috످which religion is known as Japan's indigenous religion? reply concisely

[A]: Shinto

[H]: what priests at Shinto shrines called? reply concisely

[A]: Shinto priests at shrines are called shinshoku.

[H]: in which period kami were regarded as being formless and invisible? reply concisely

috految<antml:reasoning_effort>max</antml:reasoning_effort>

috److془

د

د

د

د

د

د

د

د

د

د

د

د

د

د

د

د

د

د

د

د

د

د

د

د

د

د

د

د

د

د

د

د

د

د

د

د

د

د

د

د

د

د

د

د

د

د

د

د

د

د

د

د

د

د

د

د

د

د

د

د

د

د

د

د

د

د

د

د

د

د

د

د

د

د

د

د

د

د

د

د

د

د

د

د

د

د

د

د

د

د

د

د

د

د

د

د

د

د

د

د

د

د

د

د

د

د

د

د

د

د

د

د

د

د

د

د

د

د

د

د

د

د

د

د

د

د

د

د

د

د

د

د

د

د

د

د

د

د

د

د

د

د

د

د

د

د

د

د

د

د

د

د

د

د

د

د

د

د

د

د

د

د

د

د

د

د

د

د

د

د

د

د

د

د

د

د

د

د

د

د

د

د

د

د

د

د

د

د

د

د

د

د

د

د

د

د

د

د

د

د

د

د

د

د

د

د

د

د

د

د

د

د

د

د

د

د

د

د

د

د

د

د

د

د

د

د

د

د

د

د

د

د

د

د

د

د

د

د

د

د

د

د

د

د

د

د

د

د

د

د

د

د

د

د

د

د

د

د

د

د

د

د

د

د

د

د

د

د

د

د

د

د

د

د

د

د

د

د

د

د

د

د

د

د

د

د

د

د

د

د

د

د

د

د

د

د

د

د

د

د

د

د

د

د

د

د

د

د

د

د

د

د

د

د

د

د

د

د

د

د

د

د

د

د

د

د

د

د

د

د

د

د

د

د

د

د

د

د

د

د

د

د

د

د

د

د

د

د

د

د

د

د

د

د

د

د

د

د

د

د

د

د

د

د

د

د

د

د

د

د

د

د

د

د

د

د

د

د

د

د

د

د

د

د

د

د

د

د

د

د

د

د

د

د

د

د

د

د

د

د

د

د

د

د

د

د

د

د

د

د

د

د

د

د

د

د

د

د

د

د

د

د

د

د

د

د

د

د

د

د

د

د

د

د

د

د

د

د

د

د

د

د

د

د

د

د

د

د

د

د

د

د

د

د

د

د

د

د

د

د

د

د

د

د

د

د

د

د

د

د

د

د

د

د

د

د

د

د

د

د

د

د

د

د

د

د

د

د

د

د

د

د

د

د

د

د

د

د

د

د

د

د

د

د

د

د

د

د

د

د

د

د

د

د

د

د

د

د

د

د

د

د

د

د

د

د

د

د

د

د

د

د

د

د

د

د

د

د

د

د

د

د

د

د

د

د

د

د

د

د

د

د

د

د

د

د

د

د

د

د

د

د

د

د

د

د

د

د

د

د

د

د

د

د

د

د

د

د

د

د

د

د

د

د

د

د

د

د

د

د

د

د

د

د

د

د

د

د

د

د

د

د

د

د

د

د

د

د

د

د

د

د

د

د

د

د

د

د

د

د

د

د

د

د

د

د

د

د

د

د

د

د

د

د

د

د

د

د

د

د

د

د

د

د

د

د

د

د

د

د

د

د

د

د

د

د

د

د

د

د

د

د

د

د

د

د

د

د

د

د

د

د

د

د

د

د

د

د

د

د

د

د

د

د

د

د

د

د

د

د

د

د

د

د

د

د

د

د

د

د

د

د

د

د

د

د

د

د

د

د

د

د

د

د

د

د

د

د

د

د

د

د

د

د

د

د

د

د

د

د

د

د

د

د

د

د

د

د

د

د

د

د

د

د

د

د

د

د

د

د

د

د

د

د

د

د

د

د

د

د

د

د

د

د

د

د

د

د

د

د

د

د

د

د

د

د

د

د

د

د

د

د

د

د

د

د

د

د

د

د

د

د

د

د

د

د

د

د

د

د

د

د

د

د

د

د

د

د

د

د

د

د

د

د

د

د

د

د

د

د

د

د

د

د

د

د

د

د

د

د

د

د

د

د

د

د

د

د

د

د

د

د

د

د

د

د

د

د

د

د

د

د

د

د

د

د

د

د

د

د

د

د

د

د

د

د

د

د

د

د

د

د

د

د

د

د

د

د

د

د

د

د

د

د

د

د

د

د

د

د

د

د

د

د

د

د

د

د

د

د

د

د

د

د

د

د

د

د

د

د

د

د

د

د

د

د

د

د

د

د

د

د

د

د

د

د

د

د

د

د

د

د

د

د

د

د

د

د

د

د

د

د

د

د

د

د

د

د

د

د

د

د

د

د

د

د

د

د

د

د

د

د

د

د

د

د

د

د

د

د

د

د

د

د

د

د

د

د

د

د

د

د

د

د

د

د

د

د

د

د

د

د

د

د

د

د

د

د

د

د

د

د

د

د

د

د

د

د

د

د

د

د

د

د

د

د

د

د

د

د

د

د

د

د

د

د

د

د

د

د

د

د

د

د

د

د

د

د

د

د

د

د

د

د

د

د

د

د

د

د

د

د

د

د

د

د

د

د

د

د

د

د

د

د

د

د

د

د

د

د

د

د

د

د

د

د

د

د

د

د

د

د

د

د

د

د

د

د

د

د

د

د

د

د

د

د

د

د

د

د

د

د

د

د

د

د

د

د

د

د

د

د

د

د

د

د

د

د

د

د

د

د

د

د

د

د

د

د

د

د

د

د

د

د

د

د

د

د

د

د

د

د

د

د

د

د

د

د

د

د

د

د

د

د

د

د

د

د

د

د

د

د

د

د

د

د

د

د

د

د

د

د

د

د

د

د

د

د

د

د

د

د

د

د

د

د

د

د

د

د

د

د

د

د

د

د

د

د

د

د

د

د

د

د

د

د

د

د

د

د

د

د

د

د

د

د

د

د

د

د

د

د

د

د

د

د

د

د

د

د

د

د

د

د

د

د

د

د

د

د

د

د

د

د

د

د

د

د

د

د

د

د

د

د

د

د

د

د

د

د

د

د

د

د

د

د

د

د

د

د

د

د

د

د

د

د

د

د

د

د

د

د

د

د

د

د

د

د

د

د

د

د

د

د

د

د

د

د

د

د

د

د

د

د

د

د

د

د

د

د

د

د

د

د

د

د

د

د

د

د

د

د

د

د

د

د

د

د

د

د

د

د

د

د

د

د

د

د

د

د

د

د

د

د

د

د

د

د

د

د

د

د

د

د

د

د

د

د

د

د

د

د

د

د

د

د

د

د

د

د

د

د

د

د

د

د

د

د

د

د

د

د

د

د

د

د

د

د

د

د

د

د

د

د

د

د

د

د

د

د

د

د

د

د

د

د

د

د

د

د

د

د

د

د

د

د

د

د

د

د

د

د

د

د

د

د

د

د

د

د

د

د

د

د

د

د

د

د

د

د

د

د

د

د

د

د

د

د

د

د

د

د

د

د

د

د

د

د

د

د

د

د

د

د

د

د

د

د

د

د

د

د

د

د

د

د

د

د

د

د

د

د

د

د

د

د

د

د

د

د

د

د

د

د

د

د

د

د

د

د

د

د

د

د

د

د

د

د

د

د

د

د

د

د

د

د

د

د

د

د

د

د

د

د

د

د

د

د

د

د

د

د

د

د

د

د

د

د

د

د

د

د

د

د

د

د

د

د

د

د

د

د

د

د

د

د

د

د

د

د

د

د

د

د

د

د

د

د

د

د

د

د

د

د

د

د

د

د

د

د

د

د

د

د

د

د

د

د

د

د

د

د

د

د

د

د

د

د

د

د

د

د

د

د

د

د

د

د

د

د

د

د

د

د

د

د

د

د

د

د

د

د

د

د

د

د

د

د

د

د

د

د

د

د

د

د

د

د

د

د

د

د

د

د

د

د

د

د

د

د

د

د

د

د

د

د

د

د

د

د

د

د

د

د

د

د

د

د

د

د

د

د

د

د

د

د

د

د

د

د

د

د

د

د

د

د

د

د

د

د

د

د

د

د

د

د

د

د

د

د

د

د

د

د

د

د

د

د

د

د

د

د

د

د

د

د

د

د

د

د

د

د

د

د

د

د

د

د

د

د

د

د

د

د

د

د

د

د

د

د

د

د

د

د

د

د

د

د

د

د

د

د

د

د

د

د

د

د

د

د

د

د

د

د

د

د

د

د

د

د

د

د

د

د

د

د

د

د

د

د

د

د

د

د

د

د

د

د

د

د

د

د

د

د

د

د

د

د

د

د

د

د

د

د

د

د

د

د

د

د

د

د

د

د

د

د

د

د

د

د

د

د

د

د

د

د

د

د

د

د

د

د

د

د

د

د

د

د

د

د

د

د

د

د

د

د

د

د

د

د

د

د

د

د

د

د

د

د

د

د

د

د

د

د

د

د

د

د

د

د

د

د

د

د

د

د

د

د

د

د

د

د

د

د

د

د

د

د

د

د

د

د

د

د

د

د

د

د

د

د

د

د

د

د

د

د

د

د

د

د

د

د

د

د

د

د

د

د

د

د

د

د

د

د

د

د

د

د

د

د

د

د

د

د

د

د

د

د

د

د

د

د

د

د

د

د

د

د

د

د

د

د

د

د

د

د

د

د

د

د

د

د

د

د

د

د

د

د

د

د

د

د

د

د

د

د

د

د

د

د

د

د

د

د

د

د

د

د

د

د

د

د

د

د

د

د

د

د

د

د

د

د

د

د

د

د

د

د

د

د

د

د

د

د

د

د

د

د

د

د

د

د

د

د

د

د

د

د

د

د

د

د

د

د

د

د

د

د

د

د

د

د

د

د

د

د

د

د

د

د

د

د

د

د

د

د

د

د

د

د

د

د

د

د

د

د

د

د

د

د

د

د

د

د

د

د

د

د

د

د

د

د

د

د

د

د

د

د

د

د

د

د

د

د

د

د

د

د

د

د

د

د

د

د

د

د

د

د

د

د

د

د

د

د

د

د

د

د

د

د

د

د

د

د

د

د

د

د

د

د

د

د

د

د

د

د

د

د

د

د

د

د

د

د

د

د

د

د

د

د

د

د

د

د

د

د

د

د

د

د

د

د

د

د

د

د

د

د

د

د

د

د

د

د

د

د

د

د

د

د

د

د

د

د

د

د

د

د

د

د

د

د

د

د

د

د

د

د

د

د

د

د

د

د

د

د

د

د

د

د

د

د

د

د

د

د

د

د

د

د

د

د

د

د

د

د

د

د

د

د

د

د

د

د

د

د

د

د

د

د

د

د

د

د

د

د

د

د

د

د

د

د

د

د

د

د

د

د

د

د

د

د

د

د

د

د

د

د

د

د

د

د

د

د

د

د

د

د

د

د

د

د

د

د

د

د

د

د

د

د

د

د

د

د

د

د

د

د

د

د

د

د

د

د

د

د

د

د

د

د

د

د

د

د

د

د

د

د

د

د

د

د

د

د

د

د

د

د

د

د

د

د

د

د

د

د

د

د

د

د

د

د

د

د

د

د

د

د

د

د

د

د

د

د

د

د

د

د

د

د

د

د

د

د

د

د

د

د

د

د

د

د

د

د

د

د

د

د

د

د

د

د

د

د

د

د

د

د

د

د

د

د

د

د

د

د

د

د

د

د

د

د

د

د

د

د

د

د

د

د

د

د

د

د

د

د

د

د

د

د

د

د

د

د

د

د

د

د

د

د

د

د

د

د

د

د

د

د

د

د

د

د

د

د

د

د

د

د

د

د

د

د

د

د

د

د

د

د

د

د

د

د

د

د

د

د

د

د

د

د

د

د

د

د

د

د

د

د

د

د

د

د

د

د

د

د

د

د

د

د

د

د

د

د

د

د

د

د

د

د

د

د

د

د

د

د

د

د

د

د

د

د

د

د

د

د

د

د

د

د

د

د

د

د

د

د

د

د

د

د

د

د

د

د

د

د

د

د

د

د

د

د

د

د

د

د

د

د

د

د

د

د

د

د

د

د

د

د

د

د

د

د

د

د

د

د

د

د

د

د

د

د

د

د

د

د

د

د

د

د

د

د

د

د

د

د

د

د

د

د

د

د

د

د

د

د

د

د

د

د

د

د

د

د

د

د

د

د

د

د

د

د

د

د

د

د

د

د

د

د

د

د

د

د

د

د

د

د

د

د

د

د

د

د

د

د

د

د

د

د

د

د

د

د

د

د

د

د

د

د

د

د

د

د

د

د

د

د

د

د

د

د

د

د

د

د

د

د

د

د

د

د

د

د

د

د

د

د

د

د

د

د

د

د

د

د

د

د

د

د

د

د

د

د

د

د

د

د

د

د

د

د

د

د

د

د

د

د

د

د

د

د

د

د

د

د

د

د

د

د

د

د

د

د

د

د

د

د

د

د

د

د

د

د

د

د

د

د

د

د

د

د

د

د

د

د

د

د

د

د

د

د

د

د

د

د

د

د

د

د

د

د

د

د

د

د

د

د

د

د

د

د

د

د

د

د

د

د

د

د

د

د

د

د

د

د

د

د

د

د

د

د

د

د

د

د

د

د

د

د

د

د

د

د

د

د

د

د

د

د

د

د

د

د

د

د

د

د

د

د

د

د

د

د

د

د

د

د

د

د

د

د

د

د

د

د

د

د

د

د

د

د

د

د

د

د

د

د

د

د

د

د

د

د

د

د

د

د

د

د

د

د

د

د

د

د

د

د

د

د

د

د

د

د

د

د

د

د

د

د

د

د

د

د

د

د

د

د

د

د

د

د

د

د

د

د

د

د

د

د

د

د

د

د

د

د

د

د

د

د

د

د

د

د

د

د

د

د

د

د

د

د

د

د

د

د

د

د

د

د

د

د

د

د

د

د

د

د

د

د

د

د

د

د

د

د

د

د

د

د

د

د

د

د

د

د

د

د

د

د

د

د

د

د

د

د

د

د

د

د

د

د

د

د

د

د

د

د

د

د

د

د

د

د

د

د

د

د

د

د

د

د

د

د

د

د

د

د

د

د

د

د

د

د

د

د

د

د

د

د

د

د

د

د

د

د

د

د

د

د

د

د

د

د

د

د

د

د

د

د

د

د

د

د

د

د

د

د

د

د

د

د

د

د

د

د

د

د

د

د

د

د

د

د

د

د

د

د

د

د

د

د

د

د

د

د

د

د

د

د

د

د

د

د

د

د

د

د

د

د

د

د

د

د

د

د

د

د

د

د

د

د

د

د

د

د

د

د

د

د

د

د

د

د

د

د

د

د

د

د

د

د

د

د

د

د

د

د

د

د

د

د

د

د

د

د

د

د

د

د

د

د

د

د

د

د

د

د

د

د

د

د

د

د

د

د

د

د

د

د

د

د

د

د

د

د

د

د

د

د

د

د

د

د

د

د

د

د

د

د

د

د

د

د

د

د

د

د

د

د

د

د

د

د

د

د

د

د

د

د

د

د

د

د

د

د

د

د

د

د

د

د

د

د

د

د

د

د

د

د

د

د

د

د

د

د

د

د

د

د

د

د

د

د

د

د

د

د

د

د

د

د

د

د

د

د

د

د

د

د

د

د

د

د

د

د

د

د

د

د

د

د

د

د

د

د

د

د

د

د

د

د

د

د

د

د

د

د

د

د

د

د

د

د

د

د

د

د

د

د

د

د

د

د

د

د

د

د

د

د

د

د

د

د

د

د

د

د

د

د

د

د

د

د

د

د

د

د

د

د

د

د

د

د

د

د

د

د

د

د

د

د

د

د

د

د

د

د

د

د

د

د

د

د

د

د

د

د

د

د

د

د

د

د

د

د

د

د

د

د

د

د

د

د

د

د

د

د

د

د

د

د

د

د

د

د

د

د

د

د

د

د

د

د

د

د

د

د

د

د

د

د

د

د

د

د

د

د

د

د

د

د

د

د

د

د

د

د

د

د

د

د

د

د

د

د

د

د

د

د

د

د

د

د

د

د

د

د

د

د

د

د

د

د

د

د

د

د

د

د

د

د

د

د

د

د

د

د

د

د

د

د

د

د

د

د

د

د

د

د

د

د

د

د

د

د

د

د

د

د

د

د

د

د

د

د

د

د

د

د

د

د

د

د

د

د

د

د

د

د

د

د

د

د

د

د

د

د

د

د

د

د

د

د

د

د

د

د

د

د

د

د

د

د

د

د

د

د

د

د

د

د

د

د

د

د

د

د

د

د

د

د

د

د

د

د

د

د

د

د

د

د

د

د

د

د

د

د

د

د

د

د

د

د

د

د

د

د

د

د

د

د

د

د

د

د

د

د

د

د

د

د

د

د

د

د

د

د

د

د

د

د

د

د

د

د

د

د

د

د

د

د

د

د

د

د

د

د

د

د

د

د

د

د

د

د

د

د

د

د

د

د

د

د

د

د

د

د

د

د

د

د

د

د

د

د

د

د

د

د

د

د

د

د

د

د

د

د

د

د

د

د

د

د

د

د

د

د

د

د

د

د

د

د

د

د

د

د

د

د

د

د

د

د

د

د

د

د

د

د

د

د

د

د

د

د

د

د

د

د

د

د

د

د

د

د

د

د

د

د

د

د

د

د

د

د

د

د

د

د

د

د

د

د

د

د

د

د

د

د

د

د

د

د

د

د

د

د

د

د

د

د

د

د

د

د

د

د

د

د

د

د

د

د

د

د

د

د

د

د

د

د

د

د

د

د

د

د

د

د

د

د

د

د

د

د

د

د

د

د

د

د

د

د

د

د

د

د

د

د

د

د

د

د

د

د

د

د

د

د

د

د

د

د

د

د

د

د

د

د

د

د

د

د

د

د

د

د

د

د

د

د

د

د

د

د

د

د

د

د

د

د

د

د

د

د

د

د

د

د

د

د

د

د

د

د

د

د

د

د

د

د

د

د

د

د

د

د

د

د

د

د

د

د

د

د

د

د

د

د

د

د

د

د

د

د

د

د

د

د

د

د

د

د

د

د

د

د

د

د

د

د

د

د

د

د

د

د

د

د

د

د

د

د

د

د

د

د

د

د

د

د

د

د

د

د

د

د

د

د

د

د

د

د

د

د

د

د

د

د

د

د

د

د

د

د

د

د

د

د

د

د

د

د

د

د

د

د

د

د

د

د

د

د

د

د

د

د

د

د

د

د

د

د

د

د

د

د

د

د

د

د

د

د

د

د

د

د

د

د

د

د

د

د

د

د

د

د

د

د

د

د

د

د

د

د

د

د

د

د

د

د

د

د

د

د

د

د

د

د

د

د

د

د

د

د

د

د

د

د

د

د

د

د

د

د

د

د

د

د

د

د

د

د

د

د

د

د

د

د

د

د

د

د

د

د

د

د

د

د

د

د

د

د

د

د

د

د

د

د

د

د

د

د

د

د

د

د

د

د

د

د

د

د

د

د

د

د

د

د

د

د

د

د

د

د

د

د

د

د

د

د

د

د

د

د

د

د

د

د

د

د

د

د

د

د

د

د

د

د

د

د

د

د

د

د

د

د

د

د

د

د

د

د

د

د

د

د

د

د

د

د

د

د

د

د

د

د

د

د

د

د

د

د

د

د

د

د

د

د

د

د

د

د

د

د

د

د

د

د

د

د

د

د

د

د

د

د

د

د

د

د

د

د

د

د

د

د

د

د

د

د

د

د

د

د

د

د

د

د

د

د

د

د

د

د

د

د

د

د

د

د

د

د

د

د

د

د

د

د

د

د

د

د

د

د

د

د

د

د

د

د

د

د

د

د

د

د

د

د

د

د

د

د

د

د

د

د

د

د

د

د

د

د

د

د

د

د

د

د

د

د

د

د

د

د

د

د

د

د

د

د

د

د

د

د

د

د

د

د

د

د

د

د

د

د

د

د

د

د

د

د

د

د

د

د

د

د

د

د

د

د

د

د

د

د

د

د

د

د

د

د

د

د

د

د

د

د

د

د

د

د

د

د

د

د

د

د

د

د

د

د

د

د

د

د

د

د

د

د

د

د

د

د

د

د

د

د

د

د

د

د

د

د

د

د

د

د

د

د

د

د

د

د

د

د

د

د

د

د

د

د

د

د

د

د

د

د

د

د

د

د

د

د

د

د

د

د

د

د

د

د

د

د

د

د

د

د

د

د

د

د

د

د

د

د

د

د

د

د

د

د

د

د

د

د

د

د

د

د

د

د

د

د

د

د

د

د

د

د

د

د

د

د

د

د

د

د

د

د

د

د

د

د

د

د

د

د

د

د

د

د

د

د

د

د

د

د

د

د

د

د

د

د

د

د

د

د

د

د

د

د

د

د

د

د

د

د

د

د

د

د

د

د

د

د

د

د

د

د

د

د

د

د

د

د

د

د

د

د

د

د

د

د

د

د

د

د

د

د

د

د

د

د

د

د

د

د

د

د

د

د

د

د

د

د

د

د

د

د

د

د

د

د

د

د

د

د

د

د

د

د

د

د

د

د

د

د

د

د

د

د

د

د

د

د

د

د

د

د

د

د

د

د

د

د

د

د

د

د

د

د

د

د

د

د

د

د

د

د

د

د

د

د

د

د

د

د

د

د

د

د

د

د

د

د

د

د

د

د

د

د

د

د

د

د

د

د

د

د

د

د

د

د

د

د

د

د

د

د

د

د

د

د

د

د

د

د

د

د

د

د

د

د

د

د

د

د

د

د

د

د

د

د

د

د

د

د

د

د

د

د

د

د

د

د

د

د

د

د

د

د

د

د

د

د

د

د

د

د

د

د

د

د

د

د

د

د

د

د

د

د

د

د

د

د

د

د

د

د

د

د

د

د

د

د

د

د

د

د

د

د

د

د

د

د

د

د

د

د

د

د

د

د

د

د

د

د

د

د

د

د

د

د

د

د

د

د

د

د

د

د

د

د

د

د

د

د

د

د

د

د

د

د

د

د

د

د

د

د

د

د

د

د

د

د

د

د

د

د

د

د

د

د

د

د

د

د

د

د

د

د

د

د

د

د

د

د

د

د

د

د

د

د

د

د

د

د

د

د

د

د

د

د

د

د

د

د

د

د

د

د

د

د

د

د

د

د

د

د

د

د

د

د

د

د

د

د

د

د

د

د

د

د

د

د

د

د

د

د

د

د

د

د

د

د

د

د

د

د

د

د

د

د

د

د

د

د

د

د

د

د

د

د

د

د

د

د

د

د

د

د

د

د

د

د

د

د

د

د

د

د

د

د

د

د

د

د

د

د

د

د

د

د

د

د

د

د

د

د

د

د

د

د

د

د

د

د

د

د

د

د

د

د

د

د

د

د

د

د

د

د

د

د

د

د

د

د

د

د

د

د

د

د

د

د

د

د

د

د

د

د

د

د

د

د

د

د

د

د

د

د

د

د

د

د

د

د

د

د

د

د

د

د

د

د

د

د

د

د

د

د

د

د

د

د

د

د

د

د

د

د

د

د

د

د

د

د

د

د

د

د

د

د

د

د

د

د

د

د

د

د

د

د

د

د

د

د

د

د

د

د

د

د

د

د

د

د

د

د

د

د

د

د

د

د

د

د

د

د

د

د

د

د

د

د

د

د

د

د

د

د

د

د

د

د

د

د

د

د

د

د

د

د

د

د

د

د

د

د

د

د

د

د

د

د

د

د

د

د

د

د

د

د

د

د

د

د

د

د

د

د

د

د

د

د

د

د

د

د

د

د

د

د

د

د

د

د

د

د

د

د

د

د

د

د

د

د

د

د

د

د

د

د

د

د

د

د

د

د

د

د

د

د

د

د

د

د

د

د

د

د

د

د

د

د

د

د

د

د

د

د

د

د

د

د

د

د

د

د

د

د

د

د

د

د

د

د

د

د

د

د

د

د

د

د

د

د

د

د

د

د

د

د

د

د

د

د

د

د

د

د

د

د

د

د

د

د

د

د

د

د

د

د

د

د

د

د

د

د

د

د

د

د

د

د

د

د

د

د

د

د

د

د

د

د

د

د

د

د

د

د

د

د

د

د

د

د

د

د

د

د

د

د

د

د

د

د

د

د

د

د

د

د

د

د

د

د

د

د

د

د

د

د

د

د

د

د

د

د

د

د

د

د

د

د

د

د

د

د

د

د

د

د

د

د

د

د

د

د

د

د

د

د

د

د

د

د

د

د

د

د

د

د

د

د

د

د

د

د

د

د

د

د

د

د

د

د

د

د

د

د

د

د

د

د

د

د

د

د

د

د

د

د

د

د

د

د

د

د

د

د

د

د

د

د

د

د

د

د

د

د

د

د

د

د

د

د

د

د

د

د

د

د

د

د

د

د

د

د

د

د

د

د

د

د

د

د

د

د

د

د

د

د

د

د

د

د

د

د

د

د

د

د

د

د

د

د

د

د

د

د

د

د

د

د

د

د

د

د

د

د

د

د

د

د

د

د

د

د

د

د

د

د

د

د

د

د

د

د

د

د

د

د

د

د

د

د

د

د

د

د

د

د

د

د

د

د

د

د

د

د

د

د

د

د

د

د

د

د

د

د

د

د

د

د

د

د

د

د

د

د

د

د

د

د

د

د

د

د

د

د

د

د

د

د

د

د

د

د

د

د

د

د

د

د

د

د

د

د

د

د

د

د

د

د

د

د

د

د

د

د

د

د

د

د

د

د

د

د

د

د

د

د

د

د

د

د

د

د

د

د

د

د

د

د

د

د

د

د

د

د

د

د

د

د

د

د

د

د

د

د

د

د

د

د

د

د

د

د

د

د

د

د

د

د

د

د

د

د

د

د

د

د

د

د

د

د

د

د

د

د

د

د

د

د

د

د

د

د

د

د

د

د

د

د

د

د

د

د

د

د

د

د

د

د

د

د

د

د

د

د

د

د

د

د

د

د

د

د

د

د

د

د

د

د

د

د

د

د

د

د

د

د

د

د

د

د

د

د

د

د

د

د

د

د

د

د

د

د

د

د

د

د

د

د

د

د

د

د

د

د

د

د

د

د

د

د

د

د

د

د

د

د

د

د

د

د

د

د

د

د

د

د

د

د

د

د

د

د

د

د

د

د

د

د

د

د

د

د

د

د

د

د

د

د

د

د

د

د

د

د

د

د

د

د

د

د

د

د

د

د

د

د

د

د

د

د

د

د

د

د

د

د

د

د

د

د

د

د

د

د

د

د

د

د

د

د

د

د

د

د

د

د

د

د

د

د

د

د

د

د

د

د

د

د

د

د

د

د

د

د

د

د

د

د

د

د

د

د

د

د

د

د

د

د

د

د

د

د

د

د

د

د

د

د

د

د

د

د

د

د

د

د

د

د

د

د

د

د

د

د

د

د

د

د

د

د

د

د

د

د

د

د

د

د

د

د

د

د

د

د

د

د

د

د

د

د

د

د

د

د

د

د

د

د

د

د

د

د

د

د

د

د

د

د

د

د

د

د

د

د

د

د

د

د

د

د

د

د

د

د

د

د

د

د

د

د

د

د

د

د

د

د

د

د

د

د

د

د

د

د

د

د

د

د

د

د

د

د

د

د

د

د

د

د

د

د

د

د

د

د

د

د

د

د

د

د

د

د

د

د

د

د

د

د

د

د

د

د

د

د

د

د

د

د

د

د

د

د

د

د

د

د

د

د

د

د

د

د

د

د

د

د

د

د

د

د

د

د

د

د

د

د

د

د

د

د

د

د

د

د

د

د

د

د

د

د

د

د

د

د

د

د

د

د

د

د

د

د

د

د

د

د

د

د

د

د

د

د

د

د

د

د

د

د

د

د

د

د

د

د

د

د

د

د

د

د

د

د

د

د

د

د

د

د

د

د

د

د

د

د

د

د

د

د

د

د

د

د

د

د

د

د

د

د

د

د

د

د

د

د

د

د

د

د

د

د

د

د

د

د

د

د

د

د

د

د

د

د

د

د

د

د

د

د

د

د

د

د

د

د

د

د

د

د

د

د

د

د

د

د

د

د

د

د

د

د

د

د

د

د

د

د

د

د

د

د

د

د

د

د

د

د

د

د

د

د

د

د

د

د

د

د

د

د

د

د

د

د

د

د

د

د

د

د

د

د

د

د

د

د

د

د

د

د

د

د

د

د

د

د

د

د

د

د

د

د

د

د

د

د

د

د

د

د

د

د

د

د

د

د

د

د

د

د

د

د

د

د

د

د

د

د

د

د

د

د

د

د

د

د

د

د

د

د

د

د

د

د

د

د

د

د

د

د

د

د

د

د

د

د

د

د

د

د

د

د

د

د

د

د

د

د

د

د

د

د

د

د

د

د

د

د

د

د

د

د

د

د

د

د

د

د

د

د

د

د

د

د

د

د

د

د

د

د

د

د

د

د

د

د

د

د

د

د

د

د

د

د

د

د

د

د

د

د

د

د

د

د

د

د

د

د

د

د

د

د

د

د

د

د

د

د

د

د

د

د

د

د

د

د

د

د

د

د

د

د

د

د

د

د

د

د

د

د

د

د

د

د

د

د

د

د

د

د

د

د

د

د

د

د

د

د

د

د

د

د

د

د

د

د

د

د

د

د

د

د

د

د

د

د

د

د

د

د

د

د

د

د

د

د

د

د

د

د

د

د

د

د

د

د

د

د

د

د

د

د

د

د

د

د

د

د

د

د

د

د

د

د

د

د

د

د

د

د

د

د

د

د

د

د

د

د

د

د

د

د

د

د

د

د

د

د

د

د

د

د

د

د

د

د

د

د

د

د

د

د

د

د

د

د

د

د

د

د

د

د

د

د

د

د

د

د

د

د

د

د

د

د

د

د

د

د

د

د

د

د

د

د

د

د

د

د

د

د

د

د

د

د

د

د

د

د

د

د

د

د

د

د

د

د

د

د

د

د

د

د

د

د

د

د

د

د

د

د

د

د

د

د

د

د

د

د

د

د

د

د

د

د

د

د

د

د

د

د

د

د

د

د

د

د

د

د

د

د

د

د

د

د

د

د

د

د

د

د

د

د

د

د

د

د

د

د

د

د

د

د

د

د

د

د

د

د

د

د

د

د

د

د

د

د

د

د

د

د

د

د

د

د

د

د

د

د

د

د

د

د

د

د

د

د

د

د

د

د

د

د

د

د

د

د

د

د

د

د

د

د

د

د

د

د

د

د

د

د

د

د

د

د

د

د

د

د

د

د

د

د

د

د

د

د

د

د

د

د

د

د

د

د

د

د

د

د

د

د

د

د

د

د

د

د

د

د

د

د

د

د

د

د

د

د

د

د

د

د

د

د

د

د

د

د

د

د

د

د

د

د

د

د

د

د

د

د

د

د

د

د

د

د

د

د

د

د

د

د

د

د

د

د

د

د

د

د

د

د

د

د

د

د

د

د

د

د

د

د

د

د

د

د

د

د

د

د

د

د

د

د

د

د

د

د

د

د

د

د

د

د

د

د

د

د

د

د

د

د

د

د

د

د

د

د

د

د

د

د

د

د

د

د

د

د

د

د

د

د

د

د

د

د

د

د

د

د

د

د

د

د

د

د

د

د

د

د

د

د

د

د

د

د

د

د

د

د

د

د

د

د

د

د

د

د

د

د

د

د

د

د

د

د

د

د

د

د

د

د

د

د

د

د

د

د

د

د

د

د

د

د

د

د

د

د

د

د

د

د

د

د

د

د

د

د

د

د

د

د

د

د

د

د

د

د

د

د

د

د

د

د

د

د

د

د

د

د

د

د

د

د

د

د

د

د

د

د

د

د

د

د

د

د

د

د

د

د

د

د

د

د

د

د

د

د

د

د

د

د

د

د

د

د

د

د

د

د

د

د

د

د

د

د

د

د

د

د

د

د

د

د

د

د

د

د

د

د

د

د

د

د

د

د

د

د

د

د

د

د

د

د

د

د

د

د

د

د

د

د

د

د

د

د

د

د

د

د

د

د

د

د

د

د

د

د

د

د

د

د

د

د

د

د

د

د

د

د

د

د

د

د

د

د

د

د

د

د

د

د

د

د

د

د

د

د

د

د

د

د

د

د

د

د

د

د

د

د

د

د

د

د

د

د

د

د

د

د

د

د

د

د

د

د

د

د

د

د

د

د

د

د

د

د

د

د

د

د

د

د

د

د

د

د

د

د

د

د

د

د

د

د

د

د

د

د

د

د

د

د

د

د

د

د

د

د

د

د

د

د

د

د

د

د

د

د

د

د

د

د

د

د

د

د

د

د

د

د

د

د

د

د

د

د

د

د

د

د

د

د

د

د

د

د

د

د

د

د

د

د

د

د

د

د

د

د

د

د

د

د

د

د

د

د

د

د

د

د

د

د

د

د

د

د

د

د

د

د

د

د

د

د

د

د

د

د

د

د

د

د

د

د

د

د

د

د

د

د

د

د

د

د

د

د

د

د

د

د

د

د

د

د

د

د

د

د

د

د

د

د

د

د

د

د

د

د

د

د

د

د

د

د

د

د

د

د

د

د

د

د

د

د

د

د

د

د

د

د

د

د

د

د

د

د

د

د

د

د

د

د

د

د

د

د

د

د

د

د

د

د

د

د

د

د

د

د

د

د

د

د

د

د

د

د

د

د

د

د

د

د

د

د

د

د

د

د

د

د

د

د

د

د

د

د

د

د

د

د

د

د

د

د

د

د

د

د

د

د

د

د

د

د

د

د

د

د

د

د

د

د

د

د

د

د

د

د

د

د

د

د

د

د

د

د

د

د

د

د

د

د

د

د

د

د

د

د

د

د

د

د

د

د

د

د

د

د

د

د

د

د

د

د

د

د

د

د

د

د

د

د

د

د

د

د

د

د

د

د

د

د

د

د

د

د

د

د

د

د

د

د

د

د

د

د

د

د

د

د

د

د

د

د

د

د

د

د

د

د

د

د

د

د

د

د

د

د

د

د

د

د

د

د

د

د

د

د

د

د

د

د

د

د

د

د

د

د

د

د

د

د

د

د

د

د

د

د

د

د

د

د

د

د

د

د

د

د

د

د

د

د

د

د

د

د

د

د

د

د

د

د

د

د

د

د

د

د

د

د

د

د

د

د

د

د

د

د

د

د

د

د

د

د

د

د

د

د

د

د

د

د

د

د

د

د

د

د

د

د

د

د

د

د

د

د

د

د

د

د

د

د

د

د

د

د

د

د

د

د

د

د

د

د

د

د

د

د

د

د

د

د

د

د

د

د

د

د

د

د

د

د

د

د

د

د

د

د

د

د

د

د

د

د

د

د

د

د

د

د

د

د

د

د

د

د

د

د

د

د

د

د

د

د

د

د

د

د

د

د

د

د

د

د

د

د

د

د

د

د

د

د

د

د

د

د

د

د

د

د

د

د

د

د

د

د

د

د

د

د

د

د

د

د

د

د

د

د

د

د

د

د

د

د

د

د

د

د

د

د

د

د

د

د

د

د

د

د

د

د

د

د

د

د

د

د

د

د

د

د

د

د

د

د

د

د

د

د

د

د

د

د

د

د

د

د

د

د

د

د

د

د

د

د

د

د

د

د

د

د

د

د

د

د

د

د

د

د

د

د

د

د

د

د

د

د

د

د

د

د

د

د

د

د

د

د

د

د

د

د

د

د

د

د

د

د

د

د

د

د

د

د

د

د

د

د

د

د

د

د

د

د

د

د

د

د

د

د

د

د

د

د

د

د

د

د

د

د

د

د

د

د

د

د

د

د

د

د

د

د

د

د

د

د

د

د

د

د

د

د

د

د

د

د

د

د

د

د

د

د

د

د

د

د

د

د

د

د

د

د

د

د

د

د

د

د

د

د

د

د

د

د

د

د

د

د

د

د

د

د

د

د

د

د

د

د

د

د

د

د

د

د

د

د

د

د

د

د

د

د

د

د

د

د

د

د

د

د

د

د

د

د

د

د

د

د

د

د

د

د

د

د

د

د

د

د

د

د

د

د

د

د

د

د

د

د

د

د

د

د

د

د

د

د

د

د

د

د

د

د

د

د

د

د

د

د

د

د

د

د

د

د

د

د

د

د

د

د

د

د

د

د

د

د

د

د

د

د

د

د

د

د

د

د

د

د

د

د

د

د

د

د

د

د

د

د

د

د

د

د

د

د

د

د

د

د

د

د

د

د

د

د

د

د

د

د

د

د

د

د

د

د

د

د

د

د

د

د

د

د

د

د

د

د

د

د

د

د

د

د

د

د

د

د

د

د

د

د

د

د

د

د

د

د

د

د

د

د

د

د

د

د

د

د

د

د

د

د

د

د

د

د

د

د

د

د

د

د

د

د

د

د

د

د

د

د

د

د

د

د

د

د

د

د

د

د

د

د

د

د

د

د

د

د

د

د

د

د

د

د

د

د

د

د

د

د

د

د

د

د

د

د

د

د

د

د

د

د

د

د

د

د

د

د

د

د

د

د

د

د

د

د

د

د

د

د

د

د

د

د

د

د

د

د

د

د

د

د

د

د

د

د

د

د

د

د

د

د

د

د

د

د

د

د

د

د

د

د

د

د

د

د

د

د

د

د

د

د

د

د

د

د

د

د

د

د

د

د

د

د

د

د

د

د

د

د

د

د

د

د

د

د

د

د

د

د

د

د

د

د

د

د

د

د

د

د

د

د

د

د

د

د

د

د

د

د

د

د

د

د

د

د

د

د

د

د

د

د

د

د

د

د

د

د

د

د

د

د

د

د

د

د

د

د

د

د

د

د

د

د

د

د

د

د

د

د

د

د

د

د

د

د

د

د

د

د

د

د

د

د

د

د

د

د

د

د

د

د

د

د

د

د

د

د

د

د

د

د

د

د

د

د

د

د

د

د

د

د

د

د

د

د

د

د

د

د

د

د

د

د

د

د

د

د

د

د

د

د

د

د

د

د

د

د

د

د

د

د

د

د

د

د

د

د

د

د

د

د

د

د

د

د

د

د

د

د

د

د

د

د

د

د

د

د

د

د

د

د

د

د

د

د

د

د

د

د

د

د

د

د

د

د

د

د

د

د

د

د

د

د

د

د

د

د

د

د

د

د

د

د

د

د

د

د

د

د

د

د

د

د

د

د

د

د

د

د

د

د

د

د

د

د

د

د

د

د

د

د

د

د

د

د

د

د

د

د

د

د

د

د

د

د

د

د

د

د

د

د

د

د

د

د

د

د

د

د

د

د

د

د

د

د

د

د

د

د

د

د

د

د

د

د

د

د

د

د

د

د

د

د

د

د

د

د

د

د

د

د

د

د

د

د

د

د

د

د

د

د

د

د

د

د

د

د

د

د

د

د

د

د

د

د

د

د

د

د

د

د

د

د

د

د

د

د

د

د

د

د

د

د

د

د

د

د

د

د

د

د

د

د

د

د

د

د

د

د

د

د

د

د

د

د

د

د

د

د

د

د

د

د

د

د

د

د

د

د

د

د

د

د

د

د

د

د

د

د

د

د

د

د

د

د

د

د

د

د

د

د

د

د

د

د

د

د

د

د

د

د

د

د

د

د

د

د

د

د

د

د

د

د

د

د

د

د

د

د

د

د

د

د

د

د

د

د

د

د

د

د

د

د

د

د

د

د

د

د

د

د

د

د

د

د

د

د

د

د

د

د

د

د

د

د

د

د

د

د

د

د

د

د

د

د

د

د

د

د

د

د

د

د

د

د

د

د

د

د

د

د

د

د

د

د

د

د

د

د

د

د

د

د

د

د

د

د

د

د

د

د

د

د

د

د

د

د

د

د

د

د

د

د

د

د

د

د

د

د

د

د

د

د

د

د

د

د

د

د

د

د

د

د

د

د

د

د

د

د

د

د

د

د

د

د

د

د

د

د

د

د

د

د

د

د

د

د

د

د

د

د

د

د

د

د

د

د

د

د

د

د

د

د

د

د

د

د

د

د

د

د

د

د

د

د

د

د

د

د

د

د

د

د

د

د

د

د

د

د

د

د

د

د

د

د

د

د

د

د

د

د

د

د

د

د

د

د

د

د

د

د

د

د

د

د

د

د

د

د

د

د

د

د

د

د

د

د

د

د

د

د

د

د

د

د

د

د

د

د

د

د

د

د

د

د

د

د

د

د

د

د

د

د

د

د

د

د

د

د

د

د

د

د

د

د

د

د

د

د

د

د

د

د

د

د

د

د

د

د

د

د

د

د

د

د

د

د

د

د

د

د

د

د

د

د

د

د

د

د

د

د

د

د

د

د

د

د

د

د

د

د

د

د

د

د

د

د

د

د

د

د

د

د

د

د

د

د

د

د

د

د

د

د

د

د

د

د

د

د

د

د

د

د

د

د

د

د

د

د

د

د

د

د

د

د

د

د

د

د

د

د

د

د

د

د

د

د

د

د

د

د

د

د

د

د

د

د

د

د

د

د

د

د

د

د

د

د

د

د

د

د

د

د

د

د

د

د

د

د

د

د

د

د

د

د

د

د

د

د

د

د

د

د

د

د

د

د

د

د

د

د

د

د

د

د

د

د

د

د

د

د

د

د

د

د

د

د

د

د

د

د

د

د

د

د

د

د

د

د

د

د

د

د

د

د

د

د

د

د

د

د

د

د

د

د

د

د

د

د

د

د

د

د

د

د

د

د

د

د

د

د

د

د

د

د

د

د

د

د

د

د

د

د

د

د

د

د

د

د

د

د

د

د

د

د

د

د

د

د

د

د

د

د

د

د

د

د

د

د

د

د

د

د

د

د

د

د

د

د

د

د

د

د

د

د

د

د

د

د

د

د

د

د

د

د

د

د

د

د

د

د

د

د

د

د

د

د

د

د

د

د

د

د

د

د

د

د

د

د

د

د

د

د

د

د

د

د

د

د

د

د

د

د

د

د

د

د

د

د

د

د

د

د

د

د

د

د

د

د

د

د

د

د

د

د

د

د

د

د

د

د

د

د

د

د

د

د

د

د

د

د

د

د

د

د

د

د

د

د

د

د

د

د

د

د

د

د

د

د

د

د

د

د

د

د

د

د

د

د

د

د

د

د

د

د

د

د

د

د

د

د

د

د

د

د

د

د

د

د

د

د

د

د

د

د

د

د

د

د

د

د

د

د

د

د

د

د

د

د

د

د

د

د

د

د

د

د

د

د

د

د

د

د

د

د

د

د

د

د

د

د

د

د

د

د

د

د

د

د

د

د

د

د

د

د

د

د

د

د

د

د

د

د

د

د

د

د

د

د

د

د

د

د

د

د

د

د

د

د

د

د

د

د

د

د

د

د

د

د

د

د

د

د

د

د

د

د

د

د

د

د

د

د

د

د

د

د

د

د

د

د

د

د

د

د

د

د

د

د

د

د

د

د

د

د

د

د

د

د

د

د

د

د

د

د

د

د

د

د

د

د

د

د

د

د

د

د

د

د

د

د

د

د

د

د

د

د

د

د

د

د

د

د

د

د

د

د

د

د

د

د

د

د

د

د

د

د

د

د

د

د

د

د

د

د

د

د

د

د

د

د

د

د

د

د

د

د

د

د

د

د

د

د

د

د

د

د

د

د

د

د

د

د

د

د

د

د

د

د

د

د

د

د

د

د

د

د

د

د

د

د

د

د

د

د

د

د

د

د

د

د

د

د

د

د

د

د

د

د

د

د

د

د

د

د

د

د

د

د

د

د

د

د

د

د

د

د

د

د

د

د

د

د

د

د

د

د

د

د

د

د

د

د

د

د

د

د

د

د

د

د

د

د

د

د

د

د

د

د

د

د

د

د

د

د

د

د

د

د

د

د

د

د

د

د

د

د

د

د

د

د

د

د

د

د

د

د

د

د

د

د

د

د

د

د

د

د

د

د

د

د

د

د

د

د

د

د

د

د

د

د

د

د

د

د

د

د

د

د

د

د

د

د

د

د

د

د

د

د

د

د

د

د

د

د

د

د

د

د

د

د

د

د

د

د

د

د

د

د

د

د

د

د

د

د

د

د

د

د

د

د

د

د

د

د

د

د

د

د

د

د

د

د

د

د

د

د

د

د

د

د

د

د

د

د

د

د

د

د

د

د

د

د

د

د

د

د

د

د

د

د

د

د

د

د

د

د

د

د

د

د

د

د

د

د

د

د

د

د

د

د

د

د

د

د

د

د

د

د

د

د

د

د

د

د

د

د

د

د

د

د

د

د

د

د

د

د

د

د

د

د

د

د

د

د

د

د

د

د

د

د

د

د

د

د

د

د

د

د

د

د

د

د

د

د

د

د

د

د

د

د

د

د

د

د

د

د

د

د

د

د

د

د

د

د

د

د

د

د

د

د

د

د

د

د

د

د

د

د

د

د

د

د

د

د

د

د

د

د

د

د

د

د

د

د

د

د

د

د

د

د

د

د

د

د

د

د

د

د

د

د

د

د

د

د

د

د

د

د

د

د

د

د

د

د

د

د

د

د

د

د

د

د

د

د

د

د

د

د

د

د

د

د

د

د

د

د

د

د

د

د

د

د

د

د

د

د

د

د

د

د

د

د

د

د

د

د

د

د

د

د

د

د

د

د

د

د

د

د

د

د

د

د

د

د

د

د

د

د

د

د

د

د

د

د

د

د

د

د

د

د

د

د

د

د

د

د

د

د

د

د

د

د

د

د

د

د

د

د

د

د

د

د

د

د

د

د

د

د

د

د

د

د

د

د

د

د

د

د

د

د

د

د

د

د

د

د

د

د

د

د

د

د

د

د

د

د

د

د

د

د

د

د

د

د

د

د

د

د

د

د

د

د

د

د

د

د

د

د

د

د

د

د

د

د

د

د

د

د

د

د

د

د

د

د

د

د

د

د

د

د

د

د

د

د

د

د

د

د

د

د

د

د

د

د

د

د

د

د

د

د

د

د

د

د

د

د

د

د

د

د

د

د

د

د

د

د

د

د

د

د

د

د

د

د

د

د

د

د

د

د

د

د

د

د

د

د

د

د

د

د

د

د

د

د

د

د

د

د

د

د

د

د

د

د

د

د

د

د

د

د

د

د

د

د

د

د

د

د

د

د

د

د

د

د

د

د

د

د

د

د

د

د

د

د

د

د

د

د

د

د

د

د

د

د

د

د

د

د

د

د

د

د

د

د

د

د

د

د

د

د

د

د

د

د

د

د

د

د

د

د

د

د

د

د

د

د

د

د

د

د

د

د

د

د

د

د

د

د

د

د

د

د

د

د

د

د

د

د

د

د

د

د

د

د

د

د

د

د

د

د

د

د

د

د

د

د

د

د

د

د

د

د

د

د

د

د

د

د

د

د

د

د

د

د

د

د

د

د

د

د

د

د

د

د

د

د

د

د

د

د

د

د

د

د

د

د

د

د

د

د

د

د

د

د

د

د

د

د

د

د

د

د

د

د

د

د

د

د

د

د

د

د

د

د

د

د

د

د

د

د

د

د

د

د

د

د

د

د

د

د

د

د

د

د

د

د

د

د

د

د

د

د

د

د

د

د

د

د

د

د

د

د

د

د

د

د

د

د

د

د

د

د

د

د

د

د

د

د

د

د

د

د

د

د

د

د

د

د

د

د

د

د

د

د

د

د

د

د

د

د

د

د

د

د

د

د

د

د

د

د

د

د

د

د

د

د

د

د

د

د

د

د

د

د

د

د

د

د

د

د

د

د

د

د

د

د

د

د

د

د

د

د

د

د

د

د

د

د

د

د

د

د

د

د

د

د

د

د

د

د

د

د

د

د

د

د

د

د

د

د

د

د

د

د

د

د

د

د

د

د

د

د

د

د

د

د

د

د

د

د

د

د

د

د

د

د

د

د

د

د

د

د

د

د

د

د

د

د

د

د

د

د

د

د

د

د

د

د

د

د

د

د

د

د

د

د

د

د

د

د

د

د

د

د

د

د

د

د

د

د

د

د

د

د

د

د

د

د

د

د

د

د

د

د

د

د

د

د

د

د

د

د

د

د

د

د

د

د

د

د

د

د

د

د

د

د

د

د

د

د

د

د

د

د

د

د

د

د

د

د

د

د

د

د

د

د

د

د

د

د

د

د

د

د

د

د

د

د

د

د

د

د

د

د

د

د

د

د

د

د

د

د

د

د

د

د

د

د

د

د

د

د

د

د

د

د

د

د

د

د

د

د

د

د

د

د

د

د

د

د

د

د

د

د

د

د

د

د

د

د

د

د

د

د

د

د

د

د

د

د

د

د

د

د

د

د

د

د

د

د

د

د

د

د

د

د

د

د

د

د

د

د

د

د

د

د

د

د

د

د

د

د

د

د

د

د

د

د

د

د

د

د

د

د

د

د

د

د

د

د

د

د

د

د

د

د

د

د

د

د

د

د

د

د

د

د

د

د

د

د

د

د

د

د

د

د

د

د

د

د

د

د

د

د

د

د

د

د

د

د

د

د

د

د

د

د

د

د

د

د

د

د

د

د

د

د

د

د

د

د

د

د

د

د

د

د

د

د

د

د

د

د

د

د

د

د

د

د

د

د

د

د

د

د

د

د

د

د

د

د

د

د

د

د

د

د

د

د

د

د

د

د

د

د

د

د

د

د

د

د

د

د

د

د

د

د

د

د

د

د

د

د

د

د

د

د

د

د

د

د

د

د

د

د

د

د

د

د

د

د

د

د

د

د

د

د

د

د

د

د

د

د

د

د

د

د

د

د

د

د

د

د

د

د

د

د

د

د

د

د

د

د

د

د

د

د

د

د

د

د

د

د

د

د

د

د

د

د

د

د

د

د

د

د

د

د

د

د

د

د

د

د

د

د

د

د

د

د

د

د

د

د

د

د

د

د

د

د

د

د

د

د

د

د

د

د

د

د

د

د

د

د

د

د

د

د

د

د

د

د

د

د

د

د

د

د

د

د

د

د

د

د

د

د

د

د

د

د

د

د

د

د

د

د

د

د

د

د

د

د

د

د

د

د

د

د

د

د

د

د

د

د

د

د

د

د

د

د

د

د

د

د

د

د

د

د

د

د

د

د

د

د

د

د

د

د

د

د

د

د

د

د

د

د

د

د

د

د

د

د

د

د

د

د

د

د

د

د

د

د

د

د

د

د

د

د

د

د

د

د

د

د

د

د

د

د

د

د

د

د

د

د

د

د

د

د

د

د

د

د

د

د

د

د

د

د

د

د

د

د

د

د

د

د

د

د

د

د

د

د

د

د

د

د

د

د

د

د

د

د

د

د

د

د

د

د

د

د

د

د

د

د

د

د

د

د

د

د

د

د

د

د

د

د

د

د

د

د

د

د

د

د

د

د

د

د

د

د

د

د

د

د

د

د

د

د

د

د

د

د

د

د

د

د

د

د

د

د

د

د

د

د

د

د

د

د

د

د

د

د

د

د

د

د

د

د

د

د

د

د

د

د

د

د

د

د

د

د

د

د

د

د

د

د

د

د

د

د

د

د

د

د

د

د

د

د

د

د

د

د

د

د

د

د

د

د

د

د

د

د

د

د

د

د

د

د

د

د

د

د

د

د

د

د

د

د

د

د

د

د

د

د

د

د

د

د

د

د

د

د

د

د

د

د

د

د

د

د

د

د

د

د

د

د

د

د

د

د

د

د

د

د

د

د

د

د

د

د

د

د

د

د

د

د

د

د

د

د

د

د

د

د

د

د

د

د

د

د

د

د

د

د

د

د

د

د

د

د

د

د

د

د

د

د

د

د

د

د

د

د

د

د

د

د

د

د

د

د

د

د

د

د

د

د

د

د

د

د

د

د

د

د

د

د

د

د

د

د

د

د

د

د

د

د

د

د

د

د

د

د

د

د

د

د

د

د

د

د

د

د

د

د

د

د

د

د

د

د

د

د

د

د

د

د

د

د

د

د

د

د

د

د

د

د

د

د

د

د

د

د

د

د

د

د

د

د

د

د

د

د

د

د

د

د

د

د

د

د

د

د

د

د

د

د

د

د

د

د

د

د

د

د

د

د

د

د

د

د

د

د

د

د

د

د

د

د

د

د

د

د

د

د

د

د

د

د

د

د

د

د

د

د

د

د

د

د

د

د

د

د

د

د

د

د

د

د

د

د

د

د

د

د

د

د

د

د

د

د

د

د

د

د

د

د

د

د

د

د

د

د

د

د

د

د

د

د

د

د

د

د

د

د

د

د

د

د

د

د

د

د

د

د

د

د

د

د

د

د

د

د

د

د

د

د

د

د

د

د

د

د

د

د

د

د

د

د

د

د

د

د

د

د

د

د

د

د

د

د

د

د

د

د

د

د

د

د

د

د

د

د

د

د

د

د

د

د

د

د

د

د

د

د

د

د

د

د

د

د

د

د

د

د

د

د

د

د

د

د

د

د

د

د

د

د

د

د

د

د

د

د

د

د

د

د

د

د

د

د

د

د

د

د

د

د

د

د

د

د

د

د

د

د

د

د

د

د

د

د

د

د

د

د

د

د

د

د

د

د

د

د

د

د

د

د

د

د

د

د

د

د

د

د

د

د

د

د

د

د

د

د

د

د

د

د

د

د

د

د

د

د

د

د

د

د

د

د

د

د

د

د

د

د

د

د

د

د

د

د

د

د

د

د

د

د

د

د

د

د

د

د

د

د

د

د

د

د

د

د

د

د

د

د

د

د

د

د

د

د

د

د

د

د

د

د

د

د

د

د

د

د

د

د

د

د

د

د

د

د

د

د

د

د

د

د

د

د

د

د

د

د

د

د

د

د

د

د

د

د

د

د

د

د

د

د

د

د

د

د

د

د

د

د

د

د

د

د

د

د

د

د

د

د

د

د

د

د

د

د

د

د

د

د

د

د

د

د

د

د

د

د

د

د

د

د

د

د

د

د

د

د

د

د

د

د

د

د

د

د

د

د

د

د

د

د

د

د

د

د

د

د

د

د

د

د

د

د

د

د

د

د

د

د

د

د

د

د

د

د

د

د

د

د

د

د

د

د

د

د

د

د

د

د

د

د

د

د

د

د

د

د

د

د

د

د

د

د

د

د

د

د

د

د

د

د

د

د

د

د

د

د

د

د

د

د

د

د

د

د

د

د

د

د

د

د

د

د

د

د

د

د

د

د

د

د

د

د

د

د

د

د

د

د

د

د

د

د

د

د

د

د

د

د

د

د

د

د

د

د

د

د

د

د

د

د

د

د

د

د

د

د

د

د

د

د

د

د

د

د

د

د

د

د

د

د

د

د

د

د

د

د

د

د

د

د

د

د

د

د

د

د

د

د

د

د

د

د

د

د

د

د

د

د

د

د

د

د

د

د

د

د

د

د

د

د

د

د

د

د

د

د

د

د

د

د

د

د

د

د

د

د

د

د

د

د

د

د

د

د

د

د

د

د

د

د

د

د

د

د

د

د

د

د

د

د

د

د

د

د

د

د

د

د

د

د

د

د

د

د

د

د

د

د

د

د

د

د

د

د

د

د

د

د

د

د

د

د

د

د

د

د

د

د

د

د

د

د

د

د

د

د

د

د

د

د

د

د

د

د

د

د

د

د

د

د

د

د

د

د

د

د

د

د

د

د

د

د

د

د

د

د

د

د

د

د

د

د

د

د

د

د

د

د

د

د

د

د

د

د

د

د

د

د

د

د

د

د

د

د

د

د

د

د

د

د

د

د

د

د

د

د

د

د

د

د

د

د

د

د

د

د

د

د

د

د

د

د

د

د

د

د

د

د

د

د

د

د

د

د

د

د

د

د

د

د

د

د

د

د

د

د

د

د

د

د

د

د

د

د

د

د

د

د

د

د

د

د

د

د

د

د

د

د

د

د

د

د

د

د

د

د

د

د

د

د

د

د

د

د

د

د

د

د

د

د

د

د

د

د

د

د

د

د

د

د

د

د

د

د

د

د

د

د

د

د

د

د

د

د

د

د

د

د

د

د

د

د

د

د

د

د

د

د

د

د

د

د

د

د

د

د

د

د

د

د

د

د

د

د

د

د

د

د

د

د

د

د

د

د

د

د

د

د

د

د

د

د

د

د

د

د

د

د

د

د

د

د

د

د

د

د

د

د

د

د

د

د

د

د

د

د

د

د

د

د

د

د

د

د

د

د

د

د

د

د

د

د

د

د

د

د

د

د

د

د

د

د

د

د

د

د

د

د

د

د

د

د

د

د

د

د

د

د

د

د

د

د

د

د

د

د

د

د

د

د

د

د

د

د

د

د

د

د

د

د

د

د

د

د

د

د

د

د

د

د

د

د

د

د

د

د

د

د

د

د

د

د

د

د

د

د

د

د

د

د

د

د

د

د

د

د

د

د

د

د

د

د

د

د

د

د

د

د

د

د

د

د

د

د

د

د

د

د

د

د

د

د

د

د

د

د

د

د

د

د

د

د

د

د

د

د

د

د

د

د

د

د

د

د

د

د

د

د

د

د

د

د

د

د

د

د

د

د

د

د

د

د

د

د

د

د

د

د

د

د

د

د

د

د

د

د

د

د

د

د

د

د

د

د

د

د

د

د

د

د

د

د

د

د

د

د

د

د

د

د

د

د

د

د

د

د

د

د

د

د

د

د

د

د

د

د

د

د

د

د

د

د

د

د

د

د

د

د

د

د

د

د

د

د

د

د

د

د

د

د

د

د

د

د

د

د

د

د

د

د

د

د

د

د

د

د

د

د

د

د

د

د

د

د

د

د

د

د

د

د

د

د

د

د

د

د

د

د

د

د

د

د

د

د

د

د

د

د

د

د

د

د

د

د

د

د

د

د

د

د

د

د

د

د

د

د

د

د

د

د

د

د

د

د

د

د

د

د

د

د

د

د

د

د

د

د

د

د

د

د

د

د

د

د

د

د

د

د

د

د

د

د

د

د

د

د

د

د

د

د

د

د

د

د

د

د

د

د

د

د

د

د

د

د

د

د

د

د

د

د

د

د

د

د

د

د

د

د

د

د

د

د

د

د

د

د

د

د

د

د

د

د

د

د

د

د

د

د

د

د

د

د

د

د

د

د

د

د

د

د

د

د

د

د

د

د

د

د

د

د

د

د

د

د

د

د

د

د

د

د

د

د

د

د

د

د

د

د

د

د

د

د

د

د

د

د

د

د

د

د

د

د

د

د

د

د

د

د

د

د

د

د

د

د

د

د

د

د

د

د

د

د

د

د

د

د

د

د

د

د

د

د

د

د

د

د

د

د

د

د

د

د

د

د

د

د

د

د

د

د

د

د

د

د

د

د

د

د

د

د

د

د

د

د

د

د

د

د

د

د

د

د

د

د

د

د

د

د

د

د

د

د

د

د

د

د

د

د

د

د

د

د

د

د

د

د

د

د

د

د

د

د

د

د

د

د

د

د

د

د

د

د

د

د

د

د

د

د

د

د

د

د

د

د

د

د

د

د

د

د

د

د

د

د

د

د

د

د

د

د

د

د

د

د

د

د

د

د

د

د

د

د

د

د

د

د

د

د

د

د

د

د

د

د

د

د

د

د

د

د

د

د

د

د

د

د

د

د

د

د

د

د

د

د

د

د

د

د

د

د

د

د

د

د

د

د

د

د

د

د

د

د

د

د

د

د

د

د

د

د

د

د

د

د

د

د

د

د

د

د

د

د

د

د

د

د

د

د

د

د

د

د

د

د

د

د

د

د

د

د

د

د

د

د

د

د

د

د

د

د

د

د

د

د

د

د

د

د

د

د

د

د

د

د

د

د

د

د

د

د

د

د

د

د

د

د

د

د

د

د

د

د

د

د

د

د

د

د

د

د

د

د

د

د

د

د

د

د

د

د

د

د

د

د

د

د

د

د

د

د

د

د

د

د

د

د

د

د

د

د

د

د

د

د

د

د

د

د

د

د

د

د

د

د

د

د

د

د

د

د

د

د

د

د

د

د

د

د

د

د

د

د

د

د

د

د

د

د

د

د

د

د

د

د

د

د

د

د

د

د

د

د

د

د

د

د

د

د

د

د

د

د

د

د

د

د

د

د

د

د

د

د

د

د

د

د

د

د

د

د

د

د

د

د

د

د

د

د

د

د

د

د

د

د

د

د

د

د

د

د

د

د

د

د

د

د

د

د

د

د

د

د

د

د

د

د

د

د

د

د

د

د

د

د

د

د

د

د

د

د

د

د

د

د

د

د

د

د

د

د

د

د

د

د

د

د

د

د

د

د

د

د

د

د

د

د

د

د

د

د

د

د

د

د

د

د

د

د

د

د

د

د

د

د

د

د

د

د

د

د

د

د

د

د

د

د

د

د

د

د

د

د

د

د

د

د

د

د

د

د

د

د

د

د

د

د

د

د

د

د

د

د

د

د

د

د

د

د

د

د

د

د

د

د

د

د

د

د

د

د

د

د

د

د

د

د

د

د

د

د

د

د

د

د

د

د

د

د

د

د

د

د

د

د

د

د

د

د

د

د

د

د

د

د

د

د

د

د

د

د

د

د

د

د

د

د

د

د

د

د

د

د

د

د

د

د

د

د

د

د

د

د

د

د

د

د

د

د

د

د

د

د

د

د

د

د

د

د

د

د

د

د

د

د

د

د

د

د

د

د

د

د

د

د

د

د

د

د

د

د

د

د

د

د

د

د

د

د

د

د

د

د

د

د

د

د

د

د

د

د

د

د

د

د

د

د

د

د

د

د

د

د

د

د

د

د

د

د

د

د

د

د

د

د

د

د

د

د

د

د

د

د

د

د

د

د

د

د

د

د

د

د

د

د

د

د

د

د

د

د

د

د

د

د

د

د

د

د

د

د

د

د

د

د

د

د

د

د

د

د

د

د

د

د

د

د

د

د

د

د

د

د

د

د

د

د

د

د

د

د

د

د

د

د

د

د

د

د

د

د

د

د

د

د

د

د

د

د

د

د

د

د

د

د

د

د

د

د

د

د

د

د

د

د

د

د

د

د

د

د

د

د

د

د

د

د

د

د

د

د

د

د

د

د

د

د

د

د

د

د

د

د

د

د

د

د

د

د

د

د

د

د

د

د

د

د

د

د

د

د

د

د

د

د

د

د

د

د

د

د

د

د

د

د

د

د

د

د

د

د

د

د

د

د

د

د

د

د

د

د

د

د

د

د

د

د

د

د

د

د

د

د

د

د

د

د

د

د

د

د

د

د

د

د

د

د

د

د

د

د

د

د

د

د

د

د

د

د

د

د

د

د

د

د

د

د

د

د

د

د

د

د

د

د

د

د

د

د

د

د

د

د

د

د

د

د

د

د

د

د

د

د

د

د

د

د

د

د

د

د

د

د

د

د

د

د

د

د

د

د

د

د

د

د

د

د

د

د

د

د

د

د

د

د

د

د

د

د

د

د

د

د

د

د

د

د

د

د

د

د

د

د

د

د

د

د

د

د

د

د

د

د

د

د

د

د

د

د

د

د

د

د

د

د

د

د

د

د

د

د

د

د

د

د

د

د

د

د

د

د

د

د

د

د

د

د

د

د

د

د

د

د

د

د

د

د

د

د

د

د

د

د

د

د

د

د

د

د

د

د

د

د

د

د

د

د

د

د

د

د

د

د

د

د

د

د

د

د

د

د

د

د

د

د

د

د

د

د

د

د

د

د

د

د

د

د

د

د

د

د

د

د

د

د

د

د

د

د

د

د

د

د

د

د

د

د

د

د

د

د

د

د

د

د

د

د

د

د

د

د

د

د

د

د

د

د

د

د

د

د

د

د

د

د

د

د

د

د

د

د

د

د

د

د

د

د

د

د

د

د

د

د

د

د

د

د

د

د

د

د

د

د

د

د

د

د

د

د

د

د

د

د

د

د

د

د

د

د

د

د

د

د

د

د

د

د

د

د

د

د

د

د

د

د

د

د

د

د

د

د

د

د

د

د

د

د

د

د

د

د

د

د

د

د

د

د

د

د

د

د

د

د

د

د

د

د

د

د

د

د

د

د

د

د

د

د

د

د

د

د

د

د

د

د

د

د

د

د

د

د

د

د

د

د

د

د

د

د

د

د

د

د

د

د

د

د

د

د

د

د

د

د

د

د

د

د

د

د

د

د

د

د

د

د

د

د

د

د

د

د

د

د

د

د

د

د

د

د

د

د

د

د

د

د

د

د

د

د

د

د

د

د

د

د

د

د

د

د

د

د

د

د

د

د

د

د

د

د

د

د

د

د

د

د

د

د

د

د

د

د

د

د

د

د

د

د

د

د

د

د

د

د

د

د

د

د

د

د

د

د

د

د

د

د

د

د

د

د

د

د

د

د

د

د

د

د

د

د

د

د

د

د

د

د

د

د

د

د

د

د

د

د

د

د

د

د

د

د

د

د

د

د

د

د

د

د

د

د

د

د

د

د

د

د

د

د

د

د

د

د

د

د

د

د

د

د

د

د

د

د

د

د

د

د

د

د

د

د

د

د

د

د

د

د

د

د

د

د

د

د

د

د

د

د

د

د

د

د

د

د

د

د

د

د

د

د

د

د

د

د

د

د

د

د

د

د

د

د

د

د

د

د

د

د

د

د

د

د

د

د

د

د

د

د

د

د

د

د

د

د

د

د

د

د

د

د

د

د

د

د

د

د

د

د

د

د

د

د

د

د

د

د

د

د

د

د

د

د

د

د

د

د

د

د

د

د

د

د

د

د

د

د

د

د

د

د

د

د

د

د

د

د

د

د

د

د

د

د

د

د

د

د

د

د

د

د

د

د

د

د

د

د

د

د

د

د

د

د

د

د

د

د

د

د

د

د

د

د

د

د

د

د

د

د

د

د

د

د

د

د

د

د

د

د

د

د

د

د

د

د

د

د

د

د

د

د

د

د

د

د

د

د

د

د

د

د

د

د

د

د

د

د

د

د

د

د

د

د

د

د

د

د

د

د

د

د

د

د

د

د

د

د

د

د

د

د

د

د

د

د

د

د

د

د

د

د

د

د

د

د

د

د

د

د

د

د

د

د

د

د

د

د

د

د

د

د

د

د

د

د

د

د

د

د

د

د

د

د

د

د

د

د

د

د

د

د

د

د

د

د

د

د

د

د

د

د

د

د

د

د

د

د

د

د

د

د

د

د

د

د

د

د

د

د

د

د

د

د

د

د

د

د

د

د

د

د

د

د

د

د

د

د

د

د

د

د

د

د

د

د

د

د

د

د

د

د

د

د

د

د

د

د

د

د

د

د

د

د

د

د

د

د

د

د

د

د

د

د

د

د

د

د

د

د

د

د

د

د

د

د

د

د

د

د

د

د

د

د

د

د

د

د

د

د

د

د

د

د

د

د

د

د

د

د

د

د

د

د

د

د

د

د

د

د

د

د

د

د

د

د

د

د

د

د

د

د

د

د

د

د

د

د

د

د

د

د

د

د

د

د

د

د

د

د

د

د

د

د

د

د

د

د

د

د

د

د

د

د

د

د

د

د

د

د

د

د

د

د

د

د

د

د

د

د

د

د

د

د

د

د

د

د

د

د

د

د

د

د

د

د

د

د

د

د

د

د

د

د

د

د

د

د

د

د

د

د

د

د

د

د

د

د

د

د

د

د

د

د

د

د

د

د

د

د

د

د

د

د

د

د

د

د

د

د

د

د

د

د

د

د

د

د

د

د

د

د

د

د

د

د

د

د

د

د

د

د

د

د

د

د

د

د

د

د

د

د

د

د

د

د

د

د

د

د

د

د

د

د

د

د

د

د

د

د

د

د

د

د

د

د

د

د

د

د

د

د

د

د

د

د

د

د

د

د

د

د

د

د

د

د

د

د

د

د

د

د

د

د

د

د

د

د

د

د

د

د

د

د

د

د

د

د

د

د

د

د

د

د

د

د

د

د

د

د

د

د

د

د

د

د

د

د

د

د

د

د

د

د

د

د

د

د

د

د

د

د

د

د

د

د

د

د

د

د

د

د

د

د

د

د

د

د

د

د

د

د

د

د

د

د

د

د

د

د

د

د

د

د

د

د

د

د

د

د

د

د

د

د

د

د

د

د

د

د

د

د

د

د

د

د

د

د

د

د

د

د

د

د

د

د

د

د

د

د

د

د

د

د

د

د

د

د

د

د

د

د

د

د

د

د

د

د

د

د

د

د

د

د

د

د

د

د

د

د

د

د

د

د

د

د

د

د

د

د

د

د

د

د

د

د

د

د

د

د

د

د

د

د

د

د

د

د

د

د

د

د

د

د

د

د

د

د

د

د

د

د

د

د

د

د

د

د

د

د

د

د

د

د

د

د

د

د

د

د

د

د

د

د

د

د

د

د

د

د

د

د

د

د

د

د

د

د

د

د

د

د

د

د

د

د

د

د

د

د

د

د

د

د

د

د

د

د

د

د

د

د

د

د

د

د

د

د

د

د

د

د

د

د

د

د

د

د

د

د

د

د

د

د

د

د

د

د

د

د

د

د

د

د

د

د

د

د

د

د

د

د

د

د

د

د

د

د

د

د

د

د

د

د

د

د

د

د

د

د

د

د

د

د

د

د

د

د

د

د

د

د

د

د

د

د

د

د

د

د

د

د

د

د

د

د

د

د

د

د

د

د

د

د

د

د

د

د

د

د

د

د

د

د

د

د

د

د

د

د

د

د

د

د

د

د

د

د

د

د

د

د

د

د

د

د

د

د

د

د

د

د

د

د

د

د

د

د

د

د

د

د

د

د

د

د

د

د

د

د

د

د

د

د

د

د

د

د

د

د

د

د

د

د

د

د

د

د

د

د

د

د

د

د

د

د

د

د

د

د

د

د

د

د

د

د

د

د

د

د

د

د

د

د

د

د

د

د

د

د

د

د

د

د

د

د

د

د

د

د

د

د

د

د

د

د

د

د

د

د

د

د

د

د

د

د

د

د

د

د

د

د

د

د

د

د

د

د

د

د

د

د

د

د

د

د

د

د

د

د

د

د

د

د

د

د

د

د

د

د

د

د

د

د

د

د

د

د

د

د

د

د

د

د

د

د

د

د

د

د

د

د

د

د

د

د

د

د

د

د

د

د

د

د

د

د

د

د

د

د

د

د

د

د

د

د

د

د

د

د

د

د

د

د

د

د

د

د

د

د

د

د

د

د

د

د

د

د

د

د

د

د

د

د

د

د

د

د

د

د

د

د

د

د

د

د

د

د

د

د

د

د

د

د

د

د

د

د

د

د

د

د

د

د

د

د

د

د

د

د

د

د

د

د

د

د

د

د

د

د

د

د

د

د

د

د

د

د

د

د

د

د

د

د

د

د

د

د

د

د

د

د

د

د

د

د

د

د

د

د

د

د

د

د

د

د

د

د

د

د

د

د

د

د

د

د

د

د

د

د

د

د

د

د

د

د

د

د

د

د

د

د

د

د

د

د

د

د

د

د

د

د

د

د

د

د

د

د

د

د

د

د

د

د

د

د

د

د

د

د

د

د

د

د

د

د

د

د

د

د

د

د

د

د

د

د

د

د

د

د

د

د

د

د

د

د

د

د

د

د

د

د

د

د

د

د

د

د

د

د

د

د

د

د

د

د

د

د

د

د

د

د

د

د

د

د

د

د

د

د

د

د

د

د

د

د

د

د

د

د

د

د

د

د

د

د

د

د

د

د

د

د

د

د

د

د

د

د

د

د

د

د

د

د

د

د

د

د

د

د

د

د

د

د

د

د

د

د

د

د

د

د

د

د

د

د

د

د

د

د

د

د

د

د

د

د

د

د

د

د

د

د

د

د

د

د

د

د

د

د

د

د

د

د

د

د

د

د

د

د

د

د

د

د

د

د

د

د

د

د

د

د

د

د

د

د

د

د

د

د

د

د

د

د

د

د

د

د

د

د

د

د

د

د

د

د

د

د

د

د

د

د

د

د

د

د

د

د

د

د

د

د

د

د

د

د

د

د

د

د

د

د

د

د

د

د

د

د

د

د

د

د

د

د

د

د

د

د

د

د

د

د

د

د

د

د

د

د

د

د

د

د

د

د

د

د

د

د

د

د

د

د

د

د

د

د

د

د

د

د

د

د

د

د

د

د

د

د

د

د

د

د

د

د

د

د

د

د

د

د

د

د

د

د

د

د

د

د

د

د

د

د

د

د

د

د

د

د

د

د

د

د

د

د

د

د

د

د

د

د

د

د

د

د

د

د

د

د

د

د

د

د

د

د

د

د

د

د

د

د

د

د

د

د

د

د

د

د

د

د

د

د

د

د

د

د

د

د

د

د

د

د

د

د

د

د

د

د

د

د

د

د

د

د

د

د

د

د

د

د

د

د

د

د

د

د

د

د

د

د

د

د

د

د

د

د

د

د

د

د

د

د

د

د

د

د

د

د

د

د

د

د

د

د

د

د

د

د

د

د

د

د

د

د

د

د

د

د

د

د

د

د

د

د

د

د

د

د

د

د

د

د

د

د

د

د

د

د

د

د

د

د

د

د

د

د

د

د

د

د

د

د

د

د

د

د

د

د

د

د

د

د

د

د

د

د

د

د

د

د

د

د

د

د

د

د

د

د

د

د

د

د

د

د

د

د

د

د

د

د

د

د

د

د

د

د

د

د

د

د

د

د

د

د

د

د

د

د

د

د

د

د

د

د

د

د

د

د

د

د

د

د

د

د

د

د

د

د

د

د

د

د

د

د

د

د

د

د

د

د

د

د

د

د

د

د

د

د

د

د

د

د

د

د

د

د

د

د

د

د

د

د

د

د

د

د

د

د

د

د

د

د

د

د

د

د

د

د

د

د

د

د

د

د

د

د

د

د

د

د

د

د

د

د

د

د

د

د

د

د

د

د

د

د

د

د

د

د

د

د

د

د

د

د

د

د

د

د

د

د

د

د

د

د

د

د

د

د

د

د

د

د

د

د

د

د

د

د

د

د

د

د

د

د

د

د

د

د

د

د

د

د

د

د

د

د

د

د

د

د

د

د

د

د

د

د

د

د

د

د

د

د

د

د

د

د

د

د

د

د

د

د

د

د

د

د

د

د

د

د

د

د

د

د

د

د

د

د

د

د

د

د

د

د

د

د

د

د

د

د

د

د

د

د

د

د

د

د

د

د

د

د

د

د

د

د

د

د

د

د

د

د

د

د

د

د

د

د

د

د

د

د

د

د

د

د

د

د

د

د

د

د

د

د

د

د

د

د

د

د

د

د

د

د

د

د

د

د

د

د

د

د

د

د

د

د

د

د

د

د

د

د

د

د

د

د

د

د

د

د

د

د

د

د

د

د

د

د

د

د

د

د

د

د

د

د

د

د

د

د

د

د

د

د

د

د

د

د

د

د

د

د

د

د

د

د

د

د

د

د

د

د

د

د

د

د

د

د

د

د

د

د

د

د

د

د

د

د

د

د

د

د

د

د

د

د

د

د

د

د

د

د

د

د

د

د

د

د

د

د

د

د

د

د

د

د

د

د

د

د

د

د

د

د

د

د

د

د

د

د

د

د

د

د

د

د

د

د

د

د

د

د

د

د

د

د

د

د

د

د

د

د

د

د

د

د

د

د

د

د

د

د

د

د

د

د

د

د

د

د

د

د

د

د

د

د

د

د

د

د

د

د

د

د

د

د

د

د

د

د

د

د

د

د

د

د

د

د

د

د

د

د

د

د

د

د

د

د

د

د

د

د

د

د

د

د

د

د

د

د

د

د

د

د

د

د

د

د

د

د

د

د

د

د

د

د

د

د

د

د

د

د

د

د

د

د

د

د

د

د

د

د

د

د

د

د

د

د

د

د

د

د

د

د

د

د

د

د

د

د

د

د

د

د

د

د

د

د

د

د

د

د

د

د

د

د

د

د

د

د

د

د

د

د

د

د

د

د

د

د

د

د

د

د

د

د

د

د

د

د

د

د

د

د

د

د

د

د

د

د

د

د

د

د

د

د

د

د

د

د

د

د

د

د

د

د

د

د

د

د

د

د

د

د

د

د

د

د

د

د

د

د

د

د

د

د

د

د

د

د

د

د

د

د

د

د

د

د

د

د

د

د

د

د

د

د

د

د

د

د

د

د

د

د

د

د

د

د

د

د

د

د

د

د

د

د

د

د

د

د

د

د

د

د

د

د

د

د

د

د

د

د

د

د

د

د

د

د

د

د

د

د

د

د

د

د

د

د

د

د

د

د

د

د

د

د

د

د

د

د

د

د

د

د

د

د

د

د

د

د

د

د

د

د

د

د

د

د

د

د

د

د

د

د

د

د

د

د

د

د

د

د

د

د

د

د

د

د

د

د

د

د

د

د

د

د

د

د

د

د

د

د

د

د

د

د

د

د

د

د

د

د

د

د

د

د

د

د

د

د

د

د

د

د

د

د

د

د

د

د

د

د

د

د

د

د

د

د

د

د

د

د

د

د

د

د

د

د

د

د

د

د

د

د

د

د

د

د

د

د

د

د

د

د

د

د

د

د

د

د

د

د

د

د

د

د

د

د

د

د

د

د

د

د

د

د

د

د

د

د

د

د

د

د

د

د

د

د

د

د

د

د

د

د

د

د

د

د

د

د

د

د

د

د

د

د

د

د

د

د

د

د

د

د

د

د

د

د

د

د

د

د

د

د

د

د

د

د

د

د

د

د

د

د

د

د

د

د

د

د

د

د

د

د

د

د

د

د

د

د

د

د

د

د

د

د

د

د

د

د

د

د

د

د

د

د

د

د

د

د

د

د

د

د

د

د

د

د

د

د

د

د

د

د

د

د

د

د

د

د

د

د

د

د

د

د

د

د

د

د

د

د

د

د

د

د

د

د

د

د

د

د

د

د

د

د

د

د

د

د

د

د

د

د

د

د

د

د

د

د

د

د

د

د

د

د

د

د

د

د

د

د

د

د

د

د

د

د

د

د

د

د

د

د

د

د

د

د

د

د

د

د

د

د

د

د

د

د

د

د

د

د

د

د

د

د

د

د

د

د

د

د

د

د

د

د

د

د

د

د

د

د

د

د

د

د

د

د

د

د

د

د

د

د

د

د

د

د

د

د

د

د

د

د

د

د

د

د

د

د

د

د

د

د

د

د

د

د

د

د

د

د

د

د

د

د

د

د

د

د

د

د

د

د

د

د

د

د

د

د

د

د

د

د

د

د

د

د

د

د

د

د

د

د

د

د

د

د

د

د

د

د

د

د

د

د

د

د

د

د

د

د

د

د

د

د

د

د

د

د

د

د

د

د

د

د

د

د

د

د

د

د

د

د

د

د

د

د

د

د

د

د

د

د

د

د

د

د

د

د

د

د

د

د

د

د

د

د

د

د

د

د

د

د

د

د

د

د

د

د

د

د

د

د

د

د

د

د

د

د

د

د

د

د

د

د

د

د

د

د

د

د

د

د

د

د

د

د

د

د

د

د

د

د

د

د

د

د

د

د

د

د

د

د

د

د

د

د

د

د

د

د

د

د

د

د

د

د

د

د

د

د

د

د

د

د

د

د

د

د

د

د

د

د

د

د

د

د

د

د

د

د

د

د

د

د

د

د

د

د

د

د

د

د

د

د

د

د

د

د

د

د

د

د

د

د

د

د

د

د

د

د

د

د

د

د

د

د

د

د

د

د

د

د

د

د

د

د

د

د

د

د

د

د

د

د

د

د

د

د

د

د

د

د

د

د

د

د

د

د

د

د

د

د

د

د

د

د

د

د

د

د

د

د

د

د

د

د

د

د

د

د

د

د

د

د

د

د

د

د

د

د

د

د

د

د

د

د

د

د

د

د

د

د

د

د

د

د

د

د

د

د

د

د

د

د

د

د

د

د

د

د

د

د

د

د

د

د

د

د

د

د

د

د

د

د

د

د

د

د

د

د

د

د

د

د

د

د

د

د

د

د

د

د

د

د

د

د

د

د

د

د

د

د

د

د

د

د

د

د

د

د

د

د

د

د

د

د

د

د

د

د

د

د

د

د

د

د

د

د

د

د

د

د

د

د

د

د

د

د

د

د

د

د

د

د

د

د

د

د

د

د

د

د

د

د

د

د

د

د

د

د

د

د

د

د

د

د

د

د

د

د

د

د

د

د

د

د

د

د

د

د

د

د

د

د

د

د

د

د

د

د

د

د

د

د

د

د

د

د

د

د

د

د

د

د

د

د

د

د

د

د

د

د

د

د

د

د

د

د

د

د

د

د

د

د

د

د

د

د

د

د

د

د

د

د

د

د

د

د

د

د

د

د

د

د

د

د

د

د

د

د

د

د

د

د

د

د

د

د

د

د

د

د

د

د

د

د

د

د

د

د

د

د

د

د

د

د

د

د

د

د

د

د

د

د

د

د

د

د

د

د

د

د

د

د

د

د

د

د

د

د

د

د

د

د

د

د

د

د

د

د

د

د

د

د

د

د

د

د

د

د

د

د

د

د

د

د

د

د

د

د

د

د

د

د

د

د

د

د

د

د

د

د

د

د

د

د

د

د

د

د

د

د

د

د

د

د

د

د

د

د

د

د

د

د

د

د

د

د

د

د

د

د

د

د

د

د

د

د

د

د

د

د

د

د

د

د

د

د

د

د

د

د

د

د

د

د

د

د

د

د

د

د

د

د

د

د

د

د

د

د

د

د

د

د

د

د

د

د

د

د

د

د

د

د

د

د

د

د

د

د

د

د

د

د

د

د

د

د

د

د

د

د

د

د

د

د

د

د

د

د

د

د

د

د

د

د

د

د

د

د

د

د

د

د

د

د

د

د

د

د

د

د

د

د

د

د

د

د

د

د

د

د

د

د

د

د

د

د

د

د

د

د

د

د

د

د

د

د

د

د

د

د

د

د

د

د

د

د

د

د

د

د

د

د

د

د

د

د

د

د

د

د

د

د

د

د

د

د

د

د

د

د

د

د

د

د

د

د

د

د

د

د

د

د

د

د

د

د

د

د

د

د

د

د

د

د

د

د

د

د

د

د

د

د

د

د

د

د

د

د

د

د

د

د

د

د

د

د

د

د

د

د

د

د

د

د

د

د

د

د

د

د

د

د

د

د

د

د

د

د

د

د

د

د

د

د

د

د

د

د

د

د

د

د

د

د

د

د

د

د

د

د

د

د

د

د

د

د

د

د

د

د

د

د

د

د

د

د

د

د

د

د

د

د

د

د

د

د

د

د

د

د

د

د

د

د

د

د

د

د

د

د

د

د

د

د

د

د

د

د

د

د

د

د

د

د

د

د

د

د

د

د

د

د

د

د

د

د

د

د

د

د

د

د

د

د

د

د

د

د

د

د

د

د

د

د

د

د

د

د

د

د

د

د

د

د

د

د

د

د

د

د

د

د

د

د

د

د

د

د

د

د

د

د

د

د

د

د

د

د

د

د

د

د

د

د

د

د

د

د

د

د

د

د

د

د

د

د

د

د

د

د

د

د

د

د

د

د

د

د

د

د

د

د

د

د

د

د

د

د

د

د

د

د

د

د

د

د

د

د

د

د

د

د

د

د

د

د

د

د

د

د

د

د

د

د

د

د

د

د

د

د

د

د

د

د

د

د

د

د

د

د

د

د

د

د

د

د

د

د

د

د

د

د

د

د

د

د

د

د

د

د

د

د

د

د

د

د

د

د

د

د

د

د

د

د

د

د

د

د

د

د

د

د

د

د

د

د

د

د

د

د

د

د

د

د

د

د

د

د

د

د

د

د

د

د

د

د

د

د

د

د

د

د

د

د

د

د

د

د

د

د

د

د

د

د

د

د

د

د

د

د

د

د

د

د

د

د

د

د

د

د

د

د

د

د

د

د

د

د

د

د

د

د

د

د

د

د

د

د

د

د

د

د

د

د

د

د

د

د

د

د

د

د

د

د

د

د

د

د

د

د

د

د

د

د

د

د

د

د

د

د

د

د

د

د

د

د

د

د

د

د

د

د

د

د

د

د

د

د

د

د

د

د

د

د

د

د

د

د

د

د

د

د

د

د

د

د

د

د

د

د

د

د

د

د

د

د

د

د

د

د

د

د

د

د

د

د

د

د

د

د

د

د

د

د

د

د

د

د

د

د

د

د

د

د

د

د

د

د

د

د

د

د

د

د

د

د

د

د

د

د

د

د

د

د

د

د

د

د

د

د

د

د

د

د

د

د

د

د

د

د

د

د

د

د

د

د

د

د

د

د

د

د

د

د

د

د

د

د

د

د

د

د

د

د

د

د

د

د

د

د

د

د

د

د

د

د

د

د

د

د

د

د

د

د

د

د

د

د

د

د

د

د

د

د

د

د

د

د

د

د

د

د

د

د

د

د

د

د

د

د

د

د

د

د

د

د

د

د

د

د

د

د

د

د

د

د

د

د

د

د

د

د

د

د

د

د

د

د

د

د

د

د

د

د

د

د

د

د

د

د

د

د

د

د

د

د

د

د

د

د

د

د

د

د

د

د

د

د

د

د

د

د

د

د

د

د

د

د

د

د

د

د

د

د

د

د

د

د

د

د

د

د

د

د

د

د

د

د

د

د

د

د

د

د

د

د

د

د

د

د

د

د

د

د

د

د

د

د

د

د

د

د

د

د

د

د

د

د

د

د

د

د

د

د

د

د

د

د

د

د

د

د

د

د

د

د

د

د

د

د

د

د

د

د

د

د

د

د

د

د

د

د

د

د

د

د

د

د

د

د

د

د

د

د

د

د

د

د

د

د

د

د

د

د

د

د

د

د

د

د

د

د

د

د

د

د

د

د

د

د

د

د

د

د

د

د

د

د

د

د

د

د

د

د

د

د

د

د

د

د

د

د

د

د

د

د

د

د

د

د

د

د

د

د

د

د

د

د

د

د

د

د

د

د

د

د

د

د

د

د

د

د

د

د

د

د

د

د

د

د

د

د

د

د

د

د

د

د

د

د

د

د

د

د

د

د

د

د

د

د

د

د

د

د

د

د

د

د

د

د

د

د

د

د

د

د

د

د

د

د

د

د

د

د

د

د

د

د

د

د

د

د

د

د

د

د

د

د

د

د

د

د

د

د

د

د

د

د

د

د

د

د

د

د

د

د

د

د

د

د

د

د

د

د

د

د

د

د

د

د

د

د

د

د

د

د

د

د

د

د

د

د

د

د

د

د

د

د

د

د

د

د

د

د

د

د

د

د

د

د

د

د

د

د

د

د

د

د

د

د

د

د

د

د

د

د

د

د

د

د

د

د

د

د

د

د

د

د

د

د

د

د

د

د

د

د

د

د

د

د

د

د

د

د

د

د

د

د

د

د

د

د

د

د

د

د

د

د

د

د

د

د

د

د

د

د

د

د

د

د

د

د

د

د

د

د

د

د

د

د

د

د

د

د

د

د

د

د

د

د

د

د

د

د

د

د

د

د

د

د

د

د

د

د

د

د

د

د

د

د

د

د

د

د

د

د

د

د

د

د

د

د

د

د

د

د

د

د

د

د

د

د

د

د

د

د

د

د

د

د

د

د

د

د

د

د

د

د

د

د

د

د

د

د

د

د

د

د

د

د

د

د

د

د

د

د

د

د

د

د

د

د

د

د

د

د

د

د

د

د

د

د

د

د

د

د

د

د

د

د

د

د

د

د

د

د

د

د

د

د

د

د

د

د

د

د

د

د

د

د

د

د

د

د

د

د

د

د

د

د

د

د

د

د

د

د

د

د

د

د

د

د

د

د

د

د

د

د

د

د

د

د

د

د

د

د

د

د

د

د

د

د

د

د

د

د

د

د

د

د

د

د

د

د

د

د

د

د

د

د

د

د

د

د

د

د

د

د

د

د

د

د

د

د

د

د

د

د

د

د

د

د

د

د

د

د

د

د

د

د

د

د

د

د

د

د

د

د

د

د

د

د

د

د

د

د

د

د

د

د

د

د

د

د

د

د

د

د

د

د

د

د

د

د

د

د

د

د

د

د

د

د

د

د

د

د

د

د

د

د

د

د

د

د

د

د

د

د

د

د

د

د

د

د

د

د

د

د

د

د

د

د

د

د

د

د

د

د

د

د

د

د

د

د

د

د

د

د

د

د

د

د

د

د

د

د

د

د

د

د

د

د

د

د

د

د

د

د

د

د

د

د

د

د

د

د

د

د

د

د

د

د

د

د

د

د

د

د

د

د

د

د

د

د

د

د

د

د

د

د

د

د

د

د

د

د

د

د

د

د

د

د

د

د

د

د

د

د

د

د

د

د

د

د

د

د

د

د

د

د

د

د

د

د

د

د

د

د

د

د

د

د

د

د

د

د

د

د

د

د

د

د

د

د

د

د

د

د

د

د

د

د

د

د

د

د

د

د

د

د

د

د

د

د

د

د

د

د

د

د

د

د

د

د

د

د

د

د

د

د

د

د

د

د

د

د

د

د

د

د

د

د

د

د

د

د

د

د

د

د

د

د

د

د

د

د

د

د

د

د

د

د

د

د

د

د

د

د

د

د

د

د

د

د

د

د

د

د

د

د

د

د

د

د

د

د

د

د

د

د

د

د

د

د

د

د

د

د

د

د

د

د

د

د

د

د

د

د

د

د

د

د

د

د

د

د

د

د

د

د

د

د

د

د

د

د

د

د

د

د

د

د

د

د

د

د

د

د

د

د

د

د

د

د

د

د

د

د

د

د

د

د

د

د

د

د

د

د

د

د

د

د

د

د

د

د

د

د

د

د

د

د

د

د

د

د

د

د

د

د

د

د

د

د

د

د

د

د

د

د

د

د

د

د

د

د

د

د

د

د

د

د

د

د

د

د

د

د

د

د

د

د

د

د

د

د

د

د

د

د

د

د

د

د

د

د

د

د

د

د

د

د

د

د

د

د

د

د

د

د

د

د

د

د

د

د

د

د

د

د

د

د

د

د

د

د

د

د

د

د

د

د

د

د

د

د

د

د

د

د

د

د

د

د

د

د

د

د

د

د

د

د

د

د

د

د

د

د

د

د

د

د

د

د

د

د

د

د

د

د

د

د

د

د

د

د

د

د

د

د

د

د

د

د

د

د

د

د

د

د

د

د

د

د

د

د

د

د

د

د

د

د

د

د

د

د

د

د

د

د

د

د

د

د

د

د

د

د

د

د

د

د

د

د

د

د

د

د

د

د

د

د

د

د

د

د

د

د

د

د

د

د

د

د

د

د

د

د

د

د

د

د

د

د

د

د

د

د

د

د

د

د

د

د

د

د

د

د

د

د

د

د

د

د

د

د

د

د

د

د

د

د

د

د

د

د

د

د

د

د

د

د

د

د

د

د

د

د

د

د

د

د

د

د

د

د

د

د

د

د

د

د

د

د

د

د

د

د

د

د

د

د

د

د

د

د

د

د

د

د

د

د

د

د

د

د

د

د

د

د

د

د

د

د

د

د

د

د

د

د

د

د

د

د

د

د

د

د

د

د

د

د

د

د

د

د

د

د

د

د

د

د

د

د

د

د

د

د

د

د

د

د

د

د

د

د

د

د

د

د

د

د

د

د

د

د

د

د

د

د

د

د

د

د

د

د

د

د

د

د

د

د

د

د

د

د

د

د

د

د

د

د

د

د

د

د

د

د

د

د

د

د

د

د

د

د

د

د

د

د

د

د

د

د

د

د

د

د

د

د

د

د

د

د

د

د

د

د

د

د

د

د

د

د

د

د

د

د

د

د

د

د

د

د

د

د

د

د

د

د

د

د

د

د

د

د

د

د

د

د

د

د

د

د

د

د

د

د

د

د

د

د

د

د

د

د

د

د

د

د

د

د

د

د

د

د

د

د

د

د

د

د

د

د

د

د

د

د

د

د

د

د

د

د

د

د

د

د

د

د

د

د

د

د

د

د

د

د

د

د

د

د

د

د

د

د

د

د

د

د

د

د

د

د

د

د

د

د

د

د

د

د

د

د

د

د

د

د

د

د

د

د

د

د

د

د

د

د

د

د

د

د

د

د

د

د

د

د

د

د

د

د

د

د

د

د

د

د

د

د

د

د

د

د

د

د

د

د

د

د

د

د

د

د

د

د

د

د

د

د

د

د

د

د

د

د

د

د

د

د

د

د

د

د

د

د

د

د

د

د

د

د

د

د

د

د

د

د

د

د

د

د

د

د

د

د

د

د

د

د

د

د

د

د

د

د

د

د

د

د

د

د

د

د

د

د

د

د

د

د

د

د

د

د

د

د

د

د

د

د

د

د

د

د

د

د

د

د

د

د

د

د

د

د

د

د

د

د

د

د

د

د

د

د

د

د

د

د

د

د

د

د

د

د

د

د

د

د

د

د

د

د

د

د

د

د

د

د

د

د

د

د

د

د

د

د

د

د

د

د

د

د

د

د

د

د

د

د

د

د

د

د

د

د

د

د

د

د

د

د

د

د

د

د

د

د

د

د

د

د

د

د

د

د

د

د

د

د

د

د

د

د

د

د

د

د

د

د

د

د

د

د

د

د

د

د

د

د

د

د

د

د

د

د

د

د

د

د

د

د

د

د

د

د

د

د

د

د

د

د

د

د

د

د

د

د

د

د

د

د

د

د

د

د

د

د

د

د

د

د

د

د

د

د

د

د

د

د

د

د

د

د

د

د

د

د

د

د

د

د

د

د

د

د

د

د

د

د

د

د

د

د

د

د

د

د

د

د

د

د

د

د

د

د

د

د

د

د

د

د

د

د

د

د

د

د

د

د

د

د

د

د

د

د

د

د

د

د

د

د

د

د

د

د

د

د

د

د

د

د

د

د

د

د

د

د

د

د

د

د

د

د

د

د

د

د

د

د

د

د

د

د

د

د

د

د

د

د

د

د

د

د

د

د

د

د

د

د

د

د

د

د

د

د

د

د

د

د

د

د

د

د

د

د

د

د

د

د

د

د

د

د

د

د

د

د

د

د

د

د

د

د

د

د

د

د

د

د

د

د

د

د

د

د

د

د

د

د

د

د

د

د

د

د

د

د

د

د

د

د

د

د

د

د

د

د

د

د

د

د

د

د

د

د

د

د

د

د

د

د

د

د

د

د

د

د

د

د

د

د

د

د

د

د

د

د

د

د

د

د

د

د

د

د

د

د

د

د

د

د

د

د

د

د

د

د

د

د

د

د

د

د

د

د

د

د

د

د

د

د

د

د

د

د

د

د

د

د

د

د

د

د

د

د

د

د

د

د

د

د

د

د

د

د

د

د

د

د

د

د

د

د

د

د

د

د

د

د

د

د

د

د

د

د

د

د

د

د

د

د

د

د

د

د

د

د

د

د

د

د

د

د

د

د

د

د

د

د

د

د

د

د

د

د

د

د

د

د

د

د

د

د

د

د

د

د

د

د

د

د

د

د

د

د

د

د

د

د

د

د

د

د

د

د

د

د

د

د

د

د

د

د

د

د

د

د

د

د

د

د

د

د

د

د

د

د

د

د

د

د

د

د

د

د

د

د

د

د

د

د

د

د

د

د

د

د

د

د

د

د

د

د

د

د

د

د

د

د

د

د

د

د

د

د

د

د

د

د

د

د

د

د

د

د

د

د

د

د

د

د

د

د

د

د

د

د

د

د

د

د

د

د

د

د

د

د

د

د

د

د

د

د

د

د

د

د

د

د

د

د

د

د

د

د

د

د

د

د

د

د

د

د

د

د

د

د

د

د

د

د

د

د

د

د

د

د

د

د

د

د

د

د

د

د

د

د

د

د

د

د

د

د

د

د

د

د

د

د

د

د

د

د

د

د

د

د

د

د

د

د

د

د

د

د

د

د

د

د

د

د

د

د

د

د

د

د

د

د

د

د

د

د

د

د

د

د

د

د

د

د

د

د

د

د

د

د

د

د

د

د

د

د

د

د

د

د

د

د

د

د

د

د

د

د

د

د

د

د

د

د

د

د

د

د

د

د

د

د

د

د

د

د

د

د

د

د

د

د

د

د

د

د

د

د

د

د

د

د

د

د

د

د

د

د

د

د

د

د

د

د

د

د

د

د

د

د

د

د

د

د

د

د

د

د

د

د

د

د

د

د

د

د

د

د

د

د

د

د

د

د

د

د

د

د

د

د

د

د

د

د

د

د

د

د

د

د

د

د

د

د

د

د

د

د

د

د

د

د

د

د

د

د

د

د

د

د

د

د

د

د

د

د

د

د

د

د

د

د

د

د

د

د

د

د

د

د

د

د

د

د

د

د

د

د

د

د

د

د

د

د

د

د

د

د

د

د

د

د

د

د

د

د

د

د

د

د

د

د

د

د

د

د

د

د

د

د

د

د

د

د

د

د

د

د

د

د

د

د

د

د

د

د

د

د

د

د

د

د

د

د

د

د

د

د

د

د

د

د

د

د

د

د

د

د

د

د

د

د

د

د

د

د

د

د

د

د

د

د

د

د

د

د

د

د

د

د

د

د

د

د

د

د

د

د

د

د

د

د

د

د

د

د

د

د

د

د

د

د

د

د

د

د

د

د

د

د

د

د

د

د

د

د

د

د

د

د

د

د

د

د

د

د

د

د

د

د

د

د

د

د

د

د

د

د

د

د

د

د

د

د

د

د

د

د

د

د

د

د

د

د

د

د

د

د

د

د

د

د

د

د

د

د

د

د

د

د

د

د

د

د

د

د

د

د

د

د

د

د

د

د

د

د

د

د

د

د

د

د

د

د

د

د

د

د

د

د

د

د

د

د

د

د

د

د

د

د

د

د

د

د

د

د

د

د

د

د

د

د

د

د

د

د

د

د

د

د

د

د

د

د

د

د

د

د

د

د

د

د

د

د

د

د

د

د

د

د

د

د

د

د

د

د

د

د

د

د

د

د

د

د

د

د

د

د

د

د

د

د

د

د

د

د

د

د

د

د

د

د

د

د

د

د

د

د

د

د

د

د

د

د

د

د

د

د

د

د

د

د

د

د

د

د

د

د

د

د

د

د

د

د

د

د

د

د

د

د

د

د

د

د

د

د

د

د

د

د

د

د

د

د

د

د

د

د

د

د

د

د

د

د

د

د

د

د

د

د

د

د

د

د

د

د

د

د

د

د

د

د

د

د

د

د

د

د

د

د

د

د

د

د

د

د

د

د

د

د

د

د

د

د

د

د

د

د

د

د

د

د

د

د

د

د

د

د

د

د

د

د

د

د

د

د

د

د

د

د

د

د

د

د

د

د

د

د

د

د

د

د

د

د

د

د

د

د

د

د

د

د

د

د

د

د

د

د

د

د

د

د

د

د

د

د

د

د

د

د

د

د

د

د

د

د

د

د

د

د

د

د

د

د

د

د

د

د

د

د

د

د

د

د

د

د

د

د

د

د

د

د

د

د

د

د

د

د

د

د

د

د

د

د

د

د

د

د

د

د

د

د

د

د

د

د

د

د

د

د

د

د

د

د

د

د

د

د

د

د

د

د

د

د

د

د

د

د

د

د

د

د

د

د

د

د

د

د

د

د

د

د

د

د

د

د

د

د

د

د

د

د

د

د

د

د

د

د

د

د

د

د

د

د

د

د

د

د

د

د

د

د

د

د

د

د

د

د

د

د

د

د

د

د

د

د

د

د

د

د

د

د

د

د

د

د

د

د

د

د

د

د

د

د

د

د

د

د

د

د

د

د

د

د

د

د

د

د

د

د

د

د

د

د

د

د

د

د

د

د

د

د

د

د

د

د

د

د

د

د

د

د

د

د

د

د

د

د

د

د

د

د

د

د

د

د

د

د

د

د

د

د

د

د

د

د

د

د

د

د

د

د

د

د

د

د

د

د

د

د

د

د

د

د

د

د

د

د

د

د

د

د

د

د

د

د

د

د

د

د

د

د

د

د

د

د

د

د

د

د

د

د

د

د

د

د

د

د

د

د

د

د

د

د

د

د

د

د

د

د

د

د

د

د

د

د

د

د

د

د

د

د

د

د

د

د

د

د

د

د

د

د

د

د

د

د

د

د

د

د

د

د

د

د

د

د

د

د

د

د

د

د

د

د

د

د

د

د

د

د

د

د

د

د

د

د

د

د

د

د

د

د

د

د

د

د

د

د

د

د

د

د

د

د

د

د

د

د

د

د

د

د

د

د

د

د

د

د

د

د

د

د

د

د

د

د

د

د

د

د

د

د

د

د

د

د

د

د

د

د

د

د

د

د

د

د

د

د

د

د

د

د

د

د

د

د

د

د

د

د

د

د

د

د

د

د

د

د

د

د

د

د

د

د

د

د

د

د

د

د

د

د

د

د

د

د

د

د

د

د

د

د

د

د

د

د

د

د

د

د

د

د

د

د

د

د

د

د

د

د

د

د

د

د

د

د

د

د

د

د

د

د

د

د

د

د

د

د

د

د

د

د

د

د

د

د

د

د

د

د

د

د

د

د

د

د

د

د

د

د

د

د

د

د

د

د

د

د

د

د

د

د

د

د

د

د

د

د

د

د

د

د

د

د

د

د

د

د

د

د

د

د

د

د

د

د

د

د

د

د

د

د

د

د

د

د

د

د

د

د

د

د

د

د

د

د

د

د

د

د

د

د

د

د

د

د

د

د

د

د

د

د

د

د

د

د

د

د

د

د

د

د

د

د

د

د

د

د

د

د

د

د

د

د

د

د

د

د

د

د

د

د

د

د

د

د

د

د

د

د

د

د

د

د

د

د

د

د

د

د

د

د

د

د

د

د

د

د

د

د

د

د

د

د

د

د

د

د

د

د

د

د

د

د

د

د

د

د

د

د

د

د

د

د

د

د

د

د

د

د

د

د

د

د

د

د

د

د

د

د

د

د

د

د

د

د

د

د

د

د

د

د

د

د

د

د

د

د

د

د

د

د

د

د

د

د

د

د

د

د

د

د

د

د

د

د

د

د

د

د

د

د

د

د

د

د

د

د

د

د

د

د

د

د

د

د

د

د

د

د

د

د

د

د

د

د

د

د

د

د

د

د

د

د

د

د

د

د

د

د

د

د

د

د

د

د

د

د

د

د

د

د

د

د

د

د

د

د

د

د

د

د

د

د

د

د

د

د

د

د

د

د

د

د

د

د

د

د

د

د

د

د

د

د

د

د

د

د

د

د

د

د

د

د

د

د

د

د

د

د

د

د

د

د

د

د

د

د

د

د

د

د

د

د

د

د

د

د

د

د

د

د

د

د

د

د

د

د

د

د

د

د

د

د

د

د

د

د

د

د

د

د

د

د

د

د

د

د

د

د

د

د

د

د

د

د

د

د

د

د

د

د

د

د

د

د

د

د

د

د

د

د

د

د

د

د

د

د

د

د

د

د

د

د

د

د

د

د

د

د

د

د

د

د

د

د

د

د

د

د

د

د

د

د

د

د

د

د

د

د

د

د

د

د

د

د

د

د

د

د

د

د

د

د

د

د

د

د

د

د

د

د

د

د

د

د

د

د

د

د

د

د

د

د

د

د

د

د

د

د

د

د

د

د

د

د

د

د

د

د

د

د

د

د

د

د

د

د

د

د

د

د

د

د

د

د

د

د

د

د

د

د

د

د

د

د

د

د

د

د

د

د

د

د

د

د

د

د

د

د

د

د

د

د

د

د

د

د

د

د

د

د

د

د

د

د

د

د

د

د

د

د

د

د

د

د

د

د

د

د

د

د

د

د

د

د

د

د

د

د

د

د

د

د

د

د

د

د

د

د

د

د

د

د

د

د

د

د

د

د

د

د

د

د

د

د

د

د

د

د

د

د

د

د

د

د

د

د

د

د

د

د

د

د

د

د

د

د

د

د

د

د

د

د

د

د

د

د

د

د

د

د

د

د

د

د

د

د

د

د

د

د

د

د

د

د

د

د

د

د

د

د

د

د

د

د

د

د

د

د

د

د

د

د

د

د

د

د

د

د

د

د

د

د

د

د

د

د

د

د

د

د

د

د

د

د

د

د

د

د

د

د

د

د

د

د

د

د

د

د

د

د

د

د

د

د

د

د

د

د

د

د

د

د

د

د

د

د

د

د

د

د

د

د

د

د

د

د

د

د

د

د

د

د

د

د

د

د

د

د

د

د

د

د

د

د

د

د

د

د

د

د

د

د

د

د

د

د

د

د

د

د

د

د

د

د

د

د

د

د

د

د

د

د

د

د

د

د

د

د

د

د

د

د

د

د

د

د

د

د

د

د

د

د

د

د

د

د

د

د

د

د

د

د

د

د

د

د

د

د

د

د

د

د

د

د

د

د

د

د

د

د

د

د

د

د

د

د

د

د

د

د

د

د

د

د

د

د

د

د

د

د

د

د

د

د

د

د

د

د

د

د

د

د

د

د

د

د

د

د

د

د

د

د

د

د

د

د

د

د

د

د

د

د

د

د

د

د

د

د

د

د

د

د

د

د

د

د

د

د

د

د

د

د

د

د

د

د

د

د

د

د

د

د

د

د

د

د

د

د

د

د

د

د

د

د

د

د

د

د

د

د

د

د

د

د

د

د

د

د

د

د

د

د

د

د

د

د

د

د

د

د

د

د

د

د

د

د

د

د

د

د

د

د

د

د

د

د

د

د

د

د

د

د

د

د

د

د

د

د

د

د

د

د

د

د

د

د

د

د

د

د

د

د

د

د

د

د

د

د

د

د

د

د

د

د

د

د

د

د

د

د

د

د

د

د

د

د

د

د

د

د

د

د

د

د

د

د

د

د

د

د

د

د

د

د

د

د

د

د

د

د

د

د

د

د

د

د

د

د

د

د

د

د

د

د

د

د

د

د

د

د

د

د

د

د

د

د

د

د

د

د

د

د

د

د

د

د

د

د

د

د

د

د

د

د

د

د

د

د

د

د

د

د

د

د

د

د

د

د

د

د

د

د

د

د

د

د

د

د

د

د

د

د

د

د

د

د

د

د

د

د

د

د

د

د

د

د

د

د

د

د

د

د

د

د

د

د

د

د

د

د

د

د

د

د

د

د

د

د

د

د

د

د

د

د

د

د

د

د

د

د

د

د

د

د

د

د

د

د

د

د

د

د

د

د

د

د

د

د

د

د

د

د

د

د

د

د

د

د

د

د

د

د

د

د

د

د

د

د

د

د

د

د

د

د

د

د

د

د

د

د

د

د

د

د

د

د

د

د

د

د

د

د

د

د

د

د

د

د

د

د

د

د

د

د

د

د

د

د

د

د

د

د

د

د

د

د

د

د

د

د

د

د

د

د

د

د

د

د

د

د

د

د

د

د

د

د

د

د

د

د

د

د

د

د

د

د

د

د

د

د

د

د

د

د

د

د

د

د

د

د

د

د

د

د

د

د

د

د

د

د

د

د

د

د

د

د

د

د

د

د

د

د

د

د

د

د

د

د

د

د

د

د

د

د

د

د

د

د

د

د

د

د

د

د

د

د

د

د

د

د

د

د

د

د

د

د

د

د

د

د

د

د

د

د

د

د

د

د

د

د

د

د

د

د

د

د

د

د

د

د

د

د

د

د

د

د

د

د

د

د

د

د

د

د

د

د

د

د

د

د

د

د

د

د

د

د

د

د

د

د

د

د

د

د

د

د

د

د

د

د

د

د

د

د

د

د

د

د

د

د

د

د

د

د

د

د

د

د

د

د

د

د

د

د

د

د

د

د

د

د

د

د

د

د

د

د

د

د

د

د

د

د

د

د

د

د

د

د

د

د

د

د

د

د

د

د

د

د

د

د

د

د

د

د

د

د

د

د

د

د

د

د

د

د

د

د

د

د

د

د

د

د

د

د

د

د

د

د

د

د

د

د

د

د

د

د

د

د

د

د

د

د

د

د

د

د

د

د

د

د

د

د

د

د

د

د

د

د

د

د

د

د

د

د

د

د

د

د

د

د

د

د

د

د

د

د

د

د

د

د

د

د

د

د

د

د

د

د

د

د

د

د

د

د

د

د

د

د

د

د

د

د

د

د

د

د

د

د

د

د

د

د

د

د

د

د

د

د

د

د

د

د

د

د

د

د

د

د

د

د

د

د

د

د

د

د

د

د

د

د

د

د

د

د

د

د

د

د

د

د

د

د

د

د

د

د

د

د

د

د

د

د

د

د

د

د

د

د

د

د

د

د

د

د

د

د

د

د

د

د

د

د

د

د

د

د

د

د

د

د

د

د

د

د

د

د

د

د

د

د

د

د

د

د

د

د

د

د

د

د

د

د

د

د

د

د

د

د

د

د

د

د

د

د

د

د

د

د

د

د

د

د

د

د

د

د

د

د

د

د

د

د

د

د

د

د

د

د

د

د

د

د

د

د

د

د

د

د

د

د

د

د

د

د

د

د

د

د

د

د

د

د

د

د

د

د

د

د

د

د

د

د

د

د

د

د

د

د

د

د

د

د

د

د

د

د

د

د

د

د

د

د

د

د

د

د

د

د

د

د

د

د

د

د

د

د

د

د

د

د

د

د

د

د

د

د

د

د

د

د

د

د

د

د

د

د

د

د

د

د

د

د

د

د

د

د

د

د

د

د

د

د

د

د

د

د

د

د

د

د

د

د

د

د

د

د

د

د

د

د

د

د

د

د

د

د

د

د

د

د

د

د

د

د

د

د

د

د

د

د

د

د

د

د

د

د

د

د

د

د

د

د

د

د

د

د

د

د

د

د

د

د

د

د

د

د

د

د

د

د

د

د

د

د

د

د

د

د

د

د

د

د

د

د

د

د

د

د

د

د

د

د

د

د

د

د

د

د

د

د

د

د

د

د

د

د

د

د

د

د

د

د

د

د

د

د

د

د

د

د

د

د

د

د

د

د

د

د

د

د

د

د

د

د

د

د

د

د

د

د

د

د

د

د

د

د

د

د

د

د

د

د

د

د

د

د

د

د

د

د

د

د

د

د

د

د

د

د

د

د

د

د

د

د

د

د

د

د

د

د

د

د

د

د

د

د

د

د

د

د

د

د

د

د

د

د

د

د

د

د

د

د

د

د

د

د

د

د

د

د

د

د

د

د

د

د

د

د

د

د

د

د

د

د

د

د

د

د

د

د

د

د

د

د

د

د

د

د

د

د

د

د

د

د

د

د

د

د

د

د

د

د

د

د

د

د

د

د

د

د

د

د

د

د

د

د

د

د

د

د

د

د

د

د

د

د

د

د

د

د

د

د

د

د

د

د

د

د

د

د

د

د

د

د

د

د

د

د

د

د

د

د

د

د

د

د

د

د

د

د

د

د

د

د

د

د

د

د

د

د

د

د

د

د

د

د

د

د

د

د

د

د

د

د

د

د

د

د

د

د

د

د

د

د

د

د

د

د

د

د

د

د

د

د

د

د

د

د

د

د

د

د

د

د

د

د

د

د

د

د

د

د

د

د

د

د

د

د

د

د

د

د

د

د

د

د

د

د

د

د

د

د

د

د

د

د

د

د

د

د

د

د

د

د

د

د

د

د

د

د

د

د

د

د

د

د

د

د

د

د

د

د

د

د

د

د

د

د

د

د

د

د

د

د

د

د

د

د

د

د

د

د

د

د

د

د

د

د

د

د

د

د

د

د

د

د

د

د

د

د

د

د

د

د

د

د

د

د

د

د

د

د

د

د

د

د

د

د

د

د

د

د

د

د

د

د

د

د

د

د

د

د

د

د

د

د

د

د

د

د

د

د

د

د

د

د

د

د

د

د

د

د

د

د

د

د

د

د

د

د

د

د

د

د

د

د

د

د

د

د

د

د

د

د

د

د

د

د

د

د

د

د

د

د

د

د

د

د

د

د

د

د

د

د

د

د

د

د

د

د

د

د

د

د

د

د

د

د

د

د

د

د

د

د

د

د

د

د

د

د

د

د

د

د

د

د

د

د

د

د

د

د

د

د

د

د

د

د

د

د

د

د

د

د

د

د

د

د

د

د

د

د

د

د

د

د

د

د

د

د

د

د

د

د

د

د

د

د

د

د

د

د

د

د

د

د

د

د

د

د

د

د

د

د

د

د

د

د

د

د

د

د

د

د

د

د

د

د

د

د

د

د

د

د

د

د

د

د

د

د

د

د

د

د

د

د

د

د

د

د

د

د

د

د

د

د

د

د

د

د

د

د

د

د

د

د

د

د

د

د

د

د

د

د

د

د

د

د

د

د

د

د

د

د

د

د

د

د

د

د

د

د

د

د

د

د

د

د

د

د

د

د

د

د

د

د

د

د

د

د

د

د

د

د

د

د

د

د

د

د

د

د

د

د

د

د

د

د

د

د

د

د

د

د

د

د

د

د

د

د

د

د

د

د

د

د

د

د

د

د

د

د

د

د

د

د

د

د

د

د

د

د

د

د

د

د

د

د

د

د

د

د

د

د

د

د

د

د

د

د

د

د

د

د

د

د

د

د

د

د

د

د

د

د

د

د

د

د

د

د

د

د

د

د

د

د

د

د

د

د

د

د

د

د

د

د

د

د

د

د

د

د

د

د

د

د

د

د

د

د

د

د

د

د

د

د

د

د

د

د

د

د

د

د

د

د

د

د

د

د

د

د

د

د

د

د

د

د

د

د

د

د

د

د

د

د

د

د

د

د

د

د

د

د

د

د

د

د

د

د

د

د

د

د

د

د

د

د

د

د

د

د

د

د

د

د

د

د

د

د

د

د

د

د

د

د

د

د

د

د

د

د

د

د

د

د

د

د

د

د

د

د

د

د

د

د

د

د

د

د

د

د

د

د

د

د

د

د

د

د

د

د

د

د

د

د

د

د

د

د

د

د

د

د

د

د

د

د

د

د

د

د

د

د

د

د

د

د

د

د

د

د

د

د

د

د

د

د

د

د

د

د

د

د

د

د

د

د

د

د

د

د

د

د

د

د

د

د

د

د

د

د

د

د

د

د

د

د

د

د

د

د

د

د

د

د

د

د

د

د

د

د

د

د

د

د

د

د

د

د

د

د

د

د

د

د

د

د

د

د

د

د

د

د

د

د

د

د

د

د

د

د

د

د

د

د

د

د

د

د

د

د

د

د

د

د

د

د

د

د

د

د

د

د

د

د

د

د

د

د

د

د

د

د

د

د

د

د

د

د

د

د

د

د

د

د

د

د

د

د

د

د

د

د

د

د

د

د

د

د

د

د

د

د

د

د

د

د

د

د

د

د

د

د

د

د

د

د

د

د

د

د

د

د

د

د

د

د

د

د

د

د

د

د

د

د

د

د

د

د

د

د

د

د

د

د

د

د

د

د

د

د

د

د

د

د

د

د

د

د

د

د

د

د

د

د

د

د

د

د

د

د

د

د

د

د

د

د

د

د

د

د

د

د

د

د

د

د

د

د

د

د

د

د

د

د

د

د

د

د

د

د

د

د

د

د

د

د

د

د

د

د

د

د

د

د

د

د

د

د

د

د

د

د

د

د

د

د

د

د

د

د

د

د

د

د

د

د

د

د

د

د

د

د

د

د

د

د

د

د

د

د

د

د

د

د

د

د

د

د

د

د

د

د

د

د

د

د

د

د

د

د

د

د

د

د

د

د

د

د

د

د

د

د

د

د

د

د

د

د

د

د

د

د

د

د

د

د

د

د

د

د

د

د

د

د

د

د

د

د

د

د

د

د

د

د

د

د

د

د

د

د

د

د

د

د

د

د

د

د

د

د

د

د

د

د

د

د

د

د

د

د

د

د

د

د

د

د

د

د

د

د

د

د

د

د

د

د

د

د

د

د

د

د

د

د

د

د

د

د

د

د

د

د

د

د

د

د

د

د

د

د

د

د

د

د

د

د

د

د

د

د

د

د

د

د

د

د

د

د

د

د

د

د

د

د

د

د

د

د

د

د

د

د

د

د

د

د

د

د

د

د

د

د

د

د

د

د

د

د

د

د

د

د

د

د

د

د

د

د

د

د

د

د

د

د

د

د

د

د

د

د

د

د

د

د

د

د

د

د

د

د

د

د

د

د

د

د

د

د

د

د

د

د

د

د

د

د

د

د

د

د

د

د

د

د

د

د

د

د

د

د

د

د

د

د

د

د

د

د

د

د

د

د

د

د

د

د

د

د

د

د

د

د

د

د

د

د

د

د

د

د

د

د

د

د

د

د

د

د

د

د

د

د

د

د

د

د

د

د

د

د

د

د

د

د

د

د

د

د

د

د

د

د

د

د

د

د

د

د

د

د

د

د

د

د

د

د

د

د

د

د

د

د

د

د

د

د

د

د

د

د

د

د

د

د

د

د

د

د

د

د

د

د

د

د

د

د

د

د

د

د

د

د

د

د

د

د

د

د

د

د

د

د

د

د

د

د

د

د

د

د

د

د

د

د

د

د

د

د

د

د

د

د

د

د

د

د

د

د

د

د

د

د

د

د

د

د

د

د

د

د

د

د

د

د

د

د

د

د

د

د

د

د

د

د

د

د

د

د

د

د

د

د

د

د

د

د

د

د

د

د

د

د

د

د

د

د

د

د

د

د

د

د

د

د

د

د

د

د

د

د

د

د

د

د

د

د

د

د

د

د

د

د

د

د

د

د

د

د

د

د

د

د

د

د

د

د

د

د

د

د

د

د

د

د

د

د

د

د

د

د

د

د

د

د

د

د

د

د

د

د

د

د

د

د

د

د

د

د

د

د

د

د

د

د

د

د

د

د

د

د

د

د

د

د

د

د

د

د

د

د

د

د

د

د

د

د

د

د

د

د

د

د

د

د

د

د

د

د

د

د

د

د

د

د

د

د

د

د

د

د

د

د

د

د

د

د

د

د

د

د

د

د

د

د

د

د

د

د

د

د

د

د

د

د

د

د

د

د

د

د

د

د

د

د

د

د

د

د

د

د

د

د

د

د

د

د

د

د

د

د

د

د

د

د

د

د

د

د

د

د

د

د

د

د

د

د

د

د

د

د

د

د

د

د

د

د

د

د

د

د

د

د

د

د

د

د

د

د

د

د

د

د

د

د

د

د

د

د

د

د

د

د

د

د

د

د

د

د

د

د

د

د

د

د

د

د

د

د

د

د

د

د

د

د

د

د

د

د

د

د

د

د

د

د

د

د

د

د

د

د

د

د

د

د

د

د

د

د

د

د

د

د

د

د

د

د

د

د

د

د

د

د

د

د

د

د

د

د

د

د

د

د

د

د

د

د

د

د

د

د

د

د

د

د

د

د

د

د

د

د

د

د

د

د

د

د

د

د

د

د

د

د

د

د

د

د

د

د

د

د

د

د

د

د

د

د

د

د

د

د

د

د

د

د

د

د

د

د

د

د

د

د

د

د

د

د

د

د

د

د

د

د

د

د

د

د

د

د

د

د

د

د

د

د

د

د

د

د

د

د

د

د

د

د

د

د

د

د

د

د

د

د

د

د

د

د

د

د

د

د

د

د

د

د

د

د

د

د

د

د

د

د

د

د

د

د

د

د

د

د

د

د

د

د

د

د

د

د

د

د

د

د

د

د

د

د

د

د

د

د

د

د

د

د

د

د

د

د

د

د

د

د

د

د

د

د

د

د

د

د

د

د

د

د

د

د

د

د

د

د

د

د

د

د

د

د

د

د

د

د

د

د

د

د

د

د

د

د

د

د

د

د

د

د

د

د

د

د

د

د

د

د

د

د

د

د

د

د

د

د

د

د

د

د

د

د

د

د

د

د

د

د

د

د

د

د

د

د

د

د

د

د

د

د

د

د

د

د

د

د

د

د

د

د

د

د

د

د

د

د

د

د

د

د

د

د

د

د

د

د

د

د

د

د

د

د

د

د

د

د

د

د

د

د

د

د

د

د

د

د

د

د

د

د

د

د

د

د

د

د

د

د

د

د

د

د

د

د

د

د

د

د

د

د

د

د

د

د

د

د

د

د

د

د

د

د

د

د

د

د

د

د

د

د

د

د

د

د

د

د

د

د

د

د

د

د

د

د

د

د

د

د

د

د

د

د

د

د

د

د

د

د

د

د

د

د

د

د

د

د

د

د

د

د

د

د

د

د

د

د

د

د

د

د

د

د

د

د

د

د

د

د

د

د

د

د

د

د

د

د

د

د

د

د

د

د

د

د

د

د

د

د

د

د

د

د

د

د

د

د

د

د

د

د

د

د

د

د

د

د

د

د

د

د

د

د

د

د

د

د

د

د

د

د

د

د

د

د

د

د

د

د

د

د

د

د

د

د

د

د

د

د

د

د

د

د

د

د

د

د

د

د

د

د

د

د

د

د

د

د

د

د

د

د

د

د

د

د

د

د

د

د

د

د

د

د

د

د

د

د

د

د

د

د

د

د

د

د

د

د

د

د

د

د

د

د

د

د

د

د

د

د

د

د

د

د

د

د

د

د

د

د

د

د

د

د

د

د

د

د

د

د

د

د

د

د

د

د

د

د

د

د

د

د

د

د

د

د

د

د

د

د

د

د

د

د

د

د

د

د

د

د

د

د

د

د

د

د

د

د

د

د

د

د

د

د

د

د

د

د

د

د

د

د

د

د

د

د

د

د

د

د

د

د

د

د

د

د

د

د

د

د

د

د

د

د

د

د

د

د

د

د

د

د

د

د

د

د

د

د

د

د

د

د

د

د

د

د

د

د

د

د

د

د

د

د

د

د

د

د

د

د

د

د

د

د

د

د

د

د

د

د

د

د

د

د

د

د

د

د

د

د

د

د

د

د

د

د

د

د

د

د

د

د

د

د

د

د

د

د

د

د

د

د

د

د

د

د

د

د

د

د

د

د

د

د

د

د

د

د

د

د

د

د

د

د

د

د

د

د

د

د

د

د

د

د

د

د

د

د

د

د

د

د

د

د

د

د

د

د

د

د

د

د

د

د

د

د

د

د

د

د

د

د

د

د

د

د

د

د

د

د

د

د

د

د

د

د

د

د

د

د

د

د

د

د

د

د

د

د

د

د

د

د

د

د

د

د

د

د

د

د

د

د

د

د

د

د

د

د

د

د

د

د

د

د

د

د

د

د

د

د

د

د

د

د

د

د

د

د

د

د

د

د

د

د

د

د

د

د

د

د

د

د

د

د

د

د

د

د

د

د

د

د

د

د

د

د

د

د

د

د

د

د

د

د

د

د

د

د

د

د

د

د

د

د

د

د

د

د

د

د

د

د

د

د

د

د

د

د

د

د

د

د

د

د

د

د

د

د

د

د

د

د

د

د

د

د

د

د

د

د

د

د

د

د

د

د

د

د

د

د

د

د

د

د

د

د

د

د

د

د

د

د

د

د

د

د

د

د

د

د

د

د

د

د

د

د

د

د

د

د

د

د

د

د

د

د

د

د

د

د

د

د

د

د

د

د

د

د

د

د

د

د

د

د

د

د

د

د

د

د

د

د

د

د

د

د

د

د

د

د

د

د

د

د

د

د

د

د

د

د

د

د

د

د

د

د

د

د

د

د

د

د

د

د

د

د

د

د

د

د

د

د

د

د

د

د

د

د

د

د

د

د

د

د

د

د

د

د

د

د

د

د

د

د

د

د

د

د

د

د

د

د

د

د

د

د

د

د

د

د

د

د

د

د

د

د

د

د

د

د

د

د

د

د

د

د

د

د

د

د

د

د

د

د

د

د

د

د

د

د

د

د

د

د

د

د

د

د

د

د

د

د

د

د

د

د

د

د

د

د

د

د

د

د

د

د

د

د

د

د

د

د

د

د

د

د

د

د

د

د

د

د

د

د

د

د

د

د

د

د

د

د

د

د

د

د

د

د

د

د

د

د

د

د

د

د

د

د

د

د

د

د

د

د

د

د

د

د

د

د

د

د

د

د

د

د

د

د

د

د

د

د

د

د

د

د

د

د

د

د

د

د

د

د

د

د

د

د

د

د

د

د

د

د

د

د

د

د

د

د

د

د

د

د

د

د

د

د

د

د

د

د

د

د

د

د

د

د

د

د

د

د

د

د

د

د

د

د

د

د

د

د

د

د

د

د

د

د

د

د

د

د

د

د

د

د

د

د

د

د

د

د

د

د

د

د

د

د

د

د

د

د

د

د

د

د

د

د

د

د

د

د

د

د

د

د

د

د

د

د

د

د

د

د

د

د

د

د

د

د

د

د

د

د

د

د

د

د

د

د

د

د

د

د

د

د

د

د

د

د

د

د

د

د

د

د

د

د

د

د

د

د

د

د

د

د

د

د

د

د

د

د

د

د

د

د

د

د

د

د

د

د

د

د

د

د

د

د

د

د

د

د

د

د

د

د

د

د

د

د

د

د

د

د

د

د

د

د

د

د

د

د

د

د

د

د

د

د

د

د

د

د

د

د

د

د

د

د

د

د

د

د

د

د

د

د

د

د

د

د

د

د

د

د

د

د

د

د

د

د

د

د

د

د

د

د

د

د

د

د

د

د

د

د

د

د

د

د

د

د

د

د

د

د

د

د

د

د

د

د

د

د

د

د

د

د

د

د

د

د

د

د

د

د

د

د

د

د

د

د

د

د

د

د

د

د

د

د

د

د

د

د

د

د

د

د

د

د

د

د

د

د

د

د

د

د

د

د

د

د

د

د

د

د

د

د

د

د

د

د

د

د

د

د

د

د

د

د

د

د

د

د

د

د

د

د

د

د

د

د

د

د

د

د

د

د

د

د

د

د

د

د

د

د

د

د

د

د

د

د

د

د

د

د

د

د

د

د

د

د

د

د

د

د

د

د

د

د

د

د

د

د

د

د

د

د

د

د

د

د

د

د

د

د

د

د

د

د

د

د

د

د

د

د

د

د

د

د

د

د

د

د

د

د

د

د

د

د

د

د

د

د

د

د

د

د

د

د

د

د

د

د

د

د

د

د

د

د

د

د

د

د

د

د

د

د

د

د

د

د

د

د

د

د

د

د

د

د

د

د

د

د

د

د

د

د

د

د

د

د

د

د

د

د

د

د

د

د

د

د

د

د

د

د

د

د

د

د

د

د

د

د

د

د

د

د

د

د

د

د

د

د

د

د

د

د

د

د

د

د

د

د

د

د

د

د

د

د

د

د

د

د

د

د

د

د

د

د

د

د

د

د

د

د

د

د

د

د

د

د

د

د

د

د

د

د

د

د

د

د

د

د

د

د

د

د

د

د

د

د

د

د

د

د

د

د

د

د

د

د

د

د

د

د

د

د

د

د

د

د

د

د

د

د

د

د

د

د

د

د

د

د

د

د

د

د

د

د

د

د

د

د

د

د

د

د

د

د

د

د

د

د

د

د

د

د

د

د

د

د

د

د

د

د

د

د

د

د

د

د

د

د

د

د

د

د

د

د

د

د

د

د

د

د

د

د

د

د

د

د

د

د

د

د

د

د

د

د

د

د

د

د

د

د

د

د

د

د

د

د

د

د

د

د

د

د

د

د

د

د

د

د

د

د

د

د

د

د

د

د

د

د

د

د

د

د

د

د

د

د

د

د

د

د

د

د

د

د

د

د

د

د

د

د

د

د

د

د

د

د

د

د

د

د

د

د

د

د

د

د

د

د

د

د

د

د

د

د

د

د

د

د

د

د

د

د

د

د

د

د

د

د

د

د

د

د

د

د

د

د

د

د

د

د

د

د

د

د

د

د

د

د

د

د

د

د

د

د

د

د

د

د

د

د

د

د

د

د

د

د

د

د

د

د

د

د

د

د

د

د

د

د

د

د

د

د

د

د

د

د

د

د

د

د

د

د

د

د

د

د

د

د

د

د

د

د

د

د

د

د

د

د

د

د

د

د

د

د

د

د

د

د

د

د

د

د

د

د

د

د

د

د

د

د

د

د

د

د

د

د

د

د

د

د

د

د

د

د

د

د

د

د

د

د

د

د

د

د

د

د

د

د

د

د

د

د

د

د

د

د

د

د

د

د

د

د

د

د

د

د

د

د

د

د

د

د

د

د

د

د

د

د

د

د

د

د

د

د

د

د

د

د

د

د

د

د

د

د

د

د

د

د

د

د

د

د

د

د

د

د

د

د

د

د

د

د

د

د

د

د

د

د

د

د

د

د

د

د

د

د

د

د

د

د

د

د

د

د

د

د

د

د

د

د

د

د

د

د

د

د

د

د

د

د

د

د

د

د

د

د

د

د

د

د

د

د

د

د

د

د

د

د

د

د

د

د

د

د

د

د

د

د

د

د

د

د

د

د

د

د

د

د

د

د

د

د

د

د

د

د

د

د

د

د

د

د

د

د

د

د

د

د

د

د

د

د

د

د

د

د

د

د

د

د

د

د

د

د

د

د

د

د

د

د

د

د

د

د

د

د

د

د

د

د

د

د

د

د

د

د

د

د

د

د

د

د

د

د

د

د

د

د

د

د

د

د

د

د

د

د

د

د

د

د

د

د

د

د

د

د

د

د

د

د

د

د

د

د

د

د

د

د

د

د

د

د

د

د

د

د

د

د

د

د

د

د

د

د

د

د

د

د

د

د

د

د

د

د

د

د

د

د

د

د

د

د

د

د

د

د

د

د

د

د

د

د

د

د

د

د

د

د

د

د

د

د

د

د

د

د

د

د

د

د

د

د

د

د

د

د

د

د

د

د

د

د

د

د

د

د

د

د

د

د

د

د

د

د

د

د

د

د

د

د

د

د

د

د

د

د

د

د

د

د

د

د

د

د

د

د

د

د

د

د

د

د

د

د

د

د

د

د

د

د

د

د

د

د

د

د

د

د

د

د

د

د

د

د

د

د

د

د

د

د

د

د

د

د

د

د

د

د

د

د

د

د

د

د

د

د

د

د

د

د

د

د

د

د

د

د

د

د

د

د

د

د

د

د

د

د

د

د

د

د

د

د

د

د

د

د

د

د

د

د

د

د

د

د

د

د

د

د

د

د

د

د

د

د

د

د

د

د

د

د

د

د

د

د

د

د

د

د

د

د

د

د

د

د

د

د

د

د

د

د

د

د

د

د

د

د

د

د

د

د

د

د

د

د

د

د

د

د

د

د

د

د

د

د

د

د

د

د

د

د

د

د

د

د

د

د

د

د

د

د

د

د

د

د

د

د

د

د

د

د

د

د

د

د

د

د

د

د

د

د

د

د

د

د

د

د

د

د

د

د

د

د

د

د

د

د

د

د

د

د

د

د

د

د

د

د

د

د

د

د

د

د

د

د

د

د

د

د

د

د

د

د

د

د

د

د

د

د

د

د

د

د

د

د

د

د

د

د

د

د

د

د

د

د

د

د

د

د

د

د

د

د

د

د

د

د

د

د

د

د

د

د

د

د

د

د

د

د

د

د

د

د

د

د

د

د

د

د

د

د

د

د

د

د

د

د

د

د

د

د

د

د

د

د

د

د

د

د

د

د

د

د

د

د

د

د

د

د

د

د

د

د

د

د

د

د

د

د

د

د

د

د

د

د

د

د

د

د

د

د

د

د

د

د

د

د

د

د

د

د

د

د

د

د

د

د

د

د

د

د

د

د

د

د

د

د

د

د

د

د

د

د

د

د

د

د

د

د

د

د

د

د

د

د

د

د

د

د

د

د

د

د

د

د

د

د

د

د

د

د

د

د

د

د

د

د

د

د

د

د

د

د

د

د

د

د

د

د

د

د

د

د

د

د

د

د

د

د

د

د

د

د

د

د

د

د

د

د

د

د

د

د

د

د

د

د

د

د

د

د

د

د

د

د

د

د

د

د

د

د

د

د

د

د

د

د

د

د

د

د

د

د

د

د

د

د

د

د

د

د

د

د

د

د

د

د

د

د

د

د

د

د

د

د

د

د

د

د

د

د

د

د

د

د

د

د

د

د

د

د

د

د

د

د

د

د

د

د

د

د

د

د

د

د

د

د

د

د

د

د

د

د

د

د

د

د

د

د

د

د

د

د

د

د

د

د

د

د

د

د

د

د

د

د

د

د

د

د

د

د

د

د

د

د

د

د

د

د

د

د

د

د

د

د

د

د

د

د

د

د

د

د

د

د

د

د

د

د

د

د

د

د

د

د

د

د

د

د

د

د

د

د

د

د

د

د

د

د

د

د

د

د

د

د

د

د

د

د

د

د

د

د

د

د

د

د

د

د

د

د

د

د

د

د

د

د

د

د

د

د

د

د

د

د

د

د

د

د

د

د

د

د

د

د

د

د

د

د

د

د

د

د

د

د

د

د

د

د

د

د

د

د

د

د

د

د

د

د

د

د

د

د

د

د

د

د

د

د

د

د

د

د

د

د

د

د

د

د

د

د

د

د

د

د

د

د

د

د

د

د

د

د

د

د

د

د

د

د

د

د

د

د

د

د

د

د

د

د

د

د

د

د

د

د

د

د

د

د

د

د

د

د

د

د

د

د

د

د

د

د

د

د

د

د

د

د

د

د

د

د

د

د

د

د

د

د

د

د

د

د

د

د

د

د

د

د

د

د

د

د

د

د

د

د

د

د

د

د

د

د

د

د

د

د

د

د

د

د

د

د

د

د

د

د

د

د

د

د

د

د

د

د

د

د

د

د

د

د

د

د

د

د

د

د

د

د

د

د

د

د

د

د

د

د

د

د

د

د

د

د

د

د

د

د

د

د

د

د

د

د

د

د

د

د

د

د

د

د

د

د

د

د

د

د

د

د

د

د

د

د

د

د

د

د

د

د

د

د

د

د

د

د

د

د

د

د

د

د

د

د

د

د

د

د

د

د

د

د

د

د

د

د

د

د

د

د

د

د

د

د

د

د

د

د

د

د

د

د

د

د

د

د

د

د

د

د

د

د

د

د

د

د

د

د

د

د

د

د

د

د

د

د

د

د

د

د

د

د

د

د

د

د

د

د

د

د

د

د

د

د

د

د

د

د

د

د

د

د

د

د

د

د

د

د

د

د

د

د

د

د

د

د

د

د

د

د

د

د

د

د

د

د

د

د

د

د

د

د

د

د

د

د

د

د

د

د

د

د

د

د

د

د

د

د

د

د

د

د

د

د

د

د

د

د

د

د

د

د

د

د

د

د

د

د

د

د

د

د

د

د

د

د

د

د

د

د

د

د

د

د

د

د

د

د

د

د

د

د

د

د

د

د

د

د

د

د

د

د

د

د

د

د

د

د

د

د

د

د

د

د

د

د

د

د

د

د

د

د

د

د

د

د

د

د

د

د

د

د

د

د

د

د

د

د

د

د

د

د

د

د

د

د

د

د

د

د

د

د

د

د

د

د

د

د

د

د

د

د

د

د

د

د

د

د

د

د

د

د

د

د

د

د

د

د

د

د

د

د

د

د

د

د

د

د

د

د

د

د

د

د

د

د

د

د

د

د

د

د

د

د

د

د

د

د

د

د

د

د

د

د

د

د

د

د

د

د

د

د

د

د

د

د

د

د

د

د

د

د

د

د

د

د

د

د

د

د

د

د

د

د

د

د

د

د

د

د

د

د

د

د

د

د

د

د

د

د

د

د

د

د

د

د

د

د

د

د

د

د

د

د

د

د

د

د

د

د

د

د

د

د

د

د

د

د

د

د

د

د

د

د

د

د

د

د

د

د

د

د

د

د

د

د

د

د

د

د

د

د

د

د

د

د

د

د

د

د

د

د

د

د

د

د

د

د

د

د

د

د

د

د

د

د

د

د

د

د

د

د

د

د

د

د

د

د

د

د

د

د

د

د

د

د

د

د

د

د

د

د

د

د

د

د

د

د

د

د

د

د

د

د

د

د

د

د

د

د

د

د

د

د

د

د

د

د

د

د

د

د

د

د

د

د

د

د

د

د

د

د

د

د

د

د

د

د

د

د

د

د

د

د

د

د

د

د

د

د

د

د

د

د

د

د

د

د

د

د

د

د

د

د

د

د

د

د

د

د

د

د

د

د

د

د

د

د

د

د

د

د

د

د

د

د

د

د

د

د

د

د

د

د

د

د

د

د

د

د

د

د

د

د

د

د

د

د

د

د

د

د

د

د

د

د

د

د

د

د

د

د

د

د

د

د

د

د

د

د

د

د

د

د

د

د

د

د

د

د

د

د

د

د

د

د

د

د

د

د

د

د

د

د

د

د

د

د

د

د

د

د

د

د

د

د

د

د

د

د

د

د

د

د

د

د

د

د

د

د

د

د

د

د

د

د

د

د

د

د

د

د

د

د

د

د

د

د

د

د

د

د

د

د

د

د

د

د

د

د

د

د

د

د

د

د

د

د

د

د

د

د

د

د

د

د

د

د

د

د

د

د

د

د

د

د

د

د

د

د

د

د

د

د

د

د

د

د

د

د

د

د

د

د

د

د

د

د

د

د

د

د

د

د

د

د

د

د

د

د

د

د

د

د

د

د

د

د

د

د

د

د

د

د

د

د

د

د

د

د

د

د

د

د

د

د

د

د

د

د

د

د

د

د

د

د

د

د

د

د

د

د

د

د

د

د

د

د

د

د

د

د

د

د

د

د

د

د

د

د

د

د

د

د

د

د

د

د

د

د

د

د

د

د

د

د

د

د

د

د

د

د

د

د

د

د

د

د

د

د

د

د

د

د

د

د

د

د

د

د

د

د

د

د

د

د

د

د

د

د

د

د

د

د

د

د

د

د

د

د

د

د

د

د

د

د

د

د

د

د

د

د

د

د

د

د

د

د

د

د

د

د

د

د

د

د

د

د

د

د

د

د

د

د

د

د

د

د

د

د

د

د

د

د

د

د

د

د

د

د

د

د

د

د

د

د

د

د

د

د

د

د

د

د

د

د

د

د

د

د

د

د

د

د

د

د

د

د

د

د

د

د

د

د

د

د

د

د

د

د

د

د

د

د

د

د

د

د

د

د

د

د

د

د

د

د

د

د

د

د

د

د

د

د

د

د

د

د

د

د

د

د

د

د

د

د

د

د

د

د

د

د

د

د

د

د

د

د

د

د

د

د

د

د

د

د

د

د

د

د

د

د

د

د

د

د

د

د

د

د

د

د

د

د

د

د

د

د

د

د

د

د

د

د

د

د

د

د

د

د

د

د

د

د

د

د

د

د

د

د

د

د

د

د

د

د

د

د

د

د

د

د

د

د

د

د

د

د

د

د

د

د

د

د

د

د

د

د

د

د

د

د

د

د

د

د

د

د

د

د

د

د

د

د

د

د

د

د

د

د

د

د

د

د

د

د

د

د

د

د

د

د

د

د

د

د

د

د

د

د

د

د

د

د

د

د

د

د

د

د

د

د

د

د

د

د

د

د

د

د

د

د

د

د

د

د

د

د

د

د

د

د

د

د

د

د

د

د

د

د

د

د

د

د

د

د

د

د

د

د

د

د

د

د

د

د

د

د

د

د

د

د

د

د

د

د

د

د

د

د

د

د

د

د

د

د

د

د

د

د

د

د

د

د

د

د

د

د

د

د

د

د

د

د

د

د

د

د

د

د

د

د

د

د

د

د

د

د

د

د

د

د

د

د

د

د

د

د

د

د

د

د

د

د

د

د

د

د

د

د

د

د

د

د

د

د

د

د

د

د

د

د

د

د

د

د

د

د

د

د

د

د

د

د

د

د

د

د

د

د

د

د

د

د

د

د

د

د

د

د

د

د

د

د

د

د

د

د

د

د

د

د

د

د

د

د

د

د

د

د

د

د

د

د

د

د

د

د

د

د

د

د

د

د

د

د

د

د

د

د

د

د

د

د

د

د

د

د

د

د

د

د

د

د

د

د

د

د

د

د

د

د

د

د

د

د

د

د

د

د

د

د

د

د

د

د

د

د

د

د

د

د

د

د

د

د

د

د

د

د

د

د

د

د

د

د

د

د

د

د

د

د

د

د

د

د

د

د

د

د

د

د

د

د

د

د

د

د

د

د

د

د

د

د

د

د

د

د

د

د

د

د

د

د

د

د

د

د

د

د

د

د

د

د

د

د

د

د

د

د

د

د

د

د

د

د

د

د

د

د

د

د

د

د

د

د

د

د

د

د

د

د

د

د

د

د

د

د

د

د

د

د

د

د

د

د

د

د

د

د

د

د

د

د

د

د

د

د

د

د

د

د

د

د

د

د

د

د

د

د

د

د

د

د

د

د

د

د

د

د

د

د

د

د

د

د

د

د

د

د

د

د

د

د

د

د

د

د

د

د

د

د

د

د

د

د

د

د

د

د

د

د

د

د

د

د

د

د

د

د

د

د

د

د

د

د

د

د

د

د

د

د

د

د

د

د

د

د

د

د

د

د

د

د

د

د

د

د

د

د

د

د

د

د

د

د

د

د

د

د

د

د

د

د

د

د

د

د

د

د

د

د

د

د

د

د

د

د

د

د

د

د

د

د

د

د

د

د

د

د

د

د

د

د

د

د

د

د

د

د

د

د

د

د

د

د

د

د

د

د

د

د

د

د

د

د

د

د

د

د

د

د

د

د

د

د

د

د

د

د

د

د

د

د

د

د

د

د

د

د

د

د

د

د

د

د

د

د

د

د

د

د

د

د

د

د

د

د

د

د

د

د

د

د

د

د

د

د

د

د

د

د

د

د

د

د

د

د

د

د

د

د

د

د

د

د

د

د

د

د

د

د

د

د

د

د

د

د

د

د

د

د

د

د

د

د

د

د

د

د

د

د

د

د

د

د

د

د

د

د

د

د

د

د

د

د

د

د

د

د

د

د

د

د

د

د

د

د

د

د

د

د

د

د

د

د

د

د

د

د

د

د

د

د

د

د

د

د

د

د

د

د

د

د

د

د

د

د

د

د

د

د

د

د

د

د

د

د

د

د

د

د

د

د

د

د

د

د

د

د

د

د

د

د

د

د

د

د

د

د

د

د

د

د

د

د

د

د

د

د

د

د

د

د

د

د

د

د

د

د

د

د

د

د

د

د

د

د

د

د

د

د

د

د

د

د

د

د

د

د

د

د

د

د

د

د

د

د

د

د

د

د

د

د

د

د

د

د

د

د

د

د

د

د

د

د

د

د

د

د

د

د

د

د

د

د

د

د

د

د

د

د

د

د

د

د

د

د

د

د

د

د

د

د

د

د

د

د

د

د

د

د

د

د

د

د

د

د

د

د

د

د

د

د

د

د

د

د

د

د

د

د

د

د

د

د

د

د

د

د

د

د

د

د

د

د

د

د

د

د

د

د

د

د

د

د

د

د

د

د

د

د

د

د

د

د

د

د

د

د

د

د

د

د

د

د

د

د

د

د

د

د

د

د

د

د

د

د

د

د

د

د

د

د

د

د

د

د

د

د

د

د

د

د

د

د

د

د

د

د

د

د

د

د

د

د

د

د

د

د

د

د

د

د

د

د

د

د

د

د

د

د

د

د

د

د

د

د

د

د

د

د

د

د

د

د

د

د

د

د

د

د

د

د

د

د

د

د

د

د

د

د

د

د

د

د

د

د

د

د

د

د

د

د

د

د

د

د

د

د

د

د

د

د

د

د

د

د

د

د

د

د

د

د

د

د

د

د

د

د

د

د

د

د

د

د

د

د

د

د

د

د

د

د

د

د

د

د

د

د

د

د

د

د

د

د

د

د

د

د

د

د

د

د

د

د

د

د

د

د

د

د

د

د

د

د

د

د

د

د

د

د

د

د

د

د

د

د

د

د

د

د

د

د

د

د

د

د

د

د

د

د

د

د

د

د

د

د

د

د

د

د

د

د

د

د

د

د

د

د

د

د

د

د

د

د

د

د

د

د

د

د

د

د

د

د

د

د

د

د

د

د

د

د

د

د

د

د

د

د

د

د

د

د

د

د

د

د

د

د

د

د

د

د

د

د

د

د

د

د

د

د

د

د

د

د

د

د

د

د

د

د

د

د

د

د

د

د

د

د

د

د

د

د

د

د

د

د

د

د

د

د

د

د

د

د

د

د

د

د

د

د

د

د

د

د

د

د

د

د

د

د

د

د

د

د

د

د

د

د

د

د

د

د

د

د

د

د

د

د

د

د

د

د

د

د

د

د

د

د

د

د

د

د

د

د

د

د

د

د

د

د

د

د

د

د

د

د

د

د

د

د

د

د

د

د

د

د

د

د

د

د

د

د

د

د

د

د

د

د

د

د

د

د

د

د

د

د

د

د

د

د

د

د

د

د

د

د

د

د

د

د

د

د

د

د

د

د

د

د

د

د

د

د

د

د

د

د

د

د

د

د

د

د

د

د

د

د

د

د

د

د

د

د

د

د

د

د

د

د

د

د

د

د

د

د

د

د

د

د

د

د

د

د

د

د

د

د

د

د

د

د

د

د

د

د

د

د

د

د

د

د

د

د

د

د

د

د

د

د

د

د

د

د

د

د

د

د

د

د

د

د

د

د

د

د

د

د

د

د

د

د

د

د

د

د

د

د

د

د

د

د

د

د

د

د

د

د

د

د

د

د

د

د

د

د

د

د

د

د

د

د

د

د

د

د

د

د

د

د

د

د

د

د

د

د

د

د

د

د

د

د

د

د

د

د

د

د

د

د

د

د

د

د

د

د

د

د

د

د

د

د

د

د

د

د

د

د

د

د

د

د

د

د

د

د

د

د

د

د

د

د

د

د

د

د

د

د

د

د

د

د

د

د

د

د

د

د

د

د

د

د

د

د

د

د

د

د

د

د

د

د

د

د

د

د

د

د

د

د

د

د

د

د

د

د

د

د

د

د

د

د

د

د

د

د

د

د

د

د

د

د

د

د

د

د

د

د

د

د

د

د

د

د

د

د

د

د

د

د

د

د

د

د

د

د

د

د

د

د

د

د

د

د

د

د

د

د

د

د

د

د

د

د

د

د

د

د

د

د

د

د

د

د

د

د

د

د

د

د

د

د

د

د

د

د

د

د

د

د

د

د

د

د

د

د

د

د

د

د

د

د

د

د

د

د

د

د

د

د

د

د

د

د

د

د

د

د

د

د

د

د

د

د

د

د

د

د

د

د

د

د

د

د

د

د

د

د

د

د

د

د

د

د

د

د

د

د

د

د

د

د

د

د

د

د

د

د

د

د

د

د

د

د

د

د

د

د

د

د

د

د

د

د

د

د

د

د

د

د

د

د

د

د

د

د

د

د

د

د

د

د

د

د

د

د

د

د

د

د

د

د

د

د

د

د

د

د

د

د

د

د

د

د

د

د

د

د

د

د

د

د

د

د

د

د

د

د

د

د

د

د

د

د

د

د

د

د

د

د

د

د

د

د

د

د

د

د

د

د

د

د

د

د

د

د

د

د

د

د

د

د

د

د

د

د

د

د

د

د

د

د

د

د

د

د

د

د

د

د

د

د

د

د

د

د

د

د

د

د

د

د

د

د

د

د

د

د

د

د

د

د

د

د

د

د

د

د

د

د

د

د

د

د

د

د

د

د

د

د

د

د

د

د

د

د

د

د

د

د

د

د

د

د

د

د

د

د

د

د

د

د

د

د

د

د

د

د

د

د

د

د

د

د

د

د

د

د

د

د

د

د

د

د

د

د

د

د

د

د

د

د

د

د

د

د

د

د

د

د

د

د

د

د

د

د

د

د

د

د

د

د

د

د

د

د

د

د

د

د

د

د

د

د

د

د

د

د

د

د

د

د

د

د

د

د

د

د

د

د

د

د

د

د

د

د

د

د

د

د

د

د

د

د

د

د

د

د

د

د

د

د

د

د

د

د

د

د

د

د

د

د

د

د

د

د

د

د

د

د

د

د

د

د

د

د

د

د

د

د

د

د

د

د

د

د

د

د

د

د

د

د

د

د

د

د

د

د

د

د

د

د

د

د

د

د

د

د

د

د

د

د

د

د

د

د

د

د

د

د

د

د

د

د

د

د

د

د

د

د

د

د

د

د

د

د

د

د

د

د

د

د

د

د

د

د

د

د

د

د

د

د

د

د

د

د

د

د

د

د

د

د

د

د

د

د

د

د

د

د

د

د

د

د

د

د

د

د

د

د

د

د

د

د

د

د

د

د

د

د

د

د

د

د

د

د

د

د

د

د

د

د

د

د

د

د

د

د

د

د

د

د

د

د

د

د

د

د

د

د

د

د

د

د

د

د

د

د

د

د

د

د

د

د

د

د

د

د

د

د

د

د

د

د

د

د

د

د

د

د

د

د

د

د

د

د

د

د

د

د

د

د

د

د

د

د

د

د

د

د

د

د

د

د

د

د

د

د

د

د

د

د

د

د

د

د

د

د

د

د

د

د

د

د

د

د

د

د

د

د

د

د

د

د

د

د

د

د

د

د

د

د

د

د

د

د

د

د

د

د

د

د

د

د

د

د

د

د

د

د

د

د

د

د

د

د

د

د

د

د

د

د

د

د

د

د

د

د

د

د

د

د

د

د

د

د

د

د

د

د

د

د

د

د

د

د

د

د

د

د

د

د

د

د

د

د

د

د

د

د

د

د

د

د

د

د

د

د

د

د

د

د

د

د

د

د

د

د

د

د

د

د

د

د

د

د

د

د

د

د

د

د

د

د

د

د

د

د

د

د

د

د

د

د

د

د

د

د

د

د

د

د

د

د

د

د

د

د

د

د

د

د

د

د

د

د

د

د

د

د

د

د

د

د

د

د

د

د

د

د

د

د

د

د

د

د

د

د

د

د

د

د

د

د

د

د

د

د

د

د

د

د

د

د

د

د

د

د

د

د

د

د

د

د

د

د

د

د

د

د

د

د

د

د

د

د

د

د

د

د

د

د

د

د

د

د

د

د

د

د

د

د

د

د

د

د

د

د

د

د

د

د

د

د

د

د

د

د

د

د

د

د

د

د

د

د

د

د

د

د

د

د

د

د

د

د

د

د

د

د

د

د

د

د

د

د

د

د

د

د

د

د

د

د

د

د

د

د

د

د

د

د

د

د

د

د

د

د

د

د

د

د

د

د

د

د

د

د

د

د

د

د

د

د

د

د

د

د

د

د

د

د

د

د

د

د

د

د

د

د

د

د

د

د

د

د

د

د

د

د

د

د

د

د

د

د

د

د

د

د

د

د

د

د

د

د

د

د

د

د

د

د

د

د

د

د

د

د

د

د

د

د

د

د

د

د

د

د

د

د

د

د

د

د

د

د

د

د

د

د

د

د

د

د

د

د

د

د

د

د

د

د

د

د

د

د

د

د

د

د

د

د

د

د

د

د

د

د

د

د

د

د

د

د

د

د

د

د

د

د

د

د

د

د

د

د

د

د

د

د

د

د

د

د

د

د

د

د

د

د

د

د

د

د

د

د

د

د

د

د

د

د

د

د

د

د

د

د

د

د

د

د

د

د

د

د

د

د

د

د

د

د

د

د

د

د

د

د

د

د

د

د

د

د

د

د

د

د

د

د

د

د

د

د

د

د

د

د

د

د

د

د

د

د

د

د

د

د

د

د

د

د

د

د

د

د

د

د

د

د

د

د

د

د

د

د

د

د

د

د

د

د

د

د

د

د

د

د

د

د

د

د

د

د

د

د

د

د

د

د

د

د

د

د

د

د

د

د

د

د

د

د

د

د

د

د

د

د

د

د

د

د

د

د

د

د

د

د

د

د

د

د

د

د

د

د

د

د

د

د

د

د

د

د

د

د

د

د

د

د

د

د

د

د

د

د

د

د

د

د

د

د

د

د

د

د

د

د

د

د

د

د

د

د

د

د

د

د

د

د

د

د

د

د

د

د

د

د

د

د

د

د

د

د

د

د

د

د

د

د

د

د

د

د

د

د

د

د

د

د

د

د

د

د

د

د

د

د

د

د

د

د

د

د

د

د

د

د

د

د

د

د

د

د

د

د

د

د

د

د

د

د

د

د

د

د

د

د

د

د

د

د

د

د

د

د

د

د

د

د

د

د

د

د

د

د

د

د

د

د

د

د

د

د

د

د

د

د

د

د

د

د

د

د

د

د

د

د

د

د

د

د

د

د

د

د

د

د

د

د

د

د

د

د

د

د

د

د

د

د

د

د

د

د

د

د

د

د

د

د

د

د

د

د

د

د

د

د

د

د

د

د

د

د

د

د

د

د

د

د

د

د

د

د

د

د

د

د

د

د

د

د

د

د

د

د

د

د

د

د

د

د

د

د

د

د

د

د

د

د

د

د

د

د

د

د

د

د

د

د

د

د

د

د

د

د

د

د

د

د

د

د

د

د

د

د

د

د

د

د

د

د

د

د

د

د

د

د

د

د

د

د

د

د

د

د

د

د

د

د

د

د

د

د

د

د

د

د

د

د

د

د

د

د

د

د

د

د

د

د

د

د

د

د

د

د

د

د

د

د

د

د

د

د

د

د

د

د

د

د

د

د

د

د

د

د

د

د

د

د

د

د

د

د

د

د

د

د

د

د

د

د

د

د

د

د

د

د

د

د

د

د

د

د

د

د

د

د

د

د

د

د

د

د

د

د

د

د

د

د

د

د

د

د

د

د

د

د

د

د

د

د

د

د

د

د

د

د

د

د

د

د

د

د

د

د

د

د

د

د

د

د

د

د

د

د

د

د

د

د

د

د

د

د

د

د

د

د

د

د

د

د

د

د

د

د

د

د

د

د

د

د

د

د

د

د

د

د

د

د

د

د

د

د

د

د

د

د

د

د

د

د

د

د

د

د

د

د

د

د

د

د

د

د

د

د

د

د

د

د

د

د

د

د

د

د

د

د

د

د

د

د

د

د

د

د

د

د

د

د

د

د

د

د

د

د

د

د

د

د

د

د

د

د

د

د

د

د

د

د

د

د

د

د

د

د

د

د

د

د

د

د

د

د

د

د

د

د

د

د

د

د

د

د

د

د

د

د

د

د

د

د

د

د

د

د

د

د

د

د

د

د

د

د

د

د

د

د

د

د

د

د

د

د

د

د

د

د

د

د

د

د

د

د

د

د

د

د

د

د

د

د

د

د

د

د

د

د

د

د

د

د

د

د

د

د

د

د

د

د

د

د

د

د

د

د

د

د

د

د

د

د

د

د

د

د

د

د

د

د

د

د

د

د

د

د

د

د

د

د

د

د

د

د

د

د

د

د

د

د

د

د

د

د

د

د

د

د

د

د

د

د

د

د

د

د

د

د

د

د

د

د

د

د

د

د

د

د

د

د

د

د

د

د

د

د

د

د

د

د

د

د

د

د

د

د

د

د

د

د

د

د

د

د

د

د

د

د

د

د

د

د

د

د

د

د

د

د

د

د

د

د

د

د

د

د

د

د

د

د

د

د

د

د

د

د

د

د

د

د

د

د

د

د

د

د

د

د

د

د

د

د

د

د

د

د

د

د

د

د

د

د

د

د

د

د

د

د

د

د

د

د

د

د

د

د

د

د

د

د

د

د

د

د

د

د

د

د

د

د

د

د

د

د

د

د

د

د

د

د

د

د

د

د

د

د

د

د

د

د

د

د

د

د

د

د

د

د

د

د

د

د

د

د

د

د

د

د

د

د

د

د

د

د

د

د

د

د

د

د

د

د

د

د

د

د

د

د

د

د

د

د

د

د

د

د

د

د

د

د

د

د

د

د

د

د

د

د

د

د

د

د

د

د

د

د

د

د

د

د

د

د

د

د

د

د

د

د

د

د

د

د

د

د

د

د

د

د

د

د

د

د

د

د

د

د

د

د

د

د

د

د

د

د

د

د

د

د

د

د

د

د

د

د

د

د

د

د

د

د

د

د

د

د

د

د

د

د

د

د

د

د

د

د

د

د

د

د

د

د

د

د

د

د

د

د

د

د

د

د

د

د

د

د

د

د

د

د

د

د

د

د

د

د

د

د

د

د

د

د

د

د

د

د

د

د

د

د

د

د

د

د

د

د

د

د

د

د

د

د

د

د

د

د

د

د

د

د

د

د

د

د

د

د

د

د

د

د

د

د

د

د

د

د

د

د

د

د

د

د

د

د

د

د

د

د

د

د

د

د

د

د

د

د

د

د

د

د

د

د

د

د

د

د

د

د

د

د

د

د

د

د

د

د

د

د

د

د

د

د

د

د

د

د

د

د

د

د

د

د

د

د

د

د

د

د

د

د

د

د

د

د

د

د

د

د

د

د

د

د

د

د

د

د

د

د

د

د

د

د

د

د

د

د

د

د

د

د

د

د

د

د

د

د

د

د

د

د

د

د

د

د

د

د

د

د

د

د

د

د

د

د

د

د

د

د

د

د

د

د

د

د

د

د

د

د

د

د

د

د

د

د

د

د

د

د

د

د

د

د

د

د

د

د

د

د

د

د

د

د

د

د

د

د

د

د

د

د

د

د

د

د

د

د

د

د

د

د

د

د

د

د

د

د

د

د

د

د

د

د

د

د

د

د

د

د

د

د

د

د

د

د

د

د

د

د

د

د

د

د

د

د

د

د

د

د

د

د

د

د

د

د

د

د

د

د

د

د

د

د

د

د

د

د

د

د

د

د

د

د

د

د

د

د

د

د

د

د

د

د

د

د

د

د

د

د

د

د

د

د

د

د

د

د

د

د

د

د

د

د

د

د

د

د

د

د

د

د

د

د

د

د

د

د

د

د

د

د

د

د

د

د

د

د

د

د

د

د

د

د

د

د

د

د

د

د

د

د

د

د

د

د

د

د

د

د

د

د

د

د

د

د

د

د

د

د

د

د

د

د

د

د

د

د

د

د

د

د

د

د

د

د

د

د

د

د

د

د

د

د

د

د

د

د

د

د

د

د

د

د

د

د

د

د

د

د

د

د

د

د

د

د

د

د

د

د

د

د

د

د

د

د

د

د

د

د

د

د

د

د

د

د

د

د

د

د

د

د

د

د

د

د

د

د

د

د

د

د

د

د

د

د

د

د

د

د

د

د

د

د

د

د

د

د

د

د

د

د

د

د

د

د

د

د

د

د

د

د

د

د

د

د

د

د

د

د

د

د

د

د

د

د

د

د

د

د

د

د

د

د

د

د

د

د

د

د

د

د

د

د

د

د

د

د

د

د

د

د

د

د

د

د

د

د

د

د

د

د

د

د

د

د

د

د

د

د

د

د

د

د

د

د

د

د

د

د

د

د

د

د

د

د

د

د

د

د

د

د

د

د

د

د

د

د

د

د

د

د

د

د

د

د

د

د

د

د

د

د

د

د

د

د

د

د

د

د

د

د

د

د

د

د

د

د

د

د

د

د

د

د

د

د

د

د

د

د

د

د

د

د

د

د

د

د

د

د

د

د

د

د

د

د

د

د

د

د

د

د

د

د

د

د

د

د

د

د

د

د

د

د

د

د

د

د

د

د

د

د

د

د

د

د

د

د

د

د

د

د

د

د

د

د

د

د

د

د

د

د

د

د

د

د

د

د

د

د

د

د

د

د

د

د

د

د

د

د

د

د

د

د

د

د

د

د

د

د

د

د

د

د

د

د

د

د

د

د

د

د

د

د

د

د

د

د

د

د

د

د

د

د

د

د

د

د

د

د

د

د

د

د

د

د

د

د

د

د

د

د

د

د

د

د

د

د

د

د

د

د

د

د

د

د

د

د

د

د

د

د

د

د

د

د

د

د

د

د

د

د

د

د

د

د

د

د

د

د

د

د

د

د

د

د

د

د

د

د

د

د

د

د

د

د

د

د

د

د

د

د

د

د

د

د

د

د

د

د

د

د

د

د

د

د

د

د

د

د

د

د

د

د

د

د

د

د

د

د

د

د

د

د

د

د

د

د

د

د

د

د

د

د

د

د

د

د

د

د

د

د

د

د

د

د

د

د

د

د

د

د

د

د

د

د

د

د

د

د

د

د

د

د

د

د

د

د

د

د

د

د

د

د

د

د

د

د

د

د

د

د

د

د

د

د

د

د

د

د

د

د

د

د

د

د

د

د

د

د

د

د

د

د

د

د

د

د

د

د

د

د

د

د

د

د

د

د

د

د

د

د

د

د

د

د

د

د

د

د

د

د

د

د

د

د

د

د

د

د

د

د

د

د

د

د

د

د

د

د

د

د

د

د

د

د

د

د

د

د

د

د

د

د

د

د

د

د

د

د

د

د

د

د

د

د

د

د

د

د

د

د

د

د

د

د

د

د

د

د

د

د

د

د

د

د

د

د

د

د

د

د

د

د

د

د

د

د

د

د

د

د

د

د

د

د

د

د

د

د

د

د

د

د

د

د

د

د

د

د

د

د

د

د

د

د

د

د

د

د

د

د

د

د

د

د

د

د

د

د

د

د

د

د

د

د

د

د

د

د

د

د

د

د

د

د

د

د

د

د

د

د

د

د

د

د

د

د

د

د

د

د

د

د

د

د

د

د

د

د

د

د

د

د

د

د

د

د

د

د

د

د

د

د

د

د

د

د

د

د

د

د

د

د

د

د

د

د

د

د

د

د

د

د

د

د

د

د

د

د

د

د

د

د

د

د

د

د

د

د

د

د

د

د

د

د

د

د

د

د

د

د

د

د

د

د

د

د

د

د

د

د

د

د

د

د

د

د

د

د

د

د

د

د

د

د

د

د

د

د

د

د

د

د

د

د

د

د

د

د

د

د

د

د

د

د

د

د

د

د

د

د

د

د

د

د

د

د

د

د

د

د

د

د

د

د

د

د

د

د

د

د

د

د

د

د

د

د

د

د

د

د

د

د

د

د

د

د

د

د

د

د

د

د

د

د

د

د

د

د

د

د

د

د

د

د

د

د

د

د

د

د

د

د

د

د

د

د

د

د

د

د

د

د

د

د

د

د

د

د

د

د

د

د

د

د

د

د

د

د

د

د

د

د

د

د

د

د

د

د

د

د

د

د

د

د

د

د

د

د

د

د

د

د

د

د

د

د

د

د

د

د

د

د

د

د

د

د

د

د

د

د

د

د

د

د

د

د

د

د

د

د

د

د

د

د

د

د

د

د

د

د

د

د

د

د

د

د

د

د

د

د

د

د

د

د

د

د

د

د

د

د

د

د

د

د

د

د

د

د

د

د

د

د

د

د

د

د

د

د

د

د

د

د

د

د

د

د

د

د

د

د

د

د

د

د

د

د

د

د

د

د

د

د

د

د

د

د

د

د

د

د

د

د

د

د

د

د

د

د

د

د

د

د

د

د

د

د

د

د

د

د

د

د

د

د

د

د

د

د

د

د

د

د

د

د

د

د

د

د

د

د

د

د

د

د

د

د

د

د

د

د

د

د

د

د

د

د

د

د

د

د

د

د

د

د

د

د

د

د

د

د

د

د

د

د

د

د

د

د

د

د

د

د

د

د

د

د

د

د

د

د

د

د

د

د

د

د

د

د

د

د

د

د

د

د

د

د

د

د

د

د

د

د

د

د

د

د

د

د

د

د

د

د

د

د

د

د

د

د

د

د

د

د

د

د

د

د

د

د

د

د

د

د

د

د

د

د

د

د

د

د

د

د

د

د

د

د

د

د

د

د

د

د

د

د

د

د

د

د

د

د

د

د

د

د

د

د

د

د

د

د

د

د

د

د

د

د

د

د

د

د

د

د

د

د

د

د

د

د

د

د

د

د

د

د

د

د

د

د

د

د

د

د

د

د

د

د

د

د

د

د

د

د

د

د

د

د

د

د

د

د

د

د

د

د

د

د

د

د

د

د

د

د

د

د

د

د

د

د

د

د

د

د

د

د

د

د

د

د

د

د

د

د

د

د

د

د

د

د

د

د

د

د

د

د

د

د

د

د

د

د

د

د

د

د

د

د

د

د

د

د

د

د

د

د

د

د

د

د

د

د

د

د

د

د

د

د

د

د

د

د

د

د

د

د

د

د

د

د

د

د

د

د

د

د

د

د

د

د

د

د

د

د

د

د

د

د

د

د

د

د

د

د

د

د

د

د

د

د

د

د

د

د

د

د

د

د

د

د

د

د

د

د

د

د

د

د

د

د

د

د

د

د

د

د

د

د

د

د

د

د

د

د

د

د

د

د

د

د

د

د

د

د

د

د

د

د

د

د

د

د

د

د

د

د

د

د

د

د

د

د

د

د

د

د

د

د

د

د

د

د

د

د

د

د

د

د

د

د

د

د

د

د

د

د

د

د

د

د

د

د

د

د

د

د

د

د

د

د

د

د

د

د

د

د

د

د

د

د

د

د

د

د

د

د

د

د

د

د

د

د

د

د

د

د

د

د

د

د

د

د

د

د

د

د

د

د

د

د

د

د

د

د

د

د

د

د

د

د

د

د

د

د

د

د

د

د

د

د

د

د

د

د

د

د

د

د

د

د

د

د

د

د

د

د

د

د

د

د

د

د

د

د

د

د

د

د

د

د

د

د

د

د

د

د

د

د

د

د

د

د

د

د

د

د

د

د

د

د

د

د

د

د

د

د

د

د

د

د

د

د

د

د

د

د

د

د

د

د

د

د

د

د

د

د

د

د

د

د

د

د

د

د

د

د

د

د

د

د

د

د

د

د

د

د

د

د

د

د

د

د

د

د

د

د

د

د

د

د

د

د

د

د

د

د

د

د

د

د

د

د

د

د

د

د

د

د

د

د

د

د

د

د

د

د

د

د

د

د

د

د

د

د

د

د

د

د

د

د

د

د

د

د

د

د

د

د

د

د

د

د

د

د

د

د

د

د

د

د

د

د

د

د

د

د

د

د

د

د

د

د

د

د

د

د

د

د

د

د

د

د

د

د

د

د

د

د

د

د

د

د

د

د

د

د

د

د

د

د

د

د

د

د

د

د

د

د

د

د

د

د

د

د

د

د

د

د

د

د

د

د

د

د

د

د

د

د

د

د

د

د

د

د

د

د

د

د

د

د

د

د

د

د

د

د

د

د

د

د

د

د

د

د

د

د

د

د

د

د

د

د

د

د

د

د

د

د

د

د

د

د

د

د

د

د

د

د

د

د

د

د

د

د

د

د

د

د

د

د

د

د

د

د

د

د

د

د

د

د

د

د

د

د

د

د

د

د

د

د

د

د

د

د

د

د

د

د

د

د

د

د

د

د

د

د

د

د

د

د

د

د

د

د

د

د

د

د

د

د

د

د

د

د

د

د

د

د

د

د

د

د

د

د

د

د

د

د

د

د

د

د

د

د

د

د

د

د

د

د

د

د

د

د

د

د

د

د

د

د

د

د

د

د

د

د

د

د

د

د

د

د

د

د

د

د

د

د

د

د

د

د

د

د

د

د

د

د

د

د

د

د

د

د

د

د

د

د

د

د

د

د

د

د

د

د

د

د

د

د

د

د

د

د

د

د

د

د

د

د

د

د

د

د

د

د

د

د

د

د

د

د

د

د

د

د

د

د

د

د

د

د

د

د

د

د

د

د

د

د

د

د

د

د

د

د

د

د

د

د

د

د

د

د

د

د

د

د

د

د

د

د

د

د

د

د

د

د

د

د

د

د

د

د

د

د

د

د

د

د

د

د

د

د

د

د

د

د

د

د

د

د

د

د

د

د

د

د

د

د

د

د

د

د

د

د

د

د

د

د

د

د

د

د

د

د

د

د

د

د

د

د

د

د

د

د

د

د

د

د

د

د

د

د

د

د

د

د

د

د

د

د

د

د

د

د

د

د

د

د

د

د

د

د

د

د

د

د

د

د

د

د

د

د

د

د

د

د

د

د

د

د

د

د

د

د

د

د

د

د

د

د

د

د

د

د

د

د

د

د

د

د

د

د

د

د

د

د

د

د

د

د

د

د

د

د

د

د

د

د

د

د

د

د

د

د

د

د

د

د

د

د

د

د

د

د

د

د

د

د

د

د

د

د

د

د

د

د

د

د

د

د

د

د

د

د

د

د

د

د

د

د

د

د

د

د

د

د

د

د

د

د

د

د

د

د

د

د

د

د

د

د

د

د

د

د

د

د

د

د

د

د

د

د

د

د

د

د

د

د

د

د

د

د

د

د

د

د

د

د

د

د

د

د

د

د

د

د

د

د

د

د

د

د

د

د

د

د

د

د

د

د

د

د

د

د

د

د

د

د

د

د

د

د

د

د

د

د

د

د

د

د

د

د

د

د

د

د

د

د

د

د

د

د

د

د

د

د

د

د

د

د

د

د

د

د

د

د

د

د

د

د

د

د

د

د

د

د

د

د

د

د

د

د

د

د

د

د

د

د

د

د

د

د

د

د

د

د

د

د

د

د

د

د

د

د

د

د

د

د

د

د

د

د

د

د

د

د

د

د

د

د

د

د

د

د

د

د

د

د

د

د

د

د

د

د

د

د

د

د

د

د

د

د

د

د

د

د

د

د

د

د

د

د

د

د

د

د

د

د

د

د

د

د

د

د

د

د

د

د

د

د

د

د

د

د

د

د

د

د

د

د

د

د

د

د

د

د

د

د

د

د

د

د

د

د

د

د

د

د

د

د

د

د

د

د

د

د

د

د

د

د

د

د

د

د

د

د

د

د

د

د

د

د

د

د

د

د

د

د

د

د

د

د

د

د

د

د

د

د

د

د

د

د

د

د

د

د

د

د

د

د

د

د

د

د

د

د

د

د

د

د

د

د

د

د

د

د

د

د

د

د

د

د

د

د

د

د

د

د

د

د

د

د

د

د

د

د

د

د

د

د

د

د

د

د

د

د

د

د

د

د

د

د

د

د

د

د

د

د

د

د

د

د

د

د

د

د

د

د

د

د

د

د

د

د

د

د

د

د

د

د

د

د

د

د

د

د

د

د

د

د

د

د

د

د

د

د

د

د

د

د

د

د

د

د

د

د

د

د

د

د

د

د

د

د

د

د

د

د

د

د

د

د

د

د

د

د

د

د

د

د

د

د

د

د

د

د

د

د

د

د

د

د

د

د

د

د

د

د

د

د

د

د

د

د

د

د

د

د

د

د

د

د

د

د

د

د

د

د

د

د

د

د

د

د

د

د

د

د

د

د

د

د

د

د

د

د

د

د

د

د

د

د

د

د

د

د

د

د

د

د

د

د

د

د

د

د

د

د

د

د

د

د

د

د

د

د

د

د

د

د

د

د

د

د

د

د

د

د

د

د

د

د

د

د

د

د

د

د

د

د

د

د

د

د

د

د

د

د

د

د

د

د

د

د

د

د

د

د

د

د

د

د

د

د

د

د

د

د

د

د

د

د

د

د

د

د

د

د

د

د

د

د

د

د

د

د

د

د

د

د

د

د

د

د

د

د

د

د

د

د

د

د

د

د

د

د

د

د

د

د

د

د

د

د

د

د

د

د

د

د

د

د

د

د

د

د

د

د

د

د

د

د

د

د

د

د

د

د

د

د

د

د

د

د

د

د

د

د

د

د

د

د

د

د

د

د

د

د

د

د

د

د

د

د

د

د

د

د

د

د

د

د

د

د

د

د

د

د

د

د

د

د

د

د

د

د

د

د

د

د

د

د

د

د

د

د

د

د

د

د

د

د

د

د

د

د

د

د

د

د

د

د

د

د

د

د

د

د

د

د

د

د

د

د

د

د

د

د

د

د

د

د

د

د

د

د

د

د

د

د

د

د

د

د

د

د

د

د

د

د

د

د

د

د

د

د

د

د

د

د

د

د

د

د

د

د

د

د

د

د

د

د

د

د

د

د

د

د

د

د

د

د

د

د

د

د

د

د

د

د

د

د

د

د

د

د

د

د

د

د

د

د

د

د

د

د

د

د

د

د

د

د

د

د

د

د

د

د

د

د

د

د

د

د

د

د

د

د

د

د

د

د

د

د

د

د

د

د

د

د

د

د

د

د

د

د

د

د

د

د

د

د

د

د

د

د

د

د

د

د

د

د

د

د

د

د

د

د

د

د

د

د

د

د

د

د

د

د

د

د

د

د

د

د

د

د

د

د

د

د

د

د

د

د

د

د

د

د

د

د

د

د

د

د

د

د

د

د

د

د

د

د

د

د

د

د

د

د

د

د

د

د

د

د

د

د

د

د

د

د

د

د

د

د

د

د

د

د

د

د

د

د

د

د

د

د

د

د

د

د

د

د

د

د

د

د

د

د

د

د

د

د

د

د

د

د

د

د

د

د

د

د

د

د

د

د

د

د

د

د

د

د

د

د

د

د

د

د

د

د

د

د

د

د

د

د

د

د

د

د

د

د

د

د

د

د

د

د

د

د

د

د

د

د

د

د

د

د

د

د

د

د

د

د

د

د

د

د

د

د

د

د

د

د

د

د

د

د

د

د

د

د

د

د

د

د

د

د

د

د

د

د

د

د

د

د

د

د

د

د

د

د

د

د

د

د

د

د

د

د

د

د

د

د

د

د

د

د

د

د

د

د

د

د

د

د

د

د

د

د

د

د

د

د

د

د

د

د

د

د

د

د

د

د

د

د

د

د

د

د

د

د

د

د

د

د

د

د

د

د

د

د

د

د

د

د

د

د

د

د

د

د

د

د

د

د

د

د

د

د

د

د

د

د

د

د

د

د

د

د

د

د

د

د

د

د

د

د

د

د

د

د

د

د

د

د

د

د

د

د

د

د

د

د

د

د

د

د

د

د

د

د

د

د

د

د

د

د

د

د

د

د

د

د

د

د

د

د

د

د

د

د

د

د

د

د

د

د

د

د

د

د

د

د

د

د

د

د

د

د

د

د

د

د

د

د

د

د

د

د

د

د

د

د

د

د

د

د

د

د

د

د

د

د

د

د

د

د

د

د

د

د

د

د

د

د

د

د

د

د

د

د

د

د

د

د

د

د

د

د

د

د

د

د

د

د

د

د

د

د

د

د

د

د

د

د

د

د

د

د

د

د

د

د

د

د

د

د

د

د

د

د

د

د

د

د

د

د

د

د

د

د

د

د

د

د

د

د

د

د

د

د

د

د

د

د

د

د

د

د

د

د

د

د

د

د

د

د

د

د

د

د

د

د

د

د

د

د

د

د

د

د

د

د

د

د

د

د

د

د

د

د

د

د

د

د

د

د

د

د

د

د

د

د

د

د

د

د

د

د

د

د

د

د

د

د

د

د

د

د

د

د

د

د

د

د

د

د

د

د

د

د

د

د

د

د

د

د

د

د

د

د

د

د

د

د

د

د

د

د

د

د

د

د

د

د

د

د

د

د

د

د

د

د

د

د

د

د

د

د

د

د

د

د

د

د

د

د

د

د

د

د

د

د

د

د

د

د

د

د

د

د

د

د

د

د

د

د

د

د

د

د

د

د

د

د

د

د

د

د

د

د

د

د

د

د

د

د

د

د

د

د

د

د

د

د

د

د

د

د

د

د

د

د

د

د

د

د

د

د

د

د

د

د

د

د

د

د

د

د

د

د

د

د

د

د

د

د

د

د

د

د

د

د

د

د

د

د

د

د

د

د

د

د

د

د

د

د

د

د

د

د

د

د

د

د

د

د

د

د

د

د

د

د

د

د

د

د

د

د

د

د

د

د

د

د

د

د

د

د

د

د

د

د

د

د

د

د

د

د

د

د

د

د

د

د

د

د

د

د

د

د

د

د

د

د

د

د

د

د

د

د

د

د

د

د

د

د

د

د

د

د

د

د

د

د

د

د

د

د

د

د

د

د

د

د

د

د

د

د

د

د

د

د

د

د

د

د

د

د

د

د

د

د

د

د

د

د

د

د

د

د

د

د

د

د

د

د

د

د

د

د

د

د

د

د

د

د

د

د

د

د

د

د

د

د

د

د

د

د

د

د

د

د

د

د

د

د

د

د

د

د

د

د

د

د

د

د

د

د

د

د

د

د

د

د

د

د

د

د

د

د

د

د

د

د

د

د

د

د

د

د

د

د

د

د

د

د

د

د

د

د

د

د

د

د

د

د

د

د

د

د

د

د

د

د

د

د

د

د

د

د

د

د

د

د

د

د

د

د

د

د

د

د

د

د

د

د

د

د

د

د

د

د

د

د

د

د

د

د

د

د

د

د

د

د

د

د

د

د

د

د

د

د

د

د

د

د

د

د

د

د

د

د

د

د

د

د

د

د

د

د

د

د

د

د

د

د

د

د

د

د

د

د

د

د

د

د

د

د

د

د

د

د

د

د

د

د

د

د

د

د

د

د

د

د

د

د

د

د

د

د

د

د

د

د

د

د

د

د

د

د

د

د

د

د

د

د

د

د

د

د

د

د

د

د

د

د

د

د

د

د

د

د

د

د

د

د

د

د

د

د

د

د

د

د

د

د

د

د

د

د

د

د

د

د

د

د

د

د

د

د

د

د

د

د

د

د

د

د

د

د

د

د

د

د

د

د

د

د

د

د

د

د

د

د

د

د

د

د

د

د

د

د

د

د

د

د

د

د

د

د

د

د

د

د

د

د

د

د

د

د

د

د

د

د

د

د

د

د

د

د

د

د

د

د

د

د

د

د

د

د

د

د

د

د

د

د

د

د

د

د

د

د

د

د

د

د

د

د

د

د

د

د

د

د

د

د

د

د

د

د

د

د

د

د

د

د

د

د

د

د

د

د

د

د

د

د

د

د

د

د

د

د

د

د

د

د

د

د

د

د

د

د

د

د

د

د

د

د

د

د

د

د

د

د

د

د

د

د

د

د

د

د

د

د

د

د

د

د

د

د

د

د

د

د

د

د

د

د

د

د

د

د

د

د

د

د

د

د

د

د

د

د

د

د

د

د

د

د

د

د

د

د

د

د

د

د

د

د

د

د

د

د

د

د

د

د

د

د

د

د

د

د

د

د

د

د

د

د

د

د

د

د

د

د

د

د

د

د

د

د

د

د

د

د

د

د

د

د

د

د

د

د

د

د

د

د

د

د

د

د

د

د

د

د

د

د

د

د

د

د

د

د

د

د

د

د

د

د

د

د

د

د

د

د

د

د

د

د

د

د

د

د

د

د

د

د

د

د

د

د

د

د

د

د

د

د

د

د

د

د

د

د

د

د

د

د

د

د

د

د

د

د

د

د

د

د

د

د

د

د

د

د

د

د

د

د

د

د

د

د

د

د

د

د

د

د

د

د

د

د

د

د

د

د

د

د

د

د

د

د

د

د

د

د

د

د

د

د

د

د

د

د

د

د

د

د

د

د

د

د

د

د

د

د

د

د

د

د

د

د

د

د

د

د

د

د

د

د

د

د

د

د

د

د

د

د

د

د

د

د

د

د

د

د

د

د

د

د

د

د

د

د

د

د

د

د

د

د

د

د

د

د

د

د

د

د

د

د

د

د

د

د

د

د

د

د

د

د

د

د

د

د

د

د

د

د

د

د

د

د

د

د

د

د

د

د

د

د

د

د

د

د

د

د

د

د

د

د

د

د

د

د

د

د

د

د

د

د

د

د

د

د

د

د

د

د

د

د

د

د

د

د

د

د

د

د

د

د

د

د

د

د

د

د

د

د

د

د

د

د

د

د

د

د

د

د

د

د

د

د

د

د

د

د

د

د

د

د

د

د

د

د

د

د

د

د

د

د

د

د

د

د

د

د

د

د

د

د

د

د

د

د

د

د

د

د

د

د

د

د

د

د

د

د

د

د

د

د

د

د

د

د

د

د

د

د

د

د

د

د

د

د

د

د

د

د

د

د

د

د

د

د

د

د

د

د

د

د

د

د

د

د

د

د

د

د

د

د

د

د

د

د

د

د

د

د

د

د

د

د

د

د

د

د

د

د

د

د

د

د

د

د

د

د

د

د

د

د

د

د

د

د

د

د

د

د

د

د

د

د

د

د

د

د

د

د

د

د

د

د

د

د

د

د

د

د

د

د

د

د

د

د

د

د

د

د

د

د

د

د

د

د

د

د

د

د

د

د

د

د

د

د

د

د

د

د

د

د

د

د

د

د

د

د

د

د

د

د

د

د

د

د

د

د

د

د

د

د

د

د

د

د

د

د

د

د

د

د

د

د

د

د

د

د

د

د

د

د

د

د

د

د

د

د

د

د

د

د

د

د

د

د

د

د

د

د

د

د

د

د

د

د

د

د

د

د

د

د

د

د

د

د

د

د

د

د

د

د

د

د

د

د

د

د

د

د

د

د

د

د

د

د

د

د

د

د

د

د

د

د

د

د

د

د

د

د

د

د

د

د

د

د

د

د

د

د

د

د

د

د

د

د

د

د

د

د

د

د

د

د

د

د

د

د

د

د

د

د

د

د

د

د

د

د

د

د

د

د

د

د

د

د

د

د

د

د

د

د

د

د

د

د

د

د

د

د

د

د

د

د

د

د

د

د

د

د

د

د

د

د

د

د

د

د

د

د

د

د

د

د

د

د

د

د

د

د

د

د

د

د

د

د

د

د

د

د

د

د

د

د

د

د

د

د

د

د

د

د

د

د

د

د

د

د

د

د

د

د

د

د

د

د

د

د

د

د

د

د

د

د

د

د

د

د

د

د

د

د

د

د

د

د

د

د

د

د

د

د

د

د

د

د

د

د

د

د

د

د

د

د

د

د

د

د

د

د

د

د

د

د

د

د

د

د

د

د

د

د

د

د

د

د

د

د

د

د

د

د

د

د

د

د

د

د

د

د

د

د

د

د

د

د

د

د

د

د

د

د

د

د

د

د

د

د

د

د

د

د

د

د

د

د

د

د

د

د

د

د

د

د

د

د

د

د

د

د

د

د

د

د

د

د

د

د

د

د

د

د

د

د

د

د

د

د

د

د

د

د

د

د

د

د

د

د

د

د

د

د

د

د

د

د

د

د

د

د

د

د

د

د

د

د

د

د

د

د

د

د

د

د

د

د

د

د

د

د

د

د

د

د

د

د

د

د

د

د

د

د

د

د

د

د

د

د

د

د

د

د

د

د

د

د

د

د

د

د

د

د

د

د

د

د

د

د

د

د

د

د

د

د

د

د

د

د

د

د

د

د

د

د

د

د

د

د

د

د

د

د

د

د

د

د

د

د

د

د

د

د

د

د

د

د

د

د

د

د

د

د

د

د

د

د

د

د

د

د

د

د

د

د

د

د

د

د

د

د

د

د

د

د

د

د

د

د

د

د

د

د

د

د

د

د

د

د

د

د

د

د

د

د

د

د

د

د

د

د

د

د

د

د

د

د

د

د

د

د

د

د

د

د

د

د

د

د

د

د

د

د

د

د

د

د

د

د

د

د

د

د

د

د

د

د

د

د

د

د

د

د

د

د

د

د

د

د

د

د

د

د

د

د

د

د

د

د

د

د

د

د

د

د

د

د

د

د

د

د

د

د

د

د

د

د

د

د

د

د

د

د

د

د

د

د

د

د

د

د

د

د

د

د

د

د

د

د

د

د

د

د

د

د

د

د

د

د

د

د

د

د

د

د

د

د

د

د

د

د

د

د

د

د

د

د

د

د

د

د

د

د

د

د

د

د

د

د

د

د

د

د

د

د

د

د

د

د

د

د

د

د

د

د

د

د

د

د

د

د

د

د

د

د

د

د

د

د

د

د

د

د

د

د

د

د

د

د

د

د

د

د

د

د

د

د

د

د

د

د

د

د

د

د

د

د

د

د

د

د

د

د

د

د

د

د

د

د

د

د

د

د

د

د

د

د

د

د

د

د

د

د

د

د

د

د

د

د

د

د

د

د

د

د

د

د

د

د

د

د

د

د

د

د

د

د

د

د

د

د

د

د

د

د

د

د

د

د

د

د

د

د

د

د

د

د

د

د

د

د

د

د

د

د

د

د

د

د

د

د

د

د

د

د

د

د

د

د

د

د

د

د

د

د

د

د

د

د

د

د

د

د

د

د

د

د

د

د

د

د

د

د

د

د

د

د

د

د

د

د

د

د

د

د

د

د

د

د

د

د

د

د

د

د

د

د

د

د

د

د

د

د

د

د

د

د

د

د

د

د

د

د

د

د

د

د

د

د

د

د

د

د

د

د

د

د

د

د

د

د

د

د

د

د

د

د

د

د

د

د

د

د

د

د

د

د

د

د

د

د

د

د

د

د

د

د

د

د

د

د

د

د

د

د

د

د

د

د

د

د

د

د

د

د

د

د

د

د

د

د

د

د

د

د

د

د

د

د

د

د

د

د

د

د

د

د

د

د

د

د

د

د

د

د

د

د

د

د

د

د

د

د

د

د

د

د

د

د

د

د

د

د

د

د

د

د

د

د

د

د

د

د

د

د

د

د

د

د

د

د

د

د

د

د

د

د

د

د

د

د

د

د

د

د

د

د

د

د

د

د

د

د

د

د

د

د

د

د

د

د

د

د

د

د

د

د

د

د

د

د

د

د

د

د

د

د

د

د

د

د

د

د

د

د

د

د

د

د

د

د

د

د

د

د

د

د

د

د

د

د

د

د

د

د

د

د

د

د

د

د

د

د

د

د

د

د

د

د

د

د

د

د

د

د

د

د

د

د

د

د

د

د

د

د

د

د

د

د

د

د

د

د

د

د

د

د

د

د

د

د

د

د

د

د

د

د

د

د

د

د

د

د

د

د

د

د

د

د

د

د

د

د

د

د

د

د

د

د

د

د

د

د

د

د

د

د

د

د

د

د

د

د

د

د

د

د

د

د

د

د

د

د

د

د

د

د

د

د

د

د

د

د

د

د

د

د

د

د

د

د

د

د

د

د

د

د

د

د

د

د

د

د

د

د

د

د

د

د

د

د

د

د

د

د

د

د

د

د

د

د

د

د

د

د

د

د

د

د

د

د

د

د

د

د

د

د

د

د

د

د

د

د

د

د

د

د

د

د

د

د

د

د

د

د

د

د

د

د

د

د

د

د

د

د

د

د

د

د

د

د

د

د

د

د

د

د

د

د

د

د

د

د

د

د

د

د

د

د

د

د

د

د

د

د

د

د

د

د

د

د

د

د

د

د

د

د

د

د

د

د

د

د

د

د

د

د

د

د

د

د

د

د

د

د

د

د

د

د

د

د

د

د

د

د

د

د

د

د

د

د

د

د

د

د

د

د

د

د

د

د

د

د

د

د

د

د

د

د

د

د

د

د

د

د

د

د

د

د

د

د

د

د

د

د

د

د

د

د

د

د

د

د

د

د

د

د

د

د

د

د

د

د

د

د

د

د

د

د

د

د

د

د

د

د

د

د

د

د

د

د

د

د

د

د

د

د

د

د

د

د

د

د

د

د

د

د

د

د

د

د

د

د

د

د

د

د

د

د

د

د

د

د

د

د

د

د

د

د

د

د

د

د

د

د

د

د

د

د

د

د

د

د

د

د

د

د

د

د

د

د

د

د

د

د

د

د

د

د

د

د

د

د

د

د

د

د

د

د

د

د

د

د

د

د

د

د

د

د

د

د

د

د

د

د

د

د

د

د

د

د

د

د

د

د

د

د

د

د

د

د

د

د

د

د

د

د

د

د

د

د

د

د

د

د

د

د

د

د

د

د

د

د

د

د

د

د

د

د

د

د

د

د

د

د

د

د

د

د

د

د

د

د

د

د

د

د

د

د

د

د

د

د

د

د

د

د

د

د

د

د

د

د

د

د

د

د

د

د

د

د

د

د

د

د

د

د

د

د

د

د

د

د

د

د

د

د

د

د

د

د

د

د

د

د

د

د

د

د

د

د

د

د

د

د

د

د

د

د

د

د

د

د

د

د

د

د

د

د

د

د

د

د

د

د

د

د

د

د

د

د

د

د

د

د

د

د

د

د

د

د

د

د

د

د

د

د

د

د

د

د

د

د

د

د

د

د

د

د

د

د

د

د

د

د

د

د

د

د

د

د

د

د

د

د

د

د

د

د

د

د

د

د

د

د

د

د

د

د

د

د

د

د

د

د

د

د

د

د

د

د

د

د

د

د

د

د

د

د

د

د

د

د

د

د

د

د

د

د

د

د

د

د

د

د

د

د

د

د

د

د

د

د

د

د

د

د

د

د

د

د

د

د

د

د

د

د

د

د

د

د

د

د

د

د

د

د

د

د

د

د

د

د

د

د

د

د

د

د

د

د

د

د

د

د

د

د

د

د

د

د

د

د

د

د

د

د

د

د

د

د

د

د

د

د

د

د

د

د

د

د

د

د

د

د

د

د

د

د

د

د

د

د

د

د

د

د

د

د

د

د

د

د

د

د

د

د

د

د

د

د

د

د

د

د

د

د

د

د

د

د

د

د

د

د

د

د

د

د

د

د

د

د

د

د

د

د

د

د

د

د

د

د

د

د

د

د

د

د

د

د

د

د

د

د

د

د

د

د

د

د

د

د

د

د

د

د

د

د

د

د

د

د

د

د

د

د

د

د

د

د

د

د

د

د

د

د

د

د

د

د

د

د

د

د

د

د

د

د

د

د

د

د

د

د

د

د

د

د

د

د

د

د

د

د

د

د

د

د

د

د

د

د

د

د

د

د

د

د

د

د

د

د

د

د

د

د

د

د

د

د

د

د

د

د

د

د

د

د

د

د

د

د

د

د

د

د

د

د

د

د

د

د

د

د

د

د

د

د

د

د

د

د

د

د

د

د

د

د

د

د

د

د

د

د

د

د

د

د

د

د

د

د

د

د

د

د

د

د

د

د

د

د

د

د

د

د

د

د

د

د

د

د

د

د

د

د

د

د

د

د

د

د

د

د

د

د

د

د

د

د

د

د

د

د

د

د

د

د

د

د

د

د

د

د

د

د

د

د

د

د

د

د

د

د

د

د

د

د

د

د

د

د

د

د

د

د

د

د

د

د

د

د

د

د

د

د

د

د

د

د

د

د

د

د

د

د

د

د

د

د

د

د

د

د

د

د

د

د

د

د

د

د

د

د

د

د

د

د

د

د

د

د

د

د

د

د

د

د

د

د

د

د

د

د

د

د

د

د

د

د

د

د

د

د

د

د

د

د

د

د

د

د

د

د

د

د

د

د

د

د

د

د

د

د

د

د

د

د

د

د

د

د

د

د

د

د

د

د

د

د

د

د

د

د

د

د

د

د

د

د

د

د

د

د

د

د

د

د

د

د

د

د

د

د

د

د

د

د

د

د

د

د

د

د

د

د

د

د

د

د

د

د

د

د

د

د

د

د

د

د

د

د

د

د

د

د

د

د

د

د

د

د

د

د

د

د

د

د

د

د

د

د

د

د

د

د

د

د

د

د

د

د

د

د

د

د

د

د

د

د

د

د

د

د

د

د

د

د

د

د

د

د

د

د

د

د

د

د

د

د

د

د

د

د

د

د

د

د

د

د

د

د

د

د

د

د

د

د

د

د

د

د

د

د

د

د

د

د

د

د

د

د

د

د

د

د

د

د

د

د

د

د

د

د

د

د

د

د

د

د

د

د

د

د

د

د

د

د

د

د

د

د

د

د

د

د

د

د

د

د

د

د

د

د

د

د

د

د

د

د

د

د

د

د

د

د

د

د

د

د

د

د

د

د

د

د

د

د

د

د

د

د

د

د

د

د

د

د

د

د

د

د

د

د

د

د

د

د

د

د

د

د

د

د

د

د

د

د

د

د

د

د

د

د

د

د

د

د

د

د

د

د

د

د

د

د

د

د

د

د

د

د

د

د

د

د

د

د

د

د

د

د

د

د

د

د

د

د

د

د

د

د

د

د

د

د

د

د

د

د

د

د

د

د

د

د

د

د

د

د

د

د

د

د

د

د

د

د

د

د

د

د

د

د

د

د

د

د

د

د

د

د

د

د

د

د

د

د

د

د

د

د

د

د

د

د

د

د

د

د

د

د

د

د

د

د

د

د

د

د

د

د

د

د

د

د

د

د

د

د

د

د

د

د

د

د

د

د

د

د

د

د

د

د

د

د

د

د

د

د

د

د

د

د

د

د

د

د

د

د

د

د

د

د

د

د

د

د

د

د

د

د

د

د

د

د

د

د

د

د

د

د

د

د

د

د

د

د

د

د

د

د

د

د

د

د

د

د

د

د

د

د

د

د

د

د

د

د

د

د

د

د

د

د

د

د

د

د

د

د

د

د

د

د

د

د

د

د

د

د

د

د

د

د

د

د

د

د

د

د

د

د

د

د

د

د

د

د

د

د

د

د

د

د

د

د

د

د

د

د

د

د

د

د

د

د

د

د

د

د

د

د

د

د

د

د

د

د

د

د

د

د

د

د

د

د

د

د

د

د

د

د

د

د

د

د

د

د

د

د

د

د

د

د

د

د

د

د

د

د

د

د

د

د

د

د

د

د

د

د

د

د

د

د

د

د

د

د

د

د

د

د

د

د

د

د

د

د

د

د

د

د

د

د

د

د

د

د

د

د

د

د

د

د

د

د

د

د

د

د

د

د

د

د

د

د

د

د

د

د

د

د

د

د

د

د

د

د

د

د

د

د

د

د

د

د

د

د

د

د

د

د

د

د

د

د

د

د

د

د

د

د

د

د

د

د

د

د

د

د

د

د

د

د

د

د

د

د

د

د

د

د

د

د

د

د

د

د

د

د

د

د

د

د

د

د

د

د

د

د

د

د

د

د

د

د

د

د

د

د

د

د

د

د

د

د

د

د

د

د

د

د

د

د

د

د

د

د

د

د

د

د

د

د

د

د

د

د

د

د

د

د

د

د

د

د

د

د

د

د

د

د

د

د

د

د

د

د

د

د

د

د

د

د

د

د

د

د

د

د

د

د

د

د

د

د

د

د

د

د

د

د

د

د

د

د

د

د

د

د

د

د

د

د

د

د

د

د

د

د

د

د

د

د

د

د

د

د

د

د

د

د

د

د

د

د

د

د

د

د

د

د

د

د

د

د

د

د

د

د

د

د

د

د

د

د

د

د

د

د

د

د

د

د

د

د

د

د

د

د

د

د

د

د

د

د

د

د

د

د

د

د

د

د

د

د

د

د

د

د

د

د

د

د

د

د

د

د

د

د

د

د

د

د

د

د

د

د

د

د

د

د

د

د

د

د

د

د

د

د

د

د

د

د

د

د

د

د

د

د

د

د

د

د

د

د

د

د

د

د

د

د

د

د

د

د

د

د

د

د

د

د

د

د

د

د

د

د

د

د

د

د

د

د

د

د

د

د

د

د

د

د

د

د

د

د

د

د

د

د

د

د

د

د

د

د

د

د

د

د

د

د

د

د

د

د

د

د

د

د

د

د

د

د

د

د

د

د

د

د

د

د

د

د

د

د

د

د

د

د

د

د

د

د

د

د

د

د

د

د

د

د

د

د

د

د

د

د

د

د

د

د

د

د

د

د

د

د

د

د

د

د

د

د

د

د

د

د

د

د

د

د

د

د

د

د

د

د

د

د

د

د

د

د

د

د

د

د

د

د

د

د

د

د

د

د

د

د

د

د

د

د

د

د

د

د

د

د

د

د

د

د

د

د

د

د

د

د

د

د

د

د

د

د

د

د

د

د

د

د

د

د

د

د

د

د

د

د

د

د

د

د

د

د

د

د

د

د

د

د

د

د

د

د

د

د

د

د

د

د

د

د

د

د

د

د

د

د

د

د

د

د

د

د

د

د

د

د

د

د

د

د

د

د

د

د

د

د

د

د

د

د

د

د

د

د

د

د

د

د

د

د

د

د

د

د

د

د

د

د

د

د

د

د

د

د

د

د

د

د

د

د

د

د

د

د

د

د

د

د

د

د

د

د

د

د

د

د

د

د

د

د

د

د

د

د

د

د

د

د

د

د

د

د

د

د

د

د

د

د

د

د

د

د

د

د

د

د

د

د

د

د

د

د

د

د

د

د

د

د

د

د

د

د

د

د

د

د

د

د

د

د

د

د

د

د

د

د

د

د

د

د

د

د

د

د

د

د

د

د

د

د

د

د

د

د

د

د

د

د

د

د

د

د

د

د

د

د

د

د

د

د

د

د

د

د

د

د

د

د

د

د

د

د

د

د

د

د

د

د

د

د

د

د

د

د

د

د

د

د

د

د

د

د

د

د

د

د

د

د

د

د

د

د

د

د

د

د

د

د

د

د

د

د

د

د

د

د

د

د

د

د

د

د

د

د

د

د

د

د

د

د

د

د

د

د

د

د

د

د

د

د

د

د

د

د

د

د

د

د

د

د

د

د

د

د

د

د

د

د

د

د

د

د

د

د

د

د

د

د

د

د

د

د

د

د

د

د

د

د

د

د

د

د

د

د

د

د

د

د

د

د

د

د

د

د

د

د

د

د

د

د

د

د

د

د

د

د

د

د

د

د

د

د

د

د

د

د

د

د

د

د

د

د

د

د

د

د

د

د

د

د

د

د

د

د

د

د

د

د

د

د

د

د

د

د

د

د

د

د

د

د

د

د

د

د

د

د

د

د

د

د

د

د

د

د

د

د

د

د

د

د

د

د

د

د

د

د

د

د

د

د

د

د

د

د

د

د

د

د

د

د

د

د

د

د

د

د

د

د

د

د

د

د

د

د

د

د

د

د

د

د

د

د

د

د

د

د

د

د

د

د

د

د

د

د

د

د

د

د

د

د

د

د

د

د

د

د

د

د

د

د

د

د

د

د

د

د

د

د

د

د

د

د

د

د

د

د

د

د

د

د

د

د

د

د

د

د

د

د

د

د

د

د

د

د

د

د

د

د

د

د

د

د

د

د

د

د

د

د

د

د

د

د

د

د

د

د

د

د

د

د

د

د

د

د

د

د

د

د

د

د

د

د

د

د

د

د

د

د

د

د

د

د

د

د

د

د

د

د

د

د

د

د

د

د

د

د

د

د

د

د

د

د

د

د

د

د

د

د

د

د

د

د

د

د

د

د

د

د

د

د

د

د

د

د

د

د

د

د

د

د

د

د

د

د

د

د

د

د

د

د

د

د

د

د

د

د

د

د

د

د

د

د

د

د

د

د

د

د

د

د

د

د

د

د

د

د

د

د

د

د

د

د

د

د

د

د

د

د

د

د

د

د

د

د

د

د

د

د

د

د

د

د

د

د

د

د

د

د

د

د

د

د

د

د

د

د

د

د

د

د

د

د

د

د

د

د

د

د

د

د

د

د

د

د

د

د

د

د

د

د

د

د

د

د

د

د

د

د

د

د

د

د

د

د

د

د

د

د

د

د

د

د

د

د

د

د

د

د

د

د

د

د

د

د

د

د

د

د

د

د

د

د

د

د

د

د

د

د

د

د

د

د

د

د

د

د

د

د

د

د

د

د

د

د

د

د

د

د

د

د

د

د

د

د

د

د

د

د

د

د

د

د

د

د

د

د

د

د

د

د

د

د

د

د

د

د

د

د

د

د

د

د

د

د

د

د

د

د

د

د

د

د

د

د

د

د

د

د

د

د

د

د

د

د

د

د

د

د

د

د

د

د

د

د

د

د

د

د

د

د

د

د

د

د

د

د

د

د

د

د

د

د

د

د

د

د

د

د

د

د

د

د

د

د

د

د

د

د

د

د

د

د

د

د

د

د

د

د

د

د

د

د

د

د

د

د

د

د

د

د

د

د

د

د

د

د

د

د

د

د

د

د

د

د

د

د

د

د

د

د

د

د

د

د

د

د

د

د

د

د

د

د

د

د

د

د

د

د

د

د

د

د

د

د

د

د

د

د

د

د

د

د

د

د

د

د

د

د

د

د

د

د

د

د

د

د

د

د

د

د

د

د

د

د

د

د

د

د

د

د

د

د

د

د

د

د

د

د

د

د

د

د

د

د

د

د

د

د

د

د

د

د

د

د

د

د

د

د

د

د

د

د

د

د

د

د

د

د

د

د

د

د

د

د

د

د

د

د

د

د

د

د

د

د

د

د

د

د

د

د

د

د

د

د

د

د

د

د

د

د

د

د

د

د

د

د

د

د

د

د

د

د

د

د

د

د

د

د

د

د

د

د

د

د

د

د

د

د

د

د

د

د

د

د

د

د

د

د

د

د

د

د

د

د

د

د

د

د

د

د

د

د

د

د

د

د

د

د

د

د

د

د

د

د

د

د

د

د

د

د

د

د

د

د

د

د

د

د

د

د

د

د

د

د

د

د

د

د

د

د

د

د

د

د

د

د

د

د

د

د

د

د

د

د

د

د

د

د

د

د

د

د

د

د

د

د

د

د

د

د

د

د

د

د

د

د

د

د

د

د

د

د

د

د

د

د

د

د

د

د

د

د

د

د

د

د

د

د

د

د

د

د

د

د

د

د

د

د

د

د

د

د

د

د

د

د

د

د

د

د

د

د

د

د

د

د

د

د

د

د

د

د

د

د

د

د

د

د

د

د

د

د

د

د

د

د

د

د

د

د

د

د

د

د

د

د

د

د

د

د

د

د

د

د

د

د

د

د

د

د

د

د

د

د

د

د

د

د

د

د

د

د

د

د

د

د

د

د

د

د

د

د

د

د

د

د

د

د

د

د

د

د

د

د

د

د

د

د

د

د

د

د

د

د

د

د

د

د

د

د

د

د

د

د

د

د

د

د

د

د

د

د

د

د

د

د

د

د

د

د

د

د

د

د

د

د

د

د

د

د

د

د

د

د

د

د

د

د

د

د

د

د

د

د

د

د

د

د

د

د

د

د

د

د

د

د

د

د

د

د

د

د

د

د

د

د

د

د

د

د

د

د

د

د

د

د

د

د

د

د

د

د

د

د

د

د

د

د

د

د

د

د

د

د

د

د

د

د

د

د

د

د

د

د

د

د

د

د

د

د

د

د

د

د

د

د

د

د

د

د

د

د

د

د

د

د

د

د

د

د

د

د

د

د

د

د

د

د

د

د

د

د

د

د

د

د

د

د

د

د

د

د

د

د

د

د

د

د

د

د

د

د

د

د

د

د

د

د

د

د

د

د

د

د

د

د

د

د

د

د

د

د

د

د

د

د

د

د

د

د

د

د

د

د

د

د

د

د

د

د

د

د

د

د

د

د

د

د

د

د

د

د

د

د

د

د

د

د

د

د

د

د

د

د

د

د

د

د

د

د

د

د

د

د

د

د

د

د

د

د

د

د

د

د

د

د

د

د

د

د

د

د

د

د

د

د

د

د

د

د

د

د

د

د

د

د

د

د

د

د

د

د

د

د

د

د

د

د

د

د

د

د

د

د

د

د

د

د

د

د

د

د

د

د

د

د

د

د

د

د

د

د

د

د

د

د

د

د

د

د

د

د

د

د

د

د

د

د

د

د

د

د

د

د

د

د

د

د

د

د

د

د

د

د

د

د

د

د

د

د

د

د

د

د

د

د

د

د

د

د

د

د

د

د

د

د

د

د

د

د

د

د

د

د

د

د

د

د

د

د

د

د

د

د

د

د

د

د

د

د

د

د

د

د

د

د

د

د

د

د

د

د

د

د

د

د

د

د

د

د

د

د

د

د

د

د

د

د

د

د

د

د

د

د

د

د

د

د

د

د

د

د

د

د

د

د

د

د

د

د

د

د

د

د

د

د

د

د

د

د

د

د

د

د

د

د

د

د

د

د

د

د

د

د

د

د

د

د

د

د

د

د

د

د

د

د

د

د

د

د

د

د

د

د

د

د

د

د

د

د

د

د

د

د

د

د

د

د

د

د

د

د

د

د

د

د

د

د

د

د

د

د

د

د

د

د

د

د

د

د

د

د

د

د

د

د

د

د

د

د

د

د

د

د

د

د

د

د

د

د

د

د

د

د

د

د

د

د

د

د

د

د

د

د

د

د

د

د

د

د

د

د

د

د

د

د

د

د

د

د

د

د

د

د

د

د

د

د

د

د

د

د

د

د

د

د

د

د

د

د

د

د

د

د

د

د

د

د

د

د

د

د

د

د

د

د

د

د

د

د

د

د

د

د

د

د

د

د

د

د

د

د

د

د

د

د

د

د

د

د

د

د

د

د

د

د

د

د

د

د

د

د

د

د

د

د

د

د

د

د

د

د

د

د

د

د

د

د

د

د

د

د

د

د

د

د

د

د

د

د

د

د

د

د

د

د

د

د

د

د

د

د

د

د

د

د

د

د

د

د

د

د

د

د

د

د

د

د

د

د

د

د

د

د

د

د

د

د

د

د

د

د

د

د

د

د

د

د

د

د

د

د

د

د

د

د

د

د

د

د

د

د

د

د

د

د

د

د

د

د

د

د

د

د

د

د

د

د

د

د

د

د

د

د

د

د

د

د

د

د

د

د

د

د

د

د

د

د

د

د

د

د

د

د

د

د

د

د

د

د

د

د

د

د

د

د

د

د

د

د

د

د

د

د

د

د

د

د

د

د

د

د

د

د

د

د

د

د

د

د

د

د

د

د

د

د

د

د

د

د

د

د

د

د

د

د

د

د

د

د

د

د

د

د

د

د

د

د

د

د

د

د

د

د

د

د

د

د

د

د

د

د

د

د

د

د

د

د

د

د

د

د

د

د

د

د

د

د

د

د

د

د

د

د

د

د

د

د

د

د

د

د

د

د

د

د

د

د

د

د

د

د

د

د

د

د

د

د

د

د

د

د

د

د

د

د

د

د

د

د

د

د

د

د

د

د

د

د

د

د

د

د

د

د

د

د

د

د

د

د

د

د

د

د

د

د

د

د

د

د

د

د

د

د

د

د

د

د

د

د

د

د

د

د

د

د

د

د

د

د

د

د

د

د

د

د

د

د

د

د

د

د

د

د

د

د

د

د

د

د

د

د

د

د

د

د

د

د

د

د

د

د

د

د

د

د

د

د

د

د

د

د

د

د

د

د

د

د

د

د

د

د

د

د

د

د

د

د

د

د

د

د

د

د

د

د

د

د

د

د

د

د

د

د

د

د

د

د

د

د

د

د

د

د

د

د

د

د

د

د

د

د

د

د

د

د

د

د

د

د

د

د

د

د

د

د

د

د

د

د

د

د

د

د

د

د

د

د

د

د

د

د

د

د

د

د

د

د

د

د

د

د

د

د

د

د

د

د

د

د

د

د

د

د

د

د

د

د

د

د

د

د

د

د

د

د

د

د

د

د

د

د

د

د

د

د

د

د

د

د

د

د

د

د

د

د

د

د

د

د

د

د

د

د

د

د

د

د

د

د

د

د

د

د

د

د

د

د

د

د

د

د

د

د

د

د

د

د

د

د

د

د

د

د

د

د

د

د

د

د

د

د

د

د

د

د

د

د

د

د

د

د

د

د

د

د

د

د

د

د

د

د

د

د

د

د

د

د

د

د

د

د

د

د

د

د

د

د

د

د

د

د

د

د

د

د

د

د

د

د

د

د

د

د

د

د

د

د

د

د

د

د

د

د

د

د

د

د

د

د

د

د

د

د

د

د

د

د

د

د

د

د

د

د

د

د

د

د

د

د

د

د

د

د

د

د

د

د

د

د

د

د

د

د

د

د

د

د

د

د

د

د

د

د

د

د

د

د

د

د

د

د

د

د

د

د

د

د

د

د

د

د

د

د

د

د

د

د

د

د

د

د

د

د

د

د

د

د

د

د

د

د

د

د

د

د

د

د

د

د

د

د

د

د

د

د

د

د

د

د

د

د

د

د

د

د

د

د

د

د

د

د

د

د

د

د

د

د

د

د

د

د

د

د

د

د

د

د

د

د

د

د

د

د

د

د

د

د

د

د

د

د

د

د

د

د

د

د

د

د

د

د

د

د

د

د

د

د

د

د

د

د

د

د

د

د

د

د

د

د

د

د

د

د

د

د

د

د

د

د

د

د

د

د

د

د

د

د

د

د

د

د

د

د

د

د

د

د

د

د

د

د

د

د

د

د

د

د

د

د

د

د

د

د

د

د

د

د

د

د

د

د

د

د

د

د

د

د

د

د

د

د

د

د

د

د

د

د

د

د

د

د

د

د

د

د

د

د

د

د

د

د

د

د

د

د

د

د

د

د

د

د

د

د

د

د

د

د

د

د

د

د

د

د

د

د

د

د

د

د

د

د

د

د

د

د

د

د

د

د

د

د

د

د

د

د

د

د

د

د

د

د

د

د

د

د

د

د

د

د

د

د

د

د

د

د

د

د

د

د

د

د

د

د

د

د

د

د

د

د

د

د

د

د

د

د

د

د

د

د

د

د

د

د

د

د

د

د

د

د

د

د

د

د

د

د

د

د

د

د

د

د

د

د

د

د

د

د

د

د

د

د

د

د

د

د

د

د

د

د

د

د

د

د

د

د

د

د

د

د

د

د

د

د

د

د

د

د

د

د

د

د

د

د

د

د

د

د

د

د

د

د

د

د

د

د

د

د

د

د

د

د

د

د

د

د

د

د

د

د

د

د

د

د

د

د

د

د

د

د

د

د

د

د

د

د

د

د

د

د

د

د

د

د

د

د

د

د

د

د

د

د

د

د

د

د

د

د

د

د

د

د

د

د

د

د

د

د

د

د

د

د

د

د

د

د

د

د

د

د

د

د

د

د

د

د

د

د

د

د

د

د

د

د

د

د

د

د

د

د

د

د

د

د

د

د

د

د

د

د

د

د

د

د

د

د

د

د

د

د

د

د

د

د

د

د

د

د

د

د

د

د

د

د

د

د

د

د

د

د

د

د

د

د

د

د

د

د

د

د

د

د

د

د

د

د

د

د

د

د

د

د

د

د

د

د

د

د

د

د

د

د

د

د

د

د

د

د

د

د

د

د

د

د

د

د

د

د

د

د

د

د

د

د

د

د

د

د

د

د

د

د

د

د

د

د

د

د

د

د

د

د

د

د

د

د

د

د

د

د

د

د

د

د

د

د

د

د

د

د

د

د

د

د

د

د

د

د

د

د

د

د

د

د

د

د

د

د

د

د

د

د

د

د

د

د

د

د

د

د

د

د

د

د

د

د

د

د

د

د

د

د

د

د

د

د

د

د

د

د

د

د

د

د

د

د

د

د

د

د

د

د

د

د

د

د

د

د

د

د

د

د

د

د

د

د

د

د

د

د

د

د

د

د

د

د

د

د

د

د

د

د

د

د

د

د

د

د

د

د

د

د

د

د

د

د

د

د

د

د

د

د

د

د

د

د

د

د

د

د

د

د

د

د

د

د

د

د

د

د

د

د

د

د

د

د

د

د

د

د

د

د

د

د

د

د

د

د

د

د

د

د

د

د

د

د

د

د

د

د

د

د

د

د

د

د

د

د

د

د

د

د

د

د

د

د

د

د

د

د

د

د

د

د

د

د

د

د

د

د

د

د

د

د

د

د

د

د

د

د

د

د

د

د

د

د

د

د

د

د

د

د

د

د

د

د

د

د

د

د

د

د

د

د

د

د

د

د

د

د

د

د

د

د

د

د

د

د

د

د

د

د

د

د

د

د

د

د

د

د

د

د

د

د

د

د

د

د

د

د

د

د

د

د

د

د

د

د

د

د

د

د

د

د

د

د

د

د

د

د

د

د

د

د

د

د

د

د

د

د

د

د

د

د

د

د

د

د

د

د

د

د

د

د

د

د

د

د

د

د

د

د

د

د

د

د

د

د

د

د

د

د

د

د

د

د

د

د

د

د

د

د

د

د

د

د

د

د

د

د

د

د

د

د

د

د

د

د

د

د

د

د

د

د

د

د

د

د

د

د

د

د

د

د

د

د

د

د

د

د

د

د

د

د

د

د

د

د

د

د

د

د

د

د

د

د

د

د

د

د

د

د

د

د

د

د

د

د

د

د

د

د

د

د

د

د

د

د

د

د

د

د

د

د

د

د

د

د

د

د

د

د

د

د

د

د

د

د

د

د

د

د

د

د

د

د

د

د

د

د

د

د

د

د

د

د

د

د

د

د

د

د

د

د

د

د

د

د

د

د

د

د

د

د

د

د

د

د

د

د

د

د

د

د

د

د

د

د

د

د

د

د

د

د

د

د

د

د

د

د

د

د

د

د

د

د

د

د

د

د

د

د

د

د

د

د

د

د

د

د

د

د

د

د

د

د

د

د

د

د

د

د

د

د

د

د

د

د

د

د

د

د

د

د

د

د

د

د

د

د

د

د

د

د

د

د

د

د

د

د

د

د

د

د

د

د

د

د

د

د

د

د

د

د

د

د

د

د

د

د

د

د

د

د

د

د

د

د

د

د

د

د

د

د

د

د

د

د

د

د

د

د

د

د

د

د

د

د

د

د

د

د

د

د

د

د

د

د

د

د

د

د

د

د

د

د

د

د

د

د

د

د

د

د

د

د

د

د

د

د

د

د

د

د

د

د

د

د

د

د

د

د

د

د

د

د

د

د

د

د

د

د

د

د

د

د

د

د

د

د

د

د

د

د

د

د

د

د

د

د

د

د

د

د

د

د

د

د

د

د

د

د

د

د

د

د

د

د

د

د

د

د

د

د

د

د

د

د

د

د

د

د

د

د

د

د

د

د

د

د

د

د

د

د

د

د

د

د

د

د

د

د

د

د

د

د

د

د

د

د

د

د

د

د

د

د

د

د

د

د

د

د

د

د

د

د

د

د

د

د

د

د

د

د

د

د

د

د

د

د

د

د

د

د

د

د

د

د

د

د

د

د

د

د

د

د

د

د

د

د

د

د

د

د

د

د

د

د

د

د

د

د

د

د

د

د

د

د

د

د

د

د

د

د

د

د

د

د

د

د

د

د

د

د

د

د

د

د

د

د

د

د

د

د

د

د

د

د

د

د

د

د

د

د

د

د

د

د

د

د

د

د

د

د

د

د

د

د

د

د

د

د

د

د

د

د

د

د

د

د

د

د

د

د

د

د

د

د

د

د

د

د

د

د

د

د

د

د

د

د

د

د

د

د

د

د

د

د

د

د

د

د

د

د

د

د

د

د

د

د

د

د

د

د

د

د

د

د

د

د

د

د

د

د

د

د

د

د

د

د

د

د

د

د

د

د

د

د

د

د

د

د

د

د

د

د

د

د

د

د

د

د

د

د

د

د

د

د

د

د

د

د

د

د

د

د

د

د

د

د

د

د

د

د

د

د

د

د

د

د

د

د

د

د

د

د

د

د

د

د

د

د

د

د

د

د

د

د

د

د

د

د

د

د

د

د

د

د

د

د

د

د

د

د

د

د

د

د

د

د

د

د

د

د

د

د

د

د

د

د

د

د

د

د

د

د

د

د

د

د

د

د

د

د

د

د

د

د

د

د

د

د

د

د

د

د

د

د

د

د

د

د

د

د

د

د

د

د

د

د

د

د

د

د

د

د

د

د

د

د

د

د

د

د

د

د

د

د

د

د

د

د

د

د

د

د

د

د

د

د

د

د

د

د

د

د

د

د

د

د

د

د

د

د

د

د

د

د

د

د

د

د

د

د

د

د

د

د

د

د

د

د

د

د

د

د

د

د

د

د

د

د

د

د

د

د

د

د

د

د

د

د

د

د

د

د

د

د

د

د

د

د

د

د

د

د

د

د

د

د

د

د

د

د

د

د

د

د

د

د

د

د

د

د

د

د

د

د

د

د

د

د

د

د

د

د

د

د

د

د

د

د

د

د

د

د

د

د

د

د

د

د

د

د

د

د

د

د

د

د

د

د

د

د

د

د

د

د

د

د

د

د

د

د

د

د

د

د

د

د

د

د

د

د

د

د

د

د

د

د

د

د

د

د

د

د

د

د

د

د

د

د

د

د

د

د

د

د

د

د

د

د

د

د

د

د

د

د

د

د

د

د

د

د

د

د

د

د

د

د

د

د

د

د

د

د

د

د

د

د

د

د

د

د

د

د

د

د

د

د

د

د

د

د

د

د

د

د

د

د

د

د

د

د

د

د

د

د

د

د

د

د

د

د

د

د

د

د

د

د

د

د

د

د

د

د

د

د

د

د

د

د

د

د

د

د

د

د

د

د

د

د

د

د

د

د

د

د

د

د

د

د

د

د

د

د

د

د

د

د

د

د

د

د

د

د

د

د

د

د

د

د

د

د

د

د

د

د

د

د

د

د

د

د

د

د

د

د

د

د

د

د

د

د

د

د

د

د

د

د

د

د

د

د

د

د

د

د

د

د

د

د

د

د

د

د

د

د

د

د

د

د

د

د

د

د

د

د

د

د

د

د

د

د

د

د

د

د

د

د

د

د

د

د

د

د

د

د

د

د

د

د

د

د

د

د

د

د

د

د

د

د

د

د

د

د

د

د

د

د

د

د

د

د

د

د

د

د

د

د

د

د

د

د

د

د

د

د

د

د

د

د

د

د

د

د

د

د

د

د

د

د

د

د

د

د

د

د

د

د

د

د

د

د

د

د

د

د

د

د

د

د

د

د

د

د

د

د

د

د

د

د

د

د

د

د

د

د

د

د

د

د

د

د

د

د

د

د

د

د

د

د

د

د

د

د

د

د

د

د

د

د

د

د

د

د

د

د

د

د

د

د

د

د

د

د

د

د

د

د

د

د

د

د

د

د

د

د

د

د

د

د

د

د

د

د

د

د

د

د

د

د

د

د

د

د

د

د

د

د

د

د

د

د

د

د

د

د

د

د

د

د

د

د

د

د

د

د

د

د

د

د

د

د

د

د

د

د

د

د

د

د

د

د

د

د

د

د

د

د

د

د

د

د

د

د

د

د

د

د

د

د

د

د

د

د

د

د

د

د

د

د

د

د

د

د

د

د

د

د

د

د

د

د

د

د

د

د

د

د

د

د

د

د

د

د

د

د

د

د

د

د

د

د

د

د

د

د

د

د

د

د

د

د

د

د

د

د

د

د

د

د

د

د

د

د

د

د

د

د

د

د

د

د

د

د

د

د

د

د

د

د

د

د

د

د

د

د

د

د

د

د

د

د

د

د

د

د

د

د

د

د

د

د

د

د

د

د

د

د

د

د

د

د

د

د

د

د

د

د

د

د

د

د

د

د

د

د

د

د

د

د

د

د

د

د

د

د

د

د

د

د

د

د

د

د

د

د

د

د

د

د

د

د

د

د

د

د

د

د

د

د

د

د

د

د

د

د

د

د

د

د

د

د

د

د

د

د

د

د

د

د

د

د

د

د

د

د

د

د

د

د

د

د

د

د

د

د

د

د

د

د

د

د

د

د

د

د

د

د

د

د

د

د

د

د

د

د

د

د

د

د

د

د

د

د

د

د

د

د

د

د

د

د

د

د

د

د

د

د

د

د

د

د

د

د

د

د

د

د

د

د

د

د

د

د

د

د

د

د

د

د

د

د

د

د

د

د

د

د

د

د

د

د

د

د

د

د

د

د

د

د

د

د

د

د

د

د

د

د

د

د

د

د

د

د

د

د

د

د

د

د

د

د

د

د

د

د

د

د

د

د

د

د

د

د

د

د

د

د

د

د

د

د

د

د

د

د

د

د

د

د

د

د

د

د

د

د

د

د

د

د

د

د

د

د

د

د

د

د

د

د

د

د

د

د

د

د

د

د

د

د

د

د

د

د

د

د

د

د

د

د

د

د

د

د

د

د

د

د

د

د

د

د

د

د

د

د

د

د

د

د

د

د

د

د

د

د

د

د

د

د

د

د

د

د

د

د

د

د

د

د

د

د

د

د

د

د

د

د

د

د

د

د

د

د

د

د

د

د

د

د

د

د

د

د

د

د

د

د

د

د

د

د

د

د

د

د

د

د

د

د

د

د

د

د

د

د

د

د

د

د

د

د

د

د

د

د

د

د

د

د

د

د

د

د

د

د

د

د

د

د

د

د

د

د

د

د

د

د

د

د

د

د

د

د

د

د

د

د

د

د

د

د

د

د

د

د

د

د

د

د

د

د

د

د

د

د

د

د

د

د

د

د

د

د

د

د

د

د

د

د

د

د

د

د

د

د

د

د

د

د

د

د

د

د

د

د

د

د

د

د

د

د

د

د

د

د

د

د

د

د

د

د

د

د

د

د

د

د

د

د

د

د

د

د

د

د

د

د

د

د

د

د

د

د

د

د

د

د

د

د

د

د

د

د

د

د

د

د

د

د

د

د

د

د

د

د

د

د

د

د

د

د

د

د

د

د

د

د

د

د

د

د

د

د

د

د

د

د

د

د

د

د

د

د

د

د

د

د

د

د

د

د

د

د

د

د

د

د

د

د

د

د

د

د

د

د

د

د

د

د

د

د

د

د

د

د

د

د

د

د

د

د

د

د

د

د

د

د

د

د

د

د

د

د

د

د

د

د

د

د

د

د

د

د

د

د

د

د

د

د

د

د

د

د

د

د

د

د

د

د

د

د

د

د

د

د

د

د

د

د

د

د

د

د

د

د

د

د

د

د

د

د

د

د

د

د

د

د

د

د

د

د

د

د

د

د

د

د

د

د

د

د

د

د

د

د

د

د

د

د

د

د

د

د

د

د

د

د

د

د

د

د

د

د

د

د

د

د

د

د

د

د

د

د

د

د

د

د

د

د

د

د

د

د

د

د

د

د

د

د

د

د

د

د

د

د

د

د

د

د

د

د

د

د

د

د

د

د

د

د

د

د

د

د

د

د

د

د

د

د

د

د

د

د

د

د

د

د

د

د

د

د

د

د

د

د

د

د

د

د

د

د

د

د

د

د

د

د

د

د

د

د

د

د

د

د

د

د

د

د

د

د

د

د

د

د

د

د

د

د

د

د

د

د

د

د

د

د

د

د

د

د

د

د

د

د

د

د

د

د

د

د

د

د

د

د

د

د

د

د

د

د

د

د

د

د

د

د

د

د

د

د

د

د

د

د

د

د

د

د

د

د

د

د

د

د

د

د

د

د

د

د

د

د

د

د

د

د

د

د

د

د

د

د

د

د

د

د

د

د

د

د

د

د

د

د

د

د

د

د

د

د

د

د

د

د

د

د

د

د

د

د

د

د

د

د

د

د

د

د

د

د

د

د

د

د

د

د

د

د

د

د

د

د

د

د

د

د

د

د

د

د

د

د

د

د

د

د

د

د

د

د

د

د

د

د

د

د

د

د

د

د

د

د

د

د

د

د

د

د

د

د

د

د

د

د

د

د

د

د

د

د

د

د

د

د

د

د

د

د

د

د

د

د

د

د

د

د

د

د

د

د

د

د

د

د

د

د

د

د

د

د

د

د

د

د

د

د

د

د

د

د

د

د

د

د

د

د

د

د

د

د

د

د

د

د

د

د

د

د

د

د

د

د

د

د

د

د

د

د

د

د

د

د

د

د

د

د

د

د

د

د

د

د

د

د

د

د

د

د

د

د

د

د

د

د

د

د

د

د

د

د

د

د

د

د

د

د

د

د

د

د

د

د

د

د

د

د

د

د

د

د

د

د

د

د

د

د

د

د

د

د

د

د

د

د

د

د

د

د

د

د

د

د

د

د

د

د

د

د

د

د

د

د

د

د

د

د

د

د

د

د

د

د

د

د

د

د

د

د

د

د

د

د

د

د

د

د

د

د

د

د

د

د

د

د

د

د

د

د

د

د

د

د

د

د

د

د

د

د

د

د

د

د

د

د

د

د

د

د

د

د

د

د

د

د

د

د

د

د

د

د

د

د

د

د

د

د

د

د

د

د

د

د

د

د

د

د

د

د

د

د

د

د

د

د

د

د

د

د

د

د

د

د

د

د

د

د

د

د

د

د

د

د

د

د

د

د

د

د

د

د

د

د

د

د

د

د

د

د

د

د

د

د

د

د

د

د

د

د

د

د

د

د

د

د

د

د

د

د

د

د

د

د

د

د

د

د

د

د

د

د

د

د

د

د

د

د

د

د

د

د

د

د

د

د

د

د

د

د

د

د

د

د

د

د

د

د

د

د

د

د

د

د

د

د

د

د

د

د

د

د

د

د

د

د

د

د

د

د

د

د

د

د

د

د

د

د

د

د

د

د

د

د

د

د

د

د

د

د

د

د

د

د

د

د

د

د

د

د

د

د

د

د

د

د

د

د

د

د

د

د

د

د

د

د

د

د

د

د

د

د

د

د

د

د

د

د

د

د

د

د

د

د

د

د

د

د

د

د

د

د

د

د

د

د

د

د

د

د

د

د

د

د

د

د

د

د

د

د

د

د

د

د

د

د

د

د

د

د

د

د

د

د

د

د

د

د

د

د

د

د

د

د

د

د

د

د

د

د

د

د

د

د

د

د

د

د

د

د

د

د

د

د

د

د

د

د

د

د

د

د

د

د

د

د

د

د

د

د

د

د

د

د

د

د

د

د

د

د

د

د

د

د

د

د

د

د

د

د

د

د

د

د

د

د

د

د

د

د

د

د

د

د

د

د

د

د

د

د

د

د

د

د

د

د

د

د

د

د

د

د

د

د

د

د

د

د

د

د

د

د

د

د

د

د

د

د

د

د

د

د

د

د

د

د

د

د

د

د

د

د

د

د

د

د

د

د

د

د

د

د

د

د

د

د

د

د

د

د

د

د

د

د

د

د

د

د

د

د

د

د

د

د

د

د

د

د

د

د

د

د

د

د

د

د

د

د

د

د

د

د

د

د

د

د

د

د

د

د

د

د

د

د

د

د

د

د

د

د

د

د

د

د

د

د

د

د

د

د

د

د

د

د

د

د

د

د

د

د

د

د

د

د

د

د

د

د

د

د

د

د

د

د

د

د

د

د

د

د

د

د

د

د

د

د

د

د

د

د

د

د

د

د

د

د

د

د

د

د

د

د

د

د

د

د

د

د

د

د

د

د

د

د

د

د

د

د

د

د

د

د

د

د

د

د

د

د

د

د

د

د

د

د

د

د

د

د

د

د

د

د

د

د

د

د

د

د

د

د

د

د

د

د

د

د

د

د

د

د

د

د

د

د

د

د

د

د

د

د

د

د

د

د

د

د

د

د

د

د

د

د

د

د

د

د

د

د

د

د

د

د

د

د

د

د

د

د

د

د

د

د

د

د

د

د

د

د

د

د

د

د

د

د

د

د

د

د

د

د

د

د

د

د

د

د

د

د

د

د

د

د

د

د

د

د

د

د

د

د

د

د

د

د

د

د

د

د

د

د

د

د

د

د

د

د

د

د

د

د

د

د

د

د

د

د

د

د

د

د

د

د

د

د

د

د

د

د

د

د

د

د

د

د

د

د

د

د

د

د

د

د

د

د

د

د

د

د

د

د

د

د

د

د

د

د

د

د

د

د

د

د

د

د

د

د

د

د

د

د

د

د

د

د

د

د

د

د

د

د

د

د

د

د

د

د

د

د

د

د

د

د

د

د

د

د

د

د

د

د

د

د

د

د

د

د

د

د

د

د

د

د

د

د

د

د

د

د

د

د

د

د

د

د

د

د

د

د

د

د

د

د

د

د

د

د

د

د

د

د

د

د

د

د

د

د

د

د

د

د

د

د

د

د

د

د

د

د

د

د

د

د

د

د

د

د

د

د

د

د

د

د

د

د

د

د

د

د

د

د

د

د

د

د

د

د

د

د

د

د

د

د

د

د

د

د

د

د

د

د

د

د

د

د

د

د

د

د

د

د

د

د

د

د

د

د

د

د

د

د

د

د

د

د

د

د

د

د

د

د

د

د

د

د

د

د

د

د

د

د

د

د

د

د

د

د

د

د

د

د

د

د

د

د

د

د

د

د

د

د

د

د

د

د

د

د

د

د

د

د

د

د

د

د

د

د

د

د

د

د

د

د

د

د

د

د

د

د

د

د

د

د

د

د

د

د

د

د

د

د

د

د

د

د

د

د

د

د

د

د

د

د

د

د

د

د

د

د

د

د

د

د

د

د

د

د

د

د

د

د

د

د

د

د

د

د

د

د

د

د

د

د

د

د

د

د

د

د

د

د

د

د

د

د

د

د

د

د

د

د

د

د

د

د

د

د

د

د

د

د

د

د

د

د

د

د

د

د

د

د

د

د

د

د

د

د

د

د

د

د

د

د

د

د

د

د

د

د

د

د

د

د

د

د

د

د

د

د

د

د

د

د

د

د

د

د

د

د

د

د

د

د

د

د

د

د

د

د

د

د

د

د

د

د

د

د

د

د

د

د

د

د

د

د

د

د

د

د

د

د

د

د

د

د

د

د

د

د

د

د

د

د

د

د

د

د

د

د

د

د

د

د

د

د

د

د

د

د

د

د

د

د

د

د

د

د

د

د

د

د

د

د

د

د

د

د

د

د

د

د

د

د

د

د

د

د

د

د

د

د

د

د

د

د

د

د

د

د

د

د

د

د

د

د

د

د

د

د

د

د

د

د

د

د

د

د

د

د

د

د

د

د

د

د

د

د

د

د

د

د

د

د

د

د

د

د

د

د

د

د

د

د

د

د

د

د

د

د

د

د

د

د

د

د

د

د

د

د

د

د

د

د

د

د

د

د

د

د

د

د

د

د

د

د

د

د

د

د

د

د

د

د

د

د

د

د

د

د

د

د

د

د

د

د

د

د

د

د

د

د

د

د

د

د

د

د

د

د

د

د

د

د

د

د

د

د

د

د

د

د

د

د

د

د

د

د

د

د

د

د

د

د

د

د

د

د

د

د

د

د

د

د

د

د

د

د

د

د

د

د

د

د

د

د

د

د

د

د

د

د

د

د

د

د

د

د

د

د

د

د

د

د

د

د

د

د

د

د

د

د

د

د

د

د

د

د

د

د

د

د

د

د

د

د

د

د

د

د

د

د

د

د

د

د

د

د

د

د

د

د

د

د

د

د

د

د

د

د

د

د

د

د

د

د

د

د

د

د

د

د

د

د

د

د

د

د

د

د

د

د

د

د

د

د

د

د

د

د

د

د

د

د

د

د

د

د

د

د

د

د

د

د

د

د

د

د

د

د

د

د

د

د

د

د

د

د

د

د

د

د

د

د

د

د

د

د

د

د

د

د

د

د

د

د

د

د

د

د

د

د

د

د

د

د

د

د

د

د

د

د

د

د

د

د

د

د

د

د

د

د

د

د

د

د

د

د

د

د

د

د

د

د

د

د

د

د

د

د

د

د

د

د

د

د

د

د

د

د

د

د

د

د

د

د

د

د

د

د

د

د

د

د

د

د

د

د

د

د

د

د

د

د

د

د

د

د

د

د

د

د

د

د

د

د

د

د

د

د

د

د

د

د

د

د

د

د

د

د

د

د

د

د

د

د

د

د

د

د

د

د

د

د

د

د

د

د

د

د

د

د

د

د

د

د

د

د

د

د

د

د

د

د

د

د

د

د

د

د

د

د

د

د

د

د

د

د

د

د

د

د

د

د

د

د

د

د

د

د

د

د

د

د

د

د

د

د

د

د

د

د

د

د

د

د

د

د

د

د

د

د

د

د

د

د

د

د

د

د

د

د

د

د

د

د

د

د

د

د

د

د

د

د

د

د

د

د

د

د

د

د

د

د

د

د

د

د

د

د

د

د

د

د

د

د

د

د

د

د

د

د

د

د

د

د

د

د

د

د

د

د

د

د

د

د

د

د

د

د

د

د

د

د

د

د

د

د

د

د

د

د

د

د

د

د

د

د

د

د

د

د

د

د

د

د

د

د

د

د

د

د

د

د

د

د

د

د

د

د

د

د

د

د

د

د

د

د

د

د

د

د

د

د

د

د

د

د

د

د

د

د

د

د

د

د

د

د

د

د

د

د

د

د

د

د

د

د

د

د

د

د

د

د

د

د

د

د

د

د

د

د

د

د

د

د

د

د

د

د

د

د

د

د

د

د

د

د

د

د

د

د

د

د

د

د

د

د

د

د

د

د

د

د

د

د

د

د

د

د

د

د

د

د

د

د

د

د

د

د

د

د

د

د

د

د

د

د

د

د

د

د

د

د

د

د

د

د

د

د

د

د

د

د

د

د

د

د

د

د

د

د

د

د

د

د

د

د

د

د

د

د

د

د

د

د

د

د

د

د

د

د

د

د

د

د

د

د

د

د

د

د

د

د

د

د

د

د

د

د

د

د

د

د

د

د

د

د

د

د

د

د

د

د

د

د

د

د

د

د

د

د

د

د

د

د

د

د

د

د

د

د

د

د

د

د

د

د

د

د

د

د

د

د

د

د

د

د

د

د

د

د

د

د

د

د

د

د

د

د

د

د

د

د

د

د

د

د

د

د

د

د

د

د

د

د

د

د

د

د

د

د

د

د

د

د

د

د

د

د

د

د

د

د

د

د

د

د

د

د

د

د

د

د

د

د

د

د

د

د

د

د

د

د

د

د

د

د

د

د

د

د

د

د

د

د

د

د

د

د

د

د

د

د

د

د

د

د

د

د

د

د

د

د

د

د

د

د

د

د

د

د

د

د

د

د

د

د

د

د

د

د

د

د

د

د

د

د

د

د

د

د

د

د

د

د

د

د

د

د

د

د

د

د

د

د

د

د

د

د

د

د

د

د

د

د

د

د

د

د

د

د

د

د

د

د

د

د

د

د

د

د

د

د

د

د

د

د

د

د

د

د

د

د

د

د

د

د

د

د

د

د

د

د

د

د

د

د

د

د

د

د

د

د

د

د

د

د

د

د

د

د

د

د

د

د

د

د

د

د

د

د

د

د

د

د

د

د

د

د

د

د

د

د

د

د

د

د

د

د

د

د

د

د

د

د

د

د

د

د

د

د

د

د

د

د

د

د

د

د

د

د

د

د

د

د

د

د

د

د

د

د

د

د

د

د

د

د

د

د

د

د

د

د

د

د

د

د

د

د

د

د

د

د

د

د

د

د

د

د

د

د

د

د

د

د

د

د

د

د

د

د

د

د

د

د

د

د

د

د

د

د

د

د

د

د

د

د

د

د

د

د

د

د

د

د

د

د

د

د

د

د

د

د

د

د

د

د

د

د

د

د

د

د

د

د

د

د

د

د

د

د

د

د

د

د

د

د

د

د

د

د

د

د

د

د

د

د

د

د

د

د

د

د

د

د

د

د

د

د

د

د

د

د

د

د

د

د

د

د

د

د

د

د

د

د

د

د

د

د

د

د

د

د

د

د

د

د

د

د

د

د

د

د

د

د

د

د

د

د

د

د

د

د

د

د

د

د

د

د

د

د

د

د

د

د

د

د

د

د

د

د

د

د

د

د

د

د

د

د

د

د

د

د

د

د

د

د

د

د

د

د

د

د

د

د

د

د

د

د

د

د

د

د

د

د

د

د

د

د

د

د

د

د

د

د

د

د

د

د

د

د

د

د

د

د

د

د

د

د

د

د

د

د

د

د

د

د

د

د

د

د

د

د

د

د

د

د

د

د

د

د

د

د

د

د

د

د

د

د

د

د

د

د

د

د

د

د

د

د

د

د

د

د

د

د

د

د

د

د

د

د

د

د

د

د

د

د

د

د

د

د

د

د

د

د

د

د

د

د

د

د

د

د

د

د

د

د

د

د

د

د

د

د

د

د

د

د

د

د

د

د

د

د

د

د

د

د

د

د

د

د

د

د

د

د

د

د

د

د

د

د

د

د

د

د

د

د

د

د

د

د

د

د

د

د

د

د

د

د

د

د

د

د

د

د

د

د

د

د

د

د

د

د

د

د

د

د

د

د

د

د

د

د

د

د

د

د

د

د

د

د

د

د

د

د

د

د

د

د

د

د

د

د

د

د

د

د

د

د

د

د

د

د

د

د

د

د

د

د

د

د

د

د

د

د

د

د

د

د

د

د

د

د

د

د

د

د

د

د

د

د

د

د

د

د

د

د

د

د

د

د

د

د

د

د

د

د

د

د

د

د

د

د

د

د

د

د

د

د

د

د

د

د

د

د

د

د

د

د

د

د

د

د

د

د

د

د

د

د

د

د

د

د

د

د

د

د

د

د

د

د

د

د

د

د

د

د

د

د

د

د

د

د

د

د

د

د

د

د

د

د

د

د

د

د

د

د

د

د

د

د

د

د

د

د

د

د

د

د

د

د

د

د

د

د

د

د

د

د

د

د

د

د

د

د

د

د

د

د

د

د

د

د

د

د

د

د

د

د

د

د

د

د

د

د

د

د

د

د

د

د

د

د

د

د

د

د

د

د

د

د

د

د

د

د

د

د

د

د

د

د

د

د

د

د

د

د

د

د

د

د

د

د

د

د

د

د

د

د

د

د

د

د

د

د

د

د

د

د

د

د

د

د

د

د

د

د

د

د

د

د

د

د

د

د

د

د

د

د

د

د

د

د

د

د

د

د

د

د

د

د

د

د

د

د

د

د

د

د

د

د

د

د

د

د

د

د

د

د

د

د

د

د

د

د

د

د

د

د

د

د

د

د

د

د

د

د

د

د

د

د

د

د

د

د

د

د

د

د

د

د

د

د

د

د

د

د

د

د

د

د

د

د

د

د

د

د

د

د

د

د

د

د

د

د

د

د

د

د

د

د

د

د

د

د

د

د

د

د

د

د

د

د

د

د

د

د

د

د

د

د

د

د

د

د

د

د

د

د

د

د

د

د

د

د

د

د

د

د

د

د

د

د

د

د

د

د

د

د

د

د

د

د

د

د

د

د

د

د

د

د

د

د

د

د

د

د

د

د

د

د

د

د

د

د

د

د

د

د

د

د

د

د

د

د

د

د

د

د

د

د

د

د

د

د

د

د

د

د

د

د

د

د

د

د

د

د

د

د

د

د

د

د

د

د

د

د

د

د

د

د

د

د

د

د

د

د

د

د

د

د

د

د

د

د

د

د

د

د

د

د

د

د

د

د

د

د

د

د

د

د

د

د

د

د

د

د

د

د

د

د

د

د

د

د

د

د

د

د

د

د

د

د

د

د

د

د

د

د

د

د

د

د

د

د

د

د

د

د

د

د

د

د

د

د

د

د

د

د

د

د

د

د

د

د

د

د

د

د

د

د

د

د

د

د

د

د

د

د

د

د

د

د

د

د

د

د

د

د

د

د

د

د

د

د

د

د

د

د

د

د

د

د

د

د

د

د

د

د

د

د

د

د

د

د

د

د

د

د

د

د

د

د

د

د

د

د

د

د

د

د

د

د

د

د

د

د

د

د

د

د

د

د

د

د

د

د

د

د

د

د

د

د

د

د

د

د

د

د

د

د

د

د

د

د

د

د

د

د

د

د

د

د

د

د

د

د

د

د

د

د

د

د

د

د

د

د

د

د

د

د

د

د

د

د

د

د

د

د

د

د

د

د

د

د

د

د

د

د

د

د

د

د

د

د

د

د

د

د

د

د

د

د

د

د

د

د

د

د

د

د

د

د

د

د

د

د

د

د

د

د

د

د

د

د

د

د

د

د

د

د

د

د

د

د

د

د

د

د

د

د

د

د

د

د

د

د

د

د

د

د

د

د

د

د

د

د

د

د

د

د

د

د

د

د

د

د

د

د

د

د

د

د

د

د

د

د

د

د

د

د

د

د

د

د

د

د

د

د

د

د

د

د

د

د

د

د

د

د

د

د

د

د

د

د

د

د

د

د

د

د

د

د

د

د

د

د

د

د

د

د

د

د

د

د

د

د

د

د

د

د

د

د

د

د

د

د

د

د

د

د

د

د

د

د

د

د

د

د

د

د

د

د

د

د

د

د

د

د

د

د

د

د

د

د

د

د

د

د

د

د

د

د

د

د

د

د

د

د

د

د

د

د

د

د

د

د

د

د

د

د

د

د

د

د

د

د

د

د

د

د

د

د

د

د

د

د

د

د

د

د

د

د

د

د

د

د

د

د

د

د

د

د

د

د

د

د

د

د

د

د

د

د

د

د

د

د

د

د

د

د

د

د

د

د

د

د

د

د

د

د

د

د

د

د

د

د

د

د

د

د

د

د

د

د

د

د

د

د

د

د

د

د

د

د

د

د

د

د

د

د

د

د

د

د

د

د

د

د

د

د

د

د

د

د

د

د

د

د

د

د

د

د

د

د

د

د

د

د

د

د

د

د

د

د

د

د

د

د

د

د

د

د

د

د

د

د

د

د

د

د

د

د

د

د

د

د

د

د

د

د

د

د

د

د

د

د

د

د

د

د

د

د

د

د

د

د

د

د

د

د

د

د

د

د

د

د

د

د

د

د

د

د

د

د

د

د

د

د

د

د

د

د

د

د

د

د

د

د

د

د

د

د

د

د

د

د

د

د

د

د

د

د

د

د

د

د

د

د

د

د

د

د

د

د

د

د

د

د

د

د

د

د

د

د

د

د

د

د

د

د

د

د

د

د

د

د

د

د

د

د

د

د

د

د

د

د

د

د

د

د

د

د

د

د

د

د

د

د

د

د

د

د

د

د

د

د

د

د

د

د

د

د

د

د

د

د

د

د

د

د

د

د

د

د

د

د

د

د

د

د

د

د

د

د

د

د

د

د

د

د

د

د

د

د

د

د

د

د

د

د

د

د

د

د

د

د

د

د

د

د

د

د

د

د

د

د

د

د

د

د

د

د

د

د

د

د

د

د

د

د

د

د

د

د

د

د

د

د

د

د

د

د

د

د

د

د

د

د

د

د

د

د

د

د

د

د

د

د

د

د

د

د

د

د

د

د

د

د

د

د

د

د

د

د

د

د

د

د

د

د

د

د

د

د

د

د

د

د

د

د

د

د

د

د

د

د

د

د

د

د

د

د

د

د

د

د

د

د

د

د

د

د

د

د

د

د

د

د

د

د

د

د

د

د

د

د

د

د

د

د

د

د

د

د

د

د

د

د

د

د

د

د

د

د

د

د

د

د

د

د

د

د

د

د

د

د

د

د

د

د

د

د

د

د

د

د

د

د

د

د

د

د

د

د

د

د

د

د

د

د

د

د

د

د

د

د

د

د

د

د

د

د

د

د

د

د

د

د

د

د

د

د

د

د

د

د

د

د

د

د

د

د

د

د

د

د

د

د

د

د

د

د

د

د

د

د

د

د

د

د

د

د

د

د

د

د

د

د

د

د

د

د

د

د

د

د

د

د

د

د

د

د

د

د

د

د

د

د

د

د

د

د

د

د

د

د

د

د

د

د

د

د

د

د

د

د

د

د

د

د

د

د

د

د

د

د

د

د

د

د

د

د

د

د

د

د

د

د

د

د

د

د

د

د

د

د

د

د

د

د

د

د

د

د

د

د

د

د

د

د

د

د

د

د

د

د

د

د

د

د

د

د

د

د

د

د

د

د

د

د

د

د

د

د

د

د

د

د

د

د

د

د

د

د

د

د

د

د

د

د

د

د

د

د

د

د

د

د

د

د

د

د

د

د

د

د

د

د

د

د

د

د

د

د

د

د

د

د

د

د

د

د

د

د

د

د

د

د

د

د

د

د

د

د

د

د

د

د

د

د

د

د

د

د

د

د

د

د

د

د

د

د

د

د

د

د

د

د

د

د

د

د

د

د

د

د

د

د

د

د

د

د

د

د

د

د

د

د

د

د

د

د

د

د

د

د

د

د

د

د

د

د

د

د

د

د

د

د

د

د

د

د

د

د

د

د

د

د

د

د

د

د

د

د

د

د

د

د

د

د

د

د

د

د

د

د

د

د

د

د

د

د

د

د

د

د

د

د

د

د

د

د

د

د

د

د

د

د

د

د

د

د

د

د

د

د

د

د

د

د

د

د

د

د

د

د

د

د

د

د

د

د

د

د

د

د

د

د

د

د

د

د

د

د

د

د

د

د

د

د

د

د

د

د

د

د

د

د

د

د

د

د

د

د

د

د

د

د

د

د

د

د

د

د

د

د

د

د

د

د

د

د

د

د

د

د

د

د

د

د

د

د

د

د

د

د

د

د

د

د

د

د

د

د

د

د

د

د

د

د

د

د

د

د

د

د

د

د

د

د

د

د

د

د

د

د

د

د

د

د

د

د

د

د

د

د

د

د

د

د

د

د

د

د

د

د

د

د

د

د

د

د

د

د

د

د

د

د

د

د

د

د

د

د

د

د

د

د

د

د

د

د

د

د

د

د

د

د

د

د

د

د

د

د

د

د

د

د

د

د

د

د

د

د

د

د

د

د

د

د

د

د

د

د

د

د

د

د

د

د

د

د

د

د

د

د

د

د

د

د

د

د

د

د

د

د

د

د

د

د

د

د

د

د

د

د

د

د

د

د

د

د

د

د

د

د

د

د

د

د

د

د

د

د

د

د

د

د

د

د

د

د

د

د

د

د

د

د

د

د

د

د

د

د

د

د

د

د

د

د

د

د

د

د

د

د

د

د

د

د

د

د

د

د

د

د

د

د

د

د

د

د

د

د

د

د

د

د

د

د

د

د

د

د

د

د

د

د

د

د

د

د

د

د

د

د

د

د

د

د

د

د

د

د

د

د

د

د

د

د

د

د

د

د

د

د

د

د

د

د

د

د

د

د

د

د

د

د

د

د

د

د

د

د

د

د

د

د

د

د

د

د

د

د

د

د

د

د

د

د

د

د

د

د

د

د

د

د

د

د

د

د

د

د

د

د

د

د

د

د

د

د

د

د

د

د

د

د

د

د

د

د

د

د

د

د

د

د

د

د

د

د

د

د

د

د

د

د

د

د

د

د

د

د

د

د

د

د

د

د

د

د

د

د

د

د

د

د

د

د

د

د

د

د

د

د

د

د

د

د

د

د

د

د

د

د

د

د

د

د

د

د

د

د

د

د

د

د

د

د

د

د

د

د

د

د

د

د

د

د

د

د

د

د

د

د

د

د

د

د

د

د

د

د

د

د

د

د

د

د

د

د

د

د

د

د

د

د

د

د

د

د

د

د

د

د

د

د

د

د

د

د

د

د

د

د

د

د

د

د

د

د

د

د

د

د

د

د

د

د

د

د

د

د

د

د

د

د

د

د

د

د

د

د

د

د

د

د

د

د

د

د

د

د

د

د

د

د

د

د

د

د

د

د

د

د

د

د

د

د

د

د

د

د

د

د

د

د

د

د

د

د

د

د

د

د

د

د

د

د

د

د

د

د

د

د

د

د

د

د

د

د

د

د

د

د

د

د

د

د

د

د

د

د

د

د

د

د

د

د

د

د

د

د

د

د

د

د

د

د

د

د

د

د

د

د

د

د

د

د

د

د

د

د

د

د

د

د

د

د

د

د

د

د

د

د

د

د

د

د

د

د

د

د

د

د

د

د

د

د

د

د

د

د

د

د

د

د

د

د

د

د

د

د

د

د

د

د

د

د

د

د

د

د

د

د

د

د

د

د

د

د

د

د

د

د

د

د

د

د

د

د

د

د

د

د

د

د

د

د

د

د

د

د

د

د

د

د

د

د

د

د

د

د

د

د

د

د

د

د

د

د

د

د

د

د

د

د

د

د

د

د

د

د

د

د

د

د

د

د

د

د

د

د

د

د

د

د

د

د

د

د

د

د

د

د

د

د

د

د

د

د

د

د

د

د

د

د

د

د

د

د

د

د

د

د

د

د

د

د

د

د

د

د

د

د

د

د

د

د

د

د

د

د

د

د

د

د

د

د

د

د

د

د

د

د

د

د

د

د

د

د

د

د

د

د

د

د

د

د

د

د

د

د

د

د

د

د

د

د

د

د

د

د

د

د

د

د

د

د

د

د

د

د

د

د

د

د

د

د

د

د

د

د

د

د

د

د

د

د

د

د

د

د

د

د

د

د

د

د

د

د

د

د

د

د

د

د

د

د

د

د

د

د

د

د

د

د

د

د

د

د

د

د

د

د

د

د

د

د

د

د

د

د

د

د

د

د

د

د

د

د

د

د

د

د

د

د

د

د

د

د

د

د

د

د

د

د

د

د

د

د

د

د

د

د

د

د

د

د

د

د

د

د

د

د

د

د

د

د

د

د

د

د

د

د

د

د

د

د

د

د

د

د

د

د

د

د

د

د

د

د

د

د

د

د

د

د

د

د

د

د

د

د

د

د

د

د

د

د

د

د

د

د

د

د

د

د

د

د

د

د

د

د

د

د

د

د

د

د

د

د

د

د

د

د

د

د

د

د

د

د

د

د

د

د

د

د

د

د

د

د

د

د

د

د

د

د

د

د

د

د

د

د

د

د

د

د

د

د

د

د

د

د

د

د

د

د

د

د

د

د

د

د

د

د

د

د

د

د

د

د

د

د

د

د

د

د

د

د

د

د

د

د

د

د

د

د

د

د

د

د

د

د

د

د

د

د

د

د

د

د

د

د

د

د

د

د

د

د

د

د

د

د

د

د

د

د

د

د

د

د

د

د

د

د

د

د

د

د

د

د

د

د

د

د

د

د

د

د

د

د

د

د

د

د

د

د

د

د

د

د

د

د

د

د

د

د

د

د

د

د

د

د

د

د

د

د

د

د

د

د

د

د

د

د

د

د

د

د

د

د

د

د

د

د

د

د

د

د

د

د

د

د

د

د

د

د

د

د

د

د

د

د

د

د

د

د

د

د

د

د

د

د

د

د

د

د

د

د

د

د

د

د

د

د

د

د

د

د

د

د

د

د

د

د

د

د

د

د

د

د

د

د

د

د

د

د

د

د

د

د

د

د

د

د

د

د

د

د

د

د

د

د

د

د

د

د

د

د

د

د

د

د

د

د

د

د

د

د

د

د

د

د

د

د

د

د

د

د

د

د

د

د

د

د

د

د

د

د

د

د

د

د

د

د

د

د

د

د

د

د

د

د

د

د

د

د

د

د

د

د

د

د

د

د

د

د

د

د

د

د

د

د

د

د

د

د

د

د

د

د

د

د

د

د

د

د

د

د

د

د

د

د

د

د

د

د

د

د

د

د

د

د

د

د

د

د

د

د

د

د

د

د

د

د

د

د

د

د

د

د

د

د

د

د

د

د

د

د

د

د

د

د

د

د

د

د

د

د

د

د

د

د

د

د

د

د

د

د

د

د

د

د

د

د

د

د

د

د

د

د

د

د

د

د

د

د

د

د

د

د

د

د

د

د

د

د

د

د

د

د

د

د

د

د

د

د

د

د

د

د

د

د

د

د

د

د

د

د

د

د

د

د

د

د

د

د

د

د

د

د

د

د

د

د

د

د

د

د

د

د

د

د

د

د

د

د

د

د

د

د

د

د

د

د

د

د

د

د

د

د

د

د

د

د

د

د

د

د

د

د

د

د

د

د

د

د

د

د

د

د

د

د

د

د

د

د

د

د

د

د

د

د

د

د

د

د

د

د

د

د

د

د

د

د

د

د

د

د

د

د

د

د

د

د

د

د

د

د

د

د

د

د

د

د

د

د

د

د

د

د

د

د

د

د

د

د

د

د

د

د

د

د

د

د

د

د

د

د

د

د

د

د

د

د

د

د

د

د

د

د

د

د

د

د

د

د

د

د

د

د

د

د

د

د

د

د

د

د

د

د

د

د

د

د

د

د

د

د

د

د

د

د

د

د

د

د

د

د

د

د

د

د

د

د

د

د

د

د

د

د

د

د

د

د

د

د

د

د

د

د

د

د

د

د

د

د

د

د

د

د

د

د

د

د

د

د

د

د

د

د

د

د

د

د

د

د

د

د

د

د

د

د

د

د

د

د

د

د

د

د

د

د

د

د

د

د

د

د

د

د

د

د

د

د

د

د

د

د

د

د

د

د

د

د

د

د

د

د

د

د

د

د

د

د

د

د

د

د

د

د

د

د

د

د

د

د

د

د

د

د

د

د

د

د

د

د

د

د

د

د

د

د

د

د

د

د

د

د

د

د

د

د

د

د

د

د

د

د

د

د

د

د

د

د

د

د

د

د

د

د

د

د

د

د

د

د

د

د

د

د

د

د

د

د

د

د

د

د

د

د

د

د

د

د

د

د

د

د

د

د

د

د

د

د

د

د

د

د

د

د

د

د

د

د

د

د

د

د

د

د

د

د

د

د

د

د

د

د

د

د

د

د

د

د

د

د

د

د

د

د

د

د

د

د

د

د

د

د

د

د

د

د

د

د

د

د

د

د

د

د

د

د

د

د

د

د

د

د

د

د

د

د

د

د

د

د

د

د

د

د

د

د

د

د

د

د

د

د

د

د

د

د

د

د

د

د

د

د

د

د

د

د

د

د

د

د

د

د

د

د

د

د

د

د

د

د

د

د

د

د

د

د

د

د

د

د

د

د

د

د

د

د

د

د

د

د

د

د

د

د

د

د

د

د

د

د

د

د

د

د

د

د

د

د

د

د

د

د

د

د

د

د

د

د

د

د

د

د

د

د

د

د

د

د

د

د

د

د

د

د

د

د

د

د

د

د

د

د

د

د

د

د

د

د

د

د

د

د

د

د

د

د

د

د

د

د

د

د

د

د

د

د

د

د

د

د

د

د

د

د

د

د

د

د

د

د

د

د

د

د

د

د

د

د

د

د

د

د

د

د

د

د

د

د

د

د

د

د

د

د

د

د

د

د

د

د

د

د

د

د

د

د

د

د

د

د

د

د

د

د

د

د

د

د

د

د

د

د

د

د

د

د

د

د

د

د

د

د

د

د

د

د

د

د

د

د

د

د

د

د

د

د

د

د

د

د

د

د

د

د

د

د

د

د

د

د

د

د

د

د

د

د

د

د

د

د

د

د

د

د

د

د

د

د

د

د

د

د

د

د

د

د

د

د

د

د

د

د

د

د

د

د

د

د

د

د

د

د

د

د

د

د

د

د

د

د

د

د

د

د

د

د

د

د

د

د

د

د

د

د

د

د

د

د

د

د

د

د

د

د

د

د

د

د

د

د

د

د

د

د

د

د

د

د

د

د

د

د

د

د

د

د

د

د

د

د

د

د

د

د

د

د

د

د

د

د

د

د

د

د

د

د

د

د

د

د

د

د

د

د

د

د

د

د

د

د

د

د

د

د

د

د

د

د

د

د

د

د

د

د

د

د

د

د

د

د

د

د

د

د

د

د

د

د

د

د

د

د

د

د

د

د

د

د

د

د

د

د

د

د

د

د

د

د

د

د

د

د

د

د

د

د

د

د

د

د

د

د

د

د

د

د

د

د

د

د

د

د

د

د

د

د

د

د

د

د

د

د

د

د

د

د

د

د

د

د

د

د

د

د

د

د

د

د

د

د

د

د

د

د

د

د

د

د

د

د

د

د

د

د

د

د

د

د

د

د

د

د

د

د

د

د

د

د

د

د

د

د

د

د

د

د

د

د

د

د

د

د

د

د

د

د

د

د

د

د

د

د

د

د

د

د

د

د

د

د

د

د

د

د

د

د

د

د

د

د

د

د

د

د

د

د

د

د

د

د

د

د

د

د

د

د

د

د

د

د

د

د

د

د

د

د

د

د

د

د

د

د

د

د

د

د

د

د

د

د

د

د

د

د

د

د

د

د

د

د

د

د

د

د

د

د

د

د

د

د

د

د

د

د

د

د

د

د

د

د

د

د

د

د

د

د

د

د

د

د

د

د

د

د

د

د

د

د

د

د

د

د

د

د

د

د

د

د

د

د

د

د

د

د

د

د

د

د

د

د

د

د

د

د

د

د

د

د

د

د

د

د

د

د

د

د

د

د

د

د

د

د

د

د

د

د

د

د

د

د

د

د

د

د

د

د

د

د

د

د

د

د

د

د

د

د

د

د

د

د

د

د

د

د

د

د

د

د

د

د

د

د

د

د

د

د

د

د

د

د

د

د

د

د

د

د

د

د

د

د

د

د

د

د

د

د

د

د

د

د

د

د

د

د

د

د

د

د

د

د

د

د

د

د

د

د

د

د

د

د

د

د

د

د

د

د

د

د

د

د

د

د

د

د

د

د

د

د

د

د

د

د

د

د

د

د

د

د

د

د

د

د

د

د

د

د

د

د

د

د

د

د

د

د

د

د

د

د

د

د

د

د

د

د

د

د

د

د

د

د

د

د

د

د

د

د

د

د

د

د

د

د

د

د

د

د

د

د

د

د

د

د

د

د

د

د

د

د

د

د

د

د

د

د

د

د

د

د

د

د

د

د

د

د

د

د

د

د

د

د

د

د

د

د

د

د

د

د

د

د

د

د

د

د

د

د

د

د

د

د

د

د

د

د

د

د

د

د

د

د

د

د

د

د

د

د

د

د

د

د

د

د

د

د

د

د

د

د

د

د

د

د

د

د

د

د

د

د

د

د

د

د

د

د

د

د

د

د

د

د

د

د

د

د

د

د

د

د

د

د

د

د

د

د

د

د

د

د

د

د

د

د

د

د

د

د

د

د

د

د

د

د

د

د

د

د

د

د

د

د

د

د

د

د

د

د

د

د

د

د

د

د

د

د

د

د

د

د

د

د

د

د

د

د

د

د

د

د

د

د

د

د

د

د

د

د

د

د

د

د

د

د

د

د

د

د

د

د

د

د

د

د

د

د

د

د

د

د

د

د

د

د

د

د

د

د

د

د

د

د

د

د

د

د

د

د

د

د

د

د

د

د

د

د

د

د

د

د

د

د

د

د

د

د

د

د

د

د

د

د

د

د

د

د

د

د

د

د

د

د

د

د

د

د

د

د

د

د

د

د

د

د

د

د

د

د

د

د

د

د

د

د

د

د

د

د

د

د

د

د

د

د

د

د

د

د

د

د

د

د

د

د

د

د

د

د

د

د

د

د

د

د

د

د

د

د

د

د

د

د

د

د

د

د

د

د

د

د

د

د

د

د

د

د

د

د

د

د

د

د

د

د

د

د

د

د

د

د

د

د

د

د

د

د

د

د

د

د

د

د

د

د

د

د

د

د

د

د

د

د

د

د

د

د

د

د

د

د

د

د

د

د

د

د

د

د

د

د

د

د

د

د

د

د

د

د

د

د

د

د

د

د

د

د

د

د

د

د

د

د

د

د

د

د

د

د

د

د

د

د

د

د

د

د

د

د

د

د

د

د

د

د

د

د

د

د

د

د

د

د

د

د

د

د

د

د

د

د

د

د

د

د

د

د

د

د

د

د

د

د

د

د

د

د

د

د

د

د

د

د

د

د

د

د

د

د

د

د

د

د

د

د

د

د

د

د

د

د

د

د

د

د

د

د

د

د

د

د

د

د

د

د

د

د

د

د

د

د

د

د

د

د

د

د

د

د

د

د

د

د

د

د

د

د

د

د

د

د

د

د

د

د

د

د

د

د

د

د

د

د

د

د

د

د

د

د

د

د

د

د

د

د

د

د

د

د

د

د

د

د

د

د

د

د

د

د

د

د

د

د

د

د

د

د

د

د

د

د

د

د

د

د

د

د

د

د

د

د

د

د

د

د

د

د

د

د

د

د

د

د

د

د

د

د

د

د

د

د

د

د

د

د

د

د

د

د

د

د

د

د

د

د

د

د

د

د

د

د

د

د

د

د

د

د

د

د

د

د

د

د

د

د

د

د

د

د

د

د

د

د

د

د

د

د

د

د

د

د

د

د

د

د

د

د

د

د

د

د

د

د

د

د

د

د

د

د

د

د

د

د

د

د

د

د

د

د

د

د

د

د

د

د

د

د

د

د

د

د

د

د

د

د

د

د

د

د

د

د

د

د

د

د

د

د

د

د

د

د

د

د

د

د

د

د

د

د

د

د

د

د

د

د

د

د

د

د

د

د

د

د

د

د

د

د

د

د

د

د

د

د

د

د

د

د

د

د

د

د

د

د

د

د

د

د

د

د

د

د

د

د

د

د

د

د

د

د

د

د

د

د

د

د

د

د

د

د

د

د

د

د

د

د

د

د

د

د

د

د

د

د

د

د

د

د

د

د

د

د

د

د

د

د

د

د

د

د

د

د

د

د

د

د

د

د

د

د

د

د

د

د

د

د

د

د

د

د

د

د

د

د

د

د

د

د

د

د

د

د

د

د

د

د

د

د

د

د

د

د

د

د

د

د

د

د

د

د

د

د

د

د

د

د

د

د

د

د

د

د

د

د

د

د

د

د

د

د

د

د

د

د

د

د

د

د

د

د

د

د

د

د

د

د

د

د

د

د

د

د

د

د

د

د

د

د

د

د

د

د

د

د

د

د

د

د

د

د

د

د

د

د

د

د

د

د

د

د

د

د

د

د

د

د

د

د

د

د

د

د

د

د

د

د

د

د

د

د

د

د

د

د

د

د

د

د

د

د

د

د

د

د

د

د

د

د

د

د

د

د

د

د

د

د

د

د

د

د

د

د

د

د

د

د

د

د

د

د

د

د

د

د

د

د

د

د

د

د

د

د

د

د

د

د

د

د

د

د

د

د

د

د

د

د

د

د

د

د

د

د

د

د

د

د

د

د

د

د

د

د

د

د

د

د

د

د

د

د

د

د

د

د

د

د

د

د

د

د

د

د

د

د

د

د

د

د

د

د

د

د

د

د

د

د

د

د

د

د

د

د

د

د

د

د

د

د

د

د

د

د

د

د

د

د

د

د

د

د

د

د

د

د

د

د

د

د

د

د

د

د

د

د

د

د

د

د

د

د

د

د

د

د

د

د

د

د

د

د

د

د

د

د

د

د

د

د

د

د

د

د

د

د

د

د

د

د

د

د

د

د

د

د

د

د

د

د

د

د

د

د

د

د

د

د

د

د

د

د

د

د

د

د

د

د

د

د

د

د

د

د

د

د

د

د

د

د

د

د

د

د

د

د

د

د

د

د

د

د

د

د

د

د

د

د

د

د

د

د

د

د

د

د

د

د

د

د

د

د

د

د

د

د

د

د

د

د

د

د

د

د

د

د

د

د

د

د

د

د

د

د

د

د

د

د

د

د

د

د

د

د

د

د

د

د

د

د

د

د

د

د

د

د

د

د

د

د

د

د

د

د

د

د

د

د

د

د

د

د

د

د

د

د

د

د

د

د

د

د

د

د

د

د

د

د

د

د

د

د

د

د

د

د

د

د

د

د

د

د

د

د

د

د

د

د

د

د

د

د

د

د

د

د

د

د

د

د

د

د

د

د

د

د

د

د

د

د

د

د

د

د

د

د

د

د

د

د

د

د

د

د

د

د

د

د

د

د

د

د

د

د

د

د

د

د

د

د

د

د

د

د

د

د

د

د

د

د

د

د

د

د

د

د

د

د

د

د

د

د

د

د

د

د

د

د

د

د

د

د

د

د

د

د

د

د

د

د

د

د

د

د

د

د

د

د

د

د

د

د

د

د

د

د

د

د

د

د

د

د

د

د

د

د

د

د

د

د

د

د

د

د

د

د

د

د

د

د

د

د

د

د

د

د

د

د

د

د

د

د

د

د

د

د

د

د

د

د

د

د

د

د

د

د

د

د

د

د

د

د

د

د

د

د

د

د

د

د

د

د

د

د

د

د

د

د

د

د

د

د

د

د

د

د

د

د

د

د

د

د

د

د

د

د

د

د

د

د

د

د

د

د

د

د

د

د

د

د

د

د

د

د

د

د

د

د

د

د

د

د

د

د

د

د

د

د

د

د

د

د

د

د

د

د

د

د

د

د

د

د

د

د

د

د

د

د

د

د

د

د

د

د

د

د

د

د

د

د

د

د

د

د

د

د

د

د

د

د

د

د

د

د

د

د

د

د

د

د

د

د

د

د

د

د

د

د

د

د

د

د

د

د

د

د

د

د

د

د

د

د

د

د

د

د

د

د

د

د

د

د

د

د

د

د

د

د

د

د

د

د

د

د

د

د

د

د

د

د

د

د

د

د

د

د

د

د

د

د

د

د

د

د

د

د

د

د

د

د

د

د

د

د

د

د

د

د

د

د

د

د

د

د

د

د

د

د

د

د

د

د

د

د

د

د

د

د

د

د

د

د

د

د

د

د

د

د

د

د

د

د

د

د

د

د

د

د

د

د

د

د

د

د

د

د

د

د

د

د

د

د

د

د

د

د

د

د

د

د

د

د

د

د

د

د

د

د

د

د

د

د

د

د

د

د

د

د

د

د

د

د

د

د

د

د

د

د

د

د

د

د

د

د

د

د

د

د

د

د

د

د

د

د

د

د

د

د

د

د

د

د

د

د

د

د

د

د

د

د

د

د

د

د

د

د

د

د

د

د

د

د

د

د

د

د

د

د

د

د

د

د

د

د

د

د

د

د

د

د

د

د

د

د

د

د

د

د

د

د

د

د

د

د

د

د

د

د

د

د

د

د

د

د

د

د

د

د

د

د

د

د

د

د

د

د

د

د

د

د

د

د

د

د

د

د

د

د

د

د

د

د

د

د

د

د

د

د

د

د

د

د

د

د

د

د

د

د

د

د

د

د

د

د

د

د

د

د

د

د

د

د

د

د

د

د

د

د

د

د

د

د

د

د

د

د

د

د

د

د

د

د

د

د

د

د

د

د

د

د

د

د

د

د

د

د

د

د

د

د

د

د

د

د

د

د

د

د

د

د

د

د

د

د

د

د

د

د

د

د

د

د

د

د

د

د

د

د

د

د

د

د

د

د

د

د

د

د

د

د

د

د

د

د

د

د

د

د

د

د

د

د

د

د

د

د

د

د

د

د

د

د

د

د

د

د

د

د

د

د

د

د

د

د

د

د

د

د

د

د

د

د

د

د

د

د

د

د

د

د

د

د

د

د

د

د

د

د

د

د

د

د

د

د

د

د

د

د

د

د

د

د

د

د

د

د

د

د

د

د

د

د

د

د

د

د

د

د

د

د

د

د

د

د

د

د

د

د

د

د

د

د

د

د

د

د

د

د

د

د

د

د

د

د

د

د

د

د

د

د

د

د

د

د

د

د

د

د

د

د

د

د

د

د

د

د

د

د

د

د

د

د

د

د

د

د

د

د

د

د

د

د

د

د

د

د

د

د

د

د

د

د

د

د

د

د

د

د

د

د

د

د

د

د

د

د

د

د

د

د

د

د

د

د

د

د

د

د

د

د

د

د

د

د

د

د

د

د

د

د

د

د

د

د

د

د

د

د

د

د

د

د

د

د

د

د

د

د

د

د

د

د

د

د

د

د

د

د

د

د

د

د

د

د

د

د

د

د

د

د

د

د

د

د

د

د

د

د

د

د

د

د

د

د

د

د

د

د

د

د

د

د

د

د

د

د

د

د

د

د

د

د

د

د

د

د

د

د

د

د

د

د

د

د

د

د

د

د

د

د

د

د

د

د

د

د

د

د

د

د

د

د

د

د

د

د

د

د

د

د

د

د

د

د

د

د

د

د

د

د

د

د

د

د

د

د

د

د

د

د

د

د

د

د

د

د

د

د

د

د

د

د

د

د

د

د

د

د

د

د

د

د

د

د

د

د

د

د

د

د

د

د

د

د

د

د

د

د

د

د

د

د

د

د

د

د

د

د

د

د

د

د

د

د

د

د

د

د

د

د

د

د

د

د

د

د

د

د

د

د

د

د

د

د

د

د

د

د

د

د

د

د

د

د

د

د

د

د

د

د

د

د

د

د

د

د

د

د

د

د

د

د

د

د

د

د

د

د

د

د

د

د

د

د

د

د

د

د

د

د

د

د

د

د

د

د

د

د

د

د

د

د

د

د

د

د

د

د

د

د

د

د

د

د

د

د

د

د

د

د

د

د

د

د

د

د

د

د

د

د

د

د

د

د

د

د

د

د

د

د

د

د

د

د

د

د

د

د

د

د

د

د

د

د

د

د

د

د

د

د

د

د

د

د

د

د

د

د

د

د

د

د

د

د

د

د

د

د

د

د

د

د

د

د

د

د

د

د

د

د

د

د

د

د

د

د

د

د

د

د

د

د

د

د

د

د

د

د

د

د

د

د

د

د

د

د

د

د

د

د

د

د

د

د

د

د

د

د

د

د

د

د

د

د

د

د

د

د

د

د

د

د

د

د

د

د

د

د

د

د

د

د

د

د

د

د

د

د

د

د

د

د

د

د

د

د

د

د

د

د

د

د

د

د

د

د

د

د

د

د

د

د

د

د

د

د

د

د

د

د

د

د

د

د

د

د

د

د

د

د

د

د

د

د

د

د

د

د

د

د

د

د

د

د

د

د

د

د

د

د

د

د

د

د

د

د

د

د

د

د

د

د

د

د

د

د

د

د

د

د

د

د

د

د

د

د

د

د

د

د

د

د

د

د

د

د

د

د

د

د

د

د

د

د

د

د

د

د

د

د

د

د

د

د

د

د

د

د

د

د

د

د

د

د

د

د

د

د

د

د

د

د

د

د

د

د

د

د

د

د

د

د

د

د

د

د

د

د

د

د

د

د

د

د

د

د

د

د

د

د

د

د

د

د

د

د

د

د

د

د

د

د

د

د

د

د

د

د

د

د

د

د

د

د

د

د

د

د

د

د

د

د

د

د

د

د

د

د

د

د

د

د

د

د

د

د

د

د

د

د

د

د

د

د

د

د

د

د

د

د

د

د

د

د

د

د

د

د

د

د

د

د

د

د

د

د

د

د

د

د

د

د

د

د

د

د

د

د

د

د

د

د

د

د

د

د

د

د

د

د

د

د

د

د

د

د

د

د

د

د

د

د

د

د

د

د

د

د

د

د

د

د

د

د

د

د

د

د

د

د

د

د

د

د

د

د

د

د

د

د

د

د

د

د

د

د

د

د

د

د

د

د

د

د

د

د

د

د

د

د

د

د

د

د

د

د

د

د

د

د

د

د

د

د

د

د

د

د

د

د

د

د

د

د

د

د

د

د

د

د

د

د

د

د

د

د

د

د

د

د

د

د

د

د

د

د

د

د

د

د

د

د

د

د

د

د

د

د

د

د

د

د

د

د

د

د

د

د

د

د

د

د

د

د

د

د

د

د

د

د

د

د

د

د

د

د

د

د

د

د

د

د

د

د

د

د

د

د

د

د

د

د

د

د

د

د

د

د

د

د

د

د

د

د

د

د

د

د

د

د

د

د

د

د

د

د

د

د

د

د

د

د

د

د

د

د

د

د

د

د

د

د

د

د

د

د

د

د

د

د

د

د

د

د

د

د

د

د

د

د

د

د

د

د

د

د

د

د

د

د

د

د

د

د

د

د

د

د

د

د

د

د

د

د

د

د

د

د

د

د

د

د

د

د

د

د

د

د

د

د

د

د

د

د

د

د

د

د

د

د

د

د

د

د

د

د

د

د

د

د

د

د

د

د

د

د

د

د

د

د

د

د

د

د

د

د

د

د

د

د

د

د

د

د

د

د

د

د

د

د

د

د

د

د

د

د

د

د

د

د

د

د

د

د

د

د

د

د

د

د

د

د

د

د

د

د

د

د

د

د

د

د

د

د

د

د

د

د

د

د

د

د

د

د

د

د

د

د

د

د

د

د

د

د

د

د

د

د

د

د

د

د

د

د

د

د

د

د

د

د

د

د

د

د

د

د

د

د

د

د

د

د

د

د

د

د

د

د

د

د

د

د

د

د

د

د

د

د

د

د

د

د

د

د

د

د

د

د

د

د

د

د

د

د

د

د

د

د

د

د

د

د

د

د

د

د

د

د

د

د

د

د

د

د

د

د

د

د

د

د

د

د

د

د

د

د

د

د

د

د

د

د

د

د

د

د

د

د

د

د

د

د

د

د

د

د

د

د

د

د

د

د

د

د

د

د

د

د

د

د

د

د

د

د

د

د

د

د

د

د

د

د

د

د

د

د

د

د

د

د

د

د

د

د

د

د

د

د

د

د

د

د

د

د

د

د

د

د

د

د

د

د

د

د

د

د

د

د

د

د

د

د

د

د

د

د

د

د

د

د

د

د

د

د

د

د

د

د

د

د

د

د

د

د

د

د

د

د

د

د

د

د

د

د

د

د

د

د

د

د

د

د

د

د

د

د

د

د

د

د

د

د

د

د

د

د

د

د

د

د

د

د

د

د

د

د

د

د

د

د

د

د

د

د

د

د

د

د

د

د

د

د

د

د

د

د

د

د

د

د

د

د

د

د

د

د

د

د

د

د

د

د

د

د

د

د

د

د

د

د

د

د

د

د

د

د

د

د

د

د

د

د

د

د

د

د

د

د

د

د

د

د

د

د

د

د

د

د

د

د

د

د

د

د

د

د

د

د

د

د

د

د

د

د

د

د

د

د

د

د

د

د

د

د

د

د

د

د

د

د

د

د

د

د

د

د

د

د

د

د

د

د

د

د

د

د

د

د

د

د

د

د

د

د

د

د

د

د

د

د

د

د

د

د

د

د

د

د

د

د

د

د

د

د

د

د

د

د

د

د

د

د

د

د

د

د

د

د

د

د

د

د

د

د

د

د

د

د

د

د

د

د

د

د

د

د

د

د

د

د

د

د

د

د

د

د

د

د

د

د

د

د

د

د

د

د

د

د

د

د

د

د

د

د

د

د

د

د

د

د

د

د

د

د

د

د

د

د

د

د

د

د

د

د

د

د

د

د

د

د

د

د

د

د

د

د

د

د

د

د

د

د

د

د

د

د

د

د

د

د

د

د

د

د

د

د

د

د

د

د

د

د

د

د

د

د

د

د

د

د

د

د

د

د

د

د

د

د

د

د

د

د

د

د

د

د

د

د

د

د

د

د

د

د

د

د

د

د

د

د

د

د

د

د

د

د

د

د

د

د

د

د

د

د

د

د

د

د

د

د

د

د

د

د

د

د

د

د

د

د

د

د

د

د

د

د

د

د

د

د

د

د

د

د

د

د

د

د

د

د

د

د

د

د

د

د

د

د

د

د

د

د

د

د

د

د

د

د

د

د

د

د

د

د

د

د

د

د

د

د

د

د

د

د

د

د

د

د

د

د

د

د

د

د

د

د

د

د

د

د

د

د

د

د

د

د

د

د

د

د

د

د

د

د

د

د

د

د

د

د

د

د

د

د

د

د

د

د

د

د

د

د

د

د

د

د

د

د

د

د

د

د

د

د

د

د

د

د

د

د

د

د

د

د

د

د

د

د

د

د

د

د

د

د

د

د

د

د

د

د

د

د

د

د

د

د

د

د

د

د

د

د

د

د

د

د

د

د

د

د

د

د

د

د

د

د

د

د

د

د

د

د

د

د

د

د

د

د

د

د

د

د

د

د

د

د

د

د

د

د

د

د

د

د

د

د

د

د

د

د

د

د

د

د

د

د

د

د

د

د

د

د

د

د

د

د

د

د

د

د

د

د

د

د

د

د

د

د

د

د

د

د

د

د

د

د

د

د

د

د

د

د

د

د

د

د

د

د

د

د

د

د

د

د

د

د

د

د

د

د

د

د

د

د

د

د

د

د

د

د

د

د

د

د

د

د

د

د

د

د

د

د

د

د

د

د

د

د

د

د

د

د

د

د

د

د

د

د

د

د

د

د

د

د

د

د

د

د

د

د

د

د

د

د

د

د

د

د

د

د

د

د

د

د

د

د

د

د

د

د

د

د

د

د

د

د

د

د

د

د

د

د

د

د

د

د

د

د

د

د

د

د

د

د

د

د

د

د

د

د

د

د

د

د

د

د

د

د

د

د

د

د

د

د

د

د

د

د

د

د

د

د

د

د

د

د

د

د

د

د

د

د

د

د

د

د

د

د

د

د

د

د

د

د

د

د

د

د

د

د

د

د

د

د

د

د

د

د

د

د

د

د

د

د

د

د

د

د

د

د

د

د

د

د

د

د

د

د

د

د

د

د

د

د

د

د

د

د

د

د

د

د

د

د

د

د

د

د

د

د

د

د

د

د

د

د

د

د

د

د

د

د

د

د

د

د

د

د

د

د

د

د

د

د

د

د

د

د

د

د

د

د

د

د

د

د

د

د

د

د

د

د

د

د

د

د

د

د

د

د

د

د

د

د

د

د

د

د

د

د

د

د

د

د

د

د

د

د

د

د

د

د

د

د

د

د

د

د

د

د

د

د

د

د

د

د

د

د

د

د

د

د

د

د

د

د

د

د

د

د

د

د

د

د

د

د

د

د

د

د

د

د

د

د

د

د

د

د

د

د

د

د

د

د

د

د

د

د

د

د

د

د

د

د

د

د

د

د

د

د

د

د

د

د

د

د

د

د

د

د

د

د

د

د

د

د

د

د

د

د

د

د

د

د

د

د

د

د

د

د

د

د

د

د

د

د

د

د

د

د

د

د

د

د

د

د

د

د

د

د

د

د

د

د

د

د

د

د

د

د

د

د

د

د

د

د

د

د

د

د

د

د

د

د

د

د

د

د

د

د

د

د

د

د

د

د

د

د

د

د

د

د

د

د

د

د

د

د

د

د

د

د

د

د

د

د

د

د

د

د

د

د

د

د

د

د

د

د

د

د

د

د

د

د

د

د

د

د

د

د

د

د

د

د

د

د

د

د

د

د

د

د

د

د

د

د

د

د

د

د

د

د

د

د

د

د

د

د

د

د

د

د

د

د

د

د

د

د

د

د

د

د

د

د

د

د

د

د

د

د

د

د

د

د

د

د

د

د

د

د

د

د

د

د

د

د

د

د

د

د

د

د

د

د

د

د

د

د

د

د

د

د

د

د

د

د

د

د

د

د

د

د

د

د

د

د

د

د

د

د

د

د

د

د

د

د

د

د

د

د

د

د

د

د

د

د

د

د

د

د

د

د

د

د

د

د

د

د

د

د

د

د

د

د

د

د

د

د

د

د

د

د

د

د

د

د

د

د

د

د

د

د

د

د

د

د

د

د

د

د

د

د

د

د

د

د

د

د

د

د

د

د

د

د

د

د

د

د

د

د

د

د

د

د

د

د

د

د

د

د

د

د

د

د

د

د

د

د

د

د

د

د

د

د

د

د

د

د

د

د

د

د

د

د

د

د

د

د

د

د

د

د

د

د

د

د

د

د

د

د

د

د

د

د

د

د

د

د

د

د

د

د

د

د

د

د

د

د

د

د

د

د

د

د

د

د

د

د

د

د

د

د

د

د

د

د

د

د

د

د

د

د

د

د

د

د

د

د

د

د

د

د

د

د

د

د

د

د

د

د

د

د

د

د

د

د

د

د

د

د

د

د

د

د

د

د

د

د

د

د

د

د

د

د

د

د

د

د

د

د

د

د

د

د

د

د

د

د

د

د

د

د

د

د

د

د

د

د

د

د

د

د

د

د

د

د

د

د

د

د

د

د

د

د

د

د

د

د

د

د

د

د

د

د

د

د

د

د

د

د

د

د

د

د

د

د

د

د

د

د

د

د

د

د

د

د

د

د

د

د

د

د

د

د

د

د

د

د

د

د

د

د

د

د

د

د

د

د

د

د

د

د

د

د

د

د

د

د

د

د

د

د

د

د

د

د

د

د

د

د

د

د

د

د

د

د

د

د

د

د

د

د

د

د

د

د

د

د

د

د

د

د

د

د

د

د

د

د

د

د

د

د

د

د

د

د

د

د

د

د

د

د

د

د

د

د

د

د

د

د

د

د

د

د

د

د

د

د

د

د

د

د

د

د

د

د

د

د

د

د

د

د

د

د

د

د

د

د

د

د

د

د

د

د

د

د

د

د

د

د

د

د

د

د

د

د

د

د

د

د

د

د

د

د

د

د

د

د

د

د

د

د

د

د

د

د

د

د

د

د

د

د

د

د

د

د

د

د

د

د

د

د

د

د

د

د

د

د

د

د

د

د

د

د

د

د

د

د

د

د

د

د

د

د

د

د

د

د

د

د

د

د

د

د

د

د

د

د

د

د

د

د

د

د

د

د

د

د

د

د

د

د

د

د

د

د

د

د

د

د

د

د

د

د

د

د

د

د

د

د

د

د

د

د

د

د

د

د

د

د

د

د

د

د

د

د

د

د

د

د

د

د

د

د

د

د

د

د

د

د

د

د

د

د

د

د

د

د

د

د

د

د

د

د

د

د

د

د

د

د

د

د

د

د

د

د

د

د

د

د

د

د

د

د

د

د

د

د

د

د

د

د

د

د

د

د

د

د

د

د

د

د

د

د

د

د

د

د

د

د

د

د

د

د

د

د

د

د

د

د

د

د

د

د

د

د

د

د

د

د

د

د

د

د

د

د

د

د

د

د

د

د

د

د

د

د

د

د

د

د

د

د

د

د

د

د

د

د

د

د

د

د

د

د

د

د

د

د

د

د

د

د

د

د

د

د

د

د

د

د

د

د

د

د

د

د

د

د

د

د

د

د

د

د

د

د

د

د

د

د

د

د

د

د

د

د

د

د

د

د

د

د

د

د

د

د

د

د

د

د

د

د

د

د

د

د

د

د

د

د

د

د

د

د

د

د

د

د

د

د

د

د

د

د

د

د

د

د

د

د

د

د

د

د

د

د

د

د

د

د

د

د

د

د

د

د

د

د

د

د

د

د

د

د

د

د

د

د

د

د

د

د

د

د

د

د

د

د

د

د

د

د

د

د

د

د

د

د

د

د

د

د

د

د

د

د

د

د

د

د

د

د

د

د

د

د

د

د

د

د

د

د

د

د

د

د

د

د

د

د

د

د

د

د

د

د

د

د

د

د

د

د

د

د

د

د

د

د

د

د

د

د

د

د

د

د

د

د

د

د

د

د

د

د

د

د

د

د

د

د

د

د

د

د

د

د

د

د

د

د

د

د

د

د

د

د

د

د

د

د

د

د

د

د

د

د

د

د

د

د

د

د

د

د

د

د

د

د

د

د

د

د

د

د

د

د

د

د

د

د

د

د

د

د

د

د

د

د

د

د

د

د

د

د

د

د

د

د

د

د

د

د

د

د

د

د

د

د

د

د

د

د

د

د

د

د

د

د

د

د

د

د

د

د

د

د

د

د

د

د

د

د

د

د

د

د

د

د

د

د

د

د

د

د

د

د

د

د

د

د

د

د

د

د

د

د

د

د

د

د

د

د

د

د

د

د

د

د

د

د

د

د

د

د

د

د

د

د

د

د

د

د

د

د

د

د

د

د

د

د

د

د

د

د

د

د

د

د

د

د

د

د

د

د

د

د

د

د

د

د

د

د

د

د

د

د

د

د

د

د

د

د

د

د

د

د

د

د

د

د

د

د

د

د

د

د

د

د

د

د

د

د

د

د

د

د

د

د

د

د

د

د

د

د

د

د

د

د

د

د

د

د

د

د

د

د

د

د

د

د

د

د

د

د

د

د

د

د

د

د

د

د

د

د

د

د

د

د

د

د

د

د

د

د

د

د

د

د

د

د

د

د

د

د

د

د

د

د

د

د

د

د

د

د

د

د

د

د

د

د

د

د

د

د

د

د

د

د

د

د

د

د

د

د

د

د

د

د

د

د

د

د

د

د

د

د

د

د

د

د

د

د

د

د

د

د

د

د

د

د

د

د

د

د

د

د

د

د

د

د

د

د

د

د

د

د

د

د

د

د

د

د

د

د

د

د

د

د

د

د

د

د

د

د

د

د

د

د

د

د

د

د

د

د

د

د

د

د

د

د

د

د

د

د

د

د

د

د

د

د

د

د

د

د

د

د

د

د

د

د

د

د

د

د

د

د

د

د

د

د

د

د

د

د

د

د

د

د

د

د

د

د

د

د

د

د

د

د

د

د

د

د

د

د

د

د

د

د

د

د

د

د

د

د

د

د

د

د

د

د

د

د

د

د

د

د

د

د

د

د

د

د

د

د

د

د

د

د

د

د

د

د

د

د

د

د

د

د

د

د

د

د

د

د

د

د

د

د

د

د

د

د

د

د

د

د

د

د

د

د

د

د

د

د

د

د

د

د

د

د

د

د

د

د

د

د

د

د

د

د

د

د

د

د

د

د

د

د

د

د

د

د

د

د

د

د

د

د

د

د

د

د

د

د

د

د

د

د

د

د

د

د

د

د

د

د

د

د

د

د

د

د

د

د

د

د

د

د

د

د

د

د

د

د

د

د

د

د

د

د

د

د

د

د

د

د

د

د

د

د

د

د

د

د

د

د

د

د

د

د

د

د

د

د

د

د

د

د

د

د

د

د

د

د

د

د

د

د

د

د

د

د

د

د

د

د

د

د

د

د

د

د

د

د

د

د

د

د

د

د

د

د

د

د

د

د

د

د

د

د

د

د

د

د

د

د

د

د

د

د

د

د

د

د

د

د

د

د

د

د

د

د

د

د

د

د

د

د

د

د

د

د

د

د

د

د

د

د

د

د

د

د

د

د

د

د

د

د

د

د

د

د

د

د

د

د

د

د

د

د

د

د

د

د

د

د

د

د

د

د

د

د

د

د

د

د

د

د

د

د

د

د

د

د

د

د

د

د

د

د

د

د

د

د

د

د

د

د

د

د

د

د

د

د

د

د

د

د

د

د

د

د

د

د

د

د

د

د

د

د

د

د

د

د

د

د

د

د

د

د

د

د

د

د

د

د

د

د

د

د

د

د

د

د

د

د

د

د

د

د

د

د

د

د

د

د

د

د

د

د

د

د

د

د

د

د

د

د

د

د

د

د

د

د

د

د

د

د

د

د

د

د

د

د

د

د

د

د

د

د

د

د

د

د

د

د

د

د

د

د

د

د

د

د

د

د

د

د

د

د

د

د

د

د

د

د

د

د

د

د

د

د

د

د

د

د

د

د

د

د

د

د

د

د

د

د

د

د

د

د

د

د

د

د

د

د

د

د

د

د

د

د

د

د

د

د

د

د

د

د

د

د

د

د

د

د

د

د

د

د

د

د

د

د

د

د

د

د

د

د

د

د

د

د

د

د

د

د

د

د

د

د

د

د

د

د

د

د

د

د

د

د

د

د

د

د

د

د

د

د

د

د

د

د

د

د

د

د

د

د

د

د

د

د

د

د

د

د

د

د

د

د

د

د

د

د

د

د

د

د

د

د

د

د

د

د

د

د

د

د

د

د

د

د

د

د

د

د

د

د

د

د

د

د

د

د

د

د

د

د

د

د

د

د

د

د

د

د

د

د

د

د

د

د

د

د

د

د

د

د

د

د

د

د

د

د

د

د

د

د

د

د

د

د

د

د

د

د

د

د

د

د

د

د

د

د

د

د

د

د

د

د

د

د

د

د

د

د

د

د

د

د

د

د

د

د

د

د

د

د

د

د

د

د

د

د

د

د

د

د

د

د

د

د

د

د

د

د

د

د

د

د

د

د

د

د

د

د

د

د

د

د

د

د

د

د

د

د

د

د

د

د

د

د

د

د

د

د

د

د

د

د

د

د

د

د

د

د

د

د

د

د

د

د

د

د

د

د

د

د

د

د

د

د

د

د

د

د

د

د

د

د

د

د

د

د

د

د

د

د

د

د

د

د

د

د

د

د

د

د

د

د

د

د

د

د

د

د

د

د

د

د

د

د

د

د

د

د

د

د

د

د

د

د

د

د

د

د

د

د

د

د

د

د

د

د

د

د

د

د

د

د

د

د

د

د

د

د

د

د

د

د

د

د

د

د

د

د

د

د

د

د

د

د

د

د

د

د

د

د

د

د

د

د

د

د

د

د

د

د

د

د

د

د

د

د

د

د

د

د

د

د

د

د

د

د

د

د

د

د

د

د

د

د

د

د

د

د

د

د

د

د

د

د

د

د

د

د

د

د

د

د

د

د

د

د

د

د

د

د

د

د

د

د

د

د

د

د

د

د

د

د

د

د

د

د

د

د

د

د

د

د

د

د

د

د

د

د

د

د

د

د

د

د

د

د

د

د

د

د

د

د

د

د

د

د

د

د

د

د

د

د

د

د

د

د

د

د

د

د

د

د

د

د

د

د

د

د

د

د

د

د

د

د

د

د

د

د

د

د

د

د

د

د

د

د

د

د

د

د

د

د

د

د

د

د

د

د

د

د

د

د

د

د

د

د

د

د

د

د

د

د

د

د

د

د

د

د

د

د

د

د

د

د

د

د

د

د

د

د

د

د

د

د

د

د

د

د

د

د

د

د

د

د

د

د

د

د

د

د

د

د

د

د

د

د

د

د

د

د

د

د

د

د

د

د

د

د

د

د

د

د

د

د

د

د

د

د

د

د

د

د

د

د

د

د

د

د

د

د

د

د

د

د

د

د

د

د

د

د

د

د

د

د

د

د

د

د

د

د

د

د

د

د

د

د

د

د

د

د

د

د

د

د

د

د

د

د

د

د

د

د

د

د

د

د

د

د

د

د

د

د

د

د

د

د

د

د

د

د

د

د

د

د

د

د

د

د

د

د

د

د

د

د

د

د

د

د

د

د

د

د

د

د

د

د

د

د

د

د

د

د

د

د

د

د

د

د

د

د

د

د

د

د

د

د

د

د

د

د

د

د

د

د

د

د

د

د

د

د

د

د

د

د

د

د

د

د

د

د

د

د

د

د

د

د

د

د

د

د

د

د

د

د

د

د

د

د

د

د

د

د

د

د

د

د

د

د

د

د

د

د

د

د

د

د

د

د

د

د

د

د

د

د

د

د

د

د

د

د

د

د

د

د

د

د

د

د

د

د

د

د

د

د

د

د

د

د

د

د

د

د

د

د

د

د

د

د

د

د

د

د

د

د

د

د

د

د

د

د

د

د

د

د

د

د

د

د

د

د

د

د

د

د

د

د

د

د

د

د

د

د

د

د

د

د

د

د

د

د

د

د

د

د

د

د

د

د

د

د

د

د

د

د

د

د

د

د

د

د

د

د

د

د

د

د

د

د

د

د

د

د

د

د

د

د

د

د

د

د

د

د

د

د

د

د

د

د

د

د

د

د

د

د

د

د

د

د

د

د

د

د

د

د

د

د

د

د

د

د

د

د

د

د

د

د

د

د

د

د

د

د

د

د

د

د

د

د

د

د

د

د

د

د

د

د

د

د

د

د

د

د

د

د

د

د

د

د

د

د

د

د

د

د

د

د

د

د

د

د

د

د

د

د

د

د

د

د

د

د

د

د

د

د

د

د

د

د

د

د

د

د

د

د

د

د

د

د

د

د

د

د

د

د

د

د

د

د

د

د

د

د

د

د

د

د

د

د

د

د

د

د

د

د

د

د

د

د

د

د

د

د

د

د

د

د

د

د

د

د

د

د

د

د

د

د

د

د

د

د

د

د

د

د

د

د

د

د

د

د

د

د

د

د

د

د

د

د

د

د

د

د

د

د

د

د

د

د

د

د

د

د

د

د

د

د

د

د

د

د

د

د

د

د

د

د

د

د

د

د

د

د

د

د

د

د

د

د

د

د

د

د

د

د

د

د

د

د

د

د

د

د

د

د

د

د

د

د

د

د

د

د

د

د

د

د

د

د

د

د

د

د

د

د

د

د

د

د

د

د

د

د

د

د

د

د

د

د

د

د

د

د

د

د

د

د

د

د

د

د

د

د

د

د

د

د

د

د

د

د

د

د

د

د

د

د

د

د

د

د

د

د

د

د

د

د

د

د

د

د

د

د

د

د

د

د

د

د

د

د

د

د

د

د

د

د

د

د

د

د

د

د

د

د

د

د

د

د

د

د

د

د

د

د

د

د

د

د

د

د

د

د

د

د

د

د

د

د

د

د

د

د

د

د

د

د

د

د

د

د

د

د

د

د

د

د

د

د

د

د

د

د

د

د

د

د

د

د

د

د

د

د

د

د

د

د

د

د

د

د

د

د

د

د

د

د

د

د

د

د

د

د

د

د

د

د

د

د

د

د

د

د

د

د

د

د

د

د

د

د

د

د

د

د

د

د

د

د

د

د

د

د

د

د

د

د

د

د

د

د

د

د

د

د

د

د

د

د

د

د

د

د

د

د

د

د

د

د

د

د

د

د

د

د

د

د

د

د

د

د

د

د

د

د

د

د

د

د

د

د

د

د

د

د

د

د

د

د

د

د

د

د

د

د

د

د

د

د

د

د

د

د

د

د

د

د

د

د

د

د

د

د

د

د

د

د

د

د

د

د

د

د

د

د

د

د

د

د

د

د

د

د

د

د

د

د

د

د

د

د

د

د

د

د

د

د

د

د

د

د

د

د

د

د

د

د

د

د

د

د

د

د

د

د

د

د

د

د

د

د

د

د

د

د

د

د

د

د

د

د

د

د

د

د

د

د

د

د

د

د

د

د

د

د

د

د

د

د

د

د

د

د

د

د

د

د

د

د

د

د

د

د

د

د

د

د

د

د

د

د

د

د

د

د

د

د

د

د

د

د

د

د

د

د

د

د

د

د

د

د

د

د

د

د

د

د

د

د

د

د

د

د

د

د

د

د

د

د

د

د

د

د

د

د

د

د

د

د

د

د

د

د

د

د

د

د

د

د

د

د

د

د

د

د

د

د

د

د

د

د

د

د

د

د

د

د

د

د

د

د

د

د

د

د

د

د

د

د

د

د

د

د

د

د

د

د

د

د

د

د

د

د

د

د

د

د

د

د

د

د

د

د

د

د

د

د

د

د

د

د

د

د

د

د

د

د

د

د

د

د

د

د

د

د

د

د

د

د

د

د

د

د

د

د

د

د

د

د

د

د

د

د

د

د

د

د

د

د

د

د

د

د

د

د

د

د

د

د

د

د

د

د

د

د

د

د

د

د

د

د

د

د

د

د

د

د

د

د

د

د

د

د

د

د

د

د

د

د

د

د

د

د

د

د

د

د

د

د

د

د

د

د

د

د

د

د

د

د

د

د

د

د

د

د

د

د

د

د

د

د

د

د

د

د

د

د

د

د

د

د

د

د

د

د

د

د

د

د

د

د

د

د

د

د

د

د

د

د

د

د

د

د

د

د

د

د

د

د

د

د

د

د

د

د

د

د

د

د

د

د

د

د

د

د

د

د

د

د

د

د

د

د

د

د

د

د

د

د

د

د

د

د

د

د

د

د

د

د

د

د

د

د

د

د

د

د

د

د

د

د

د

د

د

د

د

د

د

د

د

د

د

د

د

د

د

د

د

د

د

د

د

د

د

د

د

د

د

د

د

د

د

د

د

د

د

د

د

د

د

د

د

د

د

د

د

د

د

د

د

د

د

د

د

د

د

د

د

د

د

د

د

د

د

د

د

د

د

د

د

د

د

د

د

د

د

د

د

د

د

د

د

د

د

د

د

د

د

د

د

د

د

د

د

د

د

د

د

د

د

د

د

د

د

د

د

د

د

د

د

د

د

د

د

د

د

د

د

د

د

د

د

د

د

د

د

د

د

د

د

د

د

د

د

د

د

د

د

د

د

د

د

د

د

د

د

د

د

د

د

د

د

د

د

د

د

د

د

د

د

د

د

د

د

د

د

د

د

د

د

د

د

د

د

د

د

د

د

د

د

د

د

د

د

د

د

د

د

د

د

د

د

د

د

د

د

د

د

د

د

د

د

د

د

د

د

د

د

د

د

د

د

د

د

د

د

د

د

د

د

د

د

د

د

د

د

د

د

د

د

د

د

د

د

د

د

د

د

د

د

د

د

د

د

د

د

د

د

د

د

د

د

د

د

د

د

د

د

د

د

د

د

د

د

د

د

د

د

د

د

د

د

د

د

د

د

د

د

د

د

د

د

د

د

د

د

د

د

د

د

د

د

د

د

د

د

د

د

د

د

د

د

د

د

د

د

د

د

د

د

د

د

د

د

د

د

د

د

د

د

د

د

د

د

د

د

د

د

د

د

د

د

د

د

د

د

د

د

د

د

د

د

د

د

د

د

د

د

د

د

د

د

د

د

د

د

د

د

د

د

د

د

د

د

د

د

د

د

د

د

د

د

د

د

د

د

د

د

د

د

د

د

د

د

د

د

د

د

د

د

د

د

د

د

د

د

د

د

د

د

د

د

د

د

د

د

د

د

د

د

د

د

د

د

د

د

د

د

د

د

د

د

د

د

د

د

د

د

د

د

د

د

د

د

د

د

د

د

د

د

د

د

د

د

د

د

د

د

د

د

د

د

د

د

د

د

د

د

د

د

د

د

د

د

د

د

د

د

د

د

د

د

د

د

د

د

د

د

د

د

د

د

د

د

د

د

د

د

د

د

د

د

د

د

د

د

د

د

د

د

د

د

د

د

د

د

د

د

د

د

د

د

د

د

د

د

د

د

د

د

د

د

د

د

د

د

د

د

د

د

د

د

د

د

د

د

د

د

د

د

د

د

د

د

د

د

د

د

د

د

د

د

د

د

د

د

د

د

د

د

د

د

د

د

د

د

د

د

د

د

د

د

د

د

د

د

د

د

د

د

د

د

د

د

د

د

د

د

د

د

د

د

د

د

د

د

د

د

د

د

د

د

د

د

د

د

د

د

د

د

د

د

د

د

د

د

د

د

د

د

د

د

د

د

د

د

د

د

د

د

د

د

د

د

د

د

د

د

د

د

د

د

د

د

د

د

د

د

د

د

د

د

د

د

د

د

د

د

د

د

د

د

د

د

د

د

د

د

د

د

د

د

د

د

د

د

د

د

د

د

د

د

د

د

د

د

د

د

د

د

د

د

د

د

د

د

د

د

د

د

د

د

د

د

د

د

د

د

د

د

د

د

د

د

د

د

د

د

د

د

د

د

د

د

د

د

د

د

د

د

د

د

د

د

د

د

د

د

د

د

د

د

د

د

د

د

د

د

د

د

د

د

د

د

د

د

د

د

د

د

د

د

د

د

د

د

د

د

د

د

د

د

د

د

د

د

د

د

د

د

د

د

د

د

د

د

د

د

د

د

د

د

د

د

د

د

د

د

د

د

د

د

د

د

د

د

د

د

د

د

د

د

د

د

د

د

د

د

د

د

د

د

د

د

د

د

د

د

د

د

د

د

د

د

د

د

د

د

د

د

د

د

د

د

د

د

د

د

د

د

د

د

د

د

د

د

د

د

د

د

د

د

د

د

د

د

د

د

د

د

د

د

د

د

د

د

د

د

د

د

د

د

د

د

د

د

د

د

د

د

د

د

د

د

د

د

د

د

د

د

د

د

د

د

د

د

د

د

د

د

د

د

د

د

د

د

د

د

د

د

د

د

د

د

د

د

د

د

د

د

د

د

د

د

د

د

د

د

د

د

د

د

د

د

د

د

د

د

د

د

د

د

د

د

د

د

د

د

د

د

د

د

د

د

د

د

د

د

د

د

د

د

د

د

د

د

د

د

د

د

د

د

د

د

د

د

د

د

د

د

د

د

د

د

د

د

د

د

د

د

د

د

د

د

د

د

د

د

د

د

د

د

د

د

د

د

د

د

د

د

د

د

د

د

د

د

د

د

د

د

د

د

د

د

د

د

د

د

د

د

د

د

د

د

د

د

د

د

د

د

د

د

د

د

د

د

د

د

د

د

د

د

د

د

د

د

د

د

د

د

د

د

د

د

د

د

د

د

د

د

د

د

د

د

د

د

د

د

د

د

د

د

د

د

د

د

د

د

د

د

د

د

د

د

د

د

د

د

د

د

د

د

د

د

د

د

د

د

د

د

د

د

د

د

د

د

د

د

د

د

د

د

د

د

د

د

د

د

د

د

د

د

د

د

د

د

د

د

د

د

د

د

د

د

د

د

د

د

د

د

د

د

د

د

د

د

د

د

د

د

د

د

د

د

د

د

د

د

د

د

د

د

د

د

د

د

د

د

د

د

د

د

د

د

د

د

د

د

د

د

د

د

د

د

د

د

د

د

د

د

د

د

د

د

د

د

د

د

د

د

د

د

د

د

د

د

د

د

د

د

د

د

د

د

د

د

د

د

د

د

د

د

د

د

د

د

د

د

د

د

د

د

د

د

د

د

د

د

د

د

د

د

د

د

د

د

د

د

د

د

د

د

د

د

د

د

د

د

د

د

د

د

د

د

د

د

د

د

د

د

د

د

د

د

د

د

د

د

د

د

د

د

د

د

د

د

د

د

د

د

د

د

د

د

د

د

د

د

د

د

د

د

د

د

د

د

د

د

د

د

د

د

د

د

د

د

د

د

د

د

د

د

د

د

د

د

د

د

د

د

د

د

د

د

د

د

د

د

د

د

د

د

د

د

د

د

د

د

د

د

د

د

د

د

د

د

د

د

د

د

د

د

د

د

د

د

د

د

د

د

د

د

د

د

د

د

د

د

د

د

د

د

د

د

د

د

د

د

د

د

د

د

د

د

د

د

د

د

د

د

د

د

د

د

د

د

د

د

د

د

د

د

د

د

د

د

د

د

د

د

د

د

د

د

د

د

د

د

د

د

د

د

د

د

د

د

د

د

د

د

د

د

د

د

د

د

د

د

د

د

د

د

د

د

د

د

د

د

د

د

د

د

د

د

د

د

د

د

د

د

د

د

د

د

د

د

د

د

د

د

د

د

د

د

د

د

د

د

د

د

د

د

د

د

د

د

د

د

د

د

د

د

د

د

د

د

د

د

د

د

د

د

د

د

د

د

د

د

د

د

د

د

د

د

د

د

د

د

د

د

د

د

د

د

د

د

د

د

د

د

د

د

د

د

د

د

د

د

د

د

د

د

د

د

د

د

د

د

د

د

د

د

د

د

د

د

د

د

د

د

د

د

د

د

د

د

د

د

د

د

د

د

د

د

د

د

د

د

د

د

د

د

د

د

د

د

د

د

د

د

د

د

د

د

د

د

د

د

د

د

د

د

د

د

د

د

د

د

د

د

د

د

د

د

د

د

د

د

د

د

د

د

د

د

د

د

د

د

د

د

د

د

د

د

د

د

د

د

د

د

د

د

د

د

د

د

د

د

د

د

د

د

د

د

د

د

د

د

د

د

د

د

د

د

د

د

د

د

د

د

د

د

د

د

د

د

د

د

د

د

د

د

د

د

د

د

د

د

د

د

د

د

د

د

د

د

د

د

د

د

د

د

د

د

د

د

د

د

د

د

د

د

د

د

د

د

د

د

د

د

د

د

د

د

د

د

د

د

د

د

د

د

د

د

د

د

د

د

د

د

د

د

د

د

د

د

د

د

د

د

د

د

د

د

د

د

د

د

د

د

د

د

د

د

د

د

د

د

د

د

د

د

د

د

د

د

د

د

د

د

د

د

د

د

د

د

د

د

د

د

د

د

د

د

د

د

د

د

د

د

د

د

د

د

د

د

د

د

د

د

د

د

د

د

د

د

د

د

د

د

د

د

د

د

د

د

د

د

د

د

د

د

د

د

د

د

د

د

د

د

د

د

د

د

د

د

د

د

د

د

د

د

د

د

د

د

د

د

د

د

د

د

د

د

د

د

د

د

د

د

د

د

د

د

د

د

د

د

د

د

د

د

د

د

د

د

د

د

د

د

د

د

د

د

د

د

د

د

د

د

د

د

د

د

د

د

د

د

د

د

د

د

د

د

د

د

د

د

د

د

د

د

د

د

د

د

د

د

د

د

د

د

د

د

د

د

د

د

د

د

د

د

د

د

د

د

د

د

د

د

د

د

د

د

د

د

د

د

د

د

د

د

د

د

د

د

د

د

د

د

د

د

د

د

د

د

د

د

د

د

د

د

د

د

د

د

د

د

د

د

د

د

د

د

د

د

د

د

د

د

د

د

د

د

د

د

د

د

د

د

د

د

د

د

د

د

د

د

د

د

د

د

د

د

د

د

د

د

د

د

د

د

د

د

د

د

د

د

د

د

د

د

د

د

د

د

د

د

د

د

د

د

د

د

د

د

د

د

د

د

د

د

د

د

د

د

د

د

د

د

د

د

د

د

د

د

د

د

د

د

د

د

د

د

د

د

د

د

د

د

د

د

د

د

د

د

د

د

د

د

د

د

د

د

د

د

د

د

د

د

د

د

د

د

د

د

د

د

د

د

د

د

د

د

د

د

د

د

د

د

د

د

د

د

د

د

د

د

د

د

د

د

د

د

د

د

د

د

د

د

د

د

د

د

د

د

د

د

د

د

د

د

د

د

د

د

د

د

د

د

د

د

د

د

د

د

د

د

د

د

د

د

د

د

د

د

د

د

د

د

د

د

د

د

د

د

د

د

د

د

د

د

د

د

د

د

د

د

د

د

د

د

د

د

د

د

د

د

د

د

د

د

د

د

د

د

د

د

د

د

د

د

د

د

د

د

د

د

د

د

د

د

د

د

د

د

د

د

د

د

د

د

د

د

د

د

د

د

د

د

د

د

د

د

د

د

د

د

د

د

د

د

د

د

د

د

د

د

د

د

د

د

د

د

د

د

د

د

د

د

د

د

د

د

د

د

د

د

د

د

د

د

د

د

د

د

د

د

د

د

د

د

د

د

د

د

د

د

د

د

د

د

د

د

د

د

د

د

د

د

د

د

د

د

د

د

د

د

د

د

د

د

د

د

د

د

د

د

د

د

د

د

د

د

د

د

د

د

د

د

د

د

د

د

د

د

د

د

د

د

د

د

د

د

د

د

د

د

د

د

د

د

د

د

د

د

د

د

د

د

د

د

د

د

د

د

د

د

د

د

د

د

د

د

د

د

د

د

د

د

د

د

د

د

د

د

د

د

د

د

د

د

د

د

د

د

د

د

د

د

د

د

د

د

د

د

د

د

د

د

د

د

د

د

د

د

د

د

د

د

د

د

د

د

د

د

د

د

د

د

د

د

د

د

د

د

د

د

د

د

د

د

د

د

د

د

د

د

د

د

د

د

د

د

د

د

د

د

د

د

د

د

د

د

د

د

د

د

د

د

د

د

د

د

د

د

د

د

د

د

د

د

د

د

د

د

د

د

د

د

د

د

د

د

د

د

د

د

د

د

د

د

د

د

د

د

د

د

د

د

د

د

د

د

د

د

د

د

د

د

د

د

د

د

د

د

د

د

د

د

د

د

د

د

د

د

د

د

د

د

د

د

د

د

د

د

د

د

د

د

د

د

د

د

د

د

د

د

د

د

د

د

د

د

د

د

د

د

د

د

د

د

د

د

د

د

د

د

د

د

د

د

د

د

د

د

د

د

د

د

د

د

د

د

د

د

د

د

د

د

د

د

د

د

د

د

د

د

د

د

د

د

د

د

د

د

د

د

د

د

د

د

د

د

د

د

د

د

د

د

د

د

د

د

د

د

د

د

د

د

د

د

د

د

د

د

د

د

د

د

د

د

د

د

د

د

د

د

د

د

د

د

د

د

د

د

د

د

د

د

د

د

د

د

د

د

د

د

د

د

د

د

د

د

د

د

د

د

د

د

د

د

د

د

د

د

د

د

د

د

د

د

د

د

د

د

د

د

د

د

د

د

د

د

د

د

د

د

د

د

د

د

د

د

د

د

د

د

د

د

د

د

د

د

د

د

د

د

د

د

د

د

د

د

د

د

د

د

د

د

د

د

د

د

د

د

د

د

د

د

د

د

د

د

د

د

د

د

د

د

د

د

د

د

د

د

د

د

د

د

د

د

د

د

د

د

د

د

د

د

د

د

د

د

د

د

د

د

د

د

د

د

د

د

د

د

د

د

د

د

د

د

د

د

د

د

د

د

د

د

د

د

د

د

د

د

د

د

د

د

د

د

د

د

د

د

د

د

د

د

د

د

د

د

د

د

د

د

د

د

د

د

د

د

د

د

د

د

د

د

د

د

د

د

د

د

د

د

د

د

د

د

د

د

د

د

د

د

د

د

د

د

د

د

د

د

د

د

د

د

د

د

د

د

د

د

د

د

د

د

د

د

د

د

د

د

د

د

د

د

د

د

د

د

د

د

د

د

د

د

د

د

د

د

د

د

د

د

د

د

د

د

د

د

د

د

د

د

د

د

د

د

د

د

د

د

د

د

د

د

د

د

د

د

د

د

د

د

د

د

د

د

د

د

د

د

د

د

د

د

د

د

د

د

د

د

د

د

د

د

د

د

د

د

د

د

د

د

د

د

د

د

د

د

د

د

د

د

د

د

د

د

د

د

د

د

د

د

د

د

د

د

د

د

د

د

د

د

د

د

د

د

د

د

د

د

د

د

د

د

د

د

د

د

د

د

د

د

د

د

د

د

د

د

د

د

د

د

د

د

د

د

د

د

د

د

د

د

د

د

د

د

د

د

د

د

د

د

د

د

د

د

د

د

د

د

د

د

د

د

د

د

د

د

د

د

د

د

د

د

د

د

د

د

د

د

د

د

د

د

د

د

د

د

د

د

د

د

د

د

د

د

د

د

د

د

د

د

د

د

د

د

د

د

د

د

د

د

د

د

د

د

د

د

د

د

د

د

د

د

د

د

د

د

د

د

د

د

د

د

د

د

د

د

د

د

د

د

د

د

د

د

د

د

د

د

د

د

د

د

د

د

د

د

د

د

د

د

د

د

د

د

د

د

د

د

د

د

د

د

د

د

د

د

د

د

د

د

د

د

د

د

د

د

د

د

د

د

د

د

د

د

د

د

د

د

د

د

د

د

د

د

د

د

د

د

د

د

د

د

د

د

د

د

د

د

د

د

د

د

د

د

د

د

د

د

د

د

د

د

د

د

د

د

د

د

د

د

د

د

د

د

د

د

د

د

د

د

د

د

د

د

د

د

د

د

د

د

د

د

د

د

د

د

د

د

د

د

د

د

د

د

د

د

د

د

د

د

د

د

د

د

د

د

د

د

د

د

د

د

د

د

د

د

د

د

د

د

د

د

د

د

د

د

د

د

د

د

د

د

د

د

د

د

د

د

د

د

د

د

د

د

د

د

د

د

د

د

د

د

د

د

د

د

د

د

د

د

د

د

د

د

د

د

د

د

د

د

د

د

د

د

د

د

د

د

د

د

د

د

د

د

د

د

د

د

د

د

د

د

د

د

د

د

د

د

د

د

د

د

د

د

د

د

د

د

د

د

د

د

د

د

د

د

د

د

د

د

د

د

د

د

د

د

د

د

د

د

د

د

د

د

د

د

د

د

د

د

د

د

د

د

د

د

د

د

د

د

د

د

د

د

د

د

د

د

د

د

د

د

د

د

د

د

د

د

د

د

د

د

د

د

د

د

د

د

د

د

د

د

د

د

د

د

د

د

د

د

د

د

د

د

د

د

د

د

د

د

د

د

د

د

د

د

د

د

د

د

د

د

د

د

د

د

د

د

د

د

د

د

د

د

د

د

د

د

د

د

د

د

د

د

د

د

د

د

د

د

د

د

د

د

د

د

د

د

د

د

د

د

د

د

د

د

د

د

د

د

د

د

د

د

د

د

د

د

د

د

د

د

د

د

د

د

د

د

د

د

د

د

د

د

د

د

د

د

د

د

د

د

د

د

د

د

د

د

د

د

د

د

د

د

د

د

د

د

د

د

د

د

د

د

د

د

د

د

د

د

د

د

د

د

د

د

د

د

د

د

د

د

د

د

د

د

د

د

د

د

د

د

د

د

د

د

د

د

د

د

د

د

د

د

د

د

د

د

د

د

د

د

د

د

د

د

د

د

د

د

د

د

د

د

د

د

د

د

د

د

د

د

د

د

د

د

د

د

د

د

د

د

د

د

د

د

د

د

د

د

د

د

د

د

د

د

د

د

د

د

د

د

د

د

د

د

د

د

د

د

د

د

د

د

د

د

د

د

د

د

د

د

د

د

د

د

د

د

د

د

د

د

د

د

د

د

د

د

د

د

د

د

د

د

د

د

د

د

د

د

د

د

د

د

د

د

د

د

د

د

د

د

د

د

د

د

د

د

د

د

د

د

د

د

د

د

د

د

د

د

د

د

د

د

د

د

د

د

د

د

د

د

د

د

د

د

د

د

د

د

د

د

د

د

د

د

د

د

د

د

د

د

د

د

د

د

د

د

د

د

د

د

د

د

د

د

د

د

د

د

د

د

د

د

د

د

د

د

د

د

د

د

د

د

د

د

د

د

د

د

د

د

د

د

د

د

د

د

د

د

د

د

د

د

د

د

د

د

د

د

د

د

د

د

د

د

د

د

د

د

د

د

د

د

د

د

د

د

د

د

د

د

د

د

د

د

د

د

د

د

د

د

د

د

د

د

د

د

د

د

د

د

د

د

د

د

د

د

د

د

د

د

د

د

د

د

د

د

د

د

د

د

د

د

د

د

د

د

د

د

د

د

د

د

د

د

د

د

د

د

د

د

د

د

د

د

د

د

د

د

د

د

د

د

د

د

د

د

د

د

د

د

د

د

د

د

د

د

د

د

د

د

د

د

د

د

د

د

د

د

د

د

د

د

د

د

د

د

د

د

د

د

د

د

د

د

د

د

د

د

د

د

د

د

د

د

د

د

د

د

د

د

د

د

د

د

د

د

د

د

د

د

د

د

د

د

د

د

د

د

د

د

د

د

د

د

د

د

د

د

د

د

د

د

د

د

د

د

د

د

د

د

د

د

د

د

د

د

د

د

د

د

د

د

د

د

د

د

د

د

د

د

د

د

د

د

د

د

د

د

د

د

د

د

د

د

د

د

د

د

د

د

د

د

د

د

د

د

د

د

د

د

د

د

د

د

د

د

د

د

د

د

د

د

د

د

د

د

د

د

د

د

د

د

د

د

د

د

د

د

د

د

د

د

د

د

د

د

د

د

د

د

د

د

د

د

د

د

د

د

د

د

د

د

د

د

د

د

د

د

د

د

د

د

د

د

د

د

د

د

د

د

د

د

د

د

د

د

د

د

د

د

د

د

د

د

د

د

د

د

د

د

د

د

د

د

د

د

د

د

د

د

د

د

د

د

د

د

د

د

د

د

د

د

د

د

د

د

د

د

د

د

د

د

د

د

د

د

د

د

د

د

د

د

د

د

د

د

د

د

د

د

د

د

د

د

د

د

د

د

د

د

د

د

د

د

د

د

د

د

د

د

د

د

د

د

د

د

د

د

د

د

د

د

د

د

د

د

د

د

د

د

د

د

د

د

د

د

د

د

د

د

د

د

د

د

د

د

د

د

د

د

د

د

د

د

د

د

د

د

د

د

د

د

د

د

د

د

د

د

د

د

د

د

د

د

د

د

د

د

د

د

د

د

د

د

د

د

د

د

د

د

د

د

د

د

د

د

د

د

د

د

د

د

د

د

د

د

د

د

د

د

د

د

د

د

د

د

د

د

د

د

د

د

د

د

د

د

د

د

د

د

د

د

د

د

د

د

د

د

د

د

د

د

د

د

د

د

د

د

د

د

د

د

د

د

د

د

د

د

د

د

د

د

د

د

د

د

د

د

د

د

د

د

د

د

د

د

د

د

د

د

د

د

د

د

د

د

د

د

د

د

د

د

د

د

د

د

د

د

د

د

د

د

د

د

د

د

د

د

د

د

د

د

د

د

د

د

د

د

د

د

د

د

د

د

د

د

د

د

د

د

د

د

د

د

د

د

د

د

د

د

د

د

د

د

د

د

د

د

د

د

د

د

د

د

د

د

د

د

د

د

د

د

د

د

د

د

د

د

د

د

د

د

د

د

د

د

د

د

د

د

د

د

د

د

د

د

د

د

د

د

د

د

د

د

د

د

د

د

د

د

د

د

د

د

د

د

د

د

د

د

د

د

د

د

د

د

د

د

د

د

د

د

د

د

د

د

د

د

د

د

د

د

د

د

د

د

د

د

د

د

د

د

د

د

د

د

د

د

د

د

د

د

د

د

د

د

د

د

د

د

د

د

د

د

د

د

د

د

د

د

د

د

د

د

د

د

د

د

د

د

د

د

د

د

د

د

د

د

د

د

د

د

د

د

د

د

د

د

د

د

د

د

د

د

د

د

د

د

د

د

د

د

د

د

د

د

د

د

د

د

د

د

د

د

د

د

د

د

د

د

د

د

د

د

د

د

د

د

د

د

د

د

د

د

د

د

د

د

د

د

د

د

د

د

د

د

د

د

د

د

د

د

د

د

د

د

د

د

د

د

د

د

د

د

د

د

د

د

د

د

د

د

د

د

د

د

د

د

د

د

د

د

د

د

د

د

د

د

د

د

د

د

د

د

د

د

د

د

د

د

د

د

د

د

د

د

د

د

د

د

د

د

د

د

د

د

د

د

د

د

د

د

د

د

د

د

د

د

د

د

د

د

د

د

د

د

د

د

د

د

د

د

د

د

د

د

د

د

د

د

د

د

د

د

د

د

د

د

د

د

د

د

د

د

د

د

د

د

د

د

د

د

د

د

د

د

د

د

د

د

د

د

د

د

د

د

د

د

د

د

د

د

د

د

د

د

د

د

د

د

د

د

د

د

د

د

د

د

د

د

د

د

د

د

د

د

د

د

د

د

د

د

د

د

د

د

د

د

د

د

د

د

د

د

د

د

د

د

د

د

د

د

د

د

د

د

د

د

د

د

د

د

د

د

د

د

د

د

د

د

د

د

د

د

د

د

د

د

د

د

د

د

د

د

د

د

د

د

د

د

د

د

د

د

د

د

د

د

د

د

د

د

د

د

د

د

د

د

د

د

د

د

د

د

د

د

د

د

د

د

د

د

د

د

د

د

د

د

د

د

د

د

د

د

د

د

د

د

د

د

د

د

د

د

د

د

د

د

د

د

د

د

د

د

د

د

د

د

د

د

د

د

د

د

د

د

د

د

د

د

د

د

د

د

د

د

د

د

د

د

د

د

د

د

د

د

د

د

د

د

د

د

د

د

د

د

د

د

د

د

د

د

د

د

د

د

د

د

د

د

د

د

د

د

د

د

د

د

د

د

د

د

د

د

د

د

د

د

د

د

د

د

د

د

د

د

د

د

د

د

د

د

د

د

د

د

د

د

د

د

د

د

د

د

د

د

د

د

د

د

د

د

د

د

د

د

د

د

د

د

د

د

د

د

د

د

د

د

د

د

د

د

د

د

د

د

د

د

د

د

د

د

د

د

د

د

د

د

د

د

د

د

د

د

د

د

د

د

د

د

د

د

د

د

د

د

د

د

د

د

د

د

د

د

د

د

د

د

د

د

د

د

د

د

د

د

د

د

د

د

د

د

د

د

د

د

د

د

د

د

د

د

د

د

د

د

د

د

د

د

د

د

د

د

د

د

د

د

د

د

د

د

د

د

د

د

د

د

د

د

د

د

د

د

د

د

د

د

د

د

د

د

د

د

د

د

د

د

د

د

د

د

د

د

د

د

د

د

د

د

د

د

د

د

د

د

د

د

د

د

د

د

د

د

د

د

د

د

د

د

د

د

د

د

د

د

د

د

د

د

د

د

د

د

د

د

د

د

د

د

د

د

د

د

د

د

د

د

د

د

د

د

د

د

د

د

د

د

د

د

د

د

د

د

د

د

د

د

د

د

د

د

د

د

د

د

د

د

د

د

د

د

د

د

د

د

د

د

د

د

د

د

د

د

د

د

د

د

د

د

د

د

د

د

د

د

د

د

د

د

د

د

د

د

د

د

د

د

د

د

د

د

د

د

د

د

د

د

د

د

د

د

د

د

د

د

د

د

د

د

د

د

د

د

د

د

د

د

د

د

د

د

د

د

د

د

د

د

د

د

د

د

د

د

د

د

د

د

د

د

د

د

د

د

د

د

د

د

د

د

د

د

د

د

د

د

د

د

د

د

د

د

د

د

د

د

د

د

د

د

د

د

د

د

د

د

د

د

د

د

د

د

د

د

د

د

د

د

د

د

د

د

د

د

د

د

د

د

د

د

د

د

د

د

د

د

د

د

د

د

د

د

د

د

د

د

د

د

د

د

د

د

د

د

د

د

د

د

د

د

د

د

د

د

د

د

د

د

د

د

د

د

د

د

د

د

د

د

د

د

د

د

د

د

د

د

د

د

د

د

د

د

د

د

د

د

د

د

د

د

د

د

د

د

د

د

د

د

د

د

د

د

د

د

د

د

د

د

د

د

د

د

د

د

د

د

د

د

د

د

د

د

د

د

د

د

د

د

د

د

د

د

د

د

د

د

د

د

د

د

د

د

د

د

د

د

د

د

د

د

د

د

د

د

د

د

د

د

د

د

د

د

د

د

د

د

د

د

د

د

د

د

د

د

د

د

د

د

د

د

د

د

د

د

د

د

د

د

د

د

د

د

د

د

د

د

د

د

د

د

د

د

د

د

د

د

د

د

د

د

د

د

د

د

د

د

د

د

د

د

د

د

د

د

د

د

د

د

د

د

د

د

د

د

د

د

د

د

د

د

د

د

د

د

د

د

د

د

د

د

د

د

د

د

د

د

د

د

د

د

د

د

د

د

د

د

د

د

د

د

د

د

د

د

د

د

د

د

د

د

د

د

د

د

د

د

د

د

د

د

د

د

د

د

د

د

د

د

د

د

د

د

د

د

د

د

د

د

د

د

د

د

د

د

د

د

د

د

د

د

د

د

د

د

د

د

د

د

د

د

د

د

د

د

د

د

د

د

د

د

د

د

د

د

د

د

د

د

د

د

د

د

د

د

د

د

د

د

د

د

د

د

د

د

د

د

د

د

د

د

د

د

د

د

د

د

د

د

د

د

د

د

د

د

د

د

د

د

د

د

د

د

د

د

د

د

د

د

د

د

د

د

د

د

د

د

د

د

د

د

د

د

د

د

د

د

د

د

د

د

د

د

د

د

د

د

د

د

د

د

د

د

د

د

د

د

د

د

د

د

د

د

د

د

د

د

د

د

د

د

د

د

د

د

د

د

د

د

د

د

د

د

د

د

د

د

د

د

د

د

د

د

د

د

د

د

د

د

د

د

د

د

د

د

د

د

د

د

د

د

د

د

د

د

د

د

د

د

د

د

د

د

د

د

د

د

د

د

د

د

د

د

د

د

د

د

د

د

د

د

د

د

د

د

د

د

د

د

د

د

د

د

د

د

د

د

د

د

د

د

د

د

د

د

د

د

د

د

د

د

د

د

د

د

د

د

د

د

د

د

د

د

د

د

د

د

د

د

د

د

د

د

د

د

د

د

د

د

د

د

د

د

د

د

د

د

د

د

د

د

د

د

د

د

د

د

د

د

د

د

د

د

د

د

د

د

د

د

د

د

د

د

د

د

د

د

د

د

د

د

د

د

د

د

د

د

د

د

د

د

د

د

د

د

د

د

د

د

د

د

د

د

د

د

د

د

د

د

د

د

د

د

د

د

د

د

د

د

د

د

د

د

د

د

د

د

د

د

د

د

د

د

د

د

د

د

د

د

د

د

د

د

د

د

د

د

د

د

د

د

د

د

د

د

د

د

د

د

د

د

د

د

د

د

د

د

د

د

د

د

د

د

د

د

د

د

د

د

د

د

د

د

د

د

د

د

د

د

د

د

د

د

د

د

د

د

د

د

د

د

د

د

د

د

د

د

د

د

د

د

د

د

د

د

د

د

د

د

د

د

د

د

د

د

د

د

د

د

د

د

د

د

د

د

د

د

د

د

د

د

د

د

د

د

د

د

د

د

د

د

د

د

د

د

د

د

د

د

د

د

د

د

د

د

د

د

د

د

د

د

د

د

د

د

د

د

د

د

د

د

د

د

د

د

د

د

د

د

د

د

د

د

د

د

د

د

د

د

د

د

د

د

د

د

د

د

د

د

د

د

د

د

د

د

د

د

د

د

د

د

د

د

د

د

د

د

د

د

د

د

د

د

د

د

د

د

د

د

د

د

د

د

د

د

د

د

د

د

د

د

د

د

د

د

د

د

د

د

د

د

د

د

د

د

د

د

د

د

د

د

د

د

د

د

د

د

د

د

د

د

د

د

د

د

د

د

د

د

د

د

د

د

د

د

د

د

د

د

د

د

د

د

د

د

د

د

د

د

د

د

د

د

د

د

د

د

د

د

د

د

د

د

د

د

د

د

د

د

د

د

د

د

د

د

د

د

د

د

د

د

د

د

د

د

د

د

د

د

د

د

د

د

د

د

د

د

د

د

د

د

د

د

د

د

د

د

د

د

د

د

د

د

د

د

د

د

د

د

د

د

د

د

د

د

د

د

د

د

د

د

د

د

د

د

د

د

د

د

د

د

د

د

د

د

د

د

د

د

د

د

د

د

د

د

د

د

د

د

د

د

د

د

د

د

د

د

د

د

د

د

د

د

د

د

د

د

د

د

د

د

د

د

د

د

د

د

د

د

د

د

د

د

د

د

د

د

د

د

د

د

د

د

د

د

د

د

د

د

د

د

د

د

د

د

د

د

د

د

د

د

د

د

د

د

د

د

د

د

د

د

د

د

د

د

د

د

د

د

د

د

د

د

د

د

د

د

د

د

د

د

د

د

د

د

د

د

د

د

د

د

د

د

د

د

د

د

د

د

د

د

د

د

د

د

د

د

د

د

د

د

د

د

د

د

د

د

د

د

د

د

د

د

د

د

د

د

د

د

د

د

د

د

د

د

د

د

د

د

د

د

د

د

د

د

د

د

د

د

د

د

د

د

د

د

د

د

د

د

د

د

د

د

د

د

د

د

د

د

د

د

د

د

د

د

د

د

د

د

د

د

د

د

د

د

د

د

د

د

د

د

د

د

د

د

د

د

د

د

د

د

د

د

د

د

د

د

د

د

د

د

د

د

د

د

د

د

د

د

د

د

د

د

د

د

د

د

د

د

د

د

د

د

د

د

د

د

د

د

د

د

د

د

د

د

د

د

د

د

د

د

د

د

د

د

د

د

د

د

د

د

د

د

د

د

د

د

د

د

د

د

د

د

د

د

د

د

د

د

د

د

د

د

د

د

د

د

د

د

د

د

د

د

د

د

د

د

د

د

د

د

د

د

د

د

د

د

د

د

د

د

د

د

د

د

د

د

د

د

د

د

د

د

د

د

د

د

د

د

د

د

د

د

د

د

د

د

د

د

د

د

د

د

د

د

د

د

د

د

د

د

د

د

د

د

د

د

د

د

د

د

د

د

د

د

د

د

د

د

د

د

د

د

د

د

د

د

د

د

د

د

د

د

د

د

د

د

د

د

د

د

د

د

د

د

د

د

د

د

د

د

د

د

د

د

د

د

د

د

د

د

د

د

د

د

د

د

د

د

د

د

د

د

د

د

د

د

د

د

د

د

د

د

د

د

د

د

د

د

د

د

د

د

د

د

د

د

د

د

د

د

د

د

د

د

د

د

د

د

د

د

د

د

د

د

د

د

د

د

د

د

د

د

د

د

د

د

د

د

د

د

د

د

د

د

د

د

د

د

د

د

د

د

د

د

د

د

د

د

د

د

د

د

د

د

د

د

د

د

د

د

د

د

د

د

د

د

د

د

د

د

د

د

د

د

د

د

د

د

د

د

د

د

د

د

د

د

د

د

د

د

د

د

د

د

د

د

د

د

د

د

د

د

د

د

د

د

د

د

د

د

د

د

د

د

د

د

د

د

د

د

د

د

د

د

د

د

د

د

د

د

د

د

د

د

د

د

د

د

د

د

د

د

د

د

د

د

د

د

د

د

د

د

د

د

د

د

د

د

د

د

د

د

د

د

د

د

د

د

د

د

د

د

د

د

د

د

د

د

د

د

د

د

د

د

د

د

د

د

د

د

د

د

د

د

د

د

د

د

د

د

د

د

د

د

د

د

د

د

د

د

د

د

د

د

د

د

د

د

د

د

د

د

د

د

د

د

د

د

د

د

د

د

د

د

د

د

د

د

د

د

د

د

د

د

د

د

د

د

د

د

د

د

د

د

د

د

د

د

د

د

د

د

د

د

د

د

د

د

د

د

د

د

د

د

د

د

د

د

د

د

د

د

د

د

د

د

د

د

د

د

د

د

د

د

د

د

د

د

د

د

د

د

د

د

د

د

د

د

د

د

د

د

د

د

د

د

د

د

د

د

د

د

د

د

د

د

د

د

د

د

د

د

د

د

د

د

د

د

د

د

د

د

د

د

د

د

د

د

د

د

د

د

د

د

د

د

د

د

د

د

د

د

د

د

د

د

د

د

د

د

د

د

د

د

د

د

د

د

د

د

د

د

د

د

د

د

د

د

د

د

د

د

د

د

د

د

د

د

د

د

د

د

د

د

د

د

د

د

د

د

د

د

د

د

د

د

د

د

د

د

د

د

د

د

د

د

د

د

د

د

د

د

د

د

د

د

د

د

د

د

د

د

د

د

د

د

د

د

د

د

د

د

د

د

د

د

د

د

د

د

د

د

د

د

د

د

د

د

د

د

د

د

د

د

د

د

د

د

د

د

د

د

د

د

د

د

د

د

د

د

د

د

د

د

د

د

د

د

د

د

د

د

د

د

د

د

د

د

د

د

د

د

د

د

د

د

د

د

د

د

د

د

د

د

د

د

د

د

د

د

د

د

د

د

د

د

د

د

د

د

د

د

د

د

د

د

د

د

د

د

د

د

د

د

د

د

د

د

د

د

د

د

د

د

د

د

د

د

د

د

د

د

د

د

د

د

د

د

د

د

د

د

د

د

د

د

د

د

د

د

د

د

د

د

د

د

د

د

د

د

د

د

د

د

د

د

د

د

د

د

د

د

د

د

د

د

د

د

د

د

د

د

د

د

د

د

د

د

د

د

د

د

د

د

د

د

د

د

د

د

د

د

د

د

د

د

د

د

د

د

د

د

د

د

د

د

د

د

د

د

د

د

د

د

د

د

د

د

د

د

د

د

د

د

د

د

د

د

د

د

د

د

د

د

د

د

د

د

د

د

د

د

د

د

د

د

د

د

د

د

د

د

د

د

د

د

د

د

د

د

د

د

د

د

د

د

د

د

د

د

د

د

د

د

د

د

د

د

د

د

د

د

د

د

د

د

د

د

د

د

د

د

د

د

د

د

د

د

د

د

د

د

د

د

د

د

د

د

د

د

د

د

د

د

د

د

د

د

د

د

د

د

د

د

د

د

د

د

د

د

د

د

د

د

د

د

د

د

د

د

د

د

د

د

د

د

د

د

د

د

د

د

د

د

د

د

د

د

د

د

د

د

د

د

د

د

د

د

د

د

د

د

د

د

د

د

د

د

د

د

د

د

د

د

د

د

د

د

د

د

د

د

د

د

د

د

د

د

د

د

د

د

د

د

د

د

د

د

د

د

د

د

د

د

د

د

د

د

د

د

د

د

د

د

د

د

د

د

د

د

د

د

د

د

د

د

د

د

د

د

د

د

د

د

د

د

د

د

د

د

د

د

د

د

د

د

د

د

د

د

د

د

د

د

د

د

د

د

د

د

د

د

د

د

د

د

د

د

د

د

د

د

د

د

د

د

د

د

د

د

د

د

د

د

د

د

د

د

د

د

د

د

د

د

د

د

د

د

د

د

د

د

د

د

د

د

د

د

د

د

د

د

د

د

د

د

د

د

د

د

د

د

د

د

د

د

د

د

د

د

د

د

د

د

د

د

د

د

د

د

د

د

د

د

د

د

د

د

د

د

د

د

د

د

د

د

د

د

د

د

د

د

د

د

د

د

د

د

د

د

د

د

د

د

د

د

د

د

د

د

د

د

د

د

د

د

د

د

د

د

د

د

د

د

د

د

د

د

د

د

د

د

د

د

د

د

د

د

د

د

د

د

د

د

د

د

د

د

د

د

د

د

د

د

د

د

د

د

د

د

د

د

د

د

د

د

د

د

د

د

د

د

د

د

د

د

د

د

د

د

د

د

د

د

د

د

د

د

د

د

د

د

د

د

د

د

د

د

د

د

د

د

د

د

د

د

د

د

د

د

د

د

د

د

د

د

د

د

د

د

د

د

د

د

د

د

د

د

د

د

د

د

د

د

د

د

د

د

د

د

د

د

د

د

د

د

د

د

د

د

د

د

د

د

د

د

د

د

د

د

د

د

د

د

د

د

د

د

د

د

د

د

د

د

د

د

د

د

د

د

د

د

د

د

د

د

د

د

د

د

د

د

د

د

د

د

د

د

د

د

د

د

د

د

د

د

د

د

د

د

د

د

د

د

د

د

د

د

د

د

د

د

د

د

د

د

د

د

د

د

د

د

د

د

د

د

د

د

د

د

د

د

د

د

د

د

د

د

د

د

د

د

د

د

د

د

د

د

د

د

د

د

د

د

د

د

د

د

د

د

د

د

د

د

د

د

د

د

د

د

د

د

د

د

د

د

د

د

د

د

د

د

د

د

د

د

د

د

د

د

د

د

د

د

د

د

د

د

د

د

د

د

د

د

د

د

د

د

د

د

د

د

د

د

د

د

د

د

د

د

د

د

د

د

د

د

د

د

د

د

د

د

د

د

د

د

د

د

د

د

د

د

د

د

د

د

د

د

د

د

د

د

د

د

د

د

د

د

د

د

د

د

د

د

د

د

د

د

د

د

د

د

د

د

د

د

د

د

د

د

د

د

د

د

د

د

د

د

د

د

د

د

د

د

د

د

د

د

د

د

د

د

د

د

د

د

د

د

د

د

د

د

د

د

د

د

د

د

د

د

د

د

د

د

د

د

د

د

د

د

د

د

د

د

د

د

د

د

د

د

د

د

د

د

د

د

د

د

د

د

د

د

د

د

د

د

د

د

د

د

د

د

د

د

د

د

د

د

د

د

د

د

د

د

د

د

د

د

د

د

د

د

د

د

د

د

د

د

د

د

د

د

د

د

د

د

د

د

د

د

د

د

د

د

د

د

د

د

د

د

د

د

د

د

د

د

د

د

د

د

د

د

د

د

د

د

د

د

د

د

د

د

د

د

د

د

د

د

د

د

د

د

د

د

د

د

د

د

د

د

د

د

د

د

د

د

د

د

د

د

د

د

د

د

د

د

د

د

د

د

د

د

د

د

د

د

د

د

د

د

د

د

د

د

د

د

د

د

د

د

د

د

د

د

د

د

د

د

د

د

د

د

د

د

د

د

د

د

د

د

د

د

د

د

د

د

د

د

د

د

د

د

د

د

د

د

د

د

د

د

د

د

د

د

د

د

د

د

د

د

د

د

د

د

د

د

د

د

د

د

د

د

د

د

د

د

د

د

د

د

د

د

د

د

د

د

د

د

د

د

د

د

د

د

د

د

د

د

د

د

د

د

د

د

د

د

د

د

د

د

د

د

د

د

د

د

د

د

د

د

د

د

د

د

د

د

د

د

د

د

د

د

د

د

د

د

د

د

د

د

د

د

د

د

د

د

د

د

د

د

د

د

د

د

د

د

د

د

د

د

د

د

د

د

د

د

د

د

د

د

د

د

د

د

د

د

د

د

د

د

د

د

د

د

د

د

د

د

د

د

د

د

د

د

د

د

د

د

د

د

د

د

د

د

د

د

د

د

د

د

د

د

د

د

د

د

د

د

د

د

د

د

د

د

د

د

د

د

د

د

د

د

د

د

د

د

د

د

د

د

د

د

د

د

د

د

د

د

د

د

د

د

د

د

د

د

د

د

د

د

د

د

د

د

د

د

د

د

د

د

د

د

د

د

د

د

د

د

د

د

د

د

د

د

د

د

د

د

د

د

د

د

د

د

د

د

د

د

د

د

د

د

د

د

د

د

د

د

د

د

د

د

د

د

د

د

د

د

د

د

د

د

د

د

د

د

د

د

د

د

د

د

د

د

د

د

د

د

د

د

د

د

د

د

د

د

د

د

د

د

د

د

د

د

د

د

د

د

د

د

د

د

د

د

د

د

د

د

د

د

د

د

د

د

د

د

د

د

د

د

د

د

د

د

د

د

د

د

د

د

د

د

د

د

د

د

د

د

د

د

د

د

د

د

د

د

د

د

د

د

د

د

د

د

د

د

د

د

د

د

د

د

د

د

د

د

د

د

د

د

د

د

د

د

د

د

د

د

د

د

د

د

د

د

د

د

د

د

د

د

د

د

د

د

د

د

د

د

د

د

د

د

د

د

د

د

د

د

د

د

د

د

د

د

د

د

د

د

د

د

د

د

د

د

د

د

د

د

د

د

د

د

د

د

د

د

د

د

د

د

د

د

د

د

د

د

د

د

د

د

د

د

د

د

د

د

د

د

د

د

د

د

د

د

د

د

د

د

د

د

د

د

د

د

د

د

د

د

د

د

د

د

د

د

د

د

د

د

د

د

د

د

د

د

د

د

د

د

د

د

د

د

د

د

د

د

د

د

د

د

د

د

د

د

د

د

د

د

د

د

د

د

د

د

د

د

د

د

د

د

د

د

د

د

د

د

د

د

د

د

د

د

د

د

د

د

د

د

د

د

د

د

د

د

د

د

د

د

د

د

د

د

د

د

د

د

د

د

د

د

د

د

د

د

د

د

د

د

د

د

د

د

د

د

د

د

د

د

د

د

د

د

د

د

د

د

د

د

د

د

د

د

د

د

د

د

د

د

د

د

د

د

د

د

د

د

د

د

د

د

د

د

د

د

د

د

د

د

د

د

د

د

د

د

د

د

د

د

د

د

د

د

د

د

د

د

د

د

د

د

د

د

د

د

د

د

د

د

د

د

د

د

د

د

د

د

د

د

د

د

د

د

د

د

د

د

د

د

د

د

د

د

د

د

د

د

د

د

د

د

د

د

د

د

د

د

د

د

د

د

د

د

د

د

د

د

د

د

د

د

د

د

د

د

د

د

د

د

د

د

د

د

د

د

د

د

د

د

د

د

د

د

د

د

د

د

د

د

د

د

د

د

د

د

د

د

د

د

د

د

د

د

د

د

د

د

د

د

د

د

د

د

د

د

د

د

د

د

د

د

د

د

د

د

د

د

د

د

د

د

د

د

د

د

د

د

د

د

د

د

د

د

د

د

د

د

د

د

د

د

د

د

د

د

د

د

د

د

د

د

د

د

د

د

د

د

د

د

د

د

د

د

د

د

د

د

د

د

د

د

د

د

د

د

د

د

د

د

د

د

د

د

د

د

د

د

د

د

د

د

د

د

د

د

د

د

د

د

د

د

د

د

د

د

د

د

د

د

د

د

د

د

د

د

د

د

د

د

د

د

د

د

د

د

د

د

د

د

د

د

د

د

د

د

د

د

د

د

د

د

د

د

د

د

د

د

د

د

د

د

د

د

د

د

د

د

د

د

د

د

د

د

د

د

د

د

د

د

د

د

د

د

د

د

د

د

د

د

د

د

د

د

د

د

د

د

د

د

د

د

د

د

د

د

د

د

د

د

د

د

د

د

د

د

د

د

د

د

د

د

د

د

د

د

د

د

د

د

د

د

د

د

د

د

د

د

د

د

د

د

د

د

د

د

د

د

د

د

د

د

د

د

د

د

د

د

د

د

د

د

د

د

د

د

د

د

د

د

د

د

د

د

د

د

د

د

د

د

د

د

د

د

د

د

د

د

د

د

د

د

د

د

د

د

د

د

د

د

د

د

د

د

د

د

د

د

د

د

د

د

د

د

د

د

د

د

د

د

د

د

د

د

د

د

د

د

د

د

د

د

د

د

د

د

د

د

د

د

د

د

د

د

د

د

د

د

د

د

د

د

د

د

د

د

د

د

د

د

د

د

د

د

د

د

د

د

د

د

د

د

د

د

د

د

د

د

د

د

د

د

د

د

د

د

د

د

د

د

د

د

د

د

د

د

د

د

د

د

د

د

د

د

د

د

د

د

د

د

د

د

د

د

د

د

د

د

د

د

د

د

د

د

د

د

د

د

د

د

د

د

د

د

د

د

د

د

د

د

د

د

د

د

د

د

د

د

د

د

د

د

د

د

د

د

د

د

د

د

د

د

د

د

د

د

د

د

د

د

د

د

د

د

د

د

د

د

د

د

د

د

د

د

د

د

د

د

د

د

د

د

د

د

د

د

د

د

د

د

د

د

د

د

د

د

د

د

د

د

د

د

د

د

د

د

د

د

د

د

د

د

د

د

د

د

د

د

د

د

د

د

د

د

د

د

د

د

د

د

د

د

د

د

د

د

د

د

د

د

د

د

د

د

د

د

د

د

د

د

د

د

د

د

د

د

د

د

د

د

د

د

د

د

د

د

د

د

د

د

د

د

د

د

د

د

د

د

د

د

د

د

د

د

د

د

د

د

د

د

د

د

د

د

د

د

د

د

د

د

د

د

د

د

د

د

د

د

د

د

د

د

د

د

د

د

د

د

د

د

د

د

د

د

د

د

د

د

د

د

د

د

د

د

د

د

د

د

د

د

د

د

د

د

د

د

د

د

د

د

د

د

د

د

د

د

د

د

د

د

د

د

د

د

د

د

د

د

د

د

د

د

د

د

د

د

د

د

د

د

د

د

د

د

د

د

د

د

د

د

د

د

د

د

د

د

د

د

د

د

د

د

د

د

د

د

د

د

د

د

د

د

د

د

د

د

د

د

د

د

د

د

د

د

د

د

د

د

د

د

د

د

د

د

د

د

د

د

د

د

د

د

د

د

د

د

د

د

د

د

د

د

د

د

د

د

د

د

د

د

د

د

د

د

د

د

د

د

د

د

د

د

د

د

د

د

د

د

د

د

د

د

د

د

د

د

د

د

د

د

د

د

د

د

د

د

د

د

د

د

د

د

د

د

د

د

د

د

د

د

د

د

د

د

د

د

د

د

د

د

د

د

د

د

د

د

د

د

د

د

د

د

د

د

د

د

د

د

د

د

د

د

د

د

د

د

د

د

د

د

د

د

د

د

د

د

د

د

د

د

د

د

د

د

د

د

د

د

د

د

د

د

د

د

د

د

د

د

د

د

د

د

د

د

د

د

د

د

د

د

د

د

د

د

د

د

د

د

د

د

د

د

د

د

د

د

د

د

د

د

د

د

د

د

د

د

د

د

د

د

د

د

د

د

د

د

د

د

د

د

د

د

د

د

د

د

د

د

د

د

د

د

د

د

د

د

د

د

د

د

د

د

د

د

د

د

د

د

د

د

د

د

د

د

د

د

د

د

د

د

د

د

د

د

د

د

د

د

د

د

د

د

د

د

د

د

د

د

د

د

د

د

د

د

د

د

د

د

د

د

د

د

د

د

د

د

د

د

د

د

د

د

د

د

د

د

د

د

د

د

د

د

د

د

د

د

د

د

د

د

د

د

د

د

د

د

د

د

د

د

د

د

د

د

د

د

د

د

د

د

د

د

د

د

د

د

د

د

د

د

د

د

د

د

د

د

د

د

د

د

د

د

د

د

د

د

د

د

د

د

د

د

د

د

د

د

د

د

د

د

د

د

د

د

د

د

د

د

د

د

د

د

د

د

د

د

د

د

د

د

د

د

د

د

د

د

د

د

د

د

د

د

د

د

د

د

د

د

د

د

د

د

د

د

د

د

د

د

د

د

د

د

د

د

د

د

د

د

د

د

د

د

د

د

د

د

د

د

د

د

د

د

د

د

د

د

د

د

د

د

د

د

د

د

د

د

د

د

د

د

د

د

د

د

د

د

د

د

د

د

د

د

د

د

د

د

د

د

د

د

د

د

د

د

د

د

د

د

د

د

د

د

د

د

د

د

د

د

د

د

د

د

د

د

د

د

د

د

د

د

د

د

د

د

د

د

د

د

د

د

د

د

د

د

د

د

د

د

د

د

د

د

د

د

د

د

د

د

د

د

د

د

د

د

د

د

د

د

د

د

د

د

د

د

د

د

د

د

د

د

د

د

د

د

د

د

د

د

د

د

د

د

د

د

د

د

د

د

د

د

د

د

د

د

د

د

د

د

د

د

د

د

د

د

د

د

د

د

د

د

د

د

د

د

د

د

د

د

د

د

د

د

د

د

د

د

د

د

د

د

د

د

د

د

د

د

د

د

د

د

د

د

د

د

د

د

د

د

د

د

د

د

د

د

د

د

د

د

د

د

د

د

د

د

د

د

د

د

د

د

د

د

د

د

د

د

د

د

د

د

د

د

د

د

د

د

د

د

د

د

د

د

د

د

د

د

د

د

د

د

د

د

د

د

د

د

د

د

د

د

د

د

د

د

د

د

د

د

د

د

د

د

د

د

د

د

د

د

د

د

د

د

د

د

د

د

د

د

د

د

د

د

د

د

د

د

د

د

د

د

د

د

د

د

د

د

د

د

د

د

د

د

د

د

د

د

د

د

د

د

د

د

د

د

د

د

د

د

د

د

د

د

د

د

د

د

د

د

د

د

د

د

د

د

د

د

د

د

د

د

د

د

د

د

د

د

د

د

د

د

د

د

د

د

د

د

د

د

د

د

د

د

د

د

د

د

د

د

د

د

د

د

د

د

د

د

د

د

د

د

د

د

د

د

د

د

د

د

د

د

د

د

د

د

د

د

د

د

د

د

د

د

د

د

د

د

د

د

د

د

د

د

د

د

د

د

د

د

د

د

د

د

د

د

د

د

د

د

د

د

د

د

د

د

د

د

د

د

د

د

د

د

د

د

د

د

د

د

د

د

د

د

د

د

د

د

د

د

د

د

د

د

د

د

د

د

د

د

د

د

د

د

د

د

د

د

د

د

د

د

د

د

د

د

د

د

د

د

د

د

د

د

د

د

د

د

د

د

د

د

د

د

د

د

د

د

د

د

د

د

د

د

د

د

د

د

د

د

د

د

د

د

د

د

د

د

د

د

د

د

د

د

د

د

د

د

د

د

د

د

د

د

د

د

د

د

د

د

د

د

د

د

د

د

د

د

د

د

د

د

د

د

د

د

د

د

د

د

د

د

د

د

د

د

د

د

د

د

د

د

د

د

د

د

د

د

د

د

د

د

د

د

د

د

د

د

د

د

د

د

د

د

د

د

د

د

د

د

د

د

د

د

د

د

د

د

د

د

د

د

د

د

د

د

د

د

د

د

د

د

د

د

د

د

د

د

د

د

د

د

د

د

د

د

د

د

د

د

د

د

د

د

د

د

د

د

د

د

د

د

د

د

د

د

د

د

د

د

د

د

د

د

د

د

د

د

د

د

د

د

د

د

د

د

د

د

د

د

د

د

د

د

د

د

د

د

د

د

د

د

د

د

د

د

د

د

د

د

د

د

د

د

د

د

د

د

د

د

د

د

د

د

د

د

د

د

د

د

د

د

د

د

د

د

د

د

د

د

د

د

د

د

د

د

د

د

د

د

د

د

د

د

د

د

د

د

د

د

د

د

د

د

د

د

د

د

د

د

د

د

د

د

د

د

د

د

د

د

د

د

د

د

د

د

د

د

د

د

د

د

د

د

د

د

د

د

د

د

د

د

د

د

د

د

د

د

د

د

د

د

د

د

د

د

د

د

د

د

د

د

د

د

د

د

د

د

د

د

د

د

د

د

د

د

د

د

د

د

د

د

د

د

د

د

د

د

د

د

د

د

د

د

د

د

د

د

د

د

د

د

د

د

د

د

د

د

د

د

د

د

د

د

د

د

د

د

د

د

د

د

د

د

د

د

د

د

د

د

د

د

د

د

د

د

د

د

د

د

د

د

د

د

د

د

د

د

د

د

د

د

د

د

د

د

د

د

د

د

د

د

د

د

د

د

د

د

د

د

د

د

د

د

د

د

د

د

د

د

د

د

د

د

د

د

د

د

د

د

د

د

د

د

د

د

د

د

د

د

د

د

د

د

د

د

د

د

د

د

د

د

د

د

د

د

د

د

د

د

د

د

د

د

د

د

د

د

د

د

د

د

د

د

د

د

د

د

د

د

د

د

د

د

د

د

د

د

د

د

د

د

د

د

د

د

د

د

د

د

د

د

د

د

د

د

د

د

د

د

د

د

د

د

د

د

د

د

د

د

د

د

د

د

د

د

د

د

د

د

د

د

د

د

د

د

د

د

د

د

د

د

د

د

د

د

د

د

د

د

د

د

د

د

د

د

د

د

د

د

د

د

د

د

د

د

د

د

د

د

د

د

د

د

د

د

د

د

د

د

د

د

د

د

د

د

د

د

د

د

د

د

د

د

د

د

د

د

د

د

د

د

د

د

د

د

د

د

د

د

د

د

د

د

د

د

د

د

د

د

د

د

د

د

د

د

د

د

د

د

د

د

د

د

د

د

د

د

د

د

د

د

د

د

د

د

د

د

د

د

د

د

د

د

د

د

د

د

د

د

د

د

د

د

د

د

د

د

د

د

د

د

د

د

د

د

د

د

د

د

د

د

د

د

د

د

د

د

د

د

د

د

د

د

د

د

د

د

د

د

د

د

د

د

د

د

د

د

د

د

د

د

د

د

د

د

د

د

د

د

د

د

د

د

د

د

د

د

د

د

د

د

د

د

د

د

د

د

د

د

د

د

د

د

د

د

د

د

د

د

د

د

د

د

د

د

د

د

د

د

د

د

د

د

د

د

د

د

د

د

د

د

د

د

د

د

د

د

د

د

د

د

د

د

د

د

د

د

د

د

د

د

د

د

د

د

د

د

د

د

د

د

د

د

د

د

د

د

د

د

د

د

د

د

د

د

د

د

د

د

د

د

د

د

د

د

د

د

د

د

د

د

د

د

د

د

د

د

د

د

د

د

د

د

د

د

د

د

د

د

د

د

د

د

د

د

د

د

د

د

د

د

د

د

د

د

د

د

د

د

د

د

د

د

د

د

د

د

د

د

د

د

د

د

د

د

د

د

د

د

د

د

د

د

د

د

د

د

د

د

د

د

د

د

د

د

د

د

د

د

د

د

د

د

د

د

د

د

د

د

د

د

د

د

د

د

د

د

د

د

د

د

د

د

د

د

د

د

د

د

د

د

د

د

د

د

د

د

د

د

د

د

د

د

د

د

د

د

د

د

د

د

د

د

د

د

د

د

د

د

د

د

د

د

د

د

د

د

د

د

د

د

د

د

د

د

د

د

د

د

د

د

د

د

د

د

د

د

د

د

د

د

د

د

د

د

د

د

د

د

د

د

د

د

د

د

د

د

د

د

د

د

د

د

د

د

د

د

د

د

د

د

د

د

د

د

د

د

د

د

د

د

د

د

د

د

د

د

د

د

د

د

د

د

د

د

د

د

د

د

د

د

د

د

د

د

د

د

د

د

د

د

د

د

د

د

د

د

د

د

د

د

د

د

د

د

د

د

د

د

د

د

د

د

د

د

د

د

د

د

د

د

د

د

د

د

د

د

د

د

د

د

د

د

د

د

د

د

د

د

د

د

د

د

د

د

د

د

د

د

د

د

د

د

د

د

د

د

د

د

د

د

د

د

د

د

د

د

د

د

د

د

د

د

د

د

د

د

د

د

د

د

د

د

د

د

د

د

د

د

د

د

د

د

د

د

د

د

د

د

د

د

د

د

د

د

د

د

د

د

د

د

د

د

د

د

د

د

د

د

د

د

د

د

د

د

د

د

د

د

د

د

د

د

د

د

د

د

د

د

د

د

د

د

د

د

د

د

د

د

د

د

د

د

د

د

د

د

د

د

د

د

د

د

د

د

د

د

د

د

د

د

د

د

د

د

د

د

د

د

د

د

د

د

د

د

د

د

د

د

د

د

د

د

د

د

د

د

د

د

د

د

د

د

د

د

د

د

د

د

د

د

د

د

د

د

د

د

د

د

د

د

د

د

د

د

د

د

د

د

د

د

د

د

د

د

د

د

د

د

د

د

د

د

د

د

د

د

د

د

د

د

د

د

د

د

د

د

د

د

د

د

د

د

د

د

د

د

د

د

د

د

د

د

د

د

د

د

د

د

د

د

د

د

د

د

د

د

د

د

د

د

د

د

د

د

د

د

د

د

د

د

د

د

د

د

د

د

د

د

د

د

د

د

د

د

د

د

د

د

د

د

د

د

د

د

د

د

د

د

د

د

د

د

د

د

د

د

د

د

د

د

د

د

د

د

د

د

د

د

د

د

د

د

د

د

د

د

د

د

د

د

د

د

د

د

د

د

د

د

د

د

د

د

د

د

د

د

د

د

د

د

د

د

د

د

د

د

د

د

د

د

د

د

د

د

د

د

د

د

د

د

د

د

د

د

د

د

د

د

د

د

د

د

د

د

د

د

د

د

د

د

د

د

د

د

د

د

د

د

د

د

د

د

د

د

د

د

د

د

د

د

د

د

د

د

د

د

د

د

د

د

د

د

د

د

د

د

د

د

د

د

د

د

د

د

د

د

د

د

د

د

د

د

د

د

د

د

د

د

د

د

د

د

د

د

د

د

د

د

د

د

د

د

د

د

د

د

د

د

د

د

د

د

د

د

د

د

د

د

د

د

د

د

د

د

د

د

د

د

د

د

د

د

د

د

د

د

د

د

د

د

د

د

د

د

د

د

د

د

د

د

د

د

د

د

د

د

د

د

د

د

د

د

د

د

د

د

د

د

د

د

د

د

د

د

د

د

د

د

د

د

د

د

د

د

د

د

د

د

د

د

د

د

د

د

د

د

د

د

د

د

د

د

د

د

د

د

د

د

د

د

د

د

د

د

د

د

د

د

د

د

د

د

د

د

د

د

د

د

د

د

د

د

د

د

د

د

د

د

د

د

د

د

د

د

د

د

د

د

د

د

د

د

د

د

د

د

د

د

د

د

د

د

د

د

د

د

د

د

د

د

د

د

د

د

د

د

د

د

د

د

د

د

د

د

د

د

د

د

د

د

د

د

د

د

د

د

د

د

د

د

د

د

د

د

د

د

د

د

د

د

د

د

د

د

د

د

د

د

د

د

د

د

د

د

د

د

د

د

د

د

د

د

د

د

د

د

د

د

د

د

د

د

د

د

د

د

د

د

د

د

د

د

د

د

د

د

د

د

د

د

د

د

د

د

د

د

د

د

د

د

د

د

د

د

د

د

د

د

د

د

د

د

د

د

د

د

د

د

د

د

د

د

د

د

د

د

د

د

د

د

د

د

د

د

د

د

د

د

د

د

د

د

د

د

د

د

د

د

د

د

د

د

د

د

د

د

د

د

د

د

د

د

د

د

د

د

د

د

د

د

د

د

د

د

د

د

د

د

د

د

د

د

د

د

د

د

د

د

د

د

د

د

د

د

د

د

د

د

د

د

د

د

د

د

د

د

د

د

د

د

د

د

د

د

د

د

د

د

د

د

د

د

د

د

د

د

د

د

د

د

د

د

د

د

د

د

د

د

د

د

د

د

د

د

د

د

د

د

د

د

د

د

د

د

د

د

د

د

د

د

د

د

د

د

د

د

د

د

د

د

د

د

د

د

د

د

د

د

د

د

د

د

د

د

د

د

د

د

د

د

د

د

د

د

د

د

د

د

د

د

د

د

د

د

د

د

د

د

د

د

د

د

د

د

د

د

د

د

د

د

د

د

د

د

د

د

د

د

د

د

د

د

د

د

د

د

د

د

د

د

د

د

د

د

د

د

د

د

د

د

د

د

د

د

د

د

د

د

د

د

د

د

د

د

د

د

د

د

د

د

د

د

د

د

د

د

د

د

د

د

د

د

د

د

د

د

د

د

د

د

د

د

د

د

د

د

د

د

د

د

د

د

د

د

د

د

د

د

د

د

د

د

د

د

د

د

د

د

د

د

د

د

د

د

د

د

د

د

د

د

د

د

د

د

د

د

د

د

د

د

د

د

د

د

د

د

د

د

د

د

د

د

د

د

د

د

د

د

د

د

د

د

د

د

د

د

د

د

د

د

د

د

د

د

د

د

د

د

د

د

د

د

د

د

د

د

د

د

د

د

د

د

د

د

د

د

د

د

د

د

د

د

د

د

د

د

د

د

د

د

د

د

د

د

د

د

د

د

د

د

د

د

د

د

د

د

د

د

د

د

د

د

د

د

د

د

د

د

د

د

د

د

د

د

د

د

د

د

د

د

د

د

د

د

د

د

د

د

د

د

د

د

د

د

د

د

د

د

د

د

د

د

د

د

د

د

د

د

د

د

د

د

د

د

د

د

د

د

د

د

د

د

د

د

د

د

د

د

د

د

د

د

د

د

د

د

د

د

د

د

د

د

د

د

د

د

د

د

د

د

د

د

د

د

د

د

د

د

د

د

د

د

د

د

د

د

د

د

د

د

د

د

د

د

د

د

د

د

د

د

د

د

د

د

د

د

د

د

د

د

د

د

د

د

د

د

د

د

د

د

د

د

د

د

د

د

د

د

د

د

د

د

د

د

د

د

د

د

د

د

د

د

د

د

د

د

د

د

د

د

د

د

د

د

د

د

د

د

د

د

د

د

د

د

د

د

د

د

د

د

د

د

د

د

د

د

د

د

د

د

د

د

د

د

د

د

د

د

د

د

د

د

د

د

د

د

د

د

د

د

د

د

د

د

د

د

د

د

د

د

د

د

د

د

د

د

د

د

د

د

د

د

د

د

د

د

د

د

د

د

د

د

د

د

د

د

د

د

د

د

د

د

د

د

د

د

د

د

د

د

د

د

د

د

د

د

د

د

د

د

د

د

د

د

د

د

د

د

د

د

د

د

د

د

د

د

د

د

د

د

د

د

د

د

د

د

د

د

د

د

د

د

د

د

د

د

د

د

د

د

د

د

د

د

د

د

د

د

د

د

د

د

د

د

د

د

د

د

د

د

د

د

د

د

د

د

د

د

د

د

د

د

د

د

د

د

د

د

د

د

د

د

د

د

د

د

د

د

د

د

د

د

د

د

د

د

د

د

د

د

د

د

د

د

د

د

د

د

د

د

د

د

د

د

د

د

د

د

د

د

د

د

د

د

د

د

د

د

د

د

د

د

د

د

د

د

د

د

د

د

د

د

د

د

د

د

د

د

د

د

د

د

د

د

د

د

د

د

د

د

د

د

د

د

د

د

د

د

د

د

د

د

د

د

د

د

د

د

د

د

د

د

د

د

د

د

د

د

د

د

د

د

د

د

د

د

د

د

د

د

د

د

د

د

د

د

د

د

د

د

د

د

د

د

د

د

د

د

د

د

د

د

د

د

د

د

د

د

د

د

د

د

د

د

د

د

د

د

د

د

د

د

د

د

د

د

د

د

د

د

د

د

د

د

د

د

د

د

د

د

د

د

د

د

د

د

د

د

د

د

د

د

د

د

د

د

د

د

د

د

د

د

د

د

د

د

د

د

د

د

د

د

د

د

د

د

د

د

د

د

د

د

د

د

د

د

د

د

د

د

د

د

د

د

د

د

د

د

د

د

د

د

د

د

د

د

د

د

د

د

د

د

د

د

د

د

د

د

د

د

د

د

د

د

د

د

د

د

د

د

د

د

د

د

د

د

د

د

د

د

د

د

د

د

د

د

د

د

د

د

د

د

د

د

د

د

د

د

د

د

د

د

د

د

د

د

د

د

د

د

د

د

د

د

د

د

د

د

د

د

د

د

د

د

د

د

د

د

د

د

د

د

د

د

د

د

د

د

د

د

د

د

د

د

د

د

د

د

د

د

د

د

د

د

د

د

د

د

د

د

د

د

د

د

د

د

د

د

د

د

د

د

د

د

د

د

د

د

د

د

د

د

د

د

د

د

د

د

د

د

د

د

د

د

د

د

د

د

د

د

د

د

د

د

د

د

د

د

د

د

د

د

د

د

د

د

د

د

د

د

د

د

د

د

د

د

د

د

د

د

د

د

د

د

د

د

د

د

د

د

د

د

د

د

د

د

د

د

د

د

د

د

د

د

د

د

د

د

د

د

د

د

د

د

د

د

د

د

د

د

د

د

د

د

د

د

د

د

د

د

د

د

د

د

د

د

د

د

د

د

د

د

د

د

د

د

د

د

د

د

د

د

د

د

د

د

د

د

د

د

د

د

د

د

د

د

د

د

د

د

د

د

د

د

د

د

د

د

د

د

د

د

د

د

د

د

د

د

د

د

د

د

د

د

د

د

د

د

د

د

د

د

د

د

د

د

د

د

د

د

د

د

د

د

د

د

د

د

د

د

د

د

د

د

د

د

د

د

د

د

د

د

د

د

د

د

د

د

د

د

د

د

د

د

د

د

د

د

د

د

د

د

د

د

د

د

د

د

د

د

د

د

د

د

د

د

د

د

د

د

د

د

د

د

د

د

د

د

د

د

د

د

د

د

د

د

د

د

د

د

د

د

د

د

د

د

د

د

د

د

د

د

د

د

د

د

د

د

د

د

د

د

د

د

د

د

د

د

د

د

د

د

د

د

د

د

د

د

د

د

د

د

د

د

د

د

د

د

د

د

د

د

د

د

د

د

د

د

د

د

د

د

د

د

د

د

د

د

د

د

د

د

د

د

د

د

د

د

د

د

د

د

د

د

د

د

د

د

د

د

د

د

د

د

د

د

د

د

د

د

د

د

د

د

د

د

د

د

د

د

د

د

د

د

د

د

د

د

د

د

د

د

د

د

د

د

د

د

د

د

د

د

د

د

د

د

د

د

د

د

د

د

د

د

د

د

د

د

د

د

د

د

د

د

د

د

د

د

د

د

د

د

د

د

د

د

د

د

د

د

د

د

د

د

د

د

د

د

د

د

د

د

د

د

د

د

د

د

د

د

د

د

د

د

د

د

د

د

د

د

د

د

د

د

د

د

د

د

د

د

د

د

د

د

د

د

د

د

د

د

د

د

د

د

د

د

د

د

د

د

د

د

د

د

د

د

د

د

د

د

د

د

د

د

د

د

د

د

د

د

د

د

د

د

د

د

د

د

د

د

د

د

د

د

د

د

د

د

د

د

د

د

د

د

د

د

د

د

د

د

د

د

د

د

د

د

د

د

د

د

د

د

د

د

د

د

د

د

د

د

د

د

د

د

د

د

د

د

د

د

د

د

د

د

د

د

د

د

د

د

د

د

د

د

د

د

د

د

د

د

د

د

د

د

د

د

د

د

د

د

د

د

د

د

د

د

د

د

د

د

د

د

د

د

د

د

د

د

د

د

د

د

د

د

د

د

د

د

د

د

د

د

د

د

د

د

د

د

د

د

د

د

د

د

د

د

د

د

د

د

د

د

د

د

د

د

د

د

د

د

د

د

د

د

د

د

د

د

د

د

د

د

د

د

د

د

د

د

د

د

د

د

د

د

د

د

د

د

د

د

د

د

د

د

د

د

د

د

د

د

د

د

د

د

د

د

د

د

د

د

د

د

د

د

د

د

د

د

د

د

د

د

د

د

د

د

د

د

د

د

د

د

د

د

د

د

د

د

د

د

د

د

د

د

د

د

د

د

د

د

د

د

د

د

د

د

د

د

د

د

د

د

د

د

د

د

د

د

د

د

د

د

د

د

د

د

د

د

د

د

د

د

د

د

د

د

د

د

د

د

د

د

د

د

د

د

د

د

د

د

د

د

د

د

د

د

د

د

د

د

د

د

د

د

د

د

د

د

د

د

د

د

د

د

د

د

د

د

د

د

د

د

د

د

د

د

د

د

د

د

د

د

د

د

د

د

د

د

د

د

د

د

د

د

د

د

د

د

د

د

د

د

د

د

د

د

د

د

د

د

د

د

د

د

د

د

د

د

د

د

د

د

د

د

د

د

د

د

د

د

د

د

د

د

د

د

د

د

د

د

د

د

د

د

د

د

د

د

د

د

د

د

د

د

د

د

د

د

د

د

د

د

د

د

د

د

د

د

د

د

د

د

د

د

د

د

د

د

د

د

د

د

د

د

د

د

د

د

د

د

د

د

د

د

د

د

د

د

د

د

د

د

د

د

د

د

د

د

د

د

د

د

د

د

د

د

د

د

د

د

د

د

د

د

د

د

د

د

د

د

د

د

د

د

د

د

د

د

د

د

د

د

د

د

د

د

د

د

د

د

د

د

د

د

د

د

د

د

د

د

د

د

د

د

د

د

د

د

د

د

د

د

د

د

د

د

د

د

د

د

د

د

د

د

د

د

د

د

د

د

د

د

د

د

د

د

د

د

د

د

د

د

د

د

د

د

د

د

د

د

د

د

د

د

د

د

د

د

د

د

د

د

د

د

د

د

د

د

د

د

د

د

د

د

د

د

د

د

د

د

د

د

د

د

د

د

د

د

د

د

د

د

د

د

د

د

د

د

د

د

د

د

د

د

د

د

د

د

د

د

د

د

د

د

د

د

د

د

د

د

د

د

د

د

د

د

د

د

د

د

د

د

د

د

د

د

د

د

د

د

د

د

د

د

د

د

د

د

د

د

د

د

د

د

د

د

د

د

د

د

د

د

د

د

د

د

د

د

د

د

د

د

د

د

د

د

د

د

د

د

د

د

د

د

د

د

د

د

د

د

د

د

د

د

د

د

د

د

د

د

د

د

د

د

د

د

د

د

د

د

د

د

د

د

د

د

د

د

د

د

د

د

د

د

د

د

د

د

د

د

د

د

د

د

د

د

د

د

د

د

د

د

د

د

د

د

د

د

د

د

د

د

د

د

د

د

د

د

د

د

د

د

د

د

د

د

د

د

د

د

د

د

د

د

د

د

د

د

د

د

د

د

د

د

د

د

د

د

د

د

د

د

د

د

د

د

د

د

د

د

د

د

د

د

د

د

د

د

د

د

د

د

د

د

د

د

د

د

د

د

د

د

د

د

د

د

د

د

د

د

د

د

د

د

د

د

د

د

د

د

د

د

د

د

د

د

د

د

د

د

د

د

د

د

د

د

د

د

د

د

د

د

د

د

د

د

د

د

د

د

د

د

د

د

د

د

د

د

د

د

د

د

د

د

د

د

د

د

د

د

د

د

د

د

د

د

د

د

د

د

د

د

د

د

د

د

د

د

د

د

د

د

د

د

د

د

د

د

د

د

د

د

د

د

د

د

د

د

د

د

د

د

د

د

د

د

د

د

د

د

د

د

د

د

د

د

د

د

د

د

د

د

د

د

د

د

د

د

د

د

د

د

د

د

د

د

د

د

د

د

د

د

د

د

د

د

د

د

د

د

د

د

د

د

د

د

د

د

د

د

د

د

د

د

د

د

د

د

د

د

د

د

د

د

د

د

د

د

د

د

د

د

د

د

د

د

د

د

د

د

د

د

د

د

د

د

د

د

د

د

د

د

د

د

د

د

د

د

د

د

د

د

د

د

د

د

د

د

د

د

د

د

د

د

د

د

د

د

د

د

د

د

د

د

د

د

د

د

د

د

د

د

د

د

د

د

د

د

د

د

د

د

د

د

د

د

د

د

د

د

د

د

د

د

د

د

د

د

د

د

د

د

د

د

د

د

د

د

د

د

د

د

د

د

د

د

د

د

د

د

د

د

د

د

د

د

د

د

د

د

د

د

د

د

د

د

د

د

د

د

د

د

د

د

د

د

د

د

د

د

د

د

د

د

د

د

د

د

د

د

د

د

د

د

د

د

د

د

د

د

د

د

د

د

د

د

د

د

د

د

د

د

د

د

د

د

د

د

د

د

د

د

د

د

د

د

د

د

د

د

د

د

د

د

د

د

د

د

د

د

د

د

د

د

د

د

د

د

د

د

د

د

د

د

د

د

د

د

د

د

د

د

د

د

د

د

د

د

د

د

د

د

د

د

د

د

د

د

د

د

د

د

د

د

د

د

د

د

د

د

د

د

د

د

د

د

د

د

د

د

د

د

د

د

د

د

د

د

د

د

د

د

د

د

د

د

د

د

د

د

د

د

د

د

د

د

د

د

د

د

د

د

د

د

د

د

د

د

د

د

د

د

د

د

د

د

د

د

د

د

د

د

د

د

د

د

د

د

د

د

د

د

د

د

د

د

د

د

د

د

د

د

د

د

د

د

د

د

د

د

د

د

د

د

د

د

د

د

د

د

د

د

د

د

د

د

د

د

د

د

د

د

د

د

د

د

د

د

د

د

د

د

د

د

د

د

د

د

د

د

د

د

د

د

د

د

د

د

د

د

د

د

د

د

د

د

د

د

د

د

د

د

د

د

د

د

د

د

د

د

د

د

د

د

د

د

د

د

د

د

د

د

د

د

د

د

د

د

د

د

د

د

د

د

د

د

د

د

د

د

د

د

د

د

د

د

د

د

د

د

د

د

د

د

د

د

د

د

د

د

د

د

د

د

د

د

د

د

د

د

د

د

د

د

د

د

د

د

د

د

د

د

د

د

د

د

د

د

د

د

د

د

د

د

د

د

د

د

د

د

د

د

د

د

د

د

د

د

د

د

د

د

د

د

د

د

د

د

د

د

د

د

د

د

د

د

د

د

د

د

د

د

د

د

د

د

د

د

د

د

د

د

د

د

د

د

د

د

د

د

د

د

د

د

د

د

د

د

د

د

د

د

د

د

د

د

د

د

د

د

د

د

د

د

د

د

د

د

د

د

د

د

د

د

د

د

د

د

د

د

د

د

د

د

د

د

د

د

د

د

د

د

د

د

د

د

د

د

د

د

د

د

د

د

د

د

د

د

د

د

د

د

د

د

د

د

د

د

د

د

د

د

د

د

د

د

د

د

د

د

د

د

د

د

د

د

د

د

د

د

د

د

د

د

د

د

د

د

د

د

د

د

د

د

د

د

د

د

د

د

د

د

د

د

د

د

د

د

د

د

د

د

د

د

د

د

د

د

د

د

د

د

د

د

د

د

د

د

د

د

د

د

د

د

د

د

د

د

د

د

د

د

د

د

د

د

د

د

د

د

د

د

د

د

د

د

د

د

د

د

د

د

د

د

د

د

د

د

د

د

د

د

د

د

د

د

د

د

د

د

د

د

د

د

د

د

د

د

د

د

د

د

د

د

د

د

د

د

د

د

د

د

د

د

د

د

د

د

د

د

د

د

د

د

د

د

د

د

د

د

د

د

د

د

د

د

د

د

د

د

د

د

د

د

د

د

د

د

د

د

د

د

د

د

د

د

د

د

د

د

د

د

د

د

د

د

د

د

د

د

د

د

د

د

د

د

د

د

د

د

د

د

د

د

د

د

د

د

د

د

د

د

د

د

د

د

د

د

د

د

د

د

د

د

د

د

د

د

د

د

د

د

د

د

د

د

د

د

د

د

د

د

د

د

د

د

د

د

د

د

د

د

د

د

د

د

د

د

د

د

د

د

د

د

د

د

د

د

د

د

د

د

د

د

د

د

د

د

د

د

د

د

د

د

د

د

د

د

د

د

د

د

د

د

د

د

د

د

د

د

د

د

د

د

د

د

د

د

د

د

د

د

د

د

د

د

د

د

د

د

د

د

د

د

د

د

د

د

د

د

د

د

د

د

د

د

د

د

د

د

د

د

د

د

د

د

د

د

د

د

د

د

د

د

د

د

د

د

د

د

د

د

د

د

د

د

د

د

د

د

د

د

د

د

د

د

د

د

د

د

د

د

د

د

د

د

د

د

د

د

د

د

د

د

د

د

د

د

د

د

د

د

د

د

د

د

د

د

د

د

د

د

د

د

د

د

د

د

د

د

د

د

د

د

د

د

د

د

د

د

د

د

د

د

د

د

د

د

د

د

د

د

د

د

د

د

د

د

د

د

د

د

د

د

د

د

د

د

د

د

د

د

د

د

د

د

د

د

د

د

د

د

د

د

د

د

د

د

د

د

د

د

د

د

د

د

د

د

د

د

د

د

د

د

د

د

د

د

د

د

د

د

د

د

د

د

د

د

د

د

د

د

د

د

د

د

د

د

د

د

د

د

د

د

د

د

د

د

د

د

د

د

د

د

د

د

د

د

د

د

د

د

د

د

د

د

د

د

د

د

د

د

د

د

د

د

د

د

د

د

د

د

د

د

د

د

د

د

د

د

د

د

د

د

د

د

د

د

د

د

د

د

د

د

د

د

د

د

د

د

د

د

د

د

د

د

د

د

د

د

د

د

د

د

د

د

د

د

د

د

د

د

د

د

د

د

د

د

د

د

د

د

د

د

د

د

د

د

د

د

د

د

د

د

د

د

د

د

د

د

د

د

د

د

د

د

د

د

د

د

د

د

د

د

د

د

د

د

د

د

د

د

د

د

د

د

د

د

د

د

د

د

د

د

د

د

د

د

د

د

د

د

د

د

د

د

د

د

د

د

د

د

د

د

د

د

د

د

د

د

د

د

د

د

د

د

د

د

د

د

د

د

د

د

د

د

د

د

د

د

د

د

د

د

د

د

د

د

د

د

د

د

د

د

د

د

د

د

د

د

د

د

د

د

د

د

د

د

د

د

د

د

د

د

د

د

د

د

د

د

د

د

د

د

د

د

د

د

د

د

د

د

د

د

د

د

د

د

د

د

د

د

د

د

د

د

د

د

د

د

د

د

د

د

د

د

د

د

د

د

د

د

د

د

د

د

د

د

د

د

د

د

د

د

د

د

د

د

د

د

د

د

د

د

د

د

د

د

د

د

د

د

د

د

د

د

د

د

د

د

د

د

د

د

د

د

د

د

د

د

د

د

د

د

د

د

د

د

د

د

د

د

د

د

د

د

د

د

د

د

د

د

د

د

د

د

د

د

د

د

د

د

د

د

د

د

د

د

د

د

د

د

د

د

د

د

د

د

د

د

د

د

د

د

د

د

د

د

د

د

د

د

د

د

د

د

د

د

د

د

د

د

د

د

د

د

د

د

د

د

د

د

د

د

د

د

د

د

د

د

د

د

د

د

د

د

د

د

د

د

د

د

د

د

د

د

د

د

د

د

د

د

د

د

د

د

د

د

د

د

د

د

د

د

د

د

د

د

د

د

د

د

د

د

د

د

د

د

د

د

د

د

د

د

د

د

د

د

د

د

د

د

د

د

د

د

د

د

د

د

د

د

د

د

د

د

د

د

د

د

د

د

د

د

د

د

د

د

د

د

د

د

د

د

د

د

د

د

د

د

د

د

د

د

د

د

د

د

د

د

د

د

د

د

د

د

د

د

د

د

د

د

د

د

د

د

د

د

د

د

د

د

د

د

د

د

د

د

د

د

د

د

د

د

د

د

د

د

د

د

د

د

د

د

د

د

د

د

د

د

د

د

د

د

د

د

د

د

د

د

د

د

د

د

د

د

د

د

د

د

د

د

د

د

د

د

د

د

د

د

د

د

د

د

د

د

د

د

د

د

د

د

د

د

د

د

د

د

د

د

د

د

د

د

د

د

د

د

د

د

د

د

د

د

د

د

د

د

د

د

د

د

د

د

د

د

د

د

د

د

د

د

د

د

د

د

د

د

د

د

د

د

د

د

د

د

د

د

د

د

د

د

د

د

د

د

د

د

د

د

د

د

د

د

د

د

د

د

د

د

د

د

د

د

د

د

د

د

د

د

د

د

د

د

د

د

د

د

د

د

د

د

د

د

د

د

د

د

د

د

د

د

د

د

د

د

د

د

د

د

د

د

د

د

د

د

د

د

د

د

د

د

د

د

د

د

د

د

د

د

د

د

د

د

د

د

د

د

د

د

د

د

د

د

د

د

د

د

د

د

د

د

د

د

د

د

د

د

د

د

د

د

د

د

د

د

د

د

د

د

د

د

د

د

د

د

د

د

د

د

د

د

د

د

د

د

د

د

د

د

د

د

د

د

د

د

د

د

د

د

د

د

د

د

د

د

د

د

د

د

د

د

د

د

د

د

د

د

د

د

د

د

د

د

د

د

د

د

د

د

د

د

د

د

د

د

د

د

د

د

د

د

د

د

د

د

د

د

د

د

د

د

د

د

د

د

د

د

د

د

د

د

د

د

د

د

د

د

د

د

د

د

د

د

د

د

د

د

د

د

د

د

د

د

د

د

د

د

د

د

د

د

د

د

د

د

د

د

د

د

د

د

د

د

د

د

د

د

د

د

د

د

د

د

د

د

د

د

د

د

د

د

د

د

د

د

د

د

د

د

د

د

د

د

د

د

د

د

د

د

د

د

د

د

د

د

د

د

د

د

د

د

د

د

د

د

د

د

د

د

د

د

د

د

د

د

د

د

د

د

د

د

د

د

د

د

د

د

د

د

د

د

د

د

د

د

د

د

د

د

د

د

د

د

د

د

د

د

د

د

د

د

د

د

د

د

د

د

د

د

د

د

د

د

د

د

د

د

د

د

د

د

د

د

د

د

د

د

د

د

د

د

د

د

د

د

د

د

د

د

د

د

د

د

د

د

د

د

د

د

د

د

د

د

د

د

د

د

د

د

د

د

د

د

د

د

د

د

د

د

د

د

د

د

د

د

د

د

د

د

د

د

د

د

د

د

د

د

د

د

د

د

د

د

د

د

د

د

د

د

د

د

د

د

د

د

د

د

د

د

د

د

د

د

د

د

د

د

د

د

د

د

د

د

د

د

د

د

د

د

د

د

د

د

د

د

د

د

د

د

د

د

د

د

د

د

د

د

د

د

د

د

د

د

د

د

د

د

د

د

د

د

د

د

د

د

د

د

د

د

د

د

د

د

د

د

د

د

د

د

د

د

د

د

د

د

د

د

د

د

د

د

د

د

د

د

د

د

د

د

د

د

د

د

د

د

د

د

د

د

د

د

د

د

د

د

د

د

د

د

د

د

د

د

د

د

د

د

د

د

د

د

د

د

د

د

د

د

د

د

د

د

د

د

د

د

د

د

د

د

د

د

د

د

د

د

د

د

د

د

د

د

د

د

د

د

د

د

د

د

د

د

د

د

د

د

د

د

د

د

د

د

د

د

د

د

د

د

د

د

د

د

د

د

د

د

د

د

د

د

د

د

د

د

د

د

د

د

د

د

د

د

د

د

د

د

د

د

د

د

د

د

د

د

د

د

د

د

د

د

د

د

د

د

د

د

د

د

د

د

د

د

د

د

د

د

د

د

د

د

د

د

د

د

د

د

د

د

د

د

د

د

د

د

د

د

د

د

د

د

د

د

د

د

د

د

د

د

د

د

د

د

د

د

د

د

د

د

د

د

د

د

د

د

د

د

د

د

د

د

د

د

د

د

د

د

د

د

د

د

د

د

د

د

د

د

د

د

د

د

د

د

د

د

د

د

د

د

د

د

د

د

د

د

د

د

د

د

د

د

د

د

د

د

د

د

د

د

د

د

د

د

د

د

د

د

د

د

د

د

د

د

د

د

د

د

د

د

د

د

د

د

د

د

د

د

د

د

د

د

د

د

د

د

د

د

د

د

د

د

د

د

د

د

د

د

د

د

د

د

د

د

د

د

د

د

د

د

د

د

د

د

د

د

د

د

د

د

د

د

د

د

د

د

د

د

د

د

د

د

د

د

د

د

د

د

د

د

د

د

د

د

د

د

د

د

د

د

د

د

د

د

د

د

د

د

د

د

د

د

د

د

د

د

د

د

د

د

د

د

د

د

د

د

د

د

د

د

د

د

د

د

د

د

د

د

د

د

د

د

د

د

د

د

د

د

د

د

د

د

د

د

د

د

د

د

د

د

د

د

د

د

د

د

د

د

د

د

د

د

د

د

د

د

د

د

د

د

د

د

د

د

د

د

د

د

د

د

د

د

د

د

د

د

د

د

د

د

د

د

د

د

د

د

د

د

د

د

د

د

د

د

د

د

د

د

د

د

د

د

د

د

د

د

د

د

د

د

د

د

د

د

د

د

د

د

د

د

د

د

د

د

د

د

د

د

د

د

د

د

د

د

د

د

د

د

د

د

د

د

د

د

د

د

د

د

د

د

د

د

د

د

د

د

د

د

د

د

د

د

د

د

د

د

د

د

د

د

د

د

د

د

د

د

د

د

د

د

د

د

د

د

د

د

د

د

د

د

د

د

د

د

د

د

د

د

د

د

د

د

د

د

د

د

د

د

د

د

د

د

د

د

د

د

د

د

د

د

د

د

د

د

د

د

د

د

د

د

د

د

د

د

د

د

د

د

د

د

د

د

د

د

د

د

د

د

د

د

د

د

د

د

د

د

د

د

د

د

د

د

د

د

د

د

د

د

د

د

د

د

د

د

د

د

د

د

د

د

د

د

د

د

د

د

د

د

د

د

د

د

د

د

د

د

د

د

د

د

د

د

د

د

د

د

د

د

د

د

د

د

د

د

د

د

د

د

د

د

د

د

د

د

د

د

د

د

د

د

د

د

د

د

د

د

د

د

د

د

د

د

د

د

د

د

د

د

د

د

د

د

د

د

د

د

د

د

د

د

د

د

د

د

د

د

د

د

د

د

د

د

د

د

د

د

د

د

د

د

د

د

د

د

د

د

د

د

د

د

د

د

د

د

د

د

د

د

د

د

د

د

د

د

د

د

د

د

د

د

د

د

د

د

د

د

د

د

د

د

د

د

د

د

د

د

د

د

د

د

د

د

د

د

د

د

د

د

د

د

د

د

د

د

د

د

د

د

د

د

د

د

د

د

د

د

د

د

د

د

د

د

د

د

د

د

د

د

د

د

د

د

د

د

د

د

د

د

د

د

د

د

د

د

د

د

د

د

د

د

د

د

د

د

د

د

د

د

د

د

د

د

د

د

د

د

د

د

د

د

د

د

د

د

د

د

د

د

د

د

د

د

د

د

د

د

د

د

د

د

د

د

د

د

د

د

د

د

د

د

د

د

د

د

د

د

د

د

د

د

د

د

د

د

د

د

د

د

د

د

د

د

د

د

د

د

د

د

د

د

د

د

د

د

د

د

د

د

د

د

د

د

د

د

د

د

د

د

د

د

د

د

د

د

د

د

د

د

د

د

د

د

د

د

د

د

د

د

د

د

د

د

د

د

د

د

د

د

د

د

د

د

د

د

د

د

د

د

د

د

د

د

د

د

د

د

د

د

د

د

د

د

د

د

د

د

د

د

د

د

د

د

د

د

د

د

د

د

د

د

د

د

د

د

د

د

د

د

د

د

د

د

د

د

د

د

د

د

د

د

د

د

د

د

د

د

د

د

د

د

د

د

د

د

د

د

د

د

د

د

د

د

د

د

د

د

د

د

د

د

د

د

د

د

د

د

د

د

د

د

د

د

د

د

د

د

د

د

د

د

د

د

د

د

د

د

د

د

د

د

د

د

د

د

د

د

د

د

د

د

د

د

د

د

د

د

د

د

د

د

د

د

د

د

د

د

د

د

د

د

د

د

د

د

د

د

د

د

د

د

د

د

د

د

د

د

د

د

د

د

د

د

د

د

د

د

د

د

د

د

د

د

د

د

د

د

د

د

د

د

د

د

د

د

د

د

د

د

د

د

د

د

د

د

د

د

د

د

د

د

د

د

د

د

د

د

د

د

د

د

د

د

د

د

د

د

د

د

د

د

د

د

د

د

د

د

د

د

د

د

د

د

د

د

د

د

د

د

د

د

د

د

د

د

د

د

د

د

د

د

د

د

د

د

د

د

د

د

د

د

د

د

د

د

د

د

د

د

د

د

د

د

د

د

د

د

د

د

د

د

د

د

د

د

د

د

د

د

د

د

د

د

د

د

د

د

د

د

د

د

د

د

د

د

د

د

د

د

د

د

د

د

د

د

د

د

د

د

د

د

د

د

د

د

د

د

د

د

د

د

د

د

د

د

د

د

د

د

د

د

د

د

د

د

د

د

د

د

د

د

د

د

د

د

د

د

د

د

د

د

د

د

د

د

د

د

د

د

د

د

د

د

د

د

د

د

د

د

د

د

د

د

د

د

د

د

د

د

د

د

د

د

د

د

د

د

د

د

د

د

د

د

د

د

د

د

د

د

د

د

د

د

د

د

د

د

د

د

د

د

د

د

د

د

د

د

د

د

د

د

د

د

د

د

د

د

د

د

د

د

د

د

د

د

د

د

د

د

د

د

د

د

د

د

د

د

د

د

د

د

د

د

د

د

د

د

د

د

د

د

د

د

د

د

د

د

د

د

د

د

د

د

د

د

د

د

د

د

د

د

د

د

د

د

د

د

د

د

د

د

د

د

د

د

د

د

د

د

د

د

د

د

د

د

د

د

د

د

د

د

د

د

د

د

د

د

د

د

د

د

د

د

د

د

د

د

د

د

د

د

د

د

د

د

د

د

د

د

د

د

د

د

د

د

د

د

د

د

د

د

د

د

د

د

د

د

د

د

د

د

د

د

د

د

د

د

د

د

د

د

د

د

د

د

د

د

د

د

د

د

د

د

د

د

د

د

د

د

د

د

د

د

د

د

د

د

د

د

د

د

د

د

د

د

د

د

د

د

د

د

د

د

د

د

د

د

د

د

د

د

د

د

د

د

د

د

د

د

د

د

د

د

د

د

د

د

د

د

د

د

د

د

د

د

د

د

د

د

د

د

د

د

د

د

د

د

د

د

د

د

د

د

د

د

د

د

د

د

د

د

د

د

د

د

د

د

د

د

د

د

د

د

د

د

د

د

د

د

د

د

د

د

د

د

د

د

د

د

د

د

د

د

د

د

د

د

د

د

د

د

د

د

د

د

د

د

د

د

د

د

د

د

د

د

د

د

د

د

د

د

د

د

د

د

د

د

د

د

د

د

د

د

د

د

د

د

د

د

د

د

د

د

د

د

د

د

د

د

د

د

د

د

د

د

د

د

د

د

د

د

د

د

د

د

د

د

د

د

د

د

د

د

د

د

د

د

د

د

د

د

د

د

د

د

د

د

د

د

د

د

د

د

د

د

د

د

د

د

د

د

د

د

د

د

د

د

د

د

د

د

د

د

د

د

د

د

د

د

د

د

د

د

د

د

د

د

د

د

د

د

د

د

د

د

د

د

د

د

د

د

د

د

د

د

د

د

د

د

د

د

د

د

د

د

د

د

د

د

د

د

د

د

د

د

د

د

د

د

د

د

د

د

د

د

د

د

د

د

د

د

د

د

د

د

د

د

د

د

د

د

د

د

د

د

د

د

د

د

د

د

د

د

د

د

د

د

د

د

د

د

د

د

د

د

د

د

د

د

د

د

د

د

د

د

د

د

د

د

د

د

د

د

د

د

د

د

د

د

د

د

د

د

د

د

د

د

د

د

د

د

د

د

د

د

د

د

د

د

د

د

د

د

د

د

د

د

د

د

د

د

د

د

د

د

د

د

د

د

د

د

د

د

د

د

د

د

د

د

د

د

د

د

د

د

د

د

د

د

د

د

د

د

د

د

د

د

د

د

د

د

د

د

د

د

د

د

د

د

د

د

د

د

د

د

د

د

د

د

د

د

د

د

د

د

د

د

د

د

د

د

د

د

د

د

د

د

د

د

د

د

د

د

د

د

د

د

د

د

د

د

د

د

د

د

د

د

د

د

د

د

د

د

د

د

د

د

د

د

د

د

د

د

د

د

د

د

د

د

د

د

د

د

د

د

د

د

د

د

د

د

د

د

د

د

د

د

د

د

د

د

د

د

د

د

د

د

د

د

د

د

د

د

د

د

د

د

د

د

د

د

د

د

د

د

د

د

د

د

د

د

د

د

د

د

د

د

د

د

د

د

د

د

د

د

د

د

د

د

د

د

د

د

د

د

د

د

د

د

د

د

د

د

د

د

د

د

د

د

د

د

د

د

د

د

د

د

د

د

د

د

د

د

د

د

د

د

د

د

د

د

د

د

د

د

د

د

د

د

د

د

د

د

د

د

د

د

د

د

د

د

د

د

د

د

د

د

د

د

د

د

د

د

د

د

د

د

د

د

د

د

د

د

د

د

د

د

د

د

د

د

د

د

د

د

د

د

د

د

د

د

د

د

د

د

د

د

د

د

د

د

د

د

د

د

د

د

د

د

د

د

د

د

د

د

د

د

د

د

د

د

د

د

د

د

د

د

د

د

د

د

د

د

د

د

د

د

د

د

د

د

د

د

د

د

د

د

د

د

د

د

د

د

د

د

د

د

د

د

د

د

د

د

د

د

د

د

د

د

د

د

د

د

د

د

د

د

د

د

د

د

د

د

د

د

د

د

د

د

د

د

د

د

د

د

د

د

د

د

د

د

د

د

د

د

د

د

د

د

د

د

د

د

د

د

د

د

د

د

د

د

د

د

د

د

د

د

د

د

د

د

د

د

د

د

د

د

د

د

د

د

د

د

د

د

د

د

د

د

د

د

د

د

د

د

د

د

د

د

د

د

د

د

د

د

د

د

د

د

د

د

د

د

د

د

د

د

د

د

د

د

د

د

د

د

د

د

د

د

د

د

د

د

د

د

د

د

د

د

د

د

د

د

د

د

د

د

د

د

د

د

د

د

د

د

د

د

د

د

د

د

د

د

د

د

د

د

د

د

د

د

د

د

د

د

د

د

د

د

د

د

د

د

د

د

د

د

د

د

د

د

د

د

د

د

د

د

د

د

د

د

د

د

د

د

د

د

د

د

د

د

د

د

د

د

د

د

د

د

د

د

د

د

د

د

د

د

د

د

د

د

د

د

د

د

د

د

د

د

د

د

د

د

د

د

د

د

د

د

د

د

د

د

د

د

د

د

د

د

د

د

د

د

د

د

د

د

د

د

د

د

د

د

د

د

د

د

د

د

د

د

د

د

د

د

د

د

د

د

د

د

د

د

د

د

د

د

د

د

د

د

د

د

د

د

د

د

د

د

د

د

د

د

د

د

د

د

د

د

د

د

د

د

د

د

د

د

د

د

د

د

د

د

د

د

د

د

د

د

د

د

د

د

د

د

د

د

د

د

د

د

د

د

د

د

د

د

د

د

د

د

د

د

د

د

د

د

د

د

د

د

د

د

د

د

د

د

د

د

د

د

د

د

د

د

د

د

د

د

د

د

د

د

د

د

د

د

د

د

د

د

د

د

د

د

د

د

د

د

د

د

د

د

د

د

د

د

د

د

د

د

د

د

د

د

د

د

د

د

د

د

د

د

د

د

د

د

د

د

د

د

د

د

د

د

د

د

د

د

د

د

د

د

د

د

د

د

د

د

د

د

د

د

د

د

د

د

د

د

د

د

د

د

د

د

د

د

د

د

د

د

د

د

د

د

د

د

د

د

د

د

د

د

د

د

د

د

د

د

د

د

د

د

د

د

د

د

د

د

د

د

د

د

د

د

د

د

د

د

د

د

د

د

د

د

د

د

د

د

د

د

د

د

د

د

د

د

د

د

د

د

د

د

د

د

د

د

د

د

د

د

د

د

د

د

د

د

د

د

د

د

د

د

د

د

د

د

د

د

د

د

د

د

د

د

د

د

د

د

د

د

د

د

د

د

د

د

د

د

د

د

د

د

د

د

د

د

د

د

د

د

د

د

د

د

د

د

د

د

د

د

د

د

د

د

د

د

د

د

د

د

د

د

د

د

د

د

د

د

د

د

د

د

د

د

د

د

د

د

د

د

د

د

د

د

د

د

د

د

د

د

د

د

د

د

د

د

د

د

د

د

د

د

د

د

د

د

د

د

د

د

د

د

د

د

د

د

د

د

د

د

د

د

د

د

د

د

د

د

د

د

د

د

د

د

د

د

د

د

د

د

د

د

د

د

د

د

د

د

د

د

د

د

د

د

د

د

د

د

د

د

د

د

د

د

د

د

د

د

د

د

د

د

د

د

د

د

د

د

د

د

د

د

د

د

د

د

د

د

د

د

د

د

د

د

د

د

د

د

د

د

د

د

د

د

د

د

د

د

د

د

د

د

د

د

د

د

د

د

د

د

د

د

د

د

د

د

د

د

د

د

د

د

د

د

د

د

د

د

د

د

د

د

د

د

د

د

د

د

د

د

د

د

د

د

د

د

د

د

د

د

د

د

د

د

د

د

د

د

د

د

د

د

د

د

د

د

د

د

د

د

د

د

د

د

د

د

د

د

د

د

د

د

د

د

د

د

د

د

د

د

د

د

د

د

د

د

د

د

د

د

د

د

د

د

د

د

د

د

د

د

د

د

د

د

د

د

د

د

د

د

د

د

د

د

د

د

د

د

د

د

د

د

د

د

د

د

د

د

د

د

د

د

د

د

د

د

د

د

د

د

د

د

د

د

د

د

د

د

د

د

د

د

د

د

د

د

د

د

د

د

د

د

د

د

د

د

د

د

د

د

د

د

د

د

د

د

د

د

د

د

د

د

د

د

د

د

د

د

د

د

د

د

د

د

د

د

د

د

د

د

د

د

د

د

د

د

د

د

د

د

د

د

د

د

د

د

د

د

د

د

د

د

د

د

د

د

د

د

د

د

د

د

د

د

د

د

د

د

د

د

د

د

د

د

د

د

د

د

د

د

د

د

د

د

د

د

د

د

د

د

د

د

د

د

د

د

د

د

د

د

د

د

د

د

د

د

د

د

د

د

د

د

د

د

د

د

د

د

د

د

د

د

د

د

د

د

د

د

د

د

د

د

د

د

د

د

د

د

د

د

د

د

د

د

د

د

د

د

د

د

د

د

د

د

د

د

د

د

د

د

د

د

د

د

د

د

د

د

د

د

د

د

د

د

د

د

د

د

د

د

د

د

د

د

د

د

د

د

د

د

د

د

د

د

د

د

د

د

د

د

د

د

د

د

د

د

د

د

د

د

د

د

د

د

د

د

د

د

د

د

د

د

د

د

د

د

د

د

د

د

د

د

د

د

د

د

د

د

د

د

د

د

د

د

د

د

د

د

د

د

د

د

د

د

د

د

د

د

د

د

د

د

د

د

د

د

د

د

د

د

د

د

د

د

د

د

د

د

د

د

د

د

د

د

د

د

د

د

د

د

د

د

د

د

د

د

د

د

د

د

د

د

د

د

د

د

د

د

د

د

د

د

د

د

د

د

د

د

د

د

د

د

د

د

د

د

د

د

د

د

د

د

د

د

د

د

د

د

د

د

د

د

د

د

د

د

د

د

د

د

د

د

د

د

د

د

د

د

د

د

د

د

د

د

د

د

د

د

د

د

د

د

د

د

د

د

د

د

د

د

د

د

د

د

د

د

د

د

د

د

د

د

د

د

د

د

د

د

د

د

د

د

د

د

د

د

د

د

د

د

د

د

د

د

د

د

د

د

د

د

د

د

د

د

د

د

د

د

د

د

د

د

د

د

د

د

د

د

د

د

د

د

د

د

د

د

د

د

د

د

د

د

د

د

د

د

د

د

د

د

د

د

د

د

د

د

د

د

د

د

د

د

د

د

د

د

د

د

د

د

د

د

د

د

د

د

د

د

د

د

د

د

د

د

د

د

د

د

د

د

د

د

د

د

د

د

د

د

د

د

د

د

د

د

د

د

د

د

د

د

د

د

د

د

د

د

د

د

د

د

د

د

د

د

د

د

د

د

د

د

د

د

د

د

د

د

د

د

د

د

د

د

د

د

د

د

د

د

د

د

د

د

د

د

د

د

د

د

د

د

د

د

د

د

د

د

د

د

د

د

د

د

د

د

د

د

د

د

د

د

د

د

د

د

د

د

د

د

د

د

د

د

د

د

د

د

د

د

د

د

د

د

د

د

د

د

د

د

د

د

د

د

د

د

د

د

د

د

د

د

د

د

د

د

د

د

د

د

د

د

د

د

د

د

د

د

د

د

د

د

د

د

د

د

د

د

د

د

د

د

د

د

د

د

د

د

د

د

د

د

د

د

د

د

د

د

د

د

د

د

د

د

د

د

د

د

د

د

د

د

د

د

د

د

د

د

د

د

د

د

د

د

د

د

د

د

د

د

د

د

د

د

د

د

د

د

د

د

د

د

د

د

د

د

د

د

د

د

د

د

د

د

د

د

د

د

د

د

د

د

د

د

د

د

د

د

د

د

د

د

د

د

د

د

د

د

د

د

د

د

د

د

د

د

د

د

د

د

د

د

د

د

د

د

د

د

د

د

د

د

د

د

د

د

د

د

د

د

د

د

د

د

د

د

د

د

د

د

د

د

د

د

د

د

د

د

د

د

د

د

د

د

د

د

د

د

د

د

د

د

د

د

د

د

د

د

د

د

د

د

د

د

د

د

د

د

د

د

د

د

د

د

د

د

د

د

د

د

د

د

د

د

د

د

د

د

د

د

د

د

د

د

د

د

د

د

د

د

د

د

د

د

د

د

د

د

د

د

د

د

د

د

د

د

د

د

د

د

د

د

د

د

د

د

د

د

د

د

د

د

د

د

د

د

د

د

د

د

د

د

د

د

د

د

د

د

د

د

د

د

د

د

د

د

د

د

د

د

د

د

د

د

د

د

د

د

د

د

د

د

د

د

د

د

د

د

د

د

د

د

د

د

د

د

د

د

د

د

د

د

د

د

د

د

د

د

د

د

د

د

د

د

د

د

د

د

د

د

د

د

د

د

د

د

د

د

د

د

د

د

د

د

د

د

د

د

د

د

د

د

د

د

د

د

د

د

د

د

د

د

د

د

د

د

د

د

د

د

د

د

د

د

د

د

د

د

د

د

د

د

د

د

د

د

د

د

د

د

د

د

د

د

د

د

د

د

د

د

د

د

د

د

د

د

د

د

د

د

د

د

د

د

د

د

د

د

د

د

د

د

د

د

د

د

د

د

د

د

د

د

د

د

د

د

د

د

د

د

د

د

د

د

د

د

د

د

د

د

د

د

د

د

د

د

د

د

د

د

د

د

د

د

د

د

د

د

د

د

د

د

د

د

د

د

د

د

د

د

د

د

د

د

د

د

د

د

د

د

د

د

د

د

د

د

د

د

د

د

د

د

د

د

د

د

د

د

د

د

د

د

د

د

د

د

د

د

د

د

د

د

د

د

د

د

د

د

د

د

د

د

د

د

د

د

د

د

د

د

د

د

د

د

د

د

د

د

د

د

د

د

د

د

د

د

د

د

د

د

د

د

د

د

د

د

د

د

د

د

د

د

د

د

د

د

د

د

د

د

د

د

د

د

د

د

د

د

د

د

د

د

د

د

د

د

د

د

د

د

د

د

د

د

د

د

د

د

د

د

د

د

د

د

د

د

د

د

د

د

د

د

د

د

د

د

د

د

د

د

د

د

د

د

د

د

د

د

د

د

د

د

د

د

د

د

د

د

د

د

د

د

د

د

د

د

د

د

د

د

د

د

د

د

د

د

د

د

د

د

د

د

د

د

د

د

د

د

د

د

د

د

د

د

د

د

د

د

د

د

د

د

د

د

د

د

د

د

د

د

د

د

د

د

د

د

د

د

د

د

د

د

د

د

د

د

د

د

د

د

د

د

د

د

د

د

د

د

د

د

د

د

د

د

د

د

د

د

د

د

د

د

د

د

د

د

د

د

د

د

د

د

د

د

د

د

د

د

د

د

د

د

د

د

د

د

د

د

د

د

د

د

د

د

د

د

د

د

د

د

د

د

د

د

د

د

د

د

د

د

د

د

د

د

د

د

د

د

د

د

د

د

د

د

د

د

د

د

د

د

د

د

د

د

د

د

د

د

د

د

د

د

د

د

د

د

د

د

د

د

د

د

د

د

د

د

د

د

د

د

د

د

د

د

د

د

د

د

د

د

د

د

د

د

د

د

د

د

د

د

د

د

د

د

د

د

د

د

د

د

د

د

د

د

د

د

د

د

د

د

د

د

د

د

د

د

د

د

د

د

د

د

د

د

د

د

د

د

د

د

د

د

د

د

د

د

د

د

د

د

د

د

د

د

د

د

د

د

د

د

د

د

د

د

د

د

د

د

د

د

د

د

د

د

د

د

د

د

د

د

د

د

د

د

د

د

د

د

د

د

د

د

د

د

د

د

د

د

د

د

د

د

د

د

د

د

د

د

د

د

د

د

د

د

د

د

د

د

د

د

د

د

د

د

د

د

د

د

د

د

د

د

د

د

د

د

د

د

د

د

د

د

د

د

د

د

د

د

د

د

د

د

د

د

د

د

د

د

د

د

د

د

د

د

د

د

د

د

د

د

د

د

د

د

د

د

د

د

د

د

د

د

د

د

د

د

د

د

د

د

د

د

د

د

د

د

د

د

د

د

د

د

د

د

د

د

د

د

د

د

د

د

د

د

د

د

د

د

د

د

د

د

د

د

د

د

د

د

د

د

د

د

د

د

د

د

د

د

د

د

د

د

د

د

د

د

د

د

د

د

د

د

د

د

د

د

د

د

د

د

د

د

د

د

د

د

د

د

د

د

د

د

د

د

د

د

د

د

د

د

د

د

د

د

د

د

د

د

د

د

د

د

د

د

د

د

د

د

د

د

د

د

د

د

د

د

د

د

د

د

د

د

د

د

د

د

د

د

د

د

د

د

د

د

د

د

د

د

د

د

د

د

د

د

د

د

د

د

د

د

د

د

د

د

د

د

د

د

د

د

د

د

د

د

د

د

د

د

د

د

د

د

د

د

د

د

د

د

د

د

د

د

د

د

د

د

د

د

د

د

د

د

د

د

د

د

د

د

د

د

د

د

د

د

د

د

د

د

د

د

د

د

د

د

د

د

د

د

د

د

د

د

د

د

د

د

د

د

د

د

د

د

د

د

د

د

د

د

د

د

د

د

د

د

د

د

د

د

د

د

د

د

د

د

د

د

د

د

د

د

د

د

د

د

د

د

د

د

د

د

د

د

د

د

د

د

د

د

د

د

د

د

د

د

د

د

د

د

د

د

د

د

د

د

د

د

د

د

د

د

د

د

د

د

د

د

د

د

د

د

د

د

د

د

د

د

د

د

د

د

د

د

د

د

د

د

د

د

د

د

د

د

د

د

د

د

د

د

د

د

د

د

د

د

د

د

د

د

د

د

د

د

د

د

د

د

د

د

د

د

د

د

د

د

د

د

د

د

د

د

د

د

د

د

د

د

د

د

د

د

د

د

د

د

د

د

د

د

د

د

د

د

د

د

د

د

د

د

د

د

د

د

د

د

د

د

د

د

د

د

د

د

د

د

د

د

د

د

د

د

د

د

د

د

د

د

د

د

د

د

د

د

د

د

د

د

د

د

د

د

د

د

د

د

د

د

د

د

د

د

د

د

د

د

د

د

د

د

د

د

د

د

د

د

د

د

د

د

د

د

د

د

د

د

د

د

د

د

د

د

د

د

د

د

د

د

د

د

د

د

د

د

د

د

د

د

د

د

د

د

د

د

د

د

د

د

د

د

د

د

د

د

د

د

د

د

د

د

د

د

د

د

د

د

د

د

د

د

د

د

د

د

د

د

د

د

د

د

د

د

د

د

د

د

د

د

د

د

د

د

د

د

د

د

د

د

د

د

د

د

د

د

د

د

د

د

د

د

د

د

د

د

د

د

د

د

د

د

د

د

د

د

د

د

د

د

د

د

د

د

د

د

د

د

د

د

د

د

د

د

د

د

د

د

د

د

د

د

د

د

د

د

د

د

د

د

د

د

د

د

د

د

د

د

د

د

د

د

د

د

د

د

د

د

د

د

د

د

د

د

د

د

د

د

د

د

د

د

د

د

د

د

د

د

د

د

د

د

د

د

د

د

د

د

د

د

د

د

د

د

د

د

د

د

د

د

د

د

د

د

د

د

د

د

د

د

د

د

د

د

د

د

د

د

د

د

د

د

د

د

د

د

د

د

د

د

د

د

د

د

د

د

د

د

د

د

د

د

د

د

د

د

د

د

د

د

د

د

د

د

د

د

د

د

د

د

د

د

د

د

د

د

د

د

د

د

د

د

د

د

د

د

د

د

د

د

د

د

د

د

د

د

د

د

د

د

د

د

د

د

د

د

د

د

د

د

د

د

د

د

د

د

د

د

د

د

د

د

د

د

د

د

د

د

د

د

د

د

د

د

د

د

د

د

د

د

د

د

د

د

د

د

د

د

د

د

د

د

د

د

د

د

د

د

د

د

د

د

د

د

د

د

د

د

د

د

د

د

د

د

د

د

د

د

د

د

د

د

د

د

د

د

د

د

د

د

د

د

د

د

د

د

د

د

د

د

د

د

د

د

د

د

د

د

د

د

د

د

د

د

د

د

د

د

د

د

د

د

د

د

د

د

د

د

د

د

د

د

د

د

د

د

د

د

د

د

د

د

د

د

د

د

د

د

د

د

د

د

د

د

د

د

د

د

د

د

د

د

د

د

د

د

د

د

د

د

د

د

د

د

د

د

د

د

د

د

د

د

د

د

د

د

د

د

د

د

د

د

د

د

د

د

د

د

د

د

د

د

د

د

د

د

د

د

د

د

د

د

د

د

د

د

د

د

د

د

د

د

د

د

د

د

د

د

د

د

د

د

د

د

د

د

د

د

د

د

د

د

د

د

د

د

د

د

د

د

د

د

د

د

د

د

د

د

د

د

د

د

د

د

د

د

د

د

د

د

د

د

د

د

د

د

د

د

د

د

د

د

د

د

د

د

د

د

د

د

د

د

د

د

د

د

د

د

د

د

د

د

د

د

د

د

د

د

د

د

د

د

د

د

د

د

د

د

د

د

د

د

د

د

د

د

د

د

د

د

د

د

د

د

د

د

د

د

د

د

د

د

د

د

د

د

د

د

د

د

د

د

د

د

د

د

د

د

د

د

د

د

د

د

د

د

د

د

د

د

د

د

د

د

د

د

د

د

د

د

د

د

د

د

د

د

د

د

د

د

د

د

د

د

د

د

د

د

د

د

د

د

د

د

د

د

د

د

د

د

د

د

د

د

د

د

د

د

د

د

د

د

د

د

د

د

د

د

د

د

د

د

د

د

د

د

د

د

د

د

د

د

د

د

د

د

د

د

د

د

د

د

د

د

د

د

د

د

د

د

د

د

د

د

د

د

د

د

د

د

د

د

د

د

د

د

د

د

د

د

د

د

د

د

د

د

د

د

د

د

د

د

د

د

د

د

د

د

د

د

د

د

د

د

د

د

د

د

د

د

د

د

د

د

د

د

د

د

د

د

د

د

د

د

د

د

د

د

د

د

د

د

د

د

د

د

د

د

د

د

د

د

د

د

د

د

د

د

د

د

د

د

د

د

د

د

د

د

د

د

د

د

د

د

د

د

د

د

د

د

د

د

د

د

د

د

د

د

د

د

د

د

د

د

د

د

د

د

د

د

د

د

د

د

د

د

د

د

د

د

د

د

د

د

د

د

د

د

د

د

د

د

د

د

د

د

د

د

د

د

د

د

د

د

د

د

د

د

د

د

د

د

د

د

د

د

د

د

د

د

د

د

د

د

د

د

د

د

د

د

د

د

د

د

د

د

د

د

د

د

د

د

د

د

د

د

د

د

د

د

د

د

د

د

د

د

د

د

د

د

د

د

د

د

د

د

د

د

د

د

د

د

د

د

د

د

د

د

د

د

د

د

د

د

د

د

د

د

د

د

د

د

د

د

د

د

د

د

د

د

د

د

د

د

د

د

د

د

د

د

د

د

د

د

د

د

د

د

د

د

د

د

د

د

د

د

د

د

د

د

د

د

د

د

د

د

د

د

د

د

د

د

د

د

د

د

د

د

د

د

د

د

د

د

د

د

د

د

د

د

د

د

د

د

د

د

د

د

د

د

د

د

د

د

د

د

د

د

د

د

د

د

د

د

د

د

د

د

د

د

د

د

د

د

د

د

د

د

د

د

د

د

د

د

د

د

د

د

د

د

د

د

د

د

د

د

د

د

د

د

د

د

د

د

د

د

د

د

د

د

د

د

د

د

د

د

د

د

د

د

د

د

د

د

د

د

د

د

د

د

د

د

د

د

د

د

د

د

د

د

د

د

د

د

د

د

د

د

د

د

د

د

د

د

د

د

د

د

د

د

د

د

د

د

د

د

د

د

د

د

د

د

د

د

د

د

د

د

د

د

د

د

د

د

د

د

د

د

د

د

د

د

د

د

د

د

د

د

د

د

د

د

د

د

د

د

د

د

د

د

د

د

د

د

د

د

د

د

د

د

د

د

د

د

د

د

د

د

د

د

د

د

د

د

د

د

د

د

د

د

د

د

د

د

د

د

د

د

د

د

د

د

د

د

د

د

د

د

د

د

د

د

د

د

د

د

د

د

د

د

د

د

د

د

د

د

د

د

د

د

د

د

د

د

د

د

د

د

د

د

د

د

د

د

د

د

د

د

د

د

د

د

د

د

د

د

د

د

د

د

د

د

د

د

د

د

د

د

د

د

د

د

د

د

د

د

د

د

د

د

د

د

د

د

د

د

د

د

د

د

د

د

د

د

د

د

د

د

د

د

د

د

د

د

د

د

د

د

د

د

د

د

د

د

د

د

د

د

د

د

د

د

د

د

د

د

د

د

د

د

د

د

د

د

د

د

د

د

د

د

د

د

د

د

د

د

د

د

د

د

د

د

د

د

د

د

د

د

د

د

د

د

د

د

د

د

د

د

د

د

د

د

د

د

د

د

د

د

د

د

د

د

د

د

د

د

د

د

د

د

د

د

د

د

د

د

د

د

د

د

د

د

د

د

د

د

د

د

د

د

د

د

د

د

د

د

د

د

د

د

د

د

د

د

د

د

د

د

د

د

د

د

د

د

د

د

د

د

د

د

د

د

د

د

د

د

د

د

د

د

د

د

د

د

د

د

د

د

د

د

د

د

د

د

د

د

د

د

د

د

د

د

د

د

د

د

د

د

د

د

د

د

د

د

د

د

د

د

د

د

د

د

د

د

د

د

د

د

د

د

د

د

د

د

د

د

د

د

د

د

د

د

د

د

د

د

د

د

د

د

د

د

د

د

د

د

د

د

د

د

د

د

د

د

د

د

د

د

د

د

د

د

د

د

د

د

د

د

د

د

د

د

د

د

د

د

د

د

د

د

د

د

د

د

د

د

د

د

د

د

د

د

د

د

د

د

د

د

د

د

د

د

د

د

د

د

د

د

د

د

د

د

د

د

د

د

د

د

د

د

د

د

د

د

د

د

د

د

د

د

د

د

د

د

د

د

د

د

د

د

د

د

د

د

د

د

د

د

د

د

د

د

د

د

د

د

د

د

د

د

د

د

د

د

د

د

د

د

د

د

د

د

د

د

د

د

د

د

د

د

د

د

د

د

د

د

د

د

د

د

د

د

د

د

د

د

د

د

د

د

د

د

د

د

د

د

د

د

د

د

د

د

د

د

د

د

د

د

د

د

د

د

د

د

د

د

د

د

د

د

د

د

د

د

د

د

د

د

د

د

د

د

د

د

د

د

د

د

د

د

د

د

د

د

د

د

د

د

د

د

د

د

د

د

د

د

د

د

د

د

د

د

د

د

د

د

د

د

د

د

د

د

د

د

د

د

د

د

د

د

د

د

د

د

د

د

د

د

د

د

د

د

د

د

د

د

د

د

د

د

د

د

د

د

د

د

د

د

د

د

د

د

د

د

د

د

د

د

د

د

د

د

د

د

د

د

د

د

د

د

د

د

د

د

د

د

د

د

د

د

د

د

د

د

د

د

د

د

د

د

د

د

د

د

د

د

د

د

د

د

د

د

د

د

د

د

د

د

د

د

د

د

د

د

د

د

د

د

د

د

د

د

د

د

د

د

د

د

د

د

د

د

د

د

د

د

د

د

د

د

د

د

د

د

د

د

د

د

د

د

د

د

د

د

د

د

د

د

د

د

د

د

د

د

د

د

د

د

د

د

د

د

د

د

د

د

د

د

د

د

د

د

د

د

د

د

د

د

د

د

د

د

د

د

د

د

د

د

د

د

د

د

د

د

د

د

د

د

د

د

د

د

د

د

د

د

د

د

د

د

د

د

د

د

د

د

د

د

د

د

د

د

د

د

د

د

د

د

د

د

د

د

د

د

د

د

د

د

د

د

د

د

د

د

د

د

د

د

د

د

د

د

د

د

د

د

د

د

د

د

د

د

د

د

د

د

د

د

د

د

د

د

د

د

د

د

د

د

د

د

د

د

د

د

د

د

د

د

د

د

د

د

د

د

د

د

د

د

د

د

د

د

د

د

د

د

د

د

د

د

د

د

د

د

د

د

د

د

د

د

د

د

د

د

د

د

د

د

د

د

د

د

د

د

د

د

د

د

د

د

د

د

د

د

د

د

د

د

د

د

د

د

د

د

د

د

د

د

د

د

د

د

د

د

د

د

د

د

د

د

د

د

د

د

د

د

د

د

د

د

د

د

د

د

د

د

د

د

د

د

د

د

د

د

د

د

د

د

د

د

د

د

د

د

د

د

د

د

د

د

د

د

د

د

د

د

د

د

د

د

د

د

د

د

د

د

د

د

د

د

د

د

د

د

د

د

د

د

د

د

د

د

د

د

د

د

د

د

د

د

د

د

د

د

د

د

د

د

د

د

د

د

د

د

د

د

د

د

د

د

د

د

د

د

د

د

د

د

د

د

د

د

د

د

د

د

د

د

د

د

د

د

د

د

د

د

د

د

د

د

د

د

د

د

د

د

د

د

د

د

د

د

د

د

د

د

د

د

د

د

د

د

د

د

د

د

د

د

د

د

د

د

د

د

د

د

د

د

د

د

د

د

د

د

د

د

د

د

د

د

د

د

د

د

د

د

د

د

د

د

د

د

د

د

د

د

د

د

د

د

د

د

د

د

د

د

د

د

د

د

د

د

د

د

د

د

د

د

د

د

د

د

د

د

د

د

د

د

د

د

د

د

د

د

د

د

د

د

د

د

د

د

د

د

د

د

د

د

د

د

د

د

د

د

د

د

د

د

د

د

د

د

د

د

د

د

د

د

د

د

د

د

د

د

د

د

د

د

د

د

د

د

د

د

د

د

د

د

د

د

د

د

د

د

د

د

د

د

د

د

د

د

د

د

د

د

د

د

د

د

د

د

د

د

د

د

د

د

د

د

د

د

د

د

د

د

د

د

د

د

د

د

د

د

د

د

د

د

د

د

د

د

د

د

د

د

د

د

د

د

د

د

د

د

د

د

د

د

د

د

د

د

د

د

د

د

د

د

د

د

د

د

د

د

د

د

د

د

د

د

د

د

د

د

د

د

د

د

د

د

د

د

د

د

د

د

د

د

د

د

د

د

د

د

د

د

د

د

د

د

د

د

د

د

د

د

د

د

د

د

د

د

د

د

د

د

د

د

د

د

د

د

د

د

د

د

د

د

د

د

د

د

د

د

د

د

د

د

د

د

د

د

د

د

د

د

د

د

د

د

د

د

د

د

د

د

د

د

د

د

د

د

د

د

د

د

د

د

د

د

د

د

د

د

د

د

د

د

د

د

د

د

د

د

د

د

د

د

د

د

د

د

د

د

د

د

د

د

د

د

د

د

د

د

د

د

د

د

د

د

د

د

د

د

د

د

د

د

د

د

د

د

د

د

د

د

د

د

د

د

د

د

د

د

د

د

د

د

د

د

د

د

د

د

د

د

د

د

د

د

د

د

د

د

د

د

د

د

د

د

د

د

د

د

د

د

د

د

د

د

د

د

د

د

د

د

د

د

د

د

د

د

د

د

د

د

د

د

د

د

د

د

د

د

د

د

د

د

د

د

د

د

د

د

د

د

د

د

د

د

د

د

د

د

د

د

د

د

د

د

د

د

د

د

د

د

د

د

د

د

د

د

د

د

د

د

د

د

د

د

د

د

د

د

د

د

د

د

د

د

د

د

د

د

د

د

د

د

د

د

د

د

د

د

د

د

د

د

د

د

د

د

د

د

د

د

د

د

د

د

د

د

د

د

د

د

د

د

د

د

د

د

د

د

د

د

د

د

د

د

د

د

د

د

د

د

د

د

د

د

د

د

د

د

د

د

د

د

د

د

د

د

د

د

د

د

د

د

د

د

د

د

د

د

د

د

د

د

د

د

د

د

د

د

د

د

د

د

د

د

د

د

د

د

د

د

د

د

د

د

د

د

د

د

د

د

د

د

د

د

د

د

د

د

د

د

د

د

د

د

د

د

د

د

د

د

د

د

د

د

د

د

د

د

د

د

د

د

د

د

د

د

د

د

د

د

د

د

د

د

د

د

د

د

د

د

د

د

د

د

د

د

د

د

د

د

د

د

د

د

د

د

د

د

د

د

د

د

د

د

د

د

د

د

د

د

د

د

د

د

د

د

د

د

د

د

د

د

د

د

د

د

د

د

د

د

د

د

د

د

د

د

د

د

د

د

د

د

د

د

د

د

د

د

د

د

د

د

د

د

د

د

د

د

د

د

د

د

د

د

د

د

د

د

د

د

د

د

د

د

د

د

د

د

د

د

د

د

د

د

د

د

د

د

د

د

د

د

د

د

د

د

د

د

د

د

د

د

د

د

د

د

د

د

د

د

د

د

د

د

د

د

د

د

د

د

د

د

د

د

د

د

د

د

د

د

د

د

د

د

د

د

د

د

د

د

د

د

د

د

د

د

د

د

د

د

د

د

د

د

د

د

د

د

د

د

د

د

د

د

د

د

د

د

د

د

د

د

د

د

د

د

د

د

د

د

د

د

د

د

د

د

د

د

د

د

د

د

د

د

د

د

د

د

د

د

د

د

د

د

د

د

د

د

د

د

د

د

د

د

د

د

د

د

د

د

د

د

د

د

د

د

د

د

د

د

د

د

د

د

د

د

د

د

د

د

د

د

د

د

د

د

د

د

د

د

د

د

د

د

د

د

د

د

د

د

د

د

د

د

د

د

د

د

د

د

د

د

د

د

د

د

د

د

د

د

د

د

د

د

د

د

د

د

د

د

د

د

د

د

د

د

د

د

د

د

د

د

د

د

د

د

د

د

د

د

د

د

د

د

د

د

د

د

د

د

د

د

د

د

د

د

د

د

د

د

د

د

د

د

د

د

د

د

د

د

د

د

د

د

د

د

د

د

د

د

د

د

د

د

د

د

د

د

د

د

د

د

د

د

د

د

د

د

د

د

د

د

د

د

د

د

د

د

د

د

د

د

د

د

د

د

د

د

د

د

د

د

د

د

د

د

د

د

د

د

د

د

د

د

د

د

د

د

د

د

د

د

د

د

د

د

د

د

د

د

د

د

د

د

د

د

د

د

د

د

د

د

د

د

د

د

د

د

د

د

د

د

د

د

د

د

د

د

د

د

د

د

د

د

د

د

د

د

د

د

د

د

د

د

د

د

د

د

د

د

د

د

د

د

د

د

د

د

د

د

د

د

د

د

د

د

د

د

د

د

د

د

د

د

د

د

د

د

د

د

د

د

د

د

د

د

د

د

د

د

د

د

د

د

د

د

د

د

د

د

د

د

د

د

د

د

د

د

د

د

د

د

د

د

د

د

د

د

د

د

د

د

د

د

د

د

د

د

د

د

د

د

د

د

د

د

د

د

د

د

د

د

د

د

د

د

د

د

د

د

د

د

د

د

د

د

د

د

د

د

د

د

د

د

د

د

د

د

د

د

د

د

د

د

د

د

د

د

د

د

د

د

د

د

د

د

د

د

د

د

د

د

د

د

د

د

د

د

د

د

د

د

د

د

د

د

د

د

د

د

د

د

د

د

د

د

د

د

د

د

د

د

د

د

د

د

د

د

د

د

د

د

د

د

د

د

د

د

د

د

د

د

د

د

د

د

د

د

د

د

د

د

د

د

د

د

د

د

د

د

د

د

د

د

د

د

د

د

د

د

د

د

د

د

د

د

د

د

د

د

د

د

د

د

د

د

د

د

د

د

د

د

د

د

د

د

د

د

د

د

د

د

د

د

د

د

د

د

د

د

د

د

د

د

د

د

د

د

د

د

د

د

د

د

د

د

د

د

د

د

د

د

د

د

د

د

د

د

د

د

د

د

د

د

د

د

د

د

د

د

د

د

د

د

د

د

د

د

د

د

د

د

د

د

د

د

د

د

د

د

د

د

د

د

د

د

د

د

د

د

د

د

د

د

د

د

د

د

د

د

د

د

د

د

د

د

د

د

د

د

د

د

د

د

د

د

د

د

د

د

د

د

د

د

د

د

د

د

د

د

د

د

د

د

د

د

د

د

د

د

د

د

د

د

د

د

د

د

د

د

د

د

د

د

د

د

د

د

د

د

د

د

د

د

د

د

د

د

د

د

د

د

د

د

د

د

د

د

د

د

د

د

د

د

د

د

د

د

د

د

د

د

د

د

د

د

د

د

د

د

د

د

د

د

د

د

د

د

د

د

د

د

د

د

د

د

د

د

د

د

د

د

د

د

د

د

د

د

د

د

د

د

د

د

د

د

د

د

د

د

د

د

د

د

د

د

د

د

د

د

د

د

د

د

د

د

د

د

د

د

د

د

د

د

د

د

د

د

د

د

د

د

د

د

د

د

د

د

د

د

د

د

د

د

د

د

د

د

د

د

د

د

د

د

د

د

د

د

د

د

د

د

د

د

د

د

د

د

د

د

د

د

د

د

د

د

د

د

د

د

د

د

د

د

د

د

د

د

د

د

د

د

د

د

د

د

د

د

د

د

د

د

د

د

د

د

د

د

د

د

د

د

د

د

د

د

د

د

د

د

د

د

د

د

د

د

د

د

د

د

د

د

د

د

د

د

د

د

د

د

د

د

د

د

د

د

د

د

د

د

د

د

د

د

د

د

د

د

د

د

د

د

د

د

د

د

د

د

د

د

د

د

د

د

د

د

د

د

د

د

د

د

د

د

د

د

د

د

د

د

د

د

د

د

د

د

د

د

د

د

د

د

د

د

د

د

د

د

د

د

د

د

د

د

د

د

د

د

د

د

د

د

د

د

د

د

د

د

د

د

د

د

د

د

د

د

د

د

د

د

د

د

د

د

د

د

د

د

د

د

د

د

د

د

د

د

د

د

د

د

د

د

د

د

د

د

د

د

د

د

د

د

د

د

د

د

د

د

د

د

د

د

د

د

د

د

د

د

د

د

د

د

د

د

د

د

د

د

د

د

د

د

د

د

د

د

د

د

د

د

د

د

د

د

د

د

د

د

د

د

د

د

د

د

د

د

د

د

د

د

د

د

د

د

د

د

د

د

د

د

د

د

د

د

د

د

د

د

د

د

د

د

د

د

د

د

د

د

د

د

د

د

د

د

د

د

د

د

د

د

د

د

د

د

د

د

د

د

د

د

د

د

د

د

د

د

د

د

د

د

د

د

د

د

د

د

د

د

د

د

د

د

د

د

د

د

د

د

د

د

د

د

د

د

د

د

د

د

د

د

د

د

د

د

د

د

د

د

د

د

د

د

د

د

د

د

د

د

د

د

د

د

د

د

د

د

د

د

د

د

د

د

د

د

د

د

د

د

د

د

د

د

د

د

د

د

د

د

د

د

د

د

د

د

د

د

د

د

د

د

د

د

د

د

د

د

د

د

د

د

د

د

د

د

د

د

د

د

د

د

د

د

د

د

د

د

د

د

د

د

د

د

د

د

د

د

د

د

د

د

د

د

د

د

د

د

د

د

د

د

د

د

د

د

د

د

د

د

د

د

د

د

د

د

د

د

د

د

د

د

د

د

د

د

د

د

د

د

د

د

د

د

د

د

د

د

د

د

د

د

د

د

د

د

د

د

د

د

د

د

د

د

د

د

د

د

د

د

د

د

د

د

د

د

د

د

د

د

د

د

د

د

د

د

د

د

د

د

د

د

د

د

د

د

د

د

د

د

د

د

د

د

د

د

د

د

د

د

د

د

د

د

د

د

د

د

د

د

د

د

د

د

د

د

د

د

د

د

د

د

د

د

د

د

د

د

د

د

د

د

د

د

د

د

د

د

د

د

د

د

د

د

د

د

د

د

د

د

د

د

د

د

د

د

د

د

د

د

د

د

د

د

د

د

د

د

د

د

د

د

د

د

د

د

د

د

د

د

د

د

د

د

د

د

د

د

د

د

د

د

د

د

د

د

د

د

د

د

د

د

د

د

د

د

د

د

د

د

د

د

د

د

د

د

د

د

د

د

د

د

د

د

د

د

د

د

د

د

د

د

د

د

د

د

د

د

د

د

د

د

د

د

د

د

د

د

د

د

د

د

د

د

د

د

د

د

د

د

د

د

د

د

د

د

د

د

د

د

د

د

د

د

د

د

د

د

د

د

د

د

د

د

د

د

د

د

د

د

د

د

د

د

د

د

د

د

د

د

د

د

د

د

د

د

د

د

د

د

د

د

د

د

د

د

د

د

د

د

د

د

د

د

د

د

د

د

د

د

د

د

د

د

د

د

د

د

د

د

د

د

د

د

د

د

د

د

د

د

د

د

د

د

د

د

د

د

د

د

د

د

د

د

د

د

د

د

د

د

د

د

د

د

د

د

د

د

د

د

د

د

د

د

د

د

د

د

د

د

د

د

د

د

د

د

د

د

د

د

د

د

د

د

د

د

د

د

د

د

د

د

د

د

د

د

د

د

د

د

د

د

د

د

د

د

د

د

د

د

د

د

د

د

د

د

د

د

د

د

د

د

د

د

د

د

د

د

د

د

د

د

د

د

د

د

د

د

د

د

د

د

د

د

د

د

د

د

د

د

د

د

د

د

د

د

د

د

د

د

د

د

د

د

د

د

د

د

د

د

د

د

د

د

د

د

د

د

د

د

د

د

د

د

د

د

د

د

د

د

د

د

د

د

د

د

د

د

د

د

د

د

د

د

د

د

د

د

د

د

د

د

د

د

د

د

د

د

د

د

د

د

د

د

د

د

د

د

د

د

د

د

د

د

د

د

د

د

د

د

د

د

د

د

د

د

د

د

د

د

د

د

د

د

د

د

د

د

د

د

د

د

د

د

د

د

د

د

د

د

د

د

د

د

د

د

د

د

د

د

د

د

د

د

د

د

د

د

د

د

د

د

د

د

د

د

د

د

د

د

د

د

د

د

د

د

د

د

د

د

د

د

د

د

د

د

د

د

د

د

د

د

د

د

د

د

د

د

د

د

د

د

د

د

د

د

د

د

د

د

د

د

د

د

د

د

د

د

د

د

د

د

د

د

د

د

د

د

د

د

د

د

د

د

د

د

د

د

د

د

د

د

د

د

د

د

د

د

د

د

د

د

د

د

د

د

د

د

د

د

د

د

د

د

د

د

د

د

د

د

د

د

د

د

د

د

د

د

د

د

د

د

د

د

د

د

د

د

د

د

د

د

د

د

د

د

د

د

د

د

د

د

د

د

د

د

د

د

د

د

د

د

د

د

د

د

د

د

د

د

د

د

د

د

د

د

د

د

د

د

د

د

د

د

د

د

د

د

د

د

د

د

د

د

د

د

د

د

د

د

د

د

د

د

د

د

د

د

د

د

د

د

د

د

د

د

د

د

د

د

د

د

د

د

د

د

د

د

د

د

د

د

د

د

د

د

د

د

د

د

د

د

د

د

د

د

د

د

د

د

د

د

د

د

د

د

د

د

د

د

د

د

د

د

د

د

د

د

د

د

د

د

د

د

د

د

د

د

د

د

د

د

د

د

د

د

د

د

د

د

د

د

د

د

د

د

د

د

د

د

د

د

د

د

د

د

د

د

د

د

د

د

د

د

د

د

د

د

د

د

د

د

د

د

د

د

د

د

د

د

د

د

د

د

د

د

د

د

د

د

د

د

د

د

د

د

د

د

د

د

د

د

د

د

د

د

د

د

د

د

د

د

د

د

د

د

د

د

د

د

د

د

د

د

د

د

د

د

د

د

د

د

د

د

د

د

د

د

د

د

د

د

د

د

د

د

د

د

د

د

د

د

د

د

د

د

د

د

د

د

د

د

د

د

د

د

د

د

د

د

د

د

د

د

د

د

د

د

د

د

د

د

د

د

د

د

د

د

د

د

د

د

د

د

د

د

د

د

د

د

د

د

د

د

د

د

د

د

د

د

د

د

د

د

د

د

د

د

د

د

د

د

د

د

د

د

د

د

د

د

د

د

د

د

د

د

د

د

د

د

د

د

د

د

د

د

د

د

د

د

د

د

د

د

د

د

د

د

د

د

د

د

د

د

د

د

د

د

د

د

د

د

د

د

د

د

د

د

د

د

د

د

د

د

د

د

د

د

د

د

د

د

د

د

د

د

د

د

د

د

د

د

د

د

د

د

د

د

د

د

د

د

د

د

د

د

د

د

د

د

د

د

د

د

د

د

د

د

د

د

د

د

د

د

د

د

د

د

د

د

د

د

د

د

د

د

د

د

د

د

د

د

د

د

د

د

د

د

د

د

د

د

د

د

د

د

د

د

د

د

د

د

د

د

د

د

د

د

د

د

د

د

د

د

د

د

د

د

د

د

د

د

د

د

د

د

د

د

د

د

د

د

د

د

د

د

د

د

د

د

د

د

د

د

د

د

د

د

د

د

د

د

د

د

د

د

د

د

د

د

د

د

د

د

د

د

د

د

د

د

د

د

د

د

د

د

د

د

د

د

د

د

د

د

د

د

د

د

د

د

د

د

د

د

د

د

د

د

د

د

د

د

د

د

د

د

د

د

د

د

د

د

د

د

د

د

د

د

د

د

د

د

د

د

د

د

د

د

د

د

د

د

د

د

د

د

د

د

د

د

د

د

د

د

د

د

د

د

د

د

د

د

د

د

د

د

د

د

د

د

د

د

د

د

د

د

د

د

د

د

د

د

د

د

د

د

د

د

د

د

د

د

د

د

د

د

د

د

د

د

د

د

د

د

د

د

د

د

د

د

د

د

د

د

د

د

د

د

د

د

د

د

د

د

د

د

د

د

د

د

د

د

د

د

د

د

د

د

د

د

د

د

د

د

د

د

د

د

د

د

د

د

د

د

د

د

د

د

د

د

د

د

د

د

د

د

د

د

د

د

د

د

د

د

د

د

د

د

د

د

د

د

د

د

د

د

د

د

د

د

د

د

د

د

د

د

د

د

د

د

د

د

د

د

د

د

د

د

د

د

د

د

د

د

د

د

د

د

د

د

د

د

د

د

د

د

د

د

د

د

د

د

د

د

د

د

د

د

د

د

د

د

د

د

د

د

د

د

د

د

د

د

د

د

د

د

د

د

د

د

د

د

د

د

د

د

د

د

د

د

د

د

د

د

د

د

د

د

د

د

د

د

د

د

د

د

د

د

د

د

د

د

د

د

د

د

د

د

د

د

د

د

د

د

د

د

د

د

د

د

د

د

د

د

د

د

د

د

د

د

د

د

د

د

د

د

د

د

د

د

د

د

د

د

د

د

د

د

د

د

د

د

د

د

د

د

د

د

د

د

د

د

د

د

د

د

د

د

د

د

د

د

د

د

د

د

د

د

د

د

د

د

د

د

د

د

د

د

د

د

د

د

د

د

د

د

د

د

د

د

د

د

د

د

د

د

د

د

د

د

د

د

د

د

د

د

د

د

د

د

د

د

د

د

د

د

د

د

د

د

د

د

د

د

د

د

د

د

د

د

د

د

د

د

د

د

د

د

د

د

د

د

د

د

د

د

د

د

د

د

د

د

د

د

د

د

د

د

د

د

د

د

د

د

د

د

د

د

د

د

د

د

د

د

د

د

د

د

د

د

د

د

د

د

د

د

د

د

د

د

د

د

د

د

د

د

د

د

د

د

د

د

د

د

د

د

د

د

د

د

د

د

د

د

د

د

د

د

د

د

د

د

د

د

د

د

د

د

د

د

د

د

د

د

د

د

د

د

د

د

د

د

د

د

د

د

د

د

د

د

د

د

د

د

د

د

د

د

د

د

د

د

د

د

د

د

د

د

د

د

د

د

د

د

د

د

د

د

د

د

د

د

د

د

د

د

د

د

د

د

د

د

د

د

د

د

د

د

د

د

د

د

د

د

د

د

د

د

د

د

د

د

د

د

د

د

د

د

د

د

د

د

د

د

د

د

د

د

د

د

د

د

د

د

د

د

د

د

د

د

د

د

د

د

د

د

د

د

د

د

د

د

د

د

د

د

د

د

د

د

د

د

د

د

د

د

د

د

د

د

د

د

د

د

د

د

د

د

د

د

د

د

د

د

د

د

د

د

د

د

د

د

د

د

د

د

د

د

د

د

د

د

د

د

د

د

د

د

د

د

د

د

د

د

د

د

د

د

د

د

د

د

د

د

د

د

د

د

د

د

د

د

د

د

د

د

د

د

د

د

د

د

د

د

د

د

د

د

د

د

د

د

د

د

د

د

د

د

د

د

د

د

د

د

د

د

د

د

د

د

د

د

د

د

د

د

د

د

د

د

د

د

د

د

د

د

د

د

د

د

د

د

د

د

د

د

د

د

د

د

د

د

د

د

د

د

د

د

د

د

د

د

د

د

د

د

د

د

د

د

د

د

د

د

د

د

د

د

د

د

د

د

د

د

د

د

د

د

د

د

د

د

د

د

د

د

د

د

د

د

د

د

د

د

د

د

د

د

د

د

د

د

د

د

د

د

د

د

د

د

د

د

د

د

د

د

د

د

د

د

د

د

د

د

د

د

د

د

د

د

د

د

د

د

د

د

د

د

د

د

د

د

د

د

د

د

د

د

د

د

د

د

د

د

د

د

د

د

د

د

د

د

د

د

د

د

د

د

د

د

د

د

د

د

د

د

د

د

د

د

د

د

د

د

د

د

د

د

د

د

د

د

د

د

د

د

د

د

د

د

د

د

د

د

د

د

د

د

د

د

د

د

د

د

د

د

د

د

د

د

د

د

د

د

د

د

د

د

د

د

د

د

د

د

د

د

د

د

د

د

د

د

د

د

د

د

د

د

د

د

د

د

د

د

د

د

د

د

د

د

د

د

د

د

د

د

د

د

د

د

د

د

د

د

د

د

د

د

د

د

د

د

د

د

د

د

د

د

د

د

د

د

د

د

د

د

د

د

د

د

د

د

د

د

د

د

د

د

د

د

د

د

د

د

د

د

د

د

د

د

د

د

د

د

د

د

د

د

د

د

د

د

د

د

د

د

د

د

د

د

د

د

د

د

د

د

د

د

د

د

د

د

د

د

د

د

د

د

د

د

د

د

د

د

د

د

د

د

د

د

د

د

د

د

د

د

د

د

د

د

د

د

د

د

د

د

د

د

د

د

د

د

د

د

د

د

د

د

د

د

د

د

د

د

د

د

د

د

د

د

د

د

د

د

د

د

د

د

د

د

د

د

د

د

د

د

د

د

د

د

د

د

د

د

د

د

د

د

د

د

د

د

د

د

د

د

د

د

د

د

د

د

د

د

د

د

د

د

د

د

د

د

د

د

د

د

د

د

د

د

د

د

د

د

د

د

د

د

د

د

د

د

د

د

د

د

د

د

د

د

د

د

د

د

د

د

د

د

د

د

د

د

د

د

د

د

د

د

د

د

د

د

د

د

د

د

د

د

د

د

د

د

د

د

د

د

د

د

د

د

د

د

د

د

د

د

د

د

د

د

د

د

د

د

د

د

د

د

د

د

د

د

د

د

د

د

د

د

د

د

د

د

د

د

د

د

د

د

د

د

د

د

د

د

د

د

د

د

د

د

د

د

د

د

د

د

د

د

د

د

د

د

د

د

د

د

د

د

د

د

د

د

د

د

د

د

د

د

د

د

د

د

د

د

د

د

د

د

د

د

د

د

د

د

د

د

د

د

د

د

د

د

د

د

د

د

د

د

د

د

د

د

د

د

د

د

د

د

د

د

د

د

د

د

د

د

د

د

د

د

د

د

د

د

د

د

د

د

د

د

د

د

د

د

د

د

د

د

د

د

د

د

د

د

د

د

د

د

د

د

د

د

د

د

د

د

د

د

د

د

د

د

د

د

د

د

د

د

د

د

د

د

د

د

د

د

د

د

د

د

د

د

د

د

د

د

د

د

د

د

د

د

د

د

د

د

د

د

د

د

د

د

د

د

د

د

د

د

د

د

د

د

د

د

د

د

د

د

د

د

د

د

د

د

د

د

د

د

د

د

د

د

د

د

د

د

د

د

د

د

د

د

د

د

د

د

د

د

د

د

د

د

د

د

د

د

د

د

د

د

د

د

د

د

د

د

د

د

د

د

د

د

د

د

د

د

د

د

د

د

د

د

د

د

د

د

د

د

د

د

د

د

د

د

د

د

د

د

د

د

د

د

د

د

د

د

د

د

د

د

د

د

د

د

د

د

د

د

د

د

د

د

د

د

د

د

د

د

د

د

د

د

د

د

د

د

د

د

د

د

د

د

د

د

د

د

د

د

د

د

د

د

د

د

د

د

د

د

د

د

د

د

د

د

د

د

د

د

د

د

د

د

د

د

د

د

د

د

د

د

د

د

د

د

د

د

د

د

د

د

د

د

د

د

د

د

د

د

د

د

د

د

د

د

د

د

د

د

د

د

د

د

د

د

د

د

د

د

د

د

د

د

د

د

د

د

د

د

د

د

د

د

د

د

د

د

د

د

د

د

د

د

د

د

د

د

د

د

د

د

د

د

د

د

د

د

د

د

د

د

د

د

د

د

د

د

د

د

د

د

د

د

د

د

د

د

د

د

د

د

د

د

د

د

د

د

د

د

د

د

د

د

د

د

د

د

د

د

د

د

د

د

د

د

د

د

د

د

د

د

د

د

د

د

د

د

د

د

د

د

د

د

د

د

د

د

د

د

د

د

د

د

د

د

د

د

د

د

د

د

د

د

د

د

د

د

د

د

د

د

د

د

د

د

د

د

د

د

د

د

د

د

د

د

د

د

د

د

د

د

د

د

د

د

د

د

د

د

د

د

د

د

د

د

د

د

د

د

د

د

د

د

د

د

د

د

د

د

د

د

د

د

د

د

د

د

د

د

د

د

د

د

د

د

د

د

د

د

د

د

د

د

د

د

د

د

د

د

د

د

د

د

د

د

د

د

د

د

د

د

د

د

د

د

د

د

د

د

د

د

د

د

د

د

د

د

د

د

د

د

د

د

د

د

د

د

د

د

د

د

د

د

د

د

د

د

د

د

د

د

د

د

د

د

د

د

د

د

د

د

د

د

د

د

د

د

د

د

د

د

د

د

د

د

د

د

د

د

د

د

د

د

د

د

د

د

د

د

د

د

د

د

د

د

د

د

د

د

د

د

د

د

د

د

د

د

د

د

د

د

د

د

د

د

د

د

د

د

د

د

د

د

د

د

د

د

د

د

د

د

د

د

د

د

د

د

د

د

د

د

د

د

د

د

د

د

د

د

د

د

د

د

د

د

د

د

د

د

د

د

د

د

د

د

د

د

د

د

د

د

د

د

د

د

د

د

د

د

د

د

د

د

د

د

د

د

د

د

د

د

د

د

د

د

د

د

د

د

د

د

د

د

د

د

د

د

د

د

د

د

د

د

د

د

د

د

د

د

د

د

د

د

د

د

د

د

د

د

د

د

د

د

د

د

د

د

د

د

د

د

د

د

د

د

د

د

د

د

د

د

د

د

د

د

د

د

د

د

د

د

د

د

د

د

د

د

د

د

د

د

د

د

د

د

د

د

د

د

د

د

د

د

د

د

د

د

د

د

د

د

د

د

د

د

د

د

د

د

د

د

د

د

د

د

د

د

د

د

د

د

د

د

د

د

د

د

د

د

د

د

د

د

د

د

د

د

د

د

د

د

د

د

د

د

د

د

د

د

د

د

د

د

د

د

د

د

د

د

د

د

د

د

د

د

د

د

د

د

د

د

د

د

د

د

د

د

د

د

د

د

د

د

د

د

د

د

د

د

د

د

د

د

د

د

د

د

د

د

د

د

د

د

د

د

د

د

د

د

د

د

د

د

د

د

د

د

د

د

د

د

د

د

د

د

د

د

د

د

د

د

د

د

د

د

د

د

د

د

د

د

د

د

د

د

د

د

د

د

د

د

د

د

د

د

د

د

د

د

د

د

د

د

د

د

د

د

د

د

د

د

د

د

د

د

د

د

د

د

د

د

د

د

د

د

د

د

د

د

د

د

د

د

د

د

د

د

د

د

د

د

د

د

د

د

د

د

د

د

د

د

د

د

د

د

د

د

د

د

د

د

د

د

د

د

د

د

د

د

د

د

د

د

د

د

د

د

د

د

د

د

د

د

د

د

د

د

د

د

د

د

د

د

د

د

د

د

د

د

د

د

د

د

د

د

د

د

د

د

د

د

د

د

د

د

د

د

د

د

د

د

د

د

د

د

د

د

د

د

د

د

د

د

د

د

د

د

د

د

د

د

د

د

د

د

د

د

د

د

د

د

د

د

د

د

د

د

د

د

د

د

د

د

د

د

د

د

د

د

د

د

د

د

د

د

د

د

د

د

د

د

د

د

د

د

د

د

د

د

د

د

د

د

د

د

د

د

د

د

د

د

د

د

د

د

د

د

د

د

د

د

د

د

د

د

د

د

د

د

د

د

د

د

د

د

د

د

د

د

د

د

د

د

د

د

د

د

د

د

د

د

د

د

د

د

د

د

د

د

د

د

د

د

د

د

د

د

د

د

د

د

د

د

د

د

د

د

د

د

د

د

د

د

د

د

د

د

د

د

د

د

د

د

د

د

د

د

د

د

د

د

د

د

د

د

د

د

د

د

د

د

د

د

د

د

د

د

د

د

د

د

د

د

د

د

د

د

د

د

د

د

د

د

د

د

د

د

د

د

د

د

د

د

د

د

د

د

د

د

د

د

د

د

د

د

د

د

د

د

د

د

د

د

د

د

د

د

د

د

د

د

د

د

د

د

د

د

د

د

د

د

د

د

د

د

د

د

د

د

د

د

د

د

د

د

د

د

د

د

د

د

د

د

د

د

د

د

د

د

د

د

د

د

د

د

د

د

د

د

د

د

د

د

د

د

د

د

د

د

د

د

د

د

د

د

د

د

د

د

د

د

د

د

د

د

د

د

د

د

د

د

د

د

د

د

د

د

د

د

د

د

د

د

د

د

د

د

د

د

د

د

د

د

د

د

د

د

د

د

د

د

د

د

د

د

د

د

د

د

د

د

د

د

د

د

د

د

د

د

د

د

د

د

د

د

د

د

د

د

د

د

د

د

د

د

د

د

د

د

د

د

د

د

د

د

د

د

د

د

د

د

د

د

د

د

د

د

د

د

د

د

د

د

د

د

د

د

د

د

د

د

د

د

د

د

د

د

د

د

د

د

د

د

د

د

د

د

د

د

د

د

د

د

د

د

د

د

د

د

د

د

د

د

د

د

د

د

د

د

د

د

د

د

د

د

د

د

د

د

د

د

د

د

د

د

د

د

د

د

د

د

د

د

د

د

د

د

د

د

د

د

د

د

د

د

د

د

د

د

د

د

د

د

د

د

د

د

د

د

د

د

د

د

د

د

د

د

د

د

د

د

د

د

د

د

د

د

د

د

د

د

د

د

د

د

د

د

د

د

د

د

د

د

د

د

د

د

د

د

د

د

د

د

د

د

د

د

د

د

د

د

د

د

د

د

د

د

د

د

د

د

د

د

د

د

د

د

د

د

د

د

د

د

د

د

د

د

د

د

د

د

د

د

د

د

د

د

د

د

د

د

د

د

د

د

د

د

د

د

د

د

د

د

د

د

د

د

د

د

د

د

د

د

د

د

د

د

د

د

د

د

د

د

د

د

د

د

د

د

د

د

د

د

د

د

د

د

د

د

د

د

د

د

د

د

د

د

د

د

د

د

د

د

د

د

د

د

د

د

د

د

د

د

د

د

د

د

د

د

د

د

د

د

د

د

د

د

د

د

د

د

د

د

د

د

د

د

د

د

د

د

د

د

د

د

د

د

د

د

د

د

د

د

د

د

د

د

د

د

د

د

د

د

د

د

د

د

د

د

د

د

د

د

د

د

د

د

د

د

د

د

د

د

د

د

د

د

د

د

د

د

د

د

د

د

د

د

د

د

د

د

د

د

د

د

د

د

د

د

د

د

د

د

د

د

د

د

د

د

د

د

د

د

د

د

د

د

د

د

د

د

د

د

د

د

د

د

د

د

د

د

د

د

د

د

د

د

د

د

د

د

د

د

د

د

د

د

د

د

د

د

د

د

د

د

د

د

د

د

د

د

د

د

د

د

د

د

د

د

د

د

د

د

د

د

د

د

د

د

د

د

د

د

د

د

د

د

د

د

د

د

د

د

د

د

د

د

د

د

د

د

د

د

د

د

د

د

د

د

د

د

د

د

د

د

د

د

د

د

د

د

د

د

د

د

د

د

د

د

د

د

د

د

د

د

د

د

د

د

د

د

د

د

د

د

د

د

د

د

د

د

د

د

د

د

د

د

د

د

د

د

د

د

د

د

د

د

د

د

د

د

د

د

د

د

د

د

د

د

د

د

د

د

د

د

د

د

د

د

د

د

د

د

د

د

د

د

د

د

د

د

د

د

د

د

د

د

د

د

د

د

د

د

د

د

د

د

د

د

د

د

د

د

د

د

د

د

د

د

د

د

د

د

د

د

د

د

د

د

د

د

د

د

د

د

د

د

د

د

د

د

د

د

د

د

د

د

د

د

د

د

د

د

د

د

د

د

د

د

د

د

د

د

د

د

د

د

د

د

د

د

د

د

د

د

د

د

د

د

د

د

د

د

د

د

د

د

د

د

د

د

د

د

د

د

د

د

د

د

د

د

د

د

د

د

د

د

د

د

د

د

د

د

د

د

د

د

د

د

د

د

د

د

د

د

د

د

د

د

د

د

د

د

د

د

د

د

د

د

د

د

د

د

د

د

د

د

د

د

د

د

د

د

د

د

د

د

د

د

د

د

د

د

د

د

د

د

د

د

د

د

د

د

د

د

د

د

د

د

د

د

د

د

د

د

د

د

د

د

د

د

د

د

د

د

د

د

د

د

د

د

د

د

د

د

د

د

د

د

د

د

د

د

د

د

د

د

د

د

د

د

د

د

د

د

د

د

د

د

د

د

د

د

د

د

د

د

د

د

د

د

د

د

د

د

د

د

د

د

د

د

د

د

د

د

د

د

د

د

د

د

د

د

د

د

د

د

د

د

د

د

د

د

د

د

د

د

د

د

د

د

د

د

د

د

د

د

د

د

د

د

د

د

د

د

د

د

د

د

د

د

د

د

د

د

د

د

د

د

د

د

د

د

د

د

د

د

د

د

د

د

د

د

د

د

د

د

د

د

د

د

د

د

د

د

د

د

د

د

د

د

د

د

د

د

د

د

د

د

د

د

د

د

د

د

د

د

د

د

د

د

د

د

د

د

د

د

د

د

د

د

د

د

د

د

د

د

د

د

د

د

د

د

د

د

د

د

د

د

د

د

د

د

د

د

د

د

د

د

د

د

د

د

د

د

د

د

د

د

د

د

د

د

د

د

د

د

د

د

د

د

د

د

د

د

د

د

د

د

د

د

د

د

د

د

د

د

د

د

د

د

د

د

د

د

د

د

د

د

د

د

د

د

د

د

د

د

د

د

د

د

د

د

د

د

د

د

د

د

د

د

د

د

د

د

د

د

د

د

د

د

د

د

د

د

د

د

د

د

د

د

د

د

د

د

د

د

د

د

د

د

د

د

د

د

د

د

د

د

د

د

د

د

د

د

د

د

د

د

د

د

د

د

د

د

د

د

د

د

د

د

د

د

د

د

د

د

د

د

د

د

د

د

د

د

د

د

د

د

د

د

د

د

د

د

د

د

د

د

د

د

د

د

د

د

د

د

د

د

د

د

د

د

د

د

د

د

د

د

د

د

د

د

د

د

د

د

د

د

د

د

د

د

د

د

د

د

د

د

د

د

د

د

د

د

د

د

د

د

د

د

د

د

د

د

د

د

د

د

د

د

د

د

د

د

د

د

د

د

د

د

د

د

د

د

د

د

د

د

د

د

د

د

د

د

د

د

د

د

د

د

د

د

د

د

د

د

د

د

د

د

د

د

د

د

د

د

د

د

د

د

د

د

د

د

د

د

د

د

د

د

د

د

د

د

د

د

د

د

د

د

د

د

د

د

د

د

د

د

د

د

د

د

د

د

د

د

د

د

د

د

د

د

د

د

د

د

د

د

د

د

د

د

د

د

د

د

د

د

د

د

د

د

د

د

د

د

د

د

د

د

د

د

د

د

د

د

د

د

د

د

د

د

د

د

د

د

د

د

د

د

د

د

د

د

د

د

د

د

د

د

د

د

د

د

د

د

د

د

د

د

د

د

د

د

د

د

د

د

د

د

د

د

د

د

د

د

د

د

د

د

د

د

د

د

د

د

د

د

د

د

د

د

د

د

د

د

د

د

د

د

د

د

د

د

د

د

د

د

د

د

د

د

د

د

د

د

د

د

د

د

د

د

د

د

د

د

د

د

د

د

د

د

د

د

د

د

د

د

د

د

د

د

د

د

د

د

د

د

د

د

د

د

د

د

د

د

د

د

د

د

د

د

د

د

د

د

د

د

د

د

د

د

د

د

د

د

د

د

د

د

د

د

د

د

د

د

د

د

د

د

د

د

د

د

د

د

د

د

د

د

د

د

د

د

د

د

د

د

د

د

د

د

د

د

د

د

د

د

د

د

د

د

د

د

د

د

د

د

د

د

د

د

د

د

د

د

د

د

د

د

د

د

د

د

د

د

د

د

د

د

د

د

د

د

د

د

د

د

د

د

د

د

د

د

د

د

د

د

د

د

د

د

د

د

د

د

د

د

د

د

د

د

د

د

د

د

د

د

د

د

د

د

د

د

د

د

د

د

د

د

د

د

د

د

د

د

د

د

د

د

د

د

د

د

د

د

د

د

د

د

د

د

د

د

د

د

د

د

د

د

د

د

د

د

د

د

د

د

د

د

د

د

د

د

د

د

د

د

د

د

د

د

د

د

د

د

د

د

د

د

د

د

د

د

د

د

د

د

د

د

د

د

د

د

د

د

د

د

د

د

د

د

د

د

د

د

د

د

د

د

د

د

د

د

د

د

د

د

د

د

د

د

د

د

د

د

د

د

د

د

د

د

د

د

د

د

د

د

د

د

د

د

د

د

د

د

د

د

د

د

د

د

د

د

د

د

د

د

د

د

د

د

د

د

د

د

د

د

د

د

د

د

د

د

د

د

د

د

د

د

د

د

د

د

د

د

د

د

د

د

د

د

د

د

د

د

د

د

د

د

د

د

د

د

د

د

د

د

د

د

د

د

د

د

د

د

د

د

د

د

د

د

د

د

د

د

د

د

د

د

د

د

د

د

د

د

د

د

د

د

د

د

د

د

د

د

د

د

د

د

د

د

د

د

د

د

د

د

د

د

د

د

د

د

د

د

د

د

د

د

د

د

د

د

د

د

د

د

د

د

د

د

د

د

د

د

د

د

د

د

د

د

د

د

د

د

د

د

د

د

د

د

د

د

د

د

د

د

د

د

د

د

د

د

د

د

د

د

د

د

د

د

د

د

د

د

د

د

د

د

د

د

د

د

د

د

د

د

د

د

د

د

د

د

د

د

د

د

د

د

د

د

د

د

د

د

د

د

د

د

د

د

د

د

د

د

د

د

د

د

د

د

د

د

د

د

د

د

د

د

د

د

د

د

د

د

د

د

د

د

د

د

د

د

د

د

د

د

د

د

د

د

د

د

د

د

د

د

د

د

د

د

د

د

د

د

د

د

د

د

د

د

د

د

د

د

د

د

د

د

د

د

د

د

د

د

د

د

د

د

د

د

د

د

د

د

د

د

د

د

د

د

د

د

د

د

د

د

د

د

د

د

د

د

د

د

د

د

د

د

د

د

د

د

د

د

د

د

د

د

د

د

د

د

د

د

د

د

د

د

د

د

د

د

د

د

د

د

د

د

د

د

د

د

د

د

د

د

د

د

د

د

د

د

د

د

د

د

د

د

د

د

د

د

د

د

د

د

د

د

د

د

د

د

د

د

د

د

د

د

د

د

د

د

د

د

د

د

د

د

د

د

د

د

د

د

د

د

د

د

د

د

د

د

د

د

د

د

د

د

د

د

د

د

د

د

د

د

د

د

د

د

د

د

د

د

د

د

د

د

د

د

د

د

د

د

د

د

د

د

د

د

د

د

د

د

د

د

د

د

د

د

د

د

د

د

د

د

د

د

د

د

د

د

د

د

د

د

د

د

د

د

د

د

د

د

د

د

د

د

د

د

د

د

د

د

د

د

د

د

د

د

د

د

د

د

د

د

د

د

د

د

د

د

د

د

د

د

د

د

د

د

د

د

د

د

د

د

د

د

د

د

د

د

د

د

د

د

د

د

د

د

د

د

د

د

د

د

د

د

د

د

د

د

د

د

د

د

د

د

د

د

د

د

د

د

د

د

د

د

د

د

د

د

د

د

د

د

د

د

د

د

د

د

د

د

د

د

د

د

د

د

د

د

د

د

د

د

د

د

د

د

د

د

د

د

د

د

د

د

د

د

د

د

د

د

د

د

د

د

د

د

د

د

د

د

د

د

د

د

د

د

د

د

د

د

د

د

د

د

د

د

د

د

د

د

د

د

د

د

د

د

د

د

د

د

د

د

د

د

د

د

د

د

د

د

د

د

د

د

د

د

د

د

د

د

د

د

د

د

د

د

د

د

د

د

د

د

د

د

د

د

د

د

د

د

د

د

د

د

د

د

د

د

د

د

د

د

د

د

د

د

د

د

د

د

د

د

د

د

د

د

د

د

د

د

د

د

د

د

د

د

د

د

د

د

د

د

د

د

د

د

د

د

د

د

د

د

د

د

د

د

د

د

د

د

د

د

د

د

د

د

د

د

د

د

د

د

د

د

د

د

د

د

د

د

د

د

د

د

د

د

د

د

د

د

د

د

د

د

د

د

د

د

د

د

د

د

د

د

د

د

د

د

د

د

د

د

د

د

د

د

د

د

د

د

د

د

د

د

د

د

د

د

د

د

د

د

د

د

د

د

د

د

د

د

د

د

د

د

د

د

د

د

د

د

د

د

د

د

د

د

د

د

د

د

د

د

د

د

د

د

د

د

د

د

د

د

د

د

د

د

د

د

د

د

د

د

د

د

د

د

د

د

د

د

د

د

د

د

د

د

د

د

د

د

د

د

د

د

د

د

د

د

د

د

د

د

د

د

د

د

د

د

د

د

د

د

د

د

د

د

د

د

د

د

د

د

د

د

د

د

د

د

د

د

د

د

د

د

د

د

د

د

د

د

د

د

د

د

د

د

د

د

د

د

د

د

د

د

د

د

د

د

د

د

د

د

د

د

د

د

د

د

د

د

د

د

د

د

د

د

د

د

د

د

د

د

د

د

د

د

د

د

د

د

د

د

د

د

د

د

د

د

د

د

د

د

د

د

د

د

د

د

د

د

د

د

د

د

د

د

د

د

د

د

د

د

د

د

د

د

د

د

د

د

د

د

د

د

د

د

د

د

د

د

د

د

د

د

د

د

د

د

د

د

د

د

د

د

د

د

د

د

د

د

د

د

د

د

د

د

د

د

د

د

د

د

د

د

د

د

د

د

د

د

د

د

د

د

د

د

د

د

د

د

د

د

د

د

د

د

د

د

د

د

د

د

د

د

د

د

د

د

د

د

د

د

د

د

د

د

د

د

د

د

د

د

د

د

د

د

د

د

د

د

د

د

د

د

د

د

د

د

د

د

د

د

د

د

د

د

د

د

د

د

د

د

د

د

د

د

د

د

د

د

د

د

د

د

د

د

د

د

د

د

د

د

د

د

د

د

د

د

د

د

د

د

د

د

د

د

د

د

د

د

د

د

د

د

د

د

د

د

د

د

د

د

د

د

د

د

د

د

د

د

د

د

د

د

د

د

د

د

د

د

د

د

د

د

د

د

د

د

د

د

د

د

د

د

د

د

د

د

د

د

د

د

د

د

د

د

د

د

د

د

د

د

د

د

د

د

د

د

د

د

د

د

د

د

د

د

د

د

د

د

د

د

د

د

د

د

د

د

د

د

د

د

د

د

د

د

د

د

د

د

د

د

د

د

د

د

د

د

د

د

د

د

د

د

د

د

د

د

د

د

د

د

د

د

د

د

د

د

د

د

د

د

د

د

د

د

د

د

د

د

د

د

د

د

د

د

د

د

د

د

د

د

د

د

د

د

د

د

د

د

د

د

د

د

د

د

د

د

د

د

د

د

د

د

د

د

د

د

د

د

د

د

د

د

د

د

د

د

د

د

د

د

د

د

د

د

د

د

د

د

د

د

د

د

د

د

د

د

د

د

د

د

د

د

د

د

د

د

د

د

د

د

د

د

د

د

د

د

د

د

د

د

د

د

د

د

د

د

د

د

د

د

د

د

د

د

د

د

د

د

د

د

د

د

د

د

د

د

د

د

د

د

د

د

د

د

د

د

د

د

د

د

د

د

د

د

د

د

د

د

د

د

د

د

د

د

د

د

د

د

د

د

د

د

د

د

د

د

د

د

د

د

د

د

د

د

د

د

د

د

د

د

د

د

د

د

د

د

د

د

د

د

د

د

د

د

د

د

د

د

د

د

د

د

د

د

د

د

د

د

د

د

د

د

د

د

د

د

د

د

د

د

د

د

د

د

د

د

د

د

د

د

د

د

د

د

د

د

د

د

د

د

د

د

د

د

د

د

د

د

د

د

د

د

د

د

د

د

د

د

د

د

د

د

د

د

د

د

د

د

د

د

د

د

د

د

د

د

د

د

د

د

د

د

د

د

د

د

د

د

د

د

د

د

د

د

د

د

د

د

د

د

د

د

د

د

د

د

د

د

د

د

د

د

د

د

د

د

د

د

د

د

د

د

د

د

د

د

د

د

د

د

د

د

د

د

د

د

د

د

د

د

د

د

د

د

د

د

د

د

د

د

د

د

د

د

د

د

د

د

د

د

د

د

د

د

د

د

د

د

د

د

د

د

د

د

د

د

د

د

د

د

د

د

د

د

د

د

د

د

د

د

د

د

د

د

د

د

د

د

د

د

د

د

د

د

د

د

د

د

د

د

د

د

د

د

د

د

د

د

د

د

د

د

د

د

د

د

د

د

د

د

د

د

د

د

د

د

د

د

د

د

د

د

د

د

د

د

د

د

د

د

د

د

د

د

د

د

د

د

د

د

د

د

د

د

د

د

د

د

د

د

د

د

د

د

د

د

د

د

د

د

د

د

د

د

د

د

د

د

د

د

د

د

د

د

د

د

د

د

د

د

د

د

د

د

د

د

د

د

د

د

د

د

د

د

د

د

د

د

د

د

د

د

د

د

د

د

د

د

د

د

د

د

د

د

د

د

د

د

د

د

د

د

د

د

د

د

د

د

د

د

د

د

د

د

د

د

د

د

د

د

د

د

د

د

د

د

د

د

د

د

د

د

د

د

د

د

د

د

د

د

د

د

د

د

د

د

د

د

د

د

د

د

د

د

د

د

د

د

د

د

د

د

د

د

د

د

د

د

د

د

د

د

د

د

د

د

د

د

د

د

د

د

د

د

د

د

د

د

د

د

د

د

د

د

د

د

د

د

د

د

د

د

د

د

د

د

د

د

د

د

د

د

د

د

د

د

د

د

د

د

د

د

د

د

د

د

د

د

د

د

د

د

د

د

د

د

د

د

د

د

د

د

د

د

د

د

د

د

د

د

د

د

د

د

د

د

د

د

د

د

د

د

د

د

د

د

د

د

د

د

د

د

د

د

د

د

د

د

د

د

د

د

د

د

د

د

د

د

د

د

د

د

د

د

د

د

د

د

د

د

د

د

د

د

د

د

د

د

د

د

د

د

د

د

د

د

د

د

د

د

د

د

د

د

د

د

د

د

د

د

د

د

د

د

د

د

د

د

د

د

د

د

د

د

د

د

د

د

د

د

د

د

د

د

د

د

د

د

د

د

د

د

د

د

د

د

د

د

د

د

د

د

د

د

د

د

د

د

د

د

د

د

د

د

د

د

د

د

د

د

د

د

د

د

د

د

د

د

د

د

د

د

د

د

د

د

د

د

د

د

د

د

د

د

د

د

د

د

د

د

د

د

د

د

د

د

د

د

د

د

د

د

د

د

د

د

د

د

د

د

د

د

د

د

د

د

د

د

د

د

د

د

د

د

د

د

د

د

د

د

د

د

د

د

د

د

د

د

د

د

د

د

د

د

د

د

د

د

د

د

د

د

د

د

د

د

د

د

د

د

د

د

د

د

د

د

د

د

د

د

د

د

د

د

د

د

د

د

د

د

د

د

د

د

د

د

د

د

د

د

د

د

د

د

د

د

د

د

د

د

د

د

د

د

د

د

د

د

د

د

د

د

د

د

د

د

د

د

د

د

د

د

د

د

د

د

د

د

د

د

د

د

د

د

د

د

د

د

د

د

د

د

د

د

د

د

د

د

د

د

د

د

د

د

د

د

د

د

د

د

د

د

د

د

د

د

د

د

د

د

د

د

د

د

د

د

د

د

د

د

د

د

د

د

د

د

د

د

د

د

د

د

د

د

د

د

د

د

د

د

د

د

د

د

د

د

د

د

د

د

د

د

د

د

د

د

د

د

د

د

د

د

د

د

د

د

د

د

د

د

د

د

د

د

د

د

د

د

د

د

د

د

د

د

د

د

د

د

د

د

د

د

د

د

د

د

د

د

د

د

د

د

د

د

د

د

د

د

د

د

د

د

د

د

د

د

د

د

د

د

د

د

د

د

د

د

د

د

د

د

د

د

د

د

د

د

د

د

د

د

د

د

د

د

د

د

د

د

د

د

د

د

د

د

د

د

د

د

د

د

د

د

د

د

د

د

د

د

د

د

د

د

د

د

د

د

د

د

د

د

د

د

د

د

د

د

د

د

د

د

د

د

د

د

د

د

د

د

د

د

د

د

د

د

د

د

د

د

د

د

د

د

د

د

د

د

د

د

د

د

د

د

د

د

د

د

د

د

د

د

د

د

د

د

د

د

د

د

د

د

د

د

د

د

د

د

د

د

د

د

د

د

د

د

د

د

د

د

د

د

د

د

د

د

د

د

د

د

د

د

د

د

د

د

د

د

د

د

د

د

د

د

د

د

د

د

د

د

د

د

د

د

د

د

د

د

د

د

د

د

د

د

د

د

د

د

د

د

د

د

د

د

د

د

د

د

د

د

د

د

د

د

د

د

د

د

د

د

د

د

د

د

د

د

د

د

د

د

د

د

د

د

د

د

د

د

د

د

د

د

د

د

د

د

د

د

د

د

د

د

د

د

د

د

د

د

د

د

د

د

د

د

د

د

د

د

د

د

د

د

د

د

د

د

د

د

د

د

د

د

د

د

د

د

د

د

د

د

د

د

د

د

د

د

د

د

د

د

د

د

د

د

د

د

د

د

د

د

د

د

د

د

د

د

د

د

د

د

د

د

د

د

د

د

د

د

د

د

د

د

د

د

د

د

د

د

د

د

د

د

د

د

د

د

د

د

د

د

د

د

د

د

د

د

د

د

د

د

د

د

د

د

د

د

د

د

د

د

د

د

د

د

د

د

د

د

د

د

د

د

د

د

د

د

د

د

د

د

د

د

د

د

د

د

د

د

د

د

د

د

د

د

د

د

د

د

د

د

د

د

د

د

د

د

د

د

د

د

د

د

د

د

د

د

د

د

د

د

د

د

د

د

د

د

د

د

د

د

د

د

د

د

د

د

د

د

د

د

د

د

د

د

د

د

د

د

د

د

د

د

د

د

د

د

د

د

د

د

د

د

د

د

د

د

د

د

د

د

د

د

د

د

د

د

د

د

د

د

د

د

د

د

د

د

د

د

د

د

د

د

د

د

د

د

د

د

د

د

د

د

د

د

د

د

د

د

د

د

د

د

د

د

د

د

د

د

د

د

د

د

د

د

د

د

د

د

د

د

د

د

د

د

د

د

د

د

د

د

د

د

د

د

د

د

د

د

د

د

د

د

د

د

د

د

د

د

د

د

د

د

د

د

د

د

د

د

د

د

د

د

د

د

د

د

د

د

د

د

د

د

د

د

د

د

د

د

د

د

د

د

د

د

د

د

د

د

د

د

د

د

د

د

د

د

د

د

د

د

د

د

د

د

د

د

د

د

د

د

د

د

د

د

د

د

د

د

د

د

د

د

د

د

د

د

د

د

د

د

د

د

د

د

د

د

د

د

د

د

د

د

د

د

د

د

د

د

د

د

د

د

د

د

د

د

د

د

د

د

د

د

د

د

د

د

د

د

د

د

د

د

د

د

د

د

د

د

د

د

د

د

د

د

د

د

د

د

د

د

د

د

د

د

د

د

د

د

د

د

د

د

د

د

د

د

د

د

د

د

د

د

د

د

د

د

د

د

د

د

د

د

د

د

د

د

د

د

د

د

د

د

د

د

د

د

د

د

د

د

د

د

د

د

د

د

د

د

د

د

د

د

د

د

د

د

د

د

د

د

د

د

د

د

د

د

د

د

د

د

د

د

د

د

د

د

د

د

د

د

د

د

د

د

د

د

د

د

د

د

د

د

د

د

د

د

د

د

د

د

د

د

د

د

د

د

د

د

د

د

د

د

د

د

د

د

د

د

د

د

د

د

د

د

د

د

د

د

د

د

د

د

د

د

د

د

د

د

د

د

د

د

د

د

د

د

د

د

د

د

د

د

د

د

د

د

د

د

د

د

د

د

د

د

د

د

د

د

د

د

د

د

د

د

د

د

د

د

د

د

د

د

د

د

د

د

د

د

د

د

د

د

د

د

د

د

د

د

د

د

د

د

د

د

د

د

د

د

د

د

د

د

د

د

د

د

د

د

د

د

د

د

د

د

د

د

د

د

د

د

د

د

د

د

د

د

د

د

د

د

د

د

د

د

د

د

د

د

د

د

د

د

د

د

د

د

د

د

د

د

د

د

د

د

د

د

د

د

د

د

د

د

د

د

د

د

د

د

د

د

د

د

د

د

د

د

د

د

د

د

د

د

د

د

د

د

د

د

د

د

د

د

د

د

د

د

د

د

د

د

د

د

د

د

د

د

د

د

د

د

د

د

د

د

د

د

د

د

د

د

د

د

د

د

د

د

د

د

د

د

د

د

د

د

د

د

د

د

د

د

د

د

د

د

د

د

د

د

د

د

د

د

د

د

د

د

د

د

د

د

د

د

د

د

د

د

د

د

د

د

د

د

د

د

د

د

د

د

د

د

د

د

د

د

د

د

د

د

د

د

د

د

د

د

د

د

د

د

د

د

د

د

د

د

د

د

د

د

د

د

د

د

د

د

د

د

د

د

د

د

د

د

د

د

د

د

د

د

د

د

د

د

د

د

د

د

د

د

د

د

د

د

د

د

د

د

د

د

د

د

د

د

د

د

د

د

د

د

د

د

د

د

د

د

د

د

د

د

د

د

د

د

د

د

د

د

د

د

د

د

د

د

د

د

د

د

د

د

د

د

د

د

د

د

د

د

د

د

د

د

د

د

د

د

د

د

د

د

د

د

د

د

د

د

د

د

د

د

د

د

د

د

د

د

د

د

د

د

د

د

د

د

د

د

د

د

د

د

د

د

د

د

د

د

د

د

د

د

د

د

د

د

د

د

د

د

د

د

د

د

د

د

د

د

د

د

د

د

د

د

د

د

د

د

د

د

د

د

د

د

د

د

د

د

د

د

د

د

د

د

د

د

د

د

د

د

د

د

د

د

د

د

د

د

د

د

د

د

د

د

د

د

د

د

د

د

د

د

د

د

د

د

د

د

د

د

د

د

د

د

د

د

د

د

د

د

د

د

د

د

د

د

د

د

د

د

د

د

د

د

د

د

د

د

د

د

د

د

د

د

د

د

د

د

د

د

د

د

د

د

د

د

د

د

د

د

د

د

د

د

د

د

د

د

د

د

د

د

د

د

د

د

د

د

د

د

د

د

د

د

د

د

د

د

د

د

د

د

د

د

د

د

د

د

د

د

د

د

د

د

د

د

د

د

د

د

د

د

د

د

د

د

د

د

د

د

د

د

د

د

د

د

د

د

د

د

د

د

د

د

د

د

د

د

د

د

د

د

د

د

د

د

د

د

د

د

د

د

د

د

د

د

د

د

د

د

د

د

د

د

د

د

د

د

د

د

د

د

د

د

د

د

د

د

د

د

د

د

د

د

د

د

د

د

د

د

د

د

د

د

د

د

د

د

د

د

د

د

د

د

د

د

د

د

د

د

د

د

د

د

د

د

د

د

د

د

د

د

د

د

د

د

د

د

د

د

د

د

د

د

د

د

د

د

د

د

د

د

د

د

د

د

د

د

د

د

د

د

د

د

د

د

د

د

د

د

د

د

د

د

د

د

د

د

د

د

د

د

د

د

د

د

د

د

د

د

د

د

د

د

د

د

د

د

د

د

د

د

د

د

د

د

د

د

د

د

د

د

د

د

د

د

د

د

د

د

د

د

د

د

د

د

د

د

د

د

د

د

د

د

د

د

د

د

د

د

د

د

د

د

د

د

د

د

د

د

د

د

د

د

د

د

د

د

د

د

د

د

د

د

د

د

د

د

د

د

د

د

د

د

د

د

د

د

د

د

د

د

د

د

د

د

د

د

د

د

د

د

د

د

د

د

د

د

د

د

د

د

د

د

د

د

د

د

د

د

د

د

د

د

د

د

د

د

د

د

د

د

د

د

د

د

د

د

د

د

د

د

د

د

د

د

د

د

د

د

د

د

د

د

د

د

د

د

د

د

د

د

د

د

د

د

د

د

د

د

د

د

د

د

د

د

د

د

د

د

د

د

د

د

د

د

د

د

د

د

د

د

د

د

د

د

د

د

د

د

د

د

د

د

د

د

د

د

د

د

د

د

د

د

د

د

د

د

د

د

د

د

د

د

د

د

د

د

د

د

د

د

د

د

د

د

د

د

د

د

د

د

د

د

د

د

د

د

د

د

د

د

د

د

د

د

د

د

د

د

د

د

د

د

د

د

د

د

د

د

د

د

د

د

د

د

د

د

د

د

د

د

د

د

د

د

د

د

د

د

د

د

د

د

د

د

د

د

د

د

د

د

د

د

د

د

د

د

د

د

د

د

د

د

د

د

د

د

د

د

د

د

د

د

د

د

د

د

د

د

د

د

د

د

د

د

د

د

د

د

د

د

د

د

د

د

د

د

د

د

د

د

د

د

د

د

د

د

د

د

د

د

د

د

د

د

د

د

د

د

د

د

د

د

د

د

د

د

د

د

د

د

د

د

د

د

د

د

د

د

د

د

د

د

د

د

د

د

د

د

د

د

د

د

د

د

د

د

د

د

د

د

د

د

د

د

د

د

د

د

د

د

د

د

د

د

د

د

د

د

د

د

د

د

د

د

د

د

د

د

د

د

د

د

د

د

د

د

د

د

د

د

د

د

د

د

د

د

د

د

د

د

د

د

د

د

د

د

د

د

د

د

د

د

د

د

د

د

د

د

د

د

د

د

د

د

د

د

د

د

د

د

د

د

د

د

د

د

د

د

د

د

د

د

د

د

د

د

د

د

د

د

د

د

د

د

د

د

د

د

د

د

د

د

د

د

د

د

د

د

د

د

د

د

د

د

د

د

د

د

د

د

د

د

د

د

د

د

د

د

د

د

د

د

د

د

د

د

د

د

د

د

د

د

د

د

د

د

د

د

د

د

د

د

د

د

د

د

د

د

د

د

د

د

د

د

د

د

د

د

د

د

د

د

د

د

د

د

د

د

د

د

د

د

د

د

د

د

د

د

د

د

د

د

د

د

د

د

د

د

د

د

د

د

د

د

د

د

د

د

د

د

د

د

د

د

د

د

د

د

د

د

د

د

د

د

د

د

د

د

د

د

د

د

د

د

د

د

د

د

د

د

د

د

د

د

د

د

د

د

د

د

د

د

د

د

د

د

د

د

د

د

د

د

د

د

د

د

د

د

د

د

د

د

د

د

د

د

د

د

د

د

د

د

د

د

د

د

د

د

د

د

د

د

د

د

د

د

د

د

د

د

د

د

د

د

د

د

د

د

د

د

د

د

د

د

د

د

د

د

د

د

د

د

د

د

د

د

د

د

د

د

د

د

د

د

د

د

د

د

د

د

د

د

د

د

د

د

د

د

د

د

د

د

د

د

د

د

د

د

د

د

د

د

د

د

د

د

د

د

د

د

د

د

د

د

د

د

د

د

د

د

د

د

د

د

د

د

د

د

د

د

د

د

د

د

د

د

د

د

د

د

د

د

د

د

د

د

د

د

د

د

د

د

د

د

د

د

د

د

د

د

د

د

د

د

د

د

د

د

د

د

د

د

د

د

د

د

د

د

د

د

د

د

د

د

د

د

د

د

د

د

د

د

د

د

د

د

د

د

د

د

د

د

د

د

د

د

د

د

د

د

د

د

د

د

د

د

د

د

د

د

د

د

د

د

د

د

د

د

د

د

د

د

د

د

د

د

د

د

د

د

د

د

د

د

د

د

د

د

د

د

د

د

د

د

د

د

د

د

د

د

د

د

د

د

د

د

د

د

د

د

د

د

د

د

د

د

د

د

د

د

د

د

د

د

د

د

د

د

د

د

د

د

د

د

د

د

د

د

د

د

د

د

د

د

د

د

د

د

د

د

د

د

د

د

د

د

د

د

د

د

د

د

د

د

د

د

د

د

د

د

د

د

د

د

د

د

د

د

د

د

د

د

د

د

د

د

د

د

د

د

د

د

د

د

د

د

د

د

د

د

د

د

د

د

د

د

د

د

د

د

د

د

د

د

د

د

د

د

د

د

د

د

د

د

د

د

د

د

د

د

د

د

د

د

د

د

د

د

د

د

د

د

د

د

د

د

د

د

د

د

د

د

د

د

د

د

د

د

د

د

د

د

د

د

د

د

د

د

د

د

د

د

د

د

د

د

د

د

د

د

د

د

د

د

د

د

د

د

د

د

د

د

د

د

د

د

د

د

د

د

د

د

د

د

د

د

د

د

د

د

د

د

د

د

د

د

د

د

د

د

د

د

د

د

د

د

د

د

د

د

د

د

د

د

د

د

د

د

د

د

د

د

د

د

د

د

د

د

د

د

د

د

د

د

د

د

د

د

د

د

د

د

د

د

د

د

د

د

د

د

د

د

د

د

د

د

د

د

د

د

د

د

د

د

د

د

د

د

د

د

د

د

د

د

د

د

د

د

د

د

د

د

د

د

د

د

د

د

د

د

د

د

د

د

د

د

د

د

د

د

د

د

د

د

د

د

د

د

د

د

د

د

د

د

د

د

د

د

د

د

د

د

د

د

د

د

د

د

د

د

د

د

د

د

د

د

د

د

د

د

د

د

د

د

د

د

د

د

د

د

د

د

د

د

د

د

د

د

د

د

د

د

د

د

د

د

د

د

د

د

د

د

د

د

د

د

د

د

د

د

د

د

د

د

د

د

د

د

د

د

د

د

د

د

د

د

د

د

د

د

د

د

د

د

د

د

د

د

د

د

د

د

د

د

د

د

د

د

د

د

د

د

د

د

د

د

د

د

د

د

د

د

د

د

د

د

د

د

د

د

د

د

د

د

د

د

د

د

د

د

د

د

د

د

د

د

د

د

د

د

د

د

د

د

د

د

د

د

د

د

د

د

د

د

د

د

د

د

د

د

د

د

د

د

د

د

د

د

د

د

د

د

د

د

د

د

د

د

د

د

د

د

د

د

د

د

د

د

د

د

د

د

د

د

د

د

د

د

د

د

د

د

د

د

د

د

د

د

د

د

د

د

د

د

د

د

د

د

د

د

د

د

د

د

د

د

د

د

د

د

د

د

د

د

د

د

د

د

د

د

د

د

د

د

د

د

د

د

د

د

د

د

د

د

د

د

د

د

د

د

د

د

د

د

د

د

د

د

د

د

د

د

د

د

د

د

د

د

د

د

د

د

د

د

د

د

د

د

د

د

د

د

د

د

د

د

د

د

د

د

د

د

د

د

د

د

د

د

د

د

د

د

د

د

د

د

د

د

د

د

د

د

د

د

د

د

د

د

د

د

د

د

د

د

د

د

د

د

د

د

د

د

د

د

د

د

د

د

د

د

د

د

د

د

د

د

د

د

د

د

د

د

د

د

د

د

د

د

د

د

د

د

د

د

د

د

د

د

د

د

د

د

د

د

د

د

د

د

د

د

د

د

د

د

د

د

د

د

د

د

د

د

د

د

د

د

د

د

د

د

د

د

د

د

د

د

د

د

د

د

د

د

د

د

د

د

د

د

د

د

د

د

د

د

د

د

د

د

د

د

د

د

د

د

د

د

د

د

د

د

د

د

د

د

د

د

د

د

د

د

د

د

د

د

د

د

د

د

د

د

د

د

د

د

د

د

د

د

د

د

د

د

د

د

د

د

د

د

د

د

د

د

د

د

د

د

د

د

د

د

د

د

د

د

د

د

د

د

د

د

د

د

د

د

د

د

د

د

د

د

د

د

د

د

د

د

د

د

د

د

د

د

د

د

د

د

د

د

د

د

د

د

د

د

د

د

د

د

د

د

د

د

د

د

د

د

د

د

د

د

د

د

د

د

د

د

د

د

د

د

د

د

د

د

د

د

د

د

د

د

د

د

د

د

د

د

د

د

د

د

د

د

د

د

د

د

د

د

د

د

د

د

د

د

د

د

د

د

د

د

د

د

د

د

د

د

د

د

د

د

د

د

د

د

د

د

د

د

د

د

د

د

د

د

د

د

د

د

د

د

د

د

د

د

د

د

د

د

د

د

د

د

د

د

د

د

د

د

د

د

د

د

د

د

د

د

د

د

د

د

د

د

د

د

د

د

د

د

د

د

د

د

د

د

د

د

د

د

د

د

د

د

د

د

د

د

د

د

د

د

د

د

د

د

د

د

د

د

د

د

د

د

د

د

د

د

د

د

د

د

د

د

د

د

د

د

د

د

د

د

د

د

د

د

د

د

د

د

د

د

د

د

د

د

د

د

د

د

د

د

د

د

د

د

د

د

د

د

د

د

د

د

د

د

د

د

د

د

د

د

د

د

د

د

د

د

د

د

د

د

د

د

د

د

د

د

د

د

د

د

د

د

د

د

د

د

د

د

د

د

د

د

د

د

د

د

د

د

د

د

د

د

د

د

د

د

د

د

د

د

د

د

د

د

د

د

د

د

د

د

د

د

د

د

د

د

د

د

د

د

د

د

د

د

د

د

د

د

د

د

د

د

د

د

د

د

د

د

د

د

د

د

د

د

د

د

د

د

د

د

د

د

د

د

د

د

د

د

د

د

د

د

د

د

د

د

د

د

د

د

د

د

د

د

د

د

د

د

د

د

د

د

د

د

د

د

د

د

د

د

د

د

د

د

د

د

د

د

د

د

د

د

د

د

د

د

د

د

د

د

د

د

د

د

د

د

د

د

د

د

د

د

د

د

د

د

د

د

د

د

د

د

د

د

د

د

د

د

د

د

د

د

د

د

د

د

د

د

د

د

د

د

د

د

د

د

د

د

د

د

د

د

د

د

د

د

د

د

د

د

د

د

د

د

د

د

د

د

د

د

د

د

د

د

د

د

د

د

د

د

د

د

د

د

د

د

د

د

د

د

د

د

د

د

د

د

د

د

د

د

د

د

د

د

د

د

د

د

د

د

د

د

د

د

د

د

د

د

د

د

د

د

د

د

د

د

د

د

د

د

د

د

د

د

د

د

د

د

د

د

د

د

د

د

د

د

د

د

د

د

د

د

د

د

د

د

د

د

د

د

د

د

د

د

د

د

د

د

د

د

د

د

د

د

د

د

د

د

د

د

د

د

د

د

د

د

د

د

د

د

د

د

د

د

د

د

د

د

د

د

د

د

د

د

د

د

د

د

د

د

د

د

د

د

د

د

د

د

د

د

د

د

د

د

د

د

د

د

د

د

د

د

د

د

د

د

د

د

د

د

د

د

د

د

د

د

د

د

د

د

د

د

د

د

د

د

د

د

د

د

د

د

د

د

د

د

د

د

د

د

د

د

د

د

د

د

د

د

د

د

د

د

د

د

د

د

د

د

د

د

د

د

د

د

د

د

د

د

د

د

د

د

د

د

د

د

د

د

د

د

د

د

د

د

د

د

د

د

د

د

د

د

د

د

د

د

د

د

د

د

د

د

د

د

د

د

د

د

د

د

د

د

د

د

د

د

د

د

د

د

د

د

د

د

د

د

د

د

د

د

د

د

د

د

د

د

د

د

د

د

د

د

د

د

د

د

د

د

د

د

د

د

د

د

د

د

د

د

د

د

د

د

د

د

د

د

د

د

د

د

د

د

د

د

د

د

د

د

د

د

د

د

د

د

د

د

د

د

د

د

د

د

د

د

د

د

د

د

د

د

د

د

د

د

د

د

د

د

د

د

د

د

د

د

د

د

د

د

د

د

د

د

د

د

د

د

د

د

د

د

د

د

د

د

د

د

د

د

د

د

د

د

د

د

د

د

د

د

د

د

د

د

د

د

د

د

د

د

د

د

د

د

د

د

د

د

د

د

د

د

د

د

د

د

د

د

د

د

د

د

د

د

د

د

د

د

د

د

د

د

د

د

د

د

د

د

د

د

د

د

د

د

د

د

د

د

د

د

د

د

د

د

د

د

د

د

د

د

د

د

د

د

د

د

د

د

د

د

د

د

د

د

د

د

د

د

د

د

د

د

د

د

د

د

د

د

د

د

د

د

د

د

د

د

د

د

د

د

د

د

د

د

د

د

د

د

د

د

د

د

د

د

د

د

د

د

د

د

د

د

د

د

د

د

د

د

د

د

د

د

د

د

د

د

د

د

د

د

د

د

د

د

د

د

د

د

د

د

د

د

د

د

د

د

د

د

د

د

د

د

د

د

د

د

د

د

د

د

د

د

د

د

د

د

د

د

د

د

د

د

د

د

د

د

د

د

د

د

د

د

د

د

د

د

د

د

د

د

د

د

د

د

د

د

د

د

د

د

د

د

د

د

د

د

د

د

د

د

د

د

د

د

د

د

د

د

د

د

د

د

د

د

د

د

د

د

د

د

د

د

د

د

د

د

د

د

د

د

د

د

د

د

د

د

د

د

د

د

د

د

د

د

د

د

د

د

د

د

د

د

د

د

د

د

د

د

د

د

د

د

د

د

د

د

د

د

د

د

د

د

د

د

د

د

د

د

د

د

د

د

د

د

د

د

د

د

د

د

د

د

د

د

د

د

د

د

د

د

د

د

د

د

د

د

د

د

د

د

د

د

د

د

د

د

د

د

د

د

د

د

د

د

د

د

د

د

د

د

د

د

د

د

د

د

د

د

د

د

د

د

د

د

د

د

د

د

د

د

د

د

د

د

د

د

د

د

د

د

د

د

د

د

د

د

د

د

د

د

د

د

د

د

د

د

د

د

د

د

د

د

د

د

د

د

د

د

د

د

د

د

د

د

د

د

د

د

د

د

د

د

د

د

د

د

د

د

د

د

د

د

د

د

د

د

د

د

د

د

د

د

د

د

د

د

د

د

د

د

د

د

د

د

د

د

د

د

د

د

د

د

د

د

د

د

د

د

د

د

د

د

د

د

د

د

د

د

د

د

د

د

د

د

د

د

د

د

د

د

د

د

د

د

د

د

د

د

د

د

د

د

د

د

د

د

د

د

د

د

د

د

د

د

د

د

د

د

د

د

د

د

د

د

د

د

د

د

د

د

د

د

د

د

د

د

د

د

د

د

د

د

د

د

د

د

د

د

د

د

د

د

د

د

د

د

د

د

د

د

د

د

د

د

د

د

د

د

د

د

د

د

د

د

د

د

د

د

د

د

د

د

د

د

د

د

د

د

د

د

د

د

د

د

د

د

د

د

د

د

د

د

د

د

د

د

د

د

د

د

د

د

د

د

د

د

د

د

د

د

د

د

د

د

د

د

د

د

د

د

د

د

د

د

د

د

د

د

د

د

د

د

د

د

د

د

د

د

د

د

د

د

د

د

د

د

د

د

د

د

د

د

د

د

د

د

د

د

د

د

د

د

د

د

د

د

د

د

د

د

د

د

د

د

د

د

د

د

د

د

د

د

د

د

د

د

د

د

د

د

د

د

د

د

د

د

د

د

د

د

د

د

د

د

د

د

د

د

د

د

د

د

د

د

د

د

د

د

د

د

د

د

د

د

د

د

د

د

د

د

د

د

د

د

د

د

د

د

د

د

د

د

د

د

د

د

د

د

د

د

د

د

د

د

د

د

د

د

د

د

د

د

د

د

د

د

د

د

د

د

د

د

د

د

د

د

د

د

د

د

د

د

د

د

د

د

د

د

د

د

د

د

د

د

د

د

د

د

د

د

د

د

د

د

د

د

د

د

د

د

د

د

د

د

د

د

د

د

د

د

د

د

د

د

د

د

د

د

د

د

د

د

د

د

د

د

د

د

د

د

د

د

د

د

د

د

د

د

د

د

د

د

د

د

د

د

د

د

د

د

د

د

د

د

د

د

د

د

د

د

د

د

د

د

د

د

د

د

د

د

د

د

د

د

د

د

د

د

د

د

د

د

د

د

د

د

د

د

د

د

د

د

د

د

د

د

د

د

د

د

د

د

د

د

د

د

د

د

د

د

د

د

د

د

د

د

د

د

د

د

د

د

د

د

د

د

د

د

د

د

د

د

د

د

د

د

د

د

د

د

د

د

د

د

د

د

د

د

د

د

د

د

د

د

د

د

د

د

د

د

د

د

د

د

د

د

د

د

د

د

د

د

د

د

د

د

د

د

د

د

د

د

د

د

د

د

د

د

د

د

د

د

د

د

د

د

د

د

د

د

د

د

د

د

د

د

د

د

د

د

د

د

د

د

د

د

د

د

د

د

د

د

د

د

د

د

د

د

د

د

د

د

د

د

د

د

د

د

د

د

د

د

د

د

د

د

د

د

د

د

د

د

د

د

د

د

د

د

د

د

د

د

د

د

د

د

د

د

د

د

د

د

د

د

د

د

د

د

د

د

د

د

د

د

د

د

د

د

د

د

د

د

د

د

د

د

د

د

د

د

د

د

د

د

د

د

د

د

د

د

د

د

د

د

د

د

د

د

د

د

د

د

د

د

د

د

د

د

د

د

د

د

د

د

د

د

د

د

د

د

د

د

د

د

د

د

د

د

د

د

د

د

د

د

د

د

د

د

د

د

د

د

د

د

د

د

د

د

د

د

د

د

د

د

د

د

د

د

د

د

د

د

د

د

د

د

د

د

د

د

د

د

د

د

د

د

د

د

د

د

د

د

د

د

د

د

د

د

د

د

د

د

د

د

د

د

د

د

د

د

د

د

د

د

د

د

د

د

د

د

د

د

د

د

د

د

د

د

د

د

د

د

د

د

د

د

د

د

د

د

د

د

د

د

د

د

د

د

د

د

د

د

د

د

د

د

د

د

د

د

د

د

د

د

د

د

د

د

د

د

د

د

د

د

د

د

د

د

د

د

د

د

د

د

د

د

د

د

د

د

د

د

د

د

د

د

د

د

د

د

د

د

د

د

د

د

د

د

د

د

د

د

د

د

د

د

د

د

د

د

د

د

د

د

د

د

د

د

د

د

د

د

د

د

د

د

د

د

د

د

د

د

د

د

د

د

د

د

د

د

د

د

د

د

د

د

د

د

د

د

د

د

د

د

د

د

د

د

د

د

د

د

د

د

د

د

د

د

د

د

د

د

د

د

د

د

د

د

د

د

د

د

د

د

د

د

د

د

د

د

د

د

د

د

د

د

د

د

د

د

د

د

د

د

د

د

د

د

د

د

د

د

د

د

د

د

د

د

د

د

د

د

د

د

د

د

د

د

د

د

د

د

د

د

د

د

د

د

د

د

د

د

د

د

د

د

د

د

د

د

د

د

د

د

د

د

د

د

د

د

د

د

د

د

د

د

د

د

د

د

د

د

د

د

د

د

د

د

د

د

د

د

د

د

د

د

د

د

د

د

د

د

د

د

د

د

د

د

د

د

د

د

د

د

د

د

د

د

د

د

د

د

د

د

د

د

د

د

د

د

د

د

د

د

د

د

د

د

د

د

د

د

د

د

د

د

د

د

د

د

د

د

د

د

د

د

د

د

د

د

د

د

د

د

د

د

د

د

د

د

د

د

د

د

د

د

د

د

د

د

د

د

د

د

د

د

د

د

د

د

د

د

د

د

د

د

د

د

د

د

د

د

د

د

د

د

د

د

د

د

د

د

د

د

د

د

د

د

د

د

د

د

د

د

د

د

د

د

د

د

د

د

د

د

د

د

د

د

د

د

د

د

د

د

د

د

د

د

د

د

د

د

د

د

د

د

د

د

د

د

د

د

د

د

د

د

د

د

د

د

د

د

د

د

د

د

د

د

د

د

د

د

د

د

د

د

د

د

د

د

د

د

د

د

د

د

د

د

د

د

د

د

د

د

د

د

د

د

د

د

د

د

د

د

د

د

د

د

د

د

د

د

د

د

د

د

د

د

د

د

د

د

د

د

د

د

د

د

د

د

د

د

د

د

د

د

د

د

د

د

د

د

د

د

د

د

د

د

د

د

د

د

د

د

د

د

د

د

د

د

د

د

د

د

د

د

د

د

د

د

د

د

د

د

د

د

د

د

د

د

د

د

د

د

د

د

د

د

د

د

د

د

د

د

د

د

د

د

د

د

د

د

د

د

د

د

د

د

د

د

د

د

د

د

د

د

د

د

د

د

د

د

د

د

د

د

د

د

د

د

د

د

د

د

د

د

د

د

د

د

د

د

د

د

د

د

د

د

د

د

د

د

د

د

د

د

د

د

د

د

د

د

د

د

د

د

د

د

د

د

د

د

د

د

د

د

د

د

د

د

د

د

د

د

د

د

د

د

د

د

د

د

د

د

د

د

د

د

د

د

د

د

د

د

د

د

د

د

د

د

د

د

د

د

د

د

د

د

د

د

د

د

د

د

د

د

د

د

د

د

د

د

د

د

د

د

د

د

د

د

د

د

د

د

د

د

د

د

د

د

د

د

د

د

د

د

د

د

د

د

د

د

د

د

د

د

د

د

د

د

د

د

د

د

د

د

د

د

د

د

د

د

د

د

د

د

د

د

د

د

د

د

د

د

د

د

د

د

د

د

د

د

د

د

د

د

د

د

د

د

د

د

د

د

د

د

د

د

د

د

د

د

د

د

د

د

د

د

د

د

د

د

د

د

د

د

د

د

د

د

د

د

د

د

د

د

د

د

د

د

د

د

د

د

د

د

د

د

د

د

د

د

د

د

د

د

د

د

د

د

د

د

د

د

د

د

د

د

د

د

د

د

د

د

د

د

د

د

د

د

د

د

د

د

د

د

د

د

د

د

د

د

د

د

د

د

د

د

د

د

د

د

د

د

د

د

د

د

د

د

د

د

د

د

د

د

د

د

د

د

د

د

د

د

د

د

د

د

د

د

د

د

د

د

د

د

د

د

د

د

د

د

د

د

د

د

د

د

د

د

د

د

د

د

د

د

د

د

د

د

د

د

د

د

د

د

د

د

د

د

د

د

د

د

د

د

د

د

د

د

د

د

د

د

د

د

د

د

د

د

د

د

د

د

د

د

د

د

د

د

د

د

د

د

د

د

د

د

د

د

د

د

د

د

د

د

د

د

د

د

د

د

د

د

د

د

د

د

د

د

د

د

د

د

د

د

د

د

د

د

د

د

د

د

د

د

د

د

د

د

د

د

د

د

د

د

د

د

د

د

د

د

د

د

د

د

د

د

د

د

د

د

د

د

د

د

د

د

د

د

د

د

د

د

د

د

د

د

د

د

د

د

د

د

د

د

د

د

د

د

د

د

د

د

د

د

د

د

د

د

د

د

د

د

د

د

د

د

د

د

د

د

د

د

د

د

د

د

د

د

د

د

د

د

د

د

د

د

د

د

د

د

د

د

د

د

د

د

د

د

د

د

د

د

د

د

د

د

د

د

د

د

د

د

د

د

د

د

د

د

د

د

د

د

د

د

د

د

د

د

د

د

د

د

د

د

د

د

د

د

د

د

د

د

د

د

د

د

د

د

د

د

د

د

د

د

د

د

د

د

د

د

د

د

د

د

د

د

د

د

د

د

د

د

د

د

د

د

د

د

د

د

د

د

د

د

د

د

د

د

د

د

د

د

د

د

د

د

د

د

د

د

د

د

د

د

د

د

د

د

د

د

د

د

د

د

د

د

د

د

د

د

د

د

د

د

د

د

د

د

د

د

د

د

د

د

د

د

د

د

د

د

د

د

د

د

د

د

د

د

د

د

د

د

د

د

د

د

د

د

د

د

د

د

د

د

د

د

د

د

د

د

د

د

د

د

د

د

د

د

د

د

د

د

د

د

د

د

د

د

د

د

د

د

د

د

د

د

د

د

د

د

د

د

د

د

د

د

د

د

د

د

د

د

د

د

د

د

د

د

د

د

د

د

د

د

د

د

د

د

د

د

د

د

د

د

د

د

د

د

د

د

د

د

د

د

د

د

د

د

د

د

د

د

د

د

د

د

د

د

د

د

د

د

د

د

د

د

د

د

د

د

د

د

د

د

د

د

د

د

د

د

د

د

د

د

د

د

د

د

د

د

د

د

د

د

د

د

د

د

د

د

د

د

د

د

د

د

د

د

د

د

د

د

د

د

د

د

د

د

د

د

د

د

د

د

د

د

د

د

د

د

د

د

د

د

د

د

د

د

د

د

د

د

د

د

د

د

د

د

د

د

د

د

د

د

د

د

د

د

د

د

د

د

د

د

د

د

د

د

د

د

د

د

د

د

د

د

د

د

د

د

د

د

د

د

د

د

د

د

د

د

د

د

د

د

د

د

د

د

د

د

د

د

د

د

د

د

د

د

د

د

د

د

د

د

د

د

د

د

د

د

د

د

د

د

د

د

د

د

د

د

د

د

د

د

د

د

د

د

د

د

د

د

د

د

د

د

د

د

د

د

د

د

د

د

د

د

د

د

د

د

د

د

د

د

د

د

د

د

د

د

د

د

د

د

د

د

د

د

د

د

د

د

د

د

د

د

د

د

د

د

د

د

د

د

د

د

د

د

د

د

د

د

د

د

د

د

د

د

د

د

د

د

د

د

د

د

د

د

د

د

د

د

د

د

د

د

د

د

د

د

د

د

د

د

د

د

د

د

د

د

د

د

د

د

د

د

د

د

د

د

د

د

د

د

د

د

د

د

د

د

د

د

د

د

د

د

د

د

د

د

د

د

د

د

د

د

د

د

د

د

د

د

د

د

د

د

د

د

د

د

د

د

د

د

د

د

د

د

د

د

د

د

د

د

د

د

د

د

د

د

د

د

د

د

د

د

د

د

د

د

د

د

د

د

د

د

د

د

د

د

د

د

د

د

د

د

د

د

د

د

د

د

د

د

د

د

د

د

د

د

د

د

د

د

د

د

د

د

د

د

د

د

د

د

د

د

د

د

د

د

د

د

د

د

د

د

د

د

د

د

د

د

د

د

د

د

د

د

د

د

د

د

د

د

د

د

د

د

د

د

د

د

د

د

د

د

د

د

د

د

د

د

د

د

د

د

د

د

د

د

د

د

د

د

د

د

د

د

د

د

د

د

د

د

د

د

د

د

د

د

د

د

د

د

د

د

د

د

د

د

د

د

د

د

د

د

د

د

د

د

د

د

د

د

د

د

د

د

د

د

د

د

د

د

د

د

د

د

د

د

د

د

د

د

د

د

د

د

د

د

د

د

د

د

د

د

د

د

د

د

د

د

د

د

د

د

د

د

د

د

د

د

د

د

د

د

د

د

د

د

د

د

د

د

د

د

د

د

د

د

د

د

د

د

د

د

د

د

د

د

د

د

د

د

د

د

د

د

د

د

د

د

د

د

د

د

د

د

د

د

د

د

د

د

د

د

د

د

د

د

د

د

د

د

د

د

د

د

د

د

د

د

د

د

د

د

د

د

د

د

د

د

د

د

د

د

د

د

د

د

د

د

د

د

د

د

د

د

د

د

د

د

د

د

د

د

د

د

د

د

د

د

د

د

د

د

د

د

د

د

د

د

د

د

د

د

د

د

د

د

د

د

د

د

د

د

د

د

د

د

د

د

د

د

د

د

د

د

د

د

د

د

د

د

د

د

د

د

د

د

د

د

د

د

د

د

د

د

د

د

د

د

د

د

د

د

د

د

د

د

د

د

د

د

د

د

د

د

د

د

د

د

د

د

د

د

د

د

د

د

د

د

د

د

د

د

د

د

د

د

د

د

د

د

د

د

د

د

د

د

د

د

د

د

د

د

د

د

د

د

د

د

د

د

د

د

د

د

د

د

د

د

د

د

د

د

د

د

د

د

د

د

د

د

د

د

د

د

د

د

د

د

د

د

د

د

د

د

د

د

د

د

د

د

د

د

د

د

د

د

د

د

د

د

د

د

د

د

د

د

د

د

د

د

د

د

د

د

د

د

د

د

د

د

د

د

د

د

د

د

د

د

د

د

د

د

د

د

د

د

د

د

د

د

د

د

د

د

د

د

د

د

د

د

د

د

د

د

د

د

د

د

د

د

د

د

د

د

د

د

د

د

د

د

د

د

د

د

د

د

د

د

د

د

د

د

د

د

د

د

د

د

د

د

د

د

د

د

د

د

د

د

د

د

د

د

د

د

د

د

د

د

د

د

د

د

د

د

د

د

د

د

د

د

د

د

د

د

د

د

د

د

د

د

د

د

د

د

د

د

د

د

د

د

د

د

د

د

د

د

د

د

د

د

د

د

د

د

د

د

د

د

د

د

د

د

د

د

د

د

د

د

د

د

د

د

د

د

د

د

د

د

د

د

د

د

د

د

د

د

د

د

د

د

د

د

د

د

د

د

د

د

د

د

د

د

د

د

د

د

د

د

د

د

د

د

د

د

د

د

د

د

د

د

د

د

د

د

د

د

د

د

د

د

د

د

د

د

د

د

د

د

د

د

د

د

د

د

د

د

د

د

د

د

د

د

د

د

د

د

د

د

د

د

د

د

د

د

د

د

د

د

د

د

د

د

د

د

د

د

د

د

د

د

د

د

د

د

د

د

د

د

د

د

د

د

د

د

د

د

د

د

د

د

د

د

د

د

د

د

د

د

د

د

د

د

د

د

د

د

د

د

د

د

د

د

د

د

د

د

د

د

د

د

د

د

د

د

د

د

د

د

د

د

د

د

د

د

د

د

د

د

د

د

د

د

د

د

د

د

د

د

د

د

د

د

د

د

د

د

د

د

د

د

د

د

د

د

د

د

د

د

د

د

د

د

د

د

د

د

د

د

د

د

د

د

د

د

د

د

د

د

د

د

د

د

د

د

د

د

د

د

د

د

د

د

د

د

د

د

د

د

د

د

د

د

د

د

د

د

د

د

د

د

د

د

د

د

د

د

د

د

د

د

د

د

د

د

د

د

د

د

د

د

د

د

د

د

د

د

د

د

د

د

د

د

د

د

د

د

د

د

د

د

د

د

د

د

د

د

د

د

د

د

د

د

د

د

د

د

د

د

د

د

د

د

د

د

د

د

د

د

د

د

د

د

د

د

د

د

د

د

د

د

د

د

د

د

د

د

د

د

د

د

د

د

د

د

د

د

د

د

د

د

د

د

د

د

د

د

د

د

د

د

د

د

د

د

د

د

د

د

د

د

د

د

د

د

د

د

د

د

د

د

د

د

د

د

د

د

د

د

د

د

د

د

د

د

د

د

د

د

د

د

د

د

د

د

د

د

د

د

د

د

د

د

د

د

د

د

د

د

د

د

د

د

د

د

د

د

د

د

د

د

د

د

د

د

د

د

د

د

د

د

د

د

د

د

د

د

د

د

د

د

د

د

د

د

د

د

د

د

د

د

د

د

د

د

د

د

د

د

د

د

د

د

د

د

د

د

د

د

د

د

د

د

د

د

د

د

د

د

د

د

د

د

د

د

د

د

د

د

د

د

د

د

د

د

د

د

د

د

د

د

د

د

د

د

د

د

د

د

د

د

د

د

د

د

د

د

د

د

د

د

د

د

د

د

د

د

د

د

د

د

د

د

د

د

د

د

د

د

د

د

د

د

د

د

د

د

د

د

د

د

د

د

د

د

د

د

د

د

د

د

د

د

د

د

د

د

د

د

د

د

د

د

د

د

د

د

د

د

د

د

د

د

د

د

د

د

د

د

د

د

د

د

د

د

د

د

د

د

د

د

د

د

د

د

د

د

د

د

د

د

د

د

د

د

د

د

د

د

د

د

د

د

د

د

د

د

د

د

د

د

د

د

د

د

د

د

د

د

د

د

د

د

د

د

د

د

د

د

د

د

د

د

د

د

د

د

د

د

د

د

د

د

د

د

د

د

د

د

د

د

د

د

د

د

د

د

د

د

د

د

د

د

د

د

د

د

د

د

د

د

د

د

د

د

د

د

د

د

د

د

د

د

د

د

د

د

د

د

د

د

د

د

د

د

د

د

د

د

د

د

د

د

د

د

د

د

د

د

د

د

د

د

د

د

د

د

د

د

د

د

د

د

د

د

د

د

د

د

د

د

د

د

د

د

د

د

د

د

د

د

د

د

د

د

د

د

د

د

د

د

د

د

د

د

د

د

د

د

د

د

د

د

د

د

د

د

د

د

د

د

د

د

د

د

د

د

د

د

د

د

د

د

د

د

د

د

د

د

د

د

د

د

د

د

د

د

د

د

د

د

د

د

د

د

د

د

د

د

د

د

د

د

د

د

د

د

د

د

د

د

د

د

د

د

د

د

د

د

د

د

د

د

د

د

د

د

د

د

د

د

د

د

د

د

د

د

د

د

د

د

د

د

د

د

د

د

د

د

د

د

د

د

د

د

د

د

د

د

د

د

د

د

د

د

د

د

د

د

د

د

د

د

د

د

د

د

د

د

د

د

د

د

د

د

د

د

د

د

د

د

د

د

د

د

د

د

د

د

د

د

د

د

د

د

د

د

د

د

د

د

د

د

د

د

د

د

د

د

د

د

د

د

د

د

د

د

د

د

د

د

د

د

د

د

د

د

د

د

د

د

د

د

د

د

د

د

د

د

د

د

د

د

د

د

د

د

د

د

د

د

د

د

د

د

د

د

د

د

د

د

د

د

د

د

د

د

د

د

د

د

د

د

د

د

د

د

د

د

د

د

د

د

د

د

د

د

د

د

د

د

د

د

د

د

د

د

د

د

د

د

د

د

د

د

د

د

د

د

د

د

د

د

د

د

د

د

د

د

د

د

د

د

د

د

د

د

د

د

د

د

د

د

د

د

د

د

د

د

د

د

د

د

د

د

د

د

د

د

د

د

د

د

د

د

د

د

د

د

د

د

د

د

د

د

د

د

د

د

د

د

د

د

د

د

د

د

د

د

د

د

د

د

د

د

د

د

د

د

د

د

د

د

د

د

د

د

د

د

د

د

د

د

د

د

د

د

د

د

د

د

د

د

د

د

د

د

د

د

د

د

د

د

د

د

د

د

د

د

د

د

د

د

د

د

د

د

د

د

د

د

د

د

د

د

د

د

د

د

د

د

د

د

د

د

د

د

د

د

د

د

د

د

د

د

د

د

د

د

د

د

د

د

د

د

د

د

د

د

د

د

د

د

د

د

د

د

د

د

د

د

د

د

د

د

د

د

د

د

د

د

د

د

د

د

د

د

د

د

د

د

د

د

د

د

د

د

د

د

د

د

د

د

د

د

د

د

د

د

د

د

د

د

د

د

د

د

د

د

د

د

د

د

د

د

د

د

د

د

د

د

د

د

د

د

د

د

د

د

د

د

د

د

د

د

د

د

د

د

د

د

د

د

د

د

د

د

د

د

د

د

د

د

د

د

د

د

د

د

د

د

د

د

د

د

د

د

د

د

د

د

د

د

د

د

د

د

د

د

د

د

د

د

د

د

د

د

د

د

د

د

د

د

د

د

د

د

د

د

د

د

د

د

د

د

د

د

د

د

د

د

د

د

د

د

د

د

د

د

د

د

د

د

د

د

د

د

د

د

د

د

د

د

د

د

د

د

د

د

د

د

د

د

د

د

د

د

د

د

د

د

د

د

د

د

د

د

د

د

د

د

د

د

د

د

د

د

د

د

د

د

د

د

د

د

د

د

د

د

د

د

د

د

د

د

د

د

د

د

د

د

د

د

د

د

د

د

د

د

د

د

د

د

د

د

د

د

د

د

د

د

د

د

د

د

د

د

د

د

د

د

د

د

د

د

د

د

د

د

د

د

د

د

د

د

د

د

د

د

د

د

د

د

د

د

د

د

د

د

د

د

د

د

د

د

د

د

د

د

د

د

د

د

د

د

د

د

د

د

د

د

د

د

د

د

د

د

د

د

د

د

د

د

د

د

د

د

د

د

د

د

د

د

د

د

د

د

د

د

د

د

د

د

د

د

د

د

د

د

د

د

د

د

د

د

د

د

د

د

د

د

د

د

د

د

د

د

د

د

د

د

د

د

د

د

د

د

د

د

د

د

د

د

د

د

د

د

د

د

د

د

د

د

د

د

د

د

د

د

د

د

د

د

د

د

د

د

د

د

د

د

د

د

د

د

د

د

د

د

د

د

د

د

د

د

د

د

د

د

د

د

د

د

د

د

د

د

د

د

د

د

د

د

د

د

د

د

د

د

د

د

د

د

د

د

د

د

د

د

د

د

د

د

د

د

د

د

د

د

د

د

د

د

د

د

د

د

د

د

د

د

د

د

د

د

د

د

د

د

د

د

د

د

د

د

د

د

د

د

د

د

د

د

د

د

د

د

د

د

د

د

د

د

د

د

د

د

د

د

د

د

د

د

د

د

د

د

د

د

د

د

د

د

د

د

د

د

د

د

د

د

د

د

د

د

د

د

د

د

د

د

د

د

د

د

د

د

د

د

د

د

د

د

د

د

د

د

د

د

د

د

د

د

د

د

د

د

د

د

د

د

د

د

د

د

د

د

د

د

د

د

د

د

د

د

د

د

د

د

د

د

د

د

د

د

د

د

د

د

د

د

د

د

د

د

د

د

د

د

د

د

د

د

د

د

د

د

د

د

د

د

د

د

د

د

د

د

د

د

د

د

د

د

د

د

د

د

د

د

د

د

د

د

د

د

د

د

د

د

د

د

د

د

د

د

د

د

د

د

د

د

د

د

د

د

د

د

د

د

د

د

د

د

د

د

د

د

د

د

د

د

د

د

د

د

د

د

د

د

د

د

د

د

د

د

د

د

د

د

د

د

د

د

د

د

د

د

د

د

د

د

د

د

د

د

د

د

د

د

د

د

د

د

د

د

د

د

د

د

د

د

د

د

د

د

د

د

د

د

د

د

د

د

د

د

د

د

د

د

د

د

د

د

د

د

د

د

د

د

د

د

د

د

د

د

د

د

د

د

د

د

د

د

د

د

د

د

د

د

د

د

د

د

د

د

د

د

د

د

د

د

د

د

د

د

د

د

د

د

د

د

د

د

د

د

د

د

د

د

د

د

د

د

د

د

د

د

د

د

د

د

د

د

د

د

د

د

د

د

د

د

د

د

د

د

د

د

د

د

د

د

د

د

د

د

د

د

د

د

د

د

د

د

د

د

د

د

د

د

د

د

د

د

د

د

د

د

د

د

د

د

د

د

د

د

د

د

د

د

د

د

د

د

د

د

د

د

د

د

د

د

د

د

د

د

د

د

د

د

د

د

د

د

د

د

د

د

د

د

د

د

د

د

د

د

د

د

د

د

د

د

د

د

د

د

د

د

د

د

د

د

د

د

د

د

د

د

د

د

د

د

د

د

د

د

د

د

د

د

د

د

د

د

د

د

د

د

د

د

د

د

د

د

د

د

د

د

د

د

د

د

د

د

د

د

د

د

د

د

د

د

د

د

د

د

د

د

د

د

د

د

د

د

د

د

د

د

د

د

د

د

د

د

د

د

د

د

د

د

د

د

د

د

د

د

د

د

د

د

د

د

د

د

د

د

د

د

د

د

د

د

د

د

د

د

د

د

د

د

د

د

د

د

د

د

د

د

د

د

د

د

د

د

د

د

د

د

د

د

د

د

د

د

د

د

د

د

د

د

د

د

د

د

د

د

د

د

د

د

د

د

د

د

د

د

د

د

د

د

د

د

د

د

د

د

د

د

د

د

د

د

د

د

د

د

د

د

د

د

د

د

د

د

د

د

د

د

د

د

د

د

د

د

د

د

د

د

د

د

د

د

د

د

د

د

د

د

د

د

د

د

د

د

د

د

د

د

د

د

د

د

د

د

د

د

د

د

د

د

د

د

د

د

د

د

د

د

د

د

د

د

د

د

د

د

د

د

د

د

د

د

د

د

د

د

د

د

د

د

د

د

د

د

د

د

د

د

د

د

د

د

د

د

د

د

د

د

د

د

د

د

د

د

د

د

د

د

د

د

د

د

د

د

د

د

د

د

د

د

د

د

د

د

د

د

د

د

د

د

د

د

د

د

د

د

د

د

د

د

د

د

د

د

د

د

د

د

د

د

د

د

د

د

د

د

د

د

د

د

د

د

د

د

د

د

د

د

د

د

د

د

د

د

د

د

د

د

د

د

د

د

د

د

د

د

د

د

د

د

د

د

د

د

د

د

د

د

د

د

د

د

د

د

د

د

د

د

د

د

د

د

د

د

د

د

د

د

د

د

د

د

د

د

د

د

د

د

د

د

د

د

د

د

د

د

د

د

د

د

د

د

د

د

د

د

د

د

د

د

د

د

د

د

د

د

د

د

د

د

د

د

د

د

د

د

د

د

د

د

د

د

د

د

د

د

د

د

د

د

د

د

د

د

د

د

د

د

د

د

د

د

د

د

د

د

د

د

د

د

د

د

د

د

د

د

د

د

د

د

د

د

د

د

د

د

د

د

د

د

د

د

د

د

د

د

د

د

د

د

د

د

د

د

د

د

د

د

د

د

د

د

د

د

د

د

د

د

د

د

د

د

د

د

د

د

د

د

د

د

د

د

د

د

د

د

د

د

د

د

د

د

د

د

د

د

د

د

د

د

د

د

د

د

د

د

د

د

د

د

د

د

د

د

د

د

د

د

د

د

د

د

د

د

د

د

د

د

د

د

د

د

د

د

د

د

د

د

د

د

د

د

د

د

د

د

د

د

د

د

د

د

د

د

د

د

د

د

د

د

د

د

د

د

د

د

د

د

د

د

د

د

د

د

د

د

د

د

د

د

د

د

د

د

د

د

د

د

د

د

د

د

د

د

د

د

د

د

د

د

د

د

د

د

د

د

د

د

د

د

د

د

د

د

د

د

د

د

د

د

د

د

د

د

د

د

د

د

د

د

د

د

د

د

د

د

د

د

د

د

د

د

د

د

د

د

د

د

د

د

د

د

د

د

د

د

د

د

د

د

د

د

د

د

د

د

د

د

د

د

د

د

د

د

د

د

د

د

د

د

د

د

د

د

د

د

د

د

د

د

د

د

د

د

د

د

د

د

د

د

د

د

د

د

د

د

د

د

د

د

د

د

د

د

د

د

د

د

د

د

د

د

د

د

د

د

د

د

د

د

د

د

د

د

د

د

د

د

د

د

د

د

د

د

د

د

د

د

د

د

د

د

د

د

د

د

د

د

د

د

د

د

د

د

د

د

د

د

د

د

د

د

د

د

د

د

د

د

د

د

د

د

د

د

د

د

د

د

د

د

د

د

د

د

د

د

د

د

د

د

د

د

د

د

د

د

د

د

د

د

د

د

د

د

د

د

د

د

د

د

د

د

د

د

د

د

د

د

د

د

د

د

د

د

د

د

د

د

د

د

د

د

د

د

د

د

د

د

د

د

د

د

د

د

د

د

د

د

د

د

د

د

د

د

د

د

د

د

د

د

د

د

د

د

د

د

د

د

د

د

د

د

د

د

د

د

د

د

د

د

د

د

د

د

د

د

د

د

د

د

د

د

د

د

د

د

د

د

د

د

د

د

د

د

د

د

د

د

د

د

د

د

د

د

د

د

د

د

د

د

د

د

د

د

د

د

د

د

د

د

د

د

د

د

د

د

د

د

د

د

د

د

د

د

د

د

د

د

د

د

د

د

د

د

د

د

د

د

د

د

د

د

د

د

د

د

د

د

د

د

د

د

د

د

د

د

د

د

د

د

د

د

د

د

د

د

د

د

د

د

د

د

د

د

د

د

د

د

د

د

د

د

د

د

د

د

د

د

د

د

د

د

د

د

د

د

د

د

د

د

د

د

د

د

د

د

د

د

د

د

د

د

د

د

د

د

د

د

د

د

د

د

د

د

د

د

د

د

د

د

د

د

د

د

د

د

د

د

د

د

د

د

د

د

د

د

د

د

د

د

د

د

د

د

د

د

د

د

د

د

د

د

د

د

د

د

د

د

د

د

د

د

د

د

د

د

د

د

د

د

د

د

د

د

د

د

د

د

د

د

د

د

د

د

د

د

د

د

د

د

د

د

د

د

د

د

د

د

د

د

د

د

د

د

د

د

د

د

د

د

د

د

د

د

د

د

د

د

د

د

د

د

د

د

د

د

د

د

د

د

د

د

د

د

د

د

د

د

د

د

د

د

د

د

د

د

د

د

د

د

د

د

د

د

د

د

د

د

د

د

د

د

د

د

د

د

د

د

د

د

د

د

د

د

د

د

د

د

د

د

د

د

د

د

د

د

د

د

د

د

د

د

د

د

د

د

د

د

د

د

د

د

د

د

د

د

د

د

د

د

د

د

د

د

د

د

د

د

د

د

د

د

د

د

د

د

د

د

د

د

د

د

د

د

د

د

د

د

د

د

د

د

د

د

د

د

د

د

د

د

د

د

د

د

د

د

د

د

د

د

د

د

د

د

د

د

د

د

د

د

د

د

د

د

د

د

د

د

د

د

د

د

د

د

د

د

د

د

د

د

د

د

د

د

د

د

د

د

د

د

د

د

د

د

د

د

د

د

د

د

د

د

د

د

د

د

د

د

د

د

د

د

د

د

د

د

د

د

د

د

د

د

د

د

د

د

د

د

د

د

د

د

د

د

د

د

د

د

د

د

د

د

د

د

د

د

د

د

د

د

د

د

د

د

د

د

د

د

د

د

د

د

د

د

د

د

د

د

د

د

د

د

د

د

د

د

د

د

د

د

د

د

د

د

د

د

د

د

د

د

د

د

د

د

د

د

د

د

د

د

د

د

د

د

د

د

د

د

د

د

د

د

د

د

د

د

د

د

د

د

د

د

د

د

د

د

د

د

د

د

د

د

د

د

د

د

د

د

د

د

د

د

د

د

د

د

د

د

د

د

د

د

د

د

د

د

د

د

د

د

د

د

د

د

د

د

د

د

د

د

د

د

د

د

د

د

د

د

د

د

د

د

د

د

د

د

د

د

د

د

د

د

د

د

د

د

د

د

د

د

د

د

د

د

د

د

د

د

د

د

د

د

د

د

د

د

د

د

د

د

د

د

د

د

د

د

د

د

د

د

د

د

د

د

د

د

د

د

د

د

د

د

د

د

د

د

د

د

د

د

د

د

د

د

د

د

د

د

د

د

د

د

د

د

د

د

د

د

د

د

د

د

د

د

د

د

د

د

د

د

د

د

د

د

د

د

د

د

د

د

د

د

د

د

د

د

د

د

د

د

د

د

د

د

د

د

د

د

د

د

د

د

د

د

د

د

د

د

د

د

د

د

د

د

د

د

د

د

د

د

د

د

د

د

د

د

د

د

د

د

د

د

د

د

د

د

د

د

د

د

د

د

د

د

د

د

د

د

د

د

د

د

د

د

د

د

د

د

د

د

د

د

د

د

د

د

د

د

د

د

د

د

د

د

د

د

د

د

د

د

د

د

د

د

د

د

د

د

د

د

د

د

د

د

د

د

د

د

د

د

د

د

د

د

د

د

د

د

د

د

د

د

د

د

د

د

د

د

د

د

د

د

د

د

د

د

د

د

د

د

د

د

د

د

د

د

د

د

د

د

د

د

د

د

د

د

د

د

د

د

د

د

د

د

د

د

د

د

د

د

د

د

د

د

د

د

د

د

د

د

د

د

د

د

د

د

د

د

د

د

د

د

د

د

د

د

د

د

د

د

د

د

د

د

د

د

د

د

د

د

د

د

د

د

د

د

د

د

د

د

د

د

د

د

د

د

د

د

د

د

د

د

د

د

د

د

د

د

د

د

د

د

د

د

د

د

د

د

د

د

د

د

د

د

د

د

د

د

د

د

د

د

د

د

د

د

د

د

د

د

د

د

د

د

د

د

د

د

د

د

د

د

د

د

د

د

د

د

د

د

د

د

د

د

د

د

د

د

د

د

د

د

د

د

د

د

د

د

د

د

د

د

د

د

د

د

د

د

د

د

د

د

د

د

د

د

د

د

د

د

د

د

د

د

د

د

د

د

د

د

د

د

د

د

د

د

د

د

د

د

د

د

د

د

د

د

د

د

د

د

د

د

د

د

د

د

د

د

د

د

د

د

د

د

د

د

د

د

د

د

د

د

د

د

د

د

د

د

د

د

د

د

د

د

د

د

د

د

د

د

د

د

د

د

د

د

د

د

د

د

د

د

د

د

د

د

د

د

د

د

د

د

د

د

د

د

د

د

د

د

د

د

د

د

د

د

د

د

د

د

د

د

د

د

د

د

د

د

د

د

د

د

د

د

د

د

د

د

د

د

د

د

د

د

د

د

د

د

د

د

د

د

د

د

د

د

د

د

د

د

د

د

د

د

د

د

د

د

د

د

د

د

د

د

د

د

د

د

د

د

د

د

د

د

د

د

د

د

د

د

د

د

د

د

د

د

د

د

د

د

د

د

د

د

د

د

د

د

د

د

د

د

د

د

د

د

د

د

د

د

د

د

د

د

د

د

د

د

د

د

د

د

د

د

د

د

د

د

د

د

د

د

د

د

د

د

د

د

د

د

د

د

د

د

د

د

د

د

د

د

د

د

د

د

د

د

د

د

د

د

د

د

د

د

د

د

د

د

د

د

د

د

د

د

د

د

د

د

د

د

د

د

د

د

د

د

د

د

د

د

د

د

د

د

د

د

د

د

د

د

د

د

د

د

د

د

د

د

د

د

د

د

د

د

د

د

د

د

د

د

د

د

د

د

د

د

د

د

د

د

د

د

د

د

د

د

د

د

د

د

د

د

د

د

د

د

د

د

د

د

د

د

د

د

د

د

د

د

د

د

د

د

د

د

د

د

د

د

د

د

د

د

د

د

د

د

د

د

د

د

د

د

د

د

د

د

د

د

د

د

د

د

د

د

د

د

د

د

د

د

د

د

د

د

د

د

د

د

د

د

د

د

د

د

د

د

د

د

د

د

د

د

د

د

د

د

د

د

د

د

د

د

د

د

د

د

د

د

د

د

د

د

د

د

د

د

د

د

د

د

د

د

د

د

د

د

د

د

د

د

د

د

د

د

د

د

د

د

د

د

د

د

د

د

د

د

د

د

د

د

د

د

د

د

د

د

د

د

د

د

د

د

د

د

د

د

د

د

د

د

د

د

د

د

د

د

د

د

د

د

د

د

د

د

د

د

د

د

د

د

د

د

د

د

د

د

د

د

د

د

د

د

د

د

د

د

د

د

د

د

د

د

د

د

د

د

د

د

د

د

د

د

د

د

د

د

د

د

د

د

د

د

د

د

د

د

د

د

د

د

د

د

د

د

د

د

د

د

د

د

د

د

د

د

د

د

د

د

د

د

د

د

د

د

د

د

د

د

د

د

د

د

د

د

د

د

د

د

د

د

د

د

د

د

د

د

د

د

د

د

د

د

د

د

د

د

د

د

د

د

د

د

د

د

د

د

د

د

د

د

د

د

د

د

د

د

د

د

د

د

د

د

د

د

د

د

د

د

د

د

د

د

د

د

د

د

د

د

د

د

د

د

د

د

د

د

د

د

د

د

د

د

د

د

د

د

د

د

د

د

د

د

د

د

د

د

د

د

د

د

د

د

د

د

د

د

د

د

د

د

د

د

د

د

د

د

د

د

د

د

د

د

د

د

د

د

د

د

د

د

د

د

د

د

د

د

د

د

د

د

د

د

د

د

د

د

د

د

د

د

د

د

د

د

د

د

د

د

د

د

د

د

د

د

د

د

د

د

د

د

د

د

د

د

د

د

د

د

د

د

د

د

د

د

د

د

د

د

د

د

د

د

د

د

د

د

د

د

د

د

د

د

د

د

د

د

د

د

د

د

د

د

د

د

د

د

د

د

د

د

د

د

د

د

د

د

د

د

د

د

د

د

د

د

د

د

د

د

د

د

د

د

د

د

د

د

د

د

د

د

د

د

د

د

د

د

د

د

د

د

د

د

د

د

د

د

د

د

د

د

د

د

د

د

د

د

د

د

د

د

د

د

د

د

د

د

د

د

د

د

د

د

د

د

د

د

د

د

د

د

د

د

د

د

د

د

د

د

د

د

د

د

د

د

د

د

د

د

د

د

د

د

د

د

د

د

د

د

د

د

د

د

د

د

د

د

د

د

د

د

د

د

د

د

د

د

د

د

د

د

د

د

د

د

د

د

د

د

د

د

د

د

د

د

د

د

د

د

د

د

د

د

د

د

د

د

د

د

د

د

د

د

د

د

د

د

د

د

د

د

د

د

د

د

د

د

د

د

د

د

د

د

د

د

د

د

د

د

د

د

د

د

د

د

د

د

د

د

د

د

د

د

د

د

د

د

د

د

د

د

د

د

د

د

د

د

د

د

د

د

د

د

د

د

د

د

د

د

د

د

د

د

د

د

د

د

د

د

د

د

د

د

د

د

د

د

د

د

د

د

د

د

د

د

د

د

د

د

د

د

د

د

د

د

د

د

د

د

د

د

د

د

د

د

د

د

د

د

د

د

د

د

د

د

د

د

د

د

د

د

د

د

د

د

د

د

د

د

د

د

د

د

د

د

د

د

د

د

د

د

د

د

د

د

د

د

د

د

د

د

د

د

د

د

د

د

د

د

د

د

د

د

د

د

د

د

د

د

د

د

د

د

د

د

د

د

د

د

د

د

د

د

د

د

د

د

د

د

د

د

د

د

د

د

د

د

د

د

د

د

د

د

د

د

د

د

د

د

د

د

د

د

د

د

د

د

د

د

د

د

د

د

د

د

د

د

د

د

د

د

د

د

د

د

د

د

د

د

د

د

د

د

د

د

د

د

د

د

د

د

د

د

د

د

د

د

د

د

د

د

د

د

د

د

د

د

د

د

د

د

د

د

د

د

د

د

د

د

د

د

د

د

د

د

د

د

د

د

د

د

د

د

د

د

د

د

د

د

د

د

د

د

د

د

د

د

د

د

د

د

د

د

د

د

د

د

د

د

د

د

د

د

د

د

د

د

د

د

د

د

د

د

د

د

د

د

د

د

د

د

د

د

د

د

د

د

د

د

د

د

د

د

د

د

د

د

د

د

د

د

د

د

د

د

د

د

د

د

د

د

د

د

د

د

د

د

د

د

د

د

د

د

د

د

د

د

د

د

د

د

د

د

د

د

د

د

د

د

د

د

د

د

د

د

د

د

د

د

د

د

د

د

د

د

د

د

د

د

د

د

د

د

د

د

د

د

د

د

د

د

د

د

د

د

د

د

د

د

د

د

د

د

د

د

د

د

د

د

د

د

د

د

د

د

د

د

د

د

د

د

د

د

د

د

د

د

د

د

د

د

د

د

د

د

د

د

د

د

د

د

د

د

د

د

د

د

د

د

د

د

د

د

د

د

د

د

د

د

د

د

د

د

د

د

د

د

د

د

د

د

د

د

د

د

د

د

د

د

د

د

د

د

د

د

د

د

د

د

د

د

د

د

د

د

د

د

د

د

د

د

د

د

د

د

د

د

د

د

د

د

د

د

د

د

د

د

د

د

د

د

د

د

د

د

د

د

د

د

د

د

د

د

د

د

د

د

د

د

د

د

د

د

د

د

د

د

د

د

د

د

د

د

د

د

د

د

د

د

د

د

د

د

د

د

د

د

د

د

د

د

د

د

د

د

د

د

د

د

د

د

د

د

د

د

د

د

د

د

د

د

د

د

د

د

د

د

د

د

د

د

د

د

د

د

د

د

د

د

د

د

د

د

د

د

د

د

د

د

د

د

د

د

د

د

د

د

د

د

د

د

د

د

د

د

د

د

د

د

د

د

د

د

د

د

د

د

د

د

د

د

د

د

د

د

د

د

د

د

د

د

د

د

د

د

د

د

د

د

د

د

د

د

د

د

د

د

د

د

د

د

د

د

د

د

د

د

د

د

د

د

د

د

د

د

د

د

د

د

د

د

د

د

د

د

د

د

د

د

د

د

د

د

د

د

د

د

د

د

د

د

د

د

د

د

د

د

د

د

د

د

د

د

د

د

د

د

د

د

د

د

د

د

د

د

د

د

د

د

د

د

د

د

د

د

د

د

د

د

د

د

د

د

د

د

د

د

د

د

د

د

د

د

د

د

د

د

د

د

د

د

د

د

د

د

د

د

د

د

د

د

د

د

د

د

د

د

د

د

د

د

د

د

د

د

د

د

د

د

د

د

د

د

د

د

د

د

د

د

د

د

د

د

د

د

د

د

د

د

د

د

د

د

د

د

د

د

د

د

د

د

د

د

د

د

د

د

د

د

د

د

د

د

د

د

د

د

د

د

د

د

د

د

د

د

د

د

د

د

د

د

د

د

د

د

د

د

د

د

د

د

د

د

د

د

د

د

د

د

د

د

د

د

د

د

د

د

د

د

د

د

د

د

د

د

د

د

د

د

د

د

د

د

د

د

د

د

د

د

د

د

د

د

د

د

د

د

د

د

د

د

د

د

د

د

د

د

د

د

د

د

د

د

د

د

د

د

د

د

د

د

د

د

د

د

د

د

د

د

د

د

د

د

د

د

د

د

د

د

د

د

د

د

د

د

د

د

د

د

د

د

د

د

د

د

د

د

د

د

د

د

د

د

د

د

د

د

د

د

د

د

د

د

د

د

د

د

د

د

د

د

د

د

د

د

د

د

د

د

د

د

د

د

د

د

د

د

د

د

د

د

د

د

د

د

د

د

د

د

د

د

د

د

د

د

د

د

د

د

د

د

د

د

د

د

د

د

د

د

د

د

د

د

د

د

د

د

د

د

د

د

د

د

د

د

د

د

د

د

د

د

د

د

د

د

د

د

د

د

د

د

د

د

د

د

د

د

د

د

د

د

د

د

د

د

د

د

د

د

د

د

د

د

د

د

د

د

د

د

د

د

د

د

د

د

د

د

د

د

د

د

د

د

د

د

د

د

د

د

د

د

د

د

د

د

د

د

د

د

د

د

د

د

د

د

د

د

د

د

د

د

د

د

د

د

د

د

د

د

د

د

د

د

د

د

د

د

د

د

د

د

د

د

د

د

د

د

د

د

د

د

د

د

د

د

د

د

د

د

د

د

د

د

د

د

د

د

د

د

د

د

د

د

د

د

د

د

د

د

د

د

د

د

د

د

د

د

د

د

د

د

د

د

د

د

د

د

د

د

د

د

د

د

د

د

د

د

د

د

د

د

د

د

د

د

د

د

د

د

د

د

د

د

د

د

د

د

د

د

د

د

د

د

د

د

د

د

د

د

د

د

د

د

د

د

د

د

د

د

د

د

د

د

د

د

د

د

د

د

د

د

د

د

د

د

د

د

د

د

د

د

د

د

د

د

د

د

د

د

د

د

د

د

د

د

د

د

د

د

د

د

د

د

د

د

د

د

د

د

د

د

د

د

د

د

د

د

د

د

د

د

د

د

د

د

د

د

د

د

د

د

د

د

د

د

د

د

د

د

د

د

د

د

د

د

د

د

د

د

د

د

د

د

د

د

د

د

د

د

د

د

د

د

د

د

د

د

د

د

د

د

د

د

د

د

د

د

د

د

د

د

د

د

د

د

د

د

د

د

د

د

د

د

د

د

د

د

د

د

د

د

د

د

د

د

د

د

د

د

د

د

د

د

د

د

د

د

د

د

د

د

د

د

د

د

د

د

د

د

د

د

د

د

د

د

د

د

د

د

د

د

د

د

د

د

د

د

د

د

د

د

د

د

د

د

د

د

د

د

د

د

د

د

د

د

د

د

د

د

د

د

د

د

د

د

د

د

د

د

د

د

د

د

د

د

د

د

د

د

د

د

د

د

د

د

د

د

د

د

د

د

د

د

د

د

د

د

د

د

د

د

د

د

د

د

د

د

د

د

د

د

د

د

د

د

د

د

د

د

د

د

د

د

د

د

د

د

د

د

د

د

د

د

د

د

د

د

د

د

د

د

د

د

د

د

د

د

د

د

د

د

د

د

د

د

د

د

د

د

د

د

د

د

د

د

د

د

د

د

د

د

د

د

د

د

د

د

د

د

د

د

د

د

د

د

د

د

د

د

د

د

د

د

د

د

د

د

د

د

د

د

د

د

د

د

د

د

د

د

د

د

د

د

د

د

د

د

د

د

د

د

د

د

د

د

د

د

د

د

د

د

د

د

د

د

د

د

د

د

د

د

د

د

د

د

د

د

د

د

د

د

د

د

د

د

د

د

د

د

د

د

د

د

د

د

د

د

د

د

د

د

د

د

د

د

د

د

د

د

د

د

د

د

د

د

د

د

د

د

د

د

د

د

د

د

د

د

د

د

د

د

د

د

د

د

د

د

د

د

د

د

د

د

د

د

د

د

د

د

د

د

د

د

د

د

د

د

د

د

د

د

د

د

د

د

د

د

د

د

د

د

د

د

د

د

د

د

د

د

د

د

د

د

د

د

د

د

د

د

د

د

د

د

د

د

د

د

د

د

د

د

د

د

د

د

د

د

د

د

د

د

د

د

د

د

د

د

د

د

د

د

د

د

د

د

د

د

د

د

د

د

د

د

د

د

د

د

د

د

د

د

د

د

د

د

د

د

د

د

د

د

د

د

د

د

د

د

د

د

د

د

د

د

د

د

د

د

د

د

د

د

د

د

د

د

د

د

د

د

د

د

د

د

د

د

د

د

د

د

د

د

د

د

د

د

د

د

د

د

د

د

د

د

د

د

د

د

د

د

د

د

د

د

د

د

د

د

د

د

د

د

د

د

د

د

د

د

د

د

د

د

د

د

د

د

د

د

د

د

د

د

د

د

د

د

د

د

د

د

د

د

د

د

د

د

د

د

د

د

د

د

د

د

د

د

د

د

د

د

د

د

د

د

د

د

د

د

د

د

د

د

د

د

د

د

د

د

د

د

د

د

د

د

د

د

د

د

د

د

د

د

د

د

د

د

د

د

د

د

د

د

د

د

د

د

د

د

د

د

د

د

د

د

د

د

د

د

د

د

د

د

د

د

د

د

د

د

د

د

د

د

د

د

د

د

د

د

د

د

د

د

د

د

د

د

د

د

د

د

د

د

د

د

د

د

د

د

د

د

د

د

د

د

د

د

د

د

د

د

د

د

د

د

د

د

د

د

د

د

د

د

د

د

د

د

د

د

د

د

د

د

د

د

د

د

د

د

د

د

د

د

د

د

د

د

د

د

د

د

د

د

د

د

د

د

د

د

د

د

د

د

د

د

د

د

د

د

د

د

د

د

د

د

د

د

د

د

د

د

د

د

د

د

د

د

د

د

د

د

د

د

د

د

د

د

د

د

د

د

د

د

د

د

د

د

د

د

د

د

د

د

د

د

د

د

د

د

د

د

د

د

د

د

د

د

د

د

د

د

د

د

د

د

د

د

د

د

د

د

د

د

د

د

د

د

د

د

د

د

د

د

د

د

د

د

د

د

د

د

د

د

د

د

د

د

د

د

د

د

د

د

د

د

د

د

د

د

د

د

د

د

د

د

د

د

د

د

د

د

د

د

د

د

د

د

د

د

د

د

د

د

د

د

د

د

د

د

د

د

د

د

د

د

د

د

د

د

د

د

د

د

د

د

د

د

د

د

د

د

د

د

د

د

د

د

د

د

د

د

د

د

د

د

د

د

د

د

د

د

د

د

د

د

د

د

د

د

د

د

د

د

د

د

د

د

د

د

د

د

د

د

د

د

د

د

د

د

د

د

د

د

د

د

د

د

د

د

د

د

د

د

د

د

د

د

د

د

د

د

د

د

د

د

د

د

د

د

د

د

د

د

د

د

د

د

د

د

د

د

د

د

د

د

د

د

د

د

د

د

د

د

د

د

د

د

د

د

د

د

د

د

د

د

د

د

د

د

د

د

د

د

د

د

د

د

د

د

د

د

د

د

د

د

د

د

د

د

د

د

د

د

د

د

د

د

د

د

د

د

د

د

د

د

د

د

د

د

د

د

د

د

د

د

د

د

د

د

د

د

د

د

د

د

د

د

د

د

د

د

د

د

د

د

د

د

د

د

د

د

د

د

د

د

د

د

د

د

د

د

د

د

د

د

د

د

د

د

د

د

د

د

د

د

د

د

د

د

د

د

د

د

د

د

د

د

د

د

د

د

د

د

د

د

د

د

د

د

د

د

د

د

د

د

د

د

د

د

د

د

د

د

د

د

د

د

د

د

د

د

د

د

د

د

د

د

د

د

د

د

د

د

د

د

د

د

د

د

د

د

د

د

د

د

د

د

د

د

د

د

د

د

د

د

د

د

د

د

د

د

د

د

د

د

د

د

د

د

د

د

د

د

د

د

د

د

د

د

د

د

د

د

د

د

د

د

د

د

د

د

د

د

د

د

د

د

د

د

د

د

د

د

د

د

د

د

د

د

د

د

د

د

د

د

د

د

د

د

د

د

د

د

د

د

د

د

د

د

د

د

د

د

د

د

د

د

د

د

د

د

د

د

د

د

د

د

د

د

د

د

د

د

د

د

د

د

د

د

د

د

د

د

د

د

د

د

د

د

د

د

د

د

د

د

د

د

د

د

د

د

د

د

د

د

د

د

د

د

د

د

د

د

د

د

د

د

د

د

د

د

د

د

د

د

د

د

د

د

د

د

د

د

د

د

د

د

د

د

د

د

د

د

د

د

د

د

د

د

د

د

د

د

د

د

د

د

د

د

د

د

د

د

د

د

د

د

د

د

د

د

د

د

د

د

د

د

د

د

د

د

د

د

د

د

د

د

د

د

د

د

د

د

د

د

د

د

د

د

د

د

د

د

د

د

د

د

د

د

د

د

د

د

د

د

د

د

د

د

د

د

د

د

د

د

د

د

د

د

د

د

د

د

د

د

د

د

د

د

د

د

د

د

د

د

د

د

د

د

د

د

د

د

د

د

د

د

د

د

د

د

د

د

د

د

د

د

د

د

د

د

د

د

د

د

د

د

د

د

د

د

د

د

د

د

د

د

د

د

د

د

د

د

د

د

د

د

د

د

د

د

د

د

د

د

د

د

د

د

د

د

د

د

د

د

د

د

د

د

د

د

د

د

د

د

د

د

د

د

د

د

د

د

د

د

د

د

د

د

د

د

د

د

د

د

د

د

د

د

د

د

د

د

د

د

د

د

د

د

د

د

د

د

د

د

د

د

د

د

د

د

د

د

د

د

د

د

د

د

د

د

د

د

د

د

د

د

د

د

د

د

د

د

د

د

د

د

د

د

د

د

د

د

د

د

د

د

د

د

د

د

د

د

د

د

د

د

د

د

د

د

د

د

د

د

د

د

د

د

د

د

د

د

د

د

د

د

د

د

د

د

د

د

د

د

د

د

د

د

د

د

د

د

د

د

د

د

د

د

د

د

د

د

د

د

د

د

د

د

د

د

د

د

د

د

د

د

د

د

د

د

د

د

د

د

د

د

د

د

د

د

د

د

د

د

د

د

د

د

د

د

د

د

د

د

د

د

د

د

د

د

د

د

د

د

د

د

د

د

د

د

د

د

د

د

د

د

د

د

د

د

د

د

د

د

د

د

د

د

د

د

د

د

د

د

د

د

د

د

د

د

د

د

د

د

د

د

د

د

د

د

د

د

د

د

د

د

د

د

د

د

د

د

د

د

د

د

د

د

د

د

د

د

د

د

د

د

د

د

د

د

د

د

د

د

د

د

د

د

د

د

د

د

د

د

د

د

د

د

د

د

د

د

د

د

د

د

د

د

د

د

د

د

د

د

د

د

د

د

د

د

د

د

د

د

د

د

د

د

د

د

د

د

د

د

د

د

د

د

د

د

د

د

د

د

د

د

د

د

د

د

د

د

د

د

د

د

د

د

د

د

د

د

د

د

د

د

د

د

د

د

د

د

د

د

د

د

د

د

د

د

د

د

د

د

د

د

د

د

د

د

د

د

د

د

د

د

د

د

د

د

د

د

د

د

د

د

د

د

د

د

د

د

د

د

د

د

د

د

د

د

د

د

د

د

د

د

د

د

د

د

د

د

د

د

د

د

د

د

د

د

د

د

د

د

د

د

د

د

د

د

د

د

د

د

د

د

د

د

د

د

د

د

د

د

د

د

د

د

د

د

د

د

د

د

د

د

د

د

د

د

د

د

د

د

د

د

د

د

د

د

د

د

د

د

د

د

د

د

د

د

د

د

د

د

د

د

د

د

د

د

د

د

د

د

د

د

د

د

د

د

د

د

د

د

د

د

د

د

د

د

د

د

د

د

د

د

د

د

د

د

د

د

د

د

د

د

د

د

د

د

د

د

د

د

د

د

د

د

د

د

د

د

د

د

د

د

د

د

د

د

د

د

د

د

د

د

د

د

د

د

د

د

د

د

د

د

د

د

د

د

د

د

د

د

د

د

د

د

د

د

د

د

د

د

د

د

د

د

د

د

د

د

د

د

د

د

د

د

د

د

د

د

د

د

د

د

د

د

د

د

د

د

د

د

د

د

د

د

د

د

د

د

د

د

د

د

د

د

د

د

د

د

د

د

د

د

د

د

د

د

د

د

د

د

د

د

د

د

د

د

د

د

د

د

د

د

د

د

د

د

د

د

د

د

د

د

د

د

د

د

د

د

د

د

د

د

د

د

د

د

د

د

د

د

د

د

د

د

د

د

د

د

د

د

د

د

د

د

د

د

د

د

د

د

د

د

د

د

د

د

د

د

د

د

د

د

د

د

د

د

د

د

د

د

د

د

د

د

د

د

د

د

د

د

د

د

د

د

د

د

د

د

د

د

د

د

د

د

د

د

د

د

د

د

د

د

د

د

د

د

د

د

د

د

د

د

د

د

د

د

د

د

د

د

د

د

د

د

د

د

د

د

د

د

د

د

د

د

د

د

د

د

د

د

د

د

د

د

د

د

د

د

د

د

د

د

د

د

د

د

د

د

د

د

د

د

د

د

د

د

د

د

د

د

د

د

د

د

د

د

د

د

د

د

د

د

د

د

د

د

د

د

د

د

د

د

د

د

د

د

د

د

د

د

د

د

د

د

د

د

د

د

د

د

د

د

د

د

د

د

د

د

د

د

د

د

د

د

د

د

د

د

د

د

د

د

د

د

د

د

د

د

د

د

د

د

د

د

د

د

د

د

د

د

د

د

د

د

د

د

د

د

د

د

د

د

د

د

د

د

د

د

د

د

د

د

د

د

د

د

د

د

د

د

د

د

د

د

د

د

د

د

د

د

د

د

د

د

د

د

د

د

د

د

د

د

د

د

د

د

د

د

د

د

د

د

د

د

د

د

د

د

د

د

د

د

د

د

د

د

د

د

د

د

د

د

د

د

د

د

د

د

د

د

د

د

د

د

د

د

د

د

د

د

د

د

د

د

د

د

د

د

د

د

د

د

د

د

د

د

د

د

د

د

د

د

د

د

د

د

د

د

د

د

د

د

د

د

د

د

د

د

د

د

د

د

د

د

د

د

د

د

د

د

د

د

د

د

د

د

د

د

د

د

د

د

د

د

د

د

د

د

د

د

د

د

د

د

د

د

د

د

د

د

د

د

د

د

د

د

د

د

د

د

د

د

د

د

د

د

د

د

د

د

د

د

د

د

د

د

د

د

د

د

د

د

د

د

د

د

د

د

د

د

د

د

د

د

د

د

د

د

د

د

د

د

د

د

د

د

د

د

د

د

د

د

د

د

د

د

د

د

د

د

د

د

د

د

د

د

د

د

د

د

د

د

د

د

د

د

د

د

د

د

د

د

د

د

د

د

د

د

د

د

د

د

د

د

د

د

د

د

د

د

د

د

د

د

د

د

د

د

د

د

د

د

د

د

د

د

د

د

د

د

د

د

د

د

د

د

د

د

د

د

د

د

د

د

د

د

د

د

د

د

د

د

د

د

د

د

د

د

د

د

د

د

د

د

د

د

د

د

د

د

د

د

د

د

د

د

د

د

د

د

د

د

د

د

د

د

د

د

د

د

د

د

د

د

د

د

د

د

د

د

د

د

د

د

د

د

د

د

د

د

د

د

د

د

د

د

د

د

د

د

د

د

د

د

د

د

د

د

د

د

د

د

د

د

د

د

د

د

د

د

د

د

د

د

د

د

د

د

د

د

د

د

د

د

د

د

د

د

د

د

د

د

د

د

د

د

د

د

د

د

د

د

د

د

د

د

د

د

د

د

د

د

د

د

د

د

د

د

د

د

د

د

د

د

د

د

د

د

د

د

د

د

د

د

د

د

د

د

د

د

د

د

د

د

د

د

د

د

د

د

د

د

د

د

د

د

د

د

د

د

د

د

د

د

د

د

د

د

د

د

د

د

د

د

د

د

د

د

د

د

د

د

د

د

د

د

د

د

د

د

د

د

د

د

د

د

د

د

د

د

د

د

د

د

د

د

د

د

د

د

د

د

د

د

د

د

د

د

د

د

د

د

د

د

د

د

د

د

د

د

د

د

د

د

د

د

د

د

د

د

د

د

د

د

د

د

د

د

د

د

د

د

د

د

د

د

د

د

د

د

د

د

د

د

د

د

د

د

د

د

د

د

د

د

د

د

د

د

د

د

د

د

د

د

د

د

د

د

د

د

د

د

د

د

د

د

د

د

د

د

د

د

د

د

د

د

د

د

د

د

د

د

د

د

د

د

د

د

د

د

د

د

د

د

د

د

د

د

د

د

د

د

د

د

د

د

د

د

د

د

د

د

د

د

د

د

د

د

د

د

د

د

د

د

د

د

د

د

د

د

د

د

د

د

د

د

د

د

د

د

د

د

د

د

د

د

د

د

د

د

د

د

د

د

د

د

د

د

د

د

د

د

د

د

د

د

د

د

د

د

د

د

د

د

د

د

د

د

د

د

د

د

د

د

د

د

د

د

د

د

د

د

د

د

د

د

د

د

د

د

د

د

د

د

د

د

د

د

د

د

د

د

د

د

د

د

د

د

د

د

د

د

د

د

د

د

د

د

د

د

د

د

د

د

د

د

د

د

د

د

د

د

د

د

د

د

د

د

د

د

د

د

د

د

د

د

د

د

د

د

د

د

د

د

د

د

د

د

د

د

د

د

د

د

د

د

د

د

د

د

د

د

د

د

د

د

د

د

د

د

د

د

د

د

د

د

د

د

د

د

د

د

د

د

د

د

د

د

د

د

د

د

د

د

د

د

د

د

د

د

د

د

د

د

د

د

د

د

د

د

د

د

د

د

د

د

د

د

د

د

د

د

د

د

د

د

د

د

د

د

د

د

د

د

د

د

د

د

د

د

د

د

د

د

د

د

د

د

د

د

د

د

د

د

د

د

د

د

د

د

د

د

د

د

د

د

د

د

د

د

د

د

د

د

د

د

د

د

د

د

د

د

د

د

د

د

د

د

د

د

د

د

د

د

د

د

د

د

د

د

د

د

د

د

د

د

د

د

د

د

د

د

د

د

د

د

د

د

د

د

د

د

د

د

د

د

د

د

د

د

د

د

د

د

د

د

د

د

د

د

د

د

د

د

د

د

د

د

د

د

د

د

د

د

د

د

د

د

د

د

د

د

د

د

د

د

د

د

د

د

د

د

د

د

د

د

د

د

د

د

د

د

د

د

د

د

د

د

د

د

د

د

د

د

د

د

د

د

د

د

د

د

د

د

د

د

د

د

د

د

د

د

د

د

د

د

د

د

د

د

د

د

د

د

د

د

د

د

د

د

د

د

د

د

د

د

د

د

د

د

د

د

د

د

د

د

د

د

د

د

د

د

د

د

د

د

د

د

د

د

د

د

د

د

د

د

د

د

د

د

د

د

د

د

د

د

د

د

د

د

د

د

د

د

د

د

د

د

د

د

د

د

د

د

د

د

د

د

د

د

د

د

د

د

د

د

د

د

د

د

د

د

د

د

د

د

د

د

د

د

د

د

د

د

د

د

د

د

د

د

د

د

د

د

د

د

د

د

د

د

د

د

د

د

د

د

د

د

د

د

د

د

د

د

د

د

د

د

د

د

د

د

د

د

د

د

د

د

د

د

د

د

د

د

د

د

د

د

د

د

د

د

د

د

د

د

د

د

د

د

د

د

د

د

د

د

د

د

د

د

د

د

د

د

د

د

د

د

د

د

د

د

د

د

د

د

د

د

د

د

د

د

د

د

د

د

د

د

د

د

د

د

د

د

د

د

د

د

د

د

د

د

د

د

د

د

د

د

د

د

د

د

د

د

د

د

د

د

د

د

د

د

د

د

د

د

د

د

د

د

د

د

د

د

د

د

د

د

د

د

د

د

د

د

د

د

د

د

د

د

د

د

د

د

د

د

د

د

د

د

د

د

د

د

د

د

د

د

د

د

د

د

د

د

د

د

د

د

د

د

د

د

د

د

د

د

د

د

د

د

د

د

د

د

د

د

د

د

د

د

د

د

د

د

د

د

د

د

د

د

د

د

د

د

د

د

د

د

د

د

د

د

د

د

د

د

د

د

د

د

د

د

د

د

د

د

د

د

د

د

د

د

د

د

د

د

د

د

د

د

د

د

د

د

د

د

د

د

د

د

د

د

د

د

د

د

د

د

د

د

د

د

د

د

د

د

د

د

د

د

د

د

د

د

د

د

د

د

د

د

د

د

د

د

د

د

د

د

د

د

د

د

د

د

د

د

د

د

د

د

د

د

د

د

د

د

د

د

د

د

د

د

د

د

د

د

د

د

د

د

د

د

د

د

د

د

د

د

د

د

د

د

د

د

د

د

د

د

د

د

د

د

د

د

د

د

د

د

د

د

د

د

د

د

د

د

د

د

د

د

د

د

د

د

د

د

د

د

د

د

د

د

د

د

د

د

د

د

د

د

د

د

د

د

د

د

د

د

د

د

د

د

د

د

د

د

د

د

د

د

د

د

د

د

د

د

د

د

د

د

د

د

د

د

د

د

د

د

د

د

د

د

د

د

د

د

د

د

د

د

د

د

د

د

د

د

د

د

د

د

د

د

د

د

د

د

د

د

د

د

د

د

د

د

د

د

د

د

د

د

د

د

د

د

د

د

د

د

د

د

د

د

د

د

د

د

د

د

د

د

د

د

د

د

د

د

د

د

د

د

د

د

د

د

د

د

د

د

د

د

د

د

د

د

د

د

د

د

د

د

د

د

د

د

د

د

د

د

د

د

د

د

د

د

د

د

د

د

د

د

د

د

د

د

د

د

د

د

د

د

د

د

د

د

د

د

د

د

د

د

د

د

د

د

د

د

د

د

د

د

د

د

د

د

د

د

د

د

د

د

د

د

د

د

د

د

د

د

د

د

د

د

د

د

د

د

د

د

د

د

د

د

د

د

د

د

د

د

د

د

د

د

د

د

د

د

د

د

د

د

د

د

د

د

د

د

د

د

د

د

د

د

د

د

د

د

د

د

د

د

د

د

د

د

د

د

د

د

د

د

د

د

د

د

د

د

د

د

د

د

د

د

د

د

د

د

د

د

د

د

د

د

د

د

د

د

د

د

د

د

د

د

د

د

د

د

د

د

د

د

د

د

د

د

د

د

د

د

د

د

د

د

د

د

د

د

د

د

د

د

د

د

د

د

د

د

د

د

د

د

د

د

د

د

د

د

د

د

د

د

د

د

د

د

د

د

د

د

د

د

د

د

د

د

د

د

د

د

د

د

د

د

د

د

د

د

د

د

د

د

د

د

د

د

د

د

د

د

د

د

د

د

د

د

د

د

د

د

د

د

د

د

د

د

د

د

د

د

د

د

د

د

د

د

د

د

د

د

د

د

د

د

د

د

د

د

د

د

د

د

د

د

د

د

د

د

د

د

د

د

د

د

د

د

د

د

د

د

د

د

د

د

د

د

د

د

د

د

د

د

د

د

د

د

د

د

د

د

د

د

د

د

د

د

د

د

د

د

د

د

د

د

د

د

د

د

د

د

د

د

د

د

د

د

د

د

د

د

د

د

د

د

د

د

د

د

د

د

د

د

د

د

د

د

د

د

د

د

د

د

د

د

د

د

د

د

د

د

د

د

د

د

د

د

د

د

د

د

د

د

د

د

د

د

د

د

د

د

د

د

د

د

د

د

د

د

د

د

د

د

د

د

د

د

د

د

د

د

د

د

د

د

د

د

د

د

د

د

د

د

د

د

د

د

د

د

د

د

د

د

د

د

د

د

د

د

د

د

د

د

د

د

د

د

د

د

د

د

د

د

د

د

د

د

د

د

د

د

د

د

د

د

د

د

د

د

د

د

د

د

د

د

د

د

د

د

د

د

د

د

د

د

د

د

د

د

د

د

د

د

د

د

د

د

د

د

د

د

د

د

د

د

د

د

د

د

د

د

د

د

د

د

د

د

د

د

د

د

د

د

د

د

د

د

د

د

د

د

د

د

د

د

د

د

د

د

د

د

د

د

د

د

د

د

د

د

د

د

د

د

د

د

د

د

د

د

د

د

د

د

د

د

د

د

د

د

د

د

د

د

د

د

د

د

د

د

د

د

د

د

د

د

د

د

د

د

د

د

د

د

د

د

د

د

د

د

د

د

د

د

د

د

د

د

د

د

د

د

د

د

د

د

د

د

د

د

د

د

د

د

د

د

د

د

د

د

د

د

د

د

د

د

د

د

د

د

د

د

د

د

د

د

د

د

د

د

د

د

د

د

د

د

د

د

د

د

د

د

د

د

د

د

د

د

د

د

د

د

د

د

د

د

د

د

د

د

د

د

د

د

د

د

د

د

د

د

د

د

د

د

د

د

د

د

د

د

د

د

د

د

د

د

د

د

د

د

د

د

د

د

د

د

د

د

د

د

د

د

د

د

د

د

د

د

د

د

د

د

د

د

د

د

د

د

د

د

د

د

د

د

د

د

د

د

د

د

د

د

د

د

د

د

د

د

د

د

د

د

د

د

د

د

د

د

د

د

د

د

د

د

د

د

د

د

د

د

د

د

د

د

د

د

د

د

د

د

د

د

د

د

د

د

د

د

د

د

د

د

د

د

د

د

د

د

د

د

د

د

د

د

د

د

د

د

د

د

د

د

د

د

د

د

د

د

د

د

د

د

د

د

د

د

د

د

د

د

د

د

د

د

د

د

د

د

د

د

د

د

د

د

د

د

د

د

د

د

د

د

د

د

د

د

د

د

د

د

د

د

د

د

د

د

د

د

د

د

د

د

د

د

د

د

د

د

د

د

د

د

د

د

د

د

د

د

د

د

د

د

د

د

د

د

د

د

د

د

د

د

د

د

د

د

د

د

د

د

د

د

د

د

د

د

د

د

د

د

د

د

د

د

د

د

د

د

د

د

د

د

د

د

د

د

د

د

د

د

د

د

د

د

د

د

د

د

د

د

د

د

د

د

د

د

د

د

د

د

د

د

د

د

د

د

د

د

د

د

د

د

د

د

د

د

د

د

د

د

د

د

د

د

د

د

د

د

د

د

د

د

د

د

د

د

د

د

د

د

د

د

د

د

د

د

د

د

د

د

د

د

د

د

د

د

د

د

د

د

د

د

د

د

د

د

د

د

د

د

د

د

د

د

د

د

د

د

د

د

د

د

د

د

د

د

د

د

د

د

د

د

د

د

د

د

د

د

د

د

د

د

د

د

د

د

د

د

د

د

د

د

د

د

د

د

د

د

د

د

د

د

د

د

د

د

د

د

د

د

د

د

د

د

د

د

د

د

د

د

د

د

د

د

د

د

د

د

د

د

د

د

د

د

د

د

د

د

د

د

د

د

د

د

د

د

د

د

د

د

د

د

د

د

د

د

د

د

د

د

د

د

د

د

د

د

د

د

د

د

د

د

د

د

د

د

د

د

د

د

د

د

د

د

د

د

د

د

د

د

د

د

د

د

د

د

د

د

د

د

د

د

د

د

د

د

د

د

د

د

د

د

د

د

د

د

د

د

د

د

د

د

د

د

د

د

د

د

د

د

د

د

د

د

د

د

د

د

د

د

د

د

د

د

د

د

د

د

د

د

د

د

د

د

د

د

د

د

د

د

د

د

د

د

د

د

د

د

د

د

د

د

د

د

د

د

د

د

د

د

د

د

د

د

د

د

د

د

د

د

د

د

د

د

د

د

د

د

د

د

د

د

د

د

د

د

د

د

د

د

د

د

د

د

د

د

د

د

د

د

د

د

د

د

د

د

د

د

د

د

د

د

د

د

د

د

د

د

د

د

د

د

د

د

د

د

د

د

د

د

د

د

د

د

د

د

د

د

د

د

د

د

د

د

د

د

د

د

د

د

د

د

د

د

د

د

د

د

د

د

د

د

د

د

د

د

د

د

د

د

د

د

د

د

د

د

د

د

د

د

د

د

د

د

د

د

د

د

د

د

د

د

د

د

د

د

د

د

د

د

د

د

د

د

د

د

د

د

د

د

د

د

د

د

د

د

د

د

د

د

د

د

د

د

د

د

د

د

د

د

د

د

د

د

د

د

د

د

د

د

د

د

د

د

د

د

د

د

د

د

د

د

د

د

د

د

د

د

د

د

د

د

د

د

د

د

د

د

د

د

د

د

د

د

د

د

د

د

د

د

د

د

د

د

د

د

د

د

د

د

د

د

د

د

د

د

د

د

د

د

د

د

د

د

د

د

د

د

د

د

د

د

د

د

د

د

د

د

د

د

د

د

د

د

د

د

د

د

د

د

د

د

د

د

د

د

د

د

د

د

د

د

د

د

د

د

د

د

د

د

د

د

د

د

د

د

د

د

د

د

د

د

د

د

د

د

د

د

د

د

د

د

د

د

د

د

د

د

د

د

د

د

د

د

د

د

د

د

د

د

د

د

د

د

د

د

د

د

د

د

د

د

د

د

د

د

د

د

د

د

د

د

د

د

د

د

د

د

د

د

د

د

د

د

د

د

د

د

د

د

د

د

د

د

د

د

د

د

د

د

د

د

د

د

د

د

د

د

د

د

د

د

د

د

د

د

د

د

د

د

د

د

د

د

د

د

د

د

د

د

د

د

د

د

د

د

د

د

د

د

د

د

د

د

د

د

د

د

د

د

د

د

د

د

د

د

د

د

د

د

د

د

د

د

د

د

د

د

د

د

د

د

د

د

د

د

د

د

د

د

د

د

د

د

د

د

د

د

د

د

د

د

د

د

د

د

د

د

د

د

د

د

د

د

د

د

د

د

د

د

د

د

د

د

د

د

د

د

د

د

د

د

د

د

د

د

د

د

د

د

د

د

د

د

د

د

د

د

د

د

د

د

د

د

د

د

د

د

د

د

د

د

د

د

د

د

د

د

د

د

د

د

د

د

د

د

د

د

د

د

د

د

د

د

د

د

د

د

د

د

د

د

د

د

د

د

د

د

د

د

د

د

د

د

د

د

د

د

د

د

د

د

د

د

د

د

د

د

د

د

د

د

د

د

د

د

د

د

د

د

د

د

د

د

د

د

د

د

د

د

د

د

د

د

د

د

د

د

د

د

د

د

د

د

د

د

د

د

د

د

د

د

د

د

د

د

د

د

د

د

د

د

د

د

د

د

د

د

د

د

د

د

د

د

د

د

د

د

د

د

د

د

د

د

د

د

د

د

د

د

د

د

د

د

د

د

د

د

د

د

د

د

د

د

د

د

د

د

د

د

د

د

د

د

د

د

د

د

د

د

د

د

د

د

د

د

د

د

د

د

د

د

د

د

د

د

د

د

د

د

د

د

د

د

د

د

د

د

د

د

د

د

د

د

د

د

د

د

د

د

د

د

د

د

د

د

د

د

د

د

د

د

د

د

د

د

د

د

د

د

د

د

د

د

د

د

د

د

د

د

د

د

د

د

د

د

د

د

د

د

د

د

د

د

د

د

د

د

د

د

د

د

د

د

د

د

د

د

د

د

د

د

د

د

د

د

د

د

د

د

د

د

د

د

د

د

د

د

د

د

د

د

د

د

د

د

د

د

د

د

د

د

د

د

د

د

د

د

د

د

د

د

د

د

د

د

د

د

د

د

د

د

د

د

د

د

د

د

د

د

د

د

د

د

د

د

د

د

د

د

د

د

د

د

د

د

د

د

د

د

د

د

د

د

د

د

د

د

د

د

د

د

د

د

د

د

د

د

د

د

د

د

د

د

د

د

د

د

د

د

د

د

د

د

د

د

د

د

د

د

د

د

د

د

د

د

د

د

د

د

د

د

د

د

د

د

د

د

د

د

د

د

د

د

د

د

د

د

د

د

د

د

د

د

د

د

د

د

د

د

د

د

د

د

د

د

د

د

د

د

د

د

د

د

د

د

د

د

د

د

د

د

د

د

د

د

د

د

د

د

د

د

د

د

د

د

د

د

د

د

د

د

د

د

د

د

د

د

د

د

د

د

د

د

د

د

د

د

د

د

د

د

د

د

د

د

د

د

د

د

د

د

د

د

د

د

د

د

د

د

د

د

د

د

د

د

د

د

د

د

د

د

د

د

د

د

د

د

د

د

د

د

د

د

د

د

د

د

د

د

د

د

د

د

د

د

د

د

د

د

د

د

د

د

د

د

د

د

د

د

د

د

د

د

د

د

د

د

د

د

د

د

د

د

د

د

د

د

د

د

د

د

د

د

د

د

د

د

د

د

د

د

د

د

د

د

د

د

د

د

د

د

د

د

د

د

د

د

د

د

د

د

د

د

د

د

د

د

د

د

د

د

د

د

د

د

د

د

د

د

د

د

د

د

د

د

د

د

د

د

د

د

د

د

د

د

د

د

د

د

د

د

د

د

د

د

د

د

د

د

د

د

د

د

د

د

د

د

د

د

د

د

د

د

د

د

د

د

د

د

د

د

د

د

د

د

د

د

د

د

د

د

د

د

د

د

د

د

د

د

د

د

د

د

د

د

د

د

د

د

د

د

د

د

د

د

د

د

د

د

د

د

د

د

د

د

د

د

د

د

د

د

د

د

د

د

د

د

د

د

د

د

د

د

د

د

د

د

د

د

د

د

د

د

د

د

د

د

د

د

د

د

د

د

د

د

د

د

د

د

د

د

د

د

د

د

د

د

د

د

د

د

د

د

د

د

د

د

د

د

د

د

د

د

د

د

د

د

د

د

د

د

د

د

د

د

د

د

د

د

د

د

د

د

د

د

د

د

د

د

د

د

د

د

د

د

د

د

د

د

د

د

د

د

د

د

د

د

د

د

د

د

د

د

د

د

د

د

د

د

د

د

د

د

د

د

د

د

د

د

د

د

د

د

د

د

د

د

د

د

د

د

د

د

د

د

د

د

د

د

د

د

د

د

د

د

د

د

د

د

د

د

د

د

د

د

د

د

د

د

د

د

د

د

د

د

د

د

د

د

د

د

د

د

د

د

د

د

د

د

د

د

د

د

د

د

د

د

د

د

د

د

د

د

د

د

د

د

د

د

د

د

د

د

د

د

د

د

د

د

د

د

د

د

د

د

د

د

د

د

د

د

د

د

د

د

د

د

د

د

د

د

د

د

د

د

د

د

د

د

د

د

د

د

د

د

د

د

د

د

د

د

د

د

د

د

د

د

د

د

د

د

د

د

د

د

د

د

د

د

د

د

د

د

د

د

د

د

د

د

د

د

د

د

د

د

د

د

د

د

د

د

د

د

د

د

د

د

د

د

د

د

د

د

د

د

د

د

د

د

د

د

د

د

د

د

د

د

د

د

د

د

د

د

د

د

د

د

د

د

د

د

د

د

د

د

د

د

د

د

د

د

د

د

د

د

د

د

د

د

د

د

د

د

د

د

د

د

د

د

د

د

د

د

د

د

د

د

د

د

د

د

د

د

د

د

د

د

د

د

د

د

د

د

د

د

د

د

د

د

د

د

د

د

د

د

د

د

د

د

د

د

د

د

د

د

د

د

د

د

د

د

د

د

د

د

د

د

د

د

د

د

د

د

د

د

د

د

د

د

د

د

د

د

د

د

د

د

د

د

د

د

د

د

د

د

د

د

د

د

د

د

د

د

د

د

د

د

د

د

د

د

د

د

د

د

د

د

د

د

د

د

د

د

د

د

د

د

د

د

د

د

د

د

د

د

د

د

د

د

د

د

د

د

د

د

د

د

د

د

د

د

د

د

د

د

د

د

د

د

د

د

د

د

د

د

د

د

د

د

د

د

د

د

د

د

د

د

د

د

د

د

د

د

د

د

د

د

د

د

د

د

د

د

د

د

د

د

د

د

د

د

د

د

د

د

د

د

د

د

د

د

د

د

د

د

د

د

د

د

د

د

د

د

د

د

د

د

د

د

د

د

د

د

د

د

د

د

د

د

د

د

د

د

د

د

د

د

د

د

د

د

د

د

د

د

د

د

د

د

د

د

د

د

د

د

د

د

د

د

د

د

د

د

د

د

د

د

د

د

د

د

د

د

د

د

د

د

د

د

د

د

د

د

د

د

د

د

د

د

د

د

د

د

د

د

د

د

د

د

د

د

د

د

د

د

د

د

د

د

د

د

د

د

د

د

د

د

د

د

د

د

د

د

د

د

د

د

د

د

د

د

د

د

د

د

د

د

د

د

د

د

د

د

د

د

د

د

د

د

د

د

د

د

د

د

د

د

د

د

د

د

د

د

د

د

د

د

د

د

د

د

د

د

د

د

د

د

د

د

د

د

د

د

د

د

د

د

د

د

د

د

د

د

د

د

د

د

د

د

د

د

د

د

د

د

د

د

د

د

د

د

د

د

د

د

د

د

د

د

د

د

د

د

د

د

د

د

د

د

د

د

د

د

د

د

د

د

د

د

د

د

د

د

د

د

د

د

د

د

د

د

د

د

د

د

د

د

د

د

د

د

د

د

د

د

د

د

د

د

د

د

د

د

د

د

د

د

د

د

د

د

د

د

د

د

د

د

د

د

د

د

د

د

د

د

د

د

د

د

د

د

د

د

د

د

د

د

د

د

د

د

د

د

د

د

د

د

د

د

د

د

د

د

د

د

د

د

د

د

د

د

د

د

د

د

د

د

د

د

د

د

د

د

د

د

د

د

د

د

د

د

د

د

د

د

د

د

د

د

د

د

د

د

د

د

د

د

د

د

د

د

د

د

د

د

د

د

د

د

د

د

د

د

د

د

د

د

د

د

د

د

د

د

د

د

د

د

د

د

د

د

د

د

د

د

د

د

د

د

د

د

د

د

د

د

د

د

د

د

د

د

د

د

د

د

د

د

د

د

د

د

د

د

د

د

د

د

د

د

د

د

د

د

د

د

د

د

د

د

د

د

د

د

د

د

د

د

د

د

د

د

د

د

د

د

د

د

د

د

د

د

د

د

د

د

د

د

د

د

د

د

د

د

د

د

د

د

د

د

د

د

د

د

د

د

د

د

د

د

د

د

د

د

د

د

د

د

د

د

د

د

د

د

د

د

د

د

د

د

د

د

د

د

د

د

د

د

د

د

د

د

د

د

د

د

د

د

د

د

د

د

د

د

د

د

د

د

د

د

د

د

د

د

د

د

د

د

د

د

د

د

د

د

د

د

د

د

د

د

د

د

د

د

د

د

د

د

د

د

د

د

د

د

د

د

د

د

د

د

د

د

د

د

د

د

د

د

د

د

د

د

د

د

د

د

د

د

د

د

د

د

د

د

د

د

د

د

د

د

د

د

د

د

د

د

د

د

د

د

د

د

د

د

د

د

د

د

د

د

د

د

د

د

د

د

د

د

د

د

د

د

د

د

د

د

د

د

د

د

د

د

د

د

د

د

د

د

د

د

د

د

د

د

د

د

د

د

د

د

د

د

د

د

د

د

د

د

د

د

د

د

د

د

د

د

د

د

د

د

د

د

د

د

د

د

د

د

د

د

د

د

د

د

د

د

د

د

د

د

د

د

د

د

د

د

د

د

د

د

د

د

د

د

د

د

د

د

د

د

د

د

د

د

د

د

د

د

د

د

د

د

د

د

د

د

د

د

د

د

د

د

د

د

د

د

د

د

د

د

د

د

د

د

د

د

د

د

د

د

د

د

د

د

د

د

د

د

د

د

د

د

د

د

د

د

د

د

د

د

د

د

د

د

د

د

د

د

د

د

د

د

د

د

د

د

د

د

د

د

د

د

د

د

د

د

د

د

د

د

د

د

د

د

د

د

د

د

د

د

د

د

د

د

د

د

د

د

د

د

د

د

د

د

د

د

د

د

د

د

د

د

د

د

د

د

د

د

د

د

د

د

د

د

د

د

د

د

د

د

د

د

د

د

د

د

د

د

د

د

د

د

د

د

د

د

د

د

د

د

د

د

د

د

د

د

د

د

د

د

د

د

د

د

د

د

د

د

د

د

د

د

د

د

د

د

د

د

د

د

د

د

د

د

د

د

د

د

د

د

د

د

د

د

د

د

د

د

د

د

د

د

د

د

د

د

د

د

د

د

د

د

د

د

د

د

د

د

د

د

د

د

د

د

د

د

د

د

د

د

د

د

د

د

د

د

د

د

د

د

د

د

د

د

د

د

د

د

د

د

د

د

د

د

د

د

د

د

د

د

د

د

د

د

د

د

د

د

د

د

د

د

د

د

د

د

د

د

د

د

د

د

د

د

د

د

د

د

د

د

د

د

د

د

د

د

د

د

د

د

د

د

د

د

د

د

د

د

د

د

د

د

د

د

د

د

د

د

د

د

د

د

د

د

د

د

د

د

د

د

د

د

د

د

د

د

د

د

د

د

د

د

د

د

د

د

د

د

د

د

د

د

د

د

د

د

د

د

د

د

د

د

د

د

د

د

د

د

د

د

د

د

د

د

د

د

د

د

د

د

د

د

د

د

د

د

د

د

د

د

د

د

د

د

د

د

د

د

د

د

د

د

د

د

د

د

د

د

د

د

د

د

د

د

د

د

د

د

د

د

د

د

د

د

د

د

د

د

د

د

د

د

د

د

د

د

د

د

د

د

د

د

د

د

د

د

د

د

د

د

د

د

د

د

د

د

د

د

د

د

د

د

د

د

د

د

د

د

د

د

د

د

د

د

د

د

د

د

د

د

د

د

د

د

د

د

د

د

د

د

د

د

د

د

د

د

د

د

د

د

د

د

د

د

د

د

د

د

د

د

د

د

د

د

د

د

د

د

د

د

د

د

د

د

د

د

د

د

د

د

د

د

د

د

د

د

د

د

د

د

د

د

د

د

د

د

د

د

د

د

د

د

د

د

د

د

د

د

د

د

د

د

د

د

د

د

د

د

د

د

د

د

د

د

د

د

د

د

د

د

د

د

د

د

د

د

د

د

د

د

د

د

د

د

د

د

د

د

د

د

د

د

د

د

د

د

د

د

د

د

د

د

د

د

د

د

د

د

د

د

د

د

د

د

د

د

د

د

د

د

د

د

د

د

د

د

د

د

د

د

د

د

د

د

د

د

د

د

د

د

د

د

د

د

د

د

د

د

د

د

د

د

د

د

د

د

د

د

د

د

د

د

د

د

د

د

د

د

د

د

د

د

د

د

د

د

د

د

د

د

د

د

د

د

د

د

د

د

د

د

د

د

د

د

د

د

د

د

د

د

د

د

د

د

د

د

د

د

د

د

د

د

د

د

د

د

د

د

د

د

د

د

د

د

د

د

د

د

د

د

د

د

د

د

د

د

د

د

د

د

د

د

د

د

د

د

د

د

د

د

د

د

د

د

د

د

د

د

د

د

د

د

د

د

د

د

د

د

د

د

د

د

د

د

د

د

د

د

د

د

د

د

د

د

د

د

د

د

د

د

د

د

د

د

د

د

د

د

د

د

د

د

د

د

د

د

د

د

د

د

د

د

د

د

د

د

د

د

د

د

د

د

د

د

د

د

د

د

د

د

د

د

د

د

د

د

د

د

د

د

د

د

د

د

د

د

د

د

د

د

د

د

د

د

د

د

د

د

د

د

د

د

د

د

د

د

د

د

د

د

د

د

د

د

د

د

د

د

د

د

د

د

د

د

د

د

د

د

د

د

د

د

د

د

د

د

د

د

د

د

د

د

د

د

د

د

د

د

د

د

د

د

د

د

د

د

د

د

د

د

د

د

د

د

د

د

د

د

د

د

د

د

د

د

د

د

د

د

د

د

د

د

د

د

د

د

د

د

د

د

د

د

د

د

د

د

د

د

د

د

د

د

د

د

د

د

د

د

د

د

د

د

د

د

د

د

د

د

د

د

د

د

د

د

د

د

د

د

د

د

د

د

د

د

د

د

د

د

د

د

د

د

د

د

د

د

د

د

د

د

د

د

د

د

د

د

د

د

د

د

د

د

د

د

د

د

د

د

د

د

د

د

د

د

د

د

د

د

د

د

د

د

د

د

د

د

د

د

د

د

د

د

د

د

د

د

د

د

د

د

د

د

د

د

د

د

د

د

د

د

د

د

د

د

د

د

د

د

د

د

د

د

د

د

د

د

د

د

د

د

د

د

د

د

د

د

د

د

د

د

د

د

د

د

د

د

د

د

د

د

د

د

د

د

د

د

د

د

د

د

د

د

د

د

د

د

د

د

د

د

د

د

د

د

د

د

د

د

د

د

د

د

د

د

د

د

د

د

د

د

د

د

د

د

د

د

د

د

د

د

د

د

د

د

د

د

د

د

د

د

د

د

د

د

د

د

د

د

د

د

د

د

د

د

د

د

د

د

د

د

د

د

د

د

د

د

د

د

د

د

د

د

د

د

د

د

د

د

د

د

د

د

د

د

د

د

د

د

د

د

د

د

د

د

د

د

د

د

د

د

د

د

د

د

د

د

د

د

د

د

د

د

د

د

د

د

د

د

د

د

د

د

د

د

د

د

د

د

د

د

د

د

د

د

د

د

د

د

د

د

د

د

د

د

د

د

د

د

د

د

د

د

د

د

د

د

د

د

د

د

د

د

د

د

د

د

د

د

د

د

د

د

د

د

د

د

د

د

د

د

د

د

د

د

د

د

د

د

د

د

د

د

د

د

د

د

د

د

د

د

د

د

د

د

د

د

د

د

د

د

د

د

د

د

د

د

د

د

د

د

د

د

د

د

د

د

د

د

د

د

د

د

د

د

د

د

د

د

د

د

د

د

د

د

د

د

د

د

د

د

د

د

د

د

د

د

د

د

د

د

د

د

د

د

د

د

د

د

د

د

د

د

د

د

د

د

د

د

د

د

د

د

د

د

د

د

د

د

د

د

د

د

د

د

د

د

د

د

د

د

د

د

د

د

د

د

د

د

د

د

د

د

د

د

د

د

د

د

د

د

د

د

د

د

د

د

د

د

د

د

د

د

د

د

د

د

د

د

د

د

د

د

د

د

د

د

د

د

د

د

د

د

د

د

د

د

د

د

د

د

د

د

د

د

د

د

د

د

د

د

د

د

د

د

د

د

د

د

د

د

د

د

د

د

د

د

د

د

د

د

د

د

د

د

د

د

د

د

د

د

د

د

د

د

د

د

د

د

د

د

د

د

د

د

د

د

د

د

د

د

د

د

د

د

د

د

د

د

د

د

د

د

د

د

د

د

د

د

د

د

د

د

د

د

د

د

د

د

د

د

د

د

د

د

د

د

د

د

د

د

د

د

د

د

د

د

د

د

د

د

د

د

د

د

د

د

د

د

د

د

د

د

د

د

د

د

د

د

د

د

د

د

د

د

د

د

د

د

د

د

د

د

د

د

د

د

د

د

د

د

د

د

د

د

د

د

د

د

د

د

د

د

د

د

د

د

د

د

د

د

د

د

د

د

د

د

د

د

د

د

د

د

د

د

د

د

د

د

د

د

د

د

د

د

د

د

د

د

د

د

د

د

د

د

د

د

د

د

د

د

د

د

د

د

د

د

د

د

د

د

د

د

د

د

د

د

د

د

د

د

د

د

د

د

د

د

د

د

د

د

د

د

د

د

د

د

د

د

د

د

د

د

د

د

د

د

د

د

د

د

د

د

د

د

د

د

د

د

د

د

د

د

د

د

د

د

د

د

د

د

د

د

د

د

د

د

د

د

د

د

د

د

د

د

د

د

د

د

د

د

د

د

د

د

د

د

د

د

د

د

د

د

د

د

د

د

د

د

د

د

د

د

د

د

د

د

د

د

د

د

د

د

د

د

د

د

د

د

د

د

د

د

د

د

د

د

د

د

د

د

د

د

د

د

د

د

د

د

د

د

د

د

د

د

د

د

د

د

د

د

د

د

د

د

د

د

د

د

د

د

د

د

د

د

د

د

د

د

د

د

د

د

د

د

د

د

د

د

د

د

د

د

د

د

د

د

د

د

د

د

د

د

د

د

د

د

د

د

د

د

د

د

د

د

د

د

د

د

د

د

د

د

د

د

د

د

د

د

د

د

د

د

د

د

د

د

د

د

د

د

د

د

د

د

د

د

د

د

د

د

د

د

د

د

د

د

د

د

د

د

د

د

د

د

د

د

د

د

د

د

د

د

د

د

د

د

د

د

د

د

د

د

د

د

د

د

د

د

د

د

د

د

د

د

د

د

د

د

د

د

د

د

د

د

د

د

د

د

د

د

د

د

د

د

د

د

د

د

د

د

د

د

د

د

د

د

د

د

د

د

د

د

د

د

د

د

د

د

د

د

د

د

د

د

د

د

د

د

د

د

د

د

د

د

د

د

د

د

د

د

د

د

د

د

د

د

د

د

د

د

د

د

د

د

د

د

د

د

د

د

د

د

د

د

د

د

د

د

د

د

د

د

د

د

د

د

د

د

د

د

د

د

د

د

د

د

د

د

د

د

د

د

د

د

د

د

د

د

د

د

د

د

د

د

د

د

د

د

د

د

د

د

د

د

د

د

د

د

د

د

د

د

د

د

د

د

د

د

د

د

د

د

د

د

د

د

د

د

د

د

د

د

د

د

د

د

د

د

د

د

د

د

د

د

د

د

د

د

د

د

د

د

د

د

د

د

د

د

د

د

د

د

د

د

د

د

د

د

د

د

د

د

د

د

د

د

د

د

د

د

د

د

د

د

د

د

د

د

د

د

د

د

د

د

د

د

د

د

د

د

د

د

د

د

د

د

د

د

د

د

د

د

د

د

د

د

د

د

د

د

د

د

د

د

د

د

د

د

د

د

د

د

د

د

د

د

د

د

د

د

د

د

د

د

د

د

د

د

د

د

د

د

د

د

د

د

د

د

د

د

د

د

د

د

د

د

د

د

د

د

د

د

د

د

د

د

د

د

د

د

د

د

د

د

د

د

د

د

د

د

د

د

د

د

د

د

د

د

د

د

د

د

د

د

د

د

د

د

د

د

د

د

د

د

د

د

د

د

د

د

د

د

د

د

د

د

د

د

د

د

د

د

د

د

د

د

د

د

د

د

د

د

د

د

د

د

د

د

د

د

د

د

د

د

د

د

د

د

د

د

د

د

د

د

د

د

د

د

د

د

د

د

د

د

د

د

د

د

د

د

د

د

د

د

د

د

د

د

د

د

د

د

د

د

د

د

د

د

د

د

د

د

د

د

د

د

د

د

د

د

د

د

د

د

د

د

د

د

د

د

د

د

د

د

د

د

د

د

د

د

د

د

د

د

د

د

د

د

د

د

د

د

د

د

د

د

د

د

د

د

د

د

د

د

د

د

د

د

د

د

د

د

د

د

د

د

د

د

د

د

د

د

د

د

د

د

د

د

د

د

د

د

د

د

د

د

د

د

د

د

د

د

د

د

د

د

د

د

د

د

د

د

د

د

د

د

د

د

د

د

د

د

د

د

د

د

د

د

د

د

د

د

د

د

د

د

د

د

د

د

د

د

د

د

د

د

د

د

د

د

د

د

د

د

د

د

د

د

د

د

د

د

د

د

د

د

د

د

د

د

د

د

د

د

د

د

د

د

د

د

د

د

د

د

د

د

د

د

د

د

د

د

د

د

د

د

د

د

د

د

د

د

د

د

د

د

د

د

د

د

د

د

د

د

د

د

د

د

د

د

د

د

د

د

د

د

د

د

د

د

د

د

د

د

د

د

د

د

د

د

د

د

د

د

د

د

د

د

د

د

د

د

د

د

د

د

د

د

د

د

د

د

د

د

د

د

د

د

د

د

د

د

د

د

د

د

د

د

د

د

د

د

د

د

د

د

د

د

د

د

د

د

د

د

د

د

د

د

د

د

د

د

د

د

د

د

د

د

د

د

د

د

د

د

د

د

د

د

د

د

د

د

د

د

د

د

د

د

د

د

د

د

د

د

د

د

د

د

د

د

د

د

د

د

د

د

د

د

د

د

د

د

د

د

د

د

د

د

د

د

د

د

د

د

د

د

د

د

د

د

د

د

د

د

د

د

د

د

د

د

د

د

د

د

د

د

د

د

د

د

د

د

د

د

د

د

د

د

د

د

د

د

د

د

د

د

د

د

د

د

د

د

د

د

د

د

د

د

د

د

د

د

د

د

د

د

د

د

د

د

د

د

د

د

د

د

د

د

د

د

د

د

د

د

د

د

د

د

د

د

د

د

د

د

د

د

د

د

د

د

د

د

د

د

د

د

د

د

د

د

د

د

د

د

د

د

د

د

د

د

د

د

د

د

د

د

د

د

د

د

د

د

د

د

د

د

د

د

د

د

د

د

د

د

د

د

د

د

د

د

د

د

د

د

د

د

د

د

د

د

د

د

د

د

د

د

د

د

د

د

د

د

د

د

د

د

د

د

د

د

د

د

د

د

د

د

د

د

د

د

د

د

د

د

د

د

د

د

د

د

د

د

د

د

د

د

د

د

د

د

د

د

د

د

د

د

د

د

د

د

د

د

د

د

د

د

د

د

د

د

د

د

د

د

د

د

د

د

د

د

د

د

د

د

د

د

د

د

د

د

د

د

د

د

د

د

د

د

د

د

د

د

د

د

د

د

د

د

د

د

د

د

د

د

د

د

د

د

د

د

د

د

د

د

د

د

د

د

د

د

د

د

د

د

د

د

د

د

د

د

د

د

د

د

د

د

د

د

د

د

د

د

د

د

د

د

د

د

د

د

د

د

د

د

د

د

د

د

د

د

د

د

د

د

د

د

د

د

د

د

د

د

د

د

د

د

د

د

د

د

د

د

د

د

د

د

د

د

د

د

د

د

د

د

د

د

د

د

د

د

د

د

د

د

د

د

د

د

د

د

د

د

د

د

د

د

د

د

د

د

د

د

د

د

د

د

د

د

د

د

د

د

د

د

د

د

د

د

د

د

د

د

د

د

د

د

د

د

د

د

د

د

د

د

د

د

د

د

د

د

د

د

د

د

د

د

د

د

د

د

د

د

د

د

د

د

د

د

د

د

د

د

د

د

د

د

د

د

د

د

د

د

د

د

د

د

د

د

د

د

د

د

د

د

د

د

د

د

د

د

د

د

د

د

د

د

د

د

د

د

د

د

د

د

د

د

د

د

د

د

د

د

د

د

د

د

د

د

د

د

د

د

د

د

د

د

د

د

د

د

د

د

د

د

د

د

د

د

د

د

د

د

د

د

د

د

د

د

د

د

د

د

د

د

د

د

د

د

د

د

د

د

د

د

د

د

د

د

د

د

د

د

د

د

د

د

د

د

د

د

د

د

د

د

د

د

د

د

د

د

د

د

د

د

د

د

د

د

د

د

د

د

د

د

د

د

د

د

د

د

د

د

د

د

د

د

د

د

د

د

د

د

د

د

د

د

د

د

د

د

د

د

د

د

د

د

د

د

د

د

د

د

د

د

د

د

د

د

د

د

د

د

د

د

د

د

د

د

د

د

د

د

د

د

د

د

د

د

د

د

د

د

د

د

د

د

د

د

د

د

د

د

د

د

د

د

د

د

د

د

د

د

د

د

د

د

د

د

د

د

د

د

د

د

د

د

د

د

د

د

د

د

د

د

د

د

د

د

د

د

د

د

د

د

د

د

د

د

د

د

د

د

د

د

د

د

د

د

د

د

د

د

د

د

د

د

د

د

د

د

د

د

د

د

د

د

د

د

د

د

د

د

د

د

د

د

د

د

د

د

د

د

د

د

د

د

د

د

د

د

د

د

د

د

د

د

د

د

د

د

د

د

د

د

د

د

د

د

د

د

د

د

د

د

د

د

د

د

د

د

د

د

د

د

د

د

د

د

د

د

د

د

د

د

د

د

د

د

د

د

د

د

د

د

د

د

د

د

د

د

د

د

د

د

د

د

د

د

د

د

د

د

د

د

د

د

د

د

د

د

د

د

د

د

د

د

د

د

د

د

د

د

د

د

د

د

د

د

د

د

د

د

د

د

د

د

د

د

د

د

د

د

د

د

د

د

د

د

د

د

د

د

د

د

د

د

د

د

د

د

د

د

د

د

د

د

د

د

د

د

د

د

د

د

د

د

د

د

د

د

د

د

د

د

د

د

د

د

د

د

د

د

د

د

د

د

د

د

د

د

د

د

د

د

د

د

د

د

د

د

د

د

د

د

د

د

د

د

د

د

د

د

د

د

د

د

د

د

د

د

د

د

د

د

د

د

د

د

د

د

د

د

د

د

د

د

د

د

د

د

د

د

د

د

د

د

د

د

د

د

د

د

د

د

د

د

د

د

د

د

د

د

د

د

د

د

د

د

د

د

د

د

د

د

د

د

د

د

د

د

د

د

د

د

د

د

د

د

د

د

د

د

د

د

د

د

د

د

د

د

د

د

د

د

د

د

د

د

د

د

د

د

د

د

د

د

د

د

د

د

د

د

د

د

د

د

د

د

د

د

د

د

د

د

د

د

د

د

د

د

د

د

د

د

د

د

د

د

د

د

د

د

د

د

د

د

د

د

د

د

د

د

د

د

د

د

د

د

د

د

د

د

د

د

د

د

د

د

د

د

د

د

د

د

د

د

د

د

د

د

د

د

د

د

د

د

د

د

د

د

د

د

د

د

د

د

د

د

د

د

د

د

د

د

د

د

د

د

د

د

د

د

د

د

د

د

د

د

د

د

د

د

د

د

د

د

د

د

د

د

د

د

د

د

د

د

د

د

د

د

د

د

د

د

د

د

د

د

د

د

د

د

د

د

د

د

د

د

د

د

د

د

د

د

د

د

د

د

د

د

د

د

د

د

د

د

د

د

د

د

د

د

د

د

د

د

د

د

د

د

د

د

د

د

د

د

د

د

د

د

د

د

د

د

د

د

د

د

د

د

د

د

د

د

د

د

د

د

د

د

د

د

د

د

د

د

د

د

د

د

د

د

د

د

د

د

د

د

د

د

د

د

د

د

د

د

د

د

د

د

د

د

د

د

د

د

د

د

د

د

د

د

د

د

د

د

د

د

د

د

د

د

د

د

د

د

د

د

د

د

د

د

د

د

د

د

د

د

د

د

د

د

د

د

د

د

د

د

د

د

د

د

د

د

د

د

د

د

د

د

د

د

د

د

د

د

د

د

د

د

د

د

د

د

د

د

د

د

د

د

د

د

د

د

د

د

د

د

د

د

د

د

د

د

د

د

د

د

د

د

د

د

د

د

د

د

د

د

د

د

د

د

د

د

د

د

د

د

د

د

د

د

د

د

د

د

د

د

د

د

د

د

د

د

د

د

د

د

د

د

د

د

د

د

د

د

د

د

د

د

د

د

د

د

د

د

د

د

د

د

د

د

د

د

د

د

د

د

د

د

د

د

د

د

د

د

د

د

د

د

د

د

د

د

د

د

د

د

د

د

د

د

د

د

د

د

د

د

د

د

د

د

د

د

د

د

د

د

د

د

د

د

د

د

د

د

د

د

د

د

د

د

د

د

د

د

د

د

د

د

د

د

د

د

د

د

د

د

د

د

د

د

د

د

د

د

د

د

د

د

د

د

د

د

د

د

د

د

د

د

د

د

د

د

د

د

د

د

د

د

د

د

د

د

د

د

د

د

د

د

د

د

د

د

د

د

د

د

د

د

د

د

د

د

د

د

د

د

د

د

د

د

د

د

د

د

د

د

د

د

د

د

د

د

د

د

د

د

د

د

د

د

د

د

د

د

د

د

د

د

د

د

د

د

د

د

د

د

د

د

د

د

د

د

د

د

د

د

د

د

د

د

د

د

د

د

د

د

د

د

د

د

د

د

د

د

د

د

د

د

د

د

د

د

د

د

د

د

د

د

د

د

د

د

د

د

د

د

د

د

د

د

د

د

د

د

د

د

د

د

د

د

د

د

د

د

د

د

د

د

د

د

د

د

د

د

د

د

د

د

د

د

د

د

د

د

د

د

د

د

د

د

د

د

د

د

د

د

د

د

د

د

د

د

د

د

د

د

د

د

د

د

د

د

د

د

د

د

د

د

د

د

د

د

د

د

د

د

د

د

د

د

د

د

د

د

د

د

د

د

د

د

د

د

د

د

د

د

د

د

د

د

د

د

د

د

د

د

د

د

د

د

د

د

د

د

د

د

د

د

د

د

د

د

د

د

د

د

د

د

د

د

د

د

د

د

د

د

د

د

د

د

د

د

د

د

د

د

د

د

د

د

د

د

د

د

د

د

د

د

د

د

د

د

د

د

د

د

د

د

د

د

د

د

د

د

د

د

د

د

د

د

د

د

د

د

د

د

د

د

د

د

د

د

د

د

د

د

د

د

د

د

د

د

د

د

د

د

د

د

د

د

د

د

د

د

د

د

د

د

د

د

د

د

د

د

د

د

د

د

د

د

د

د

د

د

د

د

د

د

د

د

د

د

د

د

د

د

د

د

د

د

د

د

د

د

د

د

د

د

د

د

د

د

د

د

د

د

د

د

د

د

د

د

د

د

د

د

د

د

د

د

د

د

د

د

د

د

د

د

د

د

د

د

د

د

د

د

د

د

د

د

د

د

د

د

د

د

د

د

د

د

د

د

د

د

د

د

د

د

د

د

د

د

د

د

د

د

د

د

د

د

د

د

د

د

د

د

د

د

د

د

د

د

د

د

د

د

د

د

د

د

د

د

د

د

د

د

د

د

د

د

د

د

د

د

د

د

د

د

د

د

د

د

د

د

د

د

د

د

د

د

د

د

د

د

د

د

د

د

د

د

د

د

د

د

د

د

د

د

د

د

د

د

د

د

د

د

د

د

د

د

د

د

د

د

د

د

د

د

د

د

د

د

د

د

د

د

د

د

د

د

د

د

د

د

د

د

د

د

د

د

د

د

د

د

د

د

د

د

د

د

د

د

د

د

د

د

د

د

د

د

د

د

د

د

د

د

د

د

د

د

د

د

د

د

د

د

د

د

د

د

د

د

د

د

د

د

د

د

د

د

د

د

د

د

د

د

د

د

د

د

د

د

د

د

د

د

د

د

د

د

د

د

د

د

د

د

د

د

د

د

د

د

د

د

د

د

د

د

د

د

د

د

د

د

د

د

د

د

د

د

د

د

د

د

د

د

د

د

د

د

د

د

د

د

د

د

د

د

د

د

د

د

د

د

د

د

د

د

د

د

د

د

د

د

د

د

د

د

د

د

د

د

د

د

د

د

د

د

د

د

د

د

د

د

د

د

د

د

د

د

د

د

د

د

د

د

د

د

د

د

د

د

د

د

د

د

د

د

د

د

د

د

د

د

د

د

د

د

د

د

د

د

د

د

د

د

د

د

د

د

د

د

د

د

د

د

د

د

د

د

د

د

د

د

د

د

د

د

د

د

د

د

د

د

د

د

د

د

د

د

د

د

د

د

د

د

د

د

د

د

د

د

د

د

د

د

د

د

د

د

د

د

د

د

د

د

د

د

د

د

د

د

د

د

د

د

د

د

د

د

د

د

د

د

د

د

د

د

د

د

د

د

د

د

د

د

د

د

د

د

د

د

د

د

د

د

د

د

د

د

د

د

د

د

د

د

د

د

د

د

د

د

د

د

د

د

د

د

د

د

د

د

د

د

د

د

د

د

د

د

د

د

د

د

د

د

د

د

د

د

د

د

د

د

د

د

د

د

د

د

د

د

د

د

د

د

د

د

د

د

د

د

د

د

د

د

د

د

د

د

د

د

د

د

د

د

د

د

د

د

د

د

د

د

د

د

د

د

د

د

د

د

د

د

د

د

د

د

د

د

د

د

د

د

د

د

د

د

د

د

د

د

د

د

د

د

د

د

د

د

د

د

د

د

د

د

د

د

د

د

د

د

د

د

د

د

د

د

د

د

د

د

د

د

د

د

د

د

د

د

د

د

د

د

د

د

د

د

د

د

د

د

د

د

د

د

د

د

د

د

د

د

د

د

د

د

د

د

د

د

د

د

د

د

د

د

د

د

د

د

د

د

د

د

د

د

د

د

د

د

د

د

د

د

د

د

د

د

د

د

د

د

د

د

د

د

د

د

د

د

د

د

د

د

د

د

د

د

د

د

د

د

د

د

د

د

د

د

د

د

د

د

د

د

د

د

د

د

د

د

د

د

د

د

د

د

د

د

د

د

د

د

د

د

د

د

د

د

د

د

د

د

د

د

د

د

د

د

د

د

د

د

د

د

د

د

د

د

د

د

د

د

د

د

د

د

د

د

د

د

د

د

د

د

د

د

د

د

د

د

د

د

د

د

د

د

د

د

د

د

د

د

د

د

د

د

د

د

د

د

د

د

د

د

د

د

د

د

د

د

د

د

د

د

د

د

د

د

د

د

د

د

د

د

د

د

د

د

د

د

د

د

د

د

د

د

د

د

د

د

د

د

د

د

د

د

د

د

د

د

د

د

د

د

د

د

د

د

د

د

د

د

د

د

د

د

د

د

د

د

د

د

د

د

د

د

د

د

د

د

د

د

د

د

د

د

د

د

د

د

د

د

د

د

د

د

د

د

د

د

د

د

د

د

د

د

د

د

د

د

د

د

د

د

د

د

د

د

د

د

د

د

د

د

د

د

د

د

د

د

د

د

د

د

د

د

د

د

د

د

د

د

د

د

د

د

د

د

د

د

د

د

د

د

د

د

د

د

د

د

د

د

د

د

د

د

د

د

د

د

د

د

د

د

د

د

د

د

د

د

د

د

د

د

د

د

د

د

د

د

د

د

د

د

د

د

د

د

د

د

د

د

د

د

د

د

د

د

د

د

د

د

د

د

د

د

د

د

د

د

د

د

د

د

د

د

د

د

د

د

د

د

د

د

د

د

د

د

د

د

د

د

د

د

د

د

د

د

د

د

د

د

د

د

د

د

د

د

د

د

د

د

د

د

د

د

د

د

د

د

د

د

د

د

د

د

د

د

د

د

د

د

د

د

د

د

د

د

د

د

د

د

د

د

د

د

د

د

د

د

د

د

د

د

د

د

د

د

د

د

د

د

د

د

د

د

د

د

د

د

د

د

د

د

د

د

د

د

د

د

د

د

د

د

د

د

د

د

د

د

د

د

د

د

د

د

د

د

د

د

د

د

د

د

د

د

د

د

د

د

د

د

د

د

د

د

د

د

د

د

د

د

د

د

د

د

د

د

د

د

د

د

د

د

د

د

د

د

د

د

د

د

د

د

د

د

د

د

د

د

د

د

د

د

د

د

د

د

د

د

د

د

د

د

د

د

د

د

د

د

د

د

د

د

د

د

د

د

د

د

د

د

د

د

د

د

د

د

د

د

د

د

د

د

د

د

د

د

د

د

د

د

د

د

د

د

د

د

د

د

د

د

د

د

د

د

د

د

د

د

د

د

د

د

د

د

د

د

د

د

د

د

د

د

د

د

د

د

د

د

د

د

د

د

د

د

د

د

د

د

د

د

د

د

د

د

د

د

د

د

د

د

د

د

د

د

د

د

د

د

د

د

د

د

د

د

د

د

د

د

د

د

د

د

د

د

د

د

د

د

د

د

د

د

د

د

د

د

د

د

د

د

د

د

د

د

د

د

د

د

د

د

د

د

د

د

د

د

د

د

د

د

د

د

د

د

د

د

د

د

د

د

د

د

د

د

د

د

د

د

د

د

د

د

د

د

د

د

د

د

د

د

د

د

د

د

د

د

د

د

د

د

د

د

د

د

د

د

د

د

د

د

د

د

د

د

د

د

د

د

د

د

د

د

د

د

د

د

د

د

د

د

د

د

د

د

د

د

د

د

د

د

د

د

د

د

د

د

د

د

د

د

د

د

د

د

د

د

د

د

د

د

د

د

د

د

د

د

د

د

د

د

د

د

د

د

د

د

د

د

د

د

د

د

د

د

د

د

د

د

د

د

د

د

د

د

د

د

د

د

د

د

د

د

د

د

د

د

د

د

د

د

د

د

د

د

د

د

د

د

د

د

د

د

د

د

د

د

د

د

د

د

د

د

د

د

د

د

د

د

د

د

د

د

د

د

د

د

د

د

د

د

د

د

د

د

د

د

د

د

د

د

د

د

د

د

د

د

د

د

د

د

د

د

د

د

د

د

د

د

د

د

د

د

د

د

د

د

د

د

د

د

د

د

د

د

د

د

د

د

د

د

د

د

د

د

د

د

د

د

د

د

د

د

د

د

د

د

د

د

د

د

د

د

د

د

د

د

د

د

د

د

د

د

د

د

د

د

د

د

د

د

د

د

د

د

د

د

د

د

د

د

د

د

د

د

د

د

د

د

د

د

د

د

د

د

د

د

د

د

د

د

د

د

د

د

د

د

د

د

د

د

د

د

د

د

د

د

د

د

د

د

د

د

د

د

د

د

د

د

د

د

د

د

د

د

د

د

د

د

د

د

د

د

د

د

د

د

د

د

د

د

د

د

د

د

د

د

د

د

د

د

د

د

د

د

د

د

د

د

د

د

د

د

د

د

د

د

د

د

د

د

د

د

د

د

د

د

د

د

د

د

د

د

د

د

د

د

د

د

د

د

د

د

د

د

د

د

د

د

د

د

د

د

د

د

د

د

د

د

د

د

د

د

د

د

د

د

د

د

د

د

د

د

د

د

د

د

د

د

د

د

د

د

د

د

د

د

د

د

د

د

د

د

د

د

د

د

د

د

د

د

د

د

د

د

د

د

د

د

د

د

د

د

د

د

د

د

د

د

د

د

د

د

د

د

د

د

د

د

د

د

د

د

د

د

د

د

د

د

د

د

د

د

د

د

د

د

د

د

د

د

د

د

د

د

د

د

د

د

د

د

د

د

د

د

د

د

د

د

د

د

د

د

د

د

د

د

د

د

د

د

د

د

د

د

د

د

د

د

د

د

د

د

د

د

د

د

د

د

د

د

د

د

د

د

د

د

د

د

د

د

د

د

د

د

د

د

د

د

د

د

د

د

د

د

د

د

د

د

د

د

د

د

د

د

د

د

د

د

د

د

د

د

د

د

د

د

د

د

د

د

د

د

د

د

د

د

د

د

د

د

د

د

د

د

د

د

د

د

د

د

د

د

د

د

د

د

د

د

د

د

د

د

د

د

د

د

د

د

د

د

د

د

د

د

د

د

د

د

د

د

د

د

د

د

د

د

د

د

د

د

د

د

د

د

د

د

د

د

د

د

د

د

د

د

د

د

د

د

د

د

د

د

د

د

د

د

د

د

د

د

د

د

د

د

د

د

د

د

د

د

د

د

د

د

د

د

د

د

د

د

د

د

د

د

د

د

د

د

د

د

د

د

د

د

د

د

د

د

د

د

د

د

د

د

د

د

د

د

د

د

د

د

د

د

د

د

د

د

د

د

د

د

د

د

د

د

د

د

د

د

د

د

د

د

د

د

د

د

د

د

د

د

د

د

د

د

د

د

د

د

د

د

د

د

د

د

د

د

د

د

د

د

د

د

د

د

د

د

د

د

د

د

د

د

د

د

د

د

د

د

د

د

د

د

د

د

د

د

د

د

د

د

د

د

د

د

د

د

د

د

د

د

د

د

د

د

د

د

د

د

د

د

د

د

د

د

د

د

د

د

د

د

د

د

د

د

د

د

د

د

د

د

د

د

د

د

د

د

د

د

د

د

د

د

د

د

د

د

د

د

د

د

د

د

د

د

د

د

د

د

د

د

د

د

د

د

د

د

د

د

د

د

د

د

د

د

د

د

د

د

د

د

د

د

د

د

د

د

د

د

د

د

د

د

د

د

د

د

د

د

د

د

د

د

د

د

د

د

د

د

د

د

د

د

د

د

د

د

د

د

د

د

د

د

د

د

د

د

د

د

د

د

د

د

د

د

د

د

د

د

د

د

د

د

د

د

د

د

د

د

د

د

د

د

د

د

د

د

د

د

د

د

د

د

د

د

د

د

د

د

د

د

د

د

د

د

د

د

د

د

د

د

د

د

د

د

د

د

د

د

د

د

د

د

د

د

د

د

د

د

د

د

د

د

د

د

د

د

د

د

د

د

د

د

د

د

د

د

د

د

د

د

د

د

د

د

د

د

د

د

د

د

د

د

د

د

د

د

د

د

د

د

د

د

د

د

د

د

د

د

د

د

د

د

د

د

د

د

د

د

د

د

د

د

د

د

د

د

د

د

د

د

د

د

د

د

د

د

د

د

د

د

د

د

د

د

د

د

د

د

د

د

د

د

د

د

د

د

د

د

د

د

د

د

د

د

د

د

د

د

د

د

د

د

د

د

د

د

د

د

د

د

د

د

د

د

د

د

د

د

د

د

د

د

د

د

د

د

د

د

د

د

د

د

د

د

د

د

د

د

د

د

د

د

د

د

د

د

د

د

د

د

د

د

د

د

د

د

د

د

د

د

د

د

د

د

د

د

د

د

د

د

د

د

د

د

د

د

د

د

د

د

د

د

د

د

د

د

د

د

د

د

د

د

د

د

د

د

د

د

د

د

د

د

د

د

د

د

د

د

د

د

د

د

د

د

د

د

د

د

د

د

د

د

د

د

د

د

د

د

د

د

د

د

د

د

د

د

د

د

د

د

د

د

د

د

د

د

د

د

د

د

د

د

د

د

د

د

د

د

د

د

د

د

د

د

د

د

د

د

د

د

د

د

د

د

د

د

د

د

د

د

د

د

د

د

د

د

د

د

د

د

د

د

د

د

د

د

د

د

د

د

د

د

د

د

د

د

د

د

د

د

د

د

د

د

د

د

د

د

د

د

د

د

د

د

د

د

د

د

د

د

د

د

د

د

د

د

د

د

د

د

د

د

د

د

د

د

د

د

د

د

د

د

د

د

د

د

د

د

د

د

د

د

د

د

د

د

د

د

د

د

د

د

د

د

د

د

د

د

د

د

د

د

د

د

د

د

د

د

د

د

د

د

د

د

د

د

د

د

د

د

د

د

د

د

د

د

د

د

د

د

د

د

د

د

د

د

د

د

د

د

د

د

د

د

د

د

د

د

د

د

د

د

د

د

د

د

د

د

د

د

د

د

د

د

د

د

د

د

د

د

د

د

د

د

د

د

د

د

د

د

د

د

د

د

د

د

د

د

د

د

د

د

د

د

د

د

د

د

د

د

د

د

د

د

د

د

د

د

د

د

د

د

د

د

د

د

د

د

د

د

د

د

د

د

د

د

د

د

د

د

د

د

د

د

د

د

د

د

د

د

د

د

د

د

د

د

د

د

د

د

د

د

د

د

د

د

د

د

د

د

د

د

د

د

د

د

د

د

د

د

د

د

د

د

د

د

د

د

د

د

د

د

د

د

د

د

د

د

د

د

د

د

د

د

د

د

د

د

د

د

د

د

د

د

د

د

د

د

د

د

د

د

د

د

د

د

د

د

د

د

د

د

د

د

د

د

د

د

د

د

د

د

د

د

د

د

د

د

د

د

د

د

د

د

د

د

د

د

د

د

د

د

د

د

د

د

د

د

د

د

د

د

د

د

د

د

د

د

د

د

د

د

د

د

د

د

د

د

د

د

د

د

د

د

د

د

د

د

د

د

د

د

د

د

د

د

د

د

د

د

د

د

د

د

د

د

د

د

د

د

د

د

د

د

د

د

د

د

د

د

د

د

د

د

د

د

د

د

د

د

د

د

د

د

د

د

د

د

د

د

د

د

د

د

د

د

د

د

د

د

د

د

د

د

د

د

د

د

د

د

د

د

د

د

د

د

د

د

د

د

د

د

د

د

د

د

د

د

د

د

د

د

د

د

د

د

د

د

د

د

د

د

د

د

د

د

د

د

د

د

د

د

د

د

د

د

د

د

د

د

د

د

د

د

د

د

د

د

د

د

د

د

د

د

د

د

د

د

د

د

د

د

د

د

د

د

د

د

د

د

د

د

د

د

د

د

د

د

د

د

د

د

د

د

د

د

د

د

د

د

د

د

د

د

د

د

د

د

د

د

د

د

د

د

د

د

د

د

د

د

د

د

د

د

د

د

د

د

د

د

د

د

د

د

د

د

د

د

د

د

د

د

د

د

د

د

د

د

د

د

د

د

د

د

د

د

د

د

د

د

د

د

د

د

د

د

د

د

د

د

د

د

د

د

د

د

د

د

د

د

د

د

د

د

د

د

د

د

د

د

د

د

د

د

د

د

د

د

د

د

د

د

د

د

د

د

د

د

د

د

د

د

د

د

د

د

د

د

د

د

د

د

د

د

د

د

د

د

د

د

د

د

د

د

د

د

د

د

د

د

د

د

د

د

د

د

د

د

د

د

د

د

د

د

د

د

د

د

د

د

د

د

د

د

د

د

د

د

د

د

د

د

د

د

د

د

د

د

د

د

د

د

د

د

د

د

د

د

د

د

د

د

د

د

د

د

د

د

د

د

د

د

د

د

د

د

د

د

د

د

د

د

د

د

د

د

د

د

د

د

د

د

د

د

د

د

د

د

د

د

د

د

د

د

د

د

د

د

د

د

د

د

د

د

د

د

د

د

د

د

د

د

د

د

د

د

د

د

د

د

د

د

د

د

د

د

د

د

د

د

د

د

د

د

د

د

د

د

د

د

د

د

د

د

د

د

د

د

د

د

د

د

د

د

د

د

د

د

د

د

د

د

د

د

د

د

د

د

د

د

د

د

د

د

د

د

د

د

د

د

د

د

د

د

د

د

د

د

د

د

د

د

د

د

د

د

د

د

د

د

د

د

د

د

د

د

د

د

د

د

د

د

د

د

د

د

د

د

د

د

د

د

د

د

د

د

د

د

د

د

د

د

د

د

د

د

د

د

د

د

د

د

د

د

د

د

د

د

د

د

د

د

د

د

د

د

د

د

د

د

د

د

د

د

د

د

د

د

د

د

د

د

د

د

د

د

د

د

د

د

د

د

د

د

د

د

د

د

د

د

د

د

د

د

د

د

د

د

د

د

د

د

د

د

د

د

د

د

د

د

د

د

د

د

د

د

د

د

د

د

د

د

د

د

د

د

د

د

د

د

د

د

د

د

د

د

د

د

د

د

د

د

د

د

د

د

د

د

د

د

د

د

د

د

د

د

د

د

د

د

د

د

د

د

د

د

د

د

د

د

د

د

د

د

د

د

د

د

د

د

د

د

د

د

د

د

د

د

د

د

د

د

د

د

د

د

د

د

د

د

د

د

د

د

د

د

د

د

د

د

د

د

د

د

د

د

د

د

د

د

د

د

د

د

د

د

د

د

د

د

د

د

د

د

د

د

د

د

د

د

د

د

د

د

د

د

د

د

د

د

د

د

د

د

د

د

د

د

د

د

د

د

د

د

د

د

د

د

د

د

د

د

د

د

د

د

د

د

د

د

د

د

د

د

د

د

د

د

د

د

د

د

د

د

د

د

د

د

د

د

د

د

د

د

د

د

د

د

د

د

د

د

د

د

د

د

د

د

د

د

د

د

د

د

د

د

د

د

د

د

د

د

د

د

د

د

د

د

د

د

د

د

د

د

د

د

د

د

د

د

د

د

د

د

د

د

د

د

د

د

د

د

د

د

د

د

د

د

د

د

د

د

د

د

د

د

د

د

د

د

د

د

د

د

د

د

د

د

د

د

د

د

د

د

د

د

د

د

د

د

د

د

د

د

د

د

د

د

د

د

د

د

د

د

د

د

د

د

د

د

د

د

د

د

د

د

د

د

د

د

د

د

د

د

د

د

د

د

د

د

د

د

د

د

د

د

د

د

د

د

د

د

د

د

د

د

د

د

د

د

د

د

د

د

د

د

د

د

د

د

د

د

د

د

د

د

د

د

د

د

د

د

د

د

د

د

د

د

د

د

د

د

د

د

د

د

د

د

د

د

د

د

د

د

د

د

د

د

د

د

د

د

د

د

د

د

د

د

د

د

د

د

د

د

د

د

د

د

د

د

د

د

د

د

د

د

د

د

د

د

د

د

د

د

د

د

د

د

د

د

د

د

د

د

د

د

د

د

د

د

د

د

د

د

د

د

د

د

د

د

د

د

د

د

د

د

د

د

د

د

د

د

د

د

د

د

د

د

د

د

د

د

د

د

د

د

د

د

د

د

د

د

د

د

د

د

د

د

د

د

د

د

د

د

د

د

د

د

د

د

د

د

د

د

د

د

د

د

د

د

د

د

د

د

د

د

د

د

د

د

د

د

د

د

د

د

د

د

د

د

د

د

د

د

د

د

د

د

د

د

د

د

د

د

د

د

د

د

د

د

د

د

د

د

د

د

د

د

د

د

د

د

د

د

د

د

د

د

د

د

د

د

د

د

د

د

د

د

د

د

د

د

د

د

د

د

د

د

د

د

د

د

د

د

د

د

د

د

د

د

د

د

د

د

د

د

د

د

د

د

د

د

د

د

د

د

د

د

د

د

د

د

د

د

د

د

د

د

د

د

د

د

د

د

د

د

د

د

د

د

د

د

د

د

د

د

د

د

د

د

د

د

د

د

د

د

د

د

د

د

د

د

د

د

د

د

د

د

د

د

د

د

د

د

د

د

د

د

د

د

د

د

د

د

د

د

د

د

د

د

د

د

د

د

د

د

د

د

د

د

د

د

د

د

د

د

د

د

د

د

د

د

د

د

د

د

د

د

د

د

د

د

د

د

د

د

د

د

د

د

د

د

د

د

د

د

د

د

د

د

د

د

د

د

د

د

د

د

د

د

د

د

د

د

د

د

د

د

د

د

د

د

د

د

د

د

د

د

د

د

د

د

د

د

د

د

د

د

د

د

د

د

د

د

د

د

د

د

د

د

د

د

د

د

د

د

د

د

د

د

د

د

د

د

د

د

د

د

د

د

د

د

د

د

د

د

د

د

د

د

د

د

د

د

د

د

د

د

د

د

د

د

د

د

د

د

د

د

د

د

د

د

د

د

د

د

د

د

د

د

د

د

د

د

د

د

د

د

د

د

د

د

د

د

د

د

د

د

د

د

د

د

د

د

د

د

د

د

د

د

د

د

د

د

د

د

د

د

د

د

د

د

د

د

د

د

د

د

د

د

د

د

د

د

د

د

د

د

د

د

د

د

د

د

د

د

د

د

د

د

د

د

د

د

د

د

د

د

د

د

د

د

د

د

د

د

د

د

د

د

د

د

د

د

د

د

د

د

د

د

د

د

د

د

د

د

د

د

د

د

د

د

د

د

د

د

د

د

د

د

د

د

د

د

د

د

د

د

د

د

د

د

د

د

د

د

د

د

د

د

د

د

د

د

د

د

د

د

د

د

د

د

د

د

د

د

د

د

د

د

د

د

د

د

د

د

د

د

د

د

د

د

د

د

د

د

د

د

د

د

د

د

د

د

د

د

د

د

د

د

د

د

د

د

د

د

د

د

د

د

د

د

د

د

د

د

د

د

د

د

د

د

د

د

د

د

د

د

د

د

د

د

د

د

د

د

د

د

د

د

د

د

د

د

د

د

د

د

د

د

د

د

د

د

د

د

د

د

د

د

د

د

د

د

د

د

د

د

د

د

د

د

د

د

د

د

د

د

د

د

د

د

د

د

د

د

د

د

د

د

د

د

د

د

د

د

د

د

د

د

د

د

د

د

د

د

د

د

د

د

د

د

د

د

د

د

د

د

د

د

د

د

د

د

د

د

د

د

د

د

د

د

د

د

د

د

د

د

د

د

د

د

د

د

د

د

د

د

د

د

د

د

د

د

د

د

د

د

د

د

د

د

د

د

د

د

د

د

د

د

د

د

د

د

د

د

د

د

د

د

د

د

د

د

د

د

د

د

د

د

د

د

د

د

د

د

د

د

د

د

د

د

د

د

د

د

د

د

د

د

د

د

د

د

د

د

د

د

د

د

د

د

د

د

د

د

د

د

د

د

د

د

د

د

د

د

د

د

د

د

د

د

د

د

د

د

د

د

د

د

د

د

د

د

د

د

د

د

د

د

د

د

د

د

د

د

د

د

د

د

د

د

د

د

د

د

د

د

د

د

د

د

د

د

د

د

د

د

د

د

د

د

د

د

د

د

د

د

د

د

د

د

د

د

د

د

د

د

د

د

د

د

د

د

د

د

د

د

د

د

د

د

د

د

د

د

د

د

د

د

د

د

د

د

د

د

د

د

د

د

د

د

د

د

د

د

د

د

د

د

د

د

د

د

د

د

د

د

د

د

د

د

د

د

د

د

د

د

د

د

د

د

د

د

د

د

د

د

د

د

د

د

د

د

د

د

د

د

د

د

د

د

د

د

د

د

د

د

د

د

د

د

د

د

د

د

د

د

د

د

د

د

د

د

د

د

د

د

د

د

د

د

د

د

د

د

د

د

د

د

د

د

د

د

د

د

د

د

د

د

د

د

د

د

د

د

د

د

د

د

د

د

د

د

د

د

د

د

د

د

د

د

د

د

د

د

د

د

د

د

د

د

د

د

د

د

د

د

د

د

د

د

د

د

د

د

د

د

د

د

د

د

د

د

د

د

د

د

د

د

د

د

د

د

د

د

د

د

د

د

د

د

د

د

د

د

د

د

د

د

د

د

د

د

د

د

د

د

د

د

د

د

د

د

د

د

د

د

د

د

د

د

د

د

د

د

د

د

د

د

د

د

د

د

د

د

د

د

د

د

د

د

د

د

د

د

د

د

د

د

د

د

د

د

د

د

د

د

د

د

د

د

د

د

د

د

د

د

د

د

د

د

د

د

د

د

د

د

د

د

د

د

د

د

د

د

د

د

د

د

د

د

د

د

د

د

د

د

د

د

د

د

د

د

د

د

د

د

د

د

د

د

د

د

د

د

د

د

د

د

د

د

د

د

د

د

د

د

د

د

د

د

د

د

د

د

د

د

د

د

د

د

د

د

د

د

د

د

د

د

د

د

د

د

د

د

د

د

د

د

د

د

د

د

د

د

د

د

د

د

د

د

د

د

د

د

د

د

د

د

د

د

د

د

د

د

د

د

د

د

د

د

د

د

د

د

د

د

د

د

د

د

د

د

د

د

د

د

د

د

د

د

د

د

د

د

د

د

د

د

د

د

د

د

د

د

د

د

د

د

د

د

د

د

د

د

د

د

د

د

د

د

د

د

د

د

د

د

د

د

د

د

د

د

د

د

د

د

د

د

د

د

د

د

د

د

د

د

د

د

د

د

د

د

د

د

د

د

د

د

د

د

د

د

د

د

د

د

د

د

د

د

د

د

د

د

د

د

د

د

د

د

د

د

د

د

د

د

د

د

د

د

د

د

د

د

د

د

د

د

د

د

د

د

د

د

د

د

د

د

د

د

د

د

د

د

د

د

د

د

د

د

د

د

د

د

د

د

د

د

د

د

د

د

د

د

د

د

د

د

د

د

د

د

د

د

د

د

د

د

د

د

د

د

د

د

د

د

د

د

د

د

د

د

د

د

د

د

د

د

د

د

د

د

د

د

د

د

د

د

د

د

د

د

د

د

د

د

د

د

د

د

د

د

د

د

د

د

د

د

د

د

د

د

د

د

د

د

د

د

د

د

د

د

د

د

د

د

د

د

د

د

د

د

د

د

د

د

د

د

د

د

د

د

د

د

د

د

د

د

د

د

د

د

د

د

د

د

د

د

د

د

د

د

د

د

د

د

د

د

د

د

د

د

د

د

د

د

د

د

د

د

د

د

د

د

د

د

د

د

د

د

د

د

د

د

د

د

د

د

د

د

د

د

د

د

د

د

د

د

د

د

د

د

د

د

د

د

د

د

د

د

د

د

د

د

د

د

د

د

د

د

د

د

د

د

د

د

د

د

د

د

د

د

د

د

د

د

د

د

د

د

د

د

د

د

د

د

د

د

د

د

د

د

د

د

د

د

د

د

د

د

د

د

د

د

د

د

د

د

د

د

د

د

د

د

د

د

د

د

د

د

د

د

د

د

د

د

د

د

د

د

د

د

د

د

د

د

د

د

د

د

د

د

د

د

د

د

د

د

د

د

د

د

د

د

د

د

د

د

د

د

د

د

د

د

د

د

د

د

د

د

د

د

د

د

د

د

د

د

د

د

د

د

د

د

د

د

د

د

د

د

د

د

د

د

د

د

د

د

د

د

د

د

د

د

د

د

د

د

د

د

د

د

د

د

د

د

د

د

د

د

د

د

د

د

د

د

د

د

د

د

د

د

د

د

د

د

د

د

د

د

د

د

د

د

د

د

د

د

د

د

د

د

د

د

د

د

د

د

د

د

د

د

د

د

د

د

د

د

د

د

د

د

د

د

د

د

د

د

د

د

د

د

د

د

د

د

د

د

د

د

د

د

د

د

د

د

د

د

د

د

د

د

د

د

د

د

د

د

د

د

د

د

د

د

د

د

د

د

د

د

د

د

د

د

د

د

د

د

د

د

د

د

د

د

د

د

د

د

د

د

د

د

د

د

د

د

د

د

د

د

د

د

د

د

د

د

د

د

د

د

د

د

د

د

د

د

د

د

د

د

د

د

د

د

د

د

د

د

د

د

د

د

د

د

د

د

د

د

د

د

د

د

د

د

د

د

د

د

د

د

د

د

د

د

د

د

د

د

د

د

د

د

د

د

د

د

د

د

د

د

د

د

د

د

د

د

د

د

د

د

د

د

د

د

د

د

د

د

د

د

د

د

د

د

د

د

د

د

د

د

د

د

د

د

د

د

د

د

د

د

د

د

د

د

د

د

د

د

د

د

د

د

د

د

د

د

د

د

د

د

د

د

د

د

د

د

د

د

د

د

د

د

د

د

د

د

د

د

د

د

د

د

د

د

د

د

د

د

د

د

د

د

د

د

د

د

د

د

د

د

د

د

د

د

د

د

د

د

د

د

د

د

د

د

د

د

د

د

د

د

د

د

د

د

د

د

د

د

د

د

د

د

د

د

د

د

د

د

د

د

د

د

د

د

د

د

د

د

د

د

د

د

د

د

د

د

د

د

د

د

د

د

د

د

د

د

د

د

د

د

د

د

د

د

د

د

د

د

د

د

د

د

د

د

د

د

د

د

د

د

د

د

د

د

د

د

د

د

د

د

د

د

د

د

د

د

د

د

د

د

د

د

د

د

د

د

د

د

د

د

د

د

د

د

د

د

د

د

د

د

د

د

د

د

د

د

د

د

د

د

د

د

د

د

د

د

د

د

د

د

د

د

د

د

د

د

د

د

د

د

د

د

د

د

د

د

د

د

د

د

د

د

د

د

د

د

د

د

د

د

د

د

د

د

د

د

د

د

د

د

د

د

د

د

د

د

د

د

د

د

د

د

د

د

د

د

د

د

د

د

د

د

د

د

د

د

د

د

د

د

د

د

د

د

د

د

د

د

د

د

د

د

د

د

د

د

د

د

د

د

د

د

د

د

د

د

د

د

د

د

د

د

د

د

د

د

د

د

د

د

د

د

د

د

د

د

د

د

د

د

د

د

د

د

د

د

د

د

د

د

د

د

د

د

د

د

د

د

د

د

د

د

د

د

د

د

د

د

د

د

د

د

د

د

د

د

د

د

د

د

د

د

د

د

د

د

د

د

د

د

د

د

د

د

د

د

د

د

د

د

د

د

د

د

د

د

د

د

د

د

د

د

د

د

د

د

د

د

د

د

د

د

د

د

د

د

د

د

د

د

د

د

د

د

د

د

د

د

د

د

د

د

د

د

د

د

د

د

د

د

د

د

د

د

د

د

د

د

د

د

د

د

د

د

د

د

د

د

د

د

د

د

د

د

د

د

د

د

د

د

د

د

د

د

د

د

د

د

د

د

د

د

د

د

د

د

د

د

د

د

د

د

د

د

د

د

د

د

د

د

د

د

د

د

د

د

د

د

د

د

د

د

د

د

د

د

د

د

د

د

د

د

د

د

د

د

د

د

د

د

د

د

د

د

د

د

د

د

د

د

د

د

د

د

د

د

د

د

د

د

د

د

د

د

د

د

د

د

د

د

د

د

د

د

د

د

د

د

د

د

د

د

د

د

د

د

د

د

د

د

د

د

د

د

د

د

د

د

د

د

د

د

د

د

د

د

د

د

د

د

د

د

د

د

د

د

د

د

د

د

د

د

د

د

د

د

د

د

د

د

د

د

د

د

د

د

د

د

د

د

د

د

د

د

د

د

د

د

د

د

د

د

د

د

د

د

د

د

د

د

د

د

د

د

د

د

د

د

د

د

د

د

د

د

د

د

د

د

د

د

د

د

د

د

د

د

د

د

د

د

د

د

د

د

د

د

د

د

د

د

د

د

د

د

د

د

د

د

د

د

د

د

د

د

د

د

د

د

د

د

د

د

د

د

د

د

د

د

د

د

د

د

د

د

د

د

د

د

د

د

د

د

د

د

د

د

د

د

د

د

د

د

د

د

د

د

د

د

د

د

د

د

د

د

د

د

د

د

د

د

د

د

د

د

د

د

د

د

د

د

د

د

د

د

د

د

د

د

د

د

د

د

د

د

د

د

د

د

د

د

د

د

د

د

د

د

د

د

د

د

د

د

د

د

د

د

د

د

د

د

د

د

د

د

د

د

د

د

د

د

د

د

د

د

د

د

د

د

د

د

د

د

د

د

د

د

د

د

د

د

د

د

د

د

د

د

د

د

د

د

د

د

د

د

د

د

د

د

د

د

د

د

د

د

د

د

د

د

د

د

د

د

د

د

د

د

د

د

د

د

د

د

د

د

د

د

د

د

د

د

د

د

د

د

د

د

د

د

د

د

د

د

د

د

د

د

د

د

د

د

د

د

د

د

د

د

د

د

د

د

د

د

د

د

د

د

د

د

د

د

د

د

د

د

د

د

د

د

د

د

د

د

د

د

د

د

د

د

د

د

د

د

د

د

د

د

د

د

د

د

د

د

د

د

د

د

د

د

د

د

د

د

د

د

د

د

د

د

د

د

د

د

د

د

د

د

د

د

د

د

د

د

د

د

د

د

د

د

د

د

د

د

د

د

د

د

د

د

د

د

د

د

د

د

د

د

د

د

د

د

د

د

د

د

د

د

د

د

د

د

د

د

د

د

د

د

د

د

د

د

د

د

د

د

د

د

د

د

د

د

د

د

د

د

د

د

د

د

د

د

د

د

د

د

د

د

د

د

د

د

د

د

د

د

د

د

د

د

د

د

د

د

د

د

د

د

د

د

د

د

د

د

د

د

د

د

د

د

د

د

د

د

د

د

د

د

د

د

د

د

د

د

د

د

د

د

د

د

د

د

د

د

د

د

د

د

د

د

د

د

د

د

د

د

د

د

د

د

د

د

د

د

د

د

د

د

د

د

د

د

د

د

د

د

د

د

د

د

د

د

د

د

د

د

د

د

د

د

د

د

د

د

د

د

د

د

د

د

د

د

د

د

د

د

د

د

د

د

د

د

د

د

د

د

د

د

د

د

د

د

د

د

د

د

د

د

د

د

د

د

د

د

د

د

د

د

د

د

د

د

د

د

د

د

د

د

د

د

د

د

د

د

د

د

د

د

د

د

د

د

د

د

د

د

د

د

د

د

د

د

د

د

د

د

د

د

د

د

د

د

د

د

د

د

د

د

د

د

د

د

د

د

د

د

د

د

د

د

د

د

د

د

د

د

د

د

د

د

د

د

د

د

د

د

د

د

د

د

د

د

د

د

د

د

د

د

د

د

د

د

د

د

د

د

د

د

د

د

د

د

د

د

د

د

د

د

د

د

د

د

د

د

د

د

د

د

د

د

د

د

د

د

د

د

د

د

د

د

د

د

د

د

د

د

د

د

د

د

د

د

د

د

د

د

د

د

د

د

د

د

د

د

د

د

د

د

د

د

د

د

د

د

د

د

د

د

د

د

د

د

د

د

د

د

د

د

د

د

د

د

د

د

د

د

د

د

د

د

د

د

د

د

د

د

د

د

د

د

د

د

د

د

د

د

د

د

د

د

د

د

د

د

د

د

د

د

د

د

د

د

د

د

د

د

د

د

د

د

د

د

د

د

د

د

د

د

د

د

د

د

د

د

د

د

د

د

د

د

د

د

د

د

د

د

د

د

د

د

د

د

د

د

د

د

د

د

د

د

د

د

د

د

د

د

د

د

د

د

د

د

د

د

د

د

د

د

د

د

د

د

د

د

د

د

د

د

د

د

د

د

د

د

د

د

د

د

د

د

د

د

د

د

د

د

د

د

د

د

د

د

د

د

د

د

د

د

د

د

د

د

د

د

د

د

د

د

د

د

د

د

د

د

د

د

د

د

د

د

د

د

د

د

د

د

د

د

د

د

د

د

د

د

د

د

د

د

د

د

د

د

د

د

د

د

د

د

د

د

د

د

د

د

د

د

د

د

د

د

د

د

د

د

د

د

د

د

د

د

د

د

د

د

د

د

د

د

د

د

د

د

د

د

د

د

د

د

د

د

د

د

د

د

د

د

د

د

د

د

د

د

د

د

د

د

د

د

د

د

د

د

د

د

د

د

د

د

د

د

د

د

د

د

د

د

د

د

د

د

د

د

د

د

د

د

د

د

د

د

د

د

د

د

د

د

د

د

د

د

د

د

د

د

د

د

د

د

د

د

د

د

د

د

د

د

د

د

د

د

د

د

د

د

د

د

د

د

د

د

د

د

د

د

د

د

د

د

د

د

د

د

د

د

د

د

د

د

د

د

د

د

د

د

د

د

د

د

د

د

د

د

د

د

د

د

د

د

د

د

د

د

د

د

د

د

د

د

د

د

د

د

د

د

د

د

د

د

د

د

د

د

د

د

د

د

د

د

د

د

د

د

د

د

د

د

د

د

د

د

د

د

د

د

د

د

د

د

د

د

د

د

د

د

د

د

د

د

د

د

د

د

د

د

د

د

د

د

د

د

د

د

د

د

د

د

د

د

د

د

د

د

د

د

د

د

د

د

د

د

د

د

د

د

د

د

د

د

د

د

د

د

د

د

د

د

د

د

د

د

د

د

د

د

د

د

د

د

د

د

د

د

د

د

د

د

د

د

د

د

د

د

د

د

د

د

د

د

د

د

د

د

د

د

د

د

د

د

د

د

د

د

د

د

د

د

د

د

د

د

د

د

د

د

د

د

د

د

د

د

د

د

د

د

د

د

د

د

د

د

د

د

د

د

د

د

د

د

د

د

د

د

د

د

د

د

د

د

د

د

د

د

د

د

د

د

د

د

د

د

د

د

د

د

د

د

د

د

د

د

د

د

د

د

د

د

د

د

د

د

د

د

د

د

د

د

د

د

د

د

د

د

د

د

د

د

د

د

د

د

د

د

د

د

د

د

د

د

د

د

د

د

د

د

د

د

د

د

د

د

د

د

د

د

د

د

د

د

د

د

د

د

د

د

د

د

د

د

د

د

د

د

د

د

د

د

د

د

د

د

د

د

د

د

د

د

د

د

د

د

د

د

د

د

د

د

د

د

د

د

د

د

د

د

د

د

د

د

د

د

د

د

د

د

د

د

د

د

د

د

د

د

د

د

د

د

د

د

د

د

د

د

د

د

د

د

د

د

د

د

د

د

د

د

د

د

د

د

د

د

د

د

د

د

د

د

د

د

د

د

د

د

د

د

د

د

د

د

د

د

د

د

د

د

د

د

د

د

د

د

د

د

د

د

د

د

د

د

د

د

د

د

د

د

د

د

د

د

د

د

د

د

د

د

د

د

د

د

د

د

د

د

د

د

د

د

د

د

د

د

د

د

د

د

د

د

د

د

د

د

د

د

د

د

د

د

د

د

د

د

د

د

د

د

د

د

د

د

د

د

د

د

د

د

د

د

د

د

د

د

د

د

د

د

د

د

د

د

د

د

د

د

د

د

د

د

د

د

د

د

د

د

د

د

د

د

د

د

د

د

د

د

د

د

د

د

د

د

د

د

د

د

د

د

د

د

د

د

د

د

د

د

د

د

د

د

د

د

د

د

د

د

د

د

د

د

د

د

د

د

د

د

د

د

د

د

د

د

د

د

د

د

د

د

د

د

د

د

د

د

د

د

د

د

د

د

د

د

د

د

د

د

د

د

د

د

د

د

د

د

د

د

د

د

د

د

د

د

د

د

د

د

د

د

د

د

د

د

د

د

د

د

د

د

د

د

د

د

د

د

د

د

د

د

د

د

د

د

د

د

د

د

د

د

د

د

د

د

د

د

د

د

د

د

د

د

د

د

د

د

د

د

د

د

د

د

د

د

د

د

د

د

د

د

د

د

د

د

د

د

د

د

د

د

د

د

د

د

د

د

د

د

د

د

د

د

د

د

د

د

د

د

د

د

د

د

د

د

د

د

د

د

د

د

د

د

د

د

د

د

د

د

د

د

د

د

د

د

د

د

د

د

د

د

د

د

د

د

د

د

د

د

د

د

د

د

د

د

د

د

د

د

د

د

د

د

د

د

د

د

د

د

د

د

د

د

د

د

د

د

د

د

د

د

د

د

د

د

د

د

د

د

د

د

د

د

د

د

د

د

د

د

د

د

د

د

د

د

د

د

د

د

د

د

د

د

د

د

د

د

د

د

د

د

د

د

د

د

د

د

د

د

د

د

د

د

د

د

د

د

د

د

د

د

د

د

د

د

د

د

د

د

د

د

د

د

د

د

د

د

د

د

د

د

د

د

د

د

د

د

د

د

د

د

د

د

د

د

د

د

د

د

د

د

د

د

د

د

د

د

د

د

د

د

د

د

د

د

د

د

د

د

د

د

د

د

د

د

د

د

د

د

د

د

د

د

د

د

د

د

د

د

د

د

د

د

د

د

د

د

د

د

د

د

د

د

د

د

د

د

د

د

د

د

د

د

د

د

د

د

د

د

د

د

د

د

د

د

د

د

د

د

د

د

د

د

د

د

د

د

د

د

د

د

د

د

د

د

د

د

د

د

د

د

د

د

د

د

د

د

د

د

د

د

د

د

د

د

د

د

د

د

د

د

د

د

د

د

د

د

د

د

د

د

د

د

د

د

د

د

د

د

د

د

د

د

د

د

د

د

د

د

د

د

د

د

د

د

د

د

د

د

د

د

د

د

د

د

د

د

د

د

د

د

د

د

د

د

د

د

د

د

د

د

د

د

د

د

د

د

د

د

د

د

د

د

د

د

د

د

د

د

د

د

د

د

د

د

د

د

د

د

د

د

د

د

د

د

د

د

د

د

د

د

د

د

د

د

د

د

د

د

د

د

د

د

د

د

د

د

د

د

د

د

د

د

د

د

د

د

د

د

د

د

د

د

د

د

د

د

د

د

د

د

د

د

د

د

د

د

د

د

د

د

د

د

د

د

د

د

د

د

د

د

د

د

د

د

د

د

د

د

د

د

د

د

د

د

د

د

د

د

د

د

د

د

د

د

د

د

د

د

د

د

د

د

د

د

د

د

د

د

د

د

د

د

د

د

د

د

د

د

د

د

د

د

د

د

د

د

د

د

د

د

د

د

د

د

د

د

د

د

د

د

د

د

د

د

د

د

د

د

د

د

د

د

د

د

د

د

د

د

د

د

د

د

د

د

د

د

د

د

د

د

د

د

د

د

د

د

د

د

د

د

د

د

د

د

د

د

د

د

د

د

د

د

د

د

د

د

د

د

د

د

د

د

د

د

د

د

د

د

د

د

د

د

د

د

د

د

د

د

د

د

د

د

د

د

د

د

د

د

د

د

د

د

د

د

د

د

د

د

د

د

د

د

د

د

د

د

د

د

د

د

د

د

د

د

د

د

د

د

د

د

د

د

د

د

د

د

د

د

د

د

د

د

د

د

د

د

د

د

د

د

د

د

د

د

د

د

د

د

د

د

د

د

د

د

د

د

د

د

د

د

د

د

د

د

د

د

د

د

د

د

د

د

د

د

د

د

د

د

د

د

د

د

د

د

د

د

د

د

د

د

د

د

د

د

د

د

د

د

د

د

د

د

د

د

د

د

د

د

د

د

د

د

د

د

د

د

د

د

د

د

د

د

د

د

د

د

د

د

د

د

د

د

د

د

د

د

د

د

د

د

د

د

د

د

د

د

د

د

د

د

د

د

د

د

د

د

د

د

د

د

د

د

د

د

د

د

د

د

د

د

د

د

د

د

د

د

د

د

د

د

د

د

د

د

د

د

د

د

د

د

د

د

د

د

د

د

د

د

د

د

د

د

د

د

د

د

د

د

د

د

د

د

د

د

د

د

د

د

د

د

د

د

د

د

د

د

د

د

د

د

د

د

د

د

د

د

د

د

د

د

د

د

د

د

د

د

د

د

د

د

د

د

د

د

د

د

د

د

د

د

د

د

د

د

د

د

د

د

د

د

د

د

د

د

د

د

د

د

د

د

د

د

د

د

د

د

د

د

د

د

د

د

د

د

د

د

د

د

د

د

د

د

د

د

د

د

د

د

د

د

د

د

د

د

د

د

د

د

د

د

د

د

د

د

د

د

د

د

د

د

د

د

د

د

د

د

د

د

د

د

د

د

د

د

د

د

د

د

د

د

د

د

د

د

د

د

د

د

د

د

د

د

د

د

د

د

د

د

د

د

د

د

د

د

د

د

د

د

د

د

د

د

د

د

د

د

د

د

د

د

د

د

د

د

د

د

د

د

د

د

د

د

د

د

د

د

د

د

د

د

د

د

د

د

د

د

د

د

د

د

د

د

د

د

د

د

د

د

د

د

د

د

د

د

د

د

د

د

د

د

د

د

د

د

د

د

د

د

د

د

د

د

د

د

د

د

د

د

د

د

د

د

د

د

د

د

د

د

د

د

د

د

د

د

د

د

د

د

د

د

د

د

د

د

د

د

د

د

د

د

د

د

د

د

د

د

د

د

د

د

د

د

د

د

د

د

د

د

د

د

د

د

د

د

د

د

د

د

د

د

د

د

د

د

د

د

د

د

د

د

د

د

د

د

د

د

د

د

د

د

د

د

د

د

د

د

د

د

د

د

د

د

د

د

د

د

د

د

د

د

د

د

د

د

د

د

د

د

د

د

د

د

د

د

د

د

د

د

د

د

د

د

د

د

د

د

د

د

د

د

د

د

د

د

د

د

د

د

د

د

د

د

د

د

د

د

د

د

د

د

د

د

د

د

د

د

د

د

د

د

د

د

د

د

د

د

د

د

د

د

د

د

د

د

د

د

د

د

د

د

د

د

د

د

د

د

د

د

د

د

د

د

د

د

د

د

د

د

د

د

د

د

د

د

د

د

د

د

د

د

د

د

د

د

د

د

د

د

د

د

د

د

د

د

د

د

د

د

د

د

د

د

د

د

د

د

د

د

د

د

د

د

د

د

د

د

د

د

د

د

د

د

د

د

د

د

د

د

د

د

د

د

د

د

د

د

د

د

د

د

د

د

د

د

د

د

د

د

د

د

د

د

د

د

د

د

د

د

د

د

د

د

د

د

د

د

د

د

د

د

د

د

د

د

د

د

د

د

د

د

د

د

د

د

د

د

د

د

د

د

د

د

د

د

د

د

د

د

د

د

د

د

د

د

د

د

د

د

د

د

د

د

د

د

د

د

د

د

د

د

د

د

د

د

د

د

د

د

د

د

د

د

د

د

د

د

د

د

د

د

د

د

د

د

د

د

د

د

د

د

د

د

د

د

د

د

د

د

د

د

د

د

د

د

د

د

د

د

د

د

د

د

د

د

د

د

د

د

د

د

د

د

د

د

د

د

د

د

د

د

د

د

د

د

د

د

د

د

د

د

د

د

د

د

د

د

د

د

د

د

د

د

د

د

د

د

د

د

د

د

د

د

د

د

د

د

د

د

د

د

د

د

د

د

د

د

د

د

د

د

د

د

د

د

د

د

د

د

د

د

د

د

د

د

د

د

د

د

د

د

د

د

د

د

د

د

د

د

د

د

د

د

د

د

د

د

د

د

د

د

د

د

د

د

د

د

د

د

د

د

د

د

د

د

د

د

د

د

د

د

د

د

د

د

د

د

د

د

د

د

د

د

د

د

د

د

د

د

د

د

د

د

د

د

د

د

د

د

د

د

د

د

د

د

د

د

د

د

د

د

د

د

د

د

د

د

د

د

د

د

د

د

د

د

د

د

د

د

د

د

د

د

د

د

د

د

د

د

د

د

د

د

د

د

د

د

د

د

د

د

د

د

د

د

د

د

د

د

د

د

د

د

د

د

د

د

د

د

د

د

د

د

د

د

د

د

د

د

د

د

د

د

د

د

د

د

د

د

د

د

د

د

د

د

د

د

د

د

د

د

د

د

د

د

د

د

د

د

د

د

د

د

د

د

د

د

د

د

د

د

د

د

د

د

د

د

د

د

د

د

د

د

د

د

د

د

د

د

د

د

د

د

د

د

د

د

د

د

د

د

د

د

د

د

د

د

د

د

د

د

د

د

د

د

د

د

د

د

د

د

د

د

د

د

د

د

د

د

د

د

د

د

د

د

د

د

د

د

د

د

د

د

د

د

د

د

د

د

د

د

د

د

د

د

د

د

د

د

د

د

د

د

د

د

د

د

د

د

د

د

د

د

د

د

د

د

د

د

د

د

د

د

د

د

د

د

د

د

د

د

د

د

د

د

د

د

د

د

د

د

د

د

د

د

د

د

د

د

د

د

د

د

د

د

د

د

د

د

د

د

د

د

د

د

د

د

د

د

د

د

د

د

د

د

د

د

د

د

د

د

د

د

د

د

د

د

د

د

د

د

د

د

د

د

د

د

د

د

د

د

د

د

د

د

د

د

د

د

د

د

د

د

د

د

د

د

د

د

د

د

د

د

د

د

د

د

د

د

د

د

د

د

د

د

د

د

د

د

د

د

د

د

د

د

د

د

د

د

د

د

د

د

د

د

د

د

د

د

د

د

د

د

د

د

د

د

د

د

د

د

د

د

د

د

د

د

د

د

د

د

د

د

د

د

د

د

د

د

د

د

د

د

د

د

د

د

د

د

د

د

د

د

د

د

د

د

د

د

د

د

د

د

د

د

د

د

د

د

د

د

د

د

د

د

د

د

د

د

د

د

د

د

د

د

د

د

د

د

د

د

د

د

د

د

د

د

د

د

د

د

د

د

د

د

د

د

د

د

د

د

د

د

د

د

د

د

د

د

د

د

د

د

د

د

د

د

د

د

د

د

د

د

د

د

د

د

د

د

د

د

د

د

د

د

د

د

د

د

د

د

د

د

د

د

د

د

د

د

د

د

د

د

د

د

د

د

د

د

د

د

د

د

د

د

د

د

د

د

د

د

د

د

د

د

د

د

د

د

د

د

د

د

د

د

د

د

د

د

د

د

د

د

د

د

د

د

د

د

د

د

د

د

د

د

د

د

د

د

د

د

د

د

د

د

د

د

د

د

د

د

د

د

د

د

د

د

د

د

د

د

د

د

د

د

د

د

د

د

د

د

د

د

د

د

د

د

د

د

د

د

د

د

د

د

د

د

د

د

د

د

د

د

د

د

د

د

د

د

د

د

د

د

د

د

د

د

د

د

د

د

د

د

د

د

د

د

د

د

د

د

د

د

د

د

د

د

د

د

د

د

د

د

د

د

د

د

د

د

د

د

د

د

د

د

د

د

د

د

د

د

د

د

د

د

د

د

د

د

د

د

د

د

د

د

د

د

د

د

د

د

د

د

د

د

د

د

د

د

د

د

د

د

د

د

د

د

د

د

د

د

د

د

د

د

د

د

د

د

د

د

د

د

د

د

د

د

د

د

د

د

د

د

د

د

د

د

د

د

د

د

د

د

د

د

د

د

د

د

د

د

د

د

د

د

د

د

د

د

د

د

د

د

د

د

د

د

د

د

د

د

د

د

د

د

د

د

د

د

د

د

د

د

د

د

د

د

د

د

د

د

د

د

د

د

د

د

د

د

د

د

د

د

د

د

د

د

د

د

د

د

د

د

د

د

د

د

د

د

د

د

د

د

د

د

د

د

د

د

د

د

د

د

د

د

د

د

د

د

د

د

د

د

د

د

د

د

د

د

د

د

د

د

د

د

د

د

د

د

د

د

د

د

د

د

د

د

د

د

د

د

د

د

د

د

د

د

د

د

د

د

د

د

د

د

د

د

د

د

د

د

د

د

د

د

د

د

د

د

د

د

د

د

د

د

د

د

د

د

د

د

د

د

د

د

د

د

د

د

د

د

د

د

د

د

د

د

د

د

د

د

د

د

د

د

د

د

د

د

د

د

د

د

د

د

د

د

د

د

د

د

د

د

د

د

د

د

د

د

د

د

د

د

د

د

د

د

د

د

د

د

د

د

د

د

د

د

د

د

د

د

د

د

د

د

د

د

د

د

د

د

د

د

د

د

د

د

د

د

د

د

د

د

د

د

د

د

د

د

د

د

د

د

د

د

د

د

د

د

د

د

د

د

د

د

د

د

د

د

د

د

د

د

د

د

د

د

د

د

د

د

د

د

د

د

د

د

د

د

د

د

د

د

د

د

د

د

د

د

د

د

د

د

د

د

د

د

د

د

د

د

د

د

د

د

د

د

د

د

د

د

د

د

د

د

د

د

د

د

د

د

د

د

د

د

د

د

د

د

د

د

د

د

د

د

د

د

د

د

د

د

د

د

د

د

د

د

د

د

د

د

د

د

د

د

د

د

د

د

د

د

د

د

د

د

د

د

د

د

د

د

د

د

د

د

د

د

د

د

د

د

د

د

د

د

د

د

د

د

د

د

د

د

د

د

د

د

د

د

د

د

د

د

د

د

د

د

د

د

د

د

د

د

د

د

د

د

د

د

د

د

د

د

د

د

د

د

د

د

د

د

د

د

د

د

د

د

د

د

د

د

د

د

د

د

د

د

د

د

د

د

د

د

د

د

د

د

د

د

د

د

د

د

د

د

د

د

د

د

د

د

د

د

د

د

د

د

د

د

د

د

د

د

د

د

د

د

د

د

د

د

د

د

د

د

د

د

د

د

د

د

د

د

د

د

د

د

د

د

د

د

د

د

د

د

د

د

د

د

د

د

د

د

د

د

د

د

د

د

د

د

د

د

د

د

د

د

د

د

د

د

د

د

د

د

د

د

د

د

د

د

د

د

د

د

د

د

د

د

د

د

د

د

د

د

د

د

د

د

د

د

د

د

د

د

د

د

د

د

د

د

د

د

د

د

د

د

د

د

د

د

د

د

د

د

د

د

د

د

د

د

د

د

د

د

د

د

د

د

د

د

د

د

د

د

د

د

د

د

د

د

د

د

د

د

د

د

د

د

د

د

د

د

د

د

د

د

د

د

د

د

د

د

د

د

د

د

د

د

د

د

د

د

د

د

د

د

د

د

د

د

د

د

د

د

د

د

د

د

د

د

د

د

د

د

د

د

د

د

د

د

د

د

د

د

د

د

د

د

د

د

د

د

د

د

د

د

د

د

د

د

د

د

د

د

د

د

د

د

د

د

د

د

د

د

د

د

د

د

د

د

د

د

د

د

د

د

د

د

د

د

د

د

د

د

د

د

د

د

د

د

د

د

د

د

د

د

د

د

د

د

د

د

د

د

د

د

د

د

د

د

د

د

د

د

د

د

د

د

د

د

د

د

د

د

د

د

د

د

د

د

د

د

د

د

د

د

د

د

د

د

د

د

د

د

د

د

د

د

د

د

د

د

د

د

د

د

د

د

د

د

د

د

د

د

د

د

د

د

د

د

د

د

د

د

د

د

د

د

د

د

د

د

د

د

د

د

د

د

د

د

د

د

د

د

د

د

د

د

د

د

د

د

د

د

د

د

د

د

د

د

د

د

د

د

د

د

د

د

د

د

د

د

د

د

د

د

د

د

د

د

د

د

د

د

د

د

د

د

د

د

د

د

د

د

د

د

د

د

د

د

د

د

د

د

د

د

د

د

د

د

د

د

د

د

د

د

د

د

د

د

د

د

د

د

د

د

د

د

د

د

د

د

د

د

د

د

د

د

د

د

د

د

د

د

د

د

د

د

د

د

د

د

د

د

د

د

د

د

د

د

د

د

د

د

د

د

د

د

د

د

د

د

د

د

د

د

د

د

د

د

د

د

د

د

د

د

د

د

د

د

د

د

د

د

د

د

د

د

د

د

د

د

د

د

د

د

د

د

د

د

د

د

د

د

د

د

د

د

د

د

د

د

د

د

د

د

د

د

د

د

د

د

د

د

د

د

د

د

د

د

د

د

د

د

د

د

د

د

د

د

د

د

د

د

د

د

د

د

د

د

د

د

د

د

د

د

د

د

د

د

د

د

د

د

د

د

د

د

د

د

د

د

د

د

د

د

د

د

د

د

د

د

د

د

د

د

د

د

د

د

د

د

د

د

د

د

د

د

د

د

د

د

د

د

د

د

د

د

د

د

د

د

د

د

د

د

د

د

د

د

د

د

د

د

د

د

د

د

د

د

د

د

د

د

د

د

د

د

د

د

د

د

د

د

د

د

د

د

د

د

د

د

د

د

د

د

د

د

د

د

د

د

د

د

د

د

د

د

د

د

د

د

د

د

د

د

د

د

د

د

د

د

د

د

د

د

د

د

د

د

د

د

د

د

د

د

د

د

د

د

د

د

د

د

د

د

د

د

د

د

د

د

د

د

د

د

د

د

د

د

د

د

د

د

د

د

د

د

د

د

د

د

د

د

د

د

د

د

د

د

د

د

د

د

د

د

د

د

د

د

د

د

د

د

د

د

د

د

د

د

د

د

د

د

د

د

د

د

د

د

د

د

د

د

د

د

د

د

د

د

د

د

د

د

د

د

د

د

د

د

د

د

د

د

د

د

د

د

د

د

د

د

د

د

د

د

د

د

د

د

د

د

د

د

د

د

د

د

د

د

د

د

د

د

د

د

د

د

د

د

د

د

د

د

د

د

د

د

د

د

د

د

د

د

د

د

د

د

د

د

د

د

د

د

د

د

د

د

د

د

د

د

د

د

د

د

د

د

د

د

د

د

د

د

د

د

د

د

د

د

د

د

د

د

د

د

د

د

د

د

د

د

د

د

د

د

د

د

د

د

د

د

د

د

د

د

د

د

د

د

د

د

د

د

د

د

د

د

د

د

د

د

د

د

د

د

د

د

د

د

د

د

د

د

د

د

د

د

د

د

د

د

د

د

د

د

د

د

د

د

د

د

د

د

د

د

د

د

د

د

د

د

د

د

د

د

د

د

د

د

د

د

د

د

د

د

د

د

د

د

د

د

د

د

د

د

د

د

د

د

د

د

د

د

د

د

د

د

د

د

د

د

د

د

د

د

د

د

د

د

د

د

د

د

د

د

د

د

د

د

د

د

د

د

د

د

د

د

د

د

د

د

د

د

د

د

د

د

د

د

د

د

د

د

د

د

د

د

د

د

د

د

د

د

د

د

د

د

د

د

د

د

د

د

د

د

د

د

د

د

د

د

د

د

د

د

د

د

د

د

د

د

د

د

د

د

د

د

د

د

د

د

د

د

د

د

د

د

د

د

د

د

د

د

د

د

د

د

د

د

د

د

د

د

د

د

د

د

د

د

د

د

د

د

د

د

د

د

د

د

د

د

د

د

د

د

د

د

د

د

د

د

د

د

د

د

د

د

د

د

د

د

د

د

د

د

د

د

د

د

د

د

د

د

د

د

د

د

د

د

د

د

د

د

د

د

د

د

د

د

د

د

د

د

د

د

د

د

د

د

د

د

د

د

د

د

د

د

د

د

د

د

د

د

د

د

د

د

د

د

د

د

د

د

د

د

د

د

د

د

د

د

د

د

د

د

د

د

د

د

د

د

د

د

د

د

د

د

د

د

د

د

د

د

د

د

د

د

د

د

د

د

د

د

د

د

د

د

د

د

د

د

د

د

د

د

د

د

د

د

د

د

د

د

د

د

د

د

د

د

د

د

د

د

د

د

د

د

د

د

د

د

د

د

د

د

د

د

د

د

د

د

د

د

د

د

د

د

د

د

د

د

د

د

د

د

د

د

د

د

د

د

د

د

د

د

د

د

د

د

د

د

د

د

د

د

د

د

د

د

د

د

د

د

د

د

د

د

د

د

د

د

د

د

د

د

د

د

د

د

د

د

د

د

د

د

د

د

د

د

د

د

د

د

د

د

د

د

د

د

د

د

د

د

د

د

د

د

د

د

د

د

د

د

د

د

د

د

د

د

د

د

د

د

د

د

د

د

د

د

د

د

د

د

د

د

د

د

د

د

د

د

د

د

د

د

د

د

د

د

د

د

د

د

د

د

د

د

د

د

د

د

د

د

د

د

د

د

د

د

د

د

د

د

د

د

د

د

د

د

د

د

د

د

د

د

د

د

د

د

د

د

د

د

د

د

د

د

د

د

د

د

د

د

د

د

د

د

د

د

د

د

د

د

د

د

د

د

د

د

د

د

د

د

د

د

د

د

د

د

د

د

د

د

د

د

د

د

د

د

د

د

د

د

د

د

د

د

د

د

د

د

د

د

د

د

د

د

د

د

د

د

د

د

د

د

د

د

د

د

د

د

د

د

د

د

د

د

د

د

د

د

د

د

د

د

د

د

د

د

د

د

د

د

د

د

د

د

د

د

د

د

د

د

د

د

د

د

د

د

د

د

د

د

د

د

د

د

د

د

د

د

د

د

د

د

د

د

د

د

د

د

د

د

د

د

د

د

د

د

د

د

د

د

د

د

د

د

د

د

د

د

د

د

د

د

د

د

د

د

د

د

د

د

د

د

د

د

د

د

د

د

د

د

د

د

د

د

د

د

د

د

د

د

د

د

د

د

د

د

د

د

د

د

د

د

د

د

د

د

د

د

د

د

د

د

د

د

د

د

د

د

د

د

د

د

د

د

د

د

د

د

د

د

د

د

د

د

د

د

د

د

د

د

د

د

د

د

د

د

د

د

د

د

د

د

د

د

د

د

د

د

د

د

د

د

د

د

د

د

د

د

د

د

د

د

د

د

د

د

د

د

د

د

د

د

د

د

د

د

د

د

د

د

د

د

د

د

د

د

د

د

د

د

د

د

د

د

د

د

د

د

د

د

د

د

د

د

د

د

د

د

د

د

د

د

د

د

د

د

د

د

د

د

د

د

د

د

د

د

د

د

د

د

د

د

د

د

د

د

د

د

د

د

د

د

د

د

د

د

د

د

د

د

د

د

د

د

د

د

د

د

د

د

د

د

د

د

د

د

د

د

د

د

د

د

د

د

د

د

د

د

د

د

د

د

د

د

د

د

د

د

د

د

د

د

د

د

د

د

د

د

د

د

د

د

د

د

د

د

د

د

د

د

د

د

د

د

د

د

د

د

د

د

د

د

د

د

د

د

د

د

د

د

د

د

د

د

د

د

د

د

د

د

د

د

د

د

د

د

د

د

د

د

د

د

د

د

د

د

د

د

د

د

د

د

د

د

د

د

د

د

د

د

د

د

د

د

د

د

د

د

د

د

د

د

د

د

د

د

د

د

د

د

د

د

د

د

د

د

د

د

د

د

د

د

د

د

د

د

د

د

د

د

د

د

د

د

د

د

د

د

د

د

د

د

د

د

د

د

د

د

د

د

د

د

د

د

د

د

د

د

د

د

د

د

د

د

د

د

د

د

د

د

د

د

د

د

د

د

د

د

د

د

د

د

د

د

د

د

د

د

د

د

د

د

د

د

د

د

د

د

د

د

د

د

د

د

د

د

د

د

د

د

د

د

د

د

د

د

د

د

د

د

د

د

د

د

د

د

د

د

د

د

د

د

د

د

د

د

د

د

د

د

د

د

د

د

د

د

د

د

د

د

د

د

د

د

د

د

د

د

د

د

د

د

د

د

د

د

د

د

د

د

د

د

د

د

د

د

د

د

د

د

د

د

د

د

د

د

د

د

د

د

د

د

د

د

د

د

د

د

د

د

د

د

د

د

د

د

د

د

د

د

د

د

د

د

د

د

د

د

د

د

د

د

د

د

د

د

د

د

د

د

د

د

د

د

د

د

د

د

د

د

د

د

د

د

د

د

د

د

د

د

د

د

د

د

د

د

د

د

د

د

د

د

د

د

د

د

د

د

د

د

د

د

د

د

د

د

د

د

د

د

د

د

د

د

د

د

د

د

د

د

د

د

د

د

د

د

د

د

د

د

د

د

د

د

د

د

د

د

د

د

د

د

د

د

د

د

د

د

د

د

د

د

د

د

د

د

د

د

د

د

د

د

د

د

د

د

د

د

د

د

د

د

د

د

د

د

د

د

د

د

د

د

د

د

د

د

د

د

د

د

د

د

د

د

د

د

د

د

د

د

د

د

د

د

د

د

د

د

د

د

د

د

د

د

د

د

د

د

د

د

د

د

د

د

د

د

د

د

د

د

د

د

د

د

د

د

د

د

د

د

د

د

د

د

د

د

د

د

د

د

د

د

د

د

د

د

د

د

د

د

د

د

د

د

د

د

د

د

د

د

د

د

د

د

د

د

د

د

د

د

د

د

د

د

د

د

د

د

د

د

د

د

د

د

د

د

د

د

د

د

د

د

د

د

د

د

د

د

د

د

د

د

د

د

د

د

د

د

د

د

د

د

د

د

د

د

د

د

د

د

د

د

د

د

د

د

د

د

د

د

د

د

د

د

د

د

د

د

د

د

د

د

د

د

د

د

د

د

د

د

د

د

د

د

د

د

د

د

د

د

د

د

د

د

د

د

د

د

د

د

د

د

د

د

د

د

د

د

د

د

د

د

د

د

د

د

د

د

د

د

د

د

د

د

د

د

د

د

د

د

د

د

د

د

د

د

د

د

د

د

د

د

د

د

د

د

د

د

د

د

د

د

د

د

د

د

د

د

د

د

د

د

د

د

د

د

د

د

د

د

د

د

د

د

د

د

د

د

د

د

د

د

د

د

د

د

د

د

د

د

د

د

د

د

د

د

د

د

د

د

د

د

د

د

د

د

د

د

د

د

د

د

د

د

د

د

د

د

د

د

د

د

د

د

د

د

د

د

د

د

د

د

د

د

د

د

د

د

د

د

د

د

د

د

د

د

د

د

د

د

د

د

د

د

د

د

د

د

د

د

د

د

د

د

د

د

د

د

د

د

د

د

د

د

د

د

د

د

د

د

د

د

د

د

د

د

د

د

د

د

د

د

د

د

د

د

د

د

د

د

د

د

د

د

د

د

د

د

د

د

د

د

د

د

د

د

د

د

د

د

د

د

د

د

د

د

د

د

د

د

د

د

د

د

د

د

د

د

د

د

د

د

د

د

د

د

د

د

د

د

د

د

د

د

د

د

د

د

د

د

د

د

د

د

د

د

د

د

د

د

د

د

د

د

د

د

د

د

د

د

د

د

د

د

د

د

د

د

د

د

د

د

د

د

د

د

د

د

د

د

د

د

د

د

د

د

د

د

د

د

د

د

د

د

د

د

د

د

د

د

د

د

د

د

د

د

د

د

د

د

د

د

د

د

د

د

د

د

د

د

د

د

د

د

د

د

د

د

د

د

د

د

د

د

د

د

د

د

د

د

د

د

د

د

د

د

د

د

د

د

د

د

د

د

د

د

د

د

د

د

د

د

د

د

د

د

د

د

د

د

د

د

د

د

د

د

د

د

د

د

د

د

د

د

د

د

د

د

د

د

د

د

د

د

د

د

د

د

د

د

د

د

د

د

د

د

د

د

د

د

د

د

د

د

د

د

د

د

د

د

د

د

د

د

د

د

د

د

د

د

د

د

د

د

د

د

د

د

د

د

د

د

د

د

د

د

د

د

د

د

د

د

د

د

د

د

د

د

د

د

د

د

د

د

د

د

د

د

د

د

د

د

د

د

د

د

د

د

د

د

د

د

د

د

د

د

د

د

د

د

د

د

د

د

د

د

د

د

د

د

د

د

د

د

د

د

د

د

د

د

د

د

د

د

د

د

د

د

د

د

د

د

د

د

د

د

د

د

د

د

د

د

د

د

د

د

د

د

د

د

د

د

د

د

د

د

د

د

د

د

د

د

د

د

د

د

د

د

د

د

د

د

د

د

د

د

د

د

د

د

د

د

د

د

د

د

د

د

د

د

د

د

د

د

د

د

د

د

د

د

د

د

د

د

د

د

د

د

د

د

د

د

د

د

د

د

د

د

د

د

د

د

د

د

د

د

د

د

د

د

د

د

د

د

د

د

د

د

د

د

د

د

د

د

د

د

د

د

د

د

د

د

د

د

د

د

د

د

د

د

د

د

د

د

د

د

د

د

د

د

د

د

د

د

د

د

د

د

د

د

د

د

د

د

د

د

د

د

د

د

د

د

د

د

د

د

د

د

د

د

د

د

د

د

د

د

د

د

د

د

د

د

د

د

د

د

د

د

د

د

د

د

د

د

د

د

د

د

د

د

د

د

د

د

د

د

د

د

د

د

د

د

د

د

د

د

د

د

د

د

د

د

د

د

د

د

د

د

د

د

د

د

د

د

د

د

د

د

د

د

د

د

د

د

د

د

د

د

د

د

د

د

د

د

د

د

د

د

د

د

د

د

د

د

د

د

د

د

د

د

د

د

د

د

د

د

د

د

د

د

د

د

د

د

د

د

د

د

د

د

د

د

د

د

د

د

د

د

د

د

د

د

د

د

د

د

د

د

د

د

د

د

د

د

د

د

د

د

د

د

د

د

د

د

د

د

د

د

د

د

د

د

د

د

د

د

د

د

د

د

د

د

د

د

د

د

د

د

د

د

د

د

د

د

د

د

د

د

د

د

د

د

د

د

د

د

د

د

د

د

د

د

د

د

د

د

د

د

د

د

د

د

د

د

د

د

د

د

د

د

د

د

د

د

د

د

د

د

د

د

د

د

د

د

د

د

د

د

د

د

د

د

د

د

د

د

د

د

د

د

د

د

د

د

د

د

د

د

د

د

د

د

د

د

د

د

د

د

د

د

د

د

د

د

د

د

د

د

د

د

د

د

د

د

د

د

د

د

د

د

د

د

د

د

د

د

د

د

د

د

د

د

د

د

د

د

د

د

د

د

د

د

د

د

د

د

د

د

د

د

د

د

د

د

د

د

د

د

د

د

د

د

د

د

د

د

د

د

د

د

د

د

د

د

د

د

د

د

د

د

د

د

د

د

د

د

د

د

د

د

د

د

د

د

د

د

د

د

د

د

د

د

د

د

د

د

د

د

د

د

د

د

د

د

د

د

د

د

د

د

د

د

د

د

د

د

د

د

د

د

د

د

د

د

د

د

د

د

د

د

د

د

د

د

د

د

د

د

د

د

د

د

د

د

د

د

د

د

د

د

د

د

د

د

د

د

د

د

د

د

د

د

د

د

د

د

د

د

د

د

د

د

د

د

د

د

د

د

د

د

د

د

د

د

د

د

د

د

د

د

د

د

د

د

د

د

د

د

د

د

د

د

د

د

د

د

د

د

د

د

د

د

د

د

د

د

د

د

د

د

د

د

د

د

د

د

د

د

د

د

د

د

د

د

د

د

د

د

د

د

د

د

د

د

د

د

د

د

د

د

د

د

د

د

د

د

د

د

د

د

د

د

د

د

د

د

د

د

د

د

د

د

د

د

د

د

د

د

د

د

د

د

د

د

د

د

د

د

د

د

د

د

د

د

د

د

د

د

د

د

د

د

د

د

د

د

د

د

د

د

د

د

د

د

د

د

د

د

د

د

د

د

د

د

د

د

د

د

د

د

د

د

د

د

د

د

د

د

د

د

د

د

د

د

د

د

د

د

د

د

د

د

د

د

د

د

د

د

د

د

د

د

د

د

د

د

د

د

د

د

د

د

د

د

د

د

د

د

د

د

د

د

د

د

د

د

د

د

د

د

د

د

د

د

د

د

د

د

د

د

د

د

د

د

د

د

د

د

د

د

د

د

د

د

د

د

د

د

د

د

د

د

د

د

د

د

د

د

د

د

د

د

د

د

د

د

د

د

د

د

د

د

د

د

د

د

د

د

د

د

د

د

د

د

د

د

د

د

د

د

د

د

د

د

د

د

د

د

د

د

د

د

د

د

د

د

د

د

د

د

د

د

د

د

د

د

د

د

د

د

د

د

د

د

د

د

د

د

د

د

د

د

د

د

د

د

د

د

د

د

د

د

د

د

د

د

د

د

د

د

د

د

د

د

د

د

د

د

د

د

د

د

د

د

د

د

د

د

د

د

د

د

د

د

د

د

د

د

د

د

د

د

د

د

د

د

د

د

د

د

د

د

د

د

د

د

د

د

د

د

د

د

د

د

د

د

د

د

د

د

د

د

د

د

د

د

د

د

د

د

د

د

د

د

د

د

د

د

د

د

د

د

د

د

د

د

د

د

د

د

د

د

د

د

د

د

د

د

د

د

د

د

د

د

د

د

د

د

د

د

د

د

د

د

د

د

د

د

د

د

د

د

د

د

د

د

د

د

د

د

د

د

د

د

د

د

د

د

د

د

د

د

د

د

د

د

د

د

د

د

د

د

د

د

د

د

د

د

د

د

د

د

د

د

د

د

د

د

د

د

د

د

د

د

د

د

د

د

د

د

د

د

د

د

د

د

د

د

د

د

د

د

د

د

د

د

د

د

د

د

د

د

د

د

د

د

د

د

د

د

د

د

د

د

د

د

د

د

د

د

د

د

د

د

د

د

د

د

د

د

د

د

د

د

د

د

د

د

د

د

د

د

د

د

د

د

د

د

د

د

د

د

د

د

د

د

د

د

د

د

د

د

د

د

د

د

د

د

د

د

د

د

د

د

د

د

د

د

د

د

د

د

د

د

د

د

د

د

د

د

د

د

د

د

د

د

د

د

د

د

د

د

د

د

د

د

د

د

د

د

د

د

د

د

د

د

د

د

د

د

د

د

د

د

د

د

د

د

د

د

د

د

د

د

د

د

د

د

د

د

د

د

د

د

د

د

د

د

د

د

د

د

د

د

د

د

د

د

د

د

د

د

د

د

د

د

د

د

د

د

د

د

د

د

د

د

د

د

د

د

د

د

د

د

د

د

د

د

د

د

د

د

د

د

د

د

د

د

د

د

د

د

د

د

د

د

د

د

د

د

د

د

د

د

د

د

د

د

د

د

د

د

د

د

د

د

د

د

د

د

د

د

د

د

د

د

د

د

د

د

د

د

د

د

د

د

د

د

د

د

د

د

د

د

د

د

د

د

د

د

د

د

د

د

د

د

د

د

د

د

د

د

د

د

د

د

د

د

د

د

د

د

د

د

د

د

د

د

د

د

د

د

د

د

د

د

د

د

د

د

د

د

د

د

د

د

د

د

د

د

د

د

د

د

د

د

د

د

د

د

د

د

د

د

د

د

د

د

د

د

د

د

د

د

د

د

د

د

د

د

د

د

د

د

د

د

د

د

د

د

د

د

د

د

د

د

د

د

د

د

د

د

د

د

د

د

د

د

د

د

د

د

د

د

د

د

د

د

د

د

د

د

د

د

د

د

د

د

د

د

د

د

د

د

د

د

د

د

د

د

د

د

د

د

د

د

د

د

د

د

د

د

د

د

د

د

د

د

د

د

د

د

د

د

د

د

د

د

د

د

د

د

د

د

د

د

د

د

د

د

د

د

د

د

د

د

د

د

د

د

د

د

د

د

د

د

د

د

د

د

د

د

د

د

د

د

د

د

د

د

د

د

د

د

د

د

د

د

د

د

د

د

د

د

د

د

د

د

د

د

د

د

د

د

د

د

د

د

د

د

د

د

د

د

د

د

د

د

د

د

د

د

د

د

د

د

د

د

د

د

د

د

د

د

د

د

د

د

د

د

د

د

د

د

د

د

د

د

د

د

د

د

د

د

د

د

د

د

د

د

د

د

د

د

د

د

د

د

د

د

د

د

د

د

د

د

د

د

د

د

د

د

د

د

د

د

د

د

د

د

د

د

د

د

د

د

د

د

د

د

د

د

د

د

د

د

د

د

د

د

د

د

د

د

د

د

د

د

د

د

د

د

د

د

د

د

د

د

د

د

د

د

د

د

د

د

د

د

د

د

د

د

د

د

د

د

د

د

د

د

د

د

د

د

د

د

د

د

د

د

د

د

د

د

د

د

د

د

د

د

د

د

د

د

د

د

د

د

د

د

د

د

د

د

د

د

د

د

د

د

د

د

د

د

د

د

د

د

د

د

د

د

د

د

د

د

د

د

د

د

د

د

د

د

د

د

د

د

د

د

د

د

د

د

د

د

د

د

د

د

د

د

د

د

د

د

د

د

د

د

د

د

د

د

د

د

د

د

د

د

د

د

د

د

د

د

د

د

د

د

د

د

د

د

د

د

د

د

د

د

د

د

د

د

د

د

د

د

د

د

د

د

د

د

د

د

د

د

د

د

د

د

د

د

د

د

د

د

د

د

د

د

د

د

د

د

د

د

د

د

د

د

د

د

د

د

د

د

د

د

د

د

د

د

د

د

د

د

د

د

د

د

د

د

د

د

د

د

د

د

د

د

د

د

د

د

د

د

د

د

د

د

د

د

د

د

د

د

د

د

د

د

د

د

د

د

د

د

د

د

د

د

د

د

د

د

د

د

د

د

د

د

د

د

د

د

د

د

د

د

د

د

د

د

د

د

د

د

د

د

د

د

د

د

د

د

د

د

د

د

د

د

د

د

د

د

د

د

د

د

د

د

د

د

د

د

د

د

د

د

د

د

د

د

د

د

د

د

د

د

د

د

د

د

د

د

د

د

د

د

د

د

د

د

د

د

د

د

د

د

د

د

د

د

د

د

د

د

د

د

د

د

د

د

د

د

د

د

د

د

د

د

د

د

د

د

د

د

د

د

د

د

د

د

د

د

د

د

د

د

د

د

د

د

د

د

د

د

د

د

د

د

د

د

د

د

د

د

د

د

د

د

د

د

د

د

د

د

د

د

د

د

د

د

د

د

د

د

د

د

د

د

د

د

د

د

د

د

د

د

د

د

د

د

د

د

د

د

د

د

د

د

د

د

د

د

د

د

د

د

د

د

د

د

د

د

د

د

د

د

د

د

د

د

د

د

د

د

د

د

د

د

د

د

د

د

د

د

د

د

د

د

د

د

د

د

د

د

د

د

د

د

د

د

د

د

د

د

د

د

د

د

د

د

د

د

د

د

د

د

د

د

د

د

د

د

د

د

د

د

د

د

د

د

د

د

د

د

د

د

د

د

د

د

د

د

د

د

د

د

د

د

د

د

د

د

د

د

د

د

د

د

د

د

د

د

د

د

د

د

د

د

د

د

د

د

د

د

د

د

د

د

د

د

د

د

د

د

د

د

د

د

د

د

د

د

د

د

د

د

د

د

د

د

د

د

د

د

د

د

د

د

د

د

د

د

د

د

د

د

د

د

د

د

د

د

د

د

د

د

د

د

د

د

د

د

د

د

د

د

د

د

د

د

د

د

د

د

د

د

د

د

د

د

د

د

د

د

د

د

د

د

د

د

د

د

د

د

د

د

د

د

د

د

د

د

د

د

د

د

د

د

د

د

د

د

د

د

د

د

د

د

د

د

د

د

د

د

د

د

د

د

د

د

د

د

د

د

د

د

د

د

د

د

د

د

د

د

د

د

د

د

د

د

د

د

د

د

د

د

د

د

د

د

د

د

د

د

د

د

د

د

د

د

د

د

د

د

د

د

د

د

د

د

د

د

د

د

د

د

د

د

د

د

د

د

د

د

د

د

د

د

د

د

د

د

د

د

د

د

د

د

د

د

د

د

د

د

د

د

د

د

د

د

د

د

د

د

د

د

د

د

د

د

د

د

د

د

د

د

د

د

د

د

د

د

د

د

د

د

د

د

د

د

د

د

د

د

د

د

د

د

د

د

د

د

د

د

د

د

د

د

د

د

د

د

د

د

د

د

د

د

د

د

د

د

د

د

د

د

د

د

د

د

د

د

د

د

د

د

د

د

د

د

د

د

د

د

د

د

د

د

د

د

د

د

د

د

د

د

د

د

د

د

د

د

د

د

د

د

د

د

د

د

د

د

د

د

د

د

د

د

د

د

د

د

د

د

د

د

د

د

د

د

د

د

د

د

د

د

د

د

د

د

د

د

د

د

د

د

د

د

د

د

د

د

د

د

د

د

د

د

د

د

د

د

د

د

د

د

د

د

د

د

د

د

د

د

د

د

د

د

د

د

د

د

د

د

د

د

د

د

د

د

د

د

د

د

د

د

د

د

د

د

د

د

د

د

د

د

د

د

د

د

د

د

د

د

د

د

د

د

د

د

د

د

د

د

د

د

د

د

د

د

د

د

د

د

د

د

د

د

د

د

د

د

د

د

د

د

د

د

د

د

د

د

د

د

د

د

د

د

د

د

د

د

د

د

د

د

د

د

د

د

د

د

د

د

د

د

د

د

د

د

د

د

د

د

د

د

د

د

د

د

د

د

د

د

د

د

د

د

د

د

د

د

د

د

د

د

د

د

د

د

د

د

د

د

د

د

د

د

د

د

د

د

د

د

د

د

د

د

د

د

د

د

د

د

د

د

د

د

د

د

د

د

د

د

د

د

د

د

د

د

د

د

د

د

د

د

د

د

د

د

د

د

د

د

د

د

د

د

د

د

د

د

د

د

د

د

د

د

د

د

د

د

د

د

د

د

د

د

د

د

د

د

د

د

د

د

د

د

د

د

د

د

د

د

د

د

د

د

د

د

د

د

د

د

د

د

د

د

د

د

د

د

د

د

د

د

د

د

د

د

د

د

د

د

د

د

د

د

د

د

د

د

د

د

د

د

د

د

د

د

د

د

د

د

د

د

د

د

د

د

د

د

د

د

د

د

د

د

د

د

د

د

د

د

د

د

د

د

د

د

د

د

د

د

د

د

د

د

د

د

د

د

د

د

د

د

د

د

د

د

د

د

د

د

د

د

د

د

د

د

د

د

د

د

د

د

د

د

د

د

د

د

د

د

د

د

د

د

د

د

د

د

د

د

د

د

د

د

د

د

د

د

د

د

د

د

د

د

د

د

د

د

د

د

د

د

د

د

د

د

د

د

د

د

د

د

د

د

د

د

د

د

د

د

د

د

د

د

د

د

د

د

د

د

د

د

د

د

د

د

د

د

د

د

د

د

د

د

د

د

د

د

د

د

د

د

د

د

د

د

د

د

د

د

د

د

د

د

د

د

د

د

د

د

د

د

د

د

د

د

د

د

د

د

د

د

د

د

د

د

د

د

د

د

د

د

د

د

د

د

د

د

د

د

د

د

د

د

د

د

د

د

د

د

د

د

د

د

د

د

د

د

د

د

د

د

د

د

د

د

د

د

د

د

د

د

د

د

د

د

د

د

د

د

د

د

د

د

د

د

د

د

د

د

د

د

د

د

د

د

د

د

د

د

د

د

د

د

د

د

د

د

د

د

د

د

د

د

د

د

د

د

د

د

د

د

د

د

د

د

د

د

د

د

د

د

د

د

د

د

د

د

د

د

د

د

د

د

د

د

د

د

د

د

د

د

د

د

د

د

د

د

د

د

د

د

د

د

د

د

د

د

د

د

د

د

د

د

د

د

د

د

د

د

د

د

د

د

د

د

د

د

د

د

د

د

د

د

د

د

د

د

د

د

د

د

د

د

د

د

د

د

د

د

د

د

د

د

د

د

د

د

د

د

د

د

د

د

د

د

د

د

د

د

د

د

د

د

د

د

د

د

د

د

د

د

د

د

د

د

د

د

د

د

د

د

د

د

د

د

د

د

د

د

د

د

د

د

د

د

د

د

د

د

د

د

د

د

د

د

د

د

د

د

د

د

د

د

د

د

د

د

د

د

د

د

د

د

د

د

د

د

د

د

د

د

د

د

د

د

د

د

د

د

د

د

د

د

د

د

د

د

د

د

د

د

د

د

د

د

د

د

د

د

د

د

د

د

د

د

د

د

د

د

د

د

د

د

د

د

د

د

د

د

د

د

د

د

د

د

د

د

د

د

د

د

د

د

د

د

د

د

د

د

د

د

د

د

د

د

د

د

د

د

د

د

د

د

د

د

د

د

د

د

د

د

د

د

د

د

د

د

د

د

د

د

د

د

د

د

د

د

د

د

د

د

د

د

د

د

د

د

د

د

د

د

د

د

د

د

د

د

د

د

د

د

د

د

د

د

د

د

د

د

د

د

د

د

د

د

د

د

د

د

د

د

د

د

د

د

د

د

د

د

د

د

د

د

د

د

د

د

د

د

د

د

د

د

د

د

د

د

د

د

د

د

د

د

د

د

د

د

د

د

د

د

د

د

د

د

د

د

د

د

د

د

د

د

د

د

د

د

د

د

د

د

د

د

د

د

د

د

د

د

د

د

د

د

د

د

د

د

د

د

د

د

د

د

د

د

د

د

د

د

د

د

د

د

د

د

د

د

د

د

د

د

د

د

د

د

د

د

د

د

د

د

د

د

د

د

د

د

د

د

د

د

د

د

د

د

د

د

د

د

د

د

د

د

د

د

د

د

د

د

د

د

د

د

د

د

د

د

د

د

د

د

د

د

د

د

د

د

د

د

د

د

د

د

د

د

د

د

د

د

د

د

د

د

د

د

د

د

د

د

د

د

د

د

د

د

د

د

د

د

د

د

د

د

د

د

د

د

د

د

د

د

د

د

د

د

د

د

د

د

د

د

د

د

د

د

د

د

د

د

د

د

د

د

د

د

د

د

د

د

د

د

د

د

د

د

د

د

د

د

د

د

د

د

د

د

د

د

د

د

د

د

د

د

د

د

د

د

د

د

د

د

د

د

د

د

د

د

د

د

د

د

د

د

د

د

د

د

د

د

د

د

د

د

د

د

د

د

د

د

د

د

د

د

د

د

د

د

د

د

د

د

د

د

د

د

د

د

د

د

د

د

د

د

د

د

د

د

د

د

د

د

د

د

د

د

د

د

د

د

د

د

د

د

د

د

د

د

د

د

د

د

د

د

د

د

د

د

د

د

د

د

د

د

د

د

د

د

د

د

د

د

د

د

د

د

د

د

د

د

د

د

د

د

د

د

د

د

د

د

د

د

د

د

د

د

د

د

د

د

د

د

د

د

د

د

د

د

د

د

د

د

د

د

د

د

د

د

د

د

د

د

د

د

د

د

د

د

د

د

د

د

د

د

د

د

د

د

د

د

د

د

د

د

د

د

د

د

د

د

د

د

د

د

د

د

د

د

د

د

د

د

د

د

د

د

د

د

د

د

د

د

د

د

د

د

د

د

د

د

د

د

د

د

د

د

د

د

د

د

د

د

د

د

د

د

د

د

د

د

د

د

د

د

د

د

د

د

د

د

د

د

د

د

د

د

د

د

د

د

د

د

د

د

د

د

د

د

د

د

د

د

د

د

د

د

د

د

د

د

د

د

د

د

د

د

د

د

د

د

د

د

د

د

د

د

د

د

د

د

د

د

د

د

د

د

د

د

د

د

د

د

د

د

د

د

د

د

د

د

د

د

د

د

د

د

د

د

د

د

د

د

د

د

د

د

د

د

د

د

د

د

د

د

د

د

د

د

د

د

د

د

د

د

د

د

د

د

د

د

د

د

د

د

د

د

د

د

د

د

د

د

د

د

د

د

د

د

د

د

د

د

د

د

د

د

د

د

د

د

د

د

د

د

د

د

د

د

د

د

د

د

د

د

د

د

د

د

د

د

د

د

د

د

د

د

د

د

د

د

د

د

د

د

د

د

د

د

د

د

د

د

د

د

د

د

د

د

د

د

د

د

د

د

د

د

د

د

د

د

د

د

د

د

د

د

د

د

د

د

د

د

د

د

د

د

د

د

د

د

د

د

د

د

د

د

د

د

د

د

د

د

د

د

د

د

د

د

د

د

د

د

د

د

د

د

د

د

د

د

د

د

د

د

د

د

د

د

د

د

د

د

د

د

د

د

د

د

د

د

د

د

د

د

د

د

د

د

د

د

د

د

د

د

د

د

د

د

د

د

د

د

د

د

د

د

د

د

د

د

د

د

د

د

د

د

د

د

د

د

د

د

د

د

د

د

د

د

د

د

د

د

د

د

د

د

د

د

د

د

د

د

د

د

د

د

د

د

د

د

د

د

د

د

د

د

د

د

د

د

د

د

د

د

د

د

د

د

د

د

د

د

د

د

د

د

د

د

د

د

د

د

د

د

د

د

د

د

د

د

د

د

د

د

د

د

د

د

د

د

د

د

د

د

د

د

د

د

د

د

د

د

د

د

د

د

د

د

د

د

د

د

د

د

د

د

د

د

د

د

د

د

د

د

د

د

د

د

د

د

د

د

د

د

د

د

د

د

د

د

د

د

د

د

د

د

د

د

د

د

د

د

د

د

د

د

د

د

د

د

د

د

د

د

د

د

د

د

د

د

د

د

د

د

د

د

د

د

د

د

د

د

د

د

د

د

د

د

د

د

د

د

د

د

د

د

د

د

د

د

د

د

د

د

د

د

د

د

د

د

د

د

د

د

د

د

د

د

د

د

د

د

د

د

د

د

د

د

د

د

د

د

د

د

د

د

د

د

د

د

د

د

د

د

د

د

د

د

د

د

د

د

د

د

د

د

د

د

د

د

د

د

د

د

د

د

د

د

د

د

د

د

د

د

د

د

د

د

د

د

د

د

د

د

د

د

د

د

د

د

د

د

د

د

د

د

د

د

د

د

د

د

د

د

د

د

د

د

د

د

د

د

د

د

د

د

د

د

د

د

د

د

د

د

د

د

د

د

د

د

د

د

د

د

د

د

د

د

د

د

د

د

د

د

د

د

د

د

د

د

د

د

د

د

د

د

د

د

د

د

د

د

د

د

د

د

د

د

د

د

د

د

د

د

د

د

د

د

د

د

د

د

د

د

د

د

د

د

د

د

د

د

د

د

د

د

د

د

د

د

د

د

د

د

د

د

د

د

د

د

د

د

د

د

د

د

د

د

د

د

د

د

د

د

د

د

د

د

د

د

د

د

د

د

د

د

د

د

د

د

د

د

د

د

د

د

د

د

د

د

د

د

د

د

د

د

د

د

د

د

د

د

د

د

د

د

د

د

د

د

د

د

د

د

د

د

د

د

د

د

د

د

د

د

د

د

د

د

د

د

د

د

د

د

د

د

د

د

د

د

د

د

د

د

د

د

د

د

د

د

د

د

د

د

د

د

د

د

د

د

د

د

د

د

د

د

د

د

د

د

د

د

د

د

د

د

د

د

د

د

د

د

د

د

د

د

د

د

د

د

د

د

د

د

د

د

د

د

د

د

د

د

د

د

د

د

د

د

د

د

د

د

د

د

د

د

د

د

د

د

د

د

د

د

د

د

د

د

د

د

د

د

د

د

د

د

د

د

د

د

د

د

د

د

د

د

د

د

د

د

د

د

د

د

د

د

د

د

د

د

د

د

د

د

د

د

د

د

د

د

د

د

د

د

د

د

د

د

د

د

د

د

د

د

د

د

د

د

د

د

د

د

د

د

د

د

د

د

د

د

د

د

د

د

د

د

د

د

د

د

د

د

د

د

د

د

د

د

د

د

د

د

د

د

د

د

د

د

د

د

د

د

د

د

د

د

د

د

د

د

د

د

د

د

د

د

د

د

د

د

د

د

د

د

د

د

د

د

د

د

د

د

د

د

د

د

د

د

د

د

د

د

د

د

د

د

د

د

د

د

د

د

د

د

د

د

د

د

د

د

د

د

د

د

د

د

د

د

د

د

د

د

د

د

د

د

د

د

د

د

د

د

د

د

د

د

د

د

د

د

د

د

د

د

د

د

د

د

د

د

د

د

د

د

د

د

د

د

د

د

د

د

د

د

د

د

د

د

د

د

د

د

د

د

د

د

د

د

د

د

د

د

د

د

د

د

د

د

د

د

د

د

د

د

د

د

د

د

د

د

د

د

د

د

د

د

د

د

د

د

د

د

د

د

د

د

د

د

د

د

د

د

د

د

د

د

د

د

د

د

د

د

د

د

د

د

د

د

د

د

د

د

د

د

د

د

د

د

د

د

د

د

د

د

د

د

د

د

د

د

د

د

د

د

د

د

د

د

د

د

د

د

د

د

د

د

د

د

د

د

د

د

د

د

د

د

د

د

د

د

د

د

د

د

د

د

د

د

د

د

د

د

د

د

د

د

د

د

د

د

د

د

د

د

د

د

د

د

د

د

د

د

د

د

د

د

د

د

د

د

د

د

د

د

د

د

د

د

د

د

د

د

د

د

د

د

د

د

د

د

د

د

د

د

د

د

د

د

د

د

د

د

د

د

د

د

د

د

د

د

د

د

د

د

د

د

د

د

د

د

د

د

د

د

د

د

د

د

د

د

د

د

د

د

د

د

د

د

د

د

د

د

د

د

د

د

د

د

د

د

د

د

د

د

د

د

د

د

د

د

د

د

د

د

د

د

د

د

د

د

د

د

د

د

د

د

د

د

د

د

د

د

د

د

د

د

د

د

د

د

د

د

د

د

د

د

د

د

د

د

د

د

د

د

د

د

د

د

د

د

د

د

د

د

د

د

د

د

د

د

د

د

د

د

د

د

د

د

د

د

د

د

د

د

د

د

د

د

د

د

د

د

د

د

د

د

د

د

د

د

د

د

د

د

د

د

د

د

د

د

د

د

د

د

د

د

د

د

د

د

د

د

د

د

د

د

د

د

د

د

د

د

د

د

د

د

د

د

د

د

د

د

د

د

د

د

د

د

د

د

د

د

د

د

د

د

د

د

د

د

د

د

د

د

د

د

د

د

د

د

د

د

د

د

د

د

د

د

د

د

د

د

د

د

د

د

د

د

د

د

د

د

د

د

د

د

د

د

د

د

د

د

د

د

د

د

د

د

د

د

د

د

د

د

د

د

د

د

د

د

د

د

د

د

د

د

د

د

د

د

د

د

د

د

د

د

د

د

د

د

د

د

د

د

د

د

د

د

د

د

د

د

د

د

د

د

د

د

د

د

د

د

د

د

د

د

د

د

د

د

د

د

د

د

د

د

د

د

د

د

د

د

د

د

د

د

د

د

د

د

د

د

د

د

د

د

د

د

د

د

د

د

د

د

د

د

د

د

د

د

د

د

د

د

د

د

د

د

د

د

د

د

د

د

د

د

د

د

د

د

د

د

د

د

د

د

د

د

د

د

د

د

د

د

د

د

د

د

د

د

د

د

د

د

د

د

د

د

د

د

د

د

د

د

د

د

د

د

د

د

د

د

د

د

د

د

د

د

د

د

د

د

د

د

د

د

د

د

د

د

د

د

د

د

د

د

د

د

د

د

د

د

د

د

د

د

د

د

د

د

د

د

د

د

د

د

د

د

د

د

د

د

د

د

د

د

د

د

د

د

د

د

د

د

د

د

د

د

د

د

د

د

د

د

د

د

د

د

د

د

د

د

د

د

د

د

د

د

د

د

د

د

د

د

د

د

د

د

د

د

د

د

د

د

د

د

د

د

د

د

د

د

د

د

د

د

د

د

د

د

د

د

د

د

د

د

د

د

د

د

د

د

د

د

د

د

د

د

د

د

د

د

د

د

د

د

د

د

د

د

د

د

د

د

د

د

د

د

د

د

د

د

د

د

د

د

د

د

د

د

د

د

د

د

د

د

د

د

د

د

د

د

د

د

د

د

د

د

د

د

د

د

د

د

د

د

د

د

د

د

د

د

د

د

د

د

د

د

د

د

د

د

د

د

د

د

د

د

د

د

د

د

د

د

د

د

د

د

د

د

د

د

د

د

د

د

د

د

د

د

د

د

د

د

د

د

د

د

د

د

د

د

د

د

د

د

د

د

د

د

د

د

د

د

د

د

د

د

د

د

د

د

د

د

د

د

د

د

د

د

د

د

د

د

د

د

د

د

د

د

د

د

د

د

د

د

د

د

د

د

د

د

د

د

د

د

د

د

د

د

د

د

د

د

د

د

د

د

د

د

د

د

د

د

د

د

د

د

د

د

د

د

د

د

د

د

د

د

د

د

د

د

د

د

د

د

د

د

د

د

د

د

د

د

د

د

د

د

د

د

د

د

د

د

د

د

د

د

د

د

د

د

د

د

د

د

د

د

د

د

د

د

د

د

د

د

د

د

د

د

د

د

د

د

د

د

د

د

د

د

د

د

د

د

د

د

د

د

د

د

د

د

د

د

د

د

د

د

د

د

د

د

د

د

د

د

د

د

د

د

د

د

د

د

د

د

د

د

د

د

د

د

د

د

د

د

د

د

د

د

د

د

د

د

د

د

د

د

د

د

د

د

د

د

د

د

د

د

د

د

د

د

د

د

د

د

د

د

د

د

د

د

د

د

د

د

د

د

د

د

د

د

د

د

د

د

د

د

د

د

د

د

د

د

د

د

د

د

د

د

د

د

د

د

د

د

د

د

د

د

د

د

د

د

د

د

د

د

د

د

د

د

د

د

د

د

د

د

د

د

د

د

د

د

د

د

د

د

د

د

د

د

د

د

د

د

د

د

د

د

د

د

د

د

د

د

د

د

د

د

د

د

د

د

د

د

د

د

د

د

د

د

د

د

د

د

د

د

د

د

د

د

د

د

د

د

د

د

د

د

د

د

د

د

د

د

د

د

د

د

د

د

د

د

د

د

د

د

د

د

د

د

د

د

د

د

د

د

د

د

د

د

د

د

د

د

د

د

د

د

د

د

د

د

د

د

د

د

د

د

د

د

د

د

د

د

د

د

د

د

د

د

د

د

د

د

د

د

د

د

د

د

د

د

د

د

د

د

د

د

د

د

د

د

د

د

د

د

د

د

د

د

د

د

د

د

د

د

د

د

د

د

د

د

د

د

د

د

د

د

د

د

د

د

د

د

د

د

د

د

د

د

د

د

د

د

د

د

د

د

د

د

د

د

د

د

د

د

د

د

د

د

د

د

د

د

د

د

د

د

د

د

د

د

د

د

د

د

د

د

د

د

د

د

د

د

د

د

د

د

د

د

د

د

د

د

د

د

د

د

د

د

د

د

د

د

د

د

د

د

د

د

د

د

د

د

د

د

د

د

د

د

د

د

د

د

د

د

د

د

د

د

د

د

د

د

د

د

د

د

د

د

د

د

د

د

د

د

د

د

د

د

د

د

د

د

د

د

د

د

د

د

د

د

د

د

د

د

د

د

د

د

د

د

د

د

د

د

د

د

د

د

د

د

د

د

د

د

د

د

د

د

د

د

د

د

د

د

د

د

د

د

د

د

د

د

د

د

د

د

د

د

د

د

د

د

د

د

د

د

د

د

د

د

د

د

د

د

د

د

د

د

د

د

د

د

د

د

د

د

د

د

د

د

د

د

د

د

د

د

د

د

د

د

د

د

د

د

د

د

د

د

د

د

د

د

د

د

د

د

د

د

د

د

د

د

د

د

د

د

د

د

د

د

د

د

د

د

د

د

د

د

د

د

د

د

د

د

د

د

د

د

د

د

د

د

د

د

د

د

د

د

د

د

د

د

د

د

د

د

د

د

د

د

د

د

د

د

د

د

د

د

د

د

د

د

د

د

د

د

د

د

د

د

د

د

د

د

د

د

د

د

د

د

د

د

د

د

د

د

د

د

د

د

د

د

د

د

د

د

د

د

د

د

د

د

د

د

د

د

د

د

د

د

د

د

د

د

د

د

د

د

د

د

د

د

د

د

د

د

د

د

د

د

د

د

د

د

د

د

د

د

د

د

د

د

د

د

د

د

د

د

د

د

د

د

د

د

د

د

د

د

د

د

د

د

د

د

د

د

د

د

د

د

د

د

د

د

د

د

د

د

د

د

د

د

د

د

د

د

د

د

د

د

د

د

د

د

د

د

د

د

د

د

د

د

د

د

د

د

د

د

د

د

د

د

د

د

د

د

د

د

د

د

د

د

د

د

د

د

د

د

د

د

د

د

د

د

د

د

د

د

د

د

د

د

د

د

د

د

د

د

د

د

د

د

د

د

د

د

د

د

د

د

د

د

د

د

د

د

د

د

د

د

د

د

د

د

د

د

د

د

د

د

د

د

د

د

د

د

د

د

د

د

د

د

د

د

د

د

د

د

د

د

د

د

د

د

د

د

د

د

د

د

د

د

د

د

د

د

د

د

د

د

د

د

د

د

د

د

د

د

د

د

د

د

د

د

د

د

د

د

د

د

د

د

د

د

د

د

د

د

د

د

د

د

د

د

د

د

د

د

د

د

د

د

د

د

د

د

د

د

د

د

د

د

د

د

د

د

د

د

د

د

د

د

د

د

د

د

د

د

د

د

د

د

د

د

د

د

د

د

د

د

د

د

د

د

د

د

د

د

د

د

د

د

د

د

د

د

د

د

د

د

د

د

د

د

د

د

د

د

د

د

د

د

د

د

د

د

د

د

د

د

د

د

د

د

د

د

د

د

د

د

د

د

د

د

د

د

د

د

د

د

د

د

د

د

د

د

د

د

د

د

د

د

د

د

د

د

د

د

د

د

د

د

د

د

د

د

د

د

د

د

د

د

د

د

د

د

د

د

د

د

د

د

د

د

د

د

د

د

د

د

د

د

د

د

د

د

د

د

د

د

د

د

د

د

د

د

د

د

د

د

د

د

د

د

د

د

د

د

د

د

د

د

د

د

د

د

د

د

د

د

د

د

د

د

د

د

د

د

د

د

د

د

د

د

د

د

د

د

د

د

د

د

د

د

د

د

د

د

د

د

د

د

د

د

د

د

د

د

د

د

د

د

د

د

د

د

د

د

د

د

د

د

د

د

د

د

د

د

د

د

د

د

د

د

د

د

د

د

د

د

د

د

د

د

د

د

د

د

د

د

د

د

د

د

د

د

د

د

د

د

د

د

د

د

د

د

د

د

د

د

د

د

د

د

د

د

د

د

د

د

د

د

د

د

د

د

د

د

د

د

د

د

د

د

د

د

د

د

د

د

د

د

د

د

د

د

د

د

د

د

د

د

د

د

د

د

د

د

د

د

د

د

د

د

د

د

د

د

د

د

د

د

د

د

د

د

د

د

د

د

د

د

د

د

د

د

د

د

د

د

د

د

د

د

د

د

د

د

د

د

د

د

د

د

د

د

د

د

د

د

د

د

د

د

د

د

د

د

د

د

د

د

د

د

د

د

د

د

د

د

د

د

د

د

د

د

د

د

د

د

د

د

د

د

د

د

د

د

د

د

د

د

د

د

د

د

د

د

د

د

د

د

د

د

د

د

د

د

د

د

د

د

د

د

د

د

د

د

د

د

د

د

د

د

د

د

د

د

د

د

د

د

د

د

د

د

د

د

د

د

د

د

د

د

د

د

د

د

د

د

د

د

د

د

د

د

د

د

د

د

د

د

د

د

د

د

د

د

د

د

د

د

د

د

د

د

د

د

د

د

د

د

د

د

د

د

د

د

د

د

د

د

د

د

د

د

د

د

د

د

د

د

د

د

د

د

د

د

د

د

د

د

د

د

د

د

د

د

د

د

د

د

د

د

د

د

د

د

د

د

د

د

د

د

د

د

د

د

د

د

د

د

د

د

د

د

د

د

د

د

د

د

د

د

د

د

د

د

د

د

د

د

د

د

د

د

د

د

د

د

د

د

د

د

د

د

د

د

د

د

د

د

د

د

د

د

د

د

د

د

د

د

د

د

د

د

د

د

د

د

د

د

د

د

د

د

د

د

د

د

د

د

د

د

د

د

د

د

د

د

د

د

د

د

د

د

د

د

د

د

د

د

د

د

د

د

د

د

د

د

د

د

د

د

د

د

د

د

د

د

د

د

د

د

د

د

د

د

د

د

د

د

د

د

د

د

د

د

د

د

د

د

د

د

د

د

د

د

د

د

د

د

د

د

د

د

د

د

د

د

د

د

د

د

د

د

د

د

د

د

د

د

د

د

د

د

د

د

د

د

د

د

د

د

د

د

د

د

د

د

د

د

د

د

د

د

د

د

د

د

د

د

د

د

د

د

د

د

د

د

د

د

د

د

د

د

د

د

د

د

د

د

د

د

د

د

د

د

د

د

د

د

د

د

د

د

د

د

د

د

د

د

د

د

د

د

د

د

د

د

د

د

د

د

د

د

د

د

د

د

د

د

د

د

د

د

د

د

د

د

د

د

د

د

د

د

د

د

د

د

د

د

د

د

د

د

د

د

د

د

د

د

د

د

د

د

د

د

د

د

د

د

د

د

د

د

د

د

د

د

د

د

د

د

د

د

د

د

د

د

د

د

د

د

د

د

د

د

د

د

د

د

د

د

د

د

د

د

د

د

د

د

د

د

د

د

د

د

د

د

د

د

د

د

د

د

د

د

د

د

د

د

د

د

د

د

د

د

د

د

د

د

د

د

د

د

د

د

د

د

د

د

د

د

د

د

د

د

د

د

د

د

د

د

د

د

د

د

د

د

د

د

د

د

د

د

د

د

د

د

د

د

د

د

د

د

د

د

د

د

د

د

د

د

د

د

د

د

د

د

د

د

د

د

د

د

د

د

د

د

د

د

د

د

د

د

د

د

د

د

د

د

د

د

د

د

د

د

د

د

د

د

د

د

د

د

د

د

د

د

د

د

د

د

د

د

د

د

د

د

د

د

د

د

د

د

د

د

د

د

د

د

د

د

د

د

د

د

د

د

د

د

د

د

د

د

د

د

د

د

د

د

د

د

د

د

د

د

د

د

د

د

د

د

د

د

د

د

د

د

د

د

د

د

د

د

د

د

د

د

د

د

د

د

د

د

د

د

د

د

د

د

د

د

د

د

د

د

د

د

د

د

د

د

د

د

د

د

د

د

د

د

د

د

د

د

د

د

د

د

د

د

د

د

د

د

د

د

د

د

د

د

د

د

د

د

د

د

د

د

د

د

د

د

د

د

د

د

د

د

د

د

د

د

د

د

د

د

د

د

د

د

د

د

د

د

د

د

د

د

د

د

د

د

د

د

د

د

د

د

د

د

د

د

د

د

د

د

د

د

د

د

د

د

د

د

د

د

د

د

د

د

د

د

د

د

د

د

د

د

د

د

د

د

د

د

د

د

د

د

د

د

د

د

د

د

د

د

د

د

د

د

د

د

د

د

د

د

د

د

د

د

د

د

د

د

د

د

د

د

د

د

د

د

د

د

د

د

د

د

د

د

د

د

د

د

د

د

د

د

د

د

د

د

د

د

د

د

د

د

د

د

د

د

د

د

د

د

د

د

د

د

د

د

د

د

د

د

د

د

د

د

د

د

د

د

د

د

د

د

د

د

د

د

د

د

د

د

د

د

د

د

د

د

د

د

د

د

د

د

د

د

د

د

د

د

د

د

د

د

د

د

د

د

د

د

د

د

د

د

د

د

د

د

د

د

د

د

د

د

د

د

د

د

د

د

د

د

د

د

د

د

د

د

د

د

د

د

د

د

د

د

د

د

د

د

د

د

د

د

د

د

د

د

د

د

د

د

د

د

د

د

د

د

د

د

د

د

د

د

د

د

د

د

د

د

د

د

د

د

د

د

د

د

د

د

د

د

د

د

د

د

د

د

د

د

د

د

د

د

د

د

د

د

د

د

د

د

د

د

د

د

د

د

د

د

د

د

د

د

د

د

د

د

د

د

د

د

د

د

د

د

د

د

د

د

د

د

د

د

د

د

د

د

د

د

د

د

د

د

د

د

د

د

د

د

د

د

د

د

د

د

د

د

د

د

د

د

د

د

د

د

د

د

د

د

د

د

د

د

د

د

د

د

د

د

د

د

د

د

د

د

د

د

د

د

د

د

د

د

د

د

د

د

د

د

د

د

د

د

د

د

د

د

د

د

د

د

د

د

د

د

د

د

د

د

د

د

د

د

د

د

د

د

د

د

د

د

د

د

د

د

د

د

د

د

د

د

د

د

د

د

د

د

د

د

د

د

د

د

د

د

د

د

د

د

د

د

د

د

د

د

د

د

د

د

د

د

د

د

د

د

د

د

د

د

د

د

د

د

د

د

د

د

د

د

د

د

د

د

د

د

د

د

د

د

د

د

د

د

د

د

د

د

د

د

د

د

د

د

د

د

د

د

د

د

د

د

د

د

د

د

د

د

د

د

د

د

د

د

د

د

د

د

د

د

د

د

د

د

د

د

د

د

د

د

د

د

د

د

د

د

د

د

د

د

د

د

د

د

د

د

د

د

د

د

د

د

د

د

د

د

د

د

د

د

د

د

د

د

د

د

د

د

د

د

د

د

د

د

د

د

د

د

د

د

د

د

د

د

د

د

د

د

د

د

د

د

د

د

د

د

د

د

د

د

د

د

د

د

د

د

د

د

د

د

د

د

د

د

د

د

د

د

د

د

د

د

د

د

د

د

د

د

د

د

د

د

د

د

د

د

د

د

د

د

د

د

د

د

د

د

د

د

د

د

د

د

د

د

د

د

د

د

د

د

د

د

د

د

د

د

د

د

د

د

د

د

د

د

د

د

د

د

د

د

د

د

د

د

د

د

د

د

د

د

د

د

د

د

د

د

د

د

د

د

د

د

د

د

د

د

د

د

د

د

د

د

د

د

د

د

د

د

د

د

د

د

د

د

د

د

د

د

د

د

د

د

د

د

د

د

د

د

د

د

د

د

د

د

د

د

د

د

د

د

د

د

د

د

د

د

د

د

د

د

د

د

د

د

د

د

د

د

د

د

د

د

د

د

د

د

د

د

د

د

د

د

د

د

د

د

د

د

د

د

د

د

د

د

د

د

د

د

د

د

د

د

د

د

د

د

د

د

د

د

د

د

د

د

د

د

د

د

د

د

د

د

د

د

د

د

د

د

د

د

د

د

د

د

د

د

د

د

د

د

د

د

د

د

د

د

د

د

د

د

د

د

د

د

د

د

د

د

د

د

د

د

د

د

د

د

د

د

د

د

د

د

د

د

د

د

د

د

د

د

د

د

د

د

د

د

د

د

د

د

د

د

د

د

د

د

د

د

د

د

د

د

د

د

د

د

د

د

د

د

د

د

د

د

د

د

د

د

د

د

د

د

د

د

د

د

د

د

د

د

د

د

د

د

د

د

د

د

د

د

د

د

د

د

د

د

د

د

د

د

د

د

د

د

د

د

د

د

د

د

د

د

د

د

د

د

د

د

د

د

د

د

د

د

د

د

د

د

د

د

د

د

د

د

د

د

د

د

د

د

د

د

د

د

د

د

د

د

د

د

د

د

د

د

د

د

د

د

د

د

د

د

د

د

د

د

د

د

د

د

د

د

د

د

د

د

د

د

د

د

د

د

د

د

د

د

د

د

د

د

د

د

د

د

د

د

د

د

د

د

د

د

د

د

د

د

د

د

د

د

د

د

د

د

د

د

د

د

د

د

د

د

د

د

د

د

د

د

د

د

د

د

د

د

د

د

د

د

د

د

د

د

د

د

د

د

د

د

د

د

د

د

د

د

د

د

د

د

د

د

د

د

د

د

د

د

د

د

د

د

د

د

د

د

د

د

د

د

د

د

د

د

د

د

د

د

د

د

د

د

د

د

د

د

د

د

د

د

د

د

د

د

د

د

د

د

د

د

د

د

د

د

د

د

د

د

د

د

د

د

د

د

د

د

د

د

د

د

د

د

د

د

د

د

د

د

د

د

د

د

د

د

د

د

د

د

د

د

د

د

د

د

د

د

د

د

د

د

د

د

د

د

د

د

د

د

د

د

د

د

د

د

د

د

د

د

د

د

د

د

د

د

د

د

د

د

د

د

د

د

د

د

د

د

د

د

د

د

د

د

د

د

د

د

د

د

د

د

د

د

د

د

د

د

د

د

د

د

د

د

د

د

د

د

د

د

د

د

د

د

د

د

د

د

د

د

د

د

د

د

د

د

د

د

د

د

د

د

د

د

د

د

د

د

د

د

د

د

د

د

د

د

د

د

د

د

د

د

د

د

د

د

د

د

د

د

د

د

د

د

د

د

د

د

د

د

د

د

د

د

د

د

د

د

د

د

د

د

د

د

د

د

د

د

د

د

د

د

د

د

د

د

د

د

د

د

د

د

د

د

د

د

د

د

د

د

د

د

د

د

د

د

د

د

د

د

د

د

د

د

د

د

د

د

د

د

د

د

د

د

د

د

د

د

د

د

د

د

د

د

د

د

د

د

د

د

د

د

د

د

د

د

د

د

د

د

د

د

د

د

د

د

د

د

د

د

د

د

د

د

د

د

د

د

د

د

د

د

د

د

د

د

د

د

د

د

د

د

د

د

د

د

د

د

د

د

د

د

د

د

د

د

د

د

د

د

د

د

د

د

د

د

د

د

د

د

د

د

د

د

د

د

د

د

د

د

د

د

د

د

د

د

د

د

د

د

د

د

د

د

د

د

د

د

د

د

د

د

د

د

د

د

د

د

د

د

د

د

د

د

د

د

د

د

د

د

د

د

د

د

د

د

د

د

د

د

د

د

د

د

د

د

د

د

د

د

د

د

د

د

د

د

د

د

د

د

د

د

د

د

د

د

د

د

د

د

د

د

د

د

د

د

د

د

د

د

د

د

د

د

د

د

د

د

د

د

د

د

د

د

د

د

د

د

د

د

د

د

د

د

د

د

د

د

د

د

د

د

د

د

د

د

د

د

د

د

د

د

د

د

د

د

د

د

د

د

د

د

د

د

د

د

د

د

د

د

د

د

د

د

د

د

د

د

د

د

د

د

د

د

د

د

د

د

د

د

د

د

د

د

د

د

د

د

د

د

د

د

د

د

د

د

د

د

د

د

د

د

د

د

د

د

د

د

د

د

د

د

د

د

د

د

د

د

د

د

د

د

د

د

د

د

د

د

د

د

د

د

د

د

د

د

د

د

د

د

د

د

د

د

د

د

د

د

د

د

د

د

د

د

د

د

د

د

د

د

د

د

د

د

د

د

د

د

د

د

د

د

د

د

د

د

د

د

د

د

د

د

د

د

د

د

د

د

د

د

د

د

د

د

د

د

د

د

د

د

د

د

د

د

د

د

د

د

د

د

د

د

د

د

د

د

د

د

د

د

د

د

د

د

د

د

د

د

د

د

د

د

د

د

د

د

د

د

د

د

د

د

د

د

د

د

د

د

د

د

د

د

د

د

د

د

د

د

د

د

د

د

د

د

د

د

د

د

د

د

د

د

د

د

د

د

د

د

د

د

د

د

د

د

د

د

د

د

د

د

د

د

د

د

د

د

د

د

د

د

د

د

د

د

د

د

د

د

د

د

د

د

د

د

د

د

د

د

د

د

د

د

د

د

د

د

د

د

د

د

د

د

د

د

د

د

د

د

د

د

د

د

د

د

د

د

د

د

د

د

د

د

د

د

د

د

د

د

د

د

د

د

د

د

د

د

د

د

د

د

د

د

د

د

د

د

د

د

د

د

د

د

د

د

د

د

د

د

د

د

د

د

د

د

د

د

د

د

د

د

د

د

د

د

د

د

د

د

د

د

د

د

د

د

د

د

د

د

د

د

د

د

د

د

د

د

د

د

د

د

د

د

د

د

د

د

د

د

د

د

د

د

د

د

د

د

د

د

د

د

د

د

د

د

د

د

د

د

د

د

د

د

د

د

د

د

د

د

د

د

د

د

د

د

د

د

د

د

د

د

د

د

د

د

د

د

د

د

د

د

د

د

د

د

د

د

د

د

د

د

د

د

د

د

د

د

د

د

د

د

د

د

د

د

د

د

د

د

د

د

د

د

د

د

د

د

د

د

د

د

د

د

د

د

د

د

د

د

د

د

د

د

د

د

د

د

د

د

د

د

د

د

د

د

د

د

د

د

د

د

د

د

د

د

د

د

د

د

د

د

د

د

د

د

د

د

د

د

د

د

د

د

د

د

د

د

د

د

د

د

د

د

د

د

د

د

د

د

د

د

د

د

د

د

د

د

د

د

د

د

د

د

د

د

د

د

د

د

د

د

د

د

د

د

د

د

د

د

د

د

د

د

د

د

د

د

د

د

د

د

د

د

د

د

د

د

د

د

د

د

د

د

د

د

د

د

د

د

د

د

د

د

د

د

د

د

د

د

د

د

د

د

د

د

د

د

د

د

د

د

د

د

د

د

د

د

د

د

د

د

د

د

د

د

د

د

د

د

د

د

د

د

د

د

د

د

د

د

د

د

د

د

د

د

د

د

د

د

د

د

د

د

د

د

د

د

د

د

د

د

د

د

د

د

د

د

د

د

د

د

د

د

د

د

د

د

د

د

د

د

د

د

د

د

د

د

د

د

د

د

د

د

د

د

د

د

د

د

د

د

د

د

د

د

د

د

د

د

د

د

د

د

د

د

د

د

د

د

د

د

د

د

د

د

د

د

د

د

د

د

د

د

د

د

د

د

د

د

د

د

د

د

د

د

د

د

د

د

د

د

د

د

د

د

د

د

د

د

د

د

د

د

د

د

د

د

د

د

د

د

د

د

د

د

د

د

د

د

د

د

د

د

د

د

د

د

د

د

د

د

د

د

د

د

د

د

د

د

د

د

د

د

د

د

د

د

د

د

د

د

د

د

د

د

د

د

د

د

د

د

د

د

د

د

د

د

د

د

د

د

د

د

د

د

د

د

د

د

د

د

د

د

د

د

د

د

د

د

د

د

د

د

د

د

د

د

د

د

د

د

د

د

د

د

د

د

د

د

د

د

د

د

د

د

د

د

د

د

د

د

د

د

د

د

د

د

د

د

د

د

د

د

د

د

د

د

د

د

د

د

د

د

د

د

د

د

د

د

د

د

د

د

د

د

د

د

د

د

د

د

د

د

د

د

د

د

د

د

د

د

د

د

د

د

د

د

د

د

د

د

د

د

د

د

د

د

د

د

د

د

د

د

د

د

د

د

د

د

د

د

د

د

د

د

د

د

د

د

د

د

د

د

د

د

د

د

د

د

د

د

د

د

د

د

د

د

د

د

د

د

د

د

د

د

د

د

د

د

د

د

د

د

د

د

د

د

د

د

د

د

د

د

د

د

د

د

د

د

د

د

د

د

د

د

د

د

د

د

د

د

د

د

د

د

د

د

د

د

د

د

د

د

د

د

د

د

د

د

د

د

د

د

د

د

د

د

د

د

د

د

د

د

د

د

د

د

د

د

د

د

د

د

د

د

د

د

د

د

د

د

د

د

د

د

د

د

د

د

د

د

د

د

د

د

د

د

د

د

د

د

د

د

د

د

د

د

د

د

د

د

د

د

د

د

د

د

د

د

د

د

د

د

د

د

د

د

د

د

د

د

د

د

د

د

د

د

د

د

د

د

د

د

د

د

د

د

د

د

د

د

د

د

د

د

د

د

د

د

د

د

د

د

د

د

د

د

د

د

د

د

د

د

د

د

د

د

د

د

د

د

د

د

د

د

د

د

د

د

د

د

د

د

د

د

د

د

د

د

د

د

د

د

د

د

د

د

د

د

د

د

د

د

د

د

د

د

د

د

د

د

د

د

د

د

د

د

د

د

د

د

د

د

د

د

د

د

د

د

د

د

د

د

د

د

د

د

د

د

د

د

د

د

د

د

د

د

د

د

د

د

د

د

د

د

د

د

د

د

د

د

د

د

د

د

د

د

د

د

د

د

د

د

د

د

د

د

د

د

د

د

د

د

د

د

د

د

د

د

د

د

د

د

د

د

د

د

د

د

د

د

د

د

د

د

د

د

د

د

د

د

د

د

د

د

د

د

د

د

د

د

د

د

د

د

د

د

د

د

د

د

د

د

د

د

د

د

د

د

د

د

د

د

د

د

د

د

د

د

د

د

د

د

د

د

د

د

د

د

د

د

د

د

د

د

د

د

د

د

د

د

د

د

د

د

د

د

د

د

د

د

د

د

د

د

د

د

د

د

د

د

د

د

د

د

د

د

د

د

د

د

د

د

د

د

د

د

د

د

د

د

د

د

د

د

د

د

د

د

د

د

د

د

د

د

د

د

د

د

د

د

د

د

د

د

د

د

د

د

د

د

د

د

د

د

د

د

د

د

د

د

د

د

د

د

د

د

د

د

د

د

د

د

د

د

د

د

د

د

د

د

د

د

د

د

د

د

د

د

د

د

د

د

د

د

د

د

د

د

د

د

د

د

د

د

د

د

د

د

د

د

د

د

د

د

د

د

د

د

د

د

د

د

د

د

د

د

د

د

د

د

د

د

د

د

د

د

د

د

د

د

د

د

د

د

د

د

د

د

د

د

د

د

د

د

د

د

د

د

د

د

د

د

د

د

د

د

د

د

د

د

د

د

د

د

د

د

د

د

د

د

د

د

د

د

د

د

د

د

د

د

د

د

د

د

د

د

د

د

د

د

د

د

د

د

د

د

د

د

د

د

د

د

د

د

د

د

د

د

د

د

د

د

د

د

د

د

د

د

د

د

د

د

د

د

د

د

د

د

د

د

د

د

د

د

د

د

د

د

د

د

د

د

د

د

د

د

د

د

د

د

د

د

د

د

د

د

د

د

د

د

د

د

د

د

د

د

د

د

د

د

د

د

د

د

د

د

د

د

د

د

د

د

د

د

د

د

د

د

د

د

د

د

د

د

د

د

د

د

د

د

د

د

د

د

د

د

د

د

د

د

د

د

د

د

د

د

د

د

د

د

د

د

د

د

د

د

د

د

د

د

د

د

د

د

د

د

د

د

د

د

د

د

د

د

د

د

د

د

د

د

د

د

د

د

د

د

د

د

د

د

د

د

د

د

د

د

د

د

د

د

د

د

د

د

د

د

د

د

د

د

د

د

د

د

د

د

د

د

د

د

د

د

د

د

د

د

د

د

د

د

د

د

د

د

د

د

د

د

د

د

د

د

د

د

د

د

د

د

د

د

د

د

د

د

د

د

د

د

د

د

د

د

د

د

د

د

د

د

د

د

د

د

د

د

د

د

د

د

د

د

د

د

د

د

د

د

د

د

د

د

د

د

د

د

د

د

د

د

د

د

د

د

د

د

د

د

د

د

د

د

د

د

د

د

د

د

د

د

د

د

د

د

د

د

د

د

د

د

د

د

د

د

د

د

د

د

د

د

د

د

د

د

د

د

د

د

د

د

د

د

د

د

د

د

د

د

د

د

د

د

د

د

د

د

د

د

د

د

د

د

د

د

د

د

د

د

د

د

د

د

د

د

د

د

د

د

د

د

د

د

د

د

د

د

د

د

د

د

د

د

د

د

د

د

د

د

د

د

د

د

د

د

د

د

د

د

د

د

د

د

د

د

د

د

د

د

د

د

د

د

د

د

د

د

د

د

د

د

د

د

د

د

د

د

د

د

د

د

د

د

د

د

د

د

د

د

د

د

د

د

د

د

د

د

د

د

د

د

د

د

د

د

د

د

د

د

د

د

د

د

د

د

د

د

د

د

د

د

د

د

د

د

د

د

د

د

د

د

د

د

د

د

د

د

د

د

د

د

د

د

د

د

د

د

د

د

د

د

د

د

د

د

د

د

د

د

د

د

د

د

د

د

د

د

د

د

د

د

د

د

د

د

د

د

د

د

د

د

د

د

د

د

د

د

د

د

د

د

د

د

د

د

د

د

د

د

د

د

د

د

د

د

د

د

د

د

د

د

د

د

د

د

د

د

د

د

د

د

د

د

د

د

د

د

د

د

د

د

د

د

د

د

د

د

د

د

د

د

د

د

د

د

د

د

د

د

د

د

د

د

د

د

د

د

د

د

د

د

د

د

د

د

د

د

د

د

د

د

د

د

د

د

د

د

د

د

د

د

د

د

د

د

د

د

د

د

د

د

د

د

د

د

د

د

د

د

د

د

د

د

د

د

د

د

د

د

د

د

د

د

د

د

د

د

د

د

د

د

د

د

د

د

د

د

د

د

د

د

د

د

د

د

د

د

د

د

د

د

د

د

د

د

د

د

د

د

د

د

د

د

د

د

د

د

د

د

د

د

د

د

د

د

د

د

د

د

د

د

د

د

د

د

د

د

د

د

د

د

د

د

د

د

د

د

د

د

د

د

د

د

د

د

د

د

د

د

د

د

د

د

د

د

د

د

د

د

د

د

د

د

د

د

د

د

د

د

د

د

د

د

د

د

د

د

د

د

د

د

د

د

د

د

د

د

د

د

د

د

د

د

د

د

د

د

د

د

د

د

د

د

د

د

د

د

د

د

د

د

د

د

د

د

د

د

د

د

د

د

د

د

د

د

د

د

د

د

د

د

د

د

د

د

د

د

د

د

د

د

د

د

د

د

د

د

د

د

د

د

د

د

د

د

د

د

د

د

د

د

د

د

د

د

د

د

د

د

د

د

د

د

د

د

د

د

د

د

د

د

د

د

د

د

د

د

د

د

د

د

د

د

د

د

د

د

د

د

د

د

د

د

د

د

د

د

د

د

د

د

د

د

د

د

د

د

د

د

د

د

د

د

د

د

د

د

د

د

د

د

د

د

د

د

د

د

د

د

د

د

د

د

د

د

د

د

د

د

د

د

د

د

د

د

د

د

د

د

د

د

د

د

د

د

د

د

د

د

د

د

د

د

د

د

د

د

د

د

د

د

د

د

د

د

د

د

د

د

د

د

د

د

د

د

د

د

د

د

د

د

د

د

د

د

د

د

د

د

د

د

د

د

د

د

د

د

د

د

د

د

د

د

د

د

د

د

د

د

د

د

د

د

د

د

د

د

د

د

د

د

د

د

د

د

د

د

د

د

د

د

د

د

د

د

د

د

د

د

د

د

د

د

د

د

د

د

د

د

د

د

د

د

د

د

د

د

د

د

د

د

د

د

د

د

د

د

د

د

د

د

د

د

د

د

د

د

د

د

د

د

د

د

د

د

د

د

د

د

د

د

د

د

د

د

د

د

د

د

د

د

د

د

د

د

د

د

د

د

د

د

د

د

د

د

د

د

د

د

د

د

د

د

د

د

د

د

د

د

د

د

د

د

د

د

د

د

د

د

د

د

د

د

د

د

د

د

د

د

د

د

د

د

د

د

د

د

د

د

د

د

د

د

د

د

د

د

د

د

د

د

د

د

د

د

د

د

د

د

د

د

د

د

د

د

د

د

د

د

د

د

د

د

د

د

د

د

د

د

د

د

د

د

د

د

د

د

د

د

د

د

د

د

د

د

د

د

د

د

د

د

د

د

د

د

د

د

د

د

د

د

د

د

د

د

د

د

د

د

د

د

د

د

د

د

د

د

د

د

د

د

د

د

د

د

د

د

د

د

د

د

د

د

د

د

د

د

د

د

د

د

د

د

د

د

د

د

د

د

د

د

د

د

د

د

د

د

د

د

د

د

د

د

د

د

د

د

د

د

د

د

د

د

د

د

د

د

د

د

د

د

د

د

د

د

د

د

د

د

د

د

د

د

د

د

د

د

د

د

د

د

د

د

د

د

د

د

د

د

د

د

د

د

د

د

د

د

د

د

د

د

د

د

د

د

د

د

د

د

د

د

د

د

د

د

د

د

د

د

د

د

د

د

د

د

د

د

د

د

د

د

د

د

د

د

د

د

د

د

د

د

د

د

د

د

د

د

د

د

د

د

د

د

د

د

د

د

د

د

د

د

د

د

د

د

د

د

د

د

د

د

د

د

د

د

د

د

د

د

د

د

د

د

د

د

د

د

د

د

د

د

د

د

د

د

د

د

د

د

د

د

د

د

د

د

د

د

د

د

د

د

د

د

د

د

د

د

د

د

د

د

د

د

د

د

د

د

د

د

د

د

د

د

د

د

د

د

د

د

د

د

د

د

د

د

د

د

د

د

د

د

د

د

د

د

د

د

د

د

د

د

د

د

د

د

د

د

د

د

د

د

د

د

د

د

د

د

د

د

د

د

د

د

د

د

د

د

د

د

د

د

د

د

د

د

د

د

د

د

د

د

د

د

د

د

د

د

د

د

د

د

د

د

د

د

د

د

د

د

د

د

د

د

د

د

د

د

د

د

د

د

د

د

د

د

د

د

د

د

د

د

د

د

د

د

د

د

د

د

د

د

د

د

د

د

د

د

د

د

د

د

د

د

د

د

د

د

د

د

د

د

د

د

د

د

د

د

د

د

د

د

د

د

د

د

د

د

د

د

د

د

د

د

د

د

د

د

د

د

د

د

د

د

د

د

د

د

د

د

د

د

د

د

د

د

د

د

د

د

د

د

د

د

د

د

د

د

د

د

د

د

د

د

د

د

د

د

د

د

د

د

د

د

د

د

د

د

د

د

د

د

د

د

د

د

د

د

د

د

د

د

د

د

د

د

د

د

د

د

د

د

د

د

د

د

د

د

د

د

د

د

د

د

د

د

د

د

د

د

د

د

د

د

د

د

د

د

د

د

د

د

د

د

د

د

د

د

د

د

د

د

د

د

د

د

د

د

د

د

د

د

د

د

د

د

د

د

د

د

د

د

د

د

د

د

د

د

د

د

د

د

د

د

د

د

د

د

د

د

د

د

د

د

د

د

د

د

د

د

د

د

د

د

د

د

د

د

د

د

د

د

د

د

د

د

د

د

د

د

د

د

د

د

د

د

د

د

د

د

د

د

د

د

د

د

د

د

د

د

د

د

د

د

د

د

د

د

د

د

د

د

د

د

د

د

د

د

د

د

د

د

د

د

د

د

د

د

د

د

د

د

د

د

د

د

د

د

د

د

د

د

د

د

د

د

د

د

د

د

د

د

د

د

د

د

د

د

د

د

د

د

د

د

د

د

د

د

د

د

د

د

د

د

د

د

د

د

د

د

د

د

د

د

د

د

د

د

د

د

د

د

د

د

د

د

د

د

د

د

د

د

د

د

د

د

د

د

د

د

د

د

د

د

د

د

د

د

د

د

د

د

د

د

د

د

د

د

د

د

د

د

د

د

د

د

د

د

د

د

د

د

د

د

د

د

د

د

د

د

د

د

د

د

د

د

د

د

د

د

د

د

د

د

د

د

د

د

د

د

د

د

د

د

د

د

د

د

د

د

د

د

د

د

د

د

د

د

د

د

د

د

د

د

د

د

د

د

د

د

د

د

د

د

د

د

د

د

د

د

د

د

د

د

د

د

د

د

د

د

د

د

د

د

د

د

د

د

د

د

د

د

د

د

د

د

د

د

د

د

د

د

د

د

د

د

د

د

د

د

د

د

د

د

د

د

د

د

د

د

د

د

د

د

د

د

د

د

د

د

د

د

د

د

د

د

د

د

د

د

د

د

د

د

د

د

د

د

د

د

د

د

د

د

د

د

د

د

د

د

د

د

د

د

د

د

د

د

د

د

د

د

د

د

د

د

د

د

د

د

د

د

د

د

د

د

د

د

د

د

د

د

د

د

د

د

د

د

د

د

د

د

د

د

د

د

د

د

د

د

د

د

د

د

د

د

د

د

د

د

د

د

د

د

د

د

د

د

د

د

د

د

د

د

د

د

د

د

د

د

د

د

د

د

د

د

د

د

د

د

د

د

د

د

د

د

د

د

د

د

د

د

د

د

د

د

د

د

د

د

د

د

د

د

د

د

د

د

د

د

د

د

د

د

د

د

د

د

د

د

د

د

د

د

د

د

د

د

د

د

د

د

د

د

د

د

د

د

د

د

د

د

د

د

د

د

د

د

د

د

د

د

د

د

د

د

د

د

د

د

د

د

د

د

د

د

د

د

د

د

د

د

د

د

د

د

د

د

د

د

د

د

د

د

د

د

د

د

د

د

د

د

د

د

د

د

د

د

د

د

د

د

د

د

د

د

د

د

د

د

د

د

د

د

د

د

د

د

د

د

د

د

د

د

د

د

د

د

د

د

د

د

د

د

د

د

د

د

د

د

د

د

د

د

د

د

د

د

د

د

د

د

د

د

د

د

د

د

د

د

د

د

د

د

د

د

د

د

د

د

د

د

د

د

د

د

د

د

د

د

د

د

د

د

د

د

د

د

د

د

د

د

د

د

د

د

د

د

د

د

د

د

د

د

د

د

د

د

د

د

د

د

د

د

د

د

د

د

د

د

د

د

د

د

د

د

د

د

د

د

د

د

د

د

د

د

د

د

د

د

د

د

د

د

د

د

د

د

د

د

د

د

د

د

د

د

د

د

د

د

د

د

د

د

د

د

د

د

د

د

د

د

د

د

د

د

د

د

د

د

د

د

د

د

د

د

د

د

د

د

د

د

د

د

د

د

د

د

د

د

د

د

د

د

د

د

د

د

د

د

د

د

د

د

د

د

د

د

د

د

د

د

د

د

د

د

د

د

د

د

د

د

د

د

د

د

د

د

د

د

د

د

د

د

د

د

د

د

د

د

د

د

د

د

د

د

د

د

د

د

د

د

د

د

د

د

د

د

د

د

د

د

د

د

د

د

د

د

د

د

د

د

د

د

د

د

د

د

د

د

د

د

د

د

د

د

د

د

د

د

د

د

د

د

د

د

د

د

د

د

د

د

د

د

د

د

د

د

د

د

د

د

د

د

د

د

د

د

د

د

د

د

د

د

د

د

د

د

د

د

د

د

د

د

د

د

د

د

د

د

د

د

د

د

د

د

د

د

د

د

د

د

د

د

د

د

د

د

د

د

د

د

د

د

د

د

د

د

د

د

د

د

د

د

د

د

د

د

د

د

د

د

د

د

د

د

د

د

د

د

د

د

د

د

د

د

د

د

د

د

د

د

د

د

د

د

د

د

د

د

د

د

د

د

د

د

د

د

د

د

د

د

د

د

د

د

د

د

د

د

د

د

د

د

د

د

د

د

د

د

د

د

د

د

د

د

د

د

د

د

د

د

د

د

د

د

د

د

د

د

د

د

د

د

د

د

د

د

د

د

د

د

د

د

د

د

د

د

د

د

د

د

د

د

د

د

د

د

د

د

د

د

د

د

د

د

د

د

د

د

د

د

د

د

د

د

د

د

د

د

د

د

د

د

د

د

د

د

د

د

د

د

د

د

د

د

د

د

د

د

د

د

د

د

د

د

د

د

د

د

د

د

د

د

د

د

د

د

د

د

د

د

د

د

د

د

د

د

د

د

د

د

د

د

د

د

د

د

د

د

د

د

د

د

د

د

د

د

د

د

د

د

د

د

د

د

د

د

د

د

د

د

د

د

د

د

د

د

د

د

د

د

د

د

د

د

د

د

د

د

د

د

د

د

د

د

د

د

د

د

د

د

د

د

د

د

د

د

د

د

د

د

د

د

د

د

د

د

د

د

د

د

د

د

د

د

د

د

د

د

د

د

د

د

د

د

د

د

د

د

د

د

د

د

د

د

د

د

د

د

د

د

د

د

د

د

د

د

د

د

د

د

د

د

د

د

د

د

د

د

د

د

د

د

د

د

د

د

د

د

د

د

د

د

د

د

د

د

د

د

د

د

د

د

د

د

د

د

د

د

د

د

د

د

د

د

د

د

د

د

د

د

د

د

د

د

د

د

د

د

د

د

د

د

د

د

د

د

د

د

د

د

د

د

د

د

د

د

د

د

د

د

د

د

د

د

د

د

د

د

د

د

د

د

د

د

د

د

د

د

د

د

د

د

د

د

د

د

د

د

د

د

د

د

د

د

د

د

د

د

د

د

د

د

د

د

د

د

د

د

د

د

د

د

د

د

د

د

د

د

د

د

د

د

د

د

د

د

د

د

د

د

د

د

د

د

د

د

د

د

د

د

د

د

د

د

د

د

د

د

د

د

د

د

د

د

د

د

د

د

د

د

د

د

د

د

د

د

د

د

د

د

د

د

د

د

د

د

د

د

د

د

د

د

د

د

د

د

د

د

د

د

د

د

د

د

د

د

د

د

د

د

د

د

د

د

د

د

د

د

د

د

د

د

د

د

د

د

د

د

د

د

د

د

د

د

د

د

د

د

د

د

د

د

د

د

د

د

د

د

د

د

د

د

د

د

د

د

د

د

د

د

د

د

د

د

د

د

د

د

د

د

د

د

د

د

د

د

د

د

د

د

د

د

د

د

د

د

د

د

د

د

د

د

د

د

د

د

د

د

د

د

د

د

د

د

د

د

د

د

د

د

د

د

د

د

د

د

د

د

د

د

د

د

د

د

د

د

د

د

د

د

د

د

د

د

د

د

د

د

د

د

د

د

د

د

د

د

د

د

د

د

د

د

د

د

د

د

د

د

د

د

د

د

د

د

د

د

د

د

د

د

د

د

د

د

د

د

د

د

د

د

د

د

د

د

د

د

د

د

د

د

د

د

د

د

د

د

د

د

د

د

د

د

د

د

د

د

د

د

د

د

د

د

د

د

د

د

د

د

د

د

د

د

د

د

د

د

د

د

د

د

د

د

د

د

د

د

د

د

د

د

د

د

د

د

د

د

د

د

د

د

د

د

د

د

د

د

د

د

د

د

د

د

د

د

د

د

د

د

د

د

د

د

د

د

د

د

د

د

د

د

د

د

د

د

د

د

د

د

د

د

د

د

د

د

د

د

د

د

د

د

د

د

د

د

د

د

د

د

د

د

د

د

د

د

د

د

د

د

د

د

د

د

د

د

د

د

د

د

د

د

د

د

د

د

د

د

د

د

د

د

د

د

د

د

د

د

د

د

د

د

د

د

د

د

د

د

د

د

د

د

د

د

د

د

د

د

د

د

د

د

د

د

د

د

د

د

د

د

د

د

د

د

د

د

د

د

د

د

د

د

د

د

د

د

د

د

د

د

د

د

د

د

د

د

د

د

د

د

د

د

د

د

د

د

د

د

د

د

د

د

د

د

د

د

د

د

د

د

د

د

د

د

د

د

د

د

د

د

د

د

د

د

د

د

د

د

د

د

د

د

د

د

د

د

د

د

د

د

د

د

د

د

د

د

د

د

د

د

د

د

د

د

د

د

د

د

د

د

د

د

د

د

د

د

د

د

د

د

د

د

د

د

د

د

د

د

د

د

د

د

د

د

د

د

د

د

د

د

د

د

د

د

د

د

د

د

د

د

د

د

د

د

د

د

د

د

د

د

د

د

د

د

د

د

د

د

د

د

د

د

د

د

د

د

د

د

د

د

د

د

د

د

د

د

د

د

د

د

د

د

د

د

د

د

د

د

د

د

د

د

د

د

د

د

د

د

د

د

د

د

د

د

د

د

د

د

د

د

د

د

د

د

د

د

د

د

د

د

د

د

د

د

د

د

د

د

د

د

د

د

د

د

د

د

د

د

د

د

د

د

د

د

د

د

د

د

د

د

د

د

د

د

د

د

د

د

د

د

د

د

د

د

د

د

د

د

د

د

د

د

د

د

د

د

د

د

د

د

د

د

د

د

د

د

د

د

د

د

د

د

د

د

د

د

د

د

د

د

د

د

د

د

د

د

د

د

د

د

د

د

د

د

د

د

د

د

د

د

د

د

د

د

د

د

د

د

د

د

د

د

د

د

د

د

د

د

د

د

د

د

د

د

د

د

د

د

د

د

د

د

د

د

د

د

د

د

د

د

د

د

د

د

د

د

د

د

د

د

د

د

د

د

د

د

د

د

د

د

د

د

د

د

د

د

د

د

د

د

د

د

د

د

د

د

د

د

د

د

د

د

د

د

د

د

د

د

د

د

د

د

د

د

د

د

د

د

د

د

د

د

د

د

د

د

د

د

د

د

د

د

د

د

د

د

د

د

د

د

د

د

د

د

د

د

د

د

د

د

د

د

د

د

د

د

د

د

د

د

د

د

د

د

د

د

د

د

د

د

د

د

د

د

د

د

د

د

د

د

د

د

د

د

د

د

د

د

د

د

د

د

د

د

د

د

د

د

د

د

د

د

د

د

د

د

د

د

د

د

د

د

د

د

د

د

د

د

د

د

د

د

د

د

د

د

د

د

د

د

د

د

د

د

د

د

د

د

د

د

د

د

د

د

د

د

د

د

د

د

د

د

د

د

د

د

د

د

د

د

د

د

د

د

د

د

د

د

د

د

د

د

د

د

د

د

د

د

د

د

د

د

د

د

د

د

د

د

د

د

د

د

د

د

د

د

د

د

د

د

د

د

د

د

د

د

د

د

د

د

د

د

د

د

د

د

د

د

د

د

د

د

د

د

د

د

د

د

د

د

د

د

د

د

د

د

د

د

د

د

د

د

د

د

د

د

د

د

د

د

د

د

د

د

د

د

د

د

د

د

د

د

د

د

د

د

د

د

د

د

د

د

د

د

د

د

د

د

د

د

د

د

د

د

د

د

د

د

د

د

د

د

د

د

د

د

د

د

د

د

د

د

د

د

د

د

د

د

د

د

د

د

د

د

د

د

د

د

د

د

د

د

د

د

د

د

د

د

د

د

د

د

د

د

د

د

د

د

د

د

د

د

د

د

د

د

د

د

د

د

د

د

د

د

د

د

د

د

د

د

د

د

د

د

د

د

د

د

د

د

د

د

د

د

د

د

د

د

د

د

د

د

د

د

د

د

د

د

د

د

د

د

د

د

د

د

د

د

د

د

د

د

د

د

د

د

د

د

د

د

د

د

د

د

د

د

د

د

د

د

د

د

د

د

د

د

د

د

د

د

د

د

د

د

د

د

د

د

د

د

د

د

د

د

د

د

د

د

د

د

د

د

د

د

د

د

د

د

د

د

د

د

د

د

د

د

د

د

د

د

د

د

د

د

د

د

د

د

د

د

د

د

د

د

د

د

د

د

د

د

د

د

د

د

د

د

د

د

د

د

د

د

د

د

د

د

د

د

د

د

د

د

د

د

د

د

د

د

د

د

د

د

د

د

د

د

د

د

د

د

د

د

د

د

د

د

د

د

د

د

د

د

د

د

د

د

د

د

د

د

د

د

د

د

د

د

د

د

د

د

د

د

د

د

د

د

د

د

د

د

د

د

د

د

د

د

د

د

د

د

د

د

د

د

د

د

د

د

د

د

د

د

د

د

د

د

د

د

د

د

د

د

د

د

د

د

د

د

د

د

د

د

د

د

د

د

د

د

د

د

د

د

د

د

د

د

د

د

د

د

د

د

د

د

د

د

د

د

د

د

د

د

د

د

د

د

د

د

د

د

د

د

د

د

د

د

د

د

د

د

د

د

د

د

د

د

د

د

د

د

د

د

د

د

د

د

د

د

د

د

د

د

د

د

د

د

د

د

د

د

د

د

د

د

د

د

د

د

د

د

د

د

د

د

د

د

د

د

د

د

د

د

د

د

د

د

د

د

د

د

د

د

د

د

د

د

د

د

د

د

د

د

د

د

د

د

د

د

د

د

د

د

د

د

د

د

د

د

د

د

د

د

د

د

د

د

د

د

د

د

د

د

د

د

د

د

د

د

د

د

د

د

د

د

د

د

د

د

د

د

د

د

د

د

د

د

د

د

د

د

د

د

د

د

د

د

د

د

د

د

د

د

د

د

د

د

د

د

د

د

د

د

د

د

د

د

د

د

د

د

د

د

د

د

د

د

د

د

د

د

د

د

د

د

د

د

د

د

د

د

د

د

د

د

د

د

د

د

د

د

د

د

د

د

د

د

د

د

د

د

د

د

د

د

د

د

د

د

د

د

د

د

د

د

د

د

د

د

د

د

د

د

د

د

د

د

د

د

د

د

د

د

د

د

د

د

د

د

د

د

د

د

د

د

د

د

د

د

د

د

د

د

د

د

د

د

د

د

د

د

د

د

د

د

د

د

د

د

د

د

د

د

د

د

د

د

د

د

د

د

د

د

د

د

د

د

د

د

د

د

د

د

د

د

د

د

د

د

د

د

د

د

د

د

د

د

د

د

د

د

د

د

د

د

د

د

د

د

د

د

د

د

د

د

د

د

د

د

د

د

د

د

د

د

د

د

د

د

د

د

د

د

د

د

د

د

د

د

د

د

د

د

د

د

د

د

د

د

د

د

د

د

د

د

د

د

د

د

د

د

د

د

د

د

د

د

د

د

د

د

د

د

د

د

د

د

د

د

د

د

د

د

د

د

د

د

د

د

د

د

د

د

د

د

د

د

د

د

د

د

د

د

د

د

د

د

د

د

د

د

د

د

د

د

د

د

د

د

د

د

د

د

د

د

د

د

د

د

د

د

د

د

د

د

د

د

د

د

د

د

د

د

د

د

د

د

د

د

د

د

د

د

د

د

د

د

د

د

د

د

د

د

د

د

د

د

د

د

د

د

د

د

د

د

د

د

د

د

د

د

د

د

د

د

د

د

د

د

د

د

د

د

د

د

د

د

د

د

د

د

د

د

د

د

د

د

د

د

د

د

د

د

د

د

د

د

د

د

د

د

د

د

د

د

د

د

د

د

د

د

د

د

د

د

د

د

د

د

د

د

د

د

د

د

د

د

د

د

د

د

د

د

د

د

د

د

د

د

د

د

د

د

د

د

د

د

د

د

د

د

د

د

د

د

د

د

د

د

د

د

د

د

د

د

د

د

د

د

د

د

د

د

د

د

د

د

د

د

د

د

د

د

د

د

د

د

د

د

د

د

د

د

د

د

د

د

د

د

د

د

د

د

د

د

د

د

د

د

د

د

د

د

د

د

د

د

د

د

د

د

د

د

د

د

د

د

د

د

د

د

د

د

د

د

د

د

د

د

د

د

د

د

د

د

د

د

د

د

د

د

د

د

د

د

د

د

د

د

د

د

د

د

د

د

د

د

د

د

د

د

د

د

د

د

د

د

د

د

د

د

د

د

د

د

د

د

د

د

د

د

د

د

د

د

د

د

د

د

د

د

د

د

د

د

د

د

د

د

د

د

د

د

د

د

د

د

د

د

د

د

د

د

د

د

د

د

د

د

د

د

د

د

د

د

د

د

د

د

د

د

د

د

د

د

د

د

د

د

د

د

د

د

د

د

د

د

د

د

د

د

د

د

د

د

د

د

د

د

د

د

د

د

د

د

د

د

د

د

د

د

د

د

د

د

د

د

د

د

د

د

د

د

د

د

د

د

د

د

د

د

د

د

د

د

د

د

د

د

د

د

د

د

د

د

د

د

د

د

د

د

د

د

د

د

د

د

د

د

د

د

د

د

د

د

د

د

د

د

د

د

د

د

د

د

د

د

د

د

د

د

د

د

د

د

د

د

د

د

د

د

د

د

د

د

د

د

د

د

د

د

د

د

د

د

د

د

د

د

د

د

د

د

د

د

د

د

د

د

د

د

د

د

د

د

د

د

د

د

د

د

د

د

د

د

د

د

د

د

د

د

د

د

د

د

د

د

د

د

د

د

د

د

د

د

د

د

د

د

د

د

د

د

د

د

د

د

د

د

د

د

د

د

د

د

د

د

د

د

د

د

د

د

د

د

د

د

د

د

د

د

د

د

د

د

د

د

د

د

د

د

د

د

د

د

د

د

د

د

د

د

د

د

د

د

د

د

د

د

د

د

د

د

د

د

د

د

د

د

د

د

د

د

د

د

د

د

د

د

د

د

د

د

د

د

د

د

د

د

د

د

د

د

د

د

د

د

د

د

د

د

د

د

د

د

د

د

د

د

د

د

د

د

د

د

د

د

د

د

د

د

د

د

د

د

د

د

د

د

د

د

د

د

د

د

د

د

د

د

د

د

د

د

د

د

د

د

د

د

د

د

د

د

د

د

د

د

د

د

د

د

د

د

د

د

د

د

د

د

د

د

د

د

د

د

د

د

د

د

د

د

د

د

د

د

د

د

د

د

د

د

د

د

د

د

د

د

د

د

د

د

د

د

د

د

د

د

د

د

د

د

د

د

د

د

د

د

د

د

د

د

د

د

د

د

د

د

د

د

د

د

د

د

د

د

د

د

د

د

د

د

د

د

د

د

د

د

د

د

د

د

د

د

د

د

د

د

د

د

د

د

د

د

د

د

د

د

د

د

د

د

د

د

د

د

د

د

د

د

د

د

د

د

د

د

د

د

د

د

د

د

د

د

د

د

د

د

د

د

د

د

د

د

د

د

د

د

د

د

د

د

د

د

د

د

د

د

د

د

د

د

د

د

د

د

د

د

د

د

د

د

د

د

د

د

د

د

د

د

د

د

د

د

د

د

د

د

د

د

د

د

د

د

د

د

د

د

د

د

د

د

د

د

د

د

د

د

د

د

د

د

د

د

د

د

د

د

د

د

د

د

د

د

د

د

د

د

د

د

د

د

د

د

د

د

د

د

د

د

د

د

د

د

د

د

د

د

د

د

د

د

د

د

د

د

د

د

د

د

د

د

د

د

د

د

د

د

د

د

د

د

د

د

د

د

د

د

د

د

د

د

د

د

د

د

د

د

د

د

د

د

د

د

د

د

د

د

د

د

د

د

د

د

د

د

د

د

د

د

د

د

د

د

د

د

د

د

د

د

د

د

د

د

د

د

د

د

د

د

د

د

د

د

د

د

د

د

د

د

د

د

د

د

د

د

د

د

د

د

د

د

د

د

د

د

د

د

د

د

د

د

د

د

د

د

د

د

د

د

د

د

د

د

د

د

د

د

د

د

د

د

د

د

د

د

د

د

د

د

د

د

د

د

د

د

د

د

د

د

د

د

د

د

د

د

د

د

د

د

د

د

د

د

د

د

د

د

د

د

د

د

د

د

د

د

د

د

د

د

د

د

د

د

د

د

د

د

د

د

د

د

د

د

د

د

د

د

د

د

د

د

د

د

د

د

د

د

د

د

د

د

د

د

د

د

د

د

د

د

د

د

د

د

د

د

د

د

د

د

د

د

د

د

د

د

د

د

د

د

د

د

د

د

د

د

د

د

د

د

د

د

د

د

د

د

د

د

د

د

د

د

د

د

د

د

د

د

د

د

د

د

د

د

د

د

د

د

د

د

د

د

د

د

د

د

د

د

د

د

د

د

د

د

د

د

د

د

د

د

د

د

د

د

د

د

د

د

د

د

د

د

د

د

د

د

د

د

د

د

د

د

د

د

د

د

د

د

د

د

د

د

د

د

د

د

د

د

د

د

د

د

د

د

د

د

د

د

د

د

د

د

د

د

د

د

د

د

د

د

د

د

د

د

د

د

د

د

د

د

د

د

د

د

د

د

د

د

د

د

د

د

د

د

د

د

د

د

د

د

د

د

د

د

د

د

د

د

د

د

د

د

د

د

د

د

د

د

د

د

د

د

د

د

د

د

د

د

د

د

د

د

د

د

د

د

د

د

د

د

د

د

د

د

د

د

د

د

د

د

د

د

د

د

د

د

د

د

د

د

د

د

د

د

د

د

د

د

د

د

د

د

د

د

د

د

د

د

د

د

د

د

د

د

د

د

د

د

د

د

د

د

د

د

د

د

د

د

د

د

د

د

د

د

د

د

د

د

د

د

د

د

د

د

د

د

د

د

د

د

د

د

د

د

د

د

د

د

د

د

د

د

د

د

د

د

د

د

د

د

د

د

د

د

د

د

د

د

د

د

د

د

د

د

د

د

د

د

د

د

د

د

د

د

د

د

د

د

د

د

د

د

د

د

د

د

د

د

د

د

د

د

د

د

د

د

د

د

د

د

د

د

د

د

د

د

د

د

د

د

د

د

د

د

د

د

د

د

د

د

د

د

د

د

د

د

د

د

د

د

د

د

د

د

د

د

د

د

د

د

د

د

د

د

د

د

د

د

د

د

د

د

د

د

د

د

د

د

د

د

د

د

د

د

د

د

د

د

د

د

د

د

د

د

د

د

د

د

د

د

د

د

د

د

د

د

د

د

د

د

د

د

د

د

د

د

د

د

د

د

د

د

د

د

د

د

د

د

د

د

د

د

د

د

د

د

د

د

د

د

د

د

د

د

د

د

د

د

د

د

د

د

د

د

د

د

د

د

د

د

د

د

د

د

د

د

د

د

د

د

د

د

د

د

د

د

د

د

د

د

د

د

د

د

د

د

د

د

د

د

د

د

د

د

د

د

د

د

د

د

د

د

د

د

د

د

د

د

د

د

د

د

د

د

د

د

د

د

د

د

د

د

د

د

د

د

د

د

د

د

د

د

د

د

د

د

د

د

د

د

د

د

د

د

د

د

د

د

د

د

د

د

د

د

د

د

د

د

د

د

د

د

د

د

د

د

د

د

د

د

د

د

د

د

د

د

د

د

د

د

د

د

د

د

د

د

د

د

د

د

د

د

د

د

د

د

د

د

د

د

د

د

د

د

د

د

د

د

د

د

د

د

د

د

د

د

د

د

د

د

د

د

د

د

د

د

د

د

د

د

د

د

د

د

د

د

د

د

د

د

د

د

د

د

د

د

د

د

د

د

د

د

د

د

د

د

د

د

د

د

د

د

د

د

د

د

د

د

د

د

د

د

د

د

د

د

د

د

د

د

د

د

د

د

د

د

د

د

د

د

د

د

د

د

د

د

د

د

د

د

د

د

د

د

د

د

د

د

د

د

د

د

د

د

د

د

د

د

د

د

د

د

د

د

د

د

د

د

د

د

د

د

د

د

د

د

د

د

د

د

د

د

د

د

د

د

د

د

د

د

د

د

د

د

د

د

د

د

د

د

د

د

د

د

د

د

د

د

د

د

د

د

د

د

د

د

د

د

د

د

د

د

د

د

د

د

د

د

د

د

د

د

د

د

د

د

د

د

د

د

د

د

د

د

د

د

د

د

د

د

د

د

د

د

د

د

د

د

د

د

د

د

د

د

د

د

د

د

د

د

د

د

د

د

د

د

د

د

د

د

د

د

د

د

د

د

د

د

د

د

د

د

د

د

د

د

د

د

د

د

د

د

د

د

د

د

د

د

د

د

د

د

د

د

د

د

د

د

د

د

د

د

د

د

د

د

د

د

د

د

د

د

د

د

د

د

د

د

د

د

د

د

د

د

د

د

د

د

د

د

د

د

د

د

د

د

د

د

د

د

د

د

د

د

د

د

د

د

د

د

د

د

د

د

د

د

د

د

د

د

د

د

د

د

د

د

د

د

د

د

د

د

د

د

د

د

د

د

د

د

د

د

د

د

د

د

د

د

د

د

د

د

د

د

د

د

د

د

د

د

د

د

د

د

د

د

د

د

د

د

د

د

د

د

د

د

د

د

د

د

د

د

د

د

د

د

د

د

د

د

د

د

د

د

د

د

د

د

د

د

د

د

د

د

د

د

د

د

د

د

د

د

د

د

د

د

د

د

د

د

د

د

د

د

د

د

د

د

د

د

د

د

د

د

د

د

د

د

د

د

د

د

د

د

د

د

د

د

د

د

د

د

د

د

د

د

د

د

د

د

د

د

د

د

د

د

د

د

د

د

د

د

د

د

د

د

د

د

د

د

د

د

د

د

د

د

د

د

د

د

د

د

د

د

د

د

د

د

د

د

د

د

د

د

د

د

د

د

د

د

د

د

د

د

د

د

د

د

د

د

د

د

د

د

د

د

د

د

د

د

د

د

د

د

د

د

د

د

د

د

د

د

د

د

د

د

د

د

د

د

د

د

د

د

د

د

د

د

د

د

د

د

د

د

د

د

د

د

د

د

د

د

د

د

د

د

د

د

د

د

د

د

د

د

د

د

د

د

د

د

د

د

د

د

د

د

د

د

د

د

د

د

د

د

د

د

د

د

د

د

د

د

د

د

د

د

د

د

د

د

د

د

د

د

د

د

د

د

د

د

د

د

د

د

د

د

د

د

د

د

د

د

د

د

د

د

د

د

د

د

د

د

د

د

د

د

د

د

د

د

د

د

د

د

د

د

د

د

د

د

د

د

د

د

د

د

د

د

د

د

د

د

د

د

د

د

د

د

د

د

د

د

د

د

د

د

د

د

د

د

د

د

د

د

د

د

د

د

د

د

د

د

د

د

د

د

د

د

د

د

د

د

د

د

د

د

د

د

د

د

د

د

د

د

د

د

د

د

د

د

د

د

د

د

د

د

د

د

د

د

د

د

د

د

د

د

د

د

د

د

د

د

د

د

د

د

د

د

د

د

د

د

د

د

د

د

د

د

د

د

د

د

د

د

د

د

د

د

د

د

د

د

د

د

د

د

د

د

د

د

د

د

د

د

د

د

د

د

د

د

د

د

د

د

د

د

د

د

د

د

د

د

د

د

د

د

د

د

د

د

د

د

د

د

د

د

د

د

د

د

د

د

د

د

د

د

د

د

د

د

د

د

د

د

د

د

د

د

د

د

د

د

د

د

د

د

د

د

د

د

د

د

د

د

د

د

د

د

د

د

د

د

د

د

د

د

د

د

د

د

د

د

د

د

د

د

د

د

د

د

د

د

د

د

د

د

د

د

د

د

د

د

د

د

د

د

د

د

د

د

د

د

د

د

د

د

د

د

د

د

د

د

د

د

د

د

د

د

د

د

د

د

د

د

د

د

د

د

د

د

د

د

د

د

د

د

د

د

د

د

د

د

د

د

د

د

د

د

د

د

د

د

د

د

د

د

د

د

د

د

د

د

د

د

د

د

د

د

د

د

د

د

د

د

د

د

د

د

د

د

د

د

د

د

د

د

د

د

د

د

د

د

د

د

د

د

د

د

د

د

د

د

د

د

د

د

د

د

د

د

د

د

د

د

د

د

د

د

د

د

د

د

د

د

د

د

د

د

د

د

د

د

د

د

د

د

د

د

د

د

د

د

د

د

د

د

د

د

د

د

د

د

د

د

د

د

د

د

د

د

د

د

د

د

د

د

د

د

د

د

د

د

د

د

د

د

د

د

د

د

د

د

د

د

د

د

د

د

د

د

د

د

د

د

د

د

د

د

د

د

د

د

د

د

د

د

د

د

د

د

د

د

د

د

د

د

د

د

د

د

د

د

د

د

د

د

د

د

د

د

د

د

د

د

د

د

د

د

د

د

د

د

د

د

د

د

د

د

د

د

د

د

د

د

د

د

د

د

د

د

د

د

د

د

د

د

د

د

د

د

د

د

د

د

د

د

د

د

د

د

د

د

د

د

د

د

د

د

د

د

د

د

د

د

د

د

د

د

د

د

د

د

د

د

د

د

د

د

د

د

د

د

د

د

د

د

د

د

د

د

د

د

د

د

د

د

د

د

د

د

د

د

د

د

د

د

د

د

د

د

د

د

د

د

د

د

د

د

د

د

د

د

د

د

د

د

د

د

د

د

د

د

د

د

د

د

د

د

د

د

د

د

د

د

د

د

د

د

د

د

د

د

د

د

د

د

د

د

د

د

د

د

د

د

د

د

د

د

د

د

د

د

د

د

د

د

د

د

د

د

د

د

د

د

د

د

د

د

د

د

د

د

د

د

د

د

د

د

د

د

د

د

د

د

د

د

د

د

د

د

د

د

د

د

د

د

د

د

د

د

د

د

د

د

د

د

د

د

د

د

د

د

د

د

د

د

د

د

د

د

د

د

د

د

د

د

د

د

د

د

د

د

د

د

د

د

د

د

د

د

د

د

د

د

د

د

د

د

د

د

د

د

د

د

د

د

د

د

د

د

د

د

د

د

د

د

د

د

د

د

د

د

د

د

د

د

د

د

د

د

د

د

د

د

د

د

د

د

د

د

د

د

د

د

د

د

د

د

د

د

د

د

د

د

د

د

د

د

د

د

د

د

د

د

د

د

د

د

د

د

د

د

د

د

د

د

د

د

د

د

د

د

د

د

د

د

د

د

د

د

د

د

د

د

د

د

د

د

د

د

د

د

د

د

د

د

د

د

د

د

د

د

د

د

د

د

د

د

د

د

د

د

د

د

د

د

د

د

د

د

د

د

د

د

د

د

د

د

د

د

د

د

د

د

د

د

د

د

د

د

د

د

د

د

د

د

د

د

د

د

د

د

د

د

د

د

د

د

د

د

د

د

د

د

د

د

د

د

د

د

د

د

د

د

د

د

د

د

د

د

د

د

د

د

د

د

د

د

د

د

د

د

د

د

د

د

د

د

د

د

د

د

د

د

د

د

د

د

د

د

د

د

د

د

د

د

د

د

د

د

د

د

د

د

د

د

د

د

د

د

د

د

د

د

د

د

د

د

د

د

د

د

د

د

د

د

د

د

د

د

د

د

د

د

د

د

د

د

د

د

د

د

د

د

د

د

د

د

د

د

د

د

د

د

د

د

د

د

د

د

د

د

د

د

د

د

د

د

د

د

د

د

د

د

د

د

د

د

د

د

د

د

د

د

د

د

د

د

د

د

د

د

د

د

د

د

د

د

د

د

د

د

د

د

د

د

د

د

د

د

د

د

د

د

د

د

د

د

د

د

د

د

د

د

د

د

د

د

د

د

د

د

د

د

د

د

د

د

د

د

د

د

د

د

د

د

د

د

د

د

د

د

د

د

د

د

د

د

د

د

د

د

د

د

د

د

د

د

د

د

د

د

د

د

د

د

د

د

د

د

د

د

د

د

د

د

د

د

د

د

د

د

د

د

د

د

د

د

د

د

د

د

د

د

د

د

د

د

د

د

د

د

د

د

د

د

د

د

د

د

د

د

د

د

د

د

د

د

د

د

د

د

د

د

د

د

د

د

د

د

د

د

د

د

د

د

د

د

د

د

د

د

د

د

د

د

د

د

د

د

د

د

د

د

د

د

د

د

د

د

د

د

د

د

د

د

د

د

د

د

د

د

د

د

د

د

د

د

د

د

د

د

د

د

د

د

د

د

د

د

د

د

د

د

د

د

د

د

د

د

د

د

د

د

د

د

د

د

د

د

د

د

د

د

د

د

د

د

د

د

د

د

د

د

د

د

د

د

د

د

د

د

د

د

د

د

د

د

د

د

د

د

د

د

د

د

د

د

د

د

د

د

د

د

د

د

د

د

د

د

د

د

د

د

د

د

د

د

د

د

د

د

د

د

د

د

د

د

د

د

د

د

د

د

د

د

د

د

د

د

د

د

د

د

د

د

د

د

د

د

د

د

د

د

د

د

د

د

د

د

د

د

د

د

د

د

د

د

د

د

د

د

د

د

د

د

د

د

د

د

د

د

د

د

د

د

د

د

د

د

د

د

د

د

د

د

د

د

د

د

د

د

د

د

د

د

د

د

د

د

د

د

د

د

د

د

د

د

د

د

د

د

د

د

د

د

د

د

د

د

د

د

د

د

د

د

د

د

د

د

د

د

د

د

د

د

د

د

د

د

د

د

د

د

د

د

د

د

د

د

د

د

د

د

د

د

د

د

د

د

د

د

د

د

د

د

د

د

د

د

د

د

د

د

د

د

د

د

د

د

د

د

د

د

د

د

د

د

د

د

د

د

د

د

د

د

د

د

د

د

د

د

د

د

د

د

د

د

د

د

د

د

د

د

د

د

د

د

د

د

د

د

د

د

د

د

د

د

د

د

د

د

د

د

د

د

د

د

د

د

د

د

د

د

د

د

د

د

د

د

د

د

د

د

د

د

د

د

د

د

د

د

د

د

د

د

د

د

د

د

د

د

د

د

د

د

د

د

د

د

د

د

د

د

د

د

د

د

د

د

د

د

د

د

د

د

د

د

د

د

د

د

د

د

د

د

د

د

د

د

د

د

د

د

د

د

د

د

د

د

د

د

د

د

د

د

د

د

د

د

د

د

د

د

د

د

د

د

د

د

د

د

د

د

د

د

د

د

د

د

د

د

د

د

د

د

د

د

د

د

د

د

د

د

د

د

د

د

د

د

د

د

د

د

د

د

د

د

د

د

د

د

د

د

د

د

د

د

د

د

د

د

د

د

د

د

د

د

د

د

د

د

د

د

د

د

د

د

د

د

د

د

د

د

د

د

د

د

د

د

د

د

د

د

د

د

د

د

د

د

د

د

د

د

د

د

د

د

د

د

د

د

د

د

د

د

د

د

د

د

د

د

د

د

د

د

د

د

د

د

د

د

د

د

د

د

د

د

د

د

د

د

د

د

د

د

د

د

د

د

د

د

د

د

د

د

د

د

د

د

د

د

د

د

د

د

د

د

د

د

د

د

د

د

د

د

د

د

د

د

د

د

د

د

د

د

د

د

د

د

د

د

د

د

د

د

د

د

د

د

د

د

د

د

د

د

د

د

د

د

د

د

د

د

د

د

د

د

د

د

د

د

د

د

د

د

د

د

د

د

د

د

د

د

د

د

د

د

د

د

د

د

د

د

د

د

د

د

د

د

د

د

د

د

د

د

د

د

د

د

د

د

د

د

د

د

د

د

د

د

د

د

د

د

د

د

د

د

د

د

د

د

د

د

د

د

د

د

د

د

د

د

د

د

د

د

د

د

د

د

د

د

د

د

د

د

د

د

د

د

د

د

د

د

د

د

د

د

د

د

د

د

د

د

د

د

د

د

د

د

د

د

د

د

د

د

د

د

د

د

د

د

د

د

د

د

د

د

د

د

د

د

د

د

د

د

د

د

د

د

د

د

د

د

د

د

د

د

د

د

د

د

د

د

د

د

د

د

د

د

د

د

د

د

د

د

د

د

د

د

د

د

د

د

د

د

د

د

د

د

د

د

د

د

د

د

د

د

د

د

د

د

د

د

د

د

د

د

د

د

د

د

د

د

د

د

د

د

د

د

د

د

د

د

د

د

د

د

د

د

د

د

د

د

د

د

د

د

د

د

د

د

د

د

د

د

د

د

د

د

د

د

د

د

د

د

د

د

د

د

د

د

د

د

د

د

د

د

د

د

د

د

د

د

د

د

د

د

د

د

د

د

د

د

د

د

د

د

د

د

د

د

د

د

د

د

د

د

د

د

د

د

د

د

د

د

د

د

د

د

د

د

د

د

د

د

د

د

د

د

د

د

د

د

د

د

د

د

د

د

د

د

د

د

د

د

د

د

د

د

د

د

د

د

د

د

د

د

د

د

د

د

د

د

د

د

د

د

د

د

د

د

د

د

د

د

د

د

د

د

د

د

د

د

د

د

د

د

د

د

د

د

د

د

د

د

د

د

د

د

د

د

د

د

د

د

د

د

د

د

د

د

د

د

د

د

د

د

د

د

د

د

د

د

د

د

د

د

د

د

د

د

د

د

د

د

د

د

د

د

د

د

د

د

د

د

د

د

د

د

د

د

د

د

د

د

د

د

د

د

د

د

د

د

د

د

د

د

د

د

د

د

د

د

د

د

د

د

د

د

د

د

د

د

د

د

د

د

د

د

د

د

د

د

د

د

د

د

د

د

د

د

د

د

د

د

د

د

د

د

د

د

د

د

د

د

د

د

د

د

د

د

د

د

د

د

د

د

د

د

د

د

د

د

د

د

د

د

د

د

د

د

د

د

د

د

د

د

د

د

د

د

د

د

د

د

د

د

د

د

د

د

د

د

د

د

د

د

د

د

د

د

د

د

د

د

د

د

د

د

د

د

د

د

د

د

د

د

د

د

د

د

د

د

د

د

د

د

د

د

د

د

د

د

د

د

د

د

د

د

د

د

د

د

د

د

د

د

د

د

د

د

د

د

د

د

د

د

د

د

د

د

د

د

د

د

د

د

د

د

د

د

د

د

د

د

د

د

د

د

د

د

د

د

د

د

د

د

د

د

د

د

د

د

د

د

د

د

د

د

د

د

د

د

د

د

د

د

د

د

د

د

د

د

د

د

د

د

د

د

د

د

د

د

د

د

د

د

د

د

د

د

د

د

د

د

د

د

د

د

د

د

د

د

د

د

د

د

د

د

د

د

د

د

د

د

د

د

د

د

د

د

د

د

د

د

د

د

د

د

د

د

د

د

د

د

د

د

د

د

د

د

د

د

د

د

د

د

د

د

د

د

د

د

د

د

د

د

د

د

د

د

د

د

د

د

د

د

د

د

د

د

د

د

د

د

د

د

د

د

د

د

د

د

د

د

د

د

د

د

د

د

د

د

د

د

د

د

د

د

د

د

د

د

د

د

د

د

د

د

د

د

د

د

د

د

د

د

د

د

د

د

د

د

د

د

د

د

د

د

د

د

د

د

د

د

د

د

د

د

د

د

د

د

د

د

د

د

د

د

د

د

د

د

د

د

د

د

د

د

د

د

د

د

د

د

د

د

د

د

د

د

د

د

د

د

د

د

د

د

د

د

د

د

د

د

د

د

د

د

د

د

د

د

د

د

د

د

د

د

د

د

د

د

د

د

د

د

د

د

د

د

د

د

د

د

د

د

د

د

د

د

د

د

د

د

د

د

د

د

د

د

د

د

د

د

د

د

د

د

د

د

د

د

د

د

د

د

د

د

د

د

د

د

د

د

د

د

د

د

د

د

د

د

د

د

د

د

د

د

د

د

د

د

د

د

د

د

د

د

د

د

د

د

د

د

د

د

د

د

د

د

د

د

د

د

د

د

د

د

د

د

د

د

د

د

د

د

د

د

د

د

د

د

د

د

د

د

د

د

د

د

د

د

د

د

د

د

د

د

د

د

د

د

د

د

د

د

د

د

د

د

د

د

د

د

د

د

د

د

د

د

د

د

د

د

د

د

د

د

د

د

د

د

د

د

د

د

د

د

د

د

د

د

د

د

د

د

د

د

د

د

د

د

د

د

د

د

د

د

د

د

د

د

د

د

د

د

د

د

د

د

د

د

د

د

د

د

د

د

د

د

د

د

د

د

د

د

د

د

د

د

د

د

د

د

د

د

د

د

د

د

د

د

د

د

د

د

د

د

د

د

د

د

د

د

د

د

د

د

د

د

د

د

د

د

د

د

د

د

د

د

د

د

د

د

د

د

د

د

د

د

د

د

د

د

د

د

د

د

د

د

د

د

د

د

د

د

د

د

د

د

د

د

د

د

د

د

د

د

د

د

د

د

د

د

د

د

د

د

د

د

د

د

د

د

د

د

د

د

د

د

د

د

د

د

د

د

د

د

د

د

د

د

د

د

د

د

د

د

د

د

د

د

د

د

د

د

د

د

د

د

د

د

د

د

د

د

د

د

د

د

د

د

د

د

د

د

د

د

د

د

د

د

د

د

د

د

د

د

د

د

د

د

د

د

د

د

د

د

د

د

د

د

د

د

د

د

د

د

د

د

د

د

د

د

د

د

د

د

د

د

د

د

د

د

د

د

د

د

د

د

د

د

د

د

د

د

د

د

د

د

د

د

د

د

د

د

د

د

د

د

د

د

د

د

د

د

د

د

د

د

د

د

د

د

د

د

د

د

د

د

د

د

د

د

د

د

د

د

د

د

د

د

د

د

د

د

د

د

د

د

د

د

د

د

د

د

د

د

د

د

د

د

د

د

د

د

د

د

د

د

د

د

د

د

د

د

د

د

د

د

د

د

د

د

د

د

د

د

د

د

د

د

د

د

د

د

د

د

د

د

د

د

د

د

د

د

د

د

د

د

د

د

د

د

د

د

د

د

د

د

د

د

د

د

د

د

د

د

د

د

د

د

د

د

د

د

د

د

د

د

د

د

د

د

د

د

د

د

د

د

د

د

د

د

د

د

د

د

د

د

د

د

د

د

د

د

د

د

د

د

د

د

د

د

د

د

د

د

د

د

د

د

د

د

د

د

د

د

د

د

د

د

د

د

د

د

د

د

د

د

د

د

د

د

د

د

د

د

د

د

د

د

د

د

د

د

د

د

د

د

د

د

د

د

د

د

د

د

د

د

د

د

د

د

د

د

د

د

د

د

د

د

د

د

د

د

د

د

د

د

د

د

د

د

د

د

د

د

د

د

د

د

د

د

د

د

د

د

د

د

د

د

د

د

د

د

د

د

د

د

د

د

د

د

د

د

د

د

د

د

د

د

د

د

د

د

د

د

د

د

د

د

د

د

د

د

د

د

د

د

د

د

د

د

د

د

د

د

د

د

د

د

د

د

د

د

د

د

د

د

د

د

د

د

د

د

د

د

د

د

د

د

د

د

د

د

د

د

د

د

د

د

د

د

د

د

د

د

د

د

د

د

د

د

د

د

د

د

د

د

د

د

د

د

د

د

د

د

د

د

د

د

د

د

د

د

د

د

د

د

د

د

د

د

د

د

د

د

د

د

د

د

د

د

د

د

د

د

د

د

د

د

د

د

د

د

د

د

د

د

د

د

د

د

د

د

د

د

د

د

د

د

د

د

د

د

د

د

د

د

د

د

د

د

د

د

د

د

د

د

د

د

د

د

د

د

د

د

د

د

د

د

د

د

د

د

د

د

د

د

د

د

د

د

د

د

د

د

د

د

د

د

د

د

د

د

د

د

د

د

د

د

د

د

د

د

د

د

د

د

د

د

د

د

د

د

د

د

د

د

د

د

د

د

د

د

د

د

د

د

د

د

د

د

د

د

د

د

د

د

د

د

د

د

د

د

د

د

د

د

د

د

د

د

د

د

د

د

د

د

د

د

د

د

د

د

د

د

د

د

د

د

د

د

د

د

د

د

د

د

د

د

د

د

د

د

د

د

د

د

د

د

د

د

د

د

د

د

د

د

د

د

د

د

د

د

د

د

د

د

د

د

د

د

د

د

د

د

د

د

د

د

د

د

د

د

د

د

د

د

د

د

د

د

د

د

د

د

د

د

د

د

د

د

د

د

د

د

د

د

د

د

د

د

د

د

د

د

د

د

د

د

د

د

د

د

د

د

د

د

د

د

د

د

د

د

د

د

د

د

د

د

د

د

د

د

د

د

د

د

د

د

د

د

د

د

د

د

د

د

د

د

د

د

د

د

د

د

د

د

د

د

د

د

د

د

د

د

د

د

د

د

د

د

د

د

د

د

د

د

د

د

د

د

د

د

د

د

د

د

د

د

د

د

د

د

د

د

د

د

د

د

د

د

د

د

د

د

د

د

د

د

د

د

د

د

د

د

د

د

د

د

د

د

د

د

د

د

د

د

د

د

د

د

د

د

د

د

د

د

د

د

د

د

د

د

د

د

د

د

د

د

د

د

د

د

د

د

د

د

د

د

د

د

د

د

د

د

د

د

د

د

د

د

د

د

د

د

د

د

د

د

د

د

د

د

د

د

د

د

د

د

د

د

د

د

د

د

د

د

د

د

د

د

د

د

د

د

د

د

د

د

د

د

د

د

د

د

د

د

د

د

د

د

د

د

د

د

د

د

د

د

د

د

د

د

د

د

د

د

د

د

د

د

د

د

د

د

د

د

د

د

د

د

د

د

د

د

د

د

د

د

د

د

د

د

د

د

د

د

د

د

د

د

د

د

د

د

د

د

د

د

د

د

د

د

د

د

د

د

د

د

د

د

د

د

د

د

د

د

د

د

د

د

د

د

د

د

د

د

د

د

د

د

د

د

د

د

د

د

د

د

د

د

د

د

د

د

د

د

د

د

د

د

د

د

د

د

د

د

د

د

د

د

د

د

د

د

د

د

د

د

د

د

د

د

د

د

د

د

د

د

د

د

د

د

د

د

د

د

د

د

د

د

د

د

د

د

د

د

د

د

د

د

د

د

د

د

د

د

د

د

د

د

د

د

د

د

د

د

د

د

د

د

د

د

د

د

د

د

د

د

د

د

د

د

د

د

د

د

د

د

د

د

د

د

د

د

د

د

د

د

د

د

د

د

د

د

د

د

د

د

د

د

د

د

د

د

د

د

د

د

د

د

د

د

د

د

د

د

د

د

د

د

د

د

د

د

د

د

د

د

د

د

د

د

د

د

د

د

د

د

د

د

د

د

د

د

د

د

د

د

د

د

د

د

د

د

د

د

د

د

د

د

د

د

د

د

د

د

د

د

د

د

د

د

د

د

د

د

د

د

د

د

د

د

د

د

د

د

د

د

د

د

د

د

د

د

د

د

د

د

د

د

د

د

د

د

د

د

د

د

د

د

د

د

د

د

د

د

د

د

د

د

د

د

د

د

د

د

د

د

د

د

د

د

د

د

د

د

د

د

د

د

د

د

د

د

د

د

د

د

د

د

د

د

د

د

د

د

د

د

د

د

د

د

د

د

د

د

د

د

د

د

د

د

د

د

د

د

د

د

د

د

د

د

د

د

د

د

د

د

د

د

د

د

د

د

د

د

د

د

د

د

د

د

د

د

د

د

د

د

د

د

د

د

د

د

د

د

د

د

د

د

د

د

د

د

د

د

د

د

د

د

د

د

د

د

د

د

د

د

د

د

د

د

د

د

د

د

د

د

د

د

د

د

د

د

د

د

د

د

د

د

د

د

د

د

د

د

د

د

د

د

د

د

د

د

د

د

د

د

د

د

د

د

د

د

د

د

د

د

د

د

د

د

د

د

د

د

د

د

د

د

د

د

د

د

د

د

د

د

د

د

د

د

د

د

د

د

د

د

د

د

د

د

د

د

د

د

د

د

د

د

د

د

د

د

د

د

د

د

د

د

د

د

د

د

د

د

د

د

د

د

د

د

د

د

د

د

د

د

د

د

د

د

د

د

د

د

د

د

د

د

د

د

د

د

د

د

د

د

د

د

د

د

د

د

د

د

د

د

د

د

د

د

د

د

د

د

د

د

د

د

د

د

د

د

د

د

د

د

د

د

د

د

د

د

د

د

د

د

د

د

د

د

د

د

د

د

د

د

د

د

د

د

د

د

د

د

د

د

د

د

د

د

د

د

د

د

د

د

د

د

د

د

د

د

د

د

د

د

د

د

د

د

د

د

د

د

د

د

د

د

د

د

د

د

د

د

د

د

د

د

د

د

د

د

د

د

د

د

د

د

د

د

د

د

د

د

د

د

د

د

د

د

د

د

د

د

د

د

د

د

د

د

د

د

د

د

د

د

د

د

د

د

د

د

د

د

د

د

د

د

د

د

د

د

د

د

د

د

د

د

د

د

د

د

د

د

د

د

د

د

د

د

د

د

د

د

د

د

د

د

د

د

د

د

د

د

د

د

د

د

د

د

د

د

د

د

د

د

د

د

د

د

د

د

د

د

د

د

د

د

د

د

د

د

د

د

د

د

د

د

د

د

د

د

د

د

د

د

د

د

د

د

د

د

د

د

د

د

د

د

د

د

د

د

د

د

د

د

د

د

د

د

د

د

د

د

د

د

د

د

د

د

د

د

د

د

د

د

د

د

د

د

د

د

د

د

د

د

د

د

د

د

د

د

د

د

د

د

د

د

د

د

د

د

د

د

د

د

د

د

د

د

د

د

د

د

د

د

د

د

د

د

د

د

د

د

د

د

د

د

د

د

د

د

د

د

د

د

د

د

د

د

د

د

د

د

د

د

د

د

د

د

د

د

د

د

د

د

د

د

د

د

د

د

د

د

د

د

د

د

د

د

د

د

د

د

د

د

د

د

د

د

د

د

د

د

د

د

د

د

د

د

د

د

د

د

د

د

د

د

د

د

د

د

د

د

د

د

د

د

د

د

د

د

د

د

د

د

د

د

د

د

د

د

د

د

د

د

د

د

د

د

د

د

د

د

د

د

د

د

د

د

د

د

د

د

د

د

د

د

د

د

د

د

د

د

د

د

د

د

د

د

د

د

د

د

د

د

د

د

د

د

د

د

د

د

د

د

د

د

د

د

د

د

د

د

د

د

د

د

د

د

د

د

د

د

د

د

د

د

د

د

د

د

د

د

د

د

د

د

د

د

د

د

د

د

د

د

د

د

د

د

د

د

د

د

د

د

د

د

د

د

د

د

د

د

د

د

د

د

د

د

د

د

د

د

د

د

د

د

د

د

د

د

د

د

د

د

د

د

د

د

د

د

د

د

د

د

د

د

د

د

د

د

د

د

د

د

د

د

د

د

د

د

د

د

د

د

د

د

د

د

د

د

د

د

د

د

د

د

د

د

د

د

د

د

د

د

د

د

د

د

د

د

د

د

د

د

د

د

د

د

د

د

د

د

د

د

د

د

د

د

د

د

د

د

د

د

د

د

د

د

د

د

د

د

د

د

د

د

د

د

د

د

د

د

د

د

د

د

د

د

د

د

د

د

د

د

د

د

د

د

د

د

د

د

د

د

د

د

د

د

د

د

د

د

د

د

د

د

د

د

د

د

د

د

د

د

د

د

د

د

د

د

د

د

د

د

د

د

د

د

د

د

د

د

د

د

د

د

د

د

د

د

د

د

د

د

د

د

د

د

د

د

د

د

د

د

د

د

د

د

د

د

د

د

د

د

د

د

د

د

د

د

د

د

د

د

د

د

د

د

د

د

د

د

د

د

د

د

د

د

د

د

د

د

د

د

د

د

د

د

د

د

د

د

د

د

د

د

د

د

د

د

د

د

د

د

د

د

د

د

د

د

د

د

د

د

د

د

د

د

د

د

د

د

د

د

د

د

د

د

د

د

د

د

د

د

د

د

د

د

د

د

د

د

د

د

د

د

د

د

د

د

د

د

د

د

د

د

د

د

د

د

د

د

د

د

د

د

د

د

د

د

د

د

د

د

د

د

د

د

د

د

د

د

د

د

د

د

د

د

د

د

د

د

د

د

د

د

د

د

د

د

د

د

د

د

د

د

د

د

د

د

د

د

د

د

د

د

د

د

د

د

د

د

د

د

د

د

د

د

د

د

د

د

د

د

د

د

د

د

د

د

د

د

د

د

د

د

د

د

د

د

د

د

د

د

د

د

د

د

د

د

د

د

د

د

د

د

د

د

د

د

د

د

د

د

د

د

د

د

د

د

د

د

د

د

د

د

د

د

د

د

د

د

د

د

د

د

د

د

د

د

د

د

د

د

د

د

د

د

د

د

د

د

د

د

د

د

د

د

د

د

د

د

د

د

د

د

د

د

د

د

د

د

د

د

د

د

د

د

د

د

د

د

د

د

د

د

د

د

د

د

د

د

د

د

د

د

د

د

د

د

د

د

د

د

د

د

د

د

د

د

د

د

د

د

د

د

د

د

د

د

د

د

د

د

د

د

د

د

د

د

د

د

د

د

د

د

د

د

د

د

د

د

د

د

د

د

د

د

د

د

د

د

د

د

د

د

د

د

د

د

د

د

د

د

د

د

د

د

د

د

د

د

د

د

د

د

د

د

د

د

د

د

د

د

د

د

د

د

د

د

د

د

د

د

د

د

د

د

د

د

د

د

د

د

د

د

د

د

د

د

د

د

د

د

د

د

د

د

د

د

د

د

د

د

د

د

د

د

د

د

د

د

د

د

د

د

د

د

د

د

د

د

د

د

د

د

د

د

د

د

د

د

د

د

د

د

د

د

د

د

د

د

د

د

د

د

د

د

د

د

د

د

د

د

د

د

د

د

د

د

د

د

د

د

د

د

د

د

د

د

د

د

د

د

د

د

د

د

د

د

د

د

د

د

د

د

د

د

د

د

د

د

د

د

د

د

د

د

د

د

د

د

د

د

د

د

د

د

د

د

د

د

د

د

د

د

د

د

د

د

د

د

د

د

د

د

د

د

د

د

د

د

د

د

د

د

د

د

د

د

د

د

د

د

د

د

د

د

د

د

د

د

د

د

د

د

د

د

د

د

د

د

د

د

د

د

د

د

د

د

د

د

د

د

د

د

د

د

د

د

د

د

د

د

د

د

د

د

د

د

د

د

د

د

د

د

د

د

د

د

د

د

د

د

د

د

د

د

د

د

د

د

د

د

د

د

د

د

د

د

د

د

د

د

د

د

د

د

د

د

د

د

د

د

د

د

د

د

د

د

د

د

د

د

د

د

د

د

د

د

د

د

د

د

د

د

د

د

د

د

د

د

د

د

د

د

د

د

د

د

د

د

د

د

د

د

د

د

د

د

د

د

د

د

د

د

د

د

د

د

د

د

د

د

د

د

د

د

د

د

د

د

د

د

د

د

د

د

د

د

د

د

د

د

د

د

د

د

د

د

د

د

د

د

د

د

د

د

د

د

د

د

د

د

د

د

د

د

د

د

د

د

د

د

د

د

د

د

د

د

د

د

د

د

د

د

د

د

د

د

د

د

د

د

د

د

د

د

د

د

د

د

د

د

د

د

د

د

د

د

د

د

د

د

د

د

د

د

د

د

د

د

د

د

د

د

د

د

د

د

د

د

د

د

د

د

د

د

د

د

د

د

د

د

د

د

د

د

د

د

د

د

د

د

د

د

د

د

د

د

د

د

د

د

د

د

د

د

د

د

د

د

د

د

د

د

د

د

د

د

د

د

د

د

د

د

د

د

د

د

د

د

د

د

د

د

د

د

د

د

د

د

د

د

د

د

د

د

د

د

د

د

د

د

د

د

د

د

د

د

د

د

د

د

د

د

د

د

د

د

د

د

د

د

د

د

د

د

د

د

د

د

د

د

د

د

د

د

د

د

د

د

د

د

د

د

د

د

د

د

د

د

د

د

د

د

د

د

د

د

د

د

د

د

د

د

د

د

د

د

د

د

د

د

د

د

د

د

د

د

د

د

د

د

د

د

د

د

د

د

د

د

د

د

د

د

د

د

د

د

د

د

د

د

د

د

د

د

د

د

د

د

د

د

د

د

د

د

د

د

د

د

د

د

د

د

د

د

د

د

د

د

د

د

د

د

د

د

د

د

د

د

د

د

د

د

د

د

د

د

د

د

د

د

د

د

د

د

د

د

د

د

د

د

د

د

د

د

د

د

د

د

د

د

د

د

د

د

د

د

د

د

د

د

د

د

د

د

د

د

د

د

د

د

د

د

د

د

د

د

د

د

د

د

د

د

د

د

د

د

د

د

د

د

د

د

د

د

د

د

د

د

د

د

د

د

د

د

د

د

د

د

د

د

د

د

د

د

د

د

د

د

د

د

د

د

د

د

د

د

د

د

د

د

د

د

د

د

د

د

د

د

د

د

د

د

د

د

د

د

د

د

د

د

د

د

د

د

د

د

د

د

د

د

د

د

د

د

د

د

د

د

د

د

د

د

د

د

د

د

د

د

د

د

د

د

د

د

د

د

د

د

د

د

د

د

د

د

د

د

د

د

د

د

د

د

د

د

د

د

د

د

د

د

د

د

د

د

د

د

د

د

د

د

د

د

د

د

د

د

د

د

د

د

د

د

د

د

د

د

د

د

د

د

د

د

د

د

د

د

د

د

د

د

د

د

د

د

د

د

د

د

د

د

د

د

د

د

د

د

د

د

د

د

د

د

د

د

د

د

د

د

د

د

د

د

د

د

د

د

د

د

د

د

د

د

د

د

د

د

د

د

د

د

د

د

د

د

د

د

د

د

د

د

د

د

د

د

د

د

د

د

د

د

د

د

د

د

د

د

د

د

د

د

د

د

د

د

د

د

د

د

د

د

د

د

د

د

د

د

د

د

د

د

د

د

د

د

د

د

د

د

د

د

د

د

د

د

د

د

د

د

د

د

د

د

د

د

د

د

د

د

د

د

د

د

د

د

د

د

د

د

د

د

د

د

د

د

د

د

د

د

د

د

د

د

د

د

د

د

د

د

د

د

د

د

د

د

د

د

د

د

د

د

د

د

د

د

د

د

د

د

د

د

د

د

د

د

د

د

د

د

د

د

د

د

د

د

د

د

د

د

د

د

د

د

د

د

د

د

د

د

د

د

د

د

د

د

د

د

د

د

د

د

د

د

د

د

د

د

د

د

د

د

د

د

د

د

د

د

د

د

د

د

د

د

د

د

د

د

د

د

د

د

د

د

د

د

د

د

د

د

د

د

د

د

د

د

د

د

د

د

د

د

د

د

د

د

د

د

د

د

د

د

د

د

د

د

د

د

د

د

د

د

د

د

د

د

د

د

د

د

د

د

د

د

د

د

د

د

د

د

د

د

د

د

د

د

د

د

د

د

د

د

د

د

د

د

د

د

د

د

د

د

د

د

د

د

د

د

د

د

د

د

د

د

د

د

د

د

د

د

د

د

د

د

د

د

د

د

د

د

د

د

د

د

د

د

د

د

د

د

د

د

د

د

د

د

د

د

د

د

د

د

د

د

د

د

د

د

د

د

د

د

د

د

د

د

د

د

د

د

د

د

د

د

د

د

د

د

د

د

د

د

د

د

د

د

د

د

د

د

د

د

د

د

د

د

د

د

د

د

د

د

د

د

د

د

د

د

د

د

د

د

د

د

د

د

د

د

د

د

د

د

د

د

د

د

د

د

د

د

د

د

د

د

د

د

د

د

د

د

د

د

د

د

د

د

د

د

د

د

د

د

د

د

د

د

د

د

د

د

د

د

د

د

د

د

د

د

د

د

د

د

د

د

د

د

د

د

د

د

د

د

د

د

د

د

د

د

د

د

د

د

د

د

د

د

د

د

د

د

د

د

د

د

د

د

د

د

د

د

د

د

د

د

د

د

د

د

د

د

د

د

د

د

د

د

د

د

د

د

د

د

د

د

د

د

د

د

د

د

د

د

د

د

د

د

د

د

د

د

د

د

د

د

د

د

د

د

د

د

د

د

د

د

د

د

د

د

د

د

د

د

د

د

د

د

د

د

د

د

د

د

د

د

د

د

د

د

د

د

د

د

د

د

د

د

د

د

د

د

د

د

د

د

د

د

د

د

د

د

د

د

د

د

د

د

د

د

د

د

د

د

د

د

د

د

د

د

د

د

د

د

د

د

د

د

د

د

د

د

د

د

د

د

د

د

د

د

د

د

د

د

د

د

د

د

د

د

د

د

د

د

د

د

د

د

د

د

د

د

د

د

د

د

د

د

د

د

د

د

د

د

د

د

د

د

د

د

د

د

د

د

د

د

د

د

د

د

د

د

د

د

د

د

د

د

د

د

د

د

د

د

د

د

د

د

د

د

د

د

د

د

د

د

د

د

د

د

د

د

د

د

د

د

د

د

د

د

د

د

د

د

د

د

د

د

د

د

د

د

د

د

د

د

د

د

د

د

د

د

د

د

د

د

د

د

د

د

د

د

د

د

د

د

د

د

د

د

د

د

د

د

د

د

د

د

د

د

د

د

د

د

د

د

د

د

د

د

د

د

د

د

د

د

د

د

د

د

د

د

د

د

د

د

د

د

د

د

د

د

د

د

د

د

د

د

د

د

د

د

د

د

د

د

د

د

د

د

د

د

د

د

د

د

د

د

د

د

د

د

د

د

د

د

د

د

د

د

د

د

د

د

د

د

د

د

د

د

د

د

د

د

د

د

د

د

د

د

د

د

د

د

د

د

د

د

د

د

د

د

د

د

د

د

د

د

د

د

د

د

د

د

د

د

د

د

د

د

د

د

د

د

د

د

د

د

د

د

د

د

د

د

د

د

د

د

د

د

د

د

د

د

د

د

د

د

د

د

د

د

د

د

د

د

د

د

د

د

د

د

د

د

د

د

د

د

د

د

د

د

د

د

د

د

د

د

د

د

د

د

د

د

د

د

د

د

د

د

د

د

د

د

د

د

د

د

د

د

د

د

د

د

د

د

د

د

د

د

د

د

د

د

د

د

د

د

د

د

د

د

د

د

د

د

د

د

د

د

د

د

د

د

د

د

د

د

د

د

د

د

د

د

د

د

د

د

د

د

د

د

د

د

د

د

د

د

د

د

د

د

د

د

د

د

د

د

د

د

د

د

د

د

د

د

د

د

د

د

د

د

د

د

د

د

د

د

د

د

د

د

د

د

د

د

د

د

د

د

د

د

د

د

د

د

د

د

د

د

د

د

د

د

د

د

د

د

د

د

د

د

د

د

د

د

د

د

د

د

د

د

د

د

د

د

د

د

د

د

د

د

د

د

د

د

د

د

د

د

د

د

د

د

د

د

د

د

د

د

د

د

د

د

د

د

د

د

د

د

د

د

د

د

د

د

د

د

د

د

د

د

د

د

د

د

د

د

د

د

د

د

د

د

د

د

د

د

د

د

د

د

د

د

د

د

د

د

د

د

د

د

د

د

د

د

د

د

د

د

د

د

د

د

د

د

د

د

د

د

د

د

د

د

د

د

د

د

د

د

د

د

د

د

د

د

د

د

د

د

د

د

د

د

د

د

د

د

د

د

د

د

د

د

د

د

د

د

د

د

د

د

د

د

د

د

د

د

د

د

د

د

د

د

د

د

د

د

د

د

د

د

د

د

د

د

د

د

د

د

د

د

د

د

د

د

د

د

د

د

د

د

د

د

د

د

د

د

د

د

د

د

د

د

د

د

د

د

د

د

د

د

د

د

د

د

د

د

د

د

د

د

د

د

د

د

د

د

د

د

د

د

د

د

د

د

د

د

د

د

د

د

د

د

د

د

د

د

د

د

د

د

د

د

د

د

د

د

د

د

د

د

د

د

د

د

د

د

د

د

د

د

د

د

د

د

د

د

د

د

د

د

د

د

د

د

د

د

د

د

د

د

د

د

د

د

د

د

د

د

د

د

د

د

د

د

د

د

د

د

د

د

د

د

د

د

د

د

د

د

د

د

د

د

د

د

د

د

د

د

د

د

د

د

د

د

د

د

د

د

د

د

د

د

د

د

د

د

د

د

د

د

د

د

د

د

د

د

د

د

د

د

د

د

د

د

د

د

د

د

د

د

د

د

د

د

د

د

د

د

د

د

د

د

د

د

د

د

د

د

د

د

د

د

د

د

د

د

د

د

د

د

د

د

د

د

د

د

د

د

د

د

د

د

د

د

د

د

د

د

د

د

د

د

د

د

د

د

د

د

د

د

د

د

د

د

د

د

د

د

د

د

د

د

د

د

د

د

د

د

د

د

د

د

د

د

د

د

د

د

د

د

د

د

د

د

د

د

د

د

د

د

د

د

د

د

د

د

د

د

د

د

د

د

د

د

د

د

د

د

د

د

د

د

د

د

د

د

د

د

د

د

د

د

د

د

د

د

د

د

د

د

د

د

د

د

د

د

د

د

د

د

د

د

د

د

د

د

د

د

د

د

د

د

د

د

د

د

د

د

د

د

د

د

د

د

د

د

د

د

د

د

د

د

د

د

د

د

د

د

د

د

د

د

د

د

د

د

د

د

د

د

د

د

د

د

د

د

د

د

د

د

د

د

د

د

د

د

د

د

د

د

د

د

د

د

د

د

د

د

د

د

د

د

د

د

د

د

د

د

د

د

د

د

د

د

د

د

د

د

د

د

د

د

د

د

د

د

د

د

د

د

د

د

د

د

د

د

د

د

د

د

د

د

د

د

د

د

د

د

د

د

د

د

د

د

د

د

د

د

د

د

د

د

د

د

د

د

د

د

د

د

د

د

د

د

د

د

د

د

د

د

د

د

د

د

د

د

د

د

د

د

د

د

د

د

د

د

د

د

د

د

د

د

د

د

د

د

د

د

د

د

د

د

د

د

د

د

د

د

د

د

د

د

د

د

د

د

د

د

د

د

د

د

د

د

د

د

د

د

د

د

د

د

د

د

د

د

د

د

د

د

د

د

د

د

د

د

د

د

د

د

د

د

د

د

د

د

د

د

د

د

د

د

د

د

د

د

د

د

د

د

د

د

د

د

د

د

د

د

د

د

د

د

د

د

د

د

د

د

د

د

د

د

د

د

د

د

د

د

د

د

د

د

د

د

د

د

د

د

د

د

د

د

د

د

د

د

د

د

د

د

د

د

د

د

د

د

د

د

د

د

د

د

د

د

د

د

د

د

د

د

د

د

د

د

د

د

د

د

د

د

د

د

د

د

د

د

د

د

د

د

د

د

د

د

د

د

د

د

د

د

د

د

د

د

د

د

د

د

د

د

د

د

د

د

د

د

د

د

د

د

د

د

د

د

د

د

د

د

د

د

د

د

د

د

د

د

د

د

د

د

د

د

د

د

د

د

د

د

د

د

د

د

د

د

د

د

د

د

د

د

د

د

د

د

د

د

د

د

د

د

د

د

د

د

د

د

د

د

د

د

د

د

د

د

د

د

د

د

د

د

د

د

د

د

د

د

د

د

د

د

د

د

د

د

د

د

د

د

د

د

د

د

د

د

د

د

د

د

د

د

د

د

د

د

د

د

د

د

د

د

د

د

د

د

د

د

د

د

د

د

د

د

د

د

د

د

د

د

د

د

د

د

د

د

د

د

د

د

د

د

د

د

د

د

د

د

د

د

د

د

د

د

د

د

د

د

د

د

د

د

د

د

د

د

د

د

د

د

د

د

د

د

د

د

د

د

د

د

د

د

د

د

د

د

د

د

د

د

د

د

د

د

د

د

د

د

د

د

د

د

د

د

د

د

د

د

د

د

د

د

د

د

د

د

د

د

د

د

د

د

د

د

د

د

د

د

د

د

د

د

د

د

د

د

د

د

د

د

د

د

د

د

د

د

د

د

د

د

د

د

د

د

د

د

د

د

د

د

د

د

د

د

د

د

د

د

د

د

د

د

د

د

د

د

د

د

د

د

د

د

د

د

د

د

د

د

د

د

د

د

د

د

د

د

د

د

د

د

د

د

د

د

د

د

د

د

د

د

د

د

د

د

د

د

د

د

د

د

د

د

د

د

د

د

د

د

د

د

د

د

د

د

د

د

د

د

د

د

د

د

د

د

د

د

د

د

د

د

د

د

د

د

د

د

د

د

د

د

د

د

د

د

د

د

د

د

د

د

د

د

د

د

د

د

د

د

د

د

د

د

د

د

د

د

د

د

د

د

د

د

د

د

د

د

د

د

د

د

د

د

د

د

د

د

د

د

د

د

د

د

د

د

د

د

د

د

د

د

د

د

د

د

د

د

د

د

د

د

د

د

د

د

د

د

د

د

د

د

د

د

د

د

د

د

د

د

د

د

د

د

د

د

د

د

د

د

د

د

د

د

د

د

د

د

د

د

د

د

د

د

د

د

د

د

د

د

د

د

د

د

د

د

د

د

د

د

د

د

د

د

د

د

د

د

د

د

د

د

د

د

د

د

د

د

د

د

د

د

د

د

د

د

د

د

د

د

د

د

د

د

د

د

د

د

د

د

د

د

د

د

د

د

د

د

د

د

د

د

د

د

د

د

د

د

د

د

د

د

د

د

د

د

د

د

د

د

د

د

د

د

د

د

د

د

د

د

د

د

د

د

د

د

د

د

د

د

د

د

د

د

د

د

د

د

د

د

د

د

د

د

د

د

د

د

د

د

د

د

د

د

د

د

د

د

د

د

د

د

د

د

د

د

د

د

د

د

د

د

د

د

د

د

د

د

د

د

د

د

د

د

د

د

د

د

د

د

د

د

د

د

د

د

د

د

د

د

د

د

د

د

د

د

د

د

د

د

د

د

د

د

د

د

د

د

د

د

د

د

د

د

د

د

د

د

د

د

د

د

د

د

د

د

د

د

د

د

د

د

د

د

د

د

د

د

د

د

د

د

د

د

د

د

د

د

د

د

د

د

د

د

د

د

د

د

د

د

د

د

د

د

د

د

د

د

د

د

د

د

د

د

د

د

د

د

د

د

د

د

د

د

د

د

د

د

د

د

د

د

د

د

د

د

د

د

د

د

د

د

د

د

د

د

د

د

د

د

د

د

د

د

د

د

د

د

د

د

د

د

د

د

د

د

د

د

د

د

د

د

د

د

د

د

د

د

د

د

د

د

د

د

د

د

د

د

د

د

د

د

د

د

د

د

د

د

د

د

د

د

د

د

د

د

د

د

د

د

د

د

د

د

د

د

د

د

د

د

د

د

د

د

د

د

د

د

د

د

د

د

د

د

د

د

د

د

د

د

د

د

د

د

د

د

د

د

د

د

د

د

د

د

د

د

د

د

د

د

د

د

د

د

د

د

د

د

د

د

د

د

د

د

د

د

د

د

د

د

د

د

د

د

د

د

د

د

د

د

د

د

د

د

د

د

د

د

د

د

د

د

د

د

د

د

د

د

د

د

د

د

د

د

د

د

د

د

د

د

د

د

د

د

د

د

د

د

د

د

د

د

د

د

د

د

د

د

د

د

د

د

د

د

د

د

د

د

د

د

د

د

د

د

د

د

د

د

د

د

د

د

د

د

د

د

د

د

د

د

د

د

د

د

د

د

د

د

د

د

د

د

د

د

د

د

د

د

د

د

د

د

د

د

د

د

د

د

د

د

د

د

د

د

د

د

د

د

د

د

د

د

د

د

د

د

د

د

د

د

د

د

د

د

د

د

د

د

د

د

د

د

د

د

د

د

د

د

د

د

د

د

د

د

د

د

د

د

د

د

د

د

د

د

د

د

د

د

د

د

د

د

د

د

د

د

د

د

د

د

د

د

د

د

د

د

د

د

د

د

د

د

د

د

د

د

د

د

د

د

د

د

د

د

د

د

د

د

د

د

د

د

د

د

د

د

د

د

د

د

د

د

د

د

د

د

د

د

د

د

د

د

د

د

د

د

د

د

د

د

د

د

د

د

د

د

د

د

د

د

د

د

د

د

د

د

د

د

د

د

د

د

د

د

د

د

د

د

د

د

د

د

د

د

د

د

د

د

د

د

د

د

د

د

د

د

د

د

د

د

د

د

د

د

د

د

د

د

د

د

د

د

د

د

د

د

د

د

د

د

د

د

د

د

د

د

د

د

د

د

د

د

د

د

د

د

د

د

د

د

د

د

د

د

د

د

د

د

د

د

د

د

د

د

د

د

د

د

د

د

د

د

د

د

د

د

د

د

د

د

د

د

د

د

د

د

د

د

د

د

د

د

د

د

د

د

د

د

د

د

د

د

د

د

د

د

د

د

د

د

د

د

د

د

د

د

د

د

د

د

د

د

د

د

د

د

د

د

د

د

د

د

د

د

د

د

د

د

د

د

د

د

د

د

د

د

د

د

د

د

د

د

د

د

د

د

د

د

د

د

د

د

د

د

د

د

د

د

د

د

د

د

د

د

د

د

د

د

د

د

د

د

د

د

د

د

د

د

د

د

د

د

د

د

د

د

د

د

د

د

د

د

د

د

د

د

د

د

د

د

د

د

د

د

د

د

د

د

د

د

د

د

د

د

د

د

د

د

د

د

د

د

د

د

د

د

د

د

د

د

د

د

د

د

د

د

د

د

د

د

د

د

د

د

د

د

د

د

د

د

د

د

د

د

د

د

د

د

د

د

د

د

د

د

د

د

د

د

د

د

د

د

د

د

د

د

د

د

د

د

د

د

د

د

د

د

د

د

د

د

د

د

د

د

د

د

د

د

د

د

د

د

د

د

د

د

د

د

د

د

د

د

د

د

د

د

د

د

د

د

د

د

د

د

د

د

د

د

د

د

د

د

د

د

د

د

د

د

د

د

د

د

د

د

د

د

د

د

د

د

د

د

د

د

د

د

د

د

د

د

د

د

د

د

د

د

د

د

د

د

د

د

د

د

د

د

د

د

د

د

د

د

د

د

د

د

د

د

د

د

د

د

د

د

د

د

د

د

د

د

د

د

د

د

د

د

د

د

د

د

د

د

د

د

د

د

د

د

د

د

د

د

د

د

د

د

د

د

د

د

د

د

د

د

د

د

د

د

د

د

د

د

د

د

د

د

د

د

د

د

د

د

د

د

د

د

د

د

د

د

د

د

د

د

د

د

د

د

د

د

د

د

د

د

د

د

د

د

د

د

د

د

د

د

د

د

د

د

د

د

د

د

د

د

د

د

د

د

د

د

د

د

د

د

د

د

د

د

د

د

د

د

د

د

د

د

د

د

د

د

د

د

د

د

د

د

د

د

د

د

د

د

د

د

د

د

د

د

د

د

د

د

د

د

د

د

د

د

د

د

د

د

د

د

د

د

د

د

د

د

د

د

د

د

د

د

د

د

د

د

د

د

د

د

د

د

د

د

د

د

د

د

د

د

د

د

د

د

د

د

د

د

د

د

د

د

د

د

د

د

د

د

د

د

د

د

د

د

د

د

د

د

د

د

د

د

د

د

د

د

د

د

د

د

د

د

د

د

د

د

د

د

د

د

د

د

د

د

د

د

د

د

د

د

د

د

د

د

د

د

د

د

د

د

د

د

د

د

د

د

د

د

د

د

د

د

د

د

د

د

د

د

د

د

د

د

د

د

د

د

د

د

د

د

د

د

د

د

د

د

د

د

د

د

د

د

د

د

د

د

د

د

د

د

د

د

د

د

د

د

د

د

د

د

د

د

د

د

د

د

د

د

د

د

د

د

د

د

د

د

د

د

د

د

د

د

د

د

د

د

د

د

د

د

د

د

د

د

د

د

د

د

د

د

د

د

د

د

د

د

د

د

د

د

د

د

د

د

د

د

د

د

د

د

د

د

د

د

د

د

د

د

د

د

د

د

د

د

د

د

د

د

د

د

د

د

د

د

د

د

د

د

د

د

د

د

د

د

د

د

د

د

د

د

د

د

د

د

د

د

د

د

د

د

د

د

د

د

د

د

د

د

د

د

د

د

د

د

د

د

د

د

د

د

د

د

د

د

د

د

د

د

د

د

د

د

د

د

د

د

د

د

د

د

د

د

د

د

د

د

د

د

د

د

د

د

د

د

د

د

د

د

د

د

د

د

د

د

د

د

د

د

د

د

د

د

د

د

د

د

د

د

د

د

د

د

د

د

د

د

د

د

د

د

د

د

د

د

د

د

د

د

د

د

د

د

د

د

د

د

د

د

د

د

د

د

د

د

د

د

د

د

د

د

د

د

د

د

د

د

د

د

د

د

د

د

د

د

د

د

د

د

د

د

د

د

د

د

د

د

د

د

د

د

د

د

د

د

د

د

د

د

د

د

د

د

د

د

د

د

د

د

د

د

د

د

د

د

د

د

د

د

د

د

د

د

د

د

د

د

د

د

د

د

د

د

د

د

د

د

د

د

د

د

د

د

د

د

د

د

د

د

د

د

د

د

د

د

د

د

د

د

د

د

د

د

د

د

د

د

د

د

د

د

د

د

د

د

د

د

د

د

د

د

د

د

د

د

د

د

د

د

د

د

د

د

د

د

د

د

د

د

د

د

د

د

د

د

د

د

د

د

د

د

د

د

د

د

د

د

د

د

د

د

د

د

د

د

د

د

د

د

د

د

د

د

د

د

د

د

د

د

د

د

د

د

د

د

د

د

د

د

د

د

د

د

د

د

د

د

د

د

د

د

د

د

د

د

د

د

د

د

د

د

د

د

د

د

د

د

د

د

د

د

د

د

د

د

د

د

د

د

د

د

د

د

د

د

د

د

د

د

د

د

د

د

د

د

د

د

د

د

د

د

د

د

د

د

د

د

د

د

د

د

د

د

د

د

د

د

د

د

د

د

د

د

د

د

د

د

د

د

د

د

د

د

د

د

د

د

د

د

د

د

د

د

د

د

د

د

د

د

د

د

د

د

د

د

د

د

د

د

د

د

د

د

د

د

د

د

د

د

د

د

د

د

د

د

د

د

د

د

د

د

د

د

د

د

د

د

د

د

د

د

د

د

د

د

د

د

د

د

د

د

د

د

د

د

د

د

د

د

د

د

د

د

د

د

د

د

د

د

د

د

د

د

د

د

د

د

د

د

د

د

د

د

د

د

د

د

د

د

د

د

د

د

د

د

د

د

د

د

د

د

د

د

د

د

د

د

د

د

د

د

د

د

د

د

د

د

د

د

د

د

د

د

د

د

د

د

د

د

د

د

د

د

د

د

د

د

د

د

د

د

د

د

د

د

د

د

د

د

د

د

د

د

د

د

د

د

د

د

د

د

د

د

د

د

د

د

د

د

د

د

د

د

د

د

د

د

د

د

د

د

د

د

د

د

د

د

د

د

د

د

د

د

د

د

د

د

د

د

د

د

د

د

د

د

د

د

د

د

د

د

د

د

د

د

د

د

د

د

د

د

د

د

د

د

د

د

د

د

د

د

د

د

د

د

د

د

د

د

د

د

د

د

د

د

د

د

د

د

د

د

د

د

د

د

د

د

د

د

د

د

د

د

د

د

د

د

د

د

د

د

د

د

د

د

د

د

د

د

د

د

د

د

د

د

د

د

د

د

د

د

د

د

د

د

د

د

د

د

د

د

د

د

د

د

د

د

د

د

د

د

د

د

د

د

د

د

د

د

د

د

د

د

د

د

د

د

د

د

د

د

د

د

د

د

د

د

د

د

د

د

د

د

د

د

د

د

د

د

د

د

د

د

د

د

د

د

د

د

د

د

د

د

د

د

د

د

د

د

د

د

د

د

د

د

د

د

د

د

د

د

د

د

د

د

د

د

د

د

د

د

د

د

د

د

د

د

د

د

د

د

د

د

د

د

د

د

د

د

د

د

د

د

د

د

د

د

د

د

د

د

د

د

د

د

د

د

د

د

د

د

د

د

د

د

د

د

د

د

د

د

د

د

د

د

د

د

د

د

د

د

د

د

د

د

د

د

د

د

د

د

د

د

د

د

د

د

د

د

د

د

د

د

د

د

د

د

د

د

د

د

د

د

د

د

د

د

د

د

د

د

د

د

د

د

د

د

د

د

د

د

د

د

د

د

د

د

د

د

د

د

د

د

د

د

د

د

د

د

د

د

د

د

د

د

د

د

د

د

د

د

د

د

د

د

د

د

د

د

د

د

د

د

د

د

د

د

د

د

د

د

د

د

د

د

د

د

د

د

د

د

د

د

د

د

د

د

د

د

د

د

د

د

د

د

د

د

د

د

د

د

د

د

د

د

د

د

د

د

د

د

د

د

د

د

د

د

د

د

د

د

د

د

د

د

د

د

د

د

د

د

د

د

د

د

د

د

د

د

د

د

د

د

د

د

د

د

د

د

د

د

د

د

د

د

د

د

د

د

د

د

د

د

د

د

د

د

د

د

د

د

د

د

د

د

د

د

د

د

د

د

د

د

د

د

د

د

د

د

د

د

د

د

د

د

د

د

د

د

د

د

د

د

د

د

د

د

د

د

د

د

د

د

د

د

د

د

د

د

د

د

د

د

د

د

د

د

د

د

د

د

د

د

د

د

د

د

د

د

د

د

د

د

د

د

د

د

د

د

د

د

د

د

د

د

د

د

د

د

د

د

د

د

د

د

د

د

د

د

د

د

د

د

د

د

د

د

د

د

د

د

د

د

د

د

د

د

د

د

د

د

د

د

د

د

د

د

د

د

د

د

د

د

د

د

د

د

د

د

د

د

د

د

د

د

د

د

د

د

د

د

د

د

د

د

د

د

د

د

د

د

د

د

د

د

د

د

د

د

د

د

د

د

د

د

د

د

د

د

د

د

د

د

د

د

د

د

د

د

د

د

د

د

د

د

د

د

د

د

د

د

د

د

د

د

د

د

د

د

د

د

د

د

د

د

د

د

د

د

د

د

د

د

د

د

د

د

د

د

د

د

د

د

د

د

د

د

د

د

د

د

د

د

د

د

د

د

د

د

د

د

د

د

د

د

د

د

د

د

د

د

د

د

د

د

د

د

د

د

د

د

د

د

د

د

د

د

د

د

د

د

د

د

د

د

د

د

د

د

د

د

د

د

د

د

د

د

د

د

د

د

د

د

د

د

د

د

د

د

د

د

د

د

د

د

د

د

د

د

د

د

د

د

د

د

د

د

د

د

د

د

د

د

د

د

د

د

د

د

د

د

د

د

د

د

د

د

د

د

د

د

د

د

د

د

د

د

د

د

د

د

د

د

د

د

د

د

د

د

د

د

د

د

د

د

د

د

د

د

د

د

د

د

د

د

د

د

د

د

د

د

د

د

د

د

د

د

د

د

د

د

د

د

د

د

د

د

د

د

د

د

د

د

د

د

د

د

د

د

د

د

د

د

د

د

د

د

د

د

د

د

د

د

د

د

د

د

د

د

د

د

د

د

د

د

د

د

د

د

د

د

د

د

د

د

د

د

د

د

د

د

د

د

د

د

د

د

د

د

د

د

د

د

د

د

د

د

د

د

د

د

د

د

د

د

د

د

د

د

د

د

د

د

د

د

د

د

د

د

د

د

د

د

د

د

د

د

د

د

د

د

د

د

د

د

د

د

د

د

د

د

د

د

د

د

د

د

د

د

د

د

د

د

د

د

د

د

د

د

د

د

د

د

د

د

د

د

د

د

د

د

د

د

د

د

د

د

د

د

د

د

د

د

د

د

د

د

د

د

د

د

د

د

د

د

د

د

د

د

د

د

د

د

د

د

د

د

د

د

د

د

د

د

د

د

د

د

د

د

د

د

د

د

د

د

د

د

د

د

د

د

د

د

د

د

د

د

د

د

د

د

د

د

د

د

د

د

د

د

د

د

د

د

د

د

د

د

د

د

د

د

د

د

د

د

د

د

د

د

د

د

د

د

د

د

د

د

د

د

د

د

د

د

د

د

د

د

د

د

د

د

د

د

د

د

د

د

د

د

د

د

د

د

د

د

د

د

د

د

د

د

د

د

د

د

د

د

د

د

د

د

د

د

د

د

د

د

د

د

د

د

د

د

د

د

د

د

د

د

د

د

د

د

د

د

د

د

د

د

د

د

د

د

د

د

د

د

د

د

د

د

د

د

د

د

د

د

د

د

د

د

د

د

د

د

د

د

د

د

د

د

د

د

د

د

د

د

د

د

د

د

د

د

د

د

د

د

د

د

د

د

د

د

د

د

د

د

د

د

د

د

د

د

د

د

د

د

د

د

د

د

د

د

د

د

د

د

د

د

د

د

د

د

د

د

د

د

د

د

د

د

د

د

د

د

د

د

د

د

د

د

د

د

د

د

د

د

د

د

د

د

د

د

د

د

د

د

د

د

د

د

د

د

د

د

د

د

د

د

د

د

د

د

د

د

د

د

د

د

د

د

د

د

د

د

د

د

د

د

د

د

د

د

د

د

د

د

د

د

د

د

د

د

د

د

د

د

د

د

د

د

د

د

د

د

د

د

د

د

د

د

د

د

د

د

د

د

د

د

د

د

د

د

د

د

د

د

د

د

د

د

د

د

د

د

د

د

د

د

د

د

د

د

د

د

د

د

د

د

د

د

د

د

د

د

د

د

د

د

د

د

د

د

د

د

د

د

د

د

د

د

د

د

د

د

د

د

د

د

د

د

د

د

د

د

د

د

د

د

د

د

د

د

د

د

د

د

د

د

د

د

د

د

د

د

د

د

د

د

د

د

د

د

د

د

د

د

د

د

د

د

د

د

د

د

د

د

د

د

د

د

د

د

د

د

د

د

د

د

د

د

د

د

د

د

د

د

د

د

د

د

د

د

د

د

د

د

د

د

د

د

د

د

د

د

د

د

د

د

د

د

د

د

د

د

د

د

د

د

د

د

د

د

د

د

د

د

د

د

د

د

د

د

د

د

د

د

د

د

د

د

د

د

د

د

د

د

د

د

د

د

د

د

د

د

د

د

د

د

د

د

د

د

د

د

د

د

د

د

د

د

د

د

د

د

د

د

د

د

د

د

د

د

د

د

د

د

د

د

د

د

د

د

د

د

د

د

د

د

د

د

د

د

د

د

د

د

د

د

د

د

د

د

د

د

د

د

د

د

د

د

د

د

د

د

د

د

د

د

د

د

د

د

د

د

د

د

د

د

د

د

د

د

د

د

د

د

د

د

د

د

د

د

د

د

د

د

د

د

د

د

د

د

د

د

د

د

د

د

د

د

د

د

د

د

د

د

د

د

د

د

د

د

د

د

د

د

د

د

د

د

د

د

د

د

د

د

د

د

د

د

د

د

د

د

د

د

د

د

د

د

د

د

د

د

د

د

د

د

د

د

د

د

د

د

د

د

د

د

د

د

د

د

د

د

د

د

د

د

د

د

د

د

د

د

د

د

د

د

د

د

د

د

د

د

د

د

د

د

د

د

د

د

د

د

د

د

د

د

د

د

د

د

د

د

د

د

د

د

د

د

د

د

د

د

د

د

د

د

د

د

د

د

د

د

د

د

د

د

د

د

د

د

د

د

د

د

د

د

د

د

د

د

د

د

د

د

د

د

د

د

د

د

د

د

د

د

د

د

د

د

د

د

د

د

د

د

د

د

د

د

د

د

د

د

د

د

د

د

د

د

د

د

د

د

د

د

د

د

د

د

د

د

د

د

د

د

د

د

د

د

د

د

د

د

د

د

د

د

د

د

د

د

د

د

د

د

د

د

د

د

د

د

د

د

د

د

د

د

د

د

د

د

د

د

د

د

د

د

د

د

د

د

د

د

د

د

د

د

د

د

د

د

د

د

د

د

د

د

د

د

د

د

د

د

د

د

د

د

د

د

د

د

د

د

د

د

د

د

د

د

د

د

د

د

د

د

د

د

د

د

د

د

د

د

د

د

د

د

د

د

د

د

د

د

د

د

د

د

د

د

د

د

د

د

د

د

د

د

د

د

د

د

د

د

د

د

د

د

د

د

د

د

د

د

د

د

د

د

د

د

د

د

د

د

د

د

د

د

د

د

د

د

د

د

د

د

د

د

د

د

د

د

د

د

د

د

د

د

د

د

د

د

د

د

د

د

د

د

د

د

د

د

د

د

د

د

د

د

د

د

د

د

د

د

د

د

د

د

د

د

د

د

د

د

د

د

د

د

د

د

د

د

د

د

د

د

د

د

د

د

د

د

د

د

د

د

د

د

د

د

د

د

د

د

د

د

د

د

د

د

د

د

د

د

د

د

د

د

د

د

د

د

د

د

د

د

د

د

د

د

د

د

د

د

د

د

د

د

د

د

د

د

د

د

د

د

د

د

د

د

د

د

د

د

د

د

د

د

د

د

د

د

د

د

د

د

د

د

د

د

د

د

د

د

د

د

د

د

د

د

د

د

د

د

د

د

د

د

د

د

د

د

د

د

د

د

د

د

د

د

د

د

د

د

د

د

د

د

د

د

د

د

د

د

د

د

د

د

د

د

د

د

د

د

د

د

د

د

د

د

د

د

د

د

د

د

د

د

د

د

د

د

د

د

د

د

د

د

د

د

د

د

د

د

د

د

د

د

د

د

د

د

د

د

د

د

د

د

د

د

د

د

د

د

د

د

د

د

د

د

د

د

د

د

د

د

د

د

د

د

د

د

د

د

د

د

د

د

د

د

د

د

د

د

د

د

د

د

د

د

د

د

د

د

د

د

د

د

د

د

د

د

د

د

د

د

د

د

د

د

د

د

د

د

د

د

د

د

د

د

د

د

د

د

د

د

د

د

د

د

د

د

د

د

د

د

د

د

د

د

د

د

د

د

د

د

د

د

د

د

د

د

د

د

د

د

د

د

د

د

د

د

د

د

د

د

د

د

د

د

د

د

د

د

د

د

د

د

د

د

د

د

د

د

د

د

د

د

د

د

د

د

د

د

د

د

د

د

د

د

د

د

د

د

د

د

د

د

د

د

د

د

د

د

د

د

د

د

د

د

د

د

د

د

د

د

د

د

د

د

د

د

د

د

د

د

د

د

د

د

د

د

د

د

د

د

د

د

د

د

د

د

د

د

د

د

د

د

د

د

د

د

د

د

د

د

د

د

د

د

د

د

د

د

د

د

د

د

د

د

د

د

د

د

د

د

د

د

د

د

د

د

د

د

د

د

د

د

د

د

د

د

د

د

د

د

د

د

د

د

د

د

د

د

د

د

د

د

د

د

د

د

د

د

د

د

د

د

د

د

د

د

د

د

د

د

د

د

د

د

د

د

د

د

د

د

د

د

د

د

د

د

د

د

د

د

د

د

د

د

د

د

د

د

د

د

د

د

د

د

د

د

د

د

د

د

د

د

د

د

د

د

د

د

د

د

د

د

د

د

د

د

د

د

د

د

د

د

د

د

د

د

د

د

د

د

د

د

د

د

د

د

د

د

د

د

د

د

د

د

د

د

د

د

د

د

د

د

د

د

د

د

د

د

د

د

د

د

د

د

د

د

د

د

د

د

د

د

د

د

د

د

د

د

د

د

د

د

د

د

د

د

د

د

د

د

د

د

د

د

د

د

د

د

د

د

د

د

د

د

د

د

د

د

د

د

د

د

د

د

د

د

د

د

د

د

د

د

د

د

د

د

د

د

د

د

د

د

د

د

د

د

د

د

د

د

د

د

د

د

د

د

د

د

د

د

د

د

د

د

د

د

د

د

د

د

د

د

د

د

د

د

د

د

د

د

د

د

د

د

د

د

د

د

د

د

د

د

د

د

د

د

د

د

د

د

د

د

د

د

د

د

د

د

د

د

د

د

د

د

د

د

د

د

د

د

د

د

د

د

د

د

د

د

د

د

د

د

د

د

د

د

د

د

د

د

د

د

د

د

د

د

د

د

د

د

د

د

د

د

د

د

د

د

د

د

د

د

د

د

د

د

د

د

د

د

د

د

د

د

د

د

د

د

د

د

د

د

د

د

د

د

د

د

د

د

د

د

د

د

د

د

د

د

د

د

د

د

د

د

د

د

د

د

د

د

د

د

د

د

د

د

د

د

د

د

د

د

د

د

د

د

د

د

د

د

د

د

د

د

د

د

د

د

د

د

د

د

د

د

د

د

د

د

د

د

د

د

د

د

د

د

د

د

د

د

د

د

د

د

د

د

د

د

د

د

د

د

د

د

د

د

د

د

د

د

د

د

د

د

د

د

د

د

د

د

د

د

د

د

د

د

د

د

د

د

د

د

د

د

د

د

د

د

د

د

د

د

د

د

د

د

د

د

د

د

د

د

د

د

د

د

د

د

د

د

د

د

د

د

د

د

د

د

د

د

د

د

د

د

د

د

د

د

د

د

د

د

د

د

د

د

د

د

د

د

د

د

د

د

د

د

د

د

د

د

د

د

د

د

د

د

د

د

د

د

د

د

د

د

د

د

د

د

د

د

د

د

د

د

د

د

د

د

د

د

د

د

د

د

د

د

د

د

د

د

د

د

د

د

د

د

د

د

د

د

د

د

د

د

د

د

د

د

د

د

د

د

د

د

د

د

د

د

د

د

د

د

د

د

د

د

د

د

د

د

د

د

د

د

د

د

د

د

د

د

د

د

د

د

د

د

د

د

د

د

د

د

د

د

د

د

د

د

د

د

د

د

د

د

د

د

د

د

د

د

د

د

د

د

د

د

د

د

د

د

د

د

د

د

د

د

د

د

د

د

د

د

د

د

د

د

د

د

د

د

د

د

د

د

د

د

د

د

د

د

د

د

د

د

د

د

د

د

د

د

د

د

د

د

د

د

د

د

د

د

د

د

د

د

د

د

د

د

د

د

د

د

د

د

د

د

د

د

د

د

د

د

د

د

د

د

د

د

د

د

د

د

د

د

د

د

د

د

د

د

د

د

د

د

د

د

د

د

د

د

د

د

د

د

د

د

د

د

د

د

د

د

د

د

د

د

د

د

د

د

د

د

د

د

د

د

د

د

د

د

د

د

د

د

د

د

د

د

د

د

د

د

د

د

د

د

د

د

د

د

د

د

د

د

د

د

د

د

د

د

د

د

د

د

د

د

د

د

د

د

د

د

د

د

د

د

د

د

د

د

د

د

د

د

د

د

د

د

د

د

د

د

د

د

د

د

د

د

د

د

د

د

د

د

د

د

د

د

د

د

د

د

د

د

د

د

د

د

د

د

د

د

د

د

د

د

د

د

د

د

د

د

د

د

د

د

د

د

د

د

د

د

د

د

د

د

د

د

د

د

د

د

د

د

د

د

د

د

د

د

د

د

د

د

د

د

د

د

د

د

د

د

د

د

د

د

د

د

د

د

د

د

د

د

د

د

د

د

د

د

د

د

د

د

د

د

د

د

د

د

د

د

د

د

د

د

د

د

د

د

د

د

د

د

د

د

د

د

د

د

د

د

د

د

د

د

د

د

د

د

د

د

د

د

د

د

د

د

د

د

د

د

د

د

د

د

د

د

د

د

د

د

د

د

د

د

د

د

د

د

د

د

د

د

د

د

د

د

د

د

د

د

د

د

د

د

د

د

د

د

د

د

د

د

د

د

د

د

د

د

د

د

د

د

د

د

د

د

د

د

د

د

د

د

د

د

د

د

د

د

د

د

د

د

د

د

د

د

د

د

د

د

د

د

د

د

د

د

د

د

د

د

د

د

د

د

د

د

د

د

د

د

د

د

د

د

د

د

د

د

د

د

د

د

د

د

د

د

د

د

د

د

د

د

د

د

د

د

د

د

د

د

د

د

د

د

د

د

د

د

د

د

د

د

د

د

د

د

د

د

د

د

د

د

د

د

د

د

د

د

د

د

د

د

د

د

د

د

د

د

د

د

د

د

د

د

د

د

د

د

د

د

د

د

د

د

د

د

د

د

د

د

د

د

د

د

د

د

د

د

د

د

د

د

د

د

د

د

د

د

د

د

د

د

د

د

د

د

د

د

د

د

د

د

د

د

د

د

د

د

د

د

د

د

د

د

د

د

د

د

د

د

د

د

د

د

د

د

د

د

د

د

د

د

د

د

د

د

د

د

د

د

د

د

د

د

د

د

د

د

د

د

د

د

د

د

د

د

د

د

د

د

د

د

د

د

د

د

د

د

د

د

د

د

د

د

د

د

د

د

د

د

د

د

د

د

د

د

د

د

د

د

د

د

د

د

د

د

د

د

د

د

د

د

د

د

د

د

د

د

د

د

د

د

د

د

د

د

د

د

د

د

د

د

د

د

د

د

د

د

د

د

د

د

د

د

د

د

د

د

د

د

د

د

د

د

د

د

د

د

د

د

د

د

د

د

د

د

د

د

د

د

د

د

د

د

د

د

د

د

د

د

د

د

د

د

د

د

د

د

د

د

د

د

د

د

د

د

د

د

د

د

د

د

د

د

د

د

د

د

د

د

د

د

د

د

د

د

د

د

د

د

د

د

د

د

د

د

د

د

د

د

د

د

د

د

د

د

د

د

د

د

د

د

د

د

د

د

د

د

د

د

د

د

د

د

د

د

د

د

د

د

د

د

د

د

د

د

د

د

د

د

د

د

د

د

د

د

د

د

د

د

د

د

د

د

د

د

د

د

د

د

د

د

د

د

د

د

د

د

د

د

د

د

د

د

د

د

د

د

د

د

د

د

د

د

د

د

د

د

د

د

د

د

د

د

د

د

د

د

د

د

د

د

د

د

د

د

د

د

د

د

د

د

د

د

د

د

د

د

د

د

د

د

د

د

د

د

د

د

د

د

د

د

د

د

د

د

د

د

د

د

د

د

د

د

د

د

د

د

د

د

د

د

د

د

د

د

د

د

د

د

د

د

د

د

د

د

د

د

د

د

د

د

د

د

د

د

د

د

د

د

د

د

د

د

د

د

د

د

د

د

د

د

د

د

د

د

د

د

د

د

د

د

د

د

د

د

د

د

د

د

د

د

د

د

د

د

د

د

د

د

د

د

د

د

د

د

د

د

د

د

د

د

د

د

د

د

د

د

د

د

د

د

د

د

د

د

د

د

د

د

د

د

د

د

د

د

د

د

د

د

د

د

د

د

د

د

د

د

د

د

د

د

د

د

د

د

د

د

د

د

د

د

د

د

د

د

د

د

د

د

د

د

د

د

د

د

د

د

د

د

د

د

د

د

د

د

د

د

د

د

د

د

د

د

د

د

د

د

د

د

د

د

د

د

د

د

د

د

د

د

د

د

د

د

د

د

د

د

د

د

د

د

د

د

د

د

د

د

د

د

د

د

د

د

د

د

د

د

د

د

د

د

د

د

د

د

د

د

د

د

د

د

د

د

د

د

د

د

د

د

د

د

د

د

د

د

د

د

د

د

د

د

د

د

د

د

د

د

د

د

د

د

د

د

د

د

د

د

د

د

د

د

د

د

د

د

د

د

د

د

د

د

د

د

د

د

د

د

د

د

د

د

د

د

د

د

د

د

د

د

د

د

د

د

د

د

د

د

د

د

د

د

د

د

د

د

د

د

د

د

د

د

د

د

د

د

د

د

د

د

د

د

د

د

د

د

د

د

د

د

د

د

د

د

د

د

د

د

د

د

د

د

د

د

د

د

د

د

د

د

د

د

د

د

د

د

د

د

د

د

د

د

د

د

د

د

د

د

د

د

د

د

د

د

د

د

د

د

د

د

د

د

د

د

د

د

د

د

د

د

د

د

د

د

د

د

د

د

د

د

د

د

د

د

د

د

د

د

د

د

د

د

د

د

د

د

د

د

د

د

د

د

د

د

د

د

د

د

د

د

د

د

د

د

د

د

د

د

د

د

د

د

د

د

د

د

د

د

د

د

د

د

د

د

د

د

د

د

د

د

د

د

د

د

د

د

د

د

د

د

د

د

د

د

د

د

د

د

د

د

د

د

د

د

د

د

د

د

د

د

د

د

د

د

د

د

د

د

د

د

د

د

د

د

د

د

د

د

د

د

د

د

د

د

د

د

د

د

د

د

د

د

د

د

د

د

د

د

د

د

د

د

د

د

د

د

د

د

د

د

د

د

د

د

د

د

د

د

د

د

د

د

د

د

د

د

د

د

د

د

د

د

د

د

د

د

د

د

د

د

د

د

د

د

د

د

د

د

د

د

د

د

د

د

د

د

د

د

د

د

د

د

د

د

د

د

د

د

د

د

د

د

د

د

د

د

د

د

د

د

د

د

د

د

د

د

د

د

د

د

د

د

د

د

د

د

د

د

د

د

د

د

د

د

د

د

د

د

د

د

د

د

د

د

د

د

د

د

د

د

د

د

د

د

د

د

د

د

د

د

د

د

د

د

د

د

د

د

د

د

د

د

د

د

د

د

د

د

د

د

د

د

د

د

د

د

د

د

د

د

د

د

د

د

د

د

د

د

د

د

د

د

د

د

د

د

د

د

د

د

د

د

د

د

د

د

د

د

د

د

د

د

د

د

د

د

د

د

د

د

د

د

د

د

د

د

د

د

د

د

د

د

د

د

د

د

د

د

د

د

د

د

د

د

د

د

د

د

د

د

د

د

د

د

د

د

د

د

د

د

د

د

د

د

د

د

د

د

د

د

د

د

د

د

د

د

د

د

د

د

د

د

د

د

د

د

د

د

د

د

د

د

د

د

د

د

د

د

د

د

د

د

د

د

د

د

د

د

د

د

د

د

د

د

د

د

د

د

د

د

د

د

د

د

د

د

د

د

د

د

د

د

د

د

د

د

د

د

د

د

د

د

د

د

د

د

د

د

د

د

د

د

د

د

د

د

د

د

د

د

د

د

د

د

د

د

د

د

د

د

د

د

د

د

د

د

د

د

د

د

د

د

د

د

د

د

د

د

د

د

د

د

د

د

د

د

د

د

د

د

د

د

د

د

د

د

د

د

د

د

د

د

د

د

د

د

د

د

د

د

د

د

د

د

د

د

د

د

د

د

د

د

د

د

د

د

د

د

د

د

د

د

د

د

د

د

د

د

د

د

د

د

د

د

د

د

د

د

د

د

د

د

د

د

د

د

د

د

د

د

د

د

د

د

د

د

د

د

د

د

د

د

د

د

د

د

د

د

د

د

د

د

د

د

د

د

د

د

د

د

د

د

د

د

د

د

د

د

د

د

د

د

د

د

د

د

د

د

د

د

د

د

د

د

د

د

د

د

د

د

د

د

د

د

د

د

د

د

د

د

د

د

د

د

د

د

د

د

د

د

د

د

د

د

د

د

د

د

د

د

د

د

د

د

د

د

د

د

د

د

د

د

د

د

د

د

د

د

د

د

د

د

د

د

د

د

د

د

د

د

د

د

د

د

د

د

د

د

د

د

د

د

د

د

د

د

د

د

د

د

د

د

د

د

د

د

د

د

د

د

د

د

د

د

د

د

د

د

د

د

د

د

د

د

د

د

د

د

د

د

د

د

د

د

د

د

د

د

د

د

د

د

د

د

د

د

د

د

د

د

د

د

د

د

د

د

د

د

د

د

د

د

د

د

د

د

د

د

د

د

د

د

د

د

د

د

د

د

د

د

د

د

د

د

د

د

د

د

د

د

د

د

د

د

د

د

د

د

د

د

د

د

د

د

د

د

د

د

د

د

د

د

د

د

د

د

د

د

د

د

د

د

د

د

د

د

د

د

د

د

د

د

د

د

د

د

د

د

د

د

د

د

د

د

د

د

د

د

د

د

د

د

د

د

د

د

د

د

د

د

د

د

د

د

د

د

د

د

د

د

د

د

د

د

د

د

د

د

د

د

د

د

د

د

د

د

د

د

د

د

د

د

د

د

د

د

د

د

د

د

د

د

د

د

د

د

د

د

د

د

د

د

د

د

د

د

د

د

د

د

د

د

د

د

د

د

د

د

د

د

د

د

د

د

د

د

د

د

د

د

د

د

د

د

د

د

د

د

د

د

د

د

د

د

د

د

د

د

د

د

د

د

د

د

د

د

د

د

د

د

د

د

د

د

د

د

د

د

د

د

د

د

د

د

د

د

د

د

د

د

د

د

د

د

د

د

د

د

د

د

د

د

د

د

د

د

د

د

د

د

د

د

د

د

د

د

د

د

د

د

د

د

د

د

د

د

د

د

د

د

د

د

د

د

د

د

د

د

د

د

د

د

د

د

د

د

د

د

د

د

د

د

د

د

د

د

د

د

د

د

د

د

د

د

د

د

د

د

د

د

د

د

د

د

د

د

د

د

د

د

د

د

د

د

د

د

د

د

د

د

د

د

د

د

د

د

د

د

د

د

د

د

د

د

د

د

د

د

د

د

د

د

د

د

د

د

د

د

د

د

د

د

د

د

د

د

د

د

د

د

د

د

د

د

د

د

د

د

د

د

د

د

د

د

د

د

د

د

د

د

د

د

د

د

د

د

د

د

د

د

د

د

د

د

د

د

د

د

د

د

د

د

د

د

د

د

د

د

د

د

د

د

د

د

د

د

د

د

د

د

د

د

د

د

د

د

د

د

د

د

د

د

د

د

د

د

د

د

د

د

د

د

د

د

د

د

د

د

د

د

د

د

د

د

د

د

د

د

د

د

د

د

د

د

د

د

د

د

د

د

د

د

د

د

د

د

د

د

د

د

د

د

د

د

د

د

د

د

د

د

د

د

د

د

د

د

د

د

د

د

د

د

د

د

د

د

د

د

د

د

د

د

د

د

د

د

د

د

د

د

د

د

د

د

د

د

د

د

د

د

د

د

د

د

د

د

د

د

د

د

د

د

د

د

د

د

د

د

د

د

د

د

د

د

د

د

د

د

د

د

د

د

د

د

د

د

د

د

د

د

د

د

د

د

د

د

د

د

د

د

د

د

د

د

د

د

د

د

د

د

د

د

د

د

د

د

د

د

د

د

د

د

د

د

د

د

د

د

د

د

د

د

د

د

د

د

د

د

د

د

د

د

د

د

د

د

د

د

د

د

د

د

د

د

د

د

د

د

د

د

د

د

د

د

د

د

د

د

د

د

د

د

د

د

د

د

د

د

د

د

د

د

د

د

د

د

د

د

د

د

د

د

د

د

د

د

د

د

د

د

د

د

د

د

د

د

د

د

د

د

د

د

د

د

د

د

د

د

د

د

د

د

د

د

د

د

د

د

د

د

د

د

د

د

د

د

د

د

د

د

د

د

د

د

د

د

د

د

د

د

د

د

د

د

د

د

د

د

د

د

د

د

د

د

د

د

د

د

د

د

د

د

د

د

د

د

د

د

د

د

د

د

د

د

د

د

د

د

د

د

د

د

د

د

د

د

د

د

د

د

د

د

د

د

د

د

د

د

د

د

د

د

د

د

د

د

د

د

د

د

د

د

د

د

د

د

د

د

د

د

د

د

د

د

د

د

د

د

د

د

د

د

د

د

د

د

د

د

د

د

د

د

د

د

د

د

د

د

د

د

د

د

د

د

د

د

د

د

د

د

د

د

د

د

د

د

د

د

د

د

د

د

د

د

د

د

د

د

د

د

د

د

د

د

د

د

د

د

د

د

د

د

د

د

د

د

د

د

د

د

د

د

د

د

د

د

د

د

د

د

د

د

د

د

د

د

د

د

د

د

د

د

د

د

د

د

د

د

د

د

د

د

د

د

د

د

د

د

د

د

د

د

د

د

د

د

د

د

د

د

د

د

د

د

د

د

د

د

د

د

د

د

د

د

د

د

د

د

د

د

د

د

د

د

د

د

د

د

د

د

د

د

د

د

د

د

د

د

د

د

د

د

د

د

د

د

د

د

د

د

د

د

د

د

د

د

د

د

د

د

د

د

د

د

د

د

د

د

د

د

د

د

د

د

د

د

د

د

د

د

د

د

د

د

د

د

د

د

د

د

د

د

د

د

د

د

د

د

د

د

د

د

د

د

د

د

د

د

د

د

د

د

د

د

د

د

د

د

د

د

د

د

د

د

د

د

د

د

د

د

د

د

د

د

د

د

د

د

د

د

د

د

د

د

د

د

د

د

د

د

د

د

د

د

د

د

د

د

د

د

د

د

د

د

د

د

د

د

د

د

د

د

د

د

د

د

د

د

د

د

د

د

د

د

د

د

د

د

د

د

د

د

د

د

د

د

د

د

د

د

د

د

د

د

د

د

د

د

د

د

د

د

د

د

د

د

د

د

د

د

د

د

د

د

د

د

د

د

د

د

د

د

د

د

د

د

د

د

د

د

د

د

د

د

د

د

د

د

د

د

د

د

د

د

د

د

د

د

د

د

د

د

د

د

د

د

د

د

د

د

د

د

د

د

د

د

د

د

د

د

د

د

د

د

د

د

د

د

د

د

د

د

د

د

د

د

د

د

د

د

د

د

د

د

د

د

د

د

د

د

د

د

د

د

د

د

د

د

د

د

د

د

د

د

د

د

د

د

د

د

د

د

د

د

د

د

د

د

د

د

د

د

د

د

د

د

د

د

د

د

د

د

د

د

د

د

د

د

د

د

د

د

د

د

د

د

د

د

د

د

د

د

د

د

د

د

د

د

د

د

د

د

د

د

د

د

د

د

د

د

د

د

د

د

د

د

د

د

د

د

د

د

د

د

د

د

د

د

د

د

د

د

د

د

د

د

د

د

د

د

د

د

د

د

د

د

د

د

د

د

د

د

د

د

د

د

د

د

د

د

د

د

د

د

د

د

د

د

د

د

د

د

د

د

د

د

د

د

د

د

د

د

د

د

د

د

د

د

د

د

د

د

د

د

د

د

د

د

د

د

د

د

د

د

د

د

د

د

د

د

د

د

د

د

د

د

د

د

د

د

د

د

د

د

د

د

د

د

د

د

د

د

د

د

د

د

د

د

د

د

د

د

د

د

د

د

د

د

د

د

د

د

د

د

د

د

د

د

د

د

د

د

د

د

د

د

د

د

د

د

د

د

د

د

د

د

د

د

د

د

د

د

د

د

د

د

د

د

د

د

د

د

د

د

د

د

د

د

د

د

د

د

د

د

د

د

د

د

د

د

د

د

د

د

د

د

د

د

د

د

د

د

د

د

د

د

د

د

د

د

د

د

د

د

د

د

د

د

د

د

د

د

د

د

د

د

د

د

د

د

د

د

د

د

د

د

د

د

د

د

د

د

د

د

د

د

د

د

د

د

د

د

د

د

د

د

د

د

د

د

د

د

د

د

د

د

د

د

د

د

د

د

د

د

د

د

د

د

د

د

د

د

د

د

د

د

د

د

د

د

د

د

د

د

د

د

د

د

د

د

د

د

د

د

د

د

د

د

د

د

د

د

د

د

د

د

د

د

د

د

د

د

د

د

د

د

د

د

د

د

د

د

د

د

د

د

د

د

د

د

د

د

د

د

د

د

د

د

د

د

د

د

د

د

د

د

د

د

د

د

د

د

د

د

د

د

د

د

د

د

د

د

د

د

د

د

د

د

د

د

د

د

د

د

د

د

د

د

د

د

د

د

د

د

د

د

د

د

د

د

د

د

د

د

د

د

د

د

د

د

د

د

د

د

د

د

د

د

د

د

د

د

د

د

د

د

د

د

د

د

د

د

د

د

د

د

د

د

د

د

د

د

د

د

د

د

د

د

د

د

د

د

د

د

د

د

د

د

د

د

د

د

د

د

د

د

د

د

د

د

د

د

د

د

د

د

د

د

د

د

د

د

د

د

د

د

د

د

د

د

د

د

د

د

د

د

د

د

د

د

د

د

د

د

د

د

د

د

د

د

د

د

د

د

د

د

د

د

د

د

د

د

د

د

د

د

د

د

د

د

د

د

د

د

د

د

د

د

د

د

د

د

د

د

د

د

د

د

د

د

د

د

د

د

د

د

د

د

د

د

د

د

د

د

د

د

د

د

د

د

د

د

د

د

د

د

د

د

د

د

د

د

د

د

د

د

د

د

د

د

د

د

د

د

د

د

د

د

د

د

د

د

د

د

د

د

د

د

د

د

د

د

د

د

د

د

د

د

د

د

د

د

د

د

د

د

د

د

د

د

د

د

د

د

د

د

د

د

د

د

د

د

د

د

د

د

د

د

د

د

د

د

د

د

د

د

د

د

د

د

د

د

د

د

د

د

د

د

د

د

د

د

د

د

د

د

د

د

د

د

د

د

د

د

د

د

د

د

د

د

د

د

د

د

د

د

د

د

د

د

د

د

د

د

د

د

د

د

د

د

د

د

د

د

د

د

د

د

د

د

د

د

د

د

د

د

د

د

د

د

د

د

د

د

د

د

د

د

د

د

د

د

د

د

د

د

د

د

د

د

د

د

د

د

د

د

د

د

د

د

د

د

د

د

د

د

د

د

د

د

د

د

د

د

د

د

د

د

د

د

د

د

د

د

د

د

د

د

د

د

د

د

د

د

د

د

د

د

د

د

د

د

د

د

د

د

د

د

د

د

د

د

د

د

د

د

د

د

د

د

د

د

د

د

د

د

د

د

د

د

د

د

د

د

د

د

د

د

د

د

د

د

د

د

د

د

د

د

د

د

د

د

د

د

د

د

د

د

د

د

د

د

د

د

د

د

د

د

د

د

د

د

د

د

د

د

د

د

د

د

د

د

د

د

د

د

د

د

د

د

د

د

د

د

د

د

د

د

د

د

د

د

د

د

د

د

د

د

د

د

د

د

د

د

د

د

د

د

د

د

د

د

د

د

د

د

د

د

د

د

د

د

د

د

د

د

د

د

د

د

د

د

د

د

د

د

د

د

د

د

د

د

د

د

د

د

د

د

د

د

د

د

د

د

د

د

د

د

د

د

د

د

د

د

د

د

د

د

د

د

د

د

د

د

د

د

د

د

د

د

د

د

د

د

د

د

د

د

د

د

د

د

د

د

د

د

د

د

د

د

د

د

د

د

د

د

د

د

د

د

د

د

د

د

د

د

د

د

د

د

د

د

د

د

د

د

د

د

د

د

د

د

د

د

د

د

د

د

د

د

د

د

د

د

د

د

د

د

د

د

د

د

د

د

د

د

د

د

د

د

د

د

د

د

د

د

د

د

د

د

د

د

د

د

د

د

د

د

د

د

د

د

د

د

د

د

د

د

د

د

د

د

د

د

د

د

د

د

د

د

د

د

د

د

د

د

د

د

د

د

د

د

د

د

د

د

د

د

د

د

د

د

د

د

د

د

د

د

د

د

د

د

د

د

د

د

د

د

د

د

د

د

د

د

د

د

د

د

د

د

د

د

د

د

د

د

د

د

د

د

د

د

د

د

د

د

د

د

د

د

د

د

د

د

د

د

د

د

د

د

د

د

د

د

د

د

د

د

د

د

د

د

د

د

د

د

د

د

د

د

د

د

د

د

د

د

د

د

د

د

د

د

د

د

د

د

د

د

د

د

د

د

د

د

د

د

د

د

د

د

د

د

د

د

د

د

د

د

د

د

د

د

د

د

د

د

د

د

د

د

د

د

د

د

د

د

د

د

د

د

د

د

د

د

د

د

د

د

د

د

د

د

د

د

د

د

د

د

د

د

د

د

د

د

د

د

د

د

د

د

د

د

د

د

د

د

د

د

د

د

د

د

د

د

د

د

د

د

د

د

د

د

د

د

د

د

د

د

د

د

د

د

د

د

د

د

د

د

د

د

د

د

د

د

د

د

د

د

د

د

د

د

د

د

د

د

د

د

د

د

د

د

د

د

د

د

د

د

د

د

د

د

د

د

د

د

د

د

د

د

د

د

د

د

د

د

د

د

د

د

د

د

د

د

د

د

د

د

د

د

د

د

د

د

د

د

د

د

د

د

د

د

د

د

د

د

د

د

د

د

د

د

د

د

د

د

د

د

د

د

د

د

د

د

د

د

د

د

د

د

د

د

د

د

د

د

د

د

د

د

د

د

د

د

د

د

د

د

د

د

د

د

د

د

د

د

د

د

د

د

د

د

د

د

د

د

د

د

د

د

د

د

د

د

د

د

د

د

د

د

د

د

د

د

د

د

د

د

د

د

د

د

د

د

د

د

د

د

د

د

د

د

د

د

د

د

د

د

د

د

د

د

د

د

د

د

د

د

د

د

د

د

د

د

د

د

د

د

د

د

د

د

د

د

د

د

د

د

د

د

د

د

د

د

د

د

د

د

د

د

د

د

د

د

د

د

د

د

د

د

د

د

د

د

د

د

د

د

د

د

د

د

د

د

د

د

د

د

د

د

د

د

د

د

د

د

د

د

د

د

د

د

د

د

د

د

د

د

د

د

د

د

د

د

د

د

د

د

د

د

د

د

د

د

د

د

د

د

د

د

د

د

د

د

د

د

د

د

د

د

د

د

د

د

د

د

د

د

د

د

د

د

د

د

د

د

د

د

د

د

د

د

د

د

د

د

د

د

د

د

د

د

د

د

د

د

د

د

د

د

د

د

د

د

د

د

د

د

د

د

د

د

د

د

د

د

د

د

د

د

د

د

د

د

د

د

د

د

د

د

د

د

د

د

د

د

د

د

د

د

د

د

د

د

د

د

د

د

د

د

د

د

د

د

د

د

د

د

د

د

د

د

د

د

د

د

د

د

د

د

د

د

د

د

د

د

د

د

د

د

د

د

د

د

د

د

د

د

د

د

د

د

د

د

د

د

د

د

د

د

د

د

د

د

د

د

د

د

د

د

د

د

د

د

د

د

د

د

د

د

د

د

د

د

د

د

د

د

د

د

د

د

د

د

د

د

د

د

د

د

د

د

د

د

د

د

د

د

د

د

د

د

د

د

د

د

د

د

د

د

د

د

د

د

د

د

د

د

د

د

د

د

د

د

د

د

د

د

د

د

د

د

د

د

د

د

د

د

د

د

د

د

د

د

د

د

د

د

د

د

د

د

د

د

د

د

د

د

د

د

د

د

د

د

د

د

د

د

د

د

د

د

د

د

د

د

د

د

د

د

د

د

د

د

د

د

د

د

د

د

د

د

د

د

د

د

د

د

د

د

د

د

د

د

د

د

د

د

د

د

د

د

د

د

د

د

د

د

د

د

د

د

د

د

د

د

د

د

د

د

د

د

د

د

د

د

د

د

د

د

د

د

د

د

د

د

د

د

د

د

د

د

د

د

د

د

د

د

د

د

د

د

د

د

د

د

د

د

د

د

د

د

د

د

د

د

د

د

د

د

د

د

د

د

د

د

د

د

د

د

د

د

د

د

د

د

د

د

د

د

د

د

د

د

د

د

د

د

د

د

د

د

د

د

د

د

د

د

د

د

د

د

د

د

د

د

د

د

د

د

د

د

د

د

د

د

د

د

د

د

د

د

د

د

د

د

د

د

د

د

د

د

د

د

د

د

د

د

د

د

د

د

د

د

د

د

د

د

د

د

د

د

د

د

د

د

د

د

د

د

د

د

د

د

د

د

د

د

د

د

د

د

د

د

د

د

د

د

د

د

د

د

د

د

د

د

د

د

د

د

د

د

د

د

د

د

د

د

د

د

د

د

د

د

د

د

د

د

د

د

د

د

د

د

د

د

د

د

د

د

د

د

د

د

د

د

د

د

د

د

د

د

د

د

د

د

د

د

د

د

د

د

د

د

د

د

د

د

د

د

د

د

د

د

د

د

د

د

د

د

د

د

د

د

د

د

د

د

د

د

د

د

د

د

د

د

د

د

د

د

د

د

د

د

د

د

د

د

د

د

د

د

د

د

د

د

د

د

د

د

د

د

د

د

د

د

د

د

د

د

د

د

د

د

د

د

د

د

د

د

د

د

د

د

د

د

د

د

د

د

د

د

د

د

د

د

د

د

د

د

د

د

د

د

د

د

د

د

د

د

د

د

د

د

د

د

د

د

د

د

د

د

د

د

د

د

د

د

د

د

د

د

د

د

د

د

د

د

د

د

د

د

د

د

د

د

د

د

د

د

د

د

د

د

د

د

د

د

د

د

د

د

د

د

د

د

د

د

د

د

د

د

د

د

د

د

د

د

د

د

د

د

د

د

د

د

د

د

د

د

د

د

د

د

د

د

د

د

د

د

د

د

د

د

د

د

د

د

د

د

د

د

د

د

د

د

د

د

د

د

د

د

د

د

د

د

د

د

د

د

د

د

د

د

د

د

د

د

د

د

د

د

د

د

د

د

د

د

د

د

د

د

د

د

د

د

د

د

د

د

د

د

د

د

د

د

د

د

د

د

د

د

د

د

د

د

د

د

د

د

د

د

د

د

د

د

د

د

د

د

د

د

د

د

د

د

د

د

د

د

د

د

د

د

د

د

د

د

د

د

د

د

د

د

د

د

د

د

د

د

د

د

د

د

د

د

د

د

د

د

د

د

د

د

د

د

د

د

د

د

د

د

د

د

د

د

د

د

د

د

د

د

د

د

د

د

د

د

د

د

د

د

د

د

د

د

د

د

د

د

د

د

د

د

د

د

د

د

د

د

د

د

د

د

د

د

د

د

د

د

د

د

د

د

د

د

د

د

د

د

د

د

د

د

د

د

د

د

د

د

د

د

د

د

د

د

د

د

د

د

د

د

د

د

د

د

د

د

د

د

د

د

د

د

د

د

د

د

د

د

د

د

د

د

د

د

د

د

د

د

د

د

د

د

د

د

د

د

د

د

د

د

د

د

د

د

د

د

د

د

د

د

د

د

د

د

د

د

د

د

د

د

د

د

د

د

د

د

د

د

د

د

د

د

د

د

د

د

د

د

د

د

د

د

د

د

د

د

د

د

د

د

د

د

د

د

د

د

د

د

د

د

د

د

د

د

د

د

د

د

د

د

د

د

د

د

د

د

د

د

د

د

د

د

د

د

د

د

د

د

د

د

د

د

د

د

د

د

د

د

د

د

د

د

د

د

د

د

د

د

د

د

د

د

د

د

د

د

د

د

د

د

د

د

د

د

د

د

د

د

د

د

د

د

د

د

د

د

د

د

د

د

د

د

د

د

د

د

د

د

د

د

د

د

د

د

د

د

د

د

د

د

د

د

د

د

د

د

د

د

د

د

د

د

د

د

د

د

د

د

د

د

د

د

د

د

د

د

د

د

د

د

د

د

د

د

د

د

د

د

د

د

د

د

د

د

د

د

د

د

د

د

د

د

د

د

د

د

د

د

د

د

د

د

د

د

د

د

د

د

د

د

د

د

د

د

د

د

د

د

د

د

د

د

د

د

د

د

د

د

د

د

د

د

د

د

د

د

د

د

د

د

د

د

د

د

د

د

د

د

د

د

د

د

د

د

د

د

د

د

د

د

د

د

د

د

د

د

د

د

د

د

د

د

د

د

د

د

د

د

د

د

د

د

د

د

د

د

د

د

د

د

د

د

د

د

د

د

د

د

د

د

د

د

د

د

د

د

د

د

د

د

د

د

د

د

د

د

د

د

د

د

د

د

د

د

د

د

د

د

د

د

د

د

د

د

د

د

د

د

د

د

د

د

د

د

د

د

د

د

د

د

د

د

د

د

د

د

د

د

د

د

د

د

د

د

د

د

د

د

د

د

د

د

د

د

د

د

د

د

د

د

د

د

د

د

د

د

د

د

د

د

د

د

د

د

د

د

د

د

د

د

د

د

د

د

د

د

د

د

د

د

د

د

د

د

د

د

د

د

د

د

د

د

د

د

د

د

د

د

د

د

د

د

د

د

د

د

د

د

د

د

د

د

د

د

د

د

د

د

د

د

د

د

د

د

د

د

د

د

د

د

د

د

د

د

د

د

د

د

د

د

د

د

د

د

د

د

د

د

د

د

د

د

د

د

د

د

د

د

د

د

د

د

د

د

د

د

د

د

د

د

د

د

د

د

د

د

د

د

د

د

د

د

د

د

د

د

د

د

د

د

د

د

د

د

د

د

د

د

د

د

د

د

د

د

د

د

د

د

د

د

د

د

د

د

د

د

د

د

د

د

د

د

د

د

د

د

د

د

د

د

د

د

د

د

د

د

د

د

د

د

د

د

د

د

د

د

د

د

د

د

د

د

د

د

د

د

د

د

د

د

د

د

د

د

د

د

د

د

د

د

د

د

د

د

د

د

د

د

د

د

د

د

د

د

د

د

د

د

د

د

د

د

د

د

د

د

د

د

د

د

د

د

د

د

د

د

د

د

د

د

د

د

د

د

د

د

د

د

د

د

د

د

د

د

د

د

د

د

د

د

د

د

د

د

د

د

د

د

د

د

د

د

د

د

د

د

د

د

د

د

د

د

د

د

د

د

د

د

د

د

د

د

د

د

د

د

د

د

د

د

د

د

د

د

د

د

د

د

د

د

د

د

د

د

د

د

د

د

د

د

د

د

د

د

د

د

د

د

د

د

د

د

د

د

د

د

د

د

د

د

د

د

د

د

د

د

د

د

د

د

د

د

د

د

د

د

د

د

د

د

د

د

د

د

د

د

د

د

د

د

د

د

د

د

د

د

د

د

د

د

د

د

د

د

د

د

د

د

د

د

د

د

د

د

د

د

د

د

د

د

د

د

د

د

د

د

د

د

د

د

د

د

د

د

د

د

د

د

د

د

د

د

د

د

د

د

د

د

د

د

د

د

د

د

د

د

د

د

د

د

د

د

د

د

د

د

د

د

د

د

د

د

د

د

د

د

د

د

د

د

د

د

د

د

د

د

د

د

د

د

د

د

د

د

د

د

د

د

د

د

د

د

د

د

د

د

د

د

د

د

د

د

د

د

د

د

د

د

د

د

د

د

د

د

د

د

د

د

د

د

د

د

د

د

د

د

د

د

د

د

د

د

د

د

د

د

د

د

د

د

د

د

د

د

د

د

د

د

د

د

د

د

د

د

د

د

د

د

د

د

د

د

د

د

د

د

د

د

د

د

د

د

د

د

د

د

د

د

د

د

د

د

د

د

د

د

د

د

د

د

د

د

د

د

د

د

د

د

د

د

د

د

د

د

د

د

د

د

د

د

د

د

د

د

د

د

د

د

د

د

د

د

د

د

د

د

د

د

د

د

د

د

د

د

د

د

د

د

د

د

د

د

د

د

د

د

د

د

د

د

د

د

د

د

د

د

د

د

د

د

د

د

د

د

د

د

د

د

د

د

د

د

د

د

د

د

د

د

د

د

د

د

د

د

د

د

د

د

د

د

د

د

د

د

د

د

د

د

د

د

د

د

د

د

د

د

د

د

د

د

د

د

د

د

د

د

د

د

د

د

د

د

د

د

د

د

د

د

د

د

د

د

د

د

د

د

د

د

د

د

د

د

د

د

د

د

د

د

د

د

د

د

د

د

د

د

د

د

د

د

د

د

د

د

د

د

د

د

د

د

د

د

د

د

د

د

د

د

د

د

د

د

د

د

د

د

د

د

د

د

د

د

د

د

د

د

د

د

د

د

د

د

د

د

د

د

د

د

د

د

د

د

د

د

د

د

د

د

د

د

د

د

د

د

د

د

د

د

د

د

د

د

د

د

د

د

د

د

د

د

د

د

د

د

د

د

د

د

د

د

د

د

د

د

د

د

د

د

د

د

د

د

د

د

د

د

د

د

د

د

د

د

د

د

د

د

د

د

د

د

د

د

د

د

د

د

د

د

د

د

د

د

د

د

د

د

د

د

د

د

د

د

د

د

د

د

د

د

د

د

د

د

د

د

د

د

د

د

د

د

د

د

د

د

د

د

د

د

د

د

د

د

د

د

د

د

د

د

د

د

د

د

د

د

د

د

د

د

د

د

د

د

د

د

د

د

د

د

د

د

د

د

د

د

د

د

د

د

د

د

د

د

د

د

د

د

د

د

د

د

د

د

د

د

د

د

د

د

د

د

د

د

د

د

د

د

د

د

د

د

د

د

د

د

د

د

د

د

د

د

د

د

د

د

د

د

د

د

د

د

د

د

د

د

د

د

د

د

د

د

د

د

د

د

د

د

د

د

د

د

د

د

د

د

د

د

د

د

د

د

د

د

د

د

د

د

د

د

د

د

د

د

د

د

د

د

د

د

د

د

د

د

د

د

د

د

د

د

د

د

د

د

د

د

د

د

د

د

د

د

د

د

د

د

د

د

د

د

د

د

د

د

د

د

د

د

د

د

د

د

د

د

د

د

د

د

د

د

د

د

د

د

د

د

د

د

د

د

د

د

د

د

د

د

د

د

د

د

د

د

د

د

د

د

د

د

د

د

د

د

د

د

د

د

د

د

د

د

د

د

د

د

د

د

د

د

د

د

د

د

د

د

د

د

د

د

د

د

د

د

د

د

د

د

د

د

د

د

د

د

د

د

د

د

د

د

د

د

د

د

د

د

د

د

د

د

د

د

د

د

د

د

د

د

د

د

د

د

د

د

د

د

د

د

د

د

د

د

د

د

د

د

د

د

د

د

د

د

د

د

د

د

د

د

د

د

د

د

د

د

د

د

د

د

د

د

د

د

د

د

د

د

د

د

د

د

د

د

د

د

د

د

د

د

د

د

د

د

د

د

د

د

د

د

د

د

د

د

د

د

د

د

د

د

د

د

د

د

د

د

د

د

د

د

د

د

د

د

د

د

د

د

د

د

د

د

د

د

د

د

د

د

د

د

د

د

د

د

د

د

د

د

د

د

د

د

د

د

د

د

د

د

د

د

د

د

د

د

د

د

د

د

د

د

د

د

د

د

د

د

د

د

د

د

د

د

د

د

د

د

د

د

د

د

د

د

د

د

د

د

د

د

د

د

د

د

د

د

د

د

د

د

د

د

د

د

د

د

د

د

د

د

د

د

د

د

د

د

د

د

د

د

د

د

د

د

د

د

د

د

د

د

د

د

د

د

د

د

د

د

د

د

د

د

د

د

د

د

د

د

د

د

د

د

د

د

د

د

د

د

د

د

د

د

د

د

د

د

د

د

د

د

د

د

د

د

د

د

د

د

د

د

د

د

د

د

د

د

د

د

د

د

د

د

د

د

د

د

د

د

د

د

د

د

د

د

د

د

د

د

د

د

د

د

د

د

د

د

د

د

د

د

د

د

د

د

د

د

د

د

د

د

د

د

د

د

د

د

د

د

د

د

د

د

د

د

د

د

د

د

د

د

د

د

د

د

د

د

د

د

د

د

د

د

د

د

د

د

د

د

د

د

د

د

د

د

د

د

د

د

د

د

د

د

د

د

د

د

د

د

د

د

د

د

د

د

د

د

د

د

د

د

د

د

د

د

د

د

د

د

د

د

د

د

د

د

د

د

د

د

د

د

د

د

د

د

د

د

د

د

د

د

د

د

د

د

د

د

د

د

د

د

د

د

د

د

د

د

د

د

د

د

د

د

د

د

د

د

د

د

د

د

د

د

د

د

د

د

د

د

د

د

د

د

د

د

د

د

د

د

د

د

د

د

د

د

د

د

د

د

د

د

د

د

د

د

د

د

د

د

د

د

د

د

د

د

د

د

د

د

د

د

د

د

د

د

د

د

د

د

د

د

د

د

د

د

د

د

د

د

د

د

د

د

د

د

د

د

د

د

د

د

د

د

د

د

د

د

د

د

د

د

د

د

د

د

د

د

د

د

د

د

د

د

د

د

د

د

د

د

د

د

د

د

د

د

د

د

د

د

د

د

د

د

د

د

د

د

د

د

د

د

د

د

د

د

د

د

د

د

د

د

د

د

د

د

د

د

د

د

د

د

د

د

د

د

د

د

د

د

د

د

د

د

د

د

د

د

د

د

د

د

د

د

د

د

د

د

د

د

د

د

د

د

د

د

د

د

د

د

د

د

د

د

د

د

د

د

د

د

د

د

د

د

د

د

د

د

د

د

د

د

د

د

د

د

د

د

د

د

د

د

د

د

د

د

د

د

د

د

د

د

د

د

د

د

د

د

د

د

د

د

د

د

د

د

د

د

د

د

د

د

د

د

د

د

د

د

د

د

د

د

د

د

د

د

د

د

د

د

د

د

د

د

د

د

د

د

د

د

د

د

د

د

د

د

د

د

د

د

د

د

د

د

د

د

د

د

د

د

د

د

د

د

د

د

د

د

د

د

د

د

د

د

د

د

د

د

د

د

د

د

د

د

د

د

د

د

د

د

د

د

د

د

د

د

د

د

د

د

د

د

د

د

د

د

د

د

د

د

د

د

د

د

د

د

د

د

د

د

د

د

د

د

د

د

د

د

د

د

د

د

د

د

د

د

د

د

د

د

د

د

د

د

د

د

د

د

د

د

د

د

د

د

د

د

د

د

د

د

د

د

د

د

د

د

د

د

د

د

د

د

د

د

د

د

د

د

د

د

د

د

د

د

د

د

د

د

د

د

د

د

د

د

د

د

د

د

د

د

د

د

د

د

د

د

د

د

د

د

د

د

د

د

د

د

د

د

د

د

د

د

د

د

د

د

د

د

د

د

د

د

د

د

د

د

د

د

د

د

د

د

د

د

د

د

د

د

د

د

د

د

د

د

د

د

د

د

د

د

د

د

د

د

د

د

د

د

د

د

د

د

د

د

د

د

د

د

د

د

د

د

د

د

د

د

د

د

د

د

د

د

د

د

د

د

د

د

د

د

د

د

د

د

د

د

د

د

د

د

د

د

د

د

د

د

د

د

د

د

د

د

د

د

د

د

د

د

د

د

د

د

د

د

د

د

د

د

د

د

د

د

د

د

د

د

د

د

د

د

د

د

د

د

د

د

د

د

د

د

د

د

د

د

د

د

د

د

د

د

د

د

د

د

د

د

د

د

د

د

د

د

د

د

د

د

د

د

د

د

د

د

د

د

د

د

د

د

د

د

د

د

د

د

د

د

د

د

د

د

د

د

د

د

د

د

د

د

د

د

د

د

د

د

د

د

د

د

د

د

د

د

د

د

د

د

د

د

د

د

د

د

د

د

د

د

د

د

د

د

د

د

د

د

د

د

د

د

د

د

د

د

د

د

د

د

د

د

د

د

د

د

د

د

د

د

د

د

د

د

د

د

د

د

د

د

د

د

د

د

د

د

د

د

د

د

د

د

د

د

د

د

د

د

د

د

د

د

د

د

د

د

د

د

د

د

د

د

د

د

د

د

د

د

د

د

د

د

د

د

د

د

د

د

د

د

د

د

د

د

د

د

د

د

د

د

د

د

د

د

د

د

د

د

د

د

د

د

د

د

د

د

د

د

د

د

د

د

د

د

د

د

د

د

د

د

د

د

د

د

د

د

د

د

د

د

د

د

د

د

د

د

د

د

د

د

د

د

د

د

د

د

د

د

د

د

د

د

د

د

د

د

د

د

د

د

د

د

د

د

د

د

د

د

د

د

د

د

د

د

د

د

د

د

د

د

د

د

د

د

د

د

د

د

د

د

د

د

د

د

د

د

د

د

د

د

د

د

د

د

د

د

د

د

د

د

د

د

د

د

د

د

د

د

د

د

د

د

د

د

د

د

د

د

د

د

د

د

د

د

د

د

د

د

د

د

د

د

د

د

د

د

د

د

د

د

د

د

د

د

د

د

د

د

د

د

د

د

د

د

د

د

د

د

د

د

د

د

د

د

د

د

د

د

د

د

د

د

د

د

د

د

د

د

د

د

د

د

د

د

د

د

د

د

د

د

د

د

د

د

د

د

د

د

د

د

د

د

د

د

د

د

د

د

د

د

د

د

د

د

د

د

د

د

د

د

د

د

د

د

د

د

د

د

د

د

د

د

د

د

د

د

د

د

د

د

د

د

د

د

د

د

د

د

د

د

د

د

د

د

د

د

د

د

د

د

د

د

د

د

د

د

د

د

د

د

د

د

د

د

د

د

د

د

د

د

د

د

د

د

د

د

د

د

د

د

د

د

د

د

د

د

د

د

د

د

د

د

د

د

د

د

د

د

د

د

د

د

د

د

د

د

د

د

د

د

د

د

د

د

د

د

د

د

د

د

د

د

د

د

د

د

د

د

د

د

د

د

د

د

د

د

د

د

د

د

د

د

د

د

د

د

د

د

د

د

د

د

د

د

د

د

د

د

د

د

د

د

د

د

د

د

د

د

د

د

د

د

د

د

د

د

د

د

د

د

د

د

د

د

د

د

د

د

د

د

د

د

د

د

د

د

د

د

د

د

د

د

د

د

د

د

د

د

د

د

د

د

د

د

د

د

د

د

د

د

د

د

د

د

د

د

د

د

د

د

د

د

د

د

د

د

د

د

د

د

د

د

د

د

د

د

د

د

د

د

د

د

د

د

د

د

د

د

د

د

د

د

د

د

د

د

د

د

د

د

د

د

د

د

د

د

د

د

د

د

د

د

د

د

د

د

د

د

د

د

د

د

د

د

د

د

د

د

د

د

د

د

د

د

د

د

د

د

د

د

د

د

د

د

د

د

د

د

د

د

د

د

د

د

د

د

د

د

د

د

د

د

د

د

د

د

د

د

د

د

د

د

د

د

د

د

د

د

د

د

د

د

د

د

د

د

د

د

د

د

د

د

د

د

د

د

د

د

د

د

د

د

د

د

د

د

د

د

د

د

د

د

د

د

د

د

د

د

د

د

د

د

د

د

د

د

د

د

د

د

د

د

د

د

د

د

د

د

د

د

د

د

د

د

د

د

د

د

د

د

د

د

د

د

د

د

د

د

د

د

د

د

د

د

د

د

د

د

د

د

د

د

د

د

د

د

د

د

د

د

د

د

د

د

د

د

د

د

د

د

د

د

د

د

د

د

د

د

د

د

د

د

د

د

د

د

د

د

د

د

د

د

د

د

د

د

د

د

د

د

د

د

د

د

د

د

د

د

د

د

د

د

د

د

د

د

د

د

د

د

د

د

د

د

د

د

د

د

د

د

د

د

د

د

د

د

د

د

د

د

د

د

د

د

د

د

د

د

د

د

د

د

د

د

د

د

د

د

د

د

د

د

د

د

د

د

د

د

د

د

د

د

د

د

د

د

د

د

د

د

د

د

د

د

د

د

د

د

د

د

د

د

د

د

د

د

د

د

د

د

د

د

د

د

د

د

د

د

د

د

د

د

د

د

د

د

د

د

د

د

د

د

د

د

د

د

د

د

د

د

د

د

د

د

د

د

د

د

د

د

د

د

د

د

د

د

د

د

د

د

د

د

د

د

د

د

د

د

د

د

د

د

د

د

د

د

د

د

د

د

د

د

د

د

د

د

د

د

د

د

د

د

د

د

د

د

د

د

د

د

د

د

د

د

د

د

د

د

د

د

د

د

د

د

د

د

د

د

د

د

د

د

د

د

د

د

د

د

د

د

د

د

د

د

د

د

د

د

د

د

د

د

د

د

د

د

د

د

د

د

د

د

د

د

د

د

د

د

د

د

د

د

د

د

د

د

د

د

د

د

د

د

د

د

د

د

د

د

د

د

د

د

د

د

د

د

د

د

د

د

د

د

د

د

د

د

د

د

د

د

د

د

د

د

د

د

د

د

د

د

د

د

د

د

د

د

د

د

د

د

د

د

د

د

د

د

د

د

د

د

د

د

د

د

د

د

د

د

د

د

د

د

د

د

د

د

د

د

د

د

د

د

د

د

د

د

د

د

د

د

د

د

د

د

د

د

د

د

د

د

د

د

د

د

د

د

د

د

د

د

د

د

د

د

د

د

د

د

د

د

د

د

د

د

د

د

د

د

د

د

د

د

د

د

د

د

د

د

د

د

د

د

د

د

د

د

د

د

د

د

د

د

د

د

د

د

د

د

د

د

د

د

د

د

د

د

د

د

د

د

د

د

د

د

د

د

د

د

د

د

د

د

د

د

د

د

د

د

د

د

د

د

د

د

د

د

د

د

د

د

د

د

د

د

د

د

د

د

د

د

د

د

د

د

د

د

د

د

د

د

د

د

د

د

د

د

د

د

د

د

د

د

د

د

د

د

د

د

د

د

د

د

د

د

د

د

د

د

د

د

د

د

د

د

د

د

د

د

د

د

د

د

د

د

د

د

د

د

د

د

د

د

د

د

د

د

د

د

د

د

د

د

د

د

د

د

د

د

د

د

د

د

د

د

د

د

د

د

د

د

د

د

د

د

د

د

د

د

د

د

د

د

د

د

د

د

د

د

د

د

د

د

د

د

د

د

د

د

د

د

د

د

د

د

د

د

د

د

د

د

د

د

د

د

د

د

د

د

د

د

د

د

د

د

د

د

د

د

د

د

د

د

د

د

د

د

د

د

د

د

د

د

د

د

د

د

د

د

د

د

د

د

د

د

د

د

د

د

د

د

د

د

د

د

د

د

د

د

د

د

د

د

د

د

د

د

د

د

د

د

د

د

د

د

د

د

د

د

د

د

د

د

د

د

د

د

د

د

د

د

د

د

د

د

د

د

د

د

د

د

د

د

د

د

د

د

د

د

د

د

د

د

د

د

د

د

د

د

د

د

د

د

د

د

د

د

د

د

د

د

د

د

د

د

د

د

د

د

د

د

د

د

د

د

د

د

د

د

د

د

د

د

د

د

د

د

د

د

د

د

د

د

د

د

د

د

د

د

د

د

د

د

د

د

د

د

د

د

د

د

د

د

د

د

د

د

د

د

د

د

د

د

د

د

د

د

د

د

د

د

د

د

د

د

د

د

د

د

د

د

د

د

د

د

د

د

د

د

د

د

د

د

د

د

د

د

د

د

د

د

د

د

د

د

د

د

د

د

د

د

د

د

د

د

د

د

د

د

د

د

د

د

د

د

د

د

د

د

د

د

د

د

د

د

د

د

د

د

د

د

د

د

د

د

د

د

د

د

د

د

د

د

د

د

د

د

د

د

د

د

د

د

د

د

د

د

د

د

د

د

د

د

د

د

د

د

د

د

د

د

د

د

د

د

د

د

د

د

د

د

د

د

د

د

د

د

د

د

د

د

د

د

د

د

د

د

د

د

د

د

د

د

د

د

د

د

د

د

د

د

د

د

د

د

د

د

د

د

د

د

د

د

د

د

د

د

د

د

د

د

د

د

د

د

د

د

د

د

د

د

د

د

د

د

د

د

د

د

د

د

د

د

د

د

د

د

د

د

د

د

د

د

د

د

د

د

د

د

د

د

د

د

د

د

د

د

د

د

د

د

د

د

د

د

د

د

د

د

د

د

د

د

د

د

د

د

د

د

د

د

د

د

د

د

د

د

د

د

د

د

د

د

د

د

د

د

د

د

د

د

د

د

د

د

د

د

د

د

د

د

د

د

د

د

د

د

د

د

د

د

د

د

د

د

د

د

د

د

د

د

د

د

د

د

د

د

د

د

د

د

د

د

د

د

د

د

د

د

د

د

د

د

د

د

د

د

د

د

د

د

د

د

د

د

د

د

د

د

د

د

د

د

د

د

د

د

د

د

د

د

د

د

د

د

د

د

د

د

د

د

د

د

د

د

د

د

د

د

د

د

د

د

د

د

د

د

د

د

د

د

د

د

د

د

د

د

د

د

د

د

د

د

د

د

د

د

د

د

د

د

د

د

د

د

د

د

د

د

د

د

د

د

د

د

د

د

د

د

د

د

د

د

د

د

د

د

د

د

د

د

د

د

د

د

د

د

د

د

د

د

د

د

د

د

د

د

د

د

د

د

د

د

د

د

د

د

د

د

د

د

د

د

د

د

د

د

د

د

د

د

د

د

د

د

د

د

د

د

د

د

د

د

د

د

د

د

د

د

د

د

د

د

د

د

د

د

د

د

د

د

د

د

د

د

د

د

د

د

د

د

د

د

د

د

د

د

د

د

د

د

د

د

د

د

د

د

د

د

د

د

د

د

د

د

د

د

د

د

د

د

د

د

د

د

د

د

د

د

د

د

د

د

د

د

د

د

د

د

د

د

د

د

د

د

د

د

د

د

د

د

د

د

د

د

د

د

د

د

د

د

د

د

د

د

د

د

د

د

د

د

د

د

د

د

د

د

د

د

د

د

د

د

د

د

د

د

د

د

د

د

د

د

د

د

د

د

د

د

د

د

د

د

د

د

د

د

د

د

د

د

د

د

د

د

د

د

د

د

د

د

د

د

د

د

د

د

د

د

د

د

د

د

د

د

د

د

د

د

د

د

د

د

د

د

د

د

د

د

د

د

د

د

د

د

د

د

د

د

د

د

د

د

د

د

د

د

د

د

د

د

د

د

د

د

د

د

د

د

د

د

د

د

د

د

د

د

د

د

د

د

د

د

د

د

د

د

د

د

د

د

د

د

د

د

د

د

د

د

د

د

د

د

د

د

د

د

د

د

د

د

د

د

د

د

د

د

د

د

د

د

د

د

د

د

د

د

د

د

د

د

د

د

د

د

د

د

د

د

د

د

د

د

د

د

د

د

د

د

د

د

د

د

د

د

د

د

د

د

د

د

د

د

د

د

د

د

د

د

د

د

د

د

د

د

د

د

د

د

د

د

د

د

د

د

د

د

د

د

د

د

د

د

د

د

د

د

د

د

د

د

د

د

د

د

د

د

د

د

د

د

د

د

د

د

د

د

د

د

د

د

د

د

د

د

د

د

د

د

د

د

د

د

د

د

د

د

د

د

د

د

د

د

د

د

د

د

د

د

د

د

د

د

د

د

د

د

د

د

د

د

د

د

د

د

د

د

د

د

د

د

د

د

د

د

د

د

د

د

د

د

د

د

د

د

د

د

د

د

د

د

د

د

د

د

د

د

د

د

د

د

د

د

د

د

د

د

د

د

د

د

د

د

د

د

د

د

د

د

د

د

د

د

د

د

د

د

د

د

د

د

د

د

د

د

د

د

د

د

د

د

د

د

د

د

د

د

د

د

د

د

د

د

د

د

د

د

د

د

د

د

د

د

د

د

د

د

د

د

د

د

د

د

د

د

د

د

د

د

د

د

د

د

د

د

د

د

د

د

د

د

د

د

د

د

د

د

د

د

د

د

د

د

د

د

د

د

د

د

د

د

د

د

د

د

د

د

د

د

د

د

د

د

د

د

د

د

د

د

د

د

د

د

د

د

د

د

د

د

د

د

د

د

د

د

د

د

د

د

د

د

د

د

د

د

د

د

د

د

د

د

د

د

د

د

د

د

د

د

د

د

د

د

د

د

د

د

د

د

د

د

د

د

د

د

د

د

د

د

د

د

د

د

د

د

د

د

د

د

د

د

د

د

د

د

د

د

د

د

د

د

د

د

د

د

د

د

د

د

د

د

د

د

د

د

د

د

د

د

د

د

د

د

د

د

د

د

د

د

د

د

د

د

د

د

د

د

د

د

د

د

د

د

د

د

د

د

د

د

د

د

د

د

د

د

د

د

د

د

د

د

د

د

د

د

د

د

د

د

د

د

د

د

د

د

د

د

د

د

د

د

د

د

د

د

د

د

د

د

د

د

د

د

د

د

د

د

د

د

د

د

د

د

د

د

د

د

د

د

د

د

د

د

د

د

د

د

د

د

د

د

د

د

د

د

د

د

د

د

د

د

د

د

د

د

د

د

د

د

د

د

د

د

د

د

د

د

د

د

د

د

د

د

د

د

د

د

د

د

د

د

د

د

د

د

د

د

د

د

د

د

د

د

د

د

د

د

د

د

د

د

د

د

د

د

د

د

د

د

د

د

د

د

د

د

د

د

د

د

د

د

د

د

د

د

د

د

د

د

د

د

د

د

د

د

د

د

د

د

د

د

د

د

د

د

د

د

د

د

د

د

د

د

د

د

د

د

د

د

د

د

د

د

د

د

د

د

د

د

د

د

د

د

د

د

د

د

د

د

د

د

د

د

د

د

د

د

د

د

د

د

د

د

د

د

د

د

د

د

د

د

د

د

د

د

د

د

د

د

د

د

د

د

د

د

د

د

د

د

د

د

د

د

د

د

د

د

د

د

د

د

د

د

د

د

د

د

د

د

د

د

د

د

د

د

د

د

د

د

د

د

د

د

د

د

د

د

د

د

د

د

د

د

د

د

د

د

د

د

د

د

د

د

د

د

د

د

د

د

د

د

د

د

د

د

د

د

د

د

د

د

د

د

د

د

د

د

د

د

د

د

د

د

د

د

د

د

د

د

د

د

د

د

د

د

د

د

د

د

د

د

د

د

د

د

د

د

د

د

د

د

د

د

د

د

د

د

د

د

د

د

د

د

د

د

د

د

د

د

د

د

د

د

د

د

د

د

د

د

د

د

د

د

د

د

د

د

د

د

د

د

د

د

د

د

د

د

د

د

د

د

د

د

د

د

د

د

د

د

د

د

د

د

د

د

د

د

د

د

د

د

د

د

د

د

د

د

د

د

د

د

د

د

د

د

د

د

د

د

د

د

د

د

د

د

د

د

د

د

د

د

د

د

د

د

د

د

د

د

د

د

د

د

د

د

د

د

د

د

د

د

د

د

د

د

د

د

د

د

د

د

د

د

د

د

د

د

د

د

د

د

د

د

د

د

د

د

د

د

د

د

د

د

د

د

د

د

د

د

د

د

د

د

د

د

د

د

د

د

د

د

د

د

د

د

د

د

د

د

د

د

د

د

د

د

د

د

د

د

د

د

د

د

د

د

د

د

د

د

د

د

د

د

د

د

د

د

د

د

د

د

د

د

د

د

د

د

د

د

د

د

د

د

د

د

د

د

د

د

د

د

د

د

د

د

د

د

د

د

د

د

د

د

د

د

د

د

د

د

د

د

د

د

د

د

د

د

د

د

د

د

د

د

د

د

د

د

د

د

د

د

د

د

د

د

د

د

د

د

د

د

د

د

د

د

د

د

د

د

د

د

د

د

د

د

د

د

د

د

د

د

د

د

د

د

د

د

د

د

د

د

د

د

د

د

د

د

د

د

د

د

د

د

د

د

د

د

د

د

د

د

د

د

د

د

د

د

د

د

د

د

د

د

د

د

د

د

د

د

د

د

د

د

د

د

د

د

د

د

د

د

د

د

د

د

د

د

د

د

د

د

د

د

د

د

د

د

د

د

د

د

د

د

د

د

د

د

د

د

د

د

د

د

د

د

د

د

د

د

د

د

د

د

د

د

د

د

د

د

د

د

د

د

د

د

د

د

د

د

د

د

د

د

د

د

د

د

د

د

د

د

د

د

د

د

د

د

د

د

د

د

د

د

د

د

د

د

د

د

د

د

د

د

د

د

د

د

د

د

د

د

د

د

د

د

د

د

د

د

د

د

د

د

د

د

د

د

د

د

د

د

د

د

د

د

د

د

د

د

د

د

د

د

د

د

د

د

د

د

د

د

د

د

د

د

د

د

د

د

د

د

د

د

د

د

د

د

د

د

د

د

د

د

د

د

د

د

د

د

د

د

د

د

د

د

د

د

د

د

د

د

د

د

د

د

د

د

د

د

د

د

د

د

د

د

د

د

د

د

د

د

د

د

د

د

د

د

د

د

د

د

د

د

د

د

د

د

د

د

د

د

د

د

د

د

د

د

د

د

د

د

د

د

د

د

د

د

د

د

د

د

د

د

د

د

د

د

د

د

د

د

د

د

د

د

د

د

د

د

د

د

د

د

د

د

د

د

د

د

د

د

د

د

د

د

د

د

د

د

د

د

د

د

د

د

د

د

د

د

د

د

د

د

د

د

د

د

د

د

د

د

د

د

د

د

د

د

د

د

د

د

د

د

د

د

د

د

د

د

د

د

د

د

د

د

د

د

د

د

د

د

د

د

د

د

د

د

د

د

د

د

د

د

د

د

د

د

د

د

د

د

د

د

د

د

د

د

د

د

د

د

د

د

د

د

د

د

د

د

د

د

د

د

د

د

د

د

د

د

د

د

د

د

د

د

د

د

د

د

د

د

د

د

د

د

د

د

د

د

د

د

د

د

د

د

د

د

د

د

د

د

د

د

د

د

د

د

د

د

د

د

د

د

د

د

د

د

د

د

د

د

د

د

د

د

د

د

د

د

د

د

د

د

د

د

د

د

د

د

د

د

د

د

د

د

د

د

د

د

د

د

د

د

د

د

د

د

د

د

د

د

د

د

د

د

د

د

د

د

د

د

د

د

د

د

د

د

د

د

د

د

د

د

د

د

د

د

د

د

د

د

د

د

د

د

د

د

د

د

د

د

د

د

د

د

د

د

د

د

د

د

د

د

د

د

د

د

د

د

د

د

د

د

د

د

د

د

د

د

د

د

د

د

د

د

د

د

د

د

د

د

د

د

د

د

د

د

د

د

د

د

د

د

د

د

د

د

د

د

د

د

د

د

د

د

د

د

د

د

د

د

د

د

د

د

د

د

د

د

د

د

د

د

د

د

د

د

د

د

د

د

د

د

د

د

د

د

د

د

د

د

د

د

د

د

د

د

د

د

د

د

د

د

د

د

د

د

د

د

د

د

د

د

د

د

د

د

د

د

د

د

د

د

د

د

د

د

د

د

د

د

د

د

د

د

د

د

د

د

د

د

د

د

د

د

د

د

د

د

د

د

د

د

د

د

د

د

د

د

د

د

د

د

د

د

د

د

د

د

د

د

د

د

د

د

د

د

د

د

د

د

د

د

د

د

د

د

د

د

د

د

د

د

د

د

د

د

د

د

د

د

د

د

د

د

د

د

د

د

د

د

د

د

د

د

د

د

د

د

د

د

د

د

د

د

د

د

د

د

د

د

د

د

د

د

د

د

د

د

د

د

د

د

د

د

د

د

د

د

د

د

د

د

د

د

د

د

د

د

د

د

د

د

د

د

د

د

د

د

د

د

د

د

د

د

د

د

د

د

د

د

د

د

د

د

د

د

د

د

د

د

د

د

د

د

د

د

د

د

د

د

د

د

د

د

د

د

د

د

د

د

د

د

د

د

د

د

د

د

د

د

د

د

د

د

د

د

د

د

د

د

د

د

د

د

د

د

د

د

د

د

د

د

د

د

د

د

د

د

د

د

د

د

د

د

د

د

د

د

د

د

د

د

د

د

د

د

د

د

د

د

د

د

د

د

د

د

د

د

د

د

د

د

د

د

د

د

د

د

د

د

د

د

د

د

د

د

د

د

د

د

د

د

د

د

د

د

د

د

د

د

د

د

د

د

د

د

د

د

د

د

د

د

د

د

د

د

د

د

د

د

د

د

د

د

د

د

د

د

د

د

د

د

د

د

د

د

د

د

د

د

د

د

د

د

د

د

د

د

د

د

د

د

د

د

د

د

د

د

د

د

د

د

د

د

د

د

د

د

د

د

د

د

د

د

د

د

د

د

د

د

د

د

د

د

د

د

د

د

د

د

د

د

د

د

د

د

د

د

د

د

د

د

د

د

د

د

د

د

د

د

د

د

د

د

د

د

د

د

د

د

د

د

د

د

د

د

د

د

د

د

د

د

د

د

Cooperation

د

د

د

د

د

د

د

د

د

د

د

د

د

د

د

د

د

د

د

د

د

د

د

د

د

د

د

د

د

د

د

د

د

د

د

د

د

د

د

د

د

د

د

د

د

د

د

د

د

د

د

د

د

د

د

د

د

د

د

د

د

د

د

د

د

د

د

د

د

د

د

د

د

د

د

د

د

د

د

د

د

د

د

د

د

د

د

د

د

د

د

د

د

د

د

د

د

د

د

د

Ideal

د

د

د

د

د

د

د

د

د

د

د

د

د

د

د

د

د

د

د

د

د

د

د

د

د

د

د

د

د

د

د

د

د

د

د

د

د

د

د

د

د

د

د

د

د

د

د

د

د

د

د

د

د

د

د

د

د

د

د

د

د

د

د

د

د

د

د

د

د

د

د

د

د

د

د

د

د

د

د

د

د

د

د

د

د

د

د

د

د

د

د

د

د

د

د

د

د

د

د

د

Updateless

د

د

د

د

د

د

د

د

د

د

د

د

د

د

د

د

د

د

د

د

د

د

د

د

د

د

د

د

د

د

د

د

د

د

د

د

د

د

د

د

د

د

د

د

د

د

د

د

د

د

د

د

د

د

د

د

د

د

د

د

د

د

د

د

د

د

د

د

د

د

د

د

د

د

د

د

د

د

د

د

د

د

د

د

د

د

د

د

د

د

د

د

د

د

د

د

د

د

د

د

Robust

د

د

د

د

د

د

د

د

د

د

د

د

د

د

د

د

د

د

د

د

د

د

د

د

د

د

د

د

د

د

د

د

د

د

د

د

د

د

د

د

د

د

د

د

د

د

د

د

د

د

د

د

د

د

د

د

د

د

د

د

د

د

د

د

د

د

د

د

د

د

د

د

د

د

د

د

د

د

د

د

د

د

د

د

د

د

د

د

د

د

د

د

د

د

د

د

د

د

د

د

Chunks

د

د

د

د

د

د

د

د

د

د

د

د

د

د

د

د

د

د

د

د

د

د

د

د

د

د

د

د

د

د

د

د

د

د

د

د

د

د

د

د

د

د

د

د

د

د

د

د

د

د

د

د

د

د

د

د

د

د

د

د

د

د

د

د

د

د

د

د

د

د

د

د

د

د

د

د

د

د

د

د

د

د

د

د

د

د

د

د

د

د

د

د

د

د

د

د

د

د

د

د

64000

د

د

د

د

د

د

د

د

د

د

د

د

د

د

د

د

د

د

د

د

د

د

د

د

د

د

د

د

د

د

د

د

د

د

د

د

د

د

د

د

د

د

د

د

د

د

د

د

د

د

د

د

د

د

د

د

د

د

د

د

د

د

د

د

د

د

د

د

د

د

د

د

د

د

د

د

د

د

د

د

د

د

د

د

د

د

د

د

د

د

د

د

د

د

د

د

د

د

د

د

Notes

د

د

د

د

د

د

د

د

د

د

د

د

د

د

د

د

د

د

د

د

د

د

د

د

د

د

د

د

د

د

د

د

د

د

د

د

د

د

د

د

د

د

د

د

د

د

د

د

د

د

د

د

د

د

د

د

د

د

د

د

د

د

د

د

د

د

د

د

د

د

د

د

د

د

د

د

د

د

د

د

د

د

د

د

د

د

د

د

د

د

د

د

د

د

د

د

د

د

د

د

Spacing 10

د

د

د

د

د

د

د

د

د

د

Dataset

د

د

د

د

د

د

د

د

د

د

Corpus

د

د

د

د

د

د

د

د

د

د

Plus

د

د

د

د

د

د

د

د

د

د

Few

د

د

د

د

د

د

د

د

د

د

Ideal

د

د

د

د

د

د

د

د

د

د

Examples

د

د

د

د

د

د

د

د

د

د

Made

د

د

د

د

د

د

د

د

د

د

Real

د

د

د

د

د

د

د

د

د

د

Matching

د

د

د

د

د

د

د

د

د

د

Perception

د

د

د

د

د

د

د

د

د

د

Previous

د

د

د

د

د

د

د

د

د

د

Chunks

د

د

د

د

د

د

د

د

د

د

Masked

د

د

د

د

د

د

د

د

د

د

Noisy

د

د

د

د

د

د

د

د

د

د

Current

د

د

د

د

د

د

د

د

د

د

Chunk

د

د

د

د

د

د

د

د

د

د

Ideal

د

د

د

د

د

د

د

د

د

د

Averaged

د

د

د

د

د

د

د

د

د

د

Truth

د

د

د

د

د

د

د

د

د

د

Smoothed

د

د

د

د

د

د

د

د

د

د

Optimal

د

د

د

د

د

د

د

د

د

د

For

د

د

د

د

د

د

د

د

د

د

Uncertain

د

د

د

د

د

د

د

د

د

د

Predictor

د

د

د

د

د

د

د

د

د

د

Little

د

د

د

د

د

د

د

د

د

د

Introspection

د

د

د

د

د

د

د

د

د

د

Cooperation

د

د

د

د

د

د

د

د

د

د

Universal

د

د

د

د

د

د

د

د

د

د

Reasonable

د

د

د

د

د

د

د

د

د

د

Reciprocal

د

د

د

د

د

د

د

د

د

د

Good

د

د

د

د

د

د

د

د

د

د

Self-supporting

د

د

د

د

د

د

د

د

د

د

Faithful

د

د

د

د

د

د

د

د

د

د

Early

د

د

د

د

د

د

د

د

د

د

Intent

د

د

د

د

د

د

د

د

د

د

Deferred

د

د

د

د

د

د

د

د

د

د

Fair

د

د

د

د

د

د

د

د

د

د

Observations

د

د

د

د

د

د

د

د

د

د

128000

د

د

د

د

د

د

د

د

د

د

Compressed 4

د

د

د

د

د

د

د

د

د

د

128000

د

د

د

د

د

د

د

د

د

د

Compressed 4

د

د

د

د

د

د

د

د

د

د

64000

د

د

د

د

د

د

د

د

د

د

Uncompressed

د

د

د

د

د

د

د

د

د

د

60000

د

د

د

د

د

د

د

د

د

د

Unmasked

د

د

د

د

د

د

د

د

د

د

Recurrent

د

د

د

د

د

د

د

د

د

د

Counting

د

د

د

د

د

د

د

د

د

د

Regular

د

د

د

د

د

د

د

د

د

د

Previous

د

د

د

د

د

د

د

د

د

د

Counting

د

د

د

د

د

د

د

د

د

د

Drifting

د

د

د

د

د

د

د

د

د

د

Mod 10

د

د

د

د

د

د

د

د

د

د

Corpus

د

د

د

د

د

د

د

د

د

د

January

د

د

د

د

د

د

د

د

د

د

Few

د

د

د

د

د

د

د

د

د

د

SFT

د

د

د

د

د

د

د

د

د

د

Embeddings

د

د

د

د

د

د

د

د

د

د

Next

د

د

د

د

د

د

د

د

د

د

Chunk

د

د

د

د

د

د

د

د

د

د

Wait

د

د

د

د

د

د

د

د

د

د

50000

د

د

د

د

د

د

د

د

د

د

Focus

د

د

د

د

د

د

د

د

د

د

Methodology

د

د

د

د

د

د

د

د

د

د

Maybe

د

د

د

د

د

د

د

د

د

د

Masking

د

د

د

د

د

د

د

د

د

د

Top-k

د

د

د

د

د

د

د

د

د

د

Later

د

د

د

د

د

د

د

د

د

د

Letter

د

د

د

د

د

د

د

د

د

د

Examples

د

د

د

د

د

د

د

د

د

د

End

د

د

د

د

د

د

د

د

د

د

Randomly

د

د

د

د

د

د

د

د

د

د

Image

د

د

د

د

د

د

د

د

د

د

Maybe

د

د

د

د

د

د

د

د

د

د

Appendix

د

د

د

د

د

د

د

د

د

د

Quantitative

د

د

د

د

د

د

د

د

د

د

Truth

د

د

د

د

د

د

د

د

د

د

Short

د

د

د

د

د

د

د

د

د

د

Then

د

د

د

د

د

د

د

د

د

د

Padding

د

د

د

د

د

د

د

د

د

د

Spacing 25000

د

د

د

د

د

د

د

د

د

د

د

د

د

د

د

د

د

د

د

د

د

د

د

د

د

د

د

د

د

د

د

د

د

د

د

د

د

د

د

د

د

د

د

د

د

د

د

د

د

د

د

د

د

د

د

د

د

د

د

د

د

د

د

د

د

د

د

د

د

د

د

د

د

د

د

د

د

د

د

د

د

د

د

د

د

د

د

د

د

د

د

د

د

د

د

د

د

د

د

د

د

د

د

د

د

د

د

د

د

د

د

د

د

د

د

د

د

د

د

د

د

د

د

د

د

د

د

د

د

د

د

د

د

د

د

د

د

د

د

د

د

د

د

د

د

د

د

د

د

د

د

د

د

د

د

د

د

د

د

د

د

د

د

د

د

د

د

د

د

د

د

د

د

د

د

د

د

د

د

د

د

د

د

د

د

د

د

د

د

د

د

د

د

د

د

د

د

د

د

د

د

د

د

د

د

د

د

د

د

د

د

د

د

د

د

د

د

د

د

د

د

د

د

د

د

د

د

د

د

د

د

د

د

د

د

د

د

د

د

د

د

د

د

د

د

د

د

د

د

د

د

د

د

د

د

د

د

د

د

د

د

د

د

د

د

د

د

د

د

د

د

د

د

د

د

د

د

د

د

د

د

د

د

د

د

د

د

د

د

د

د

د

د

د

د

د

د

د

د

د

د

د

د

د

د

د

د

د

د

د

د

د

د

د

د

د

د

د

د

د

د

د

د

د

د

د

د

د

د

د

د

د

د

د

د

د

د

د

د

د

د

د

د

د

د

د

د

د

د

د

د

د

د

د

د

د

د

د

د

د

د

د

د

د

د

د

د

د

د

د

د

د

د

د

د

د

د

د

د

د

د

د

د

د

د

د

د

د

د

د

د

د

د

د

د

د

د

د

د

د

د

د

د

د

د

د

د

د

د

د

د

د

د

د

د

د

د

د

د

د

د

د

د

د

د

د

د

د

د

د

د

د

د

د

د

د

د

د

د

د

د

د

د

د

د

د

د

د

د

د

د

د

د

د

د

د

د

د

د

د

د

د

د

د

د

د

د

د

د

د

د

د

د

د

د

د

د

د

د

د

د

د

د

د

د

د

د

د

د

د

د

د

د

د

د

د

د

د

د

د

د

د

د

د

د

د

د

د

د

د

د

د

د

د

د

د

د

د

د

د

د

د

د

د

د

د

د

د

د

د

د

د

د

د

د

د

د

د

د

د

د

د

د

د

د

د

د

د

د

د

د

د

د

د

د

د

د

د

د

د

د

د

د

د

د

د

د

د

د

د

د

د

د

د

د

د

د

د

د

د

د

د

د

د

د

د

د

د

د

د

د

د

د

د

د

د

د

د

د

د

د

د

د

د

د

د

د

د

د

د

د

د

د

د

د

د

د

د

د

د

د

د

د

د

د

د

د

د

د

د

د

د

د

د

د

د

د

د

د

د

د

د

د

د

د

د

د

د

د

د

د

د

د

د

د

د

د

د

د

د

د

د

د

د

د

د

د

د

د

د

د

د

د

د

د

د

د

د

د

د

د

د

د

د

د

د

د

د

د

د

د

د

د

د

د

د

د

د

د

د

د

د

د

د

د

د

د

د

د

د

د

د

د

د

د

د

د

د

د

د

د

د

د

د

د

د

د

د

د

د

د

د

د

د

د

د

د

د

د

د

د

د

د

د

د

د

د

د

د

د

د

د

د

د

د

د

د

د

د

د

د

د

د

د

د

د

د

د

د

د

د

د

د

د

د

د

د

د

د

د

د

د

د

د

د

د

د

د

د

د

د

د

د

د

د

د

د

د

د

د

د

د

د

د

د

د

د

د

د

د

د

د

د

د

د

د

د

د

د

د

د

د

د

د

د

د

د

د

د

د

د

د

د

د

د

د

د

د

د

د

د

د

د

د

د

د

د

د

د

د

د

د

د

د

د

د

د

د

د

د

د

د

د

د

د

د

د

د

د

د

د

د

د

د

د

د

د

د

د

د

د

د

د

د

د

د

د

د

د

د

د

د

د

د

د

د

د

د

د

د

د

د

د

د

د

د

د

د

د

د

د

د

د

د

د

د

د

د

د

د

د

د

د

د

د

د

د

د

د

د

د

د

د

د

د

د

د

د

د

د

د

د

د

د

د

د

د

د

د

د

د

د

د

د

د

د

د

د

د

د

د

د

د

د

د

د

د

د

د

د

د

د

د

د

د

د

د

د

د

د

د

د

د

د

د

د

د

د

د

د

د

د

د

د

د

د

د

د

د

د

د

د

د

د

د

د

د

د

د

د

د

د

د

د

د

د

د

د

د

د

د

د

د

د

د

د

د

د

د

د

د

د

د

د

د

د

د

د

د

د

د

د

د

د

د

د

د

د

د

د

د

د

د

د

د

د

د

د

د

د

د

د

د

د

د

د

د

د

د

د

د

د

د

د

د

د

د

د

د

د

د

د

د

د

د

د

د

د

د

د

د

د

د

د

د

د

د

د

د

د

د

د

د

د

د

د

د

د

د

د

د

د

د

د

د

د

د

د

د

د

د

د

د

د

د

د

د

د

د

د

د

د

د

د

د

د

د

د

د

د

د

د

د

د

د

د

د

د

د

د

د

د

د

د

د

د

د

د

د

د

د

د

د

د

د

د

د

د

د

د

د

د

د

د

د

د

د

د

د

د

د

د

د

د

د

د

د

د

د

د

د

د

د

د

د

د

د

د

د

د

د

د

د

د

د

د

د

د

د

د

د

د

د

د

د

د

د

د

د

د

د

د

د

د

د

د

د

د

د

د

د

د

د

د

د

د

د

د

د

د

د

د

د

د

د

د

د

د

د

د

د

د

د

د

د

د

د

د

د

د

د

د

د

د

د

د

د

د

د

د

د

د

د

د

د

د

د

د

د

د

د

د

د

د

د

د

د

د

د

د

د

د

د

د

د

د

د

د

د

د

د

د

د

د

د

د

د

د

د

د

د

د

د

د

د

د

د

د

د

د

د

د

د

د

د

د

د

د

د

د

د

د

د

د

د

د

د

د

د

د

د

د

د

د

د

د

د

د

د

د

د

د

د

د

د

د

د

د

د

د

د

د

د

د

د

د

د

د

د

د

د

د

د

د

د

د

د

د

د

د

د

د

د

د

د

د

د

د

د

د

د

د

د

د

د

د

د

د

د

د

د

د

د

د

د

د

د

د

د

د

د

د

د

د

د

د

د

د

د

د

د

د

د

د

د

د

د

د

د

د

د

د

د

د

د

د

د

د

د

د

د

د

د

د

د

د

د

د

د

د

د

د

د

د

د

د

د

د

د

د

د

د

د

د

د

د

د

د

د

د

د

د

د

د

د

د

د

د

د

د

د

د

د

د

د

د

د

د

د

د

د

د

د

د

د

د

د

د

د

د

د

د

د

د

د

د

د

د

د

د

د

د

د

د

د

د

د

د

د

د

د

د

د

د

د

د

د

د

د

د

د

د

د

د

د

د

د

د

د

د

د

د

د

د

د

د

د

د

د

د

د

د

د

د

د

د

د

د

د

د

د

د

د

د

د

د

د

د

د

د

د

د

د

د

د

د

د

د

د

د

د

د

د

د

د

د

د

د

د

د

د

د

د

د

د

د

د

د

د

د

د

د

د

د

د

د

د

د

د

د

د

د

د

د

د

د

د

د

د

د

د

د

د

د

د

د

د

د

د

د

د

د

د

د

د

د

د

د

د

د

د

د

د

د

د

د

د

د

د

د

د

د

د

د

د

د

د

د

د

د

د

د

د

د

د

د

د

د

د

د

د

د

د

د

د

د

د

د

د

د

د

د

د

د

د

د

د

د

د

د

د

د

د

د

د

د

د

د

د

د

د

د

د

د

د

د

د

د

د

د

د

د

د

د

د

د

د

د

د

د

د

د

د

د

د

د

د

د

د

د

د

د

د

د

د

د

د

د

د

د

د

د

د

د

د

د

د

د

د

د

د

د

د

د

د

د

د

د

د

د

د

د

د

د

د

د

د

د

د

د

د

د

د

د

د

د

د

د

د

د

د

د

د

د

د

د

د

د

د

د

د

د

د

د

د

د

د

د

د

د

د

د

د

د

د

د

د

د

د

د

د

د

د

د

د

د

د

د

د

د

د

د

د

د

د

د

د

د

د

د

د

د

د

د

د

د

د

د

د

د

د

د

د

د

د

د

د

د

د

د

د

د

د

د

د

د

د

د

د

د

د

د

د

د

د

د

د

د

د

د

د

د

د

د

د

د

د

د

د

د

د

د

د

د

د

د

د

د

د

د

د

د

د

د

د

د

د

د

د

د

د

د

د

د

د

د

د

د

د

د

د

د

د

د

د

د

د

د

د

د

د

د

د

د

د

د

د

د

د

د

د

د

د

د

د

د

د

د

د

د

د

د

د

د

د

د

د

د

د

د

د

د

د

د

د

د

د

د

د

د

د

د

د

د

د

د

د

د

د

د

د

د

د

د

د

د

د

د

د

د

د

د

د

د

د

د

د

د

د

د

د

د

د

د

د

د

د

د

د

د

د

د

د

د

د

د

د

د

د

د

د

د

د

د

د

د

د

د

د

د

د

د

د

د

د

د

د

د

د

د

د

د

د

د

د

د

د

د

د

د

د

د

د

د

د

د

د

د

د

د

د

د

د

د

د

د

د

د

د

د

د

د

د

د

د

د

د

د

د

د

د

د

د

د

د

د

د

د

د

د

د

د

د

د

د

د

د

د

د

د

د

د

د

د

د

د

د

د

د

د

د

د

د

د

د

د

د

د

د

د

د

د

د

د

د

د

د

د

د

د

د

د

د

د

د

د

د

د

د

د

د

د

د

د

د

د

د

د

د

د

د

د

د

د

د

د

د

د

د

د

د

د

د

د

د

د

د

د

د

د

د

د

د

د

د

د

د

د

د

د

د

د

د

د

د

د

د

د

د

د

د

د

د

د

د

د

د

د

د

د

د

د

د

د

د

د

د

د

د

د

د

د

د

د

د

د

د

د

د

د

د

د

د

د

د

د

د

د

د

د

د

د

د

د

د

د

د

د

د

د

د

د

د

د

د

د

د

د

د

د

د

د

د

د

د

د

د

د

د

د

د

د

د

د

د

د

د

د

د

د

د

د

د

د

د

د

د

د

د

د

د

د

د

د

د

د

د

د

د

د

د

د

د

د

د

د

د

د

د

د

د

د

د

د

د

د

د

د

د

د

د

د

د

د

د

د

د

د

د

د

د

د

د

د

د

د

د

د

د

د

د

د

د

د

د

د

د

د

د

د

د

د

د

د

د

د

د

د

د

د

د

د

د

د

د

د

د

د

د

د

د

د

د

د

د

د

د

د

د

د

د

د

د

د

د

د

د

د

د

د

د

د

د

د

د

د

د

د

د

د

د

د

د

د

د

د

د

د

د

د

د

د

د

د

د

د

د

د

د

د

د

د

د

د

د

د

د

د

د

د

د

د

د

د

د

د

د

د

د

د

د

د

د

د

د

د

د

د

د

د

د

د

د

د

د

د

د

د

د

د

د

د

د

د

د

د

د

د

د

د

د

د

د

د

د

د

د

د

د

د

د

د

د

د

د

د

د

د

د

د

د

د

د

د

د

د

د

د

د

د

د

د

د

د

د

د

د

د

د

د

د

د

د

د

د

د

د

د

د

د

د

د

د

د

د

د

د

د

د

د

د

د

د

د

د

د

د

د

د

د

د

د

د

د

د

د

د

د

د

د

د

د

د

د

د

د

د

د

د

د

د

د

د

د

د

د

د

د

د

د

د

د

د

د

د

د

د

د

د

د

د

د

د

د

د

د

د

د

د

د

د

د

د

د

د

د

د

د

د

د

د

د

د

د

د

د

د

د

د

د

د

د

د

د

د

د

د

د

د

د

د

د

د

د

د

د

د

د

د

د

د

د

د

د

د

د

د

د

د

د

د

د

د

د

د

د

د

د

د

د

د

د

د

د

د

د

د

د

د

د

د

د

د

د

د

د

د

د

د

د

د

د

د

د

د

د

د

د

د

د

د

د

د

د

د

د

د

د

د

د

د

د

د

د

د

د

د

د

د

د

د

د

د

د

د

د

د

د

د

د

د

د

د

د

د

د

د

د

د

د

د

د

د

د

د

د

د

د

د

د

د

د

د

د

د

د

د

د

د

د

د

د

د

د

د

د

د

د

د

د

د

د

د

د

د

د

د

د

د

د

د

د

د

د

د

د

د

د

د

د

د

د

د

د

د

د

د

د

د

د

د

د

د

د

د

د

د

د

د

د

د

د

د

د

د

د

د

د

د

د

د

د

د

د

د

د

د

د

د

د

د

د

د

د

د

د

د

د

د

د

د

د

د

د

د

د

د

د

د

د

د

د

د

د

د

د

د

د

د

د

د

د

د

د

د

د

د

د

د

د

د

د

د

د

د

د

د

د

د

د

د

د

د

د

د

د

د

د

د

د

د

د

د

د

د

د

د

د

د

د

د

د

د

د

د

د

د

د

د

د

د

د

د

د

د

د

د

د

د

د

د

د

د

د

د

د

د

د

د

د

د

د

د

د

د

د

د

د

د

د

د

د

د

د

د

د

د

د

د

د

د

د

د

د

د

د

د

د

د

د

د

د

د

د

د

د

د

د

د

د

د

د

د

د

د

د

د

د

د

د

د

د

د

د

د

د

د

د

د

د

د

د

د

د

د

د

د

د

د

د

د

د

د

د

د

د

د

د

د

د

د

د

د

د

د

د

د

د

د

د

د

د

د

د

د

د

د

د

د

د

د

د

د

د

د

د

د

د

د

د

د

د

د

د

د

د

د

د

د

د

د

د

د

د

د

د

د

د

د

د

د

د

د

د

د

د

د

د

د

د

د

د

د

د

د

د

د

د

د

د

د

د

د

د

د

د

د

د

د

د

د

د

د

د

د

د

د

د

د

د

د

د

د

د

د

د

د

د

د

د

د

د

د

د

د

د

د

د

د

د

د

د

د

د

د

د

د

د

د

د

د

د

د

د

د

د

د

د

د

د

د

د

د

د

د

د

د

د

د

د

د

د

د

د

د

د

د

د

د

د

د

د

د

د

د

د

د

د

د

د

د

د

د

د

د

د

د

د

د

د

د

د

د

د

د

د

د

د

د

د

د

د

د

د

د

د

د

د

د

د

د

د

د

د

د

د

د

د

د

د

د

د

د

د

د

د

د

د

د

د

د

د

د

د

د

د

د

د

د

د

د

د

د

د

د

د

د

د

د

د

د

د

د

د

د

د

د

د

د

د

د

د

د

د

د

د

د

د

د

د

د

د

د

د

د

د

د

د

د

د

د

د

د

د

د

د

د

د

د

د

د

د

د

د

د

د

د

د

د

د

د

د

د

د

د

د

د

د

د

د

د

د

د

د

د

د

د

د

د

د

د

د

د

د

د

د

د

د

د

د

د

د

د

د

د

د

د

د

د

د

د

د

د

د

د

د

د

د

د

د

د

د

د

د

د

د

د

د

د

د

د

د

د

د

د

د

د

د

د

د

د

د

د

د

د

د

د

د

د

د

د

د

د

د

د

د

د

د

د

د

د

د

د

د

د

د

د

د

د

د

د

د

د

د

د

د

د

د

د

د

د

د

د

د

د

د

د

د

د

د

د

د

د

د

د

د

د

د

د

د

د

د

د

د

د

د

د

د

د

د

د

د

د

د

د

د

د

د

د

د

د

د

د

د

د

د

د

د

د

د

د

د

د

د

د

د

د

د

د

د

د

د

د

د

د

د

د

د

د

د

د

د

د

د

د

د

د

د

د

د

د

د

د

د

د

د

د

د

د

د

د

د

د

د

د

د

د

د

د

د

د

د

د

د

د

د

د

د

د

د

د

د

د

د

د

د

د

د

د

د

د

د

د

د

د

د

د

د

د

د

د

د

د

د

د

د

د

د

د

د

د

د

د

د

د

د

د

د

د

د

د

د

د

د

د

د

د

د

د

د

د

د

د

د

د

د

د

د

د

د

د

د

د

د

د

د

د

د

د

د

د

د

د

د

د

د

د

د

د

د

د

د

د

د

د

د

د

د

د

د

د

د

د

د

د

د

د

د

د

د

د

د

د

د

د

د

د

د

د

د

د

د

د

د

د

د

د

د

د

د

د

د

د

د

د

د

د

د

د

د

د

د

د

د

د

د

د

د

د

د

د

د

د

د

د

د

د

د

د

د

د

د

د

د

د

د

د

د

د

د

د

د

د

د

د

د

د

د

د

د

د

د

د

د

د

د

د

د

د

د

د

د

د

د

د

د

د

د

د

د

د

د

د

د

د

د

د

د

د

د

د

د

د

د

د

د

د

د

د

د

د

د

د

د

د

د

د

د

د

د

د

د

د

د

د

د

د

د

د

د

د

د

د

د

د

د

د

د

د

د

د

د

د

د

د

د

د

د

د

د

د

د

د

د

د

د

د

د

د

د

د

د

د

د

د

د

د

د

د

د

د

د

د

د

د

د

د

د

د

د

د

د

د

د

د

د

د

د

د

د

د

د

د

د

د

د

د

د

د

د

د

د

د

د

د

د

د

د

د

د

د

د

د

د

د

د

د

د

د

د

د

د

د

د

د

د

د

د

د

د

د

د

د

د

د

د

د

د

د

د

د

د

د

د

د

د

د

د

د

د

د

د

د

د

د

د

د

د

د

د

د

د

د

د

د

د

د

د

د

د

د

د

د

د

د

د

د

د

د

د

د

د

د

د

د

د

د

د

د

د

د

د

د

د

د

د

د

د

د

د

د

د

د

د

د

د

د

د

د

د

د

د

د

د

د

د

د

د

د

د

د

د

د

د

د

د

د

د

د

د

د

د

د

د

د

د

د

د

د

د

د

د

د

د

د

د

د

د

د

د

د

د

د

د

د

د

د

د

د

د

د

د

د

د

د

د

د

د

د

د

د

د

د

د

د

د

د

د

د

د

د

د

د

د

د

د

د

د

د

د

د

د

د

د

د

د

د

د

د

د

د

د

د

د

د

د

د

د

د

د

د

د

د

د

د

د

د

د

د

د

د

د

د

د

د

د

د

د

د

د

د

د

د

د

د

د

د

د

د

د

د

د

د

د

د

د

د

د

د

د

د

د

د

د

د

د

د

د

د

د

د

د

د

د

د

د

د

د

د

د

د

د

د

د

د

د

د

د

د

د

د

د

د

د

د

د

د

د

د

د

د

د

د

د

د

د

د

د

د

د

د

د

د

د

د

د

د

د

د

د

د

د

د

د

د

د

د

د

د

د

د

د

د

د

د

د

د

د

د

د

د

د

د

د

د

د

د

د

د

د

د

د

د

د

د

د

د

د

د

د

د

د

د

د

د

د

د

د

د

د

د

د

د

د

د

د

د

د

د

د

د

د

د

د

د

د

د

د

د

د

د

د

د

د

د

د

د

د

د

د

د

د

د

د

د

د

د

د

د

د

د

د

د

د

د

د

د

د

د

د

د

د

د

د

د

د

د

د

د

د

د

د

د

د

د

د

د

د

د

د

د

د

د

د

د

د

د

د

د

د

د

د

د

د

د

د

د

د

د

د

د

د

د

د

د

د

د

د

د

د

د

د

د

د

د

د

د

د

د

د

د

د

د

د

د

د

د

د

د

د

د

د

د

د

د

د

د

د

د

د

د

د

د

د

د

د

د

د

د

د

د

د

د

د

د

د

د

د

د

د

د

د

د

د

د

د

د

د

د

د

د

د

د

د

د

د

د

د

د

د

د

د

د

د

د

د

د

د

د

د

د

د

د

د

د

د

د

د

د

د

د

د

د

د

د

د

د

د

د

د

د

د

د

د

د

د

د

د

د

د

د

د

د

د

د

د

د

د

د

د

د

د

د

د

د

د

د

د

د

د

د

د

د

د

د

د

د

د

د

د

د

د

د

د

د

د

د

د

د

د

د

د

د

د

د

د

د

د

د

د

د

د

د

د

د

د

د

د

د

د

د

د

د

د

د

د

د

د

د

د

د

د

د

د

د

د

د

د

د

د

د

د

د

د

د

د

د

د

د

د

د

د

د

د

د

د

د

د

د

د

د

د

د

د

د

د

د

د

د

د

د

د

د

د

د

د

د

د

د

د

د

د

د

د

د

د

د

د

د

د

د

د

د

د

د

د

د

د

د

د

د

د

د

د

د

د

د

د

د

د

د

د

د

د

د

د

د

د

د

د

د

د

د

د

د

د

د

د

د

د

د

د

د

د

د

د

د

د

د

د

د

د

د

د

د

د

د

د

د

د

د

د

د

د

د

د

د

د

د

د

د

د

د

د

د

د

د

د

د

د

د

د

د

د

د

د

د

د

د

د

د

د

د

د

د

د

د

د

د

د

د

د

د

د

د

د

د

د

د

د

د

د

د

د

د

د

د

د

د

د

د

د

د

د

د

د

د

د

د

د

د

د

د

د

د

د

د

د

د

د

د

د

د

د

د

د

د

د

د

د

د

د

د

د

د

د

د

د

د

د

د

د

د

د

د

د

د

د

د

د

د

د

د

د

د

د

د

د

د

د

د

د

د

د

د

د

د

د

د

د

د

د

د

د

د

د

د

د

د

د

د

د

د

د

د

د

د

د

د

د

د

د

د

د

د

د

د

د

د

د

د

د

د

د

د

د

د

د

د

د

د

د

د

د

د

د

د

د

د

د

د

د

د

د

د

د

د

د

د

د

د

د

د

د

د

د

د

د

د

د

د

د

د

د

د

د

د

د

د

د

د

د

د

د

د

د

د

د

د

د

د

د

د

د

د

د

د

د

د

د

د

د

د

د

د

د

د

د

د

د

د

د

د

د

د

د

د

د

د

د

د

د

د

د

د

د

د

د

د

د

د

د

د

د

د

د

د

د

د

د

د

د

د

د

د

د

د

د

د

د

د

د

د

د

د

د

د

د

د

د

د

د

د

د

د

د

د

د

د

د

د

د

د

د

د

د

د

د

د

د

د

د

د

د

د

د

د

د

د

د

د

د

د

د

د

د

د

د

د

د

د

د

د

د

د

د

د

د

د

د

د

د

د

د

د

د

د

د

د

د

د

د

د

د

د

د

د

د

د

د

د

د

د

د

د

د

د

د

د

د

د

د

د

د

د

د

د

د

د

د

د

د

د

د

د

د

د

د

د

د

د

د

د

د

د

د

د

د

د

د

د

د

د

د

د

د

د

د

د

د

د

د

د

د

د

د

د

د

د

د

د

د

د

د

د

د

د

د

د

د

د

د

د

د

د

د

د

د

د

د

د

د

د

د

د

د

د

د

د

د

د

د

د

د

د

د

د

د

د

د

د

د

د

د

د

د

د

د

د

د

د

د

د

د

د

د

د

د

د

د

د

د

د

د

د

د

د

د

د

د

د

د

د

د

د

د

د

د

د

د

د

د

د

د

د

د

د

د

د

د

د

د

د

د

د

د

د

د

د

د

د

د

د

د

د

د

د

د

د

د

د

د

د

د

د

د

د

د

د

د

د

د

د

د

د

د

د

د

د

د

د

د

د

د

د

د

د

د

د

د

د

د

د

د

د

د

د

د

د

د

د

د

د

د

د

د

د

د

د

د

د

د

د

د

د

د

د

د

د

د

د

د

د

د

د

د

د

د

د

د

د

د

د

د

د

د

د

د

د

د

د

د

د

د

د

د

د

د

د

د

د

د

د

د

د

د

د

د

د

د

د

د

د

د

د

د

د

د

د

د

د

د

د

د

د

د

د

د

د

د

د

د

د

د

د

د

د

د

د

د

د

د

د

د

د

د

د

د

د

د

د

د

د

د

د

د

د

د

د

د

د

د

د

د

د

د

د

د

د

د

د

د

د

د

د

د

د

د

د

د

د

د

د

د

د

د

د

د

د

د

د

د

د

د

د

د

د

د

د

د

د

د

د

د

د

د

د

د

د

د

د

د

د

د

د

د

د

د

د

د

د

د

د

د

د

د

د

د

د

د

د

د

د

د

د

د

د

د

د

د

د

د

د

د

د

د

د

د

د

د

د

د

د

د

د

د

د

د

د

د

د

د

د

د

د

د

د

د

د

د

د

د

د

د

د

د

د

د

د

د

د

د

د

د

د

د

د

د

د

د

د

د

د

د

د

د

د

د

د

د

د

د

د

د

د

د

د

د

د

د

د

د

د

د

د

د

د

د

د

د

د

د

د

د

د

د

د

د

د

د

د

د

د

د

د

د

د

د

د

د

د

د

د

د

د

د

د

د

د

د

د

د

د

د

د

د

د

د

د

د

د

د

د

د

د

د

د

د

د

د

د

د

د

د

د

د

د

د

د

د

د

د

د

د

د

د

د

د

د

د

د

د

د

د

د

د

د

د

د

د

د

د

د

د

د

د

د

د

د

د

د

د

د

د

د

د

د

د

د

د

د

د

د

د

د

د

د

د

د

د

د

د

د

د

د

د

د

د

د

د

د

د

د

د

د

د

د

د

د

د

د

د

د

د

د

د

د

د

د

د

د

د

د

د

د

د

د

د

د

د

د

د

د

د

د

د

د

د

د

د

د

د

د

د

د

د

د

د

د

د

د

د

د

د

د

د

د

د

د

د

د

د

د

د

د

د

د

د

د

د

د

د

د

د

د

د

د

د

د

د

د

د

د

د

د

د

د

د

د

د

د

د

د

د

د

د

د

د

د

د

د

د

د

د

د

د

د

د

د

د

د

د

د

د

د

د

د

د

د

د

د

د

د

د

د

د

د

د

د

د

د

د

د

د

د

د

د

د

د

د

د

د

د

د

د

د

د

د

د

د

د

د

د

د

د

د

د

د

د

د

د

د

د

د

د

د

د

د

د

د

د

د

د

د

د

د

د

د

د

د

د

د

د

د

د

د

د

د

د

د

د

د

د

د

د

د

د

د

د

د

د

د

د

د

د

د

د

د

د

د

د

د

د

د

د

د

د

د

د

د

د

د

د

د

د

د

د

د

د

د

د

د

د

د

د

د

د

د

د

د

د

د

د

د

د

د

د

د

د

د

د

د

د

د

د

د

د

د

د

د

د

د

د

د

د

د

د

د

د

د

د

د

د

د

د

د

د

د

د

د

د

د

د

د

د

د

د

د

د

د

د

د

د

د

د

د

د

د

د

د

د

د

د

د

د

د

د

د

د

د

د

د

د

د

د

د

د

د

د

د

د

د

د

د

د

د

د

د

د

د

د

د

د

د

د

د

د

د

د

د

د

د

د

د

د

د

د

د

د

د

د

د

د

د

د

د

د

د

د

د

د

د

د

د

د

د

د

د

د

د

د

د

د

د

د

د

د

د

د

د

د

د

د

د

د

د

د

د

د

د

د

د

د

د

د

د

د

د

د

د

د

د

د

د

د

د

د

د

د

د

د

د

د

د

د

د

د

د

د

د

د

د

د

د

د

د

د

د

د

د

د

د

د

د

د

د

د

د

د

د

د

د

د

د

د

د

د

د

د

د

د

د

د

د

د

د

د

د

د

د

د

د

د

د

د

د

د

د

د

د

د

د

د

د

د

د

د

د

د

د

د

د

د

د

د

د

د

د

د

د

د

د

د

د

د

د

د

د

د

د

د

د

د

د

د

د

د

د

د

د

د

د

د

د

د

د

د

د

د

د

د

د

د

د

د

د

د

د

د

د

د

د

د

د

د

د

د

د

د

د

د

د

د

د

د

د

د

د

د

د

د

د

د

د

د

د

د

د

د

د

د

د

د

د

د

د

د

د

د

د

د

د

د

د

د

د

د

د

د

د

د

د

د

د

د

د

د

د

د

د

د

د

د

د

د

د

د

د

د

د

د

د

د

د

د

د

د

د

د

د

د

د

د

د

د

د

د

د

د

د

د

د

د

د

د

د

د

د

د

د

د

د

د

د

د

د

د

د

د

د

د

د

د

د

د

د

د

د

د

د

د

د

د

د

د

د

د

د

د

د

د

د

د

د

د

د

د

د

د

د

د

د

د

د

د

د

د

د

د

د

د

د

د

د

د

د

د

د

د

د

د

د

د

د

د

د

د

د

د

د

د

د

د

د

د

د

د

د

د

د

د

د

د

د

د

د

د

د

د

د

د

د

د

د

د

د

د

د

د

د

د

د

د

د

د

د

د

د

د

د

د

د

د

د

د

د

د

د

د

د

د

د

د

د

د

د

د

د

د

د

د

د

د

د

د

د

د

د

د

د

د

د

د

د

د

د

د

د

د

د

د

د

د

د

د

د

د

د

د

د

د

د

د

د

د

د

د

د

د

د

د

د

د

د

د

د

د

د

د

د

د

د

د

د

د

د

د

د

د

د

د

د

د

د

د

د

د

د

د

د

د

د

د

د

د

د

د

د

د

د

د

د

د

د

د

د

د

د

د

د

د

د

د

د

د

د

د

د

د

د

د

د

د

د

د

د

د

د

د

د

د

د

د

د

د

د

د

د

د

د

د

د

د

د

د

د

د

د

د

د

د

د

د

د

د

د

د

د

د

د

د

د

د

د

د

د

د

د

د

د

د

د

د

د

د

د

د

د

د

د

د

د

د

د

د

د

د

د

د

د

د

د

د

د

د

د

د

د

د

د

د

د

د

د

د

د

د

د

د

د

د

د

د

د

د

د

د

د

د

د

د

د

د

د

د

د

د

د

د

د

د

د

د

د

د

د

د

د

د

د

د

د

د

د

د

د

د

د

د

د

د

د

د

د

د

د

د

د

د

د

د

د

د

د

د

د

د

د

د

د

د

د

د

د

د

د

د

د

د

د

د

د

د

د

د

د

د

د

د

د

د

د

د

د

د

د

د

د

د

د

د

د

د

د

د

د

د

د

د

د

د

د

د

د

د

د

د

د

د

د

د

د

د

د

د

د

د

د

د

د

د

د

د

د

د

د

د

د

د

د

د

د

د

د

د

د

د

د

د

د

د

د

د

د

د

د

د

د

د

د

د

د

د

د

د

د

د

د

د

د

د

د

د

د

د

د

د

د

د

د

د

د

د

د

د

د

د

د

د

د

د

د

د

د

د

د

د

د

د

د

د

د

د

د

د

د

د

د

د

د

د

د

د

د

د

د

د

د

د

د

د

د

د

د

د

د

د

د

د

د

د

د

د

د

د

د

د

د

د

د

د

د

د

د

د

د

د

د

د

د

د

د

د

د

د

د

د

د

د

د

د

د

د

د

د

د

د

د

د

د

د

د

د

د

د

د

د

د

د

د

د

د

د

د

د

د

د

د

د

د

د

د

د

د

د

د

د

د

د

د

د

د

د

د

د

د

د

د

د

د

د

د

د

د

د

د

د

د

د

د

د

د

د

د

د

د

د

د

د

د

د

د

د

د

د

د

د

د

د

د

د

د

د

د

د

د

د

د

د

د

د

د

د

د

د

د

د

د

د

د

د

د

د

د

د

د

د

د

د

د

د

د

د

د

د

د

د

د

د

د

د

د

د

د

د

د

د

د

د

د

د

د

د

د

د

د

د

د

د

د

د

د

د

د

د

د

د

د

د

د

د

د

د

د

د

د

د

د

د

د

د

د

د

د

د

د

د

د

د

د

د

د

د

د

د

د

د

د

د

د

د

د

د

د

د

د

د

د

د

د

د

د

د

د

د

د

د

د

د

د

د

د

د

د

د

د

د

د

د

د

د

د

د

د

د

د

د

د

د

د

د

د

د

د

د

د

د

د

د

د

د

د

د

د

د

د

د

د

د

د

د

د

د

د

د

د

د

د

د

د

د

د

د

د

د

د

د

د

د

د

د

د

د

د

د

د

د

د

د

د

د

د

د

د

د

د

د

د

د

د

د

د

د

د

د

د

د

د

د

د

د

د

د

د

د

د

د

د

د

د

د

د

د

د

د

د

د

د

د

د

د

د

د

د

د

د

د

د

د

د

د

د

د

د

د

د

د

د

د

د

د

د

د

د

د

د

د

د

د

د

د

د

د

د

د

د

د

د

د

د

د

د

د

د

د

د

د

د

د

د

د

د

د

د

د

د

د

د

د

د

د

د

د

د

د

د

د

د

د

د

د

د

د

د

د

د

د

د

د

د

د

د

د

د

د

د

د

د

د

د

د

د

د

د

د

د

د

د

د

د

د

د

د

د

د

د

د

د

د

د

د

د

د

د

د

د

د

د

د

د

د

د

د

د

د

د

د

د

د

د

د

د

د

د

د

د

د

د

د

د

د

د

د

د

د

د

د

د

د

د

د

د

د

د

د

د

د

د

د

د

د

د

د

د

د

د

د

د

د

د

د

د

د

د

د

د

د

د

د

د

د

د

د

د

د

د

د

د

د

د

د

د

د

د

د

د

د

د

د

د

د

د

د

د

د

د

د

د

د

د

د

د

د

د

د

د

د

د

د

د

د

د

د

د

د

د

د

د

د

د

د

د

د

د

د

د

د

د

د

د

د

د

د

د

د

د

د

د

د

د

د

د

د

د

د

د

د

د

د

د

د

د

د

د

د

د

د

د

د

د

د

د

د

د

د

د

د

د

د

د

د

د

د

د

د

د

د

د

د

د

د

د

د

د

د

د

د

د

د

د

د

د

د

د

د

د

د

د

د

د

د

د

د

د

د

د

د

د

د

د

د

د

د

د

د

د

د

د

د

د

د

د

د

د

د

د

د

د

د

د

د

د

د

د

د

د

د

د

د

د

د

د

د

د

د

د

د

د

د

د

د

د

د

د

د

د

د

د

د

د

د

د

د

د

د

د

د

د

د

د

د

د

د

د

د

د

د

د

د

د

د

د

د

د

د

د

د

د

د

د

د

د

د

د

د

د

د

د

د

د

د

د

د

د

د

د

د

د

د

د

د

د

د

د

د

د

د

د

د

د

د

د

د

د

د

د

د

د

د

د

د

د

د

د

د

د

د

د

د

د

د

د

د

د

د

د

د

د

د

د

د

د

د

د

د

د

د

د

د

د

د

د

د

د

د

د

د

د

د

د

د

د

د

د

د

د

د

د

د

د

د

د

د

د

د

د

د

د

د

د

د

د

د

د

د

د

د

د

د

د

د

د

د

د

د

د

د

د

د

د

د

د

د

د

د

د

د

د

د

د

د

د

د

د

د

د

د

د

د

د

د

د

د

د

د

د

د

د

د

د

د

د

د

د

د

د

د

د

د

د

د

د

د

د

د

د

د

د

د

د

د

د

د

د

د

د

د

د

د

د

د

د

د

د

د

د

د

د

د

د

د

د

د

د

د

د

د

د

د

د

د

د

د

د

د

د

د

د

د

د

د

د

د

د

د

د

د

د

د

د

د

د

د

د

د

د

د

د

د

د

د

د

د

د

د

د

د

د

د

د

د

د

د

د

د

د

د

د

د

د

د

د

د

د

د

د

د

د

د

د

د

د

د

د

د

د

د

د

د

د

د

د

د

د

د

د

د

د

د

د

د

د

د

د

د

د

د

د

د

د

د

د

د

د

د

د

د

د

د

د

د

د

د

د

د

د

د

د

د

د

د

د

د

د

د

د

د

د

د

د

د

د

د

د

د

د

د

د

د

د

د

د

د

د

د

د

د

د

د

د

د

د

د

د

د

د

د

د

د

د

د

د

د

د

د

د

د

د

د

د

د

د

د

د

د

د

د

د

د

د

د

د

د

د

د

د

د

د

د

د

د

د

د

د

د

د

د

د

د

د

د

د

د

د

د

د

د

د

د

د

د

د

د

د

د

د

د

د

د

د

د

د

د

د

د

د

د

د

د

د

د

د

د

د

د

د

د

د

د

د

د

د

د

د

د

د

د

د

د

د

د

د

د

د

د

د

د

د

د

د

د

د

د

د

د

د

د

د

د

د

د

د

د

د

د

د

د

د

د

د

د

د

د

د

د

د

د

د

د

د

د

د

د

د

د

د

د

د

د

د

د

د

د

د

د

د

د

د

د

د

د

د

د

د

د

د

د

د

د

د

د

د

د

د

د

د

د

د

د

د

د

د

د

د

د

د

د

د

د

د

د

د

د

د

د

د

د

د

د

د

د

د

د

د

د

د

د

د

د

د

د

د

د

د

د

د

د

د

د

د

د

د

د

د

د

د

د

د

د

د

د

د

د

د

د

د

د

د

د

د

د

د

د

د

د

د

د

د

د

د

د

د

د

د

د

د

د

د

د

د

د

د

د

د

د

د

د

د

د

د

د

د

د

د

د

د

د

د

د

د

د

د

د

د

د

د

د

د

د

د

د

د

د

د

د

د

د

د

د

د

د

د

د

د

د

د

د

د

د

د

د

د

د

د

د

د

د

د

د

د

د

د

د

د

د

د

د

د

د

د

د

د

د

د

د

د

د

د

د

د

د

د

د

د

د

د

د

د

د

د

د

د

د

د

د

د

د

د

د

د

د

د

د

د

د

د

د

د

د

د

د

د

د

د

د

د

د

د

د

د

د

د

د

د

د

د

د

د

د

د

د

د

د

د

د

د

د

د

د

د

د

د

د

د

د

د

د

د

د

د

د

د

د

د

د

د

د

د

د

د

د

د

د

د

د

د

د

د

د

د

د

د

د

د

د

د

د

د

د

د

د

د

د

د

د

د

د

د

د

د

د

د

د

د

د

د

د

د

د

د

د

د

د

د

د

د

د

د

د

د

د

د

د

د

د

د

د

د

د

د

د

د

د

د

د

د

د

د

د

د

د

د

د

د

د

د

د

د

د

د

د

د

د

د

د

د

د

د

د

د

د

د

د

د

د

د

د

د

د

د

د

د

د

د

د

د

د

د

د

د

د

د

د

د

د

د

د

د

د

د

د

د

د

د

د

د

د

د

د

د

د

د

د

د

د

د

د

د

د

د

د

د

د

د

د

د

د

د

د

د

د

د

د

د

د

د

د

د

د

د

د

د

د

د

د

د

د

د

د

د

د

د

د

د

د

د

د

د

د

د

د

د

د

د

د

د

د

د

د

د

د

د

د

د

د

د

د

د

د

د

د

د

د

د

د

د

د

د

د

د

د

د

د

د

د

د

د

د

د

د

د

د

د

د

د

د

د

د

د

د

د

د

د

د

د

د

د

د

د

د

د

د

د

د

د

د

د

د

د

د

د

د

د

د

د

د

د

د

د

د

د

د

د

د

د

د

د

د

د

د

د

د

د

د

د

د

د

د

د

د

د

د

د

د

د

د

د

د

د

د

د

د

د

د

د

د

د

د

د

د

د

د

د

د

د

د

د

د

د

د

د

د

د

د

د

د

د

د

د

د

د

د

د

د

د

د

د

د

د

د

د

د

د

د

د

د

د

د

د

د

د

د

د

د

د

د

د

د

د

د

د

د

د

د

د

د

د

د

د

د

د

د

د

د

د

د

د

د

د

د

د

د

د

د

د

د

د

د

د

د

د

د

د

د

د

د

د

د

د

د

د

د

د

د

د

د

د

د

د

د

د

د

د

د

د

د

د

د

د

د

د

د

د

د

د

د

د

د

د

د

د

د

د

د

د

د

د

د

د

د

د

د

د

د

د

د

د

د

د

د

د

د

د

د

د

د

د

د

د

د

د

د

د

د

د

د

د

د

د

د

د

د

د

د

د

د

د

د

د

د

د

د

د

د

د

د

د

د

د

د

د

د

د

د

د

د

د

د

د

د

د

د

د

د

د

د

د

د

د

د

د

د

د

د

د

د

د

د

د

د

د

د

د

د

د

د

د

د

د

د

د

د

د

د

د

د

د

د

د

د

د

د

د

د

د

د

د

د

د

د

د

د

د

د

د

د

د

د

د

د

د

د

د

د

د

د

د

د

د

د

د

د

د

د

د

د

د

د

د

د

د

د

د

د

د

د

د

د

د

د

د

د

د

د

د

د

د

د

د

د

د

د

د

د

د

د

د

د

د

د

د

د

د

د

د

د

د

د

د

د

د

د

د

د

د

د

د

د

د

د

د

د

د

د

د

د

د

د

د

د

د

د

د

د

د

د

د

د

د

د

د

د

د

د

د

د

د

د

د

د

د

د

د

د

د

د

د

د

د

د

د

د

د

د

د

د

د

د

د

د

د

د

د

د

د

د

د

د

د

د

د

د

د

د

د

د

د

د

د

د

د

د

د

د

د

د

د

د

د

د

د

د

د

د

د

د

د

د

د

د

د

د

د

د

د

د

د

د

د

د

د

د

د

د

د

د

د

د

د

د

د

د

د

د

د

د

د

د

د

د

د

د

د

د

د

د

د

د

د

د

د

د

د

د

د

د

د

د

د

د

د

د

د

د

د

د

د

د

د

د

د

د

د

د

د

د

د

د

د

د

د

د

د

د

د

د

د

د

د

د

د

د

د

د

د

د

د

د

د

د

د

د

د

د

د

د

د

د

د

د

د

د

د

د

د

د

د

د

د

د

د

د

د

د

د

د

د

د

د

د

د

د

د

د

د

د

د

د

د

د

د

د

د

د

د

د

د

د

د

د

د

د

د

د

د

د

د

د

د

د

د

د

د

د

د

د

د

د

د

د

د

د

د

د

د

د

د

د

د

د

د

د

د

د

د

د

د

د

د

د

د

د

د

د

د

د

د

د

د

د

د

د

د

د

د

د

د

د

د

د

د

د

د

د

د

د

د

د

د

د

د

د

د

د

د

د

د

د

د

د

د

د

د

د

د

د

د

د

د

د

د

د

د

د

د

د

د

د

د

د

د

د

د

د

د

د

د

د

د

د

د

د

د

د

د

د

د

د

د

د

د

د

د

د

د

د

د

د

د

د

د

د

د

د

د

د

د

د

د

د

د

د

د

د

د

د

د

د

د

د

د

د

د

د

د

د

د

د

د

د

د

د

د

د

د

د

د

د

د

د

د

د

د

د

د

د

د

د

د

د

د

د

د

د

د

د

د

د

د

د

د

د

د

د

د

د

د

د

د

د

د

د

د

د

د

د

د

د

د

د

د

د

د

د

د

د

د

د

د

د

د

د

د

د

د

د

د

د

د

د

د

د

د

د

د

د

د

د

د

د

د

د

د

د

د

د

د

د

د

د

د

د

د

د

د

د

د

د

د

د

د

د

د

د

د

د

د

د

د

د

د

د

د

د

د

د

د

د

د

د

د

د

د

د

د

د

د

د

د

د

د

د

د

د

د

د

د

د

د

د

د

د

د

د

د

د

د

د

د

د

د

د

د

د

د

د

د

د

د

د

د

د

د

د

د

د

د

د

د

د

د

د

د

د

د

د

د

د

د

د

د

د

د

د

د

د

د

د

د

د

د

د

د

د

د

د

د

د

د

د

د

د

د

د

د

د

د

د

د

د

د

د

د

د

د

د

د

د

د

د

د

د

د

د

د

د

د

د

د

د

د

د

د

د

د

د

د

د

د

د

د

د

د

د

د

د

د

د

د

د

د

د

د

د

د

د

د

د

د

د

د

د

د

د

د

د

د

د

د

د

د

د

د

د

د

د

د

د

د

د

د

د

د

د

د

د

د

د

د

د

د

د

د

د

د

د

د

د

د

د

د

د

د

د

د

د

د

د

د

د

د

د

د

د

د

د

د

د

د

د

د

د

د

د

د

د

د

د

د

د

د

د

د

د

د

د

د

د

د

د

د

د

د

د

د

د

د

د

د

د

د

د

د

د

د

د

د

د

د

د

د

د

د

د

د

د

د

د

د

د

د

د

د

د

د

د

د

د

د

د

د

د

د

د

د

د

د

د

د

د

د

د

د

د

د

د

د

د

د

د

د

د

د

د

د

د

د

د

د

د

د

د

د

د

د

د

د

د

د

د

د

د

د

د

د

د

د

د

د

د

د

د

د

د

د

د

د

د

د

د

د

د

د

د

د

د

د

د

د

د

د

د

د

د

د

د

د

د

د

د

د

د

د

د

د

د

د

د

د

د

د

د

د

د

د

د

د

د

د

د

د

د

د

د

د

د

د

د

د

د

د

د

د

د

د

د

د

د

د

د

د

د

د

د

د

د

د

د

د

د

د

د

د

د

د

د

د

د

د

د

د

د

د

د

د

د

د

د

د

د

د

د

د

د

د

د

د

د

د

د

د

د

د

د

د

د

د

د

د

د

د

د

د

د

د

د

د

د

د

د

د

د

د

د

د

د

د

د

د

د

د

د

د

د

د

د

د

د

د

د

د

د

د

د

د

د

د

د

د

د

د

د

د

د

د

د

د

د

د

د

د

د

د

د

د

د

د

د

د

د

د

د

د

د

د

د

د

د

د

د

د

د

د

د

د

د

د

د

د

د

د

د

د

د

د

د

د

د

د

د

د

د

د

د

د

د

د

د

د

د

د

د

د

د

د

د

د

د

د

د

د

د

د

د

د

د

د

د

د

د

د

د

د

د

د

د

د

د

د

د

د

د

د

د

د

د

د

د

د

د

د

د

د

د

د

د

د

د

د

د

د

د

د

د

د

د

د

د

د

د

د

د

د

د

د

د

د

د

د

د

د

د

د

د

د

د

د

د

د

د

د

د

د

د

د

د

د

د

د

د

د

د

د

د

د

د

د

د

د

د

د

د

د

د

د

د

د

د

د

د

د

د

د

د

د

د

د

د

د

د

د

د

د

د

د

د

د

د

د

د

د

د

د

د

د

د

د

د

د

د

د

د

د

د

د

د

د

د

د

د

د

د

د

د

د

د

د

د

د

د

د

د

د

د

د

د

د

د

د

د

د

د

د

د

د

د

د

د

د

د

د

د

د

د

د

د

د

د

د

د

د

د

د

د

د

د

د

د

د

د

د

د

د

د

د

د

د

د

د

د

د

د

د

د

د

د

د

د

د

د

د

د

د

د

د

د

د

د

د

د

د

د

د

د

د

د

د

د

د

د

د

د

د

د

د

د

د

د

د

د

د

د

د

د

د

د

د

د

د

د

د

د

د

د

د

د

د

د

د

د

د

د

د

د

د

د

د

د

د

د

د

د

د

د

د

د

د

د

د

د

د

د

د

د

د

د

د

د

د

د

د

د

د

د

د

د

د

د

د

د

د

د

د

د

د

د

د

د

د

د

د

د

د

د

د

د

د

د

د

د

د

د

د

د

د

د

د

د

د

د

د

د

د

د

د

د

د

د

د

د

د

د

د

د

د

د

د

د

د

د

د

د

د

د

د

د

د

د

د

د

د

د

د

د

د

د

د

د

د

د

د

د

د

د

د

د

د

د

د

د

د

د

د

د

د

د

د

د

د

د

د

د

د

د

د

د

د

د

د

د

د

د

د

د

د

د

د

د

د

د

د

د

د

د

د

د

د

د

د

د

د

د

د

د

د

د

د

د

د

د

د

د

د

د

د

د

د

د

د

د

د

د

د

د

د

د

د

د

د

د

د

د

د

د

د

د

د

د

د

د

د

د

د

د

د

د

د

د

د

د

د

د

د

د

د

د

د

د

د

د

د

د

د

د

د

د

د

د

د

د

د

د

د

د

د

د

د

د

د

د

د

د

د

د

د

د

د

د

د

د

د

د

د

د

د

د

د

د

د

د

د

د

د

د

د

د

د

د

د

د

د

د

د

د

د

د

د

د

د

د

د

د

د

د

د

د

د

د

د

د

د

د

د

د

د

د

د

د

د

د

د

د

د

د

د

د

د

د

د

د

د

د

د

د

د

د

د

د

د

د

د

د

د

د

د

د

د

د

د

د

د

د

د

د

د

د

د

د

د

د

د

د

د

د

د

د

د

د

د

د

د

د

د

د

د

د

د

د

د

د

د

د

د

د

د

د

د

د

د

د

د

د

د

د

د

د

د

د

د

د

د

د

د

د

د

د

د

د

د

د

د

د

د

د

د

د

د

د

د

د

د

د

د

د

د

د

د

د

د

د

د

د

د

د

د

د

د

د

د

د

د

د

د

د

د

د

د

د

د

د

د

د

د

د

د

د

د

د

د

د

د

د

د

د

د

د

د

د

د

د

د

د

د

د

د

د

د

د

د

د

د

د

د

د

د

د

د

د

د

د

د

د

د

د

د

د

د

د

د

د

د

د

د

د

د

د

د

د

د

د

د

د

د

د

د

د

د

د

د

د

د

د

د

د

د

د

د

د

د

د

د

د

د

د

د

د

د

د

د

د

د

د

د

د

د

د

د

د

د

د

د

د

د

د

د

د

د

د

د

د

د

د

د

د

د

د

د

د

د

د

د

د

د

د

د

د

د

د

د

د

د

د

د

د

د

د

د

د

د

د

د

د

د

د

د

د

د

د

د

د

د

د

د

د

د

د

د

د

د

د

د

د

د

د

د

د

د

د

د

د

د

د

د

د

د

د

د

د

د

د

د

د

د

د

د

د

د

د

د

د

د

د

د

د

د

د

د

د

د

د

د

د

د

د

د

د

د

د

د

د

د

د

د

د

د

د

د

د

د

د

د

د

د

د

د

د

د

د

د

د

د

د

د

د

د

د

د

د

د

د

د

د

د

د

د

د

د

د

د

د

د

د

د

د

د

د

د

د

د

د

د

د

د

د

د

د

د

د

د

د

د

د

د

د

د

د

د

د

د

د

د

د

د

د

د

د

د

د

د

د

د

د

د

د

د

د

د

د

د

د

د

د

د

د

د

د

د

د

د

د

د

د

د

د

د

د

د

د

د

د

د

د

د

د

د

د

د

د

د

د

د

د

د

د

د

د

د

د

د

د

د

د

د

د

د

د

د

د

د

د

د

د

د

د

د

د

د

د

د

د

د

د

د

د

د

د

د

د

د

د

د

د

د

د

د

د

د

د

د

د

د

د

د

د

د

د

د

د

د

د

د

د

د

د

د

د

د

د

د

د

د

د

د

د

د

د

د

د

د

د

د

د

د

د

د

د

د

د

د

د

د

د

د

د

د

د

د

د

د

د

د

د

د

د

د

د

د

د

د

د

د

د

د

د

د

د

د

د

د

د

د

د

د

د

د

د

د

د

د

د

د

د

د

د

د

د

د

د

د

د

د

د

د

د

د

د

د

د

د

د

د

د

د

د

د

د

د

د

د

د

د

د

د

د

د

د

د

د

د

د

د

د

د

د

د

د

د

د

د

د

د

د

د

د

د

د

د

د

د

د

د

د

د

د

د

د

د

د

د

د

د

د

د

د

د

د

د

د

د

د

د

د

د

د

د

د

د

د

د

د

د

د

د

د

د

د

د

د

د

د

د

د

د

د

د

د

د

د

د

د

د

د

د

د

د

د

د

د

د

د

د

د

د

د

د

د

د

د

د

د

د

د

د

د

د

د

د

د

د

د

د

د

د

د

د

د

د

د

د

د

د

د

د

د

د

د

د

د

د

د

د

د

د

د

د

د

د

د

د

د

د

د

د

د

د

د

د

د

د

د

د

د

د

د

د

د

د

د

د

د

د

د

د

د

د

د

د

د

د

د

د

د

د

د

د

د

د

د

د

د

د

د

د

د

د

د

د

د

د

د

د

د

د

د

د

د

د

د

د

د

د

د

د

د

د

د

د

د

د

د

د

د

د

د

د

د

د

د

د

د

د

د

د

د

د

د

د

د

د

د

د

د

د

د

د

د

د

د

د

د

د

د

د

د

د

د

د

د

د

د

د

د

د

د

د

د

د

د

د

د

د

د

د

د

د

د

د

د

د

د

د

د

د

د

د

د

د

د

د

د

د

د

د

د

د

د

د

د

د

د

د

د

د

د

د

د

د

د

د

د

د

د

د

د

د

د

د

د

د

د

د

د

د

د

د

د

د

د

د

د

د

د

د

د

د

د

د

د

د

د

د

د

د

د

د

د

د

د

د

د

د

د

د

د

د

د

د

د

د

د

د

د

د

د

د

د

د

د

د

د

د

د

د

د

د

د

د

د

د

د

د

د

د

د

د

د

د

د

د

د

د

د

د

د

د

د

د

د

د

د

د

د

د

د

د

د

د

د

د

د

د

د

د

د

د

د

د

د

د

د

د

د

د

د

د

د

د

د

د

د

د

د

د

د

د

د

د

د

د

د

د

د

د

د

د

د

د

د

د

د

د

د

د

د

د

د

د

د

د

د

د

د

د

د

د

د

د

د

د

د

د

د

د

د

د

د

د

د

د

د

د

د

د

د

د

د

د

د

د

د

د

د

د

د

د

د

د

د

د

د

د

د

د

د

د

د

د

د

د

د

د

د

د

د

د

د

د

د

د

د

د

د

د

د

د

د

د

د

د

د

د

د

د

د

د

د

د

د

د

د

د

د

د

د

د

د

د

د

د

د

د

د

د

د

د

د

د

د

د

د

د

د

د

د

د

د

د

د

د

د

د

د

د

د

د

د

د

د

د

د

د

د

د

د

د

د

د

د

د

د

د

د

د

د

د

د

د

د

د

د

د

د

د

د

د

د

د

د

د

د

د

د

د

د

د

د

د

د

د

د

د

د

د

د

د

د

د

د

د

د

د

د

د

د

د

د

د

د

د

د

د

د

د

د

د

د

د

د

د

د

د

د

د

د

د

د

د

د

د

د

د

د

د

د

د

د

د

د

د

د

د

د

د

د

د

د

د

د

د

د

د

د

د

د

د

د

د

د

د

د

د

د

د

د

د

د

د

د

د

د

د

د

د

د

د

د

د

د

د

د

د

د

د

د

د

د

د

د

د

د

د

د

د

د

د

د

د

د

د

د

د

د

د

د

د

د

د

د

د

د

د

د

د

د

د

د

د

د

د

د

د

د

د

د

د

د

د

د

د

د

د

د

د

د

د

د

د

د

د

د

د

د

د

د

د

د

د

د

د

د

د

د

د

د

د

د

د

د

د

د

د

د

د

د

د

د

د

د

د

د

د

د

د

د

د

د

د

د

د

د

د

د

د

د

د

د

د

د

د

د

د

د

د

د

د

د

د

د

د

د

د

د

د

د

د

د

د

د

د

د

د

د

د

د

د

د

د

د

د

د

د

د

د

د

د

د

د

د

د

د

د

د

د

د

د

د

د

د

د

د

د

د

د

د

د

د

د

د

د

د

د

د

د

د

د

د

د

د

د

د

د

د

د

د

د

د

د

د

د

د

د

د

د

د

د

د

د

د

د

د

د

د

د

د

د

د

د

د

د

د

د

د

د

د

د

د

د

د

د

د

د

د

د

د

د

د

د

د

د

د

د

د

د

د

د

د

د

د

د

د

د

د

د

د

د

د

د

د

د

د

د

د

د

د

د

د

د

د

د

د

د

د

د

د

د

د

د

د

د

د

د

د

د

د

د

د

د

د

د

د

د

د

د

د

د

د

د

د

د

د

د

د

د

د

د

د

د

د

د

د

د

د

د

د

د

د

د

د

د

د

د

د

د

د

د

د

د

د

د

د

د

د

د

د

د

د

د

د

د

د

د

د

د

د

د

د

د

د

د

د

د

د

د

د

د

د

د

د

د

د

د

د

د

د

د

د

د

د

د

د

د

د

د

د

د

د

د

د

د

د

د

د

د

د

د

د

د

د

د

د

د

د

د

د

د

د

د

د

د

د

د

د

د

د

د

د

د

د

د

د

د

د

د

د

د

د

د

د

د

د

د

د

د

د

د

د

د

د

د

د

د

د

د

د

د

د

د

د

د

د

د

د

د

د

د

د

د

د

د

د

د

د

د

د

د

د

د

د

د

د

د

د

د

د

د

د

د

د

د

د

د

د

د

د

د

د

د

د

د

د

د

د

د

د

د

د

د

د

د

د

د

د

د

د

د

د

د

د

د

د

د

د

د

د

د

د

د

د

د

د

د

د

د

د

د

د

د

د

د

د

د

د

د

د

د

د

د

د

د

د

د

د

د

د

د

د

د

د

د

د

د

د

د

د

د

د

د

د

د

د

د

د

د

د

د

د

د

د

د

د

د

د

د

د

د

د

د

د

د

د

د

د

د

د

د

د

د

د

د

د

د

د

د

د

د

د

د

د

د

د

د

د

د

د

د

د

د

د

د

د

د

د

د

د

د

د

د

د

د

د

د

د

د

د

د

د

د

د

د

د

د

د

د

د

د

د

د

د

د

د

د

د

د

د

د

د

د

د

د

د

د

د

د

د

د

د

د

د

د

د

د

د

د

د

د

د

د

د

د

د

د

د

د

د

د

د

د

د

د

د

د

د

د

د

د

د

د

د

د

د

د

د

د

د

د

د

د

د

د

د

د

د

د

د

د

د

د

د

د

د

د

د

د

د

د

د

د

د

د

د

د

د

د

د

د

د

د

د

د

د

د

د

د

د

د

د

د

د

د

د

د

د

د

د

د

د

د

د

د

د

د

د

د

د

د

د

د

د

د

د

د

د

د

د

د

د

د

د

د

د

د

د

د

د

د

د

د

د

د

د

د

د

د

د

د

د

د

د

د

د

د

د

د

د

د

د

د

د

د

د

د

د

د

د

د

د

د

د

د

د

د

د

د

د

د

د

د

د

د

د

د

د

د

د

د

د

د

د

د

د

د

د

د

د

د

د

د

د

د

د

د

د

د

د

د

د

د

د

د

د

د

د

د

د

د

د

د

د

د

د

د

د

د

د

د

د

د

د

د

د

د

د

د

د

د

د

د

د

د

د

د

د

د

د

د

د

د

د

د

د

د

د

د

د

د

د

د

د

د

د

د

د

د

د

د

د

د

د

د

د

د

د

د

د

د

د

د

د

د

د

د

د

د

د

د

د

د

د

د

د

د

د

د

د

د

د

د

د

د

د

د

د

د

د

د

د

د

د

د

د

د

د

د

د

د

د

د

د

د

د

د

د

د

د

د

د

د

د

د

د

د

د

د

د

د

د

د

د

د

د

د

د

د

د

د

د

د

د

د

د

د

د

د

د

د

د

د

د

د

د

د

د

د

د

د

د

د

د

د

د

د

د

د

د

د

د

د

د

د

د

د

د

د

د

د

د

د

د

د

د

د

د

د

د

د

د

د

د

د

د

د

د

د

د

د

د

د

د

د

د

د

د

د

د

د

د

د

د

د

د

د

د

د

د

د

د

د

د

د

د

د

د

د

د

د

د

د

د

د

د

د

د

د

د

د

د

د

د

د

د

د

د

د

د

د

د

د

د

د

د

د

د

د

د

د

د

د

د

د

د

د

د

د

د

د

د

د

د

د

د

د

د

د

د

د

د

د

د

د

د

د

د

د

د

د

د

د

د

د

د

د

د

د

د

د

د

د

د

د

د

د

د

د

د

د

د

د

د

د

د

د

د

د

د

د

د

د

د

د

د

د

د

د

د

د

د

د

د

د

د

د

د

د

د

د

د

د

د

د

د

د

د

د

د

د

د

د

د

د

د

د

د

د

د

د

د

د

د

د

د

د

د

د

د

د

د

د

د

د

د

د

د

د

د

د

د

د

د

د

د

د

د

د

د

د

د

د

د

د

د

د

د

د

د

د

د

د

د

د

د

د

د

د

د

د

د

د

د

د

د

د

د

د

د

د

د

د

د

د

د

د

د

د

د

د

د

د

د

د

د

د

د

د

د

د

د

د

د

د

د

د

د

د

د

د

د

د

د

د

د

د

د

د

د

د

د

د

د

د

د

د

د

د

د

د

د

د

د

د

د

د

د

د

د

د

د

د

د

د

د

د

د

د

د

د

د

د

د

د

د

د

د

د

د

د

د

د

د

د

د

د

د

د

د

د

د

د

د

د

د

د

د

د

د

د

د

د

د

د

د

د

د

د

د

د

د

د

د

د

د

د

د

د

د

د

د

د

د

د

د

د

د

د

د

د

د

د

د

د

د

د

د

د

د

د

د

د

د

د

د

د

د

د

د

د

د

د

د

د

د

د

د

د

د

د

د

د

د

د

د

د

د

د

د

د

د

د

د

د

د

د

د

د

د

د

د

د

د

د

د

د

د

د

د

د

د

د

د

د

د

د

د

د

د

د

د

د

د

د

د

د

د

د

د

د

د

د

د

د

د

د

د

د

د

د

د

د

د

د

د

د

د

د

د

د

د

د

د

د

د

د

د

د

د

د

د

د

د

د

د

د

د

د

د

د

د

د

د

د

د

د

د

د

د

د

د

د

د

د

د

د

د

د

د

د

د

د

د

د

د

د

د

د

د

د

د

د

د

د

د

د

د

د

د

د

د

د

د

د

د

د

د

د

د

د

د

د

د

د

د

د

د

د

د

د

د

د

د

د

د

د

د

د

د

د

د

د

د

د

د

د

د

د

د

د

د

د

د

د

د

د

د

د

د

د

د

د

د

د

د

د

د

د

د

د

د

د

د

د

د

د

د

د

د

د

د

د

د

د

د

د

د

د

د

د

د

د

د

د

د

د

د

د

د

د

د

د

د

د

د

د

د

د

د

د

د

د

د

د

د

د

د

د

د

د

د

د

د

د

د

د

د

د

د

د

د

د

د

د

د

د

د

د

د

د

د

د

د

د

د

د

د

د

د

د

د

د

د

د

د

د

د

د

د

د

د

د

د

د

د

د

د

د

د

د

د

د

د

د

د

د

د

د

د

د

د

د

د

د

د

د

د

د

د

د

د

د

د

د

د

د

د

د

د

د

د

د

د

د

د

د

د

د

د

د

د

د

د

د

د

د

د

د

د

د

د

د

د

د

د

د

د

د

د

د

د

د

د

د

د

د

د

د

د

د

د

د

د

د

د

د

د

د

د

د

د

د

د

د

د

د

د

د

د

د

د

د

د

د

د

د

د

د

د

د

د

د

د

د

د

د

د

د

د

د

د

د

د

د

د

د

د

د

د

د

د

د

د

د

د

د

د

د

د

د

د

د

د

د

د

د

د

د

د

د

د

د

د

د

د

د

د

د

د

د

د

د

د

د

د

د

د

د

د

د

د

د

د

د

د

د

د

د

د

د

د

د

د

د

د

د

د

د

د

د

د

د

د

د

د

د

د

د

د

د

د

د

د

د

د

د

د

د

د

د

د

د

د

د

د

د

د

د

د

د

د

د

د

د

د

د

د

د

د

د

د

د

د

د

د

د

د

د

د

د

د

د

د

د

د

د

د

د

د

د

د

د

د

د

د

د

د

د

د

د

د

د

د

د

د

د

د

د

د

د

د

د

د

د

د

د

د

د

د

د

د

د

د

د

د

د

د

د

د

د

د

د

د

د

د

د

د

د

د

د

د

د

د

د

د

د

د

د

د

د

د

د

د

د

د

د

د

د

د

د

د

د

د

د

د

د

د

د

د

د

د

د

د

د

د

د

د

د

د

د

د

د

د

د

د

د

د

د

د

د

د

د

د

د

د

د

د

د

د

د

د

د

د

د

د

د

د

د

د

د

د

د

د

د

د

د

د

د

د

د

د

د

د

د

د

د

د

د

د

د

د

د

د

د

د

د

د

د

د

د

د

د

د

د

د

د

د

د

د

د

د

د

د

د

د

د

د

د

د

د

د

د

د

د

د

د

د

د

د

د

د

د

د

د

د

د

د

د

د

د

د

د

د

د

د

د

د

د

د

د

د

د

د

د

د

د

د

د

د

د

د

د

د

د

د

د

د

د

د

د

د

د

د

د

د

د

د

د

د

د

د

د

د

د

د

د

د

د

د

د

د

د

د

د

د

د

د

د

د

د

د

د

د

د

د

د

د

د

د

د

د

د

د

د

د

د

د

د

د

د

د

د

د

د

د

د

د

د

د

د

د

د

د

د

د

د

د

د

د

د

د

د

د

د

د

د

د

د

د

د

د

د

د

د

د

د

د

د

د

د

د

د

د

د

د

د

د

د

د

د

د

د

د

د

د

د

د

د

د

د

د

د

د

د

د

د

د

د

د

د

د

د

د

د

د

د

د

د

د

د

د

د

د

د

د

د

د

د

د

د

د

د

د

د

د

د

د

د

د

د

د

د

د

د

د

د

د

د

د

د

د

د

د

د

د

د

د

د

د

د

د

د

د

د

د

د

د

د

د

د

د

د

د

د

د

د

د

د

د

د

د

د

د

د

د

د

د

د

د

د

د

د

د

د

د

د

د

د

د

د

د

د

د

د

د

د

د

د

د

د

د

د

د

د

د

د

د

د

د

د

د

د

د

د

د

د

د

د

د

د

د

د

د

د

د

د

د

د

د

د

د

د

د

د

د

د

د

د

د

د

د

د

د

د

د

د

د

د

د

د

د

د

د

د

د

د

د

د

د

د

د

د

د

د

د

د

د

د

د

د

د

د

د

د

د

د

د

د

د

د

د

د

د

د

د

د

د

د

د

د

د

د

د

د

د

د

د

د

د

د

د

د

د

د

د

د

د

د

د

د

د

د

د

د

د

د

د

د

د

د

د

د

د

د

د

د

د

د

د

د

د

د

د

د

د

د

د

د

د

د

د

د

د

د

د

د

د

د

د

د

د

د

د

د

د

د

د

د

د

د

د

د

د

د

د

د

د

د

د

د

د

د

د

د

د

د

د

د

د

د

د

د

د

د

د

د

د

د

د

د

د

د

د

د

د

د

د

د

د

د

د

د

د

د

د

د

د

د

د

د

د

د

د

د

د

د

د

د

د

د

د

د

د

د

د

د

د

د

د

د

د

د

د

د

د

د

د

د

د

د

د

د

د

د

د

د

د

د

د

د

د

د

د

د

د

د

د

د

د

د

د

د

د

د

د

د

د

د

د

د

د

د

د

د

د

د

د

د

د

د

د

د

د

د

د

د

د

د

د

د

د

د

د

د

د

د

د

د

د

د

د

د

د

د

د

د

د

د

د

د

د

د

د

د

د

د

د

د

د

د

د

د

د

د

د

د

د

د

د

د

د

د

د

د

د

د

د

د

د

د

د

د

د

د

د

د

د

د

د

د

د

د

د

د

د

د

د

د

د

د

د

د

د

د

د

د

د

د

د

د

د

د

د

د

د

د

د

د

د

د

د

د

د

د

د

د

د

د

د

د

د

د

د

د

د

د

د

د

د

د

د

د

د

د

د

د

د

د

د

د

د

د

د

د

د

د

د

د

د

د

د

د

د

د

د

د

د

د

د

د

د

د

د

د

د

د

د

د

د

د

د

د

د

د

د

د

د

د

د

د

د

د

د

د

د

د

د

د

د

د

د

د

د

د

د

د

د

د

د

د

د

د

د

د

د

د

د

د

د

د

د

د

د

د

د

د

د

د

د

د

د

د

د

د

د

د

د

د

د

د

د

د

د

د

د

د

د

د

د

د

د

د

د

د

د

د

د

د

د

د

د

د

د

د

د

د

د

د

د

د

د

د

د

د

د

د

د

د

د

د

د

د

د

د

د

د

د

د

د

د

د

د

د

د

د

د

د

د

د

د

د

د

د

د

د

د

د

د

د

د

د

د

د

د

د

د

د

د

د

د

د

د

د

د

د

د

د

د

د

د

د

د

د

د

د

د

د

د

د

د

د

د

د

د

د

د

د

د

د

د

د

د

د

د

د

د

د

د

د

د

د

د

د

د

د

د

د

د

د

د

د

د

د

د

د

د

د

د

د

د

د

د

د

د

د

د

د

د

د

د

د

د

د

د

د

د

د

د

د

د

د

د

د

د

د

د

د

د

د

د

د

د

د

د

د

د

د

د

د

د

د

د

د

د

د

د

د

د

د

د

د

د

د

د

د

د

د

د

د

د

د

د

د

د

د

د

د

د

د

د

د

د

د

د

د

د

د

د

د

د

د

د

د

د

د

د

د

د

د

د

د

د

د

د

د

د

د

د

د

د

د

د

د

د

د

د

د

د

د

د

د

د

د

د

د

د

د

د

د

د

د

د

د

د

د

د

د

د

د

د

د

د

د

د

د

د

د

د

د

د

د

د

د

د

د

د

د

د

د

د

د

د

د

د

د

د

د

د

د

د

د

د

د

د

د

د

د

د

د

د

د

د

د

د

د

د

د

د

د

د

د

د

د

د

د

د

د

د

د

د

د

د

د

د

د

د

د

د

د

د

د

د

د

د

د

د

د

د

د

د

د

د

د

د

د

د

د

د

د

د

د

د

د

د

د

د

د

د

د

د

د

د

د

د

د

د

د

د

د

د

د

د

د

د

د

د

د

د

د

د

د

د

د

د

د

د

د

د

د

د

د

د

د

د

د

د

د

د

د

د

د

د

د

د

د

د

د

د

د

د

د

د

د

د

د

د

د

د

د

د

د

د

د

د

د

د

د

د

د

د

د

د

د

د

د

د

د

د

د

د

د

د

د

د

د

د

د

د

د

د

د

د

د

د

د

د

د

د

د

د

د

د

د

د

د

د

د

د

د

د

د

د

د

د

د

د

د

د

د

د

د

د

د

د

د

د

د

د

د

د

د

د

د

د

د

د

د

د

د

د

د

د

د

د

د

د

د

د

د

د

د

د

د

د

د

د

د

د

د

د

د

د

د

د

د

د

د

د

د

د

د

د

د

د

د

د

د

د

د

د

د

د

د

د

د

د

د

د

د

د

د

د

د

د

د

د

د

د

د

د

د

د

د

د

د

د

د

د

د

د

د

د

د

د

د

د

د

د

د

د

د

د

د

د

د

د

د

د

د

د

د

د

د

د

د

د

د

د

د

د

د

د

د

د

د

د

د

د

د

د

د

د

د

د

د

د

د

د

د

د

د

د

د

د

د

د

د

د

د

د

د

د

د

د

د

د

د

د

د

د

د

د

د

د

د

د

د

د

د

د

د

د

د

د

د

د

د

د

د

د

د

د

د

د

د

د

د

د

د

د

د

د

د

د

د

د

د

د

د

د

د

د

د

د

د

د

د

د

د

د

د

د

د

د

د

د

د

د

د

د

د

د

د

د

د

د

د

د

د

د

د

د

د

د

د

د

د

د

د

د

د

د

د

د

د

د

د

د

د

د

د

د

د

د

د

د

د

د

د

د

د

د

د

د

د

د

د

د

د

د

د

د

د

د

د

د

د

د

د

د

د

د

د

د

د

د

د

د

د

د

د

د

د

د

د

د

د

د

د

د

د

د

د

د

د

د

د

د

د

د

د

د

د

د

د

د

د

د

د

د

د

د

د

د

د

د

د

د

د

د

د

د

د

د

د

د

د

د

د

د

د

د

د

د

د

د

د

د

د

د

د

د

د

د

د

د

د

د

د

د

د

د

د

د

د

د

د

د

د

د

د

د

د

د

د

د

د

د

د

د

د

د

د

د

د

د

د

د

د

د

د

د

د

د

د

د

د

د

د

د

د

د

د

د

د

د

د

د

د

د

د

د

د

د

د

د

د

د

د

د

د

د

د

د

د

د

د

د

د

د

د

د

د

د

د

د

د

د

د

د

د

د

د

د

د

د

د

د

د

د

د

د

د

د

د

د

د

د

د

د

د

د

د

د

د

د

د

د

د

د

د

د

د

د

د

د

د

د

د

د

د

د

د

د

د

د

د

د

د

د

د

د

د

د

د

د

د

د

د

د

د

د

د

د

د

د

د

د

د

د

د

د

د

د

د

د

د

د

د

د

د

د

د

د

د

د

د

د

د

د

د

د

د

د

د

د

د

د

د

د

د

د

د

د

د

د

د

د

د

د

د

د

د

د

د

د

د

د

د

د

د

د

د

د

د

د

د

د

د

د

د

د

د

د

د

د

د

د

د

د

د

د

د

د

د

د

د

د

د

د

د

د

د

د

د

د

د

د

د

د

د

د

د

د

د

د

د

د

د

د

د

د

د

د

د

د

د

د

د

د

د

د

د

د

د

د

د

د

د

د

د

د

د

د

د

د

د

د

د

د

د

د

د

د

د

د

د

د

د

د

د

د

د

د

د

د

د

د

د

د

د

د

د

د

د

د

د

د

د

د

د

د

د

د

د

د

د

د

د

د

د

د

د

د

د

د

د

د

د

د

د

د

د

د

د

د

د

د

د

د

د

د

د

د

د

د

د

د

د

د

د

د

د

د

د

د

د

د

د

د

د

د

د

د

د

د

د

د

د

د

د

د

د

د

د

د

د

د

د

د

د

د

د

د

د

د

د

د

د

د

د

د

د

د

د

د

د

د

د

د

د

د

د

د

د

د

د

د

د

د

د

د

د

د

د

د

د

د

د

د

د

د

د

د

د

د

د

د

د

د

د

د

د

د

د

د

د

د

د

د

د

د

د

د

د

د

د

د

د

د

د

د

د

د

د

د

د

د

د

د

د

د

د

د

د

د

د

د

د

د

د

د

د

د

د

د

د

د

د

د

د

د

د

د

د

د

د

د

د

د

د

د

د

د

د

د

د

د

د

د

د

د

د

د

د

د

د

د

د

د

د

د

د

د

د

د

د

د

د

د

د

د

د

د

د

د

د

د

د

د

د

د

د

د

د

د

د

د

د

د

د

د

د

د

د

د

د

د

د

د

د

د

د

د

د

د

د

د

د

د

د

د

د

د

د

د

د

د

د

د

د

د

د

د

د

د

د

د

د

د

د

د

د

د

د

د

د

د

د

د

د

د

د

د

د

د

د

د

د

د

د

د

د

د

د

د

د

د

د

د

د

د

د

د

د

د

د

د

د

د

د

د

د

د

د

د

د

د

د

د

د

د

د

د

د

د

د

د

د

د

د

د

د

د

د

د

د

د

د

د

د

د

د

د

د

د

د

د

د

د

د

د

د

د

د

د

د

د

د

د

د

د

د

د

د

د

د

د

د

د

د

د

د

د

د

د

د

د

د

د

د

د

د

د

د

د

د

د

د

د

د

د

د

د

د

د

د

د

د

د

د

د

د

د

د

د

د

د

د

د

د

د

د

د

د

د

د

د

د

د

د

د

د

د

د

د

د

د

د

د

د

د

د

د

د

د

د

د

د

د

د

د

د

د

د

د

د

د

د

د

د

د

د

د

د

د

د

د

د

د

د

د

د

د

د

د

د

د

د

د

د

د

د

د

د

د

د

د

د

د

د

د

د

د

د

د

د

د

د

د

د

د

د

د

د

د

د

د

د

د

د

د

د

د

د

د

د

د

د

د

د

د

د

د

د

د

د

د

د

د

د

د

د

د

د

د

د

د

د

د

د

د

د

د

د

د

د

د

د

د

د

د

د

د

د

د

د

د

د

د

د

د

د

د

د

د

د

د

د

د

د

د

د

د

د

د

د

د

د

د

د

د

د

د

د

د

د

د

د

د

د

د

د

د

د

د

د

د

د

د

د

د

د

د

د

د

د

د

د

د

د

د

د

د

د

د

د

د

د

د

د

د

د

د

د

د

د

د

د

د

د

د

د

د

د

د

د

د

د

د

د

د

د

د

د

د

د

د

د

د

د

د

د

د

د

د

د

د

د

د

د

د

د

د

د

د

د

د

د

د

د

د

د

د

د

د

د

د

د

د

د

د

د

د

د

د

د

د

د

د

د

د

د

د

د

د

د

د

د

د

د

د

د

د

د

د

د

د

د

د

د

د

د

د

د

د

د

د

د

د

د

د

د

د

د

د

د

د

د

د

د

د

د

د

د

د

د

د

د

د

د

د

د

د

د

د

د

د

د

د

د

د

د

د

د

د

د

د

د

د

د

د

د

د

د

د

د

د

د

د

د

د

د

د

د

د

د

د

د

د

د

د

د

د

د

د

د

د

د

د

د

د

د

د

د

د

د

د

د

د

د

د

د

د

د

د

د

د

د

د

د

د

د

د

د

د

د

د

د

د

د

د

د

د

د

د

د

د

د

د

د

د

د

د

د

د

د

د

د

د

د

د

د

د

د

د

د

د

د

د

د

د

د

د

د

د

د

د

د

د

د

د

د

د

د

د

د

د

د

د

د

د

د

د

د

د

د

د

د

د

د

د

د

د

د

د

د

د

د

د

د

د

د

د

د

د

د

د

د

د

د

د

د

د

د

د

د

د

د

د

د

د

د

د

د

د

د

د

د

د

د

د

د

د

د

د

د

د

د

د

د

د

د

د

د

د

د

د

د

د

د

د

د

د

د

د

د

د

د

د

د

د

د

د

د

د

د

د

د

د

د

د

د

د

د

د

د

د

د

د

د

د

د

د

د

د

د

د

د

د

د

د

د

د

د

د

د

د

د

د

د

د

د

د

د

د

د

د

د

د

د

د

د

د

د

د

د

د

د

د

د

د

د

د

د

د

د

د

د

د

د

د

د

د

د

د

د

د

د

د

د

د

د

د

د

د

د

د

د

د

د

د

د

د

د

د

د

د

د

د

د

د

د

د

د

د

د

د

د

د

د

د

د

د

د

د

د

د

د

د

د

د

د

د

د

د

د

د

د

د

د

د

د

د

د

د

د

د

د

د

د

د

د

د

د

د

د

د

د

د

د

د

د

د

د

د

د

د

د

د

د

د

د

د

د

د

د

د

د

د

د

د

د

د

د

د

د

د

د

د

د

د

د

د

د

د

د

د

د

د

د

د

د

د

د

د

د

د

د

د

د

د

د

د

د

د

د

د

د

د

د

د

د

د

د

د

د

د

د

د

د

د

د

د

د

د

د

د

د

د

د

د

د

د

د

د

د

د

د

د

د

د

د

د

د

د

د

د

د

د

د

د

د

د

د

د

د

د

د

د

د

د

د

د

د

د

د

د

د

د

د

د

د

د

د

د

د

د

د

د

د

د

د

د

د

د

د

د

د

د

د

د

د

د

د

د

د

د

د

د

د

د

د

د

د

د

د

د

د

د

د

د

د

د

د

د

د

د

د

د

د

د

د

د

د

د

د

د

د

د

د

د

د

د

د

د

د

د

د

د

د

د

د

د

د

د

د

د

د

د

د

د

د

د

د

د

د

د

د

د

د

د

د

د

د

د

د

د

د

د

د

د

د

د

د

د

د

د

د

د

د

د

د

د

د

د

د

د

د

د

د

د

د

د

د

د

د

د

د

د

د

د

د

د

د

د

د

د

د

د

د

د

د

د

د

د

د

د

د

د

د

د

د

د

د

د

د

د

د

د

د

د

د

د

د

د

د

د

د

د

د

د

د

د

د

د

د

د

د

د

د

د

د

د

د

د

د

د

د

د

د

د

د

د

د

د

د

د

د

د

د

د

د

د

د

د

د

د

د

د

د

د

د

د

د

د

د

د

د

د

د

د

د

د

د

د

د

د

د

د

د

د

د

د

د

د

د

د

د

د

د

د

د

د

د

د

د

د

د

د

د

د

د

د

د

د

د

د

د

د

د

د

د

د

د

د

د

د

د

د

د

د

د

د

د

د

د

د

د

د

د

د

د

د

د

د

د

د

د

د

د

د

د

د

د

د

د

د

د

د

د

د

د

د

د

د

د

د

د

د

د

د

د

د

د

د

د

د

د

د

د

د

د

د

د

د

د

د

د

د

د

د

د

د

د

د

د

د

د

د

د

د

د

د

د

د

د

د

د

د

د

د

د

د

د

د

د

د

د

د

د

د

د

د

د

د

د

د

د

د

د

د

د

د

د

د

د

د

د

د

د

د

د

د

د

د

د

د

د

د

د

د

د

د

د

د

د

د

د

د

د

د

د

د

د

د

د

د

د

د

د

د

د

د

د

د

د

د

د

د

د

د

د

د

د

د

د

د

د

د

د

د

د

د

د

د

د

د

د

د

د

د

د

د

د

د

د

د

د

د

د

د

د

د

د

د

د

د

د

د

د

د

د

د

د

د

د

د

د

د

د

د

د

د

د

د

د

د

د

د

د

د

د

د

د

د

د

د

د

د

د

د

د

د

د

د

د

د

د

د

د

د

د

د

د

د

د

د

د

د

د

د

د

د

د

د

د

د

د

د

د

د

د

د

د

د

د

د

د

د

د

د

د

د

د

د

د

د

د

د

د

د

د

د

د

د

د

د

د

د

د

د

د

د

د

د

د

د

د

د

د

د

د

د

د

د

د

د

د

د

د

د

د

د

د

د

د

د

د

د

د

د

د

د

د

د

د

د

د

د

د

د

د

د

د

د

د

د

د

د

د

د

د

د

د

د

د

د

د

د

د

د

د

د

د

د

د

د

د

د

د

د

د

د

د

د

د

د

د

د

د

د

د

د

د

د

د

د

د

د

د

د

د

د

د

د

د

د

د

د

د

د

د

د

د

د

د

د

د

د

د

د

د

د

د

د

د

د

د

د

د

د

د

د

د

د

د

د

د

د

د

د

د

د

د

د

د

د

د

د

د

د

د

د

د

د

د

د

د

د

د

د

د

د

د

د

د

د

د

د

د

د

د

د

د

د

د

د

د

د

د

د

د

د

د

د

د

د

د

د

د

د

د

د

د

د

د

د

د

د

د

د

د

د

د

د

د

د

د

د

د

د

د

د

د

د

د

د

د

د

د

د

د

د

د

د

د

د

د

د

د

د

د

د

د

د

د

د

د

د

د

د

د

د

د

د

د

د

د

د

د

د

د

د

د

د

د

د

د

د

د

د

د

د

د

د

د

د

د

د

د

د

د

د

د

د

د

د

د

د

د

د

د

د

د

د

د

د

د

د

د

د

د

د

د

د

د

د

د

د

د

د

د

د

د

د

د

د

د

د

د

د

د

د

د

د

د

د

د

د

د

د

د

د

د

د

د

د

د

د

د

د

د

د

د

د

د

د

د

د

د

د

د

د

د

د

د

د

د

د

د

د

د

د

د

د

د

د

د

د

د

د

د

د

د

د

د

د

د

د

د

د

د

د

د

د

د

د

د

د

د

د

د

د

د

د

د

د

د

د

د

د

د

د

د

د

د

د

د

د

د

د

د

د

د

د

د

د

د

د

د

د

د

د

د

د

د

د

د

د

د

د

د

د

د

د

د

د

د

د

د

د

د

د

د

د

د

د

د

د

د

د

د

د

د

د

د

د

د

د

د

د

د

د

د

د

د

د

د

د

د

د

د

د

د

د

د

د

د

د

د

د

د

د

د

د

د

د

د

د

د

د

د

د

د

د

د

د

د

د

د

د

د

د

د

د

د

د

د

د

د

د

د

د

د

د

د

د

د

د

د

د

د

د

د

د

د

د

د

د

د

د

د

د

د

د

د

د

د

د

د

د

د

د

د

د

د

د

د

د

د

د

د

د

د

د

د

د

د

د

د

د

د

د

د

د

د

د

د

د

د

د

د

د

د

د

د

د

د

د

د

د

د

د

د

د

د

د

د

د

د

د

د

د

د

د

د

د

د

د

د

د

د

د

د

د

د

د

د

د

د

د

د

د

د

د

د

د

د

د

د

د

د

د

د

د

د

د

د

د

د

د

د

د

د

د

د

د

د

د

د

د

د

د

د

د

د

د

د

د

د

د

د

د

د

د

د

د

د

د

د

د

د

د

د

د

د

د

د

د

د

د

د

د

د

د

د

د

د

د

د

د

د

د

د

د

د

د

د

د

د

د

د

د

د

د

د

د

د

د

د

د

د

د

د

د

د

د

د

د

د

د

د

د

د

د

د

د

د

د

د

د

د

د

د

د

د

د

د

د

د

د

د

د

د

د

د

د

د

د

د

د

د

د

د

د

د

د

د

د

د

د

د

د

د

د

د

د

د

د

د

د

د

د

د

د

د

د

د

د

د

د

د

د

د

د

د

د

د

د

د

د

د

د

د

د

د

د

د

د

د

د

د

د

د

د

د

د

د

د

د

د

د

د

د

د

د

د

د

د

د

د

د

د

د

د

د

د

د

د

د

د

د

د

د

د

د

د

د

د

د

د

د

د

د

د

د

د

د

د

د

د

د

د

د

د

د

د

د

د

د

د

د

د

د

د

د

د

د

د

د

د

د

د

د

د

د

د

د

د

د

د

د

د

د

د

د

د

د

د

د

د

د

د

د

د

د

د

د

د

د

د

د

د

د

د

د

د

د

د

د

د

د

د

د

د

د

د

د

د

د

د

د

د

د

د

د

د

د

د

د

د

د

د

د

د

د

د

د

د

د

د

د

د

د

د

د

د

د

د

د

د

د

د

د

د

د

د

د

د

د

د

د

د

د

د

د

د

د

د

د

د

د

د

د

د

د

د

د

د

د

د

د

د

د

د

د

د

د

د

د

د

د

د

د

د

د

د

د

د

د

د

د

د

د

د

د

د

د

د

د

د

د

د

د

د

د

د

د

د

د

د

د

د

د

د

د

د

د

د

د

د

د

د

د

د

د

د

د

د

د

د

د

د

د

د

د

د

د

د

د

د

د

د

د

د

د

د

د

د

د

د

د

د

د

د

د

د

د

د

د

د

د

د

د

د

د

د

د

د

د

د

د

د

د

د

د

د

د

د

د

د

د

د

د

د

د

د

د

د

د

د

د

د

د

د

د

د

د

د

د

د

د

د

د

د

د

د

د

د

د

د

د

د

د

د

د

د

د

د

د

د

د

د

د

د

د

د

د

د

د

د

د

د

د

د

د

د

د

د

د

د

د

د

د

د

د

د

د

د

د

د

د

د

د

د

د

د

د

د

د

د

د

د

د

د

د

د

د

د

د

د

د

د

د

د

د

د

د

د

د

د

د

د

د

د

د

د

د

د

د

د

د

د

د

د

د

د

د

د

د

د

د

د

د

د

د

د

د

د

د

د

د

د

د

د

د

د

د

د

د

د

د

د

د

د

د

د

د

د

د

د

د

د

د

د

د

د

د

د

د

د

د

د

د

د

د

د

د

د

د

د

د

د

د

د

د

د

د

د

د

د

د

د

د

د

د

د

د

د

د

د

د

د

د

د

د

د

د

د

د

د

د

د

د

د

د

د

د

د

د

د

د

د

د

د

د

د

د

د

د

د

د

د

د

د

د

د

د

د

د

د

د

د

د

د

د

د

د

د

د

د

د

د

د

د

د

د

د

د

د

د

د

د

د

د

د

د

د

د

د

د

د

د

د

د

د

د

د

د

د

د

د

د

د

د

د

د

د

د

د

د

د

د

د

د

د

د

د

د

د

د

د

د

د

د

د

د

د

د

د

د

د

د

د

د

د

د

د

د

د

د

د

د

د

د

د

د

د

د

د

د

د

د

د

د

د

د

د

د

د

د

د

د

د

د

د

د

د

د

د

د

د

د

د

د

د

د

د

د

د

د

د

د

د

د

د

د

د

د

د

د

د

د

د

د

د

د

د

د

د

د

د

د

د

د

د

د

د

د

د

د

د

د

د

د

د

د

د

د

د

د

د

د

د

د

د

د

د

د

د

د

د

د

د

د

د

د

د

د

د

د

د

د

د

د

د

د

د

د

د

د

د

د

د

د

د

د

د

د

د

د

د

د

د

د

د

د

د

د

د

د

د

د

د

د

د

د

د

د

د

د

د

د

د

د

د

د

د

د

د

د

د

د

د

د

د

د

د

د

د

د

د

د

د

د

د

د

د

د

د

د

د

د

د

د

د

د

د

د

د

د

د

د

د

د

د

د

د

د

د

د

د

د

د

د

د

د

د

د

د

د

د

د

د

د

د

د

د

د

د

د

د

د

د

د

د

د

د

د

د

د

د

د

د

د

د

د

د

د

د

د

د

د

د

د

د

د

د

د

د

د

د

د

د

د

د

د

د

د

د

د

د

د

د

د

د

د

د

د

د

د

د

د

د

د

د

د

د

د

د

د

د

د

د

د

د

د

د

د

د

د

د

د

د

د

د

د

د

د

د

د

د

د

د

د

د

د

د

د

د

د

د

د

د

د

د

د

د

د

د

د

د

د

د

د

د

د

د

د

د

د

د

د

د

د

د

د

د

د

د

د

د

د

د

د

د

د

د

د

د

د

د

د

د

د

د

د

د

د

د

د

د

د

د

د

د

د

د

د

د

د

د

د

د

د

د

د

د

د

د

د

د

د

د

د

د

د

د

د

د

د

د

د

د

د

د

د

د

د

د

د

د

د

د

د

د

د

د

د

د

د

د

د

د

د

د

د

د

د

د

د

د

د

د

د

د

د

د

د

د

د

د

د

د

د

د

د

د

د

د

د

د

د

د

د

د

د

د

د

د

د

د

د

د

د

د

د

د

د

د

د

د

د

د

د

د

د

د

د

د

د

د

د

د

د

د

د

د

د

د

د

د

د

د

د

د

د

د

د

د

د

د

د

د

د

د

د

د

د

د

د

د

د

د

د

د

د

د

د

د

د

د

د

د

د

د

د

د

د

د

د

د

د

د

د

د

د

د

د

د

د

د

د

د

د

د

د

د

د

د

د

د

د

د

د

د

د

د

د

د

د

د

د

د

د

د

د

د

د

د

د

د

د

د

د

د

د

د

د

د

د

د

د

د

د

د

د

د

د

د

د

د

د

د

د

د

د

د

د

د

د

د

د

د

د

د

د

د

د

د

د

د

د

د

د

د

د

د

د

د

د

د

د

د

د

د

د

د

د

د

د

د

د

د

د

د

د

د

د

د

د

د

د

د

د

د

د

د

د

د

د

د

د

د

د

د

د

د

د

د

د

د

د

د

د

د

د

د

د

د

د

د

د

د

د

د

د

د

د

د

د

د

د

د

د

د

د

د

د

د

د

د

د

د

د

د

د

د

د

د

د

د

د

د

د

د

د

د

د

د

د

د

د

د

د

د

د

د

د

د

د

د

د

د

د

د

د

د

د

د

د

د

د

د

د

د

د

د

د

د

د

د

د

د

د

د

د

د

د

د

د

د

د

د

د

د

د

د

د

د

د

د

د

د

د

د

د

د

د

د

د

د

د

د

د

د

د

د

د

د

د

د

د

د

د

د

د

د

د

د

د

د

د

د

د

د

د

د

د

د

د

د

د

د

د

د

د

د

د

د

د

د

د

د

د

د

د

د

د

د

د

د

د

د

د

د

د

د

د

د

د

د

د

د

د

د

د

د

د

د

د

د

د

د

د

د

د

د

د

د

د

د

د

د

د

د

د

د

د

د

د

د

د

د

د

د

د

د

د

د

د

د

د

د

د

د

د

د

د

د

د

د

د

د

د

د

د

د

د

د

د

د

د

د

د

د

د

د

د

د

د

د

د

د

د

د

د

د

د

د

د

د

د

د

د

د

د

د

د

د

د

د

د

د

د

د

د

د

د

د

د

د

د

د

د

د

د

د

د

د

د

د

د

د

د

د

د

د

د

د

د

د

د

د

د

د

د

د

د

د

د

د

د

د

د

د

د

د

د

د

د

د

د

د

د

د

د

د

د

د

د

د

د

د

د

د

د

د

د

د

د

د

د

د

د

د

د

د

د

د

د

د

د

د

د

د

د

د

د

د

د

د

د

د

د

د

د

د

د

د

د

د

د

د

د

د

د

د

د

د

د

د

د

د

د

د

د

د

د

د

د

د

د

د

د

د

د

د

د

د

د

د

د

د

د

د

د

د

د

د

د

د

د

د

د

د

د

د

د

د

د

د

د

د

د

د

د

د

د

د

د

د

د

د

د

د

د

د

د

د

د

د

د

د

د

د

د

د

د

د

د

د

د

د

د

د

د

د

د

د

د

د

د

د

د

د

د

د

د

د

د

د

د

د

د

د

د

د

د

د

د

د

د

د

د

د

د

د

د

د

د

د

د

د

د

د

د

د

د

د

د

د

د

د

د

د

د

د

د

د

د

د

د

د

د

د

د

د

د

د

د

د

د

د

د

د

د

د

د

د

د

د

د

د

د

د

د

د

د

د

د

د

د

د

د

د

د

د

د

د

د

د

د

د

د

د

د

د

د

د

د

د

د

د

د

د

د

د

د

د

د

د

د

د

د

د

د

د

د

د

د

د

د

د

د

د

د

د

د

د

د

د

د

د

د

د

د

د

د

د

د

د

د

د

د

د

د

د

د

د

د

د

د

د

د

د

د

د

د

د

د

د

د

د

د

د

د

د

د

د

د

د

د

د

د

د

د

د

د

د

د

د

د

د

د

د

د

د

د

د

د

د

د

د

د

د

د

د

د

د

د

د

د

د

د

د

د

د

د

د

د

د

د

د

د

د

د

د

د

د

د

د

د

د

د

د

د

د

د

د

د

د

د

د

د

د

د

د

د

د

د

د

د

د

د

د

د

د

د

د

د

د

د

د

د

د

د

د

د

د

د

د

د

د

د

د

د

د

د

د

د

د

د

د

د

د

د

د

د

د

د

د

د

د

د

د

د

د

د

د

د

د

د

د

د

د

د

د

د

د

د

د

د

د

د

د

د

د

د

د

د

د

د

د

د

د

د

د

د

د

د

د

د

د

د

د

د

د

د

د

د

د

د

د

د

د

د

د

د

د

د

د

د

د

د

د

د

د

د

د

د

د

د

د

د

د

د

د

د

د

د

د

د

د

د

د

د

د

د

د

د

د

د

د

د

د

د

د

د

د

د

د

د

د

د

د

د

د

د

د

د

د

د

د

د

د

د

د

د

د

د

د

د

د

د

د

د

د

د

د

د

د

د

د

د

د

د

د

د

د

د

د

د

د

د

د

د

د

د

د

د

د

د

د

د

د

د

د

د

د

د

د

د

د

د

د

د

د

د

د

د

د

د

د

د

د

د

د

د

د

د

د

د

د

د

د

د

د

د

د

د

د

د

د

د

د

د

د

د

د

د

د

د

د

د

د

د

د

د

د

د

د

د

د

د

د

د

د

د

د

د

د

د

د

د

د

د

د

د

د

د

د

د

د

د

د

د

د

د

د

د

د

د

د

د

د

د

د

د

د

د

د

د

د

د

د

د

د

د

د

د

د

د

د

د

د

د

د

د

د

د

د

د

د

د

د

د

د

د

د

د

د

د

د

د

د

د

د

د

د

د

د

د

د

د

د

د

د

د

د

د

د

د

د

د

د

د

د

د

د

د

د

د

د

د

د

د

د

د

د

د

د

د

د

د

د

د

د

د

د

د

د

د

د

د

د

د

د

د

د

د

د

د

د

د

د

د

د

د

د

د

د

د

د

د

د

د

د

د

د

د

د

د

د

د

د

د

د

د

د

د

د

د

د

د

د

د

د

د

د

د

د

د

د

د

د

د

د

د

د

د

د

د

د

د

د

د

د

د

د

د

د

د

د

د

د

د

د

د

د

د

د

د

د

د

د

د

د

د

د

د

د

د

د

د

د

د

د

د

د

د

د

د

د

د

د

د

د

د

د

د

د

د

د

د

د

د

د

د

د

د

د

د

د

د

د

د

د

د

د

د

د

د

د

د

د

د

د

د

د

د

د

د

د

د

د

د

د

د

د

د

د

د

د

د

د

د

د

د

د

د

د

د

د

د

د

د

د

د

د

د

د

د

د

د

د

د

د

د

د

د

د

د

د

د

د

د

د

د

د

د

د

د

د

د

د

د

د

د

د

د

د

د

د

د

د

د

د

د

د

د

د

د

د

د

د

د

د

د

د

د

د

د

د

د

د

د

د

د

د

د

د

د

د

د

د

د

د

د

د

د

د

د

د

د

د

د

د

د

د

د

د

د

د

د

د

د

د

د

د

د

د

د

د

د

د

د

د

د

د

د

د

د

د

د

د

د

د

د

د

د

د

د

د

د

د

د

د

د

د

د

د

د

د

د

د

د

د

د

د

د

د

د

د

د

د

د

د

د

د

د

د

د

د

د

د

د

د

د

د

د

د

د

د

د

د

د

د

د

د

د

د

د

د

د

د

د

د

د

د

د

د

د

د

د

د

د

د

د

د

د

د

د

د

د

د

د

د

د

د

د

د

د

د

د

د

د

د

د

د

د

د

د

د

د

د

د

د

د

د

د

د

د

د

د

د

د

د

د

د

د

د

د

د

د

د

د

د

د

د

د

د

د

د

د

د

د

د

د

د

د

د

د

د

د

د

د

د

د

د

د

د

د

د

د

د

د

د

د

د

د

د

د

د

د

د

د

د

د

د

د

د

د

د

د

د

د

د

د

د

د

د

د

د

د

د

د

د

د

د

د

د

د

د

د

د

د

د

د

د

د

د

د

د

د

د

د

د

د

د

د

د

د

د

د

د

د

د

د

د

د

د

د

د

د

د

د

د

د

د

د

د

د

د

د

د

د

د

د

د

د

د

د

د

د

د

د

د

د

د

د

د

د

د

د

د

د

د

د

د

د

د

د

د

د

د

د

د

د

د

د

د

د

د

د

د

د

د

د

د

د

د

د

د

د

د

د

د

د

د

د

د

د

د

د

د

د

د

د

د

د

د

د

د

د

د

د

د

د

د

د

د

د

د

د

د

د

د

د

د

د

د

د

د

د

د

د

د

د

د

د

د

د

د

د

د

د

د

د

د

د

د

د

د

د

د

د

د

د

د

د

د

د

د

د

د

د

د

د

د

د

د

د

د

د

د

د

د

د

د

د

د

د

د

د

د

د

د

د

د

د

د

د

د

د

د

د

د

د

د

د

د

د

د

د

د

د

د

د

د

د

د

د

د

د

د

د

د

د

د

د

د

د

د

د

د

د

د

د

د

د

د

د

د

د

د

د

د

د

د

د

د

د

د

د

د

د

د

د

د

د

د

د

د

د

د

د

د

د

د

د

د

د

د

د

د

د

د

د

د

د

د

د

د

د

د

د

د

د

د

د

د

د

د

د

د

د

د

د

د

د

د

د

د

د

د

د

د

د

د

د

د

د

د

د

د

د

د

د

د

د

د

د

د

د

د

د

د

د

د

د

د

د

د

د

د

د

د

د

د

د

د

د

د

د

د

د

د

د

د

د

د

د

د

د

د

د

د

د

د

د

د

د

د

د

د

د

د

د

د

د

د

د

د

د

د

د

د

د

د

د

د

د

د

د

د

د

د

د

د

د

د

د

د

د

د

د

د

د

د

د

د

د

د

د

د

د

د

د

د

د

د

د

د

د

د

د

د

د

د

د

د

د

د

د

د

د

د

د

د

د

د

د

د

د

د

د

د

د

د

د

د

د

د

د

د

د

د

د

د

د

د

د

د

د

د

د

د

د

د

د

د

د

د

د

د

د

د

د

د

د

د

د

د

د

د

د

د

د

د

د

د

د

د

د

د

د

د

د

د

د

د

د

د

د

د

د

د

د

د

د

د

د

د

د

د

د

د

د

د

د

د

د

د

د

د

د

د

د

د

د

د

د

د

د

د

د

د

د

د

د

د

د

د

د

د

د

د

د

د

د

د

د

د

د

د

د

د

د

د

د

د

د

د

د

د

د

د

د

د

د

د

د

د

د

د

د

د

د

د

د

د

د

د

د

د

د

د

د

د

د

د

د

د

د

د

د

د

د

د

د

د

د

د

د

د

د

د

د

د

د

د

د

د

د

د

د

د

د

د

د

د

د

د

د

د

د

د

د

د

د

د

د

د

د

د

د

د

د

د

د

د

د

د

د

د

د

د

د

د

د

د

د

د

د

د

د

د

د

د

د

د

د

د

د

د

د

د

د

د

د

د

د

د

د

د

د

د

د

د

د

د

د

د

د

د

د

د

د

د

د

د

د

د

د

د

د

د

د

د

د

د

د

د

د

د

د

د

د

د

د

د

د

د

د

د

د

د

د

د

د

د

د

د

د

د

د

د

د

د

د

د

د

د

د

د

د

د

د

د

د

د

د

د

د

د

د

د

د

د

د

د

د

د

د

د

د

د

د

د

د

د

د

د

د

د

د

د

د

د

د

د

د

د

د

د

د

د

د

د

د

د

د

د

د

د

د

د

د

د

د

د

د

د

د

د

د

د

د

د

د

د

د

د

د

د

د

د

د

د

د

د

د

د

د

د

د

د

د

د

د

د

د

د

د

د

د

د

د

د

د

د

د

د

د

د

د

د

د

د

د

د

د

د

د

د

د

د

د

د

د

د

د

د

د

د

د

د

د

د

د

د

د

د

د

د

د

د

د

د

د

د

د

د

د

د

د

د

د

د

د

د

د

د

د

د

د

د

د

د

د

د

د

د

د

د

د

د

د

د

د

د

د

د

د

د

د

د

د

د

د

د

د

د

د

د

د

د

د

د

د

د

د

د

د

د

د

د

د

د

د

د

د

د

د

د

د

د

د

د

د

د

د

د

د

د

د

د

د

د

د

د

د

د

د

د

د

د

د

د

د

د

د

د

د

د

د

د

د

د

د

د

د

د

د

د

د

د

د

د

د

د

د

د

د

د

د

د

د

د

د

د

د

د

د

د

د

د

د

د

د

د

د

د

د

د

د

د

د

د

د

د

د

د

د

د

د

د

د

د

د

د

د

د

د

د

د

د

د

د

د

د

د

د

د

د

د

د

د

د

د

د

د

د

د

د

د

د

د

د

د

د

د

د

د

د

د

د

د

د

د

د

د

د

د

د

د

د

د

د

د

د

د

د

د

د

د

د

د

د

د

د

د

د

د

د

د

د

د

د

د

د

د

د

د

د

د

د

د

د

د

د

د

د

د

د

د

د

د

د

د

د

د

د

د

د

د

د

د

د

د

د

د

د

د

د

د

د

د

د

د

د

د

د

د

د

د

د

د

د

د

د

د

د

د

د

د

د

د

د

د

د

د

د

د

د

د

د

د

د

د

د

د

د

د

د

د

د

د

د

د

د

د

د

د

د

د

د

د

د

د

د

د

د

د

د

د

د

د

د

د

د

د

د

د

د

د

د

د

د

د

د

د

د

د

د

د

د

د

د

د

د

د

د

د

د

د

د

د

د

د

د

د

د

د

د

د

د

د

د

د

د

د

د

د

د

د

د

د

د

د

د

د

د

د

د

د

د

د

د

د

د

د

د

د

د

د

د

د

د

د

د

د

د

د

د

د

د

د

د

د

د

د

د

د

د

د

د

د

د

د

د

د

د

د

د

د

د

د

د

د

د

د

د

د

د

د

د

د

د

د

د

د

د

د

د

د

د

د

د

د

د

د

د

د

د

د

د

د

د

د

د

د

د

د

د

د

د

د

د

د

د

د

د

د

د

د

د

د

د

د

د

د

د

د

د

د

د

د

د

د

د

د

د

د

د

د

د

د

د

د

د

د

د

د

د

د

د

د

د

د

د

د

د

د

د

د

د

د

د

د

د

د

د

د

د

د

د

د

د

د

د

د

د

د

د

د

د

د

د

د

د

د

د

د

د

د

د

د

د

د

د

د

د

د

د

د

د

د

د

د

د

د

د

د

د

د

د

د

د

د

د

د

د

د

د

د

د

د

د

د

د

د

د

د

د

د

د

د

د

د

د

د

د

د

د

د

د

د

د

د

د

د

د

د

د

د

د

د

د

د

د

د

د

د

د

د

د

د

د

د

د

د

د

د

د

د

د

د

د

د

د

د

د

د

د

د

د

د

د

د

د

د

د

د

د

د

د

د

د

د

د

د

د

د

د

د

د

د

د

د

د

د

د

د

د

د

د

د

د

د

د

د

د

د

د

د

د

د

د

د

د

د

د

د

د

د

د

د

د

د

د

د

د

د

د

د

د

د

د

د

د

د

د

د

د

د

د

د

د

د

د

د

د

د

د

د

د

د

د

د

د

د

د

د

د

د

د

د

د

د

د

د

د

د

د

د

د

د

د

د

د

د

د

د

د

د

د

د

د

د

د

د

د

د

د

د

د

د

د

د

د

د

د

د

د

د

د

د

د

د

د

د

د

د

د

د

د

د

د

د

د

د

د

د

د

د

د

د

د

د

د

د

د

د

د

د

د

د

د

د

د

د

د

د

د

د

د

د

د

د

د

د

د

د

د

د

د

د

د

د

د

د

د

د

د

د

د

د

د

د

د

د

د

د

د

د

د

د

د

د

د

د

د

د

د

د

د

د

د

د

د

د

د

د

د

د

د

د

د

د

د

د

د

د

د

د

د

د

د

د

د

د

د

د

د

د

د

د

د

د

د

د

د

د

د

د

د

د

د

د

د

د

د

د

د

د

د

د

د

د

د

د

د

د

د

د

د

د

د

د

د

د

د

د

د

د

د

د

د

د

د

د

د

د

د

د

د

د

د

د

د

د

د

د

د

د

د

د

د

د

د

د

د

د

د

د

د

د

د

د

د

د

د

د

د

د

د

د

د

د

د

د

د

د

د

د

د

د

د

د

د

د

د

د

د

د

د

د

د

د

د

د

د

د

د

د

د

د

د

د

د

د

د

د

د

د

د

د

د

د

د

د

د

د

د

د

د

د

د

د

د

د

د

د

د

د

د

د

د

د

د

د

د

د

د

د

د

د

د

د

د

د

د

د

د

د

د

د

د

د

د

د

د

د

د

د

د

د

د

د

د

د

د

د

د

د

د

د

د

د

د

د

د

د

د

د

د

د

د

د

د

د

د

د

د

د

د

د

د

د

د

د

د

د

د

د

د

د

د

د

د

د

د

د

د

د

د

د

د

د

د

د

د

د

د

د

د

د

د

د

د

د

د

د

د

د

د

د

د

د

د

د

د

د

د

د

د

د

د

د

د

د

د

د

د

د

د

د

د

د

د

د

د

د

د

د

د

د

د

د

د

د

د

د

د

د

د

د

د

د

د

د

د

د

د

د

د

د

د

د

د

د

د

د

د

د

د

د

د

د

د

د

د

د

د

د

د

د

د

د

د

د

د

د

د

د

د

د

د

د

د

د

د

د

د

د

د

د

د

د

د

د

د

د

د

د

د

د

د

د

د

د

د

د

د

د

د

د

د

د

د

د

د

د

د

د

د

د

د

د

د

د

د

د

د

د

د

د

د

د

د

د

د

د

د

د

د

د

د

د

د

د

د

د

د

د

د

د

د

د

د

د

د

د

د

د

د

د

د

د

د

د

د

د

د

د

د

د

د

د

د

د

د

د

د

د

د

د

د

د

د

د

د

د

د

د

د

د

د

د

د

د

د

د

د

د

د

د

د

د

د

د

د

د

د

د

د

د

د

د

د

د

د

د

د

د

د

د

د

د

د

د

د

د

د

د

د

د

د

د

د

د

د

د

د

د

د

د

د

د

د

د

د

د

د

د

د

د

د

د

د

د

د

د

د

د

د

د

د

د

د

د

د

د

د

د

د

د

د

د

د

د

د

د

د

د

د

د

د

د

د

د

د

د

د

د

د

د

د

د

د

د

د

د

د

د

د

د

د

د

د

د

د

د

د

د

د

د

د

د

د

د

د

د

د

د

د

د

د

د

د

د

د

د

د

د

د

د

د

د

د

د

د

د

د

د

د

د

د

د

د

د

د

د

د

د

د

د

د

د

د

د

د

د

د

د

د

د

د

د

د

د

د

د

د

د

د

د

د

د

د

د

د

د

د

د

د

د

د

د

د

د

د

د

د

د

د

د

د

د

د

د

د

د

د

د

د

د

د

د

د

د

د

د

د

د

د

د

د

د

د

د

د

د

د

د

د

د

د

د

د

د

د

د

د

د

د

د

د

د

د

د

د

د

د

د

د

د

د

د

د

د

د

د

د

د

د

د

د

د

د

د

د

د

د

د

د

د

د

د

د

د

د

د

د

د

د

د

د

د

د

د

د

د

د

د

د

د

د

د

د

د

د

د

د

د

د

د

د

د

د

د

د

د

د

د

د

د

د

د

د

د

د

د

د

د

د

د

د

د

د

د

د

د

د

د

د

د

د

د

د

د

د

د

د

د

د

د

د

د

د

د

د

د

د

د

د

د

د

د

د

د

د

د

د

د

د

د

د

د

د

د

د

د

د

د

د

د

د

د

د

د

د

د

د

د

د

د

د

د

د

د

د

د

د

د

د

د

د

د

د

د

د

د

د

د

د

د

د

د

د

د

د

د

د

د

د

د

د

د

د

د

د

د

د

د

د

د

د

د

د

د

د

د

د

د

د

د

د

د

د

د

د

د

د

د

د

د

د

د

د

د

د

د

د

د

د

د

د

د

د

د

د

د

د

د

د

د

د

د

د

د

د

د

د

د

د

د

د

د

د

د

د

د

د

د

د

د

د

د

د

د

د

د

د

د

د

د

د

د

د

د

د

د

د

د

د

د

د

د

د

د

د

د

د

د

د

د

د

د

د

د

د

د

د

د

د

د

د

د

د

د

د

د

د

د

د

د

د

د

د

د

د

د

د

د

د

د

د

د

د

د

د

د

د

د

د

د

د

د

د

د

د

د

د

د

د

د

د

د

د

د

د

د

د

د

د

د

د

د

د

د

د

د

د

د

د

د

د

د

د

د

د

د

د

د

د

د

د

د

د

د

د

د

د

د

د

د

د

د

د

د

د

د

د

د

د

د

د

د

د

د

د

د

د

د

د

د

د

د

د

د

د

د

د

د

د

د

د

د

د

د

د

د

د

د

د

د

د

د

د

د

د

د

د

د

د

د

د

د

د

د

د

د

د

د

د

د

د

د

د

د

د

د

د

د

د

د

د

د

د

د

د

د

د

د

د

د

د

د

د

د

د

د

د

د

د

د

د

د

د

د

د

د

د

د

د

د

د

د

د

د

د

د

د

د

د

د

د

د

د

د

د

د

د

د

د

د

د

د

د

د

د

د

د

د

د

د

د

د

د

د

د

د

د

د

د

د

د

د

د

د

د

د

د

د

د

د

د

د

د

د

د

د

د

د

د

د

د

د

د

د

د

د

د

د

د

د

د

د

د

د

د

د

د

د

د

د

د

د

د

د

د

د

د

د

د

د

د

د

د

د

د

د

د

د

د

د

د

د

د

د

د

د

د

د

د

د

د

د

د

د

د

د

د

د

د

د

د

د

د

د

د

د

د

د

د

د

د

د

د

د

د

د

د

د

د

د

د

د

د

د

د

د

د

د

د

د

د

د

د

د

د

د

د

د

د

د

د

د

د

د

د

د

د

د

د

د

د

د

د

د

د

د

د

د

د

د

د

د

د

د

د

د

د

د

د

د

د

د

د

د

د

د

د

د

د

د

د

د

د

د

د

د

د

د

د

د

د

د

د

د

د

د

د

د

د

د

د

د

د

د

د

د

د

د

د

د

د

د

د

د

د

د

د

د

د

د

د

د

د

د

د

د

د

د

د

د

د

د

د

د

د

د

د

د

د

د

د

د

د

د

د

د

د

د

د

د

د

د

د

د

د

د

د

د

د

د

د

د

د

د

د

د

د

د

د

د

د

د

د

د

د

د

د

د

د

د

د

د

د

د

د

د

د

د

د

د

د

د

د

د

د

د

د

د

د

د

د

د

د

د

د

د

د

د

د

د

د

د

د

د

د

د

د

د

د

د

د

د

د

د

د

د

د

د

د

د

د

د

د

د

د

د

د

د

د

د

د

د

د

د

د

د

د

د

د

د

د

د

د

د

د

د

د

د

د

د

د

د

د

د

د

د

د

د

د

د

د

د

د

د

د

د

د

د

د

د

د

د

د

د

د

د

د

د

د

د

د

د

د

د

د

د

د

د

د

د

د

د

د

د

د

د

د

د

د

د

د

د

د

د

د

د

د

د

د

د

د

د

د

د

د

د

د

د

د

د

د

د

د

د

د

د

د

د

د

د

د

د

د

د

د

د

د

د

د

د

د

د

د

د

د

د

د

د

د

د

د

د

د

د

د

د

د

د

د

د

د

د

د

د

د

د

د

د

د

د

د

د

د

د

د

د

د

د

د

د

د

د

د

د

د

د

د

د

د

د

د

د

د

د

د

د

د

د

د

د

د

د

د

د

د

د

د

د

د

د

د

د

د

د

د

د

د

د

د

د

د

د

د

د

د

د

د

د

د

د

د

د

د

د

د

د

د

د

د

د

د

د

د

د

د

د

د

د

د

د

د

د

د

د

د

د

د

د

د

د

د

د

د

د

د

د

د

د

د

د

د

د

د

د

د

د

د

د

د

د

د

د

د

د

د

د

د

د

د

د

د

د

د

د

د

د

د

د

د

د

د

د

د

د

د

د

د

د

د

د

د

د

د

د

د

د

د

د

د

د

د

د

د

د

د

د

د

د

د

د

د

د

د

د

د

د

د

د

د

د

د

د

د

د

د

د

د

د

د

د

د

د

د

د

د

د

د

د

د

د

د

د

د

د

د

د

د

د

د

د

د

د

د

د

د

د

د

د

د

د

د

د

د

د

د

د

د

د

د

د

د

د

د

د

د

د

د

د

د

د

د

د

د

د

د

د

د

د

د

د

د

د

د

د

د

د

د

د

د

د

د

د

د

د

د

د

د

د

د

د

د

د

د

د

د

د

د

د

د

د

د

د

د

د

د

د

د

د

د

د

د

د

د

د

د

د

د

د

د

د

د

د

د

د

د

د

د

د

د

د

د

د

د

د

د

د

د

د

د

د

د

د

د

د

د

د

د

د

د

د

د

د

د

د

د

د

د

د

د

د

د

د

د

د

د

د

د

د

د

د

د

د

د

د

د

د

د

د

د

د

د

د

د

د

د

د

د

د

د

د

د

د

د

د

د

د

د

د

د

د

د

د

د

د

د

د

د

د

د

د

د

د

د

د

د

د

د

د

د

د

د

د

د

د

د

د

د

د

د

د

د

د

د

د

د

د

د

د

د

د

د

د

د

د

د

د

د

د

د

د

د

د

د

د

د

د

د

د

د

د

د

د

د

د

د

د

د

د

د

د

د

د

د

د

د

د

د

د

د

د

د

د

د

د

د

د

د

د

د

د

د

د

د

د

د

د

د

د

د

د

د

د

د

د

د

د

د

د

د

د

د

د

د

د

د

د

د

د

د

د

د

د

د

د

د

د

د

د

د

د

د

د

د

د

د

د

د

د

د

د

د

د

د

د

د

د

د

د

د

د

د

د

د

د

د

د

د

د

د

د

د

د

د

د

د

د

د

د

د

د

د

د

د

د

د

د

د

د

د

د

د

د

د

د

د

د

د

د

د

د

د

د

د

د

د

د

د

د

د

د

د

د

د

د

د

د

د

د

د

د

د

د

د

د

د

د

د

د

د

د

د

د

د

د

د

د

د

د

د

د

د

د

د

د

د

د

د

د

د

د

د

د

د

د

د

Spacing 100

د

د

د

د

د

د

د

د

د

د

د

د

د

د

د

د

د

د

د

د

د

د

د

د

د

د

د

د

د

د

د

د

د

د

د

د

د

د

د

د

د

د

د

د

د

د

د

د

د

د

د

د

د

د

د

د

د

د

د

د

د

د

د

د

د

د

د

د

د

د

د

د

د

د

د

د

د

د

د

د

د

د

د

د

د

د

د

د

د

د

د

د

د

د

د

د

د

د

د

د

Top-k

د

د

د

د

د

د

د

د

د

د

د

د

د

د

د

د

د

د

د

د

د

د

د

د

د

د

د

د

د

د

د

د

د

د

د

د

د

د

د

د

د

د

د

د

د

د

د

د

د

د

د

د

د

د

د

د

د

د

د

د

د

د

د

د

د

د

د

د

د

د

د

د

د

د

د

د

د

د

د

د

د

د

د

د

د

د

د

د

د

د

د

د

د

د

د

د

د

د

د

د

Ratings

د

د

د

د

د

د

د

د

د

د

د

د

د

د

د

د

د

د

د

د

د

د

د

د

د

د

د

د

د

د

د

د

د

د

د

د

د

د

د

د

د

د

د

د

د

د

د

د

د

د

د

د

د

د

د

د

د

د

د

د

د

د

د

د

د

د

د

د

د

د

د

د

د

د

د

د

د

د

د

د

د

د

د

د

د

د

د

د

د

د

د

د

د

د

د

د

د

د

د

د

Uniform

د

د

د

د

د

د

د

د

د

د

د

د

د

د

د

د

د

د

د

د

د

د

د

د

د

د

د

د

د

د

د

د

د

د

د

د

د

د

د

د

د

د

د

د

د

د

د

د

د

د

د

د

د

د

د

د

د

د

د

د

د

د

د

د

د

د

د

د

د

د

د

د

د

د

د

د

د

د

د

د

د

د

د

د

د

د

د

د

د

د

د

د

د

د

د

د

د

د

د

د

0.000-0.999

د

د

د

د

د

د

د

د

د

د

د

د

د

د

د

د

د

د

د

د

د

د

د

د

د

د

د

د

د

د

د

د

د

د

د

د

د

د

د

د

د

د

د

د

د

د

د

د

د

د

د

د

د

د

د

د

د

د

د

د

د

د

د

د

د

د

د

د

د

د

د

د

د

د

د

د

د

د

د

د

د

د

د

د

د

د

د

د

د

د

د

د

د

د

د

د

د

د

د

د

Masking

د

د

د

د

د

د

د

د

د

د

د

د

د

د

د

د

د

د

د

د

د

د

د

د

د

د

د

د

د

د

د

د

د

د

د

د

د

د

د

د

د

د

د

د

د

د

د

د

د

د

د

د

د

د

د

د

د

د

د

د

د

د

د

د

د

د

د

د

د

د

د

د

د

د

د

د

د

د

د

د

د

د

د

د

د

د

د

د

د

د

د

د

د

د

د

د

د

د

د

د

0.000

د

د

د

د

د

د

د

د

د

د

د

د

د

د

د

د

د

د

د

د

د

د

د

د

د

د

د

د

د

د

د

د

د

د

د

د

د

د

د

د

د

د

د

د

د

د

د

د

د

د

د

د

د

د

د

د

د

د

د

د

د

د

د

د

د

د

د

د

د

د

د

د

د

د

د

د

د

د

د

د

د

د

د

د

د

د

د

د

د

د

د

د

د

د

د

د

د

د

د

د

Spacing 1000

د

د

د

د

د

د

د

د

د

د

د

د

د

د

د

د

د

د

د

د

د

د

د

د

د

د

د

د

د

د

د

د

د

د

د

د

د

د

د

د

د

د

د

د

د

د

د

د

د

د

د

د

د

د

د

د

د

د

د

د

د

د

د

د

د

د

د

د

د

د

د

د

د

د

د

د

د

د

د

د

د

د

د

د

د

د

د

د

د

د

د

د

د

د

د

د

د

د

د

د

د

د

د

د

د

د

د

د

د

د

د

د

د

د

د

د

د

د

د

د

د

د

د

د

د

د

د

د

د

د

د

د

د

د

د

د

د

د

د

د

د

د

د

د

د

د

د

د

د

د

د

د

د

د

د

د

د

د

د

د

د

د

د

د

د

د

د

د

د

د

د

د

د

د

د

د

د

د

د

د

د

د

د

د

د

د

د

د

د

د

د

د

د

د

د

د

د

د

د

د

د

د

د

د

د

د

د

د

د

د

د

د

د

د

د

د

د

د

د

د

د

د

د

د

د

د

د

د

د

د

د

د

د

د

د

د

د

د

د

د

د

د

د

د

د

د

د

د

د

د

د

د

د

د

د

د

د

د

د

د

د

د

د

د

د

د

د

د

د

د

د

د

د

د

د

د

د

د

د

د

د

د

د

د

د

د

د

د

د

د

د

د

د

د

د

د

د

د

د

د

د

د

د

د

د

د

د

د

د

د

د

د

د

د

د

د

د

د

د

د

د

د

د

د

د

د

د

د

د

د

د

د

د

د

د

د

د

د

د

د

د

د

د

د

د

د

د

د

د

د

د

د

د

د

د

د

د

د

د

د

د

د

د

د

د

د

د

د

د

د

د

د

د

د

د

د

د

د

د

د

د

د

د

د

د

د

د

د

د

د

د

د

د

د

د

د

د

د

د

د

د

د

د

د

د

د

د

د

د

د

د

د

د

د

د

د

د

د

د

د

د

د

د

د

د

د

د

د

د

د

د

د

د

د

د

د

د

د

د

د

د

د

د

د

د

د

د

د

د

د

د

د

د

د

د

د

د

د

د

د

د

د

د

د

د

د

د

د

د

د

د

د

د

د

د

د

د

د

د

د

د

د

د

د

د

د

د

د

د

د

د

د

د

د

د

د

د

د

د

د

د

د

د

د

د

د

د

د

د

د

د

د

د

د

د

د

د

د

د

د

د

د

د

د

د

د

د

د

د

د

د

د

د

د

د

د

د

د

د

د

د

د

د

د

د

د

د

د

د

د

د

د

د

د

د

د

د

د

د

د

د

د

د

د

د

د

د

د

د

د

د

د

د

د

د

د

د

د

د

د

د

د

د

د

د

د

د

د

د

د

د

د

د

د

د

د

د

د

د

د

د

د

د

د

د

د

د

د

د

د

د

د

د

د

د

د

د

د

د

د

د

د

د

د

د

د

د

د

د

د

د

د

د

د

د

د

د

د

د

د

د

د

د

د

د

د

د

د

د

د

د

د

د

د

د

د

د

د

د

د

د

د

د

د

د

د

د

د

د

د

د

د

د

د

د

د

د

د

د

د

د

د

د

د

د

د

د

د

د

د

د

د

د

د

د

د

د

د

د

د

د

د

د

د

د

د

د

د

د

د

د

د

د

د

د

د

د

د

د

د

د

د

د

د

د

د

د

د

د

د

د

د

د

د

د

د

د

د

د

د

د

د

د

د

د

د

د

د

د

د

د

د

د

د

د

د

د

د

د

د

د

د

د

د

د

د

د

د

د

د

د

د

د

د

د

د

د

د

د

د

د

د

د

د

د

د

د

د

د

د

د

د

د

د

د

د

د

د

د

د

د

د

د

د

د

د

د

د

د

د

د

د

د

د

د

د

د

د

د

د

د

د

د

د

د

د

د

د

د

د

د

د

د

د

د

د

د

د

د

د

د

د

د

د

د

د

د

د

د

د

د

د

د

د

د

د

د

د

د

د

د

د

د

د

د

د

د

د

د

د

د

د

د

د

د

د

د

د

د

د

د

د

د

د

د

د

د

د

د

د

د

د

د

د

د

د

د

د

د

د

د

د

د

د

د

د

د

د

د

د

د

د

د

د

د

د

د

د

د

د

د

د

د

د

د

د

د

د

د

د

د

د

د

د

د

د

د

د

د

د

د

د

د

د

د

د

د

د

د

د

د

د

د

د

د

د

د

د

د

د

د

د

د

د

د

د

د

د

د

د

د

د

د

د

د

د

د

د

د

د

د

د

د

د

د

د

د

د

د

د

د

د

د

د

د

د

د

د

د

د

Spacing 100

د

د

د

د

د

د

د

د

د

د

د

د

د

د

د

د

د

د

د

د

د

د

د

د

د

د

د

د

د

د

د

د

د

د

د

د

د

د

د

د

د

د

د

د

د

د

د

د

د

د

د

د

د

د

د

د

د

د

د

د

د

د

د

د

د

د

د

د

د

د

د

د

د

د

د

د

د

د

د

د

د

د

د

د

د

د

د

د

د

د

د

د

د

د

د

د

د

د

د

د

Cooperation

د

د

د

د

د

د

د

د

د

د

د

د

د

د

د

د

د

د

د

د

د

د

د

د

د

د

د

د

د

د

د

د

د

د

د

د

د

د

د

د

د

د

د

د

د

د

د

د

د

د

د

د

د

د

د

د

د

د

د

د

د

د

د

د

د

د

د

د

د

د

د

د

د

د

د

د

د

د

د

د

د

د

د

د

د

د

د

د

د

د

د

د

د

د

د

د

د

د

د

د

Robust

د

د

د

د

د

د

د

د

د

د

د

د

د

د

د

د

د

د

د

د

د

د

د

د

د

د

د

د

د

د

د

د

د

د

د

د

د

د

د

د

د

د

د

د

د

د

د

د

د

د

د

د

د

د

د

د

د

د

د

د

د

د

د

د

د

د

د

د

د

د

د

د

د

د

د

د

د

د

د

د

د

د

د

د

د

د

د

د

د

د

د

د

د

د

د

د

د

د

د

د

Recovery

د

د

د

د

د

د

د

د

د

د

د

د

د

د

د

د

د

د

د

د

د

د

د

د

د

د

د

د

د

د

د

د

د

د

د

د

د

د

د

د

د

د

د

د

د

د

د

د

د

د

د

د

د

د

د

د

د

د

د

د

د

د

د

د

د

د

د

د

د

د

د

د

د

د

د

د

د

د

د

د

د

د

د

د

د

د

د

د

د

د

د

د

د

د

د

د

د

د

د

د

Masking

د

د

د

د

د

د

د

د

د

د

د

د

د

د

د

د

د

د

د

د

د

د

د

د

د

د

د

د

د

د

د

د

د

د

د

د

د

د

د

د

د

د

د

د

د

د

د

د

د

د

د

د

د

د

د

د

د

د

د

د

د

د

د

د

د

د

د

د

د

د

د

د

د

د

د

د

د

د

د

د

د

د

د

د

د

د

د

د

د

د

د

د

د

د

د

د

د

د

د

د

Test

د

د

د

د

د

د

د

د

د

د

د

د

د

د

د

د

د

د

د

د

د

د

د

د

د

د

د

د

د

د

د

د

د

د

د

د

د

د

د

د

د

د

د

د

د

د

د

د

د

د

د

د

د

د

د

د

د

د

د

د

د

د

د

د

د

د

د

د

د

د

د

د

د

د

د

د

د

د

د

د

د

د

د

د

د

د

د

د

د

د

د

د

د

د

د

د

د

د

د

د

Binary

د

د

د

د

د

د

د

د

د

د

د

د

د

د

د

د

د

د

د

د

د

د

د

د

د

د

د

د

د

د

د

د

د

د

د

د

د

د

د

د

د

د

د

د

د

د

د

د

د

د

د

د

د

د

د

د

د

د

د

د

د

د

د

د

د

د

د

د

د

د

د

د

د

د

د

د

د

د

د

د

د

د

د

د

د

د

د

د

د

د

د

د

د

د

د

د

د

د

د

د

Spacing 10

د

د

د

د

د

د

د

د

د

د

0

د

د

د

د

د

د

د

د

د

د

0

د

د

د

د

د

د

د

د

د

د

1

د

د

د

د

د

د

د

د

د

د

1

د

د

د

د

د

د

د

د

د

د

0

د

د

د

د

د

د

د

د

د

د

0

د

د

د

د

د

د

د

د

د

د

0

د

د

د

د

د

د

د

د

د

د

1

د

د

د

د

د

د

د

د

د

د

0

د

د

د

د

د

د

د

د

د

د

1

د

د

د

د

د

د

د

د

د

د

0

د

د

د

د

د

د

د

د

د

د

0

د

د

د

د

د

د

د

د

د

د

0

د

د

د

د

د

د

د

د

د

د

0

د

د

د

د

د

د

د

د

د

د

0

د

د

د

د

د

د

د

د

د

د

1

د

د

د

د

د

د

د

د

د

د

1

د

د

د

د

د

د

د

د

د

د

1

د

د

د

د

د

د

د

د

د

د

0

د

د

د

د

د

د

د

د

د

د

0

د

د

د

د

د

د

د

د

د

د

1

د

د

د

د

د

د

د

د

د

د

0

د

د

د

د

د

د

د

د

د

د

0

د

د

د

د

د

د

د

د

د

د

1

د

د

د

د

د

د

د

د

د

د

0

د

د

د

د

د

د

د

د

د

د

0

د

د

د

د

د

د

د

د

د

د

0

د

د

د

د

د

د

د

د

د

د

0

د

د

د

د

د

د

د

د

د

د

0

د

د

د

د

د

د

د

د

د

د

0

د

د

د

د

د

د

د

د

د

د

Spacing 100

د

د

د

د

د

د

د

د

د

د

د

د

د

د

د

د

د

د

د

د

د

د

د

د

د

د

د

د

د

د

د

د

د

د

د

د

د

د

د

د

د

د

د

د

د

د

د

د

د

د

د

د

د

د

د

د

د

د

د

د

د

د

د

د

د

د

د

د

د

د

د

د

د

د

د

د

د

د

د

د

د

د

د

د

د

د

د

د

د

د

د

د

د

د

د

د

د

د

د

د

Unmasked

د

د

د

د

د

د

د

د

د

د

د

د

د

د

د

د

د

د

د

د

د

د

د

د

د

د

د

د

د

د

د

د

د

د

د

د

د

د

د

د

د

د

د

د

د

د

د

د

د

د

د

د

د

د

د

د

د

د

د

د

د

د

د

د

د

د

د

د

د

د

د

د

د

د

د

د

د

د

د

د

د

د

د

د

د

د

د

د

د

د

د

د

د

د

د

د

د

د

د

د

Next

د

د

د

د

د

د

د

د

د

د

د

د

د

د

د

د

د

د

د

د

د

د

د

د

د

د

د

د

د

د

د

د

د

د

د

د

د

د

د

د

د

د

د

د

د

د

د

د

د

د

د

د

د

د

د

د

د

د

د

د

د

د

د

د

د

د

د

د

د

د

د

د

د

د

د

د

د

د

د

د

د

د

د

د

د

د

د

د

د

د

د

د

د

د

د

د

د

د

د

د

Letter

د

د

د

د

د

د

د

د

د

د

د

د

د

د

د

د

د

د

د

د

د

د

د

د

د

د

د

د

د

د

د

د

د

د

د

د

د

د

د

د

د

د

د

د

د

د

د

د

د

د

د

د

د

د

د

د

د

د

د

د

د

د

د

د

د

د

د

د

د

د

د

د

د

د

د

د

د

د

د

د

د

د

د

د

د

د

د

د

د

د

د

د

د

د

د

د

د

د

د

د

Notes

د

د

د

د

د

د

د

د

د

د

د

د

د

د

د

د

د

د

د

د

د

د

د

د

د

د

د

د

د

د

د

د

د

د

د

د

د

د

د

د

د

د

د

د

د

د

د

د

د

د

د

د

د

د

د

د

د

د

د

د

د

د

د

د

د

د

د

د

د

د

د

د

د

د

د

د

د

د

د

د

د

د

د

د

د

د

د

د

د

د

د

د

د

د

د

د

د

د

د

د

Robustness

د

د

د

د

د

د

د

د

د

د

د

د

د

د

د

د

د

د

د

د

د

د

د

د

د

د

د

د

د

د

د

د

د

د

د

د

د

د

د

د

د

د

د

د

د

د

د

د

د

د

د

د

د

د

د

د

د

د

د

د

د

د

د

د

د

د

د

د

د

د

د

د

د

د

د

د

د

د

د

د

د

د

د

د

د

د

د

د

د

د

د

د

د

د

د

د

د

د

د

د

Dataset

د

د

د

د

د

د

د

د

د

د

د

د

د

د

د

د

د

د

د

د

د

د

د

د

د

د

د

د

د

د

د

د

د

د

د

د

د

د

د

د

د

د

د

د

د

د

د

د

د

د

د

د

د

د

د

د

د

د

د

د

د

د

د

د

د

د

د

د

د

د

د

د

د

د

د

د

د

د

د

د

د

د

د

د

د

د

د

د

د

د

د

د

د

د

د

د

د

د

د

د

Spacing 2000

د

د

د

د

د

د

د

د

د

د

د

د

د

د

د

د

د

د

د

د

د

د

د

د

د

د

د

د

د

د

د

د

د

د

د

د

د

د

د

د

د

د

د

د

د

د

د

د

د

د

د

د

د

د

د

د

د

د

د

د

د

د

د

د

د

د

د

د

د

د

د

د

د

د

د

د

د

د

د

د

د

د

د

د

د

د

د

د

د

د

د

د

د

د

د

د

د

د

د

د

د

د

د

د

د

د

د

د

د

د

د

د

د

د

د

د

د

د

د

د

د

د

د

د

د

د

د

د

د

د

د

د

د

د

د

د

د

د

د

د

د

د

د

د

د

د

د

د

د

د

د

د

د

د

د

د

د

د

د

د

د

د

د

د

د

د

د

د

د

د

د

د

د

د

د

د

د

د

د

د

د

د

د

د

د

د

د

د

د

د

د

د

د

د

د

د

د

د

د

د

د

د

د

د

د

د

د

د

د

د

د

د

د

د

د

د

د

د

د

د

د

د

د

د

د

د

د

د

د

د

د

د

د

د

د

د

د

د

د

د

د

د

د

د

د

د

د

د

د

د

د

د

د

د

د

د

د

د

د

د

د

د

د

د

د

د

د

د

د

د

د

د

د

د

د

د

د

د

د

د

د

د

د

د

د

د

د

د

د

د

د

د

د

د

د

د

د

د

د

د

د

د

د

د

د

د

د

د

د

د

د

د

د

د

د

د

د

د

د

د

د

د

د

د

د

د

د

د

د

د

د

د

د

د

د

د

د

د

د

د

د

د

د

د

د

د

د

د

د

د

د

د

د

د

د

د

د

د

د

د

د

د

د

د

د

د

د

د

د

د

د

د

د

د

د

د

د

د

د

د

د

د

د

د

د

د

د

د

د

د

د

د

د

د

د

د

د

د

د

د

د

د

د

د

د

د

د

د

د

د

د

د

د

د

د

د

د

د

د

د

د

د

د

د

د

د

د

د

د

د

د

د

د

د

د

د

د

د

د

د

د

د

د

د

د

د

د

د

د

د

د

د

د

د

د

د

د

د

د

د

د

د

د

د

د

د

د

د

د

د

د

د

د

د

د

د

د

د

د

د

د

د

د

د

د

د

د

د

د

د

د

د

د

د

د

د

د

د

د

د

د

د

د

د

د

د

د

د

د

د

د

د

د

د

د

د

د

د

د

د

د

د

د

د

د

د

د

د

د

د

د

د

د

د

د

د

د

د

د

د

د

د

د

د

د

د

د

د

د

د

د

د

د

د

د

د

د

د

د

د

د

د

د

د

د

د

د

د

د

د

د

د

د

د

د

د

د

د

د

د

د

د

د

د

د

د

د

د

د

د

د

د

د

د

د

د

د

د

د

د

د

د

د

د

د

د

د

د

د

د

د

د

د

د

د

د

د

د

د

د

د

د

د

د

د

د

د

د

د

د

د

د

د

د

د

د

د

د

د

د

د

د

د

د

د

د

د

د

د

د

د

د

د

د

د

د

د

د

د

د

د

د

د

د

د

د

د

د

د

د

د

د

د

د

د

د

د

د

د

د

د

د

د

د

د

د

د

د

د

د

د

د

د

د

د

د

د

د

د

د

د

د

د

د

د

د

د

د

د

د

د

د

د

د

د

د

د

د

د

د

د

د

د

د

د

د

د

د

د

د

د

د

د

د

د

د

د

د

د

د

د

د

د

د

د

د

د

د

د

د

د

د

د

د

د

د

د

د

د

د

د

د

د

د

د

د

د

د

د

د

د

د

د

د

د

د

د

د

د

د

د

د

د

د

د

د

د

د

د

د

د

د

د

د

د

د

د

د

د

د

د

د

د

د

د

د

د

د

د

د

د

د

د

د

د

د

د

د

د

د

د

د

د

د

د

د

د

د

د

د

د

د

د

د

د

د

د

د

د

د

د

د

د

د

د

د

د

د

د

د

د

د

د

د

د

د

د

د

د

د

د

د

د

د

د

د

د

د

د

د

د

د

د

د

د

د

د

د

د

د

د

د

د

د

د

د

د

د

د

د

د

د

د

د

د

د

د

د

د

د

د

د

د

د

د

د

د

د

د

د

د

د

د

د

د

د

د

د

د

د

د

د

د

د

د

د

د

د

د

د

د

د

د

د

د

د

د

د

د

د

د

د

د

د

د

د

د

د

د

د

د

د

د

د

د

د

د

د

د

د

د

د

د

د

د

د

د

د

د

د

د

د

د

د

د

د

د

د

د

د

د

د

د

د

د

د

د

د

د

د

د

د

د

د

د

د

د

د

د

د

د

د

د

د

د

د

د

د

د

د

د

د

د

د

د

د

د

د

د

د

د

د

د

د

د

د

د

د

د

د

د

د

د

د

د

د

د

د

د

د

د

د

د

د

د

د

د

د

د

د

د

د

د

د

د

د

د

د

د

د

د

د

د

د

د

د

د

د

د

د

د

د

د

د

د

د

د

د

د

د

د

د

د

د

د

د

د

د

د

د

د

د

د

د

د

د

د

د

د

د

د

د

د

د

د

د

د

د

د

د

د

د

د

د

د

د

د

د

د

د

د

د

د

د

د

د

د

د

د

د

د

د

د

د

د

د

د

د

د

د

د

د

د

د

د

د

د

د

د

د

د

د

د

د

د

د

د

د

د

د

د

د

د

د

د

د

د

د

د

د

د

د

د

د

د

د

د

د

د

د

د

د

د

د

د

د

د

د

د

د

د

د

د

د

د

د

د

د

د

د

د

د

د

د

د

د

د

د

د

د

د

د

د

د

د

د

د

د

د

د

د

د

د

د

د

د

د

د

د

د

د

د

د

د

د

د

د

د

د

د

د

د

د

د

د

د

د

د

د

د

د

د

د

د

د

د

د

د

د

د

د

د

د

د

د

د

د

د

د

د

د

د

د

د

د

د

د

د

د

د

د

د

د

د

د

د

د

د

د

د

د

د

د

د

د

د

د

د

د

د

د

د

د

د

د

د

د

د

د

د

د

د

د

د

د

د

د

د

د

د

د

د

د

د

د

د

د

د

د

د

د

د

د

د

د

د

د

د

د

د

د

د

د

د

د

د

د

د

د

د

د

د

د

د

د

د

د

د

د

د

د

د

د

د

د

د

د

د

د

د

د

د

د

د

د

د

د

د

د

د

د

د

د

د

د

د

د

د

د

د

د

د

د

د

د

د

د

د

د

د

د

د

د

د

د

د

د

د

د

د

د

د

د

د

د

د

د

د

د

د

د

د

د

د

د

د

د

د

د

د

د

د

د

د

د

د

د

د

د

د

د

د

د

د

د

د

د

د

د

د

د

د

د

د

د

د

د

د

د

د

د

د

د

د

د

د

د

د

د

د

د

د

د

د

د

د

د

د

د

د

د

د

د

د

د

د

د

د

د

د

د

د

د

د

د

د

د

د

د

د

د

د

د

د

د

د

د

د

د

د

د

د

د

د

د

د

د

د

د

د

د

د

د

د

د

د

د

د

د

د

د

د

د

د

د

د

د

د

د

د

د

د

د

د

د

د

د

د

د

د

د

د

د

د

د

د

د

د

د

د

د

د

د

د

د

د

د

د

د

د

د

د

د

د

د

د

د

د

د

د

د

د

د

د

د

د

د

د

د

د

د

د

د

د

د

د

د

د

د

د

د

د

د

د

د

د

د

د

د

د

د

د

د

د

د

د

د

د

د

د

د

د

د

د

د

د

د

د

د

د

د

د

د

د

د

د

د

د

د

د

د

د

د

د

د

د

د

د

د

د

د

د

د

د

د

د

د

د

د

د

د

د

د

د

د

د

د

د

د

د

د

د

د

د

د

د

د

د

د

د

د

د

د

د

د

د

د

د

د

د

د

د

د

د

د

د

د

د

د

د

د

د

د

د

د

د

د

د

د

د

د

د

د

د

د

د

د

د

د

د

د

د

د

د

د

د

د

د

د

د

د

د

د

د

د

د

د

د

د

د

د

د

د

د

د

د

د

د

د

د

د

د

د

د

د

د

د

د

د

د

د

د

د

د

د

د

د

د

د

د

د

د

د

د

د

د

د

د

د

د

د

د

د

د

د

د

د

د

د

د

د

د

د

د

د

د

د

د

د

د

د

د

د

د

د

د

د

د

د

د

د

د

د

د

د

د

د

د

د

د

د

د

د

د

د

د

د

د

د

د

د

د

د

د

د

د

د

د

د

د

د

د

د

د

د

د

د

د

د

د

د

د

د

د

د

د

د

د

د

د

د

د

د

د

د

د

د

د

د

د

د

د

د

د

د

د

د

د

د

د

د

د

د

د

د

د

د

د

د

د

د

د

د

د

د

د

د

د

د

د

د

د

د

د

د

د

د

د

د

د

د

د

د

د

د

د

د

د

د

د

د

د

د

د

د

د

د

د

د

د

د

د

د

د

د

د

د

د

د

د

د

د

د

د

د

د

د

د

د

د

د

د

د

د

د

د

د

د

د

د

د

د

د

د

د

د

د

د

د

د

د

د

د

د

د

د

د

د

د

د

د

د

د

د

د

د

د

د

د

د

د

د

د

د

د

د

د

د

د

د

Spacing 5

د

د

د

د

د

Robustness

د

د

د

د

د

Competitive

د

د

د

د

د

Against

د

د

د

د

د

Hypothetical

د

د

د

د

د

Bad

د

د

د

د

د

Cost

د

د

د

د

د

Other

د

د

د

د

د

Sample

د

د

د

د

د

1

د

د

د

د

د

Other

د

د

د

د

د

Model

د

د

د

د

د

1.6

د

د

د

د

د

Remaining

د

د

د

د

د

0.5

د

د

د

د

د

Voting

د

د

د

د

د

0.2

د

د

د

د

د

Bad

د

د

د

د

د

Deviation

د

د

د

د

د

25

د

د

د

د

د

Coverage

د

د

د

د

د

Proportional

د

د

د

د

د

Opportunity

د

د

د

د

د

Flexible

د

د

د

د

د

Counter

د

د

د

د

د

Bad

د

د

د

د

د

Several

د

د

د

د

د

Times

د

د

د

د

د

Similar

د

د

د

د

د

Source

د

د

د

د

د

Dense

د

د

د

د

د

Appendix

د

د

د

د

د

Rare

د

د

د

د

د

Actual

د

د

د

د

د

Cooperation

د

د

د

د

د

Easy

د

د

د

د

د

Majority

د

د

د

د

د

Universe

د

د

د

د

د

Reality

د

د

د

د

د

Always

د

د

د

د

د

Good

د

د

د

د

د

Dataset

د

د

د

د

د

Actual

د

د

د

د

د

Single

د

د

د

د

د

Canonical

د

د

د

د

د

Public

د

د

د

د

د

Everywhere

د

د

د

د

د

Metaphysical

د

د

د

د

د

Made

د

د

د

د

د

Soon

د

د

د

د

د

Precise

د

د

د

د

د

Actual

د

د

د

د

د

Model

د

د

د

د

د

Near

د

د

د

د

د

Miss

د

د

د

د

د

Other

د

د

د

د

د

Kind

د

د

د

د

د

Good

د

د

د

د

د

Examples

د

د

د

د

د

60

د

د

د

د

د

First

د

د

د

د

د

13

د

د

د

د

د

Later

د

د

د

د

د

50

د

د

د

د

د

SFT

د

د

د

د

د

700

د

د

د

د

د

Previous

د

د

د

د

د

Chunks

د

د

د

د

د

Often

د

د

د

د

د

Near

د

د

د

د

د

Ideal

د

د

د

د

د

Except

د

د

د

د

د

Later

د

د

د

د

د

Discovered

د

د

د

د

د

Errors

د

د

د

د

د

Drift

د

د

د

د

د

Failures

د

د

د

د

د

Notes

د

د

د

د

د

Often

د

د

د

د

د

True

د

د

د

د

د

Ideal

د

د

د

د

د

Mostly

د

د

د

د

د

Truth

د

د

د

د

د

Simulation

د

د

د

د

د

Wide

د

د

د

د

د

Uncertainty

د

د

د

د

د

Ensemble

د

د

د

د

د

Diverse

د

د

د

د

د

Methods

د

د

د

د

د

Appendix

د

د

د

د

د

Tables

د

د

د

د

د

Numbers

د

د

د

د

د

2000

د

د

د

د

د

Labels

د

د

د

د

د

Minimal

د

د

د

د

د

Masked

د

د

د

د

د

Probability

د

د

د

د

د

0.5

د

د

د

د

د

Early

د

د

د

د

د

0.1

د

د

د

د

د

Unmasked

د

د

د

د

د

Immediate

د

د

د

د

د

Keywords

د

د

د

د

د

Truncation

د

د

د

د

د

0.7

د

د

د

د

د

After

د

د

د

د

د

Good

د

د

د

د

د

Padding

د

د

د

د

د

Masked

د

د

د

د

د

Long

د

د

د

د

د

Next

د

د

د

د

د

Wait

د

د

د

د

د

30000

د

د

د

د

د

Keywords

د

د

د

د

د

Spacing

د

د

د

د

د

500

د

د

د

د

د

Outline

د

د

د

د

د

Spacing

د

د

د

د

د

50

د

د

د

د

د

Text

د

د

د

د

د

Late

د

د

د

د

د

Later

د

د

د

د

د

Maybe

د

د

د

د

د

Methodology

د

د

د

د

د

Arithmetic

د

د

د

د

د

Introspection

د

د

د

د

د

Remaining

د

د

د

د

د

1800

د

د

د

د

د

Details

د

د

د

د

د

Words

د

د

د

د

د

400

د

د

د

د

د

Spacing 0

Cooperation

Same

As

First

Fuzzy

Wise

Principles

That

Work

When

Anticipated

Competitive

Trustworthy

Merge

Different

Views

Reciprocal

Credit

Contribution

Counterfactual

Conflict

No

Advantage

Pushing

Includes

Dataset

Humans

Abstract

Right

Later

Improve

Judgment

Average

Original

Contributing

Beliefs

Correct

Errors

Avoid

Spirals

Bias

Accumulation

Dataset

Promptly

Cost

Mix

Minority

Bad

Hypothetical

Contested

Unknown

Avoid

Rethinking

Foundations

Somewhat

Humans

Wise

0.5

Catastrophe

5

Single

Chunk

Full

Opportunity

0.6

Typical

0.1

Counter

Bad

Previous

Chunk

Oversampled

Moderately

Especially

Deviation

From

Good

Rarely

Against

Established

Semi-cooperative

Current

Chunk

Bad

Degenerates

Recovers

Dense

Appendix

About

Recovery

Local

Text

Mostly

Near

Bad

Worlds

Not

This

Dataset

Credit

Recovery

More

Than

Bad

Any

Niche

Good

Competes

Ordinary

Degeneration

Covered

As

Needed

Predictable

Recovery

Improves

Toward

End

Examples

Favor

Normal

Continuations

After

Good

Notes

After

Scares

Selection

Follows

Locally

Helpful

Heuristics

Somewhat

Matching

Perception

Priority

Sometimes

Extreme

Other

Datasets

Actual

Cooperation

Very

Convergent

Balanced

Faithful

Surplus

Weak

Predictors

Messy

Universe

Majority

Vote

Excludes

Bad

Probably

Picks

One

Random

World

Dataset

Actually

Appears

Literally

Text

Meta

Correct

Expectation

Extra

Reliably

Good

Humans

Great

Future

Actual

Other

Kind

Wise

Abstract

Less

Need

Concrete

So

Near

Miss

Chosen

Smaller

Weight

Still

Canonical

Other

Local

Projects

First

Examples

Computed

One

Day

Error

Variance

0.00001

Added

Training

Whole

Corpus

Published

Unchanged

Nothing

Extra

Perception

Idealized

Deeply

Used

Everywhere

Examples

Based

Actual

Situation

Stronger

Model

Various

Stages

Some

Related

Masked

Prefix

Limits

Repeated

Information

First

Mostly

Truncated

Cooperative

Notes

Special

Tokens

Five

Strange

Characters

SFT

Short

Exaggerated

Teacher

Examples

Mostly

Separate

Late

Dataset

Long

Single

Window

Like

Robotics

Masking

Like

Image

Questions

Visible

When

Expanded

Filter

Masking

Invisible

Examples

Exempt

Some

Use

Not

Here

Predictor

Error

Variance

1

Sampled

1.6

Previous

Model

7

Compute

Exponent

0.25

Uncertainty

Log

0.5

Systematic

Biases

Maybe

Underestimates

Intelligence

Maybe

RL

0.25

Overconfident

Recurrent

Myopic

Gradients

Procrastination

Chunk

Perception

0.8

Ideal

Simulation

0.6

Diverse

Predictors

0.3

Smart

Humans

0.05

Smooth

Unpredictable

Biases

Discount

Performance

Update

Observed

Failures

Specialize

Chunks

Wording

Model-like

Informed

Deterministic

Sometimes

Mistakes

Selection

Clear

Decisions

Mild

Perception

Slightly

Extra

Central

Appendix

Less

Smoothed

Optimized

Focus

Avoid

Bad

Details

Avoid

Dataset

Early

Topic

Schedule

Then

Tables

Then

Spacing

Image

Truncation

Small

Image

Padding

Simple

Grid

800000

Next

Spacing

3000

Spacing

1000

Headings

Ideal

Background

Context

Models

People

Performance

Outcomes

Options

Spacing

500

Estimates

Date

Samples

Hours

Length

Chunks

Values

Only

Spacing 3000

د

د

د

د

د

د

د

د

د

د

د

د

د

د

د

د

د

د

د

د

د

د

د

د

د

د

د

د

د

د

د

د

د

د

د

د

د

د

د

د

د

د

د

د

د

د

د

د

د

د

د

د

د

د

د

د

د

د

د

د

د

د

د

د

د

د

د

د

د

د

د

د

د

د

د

د

د

د

د

د

د

د

د

د

د

د

د

د

د

د

د

د

د

د

د

د

د

د

د

د

د

د

د

د

د

د

د

د

د

د

د

د

د

د

د

د

د

د

د

د

د

د

د

د

د

د

د

د

د

د

د

د

د

د

د

د

د

د

د

د

د

د

د

د

د

د

د

د

د

د

د

د

د

د

د

د

د

د

د

د

د

د

د

د

د

د

د

د

د

د

د

د

د

د

د

د

د

د

د

د

د

د

د

د

د

د

د

د

د

د

د

د

د

د

د

د

د

د

د

د

د

د

د

د

د

د

د

د

د

د

د

د

د

د

د

د

د

د

د

د

د

د

د

د

د

د

د

د

د

د

د

د

د

د

د

د

د

د

د

د

د

د

د

د

د

د

د

د

د

د

د

د

د

د

د

د

د

د

د

د

د

د

د

د

د

د

د

د

د

د

د

د

د

د

د

د

د

د

د

د

د

د

د

د

د

د

د

د

د

د

د

د

د

د

د

د

د

د

د

د

د

د

د

د

د

د

د

د

د

د

د

د

د

د

د

د

د

د

د

د

د

د

د

د

د

د

د

د

د

د

د

د

د

د

د

د

د

د

د

د

د

د

د

د

د

د

د

د

د

د

د

د

د

د

د

د

د

د

د

د

د

د

د

د

د

د

د

د

د

د

د

د

د

د

د

د

د

د

د

د

د

د

د

د

د

د

د

د

د

د

د

د

د

د

د

د

د

د

د

د

د

د

د

د

د

د

د

د

د

د

د

د

د

د

د

د

د

د

د

د

د

د

د

د

د

د

د

د

د

د

د

د

د

د

د

د

د

د

د

د

د

د

د

د

د

د

د

د

د

د

د

د

د

د

د

د

د

د

د

د

د

د

د

د

د

د

د

د

د

د

د

د

د

د

د

د

د

د

د

د

د

د

د

د

د

د

د

د

د

د

د

د

د

د

د

د

د

د

د

د

د

د

د

د

د

د

د

د

د

د

د

د

د

د

د

د

د

د

د

د

د

د

د

د

د

د

د

د

د

د

د

د

د

د

د

د

د

د

د

د

د

د

د

د

د

د

د

د

د

د

د

د

د

د

د

د

د

د

د

د

د

د

د

د

د

د

د

د

د

د

د

د

د

د

د

د

د

د

د

د

د

د

د

د

د

د

د

د

د

د

د

د

د

د

د

د

د

د

د

د

د

د

د

د

د

د

د

د

د

د

د

د

د

د

د

د

د

د

د

د

د

د

د

د

د

د

د

د

د

د

د

د

د

د

د

د

د

د

د

د

د

د

د

د

د

د

د

د

د

د

د

د

د

د

د

د

د

د

د

د

د

د

د

د

د

د

د

د

د

د

د

د

د

د

د

د

د

د

د

د

د

د

د

د

د

د

د

د

د

د

د

د

د

د

د

د

د

د

د

د

د

د

د

د

د

د

د

د

د

د

د

د

د

د

د

د

د

د

د

د

د

د

د

د

د

د

د

د

د

د

د

د

د

د

د

د

د

د

د

د

د

د

د

د

د

د

د

د

د

د

د

د

د

د

د

د

د

د

د

د

د

د

د

د

د

د

د

د

د

د

د

د

د

د

د

د

د

د

د

د

د

د

د

د

د

د

د

د

د

د

د

د

د

د

د

د

د

د

د

د

د

د

د

د

د

د

د

د

د

د

د

د

د

د

د

د

د

د

د

د

د

د

د

د

د

د

د

د

د

د

د

د

د

د

د

د

د

د

د

د

د

د

د

د

د

د

د

د

د

د

د

د

د

د

د

د

د

د

د

د

د

د

د

د

د

د

د

د

د

د

د

د

د

د

د

د

د

د

د

د

د

د

د

د

د

د

د

د

د

د

د

د

د

د

د

د

د

د

د

د

د

د

د

د

د

د

د

د

د

د

د

د

د

د

د

د

د

د

د

د

د

د

د

د

د

د

د

د

د

د

د

د

د

د

د

د

د

د

د

د

د

د

د

د

د

د

د

د

د

د

د

د

د

د

د

د

د

د

د

د

د

د

د

د

د

د

د

د

د

د

د

د

د

د

د

د

د

د

د

د

د

د

د

د

د

د

د

د

د

د

د

د

د

د

د

د

د

د

د

د

د

د

د

د

د

د

د

د

د

د

د

د

د

د

د

د

د

د

د

د

د

د

د

د

د

د

د

د

د

د

د

د

د

د

د

د

د

د

د

د

د

د

د

د

د

د

د

د

د

د

د

د

د

د

د

د

د

د

د

د

د

د

د

د

د

د

د

د

د

د

د

د

د

د

د

د

د

د

د

د

د

د

د

د

د

د

د

د

د

د

د

د

د

د

د

د

د

د

د

د

د

د

د

د

د

د

د

د

د

د

د

د

د

د

د

د

د

د

د

د

د

د

د

د

د

د

د

د

د

د

د

د

د

د

د

د

د

د

د

د

د

د

د

د

د

د

د

د

د

د

د

د

د

د

د

د

د

د

د

د

د

د

د

د

د

د

د

د

د

د

د

د

د

د

د

د

د

د

د

د

د

د

د

د

د

د

د

د

د

د

د

د

د

د

د

د

د

د

د

د

د

د

د

د

د

د

د

د

د

د

د

د

د

د

د

د

د

د

د

د

د

د

د

د

د

د

د

د

د

د

د

د

د

د

د

د

د

د

د

د

د

د

د

د

د

د

د

د

د

د

د

د

د

د

د

د

د

د

د

د

د

د

د

د

د

د

د

د

د

د

د

د

د

د

د

د

د

د

د

د

د

د

د

د

د

د

د

د

د

د

د

د

د

د

د

د

د

د

د

د

د

د

د

د

د

د

د

د

د

د

د

د

د

د

د

د

د

د

د

د

د

د

د

د

د

د

د

د

د

د

د

د

د

د

د

د

د

د

د

د

د

د

د

د

د

د

د

د

د

د

د

د

د

د

د

د

د

د

د

د

د

د

د

د

د

د

د

د

د

د

د

د

د

د

د

د

د

د

د

د

د

د

د

د

د

د

د

د

د

د

د

د

د

د

د

د

د

د

د

د

د

د

د

د

د

د

د

د

د

د

د

د

د

د

د

د

د

د

د

د

د

د

د

د

د

د

د

د

د

د

د

د

د

د

د

د

د

د

د

د

د

د

د

د

د

د

د

د

د

د

د

د

د

د

د

د

د

د

د

د

د

د

د

د

د

د

د

د

د

د

د

د

د

د

د

د

د

د

د

د

د

د

د

د

د

د

د

د

د

د

د

د

د

د

د

د

د

د

د

د

د

د

د

د

د

د

د

د

د

د

د

د

د

د

د

د

د

د

د

د

د

د

د

د

د

د

د

د

د

د

د

د

د

د

د

د

د

د

د

د

د

د

د

د

د

د

د

د

د

د

د

د

د

د

د

د

د

د

د

د

د

د

د

د

د

د

د

د

د

د

د

د

د

د

د

د

د

د

د

د

د

د

د

د

د

د

د

د

د

د

د

د

د

د

د

د

د

د

د

د

د

د

د

د

د

د

د

د

د

د

د

د

د

د

د

د

د

د

د

د

د

د

د

د

د

د

د

د

د

د

د

د

د

د

د

د

د

د

د

د

د

د

د

د

د

د

د

د

د

د

د

د

د

د

د

د

د

د

د

د

د

د

د

د

د

د

د

د

د

د

د

د

د

د

د

د

د

د

د

د

د

د

د

د

د

د

د

د

د

د

د

د

د

د

د

د

د

د

د

د

د

د

د

د

د

د

د

د

د

د

د

د

د

د

د

د

د

د

د

د

د

د

د

د

د

د

د

د

د

د

د

د

د

د

د

د

د

د

د

د

د

د

د

د

د

د

د

د

د

د

د

د

د

د

د

د

د

د

د

د

د

د

د

د

د

د

د

د

د

د

د

د

د

د

د

د

د

د

د

د

د

د

د

د

د

د

د

د

د

د

د

د

د

د

د

د

د

د

د

د

د

د

د

د

د

د

د

د

د

د

د

د

د

د

د

د

د

د

د

د

د

د

د

د

د

د

د

د

د

د

د

د

د

د

د

د

د

د

د

د

د

د

د

د

د

د

د

د

د

د

د

د

د

د

د

د

د

د

د

د

د

د

د

د

د

د

د

د

د

د

د

د

د

د

د

د

د

د

د

د

د

د

د

د

د

د

د

د

د

د

د

د

د

د

د

د

د

د

د

د

د

د

د

د

د

د

د

د

د

د

د

د

د

د

د

د

د

د

د

د

د

د

د

د

د

د

د

د

د

د

د

د

د

د

د

د

د

د

د

د

د

د

د

د

د

د

د

د

د

د

د

د

د

د

د

د

د

د

د

د

د

د

د

د

د

د

د

د

د

د

د

د

د

د

د

د

د

د

د

د

د

د

د

د

د

د

د

د

د

د

د

د

د

د

د

د

د

د

د

د

د

د

د

د

د

د

د

د

د

د

د

د

د

د

د

د

د

د

د

د

د

د

د

د

د

د

د

د

د

د

د

د

د

د

د

د

د

د

د

د

د

د

د

د

د

د

د

د

د

د

د

د

د

د

د

د

د

د

د

د

د

د

د

د

د

د

د

د

د

د

د

د

د

د

د

د

د

د

د

د

د

د

د

د

د

د

د

د

د

د

د

د

د

د

د

د

د

د

د

د

د

د

د

د

د

د

د

د

د

د

د

د

د

د

د

د

د

د

د

د

د

د

د

د

د

د

د

د

د

د

د

د

د

د

د

د

د

د

د

د

د

د

د

د

د

د

د

د

د

د

د

د

د

د

د

د

د

د

د

د

د

د

د

د

د

د

د

د

د

د

د

د

د

د

د

د

د

د

د

د

د

د

د

د

د

د

د

د

د

د

د

د

د

د

د

د

د

د

د

د

د

د

د

د

د

د

د

د

د

د

د

د

د

د

د

د

د

د

د

د

د

د

د

د

د

د

د

د

د

د

د

د

د

د

د

د

د

د

د

د

د

د

د

د

د

د

د

د

د

د

د

د

د

د

د

د

د

د

د

د

د

د

د

د

د

د

د

د

د

د

د

د

د

د

د

د

د

د

د

د

د

د

د

د

د

د

د

د

د

د

د

د

د

د

د

د

د

د

د

د

د

د

د

د

د

د

د

د

د

د

د

د

د

د

د

د

د

د

د

د

د

د

د

د

د

د

د

د

د

د

د

د

د

د

د

د

د

د

د

د

د

د

د

د

د

د

د

د

د

د

د

د

د

د

د

د

د

د

د

د

د

د

د

د

د

د

د

د

د

د

د

د

د

د

د

د

د

د

د

د

د

د

د

د

د

د

د

د

د

د

د

د

د

د

د

د

د

د

د

د

د

د

د

د

د

د

د

د

د

د

د

د

د

د

د

د

د

د

د

د

د

د

د

د

د

د

د

د

د

د

د

د

د

د

د

د

د

د

د

د

د

د

د

د

د

د

د

د

د

د

د

د

د

د

د

د

د

د

د

د

د

د

د

د

د

د

د

د

د

د

د

د

د

د

د

د

د

د

د

د

د

د

د

د

د

د

د

د

د

د

د

د

د

د

د

د

د

د

د

د

د

د

د

د

د

د

د

د

د

د

د

د

د

د

د

د

د

د

د

د

د

د

د

د

د

د

د

د

د

د

د

د

د

د

د

د

د

د

د

د

د

د

د

د

د

د

د

د

د

د

د

د

د

د

د

د

د

د

د

د

د

د

د

د

د

د

د

د

د

د

د

د

د

د

د

د

د

د

د

د

د

د

د

د

د

د

د

د

د

د

د

د

د

د

د

د

د

د

د

د

د

د

د

د

د

د

د

د

د

د

د

د

د

د

د

د

د

د

د

د

د

د

د

د

د

د

د

د

د

د

د

د

د

د

د

د

د

د

د

د

د

د

د

د

د

د

د

د

د

د

د

د

د

د

د

د

د

د

د

د

د

د

د

د

د

د

د

د

د

د

د

د

د

د

د

د

د

د

د

د

د

د

د

د

د

د

د

د

د

د

د

د

د

د

د

د

د

د

د

د

د

د

د

د

د

د

د

د

د

د

د

د

د

د

د

د

د

د

د

د

د

د

د

د

د

د

د

د

د

د

د

د

د

د

د

د

د

د

د

د

د

د

د

د

د

د

د

د

د

د

د

د

د

د

د

د

د

د

د

د

د

د

د

د

د

د

د

د

د

د

د

د

د

د

د

د

د

د

د

د

د

د

د

د

د

د

د

د

د

د

د

د

د

د

د

د

د

د

د

د

د

د

د

د

د

د

د

د

د

د

د

د

د

د

د

د

د

د

د

د

د

د

د

د

د

د

د

د

د

د

د

د

د

د

د

د

د

د

د

د

د

د

د

د

د

د

د

د

د

د

د

د

د

د

د

د

د

د

د

د

د

د

د

د

د

د

د

د

د

د

د

د

د

د

د

د

د

د

د

د

د

د

د

د

د

د

د

د

د

د

د

د

د

د

د

د

د

د

د

د

د

د

د

د

د

د

د

د

د

د

د

د

د

د

د

د

د

د

د

د

د

د

د

د

د

د

د

د

د

د

د

د

د

د

د

د

د

د

د

د

د

د

د

د

د

د

د

د

د

د

د

د

د

د

د

د

د

د

د

د

د

د

د

د

د

د

د

د

د

د

د

د

د

د

د

د

د

د

د

د

د

د

د

د

د

د

د

د

د

د

د

د

د

د

د

د

د

د

د

د

Spacing 1000

د

د

د

د

د

د

د

د

د

د

د

د

د

د

د

د

د

د

د

د

د

د

د

د

د

د

د

د

د

د

د

د

د

د

د

د

د

د

د

د

د

د

د

د

د

د

د

د

د

د

د

د

د

د

د

د

د

د

د

د

د

د

د

د

د

د

د

د

د

د

د

د

د

د

د

د

د

د

د

د

د

د

د

د

د

د

د

د

د

د

د

د

د

د

د

د

د

د

د

د

د

د

د

د

د

د

د

د

د

د

د

د

د

د

د

د

د

د

د

د

د

د

د

د

د

د

د

د

د

د

د

د

د

د

د

د

د

د

د

د

د

د

د

د

د

د

د

د

د

د

د

د

د

د

د

د

د

د

د

د

د

د

د

د

د

د

د

د

د

د

د

د

د

د

د

د

د

د

د

د

د

د

د

د

د

د

د

د

د

د

د

د

د

د

د

د

د

د

د

د

د

د

د

د

د

د

د

د

د

د

د

د

د

د

د

د

د

د

د

د

د

د

د

د

د

د

د

د

د

د

د

د

د

د

د

د

د

د

د

د

د

د

د

د

د

د

د

د

د

د

د

د

د

د

د

د

د

د

د

د

د

د

د

د

د

د

د

د

د

د

د

د

د

د

د

د

د

د

د

د

د

د

د

د

د

د

د

د

د

د

د

د

د

د

د

د

د

د

د

د

د

د

د

د

د

د

د

د

د

د

د

د

د

د

د

د

د

د

د

د

د

د

د

د

د

د

د

د

د

د

د

د

د

د

د

د

د

د

د

د

د

د

د

د

د

د

د

د

د

د

د

د

د

د

د

د

د

د

د

د

د

د

د

د

د

د

د

د

د

د

د

د

د

د

د

د

د

د

د

د

د

د

د

د

د

د

د

د

د

د

د

د

د

د

د

د

د

د

د

د

د

د

د

د

د

د

د

د

د

د

د

د

د

د

د

د

د

د

د

د

د

د

د

د

د

د

د

د

د

د

د

د

د

د

د

د

د

د

د

د

د

د

د

د

د

د

د

د

د

د

د

د

د

د

د

د

د

د

د

د

د

د

د

د

د

د

د

د

د

د

د

د

د

د

د

د

د

د

د

د

د

د

د

د

د

د

د

د

د

د

د

د

د

د

د

د

د

د

د

د

د

د

د

د

د

د

د

د

د

د

د

د

د

د

د

د

د

د

د

د

د

د

د

د

د

د

د

د

د

د

د

د

د

د

د

د

د

د

د

د

د

د

د

د

د

د

د

د

د

د

د

د

د

د

د

د

د

د

د

د

د

د

د

د

د

د

د

د

د

د

د

د

د

د

د

د

د

د

د

د

د

د

د

د

د

د

د

د

د

د

د

د

د

د

د

د

د

د

د

د

د

د

د

د

د

د

د

د

د

د

د

د

د

د

د

د

د

د

د

د

د

د

د

د

د

د

د

د

د

د

د

د

د

د

د

د

د

د

د

د

د

د

د

د

د

د

د

د

د

د

د

د

د

د

د

د

د

د

د

د

د

د

د

د

د

د

د

د

د

د

د

د

د

د

د

د

د

د

د

د

د

د

د

د

د

د

د

د

د

د

د

د

د

د

د

د

د

د

د

د

د

د

د

د

د

د

د

د

د

د

د

د

د

د

د

د

د

د

د

د

د

د

د

د

د

د

د

د

د

د

د

د

د

د

د

د

د

د

د

د

د

د

د

د

د

د

د

د

د

د

د

د

د

د

د

د

د

د

د

د

د

د

د

د

د

د

د

د

د

د

د

د

د

د

د

د

د

د

د

د

د

د

د

د

د

د

د

د

د

د

د

د

د

د

د

د

د

د

د

د

د

د

د

د

د

د

د

د

د

د

د

د

د

د

د

د

د

د

د

د

د

د

د

د

د

د

د

د

د

د

د

د

د

د

د

د

د

د

د

د

د

د

د

د

د

د

د

د

د

د

د

د

د

د

د

د

د

د

د

د

د

د

د

د

د

د

د

د

د

د

د

د

د

د

د

د

د

د

د

د

د

د

د

د

د

د

د

د

د

د

د

د

د

د

د

د

د

د

د

د

د

د

د

د

د

د

د

د

د

د

د

د

د

د

د

د

د

د

د

د

د

د

د

د

د

د

د

د

د

د

د

د

د

د

د

د

د

د

د

د

د

د

د

د

د

د

د

د

د

د

د

د

د

د

د

د

د

د

د

د

د

د

د

د

د

د

د

د

د

د

د

د

د

د

د

د

د

د

د

د

د

د

د

د

د

د

د

د

د

د

د

د

د

د

د

د

د

د

د

د

Ideal

د

د

د

د

د

د

د

د

د

د

د

د

د

د

د

د

د

د

د

د

د

د

د

د

د

د

د

د

د

د

د

د

د

د

د

د

د

د

د

د

د

د

د

د

د

د

د

د

د

د

د

د

د

د

د

د

د

د

د

د

د

د

د

د

د

د

د

د

د

د

د

د

د

د

د

د

د

د

د

د

د

د

د

د

د

د

د

د

د

د

د

د

د

د

د

د

د

د

د

د

د

د

د

د

د

د

د

د

د

د

د

د

د

د

د

د

د

د

د

د

د

د

د

د

د

د

د

د

د

د

د

د

د

د

د

د

د

د

د

د

د

د

د

د

د

د

د

د

د

د

د

د

د

د

د

د

د

د

د

د

د

د

د

د

د

د

د

د

د

د

د

د

د

د

د

د

د

د

د

د

د

د

د

د

د

د

د

د

د

د

د

د

د

د

د

د

د

د

د

د

د

د

د

د

د

د

د

د

د

د

د

د

د

د

د

د

د

د

د

د

د

د

د

د

د

د

د

د

د

د

د

د

د

د

د

د

د

د

د

د

د

د

د

د

د

د

د

د

د

د

د

د

د

د

د

د

د

د

د

د

د

د

د

د

د

د

د

د

د

د

د

د

د

د

د

د

د

د

د

د

د

د

د

د

د

د

د

د

د

د

د

د

د

د

د

د

د

د

د

د

د

د

د

د

د

د

د

د

د

د

د

د

د

د

د

د

د

د

د

د

د

د

د

د

د

د

د

د

د

د

د

د

د

د

د

د

د

د

د

د

د

د

د

د

د

د

د

د

د

د

د

د

د

د

د

د

د

د

د

د

د

د

د

د

د

د

د

د

د

د

د

د

د

د

د

د

د

د

د

د

د

د

د

د

د

د

د

د

د

د

د

د

د

د

د

د

د

د

د

د

د

د

د

د

د

د

د

د

د

د

د

د

د

د

د

د

د

د

د

د

د

د

د

د

د

د

د

د

د

د

د

د

د

د

د

د

د

د

د

د

د

د

د

د

د

د

د

د

د

د

د

د

د

د

د

د

د

د

د

د

د

د

د

د

د

د

د

د

د

د

د

د

د

د

د

د

د

د

د

د

د

د

د

د

د

د

د

د

د

د

د

د

د

د

د

د

د

د

د

د

د

د

د

د

د

د

د

د

د

د

د

د

د

د

د

د

د

د

د

د

د

د

د

د

د

د

د

د

د

د

د

د

د

د

د

د

د

د

د

د

د

د

د

د

د

د

د

د

د

د

د

د

د

د

د

د

د

د

د

د

د

د

د

د

د

د

د

د

د

د

د

د

د

د

د

د

د

د

د

د

د

د

د

د

د

د

د

د

د

د

د

د

د

د

د

د

د

د

د

د

د

د

د

د

د

د

د

د

د

د

د

د

د

د

د

د

د

د

د

د

د

د

د

د

د

د

د

د

د

د

د

د

د

د

د

د

د

د

د

د

د

د

د

د

د

د

د

د

د

د

د

د

د

د

د

د

د

د

د

د

د

د

د

د

د

د

د

د

د

د

د

د

د

د

د

د

د

د

د

د

د

د

د

د

د

د

د

د

د

د

د

د

د

د

د

د

د

د

د

د

د

د

د

د

د

د

د

د

د

د

د

د

د

د

د

د

د

د

د

د

د

د

د

د

د

د

د

د

د

د

د

د

د

د

د

د

د

د

د

د

د

د

د

د

د

د

د

د

د

د

د

د

د

د

د

د

د

د

د

د

د

د

د

د

د

د

د

د

د

د

د

د

د

د

د

د

د

د

د

د

د

د

د

د

د

د

د

د

د

د

د

د

د

د

د

د

د

د

د

د

د

د

د

د

د

د

د

د

د

د

د

د

د

د

د

د

د

د

د

د

د

د

د

د

د

د

د

د

د

د

د

د

د

د

د

د

د

د

د

د

د

د

د

د

د

د

د

د

د

د

د

د

د

د

د

د

د

د

د

د

د

د

د

د

د

د

د

د

د

د

د

د

د

د

د

د

د

د

د

د

د

د

د

د

د

د

د

د

د

د

د

د

د

د

د

د

د

د

د

د

د

د

د

د

د

د

د

د

د

د

د

د

د

د

د

د

د

د

د

د

د

د

د

د

د

د

د

د

د

د

د

د

د

د

د

د

د

د

د

د

د

د

د

د

د

د

د

د

د

د

د

د

د

د

د

د

د

د

د

د

د

د

د

د

د

د

د

د

د

د

د

د

د

د

د

د

د

د

د

د

د

د

د

د

د

د

د

د

د

د

د

د

د

د

د

د

د

د

د

د

Background

د

د

د

د

د

د

د

د

د

د

د

د

د

د

د

د

د

د

د

د

د

د

د

د

د

د

د

د

د

د

د

د

د

د

د

د

د

د

د

د

د

د

د

د

د

د

د

د

د

د

د

د

د

د

د

د

د

د

د

د

د

د

د

د

د

د

د

د

د

د

د

د

د

د

د

د

د

د

د

د

د

د

د

د

د

د

د

د

د

د

د

د

د

د

د

د

د

د

د

د

د

د

د

د

د

د

د

د

د

د

د

د

د

د

د

د

د

د

د

د

د

د

د

د

د

د

د

د

د

د

د

د

د

د

د

د

د

د

د

د

د

د

د

د

د

د

د

د

د

د

د

د

د

د

د

د

د

د

د

د

د

د

د

د

د

د

د

د

د

د

د

د

د

د

د

د

د

د

د

د

د

د

د

د

د

د

د

د

د

د

د

د

د

د

د

د

د

د

د

د

د

د

د

د

د

د

د

د

د

د

د

د

د

د

د

د

د

د

د

د

د

د

د

د

د

د

د

د

د

د

د

د

د

د

د

د

د

د

د

د

د

د

د

د

د

د

د

د

د

د

د

د

د

د

د

د

د

د

د

د

د

د

د

د

د

د

د

د

د

د

د

د

د

د

د

د

د

د

د

د

د

د

د

د

د

د

د

د

د

د

د

د

د

د

د

د

د

د

د

د

د

د

د

د

د

د

د

د

د

د

د

د

د

د

د

د

د

د

د

د

د

د

د

د

د

د

د

د

د

د

د

د

د

د

د

د

د

د

د

د

د

د

د

د

د

د

د

د

د

د

د

د

د

د

د

د

د

د

د

د

د

د

د

د

د

د

د

د

د

د

د

د

د

د

د

د

د

د

د

د

د

د

د

د

د

د

د

د

د

د

د

د

د

د

د

د

د

د

د

د

د

د

د

د

د

د

د

د

د

د

د

د

د

د

د

د

د

د

د

د

د

د

د

د

د

د

د

د

د

د

د

د

د

د

د

د

د

د

د

د

د

د

د

د

د

د

د

د

د

د

د

د

د

د

د

د

د

د

د

د

د

د

د

د

د

د

د

د

د

د

د

د

د

د

د

د

د

د

د

د

د

د

د

د

د

د

د

د

د

د

د

د

د

د

د

د

د

د

د

د

د

د

د

د

د

د

د

د

د

د

د

د

د

د

د

د

د

د

د

د

د

د

د

د

د

د

د

د

د

د

د

د

د

د

د

د

د

د

د

د

د

د

د

د

د

د

د

د

د

د

د

د

د

د

د

د

د

د

د

د

د

د

د

د

د

د

د

د

د

د

د

د

د

د

د

د

د

د

د

د

د

د

د

د

د

د

د

د

د

د

د

د

د

د

د

د

د

د

د

د

د

د

د

د

د

د

د

د

د

د

د

د

د

د

د

د

د

د

د

د

د

د

د

د

د

د

د

د

د

د

د

د

د

د

د

د

د

د

د

د

د

د

د

د

د

د

د

د

د

د

د

د

د

د

د

د

د

د

د

د

د

د

د

د

د

د

د

د

د

د

د

د

د

د

د

د

د

د

د

د

د

د

د

د

د

د

د

د

د

د

د

د

د

د

د

د

د

د

د

د

د

د

د

د

د

د

د

د

د

د

د

د

د

د

د

د

د

د

د

د

د

د

د

د

د

د

د

د

د

د

د

د

د

د

د

د

د

د

د

د

د

د

د

د

د

د

د

د

د

د

د

د

د

د

د

د

د

د

د

د

د

د

د

د

د

د

د

د

د

د

د

د

د

د

د

د

د

د

د

د

د

د

د

د

د

د

د

د

د

د

د

د

د

د

د

د

د

د

د

د

د

د

د

د

د

د

د

د

د

د

د

د

د

د

د

د

د

د

د

د

د

د

د

د

د

د

د

د

د

د

د

د

د

د

د

د

د

د

د

د

د

د

د

د

د

د

د

د

د

د

د

د

د

د

د

د

د

د

د

د

د

د

د

د

د

د

د

د

د

د

د

د

د

د

د

د

د

د

د

د

د

د

د

د

د

د

د

د

د

د

د

د

د

د

د

د

د

د

د

د

د

د

د

د

د

د

د

د

د

د

د

د

د

د

د

د

د

د

د

د

د

د

د

د

د

د

د

د

د

د

د

د

د

د

د

د

د

د

د

د

د

د

د

د

د

د

د

د

د

د

د

د

د

د

د

د

د

د

د

د

د

د

د

د

د

د

د

د

د

د

د

د

د

د

د

د

د

د

د

د

د

د

د

د

د

د

د

د

د

د

د

د

د

د

د

د

د

د

د

د

Context

د

د

د

د

د

د

د

د

د

د

د

د

د

د

د

د

د

د

د

د

د

د

د

د

د

د

د

د

د

د

د

د

د

د

د

د

د

د

د

د

د

د

د

د

د

د

د

د

د

د

د

د

د

د

د

د

د

د

د

د

د

د

د

د

د

د

د

د

د

د

د

د

د

د

د

د

د

د

د

د

د

د

د

د

د

د

د

د

د

د

د

د

د

د

د

د

د

د

د

د

د

د

د

د

د

د

د

د

د

د

د

د

د

د

د

د

د

د

د

د

د

د

د

د

د

د

د

د

د

د

د

د

د

د

د

د

د

د

د

د

د

د

د

د

د

د

د

د

د

د

د

د

د

د

د

د

د

د

د

د

د

د

د

د

د

د

د

د

د

د

د

د

د

د

د

د

د

د

د

د

د

د

د

د

د

د

د

د

د

د

د

د

د

د

د

د

د

د

د

د

د

د

د

د

د

د

د

د

د

د

د

د

د

د

د

د

د

د

د

د

د

د

د

د

د

د

د

د

د

د

د

د

د

د

د

د

د

د

د

د

د

د

د

د

د

د

د

د

د

د

د

د

د

د

د

د

د

د

د

د

د

د

د

د

د

د

د

د

د

د

د

د

د

د

د

د

د

د

د

د

د

د

د

د

د

د

د

د

د

د

د

د

د

د

د

د

د

د

د

د

د

د

د

د

د

د

د

د

د

د

د

د

د

د

د

د

د

د

د

د

د

د

د

د

د

د

د

د

د

د

د

د

د

د

د

د

د

د

د

د

د

د

د

د

د

د

د

د

د

د

د

د

د

د

د

د

د

د

د

د

د

د

د

د

د

د

د

د

د

د

د

د

د

د

د

د

د

د

د

د

د

د

د

د

د

د

د

د

د

د

د

د

د

د

د

د

د

د

د

د

د

د

د

د

د

د

د

د

د

د

د

د

د

د

د

د

د

د

د

د

د

د

د

د

د

د

د

د

د

د

د

د

د

د

د

د

د

د

د

د

د

د

د

د

د

د

د

د

د

د

د

د

د

د

د

د

د

د

د

د

د

د

د

د

د

د

د

د

د

د

د

د

د

د

د

د

د

د

د

د

د

د

د

د

د

د

د

د

د

د

د

د

د

د

د

د

د

د

د

د

د

د

د

د

د

د

د

د

د

د

د

د

د

د

د

د

د

د

د

د

د

د

د

د

د

د

د

د

د

د

د

د

د

د

د

د

د

د

د

د

د

د

د

د

د

د

د

د

د

د

د

د

د

د

د

د

د

د

د

د

د

د

د

د

د

د

د

د

د

د

د

د

د

د

د

د

د

د

د

د

د

د

د

د

د

د

د

د

د

د

د

د

د

د

د

د

د

د

د

د

د

د

د

د

د

د

د

د

د

د

د

د

د

د

د

د

د

د

د

د

د

د

د

د

د

د

د

د

د

د

د

د

د

د

د

د

د

د

د

د

د

د

د

د

د

د

د

د

د

د

د

د

د

د

د

د

د

د

د

د

د

د

د

د

د

د

د

د

د

د

د

د

د

د

د

د

د

د

د

د

د

د

د

د

د

د

د

د

د

د

د

د

د

د

د

د

د

د

د

د

د

د

د

د

د

د

د

د

د

د

د

د

د

د

د

د

د

د

د

د

د

د

د

د

د

د

د

د

د

د

د

د

د

د

د

د

د

د

د

د

د

د

د

د

د

د

د

د

د

د

د

د

د

د

د

د

د

د

د

د

د

د

د

د

د

د

د

د

د

د

د

د

د

د

د

د

د

د

د

د

د

د

د

د

د

د

د

د

د

د

د

د

د

د

د

د

د

د

د

د

د

د

د

د

د

د

د

د

د

د

د

د

د

د

د

د

د

د

د

د

د

د

د

د

د

د

د

د

د

د

د

د

د

د

د

د

د

د

د

د

د

د

د

د

د

د

د

د

د

د

د

د

د

د

د

د

د

د

د

د

د

د

د

د

د

د

د

د

د

د

د

د

د

د

د

د

د

د

د

د

د

د

د

د

د

د

د

د

د

د

د

د

د

د

د

د

د

د

د

د

د

د

د

د

د

د

د

د

د

د

د

د

د

د

د

د

د

د

د

د

د

د

د

د

د

د

د

د

د

د

د

د

د

د

د

د

د

د

د

د

د

د

د

د

د

د

د

د

د

د

د

د

د

د

د

د

د

د

د

د

د

د

د

د

د

د

د

د

د

د

د

د

د

د

د

د

د

د

د

د

د

د

د

د

د

د

د

د

د

د

د

د

د

د

د

د

د

د

د

د

Models

د

د

د

د

د

د

د

د

د

د

د

د

د

د

د

د

د

د

د

د

د

د

د

د

د

د

د

د

د

د

د

د

د

د

د

د

د

د

د

د

د

د

د

د

د

د

د

د

د

د

د

د

د

د

د

د

د

د

د

د

د

د

د

د

د

د

د

د

د

د

د

د

د

د

د

د

د

د

د

د

د

د

د

د

د

د

د

د

د

د

د

د

د

د

د

د

د

د

د

د

د

د

د

د

د

د

د

د

د

د

د

د

د

د

د

د

د

د

د

د

د

د

د

د

د

د

د

د

د

د

د

د

د

د

د

د

د

د

د

د

د

د

د

د

د

د

د

د

د

د

د

د

د

د

د

د

د

د

د

د

د

د

د

د

د

د

د

د

د

د

د

د

د

د

د

د

د

د

د

د

د

د

د

د

د

د

د

د

د

د

د

د

د

د

د

د

د

د

د

د

د

د

د

د

د

د

د

د

د

د

د

د

د

د

د

د

د

د

د

د

د

د

د

د

د

د

د

د

د

د

د

د

د

د

د

د

د

د

د

د

د

د

د

د

د

د

د

د

د

د

د

د

د

د

د

د

د

د

د

د

د

د

د

د

د

د

د

د

د

د

د

د

د

د

د

د

د

د

د

د

د

د

د

د

د

د

د

د

د

د

د

د

د

د

د

د

د

د

د

د

د

د

د

د

د

د

د

د

د

د

د

د

د

د

د

د

د

د

د

د

د

د

د

د

د

د

د

د

د

د

د

د

د

د

د

د

د

د

د

د

د

د

د

د

د

د

د

د

د

د

د

د

د

د

د

د

د

د

د

د

د

د

د

د

د

د

د

د

د

د

د

د

د

د

د

د

د

د

د

د

د

د

د

د

د

د

د

د

د

د

د

د

د

د

د

د

د

د

د

د

د

د

د

د

د

د

د

د

د

د

د

د

د

د

د

د

د

د

د

د

د

د

د

د

د

د

د

د

د

د

د

د

د

د

د

د

د

د

د

د

د

د

د

د

د

د

د

د

د

د

د

د

د

د

د

د

د

د

د

د

د

د

د

د

د

د

د

د

د

د

د

د

د

د

د

د

د

د

د

د

د

د

د

د

د

د

د

د

د

د

د

د

د

د

د

د

د

د

د

د

د

د

د

د

د

د

د

د

د

د

د

د

د

د

د

د

د

د

د

د

د

د

د

د

د

د

د

د

د

د

د

د

د

د

د

د

د

د

د

د

د

د

د

د

د

د

د

د

د

د

د

د

د

د

د

د

د

د

د

د

د

د

د

د

د

د

د

د

د

د

د

د

د

د

د

د

د

د

د

د

د

د

د

د

د

د

د

د

د

د

د

د

د

د

د

د

د

د

د

د

د

د

د

د

د

د

د

د

د

د

د

د

د

د

د

د

د

د

د

د

د

د

د

د

د

د

د

د

د

د

د

د

د

د

د

د

د

د

د

د

د

د

د

د

د

د

د

د

د

د

د

د

د

د

د

د

د

د

د

د

د

د

د

د

د

د

د

د

د

د

د

د

د

د

د

د

د

د

د

د

د

د

د

د

د

د

د

د

د

د

د

د

د

د

د

د

د

د

د

د

د

د

د

د

د

د

د

د

د

د

د

د

د

د

د

د

د

د

د

د

د

د

د

د

د

د

د

د

د

د

د

د

د

د

د

د

د

د

د

د

د

د

د

د

د

د

د

د

د

د

د

د

د

د

د

د

د

د

د

د

د

د

د

د

د

د

د

د

د

د

د

د

د

د

د

د

د

د

د

د

د

د

د

د

د

د

د

د

د

د

د

د

د

د

د

د

د

د

د

د

د

د

د

د

د

د

د

د

د

د

د

د

د

د

د

د

د

د

د

د

د

د

د

د

د

د

د

د

د

د

د

د

د

د

د

د

د

د

د

د

د

د

د

د

د

د

د

د

د

د

د

د

د

د

د

د

د

د

د

د

د

د

د

د

د

د

د

د

د

د

د

د

د

د

د

د

د

د

د

د

د

د

د

د

د

د

د

د

د

د

د

د

د

د

د

د

د

د

د

د

د

د

د

د

د

د

د

د

د

د

د

د

د

د

د

د

د

د

د

د

د

د

د

د

د

د

د

د

د

د

د

د

د

د

د

د

د

د

د

د

د

د

د

د

د

د

د

د

د

د

د

د

د

د

د

د

د

د

د

د

د

د

د

د

د

د

د

د

د

د

د

د

د

د

د

د

د

د

د

د

د

د

د

د

د

د

د

د

د

د

د

د

د

د

د

د

د

د

د

د

People

د

د

د

د

د

د

د

د

د

د

د

د

د

د

د

د

د

د

د

د

د

د

د

د

د

د

د

د

د

د

د

د

د

د

د

د

د

د

د

د

د

د

د

د

د

د

د

د

د

د

د

د

د

د

د

د

د

د

د

د

د

د

د

د

د

د

د

د

د

د

د

د

د

د

د

د

د

د

د

د

د

د

د

د

د

د

د

د

د

د

د

د

د

د

د

د

د

د

د

د

د

د

د

د

د

د

د

د

د

د

د

د

د

د

د

د

د

د

د

د

د

د

د

د

د

د

د

د

د

د

د

د

د

د

د

د

د

د

د

د

د

د

د

د

د

د

د

د

د

د

د

د

د

د

د

د

د

د

د

د

د

د

د

د

د

د

د

د

د

د

د

د

د

د

د

د

د

د

د

د

د

د

د

د

د

د

د

د

د

د

د

د

د

د

د

د

د

د

د

د

د

د

د

د

د

د

د

د

د

د

د

د

د

د

د

د

د

د

د

د

د

د

د

د

د

د

د

د

د

د

د

د

د

د

د

د

د

د

د

د

د

د

د

د

د

د

د

د

د

د

د

د

د

د

د

د

د

د

د

د

د

د

د

د

د

د

د

د

د

د

د

د

د

د

د

د

د

د

د

د

د

د

د

د

د

د

د

د

د

د

د

د

د

د

د

د

د

د

د

د

د

د

د

د

د

د

د

د

د

د

د

د

د

د

د

د

د

د

د

د

د

د

د

د

د

د

د

د

د

د

د

د

د

د

د

د

د

د

د

د

د

د

د

د

د

د

د

د

د

د

د

د

د

د

د

د

د

د

د

د

د

د

د

د

د

د

د

د

د

د

د

د

د

د

د

د

د

د

د

د

د

د

د

د

د

د

د

د

د

د

د

د

د

د

د

د

د

د

د

د

د

د

د

د

د

د

د

د

د

د

د

د

د

د

د

د

د

د

د

د

د

د

د

د

د

د

د

د

د

د

د

د

د

د

د

د

د

د

د

د

د

د

د

د

د

د

د

د

د

د

د

د

د

د

د

د

د

د

د

د

د

د

د

د

د

د

د

د

د

د

د

د

د

د

د

د

د

د

د

د

د

د

د

د

د

د

د

د

د

د

د

د

د

د

د

د

د

د

د

د

د

د

د

د

د

د

د

د

د

د

د

د

د

د

د

د

د

د

د

د

د

د

د

د

د

د

د

د

د

د

د

د

د

د

د

د

د

د

د

د

د

د

د

د

د

د

د

د

د

د

د

د

د

د

د

د

د

د

د

د

د

د

د

د

د

د

د

د

د

د

د

د

د

د

د

د

د

د

د

د

د

د

د

د

د

د

د

د

د

د

د

د

د

د

د

د

د

د

د

د

د

د

د

د

د

د

د

د

د

د

د

د

د

د

د

د

د

د

د

د

د

د

د

د

د

د

د

د

د

د

د

د

د

د

د

د

د

د

د

د

د

د

د

د

د

د

د

د

د

د

د

د

د

د

د

د

د

د

د

د

د

د

د

د

د

د

د

د

د

د

د

د

د

د

د

د

د

د

د

د

د

د

د

د

د

د

د

د

د

د

د

د

د

د

د

د

د

د

د

د

د

د

د

د

د

د

د

د

د

د

د

د

د

د

د

د

د

د

د

د

د

د

د

د

د

د

د

د

د

د

د

د

د

د

د

د

د

د

د

د

د

د

د

د

د

د

د

د

د

د

د

د

د

د

د

د

د

د

د

د

د

د

د

د

د

د

د

د

د

د

د

د

د

د

د

د

د

د

د

د

د

د

د

د

د

د

د

د

د

د

د

د

د

د

د

د

د

د

د

د

د

د

د

د

د

د

د

د

د

د

د

د

د

د

د

د

د

د

د

د

د

د

د

د

د

د

د

د

د

د

د

د

د

د

د

د

د

د

د

د

د

د

د

د

د

د

د

د

د

د

د

د

د

د

د

د

د

د

د

د

د

د

د

د

د

د

د

د

د

د

د

د

د

د

د

د

د

د

د

د

د

د

د

د

د

د

د

د

د

د

د

د

د

د

د

د

د

د

د

د

د

د

د

د

د

د

د

د

د

د

د

د

د

د

د

د

د

د

د

د

د

د

د

د

د

د

د

د

د

د

د

د

د

د

د

د

د

د

د

د

د

د

د

د

د

د

د

د

د

د

د

د

د

د

د

د

د

د

د

د

د

د

د

د

د

د

د

د

د

د

د

د

د

د

د

د

د

د

د

د

د

د

د

د

د

د

د

د

د

د

د

د

د

د

د

د

د

د

د

د

Performance

د

د

د

د

د

د

د

د

د

د

د

د

د

د

د

د

د

د

د

د

د

د

د

د

د

د

د

د

د

د

د

د

د

د

د

د

د

د

د

د

د

د

د

د

د

د

د

د

د

د

د

د

د

د

د

د

د

د

د

د

د

د

د

د

د

د

د

د

د

د

د

د

د

د

د

د

د

د

د

د

د

د

د

د

د

د

د

د

د

د

د

د

د

د

د

د

د

د

د

د

د

د

د

د

د

د

د

د

د

د

د

د

د

د

د

د

د

د

د

د

د

د

د

د

د

د

د

د

د

د

د

د

د

د

د

د

د

د

د

د

د

د

د

د

د

د

د

د

د

د

د

د

د

د

د

د

د

د

د

د

د

د

د

د

د

د

د

د

د

د

د

د

د

د

د

د

د

د

د

د

د

د

د

د

د

د

د

د

د

د

د

د

د

د

د

د

د

د

د

د

د

د

د

د

د

د

د

د

د

د

د

د

د

د

د

د

د

د

د

د

د

د

د

د

د

د

د

د

د

د

د

د

د

د

د

د

د

د

د

د

د

د

د

د

د

د

د

د

د

د

د

د

د

د

د

د

د

د

د

د

د

د

د

د

د

د

د

د

د

د

د

د

د

د

د

د

د

د

د

د

د

د

د

د

د

د

د

د

د

د

د

د

د

د

د

د

د

د

د

د

د

د

د

د

د

د

د

د

د

د

د

د

د

د

د

د

د

د

د

د

د

د

د

د

د

د

د

د

د

د

د

د

د

د

د

د

د

د

د

د

د

د

د

د

د

د

د

د

د

د

د

د

د

د

د

د

د

د

د

د

د

د

د

د

د

د

د

د

د

د

د

د

د

د

د

د

د

د

د

د

د

د

د

د

د

د

د

د

د

د

د

د

د

د

د

د

د

د

د

د

د

د

د

د

د

د

د

د

د

د

د

د

د

د

د

د

د

د

د

د

د

د

د

د

د

د

د

د

د

د

د

د

د

د

د

د

د

د

د

د

د

د

د

د

د

د

د

د

د

د

د

د

د

د

د

د

د

د

د

د

د

د

د

د

د

د

د

د

د

د

د

د

د

د

د

د

د

د

د

د

د

د

د

د

د

د

د

د

د

د

د

د

د

د

د

د

د

د

د

د

د

د

د

د

د

د

د

د

د

د

د

د

د

د

د

د

د

د

د

د

د

د

د

د

د

د

د

د

د

د

د

د

د

د

د

د

د

د

د

د

د

د

د

د

د

د

د

د

د

د

د

د

د

د

د

د

د

د

د

د

د

د

د

د

د

د

د

د

د

د

د

د

د

د

د

د

د

د

د

د

د

د

د

د

د

د

د

د

د

د

د

د

د

د

د

د

د

د

د

د

د

د

د

د

د

د

د

د

د

د

د

د

د

د

د

د

د

د

د

د

د

د

د

د

د

د

د

د

د

د

د

د

د

د

د

د

د

د

د

د

د

د

د

د

د

د

د

د

د

د

د

د

د

د

د

د

د

د

د

د

د

د

د

د

د

د

د

د

د

د

د

د

د

د

د

د

د

د

د

د

د

د

د

د

د

د

د

د

د

د

د

د

د

د

د

د

د

د

د

د

د

د

د

د

د

د

د

د

د

د

د

د

د

د

د

د

د

د

د

د

د

د

د

د

د

د

د

د

د

د

د

د

د

د

د

د

د

د

د

د

د

د

د

د

د

د

د

د

د

د

د

د

د

د

د

د

د

د

د

د

د

د

د

د

د

د

د

د

د

د

د

د

د

د

د

د

د

د

د

د

د

د

د

د

د

د

د

د

د

د

د

د

د

د

د

د

د

د

د

د

د

د

د

د

د

د

د

د

د

د

د

د

د

د

د

د

د

د

د

د

د

د

د

د

د

د

د

د

د

د

د

د

د

د

د

د

د

د

د

د

د

د

د

د

د

د

د

د

د

د

د

د

د

د

د

د

د

د

د

د

د

د

د

د

د

د

د

د

د

د

د

د

د

د

د

د

د

د

د

د

د

د

د

د

د

د

د

د

د

د

د

د

د

د

د

د

د

د

د

د

د

د

د

د

د

د

د

د

د

د

د

د

د

د

د

د

د

د

د

د

د

د

د

د

د

د

د

د

د

د

د

د

د

د

د

د

د

د

د

د

د

د

د

د

د

د

د

د

د

د

د

د

د

د

د

د

د

د

د

د

د

د

د

د

د

د

د

د

د

د

د

د

د

د

د

د

د

د

د

د

د

د

د

د

د

د

د

د

د

د

د

د

د

د

د

د

د

د

د

د

Outcomes

د

د

د

د

د

د

د

د

د

د

د

د

د

د

د

د

د

د

د

د

د

د

د

د

د

د

د

د

د

د

د

د

د

د

د

د

د

د

د

د

د

د

د

د

د

د

د

د

د

د

د

د

د

د

د

د

د

د

د

د

د

د

د

د

د

د

د

د

د

د

د

د

د

د

د

د

د

د

د

د

د

د

د

د

د

د

د

د

د

د

د

د

د

د

د

د

د

د

د

د

د

د

د

د

د

د

د

د

د

د

د

د

د

د

د

د

د

د

د

د

د

د

د

د

د

د

د

د

د

د

د

د

د

د

د

د

د

د

د

د

د

د

د

د

د

د

د

د

د

د

د

د

د

د

د

د

د

د

د

د

د

د

د

د

د

د

د

د

د

د

د

د

د

د

د

د

د

د

د

د

د

د

د

د

د

د

د

د

د

د

د

د

د

د

د

د

د

د

د

د

د

د

د

د

د

د

د

د

د

د

د

د

د

د

د

د

د

د

د

د

د

د

د

د

د

د

د

د

د

د

د

د

د

د

د

د

د

د

د

د

د

د

د

د

د

د

د

د

د

د

د

د

د

د

د

د

د

د

د

د

د

د

د

د

د

د

د

د

د

د

د

د

د

د

د

د

د

د

د

د

د

د

د

د

د

د

د

د

د

د

د

د

د

د

د

د

د

د

د

د

د

د

د

د

د

د

د

د

د

د

د

د

د

د

د

د

د

د

د

د

د

د

د

د

د

د

د

د

د

د

د

د

د

د

د

د

د

د

د

د

د

د

د

د

د

د

د

د

د

د

د

د

د

د

د

د

د

د

د

د

د

د

د

د

د

د

د

د

د

د

د

د

د

د

د

د

د

د

د

د

د

د

د

د

د

د

د

د

د

د

د

د

د

د

د

د

د

د

د

د

د

د

د

د

د

د

د

د

د

د

د

د

د

د

د

د

د

د

د

د

د

د

د

د

د

د

د

د

د

د

د

د

د

د

د

د

د

د

د

د

د

د

د

د

د

د

د

د

د

د

د

د

د

د

د

د

د

د

د

د

د

د

د

د

د

د

د

د

د

د

د

د

د

د

د

د

د

د

د

د

د

د

د

د

د

د

د

د

د

د

د

د

د

د

د

د

د

د

د

د

د

د

د

د

د

د

د

د

د

د

د

د

د

د

د

د

د

د

د

د

د

د

د

د

د

د

د

د

د

د

د

د

د

د

د

د

د

د

د

د

د

د

د

د

د

د

د

د

د

د

د

د

د

د

د

د

د

د

د

د

د

د

د

د

د

د

د

د

د

د

د

د

د

د

د

د

د

د

د

د

د

د

د

د

د

د

د

د

د

د

د

د

د

د

د

د

د

د

د

د

د

د

د

د

د

د

د

د

د

د

د

د

د

د

د

د

د

د

د

د

د

د

د

د

د

د

د

د

د

د

د

د

د

د

د

د

د

د

د

د

د

د

د

د

د

د

د

د

د

د

د

د

د

د

د

د

د

د

د

د

د

د

د

د

د

د

د

د

د

د

د

د

د

د

د

د

د

د

د

د

د

د

د

د

د

د

د

د

د

د

د

د

د

د

د

د

د

د

د

د

د

د

د

د

د

د

د

د

د

د

د

د

د

د

د

د

د

د

د

د

د

د

د

د

د

د

د

د

د

د

د

د

د

د

د

د

د

د

د

د

د

د

د

د

د

د

د

د

د

د

د

د

د

د

د

د

د

د

د

د

د

د

د

د

د

د

د

د

د

د

د

د

د

د

د

د

د

د

د

د

د

د

د

د

د

د

د

د

د

د

د

د

د

د

د

د

د

د

د

د

د

د

د

د

د

د

د

د

د

د

د

د

د

د

د

د

د

د

د

د

د

د

د

د

د

د

د

د

د

د

د

د

د

د

د

د

د

د

د

د

د

د

د

د

د

د

د

د

د

د

د

د

د

د

د

د

د

د

د

د

د

د

د

د

د

د

د

د

د

د

د

د

د

د

د

د

د

د

د

د

د

د

د

د

د

د

د

د

د

د

د

د

د

د

د

د

د

د

د

د

د

د

د

د

د

د

د

د

د

د

د

د

د

د

د

د

د

د

د

د

د

د

د

د

د

د

د

د

د

د

د

د

د

د

د

د

د

د

د

د

د

د

د

د

د

د

د

د

د

د

د

د

د

د

د

د

د

د

د

د

د

د

د

د

د

د

د

د

د

د

د

د

د

د

د

د

د

د

د

د

د

د

د

د

د

د

د

د

د

د

د

د

د

د

د

د

د

د

د

د

Options

د

د

د

د

د

د

د

د

د

د

د

د

د

د

د

د

د

د

د

د

د

د

د

د

د

د

د

د

د

د

د

د

د

د

د

د

د

د

د

د

د

د

د

د

د

د

د

د

د

د

د

د

د

د

د

د

د

د

د

د

د

د

د

د

د

د

د

د

د

د

د

د

د

د

د

د

د

د

د

د

د

د

د

د

د

د

د

د

د

د

د

د

د

د

د

د

د

د

د

د

د

د

د

د

د

د

د

د

د

د

د

د

د

د

د

د

د

د

د

د

د

د

د

د

د

د

د

د

د

د

د

د

د

د

د

د

د

د

د

د

د

د

د

د

د

د

د

د

د

د

د

د

د

د

د

د

د

د

د

د

د

د

د

د

د

د

د

د

د

د

د

د

د

د

د

د

د

د

د

د

د

د

د

د

د

د

د

د

د

د

د

د

د

د

د

د

د

د

د

د

د

د

د

د

د

د

د

د

د

د

د

د

د

د

د

د

د

د

د

د

د

د

د

د

د

د

د

د

د

د

د

د

د

د

د

د

د

د

د

د

د

د

د

د

د

د

د

د

د

د

د

د

د

د

د

د

د

د

د

د

د

د

د

د

د

د

د

د

د

د

د

د

د

د

د

د

د

د

د

د

د

د

د

د

د

د

د

د

د

د

د

د

د

د

د

د

د

د

د

د

د

د

د

د

د

د

د

د

د

د

د

د

د

د

د

د

د

د

د

د

د

د

د

د

د

د

د

د

د

د

د

د

د

د

د

د

د

د

د

د

د

د

د

د

د

د

د

د

د

د

د

د

د

د

د

د

د

د

د

د

د

د

د

د

د

د

د

د

د

د

د

د

د

د

د

د

د

د

د

د

د

د

د

د

د

د

د

د

د

د

د

د

د

د

د

د

د

د

د

د

د

د

د

د

د

د

د

د

د

د

د

د

د

د

د

د

د

د

د

د

د

د

د

د

د

د

د

د

د

د

د

د

د

د

د

د

د

د

د

د

د

د

د

د

د

د

د

د

د

د

د

د

د

د

د

د

د

د

د

د

د

د

د

د

د

د

د

د

د

د

د

د

د

د

د

د

د

د

د

د

د

د

د

د

د

د

د

د

د

د

د

د

د

د

د

د

د

د

د

د

د

د

د

د

د

د

د

د

د

د

د

د

د

د

د

د

د

د

د

د

د

د

د

د

د

د

د

د

د

د

د

د

د

د

د

د

د

د

د

د

د

د

د

د

د

د

د

د

د

د

د

د

د

د

د

د

د

د

د

د

د

د

د

د

د

د

د

د

د

د

د

د

د

د

د

د

د

د

د

د

د

د

د

د

د

د

د

د

د

د

د

د

د

د

د

د

د

د

د

د

د

د

د

د

د

د

د

د

د

د

د

د

د

د

د

د

د

د

د

د

د

د

د

د

د

د

د

د

د

د

د

د

د

د

د

د

د

د

د

د

د

د

د

د

د

د

د

د

د

د

د

د

د

د

د

د

د

د

د

د

د

د

د

د

د

د

د

د

د

د

د

د

د

د

د

د

د

د

د

د

د

د

د

د

د

د

د

د

د

د

د

د

د

د

د

د

د

د

د

د

د

د

د

د

د

د

د

د

د

د

د

د

د

د

د

د

د

د

د

د

د

د

د

د

د

د

د

د

د

د

د

د

د

د

د

د

د

د

د

د

د

د

د

د

د

د

د

د

د

د

د

د

د

د

د

د

د

د

د

د

د

د

د

د

د

د

د

د

د

د

د

د

د

د

د

د

د

د

د

د

د

د

د

د

د

د

د

د

د

د

د

د

د

د

د

د

د

د

د

د

د

د

د

د

د

د

د

د

د

د

د

د

د

د

د

د

د

د

د

د

د

د

د

د

د

د

د

د

د

د

د

د

د

د

د

د

د

د

د

د

د

د

د

د

د

د

د

د

د

د

د

د

د

د

د

د

د

د

د

د

د

د

د

د

د

د

د

د

د

د

د

د

د

د

د

د

د

د

د

د

د

د

د

د

د

د

د

د

د

د

د

د

د

د

د

د

د

د

د

د

د

د

د

د

د

د

د

د

د

د

د

د

د

د

د

د

د

د

د

د

د

د

د

د

د

د

د

د

د

د

د

د

د

د

د

د

د

د

د

د

د

د

د

د

د

د

د

د

د

د

د

د

د

د

د

د

د

د

د

د

د

د

د

د

د

د

د

د

د

د

د

د

د

د

د

د

د

د

د

د

د

د

د

د

د

د

د

د

د

د

د

د

د

د

د

د

د

د

د

د

Spacing 500

د

د

د

د

د

د

د

د

د

د

د

د

د

د

د

د

د

د

د

د

د

د

د

د

د

د

د

د

د

د

د

د

د

د

د

د

د

د

د

د

د

د

د

د

د

د

د

د

د

د

د

د

د

د

د

د

د

د

د

د

د

د

د

د

د

د

د

د

د

د

د

د

د

د

د

د

د

د

د

د

د

د

د

د

د

د

د

د

د

د

د

د

د

د

د

د

د

د

د

د

د

د

د

د

د

د

د

د

د

د

د

د

د

د

د

د

د

د

د

د

د

د

د

د

د

د

د

د

د

د

د

د

د

د

د

د

د

د

د

د

د

د

د

د

د

د

د

د

د

د

د

د

د

د

د

د

د

د

د

د

د

د

د

د

د

د

د

د

د

د

د

د

د

د

د

د

د

د

د

د

د

د

د

د

د

د

د

د

د

د

د

د

د

د

د

د

د

د

د

د

د

د

د

د

د

د

د

د

د

د

د

د

د

د

د

د

د

د

د

د

د

د

د

د

د

د

د

د

د

د

د

د

د

د

د

د

د

د

د

د

د

د

د

د

د

د

د

د

د

د

د

د

د

د

د

د

د

د

د

د

د

د

د

د

د

د

د

د

د

د

د

د

د

د

د

د

د

د

د

د

د

د

د

د

د

د

د

د

د

د

د

د

د

د

د

د

د

د

د

د

د

د

د

د

د

د

د

د

د

د

د

د

د

د

د

د

د

د

د

د

د

د

د

د

د

د

د

د

د

د

د

د

د

د

د

د

د

د

د

د

د

د

د

د

د

د

د

د

د

د

د

د

د

د

د

د

د

د

د

د

د

د

د

د

د

د

د

د

د

د

د

د

د

د

د

د

د

د

د

د

د

د

د

د

د

د

د

د

د

د

د

د

د

د

د

د

د

د

د

د

د

د

د

د

د

د

د

د

د

د

د

د

د

د

د

د

د

د

د

د

د

د

د

د

د

د

د

د

د

د

د

د

د

د

د

د

د

د

د

د

د

د

د

د

د

د

د

د

د

د

د

د

د

د

د

د

د

د

د

د

د

د

د

د

د

د

د

د

د

د

د

د

د

د

د

د

د

د

د

د

د

د

د

د

د

د

د

د

د

د

د

د

د

د

د

د

د

د

د

د

January 28

د

د

د

د

د

د

د

د

د

د

د

د

د

د

د

د

د

د

د

د

د

د

د

د

د

د

د

د

د

د

د

د

د

د

د

د

د

د

د

د

د

د

د

د

د

د

د

د

د

د

د

د

د

د

د

د

د

د

د

د

د

د

د

د

د

د

د

د

د

د

د

د

د

د

د

د

د

د

د

د

د

د

د

د

د

د

د

د

د

د

د

د

د

د

د

د

د

د

د

د

د

د

د

د

د

د

د

د

د

د

د

د

د

د

د

د

د

د

د

د

د

د

د

د

د

د

د

د

د

د

د

د

د

د

د

د

د

د

د

د

د

د

د

د

د

د

د

د

د

د

د

د

د

د

د

د

د

د

د

د

د

د

د

د

د

د

د

د

د

د

د

د

د

د

د

د

د

د

د

د

د

د

د

د

د

د

د

د

د

د

د

د

د

د

د

د

د

د

د

د

د

د

د

د

د

د

د

د

د

د

د

د

د

د

د

د

د

د

د

د

د

د

د

د

د

د

د

د

د

د

د

د

د

د

د

د

د

د

د

د

د

د

د

د

د

د

د

د

د

د

د

د

د

د

د

د

د

د

د

د

د

د

د

د

د

د

د

د

د

د

د

د

د

د

د

د

د

د

د

د

د

د

د

د

د

د

د

د

د

د

د

د

د

د

د

د

د

د

د

د

د

د

د

د

د

د

د

د

د

د

د

د

د

د

د

د

د

د

د

د

د

د

د

د

د

د

د

د

د

د

د

د

د

د

د

د

د

د

د

د

د

د

د

د

د

د

د

د

د

د

د

د

د

د

د

د

د

د

د

د

د

د

د

د

د

د

د

د

د

د

د

د

د

د

د

د

د

د

د

د

د

د

د

د

د

د

د

د

د

د

د

د

د

د

د

د

د

د

د

د

د

د

د

د

د

د

د

د

د

د

د

د

د

د

د

د

د

د

د

د

د

د

د

د

د

د

د

د

د

د

د

د

د

د

د

د

د

د

د

د

د

د

د

د

د

د

د

د

د

د

د

د

د

د

د

د

د

د

د

د

د

د

د

د

د

د

د

د

د

د

د

د

د

د

د

د

د

د

د

د

د

د

د

د

د

د

د

د

د

د

د

د

د

د

د

د

د

د

د

د

10

د

د

د

د

د

د

د

د

د

د

د

د

د

د

د

د

د

د

د

د

د

د

د

د

د

د

د

د

د

د

د

د

د

د

د

د

د

د

د

د

د

د

د

د

د

د

د

د

د

د

د

د

د

د

د

د

د

د

د

د

د

د

د

د

د

د

د

د

د

د

د

د

د

د

د

د

د

د

د

د

د

د

د

د

د

د

د

د

د

د

د

د

د

د

د

د

د

د

د

د

د

د

د

د

د

د

د

د

د

د

د

د

د

د

د

د

د

د

د

د

د

د

د

د

د

د

د

د

د

د

د

د

د

د

د

د

د

د

د

د

د

د

د

د

د

د

د

د

د

د

د

د

د

د

د

د

د

د

د

د

د

د

د

د

د

د

د

د

د

د

د

د

د

د

د

د

د

د

د

د

د

د

د

د

د

د

د

د

د

د

د

د

د

د

د

د

د

د

د

د

د

د

د

د

د

د

د

د

د

د

د

د

د

د

د

د

د

د

د

د

د

د

د

د

د

د

د

د

د

د

د

د

د

د

د

د

د

د

د

د

د

د

د

د

د

د

د

د

د

د

د

د

د

د

د

د

د

د

د

د

د

د

د

د

د

د

د

د

د

د

د

د

د

د

د

د

د

د

د

د

د

د

د

د

د

د

د

د

د

د

د

د

د

د

د

د

د

د

د

د

د

د

د

د

د

د

د

د

د

د

د

د

د

د

د

د

د

د

د

د

د

د

د

د

د

د

د

د

د

د

د

د

د

د

د

د

د

د

د

د

د

د

د

د

د

د

د

د

د

د

د

د

د

د

د

د

د

د

د

د

د

د

د

د

د

د

د

د

د

د

د

د

د

د

د

د

د

د

د

د

د

د

د

د

د

د

د

د

د

د

د

د

د

د

د

د

د

د

د

د

د

د

د

د

د

د

د

د

د

د

د

د

د

د

د

د

د

د

د

د

د

د

د

د

د

د

د

د

د

د

د

د

د

د

د

د

د

د

د

د

د

د

د

د

د

د

د

د

د

د

د

د

د

د

د

د

د

د

د

د

د

د

د

د

د

د

د

د

د

د

د

د

د

د

د

د

د

د

د

د

د

د

د

د

د

د

د

د

د

د

د

د

د

د

د

د

د

د

د

د

10

د

د

د

د

د

د

د

د

د

د

د

د

د

د

د

د

د

د

د

د

د

د

د

د

د

د

د

د

د

د

د

د

د

د

د

د

د

د

د

د

د

د

د

د

د

د

د

د

د

د

د

د

د

د

د

د

د

د

د

د

د

د

د

د

د

د

د

د

د

د

د

د

د

د

د

د

د

د

د

د

د

د

د

د

د

د

د

د

د

د

د

د

د

د

د

د

د

د

د

د

د

د

د

د

د

د

د

د

د

د

د

د

د

د

د

د

د

د

د

د

د

د

د

د

د

د

د

د

د

د

د

د

د

د

د

د

د

د

د

د

د

د

د

د

د

د

د

د

د

د

د

د

د

د

د

د

د

د

د

د

د

د

د

د

د

د

د

د

د

د

د

د

د

د

د

د

د

د

د

د

د

د

د

د

د

د

د

د

د

د

د

د

د

د

د

د

د

د

د

د

د

د

د

د

د

د

د

د

د

د

د

د

د

د

د

د

د

د

د

د

د

د

د

د

د

د

د

د

د

د

د

د

د

د

د

د

د

د

د

د

د

د

د

د

د

د

د

د

د

د

د

د

د

د

د

د

د

د

د

د

د

د

د

د

د

د

د

د

د

د

د

د

د

د

د

د

د

د

د

د

د

د

د

د

د

د

د

د

د

د

د

د

د

د

د

د

د

د

د

د

د

د

د

د

د

د

د

د

د

د

د

د

د

د

د

د

د

د

د

د

د

د

د

د

د

د

د

د

د

د

د

د

د

د

د

د

د

د

د

د

د

د

د

د

د

د

د

د

د

د

د

د

د

د

د

د

د

د

د

د

د

د

د

د

د

د

د

د

د

د

د

د

د

د

د

د

د

د

د

د

د

د

د

د

د

د

د

د

د

د

د

د

د

د

د

د

د

د

د

د

د

د

د

د

د

د

د

د

د

د

د

د

د

د

د

د

د

د

د

د

د

د

د

د

د

د

د

د

د

د

د

د

د

د

د

د

د

د

د

د

د

د

د

د

د

د

د

د

د

د

د

د

د

د

د

د

د

د

د

د

د

د

د

د

د

د

د

د

د

د

د

د

د

د

د

د

د

د

د

د

د

د

د

د

د

د

د

د

د

د

د

د

د

د

د

د

د

د

د

د

10000

د

د

د

د

د

د

د

د

د

د

د

د

د

د

د

د

د

د

د

د

د

د

د

د

د

د

د

د

د

د

د

د

د

د

د

د

د

د

د

د

د

د

د

د

د

د

د

د

د

د

د

د

د

د

د

د

د

د

د

د

د

د

د

د

د

د

د

د

د

د

د

د

د

د

د

د

د

د

د

د

د

د

د

د

د

د

د

د

د

د

د

د

د

د

د

د

د

د

د

د

د

د

د

د

د

د

د

د

د

د

د

د

د

د

د

د

د

د

د

د

د

د

د

د

د

د

د

د

د

د

د

د

د

د

د

د

د

د

د

د

د

د

د

د

د

د

د

د

د

د

د

د

د

د

د

د

د

د

د

د

د

د

د

د

د

د

د

د

د

د

د

د

د

د

د

د

د

د

د

د

د

د

د

د

د

د

د

د

د

د

د

د

د

د

د

د

د

د

د

د

د

د

د

د

د

د

د

د

د

د

د

د

د

د

د

د

د

د

د

د

د

د

د

د

د

د

د

د

د

د

د

د

د

د

د

د

د

د

د

د

د

د

د

د

د

د

د

د

د

د

د

د

د

د

د

د

د

د

د

د

د

د

د

د

د

د

د

د

د

د

د

د

د

د

د

د

د

د

د

د

د

د

د

د

د

د

د

د

د

د

د

د

د

د

د

د

د

د

د

د

د

د

د

د

د

د

د

د

د

د

د

د

د

د

د

د

د

د

د

د

د

د

د

د

د

د

د

د

د

د

د

د

د

د

د

د

د

د

د

د

د

د

د

د

د

د

د

د

د

د

د

د

د

د

د

د

د

د

د

د

د

د

د

د

د

د

د

د

د

د

د

د

د

د

د

د

د

د

د

د

د

د

د

د

د

د

د

د

د

د

د

د

د

د

د

د

د

د

د

د

د

د

د

د

د

د

د

د

د

د

د

د

د

د

د

د

د

د

د

د

د

د

د

د

د

د

د

د

د

د

د

د

د

د

د

د

د

د

د

د

د

د

د

د

د

د

د

د

د

د

د

د

د

د

د

د

د

د

د

د

د

د

د

د

د

د

د

د

د

د

د

د

د

د

د

د

د

د

د

د

د

د

د

د

د

د

د

د

د

د

د

د

د

د

د

د

د

د

د

د

2

د

د

د

د

د

د

د

د

د

د

د

د

د

د

د

د

د

د

د

د

د

د

د

د

د

د

د

د

د

د

د

د

د

د

د

د

د

د

د

د

د

د

د

د

د

د

د

د

د

د

د

د

د

د

د

د

د

د

د

د

د

د

د

د

د

د

د

د

د

د

د

د

د

د

د

د

د

د

د

د

د

د

د

د

د

د

د

د

د

د

د

د

د

د

د

د

د

د

د

د

د

د

د

د

د

د

د

د

د

د

د

د

د

د

د

د

د

د

د

د

د

د

د

د

د

د

د

د

د

د

د

د

د

د

د

د

د

د

د

د

د

د

د

د

د

د

د

د

د

د

د

د

د

د

د

د

د

د

د

د

د

د

د

د

د

د

د

د

د

د

د

د

د

د

د

د

د

د

د

د

د

د

د

د

د

د

د

د

د

د

د

د

د

د

د

د

د

د

د

د

د

د

د

د

د

د

د

د

د

د

د

د

د

د

د

د

د

د

د

د

د

د

د

د

د

د

د

د

د

د

د

د

د

د

د

د

د

د

د

د

د

د

د

د

د

د

د

د

د

د

د

د

د

د

د

د

د

د

د

د

د

د

د

د

د

د

د

د

د

د

د

د

د

د

د

د

د

د

د

د

د

د

د

د

د

د

د

د

د

د

د

د

د

د

د

د

د

د

د

د

د

د

د

د

د

د

د

د

د

د

د

د

د

د

د

د

د

د

د

د

د

د

د

د

د

د

د

د

د

د

د

د

د

د

د

د

د

د

د

د

د

د

د

د

د

د

د

د

د

د

د

د

د

د

د

د

د

د

د

د

د

د

د

د

د

د

د

د

د

د

د

د

د

د

د

د

د

د

د

د

د

د

د

د

د

د

د

د

د

د

د

د

د

د

د

د

د

د

د

د

د

د

د

د

د

د

د

د

د

د

د

د

د

د

د

د

د

د

د

د

د

د

د

د

د

د

د

د

د

د

د

د

د

د

د

د

د

د

د

د

د

د

د

د

د

د

د

د

د

د

د

د

د

د

د

د

د

د

د

د

د

د

د

د

د

د

د

د

د

د

د

د

د

د

د

د

د

د

د

د

د

د

د

د

د

د

د

د

د

د

د

د

د

د

د

د

د

د

د

د

People

د

د

د

د

د

د

د

د

د

د

د

د

د

د

د

د

د

د

د

د

د

د

د

د

د

د

د

د

د

د

د

د

د

د

د

د

د

د

د

د

د

د

د

د

د

د

د

د

د

د

د

د

د

د

د

د

د

د

د

د

د

د

د

د

د

د

د

د

د

د

د

د

د

د

د

د

د

د

د

د

د

د

د

د

د

د

د

د

د

د

د

د

د

د

د

د

د

د

د

د

د

د

د

د

د

د

د

د

د

د

د

د

د

د

د

د

د

د

د

د

د

د

د

د

د

د

د

د

د

د

د

د

د

د

د

د

د

د

د

د

د

د

د

د

د

د

د

د

د

د

د

د

د

د

د

د

د

د

د

د

د

د

د

د

د

د

د

د

د

د

د

د

د

د

د

د

د

د

د

د

د

د

د

د

د

د

د

د

د

د

د

د

د

د

د

د

د

د

د

د

د

د

د

د

د

د

د

د

د

د

د

د

د

د

د

د

د

د

د

د

د

د

د

د

د

د

د

د

د

د

د

د

د

د

د

د

د

د

د

د

د

د

د

د

د

د

د

د

د

د

د

د

د

د

د

د

د

د

د

د

د

د

د

د

د

د

د

د

د

د

د

د

د

د

د

د

د

د

د

د

د

د

د

د

د

د

د

د

د

د

د

د

د

د

د

د

د

د

د

د

د

د

د

د

د

د

د

د

د

د

د

د

د

د

د

د

د

د

د

د

د

د

د

د

د

د

د

د

د

د

د

د

د

د

د

د

د

د

د

د

د

د

د

د

د

د

د

د

د

د

د

د

د

د

د

د

د

د

د

د

د

د

د

د

د

د

د

د

د

د

د

د

د

د

د

د

د

د

د

د

د

د

د

د

د

د

د

د

د

د

د

د

د

د

د

د

د

د

د

د

د

د

د

د

د

د

د

د

د

د

د

د

د

د

د

د

د

د

د

د

د

د

د

د

د

د

د

د

د

د

د

د

د

د

د

د

د

د

د

د

د

د

د

د

د

د

د

د

د

د

د

د

د

د

د

د

د

د

د

د

د

د

د

د

د

د

د

د

د

د

د

د

د

د

د

د

د

د

د

د

د

د

د

د

د

د

د

د

د

د

د

د

د

د

د

د

د

د

د

د

Data

د

د

د

د

د

د

د

د

د

د

د

د

د

د

د

د

د

د

د

د

د

د

د

د

د

د

د

د

د

د

د

د

د

د

د

د

د

د

د

د

د

د

د

د

د

د

د

د

د

د

د

د

د

د

د

د

د

د

د

د

د

د

د

د

د

د

د

د

د

د

د

د

د

د

د

د

د

د

د

د

د

د

د

د

د

د

د

د

د

د

د

د

د

د

د

د

د

د

د

د

د

د

د

د

د

د

د

د

د

د

د

د

د

د

د

د

د

د

د

د

د

د

د

د

د

د

د

د

د

د

د

د

د

د

د

د

د

د

د

د

د

د

د

د

د

د

د

د

د

د

د

د

د

د

د

د

د

د

د

د

د

د

د

د

د

د

د

د

د

د

د

د

د

د

د

د

د

د

د

د

د

د

د

د

د

د

د

د

د

د

د

د

د

د

د

د

د

د

د

د

د

د

د

د

د

د

د

د

د

د

د

د

د

د

د

د

د

د

د

د

د

د

د

د

د

د

د

د

د

د

د

د

د

د

د

د

د

د

د

د

د

د

د

د

د

د

د

د

د

د

د

د

د

د

د

د

د

د

د

د

د

د

د

د

د

د

د

د

د

د

د

د

د

د

د

د

د

د

د

د

د

د

د

د

د

د

د

د

د

د

د

د

د

د

د

د

د

د

د

د

د

د

د

د

د

د

د

د

د

د

د

د

د

د

د

د

د

د

د

د

د

د

د

د

د

د

د

د

د

د

د

د

د

د

د

د

د

د

د

د

د

د

د

د

د

د

د

د

د

د

د

د

د

د

د

د

د

د

د

د

د

د

د

د

د

د

د

د

د

د

د

د

د

د

د

د

د

د

د

د

د

د

د

د

د

د

د

د

د

د

د

د

د

د

د

د

د

د

د

د

د

د

د

د

د

د

د

د

د

د

د

د

د

د

د

د

د

د

د

د

د

د

د

د

د

د

د

د

د

د

د

د

د

د

د

د

د

د

د

د

د

د

د

د

د

د

د

د

د

د

د

د

د

د

د

د

د

د

د

د

د

د

د

د

د

د

د

د

د

د

د

د

د

د

د

د

د

د

د

د

د

د

د

د

د

د

د

د

د

د

د

د

د

د

د

د

د

د

د

د

Employee

د

د

د

د

د

د

د

د

د

د

د

د

د

د

د

د

د

د

د

د

د

د

د

د

د

د

د

د

د

د

د

د

د

د

د

د

د

د

د

د

د

د

د

د

د

د

د

د

د

د

د

د

د

د

د

د

د

د

د

د

د

د

د

د

د

د

د

د

د

د

د

د

د

د

د

د

د

د

د

د

د

د

د

د

د

د

د

د

د

د

د

د

د

د

د

د

د

د

د

د

د

د

د

د

د

د

د

د

د

د

د

د

د

د

د

د

د

د

د

د

د

د

د

د

د

د

د

د

د

د

د

د

د

د

د

د

د

د

د

د

د

د

د

د

د

د

د

د

د

د

د

د

د

د

د

د

د

د

د

د

د

د

د

د

د

د

د

د

د

د

د

د

د

د

د

د

د

د

د

د

د

د

د

د

د

د

د

د

د

د

د

د

د

د

د

د

د

د

د

د

د

د

د

د

د

د

د

د

د

د

د

د

د

د

د

د

د

د

د

د

د

د

د

د

د

د

د

د

د

د

د

د

د

د

د

د

د

د

د

د

د

د

د

د

د

د

د

د

د

د

د

د

د

د

د

د

د

د

د

د

د

د

د

د

د

د

د

د

د

د

د

د

د

د

د

د

د

د

د

د

د

د

د

د

د

د

د

د

د

د

د

د

د

د

د

د

د

د

د

د

د

د

د

د

د

د

د

د

د

د

د

د

د

د

د

د

د

د

د

د

د

د

د

د

د

د

د

د

د

د

د

د

د

د

د

د

د

د

د

د

د

د

د

د

د

د

د

د

د

د

د

د

د

د

د

د

د

د

د

د

د

د

د

د

د

د

د

د

د

د

د

د

د

د

د

د

د

د

د

د

د

د

د

د

د

د

د

د

د

د

د

د

د

د

د

د

د

د

د

د

د

د

د

د

د

د

د

د

د

د

د

د

د

د

د

د

د

د

د

د

د

د

د

د

د

د

د

د

د

د

د

د

د

د

د

د

د

د

د

د

د

د

د

د

د

د

د

د

د

د

د

د

د

د

د

د

د

د

د

د

د

د

د

د

د

د

د

د

د

د

د

د

د

د

د

د

د

د

د

د

د

د

د

د

د

د

د

د

د

د

د

د

د

د

د

د

د

د

د

د

Test

د

د

د

د

د

د

د

د

د

د

د

د

د

د

د

د

د

د

د

د

د

د

د

د

د

د

د

د

د

د

د

د

د

د

د

د

د

د

د

د

د

د

د

د

د

د

د

د

د

د

د

د

د

د

د

د

د

د

د

د

د

د

د

د

د

د

د

د

د

د

د

د

د

د

د

د

د

د

د

د

د

د

د

د

د

د

د

د

د

د

د

د

د

د

د

د

د

د

د

د

د

د

د

د

د

د

د

د

د

د

د

د

د

د

د

د

د

د

د

د

د

د

د

د

د

د

د

د

د

د

د

د

د

د

د

د

د

د

د

د

د

د

د

د

د

د

د

د

د

د

د

د

د

د

د

د

د

د

د

د

د

د

د

د

د

د

د

د

د

د

د

د

د

د

د

د

د

د

د

د

د

د

د

د

د

د

د

د

د

د

د

د

د

د

د

د

د

د

د

د

د

د

د

د

د

د

د

د

د

د

د

د

د

د

د

د

د

د

د

د

د

د

د

د

د

د

د

د

د

د

د

د

د

د

د

د

د

د

د

د

د

د

د

د

د

د

د

د

د

د

د

د

د

د

د

د

د

د

د

د

د

د

د

د

د

د

د

د

د

د

د

د

د

د

د

د

د

د

د

د

د

د

د

د

د

د

د

د

د

د

د

د

د

د

د

د

د

د

د

د

د

د

د

د

د

د

د

د

د

د

د

د

د

د

د

د

د

د

د

د

د

د

د

د

د

د

د

د

د

د

د

د

د

د

د

د

د

د

د

د

د

د

د

د

د

د

د

د

د

د

د

د

د

د

د

د

د

د

د

د

د

د

د

د

د

د

د

د

د

د

د

د

د

د

د

د

د

د

د

د

د

د

د

د

د

د

د

د

د

د

د

د

د

د

د

د

د

د

د

د

د

د

د

د

د

د

د

د

د

د

د

د

د

د

د

د

د

د

د

د

د

د

د

د

د

د

د

د

د

د

د

د

د

د

د

د

د

د

د

د

د

د

د

د

د

د

د

د

د

د

د

د

د

د

د

د

د

د

د

د

د

د

د

د

د

د

د

د

د

د

د

د

د

د

د

د

د

د

د

د

د

د

د

د

د

د

د

د

د

د

د

د

د

د

د

د

د

د

د

د

Rules

د

د

د

د

د

د

د

د

د

د

د

د

د

د

د

د

د

د

د

د

د

د

د

د

د

د

د

د

د

د

د

د

د

د

د

د

د

د

د

د

د

د

د

د

د

د

د

د

د

د

د

د

د

د

د

د

د

د

د

د

د

د

د

د

د

د

د

د

د

د

د

د

د

د

د

د

د

د

د

د

د

د

د

د

د

د

د

د

د

د

د

د

د

د

د

د

د

د

د

د

د

د

د

د

د

د

د

د

د

د

د

د

د

د

د

د

د

د

د

د

د

د

د

د

د

د

د

د

د

د

د

د

د

د

د

د

د

د

د

د

د

د

د

د

د

د

د

د

د

د

د

د

د

د

د

د

د

د

د

د

د

د

د

د

د

د

د

د

د

د

د

د

د

د

د

د

د

د

د

د

د

د

د

د

د

د

د

د

د

د

د

د

د

د

د

د

د

د

د

د

د

د

د

د

د

د

د

د

د

د

د

د

د

د

د

د

د

د

د

د

د

د

د

د

د

د

د

د

د

د

د

د

د

د

د

د

د

د

د

د

د

د

د

د

د

د

د

د

د

د

د

د

د

د

د

د

د

د

د

د

د

د

د

د

د

د

د

د

د

د

د

د

د

د

د

د

د

د

د

د

د

د

د

د

د

د

د

د

د

د

د

د

د

د

د

د

د

د

د

د

د

د

د

د

د

د

د

د

د

د

د

د

د

د

د

د

د

د

د

د

د

د

د

د

د

د

د

د

د

د

د

د

د

د

د

د

د

د

د

د

د

د

د

د

د

د

د

د

د

د

د

د

د

د

د

د

د

د

د

د

د

د

د

د

د

د

د

د

د

د

د

د

د

د

د

د

د

د

د

د

د

د

د

د

د

د

د

د

د

د

د

د

د

د

د

د

د

د

د

د

د

د

د

د

د

د

د

د

د

د

د

د

د

د

د

د

د

د

د

د

د

د

د

د

د

د

د

د

د

د

د

د

د

د

د

د

د

د

د

د

د

د

د

د

د

د

د

د

د

د

د

د

د

د

د

د

د

د

د

د

د

د

د

د

د

د

د

د

د

د

د

د

د

د

د

د

د

د

د

د

د

د

د

د

د

د

د

د

د

د

د

د

د

د

د

د

د

د

د

د

Sampling

د

د

د

د

د

د

د

د

د

د

د

د

د

د

د

د

د

د

د

د

د

د

د

د

د

د

د

د

د

د

د

د

د

د

د

د

د

د

د

د

د

د

د

د

د

د

د

د

د

د

د

د

د

د

د

د

د

د

د

د

د

د

د

د

د

د

د

د

د

د

د

د

د

د

د

د

د

د

د

د

د

د

د

د

د

د

د

د

د

د

د

د

د

د

د

د

د

د

د

د

د

د

د

د

د

د

د

د

د

د

د

د

د

د

د

د

د

د

د

د

د

د

د

د

د

د

د

د

د

د

د

د

د

د

د

د

د

د

د

د

د

د

د

د

د

د

د

د

د

د

د

د

د

د

د

د

د

د

د

د

د

د

د

د

د

د

د

د

د

د

د

د

د

د

د

د

د

د

د

د

د

د

د

د

د

د

د

د

د

د

د

د

د

د

د

د

د

د

د

د

د

د

د

د

د

د

د

د

د

د

د

د

د

د

د

د

د

د

د

د

د

د

د

د

د

د

د

د

د

د

د

د

د

د

د

د

د

د

د

د

د

د

د

د

د

د

د

د

د

د

د

د

د

د

د

د

د

د

د

د

د

د

د

د

د

د

د

د

د

د

د

د

د

د

د

د

د

د

د

د

د

د

د

د

د

د

د

د

د

د

د

د

د

د

د

د

د

د

د

د

د

د

د

د

د

د

د

د

د

د

د

د

د

د

د

د

د

د

د

د

د

د

د

د

د

د

د

د

د

د

د

د

د

د

د

د

د

د

د

د

د

د

د

د

د

د

د

د

د

د

د

د

د

د

د

د

د

د

د

د

د

د

د

د

د

د

د

د

د

د

د

د

د

د

د

د

د

د

د

د

د

د

د

د

د

د

د

د

د

د

د

د

د

د

د

د

د

د

د

د

د

د

د

د

د

د

د

د

د

د

د

د

د

د

د

د

د

د

د

د

د

د

د

د

د

د

د

د

د

د

د

د

د

د

د

د

د

د

د

د

د

د

د

د

د

د

د

د

د

د

د

د

د

د

د

د

د

د

د

د

د

د

د

د

د

د

د

د

د

د

د

د

د

د

د

د

د

د

د

د

د

د

د

د

د

د

د

د

د

د

د

د

د

د

د

د

د

د

د

د

Greedy

د

د

د

د

د

د

د

د

د

د

د

د

د

د

د

د

د

د

د

د

د

د

د

د

د

د

د

د

د

د

د

د

د

د

د

د

د

د

د

د

د

د

د

د

د

د

د

د

د

د

د

د

د

د

د

د

د

د

د

د

د

د

د

د

د

د

د

د

د

د

د

د

د

د

د

د

د

د

د

د

د

د

د

د

د

د

د

د

د

د

د

د

د

د

د

د

د

د

د

د

د

د

د

د

د

د

د

د

د

د

د

د

د

د

د

د

د

د

د

د

د

د

د

د

د

د

د

د

د

د

د

د

د

د

د

د

د

د

د

د

د

د

د

د

د

د

د

د

د

د

د

د

د

د

د

د

د

د

د

د

د

د

د

د

د

د

د

د

د

د

د

د

د

د

د

د

د

د

د

د

د

د

د

د

د

د

د

د

د

د

د

د

د

د

د

د

د

د

د

د

د

د

د

د

د

د

د

د

د

د

د

د

د

د

د

د

د

د

د

د

د

د

د

د

د

د

د

د

د

د

د

د

د

د

د

د

د

د

د

د

د

د

د

د

د

د

د

د

د

د

د

د

د

د

د

د

د

د

د

د

د

د

د

د

د

د

د

د

د

د

د

د

د

د

د

د

د

د

د

د

د

د

د

د

د

د

د

د

د

د

د

د

د

د

د

د

د

د

د

د

د

د

د

د

د

د

د

د

د

د

د

د

د

د

د

د

د

د

د

د

د

د

د

د

د

د

د

د

د

د

د

د

د

د

د

د

د

د

د

د

د

د

د

د

د

د

د

د

د

د

د

د

د

د

د

د

د

د

د

د

د

د

د

د

د

د

د

د

د

د

د

د

د

د

د

د

د

د

د

د

د

د

د

د

د

د

د

د

د

د

د

د

د

د

د

د

د

د

د

د

د

د

د

د

د

د

د

د

د

د

د

د

د

د

د

د

د

د

د

د

د

د

د

د

د

د

د

د

د

د

د

د

د

د

د

د

د

د

د

د

د

د

د

د

د

د

د

د

د

د

د

د

د

د

د

د

د

د

د

د

د

د

د

د

د

د

د

د

د

د

د

د

د

د

د

د

د

د

د

د

د

د

د

د

د

د

د

د

د

د

د

د

د

د

د

د

د

د

د

د

Lines

د

د

د

د

د

د

د

د

د

د

د

د

د

د

د

د

د

د

د

د

د

د

د

د

د

د

د

د

د

د

د

د

د

د

د

د

د

د

د

د

د

د

د

د

د

د

د

د

د

د

د

د

د

د

د

د

د

د

د

د

د

د

د

د

د

د

د

د

د

د

د

د

د

د

د

د

د

د

د

د

د

د

د

د

د

د

د

د

د

د

د

د

د

د

د

د

د

د

د

د

د

د

د

د

د

د

د

د

د

د

د

د

د

د

د

د

د

د

د

د

د

د

د

د

د

د

د

د

د

د

د

د

د

د

د

د

د

د

د

د

د

د

د

د

د

د

د

د

د

د

د

د

د

د

د

د

د

د

د

د

د

د

د

د

د

د

د

د

د

د

د

د

د

د

د

د

د

د

د

د

د

د

د

د

د

د

د

د

د

د

د

د

د

د

د

د

د

د

د

د

د

د

د

د

د

د

د

د

د

د

د

د

د

د

د

د

د

د

د

د

د

د

د

د

د

د

د

د

د

د

د

د

د

د

د

د

د

د

د

د

د

د

د

د

د

د

د

د

د

د

د

د

د

د

د

د

د

د

د

د

د

د

د

د

د

د

د

د

د

د

د

د

د

د

د

د

د

د

د

د

د

د

د

د

د

د

د

د

د

د

د

د

د

د

د

د

د

د

د

د

د

د

د

د

د

د

د

د

د

د

د

د

د

د

د

د

د

د

د

د

د

د

د

د

د

د

د

د

د

د

د

د

د

د

د

د

د

د

د

د

د

د

د

د

د

د

د

د

د

د

د

د

د

د

د

د

د

د

د

د

د

د

د

د

د

د

د

د

د

د

د

د

د

د

د

د

د

د

د

د

د

د

د

د

د

د

د

د

د

د

د

د

د

د

د

د

د

د

د

د

د

د

د

د

د

د

د

د

د

د

د

د

د

د

د

د

د

د

د

د

د

د

د

د

د

د

د

د

د

د

د

د

د

د

د

د

د

د

د

د

د

د

د

د

د

د

د

د

د

د

د

د

د

د

د

د

د

د

د

د

د

د

د

د

د

د

د

د

د

د

د

د

د

د

د

د

د

د

د

د

د

د

د

د

د

د

د

د

د

د

د

د

د

د

د

د

د

د

د

د

Check

د

د

د

د

د

د

د

د

د

د

د

د

د

د

د

د

د

د

د

د

د

د

د

د

د

د

د

د

د

د

د

د

د

د

د

د

د

د

د

د

د

د

د

د

د

د

د

د

د

د

د

د

د

د

د

د

د

د

د

د

د

د

د

د

د

د

د

د

د

د

د

د

د

د

د

د

د

د

د

د

د

د

د

د

د

د

د

د

د

د

د

د

د

د

د

د

د

د

د

د

د

د

د

د

د

د

د

د

د

د

د

د

د

د

د

د

د

د

د

د

د

د

د

د

د

د

د

د

د

د

د

د

د

د

د

د

د

د

د

د

د

د

د

د

د

د

د

د

د

د

د

د

د

د

د

د

د

د

د

د

د

د

د

د

د

د

د

د

د

د

د

د

د

د

د

د

د

د

د

د

د

د

د

د

د

د

د

د

د

د

د

د

د

د

د

د

د

د

د

د

د

د

د

د

د

د

د

د

د

د

د

د

د

د

د

د

د

د

د

د

د

د

د

د

د

د

د

د

د

د

د

د

د

د

د

د

د

د

د

د

د

د

د

د

د

د

د

د

د

د

د

د

د

د

د

د

د

د

د

د

د

د

د

د

د

د

د

د

د

د

د

د

د

د

د

د

د

د

د

د

د

د

د

د

د

د

د

د

د

د

د

د

د

د

د

د

د

د

د

د

د

د

د

د

د

د

د

د

د

د

د

د

د

د

د

د

د

د

د

د

د

د

د

د

د

د

د

د

د

د

د

د

د

د

د

د

د

د

د

د

د

د

د

د

د

د

د

د

د

د

د

د

د

د

د

د

د

د

د

د

د

د

د

د

د

د

د

د

د

د

د

د

د

د

د

د

د

د

د

د

د

د

د

د

د

د

د

د

د

د

د

د

د

د

د

د

د

د

د

د

د

د

د

د

د

د

د

د

د

د

د

د

د

د

د

د

د

د

د

د

د

د

د

د

د

د

د

د

د

د

د

د

د

د

د

د

د

د

د

د

د

د

د

د

د

د

د

د

د

د

د

د

د

د

د

د

د

د

د

د

د

د

د

د

د

د

د

د

د

د

د

د

د

د

د

د

د

د

د

د

د

د

د

د

د

د

د

د

د

د

د

د

د

د

د

د

د

د

د

د

Facts

د

د

د

د

د

د

د

د

د

د

د

د

د

د

د

د

د

د

د

د

د

د

د

د

د

د

د

د

د

د

د

د

د

د

د

د

د

د

د

د

د

د

د

د

د

د

د

د

د

د

د

د

د

د

د

د

د

د

د

د

د

د

د

د

د

د

د

د

د

د

د

د

د

د

د

د

د

د

د

د

د

د

د

د

د

د

د

د

د

د

د

د

د

د

د

د

د

د

د

د

د

د

د

د

د

د

د

د

د

د

د

د

د

د

د

د

د

د

د

د

د

د

د

د

د

د

د

د

د

د

د

د

د

د

د

د

د

د

د

د

د

د

د

د

د

د

د

د

د

د

د

د

د

د

د

د

د

د

د

د

د

د

د

د

د

د

د

د

د

د

د

د

د

د

د

د

د

د

د

د

د

د

د

د

د

د

د

د

د

د

د

د

د

د

د

د

د

د

د

د

د

د

د

د

د

د

د

د

د

د

د

د

د

د

د

د

د

د

د

د

د

د

د

د

د

د

د

د

د

د

د

د

د

د

د

د

د

د

د

د

د

د

د

د

د

د

د

د

د

د

د

د

د

د

د

د

د

د

د

د

د

د

د

د

د

د

د

د

د

د

د

د

د

د

د

د

د

د

د

د

د

د

د

د

د

د

د

د

د

د

د

د

د

د

د

د

د

د

د

د

د

د

د

د

د

د

د

د

د

د

د

د

د

د

د

د

د

د

د

د

د

د

د

د

د

د

د

د

د

د

د

د

د

د

د

د

د

د

د

د

د

د

د

د

د

د

د

د

د

د

د

د

د

د

د

د

د

د

د

د

د

د

د

د

د

د

د

د

د

د

د

د

د

د

د

د

د

د

د

د

د

د

د

د

د

د

د

د

د

د

د

د

د

د

د

د

د

د

د

د

د

د

د

د

د

د

د

د

د

د

د

د

د

د

د

د

د

د

د

د

د

د

د

د

د

د

د

د

د

د

د

د

د

د

د

د

د

د

د

د

د

د

د

د

د

د

د

د

د

د

د

د

د

د

د

د

د

د

د

د

د

د

د

د

د

د

د

د

د

د

د

د

د

د

د

د

د

د

د

د

د

د

د

د

د

د

د

د

د

د

د

د

د

د

د

د

د

د

د

د

Complaints

د

د

د

د

د

د

د

د

د

د

د

د

د

د

د

د

د

د

د

د

د

د

د

د

د

د

د

د

د

د

د

د

د

د

د

د

د

د

د

د

د

د

د

د

د

د

د

د

د

د

د

د

د

د

د

د

د

د

د

د

د

د

د

د

د

د

د

د

د

د

د

د

د

د

د

د

د

د

د

د

د

د

د

د

د

د

د

د

د

د

د

د

د

د

د

د

د

د

د

د

د

د

د

د

د

د

د

د

د

د

د

د

د

د

د

د

د

د

د

د

د

د

د

د

د

د

د

د

د

د

د

د

د

د

د

د

د

د

د

د

د

د

د

د

د

د

د

د

د

د

د

د

د

د

د

د

د

د

د

د

د

د

د

د

د

د

د

د

د

د

د

د

د

د

د

د

د

د

د

د

د

د

د

د

د

د

د

د

د

د

د

د

د

د

د

د

د

د

د

د

د

د

د

د

د

د

د

د

د

د

د

د

د

د

د

د

د

د

د

د

د

د

د

د

د

د

د

د

د

د

د

د

د

د

د

د

د

د

د

د

د

د

د

د

د

د

د

د

د

د

د

د

د

د

د

د

د

د

د

د

د

د

د

د

د

د

د

د

د

د

د

د

د

د

د

د

د

د

د

د

د

د

د

د

د

د

د

د

د

د

د

د

د

د

د

د

د

د

د

د

د

د

د

د

د

د

د

د

د

د

د

د

د

د

د

د

د

د

د

د

د

د

د

د

د

د

د

د

د

د

د

د

د

د

د

د

د

د

د

د

د

د

د

د

د

د

د

د

د

د

د

د

د

د

د

د

د

د

د

د

د

د

د

د

د

د

د

د

د

د

د

د

د

د

د

د

د

د

د

د

د

د

د

د

د

د

د

د

د

د

د

د

د

د

د

د

د

د

د

د

د

د

د

د

د

د

د

د

د

د

د

د

د

د

د

د

د

د

د

د

د

د

د

د

د

د

د

د

د

د

د

د

د

د

د

د

د

د

د

د

د

د

د

د

د

د

د

د

د

د

د

د

د

د

د

د

د

د

د

د

د

د

د

د

د

د

د

د

د

د

د

د

د

د

د

د

د

د

د

د

د

د

د

د

د

د

د

د

د

د

د

د

د

د

د

د

د

د

د

د

Models

د

د

د

د

د

د

د

د

د

د

د

د

د

د

د

د

د

د

د

د

د

د

د

د

د

د

د

د

د

د

د

د

د

د

د

د

د

د

د

د

د

د

د

د

د

د

د

د

د

د

د

د

د

د

د

د

د

د

د

د

د

د

د

د

د

د

د

د

د

د

د

د

د

د

د

د

د

د

د

د

د

د

د

د

د

د

د

د

د

د

د

د

د

د

د

د

د

د

د

د

د

د

د

د

د

د

د

د

د

د

د

د

د

د

د

د

د

د

د

د

د

د

د

د

د

د

د

د

د

د

د

د

د

د

د

د

د

د

د

د

د

د

د

د

د

د

د

د

د

د

د

د

د

د

د

د

د

د

د

د

د

د

د

د

د

د

د

د

د

د

د

د

د

د

د

د

د

د

د

د

د

د

د

د

د

د

د

د

د

د

د

د

د

د

د

د

د

د

د

د

د

د

د

د

د

د

د

د

د

د

د

د

د

د

د

د

د

د

د

د

د

د

د

د

د

د

د

د

د

د

د

د

د

د

د

د

د

د

د

د

د

د

د

د

د

د

د

د

د

د

د

د

د

د

د

د

د

د

د

د

د

د

د

د

د

د

د

د

د

د

د

د

د

د

د

د

د

د

د

د

د

د

د

د

د

د

د

د

د

د

د

د

د

د

د

د

د

د

د

د

د

د

د

د

د

د

د

د

د

د

د

د

د

د

د

د

د

د

د

د

د

د

د

د

د

د

د

د

د

د

د

د

د

د

د

د

د

د

د

د

د

د

د

د

د

د

د

د

د

د

د

د

د

د

د

د

د

د

د

د

د

د

د

د

د

د

د

د

د

د

د

د

د

د

د

د

د

د

د

د

د

د

د

د

د

د

د

د

د

د

د

د

د

د

د

د

د

د

د

د

د

د

د

د

د

د

د

د

د

د

د

د

د

د

د

د

د

د

د

د

د

د

د

د

د

د

د

د

د

د

د

د

د

د

د

د

د

د

د

د

د

د

د

د

د

د

د

د

د

د

د

د

د

د

د

د

د

د

د

د

د

د

د

د

د

د

د

د

د

د

د

د

د

د

د

د

د

د

د

د

د

د

د

د

د

د

د

د

د

د

د

د

د

د

د

د

د

د

د

د

Threat

د

د

د

د

د

د

د

د

د

د

د

د

د

د

د

د

د

د

د

د

د

د

د

د

د

د

د

د

د

د

د

د

د

د

د

د

د

د

د

د

د

د

د

د

د

د

د

د

د

د

د

د

د

د

د

د

د

د

د

د

د

د

د

د

د

د

د

د

د

د

د

د

د

د

د

د

د

د

د

د

د

د

د

د

د

د

د

د

د

د

د

د

د

د

د

د

د

د

د

د

د

د

د

د

د

د

د

د

د

د

د

د

د

د

د

د

د

د

د

د

د

د

د

د

د

د

د

د

د

د

د

د

د

د

د

د

د

د

د

د

د

د

د

د

د

د

د

د

د

د

د

د

د

د

د

د

د

د

د

د

د

د

د

د

د

د

د

د

د

د

د

د

د

د

د

د

د

د

د

د

د

د

د

د

د

د

د

د

د

د

د

د

د

د

د

د

د

د

د

د

د

د

د

د

د

د

د

د

د

د

د

د

د

د

د

د

د

د

د

د

د

د

د

د

د

د

د

د

د

د

د

د

د

د

د

د

د

د

د

د

د

د

د

د

د

د

د

د

د

د

د

د

د

د

د

د

د

د

د

د

د

د

د

د

د

د

د

د

د

د

د

د

د

د

د

د

د

د

د

د

د

د

د

د

د

د

د

د

د

د

د

د

د

د

د

د

د

د

د

د

د

د

د

د

د

د

د

د

د

د

د

د

د

د

د

د

د

د

د

د

د

د

د

د

د

د

د

د

د

د

د

د

د

د

د

د

د

د

د

د

د

د

د

د

د

د

د

د

د

د

د

د

د

د

د

د

د

د

د

د

د

د

د

د

د

د

د

د

د

د

د

د

د

د

د

د

د

د

د

د

د

د

د

د

د

د

د

د

د

د

د

د

د

د

د

د

د

د

د

د

د

د

د

د

د

د

د

د

د

د

د

د

د

د

د

د

د

د

د

د

د

د

د

د

د

د

د

د

د

د

د

د

د

د

د

د

د

د

د

د

د

د

د

د

د

د

د

د

د

د

د

د

د

د

د

د

د

د

د

د

د

د

د

د

د

د

د

د

د

د

د

د

د

د

د

د

د

د

د

د

د

د

د

د

د

د

د

د

د

د

د

د

د

د

د

د

د

د

د

د

Note

د

د

د

د

د

د

د

د

د

د

د

د

د

د

د

د

د

د

د

د

د

د

د

د

د

د

د

د

د

د

د

د

د

د

د

د

د

د

د

د

د

د

د

د

د

د

د

د

د

د

د

د

د

د

د

د

د

د

د

د

د

د

د

د

د

د

د

د

د

د

د

د

د

د

د

د

د

د

د

د

د

د

د

د

د

د

د

د

د

د

د

د

د

د

د

د

د

د

د

د

د

د

د

د

د

د

د

د

د

د

د

د

د

د

د

د

د

د

د

د

د

د

د

د

د

د

د

د

د

د

د

د

د

د

د

د

د

د

د

د

د

د

د

د

د

د

د

د

د

د

د

د

د

د

د

د

د

د

د

د

د

د

د

د

د

د

د

د

د

د

د

د

د

د

د

د

د

د

د

د

د

د

د

د

د

د

د

د

د

د

د

د

د

د

د

د

د

د

د

د

د

د

د

د

د

د

د

د

د

د

د

د

د

د

د

د

د

د

د

د

د

د

د

د

د

د

د

د

د

د

د

د

د

د

د

د

د

د

د

د

د

د

د

د

د

د

د

د

د

د

د

د

د

د

د

د

د

د

د

د

د

د

د

د

د

د

د

د

د

د

د

د

د

د

د

د

د

د

د

د

د

د

د

د

د

د

د

د

د

د

د

د

د

د

د

د

د

د

د

د

د

د

د

د

د

د

د

د

د

د

د

د

د

د

د

د

د

د

د

د

د

د

د

د

د

د

د

د

د

د

د

د

د

د

د

د

د

د

د

د

د

د

د

د

د

د

د

د

د

د

د

د

د

د

د

د

د

د

د

د

د

د

د

د

د

د

د

د

د

د

د

د

د

د

د

د

د

د

د

د

د

د

د

د

د

د

د

د

د

د

د

د

د

د

د

د

د

د

د

د

د

د

د

د

د

د

د

د

د

د

د

د

د

د

د

د

د

د

د

د

د

د

د

د

د

د

د

د

د

د

د

د

د

د

د

د

د

د

د

د

د

د

د

د

د

د

د

د

د

د

د

د

د

د

د

د

د

د

د

د

د

د

د

د

د

د

د

د

د

د

د

د

د

د

د

د

د

د

د

د

د

د

د

د

د

د

د

د

د

د

د

د

د

د

د

د

د

د

د

د

Spacing 50

د

د

د

د

د

د

د

د

د

د

د

د

د

د

د

د

د

د

د

د

د

د

د

د

د

د

د

د

د

د

د

د

د

د

د

د

د

د

د

د

د

د

د

د

د

د

د

د

د

د

Next

د

د

د

د

د

د

د

د

د

د

د

د

د

د

د

د

د

د

د

د

د

د

د

د

د

د

د

د

د

د

د

د

د

د

د

د

د

د

د

د

د

د

د

د

د

د

د

د

د

د

Models

د

د

د

د

د

د

د

د

د

د

د

د

د

د

د

د

د

د

د

د

د

د

د

د

د

د

د

د

د

د

د

د

د

د

د

د

د

د

د

د

د

د

د

د

د

د

د

د

د

د

Full

د

د

د

د

د

د

د

د

د

د

د

د

د

د

د

د

د

د

د

د

د

د

د

د

د

د

د

د

د

د

د

د

د

د

د

د

د

د

د

د

د

د

د

د

د

د

د

د

د

د

Letter

د

د

د

د

د

د

د

د

د

د

د

د

د

د

د

د

د

د

د

د

د

د

د

د

د

د

د

د

د

د

د

د

د

د

د

د

د

د

د

د

د

د

د

د

د

د

د

د

د

د

7000

د

د

د

د

د

د

د

د

د

د

د

د

د

د

د

د

د

د

د

د

د

د

د

د

د

د

د

د

د

د

د

د

د

د

د

د

د

د

د

د

د

د

د

د

د

د

د

د

د

د

Numbered

د

د

د

د

د

د

د

د

د

د

د

د

د

د

د

د

د

د

د

د

د

د

د

د

د

د

د

د

د

د

د

د

د

د

د

د

د

د

د

د

د

د

د

د

د

د

د

د

د

د

Bullets

د

د

د

د

د

د

د

د

د

د

د

د

د

د

د

د

د

د

د

د

د

د

د

د

د

د

د

د

د

د

د

د

د

د

د

د

د

د

د

د

د

د

د

د

د

د

د

د

د

د

Title

د

د

د

د

د

د

د

د

د

د

د

د

د

د

د

د

د

د

د

د

د

د

د

د

د

د

د

د

د

د

د

د

د

د

د

د

د

د

د

د

د

د

د

د

د

د

د

د

د

د

Meta

د

د

د

د

د

د

د

د

د

د

د

د

د

د

د

د

د

د

د

د

د

د

د

د

د

د

د

د

د

د

د

د

د

د

د

د

د

د

د

د

د

د

د

د

د

د

د

د

د

د

Art

د

د

د

د

د

د

د

د

د

د

د

د

د

د

د

د

د

د

د

د

د

د

د

د

د

د

د

د

د

د

د

د

د

د

د

د

د

د

د

د

د

د

د

د

د

د

د

د

د

د

Congrats

د

د

د

د

د

د

د

د

د

د

د

د

د

د

د

د

د

د

د

د

د

د

د

د

د

د

د

د

د

د

د

د

د

د

د

د

د

د

د

د

د

د

د

د

د

د

د

د

د

د

Incident

د

د

د

د

د

د

د

د

د

د

د

د

د

د

د

د

د

د

د

د

د

د

د

د

د

د

د

د

د

د

د

د

د

د

د

د

د

د

د

د

د

د

د

د

د

د

د

د

د

د

Data

د

د

د

د

د

د

د

د

د

د

د

د

د

د

د

د

د

د

د

د

د

د

د

د

د

د

د

د

د

د

د

د

د

د

د

د

د

د

د

د

د

د

د

د

د

د

د

د

د

د

Demonstration

د

د

د

د

د

د

د

د

د

د

د

د

د

د

د

د

د

د

د

د

د

د

د

د

د

د

د

د

د

د

د

د

د

د

د

د

د

د

د

د

د

د

د

د

د

د

د

د

د

د

Person

د

د

د

د

د

د

د

د

د

د

د

د

د

د

د

د

د

د

د

د

د

د

د

د

د

د

د

د

د

د

د

د

د

د

د

د

د

د

د

د

د

د

د

د

د

د

د

د

د

د

Break

د

د

د

د

د

د

د

د

د

د

د

د

د

د

د

د

د

د

د

د

د

د

د

د

د

د

د

د

د

د

د

د

د

د

د

د

د

د

د

د

د

د

د

د

د

د

د

د

د

د

Fired

د

د

د

د

د

د

د

د

د

د

د

د

د

د

د

د

د

د

د

د

د

د

د

د

د

د

د

د

د

د

د

د

د

د

د

د

د

د

د

د

د

د

د

د

د

د

د

د

د

د

Reading

د

د

د

د

د

د

د

د

د

د

د

د

د

د

د

د

د

د

د

د

د

د

د

د

د

د

د

د

د

د

د

د

د

د

د

د

د

د

د

د

د

د

د

د

د

د

د

د

د

د

Easy

د

د

د

د

د

د

د

د

د

د

د

د

د

د

د

د

د

د

د

د

د

د

د

د

د

د

د

د

د

د

د

د

د

د

د

د

د

د

د

د

د

د

د

د

د

د

د

د

د

د

Complaints

د

د

د

د

د

د

د

د

د

د

د

د

د

د

د

د

د

د

د

د

د

د

د

د

د

د

د

د

د

د

د

د

د

د

د

د

د

د

د

د

د

د

د

د

د

د

د

د

د

د

Security

د

د

د

د

د

د

د

د

د

د

د

د

د

د

د

د

د

د

د

د

د

د

د

د

د

د

د

د

د

د

د

د

د

د

د

د

د

د

د

د

د

د

د

د

د

د

د

د

د

د

Vitaly

د

د

د

د

د

د

د

د

د

د

د

د

د

د

د

د

د

د

د

د

د

د

د

د

د

د

د

د

د

د

د

د

د

د

د

د

د

د

د

د

د

د

د

د

د

د

د

د

د

د

Shadow

د

د

د

د

د

د

د

د

د

د

د

د

د

د

د

د

د

د

د

د

د

د

د

د

د

د

د

د

د

د

د

د

د

د

د

د

د

د

د

د

د

د

د

د

د

د

د

د

د

د

Jason

د

د

د

د

د

د

د

د

د

د

د

د

د

د

د

د

د

د

د

د

د

د

د

د

د

د

د

د

د

د

د

د

د

د

د

د

د

د

د

د

د

د

د

د

د

د

د

د

د

د

Nova

د

د

د

د

د

د

د

د

د

د

د

د

د

د

د

د

د

د

د

د

د

د

د

د

د

د

د

د

د

د

د

د

د

د

د

د

د

د

د

د

د

د

د

د

د

د

د

د

د

د

Safeguards

د

د

د

د

د

د

د

د

د

د

د

د

د

د

د

د

د

د

د

د

د

د

د

د

د

د

د

د

د

د

د

د

د

د

د

د

د

د

د

د

د

د

د

د

د

د

د

د

د

د

Sara

د

د

د

د

د

د

د

د

د

د

د

د

د

د

د

د

د

د

د

د

د

د

د

د

د

د

د

د

د

د

د

د

د

د

د

د

د

د

د

د

د

د

د

د

د

د

د

د

د

د

Ethan

د

د

د

د

د

د

د

د

د

د

د

د

د

د

د

د

د

د

د

د

د

د

د

د

د

د

د

د

د

د

د

د

د

د

د

د

د

د

د

د

د

د

د

د

د

د

د

د

د

د

Fabien

د

د

د

د

د

د

د

د

د

د

د

د

د

د

د

د

د

د

د

د

د

د

د

د

د

د

د

د

د

د

د

د

د

د

د

د

د

د

د

د

د

د

د

د

د

د

د

د

د

د

Recurrence

د

د

د

د

د

د

د

د

د

د

د

د

د

د

د

د

د

د

د

د

د

د

د

د

د

د

د

د

د

د

د

د

د

د

د

د

د

د

د

د

د

د

د

د

د

د

د

د

د

د

Slack

د

د

د

د

د

د

د

د

د

د

د

د

د

د

د

د

د

د

د

د

د

د

د

د

د

د

د

د

د

د

د

د

د

د

د

د

د

د

د

د

د

د

د

د

د

د

د

د

د

د

Homespaces

د

د

د

د

د

د

د

د

د

د

د

د

د

د

د

د

د

د

د

د

د

د

د

د

د

د

د

د

د

د

د

د

د

د

د

د

د

د

د

د

د

د

د

د

د

د

د

د

د

د

Coworker

د

د

د

د

د

د

د

د

د

د

د

د

د

د

د

د

د

د

د

د

د

د

د

د

د

د

د

د

د

د

د

د

د

د

د

د

د

د

د

د

د

د

د

د

د

د

د

د

د

د

Obvious

د

د

د

د

د

د

د

د

د

د

د

د

د

د

د

د

د

د

د

د

د

د

د

د

د

د

د

د

د

د

د

د

د

د

د

د

د

د

د

د

د

د

د

د

د

د

د

د

د

د

Method

د

د

د

د

د

د

د

د

د

د

د

د

د

د

د

د

د

د

د

د

د

د

د

د

د

د

د

د

د

د

د

د

د

د

د

د

د

د

د

د

د

د

د

د

د

د

د

د

د

د

Encoded

د

د

د

د

د

د

د

د

د

د

د

د

د

د

د

د

د

د

د

د

د

د

د

د

د

د

د

د

د

د

د

د

د

د

د

د

د

د

د

د

د

د

د

د

د

د

د

د

د

د

Filler

د

د

د

د

د

د

د

د

د

د

د

د

د

د

د

د

د

د

د

د

د

د

د

د

د

د

د

د

د

د

د

د

د

د

د

د

د

د

د

د

د

د

د

د

د

د

د

د

د

د

Paraphrase

د

د

د

د

د

د

د

د

د

د

د

د

د

د

د

د

د

د

د

د

د

د

د

د

د

د

د

د

د

د

د

د

د

د

د

د

د

د

د

د

د

د

د

د

د

د

د

د

د

د

Letters

د

د

د

د

د

د

د

د

د

د

د

د

د

د

د

د

د

د

د

د

د

د

د

د

د

د

د

د

د

د

د

د

د

د

د

د

د

د

د

د

د

د

د

د

د

د

د

د

د

د

Spooky

د

د

د

د

د

د

د

د

د

د

د

د

د

د

د

د

د

د

د

د

د

د

د

د

د

د

د

د

د

د

د

د

د

د

د

د

د

د

د

د

د

د

د

د

د

د

د

د

د

د

Types

د

د

د

د

د

د

د

د

د

د

د

د

د

د

د

د

د

د

د

د

د

د

د

د

د

د

د

د

د

د

د

د

د

د

د

د

د

د

د

د

د

د

د

د

د

د

د

د

د

د

Sampling

د

د

د

د

د

د

د

د

د

د

د

د

د

د

د

د

د

د

د

د

د

د

د

د

د

د

د

د

د

د

د

د

د

د

د

د

د

د

د

د

د

د

د

د

د

د

د

د

د

د

Temperature

د

د

د

د

د

د

د

د

د

د

د

د

د

د

د

د

د

د

د

د

د

د

د

د

د

د

د

د

د

د

د

د

د

د

د

د

د

د

د

د

د

د

د

د

د

د

د

د

د

د

Letter

د

د

د

د

د

د

د

د

د

د

د

د

د

د

د

د

د

د

د

د

د

د

د

د

د

د

د

د

د

د

د

د

د

د

د

د

د

د

د

د

د

د

د

د

د

د

د

د

د

د

Prefix

د

د

د

د

د

د

د

د

د

د

د

د

د

د

د

د

د

د

د

د

د

د

د

د

د

د

د

د

د

د

د

د

د

د

د

د

د

د

د

د

د

د

د

د

د

د

د

د

د

د

Before

د

د

د

د

د

د

د

د

د

د

د

د

د

د

د

د

د

د

د

د

د

د

د

د

د

د

د

د

د

د

د

د

د

د

د

د

د

د

د

د

د

د

د

د

د

د

د

د

د

د

Shortened

د

د

د

د

د

د

د

د

د

د

د

د

د

د

د

د

د

د

د

د

د

د

د

د

د

د

د

د

د

د

د

د

د

د

د

د

د

د

د

د

د

د

د

د

د

د

د

د

د

د

Lines

د

د

د

د

د

د

د

د

د

د

د

د

د

د

د

د

د

د

د

د

د

د

د

د

د

د

د

د

د

د

د

د

د

د

د

د

د

د

د

د

د

د

د

د

د

د

د

د

د

د

200

د

د

د

د

د

د

د

د

د

د

د

د

د

د

د

د

د

د

د

د

د

د

د

د

د

د

د

د

د

د

د

د

د

د

د

د

د

د

د

د

د

د

د

د

د

د

د

د

د

د

Independent

د

د

د

د

د

د

د

د

د

د

د

د

د

د

د

د

د

د

د

د

د

د

د

د

د

د

د

د

د

د

د

د

د

د

د

د

د

د

د

د

د

د

د

د

د

د

د

د

د

د

Counting

د

د

د

د

د

د

د

د

د

د

د

د

د

د

د

د

د

د

د

د

د

د

د

د

د

د

د

د

د

د

د

د

د

د

د

د

د

د

د

د

د

د

د

د

د

د

د

د

د

د

10000

د

د

د

د

د

د

د

د

د

د

د

د

د

د

د

د

د

د

د

د

د

د

د

د

د

د

د

د

د

د

د

د

د

د

د

د

د

د

د

د

د

د

د

د

د

د

د

د

د

د

Tokens

د

د

د

د

د

د

د

د

د

د

د

د

د

د

د

د

د

د

د

د

د

د

د

د

د

د

د

د

د

د

د

د

د

د

د

د

د

د

د

د

د

د

د

د

د

د

د

د

د

د

64

د

د

د

د

د

د

د

د

د

د

د

د

د

د

د

د

د

د

د

د

د

د

د

د

د

د

د

د

د

د

د

د

د

د

د

د

د

د

د

د

د

د

د

د

د

د

د

د

د

د

Check

د

د

د

د

د

د

د

د

د

د

د

د

د

د

د

د

د

د

د

د

د

د

د

د

د

د

د

د

د

د

د

د

د

د

د

د

د

د

د

د

د

د

د

د

د

د

د

د

د

د

1000

د

د

د

د

د

د

د

د

د

د

د

د

د

د

د

د

د

د

د

د

د

د

د

د

د

د

د

د

د

د

د

د

د

د

د

د

د

د

د

د

د

د

د

د

د

د

د

د

د

د

Parts

د

د

د

د

د

د

د

د

د

د

د

د

د

د

د

د

د

د

د

د

د

د

د

د

د

د

د

د

د

د

د

د

د

د

د

د

د

د

د

د

د

د

د

د

د

د

د

د

د

د

Pages

د

د

د

د

د

د

د

د

د

د

د

د

د

د

د

د

د

د

د

د

د

د

د

د

د

د

د

د

د

د

د

د

د

د

د

د

د

د

د

د

د

د

د

د

د

د

د

د

د

د

4

د

د

د

د

د

د

د

د

د

د

د

د

د

د

د

د

د

د

د

د

د

د

د

د

د

د

د

د

د

د

د

د

د

د

د

د

د

د

د

د

د

د

د

د

د

د

د

د

د

د

Name

د

د

د

د

د

د

د

د

د

د

د

د

د

د

د

د

د

د

د

د

د

د

د

د

د

د

د

د

د

د

د

د

د

د

د

د

د

د

د

د

د

د

د

د

د

د

د

د

د

د

Physical

د

د

د

د

د

د

د

د

د

د

د

د

د

د

د

د

د

د

د

د

د

د

د

د

د

د

د

د

د

د

د

د

د

د

د

د

د

د

د

د

د

د

د

د

د

د

د

د

د

د

Honesty

د

د

د

د

د

د

د

د

د

د

د

د

د

د

د

د

د

د

د

د

د

د

د

د

د

د

د

د

د

د

د

د

د

د

د

د

د

د

د

د

د

د

د

د

د

د

د

د

د

د

Later

د

د

د

د

د

د

د

د

د

د

د

د

د

د

د

د

د

د

د

د

د

د

د

د

د

د

د

د

د

د

د

د

د

د

د

د

د

د

د

د

د

د

د

د

د

د

د

د

د

د

Personal

د

د

د

د

د

د

د

د

د

د

د

د

د

د

د

د

د

د

د

د

د

د

د

د

د

د

د

د

د

د

د

د

د

د

د

د

د

د

د

د

د

د

د

د

د

د

د

د

د

د

Trans

د

د

د

د

د

د

د

د

د

د

د

د

د

د

د

د

د

د

د

د

د

د

د

د

د

د

د

د

د

د

د

د

د

د

د

د

د

د

د

د

د

د

د

د

د

د

د

د

د

د

Shauna

د

د

د

د

د

د

د

د

د

د

د

د

د

د

د

د

د

د

د

د

د

د

د

د

د

د

د

د

د

د

د

د

د

د

د

د

د

د

د

د

د

د

د

د

د

د

د

د

د

د

Competence

د

د

د

د

د

د

د

د

د

د

د

د

د

د

د

د

د

د

د

د

د

د

د

د

د

د

د

د

د

د

د

د

د

د

د

د

د

د

د

د

د

د

د

د

د

د

د

د

د

د

Release

د

د

د

د

د

د

د

د

د

د

د

د

د

د

د

د

د

د

د

د

د

د

د

د

د

د

د

د

د

د

د

د

د

د

د

د

د

د

د

د

د

د

د

د

د

د

د

د

د

د

Win

د

د

د

د

د

د

د

د

د

د

د

د

د

د

د

د

د

د

د

د

د

د

د

د

د

د

د

د

د

د

د

د

د

د

د

د

د

د

د

د

د

د

د

د

د

د

د

د

د

د

Call

د

د

د

د

د

د

د

د

د

د

د

د

د

د

د

د

د

د

د

د

د

د

د

د

د

د

د

د

د

د

د

د

د

د

د

د

د

د

د

د

د

د

د

د

د

د

د

د

د

د

Lose

د

د

د

د

د

د

د

د

د

د

د

د

د

د

د

د

د

د

د

د

د

د

د

د

د

د

د

د

د

د

د

د

د

د

د

د

د

د

د

د

د

د

د

د

د

د

د

د

د

د

Identify

د

د

د

د

د

د

د

د

د

د

د

د

د

د

د

د

د

د

د

د

د

د

د

د

د

د

د

د

د

د

د

د

د

د

د

د

د

د

د

د

د

د

د

د

د

د

د

د

د

د

Letters

د

د

د

د

د

د

د

د

د

د

د

د

د

د

د

د

د

د

د

د

د

د

د

د

د

د

د

د

د

د

د

د

د

د

د

د

د

د

د

د

د

د

د

د

د

د

د

د

د

د

Hours

د

د

د

د

د

د

د

د

د

د

د

د

د

د

د

د

د

د

د

د

د

د

د

د

د

د

د

د

د

د

د

د

د

د

د

د

د

د

د

د

د

د

د

د

د

د

د

د

د

د

6-48

د

د

د

د

د

د

د

د

د

د

د

د

د

د

د

د

د

د

د

د

د

د

د

د

د

د

د

د

د

د

د

د

د

د

د

د

د

د

د

د

د

د

د

د

د

د

د

د

د

د

Predictions

د

د

د

د

د

د

د

د

د

د

د

د

د

د

د

د

د

د

د

د

د

د

د

د

د

د

د

د

د

د

د

د

د

د

د

د

د

د

د

د

د

د

د

د

د

د

د

د

د

د

Galaxy

د

د

د

د

د

د

د

د

د

د

د

د

د

د

د

د

د

د

د

د

د

د

د

د

د

د

د

د

د

د

د

د

د

د

د

د

د

د

د

د

د

د

د

د

د

د

د

د

د

د

Misc

د

د

د

د

د

د

د

د

د

د

د

د

د

د

د

د

د

د

د

د

د

د

د

د

د

د

د

د

د

د

د

د

د

د

د

د

د

د

د

د

د

د

د

د

د

د

د

د

د

د

End

د

د

د

د

د

د

د

د

د

د

د

د

د

د

د

د

د

د

د

د

د

د

د

د

د

د

د

د

د

د

د

د

د

د

د

د

د

د

د

د

د

د

د

د

د

د

د

د

د

د

Names

د

د

د

د

د

د

د

د

د

د

د

د

د

د

د

د

د

د

د

د

د

د

د

د

د

د

د

د

د

د

د

د

د

د

د

د

د

د

د

د

د

د

د

د

د

د

د

د

د

د

Time

د

د

د

د

د

د

د

د

د

د

د

د

د

د

د

د

د

د

د

د

د

د

د

د

د

د

د

د

د

د

د

د

د

د

د

د

د

د

د

د

د

د

د

د

د

د

د

د

د

د

Replacement

د

د

د

د

د

د

د

د

د

د

د

د

د

د

د

د

د

د

د

د

د

د

د

د

د

د

د

د

د

د

د

د

د

د

د

د

د

د

د

د

د

د

د

د

د

د

د

د

د

د

Event

د

د

د

د

د

د

د

د

د

د

د

د

د

د

د

د

د

د

د

د

د

د

د

د

د

د

د

د

د

د

د

د

د

د

د

د

د

د

د

د

د

د

د

د

د

د

د

د

د

د

Failures

د

د

د

د

د

د

د

د

د

د

د

د

د

د

د

د

د

د

د

د

د

د

د

د

د

د

د

د

د

د

د

د

د

د

د

د

د

د

د

د

د

د

د

د

د

د

د

د

د

د

Whole

د

د

د

د

د

د

د

د

د

د

د

د

د

د

د

د

د

د

د

د

د

د

د

د

د

د

د

د

د

د

د

د

د

د

د

د

د

د

د

د

د

د

د

د

د

د

د

د

د

د

Block

د

د

د

د

د

د

د

د

د

د

د

د

د

د

د

د

د

د

د

د

د

د

د

د

د

د

د

د

د

د

د

د

د

د

د

د

د

د

د

د

د

د

د

د

د

د

د

د

د

د

Conditions

د

د

د

د

د

د

د

د

د

د

د

د

د

د

د

د

د

د

د

د

د

د

د

د

د

د

د

د

د

د

د

د

د

د

د

د

د

د

د

د

د

د

د

د

د

د

د

د

د

د

Request

د

د

د

د

د

د

د

د

د

د

د

د

د

د

د

د

د

د

د

د

د

د

د

د

د

د

د

د

د

د

د

د

د

د

د

د

د

د

د

د

د

د

د

د

د

د

د

د

د

د

Scroll

د

د

د

د

د

د

د

د

د

د

د

د

د

د

د

د

د

د

د

د

د

د

د

د

د

د

د

د

د

د

د

د

د

د

د

د

د

د

د

د

د

د

د

د

د

د

د

د

د

د

Spacing 5

د

د

د

د

د

Prefix

د

د

د

د

د

Initial

د

د

د

د

د

10000

د

د

د

د

د

Page

د

د

د

د

د

1

د

د

د

د

د

Line

د

د

د

د

د

1-200

د

د

د

د

د

Counting

د

د

د

د

د

1-10000

د

د

د

د

د

Newlines

د

د

د

د

د

Forced

د

د

د

د

د

Or

د

د

د

د

د

Sampled

د

د

د

د

د

Text

د

د

د

د

د

Lowercase

د

د

د

د

د

Newline

د

د

د

د

د

Check

د

د

د

د

د

Whole

د

د

د

د

د

Parts

د

د

د

د

د

Counting

د

د

د

د

د

1-1000

د

د

د

د

د

true

د

د

د

د

د

false

د

د

د

د

د

Sections

د

د

د

د

د

20

د

د

د

د

د

Intro

د

د

د

د

د

Check

د

د

د

د

د

Motivation

د

د

د

د

د

Facts

د

د

د

د

د

Architecture

د

د

د

د

د

People

د

د

د

د

د

Method

د

د

د

د

د

Letters

د

د

د

د

د

Personal

د

د

د

د

د

Release

د

د

د

د

د

Rules

د

د

د

د

د

Predictions

د

د

د

د

د

Pages

د

د

د

د

د

Next

د

د

د

د

د

Description

د

د

د

د

د

Check

د

د

د

د

د

Troubleshooting

د

د

د

د

د

Models

د

د

د

د

د

Keywords

د

د

د

د

د

End

د

د

د

د

د

Subsections

د

د

د

د

د

Intro

د

د

د

د

د

Main

د

د

د

د

د

Data

د

د

د

د

د

Sampling

د

د

د

د

د

Time

د

د

د

د

د

People

د

د

د

د

د

Models

د

د

د

د

د

Errors

د

د

د

د

د

Bad

د

د

د

د

د

End

د

د

د

د

د

Next

د

د

د

د

د

Filler

د

د

د

د

د

Zeros

د

د

د

د

د

Spaces

د

د

د

د

د

Same

د

د

د

د

د

Headings

د

د

د

د

د

Estimates

د

د

د

د

د

Note

د

د

د

د

د

Full

د

د

د

د

د

Length

د

د

د

د

د

Remaining

د

د

د

د

د

9700

د

د

د

د

د

Lengths

د

د

د

د

د

700

د

د

د

د

د

800

د

د

د

د

د

400

د

د

د

د

د

500

د

د

د

د

د

800

د

د

د

د

د

400

د

د

د

د

د

300

د

د

د

د

د

1400

د

د

د

د

د

1000

د

د

د

د

د

700

د

د

د

د

د

300

د

د

د

د

د

1000

د

د

د

د

د

500

د

د

د

د

د

Title

د

د

د

د

د

Equals

د

د

د

د

د

Cat

د

د

د

د

د

Spacing 300

د

د

د

د

د

د

د

د

د

د

د

د

د

د

د

د

د

د

د

د

د

د

د

د

د

د

د

د

د

د

د

د

د

د

د

د

د

د

د

د

د

د

د

د

د

د

د

د

د

د

د

د

د

د

د

د

د

د

د

د

د

د

د

د

د

د

د

د

د

د

د

د

د

د

د

د

د

د

د

د

د

د

د

د

د

د

د

د

د

د

د

د

د

د

د

د

د

د

د

د

د

د

د

د

د

د

د

د

د

د

د

د

د

د

د

د

د

د

د

د

د

د

د

د

د

د

د

د

د

د

د

د

د

د

د

د

د

د

د

د

د

د

د

د

د

د

د

د

د

د

د

د

د

د

د

د

د

د

د

د

د

د

د

د

د

د

د

د

د

د

د

د

د

د

د

د

د

د

د

د

د

د

د

د

د

د

د

د

د

د

د

د

د

د

د

د

د

د

د

د

د

د

د

د

د

د

د

د

د

د

د

د

د

د

د

د

د

د

د

د

د

د

د

د

د

د

د

د

د

د

د

د

د

د

د

د

د

د

د

د

د

د

د

د

د

د

د

د

د

د

د

د

د

د

د

د

د

د

د

د

د

د

د

د

د

د

د

د

د

د

د

د

د

د

د

د

د

د

د

د

د

د

د

د

د

د

د

د

د

د

د

د

د

د

د

د

د

د

د

د

==================== THE METALETTER ====================

          /\_____/\
         /  o   o  \
        ( ==  ^  == )      Congrats! You found the metaletter!
         )         (       This explains all the other letters :)
        (           )
       ( (  )   (  ) )
      (__(__)___(__)__)

Hi Ants!

If this worked correctly, you should currently be having a very confusing incident where a bunch of extremely spooky transcripts are coming out of early SL evals (hopefully sometime between Jan 20 and Feb 15 2027). This is the metaletter, which should be sampled much more rarely than the spooky letters, and explains what is going on.

1. You got PT data poisoned :)

2. This is a (fairly high effort) protest intended to demonstrate that Anthropic is not operationally ready to do RSI.

3. This was done by 1 person (+ a lot of claude), mostly over winter break. You will eventually figure out who I am, and I intend to be fired for this. I think this is substantially higher impact than doing a coxon-style resignation.

4. My goal is to viscerally demonstrate to sam/jared/nick that:
    - it is extremely easy for a single ant to backdoor a prod PT run
    - we are extremely unserious about insider risk
    - we are so coworker-slop-brained that we cannot competently respond to a confusing incident

5. I have designed this incident to be *extremely easy* to resolve if a human calmly reads the metaletter from top to bottom, and *extremely confusing* if people rely on claude to investigate.

6. One of my core beliefs is that ants have basically lost the ability to read. This letter takes ~8 minutes to read. I predict that multiple hours into the incident, most people involved in the incident will still not have read this letter linearly without skimming, and will be confused about things that are literally explained in this letter. I have intentionally designed this incident to heavily punish skimming.

7. This letter is ~entirely human written (although the model will regurgitate it slightly lossily). The other letters are mostly claude written.

8. Some things I am sad about:
    - not firing vitaly and instead having to create a weird shadow security org out of competent PT/perf/inference people to do weight security + CM security because the actual security org was dysfunctional
    - taking ~1.5 years to soft-fire jason despite nova + many others giving feedback to sam that security was fucked
    - the way nova was treated by infra leadership for a while
    - rahul org in general
    - letting dave orr run an extremely low talent density org for a year and then having to parachute in research people to unfuck safeguards
    - jared being extremely conflict avoidant about fixing org problems (e.g. letting jan do ~nothing for a year, the amanda management situation, etc)
    - sara getting promoted like 3 levels in a year and given an insane amount of scope because she was the only operationally competent person in alignment who was willing to engage with prod RL, and then being perpetually underwater (tbc I think sara is good)
    - ethan basically not managing his org and doing random sidequests + recruiting
    - letting offline monitoring be fabien + 1.5 people for like 9 months and then suddenly creating a clusterfuck of 3 overlapping monitoring teams
    - having an extremely stupid 2 month debate about the monitorability of a certain CM, and then deciding it was fine to train with it because we have the optionality to turn it off at inference time (fun fact: this poisoning attack relies on this CM!)
    - not taking CM security seriously until literally december
    - the fact that we are willing to vibecode an entire fucking slack replacement, kill homespaces, kill local CC, do a giant PT compartment migration, and are now talking about giving people second laptops with a vibecoded OS, but as of Jan 8 it is still possible for >1000 people to write arbitrary data to tokens buckets that go into prod PT (hi!)
    - taking 3+ months to treat coworker overcaution as a p0
    - the fact that I was able to use unmonitored ZDR inference for ~1.5 months to work on this project

9. If you are a high context ant, it should be extremely fucking obvious that the above paragraph was not spontaneously hallucinated by a base model (we do not pretrain on internal data, and much of the above is not even written down internally). Despite this, I predict people will spend multiple hours entertaining the hypothesis that the model is magically omniscient, because our epistemics are very bad.

10. How this was done:
    - This is ~150M tokens of data poisoning
    - You will not find it by grepping PT data :)
    - The technique is (imo) very cool and was mostly hillclimbed by claude
    - The tldr is that you can teach a model to memorize documents in an encoded format, and separately teach it to decode that format using lots of filler tokens. This works extremely well with a certain CM turned on, and very poorly with it turned off.
    - The model is trained to (with low probability) enter a very long loop of filler tokens, then recall a bunch of keywords, then recall an outline of a letter, then write the letter
    - This letter is not memorized verbatim (it is trained on ~1k paraphrases), but in my derisks it comes out ~95% semantically correct
    - I have tried to avoid codenames to avoid getting caught by internal data leakage evals

11. If I did not fuck up, this incident should trigger basically as soon as we start running evals on a lightly SL'd snapshot (specifically after special token embeddings are trained). I targeted a few evals that we ~always run. I tried pretty hard to make sure this gets discovered before we do significant RL.

12. There are 3 types of letters trained into the model:
    - 1 metaletter (you are reading it!)
    - ~60 spooky letters (designed to cause a maximally chaotic incident)
    - 1 temperature 0 letter (which will never be sampled by accident, but is trivial to extract once you have read the metaletter)

13. The spooky letters come in 8 flavors:
    - death threats to ants (sorry! this is to ensure monitoring catches it)
    - a "Dear Anthropic" letter where the model pretends to be an insanely situationally aware base model that wants to talk to us and warn us not to RL it
    - the model magically "introspecting" its own architecture and PT data (I just told it a bunch of facts)
    - a bunch of acausal trade / lesswrong slop designed to freak out alignment people
    - a prompt injection worm (which should be very scary but not actually do much damage)
    - fake sandbox escape / weight exfil attempts
    - a fun logprobs thing
    - 2 high effort red herring letters which are loosely based on the metaletter (but do not call themselves the metaletter)

14. My hope is that you find some of the spooky letters before you find the metaletter, and get to briefly experience what it would feel like to have an insane sci-fi alignment incident. If you find the metaletter first, this incident will be somewhat less fun.

15. It should be very obvious to a human (but not to claude) that the metaletter is dramatically more coherent and high context than all the other letters.

16. To make it unambiguous that this is data poisoning, there is a "temperature 0 letter" which you can extract from the model by prefilling "Page 1 Line {i}" and sampling 64 tokens at temperature 0 (details below). If you do this for i=1 to 200, you will get a coherent letter, despite each line being sampled *independently* without seeing the other lines.
    - Exact details:
        - Use the same snapshot and arch settings as whatever eval sampled the metaletter
        - Take the transcript that sampled the metaletter and truncate it right before the first "====" (i.e. the metaletter should not be in context, just the eval prompt + filler + keywords). Shorten the initial filler before the first keyword ("Cooperation") to 10k repeats. This prefix should be ~143k tokens.
        - To sample line i, prefill "{prefix}Page 1 Line {i}\n1\n2\n", force decode "3\n4\n...10000\n", and sample 64 tokens at temp 0, truncating at newline. (Instead of force decoding you can also just sample the counting at temp 0 and abort if it deviates. You cannot prefill the counting because prefill != decode due to a certain CM)
        - To validate a line, prefill "{prefix}Check Page 1 Line {i}: {text}\n1\n2\n", decode "3\n4\n...1000\n", and sample 1 token at temp 0. It should be "true" for both the full line and each third of the line (by chars). Drop lines that fail validation.
        - Do not sample past 64 tokens or read unvalidated lines (you will get trolled, and this counts as reading spooky letters)
        - You can sample all 200 lines in parallel, this should take <5 minutes. You should get >100 valid lines and a very readable letter. There are 4 pages (page 1 explains the prefix for the other pages).
    - It is fine to use claude for this. This is not intended to be a puzzle. In my derisks claude oneshots this given the above description.

17. The temperature 0 letter is 4 pages and contains:
    - my resignation letter
    - a technical writeup of how this was done
    - the location of the poisoned data
    - my name + signal number
    - the location of a physical piece of paper in 500H (to rule out galaxy brained theories that claude did this)

18. I am following MIT mystery hunt / CTF norms of "do not lie in the meta instructions". Specifically:
    - I will not lie in the metaletter (this letter)
    - I will not lie in the temp 0 letter
    - I will *aggressively* fuck with you in all other letters
    - There is no meta-metaletter or other twist
    - After the metaletter ends, the model will keep sampling, and is allowed to fuck with you arbitrarily, including pretending to amend the metaletter or writing a second metaletter. This is intended to punish people who do not read linearly. I precommit that later text will *never* supersede earlier text. In particular, if anything later in this transcript gives you new sampling instructions other than (16) above, the metaletter has ended and you are reading a spooky letter. I have asked claude to come up with the most convincing possible argument for why the later text supersedes the earlier text. If you fall for this despite me literally telling you this in advance, you lose.
    - I cannot emphasize enough that this incident is designed to reward basic reading comprehension and punish galaxy braining. I think Anthropic is extremely bad at the former and extremely prone to the latter.

19. Some personal stuff:
    - I think shauna/nova have a decent chance of guessing who I am from reading this letter (please read the lose conditions before contacting me)
    - I think many people will be pretty sad when they learn who I am. Sorry :(
    - I am particularly sorry to the extended ant trans girl cluster
    - I have been fairly suicidal since ~october and basically decided to do this project instead
    - I spent >300 hours on this and consider it the coolest technical/art project of my life
    - I think I am probably in the top ~20 ants in terms of ability to be a competent insider threat, and I think it is very important for Anthropic to experience a competent insider threat at least once before RSI
    - I am ok with going to jail
    - I will behave normally during the incident (including if I am pulled into the incident) until either the win or lose condition is triggered
    - I am extremely autistic about precommitments. Please take the next section very literally.

20. My goal is for this incident to be ~harmless if Anthropic is operationally competent, and ~company-ending if Anthropic is operationally incompetent. This is because I basically want Anthropic to exist iff it is operationally competent.

21. If Anthropic triggers a lose condition (defined below), a tarball will be published on the internet. It contains ~all PT CMs as of Jan 2027, the monorepo as of Dec 2026, a very large fraction of historical slack, and an essay explaining why I did this.
    - I expect this to be roughly company-ending
    - I am aware this will ~erase the US lead. I have thought about this a lot. My view is that if Anthropic cannot handle this incident, I prefer a multipolar world + massive USG freakout.
    - The tarball is not on ant infra and is deadman switched
    - I am very, very, very precommitted to honoring both the win and lose conditions, even if you lose for a stupid reason and I feel sad about it

22. The win condition is intentionally extremely easy:
    - Someone notices the metaletter
    - It is competently escalated to leadership
    - The people running the incident *actually fucking read the entire metaletter without skimming* and therefore do not accidentally trigger a lose condition
    - You pause evals/RL on the poisoned model
    - Someone extracts the temp 0 letter (which has my name and signal number)
    - One of {sam, jared, nick} calls me on signal, and has clearly read both the metaletter and the temp 0 letter
    - I will immediately confirm it was me, disable the deadman switch, hand over my devices, and be maximally cooperative with D&R / insider risk
    - That is literally it. I have no demands. I want Anthropic to experience an extremely scary near miss.

23. There are 5 lose conditions. I will publish the tarball if:
    - (a) Someone confronts me based on guessing my identity, without having read both the metaletter and the temp 0 letter
    - (b) I observe people using claude to deanonymize me or reverse engineer the data poisoning before calling me. (Using claude to extract the temp 0 letter is fine.) I have substantially more observability than you probably expect, for a very dumb reason that D&R will be sad about.
    - (c) People intentionally open/read more of the spooky letters *after* the metaletter has been found. This is the lose condition I expect you to trigger. This is intended to test "can Anthropic coordinate to stop doing a thing in an emergency". I will give a reasonable grace period for initial confusion, but someone needs to very clearly say "stop opening transcripts from this model". To be extremely explicit: once you have found the metaletter, the only two letters you are allowed to read are the metaletter and the temp 0 letter. This includes searching existing transcripts for more letters, or doing more temp 1 sampling. After you call me you can do whatever you want.
    - (d) You follow one of the sidequests in the spooky letters *after* finding the metaletter. There is one particularly high effort bait which will appear to supersede the metaletter if you did not carefully read point 18.
    - (e) N hours pass after I believe the metaletter has been discovered, and I have not been called. I have precommitted to N. It is >6 and <48. This is intended to simulate the fact that during RSI you will need to resolve confusing incidents in O(hours).

24. Things that are explicitly *not* lose conditions:
    - involving D&R / GSOC / law enforcement
    - sharing the metaletter with anyone
    - anything you did before finding the metaletter
    - good faith mistakes while extracting the temp 0 letter

25. I think 2024 Anthropic would win this incident in ~2 hours. Basically a tristan-shaped person would calmly read the metaletter twice, say "this is probably real, nobody do any of the lose conditions", spend 20 minutes extracting the temp 0 letter, go check that the physical piece of paper exists, and then sam would call me and fire me.

26. I think 2027 Anthropic will lose this incident (~60%). I have tried very hard to design an incident that is technically trivial but hits every single organizational pathology that I hate about current Anthropic.

27. I would like to preregister how I think Anthropic will fuck this up:
    - There will be a war room with 20+ people, most of whom have not fully read the metaletter
    - Nobody will do the extremely basic thing of putting the metaletter in a clean doc and making everyone shut up for 10 minutes and read it. Instead people will verbally summarize it to each other incorrectly.
    - A shocking number of alignment people will think it is plausible that the model spontaneously did this. One of my goals is to demonstrate that a large fraction of the alignment org has completely insane epistemics, and will assign higher probability to "the base model became god and inferred our internal org politics from first principles" than "we have 1 insider threat in a 6000 person company". I have put a *lot* of effort into baiting these people.
    - Claude will consistently steer people towards the hypothesis that the model made this up (I hillclimbed on this!)
    - It will somehow take >5 hours to sample the temp 0 letter, due to a combination of security theater, permissions hell, overcaution, and no clear DRI
    - People will unironically debate whether it is safe to sample 64 tokens at temp 0 with no tools from a model that they were just sampling billions of tokens from, because "what if that's what the attacker wants us to do". This is intended to demonstrate my least favorite Anthropic pathology, which is being insanely paranoid about incoherent threat models while being insanely reckless about obvious threat models.
    - Nobody will be DRI for "do not trigger the lose conditions", despite this being worth ~$2T
    - Someone senior will have a "we don't negotiate with terrorists" take, despite the fact that the actual FBI playbook for this situation is "take the person extremely literally and do not violate their red lines if it is cheap to do so"
    - D&R / insider risk will have very poor theory of mind for autistic people and will not understand that I am literally just going to do exactly what I said
    - At some point someone will say "guys I found another letter" and everyone will go read it, forgetting that this is a lose condition
    - There will be 1-3 people who have carefully read the metaletter and basically understand the entire situation, but they will be insufficiently assertive
    - People will be weirdly chill about the time limit
    - People will be extremely shocked when the tarball actually gets published
    - In the postmortem, people will reread the metaletter and be horrified at how literal and straightforward it was

28. I think if jared reads the entire metaletter early in the incident you will probably win, because jared (despite my other complaints) is extremely non-galaxy-brained and will just be like "uh this is obviously a person, did we check if the temp 0 letter exists". I think if alignment people run the incident you will lose. I think if sam runs the incident you will lose on time due to indecisiveness (sorry sam).

29. If you win, please pay attention to which people were competent during this incident and put them in charge of things during the singularity. Please also pay attention to which people thought the base model had magic powers.

30. Misc parting thoughts:
    - nick joseph built the only consistently functional org at this company
    - thank you to keri and ziyad for trying
    - fuck the crypto compartment situation and how it was handled (also sorry henry)
    - it is fucking insane that we spent winter break autoresearching PT CMs while claiming to be pacing
    - it is fucking insane that people are making 3d video games and slop movies in their notebook channels during the most important months in human history
    - thank you to tokens for having a second data deadline on jan 11/12 and letting people yolo in robotics + synth data, which allowed me to do a much better v2 of this attack :)
    - shoutout to PT alignment for almost accidentally ruining this project with last minute loss masking stuff
    - you will not need to redo all of PT, just the end (this will make sense when you read the temp 0 letter)
    - I did a much milder poisoning of a previous model to derisk this
    - claude is *insanely* good at data poisoning research
    - no, the base model did not suddenly become 10000x more situationally aware in one generation, sorry
    - I had a lot of fun making the spooky letters. There is a whole lore where the base model is an acausally cooperative superintelligence trying to save us (which is also the theme of the keywords)
    - one non-ant is aware of this project
    - sorry shauna :(

31. Final hint: if you are involved in this incident, I really, really, really recommend reading this letter twice, linearly, without multitasking. I think if literally one high agency person does this, you will win. In particular I predict people will not read 18, 23c, and 27 carefully enough.

32. This is the end of the metaletter. Anything sampled after this point is allowed to fuck with you. If you are confused by this, you did not read point 18.

I love many of you very much. I hope this is a good warning shot.

          /\_____/\
         /  o   o  \
        ( ==  ^  == )      please do not fucking do RSI
         )         (       when a single person can
        (           )      backdoor your pretrain <3
       ( (  )   (  ) )
      (__(__)___(__)__)

==================== END OF METALETTER ====================

EVERYTHING AFTER THIS POINT IS SLOP TO ENSURE THIS GETS FOUND BY OFFLINE MONITORING. IF YOU ARE A HUMAN, SCROLL UP AND READ THE FUCKING METALETTER.

I intend to kill Sara Price, Jon Kutasov, Arthur Conmy, Jacob Goldman-Wetzler, Fabien Roger, John Hughes, Elle Najt, Subhash Kantamneni, Jack Lindsey, Kit Fraser-Taliente, Richard Qi, Neil Rathi, and Shauna Kravec (if you are a human reading this and freaking out, please for the love of god scroll up to "Hi Ants" and actually read the metaletter instead of relying on coworker slop summaries). At ~10:30-11am PT the first morning after this shows up in evals (including same day if it shows up before 10am PT), on 6F of 500 Howard,[A passage is left out here: part of a threat to people's lives in a model's output, or words that quote or retell that part. This stand-in was added for this task: in real work you would see the passage itself. It stands wherever this conversation or its records hold the passage, and some sizes, counts, offsets and cuts of text that holds it were changed to fit it. This task draws on a real situation, which Anthropic describes in these words: An individual intentionally trained messages into two in-development, internal models. One of those models output those messages, including one (the “meta letter”) that ended with a threat of a potentially imminent mass shooting of Anthropic employees and asked AIs to obscure the threat. Claude agents made serious mistakes that, alongside issues with the systems we’d built, contributed to humans not seeing the full text of the letter and threat for about seven and a half hours. When humans saw the text of the letter, they very quickly recognized it likely came from a human and was an emergency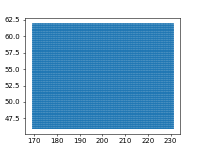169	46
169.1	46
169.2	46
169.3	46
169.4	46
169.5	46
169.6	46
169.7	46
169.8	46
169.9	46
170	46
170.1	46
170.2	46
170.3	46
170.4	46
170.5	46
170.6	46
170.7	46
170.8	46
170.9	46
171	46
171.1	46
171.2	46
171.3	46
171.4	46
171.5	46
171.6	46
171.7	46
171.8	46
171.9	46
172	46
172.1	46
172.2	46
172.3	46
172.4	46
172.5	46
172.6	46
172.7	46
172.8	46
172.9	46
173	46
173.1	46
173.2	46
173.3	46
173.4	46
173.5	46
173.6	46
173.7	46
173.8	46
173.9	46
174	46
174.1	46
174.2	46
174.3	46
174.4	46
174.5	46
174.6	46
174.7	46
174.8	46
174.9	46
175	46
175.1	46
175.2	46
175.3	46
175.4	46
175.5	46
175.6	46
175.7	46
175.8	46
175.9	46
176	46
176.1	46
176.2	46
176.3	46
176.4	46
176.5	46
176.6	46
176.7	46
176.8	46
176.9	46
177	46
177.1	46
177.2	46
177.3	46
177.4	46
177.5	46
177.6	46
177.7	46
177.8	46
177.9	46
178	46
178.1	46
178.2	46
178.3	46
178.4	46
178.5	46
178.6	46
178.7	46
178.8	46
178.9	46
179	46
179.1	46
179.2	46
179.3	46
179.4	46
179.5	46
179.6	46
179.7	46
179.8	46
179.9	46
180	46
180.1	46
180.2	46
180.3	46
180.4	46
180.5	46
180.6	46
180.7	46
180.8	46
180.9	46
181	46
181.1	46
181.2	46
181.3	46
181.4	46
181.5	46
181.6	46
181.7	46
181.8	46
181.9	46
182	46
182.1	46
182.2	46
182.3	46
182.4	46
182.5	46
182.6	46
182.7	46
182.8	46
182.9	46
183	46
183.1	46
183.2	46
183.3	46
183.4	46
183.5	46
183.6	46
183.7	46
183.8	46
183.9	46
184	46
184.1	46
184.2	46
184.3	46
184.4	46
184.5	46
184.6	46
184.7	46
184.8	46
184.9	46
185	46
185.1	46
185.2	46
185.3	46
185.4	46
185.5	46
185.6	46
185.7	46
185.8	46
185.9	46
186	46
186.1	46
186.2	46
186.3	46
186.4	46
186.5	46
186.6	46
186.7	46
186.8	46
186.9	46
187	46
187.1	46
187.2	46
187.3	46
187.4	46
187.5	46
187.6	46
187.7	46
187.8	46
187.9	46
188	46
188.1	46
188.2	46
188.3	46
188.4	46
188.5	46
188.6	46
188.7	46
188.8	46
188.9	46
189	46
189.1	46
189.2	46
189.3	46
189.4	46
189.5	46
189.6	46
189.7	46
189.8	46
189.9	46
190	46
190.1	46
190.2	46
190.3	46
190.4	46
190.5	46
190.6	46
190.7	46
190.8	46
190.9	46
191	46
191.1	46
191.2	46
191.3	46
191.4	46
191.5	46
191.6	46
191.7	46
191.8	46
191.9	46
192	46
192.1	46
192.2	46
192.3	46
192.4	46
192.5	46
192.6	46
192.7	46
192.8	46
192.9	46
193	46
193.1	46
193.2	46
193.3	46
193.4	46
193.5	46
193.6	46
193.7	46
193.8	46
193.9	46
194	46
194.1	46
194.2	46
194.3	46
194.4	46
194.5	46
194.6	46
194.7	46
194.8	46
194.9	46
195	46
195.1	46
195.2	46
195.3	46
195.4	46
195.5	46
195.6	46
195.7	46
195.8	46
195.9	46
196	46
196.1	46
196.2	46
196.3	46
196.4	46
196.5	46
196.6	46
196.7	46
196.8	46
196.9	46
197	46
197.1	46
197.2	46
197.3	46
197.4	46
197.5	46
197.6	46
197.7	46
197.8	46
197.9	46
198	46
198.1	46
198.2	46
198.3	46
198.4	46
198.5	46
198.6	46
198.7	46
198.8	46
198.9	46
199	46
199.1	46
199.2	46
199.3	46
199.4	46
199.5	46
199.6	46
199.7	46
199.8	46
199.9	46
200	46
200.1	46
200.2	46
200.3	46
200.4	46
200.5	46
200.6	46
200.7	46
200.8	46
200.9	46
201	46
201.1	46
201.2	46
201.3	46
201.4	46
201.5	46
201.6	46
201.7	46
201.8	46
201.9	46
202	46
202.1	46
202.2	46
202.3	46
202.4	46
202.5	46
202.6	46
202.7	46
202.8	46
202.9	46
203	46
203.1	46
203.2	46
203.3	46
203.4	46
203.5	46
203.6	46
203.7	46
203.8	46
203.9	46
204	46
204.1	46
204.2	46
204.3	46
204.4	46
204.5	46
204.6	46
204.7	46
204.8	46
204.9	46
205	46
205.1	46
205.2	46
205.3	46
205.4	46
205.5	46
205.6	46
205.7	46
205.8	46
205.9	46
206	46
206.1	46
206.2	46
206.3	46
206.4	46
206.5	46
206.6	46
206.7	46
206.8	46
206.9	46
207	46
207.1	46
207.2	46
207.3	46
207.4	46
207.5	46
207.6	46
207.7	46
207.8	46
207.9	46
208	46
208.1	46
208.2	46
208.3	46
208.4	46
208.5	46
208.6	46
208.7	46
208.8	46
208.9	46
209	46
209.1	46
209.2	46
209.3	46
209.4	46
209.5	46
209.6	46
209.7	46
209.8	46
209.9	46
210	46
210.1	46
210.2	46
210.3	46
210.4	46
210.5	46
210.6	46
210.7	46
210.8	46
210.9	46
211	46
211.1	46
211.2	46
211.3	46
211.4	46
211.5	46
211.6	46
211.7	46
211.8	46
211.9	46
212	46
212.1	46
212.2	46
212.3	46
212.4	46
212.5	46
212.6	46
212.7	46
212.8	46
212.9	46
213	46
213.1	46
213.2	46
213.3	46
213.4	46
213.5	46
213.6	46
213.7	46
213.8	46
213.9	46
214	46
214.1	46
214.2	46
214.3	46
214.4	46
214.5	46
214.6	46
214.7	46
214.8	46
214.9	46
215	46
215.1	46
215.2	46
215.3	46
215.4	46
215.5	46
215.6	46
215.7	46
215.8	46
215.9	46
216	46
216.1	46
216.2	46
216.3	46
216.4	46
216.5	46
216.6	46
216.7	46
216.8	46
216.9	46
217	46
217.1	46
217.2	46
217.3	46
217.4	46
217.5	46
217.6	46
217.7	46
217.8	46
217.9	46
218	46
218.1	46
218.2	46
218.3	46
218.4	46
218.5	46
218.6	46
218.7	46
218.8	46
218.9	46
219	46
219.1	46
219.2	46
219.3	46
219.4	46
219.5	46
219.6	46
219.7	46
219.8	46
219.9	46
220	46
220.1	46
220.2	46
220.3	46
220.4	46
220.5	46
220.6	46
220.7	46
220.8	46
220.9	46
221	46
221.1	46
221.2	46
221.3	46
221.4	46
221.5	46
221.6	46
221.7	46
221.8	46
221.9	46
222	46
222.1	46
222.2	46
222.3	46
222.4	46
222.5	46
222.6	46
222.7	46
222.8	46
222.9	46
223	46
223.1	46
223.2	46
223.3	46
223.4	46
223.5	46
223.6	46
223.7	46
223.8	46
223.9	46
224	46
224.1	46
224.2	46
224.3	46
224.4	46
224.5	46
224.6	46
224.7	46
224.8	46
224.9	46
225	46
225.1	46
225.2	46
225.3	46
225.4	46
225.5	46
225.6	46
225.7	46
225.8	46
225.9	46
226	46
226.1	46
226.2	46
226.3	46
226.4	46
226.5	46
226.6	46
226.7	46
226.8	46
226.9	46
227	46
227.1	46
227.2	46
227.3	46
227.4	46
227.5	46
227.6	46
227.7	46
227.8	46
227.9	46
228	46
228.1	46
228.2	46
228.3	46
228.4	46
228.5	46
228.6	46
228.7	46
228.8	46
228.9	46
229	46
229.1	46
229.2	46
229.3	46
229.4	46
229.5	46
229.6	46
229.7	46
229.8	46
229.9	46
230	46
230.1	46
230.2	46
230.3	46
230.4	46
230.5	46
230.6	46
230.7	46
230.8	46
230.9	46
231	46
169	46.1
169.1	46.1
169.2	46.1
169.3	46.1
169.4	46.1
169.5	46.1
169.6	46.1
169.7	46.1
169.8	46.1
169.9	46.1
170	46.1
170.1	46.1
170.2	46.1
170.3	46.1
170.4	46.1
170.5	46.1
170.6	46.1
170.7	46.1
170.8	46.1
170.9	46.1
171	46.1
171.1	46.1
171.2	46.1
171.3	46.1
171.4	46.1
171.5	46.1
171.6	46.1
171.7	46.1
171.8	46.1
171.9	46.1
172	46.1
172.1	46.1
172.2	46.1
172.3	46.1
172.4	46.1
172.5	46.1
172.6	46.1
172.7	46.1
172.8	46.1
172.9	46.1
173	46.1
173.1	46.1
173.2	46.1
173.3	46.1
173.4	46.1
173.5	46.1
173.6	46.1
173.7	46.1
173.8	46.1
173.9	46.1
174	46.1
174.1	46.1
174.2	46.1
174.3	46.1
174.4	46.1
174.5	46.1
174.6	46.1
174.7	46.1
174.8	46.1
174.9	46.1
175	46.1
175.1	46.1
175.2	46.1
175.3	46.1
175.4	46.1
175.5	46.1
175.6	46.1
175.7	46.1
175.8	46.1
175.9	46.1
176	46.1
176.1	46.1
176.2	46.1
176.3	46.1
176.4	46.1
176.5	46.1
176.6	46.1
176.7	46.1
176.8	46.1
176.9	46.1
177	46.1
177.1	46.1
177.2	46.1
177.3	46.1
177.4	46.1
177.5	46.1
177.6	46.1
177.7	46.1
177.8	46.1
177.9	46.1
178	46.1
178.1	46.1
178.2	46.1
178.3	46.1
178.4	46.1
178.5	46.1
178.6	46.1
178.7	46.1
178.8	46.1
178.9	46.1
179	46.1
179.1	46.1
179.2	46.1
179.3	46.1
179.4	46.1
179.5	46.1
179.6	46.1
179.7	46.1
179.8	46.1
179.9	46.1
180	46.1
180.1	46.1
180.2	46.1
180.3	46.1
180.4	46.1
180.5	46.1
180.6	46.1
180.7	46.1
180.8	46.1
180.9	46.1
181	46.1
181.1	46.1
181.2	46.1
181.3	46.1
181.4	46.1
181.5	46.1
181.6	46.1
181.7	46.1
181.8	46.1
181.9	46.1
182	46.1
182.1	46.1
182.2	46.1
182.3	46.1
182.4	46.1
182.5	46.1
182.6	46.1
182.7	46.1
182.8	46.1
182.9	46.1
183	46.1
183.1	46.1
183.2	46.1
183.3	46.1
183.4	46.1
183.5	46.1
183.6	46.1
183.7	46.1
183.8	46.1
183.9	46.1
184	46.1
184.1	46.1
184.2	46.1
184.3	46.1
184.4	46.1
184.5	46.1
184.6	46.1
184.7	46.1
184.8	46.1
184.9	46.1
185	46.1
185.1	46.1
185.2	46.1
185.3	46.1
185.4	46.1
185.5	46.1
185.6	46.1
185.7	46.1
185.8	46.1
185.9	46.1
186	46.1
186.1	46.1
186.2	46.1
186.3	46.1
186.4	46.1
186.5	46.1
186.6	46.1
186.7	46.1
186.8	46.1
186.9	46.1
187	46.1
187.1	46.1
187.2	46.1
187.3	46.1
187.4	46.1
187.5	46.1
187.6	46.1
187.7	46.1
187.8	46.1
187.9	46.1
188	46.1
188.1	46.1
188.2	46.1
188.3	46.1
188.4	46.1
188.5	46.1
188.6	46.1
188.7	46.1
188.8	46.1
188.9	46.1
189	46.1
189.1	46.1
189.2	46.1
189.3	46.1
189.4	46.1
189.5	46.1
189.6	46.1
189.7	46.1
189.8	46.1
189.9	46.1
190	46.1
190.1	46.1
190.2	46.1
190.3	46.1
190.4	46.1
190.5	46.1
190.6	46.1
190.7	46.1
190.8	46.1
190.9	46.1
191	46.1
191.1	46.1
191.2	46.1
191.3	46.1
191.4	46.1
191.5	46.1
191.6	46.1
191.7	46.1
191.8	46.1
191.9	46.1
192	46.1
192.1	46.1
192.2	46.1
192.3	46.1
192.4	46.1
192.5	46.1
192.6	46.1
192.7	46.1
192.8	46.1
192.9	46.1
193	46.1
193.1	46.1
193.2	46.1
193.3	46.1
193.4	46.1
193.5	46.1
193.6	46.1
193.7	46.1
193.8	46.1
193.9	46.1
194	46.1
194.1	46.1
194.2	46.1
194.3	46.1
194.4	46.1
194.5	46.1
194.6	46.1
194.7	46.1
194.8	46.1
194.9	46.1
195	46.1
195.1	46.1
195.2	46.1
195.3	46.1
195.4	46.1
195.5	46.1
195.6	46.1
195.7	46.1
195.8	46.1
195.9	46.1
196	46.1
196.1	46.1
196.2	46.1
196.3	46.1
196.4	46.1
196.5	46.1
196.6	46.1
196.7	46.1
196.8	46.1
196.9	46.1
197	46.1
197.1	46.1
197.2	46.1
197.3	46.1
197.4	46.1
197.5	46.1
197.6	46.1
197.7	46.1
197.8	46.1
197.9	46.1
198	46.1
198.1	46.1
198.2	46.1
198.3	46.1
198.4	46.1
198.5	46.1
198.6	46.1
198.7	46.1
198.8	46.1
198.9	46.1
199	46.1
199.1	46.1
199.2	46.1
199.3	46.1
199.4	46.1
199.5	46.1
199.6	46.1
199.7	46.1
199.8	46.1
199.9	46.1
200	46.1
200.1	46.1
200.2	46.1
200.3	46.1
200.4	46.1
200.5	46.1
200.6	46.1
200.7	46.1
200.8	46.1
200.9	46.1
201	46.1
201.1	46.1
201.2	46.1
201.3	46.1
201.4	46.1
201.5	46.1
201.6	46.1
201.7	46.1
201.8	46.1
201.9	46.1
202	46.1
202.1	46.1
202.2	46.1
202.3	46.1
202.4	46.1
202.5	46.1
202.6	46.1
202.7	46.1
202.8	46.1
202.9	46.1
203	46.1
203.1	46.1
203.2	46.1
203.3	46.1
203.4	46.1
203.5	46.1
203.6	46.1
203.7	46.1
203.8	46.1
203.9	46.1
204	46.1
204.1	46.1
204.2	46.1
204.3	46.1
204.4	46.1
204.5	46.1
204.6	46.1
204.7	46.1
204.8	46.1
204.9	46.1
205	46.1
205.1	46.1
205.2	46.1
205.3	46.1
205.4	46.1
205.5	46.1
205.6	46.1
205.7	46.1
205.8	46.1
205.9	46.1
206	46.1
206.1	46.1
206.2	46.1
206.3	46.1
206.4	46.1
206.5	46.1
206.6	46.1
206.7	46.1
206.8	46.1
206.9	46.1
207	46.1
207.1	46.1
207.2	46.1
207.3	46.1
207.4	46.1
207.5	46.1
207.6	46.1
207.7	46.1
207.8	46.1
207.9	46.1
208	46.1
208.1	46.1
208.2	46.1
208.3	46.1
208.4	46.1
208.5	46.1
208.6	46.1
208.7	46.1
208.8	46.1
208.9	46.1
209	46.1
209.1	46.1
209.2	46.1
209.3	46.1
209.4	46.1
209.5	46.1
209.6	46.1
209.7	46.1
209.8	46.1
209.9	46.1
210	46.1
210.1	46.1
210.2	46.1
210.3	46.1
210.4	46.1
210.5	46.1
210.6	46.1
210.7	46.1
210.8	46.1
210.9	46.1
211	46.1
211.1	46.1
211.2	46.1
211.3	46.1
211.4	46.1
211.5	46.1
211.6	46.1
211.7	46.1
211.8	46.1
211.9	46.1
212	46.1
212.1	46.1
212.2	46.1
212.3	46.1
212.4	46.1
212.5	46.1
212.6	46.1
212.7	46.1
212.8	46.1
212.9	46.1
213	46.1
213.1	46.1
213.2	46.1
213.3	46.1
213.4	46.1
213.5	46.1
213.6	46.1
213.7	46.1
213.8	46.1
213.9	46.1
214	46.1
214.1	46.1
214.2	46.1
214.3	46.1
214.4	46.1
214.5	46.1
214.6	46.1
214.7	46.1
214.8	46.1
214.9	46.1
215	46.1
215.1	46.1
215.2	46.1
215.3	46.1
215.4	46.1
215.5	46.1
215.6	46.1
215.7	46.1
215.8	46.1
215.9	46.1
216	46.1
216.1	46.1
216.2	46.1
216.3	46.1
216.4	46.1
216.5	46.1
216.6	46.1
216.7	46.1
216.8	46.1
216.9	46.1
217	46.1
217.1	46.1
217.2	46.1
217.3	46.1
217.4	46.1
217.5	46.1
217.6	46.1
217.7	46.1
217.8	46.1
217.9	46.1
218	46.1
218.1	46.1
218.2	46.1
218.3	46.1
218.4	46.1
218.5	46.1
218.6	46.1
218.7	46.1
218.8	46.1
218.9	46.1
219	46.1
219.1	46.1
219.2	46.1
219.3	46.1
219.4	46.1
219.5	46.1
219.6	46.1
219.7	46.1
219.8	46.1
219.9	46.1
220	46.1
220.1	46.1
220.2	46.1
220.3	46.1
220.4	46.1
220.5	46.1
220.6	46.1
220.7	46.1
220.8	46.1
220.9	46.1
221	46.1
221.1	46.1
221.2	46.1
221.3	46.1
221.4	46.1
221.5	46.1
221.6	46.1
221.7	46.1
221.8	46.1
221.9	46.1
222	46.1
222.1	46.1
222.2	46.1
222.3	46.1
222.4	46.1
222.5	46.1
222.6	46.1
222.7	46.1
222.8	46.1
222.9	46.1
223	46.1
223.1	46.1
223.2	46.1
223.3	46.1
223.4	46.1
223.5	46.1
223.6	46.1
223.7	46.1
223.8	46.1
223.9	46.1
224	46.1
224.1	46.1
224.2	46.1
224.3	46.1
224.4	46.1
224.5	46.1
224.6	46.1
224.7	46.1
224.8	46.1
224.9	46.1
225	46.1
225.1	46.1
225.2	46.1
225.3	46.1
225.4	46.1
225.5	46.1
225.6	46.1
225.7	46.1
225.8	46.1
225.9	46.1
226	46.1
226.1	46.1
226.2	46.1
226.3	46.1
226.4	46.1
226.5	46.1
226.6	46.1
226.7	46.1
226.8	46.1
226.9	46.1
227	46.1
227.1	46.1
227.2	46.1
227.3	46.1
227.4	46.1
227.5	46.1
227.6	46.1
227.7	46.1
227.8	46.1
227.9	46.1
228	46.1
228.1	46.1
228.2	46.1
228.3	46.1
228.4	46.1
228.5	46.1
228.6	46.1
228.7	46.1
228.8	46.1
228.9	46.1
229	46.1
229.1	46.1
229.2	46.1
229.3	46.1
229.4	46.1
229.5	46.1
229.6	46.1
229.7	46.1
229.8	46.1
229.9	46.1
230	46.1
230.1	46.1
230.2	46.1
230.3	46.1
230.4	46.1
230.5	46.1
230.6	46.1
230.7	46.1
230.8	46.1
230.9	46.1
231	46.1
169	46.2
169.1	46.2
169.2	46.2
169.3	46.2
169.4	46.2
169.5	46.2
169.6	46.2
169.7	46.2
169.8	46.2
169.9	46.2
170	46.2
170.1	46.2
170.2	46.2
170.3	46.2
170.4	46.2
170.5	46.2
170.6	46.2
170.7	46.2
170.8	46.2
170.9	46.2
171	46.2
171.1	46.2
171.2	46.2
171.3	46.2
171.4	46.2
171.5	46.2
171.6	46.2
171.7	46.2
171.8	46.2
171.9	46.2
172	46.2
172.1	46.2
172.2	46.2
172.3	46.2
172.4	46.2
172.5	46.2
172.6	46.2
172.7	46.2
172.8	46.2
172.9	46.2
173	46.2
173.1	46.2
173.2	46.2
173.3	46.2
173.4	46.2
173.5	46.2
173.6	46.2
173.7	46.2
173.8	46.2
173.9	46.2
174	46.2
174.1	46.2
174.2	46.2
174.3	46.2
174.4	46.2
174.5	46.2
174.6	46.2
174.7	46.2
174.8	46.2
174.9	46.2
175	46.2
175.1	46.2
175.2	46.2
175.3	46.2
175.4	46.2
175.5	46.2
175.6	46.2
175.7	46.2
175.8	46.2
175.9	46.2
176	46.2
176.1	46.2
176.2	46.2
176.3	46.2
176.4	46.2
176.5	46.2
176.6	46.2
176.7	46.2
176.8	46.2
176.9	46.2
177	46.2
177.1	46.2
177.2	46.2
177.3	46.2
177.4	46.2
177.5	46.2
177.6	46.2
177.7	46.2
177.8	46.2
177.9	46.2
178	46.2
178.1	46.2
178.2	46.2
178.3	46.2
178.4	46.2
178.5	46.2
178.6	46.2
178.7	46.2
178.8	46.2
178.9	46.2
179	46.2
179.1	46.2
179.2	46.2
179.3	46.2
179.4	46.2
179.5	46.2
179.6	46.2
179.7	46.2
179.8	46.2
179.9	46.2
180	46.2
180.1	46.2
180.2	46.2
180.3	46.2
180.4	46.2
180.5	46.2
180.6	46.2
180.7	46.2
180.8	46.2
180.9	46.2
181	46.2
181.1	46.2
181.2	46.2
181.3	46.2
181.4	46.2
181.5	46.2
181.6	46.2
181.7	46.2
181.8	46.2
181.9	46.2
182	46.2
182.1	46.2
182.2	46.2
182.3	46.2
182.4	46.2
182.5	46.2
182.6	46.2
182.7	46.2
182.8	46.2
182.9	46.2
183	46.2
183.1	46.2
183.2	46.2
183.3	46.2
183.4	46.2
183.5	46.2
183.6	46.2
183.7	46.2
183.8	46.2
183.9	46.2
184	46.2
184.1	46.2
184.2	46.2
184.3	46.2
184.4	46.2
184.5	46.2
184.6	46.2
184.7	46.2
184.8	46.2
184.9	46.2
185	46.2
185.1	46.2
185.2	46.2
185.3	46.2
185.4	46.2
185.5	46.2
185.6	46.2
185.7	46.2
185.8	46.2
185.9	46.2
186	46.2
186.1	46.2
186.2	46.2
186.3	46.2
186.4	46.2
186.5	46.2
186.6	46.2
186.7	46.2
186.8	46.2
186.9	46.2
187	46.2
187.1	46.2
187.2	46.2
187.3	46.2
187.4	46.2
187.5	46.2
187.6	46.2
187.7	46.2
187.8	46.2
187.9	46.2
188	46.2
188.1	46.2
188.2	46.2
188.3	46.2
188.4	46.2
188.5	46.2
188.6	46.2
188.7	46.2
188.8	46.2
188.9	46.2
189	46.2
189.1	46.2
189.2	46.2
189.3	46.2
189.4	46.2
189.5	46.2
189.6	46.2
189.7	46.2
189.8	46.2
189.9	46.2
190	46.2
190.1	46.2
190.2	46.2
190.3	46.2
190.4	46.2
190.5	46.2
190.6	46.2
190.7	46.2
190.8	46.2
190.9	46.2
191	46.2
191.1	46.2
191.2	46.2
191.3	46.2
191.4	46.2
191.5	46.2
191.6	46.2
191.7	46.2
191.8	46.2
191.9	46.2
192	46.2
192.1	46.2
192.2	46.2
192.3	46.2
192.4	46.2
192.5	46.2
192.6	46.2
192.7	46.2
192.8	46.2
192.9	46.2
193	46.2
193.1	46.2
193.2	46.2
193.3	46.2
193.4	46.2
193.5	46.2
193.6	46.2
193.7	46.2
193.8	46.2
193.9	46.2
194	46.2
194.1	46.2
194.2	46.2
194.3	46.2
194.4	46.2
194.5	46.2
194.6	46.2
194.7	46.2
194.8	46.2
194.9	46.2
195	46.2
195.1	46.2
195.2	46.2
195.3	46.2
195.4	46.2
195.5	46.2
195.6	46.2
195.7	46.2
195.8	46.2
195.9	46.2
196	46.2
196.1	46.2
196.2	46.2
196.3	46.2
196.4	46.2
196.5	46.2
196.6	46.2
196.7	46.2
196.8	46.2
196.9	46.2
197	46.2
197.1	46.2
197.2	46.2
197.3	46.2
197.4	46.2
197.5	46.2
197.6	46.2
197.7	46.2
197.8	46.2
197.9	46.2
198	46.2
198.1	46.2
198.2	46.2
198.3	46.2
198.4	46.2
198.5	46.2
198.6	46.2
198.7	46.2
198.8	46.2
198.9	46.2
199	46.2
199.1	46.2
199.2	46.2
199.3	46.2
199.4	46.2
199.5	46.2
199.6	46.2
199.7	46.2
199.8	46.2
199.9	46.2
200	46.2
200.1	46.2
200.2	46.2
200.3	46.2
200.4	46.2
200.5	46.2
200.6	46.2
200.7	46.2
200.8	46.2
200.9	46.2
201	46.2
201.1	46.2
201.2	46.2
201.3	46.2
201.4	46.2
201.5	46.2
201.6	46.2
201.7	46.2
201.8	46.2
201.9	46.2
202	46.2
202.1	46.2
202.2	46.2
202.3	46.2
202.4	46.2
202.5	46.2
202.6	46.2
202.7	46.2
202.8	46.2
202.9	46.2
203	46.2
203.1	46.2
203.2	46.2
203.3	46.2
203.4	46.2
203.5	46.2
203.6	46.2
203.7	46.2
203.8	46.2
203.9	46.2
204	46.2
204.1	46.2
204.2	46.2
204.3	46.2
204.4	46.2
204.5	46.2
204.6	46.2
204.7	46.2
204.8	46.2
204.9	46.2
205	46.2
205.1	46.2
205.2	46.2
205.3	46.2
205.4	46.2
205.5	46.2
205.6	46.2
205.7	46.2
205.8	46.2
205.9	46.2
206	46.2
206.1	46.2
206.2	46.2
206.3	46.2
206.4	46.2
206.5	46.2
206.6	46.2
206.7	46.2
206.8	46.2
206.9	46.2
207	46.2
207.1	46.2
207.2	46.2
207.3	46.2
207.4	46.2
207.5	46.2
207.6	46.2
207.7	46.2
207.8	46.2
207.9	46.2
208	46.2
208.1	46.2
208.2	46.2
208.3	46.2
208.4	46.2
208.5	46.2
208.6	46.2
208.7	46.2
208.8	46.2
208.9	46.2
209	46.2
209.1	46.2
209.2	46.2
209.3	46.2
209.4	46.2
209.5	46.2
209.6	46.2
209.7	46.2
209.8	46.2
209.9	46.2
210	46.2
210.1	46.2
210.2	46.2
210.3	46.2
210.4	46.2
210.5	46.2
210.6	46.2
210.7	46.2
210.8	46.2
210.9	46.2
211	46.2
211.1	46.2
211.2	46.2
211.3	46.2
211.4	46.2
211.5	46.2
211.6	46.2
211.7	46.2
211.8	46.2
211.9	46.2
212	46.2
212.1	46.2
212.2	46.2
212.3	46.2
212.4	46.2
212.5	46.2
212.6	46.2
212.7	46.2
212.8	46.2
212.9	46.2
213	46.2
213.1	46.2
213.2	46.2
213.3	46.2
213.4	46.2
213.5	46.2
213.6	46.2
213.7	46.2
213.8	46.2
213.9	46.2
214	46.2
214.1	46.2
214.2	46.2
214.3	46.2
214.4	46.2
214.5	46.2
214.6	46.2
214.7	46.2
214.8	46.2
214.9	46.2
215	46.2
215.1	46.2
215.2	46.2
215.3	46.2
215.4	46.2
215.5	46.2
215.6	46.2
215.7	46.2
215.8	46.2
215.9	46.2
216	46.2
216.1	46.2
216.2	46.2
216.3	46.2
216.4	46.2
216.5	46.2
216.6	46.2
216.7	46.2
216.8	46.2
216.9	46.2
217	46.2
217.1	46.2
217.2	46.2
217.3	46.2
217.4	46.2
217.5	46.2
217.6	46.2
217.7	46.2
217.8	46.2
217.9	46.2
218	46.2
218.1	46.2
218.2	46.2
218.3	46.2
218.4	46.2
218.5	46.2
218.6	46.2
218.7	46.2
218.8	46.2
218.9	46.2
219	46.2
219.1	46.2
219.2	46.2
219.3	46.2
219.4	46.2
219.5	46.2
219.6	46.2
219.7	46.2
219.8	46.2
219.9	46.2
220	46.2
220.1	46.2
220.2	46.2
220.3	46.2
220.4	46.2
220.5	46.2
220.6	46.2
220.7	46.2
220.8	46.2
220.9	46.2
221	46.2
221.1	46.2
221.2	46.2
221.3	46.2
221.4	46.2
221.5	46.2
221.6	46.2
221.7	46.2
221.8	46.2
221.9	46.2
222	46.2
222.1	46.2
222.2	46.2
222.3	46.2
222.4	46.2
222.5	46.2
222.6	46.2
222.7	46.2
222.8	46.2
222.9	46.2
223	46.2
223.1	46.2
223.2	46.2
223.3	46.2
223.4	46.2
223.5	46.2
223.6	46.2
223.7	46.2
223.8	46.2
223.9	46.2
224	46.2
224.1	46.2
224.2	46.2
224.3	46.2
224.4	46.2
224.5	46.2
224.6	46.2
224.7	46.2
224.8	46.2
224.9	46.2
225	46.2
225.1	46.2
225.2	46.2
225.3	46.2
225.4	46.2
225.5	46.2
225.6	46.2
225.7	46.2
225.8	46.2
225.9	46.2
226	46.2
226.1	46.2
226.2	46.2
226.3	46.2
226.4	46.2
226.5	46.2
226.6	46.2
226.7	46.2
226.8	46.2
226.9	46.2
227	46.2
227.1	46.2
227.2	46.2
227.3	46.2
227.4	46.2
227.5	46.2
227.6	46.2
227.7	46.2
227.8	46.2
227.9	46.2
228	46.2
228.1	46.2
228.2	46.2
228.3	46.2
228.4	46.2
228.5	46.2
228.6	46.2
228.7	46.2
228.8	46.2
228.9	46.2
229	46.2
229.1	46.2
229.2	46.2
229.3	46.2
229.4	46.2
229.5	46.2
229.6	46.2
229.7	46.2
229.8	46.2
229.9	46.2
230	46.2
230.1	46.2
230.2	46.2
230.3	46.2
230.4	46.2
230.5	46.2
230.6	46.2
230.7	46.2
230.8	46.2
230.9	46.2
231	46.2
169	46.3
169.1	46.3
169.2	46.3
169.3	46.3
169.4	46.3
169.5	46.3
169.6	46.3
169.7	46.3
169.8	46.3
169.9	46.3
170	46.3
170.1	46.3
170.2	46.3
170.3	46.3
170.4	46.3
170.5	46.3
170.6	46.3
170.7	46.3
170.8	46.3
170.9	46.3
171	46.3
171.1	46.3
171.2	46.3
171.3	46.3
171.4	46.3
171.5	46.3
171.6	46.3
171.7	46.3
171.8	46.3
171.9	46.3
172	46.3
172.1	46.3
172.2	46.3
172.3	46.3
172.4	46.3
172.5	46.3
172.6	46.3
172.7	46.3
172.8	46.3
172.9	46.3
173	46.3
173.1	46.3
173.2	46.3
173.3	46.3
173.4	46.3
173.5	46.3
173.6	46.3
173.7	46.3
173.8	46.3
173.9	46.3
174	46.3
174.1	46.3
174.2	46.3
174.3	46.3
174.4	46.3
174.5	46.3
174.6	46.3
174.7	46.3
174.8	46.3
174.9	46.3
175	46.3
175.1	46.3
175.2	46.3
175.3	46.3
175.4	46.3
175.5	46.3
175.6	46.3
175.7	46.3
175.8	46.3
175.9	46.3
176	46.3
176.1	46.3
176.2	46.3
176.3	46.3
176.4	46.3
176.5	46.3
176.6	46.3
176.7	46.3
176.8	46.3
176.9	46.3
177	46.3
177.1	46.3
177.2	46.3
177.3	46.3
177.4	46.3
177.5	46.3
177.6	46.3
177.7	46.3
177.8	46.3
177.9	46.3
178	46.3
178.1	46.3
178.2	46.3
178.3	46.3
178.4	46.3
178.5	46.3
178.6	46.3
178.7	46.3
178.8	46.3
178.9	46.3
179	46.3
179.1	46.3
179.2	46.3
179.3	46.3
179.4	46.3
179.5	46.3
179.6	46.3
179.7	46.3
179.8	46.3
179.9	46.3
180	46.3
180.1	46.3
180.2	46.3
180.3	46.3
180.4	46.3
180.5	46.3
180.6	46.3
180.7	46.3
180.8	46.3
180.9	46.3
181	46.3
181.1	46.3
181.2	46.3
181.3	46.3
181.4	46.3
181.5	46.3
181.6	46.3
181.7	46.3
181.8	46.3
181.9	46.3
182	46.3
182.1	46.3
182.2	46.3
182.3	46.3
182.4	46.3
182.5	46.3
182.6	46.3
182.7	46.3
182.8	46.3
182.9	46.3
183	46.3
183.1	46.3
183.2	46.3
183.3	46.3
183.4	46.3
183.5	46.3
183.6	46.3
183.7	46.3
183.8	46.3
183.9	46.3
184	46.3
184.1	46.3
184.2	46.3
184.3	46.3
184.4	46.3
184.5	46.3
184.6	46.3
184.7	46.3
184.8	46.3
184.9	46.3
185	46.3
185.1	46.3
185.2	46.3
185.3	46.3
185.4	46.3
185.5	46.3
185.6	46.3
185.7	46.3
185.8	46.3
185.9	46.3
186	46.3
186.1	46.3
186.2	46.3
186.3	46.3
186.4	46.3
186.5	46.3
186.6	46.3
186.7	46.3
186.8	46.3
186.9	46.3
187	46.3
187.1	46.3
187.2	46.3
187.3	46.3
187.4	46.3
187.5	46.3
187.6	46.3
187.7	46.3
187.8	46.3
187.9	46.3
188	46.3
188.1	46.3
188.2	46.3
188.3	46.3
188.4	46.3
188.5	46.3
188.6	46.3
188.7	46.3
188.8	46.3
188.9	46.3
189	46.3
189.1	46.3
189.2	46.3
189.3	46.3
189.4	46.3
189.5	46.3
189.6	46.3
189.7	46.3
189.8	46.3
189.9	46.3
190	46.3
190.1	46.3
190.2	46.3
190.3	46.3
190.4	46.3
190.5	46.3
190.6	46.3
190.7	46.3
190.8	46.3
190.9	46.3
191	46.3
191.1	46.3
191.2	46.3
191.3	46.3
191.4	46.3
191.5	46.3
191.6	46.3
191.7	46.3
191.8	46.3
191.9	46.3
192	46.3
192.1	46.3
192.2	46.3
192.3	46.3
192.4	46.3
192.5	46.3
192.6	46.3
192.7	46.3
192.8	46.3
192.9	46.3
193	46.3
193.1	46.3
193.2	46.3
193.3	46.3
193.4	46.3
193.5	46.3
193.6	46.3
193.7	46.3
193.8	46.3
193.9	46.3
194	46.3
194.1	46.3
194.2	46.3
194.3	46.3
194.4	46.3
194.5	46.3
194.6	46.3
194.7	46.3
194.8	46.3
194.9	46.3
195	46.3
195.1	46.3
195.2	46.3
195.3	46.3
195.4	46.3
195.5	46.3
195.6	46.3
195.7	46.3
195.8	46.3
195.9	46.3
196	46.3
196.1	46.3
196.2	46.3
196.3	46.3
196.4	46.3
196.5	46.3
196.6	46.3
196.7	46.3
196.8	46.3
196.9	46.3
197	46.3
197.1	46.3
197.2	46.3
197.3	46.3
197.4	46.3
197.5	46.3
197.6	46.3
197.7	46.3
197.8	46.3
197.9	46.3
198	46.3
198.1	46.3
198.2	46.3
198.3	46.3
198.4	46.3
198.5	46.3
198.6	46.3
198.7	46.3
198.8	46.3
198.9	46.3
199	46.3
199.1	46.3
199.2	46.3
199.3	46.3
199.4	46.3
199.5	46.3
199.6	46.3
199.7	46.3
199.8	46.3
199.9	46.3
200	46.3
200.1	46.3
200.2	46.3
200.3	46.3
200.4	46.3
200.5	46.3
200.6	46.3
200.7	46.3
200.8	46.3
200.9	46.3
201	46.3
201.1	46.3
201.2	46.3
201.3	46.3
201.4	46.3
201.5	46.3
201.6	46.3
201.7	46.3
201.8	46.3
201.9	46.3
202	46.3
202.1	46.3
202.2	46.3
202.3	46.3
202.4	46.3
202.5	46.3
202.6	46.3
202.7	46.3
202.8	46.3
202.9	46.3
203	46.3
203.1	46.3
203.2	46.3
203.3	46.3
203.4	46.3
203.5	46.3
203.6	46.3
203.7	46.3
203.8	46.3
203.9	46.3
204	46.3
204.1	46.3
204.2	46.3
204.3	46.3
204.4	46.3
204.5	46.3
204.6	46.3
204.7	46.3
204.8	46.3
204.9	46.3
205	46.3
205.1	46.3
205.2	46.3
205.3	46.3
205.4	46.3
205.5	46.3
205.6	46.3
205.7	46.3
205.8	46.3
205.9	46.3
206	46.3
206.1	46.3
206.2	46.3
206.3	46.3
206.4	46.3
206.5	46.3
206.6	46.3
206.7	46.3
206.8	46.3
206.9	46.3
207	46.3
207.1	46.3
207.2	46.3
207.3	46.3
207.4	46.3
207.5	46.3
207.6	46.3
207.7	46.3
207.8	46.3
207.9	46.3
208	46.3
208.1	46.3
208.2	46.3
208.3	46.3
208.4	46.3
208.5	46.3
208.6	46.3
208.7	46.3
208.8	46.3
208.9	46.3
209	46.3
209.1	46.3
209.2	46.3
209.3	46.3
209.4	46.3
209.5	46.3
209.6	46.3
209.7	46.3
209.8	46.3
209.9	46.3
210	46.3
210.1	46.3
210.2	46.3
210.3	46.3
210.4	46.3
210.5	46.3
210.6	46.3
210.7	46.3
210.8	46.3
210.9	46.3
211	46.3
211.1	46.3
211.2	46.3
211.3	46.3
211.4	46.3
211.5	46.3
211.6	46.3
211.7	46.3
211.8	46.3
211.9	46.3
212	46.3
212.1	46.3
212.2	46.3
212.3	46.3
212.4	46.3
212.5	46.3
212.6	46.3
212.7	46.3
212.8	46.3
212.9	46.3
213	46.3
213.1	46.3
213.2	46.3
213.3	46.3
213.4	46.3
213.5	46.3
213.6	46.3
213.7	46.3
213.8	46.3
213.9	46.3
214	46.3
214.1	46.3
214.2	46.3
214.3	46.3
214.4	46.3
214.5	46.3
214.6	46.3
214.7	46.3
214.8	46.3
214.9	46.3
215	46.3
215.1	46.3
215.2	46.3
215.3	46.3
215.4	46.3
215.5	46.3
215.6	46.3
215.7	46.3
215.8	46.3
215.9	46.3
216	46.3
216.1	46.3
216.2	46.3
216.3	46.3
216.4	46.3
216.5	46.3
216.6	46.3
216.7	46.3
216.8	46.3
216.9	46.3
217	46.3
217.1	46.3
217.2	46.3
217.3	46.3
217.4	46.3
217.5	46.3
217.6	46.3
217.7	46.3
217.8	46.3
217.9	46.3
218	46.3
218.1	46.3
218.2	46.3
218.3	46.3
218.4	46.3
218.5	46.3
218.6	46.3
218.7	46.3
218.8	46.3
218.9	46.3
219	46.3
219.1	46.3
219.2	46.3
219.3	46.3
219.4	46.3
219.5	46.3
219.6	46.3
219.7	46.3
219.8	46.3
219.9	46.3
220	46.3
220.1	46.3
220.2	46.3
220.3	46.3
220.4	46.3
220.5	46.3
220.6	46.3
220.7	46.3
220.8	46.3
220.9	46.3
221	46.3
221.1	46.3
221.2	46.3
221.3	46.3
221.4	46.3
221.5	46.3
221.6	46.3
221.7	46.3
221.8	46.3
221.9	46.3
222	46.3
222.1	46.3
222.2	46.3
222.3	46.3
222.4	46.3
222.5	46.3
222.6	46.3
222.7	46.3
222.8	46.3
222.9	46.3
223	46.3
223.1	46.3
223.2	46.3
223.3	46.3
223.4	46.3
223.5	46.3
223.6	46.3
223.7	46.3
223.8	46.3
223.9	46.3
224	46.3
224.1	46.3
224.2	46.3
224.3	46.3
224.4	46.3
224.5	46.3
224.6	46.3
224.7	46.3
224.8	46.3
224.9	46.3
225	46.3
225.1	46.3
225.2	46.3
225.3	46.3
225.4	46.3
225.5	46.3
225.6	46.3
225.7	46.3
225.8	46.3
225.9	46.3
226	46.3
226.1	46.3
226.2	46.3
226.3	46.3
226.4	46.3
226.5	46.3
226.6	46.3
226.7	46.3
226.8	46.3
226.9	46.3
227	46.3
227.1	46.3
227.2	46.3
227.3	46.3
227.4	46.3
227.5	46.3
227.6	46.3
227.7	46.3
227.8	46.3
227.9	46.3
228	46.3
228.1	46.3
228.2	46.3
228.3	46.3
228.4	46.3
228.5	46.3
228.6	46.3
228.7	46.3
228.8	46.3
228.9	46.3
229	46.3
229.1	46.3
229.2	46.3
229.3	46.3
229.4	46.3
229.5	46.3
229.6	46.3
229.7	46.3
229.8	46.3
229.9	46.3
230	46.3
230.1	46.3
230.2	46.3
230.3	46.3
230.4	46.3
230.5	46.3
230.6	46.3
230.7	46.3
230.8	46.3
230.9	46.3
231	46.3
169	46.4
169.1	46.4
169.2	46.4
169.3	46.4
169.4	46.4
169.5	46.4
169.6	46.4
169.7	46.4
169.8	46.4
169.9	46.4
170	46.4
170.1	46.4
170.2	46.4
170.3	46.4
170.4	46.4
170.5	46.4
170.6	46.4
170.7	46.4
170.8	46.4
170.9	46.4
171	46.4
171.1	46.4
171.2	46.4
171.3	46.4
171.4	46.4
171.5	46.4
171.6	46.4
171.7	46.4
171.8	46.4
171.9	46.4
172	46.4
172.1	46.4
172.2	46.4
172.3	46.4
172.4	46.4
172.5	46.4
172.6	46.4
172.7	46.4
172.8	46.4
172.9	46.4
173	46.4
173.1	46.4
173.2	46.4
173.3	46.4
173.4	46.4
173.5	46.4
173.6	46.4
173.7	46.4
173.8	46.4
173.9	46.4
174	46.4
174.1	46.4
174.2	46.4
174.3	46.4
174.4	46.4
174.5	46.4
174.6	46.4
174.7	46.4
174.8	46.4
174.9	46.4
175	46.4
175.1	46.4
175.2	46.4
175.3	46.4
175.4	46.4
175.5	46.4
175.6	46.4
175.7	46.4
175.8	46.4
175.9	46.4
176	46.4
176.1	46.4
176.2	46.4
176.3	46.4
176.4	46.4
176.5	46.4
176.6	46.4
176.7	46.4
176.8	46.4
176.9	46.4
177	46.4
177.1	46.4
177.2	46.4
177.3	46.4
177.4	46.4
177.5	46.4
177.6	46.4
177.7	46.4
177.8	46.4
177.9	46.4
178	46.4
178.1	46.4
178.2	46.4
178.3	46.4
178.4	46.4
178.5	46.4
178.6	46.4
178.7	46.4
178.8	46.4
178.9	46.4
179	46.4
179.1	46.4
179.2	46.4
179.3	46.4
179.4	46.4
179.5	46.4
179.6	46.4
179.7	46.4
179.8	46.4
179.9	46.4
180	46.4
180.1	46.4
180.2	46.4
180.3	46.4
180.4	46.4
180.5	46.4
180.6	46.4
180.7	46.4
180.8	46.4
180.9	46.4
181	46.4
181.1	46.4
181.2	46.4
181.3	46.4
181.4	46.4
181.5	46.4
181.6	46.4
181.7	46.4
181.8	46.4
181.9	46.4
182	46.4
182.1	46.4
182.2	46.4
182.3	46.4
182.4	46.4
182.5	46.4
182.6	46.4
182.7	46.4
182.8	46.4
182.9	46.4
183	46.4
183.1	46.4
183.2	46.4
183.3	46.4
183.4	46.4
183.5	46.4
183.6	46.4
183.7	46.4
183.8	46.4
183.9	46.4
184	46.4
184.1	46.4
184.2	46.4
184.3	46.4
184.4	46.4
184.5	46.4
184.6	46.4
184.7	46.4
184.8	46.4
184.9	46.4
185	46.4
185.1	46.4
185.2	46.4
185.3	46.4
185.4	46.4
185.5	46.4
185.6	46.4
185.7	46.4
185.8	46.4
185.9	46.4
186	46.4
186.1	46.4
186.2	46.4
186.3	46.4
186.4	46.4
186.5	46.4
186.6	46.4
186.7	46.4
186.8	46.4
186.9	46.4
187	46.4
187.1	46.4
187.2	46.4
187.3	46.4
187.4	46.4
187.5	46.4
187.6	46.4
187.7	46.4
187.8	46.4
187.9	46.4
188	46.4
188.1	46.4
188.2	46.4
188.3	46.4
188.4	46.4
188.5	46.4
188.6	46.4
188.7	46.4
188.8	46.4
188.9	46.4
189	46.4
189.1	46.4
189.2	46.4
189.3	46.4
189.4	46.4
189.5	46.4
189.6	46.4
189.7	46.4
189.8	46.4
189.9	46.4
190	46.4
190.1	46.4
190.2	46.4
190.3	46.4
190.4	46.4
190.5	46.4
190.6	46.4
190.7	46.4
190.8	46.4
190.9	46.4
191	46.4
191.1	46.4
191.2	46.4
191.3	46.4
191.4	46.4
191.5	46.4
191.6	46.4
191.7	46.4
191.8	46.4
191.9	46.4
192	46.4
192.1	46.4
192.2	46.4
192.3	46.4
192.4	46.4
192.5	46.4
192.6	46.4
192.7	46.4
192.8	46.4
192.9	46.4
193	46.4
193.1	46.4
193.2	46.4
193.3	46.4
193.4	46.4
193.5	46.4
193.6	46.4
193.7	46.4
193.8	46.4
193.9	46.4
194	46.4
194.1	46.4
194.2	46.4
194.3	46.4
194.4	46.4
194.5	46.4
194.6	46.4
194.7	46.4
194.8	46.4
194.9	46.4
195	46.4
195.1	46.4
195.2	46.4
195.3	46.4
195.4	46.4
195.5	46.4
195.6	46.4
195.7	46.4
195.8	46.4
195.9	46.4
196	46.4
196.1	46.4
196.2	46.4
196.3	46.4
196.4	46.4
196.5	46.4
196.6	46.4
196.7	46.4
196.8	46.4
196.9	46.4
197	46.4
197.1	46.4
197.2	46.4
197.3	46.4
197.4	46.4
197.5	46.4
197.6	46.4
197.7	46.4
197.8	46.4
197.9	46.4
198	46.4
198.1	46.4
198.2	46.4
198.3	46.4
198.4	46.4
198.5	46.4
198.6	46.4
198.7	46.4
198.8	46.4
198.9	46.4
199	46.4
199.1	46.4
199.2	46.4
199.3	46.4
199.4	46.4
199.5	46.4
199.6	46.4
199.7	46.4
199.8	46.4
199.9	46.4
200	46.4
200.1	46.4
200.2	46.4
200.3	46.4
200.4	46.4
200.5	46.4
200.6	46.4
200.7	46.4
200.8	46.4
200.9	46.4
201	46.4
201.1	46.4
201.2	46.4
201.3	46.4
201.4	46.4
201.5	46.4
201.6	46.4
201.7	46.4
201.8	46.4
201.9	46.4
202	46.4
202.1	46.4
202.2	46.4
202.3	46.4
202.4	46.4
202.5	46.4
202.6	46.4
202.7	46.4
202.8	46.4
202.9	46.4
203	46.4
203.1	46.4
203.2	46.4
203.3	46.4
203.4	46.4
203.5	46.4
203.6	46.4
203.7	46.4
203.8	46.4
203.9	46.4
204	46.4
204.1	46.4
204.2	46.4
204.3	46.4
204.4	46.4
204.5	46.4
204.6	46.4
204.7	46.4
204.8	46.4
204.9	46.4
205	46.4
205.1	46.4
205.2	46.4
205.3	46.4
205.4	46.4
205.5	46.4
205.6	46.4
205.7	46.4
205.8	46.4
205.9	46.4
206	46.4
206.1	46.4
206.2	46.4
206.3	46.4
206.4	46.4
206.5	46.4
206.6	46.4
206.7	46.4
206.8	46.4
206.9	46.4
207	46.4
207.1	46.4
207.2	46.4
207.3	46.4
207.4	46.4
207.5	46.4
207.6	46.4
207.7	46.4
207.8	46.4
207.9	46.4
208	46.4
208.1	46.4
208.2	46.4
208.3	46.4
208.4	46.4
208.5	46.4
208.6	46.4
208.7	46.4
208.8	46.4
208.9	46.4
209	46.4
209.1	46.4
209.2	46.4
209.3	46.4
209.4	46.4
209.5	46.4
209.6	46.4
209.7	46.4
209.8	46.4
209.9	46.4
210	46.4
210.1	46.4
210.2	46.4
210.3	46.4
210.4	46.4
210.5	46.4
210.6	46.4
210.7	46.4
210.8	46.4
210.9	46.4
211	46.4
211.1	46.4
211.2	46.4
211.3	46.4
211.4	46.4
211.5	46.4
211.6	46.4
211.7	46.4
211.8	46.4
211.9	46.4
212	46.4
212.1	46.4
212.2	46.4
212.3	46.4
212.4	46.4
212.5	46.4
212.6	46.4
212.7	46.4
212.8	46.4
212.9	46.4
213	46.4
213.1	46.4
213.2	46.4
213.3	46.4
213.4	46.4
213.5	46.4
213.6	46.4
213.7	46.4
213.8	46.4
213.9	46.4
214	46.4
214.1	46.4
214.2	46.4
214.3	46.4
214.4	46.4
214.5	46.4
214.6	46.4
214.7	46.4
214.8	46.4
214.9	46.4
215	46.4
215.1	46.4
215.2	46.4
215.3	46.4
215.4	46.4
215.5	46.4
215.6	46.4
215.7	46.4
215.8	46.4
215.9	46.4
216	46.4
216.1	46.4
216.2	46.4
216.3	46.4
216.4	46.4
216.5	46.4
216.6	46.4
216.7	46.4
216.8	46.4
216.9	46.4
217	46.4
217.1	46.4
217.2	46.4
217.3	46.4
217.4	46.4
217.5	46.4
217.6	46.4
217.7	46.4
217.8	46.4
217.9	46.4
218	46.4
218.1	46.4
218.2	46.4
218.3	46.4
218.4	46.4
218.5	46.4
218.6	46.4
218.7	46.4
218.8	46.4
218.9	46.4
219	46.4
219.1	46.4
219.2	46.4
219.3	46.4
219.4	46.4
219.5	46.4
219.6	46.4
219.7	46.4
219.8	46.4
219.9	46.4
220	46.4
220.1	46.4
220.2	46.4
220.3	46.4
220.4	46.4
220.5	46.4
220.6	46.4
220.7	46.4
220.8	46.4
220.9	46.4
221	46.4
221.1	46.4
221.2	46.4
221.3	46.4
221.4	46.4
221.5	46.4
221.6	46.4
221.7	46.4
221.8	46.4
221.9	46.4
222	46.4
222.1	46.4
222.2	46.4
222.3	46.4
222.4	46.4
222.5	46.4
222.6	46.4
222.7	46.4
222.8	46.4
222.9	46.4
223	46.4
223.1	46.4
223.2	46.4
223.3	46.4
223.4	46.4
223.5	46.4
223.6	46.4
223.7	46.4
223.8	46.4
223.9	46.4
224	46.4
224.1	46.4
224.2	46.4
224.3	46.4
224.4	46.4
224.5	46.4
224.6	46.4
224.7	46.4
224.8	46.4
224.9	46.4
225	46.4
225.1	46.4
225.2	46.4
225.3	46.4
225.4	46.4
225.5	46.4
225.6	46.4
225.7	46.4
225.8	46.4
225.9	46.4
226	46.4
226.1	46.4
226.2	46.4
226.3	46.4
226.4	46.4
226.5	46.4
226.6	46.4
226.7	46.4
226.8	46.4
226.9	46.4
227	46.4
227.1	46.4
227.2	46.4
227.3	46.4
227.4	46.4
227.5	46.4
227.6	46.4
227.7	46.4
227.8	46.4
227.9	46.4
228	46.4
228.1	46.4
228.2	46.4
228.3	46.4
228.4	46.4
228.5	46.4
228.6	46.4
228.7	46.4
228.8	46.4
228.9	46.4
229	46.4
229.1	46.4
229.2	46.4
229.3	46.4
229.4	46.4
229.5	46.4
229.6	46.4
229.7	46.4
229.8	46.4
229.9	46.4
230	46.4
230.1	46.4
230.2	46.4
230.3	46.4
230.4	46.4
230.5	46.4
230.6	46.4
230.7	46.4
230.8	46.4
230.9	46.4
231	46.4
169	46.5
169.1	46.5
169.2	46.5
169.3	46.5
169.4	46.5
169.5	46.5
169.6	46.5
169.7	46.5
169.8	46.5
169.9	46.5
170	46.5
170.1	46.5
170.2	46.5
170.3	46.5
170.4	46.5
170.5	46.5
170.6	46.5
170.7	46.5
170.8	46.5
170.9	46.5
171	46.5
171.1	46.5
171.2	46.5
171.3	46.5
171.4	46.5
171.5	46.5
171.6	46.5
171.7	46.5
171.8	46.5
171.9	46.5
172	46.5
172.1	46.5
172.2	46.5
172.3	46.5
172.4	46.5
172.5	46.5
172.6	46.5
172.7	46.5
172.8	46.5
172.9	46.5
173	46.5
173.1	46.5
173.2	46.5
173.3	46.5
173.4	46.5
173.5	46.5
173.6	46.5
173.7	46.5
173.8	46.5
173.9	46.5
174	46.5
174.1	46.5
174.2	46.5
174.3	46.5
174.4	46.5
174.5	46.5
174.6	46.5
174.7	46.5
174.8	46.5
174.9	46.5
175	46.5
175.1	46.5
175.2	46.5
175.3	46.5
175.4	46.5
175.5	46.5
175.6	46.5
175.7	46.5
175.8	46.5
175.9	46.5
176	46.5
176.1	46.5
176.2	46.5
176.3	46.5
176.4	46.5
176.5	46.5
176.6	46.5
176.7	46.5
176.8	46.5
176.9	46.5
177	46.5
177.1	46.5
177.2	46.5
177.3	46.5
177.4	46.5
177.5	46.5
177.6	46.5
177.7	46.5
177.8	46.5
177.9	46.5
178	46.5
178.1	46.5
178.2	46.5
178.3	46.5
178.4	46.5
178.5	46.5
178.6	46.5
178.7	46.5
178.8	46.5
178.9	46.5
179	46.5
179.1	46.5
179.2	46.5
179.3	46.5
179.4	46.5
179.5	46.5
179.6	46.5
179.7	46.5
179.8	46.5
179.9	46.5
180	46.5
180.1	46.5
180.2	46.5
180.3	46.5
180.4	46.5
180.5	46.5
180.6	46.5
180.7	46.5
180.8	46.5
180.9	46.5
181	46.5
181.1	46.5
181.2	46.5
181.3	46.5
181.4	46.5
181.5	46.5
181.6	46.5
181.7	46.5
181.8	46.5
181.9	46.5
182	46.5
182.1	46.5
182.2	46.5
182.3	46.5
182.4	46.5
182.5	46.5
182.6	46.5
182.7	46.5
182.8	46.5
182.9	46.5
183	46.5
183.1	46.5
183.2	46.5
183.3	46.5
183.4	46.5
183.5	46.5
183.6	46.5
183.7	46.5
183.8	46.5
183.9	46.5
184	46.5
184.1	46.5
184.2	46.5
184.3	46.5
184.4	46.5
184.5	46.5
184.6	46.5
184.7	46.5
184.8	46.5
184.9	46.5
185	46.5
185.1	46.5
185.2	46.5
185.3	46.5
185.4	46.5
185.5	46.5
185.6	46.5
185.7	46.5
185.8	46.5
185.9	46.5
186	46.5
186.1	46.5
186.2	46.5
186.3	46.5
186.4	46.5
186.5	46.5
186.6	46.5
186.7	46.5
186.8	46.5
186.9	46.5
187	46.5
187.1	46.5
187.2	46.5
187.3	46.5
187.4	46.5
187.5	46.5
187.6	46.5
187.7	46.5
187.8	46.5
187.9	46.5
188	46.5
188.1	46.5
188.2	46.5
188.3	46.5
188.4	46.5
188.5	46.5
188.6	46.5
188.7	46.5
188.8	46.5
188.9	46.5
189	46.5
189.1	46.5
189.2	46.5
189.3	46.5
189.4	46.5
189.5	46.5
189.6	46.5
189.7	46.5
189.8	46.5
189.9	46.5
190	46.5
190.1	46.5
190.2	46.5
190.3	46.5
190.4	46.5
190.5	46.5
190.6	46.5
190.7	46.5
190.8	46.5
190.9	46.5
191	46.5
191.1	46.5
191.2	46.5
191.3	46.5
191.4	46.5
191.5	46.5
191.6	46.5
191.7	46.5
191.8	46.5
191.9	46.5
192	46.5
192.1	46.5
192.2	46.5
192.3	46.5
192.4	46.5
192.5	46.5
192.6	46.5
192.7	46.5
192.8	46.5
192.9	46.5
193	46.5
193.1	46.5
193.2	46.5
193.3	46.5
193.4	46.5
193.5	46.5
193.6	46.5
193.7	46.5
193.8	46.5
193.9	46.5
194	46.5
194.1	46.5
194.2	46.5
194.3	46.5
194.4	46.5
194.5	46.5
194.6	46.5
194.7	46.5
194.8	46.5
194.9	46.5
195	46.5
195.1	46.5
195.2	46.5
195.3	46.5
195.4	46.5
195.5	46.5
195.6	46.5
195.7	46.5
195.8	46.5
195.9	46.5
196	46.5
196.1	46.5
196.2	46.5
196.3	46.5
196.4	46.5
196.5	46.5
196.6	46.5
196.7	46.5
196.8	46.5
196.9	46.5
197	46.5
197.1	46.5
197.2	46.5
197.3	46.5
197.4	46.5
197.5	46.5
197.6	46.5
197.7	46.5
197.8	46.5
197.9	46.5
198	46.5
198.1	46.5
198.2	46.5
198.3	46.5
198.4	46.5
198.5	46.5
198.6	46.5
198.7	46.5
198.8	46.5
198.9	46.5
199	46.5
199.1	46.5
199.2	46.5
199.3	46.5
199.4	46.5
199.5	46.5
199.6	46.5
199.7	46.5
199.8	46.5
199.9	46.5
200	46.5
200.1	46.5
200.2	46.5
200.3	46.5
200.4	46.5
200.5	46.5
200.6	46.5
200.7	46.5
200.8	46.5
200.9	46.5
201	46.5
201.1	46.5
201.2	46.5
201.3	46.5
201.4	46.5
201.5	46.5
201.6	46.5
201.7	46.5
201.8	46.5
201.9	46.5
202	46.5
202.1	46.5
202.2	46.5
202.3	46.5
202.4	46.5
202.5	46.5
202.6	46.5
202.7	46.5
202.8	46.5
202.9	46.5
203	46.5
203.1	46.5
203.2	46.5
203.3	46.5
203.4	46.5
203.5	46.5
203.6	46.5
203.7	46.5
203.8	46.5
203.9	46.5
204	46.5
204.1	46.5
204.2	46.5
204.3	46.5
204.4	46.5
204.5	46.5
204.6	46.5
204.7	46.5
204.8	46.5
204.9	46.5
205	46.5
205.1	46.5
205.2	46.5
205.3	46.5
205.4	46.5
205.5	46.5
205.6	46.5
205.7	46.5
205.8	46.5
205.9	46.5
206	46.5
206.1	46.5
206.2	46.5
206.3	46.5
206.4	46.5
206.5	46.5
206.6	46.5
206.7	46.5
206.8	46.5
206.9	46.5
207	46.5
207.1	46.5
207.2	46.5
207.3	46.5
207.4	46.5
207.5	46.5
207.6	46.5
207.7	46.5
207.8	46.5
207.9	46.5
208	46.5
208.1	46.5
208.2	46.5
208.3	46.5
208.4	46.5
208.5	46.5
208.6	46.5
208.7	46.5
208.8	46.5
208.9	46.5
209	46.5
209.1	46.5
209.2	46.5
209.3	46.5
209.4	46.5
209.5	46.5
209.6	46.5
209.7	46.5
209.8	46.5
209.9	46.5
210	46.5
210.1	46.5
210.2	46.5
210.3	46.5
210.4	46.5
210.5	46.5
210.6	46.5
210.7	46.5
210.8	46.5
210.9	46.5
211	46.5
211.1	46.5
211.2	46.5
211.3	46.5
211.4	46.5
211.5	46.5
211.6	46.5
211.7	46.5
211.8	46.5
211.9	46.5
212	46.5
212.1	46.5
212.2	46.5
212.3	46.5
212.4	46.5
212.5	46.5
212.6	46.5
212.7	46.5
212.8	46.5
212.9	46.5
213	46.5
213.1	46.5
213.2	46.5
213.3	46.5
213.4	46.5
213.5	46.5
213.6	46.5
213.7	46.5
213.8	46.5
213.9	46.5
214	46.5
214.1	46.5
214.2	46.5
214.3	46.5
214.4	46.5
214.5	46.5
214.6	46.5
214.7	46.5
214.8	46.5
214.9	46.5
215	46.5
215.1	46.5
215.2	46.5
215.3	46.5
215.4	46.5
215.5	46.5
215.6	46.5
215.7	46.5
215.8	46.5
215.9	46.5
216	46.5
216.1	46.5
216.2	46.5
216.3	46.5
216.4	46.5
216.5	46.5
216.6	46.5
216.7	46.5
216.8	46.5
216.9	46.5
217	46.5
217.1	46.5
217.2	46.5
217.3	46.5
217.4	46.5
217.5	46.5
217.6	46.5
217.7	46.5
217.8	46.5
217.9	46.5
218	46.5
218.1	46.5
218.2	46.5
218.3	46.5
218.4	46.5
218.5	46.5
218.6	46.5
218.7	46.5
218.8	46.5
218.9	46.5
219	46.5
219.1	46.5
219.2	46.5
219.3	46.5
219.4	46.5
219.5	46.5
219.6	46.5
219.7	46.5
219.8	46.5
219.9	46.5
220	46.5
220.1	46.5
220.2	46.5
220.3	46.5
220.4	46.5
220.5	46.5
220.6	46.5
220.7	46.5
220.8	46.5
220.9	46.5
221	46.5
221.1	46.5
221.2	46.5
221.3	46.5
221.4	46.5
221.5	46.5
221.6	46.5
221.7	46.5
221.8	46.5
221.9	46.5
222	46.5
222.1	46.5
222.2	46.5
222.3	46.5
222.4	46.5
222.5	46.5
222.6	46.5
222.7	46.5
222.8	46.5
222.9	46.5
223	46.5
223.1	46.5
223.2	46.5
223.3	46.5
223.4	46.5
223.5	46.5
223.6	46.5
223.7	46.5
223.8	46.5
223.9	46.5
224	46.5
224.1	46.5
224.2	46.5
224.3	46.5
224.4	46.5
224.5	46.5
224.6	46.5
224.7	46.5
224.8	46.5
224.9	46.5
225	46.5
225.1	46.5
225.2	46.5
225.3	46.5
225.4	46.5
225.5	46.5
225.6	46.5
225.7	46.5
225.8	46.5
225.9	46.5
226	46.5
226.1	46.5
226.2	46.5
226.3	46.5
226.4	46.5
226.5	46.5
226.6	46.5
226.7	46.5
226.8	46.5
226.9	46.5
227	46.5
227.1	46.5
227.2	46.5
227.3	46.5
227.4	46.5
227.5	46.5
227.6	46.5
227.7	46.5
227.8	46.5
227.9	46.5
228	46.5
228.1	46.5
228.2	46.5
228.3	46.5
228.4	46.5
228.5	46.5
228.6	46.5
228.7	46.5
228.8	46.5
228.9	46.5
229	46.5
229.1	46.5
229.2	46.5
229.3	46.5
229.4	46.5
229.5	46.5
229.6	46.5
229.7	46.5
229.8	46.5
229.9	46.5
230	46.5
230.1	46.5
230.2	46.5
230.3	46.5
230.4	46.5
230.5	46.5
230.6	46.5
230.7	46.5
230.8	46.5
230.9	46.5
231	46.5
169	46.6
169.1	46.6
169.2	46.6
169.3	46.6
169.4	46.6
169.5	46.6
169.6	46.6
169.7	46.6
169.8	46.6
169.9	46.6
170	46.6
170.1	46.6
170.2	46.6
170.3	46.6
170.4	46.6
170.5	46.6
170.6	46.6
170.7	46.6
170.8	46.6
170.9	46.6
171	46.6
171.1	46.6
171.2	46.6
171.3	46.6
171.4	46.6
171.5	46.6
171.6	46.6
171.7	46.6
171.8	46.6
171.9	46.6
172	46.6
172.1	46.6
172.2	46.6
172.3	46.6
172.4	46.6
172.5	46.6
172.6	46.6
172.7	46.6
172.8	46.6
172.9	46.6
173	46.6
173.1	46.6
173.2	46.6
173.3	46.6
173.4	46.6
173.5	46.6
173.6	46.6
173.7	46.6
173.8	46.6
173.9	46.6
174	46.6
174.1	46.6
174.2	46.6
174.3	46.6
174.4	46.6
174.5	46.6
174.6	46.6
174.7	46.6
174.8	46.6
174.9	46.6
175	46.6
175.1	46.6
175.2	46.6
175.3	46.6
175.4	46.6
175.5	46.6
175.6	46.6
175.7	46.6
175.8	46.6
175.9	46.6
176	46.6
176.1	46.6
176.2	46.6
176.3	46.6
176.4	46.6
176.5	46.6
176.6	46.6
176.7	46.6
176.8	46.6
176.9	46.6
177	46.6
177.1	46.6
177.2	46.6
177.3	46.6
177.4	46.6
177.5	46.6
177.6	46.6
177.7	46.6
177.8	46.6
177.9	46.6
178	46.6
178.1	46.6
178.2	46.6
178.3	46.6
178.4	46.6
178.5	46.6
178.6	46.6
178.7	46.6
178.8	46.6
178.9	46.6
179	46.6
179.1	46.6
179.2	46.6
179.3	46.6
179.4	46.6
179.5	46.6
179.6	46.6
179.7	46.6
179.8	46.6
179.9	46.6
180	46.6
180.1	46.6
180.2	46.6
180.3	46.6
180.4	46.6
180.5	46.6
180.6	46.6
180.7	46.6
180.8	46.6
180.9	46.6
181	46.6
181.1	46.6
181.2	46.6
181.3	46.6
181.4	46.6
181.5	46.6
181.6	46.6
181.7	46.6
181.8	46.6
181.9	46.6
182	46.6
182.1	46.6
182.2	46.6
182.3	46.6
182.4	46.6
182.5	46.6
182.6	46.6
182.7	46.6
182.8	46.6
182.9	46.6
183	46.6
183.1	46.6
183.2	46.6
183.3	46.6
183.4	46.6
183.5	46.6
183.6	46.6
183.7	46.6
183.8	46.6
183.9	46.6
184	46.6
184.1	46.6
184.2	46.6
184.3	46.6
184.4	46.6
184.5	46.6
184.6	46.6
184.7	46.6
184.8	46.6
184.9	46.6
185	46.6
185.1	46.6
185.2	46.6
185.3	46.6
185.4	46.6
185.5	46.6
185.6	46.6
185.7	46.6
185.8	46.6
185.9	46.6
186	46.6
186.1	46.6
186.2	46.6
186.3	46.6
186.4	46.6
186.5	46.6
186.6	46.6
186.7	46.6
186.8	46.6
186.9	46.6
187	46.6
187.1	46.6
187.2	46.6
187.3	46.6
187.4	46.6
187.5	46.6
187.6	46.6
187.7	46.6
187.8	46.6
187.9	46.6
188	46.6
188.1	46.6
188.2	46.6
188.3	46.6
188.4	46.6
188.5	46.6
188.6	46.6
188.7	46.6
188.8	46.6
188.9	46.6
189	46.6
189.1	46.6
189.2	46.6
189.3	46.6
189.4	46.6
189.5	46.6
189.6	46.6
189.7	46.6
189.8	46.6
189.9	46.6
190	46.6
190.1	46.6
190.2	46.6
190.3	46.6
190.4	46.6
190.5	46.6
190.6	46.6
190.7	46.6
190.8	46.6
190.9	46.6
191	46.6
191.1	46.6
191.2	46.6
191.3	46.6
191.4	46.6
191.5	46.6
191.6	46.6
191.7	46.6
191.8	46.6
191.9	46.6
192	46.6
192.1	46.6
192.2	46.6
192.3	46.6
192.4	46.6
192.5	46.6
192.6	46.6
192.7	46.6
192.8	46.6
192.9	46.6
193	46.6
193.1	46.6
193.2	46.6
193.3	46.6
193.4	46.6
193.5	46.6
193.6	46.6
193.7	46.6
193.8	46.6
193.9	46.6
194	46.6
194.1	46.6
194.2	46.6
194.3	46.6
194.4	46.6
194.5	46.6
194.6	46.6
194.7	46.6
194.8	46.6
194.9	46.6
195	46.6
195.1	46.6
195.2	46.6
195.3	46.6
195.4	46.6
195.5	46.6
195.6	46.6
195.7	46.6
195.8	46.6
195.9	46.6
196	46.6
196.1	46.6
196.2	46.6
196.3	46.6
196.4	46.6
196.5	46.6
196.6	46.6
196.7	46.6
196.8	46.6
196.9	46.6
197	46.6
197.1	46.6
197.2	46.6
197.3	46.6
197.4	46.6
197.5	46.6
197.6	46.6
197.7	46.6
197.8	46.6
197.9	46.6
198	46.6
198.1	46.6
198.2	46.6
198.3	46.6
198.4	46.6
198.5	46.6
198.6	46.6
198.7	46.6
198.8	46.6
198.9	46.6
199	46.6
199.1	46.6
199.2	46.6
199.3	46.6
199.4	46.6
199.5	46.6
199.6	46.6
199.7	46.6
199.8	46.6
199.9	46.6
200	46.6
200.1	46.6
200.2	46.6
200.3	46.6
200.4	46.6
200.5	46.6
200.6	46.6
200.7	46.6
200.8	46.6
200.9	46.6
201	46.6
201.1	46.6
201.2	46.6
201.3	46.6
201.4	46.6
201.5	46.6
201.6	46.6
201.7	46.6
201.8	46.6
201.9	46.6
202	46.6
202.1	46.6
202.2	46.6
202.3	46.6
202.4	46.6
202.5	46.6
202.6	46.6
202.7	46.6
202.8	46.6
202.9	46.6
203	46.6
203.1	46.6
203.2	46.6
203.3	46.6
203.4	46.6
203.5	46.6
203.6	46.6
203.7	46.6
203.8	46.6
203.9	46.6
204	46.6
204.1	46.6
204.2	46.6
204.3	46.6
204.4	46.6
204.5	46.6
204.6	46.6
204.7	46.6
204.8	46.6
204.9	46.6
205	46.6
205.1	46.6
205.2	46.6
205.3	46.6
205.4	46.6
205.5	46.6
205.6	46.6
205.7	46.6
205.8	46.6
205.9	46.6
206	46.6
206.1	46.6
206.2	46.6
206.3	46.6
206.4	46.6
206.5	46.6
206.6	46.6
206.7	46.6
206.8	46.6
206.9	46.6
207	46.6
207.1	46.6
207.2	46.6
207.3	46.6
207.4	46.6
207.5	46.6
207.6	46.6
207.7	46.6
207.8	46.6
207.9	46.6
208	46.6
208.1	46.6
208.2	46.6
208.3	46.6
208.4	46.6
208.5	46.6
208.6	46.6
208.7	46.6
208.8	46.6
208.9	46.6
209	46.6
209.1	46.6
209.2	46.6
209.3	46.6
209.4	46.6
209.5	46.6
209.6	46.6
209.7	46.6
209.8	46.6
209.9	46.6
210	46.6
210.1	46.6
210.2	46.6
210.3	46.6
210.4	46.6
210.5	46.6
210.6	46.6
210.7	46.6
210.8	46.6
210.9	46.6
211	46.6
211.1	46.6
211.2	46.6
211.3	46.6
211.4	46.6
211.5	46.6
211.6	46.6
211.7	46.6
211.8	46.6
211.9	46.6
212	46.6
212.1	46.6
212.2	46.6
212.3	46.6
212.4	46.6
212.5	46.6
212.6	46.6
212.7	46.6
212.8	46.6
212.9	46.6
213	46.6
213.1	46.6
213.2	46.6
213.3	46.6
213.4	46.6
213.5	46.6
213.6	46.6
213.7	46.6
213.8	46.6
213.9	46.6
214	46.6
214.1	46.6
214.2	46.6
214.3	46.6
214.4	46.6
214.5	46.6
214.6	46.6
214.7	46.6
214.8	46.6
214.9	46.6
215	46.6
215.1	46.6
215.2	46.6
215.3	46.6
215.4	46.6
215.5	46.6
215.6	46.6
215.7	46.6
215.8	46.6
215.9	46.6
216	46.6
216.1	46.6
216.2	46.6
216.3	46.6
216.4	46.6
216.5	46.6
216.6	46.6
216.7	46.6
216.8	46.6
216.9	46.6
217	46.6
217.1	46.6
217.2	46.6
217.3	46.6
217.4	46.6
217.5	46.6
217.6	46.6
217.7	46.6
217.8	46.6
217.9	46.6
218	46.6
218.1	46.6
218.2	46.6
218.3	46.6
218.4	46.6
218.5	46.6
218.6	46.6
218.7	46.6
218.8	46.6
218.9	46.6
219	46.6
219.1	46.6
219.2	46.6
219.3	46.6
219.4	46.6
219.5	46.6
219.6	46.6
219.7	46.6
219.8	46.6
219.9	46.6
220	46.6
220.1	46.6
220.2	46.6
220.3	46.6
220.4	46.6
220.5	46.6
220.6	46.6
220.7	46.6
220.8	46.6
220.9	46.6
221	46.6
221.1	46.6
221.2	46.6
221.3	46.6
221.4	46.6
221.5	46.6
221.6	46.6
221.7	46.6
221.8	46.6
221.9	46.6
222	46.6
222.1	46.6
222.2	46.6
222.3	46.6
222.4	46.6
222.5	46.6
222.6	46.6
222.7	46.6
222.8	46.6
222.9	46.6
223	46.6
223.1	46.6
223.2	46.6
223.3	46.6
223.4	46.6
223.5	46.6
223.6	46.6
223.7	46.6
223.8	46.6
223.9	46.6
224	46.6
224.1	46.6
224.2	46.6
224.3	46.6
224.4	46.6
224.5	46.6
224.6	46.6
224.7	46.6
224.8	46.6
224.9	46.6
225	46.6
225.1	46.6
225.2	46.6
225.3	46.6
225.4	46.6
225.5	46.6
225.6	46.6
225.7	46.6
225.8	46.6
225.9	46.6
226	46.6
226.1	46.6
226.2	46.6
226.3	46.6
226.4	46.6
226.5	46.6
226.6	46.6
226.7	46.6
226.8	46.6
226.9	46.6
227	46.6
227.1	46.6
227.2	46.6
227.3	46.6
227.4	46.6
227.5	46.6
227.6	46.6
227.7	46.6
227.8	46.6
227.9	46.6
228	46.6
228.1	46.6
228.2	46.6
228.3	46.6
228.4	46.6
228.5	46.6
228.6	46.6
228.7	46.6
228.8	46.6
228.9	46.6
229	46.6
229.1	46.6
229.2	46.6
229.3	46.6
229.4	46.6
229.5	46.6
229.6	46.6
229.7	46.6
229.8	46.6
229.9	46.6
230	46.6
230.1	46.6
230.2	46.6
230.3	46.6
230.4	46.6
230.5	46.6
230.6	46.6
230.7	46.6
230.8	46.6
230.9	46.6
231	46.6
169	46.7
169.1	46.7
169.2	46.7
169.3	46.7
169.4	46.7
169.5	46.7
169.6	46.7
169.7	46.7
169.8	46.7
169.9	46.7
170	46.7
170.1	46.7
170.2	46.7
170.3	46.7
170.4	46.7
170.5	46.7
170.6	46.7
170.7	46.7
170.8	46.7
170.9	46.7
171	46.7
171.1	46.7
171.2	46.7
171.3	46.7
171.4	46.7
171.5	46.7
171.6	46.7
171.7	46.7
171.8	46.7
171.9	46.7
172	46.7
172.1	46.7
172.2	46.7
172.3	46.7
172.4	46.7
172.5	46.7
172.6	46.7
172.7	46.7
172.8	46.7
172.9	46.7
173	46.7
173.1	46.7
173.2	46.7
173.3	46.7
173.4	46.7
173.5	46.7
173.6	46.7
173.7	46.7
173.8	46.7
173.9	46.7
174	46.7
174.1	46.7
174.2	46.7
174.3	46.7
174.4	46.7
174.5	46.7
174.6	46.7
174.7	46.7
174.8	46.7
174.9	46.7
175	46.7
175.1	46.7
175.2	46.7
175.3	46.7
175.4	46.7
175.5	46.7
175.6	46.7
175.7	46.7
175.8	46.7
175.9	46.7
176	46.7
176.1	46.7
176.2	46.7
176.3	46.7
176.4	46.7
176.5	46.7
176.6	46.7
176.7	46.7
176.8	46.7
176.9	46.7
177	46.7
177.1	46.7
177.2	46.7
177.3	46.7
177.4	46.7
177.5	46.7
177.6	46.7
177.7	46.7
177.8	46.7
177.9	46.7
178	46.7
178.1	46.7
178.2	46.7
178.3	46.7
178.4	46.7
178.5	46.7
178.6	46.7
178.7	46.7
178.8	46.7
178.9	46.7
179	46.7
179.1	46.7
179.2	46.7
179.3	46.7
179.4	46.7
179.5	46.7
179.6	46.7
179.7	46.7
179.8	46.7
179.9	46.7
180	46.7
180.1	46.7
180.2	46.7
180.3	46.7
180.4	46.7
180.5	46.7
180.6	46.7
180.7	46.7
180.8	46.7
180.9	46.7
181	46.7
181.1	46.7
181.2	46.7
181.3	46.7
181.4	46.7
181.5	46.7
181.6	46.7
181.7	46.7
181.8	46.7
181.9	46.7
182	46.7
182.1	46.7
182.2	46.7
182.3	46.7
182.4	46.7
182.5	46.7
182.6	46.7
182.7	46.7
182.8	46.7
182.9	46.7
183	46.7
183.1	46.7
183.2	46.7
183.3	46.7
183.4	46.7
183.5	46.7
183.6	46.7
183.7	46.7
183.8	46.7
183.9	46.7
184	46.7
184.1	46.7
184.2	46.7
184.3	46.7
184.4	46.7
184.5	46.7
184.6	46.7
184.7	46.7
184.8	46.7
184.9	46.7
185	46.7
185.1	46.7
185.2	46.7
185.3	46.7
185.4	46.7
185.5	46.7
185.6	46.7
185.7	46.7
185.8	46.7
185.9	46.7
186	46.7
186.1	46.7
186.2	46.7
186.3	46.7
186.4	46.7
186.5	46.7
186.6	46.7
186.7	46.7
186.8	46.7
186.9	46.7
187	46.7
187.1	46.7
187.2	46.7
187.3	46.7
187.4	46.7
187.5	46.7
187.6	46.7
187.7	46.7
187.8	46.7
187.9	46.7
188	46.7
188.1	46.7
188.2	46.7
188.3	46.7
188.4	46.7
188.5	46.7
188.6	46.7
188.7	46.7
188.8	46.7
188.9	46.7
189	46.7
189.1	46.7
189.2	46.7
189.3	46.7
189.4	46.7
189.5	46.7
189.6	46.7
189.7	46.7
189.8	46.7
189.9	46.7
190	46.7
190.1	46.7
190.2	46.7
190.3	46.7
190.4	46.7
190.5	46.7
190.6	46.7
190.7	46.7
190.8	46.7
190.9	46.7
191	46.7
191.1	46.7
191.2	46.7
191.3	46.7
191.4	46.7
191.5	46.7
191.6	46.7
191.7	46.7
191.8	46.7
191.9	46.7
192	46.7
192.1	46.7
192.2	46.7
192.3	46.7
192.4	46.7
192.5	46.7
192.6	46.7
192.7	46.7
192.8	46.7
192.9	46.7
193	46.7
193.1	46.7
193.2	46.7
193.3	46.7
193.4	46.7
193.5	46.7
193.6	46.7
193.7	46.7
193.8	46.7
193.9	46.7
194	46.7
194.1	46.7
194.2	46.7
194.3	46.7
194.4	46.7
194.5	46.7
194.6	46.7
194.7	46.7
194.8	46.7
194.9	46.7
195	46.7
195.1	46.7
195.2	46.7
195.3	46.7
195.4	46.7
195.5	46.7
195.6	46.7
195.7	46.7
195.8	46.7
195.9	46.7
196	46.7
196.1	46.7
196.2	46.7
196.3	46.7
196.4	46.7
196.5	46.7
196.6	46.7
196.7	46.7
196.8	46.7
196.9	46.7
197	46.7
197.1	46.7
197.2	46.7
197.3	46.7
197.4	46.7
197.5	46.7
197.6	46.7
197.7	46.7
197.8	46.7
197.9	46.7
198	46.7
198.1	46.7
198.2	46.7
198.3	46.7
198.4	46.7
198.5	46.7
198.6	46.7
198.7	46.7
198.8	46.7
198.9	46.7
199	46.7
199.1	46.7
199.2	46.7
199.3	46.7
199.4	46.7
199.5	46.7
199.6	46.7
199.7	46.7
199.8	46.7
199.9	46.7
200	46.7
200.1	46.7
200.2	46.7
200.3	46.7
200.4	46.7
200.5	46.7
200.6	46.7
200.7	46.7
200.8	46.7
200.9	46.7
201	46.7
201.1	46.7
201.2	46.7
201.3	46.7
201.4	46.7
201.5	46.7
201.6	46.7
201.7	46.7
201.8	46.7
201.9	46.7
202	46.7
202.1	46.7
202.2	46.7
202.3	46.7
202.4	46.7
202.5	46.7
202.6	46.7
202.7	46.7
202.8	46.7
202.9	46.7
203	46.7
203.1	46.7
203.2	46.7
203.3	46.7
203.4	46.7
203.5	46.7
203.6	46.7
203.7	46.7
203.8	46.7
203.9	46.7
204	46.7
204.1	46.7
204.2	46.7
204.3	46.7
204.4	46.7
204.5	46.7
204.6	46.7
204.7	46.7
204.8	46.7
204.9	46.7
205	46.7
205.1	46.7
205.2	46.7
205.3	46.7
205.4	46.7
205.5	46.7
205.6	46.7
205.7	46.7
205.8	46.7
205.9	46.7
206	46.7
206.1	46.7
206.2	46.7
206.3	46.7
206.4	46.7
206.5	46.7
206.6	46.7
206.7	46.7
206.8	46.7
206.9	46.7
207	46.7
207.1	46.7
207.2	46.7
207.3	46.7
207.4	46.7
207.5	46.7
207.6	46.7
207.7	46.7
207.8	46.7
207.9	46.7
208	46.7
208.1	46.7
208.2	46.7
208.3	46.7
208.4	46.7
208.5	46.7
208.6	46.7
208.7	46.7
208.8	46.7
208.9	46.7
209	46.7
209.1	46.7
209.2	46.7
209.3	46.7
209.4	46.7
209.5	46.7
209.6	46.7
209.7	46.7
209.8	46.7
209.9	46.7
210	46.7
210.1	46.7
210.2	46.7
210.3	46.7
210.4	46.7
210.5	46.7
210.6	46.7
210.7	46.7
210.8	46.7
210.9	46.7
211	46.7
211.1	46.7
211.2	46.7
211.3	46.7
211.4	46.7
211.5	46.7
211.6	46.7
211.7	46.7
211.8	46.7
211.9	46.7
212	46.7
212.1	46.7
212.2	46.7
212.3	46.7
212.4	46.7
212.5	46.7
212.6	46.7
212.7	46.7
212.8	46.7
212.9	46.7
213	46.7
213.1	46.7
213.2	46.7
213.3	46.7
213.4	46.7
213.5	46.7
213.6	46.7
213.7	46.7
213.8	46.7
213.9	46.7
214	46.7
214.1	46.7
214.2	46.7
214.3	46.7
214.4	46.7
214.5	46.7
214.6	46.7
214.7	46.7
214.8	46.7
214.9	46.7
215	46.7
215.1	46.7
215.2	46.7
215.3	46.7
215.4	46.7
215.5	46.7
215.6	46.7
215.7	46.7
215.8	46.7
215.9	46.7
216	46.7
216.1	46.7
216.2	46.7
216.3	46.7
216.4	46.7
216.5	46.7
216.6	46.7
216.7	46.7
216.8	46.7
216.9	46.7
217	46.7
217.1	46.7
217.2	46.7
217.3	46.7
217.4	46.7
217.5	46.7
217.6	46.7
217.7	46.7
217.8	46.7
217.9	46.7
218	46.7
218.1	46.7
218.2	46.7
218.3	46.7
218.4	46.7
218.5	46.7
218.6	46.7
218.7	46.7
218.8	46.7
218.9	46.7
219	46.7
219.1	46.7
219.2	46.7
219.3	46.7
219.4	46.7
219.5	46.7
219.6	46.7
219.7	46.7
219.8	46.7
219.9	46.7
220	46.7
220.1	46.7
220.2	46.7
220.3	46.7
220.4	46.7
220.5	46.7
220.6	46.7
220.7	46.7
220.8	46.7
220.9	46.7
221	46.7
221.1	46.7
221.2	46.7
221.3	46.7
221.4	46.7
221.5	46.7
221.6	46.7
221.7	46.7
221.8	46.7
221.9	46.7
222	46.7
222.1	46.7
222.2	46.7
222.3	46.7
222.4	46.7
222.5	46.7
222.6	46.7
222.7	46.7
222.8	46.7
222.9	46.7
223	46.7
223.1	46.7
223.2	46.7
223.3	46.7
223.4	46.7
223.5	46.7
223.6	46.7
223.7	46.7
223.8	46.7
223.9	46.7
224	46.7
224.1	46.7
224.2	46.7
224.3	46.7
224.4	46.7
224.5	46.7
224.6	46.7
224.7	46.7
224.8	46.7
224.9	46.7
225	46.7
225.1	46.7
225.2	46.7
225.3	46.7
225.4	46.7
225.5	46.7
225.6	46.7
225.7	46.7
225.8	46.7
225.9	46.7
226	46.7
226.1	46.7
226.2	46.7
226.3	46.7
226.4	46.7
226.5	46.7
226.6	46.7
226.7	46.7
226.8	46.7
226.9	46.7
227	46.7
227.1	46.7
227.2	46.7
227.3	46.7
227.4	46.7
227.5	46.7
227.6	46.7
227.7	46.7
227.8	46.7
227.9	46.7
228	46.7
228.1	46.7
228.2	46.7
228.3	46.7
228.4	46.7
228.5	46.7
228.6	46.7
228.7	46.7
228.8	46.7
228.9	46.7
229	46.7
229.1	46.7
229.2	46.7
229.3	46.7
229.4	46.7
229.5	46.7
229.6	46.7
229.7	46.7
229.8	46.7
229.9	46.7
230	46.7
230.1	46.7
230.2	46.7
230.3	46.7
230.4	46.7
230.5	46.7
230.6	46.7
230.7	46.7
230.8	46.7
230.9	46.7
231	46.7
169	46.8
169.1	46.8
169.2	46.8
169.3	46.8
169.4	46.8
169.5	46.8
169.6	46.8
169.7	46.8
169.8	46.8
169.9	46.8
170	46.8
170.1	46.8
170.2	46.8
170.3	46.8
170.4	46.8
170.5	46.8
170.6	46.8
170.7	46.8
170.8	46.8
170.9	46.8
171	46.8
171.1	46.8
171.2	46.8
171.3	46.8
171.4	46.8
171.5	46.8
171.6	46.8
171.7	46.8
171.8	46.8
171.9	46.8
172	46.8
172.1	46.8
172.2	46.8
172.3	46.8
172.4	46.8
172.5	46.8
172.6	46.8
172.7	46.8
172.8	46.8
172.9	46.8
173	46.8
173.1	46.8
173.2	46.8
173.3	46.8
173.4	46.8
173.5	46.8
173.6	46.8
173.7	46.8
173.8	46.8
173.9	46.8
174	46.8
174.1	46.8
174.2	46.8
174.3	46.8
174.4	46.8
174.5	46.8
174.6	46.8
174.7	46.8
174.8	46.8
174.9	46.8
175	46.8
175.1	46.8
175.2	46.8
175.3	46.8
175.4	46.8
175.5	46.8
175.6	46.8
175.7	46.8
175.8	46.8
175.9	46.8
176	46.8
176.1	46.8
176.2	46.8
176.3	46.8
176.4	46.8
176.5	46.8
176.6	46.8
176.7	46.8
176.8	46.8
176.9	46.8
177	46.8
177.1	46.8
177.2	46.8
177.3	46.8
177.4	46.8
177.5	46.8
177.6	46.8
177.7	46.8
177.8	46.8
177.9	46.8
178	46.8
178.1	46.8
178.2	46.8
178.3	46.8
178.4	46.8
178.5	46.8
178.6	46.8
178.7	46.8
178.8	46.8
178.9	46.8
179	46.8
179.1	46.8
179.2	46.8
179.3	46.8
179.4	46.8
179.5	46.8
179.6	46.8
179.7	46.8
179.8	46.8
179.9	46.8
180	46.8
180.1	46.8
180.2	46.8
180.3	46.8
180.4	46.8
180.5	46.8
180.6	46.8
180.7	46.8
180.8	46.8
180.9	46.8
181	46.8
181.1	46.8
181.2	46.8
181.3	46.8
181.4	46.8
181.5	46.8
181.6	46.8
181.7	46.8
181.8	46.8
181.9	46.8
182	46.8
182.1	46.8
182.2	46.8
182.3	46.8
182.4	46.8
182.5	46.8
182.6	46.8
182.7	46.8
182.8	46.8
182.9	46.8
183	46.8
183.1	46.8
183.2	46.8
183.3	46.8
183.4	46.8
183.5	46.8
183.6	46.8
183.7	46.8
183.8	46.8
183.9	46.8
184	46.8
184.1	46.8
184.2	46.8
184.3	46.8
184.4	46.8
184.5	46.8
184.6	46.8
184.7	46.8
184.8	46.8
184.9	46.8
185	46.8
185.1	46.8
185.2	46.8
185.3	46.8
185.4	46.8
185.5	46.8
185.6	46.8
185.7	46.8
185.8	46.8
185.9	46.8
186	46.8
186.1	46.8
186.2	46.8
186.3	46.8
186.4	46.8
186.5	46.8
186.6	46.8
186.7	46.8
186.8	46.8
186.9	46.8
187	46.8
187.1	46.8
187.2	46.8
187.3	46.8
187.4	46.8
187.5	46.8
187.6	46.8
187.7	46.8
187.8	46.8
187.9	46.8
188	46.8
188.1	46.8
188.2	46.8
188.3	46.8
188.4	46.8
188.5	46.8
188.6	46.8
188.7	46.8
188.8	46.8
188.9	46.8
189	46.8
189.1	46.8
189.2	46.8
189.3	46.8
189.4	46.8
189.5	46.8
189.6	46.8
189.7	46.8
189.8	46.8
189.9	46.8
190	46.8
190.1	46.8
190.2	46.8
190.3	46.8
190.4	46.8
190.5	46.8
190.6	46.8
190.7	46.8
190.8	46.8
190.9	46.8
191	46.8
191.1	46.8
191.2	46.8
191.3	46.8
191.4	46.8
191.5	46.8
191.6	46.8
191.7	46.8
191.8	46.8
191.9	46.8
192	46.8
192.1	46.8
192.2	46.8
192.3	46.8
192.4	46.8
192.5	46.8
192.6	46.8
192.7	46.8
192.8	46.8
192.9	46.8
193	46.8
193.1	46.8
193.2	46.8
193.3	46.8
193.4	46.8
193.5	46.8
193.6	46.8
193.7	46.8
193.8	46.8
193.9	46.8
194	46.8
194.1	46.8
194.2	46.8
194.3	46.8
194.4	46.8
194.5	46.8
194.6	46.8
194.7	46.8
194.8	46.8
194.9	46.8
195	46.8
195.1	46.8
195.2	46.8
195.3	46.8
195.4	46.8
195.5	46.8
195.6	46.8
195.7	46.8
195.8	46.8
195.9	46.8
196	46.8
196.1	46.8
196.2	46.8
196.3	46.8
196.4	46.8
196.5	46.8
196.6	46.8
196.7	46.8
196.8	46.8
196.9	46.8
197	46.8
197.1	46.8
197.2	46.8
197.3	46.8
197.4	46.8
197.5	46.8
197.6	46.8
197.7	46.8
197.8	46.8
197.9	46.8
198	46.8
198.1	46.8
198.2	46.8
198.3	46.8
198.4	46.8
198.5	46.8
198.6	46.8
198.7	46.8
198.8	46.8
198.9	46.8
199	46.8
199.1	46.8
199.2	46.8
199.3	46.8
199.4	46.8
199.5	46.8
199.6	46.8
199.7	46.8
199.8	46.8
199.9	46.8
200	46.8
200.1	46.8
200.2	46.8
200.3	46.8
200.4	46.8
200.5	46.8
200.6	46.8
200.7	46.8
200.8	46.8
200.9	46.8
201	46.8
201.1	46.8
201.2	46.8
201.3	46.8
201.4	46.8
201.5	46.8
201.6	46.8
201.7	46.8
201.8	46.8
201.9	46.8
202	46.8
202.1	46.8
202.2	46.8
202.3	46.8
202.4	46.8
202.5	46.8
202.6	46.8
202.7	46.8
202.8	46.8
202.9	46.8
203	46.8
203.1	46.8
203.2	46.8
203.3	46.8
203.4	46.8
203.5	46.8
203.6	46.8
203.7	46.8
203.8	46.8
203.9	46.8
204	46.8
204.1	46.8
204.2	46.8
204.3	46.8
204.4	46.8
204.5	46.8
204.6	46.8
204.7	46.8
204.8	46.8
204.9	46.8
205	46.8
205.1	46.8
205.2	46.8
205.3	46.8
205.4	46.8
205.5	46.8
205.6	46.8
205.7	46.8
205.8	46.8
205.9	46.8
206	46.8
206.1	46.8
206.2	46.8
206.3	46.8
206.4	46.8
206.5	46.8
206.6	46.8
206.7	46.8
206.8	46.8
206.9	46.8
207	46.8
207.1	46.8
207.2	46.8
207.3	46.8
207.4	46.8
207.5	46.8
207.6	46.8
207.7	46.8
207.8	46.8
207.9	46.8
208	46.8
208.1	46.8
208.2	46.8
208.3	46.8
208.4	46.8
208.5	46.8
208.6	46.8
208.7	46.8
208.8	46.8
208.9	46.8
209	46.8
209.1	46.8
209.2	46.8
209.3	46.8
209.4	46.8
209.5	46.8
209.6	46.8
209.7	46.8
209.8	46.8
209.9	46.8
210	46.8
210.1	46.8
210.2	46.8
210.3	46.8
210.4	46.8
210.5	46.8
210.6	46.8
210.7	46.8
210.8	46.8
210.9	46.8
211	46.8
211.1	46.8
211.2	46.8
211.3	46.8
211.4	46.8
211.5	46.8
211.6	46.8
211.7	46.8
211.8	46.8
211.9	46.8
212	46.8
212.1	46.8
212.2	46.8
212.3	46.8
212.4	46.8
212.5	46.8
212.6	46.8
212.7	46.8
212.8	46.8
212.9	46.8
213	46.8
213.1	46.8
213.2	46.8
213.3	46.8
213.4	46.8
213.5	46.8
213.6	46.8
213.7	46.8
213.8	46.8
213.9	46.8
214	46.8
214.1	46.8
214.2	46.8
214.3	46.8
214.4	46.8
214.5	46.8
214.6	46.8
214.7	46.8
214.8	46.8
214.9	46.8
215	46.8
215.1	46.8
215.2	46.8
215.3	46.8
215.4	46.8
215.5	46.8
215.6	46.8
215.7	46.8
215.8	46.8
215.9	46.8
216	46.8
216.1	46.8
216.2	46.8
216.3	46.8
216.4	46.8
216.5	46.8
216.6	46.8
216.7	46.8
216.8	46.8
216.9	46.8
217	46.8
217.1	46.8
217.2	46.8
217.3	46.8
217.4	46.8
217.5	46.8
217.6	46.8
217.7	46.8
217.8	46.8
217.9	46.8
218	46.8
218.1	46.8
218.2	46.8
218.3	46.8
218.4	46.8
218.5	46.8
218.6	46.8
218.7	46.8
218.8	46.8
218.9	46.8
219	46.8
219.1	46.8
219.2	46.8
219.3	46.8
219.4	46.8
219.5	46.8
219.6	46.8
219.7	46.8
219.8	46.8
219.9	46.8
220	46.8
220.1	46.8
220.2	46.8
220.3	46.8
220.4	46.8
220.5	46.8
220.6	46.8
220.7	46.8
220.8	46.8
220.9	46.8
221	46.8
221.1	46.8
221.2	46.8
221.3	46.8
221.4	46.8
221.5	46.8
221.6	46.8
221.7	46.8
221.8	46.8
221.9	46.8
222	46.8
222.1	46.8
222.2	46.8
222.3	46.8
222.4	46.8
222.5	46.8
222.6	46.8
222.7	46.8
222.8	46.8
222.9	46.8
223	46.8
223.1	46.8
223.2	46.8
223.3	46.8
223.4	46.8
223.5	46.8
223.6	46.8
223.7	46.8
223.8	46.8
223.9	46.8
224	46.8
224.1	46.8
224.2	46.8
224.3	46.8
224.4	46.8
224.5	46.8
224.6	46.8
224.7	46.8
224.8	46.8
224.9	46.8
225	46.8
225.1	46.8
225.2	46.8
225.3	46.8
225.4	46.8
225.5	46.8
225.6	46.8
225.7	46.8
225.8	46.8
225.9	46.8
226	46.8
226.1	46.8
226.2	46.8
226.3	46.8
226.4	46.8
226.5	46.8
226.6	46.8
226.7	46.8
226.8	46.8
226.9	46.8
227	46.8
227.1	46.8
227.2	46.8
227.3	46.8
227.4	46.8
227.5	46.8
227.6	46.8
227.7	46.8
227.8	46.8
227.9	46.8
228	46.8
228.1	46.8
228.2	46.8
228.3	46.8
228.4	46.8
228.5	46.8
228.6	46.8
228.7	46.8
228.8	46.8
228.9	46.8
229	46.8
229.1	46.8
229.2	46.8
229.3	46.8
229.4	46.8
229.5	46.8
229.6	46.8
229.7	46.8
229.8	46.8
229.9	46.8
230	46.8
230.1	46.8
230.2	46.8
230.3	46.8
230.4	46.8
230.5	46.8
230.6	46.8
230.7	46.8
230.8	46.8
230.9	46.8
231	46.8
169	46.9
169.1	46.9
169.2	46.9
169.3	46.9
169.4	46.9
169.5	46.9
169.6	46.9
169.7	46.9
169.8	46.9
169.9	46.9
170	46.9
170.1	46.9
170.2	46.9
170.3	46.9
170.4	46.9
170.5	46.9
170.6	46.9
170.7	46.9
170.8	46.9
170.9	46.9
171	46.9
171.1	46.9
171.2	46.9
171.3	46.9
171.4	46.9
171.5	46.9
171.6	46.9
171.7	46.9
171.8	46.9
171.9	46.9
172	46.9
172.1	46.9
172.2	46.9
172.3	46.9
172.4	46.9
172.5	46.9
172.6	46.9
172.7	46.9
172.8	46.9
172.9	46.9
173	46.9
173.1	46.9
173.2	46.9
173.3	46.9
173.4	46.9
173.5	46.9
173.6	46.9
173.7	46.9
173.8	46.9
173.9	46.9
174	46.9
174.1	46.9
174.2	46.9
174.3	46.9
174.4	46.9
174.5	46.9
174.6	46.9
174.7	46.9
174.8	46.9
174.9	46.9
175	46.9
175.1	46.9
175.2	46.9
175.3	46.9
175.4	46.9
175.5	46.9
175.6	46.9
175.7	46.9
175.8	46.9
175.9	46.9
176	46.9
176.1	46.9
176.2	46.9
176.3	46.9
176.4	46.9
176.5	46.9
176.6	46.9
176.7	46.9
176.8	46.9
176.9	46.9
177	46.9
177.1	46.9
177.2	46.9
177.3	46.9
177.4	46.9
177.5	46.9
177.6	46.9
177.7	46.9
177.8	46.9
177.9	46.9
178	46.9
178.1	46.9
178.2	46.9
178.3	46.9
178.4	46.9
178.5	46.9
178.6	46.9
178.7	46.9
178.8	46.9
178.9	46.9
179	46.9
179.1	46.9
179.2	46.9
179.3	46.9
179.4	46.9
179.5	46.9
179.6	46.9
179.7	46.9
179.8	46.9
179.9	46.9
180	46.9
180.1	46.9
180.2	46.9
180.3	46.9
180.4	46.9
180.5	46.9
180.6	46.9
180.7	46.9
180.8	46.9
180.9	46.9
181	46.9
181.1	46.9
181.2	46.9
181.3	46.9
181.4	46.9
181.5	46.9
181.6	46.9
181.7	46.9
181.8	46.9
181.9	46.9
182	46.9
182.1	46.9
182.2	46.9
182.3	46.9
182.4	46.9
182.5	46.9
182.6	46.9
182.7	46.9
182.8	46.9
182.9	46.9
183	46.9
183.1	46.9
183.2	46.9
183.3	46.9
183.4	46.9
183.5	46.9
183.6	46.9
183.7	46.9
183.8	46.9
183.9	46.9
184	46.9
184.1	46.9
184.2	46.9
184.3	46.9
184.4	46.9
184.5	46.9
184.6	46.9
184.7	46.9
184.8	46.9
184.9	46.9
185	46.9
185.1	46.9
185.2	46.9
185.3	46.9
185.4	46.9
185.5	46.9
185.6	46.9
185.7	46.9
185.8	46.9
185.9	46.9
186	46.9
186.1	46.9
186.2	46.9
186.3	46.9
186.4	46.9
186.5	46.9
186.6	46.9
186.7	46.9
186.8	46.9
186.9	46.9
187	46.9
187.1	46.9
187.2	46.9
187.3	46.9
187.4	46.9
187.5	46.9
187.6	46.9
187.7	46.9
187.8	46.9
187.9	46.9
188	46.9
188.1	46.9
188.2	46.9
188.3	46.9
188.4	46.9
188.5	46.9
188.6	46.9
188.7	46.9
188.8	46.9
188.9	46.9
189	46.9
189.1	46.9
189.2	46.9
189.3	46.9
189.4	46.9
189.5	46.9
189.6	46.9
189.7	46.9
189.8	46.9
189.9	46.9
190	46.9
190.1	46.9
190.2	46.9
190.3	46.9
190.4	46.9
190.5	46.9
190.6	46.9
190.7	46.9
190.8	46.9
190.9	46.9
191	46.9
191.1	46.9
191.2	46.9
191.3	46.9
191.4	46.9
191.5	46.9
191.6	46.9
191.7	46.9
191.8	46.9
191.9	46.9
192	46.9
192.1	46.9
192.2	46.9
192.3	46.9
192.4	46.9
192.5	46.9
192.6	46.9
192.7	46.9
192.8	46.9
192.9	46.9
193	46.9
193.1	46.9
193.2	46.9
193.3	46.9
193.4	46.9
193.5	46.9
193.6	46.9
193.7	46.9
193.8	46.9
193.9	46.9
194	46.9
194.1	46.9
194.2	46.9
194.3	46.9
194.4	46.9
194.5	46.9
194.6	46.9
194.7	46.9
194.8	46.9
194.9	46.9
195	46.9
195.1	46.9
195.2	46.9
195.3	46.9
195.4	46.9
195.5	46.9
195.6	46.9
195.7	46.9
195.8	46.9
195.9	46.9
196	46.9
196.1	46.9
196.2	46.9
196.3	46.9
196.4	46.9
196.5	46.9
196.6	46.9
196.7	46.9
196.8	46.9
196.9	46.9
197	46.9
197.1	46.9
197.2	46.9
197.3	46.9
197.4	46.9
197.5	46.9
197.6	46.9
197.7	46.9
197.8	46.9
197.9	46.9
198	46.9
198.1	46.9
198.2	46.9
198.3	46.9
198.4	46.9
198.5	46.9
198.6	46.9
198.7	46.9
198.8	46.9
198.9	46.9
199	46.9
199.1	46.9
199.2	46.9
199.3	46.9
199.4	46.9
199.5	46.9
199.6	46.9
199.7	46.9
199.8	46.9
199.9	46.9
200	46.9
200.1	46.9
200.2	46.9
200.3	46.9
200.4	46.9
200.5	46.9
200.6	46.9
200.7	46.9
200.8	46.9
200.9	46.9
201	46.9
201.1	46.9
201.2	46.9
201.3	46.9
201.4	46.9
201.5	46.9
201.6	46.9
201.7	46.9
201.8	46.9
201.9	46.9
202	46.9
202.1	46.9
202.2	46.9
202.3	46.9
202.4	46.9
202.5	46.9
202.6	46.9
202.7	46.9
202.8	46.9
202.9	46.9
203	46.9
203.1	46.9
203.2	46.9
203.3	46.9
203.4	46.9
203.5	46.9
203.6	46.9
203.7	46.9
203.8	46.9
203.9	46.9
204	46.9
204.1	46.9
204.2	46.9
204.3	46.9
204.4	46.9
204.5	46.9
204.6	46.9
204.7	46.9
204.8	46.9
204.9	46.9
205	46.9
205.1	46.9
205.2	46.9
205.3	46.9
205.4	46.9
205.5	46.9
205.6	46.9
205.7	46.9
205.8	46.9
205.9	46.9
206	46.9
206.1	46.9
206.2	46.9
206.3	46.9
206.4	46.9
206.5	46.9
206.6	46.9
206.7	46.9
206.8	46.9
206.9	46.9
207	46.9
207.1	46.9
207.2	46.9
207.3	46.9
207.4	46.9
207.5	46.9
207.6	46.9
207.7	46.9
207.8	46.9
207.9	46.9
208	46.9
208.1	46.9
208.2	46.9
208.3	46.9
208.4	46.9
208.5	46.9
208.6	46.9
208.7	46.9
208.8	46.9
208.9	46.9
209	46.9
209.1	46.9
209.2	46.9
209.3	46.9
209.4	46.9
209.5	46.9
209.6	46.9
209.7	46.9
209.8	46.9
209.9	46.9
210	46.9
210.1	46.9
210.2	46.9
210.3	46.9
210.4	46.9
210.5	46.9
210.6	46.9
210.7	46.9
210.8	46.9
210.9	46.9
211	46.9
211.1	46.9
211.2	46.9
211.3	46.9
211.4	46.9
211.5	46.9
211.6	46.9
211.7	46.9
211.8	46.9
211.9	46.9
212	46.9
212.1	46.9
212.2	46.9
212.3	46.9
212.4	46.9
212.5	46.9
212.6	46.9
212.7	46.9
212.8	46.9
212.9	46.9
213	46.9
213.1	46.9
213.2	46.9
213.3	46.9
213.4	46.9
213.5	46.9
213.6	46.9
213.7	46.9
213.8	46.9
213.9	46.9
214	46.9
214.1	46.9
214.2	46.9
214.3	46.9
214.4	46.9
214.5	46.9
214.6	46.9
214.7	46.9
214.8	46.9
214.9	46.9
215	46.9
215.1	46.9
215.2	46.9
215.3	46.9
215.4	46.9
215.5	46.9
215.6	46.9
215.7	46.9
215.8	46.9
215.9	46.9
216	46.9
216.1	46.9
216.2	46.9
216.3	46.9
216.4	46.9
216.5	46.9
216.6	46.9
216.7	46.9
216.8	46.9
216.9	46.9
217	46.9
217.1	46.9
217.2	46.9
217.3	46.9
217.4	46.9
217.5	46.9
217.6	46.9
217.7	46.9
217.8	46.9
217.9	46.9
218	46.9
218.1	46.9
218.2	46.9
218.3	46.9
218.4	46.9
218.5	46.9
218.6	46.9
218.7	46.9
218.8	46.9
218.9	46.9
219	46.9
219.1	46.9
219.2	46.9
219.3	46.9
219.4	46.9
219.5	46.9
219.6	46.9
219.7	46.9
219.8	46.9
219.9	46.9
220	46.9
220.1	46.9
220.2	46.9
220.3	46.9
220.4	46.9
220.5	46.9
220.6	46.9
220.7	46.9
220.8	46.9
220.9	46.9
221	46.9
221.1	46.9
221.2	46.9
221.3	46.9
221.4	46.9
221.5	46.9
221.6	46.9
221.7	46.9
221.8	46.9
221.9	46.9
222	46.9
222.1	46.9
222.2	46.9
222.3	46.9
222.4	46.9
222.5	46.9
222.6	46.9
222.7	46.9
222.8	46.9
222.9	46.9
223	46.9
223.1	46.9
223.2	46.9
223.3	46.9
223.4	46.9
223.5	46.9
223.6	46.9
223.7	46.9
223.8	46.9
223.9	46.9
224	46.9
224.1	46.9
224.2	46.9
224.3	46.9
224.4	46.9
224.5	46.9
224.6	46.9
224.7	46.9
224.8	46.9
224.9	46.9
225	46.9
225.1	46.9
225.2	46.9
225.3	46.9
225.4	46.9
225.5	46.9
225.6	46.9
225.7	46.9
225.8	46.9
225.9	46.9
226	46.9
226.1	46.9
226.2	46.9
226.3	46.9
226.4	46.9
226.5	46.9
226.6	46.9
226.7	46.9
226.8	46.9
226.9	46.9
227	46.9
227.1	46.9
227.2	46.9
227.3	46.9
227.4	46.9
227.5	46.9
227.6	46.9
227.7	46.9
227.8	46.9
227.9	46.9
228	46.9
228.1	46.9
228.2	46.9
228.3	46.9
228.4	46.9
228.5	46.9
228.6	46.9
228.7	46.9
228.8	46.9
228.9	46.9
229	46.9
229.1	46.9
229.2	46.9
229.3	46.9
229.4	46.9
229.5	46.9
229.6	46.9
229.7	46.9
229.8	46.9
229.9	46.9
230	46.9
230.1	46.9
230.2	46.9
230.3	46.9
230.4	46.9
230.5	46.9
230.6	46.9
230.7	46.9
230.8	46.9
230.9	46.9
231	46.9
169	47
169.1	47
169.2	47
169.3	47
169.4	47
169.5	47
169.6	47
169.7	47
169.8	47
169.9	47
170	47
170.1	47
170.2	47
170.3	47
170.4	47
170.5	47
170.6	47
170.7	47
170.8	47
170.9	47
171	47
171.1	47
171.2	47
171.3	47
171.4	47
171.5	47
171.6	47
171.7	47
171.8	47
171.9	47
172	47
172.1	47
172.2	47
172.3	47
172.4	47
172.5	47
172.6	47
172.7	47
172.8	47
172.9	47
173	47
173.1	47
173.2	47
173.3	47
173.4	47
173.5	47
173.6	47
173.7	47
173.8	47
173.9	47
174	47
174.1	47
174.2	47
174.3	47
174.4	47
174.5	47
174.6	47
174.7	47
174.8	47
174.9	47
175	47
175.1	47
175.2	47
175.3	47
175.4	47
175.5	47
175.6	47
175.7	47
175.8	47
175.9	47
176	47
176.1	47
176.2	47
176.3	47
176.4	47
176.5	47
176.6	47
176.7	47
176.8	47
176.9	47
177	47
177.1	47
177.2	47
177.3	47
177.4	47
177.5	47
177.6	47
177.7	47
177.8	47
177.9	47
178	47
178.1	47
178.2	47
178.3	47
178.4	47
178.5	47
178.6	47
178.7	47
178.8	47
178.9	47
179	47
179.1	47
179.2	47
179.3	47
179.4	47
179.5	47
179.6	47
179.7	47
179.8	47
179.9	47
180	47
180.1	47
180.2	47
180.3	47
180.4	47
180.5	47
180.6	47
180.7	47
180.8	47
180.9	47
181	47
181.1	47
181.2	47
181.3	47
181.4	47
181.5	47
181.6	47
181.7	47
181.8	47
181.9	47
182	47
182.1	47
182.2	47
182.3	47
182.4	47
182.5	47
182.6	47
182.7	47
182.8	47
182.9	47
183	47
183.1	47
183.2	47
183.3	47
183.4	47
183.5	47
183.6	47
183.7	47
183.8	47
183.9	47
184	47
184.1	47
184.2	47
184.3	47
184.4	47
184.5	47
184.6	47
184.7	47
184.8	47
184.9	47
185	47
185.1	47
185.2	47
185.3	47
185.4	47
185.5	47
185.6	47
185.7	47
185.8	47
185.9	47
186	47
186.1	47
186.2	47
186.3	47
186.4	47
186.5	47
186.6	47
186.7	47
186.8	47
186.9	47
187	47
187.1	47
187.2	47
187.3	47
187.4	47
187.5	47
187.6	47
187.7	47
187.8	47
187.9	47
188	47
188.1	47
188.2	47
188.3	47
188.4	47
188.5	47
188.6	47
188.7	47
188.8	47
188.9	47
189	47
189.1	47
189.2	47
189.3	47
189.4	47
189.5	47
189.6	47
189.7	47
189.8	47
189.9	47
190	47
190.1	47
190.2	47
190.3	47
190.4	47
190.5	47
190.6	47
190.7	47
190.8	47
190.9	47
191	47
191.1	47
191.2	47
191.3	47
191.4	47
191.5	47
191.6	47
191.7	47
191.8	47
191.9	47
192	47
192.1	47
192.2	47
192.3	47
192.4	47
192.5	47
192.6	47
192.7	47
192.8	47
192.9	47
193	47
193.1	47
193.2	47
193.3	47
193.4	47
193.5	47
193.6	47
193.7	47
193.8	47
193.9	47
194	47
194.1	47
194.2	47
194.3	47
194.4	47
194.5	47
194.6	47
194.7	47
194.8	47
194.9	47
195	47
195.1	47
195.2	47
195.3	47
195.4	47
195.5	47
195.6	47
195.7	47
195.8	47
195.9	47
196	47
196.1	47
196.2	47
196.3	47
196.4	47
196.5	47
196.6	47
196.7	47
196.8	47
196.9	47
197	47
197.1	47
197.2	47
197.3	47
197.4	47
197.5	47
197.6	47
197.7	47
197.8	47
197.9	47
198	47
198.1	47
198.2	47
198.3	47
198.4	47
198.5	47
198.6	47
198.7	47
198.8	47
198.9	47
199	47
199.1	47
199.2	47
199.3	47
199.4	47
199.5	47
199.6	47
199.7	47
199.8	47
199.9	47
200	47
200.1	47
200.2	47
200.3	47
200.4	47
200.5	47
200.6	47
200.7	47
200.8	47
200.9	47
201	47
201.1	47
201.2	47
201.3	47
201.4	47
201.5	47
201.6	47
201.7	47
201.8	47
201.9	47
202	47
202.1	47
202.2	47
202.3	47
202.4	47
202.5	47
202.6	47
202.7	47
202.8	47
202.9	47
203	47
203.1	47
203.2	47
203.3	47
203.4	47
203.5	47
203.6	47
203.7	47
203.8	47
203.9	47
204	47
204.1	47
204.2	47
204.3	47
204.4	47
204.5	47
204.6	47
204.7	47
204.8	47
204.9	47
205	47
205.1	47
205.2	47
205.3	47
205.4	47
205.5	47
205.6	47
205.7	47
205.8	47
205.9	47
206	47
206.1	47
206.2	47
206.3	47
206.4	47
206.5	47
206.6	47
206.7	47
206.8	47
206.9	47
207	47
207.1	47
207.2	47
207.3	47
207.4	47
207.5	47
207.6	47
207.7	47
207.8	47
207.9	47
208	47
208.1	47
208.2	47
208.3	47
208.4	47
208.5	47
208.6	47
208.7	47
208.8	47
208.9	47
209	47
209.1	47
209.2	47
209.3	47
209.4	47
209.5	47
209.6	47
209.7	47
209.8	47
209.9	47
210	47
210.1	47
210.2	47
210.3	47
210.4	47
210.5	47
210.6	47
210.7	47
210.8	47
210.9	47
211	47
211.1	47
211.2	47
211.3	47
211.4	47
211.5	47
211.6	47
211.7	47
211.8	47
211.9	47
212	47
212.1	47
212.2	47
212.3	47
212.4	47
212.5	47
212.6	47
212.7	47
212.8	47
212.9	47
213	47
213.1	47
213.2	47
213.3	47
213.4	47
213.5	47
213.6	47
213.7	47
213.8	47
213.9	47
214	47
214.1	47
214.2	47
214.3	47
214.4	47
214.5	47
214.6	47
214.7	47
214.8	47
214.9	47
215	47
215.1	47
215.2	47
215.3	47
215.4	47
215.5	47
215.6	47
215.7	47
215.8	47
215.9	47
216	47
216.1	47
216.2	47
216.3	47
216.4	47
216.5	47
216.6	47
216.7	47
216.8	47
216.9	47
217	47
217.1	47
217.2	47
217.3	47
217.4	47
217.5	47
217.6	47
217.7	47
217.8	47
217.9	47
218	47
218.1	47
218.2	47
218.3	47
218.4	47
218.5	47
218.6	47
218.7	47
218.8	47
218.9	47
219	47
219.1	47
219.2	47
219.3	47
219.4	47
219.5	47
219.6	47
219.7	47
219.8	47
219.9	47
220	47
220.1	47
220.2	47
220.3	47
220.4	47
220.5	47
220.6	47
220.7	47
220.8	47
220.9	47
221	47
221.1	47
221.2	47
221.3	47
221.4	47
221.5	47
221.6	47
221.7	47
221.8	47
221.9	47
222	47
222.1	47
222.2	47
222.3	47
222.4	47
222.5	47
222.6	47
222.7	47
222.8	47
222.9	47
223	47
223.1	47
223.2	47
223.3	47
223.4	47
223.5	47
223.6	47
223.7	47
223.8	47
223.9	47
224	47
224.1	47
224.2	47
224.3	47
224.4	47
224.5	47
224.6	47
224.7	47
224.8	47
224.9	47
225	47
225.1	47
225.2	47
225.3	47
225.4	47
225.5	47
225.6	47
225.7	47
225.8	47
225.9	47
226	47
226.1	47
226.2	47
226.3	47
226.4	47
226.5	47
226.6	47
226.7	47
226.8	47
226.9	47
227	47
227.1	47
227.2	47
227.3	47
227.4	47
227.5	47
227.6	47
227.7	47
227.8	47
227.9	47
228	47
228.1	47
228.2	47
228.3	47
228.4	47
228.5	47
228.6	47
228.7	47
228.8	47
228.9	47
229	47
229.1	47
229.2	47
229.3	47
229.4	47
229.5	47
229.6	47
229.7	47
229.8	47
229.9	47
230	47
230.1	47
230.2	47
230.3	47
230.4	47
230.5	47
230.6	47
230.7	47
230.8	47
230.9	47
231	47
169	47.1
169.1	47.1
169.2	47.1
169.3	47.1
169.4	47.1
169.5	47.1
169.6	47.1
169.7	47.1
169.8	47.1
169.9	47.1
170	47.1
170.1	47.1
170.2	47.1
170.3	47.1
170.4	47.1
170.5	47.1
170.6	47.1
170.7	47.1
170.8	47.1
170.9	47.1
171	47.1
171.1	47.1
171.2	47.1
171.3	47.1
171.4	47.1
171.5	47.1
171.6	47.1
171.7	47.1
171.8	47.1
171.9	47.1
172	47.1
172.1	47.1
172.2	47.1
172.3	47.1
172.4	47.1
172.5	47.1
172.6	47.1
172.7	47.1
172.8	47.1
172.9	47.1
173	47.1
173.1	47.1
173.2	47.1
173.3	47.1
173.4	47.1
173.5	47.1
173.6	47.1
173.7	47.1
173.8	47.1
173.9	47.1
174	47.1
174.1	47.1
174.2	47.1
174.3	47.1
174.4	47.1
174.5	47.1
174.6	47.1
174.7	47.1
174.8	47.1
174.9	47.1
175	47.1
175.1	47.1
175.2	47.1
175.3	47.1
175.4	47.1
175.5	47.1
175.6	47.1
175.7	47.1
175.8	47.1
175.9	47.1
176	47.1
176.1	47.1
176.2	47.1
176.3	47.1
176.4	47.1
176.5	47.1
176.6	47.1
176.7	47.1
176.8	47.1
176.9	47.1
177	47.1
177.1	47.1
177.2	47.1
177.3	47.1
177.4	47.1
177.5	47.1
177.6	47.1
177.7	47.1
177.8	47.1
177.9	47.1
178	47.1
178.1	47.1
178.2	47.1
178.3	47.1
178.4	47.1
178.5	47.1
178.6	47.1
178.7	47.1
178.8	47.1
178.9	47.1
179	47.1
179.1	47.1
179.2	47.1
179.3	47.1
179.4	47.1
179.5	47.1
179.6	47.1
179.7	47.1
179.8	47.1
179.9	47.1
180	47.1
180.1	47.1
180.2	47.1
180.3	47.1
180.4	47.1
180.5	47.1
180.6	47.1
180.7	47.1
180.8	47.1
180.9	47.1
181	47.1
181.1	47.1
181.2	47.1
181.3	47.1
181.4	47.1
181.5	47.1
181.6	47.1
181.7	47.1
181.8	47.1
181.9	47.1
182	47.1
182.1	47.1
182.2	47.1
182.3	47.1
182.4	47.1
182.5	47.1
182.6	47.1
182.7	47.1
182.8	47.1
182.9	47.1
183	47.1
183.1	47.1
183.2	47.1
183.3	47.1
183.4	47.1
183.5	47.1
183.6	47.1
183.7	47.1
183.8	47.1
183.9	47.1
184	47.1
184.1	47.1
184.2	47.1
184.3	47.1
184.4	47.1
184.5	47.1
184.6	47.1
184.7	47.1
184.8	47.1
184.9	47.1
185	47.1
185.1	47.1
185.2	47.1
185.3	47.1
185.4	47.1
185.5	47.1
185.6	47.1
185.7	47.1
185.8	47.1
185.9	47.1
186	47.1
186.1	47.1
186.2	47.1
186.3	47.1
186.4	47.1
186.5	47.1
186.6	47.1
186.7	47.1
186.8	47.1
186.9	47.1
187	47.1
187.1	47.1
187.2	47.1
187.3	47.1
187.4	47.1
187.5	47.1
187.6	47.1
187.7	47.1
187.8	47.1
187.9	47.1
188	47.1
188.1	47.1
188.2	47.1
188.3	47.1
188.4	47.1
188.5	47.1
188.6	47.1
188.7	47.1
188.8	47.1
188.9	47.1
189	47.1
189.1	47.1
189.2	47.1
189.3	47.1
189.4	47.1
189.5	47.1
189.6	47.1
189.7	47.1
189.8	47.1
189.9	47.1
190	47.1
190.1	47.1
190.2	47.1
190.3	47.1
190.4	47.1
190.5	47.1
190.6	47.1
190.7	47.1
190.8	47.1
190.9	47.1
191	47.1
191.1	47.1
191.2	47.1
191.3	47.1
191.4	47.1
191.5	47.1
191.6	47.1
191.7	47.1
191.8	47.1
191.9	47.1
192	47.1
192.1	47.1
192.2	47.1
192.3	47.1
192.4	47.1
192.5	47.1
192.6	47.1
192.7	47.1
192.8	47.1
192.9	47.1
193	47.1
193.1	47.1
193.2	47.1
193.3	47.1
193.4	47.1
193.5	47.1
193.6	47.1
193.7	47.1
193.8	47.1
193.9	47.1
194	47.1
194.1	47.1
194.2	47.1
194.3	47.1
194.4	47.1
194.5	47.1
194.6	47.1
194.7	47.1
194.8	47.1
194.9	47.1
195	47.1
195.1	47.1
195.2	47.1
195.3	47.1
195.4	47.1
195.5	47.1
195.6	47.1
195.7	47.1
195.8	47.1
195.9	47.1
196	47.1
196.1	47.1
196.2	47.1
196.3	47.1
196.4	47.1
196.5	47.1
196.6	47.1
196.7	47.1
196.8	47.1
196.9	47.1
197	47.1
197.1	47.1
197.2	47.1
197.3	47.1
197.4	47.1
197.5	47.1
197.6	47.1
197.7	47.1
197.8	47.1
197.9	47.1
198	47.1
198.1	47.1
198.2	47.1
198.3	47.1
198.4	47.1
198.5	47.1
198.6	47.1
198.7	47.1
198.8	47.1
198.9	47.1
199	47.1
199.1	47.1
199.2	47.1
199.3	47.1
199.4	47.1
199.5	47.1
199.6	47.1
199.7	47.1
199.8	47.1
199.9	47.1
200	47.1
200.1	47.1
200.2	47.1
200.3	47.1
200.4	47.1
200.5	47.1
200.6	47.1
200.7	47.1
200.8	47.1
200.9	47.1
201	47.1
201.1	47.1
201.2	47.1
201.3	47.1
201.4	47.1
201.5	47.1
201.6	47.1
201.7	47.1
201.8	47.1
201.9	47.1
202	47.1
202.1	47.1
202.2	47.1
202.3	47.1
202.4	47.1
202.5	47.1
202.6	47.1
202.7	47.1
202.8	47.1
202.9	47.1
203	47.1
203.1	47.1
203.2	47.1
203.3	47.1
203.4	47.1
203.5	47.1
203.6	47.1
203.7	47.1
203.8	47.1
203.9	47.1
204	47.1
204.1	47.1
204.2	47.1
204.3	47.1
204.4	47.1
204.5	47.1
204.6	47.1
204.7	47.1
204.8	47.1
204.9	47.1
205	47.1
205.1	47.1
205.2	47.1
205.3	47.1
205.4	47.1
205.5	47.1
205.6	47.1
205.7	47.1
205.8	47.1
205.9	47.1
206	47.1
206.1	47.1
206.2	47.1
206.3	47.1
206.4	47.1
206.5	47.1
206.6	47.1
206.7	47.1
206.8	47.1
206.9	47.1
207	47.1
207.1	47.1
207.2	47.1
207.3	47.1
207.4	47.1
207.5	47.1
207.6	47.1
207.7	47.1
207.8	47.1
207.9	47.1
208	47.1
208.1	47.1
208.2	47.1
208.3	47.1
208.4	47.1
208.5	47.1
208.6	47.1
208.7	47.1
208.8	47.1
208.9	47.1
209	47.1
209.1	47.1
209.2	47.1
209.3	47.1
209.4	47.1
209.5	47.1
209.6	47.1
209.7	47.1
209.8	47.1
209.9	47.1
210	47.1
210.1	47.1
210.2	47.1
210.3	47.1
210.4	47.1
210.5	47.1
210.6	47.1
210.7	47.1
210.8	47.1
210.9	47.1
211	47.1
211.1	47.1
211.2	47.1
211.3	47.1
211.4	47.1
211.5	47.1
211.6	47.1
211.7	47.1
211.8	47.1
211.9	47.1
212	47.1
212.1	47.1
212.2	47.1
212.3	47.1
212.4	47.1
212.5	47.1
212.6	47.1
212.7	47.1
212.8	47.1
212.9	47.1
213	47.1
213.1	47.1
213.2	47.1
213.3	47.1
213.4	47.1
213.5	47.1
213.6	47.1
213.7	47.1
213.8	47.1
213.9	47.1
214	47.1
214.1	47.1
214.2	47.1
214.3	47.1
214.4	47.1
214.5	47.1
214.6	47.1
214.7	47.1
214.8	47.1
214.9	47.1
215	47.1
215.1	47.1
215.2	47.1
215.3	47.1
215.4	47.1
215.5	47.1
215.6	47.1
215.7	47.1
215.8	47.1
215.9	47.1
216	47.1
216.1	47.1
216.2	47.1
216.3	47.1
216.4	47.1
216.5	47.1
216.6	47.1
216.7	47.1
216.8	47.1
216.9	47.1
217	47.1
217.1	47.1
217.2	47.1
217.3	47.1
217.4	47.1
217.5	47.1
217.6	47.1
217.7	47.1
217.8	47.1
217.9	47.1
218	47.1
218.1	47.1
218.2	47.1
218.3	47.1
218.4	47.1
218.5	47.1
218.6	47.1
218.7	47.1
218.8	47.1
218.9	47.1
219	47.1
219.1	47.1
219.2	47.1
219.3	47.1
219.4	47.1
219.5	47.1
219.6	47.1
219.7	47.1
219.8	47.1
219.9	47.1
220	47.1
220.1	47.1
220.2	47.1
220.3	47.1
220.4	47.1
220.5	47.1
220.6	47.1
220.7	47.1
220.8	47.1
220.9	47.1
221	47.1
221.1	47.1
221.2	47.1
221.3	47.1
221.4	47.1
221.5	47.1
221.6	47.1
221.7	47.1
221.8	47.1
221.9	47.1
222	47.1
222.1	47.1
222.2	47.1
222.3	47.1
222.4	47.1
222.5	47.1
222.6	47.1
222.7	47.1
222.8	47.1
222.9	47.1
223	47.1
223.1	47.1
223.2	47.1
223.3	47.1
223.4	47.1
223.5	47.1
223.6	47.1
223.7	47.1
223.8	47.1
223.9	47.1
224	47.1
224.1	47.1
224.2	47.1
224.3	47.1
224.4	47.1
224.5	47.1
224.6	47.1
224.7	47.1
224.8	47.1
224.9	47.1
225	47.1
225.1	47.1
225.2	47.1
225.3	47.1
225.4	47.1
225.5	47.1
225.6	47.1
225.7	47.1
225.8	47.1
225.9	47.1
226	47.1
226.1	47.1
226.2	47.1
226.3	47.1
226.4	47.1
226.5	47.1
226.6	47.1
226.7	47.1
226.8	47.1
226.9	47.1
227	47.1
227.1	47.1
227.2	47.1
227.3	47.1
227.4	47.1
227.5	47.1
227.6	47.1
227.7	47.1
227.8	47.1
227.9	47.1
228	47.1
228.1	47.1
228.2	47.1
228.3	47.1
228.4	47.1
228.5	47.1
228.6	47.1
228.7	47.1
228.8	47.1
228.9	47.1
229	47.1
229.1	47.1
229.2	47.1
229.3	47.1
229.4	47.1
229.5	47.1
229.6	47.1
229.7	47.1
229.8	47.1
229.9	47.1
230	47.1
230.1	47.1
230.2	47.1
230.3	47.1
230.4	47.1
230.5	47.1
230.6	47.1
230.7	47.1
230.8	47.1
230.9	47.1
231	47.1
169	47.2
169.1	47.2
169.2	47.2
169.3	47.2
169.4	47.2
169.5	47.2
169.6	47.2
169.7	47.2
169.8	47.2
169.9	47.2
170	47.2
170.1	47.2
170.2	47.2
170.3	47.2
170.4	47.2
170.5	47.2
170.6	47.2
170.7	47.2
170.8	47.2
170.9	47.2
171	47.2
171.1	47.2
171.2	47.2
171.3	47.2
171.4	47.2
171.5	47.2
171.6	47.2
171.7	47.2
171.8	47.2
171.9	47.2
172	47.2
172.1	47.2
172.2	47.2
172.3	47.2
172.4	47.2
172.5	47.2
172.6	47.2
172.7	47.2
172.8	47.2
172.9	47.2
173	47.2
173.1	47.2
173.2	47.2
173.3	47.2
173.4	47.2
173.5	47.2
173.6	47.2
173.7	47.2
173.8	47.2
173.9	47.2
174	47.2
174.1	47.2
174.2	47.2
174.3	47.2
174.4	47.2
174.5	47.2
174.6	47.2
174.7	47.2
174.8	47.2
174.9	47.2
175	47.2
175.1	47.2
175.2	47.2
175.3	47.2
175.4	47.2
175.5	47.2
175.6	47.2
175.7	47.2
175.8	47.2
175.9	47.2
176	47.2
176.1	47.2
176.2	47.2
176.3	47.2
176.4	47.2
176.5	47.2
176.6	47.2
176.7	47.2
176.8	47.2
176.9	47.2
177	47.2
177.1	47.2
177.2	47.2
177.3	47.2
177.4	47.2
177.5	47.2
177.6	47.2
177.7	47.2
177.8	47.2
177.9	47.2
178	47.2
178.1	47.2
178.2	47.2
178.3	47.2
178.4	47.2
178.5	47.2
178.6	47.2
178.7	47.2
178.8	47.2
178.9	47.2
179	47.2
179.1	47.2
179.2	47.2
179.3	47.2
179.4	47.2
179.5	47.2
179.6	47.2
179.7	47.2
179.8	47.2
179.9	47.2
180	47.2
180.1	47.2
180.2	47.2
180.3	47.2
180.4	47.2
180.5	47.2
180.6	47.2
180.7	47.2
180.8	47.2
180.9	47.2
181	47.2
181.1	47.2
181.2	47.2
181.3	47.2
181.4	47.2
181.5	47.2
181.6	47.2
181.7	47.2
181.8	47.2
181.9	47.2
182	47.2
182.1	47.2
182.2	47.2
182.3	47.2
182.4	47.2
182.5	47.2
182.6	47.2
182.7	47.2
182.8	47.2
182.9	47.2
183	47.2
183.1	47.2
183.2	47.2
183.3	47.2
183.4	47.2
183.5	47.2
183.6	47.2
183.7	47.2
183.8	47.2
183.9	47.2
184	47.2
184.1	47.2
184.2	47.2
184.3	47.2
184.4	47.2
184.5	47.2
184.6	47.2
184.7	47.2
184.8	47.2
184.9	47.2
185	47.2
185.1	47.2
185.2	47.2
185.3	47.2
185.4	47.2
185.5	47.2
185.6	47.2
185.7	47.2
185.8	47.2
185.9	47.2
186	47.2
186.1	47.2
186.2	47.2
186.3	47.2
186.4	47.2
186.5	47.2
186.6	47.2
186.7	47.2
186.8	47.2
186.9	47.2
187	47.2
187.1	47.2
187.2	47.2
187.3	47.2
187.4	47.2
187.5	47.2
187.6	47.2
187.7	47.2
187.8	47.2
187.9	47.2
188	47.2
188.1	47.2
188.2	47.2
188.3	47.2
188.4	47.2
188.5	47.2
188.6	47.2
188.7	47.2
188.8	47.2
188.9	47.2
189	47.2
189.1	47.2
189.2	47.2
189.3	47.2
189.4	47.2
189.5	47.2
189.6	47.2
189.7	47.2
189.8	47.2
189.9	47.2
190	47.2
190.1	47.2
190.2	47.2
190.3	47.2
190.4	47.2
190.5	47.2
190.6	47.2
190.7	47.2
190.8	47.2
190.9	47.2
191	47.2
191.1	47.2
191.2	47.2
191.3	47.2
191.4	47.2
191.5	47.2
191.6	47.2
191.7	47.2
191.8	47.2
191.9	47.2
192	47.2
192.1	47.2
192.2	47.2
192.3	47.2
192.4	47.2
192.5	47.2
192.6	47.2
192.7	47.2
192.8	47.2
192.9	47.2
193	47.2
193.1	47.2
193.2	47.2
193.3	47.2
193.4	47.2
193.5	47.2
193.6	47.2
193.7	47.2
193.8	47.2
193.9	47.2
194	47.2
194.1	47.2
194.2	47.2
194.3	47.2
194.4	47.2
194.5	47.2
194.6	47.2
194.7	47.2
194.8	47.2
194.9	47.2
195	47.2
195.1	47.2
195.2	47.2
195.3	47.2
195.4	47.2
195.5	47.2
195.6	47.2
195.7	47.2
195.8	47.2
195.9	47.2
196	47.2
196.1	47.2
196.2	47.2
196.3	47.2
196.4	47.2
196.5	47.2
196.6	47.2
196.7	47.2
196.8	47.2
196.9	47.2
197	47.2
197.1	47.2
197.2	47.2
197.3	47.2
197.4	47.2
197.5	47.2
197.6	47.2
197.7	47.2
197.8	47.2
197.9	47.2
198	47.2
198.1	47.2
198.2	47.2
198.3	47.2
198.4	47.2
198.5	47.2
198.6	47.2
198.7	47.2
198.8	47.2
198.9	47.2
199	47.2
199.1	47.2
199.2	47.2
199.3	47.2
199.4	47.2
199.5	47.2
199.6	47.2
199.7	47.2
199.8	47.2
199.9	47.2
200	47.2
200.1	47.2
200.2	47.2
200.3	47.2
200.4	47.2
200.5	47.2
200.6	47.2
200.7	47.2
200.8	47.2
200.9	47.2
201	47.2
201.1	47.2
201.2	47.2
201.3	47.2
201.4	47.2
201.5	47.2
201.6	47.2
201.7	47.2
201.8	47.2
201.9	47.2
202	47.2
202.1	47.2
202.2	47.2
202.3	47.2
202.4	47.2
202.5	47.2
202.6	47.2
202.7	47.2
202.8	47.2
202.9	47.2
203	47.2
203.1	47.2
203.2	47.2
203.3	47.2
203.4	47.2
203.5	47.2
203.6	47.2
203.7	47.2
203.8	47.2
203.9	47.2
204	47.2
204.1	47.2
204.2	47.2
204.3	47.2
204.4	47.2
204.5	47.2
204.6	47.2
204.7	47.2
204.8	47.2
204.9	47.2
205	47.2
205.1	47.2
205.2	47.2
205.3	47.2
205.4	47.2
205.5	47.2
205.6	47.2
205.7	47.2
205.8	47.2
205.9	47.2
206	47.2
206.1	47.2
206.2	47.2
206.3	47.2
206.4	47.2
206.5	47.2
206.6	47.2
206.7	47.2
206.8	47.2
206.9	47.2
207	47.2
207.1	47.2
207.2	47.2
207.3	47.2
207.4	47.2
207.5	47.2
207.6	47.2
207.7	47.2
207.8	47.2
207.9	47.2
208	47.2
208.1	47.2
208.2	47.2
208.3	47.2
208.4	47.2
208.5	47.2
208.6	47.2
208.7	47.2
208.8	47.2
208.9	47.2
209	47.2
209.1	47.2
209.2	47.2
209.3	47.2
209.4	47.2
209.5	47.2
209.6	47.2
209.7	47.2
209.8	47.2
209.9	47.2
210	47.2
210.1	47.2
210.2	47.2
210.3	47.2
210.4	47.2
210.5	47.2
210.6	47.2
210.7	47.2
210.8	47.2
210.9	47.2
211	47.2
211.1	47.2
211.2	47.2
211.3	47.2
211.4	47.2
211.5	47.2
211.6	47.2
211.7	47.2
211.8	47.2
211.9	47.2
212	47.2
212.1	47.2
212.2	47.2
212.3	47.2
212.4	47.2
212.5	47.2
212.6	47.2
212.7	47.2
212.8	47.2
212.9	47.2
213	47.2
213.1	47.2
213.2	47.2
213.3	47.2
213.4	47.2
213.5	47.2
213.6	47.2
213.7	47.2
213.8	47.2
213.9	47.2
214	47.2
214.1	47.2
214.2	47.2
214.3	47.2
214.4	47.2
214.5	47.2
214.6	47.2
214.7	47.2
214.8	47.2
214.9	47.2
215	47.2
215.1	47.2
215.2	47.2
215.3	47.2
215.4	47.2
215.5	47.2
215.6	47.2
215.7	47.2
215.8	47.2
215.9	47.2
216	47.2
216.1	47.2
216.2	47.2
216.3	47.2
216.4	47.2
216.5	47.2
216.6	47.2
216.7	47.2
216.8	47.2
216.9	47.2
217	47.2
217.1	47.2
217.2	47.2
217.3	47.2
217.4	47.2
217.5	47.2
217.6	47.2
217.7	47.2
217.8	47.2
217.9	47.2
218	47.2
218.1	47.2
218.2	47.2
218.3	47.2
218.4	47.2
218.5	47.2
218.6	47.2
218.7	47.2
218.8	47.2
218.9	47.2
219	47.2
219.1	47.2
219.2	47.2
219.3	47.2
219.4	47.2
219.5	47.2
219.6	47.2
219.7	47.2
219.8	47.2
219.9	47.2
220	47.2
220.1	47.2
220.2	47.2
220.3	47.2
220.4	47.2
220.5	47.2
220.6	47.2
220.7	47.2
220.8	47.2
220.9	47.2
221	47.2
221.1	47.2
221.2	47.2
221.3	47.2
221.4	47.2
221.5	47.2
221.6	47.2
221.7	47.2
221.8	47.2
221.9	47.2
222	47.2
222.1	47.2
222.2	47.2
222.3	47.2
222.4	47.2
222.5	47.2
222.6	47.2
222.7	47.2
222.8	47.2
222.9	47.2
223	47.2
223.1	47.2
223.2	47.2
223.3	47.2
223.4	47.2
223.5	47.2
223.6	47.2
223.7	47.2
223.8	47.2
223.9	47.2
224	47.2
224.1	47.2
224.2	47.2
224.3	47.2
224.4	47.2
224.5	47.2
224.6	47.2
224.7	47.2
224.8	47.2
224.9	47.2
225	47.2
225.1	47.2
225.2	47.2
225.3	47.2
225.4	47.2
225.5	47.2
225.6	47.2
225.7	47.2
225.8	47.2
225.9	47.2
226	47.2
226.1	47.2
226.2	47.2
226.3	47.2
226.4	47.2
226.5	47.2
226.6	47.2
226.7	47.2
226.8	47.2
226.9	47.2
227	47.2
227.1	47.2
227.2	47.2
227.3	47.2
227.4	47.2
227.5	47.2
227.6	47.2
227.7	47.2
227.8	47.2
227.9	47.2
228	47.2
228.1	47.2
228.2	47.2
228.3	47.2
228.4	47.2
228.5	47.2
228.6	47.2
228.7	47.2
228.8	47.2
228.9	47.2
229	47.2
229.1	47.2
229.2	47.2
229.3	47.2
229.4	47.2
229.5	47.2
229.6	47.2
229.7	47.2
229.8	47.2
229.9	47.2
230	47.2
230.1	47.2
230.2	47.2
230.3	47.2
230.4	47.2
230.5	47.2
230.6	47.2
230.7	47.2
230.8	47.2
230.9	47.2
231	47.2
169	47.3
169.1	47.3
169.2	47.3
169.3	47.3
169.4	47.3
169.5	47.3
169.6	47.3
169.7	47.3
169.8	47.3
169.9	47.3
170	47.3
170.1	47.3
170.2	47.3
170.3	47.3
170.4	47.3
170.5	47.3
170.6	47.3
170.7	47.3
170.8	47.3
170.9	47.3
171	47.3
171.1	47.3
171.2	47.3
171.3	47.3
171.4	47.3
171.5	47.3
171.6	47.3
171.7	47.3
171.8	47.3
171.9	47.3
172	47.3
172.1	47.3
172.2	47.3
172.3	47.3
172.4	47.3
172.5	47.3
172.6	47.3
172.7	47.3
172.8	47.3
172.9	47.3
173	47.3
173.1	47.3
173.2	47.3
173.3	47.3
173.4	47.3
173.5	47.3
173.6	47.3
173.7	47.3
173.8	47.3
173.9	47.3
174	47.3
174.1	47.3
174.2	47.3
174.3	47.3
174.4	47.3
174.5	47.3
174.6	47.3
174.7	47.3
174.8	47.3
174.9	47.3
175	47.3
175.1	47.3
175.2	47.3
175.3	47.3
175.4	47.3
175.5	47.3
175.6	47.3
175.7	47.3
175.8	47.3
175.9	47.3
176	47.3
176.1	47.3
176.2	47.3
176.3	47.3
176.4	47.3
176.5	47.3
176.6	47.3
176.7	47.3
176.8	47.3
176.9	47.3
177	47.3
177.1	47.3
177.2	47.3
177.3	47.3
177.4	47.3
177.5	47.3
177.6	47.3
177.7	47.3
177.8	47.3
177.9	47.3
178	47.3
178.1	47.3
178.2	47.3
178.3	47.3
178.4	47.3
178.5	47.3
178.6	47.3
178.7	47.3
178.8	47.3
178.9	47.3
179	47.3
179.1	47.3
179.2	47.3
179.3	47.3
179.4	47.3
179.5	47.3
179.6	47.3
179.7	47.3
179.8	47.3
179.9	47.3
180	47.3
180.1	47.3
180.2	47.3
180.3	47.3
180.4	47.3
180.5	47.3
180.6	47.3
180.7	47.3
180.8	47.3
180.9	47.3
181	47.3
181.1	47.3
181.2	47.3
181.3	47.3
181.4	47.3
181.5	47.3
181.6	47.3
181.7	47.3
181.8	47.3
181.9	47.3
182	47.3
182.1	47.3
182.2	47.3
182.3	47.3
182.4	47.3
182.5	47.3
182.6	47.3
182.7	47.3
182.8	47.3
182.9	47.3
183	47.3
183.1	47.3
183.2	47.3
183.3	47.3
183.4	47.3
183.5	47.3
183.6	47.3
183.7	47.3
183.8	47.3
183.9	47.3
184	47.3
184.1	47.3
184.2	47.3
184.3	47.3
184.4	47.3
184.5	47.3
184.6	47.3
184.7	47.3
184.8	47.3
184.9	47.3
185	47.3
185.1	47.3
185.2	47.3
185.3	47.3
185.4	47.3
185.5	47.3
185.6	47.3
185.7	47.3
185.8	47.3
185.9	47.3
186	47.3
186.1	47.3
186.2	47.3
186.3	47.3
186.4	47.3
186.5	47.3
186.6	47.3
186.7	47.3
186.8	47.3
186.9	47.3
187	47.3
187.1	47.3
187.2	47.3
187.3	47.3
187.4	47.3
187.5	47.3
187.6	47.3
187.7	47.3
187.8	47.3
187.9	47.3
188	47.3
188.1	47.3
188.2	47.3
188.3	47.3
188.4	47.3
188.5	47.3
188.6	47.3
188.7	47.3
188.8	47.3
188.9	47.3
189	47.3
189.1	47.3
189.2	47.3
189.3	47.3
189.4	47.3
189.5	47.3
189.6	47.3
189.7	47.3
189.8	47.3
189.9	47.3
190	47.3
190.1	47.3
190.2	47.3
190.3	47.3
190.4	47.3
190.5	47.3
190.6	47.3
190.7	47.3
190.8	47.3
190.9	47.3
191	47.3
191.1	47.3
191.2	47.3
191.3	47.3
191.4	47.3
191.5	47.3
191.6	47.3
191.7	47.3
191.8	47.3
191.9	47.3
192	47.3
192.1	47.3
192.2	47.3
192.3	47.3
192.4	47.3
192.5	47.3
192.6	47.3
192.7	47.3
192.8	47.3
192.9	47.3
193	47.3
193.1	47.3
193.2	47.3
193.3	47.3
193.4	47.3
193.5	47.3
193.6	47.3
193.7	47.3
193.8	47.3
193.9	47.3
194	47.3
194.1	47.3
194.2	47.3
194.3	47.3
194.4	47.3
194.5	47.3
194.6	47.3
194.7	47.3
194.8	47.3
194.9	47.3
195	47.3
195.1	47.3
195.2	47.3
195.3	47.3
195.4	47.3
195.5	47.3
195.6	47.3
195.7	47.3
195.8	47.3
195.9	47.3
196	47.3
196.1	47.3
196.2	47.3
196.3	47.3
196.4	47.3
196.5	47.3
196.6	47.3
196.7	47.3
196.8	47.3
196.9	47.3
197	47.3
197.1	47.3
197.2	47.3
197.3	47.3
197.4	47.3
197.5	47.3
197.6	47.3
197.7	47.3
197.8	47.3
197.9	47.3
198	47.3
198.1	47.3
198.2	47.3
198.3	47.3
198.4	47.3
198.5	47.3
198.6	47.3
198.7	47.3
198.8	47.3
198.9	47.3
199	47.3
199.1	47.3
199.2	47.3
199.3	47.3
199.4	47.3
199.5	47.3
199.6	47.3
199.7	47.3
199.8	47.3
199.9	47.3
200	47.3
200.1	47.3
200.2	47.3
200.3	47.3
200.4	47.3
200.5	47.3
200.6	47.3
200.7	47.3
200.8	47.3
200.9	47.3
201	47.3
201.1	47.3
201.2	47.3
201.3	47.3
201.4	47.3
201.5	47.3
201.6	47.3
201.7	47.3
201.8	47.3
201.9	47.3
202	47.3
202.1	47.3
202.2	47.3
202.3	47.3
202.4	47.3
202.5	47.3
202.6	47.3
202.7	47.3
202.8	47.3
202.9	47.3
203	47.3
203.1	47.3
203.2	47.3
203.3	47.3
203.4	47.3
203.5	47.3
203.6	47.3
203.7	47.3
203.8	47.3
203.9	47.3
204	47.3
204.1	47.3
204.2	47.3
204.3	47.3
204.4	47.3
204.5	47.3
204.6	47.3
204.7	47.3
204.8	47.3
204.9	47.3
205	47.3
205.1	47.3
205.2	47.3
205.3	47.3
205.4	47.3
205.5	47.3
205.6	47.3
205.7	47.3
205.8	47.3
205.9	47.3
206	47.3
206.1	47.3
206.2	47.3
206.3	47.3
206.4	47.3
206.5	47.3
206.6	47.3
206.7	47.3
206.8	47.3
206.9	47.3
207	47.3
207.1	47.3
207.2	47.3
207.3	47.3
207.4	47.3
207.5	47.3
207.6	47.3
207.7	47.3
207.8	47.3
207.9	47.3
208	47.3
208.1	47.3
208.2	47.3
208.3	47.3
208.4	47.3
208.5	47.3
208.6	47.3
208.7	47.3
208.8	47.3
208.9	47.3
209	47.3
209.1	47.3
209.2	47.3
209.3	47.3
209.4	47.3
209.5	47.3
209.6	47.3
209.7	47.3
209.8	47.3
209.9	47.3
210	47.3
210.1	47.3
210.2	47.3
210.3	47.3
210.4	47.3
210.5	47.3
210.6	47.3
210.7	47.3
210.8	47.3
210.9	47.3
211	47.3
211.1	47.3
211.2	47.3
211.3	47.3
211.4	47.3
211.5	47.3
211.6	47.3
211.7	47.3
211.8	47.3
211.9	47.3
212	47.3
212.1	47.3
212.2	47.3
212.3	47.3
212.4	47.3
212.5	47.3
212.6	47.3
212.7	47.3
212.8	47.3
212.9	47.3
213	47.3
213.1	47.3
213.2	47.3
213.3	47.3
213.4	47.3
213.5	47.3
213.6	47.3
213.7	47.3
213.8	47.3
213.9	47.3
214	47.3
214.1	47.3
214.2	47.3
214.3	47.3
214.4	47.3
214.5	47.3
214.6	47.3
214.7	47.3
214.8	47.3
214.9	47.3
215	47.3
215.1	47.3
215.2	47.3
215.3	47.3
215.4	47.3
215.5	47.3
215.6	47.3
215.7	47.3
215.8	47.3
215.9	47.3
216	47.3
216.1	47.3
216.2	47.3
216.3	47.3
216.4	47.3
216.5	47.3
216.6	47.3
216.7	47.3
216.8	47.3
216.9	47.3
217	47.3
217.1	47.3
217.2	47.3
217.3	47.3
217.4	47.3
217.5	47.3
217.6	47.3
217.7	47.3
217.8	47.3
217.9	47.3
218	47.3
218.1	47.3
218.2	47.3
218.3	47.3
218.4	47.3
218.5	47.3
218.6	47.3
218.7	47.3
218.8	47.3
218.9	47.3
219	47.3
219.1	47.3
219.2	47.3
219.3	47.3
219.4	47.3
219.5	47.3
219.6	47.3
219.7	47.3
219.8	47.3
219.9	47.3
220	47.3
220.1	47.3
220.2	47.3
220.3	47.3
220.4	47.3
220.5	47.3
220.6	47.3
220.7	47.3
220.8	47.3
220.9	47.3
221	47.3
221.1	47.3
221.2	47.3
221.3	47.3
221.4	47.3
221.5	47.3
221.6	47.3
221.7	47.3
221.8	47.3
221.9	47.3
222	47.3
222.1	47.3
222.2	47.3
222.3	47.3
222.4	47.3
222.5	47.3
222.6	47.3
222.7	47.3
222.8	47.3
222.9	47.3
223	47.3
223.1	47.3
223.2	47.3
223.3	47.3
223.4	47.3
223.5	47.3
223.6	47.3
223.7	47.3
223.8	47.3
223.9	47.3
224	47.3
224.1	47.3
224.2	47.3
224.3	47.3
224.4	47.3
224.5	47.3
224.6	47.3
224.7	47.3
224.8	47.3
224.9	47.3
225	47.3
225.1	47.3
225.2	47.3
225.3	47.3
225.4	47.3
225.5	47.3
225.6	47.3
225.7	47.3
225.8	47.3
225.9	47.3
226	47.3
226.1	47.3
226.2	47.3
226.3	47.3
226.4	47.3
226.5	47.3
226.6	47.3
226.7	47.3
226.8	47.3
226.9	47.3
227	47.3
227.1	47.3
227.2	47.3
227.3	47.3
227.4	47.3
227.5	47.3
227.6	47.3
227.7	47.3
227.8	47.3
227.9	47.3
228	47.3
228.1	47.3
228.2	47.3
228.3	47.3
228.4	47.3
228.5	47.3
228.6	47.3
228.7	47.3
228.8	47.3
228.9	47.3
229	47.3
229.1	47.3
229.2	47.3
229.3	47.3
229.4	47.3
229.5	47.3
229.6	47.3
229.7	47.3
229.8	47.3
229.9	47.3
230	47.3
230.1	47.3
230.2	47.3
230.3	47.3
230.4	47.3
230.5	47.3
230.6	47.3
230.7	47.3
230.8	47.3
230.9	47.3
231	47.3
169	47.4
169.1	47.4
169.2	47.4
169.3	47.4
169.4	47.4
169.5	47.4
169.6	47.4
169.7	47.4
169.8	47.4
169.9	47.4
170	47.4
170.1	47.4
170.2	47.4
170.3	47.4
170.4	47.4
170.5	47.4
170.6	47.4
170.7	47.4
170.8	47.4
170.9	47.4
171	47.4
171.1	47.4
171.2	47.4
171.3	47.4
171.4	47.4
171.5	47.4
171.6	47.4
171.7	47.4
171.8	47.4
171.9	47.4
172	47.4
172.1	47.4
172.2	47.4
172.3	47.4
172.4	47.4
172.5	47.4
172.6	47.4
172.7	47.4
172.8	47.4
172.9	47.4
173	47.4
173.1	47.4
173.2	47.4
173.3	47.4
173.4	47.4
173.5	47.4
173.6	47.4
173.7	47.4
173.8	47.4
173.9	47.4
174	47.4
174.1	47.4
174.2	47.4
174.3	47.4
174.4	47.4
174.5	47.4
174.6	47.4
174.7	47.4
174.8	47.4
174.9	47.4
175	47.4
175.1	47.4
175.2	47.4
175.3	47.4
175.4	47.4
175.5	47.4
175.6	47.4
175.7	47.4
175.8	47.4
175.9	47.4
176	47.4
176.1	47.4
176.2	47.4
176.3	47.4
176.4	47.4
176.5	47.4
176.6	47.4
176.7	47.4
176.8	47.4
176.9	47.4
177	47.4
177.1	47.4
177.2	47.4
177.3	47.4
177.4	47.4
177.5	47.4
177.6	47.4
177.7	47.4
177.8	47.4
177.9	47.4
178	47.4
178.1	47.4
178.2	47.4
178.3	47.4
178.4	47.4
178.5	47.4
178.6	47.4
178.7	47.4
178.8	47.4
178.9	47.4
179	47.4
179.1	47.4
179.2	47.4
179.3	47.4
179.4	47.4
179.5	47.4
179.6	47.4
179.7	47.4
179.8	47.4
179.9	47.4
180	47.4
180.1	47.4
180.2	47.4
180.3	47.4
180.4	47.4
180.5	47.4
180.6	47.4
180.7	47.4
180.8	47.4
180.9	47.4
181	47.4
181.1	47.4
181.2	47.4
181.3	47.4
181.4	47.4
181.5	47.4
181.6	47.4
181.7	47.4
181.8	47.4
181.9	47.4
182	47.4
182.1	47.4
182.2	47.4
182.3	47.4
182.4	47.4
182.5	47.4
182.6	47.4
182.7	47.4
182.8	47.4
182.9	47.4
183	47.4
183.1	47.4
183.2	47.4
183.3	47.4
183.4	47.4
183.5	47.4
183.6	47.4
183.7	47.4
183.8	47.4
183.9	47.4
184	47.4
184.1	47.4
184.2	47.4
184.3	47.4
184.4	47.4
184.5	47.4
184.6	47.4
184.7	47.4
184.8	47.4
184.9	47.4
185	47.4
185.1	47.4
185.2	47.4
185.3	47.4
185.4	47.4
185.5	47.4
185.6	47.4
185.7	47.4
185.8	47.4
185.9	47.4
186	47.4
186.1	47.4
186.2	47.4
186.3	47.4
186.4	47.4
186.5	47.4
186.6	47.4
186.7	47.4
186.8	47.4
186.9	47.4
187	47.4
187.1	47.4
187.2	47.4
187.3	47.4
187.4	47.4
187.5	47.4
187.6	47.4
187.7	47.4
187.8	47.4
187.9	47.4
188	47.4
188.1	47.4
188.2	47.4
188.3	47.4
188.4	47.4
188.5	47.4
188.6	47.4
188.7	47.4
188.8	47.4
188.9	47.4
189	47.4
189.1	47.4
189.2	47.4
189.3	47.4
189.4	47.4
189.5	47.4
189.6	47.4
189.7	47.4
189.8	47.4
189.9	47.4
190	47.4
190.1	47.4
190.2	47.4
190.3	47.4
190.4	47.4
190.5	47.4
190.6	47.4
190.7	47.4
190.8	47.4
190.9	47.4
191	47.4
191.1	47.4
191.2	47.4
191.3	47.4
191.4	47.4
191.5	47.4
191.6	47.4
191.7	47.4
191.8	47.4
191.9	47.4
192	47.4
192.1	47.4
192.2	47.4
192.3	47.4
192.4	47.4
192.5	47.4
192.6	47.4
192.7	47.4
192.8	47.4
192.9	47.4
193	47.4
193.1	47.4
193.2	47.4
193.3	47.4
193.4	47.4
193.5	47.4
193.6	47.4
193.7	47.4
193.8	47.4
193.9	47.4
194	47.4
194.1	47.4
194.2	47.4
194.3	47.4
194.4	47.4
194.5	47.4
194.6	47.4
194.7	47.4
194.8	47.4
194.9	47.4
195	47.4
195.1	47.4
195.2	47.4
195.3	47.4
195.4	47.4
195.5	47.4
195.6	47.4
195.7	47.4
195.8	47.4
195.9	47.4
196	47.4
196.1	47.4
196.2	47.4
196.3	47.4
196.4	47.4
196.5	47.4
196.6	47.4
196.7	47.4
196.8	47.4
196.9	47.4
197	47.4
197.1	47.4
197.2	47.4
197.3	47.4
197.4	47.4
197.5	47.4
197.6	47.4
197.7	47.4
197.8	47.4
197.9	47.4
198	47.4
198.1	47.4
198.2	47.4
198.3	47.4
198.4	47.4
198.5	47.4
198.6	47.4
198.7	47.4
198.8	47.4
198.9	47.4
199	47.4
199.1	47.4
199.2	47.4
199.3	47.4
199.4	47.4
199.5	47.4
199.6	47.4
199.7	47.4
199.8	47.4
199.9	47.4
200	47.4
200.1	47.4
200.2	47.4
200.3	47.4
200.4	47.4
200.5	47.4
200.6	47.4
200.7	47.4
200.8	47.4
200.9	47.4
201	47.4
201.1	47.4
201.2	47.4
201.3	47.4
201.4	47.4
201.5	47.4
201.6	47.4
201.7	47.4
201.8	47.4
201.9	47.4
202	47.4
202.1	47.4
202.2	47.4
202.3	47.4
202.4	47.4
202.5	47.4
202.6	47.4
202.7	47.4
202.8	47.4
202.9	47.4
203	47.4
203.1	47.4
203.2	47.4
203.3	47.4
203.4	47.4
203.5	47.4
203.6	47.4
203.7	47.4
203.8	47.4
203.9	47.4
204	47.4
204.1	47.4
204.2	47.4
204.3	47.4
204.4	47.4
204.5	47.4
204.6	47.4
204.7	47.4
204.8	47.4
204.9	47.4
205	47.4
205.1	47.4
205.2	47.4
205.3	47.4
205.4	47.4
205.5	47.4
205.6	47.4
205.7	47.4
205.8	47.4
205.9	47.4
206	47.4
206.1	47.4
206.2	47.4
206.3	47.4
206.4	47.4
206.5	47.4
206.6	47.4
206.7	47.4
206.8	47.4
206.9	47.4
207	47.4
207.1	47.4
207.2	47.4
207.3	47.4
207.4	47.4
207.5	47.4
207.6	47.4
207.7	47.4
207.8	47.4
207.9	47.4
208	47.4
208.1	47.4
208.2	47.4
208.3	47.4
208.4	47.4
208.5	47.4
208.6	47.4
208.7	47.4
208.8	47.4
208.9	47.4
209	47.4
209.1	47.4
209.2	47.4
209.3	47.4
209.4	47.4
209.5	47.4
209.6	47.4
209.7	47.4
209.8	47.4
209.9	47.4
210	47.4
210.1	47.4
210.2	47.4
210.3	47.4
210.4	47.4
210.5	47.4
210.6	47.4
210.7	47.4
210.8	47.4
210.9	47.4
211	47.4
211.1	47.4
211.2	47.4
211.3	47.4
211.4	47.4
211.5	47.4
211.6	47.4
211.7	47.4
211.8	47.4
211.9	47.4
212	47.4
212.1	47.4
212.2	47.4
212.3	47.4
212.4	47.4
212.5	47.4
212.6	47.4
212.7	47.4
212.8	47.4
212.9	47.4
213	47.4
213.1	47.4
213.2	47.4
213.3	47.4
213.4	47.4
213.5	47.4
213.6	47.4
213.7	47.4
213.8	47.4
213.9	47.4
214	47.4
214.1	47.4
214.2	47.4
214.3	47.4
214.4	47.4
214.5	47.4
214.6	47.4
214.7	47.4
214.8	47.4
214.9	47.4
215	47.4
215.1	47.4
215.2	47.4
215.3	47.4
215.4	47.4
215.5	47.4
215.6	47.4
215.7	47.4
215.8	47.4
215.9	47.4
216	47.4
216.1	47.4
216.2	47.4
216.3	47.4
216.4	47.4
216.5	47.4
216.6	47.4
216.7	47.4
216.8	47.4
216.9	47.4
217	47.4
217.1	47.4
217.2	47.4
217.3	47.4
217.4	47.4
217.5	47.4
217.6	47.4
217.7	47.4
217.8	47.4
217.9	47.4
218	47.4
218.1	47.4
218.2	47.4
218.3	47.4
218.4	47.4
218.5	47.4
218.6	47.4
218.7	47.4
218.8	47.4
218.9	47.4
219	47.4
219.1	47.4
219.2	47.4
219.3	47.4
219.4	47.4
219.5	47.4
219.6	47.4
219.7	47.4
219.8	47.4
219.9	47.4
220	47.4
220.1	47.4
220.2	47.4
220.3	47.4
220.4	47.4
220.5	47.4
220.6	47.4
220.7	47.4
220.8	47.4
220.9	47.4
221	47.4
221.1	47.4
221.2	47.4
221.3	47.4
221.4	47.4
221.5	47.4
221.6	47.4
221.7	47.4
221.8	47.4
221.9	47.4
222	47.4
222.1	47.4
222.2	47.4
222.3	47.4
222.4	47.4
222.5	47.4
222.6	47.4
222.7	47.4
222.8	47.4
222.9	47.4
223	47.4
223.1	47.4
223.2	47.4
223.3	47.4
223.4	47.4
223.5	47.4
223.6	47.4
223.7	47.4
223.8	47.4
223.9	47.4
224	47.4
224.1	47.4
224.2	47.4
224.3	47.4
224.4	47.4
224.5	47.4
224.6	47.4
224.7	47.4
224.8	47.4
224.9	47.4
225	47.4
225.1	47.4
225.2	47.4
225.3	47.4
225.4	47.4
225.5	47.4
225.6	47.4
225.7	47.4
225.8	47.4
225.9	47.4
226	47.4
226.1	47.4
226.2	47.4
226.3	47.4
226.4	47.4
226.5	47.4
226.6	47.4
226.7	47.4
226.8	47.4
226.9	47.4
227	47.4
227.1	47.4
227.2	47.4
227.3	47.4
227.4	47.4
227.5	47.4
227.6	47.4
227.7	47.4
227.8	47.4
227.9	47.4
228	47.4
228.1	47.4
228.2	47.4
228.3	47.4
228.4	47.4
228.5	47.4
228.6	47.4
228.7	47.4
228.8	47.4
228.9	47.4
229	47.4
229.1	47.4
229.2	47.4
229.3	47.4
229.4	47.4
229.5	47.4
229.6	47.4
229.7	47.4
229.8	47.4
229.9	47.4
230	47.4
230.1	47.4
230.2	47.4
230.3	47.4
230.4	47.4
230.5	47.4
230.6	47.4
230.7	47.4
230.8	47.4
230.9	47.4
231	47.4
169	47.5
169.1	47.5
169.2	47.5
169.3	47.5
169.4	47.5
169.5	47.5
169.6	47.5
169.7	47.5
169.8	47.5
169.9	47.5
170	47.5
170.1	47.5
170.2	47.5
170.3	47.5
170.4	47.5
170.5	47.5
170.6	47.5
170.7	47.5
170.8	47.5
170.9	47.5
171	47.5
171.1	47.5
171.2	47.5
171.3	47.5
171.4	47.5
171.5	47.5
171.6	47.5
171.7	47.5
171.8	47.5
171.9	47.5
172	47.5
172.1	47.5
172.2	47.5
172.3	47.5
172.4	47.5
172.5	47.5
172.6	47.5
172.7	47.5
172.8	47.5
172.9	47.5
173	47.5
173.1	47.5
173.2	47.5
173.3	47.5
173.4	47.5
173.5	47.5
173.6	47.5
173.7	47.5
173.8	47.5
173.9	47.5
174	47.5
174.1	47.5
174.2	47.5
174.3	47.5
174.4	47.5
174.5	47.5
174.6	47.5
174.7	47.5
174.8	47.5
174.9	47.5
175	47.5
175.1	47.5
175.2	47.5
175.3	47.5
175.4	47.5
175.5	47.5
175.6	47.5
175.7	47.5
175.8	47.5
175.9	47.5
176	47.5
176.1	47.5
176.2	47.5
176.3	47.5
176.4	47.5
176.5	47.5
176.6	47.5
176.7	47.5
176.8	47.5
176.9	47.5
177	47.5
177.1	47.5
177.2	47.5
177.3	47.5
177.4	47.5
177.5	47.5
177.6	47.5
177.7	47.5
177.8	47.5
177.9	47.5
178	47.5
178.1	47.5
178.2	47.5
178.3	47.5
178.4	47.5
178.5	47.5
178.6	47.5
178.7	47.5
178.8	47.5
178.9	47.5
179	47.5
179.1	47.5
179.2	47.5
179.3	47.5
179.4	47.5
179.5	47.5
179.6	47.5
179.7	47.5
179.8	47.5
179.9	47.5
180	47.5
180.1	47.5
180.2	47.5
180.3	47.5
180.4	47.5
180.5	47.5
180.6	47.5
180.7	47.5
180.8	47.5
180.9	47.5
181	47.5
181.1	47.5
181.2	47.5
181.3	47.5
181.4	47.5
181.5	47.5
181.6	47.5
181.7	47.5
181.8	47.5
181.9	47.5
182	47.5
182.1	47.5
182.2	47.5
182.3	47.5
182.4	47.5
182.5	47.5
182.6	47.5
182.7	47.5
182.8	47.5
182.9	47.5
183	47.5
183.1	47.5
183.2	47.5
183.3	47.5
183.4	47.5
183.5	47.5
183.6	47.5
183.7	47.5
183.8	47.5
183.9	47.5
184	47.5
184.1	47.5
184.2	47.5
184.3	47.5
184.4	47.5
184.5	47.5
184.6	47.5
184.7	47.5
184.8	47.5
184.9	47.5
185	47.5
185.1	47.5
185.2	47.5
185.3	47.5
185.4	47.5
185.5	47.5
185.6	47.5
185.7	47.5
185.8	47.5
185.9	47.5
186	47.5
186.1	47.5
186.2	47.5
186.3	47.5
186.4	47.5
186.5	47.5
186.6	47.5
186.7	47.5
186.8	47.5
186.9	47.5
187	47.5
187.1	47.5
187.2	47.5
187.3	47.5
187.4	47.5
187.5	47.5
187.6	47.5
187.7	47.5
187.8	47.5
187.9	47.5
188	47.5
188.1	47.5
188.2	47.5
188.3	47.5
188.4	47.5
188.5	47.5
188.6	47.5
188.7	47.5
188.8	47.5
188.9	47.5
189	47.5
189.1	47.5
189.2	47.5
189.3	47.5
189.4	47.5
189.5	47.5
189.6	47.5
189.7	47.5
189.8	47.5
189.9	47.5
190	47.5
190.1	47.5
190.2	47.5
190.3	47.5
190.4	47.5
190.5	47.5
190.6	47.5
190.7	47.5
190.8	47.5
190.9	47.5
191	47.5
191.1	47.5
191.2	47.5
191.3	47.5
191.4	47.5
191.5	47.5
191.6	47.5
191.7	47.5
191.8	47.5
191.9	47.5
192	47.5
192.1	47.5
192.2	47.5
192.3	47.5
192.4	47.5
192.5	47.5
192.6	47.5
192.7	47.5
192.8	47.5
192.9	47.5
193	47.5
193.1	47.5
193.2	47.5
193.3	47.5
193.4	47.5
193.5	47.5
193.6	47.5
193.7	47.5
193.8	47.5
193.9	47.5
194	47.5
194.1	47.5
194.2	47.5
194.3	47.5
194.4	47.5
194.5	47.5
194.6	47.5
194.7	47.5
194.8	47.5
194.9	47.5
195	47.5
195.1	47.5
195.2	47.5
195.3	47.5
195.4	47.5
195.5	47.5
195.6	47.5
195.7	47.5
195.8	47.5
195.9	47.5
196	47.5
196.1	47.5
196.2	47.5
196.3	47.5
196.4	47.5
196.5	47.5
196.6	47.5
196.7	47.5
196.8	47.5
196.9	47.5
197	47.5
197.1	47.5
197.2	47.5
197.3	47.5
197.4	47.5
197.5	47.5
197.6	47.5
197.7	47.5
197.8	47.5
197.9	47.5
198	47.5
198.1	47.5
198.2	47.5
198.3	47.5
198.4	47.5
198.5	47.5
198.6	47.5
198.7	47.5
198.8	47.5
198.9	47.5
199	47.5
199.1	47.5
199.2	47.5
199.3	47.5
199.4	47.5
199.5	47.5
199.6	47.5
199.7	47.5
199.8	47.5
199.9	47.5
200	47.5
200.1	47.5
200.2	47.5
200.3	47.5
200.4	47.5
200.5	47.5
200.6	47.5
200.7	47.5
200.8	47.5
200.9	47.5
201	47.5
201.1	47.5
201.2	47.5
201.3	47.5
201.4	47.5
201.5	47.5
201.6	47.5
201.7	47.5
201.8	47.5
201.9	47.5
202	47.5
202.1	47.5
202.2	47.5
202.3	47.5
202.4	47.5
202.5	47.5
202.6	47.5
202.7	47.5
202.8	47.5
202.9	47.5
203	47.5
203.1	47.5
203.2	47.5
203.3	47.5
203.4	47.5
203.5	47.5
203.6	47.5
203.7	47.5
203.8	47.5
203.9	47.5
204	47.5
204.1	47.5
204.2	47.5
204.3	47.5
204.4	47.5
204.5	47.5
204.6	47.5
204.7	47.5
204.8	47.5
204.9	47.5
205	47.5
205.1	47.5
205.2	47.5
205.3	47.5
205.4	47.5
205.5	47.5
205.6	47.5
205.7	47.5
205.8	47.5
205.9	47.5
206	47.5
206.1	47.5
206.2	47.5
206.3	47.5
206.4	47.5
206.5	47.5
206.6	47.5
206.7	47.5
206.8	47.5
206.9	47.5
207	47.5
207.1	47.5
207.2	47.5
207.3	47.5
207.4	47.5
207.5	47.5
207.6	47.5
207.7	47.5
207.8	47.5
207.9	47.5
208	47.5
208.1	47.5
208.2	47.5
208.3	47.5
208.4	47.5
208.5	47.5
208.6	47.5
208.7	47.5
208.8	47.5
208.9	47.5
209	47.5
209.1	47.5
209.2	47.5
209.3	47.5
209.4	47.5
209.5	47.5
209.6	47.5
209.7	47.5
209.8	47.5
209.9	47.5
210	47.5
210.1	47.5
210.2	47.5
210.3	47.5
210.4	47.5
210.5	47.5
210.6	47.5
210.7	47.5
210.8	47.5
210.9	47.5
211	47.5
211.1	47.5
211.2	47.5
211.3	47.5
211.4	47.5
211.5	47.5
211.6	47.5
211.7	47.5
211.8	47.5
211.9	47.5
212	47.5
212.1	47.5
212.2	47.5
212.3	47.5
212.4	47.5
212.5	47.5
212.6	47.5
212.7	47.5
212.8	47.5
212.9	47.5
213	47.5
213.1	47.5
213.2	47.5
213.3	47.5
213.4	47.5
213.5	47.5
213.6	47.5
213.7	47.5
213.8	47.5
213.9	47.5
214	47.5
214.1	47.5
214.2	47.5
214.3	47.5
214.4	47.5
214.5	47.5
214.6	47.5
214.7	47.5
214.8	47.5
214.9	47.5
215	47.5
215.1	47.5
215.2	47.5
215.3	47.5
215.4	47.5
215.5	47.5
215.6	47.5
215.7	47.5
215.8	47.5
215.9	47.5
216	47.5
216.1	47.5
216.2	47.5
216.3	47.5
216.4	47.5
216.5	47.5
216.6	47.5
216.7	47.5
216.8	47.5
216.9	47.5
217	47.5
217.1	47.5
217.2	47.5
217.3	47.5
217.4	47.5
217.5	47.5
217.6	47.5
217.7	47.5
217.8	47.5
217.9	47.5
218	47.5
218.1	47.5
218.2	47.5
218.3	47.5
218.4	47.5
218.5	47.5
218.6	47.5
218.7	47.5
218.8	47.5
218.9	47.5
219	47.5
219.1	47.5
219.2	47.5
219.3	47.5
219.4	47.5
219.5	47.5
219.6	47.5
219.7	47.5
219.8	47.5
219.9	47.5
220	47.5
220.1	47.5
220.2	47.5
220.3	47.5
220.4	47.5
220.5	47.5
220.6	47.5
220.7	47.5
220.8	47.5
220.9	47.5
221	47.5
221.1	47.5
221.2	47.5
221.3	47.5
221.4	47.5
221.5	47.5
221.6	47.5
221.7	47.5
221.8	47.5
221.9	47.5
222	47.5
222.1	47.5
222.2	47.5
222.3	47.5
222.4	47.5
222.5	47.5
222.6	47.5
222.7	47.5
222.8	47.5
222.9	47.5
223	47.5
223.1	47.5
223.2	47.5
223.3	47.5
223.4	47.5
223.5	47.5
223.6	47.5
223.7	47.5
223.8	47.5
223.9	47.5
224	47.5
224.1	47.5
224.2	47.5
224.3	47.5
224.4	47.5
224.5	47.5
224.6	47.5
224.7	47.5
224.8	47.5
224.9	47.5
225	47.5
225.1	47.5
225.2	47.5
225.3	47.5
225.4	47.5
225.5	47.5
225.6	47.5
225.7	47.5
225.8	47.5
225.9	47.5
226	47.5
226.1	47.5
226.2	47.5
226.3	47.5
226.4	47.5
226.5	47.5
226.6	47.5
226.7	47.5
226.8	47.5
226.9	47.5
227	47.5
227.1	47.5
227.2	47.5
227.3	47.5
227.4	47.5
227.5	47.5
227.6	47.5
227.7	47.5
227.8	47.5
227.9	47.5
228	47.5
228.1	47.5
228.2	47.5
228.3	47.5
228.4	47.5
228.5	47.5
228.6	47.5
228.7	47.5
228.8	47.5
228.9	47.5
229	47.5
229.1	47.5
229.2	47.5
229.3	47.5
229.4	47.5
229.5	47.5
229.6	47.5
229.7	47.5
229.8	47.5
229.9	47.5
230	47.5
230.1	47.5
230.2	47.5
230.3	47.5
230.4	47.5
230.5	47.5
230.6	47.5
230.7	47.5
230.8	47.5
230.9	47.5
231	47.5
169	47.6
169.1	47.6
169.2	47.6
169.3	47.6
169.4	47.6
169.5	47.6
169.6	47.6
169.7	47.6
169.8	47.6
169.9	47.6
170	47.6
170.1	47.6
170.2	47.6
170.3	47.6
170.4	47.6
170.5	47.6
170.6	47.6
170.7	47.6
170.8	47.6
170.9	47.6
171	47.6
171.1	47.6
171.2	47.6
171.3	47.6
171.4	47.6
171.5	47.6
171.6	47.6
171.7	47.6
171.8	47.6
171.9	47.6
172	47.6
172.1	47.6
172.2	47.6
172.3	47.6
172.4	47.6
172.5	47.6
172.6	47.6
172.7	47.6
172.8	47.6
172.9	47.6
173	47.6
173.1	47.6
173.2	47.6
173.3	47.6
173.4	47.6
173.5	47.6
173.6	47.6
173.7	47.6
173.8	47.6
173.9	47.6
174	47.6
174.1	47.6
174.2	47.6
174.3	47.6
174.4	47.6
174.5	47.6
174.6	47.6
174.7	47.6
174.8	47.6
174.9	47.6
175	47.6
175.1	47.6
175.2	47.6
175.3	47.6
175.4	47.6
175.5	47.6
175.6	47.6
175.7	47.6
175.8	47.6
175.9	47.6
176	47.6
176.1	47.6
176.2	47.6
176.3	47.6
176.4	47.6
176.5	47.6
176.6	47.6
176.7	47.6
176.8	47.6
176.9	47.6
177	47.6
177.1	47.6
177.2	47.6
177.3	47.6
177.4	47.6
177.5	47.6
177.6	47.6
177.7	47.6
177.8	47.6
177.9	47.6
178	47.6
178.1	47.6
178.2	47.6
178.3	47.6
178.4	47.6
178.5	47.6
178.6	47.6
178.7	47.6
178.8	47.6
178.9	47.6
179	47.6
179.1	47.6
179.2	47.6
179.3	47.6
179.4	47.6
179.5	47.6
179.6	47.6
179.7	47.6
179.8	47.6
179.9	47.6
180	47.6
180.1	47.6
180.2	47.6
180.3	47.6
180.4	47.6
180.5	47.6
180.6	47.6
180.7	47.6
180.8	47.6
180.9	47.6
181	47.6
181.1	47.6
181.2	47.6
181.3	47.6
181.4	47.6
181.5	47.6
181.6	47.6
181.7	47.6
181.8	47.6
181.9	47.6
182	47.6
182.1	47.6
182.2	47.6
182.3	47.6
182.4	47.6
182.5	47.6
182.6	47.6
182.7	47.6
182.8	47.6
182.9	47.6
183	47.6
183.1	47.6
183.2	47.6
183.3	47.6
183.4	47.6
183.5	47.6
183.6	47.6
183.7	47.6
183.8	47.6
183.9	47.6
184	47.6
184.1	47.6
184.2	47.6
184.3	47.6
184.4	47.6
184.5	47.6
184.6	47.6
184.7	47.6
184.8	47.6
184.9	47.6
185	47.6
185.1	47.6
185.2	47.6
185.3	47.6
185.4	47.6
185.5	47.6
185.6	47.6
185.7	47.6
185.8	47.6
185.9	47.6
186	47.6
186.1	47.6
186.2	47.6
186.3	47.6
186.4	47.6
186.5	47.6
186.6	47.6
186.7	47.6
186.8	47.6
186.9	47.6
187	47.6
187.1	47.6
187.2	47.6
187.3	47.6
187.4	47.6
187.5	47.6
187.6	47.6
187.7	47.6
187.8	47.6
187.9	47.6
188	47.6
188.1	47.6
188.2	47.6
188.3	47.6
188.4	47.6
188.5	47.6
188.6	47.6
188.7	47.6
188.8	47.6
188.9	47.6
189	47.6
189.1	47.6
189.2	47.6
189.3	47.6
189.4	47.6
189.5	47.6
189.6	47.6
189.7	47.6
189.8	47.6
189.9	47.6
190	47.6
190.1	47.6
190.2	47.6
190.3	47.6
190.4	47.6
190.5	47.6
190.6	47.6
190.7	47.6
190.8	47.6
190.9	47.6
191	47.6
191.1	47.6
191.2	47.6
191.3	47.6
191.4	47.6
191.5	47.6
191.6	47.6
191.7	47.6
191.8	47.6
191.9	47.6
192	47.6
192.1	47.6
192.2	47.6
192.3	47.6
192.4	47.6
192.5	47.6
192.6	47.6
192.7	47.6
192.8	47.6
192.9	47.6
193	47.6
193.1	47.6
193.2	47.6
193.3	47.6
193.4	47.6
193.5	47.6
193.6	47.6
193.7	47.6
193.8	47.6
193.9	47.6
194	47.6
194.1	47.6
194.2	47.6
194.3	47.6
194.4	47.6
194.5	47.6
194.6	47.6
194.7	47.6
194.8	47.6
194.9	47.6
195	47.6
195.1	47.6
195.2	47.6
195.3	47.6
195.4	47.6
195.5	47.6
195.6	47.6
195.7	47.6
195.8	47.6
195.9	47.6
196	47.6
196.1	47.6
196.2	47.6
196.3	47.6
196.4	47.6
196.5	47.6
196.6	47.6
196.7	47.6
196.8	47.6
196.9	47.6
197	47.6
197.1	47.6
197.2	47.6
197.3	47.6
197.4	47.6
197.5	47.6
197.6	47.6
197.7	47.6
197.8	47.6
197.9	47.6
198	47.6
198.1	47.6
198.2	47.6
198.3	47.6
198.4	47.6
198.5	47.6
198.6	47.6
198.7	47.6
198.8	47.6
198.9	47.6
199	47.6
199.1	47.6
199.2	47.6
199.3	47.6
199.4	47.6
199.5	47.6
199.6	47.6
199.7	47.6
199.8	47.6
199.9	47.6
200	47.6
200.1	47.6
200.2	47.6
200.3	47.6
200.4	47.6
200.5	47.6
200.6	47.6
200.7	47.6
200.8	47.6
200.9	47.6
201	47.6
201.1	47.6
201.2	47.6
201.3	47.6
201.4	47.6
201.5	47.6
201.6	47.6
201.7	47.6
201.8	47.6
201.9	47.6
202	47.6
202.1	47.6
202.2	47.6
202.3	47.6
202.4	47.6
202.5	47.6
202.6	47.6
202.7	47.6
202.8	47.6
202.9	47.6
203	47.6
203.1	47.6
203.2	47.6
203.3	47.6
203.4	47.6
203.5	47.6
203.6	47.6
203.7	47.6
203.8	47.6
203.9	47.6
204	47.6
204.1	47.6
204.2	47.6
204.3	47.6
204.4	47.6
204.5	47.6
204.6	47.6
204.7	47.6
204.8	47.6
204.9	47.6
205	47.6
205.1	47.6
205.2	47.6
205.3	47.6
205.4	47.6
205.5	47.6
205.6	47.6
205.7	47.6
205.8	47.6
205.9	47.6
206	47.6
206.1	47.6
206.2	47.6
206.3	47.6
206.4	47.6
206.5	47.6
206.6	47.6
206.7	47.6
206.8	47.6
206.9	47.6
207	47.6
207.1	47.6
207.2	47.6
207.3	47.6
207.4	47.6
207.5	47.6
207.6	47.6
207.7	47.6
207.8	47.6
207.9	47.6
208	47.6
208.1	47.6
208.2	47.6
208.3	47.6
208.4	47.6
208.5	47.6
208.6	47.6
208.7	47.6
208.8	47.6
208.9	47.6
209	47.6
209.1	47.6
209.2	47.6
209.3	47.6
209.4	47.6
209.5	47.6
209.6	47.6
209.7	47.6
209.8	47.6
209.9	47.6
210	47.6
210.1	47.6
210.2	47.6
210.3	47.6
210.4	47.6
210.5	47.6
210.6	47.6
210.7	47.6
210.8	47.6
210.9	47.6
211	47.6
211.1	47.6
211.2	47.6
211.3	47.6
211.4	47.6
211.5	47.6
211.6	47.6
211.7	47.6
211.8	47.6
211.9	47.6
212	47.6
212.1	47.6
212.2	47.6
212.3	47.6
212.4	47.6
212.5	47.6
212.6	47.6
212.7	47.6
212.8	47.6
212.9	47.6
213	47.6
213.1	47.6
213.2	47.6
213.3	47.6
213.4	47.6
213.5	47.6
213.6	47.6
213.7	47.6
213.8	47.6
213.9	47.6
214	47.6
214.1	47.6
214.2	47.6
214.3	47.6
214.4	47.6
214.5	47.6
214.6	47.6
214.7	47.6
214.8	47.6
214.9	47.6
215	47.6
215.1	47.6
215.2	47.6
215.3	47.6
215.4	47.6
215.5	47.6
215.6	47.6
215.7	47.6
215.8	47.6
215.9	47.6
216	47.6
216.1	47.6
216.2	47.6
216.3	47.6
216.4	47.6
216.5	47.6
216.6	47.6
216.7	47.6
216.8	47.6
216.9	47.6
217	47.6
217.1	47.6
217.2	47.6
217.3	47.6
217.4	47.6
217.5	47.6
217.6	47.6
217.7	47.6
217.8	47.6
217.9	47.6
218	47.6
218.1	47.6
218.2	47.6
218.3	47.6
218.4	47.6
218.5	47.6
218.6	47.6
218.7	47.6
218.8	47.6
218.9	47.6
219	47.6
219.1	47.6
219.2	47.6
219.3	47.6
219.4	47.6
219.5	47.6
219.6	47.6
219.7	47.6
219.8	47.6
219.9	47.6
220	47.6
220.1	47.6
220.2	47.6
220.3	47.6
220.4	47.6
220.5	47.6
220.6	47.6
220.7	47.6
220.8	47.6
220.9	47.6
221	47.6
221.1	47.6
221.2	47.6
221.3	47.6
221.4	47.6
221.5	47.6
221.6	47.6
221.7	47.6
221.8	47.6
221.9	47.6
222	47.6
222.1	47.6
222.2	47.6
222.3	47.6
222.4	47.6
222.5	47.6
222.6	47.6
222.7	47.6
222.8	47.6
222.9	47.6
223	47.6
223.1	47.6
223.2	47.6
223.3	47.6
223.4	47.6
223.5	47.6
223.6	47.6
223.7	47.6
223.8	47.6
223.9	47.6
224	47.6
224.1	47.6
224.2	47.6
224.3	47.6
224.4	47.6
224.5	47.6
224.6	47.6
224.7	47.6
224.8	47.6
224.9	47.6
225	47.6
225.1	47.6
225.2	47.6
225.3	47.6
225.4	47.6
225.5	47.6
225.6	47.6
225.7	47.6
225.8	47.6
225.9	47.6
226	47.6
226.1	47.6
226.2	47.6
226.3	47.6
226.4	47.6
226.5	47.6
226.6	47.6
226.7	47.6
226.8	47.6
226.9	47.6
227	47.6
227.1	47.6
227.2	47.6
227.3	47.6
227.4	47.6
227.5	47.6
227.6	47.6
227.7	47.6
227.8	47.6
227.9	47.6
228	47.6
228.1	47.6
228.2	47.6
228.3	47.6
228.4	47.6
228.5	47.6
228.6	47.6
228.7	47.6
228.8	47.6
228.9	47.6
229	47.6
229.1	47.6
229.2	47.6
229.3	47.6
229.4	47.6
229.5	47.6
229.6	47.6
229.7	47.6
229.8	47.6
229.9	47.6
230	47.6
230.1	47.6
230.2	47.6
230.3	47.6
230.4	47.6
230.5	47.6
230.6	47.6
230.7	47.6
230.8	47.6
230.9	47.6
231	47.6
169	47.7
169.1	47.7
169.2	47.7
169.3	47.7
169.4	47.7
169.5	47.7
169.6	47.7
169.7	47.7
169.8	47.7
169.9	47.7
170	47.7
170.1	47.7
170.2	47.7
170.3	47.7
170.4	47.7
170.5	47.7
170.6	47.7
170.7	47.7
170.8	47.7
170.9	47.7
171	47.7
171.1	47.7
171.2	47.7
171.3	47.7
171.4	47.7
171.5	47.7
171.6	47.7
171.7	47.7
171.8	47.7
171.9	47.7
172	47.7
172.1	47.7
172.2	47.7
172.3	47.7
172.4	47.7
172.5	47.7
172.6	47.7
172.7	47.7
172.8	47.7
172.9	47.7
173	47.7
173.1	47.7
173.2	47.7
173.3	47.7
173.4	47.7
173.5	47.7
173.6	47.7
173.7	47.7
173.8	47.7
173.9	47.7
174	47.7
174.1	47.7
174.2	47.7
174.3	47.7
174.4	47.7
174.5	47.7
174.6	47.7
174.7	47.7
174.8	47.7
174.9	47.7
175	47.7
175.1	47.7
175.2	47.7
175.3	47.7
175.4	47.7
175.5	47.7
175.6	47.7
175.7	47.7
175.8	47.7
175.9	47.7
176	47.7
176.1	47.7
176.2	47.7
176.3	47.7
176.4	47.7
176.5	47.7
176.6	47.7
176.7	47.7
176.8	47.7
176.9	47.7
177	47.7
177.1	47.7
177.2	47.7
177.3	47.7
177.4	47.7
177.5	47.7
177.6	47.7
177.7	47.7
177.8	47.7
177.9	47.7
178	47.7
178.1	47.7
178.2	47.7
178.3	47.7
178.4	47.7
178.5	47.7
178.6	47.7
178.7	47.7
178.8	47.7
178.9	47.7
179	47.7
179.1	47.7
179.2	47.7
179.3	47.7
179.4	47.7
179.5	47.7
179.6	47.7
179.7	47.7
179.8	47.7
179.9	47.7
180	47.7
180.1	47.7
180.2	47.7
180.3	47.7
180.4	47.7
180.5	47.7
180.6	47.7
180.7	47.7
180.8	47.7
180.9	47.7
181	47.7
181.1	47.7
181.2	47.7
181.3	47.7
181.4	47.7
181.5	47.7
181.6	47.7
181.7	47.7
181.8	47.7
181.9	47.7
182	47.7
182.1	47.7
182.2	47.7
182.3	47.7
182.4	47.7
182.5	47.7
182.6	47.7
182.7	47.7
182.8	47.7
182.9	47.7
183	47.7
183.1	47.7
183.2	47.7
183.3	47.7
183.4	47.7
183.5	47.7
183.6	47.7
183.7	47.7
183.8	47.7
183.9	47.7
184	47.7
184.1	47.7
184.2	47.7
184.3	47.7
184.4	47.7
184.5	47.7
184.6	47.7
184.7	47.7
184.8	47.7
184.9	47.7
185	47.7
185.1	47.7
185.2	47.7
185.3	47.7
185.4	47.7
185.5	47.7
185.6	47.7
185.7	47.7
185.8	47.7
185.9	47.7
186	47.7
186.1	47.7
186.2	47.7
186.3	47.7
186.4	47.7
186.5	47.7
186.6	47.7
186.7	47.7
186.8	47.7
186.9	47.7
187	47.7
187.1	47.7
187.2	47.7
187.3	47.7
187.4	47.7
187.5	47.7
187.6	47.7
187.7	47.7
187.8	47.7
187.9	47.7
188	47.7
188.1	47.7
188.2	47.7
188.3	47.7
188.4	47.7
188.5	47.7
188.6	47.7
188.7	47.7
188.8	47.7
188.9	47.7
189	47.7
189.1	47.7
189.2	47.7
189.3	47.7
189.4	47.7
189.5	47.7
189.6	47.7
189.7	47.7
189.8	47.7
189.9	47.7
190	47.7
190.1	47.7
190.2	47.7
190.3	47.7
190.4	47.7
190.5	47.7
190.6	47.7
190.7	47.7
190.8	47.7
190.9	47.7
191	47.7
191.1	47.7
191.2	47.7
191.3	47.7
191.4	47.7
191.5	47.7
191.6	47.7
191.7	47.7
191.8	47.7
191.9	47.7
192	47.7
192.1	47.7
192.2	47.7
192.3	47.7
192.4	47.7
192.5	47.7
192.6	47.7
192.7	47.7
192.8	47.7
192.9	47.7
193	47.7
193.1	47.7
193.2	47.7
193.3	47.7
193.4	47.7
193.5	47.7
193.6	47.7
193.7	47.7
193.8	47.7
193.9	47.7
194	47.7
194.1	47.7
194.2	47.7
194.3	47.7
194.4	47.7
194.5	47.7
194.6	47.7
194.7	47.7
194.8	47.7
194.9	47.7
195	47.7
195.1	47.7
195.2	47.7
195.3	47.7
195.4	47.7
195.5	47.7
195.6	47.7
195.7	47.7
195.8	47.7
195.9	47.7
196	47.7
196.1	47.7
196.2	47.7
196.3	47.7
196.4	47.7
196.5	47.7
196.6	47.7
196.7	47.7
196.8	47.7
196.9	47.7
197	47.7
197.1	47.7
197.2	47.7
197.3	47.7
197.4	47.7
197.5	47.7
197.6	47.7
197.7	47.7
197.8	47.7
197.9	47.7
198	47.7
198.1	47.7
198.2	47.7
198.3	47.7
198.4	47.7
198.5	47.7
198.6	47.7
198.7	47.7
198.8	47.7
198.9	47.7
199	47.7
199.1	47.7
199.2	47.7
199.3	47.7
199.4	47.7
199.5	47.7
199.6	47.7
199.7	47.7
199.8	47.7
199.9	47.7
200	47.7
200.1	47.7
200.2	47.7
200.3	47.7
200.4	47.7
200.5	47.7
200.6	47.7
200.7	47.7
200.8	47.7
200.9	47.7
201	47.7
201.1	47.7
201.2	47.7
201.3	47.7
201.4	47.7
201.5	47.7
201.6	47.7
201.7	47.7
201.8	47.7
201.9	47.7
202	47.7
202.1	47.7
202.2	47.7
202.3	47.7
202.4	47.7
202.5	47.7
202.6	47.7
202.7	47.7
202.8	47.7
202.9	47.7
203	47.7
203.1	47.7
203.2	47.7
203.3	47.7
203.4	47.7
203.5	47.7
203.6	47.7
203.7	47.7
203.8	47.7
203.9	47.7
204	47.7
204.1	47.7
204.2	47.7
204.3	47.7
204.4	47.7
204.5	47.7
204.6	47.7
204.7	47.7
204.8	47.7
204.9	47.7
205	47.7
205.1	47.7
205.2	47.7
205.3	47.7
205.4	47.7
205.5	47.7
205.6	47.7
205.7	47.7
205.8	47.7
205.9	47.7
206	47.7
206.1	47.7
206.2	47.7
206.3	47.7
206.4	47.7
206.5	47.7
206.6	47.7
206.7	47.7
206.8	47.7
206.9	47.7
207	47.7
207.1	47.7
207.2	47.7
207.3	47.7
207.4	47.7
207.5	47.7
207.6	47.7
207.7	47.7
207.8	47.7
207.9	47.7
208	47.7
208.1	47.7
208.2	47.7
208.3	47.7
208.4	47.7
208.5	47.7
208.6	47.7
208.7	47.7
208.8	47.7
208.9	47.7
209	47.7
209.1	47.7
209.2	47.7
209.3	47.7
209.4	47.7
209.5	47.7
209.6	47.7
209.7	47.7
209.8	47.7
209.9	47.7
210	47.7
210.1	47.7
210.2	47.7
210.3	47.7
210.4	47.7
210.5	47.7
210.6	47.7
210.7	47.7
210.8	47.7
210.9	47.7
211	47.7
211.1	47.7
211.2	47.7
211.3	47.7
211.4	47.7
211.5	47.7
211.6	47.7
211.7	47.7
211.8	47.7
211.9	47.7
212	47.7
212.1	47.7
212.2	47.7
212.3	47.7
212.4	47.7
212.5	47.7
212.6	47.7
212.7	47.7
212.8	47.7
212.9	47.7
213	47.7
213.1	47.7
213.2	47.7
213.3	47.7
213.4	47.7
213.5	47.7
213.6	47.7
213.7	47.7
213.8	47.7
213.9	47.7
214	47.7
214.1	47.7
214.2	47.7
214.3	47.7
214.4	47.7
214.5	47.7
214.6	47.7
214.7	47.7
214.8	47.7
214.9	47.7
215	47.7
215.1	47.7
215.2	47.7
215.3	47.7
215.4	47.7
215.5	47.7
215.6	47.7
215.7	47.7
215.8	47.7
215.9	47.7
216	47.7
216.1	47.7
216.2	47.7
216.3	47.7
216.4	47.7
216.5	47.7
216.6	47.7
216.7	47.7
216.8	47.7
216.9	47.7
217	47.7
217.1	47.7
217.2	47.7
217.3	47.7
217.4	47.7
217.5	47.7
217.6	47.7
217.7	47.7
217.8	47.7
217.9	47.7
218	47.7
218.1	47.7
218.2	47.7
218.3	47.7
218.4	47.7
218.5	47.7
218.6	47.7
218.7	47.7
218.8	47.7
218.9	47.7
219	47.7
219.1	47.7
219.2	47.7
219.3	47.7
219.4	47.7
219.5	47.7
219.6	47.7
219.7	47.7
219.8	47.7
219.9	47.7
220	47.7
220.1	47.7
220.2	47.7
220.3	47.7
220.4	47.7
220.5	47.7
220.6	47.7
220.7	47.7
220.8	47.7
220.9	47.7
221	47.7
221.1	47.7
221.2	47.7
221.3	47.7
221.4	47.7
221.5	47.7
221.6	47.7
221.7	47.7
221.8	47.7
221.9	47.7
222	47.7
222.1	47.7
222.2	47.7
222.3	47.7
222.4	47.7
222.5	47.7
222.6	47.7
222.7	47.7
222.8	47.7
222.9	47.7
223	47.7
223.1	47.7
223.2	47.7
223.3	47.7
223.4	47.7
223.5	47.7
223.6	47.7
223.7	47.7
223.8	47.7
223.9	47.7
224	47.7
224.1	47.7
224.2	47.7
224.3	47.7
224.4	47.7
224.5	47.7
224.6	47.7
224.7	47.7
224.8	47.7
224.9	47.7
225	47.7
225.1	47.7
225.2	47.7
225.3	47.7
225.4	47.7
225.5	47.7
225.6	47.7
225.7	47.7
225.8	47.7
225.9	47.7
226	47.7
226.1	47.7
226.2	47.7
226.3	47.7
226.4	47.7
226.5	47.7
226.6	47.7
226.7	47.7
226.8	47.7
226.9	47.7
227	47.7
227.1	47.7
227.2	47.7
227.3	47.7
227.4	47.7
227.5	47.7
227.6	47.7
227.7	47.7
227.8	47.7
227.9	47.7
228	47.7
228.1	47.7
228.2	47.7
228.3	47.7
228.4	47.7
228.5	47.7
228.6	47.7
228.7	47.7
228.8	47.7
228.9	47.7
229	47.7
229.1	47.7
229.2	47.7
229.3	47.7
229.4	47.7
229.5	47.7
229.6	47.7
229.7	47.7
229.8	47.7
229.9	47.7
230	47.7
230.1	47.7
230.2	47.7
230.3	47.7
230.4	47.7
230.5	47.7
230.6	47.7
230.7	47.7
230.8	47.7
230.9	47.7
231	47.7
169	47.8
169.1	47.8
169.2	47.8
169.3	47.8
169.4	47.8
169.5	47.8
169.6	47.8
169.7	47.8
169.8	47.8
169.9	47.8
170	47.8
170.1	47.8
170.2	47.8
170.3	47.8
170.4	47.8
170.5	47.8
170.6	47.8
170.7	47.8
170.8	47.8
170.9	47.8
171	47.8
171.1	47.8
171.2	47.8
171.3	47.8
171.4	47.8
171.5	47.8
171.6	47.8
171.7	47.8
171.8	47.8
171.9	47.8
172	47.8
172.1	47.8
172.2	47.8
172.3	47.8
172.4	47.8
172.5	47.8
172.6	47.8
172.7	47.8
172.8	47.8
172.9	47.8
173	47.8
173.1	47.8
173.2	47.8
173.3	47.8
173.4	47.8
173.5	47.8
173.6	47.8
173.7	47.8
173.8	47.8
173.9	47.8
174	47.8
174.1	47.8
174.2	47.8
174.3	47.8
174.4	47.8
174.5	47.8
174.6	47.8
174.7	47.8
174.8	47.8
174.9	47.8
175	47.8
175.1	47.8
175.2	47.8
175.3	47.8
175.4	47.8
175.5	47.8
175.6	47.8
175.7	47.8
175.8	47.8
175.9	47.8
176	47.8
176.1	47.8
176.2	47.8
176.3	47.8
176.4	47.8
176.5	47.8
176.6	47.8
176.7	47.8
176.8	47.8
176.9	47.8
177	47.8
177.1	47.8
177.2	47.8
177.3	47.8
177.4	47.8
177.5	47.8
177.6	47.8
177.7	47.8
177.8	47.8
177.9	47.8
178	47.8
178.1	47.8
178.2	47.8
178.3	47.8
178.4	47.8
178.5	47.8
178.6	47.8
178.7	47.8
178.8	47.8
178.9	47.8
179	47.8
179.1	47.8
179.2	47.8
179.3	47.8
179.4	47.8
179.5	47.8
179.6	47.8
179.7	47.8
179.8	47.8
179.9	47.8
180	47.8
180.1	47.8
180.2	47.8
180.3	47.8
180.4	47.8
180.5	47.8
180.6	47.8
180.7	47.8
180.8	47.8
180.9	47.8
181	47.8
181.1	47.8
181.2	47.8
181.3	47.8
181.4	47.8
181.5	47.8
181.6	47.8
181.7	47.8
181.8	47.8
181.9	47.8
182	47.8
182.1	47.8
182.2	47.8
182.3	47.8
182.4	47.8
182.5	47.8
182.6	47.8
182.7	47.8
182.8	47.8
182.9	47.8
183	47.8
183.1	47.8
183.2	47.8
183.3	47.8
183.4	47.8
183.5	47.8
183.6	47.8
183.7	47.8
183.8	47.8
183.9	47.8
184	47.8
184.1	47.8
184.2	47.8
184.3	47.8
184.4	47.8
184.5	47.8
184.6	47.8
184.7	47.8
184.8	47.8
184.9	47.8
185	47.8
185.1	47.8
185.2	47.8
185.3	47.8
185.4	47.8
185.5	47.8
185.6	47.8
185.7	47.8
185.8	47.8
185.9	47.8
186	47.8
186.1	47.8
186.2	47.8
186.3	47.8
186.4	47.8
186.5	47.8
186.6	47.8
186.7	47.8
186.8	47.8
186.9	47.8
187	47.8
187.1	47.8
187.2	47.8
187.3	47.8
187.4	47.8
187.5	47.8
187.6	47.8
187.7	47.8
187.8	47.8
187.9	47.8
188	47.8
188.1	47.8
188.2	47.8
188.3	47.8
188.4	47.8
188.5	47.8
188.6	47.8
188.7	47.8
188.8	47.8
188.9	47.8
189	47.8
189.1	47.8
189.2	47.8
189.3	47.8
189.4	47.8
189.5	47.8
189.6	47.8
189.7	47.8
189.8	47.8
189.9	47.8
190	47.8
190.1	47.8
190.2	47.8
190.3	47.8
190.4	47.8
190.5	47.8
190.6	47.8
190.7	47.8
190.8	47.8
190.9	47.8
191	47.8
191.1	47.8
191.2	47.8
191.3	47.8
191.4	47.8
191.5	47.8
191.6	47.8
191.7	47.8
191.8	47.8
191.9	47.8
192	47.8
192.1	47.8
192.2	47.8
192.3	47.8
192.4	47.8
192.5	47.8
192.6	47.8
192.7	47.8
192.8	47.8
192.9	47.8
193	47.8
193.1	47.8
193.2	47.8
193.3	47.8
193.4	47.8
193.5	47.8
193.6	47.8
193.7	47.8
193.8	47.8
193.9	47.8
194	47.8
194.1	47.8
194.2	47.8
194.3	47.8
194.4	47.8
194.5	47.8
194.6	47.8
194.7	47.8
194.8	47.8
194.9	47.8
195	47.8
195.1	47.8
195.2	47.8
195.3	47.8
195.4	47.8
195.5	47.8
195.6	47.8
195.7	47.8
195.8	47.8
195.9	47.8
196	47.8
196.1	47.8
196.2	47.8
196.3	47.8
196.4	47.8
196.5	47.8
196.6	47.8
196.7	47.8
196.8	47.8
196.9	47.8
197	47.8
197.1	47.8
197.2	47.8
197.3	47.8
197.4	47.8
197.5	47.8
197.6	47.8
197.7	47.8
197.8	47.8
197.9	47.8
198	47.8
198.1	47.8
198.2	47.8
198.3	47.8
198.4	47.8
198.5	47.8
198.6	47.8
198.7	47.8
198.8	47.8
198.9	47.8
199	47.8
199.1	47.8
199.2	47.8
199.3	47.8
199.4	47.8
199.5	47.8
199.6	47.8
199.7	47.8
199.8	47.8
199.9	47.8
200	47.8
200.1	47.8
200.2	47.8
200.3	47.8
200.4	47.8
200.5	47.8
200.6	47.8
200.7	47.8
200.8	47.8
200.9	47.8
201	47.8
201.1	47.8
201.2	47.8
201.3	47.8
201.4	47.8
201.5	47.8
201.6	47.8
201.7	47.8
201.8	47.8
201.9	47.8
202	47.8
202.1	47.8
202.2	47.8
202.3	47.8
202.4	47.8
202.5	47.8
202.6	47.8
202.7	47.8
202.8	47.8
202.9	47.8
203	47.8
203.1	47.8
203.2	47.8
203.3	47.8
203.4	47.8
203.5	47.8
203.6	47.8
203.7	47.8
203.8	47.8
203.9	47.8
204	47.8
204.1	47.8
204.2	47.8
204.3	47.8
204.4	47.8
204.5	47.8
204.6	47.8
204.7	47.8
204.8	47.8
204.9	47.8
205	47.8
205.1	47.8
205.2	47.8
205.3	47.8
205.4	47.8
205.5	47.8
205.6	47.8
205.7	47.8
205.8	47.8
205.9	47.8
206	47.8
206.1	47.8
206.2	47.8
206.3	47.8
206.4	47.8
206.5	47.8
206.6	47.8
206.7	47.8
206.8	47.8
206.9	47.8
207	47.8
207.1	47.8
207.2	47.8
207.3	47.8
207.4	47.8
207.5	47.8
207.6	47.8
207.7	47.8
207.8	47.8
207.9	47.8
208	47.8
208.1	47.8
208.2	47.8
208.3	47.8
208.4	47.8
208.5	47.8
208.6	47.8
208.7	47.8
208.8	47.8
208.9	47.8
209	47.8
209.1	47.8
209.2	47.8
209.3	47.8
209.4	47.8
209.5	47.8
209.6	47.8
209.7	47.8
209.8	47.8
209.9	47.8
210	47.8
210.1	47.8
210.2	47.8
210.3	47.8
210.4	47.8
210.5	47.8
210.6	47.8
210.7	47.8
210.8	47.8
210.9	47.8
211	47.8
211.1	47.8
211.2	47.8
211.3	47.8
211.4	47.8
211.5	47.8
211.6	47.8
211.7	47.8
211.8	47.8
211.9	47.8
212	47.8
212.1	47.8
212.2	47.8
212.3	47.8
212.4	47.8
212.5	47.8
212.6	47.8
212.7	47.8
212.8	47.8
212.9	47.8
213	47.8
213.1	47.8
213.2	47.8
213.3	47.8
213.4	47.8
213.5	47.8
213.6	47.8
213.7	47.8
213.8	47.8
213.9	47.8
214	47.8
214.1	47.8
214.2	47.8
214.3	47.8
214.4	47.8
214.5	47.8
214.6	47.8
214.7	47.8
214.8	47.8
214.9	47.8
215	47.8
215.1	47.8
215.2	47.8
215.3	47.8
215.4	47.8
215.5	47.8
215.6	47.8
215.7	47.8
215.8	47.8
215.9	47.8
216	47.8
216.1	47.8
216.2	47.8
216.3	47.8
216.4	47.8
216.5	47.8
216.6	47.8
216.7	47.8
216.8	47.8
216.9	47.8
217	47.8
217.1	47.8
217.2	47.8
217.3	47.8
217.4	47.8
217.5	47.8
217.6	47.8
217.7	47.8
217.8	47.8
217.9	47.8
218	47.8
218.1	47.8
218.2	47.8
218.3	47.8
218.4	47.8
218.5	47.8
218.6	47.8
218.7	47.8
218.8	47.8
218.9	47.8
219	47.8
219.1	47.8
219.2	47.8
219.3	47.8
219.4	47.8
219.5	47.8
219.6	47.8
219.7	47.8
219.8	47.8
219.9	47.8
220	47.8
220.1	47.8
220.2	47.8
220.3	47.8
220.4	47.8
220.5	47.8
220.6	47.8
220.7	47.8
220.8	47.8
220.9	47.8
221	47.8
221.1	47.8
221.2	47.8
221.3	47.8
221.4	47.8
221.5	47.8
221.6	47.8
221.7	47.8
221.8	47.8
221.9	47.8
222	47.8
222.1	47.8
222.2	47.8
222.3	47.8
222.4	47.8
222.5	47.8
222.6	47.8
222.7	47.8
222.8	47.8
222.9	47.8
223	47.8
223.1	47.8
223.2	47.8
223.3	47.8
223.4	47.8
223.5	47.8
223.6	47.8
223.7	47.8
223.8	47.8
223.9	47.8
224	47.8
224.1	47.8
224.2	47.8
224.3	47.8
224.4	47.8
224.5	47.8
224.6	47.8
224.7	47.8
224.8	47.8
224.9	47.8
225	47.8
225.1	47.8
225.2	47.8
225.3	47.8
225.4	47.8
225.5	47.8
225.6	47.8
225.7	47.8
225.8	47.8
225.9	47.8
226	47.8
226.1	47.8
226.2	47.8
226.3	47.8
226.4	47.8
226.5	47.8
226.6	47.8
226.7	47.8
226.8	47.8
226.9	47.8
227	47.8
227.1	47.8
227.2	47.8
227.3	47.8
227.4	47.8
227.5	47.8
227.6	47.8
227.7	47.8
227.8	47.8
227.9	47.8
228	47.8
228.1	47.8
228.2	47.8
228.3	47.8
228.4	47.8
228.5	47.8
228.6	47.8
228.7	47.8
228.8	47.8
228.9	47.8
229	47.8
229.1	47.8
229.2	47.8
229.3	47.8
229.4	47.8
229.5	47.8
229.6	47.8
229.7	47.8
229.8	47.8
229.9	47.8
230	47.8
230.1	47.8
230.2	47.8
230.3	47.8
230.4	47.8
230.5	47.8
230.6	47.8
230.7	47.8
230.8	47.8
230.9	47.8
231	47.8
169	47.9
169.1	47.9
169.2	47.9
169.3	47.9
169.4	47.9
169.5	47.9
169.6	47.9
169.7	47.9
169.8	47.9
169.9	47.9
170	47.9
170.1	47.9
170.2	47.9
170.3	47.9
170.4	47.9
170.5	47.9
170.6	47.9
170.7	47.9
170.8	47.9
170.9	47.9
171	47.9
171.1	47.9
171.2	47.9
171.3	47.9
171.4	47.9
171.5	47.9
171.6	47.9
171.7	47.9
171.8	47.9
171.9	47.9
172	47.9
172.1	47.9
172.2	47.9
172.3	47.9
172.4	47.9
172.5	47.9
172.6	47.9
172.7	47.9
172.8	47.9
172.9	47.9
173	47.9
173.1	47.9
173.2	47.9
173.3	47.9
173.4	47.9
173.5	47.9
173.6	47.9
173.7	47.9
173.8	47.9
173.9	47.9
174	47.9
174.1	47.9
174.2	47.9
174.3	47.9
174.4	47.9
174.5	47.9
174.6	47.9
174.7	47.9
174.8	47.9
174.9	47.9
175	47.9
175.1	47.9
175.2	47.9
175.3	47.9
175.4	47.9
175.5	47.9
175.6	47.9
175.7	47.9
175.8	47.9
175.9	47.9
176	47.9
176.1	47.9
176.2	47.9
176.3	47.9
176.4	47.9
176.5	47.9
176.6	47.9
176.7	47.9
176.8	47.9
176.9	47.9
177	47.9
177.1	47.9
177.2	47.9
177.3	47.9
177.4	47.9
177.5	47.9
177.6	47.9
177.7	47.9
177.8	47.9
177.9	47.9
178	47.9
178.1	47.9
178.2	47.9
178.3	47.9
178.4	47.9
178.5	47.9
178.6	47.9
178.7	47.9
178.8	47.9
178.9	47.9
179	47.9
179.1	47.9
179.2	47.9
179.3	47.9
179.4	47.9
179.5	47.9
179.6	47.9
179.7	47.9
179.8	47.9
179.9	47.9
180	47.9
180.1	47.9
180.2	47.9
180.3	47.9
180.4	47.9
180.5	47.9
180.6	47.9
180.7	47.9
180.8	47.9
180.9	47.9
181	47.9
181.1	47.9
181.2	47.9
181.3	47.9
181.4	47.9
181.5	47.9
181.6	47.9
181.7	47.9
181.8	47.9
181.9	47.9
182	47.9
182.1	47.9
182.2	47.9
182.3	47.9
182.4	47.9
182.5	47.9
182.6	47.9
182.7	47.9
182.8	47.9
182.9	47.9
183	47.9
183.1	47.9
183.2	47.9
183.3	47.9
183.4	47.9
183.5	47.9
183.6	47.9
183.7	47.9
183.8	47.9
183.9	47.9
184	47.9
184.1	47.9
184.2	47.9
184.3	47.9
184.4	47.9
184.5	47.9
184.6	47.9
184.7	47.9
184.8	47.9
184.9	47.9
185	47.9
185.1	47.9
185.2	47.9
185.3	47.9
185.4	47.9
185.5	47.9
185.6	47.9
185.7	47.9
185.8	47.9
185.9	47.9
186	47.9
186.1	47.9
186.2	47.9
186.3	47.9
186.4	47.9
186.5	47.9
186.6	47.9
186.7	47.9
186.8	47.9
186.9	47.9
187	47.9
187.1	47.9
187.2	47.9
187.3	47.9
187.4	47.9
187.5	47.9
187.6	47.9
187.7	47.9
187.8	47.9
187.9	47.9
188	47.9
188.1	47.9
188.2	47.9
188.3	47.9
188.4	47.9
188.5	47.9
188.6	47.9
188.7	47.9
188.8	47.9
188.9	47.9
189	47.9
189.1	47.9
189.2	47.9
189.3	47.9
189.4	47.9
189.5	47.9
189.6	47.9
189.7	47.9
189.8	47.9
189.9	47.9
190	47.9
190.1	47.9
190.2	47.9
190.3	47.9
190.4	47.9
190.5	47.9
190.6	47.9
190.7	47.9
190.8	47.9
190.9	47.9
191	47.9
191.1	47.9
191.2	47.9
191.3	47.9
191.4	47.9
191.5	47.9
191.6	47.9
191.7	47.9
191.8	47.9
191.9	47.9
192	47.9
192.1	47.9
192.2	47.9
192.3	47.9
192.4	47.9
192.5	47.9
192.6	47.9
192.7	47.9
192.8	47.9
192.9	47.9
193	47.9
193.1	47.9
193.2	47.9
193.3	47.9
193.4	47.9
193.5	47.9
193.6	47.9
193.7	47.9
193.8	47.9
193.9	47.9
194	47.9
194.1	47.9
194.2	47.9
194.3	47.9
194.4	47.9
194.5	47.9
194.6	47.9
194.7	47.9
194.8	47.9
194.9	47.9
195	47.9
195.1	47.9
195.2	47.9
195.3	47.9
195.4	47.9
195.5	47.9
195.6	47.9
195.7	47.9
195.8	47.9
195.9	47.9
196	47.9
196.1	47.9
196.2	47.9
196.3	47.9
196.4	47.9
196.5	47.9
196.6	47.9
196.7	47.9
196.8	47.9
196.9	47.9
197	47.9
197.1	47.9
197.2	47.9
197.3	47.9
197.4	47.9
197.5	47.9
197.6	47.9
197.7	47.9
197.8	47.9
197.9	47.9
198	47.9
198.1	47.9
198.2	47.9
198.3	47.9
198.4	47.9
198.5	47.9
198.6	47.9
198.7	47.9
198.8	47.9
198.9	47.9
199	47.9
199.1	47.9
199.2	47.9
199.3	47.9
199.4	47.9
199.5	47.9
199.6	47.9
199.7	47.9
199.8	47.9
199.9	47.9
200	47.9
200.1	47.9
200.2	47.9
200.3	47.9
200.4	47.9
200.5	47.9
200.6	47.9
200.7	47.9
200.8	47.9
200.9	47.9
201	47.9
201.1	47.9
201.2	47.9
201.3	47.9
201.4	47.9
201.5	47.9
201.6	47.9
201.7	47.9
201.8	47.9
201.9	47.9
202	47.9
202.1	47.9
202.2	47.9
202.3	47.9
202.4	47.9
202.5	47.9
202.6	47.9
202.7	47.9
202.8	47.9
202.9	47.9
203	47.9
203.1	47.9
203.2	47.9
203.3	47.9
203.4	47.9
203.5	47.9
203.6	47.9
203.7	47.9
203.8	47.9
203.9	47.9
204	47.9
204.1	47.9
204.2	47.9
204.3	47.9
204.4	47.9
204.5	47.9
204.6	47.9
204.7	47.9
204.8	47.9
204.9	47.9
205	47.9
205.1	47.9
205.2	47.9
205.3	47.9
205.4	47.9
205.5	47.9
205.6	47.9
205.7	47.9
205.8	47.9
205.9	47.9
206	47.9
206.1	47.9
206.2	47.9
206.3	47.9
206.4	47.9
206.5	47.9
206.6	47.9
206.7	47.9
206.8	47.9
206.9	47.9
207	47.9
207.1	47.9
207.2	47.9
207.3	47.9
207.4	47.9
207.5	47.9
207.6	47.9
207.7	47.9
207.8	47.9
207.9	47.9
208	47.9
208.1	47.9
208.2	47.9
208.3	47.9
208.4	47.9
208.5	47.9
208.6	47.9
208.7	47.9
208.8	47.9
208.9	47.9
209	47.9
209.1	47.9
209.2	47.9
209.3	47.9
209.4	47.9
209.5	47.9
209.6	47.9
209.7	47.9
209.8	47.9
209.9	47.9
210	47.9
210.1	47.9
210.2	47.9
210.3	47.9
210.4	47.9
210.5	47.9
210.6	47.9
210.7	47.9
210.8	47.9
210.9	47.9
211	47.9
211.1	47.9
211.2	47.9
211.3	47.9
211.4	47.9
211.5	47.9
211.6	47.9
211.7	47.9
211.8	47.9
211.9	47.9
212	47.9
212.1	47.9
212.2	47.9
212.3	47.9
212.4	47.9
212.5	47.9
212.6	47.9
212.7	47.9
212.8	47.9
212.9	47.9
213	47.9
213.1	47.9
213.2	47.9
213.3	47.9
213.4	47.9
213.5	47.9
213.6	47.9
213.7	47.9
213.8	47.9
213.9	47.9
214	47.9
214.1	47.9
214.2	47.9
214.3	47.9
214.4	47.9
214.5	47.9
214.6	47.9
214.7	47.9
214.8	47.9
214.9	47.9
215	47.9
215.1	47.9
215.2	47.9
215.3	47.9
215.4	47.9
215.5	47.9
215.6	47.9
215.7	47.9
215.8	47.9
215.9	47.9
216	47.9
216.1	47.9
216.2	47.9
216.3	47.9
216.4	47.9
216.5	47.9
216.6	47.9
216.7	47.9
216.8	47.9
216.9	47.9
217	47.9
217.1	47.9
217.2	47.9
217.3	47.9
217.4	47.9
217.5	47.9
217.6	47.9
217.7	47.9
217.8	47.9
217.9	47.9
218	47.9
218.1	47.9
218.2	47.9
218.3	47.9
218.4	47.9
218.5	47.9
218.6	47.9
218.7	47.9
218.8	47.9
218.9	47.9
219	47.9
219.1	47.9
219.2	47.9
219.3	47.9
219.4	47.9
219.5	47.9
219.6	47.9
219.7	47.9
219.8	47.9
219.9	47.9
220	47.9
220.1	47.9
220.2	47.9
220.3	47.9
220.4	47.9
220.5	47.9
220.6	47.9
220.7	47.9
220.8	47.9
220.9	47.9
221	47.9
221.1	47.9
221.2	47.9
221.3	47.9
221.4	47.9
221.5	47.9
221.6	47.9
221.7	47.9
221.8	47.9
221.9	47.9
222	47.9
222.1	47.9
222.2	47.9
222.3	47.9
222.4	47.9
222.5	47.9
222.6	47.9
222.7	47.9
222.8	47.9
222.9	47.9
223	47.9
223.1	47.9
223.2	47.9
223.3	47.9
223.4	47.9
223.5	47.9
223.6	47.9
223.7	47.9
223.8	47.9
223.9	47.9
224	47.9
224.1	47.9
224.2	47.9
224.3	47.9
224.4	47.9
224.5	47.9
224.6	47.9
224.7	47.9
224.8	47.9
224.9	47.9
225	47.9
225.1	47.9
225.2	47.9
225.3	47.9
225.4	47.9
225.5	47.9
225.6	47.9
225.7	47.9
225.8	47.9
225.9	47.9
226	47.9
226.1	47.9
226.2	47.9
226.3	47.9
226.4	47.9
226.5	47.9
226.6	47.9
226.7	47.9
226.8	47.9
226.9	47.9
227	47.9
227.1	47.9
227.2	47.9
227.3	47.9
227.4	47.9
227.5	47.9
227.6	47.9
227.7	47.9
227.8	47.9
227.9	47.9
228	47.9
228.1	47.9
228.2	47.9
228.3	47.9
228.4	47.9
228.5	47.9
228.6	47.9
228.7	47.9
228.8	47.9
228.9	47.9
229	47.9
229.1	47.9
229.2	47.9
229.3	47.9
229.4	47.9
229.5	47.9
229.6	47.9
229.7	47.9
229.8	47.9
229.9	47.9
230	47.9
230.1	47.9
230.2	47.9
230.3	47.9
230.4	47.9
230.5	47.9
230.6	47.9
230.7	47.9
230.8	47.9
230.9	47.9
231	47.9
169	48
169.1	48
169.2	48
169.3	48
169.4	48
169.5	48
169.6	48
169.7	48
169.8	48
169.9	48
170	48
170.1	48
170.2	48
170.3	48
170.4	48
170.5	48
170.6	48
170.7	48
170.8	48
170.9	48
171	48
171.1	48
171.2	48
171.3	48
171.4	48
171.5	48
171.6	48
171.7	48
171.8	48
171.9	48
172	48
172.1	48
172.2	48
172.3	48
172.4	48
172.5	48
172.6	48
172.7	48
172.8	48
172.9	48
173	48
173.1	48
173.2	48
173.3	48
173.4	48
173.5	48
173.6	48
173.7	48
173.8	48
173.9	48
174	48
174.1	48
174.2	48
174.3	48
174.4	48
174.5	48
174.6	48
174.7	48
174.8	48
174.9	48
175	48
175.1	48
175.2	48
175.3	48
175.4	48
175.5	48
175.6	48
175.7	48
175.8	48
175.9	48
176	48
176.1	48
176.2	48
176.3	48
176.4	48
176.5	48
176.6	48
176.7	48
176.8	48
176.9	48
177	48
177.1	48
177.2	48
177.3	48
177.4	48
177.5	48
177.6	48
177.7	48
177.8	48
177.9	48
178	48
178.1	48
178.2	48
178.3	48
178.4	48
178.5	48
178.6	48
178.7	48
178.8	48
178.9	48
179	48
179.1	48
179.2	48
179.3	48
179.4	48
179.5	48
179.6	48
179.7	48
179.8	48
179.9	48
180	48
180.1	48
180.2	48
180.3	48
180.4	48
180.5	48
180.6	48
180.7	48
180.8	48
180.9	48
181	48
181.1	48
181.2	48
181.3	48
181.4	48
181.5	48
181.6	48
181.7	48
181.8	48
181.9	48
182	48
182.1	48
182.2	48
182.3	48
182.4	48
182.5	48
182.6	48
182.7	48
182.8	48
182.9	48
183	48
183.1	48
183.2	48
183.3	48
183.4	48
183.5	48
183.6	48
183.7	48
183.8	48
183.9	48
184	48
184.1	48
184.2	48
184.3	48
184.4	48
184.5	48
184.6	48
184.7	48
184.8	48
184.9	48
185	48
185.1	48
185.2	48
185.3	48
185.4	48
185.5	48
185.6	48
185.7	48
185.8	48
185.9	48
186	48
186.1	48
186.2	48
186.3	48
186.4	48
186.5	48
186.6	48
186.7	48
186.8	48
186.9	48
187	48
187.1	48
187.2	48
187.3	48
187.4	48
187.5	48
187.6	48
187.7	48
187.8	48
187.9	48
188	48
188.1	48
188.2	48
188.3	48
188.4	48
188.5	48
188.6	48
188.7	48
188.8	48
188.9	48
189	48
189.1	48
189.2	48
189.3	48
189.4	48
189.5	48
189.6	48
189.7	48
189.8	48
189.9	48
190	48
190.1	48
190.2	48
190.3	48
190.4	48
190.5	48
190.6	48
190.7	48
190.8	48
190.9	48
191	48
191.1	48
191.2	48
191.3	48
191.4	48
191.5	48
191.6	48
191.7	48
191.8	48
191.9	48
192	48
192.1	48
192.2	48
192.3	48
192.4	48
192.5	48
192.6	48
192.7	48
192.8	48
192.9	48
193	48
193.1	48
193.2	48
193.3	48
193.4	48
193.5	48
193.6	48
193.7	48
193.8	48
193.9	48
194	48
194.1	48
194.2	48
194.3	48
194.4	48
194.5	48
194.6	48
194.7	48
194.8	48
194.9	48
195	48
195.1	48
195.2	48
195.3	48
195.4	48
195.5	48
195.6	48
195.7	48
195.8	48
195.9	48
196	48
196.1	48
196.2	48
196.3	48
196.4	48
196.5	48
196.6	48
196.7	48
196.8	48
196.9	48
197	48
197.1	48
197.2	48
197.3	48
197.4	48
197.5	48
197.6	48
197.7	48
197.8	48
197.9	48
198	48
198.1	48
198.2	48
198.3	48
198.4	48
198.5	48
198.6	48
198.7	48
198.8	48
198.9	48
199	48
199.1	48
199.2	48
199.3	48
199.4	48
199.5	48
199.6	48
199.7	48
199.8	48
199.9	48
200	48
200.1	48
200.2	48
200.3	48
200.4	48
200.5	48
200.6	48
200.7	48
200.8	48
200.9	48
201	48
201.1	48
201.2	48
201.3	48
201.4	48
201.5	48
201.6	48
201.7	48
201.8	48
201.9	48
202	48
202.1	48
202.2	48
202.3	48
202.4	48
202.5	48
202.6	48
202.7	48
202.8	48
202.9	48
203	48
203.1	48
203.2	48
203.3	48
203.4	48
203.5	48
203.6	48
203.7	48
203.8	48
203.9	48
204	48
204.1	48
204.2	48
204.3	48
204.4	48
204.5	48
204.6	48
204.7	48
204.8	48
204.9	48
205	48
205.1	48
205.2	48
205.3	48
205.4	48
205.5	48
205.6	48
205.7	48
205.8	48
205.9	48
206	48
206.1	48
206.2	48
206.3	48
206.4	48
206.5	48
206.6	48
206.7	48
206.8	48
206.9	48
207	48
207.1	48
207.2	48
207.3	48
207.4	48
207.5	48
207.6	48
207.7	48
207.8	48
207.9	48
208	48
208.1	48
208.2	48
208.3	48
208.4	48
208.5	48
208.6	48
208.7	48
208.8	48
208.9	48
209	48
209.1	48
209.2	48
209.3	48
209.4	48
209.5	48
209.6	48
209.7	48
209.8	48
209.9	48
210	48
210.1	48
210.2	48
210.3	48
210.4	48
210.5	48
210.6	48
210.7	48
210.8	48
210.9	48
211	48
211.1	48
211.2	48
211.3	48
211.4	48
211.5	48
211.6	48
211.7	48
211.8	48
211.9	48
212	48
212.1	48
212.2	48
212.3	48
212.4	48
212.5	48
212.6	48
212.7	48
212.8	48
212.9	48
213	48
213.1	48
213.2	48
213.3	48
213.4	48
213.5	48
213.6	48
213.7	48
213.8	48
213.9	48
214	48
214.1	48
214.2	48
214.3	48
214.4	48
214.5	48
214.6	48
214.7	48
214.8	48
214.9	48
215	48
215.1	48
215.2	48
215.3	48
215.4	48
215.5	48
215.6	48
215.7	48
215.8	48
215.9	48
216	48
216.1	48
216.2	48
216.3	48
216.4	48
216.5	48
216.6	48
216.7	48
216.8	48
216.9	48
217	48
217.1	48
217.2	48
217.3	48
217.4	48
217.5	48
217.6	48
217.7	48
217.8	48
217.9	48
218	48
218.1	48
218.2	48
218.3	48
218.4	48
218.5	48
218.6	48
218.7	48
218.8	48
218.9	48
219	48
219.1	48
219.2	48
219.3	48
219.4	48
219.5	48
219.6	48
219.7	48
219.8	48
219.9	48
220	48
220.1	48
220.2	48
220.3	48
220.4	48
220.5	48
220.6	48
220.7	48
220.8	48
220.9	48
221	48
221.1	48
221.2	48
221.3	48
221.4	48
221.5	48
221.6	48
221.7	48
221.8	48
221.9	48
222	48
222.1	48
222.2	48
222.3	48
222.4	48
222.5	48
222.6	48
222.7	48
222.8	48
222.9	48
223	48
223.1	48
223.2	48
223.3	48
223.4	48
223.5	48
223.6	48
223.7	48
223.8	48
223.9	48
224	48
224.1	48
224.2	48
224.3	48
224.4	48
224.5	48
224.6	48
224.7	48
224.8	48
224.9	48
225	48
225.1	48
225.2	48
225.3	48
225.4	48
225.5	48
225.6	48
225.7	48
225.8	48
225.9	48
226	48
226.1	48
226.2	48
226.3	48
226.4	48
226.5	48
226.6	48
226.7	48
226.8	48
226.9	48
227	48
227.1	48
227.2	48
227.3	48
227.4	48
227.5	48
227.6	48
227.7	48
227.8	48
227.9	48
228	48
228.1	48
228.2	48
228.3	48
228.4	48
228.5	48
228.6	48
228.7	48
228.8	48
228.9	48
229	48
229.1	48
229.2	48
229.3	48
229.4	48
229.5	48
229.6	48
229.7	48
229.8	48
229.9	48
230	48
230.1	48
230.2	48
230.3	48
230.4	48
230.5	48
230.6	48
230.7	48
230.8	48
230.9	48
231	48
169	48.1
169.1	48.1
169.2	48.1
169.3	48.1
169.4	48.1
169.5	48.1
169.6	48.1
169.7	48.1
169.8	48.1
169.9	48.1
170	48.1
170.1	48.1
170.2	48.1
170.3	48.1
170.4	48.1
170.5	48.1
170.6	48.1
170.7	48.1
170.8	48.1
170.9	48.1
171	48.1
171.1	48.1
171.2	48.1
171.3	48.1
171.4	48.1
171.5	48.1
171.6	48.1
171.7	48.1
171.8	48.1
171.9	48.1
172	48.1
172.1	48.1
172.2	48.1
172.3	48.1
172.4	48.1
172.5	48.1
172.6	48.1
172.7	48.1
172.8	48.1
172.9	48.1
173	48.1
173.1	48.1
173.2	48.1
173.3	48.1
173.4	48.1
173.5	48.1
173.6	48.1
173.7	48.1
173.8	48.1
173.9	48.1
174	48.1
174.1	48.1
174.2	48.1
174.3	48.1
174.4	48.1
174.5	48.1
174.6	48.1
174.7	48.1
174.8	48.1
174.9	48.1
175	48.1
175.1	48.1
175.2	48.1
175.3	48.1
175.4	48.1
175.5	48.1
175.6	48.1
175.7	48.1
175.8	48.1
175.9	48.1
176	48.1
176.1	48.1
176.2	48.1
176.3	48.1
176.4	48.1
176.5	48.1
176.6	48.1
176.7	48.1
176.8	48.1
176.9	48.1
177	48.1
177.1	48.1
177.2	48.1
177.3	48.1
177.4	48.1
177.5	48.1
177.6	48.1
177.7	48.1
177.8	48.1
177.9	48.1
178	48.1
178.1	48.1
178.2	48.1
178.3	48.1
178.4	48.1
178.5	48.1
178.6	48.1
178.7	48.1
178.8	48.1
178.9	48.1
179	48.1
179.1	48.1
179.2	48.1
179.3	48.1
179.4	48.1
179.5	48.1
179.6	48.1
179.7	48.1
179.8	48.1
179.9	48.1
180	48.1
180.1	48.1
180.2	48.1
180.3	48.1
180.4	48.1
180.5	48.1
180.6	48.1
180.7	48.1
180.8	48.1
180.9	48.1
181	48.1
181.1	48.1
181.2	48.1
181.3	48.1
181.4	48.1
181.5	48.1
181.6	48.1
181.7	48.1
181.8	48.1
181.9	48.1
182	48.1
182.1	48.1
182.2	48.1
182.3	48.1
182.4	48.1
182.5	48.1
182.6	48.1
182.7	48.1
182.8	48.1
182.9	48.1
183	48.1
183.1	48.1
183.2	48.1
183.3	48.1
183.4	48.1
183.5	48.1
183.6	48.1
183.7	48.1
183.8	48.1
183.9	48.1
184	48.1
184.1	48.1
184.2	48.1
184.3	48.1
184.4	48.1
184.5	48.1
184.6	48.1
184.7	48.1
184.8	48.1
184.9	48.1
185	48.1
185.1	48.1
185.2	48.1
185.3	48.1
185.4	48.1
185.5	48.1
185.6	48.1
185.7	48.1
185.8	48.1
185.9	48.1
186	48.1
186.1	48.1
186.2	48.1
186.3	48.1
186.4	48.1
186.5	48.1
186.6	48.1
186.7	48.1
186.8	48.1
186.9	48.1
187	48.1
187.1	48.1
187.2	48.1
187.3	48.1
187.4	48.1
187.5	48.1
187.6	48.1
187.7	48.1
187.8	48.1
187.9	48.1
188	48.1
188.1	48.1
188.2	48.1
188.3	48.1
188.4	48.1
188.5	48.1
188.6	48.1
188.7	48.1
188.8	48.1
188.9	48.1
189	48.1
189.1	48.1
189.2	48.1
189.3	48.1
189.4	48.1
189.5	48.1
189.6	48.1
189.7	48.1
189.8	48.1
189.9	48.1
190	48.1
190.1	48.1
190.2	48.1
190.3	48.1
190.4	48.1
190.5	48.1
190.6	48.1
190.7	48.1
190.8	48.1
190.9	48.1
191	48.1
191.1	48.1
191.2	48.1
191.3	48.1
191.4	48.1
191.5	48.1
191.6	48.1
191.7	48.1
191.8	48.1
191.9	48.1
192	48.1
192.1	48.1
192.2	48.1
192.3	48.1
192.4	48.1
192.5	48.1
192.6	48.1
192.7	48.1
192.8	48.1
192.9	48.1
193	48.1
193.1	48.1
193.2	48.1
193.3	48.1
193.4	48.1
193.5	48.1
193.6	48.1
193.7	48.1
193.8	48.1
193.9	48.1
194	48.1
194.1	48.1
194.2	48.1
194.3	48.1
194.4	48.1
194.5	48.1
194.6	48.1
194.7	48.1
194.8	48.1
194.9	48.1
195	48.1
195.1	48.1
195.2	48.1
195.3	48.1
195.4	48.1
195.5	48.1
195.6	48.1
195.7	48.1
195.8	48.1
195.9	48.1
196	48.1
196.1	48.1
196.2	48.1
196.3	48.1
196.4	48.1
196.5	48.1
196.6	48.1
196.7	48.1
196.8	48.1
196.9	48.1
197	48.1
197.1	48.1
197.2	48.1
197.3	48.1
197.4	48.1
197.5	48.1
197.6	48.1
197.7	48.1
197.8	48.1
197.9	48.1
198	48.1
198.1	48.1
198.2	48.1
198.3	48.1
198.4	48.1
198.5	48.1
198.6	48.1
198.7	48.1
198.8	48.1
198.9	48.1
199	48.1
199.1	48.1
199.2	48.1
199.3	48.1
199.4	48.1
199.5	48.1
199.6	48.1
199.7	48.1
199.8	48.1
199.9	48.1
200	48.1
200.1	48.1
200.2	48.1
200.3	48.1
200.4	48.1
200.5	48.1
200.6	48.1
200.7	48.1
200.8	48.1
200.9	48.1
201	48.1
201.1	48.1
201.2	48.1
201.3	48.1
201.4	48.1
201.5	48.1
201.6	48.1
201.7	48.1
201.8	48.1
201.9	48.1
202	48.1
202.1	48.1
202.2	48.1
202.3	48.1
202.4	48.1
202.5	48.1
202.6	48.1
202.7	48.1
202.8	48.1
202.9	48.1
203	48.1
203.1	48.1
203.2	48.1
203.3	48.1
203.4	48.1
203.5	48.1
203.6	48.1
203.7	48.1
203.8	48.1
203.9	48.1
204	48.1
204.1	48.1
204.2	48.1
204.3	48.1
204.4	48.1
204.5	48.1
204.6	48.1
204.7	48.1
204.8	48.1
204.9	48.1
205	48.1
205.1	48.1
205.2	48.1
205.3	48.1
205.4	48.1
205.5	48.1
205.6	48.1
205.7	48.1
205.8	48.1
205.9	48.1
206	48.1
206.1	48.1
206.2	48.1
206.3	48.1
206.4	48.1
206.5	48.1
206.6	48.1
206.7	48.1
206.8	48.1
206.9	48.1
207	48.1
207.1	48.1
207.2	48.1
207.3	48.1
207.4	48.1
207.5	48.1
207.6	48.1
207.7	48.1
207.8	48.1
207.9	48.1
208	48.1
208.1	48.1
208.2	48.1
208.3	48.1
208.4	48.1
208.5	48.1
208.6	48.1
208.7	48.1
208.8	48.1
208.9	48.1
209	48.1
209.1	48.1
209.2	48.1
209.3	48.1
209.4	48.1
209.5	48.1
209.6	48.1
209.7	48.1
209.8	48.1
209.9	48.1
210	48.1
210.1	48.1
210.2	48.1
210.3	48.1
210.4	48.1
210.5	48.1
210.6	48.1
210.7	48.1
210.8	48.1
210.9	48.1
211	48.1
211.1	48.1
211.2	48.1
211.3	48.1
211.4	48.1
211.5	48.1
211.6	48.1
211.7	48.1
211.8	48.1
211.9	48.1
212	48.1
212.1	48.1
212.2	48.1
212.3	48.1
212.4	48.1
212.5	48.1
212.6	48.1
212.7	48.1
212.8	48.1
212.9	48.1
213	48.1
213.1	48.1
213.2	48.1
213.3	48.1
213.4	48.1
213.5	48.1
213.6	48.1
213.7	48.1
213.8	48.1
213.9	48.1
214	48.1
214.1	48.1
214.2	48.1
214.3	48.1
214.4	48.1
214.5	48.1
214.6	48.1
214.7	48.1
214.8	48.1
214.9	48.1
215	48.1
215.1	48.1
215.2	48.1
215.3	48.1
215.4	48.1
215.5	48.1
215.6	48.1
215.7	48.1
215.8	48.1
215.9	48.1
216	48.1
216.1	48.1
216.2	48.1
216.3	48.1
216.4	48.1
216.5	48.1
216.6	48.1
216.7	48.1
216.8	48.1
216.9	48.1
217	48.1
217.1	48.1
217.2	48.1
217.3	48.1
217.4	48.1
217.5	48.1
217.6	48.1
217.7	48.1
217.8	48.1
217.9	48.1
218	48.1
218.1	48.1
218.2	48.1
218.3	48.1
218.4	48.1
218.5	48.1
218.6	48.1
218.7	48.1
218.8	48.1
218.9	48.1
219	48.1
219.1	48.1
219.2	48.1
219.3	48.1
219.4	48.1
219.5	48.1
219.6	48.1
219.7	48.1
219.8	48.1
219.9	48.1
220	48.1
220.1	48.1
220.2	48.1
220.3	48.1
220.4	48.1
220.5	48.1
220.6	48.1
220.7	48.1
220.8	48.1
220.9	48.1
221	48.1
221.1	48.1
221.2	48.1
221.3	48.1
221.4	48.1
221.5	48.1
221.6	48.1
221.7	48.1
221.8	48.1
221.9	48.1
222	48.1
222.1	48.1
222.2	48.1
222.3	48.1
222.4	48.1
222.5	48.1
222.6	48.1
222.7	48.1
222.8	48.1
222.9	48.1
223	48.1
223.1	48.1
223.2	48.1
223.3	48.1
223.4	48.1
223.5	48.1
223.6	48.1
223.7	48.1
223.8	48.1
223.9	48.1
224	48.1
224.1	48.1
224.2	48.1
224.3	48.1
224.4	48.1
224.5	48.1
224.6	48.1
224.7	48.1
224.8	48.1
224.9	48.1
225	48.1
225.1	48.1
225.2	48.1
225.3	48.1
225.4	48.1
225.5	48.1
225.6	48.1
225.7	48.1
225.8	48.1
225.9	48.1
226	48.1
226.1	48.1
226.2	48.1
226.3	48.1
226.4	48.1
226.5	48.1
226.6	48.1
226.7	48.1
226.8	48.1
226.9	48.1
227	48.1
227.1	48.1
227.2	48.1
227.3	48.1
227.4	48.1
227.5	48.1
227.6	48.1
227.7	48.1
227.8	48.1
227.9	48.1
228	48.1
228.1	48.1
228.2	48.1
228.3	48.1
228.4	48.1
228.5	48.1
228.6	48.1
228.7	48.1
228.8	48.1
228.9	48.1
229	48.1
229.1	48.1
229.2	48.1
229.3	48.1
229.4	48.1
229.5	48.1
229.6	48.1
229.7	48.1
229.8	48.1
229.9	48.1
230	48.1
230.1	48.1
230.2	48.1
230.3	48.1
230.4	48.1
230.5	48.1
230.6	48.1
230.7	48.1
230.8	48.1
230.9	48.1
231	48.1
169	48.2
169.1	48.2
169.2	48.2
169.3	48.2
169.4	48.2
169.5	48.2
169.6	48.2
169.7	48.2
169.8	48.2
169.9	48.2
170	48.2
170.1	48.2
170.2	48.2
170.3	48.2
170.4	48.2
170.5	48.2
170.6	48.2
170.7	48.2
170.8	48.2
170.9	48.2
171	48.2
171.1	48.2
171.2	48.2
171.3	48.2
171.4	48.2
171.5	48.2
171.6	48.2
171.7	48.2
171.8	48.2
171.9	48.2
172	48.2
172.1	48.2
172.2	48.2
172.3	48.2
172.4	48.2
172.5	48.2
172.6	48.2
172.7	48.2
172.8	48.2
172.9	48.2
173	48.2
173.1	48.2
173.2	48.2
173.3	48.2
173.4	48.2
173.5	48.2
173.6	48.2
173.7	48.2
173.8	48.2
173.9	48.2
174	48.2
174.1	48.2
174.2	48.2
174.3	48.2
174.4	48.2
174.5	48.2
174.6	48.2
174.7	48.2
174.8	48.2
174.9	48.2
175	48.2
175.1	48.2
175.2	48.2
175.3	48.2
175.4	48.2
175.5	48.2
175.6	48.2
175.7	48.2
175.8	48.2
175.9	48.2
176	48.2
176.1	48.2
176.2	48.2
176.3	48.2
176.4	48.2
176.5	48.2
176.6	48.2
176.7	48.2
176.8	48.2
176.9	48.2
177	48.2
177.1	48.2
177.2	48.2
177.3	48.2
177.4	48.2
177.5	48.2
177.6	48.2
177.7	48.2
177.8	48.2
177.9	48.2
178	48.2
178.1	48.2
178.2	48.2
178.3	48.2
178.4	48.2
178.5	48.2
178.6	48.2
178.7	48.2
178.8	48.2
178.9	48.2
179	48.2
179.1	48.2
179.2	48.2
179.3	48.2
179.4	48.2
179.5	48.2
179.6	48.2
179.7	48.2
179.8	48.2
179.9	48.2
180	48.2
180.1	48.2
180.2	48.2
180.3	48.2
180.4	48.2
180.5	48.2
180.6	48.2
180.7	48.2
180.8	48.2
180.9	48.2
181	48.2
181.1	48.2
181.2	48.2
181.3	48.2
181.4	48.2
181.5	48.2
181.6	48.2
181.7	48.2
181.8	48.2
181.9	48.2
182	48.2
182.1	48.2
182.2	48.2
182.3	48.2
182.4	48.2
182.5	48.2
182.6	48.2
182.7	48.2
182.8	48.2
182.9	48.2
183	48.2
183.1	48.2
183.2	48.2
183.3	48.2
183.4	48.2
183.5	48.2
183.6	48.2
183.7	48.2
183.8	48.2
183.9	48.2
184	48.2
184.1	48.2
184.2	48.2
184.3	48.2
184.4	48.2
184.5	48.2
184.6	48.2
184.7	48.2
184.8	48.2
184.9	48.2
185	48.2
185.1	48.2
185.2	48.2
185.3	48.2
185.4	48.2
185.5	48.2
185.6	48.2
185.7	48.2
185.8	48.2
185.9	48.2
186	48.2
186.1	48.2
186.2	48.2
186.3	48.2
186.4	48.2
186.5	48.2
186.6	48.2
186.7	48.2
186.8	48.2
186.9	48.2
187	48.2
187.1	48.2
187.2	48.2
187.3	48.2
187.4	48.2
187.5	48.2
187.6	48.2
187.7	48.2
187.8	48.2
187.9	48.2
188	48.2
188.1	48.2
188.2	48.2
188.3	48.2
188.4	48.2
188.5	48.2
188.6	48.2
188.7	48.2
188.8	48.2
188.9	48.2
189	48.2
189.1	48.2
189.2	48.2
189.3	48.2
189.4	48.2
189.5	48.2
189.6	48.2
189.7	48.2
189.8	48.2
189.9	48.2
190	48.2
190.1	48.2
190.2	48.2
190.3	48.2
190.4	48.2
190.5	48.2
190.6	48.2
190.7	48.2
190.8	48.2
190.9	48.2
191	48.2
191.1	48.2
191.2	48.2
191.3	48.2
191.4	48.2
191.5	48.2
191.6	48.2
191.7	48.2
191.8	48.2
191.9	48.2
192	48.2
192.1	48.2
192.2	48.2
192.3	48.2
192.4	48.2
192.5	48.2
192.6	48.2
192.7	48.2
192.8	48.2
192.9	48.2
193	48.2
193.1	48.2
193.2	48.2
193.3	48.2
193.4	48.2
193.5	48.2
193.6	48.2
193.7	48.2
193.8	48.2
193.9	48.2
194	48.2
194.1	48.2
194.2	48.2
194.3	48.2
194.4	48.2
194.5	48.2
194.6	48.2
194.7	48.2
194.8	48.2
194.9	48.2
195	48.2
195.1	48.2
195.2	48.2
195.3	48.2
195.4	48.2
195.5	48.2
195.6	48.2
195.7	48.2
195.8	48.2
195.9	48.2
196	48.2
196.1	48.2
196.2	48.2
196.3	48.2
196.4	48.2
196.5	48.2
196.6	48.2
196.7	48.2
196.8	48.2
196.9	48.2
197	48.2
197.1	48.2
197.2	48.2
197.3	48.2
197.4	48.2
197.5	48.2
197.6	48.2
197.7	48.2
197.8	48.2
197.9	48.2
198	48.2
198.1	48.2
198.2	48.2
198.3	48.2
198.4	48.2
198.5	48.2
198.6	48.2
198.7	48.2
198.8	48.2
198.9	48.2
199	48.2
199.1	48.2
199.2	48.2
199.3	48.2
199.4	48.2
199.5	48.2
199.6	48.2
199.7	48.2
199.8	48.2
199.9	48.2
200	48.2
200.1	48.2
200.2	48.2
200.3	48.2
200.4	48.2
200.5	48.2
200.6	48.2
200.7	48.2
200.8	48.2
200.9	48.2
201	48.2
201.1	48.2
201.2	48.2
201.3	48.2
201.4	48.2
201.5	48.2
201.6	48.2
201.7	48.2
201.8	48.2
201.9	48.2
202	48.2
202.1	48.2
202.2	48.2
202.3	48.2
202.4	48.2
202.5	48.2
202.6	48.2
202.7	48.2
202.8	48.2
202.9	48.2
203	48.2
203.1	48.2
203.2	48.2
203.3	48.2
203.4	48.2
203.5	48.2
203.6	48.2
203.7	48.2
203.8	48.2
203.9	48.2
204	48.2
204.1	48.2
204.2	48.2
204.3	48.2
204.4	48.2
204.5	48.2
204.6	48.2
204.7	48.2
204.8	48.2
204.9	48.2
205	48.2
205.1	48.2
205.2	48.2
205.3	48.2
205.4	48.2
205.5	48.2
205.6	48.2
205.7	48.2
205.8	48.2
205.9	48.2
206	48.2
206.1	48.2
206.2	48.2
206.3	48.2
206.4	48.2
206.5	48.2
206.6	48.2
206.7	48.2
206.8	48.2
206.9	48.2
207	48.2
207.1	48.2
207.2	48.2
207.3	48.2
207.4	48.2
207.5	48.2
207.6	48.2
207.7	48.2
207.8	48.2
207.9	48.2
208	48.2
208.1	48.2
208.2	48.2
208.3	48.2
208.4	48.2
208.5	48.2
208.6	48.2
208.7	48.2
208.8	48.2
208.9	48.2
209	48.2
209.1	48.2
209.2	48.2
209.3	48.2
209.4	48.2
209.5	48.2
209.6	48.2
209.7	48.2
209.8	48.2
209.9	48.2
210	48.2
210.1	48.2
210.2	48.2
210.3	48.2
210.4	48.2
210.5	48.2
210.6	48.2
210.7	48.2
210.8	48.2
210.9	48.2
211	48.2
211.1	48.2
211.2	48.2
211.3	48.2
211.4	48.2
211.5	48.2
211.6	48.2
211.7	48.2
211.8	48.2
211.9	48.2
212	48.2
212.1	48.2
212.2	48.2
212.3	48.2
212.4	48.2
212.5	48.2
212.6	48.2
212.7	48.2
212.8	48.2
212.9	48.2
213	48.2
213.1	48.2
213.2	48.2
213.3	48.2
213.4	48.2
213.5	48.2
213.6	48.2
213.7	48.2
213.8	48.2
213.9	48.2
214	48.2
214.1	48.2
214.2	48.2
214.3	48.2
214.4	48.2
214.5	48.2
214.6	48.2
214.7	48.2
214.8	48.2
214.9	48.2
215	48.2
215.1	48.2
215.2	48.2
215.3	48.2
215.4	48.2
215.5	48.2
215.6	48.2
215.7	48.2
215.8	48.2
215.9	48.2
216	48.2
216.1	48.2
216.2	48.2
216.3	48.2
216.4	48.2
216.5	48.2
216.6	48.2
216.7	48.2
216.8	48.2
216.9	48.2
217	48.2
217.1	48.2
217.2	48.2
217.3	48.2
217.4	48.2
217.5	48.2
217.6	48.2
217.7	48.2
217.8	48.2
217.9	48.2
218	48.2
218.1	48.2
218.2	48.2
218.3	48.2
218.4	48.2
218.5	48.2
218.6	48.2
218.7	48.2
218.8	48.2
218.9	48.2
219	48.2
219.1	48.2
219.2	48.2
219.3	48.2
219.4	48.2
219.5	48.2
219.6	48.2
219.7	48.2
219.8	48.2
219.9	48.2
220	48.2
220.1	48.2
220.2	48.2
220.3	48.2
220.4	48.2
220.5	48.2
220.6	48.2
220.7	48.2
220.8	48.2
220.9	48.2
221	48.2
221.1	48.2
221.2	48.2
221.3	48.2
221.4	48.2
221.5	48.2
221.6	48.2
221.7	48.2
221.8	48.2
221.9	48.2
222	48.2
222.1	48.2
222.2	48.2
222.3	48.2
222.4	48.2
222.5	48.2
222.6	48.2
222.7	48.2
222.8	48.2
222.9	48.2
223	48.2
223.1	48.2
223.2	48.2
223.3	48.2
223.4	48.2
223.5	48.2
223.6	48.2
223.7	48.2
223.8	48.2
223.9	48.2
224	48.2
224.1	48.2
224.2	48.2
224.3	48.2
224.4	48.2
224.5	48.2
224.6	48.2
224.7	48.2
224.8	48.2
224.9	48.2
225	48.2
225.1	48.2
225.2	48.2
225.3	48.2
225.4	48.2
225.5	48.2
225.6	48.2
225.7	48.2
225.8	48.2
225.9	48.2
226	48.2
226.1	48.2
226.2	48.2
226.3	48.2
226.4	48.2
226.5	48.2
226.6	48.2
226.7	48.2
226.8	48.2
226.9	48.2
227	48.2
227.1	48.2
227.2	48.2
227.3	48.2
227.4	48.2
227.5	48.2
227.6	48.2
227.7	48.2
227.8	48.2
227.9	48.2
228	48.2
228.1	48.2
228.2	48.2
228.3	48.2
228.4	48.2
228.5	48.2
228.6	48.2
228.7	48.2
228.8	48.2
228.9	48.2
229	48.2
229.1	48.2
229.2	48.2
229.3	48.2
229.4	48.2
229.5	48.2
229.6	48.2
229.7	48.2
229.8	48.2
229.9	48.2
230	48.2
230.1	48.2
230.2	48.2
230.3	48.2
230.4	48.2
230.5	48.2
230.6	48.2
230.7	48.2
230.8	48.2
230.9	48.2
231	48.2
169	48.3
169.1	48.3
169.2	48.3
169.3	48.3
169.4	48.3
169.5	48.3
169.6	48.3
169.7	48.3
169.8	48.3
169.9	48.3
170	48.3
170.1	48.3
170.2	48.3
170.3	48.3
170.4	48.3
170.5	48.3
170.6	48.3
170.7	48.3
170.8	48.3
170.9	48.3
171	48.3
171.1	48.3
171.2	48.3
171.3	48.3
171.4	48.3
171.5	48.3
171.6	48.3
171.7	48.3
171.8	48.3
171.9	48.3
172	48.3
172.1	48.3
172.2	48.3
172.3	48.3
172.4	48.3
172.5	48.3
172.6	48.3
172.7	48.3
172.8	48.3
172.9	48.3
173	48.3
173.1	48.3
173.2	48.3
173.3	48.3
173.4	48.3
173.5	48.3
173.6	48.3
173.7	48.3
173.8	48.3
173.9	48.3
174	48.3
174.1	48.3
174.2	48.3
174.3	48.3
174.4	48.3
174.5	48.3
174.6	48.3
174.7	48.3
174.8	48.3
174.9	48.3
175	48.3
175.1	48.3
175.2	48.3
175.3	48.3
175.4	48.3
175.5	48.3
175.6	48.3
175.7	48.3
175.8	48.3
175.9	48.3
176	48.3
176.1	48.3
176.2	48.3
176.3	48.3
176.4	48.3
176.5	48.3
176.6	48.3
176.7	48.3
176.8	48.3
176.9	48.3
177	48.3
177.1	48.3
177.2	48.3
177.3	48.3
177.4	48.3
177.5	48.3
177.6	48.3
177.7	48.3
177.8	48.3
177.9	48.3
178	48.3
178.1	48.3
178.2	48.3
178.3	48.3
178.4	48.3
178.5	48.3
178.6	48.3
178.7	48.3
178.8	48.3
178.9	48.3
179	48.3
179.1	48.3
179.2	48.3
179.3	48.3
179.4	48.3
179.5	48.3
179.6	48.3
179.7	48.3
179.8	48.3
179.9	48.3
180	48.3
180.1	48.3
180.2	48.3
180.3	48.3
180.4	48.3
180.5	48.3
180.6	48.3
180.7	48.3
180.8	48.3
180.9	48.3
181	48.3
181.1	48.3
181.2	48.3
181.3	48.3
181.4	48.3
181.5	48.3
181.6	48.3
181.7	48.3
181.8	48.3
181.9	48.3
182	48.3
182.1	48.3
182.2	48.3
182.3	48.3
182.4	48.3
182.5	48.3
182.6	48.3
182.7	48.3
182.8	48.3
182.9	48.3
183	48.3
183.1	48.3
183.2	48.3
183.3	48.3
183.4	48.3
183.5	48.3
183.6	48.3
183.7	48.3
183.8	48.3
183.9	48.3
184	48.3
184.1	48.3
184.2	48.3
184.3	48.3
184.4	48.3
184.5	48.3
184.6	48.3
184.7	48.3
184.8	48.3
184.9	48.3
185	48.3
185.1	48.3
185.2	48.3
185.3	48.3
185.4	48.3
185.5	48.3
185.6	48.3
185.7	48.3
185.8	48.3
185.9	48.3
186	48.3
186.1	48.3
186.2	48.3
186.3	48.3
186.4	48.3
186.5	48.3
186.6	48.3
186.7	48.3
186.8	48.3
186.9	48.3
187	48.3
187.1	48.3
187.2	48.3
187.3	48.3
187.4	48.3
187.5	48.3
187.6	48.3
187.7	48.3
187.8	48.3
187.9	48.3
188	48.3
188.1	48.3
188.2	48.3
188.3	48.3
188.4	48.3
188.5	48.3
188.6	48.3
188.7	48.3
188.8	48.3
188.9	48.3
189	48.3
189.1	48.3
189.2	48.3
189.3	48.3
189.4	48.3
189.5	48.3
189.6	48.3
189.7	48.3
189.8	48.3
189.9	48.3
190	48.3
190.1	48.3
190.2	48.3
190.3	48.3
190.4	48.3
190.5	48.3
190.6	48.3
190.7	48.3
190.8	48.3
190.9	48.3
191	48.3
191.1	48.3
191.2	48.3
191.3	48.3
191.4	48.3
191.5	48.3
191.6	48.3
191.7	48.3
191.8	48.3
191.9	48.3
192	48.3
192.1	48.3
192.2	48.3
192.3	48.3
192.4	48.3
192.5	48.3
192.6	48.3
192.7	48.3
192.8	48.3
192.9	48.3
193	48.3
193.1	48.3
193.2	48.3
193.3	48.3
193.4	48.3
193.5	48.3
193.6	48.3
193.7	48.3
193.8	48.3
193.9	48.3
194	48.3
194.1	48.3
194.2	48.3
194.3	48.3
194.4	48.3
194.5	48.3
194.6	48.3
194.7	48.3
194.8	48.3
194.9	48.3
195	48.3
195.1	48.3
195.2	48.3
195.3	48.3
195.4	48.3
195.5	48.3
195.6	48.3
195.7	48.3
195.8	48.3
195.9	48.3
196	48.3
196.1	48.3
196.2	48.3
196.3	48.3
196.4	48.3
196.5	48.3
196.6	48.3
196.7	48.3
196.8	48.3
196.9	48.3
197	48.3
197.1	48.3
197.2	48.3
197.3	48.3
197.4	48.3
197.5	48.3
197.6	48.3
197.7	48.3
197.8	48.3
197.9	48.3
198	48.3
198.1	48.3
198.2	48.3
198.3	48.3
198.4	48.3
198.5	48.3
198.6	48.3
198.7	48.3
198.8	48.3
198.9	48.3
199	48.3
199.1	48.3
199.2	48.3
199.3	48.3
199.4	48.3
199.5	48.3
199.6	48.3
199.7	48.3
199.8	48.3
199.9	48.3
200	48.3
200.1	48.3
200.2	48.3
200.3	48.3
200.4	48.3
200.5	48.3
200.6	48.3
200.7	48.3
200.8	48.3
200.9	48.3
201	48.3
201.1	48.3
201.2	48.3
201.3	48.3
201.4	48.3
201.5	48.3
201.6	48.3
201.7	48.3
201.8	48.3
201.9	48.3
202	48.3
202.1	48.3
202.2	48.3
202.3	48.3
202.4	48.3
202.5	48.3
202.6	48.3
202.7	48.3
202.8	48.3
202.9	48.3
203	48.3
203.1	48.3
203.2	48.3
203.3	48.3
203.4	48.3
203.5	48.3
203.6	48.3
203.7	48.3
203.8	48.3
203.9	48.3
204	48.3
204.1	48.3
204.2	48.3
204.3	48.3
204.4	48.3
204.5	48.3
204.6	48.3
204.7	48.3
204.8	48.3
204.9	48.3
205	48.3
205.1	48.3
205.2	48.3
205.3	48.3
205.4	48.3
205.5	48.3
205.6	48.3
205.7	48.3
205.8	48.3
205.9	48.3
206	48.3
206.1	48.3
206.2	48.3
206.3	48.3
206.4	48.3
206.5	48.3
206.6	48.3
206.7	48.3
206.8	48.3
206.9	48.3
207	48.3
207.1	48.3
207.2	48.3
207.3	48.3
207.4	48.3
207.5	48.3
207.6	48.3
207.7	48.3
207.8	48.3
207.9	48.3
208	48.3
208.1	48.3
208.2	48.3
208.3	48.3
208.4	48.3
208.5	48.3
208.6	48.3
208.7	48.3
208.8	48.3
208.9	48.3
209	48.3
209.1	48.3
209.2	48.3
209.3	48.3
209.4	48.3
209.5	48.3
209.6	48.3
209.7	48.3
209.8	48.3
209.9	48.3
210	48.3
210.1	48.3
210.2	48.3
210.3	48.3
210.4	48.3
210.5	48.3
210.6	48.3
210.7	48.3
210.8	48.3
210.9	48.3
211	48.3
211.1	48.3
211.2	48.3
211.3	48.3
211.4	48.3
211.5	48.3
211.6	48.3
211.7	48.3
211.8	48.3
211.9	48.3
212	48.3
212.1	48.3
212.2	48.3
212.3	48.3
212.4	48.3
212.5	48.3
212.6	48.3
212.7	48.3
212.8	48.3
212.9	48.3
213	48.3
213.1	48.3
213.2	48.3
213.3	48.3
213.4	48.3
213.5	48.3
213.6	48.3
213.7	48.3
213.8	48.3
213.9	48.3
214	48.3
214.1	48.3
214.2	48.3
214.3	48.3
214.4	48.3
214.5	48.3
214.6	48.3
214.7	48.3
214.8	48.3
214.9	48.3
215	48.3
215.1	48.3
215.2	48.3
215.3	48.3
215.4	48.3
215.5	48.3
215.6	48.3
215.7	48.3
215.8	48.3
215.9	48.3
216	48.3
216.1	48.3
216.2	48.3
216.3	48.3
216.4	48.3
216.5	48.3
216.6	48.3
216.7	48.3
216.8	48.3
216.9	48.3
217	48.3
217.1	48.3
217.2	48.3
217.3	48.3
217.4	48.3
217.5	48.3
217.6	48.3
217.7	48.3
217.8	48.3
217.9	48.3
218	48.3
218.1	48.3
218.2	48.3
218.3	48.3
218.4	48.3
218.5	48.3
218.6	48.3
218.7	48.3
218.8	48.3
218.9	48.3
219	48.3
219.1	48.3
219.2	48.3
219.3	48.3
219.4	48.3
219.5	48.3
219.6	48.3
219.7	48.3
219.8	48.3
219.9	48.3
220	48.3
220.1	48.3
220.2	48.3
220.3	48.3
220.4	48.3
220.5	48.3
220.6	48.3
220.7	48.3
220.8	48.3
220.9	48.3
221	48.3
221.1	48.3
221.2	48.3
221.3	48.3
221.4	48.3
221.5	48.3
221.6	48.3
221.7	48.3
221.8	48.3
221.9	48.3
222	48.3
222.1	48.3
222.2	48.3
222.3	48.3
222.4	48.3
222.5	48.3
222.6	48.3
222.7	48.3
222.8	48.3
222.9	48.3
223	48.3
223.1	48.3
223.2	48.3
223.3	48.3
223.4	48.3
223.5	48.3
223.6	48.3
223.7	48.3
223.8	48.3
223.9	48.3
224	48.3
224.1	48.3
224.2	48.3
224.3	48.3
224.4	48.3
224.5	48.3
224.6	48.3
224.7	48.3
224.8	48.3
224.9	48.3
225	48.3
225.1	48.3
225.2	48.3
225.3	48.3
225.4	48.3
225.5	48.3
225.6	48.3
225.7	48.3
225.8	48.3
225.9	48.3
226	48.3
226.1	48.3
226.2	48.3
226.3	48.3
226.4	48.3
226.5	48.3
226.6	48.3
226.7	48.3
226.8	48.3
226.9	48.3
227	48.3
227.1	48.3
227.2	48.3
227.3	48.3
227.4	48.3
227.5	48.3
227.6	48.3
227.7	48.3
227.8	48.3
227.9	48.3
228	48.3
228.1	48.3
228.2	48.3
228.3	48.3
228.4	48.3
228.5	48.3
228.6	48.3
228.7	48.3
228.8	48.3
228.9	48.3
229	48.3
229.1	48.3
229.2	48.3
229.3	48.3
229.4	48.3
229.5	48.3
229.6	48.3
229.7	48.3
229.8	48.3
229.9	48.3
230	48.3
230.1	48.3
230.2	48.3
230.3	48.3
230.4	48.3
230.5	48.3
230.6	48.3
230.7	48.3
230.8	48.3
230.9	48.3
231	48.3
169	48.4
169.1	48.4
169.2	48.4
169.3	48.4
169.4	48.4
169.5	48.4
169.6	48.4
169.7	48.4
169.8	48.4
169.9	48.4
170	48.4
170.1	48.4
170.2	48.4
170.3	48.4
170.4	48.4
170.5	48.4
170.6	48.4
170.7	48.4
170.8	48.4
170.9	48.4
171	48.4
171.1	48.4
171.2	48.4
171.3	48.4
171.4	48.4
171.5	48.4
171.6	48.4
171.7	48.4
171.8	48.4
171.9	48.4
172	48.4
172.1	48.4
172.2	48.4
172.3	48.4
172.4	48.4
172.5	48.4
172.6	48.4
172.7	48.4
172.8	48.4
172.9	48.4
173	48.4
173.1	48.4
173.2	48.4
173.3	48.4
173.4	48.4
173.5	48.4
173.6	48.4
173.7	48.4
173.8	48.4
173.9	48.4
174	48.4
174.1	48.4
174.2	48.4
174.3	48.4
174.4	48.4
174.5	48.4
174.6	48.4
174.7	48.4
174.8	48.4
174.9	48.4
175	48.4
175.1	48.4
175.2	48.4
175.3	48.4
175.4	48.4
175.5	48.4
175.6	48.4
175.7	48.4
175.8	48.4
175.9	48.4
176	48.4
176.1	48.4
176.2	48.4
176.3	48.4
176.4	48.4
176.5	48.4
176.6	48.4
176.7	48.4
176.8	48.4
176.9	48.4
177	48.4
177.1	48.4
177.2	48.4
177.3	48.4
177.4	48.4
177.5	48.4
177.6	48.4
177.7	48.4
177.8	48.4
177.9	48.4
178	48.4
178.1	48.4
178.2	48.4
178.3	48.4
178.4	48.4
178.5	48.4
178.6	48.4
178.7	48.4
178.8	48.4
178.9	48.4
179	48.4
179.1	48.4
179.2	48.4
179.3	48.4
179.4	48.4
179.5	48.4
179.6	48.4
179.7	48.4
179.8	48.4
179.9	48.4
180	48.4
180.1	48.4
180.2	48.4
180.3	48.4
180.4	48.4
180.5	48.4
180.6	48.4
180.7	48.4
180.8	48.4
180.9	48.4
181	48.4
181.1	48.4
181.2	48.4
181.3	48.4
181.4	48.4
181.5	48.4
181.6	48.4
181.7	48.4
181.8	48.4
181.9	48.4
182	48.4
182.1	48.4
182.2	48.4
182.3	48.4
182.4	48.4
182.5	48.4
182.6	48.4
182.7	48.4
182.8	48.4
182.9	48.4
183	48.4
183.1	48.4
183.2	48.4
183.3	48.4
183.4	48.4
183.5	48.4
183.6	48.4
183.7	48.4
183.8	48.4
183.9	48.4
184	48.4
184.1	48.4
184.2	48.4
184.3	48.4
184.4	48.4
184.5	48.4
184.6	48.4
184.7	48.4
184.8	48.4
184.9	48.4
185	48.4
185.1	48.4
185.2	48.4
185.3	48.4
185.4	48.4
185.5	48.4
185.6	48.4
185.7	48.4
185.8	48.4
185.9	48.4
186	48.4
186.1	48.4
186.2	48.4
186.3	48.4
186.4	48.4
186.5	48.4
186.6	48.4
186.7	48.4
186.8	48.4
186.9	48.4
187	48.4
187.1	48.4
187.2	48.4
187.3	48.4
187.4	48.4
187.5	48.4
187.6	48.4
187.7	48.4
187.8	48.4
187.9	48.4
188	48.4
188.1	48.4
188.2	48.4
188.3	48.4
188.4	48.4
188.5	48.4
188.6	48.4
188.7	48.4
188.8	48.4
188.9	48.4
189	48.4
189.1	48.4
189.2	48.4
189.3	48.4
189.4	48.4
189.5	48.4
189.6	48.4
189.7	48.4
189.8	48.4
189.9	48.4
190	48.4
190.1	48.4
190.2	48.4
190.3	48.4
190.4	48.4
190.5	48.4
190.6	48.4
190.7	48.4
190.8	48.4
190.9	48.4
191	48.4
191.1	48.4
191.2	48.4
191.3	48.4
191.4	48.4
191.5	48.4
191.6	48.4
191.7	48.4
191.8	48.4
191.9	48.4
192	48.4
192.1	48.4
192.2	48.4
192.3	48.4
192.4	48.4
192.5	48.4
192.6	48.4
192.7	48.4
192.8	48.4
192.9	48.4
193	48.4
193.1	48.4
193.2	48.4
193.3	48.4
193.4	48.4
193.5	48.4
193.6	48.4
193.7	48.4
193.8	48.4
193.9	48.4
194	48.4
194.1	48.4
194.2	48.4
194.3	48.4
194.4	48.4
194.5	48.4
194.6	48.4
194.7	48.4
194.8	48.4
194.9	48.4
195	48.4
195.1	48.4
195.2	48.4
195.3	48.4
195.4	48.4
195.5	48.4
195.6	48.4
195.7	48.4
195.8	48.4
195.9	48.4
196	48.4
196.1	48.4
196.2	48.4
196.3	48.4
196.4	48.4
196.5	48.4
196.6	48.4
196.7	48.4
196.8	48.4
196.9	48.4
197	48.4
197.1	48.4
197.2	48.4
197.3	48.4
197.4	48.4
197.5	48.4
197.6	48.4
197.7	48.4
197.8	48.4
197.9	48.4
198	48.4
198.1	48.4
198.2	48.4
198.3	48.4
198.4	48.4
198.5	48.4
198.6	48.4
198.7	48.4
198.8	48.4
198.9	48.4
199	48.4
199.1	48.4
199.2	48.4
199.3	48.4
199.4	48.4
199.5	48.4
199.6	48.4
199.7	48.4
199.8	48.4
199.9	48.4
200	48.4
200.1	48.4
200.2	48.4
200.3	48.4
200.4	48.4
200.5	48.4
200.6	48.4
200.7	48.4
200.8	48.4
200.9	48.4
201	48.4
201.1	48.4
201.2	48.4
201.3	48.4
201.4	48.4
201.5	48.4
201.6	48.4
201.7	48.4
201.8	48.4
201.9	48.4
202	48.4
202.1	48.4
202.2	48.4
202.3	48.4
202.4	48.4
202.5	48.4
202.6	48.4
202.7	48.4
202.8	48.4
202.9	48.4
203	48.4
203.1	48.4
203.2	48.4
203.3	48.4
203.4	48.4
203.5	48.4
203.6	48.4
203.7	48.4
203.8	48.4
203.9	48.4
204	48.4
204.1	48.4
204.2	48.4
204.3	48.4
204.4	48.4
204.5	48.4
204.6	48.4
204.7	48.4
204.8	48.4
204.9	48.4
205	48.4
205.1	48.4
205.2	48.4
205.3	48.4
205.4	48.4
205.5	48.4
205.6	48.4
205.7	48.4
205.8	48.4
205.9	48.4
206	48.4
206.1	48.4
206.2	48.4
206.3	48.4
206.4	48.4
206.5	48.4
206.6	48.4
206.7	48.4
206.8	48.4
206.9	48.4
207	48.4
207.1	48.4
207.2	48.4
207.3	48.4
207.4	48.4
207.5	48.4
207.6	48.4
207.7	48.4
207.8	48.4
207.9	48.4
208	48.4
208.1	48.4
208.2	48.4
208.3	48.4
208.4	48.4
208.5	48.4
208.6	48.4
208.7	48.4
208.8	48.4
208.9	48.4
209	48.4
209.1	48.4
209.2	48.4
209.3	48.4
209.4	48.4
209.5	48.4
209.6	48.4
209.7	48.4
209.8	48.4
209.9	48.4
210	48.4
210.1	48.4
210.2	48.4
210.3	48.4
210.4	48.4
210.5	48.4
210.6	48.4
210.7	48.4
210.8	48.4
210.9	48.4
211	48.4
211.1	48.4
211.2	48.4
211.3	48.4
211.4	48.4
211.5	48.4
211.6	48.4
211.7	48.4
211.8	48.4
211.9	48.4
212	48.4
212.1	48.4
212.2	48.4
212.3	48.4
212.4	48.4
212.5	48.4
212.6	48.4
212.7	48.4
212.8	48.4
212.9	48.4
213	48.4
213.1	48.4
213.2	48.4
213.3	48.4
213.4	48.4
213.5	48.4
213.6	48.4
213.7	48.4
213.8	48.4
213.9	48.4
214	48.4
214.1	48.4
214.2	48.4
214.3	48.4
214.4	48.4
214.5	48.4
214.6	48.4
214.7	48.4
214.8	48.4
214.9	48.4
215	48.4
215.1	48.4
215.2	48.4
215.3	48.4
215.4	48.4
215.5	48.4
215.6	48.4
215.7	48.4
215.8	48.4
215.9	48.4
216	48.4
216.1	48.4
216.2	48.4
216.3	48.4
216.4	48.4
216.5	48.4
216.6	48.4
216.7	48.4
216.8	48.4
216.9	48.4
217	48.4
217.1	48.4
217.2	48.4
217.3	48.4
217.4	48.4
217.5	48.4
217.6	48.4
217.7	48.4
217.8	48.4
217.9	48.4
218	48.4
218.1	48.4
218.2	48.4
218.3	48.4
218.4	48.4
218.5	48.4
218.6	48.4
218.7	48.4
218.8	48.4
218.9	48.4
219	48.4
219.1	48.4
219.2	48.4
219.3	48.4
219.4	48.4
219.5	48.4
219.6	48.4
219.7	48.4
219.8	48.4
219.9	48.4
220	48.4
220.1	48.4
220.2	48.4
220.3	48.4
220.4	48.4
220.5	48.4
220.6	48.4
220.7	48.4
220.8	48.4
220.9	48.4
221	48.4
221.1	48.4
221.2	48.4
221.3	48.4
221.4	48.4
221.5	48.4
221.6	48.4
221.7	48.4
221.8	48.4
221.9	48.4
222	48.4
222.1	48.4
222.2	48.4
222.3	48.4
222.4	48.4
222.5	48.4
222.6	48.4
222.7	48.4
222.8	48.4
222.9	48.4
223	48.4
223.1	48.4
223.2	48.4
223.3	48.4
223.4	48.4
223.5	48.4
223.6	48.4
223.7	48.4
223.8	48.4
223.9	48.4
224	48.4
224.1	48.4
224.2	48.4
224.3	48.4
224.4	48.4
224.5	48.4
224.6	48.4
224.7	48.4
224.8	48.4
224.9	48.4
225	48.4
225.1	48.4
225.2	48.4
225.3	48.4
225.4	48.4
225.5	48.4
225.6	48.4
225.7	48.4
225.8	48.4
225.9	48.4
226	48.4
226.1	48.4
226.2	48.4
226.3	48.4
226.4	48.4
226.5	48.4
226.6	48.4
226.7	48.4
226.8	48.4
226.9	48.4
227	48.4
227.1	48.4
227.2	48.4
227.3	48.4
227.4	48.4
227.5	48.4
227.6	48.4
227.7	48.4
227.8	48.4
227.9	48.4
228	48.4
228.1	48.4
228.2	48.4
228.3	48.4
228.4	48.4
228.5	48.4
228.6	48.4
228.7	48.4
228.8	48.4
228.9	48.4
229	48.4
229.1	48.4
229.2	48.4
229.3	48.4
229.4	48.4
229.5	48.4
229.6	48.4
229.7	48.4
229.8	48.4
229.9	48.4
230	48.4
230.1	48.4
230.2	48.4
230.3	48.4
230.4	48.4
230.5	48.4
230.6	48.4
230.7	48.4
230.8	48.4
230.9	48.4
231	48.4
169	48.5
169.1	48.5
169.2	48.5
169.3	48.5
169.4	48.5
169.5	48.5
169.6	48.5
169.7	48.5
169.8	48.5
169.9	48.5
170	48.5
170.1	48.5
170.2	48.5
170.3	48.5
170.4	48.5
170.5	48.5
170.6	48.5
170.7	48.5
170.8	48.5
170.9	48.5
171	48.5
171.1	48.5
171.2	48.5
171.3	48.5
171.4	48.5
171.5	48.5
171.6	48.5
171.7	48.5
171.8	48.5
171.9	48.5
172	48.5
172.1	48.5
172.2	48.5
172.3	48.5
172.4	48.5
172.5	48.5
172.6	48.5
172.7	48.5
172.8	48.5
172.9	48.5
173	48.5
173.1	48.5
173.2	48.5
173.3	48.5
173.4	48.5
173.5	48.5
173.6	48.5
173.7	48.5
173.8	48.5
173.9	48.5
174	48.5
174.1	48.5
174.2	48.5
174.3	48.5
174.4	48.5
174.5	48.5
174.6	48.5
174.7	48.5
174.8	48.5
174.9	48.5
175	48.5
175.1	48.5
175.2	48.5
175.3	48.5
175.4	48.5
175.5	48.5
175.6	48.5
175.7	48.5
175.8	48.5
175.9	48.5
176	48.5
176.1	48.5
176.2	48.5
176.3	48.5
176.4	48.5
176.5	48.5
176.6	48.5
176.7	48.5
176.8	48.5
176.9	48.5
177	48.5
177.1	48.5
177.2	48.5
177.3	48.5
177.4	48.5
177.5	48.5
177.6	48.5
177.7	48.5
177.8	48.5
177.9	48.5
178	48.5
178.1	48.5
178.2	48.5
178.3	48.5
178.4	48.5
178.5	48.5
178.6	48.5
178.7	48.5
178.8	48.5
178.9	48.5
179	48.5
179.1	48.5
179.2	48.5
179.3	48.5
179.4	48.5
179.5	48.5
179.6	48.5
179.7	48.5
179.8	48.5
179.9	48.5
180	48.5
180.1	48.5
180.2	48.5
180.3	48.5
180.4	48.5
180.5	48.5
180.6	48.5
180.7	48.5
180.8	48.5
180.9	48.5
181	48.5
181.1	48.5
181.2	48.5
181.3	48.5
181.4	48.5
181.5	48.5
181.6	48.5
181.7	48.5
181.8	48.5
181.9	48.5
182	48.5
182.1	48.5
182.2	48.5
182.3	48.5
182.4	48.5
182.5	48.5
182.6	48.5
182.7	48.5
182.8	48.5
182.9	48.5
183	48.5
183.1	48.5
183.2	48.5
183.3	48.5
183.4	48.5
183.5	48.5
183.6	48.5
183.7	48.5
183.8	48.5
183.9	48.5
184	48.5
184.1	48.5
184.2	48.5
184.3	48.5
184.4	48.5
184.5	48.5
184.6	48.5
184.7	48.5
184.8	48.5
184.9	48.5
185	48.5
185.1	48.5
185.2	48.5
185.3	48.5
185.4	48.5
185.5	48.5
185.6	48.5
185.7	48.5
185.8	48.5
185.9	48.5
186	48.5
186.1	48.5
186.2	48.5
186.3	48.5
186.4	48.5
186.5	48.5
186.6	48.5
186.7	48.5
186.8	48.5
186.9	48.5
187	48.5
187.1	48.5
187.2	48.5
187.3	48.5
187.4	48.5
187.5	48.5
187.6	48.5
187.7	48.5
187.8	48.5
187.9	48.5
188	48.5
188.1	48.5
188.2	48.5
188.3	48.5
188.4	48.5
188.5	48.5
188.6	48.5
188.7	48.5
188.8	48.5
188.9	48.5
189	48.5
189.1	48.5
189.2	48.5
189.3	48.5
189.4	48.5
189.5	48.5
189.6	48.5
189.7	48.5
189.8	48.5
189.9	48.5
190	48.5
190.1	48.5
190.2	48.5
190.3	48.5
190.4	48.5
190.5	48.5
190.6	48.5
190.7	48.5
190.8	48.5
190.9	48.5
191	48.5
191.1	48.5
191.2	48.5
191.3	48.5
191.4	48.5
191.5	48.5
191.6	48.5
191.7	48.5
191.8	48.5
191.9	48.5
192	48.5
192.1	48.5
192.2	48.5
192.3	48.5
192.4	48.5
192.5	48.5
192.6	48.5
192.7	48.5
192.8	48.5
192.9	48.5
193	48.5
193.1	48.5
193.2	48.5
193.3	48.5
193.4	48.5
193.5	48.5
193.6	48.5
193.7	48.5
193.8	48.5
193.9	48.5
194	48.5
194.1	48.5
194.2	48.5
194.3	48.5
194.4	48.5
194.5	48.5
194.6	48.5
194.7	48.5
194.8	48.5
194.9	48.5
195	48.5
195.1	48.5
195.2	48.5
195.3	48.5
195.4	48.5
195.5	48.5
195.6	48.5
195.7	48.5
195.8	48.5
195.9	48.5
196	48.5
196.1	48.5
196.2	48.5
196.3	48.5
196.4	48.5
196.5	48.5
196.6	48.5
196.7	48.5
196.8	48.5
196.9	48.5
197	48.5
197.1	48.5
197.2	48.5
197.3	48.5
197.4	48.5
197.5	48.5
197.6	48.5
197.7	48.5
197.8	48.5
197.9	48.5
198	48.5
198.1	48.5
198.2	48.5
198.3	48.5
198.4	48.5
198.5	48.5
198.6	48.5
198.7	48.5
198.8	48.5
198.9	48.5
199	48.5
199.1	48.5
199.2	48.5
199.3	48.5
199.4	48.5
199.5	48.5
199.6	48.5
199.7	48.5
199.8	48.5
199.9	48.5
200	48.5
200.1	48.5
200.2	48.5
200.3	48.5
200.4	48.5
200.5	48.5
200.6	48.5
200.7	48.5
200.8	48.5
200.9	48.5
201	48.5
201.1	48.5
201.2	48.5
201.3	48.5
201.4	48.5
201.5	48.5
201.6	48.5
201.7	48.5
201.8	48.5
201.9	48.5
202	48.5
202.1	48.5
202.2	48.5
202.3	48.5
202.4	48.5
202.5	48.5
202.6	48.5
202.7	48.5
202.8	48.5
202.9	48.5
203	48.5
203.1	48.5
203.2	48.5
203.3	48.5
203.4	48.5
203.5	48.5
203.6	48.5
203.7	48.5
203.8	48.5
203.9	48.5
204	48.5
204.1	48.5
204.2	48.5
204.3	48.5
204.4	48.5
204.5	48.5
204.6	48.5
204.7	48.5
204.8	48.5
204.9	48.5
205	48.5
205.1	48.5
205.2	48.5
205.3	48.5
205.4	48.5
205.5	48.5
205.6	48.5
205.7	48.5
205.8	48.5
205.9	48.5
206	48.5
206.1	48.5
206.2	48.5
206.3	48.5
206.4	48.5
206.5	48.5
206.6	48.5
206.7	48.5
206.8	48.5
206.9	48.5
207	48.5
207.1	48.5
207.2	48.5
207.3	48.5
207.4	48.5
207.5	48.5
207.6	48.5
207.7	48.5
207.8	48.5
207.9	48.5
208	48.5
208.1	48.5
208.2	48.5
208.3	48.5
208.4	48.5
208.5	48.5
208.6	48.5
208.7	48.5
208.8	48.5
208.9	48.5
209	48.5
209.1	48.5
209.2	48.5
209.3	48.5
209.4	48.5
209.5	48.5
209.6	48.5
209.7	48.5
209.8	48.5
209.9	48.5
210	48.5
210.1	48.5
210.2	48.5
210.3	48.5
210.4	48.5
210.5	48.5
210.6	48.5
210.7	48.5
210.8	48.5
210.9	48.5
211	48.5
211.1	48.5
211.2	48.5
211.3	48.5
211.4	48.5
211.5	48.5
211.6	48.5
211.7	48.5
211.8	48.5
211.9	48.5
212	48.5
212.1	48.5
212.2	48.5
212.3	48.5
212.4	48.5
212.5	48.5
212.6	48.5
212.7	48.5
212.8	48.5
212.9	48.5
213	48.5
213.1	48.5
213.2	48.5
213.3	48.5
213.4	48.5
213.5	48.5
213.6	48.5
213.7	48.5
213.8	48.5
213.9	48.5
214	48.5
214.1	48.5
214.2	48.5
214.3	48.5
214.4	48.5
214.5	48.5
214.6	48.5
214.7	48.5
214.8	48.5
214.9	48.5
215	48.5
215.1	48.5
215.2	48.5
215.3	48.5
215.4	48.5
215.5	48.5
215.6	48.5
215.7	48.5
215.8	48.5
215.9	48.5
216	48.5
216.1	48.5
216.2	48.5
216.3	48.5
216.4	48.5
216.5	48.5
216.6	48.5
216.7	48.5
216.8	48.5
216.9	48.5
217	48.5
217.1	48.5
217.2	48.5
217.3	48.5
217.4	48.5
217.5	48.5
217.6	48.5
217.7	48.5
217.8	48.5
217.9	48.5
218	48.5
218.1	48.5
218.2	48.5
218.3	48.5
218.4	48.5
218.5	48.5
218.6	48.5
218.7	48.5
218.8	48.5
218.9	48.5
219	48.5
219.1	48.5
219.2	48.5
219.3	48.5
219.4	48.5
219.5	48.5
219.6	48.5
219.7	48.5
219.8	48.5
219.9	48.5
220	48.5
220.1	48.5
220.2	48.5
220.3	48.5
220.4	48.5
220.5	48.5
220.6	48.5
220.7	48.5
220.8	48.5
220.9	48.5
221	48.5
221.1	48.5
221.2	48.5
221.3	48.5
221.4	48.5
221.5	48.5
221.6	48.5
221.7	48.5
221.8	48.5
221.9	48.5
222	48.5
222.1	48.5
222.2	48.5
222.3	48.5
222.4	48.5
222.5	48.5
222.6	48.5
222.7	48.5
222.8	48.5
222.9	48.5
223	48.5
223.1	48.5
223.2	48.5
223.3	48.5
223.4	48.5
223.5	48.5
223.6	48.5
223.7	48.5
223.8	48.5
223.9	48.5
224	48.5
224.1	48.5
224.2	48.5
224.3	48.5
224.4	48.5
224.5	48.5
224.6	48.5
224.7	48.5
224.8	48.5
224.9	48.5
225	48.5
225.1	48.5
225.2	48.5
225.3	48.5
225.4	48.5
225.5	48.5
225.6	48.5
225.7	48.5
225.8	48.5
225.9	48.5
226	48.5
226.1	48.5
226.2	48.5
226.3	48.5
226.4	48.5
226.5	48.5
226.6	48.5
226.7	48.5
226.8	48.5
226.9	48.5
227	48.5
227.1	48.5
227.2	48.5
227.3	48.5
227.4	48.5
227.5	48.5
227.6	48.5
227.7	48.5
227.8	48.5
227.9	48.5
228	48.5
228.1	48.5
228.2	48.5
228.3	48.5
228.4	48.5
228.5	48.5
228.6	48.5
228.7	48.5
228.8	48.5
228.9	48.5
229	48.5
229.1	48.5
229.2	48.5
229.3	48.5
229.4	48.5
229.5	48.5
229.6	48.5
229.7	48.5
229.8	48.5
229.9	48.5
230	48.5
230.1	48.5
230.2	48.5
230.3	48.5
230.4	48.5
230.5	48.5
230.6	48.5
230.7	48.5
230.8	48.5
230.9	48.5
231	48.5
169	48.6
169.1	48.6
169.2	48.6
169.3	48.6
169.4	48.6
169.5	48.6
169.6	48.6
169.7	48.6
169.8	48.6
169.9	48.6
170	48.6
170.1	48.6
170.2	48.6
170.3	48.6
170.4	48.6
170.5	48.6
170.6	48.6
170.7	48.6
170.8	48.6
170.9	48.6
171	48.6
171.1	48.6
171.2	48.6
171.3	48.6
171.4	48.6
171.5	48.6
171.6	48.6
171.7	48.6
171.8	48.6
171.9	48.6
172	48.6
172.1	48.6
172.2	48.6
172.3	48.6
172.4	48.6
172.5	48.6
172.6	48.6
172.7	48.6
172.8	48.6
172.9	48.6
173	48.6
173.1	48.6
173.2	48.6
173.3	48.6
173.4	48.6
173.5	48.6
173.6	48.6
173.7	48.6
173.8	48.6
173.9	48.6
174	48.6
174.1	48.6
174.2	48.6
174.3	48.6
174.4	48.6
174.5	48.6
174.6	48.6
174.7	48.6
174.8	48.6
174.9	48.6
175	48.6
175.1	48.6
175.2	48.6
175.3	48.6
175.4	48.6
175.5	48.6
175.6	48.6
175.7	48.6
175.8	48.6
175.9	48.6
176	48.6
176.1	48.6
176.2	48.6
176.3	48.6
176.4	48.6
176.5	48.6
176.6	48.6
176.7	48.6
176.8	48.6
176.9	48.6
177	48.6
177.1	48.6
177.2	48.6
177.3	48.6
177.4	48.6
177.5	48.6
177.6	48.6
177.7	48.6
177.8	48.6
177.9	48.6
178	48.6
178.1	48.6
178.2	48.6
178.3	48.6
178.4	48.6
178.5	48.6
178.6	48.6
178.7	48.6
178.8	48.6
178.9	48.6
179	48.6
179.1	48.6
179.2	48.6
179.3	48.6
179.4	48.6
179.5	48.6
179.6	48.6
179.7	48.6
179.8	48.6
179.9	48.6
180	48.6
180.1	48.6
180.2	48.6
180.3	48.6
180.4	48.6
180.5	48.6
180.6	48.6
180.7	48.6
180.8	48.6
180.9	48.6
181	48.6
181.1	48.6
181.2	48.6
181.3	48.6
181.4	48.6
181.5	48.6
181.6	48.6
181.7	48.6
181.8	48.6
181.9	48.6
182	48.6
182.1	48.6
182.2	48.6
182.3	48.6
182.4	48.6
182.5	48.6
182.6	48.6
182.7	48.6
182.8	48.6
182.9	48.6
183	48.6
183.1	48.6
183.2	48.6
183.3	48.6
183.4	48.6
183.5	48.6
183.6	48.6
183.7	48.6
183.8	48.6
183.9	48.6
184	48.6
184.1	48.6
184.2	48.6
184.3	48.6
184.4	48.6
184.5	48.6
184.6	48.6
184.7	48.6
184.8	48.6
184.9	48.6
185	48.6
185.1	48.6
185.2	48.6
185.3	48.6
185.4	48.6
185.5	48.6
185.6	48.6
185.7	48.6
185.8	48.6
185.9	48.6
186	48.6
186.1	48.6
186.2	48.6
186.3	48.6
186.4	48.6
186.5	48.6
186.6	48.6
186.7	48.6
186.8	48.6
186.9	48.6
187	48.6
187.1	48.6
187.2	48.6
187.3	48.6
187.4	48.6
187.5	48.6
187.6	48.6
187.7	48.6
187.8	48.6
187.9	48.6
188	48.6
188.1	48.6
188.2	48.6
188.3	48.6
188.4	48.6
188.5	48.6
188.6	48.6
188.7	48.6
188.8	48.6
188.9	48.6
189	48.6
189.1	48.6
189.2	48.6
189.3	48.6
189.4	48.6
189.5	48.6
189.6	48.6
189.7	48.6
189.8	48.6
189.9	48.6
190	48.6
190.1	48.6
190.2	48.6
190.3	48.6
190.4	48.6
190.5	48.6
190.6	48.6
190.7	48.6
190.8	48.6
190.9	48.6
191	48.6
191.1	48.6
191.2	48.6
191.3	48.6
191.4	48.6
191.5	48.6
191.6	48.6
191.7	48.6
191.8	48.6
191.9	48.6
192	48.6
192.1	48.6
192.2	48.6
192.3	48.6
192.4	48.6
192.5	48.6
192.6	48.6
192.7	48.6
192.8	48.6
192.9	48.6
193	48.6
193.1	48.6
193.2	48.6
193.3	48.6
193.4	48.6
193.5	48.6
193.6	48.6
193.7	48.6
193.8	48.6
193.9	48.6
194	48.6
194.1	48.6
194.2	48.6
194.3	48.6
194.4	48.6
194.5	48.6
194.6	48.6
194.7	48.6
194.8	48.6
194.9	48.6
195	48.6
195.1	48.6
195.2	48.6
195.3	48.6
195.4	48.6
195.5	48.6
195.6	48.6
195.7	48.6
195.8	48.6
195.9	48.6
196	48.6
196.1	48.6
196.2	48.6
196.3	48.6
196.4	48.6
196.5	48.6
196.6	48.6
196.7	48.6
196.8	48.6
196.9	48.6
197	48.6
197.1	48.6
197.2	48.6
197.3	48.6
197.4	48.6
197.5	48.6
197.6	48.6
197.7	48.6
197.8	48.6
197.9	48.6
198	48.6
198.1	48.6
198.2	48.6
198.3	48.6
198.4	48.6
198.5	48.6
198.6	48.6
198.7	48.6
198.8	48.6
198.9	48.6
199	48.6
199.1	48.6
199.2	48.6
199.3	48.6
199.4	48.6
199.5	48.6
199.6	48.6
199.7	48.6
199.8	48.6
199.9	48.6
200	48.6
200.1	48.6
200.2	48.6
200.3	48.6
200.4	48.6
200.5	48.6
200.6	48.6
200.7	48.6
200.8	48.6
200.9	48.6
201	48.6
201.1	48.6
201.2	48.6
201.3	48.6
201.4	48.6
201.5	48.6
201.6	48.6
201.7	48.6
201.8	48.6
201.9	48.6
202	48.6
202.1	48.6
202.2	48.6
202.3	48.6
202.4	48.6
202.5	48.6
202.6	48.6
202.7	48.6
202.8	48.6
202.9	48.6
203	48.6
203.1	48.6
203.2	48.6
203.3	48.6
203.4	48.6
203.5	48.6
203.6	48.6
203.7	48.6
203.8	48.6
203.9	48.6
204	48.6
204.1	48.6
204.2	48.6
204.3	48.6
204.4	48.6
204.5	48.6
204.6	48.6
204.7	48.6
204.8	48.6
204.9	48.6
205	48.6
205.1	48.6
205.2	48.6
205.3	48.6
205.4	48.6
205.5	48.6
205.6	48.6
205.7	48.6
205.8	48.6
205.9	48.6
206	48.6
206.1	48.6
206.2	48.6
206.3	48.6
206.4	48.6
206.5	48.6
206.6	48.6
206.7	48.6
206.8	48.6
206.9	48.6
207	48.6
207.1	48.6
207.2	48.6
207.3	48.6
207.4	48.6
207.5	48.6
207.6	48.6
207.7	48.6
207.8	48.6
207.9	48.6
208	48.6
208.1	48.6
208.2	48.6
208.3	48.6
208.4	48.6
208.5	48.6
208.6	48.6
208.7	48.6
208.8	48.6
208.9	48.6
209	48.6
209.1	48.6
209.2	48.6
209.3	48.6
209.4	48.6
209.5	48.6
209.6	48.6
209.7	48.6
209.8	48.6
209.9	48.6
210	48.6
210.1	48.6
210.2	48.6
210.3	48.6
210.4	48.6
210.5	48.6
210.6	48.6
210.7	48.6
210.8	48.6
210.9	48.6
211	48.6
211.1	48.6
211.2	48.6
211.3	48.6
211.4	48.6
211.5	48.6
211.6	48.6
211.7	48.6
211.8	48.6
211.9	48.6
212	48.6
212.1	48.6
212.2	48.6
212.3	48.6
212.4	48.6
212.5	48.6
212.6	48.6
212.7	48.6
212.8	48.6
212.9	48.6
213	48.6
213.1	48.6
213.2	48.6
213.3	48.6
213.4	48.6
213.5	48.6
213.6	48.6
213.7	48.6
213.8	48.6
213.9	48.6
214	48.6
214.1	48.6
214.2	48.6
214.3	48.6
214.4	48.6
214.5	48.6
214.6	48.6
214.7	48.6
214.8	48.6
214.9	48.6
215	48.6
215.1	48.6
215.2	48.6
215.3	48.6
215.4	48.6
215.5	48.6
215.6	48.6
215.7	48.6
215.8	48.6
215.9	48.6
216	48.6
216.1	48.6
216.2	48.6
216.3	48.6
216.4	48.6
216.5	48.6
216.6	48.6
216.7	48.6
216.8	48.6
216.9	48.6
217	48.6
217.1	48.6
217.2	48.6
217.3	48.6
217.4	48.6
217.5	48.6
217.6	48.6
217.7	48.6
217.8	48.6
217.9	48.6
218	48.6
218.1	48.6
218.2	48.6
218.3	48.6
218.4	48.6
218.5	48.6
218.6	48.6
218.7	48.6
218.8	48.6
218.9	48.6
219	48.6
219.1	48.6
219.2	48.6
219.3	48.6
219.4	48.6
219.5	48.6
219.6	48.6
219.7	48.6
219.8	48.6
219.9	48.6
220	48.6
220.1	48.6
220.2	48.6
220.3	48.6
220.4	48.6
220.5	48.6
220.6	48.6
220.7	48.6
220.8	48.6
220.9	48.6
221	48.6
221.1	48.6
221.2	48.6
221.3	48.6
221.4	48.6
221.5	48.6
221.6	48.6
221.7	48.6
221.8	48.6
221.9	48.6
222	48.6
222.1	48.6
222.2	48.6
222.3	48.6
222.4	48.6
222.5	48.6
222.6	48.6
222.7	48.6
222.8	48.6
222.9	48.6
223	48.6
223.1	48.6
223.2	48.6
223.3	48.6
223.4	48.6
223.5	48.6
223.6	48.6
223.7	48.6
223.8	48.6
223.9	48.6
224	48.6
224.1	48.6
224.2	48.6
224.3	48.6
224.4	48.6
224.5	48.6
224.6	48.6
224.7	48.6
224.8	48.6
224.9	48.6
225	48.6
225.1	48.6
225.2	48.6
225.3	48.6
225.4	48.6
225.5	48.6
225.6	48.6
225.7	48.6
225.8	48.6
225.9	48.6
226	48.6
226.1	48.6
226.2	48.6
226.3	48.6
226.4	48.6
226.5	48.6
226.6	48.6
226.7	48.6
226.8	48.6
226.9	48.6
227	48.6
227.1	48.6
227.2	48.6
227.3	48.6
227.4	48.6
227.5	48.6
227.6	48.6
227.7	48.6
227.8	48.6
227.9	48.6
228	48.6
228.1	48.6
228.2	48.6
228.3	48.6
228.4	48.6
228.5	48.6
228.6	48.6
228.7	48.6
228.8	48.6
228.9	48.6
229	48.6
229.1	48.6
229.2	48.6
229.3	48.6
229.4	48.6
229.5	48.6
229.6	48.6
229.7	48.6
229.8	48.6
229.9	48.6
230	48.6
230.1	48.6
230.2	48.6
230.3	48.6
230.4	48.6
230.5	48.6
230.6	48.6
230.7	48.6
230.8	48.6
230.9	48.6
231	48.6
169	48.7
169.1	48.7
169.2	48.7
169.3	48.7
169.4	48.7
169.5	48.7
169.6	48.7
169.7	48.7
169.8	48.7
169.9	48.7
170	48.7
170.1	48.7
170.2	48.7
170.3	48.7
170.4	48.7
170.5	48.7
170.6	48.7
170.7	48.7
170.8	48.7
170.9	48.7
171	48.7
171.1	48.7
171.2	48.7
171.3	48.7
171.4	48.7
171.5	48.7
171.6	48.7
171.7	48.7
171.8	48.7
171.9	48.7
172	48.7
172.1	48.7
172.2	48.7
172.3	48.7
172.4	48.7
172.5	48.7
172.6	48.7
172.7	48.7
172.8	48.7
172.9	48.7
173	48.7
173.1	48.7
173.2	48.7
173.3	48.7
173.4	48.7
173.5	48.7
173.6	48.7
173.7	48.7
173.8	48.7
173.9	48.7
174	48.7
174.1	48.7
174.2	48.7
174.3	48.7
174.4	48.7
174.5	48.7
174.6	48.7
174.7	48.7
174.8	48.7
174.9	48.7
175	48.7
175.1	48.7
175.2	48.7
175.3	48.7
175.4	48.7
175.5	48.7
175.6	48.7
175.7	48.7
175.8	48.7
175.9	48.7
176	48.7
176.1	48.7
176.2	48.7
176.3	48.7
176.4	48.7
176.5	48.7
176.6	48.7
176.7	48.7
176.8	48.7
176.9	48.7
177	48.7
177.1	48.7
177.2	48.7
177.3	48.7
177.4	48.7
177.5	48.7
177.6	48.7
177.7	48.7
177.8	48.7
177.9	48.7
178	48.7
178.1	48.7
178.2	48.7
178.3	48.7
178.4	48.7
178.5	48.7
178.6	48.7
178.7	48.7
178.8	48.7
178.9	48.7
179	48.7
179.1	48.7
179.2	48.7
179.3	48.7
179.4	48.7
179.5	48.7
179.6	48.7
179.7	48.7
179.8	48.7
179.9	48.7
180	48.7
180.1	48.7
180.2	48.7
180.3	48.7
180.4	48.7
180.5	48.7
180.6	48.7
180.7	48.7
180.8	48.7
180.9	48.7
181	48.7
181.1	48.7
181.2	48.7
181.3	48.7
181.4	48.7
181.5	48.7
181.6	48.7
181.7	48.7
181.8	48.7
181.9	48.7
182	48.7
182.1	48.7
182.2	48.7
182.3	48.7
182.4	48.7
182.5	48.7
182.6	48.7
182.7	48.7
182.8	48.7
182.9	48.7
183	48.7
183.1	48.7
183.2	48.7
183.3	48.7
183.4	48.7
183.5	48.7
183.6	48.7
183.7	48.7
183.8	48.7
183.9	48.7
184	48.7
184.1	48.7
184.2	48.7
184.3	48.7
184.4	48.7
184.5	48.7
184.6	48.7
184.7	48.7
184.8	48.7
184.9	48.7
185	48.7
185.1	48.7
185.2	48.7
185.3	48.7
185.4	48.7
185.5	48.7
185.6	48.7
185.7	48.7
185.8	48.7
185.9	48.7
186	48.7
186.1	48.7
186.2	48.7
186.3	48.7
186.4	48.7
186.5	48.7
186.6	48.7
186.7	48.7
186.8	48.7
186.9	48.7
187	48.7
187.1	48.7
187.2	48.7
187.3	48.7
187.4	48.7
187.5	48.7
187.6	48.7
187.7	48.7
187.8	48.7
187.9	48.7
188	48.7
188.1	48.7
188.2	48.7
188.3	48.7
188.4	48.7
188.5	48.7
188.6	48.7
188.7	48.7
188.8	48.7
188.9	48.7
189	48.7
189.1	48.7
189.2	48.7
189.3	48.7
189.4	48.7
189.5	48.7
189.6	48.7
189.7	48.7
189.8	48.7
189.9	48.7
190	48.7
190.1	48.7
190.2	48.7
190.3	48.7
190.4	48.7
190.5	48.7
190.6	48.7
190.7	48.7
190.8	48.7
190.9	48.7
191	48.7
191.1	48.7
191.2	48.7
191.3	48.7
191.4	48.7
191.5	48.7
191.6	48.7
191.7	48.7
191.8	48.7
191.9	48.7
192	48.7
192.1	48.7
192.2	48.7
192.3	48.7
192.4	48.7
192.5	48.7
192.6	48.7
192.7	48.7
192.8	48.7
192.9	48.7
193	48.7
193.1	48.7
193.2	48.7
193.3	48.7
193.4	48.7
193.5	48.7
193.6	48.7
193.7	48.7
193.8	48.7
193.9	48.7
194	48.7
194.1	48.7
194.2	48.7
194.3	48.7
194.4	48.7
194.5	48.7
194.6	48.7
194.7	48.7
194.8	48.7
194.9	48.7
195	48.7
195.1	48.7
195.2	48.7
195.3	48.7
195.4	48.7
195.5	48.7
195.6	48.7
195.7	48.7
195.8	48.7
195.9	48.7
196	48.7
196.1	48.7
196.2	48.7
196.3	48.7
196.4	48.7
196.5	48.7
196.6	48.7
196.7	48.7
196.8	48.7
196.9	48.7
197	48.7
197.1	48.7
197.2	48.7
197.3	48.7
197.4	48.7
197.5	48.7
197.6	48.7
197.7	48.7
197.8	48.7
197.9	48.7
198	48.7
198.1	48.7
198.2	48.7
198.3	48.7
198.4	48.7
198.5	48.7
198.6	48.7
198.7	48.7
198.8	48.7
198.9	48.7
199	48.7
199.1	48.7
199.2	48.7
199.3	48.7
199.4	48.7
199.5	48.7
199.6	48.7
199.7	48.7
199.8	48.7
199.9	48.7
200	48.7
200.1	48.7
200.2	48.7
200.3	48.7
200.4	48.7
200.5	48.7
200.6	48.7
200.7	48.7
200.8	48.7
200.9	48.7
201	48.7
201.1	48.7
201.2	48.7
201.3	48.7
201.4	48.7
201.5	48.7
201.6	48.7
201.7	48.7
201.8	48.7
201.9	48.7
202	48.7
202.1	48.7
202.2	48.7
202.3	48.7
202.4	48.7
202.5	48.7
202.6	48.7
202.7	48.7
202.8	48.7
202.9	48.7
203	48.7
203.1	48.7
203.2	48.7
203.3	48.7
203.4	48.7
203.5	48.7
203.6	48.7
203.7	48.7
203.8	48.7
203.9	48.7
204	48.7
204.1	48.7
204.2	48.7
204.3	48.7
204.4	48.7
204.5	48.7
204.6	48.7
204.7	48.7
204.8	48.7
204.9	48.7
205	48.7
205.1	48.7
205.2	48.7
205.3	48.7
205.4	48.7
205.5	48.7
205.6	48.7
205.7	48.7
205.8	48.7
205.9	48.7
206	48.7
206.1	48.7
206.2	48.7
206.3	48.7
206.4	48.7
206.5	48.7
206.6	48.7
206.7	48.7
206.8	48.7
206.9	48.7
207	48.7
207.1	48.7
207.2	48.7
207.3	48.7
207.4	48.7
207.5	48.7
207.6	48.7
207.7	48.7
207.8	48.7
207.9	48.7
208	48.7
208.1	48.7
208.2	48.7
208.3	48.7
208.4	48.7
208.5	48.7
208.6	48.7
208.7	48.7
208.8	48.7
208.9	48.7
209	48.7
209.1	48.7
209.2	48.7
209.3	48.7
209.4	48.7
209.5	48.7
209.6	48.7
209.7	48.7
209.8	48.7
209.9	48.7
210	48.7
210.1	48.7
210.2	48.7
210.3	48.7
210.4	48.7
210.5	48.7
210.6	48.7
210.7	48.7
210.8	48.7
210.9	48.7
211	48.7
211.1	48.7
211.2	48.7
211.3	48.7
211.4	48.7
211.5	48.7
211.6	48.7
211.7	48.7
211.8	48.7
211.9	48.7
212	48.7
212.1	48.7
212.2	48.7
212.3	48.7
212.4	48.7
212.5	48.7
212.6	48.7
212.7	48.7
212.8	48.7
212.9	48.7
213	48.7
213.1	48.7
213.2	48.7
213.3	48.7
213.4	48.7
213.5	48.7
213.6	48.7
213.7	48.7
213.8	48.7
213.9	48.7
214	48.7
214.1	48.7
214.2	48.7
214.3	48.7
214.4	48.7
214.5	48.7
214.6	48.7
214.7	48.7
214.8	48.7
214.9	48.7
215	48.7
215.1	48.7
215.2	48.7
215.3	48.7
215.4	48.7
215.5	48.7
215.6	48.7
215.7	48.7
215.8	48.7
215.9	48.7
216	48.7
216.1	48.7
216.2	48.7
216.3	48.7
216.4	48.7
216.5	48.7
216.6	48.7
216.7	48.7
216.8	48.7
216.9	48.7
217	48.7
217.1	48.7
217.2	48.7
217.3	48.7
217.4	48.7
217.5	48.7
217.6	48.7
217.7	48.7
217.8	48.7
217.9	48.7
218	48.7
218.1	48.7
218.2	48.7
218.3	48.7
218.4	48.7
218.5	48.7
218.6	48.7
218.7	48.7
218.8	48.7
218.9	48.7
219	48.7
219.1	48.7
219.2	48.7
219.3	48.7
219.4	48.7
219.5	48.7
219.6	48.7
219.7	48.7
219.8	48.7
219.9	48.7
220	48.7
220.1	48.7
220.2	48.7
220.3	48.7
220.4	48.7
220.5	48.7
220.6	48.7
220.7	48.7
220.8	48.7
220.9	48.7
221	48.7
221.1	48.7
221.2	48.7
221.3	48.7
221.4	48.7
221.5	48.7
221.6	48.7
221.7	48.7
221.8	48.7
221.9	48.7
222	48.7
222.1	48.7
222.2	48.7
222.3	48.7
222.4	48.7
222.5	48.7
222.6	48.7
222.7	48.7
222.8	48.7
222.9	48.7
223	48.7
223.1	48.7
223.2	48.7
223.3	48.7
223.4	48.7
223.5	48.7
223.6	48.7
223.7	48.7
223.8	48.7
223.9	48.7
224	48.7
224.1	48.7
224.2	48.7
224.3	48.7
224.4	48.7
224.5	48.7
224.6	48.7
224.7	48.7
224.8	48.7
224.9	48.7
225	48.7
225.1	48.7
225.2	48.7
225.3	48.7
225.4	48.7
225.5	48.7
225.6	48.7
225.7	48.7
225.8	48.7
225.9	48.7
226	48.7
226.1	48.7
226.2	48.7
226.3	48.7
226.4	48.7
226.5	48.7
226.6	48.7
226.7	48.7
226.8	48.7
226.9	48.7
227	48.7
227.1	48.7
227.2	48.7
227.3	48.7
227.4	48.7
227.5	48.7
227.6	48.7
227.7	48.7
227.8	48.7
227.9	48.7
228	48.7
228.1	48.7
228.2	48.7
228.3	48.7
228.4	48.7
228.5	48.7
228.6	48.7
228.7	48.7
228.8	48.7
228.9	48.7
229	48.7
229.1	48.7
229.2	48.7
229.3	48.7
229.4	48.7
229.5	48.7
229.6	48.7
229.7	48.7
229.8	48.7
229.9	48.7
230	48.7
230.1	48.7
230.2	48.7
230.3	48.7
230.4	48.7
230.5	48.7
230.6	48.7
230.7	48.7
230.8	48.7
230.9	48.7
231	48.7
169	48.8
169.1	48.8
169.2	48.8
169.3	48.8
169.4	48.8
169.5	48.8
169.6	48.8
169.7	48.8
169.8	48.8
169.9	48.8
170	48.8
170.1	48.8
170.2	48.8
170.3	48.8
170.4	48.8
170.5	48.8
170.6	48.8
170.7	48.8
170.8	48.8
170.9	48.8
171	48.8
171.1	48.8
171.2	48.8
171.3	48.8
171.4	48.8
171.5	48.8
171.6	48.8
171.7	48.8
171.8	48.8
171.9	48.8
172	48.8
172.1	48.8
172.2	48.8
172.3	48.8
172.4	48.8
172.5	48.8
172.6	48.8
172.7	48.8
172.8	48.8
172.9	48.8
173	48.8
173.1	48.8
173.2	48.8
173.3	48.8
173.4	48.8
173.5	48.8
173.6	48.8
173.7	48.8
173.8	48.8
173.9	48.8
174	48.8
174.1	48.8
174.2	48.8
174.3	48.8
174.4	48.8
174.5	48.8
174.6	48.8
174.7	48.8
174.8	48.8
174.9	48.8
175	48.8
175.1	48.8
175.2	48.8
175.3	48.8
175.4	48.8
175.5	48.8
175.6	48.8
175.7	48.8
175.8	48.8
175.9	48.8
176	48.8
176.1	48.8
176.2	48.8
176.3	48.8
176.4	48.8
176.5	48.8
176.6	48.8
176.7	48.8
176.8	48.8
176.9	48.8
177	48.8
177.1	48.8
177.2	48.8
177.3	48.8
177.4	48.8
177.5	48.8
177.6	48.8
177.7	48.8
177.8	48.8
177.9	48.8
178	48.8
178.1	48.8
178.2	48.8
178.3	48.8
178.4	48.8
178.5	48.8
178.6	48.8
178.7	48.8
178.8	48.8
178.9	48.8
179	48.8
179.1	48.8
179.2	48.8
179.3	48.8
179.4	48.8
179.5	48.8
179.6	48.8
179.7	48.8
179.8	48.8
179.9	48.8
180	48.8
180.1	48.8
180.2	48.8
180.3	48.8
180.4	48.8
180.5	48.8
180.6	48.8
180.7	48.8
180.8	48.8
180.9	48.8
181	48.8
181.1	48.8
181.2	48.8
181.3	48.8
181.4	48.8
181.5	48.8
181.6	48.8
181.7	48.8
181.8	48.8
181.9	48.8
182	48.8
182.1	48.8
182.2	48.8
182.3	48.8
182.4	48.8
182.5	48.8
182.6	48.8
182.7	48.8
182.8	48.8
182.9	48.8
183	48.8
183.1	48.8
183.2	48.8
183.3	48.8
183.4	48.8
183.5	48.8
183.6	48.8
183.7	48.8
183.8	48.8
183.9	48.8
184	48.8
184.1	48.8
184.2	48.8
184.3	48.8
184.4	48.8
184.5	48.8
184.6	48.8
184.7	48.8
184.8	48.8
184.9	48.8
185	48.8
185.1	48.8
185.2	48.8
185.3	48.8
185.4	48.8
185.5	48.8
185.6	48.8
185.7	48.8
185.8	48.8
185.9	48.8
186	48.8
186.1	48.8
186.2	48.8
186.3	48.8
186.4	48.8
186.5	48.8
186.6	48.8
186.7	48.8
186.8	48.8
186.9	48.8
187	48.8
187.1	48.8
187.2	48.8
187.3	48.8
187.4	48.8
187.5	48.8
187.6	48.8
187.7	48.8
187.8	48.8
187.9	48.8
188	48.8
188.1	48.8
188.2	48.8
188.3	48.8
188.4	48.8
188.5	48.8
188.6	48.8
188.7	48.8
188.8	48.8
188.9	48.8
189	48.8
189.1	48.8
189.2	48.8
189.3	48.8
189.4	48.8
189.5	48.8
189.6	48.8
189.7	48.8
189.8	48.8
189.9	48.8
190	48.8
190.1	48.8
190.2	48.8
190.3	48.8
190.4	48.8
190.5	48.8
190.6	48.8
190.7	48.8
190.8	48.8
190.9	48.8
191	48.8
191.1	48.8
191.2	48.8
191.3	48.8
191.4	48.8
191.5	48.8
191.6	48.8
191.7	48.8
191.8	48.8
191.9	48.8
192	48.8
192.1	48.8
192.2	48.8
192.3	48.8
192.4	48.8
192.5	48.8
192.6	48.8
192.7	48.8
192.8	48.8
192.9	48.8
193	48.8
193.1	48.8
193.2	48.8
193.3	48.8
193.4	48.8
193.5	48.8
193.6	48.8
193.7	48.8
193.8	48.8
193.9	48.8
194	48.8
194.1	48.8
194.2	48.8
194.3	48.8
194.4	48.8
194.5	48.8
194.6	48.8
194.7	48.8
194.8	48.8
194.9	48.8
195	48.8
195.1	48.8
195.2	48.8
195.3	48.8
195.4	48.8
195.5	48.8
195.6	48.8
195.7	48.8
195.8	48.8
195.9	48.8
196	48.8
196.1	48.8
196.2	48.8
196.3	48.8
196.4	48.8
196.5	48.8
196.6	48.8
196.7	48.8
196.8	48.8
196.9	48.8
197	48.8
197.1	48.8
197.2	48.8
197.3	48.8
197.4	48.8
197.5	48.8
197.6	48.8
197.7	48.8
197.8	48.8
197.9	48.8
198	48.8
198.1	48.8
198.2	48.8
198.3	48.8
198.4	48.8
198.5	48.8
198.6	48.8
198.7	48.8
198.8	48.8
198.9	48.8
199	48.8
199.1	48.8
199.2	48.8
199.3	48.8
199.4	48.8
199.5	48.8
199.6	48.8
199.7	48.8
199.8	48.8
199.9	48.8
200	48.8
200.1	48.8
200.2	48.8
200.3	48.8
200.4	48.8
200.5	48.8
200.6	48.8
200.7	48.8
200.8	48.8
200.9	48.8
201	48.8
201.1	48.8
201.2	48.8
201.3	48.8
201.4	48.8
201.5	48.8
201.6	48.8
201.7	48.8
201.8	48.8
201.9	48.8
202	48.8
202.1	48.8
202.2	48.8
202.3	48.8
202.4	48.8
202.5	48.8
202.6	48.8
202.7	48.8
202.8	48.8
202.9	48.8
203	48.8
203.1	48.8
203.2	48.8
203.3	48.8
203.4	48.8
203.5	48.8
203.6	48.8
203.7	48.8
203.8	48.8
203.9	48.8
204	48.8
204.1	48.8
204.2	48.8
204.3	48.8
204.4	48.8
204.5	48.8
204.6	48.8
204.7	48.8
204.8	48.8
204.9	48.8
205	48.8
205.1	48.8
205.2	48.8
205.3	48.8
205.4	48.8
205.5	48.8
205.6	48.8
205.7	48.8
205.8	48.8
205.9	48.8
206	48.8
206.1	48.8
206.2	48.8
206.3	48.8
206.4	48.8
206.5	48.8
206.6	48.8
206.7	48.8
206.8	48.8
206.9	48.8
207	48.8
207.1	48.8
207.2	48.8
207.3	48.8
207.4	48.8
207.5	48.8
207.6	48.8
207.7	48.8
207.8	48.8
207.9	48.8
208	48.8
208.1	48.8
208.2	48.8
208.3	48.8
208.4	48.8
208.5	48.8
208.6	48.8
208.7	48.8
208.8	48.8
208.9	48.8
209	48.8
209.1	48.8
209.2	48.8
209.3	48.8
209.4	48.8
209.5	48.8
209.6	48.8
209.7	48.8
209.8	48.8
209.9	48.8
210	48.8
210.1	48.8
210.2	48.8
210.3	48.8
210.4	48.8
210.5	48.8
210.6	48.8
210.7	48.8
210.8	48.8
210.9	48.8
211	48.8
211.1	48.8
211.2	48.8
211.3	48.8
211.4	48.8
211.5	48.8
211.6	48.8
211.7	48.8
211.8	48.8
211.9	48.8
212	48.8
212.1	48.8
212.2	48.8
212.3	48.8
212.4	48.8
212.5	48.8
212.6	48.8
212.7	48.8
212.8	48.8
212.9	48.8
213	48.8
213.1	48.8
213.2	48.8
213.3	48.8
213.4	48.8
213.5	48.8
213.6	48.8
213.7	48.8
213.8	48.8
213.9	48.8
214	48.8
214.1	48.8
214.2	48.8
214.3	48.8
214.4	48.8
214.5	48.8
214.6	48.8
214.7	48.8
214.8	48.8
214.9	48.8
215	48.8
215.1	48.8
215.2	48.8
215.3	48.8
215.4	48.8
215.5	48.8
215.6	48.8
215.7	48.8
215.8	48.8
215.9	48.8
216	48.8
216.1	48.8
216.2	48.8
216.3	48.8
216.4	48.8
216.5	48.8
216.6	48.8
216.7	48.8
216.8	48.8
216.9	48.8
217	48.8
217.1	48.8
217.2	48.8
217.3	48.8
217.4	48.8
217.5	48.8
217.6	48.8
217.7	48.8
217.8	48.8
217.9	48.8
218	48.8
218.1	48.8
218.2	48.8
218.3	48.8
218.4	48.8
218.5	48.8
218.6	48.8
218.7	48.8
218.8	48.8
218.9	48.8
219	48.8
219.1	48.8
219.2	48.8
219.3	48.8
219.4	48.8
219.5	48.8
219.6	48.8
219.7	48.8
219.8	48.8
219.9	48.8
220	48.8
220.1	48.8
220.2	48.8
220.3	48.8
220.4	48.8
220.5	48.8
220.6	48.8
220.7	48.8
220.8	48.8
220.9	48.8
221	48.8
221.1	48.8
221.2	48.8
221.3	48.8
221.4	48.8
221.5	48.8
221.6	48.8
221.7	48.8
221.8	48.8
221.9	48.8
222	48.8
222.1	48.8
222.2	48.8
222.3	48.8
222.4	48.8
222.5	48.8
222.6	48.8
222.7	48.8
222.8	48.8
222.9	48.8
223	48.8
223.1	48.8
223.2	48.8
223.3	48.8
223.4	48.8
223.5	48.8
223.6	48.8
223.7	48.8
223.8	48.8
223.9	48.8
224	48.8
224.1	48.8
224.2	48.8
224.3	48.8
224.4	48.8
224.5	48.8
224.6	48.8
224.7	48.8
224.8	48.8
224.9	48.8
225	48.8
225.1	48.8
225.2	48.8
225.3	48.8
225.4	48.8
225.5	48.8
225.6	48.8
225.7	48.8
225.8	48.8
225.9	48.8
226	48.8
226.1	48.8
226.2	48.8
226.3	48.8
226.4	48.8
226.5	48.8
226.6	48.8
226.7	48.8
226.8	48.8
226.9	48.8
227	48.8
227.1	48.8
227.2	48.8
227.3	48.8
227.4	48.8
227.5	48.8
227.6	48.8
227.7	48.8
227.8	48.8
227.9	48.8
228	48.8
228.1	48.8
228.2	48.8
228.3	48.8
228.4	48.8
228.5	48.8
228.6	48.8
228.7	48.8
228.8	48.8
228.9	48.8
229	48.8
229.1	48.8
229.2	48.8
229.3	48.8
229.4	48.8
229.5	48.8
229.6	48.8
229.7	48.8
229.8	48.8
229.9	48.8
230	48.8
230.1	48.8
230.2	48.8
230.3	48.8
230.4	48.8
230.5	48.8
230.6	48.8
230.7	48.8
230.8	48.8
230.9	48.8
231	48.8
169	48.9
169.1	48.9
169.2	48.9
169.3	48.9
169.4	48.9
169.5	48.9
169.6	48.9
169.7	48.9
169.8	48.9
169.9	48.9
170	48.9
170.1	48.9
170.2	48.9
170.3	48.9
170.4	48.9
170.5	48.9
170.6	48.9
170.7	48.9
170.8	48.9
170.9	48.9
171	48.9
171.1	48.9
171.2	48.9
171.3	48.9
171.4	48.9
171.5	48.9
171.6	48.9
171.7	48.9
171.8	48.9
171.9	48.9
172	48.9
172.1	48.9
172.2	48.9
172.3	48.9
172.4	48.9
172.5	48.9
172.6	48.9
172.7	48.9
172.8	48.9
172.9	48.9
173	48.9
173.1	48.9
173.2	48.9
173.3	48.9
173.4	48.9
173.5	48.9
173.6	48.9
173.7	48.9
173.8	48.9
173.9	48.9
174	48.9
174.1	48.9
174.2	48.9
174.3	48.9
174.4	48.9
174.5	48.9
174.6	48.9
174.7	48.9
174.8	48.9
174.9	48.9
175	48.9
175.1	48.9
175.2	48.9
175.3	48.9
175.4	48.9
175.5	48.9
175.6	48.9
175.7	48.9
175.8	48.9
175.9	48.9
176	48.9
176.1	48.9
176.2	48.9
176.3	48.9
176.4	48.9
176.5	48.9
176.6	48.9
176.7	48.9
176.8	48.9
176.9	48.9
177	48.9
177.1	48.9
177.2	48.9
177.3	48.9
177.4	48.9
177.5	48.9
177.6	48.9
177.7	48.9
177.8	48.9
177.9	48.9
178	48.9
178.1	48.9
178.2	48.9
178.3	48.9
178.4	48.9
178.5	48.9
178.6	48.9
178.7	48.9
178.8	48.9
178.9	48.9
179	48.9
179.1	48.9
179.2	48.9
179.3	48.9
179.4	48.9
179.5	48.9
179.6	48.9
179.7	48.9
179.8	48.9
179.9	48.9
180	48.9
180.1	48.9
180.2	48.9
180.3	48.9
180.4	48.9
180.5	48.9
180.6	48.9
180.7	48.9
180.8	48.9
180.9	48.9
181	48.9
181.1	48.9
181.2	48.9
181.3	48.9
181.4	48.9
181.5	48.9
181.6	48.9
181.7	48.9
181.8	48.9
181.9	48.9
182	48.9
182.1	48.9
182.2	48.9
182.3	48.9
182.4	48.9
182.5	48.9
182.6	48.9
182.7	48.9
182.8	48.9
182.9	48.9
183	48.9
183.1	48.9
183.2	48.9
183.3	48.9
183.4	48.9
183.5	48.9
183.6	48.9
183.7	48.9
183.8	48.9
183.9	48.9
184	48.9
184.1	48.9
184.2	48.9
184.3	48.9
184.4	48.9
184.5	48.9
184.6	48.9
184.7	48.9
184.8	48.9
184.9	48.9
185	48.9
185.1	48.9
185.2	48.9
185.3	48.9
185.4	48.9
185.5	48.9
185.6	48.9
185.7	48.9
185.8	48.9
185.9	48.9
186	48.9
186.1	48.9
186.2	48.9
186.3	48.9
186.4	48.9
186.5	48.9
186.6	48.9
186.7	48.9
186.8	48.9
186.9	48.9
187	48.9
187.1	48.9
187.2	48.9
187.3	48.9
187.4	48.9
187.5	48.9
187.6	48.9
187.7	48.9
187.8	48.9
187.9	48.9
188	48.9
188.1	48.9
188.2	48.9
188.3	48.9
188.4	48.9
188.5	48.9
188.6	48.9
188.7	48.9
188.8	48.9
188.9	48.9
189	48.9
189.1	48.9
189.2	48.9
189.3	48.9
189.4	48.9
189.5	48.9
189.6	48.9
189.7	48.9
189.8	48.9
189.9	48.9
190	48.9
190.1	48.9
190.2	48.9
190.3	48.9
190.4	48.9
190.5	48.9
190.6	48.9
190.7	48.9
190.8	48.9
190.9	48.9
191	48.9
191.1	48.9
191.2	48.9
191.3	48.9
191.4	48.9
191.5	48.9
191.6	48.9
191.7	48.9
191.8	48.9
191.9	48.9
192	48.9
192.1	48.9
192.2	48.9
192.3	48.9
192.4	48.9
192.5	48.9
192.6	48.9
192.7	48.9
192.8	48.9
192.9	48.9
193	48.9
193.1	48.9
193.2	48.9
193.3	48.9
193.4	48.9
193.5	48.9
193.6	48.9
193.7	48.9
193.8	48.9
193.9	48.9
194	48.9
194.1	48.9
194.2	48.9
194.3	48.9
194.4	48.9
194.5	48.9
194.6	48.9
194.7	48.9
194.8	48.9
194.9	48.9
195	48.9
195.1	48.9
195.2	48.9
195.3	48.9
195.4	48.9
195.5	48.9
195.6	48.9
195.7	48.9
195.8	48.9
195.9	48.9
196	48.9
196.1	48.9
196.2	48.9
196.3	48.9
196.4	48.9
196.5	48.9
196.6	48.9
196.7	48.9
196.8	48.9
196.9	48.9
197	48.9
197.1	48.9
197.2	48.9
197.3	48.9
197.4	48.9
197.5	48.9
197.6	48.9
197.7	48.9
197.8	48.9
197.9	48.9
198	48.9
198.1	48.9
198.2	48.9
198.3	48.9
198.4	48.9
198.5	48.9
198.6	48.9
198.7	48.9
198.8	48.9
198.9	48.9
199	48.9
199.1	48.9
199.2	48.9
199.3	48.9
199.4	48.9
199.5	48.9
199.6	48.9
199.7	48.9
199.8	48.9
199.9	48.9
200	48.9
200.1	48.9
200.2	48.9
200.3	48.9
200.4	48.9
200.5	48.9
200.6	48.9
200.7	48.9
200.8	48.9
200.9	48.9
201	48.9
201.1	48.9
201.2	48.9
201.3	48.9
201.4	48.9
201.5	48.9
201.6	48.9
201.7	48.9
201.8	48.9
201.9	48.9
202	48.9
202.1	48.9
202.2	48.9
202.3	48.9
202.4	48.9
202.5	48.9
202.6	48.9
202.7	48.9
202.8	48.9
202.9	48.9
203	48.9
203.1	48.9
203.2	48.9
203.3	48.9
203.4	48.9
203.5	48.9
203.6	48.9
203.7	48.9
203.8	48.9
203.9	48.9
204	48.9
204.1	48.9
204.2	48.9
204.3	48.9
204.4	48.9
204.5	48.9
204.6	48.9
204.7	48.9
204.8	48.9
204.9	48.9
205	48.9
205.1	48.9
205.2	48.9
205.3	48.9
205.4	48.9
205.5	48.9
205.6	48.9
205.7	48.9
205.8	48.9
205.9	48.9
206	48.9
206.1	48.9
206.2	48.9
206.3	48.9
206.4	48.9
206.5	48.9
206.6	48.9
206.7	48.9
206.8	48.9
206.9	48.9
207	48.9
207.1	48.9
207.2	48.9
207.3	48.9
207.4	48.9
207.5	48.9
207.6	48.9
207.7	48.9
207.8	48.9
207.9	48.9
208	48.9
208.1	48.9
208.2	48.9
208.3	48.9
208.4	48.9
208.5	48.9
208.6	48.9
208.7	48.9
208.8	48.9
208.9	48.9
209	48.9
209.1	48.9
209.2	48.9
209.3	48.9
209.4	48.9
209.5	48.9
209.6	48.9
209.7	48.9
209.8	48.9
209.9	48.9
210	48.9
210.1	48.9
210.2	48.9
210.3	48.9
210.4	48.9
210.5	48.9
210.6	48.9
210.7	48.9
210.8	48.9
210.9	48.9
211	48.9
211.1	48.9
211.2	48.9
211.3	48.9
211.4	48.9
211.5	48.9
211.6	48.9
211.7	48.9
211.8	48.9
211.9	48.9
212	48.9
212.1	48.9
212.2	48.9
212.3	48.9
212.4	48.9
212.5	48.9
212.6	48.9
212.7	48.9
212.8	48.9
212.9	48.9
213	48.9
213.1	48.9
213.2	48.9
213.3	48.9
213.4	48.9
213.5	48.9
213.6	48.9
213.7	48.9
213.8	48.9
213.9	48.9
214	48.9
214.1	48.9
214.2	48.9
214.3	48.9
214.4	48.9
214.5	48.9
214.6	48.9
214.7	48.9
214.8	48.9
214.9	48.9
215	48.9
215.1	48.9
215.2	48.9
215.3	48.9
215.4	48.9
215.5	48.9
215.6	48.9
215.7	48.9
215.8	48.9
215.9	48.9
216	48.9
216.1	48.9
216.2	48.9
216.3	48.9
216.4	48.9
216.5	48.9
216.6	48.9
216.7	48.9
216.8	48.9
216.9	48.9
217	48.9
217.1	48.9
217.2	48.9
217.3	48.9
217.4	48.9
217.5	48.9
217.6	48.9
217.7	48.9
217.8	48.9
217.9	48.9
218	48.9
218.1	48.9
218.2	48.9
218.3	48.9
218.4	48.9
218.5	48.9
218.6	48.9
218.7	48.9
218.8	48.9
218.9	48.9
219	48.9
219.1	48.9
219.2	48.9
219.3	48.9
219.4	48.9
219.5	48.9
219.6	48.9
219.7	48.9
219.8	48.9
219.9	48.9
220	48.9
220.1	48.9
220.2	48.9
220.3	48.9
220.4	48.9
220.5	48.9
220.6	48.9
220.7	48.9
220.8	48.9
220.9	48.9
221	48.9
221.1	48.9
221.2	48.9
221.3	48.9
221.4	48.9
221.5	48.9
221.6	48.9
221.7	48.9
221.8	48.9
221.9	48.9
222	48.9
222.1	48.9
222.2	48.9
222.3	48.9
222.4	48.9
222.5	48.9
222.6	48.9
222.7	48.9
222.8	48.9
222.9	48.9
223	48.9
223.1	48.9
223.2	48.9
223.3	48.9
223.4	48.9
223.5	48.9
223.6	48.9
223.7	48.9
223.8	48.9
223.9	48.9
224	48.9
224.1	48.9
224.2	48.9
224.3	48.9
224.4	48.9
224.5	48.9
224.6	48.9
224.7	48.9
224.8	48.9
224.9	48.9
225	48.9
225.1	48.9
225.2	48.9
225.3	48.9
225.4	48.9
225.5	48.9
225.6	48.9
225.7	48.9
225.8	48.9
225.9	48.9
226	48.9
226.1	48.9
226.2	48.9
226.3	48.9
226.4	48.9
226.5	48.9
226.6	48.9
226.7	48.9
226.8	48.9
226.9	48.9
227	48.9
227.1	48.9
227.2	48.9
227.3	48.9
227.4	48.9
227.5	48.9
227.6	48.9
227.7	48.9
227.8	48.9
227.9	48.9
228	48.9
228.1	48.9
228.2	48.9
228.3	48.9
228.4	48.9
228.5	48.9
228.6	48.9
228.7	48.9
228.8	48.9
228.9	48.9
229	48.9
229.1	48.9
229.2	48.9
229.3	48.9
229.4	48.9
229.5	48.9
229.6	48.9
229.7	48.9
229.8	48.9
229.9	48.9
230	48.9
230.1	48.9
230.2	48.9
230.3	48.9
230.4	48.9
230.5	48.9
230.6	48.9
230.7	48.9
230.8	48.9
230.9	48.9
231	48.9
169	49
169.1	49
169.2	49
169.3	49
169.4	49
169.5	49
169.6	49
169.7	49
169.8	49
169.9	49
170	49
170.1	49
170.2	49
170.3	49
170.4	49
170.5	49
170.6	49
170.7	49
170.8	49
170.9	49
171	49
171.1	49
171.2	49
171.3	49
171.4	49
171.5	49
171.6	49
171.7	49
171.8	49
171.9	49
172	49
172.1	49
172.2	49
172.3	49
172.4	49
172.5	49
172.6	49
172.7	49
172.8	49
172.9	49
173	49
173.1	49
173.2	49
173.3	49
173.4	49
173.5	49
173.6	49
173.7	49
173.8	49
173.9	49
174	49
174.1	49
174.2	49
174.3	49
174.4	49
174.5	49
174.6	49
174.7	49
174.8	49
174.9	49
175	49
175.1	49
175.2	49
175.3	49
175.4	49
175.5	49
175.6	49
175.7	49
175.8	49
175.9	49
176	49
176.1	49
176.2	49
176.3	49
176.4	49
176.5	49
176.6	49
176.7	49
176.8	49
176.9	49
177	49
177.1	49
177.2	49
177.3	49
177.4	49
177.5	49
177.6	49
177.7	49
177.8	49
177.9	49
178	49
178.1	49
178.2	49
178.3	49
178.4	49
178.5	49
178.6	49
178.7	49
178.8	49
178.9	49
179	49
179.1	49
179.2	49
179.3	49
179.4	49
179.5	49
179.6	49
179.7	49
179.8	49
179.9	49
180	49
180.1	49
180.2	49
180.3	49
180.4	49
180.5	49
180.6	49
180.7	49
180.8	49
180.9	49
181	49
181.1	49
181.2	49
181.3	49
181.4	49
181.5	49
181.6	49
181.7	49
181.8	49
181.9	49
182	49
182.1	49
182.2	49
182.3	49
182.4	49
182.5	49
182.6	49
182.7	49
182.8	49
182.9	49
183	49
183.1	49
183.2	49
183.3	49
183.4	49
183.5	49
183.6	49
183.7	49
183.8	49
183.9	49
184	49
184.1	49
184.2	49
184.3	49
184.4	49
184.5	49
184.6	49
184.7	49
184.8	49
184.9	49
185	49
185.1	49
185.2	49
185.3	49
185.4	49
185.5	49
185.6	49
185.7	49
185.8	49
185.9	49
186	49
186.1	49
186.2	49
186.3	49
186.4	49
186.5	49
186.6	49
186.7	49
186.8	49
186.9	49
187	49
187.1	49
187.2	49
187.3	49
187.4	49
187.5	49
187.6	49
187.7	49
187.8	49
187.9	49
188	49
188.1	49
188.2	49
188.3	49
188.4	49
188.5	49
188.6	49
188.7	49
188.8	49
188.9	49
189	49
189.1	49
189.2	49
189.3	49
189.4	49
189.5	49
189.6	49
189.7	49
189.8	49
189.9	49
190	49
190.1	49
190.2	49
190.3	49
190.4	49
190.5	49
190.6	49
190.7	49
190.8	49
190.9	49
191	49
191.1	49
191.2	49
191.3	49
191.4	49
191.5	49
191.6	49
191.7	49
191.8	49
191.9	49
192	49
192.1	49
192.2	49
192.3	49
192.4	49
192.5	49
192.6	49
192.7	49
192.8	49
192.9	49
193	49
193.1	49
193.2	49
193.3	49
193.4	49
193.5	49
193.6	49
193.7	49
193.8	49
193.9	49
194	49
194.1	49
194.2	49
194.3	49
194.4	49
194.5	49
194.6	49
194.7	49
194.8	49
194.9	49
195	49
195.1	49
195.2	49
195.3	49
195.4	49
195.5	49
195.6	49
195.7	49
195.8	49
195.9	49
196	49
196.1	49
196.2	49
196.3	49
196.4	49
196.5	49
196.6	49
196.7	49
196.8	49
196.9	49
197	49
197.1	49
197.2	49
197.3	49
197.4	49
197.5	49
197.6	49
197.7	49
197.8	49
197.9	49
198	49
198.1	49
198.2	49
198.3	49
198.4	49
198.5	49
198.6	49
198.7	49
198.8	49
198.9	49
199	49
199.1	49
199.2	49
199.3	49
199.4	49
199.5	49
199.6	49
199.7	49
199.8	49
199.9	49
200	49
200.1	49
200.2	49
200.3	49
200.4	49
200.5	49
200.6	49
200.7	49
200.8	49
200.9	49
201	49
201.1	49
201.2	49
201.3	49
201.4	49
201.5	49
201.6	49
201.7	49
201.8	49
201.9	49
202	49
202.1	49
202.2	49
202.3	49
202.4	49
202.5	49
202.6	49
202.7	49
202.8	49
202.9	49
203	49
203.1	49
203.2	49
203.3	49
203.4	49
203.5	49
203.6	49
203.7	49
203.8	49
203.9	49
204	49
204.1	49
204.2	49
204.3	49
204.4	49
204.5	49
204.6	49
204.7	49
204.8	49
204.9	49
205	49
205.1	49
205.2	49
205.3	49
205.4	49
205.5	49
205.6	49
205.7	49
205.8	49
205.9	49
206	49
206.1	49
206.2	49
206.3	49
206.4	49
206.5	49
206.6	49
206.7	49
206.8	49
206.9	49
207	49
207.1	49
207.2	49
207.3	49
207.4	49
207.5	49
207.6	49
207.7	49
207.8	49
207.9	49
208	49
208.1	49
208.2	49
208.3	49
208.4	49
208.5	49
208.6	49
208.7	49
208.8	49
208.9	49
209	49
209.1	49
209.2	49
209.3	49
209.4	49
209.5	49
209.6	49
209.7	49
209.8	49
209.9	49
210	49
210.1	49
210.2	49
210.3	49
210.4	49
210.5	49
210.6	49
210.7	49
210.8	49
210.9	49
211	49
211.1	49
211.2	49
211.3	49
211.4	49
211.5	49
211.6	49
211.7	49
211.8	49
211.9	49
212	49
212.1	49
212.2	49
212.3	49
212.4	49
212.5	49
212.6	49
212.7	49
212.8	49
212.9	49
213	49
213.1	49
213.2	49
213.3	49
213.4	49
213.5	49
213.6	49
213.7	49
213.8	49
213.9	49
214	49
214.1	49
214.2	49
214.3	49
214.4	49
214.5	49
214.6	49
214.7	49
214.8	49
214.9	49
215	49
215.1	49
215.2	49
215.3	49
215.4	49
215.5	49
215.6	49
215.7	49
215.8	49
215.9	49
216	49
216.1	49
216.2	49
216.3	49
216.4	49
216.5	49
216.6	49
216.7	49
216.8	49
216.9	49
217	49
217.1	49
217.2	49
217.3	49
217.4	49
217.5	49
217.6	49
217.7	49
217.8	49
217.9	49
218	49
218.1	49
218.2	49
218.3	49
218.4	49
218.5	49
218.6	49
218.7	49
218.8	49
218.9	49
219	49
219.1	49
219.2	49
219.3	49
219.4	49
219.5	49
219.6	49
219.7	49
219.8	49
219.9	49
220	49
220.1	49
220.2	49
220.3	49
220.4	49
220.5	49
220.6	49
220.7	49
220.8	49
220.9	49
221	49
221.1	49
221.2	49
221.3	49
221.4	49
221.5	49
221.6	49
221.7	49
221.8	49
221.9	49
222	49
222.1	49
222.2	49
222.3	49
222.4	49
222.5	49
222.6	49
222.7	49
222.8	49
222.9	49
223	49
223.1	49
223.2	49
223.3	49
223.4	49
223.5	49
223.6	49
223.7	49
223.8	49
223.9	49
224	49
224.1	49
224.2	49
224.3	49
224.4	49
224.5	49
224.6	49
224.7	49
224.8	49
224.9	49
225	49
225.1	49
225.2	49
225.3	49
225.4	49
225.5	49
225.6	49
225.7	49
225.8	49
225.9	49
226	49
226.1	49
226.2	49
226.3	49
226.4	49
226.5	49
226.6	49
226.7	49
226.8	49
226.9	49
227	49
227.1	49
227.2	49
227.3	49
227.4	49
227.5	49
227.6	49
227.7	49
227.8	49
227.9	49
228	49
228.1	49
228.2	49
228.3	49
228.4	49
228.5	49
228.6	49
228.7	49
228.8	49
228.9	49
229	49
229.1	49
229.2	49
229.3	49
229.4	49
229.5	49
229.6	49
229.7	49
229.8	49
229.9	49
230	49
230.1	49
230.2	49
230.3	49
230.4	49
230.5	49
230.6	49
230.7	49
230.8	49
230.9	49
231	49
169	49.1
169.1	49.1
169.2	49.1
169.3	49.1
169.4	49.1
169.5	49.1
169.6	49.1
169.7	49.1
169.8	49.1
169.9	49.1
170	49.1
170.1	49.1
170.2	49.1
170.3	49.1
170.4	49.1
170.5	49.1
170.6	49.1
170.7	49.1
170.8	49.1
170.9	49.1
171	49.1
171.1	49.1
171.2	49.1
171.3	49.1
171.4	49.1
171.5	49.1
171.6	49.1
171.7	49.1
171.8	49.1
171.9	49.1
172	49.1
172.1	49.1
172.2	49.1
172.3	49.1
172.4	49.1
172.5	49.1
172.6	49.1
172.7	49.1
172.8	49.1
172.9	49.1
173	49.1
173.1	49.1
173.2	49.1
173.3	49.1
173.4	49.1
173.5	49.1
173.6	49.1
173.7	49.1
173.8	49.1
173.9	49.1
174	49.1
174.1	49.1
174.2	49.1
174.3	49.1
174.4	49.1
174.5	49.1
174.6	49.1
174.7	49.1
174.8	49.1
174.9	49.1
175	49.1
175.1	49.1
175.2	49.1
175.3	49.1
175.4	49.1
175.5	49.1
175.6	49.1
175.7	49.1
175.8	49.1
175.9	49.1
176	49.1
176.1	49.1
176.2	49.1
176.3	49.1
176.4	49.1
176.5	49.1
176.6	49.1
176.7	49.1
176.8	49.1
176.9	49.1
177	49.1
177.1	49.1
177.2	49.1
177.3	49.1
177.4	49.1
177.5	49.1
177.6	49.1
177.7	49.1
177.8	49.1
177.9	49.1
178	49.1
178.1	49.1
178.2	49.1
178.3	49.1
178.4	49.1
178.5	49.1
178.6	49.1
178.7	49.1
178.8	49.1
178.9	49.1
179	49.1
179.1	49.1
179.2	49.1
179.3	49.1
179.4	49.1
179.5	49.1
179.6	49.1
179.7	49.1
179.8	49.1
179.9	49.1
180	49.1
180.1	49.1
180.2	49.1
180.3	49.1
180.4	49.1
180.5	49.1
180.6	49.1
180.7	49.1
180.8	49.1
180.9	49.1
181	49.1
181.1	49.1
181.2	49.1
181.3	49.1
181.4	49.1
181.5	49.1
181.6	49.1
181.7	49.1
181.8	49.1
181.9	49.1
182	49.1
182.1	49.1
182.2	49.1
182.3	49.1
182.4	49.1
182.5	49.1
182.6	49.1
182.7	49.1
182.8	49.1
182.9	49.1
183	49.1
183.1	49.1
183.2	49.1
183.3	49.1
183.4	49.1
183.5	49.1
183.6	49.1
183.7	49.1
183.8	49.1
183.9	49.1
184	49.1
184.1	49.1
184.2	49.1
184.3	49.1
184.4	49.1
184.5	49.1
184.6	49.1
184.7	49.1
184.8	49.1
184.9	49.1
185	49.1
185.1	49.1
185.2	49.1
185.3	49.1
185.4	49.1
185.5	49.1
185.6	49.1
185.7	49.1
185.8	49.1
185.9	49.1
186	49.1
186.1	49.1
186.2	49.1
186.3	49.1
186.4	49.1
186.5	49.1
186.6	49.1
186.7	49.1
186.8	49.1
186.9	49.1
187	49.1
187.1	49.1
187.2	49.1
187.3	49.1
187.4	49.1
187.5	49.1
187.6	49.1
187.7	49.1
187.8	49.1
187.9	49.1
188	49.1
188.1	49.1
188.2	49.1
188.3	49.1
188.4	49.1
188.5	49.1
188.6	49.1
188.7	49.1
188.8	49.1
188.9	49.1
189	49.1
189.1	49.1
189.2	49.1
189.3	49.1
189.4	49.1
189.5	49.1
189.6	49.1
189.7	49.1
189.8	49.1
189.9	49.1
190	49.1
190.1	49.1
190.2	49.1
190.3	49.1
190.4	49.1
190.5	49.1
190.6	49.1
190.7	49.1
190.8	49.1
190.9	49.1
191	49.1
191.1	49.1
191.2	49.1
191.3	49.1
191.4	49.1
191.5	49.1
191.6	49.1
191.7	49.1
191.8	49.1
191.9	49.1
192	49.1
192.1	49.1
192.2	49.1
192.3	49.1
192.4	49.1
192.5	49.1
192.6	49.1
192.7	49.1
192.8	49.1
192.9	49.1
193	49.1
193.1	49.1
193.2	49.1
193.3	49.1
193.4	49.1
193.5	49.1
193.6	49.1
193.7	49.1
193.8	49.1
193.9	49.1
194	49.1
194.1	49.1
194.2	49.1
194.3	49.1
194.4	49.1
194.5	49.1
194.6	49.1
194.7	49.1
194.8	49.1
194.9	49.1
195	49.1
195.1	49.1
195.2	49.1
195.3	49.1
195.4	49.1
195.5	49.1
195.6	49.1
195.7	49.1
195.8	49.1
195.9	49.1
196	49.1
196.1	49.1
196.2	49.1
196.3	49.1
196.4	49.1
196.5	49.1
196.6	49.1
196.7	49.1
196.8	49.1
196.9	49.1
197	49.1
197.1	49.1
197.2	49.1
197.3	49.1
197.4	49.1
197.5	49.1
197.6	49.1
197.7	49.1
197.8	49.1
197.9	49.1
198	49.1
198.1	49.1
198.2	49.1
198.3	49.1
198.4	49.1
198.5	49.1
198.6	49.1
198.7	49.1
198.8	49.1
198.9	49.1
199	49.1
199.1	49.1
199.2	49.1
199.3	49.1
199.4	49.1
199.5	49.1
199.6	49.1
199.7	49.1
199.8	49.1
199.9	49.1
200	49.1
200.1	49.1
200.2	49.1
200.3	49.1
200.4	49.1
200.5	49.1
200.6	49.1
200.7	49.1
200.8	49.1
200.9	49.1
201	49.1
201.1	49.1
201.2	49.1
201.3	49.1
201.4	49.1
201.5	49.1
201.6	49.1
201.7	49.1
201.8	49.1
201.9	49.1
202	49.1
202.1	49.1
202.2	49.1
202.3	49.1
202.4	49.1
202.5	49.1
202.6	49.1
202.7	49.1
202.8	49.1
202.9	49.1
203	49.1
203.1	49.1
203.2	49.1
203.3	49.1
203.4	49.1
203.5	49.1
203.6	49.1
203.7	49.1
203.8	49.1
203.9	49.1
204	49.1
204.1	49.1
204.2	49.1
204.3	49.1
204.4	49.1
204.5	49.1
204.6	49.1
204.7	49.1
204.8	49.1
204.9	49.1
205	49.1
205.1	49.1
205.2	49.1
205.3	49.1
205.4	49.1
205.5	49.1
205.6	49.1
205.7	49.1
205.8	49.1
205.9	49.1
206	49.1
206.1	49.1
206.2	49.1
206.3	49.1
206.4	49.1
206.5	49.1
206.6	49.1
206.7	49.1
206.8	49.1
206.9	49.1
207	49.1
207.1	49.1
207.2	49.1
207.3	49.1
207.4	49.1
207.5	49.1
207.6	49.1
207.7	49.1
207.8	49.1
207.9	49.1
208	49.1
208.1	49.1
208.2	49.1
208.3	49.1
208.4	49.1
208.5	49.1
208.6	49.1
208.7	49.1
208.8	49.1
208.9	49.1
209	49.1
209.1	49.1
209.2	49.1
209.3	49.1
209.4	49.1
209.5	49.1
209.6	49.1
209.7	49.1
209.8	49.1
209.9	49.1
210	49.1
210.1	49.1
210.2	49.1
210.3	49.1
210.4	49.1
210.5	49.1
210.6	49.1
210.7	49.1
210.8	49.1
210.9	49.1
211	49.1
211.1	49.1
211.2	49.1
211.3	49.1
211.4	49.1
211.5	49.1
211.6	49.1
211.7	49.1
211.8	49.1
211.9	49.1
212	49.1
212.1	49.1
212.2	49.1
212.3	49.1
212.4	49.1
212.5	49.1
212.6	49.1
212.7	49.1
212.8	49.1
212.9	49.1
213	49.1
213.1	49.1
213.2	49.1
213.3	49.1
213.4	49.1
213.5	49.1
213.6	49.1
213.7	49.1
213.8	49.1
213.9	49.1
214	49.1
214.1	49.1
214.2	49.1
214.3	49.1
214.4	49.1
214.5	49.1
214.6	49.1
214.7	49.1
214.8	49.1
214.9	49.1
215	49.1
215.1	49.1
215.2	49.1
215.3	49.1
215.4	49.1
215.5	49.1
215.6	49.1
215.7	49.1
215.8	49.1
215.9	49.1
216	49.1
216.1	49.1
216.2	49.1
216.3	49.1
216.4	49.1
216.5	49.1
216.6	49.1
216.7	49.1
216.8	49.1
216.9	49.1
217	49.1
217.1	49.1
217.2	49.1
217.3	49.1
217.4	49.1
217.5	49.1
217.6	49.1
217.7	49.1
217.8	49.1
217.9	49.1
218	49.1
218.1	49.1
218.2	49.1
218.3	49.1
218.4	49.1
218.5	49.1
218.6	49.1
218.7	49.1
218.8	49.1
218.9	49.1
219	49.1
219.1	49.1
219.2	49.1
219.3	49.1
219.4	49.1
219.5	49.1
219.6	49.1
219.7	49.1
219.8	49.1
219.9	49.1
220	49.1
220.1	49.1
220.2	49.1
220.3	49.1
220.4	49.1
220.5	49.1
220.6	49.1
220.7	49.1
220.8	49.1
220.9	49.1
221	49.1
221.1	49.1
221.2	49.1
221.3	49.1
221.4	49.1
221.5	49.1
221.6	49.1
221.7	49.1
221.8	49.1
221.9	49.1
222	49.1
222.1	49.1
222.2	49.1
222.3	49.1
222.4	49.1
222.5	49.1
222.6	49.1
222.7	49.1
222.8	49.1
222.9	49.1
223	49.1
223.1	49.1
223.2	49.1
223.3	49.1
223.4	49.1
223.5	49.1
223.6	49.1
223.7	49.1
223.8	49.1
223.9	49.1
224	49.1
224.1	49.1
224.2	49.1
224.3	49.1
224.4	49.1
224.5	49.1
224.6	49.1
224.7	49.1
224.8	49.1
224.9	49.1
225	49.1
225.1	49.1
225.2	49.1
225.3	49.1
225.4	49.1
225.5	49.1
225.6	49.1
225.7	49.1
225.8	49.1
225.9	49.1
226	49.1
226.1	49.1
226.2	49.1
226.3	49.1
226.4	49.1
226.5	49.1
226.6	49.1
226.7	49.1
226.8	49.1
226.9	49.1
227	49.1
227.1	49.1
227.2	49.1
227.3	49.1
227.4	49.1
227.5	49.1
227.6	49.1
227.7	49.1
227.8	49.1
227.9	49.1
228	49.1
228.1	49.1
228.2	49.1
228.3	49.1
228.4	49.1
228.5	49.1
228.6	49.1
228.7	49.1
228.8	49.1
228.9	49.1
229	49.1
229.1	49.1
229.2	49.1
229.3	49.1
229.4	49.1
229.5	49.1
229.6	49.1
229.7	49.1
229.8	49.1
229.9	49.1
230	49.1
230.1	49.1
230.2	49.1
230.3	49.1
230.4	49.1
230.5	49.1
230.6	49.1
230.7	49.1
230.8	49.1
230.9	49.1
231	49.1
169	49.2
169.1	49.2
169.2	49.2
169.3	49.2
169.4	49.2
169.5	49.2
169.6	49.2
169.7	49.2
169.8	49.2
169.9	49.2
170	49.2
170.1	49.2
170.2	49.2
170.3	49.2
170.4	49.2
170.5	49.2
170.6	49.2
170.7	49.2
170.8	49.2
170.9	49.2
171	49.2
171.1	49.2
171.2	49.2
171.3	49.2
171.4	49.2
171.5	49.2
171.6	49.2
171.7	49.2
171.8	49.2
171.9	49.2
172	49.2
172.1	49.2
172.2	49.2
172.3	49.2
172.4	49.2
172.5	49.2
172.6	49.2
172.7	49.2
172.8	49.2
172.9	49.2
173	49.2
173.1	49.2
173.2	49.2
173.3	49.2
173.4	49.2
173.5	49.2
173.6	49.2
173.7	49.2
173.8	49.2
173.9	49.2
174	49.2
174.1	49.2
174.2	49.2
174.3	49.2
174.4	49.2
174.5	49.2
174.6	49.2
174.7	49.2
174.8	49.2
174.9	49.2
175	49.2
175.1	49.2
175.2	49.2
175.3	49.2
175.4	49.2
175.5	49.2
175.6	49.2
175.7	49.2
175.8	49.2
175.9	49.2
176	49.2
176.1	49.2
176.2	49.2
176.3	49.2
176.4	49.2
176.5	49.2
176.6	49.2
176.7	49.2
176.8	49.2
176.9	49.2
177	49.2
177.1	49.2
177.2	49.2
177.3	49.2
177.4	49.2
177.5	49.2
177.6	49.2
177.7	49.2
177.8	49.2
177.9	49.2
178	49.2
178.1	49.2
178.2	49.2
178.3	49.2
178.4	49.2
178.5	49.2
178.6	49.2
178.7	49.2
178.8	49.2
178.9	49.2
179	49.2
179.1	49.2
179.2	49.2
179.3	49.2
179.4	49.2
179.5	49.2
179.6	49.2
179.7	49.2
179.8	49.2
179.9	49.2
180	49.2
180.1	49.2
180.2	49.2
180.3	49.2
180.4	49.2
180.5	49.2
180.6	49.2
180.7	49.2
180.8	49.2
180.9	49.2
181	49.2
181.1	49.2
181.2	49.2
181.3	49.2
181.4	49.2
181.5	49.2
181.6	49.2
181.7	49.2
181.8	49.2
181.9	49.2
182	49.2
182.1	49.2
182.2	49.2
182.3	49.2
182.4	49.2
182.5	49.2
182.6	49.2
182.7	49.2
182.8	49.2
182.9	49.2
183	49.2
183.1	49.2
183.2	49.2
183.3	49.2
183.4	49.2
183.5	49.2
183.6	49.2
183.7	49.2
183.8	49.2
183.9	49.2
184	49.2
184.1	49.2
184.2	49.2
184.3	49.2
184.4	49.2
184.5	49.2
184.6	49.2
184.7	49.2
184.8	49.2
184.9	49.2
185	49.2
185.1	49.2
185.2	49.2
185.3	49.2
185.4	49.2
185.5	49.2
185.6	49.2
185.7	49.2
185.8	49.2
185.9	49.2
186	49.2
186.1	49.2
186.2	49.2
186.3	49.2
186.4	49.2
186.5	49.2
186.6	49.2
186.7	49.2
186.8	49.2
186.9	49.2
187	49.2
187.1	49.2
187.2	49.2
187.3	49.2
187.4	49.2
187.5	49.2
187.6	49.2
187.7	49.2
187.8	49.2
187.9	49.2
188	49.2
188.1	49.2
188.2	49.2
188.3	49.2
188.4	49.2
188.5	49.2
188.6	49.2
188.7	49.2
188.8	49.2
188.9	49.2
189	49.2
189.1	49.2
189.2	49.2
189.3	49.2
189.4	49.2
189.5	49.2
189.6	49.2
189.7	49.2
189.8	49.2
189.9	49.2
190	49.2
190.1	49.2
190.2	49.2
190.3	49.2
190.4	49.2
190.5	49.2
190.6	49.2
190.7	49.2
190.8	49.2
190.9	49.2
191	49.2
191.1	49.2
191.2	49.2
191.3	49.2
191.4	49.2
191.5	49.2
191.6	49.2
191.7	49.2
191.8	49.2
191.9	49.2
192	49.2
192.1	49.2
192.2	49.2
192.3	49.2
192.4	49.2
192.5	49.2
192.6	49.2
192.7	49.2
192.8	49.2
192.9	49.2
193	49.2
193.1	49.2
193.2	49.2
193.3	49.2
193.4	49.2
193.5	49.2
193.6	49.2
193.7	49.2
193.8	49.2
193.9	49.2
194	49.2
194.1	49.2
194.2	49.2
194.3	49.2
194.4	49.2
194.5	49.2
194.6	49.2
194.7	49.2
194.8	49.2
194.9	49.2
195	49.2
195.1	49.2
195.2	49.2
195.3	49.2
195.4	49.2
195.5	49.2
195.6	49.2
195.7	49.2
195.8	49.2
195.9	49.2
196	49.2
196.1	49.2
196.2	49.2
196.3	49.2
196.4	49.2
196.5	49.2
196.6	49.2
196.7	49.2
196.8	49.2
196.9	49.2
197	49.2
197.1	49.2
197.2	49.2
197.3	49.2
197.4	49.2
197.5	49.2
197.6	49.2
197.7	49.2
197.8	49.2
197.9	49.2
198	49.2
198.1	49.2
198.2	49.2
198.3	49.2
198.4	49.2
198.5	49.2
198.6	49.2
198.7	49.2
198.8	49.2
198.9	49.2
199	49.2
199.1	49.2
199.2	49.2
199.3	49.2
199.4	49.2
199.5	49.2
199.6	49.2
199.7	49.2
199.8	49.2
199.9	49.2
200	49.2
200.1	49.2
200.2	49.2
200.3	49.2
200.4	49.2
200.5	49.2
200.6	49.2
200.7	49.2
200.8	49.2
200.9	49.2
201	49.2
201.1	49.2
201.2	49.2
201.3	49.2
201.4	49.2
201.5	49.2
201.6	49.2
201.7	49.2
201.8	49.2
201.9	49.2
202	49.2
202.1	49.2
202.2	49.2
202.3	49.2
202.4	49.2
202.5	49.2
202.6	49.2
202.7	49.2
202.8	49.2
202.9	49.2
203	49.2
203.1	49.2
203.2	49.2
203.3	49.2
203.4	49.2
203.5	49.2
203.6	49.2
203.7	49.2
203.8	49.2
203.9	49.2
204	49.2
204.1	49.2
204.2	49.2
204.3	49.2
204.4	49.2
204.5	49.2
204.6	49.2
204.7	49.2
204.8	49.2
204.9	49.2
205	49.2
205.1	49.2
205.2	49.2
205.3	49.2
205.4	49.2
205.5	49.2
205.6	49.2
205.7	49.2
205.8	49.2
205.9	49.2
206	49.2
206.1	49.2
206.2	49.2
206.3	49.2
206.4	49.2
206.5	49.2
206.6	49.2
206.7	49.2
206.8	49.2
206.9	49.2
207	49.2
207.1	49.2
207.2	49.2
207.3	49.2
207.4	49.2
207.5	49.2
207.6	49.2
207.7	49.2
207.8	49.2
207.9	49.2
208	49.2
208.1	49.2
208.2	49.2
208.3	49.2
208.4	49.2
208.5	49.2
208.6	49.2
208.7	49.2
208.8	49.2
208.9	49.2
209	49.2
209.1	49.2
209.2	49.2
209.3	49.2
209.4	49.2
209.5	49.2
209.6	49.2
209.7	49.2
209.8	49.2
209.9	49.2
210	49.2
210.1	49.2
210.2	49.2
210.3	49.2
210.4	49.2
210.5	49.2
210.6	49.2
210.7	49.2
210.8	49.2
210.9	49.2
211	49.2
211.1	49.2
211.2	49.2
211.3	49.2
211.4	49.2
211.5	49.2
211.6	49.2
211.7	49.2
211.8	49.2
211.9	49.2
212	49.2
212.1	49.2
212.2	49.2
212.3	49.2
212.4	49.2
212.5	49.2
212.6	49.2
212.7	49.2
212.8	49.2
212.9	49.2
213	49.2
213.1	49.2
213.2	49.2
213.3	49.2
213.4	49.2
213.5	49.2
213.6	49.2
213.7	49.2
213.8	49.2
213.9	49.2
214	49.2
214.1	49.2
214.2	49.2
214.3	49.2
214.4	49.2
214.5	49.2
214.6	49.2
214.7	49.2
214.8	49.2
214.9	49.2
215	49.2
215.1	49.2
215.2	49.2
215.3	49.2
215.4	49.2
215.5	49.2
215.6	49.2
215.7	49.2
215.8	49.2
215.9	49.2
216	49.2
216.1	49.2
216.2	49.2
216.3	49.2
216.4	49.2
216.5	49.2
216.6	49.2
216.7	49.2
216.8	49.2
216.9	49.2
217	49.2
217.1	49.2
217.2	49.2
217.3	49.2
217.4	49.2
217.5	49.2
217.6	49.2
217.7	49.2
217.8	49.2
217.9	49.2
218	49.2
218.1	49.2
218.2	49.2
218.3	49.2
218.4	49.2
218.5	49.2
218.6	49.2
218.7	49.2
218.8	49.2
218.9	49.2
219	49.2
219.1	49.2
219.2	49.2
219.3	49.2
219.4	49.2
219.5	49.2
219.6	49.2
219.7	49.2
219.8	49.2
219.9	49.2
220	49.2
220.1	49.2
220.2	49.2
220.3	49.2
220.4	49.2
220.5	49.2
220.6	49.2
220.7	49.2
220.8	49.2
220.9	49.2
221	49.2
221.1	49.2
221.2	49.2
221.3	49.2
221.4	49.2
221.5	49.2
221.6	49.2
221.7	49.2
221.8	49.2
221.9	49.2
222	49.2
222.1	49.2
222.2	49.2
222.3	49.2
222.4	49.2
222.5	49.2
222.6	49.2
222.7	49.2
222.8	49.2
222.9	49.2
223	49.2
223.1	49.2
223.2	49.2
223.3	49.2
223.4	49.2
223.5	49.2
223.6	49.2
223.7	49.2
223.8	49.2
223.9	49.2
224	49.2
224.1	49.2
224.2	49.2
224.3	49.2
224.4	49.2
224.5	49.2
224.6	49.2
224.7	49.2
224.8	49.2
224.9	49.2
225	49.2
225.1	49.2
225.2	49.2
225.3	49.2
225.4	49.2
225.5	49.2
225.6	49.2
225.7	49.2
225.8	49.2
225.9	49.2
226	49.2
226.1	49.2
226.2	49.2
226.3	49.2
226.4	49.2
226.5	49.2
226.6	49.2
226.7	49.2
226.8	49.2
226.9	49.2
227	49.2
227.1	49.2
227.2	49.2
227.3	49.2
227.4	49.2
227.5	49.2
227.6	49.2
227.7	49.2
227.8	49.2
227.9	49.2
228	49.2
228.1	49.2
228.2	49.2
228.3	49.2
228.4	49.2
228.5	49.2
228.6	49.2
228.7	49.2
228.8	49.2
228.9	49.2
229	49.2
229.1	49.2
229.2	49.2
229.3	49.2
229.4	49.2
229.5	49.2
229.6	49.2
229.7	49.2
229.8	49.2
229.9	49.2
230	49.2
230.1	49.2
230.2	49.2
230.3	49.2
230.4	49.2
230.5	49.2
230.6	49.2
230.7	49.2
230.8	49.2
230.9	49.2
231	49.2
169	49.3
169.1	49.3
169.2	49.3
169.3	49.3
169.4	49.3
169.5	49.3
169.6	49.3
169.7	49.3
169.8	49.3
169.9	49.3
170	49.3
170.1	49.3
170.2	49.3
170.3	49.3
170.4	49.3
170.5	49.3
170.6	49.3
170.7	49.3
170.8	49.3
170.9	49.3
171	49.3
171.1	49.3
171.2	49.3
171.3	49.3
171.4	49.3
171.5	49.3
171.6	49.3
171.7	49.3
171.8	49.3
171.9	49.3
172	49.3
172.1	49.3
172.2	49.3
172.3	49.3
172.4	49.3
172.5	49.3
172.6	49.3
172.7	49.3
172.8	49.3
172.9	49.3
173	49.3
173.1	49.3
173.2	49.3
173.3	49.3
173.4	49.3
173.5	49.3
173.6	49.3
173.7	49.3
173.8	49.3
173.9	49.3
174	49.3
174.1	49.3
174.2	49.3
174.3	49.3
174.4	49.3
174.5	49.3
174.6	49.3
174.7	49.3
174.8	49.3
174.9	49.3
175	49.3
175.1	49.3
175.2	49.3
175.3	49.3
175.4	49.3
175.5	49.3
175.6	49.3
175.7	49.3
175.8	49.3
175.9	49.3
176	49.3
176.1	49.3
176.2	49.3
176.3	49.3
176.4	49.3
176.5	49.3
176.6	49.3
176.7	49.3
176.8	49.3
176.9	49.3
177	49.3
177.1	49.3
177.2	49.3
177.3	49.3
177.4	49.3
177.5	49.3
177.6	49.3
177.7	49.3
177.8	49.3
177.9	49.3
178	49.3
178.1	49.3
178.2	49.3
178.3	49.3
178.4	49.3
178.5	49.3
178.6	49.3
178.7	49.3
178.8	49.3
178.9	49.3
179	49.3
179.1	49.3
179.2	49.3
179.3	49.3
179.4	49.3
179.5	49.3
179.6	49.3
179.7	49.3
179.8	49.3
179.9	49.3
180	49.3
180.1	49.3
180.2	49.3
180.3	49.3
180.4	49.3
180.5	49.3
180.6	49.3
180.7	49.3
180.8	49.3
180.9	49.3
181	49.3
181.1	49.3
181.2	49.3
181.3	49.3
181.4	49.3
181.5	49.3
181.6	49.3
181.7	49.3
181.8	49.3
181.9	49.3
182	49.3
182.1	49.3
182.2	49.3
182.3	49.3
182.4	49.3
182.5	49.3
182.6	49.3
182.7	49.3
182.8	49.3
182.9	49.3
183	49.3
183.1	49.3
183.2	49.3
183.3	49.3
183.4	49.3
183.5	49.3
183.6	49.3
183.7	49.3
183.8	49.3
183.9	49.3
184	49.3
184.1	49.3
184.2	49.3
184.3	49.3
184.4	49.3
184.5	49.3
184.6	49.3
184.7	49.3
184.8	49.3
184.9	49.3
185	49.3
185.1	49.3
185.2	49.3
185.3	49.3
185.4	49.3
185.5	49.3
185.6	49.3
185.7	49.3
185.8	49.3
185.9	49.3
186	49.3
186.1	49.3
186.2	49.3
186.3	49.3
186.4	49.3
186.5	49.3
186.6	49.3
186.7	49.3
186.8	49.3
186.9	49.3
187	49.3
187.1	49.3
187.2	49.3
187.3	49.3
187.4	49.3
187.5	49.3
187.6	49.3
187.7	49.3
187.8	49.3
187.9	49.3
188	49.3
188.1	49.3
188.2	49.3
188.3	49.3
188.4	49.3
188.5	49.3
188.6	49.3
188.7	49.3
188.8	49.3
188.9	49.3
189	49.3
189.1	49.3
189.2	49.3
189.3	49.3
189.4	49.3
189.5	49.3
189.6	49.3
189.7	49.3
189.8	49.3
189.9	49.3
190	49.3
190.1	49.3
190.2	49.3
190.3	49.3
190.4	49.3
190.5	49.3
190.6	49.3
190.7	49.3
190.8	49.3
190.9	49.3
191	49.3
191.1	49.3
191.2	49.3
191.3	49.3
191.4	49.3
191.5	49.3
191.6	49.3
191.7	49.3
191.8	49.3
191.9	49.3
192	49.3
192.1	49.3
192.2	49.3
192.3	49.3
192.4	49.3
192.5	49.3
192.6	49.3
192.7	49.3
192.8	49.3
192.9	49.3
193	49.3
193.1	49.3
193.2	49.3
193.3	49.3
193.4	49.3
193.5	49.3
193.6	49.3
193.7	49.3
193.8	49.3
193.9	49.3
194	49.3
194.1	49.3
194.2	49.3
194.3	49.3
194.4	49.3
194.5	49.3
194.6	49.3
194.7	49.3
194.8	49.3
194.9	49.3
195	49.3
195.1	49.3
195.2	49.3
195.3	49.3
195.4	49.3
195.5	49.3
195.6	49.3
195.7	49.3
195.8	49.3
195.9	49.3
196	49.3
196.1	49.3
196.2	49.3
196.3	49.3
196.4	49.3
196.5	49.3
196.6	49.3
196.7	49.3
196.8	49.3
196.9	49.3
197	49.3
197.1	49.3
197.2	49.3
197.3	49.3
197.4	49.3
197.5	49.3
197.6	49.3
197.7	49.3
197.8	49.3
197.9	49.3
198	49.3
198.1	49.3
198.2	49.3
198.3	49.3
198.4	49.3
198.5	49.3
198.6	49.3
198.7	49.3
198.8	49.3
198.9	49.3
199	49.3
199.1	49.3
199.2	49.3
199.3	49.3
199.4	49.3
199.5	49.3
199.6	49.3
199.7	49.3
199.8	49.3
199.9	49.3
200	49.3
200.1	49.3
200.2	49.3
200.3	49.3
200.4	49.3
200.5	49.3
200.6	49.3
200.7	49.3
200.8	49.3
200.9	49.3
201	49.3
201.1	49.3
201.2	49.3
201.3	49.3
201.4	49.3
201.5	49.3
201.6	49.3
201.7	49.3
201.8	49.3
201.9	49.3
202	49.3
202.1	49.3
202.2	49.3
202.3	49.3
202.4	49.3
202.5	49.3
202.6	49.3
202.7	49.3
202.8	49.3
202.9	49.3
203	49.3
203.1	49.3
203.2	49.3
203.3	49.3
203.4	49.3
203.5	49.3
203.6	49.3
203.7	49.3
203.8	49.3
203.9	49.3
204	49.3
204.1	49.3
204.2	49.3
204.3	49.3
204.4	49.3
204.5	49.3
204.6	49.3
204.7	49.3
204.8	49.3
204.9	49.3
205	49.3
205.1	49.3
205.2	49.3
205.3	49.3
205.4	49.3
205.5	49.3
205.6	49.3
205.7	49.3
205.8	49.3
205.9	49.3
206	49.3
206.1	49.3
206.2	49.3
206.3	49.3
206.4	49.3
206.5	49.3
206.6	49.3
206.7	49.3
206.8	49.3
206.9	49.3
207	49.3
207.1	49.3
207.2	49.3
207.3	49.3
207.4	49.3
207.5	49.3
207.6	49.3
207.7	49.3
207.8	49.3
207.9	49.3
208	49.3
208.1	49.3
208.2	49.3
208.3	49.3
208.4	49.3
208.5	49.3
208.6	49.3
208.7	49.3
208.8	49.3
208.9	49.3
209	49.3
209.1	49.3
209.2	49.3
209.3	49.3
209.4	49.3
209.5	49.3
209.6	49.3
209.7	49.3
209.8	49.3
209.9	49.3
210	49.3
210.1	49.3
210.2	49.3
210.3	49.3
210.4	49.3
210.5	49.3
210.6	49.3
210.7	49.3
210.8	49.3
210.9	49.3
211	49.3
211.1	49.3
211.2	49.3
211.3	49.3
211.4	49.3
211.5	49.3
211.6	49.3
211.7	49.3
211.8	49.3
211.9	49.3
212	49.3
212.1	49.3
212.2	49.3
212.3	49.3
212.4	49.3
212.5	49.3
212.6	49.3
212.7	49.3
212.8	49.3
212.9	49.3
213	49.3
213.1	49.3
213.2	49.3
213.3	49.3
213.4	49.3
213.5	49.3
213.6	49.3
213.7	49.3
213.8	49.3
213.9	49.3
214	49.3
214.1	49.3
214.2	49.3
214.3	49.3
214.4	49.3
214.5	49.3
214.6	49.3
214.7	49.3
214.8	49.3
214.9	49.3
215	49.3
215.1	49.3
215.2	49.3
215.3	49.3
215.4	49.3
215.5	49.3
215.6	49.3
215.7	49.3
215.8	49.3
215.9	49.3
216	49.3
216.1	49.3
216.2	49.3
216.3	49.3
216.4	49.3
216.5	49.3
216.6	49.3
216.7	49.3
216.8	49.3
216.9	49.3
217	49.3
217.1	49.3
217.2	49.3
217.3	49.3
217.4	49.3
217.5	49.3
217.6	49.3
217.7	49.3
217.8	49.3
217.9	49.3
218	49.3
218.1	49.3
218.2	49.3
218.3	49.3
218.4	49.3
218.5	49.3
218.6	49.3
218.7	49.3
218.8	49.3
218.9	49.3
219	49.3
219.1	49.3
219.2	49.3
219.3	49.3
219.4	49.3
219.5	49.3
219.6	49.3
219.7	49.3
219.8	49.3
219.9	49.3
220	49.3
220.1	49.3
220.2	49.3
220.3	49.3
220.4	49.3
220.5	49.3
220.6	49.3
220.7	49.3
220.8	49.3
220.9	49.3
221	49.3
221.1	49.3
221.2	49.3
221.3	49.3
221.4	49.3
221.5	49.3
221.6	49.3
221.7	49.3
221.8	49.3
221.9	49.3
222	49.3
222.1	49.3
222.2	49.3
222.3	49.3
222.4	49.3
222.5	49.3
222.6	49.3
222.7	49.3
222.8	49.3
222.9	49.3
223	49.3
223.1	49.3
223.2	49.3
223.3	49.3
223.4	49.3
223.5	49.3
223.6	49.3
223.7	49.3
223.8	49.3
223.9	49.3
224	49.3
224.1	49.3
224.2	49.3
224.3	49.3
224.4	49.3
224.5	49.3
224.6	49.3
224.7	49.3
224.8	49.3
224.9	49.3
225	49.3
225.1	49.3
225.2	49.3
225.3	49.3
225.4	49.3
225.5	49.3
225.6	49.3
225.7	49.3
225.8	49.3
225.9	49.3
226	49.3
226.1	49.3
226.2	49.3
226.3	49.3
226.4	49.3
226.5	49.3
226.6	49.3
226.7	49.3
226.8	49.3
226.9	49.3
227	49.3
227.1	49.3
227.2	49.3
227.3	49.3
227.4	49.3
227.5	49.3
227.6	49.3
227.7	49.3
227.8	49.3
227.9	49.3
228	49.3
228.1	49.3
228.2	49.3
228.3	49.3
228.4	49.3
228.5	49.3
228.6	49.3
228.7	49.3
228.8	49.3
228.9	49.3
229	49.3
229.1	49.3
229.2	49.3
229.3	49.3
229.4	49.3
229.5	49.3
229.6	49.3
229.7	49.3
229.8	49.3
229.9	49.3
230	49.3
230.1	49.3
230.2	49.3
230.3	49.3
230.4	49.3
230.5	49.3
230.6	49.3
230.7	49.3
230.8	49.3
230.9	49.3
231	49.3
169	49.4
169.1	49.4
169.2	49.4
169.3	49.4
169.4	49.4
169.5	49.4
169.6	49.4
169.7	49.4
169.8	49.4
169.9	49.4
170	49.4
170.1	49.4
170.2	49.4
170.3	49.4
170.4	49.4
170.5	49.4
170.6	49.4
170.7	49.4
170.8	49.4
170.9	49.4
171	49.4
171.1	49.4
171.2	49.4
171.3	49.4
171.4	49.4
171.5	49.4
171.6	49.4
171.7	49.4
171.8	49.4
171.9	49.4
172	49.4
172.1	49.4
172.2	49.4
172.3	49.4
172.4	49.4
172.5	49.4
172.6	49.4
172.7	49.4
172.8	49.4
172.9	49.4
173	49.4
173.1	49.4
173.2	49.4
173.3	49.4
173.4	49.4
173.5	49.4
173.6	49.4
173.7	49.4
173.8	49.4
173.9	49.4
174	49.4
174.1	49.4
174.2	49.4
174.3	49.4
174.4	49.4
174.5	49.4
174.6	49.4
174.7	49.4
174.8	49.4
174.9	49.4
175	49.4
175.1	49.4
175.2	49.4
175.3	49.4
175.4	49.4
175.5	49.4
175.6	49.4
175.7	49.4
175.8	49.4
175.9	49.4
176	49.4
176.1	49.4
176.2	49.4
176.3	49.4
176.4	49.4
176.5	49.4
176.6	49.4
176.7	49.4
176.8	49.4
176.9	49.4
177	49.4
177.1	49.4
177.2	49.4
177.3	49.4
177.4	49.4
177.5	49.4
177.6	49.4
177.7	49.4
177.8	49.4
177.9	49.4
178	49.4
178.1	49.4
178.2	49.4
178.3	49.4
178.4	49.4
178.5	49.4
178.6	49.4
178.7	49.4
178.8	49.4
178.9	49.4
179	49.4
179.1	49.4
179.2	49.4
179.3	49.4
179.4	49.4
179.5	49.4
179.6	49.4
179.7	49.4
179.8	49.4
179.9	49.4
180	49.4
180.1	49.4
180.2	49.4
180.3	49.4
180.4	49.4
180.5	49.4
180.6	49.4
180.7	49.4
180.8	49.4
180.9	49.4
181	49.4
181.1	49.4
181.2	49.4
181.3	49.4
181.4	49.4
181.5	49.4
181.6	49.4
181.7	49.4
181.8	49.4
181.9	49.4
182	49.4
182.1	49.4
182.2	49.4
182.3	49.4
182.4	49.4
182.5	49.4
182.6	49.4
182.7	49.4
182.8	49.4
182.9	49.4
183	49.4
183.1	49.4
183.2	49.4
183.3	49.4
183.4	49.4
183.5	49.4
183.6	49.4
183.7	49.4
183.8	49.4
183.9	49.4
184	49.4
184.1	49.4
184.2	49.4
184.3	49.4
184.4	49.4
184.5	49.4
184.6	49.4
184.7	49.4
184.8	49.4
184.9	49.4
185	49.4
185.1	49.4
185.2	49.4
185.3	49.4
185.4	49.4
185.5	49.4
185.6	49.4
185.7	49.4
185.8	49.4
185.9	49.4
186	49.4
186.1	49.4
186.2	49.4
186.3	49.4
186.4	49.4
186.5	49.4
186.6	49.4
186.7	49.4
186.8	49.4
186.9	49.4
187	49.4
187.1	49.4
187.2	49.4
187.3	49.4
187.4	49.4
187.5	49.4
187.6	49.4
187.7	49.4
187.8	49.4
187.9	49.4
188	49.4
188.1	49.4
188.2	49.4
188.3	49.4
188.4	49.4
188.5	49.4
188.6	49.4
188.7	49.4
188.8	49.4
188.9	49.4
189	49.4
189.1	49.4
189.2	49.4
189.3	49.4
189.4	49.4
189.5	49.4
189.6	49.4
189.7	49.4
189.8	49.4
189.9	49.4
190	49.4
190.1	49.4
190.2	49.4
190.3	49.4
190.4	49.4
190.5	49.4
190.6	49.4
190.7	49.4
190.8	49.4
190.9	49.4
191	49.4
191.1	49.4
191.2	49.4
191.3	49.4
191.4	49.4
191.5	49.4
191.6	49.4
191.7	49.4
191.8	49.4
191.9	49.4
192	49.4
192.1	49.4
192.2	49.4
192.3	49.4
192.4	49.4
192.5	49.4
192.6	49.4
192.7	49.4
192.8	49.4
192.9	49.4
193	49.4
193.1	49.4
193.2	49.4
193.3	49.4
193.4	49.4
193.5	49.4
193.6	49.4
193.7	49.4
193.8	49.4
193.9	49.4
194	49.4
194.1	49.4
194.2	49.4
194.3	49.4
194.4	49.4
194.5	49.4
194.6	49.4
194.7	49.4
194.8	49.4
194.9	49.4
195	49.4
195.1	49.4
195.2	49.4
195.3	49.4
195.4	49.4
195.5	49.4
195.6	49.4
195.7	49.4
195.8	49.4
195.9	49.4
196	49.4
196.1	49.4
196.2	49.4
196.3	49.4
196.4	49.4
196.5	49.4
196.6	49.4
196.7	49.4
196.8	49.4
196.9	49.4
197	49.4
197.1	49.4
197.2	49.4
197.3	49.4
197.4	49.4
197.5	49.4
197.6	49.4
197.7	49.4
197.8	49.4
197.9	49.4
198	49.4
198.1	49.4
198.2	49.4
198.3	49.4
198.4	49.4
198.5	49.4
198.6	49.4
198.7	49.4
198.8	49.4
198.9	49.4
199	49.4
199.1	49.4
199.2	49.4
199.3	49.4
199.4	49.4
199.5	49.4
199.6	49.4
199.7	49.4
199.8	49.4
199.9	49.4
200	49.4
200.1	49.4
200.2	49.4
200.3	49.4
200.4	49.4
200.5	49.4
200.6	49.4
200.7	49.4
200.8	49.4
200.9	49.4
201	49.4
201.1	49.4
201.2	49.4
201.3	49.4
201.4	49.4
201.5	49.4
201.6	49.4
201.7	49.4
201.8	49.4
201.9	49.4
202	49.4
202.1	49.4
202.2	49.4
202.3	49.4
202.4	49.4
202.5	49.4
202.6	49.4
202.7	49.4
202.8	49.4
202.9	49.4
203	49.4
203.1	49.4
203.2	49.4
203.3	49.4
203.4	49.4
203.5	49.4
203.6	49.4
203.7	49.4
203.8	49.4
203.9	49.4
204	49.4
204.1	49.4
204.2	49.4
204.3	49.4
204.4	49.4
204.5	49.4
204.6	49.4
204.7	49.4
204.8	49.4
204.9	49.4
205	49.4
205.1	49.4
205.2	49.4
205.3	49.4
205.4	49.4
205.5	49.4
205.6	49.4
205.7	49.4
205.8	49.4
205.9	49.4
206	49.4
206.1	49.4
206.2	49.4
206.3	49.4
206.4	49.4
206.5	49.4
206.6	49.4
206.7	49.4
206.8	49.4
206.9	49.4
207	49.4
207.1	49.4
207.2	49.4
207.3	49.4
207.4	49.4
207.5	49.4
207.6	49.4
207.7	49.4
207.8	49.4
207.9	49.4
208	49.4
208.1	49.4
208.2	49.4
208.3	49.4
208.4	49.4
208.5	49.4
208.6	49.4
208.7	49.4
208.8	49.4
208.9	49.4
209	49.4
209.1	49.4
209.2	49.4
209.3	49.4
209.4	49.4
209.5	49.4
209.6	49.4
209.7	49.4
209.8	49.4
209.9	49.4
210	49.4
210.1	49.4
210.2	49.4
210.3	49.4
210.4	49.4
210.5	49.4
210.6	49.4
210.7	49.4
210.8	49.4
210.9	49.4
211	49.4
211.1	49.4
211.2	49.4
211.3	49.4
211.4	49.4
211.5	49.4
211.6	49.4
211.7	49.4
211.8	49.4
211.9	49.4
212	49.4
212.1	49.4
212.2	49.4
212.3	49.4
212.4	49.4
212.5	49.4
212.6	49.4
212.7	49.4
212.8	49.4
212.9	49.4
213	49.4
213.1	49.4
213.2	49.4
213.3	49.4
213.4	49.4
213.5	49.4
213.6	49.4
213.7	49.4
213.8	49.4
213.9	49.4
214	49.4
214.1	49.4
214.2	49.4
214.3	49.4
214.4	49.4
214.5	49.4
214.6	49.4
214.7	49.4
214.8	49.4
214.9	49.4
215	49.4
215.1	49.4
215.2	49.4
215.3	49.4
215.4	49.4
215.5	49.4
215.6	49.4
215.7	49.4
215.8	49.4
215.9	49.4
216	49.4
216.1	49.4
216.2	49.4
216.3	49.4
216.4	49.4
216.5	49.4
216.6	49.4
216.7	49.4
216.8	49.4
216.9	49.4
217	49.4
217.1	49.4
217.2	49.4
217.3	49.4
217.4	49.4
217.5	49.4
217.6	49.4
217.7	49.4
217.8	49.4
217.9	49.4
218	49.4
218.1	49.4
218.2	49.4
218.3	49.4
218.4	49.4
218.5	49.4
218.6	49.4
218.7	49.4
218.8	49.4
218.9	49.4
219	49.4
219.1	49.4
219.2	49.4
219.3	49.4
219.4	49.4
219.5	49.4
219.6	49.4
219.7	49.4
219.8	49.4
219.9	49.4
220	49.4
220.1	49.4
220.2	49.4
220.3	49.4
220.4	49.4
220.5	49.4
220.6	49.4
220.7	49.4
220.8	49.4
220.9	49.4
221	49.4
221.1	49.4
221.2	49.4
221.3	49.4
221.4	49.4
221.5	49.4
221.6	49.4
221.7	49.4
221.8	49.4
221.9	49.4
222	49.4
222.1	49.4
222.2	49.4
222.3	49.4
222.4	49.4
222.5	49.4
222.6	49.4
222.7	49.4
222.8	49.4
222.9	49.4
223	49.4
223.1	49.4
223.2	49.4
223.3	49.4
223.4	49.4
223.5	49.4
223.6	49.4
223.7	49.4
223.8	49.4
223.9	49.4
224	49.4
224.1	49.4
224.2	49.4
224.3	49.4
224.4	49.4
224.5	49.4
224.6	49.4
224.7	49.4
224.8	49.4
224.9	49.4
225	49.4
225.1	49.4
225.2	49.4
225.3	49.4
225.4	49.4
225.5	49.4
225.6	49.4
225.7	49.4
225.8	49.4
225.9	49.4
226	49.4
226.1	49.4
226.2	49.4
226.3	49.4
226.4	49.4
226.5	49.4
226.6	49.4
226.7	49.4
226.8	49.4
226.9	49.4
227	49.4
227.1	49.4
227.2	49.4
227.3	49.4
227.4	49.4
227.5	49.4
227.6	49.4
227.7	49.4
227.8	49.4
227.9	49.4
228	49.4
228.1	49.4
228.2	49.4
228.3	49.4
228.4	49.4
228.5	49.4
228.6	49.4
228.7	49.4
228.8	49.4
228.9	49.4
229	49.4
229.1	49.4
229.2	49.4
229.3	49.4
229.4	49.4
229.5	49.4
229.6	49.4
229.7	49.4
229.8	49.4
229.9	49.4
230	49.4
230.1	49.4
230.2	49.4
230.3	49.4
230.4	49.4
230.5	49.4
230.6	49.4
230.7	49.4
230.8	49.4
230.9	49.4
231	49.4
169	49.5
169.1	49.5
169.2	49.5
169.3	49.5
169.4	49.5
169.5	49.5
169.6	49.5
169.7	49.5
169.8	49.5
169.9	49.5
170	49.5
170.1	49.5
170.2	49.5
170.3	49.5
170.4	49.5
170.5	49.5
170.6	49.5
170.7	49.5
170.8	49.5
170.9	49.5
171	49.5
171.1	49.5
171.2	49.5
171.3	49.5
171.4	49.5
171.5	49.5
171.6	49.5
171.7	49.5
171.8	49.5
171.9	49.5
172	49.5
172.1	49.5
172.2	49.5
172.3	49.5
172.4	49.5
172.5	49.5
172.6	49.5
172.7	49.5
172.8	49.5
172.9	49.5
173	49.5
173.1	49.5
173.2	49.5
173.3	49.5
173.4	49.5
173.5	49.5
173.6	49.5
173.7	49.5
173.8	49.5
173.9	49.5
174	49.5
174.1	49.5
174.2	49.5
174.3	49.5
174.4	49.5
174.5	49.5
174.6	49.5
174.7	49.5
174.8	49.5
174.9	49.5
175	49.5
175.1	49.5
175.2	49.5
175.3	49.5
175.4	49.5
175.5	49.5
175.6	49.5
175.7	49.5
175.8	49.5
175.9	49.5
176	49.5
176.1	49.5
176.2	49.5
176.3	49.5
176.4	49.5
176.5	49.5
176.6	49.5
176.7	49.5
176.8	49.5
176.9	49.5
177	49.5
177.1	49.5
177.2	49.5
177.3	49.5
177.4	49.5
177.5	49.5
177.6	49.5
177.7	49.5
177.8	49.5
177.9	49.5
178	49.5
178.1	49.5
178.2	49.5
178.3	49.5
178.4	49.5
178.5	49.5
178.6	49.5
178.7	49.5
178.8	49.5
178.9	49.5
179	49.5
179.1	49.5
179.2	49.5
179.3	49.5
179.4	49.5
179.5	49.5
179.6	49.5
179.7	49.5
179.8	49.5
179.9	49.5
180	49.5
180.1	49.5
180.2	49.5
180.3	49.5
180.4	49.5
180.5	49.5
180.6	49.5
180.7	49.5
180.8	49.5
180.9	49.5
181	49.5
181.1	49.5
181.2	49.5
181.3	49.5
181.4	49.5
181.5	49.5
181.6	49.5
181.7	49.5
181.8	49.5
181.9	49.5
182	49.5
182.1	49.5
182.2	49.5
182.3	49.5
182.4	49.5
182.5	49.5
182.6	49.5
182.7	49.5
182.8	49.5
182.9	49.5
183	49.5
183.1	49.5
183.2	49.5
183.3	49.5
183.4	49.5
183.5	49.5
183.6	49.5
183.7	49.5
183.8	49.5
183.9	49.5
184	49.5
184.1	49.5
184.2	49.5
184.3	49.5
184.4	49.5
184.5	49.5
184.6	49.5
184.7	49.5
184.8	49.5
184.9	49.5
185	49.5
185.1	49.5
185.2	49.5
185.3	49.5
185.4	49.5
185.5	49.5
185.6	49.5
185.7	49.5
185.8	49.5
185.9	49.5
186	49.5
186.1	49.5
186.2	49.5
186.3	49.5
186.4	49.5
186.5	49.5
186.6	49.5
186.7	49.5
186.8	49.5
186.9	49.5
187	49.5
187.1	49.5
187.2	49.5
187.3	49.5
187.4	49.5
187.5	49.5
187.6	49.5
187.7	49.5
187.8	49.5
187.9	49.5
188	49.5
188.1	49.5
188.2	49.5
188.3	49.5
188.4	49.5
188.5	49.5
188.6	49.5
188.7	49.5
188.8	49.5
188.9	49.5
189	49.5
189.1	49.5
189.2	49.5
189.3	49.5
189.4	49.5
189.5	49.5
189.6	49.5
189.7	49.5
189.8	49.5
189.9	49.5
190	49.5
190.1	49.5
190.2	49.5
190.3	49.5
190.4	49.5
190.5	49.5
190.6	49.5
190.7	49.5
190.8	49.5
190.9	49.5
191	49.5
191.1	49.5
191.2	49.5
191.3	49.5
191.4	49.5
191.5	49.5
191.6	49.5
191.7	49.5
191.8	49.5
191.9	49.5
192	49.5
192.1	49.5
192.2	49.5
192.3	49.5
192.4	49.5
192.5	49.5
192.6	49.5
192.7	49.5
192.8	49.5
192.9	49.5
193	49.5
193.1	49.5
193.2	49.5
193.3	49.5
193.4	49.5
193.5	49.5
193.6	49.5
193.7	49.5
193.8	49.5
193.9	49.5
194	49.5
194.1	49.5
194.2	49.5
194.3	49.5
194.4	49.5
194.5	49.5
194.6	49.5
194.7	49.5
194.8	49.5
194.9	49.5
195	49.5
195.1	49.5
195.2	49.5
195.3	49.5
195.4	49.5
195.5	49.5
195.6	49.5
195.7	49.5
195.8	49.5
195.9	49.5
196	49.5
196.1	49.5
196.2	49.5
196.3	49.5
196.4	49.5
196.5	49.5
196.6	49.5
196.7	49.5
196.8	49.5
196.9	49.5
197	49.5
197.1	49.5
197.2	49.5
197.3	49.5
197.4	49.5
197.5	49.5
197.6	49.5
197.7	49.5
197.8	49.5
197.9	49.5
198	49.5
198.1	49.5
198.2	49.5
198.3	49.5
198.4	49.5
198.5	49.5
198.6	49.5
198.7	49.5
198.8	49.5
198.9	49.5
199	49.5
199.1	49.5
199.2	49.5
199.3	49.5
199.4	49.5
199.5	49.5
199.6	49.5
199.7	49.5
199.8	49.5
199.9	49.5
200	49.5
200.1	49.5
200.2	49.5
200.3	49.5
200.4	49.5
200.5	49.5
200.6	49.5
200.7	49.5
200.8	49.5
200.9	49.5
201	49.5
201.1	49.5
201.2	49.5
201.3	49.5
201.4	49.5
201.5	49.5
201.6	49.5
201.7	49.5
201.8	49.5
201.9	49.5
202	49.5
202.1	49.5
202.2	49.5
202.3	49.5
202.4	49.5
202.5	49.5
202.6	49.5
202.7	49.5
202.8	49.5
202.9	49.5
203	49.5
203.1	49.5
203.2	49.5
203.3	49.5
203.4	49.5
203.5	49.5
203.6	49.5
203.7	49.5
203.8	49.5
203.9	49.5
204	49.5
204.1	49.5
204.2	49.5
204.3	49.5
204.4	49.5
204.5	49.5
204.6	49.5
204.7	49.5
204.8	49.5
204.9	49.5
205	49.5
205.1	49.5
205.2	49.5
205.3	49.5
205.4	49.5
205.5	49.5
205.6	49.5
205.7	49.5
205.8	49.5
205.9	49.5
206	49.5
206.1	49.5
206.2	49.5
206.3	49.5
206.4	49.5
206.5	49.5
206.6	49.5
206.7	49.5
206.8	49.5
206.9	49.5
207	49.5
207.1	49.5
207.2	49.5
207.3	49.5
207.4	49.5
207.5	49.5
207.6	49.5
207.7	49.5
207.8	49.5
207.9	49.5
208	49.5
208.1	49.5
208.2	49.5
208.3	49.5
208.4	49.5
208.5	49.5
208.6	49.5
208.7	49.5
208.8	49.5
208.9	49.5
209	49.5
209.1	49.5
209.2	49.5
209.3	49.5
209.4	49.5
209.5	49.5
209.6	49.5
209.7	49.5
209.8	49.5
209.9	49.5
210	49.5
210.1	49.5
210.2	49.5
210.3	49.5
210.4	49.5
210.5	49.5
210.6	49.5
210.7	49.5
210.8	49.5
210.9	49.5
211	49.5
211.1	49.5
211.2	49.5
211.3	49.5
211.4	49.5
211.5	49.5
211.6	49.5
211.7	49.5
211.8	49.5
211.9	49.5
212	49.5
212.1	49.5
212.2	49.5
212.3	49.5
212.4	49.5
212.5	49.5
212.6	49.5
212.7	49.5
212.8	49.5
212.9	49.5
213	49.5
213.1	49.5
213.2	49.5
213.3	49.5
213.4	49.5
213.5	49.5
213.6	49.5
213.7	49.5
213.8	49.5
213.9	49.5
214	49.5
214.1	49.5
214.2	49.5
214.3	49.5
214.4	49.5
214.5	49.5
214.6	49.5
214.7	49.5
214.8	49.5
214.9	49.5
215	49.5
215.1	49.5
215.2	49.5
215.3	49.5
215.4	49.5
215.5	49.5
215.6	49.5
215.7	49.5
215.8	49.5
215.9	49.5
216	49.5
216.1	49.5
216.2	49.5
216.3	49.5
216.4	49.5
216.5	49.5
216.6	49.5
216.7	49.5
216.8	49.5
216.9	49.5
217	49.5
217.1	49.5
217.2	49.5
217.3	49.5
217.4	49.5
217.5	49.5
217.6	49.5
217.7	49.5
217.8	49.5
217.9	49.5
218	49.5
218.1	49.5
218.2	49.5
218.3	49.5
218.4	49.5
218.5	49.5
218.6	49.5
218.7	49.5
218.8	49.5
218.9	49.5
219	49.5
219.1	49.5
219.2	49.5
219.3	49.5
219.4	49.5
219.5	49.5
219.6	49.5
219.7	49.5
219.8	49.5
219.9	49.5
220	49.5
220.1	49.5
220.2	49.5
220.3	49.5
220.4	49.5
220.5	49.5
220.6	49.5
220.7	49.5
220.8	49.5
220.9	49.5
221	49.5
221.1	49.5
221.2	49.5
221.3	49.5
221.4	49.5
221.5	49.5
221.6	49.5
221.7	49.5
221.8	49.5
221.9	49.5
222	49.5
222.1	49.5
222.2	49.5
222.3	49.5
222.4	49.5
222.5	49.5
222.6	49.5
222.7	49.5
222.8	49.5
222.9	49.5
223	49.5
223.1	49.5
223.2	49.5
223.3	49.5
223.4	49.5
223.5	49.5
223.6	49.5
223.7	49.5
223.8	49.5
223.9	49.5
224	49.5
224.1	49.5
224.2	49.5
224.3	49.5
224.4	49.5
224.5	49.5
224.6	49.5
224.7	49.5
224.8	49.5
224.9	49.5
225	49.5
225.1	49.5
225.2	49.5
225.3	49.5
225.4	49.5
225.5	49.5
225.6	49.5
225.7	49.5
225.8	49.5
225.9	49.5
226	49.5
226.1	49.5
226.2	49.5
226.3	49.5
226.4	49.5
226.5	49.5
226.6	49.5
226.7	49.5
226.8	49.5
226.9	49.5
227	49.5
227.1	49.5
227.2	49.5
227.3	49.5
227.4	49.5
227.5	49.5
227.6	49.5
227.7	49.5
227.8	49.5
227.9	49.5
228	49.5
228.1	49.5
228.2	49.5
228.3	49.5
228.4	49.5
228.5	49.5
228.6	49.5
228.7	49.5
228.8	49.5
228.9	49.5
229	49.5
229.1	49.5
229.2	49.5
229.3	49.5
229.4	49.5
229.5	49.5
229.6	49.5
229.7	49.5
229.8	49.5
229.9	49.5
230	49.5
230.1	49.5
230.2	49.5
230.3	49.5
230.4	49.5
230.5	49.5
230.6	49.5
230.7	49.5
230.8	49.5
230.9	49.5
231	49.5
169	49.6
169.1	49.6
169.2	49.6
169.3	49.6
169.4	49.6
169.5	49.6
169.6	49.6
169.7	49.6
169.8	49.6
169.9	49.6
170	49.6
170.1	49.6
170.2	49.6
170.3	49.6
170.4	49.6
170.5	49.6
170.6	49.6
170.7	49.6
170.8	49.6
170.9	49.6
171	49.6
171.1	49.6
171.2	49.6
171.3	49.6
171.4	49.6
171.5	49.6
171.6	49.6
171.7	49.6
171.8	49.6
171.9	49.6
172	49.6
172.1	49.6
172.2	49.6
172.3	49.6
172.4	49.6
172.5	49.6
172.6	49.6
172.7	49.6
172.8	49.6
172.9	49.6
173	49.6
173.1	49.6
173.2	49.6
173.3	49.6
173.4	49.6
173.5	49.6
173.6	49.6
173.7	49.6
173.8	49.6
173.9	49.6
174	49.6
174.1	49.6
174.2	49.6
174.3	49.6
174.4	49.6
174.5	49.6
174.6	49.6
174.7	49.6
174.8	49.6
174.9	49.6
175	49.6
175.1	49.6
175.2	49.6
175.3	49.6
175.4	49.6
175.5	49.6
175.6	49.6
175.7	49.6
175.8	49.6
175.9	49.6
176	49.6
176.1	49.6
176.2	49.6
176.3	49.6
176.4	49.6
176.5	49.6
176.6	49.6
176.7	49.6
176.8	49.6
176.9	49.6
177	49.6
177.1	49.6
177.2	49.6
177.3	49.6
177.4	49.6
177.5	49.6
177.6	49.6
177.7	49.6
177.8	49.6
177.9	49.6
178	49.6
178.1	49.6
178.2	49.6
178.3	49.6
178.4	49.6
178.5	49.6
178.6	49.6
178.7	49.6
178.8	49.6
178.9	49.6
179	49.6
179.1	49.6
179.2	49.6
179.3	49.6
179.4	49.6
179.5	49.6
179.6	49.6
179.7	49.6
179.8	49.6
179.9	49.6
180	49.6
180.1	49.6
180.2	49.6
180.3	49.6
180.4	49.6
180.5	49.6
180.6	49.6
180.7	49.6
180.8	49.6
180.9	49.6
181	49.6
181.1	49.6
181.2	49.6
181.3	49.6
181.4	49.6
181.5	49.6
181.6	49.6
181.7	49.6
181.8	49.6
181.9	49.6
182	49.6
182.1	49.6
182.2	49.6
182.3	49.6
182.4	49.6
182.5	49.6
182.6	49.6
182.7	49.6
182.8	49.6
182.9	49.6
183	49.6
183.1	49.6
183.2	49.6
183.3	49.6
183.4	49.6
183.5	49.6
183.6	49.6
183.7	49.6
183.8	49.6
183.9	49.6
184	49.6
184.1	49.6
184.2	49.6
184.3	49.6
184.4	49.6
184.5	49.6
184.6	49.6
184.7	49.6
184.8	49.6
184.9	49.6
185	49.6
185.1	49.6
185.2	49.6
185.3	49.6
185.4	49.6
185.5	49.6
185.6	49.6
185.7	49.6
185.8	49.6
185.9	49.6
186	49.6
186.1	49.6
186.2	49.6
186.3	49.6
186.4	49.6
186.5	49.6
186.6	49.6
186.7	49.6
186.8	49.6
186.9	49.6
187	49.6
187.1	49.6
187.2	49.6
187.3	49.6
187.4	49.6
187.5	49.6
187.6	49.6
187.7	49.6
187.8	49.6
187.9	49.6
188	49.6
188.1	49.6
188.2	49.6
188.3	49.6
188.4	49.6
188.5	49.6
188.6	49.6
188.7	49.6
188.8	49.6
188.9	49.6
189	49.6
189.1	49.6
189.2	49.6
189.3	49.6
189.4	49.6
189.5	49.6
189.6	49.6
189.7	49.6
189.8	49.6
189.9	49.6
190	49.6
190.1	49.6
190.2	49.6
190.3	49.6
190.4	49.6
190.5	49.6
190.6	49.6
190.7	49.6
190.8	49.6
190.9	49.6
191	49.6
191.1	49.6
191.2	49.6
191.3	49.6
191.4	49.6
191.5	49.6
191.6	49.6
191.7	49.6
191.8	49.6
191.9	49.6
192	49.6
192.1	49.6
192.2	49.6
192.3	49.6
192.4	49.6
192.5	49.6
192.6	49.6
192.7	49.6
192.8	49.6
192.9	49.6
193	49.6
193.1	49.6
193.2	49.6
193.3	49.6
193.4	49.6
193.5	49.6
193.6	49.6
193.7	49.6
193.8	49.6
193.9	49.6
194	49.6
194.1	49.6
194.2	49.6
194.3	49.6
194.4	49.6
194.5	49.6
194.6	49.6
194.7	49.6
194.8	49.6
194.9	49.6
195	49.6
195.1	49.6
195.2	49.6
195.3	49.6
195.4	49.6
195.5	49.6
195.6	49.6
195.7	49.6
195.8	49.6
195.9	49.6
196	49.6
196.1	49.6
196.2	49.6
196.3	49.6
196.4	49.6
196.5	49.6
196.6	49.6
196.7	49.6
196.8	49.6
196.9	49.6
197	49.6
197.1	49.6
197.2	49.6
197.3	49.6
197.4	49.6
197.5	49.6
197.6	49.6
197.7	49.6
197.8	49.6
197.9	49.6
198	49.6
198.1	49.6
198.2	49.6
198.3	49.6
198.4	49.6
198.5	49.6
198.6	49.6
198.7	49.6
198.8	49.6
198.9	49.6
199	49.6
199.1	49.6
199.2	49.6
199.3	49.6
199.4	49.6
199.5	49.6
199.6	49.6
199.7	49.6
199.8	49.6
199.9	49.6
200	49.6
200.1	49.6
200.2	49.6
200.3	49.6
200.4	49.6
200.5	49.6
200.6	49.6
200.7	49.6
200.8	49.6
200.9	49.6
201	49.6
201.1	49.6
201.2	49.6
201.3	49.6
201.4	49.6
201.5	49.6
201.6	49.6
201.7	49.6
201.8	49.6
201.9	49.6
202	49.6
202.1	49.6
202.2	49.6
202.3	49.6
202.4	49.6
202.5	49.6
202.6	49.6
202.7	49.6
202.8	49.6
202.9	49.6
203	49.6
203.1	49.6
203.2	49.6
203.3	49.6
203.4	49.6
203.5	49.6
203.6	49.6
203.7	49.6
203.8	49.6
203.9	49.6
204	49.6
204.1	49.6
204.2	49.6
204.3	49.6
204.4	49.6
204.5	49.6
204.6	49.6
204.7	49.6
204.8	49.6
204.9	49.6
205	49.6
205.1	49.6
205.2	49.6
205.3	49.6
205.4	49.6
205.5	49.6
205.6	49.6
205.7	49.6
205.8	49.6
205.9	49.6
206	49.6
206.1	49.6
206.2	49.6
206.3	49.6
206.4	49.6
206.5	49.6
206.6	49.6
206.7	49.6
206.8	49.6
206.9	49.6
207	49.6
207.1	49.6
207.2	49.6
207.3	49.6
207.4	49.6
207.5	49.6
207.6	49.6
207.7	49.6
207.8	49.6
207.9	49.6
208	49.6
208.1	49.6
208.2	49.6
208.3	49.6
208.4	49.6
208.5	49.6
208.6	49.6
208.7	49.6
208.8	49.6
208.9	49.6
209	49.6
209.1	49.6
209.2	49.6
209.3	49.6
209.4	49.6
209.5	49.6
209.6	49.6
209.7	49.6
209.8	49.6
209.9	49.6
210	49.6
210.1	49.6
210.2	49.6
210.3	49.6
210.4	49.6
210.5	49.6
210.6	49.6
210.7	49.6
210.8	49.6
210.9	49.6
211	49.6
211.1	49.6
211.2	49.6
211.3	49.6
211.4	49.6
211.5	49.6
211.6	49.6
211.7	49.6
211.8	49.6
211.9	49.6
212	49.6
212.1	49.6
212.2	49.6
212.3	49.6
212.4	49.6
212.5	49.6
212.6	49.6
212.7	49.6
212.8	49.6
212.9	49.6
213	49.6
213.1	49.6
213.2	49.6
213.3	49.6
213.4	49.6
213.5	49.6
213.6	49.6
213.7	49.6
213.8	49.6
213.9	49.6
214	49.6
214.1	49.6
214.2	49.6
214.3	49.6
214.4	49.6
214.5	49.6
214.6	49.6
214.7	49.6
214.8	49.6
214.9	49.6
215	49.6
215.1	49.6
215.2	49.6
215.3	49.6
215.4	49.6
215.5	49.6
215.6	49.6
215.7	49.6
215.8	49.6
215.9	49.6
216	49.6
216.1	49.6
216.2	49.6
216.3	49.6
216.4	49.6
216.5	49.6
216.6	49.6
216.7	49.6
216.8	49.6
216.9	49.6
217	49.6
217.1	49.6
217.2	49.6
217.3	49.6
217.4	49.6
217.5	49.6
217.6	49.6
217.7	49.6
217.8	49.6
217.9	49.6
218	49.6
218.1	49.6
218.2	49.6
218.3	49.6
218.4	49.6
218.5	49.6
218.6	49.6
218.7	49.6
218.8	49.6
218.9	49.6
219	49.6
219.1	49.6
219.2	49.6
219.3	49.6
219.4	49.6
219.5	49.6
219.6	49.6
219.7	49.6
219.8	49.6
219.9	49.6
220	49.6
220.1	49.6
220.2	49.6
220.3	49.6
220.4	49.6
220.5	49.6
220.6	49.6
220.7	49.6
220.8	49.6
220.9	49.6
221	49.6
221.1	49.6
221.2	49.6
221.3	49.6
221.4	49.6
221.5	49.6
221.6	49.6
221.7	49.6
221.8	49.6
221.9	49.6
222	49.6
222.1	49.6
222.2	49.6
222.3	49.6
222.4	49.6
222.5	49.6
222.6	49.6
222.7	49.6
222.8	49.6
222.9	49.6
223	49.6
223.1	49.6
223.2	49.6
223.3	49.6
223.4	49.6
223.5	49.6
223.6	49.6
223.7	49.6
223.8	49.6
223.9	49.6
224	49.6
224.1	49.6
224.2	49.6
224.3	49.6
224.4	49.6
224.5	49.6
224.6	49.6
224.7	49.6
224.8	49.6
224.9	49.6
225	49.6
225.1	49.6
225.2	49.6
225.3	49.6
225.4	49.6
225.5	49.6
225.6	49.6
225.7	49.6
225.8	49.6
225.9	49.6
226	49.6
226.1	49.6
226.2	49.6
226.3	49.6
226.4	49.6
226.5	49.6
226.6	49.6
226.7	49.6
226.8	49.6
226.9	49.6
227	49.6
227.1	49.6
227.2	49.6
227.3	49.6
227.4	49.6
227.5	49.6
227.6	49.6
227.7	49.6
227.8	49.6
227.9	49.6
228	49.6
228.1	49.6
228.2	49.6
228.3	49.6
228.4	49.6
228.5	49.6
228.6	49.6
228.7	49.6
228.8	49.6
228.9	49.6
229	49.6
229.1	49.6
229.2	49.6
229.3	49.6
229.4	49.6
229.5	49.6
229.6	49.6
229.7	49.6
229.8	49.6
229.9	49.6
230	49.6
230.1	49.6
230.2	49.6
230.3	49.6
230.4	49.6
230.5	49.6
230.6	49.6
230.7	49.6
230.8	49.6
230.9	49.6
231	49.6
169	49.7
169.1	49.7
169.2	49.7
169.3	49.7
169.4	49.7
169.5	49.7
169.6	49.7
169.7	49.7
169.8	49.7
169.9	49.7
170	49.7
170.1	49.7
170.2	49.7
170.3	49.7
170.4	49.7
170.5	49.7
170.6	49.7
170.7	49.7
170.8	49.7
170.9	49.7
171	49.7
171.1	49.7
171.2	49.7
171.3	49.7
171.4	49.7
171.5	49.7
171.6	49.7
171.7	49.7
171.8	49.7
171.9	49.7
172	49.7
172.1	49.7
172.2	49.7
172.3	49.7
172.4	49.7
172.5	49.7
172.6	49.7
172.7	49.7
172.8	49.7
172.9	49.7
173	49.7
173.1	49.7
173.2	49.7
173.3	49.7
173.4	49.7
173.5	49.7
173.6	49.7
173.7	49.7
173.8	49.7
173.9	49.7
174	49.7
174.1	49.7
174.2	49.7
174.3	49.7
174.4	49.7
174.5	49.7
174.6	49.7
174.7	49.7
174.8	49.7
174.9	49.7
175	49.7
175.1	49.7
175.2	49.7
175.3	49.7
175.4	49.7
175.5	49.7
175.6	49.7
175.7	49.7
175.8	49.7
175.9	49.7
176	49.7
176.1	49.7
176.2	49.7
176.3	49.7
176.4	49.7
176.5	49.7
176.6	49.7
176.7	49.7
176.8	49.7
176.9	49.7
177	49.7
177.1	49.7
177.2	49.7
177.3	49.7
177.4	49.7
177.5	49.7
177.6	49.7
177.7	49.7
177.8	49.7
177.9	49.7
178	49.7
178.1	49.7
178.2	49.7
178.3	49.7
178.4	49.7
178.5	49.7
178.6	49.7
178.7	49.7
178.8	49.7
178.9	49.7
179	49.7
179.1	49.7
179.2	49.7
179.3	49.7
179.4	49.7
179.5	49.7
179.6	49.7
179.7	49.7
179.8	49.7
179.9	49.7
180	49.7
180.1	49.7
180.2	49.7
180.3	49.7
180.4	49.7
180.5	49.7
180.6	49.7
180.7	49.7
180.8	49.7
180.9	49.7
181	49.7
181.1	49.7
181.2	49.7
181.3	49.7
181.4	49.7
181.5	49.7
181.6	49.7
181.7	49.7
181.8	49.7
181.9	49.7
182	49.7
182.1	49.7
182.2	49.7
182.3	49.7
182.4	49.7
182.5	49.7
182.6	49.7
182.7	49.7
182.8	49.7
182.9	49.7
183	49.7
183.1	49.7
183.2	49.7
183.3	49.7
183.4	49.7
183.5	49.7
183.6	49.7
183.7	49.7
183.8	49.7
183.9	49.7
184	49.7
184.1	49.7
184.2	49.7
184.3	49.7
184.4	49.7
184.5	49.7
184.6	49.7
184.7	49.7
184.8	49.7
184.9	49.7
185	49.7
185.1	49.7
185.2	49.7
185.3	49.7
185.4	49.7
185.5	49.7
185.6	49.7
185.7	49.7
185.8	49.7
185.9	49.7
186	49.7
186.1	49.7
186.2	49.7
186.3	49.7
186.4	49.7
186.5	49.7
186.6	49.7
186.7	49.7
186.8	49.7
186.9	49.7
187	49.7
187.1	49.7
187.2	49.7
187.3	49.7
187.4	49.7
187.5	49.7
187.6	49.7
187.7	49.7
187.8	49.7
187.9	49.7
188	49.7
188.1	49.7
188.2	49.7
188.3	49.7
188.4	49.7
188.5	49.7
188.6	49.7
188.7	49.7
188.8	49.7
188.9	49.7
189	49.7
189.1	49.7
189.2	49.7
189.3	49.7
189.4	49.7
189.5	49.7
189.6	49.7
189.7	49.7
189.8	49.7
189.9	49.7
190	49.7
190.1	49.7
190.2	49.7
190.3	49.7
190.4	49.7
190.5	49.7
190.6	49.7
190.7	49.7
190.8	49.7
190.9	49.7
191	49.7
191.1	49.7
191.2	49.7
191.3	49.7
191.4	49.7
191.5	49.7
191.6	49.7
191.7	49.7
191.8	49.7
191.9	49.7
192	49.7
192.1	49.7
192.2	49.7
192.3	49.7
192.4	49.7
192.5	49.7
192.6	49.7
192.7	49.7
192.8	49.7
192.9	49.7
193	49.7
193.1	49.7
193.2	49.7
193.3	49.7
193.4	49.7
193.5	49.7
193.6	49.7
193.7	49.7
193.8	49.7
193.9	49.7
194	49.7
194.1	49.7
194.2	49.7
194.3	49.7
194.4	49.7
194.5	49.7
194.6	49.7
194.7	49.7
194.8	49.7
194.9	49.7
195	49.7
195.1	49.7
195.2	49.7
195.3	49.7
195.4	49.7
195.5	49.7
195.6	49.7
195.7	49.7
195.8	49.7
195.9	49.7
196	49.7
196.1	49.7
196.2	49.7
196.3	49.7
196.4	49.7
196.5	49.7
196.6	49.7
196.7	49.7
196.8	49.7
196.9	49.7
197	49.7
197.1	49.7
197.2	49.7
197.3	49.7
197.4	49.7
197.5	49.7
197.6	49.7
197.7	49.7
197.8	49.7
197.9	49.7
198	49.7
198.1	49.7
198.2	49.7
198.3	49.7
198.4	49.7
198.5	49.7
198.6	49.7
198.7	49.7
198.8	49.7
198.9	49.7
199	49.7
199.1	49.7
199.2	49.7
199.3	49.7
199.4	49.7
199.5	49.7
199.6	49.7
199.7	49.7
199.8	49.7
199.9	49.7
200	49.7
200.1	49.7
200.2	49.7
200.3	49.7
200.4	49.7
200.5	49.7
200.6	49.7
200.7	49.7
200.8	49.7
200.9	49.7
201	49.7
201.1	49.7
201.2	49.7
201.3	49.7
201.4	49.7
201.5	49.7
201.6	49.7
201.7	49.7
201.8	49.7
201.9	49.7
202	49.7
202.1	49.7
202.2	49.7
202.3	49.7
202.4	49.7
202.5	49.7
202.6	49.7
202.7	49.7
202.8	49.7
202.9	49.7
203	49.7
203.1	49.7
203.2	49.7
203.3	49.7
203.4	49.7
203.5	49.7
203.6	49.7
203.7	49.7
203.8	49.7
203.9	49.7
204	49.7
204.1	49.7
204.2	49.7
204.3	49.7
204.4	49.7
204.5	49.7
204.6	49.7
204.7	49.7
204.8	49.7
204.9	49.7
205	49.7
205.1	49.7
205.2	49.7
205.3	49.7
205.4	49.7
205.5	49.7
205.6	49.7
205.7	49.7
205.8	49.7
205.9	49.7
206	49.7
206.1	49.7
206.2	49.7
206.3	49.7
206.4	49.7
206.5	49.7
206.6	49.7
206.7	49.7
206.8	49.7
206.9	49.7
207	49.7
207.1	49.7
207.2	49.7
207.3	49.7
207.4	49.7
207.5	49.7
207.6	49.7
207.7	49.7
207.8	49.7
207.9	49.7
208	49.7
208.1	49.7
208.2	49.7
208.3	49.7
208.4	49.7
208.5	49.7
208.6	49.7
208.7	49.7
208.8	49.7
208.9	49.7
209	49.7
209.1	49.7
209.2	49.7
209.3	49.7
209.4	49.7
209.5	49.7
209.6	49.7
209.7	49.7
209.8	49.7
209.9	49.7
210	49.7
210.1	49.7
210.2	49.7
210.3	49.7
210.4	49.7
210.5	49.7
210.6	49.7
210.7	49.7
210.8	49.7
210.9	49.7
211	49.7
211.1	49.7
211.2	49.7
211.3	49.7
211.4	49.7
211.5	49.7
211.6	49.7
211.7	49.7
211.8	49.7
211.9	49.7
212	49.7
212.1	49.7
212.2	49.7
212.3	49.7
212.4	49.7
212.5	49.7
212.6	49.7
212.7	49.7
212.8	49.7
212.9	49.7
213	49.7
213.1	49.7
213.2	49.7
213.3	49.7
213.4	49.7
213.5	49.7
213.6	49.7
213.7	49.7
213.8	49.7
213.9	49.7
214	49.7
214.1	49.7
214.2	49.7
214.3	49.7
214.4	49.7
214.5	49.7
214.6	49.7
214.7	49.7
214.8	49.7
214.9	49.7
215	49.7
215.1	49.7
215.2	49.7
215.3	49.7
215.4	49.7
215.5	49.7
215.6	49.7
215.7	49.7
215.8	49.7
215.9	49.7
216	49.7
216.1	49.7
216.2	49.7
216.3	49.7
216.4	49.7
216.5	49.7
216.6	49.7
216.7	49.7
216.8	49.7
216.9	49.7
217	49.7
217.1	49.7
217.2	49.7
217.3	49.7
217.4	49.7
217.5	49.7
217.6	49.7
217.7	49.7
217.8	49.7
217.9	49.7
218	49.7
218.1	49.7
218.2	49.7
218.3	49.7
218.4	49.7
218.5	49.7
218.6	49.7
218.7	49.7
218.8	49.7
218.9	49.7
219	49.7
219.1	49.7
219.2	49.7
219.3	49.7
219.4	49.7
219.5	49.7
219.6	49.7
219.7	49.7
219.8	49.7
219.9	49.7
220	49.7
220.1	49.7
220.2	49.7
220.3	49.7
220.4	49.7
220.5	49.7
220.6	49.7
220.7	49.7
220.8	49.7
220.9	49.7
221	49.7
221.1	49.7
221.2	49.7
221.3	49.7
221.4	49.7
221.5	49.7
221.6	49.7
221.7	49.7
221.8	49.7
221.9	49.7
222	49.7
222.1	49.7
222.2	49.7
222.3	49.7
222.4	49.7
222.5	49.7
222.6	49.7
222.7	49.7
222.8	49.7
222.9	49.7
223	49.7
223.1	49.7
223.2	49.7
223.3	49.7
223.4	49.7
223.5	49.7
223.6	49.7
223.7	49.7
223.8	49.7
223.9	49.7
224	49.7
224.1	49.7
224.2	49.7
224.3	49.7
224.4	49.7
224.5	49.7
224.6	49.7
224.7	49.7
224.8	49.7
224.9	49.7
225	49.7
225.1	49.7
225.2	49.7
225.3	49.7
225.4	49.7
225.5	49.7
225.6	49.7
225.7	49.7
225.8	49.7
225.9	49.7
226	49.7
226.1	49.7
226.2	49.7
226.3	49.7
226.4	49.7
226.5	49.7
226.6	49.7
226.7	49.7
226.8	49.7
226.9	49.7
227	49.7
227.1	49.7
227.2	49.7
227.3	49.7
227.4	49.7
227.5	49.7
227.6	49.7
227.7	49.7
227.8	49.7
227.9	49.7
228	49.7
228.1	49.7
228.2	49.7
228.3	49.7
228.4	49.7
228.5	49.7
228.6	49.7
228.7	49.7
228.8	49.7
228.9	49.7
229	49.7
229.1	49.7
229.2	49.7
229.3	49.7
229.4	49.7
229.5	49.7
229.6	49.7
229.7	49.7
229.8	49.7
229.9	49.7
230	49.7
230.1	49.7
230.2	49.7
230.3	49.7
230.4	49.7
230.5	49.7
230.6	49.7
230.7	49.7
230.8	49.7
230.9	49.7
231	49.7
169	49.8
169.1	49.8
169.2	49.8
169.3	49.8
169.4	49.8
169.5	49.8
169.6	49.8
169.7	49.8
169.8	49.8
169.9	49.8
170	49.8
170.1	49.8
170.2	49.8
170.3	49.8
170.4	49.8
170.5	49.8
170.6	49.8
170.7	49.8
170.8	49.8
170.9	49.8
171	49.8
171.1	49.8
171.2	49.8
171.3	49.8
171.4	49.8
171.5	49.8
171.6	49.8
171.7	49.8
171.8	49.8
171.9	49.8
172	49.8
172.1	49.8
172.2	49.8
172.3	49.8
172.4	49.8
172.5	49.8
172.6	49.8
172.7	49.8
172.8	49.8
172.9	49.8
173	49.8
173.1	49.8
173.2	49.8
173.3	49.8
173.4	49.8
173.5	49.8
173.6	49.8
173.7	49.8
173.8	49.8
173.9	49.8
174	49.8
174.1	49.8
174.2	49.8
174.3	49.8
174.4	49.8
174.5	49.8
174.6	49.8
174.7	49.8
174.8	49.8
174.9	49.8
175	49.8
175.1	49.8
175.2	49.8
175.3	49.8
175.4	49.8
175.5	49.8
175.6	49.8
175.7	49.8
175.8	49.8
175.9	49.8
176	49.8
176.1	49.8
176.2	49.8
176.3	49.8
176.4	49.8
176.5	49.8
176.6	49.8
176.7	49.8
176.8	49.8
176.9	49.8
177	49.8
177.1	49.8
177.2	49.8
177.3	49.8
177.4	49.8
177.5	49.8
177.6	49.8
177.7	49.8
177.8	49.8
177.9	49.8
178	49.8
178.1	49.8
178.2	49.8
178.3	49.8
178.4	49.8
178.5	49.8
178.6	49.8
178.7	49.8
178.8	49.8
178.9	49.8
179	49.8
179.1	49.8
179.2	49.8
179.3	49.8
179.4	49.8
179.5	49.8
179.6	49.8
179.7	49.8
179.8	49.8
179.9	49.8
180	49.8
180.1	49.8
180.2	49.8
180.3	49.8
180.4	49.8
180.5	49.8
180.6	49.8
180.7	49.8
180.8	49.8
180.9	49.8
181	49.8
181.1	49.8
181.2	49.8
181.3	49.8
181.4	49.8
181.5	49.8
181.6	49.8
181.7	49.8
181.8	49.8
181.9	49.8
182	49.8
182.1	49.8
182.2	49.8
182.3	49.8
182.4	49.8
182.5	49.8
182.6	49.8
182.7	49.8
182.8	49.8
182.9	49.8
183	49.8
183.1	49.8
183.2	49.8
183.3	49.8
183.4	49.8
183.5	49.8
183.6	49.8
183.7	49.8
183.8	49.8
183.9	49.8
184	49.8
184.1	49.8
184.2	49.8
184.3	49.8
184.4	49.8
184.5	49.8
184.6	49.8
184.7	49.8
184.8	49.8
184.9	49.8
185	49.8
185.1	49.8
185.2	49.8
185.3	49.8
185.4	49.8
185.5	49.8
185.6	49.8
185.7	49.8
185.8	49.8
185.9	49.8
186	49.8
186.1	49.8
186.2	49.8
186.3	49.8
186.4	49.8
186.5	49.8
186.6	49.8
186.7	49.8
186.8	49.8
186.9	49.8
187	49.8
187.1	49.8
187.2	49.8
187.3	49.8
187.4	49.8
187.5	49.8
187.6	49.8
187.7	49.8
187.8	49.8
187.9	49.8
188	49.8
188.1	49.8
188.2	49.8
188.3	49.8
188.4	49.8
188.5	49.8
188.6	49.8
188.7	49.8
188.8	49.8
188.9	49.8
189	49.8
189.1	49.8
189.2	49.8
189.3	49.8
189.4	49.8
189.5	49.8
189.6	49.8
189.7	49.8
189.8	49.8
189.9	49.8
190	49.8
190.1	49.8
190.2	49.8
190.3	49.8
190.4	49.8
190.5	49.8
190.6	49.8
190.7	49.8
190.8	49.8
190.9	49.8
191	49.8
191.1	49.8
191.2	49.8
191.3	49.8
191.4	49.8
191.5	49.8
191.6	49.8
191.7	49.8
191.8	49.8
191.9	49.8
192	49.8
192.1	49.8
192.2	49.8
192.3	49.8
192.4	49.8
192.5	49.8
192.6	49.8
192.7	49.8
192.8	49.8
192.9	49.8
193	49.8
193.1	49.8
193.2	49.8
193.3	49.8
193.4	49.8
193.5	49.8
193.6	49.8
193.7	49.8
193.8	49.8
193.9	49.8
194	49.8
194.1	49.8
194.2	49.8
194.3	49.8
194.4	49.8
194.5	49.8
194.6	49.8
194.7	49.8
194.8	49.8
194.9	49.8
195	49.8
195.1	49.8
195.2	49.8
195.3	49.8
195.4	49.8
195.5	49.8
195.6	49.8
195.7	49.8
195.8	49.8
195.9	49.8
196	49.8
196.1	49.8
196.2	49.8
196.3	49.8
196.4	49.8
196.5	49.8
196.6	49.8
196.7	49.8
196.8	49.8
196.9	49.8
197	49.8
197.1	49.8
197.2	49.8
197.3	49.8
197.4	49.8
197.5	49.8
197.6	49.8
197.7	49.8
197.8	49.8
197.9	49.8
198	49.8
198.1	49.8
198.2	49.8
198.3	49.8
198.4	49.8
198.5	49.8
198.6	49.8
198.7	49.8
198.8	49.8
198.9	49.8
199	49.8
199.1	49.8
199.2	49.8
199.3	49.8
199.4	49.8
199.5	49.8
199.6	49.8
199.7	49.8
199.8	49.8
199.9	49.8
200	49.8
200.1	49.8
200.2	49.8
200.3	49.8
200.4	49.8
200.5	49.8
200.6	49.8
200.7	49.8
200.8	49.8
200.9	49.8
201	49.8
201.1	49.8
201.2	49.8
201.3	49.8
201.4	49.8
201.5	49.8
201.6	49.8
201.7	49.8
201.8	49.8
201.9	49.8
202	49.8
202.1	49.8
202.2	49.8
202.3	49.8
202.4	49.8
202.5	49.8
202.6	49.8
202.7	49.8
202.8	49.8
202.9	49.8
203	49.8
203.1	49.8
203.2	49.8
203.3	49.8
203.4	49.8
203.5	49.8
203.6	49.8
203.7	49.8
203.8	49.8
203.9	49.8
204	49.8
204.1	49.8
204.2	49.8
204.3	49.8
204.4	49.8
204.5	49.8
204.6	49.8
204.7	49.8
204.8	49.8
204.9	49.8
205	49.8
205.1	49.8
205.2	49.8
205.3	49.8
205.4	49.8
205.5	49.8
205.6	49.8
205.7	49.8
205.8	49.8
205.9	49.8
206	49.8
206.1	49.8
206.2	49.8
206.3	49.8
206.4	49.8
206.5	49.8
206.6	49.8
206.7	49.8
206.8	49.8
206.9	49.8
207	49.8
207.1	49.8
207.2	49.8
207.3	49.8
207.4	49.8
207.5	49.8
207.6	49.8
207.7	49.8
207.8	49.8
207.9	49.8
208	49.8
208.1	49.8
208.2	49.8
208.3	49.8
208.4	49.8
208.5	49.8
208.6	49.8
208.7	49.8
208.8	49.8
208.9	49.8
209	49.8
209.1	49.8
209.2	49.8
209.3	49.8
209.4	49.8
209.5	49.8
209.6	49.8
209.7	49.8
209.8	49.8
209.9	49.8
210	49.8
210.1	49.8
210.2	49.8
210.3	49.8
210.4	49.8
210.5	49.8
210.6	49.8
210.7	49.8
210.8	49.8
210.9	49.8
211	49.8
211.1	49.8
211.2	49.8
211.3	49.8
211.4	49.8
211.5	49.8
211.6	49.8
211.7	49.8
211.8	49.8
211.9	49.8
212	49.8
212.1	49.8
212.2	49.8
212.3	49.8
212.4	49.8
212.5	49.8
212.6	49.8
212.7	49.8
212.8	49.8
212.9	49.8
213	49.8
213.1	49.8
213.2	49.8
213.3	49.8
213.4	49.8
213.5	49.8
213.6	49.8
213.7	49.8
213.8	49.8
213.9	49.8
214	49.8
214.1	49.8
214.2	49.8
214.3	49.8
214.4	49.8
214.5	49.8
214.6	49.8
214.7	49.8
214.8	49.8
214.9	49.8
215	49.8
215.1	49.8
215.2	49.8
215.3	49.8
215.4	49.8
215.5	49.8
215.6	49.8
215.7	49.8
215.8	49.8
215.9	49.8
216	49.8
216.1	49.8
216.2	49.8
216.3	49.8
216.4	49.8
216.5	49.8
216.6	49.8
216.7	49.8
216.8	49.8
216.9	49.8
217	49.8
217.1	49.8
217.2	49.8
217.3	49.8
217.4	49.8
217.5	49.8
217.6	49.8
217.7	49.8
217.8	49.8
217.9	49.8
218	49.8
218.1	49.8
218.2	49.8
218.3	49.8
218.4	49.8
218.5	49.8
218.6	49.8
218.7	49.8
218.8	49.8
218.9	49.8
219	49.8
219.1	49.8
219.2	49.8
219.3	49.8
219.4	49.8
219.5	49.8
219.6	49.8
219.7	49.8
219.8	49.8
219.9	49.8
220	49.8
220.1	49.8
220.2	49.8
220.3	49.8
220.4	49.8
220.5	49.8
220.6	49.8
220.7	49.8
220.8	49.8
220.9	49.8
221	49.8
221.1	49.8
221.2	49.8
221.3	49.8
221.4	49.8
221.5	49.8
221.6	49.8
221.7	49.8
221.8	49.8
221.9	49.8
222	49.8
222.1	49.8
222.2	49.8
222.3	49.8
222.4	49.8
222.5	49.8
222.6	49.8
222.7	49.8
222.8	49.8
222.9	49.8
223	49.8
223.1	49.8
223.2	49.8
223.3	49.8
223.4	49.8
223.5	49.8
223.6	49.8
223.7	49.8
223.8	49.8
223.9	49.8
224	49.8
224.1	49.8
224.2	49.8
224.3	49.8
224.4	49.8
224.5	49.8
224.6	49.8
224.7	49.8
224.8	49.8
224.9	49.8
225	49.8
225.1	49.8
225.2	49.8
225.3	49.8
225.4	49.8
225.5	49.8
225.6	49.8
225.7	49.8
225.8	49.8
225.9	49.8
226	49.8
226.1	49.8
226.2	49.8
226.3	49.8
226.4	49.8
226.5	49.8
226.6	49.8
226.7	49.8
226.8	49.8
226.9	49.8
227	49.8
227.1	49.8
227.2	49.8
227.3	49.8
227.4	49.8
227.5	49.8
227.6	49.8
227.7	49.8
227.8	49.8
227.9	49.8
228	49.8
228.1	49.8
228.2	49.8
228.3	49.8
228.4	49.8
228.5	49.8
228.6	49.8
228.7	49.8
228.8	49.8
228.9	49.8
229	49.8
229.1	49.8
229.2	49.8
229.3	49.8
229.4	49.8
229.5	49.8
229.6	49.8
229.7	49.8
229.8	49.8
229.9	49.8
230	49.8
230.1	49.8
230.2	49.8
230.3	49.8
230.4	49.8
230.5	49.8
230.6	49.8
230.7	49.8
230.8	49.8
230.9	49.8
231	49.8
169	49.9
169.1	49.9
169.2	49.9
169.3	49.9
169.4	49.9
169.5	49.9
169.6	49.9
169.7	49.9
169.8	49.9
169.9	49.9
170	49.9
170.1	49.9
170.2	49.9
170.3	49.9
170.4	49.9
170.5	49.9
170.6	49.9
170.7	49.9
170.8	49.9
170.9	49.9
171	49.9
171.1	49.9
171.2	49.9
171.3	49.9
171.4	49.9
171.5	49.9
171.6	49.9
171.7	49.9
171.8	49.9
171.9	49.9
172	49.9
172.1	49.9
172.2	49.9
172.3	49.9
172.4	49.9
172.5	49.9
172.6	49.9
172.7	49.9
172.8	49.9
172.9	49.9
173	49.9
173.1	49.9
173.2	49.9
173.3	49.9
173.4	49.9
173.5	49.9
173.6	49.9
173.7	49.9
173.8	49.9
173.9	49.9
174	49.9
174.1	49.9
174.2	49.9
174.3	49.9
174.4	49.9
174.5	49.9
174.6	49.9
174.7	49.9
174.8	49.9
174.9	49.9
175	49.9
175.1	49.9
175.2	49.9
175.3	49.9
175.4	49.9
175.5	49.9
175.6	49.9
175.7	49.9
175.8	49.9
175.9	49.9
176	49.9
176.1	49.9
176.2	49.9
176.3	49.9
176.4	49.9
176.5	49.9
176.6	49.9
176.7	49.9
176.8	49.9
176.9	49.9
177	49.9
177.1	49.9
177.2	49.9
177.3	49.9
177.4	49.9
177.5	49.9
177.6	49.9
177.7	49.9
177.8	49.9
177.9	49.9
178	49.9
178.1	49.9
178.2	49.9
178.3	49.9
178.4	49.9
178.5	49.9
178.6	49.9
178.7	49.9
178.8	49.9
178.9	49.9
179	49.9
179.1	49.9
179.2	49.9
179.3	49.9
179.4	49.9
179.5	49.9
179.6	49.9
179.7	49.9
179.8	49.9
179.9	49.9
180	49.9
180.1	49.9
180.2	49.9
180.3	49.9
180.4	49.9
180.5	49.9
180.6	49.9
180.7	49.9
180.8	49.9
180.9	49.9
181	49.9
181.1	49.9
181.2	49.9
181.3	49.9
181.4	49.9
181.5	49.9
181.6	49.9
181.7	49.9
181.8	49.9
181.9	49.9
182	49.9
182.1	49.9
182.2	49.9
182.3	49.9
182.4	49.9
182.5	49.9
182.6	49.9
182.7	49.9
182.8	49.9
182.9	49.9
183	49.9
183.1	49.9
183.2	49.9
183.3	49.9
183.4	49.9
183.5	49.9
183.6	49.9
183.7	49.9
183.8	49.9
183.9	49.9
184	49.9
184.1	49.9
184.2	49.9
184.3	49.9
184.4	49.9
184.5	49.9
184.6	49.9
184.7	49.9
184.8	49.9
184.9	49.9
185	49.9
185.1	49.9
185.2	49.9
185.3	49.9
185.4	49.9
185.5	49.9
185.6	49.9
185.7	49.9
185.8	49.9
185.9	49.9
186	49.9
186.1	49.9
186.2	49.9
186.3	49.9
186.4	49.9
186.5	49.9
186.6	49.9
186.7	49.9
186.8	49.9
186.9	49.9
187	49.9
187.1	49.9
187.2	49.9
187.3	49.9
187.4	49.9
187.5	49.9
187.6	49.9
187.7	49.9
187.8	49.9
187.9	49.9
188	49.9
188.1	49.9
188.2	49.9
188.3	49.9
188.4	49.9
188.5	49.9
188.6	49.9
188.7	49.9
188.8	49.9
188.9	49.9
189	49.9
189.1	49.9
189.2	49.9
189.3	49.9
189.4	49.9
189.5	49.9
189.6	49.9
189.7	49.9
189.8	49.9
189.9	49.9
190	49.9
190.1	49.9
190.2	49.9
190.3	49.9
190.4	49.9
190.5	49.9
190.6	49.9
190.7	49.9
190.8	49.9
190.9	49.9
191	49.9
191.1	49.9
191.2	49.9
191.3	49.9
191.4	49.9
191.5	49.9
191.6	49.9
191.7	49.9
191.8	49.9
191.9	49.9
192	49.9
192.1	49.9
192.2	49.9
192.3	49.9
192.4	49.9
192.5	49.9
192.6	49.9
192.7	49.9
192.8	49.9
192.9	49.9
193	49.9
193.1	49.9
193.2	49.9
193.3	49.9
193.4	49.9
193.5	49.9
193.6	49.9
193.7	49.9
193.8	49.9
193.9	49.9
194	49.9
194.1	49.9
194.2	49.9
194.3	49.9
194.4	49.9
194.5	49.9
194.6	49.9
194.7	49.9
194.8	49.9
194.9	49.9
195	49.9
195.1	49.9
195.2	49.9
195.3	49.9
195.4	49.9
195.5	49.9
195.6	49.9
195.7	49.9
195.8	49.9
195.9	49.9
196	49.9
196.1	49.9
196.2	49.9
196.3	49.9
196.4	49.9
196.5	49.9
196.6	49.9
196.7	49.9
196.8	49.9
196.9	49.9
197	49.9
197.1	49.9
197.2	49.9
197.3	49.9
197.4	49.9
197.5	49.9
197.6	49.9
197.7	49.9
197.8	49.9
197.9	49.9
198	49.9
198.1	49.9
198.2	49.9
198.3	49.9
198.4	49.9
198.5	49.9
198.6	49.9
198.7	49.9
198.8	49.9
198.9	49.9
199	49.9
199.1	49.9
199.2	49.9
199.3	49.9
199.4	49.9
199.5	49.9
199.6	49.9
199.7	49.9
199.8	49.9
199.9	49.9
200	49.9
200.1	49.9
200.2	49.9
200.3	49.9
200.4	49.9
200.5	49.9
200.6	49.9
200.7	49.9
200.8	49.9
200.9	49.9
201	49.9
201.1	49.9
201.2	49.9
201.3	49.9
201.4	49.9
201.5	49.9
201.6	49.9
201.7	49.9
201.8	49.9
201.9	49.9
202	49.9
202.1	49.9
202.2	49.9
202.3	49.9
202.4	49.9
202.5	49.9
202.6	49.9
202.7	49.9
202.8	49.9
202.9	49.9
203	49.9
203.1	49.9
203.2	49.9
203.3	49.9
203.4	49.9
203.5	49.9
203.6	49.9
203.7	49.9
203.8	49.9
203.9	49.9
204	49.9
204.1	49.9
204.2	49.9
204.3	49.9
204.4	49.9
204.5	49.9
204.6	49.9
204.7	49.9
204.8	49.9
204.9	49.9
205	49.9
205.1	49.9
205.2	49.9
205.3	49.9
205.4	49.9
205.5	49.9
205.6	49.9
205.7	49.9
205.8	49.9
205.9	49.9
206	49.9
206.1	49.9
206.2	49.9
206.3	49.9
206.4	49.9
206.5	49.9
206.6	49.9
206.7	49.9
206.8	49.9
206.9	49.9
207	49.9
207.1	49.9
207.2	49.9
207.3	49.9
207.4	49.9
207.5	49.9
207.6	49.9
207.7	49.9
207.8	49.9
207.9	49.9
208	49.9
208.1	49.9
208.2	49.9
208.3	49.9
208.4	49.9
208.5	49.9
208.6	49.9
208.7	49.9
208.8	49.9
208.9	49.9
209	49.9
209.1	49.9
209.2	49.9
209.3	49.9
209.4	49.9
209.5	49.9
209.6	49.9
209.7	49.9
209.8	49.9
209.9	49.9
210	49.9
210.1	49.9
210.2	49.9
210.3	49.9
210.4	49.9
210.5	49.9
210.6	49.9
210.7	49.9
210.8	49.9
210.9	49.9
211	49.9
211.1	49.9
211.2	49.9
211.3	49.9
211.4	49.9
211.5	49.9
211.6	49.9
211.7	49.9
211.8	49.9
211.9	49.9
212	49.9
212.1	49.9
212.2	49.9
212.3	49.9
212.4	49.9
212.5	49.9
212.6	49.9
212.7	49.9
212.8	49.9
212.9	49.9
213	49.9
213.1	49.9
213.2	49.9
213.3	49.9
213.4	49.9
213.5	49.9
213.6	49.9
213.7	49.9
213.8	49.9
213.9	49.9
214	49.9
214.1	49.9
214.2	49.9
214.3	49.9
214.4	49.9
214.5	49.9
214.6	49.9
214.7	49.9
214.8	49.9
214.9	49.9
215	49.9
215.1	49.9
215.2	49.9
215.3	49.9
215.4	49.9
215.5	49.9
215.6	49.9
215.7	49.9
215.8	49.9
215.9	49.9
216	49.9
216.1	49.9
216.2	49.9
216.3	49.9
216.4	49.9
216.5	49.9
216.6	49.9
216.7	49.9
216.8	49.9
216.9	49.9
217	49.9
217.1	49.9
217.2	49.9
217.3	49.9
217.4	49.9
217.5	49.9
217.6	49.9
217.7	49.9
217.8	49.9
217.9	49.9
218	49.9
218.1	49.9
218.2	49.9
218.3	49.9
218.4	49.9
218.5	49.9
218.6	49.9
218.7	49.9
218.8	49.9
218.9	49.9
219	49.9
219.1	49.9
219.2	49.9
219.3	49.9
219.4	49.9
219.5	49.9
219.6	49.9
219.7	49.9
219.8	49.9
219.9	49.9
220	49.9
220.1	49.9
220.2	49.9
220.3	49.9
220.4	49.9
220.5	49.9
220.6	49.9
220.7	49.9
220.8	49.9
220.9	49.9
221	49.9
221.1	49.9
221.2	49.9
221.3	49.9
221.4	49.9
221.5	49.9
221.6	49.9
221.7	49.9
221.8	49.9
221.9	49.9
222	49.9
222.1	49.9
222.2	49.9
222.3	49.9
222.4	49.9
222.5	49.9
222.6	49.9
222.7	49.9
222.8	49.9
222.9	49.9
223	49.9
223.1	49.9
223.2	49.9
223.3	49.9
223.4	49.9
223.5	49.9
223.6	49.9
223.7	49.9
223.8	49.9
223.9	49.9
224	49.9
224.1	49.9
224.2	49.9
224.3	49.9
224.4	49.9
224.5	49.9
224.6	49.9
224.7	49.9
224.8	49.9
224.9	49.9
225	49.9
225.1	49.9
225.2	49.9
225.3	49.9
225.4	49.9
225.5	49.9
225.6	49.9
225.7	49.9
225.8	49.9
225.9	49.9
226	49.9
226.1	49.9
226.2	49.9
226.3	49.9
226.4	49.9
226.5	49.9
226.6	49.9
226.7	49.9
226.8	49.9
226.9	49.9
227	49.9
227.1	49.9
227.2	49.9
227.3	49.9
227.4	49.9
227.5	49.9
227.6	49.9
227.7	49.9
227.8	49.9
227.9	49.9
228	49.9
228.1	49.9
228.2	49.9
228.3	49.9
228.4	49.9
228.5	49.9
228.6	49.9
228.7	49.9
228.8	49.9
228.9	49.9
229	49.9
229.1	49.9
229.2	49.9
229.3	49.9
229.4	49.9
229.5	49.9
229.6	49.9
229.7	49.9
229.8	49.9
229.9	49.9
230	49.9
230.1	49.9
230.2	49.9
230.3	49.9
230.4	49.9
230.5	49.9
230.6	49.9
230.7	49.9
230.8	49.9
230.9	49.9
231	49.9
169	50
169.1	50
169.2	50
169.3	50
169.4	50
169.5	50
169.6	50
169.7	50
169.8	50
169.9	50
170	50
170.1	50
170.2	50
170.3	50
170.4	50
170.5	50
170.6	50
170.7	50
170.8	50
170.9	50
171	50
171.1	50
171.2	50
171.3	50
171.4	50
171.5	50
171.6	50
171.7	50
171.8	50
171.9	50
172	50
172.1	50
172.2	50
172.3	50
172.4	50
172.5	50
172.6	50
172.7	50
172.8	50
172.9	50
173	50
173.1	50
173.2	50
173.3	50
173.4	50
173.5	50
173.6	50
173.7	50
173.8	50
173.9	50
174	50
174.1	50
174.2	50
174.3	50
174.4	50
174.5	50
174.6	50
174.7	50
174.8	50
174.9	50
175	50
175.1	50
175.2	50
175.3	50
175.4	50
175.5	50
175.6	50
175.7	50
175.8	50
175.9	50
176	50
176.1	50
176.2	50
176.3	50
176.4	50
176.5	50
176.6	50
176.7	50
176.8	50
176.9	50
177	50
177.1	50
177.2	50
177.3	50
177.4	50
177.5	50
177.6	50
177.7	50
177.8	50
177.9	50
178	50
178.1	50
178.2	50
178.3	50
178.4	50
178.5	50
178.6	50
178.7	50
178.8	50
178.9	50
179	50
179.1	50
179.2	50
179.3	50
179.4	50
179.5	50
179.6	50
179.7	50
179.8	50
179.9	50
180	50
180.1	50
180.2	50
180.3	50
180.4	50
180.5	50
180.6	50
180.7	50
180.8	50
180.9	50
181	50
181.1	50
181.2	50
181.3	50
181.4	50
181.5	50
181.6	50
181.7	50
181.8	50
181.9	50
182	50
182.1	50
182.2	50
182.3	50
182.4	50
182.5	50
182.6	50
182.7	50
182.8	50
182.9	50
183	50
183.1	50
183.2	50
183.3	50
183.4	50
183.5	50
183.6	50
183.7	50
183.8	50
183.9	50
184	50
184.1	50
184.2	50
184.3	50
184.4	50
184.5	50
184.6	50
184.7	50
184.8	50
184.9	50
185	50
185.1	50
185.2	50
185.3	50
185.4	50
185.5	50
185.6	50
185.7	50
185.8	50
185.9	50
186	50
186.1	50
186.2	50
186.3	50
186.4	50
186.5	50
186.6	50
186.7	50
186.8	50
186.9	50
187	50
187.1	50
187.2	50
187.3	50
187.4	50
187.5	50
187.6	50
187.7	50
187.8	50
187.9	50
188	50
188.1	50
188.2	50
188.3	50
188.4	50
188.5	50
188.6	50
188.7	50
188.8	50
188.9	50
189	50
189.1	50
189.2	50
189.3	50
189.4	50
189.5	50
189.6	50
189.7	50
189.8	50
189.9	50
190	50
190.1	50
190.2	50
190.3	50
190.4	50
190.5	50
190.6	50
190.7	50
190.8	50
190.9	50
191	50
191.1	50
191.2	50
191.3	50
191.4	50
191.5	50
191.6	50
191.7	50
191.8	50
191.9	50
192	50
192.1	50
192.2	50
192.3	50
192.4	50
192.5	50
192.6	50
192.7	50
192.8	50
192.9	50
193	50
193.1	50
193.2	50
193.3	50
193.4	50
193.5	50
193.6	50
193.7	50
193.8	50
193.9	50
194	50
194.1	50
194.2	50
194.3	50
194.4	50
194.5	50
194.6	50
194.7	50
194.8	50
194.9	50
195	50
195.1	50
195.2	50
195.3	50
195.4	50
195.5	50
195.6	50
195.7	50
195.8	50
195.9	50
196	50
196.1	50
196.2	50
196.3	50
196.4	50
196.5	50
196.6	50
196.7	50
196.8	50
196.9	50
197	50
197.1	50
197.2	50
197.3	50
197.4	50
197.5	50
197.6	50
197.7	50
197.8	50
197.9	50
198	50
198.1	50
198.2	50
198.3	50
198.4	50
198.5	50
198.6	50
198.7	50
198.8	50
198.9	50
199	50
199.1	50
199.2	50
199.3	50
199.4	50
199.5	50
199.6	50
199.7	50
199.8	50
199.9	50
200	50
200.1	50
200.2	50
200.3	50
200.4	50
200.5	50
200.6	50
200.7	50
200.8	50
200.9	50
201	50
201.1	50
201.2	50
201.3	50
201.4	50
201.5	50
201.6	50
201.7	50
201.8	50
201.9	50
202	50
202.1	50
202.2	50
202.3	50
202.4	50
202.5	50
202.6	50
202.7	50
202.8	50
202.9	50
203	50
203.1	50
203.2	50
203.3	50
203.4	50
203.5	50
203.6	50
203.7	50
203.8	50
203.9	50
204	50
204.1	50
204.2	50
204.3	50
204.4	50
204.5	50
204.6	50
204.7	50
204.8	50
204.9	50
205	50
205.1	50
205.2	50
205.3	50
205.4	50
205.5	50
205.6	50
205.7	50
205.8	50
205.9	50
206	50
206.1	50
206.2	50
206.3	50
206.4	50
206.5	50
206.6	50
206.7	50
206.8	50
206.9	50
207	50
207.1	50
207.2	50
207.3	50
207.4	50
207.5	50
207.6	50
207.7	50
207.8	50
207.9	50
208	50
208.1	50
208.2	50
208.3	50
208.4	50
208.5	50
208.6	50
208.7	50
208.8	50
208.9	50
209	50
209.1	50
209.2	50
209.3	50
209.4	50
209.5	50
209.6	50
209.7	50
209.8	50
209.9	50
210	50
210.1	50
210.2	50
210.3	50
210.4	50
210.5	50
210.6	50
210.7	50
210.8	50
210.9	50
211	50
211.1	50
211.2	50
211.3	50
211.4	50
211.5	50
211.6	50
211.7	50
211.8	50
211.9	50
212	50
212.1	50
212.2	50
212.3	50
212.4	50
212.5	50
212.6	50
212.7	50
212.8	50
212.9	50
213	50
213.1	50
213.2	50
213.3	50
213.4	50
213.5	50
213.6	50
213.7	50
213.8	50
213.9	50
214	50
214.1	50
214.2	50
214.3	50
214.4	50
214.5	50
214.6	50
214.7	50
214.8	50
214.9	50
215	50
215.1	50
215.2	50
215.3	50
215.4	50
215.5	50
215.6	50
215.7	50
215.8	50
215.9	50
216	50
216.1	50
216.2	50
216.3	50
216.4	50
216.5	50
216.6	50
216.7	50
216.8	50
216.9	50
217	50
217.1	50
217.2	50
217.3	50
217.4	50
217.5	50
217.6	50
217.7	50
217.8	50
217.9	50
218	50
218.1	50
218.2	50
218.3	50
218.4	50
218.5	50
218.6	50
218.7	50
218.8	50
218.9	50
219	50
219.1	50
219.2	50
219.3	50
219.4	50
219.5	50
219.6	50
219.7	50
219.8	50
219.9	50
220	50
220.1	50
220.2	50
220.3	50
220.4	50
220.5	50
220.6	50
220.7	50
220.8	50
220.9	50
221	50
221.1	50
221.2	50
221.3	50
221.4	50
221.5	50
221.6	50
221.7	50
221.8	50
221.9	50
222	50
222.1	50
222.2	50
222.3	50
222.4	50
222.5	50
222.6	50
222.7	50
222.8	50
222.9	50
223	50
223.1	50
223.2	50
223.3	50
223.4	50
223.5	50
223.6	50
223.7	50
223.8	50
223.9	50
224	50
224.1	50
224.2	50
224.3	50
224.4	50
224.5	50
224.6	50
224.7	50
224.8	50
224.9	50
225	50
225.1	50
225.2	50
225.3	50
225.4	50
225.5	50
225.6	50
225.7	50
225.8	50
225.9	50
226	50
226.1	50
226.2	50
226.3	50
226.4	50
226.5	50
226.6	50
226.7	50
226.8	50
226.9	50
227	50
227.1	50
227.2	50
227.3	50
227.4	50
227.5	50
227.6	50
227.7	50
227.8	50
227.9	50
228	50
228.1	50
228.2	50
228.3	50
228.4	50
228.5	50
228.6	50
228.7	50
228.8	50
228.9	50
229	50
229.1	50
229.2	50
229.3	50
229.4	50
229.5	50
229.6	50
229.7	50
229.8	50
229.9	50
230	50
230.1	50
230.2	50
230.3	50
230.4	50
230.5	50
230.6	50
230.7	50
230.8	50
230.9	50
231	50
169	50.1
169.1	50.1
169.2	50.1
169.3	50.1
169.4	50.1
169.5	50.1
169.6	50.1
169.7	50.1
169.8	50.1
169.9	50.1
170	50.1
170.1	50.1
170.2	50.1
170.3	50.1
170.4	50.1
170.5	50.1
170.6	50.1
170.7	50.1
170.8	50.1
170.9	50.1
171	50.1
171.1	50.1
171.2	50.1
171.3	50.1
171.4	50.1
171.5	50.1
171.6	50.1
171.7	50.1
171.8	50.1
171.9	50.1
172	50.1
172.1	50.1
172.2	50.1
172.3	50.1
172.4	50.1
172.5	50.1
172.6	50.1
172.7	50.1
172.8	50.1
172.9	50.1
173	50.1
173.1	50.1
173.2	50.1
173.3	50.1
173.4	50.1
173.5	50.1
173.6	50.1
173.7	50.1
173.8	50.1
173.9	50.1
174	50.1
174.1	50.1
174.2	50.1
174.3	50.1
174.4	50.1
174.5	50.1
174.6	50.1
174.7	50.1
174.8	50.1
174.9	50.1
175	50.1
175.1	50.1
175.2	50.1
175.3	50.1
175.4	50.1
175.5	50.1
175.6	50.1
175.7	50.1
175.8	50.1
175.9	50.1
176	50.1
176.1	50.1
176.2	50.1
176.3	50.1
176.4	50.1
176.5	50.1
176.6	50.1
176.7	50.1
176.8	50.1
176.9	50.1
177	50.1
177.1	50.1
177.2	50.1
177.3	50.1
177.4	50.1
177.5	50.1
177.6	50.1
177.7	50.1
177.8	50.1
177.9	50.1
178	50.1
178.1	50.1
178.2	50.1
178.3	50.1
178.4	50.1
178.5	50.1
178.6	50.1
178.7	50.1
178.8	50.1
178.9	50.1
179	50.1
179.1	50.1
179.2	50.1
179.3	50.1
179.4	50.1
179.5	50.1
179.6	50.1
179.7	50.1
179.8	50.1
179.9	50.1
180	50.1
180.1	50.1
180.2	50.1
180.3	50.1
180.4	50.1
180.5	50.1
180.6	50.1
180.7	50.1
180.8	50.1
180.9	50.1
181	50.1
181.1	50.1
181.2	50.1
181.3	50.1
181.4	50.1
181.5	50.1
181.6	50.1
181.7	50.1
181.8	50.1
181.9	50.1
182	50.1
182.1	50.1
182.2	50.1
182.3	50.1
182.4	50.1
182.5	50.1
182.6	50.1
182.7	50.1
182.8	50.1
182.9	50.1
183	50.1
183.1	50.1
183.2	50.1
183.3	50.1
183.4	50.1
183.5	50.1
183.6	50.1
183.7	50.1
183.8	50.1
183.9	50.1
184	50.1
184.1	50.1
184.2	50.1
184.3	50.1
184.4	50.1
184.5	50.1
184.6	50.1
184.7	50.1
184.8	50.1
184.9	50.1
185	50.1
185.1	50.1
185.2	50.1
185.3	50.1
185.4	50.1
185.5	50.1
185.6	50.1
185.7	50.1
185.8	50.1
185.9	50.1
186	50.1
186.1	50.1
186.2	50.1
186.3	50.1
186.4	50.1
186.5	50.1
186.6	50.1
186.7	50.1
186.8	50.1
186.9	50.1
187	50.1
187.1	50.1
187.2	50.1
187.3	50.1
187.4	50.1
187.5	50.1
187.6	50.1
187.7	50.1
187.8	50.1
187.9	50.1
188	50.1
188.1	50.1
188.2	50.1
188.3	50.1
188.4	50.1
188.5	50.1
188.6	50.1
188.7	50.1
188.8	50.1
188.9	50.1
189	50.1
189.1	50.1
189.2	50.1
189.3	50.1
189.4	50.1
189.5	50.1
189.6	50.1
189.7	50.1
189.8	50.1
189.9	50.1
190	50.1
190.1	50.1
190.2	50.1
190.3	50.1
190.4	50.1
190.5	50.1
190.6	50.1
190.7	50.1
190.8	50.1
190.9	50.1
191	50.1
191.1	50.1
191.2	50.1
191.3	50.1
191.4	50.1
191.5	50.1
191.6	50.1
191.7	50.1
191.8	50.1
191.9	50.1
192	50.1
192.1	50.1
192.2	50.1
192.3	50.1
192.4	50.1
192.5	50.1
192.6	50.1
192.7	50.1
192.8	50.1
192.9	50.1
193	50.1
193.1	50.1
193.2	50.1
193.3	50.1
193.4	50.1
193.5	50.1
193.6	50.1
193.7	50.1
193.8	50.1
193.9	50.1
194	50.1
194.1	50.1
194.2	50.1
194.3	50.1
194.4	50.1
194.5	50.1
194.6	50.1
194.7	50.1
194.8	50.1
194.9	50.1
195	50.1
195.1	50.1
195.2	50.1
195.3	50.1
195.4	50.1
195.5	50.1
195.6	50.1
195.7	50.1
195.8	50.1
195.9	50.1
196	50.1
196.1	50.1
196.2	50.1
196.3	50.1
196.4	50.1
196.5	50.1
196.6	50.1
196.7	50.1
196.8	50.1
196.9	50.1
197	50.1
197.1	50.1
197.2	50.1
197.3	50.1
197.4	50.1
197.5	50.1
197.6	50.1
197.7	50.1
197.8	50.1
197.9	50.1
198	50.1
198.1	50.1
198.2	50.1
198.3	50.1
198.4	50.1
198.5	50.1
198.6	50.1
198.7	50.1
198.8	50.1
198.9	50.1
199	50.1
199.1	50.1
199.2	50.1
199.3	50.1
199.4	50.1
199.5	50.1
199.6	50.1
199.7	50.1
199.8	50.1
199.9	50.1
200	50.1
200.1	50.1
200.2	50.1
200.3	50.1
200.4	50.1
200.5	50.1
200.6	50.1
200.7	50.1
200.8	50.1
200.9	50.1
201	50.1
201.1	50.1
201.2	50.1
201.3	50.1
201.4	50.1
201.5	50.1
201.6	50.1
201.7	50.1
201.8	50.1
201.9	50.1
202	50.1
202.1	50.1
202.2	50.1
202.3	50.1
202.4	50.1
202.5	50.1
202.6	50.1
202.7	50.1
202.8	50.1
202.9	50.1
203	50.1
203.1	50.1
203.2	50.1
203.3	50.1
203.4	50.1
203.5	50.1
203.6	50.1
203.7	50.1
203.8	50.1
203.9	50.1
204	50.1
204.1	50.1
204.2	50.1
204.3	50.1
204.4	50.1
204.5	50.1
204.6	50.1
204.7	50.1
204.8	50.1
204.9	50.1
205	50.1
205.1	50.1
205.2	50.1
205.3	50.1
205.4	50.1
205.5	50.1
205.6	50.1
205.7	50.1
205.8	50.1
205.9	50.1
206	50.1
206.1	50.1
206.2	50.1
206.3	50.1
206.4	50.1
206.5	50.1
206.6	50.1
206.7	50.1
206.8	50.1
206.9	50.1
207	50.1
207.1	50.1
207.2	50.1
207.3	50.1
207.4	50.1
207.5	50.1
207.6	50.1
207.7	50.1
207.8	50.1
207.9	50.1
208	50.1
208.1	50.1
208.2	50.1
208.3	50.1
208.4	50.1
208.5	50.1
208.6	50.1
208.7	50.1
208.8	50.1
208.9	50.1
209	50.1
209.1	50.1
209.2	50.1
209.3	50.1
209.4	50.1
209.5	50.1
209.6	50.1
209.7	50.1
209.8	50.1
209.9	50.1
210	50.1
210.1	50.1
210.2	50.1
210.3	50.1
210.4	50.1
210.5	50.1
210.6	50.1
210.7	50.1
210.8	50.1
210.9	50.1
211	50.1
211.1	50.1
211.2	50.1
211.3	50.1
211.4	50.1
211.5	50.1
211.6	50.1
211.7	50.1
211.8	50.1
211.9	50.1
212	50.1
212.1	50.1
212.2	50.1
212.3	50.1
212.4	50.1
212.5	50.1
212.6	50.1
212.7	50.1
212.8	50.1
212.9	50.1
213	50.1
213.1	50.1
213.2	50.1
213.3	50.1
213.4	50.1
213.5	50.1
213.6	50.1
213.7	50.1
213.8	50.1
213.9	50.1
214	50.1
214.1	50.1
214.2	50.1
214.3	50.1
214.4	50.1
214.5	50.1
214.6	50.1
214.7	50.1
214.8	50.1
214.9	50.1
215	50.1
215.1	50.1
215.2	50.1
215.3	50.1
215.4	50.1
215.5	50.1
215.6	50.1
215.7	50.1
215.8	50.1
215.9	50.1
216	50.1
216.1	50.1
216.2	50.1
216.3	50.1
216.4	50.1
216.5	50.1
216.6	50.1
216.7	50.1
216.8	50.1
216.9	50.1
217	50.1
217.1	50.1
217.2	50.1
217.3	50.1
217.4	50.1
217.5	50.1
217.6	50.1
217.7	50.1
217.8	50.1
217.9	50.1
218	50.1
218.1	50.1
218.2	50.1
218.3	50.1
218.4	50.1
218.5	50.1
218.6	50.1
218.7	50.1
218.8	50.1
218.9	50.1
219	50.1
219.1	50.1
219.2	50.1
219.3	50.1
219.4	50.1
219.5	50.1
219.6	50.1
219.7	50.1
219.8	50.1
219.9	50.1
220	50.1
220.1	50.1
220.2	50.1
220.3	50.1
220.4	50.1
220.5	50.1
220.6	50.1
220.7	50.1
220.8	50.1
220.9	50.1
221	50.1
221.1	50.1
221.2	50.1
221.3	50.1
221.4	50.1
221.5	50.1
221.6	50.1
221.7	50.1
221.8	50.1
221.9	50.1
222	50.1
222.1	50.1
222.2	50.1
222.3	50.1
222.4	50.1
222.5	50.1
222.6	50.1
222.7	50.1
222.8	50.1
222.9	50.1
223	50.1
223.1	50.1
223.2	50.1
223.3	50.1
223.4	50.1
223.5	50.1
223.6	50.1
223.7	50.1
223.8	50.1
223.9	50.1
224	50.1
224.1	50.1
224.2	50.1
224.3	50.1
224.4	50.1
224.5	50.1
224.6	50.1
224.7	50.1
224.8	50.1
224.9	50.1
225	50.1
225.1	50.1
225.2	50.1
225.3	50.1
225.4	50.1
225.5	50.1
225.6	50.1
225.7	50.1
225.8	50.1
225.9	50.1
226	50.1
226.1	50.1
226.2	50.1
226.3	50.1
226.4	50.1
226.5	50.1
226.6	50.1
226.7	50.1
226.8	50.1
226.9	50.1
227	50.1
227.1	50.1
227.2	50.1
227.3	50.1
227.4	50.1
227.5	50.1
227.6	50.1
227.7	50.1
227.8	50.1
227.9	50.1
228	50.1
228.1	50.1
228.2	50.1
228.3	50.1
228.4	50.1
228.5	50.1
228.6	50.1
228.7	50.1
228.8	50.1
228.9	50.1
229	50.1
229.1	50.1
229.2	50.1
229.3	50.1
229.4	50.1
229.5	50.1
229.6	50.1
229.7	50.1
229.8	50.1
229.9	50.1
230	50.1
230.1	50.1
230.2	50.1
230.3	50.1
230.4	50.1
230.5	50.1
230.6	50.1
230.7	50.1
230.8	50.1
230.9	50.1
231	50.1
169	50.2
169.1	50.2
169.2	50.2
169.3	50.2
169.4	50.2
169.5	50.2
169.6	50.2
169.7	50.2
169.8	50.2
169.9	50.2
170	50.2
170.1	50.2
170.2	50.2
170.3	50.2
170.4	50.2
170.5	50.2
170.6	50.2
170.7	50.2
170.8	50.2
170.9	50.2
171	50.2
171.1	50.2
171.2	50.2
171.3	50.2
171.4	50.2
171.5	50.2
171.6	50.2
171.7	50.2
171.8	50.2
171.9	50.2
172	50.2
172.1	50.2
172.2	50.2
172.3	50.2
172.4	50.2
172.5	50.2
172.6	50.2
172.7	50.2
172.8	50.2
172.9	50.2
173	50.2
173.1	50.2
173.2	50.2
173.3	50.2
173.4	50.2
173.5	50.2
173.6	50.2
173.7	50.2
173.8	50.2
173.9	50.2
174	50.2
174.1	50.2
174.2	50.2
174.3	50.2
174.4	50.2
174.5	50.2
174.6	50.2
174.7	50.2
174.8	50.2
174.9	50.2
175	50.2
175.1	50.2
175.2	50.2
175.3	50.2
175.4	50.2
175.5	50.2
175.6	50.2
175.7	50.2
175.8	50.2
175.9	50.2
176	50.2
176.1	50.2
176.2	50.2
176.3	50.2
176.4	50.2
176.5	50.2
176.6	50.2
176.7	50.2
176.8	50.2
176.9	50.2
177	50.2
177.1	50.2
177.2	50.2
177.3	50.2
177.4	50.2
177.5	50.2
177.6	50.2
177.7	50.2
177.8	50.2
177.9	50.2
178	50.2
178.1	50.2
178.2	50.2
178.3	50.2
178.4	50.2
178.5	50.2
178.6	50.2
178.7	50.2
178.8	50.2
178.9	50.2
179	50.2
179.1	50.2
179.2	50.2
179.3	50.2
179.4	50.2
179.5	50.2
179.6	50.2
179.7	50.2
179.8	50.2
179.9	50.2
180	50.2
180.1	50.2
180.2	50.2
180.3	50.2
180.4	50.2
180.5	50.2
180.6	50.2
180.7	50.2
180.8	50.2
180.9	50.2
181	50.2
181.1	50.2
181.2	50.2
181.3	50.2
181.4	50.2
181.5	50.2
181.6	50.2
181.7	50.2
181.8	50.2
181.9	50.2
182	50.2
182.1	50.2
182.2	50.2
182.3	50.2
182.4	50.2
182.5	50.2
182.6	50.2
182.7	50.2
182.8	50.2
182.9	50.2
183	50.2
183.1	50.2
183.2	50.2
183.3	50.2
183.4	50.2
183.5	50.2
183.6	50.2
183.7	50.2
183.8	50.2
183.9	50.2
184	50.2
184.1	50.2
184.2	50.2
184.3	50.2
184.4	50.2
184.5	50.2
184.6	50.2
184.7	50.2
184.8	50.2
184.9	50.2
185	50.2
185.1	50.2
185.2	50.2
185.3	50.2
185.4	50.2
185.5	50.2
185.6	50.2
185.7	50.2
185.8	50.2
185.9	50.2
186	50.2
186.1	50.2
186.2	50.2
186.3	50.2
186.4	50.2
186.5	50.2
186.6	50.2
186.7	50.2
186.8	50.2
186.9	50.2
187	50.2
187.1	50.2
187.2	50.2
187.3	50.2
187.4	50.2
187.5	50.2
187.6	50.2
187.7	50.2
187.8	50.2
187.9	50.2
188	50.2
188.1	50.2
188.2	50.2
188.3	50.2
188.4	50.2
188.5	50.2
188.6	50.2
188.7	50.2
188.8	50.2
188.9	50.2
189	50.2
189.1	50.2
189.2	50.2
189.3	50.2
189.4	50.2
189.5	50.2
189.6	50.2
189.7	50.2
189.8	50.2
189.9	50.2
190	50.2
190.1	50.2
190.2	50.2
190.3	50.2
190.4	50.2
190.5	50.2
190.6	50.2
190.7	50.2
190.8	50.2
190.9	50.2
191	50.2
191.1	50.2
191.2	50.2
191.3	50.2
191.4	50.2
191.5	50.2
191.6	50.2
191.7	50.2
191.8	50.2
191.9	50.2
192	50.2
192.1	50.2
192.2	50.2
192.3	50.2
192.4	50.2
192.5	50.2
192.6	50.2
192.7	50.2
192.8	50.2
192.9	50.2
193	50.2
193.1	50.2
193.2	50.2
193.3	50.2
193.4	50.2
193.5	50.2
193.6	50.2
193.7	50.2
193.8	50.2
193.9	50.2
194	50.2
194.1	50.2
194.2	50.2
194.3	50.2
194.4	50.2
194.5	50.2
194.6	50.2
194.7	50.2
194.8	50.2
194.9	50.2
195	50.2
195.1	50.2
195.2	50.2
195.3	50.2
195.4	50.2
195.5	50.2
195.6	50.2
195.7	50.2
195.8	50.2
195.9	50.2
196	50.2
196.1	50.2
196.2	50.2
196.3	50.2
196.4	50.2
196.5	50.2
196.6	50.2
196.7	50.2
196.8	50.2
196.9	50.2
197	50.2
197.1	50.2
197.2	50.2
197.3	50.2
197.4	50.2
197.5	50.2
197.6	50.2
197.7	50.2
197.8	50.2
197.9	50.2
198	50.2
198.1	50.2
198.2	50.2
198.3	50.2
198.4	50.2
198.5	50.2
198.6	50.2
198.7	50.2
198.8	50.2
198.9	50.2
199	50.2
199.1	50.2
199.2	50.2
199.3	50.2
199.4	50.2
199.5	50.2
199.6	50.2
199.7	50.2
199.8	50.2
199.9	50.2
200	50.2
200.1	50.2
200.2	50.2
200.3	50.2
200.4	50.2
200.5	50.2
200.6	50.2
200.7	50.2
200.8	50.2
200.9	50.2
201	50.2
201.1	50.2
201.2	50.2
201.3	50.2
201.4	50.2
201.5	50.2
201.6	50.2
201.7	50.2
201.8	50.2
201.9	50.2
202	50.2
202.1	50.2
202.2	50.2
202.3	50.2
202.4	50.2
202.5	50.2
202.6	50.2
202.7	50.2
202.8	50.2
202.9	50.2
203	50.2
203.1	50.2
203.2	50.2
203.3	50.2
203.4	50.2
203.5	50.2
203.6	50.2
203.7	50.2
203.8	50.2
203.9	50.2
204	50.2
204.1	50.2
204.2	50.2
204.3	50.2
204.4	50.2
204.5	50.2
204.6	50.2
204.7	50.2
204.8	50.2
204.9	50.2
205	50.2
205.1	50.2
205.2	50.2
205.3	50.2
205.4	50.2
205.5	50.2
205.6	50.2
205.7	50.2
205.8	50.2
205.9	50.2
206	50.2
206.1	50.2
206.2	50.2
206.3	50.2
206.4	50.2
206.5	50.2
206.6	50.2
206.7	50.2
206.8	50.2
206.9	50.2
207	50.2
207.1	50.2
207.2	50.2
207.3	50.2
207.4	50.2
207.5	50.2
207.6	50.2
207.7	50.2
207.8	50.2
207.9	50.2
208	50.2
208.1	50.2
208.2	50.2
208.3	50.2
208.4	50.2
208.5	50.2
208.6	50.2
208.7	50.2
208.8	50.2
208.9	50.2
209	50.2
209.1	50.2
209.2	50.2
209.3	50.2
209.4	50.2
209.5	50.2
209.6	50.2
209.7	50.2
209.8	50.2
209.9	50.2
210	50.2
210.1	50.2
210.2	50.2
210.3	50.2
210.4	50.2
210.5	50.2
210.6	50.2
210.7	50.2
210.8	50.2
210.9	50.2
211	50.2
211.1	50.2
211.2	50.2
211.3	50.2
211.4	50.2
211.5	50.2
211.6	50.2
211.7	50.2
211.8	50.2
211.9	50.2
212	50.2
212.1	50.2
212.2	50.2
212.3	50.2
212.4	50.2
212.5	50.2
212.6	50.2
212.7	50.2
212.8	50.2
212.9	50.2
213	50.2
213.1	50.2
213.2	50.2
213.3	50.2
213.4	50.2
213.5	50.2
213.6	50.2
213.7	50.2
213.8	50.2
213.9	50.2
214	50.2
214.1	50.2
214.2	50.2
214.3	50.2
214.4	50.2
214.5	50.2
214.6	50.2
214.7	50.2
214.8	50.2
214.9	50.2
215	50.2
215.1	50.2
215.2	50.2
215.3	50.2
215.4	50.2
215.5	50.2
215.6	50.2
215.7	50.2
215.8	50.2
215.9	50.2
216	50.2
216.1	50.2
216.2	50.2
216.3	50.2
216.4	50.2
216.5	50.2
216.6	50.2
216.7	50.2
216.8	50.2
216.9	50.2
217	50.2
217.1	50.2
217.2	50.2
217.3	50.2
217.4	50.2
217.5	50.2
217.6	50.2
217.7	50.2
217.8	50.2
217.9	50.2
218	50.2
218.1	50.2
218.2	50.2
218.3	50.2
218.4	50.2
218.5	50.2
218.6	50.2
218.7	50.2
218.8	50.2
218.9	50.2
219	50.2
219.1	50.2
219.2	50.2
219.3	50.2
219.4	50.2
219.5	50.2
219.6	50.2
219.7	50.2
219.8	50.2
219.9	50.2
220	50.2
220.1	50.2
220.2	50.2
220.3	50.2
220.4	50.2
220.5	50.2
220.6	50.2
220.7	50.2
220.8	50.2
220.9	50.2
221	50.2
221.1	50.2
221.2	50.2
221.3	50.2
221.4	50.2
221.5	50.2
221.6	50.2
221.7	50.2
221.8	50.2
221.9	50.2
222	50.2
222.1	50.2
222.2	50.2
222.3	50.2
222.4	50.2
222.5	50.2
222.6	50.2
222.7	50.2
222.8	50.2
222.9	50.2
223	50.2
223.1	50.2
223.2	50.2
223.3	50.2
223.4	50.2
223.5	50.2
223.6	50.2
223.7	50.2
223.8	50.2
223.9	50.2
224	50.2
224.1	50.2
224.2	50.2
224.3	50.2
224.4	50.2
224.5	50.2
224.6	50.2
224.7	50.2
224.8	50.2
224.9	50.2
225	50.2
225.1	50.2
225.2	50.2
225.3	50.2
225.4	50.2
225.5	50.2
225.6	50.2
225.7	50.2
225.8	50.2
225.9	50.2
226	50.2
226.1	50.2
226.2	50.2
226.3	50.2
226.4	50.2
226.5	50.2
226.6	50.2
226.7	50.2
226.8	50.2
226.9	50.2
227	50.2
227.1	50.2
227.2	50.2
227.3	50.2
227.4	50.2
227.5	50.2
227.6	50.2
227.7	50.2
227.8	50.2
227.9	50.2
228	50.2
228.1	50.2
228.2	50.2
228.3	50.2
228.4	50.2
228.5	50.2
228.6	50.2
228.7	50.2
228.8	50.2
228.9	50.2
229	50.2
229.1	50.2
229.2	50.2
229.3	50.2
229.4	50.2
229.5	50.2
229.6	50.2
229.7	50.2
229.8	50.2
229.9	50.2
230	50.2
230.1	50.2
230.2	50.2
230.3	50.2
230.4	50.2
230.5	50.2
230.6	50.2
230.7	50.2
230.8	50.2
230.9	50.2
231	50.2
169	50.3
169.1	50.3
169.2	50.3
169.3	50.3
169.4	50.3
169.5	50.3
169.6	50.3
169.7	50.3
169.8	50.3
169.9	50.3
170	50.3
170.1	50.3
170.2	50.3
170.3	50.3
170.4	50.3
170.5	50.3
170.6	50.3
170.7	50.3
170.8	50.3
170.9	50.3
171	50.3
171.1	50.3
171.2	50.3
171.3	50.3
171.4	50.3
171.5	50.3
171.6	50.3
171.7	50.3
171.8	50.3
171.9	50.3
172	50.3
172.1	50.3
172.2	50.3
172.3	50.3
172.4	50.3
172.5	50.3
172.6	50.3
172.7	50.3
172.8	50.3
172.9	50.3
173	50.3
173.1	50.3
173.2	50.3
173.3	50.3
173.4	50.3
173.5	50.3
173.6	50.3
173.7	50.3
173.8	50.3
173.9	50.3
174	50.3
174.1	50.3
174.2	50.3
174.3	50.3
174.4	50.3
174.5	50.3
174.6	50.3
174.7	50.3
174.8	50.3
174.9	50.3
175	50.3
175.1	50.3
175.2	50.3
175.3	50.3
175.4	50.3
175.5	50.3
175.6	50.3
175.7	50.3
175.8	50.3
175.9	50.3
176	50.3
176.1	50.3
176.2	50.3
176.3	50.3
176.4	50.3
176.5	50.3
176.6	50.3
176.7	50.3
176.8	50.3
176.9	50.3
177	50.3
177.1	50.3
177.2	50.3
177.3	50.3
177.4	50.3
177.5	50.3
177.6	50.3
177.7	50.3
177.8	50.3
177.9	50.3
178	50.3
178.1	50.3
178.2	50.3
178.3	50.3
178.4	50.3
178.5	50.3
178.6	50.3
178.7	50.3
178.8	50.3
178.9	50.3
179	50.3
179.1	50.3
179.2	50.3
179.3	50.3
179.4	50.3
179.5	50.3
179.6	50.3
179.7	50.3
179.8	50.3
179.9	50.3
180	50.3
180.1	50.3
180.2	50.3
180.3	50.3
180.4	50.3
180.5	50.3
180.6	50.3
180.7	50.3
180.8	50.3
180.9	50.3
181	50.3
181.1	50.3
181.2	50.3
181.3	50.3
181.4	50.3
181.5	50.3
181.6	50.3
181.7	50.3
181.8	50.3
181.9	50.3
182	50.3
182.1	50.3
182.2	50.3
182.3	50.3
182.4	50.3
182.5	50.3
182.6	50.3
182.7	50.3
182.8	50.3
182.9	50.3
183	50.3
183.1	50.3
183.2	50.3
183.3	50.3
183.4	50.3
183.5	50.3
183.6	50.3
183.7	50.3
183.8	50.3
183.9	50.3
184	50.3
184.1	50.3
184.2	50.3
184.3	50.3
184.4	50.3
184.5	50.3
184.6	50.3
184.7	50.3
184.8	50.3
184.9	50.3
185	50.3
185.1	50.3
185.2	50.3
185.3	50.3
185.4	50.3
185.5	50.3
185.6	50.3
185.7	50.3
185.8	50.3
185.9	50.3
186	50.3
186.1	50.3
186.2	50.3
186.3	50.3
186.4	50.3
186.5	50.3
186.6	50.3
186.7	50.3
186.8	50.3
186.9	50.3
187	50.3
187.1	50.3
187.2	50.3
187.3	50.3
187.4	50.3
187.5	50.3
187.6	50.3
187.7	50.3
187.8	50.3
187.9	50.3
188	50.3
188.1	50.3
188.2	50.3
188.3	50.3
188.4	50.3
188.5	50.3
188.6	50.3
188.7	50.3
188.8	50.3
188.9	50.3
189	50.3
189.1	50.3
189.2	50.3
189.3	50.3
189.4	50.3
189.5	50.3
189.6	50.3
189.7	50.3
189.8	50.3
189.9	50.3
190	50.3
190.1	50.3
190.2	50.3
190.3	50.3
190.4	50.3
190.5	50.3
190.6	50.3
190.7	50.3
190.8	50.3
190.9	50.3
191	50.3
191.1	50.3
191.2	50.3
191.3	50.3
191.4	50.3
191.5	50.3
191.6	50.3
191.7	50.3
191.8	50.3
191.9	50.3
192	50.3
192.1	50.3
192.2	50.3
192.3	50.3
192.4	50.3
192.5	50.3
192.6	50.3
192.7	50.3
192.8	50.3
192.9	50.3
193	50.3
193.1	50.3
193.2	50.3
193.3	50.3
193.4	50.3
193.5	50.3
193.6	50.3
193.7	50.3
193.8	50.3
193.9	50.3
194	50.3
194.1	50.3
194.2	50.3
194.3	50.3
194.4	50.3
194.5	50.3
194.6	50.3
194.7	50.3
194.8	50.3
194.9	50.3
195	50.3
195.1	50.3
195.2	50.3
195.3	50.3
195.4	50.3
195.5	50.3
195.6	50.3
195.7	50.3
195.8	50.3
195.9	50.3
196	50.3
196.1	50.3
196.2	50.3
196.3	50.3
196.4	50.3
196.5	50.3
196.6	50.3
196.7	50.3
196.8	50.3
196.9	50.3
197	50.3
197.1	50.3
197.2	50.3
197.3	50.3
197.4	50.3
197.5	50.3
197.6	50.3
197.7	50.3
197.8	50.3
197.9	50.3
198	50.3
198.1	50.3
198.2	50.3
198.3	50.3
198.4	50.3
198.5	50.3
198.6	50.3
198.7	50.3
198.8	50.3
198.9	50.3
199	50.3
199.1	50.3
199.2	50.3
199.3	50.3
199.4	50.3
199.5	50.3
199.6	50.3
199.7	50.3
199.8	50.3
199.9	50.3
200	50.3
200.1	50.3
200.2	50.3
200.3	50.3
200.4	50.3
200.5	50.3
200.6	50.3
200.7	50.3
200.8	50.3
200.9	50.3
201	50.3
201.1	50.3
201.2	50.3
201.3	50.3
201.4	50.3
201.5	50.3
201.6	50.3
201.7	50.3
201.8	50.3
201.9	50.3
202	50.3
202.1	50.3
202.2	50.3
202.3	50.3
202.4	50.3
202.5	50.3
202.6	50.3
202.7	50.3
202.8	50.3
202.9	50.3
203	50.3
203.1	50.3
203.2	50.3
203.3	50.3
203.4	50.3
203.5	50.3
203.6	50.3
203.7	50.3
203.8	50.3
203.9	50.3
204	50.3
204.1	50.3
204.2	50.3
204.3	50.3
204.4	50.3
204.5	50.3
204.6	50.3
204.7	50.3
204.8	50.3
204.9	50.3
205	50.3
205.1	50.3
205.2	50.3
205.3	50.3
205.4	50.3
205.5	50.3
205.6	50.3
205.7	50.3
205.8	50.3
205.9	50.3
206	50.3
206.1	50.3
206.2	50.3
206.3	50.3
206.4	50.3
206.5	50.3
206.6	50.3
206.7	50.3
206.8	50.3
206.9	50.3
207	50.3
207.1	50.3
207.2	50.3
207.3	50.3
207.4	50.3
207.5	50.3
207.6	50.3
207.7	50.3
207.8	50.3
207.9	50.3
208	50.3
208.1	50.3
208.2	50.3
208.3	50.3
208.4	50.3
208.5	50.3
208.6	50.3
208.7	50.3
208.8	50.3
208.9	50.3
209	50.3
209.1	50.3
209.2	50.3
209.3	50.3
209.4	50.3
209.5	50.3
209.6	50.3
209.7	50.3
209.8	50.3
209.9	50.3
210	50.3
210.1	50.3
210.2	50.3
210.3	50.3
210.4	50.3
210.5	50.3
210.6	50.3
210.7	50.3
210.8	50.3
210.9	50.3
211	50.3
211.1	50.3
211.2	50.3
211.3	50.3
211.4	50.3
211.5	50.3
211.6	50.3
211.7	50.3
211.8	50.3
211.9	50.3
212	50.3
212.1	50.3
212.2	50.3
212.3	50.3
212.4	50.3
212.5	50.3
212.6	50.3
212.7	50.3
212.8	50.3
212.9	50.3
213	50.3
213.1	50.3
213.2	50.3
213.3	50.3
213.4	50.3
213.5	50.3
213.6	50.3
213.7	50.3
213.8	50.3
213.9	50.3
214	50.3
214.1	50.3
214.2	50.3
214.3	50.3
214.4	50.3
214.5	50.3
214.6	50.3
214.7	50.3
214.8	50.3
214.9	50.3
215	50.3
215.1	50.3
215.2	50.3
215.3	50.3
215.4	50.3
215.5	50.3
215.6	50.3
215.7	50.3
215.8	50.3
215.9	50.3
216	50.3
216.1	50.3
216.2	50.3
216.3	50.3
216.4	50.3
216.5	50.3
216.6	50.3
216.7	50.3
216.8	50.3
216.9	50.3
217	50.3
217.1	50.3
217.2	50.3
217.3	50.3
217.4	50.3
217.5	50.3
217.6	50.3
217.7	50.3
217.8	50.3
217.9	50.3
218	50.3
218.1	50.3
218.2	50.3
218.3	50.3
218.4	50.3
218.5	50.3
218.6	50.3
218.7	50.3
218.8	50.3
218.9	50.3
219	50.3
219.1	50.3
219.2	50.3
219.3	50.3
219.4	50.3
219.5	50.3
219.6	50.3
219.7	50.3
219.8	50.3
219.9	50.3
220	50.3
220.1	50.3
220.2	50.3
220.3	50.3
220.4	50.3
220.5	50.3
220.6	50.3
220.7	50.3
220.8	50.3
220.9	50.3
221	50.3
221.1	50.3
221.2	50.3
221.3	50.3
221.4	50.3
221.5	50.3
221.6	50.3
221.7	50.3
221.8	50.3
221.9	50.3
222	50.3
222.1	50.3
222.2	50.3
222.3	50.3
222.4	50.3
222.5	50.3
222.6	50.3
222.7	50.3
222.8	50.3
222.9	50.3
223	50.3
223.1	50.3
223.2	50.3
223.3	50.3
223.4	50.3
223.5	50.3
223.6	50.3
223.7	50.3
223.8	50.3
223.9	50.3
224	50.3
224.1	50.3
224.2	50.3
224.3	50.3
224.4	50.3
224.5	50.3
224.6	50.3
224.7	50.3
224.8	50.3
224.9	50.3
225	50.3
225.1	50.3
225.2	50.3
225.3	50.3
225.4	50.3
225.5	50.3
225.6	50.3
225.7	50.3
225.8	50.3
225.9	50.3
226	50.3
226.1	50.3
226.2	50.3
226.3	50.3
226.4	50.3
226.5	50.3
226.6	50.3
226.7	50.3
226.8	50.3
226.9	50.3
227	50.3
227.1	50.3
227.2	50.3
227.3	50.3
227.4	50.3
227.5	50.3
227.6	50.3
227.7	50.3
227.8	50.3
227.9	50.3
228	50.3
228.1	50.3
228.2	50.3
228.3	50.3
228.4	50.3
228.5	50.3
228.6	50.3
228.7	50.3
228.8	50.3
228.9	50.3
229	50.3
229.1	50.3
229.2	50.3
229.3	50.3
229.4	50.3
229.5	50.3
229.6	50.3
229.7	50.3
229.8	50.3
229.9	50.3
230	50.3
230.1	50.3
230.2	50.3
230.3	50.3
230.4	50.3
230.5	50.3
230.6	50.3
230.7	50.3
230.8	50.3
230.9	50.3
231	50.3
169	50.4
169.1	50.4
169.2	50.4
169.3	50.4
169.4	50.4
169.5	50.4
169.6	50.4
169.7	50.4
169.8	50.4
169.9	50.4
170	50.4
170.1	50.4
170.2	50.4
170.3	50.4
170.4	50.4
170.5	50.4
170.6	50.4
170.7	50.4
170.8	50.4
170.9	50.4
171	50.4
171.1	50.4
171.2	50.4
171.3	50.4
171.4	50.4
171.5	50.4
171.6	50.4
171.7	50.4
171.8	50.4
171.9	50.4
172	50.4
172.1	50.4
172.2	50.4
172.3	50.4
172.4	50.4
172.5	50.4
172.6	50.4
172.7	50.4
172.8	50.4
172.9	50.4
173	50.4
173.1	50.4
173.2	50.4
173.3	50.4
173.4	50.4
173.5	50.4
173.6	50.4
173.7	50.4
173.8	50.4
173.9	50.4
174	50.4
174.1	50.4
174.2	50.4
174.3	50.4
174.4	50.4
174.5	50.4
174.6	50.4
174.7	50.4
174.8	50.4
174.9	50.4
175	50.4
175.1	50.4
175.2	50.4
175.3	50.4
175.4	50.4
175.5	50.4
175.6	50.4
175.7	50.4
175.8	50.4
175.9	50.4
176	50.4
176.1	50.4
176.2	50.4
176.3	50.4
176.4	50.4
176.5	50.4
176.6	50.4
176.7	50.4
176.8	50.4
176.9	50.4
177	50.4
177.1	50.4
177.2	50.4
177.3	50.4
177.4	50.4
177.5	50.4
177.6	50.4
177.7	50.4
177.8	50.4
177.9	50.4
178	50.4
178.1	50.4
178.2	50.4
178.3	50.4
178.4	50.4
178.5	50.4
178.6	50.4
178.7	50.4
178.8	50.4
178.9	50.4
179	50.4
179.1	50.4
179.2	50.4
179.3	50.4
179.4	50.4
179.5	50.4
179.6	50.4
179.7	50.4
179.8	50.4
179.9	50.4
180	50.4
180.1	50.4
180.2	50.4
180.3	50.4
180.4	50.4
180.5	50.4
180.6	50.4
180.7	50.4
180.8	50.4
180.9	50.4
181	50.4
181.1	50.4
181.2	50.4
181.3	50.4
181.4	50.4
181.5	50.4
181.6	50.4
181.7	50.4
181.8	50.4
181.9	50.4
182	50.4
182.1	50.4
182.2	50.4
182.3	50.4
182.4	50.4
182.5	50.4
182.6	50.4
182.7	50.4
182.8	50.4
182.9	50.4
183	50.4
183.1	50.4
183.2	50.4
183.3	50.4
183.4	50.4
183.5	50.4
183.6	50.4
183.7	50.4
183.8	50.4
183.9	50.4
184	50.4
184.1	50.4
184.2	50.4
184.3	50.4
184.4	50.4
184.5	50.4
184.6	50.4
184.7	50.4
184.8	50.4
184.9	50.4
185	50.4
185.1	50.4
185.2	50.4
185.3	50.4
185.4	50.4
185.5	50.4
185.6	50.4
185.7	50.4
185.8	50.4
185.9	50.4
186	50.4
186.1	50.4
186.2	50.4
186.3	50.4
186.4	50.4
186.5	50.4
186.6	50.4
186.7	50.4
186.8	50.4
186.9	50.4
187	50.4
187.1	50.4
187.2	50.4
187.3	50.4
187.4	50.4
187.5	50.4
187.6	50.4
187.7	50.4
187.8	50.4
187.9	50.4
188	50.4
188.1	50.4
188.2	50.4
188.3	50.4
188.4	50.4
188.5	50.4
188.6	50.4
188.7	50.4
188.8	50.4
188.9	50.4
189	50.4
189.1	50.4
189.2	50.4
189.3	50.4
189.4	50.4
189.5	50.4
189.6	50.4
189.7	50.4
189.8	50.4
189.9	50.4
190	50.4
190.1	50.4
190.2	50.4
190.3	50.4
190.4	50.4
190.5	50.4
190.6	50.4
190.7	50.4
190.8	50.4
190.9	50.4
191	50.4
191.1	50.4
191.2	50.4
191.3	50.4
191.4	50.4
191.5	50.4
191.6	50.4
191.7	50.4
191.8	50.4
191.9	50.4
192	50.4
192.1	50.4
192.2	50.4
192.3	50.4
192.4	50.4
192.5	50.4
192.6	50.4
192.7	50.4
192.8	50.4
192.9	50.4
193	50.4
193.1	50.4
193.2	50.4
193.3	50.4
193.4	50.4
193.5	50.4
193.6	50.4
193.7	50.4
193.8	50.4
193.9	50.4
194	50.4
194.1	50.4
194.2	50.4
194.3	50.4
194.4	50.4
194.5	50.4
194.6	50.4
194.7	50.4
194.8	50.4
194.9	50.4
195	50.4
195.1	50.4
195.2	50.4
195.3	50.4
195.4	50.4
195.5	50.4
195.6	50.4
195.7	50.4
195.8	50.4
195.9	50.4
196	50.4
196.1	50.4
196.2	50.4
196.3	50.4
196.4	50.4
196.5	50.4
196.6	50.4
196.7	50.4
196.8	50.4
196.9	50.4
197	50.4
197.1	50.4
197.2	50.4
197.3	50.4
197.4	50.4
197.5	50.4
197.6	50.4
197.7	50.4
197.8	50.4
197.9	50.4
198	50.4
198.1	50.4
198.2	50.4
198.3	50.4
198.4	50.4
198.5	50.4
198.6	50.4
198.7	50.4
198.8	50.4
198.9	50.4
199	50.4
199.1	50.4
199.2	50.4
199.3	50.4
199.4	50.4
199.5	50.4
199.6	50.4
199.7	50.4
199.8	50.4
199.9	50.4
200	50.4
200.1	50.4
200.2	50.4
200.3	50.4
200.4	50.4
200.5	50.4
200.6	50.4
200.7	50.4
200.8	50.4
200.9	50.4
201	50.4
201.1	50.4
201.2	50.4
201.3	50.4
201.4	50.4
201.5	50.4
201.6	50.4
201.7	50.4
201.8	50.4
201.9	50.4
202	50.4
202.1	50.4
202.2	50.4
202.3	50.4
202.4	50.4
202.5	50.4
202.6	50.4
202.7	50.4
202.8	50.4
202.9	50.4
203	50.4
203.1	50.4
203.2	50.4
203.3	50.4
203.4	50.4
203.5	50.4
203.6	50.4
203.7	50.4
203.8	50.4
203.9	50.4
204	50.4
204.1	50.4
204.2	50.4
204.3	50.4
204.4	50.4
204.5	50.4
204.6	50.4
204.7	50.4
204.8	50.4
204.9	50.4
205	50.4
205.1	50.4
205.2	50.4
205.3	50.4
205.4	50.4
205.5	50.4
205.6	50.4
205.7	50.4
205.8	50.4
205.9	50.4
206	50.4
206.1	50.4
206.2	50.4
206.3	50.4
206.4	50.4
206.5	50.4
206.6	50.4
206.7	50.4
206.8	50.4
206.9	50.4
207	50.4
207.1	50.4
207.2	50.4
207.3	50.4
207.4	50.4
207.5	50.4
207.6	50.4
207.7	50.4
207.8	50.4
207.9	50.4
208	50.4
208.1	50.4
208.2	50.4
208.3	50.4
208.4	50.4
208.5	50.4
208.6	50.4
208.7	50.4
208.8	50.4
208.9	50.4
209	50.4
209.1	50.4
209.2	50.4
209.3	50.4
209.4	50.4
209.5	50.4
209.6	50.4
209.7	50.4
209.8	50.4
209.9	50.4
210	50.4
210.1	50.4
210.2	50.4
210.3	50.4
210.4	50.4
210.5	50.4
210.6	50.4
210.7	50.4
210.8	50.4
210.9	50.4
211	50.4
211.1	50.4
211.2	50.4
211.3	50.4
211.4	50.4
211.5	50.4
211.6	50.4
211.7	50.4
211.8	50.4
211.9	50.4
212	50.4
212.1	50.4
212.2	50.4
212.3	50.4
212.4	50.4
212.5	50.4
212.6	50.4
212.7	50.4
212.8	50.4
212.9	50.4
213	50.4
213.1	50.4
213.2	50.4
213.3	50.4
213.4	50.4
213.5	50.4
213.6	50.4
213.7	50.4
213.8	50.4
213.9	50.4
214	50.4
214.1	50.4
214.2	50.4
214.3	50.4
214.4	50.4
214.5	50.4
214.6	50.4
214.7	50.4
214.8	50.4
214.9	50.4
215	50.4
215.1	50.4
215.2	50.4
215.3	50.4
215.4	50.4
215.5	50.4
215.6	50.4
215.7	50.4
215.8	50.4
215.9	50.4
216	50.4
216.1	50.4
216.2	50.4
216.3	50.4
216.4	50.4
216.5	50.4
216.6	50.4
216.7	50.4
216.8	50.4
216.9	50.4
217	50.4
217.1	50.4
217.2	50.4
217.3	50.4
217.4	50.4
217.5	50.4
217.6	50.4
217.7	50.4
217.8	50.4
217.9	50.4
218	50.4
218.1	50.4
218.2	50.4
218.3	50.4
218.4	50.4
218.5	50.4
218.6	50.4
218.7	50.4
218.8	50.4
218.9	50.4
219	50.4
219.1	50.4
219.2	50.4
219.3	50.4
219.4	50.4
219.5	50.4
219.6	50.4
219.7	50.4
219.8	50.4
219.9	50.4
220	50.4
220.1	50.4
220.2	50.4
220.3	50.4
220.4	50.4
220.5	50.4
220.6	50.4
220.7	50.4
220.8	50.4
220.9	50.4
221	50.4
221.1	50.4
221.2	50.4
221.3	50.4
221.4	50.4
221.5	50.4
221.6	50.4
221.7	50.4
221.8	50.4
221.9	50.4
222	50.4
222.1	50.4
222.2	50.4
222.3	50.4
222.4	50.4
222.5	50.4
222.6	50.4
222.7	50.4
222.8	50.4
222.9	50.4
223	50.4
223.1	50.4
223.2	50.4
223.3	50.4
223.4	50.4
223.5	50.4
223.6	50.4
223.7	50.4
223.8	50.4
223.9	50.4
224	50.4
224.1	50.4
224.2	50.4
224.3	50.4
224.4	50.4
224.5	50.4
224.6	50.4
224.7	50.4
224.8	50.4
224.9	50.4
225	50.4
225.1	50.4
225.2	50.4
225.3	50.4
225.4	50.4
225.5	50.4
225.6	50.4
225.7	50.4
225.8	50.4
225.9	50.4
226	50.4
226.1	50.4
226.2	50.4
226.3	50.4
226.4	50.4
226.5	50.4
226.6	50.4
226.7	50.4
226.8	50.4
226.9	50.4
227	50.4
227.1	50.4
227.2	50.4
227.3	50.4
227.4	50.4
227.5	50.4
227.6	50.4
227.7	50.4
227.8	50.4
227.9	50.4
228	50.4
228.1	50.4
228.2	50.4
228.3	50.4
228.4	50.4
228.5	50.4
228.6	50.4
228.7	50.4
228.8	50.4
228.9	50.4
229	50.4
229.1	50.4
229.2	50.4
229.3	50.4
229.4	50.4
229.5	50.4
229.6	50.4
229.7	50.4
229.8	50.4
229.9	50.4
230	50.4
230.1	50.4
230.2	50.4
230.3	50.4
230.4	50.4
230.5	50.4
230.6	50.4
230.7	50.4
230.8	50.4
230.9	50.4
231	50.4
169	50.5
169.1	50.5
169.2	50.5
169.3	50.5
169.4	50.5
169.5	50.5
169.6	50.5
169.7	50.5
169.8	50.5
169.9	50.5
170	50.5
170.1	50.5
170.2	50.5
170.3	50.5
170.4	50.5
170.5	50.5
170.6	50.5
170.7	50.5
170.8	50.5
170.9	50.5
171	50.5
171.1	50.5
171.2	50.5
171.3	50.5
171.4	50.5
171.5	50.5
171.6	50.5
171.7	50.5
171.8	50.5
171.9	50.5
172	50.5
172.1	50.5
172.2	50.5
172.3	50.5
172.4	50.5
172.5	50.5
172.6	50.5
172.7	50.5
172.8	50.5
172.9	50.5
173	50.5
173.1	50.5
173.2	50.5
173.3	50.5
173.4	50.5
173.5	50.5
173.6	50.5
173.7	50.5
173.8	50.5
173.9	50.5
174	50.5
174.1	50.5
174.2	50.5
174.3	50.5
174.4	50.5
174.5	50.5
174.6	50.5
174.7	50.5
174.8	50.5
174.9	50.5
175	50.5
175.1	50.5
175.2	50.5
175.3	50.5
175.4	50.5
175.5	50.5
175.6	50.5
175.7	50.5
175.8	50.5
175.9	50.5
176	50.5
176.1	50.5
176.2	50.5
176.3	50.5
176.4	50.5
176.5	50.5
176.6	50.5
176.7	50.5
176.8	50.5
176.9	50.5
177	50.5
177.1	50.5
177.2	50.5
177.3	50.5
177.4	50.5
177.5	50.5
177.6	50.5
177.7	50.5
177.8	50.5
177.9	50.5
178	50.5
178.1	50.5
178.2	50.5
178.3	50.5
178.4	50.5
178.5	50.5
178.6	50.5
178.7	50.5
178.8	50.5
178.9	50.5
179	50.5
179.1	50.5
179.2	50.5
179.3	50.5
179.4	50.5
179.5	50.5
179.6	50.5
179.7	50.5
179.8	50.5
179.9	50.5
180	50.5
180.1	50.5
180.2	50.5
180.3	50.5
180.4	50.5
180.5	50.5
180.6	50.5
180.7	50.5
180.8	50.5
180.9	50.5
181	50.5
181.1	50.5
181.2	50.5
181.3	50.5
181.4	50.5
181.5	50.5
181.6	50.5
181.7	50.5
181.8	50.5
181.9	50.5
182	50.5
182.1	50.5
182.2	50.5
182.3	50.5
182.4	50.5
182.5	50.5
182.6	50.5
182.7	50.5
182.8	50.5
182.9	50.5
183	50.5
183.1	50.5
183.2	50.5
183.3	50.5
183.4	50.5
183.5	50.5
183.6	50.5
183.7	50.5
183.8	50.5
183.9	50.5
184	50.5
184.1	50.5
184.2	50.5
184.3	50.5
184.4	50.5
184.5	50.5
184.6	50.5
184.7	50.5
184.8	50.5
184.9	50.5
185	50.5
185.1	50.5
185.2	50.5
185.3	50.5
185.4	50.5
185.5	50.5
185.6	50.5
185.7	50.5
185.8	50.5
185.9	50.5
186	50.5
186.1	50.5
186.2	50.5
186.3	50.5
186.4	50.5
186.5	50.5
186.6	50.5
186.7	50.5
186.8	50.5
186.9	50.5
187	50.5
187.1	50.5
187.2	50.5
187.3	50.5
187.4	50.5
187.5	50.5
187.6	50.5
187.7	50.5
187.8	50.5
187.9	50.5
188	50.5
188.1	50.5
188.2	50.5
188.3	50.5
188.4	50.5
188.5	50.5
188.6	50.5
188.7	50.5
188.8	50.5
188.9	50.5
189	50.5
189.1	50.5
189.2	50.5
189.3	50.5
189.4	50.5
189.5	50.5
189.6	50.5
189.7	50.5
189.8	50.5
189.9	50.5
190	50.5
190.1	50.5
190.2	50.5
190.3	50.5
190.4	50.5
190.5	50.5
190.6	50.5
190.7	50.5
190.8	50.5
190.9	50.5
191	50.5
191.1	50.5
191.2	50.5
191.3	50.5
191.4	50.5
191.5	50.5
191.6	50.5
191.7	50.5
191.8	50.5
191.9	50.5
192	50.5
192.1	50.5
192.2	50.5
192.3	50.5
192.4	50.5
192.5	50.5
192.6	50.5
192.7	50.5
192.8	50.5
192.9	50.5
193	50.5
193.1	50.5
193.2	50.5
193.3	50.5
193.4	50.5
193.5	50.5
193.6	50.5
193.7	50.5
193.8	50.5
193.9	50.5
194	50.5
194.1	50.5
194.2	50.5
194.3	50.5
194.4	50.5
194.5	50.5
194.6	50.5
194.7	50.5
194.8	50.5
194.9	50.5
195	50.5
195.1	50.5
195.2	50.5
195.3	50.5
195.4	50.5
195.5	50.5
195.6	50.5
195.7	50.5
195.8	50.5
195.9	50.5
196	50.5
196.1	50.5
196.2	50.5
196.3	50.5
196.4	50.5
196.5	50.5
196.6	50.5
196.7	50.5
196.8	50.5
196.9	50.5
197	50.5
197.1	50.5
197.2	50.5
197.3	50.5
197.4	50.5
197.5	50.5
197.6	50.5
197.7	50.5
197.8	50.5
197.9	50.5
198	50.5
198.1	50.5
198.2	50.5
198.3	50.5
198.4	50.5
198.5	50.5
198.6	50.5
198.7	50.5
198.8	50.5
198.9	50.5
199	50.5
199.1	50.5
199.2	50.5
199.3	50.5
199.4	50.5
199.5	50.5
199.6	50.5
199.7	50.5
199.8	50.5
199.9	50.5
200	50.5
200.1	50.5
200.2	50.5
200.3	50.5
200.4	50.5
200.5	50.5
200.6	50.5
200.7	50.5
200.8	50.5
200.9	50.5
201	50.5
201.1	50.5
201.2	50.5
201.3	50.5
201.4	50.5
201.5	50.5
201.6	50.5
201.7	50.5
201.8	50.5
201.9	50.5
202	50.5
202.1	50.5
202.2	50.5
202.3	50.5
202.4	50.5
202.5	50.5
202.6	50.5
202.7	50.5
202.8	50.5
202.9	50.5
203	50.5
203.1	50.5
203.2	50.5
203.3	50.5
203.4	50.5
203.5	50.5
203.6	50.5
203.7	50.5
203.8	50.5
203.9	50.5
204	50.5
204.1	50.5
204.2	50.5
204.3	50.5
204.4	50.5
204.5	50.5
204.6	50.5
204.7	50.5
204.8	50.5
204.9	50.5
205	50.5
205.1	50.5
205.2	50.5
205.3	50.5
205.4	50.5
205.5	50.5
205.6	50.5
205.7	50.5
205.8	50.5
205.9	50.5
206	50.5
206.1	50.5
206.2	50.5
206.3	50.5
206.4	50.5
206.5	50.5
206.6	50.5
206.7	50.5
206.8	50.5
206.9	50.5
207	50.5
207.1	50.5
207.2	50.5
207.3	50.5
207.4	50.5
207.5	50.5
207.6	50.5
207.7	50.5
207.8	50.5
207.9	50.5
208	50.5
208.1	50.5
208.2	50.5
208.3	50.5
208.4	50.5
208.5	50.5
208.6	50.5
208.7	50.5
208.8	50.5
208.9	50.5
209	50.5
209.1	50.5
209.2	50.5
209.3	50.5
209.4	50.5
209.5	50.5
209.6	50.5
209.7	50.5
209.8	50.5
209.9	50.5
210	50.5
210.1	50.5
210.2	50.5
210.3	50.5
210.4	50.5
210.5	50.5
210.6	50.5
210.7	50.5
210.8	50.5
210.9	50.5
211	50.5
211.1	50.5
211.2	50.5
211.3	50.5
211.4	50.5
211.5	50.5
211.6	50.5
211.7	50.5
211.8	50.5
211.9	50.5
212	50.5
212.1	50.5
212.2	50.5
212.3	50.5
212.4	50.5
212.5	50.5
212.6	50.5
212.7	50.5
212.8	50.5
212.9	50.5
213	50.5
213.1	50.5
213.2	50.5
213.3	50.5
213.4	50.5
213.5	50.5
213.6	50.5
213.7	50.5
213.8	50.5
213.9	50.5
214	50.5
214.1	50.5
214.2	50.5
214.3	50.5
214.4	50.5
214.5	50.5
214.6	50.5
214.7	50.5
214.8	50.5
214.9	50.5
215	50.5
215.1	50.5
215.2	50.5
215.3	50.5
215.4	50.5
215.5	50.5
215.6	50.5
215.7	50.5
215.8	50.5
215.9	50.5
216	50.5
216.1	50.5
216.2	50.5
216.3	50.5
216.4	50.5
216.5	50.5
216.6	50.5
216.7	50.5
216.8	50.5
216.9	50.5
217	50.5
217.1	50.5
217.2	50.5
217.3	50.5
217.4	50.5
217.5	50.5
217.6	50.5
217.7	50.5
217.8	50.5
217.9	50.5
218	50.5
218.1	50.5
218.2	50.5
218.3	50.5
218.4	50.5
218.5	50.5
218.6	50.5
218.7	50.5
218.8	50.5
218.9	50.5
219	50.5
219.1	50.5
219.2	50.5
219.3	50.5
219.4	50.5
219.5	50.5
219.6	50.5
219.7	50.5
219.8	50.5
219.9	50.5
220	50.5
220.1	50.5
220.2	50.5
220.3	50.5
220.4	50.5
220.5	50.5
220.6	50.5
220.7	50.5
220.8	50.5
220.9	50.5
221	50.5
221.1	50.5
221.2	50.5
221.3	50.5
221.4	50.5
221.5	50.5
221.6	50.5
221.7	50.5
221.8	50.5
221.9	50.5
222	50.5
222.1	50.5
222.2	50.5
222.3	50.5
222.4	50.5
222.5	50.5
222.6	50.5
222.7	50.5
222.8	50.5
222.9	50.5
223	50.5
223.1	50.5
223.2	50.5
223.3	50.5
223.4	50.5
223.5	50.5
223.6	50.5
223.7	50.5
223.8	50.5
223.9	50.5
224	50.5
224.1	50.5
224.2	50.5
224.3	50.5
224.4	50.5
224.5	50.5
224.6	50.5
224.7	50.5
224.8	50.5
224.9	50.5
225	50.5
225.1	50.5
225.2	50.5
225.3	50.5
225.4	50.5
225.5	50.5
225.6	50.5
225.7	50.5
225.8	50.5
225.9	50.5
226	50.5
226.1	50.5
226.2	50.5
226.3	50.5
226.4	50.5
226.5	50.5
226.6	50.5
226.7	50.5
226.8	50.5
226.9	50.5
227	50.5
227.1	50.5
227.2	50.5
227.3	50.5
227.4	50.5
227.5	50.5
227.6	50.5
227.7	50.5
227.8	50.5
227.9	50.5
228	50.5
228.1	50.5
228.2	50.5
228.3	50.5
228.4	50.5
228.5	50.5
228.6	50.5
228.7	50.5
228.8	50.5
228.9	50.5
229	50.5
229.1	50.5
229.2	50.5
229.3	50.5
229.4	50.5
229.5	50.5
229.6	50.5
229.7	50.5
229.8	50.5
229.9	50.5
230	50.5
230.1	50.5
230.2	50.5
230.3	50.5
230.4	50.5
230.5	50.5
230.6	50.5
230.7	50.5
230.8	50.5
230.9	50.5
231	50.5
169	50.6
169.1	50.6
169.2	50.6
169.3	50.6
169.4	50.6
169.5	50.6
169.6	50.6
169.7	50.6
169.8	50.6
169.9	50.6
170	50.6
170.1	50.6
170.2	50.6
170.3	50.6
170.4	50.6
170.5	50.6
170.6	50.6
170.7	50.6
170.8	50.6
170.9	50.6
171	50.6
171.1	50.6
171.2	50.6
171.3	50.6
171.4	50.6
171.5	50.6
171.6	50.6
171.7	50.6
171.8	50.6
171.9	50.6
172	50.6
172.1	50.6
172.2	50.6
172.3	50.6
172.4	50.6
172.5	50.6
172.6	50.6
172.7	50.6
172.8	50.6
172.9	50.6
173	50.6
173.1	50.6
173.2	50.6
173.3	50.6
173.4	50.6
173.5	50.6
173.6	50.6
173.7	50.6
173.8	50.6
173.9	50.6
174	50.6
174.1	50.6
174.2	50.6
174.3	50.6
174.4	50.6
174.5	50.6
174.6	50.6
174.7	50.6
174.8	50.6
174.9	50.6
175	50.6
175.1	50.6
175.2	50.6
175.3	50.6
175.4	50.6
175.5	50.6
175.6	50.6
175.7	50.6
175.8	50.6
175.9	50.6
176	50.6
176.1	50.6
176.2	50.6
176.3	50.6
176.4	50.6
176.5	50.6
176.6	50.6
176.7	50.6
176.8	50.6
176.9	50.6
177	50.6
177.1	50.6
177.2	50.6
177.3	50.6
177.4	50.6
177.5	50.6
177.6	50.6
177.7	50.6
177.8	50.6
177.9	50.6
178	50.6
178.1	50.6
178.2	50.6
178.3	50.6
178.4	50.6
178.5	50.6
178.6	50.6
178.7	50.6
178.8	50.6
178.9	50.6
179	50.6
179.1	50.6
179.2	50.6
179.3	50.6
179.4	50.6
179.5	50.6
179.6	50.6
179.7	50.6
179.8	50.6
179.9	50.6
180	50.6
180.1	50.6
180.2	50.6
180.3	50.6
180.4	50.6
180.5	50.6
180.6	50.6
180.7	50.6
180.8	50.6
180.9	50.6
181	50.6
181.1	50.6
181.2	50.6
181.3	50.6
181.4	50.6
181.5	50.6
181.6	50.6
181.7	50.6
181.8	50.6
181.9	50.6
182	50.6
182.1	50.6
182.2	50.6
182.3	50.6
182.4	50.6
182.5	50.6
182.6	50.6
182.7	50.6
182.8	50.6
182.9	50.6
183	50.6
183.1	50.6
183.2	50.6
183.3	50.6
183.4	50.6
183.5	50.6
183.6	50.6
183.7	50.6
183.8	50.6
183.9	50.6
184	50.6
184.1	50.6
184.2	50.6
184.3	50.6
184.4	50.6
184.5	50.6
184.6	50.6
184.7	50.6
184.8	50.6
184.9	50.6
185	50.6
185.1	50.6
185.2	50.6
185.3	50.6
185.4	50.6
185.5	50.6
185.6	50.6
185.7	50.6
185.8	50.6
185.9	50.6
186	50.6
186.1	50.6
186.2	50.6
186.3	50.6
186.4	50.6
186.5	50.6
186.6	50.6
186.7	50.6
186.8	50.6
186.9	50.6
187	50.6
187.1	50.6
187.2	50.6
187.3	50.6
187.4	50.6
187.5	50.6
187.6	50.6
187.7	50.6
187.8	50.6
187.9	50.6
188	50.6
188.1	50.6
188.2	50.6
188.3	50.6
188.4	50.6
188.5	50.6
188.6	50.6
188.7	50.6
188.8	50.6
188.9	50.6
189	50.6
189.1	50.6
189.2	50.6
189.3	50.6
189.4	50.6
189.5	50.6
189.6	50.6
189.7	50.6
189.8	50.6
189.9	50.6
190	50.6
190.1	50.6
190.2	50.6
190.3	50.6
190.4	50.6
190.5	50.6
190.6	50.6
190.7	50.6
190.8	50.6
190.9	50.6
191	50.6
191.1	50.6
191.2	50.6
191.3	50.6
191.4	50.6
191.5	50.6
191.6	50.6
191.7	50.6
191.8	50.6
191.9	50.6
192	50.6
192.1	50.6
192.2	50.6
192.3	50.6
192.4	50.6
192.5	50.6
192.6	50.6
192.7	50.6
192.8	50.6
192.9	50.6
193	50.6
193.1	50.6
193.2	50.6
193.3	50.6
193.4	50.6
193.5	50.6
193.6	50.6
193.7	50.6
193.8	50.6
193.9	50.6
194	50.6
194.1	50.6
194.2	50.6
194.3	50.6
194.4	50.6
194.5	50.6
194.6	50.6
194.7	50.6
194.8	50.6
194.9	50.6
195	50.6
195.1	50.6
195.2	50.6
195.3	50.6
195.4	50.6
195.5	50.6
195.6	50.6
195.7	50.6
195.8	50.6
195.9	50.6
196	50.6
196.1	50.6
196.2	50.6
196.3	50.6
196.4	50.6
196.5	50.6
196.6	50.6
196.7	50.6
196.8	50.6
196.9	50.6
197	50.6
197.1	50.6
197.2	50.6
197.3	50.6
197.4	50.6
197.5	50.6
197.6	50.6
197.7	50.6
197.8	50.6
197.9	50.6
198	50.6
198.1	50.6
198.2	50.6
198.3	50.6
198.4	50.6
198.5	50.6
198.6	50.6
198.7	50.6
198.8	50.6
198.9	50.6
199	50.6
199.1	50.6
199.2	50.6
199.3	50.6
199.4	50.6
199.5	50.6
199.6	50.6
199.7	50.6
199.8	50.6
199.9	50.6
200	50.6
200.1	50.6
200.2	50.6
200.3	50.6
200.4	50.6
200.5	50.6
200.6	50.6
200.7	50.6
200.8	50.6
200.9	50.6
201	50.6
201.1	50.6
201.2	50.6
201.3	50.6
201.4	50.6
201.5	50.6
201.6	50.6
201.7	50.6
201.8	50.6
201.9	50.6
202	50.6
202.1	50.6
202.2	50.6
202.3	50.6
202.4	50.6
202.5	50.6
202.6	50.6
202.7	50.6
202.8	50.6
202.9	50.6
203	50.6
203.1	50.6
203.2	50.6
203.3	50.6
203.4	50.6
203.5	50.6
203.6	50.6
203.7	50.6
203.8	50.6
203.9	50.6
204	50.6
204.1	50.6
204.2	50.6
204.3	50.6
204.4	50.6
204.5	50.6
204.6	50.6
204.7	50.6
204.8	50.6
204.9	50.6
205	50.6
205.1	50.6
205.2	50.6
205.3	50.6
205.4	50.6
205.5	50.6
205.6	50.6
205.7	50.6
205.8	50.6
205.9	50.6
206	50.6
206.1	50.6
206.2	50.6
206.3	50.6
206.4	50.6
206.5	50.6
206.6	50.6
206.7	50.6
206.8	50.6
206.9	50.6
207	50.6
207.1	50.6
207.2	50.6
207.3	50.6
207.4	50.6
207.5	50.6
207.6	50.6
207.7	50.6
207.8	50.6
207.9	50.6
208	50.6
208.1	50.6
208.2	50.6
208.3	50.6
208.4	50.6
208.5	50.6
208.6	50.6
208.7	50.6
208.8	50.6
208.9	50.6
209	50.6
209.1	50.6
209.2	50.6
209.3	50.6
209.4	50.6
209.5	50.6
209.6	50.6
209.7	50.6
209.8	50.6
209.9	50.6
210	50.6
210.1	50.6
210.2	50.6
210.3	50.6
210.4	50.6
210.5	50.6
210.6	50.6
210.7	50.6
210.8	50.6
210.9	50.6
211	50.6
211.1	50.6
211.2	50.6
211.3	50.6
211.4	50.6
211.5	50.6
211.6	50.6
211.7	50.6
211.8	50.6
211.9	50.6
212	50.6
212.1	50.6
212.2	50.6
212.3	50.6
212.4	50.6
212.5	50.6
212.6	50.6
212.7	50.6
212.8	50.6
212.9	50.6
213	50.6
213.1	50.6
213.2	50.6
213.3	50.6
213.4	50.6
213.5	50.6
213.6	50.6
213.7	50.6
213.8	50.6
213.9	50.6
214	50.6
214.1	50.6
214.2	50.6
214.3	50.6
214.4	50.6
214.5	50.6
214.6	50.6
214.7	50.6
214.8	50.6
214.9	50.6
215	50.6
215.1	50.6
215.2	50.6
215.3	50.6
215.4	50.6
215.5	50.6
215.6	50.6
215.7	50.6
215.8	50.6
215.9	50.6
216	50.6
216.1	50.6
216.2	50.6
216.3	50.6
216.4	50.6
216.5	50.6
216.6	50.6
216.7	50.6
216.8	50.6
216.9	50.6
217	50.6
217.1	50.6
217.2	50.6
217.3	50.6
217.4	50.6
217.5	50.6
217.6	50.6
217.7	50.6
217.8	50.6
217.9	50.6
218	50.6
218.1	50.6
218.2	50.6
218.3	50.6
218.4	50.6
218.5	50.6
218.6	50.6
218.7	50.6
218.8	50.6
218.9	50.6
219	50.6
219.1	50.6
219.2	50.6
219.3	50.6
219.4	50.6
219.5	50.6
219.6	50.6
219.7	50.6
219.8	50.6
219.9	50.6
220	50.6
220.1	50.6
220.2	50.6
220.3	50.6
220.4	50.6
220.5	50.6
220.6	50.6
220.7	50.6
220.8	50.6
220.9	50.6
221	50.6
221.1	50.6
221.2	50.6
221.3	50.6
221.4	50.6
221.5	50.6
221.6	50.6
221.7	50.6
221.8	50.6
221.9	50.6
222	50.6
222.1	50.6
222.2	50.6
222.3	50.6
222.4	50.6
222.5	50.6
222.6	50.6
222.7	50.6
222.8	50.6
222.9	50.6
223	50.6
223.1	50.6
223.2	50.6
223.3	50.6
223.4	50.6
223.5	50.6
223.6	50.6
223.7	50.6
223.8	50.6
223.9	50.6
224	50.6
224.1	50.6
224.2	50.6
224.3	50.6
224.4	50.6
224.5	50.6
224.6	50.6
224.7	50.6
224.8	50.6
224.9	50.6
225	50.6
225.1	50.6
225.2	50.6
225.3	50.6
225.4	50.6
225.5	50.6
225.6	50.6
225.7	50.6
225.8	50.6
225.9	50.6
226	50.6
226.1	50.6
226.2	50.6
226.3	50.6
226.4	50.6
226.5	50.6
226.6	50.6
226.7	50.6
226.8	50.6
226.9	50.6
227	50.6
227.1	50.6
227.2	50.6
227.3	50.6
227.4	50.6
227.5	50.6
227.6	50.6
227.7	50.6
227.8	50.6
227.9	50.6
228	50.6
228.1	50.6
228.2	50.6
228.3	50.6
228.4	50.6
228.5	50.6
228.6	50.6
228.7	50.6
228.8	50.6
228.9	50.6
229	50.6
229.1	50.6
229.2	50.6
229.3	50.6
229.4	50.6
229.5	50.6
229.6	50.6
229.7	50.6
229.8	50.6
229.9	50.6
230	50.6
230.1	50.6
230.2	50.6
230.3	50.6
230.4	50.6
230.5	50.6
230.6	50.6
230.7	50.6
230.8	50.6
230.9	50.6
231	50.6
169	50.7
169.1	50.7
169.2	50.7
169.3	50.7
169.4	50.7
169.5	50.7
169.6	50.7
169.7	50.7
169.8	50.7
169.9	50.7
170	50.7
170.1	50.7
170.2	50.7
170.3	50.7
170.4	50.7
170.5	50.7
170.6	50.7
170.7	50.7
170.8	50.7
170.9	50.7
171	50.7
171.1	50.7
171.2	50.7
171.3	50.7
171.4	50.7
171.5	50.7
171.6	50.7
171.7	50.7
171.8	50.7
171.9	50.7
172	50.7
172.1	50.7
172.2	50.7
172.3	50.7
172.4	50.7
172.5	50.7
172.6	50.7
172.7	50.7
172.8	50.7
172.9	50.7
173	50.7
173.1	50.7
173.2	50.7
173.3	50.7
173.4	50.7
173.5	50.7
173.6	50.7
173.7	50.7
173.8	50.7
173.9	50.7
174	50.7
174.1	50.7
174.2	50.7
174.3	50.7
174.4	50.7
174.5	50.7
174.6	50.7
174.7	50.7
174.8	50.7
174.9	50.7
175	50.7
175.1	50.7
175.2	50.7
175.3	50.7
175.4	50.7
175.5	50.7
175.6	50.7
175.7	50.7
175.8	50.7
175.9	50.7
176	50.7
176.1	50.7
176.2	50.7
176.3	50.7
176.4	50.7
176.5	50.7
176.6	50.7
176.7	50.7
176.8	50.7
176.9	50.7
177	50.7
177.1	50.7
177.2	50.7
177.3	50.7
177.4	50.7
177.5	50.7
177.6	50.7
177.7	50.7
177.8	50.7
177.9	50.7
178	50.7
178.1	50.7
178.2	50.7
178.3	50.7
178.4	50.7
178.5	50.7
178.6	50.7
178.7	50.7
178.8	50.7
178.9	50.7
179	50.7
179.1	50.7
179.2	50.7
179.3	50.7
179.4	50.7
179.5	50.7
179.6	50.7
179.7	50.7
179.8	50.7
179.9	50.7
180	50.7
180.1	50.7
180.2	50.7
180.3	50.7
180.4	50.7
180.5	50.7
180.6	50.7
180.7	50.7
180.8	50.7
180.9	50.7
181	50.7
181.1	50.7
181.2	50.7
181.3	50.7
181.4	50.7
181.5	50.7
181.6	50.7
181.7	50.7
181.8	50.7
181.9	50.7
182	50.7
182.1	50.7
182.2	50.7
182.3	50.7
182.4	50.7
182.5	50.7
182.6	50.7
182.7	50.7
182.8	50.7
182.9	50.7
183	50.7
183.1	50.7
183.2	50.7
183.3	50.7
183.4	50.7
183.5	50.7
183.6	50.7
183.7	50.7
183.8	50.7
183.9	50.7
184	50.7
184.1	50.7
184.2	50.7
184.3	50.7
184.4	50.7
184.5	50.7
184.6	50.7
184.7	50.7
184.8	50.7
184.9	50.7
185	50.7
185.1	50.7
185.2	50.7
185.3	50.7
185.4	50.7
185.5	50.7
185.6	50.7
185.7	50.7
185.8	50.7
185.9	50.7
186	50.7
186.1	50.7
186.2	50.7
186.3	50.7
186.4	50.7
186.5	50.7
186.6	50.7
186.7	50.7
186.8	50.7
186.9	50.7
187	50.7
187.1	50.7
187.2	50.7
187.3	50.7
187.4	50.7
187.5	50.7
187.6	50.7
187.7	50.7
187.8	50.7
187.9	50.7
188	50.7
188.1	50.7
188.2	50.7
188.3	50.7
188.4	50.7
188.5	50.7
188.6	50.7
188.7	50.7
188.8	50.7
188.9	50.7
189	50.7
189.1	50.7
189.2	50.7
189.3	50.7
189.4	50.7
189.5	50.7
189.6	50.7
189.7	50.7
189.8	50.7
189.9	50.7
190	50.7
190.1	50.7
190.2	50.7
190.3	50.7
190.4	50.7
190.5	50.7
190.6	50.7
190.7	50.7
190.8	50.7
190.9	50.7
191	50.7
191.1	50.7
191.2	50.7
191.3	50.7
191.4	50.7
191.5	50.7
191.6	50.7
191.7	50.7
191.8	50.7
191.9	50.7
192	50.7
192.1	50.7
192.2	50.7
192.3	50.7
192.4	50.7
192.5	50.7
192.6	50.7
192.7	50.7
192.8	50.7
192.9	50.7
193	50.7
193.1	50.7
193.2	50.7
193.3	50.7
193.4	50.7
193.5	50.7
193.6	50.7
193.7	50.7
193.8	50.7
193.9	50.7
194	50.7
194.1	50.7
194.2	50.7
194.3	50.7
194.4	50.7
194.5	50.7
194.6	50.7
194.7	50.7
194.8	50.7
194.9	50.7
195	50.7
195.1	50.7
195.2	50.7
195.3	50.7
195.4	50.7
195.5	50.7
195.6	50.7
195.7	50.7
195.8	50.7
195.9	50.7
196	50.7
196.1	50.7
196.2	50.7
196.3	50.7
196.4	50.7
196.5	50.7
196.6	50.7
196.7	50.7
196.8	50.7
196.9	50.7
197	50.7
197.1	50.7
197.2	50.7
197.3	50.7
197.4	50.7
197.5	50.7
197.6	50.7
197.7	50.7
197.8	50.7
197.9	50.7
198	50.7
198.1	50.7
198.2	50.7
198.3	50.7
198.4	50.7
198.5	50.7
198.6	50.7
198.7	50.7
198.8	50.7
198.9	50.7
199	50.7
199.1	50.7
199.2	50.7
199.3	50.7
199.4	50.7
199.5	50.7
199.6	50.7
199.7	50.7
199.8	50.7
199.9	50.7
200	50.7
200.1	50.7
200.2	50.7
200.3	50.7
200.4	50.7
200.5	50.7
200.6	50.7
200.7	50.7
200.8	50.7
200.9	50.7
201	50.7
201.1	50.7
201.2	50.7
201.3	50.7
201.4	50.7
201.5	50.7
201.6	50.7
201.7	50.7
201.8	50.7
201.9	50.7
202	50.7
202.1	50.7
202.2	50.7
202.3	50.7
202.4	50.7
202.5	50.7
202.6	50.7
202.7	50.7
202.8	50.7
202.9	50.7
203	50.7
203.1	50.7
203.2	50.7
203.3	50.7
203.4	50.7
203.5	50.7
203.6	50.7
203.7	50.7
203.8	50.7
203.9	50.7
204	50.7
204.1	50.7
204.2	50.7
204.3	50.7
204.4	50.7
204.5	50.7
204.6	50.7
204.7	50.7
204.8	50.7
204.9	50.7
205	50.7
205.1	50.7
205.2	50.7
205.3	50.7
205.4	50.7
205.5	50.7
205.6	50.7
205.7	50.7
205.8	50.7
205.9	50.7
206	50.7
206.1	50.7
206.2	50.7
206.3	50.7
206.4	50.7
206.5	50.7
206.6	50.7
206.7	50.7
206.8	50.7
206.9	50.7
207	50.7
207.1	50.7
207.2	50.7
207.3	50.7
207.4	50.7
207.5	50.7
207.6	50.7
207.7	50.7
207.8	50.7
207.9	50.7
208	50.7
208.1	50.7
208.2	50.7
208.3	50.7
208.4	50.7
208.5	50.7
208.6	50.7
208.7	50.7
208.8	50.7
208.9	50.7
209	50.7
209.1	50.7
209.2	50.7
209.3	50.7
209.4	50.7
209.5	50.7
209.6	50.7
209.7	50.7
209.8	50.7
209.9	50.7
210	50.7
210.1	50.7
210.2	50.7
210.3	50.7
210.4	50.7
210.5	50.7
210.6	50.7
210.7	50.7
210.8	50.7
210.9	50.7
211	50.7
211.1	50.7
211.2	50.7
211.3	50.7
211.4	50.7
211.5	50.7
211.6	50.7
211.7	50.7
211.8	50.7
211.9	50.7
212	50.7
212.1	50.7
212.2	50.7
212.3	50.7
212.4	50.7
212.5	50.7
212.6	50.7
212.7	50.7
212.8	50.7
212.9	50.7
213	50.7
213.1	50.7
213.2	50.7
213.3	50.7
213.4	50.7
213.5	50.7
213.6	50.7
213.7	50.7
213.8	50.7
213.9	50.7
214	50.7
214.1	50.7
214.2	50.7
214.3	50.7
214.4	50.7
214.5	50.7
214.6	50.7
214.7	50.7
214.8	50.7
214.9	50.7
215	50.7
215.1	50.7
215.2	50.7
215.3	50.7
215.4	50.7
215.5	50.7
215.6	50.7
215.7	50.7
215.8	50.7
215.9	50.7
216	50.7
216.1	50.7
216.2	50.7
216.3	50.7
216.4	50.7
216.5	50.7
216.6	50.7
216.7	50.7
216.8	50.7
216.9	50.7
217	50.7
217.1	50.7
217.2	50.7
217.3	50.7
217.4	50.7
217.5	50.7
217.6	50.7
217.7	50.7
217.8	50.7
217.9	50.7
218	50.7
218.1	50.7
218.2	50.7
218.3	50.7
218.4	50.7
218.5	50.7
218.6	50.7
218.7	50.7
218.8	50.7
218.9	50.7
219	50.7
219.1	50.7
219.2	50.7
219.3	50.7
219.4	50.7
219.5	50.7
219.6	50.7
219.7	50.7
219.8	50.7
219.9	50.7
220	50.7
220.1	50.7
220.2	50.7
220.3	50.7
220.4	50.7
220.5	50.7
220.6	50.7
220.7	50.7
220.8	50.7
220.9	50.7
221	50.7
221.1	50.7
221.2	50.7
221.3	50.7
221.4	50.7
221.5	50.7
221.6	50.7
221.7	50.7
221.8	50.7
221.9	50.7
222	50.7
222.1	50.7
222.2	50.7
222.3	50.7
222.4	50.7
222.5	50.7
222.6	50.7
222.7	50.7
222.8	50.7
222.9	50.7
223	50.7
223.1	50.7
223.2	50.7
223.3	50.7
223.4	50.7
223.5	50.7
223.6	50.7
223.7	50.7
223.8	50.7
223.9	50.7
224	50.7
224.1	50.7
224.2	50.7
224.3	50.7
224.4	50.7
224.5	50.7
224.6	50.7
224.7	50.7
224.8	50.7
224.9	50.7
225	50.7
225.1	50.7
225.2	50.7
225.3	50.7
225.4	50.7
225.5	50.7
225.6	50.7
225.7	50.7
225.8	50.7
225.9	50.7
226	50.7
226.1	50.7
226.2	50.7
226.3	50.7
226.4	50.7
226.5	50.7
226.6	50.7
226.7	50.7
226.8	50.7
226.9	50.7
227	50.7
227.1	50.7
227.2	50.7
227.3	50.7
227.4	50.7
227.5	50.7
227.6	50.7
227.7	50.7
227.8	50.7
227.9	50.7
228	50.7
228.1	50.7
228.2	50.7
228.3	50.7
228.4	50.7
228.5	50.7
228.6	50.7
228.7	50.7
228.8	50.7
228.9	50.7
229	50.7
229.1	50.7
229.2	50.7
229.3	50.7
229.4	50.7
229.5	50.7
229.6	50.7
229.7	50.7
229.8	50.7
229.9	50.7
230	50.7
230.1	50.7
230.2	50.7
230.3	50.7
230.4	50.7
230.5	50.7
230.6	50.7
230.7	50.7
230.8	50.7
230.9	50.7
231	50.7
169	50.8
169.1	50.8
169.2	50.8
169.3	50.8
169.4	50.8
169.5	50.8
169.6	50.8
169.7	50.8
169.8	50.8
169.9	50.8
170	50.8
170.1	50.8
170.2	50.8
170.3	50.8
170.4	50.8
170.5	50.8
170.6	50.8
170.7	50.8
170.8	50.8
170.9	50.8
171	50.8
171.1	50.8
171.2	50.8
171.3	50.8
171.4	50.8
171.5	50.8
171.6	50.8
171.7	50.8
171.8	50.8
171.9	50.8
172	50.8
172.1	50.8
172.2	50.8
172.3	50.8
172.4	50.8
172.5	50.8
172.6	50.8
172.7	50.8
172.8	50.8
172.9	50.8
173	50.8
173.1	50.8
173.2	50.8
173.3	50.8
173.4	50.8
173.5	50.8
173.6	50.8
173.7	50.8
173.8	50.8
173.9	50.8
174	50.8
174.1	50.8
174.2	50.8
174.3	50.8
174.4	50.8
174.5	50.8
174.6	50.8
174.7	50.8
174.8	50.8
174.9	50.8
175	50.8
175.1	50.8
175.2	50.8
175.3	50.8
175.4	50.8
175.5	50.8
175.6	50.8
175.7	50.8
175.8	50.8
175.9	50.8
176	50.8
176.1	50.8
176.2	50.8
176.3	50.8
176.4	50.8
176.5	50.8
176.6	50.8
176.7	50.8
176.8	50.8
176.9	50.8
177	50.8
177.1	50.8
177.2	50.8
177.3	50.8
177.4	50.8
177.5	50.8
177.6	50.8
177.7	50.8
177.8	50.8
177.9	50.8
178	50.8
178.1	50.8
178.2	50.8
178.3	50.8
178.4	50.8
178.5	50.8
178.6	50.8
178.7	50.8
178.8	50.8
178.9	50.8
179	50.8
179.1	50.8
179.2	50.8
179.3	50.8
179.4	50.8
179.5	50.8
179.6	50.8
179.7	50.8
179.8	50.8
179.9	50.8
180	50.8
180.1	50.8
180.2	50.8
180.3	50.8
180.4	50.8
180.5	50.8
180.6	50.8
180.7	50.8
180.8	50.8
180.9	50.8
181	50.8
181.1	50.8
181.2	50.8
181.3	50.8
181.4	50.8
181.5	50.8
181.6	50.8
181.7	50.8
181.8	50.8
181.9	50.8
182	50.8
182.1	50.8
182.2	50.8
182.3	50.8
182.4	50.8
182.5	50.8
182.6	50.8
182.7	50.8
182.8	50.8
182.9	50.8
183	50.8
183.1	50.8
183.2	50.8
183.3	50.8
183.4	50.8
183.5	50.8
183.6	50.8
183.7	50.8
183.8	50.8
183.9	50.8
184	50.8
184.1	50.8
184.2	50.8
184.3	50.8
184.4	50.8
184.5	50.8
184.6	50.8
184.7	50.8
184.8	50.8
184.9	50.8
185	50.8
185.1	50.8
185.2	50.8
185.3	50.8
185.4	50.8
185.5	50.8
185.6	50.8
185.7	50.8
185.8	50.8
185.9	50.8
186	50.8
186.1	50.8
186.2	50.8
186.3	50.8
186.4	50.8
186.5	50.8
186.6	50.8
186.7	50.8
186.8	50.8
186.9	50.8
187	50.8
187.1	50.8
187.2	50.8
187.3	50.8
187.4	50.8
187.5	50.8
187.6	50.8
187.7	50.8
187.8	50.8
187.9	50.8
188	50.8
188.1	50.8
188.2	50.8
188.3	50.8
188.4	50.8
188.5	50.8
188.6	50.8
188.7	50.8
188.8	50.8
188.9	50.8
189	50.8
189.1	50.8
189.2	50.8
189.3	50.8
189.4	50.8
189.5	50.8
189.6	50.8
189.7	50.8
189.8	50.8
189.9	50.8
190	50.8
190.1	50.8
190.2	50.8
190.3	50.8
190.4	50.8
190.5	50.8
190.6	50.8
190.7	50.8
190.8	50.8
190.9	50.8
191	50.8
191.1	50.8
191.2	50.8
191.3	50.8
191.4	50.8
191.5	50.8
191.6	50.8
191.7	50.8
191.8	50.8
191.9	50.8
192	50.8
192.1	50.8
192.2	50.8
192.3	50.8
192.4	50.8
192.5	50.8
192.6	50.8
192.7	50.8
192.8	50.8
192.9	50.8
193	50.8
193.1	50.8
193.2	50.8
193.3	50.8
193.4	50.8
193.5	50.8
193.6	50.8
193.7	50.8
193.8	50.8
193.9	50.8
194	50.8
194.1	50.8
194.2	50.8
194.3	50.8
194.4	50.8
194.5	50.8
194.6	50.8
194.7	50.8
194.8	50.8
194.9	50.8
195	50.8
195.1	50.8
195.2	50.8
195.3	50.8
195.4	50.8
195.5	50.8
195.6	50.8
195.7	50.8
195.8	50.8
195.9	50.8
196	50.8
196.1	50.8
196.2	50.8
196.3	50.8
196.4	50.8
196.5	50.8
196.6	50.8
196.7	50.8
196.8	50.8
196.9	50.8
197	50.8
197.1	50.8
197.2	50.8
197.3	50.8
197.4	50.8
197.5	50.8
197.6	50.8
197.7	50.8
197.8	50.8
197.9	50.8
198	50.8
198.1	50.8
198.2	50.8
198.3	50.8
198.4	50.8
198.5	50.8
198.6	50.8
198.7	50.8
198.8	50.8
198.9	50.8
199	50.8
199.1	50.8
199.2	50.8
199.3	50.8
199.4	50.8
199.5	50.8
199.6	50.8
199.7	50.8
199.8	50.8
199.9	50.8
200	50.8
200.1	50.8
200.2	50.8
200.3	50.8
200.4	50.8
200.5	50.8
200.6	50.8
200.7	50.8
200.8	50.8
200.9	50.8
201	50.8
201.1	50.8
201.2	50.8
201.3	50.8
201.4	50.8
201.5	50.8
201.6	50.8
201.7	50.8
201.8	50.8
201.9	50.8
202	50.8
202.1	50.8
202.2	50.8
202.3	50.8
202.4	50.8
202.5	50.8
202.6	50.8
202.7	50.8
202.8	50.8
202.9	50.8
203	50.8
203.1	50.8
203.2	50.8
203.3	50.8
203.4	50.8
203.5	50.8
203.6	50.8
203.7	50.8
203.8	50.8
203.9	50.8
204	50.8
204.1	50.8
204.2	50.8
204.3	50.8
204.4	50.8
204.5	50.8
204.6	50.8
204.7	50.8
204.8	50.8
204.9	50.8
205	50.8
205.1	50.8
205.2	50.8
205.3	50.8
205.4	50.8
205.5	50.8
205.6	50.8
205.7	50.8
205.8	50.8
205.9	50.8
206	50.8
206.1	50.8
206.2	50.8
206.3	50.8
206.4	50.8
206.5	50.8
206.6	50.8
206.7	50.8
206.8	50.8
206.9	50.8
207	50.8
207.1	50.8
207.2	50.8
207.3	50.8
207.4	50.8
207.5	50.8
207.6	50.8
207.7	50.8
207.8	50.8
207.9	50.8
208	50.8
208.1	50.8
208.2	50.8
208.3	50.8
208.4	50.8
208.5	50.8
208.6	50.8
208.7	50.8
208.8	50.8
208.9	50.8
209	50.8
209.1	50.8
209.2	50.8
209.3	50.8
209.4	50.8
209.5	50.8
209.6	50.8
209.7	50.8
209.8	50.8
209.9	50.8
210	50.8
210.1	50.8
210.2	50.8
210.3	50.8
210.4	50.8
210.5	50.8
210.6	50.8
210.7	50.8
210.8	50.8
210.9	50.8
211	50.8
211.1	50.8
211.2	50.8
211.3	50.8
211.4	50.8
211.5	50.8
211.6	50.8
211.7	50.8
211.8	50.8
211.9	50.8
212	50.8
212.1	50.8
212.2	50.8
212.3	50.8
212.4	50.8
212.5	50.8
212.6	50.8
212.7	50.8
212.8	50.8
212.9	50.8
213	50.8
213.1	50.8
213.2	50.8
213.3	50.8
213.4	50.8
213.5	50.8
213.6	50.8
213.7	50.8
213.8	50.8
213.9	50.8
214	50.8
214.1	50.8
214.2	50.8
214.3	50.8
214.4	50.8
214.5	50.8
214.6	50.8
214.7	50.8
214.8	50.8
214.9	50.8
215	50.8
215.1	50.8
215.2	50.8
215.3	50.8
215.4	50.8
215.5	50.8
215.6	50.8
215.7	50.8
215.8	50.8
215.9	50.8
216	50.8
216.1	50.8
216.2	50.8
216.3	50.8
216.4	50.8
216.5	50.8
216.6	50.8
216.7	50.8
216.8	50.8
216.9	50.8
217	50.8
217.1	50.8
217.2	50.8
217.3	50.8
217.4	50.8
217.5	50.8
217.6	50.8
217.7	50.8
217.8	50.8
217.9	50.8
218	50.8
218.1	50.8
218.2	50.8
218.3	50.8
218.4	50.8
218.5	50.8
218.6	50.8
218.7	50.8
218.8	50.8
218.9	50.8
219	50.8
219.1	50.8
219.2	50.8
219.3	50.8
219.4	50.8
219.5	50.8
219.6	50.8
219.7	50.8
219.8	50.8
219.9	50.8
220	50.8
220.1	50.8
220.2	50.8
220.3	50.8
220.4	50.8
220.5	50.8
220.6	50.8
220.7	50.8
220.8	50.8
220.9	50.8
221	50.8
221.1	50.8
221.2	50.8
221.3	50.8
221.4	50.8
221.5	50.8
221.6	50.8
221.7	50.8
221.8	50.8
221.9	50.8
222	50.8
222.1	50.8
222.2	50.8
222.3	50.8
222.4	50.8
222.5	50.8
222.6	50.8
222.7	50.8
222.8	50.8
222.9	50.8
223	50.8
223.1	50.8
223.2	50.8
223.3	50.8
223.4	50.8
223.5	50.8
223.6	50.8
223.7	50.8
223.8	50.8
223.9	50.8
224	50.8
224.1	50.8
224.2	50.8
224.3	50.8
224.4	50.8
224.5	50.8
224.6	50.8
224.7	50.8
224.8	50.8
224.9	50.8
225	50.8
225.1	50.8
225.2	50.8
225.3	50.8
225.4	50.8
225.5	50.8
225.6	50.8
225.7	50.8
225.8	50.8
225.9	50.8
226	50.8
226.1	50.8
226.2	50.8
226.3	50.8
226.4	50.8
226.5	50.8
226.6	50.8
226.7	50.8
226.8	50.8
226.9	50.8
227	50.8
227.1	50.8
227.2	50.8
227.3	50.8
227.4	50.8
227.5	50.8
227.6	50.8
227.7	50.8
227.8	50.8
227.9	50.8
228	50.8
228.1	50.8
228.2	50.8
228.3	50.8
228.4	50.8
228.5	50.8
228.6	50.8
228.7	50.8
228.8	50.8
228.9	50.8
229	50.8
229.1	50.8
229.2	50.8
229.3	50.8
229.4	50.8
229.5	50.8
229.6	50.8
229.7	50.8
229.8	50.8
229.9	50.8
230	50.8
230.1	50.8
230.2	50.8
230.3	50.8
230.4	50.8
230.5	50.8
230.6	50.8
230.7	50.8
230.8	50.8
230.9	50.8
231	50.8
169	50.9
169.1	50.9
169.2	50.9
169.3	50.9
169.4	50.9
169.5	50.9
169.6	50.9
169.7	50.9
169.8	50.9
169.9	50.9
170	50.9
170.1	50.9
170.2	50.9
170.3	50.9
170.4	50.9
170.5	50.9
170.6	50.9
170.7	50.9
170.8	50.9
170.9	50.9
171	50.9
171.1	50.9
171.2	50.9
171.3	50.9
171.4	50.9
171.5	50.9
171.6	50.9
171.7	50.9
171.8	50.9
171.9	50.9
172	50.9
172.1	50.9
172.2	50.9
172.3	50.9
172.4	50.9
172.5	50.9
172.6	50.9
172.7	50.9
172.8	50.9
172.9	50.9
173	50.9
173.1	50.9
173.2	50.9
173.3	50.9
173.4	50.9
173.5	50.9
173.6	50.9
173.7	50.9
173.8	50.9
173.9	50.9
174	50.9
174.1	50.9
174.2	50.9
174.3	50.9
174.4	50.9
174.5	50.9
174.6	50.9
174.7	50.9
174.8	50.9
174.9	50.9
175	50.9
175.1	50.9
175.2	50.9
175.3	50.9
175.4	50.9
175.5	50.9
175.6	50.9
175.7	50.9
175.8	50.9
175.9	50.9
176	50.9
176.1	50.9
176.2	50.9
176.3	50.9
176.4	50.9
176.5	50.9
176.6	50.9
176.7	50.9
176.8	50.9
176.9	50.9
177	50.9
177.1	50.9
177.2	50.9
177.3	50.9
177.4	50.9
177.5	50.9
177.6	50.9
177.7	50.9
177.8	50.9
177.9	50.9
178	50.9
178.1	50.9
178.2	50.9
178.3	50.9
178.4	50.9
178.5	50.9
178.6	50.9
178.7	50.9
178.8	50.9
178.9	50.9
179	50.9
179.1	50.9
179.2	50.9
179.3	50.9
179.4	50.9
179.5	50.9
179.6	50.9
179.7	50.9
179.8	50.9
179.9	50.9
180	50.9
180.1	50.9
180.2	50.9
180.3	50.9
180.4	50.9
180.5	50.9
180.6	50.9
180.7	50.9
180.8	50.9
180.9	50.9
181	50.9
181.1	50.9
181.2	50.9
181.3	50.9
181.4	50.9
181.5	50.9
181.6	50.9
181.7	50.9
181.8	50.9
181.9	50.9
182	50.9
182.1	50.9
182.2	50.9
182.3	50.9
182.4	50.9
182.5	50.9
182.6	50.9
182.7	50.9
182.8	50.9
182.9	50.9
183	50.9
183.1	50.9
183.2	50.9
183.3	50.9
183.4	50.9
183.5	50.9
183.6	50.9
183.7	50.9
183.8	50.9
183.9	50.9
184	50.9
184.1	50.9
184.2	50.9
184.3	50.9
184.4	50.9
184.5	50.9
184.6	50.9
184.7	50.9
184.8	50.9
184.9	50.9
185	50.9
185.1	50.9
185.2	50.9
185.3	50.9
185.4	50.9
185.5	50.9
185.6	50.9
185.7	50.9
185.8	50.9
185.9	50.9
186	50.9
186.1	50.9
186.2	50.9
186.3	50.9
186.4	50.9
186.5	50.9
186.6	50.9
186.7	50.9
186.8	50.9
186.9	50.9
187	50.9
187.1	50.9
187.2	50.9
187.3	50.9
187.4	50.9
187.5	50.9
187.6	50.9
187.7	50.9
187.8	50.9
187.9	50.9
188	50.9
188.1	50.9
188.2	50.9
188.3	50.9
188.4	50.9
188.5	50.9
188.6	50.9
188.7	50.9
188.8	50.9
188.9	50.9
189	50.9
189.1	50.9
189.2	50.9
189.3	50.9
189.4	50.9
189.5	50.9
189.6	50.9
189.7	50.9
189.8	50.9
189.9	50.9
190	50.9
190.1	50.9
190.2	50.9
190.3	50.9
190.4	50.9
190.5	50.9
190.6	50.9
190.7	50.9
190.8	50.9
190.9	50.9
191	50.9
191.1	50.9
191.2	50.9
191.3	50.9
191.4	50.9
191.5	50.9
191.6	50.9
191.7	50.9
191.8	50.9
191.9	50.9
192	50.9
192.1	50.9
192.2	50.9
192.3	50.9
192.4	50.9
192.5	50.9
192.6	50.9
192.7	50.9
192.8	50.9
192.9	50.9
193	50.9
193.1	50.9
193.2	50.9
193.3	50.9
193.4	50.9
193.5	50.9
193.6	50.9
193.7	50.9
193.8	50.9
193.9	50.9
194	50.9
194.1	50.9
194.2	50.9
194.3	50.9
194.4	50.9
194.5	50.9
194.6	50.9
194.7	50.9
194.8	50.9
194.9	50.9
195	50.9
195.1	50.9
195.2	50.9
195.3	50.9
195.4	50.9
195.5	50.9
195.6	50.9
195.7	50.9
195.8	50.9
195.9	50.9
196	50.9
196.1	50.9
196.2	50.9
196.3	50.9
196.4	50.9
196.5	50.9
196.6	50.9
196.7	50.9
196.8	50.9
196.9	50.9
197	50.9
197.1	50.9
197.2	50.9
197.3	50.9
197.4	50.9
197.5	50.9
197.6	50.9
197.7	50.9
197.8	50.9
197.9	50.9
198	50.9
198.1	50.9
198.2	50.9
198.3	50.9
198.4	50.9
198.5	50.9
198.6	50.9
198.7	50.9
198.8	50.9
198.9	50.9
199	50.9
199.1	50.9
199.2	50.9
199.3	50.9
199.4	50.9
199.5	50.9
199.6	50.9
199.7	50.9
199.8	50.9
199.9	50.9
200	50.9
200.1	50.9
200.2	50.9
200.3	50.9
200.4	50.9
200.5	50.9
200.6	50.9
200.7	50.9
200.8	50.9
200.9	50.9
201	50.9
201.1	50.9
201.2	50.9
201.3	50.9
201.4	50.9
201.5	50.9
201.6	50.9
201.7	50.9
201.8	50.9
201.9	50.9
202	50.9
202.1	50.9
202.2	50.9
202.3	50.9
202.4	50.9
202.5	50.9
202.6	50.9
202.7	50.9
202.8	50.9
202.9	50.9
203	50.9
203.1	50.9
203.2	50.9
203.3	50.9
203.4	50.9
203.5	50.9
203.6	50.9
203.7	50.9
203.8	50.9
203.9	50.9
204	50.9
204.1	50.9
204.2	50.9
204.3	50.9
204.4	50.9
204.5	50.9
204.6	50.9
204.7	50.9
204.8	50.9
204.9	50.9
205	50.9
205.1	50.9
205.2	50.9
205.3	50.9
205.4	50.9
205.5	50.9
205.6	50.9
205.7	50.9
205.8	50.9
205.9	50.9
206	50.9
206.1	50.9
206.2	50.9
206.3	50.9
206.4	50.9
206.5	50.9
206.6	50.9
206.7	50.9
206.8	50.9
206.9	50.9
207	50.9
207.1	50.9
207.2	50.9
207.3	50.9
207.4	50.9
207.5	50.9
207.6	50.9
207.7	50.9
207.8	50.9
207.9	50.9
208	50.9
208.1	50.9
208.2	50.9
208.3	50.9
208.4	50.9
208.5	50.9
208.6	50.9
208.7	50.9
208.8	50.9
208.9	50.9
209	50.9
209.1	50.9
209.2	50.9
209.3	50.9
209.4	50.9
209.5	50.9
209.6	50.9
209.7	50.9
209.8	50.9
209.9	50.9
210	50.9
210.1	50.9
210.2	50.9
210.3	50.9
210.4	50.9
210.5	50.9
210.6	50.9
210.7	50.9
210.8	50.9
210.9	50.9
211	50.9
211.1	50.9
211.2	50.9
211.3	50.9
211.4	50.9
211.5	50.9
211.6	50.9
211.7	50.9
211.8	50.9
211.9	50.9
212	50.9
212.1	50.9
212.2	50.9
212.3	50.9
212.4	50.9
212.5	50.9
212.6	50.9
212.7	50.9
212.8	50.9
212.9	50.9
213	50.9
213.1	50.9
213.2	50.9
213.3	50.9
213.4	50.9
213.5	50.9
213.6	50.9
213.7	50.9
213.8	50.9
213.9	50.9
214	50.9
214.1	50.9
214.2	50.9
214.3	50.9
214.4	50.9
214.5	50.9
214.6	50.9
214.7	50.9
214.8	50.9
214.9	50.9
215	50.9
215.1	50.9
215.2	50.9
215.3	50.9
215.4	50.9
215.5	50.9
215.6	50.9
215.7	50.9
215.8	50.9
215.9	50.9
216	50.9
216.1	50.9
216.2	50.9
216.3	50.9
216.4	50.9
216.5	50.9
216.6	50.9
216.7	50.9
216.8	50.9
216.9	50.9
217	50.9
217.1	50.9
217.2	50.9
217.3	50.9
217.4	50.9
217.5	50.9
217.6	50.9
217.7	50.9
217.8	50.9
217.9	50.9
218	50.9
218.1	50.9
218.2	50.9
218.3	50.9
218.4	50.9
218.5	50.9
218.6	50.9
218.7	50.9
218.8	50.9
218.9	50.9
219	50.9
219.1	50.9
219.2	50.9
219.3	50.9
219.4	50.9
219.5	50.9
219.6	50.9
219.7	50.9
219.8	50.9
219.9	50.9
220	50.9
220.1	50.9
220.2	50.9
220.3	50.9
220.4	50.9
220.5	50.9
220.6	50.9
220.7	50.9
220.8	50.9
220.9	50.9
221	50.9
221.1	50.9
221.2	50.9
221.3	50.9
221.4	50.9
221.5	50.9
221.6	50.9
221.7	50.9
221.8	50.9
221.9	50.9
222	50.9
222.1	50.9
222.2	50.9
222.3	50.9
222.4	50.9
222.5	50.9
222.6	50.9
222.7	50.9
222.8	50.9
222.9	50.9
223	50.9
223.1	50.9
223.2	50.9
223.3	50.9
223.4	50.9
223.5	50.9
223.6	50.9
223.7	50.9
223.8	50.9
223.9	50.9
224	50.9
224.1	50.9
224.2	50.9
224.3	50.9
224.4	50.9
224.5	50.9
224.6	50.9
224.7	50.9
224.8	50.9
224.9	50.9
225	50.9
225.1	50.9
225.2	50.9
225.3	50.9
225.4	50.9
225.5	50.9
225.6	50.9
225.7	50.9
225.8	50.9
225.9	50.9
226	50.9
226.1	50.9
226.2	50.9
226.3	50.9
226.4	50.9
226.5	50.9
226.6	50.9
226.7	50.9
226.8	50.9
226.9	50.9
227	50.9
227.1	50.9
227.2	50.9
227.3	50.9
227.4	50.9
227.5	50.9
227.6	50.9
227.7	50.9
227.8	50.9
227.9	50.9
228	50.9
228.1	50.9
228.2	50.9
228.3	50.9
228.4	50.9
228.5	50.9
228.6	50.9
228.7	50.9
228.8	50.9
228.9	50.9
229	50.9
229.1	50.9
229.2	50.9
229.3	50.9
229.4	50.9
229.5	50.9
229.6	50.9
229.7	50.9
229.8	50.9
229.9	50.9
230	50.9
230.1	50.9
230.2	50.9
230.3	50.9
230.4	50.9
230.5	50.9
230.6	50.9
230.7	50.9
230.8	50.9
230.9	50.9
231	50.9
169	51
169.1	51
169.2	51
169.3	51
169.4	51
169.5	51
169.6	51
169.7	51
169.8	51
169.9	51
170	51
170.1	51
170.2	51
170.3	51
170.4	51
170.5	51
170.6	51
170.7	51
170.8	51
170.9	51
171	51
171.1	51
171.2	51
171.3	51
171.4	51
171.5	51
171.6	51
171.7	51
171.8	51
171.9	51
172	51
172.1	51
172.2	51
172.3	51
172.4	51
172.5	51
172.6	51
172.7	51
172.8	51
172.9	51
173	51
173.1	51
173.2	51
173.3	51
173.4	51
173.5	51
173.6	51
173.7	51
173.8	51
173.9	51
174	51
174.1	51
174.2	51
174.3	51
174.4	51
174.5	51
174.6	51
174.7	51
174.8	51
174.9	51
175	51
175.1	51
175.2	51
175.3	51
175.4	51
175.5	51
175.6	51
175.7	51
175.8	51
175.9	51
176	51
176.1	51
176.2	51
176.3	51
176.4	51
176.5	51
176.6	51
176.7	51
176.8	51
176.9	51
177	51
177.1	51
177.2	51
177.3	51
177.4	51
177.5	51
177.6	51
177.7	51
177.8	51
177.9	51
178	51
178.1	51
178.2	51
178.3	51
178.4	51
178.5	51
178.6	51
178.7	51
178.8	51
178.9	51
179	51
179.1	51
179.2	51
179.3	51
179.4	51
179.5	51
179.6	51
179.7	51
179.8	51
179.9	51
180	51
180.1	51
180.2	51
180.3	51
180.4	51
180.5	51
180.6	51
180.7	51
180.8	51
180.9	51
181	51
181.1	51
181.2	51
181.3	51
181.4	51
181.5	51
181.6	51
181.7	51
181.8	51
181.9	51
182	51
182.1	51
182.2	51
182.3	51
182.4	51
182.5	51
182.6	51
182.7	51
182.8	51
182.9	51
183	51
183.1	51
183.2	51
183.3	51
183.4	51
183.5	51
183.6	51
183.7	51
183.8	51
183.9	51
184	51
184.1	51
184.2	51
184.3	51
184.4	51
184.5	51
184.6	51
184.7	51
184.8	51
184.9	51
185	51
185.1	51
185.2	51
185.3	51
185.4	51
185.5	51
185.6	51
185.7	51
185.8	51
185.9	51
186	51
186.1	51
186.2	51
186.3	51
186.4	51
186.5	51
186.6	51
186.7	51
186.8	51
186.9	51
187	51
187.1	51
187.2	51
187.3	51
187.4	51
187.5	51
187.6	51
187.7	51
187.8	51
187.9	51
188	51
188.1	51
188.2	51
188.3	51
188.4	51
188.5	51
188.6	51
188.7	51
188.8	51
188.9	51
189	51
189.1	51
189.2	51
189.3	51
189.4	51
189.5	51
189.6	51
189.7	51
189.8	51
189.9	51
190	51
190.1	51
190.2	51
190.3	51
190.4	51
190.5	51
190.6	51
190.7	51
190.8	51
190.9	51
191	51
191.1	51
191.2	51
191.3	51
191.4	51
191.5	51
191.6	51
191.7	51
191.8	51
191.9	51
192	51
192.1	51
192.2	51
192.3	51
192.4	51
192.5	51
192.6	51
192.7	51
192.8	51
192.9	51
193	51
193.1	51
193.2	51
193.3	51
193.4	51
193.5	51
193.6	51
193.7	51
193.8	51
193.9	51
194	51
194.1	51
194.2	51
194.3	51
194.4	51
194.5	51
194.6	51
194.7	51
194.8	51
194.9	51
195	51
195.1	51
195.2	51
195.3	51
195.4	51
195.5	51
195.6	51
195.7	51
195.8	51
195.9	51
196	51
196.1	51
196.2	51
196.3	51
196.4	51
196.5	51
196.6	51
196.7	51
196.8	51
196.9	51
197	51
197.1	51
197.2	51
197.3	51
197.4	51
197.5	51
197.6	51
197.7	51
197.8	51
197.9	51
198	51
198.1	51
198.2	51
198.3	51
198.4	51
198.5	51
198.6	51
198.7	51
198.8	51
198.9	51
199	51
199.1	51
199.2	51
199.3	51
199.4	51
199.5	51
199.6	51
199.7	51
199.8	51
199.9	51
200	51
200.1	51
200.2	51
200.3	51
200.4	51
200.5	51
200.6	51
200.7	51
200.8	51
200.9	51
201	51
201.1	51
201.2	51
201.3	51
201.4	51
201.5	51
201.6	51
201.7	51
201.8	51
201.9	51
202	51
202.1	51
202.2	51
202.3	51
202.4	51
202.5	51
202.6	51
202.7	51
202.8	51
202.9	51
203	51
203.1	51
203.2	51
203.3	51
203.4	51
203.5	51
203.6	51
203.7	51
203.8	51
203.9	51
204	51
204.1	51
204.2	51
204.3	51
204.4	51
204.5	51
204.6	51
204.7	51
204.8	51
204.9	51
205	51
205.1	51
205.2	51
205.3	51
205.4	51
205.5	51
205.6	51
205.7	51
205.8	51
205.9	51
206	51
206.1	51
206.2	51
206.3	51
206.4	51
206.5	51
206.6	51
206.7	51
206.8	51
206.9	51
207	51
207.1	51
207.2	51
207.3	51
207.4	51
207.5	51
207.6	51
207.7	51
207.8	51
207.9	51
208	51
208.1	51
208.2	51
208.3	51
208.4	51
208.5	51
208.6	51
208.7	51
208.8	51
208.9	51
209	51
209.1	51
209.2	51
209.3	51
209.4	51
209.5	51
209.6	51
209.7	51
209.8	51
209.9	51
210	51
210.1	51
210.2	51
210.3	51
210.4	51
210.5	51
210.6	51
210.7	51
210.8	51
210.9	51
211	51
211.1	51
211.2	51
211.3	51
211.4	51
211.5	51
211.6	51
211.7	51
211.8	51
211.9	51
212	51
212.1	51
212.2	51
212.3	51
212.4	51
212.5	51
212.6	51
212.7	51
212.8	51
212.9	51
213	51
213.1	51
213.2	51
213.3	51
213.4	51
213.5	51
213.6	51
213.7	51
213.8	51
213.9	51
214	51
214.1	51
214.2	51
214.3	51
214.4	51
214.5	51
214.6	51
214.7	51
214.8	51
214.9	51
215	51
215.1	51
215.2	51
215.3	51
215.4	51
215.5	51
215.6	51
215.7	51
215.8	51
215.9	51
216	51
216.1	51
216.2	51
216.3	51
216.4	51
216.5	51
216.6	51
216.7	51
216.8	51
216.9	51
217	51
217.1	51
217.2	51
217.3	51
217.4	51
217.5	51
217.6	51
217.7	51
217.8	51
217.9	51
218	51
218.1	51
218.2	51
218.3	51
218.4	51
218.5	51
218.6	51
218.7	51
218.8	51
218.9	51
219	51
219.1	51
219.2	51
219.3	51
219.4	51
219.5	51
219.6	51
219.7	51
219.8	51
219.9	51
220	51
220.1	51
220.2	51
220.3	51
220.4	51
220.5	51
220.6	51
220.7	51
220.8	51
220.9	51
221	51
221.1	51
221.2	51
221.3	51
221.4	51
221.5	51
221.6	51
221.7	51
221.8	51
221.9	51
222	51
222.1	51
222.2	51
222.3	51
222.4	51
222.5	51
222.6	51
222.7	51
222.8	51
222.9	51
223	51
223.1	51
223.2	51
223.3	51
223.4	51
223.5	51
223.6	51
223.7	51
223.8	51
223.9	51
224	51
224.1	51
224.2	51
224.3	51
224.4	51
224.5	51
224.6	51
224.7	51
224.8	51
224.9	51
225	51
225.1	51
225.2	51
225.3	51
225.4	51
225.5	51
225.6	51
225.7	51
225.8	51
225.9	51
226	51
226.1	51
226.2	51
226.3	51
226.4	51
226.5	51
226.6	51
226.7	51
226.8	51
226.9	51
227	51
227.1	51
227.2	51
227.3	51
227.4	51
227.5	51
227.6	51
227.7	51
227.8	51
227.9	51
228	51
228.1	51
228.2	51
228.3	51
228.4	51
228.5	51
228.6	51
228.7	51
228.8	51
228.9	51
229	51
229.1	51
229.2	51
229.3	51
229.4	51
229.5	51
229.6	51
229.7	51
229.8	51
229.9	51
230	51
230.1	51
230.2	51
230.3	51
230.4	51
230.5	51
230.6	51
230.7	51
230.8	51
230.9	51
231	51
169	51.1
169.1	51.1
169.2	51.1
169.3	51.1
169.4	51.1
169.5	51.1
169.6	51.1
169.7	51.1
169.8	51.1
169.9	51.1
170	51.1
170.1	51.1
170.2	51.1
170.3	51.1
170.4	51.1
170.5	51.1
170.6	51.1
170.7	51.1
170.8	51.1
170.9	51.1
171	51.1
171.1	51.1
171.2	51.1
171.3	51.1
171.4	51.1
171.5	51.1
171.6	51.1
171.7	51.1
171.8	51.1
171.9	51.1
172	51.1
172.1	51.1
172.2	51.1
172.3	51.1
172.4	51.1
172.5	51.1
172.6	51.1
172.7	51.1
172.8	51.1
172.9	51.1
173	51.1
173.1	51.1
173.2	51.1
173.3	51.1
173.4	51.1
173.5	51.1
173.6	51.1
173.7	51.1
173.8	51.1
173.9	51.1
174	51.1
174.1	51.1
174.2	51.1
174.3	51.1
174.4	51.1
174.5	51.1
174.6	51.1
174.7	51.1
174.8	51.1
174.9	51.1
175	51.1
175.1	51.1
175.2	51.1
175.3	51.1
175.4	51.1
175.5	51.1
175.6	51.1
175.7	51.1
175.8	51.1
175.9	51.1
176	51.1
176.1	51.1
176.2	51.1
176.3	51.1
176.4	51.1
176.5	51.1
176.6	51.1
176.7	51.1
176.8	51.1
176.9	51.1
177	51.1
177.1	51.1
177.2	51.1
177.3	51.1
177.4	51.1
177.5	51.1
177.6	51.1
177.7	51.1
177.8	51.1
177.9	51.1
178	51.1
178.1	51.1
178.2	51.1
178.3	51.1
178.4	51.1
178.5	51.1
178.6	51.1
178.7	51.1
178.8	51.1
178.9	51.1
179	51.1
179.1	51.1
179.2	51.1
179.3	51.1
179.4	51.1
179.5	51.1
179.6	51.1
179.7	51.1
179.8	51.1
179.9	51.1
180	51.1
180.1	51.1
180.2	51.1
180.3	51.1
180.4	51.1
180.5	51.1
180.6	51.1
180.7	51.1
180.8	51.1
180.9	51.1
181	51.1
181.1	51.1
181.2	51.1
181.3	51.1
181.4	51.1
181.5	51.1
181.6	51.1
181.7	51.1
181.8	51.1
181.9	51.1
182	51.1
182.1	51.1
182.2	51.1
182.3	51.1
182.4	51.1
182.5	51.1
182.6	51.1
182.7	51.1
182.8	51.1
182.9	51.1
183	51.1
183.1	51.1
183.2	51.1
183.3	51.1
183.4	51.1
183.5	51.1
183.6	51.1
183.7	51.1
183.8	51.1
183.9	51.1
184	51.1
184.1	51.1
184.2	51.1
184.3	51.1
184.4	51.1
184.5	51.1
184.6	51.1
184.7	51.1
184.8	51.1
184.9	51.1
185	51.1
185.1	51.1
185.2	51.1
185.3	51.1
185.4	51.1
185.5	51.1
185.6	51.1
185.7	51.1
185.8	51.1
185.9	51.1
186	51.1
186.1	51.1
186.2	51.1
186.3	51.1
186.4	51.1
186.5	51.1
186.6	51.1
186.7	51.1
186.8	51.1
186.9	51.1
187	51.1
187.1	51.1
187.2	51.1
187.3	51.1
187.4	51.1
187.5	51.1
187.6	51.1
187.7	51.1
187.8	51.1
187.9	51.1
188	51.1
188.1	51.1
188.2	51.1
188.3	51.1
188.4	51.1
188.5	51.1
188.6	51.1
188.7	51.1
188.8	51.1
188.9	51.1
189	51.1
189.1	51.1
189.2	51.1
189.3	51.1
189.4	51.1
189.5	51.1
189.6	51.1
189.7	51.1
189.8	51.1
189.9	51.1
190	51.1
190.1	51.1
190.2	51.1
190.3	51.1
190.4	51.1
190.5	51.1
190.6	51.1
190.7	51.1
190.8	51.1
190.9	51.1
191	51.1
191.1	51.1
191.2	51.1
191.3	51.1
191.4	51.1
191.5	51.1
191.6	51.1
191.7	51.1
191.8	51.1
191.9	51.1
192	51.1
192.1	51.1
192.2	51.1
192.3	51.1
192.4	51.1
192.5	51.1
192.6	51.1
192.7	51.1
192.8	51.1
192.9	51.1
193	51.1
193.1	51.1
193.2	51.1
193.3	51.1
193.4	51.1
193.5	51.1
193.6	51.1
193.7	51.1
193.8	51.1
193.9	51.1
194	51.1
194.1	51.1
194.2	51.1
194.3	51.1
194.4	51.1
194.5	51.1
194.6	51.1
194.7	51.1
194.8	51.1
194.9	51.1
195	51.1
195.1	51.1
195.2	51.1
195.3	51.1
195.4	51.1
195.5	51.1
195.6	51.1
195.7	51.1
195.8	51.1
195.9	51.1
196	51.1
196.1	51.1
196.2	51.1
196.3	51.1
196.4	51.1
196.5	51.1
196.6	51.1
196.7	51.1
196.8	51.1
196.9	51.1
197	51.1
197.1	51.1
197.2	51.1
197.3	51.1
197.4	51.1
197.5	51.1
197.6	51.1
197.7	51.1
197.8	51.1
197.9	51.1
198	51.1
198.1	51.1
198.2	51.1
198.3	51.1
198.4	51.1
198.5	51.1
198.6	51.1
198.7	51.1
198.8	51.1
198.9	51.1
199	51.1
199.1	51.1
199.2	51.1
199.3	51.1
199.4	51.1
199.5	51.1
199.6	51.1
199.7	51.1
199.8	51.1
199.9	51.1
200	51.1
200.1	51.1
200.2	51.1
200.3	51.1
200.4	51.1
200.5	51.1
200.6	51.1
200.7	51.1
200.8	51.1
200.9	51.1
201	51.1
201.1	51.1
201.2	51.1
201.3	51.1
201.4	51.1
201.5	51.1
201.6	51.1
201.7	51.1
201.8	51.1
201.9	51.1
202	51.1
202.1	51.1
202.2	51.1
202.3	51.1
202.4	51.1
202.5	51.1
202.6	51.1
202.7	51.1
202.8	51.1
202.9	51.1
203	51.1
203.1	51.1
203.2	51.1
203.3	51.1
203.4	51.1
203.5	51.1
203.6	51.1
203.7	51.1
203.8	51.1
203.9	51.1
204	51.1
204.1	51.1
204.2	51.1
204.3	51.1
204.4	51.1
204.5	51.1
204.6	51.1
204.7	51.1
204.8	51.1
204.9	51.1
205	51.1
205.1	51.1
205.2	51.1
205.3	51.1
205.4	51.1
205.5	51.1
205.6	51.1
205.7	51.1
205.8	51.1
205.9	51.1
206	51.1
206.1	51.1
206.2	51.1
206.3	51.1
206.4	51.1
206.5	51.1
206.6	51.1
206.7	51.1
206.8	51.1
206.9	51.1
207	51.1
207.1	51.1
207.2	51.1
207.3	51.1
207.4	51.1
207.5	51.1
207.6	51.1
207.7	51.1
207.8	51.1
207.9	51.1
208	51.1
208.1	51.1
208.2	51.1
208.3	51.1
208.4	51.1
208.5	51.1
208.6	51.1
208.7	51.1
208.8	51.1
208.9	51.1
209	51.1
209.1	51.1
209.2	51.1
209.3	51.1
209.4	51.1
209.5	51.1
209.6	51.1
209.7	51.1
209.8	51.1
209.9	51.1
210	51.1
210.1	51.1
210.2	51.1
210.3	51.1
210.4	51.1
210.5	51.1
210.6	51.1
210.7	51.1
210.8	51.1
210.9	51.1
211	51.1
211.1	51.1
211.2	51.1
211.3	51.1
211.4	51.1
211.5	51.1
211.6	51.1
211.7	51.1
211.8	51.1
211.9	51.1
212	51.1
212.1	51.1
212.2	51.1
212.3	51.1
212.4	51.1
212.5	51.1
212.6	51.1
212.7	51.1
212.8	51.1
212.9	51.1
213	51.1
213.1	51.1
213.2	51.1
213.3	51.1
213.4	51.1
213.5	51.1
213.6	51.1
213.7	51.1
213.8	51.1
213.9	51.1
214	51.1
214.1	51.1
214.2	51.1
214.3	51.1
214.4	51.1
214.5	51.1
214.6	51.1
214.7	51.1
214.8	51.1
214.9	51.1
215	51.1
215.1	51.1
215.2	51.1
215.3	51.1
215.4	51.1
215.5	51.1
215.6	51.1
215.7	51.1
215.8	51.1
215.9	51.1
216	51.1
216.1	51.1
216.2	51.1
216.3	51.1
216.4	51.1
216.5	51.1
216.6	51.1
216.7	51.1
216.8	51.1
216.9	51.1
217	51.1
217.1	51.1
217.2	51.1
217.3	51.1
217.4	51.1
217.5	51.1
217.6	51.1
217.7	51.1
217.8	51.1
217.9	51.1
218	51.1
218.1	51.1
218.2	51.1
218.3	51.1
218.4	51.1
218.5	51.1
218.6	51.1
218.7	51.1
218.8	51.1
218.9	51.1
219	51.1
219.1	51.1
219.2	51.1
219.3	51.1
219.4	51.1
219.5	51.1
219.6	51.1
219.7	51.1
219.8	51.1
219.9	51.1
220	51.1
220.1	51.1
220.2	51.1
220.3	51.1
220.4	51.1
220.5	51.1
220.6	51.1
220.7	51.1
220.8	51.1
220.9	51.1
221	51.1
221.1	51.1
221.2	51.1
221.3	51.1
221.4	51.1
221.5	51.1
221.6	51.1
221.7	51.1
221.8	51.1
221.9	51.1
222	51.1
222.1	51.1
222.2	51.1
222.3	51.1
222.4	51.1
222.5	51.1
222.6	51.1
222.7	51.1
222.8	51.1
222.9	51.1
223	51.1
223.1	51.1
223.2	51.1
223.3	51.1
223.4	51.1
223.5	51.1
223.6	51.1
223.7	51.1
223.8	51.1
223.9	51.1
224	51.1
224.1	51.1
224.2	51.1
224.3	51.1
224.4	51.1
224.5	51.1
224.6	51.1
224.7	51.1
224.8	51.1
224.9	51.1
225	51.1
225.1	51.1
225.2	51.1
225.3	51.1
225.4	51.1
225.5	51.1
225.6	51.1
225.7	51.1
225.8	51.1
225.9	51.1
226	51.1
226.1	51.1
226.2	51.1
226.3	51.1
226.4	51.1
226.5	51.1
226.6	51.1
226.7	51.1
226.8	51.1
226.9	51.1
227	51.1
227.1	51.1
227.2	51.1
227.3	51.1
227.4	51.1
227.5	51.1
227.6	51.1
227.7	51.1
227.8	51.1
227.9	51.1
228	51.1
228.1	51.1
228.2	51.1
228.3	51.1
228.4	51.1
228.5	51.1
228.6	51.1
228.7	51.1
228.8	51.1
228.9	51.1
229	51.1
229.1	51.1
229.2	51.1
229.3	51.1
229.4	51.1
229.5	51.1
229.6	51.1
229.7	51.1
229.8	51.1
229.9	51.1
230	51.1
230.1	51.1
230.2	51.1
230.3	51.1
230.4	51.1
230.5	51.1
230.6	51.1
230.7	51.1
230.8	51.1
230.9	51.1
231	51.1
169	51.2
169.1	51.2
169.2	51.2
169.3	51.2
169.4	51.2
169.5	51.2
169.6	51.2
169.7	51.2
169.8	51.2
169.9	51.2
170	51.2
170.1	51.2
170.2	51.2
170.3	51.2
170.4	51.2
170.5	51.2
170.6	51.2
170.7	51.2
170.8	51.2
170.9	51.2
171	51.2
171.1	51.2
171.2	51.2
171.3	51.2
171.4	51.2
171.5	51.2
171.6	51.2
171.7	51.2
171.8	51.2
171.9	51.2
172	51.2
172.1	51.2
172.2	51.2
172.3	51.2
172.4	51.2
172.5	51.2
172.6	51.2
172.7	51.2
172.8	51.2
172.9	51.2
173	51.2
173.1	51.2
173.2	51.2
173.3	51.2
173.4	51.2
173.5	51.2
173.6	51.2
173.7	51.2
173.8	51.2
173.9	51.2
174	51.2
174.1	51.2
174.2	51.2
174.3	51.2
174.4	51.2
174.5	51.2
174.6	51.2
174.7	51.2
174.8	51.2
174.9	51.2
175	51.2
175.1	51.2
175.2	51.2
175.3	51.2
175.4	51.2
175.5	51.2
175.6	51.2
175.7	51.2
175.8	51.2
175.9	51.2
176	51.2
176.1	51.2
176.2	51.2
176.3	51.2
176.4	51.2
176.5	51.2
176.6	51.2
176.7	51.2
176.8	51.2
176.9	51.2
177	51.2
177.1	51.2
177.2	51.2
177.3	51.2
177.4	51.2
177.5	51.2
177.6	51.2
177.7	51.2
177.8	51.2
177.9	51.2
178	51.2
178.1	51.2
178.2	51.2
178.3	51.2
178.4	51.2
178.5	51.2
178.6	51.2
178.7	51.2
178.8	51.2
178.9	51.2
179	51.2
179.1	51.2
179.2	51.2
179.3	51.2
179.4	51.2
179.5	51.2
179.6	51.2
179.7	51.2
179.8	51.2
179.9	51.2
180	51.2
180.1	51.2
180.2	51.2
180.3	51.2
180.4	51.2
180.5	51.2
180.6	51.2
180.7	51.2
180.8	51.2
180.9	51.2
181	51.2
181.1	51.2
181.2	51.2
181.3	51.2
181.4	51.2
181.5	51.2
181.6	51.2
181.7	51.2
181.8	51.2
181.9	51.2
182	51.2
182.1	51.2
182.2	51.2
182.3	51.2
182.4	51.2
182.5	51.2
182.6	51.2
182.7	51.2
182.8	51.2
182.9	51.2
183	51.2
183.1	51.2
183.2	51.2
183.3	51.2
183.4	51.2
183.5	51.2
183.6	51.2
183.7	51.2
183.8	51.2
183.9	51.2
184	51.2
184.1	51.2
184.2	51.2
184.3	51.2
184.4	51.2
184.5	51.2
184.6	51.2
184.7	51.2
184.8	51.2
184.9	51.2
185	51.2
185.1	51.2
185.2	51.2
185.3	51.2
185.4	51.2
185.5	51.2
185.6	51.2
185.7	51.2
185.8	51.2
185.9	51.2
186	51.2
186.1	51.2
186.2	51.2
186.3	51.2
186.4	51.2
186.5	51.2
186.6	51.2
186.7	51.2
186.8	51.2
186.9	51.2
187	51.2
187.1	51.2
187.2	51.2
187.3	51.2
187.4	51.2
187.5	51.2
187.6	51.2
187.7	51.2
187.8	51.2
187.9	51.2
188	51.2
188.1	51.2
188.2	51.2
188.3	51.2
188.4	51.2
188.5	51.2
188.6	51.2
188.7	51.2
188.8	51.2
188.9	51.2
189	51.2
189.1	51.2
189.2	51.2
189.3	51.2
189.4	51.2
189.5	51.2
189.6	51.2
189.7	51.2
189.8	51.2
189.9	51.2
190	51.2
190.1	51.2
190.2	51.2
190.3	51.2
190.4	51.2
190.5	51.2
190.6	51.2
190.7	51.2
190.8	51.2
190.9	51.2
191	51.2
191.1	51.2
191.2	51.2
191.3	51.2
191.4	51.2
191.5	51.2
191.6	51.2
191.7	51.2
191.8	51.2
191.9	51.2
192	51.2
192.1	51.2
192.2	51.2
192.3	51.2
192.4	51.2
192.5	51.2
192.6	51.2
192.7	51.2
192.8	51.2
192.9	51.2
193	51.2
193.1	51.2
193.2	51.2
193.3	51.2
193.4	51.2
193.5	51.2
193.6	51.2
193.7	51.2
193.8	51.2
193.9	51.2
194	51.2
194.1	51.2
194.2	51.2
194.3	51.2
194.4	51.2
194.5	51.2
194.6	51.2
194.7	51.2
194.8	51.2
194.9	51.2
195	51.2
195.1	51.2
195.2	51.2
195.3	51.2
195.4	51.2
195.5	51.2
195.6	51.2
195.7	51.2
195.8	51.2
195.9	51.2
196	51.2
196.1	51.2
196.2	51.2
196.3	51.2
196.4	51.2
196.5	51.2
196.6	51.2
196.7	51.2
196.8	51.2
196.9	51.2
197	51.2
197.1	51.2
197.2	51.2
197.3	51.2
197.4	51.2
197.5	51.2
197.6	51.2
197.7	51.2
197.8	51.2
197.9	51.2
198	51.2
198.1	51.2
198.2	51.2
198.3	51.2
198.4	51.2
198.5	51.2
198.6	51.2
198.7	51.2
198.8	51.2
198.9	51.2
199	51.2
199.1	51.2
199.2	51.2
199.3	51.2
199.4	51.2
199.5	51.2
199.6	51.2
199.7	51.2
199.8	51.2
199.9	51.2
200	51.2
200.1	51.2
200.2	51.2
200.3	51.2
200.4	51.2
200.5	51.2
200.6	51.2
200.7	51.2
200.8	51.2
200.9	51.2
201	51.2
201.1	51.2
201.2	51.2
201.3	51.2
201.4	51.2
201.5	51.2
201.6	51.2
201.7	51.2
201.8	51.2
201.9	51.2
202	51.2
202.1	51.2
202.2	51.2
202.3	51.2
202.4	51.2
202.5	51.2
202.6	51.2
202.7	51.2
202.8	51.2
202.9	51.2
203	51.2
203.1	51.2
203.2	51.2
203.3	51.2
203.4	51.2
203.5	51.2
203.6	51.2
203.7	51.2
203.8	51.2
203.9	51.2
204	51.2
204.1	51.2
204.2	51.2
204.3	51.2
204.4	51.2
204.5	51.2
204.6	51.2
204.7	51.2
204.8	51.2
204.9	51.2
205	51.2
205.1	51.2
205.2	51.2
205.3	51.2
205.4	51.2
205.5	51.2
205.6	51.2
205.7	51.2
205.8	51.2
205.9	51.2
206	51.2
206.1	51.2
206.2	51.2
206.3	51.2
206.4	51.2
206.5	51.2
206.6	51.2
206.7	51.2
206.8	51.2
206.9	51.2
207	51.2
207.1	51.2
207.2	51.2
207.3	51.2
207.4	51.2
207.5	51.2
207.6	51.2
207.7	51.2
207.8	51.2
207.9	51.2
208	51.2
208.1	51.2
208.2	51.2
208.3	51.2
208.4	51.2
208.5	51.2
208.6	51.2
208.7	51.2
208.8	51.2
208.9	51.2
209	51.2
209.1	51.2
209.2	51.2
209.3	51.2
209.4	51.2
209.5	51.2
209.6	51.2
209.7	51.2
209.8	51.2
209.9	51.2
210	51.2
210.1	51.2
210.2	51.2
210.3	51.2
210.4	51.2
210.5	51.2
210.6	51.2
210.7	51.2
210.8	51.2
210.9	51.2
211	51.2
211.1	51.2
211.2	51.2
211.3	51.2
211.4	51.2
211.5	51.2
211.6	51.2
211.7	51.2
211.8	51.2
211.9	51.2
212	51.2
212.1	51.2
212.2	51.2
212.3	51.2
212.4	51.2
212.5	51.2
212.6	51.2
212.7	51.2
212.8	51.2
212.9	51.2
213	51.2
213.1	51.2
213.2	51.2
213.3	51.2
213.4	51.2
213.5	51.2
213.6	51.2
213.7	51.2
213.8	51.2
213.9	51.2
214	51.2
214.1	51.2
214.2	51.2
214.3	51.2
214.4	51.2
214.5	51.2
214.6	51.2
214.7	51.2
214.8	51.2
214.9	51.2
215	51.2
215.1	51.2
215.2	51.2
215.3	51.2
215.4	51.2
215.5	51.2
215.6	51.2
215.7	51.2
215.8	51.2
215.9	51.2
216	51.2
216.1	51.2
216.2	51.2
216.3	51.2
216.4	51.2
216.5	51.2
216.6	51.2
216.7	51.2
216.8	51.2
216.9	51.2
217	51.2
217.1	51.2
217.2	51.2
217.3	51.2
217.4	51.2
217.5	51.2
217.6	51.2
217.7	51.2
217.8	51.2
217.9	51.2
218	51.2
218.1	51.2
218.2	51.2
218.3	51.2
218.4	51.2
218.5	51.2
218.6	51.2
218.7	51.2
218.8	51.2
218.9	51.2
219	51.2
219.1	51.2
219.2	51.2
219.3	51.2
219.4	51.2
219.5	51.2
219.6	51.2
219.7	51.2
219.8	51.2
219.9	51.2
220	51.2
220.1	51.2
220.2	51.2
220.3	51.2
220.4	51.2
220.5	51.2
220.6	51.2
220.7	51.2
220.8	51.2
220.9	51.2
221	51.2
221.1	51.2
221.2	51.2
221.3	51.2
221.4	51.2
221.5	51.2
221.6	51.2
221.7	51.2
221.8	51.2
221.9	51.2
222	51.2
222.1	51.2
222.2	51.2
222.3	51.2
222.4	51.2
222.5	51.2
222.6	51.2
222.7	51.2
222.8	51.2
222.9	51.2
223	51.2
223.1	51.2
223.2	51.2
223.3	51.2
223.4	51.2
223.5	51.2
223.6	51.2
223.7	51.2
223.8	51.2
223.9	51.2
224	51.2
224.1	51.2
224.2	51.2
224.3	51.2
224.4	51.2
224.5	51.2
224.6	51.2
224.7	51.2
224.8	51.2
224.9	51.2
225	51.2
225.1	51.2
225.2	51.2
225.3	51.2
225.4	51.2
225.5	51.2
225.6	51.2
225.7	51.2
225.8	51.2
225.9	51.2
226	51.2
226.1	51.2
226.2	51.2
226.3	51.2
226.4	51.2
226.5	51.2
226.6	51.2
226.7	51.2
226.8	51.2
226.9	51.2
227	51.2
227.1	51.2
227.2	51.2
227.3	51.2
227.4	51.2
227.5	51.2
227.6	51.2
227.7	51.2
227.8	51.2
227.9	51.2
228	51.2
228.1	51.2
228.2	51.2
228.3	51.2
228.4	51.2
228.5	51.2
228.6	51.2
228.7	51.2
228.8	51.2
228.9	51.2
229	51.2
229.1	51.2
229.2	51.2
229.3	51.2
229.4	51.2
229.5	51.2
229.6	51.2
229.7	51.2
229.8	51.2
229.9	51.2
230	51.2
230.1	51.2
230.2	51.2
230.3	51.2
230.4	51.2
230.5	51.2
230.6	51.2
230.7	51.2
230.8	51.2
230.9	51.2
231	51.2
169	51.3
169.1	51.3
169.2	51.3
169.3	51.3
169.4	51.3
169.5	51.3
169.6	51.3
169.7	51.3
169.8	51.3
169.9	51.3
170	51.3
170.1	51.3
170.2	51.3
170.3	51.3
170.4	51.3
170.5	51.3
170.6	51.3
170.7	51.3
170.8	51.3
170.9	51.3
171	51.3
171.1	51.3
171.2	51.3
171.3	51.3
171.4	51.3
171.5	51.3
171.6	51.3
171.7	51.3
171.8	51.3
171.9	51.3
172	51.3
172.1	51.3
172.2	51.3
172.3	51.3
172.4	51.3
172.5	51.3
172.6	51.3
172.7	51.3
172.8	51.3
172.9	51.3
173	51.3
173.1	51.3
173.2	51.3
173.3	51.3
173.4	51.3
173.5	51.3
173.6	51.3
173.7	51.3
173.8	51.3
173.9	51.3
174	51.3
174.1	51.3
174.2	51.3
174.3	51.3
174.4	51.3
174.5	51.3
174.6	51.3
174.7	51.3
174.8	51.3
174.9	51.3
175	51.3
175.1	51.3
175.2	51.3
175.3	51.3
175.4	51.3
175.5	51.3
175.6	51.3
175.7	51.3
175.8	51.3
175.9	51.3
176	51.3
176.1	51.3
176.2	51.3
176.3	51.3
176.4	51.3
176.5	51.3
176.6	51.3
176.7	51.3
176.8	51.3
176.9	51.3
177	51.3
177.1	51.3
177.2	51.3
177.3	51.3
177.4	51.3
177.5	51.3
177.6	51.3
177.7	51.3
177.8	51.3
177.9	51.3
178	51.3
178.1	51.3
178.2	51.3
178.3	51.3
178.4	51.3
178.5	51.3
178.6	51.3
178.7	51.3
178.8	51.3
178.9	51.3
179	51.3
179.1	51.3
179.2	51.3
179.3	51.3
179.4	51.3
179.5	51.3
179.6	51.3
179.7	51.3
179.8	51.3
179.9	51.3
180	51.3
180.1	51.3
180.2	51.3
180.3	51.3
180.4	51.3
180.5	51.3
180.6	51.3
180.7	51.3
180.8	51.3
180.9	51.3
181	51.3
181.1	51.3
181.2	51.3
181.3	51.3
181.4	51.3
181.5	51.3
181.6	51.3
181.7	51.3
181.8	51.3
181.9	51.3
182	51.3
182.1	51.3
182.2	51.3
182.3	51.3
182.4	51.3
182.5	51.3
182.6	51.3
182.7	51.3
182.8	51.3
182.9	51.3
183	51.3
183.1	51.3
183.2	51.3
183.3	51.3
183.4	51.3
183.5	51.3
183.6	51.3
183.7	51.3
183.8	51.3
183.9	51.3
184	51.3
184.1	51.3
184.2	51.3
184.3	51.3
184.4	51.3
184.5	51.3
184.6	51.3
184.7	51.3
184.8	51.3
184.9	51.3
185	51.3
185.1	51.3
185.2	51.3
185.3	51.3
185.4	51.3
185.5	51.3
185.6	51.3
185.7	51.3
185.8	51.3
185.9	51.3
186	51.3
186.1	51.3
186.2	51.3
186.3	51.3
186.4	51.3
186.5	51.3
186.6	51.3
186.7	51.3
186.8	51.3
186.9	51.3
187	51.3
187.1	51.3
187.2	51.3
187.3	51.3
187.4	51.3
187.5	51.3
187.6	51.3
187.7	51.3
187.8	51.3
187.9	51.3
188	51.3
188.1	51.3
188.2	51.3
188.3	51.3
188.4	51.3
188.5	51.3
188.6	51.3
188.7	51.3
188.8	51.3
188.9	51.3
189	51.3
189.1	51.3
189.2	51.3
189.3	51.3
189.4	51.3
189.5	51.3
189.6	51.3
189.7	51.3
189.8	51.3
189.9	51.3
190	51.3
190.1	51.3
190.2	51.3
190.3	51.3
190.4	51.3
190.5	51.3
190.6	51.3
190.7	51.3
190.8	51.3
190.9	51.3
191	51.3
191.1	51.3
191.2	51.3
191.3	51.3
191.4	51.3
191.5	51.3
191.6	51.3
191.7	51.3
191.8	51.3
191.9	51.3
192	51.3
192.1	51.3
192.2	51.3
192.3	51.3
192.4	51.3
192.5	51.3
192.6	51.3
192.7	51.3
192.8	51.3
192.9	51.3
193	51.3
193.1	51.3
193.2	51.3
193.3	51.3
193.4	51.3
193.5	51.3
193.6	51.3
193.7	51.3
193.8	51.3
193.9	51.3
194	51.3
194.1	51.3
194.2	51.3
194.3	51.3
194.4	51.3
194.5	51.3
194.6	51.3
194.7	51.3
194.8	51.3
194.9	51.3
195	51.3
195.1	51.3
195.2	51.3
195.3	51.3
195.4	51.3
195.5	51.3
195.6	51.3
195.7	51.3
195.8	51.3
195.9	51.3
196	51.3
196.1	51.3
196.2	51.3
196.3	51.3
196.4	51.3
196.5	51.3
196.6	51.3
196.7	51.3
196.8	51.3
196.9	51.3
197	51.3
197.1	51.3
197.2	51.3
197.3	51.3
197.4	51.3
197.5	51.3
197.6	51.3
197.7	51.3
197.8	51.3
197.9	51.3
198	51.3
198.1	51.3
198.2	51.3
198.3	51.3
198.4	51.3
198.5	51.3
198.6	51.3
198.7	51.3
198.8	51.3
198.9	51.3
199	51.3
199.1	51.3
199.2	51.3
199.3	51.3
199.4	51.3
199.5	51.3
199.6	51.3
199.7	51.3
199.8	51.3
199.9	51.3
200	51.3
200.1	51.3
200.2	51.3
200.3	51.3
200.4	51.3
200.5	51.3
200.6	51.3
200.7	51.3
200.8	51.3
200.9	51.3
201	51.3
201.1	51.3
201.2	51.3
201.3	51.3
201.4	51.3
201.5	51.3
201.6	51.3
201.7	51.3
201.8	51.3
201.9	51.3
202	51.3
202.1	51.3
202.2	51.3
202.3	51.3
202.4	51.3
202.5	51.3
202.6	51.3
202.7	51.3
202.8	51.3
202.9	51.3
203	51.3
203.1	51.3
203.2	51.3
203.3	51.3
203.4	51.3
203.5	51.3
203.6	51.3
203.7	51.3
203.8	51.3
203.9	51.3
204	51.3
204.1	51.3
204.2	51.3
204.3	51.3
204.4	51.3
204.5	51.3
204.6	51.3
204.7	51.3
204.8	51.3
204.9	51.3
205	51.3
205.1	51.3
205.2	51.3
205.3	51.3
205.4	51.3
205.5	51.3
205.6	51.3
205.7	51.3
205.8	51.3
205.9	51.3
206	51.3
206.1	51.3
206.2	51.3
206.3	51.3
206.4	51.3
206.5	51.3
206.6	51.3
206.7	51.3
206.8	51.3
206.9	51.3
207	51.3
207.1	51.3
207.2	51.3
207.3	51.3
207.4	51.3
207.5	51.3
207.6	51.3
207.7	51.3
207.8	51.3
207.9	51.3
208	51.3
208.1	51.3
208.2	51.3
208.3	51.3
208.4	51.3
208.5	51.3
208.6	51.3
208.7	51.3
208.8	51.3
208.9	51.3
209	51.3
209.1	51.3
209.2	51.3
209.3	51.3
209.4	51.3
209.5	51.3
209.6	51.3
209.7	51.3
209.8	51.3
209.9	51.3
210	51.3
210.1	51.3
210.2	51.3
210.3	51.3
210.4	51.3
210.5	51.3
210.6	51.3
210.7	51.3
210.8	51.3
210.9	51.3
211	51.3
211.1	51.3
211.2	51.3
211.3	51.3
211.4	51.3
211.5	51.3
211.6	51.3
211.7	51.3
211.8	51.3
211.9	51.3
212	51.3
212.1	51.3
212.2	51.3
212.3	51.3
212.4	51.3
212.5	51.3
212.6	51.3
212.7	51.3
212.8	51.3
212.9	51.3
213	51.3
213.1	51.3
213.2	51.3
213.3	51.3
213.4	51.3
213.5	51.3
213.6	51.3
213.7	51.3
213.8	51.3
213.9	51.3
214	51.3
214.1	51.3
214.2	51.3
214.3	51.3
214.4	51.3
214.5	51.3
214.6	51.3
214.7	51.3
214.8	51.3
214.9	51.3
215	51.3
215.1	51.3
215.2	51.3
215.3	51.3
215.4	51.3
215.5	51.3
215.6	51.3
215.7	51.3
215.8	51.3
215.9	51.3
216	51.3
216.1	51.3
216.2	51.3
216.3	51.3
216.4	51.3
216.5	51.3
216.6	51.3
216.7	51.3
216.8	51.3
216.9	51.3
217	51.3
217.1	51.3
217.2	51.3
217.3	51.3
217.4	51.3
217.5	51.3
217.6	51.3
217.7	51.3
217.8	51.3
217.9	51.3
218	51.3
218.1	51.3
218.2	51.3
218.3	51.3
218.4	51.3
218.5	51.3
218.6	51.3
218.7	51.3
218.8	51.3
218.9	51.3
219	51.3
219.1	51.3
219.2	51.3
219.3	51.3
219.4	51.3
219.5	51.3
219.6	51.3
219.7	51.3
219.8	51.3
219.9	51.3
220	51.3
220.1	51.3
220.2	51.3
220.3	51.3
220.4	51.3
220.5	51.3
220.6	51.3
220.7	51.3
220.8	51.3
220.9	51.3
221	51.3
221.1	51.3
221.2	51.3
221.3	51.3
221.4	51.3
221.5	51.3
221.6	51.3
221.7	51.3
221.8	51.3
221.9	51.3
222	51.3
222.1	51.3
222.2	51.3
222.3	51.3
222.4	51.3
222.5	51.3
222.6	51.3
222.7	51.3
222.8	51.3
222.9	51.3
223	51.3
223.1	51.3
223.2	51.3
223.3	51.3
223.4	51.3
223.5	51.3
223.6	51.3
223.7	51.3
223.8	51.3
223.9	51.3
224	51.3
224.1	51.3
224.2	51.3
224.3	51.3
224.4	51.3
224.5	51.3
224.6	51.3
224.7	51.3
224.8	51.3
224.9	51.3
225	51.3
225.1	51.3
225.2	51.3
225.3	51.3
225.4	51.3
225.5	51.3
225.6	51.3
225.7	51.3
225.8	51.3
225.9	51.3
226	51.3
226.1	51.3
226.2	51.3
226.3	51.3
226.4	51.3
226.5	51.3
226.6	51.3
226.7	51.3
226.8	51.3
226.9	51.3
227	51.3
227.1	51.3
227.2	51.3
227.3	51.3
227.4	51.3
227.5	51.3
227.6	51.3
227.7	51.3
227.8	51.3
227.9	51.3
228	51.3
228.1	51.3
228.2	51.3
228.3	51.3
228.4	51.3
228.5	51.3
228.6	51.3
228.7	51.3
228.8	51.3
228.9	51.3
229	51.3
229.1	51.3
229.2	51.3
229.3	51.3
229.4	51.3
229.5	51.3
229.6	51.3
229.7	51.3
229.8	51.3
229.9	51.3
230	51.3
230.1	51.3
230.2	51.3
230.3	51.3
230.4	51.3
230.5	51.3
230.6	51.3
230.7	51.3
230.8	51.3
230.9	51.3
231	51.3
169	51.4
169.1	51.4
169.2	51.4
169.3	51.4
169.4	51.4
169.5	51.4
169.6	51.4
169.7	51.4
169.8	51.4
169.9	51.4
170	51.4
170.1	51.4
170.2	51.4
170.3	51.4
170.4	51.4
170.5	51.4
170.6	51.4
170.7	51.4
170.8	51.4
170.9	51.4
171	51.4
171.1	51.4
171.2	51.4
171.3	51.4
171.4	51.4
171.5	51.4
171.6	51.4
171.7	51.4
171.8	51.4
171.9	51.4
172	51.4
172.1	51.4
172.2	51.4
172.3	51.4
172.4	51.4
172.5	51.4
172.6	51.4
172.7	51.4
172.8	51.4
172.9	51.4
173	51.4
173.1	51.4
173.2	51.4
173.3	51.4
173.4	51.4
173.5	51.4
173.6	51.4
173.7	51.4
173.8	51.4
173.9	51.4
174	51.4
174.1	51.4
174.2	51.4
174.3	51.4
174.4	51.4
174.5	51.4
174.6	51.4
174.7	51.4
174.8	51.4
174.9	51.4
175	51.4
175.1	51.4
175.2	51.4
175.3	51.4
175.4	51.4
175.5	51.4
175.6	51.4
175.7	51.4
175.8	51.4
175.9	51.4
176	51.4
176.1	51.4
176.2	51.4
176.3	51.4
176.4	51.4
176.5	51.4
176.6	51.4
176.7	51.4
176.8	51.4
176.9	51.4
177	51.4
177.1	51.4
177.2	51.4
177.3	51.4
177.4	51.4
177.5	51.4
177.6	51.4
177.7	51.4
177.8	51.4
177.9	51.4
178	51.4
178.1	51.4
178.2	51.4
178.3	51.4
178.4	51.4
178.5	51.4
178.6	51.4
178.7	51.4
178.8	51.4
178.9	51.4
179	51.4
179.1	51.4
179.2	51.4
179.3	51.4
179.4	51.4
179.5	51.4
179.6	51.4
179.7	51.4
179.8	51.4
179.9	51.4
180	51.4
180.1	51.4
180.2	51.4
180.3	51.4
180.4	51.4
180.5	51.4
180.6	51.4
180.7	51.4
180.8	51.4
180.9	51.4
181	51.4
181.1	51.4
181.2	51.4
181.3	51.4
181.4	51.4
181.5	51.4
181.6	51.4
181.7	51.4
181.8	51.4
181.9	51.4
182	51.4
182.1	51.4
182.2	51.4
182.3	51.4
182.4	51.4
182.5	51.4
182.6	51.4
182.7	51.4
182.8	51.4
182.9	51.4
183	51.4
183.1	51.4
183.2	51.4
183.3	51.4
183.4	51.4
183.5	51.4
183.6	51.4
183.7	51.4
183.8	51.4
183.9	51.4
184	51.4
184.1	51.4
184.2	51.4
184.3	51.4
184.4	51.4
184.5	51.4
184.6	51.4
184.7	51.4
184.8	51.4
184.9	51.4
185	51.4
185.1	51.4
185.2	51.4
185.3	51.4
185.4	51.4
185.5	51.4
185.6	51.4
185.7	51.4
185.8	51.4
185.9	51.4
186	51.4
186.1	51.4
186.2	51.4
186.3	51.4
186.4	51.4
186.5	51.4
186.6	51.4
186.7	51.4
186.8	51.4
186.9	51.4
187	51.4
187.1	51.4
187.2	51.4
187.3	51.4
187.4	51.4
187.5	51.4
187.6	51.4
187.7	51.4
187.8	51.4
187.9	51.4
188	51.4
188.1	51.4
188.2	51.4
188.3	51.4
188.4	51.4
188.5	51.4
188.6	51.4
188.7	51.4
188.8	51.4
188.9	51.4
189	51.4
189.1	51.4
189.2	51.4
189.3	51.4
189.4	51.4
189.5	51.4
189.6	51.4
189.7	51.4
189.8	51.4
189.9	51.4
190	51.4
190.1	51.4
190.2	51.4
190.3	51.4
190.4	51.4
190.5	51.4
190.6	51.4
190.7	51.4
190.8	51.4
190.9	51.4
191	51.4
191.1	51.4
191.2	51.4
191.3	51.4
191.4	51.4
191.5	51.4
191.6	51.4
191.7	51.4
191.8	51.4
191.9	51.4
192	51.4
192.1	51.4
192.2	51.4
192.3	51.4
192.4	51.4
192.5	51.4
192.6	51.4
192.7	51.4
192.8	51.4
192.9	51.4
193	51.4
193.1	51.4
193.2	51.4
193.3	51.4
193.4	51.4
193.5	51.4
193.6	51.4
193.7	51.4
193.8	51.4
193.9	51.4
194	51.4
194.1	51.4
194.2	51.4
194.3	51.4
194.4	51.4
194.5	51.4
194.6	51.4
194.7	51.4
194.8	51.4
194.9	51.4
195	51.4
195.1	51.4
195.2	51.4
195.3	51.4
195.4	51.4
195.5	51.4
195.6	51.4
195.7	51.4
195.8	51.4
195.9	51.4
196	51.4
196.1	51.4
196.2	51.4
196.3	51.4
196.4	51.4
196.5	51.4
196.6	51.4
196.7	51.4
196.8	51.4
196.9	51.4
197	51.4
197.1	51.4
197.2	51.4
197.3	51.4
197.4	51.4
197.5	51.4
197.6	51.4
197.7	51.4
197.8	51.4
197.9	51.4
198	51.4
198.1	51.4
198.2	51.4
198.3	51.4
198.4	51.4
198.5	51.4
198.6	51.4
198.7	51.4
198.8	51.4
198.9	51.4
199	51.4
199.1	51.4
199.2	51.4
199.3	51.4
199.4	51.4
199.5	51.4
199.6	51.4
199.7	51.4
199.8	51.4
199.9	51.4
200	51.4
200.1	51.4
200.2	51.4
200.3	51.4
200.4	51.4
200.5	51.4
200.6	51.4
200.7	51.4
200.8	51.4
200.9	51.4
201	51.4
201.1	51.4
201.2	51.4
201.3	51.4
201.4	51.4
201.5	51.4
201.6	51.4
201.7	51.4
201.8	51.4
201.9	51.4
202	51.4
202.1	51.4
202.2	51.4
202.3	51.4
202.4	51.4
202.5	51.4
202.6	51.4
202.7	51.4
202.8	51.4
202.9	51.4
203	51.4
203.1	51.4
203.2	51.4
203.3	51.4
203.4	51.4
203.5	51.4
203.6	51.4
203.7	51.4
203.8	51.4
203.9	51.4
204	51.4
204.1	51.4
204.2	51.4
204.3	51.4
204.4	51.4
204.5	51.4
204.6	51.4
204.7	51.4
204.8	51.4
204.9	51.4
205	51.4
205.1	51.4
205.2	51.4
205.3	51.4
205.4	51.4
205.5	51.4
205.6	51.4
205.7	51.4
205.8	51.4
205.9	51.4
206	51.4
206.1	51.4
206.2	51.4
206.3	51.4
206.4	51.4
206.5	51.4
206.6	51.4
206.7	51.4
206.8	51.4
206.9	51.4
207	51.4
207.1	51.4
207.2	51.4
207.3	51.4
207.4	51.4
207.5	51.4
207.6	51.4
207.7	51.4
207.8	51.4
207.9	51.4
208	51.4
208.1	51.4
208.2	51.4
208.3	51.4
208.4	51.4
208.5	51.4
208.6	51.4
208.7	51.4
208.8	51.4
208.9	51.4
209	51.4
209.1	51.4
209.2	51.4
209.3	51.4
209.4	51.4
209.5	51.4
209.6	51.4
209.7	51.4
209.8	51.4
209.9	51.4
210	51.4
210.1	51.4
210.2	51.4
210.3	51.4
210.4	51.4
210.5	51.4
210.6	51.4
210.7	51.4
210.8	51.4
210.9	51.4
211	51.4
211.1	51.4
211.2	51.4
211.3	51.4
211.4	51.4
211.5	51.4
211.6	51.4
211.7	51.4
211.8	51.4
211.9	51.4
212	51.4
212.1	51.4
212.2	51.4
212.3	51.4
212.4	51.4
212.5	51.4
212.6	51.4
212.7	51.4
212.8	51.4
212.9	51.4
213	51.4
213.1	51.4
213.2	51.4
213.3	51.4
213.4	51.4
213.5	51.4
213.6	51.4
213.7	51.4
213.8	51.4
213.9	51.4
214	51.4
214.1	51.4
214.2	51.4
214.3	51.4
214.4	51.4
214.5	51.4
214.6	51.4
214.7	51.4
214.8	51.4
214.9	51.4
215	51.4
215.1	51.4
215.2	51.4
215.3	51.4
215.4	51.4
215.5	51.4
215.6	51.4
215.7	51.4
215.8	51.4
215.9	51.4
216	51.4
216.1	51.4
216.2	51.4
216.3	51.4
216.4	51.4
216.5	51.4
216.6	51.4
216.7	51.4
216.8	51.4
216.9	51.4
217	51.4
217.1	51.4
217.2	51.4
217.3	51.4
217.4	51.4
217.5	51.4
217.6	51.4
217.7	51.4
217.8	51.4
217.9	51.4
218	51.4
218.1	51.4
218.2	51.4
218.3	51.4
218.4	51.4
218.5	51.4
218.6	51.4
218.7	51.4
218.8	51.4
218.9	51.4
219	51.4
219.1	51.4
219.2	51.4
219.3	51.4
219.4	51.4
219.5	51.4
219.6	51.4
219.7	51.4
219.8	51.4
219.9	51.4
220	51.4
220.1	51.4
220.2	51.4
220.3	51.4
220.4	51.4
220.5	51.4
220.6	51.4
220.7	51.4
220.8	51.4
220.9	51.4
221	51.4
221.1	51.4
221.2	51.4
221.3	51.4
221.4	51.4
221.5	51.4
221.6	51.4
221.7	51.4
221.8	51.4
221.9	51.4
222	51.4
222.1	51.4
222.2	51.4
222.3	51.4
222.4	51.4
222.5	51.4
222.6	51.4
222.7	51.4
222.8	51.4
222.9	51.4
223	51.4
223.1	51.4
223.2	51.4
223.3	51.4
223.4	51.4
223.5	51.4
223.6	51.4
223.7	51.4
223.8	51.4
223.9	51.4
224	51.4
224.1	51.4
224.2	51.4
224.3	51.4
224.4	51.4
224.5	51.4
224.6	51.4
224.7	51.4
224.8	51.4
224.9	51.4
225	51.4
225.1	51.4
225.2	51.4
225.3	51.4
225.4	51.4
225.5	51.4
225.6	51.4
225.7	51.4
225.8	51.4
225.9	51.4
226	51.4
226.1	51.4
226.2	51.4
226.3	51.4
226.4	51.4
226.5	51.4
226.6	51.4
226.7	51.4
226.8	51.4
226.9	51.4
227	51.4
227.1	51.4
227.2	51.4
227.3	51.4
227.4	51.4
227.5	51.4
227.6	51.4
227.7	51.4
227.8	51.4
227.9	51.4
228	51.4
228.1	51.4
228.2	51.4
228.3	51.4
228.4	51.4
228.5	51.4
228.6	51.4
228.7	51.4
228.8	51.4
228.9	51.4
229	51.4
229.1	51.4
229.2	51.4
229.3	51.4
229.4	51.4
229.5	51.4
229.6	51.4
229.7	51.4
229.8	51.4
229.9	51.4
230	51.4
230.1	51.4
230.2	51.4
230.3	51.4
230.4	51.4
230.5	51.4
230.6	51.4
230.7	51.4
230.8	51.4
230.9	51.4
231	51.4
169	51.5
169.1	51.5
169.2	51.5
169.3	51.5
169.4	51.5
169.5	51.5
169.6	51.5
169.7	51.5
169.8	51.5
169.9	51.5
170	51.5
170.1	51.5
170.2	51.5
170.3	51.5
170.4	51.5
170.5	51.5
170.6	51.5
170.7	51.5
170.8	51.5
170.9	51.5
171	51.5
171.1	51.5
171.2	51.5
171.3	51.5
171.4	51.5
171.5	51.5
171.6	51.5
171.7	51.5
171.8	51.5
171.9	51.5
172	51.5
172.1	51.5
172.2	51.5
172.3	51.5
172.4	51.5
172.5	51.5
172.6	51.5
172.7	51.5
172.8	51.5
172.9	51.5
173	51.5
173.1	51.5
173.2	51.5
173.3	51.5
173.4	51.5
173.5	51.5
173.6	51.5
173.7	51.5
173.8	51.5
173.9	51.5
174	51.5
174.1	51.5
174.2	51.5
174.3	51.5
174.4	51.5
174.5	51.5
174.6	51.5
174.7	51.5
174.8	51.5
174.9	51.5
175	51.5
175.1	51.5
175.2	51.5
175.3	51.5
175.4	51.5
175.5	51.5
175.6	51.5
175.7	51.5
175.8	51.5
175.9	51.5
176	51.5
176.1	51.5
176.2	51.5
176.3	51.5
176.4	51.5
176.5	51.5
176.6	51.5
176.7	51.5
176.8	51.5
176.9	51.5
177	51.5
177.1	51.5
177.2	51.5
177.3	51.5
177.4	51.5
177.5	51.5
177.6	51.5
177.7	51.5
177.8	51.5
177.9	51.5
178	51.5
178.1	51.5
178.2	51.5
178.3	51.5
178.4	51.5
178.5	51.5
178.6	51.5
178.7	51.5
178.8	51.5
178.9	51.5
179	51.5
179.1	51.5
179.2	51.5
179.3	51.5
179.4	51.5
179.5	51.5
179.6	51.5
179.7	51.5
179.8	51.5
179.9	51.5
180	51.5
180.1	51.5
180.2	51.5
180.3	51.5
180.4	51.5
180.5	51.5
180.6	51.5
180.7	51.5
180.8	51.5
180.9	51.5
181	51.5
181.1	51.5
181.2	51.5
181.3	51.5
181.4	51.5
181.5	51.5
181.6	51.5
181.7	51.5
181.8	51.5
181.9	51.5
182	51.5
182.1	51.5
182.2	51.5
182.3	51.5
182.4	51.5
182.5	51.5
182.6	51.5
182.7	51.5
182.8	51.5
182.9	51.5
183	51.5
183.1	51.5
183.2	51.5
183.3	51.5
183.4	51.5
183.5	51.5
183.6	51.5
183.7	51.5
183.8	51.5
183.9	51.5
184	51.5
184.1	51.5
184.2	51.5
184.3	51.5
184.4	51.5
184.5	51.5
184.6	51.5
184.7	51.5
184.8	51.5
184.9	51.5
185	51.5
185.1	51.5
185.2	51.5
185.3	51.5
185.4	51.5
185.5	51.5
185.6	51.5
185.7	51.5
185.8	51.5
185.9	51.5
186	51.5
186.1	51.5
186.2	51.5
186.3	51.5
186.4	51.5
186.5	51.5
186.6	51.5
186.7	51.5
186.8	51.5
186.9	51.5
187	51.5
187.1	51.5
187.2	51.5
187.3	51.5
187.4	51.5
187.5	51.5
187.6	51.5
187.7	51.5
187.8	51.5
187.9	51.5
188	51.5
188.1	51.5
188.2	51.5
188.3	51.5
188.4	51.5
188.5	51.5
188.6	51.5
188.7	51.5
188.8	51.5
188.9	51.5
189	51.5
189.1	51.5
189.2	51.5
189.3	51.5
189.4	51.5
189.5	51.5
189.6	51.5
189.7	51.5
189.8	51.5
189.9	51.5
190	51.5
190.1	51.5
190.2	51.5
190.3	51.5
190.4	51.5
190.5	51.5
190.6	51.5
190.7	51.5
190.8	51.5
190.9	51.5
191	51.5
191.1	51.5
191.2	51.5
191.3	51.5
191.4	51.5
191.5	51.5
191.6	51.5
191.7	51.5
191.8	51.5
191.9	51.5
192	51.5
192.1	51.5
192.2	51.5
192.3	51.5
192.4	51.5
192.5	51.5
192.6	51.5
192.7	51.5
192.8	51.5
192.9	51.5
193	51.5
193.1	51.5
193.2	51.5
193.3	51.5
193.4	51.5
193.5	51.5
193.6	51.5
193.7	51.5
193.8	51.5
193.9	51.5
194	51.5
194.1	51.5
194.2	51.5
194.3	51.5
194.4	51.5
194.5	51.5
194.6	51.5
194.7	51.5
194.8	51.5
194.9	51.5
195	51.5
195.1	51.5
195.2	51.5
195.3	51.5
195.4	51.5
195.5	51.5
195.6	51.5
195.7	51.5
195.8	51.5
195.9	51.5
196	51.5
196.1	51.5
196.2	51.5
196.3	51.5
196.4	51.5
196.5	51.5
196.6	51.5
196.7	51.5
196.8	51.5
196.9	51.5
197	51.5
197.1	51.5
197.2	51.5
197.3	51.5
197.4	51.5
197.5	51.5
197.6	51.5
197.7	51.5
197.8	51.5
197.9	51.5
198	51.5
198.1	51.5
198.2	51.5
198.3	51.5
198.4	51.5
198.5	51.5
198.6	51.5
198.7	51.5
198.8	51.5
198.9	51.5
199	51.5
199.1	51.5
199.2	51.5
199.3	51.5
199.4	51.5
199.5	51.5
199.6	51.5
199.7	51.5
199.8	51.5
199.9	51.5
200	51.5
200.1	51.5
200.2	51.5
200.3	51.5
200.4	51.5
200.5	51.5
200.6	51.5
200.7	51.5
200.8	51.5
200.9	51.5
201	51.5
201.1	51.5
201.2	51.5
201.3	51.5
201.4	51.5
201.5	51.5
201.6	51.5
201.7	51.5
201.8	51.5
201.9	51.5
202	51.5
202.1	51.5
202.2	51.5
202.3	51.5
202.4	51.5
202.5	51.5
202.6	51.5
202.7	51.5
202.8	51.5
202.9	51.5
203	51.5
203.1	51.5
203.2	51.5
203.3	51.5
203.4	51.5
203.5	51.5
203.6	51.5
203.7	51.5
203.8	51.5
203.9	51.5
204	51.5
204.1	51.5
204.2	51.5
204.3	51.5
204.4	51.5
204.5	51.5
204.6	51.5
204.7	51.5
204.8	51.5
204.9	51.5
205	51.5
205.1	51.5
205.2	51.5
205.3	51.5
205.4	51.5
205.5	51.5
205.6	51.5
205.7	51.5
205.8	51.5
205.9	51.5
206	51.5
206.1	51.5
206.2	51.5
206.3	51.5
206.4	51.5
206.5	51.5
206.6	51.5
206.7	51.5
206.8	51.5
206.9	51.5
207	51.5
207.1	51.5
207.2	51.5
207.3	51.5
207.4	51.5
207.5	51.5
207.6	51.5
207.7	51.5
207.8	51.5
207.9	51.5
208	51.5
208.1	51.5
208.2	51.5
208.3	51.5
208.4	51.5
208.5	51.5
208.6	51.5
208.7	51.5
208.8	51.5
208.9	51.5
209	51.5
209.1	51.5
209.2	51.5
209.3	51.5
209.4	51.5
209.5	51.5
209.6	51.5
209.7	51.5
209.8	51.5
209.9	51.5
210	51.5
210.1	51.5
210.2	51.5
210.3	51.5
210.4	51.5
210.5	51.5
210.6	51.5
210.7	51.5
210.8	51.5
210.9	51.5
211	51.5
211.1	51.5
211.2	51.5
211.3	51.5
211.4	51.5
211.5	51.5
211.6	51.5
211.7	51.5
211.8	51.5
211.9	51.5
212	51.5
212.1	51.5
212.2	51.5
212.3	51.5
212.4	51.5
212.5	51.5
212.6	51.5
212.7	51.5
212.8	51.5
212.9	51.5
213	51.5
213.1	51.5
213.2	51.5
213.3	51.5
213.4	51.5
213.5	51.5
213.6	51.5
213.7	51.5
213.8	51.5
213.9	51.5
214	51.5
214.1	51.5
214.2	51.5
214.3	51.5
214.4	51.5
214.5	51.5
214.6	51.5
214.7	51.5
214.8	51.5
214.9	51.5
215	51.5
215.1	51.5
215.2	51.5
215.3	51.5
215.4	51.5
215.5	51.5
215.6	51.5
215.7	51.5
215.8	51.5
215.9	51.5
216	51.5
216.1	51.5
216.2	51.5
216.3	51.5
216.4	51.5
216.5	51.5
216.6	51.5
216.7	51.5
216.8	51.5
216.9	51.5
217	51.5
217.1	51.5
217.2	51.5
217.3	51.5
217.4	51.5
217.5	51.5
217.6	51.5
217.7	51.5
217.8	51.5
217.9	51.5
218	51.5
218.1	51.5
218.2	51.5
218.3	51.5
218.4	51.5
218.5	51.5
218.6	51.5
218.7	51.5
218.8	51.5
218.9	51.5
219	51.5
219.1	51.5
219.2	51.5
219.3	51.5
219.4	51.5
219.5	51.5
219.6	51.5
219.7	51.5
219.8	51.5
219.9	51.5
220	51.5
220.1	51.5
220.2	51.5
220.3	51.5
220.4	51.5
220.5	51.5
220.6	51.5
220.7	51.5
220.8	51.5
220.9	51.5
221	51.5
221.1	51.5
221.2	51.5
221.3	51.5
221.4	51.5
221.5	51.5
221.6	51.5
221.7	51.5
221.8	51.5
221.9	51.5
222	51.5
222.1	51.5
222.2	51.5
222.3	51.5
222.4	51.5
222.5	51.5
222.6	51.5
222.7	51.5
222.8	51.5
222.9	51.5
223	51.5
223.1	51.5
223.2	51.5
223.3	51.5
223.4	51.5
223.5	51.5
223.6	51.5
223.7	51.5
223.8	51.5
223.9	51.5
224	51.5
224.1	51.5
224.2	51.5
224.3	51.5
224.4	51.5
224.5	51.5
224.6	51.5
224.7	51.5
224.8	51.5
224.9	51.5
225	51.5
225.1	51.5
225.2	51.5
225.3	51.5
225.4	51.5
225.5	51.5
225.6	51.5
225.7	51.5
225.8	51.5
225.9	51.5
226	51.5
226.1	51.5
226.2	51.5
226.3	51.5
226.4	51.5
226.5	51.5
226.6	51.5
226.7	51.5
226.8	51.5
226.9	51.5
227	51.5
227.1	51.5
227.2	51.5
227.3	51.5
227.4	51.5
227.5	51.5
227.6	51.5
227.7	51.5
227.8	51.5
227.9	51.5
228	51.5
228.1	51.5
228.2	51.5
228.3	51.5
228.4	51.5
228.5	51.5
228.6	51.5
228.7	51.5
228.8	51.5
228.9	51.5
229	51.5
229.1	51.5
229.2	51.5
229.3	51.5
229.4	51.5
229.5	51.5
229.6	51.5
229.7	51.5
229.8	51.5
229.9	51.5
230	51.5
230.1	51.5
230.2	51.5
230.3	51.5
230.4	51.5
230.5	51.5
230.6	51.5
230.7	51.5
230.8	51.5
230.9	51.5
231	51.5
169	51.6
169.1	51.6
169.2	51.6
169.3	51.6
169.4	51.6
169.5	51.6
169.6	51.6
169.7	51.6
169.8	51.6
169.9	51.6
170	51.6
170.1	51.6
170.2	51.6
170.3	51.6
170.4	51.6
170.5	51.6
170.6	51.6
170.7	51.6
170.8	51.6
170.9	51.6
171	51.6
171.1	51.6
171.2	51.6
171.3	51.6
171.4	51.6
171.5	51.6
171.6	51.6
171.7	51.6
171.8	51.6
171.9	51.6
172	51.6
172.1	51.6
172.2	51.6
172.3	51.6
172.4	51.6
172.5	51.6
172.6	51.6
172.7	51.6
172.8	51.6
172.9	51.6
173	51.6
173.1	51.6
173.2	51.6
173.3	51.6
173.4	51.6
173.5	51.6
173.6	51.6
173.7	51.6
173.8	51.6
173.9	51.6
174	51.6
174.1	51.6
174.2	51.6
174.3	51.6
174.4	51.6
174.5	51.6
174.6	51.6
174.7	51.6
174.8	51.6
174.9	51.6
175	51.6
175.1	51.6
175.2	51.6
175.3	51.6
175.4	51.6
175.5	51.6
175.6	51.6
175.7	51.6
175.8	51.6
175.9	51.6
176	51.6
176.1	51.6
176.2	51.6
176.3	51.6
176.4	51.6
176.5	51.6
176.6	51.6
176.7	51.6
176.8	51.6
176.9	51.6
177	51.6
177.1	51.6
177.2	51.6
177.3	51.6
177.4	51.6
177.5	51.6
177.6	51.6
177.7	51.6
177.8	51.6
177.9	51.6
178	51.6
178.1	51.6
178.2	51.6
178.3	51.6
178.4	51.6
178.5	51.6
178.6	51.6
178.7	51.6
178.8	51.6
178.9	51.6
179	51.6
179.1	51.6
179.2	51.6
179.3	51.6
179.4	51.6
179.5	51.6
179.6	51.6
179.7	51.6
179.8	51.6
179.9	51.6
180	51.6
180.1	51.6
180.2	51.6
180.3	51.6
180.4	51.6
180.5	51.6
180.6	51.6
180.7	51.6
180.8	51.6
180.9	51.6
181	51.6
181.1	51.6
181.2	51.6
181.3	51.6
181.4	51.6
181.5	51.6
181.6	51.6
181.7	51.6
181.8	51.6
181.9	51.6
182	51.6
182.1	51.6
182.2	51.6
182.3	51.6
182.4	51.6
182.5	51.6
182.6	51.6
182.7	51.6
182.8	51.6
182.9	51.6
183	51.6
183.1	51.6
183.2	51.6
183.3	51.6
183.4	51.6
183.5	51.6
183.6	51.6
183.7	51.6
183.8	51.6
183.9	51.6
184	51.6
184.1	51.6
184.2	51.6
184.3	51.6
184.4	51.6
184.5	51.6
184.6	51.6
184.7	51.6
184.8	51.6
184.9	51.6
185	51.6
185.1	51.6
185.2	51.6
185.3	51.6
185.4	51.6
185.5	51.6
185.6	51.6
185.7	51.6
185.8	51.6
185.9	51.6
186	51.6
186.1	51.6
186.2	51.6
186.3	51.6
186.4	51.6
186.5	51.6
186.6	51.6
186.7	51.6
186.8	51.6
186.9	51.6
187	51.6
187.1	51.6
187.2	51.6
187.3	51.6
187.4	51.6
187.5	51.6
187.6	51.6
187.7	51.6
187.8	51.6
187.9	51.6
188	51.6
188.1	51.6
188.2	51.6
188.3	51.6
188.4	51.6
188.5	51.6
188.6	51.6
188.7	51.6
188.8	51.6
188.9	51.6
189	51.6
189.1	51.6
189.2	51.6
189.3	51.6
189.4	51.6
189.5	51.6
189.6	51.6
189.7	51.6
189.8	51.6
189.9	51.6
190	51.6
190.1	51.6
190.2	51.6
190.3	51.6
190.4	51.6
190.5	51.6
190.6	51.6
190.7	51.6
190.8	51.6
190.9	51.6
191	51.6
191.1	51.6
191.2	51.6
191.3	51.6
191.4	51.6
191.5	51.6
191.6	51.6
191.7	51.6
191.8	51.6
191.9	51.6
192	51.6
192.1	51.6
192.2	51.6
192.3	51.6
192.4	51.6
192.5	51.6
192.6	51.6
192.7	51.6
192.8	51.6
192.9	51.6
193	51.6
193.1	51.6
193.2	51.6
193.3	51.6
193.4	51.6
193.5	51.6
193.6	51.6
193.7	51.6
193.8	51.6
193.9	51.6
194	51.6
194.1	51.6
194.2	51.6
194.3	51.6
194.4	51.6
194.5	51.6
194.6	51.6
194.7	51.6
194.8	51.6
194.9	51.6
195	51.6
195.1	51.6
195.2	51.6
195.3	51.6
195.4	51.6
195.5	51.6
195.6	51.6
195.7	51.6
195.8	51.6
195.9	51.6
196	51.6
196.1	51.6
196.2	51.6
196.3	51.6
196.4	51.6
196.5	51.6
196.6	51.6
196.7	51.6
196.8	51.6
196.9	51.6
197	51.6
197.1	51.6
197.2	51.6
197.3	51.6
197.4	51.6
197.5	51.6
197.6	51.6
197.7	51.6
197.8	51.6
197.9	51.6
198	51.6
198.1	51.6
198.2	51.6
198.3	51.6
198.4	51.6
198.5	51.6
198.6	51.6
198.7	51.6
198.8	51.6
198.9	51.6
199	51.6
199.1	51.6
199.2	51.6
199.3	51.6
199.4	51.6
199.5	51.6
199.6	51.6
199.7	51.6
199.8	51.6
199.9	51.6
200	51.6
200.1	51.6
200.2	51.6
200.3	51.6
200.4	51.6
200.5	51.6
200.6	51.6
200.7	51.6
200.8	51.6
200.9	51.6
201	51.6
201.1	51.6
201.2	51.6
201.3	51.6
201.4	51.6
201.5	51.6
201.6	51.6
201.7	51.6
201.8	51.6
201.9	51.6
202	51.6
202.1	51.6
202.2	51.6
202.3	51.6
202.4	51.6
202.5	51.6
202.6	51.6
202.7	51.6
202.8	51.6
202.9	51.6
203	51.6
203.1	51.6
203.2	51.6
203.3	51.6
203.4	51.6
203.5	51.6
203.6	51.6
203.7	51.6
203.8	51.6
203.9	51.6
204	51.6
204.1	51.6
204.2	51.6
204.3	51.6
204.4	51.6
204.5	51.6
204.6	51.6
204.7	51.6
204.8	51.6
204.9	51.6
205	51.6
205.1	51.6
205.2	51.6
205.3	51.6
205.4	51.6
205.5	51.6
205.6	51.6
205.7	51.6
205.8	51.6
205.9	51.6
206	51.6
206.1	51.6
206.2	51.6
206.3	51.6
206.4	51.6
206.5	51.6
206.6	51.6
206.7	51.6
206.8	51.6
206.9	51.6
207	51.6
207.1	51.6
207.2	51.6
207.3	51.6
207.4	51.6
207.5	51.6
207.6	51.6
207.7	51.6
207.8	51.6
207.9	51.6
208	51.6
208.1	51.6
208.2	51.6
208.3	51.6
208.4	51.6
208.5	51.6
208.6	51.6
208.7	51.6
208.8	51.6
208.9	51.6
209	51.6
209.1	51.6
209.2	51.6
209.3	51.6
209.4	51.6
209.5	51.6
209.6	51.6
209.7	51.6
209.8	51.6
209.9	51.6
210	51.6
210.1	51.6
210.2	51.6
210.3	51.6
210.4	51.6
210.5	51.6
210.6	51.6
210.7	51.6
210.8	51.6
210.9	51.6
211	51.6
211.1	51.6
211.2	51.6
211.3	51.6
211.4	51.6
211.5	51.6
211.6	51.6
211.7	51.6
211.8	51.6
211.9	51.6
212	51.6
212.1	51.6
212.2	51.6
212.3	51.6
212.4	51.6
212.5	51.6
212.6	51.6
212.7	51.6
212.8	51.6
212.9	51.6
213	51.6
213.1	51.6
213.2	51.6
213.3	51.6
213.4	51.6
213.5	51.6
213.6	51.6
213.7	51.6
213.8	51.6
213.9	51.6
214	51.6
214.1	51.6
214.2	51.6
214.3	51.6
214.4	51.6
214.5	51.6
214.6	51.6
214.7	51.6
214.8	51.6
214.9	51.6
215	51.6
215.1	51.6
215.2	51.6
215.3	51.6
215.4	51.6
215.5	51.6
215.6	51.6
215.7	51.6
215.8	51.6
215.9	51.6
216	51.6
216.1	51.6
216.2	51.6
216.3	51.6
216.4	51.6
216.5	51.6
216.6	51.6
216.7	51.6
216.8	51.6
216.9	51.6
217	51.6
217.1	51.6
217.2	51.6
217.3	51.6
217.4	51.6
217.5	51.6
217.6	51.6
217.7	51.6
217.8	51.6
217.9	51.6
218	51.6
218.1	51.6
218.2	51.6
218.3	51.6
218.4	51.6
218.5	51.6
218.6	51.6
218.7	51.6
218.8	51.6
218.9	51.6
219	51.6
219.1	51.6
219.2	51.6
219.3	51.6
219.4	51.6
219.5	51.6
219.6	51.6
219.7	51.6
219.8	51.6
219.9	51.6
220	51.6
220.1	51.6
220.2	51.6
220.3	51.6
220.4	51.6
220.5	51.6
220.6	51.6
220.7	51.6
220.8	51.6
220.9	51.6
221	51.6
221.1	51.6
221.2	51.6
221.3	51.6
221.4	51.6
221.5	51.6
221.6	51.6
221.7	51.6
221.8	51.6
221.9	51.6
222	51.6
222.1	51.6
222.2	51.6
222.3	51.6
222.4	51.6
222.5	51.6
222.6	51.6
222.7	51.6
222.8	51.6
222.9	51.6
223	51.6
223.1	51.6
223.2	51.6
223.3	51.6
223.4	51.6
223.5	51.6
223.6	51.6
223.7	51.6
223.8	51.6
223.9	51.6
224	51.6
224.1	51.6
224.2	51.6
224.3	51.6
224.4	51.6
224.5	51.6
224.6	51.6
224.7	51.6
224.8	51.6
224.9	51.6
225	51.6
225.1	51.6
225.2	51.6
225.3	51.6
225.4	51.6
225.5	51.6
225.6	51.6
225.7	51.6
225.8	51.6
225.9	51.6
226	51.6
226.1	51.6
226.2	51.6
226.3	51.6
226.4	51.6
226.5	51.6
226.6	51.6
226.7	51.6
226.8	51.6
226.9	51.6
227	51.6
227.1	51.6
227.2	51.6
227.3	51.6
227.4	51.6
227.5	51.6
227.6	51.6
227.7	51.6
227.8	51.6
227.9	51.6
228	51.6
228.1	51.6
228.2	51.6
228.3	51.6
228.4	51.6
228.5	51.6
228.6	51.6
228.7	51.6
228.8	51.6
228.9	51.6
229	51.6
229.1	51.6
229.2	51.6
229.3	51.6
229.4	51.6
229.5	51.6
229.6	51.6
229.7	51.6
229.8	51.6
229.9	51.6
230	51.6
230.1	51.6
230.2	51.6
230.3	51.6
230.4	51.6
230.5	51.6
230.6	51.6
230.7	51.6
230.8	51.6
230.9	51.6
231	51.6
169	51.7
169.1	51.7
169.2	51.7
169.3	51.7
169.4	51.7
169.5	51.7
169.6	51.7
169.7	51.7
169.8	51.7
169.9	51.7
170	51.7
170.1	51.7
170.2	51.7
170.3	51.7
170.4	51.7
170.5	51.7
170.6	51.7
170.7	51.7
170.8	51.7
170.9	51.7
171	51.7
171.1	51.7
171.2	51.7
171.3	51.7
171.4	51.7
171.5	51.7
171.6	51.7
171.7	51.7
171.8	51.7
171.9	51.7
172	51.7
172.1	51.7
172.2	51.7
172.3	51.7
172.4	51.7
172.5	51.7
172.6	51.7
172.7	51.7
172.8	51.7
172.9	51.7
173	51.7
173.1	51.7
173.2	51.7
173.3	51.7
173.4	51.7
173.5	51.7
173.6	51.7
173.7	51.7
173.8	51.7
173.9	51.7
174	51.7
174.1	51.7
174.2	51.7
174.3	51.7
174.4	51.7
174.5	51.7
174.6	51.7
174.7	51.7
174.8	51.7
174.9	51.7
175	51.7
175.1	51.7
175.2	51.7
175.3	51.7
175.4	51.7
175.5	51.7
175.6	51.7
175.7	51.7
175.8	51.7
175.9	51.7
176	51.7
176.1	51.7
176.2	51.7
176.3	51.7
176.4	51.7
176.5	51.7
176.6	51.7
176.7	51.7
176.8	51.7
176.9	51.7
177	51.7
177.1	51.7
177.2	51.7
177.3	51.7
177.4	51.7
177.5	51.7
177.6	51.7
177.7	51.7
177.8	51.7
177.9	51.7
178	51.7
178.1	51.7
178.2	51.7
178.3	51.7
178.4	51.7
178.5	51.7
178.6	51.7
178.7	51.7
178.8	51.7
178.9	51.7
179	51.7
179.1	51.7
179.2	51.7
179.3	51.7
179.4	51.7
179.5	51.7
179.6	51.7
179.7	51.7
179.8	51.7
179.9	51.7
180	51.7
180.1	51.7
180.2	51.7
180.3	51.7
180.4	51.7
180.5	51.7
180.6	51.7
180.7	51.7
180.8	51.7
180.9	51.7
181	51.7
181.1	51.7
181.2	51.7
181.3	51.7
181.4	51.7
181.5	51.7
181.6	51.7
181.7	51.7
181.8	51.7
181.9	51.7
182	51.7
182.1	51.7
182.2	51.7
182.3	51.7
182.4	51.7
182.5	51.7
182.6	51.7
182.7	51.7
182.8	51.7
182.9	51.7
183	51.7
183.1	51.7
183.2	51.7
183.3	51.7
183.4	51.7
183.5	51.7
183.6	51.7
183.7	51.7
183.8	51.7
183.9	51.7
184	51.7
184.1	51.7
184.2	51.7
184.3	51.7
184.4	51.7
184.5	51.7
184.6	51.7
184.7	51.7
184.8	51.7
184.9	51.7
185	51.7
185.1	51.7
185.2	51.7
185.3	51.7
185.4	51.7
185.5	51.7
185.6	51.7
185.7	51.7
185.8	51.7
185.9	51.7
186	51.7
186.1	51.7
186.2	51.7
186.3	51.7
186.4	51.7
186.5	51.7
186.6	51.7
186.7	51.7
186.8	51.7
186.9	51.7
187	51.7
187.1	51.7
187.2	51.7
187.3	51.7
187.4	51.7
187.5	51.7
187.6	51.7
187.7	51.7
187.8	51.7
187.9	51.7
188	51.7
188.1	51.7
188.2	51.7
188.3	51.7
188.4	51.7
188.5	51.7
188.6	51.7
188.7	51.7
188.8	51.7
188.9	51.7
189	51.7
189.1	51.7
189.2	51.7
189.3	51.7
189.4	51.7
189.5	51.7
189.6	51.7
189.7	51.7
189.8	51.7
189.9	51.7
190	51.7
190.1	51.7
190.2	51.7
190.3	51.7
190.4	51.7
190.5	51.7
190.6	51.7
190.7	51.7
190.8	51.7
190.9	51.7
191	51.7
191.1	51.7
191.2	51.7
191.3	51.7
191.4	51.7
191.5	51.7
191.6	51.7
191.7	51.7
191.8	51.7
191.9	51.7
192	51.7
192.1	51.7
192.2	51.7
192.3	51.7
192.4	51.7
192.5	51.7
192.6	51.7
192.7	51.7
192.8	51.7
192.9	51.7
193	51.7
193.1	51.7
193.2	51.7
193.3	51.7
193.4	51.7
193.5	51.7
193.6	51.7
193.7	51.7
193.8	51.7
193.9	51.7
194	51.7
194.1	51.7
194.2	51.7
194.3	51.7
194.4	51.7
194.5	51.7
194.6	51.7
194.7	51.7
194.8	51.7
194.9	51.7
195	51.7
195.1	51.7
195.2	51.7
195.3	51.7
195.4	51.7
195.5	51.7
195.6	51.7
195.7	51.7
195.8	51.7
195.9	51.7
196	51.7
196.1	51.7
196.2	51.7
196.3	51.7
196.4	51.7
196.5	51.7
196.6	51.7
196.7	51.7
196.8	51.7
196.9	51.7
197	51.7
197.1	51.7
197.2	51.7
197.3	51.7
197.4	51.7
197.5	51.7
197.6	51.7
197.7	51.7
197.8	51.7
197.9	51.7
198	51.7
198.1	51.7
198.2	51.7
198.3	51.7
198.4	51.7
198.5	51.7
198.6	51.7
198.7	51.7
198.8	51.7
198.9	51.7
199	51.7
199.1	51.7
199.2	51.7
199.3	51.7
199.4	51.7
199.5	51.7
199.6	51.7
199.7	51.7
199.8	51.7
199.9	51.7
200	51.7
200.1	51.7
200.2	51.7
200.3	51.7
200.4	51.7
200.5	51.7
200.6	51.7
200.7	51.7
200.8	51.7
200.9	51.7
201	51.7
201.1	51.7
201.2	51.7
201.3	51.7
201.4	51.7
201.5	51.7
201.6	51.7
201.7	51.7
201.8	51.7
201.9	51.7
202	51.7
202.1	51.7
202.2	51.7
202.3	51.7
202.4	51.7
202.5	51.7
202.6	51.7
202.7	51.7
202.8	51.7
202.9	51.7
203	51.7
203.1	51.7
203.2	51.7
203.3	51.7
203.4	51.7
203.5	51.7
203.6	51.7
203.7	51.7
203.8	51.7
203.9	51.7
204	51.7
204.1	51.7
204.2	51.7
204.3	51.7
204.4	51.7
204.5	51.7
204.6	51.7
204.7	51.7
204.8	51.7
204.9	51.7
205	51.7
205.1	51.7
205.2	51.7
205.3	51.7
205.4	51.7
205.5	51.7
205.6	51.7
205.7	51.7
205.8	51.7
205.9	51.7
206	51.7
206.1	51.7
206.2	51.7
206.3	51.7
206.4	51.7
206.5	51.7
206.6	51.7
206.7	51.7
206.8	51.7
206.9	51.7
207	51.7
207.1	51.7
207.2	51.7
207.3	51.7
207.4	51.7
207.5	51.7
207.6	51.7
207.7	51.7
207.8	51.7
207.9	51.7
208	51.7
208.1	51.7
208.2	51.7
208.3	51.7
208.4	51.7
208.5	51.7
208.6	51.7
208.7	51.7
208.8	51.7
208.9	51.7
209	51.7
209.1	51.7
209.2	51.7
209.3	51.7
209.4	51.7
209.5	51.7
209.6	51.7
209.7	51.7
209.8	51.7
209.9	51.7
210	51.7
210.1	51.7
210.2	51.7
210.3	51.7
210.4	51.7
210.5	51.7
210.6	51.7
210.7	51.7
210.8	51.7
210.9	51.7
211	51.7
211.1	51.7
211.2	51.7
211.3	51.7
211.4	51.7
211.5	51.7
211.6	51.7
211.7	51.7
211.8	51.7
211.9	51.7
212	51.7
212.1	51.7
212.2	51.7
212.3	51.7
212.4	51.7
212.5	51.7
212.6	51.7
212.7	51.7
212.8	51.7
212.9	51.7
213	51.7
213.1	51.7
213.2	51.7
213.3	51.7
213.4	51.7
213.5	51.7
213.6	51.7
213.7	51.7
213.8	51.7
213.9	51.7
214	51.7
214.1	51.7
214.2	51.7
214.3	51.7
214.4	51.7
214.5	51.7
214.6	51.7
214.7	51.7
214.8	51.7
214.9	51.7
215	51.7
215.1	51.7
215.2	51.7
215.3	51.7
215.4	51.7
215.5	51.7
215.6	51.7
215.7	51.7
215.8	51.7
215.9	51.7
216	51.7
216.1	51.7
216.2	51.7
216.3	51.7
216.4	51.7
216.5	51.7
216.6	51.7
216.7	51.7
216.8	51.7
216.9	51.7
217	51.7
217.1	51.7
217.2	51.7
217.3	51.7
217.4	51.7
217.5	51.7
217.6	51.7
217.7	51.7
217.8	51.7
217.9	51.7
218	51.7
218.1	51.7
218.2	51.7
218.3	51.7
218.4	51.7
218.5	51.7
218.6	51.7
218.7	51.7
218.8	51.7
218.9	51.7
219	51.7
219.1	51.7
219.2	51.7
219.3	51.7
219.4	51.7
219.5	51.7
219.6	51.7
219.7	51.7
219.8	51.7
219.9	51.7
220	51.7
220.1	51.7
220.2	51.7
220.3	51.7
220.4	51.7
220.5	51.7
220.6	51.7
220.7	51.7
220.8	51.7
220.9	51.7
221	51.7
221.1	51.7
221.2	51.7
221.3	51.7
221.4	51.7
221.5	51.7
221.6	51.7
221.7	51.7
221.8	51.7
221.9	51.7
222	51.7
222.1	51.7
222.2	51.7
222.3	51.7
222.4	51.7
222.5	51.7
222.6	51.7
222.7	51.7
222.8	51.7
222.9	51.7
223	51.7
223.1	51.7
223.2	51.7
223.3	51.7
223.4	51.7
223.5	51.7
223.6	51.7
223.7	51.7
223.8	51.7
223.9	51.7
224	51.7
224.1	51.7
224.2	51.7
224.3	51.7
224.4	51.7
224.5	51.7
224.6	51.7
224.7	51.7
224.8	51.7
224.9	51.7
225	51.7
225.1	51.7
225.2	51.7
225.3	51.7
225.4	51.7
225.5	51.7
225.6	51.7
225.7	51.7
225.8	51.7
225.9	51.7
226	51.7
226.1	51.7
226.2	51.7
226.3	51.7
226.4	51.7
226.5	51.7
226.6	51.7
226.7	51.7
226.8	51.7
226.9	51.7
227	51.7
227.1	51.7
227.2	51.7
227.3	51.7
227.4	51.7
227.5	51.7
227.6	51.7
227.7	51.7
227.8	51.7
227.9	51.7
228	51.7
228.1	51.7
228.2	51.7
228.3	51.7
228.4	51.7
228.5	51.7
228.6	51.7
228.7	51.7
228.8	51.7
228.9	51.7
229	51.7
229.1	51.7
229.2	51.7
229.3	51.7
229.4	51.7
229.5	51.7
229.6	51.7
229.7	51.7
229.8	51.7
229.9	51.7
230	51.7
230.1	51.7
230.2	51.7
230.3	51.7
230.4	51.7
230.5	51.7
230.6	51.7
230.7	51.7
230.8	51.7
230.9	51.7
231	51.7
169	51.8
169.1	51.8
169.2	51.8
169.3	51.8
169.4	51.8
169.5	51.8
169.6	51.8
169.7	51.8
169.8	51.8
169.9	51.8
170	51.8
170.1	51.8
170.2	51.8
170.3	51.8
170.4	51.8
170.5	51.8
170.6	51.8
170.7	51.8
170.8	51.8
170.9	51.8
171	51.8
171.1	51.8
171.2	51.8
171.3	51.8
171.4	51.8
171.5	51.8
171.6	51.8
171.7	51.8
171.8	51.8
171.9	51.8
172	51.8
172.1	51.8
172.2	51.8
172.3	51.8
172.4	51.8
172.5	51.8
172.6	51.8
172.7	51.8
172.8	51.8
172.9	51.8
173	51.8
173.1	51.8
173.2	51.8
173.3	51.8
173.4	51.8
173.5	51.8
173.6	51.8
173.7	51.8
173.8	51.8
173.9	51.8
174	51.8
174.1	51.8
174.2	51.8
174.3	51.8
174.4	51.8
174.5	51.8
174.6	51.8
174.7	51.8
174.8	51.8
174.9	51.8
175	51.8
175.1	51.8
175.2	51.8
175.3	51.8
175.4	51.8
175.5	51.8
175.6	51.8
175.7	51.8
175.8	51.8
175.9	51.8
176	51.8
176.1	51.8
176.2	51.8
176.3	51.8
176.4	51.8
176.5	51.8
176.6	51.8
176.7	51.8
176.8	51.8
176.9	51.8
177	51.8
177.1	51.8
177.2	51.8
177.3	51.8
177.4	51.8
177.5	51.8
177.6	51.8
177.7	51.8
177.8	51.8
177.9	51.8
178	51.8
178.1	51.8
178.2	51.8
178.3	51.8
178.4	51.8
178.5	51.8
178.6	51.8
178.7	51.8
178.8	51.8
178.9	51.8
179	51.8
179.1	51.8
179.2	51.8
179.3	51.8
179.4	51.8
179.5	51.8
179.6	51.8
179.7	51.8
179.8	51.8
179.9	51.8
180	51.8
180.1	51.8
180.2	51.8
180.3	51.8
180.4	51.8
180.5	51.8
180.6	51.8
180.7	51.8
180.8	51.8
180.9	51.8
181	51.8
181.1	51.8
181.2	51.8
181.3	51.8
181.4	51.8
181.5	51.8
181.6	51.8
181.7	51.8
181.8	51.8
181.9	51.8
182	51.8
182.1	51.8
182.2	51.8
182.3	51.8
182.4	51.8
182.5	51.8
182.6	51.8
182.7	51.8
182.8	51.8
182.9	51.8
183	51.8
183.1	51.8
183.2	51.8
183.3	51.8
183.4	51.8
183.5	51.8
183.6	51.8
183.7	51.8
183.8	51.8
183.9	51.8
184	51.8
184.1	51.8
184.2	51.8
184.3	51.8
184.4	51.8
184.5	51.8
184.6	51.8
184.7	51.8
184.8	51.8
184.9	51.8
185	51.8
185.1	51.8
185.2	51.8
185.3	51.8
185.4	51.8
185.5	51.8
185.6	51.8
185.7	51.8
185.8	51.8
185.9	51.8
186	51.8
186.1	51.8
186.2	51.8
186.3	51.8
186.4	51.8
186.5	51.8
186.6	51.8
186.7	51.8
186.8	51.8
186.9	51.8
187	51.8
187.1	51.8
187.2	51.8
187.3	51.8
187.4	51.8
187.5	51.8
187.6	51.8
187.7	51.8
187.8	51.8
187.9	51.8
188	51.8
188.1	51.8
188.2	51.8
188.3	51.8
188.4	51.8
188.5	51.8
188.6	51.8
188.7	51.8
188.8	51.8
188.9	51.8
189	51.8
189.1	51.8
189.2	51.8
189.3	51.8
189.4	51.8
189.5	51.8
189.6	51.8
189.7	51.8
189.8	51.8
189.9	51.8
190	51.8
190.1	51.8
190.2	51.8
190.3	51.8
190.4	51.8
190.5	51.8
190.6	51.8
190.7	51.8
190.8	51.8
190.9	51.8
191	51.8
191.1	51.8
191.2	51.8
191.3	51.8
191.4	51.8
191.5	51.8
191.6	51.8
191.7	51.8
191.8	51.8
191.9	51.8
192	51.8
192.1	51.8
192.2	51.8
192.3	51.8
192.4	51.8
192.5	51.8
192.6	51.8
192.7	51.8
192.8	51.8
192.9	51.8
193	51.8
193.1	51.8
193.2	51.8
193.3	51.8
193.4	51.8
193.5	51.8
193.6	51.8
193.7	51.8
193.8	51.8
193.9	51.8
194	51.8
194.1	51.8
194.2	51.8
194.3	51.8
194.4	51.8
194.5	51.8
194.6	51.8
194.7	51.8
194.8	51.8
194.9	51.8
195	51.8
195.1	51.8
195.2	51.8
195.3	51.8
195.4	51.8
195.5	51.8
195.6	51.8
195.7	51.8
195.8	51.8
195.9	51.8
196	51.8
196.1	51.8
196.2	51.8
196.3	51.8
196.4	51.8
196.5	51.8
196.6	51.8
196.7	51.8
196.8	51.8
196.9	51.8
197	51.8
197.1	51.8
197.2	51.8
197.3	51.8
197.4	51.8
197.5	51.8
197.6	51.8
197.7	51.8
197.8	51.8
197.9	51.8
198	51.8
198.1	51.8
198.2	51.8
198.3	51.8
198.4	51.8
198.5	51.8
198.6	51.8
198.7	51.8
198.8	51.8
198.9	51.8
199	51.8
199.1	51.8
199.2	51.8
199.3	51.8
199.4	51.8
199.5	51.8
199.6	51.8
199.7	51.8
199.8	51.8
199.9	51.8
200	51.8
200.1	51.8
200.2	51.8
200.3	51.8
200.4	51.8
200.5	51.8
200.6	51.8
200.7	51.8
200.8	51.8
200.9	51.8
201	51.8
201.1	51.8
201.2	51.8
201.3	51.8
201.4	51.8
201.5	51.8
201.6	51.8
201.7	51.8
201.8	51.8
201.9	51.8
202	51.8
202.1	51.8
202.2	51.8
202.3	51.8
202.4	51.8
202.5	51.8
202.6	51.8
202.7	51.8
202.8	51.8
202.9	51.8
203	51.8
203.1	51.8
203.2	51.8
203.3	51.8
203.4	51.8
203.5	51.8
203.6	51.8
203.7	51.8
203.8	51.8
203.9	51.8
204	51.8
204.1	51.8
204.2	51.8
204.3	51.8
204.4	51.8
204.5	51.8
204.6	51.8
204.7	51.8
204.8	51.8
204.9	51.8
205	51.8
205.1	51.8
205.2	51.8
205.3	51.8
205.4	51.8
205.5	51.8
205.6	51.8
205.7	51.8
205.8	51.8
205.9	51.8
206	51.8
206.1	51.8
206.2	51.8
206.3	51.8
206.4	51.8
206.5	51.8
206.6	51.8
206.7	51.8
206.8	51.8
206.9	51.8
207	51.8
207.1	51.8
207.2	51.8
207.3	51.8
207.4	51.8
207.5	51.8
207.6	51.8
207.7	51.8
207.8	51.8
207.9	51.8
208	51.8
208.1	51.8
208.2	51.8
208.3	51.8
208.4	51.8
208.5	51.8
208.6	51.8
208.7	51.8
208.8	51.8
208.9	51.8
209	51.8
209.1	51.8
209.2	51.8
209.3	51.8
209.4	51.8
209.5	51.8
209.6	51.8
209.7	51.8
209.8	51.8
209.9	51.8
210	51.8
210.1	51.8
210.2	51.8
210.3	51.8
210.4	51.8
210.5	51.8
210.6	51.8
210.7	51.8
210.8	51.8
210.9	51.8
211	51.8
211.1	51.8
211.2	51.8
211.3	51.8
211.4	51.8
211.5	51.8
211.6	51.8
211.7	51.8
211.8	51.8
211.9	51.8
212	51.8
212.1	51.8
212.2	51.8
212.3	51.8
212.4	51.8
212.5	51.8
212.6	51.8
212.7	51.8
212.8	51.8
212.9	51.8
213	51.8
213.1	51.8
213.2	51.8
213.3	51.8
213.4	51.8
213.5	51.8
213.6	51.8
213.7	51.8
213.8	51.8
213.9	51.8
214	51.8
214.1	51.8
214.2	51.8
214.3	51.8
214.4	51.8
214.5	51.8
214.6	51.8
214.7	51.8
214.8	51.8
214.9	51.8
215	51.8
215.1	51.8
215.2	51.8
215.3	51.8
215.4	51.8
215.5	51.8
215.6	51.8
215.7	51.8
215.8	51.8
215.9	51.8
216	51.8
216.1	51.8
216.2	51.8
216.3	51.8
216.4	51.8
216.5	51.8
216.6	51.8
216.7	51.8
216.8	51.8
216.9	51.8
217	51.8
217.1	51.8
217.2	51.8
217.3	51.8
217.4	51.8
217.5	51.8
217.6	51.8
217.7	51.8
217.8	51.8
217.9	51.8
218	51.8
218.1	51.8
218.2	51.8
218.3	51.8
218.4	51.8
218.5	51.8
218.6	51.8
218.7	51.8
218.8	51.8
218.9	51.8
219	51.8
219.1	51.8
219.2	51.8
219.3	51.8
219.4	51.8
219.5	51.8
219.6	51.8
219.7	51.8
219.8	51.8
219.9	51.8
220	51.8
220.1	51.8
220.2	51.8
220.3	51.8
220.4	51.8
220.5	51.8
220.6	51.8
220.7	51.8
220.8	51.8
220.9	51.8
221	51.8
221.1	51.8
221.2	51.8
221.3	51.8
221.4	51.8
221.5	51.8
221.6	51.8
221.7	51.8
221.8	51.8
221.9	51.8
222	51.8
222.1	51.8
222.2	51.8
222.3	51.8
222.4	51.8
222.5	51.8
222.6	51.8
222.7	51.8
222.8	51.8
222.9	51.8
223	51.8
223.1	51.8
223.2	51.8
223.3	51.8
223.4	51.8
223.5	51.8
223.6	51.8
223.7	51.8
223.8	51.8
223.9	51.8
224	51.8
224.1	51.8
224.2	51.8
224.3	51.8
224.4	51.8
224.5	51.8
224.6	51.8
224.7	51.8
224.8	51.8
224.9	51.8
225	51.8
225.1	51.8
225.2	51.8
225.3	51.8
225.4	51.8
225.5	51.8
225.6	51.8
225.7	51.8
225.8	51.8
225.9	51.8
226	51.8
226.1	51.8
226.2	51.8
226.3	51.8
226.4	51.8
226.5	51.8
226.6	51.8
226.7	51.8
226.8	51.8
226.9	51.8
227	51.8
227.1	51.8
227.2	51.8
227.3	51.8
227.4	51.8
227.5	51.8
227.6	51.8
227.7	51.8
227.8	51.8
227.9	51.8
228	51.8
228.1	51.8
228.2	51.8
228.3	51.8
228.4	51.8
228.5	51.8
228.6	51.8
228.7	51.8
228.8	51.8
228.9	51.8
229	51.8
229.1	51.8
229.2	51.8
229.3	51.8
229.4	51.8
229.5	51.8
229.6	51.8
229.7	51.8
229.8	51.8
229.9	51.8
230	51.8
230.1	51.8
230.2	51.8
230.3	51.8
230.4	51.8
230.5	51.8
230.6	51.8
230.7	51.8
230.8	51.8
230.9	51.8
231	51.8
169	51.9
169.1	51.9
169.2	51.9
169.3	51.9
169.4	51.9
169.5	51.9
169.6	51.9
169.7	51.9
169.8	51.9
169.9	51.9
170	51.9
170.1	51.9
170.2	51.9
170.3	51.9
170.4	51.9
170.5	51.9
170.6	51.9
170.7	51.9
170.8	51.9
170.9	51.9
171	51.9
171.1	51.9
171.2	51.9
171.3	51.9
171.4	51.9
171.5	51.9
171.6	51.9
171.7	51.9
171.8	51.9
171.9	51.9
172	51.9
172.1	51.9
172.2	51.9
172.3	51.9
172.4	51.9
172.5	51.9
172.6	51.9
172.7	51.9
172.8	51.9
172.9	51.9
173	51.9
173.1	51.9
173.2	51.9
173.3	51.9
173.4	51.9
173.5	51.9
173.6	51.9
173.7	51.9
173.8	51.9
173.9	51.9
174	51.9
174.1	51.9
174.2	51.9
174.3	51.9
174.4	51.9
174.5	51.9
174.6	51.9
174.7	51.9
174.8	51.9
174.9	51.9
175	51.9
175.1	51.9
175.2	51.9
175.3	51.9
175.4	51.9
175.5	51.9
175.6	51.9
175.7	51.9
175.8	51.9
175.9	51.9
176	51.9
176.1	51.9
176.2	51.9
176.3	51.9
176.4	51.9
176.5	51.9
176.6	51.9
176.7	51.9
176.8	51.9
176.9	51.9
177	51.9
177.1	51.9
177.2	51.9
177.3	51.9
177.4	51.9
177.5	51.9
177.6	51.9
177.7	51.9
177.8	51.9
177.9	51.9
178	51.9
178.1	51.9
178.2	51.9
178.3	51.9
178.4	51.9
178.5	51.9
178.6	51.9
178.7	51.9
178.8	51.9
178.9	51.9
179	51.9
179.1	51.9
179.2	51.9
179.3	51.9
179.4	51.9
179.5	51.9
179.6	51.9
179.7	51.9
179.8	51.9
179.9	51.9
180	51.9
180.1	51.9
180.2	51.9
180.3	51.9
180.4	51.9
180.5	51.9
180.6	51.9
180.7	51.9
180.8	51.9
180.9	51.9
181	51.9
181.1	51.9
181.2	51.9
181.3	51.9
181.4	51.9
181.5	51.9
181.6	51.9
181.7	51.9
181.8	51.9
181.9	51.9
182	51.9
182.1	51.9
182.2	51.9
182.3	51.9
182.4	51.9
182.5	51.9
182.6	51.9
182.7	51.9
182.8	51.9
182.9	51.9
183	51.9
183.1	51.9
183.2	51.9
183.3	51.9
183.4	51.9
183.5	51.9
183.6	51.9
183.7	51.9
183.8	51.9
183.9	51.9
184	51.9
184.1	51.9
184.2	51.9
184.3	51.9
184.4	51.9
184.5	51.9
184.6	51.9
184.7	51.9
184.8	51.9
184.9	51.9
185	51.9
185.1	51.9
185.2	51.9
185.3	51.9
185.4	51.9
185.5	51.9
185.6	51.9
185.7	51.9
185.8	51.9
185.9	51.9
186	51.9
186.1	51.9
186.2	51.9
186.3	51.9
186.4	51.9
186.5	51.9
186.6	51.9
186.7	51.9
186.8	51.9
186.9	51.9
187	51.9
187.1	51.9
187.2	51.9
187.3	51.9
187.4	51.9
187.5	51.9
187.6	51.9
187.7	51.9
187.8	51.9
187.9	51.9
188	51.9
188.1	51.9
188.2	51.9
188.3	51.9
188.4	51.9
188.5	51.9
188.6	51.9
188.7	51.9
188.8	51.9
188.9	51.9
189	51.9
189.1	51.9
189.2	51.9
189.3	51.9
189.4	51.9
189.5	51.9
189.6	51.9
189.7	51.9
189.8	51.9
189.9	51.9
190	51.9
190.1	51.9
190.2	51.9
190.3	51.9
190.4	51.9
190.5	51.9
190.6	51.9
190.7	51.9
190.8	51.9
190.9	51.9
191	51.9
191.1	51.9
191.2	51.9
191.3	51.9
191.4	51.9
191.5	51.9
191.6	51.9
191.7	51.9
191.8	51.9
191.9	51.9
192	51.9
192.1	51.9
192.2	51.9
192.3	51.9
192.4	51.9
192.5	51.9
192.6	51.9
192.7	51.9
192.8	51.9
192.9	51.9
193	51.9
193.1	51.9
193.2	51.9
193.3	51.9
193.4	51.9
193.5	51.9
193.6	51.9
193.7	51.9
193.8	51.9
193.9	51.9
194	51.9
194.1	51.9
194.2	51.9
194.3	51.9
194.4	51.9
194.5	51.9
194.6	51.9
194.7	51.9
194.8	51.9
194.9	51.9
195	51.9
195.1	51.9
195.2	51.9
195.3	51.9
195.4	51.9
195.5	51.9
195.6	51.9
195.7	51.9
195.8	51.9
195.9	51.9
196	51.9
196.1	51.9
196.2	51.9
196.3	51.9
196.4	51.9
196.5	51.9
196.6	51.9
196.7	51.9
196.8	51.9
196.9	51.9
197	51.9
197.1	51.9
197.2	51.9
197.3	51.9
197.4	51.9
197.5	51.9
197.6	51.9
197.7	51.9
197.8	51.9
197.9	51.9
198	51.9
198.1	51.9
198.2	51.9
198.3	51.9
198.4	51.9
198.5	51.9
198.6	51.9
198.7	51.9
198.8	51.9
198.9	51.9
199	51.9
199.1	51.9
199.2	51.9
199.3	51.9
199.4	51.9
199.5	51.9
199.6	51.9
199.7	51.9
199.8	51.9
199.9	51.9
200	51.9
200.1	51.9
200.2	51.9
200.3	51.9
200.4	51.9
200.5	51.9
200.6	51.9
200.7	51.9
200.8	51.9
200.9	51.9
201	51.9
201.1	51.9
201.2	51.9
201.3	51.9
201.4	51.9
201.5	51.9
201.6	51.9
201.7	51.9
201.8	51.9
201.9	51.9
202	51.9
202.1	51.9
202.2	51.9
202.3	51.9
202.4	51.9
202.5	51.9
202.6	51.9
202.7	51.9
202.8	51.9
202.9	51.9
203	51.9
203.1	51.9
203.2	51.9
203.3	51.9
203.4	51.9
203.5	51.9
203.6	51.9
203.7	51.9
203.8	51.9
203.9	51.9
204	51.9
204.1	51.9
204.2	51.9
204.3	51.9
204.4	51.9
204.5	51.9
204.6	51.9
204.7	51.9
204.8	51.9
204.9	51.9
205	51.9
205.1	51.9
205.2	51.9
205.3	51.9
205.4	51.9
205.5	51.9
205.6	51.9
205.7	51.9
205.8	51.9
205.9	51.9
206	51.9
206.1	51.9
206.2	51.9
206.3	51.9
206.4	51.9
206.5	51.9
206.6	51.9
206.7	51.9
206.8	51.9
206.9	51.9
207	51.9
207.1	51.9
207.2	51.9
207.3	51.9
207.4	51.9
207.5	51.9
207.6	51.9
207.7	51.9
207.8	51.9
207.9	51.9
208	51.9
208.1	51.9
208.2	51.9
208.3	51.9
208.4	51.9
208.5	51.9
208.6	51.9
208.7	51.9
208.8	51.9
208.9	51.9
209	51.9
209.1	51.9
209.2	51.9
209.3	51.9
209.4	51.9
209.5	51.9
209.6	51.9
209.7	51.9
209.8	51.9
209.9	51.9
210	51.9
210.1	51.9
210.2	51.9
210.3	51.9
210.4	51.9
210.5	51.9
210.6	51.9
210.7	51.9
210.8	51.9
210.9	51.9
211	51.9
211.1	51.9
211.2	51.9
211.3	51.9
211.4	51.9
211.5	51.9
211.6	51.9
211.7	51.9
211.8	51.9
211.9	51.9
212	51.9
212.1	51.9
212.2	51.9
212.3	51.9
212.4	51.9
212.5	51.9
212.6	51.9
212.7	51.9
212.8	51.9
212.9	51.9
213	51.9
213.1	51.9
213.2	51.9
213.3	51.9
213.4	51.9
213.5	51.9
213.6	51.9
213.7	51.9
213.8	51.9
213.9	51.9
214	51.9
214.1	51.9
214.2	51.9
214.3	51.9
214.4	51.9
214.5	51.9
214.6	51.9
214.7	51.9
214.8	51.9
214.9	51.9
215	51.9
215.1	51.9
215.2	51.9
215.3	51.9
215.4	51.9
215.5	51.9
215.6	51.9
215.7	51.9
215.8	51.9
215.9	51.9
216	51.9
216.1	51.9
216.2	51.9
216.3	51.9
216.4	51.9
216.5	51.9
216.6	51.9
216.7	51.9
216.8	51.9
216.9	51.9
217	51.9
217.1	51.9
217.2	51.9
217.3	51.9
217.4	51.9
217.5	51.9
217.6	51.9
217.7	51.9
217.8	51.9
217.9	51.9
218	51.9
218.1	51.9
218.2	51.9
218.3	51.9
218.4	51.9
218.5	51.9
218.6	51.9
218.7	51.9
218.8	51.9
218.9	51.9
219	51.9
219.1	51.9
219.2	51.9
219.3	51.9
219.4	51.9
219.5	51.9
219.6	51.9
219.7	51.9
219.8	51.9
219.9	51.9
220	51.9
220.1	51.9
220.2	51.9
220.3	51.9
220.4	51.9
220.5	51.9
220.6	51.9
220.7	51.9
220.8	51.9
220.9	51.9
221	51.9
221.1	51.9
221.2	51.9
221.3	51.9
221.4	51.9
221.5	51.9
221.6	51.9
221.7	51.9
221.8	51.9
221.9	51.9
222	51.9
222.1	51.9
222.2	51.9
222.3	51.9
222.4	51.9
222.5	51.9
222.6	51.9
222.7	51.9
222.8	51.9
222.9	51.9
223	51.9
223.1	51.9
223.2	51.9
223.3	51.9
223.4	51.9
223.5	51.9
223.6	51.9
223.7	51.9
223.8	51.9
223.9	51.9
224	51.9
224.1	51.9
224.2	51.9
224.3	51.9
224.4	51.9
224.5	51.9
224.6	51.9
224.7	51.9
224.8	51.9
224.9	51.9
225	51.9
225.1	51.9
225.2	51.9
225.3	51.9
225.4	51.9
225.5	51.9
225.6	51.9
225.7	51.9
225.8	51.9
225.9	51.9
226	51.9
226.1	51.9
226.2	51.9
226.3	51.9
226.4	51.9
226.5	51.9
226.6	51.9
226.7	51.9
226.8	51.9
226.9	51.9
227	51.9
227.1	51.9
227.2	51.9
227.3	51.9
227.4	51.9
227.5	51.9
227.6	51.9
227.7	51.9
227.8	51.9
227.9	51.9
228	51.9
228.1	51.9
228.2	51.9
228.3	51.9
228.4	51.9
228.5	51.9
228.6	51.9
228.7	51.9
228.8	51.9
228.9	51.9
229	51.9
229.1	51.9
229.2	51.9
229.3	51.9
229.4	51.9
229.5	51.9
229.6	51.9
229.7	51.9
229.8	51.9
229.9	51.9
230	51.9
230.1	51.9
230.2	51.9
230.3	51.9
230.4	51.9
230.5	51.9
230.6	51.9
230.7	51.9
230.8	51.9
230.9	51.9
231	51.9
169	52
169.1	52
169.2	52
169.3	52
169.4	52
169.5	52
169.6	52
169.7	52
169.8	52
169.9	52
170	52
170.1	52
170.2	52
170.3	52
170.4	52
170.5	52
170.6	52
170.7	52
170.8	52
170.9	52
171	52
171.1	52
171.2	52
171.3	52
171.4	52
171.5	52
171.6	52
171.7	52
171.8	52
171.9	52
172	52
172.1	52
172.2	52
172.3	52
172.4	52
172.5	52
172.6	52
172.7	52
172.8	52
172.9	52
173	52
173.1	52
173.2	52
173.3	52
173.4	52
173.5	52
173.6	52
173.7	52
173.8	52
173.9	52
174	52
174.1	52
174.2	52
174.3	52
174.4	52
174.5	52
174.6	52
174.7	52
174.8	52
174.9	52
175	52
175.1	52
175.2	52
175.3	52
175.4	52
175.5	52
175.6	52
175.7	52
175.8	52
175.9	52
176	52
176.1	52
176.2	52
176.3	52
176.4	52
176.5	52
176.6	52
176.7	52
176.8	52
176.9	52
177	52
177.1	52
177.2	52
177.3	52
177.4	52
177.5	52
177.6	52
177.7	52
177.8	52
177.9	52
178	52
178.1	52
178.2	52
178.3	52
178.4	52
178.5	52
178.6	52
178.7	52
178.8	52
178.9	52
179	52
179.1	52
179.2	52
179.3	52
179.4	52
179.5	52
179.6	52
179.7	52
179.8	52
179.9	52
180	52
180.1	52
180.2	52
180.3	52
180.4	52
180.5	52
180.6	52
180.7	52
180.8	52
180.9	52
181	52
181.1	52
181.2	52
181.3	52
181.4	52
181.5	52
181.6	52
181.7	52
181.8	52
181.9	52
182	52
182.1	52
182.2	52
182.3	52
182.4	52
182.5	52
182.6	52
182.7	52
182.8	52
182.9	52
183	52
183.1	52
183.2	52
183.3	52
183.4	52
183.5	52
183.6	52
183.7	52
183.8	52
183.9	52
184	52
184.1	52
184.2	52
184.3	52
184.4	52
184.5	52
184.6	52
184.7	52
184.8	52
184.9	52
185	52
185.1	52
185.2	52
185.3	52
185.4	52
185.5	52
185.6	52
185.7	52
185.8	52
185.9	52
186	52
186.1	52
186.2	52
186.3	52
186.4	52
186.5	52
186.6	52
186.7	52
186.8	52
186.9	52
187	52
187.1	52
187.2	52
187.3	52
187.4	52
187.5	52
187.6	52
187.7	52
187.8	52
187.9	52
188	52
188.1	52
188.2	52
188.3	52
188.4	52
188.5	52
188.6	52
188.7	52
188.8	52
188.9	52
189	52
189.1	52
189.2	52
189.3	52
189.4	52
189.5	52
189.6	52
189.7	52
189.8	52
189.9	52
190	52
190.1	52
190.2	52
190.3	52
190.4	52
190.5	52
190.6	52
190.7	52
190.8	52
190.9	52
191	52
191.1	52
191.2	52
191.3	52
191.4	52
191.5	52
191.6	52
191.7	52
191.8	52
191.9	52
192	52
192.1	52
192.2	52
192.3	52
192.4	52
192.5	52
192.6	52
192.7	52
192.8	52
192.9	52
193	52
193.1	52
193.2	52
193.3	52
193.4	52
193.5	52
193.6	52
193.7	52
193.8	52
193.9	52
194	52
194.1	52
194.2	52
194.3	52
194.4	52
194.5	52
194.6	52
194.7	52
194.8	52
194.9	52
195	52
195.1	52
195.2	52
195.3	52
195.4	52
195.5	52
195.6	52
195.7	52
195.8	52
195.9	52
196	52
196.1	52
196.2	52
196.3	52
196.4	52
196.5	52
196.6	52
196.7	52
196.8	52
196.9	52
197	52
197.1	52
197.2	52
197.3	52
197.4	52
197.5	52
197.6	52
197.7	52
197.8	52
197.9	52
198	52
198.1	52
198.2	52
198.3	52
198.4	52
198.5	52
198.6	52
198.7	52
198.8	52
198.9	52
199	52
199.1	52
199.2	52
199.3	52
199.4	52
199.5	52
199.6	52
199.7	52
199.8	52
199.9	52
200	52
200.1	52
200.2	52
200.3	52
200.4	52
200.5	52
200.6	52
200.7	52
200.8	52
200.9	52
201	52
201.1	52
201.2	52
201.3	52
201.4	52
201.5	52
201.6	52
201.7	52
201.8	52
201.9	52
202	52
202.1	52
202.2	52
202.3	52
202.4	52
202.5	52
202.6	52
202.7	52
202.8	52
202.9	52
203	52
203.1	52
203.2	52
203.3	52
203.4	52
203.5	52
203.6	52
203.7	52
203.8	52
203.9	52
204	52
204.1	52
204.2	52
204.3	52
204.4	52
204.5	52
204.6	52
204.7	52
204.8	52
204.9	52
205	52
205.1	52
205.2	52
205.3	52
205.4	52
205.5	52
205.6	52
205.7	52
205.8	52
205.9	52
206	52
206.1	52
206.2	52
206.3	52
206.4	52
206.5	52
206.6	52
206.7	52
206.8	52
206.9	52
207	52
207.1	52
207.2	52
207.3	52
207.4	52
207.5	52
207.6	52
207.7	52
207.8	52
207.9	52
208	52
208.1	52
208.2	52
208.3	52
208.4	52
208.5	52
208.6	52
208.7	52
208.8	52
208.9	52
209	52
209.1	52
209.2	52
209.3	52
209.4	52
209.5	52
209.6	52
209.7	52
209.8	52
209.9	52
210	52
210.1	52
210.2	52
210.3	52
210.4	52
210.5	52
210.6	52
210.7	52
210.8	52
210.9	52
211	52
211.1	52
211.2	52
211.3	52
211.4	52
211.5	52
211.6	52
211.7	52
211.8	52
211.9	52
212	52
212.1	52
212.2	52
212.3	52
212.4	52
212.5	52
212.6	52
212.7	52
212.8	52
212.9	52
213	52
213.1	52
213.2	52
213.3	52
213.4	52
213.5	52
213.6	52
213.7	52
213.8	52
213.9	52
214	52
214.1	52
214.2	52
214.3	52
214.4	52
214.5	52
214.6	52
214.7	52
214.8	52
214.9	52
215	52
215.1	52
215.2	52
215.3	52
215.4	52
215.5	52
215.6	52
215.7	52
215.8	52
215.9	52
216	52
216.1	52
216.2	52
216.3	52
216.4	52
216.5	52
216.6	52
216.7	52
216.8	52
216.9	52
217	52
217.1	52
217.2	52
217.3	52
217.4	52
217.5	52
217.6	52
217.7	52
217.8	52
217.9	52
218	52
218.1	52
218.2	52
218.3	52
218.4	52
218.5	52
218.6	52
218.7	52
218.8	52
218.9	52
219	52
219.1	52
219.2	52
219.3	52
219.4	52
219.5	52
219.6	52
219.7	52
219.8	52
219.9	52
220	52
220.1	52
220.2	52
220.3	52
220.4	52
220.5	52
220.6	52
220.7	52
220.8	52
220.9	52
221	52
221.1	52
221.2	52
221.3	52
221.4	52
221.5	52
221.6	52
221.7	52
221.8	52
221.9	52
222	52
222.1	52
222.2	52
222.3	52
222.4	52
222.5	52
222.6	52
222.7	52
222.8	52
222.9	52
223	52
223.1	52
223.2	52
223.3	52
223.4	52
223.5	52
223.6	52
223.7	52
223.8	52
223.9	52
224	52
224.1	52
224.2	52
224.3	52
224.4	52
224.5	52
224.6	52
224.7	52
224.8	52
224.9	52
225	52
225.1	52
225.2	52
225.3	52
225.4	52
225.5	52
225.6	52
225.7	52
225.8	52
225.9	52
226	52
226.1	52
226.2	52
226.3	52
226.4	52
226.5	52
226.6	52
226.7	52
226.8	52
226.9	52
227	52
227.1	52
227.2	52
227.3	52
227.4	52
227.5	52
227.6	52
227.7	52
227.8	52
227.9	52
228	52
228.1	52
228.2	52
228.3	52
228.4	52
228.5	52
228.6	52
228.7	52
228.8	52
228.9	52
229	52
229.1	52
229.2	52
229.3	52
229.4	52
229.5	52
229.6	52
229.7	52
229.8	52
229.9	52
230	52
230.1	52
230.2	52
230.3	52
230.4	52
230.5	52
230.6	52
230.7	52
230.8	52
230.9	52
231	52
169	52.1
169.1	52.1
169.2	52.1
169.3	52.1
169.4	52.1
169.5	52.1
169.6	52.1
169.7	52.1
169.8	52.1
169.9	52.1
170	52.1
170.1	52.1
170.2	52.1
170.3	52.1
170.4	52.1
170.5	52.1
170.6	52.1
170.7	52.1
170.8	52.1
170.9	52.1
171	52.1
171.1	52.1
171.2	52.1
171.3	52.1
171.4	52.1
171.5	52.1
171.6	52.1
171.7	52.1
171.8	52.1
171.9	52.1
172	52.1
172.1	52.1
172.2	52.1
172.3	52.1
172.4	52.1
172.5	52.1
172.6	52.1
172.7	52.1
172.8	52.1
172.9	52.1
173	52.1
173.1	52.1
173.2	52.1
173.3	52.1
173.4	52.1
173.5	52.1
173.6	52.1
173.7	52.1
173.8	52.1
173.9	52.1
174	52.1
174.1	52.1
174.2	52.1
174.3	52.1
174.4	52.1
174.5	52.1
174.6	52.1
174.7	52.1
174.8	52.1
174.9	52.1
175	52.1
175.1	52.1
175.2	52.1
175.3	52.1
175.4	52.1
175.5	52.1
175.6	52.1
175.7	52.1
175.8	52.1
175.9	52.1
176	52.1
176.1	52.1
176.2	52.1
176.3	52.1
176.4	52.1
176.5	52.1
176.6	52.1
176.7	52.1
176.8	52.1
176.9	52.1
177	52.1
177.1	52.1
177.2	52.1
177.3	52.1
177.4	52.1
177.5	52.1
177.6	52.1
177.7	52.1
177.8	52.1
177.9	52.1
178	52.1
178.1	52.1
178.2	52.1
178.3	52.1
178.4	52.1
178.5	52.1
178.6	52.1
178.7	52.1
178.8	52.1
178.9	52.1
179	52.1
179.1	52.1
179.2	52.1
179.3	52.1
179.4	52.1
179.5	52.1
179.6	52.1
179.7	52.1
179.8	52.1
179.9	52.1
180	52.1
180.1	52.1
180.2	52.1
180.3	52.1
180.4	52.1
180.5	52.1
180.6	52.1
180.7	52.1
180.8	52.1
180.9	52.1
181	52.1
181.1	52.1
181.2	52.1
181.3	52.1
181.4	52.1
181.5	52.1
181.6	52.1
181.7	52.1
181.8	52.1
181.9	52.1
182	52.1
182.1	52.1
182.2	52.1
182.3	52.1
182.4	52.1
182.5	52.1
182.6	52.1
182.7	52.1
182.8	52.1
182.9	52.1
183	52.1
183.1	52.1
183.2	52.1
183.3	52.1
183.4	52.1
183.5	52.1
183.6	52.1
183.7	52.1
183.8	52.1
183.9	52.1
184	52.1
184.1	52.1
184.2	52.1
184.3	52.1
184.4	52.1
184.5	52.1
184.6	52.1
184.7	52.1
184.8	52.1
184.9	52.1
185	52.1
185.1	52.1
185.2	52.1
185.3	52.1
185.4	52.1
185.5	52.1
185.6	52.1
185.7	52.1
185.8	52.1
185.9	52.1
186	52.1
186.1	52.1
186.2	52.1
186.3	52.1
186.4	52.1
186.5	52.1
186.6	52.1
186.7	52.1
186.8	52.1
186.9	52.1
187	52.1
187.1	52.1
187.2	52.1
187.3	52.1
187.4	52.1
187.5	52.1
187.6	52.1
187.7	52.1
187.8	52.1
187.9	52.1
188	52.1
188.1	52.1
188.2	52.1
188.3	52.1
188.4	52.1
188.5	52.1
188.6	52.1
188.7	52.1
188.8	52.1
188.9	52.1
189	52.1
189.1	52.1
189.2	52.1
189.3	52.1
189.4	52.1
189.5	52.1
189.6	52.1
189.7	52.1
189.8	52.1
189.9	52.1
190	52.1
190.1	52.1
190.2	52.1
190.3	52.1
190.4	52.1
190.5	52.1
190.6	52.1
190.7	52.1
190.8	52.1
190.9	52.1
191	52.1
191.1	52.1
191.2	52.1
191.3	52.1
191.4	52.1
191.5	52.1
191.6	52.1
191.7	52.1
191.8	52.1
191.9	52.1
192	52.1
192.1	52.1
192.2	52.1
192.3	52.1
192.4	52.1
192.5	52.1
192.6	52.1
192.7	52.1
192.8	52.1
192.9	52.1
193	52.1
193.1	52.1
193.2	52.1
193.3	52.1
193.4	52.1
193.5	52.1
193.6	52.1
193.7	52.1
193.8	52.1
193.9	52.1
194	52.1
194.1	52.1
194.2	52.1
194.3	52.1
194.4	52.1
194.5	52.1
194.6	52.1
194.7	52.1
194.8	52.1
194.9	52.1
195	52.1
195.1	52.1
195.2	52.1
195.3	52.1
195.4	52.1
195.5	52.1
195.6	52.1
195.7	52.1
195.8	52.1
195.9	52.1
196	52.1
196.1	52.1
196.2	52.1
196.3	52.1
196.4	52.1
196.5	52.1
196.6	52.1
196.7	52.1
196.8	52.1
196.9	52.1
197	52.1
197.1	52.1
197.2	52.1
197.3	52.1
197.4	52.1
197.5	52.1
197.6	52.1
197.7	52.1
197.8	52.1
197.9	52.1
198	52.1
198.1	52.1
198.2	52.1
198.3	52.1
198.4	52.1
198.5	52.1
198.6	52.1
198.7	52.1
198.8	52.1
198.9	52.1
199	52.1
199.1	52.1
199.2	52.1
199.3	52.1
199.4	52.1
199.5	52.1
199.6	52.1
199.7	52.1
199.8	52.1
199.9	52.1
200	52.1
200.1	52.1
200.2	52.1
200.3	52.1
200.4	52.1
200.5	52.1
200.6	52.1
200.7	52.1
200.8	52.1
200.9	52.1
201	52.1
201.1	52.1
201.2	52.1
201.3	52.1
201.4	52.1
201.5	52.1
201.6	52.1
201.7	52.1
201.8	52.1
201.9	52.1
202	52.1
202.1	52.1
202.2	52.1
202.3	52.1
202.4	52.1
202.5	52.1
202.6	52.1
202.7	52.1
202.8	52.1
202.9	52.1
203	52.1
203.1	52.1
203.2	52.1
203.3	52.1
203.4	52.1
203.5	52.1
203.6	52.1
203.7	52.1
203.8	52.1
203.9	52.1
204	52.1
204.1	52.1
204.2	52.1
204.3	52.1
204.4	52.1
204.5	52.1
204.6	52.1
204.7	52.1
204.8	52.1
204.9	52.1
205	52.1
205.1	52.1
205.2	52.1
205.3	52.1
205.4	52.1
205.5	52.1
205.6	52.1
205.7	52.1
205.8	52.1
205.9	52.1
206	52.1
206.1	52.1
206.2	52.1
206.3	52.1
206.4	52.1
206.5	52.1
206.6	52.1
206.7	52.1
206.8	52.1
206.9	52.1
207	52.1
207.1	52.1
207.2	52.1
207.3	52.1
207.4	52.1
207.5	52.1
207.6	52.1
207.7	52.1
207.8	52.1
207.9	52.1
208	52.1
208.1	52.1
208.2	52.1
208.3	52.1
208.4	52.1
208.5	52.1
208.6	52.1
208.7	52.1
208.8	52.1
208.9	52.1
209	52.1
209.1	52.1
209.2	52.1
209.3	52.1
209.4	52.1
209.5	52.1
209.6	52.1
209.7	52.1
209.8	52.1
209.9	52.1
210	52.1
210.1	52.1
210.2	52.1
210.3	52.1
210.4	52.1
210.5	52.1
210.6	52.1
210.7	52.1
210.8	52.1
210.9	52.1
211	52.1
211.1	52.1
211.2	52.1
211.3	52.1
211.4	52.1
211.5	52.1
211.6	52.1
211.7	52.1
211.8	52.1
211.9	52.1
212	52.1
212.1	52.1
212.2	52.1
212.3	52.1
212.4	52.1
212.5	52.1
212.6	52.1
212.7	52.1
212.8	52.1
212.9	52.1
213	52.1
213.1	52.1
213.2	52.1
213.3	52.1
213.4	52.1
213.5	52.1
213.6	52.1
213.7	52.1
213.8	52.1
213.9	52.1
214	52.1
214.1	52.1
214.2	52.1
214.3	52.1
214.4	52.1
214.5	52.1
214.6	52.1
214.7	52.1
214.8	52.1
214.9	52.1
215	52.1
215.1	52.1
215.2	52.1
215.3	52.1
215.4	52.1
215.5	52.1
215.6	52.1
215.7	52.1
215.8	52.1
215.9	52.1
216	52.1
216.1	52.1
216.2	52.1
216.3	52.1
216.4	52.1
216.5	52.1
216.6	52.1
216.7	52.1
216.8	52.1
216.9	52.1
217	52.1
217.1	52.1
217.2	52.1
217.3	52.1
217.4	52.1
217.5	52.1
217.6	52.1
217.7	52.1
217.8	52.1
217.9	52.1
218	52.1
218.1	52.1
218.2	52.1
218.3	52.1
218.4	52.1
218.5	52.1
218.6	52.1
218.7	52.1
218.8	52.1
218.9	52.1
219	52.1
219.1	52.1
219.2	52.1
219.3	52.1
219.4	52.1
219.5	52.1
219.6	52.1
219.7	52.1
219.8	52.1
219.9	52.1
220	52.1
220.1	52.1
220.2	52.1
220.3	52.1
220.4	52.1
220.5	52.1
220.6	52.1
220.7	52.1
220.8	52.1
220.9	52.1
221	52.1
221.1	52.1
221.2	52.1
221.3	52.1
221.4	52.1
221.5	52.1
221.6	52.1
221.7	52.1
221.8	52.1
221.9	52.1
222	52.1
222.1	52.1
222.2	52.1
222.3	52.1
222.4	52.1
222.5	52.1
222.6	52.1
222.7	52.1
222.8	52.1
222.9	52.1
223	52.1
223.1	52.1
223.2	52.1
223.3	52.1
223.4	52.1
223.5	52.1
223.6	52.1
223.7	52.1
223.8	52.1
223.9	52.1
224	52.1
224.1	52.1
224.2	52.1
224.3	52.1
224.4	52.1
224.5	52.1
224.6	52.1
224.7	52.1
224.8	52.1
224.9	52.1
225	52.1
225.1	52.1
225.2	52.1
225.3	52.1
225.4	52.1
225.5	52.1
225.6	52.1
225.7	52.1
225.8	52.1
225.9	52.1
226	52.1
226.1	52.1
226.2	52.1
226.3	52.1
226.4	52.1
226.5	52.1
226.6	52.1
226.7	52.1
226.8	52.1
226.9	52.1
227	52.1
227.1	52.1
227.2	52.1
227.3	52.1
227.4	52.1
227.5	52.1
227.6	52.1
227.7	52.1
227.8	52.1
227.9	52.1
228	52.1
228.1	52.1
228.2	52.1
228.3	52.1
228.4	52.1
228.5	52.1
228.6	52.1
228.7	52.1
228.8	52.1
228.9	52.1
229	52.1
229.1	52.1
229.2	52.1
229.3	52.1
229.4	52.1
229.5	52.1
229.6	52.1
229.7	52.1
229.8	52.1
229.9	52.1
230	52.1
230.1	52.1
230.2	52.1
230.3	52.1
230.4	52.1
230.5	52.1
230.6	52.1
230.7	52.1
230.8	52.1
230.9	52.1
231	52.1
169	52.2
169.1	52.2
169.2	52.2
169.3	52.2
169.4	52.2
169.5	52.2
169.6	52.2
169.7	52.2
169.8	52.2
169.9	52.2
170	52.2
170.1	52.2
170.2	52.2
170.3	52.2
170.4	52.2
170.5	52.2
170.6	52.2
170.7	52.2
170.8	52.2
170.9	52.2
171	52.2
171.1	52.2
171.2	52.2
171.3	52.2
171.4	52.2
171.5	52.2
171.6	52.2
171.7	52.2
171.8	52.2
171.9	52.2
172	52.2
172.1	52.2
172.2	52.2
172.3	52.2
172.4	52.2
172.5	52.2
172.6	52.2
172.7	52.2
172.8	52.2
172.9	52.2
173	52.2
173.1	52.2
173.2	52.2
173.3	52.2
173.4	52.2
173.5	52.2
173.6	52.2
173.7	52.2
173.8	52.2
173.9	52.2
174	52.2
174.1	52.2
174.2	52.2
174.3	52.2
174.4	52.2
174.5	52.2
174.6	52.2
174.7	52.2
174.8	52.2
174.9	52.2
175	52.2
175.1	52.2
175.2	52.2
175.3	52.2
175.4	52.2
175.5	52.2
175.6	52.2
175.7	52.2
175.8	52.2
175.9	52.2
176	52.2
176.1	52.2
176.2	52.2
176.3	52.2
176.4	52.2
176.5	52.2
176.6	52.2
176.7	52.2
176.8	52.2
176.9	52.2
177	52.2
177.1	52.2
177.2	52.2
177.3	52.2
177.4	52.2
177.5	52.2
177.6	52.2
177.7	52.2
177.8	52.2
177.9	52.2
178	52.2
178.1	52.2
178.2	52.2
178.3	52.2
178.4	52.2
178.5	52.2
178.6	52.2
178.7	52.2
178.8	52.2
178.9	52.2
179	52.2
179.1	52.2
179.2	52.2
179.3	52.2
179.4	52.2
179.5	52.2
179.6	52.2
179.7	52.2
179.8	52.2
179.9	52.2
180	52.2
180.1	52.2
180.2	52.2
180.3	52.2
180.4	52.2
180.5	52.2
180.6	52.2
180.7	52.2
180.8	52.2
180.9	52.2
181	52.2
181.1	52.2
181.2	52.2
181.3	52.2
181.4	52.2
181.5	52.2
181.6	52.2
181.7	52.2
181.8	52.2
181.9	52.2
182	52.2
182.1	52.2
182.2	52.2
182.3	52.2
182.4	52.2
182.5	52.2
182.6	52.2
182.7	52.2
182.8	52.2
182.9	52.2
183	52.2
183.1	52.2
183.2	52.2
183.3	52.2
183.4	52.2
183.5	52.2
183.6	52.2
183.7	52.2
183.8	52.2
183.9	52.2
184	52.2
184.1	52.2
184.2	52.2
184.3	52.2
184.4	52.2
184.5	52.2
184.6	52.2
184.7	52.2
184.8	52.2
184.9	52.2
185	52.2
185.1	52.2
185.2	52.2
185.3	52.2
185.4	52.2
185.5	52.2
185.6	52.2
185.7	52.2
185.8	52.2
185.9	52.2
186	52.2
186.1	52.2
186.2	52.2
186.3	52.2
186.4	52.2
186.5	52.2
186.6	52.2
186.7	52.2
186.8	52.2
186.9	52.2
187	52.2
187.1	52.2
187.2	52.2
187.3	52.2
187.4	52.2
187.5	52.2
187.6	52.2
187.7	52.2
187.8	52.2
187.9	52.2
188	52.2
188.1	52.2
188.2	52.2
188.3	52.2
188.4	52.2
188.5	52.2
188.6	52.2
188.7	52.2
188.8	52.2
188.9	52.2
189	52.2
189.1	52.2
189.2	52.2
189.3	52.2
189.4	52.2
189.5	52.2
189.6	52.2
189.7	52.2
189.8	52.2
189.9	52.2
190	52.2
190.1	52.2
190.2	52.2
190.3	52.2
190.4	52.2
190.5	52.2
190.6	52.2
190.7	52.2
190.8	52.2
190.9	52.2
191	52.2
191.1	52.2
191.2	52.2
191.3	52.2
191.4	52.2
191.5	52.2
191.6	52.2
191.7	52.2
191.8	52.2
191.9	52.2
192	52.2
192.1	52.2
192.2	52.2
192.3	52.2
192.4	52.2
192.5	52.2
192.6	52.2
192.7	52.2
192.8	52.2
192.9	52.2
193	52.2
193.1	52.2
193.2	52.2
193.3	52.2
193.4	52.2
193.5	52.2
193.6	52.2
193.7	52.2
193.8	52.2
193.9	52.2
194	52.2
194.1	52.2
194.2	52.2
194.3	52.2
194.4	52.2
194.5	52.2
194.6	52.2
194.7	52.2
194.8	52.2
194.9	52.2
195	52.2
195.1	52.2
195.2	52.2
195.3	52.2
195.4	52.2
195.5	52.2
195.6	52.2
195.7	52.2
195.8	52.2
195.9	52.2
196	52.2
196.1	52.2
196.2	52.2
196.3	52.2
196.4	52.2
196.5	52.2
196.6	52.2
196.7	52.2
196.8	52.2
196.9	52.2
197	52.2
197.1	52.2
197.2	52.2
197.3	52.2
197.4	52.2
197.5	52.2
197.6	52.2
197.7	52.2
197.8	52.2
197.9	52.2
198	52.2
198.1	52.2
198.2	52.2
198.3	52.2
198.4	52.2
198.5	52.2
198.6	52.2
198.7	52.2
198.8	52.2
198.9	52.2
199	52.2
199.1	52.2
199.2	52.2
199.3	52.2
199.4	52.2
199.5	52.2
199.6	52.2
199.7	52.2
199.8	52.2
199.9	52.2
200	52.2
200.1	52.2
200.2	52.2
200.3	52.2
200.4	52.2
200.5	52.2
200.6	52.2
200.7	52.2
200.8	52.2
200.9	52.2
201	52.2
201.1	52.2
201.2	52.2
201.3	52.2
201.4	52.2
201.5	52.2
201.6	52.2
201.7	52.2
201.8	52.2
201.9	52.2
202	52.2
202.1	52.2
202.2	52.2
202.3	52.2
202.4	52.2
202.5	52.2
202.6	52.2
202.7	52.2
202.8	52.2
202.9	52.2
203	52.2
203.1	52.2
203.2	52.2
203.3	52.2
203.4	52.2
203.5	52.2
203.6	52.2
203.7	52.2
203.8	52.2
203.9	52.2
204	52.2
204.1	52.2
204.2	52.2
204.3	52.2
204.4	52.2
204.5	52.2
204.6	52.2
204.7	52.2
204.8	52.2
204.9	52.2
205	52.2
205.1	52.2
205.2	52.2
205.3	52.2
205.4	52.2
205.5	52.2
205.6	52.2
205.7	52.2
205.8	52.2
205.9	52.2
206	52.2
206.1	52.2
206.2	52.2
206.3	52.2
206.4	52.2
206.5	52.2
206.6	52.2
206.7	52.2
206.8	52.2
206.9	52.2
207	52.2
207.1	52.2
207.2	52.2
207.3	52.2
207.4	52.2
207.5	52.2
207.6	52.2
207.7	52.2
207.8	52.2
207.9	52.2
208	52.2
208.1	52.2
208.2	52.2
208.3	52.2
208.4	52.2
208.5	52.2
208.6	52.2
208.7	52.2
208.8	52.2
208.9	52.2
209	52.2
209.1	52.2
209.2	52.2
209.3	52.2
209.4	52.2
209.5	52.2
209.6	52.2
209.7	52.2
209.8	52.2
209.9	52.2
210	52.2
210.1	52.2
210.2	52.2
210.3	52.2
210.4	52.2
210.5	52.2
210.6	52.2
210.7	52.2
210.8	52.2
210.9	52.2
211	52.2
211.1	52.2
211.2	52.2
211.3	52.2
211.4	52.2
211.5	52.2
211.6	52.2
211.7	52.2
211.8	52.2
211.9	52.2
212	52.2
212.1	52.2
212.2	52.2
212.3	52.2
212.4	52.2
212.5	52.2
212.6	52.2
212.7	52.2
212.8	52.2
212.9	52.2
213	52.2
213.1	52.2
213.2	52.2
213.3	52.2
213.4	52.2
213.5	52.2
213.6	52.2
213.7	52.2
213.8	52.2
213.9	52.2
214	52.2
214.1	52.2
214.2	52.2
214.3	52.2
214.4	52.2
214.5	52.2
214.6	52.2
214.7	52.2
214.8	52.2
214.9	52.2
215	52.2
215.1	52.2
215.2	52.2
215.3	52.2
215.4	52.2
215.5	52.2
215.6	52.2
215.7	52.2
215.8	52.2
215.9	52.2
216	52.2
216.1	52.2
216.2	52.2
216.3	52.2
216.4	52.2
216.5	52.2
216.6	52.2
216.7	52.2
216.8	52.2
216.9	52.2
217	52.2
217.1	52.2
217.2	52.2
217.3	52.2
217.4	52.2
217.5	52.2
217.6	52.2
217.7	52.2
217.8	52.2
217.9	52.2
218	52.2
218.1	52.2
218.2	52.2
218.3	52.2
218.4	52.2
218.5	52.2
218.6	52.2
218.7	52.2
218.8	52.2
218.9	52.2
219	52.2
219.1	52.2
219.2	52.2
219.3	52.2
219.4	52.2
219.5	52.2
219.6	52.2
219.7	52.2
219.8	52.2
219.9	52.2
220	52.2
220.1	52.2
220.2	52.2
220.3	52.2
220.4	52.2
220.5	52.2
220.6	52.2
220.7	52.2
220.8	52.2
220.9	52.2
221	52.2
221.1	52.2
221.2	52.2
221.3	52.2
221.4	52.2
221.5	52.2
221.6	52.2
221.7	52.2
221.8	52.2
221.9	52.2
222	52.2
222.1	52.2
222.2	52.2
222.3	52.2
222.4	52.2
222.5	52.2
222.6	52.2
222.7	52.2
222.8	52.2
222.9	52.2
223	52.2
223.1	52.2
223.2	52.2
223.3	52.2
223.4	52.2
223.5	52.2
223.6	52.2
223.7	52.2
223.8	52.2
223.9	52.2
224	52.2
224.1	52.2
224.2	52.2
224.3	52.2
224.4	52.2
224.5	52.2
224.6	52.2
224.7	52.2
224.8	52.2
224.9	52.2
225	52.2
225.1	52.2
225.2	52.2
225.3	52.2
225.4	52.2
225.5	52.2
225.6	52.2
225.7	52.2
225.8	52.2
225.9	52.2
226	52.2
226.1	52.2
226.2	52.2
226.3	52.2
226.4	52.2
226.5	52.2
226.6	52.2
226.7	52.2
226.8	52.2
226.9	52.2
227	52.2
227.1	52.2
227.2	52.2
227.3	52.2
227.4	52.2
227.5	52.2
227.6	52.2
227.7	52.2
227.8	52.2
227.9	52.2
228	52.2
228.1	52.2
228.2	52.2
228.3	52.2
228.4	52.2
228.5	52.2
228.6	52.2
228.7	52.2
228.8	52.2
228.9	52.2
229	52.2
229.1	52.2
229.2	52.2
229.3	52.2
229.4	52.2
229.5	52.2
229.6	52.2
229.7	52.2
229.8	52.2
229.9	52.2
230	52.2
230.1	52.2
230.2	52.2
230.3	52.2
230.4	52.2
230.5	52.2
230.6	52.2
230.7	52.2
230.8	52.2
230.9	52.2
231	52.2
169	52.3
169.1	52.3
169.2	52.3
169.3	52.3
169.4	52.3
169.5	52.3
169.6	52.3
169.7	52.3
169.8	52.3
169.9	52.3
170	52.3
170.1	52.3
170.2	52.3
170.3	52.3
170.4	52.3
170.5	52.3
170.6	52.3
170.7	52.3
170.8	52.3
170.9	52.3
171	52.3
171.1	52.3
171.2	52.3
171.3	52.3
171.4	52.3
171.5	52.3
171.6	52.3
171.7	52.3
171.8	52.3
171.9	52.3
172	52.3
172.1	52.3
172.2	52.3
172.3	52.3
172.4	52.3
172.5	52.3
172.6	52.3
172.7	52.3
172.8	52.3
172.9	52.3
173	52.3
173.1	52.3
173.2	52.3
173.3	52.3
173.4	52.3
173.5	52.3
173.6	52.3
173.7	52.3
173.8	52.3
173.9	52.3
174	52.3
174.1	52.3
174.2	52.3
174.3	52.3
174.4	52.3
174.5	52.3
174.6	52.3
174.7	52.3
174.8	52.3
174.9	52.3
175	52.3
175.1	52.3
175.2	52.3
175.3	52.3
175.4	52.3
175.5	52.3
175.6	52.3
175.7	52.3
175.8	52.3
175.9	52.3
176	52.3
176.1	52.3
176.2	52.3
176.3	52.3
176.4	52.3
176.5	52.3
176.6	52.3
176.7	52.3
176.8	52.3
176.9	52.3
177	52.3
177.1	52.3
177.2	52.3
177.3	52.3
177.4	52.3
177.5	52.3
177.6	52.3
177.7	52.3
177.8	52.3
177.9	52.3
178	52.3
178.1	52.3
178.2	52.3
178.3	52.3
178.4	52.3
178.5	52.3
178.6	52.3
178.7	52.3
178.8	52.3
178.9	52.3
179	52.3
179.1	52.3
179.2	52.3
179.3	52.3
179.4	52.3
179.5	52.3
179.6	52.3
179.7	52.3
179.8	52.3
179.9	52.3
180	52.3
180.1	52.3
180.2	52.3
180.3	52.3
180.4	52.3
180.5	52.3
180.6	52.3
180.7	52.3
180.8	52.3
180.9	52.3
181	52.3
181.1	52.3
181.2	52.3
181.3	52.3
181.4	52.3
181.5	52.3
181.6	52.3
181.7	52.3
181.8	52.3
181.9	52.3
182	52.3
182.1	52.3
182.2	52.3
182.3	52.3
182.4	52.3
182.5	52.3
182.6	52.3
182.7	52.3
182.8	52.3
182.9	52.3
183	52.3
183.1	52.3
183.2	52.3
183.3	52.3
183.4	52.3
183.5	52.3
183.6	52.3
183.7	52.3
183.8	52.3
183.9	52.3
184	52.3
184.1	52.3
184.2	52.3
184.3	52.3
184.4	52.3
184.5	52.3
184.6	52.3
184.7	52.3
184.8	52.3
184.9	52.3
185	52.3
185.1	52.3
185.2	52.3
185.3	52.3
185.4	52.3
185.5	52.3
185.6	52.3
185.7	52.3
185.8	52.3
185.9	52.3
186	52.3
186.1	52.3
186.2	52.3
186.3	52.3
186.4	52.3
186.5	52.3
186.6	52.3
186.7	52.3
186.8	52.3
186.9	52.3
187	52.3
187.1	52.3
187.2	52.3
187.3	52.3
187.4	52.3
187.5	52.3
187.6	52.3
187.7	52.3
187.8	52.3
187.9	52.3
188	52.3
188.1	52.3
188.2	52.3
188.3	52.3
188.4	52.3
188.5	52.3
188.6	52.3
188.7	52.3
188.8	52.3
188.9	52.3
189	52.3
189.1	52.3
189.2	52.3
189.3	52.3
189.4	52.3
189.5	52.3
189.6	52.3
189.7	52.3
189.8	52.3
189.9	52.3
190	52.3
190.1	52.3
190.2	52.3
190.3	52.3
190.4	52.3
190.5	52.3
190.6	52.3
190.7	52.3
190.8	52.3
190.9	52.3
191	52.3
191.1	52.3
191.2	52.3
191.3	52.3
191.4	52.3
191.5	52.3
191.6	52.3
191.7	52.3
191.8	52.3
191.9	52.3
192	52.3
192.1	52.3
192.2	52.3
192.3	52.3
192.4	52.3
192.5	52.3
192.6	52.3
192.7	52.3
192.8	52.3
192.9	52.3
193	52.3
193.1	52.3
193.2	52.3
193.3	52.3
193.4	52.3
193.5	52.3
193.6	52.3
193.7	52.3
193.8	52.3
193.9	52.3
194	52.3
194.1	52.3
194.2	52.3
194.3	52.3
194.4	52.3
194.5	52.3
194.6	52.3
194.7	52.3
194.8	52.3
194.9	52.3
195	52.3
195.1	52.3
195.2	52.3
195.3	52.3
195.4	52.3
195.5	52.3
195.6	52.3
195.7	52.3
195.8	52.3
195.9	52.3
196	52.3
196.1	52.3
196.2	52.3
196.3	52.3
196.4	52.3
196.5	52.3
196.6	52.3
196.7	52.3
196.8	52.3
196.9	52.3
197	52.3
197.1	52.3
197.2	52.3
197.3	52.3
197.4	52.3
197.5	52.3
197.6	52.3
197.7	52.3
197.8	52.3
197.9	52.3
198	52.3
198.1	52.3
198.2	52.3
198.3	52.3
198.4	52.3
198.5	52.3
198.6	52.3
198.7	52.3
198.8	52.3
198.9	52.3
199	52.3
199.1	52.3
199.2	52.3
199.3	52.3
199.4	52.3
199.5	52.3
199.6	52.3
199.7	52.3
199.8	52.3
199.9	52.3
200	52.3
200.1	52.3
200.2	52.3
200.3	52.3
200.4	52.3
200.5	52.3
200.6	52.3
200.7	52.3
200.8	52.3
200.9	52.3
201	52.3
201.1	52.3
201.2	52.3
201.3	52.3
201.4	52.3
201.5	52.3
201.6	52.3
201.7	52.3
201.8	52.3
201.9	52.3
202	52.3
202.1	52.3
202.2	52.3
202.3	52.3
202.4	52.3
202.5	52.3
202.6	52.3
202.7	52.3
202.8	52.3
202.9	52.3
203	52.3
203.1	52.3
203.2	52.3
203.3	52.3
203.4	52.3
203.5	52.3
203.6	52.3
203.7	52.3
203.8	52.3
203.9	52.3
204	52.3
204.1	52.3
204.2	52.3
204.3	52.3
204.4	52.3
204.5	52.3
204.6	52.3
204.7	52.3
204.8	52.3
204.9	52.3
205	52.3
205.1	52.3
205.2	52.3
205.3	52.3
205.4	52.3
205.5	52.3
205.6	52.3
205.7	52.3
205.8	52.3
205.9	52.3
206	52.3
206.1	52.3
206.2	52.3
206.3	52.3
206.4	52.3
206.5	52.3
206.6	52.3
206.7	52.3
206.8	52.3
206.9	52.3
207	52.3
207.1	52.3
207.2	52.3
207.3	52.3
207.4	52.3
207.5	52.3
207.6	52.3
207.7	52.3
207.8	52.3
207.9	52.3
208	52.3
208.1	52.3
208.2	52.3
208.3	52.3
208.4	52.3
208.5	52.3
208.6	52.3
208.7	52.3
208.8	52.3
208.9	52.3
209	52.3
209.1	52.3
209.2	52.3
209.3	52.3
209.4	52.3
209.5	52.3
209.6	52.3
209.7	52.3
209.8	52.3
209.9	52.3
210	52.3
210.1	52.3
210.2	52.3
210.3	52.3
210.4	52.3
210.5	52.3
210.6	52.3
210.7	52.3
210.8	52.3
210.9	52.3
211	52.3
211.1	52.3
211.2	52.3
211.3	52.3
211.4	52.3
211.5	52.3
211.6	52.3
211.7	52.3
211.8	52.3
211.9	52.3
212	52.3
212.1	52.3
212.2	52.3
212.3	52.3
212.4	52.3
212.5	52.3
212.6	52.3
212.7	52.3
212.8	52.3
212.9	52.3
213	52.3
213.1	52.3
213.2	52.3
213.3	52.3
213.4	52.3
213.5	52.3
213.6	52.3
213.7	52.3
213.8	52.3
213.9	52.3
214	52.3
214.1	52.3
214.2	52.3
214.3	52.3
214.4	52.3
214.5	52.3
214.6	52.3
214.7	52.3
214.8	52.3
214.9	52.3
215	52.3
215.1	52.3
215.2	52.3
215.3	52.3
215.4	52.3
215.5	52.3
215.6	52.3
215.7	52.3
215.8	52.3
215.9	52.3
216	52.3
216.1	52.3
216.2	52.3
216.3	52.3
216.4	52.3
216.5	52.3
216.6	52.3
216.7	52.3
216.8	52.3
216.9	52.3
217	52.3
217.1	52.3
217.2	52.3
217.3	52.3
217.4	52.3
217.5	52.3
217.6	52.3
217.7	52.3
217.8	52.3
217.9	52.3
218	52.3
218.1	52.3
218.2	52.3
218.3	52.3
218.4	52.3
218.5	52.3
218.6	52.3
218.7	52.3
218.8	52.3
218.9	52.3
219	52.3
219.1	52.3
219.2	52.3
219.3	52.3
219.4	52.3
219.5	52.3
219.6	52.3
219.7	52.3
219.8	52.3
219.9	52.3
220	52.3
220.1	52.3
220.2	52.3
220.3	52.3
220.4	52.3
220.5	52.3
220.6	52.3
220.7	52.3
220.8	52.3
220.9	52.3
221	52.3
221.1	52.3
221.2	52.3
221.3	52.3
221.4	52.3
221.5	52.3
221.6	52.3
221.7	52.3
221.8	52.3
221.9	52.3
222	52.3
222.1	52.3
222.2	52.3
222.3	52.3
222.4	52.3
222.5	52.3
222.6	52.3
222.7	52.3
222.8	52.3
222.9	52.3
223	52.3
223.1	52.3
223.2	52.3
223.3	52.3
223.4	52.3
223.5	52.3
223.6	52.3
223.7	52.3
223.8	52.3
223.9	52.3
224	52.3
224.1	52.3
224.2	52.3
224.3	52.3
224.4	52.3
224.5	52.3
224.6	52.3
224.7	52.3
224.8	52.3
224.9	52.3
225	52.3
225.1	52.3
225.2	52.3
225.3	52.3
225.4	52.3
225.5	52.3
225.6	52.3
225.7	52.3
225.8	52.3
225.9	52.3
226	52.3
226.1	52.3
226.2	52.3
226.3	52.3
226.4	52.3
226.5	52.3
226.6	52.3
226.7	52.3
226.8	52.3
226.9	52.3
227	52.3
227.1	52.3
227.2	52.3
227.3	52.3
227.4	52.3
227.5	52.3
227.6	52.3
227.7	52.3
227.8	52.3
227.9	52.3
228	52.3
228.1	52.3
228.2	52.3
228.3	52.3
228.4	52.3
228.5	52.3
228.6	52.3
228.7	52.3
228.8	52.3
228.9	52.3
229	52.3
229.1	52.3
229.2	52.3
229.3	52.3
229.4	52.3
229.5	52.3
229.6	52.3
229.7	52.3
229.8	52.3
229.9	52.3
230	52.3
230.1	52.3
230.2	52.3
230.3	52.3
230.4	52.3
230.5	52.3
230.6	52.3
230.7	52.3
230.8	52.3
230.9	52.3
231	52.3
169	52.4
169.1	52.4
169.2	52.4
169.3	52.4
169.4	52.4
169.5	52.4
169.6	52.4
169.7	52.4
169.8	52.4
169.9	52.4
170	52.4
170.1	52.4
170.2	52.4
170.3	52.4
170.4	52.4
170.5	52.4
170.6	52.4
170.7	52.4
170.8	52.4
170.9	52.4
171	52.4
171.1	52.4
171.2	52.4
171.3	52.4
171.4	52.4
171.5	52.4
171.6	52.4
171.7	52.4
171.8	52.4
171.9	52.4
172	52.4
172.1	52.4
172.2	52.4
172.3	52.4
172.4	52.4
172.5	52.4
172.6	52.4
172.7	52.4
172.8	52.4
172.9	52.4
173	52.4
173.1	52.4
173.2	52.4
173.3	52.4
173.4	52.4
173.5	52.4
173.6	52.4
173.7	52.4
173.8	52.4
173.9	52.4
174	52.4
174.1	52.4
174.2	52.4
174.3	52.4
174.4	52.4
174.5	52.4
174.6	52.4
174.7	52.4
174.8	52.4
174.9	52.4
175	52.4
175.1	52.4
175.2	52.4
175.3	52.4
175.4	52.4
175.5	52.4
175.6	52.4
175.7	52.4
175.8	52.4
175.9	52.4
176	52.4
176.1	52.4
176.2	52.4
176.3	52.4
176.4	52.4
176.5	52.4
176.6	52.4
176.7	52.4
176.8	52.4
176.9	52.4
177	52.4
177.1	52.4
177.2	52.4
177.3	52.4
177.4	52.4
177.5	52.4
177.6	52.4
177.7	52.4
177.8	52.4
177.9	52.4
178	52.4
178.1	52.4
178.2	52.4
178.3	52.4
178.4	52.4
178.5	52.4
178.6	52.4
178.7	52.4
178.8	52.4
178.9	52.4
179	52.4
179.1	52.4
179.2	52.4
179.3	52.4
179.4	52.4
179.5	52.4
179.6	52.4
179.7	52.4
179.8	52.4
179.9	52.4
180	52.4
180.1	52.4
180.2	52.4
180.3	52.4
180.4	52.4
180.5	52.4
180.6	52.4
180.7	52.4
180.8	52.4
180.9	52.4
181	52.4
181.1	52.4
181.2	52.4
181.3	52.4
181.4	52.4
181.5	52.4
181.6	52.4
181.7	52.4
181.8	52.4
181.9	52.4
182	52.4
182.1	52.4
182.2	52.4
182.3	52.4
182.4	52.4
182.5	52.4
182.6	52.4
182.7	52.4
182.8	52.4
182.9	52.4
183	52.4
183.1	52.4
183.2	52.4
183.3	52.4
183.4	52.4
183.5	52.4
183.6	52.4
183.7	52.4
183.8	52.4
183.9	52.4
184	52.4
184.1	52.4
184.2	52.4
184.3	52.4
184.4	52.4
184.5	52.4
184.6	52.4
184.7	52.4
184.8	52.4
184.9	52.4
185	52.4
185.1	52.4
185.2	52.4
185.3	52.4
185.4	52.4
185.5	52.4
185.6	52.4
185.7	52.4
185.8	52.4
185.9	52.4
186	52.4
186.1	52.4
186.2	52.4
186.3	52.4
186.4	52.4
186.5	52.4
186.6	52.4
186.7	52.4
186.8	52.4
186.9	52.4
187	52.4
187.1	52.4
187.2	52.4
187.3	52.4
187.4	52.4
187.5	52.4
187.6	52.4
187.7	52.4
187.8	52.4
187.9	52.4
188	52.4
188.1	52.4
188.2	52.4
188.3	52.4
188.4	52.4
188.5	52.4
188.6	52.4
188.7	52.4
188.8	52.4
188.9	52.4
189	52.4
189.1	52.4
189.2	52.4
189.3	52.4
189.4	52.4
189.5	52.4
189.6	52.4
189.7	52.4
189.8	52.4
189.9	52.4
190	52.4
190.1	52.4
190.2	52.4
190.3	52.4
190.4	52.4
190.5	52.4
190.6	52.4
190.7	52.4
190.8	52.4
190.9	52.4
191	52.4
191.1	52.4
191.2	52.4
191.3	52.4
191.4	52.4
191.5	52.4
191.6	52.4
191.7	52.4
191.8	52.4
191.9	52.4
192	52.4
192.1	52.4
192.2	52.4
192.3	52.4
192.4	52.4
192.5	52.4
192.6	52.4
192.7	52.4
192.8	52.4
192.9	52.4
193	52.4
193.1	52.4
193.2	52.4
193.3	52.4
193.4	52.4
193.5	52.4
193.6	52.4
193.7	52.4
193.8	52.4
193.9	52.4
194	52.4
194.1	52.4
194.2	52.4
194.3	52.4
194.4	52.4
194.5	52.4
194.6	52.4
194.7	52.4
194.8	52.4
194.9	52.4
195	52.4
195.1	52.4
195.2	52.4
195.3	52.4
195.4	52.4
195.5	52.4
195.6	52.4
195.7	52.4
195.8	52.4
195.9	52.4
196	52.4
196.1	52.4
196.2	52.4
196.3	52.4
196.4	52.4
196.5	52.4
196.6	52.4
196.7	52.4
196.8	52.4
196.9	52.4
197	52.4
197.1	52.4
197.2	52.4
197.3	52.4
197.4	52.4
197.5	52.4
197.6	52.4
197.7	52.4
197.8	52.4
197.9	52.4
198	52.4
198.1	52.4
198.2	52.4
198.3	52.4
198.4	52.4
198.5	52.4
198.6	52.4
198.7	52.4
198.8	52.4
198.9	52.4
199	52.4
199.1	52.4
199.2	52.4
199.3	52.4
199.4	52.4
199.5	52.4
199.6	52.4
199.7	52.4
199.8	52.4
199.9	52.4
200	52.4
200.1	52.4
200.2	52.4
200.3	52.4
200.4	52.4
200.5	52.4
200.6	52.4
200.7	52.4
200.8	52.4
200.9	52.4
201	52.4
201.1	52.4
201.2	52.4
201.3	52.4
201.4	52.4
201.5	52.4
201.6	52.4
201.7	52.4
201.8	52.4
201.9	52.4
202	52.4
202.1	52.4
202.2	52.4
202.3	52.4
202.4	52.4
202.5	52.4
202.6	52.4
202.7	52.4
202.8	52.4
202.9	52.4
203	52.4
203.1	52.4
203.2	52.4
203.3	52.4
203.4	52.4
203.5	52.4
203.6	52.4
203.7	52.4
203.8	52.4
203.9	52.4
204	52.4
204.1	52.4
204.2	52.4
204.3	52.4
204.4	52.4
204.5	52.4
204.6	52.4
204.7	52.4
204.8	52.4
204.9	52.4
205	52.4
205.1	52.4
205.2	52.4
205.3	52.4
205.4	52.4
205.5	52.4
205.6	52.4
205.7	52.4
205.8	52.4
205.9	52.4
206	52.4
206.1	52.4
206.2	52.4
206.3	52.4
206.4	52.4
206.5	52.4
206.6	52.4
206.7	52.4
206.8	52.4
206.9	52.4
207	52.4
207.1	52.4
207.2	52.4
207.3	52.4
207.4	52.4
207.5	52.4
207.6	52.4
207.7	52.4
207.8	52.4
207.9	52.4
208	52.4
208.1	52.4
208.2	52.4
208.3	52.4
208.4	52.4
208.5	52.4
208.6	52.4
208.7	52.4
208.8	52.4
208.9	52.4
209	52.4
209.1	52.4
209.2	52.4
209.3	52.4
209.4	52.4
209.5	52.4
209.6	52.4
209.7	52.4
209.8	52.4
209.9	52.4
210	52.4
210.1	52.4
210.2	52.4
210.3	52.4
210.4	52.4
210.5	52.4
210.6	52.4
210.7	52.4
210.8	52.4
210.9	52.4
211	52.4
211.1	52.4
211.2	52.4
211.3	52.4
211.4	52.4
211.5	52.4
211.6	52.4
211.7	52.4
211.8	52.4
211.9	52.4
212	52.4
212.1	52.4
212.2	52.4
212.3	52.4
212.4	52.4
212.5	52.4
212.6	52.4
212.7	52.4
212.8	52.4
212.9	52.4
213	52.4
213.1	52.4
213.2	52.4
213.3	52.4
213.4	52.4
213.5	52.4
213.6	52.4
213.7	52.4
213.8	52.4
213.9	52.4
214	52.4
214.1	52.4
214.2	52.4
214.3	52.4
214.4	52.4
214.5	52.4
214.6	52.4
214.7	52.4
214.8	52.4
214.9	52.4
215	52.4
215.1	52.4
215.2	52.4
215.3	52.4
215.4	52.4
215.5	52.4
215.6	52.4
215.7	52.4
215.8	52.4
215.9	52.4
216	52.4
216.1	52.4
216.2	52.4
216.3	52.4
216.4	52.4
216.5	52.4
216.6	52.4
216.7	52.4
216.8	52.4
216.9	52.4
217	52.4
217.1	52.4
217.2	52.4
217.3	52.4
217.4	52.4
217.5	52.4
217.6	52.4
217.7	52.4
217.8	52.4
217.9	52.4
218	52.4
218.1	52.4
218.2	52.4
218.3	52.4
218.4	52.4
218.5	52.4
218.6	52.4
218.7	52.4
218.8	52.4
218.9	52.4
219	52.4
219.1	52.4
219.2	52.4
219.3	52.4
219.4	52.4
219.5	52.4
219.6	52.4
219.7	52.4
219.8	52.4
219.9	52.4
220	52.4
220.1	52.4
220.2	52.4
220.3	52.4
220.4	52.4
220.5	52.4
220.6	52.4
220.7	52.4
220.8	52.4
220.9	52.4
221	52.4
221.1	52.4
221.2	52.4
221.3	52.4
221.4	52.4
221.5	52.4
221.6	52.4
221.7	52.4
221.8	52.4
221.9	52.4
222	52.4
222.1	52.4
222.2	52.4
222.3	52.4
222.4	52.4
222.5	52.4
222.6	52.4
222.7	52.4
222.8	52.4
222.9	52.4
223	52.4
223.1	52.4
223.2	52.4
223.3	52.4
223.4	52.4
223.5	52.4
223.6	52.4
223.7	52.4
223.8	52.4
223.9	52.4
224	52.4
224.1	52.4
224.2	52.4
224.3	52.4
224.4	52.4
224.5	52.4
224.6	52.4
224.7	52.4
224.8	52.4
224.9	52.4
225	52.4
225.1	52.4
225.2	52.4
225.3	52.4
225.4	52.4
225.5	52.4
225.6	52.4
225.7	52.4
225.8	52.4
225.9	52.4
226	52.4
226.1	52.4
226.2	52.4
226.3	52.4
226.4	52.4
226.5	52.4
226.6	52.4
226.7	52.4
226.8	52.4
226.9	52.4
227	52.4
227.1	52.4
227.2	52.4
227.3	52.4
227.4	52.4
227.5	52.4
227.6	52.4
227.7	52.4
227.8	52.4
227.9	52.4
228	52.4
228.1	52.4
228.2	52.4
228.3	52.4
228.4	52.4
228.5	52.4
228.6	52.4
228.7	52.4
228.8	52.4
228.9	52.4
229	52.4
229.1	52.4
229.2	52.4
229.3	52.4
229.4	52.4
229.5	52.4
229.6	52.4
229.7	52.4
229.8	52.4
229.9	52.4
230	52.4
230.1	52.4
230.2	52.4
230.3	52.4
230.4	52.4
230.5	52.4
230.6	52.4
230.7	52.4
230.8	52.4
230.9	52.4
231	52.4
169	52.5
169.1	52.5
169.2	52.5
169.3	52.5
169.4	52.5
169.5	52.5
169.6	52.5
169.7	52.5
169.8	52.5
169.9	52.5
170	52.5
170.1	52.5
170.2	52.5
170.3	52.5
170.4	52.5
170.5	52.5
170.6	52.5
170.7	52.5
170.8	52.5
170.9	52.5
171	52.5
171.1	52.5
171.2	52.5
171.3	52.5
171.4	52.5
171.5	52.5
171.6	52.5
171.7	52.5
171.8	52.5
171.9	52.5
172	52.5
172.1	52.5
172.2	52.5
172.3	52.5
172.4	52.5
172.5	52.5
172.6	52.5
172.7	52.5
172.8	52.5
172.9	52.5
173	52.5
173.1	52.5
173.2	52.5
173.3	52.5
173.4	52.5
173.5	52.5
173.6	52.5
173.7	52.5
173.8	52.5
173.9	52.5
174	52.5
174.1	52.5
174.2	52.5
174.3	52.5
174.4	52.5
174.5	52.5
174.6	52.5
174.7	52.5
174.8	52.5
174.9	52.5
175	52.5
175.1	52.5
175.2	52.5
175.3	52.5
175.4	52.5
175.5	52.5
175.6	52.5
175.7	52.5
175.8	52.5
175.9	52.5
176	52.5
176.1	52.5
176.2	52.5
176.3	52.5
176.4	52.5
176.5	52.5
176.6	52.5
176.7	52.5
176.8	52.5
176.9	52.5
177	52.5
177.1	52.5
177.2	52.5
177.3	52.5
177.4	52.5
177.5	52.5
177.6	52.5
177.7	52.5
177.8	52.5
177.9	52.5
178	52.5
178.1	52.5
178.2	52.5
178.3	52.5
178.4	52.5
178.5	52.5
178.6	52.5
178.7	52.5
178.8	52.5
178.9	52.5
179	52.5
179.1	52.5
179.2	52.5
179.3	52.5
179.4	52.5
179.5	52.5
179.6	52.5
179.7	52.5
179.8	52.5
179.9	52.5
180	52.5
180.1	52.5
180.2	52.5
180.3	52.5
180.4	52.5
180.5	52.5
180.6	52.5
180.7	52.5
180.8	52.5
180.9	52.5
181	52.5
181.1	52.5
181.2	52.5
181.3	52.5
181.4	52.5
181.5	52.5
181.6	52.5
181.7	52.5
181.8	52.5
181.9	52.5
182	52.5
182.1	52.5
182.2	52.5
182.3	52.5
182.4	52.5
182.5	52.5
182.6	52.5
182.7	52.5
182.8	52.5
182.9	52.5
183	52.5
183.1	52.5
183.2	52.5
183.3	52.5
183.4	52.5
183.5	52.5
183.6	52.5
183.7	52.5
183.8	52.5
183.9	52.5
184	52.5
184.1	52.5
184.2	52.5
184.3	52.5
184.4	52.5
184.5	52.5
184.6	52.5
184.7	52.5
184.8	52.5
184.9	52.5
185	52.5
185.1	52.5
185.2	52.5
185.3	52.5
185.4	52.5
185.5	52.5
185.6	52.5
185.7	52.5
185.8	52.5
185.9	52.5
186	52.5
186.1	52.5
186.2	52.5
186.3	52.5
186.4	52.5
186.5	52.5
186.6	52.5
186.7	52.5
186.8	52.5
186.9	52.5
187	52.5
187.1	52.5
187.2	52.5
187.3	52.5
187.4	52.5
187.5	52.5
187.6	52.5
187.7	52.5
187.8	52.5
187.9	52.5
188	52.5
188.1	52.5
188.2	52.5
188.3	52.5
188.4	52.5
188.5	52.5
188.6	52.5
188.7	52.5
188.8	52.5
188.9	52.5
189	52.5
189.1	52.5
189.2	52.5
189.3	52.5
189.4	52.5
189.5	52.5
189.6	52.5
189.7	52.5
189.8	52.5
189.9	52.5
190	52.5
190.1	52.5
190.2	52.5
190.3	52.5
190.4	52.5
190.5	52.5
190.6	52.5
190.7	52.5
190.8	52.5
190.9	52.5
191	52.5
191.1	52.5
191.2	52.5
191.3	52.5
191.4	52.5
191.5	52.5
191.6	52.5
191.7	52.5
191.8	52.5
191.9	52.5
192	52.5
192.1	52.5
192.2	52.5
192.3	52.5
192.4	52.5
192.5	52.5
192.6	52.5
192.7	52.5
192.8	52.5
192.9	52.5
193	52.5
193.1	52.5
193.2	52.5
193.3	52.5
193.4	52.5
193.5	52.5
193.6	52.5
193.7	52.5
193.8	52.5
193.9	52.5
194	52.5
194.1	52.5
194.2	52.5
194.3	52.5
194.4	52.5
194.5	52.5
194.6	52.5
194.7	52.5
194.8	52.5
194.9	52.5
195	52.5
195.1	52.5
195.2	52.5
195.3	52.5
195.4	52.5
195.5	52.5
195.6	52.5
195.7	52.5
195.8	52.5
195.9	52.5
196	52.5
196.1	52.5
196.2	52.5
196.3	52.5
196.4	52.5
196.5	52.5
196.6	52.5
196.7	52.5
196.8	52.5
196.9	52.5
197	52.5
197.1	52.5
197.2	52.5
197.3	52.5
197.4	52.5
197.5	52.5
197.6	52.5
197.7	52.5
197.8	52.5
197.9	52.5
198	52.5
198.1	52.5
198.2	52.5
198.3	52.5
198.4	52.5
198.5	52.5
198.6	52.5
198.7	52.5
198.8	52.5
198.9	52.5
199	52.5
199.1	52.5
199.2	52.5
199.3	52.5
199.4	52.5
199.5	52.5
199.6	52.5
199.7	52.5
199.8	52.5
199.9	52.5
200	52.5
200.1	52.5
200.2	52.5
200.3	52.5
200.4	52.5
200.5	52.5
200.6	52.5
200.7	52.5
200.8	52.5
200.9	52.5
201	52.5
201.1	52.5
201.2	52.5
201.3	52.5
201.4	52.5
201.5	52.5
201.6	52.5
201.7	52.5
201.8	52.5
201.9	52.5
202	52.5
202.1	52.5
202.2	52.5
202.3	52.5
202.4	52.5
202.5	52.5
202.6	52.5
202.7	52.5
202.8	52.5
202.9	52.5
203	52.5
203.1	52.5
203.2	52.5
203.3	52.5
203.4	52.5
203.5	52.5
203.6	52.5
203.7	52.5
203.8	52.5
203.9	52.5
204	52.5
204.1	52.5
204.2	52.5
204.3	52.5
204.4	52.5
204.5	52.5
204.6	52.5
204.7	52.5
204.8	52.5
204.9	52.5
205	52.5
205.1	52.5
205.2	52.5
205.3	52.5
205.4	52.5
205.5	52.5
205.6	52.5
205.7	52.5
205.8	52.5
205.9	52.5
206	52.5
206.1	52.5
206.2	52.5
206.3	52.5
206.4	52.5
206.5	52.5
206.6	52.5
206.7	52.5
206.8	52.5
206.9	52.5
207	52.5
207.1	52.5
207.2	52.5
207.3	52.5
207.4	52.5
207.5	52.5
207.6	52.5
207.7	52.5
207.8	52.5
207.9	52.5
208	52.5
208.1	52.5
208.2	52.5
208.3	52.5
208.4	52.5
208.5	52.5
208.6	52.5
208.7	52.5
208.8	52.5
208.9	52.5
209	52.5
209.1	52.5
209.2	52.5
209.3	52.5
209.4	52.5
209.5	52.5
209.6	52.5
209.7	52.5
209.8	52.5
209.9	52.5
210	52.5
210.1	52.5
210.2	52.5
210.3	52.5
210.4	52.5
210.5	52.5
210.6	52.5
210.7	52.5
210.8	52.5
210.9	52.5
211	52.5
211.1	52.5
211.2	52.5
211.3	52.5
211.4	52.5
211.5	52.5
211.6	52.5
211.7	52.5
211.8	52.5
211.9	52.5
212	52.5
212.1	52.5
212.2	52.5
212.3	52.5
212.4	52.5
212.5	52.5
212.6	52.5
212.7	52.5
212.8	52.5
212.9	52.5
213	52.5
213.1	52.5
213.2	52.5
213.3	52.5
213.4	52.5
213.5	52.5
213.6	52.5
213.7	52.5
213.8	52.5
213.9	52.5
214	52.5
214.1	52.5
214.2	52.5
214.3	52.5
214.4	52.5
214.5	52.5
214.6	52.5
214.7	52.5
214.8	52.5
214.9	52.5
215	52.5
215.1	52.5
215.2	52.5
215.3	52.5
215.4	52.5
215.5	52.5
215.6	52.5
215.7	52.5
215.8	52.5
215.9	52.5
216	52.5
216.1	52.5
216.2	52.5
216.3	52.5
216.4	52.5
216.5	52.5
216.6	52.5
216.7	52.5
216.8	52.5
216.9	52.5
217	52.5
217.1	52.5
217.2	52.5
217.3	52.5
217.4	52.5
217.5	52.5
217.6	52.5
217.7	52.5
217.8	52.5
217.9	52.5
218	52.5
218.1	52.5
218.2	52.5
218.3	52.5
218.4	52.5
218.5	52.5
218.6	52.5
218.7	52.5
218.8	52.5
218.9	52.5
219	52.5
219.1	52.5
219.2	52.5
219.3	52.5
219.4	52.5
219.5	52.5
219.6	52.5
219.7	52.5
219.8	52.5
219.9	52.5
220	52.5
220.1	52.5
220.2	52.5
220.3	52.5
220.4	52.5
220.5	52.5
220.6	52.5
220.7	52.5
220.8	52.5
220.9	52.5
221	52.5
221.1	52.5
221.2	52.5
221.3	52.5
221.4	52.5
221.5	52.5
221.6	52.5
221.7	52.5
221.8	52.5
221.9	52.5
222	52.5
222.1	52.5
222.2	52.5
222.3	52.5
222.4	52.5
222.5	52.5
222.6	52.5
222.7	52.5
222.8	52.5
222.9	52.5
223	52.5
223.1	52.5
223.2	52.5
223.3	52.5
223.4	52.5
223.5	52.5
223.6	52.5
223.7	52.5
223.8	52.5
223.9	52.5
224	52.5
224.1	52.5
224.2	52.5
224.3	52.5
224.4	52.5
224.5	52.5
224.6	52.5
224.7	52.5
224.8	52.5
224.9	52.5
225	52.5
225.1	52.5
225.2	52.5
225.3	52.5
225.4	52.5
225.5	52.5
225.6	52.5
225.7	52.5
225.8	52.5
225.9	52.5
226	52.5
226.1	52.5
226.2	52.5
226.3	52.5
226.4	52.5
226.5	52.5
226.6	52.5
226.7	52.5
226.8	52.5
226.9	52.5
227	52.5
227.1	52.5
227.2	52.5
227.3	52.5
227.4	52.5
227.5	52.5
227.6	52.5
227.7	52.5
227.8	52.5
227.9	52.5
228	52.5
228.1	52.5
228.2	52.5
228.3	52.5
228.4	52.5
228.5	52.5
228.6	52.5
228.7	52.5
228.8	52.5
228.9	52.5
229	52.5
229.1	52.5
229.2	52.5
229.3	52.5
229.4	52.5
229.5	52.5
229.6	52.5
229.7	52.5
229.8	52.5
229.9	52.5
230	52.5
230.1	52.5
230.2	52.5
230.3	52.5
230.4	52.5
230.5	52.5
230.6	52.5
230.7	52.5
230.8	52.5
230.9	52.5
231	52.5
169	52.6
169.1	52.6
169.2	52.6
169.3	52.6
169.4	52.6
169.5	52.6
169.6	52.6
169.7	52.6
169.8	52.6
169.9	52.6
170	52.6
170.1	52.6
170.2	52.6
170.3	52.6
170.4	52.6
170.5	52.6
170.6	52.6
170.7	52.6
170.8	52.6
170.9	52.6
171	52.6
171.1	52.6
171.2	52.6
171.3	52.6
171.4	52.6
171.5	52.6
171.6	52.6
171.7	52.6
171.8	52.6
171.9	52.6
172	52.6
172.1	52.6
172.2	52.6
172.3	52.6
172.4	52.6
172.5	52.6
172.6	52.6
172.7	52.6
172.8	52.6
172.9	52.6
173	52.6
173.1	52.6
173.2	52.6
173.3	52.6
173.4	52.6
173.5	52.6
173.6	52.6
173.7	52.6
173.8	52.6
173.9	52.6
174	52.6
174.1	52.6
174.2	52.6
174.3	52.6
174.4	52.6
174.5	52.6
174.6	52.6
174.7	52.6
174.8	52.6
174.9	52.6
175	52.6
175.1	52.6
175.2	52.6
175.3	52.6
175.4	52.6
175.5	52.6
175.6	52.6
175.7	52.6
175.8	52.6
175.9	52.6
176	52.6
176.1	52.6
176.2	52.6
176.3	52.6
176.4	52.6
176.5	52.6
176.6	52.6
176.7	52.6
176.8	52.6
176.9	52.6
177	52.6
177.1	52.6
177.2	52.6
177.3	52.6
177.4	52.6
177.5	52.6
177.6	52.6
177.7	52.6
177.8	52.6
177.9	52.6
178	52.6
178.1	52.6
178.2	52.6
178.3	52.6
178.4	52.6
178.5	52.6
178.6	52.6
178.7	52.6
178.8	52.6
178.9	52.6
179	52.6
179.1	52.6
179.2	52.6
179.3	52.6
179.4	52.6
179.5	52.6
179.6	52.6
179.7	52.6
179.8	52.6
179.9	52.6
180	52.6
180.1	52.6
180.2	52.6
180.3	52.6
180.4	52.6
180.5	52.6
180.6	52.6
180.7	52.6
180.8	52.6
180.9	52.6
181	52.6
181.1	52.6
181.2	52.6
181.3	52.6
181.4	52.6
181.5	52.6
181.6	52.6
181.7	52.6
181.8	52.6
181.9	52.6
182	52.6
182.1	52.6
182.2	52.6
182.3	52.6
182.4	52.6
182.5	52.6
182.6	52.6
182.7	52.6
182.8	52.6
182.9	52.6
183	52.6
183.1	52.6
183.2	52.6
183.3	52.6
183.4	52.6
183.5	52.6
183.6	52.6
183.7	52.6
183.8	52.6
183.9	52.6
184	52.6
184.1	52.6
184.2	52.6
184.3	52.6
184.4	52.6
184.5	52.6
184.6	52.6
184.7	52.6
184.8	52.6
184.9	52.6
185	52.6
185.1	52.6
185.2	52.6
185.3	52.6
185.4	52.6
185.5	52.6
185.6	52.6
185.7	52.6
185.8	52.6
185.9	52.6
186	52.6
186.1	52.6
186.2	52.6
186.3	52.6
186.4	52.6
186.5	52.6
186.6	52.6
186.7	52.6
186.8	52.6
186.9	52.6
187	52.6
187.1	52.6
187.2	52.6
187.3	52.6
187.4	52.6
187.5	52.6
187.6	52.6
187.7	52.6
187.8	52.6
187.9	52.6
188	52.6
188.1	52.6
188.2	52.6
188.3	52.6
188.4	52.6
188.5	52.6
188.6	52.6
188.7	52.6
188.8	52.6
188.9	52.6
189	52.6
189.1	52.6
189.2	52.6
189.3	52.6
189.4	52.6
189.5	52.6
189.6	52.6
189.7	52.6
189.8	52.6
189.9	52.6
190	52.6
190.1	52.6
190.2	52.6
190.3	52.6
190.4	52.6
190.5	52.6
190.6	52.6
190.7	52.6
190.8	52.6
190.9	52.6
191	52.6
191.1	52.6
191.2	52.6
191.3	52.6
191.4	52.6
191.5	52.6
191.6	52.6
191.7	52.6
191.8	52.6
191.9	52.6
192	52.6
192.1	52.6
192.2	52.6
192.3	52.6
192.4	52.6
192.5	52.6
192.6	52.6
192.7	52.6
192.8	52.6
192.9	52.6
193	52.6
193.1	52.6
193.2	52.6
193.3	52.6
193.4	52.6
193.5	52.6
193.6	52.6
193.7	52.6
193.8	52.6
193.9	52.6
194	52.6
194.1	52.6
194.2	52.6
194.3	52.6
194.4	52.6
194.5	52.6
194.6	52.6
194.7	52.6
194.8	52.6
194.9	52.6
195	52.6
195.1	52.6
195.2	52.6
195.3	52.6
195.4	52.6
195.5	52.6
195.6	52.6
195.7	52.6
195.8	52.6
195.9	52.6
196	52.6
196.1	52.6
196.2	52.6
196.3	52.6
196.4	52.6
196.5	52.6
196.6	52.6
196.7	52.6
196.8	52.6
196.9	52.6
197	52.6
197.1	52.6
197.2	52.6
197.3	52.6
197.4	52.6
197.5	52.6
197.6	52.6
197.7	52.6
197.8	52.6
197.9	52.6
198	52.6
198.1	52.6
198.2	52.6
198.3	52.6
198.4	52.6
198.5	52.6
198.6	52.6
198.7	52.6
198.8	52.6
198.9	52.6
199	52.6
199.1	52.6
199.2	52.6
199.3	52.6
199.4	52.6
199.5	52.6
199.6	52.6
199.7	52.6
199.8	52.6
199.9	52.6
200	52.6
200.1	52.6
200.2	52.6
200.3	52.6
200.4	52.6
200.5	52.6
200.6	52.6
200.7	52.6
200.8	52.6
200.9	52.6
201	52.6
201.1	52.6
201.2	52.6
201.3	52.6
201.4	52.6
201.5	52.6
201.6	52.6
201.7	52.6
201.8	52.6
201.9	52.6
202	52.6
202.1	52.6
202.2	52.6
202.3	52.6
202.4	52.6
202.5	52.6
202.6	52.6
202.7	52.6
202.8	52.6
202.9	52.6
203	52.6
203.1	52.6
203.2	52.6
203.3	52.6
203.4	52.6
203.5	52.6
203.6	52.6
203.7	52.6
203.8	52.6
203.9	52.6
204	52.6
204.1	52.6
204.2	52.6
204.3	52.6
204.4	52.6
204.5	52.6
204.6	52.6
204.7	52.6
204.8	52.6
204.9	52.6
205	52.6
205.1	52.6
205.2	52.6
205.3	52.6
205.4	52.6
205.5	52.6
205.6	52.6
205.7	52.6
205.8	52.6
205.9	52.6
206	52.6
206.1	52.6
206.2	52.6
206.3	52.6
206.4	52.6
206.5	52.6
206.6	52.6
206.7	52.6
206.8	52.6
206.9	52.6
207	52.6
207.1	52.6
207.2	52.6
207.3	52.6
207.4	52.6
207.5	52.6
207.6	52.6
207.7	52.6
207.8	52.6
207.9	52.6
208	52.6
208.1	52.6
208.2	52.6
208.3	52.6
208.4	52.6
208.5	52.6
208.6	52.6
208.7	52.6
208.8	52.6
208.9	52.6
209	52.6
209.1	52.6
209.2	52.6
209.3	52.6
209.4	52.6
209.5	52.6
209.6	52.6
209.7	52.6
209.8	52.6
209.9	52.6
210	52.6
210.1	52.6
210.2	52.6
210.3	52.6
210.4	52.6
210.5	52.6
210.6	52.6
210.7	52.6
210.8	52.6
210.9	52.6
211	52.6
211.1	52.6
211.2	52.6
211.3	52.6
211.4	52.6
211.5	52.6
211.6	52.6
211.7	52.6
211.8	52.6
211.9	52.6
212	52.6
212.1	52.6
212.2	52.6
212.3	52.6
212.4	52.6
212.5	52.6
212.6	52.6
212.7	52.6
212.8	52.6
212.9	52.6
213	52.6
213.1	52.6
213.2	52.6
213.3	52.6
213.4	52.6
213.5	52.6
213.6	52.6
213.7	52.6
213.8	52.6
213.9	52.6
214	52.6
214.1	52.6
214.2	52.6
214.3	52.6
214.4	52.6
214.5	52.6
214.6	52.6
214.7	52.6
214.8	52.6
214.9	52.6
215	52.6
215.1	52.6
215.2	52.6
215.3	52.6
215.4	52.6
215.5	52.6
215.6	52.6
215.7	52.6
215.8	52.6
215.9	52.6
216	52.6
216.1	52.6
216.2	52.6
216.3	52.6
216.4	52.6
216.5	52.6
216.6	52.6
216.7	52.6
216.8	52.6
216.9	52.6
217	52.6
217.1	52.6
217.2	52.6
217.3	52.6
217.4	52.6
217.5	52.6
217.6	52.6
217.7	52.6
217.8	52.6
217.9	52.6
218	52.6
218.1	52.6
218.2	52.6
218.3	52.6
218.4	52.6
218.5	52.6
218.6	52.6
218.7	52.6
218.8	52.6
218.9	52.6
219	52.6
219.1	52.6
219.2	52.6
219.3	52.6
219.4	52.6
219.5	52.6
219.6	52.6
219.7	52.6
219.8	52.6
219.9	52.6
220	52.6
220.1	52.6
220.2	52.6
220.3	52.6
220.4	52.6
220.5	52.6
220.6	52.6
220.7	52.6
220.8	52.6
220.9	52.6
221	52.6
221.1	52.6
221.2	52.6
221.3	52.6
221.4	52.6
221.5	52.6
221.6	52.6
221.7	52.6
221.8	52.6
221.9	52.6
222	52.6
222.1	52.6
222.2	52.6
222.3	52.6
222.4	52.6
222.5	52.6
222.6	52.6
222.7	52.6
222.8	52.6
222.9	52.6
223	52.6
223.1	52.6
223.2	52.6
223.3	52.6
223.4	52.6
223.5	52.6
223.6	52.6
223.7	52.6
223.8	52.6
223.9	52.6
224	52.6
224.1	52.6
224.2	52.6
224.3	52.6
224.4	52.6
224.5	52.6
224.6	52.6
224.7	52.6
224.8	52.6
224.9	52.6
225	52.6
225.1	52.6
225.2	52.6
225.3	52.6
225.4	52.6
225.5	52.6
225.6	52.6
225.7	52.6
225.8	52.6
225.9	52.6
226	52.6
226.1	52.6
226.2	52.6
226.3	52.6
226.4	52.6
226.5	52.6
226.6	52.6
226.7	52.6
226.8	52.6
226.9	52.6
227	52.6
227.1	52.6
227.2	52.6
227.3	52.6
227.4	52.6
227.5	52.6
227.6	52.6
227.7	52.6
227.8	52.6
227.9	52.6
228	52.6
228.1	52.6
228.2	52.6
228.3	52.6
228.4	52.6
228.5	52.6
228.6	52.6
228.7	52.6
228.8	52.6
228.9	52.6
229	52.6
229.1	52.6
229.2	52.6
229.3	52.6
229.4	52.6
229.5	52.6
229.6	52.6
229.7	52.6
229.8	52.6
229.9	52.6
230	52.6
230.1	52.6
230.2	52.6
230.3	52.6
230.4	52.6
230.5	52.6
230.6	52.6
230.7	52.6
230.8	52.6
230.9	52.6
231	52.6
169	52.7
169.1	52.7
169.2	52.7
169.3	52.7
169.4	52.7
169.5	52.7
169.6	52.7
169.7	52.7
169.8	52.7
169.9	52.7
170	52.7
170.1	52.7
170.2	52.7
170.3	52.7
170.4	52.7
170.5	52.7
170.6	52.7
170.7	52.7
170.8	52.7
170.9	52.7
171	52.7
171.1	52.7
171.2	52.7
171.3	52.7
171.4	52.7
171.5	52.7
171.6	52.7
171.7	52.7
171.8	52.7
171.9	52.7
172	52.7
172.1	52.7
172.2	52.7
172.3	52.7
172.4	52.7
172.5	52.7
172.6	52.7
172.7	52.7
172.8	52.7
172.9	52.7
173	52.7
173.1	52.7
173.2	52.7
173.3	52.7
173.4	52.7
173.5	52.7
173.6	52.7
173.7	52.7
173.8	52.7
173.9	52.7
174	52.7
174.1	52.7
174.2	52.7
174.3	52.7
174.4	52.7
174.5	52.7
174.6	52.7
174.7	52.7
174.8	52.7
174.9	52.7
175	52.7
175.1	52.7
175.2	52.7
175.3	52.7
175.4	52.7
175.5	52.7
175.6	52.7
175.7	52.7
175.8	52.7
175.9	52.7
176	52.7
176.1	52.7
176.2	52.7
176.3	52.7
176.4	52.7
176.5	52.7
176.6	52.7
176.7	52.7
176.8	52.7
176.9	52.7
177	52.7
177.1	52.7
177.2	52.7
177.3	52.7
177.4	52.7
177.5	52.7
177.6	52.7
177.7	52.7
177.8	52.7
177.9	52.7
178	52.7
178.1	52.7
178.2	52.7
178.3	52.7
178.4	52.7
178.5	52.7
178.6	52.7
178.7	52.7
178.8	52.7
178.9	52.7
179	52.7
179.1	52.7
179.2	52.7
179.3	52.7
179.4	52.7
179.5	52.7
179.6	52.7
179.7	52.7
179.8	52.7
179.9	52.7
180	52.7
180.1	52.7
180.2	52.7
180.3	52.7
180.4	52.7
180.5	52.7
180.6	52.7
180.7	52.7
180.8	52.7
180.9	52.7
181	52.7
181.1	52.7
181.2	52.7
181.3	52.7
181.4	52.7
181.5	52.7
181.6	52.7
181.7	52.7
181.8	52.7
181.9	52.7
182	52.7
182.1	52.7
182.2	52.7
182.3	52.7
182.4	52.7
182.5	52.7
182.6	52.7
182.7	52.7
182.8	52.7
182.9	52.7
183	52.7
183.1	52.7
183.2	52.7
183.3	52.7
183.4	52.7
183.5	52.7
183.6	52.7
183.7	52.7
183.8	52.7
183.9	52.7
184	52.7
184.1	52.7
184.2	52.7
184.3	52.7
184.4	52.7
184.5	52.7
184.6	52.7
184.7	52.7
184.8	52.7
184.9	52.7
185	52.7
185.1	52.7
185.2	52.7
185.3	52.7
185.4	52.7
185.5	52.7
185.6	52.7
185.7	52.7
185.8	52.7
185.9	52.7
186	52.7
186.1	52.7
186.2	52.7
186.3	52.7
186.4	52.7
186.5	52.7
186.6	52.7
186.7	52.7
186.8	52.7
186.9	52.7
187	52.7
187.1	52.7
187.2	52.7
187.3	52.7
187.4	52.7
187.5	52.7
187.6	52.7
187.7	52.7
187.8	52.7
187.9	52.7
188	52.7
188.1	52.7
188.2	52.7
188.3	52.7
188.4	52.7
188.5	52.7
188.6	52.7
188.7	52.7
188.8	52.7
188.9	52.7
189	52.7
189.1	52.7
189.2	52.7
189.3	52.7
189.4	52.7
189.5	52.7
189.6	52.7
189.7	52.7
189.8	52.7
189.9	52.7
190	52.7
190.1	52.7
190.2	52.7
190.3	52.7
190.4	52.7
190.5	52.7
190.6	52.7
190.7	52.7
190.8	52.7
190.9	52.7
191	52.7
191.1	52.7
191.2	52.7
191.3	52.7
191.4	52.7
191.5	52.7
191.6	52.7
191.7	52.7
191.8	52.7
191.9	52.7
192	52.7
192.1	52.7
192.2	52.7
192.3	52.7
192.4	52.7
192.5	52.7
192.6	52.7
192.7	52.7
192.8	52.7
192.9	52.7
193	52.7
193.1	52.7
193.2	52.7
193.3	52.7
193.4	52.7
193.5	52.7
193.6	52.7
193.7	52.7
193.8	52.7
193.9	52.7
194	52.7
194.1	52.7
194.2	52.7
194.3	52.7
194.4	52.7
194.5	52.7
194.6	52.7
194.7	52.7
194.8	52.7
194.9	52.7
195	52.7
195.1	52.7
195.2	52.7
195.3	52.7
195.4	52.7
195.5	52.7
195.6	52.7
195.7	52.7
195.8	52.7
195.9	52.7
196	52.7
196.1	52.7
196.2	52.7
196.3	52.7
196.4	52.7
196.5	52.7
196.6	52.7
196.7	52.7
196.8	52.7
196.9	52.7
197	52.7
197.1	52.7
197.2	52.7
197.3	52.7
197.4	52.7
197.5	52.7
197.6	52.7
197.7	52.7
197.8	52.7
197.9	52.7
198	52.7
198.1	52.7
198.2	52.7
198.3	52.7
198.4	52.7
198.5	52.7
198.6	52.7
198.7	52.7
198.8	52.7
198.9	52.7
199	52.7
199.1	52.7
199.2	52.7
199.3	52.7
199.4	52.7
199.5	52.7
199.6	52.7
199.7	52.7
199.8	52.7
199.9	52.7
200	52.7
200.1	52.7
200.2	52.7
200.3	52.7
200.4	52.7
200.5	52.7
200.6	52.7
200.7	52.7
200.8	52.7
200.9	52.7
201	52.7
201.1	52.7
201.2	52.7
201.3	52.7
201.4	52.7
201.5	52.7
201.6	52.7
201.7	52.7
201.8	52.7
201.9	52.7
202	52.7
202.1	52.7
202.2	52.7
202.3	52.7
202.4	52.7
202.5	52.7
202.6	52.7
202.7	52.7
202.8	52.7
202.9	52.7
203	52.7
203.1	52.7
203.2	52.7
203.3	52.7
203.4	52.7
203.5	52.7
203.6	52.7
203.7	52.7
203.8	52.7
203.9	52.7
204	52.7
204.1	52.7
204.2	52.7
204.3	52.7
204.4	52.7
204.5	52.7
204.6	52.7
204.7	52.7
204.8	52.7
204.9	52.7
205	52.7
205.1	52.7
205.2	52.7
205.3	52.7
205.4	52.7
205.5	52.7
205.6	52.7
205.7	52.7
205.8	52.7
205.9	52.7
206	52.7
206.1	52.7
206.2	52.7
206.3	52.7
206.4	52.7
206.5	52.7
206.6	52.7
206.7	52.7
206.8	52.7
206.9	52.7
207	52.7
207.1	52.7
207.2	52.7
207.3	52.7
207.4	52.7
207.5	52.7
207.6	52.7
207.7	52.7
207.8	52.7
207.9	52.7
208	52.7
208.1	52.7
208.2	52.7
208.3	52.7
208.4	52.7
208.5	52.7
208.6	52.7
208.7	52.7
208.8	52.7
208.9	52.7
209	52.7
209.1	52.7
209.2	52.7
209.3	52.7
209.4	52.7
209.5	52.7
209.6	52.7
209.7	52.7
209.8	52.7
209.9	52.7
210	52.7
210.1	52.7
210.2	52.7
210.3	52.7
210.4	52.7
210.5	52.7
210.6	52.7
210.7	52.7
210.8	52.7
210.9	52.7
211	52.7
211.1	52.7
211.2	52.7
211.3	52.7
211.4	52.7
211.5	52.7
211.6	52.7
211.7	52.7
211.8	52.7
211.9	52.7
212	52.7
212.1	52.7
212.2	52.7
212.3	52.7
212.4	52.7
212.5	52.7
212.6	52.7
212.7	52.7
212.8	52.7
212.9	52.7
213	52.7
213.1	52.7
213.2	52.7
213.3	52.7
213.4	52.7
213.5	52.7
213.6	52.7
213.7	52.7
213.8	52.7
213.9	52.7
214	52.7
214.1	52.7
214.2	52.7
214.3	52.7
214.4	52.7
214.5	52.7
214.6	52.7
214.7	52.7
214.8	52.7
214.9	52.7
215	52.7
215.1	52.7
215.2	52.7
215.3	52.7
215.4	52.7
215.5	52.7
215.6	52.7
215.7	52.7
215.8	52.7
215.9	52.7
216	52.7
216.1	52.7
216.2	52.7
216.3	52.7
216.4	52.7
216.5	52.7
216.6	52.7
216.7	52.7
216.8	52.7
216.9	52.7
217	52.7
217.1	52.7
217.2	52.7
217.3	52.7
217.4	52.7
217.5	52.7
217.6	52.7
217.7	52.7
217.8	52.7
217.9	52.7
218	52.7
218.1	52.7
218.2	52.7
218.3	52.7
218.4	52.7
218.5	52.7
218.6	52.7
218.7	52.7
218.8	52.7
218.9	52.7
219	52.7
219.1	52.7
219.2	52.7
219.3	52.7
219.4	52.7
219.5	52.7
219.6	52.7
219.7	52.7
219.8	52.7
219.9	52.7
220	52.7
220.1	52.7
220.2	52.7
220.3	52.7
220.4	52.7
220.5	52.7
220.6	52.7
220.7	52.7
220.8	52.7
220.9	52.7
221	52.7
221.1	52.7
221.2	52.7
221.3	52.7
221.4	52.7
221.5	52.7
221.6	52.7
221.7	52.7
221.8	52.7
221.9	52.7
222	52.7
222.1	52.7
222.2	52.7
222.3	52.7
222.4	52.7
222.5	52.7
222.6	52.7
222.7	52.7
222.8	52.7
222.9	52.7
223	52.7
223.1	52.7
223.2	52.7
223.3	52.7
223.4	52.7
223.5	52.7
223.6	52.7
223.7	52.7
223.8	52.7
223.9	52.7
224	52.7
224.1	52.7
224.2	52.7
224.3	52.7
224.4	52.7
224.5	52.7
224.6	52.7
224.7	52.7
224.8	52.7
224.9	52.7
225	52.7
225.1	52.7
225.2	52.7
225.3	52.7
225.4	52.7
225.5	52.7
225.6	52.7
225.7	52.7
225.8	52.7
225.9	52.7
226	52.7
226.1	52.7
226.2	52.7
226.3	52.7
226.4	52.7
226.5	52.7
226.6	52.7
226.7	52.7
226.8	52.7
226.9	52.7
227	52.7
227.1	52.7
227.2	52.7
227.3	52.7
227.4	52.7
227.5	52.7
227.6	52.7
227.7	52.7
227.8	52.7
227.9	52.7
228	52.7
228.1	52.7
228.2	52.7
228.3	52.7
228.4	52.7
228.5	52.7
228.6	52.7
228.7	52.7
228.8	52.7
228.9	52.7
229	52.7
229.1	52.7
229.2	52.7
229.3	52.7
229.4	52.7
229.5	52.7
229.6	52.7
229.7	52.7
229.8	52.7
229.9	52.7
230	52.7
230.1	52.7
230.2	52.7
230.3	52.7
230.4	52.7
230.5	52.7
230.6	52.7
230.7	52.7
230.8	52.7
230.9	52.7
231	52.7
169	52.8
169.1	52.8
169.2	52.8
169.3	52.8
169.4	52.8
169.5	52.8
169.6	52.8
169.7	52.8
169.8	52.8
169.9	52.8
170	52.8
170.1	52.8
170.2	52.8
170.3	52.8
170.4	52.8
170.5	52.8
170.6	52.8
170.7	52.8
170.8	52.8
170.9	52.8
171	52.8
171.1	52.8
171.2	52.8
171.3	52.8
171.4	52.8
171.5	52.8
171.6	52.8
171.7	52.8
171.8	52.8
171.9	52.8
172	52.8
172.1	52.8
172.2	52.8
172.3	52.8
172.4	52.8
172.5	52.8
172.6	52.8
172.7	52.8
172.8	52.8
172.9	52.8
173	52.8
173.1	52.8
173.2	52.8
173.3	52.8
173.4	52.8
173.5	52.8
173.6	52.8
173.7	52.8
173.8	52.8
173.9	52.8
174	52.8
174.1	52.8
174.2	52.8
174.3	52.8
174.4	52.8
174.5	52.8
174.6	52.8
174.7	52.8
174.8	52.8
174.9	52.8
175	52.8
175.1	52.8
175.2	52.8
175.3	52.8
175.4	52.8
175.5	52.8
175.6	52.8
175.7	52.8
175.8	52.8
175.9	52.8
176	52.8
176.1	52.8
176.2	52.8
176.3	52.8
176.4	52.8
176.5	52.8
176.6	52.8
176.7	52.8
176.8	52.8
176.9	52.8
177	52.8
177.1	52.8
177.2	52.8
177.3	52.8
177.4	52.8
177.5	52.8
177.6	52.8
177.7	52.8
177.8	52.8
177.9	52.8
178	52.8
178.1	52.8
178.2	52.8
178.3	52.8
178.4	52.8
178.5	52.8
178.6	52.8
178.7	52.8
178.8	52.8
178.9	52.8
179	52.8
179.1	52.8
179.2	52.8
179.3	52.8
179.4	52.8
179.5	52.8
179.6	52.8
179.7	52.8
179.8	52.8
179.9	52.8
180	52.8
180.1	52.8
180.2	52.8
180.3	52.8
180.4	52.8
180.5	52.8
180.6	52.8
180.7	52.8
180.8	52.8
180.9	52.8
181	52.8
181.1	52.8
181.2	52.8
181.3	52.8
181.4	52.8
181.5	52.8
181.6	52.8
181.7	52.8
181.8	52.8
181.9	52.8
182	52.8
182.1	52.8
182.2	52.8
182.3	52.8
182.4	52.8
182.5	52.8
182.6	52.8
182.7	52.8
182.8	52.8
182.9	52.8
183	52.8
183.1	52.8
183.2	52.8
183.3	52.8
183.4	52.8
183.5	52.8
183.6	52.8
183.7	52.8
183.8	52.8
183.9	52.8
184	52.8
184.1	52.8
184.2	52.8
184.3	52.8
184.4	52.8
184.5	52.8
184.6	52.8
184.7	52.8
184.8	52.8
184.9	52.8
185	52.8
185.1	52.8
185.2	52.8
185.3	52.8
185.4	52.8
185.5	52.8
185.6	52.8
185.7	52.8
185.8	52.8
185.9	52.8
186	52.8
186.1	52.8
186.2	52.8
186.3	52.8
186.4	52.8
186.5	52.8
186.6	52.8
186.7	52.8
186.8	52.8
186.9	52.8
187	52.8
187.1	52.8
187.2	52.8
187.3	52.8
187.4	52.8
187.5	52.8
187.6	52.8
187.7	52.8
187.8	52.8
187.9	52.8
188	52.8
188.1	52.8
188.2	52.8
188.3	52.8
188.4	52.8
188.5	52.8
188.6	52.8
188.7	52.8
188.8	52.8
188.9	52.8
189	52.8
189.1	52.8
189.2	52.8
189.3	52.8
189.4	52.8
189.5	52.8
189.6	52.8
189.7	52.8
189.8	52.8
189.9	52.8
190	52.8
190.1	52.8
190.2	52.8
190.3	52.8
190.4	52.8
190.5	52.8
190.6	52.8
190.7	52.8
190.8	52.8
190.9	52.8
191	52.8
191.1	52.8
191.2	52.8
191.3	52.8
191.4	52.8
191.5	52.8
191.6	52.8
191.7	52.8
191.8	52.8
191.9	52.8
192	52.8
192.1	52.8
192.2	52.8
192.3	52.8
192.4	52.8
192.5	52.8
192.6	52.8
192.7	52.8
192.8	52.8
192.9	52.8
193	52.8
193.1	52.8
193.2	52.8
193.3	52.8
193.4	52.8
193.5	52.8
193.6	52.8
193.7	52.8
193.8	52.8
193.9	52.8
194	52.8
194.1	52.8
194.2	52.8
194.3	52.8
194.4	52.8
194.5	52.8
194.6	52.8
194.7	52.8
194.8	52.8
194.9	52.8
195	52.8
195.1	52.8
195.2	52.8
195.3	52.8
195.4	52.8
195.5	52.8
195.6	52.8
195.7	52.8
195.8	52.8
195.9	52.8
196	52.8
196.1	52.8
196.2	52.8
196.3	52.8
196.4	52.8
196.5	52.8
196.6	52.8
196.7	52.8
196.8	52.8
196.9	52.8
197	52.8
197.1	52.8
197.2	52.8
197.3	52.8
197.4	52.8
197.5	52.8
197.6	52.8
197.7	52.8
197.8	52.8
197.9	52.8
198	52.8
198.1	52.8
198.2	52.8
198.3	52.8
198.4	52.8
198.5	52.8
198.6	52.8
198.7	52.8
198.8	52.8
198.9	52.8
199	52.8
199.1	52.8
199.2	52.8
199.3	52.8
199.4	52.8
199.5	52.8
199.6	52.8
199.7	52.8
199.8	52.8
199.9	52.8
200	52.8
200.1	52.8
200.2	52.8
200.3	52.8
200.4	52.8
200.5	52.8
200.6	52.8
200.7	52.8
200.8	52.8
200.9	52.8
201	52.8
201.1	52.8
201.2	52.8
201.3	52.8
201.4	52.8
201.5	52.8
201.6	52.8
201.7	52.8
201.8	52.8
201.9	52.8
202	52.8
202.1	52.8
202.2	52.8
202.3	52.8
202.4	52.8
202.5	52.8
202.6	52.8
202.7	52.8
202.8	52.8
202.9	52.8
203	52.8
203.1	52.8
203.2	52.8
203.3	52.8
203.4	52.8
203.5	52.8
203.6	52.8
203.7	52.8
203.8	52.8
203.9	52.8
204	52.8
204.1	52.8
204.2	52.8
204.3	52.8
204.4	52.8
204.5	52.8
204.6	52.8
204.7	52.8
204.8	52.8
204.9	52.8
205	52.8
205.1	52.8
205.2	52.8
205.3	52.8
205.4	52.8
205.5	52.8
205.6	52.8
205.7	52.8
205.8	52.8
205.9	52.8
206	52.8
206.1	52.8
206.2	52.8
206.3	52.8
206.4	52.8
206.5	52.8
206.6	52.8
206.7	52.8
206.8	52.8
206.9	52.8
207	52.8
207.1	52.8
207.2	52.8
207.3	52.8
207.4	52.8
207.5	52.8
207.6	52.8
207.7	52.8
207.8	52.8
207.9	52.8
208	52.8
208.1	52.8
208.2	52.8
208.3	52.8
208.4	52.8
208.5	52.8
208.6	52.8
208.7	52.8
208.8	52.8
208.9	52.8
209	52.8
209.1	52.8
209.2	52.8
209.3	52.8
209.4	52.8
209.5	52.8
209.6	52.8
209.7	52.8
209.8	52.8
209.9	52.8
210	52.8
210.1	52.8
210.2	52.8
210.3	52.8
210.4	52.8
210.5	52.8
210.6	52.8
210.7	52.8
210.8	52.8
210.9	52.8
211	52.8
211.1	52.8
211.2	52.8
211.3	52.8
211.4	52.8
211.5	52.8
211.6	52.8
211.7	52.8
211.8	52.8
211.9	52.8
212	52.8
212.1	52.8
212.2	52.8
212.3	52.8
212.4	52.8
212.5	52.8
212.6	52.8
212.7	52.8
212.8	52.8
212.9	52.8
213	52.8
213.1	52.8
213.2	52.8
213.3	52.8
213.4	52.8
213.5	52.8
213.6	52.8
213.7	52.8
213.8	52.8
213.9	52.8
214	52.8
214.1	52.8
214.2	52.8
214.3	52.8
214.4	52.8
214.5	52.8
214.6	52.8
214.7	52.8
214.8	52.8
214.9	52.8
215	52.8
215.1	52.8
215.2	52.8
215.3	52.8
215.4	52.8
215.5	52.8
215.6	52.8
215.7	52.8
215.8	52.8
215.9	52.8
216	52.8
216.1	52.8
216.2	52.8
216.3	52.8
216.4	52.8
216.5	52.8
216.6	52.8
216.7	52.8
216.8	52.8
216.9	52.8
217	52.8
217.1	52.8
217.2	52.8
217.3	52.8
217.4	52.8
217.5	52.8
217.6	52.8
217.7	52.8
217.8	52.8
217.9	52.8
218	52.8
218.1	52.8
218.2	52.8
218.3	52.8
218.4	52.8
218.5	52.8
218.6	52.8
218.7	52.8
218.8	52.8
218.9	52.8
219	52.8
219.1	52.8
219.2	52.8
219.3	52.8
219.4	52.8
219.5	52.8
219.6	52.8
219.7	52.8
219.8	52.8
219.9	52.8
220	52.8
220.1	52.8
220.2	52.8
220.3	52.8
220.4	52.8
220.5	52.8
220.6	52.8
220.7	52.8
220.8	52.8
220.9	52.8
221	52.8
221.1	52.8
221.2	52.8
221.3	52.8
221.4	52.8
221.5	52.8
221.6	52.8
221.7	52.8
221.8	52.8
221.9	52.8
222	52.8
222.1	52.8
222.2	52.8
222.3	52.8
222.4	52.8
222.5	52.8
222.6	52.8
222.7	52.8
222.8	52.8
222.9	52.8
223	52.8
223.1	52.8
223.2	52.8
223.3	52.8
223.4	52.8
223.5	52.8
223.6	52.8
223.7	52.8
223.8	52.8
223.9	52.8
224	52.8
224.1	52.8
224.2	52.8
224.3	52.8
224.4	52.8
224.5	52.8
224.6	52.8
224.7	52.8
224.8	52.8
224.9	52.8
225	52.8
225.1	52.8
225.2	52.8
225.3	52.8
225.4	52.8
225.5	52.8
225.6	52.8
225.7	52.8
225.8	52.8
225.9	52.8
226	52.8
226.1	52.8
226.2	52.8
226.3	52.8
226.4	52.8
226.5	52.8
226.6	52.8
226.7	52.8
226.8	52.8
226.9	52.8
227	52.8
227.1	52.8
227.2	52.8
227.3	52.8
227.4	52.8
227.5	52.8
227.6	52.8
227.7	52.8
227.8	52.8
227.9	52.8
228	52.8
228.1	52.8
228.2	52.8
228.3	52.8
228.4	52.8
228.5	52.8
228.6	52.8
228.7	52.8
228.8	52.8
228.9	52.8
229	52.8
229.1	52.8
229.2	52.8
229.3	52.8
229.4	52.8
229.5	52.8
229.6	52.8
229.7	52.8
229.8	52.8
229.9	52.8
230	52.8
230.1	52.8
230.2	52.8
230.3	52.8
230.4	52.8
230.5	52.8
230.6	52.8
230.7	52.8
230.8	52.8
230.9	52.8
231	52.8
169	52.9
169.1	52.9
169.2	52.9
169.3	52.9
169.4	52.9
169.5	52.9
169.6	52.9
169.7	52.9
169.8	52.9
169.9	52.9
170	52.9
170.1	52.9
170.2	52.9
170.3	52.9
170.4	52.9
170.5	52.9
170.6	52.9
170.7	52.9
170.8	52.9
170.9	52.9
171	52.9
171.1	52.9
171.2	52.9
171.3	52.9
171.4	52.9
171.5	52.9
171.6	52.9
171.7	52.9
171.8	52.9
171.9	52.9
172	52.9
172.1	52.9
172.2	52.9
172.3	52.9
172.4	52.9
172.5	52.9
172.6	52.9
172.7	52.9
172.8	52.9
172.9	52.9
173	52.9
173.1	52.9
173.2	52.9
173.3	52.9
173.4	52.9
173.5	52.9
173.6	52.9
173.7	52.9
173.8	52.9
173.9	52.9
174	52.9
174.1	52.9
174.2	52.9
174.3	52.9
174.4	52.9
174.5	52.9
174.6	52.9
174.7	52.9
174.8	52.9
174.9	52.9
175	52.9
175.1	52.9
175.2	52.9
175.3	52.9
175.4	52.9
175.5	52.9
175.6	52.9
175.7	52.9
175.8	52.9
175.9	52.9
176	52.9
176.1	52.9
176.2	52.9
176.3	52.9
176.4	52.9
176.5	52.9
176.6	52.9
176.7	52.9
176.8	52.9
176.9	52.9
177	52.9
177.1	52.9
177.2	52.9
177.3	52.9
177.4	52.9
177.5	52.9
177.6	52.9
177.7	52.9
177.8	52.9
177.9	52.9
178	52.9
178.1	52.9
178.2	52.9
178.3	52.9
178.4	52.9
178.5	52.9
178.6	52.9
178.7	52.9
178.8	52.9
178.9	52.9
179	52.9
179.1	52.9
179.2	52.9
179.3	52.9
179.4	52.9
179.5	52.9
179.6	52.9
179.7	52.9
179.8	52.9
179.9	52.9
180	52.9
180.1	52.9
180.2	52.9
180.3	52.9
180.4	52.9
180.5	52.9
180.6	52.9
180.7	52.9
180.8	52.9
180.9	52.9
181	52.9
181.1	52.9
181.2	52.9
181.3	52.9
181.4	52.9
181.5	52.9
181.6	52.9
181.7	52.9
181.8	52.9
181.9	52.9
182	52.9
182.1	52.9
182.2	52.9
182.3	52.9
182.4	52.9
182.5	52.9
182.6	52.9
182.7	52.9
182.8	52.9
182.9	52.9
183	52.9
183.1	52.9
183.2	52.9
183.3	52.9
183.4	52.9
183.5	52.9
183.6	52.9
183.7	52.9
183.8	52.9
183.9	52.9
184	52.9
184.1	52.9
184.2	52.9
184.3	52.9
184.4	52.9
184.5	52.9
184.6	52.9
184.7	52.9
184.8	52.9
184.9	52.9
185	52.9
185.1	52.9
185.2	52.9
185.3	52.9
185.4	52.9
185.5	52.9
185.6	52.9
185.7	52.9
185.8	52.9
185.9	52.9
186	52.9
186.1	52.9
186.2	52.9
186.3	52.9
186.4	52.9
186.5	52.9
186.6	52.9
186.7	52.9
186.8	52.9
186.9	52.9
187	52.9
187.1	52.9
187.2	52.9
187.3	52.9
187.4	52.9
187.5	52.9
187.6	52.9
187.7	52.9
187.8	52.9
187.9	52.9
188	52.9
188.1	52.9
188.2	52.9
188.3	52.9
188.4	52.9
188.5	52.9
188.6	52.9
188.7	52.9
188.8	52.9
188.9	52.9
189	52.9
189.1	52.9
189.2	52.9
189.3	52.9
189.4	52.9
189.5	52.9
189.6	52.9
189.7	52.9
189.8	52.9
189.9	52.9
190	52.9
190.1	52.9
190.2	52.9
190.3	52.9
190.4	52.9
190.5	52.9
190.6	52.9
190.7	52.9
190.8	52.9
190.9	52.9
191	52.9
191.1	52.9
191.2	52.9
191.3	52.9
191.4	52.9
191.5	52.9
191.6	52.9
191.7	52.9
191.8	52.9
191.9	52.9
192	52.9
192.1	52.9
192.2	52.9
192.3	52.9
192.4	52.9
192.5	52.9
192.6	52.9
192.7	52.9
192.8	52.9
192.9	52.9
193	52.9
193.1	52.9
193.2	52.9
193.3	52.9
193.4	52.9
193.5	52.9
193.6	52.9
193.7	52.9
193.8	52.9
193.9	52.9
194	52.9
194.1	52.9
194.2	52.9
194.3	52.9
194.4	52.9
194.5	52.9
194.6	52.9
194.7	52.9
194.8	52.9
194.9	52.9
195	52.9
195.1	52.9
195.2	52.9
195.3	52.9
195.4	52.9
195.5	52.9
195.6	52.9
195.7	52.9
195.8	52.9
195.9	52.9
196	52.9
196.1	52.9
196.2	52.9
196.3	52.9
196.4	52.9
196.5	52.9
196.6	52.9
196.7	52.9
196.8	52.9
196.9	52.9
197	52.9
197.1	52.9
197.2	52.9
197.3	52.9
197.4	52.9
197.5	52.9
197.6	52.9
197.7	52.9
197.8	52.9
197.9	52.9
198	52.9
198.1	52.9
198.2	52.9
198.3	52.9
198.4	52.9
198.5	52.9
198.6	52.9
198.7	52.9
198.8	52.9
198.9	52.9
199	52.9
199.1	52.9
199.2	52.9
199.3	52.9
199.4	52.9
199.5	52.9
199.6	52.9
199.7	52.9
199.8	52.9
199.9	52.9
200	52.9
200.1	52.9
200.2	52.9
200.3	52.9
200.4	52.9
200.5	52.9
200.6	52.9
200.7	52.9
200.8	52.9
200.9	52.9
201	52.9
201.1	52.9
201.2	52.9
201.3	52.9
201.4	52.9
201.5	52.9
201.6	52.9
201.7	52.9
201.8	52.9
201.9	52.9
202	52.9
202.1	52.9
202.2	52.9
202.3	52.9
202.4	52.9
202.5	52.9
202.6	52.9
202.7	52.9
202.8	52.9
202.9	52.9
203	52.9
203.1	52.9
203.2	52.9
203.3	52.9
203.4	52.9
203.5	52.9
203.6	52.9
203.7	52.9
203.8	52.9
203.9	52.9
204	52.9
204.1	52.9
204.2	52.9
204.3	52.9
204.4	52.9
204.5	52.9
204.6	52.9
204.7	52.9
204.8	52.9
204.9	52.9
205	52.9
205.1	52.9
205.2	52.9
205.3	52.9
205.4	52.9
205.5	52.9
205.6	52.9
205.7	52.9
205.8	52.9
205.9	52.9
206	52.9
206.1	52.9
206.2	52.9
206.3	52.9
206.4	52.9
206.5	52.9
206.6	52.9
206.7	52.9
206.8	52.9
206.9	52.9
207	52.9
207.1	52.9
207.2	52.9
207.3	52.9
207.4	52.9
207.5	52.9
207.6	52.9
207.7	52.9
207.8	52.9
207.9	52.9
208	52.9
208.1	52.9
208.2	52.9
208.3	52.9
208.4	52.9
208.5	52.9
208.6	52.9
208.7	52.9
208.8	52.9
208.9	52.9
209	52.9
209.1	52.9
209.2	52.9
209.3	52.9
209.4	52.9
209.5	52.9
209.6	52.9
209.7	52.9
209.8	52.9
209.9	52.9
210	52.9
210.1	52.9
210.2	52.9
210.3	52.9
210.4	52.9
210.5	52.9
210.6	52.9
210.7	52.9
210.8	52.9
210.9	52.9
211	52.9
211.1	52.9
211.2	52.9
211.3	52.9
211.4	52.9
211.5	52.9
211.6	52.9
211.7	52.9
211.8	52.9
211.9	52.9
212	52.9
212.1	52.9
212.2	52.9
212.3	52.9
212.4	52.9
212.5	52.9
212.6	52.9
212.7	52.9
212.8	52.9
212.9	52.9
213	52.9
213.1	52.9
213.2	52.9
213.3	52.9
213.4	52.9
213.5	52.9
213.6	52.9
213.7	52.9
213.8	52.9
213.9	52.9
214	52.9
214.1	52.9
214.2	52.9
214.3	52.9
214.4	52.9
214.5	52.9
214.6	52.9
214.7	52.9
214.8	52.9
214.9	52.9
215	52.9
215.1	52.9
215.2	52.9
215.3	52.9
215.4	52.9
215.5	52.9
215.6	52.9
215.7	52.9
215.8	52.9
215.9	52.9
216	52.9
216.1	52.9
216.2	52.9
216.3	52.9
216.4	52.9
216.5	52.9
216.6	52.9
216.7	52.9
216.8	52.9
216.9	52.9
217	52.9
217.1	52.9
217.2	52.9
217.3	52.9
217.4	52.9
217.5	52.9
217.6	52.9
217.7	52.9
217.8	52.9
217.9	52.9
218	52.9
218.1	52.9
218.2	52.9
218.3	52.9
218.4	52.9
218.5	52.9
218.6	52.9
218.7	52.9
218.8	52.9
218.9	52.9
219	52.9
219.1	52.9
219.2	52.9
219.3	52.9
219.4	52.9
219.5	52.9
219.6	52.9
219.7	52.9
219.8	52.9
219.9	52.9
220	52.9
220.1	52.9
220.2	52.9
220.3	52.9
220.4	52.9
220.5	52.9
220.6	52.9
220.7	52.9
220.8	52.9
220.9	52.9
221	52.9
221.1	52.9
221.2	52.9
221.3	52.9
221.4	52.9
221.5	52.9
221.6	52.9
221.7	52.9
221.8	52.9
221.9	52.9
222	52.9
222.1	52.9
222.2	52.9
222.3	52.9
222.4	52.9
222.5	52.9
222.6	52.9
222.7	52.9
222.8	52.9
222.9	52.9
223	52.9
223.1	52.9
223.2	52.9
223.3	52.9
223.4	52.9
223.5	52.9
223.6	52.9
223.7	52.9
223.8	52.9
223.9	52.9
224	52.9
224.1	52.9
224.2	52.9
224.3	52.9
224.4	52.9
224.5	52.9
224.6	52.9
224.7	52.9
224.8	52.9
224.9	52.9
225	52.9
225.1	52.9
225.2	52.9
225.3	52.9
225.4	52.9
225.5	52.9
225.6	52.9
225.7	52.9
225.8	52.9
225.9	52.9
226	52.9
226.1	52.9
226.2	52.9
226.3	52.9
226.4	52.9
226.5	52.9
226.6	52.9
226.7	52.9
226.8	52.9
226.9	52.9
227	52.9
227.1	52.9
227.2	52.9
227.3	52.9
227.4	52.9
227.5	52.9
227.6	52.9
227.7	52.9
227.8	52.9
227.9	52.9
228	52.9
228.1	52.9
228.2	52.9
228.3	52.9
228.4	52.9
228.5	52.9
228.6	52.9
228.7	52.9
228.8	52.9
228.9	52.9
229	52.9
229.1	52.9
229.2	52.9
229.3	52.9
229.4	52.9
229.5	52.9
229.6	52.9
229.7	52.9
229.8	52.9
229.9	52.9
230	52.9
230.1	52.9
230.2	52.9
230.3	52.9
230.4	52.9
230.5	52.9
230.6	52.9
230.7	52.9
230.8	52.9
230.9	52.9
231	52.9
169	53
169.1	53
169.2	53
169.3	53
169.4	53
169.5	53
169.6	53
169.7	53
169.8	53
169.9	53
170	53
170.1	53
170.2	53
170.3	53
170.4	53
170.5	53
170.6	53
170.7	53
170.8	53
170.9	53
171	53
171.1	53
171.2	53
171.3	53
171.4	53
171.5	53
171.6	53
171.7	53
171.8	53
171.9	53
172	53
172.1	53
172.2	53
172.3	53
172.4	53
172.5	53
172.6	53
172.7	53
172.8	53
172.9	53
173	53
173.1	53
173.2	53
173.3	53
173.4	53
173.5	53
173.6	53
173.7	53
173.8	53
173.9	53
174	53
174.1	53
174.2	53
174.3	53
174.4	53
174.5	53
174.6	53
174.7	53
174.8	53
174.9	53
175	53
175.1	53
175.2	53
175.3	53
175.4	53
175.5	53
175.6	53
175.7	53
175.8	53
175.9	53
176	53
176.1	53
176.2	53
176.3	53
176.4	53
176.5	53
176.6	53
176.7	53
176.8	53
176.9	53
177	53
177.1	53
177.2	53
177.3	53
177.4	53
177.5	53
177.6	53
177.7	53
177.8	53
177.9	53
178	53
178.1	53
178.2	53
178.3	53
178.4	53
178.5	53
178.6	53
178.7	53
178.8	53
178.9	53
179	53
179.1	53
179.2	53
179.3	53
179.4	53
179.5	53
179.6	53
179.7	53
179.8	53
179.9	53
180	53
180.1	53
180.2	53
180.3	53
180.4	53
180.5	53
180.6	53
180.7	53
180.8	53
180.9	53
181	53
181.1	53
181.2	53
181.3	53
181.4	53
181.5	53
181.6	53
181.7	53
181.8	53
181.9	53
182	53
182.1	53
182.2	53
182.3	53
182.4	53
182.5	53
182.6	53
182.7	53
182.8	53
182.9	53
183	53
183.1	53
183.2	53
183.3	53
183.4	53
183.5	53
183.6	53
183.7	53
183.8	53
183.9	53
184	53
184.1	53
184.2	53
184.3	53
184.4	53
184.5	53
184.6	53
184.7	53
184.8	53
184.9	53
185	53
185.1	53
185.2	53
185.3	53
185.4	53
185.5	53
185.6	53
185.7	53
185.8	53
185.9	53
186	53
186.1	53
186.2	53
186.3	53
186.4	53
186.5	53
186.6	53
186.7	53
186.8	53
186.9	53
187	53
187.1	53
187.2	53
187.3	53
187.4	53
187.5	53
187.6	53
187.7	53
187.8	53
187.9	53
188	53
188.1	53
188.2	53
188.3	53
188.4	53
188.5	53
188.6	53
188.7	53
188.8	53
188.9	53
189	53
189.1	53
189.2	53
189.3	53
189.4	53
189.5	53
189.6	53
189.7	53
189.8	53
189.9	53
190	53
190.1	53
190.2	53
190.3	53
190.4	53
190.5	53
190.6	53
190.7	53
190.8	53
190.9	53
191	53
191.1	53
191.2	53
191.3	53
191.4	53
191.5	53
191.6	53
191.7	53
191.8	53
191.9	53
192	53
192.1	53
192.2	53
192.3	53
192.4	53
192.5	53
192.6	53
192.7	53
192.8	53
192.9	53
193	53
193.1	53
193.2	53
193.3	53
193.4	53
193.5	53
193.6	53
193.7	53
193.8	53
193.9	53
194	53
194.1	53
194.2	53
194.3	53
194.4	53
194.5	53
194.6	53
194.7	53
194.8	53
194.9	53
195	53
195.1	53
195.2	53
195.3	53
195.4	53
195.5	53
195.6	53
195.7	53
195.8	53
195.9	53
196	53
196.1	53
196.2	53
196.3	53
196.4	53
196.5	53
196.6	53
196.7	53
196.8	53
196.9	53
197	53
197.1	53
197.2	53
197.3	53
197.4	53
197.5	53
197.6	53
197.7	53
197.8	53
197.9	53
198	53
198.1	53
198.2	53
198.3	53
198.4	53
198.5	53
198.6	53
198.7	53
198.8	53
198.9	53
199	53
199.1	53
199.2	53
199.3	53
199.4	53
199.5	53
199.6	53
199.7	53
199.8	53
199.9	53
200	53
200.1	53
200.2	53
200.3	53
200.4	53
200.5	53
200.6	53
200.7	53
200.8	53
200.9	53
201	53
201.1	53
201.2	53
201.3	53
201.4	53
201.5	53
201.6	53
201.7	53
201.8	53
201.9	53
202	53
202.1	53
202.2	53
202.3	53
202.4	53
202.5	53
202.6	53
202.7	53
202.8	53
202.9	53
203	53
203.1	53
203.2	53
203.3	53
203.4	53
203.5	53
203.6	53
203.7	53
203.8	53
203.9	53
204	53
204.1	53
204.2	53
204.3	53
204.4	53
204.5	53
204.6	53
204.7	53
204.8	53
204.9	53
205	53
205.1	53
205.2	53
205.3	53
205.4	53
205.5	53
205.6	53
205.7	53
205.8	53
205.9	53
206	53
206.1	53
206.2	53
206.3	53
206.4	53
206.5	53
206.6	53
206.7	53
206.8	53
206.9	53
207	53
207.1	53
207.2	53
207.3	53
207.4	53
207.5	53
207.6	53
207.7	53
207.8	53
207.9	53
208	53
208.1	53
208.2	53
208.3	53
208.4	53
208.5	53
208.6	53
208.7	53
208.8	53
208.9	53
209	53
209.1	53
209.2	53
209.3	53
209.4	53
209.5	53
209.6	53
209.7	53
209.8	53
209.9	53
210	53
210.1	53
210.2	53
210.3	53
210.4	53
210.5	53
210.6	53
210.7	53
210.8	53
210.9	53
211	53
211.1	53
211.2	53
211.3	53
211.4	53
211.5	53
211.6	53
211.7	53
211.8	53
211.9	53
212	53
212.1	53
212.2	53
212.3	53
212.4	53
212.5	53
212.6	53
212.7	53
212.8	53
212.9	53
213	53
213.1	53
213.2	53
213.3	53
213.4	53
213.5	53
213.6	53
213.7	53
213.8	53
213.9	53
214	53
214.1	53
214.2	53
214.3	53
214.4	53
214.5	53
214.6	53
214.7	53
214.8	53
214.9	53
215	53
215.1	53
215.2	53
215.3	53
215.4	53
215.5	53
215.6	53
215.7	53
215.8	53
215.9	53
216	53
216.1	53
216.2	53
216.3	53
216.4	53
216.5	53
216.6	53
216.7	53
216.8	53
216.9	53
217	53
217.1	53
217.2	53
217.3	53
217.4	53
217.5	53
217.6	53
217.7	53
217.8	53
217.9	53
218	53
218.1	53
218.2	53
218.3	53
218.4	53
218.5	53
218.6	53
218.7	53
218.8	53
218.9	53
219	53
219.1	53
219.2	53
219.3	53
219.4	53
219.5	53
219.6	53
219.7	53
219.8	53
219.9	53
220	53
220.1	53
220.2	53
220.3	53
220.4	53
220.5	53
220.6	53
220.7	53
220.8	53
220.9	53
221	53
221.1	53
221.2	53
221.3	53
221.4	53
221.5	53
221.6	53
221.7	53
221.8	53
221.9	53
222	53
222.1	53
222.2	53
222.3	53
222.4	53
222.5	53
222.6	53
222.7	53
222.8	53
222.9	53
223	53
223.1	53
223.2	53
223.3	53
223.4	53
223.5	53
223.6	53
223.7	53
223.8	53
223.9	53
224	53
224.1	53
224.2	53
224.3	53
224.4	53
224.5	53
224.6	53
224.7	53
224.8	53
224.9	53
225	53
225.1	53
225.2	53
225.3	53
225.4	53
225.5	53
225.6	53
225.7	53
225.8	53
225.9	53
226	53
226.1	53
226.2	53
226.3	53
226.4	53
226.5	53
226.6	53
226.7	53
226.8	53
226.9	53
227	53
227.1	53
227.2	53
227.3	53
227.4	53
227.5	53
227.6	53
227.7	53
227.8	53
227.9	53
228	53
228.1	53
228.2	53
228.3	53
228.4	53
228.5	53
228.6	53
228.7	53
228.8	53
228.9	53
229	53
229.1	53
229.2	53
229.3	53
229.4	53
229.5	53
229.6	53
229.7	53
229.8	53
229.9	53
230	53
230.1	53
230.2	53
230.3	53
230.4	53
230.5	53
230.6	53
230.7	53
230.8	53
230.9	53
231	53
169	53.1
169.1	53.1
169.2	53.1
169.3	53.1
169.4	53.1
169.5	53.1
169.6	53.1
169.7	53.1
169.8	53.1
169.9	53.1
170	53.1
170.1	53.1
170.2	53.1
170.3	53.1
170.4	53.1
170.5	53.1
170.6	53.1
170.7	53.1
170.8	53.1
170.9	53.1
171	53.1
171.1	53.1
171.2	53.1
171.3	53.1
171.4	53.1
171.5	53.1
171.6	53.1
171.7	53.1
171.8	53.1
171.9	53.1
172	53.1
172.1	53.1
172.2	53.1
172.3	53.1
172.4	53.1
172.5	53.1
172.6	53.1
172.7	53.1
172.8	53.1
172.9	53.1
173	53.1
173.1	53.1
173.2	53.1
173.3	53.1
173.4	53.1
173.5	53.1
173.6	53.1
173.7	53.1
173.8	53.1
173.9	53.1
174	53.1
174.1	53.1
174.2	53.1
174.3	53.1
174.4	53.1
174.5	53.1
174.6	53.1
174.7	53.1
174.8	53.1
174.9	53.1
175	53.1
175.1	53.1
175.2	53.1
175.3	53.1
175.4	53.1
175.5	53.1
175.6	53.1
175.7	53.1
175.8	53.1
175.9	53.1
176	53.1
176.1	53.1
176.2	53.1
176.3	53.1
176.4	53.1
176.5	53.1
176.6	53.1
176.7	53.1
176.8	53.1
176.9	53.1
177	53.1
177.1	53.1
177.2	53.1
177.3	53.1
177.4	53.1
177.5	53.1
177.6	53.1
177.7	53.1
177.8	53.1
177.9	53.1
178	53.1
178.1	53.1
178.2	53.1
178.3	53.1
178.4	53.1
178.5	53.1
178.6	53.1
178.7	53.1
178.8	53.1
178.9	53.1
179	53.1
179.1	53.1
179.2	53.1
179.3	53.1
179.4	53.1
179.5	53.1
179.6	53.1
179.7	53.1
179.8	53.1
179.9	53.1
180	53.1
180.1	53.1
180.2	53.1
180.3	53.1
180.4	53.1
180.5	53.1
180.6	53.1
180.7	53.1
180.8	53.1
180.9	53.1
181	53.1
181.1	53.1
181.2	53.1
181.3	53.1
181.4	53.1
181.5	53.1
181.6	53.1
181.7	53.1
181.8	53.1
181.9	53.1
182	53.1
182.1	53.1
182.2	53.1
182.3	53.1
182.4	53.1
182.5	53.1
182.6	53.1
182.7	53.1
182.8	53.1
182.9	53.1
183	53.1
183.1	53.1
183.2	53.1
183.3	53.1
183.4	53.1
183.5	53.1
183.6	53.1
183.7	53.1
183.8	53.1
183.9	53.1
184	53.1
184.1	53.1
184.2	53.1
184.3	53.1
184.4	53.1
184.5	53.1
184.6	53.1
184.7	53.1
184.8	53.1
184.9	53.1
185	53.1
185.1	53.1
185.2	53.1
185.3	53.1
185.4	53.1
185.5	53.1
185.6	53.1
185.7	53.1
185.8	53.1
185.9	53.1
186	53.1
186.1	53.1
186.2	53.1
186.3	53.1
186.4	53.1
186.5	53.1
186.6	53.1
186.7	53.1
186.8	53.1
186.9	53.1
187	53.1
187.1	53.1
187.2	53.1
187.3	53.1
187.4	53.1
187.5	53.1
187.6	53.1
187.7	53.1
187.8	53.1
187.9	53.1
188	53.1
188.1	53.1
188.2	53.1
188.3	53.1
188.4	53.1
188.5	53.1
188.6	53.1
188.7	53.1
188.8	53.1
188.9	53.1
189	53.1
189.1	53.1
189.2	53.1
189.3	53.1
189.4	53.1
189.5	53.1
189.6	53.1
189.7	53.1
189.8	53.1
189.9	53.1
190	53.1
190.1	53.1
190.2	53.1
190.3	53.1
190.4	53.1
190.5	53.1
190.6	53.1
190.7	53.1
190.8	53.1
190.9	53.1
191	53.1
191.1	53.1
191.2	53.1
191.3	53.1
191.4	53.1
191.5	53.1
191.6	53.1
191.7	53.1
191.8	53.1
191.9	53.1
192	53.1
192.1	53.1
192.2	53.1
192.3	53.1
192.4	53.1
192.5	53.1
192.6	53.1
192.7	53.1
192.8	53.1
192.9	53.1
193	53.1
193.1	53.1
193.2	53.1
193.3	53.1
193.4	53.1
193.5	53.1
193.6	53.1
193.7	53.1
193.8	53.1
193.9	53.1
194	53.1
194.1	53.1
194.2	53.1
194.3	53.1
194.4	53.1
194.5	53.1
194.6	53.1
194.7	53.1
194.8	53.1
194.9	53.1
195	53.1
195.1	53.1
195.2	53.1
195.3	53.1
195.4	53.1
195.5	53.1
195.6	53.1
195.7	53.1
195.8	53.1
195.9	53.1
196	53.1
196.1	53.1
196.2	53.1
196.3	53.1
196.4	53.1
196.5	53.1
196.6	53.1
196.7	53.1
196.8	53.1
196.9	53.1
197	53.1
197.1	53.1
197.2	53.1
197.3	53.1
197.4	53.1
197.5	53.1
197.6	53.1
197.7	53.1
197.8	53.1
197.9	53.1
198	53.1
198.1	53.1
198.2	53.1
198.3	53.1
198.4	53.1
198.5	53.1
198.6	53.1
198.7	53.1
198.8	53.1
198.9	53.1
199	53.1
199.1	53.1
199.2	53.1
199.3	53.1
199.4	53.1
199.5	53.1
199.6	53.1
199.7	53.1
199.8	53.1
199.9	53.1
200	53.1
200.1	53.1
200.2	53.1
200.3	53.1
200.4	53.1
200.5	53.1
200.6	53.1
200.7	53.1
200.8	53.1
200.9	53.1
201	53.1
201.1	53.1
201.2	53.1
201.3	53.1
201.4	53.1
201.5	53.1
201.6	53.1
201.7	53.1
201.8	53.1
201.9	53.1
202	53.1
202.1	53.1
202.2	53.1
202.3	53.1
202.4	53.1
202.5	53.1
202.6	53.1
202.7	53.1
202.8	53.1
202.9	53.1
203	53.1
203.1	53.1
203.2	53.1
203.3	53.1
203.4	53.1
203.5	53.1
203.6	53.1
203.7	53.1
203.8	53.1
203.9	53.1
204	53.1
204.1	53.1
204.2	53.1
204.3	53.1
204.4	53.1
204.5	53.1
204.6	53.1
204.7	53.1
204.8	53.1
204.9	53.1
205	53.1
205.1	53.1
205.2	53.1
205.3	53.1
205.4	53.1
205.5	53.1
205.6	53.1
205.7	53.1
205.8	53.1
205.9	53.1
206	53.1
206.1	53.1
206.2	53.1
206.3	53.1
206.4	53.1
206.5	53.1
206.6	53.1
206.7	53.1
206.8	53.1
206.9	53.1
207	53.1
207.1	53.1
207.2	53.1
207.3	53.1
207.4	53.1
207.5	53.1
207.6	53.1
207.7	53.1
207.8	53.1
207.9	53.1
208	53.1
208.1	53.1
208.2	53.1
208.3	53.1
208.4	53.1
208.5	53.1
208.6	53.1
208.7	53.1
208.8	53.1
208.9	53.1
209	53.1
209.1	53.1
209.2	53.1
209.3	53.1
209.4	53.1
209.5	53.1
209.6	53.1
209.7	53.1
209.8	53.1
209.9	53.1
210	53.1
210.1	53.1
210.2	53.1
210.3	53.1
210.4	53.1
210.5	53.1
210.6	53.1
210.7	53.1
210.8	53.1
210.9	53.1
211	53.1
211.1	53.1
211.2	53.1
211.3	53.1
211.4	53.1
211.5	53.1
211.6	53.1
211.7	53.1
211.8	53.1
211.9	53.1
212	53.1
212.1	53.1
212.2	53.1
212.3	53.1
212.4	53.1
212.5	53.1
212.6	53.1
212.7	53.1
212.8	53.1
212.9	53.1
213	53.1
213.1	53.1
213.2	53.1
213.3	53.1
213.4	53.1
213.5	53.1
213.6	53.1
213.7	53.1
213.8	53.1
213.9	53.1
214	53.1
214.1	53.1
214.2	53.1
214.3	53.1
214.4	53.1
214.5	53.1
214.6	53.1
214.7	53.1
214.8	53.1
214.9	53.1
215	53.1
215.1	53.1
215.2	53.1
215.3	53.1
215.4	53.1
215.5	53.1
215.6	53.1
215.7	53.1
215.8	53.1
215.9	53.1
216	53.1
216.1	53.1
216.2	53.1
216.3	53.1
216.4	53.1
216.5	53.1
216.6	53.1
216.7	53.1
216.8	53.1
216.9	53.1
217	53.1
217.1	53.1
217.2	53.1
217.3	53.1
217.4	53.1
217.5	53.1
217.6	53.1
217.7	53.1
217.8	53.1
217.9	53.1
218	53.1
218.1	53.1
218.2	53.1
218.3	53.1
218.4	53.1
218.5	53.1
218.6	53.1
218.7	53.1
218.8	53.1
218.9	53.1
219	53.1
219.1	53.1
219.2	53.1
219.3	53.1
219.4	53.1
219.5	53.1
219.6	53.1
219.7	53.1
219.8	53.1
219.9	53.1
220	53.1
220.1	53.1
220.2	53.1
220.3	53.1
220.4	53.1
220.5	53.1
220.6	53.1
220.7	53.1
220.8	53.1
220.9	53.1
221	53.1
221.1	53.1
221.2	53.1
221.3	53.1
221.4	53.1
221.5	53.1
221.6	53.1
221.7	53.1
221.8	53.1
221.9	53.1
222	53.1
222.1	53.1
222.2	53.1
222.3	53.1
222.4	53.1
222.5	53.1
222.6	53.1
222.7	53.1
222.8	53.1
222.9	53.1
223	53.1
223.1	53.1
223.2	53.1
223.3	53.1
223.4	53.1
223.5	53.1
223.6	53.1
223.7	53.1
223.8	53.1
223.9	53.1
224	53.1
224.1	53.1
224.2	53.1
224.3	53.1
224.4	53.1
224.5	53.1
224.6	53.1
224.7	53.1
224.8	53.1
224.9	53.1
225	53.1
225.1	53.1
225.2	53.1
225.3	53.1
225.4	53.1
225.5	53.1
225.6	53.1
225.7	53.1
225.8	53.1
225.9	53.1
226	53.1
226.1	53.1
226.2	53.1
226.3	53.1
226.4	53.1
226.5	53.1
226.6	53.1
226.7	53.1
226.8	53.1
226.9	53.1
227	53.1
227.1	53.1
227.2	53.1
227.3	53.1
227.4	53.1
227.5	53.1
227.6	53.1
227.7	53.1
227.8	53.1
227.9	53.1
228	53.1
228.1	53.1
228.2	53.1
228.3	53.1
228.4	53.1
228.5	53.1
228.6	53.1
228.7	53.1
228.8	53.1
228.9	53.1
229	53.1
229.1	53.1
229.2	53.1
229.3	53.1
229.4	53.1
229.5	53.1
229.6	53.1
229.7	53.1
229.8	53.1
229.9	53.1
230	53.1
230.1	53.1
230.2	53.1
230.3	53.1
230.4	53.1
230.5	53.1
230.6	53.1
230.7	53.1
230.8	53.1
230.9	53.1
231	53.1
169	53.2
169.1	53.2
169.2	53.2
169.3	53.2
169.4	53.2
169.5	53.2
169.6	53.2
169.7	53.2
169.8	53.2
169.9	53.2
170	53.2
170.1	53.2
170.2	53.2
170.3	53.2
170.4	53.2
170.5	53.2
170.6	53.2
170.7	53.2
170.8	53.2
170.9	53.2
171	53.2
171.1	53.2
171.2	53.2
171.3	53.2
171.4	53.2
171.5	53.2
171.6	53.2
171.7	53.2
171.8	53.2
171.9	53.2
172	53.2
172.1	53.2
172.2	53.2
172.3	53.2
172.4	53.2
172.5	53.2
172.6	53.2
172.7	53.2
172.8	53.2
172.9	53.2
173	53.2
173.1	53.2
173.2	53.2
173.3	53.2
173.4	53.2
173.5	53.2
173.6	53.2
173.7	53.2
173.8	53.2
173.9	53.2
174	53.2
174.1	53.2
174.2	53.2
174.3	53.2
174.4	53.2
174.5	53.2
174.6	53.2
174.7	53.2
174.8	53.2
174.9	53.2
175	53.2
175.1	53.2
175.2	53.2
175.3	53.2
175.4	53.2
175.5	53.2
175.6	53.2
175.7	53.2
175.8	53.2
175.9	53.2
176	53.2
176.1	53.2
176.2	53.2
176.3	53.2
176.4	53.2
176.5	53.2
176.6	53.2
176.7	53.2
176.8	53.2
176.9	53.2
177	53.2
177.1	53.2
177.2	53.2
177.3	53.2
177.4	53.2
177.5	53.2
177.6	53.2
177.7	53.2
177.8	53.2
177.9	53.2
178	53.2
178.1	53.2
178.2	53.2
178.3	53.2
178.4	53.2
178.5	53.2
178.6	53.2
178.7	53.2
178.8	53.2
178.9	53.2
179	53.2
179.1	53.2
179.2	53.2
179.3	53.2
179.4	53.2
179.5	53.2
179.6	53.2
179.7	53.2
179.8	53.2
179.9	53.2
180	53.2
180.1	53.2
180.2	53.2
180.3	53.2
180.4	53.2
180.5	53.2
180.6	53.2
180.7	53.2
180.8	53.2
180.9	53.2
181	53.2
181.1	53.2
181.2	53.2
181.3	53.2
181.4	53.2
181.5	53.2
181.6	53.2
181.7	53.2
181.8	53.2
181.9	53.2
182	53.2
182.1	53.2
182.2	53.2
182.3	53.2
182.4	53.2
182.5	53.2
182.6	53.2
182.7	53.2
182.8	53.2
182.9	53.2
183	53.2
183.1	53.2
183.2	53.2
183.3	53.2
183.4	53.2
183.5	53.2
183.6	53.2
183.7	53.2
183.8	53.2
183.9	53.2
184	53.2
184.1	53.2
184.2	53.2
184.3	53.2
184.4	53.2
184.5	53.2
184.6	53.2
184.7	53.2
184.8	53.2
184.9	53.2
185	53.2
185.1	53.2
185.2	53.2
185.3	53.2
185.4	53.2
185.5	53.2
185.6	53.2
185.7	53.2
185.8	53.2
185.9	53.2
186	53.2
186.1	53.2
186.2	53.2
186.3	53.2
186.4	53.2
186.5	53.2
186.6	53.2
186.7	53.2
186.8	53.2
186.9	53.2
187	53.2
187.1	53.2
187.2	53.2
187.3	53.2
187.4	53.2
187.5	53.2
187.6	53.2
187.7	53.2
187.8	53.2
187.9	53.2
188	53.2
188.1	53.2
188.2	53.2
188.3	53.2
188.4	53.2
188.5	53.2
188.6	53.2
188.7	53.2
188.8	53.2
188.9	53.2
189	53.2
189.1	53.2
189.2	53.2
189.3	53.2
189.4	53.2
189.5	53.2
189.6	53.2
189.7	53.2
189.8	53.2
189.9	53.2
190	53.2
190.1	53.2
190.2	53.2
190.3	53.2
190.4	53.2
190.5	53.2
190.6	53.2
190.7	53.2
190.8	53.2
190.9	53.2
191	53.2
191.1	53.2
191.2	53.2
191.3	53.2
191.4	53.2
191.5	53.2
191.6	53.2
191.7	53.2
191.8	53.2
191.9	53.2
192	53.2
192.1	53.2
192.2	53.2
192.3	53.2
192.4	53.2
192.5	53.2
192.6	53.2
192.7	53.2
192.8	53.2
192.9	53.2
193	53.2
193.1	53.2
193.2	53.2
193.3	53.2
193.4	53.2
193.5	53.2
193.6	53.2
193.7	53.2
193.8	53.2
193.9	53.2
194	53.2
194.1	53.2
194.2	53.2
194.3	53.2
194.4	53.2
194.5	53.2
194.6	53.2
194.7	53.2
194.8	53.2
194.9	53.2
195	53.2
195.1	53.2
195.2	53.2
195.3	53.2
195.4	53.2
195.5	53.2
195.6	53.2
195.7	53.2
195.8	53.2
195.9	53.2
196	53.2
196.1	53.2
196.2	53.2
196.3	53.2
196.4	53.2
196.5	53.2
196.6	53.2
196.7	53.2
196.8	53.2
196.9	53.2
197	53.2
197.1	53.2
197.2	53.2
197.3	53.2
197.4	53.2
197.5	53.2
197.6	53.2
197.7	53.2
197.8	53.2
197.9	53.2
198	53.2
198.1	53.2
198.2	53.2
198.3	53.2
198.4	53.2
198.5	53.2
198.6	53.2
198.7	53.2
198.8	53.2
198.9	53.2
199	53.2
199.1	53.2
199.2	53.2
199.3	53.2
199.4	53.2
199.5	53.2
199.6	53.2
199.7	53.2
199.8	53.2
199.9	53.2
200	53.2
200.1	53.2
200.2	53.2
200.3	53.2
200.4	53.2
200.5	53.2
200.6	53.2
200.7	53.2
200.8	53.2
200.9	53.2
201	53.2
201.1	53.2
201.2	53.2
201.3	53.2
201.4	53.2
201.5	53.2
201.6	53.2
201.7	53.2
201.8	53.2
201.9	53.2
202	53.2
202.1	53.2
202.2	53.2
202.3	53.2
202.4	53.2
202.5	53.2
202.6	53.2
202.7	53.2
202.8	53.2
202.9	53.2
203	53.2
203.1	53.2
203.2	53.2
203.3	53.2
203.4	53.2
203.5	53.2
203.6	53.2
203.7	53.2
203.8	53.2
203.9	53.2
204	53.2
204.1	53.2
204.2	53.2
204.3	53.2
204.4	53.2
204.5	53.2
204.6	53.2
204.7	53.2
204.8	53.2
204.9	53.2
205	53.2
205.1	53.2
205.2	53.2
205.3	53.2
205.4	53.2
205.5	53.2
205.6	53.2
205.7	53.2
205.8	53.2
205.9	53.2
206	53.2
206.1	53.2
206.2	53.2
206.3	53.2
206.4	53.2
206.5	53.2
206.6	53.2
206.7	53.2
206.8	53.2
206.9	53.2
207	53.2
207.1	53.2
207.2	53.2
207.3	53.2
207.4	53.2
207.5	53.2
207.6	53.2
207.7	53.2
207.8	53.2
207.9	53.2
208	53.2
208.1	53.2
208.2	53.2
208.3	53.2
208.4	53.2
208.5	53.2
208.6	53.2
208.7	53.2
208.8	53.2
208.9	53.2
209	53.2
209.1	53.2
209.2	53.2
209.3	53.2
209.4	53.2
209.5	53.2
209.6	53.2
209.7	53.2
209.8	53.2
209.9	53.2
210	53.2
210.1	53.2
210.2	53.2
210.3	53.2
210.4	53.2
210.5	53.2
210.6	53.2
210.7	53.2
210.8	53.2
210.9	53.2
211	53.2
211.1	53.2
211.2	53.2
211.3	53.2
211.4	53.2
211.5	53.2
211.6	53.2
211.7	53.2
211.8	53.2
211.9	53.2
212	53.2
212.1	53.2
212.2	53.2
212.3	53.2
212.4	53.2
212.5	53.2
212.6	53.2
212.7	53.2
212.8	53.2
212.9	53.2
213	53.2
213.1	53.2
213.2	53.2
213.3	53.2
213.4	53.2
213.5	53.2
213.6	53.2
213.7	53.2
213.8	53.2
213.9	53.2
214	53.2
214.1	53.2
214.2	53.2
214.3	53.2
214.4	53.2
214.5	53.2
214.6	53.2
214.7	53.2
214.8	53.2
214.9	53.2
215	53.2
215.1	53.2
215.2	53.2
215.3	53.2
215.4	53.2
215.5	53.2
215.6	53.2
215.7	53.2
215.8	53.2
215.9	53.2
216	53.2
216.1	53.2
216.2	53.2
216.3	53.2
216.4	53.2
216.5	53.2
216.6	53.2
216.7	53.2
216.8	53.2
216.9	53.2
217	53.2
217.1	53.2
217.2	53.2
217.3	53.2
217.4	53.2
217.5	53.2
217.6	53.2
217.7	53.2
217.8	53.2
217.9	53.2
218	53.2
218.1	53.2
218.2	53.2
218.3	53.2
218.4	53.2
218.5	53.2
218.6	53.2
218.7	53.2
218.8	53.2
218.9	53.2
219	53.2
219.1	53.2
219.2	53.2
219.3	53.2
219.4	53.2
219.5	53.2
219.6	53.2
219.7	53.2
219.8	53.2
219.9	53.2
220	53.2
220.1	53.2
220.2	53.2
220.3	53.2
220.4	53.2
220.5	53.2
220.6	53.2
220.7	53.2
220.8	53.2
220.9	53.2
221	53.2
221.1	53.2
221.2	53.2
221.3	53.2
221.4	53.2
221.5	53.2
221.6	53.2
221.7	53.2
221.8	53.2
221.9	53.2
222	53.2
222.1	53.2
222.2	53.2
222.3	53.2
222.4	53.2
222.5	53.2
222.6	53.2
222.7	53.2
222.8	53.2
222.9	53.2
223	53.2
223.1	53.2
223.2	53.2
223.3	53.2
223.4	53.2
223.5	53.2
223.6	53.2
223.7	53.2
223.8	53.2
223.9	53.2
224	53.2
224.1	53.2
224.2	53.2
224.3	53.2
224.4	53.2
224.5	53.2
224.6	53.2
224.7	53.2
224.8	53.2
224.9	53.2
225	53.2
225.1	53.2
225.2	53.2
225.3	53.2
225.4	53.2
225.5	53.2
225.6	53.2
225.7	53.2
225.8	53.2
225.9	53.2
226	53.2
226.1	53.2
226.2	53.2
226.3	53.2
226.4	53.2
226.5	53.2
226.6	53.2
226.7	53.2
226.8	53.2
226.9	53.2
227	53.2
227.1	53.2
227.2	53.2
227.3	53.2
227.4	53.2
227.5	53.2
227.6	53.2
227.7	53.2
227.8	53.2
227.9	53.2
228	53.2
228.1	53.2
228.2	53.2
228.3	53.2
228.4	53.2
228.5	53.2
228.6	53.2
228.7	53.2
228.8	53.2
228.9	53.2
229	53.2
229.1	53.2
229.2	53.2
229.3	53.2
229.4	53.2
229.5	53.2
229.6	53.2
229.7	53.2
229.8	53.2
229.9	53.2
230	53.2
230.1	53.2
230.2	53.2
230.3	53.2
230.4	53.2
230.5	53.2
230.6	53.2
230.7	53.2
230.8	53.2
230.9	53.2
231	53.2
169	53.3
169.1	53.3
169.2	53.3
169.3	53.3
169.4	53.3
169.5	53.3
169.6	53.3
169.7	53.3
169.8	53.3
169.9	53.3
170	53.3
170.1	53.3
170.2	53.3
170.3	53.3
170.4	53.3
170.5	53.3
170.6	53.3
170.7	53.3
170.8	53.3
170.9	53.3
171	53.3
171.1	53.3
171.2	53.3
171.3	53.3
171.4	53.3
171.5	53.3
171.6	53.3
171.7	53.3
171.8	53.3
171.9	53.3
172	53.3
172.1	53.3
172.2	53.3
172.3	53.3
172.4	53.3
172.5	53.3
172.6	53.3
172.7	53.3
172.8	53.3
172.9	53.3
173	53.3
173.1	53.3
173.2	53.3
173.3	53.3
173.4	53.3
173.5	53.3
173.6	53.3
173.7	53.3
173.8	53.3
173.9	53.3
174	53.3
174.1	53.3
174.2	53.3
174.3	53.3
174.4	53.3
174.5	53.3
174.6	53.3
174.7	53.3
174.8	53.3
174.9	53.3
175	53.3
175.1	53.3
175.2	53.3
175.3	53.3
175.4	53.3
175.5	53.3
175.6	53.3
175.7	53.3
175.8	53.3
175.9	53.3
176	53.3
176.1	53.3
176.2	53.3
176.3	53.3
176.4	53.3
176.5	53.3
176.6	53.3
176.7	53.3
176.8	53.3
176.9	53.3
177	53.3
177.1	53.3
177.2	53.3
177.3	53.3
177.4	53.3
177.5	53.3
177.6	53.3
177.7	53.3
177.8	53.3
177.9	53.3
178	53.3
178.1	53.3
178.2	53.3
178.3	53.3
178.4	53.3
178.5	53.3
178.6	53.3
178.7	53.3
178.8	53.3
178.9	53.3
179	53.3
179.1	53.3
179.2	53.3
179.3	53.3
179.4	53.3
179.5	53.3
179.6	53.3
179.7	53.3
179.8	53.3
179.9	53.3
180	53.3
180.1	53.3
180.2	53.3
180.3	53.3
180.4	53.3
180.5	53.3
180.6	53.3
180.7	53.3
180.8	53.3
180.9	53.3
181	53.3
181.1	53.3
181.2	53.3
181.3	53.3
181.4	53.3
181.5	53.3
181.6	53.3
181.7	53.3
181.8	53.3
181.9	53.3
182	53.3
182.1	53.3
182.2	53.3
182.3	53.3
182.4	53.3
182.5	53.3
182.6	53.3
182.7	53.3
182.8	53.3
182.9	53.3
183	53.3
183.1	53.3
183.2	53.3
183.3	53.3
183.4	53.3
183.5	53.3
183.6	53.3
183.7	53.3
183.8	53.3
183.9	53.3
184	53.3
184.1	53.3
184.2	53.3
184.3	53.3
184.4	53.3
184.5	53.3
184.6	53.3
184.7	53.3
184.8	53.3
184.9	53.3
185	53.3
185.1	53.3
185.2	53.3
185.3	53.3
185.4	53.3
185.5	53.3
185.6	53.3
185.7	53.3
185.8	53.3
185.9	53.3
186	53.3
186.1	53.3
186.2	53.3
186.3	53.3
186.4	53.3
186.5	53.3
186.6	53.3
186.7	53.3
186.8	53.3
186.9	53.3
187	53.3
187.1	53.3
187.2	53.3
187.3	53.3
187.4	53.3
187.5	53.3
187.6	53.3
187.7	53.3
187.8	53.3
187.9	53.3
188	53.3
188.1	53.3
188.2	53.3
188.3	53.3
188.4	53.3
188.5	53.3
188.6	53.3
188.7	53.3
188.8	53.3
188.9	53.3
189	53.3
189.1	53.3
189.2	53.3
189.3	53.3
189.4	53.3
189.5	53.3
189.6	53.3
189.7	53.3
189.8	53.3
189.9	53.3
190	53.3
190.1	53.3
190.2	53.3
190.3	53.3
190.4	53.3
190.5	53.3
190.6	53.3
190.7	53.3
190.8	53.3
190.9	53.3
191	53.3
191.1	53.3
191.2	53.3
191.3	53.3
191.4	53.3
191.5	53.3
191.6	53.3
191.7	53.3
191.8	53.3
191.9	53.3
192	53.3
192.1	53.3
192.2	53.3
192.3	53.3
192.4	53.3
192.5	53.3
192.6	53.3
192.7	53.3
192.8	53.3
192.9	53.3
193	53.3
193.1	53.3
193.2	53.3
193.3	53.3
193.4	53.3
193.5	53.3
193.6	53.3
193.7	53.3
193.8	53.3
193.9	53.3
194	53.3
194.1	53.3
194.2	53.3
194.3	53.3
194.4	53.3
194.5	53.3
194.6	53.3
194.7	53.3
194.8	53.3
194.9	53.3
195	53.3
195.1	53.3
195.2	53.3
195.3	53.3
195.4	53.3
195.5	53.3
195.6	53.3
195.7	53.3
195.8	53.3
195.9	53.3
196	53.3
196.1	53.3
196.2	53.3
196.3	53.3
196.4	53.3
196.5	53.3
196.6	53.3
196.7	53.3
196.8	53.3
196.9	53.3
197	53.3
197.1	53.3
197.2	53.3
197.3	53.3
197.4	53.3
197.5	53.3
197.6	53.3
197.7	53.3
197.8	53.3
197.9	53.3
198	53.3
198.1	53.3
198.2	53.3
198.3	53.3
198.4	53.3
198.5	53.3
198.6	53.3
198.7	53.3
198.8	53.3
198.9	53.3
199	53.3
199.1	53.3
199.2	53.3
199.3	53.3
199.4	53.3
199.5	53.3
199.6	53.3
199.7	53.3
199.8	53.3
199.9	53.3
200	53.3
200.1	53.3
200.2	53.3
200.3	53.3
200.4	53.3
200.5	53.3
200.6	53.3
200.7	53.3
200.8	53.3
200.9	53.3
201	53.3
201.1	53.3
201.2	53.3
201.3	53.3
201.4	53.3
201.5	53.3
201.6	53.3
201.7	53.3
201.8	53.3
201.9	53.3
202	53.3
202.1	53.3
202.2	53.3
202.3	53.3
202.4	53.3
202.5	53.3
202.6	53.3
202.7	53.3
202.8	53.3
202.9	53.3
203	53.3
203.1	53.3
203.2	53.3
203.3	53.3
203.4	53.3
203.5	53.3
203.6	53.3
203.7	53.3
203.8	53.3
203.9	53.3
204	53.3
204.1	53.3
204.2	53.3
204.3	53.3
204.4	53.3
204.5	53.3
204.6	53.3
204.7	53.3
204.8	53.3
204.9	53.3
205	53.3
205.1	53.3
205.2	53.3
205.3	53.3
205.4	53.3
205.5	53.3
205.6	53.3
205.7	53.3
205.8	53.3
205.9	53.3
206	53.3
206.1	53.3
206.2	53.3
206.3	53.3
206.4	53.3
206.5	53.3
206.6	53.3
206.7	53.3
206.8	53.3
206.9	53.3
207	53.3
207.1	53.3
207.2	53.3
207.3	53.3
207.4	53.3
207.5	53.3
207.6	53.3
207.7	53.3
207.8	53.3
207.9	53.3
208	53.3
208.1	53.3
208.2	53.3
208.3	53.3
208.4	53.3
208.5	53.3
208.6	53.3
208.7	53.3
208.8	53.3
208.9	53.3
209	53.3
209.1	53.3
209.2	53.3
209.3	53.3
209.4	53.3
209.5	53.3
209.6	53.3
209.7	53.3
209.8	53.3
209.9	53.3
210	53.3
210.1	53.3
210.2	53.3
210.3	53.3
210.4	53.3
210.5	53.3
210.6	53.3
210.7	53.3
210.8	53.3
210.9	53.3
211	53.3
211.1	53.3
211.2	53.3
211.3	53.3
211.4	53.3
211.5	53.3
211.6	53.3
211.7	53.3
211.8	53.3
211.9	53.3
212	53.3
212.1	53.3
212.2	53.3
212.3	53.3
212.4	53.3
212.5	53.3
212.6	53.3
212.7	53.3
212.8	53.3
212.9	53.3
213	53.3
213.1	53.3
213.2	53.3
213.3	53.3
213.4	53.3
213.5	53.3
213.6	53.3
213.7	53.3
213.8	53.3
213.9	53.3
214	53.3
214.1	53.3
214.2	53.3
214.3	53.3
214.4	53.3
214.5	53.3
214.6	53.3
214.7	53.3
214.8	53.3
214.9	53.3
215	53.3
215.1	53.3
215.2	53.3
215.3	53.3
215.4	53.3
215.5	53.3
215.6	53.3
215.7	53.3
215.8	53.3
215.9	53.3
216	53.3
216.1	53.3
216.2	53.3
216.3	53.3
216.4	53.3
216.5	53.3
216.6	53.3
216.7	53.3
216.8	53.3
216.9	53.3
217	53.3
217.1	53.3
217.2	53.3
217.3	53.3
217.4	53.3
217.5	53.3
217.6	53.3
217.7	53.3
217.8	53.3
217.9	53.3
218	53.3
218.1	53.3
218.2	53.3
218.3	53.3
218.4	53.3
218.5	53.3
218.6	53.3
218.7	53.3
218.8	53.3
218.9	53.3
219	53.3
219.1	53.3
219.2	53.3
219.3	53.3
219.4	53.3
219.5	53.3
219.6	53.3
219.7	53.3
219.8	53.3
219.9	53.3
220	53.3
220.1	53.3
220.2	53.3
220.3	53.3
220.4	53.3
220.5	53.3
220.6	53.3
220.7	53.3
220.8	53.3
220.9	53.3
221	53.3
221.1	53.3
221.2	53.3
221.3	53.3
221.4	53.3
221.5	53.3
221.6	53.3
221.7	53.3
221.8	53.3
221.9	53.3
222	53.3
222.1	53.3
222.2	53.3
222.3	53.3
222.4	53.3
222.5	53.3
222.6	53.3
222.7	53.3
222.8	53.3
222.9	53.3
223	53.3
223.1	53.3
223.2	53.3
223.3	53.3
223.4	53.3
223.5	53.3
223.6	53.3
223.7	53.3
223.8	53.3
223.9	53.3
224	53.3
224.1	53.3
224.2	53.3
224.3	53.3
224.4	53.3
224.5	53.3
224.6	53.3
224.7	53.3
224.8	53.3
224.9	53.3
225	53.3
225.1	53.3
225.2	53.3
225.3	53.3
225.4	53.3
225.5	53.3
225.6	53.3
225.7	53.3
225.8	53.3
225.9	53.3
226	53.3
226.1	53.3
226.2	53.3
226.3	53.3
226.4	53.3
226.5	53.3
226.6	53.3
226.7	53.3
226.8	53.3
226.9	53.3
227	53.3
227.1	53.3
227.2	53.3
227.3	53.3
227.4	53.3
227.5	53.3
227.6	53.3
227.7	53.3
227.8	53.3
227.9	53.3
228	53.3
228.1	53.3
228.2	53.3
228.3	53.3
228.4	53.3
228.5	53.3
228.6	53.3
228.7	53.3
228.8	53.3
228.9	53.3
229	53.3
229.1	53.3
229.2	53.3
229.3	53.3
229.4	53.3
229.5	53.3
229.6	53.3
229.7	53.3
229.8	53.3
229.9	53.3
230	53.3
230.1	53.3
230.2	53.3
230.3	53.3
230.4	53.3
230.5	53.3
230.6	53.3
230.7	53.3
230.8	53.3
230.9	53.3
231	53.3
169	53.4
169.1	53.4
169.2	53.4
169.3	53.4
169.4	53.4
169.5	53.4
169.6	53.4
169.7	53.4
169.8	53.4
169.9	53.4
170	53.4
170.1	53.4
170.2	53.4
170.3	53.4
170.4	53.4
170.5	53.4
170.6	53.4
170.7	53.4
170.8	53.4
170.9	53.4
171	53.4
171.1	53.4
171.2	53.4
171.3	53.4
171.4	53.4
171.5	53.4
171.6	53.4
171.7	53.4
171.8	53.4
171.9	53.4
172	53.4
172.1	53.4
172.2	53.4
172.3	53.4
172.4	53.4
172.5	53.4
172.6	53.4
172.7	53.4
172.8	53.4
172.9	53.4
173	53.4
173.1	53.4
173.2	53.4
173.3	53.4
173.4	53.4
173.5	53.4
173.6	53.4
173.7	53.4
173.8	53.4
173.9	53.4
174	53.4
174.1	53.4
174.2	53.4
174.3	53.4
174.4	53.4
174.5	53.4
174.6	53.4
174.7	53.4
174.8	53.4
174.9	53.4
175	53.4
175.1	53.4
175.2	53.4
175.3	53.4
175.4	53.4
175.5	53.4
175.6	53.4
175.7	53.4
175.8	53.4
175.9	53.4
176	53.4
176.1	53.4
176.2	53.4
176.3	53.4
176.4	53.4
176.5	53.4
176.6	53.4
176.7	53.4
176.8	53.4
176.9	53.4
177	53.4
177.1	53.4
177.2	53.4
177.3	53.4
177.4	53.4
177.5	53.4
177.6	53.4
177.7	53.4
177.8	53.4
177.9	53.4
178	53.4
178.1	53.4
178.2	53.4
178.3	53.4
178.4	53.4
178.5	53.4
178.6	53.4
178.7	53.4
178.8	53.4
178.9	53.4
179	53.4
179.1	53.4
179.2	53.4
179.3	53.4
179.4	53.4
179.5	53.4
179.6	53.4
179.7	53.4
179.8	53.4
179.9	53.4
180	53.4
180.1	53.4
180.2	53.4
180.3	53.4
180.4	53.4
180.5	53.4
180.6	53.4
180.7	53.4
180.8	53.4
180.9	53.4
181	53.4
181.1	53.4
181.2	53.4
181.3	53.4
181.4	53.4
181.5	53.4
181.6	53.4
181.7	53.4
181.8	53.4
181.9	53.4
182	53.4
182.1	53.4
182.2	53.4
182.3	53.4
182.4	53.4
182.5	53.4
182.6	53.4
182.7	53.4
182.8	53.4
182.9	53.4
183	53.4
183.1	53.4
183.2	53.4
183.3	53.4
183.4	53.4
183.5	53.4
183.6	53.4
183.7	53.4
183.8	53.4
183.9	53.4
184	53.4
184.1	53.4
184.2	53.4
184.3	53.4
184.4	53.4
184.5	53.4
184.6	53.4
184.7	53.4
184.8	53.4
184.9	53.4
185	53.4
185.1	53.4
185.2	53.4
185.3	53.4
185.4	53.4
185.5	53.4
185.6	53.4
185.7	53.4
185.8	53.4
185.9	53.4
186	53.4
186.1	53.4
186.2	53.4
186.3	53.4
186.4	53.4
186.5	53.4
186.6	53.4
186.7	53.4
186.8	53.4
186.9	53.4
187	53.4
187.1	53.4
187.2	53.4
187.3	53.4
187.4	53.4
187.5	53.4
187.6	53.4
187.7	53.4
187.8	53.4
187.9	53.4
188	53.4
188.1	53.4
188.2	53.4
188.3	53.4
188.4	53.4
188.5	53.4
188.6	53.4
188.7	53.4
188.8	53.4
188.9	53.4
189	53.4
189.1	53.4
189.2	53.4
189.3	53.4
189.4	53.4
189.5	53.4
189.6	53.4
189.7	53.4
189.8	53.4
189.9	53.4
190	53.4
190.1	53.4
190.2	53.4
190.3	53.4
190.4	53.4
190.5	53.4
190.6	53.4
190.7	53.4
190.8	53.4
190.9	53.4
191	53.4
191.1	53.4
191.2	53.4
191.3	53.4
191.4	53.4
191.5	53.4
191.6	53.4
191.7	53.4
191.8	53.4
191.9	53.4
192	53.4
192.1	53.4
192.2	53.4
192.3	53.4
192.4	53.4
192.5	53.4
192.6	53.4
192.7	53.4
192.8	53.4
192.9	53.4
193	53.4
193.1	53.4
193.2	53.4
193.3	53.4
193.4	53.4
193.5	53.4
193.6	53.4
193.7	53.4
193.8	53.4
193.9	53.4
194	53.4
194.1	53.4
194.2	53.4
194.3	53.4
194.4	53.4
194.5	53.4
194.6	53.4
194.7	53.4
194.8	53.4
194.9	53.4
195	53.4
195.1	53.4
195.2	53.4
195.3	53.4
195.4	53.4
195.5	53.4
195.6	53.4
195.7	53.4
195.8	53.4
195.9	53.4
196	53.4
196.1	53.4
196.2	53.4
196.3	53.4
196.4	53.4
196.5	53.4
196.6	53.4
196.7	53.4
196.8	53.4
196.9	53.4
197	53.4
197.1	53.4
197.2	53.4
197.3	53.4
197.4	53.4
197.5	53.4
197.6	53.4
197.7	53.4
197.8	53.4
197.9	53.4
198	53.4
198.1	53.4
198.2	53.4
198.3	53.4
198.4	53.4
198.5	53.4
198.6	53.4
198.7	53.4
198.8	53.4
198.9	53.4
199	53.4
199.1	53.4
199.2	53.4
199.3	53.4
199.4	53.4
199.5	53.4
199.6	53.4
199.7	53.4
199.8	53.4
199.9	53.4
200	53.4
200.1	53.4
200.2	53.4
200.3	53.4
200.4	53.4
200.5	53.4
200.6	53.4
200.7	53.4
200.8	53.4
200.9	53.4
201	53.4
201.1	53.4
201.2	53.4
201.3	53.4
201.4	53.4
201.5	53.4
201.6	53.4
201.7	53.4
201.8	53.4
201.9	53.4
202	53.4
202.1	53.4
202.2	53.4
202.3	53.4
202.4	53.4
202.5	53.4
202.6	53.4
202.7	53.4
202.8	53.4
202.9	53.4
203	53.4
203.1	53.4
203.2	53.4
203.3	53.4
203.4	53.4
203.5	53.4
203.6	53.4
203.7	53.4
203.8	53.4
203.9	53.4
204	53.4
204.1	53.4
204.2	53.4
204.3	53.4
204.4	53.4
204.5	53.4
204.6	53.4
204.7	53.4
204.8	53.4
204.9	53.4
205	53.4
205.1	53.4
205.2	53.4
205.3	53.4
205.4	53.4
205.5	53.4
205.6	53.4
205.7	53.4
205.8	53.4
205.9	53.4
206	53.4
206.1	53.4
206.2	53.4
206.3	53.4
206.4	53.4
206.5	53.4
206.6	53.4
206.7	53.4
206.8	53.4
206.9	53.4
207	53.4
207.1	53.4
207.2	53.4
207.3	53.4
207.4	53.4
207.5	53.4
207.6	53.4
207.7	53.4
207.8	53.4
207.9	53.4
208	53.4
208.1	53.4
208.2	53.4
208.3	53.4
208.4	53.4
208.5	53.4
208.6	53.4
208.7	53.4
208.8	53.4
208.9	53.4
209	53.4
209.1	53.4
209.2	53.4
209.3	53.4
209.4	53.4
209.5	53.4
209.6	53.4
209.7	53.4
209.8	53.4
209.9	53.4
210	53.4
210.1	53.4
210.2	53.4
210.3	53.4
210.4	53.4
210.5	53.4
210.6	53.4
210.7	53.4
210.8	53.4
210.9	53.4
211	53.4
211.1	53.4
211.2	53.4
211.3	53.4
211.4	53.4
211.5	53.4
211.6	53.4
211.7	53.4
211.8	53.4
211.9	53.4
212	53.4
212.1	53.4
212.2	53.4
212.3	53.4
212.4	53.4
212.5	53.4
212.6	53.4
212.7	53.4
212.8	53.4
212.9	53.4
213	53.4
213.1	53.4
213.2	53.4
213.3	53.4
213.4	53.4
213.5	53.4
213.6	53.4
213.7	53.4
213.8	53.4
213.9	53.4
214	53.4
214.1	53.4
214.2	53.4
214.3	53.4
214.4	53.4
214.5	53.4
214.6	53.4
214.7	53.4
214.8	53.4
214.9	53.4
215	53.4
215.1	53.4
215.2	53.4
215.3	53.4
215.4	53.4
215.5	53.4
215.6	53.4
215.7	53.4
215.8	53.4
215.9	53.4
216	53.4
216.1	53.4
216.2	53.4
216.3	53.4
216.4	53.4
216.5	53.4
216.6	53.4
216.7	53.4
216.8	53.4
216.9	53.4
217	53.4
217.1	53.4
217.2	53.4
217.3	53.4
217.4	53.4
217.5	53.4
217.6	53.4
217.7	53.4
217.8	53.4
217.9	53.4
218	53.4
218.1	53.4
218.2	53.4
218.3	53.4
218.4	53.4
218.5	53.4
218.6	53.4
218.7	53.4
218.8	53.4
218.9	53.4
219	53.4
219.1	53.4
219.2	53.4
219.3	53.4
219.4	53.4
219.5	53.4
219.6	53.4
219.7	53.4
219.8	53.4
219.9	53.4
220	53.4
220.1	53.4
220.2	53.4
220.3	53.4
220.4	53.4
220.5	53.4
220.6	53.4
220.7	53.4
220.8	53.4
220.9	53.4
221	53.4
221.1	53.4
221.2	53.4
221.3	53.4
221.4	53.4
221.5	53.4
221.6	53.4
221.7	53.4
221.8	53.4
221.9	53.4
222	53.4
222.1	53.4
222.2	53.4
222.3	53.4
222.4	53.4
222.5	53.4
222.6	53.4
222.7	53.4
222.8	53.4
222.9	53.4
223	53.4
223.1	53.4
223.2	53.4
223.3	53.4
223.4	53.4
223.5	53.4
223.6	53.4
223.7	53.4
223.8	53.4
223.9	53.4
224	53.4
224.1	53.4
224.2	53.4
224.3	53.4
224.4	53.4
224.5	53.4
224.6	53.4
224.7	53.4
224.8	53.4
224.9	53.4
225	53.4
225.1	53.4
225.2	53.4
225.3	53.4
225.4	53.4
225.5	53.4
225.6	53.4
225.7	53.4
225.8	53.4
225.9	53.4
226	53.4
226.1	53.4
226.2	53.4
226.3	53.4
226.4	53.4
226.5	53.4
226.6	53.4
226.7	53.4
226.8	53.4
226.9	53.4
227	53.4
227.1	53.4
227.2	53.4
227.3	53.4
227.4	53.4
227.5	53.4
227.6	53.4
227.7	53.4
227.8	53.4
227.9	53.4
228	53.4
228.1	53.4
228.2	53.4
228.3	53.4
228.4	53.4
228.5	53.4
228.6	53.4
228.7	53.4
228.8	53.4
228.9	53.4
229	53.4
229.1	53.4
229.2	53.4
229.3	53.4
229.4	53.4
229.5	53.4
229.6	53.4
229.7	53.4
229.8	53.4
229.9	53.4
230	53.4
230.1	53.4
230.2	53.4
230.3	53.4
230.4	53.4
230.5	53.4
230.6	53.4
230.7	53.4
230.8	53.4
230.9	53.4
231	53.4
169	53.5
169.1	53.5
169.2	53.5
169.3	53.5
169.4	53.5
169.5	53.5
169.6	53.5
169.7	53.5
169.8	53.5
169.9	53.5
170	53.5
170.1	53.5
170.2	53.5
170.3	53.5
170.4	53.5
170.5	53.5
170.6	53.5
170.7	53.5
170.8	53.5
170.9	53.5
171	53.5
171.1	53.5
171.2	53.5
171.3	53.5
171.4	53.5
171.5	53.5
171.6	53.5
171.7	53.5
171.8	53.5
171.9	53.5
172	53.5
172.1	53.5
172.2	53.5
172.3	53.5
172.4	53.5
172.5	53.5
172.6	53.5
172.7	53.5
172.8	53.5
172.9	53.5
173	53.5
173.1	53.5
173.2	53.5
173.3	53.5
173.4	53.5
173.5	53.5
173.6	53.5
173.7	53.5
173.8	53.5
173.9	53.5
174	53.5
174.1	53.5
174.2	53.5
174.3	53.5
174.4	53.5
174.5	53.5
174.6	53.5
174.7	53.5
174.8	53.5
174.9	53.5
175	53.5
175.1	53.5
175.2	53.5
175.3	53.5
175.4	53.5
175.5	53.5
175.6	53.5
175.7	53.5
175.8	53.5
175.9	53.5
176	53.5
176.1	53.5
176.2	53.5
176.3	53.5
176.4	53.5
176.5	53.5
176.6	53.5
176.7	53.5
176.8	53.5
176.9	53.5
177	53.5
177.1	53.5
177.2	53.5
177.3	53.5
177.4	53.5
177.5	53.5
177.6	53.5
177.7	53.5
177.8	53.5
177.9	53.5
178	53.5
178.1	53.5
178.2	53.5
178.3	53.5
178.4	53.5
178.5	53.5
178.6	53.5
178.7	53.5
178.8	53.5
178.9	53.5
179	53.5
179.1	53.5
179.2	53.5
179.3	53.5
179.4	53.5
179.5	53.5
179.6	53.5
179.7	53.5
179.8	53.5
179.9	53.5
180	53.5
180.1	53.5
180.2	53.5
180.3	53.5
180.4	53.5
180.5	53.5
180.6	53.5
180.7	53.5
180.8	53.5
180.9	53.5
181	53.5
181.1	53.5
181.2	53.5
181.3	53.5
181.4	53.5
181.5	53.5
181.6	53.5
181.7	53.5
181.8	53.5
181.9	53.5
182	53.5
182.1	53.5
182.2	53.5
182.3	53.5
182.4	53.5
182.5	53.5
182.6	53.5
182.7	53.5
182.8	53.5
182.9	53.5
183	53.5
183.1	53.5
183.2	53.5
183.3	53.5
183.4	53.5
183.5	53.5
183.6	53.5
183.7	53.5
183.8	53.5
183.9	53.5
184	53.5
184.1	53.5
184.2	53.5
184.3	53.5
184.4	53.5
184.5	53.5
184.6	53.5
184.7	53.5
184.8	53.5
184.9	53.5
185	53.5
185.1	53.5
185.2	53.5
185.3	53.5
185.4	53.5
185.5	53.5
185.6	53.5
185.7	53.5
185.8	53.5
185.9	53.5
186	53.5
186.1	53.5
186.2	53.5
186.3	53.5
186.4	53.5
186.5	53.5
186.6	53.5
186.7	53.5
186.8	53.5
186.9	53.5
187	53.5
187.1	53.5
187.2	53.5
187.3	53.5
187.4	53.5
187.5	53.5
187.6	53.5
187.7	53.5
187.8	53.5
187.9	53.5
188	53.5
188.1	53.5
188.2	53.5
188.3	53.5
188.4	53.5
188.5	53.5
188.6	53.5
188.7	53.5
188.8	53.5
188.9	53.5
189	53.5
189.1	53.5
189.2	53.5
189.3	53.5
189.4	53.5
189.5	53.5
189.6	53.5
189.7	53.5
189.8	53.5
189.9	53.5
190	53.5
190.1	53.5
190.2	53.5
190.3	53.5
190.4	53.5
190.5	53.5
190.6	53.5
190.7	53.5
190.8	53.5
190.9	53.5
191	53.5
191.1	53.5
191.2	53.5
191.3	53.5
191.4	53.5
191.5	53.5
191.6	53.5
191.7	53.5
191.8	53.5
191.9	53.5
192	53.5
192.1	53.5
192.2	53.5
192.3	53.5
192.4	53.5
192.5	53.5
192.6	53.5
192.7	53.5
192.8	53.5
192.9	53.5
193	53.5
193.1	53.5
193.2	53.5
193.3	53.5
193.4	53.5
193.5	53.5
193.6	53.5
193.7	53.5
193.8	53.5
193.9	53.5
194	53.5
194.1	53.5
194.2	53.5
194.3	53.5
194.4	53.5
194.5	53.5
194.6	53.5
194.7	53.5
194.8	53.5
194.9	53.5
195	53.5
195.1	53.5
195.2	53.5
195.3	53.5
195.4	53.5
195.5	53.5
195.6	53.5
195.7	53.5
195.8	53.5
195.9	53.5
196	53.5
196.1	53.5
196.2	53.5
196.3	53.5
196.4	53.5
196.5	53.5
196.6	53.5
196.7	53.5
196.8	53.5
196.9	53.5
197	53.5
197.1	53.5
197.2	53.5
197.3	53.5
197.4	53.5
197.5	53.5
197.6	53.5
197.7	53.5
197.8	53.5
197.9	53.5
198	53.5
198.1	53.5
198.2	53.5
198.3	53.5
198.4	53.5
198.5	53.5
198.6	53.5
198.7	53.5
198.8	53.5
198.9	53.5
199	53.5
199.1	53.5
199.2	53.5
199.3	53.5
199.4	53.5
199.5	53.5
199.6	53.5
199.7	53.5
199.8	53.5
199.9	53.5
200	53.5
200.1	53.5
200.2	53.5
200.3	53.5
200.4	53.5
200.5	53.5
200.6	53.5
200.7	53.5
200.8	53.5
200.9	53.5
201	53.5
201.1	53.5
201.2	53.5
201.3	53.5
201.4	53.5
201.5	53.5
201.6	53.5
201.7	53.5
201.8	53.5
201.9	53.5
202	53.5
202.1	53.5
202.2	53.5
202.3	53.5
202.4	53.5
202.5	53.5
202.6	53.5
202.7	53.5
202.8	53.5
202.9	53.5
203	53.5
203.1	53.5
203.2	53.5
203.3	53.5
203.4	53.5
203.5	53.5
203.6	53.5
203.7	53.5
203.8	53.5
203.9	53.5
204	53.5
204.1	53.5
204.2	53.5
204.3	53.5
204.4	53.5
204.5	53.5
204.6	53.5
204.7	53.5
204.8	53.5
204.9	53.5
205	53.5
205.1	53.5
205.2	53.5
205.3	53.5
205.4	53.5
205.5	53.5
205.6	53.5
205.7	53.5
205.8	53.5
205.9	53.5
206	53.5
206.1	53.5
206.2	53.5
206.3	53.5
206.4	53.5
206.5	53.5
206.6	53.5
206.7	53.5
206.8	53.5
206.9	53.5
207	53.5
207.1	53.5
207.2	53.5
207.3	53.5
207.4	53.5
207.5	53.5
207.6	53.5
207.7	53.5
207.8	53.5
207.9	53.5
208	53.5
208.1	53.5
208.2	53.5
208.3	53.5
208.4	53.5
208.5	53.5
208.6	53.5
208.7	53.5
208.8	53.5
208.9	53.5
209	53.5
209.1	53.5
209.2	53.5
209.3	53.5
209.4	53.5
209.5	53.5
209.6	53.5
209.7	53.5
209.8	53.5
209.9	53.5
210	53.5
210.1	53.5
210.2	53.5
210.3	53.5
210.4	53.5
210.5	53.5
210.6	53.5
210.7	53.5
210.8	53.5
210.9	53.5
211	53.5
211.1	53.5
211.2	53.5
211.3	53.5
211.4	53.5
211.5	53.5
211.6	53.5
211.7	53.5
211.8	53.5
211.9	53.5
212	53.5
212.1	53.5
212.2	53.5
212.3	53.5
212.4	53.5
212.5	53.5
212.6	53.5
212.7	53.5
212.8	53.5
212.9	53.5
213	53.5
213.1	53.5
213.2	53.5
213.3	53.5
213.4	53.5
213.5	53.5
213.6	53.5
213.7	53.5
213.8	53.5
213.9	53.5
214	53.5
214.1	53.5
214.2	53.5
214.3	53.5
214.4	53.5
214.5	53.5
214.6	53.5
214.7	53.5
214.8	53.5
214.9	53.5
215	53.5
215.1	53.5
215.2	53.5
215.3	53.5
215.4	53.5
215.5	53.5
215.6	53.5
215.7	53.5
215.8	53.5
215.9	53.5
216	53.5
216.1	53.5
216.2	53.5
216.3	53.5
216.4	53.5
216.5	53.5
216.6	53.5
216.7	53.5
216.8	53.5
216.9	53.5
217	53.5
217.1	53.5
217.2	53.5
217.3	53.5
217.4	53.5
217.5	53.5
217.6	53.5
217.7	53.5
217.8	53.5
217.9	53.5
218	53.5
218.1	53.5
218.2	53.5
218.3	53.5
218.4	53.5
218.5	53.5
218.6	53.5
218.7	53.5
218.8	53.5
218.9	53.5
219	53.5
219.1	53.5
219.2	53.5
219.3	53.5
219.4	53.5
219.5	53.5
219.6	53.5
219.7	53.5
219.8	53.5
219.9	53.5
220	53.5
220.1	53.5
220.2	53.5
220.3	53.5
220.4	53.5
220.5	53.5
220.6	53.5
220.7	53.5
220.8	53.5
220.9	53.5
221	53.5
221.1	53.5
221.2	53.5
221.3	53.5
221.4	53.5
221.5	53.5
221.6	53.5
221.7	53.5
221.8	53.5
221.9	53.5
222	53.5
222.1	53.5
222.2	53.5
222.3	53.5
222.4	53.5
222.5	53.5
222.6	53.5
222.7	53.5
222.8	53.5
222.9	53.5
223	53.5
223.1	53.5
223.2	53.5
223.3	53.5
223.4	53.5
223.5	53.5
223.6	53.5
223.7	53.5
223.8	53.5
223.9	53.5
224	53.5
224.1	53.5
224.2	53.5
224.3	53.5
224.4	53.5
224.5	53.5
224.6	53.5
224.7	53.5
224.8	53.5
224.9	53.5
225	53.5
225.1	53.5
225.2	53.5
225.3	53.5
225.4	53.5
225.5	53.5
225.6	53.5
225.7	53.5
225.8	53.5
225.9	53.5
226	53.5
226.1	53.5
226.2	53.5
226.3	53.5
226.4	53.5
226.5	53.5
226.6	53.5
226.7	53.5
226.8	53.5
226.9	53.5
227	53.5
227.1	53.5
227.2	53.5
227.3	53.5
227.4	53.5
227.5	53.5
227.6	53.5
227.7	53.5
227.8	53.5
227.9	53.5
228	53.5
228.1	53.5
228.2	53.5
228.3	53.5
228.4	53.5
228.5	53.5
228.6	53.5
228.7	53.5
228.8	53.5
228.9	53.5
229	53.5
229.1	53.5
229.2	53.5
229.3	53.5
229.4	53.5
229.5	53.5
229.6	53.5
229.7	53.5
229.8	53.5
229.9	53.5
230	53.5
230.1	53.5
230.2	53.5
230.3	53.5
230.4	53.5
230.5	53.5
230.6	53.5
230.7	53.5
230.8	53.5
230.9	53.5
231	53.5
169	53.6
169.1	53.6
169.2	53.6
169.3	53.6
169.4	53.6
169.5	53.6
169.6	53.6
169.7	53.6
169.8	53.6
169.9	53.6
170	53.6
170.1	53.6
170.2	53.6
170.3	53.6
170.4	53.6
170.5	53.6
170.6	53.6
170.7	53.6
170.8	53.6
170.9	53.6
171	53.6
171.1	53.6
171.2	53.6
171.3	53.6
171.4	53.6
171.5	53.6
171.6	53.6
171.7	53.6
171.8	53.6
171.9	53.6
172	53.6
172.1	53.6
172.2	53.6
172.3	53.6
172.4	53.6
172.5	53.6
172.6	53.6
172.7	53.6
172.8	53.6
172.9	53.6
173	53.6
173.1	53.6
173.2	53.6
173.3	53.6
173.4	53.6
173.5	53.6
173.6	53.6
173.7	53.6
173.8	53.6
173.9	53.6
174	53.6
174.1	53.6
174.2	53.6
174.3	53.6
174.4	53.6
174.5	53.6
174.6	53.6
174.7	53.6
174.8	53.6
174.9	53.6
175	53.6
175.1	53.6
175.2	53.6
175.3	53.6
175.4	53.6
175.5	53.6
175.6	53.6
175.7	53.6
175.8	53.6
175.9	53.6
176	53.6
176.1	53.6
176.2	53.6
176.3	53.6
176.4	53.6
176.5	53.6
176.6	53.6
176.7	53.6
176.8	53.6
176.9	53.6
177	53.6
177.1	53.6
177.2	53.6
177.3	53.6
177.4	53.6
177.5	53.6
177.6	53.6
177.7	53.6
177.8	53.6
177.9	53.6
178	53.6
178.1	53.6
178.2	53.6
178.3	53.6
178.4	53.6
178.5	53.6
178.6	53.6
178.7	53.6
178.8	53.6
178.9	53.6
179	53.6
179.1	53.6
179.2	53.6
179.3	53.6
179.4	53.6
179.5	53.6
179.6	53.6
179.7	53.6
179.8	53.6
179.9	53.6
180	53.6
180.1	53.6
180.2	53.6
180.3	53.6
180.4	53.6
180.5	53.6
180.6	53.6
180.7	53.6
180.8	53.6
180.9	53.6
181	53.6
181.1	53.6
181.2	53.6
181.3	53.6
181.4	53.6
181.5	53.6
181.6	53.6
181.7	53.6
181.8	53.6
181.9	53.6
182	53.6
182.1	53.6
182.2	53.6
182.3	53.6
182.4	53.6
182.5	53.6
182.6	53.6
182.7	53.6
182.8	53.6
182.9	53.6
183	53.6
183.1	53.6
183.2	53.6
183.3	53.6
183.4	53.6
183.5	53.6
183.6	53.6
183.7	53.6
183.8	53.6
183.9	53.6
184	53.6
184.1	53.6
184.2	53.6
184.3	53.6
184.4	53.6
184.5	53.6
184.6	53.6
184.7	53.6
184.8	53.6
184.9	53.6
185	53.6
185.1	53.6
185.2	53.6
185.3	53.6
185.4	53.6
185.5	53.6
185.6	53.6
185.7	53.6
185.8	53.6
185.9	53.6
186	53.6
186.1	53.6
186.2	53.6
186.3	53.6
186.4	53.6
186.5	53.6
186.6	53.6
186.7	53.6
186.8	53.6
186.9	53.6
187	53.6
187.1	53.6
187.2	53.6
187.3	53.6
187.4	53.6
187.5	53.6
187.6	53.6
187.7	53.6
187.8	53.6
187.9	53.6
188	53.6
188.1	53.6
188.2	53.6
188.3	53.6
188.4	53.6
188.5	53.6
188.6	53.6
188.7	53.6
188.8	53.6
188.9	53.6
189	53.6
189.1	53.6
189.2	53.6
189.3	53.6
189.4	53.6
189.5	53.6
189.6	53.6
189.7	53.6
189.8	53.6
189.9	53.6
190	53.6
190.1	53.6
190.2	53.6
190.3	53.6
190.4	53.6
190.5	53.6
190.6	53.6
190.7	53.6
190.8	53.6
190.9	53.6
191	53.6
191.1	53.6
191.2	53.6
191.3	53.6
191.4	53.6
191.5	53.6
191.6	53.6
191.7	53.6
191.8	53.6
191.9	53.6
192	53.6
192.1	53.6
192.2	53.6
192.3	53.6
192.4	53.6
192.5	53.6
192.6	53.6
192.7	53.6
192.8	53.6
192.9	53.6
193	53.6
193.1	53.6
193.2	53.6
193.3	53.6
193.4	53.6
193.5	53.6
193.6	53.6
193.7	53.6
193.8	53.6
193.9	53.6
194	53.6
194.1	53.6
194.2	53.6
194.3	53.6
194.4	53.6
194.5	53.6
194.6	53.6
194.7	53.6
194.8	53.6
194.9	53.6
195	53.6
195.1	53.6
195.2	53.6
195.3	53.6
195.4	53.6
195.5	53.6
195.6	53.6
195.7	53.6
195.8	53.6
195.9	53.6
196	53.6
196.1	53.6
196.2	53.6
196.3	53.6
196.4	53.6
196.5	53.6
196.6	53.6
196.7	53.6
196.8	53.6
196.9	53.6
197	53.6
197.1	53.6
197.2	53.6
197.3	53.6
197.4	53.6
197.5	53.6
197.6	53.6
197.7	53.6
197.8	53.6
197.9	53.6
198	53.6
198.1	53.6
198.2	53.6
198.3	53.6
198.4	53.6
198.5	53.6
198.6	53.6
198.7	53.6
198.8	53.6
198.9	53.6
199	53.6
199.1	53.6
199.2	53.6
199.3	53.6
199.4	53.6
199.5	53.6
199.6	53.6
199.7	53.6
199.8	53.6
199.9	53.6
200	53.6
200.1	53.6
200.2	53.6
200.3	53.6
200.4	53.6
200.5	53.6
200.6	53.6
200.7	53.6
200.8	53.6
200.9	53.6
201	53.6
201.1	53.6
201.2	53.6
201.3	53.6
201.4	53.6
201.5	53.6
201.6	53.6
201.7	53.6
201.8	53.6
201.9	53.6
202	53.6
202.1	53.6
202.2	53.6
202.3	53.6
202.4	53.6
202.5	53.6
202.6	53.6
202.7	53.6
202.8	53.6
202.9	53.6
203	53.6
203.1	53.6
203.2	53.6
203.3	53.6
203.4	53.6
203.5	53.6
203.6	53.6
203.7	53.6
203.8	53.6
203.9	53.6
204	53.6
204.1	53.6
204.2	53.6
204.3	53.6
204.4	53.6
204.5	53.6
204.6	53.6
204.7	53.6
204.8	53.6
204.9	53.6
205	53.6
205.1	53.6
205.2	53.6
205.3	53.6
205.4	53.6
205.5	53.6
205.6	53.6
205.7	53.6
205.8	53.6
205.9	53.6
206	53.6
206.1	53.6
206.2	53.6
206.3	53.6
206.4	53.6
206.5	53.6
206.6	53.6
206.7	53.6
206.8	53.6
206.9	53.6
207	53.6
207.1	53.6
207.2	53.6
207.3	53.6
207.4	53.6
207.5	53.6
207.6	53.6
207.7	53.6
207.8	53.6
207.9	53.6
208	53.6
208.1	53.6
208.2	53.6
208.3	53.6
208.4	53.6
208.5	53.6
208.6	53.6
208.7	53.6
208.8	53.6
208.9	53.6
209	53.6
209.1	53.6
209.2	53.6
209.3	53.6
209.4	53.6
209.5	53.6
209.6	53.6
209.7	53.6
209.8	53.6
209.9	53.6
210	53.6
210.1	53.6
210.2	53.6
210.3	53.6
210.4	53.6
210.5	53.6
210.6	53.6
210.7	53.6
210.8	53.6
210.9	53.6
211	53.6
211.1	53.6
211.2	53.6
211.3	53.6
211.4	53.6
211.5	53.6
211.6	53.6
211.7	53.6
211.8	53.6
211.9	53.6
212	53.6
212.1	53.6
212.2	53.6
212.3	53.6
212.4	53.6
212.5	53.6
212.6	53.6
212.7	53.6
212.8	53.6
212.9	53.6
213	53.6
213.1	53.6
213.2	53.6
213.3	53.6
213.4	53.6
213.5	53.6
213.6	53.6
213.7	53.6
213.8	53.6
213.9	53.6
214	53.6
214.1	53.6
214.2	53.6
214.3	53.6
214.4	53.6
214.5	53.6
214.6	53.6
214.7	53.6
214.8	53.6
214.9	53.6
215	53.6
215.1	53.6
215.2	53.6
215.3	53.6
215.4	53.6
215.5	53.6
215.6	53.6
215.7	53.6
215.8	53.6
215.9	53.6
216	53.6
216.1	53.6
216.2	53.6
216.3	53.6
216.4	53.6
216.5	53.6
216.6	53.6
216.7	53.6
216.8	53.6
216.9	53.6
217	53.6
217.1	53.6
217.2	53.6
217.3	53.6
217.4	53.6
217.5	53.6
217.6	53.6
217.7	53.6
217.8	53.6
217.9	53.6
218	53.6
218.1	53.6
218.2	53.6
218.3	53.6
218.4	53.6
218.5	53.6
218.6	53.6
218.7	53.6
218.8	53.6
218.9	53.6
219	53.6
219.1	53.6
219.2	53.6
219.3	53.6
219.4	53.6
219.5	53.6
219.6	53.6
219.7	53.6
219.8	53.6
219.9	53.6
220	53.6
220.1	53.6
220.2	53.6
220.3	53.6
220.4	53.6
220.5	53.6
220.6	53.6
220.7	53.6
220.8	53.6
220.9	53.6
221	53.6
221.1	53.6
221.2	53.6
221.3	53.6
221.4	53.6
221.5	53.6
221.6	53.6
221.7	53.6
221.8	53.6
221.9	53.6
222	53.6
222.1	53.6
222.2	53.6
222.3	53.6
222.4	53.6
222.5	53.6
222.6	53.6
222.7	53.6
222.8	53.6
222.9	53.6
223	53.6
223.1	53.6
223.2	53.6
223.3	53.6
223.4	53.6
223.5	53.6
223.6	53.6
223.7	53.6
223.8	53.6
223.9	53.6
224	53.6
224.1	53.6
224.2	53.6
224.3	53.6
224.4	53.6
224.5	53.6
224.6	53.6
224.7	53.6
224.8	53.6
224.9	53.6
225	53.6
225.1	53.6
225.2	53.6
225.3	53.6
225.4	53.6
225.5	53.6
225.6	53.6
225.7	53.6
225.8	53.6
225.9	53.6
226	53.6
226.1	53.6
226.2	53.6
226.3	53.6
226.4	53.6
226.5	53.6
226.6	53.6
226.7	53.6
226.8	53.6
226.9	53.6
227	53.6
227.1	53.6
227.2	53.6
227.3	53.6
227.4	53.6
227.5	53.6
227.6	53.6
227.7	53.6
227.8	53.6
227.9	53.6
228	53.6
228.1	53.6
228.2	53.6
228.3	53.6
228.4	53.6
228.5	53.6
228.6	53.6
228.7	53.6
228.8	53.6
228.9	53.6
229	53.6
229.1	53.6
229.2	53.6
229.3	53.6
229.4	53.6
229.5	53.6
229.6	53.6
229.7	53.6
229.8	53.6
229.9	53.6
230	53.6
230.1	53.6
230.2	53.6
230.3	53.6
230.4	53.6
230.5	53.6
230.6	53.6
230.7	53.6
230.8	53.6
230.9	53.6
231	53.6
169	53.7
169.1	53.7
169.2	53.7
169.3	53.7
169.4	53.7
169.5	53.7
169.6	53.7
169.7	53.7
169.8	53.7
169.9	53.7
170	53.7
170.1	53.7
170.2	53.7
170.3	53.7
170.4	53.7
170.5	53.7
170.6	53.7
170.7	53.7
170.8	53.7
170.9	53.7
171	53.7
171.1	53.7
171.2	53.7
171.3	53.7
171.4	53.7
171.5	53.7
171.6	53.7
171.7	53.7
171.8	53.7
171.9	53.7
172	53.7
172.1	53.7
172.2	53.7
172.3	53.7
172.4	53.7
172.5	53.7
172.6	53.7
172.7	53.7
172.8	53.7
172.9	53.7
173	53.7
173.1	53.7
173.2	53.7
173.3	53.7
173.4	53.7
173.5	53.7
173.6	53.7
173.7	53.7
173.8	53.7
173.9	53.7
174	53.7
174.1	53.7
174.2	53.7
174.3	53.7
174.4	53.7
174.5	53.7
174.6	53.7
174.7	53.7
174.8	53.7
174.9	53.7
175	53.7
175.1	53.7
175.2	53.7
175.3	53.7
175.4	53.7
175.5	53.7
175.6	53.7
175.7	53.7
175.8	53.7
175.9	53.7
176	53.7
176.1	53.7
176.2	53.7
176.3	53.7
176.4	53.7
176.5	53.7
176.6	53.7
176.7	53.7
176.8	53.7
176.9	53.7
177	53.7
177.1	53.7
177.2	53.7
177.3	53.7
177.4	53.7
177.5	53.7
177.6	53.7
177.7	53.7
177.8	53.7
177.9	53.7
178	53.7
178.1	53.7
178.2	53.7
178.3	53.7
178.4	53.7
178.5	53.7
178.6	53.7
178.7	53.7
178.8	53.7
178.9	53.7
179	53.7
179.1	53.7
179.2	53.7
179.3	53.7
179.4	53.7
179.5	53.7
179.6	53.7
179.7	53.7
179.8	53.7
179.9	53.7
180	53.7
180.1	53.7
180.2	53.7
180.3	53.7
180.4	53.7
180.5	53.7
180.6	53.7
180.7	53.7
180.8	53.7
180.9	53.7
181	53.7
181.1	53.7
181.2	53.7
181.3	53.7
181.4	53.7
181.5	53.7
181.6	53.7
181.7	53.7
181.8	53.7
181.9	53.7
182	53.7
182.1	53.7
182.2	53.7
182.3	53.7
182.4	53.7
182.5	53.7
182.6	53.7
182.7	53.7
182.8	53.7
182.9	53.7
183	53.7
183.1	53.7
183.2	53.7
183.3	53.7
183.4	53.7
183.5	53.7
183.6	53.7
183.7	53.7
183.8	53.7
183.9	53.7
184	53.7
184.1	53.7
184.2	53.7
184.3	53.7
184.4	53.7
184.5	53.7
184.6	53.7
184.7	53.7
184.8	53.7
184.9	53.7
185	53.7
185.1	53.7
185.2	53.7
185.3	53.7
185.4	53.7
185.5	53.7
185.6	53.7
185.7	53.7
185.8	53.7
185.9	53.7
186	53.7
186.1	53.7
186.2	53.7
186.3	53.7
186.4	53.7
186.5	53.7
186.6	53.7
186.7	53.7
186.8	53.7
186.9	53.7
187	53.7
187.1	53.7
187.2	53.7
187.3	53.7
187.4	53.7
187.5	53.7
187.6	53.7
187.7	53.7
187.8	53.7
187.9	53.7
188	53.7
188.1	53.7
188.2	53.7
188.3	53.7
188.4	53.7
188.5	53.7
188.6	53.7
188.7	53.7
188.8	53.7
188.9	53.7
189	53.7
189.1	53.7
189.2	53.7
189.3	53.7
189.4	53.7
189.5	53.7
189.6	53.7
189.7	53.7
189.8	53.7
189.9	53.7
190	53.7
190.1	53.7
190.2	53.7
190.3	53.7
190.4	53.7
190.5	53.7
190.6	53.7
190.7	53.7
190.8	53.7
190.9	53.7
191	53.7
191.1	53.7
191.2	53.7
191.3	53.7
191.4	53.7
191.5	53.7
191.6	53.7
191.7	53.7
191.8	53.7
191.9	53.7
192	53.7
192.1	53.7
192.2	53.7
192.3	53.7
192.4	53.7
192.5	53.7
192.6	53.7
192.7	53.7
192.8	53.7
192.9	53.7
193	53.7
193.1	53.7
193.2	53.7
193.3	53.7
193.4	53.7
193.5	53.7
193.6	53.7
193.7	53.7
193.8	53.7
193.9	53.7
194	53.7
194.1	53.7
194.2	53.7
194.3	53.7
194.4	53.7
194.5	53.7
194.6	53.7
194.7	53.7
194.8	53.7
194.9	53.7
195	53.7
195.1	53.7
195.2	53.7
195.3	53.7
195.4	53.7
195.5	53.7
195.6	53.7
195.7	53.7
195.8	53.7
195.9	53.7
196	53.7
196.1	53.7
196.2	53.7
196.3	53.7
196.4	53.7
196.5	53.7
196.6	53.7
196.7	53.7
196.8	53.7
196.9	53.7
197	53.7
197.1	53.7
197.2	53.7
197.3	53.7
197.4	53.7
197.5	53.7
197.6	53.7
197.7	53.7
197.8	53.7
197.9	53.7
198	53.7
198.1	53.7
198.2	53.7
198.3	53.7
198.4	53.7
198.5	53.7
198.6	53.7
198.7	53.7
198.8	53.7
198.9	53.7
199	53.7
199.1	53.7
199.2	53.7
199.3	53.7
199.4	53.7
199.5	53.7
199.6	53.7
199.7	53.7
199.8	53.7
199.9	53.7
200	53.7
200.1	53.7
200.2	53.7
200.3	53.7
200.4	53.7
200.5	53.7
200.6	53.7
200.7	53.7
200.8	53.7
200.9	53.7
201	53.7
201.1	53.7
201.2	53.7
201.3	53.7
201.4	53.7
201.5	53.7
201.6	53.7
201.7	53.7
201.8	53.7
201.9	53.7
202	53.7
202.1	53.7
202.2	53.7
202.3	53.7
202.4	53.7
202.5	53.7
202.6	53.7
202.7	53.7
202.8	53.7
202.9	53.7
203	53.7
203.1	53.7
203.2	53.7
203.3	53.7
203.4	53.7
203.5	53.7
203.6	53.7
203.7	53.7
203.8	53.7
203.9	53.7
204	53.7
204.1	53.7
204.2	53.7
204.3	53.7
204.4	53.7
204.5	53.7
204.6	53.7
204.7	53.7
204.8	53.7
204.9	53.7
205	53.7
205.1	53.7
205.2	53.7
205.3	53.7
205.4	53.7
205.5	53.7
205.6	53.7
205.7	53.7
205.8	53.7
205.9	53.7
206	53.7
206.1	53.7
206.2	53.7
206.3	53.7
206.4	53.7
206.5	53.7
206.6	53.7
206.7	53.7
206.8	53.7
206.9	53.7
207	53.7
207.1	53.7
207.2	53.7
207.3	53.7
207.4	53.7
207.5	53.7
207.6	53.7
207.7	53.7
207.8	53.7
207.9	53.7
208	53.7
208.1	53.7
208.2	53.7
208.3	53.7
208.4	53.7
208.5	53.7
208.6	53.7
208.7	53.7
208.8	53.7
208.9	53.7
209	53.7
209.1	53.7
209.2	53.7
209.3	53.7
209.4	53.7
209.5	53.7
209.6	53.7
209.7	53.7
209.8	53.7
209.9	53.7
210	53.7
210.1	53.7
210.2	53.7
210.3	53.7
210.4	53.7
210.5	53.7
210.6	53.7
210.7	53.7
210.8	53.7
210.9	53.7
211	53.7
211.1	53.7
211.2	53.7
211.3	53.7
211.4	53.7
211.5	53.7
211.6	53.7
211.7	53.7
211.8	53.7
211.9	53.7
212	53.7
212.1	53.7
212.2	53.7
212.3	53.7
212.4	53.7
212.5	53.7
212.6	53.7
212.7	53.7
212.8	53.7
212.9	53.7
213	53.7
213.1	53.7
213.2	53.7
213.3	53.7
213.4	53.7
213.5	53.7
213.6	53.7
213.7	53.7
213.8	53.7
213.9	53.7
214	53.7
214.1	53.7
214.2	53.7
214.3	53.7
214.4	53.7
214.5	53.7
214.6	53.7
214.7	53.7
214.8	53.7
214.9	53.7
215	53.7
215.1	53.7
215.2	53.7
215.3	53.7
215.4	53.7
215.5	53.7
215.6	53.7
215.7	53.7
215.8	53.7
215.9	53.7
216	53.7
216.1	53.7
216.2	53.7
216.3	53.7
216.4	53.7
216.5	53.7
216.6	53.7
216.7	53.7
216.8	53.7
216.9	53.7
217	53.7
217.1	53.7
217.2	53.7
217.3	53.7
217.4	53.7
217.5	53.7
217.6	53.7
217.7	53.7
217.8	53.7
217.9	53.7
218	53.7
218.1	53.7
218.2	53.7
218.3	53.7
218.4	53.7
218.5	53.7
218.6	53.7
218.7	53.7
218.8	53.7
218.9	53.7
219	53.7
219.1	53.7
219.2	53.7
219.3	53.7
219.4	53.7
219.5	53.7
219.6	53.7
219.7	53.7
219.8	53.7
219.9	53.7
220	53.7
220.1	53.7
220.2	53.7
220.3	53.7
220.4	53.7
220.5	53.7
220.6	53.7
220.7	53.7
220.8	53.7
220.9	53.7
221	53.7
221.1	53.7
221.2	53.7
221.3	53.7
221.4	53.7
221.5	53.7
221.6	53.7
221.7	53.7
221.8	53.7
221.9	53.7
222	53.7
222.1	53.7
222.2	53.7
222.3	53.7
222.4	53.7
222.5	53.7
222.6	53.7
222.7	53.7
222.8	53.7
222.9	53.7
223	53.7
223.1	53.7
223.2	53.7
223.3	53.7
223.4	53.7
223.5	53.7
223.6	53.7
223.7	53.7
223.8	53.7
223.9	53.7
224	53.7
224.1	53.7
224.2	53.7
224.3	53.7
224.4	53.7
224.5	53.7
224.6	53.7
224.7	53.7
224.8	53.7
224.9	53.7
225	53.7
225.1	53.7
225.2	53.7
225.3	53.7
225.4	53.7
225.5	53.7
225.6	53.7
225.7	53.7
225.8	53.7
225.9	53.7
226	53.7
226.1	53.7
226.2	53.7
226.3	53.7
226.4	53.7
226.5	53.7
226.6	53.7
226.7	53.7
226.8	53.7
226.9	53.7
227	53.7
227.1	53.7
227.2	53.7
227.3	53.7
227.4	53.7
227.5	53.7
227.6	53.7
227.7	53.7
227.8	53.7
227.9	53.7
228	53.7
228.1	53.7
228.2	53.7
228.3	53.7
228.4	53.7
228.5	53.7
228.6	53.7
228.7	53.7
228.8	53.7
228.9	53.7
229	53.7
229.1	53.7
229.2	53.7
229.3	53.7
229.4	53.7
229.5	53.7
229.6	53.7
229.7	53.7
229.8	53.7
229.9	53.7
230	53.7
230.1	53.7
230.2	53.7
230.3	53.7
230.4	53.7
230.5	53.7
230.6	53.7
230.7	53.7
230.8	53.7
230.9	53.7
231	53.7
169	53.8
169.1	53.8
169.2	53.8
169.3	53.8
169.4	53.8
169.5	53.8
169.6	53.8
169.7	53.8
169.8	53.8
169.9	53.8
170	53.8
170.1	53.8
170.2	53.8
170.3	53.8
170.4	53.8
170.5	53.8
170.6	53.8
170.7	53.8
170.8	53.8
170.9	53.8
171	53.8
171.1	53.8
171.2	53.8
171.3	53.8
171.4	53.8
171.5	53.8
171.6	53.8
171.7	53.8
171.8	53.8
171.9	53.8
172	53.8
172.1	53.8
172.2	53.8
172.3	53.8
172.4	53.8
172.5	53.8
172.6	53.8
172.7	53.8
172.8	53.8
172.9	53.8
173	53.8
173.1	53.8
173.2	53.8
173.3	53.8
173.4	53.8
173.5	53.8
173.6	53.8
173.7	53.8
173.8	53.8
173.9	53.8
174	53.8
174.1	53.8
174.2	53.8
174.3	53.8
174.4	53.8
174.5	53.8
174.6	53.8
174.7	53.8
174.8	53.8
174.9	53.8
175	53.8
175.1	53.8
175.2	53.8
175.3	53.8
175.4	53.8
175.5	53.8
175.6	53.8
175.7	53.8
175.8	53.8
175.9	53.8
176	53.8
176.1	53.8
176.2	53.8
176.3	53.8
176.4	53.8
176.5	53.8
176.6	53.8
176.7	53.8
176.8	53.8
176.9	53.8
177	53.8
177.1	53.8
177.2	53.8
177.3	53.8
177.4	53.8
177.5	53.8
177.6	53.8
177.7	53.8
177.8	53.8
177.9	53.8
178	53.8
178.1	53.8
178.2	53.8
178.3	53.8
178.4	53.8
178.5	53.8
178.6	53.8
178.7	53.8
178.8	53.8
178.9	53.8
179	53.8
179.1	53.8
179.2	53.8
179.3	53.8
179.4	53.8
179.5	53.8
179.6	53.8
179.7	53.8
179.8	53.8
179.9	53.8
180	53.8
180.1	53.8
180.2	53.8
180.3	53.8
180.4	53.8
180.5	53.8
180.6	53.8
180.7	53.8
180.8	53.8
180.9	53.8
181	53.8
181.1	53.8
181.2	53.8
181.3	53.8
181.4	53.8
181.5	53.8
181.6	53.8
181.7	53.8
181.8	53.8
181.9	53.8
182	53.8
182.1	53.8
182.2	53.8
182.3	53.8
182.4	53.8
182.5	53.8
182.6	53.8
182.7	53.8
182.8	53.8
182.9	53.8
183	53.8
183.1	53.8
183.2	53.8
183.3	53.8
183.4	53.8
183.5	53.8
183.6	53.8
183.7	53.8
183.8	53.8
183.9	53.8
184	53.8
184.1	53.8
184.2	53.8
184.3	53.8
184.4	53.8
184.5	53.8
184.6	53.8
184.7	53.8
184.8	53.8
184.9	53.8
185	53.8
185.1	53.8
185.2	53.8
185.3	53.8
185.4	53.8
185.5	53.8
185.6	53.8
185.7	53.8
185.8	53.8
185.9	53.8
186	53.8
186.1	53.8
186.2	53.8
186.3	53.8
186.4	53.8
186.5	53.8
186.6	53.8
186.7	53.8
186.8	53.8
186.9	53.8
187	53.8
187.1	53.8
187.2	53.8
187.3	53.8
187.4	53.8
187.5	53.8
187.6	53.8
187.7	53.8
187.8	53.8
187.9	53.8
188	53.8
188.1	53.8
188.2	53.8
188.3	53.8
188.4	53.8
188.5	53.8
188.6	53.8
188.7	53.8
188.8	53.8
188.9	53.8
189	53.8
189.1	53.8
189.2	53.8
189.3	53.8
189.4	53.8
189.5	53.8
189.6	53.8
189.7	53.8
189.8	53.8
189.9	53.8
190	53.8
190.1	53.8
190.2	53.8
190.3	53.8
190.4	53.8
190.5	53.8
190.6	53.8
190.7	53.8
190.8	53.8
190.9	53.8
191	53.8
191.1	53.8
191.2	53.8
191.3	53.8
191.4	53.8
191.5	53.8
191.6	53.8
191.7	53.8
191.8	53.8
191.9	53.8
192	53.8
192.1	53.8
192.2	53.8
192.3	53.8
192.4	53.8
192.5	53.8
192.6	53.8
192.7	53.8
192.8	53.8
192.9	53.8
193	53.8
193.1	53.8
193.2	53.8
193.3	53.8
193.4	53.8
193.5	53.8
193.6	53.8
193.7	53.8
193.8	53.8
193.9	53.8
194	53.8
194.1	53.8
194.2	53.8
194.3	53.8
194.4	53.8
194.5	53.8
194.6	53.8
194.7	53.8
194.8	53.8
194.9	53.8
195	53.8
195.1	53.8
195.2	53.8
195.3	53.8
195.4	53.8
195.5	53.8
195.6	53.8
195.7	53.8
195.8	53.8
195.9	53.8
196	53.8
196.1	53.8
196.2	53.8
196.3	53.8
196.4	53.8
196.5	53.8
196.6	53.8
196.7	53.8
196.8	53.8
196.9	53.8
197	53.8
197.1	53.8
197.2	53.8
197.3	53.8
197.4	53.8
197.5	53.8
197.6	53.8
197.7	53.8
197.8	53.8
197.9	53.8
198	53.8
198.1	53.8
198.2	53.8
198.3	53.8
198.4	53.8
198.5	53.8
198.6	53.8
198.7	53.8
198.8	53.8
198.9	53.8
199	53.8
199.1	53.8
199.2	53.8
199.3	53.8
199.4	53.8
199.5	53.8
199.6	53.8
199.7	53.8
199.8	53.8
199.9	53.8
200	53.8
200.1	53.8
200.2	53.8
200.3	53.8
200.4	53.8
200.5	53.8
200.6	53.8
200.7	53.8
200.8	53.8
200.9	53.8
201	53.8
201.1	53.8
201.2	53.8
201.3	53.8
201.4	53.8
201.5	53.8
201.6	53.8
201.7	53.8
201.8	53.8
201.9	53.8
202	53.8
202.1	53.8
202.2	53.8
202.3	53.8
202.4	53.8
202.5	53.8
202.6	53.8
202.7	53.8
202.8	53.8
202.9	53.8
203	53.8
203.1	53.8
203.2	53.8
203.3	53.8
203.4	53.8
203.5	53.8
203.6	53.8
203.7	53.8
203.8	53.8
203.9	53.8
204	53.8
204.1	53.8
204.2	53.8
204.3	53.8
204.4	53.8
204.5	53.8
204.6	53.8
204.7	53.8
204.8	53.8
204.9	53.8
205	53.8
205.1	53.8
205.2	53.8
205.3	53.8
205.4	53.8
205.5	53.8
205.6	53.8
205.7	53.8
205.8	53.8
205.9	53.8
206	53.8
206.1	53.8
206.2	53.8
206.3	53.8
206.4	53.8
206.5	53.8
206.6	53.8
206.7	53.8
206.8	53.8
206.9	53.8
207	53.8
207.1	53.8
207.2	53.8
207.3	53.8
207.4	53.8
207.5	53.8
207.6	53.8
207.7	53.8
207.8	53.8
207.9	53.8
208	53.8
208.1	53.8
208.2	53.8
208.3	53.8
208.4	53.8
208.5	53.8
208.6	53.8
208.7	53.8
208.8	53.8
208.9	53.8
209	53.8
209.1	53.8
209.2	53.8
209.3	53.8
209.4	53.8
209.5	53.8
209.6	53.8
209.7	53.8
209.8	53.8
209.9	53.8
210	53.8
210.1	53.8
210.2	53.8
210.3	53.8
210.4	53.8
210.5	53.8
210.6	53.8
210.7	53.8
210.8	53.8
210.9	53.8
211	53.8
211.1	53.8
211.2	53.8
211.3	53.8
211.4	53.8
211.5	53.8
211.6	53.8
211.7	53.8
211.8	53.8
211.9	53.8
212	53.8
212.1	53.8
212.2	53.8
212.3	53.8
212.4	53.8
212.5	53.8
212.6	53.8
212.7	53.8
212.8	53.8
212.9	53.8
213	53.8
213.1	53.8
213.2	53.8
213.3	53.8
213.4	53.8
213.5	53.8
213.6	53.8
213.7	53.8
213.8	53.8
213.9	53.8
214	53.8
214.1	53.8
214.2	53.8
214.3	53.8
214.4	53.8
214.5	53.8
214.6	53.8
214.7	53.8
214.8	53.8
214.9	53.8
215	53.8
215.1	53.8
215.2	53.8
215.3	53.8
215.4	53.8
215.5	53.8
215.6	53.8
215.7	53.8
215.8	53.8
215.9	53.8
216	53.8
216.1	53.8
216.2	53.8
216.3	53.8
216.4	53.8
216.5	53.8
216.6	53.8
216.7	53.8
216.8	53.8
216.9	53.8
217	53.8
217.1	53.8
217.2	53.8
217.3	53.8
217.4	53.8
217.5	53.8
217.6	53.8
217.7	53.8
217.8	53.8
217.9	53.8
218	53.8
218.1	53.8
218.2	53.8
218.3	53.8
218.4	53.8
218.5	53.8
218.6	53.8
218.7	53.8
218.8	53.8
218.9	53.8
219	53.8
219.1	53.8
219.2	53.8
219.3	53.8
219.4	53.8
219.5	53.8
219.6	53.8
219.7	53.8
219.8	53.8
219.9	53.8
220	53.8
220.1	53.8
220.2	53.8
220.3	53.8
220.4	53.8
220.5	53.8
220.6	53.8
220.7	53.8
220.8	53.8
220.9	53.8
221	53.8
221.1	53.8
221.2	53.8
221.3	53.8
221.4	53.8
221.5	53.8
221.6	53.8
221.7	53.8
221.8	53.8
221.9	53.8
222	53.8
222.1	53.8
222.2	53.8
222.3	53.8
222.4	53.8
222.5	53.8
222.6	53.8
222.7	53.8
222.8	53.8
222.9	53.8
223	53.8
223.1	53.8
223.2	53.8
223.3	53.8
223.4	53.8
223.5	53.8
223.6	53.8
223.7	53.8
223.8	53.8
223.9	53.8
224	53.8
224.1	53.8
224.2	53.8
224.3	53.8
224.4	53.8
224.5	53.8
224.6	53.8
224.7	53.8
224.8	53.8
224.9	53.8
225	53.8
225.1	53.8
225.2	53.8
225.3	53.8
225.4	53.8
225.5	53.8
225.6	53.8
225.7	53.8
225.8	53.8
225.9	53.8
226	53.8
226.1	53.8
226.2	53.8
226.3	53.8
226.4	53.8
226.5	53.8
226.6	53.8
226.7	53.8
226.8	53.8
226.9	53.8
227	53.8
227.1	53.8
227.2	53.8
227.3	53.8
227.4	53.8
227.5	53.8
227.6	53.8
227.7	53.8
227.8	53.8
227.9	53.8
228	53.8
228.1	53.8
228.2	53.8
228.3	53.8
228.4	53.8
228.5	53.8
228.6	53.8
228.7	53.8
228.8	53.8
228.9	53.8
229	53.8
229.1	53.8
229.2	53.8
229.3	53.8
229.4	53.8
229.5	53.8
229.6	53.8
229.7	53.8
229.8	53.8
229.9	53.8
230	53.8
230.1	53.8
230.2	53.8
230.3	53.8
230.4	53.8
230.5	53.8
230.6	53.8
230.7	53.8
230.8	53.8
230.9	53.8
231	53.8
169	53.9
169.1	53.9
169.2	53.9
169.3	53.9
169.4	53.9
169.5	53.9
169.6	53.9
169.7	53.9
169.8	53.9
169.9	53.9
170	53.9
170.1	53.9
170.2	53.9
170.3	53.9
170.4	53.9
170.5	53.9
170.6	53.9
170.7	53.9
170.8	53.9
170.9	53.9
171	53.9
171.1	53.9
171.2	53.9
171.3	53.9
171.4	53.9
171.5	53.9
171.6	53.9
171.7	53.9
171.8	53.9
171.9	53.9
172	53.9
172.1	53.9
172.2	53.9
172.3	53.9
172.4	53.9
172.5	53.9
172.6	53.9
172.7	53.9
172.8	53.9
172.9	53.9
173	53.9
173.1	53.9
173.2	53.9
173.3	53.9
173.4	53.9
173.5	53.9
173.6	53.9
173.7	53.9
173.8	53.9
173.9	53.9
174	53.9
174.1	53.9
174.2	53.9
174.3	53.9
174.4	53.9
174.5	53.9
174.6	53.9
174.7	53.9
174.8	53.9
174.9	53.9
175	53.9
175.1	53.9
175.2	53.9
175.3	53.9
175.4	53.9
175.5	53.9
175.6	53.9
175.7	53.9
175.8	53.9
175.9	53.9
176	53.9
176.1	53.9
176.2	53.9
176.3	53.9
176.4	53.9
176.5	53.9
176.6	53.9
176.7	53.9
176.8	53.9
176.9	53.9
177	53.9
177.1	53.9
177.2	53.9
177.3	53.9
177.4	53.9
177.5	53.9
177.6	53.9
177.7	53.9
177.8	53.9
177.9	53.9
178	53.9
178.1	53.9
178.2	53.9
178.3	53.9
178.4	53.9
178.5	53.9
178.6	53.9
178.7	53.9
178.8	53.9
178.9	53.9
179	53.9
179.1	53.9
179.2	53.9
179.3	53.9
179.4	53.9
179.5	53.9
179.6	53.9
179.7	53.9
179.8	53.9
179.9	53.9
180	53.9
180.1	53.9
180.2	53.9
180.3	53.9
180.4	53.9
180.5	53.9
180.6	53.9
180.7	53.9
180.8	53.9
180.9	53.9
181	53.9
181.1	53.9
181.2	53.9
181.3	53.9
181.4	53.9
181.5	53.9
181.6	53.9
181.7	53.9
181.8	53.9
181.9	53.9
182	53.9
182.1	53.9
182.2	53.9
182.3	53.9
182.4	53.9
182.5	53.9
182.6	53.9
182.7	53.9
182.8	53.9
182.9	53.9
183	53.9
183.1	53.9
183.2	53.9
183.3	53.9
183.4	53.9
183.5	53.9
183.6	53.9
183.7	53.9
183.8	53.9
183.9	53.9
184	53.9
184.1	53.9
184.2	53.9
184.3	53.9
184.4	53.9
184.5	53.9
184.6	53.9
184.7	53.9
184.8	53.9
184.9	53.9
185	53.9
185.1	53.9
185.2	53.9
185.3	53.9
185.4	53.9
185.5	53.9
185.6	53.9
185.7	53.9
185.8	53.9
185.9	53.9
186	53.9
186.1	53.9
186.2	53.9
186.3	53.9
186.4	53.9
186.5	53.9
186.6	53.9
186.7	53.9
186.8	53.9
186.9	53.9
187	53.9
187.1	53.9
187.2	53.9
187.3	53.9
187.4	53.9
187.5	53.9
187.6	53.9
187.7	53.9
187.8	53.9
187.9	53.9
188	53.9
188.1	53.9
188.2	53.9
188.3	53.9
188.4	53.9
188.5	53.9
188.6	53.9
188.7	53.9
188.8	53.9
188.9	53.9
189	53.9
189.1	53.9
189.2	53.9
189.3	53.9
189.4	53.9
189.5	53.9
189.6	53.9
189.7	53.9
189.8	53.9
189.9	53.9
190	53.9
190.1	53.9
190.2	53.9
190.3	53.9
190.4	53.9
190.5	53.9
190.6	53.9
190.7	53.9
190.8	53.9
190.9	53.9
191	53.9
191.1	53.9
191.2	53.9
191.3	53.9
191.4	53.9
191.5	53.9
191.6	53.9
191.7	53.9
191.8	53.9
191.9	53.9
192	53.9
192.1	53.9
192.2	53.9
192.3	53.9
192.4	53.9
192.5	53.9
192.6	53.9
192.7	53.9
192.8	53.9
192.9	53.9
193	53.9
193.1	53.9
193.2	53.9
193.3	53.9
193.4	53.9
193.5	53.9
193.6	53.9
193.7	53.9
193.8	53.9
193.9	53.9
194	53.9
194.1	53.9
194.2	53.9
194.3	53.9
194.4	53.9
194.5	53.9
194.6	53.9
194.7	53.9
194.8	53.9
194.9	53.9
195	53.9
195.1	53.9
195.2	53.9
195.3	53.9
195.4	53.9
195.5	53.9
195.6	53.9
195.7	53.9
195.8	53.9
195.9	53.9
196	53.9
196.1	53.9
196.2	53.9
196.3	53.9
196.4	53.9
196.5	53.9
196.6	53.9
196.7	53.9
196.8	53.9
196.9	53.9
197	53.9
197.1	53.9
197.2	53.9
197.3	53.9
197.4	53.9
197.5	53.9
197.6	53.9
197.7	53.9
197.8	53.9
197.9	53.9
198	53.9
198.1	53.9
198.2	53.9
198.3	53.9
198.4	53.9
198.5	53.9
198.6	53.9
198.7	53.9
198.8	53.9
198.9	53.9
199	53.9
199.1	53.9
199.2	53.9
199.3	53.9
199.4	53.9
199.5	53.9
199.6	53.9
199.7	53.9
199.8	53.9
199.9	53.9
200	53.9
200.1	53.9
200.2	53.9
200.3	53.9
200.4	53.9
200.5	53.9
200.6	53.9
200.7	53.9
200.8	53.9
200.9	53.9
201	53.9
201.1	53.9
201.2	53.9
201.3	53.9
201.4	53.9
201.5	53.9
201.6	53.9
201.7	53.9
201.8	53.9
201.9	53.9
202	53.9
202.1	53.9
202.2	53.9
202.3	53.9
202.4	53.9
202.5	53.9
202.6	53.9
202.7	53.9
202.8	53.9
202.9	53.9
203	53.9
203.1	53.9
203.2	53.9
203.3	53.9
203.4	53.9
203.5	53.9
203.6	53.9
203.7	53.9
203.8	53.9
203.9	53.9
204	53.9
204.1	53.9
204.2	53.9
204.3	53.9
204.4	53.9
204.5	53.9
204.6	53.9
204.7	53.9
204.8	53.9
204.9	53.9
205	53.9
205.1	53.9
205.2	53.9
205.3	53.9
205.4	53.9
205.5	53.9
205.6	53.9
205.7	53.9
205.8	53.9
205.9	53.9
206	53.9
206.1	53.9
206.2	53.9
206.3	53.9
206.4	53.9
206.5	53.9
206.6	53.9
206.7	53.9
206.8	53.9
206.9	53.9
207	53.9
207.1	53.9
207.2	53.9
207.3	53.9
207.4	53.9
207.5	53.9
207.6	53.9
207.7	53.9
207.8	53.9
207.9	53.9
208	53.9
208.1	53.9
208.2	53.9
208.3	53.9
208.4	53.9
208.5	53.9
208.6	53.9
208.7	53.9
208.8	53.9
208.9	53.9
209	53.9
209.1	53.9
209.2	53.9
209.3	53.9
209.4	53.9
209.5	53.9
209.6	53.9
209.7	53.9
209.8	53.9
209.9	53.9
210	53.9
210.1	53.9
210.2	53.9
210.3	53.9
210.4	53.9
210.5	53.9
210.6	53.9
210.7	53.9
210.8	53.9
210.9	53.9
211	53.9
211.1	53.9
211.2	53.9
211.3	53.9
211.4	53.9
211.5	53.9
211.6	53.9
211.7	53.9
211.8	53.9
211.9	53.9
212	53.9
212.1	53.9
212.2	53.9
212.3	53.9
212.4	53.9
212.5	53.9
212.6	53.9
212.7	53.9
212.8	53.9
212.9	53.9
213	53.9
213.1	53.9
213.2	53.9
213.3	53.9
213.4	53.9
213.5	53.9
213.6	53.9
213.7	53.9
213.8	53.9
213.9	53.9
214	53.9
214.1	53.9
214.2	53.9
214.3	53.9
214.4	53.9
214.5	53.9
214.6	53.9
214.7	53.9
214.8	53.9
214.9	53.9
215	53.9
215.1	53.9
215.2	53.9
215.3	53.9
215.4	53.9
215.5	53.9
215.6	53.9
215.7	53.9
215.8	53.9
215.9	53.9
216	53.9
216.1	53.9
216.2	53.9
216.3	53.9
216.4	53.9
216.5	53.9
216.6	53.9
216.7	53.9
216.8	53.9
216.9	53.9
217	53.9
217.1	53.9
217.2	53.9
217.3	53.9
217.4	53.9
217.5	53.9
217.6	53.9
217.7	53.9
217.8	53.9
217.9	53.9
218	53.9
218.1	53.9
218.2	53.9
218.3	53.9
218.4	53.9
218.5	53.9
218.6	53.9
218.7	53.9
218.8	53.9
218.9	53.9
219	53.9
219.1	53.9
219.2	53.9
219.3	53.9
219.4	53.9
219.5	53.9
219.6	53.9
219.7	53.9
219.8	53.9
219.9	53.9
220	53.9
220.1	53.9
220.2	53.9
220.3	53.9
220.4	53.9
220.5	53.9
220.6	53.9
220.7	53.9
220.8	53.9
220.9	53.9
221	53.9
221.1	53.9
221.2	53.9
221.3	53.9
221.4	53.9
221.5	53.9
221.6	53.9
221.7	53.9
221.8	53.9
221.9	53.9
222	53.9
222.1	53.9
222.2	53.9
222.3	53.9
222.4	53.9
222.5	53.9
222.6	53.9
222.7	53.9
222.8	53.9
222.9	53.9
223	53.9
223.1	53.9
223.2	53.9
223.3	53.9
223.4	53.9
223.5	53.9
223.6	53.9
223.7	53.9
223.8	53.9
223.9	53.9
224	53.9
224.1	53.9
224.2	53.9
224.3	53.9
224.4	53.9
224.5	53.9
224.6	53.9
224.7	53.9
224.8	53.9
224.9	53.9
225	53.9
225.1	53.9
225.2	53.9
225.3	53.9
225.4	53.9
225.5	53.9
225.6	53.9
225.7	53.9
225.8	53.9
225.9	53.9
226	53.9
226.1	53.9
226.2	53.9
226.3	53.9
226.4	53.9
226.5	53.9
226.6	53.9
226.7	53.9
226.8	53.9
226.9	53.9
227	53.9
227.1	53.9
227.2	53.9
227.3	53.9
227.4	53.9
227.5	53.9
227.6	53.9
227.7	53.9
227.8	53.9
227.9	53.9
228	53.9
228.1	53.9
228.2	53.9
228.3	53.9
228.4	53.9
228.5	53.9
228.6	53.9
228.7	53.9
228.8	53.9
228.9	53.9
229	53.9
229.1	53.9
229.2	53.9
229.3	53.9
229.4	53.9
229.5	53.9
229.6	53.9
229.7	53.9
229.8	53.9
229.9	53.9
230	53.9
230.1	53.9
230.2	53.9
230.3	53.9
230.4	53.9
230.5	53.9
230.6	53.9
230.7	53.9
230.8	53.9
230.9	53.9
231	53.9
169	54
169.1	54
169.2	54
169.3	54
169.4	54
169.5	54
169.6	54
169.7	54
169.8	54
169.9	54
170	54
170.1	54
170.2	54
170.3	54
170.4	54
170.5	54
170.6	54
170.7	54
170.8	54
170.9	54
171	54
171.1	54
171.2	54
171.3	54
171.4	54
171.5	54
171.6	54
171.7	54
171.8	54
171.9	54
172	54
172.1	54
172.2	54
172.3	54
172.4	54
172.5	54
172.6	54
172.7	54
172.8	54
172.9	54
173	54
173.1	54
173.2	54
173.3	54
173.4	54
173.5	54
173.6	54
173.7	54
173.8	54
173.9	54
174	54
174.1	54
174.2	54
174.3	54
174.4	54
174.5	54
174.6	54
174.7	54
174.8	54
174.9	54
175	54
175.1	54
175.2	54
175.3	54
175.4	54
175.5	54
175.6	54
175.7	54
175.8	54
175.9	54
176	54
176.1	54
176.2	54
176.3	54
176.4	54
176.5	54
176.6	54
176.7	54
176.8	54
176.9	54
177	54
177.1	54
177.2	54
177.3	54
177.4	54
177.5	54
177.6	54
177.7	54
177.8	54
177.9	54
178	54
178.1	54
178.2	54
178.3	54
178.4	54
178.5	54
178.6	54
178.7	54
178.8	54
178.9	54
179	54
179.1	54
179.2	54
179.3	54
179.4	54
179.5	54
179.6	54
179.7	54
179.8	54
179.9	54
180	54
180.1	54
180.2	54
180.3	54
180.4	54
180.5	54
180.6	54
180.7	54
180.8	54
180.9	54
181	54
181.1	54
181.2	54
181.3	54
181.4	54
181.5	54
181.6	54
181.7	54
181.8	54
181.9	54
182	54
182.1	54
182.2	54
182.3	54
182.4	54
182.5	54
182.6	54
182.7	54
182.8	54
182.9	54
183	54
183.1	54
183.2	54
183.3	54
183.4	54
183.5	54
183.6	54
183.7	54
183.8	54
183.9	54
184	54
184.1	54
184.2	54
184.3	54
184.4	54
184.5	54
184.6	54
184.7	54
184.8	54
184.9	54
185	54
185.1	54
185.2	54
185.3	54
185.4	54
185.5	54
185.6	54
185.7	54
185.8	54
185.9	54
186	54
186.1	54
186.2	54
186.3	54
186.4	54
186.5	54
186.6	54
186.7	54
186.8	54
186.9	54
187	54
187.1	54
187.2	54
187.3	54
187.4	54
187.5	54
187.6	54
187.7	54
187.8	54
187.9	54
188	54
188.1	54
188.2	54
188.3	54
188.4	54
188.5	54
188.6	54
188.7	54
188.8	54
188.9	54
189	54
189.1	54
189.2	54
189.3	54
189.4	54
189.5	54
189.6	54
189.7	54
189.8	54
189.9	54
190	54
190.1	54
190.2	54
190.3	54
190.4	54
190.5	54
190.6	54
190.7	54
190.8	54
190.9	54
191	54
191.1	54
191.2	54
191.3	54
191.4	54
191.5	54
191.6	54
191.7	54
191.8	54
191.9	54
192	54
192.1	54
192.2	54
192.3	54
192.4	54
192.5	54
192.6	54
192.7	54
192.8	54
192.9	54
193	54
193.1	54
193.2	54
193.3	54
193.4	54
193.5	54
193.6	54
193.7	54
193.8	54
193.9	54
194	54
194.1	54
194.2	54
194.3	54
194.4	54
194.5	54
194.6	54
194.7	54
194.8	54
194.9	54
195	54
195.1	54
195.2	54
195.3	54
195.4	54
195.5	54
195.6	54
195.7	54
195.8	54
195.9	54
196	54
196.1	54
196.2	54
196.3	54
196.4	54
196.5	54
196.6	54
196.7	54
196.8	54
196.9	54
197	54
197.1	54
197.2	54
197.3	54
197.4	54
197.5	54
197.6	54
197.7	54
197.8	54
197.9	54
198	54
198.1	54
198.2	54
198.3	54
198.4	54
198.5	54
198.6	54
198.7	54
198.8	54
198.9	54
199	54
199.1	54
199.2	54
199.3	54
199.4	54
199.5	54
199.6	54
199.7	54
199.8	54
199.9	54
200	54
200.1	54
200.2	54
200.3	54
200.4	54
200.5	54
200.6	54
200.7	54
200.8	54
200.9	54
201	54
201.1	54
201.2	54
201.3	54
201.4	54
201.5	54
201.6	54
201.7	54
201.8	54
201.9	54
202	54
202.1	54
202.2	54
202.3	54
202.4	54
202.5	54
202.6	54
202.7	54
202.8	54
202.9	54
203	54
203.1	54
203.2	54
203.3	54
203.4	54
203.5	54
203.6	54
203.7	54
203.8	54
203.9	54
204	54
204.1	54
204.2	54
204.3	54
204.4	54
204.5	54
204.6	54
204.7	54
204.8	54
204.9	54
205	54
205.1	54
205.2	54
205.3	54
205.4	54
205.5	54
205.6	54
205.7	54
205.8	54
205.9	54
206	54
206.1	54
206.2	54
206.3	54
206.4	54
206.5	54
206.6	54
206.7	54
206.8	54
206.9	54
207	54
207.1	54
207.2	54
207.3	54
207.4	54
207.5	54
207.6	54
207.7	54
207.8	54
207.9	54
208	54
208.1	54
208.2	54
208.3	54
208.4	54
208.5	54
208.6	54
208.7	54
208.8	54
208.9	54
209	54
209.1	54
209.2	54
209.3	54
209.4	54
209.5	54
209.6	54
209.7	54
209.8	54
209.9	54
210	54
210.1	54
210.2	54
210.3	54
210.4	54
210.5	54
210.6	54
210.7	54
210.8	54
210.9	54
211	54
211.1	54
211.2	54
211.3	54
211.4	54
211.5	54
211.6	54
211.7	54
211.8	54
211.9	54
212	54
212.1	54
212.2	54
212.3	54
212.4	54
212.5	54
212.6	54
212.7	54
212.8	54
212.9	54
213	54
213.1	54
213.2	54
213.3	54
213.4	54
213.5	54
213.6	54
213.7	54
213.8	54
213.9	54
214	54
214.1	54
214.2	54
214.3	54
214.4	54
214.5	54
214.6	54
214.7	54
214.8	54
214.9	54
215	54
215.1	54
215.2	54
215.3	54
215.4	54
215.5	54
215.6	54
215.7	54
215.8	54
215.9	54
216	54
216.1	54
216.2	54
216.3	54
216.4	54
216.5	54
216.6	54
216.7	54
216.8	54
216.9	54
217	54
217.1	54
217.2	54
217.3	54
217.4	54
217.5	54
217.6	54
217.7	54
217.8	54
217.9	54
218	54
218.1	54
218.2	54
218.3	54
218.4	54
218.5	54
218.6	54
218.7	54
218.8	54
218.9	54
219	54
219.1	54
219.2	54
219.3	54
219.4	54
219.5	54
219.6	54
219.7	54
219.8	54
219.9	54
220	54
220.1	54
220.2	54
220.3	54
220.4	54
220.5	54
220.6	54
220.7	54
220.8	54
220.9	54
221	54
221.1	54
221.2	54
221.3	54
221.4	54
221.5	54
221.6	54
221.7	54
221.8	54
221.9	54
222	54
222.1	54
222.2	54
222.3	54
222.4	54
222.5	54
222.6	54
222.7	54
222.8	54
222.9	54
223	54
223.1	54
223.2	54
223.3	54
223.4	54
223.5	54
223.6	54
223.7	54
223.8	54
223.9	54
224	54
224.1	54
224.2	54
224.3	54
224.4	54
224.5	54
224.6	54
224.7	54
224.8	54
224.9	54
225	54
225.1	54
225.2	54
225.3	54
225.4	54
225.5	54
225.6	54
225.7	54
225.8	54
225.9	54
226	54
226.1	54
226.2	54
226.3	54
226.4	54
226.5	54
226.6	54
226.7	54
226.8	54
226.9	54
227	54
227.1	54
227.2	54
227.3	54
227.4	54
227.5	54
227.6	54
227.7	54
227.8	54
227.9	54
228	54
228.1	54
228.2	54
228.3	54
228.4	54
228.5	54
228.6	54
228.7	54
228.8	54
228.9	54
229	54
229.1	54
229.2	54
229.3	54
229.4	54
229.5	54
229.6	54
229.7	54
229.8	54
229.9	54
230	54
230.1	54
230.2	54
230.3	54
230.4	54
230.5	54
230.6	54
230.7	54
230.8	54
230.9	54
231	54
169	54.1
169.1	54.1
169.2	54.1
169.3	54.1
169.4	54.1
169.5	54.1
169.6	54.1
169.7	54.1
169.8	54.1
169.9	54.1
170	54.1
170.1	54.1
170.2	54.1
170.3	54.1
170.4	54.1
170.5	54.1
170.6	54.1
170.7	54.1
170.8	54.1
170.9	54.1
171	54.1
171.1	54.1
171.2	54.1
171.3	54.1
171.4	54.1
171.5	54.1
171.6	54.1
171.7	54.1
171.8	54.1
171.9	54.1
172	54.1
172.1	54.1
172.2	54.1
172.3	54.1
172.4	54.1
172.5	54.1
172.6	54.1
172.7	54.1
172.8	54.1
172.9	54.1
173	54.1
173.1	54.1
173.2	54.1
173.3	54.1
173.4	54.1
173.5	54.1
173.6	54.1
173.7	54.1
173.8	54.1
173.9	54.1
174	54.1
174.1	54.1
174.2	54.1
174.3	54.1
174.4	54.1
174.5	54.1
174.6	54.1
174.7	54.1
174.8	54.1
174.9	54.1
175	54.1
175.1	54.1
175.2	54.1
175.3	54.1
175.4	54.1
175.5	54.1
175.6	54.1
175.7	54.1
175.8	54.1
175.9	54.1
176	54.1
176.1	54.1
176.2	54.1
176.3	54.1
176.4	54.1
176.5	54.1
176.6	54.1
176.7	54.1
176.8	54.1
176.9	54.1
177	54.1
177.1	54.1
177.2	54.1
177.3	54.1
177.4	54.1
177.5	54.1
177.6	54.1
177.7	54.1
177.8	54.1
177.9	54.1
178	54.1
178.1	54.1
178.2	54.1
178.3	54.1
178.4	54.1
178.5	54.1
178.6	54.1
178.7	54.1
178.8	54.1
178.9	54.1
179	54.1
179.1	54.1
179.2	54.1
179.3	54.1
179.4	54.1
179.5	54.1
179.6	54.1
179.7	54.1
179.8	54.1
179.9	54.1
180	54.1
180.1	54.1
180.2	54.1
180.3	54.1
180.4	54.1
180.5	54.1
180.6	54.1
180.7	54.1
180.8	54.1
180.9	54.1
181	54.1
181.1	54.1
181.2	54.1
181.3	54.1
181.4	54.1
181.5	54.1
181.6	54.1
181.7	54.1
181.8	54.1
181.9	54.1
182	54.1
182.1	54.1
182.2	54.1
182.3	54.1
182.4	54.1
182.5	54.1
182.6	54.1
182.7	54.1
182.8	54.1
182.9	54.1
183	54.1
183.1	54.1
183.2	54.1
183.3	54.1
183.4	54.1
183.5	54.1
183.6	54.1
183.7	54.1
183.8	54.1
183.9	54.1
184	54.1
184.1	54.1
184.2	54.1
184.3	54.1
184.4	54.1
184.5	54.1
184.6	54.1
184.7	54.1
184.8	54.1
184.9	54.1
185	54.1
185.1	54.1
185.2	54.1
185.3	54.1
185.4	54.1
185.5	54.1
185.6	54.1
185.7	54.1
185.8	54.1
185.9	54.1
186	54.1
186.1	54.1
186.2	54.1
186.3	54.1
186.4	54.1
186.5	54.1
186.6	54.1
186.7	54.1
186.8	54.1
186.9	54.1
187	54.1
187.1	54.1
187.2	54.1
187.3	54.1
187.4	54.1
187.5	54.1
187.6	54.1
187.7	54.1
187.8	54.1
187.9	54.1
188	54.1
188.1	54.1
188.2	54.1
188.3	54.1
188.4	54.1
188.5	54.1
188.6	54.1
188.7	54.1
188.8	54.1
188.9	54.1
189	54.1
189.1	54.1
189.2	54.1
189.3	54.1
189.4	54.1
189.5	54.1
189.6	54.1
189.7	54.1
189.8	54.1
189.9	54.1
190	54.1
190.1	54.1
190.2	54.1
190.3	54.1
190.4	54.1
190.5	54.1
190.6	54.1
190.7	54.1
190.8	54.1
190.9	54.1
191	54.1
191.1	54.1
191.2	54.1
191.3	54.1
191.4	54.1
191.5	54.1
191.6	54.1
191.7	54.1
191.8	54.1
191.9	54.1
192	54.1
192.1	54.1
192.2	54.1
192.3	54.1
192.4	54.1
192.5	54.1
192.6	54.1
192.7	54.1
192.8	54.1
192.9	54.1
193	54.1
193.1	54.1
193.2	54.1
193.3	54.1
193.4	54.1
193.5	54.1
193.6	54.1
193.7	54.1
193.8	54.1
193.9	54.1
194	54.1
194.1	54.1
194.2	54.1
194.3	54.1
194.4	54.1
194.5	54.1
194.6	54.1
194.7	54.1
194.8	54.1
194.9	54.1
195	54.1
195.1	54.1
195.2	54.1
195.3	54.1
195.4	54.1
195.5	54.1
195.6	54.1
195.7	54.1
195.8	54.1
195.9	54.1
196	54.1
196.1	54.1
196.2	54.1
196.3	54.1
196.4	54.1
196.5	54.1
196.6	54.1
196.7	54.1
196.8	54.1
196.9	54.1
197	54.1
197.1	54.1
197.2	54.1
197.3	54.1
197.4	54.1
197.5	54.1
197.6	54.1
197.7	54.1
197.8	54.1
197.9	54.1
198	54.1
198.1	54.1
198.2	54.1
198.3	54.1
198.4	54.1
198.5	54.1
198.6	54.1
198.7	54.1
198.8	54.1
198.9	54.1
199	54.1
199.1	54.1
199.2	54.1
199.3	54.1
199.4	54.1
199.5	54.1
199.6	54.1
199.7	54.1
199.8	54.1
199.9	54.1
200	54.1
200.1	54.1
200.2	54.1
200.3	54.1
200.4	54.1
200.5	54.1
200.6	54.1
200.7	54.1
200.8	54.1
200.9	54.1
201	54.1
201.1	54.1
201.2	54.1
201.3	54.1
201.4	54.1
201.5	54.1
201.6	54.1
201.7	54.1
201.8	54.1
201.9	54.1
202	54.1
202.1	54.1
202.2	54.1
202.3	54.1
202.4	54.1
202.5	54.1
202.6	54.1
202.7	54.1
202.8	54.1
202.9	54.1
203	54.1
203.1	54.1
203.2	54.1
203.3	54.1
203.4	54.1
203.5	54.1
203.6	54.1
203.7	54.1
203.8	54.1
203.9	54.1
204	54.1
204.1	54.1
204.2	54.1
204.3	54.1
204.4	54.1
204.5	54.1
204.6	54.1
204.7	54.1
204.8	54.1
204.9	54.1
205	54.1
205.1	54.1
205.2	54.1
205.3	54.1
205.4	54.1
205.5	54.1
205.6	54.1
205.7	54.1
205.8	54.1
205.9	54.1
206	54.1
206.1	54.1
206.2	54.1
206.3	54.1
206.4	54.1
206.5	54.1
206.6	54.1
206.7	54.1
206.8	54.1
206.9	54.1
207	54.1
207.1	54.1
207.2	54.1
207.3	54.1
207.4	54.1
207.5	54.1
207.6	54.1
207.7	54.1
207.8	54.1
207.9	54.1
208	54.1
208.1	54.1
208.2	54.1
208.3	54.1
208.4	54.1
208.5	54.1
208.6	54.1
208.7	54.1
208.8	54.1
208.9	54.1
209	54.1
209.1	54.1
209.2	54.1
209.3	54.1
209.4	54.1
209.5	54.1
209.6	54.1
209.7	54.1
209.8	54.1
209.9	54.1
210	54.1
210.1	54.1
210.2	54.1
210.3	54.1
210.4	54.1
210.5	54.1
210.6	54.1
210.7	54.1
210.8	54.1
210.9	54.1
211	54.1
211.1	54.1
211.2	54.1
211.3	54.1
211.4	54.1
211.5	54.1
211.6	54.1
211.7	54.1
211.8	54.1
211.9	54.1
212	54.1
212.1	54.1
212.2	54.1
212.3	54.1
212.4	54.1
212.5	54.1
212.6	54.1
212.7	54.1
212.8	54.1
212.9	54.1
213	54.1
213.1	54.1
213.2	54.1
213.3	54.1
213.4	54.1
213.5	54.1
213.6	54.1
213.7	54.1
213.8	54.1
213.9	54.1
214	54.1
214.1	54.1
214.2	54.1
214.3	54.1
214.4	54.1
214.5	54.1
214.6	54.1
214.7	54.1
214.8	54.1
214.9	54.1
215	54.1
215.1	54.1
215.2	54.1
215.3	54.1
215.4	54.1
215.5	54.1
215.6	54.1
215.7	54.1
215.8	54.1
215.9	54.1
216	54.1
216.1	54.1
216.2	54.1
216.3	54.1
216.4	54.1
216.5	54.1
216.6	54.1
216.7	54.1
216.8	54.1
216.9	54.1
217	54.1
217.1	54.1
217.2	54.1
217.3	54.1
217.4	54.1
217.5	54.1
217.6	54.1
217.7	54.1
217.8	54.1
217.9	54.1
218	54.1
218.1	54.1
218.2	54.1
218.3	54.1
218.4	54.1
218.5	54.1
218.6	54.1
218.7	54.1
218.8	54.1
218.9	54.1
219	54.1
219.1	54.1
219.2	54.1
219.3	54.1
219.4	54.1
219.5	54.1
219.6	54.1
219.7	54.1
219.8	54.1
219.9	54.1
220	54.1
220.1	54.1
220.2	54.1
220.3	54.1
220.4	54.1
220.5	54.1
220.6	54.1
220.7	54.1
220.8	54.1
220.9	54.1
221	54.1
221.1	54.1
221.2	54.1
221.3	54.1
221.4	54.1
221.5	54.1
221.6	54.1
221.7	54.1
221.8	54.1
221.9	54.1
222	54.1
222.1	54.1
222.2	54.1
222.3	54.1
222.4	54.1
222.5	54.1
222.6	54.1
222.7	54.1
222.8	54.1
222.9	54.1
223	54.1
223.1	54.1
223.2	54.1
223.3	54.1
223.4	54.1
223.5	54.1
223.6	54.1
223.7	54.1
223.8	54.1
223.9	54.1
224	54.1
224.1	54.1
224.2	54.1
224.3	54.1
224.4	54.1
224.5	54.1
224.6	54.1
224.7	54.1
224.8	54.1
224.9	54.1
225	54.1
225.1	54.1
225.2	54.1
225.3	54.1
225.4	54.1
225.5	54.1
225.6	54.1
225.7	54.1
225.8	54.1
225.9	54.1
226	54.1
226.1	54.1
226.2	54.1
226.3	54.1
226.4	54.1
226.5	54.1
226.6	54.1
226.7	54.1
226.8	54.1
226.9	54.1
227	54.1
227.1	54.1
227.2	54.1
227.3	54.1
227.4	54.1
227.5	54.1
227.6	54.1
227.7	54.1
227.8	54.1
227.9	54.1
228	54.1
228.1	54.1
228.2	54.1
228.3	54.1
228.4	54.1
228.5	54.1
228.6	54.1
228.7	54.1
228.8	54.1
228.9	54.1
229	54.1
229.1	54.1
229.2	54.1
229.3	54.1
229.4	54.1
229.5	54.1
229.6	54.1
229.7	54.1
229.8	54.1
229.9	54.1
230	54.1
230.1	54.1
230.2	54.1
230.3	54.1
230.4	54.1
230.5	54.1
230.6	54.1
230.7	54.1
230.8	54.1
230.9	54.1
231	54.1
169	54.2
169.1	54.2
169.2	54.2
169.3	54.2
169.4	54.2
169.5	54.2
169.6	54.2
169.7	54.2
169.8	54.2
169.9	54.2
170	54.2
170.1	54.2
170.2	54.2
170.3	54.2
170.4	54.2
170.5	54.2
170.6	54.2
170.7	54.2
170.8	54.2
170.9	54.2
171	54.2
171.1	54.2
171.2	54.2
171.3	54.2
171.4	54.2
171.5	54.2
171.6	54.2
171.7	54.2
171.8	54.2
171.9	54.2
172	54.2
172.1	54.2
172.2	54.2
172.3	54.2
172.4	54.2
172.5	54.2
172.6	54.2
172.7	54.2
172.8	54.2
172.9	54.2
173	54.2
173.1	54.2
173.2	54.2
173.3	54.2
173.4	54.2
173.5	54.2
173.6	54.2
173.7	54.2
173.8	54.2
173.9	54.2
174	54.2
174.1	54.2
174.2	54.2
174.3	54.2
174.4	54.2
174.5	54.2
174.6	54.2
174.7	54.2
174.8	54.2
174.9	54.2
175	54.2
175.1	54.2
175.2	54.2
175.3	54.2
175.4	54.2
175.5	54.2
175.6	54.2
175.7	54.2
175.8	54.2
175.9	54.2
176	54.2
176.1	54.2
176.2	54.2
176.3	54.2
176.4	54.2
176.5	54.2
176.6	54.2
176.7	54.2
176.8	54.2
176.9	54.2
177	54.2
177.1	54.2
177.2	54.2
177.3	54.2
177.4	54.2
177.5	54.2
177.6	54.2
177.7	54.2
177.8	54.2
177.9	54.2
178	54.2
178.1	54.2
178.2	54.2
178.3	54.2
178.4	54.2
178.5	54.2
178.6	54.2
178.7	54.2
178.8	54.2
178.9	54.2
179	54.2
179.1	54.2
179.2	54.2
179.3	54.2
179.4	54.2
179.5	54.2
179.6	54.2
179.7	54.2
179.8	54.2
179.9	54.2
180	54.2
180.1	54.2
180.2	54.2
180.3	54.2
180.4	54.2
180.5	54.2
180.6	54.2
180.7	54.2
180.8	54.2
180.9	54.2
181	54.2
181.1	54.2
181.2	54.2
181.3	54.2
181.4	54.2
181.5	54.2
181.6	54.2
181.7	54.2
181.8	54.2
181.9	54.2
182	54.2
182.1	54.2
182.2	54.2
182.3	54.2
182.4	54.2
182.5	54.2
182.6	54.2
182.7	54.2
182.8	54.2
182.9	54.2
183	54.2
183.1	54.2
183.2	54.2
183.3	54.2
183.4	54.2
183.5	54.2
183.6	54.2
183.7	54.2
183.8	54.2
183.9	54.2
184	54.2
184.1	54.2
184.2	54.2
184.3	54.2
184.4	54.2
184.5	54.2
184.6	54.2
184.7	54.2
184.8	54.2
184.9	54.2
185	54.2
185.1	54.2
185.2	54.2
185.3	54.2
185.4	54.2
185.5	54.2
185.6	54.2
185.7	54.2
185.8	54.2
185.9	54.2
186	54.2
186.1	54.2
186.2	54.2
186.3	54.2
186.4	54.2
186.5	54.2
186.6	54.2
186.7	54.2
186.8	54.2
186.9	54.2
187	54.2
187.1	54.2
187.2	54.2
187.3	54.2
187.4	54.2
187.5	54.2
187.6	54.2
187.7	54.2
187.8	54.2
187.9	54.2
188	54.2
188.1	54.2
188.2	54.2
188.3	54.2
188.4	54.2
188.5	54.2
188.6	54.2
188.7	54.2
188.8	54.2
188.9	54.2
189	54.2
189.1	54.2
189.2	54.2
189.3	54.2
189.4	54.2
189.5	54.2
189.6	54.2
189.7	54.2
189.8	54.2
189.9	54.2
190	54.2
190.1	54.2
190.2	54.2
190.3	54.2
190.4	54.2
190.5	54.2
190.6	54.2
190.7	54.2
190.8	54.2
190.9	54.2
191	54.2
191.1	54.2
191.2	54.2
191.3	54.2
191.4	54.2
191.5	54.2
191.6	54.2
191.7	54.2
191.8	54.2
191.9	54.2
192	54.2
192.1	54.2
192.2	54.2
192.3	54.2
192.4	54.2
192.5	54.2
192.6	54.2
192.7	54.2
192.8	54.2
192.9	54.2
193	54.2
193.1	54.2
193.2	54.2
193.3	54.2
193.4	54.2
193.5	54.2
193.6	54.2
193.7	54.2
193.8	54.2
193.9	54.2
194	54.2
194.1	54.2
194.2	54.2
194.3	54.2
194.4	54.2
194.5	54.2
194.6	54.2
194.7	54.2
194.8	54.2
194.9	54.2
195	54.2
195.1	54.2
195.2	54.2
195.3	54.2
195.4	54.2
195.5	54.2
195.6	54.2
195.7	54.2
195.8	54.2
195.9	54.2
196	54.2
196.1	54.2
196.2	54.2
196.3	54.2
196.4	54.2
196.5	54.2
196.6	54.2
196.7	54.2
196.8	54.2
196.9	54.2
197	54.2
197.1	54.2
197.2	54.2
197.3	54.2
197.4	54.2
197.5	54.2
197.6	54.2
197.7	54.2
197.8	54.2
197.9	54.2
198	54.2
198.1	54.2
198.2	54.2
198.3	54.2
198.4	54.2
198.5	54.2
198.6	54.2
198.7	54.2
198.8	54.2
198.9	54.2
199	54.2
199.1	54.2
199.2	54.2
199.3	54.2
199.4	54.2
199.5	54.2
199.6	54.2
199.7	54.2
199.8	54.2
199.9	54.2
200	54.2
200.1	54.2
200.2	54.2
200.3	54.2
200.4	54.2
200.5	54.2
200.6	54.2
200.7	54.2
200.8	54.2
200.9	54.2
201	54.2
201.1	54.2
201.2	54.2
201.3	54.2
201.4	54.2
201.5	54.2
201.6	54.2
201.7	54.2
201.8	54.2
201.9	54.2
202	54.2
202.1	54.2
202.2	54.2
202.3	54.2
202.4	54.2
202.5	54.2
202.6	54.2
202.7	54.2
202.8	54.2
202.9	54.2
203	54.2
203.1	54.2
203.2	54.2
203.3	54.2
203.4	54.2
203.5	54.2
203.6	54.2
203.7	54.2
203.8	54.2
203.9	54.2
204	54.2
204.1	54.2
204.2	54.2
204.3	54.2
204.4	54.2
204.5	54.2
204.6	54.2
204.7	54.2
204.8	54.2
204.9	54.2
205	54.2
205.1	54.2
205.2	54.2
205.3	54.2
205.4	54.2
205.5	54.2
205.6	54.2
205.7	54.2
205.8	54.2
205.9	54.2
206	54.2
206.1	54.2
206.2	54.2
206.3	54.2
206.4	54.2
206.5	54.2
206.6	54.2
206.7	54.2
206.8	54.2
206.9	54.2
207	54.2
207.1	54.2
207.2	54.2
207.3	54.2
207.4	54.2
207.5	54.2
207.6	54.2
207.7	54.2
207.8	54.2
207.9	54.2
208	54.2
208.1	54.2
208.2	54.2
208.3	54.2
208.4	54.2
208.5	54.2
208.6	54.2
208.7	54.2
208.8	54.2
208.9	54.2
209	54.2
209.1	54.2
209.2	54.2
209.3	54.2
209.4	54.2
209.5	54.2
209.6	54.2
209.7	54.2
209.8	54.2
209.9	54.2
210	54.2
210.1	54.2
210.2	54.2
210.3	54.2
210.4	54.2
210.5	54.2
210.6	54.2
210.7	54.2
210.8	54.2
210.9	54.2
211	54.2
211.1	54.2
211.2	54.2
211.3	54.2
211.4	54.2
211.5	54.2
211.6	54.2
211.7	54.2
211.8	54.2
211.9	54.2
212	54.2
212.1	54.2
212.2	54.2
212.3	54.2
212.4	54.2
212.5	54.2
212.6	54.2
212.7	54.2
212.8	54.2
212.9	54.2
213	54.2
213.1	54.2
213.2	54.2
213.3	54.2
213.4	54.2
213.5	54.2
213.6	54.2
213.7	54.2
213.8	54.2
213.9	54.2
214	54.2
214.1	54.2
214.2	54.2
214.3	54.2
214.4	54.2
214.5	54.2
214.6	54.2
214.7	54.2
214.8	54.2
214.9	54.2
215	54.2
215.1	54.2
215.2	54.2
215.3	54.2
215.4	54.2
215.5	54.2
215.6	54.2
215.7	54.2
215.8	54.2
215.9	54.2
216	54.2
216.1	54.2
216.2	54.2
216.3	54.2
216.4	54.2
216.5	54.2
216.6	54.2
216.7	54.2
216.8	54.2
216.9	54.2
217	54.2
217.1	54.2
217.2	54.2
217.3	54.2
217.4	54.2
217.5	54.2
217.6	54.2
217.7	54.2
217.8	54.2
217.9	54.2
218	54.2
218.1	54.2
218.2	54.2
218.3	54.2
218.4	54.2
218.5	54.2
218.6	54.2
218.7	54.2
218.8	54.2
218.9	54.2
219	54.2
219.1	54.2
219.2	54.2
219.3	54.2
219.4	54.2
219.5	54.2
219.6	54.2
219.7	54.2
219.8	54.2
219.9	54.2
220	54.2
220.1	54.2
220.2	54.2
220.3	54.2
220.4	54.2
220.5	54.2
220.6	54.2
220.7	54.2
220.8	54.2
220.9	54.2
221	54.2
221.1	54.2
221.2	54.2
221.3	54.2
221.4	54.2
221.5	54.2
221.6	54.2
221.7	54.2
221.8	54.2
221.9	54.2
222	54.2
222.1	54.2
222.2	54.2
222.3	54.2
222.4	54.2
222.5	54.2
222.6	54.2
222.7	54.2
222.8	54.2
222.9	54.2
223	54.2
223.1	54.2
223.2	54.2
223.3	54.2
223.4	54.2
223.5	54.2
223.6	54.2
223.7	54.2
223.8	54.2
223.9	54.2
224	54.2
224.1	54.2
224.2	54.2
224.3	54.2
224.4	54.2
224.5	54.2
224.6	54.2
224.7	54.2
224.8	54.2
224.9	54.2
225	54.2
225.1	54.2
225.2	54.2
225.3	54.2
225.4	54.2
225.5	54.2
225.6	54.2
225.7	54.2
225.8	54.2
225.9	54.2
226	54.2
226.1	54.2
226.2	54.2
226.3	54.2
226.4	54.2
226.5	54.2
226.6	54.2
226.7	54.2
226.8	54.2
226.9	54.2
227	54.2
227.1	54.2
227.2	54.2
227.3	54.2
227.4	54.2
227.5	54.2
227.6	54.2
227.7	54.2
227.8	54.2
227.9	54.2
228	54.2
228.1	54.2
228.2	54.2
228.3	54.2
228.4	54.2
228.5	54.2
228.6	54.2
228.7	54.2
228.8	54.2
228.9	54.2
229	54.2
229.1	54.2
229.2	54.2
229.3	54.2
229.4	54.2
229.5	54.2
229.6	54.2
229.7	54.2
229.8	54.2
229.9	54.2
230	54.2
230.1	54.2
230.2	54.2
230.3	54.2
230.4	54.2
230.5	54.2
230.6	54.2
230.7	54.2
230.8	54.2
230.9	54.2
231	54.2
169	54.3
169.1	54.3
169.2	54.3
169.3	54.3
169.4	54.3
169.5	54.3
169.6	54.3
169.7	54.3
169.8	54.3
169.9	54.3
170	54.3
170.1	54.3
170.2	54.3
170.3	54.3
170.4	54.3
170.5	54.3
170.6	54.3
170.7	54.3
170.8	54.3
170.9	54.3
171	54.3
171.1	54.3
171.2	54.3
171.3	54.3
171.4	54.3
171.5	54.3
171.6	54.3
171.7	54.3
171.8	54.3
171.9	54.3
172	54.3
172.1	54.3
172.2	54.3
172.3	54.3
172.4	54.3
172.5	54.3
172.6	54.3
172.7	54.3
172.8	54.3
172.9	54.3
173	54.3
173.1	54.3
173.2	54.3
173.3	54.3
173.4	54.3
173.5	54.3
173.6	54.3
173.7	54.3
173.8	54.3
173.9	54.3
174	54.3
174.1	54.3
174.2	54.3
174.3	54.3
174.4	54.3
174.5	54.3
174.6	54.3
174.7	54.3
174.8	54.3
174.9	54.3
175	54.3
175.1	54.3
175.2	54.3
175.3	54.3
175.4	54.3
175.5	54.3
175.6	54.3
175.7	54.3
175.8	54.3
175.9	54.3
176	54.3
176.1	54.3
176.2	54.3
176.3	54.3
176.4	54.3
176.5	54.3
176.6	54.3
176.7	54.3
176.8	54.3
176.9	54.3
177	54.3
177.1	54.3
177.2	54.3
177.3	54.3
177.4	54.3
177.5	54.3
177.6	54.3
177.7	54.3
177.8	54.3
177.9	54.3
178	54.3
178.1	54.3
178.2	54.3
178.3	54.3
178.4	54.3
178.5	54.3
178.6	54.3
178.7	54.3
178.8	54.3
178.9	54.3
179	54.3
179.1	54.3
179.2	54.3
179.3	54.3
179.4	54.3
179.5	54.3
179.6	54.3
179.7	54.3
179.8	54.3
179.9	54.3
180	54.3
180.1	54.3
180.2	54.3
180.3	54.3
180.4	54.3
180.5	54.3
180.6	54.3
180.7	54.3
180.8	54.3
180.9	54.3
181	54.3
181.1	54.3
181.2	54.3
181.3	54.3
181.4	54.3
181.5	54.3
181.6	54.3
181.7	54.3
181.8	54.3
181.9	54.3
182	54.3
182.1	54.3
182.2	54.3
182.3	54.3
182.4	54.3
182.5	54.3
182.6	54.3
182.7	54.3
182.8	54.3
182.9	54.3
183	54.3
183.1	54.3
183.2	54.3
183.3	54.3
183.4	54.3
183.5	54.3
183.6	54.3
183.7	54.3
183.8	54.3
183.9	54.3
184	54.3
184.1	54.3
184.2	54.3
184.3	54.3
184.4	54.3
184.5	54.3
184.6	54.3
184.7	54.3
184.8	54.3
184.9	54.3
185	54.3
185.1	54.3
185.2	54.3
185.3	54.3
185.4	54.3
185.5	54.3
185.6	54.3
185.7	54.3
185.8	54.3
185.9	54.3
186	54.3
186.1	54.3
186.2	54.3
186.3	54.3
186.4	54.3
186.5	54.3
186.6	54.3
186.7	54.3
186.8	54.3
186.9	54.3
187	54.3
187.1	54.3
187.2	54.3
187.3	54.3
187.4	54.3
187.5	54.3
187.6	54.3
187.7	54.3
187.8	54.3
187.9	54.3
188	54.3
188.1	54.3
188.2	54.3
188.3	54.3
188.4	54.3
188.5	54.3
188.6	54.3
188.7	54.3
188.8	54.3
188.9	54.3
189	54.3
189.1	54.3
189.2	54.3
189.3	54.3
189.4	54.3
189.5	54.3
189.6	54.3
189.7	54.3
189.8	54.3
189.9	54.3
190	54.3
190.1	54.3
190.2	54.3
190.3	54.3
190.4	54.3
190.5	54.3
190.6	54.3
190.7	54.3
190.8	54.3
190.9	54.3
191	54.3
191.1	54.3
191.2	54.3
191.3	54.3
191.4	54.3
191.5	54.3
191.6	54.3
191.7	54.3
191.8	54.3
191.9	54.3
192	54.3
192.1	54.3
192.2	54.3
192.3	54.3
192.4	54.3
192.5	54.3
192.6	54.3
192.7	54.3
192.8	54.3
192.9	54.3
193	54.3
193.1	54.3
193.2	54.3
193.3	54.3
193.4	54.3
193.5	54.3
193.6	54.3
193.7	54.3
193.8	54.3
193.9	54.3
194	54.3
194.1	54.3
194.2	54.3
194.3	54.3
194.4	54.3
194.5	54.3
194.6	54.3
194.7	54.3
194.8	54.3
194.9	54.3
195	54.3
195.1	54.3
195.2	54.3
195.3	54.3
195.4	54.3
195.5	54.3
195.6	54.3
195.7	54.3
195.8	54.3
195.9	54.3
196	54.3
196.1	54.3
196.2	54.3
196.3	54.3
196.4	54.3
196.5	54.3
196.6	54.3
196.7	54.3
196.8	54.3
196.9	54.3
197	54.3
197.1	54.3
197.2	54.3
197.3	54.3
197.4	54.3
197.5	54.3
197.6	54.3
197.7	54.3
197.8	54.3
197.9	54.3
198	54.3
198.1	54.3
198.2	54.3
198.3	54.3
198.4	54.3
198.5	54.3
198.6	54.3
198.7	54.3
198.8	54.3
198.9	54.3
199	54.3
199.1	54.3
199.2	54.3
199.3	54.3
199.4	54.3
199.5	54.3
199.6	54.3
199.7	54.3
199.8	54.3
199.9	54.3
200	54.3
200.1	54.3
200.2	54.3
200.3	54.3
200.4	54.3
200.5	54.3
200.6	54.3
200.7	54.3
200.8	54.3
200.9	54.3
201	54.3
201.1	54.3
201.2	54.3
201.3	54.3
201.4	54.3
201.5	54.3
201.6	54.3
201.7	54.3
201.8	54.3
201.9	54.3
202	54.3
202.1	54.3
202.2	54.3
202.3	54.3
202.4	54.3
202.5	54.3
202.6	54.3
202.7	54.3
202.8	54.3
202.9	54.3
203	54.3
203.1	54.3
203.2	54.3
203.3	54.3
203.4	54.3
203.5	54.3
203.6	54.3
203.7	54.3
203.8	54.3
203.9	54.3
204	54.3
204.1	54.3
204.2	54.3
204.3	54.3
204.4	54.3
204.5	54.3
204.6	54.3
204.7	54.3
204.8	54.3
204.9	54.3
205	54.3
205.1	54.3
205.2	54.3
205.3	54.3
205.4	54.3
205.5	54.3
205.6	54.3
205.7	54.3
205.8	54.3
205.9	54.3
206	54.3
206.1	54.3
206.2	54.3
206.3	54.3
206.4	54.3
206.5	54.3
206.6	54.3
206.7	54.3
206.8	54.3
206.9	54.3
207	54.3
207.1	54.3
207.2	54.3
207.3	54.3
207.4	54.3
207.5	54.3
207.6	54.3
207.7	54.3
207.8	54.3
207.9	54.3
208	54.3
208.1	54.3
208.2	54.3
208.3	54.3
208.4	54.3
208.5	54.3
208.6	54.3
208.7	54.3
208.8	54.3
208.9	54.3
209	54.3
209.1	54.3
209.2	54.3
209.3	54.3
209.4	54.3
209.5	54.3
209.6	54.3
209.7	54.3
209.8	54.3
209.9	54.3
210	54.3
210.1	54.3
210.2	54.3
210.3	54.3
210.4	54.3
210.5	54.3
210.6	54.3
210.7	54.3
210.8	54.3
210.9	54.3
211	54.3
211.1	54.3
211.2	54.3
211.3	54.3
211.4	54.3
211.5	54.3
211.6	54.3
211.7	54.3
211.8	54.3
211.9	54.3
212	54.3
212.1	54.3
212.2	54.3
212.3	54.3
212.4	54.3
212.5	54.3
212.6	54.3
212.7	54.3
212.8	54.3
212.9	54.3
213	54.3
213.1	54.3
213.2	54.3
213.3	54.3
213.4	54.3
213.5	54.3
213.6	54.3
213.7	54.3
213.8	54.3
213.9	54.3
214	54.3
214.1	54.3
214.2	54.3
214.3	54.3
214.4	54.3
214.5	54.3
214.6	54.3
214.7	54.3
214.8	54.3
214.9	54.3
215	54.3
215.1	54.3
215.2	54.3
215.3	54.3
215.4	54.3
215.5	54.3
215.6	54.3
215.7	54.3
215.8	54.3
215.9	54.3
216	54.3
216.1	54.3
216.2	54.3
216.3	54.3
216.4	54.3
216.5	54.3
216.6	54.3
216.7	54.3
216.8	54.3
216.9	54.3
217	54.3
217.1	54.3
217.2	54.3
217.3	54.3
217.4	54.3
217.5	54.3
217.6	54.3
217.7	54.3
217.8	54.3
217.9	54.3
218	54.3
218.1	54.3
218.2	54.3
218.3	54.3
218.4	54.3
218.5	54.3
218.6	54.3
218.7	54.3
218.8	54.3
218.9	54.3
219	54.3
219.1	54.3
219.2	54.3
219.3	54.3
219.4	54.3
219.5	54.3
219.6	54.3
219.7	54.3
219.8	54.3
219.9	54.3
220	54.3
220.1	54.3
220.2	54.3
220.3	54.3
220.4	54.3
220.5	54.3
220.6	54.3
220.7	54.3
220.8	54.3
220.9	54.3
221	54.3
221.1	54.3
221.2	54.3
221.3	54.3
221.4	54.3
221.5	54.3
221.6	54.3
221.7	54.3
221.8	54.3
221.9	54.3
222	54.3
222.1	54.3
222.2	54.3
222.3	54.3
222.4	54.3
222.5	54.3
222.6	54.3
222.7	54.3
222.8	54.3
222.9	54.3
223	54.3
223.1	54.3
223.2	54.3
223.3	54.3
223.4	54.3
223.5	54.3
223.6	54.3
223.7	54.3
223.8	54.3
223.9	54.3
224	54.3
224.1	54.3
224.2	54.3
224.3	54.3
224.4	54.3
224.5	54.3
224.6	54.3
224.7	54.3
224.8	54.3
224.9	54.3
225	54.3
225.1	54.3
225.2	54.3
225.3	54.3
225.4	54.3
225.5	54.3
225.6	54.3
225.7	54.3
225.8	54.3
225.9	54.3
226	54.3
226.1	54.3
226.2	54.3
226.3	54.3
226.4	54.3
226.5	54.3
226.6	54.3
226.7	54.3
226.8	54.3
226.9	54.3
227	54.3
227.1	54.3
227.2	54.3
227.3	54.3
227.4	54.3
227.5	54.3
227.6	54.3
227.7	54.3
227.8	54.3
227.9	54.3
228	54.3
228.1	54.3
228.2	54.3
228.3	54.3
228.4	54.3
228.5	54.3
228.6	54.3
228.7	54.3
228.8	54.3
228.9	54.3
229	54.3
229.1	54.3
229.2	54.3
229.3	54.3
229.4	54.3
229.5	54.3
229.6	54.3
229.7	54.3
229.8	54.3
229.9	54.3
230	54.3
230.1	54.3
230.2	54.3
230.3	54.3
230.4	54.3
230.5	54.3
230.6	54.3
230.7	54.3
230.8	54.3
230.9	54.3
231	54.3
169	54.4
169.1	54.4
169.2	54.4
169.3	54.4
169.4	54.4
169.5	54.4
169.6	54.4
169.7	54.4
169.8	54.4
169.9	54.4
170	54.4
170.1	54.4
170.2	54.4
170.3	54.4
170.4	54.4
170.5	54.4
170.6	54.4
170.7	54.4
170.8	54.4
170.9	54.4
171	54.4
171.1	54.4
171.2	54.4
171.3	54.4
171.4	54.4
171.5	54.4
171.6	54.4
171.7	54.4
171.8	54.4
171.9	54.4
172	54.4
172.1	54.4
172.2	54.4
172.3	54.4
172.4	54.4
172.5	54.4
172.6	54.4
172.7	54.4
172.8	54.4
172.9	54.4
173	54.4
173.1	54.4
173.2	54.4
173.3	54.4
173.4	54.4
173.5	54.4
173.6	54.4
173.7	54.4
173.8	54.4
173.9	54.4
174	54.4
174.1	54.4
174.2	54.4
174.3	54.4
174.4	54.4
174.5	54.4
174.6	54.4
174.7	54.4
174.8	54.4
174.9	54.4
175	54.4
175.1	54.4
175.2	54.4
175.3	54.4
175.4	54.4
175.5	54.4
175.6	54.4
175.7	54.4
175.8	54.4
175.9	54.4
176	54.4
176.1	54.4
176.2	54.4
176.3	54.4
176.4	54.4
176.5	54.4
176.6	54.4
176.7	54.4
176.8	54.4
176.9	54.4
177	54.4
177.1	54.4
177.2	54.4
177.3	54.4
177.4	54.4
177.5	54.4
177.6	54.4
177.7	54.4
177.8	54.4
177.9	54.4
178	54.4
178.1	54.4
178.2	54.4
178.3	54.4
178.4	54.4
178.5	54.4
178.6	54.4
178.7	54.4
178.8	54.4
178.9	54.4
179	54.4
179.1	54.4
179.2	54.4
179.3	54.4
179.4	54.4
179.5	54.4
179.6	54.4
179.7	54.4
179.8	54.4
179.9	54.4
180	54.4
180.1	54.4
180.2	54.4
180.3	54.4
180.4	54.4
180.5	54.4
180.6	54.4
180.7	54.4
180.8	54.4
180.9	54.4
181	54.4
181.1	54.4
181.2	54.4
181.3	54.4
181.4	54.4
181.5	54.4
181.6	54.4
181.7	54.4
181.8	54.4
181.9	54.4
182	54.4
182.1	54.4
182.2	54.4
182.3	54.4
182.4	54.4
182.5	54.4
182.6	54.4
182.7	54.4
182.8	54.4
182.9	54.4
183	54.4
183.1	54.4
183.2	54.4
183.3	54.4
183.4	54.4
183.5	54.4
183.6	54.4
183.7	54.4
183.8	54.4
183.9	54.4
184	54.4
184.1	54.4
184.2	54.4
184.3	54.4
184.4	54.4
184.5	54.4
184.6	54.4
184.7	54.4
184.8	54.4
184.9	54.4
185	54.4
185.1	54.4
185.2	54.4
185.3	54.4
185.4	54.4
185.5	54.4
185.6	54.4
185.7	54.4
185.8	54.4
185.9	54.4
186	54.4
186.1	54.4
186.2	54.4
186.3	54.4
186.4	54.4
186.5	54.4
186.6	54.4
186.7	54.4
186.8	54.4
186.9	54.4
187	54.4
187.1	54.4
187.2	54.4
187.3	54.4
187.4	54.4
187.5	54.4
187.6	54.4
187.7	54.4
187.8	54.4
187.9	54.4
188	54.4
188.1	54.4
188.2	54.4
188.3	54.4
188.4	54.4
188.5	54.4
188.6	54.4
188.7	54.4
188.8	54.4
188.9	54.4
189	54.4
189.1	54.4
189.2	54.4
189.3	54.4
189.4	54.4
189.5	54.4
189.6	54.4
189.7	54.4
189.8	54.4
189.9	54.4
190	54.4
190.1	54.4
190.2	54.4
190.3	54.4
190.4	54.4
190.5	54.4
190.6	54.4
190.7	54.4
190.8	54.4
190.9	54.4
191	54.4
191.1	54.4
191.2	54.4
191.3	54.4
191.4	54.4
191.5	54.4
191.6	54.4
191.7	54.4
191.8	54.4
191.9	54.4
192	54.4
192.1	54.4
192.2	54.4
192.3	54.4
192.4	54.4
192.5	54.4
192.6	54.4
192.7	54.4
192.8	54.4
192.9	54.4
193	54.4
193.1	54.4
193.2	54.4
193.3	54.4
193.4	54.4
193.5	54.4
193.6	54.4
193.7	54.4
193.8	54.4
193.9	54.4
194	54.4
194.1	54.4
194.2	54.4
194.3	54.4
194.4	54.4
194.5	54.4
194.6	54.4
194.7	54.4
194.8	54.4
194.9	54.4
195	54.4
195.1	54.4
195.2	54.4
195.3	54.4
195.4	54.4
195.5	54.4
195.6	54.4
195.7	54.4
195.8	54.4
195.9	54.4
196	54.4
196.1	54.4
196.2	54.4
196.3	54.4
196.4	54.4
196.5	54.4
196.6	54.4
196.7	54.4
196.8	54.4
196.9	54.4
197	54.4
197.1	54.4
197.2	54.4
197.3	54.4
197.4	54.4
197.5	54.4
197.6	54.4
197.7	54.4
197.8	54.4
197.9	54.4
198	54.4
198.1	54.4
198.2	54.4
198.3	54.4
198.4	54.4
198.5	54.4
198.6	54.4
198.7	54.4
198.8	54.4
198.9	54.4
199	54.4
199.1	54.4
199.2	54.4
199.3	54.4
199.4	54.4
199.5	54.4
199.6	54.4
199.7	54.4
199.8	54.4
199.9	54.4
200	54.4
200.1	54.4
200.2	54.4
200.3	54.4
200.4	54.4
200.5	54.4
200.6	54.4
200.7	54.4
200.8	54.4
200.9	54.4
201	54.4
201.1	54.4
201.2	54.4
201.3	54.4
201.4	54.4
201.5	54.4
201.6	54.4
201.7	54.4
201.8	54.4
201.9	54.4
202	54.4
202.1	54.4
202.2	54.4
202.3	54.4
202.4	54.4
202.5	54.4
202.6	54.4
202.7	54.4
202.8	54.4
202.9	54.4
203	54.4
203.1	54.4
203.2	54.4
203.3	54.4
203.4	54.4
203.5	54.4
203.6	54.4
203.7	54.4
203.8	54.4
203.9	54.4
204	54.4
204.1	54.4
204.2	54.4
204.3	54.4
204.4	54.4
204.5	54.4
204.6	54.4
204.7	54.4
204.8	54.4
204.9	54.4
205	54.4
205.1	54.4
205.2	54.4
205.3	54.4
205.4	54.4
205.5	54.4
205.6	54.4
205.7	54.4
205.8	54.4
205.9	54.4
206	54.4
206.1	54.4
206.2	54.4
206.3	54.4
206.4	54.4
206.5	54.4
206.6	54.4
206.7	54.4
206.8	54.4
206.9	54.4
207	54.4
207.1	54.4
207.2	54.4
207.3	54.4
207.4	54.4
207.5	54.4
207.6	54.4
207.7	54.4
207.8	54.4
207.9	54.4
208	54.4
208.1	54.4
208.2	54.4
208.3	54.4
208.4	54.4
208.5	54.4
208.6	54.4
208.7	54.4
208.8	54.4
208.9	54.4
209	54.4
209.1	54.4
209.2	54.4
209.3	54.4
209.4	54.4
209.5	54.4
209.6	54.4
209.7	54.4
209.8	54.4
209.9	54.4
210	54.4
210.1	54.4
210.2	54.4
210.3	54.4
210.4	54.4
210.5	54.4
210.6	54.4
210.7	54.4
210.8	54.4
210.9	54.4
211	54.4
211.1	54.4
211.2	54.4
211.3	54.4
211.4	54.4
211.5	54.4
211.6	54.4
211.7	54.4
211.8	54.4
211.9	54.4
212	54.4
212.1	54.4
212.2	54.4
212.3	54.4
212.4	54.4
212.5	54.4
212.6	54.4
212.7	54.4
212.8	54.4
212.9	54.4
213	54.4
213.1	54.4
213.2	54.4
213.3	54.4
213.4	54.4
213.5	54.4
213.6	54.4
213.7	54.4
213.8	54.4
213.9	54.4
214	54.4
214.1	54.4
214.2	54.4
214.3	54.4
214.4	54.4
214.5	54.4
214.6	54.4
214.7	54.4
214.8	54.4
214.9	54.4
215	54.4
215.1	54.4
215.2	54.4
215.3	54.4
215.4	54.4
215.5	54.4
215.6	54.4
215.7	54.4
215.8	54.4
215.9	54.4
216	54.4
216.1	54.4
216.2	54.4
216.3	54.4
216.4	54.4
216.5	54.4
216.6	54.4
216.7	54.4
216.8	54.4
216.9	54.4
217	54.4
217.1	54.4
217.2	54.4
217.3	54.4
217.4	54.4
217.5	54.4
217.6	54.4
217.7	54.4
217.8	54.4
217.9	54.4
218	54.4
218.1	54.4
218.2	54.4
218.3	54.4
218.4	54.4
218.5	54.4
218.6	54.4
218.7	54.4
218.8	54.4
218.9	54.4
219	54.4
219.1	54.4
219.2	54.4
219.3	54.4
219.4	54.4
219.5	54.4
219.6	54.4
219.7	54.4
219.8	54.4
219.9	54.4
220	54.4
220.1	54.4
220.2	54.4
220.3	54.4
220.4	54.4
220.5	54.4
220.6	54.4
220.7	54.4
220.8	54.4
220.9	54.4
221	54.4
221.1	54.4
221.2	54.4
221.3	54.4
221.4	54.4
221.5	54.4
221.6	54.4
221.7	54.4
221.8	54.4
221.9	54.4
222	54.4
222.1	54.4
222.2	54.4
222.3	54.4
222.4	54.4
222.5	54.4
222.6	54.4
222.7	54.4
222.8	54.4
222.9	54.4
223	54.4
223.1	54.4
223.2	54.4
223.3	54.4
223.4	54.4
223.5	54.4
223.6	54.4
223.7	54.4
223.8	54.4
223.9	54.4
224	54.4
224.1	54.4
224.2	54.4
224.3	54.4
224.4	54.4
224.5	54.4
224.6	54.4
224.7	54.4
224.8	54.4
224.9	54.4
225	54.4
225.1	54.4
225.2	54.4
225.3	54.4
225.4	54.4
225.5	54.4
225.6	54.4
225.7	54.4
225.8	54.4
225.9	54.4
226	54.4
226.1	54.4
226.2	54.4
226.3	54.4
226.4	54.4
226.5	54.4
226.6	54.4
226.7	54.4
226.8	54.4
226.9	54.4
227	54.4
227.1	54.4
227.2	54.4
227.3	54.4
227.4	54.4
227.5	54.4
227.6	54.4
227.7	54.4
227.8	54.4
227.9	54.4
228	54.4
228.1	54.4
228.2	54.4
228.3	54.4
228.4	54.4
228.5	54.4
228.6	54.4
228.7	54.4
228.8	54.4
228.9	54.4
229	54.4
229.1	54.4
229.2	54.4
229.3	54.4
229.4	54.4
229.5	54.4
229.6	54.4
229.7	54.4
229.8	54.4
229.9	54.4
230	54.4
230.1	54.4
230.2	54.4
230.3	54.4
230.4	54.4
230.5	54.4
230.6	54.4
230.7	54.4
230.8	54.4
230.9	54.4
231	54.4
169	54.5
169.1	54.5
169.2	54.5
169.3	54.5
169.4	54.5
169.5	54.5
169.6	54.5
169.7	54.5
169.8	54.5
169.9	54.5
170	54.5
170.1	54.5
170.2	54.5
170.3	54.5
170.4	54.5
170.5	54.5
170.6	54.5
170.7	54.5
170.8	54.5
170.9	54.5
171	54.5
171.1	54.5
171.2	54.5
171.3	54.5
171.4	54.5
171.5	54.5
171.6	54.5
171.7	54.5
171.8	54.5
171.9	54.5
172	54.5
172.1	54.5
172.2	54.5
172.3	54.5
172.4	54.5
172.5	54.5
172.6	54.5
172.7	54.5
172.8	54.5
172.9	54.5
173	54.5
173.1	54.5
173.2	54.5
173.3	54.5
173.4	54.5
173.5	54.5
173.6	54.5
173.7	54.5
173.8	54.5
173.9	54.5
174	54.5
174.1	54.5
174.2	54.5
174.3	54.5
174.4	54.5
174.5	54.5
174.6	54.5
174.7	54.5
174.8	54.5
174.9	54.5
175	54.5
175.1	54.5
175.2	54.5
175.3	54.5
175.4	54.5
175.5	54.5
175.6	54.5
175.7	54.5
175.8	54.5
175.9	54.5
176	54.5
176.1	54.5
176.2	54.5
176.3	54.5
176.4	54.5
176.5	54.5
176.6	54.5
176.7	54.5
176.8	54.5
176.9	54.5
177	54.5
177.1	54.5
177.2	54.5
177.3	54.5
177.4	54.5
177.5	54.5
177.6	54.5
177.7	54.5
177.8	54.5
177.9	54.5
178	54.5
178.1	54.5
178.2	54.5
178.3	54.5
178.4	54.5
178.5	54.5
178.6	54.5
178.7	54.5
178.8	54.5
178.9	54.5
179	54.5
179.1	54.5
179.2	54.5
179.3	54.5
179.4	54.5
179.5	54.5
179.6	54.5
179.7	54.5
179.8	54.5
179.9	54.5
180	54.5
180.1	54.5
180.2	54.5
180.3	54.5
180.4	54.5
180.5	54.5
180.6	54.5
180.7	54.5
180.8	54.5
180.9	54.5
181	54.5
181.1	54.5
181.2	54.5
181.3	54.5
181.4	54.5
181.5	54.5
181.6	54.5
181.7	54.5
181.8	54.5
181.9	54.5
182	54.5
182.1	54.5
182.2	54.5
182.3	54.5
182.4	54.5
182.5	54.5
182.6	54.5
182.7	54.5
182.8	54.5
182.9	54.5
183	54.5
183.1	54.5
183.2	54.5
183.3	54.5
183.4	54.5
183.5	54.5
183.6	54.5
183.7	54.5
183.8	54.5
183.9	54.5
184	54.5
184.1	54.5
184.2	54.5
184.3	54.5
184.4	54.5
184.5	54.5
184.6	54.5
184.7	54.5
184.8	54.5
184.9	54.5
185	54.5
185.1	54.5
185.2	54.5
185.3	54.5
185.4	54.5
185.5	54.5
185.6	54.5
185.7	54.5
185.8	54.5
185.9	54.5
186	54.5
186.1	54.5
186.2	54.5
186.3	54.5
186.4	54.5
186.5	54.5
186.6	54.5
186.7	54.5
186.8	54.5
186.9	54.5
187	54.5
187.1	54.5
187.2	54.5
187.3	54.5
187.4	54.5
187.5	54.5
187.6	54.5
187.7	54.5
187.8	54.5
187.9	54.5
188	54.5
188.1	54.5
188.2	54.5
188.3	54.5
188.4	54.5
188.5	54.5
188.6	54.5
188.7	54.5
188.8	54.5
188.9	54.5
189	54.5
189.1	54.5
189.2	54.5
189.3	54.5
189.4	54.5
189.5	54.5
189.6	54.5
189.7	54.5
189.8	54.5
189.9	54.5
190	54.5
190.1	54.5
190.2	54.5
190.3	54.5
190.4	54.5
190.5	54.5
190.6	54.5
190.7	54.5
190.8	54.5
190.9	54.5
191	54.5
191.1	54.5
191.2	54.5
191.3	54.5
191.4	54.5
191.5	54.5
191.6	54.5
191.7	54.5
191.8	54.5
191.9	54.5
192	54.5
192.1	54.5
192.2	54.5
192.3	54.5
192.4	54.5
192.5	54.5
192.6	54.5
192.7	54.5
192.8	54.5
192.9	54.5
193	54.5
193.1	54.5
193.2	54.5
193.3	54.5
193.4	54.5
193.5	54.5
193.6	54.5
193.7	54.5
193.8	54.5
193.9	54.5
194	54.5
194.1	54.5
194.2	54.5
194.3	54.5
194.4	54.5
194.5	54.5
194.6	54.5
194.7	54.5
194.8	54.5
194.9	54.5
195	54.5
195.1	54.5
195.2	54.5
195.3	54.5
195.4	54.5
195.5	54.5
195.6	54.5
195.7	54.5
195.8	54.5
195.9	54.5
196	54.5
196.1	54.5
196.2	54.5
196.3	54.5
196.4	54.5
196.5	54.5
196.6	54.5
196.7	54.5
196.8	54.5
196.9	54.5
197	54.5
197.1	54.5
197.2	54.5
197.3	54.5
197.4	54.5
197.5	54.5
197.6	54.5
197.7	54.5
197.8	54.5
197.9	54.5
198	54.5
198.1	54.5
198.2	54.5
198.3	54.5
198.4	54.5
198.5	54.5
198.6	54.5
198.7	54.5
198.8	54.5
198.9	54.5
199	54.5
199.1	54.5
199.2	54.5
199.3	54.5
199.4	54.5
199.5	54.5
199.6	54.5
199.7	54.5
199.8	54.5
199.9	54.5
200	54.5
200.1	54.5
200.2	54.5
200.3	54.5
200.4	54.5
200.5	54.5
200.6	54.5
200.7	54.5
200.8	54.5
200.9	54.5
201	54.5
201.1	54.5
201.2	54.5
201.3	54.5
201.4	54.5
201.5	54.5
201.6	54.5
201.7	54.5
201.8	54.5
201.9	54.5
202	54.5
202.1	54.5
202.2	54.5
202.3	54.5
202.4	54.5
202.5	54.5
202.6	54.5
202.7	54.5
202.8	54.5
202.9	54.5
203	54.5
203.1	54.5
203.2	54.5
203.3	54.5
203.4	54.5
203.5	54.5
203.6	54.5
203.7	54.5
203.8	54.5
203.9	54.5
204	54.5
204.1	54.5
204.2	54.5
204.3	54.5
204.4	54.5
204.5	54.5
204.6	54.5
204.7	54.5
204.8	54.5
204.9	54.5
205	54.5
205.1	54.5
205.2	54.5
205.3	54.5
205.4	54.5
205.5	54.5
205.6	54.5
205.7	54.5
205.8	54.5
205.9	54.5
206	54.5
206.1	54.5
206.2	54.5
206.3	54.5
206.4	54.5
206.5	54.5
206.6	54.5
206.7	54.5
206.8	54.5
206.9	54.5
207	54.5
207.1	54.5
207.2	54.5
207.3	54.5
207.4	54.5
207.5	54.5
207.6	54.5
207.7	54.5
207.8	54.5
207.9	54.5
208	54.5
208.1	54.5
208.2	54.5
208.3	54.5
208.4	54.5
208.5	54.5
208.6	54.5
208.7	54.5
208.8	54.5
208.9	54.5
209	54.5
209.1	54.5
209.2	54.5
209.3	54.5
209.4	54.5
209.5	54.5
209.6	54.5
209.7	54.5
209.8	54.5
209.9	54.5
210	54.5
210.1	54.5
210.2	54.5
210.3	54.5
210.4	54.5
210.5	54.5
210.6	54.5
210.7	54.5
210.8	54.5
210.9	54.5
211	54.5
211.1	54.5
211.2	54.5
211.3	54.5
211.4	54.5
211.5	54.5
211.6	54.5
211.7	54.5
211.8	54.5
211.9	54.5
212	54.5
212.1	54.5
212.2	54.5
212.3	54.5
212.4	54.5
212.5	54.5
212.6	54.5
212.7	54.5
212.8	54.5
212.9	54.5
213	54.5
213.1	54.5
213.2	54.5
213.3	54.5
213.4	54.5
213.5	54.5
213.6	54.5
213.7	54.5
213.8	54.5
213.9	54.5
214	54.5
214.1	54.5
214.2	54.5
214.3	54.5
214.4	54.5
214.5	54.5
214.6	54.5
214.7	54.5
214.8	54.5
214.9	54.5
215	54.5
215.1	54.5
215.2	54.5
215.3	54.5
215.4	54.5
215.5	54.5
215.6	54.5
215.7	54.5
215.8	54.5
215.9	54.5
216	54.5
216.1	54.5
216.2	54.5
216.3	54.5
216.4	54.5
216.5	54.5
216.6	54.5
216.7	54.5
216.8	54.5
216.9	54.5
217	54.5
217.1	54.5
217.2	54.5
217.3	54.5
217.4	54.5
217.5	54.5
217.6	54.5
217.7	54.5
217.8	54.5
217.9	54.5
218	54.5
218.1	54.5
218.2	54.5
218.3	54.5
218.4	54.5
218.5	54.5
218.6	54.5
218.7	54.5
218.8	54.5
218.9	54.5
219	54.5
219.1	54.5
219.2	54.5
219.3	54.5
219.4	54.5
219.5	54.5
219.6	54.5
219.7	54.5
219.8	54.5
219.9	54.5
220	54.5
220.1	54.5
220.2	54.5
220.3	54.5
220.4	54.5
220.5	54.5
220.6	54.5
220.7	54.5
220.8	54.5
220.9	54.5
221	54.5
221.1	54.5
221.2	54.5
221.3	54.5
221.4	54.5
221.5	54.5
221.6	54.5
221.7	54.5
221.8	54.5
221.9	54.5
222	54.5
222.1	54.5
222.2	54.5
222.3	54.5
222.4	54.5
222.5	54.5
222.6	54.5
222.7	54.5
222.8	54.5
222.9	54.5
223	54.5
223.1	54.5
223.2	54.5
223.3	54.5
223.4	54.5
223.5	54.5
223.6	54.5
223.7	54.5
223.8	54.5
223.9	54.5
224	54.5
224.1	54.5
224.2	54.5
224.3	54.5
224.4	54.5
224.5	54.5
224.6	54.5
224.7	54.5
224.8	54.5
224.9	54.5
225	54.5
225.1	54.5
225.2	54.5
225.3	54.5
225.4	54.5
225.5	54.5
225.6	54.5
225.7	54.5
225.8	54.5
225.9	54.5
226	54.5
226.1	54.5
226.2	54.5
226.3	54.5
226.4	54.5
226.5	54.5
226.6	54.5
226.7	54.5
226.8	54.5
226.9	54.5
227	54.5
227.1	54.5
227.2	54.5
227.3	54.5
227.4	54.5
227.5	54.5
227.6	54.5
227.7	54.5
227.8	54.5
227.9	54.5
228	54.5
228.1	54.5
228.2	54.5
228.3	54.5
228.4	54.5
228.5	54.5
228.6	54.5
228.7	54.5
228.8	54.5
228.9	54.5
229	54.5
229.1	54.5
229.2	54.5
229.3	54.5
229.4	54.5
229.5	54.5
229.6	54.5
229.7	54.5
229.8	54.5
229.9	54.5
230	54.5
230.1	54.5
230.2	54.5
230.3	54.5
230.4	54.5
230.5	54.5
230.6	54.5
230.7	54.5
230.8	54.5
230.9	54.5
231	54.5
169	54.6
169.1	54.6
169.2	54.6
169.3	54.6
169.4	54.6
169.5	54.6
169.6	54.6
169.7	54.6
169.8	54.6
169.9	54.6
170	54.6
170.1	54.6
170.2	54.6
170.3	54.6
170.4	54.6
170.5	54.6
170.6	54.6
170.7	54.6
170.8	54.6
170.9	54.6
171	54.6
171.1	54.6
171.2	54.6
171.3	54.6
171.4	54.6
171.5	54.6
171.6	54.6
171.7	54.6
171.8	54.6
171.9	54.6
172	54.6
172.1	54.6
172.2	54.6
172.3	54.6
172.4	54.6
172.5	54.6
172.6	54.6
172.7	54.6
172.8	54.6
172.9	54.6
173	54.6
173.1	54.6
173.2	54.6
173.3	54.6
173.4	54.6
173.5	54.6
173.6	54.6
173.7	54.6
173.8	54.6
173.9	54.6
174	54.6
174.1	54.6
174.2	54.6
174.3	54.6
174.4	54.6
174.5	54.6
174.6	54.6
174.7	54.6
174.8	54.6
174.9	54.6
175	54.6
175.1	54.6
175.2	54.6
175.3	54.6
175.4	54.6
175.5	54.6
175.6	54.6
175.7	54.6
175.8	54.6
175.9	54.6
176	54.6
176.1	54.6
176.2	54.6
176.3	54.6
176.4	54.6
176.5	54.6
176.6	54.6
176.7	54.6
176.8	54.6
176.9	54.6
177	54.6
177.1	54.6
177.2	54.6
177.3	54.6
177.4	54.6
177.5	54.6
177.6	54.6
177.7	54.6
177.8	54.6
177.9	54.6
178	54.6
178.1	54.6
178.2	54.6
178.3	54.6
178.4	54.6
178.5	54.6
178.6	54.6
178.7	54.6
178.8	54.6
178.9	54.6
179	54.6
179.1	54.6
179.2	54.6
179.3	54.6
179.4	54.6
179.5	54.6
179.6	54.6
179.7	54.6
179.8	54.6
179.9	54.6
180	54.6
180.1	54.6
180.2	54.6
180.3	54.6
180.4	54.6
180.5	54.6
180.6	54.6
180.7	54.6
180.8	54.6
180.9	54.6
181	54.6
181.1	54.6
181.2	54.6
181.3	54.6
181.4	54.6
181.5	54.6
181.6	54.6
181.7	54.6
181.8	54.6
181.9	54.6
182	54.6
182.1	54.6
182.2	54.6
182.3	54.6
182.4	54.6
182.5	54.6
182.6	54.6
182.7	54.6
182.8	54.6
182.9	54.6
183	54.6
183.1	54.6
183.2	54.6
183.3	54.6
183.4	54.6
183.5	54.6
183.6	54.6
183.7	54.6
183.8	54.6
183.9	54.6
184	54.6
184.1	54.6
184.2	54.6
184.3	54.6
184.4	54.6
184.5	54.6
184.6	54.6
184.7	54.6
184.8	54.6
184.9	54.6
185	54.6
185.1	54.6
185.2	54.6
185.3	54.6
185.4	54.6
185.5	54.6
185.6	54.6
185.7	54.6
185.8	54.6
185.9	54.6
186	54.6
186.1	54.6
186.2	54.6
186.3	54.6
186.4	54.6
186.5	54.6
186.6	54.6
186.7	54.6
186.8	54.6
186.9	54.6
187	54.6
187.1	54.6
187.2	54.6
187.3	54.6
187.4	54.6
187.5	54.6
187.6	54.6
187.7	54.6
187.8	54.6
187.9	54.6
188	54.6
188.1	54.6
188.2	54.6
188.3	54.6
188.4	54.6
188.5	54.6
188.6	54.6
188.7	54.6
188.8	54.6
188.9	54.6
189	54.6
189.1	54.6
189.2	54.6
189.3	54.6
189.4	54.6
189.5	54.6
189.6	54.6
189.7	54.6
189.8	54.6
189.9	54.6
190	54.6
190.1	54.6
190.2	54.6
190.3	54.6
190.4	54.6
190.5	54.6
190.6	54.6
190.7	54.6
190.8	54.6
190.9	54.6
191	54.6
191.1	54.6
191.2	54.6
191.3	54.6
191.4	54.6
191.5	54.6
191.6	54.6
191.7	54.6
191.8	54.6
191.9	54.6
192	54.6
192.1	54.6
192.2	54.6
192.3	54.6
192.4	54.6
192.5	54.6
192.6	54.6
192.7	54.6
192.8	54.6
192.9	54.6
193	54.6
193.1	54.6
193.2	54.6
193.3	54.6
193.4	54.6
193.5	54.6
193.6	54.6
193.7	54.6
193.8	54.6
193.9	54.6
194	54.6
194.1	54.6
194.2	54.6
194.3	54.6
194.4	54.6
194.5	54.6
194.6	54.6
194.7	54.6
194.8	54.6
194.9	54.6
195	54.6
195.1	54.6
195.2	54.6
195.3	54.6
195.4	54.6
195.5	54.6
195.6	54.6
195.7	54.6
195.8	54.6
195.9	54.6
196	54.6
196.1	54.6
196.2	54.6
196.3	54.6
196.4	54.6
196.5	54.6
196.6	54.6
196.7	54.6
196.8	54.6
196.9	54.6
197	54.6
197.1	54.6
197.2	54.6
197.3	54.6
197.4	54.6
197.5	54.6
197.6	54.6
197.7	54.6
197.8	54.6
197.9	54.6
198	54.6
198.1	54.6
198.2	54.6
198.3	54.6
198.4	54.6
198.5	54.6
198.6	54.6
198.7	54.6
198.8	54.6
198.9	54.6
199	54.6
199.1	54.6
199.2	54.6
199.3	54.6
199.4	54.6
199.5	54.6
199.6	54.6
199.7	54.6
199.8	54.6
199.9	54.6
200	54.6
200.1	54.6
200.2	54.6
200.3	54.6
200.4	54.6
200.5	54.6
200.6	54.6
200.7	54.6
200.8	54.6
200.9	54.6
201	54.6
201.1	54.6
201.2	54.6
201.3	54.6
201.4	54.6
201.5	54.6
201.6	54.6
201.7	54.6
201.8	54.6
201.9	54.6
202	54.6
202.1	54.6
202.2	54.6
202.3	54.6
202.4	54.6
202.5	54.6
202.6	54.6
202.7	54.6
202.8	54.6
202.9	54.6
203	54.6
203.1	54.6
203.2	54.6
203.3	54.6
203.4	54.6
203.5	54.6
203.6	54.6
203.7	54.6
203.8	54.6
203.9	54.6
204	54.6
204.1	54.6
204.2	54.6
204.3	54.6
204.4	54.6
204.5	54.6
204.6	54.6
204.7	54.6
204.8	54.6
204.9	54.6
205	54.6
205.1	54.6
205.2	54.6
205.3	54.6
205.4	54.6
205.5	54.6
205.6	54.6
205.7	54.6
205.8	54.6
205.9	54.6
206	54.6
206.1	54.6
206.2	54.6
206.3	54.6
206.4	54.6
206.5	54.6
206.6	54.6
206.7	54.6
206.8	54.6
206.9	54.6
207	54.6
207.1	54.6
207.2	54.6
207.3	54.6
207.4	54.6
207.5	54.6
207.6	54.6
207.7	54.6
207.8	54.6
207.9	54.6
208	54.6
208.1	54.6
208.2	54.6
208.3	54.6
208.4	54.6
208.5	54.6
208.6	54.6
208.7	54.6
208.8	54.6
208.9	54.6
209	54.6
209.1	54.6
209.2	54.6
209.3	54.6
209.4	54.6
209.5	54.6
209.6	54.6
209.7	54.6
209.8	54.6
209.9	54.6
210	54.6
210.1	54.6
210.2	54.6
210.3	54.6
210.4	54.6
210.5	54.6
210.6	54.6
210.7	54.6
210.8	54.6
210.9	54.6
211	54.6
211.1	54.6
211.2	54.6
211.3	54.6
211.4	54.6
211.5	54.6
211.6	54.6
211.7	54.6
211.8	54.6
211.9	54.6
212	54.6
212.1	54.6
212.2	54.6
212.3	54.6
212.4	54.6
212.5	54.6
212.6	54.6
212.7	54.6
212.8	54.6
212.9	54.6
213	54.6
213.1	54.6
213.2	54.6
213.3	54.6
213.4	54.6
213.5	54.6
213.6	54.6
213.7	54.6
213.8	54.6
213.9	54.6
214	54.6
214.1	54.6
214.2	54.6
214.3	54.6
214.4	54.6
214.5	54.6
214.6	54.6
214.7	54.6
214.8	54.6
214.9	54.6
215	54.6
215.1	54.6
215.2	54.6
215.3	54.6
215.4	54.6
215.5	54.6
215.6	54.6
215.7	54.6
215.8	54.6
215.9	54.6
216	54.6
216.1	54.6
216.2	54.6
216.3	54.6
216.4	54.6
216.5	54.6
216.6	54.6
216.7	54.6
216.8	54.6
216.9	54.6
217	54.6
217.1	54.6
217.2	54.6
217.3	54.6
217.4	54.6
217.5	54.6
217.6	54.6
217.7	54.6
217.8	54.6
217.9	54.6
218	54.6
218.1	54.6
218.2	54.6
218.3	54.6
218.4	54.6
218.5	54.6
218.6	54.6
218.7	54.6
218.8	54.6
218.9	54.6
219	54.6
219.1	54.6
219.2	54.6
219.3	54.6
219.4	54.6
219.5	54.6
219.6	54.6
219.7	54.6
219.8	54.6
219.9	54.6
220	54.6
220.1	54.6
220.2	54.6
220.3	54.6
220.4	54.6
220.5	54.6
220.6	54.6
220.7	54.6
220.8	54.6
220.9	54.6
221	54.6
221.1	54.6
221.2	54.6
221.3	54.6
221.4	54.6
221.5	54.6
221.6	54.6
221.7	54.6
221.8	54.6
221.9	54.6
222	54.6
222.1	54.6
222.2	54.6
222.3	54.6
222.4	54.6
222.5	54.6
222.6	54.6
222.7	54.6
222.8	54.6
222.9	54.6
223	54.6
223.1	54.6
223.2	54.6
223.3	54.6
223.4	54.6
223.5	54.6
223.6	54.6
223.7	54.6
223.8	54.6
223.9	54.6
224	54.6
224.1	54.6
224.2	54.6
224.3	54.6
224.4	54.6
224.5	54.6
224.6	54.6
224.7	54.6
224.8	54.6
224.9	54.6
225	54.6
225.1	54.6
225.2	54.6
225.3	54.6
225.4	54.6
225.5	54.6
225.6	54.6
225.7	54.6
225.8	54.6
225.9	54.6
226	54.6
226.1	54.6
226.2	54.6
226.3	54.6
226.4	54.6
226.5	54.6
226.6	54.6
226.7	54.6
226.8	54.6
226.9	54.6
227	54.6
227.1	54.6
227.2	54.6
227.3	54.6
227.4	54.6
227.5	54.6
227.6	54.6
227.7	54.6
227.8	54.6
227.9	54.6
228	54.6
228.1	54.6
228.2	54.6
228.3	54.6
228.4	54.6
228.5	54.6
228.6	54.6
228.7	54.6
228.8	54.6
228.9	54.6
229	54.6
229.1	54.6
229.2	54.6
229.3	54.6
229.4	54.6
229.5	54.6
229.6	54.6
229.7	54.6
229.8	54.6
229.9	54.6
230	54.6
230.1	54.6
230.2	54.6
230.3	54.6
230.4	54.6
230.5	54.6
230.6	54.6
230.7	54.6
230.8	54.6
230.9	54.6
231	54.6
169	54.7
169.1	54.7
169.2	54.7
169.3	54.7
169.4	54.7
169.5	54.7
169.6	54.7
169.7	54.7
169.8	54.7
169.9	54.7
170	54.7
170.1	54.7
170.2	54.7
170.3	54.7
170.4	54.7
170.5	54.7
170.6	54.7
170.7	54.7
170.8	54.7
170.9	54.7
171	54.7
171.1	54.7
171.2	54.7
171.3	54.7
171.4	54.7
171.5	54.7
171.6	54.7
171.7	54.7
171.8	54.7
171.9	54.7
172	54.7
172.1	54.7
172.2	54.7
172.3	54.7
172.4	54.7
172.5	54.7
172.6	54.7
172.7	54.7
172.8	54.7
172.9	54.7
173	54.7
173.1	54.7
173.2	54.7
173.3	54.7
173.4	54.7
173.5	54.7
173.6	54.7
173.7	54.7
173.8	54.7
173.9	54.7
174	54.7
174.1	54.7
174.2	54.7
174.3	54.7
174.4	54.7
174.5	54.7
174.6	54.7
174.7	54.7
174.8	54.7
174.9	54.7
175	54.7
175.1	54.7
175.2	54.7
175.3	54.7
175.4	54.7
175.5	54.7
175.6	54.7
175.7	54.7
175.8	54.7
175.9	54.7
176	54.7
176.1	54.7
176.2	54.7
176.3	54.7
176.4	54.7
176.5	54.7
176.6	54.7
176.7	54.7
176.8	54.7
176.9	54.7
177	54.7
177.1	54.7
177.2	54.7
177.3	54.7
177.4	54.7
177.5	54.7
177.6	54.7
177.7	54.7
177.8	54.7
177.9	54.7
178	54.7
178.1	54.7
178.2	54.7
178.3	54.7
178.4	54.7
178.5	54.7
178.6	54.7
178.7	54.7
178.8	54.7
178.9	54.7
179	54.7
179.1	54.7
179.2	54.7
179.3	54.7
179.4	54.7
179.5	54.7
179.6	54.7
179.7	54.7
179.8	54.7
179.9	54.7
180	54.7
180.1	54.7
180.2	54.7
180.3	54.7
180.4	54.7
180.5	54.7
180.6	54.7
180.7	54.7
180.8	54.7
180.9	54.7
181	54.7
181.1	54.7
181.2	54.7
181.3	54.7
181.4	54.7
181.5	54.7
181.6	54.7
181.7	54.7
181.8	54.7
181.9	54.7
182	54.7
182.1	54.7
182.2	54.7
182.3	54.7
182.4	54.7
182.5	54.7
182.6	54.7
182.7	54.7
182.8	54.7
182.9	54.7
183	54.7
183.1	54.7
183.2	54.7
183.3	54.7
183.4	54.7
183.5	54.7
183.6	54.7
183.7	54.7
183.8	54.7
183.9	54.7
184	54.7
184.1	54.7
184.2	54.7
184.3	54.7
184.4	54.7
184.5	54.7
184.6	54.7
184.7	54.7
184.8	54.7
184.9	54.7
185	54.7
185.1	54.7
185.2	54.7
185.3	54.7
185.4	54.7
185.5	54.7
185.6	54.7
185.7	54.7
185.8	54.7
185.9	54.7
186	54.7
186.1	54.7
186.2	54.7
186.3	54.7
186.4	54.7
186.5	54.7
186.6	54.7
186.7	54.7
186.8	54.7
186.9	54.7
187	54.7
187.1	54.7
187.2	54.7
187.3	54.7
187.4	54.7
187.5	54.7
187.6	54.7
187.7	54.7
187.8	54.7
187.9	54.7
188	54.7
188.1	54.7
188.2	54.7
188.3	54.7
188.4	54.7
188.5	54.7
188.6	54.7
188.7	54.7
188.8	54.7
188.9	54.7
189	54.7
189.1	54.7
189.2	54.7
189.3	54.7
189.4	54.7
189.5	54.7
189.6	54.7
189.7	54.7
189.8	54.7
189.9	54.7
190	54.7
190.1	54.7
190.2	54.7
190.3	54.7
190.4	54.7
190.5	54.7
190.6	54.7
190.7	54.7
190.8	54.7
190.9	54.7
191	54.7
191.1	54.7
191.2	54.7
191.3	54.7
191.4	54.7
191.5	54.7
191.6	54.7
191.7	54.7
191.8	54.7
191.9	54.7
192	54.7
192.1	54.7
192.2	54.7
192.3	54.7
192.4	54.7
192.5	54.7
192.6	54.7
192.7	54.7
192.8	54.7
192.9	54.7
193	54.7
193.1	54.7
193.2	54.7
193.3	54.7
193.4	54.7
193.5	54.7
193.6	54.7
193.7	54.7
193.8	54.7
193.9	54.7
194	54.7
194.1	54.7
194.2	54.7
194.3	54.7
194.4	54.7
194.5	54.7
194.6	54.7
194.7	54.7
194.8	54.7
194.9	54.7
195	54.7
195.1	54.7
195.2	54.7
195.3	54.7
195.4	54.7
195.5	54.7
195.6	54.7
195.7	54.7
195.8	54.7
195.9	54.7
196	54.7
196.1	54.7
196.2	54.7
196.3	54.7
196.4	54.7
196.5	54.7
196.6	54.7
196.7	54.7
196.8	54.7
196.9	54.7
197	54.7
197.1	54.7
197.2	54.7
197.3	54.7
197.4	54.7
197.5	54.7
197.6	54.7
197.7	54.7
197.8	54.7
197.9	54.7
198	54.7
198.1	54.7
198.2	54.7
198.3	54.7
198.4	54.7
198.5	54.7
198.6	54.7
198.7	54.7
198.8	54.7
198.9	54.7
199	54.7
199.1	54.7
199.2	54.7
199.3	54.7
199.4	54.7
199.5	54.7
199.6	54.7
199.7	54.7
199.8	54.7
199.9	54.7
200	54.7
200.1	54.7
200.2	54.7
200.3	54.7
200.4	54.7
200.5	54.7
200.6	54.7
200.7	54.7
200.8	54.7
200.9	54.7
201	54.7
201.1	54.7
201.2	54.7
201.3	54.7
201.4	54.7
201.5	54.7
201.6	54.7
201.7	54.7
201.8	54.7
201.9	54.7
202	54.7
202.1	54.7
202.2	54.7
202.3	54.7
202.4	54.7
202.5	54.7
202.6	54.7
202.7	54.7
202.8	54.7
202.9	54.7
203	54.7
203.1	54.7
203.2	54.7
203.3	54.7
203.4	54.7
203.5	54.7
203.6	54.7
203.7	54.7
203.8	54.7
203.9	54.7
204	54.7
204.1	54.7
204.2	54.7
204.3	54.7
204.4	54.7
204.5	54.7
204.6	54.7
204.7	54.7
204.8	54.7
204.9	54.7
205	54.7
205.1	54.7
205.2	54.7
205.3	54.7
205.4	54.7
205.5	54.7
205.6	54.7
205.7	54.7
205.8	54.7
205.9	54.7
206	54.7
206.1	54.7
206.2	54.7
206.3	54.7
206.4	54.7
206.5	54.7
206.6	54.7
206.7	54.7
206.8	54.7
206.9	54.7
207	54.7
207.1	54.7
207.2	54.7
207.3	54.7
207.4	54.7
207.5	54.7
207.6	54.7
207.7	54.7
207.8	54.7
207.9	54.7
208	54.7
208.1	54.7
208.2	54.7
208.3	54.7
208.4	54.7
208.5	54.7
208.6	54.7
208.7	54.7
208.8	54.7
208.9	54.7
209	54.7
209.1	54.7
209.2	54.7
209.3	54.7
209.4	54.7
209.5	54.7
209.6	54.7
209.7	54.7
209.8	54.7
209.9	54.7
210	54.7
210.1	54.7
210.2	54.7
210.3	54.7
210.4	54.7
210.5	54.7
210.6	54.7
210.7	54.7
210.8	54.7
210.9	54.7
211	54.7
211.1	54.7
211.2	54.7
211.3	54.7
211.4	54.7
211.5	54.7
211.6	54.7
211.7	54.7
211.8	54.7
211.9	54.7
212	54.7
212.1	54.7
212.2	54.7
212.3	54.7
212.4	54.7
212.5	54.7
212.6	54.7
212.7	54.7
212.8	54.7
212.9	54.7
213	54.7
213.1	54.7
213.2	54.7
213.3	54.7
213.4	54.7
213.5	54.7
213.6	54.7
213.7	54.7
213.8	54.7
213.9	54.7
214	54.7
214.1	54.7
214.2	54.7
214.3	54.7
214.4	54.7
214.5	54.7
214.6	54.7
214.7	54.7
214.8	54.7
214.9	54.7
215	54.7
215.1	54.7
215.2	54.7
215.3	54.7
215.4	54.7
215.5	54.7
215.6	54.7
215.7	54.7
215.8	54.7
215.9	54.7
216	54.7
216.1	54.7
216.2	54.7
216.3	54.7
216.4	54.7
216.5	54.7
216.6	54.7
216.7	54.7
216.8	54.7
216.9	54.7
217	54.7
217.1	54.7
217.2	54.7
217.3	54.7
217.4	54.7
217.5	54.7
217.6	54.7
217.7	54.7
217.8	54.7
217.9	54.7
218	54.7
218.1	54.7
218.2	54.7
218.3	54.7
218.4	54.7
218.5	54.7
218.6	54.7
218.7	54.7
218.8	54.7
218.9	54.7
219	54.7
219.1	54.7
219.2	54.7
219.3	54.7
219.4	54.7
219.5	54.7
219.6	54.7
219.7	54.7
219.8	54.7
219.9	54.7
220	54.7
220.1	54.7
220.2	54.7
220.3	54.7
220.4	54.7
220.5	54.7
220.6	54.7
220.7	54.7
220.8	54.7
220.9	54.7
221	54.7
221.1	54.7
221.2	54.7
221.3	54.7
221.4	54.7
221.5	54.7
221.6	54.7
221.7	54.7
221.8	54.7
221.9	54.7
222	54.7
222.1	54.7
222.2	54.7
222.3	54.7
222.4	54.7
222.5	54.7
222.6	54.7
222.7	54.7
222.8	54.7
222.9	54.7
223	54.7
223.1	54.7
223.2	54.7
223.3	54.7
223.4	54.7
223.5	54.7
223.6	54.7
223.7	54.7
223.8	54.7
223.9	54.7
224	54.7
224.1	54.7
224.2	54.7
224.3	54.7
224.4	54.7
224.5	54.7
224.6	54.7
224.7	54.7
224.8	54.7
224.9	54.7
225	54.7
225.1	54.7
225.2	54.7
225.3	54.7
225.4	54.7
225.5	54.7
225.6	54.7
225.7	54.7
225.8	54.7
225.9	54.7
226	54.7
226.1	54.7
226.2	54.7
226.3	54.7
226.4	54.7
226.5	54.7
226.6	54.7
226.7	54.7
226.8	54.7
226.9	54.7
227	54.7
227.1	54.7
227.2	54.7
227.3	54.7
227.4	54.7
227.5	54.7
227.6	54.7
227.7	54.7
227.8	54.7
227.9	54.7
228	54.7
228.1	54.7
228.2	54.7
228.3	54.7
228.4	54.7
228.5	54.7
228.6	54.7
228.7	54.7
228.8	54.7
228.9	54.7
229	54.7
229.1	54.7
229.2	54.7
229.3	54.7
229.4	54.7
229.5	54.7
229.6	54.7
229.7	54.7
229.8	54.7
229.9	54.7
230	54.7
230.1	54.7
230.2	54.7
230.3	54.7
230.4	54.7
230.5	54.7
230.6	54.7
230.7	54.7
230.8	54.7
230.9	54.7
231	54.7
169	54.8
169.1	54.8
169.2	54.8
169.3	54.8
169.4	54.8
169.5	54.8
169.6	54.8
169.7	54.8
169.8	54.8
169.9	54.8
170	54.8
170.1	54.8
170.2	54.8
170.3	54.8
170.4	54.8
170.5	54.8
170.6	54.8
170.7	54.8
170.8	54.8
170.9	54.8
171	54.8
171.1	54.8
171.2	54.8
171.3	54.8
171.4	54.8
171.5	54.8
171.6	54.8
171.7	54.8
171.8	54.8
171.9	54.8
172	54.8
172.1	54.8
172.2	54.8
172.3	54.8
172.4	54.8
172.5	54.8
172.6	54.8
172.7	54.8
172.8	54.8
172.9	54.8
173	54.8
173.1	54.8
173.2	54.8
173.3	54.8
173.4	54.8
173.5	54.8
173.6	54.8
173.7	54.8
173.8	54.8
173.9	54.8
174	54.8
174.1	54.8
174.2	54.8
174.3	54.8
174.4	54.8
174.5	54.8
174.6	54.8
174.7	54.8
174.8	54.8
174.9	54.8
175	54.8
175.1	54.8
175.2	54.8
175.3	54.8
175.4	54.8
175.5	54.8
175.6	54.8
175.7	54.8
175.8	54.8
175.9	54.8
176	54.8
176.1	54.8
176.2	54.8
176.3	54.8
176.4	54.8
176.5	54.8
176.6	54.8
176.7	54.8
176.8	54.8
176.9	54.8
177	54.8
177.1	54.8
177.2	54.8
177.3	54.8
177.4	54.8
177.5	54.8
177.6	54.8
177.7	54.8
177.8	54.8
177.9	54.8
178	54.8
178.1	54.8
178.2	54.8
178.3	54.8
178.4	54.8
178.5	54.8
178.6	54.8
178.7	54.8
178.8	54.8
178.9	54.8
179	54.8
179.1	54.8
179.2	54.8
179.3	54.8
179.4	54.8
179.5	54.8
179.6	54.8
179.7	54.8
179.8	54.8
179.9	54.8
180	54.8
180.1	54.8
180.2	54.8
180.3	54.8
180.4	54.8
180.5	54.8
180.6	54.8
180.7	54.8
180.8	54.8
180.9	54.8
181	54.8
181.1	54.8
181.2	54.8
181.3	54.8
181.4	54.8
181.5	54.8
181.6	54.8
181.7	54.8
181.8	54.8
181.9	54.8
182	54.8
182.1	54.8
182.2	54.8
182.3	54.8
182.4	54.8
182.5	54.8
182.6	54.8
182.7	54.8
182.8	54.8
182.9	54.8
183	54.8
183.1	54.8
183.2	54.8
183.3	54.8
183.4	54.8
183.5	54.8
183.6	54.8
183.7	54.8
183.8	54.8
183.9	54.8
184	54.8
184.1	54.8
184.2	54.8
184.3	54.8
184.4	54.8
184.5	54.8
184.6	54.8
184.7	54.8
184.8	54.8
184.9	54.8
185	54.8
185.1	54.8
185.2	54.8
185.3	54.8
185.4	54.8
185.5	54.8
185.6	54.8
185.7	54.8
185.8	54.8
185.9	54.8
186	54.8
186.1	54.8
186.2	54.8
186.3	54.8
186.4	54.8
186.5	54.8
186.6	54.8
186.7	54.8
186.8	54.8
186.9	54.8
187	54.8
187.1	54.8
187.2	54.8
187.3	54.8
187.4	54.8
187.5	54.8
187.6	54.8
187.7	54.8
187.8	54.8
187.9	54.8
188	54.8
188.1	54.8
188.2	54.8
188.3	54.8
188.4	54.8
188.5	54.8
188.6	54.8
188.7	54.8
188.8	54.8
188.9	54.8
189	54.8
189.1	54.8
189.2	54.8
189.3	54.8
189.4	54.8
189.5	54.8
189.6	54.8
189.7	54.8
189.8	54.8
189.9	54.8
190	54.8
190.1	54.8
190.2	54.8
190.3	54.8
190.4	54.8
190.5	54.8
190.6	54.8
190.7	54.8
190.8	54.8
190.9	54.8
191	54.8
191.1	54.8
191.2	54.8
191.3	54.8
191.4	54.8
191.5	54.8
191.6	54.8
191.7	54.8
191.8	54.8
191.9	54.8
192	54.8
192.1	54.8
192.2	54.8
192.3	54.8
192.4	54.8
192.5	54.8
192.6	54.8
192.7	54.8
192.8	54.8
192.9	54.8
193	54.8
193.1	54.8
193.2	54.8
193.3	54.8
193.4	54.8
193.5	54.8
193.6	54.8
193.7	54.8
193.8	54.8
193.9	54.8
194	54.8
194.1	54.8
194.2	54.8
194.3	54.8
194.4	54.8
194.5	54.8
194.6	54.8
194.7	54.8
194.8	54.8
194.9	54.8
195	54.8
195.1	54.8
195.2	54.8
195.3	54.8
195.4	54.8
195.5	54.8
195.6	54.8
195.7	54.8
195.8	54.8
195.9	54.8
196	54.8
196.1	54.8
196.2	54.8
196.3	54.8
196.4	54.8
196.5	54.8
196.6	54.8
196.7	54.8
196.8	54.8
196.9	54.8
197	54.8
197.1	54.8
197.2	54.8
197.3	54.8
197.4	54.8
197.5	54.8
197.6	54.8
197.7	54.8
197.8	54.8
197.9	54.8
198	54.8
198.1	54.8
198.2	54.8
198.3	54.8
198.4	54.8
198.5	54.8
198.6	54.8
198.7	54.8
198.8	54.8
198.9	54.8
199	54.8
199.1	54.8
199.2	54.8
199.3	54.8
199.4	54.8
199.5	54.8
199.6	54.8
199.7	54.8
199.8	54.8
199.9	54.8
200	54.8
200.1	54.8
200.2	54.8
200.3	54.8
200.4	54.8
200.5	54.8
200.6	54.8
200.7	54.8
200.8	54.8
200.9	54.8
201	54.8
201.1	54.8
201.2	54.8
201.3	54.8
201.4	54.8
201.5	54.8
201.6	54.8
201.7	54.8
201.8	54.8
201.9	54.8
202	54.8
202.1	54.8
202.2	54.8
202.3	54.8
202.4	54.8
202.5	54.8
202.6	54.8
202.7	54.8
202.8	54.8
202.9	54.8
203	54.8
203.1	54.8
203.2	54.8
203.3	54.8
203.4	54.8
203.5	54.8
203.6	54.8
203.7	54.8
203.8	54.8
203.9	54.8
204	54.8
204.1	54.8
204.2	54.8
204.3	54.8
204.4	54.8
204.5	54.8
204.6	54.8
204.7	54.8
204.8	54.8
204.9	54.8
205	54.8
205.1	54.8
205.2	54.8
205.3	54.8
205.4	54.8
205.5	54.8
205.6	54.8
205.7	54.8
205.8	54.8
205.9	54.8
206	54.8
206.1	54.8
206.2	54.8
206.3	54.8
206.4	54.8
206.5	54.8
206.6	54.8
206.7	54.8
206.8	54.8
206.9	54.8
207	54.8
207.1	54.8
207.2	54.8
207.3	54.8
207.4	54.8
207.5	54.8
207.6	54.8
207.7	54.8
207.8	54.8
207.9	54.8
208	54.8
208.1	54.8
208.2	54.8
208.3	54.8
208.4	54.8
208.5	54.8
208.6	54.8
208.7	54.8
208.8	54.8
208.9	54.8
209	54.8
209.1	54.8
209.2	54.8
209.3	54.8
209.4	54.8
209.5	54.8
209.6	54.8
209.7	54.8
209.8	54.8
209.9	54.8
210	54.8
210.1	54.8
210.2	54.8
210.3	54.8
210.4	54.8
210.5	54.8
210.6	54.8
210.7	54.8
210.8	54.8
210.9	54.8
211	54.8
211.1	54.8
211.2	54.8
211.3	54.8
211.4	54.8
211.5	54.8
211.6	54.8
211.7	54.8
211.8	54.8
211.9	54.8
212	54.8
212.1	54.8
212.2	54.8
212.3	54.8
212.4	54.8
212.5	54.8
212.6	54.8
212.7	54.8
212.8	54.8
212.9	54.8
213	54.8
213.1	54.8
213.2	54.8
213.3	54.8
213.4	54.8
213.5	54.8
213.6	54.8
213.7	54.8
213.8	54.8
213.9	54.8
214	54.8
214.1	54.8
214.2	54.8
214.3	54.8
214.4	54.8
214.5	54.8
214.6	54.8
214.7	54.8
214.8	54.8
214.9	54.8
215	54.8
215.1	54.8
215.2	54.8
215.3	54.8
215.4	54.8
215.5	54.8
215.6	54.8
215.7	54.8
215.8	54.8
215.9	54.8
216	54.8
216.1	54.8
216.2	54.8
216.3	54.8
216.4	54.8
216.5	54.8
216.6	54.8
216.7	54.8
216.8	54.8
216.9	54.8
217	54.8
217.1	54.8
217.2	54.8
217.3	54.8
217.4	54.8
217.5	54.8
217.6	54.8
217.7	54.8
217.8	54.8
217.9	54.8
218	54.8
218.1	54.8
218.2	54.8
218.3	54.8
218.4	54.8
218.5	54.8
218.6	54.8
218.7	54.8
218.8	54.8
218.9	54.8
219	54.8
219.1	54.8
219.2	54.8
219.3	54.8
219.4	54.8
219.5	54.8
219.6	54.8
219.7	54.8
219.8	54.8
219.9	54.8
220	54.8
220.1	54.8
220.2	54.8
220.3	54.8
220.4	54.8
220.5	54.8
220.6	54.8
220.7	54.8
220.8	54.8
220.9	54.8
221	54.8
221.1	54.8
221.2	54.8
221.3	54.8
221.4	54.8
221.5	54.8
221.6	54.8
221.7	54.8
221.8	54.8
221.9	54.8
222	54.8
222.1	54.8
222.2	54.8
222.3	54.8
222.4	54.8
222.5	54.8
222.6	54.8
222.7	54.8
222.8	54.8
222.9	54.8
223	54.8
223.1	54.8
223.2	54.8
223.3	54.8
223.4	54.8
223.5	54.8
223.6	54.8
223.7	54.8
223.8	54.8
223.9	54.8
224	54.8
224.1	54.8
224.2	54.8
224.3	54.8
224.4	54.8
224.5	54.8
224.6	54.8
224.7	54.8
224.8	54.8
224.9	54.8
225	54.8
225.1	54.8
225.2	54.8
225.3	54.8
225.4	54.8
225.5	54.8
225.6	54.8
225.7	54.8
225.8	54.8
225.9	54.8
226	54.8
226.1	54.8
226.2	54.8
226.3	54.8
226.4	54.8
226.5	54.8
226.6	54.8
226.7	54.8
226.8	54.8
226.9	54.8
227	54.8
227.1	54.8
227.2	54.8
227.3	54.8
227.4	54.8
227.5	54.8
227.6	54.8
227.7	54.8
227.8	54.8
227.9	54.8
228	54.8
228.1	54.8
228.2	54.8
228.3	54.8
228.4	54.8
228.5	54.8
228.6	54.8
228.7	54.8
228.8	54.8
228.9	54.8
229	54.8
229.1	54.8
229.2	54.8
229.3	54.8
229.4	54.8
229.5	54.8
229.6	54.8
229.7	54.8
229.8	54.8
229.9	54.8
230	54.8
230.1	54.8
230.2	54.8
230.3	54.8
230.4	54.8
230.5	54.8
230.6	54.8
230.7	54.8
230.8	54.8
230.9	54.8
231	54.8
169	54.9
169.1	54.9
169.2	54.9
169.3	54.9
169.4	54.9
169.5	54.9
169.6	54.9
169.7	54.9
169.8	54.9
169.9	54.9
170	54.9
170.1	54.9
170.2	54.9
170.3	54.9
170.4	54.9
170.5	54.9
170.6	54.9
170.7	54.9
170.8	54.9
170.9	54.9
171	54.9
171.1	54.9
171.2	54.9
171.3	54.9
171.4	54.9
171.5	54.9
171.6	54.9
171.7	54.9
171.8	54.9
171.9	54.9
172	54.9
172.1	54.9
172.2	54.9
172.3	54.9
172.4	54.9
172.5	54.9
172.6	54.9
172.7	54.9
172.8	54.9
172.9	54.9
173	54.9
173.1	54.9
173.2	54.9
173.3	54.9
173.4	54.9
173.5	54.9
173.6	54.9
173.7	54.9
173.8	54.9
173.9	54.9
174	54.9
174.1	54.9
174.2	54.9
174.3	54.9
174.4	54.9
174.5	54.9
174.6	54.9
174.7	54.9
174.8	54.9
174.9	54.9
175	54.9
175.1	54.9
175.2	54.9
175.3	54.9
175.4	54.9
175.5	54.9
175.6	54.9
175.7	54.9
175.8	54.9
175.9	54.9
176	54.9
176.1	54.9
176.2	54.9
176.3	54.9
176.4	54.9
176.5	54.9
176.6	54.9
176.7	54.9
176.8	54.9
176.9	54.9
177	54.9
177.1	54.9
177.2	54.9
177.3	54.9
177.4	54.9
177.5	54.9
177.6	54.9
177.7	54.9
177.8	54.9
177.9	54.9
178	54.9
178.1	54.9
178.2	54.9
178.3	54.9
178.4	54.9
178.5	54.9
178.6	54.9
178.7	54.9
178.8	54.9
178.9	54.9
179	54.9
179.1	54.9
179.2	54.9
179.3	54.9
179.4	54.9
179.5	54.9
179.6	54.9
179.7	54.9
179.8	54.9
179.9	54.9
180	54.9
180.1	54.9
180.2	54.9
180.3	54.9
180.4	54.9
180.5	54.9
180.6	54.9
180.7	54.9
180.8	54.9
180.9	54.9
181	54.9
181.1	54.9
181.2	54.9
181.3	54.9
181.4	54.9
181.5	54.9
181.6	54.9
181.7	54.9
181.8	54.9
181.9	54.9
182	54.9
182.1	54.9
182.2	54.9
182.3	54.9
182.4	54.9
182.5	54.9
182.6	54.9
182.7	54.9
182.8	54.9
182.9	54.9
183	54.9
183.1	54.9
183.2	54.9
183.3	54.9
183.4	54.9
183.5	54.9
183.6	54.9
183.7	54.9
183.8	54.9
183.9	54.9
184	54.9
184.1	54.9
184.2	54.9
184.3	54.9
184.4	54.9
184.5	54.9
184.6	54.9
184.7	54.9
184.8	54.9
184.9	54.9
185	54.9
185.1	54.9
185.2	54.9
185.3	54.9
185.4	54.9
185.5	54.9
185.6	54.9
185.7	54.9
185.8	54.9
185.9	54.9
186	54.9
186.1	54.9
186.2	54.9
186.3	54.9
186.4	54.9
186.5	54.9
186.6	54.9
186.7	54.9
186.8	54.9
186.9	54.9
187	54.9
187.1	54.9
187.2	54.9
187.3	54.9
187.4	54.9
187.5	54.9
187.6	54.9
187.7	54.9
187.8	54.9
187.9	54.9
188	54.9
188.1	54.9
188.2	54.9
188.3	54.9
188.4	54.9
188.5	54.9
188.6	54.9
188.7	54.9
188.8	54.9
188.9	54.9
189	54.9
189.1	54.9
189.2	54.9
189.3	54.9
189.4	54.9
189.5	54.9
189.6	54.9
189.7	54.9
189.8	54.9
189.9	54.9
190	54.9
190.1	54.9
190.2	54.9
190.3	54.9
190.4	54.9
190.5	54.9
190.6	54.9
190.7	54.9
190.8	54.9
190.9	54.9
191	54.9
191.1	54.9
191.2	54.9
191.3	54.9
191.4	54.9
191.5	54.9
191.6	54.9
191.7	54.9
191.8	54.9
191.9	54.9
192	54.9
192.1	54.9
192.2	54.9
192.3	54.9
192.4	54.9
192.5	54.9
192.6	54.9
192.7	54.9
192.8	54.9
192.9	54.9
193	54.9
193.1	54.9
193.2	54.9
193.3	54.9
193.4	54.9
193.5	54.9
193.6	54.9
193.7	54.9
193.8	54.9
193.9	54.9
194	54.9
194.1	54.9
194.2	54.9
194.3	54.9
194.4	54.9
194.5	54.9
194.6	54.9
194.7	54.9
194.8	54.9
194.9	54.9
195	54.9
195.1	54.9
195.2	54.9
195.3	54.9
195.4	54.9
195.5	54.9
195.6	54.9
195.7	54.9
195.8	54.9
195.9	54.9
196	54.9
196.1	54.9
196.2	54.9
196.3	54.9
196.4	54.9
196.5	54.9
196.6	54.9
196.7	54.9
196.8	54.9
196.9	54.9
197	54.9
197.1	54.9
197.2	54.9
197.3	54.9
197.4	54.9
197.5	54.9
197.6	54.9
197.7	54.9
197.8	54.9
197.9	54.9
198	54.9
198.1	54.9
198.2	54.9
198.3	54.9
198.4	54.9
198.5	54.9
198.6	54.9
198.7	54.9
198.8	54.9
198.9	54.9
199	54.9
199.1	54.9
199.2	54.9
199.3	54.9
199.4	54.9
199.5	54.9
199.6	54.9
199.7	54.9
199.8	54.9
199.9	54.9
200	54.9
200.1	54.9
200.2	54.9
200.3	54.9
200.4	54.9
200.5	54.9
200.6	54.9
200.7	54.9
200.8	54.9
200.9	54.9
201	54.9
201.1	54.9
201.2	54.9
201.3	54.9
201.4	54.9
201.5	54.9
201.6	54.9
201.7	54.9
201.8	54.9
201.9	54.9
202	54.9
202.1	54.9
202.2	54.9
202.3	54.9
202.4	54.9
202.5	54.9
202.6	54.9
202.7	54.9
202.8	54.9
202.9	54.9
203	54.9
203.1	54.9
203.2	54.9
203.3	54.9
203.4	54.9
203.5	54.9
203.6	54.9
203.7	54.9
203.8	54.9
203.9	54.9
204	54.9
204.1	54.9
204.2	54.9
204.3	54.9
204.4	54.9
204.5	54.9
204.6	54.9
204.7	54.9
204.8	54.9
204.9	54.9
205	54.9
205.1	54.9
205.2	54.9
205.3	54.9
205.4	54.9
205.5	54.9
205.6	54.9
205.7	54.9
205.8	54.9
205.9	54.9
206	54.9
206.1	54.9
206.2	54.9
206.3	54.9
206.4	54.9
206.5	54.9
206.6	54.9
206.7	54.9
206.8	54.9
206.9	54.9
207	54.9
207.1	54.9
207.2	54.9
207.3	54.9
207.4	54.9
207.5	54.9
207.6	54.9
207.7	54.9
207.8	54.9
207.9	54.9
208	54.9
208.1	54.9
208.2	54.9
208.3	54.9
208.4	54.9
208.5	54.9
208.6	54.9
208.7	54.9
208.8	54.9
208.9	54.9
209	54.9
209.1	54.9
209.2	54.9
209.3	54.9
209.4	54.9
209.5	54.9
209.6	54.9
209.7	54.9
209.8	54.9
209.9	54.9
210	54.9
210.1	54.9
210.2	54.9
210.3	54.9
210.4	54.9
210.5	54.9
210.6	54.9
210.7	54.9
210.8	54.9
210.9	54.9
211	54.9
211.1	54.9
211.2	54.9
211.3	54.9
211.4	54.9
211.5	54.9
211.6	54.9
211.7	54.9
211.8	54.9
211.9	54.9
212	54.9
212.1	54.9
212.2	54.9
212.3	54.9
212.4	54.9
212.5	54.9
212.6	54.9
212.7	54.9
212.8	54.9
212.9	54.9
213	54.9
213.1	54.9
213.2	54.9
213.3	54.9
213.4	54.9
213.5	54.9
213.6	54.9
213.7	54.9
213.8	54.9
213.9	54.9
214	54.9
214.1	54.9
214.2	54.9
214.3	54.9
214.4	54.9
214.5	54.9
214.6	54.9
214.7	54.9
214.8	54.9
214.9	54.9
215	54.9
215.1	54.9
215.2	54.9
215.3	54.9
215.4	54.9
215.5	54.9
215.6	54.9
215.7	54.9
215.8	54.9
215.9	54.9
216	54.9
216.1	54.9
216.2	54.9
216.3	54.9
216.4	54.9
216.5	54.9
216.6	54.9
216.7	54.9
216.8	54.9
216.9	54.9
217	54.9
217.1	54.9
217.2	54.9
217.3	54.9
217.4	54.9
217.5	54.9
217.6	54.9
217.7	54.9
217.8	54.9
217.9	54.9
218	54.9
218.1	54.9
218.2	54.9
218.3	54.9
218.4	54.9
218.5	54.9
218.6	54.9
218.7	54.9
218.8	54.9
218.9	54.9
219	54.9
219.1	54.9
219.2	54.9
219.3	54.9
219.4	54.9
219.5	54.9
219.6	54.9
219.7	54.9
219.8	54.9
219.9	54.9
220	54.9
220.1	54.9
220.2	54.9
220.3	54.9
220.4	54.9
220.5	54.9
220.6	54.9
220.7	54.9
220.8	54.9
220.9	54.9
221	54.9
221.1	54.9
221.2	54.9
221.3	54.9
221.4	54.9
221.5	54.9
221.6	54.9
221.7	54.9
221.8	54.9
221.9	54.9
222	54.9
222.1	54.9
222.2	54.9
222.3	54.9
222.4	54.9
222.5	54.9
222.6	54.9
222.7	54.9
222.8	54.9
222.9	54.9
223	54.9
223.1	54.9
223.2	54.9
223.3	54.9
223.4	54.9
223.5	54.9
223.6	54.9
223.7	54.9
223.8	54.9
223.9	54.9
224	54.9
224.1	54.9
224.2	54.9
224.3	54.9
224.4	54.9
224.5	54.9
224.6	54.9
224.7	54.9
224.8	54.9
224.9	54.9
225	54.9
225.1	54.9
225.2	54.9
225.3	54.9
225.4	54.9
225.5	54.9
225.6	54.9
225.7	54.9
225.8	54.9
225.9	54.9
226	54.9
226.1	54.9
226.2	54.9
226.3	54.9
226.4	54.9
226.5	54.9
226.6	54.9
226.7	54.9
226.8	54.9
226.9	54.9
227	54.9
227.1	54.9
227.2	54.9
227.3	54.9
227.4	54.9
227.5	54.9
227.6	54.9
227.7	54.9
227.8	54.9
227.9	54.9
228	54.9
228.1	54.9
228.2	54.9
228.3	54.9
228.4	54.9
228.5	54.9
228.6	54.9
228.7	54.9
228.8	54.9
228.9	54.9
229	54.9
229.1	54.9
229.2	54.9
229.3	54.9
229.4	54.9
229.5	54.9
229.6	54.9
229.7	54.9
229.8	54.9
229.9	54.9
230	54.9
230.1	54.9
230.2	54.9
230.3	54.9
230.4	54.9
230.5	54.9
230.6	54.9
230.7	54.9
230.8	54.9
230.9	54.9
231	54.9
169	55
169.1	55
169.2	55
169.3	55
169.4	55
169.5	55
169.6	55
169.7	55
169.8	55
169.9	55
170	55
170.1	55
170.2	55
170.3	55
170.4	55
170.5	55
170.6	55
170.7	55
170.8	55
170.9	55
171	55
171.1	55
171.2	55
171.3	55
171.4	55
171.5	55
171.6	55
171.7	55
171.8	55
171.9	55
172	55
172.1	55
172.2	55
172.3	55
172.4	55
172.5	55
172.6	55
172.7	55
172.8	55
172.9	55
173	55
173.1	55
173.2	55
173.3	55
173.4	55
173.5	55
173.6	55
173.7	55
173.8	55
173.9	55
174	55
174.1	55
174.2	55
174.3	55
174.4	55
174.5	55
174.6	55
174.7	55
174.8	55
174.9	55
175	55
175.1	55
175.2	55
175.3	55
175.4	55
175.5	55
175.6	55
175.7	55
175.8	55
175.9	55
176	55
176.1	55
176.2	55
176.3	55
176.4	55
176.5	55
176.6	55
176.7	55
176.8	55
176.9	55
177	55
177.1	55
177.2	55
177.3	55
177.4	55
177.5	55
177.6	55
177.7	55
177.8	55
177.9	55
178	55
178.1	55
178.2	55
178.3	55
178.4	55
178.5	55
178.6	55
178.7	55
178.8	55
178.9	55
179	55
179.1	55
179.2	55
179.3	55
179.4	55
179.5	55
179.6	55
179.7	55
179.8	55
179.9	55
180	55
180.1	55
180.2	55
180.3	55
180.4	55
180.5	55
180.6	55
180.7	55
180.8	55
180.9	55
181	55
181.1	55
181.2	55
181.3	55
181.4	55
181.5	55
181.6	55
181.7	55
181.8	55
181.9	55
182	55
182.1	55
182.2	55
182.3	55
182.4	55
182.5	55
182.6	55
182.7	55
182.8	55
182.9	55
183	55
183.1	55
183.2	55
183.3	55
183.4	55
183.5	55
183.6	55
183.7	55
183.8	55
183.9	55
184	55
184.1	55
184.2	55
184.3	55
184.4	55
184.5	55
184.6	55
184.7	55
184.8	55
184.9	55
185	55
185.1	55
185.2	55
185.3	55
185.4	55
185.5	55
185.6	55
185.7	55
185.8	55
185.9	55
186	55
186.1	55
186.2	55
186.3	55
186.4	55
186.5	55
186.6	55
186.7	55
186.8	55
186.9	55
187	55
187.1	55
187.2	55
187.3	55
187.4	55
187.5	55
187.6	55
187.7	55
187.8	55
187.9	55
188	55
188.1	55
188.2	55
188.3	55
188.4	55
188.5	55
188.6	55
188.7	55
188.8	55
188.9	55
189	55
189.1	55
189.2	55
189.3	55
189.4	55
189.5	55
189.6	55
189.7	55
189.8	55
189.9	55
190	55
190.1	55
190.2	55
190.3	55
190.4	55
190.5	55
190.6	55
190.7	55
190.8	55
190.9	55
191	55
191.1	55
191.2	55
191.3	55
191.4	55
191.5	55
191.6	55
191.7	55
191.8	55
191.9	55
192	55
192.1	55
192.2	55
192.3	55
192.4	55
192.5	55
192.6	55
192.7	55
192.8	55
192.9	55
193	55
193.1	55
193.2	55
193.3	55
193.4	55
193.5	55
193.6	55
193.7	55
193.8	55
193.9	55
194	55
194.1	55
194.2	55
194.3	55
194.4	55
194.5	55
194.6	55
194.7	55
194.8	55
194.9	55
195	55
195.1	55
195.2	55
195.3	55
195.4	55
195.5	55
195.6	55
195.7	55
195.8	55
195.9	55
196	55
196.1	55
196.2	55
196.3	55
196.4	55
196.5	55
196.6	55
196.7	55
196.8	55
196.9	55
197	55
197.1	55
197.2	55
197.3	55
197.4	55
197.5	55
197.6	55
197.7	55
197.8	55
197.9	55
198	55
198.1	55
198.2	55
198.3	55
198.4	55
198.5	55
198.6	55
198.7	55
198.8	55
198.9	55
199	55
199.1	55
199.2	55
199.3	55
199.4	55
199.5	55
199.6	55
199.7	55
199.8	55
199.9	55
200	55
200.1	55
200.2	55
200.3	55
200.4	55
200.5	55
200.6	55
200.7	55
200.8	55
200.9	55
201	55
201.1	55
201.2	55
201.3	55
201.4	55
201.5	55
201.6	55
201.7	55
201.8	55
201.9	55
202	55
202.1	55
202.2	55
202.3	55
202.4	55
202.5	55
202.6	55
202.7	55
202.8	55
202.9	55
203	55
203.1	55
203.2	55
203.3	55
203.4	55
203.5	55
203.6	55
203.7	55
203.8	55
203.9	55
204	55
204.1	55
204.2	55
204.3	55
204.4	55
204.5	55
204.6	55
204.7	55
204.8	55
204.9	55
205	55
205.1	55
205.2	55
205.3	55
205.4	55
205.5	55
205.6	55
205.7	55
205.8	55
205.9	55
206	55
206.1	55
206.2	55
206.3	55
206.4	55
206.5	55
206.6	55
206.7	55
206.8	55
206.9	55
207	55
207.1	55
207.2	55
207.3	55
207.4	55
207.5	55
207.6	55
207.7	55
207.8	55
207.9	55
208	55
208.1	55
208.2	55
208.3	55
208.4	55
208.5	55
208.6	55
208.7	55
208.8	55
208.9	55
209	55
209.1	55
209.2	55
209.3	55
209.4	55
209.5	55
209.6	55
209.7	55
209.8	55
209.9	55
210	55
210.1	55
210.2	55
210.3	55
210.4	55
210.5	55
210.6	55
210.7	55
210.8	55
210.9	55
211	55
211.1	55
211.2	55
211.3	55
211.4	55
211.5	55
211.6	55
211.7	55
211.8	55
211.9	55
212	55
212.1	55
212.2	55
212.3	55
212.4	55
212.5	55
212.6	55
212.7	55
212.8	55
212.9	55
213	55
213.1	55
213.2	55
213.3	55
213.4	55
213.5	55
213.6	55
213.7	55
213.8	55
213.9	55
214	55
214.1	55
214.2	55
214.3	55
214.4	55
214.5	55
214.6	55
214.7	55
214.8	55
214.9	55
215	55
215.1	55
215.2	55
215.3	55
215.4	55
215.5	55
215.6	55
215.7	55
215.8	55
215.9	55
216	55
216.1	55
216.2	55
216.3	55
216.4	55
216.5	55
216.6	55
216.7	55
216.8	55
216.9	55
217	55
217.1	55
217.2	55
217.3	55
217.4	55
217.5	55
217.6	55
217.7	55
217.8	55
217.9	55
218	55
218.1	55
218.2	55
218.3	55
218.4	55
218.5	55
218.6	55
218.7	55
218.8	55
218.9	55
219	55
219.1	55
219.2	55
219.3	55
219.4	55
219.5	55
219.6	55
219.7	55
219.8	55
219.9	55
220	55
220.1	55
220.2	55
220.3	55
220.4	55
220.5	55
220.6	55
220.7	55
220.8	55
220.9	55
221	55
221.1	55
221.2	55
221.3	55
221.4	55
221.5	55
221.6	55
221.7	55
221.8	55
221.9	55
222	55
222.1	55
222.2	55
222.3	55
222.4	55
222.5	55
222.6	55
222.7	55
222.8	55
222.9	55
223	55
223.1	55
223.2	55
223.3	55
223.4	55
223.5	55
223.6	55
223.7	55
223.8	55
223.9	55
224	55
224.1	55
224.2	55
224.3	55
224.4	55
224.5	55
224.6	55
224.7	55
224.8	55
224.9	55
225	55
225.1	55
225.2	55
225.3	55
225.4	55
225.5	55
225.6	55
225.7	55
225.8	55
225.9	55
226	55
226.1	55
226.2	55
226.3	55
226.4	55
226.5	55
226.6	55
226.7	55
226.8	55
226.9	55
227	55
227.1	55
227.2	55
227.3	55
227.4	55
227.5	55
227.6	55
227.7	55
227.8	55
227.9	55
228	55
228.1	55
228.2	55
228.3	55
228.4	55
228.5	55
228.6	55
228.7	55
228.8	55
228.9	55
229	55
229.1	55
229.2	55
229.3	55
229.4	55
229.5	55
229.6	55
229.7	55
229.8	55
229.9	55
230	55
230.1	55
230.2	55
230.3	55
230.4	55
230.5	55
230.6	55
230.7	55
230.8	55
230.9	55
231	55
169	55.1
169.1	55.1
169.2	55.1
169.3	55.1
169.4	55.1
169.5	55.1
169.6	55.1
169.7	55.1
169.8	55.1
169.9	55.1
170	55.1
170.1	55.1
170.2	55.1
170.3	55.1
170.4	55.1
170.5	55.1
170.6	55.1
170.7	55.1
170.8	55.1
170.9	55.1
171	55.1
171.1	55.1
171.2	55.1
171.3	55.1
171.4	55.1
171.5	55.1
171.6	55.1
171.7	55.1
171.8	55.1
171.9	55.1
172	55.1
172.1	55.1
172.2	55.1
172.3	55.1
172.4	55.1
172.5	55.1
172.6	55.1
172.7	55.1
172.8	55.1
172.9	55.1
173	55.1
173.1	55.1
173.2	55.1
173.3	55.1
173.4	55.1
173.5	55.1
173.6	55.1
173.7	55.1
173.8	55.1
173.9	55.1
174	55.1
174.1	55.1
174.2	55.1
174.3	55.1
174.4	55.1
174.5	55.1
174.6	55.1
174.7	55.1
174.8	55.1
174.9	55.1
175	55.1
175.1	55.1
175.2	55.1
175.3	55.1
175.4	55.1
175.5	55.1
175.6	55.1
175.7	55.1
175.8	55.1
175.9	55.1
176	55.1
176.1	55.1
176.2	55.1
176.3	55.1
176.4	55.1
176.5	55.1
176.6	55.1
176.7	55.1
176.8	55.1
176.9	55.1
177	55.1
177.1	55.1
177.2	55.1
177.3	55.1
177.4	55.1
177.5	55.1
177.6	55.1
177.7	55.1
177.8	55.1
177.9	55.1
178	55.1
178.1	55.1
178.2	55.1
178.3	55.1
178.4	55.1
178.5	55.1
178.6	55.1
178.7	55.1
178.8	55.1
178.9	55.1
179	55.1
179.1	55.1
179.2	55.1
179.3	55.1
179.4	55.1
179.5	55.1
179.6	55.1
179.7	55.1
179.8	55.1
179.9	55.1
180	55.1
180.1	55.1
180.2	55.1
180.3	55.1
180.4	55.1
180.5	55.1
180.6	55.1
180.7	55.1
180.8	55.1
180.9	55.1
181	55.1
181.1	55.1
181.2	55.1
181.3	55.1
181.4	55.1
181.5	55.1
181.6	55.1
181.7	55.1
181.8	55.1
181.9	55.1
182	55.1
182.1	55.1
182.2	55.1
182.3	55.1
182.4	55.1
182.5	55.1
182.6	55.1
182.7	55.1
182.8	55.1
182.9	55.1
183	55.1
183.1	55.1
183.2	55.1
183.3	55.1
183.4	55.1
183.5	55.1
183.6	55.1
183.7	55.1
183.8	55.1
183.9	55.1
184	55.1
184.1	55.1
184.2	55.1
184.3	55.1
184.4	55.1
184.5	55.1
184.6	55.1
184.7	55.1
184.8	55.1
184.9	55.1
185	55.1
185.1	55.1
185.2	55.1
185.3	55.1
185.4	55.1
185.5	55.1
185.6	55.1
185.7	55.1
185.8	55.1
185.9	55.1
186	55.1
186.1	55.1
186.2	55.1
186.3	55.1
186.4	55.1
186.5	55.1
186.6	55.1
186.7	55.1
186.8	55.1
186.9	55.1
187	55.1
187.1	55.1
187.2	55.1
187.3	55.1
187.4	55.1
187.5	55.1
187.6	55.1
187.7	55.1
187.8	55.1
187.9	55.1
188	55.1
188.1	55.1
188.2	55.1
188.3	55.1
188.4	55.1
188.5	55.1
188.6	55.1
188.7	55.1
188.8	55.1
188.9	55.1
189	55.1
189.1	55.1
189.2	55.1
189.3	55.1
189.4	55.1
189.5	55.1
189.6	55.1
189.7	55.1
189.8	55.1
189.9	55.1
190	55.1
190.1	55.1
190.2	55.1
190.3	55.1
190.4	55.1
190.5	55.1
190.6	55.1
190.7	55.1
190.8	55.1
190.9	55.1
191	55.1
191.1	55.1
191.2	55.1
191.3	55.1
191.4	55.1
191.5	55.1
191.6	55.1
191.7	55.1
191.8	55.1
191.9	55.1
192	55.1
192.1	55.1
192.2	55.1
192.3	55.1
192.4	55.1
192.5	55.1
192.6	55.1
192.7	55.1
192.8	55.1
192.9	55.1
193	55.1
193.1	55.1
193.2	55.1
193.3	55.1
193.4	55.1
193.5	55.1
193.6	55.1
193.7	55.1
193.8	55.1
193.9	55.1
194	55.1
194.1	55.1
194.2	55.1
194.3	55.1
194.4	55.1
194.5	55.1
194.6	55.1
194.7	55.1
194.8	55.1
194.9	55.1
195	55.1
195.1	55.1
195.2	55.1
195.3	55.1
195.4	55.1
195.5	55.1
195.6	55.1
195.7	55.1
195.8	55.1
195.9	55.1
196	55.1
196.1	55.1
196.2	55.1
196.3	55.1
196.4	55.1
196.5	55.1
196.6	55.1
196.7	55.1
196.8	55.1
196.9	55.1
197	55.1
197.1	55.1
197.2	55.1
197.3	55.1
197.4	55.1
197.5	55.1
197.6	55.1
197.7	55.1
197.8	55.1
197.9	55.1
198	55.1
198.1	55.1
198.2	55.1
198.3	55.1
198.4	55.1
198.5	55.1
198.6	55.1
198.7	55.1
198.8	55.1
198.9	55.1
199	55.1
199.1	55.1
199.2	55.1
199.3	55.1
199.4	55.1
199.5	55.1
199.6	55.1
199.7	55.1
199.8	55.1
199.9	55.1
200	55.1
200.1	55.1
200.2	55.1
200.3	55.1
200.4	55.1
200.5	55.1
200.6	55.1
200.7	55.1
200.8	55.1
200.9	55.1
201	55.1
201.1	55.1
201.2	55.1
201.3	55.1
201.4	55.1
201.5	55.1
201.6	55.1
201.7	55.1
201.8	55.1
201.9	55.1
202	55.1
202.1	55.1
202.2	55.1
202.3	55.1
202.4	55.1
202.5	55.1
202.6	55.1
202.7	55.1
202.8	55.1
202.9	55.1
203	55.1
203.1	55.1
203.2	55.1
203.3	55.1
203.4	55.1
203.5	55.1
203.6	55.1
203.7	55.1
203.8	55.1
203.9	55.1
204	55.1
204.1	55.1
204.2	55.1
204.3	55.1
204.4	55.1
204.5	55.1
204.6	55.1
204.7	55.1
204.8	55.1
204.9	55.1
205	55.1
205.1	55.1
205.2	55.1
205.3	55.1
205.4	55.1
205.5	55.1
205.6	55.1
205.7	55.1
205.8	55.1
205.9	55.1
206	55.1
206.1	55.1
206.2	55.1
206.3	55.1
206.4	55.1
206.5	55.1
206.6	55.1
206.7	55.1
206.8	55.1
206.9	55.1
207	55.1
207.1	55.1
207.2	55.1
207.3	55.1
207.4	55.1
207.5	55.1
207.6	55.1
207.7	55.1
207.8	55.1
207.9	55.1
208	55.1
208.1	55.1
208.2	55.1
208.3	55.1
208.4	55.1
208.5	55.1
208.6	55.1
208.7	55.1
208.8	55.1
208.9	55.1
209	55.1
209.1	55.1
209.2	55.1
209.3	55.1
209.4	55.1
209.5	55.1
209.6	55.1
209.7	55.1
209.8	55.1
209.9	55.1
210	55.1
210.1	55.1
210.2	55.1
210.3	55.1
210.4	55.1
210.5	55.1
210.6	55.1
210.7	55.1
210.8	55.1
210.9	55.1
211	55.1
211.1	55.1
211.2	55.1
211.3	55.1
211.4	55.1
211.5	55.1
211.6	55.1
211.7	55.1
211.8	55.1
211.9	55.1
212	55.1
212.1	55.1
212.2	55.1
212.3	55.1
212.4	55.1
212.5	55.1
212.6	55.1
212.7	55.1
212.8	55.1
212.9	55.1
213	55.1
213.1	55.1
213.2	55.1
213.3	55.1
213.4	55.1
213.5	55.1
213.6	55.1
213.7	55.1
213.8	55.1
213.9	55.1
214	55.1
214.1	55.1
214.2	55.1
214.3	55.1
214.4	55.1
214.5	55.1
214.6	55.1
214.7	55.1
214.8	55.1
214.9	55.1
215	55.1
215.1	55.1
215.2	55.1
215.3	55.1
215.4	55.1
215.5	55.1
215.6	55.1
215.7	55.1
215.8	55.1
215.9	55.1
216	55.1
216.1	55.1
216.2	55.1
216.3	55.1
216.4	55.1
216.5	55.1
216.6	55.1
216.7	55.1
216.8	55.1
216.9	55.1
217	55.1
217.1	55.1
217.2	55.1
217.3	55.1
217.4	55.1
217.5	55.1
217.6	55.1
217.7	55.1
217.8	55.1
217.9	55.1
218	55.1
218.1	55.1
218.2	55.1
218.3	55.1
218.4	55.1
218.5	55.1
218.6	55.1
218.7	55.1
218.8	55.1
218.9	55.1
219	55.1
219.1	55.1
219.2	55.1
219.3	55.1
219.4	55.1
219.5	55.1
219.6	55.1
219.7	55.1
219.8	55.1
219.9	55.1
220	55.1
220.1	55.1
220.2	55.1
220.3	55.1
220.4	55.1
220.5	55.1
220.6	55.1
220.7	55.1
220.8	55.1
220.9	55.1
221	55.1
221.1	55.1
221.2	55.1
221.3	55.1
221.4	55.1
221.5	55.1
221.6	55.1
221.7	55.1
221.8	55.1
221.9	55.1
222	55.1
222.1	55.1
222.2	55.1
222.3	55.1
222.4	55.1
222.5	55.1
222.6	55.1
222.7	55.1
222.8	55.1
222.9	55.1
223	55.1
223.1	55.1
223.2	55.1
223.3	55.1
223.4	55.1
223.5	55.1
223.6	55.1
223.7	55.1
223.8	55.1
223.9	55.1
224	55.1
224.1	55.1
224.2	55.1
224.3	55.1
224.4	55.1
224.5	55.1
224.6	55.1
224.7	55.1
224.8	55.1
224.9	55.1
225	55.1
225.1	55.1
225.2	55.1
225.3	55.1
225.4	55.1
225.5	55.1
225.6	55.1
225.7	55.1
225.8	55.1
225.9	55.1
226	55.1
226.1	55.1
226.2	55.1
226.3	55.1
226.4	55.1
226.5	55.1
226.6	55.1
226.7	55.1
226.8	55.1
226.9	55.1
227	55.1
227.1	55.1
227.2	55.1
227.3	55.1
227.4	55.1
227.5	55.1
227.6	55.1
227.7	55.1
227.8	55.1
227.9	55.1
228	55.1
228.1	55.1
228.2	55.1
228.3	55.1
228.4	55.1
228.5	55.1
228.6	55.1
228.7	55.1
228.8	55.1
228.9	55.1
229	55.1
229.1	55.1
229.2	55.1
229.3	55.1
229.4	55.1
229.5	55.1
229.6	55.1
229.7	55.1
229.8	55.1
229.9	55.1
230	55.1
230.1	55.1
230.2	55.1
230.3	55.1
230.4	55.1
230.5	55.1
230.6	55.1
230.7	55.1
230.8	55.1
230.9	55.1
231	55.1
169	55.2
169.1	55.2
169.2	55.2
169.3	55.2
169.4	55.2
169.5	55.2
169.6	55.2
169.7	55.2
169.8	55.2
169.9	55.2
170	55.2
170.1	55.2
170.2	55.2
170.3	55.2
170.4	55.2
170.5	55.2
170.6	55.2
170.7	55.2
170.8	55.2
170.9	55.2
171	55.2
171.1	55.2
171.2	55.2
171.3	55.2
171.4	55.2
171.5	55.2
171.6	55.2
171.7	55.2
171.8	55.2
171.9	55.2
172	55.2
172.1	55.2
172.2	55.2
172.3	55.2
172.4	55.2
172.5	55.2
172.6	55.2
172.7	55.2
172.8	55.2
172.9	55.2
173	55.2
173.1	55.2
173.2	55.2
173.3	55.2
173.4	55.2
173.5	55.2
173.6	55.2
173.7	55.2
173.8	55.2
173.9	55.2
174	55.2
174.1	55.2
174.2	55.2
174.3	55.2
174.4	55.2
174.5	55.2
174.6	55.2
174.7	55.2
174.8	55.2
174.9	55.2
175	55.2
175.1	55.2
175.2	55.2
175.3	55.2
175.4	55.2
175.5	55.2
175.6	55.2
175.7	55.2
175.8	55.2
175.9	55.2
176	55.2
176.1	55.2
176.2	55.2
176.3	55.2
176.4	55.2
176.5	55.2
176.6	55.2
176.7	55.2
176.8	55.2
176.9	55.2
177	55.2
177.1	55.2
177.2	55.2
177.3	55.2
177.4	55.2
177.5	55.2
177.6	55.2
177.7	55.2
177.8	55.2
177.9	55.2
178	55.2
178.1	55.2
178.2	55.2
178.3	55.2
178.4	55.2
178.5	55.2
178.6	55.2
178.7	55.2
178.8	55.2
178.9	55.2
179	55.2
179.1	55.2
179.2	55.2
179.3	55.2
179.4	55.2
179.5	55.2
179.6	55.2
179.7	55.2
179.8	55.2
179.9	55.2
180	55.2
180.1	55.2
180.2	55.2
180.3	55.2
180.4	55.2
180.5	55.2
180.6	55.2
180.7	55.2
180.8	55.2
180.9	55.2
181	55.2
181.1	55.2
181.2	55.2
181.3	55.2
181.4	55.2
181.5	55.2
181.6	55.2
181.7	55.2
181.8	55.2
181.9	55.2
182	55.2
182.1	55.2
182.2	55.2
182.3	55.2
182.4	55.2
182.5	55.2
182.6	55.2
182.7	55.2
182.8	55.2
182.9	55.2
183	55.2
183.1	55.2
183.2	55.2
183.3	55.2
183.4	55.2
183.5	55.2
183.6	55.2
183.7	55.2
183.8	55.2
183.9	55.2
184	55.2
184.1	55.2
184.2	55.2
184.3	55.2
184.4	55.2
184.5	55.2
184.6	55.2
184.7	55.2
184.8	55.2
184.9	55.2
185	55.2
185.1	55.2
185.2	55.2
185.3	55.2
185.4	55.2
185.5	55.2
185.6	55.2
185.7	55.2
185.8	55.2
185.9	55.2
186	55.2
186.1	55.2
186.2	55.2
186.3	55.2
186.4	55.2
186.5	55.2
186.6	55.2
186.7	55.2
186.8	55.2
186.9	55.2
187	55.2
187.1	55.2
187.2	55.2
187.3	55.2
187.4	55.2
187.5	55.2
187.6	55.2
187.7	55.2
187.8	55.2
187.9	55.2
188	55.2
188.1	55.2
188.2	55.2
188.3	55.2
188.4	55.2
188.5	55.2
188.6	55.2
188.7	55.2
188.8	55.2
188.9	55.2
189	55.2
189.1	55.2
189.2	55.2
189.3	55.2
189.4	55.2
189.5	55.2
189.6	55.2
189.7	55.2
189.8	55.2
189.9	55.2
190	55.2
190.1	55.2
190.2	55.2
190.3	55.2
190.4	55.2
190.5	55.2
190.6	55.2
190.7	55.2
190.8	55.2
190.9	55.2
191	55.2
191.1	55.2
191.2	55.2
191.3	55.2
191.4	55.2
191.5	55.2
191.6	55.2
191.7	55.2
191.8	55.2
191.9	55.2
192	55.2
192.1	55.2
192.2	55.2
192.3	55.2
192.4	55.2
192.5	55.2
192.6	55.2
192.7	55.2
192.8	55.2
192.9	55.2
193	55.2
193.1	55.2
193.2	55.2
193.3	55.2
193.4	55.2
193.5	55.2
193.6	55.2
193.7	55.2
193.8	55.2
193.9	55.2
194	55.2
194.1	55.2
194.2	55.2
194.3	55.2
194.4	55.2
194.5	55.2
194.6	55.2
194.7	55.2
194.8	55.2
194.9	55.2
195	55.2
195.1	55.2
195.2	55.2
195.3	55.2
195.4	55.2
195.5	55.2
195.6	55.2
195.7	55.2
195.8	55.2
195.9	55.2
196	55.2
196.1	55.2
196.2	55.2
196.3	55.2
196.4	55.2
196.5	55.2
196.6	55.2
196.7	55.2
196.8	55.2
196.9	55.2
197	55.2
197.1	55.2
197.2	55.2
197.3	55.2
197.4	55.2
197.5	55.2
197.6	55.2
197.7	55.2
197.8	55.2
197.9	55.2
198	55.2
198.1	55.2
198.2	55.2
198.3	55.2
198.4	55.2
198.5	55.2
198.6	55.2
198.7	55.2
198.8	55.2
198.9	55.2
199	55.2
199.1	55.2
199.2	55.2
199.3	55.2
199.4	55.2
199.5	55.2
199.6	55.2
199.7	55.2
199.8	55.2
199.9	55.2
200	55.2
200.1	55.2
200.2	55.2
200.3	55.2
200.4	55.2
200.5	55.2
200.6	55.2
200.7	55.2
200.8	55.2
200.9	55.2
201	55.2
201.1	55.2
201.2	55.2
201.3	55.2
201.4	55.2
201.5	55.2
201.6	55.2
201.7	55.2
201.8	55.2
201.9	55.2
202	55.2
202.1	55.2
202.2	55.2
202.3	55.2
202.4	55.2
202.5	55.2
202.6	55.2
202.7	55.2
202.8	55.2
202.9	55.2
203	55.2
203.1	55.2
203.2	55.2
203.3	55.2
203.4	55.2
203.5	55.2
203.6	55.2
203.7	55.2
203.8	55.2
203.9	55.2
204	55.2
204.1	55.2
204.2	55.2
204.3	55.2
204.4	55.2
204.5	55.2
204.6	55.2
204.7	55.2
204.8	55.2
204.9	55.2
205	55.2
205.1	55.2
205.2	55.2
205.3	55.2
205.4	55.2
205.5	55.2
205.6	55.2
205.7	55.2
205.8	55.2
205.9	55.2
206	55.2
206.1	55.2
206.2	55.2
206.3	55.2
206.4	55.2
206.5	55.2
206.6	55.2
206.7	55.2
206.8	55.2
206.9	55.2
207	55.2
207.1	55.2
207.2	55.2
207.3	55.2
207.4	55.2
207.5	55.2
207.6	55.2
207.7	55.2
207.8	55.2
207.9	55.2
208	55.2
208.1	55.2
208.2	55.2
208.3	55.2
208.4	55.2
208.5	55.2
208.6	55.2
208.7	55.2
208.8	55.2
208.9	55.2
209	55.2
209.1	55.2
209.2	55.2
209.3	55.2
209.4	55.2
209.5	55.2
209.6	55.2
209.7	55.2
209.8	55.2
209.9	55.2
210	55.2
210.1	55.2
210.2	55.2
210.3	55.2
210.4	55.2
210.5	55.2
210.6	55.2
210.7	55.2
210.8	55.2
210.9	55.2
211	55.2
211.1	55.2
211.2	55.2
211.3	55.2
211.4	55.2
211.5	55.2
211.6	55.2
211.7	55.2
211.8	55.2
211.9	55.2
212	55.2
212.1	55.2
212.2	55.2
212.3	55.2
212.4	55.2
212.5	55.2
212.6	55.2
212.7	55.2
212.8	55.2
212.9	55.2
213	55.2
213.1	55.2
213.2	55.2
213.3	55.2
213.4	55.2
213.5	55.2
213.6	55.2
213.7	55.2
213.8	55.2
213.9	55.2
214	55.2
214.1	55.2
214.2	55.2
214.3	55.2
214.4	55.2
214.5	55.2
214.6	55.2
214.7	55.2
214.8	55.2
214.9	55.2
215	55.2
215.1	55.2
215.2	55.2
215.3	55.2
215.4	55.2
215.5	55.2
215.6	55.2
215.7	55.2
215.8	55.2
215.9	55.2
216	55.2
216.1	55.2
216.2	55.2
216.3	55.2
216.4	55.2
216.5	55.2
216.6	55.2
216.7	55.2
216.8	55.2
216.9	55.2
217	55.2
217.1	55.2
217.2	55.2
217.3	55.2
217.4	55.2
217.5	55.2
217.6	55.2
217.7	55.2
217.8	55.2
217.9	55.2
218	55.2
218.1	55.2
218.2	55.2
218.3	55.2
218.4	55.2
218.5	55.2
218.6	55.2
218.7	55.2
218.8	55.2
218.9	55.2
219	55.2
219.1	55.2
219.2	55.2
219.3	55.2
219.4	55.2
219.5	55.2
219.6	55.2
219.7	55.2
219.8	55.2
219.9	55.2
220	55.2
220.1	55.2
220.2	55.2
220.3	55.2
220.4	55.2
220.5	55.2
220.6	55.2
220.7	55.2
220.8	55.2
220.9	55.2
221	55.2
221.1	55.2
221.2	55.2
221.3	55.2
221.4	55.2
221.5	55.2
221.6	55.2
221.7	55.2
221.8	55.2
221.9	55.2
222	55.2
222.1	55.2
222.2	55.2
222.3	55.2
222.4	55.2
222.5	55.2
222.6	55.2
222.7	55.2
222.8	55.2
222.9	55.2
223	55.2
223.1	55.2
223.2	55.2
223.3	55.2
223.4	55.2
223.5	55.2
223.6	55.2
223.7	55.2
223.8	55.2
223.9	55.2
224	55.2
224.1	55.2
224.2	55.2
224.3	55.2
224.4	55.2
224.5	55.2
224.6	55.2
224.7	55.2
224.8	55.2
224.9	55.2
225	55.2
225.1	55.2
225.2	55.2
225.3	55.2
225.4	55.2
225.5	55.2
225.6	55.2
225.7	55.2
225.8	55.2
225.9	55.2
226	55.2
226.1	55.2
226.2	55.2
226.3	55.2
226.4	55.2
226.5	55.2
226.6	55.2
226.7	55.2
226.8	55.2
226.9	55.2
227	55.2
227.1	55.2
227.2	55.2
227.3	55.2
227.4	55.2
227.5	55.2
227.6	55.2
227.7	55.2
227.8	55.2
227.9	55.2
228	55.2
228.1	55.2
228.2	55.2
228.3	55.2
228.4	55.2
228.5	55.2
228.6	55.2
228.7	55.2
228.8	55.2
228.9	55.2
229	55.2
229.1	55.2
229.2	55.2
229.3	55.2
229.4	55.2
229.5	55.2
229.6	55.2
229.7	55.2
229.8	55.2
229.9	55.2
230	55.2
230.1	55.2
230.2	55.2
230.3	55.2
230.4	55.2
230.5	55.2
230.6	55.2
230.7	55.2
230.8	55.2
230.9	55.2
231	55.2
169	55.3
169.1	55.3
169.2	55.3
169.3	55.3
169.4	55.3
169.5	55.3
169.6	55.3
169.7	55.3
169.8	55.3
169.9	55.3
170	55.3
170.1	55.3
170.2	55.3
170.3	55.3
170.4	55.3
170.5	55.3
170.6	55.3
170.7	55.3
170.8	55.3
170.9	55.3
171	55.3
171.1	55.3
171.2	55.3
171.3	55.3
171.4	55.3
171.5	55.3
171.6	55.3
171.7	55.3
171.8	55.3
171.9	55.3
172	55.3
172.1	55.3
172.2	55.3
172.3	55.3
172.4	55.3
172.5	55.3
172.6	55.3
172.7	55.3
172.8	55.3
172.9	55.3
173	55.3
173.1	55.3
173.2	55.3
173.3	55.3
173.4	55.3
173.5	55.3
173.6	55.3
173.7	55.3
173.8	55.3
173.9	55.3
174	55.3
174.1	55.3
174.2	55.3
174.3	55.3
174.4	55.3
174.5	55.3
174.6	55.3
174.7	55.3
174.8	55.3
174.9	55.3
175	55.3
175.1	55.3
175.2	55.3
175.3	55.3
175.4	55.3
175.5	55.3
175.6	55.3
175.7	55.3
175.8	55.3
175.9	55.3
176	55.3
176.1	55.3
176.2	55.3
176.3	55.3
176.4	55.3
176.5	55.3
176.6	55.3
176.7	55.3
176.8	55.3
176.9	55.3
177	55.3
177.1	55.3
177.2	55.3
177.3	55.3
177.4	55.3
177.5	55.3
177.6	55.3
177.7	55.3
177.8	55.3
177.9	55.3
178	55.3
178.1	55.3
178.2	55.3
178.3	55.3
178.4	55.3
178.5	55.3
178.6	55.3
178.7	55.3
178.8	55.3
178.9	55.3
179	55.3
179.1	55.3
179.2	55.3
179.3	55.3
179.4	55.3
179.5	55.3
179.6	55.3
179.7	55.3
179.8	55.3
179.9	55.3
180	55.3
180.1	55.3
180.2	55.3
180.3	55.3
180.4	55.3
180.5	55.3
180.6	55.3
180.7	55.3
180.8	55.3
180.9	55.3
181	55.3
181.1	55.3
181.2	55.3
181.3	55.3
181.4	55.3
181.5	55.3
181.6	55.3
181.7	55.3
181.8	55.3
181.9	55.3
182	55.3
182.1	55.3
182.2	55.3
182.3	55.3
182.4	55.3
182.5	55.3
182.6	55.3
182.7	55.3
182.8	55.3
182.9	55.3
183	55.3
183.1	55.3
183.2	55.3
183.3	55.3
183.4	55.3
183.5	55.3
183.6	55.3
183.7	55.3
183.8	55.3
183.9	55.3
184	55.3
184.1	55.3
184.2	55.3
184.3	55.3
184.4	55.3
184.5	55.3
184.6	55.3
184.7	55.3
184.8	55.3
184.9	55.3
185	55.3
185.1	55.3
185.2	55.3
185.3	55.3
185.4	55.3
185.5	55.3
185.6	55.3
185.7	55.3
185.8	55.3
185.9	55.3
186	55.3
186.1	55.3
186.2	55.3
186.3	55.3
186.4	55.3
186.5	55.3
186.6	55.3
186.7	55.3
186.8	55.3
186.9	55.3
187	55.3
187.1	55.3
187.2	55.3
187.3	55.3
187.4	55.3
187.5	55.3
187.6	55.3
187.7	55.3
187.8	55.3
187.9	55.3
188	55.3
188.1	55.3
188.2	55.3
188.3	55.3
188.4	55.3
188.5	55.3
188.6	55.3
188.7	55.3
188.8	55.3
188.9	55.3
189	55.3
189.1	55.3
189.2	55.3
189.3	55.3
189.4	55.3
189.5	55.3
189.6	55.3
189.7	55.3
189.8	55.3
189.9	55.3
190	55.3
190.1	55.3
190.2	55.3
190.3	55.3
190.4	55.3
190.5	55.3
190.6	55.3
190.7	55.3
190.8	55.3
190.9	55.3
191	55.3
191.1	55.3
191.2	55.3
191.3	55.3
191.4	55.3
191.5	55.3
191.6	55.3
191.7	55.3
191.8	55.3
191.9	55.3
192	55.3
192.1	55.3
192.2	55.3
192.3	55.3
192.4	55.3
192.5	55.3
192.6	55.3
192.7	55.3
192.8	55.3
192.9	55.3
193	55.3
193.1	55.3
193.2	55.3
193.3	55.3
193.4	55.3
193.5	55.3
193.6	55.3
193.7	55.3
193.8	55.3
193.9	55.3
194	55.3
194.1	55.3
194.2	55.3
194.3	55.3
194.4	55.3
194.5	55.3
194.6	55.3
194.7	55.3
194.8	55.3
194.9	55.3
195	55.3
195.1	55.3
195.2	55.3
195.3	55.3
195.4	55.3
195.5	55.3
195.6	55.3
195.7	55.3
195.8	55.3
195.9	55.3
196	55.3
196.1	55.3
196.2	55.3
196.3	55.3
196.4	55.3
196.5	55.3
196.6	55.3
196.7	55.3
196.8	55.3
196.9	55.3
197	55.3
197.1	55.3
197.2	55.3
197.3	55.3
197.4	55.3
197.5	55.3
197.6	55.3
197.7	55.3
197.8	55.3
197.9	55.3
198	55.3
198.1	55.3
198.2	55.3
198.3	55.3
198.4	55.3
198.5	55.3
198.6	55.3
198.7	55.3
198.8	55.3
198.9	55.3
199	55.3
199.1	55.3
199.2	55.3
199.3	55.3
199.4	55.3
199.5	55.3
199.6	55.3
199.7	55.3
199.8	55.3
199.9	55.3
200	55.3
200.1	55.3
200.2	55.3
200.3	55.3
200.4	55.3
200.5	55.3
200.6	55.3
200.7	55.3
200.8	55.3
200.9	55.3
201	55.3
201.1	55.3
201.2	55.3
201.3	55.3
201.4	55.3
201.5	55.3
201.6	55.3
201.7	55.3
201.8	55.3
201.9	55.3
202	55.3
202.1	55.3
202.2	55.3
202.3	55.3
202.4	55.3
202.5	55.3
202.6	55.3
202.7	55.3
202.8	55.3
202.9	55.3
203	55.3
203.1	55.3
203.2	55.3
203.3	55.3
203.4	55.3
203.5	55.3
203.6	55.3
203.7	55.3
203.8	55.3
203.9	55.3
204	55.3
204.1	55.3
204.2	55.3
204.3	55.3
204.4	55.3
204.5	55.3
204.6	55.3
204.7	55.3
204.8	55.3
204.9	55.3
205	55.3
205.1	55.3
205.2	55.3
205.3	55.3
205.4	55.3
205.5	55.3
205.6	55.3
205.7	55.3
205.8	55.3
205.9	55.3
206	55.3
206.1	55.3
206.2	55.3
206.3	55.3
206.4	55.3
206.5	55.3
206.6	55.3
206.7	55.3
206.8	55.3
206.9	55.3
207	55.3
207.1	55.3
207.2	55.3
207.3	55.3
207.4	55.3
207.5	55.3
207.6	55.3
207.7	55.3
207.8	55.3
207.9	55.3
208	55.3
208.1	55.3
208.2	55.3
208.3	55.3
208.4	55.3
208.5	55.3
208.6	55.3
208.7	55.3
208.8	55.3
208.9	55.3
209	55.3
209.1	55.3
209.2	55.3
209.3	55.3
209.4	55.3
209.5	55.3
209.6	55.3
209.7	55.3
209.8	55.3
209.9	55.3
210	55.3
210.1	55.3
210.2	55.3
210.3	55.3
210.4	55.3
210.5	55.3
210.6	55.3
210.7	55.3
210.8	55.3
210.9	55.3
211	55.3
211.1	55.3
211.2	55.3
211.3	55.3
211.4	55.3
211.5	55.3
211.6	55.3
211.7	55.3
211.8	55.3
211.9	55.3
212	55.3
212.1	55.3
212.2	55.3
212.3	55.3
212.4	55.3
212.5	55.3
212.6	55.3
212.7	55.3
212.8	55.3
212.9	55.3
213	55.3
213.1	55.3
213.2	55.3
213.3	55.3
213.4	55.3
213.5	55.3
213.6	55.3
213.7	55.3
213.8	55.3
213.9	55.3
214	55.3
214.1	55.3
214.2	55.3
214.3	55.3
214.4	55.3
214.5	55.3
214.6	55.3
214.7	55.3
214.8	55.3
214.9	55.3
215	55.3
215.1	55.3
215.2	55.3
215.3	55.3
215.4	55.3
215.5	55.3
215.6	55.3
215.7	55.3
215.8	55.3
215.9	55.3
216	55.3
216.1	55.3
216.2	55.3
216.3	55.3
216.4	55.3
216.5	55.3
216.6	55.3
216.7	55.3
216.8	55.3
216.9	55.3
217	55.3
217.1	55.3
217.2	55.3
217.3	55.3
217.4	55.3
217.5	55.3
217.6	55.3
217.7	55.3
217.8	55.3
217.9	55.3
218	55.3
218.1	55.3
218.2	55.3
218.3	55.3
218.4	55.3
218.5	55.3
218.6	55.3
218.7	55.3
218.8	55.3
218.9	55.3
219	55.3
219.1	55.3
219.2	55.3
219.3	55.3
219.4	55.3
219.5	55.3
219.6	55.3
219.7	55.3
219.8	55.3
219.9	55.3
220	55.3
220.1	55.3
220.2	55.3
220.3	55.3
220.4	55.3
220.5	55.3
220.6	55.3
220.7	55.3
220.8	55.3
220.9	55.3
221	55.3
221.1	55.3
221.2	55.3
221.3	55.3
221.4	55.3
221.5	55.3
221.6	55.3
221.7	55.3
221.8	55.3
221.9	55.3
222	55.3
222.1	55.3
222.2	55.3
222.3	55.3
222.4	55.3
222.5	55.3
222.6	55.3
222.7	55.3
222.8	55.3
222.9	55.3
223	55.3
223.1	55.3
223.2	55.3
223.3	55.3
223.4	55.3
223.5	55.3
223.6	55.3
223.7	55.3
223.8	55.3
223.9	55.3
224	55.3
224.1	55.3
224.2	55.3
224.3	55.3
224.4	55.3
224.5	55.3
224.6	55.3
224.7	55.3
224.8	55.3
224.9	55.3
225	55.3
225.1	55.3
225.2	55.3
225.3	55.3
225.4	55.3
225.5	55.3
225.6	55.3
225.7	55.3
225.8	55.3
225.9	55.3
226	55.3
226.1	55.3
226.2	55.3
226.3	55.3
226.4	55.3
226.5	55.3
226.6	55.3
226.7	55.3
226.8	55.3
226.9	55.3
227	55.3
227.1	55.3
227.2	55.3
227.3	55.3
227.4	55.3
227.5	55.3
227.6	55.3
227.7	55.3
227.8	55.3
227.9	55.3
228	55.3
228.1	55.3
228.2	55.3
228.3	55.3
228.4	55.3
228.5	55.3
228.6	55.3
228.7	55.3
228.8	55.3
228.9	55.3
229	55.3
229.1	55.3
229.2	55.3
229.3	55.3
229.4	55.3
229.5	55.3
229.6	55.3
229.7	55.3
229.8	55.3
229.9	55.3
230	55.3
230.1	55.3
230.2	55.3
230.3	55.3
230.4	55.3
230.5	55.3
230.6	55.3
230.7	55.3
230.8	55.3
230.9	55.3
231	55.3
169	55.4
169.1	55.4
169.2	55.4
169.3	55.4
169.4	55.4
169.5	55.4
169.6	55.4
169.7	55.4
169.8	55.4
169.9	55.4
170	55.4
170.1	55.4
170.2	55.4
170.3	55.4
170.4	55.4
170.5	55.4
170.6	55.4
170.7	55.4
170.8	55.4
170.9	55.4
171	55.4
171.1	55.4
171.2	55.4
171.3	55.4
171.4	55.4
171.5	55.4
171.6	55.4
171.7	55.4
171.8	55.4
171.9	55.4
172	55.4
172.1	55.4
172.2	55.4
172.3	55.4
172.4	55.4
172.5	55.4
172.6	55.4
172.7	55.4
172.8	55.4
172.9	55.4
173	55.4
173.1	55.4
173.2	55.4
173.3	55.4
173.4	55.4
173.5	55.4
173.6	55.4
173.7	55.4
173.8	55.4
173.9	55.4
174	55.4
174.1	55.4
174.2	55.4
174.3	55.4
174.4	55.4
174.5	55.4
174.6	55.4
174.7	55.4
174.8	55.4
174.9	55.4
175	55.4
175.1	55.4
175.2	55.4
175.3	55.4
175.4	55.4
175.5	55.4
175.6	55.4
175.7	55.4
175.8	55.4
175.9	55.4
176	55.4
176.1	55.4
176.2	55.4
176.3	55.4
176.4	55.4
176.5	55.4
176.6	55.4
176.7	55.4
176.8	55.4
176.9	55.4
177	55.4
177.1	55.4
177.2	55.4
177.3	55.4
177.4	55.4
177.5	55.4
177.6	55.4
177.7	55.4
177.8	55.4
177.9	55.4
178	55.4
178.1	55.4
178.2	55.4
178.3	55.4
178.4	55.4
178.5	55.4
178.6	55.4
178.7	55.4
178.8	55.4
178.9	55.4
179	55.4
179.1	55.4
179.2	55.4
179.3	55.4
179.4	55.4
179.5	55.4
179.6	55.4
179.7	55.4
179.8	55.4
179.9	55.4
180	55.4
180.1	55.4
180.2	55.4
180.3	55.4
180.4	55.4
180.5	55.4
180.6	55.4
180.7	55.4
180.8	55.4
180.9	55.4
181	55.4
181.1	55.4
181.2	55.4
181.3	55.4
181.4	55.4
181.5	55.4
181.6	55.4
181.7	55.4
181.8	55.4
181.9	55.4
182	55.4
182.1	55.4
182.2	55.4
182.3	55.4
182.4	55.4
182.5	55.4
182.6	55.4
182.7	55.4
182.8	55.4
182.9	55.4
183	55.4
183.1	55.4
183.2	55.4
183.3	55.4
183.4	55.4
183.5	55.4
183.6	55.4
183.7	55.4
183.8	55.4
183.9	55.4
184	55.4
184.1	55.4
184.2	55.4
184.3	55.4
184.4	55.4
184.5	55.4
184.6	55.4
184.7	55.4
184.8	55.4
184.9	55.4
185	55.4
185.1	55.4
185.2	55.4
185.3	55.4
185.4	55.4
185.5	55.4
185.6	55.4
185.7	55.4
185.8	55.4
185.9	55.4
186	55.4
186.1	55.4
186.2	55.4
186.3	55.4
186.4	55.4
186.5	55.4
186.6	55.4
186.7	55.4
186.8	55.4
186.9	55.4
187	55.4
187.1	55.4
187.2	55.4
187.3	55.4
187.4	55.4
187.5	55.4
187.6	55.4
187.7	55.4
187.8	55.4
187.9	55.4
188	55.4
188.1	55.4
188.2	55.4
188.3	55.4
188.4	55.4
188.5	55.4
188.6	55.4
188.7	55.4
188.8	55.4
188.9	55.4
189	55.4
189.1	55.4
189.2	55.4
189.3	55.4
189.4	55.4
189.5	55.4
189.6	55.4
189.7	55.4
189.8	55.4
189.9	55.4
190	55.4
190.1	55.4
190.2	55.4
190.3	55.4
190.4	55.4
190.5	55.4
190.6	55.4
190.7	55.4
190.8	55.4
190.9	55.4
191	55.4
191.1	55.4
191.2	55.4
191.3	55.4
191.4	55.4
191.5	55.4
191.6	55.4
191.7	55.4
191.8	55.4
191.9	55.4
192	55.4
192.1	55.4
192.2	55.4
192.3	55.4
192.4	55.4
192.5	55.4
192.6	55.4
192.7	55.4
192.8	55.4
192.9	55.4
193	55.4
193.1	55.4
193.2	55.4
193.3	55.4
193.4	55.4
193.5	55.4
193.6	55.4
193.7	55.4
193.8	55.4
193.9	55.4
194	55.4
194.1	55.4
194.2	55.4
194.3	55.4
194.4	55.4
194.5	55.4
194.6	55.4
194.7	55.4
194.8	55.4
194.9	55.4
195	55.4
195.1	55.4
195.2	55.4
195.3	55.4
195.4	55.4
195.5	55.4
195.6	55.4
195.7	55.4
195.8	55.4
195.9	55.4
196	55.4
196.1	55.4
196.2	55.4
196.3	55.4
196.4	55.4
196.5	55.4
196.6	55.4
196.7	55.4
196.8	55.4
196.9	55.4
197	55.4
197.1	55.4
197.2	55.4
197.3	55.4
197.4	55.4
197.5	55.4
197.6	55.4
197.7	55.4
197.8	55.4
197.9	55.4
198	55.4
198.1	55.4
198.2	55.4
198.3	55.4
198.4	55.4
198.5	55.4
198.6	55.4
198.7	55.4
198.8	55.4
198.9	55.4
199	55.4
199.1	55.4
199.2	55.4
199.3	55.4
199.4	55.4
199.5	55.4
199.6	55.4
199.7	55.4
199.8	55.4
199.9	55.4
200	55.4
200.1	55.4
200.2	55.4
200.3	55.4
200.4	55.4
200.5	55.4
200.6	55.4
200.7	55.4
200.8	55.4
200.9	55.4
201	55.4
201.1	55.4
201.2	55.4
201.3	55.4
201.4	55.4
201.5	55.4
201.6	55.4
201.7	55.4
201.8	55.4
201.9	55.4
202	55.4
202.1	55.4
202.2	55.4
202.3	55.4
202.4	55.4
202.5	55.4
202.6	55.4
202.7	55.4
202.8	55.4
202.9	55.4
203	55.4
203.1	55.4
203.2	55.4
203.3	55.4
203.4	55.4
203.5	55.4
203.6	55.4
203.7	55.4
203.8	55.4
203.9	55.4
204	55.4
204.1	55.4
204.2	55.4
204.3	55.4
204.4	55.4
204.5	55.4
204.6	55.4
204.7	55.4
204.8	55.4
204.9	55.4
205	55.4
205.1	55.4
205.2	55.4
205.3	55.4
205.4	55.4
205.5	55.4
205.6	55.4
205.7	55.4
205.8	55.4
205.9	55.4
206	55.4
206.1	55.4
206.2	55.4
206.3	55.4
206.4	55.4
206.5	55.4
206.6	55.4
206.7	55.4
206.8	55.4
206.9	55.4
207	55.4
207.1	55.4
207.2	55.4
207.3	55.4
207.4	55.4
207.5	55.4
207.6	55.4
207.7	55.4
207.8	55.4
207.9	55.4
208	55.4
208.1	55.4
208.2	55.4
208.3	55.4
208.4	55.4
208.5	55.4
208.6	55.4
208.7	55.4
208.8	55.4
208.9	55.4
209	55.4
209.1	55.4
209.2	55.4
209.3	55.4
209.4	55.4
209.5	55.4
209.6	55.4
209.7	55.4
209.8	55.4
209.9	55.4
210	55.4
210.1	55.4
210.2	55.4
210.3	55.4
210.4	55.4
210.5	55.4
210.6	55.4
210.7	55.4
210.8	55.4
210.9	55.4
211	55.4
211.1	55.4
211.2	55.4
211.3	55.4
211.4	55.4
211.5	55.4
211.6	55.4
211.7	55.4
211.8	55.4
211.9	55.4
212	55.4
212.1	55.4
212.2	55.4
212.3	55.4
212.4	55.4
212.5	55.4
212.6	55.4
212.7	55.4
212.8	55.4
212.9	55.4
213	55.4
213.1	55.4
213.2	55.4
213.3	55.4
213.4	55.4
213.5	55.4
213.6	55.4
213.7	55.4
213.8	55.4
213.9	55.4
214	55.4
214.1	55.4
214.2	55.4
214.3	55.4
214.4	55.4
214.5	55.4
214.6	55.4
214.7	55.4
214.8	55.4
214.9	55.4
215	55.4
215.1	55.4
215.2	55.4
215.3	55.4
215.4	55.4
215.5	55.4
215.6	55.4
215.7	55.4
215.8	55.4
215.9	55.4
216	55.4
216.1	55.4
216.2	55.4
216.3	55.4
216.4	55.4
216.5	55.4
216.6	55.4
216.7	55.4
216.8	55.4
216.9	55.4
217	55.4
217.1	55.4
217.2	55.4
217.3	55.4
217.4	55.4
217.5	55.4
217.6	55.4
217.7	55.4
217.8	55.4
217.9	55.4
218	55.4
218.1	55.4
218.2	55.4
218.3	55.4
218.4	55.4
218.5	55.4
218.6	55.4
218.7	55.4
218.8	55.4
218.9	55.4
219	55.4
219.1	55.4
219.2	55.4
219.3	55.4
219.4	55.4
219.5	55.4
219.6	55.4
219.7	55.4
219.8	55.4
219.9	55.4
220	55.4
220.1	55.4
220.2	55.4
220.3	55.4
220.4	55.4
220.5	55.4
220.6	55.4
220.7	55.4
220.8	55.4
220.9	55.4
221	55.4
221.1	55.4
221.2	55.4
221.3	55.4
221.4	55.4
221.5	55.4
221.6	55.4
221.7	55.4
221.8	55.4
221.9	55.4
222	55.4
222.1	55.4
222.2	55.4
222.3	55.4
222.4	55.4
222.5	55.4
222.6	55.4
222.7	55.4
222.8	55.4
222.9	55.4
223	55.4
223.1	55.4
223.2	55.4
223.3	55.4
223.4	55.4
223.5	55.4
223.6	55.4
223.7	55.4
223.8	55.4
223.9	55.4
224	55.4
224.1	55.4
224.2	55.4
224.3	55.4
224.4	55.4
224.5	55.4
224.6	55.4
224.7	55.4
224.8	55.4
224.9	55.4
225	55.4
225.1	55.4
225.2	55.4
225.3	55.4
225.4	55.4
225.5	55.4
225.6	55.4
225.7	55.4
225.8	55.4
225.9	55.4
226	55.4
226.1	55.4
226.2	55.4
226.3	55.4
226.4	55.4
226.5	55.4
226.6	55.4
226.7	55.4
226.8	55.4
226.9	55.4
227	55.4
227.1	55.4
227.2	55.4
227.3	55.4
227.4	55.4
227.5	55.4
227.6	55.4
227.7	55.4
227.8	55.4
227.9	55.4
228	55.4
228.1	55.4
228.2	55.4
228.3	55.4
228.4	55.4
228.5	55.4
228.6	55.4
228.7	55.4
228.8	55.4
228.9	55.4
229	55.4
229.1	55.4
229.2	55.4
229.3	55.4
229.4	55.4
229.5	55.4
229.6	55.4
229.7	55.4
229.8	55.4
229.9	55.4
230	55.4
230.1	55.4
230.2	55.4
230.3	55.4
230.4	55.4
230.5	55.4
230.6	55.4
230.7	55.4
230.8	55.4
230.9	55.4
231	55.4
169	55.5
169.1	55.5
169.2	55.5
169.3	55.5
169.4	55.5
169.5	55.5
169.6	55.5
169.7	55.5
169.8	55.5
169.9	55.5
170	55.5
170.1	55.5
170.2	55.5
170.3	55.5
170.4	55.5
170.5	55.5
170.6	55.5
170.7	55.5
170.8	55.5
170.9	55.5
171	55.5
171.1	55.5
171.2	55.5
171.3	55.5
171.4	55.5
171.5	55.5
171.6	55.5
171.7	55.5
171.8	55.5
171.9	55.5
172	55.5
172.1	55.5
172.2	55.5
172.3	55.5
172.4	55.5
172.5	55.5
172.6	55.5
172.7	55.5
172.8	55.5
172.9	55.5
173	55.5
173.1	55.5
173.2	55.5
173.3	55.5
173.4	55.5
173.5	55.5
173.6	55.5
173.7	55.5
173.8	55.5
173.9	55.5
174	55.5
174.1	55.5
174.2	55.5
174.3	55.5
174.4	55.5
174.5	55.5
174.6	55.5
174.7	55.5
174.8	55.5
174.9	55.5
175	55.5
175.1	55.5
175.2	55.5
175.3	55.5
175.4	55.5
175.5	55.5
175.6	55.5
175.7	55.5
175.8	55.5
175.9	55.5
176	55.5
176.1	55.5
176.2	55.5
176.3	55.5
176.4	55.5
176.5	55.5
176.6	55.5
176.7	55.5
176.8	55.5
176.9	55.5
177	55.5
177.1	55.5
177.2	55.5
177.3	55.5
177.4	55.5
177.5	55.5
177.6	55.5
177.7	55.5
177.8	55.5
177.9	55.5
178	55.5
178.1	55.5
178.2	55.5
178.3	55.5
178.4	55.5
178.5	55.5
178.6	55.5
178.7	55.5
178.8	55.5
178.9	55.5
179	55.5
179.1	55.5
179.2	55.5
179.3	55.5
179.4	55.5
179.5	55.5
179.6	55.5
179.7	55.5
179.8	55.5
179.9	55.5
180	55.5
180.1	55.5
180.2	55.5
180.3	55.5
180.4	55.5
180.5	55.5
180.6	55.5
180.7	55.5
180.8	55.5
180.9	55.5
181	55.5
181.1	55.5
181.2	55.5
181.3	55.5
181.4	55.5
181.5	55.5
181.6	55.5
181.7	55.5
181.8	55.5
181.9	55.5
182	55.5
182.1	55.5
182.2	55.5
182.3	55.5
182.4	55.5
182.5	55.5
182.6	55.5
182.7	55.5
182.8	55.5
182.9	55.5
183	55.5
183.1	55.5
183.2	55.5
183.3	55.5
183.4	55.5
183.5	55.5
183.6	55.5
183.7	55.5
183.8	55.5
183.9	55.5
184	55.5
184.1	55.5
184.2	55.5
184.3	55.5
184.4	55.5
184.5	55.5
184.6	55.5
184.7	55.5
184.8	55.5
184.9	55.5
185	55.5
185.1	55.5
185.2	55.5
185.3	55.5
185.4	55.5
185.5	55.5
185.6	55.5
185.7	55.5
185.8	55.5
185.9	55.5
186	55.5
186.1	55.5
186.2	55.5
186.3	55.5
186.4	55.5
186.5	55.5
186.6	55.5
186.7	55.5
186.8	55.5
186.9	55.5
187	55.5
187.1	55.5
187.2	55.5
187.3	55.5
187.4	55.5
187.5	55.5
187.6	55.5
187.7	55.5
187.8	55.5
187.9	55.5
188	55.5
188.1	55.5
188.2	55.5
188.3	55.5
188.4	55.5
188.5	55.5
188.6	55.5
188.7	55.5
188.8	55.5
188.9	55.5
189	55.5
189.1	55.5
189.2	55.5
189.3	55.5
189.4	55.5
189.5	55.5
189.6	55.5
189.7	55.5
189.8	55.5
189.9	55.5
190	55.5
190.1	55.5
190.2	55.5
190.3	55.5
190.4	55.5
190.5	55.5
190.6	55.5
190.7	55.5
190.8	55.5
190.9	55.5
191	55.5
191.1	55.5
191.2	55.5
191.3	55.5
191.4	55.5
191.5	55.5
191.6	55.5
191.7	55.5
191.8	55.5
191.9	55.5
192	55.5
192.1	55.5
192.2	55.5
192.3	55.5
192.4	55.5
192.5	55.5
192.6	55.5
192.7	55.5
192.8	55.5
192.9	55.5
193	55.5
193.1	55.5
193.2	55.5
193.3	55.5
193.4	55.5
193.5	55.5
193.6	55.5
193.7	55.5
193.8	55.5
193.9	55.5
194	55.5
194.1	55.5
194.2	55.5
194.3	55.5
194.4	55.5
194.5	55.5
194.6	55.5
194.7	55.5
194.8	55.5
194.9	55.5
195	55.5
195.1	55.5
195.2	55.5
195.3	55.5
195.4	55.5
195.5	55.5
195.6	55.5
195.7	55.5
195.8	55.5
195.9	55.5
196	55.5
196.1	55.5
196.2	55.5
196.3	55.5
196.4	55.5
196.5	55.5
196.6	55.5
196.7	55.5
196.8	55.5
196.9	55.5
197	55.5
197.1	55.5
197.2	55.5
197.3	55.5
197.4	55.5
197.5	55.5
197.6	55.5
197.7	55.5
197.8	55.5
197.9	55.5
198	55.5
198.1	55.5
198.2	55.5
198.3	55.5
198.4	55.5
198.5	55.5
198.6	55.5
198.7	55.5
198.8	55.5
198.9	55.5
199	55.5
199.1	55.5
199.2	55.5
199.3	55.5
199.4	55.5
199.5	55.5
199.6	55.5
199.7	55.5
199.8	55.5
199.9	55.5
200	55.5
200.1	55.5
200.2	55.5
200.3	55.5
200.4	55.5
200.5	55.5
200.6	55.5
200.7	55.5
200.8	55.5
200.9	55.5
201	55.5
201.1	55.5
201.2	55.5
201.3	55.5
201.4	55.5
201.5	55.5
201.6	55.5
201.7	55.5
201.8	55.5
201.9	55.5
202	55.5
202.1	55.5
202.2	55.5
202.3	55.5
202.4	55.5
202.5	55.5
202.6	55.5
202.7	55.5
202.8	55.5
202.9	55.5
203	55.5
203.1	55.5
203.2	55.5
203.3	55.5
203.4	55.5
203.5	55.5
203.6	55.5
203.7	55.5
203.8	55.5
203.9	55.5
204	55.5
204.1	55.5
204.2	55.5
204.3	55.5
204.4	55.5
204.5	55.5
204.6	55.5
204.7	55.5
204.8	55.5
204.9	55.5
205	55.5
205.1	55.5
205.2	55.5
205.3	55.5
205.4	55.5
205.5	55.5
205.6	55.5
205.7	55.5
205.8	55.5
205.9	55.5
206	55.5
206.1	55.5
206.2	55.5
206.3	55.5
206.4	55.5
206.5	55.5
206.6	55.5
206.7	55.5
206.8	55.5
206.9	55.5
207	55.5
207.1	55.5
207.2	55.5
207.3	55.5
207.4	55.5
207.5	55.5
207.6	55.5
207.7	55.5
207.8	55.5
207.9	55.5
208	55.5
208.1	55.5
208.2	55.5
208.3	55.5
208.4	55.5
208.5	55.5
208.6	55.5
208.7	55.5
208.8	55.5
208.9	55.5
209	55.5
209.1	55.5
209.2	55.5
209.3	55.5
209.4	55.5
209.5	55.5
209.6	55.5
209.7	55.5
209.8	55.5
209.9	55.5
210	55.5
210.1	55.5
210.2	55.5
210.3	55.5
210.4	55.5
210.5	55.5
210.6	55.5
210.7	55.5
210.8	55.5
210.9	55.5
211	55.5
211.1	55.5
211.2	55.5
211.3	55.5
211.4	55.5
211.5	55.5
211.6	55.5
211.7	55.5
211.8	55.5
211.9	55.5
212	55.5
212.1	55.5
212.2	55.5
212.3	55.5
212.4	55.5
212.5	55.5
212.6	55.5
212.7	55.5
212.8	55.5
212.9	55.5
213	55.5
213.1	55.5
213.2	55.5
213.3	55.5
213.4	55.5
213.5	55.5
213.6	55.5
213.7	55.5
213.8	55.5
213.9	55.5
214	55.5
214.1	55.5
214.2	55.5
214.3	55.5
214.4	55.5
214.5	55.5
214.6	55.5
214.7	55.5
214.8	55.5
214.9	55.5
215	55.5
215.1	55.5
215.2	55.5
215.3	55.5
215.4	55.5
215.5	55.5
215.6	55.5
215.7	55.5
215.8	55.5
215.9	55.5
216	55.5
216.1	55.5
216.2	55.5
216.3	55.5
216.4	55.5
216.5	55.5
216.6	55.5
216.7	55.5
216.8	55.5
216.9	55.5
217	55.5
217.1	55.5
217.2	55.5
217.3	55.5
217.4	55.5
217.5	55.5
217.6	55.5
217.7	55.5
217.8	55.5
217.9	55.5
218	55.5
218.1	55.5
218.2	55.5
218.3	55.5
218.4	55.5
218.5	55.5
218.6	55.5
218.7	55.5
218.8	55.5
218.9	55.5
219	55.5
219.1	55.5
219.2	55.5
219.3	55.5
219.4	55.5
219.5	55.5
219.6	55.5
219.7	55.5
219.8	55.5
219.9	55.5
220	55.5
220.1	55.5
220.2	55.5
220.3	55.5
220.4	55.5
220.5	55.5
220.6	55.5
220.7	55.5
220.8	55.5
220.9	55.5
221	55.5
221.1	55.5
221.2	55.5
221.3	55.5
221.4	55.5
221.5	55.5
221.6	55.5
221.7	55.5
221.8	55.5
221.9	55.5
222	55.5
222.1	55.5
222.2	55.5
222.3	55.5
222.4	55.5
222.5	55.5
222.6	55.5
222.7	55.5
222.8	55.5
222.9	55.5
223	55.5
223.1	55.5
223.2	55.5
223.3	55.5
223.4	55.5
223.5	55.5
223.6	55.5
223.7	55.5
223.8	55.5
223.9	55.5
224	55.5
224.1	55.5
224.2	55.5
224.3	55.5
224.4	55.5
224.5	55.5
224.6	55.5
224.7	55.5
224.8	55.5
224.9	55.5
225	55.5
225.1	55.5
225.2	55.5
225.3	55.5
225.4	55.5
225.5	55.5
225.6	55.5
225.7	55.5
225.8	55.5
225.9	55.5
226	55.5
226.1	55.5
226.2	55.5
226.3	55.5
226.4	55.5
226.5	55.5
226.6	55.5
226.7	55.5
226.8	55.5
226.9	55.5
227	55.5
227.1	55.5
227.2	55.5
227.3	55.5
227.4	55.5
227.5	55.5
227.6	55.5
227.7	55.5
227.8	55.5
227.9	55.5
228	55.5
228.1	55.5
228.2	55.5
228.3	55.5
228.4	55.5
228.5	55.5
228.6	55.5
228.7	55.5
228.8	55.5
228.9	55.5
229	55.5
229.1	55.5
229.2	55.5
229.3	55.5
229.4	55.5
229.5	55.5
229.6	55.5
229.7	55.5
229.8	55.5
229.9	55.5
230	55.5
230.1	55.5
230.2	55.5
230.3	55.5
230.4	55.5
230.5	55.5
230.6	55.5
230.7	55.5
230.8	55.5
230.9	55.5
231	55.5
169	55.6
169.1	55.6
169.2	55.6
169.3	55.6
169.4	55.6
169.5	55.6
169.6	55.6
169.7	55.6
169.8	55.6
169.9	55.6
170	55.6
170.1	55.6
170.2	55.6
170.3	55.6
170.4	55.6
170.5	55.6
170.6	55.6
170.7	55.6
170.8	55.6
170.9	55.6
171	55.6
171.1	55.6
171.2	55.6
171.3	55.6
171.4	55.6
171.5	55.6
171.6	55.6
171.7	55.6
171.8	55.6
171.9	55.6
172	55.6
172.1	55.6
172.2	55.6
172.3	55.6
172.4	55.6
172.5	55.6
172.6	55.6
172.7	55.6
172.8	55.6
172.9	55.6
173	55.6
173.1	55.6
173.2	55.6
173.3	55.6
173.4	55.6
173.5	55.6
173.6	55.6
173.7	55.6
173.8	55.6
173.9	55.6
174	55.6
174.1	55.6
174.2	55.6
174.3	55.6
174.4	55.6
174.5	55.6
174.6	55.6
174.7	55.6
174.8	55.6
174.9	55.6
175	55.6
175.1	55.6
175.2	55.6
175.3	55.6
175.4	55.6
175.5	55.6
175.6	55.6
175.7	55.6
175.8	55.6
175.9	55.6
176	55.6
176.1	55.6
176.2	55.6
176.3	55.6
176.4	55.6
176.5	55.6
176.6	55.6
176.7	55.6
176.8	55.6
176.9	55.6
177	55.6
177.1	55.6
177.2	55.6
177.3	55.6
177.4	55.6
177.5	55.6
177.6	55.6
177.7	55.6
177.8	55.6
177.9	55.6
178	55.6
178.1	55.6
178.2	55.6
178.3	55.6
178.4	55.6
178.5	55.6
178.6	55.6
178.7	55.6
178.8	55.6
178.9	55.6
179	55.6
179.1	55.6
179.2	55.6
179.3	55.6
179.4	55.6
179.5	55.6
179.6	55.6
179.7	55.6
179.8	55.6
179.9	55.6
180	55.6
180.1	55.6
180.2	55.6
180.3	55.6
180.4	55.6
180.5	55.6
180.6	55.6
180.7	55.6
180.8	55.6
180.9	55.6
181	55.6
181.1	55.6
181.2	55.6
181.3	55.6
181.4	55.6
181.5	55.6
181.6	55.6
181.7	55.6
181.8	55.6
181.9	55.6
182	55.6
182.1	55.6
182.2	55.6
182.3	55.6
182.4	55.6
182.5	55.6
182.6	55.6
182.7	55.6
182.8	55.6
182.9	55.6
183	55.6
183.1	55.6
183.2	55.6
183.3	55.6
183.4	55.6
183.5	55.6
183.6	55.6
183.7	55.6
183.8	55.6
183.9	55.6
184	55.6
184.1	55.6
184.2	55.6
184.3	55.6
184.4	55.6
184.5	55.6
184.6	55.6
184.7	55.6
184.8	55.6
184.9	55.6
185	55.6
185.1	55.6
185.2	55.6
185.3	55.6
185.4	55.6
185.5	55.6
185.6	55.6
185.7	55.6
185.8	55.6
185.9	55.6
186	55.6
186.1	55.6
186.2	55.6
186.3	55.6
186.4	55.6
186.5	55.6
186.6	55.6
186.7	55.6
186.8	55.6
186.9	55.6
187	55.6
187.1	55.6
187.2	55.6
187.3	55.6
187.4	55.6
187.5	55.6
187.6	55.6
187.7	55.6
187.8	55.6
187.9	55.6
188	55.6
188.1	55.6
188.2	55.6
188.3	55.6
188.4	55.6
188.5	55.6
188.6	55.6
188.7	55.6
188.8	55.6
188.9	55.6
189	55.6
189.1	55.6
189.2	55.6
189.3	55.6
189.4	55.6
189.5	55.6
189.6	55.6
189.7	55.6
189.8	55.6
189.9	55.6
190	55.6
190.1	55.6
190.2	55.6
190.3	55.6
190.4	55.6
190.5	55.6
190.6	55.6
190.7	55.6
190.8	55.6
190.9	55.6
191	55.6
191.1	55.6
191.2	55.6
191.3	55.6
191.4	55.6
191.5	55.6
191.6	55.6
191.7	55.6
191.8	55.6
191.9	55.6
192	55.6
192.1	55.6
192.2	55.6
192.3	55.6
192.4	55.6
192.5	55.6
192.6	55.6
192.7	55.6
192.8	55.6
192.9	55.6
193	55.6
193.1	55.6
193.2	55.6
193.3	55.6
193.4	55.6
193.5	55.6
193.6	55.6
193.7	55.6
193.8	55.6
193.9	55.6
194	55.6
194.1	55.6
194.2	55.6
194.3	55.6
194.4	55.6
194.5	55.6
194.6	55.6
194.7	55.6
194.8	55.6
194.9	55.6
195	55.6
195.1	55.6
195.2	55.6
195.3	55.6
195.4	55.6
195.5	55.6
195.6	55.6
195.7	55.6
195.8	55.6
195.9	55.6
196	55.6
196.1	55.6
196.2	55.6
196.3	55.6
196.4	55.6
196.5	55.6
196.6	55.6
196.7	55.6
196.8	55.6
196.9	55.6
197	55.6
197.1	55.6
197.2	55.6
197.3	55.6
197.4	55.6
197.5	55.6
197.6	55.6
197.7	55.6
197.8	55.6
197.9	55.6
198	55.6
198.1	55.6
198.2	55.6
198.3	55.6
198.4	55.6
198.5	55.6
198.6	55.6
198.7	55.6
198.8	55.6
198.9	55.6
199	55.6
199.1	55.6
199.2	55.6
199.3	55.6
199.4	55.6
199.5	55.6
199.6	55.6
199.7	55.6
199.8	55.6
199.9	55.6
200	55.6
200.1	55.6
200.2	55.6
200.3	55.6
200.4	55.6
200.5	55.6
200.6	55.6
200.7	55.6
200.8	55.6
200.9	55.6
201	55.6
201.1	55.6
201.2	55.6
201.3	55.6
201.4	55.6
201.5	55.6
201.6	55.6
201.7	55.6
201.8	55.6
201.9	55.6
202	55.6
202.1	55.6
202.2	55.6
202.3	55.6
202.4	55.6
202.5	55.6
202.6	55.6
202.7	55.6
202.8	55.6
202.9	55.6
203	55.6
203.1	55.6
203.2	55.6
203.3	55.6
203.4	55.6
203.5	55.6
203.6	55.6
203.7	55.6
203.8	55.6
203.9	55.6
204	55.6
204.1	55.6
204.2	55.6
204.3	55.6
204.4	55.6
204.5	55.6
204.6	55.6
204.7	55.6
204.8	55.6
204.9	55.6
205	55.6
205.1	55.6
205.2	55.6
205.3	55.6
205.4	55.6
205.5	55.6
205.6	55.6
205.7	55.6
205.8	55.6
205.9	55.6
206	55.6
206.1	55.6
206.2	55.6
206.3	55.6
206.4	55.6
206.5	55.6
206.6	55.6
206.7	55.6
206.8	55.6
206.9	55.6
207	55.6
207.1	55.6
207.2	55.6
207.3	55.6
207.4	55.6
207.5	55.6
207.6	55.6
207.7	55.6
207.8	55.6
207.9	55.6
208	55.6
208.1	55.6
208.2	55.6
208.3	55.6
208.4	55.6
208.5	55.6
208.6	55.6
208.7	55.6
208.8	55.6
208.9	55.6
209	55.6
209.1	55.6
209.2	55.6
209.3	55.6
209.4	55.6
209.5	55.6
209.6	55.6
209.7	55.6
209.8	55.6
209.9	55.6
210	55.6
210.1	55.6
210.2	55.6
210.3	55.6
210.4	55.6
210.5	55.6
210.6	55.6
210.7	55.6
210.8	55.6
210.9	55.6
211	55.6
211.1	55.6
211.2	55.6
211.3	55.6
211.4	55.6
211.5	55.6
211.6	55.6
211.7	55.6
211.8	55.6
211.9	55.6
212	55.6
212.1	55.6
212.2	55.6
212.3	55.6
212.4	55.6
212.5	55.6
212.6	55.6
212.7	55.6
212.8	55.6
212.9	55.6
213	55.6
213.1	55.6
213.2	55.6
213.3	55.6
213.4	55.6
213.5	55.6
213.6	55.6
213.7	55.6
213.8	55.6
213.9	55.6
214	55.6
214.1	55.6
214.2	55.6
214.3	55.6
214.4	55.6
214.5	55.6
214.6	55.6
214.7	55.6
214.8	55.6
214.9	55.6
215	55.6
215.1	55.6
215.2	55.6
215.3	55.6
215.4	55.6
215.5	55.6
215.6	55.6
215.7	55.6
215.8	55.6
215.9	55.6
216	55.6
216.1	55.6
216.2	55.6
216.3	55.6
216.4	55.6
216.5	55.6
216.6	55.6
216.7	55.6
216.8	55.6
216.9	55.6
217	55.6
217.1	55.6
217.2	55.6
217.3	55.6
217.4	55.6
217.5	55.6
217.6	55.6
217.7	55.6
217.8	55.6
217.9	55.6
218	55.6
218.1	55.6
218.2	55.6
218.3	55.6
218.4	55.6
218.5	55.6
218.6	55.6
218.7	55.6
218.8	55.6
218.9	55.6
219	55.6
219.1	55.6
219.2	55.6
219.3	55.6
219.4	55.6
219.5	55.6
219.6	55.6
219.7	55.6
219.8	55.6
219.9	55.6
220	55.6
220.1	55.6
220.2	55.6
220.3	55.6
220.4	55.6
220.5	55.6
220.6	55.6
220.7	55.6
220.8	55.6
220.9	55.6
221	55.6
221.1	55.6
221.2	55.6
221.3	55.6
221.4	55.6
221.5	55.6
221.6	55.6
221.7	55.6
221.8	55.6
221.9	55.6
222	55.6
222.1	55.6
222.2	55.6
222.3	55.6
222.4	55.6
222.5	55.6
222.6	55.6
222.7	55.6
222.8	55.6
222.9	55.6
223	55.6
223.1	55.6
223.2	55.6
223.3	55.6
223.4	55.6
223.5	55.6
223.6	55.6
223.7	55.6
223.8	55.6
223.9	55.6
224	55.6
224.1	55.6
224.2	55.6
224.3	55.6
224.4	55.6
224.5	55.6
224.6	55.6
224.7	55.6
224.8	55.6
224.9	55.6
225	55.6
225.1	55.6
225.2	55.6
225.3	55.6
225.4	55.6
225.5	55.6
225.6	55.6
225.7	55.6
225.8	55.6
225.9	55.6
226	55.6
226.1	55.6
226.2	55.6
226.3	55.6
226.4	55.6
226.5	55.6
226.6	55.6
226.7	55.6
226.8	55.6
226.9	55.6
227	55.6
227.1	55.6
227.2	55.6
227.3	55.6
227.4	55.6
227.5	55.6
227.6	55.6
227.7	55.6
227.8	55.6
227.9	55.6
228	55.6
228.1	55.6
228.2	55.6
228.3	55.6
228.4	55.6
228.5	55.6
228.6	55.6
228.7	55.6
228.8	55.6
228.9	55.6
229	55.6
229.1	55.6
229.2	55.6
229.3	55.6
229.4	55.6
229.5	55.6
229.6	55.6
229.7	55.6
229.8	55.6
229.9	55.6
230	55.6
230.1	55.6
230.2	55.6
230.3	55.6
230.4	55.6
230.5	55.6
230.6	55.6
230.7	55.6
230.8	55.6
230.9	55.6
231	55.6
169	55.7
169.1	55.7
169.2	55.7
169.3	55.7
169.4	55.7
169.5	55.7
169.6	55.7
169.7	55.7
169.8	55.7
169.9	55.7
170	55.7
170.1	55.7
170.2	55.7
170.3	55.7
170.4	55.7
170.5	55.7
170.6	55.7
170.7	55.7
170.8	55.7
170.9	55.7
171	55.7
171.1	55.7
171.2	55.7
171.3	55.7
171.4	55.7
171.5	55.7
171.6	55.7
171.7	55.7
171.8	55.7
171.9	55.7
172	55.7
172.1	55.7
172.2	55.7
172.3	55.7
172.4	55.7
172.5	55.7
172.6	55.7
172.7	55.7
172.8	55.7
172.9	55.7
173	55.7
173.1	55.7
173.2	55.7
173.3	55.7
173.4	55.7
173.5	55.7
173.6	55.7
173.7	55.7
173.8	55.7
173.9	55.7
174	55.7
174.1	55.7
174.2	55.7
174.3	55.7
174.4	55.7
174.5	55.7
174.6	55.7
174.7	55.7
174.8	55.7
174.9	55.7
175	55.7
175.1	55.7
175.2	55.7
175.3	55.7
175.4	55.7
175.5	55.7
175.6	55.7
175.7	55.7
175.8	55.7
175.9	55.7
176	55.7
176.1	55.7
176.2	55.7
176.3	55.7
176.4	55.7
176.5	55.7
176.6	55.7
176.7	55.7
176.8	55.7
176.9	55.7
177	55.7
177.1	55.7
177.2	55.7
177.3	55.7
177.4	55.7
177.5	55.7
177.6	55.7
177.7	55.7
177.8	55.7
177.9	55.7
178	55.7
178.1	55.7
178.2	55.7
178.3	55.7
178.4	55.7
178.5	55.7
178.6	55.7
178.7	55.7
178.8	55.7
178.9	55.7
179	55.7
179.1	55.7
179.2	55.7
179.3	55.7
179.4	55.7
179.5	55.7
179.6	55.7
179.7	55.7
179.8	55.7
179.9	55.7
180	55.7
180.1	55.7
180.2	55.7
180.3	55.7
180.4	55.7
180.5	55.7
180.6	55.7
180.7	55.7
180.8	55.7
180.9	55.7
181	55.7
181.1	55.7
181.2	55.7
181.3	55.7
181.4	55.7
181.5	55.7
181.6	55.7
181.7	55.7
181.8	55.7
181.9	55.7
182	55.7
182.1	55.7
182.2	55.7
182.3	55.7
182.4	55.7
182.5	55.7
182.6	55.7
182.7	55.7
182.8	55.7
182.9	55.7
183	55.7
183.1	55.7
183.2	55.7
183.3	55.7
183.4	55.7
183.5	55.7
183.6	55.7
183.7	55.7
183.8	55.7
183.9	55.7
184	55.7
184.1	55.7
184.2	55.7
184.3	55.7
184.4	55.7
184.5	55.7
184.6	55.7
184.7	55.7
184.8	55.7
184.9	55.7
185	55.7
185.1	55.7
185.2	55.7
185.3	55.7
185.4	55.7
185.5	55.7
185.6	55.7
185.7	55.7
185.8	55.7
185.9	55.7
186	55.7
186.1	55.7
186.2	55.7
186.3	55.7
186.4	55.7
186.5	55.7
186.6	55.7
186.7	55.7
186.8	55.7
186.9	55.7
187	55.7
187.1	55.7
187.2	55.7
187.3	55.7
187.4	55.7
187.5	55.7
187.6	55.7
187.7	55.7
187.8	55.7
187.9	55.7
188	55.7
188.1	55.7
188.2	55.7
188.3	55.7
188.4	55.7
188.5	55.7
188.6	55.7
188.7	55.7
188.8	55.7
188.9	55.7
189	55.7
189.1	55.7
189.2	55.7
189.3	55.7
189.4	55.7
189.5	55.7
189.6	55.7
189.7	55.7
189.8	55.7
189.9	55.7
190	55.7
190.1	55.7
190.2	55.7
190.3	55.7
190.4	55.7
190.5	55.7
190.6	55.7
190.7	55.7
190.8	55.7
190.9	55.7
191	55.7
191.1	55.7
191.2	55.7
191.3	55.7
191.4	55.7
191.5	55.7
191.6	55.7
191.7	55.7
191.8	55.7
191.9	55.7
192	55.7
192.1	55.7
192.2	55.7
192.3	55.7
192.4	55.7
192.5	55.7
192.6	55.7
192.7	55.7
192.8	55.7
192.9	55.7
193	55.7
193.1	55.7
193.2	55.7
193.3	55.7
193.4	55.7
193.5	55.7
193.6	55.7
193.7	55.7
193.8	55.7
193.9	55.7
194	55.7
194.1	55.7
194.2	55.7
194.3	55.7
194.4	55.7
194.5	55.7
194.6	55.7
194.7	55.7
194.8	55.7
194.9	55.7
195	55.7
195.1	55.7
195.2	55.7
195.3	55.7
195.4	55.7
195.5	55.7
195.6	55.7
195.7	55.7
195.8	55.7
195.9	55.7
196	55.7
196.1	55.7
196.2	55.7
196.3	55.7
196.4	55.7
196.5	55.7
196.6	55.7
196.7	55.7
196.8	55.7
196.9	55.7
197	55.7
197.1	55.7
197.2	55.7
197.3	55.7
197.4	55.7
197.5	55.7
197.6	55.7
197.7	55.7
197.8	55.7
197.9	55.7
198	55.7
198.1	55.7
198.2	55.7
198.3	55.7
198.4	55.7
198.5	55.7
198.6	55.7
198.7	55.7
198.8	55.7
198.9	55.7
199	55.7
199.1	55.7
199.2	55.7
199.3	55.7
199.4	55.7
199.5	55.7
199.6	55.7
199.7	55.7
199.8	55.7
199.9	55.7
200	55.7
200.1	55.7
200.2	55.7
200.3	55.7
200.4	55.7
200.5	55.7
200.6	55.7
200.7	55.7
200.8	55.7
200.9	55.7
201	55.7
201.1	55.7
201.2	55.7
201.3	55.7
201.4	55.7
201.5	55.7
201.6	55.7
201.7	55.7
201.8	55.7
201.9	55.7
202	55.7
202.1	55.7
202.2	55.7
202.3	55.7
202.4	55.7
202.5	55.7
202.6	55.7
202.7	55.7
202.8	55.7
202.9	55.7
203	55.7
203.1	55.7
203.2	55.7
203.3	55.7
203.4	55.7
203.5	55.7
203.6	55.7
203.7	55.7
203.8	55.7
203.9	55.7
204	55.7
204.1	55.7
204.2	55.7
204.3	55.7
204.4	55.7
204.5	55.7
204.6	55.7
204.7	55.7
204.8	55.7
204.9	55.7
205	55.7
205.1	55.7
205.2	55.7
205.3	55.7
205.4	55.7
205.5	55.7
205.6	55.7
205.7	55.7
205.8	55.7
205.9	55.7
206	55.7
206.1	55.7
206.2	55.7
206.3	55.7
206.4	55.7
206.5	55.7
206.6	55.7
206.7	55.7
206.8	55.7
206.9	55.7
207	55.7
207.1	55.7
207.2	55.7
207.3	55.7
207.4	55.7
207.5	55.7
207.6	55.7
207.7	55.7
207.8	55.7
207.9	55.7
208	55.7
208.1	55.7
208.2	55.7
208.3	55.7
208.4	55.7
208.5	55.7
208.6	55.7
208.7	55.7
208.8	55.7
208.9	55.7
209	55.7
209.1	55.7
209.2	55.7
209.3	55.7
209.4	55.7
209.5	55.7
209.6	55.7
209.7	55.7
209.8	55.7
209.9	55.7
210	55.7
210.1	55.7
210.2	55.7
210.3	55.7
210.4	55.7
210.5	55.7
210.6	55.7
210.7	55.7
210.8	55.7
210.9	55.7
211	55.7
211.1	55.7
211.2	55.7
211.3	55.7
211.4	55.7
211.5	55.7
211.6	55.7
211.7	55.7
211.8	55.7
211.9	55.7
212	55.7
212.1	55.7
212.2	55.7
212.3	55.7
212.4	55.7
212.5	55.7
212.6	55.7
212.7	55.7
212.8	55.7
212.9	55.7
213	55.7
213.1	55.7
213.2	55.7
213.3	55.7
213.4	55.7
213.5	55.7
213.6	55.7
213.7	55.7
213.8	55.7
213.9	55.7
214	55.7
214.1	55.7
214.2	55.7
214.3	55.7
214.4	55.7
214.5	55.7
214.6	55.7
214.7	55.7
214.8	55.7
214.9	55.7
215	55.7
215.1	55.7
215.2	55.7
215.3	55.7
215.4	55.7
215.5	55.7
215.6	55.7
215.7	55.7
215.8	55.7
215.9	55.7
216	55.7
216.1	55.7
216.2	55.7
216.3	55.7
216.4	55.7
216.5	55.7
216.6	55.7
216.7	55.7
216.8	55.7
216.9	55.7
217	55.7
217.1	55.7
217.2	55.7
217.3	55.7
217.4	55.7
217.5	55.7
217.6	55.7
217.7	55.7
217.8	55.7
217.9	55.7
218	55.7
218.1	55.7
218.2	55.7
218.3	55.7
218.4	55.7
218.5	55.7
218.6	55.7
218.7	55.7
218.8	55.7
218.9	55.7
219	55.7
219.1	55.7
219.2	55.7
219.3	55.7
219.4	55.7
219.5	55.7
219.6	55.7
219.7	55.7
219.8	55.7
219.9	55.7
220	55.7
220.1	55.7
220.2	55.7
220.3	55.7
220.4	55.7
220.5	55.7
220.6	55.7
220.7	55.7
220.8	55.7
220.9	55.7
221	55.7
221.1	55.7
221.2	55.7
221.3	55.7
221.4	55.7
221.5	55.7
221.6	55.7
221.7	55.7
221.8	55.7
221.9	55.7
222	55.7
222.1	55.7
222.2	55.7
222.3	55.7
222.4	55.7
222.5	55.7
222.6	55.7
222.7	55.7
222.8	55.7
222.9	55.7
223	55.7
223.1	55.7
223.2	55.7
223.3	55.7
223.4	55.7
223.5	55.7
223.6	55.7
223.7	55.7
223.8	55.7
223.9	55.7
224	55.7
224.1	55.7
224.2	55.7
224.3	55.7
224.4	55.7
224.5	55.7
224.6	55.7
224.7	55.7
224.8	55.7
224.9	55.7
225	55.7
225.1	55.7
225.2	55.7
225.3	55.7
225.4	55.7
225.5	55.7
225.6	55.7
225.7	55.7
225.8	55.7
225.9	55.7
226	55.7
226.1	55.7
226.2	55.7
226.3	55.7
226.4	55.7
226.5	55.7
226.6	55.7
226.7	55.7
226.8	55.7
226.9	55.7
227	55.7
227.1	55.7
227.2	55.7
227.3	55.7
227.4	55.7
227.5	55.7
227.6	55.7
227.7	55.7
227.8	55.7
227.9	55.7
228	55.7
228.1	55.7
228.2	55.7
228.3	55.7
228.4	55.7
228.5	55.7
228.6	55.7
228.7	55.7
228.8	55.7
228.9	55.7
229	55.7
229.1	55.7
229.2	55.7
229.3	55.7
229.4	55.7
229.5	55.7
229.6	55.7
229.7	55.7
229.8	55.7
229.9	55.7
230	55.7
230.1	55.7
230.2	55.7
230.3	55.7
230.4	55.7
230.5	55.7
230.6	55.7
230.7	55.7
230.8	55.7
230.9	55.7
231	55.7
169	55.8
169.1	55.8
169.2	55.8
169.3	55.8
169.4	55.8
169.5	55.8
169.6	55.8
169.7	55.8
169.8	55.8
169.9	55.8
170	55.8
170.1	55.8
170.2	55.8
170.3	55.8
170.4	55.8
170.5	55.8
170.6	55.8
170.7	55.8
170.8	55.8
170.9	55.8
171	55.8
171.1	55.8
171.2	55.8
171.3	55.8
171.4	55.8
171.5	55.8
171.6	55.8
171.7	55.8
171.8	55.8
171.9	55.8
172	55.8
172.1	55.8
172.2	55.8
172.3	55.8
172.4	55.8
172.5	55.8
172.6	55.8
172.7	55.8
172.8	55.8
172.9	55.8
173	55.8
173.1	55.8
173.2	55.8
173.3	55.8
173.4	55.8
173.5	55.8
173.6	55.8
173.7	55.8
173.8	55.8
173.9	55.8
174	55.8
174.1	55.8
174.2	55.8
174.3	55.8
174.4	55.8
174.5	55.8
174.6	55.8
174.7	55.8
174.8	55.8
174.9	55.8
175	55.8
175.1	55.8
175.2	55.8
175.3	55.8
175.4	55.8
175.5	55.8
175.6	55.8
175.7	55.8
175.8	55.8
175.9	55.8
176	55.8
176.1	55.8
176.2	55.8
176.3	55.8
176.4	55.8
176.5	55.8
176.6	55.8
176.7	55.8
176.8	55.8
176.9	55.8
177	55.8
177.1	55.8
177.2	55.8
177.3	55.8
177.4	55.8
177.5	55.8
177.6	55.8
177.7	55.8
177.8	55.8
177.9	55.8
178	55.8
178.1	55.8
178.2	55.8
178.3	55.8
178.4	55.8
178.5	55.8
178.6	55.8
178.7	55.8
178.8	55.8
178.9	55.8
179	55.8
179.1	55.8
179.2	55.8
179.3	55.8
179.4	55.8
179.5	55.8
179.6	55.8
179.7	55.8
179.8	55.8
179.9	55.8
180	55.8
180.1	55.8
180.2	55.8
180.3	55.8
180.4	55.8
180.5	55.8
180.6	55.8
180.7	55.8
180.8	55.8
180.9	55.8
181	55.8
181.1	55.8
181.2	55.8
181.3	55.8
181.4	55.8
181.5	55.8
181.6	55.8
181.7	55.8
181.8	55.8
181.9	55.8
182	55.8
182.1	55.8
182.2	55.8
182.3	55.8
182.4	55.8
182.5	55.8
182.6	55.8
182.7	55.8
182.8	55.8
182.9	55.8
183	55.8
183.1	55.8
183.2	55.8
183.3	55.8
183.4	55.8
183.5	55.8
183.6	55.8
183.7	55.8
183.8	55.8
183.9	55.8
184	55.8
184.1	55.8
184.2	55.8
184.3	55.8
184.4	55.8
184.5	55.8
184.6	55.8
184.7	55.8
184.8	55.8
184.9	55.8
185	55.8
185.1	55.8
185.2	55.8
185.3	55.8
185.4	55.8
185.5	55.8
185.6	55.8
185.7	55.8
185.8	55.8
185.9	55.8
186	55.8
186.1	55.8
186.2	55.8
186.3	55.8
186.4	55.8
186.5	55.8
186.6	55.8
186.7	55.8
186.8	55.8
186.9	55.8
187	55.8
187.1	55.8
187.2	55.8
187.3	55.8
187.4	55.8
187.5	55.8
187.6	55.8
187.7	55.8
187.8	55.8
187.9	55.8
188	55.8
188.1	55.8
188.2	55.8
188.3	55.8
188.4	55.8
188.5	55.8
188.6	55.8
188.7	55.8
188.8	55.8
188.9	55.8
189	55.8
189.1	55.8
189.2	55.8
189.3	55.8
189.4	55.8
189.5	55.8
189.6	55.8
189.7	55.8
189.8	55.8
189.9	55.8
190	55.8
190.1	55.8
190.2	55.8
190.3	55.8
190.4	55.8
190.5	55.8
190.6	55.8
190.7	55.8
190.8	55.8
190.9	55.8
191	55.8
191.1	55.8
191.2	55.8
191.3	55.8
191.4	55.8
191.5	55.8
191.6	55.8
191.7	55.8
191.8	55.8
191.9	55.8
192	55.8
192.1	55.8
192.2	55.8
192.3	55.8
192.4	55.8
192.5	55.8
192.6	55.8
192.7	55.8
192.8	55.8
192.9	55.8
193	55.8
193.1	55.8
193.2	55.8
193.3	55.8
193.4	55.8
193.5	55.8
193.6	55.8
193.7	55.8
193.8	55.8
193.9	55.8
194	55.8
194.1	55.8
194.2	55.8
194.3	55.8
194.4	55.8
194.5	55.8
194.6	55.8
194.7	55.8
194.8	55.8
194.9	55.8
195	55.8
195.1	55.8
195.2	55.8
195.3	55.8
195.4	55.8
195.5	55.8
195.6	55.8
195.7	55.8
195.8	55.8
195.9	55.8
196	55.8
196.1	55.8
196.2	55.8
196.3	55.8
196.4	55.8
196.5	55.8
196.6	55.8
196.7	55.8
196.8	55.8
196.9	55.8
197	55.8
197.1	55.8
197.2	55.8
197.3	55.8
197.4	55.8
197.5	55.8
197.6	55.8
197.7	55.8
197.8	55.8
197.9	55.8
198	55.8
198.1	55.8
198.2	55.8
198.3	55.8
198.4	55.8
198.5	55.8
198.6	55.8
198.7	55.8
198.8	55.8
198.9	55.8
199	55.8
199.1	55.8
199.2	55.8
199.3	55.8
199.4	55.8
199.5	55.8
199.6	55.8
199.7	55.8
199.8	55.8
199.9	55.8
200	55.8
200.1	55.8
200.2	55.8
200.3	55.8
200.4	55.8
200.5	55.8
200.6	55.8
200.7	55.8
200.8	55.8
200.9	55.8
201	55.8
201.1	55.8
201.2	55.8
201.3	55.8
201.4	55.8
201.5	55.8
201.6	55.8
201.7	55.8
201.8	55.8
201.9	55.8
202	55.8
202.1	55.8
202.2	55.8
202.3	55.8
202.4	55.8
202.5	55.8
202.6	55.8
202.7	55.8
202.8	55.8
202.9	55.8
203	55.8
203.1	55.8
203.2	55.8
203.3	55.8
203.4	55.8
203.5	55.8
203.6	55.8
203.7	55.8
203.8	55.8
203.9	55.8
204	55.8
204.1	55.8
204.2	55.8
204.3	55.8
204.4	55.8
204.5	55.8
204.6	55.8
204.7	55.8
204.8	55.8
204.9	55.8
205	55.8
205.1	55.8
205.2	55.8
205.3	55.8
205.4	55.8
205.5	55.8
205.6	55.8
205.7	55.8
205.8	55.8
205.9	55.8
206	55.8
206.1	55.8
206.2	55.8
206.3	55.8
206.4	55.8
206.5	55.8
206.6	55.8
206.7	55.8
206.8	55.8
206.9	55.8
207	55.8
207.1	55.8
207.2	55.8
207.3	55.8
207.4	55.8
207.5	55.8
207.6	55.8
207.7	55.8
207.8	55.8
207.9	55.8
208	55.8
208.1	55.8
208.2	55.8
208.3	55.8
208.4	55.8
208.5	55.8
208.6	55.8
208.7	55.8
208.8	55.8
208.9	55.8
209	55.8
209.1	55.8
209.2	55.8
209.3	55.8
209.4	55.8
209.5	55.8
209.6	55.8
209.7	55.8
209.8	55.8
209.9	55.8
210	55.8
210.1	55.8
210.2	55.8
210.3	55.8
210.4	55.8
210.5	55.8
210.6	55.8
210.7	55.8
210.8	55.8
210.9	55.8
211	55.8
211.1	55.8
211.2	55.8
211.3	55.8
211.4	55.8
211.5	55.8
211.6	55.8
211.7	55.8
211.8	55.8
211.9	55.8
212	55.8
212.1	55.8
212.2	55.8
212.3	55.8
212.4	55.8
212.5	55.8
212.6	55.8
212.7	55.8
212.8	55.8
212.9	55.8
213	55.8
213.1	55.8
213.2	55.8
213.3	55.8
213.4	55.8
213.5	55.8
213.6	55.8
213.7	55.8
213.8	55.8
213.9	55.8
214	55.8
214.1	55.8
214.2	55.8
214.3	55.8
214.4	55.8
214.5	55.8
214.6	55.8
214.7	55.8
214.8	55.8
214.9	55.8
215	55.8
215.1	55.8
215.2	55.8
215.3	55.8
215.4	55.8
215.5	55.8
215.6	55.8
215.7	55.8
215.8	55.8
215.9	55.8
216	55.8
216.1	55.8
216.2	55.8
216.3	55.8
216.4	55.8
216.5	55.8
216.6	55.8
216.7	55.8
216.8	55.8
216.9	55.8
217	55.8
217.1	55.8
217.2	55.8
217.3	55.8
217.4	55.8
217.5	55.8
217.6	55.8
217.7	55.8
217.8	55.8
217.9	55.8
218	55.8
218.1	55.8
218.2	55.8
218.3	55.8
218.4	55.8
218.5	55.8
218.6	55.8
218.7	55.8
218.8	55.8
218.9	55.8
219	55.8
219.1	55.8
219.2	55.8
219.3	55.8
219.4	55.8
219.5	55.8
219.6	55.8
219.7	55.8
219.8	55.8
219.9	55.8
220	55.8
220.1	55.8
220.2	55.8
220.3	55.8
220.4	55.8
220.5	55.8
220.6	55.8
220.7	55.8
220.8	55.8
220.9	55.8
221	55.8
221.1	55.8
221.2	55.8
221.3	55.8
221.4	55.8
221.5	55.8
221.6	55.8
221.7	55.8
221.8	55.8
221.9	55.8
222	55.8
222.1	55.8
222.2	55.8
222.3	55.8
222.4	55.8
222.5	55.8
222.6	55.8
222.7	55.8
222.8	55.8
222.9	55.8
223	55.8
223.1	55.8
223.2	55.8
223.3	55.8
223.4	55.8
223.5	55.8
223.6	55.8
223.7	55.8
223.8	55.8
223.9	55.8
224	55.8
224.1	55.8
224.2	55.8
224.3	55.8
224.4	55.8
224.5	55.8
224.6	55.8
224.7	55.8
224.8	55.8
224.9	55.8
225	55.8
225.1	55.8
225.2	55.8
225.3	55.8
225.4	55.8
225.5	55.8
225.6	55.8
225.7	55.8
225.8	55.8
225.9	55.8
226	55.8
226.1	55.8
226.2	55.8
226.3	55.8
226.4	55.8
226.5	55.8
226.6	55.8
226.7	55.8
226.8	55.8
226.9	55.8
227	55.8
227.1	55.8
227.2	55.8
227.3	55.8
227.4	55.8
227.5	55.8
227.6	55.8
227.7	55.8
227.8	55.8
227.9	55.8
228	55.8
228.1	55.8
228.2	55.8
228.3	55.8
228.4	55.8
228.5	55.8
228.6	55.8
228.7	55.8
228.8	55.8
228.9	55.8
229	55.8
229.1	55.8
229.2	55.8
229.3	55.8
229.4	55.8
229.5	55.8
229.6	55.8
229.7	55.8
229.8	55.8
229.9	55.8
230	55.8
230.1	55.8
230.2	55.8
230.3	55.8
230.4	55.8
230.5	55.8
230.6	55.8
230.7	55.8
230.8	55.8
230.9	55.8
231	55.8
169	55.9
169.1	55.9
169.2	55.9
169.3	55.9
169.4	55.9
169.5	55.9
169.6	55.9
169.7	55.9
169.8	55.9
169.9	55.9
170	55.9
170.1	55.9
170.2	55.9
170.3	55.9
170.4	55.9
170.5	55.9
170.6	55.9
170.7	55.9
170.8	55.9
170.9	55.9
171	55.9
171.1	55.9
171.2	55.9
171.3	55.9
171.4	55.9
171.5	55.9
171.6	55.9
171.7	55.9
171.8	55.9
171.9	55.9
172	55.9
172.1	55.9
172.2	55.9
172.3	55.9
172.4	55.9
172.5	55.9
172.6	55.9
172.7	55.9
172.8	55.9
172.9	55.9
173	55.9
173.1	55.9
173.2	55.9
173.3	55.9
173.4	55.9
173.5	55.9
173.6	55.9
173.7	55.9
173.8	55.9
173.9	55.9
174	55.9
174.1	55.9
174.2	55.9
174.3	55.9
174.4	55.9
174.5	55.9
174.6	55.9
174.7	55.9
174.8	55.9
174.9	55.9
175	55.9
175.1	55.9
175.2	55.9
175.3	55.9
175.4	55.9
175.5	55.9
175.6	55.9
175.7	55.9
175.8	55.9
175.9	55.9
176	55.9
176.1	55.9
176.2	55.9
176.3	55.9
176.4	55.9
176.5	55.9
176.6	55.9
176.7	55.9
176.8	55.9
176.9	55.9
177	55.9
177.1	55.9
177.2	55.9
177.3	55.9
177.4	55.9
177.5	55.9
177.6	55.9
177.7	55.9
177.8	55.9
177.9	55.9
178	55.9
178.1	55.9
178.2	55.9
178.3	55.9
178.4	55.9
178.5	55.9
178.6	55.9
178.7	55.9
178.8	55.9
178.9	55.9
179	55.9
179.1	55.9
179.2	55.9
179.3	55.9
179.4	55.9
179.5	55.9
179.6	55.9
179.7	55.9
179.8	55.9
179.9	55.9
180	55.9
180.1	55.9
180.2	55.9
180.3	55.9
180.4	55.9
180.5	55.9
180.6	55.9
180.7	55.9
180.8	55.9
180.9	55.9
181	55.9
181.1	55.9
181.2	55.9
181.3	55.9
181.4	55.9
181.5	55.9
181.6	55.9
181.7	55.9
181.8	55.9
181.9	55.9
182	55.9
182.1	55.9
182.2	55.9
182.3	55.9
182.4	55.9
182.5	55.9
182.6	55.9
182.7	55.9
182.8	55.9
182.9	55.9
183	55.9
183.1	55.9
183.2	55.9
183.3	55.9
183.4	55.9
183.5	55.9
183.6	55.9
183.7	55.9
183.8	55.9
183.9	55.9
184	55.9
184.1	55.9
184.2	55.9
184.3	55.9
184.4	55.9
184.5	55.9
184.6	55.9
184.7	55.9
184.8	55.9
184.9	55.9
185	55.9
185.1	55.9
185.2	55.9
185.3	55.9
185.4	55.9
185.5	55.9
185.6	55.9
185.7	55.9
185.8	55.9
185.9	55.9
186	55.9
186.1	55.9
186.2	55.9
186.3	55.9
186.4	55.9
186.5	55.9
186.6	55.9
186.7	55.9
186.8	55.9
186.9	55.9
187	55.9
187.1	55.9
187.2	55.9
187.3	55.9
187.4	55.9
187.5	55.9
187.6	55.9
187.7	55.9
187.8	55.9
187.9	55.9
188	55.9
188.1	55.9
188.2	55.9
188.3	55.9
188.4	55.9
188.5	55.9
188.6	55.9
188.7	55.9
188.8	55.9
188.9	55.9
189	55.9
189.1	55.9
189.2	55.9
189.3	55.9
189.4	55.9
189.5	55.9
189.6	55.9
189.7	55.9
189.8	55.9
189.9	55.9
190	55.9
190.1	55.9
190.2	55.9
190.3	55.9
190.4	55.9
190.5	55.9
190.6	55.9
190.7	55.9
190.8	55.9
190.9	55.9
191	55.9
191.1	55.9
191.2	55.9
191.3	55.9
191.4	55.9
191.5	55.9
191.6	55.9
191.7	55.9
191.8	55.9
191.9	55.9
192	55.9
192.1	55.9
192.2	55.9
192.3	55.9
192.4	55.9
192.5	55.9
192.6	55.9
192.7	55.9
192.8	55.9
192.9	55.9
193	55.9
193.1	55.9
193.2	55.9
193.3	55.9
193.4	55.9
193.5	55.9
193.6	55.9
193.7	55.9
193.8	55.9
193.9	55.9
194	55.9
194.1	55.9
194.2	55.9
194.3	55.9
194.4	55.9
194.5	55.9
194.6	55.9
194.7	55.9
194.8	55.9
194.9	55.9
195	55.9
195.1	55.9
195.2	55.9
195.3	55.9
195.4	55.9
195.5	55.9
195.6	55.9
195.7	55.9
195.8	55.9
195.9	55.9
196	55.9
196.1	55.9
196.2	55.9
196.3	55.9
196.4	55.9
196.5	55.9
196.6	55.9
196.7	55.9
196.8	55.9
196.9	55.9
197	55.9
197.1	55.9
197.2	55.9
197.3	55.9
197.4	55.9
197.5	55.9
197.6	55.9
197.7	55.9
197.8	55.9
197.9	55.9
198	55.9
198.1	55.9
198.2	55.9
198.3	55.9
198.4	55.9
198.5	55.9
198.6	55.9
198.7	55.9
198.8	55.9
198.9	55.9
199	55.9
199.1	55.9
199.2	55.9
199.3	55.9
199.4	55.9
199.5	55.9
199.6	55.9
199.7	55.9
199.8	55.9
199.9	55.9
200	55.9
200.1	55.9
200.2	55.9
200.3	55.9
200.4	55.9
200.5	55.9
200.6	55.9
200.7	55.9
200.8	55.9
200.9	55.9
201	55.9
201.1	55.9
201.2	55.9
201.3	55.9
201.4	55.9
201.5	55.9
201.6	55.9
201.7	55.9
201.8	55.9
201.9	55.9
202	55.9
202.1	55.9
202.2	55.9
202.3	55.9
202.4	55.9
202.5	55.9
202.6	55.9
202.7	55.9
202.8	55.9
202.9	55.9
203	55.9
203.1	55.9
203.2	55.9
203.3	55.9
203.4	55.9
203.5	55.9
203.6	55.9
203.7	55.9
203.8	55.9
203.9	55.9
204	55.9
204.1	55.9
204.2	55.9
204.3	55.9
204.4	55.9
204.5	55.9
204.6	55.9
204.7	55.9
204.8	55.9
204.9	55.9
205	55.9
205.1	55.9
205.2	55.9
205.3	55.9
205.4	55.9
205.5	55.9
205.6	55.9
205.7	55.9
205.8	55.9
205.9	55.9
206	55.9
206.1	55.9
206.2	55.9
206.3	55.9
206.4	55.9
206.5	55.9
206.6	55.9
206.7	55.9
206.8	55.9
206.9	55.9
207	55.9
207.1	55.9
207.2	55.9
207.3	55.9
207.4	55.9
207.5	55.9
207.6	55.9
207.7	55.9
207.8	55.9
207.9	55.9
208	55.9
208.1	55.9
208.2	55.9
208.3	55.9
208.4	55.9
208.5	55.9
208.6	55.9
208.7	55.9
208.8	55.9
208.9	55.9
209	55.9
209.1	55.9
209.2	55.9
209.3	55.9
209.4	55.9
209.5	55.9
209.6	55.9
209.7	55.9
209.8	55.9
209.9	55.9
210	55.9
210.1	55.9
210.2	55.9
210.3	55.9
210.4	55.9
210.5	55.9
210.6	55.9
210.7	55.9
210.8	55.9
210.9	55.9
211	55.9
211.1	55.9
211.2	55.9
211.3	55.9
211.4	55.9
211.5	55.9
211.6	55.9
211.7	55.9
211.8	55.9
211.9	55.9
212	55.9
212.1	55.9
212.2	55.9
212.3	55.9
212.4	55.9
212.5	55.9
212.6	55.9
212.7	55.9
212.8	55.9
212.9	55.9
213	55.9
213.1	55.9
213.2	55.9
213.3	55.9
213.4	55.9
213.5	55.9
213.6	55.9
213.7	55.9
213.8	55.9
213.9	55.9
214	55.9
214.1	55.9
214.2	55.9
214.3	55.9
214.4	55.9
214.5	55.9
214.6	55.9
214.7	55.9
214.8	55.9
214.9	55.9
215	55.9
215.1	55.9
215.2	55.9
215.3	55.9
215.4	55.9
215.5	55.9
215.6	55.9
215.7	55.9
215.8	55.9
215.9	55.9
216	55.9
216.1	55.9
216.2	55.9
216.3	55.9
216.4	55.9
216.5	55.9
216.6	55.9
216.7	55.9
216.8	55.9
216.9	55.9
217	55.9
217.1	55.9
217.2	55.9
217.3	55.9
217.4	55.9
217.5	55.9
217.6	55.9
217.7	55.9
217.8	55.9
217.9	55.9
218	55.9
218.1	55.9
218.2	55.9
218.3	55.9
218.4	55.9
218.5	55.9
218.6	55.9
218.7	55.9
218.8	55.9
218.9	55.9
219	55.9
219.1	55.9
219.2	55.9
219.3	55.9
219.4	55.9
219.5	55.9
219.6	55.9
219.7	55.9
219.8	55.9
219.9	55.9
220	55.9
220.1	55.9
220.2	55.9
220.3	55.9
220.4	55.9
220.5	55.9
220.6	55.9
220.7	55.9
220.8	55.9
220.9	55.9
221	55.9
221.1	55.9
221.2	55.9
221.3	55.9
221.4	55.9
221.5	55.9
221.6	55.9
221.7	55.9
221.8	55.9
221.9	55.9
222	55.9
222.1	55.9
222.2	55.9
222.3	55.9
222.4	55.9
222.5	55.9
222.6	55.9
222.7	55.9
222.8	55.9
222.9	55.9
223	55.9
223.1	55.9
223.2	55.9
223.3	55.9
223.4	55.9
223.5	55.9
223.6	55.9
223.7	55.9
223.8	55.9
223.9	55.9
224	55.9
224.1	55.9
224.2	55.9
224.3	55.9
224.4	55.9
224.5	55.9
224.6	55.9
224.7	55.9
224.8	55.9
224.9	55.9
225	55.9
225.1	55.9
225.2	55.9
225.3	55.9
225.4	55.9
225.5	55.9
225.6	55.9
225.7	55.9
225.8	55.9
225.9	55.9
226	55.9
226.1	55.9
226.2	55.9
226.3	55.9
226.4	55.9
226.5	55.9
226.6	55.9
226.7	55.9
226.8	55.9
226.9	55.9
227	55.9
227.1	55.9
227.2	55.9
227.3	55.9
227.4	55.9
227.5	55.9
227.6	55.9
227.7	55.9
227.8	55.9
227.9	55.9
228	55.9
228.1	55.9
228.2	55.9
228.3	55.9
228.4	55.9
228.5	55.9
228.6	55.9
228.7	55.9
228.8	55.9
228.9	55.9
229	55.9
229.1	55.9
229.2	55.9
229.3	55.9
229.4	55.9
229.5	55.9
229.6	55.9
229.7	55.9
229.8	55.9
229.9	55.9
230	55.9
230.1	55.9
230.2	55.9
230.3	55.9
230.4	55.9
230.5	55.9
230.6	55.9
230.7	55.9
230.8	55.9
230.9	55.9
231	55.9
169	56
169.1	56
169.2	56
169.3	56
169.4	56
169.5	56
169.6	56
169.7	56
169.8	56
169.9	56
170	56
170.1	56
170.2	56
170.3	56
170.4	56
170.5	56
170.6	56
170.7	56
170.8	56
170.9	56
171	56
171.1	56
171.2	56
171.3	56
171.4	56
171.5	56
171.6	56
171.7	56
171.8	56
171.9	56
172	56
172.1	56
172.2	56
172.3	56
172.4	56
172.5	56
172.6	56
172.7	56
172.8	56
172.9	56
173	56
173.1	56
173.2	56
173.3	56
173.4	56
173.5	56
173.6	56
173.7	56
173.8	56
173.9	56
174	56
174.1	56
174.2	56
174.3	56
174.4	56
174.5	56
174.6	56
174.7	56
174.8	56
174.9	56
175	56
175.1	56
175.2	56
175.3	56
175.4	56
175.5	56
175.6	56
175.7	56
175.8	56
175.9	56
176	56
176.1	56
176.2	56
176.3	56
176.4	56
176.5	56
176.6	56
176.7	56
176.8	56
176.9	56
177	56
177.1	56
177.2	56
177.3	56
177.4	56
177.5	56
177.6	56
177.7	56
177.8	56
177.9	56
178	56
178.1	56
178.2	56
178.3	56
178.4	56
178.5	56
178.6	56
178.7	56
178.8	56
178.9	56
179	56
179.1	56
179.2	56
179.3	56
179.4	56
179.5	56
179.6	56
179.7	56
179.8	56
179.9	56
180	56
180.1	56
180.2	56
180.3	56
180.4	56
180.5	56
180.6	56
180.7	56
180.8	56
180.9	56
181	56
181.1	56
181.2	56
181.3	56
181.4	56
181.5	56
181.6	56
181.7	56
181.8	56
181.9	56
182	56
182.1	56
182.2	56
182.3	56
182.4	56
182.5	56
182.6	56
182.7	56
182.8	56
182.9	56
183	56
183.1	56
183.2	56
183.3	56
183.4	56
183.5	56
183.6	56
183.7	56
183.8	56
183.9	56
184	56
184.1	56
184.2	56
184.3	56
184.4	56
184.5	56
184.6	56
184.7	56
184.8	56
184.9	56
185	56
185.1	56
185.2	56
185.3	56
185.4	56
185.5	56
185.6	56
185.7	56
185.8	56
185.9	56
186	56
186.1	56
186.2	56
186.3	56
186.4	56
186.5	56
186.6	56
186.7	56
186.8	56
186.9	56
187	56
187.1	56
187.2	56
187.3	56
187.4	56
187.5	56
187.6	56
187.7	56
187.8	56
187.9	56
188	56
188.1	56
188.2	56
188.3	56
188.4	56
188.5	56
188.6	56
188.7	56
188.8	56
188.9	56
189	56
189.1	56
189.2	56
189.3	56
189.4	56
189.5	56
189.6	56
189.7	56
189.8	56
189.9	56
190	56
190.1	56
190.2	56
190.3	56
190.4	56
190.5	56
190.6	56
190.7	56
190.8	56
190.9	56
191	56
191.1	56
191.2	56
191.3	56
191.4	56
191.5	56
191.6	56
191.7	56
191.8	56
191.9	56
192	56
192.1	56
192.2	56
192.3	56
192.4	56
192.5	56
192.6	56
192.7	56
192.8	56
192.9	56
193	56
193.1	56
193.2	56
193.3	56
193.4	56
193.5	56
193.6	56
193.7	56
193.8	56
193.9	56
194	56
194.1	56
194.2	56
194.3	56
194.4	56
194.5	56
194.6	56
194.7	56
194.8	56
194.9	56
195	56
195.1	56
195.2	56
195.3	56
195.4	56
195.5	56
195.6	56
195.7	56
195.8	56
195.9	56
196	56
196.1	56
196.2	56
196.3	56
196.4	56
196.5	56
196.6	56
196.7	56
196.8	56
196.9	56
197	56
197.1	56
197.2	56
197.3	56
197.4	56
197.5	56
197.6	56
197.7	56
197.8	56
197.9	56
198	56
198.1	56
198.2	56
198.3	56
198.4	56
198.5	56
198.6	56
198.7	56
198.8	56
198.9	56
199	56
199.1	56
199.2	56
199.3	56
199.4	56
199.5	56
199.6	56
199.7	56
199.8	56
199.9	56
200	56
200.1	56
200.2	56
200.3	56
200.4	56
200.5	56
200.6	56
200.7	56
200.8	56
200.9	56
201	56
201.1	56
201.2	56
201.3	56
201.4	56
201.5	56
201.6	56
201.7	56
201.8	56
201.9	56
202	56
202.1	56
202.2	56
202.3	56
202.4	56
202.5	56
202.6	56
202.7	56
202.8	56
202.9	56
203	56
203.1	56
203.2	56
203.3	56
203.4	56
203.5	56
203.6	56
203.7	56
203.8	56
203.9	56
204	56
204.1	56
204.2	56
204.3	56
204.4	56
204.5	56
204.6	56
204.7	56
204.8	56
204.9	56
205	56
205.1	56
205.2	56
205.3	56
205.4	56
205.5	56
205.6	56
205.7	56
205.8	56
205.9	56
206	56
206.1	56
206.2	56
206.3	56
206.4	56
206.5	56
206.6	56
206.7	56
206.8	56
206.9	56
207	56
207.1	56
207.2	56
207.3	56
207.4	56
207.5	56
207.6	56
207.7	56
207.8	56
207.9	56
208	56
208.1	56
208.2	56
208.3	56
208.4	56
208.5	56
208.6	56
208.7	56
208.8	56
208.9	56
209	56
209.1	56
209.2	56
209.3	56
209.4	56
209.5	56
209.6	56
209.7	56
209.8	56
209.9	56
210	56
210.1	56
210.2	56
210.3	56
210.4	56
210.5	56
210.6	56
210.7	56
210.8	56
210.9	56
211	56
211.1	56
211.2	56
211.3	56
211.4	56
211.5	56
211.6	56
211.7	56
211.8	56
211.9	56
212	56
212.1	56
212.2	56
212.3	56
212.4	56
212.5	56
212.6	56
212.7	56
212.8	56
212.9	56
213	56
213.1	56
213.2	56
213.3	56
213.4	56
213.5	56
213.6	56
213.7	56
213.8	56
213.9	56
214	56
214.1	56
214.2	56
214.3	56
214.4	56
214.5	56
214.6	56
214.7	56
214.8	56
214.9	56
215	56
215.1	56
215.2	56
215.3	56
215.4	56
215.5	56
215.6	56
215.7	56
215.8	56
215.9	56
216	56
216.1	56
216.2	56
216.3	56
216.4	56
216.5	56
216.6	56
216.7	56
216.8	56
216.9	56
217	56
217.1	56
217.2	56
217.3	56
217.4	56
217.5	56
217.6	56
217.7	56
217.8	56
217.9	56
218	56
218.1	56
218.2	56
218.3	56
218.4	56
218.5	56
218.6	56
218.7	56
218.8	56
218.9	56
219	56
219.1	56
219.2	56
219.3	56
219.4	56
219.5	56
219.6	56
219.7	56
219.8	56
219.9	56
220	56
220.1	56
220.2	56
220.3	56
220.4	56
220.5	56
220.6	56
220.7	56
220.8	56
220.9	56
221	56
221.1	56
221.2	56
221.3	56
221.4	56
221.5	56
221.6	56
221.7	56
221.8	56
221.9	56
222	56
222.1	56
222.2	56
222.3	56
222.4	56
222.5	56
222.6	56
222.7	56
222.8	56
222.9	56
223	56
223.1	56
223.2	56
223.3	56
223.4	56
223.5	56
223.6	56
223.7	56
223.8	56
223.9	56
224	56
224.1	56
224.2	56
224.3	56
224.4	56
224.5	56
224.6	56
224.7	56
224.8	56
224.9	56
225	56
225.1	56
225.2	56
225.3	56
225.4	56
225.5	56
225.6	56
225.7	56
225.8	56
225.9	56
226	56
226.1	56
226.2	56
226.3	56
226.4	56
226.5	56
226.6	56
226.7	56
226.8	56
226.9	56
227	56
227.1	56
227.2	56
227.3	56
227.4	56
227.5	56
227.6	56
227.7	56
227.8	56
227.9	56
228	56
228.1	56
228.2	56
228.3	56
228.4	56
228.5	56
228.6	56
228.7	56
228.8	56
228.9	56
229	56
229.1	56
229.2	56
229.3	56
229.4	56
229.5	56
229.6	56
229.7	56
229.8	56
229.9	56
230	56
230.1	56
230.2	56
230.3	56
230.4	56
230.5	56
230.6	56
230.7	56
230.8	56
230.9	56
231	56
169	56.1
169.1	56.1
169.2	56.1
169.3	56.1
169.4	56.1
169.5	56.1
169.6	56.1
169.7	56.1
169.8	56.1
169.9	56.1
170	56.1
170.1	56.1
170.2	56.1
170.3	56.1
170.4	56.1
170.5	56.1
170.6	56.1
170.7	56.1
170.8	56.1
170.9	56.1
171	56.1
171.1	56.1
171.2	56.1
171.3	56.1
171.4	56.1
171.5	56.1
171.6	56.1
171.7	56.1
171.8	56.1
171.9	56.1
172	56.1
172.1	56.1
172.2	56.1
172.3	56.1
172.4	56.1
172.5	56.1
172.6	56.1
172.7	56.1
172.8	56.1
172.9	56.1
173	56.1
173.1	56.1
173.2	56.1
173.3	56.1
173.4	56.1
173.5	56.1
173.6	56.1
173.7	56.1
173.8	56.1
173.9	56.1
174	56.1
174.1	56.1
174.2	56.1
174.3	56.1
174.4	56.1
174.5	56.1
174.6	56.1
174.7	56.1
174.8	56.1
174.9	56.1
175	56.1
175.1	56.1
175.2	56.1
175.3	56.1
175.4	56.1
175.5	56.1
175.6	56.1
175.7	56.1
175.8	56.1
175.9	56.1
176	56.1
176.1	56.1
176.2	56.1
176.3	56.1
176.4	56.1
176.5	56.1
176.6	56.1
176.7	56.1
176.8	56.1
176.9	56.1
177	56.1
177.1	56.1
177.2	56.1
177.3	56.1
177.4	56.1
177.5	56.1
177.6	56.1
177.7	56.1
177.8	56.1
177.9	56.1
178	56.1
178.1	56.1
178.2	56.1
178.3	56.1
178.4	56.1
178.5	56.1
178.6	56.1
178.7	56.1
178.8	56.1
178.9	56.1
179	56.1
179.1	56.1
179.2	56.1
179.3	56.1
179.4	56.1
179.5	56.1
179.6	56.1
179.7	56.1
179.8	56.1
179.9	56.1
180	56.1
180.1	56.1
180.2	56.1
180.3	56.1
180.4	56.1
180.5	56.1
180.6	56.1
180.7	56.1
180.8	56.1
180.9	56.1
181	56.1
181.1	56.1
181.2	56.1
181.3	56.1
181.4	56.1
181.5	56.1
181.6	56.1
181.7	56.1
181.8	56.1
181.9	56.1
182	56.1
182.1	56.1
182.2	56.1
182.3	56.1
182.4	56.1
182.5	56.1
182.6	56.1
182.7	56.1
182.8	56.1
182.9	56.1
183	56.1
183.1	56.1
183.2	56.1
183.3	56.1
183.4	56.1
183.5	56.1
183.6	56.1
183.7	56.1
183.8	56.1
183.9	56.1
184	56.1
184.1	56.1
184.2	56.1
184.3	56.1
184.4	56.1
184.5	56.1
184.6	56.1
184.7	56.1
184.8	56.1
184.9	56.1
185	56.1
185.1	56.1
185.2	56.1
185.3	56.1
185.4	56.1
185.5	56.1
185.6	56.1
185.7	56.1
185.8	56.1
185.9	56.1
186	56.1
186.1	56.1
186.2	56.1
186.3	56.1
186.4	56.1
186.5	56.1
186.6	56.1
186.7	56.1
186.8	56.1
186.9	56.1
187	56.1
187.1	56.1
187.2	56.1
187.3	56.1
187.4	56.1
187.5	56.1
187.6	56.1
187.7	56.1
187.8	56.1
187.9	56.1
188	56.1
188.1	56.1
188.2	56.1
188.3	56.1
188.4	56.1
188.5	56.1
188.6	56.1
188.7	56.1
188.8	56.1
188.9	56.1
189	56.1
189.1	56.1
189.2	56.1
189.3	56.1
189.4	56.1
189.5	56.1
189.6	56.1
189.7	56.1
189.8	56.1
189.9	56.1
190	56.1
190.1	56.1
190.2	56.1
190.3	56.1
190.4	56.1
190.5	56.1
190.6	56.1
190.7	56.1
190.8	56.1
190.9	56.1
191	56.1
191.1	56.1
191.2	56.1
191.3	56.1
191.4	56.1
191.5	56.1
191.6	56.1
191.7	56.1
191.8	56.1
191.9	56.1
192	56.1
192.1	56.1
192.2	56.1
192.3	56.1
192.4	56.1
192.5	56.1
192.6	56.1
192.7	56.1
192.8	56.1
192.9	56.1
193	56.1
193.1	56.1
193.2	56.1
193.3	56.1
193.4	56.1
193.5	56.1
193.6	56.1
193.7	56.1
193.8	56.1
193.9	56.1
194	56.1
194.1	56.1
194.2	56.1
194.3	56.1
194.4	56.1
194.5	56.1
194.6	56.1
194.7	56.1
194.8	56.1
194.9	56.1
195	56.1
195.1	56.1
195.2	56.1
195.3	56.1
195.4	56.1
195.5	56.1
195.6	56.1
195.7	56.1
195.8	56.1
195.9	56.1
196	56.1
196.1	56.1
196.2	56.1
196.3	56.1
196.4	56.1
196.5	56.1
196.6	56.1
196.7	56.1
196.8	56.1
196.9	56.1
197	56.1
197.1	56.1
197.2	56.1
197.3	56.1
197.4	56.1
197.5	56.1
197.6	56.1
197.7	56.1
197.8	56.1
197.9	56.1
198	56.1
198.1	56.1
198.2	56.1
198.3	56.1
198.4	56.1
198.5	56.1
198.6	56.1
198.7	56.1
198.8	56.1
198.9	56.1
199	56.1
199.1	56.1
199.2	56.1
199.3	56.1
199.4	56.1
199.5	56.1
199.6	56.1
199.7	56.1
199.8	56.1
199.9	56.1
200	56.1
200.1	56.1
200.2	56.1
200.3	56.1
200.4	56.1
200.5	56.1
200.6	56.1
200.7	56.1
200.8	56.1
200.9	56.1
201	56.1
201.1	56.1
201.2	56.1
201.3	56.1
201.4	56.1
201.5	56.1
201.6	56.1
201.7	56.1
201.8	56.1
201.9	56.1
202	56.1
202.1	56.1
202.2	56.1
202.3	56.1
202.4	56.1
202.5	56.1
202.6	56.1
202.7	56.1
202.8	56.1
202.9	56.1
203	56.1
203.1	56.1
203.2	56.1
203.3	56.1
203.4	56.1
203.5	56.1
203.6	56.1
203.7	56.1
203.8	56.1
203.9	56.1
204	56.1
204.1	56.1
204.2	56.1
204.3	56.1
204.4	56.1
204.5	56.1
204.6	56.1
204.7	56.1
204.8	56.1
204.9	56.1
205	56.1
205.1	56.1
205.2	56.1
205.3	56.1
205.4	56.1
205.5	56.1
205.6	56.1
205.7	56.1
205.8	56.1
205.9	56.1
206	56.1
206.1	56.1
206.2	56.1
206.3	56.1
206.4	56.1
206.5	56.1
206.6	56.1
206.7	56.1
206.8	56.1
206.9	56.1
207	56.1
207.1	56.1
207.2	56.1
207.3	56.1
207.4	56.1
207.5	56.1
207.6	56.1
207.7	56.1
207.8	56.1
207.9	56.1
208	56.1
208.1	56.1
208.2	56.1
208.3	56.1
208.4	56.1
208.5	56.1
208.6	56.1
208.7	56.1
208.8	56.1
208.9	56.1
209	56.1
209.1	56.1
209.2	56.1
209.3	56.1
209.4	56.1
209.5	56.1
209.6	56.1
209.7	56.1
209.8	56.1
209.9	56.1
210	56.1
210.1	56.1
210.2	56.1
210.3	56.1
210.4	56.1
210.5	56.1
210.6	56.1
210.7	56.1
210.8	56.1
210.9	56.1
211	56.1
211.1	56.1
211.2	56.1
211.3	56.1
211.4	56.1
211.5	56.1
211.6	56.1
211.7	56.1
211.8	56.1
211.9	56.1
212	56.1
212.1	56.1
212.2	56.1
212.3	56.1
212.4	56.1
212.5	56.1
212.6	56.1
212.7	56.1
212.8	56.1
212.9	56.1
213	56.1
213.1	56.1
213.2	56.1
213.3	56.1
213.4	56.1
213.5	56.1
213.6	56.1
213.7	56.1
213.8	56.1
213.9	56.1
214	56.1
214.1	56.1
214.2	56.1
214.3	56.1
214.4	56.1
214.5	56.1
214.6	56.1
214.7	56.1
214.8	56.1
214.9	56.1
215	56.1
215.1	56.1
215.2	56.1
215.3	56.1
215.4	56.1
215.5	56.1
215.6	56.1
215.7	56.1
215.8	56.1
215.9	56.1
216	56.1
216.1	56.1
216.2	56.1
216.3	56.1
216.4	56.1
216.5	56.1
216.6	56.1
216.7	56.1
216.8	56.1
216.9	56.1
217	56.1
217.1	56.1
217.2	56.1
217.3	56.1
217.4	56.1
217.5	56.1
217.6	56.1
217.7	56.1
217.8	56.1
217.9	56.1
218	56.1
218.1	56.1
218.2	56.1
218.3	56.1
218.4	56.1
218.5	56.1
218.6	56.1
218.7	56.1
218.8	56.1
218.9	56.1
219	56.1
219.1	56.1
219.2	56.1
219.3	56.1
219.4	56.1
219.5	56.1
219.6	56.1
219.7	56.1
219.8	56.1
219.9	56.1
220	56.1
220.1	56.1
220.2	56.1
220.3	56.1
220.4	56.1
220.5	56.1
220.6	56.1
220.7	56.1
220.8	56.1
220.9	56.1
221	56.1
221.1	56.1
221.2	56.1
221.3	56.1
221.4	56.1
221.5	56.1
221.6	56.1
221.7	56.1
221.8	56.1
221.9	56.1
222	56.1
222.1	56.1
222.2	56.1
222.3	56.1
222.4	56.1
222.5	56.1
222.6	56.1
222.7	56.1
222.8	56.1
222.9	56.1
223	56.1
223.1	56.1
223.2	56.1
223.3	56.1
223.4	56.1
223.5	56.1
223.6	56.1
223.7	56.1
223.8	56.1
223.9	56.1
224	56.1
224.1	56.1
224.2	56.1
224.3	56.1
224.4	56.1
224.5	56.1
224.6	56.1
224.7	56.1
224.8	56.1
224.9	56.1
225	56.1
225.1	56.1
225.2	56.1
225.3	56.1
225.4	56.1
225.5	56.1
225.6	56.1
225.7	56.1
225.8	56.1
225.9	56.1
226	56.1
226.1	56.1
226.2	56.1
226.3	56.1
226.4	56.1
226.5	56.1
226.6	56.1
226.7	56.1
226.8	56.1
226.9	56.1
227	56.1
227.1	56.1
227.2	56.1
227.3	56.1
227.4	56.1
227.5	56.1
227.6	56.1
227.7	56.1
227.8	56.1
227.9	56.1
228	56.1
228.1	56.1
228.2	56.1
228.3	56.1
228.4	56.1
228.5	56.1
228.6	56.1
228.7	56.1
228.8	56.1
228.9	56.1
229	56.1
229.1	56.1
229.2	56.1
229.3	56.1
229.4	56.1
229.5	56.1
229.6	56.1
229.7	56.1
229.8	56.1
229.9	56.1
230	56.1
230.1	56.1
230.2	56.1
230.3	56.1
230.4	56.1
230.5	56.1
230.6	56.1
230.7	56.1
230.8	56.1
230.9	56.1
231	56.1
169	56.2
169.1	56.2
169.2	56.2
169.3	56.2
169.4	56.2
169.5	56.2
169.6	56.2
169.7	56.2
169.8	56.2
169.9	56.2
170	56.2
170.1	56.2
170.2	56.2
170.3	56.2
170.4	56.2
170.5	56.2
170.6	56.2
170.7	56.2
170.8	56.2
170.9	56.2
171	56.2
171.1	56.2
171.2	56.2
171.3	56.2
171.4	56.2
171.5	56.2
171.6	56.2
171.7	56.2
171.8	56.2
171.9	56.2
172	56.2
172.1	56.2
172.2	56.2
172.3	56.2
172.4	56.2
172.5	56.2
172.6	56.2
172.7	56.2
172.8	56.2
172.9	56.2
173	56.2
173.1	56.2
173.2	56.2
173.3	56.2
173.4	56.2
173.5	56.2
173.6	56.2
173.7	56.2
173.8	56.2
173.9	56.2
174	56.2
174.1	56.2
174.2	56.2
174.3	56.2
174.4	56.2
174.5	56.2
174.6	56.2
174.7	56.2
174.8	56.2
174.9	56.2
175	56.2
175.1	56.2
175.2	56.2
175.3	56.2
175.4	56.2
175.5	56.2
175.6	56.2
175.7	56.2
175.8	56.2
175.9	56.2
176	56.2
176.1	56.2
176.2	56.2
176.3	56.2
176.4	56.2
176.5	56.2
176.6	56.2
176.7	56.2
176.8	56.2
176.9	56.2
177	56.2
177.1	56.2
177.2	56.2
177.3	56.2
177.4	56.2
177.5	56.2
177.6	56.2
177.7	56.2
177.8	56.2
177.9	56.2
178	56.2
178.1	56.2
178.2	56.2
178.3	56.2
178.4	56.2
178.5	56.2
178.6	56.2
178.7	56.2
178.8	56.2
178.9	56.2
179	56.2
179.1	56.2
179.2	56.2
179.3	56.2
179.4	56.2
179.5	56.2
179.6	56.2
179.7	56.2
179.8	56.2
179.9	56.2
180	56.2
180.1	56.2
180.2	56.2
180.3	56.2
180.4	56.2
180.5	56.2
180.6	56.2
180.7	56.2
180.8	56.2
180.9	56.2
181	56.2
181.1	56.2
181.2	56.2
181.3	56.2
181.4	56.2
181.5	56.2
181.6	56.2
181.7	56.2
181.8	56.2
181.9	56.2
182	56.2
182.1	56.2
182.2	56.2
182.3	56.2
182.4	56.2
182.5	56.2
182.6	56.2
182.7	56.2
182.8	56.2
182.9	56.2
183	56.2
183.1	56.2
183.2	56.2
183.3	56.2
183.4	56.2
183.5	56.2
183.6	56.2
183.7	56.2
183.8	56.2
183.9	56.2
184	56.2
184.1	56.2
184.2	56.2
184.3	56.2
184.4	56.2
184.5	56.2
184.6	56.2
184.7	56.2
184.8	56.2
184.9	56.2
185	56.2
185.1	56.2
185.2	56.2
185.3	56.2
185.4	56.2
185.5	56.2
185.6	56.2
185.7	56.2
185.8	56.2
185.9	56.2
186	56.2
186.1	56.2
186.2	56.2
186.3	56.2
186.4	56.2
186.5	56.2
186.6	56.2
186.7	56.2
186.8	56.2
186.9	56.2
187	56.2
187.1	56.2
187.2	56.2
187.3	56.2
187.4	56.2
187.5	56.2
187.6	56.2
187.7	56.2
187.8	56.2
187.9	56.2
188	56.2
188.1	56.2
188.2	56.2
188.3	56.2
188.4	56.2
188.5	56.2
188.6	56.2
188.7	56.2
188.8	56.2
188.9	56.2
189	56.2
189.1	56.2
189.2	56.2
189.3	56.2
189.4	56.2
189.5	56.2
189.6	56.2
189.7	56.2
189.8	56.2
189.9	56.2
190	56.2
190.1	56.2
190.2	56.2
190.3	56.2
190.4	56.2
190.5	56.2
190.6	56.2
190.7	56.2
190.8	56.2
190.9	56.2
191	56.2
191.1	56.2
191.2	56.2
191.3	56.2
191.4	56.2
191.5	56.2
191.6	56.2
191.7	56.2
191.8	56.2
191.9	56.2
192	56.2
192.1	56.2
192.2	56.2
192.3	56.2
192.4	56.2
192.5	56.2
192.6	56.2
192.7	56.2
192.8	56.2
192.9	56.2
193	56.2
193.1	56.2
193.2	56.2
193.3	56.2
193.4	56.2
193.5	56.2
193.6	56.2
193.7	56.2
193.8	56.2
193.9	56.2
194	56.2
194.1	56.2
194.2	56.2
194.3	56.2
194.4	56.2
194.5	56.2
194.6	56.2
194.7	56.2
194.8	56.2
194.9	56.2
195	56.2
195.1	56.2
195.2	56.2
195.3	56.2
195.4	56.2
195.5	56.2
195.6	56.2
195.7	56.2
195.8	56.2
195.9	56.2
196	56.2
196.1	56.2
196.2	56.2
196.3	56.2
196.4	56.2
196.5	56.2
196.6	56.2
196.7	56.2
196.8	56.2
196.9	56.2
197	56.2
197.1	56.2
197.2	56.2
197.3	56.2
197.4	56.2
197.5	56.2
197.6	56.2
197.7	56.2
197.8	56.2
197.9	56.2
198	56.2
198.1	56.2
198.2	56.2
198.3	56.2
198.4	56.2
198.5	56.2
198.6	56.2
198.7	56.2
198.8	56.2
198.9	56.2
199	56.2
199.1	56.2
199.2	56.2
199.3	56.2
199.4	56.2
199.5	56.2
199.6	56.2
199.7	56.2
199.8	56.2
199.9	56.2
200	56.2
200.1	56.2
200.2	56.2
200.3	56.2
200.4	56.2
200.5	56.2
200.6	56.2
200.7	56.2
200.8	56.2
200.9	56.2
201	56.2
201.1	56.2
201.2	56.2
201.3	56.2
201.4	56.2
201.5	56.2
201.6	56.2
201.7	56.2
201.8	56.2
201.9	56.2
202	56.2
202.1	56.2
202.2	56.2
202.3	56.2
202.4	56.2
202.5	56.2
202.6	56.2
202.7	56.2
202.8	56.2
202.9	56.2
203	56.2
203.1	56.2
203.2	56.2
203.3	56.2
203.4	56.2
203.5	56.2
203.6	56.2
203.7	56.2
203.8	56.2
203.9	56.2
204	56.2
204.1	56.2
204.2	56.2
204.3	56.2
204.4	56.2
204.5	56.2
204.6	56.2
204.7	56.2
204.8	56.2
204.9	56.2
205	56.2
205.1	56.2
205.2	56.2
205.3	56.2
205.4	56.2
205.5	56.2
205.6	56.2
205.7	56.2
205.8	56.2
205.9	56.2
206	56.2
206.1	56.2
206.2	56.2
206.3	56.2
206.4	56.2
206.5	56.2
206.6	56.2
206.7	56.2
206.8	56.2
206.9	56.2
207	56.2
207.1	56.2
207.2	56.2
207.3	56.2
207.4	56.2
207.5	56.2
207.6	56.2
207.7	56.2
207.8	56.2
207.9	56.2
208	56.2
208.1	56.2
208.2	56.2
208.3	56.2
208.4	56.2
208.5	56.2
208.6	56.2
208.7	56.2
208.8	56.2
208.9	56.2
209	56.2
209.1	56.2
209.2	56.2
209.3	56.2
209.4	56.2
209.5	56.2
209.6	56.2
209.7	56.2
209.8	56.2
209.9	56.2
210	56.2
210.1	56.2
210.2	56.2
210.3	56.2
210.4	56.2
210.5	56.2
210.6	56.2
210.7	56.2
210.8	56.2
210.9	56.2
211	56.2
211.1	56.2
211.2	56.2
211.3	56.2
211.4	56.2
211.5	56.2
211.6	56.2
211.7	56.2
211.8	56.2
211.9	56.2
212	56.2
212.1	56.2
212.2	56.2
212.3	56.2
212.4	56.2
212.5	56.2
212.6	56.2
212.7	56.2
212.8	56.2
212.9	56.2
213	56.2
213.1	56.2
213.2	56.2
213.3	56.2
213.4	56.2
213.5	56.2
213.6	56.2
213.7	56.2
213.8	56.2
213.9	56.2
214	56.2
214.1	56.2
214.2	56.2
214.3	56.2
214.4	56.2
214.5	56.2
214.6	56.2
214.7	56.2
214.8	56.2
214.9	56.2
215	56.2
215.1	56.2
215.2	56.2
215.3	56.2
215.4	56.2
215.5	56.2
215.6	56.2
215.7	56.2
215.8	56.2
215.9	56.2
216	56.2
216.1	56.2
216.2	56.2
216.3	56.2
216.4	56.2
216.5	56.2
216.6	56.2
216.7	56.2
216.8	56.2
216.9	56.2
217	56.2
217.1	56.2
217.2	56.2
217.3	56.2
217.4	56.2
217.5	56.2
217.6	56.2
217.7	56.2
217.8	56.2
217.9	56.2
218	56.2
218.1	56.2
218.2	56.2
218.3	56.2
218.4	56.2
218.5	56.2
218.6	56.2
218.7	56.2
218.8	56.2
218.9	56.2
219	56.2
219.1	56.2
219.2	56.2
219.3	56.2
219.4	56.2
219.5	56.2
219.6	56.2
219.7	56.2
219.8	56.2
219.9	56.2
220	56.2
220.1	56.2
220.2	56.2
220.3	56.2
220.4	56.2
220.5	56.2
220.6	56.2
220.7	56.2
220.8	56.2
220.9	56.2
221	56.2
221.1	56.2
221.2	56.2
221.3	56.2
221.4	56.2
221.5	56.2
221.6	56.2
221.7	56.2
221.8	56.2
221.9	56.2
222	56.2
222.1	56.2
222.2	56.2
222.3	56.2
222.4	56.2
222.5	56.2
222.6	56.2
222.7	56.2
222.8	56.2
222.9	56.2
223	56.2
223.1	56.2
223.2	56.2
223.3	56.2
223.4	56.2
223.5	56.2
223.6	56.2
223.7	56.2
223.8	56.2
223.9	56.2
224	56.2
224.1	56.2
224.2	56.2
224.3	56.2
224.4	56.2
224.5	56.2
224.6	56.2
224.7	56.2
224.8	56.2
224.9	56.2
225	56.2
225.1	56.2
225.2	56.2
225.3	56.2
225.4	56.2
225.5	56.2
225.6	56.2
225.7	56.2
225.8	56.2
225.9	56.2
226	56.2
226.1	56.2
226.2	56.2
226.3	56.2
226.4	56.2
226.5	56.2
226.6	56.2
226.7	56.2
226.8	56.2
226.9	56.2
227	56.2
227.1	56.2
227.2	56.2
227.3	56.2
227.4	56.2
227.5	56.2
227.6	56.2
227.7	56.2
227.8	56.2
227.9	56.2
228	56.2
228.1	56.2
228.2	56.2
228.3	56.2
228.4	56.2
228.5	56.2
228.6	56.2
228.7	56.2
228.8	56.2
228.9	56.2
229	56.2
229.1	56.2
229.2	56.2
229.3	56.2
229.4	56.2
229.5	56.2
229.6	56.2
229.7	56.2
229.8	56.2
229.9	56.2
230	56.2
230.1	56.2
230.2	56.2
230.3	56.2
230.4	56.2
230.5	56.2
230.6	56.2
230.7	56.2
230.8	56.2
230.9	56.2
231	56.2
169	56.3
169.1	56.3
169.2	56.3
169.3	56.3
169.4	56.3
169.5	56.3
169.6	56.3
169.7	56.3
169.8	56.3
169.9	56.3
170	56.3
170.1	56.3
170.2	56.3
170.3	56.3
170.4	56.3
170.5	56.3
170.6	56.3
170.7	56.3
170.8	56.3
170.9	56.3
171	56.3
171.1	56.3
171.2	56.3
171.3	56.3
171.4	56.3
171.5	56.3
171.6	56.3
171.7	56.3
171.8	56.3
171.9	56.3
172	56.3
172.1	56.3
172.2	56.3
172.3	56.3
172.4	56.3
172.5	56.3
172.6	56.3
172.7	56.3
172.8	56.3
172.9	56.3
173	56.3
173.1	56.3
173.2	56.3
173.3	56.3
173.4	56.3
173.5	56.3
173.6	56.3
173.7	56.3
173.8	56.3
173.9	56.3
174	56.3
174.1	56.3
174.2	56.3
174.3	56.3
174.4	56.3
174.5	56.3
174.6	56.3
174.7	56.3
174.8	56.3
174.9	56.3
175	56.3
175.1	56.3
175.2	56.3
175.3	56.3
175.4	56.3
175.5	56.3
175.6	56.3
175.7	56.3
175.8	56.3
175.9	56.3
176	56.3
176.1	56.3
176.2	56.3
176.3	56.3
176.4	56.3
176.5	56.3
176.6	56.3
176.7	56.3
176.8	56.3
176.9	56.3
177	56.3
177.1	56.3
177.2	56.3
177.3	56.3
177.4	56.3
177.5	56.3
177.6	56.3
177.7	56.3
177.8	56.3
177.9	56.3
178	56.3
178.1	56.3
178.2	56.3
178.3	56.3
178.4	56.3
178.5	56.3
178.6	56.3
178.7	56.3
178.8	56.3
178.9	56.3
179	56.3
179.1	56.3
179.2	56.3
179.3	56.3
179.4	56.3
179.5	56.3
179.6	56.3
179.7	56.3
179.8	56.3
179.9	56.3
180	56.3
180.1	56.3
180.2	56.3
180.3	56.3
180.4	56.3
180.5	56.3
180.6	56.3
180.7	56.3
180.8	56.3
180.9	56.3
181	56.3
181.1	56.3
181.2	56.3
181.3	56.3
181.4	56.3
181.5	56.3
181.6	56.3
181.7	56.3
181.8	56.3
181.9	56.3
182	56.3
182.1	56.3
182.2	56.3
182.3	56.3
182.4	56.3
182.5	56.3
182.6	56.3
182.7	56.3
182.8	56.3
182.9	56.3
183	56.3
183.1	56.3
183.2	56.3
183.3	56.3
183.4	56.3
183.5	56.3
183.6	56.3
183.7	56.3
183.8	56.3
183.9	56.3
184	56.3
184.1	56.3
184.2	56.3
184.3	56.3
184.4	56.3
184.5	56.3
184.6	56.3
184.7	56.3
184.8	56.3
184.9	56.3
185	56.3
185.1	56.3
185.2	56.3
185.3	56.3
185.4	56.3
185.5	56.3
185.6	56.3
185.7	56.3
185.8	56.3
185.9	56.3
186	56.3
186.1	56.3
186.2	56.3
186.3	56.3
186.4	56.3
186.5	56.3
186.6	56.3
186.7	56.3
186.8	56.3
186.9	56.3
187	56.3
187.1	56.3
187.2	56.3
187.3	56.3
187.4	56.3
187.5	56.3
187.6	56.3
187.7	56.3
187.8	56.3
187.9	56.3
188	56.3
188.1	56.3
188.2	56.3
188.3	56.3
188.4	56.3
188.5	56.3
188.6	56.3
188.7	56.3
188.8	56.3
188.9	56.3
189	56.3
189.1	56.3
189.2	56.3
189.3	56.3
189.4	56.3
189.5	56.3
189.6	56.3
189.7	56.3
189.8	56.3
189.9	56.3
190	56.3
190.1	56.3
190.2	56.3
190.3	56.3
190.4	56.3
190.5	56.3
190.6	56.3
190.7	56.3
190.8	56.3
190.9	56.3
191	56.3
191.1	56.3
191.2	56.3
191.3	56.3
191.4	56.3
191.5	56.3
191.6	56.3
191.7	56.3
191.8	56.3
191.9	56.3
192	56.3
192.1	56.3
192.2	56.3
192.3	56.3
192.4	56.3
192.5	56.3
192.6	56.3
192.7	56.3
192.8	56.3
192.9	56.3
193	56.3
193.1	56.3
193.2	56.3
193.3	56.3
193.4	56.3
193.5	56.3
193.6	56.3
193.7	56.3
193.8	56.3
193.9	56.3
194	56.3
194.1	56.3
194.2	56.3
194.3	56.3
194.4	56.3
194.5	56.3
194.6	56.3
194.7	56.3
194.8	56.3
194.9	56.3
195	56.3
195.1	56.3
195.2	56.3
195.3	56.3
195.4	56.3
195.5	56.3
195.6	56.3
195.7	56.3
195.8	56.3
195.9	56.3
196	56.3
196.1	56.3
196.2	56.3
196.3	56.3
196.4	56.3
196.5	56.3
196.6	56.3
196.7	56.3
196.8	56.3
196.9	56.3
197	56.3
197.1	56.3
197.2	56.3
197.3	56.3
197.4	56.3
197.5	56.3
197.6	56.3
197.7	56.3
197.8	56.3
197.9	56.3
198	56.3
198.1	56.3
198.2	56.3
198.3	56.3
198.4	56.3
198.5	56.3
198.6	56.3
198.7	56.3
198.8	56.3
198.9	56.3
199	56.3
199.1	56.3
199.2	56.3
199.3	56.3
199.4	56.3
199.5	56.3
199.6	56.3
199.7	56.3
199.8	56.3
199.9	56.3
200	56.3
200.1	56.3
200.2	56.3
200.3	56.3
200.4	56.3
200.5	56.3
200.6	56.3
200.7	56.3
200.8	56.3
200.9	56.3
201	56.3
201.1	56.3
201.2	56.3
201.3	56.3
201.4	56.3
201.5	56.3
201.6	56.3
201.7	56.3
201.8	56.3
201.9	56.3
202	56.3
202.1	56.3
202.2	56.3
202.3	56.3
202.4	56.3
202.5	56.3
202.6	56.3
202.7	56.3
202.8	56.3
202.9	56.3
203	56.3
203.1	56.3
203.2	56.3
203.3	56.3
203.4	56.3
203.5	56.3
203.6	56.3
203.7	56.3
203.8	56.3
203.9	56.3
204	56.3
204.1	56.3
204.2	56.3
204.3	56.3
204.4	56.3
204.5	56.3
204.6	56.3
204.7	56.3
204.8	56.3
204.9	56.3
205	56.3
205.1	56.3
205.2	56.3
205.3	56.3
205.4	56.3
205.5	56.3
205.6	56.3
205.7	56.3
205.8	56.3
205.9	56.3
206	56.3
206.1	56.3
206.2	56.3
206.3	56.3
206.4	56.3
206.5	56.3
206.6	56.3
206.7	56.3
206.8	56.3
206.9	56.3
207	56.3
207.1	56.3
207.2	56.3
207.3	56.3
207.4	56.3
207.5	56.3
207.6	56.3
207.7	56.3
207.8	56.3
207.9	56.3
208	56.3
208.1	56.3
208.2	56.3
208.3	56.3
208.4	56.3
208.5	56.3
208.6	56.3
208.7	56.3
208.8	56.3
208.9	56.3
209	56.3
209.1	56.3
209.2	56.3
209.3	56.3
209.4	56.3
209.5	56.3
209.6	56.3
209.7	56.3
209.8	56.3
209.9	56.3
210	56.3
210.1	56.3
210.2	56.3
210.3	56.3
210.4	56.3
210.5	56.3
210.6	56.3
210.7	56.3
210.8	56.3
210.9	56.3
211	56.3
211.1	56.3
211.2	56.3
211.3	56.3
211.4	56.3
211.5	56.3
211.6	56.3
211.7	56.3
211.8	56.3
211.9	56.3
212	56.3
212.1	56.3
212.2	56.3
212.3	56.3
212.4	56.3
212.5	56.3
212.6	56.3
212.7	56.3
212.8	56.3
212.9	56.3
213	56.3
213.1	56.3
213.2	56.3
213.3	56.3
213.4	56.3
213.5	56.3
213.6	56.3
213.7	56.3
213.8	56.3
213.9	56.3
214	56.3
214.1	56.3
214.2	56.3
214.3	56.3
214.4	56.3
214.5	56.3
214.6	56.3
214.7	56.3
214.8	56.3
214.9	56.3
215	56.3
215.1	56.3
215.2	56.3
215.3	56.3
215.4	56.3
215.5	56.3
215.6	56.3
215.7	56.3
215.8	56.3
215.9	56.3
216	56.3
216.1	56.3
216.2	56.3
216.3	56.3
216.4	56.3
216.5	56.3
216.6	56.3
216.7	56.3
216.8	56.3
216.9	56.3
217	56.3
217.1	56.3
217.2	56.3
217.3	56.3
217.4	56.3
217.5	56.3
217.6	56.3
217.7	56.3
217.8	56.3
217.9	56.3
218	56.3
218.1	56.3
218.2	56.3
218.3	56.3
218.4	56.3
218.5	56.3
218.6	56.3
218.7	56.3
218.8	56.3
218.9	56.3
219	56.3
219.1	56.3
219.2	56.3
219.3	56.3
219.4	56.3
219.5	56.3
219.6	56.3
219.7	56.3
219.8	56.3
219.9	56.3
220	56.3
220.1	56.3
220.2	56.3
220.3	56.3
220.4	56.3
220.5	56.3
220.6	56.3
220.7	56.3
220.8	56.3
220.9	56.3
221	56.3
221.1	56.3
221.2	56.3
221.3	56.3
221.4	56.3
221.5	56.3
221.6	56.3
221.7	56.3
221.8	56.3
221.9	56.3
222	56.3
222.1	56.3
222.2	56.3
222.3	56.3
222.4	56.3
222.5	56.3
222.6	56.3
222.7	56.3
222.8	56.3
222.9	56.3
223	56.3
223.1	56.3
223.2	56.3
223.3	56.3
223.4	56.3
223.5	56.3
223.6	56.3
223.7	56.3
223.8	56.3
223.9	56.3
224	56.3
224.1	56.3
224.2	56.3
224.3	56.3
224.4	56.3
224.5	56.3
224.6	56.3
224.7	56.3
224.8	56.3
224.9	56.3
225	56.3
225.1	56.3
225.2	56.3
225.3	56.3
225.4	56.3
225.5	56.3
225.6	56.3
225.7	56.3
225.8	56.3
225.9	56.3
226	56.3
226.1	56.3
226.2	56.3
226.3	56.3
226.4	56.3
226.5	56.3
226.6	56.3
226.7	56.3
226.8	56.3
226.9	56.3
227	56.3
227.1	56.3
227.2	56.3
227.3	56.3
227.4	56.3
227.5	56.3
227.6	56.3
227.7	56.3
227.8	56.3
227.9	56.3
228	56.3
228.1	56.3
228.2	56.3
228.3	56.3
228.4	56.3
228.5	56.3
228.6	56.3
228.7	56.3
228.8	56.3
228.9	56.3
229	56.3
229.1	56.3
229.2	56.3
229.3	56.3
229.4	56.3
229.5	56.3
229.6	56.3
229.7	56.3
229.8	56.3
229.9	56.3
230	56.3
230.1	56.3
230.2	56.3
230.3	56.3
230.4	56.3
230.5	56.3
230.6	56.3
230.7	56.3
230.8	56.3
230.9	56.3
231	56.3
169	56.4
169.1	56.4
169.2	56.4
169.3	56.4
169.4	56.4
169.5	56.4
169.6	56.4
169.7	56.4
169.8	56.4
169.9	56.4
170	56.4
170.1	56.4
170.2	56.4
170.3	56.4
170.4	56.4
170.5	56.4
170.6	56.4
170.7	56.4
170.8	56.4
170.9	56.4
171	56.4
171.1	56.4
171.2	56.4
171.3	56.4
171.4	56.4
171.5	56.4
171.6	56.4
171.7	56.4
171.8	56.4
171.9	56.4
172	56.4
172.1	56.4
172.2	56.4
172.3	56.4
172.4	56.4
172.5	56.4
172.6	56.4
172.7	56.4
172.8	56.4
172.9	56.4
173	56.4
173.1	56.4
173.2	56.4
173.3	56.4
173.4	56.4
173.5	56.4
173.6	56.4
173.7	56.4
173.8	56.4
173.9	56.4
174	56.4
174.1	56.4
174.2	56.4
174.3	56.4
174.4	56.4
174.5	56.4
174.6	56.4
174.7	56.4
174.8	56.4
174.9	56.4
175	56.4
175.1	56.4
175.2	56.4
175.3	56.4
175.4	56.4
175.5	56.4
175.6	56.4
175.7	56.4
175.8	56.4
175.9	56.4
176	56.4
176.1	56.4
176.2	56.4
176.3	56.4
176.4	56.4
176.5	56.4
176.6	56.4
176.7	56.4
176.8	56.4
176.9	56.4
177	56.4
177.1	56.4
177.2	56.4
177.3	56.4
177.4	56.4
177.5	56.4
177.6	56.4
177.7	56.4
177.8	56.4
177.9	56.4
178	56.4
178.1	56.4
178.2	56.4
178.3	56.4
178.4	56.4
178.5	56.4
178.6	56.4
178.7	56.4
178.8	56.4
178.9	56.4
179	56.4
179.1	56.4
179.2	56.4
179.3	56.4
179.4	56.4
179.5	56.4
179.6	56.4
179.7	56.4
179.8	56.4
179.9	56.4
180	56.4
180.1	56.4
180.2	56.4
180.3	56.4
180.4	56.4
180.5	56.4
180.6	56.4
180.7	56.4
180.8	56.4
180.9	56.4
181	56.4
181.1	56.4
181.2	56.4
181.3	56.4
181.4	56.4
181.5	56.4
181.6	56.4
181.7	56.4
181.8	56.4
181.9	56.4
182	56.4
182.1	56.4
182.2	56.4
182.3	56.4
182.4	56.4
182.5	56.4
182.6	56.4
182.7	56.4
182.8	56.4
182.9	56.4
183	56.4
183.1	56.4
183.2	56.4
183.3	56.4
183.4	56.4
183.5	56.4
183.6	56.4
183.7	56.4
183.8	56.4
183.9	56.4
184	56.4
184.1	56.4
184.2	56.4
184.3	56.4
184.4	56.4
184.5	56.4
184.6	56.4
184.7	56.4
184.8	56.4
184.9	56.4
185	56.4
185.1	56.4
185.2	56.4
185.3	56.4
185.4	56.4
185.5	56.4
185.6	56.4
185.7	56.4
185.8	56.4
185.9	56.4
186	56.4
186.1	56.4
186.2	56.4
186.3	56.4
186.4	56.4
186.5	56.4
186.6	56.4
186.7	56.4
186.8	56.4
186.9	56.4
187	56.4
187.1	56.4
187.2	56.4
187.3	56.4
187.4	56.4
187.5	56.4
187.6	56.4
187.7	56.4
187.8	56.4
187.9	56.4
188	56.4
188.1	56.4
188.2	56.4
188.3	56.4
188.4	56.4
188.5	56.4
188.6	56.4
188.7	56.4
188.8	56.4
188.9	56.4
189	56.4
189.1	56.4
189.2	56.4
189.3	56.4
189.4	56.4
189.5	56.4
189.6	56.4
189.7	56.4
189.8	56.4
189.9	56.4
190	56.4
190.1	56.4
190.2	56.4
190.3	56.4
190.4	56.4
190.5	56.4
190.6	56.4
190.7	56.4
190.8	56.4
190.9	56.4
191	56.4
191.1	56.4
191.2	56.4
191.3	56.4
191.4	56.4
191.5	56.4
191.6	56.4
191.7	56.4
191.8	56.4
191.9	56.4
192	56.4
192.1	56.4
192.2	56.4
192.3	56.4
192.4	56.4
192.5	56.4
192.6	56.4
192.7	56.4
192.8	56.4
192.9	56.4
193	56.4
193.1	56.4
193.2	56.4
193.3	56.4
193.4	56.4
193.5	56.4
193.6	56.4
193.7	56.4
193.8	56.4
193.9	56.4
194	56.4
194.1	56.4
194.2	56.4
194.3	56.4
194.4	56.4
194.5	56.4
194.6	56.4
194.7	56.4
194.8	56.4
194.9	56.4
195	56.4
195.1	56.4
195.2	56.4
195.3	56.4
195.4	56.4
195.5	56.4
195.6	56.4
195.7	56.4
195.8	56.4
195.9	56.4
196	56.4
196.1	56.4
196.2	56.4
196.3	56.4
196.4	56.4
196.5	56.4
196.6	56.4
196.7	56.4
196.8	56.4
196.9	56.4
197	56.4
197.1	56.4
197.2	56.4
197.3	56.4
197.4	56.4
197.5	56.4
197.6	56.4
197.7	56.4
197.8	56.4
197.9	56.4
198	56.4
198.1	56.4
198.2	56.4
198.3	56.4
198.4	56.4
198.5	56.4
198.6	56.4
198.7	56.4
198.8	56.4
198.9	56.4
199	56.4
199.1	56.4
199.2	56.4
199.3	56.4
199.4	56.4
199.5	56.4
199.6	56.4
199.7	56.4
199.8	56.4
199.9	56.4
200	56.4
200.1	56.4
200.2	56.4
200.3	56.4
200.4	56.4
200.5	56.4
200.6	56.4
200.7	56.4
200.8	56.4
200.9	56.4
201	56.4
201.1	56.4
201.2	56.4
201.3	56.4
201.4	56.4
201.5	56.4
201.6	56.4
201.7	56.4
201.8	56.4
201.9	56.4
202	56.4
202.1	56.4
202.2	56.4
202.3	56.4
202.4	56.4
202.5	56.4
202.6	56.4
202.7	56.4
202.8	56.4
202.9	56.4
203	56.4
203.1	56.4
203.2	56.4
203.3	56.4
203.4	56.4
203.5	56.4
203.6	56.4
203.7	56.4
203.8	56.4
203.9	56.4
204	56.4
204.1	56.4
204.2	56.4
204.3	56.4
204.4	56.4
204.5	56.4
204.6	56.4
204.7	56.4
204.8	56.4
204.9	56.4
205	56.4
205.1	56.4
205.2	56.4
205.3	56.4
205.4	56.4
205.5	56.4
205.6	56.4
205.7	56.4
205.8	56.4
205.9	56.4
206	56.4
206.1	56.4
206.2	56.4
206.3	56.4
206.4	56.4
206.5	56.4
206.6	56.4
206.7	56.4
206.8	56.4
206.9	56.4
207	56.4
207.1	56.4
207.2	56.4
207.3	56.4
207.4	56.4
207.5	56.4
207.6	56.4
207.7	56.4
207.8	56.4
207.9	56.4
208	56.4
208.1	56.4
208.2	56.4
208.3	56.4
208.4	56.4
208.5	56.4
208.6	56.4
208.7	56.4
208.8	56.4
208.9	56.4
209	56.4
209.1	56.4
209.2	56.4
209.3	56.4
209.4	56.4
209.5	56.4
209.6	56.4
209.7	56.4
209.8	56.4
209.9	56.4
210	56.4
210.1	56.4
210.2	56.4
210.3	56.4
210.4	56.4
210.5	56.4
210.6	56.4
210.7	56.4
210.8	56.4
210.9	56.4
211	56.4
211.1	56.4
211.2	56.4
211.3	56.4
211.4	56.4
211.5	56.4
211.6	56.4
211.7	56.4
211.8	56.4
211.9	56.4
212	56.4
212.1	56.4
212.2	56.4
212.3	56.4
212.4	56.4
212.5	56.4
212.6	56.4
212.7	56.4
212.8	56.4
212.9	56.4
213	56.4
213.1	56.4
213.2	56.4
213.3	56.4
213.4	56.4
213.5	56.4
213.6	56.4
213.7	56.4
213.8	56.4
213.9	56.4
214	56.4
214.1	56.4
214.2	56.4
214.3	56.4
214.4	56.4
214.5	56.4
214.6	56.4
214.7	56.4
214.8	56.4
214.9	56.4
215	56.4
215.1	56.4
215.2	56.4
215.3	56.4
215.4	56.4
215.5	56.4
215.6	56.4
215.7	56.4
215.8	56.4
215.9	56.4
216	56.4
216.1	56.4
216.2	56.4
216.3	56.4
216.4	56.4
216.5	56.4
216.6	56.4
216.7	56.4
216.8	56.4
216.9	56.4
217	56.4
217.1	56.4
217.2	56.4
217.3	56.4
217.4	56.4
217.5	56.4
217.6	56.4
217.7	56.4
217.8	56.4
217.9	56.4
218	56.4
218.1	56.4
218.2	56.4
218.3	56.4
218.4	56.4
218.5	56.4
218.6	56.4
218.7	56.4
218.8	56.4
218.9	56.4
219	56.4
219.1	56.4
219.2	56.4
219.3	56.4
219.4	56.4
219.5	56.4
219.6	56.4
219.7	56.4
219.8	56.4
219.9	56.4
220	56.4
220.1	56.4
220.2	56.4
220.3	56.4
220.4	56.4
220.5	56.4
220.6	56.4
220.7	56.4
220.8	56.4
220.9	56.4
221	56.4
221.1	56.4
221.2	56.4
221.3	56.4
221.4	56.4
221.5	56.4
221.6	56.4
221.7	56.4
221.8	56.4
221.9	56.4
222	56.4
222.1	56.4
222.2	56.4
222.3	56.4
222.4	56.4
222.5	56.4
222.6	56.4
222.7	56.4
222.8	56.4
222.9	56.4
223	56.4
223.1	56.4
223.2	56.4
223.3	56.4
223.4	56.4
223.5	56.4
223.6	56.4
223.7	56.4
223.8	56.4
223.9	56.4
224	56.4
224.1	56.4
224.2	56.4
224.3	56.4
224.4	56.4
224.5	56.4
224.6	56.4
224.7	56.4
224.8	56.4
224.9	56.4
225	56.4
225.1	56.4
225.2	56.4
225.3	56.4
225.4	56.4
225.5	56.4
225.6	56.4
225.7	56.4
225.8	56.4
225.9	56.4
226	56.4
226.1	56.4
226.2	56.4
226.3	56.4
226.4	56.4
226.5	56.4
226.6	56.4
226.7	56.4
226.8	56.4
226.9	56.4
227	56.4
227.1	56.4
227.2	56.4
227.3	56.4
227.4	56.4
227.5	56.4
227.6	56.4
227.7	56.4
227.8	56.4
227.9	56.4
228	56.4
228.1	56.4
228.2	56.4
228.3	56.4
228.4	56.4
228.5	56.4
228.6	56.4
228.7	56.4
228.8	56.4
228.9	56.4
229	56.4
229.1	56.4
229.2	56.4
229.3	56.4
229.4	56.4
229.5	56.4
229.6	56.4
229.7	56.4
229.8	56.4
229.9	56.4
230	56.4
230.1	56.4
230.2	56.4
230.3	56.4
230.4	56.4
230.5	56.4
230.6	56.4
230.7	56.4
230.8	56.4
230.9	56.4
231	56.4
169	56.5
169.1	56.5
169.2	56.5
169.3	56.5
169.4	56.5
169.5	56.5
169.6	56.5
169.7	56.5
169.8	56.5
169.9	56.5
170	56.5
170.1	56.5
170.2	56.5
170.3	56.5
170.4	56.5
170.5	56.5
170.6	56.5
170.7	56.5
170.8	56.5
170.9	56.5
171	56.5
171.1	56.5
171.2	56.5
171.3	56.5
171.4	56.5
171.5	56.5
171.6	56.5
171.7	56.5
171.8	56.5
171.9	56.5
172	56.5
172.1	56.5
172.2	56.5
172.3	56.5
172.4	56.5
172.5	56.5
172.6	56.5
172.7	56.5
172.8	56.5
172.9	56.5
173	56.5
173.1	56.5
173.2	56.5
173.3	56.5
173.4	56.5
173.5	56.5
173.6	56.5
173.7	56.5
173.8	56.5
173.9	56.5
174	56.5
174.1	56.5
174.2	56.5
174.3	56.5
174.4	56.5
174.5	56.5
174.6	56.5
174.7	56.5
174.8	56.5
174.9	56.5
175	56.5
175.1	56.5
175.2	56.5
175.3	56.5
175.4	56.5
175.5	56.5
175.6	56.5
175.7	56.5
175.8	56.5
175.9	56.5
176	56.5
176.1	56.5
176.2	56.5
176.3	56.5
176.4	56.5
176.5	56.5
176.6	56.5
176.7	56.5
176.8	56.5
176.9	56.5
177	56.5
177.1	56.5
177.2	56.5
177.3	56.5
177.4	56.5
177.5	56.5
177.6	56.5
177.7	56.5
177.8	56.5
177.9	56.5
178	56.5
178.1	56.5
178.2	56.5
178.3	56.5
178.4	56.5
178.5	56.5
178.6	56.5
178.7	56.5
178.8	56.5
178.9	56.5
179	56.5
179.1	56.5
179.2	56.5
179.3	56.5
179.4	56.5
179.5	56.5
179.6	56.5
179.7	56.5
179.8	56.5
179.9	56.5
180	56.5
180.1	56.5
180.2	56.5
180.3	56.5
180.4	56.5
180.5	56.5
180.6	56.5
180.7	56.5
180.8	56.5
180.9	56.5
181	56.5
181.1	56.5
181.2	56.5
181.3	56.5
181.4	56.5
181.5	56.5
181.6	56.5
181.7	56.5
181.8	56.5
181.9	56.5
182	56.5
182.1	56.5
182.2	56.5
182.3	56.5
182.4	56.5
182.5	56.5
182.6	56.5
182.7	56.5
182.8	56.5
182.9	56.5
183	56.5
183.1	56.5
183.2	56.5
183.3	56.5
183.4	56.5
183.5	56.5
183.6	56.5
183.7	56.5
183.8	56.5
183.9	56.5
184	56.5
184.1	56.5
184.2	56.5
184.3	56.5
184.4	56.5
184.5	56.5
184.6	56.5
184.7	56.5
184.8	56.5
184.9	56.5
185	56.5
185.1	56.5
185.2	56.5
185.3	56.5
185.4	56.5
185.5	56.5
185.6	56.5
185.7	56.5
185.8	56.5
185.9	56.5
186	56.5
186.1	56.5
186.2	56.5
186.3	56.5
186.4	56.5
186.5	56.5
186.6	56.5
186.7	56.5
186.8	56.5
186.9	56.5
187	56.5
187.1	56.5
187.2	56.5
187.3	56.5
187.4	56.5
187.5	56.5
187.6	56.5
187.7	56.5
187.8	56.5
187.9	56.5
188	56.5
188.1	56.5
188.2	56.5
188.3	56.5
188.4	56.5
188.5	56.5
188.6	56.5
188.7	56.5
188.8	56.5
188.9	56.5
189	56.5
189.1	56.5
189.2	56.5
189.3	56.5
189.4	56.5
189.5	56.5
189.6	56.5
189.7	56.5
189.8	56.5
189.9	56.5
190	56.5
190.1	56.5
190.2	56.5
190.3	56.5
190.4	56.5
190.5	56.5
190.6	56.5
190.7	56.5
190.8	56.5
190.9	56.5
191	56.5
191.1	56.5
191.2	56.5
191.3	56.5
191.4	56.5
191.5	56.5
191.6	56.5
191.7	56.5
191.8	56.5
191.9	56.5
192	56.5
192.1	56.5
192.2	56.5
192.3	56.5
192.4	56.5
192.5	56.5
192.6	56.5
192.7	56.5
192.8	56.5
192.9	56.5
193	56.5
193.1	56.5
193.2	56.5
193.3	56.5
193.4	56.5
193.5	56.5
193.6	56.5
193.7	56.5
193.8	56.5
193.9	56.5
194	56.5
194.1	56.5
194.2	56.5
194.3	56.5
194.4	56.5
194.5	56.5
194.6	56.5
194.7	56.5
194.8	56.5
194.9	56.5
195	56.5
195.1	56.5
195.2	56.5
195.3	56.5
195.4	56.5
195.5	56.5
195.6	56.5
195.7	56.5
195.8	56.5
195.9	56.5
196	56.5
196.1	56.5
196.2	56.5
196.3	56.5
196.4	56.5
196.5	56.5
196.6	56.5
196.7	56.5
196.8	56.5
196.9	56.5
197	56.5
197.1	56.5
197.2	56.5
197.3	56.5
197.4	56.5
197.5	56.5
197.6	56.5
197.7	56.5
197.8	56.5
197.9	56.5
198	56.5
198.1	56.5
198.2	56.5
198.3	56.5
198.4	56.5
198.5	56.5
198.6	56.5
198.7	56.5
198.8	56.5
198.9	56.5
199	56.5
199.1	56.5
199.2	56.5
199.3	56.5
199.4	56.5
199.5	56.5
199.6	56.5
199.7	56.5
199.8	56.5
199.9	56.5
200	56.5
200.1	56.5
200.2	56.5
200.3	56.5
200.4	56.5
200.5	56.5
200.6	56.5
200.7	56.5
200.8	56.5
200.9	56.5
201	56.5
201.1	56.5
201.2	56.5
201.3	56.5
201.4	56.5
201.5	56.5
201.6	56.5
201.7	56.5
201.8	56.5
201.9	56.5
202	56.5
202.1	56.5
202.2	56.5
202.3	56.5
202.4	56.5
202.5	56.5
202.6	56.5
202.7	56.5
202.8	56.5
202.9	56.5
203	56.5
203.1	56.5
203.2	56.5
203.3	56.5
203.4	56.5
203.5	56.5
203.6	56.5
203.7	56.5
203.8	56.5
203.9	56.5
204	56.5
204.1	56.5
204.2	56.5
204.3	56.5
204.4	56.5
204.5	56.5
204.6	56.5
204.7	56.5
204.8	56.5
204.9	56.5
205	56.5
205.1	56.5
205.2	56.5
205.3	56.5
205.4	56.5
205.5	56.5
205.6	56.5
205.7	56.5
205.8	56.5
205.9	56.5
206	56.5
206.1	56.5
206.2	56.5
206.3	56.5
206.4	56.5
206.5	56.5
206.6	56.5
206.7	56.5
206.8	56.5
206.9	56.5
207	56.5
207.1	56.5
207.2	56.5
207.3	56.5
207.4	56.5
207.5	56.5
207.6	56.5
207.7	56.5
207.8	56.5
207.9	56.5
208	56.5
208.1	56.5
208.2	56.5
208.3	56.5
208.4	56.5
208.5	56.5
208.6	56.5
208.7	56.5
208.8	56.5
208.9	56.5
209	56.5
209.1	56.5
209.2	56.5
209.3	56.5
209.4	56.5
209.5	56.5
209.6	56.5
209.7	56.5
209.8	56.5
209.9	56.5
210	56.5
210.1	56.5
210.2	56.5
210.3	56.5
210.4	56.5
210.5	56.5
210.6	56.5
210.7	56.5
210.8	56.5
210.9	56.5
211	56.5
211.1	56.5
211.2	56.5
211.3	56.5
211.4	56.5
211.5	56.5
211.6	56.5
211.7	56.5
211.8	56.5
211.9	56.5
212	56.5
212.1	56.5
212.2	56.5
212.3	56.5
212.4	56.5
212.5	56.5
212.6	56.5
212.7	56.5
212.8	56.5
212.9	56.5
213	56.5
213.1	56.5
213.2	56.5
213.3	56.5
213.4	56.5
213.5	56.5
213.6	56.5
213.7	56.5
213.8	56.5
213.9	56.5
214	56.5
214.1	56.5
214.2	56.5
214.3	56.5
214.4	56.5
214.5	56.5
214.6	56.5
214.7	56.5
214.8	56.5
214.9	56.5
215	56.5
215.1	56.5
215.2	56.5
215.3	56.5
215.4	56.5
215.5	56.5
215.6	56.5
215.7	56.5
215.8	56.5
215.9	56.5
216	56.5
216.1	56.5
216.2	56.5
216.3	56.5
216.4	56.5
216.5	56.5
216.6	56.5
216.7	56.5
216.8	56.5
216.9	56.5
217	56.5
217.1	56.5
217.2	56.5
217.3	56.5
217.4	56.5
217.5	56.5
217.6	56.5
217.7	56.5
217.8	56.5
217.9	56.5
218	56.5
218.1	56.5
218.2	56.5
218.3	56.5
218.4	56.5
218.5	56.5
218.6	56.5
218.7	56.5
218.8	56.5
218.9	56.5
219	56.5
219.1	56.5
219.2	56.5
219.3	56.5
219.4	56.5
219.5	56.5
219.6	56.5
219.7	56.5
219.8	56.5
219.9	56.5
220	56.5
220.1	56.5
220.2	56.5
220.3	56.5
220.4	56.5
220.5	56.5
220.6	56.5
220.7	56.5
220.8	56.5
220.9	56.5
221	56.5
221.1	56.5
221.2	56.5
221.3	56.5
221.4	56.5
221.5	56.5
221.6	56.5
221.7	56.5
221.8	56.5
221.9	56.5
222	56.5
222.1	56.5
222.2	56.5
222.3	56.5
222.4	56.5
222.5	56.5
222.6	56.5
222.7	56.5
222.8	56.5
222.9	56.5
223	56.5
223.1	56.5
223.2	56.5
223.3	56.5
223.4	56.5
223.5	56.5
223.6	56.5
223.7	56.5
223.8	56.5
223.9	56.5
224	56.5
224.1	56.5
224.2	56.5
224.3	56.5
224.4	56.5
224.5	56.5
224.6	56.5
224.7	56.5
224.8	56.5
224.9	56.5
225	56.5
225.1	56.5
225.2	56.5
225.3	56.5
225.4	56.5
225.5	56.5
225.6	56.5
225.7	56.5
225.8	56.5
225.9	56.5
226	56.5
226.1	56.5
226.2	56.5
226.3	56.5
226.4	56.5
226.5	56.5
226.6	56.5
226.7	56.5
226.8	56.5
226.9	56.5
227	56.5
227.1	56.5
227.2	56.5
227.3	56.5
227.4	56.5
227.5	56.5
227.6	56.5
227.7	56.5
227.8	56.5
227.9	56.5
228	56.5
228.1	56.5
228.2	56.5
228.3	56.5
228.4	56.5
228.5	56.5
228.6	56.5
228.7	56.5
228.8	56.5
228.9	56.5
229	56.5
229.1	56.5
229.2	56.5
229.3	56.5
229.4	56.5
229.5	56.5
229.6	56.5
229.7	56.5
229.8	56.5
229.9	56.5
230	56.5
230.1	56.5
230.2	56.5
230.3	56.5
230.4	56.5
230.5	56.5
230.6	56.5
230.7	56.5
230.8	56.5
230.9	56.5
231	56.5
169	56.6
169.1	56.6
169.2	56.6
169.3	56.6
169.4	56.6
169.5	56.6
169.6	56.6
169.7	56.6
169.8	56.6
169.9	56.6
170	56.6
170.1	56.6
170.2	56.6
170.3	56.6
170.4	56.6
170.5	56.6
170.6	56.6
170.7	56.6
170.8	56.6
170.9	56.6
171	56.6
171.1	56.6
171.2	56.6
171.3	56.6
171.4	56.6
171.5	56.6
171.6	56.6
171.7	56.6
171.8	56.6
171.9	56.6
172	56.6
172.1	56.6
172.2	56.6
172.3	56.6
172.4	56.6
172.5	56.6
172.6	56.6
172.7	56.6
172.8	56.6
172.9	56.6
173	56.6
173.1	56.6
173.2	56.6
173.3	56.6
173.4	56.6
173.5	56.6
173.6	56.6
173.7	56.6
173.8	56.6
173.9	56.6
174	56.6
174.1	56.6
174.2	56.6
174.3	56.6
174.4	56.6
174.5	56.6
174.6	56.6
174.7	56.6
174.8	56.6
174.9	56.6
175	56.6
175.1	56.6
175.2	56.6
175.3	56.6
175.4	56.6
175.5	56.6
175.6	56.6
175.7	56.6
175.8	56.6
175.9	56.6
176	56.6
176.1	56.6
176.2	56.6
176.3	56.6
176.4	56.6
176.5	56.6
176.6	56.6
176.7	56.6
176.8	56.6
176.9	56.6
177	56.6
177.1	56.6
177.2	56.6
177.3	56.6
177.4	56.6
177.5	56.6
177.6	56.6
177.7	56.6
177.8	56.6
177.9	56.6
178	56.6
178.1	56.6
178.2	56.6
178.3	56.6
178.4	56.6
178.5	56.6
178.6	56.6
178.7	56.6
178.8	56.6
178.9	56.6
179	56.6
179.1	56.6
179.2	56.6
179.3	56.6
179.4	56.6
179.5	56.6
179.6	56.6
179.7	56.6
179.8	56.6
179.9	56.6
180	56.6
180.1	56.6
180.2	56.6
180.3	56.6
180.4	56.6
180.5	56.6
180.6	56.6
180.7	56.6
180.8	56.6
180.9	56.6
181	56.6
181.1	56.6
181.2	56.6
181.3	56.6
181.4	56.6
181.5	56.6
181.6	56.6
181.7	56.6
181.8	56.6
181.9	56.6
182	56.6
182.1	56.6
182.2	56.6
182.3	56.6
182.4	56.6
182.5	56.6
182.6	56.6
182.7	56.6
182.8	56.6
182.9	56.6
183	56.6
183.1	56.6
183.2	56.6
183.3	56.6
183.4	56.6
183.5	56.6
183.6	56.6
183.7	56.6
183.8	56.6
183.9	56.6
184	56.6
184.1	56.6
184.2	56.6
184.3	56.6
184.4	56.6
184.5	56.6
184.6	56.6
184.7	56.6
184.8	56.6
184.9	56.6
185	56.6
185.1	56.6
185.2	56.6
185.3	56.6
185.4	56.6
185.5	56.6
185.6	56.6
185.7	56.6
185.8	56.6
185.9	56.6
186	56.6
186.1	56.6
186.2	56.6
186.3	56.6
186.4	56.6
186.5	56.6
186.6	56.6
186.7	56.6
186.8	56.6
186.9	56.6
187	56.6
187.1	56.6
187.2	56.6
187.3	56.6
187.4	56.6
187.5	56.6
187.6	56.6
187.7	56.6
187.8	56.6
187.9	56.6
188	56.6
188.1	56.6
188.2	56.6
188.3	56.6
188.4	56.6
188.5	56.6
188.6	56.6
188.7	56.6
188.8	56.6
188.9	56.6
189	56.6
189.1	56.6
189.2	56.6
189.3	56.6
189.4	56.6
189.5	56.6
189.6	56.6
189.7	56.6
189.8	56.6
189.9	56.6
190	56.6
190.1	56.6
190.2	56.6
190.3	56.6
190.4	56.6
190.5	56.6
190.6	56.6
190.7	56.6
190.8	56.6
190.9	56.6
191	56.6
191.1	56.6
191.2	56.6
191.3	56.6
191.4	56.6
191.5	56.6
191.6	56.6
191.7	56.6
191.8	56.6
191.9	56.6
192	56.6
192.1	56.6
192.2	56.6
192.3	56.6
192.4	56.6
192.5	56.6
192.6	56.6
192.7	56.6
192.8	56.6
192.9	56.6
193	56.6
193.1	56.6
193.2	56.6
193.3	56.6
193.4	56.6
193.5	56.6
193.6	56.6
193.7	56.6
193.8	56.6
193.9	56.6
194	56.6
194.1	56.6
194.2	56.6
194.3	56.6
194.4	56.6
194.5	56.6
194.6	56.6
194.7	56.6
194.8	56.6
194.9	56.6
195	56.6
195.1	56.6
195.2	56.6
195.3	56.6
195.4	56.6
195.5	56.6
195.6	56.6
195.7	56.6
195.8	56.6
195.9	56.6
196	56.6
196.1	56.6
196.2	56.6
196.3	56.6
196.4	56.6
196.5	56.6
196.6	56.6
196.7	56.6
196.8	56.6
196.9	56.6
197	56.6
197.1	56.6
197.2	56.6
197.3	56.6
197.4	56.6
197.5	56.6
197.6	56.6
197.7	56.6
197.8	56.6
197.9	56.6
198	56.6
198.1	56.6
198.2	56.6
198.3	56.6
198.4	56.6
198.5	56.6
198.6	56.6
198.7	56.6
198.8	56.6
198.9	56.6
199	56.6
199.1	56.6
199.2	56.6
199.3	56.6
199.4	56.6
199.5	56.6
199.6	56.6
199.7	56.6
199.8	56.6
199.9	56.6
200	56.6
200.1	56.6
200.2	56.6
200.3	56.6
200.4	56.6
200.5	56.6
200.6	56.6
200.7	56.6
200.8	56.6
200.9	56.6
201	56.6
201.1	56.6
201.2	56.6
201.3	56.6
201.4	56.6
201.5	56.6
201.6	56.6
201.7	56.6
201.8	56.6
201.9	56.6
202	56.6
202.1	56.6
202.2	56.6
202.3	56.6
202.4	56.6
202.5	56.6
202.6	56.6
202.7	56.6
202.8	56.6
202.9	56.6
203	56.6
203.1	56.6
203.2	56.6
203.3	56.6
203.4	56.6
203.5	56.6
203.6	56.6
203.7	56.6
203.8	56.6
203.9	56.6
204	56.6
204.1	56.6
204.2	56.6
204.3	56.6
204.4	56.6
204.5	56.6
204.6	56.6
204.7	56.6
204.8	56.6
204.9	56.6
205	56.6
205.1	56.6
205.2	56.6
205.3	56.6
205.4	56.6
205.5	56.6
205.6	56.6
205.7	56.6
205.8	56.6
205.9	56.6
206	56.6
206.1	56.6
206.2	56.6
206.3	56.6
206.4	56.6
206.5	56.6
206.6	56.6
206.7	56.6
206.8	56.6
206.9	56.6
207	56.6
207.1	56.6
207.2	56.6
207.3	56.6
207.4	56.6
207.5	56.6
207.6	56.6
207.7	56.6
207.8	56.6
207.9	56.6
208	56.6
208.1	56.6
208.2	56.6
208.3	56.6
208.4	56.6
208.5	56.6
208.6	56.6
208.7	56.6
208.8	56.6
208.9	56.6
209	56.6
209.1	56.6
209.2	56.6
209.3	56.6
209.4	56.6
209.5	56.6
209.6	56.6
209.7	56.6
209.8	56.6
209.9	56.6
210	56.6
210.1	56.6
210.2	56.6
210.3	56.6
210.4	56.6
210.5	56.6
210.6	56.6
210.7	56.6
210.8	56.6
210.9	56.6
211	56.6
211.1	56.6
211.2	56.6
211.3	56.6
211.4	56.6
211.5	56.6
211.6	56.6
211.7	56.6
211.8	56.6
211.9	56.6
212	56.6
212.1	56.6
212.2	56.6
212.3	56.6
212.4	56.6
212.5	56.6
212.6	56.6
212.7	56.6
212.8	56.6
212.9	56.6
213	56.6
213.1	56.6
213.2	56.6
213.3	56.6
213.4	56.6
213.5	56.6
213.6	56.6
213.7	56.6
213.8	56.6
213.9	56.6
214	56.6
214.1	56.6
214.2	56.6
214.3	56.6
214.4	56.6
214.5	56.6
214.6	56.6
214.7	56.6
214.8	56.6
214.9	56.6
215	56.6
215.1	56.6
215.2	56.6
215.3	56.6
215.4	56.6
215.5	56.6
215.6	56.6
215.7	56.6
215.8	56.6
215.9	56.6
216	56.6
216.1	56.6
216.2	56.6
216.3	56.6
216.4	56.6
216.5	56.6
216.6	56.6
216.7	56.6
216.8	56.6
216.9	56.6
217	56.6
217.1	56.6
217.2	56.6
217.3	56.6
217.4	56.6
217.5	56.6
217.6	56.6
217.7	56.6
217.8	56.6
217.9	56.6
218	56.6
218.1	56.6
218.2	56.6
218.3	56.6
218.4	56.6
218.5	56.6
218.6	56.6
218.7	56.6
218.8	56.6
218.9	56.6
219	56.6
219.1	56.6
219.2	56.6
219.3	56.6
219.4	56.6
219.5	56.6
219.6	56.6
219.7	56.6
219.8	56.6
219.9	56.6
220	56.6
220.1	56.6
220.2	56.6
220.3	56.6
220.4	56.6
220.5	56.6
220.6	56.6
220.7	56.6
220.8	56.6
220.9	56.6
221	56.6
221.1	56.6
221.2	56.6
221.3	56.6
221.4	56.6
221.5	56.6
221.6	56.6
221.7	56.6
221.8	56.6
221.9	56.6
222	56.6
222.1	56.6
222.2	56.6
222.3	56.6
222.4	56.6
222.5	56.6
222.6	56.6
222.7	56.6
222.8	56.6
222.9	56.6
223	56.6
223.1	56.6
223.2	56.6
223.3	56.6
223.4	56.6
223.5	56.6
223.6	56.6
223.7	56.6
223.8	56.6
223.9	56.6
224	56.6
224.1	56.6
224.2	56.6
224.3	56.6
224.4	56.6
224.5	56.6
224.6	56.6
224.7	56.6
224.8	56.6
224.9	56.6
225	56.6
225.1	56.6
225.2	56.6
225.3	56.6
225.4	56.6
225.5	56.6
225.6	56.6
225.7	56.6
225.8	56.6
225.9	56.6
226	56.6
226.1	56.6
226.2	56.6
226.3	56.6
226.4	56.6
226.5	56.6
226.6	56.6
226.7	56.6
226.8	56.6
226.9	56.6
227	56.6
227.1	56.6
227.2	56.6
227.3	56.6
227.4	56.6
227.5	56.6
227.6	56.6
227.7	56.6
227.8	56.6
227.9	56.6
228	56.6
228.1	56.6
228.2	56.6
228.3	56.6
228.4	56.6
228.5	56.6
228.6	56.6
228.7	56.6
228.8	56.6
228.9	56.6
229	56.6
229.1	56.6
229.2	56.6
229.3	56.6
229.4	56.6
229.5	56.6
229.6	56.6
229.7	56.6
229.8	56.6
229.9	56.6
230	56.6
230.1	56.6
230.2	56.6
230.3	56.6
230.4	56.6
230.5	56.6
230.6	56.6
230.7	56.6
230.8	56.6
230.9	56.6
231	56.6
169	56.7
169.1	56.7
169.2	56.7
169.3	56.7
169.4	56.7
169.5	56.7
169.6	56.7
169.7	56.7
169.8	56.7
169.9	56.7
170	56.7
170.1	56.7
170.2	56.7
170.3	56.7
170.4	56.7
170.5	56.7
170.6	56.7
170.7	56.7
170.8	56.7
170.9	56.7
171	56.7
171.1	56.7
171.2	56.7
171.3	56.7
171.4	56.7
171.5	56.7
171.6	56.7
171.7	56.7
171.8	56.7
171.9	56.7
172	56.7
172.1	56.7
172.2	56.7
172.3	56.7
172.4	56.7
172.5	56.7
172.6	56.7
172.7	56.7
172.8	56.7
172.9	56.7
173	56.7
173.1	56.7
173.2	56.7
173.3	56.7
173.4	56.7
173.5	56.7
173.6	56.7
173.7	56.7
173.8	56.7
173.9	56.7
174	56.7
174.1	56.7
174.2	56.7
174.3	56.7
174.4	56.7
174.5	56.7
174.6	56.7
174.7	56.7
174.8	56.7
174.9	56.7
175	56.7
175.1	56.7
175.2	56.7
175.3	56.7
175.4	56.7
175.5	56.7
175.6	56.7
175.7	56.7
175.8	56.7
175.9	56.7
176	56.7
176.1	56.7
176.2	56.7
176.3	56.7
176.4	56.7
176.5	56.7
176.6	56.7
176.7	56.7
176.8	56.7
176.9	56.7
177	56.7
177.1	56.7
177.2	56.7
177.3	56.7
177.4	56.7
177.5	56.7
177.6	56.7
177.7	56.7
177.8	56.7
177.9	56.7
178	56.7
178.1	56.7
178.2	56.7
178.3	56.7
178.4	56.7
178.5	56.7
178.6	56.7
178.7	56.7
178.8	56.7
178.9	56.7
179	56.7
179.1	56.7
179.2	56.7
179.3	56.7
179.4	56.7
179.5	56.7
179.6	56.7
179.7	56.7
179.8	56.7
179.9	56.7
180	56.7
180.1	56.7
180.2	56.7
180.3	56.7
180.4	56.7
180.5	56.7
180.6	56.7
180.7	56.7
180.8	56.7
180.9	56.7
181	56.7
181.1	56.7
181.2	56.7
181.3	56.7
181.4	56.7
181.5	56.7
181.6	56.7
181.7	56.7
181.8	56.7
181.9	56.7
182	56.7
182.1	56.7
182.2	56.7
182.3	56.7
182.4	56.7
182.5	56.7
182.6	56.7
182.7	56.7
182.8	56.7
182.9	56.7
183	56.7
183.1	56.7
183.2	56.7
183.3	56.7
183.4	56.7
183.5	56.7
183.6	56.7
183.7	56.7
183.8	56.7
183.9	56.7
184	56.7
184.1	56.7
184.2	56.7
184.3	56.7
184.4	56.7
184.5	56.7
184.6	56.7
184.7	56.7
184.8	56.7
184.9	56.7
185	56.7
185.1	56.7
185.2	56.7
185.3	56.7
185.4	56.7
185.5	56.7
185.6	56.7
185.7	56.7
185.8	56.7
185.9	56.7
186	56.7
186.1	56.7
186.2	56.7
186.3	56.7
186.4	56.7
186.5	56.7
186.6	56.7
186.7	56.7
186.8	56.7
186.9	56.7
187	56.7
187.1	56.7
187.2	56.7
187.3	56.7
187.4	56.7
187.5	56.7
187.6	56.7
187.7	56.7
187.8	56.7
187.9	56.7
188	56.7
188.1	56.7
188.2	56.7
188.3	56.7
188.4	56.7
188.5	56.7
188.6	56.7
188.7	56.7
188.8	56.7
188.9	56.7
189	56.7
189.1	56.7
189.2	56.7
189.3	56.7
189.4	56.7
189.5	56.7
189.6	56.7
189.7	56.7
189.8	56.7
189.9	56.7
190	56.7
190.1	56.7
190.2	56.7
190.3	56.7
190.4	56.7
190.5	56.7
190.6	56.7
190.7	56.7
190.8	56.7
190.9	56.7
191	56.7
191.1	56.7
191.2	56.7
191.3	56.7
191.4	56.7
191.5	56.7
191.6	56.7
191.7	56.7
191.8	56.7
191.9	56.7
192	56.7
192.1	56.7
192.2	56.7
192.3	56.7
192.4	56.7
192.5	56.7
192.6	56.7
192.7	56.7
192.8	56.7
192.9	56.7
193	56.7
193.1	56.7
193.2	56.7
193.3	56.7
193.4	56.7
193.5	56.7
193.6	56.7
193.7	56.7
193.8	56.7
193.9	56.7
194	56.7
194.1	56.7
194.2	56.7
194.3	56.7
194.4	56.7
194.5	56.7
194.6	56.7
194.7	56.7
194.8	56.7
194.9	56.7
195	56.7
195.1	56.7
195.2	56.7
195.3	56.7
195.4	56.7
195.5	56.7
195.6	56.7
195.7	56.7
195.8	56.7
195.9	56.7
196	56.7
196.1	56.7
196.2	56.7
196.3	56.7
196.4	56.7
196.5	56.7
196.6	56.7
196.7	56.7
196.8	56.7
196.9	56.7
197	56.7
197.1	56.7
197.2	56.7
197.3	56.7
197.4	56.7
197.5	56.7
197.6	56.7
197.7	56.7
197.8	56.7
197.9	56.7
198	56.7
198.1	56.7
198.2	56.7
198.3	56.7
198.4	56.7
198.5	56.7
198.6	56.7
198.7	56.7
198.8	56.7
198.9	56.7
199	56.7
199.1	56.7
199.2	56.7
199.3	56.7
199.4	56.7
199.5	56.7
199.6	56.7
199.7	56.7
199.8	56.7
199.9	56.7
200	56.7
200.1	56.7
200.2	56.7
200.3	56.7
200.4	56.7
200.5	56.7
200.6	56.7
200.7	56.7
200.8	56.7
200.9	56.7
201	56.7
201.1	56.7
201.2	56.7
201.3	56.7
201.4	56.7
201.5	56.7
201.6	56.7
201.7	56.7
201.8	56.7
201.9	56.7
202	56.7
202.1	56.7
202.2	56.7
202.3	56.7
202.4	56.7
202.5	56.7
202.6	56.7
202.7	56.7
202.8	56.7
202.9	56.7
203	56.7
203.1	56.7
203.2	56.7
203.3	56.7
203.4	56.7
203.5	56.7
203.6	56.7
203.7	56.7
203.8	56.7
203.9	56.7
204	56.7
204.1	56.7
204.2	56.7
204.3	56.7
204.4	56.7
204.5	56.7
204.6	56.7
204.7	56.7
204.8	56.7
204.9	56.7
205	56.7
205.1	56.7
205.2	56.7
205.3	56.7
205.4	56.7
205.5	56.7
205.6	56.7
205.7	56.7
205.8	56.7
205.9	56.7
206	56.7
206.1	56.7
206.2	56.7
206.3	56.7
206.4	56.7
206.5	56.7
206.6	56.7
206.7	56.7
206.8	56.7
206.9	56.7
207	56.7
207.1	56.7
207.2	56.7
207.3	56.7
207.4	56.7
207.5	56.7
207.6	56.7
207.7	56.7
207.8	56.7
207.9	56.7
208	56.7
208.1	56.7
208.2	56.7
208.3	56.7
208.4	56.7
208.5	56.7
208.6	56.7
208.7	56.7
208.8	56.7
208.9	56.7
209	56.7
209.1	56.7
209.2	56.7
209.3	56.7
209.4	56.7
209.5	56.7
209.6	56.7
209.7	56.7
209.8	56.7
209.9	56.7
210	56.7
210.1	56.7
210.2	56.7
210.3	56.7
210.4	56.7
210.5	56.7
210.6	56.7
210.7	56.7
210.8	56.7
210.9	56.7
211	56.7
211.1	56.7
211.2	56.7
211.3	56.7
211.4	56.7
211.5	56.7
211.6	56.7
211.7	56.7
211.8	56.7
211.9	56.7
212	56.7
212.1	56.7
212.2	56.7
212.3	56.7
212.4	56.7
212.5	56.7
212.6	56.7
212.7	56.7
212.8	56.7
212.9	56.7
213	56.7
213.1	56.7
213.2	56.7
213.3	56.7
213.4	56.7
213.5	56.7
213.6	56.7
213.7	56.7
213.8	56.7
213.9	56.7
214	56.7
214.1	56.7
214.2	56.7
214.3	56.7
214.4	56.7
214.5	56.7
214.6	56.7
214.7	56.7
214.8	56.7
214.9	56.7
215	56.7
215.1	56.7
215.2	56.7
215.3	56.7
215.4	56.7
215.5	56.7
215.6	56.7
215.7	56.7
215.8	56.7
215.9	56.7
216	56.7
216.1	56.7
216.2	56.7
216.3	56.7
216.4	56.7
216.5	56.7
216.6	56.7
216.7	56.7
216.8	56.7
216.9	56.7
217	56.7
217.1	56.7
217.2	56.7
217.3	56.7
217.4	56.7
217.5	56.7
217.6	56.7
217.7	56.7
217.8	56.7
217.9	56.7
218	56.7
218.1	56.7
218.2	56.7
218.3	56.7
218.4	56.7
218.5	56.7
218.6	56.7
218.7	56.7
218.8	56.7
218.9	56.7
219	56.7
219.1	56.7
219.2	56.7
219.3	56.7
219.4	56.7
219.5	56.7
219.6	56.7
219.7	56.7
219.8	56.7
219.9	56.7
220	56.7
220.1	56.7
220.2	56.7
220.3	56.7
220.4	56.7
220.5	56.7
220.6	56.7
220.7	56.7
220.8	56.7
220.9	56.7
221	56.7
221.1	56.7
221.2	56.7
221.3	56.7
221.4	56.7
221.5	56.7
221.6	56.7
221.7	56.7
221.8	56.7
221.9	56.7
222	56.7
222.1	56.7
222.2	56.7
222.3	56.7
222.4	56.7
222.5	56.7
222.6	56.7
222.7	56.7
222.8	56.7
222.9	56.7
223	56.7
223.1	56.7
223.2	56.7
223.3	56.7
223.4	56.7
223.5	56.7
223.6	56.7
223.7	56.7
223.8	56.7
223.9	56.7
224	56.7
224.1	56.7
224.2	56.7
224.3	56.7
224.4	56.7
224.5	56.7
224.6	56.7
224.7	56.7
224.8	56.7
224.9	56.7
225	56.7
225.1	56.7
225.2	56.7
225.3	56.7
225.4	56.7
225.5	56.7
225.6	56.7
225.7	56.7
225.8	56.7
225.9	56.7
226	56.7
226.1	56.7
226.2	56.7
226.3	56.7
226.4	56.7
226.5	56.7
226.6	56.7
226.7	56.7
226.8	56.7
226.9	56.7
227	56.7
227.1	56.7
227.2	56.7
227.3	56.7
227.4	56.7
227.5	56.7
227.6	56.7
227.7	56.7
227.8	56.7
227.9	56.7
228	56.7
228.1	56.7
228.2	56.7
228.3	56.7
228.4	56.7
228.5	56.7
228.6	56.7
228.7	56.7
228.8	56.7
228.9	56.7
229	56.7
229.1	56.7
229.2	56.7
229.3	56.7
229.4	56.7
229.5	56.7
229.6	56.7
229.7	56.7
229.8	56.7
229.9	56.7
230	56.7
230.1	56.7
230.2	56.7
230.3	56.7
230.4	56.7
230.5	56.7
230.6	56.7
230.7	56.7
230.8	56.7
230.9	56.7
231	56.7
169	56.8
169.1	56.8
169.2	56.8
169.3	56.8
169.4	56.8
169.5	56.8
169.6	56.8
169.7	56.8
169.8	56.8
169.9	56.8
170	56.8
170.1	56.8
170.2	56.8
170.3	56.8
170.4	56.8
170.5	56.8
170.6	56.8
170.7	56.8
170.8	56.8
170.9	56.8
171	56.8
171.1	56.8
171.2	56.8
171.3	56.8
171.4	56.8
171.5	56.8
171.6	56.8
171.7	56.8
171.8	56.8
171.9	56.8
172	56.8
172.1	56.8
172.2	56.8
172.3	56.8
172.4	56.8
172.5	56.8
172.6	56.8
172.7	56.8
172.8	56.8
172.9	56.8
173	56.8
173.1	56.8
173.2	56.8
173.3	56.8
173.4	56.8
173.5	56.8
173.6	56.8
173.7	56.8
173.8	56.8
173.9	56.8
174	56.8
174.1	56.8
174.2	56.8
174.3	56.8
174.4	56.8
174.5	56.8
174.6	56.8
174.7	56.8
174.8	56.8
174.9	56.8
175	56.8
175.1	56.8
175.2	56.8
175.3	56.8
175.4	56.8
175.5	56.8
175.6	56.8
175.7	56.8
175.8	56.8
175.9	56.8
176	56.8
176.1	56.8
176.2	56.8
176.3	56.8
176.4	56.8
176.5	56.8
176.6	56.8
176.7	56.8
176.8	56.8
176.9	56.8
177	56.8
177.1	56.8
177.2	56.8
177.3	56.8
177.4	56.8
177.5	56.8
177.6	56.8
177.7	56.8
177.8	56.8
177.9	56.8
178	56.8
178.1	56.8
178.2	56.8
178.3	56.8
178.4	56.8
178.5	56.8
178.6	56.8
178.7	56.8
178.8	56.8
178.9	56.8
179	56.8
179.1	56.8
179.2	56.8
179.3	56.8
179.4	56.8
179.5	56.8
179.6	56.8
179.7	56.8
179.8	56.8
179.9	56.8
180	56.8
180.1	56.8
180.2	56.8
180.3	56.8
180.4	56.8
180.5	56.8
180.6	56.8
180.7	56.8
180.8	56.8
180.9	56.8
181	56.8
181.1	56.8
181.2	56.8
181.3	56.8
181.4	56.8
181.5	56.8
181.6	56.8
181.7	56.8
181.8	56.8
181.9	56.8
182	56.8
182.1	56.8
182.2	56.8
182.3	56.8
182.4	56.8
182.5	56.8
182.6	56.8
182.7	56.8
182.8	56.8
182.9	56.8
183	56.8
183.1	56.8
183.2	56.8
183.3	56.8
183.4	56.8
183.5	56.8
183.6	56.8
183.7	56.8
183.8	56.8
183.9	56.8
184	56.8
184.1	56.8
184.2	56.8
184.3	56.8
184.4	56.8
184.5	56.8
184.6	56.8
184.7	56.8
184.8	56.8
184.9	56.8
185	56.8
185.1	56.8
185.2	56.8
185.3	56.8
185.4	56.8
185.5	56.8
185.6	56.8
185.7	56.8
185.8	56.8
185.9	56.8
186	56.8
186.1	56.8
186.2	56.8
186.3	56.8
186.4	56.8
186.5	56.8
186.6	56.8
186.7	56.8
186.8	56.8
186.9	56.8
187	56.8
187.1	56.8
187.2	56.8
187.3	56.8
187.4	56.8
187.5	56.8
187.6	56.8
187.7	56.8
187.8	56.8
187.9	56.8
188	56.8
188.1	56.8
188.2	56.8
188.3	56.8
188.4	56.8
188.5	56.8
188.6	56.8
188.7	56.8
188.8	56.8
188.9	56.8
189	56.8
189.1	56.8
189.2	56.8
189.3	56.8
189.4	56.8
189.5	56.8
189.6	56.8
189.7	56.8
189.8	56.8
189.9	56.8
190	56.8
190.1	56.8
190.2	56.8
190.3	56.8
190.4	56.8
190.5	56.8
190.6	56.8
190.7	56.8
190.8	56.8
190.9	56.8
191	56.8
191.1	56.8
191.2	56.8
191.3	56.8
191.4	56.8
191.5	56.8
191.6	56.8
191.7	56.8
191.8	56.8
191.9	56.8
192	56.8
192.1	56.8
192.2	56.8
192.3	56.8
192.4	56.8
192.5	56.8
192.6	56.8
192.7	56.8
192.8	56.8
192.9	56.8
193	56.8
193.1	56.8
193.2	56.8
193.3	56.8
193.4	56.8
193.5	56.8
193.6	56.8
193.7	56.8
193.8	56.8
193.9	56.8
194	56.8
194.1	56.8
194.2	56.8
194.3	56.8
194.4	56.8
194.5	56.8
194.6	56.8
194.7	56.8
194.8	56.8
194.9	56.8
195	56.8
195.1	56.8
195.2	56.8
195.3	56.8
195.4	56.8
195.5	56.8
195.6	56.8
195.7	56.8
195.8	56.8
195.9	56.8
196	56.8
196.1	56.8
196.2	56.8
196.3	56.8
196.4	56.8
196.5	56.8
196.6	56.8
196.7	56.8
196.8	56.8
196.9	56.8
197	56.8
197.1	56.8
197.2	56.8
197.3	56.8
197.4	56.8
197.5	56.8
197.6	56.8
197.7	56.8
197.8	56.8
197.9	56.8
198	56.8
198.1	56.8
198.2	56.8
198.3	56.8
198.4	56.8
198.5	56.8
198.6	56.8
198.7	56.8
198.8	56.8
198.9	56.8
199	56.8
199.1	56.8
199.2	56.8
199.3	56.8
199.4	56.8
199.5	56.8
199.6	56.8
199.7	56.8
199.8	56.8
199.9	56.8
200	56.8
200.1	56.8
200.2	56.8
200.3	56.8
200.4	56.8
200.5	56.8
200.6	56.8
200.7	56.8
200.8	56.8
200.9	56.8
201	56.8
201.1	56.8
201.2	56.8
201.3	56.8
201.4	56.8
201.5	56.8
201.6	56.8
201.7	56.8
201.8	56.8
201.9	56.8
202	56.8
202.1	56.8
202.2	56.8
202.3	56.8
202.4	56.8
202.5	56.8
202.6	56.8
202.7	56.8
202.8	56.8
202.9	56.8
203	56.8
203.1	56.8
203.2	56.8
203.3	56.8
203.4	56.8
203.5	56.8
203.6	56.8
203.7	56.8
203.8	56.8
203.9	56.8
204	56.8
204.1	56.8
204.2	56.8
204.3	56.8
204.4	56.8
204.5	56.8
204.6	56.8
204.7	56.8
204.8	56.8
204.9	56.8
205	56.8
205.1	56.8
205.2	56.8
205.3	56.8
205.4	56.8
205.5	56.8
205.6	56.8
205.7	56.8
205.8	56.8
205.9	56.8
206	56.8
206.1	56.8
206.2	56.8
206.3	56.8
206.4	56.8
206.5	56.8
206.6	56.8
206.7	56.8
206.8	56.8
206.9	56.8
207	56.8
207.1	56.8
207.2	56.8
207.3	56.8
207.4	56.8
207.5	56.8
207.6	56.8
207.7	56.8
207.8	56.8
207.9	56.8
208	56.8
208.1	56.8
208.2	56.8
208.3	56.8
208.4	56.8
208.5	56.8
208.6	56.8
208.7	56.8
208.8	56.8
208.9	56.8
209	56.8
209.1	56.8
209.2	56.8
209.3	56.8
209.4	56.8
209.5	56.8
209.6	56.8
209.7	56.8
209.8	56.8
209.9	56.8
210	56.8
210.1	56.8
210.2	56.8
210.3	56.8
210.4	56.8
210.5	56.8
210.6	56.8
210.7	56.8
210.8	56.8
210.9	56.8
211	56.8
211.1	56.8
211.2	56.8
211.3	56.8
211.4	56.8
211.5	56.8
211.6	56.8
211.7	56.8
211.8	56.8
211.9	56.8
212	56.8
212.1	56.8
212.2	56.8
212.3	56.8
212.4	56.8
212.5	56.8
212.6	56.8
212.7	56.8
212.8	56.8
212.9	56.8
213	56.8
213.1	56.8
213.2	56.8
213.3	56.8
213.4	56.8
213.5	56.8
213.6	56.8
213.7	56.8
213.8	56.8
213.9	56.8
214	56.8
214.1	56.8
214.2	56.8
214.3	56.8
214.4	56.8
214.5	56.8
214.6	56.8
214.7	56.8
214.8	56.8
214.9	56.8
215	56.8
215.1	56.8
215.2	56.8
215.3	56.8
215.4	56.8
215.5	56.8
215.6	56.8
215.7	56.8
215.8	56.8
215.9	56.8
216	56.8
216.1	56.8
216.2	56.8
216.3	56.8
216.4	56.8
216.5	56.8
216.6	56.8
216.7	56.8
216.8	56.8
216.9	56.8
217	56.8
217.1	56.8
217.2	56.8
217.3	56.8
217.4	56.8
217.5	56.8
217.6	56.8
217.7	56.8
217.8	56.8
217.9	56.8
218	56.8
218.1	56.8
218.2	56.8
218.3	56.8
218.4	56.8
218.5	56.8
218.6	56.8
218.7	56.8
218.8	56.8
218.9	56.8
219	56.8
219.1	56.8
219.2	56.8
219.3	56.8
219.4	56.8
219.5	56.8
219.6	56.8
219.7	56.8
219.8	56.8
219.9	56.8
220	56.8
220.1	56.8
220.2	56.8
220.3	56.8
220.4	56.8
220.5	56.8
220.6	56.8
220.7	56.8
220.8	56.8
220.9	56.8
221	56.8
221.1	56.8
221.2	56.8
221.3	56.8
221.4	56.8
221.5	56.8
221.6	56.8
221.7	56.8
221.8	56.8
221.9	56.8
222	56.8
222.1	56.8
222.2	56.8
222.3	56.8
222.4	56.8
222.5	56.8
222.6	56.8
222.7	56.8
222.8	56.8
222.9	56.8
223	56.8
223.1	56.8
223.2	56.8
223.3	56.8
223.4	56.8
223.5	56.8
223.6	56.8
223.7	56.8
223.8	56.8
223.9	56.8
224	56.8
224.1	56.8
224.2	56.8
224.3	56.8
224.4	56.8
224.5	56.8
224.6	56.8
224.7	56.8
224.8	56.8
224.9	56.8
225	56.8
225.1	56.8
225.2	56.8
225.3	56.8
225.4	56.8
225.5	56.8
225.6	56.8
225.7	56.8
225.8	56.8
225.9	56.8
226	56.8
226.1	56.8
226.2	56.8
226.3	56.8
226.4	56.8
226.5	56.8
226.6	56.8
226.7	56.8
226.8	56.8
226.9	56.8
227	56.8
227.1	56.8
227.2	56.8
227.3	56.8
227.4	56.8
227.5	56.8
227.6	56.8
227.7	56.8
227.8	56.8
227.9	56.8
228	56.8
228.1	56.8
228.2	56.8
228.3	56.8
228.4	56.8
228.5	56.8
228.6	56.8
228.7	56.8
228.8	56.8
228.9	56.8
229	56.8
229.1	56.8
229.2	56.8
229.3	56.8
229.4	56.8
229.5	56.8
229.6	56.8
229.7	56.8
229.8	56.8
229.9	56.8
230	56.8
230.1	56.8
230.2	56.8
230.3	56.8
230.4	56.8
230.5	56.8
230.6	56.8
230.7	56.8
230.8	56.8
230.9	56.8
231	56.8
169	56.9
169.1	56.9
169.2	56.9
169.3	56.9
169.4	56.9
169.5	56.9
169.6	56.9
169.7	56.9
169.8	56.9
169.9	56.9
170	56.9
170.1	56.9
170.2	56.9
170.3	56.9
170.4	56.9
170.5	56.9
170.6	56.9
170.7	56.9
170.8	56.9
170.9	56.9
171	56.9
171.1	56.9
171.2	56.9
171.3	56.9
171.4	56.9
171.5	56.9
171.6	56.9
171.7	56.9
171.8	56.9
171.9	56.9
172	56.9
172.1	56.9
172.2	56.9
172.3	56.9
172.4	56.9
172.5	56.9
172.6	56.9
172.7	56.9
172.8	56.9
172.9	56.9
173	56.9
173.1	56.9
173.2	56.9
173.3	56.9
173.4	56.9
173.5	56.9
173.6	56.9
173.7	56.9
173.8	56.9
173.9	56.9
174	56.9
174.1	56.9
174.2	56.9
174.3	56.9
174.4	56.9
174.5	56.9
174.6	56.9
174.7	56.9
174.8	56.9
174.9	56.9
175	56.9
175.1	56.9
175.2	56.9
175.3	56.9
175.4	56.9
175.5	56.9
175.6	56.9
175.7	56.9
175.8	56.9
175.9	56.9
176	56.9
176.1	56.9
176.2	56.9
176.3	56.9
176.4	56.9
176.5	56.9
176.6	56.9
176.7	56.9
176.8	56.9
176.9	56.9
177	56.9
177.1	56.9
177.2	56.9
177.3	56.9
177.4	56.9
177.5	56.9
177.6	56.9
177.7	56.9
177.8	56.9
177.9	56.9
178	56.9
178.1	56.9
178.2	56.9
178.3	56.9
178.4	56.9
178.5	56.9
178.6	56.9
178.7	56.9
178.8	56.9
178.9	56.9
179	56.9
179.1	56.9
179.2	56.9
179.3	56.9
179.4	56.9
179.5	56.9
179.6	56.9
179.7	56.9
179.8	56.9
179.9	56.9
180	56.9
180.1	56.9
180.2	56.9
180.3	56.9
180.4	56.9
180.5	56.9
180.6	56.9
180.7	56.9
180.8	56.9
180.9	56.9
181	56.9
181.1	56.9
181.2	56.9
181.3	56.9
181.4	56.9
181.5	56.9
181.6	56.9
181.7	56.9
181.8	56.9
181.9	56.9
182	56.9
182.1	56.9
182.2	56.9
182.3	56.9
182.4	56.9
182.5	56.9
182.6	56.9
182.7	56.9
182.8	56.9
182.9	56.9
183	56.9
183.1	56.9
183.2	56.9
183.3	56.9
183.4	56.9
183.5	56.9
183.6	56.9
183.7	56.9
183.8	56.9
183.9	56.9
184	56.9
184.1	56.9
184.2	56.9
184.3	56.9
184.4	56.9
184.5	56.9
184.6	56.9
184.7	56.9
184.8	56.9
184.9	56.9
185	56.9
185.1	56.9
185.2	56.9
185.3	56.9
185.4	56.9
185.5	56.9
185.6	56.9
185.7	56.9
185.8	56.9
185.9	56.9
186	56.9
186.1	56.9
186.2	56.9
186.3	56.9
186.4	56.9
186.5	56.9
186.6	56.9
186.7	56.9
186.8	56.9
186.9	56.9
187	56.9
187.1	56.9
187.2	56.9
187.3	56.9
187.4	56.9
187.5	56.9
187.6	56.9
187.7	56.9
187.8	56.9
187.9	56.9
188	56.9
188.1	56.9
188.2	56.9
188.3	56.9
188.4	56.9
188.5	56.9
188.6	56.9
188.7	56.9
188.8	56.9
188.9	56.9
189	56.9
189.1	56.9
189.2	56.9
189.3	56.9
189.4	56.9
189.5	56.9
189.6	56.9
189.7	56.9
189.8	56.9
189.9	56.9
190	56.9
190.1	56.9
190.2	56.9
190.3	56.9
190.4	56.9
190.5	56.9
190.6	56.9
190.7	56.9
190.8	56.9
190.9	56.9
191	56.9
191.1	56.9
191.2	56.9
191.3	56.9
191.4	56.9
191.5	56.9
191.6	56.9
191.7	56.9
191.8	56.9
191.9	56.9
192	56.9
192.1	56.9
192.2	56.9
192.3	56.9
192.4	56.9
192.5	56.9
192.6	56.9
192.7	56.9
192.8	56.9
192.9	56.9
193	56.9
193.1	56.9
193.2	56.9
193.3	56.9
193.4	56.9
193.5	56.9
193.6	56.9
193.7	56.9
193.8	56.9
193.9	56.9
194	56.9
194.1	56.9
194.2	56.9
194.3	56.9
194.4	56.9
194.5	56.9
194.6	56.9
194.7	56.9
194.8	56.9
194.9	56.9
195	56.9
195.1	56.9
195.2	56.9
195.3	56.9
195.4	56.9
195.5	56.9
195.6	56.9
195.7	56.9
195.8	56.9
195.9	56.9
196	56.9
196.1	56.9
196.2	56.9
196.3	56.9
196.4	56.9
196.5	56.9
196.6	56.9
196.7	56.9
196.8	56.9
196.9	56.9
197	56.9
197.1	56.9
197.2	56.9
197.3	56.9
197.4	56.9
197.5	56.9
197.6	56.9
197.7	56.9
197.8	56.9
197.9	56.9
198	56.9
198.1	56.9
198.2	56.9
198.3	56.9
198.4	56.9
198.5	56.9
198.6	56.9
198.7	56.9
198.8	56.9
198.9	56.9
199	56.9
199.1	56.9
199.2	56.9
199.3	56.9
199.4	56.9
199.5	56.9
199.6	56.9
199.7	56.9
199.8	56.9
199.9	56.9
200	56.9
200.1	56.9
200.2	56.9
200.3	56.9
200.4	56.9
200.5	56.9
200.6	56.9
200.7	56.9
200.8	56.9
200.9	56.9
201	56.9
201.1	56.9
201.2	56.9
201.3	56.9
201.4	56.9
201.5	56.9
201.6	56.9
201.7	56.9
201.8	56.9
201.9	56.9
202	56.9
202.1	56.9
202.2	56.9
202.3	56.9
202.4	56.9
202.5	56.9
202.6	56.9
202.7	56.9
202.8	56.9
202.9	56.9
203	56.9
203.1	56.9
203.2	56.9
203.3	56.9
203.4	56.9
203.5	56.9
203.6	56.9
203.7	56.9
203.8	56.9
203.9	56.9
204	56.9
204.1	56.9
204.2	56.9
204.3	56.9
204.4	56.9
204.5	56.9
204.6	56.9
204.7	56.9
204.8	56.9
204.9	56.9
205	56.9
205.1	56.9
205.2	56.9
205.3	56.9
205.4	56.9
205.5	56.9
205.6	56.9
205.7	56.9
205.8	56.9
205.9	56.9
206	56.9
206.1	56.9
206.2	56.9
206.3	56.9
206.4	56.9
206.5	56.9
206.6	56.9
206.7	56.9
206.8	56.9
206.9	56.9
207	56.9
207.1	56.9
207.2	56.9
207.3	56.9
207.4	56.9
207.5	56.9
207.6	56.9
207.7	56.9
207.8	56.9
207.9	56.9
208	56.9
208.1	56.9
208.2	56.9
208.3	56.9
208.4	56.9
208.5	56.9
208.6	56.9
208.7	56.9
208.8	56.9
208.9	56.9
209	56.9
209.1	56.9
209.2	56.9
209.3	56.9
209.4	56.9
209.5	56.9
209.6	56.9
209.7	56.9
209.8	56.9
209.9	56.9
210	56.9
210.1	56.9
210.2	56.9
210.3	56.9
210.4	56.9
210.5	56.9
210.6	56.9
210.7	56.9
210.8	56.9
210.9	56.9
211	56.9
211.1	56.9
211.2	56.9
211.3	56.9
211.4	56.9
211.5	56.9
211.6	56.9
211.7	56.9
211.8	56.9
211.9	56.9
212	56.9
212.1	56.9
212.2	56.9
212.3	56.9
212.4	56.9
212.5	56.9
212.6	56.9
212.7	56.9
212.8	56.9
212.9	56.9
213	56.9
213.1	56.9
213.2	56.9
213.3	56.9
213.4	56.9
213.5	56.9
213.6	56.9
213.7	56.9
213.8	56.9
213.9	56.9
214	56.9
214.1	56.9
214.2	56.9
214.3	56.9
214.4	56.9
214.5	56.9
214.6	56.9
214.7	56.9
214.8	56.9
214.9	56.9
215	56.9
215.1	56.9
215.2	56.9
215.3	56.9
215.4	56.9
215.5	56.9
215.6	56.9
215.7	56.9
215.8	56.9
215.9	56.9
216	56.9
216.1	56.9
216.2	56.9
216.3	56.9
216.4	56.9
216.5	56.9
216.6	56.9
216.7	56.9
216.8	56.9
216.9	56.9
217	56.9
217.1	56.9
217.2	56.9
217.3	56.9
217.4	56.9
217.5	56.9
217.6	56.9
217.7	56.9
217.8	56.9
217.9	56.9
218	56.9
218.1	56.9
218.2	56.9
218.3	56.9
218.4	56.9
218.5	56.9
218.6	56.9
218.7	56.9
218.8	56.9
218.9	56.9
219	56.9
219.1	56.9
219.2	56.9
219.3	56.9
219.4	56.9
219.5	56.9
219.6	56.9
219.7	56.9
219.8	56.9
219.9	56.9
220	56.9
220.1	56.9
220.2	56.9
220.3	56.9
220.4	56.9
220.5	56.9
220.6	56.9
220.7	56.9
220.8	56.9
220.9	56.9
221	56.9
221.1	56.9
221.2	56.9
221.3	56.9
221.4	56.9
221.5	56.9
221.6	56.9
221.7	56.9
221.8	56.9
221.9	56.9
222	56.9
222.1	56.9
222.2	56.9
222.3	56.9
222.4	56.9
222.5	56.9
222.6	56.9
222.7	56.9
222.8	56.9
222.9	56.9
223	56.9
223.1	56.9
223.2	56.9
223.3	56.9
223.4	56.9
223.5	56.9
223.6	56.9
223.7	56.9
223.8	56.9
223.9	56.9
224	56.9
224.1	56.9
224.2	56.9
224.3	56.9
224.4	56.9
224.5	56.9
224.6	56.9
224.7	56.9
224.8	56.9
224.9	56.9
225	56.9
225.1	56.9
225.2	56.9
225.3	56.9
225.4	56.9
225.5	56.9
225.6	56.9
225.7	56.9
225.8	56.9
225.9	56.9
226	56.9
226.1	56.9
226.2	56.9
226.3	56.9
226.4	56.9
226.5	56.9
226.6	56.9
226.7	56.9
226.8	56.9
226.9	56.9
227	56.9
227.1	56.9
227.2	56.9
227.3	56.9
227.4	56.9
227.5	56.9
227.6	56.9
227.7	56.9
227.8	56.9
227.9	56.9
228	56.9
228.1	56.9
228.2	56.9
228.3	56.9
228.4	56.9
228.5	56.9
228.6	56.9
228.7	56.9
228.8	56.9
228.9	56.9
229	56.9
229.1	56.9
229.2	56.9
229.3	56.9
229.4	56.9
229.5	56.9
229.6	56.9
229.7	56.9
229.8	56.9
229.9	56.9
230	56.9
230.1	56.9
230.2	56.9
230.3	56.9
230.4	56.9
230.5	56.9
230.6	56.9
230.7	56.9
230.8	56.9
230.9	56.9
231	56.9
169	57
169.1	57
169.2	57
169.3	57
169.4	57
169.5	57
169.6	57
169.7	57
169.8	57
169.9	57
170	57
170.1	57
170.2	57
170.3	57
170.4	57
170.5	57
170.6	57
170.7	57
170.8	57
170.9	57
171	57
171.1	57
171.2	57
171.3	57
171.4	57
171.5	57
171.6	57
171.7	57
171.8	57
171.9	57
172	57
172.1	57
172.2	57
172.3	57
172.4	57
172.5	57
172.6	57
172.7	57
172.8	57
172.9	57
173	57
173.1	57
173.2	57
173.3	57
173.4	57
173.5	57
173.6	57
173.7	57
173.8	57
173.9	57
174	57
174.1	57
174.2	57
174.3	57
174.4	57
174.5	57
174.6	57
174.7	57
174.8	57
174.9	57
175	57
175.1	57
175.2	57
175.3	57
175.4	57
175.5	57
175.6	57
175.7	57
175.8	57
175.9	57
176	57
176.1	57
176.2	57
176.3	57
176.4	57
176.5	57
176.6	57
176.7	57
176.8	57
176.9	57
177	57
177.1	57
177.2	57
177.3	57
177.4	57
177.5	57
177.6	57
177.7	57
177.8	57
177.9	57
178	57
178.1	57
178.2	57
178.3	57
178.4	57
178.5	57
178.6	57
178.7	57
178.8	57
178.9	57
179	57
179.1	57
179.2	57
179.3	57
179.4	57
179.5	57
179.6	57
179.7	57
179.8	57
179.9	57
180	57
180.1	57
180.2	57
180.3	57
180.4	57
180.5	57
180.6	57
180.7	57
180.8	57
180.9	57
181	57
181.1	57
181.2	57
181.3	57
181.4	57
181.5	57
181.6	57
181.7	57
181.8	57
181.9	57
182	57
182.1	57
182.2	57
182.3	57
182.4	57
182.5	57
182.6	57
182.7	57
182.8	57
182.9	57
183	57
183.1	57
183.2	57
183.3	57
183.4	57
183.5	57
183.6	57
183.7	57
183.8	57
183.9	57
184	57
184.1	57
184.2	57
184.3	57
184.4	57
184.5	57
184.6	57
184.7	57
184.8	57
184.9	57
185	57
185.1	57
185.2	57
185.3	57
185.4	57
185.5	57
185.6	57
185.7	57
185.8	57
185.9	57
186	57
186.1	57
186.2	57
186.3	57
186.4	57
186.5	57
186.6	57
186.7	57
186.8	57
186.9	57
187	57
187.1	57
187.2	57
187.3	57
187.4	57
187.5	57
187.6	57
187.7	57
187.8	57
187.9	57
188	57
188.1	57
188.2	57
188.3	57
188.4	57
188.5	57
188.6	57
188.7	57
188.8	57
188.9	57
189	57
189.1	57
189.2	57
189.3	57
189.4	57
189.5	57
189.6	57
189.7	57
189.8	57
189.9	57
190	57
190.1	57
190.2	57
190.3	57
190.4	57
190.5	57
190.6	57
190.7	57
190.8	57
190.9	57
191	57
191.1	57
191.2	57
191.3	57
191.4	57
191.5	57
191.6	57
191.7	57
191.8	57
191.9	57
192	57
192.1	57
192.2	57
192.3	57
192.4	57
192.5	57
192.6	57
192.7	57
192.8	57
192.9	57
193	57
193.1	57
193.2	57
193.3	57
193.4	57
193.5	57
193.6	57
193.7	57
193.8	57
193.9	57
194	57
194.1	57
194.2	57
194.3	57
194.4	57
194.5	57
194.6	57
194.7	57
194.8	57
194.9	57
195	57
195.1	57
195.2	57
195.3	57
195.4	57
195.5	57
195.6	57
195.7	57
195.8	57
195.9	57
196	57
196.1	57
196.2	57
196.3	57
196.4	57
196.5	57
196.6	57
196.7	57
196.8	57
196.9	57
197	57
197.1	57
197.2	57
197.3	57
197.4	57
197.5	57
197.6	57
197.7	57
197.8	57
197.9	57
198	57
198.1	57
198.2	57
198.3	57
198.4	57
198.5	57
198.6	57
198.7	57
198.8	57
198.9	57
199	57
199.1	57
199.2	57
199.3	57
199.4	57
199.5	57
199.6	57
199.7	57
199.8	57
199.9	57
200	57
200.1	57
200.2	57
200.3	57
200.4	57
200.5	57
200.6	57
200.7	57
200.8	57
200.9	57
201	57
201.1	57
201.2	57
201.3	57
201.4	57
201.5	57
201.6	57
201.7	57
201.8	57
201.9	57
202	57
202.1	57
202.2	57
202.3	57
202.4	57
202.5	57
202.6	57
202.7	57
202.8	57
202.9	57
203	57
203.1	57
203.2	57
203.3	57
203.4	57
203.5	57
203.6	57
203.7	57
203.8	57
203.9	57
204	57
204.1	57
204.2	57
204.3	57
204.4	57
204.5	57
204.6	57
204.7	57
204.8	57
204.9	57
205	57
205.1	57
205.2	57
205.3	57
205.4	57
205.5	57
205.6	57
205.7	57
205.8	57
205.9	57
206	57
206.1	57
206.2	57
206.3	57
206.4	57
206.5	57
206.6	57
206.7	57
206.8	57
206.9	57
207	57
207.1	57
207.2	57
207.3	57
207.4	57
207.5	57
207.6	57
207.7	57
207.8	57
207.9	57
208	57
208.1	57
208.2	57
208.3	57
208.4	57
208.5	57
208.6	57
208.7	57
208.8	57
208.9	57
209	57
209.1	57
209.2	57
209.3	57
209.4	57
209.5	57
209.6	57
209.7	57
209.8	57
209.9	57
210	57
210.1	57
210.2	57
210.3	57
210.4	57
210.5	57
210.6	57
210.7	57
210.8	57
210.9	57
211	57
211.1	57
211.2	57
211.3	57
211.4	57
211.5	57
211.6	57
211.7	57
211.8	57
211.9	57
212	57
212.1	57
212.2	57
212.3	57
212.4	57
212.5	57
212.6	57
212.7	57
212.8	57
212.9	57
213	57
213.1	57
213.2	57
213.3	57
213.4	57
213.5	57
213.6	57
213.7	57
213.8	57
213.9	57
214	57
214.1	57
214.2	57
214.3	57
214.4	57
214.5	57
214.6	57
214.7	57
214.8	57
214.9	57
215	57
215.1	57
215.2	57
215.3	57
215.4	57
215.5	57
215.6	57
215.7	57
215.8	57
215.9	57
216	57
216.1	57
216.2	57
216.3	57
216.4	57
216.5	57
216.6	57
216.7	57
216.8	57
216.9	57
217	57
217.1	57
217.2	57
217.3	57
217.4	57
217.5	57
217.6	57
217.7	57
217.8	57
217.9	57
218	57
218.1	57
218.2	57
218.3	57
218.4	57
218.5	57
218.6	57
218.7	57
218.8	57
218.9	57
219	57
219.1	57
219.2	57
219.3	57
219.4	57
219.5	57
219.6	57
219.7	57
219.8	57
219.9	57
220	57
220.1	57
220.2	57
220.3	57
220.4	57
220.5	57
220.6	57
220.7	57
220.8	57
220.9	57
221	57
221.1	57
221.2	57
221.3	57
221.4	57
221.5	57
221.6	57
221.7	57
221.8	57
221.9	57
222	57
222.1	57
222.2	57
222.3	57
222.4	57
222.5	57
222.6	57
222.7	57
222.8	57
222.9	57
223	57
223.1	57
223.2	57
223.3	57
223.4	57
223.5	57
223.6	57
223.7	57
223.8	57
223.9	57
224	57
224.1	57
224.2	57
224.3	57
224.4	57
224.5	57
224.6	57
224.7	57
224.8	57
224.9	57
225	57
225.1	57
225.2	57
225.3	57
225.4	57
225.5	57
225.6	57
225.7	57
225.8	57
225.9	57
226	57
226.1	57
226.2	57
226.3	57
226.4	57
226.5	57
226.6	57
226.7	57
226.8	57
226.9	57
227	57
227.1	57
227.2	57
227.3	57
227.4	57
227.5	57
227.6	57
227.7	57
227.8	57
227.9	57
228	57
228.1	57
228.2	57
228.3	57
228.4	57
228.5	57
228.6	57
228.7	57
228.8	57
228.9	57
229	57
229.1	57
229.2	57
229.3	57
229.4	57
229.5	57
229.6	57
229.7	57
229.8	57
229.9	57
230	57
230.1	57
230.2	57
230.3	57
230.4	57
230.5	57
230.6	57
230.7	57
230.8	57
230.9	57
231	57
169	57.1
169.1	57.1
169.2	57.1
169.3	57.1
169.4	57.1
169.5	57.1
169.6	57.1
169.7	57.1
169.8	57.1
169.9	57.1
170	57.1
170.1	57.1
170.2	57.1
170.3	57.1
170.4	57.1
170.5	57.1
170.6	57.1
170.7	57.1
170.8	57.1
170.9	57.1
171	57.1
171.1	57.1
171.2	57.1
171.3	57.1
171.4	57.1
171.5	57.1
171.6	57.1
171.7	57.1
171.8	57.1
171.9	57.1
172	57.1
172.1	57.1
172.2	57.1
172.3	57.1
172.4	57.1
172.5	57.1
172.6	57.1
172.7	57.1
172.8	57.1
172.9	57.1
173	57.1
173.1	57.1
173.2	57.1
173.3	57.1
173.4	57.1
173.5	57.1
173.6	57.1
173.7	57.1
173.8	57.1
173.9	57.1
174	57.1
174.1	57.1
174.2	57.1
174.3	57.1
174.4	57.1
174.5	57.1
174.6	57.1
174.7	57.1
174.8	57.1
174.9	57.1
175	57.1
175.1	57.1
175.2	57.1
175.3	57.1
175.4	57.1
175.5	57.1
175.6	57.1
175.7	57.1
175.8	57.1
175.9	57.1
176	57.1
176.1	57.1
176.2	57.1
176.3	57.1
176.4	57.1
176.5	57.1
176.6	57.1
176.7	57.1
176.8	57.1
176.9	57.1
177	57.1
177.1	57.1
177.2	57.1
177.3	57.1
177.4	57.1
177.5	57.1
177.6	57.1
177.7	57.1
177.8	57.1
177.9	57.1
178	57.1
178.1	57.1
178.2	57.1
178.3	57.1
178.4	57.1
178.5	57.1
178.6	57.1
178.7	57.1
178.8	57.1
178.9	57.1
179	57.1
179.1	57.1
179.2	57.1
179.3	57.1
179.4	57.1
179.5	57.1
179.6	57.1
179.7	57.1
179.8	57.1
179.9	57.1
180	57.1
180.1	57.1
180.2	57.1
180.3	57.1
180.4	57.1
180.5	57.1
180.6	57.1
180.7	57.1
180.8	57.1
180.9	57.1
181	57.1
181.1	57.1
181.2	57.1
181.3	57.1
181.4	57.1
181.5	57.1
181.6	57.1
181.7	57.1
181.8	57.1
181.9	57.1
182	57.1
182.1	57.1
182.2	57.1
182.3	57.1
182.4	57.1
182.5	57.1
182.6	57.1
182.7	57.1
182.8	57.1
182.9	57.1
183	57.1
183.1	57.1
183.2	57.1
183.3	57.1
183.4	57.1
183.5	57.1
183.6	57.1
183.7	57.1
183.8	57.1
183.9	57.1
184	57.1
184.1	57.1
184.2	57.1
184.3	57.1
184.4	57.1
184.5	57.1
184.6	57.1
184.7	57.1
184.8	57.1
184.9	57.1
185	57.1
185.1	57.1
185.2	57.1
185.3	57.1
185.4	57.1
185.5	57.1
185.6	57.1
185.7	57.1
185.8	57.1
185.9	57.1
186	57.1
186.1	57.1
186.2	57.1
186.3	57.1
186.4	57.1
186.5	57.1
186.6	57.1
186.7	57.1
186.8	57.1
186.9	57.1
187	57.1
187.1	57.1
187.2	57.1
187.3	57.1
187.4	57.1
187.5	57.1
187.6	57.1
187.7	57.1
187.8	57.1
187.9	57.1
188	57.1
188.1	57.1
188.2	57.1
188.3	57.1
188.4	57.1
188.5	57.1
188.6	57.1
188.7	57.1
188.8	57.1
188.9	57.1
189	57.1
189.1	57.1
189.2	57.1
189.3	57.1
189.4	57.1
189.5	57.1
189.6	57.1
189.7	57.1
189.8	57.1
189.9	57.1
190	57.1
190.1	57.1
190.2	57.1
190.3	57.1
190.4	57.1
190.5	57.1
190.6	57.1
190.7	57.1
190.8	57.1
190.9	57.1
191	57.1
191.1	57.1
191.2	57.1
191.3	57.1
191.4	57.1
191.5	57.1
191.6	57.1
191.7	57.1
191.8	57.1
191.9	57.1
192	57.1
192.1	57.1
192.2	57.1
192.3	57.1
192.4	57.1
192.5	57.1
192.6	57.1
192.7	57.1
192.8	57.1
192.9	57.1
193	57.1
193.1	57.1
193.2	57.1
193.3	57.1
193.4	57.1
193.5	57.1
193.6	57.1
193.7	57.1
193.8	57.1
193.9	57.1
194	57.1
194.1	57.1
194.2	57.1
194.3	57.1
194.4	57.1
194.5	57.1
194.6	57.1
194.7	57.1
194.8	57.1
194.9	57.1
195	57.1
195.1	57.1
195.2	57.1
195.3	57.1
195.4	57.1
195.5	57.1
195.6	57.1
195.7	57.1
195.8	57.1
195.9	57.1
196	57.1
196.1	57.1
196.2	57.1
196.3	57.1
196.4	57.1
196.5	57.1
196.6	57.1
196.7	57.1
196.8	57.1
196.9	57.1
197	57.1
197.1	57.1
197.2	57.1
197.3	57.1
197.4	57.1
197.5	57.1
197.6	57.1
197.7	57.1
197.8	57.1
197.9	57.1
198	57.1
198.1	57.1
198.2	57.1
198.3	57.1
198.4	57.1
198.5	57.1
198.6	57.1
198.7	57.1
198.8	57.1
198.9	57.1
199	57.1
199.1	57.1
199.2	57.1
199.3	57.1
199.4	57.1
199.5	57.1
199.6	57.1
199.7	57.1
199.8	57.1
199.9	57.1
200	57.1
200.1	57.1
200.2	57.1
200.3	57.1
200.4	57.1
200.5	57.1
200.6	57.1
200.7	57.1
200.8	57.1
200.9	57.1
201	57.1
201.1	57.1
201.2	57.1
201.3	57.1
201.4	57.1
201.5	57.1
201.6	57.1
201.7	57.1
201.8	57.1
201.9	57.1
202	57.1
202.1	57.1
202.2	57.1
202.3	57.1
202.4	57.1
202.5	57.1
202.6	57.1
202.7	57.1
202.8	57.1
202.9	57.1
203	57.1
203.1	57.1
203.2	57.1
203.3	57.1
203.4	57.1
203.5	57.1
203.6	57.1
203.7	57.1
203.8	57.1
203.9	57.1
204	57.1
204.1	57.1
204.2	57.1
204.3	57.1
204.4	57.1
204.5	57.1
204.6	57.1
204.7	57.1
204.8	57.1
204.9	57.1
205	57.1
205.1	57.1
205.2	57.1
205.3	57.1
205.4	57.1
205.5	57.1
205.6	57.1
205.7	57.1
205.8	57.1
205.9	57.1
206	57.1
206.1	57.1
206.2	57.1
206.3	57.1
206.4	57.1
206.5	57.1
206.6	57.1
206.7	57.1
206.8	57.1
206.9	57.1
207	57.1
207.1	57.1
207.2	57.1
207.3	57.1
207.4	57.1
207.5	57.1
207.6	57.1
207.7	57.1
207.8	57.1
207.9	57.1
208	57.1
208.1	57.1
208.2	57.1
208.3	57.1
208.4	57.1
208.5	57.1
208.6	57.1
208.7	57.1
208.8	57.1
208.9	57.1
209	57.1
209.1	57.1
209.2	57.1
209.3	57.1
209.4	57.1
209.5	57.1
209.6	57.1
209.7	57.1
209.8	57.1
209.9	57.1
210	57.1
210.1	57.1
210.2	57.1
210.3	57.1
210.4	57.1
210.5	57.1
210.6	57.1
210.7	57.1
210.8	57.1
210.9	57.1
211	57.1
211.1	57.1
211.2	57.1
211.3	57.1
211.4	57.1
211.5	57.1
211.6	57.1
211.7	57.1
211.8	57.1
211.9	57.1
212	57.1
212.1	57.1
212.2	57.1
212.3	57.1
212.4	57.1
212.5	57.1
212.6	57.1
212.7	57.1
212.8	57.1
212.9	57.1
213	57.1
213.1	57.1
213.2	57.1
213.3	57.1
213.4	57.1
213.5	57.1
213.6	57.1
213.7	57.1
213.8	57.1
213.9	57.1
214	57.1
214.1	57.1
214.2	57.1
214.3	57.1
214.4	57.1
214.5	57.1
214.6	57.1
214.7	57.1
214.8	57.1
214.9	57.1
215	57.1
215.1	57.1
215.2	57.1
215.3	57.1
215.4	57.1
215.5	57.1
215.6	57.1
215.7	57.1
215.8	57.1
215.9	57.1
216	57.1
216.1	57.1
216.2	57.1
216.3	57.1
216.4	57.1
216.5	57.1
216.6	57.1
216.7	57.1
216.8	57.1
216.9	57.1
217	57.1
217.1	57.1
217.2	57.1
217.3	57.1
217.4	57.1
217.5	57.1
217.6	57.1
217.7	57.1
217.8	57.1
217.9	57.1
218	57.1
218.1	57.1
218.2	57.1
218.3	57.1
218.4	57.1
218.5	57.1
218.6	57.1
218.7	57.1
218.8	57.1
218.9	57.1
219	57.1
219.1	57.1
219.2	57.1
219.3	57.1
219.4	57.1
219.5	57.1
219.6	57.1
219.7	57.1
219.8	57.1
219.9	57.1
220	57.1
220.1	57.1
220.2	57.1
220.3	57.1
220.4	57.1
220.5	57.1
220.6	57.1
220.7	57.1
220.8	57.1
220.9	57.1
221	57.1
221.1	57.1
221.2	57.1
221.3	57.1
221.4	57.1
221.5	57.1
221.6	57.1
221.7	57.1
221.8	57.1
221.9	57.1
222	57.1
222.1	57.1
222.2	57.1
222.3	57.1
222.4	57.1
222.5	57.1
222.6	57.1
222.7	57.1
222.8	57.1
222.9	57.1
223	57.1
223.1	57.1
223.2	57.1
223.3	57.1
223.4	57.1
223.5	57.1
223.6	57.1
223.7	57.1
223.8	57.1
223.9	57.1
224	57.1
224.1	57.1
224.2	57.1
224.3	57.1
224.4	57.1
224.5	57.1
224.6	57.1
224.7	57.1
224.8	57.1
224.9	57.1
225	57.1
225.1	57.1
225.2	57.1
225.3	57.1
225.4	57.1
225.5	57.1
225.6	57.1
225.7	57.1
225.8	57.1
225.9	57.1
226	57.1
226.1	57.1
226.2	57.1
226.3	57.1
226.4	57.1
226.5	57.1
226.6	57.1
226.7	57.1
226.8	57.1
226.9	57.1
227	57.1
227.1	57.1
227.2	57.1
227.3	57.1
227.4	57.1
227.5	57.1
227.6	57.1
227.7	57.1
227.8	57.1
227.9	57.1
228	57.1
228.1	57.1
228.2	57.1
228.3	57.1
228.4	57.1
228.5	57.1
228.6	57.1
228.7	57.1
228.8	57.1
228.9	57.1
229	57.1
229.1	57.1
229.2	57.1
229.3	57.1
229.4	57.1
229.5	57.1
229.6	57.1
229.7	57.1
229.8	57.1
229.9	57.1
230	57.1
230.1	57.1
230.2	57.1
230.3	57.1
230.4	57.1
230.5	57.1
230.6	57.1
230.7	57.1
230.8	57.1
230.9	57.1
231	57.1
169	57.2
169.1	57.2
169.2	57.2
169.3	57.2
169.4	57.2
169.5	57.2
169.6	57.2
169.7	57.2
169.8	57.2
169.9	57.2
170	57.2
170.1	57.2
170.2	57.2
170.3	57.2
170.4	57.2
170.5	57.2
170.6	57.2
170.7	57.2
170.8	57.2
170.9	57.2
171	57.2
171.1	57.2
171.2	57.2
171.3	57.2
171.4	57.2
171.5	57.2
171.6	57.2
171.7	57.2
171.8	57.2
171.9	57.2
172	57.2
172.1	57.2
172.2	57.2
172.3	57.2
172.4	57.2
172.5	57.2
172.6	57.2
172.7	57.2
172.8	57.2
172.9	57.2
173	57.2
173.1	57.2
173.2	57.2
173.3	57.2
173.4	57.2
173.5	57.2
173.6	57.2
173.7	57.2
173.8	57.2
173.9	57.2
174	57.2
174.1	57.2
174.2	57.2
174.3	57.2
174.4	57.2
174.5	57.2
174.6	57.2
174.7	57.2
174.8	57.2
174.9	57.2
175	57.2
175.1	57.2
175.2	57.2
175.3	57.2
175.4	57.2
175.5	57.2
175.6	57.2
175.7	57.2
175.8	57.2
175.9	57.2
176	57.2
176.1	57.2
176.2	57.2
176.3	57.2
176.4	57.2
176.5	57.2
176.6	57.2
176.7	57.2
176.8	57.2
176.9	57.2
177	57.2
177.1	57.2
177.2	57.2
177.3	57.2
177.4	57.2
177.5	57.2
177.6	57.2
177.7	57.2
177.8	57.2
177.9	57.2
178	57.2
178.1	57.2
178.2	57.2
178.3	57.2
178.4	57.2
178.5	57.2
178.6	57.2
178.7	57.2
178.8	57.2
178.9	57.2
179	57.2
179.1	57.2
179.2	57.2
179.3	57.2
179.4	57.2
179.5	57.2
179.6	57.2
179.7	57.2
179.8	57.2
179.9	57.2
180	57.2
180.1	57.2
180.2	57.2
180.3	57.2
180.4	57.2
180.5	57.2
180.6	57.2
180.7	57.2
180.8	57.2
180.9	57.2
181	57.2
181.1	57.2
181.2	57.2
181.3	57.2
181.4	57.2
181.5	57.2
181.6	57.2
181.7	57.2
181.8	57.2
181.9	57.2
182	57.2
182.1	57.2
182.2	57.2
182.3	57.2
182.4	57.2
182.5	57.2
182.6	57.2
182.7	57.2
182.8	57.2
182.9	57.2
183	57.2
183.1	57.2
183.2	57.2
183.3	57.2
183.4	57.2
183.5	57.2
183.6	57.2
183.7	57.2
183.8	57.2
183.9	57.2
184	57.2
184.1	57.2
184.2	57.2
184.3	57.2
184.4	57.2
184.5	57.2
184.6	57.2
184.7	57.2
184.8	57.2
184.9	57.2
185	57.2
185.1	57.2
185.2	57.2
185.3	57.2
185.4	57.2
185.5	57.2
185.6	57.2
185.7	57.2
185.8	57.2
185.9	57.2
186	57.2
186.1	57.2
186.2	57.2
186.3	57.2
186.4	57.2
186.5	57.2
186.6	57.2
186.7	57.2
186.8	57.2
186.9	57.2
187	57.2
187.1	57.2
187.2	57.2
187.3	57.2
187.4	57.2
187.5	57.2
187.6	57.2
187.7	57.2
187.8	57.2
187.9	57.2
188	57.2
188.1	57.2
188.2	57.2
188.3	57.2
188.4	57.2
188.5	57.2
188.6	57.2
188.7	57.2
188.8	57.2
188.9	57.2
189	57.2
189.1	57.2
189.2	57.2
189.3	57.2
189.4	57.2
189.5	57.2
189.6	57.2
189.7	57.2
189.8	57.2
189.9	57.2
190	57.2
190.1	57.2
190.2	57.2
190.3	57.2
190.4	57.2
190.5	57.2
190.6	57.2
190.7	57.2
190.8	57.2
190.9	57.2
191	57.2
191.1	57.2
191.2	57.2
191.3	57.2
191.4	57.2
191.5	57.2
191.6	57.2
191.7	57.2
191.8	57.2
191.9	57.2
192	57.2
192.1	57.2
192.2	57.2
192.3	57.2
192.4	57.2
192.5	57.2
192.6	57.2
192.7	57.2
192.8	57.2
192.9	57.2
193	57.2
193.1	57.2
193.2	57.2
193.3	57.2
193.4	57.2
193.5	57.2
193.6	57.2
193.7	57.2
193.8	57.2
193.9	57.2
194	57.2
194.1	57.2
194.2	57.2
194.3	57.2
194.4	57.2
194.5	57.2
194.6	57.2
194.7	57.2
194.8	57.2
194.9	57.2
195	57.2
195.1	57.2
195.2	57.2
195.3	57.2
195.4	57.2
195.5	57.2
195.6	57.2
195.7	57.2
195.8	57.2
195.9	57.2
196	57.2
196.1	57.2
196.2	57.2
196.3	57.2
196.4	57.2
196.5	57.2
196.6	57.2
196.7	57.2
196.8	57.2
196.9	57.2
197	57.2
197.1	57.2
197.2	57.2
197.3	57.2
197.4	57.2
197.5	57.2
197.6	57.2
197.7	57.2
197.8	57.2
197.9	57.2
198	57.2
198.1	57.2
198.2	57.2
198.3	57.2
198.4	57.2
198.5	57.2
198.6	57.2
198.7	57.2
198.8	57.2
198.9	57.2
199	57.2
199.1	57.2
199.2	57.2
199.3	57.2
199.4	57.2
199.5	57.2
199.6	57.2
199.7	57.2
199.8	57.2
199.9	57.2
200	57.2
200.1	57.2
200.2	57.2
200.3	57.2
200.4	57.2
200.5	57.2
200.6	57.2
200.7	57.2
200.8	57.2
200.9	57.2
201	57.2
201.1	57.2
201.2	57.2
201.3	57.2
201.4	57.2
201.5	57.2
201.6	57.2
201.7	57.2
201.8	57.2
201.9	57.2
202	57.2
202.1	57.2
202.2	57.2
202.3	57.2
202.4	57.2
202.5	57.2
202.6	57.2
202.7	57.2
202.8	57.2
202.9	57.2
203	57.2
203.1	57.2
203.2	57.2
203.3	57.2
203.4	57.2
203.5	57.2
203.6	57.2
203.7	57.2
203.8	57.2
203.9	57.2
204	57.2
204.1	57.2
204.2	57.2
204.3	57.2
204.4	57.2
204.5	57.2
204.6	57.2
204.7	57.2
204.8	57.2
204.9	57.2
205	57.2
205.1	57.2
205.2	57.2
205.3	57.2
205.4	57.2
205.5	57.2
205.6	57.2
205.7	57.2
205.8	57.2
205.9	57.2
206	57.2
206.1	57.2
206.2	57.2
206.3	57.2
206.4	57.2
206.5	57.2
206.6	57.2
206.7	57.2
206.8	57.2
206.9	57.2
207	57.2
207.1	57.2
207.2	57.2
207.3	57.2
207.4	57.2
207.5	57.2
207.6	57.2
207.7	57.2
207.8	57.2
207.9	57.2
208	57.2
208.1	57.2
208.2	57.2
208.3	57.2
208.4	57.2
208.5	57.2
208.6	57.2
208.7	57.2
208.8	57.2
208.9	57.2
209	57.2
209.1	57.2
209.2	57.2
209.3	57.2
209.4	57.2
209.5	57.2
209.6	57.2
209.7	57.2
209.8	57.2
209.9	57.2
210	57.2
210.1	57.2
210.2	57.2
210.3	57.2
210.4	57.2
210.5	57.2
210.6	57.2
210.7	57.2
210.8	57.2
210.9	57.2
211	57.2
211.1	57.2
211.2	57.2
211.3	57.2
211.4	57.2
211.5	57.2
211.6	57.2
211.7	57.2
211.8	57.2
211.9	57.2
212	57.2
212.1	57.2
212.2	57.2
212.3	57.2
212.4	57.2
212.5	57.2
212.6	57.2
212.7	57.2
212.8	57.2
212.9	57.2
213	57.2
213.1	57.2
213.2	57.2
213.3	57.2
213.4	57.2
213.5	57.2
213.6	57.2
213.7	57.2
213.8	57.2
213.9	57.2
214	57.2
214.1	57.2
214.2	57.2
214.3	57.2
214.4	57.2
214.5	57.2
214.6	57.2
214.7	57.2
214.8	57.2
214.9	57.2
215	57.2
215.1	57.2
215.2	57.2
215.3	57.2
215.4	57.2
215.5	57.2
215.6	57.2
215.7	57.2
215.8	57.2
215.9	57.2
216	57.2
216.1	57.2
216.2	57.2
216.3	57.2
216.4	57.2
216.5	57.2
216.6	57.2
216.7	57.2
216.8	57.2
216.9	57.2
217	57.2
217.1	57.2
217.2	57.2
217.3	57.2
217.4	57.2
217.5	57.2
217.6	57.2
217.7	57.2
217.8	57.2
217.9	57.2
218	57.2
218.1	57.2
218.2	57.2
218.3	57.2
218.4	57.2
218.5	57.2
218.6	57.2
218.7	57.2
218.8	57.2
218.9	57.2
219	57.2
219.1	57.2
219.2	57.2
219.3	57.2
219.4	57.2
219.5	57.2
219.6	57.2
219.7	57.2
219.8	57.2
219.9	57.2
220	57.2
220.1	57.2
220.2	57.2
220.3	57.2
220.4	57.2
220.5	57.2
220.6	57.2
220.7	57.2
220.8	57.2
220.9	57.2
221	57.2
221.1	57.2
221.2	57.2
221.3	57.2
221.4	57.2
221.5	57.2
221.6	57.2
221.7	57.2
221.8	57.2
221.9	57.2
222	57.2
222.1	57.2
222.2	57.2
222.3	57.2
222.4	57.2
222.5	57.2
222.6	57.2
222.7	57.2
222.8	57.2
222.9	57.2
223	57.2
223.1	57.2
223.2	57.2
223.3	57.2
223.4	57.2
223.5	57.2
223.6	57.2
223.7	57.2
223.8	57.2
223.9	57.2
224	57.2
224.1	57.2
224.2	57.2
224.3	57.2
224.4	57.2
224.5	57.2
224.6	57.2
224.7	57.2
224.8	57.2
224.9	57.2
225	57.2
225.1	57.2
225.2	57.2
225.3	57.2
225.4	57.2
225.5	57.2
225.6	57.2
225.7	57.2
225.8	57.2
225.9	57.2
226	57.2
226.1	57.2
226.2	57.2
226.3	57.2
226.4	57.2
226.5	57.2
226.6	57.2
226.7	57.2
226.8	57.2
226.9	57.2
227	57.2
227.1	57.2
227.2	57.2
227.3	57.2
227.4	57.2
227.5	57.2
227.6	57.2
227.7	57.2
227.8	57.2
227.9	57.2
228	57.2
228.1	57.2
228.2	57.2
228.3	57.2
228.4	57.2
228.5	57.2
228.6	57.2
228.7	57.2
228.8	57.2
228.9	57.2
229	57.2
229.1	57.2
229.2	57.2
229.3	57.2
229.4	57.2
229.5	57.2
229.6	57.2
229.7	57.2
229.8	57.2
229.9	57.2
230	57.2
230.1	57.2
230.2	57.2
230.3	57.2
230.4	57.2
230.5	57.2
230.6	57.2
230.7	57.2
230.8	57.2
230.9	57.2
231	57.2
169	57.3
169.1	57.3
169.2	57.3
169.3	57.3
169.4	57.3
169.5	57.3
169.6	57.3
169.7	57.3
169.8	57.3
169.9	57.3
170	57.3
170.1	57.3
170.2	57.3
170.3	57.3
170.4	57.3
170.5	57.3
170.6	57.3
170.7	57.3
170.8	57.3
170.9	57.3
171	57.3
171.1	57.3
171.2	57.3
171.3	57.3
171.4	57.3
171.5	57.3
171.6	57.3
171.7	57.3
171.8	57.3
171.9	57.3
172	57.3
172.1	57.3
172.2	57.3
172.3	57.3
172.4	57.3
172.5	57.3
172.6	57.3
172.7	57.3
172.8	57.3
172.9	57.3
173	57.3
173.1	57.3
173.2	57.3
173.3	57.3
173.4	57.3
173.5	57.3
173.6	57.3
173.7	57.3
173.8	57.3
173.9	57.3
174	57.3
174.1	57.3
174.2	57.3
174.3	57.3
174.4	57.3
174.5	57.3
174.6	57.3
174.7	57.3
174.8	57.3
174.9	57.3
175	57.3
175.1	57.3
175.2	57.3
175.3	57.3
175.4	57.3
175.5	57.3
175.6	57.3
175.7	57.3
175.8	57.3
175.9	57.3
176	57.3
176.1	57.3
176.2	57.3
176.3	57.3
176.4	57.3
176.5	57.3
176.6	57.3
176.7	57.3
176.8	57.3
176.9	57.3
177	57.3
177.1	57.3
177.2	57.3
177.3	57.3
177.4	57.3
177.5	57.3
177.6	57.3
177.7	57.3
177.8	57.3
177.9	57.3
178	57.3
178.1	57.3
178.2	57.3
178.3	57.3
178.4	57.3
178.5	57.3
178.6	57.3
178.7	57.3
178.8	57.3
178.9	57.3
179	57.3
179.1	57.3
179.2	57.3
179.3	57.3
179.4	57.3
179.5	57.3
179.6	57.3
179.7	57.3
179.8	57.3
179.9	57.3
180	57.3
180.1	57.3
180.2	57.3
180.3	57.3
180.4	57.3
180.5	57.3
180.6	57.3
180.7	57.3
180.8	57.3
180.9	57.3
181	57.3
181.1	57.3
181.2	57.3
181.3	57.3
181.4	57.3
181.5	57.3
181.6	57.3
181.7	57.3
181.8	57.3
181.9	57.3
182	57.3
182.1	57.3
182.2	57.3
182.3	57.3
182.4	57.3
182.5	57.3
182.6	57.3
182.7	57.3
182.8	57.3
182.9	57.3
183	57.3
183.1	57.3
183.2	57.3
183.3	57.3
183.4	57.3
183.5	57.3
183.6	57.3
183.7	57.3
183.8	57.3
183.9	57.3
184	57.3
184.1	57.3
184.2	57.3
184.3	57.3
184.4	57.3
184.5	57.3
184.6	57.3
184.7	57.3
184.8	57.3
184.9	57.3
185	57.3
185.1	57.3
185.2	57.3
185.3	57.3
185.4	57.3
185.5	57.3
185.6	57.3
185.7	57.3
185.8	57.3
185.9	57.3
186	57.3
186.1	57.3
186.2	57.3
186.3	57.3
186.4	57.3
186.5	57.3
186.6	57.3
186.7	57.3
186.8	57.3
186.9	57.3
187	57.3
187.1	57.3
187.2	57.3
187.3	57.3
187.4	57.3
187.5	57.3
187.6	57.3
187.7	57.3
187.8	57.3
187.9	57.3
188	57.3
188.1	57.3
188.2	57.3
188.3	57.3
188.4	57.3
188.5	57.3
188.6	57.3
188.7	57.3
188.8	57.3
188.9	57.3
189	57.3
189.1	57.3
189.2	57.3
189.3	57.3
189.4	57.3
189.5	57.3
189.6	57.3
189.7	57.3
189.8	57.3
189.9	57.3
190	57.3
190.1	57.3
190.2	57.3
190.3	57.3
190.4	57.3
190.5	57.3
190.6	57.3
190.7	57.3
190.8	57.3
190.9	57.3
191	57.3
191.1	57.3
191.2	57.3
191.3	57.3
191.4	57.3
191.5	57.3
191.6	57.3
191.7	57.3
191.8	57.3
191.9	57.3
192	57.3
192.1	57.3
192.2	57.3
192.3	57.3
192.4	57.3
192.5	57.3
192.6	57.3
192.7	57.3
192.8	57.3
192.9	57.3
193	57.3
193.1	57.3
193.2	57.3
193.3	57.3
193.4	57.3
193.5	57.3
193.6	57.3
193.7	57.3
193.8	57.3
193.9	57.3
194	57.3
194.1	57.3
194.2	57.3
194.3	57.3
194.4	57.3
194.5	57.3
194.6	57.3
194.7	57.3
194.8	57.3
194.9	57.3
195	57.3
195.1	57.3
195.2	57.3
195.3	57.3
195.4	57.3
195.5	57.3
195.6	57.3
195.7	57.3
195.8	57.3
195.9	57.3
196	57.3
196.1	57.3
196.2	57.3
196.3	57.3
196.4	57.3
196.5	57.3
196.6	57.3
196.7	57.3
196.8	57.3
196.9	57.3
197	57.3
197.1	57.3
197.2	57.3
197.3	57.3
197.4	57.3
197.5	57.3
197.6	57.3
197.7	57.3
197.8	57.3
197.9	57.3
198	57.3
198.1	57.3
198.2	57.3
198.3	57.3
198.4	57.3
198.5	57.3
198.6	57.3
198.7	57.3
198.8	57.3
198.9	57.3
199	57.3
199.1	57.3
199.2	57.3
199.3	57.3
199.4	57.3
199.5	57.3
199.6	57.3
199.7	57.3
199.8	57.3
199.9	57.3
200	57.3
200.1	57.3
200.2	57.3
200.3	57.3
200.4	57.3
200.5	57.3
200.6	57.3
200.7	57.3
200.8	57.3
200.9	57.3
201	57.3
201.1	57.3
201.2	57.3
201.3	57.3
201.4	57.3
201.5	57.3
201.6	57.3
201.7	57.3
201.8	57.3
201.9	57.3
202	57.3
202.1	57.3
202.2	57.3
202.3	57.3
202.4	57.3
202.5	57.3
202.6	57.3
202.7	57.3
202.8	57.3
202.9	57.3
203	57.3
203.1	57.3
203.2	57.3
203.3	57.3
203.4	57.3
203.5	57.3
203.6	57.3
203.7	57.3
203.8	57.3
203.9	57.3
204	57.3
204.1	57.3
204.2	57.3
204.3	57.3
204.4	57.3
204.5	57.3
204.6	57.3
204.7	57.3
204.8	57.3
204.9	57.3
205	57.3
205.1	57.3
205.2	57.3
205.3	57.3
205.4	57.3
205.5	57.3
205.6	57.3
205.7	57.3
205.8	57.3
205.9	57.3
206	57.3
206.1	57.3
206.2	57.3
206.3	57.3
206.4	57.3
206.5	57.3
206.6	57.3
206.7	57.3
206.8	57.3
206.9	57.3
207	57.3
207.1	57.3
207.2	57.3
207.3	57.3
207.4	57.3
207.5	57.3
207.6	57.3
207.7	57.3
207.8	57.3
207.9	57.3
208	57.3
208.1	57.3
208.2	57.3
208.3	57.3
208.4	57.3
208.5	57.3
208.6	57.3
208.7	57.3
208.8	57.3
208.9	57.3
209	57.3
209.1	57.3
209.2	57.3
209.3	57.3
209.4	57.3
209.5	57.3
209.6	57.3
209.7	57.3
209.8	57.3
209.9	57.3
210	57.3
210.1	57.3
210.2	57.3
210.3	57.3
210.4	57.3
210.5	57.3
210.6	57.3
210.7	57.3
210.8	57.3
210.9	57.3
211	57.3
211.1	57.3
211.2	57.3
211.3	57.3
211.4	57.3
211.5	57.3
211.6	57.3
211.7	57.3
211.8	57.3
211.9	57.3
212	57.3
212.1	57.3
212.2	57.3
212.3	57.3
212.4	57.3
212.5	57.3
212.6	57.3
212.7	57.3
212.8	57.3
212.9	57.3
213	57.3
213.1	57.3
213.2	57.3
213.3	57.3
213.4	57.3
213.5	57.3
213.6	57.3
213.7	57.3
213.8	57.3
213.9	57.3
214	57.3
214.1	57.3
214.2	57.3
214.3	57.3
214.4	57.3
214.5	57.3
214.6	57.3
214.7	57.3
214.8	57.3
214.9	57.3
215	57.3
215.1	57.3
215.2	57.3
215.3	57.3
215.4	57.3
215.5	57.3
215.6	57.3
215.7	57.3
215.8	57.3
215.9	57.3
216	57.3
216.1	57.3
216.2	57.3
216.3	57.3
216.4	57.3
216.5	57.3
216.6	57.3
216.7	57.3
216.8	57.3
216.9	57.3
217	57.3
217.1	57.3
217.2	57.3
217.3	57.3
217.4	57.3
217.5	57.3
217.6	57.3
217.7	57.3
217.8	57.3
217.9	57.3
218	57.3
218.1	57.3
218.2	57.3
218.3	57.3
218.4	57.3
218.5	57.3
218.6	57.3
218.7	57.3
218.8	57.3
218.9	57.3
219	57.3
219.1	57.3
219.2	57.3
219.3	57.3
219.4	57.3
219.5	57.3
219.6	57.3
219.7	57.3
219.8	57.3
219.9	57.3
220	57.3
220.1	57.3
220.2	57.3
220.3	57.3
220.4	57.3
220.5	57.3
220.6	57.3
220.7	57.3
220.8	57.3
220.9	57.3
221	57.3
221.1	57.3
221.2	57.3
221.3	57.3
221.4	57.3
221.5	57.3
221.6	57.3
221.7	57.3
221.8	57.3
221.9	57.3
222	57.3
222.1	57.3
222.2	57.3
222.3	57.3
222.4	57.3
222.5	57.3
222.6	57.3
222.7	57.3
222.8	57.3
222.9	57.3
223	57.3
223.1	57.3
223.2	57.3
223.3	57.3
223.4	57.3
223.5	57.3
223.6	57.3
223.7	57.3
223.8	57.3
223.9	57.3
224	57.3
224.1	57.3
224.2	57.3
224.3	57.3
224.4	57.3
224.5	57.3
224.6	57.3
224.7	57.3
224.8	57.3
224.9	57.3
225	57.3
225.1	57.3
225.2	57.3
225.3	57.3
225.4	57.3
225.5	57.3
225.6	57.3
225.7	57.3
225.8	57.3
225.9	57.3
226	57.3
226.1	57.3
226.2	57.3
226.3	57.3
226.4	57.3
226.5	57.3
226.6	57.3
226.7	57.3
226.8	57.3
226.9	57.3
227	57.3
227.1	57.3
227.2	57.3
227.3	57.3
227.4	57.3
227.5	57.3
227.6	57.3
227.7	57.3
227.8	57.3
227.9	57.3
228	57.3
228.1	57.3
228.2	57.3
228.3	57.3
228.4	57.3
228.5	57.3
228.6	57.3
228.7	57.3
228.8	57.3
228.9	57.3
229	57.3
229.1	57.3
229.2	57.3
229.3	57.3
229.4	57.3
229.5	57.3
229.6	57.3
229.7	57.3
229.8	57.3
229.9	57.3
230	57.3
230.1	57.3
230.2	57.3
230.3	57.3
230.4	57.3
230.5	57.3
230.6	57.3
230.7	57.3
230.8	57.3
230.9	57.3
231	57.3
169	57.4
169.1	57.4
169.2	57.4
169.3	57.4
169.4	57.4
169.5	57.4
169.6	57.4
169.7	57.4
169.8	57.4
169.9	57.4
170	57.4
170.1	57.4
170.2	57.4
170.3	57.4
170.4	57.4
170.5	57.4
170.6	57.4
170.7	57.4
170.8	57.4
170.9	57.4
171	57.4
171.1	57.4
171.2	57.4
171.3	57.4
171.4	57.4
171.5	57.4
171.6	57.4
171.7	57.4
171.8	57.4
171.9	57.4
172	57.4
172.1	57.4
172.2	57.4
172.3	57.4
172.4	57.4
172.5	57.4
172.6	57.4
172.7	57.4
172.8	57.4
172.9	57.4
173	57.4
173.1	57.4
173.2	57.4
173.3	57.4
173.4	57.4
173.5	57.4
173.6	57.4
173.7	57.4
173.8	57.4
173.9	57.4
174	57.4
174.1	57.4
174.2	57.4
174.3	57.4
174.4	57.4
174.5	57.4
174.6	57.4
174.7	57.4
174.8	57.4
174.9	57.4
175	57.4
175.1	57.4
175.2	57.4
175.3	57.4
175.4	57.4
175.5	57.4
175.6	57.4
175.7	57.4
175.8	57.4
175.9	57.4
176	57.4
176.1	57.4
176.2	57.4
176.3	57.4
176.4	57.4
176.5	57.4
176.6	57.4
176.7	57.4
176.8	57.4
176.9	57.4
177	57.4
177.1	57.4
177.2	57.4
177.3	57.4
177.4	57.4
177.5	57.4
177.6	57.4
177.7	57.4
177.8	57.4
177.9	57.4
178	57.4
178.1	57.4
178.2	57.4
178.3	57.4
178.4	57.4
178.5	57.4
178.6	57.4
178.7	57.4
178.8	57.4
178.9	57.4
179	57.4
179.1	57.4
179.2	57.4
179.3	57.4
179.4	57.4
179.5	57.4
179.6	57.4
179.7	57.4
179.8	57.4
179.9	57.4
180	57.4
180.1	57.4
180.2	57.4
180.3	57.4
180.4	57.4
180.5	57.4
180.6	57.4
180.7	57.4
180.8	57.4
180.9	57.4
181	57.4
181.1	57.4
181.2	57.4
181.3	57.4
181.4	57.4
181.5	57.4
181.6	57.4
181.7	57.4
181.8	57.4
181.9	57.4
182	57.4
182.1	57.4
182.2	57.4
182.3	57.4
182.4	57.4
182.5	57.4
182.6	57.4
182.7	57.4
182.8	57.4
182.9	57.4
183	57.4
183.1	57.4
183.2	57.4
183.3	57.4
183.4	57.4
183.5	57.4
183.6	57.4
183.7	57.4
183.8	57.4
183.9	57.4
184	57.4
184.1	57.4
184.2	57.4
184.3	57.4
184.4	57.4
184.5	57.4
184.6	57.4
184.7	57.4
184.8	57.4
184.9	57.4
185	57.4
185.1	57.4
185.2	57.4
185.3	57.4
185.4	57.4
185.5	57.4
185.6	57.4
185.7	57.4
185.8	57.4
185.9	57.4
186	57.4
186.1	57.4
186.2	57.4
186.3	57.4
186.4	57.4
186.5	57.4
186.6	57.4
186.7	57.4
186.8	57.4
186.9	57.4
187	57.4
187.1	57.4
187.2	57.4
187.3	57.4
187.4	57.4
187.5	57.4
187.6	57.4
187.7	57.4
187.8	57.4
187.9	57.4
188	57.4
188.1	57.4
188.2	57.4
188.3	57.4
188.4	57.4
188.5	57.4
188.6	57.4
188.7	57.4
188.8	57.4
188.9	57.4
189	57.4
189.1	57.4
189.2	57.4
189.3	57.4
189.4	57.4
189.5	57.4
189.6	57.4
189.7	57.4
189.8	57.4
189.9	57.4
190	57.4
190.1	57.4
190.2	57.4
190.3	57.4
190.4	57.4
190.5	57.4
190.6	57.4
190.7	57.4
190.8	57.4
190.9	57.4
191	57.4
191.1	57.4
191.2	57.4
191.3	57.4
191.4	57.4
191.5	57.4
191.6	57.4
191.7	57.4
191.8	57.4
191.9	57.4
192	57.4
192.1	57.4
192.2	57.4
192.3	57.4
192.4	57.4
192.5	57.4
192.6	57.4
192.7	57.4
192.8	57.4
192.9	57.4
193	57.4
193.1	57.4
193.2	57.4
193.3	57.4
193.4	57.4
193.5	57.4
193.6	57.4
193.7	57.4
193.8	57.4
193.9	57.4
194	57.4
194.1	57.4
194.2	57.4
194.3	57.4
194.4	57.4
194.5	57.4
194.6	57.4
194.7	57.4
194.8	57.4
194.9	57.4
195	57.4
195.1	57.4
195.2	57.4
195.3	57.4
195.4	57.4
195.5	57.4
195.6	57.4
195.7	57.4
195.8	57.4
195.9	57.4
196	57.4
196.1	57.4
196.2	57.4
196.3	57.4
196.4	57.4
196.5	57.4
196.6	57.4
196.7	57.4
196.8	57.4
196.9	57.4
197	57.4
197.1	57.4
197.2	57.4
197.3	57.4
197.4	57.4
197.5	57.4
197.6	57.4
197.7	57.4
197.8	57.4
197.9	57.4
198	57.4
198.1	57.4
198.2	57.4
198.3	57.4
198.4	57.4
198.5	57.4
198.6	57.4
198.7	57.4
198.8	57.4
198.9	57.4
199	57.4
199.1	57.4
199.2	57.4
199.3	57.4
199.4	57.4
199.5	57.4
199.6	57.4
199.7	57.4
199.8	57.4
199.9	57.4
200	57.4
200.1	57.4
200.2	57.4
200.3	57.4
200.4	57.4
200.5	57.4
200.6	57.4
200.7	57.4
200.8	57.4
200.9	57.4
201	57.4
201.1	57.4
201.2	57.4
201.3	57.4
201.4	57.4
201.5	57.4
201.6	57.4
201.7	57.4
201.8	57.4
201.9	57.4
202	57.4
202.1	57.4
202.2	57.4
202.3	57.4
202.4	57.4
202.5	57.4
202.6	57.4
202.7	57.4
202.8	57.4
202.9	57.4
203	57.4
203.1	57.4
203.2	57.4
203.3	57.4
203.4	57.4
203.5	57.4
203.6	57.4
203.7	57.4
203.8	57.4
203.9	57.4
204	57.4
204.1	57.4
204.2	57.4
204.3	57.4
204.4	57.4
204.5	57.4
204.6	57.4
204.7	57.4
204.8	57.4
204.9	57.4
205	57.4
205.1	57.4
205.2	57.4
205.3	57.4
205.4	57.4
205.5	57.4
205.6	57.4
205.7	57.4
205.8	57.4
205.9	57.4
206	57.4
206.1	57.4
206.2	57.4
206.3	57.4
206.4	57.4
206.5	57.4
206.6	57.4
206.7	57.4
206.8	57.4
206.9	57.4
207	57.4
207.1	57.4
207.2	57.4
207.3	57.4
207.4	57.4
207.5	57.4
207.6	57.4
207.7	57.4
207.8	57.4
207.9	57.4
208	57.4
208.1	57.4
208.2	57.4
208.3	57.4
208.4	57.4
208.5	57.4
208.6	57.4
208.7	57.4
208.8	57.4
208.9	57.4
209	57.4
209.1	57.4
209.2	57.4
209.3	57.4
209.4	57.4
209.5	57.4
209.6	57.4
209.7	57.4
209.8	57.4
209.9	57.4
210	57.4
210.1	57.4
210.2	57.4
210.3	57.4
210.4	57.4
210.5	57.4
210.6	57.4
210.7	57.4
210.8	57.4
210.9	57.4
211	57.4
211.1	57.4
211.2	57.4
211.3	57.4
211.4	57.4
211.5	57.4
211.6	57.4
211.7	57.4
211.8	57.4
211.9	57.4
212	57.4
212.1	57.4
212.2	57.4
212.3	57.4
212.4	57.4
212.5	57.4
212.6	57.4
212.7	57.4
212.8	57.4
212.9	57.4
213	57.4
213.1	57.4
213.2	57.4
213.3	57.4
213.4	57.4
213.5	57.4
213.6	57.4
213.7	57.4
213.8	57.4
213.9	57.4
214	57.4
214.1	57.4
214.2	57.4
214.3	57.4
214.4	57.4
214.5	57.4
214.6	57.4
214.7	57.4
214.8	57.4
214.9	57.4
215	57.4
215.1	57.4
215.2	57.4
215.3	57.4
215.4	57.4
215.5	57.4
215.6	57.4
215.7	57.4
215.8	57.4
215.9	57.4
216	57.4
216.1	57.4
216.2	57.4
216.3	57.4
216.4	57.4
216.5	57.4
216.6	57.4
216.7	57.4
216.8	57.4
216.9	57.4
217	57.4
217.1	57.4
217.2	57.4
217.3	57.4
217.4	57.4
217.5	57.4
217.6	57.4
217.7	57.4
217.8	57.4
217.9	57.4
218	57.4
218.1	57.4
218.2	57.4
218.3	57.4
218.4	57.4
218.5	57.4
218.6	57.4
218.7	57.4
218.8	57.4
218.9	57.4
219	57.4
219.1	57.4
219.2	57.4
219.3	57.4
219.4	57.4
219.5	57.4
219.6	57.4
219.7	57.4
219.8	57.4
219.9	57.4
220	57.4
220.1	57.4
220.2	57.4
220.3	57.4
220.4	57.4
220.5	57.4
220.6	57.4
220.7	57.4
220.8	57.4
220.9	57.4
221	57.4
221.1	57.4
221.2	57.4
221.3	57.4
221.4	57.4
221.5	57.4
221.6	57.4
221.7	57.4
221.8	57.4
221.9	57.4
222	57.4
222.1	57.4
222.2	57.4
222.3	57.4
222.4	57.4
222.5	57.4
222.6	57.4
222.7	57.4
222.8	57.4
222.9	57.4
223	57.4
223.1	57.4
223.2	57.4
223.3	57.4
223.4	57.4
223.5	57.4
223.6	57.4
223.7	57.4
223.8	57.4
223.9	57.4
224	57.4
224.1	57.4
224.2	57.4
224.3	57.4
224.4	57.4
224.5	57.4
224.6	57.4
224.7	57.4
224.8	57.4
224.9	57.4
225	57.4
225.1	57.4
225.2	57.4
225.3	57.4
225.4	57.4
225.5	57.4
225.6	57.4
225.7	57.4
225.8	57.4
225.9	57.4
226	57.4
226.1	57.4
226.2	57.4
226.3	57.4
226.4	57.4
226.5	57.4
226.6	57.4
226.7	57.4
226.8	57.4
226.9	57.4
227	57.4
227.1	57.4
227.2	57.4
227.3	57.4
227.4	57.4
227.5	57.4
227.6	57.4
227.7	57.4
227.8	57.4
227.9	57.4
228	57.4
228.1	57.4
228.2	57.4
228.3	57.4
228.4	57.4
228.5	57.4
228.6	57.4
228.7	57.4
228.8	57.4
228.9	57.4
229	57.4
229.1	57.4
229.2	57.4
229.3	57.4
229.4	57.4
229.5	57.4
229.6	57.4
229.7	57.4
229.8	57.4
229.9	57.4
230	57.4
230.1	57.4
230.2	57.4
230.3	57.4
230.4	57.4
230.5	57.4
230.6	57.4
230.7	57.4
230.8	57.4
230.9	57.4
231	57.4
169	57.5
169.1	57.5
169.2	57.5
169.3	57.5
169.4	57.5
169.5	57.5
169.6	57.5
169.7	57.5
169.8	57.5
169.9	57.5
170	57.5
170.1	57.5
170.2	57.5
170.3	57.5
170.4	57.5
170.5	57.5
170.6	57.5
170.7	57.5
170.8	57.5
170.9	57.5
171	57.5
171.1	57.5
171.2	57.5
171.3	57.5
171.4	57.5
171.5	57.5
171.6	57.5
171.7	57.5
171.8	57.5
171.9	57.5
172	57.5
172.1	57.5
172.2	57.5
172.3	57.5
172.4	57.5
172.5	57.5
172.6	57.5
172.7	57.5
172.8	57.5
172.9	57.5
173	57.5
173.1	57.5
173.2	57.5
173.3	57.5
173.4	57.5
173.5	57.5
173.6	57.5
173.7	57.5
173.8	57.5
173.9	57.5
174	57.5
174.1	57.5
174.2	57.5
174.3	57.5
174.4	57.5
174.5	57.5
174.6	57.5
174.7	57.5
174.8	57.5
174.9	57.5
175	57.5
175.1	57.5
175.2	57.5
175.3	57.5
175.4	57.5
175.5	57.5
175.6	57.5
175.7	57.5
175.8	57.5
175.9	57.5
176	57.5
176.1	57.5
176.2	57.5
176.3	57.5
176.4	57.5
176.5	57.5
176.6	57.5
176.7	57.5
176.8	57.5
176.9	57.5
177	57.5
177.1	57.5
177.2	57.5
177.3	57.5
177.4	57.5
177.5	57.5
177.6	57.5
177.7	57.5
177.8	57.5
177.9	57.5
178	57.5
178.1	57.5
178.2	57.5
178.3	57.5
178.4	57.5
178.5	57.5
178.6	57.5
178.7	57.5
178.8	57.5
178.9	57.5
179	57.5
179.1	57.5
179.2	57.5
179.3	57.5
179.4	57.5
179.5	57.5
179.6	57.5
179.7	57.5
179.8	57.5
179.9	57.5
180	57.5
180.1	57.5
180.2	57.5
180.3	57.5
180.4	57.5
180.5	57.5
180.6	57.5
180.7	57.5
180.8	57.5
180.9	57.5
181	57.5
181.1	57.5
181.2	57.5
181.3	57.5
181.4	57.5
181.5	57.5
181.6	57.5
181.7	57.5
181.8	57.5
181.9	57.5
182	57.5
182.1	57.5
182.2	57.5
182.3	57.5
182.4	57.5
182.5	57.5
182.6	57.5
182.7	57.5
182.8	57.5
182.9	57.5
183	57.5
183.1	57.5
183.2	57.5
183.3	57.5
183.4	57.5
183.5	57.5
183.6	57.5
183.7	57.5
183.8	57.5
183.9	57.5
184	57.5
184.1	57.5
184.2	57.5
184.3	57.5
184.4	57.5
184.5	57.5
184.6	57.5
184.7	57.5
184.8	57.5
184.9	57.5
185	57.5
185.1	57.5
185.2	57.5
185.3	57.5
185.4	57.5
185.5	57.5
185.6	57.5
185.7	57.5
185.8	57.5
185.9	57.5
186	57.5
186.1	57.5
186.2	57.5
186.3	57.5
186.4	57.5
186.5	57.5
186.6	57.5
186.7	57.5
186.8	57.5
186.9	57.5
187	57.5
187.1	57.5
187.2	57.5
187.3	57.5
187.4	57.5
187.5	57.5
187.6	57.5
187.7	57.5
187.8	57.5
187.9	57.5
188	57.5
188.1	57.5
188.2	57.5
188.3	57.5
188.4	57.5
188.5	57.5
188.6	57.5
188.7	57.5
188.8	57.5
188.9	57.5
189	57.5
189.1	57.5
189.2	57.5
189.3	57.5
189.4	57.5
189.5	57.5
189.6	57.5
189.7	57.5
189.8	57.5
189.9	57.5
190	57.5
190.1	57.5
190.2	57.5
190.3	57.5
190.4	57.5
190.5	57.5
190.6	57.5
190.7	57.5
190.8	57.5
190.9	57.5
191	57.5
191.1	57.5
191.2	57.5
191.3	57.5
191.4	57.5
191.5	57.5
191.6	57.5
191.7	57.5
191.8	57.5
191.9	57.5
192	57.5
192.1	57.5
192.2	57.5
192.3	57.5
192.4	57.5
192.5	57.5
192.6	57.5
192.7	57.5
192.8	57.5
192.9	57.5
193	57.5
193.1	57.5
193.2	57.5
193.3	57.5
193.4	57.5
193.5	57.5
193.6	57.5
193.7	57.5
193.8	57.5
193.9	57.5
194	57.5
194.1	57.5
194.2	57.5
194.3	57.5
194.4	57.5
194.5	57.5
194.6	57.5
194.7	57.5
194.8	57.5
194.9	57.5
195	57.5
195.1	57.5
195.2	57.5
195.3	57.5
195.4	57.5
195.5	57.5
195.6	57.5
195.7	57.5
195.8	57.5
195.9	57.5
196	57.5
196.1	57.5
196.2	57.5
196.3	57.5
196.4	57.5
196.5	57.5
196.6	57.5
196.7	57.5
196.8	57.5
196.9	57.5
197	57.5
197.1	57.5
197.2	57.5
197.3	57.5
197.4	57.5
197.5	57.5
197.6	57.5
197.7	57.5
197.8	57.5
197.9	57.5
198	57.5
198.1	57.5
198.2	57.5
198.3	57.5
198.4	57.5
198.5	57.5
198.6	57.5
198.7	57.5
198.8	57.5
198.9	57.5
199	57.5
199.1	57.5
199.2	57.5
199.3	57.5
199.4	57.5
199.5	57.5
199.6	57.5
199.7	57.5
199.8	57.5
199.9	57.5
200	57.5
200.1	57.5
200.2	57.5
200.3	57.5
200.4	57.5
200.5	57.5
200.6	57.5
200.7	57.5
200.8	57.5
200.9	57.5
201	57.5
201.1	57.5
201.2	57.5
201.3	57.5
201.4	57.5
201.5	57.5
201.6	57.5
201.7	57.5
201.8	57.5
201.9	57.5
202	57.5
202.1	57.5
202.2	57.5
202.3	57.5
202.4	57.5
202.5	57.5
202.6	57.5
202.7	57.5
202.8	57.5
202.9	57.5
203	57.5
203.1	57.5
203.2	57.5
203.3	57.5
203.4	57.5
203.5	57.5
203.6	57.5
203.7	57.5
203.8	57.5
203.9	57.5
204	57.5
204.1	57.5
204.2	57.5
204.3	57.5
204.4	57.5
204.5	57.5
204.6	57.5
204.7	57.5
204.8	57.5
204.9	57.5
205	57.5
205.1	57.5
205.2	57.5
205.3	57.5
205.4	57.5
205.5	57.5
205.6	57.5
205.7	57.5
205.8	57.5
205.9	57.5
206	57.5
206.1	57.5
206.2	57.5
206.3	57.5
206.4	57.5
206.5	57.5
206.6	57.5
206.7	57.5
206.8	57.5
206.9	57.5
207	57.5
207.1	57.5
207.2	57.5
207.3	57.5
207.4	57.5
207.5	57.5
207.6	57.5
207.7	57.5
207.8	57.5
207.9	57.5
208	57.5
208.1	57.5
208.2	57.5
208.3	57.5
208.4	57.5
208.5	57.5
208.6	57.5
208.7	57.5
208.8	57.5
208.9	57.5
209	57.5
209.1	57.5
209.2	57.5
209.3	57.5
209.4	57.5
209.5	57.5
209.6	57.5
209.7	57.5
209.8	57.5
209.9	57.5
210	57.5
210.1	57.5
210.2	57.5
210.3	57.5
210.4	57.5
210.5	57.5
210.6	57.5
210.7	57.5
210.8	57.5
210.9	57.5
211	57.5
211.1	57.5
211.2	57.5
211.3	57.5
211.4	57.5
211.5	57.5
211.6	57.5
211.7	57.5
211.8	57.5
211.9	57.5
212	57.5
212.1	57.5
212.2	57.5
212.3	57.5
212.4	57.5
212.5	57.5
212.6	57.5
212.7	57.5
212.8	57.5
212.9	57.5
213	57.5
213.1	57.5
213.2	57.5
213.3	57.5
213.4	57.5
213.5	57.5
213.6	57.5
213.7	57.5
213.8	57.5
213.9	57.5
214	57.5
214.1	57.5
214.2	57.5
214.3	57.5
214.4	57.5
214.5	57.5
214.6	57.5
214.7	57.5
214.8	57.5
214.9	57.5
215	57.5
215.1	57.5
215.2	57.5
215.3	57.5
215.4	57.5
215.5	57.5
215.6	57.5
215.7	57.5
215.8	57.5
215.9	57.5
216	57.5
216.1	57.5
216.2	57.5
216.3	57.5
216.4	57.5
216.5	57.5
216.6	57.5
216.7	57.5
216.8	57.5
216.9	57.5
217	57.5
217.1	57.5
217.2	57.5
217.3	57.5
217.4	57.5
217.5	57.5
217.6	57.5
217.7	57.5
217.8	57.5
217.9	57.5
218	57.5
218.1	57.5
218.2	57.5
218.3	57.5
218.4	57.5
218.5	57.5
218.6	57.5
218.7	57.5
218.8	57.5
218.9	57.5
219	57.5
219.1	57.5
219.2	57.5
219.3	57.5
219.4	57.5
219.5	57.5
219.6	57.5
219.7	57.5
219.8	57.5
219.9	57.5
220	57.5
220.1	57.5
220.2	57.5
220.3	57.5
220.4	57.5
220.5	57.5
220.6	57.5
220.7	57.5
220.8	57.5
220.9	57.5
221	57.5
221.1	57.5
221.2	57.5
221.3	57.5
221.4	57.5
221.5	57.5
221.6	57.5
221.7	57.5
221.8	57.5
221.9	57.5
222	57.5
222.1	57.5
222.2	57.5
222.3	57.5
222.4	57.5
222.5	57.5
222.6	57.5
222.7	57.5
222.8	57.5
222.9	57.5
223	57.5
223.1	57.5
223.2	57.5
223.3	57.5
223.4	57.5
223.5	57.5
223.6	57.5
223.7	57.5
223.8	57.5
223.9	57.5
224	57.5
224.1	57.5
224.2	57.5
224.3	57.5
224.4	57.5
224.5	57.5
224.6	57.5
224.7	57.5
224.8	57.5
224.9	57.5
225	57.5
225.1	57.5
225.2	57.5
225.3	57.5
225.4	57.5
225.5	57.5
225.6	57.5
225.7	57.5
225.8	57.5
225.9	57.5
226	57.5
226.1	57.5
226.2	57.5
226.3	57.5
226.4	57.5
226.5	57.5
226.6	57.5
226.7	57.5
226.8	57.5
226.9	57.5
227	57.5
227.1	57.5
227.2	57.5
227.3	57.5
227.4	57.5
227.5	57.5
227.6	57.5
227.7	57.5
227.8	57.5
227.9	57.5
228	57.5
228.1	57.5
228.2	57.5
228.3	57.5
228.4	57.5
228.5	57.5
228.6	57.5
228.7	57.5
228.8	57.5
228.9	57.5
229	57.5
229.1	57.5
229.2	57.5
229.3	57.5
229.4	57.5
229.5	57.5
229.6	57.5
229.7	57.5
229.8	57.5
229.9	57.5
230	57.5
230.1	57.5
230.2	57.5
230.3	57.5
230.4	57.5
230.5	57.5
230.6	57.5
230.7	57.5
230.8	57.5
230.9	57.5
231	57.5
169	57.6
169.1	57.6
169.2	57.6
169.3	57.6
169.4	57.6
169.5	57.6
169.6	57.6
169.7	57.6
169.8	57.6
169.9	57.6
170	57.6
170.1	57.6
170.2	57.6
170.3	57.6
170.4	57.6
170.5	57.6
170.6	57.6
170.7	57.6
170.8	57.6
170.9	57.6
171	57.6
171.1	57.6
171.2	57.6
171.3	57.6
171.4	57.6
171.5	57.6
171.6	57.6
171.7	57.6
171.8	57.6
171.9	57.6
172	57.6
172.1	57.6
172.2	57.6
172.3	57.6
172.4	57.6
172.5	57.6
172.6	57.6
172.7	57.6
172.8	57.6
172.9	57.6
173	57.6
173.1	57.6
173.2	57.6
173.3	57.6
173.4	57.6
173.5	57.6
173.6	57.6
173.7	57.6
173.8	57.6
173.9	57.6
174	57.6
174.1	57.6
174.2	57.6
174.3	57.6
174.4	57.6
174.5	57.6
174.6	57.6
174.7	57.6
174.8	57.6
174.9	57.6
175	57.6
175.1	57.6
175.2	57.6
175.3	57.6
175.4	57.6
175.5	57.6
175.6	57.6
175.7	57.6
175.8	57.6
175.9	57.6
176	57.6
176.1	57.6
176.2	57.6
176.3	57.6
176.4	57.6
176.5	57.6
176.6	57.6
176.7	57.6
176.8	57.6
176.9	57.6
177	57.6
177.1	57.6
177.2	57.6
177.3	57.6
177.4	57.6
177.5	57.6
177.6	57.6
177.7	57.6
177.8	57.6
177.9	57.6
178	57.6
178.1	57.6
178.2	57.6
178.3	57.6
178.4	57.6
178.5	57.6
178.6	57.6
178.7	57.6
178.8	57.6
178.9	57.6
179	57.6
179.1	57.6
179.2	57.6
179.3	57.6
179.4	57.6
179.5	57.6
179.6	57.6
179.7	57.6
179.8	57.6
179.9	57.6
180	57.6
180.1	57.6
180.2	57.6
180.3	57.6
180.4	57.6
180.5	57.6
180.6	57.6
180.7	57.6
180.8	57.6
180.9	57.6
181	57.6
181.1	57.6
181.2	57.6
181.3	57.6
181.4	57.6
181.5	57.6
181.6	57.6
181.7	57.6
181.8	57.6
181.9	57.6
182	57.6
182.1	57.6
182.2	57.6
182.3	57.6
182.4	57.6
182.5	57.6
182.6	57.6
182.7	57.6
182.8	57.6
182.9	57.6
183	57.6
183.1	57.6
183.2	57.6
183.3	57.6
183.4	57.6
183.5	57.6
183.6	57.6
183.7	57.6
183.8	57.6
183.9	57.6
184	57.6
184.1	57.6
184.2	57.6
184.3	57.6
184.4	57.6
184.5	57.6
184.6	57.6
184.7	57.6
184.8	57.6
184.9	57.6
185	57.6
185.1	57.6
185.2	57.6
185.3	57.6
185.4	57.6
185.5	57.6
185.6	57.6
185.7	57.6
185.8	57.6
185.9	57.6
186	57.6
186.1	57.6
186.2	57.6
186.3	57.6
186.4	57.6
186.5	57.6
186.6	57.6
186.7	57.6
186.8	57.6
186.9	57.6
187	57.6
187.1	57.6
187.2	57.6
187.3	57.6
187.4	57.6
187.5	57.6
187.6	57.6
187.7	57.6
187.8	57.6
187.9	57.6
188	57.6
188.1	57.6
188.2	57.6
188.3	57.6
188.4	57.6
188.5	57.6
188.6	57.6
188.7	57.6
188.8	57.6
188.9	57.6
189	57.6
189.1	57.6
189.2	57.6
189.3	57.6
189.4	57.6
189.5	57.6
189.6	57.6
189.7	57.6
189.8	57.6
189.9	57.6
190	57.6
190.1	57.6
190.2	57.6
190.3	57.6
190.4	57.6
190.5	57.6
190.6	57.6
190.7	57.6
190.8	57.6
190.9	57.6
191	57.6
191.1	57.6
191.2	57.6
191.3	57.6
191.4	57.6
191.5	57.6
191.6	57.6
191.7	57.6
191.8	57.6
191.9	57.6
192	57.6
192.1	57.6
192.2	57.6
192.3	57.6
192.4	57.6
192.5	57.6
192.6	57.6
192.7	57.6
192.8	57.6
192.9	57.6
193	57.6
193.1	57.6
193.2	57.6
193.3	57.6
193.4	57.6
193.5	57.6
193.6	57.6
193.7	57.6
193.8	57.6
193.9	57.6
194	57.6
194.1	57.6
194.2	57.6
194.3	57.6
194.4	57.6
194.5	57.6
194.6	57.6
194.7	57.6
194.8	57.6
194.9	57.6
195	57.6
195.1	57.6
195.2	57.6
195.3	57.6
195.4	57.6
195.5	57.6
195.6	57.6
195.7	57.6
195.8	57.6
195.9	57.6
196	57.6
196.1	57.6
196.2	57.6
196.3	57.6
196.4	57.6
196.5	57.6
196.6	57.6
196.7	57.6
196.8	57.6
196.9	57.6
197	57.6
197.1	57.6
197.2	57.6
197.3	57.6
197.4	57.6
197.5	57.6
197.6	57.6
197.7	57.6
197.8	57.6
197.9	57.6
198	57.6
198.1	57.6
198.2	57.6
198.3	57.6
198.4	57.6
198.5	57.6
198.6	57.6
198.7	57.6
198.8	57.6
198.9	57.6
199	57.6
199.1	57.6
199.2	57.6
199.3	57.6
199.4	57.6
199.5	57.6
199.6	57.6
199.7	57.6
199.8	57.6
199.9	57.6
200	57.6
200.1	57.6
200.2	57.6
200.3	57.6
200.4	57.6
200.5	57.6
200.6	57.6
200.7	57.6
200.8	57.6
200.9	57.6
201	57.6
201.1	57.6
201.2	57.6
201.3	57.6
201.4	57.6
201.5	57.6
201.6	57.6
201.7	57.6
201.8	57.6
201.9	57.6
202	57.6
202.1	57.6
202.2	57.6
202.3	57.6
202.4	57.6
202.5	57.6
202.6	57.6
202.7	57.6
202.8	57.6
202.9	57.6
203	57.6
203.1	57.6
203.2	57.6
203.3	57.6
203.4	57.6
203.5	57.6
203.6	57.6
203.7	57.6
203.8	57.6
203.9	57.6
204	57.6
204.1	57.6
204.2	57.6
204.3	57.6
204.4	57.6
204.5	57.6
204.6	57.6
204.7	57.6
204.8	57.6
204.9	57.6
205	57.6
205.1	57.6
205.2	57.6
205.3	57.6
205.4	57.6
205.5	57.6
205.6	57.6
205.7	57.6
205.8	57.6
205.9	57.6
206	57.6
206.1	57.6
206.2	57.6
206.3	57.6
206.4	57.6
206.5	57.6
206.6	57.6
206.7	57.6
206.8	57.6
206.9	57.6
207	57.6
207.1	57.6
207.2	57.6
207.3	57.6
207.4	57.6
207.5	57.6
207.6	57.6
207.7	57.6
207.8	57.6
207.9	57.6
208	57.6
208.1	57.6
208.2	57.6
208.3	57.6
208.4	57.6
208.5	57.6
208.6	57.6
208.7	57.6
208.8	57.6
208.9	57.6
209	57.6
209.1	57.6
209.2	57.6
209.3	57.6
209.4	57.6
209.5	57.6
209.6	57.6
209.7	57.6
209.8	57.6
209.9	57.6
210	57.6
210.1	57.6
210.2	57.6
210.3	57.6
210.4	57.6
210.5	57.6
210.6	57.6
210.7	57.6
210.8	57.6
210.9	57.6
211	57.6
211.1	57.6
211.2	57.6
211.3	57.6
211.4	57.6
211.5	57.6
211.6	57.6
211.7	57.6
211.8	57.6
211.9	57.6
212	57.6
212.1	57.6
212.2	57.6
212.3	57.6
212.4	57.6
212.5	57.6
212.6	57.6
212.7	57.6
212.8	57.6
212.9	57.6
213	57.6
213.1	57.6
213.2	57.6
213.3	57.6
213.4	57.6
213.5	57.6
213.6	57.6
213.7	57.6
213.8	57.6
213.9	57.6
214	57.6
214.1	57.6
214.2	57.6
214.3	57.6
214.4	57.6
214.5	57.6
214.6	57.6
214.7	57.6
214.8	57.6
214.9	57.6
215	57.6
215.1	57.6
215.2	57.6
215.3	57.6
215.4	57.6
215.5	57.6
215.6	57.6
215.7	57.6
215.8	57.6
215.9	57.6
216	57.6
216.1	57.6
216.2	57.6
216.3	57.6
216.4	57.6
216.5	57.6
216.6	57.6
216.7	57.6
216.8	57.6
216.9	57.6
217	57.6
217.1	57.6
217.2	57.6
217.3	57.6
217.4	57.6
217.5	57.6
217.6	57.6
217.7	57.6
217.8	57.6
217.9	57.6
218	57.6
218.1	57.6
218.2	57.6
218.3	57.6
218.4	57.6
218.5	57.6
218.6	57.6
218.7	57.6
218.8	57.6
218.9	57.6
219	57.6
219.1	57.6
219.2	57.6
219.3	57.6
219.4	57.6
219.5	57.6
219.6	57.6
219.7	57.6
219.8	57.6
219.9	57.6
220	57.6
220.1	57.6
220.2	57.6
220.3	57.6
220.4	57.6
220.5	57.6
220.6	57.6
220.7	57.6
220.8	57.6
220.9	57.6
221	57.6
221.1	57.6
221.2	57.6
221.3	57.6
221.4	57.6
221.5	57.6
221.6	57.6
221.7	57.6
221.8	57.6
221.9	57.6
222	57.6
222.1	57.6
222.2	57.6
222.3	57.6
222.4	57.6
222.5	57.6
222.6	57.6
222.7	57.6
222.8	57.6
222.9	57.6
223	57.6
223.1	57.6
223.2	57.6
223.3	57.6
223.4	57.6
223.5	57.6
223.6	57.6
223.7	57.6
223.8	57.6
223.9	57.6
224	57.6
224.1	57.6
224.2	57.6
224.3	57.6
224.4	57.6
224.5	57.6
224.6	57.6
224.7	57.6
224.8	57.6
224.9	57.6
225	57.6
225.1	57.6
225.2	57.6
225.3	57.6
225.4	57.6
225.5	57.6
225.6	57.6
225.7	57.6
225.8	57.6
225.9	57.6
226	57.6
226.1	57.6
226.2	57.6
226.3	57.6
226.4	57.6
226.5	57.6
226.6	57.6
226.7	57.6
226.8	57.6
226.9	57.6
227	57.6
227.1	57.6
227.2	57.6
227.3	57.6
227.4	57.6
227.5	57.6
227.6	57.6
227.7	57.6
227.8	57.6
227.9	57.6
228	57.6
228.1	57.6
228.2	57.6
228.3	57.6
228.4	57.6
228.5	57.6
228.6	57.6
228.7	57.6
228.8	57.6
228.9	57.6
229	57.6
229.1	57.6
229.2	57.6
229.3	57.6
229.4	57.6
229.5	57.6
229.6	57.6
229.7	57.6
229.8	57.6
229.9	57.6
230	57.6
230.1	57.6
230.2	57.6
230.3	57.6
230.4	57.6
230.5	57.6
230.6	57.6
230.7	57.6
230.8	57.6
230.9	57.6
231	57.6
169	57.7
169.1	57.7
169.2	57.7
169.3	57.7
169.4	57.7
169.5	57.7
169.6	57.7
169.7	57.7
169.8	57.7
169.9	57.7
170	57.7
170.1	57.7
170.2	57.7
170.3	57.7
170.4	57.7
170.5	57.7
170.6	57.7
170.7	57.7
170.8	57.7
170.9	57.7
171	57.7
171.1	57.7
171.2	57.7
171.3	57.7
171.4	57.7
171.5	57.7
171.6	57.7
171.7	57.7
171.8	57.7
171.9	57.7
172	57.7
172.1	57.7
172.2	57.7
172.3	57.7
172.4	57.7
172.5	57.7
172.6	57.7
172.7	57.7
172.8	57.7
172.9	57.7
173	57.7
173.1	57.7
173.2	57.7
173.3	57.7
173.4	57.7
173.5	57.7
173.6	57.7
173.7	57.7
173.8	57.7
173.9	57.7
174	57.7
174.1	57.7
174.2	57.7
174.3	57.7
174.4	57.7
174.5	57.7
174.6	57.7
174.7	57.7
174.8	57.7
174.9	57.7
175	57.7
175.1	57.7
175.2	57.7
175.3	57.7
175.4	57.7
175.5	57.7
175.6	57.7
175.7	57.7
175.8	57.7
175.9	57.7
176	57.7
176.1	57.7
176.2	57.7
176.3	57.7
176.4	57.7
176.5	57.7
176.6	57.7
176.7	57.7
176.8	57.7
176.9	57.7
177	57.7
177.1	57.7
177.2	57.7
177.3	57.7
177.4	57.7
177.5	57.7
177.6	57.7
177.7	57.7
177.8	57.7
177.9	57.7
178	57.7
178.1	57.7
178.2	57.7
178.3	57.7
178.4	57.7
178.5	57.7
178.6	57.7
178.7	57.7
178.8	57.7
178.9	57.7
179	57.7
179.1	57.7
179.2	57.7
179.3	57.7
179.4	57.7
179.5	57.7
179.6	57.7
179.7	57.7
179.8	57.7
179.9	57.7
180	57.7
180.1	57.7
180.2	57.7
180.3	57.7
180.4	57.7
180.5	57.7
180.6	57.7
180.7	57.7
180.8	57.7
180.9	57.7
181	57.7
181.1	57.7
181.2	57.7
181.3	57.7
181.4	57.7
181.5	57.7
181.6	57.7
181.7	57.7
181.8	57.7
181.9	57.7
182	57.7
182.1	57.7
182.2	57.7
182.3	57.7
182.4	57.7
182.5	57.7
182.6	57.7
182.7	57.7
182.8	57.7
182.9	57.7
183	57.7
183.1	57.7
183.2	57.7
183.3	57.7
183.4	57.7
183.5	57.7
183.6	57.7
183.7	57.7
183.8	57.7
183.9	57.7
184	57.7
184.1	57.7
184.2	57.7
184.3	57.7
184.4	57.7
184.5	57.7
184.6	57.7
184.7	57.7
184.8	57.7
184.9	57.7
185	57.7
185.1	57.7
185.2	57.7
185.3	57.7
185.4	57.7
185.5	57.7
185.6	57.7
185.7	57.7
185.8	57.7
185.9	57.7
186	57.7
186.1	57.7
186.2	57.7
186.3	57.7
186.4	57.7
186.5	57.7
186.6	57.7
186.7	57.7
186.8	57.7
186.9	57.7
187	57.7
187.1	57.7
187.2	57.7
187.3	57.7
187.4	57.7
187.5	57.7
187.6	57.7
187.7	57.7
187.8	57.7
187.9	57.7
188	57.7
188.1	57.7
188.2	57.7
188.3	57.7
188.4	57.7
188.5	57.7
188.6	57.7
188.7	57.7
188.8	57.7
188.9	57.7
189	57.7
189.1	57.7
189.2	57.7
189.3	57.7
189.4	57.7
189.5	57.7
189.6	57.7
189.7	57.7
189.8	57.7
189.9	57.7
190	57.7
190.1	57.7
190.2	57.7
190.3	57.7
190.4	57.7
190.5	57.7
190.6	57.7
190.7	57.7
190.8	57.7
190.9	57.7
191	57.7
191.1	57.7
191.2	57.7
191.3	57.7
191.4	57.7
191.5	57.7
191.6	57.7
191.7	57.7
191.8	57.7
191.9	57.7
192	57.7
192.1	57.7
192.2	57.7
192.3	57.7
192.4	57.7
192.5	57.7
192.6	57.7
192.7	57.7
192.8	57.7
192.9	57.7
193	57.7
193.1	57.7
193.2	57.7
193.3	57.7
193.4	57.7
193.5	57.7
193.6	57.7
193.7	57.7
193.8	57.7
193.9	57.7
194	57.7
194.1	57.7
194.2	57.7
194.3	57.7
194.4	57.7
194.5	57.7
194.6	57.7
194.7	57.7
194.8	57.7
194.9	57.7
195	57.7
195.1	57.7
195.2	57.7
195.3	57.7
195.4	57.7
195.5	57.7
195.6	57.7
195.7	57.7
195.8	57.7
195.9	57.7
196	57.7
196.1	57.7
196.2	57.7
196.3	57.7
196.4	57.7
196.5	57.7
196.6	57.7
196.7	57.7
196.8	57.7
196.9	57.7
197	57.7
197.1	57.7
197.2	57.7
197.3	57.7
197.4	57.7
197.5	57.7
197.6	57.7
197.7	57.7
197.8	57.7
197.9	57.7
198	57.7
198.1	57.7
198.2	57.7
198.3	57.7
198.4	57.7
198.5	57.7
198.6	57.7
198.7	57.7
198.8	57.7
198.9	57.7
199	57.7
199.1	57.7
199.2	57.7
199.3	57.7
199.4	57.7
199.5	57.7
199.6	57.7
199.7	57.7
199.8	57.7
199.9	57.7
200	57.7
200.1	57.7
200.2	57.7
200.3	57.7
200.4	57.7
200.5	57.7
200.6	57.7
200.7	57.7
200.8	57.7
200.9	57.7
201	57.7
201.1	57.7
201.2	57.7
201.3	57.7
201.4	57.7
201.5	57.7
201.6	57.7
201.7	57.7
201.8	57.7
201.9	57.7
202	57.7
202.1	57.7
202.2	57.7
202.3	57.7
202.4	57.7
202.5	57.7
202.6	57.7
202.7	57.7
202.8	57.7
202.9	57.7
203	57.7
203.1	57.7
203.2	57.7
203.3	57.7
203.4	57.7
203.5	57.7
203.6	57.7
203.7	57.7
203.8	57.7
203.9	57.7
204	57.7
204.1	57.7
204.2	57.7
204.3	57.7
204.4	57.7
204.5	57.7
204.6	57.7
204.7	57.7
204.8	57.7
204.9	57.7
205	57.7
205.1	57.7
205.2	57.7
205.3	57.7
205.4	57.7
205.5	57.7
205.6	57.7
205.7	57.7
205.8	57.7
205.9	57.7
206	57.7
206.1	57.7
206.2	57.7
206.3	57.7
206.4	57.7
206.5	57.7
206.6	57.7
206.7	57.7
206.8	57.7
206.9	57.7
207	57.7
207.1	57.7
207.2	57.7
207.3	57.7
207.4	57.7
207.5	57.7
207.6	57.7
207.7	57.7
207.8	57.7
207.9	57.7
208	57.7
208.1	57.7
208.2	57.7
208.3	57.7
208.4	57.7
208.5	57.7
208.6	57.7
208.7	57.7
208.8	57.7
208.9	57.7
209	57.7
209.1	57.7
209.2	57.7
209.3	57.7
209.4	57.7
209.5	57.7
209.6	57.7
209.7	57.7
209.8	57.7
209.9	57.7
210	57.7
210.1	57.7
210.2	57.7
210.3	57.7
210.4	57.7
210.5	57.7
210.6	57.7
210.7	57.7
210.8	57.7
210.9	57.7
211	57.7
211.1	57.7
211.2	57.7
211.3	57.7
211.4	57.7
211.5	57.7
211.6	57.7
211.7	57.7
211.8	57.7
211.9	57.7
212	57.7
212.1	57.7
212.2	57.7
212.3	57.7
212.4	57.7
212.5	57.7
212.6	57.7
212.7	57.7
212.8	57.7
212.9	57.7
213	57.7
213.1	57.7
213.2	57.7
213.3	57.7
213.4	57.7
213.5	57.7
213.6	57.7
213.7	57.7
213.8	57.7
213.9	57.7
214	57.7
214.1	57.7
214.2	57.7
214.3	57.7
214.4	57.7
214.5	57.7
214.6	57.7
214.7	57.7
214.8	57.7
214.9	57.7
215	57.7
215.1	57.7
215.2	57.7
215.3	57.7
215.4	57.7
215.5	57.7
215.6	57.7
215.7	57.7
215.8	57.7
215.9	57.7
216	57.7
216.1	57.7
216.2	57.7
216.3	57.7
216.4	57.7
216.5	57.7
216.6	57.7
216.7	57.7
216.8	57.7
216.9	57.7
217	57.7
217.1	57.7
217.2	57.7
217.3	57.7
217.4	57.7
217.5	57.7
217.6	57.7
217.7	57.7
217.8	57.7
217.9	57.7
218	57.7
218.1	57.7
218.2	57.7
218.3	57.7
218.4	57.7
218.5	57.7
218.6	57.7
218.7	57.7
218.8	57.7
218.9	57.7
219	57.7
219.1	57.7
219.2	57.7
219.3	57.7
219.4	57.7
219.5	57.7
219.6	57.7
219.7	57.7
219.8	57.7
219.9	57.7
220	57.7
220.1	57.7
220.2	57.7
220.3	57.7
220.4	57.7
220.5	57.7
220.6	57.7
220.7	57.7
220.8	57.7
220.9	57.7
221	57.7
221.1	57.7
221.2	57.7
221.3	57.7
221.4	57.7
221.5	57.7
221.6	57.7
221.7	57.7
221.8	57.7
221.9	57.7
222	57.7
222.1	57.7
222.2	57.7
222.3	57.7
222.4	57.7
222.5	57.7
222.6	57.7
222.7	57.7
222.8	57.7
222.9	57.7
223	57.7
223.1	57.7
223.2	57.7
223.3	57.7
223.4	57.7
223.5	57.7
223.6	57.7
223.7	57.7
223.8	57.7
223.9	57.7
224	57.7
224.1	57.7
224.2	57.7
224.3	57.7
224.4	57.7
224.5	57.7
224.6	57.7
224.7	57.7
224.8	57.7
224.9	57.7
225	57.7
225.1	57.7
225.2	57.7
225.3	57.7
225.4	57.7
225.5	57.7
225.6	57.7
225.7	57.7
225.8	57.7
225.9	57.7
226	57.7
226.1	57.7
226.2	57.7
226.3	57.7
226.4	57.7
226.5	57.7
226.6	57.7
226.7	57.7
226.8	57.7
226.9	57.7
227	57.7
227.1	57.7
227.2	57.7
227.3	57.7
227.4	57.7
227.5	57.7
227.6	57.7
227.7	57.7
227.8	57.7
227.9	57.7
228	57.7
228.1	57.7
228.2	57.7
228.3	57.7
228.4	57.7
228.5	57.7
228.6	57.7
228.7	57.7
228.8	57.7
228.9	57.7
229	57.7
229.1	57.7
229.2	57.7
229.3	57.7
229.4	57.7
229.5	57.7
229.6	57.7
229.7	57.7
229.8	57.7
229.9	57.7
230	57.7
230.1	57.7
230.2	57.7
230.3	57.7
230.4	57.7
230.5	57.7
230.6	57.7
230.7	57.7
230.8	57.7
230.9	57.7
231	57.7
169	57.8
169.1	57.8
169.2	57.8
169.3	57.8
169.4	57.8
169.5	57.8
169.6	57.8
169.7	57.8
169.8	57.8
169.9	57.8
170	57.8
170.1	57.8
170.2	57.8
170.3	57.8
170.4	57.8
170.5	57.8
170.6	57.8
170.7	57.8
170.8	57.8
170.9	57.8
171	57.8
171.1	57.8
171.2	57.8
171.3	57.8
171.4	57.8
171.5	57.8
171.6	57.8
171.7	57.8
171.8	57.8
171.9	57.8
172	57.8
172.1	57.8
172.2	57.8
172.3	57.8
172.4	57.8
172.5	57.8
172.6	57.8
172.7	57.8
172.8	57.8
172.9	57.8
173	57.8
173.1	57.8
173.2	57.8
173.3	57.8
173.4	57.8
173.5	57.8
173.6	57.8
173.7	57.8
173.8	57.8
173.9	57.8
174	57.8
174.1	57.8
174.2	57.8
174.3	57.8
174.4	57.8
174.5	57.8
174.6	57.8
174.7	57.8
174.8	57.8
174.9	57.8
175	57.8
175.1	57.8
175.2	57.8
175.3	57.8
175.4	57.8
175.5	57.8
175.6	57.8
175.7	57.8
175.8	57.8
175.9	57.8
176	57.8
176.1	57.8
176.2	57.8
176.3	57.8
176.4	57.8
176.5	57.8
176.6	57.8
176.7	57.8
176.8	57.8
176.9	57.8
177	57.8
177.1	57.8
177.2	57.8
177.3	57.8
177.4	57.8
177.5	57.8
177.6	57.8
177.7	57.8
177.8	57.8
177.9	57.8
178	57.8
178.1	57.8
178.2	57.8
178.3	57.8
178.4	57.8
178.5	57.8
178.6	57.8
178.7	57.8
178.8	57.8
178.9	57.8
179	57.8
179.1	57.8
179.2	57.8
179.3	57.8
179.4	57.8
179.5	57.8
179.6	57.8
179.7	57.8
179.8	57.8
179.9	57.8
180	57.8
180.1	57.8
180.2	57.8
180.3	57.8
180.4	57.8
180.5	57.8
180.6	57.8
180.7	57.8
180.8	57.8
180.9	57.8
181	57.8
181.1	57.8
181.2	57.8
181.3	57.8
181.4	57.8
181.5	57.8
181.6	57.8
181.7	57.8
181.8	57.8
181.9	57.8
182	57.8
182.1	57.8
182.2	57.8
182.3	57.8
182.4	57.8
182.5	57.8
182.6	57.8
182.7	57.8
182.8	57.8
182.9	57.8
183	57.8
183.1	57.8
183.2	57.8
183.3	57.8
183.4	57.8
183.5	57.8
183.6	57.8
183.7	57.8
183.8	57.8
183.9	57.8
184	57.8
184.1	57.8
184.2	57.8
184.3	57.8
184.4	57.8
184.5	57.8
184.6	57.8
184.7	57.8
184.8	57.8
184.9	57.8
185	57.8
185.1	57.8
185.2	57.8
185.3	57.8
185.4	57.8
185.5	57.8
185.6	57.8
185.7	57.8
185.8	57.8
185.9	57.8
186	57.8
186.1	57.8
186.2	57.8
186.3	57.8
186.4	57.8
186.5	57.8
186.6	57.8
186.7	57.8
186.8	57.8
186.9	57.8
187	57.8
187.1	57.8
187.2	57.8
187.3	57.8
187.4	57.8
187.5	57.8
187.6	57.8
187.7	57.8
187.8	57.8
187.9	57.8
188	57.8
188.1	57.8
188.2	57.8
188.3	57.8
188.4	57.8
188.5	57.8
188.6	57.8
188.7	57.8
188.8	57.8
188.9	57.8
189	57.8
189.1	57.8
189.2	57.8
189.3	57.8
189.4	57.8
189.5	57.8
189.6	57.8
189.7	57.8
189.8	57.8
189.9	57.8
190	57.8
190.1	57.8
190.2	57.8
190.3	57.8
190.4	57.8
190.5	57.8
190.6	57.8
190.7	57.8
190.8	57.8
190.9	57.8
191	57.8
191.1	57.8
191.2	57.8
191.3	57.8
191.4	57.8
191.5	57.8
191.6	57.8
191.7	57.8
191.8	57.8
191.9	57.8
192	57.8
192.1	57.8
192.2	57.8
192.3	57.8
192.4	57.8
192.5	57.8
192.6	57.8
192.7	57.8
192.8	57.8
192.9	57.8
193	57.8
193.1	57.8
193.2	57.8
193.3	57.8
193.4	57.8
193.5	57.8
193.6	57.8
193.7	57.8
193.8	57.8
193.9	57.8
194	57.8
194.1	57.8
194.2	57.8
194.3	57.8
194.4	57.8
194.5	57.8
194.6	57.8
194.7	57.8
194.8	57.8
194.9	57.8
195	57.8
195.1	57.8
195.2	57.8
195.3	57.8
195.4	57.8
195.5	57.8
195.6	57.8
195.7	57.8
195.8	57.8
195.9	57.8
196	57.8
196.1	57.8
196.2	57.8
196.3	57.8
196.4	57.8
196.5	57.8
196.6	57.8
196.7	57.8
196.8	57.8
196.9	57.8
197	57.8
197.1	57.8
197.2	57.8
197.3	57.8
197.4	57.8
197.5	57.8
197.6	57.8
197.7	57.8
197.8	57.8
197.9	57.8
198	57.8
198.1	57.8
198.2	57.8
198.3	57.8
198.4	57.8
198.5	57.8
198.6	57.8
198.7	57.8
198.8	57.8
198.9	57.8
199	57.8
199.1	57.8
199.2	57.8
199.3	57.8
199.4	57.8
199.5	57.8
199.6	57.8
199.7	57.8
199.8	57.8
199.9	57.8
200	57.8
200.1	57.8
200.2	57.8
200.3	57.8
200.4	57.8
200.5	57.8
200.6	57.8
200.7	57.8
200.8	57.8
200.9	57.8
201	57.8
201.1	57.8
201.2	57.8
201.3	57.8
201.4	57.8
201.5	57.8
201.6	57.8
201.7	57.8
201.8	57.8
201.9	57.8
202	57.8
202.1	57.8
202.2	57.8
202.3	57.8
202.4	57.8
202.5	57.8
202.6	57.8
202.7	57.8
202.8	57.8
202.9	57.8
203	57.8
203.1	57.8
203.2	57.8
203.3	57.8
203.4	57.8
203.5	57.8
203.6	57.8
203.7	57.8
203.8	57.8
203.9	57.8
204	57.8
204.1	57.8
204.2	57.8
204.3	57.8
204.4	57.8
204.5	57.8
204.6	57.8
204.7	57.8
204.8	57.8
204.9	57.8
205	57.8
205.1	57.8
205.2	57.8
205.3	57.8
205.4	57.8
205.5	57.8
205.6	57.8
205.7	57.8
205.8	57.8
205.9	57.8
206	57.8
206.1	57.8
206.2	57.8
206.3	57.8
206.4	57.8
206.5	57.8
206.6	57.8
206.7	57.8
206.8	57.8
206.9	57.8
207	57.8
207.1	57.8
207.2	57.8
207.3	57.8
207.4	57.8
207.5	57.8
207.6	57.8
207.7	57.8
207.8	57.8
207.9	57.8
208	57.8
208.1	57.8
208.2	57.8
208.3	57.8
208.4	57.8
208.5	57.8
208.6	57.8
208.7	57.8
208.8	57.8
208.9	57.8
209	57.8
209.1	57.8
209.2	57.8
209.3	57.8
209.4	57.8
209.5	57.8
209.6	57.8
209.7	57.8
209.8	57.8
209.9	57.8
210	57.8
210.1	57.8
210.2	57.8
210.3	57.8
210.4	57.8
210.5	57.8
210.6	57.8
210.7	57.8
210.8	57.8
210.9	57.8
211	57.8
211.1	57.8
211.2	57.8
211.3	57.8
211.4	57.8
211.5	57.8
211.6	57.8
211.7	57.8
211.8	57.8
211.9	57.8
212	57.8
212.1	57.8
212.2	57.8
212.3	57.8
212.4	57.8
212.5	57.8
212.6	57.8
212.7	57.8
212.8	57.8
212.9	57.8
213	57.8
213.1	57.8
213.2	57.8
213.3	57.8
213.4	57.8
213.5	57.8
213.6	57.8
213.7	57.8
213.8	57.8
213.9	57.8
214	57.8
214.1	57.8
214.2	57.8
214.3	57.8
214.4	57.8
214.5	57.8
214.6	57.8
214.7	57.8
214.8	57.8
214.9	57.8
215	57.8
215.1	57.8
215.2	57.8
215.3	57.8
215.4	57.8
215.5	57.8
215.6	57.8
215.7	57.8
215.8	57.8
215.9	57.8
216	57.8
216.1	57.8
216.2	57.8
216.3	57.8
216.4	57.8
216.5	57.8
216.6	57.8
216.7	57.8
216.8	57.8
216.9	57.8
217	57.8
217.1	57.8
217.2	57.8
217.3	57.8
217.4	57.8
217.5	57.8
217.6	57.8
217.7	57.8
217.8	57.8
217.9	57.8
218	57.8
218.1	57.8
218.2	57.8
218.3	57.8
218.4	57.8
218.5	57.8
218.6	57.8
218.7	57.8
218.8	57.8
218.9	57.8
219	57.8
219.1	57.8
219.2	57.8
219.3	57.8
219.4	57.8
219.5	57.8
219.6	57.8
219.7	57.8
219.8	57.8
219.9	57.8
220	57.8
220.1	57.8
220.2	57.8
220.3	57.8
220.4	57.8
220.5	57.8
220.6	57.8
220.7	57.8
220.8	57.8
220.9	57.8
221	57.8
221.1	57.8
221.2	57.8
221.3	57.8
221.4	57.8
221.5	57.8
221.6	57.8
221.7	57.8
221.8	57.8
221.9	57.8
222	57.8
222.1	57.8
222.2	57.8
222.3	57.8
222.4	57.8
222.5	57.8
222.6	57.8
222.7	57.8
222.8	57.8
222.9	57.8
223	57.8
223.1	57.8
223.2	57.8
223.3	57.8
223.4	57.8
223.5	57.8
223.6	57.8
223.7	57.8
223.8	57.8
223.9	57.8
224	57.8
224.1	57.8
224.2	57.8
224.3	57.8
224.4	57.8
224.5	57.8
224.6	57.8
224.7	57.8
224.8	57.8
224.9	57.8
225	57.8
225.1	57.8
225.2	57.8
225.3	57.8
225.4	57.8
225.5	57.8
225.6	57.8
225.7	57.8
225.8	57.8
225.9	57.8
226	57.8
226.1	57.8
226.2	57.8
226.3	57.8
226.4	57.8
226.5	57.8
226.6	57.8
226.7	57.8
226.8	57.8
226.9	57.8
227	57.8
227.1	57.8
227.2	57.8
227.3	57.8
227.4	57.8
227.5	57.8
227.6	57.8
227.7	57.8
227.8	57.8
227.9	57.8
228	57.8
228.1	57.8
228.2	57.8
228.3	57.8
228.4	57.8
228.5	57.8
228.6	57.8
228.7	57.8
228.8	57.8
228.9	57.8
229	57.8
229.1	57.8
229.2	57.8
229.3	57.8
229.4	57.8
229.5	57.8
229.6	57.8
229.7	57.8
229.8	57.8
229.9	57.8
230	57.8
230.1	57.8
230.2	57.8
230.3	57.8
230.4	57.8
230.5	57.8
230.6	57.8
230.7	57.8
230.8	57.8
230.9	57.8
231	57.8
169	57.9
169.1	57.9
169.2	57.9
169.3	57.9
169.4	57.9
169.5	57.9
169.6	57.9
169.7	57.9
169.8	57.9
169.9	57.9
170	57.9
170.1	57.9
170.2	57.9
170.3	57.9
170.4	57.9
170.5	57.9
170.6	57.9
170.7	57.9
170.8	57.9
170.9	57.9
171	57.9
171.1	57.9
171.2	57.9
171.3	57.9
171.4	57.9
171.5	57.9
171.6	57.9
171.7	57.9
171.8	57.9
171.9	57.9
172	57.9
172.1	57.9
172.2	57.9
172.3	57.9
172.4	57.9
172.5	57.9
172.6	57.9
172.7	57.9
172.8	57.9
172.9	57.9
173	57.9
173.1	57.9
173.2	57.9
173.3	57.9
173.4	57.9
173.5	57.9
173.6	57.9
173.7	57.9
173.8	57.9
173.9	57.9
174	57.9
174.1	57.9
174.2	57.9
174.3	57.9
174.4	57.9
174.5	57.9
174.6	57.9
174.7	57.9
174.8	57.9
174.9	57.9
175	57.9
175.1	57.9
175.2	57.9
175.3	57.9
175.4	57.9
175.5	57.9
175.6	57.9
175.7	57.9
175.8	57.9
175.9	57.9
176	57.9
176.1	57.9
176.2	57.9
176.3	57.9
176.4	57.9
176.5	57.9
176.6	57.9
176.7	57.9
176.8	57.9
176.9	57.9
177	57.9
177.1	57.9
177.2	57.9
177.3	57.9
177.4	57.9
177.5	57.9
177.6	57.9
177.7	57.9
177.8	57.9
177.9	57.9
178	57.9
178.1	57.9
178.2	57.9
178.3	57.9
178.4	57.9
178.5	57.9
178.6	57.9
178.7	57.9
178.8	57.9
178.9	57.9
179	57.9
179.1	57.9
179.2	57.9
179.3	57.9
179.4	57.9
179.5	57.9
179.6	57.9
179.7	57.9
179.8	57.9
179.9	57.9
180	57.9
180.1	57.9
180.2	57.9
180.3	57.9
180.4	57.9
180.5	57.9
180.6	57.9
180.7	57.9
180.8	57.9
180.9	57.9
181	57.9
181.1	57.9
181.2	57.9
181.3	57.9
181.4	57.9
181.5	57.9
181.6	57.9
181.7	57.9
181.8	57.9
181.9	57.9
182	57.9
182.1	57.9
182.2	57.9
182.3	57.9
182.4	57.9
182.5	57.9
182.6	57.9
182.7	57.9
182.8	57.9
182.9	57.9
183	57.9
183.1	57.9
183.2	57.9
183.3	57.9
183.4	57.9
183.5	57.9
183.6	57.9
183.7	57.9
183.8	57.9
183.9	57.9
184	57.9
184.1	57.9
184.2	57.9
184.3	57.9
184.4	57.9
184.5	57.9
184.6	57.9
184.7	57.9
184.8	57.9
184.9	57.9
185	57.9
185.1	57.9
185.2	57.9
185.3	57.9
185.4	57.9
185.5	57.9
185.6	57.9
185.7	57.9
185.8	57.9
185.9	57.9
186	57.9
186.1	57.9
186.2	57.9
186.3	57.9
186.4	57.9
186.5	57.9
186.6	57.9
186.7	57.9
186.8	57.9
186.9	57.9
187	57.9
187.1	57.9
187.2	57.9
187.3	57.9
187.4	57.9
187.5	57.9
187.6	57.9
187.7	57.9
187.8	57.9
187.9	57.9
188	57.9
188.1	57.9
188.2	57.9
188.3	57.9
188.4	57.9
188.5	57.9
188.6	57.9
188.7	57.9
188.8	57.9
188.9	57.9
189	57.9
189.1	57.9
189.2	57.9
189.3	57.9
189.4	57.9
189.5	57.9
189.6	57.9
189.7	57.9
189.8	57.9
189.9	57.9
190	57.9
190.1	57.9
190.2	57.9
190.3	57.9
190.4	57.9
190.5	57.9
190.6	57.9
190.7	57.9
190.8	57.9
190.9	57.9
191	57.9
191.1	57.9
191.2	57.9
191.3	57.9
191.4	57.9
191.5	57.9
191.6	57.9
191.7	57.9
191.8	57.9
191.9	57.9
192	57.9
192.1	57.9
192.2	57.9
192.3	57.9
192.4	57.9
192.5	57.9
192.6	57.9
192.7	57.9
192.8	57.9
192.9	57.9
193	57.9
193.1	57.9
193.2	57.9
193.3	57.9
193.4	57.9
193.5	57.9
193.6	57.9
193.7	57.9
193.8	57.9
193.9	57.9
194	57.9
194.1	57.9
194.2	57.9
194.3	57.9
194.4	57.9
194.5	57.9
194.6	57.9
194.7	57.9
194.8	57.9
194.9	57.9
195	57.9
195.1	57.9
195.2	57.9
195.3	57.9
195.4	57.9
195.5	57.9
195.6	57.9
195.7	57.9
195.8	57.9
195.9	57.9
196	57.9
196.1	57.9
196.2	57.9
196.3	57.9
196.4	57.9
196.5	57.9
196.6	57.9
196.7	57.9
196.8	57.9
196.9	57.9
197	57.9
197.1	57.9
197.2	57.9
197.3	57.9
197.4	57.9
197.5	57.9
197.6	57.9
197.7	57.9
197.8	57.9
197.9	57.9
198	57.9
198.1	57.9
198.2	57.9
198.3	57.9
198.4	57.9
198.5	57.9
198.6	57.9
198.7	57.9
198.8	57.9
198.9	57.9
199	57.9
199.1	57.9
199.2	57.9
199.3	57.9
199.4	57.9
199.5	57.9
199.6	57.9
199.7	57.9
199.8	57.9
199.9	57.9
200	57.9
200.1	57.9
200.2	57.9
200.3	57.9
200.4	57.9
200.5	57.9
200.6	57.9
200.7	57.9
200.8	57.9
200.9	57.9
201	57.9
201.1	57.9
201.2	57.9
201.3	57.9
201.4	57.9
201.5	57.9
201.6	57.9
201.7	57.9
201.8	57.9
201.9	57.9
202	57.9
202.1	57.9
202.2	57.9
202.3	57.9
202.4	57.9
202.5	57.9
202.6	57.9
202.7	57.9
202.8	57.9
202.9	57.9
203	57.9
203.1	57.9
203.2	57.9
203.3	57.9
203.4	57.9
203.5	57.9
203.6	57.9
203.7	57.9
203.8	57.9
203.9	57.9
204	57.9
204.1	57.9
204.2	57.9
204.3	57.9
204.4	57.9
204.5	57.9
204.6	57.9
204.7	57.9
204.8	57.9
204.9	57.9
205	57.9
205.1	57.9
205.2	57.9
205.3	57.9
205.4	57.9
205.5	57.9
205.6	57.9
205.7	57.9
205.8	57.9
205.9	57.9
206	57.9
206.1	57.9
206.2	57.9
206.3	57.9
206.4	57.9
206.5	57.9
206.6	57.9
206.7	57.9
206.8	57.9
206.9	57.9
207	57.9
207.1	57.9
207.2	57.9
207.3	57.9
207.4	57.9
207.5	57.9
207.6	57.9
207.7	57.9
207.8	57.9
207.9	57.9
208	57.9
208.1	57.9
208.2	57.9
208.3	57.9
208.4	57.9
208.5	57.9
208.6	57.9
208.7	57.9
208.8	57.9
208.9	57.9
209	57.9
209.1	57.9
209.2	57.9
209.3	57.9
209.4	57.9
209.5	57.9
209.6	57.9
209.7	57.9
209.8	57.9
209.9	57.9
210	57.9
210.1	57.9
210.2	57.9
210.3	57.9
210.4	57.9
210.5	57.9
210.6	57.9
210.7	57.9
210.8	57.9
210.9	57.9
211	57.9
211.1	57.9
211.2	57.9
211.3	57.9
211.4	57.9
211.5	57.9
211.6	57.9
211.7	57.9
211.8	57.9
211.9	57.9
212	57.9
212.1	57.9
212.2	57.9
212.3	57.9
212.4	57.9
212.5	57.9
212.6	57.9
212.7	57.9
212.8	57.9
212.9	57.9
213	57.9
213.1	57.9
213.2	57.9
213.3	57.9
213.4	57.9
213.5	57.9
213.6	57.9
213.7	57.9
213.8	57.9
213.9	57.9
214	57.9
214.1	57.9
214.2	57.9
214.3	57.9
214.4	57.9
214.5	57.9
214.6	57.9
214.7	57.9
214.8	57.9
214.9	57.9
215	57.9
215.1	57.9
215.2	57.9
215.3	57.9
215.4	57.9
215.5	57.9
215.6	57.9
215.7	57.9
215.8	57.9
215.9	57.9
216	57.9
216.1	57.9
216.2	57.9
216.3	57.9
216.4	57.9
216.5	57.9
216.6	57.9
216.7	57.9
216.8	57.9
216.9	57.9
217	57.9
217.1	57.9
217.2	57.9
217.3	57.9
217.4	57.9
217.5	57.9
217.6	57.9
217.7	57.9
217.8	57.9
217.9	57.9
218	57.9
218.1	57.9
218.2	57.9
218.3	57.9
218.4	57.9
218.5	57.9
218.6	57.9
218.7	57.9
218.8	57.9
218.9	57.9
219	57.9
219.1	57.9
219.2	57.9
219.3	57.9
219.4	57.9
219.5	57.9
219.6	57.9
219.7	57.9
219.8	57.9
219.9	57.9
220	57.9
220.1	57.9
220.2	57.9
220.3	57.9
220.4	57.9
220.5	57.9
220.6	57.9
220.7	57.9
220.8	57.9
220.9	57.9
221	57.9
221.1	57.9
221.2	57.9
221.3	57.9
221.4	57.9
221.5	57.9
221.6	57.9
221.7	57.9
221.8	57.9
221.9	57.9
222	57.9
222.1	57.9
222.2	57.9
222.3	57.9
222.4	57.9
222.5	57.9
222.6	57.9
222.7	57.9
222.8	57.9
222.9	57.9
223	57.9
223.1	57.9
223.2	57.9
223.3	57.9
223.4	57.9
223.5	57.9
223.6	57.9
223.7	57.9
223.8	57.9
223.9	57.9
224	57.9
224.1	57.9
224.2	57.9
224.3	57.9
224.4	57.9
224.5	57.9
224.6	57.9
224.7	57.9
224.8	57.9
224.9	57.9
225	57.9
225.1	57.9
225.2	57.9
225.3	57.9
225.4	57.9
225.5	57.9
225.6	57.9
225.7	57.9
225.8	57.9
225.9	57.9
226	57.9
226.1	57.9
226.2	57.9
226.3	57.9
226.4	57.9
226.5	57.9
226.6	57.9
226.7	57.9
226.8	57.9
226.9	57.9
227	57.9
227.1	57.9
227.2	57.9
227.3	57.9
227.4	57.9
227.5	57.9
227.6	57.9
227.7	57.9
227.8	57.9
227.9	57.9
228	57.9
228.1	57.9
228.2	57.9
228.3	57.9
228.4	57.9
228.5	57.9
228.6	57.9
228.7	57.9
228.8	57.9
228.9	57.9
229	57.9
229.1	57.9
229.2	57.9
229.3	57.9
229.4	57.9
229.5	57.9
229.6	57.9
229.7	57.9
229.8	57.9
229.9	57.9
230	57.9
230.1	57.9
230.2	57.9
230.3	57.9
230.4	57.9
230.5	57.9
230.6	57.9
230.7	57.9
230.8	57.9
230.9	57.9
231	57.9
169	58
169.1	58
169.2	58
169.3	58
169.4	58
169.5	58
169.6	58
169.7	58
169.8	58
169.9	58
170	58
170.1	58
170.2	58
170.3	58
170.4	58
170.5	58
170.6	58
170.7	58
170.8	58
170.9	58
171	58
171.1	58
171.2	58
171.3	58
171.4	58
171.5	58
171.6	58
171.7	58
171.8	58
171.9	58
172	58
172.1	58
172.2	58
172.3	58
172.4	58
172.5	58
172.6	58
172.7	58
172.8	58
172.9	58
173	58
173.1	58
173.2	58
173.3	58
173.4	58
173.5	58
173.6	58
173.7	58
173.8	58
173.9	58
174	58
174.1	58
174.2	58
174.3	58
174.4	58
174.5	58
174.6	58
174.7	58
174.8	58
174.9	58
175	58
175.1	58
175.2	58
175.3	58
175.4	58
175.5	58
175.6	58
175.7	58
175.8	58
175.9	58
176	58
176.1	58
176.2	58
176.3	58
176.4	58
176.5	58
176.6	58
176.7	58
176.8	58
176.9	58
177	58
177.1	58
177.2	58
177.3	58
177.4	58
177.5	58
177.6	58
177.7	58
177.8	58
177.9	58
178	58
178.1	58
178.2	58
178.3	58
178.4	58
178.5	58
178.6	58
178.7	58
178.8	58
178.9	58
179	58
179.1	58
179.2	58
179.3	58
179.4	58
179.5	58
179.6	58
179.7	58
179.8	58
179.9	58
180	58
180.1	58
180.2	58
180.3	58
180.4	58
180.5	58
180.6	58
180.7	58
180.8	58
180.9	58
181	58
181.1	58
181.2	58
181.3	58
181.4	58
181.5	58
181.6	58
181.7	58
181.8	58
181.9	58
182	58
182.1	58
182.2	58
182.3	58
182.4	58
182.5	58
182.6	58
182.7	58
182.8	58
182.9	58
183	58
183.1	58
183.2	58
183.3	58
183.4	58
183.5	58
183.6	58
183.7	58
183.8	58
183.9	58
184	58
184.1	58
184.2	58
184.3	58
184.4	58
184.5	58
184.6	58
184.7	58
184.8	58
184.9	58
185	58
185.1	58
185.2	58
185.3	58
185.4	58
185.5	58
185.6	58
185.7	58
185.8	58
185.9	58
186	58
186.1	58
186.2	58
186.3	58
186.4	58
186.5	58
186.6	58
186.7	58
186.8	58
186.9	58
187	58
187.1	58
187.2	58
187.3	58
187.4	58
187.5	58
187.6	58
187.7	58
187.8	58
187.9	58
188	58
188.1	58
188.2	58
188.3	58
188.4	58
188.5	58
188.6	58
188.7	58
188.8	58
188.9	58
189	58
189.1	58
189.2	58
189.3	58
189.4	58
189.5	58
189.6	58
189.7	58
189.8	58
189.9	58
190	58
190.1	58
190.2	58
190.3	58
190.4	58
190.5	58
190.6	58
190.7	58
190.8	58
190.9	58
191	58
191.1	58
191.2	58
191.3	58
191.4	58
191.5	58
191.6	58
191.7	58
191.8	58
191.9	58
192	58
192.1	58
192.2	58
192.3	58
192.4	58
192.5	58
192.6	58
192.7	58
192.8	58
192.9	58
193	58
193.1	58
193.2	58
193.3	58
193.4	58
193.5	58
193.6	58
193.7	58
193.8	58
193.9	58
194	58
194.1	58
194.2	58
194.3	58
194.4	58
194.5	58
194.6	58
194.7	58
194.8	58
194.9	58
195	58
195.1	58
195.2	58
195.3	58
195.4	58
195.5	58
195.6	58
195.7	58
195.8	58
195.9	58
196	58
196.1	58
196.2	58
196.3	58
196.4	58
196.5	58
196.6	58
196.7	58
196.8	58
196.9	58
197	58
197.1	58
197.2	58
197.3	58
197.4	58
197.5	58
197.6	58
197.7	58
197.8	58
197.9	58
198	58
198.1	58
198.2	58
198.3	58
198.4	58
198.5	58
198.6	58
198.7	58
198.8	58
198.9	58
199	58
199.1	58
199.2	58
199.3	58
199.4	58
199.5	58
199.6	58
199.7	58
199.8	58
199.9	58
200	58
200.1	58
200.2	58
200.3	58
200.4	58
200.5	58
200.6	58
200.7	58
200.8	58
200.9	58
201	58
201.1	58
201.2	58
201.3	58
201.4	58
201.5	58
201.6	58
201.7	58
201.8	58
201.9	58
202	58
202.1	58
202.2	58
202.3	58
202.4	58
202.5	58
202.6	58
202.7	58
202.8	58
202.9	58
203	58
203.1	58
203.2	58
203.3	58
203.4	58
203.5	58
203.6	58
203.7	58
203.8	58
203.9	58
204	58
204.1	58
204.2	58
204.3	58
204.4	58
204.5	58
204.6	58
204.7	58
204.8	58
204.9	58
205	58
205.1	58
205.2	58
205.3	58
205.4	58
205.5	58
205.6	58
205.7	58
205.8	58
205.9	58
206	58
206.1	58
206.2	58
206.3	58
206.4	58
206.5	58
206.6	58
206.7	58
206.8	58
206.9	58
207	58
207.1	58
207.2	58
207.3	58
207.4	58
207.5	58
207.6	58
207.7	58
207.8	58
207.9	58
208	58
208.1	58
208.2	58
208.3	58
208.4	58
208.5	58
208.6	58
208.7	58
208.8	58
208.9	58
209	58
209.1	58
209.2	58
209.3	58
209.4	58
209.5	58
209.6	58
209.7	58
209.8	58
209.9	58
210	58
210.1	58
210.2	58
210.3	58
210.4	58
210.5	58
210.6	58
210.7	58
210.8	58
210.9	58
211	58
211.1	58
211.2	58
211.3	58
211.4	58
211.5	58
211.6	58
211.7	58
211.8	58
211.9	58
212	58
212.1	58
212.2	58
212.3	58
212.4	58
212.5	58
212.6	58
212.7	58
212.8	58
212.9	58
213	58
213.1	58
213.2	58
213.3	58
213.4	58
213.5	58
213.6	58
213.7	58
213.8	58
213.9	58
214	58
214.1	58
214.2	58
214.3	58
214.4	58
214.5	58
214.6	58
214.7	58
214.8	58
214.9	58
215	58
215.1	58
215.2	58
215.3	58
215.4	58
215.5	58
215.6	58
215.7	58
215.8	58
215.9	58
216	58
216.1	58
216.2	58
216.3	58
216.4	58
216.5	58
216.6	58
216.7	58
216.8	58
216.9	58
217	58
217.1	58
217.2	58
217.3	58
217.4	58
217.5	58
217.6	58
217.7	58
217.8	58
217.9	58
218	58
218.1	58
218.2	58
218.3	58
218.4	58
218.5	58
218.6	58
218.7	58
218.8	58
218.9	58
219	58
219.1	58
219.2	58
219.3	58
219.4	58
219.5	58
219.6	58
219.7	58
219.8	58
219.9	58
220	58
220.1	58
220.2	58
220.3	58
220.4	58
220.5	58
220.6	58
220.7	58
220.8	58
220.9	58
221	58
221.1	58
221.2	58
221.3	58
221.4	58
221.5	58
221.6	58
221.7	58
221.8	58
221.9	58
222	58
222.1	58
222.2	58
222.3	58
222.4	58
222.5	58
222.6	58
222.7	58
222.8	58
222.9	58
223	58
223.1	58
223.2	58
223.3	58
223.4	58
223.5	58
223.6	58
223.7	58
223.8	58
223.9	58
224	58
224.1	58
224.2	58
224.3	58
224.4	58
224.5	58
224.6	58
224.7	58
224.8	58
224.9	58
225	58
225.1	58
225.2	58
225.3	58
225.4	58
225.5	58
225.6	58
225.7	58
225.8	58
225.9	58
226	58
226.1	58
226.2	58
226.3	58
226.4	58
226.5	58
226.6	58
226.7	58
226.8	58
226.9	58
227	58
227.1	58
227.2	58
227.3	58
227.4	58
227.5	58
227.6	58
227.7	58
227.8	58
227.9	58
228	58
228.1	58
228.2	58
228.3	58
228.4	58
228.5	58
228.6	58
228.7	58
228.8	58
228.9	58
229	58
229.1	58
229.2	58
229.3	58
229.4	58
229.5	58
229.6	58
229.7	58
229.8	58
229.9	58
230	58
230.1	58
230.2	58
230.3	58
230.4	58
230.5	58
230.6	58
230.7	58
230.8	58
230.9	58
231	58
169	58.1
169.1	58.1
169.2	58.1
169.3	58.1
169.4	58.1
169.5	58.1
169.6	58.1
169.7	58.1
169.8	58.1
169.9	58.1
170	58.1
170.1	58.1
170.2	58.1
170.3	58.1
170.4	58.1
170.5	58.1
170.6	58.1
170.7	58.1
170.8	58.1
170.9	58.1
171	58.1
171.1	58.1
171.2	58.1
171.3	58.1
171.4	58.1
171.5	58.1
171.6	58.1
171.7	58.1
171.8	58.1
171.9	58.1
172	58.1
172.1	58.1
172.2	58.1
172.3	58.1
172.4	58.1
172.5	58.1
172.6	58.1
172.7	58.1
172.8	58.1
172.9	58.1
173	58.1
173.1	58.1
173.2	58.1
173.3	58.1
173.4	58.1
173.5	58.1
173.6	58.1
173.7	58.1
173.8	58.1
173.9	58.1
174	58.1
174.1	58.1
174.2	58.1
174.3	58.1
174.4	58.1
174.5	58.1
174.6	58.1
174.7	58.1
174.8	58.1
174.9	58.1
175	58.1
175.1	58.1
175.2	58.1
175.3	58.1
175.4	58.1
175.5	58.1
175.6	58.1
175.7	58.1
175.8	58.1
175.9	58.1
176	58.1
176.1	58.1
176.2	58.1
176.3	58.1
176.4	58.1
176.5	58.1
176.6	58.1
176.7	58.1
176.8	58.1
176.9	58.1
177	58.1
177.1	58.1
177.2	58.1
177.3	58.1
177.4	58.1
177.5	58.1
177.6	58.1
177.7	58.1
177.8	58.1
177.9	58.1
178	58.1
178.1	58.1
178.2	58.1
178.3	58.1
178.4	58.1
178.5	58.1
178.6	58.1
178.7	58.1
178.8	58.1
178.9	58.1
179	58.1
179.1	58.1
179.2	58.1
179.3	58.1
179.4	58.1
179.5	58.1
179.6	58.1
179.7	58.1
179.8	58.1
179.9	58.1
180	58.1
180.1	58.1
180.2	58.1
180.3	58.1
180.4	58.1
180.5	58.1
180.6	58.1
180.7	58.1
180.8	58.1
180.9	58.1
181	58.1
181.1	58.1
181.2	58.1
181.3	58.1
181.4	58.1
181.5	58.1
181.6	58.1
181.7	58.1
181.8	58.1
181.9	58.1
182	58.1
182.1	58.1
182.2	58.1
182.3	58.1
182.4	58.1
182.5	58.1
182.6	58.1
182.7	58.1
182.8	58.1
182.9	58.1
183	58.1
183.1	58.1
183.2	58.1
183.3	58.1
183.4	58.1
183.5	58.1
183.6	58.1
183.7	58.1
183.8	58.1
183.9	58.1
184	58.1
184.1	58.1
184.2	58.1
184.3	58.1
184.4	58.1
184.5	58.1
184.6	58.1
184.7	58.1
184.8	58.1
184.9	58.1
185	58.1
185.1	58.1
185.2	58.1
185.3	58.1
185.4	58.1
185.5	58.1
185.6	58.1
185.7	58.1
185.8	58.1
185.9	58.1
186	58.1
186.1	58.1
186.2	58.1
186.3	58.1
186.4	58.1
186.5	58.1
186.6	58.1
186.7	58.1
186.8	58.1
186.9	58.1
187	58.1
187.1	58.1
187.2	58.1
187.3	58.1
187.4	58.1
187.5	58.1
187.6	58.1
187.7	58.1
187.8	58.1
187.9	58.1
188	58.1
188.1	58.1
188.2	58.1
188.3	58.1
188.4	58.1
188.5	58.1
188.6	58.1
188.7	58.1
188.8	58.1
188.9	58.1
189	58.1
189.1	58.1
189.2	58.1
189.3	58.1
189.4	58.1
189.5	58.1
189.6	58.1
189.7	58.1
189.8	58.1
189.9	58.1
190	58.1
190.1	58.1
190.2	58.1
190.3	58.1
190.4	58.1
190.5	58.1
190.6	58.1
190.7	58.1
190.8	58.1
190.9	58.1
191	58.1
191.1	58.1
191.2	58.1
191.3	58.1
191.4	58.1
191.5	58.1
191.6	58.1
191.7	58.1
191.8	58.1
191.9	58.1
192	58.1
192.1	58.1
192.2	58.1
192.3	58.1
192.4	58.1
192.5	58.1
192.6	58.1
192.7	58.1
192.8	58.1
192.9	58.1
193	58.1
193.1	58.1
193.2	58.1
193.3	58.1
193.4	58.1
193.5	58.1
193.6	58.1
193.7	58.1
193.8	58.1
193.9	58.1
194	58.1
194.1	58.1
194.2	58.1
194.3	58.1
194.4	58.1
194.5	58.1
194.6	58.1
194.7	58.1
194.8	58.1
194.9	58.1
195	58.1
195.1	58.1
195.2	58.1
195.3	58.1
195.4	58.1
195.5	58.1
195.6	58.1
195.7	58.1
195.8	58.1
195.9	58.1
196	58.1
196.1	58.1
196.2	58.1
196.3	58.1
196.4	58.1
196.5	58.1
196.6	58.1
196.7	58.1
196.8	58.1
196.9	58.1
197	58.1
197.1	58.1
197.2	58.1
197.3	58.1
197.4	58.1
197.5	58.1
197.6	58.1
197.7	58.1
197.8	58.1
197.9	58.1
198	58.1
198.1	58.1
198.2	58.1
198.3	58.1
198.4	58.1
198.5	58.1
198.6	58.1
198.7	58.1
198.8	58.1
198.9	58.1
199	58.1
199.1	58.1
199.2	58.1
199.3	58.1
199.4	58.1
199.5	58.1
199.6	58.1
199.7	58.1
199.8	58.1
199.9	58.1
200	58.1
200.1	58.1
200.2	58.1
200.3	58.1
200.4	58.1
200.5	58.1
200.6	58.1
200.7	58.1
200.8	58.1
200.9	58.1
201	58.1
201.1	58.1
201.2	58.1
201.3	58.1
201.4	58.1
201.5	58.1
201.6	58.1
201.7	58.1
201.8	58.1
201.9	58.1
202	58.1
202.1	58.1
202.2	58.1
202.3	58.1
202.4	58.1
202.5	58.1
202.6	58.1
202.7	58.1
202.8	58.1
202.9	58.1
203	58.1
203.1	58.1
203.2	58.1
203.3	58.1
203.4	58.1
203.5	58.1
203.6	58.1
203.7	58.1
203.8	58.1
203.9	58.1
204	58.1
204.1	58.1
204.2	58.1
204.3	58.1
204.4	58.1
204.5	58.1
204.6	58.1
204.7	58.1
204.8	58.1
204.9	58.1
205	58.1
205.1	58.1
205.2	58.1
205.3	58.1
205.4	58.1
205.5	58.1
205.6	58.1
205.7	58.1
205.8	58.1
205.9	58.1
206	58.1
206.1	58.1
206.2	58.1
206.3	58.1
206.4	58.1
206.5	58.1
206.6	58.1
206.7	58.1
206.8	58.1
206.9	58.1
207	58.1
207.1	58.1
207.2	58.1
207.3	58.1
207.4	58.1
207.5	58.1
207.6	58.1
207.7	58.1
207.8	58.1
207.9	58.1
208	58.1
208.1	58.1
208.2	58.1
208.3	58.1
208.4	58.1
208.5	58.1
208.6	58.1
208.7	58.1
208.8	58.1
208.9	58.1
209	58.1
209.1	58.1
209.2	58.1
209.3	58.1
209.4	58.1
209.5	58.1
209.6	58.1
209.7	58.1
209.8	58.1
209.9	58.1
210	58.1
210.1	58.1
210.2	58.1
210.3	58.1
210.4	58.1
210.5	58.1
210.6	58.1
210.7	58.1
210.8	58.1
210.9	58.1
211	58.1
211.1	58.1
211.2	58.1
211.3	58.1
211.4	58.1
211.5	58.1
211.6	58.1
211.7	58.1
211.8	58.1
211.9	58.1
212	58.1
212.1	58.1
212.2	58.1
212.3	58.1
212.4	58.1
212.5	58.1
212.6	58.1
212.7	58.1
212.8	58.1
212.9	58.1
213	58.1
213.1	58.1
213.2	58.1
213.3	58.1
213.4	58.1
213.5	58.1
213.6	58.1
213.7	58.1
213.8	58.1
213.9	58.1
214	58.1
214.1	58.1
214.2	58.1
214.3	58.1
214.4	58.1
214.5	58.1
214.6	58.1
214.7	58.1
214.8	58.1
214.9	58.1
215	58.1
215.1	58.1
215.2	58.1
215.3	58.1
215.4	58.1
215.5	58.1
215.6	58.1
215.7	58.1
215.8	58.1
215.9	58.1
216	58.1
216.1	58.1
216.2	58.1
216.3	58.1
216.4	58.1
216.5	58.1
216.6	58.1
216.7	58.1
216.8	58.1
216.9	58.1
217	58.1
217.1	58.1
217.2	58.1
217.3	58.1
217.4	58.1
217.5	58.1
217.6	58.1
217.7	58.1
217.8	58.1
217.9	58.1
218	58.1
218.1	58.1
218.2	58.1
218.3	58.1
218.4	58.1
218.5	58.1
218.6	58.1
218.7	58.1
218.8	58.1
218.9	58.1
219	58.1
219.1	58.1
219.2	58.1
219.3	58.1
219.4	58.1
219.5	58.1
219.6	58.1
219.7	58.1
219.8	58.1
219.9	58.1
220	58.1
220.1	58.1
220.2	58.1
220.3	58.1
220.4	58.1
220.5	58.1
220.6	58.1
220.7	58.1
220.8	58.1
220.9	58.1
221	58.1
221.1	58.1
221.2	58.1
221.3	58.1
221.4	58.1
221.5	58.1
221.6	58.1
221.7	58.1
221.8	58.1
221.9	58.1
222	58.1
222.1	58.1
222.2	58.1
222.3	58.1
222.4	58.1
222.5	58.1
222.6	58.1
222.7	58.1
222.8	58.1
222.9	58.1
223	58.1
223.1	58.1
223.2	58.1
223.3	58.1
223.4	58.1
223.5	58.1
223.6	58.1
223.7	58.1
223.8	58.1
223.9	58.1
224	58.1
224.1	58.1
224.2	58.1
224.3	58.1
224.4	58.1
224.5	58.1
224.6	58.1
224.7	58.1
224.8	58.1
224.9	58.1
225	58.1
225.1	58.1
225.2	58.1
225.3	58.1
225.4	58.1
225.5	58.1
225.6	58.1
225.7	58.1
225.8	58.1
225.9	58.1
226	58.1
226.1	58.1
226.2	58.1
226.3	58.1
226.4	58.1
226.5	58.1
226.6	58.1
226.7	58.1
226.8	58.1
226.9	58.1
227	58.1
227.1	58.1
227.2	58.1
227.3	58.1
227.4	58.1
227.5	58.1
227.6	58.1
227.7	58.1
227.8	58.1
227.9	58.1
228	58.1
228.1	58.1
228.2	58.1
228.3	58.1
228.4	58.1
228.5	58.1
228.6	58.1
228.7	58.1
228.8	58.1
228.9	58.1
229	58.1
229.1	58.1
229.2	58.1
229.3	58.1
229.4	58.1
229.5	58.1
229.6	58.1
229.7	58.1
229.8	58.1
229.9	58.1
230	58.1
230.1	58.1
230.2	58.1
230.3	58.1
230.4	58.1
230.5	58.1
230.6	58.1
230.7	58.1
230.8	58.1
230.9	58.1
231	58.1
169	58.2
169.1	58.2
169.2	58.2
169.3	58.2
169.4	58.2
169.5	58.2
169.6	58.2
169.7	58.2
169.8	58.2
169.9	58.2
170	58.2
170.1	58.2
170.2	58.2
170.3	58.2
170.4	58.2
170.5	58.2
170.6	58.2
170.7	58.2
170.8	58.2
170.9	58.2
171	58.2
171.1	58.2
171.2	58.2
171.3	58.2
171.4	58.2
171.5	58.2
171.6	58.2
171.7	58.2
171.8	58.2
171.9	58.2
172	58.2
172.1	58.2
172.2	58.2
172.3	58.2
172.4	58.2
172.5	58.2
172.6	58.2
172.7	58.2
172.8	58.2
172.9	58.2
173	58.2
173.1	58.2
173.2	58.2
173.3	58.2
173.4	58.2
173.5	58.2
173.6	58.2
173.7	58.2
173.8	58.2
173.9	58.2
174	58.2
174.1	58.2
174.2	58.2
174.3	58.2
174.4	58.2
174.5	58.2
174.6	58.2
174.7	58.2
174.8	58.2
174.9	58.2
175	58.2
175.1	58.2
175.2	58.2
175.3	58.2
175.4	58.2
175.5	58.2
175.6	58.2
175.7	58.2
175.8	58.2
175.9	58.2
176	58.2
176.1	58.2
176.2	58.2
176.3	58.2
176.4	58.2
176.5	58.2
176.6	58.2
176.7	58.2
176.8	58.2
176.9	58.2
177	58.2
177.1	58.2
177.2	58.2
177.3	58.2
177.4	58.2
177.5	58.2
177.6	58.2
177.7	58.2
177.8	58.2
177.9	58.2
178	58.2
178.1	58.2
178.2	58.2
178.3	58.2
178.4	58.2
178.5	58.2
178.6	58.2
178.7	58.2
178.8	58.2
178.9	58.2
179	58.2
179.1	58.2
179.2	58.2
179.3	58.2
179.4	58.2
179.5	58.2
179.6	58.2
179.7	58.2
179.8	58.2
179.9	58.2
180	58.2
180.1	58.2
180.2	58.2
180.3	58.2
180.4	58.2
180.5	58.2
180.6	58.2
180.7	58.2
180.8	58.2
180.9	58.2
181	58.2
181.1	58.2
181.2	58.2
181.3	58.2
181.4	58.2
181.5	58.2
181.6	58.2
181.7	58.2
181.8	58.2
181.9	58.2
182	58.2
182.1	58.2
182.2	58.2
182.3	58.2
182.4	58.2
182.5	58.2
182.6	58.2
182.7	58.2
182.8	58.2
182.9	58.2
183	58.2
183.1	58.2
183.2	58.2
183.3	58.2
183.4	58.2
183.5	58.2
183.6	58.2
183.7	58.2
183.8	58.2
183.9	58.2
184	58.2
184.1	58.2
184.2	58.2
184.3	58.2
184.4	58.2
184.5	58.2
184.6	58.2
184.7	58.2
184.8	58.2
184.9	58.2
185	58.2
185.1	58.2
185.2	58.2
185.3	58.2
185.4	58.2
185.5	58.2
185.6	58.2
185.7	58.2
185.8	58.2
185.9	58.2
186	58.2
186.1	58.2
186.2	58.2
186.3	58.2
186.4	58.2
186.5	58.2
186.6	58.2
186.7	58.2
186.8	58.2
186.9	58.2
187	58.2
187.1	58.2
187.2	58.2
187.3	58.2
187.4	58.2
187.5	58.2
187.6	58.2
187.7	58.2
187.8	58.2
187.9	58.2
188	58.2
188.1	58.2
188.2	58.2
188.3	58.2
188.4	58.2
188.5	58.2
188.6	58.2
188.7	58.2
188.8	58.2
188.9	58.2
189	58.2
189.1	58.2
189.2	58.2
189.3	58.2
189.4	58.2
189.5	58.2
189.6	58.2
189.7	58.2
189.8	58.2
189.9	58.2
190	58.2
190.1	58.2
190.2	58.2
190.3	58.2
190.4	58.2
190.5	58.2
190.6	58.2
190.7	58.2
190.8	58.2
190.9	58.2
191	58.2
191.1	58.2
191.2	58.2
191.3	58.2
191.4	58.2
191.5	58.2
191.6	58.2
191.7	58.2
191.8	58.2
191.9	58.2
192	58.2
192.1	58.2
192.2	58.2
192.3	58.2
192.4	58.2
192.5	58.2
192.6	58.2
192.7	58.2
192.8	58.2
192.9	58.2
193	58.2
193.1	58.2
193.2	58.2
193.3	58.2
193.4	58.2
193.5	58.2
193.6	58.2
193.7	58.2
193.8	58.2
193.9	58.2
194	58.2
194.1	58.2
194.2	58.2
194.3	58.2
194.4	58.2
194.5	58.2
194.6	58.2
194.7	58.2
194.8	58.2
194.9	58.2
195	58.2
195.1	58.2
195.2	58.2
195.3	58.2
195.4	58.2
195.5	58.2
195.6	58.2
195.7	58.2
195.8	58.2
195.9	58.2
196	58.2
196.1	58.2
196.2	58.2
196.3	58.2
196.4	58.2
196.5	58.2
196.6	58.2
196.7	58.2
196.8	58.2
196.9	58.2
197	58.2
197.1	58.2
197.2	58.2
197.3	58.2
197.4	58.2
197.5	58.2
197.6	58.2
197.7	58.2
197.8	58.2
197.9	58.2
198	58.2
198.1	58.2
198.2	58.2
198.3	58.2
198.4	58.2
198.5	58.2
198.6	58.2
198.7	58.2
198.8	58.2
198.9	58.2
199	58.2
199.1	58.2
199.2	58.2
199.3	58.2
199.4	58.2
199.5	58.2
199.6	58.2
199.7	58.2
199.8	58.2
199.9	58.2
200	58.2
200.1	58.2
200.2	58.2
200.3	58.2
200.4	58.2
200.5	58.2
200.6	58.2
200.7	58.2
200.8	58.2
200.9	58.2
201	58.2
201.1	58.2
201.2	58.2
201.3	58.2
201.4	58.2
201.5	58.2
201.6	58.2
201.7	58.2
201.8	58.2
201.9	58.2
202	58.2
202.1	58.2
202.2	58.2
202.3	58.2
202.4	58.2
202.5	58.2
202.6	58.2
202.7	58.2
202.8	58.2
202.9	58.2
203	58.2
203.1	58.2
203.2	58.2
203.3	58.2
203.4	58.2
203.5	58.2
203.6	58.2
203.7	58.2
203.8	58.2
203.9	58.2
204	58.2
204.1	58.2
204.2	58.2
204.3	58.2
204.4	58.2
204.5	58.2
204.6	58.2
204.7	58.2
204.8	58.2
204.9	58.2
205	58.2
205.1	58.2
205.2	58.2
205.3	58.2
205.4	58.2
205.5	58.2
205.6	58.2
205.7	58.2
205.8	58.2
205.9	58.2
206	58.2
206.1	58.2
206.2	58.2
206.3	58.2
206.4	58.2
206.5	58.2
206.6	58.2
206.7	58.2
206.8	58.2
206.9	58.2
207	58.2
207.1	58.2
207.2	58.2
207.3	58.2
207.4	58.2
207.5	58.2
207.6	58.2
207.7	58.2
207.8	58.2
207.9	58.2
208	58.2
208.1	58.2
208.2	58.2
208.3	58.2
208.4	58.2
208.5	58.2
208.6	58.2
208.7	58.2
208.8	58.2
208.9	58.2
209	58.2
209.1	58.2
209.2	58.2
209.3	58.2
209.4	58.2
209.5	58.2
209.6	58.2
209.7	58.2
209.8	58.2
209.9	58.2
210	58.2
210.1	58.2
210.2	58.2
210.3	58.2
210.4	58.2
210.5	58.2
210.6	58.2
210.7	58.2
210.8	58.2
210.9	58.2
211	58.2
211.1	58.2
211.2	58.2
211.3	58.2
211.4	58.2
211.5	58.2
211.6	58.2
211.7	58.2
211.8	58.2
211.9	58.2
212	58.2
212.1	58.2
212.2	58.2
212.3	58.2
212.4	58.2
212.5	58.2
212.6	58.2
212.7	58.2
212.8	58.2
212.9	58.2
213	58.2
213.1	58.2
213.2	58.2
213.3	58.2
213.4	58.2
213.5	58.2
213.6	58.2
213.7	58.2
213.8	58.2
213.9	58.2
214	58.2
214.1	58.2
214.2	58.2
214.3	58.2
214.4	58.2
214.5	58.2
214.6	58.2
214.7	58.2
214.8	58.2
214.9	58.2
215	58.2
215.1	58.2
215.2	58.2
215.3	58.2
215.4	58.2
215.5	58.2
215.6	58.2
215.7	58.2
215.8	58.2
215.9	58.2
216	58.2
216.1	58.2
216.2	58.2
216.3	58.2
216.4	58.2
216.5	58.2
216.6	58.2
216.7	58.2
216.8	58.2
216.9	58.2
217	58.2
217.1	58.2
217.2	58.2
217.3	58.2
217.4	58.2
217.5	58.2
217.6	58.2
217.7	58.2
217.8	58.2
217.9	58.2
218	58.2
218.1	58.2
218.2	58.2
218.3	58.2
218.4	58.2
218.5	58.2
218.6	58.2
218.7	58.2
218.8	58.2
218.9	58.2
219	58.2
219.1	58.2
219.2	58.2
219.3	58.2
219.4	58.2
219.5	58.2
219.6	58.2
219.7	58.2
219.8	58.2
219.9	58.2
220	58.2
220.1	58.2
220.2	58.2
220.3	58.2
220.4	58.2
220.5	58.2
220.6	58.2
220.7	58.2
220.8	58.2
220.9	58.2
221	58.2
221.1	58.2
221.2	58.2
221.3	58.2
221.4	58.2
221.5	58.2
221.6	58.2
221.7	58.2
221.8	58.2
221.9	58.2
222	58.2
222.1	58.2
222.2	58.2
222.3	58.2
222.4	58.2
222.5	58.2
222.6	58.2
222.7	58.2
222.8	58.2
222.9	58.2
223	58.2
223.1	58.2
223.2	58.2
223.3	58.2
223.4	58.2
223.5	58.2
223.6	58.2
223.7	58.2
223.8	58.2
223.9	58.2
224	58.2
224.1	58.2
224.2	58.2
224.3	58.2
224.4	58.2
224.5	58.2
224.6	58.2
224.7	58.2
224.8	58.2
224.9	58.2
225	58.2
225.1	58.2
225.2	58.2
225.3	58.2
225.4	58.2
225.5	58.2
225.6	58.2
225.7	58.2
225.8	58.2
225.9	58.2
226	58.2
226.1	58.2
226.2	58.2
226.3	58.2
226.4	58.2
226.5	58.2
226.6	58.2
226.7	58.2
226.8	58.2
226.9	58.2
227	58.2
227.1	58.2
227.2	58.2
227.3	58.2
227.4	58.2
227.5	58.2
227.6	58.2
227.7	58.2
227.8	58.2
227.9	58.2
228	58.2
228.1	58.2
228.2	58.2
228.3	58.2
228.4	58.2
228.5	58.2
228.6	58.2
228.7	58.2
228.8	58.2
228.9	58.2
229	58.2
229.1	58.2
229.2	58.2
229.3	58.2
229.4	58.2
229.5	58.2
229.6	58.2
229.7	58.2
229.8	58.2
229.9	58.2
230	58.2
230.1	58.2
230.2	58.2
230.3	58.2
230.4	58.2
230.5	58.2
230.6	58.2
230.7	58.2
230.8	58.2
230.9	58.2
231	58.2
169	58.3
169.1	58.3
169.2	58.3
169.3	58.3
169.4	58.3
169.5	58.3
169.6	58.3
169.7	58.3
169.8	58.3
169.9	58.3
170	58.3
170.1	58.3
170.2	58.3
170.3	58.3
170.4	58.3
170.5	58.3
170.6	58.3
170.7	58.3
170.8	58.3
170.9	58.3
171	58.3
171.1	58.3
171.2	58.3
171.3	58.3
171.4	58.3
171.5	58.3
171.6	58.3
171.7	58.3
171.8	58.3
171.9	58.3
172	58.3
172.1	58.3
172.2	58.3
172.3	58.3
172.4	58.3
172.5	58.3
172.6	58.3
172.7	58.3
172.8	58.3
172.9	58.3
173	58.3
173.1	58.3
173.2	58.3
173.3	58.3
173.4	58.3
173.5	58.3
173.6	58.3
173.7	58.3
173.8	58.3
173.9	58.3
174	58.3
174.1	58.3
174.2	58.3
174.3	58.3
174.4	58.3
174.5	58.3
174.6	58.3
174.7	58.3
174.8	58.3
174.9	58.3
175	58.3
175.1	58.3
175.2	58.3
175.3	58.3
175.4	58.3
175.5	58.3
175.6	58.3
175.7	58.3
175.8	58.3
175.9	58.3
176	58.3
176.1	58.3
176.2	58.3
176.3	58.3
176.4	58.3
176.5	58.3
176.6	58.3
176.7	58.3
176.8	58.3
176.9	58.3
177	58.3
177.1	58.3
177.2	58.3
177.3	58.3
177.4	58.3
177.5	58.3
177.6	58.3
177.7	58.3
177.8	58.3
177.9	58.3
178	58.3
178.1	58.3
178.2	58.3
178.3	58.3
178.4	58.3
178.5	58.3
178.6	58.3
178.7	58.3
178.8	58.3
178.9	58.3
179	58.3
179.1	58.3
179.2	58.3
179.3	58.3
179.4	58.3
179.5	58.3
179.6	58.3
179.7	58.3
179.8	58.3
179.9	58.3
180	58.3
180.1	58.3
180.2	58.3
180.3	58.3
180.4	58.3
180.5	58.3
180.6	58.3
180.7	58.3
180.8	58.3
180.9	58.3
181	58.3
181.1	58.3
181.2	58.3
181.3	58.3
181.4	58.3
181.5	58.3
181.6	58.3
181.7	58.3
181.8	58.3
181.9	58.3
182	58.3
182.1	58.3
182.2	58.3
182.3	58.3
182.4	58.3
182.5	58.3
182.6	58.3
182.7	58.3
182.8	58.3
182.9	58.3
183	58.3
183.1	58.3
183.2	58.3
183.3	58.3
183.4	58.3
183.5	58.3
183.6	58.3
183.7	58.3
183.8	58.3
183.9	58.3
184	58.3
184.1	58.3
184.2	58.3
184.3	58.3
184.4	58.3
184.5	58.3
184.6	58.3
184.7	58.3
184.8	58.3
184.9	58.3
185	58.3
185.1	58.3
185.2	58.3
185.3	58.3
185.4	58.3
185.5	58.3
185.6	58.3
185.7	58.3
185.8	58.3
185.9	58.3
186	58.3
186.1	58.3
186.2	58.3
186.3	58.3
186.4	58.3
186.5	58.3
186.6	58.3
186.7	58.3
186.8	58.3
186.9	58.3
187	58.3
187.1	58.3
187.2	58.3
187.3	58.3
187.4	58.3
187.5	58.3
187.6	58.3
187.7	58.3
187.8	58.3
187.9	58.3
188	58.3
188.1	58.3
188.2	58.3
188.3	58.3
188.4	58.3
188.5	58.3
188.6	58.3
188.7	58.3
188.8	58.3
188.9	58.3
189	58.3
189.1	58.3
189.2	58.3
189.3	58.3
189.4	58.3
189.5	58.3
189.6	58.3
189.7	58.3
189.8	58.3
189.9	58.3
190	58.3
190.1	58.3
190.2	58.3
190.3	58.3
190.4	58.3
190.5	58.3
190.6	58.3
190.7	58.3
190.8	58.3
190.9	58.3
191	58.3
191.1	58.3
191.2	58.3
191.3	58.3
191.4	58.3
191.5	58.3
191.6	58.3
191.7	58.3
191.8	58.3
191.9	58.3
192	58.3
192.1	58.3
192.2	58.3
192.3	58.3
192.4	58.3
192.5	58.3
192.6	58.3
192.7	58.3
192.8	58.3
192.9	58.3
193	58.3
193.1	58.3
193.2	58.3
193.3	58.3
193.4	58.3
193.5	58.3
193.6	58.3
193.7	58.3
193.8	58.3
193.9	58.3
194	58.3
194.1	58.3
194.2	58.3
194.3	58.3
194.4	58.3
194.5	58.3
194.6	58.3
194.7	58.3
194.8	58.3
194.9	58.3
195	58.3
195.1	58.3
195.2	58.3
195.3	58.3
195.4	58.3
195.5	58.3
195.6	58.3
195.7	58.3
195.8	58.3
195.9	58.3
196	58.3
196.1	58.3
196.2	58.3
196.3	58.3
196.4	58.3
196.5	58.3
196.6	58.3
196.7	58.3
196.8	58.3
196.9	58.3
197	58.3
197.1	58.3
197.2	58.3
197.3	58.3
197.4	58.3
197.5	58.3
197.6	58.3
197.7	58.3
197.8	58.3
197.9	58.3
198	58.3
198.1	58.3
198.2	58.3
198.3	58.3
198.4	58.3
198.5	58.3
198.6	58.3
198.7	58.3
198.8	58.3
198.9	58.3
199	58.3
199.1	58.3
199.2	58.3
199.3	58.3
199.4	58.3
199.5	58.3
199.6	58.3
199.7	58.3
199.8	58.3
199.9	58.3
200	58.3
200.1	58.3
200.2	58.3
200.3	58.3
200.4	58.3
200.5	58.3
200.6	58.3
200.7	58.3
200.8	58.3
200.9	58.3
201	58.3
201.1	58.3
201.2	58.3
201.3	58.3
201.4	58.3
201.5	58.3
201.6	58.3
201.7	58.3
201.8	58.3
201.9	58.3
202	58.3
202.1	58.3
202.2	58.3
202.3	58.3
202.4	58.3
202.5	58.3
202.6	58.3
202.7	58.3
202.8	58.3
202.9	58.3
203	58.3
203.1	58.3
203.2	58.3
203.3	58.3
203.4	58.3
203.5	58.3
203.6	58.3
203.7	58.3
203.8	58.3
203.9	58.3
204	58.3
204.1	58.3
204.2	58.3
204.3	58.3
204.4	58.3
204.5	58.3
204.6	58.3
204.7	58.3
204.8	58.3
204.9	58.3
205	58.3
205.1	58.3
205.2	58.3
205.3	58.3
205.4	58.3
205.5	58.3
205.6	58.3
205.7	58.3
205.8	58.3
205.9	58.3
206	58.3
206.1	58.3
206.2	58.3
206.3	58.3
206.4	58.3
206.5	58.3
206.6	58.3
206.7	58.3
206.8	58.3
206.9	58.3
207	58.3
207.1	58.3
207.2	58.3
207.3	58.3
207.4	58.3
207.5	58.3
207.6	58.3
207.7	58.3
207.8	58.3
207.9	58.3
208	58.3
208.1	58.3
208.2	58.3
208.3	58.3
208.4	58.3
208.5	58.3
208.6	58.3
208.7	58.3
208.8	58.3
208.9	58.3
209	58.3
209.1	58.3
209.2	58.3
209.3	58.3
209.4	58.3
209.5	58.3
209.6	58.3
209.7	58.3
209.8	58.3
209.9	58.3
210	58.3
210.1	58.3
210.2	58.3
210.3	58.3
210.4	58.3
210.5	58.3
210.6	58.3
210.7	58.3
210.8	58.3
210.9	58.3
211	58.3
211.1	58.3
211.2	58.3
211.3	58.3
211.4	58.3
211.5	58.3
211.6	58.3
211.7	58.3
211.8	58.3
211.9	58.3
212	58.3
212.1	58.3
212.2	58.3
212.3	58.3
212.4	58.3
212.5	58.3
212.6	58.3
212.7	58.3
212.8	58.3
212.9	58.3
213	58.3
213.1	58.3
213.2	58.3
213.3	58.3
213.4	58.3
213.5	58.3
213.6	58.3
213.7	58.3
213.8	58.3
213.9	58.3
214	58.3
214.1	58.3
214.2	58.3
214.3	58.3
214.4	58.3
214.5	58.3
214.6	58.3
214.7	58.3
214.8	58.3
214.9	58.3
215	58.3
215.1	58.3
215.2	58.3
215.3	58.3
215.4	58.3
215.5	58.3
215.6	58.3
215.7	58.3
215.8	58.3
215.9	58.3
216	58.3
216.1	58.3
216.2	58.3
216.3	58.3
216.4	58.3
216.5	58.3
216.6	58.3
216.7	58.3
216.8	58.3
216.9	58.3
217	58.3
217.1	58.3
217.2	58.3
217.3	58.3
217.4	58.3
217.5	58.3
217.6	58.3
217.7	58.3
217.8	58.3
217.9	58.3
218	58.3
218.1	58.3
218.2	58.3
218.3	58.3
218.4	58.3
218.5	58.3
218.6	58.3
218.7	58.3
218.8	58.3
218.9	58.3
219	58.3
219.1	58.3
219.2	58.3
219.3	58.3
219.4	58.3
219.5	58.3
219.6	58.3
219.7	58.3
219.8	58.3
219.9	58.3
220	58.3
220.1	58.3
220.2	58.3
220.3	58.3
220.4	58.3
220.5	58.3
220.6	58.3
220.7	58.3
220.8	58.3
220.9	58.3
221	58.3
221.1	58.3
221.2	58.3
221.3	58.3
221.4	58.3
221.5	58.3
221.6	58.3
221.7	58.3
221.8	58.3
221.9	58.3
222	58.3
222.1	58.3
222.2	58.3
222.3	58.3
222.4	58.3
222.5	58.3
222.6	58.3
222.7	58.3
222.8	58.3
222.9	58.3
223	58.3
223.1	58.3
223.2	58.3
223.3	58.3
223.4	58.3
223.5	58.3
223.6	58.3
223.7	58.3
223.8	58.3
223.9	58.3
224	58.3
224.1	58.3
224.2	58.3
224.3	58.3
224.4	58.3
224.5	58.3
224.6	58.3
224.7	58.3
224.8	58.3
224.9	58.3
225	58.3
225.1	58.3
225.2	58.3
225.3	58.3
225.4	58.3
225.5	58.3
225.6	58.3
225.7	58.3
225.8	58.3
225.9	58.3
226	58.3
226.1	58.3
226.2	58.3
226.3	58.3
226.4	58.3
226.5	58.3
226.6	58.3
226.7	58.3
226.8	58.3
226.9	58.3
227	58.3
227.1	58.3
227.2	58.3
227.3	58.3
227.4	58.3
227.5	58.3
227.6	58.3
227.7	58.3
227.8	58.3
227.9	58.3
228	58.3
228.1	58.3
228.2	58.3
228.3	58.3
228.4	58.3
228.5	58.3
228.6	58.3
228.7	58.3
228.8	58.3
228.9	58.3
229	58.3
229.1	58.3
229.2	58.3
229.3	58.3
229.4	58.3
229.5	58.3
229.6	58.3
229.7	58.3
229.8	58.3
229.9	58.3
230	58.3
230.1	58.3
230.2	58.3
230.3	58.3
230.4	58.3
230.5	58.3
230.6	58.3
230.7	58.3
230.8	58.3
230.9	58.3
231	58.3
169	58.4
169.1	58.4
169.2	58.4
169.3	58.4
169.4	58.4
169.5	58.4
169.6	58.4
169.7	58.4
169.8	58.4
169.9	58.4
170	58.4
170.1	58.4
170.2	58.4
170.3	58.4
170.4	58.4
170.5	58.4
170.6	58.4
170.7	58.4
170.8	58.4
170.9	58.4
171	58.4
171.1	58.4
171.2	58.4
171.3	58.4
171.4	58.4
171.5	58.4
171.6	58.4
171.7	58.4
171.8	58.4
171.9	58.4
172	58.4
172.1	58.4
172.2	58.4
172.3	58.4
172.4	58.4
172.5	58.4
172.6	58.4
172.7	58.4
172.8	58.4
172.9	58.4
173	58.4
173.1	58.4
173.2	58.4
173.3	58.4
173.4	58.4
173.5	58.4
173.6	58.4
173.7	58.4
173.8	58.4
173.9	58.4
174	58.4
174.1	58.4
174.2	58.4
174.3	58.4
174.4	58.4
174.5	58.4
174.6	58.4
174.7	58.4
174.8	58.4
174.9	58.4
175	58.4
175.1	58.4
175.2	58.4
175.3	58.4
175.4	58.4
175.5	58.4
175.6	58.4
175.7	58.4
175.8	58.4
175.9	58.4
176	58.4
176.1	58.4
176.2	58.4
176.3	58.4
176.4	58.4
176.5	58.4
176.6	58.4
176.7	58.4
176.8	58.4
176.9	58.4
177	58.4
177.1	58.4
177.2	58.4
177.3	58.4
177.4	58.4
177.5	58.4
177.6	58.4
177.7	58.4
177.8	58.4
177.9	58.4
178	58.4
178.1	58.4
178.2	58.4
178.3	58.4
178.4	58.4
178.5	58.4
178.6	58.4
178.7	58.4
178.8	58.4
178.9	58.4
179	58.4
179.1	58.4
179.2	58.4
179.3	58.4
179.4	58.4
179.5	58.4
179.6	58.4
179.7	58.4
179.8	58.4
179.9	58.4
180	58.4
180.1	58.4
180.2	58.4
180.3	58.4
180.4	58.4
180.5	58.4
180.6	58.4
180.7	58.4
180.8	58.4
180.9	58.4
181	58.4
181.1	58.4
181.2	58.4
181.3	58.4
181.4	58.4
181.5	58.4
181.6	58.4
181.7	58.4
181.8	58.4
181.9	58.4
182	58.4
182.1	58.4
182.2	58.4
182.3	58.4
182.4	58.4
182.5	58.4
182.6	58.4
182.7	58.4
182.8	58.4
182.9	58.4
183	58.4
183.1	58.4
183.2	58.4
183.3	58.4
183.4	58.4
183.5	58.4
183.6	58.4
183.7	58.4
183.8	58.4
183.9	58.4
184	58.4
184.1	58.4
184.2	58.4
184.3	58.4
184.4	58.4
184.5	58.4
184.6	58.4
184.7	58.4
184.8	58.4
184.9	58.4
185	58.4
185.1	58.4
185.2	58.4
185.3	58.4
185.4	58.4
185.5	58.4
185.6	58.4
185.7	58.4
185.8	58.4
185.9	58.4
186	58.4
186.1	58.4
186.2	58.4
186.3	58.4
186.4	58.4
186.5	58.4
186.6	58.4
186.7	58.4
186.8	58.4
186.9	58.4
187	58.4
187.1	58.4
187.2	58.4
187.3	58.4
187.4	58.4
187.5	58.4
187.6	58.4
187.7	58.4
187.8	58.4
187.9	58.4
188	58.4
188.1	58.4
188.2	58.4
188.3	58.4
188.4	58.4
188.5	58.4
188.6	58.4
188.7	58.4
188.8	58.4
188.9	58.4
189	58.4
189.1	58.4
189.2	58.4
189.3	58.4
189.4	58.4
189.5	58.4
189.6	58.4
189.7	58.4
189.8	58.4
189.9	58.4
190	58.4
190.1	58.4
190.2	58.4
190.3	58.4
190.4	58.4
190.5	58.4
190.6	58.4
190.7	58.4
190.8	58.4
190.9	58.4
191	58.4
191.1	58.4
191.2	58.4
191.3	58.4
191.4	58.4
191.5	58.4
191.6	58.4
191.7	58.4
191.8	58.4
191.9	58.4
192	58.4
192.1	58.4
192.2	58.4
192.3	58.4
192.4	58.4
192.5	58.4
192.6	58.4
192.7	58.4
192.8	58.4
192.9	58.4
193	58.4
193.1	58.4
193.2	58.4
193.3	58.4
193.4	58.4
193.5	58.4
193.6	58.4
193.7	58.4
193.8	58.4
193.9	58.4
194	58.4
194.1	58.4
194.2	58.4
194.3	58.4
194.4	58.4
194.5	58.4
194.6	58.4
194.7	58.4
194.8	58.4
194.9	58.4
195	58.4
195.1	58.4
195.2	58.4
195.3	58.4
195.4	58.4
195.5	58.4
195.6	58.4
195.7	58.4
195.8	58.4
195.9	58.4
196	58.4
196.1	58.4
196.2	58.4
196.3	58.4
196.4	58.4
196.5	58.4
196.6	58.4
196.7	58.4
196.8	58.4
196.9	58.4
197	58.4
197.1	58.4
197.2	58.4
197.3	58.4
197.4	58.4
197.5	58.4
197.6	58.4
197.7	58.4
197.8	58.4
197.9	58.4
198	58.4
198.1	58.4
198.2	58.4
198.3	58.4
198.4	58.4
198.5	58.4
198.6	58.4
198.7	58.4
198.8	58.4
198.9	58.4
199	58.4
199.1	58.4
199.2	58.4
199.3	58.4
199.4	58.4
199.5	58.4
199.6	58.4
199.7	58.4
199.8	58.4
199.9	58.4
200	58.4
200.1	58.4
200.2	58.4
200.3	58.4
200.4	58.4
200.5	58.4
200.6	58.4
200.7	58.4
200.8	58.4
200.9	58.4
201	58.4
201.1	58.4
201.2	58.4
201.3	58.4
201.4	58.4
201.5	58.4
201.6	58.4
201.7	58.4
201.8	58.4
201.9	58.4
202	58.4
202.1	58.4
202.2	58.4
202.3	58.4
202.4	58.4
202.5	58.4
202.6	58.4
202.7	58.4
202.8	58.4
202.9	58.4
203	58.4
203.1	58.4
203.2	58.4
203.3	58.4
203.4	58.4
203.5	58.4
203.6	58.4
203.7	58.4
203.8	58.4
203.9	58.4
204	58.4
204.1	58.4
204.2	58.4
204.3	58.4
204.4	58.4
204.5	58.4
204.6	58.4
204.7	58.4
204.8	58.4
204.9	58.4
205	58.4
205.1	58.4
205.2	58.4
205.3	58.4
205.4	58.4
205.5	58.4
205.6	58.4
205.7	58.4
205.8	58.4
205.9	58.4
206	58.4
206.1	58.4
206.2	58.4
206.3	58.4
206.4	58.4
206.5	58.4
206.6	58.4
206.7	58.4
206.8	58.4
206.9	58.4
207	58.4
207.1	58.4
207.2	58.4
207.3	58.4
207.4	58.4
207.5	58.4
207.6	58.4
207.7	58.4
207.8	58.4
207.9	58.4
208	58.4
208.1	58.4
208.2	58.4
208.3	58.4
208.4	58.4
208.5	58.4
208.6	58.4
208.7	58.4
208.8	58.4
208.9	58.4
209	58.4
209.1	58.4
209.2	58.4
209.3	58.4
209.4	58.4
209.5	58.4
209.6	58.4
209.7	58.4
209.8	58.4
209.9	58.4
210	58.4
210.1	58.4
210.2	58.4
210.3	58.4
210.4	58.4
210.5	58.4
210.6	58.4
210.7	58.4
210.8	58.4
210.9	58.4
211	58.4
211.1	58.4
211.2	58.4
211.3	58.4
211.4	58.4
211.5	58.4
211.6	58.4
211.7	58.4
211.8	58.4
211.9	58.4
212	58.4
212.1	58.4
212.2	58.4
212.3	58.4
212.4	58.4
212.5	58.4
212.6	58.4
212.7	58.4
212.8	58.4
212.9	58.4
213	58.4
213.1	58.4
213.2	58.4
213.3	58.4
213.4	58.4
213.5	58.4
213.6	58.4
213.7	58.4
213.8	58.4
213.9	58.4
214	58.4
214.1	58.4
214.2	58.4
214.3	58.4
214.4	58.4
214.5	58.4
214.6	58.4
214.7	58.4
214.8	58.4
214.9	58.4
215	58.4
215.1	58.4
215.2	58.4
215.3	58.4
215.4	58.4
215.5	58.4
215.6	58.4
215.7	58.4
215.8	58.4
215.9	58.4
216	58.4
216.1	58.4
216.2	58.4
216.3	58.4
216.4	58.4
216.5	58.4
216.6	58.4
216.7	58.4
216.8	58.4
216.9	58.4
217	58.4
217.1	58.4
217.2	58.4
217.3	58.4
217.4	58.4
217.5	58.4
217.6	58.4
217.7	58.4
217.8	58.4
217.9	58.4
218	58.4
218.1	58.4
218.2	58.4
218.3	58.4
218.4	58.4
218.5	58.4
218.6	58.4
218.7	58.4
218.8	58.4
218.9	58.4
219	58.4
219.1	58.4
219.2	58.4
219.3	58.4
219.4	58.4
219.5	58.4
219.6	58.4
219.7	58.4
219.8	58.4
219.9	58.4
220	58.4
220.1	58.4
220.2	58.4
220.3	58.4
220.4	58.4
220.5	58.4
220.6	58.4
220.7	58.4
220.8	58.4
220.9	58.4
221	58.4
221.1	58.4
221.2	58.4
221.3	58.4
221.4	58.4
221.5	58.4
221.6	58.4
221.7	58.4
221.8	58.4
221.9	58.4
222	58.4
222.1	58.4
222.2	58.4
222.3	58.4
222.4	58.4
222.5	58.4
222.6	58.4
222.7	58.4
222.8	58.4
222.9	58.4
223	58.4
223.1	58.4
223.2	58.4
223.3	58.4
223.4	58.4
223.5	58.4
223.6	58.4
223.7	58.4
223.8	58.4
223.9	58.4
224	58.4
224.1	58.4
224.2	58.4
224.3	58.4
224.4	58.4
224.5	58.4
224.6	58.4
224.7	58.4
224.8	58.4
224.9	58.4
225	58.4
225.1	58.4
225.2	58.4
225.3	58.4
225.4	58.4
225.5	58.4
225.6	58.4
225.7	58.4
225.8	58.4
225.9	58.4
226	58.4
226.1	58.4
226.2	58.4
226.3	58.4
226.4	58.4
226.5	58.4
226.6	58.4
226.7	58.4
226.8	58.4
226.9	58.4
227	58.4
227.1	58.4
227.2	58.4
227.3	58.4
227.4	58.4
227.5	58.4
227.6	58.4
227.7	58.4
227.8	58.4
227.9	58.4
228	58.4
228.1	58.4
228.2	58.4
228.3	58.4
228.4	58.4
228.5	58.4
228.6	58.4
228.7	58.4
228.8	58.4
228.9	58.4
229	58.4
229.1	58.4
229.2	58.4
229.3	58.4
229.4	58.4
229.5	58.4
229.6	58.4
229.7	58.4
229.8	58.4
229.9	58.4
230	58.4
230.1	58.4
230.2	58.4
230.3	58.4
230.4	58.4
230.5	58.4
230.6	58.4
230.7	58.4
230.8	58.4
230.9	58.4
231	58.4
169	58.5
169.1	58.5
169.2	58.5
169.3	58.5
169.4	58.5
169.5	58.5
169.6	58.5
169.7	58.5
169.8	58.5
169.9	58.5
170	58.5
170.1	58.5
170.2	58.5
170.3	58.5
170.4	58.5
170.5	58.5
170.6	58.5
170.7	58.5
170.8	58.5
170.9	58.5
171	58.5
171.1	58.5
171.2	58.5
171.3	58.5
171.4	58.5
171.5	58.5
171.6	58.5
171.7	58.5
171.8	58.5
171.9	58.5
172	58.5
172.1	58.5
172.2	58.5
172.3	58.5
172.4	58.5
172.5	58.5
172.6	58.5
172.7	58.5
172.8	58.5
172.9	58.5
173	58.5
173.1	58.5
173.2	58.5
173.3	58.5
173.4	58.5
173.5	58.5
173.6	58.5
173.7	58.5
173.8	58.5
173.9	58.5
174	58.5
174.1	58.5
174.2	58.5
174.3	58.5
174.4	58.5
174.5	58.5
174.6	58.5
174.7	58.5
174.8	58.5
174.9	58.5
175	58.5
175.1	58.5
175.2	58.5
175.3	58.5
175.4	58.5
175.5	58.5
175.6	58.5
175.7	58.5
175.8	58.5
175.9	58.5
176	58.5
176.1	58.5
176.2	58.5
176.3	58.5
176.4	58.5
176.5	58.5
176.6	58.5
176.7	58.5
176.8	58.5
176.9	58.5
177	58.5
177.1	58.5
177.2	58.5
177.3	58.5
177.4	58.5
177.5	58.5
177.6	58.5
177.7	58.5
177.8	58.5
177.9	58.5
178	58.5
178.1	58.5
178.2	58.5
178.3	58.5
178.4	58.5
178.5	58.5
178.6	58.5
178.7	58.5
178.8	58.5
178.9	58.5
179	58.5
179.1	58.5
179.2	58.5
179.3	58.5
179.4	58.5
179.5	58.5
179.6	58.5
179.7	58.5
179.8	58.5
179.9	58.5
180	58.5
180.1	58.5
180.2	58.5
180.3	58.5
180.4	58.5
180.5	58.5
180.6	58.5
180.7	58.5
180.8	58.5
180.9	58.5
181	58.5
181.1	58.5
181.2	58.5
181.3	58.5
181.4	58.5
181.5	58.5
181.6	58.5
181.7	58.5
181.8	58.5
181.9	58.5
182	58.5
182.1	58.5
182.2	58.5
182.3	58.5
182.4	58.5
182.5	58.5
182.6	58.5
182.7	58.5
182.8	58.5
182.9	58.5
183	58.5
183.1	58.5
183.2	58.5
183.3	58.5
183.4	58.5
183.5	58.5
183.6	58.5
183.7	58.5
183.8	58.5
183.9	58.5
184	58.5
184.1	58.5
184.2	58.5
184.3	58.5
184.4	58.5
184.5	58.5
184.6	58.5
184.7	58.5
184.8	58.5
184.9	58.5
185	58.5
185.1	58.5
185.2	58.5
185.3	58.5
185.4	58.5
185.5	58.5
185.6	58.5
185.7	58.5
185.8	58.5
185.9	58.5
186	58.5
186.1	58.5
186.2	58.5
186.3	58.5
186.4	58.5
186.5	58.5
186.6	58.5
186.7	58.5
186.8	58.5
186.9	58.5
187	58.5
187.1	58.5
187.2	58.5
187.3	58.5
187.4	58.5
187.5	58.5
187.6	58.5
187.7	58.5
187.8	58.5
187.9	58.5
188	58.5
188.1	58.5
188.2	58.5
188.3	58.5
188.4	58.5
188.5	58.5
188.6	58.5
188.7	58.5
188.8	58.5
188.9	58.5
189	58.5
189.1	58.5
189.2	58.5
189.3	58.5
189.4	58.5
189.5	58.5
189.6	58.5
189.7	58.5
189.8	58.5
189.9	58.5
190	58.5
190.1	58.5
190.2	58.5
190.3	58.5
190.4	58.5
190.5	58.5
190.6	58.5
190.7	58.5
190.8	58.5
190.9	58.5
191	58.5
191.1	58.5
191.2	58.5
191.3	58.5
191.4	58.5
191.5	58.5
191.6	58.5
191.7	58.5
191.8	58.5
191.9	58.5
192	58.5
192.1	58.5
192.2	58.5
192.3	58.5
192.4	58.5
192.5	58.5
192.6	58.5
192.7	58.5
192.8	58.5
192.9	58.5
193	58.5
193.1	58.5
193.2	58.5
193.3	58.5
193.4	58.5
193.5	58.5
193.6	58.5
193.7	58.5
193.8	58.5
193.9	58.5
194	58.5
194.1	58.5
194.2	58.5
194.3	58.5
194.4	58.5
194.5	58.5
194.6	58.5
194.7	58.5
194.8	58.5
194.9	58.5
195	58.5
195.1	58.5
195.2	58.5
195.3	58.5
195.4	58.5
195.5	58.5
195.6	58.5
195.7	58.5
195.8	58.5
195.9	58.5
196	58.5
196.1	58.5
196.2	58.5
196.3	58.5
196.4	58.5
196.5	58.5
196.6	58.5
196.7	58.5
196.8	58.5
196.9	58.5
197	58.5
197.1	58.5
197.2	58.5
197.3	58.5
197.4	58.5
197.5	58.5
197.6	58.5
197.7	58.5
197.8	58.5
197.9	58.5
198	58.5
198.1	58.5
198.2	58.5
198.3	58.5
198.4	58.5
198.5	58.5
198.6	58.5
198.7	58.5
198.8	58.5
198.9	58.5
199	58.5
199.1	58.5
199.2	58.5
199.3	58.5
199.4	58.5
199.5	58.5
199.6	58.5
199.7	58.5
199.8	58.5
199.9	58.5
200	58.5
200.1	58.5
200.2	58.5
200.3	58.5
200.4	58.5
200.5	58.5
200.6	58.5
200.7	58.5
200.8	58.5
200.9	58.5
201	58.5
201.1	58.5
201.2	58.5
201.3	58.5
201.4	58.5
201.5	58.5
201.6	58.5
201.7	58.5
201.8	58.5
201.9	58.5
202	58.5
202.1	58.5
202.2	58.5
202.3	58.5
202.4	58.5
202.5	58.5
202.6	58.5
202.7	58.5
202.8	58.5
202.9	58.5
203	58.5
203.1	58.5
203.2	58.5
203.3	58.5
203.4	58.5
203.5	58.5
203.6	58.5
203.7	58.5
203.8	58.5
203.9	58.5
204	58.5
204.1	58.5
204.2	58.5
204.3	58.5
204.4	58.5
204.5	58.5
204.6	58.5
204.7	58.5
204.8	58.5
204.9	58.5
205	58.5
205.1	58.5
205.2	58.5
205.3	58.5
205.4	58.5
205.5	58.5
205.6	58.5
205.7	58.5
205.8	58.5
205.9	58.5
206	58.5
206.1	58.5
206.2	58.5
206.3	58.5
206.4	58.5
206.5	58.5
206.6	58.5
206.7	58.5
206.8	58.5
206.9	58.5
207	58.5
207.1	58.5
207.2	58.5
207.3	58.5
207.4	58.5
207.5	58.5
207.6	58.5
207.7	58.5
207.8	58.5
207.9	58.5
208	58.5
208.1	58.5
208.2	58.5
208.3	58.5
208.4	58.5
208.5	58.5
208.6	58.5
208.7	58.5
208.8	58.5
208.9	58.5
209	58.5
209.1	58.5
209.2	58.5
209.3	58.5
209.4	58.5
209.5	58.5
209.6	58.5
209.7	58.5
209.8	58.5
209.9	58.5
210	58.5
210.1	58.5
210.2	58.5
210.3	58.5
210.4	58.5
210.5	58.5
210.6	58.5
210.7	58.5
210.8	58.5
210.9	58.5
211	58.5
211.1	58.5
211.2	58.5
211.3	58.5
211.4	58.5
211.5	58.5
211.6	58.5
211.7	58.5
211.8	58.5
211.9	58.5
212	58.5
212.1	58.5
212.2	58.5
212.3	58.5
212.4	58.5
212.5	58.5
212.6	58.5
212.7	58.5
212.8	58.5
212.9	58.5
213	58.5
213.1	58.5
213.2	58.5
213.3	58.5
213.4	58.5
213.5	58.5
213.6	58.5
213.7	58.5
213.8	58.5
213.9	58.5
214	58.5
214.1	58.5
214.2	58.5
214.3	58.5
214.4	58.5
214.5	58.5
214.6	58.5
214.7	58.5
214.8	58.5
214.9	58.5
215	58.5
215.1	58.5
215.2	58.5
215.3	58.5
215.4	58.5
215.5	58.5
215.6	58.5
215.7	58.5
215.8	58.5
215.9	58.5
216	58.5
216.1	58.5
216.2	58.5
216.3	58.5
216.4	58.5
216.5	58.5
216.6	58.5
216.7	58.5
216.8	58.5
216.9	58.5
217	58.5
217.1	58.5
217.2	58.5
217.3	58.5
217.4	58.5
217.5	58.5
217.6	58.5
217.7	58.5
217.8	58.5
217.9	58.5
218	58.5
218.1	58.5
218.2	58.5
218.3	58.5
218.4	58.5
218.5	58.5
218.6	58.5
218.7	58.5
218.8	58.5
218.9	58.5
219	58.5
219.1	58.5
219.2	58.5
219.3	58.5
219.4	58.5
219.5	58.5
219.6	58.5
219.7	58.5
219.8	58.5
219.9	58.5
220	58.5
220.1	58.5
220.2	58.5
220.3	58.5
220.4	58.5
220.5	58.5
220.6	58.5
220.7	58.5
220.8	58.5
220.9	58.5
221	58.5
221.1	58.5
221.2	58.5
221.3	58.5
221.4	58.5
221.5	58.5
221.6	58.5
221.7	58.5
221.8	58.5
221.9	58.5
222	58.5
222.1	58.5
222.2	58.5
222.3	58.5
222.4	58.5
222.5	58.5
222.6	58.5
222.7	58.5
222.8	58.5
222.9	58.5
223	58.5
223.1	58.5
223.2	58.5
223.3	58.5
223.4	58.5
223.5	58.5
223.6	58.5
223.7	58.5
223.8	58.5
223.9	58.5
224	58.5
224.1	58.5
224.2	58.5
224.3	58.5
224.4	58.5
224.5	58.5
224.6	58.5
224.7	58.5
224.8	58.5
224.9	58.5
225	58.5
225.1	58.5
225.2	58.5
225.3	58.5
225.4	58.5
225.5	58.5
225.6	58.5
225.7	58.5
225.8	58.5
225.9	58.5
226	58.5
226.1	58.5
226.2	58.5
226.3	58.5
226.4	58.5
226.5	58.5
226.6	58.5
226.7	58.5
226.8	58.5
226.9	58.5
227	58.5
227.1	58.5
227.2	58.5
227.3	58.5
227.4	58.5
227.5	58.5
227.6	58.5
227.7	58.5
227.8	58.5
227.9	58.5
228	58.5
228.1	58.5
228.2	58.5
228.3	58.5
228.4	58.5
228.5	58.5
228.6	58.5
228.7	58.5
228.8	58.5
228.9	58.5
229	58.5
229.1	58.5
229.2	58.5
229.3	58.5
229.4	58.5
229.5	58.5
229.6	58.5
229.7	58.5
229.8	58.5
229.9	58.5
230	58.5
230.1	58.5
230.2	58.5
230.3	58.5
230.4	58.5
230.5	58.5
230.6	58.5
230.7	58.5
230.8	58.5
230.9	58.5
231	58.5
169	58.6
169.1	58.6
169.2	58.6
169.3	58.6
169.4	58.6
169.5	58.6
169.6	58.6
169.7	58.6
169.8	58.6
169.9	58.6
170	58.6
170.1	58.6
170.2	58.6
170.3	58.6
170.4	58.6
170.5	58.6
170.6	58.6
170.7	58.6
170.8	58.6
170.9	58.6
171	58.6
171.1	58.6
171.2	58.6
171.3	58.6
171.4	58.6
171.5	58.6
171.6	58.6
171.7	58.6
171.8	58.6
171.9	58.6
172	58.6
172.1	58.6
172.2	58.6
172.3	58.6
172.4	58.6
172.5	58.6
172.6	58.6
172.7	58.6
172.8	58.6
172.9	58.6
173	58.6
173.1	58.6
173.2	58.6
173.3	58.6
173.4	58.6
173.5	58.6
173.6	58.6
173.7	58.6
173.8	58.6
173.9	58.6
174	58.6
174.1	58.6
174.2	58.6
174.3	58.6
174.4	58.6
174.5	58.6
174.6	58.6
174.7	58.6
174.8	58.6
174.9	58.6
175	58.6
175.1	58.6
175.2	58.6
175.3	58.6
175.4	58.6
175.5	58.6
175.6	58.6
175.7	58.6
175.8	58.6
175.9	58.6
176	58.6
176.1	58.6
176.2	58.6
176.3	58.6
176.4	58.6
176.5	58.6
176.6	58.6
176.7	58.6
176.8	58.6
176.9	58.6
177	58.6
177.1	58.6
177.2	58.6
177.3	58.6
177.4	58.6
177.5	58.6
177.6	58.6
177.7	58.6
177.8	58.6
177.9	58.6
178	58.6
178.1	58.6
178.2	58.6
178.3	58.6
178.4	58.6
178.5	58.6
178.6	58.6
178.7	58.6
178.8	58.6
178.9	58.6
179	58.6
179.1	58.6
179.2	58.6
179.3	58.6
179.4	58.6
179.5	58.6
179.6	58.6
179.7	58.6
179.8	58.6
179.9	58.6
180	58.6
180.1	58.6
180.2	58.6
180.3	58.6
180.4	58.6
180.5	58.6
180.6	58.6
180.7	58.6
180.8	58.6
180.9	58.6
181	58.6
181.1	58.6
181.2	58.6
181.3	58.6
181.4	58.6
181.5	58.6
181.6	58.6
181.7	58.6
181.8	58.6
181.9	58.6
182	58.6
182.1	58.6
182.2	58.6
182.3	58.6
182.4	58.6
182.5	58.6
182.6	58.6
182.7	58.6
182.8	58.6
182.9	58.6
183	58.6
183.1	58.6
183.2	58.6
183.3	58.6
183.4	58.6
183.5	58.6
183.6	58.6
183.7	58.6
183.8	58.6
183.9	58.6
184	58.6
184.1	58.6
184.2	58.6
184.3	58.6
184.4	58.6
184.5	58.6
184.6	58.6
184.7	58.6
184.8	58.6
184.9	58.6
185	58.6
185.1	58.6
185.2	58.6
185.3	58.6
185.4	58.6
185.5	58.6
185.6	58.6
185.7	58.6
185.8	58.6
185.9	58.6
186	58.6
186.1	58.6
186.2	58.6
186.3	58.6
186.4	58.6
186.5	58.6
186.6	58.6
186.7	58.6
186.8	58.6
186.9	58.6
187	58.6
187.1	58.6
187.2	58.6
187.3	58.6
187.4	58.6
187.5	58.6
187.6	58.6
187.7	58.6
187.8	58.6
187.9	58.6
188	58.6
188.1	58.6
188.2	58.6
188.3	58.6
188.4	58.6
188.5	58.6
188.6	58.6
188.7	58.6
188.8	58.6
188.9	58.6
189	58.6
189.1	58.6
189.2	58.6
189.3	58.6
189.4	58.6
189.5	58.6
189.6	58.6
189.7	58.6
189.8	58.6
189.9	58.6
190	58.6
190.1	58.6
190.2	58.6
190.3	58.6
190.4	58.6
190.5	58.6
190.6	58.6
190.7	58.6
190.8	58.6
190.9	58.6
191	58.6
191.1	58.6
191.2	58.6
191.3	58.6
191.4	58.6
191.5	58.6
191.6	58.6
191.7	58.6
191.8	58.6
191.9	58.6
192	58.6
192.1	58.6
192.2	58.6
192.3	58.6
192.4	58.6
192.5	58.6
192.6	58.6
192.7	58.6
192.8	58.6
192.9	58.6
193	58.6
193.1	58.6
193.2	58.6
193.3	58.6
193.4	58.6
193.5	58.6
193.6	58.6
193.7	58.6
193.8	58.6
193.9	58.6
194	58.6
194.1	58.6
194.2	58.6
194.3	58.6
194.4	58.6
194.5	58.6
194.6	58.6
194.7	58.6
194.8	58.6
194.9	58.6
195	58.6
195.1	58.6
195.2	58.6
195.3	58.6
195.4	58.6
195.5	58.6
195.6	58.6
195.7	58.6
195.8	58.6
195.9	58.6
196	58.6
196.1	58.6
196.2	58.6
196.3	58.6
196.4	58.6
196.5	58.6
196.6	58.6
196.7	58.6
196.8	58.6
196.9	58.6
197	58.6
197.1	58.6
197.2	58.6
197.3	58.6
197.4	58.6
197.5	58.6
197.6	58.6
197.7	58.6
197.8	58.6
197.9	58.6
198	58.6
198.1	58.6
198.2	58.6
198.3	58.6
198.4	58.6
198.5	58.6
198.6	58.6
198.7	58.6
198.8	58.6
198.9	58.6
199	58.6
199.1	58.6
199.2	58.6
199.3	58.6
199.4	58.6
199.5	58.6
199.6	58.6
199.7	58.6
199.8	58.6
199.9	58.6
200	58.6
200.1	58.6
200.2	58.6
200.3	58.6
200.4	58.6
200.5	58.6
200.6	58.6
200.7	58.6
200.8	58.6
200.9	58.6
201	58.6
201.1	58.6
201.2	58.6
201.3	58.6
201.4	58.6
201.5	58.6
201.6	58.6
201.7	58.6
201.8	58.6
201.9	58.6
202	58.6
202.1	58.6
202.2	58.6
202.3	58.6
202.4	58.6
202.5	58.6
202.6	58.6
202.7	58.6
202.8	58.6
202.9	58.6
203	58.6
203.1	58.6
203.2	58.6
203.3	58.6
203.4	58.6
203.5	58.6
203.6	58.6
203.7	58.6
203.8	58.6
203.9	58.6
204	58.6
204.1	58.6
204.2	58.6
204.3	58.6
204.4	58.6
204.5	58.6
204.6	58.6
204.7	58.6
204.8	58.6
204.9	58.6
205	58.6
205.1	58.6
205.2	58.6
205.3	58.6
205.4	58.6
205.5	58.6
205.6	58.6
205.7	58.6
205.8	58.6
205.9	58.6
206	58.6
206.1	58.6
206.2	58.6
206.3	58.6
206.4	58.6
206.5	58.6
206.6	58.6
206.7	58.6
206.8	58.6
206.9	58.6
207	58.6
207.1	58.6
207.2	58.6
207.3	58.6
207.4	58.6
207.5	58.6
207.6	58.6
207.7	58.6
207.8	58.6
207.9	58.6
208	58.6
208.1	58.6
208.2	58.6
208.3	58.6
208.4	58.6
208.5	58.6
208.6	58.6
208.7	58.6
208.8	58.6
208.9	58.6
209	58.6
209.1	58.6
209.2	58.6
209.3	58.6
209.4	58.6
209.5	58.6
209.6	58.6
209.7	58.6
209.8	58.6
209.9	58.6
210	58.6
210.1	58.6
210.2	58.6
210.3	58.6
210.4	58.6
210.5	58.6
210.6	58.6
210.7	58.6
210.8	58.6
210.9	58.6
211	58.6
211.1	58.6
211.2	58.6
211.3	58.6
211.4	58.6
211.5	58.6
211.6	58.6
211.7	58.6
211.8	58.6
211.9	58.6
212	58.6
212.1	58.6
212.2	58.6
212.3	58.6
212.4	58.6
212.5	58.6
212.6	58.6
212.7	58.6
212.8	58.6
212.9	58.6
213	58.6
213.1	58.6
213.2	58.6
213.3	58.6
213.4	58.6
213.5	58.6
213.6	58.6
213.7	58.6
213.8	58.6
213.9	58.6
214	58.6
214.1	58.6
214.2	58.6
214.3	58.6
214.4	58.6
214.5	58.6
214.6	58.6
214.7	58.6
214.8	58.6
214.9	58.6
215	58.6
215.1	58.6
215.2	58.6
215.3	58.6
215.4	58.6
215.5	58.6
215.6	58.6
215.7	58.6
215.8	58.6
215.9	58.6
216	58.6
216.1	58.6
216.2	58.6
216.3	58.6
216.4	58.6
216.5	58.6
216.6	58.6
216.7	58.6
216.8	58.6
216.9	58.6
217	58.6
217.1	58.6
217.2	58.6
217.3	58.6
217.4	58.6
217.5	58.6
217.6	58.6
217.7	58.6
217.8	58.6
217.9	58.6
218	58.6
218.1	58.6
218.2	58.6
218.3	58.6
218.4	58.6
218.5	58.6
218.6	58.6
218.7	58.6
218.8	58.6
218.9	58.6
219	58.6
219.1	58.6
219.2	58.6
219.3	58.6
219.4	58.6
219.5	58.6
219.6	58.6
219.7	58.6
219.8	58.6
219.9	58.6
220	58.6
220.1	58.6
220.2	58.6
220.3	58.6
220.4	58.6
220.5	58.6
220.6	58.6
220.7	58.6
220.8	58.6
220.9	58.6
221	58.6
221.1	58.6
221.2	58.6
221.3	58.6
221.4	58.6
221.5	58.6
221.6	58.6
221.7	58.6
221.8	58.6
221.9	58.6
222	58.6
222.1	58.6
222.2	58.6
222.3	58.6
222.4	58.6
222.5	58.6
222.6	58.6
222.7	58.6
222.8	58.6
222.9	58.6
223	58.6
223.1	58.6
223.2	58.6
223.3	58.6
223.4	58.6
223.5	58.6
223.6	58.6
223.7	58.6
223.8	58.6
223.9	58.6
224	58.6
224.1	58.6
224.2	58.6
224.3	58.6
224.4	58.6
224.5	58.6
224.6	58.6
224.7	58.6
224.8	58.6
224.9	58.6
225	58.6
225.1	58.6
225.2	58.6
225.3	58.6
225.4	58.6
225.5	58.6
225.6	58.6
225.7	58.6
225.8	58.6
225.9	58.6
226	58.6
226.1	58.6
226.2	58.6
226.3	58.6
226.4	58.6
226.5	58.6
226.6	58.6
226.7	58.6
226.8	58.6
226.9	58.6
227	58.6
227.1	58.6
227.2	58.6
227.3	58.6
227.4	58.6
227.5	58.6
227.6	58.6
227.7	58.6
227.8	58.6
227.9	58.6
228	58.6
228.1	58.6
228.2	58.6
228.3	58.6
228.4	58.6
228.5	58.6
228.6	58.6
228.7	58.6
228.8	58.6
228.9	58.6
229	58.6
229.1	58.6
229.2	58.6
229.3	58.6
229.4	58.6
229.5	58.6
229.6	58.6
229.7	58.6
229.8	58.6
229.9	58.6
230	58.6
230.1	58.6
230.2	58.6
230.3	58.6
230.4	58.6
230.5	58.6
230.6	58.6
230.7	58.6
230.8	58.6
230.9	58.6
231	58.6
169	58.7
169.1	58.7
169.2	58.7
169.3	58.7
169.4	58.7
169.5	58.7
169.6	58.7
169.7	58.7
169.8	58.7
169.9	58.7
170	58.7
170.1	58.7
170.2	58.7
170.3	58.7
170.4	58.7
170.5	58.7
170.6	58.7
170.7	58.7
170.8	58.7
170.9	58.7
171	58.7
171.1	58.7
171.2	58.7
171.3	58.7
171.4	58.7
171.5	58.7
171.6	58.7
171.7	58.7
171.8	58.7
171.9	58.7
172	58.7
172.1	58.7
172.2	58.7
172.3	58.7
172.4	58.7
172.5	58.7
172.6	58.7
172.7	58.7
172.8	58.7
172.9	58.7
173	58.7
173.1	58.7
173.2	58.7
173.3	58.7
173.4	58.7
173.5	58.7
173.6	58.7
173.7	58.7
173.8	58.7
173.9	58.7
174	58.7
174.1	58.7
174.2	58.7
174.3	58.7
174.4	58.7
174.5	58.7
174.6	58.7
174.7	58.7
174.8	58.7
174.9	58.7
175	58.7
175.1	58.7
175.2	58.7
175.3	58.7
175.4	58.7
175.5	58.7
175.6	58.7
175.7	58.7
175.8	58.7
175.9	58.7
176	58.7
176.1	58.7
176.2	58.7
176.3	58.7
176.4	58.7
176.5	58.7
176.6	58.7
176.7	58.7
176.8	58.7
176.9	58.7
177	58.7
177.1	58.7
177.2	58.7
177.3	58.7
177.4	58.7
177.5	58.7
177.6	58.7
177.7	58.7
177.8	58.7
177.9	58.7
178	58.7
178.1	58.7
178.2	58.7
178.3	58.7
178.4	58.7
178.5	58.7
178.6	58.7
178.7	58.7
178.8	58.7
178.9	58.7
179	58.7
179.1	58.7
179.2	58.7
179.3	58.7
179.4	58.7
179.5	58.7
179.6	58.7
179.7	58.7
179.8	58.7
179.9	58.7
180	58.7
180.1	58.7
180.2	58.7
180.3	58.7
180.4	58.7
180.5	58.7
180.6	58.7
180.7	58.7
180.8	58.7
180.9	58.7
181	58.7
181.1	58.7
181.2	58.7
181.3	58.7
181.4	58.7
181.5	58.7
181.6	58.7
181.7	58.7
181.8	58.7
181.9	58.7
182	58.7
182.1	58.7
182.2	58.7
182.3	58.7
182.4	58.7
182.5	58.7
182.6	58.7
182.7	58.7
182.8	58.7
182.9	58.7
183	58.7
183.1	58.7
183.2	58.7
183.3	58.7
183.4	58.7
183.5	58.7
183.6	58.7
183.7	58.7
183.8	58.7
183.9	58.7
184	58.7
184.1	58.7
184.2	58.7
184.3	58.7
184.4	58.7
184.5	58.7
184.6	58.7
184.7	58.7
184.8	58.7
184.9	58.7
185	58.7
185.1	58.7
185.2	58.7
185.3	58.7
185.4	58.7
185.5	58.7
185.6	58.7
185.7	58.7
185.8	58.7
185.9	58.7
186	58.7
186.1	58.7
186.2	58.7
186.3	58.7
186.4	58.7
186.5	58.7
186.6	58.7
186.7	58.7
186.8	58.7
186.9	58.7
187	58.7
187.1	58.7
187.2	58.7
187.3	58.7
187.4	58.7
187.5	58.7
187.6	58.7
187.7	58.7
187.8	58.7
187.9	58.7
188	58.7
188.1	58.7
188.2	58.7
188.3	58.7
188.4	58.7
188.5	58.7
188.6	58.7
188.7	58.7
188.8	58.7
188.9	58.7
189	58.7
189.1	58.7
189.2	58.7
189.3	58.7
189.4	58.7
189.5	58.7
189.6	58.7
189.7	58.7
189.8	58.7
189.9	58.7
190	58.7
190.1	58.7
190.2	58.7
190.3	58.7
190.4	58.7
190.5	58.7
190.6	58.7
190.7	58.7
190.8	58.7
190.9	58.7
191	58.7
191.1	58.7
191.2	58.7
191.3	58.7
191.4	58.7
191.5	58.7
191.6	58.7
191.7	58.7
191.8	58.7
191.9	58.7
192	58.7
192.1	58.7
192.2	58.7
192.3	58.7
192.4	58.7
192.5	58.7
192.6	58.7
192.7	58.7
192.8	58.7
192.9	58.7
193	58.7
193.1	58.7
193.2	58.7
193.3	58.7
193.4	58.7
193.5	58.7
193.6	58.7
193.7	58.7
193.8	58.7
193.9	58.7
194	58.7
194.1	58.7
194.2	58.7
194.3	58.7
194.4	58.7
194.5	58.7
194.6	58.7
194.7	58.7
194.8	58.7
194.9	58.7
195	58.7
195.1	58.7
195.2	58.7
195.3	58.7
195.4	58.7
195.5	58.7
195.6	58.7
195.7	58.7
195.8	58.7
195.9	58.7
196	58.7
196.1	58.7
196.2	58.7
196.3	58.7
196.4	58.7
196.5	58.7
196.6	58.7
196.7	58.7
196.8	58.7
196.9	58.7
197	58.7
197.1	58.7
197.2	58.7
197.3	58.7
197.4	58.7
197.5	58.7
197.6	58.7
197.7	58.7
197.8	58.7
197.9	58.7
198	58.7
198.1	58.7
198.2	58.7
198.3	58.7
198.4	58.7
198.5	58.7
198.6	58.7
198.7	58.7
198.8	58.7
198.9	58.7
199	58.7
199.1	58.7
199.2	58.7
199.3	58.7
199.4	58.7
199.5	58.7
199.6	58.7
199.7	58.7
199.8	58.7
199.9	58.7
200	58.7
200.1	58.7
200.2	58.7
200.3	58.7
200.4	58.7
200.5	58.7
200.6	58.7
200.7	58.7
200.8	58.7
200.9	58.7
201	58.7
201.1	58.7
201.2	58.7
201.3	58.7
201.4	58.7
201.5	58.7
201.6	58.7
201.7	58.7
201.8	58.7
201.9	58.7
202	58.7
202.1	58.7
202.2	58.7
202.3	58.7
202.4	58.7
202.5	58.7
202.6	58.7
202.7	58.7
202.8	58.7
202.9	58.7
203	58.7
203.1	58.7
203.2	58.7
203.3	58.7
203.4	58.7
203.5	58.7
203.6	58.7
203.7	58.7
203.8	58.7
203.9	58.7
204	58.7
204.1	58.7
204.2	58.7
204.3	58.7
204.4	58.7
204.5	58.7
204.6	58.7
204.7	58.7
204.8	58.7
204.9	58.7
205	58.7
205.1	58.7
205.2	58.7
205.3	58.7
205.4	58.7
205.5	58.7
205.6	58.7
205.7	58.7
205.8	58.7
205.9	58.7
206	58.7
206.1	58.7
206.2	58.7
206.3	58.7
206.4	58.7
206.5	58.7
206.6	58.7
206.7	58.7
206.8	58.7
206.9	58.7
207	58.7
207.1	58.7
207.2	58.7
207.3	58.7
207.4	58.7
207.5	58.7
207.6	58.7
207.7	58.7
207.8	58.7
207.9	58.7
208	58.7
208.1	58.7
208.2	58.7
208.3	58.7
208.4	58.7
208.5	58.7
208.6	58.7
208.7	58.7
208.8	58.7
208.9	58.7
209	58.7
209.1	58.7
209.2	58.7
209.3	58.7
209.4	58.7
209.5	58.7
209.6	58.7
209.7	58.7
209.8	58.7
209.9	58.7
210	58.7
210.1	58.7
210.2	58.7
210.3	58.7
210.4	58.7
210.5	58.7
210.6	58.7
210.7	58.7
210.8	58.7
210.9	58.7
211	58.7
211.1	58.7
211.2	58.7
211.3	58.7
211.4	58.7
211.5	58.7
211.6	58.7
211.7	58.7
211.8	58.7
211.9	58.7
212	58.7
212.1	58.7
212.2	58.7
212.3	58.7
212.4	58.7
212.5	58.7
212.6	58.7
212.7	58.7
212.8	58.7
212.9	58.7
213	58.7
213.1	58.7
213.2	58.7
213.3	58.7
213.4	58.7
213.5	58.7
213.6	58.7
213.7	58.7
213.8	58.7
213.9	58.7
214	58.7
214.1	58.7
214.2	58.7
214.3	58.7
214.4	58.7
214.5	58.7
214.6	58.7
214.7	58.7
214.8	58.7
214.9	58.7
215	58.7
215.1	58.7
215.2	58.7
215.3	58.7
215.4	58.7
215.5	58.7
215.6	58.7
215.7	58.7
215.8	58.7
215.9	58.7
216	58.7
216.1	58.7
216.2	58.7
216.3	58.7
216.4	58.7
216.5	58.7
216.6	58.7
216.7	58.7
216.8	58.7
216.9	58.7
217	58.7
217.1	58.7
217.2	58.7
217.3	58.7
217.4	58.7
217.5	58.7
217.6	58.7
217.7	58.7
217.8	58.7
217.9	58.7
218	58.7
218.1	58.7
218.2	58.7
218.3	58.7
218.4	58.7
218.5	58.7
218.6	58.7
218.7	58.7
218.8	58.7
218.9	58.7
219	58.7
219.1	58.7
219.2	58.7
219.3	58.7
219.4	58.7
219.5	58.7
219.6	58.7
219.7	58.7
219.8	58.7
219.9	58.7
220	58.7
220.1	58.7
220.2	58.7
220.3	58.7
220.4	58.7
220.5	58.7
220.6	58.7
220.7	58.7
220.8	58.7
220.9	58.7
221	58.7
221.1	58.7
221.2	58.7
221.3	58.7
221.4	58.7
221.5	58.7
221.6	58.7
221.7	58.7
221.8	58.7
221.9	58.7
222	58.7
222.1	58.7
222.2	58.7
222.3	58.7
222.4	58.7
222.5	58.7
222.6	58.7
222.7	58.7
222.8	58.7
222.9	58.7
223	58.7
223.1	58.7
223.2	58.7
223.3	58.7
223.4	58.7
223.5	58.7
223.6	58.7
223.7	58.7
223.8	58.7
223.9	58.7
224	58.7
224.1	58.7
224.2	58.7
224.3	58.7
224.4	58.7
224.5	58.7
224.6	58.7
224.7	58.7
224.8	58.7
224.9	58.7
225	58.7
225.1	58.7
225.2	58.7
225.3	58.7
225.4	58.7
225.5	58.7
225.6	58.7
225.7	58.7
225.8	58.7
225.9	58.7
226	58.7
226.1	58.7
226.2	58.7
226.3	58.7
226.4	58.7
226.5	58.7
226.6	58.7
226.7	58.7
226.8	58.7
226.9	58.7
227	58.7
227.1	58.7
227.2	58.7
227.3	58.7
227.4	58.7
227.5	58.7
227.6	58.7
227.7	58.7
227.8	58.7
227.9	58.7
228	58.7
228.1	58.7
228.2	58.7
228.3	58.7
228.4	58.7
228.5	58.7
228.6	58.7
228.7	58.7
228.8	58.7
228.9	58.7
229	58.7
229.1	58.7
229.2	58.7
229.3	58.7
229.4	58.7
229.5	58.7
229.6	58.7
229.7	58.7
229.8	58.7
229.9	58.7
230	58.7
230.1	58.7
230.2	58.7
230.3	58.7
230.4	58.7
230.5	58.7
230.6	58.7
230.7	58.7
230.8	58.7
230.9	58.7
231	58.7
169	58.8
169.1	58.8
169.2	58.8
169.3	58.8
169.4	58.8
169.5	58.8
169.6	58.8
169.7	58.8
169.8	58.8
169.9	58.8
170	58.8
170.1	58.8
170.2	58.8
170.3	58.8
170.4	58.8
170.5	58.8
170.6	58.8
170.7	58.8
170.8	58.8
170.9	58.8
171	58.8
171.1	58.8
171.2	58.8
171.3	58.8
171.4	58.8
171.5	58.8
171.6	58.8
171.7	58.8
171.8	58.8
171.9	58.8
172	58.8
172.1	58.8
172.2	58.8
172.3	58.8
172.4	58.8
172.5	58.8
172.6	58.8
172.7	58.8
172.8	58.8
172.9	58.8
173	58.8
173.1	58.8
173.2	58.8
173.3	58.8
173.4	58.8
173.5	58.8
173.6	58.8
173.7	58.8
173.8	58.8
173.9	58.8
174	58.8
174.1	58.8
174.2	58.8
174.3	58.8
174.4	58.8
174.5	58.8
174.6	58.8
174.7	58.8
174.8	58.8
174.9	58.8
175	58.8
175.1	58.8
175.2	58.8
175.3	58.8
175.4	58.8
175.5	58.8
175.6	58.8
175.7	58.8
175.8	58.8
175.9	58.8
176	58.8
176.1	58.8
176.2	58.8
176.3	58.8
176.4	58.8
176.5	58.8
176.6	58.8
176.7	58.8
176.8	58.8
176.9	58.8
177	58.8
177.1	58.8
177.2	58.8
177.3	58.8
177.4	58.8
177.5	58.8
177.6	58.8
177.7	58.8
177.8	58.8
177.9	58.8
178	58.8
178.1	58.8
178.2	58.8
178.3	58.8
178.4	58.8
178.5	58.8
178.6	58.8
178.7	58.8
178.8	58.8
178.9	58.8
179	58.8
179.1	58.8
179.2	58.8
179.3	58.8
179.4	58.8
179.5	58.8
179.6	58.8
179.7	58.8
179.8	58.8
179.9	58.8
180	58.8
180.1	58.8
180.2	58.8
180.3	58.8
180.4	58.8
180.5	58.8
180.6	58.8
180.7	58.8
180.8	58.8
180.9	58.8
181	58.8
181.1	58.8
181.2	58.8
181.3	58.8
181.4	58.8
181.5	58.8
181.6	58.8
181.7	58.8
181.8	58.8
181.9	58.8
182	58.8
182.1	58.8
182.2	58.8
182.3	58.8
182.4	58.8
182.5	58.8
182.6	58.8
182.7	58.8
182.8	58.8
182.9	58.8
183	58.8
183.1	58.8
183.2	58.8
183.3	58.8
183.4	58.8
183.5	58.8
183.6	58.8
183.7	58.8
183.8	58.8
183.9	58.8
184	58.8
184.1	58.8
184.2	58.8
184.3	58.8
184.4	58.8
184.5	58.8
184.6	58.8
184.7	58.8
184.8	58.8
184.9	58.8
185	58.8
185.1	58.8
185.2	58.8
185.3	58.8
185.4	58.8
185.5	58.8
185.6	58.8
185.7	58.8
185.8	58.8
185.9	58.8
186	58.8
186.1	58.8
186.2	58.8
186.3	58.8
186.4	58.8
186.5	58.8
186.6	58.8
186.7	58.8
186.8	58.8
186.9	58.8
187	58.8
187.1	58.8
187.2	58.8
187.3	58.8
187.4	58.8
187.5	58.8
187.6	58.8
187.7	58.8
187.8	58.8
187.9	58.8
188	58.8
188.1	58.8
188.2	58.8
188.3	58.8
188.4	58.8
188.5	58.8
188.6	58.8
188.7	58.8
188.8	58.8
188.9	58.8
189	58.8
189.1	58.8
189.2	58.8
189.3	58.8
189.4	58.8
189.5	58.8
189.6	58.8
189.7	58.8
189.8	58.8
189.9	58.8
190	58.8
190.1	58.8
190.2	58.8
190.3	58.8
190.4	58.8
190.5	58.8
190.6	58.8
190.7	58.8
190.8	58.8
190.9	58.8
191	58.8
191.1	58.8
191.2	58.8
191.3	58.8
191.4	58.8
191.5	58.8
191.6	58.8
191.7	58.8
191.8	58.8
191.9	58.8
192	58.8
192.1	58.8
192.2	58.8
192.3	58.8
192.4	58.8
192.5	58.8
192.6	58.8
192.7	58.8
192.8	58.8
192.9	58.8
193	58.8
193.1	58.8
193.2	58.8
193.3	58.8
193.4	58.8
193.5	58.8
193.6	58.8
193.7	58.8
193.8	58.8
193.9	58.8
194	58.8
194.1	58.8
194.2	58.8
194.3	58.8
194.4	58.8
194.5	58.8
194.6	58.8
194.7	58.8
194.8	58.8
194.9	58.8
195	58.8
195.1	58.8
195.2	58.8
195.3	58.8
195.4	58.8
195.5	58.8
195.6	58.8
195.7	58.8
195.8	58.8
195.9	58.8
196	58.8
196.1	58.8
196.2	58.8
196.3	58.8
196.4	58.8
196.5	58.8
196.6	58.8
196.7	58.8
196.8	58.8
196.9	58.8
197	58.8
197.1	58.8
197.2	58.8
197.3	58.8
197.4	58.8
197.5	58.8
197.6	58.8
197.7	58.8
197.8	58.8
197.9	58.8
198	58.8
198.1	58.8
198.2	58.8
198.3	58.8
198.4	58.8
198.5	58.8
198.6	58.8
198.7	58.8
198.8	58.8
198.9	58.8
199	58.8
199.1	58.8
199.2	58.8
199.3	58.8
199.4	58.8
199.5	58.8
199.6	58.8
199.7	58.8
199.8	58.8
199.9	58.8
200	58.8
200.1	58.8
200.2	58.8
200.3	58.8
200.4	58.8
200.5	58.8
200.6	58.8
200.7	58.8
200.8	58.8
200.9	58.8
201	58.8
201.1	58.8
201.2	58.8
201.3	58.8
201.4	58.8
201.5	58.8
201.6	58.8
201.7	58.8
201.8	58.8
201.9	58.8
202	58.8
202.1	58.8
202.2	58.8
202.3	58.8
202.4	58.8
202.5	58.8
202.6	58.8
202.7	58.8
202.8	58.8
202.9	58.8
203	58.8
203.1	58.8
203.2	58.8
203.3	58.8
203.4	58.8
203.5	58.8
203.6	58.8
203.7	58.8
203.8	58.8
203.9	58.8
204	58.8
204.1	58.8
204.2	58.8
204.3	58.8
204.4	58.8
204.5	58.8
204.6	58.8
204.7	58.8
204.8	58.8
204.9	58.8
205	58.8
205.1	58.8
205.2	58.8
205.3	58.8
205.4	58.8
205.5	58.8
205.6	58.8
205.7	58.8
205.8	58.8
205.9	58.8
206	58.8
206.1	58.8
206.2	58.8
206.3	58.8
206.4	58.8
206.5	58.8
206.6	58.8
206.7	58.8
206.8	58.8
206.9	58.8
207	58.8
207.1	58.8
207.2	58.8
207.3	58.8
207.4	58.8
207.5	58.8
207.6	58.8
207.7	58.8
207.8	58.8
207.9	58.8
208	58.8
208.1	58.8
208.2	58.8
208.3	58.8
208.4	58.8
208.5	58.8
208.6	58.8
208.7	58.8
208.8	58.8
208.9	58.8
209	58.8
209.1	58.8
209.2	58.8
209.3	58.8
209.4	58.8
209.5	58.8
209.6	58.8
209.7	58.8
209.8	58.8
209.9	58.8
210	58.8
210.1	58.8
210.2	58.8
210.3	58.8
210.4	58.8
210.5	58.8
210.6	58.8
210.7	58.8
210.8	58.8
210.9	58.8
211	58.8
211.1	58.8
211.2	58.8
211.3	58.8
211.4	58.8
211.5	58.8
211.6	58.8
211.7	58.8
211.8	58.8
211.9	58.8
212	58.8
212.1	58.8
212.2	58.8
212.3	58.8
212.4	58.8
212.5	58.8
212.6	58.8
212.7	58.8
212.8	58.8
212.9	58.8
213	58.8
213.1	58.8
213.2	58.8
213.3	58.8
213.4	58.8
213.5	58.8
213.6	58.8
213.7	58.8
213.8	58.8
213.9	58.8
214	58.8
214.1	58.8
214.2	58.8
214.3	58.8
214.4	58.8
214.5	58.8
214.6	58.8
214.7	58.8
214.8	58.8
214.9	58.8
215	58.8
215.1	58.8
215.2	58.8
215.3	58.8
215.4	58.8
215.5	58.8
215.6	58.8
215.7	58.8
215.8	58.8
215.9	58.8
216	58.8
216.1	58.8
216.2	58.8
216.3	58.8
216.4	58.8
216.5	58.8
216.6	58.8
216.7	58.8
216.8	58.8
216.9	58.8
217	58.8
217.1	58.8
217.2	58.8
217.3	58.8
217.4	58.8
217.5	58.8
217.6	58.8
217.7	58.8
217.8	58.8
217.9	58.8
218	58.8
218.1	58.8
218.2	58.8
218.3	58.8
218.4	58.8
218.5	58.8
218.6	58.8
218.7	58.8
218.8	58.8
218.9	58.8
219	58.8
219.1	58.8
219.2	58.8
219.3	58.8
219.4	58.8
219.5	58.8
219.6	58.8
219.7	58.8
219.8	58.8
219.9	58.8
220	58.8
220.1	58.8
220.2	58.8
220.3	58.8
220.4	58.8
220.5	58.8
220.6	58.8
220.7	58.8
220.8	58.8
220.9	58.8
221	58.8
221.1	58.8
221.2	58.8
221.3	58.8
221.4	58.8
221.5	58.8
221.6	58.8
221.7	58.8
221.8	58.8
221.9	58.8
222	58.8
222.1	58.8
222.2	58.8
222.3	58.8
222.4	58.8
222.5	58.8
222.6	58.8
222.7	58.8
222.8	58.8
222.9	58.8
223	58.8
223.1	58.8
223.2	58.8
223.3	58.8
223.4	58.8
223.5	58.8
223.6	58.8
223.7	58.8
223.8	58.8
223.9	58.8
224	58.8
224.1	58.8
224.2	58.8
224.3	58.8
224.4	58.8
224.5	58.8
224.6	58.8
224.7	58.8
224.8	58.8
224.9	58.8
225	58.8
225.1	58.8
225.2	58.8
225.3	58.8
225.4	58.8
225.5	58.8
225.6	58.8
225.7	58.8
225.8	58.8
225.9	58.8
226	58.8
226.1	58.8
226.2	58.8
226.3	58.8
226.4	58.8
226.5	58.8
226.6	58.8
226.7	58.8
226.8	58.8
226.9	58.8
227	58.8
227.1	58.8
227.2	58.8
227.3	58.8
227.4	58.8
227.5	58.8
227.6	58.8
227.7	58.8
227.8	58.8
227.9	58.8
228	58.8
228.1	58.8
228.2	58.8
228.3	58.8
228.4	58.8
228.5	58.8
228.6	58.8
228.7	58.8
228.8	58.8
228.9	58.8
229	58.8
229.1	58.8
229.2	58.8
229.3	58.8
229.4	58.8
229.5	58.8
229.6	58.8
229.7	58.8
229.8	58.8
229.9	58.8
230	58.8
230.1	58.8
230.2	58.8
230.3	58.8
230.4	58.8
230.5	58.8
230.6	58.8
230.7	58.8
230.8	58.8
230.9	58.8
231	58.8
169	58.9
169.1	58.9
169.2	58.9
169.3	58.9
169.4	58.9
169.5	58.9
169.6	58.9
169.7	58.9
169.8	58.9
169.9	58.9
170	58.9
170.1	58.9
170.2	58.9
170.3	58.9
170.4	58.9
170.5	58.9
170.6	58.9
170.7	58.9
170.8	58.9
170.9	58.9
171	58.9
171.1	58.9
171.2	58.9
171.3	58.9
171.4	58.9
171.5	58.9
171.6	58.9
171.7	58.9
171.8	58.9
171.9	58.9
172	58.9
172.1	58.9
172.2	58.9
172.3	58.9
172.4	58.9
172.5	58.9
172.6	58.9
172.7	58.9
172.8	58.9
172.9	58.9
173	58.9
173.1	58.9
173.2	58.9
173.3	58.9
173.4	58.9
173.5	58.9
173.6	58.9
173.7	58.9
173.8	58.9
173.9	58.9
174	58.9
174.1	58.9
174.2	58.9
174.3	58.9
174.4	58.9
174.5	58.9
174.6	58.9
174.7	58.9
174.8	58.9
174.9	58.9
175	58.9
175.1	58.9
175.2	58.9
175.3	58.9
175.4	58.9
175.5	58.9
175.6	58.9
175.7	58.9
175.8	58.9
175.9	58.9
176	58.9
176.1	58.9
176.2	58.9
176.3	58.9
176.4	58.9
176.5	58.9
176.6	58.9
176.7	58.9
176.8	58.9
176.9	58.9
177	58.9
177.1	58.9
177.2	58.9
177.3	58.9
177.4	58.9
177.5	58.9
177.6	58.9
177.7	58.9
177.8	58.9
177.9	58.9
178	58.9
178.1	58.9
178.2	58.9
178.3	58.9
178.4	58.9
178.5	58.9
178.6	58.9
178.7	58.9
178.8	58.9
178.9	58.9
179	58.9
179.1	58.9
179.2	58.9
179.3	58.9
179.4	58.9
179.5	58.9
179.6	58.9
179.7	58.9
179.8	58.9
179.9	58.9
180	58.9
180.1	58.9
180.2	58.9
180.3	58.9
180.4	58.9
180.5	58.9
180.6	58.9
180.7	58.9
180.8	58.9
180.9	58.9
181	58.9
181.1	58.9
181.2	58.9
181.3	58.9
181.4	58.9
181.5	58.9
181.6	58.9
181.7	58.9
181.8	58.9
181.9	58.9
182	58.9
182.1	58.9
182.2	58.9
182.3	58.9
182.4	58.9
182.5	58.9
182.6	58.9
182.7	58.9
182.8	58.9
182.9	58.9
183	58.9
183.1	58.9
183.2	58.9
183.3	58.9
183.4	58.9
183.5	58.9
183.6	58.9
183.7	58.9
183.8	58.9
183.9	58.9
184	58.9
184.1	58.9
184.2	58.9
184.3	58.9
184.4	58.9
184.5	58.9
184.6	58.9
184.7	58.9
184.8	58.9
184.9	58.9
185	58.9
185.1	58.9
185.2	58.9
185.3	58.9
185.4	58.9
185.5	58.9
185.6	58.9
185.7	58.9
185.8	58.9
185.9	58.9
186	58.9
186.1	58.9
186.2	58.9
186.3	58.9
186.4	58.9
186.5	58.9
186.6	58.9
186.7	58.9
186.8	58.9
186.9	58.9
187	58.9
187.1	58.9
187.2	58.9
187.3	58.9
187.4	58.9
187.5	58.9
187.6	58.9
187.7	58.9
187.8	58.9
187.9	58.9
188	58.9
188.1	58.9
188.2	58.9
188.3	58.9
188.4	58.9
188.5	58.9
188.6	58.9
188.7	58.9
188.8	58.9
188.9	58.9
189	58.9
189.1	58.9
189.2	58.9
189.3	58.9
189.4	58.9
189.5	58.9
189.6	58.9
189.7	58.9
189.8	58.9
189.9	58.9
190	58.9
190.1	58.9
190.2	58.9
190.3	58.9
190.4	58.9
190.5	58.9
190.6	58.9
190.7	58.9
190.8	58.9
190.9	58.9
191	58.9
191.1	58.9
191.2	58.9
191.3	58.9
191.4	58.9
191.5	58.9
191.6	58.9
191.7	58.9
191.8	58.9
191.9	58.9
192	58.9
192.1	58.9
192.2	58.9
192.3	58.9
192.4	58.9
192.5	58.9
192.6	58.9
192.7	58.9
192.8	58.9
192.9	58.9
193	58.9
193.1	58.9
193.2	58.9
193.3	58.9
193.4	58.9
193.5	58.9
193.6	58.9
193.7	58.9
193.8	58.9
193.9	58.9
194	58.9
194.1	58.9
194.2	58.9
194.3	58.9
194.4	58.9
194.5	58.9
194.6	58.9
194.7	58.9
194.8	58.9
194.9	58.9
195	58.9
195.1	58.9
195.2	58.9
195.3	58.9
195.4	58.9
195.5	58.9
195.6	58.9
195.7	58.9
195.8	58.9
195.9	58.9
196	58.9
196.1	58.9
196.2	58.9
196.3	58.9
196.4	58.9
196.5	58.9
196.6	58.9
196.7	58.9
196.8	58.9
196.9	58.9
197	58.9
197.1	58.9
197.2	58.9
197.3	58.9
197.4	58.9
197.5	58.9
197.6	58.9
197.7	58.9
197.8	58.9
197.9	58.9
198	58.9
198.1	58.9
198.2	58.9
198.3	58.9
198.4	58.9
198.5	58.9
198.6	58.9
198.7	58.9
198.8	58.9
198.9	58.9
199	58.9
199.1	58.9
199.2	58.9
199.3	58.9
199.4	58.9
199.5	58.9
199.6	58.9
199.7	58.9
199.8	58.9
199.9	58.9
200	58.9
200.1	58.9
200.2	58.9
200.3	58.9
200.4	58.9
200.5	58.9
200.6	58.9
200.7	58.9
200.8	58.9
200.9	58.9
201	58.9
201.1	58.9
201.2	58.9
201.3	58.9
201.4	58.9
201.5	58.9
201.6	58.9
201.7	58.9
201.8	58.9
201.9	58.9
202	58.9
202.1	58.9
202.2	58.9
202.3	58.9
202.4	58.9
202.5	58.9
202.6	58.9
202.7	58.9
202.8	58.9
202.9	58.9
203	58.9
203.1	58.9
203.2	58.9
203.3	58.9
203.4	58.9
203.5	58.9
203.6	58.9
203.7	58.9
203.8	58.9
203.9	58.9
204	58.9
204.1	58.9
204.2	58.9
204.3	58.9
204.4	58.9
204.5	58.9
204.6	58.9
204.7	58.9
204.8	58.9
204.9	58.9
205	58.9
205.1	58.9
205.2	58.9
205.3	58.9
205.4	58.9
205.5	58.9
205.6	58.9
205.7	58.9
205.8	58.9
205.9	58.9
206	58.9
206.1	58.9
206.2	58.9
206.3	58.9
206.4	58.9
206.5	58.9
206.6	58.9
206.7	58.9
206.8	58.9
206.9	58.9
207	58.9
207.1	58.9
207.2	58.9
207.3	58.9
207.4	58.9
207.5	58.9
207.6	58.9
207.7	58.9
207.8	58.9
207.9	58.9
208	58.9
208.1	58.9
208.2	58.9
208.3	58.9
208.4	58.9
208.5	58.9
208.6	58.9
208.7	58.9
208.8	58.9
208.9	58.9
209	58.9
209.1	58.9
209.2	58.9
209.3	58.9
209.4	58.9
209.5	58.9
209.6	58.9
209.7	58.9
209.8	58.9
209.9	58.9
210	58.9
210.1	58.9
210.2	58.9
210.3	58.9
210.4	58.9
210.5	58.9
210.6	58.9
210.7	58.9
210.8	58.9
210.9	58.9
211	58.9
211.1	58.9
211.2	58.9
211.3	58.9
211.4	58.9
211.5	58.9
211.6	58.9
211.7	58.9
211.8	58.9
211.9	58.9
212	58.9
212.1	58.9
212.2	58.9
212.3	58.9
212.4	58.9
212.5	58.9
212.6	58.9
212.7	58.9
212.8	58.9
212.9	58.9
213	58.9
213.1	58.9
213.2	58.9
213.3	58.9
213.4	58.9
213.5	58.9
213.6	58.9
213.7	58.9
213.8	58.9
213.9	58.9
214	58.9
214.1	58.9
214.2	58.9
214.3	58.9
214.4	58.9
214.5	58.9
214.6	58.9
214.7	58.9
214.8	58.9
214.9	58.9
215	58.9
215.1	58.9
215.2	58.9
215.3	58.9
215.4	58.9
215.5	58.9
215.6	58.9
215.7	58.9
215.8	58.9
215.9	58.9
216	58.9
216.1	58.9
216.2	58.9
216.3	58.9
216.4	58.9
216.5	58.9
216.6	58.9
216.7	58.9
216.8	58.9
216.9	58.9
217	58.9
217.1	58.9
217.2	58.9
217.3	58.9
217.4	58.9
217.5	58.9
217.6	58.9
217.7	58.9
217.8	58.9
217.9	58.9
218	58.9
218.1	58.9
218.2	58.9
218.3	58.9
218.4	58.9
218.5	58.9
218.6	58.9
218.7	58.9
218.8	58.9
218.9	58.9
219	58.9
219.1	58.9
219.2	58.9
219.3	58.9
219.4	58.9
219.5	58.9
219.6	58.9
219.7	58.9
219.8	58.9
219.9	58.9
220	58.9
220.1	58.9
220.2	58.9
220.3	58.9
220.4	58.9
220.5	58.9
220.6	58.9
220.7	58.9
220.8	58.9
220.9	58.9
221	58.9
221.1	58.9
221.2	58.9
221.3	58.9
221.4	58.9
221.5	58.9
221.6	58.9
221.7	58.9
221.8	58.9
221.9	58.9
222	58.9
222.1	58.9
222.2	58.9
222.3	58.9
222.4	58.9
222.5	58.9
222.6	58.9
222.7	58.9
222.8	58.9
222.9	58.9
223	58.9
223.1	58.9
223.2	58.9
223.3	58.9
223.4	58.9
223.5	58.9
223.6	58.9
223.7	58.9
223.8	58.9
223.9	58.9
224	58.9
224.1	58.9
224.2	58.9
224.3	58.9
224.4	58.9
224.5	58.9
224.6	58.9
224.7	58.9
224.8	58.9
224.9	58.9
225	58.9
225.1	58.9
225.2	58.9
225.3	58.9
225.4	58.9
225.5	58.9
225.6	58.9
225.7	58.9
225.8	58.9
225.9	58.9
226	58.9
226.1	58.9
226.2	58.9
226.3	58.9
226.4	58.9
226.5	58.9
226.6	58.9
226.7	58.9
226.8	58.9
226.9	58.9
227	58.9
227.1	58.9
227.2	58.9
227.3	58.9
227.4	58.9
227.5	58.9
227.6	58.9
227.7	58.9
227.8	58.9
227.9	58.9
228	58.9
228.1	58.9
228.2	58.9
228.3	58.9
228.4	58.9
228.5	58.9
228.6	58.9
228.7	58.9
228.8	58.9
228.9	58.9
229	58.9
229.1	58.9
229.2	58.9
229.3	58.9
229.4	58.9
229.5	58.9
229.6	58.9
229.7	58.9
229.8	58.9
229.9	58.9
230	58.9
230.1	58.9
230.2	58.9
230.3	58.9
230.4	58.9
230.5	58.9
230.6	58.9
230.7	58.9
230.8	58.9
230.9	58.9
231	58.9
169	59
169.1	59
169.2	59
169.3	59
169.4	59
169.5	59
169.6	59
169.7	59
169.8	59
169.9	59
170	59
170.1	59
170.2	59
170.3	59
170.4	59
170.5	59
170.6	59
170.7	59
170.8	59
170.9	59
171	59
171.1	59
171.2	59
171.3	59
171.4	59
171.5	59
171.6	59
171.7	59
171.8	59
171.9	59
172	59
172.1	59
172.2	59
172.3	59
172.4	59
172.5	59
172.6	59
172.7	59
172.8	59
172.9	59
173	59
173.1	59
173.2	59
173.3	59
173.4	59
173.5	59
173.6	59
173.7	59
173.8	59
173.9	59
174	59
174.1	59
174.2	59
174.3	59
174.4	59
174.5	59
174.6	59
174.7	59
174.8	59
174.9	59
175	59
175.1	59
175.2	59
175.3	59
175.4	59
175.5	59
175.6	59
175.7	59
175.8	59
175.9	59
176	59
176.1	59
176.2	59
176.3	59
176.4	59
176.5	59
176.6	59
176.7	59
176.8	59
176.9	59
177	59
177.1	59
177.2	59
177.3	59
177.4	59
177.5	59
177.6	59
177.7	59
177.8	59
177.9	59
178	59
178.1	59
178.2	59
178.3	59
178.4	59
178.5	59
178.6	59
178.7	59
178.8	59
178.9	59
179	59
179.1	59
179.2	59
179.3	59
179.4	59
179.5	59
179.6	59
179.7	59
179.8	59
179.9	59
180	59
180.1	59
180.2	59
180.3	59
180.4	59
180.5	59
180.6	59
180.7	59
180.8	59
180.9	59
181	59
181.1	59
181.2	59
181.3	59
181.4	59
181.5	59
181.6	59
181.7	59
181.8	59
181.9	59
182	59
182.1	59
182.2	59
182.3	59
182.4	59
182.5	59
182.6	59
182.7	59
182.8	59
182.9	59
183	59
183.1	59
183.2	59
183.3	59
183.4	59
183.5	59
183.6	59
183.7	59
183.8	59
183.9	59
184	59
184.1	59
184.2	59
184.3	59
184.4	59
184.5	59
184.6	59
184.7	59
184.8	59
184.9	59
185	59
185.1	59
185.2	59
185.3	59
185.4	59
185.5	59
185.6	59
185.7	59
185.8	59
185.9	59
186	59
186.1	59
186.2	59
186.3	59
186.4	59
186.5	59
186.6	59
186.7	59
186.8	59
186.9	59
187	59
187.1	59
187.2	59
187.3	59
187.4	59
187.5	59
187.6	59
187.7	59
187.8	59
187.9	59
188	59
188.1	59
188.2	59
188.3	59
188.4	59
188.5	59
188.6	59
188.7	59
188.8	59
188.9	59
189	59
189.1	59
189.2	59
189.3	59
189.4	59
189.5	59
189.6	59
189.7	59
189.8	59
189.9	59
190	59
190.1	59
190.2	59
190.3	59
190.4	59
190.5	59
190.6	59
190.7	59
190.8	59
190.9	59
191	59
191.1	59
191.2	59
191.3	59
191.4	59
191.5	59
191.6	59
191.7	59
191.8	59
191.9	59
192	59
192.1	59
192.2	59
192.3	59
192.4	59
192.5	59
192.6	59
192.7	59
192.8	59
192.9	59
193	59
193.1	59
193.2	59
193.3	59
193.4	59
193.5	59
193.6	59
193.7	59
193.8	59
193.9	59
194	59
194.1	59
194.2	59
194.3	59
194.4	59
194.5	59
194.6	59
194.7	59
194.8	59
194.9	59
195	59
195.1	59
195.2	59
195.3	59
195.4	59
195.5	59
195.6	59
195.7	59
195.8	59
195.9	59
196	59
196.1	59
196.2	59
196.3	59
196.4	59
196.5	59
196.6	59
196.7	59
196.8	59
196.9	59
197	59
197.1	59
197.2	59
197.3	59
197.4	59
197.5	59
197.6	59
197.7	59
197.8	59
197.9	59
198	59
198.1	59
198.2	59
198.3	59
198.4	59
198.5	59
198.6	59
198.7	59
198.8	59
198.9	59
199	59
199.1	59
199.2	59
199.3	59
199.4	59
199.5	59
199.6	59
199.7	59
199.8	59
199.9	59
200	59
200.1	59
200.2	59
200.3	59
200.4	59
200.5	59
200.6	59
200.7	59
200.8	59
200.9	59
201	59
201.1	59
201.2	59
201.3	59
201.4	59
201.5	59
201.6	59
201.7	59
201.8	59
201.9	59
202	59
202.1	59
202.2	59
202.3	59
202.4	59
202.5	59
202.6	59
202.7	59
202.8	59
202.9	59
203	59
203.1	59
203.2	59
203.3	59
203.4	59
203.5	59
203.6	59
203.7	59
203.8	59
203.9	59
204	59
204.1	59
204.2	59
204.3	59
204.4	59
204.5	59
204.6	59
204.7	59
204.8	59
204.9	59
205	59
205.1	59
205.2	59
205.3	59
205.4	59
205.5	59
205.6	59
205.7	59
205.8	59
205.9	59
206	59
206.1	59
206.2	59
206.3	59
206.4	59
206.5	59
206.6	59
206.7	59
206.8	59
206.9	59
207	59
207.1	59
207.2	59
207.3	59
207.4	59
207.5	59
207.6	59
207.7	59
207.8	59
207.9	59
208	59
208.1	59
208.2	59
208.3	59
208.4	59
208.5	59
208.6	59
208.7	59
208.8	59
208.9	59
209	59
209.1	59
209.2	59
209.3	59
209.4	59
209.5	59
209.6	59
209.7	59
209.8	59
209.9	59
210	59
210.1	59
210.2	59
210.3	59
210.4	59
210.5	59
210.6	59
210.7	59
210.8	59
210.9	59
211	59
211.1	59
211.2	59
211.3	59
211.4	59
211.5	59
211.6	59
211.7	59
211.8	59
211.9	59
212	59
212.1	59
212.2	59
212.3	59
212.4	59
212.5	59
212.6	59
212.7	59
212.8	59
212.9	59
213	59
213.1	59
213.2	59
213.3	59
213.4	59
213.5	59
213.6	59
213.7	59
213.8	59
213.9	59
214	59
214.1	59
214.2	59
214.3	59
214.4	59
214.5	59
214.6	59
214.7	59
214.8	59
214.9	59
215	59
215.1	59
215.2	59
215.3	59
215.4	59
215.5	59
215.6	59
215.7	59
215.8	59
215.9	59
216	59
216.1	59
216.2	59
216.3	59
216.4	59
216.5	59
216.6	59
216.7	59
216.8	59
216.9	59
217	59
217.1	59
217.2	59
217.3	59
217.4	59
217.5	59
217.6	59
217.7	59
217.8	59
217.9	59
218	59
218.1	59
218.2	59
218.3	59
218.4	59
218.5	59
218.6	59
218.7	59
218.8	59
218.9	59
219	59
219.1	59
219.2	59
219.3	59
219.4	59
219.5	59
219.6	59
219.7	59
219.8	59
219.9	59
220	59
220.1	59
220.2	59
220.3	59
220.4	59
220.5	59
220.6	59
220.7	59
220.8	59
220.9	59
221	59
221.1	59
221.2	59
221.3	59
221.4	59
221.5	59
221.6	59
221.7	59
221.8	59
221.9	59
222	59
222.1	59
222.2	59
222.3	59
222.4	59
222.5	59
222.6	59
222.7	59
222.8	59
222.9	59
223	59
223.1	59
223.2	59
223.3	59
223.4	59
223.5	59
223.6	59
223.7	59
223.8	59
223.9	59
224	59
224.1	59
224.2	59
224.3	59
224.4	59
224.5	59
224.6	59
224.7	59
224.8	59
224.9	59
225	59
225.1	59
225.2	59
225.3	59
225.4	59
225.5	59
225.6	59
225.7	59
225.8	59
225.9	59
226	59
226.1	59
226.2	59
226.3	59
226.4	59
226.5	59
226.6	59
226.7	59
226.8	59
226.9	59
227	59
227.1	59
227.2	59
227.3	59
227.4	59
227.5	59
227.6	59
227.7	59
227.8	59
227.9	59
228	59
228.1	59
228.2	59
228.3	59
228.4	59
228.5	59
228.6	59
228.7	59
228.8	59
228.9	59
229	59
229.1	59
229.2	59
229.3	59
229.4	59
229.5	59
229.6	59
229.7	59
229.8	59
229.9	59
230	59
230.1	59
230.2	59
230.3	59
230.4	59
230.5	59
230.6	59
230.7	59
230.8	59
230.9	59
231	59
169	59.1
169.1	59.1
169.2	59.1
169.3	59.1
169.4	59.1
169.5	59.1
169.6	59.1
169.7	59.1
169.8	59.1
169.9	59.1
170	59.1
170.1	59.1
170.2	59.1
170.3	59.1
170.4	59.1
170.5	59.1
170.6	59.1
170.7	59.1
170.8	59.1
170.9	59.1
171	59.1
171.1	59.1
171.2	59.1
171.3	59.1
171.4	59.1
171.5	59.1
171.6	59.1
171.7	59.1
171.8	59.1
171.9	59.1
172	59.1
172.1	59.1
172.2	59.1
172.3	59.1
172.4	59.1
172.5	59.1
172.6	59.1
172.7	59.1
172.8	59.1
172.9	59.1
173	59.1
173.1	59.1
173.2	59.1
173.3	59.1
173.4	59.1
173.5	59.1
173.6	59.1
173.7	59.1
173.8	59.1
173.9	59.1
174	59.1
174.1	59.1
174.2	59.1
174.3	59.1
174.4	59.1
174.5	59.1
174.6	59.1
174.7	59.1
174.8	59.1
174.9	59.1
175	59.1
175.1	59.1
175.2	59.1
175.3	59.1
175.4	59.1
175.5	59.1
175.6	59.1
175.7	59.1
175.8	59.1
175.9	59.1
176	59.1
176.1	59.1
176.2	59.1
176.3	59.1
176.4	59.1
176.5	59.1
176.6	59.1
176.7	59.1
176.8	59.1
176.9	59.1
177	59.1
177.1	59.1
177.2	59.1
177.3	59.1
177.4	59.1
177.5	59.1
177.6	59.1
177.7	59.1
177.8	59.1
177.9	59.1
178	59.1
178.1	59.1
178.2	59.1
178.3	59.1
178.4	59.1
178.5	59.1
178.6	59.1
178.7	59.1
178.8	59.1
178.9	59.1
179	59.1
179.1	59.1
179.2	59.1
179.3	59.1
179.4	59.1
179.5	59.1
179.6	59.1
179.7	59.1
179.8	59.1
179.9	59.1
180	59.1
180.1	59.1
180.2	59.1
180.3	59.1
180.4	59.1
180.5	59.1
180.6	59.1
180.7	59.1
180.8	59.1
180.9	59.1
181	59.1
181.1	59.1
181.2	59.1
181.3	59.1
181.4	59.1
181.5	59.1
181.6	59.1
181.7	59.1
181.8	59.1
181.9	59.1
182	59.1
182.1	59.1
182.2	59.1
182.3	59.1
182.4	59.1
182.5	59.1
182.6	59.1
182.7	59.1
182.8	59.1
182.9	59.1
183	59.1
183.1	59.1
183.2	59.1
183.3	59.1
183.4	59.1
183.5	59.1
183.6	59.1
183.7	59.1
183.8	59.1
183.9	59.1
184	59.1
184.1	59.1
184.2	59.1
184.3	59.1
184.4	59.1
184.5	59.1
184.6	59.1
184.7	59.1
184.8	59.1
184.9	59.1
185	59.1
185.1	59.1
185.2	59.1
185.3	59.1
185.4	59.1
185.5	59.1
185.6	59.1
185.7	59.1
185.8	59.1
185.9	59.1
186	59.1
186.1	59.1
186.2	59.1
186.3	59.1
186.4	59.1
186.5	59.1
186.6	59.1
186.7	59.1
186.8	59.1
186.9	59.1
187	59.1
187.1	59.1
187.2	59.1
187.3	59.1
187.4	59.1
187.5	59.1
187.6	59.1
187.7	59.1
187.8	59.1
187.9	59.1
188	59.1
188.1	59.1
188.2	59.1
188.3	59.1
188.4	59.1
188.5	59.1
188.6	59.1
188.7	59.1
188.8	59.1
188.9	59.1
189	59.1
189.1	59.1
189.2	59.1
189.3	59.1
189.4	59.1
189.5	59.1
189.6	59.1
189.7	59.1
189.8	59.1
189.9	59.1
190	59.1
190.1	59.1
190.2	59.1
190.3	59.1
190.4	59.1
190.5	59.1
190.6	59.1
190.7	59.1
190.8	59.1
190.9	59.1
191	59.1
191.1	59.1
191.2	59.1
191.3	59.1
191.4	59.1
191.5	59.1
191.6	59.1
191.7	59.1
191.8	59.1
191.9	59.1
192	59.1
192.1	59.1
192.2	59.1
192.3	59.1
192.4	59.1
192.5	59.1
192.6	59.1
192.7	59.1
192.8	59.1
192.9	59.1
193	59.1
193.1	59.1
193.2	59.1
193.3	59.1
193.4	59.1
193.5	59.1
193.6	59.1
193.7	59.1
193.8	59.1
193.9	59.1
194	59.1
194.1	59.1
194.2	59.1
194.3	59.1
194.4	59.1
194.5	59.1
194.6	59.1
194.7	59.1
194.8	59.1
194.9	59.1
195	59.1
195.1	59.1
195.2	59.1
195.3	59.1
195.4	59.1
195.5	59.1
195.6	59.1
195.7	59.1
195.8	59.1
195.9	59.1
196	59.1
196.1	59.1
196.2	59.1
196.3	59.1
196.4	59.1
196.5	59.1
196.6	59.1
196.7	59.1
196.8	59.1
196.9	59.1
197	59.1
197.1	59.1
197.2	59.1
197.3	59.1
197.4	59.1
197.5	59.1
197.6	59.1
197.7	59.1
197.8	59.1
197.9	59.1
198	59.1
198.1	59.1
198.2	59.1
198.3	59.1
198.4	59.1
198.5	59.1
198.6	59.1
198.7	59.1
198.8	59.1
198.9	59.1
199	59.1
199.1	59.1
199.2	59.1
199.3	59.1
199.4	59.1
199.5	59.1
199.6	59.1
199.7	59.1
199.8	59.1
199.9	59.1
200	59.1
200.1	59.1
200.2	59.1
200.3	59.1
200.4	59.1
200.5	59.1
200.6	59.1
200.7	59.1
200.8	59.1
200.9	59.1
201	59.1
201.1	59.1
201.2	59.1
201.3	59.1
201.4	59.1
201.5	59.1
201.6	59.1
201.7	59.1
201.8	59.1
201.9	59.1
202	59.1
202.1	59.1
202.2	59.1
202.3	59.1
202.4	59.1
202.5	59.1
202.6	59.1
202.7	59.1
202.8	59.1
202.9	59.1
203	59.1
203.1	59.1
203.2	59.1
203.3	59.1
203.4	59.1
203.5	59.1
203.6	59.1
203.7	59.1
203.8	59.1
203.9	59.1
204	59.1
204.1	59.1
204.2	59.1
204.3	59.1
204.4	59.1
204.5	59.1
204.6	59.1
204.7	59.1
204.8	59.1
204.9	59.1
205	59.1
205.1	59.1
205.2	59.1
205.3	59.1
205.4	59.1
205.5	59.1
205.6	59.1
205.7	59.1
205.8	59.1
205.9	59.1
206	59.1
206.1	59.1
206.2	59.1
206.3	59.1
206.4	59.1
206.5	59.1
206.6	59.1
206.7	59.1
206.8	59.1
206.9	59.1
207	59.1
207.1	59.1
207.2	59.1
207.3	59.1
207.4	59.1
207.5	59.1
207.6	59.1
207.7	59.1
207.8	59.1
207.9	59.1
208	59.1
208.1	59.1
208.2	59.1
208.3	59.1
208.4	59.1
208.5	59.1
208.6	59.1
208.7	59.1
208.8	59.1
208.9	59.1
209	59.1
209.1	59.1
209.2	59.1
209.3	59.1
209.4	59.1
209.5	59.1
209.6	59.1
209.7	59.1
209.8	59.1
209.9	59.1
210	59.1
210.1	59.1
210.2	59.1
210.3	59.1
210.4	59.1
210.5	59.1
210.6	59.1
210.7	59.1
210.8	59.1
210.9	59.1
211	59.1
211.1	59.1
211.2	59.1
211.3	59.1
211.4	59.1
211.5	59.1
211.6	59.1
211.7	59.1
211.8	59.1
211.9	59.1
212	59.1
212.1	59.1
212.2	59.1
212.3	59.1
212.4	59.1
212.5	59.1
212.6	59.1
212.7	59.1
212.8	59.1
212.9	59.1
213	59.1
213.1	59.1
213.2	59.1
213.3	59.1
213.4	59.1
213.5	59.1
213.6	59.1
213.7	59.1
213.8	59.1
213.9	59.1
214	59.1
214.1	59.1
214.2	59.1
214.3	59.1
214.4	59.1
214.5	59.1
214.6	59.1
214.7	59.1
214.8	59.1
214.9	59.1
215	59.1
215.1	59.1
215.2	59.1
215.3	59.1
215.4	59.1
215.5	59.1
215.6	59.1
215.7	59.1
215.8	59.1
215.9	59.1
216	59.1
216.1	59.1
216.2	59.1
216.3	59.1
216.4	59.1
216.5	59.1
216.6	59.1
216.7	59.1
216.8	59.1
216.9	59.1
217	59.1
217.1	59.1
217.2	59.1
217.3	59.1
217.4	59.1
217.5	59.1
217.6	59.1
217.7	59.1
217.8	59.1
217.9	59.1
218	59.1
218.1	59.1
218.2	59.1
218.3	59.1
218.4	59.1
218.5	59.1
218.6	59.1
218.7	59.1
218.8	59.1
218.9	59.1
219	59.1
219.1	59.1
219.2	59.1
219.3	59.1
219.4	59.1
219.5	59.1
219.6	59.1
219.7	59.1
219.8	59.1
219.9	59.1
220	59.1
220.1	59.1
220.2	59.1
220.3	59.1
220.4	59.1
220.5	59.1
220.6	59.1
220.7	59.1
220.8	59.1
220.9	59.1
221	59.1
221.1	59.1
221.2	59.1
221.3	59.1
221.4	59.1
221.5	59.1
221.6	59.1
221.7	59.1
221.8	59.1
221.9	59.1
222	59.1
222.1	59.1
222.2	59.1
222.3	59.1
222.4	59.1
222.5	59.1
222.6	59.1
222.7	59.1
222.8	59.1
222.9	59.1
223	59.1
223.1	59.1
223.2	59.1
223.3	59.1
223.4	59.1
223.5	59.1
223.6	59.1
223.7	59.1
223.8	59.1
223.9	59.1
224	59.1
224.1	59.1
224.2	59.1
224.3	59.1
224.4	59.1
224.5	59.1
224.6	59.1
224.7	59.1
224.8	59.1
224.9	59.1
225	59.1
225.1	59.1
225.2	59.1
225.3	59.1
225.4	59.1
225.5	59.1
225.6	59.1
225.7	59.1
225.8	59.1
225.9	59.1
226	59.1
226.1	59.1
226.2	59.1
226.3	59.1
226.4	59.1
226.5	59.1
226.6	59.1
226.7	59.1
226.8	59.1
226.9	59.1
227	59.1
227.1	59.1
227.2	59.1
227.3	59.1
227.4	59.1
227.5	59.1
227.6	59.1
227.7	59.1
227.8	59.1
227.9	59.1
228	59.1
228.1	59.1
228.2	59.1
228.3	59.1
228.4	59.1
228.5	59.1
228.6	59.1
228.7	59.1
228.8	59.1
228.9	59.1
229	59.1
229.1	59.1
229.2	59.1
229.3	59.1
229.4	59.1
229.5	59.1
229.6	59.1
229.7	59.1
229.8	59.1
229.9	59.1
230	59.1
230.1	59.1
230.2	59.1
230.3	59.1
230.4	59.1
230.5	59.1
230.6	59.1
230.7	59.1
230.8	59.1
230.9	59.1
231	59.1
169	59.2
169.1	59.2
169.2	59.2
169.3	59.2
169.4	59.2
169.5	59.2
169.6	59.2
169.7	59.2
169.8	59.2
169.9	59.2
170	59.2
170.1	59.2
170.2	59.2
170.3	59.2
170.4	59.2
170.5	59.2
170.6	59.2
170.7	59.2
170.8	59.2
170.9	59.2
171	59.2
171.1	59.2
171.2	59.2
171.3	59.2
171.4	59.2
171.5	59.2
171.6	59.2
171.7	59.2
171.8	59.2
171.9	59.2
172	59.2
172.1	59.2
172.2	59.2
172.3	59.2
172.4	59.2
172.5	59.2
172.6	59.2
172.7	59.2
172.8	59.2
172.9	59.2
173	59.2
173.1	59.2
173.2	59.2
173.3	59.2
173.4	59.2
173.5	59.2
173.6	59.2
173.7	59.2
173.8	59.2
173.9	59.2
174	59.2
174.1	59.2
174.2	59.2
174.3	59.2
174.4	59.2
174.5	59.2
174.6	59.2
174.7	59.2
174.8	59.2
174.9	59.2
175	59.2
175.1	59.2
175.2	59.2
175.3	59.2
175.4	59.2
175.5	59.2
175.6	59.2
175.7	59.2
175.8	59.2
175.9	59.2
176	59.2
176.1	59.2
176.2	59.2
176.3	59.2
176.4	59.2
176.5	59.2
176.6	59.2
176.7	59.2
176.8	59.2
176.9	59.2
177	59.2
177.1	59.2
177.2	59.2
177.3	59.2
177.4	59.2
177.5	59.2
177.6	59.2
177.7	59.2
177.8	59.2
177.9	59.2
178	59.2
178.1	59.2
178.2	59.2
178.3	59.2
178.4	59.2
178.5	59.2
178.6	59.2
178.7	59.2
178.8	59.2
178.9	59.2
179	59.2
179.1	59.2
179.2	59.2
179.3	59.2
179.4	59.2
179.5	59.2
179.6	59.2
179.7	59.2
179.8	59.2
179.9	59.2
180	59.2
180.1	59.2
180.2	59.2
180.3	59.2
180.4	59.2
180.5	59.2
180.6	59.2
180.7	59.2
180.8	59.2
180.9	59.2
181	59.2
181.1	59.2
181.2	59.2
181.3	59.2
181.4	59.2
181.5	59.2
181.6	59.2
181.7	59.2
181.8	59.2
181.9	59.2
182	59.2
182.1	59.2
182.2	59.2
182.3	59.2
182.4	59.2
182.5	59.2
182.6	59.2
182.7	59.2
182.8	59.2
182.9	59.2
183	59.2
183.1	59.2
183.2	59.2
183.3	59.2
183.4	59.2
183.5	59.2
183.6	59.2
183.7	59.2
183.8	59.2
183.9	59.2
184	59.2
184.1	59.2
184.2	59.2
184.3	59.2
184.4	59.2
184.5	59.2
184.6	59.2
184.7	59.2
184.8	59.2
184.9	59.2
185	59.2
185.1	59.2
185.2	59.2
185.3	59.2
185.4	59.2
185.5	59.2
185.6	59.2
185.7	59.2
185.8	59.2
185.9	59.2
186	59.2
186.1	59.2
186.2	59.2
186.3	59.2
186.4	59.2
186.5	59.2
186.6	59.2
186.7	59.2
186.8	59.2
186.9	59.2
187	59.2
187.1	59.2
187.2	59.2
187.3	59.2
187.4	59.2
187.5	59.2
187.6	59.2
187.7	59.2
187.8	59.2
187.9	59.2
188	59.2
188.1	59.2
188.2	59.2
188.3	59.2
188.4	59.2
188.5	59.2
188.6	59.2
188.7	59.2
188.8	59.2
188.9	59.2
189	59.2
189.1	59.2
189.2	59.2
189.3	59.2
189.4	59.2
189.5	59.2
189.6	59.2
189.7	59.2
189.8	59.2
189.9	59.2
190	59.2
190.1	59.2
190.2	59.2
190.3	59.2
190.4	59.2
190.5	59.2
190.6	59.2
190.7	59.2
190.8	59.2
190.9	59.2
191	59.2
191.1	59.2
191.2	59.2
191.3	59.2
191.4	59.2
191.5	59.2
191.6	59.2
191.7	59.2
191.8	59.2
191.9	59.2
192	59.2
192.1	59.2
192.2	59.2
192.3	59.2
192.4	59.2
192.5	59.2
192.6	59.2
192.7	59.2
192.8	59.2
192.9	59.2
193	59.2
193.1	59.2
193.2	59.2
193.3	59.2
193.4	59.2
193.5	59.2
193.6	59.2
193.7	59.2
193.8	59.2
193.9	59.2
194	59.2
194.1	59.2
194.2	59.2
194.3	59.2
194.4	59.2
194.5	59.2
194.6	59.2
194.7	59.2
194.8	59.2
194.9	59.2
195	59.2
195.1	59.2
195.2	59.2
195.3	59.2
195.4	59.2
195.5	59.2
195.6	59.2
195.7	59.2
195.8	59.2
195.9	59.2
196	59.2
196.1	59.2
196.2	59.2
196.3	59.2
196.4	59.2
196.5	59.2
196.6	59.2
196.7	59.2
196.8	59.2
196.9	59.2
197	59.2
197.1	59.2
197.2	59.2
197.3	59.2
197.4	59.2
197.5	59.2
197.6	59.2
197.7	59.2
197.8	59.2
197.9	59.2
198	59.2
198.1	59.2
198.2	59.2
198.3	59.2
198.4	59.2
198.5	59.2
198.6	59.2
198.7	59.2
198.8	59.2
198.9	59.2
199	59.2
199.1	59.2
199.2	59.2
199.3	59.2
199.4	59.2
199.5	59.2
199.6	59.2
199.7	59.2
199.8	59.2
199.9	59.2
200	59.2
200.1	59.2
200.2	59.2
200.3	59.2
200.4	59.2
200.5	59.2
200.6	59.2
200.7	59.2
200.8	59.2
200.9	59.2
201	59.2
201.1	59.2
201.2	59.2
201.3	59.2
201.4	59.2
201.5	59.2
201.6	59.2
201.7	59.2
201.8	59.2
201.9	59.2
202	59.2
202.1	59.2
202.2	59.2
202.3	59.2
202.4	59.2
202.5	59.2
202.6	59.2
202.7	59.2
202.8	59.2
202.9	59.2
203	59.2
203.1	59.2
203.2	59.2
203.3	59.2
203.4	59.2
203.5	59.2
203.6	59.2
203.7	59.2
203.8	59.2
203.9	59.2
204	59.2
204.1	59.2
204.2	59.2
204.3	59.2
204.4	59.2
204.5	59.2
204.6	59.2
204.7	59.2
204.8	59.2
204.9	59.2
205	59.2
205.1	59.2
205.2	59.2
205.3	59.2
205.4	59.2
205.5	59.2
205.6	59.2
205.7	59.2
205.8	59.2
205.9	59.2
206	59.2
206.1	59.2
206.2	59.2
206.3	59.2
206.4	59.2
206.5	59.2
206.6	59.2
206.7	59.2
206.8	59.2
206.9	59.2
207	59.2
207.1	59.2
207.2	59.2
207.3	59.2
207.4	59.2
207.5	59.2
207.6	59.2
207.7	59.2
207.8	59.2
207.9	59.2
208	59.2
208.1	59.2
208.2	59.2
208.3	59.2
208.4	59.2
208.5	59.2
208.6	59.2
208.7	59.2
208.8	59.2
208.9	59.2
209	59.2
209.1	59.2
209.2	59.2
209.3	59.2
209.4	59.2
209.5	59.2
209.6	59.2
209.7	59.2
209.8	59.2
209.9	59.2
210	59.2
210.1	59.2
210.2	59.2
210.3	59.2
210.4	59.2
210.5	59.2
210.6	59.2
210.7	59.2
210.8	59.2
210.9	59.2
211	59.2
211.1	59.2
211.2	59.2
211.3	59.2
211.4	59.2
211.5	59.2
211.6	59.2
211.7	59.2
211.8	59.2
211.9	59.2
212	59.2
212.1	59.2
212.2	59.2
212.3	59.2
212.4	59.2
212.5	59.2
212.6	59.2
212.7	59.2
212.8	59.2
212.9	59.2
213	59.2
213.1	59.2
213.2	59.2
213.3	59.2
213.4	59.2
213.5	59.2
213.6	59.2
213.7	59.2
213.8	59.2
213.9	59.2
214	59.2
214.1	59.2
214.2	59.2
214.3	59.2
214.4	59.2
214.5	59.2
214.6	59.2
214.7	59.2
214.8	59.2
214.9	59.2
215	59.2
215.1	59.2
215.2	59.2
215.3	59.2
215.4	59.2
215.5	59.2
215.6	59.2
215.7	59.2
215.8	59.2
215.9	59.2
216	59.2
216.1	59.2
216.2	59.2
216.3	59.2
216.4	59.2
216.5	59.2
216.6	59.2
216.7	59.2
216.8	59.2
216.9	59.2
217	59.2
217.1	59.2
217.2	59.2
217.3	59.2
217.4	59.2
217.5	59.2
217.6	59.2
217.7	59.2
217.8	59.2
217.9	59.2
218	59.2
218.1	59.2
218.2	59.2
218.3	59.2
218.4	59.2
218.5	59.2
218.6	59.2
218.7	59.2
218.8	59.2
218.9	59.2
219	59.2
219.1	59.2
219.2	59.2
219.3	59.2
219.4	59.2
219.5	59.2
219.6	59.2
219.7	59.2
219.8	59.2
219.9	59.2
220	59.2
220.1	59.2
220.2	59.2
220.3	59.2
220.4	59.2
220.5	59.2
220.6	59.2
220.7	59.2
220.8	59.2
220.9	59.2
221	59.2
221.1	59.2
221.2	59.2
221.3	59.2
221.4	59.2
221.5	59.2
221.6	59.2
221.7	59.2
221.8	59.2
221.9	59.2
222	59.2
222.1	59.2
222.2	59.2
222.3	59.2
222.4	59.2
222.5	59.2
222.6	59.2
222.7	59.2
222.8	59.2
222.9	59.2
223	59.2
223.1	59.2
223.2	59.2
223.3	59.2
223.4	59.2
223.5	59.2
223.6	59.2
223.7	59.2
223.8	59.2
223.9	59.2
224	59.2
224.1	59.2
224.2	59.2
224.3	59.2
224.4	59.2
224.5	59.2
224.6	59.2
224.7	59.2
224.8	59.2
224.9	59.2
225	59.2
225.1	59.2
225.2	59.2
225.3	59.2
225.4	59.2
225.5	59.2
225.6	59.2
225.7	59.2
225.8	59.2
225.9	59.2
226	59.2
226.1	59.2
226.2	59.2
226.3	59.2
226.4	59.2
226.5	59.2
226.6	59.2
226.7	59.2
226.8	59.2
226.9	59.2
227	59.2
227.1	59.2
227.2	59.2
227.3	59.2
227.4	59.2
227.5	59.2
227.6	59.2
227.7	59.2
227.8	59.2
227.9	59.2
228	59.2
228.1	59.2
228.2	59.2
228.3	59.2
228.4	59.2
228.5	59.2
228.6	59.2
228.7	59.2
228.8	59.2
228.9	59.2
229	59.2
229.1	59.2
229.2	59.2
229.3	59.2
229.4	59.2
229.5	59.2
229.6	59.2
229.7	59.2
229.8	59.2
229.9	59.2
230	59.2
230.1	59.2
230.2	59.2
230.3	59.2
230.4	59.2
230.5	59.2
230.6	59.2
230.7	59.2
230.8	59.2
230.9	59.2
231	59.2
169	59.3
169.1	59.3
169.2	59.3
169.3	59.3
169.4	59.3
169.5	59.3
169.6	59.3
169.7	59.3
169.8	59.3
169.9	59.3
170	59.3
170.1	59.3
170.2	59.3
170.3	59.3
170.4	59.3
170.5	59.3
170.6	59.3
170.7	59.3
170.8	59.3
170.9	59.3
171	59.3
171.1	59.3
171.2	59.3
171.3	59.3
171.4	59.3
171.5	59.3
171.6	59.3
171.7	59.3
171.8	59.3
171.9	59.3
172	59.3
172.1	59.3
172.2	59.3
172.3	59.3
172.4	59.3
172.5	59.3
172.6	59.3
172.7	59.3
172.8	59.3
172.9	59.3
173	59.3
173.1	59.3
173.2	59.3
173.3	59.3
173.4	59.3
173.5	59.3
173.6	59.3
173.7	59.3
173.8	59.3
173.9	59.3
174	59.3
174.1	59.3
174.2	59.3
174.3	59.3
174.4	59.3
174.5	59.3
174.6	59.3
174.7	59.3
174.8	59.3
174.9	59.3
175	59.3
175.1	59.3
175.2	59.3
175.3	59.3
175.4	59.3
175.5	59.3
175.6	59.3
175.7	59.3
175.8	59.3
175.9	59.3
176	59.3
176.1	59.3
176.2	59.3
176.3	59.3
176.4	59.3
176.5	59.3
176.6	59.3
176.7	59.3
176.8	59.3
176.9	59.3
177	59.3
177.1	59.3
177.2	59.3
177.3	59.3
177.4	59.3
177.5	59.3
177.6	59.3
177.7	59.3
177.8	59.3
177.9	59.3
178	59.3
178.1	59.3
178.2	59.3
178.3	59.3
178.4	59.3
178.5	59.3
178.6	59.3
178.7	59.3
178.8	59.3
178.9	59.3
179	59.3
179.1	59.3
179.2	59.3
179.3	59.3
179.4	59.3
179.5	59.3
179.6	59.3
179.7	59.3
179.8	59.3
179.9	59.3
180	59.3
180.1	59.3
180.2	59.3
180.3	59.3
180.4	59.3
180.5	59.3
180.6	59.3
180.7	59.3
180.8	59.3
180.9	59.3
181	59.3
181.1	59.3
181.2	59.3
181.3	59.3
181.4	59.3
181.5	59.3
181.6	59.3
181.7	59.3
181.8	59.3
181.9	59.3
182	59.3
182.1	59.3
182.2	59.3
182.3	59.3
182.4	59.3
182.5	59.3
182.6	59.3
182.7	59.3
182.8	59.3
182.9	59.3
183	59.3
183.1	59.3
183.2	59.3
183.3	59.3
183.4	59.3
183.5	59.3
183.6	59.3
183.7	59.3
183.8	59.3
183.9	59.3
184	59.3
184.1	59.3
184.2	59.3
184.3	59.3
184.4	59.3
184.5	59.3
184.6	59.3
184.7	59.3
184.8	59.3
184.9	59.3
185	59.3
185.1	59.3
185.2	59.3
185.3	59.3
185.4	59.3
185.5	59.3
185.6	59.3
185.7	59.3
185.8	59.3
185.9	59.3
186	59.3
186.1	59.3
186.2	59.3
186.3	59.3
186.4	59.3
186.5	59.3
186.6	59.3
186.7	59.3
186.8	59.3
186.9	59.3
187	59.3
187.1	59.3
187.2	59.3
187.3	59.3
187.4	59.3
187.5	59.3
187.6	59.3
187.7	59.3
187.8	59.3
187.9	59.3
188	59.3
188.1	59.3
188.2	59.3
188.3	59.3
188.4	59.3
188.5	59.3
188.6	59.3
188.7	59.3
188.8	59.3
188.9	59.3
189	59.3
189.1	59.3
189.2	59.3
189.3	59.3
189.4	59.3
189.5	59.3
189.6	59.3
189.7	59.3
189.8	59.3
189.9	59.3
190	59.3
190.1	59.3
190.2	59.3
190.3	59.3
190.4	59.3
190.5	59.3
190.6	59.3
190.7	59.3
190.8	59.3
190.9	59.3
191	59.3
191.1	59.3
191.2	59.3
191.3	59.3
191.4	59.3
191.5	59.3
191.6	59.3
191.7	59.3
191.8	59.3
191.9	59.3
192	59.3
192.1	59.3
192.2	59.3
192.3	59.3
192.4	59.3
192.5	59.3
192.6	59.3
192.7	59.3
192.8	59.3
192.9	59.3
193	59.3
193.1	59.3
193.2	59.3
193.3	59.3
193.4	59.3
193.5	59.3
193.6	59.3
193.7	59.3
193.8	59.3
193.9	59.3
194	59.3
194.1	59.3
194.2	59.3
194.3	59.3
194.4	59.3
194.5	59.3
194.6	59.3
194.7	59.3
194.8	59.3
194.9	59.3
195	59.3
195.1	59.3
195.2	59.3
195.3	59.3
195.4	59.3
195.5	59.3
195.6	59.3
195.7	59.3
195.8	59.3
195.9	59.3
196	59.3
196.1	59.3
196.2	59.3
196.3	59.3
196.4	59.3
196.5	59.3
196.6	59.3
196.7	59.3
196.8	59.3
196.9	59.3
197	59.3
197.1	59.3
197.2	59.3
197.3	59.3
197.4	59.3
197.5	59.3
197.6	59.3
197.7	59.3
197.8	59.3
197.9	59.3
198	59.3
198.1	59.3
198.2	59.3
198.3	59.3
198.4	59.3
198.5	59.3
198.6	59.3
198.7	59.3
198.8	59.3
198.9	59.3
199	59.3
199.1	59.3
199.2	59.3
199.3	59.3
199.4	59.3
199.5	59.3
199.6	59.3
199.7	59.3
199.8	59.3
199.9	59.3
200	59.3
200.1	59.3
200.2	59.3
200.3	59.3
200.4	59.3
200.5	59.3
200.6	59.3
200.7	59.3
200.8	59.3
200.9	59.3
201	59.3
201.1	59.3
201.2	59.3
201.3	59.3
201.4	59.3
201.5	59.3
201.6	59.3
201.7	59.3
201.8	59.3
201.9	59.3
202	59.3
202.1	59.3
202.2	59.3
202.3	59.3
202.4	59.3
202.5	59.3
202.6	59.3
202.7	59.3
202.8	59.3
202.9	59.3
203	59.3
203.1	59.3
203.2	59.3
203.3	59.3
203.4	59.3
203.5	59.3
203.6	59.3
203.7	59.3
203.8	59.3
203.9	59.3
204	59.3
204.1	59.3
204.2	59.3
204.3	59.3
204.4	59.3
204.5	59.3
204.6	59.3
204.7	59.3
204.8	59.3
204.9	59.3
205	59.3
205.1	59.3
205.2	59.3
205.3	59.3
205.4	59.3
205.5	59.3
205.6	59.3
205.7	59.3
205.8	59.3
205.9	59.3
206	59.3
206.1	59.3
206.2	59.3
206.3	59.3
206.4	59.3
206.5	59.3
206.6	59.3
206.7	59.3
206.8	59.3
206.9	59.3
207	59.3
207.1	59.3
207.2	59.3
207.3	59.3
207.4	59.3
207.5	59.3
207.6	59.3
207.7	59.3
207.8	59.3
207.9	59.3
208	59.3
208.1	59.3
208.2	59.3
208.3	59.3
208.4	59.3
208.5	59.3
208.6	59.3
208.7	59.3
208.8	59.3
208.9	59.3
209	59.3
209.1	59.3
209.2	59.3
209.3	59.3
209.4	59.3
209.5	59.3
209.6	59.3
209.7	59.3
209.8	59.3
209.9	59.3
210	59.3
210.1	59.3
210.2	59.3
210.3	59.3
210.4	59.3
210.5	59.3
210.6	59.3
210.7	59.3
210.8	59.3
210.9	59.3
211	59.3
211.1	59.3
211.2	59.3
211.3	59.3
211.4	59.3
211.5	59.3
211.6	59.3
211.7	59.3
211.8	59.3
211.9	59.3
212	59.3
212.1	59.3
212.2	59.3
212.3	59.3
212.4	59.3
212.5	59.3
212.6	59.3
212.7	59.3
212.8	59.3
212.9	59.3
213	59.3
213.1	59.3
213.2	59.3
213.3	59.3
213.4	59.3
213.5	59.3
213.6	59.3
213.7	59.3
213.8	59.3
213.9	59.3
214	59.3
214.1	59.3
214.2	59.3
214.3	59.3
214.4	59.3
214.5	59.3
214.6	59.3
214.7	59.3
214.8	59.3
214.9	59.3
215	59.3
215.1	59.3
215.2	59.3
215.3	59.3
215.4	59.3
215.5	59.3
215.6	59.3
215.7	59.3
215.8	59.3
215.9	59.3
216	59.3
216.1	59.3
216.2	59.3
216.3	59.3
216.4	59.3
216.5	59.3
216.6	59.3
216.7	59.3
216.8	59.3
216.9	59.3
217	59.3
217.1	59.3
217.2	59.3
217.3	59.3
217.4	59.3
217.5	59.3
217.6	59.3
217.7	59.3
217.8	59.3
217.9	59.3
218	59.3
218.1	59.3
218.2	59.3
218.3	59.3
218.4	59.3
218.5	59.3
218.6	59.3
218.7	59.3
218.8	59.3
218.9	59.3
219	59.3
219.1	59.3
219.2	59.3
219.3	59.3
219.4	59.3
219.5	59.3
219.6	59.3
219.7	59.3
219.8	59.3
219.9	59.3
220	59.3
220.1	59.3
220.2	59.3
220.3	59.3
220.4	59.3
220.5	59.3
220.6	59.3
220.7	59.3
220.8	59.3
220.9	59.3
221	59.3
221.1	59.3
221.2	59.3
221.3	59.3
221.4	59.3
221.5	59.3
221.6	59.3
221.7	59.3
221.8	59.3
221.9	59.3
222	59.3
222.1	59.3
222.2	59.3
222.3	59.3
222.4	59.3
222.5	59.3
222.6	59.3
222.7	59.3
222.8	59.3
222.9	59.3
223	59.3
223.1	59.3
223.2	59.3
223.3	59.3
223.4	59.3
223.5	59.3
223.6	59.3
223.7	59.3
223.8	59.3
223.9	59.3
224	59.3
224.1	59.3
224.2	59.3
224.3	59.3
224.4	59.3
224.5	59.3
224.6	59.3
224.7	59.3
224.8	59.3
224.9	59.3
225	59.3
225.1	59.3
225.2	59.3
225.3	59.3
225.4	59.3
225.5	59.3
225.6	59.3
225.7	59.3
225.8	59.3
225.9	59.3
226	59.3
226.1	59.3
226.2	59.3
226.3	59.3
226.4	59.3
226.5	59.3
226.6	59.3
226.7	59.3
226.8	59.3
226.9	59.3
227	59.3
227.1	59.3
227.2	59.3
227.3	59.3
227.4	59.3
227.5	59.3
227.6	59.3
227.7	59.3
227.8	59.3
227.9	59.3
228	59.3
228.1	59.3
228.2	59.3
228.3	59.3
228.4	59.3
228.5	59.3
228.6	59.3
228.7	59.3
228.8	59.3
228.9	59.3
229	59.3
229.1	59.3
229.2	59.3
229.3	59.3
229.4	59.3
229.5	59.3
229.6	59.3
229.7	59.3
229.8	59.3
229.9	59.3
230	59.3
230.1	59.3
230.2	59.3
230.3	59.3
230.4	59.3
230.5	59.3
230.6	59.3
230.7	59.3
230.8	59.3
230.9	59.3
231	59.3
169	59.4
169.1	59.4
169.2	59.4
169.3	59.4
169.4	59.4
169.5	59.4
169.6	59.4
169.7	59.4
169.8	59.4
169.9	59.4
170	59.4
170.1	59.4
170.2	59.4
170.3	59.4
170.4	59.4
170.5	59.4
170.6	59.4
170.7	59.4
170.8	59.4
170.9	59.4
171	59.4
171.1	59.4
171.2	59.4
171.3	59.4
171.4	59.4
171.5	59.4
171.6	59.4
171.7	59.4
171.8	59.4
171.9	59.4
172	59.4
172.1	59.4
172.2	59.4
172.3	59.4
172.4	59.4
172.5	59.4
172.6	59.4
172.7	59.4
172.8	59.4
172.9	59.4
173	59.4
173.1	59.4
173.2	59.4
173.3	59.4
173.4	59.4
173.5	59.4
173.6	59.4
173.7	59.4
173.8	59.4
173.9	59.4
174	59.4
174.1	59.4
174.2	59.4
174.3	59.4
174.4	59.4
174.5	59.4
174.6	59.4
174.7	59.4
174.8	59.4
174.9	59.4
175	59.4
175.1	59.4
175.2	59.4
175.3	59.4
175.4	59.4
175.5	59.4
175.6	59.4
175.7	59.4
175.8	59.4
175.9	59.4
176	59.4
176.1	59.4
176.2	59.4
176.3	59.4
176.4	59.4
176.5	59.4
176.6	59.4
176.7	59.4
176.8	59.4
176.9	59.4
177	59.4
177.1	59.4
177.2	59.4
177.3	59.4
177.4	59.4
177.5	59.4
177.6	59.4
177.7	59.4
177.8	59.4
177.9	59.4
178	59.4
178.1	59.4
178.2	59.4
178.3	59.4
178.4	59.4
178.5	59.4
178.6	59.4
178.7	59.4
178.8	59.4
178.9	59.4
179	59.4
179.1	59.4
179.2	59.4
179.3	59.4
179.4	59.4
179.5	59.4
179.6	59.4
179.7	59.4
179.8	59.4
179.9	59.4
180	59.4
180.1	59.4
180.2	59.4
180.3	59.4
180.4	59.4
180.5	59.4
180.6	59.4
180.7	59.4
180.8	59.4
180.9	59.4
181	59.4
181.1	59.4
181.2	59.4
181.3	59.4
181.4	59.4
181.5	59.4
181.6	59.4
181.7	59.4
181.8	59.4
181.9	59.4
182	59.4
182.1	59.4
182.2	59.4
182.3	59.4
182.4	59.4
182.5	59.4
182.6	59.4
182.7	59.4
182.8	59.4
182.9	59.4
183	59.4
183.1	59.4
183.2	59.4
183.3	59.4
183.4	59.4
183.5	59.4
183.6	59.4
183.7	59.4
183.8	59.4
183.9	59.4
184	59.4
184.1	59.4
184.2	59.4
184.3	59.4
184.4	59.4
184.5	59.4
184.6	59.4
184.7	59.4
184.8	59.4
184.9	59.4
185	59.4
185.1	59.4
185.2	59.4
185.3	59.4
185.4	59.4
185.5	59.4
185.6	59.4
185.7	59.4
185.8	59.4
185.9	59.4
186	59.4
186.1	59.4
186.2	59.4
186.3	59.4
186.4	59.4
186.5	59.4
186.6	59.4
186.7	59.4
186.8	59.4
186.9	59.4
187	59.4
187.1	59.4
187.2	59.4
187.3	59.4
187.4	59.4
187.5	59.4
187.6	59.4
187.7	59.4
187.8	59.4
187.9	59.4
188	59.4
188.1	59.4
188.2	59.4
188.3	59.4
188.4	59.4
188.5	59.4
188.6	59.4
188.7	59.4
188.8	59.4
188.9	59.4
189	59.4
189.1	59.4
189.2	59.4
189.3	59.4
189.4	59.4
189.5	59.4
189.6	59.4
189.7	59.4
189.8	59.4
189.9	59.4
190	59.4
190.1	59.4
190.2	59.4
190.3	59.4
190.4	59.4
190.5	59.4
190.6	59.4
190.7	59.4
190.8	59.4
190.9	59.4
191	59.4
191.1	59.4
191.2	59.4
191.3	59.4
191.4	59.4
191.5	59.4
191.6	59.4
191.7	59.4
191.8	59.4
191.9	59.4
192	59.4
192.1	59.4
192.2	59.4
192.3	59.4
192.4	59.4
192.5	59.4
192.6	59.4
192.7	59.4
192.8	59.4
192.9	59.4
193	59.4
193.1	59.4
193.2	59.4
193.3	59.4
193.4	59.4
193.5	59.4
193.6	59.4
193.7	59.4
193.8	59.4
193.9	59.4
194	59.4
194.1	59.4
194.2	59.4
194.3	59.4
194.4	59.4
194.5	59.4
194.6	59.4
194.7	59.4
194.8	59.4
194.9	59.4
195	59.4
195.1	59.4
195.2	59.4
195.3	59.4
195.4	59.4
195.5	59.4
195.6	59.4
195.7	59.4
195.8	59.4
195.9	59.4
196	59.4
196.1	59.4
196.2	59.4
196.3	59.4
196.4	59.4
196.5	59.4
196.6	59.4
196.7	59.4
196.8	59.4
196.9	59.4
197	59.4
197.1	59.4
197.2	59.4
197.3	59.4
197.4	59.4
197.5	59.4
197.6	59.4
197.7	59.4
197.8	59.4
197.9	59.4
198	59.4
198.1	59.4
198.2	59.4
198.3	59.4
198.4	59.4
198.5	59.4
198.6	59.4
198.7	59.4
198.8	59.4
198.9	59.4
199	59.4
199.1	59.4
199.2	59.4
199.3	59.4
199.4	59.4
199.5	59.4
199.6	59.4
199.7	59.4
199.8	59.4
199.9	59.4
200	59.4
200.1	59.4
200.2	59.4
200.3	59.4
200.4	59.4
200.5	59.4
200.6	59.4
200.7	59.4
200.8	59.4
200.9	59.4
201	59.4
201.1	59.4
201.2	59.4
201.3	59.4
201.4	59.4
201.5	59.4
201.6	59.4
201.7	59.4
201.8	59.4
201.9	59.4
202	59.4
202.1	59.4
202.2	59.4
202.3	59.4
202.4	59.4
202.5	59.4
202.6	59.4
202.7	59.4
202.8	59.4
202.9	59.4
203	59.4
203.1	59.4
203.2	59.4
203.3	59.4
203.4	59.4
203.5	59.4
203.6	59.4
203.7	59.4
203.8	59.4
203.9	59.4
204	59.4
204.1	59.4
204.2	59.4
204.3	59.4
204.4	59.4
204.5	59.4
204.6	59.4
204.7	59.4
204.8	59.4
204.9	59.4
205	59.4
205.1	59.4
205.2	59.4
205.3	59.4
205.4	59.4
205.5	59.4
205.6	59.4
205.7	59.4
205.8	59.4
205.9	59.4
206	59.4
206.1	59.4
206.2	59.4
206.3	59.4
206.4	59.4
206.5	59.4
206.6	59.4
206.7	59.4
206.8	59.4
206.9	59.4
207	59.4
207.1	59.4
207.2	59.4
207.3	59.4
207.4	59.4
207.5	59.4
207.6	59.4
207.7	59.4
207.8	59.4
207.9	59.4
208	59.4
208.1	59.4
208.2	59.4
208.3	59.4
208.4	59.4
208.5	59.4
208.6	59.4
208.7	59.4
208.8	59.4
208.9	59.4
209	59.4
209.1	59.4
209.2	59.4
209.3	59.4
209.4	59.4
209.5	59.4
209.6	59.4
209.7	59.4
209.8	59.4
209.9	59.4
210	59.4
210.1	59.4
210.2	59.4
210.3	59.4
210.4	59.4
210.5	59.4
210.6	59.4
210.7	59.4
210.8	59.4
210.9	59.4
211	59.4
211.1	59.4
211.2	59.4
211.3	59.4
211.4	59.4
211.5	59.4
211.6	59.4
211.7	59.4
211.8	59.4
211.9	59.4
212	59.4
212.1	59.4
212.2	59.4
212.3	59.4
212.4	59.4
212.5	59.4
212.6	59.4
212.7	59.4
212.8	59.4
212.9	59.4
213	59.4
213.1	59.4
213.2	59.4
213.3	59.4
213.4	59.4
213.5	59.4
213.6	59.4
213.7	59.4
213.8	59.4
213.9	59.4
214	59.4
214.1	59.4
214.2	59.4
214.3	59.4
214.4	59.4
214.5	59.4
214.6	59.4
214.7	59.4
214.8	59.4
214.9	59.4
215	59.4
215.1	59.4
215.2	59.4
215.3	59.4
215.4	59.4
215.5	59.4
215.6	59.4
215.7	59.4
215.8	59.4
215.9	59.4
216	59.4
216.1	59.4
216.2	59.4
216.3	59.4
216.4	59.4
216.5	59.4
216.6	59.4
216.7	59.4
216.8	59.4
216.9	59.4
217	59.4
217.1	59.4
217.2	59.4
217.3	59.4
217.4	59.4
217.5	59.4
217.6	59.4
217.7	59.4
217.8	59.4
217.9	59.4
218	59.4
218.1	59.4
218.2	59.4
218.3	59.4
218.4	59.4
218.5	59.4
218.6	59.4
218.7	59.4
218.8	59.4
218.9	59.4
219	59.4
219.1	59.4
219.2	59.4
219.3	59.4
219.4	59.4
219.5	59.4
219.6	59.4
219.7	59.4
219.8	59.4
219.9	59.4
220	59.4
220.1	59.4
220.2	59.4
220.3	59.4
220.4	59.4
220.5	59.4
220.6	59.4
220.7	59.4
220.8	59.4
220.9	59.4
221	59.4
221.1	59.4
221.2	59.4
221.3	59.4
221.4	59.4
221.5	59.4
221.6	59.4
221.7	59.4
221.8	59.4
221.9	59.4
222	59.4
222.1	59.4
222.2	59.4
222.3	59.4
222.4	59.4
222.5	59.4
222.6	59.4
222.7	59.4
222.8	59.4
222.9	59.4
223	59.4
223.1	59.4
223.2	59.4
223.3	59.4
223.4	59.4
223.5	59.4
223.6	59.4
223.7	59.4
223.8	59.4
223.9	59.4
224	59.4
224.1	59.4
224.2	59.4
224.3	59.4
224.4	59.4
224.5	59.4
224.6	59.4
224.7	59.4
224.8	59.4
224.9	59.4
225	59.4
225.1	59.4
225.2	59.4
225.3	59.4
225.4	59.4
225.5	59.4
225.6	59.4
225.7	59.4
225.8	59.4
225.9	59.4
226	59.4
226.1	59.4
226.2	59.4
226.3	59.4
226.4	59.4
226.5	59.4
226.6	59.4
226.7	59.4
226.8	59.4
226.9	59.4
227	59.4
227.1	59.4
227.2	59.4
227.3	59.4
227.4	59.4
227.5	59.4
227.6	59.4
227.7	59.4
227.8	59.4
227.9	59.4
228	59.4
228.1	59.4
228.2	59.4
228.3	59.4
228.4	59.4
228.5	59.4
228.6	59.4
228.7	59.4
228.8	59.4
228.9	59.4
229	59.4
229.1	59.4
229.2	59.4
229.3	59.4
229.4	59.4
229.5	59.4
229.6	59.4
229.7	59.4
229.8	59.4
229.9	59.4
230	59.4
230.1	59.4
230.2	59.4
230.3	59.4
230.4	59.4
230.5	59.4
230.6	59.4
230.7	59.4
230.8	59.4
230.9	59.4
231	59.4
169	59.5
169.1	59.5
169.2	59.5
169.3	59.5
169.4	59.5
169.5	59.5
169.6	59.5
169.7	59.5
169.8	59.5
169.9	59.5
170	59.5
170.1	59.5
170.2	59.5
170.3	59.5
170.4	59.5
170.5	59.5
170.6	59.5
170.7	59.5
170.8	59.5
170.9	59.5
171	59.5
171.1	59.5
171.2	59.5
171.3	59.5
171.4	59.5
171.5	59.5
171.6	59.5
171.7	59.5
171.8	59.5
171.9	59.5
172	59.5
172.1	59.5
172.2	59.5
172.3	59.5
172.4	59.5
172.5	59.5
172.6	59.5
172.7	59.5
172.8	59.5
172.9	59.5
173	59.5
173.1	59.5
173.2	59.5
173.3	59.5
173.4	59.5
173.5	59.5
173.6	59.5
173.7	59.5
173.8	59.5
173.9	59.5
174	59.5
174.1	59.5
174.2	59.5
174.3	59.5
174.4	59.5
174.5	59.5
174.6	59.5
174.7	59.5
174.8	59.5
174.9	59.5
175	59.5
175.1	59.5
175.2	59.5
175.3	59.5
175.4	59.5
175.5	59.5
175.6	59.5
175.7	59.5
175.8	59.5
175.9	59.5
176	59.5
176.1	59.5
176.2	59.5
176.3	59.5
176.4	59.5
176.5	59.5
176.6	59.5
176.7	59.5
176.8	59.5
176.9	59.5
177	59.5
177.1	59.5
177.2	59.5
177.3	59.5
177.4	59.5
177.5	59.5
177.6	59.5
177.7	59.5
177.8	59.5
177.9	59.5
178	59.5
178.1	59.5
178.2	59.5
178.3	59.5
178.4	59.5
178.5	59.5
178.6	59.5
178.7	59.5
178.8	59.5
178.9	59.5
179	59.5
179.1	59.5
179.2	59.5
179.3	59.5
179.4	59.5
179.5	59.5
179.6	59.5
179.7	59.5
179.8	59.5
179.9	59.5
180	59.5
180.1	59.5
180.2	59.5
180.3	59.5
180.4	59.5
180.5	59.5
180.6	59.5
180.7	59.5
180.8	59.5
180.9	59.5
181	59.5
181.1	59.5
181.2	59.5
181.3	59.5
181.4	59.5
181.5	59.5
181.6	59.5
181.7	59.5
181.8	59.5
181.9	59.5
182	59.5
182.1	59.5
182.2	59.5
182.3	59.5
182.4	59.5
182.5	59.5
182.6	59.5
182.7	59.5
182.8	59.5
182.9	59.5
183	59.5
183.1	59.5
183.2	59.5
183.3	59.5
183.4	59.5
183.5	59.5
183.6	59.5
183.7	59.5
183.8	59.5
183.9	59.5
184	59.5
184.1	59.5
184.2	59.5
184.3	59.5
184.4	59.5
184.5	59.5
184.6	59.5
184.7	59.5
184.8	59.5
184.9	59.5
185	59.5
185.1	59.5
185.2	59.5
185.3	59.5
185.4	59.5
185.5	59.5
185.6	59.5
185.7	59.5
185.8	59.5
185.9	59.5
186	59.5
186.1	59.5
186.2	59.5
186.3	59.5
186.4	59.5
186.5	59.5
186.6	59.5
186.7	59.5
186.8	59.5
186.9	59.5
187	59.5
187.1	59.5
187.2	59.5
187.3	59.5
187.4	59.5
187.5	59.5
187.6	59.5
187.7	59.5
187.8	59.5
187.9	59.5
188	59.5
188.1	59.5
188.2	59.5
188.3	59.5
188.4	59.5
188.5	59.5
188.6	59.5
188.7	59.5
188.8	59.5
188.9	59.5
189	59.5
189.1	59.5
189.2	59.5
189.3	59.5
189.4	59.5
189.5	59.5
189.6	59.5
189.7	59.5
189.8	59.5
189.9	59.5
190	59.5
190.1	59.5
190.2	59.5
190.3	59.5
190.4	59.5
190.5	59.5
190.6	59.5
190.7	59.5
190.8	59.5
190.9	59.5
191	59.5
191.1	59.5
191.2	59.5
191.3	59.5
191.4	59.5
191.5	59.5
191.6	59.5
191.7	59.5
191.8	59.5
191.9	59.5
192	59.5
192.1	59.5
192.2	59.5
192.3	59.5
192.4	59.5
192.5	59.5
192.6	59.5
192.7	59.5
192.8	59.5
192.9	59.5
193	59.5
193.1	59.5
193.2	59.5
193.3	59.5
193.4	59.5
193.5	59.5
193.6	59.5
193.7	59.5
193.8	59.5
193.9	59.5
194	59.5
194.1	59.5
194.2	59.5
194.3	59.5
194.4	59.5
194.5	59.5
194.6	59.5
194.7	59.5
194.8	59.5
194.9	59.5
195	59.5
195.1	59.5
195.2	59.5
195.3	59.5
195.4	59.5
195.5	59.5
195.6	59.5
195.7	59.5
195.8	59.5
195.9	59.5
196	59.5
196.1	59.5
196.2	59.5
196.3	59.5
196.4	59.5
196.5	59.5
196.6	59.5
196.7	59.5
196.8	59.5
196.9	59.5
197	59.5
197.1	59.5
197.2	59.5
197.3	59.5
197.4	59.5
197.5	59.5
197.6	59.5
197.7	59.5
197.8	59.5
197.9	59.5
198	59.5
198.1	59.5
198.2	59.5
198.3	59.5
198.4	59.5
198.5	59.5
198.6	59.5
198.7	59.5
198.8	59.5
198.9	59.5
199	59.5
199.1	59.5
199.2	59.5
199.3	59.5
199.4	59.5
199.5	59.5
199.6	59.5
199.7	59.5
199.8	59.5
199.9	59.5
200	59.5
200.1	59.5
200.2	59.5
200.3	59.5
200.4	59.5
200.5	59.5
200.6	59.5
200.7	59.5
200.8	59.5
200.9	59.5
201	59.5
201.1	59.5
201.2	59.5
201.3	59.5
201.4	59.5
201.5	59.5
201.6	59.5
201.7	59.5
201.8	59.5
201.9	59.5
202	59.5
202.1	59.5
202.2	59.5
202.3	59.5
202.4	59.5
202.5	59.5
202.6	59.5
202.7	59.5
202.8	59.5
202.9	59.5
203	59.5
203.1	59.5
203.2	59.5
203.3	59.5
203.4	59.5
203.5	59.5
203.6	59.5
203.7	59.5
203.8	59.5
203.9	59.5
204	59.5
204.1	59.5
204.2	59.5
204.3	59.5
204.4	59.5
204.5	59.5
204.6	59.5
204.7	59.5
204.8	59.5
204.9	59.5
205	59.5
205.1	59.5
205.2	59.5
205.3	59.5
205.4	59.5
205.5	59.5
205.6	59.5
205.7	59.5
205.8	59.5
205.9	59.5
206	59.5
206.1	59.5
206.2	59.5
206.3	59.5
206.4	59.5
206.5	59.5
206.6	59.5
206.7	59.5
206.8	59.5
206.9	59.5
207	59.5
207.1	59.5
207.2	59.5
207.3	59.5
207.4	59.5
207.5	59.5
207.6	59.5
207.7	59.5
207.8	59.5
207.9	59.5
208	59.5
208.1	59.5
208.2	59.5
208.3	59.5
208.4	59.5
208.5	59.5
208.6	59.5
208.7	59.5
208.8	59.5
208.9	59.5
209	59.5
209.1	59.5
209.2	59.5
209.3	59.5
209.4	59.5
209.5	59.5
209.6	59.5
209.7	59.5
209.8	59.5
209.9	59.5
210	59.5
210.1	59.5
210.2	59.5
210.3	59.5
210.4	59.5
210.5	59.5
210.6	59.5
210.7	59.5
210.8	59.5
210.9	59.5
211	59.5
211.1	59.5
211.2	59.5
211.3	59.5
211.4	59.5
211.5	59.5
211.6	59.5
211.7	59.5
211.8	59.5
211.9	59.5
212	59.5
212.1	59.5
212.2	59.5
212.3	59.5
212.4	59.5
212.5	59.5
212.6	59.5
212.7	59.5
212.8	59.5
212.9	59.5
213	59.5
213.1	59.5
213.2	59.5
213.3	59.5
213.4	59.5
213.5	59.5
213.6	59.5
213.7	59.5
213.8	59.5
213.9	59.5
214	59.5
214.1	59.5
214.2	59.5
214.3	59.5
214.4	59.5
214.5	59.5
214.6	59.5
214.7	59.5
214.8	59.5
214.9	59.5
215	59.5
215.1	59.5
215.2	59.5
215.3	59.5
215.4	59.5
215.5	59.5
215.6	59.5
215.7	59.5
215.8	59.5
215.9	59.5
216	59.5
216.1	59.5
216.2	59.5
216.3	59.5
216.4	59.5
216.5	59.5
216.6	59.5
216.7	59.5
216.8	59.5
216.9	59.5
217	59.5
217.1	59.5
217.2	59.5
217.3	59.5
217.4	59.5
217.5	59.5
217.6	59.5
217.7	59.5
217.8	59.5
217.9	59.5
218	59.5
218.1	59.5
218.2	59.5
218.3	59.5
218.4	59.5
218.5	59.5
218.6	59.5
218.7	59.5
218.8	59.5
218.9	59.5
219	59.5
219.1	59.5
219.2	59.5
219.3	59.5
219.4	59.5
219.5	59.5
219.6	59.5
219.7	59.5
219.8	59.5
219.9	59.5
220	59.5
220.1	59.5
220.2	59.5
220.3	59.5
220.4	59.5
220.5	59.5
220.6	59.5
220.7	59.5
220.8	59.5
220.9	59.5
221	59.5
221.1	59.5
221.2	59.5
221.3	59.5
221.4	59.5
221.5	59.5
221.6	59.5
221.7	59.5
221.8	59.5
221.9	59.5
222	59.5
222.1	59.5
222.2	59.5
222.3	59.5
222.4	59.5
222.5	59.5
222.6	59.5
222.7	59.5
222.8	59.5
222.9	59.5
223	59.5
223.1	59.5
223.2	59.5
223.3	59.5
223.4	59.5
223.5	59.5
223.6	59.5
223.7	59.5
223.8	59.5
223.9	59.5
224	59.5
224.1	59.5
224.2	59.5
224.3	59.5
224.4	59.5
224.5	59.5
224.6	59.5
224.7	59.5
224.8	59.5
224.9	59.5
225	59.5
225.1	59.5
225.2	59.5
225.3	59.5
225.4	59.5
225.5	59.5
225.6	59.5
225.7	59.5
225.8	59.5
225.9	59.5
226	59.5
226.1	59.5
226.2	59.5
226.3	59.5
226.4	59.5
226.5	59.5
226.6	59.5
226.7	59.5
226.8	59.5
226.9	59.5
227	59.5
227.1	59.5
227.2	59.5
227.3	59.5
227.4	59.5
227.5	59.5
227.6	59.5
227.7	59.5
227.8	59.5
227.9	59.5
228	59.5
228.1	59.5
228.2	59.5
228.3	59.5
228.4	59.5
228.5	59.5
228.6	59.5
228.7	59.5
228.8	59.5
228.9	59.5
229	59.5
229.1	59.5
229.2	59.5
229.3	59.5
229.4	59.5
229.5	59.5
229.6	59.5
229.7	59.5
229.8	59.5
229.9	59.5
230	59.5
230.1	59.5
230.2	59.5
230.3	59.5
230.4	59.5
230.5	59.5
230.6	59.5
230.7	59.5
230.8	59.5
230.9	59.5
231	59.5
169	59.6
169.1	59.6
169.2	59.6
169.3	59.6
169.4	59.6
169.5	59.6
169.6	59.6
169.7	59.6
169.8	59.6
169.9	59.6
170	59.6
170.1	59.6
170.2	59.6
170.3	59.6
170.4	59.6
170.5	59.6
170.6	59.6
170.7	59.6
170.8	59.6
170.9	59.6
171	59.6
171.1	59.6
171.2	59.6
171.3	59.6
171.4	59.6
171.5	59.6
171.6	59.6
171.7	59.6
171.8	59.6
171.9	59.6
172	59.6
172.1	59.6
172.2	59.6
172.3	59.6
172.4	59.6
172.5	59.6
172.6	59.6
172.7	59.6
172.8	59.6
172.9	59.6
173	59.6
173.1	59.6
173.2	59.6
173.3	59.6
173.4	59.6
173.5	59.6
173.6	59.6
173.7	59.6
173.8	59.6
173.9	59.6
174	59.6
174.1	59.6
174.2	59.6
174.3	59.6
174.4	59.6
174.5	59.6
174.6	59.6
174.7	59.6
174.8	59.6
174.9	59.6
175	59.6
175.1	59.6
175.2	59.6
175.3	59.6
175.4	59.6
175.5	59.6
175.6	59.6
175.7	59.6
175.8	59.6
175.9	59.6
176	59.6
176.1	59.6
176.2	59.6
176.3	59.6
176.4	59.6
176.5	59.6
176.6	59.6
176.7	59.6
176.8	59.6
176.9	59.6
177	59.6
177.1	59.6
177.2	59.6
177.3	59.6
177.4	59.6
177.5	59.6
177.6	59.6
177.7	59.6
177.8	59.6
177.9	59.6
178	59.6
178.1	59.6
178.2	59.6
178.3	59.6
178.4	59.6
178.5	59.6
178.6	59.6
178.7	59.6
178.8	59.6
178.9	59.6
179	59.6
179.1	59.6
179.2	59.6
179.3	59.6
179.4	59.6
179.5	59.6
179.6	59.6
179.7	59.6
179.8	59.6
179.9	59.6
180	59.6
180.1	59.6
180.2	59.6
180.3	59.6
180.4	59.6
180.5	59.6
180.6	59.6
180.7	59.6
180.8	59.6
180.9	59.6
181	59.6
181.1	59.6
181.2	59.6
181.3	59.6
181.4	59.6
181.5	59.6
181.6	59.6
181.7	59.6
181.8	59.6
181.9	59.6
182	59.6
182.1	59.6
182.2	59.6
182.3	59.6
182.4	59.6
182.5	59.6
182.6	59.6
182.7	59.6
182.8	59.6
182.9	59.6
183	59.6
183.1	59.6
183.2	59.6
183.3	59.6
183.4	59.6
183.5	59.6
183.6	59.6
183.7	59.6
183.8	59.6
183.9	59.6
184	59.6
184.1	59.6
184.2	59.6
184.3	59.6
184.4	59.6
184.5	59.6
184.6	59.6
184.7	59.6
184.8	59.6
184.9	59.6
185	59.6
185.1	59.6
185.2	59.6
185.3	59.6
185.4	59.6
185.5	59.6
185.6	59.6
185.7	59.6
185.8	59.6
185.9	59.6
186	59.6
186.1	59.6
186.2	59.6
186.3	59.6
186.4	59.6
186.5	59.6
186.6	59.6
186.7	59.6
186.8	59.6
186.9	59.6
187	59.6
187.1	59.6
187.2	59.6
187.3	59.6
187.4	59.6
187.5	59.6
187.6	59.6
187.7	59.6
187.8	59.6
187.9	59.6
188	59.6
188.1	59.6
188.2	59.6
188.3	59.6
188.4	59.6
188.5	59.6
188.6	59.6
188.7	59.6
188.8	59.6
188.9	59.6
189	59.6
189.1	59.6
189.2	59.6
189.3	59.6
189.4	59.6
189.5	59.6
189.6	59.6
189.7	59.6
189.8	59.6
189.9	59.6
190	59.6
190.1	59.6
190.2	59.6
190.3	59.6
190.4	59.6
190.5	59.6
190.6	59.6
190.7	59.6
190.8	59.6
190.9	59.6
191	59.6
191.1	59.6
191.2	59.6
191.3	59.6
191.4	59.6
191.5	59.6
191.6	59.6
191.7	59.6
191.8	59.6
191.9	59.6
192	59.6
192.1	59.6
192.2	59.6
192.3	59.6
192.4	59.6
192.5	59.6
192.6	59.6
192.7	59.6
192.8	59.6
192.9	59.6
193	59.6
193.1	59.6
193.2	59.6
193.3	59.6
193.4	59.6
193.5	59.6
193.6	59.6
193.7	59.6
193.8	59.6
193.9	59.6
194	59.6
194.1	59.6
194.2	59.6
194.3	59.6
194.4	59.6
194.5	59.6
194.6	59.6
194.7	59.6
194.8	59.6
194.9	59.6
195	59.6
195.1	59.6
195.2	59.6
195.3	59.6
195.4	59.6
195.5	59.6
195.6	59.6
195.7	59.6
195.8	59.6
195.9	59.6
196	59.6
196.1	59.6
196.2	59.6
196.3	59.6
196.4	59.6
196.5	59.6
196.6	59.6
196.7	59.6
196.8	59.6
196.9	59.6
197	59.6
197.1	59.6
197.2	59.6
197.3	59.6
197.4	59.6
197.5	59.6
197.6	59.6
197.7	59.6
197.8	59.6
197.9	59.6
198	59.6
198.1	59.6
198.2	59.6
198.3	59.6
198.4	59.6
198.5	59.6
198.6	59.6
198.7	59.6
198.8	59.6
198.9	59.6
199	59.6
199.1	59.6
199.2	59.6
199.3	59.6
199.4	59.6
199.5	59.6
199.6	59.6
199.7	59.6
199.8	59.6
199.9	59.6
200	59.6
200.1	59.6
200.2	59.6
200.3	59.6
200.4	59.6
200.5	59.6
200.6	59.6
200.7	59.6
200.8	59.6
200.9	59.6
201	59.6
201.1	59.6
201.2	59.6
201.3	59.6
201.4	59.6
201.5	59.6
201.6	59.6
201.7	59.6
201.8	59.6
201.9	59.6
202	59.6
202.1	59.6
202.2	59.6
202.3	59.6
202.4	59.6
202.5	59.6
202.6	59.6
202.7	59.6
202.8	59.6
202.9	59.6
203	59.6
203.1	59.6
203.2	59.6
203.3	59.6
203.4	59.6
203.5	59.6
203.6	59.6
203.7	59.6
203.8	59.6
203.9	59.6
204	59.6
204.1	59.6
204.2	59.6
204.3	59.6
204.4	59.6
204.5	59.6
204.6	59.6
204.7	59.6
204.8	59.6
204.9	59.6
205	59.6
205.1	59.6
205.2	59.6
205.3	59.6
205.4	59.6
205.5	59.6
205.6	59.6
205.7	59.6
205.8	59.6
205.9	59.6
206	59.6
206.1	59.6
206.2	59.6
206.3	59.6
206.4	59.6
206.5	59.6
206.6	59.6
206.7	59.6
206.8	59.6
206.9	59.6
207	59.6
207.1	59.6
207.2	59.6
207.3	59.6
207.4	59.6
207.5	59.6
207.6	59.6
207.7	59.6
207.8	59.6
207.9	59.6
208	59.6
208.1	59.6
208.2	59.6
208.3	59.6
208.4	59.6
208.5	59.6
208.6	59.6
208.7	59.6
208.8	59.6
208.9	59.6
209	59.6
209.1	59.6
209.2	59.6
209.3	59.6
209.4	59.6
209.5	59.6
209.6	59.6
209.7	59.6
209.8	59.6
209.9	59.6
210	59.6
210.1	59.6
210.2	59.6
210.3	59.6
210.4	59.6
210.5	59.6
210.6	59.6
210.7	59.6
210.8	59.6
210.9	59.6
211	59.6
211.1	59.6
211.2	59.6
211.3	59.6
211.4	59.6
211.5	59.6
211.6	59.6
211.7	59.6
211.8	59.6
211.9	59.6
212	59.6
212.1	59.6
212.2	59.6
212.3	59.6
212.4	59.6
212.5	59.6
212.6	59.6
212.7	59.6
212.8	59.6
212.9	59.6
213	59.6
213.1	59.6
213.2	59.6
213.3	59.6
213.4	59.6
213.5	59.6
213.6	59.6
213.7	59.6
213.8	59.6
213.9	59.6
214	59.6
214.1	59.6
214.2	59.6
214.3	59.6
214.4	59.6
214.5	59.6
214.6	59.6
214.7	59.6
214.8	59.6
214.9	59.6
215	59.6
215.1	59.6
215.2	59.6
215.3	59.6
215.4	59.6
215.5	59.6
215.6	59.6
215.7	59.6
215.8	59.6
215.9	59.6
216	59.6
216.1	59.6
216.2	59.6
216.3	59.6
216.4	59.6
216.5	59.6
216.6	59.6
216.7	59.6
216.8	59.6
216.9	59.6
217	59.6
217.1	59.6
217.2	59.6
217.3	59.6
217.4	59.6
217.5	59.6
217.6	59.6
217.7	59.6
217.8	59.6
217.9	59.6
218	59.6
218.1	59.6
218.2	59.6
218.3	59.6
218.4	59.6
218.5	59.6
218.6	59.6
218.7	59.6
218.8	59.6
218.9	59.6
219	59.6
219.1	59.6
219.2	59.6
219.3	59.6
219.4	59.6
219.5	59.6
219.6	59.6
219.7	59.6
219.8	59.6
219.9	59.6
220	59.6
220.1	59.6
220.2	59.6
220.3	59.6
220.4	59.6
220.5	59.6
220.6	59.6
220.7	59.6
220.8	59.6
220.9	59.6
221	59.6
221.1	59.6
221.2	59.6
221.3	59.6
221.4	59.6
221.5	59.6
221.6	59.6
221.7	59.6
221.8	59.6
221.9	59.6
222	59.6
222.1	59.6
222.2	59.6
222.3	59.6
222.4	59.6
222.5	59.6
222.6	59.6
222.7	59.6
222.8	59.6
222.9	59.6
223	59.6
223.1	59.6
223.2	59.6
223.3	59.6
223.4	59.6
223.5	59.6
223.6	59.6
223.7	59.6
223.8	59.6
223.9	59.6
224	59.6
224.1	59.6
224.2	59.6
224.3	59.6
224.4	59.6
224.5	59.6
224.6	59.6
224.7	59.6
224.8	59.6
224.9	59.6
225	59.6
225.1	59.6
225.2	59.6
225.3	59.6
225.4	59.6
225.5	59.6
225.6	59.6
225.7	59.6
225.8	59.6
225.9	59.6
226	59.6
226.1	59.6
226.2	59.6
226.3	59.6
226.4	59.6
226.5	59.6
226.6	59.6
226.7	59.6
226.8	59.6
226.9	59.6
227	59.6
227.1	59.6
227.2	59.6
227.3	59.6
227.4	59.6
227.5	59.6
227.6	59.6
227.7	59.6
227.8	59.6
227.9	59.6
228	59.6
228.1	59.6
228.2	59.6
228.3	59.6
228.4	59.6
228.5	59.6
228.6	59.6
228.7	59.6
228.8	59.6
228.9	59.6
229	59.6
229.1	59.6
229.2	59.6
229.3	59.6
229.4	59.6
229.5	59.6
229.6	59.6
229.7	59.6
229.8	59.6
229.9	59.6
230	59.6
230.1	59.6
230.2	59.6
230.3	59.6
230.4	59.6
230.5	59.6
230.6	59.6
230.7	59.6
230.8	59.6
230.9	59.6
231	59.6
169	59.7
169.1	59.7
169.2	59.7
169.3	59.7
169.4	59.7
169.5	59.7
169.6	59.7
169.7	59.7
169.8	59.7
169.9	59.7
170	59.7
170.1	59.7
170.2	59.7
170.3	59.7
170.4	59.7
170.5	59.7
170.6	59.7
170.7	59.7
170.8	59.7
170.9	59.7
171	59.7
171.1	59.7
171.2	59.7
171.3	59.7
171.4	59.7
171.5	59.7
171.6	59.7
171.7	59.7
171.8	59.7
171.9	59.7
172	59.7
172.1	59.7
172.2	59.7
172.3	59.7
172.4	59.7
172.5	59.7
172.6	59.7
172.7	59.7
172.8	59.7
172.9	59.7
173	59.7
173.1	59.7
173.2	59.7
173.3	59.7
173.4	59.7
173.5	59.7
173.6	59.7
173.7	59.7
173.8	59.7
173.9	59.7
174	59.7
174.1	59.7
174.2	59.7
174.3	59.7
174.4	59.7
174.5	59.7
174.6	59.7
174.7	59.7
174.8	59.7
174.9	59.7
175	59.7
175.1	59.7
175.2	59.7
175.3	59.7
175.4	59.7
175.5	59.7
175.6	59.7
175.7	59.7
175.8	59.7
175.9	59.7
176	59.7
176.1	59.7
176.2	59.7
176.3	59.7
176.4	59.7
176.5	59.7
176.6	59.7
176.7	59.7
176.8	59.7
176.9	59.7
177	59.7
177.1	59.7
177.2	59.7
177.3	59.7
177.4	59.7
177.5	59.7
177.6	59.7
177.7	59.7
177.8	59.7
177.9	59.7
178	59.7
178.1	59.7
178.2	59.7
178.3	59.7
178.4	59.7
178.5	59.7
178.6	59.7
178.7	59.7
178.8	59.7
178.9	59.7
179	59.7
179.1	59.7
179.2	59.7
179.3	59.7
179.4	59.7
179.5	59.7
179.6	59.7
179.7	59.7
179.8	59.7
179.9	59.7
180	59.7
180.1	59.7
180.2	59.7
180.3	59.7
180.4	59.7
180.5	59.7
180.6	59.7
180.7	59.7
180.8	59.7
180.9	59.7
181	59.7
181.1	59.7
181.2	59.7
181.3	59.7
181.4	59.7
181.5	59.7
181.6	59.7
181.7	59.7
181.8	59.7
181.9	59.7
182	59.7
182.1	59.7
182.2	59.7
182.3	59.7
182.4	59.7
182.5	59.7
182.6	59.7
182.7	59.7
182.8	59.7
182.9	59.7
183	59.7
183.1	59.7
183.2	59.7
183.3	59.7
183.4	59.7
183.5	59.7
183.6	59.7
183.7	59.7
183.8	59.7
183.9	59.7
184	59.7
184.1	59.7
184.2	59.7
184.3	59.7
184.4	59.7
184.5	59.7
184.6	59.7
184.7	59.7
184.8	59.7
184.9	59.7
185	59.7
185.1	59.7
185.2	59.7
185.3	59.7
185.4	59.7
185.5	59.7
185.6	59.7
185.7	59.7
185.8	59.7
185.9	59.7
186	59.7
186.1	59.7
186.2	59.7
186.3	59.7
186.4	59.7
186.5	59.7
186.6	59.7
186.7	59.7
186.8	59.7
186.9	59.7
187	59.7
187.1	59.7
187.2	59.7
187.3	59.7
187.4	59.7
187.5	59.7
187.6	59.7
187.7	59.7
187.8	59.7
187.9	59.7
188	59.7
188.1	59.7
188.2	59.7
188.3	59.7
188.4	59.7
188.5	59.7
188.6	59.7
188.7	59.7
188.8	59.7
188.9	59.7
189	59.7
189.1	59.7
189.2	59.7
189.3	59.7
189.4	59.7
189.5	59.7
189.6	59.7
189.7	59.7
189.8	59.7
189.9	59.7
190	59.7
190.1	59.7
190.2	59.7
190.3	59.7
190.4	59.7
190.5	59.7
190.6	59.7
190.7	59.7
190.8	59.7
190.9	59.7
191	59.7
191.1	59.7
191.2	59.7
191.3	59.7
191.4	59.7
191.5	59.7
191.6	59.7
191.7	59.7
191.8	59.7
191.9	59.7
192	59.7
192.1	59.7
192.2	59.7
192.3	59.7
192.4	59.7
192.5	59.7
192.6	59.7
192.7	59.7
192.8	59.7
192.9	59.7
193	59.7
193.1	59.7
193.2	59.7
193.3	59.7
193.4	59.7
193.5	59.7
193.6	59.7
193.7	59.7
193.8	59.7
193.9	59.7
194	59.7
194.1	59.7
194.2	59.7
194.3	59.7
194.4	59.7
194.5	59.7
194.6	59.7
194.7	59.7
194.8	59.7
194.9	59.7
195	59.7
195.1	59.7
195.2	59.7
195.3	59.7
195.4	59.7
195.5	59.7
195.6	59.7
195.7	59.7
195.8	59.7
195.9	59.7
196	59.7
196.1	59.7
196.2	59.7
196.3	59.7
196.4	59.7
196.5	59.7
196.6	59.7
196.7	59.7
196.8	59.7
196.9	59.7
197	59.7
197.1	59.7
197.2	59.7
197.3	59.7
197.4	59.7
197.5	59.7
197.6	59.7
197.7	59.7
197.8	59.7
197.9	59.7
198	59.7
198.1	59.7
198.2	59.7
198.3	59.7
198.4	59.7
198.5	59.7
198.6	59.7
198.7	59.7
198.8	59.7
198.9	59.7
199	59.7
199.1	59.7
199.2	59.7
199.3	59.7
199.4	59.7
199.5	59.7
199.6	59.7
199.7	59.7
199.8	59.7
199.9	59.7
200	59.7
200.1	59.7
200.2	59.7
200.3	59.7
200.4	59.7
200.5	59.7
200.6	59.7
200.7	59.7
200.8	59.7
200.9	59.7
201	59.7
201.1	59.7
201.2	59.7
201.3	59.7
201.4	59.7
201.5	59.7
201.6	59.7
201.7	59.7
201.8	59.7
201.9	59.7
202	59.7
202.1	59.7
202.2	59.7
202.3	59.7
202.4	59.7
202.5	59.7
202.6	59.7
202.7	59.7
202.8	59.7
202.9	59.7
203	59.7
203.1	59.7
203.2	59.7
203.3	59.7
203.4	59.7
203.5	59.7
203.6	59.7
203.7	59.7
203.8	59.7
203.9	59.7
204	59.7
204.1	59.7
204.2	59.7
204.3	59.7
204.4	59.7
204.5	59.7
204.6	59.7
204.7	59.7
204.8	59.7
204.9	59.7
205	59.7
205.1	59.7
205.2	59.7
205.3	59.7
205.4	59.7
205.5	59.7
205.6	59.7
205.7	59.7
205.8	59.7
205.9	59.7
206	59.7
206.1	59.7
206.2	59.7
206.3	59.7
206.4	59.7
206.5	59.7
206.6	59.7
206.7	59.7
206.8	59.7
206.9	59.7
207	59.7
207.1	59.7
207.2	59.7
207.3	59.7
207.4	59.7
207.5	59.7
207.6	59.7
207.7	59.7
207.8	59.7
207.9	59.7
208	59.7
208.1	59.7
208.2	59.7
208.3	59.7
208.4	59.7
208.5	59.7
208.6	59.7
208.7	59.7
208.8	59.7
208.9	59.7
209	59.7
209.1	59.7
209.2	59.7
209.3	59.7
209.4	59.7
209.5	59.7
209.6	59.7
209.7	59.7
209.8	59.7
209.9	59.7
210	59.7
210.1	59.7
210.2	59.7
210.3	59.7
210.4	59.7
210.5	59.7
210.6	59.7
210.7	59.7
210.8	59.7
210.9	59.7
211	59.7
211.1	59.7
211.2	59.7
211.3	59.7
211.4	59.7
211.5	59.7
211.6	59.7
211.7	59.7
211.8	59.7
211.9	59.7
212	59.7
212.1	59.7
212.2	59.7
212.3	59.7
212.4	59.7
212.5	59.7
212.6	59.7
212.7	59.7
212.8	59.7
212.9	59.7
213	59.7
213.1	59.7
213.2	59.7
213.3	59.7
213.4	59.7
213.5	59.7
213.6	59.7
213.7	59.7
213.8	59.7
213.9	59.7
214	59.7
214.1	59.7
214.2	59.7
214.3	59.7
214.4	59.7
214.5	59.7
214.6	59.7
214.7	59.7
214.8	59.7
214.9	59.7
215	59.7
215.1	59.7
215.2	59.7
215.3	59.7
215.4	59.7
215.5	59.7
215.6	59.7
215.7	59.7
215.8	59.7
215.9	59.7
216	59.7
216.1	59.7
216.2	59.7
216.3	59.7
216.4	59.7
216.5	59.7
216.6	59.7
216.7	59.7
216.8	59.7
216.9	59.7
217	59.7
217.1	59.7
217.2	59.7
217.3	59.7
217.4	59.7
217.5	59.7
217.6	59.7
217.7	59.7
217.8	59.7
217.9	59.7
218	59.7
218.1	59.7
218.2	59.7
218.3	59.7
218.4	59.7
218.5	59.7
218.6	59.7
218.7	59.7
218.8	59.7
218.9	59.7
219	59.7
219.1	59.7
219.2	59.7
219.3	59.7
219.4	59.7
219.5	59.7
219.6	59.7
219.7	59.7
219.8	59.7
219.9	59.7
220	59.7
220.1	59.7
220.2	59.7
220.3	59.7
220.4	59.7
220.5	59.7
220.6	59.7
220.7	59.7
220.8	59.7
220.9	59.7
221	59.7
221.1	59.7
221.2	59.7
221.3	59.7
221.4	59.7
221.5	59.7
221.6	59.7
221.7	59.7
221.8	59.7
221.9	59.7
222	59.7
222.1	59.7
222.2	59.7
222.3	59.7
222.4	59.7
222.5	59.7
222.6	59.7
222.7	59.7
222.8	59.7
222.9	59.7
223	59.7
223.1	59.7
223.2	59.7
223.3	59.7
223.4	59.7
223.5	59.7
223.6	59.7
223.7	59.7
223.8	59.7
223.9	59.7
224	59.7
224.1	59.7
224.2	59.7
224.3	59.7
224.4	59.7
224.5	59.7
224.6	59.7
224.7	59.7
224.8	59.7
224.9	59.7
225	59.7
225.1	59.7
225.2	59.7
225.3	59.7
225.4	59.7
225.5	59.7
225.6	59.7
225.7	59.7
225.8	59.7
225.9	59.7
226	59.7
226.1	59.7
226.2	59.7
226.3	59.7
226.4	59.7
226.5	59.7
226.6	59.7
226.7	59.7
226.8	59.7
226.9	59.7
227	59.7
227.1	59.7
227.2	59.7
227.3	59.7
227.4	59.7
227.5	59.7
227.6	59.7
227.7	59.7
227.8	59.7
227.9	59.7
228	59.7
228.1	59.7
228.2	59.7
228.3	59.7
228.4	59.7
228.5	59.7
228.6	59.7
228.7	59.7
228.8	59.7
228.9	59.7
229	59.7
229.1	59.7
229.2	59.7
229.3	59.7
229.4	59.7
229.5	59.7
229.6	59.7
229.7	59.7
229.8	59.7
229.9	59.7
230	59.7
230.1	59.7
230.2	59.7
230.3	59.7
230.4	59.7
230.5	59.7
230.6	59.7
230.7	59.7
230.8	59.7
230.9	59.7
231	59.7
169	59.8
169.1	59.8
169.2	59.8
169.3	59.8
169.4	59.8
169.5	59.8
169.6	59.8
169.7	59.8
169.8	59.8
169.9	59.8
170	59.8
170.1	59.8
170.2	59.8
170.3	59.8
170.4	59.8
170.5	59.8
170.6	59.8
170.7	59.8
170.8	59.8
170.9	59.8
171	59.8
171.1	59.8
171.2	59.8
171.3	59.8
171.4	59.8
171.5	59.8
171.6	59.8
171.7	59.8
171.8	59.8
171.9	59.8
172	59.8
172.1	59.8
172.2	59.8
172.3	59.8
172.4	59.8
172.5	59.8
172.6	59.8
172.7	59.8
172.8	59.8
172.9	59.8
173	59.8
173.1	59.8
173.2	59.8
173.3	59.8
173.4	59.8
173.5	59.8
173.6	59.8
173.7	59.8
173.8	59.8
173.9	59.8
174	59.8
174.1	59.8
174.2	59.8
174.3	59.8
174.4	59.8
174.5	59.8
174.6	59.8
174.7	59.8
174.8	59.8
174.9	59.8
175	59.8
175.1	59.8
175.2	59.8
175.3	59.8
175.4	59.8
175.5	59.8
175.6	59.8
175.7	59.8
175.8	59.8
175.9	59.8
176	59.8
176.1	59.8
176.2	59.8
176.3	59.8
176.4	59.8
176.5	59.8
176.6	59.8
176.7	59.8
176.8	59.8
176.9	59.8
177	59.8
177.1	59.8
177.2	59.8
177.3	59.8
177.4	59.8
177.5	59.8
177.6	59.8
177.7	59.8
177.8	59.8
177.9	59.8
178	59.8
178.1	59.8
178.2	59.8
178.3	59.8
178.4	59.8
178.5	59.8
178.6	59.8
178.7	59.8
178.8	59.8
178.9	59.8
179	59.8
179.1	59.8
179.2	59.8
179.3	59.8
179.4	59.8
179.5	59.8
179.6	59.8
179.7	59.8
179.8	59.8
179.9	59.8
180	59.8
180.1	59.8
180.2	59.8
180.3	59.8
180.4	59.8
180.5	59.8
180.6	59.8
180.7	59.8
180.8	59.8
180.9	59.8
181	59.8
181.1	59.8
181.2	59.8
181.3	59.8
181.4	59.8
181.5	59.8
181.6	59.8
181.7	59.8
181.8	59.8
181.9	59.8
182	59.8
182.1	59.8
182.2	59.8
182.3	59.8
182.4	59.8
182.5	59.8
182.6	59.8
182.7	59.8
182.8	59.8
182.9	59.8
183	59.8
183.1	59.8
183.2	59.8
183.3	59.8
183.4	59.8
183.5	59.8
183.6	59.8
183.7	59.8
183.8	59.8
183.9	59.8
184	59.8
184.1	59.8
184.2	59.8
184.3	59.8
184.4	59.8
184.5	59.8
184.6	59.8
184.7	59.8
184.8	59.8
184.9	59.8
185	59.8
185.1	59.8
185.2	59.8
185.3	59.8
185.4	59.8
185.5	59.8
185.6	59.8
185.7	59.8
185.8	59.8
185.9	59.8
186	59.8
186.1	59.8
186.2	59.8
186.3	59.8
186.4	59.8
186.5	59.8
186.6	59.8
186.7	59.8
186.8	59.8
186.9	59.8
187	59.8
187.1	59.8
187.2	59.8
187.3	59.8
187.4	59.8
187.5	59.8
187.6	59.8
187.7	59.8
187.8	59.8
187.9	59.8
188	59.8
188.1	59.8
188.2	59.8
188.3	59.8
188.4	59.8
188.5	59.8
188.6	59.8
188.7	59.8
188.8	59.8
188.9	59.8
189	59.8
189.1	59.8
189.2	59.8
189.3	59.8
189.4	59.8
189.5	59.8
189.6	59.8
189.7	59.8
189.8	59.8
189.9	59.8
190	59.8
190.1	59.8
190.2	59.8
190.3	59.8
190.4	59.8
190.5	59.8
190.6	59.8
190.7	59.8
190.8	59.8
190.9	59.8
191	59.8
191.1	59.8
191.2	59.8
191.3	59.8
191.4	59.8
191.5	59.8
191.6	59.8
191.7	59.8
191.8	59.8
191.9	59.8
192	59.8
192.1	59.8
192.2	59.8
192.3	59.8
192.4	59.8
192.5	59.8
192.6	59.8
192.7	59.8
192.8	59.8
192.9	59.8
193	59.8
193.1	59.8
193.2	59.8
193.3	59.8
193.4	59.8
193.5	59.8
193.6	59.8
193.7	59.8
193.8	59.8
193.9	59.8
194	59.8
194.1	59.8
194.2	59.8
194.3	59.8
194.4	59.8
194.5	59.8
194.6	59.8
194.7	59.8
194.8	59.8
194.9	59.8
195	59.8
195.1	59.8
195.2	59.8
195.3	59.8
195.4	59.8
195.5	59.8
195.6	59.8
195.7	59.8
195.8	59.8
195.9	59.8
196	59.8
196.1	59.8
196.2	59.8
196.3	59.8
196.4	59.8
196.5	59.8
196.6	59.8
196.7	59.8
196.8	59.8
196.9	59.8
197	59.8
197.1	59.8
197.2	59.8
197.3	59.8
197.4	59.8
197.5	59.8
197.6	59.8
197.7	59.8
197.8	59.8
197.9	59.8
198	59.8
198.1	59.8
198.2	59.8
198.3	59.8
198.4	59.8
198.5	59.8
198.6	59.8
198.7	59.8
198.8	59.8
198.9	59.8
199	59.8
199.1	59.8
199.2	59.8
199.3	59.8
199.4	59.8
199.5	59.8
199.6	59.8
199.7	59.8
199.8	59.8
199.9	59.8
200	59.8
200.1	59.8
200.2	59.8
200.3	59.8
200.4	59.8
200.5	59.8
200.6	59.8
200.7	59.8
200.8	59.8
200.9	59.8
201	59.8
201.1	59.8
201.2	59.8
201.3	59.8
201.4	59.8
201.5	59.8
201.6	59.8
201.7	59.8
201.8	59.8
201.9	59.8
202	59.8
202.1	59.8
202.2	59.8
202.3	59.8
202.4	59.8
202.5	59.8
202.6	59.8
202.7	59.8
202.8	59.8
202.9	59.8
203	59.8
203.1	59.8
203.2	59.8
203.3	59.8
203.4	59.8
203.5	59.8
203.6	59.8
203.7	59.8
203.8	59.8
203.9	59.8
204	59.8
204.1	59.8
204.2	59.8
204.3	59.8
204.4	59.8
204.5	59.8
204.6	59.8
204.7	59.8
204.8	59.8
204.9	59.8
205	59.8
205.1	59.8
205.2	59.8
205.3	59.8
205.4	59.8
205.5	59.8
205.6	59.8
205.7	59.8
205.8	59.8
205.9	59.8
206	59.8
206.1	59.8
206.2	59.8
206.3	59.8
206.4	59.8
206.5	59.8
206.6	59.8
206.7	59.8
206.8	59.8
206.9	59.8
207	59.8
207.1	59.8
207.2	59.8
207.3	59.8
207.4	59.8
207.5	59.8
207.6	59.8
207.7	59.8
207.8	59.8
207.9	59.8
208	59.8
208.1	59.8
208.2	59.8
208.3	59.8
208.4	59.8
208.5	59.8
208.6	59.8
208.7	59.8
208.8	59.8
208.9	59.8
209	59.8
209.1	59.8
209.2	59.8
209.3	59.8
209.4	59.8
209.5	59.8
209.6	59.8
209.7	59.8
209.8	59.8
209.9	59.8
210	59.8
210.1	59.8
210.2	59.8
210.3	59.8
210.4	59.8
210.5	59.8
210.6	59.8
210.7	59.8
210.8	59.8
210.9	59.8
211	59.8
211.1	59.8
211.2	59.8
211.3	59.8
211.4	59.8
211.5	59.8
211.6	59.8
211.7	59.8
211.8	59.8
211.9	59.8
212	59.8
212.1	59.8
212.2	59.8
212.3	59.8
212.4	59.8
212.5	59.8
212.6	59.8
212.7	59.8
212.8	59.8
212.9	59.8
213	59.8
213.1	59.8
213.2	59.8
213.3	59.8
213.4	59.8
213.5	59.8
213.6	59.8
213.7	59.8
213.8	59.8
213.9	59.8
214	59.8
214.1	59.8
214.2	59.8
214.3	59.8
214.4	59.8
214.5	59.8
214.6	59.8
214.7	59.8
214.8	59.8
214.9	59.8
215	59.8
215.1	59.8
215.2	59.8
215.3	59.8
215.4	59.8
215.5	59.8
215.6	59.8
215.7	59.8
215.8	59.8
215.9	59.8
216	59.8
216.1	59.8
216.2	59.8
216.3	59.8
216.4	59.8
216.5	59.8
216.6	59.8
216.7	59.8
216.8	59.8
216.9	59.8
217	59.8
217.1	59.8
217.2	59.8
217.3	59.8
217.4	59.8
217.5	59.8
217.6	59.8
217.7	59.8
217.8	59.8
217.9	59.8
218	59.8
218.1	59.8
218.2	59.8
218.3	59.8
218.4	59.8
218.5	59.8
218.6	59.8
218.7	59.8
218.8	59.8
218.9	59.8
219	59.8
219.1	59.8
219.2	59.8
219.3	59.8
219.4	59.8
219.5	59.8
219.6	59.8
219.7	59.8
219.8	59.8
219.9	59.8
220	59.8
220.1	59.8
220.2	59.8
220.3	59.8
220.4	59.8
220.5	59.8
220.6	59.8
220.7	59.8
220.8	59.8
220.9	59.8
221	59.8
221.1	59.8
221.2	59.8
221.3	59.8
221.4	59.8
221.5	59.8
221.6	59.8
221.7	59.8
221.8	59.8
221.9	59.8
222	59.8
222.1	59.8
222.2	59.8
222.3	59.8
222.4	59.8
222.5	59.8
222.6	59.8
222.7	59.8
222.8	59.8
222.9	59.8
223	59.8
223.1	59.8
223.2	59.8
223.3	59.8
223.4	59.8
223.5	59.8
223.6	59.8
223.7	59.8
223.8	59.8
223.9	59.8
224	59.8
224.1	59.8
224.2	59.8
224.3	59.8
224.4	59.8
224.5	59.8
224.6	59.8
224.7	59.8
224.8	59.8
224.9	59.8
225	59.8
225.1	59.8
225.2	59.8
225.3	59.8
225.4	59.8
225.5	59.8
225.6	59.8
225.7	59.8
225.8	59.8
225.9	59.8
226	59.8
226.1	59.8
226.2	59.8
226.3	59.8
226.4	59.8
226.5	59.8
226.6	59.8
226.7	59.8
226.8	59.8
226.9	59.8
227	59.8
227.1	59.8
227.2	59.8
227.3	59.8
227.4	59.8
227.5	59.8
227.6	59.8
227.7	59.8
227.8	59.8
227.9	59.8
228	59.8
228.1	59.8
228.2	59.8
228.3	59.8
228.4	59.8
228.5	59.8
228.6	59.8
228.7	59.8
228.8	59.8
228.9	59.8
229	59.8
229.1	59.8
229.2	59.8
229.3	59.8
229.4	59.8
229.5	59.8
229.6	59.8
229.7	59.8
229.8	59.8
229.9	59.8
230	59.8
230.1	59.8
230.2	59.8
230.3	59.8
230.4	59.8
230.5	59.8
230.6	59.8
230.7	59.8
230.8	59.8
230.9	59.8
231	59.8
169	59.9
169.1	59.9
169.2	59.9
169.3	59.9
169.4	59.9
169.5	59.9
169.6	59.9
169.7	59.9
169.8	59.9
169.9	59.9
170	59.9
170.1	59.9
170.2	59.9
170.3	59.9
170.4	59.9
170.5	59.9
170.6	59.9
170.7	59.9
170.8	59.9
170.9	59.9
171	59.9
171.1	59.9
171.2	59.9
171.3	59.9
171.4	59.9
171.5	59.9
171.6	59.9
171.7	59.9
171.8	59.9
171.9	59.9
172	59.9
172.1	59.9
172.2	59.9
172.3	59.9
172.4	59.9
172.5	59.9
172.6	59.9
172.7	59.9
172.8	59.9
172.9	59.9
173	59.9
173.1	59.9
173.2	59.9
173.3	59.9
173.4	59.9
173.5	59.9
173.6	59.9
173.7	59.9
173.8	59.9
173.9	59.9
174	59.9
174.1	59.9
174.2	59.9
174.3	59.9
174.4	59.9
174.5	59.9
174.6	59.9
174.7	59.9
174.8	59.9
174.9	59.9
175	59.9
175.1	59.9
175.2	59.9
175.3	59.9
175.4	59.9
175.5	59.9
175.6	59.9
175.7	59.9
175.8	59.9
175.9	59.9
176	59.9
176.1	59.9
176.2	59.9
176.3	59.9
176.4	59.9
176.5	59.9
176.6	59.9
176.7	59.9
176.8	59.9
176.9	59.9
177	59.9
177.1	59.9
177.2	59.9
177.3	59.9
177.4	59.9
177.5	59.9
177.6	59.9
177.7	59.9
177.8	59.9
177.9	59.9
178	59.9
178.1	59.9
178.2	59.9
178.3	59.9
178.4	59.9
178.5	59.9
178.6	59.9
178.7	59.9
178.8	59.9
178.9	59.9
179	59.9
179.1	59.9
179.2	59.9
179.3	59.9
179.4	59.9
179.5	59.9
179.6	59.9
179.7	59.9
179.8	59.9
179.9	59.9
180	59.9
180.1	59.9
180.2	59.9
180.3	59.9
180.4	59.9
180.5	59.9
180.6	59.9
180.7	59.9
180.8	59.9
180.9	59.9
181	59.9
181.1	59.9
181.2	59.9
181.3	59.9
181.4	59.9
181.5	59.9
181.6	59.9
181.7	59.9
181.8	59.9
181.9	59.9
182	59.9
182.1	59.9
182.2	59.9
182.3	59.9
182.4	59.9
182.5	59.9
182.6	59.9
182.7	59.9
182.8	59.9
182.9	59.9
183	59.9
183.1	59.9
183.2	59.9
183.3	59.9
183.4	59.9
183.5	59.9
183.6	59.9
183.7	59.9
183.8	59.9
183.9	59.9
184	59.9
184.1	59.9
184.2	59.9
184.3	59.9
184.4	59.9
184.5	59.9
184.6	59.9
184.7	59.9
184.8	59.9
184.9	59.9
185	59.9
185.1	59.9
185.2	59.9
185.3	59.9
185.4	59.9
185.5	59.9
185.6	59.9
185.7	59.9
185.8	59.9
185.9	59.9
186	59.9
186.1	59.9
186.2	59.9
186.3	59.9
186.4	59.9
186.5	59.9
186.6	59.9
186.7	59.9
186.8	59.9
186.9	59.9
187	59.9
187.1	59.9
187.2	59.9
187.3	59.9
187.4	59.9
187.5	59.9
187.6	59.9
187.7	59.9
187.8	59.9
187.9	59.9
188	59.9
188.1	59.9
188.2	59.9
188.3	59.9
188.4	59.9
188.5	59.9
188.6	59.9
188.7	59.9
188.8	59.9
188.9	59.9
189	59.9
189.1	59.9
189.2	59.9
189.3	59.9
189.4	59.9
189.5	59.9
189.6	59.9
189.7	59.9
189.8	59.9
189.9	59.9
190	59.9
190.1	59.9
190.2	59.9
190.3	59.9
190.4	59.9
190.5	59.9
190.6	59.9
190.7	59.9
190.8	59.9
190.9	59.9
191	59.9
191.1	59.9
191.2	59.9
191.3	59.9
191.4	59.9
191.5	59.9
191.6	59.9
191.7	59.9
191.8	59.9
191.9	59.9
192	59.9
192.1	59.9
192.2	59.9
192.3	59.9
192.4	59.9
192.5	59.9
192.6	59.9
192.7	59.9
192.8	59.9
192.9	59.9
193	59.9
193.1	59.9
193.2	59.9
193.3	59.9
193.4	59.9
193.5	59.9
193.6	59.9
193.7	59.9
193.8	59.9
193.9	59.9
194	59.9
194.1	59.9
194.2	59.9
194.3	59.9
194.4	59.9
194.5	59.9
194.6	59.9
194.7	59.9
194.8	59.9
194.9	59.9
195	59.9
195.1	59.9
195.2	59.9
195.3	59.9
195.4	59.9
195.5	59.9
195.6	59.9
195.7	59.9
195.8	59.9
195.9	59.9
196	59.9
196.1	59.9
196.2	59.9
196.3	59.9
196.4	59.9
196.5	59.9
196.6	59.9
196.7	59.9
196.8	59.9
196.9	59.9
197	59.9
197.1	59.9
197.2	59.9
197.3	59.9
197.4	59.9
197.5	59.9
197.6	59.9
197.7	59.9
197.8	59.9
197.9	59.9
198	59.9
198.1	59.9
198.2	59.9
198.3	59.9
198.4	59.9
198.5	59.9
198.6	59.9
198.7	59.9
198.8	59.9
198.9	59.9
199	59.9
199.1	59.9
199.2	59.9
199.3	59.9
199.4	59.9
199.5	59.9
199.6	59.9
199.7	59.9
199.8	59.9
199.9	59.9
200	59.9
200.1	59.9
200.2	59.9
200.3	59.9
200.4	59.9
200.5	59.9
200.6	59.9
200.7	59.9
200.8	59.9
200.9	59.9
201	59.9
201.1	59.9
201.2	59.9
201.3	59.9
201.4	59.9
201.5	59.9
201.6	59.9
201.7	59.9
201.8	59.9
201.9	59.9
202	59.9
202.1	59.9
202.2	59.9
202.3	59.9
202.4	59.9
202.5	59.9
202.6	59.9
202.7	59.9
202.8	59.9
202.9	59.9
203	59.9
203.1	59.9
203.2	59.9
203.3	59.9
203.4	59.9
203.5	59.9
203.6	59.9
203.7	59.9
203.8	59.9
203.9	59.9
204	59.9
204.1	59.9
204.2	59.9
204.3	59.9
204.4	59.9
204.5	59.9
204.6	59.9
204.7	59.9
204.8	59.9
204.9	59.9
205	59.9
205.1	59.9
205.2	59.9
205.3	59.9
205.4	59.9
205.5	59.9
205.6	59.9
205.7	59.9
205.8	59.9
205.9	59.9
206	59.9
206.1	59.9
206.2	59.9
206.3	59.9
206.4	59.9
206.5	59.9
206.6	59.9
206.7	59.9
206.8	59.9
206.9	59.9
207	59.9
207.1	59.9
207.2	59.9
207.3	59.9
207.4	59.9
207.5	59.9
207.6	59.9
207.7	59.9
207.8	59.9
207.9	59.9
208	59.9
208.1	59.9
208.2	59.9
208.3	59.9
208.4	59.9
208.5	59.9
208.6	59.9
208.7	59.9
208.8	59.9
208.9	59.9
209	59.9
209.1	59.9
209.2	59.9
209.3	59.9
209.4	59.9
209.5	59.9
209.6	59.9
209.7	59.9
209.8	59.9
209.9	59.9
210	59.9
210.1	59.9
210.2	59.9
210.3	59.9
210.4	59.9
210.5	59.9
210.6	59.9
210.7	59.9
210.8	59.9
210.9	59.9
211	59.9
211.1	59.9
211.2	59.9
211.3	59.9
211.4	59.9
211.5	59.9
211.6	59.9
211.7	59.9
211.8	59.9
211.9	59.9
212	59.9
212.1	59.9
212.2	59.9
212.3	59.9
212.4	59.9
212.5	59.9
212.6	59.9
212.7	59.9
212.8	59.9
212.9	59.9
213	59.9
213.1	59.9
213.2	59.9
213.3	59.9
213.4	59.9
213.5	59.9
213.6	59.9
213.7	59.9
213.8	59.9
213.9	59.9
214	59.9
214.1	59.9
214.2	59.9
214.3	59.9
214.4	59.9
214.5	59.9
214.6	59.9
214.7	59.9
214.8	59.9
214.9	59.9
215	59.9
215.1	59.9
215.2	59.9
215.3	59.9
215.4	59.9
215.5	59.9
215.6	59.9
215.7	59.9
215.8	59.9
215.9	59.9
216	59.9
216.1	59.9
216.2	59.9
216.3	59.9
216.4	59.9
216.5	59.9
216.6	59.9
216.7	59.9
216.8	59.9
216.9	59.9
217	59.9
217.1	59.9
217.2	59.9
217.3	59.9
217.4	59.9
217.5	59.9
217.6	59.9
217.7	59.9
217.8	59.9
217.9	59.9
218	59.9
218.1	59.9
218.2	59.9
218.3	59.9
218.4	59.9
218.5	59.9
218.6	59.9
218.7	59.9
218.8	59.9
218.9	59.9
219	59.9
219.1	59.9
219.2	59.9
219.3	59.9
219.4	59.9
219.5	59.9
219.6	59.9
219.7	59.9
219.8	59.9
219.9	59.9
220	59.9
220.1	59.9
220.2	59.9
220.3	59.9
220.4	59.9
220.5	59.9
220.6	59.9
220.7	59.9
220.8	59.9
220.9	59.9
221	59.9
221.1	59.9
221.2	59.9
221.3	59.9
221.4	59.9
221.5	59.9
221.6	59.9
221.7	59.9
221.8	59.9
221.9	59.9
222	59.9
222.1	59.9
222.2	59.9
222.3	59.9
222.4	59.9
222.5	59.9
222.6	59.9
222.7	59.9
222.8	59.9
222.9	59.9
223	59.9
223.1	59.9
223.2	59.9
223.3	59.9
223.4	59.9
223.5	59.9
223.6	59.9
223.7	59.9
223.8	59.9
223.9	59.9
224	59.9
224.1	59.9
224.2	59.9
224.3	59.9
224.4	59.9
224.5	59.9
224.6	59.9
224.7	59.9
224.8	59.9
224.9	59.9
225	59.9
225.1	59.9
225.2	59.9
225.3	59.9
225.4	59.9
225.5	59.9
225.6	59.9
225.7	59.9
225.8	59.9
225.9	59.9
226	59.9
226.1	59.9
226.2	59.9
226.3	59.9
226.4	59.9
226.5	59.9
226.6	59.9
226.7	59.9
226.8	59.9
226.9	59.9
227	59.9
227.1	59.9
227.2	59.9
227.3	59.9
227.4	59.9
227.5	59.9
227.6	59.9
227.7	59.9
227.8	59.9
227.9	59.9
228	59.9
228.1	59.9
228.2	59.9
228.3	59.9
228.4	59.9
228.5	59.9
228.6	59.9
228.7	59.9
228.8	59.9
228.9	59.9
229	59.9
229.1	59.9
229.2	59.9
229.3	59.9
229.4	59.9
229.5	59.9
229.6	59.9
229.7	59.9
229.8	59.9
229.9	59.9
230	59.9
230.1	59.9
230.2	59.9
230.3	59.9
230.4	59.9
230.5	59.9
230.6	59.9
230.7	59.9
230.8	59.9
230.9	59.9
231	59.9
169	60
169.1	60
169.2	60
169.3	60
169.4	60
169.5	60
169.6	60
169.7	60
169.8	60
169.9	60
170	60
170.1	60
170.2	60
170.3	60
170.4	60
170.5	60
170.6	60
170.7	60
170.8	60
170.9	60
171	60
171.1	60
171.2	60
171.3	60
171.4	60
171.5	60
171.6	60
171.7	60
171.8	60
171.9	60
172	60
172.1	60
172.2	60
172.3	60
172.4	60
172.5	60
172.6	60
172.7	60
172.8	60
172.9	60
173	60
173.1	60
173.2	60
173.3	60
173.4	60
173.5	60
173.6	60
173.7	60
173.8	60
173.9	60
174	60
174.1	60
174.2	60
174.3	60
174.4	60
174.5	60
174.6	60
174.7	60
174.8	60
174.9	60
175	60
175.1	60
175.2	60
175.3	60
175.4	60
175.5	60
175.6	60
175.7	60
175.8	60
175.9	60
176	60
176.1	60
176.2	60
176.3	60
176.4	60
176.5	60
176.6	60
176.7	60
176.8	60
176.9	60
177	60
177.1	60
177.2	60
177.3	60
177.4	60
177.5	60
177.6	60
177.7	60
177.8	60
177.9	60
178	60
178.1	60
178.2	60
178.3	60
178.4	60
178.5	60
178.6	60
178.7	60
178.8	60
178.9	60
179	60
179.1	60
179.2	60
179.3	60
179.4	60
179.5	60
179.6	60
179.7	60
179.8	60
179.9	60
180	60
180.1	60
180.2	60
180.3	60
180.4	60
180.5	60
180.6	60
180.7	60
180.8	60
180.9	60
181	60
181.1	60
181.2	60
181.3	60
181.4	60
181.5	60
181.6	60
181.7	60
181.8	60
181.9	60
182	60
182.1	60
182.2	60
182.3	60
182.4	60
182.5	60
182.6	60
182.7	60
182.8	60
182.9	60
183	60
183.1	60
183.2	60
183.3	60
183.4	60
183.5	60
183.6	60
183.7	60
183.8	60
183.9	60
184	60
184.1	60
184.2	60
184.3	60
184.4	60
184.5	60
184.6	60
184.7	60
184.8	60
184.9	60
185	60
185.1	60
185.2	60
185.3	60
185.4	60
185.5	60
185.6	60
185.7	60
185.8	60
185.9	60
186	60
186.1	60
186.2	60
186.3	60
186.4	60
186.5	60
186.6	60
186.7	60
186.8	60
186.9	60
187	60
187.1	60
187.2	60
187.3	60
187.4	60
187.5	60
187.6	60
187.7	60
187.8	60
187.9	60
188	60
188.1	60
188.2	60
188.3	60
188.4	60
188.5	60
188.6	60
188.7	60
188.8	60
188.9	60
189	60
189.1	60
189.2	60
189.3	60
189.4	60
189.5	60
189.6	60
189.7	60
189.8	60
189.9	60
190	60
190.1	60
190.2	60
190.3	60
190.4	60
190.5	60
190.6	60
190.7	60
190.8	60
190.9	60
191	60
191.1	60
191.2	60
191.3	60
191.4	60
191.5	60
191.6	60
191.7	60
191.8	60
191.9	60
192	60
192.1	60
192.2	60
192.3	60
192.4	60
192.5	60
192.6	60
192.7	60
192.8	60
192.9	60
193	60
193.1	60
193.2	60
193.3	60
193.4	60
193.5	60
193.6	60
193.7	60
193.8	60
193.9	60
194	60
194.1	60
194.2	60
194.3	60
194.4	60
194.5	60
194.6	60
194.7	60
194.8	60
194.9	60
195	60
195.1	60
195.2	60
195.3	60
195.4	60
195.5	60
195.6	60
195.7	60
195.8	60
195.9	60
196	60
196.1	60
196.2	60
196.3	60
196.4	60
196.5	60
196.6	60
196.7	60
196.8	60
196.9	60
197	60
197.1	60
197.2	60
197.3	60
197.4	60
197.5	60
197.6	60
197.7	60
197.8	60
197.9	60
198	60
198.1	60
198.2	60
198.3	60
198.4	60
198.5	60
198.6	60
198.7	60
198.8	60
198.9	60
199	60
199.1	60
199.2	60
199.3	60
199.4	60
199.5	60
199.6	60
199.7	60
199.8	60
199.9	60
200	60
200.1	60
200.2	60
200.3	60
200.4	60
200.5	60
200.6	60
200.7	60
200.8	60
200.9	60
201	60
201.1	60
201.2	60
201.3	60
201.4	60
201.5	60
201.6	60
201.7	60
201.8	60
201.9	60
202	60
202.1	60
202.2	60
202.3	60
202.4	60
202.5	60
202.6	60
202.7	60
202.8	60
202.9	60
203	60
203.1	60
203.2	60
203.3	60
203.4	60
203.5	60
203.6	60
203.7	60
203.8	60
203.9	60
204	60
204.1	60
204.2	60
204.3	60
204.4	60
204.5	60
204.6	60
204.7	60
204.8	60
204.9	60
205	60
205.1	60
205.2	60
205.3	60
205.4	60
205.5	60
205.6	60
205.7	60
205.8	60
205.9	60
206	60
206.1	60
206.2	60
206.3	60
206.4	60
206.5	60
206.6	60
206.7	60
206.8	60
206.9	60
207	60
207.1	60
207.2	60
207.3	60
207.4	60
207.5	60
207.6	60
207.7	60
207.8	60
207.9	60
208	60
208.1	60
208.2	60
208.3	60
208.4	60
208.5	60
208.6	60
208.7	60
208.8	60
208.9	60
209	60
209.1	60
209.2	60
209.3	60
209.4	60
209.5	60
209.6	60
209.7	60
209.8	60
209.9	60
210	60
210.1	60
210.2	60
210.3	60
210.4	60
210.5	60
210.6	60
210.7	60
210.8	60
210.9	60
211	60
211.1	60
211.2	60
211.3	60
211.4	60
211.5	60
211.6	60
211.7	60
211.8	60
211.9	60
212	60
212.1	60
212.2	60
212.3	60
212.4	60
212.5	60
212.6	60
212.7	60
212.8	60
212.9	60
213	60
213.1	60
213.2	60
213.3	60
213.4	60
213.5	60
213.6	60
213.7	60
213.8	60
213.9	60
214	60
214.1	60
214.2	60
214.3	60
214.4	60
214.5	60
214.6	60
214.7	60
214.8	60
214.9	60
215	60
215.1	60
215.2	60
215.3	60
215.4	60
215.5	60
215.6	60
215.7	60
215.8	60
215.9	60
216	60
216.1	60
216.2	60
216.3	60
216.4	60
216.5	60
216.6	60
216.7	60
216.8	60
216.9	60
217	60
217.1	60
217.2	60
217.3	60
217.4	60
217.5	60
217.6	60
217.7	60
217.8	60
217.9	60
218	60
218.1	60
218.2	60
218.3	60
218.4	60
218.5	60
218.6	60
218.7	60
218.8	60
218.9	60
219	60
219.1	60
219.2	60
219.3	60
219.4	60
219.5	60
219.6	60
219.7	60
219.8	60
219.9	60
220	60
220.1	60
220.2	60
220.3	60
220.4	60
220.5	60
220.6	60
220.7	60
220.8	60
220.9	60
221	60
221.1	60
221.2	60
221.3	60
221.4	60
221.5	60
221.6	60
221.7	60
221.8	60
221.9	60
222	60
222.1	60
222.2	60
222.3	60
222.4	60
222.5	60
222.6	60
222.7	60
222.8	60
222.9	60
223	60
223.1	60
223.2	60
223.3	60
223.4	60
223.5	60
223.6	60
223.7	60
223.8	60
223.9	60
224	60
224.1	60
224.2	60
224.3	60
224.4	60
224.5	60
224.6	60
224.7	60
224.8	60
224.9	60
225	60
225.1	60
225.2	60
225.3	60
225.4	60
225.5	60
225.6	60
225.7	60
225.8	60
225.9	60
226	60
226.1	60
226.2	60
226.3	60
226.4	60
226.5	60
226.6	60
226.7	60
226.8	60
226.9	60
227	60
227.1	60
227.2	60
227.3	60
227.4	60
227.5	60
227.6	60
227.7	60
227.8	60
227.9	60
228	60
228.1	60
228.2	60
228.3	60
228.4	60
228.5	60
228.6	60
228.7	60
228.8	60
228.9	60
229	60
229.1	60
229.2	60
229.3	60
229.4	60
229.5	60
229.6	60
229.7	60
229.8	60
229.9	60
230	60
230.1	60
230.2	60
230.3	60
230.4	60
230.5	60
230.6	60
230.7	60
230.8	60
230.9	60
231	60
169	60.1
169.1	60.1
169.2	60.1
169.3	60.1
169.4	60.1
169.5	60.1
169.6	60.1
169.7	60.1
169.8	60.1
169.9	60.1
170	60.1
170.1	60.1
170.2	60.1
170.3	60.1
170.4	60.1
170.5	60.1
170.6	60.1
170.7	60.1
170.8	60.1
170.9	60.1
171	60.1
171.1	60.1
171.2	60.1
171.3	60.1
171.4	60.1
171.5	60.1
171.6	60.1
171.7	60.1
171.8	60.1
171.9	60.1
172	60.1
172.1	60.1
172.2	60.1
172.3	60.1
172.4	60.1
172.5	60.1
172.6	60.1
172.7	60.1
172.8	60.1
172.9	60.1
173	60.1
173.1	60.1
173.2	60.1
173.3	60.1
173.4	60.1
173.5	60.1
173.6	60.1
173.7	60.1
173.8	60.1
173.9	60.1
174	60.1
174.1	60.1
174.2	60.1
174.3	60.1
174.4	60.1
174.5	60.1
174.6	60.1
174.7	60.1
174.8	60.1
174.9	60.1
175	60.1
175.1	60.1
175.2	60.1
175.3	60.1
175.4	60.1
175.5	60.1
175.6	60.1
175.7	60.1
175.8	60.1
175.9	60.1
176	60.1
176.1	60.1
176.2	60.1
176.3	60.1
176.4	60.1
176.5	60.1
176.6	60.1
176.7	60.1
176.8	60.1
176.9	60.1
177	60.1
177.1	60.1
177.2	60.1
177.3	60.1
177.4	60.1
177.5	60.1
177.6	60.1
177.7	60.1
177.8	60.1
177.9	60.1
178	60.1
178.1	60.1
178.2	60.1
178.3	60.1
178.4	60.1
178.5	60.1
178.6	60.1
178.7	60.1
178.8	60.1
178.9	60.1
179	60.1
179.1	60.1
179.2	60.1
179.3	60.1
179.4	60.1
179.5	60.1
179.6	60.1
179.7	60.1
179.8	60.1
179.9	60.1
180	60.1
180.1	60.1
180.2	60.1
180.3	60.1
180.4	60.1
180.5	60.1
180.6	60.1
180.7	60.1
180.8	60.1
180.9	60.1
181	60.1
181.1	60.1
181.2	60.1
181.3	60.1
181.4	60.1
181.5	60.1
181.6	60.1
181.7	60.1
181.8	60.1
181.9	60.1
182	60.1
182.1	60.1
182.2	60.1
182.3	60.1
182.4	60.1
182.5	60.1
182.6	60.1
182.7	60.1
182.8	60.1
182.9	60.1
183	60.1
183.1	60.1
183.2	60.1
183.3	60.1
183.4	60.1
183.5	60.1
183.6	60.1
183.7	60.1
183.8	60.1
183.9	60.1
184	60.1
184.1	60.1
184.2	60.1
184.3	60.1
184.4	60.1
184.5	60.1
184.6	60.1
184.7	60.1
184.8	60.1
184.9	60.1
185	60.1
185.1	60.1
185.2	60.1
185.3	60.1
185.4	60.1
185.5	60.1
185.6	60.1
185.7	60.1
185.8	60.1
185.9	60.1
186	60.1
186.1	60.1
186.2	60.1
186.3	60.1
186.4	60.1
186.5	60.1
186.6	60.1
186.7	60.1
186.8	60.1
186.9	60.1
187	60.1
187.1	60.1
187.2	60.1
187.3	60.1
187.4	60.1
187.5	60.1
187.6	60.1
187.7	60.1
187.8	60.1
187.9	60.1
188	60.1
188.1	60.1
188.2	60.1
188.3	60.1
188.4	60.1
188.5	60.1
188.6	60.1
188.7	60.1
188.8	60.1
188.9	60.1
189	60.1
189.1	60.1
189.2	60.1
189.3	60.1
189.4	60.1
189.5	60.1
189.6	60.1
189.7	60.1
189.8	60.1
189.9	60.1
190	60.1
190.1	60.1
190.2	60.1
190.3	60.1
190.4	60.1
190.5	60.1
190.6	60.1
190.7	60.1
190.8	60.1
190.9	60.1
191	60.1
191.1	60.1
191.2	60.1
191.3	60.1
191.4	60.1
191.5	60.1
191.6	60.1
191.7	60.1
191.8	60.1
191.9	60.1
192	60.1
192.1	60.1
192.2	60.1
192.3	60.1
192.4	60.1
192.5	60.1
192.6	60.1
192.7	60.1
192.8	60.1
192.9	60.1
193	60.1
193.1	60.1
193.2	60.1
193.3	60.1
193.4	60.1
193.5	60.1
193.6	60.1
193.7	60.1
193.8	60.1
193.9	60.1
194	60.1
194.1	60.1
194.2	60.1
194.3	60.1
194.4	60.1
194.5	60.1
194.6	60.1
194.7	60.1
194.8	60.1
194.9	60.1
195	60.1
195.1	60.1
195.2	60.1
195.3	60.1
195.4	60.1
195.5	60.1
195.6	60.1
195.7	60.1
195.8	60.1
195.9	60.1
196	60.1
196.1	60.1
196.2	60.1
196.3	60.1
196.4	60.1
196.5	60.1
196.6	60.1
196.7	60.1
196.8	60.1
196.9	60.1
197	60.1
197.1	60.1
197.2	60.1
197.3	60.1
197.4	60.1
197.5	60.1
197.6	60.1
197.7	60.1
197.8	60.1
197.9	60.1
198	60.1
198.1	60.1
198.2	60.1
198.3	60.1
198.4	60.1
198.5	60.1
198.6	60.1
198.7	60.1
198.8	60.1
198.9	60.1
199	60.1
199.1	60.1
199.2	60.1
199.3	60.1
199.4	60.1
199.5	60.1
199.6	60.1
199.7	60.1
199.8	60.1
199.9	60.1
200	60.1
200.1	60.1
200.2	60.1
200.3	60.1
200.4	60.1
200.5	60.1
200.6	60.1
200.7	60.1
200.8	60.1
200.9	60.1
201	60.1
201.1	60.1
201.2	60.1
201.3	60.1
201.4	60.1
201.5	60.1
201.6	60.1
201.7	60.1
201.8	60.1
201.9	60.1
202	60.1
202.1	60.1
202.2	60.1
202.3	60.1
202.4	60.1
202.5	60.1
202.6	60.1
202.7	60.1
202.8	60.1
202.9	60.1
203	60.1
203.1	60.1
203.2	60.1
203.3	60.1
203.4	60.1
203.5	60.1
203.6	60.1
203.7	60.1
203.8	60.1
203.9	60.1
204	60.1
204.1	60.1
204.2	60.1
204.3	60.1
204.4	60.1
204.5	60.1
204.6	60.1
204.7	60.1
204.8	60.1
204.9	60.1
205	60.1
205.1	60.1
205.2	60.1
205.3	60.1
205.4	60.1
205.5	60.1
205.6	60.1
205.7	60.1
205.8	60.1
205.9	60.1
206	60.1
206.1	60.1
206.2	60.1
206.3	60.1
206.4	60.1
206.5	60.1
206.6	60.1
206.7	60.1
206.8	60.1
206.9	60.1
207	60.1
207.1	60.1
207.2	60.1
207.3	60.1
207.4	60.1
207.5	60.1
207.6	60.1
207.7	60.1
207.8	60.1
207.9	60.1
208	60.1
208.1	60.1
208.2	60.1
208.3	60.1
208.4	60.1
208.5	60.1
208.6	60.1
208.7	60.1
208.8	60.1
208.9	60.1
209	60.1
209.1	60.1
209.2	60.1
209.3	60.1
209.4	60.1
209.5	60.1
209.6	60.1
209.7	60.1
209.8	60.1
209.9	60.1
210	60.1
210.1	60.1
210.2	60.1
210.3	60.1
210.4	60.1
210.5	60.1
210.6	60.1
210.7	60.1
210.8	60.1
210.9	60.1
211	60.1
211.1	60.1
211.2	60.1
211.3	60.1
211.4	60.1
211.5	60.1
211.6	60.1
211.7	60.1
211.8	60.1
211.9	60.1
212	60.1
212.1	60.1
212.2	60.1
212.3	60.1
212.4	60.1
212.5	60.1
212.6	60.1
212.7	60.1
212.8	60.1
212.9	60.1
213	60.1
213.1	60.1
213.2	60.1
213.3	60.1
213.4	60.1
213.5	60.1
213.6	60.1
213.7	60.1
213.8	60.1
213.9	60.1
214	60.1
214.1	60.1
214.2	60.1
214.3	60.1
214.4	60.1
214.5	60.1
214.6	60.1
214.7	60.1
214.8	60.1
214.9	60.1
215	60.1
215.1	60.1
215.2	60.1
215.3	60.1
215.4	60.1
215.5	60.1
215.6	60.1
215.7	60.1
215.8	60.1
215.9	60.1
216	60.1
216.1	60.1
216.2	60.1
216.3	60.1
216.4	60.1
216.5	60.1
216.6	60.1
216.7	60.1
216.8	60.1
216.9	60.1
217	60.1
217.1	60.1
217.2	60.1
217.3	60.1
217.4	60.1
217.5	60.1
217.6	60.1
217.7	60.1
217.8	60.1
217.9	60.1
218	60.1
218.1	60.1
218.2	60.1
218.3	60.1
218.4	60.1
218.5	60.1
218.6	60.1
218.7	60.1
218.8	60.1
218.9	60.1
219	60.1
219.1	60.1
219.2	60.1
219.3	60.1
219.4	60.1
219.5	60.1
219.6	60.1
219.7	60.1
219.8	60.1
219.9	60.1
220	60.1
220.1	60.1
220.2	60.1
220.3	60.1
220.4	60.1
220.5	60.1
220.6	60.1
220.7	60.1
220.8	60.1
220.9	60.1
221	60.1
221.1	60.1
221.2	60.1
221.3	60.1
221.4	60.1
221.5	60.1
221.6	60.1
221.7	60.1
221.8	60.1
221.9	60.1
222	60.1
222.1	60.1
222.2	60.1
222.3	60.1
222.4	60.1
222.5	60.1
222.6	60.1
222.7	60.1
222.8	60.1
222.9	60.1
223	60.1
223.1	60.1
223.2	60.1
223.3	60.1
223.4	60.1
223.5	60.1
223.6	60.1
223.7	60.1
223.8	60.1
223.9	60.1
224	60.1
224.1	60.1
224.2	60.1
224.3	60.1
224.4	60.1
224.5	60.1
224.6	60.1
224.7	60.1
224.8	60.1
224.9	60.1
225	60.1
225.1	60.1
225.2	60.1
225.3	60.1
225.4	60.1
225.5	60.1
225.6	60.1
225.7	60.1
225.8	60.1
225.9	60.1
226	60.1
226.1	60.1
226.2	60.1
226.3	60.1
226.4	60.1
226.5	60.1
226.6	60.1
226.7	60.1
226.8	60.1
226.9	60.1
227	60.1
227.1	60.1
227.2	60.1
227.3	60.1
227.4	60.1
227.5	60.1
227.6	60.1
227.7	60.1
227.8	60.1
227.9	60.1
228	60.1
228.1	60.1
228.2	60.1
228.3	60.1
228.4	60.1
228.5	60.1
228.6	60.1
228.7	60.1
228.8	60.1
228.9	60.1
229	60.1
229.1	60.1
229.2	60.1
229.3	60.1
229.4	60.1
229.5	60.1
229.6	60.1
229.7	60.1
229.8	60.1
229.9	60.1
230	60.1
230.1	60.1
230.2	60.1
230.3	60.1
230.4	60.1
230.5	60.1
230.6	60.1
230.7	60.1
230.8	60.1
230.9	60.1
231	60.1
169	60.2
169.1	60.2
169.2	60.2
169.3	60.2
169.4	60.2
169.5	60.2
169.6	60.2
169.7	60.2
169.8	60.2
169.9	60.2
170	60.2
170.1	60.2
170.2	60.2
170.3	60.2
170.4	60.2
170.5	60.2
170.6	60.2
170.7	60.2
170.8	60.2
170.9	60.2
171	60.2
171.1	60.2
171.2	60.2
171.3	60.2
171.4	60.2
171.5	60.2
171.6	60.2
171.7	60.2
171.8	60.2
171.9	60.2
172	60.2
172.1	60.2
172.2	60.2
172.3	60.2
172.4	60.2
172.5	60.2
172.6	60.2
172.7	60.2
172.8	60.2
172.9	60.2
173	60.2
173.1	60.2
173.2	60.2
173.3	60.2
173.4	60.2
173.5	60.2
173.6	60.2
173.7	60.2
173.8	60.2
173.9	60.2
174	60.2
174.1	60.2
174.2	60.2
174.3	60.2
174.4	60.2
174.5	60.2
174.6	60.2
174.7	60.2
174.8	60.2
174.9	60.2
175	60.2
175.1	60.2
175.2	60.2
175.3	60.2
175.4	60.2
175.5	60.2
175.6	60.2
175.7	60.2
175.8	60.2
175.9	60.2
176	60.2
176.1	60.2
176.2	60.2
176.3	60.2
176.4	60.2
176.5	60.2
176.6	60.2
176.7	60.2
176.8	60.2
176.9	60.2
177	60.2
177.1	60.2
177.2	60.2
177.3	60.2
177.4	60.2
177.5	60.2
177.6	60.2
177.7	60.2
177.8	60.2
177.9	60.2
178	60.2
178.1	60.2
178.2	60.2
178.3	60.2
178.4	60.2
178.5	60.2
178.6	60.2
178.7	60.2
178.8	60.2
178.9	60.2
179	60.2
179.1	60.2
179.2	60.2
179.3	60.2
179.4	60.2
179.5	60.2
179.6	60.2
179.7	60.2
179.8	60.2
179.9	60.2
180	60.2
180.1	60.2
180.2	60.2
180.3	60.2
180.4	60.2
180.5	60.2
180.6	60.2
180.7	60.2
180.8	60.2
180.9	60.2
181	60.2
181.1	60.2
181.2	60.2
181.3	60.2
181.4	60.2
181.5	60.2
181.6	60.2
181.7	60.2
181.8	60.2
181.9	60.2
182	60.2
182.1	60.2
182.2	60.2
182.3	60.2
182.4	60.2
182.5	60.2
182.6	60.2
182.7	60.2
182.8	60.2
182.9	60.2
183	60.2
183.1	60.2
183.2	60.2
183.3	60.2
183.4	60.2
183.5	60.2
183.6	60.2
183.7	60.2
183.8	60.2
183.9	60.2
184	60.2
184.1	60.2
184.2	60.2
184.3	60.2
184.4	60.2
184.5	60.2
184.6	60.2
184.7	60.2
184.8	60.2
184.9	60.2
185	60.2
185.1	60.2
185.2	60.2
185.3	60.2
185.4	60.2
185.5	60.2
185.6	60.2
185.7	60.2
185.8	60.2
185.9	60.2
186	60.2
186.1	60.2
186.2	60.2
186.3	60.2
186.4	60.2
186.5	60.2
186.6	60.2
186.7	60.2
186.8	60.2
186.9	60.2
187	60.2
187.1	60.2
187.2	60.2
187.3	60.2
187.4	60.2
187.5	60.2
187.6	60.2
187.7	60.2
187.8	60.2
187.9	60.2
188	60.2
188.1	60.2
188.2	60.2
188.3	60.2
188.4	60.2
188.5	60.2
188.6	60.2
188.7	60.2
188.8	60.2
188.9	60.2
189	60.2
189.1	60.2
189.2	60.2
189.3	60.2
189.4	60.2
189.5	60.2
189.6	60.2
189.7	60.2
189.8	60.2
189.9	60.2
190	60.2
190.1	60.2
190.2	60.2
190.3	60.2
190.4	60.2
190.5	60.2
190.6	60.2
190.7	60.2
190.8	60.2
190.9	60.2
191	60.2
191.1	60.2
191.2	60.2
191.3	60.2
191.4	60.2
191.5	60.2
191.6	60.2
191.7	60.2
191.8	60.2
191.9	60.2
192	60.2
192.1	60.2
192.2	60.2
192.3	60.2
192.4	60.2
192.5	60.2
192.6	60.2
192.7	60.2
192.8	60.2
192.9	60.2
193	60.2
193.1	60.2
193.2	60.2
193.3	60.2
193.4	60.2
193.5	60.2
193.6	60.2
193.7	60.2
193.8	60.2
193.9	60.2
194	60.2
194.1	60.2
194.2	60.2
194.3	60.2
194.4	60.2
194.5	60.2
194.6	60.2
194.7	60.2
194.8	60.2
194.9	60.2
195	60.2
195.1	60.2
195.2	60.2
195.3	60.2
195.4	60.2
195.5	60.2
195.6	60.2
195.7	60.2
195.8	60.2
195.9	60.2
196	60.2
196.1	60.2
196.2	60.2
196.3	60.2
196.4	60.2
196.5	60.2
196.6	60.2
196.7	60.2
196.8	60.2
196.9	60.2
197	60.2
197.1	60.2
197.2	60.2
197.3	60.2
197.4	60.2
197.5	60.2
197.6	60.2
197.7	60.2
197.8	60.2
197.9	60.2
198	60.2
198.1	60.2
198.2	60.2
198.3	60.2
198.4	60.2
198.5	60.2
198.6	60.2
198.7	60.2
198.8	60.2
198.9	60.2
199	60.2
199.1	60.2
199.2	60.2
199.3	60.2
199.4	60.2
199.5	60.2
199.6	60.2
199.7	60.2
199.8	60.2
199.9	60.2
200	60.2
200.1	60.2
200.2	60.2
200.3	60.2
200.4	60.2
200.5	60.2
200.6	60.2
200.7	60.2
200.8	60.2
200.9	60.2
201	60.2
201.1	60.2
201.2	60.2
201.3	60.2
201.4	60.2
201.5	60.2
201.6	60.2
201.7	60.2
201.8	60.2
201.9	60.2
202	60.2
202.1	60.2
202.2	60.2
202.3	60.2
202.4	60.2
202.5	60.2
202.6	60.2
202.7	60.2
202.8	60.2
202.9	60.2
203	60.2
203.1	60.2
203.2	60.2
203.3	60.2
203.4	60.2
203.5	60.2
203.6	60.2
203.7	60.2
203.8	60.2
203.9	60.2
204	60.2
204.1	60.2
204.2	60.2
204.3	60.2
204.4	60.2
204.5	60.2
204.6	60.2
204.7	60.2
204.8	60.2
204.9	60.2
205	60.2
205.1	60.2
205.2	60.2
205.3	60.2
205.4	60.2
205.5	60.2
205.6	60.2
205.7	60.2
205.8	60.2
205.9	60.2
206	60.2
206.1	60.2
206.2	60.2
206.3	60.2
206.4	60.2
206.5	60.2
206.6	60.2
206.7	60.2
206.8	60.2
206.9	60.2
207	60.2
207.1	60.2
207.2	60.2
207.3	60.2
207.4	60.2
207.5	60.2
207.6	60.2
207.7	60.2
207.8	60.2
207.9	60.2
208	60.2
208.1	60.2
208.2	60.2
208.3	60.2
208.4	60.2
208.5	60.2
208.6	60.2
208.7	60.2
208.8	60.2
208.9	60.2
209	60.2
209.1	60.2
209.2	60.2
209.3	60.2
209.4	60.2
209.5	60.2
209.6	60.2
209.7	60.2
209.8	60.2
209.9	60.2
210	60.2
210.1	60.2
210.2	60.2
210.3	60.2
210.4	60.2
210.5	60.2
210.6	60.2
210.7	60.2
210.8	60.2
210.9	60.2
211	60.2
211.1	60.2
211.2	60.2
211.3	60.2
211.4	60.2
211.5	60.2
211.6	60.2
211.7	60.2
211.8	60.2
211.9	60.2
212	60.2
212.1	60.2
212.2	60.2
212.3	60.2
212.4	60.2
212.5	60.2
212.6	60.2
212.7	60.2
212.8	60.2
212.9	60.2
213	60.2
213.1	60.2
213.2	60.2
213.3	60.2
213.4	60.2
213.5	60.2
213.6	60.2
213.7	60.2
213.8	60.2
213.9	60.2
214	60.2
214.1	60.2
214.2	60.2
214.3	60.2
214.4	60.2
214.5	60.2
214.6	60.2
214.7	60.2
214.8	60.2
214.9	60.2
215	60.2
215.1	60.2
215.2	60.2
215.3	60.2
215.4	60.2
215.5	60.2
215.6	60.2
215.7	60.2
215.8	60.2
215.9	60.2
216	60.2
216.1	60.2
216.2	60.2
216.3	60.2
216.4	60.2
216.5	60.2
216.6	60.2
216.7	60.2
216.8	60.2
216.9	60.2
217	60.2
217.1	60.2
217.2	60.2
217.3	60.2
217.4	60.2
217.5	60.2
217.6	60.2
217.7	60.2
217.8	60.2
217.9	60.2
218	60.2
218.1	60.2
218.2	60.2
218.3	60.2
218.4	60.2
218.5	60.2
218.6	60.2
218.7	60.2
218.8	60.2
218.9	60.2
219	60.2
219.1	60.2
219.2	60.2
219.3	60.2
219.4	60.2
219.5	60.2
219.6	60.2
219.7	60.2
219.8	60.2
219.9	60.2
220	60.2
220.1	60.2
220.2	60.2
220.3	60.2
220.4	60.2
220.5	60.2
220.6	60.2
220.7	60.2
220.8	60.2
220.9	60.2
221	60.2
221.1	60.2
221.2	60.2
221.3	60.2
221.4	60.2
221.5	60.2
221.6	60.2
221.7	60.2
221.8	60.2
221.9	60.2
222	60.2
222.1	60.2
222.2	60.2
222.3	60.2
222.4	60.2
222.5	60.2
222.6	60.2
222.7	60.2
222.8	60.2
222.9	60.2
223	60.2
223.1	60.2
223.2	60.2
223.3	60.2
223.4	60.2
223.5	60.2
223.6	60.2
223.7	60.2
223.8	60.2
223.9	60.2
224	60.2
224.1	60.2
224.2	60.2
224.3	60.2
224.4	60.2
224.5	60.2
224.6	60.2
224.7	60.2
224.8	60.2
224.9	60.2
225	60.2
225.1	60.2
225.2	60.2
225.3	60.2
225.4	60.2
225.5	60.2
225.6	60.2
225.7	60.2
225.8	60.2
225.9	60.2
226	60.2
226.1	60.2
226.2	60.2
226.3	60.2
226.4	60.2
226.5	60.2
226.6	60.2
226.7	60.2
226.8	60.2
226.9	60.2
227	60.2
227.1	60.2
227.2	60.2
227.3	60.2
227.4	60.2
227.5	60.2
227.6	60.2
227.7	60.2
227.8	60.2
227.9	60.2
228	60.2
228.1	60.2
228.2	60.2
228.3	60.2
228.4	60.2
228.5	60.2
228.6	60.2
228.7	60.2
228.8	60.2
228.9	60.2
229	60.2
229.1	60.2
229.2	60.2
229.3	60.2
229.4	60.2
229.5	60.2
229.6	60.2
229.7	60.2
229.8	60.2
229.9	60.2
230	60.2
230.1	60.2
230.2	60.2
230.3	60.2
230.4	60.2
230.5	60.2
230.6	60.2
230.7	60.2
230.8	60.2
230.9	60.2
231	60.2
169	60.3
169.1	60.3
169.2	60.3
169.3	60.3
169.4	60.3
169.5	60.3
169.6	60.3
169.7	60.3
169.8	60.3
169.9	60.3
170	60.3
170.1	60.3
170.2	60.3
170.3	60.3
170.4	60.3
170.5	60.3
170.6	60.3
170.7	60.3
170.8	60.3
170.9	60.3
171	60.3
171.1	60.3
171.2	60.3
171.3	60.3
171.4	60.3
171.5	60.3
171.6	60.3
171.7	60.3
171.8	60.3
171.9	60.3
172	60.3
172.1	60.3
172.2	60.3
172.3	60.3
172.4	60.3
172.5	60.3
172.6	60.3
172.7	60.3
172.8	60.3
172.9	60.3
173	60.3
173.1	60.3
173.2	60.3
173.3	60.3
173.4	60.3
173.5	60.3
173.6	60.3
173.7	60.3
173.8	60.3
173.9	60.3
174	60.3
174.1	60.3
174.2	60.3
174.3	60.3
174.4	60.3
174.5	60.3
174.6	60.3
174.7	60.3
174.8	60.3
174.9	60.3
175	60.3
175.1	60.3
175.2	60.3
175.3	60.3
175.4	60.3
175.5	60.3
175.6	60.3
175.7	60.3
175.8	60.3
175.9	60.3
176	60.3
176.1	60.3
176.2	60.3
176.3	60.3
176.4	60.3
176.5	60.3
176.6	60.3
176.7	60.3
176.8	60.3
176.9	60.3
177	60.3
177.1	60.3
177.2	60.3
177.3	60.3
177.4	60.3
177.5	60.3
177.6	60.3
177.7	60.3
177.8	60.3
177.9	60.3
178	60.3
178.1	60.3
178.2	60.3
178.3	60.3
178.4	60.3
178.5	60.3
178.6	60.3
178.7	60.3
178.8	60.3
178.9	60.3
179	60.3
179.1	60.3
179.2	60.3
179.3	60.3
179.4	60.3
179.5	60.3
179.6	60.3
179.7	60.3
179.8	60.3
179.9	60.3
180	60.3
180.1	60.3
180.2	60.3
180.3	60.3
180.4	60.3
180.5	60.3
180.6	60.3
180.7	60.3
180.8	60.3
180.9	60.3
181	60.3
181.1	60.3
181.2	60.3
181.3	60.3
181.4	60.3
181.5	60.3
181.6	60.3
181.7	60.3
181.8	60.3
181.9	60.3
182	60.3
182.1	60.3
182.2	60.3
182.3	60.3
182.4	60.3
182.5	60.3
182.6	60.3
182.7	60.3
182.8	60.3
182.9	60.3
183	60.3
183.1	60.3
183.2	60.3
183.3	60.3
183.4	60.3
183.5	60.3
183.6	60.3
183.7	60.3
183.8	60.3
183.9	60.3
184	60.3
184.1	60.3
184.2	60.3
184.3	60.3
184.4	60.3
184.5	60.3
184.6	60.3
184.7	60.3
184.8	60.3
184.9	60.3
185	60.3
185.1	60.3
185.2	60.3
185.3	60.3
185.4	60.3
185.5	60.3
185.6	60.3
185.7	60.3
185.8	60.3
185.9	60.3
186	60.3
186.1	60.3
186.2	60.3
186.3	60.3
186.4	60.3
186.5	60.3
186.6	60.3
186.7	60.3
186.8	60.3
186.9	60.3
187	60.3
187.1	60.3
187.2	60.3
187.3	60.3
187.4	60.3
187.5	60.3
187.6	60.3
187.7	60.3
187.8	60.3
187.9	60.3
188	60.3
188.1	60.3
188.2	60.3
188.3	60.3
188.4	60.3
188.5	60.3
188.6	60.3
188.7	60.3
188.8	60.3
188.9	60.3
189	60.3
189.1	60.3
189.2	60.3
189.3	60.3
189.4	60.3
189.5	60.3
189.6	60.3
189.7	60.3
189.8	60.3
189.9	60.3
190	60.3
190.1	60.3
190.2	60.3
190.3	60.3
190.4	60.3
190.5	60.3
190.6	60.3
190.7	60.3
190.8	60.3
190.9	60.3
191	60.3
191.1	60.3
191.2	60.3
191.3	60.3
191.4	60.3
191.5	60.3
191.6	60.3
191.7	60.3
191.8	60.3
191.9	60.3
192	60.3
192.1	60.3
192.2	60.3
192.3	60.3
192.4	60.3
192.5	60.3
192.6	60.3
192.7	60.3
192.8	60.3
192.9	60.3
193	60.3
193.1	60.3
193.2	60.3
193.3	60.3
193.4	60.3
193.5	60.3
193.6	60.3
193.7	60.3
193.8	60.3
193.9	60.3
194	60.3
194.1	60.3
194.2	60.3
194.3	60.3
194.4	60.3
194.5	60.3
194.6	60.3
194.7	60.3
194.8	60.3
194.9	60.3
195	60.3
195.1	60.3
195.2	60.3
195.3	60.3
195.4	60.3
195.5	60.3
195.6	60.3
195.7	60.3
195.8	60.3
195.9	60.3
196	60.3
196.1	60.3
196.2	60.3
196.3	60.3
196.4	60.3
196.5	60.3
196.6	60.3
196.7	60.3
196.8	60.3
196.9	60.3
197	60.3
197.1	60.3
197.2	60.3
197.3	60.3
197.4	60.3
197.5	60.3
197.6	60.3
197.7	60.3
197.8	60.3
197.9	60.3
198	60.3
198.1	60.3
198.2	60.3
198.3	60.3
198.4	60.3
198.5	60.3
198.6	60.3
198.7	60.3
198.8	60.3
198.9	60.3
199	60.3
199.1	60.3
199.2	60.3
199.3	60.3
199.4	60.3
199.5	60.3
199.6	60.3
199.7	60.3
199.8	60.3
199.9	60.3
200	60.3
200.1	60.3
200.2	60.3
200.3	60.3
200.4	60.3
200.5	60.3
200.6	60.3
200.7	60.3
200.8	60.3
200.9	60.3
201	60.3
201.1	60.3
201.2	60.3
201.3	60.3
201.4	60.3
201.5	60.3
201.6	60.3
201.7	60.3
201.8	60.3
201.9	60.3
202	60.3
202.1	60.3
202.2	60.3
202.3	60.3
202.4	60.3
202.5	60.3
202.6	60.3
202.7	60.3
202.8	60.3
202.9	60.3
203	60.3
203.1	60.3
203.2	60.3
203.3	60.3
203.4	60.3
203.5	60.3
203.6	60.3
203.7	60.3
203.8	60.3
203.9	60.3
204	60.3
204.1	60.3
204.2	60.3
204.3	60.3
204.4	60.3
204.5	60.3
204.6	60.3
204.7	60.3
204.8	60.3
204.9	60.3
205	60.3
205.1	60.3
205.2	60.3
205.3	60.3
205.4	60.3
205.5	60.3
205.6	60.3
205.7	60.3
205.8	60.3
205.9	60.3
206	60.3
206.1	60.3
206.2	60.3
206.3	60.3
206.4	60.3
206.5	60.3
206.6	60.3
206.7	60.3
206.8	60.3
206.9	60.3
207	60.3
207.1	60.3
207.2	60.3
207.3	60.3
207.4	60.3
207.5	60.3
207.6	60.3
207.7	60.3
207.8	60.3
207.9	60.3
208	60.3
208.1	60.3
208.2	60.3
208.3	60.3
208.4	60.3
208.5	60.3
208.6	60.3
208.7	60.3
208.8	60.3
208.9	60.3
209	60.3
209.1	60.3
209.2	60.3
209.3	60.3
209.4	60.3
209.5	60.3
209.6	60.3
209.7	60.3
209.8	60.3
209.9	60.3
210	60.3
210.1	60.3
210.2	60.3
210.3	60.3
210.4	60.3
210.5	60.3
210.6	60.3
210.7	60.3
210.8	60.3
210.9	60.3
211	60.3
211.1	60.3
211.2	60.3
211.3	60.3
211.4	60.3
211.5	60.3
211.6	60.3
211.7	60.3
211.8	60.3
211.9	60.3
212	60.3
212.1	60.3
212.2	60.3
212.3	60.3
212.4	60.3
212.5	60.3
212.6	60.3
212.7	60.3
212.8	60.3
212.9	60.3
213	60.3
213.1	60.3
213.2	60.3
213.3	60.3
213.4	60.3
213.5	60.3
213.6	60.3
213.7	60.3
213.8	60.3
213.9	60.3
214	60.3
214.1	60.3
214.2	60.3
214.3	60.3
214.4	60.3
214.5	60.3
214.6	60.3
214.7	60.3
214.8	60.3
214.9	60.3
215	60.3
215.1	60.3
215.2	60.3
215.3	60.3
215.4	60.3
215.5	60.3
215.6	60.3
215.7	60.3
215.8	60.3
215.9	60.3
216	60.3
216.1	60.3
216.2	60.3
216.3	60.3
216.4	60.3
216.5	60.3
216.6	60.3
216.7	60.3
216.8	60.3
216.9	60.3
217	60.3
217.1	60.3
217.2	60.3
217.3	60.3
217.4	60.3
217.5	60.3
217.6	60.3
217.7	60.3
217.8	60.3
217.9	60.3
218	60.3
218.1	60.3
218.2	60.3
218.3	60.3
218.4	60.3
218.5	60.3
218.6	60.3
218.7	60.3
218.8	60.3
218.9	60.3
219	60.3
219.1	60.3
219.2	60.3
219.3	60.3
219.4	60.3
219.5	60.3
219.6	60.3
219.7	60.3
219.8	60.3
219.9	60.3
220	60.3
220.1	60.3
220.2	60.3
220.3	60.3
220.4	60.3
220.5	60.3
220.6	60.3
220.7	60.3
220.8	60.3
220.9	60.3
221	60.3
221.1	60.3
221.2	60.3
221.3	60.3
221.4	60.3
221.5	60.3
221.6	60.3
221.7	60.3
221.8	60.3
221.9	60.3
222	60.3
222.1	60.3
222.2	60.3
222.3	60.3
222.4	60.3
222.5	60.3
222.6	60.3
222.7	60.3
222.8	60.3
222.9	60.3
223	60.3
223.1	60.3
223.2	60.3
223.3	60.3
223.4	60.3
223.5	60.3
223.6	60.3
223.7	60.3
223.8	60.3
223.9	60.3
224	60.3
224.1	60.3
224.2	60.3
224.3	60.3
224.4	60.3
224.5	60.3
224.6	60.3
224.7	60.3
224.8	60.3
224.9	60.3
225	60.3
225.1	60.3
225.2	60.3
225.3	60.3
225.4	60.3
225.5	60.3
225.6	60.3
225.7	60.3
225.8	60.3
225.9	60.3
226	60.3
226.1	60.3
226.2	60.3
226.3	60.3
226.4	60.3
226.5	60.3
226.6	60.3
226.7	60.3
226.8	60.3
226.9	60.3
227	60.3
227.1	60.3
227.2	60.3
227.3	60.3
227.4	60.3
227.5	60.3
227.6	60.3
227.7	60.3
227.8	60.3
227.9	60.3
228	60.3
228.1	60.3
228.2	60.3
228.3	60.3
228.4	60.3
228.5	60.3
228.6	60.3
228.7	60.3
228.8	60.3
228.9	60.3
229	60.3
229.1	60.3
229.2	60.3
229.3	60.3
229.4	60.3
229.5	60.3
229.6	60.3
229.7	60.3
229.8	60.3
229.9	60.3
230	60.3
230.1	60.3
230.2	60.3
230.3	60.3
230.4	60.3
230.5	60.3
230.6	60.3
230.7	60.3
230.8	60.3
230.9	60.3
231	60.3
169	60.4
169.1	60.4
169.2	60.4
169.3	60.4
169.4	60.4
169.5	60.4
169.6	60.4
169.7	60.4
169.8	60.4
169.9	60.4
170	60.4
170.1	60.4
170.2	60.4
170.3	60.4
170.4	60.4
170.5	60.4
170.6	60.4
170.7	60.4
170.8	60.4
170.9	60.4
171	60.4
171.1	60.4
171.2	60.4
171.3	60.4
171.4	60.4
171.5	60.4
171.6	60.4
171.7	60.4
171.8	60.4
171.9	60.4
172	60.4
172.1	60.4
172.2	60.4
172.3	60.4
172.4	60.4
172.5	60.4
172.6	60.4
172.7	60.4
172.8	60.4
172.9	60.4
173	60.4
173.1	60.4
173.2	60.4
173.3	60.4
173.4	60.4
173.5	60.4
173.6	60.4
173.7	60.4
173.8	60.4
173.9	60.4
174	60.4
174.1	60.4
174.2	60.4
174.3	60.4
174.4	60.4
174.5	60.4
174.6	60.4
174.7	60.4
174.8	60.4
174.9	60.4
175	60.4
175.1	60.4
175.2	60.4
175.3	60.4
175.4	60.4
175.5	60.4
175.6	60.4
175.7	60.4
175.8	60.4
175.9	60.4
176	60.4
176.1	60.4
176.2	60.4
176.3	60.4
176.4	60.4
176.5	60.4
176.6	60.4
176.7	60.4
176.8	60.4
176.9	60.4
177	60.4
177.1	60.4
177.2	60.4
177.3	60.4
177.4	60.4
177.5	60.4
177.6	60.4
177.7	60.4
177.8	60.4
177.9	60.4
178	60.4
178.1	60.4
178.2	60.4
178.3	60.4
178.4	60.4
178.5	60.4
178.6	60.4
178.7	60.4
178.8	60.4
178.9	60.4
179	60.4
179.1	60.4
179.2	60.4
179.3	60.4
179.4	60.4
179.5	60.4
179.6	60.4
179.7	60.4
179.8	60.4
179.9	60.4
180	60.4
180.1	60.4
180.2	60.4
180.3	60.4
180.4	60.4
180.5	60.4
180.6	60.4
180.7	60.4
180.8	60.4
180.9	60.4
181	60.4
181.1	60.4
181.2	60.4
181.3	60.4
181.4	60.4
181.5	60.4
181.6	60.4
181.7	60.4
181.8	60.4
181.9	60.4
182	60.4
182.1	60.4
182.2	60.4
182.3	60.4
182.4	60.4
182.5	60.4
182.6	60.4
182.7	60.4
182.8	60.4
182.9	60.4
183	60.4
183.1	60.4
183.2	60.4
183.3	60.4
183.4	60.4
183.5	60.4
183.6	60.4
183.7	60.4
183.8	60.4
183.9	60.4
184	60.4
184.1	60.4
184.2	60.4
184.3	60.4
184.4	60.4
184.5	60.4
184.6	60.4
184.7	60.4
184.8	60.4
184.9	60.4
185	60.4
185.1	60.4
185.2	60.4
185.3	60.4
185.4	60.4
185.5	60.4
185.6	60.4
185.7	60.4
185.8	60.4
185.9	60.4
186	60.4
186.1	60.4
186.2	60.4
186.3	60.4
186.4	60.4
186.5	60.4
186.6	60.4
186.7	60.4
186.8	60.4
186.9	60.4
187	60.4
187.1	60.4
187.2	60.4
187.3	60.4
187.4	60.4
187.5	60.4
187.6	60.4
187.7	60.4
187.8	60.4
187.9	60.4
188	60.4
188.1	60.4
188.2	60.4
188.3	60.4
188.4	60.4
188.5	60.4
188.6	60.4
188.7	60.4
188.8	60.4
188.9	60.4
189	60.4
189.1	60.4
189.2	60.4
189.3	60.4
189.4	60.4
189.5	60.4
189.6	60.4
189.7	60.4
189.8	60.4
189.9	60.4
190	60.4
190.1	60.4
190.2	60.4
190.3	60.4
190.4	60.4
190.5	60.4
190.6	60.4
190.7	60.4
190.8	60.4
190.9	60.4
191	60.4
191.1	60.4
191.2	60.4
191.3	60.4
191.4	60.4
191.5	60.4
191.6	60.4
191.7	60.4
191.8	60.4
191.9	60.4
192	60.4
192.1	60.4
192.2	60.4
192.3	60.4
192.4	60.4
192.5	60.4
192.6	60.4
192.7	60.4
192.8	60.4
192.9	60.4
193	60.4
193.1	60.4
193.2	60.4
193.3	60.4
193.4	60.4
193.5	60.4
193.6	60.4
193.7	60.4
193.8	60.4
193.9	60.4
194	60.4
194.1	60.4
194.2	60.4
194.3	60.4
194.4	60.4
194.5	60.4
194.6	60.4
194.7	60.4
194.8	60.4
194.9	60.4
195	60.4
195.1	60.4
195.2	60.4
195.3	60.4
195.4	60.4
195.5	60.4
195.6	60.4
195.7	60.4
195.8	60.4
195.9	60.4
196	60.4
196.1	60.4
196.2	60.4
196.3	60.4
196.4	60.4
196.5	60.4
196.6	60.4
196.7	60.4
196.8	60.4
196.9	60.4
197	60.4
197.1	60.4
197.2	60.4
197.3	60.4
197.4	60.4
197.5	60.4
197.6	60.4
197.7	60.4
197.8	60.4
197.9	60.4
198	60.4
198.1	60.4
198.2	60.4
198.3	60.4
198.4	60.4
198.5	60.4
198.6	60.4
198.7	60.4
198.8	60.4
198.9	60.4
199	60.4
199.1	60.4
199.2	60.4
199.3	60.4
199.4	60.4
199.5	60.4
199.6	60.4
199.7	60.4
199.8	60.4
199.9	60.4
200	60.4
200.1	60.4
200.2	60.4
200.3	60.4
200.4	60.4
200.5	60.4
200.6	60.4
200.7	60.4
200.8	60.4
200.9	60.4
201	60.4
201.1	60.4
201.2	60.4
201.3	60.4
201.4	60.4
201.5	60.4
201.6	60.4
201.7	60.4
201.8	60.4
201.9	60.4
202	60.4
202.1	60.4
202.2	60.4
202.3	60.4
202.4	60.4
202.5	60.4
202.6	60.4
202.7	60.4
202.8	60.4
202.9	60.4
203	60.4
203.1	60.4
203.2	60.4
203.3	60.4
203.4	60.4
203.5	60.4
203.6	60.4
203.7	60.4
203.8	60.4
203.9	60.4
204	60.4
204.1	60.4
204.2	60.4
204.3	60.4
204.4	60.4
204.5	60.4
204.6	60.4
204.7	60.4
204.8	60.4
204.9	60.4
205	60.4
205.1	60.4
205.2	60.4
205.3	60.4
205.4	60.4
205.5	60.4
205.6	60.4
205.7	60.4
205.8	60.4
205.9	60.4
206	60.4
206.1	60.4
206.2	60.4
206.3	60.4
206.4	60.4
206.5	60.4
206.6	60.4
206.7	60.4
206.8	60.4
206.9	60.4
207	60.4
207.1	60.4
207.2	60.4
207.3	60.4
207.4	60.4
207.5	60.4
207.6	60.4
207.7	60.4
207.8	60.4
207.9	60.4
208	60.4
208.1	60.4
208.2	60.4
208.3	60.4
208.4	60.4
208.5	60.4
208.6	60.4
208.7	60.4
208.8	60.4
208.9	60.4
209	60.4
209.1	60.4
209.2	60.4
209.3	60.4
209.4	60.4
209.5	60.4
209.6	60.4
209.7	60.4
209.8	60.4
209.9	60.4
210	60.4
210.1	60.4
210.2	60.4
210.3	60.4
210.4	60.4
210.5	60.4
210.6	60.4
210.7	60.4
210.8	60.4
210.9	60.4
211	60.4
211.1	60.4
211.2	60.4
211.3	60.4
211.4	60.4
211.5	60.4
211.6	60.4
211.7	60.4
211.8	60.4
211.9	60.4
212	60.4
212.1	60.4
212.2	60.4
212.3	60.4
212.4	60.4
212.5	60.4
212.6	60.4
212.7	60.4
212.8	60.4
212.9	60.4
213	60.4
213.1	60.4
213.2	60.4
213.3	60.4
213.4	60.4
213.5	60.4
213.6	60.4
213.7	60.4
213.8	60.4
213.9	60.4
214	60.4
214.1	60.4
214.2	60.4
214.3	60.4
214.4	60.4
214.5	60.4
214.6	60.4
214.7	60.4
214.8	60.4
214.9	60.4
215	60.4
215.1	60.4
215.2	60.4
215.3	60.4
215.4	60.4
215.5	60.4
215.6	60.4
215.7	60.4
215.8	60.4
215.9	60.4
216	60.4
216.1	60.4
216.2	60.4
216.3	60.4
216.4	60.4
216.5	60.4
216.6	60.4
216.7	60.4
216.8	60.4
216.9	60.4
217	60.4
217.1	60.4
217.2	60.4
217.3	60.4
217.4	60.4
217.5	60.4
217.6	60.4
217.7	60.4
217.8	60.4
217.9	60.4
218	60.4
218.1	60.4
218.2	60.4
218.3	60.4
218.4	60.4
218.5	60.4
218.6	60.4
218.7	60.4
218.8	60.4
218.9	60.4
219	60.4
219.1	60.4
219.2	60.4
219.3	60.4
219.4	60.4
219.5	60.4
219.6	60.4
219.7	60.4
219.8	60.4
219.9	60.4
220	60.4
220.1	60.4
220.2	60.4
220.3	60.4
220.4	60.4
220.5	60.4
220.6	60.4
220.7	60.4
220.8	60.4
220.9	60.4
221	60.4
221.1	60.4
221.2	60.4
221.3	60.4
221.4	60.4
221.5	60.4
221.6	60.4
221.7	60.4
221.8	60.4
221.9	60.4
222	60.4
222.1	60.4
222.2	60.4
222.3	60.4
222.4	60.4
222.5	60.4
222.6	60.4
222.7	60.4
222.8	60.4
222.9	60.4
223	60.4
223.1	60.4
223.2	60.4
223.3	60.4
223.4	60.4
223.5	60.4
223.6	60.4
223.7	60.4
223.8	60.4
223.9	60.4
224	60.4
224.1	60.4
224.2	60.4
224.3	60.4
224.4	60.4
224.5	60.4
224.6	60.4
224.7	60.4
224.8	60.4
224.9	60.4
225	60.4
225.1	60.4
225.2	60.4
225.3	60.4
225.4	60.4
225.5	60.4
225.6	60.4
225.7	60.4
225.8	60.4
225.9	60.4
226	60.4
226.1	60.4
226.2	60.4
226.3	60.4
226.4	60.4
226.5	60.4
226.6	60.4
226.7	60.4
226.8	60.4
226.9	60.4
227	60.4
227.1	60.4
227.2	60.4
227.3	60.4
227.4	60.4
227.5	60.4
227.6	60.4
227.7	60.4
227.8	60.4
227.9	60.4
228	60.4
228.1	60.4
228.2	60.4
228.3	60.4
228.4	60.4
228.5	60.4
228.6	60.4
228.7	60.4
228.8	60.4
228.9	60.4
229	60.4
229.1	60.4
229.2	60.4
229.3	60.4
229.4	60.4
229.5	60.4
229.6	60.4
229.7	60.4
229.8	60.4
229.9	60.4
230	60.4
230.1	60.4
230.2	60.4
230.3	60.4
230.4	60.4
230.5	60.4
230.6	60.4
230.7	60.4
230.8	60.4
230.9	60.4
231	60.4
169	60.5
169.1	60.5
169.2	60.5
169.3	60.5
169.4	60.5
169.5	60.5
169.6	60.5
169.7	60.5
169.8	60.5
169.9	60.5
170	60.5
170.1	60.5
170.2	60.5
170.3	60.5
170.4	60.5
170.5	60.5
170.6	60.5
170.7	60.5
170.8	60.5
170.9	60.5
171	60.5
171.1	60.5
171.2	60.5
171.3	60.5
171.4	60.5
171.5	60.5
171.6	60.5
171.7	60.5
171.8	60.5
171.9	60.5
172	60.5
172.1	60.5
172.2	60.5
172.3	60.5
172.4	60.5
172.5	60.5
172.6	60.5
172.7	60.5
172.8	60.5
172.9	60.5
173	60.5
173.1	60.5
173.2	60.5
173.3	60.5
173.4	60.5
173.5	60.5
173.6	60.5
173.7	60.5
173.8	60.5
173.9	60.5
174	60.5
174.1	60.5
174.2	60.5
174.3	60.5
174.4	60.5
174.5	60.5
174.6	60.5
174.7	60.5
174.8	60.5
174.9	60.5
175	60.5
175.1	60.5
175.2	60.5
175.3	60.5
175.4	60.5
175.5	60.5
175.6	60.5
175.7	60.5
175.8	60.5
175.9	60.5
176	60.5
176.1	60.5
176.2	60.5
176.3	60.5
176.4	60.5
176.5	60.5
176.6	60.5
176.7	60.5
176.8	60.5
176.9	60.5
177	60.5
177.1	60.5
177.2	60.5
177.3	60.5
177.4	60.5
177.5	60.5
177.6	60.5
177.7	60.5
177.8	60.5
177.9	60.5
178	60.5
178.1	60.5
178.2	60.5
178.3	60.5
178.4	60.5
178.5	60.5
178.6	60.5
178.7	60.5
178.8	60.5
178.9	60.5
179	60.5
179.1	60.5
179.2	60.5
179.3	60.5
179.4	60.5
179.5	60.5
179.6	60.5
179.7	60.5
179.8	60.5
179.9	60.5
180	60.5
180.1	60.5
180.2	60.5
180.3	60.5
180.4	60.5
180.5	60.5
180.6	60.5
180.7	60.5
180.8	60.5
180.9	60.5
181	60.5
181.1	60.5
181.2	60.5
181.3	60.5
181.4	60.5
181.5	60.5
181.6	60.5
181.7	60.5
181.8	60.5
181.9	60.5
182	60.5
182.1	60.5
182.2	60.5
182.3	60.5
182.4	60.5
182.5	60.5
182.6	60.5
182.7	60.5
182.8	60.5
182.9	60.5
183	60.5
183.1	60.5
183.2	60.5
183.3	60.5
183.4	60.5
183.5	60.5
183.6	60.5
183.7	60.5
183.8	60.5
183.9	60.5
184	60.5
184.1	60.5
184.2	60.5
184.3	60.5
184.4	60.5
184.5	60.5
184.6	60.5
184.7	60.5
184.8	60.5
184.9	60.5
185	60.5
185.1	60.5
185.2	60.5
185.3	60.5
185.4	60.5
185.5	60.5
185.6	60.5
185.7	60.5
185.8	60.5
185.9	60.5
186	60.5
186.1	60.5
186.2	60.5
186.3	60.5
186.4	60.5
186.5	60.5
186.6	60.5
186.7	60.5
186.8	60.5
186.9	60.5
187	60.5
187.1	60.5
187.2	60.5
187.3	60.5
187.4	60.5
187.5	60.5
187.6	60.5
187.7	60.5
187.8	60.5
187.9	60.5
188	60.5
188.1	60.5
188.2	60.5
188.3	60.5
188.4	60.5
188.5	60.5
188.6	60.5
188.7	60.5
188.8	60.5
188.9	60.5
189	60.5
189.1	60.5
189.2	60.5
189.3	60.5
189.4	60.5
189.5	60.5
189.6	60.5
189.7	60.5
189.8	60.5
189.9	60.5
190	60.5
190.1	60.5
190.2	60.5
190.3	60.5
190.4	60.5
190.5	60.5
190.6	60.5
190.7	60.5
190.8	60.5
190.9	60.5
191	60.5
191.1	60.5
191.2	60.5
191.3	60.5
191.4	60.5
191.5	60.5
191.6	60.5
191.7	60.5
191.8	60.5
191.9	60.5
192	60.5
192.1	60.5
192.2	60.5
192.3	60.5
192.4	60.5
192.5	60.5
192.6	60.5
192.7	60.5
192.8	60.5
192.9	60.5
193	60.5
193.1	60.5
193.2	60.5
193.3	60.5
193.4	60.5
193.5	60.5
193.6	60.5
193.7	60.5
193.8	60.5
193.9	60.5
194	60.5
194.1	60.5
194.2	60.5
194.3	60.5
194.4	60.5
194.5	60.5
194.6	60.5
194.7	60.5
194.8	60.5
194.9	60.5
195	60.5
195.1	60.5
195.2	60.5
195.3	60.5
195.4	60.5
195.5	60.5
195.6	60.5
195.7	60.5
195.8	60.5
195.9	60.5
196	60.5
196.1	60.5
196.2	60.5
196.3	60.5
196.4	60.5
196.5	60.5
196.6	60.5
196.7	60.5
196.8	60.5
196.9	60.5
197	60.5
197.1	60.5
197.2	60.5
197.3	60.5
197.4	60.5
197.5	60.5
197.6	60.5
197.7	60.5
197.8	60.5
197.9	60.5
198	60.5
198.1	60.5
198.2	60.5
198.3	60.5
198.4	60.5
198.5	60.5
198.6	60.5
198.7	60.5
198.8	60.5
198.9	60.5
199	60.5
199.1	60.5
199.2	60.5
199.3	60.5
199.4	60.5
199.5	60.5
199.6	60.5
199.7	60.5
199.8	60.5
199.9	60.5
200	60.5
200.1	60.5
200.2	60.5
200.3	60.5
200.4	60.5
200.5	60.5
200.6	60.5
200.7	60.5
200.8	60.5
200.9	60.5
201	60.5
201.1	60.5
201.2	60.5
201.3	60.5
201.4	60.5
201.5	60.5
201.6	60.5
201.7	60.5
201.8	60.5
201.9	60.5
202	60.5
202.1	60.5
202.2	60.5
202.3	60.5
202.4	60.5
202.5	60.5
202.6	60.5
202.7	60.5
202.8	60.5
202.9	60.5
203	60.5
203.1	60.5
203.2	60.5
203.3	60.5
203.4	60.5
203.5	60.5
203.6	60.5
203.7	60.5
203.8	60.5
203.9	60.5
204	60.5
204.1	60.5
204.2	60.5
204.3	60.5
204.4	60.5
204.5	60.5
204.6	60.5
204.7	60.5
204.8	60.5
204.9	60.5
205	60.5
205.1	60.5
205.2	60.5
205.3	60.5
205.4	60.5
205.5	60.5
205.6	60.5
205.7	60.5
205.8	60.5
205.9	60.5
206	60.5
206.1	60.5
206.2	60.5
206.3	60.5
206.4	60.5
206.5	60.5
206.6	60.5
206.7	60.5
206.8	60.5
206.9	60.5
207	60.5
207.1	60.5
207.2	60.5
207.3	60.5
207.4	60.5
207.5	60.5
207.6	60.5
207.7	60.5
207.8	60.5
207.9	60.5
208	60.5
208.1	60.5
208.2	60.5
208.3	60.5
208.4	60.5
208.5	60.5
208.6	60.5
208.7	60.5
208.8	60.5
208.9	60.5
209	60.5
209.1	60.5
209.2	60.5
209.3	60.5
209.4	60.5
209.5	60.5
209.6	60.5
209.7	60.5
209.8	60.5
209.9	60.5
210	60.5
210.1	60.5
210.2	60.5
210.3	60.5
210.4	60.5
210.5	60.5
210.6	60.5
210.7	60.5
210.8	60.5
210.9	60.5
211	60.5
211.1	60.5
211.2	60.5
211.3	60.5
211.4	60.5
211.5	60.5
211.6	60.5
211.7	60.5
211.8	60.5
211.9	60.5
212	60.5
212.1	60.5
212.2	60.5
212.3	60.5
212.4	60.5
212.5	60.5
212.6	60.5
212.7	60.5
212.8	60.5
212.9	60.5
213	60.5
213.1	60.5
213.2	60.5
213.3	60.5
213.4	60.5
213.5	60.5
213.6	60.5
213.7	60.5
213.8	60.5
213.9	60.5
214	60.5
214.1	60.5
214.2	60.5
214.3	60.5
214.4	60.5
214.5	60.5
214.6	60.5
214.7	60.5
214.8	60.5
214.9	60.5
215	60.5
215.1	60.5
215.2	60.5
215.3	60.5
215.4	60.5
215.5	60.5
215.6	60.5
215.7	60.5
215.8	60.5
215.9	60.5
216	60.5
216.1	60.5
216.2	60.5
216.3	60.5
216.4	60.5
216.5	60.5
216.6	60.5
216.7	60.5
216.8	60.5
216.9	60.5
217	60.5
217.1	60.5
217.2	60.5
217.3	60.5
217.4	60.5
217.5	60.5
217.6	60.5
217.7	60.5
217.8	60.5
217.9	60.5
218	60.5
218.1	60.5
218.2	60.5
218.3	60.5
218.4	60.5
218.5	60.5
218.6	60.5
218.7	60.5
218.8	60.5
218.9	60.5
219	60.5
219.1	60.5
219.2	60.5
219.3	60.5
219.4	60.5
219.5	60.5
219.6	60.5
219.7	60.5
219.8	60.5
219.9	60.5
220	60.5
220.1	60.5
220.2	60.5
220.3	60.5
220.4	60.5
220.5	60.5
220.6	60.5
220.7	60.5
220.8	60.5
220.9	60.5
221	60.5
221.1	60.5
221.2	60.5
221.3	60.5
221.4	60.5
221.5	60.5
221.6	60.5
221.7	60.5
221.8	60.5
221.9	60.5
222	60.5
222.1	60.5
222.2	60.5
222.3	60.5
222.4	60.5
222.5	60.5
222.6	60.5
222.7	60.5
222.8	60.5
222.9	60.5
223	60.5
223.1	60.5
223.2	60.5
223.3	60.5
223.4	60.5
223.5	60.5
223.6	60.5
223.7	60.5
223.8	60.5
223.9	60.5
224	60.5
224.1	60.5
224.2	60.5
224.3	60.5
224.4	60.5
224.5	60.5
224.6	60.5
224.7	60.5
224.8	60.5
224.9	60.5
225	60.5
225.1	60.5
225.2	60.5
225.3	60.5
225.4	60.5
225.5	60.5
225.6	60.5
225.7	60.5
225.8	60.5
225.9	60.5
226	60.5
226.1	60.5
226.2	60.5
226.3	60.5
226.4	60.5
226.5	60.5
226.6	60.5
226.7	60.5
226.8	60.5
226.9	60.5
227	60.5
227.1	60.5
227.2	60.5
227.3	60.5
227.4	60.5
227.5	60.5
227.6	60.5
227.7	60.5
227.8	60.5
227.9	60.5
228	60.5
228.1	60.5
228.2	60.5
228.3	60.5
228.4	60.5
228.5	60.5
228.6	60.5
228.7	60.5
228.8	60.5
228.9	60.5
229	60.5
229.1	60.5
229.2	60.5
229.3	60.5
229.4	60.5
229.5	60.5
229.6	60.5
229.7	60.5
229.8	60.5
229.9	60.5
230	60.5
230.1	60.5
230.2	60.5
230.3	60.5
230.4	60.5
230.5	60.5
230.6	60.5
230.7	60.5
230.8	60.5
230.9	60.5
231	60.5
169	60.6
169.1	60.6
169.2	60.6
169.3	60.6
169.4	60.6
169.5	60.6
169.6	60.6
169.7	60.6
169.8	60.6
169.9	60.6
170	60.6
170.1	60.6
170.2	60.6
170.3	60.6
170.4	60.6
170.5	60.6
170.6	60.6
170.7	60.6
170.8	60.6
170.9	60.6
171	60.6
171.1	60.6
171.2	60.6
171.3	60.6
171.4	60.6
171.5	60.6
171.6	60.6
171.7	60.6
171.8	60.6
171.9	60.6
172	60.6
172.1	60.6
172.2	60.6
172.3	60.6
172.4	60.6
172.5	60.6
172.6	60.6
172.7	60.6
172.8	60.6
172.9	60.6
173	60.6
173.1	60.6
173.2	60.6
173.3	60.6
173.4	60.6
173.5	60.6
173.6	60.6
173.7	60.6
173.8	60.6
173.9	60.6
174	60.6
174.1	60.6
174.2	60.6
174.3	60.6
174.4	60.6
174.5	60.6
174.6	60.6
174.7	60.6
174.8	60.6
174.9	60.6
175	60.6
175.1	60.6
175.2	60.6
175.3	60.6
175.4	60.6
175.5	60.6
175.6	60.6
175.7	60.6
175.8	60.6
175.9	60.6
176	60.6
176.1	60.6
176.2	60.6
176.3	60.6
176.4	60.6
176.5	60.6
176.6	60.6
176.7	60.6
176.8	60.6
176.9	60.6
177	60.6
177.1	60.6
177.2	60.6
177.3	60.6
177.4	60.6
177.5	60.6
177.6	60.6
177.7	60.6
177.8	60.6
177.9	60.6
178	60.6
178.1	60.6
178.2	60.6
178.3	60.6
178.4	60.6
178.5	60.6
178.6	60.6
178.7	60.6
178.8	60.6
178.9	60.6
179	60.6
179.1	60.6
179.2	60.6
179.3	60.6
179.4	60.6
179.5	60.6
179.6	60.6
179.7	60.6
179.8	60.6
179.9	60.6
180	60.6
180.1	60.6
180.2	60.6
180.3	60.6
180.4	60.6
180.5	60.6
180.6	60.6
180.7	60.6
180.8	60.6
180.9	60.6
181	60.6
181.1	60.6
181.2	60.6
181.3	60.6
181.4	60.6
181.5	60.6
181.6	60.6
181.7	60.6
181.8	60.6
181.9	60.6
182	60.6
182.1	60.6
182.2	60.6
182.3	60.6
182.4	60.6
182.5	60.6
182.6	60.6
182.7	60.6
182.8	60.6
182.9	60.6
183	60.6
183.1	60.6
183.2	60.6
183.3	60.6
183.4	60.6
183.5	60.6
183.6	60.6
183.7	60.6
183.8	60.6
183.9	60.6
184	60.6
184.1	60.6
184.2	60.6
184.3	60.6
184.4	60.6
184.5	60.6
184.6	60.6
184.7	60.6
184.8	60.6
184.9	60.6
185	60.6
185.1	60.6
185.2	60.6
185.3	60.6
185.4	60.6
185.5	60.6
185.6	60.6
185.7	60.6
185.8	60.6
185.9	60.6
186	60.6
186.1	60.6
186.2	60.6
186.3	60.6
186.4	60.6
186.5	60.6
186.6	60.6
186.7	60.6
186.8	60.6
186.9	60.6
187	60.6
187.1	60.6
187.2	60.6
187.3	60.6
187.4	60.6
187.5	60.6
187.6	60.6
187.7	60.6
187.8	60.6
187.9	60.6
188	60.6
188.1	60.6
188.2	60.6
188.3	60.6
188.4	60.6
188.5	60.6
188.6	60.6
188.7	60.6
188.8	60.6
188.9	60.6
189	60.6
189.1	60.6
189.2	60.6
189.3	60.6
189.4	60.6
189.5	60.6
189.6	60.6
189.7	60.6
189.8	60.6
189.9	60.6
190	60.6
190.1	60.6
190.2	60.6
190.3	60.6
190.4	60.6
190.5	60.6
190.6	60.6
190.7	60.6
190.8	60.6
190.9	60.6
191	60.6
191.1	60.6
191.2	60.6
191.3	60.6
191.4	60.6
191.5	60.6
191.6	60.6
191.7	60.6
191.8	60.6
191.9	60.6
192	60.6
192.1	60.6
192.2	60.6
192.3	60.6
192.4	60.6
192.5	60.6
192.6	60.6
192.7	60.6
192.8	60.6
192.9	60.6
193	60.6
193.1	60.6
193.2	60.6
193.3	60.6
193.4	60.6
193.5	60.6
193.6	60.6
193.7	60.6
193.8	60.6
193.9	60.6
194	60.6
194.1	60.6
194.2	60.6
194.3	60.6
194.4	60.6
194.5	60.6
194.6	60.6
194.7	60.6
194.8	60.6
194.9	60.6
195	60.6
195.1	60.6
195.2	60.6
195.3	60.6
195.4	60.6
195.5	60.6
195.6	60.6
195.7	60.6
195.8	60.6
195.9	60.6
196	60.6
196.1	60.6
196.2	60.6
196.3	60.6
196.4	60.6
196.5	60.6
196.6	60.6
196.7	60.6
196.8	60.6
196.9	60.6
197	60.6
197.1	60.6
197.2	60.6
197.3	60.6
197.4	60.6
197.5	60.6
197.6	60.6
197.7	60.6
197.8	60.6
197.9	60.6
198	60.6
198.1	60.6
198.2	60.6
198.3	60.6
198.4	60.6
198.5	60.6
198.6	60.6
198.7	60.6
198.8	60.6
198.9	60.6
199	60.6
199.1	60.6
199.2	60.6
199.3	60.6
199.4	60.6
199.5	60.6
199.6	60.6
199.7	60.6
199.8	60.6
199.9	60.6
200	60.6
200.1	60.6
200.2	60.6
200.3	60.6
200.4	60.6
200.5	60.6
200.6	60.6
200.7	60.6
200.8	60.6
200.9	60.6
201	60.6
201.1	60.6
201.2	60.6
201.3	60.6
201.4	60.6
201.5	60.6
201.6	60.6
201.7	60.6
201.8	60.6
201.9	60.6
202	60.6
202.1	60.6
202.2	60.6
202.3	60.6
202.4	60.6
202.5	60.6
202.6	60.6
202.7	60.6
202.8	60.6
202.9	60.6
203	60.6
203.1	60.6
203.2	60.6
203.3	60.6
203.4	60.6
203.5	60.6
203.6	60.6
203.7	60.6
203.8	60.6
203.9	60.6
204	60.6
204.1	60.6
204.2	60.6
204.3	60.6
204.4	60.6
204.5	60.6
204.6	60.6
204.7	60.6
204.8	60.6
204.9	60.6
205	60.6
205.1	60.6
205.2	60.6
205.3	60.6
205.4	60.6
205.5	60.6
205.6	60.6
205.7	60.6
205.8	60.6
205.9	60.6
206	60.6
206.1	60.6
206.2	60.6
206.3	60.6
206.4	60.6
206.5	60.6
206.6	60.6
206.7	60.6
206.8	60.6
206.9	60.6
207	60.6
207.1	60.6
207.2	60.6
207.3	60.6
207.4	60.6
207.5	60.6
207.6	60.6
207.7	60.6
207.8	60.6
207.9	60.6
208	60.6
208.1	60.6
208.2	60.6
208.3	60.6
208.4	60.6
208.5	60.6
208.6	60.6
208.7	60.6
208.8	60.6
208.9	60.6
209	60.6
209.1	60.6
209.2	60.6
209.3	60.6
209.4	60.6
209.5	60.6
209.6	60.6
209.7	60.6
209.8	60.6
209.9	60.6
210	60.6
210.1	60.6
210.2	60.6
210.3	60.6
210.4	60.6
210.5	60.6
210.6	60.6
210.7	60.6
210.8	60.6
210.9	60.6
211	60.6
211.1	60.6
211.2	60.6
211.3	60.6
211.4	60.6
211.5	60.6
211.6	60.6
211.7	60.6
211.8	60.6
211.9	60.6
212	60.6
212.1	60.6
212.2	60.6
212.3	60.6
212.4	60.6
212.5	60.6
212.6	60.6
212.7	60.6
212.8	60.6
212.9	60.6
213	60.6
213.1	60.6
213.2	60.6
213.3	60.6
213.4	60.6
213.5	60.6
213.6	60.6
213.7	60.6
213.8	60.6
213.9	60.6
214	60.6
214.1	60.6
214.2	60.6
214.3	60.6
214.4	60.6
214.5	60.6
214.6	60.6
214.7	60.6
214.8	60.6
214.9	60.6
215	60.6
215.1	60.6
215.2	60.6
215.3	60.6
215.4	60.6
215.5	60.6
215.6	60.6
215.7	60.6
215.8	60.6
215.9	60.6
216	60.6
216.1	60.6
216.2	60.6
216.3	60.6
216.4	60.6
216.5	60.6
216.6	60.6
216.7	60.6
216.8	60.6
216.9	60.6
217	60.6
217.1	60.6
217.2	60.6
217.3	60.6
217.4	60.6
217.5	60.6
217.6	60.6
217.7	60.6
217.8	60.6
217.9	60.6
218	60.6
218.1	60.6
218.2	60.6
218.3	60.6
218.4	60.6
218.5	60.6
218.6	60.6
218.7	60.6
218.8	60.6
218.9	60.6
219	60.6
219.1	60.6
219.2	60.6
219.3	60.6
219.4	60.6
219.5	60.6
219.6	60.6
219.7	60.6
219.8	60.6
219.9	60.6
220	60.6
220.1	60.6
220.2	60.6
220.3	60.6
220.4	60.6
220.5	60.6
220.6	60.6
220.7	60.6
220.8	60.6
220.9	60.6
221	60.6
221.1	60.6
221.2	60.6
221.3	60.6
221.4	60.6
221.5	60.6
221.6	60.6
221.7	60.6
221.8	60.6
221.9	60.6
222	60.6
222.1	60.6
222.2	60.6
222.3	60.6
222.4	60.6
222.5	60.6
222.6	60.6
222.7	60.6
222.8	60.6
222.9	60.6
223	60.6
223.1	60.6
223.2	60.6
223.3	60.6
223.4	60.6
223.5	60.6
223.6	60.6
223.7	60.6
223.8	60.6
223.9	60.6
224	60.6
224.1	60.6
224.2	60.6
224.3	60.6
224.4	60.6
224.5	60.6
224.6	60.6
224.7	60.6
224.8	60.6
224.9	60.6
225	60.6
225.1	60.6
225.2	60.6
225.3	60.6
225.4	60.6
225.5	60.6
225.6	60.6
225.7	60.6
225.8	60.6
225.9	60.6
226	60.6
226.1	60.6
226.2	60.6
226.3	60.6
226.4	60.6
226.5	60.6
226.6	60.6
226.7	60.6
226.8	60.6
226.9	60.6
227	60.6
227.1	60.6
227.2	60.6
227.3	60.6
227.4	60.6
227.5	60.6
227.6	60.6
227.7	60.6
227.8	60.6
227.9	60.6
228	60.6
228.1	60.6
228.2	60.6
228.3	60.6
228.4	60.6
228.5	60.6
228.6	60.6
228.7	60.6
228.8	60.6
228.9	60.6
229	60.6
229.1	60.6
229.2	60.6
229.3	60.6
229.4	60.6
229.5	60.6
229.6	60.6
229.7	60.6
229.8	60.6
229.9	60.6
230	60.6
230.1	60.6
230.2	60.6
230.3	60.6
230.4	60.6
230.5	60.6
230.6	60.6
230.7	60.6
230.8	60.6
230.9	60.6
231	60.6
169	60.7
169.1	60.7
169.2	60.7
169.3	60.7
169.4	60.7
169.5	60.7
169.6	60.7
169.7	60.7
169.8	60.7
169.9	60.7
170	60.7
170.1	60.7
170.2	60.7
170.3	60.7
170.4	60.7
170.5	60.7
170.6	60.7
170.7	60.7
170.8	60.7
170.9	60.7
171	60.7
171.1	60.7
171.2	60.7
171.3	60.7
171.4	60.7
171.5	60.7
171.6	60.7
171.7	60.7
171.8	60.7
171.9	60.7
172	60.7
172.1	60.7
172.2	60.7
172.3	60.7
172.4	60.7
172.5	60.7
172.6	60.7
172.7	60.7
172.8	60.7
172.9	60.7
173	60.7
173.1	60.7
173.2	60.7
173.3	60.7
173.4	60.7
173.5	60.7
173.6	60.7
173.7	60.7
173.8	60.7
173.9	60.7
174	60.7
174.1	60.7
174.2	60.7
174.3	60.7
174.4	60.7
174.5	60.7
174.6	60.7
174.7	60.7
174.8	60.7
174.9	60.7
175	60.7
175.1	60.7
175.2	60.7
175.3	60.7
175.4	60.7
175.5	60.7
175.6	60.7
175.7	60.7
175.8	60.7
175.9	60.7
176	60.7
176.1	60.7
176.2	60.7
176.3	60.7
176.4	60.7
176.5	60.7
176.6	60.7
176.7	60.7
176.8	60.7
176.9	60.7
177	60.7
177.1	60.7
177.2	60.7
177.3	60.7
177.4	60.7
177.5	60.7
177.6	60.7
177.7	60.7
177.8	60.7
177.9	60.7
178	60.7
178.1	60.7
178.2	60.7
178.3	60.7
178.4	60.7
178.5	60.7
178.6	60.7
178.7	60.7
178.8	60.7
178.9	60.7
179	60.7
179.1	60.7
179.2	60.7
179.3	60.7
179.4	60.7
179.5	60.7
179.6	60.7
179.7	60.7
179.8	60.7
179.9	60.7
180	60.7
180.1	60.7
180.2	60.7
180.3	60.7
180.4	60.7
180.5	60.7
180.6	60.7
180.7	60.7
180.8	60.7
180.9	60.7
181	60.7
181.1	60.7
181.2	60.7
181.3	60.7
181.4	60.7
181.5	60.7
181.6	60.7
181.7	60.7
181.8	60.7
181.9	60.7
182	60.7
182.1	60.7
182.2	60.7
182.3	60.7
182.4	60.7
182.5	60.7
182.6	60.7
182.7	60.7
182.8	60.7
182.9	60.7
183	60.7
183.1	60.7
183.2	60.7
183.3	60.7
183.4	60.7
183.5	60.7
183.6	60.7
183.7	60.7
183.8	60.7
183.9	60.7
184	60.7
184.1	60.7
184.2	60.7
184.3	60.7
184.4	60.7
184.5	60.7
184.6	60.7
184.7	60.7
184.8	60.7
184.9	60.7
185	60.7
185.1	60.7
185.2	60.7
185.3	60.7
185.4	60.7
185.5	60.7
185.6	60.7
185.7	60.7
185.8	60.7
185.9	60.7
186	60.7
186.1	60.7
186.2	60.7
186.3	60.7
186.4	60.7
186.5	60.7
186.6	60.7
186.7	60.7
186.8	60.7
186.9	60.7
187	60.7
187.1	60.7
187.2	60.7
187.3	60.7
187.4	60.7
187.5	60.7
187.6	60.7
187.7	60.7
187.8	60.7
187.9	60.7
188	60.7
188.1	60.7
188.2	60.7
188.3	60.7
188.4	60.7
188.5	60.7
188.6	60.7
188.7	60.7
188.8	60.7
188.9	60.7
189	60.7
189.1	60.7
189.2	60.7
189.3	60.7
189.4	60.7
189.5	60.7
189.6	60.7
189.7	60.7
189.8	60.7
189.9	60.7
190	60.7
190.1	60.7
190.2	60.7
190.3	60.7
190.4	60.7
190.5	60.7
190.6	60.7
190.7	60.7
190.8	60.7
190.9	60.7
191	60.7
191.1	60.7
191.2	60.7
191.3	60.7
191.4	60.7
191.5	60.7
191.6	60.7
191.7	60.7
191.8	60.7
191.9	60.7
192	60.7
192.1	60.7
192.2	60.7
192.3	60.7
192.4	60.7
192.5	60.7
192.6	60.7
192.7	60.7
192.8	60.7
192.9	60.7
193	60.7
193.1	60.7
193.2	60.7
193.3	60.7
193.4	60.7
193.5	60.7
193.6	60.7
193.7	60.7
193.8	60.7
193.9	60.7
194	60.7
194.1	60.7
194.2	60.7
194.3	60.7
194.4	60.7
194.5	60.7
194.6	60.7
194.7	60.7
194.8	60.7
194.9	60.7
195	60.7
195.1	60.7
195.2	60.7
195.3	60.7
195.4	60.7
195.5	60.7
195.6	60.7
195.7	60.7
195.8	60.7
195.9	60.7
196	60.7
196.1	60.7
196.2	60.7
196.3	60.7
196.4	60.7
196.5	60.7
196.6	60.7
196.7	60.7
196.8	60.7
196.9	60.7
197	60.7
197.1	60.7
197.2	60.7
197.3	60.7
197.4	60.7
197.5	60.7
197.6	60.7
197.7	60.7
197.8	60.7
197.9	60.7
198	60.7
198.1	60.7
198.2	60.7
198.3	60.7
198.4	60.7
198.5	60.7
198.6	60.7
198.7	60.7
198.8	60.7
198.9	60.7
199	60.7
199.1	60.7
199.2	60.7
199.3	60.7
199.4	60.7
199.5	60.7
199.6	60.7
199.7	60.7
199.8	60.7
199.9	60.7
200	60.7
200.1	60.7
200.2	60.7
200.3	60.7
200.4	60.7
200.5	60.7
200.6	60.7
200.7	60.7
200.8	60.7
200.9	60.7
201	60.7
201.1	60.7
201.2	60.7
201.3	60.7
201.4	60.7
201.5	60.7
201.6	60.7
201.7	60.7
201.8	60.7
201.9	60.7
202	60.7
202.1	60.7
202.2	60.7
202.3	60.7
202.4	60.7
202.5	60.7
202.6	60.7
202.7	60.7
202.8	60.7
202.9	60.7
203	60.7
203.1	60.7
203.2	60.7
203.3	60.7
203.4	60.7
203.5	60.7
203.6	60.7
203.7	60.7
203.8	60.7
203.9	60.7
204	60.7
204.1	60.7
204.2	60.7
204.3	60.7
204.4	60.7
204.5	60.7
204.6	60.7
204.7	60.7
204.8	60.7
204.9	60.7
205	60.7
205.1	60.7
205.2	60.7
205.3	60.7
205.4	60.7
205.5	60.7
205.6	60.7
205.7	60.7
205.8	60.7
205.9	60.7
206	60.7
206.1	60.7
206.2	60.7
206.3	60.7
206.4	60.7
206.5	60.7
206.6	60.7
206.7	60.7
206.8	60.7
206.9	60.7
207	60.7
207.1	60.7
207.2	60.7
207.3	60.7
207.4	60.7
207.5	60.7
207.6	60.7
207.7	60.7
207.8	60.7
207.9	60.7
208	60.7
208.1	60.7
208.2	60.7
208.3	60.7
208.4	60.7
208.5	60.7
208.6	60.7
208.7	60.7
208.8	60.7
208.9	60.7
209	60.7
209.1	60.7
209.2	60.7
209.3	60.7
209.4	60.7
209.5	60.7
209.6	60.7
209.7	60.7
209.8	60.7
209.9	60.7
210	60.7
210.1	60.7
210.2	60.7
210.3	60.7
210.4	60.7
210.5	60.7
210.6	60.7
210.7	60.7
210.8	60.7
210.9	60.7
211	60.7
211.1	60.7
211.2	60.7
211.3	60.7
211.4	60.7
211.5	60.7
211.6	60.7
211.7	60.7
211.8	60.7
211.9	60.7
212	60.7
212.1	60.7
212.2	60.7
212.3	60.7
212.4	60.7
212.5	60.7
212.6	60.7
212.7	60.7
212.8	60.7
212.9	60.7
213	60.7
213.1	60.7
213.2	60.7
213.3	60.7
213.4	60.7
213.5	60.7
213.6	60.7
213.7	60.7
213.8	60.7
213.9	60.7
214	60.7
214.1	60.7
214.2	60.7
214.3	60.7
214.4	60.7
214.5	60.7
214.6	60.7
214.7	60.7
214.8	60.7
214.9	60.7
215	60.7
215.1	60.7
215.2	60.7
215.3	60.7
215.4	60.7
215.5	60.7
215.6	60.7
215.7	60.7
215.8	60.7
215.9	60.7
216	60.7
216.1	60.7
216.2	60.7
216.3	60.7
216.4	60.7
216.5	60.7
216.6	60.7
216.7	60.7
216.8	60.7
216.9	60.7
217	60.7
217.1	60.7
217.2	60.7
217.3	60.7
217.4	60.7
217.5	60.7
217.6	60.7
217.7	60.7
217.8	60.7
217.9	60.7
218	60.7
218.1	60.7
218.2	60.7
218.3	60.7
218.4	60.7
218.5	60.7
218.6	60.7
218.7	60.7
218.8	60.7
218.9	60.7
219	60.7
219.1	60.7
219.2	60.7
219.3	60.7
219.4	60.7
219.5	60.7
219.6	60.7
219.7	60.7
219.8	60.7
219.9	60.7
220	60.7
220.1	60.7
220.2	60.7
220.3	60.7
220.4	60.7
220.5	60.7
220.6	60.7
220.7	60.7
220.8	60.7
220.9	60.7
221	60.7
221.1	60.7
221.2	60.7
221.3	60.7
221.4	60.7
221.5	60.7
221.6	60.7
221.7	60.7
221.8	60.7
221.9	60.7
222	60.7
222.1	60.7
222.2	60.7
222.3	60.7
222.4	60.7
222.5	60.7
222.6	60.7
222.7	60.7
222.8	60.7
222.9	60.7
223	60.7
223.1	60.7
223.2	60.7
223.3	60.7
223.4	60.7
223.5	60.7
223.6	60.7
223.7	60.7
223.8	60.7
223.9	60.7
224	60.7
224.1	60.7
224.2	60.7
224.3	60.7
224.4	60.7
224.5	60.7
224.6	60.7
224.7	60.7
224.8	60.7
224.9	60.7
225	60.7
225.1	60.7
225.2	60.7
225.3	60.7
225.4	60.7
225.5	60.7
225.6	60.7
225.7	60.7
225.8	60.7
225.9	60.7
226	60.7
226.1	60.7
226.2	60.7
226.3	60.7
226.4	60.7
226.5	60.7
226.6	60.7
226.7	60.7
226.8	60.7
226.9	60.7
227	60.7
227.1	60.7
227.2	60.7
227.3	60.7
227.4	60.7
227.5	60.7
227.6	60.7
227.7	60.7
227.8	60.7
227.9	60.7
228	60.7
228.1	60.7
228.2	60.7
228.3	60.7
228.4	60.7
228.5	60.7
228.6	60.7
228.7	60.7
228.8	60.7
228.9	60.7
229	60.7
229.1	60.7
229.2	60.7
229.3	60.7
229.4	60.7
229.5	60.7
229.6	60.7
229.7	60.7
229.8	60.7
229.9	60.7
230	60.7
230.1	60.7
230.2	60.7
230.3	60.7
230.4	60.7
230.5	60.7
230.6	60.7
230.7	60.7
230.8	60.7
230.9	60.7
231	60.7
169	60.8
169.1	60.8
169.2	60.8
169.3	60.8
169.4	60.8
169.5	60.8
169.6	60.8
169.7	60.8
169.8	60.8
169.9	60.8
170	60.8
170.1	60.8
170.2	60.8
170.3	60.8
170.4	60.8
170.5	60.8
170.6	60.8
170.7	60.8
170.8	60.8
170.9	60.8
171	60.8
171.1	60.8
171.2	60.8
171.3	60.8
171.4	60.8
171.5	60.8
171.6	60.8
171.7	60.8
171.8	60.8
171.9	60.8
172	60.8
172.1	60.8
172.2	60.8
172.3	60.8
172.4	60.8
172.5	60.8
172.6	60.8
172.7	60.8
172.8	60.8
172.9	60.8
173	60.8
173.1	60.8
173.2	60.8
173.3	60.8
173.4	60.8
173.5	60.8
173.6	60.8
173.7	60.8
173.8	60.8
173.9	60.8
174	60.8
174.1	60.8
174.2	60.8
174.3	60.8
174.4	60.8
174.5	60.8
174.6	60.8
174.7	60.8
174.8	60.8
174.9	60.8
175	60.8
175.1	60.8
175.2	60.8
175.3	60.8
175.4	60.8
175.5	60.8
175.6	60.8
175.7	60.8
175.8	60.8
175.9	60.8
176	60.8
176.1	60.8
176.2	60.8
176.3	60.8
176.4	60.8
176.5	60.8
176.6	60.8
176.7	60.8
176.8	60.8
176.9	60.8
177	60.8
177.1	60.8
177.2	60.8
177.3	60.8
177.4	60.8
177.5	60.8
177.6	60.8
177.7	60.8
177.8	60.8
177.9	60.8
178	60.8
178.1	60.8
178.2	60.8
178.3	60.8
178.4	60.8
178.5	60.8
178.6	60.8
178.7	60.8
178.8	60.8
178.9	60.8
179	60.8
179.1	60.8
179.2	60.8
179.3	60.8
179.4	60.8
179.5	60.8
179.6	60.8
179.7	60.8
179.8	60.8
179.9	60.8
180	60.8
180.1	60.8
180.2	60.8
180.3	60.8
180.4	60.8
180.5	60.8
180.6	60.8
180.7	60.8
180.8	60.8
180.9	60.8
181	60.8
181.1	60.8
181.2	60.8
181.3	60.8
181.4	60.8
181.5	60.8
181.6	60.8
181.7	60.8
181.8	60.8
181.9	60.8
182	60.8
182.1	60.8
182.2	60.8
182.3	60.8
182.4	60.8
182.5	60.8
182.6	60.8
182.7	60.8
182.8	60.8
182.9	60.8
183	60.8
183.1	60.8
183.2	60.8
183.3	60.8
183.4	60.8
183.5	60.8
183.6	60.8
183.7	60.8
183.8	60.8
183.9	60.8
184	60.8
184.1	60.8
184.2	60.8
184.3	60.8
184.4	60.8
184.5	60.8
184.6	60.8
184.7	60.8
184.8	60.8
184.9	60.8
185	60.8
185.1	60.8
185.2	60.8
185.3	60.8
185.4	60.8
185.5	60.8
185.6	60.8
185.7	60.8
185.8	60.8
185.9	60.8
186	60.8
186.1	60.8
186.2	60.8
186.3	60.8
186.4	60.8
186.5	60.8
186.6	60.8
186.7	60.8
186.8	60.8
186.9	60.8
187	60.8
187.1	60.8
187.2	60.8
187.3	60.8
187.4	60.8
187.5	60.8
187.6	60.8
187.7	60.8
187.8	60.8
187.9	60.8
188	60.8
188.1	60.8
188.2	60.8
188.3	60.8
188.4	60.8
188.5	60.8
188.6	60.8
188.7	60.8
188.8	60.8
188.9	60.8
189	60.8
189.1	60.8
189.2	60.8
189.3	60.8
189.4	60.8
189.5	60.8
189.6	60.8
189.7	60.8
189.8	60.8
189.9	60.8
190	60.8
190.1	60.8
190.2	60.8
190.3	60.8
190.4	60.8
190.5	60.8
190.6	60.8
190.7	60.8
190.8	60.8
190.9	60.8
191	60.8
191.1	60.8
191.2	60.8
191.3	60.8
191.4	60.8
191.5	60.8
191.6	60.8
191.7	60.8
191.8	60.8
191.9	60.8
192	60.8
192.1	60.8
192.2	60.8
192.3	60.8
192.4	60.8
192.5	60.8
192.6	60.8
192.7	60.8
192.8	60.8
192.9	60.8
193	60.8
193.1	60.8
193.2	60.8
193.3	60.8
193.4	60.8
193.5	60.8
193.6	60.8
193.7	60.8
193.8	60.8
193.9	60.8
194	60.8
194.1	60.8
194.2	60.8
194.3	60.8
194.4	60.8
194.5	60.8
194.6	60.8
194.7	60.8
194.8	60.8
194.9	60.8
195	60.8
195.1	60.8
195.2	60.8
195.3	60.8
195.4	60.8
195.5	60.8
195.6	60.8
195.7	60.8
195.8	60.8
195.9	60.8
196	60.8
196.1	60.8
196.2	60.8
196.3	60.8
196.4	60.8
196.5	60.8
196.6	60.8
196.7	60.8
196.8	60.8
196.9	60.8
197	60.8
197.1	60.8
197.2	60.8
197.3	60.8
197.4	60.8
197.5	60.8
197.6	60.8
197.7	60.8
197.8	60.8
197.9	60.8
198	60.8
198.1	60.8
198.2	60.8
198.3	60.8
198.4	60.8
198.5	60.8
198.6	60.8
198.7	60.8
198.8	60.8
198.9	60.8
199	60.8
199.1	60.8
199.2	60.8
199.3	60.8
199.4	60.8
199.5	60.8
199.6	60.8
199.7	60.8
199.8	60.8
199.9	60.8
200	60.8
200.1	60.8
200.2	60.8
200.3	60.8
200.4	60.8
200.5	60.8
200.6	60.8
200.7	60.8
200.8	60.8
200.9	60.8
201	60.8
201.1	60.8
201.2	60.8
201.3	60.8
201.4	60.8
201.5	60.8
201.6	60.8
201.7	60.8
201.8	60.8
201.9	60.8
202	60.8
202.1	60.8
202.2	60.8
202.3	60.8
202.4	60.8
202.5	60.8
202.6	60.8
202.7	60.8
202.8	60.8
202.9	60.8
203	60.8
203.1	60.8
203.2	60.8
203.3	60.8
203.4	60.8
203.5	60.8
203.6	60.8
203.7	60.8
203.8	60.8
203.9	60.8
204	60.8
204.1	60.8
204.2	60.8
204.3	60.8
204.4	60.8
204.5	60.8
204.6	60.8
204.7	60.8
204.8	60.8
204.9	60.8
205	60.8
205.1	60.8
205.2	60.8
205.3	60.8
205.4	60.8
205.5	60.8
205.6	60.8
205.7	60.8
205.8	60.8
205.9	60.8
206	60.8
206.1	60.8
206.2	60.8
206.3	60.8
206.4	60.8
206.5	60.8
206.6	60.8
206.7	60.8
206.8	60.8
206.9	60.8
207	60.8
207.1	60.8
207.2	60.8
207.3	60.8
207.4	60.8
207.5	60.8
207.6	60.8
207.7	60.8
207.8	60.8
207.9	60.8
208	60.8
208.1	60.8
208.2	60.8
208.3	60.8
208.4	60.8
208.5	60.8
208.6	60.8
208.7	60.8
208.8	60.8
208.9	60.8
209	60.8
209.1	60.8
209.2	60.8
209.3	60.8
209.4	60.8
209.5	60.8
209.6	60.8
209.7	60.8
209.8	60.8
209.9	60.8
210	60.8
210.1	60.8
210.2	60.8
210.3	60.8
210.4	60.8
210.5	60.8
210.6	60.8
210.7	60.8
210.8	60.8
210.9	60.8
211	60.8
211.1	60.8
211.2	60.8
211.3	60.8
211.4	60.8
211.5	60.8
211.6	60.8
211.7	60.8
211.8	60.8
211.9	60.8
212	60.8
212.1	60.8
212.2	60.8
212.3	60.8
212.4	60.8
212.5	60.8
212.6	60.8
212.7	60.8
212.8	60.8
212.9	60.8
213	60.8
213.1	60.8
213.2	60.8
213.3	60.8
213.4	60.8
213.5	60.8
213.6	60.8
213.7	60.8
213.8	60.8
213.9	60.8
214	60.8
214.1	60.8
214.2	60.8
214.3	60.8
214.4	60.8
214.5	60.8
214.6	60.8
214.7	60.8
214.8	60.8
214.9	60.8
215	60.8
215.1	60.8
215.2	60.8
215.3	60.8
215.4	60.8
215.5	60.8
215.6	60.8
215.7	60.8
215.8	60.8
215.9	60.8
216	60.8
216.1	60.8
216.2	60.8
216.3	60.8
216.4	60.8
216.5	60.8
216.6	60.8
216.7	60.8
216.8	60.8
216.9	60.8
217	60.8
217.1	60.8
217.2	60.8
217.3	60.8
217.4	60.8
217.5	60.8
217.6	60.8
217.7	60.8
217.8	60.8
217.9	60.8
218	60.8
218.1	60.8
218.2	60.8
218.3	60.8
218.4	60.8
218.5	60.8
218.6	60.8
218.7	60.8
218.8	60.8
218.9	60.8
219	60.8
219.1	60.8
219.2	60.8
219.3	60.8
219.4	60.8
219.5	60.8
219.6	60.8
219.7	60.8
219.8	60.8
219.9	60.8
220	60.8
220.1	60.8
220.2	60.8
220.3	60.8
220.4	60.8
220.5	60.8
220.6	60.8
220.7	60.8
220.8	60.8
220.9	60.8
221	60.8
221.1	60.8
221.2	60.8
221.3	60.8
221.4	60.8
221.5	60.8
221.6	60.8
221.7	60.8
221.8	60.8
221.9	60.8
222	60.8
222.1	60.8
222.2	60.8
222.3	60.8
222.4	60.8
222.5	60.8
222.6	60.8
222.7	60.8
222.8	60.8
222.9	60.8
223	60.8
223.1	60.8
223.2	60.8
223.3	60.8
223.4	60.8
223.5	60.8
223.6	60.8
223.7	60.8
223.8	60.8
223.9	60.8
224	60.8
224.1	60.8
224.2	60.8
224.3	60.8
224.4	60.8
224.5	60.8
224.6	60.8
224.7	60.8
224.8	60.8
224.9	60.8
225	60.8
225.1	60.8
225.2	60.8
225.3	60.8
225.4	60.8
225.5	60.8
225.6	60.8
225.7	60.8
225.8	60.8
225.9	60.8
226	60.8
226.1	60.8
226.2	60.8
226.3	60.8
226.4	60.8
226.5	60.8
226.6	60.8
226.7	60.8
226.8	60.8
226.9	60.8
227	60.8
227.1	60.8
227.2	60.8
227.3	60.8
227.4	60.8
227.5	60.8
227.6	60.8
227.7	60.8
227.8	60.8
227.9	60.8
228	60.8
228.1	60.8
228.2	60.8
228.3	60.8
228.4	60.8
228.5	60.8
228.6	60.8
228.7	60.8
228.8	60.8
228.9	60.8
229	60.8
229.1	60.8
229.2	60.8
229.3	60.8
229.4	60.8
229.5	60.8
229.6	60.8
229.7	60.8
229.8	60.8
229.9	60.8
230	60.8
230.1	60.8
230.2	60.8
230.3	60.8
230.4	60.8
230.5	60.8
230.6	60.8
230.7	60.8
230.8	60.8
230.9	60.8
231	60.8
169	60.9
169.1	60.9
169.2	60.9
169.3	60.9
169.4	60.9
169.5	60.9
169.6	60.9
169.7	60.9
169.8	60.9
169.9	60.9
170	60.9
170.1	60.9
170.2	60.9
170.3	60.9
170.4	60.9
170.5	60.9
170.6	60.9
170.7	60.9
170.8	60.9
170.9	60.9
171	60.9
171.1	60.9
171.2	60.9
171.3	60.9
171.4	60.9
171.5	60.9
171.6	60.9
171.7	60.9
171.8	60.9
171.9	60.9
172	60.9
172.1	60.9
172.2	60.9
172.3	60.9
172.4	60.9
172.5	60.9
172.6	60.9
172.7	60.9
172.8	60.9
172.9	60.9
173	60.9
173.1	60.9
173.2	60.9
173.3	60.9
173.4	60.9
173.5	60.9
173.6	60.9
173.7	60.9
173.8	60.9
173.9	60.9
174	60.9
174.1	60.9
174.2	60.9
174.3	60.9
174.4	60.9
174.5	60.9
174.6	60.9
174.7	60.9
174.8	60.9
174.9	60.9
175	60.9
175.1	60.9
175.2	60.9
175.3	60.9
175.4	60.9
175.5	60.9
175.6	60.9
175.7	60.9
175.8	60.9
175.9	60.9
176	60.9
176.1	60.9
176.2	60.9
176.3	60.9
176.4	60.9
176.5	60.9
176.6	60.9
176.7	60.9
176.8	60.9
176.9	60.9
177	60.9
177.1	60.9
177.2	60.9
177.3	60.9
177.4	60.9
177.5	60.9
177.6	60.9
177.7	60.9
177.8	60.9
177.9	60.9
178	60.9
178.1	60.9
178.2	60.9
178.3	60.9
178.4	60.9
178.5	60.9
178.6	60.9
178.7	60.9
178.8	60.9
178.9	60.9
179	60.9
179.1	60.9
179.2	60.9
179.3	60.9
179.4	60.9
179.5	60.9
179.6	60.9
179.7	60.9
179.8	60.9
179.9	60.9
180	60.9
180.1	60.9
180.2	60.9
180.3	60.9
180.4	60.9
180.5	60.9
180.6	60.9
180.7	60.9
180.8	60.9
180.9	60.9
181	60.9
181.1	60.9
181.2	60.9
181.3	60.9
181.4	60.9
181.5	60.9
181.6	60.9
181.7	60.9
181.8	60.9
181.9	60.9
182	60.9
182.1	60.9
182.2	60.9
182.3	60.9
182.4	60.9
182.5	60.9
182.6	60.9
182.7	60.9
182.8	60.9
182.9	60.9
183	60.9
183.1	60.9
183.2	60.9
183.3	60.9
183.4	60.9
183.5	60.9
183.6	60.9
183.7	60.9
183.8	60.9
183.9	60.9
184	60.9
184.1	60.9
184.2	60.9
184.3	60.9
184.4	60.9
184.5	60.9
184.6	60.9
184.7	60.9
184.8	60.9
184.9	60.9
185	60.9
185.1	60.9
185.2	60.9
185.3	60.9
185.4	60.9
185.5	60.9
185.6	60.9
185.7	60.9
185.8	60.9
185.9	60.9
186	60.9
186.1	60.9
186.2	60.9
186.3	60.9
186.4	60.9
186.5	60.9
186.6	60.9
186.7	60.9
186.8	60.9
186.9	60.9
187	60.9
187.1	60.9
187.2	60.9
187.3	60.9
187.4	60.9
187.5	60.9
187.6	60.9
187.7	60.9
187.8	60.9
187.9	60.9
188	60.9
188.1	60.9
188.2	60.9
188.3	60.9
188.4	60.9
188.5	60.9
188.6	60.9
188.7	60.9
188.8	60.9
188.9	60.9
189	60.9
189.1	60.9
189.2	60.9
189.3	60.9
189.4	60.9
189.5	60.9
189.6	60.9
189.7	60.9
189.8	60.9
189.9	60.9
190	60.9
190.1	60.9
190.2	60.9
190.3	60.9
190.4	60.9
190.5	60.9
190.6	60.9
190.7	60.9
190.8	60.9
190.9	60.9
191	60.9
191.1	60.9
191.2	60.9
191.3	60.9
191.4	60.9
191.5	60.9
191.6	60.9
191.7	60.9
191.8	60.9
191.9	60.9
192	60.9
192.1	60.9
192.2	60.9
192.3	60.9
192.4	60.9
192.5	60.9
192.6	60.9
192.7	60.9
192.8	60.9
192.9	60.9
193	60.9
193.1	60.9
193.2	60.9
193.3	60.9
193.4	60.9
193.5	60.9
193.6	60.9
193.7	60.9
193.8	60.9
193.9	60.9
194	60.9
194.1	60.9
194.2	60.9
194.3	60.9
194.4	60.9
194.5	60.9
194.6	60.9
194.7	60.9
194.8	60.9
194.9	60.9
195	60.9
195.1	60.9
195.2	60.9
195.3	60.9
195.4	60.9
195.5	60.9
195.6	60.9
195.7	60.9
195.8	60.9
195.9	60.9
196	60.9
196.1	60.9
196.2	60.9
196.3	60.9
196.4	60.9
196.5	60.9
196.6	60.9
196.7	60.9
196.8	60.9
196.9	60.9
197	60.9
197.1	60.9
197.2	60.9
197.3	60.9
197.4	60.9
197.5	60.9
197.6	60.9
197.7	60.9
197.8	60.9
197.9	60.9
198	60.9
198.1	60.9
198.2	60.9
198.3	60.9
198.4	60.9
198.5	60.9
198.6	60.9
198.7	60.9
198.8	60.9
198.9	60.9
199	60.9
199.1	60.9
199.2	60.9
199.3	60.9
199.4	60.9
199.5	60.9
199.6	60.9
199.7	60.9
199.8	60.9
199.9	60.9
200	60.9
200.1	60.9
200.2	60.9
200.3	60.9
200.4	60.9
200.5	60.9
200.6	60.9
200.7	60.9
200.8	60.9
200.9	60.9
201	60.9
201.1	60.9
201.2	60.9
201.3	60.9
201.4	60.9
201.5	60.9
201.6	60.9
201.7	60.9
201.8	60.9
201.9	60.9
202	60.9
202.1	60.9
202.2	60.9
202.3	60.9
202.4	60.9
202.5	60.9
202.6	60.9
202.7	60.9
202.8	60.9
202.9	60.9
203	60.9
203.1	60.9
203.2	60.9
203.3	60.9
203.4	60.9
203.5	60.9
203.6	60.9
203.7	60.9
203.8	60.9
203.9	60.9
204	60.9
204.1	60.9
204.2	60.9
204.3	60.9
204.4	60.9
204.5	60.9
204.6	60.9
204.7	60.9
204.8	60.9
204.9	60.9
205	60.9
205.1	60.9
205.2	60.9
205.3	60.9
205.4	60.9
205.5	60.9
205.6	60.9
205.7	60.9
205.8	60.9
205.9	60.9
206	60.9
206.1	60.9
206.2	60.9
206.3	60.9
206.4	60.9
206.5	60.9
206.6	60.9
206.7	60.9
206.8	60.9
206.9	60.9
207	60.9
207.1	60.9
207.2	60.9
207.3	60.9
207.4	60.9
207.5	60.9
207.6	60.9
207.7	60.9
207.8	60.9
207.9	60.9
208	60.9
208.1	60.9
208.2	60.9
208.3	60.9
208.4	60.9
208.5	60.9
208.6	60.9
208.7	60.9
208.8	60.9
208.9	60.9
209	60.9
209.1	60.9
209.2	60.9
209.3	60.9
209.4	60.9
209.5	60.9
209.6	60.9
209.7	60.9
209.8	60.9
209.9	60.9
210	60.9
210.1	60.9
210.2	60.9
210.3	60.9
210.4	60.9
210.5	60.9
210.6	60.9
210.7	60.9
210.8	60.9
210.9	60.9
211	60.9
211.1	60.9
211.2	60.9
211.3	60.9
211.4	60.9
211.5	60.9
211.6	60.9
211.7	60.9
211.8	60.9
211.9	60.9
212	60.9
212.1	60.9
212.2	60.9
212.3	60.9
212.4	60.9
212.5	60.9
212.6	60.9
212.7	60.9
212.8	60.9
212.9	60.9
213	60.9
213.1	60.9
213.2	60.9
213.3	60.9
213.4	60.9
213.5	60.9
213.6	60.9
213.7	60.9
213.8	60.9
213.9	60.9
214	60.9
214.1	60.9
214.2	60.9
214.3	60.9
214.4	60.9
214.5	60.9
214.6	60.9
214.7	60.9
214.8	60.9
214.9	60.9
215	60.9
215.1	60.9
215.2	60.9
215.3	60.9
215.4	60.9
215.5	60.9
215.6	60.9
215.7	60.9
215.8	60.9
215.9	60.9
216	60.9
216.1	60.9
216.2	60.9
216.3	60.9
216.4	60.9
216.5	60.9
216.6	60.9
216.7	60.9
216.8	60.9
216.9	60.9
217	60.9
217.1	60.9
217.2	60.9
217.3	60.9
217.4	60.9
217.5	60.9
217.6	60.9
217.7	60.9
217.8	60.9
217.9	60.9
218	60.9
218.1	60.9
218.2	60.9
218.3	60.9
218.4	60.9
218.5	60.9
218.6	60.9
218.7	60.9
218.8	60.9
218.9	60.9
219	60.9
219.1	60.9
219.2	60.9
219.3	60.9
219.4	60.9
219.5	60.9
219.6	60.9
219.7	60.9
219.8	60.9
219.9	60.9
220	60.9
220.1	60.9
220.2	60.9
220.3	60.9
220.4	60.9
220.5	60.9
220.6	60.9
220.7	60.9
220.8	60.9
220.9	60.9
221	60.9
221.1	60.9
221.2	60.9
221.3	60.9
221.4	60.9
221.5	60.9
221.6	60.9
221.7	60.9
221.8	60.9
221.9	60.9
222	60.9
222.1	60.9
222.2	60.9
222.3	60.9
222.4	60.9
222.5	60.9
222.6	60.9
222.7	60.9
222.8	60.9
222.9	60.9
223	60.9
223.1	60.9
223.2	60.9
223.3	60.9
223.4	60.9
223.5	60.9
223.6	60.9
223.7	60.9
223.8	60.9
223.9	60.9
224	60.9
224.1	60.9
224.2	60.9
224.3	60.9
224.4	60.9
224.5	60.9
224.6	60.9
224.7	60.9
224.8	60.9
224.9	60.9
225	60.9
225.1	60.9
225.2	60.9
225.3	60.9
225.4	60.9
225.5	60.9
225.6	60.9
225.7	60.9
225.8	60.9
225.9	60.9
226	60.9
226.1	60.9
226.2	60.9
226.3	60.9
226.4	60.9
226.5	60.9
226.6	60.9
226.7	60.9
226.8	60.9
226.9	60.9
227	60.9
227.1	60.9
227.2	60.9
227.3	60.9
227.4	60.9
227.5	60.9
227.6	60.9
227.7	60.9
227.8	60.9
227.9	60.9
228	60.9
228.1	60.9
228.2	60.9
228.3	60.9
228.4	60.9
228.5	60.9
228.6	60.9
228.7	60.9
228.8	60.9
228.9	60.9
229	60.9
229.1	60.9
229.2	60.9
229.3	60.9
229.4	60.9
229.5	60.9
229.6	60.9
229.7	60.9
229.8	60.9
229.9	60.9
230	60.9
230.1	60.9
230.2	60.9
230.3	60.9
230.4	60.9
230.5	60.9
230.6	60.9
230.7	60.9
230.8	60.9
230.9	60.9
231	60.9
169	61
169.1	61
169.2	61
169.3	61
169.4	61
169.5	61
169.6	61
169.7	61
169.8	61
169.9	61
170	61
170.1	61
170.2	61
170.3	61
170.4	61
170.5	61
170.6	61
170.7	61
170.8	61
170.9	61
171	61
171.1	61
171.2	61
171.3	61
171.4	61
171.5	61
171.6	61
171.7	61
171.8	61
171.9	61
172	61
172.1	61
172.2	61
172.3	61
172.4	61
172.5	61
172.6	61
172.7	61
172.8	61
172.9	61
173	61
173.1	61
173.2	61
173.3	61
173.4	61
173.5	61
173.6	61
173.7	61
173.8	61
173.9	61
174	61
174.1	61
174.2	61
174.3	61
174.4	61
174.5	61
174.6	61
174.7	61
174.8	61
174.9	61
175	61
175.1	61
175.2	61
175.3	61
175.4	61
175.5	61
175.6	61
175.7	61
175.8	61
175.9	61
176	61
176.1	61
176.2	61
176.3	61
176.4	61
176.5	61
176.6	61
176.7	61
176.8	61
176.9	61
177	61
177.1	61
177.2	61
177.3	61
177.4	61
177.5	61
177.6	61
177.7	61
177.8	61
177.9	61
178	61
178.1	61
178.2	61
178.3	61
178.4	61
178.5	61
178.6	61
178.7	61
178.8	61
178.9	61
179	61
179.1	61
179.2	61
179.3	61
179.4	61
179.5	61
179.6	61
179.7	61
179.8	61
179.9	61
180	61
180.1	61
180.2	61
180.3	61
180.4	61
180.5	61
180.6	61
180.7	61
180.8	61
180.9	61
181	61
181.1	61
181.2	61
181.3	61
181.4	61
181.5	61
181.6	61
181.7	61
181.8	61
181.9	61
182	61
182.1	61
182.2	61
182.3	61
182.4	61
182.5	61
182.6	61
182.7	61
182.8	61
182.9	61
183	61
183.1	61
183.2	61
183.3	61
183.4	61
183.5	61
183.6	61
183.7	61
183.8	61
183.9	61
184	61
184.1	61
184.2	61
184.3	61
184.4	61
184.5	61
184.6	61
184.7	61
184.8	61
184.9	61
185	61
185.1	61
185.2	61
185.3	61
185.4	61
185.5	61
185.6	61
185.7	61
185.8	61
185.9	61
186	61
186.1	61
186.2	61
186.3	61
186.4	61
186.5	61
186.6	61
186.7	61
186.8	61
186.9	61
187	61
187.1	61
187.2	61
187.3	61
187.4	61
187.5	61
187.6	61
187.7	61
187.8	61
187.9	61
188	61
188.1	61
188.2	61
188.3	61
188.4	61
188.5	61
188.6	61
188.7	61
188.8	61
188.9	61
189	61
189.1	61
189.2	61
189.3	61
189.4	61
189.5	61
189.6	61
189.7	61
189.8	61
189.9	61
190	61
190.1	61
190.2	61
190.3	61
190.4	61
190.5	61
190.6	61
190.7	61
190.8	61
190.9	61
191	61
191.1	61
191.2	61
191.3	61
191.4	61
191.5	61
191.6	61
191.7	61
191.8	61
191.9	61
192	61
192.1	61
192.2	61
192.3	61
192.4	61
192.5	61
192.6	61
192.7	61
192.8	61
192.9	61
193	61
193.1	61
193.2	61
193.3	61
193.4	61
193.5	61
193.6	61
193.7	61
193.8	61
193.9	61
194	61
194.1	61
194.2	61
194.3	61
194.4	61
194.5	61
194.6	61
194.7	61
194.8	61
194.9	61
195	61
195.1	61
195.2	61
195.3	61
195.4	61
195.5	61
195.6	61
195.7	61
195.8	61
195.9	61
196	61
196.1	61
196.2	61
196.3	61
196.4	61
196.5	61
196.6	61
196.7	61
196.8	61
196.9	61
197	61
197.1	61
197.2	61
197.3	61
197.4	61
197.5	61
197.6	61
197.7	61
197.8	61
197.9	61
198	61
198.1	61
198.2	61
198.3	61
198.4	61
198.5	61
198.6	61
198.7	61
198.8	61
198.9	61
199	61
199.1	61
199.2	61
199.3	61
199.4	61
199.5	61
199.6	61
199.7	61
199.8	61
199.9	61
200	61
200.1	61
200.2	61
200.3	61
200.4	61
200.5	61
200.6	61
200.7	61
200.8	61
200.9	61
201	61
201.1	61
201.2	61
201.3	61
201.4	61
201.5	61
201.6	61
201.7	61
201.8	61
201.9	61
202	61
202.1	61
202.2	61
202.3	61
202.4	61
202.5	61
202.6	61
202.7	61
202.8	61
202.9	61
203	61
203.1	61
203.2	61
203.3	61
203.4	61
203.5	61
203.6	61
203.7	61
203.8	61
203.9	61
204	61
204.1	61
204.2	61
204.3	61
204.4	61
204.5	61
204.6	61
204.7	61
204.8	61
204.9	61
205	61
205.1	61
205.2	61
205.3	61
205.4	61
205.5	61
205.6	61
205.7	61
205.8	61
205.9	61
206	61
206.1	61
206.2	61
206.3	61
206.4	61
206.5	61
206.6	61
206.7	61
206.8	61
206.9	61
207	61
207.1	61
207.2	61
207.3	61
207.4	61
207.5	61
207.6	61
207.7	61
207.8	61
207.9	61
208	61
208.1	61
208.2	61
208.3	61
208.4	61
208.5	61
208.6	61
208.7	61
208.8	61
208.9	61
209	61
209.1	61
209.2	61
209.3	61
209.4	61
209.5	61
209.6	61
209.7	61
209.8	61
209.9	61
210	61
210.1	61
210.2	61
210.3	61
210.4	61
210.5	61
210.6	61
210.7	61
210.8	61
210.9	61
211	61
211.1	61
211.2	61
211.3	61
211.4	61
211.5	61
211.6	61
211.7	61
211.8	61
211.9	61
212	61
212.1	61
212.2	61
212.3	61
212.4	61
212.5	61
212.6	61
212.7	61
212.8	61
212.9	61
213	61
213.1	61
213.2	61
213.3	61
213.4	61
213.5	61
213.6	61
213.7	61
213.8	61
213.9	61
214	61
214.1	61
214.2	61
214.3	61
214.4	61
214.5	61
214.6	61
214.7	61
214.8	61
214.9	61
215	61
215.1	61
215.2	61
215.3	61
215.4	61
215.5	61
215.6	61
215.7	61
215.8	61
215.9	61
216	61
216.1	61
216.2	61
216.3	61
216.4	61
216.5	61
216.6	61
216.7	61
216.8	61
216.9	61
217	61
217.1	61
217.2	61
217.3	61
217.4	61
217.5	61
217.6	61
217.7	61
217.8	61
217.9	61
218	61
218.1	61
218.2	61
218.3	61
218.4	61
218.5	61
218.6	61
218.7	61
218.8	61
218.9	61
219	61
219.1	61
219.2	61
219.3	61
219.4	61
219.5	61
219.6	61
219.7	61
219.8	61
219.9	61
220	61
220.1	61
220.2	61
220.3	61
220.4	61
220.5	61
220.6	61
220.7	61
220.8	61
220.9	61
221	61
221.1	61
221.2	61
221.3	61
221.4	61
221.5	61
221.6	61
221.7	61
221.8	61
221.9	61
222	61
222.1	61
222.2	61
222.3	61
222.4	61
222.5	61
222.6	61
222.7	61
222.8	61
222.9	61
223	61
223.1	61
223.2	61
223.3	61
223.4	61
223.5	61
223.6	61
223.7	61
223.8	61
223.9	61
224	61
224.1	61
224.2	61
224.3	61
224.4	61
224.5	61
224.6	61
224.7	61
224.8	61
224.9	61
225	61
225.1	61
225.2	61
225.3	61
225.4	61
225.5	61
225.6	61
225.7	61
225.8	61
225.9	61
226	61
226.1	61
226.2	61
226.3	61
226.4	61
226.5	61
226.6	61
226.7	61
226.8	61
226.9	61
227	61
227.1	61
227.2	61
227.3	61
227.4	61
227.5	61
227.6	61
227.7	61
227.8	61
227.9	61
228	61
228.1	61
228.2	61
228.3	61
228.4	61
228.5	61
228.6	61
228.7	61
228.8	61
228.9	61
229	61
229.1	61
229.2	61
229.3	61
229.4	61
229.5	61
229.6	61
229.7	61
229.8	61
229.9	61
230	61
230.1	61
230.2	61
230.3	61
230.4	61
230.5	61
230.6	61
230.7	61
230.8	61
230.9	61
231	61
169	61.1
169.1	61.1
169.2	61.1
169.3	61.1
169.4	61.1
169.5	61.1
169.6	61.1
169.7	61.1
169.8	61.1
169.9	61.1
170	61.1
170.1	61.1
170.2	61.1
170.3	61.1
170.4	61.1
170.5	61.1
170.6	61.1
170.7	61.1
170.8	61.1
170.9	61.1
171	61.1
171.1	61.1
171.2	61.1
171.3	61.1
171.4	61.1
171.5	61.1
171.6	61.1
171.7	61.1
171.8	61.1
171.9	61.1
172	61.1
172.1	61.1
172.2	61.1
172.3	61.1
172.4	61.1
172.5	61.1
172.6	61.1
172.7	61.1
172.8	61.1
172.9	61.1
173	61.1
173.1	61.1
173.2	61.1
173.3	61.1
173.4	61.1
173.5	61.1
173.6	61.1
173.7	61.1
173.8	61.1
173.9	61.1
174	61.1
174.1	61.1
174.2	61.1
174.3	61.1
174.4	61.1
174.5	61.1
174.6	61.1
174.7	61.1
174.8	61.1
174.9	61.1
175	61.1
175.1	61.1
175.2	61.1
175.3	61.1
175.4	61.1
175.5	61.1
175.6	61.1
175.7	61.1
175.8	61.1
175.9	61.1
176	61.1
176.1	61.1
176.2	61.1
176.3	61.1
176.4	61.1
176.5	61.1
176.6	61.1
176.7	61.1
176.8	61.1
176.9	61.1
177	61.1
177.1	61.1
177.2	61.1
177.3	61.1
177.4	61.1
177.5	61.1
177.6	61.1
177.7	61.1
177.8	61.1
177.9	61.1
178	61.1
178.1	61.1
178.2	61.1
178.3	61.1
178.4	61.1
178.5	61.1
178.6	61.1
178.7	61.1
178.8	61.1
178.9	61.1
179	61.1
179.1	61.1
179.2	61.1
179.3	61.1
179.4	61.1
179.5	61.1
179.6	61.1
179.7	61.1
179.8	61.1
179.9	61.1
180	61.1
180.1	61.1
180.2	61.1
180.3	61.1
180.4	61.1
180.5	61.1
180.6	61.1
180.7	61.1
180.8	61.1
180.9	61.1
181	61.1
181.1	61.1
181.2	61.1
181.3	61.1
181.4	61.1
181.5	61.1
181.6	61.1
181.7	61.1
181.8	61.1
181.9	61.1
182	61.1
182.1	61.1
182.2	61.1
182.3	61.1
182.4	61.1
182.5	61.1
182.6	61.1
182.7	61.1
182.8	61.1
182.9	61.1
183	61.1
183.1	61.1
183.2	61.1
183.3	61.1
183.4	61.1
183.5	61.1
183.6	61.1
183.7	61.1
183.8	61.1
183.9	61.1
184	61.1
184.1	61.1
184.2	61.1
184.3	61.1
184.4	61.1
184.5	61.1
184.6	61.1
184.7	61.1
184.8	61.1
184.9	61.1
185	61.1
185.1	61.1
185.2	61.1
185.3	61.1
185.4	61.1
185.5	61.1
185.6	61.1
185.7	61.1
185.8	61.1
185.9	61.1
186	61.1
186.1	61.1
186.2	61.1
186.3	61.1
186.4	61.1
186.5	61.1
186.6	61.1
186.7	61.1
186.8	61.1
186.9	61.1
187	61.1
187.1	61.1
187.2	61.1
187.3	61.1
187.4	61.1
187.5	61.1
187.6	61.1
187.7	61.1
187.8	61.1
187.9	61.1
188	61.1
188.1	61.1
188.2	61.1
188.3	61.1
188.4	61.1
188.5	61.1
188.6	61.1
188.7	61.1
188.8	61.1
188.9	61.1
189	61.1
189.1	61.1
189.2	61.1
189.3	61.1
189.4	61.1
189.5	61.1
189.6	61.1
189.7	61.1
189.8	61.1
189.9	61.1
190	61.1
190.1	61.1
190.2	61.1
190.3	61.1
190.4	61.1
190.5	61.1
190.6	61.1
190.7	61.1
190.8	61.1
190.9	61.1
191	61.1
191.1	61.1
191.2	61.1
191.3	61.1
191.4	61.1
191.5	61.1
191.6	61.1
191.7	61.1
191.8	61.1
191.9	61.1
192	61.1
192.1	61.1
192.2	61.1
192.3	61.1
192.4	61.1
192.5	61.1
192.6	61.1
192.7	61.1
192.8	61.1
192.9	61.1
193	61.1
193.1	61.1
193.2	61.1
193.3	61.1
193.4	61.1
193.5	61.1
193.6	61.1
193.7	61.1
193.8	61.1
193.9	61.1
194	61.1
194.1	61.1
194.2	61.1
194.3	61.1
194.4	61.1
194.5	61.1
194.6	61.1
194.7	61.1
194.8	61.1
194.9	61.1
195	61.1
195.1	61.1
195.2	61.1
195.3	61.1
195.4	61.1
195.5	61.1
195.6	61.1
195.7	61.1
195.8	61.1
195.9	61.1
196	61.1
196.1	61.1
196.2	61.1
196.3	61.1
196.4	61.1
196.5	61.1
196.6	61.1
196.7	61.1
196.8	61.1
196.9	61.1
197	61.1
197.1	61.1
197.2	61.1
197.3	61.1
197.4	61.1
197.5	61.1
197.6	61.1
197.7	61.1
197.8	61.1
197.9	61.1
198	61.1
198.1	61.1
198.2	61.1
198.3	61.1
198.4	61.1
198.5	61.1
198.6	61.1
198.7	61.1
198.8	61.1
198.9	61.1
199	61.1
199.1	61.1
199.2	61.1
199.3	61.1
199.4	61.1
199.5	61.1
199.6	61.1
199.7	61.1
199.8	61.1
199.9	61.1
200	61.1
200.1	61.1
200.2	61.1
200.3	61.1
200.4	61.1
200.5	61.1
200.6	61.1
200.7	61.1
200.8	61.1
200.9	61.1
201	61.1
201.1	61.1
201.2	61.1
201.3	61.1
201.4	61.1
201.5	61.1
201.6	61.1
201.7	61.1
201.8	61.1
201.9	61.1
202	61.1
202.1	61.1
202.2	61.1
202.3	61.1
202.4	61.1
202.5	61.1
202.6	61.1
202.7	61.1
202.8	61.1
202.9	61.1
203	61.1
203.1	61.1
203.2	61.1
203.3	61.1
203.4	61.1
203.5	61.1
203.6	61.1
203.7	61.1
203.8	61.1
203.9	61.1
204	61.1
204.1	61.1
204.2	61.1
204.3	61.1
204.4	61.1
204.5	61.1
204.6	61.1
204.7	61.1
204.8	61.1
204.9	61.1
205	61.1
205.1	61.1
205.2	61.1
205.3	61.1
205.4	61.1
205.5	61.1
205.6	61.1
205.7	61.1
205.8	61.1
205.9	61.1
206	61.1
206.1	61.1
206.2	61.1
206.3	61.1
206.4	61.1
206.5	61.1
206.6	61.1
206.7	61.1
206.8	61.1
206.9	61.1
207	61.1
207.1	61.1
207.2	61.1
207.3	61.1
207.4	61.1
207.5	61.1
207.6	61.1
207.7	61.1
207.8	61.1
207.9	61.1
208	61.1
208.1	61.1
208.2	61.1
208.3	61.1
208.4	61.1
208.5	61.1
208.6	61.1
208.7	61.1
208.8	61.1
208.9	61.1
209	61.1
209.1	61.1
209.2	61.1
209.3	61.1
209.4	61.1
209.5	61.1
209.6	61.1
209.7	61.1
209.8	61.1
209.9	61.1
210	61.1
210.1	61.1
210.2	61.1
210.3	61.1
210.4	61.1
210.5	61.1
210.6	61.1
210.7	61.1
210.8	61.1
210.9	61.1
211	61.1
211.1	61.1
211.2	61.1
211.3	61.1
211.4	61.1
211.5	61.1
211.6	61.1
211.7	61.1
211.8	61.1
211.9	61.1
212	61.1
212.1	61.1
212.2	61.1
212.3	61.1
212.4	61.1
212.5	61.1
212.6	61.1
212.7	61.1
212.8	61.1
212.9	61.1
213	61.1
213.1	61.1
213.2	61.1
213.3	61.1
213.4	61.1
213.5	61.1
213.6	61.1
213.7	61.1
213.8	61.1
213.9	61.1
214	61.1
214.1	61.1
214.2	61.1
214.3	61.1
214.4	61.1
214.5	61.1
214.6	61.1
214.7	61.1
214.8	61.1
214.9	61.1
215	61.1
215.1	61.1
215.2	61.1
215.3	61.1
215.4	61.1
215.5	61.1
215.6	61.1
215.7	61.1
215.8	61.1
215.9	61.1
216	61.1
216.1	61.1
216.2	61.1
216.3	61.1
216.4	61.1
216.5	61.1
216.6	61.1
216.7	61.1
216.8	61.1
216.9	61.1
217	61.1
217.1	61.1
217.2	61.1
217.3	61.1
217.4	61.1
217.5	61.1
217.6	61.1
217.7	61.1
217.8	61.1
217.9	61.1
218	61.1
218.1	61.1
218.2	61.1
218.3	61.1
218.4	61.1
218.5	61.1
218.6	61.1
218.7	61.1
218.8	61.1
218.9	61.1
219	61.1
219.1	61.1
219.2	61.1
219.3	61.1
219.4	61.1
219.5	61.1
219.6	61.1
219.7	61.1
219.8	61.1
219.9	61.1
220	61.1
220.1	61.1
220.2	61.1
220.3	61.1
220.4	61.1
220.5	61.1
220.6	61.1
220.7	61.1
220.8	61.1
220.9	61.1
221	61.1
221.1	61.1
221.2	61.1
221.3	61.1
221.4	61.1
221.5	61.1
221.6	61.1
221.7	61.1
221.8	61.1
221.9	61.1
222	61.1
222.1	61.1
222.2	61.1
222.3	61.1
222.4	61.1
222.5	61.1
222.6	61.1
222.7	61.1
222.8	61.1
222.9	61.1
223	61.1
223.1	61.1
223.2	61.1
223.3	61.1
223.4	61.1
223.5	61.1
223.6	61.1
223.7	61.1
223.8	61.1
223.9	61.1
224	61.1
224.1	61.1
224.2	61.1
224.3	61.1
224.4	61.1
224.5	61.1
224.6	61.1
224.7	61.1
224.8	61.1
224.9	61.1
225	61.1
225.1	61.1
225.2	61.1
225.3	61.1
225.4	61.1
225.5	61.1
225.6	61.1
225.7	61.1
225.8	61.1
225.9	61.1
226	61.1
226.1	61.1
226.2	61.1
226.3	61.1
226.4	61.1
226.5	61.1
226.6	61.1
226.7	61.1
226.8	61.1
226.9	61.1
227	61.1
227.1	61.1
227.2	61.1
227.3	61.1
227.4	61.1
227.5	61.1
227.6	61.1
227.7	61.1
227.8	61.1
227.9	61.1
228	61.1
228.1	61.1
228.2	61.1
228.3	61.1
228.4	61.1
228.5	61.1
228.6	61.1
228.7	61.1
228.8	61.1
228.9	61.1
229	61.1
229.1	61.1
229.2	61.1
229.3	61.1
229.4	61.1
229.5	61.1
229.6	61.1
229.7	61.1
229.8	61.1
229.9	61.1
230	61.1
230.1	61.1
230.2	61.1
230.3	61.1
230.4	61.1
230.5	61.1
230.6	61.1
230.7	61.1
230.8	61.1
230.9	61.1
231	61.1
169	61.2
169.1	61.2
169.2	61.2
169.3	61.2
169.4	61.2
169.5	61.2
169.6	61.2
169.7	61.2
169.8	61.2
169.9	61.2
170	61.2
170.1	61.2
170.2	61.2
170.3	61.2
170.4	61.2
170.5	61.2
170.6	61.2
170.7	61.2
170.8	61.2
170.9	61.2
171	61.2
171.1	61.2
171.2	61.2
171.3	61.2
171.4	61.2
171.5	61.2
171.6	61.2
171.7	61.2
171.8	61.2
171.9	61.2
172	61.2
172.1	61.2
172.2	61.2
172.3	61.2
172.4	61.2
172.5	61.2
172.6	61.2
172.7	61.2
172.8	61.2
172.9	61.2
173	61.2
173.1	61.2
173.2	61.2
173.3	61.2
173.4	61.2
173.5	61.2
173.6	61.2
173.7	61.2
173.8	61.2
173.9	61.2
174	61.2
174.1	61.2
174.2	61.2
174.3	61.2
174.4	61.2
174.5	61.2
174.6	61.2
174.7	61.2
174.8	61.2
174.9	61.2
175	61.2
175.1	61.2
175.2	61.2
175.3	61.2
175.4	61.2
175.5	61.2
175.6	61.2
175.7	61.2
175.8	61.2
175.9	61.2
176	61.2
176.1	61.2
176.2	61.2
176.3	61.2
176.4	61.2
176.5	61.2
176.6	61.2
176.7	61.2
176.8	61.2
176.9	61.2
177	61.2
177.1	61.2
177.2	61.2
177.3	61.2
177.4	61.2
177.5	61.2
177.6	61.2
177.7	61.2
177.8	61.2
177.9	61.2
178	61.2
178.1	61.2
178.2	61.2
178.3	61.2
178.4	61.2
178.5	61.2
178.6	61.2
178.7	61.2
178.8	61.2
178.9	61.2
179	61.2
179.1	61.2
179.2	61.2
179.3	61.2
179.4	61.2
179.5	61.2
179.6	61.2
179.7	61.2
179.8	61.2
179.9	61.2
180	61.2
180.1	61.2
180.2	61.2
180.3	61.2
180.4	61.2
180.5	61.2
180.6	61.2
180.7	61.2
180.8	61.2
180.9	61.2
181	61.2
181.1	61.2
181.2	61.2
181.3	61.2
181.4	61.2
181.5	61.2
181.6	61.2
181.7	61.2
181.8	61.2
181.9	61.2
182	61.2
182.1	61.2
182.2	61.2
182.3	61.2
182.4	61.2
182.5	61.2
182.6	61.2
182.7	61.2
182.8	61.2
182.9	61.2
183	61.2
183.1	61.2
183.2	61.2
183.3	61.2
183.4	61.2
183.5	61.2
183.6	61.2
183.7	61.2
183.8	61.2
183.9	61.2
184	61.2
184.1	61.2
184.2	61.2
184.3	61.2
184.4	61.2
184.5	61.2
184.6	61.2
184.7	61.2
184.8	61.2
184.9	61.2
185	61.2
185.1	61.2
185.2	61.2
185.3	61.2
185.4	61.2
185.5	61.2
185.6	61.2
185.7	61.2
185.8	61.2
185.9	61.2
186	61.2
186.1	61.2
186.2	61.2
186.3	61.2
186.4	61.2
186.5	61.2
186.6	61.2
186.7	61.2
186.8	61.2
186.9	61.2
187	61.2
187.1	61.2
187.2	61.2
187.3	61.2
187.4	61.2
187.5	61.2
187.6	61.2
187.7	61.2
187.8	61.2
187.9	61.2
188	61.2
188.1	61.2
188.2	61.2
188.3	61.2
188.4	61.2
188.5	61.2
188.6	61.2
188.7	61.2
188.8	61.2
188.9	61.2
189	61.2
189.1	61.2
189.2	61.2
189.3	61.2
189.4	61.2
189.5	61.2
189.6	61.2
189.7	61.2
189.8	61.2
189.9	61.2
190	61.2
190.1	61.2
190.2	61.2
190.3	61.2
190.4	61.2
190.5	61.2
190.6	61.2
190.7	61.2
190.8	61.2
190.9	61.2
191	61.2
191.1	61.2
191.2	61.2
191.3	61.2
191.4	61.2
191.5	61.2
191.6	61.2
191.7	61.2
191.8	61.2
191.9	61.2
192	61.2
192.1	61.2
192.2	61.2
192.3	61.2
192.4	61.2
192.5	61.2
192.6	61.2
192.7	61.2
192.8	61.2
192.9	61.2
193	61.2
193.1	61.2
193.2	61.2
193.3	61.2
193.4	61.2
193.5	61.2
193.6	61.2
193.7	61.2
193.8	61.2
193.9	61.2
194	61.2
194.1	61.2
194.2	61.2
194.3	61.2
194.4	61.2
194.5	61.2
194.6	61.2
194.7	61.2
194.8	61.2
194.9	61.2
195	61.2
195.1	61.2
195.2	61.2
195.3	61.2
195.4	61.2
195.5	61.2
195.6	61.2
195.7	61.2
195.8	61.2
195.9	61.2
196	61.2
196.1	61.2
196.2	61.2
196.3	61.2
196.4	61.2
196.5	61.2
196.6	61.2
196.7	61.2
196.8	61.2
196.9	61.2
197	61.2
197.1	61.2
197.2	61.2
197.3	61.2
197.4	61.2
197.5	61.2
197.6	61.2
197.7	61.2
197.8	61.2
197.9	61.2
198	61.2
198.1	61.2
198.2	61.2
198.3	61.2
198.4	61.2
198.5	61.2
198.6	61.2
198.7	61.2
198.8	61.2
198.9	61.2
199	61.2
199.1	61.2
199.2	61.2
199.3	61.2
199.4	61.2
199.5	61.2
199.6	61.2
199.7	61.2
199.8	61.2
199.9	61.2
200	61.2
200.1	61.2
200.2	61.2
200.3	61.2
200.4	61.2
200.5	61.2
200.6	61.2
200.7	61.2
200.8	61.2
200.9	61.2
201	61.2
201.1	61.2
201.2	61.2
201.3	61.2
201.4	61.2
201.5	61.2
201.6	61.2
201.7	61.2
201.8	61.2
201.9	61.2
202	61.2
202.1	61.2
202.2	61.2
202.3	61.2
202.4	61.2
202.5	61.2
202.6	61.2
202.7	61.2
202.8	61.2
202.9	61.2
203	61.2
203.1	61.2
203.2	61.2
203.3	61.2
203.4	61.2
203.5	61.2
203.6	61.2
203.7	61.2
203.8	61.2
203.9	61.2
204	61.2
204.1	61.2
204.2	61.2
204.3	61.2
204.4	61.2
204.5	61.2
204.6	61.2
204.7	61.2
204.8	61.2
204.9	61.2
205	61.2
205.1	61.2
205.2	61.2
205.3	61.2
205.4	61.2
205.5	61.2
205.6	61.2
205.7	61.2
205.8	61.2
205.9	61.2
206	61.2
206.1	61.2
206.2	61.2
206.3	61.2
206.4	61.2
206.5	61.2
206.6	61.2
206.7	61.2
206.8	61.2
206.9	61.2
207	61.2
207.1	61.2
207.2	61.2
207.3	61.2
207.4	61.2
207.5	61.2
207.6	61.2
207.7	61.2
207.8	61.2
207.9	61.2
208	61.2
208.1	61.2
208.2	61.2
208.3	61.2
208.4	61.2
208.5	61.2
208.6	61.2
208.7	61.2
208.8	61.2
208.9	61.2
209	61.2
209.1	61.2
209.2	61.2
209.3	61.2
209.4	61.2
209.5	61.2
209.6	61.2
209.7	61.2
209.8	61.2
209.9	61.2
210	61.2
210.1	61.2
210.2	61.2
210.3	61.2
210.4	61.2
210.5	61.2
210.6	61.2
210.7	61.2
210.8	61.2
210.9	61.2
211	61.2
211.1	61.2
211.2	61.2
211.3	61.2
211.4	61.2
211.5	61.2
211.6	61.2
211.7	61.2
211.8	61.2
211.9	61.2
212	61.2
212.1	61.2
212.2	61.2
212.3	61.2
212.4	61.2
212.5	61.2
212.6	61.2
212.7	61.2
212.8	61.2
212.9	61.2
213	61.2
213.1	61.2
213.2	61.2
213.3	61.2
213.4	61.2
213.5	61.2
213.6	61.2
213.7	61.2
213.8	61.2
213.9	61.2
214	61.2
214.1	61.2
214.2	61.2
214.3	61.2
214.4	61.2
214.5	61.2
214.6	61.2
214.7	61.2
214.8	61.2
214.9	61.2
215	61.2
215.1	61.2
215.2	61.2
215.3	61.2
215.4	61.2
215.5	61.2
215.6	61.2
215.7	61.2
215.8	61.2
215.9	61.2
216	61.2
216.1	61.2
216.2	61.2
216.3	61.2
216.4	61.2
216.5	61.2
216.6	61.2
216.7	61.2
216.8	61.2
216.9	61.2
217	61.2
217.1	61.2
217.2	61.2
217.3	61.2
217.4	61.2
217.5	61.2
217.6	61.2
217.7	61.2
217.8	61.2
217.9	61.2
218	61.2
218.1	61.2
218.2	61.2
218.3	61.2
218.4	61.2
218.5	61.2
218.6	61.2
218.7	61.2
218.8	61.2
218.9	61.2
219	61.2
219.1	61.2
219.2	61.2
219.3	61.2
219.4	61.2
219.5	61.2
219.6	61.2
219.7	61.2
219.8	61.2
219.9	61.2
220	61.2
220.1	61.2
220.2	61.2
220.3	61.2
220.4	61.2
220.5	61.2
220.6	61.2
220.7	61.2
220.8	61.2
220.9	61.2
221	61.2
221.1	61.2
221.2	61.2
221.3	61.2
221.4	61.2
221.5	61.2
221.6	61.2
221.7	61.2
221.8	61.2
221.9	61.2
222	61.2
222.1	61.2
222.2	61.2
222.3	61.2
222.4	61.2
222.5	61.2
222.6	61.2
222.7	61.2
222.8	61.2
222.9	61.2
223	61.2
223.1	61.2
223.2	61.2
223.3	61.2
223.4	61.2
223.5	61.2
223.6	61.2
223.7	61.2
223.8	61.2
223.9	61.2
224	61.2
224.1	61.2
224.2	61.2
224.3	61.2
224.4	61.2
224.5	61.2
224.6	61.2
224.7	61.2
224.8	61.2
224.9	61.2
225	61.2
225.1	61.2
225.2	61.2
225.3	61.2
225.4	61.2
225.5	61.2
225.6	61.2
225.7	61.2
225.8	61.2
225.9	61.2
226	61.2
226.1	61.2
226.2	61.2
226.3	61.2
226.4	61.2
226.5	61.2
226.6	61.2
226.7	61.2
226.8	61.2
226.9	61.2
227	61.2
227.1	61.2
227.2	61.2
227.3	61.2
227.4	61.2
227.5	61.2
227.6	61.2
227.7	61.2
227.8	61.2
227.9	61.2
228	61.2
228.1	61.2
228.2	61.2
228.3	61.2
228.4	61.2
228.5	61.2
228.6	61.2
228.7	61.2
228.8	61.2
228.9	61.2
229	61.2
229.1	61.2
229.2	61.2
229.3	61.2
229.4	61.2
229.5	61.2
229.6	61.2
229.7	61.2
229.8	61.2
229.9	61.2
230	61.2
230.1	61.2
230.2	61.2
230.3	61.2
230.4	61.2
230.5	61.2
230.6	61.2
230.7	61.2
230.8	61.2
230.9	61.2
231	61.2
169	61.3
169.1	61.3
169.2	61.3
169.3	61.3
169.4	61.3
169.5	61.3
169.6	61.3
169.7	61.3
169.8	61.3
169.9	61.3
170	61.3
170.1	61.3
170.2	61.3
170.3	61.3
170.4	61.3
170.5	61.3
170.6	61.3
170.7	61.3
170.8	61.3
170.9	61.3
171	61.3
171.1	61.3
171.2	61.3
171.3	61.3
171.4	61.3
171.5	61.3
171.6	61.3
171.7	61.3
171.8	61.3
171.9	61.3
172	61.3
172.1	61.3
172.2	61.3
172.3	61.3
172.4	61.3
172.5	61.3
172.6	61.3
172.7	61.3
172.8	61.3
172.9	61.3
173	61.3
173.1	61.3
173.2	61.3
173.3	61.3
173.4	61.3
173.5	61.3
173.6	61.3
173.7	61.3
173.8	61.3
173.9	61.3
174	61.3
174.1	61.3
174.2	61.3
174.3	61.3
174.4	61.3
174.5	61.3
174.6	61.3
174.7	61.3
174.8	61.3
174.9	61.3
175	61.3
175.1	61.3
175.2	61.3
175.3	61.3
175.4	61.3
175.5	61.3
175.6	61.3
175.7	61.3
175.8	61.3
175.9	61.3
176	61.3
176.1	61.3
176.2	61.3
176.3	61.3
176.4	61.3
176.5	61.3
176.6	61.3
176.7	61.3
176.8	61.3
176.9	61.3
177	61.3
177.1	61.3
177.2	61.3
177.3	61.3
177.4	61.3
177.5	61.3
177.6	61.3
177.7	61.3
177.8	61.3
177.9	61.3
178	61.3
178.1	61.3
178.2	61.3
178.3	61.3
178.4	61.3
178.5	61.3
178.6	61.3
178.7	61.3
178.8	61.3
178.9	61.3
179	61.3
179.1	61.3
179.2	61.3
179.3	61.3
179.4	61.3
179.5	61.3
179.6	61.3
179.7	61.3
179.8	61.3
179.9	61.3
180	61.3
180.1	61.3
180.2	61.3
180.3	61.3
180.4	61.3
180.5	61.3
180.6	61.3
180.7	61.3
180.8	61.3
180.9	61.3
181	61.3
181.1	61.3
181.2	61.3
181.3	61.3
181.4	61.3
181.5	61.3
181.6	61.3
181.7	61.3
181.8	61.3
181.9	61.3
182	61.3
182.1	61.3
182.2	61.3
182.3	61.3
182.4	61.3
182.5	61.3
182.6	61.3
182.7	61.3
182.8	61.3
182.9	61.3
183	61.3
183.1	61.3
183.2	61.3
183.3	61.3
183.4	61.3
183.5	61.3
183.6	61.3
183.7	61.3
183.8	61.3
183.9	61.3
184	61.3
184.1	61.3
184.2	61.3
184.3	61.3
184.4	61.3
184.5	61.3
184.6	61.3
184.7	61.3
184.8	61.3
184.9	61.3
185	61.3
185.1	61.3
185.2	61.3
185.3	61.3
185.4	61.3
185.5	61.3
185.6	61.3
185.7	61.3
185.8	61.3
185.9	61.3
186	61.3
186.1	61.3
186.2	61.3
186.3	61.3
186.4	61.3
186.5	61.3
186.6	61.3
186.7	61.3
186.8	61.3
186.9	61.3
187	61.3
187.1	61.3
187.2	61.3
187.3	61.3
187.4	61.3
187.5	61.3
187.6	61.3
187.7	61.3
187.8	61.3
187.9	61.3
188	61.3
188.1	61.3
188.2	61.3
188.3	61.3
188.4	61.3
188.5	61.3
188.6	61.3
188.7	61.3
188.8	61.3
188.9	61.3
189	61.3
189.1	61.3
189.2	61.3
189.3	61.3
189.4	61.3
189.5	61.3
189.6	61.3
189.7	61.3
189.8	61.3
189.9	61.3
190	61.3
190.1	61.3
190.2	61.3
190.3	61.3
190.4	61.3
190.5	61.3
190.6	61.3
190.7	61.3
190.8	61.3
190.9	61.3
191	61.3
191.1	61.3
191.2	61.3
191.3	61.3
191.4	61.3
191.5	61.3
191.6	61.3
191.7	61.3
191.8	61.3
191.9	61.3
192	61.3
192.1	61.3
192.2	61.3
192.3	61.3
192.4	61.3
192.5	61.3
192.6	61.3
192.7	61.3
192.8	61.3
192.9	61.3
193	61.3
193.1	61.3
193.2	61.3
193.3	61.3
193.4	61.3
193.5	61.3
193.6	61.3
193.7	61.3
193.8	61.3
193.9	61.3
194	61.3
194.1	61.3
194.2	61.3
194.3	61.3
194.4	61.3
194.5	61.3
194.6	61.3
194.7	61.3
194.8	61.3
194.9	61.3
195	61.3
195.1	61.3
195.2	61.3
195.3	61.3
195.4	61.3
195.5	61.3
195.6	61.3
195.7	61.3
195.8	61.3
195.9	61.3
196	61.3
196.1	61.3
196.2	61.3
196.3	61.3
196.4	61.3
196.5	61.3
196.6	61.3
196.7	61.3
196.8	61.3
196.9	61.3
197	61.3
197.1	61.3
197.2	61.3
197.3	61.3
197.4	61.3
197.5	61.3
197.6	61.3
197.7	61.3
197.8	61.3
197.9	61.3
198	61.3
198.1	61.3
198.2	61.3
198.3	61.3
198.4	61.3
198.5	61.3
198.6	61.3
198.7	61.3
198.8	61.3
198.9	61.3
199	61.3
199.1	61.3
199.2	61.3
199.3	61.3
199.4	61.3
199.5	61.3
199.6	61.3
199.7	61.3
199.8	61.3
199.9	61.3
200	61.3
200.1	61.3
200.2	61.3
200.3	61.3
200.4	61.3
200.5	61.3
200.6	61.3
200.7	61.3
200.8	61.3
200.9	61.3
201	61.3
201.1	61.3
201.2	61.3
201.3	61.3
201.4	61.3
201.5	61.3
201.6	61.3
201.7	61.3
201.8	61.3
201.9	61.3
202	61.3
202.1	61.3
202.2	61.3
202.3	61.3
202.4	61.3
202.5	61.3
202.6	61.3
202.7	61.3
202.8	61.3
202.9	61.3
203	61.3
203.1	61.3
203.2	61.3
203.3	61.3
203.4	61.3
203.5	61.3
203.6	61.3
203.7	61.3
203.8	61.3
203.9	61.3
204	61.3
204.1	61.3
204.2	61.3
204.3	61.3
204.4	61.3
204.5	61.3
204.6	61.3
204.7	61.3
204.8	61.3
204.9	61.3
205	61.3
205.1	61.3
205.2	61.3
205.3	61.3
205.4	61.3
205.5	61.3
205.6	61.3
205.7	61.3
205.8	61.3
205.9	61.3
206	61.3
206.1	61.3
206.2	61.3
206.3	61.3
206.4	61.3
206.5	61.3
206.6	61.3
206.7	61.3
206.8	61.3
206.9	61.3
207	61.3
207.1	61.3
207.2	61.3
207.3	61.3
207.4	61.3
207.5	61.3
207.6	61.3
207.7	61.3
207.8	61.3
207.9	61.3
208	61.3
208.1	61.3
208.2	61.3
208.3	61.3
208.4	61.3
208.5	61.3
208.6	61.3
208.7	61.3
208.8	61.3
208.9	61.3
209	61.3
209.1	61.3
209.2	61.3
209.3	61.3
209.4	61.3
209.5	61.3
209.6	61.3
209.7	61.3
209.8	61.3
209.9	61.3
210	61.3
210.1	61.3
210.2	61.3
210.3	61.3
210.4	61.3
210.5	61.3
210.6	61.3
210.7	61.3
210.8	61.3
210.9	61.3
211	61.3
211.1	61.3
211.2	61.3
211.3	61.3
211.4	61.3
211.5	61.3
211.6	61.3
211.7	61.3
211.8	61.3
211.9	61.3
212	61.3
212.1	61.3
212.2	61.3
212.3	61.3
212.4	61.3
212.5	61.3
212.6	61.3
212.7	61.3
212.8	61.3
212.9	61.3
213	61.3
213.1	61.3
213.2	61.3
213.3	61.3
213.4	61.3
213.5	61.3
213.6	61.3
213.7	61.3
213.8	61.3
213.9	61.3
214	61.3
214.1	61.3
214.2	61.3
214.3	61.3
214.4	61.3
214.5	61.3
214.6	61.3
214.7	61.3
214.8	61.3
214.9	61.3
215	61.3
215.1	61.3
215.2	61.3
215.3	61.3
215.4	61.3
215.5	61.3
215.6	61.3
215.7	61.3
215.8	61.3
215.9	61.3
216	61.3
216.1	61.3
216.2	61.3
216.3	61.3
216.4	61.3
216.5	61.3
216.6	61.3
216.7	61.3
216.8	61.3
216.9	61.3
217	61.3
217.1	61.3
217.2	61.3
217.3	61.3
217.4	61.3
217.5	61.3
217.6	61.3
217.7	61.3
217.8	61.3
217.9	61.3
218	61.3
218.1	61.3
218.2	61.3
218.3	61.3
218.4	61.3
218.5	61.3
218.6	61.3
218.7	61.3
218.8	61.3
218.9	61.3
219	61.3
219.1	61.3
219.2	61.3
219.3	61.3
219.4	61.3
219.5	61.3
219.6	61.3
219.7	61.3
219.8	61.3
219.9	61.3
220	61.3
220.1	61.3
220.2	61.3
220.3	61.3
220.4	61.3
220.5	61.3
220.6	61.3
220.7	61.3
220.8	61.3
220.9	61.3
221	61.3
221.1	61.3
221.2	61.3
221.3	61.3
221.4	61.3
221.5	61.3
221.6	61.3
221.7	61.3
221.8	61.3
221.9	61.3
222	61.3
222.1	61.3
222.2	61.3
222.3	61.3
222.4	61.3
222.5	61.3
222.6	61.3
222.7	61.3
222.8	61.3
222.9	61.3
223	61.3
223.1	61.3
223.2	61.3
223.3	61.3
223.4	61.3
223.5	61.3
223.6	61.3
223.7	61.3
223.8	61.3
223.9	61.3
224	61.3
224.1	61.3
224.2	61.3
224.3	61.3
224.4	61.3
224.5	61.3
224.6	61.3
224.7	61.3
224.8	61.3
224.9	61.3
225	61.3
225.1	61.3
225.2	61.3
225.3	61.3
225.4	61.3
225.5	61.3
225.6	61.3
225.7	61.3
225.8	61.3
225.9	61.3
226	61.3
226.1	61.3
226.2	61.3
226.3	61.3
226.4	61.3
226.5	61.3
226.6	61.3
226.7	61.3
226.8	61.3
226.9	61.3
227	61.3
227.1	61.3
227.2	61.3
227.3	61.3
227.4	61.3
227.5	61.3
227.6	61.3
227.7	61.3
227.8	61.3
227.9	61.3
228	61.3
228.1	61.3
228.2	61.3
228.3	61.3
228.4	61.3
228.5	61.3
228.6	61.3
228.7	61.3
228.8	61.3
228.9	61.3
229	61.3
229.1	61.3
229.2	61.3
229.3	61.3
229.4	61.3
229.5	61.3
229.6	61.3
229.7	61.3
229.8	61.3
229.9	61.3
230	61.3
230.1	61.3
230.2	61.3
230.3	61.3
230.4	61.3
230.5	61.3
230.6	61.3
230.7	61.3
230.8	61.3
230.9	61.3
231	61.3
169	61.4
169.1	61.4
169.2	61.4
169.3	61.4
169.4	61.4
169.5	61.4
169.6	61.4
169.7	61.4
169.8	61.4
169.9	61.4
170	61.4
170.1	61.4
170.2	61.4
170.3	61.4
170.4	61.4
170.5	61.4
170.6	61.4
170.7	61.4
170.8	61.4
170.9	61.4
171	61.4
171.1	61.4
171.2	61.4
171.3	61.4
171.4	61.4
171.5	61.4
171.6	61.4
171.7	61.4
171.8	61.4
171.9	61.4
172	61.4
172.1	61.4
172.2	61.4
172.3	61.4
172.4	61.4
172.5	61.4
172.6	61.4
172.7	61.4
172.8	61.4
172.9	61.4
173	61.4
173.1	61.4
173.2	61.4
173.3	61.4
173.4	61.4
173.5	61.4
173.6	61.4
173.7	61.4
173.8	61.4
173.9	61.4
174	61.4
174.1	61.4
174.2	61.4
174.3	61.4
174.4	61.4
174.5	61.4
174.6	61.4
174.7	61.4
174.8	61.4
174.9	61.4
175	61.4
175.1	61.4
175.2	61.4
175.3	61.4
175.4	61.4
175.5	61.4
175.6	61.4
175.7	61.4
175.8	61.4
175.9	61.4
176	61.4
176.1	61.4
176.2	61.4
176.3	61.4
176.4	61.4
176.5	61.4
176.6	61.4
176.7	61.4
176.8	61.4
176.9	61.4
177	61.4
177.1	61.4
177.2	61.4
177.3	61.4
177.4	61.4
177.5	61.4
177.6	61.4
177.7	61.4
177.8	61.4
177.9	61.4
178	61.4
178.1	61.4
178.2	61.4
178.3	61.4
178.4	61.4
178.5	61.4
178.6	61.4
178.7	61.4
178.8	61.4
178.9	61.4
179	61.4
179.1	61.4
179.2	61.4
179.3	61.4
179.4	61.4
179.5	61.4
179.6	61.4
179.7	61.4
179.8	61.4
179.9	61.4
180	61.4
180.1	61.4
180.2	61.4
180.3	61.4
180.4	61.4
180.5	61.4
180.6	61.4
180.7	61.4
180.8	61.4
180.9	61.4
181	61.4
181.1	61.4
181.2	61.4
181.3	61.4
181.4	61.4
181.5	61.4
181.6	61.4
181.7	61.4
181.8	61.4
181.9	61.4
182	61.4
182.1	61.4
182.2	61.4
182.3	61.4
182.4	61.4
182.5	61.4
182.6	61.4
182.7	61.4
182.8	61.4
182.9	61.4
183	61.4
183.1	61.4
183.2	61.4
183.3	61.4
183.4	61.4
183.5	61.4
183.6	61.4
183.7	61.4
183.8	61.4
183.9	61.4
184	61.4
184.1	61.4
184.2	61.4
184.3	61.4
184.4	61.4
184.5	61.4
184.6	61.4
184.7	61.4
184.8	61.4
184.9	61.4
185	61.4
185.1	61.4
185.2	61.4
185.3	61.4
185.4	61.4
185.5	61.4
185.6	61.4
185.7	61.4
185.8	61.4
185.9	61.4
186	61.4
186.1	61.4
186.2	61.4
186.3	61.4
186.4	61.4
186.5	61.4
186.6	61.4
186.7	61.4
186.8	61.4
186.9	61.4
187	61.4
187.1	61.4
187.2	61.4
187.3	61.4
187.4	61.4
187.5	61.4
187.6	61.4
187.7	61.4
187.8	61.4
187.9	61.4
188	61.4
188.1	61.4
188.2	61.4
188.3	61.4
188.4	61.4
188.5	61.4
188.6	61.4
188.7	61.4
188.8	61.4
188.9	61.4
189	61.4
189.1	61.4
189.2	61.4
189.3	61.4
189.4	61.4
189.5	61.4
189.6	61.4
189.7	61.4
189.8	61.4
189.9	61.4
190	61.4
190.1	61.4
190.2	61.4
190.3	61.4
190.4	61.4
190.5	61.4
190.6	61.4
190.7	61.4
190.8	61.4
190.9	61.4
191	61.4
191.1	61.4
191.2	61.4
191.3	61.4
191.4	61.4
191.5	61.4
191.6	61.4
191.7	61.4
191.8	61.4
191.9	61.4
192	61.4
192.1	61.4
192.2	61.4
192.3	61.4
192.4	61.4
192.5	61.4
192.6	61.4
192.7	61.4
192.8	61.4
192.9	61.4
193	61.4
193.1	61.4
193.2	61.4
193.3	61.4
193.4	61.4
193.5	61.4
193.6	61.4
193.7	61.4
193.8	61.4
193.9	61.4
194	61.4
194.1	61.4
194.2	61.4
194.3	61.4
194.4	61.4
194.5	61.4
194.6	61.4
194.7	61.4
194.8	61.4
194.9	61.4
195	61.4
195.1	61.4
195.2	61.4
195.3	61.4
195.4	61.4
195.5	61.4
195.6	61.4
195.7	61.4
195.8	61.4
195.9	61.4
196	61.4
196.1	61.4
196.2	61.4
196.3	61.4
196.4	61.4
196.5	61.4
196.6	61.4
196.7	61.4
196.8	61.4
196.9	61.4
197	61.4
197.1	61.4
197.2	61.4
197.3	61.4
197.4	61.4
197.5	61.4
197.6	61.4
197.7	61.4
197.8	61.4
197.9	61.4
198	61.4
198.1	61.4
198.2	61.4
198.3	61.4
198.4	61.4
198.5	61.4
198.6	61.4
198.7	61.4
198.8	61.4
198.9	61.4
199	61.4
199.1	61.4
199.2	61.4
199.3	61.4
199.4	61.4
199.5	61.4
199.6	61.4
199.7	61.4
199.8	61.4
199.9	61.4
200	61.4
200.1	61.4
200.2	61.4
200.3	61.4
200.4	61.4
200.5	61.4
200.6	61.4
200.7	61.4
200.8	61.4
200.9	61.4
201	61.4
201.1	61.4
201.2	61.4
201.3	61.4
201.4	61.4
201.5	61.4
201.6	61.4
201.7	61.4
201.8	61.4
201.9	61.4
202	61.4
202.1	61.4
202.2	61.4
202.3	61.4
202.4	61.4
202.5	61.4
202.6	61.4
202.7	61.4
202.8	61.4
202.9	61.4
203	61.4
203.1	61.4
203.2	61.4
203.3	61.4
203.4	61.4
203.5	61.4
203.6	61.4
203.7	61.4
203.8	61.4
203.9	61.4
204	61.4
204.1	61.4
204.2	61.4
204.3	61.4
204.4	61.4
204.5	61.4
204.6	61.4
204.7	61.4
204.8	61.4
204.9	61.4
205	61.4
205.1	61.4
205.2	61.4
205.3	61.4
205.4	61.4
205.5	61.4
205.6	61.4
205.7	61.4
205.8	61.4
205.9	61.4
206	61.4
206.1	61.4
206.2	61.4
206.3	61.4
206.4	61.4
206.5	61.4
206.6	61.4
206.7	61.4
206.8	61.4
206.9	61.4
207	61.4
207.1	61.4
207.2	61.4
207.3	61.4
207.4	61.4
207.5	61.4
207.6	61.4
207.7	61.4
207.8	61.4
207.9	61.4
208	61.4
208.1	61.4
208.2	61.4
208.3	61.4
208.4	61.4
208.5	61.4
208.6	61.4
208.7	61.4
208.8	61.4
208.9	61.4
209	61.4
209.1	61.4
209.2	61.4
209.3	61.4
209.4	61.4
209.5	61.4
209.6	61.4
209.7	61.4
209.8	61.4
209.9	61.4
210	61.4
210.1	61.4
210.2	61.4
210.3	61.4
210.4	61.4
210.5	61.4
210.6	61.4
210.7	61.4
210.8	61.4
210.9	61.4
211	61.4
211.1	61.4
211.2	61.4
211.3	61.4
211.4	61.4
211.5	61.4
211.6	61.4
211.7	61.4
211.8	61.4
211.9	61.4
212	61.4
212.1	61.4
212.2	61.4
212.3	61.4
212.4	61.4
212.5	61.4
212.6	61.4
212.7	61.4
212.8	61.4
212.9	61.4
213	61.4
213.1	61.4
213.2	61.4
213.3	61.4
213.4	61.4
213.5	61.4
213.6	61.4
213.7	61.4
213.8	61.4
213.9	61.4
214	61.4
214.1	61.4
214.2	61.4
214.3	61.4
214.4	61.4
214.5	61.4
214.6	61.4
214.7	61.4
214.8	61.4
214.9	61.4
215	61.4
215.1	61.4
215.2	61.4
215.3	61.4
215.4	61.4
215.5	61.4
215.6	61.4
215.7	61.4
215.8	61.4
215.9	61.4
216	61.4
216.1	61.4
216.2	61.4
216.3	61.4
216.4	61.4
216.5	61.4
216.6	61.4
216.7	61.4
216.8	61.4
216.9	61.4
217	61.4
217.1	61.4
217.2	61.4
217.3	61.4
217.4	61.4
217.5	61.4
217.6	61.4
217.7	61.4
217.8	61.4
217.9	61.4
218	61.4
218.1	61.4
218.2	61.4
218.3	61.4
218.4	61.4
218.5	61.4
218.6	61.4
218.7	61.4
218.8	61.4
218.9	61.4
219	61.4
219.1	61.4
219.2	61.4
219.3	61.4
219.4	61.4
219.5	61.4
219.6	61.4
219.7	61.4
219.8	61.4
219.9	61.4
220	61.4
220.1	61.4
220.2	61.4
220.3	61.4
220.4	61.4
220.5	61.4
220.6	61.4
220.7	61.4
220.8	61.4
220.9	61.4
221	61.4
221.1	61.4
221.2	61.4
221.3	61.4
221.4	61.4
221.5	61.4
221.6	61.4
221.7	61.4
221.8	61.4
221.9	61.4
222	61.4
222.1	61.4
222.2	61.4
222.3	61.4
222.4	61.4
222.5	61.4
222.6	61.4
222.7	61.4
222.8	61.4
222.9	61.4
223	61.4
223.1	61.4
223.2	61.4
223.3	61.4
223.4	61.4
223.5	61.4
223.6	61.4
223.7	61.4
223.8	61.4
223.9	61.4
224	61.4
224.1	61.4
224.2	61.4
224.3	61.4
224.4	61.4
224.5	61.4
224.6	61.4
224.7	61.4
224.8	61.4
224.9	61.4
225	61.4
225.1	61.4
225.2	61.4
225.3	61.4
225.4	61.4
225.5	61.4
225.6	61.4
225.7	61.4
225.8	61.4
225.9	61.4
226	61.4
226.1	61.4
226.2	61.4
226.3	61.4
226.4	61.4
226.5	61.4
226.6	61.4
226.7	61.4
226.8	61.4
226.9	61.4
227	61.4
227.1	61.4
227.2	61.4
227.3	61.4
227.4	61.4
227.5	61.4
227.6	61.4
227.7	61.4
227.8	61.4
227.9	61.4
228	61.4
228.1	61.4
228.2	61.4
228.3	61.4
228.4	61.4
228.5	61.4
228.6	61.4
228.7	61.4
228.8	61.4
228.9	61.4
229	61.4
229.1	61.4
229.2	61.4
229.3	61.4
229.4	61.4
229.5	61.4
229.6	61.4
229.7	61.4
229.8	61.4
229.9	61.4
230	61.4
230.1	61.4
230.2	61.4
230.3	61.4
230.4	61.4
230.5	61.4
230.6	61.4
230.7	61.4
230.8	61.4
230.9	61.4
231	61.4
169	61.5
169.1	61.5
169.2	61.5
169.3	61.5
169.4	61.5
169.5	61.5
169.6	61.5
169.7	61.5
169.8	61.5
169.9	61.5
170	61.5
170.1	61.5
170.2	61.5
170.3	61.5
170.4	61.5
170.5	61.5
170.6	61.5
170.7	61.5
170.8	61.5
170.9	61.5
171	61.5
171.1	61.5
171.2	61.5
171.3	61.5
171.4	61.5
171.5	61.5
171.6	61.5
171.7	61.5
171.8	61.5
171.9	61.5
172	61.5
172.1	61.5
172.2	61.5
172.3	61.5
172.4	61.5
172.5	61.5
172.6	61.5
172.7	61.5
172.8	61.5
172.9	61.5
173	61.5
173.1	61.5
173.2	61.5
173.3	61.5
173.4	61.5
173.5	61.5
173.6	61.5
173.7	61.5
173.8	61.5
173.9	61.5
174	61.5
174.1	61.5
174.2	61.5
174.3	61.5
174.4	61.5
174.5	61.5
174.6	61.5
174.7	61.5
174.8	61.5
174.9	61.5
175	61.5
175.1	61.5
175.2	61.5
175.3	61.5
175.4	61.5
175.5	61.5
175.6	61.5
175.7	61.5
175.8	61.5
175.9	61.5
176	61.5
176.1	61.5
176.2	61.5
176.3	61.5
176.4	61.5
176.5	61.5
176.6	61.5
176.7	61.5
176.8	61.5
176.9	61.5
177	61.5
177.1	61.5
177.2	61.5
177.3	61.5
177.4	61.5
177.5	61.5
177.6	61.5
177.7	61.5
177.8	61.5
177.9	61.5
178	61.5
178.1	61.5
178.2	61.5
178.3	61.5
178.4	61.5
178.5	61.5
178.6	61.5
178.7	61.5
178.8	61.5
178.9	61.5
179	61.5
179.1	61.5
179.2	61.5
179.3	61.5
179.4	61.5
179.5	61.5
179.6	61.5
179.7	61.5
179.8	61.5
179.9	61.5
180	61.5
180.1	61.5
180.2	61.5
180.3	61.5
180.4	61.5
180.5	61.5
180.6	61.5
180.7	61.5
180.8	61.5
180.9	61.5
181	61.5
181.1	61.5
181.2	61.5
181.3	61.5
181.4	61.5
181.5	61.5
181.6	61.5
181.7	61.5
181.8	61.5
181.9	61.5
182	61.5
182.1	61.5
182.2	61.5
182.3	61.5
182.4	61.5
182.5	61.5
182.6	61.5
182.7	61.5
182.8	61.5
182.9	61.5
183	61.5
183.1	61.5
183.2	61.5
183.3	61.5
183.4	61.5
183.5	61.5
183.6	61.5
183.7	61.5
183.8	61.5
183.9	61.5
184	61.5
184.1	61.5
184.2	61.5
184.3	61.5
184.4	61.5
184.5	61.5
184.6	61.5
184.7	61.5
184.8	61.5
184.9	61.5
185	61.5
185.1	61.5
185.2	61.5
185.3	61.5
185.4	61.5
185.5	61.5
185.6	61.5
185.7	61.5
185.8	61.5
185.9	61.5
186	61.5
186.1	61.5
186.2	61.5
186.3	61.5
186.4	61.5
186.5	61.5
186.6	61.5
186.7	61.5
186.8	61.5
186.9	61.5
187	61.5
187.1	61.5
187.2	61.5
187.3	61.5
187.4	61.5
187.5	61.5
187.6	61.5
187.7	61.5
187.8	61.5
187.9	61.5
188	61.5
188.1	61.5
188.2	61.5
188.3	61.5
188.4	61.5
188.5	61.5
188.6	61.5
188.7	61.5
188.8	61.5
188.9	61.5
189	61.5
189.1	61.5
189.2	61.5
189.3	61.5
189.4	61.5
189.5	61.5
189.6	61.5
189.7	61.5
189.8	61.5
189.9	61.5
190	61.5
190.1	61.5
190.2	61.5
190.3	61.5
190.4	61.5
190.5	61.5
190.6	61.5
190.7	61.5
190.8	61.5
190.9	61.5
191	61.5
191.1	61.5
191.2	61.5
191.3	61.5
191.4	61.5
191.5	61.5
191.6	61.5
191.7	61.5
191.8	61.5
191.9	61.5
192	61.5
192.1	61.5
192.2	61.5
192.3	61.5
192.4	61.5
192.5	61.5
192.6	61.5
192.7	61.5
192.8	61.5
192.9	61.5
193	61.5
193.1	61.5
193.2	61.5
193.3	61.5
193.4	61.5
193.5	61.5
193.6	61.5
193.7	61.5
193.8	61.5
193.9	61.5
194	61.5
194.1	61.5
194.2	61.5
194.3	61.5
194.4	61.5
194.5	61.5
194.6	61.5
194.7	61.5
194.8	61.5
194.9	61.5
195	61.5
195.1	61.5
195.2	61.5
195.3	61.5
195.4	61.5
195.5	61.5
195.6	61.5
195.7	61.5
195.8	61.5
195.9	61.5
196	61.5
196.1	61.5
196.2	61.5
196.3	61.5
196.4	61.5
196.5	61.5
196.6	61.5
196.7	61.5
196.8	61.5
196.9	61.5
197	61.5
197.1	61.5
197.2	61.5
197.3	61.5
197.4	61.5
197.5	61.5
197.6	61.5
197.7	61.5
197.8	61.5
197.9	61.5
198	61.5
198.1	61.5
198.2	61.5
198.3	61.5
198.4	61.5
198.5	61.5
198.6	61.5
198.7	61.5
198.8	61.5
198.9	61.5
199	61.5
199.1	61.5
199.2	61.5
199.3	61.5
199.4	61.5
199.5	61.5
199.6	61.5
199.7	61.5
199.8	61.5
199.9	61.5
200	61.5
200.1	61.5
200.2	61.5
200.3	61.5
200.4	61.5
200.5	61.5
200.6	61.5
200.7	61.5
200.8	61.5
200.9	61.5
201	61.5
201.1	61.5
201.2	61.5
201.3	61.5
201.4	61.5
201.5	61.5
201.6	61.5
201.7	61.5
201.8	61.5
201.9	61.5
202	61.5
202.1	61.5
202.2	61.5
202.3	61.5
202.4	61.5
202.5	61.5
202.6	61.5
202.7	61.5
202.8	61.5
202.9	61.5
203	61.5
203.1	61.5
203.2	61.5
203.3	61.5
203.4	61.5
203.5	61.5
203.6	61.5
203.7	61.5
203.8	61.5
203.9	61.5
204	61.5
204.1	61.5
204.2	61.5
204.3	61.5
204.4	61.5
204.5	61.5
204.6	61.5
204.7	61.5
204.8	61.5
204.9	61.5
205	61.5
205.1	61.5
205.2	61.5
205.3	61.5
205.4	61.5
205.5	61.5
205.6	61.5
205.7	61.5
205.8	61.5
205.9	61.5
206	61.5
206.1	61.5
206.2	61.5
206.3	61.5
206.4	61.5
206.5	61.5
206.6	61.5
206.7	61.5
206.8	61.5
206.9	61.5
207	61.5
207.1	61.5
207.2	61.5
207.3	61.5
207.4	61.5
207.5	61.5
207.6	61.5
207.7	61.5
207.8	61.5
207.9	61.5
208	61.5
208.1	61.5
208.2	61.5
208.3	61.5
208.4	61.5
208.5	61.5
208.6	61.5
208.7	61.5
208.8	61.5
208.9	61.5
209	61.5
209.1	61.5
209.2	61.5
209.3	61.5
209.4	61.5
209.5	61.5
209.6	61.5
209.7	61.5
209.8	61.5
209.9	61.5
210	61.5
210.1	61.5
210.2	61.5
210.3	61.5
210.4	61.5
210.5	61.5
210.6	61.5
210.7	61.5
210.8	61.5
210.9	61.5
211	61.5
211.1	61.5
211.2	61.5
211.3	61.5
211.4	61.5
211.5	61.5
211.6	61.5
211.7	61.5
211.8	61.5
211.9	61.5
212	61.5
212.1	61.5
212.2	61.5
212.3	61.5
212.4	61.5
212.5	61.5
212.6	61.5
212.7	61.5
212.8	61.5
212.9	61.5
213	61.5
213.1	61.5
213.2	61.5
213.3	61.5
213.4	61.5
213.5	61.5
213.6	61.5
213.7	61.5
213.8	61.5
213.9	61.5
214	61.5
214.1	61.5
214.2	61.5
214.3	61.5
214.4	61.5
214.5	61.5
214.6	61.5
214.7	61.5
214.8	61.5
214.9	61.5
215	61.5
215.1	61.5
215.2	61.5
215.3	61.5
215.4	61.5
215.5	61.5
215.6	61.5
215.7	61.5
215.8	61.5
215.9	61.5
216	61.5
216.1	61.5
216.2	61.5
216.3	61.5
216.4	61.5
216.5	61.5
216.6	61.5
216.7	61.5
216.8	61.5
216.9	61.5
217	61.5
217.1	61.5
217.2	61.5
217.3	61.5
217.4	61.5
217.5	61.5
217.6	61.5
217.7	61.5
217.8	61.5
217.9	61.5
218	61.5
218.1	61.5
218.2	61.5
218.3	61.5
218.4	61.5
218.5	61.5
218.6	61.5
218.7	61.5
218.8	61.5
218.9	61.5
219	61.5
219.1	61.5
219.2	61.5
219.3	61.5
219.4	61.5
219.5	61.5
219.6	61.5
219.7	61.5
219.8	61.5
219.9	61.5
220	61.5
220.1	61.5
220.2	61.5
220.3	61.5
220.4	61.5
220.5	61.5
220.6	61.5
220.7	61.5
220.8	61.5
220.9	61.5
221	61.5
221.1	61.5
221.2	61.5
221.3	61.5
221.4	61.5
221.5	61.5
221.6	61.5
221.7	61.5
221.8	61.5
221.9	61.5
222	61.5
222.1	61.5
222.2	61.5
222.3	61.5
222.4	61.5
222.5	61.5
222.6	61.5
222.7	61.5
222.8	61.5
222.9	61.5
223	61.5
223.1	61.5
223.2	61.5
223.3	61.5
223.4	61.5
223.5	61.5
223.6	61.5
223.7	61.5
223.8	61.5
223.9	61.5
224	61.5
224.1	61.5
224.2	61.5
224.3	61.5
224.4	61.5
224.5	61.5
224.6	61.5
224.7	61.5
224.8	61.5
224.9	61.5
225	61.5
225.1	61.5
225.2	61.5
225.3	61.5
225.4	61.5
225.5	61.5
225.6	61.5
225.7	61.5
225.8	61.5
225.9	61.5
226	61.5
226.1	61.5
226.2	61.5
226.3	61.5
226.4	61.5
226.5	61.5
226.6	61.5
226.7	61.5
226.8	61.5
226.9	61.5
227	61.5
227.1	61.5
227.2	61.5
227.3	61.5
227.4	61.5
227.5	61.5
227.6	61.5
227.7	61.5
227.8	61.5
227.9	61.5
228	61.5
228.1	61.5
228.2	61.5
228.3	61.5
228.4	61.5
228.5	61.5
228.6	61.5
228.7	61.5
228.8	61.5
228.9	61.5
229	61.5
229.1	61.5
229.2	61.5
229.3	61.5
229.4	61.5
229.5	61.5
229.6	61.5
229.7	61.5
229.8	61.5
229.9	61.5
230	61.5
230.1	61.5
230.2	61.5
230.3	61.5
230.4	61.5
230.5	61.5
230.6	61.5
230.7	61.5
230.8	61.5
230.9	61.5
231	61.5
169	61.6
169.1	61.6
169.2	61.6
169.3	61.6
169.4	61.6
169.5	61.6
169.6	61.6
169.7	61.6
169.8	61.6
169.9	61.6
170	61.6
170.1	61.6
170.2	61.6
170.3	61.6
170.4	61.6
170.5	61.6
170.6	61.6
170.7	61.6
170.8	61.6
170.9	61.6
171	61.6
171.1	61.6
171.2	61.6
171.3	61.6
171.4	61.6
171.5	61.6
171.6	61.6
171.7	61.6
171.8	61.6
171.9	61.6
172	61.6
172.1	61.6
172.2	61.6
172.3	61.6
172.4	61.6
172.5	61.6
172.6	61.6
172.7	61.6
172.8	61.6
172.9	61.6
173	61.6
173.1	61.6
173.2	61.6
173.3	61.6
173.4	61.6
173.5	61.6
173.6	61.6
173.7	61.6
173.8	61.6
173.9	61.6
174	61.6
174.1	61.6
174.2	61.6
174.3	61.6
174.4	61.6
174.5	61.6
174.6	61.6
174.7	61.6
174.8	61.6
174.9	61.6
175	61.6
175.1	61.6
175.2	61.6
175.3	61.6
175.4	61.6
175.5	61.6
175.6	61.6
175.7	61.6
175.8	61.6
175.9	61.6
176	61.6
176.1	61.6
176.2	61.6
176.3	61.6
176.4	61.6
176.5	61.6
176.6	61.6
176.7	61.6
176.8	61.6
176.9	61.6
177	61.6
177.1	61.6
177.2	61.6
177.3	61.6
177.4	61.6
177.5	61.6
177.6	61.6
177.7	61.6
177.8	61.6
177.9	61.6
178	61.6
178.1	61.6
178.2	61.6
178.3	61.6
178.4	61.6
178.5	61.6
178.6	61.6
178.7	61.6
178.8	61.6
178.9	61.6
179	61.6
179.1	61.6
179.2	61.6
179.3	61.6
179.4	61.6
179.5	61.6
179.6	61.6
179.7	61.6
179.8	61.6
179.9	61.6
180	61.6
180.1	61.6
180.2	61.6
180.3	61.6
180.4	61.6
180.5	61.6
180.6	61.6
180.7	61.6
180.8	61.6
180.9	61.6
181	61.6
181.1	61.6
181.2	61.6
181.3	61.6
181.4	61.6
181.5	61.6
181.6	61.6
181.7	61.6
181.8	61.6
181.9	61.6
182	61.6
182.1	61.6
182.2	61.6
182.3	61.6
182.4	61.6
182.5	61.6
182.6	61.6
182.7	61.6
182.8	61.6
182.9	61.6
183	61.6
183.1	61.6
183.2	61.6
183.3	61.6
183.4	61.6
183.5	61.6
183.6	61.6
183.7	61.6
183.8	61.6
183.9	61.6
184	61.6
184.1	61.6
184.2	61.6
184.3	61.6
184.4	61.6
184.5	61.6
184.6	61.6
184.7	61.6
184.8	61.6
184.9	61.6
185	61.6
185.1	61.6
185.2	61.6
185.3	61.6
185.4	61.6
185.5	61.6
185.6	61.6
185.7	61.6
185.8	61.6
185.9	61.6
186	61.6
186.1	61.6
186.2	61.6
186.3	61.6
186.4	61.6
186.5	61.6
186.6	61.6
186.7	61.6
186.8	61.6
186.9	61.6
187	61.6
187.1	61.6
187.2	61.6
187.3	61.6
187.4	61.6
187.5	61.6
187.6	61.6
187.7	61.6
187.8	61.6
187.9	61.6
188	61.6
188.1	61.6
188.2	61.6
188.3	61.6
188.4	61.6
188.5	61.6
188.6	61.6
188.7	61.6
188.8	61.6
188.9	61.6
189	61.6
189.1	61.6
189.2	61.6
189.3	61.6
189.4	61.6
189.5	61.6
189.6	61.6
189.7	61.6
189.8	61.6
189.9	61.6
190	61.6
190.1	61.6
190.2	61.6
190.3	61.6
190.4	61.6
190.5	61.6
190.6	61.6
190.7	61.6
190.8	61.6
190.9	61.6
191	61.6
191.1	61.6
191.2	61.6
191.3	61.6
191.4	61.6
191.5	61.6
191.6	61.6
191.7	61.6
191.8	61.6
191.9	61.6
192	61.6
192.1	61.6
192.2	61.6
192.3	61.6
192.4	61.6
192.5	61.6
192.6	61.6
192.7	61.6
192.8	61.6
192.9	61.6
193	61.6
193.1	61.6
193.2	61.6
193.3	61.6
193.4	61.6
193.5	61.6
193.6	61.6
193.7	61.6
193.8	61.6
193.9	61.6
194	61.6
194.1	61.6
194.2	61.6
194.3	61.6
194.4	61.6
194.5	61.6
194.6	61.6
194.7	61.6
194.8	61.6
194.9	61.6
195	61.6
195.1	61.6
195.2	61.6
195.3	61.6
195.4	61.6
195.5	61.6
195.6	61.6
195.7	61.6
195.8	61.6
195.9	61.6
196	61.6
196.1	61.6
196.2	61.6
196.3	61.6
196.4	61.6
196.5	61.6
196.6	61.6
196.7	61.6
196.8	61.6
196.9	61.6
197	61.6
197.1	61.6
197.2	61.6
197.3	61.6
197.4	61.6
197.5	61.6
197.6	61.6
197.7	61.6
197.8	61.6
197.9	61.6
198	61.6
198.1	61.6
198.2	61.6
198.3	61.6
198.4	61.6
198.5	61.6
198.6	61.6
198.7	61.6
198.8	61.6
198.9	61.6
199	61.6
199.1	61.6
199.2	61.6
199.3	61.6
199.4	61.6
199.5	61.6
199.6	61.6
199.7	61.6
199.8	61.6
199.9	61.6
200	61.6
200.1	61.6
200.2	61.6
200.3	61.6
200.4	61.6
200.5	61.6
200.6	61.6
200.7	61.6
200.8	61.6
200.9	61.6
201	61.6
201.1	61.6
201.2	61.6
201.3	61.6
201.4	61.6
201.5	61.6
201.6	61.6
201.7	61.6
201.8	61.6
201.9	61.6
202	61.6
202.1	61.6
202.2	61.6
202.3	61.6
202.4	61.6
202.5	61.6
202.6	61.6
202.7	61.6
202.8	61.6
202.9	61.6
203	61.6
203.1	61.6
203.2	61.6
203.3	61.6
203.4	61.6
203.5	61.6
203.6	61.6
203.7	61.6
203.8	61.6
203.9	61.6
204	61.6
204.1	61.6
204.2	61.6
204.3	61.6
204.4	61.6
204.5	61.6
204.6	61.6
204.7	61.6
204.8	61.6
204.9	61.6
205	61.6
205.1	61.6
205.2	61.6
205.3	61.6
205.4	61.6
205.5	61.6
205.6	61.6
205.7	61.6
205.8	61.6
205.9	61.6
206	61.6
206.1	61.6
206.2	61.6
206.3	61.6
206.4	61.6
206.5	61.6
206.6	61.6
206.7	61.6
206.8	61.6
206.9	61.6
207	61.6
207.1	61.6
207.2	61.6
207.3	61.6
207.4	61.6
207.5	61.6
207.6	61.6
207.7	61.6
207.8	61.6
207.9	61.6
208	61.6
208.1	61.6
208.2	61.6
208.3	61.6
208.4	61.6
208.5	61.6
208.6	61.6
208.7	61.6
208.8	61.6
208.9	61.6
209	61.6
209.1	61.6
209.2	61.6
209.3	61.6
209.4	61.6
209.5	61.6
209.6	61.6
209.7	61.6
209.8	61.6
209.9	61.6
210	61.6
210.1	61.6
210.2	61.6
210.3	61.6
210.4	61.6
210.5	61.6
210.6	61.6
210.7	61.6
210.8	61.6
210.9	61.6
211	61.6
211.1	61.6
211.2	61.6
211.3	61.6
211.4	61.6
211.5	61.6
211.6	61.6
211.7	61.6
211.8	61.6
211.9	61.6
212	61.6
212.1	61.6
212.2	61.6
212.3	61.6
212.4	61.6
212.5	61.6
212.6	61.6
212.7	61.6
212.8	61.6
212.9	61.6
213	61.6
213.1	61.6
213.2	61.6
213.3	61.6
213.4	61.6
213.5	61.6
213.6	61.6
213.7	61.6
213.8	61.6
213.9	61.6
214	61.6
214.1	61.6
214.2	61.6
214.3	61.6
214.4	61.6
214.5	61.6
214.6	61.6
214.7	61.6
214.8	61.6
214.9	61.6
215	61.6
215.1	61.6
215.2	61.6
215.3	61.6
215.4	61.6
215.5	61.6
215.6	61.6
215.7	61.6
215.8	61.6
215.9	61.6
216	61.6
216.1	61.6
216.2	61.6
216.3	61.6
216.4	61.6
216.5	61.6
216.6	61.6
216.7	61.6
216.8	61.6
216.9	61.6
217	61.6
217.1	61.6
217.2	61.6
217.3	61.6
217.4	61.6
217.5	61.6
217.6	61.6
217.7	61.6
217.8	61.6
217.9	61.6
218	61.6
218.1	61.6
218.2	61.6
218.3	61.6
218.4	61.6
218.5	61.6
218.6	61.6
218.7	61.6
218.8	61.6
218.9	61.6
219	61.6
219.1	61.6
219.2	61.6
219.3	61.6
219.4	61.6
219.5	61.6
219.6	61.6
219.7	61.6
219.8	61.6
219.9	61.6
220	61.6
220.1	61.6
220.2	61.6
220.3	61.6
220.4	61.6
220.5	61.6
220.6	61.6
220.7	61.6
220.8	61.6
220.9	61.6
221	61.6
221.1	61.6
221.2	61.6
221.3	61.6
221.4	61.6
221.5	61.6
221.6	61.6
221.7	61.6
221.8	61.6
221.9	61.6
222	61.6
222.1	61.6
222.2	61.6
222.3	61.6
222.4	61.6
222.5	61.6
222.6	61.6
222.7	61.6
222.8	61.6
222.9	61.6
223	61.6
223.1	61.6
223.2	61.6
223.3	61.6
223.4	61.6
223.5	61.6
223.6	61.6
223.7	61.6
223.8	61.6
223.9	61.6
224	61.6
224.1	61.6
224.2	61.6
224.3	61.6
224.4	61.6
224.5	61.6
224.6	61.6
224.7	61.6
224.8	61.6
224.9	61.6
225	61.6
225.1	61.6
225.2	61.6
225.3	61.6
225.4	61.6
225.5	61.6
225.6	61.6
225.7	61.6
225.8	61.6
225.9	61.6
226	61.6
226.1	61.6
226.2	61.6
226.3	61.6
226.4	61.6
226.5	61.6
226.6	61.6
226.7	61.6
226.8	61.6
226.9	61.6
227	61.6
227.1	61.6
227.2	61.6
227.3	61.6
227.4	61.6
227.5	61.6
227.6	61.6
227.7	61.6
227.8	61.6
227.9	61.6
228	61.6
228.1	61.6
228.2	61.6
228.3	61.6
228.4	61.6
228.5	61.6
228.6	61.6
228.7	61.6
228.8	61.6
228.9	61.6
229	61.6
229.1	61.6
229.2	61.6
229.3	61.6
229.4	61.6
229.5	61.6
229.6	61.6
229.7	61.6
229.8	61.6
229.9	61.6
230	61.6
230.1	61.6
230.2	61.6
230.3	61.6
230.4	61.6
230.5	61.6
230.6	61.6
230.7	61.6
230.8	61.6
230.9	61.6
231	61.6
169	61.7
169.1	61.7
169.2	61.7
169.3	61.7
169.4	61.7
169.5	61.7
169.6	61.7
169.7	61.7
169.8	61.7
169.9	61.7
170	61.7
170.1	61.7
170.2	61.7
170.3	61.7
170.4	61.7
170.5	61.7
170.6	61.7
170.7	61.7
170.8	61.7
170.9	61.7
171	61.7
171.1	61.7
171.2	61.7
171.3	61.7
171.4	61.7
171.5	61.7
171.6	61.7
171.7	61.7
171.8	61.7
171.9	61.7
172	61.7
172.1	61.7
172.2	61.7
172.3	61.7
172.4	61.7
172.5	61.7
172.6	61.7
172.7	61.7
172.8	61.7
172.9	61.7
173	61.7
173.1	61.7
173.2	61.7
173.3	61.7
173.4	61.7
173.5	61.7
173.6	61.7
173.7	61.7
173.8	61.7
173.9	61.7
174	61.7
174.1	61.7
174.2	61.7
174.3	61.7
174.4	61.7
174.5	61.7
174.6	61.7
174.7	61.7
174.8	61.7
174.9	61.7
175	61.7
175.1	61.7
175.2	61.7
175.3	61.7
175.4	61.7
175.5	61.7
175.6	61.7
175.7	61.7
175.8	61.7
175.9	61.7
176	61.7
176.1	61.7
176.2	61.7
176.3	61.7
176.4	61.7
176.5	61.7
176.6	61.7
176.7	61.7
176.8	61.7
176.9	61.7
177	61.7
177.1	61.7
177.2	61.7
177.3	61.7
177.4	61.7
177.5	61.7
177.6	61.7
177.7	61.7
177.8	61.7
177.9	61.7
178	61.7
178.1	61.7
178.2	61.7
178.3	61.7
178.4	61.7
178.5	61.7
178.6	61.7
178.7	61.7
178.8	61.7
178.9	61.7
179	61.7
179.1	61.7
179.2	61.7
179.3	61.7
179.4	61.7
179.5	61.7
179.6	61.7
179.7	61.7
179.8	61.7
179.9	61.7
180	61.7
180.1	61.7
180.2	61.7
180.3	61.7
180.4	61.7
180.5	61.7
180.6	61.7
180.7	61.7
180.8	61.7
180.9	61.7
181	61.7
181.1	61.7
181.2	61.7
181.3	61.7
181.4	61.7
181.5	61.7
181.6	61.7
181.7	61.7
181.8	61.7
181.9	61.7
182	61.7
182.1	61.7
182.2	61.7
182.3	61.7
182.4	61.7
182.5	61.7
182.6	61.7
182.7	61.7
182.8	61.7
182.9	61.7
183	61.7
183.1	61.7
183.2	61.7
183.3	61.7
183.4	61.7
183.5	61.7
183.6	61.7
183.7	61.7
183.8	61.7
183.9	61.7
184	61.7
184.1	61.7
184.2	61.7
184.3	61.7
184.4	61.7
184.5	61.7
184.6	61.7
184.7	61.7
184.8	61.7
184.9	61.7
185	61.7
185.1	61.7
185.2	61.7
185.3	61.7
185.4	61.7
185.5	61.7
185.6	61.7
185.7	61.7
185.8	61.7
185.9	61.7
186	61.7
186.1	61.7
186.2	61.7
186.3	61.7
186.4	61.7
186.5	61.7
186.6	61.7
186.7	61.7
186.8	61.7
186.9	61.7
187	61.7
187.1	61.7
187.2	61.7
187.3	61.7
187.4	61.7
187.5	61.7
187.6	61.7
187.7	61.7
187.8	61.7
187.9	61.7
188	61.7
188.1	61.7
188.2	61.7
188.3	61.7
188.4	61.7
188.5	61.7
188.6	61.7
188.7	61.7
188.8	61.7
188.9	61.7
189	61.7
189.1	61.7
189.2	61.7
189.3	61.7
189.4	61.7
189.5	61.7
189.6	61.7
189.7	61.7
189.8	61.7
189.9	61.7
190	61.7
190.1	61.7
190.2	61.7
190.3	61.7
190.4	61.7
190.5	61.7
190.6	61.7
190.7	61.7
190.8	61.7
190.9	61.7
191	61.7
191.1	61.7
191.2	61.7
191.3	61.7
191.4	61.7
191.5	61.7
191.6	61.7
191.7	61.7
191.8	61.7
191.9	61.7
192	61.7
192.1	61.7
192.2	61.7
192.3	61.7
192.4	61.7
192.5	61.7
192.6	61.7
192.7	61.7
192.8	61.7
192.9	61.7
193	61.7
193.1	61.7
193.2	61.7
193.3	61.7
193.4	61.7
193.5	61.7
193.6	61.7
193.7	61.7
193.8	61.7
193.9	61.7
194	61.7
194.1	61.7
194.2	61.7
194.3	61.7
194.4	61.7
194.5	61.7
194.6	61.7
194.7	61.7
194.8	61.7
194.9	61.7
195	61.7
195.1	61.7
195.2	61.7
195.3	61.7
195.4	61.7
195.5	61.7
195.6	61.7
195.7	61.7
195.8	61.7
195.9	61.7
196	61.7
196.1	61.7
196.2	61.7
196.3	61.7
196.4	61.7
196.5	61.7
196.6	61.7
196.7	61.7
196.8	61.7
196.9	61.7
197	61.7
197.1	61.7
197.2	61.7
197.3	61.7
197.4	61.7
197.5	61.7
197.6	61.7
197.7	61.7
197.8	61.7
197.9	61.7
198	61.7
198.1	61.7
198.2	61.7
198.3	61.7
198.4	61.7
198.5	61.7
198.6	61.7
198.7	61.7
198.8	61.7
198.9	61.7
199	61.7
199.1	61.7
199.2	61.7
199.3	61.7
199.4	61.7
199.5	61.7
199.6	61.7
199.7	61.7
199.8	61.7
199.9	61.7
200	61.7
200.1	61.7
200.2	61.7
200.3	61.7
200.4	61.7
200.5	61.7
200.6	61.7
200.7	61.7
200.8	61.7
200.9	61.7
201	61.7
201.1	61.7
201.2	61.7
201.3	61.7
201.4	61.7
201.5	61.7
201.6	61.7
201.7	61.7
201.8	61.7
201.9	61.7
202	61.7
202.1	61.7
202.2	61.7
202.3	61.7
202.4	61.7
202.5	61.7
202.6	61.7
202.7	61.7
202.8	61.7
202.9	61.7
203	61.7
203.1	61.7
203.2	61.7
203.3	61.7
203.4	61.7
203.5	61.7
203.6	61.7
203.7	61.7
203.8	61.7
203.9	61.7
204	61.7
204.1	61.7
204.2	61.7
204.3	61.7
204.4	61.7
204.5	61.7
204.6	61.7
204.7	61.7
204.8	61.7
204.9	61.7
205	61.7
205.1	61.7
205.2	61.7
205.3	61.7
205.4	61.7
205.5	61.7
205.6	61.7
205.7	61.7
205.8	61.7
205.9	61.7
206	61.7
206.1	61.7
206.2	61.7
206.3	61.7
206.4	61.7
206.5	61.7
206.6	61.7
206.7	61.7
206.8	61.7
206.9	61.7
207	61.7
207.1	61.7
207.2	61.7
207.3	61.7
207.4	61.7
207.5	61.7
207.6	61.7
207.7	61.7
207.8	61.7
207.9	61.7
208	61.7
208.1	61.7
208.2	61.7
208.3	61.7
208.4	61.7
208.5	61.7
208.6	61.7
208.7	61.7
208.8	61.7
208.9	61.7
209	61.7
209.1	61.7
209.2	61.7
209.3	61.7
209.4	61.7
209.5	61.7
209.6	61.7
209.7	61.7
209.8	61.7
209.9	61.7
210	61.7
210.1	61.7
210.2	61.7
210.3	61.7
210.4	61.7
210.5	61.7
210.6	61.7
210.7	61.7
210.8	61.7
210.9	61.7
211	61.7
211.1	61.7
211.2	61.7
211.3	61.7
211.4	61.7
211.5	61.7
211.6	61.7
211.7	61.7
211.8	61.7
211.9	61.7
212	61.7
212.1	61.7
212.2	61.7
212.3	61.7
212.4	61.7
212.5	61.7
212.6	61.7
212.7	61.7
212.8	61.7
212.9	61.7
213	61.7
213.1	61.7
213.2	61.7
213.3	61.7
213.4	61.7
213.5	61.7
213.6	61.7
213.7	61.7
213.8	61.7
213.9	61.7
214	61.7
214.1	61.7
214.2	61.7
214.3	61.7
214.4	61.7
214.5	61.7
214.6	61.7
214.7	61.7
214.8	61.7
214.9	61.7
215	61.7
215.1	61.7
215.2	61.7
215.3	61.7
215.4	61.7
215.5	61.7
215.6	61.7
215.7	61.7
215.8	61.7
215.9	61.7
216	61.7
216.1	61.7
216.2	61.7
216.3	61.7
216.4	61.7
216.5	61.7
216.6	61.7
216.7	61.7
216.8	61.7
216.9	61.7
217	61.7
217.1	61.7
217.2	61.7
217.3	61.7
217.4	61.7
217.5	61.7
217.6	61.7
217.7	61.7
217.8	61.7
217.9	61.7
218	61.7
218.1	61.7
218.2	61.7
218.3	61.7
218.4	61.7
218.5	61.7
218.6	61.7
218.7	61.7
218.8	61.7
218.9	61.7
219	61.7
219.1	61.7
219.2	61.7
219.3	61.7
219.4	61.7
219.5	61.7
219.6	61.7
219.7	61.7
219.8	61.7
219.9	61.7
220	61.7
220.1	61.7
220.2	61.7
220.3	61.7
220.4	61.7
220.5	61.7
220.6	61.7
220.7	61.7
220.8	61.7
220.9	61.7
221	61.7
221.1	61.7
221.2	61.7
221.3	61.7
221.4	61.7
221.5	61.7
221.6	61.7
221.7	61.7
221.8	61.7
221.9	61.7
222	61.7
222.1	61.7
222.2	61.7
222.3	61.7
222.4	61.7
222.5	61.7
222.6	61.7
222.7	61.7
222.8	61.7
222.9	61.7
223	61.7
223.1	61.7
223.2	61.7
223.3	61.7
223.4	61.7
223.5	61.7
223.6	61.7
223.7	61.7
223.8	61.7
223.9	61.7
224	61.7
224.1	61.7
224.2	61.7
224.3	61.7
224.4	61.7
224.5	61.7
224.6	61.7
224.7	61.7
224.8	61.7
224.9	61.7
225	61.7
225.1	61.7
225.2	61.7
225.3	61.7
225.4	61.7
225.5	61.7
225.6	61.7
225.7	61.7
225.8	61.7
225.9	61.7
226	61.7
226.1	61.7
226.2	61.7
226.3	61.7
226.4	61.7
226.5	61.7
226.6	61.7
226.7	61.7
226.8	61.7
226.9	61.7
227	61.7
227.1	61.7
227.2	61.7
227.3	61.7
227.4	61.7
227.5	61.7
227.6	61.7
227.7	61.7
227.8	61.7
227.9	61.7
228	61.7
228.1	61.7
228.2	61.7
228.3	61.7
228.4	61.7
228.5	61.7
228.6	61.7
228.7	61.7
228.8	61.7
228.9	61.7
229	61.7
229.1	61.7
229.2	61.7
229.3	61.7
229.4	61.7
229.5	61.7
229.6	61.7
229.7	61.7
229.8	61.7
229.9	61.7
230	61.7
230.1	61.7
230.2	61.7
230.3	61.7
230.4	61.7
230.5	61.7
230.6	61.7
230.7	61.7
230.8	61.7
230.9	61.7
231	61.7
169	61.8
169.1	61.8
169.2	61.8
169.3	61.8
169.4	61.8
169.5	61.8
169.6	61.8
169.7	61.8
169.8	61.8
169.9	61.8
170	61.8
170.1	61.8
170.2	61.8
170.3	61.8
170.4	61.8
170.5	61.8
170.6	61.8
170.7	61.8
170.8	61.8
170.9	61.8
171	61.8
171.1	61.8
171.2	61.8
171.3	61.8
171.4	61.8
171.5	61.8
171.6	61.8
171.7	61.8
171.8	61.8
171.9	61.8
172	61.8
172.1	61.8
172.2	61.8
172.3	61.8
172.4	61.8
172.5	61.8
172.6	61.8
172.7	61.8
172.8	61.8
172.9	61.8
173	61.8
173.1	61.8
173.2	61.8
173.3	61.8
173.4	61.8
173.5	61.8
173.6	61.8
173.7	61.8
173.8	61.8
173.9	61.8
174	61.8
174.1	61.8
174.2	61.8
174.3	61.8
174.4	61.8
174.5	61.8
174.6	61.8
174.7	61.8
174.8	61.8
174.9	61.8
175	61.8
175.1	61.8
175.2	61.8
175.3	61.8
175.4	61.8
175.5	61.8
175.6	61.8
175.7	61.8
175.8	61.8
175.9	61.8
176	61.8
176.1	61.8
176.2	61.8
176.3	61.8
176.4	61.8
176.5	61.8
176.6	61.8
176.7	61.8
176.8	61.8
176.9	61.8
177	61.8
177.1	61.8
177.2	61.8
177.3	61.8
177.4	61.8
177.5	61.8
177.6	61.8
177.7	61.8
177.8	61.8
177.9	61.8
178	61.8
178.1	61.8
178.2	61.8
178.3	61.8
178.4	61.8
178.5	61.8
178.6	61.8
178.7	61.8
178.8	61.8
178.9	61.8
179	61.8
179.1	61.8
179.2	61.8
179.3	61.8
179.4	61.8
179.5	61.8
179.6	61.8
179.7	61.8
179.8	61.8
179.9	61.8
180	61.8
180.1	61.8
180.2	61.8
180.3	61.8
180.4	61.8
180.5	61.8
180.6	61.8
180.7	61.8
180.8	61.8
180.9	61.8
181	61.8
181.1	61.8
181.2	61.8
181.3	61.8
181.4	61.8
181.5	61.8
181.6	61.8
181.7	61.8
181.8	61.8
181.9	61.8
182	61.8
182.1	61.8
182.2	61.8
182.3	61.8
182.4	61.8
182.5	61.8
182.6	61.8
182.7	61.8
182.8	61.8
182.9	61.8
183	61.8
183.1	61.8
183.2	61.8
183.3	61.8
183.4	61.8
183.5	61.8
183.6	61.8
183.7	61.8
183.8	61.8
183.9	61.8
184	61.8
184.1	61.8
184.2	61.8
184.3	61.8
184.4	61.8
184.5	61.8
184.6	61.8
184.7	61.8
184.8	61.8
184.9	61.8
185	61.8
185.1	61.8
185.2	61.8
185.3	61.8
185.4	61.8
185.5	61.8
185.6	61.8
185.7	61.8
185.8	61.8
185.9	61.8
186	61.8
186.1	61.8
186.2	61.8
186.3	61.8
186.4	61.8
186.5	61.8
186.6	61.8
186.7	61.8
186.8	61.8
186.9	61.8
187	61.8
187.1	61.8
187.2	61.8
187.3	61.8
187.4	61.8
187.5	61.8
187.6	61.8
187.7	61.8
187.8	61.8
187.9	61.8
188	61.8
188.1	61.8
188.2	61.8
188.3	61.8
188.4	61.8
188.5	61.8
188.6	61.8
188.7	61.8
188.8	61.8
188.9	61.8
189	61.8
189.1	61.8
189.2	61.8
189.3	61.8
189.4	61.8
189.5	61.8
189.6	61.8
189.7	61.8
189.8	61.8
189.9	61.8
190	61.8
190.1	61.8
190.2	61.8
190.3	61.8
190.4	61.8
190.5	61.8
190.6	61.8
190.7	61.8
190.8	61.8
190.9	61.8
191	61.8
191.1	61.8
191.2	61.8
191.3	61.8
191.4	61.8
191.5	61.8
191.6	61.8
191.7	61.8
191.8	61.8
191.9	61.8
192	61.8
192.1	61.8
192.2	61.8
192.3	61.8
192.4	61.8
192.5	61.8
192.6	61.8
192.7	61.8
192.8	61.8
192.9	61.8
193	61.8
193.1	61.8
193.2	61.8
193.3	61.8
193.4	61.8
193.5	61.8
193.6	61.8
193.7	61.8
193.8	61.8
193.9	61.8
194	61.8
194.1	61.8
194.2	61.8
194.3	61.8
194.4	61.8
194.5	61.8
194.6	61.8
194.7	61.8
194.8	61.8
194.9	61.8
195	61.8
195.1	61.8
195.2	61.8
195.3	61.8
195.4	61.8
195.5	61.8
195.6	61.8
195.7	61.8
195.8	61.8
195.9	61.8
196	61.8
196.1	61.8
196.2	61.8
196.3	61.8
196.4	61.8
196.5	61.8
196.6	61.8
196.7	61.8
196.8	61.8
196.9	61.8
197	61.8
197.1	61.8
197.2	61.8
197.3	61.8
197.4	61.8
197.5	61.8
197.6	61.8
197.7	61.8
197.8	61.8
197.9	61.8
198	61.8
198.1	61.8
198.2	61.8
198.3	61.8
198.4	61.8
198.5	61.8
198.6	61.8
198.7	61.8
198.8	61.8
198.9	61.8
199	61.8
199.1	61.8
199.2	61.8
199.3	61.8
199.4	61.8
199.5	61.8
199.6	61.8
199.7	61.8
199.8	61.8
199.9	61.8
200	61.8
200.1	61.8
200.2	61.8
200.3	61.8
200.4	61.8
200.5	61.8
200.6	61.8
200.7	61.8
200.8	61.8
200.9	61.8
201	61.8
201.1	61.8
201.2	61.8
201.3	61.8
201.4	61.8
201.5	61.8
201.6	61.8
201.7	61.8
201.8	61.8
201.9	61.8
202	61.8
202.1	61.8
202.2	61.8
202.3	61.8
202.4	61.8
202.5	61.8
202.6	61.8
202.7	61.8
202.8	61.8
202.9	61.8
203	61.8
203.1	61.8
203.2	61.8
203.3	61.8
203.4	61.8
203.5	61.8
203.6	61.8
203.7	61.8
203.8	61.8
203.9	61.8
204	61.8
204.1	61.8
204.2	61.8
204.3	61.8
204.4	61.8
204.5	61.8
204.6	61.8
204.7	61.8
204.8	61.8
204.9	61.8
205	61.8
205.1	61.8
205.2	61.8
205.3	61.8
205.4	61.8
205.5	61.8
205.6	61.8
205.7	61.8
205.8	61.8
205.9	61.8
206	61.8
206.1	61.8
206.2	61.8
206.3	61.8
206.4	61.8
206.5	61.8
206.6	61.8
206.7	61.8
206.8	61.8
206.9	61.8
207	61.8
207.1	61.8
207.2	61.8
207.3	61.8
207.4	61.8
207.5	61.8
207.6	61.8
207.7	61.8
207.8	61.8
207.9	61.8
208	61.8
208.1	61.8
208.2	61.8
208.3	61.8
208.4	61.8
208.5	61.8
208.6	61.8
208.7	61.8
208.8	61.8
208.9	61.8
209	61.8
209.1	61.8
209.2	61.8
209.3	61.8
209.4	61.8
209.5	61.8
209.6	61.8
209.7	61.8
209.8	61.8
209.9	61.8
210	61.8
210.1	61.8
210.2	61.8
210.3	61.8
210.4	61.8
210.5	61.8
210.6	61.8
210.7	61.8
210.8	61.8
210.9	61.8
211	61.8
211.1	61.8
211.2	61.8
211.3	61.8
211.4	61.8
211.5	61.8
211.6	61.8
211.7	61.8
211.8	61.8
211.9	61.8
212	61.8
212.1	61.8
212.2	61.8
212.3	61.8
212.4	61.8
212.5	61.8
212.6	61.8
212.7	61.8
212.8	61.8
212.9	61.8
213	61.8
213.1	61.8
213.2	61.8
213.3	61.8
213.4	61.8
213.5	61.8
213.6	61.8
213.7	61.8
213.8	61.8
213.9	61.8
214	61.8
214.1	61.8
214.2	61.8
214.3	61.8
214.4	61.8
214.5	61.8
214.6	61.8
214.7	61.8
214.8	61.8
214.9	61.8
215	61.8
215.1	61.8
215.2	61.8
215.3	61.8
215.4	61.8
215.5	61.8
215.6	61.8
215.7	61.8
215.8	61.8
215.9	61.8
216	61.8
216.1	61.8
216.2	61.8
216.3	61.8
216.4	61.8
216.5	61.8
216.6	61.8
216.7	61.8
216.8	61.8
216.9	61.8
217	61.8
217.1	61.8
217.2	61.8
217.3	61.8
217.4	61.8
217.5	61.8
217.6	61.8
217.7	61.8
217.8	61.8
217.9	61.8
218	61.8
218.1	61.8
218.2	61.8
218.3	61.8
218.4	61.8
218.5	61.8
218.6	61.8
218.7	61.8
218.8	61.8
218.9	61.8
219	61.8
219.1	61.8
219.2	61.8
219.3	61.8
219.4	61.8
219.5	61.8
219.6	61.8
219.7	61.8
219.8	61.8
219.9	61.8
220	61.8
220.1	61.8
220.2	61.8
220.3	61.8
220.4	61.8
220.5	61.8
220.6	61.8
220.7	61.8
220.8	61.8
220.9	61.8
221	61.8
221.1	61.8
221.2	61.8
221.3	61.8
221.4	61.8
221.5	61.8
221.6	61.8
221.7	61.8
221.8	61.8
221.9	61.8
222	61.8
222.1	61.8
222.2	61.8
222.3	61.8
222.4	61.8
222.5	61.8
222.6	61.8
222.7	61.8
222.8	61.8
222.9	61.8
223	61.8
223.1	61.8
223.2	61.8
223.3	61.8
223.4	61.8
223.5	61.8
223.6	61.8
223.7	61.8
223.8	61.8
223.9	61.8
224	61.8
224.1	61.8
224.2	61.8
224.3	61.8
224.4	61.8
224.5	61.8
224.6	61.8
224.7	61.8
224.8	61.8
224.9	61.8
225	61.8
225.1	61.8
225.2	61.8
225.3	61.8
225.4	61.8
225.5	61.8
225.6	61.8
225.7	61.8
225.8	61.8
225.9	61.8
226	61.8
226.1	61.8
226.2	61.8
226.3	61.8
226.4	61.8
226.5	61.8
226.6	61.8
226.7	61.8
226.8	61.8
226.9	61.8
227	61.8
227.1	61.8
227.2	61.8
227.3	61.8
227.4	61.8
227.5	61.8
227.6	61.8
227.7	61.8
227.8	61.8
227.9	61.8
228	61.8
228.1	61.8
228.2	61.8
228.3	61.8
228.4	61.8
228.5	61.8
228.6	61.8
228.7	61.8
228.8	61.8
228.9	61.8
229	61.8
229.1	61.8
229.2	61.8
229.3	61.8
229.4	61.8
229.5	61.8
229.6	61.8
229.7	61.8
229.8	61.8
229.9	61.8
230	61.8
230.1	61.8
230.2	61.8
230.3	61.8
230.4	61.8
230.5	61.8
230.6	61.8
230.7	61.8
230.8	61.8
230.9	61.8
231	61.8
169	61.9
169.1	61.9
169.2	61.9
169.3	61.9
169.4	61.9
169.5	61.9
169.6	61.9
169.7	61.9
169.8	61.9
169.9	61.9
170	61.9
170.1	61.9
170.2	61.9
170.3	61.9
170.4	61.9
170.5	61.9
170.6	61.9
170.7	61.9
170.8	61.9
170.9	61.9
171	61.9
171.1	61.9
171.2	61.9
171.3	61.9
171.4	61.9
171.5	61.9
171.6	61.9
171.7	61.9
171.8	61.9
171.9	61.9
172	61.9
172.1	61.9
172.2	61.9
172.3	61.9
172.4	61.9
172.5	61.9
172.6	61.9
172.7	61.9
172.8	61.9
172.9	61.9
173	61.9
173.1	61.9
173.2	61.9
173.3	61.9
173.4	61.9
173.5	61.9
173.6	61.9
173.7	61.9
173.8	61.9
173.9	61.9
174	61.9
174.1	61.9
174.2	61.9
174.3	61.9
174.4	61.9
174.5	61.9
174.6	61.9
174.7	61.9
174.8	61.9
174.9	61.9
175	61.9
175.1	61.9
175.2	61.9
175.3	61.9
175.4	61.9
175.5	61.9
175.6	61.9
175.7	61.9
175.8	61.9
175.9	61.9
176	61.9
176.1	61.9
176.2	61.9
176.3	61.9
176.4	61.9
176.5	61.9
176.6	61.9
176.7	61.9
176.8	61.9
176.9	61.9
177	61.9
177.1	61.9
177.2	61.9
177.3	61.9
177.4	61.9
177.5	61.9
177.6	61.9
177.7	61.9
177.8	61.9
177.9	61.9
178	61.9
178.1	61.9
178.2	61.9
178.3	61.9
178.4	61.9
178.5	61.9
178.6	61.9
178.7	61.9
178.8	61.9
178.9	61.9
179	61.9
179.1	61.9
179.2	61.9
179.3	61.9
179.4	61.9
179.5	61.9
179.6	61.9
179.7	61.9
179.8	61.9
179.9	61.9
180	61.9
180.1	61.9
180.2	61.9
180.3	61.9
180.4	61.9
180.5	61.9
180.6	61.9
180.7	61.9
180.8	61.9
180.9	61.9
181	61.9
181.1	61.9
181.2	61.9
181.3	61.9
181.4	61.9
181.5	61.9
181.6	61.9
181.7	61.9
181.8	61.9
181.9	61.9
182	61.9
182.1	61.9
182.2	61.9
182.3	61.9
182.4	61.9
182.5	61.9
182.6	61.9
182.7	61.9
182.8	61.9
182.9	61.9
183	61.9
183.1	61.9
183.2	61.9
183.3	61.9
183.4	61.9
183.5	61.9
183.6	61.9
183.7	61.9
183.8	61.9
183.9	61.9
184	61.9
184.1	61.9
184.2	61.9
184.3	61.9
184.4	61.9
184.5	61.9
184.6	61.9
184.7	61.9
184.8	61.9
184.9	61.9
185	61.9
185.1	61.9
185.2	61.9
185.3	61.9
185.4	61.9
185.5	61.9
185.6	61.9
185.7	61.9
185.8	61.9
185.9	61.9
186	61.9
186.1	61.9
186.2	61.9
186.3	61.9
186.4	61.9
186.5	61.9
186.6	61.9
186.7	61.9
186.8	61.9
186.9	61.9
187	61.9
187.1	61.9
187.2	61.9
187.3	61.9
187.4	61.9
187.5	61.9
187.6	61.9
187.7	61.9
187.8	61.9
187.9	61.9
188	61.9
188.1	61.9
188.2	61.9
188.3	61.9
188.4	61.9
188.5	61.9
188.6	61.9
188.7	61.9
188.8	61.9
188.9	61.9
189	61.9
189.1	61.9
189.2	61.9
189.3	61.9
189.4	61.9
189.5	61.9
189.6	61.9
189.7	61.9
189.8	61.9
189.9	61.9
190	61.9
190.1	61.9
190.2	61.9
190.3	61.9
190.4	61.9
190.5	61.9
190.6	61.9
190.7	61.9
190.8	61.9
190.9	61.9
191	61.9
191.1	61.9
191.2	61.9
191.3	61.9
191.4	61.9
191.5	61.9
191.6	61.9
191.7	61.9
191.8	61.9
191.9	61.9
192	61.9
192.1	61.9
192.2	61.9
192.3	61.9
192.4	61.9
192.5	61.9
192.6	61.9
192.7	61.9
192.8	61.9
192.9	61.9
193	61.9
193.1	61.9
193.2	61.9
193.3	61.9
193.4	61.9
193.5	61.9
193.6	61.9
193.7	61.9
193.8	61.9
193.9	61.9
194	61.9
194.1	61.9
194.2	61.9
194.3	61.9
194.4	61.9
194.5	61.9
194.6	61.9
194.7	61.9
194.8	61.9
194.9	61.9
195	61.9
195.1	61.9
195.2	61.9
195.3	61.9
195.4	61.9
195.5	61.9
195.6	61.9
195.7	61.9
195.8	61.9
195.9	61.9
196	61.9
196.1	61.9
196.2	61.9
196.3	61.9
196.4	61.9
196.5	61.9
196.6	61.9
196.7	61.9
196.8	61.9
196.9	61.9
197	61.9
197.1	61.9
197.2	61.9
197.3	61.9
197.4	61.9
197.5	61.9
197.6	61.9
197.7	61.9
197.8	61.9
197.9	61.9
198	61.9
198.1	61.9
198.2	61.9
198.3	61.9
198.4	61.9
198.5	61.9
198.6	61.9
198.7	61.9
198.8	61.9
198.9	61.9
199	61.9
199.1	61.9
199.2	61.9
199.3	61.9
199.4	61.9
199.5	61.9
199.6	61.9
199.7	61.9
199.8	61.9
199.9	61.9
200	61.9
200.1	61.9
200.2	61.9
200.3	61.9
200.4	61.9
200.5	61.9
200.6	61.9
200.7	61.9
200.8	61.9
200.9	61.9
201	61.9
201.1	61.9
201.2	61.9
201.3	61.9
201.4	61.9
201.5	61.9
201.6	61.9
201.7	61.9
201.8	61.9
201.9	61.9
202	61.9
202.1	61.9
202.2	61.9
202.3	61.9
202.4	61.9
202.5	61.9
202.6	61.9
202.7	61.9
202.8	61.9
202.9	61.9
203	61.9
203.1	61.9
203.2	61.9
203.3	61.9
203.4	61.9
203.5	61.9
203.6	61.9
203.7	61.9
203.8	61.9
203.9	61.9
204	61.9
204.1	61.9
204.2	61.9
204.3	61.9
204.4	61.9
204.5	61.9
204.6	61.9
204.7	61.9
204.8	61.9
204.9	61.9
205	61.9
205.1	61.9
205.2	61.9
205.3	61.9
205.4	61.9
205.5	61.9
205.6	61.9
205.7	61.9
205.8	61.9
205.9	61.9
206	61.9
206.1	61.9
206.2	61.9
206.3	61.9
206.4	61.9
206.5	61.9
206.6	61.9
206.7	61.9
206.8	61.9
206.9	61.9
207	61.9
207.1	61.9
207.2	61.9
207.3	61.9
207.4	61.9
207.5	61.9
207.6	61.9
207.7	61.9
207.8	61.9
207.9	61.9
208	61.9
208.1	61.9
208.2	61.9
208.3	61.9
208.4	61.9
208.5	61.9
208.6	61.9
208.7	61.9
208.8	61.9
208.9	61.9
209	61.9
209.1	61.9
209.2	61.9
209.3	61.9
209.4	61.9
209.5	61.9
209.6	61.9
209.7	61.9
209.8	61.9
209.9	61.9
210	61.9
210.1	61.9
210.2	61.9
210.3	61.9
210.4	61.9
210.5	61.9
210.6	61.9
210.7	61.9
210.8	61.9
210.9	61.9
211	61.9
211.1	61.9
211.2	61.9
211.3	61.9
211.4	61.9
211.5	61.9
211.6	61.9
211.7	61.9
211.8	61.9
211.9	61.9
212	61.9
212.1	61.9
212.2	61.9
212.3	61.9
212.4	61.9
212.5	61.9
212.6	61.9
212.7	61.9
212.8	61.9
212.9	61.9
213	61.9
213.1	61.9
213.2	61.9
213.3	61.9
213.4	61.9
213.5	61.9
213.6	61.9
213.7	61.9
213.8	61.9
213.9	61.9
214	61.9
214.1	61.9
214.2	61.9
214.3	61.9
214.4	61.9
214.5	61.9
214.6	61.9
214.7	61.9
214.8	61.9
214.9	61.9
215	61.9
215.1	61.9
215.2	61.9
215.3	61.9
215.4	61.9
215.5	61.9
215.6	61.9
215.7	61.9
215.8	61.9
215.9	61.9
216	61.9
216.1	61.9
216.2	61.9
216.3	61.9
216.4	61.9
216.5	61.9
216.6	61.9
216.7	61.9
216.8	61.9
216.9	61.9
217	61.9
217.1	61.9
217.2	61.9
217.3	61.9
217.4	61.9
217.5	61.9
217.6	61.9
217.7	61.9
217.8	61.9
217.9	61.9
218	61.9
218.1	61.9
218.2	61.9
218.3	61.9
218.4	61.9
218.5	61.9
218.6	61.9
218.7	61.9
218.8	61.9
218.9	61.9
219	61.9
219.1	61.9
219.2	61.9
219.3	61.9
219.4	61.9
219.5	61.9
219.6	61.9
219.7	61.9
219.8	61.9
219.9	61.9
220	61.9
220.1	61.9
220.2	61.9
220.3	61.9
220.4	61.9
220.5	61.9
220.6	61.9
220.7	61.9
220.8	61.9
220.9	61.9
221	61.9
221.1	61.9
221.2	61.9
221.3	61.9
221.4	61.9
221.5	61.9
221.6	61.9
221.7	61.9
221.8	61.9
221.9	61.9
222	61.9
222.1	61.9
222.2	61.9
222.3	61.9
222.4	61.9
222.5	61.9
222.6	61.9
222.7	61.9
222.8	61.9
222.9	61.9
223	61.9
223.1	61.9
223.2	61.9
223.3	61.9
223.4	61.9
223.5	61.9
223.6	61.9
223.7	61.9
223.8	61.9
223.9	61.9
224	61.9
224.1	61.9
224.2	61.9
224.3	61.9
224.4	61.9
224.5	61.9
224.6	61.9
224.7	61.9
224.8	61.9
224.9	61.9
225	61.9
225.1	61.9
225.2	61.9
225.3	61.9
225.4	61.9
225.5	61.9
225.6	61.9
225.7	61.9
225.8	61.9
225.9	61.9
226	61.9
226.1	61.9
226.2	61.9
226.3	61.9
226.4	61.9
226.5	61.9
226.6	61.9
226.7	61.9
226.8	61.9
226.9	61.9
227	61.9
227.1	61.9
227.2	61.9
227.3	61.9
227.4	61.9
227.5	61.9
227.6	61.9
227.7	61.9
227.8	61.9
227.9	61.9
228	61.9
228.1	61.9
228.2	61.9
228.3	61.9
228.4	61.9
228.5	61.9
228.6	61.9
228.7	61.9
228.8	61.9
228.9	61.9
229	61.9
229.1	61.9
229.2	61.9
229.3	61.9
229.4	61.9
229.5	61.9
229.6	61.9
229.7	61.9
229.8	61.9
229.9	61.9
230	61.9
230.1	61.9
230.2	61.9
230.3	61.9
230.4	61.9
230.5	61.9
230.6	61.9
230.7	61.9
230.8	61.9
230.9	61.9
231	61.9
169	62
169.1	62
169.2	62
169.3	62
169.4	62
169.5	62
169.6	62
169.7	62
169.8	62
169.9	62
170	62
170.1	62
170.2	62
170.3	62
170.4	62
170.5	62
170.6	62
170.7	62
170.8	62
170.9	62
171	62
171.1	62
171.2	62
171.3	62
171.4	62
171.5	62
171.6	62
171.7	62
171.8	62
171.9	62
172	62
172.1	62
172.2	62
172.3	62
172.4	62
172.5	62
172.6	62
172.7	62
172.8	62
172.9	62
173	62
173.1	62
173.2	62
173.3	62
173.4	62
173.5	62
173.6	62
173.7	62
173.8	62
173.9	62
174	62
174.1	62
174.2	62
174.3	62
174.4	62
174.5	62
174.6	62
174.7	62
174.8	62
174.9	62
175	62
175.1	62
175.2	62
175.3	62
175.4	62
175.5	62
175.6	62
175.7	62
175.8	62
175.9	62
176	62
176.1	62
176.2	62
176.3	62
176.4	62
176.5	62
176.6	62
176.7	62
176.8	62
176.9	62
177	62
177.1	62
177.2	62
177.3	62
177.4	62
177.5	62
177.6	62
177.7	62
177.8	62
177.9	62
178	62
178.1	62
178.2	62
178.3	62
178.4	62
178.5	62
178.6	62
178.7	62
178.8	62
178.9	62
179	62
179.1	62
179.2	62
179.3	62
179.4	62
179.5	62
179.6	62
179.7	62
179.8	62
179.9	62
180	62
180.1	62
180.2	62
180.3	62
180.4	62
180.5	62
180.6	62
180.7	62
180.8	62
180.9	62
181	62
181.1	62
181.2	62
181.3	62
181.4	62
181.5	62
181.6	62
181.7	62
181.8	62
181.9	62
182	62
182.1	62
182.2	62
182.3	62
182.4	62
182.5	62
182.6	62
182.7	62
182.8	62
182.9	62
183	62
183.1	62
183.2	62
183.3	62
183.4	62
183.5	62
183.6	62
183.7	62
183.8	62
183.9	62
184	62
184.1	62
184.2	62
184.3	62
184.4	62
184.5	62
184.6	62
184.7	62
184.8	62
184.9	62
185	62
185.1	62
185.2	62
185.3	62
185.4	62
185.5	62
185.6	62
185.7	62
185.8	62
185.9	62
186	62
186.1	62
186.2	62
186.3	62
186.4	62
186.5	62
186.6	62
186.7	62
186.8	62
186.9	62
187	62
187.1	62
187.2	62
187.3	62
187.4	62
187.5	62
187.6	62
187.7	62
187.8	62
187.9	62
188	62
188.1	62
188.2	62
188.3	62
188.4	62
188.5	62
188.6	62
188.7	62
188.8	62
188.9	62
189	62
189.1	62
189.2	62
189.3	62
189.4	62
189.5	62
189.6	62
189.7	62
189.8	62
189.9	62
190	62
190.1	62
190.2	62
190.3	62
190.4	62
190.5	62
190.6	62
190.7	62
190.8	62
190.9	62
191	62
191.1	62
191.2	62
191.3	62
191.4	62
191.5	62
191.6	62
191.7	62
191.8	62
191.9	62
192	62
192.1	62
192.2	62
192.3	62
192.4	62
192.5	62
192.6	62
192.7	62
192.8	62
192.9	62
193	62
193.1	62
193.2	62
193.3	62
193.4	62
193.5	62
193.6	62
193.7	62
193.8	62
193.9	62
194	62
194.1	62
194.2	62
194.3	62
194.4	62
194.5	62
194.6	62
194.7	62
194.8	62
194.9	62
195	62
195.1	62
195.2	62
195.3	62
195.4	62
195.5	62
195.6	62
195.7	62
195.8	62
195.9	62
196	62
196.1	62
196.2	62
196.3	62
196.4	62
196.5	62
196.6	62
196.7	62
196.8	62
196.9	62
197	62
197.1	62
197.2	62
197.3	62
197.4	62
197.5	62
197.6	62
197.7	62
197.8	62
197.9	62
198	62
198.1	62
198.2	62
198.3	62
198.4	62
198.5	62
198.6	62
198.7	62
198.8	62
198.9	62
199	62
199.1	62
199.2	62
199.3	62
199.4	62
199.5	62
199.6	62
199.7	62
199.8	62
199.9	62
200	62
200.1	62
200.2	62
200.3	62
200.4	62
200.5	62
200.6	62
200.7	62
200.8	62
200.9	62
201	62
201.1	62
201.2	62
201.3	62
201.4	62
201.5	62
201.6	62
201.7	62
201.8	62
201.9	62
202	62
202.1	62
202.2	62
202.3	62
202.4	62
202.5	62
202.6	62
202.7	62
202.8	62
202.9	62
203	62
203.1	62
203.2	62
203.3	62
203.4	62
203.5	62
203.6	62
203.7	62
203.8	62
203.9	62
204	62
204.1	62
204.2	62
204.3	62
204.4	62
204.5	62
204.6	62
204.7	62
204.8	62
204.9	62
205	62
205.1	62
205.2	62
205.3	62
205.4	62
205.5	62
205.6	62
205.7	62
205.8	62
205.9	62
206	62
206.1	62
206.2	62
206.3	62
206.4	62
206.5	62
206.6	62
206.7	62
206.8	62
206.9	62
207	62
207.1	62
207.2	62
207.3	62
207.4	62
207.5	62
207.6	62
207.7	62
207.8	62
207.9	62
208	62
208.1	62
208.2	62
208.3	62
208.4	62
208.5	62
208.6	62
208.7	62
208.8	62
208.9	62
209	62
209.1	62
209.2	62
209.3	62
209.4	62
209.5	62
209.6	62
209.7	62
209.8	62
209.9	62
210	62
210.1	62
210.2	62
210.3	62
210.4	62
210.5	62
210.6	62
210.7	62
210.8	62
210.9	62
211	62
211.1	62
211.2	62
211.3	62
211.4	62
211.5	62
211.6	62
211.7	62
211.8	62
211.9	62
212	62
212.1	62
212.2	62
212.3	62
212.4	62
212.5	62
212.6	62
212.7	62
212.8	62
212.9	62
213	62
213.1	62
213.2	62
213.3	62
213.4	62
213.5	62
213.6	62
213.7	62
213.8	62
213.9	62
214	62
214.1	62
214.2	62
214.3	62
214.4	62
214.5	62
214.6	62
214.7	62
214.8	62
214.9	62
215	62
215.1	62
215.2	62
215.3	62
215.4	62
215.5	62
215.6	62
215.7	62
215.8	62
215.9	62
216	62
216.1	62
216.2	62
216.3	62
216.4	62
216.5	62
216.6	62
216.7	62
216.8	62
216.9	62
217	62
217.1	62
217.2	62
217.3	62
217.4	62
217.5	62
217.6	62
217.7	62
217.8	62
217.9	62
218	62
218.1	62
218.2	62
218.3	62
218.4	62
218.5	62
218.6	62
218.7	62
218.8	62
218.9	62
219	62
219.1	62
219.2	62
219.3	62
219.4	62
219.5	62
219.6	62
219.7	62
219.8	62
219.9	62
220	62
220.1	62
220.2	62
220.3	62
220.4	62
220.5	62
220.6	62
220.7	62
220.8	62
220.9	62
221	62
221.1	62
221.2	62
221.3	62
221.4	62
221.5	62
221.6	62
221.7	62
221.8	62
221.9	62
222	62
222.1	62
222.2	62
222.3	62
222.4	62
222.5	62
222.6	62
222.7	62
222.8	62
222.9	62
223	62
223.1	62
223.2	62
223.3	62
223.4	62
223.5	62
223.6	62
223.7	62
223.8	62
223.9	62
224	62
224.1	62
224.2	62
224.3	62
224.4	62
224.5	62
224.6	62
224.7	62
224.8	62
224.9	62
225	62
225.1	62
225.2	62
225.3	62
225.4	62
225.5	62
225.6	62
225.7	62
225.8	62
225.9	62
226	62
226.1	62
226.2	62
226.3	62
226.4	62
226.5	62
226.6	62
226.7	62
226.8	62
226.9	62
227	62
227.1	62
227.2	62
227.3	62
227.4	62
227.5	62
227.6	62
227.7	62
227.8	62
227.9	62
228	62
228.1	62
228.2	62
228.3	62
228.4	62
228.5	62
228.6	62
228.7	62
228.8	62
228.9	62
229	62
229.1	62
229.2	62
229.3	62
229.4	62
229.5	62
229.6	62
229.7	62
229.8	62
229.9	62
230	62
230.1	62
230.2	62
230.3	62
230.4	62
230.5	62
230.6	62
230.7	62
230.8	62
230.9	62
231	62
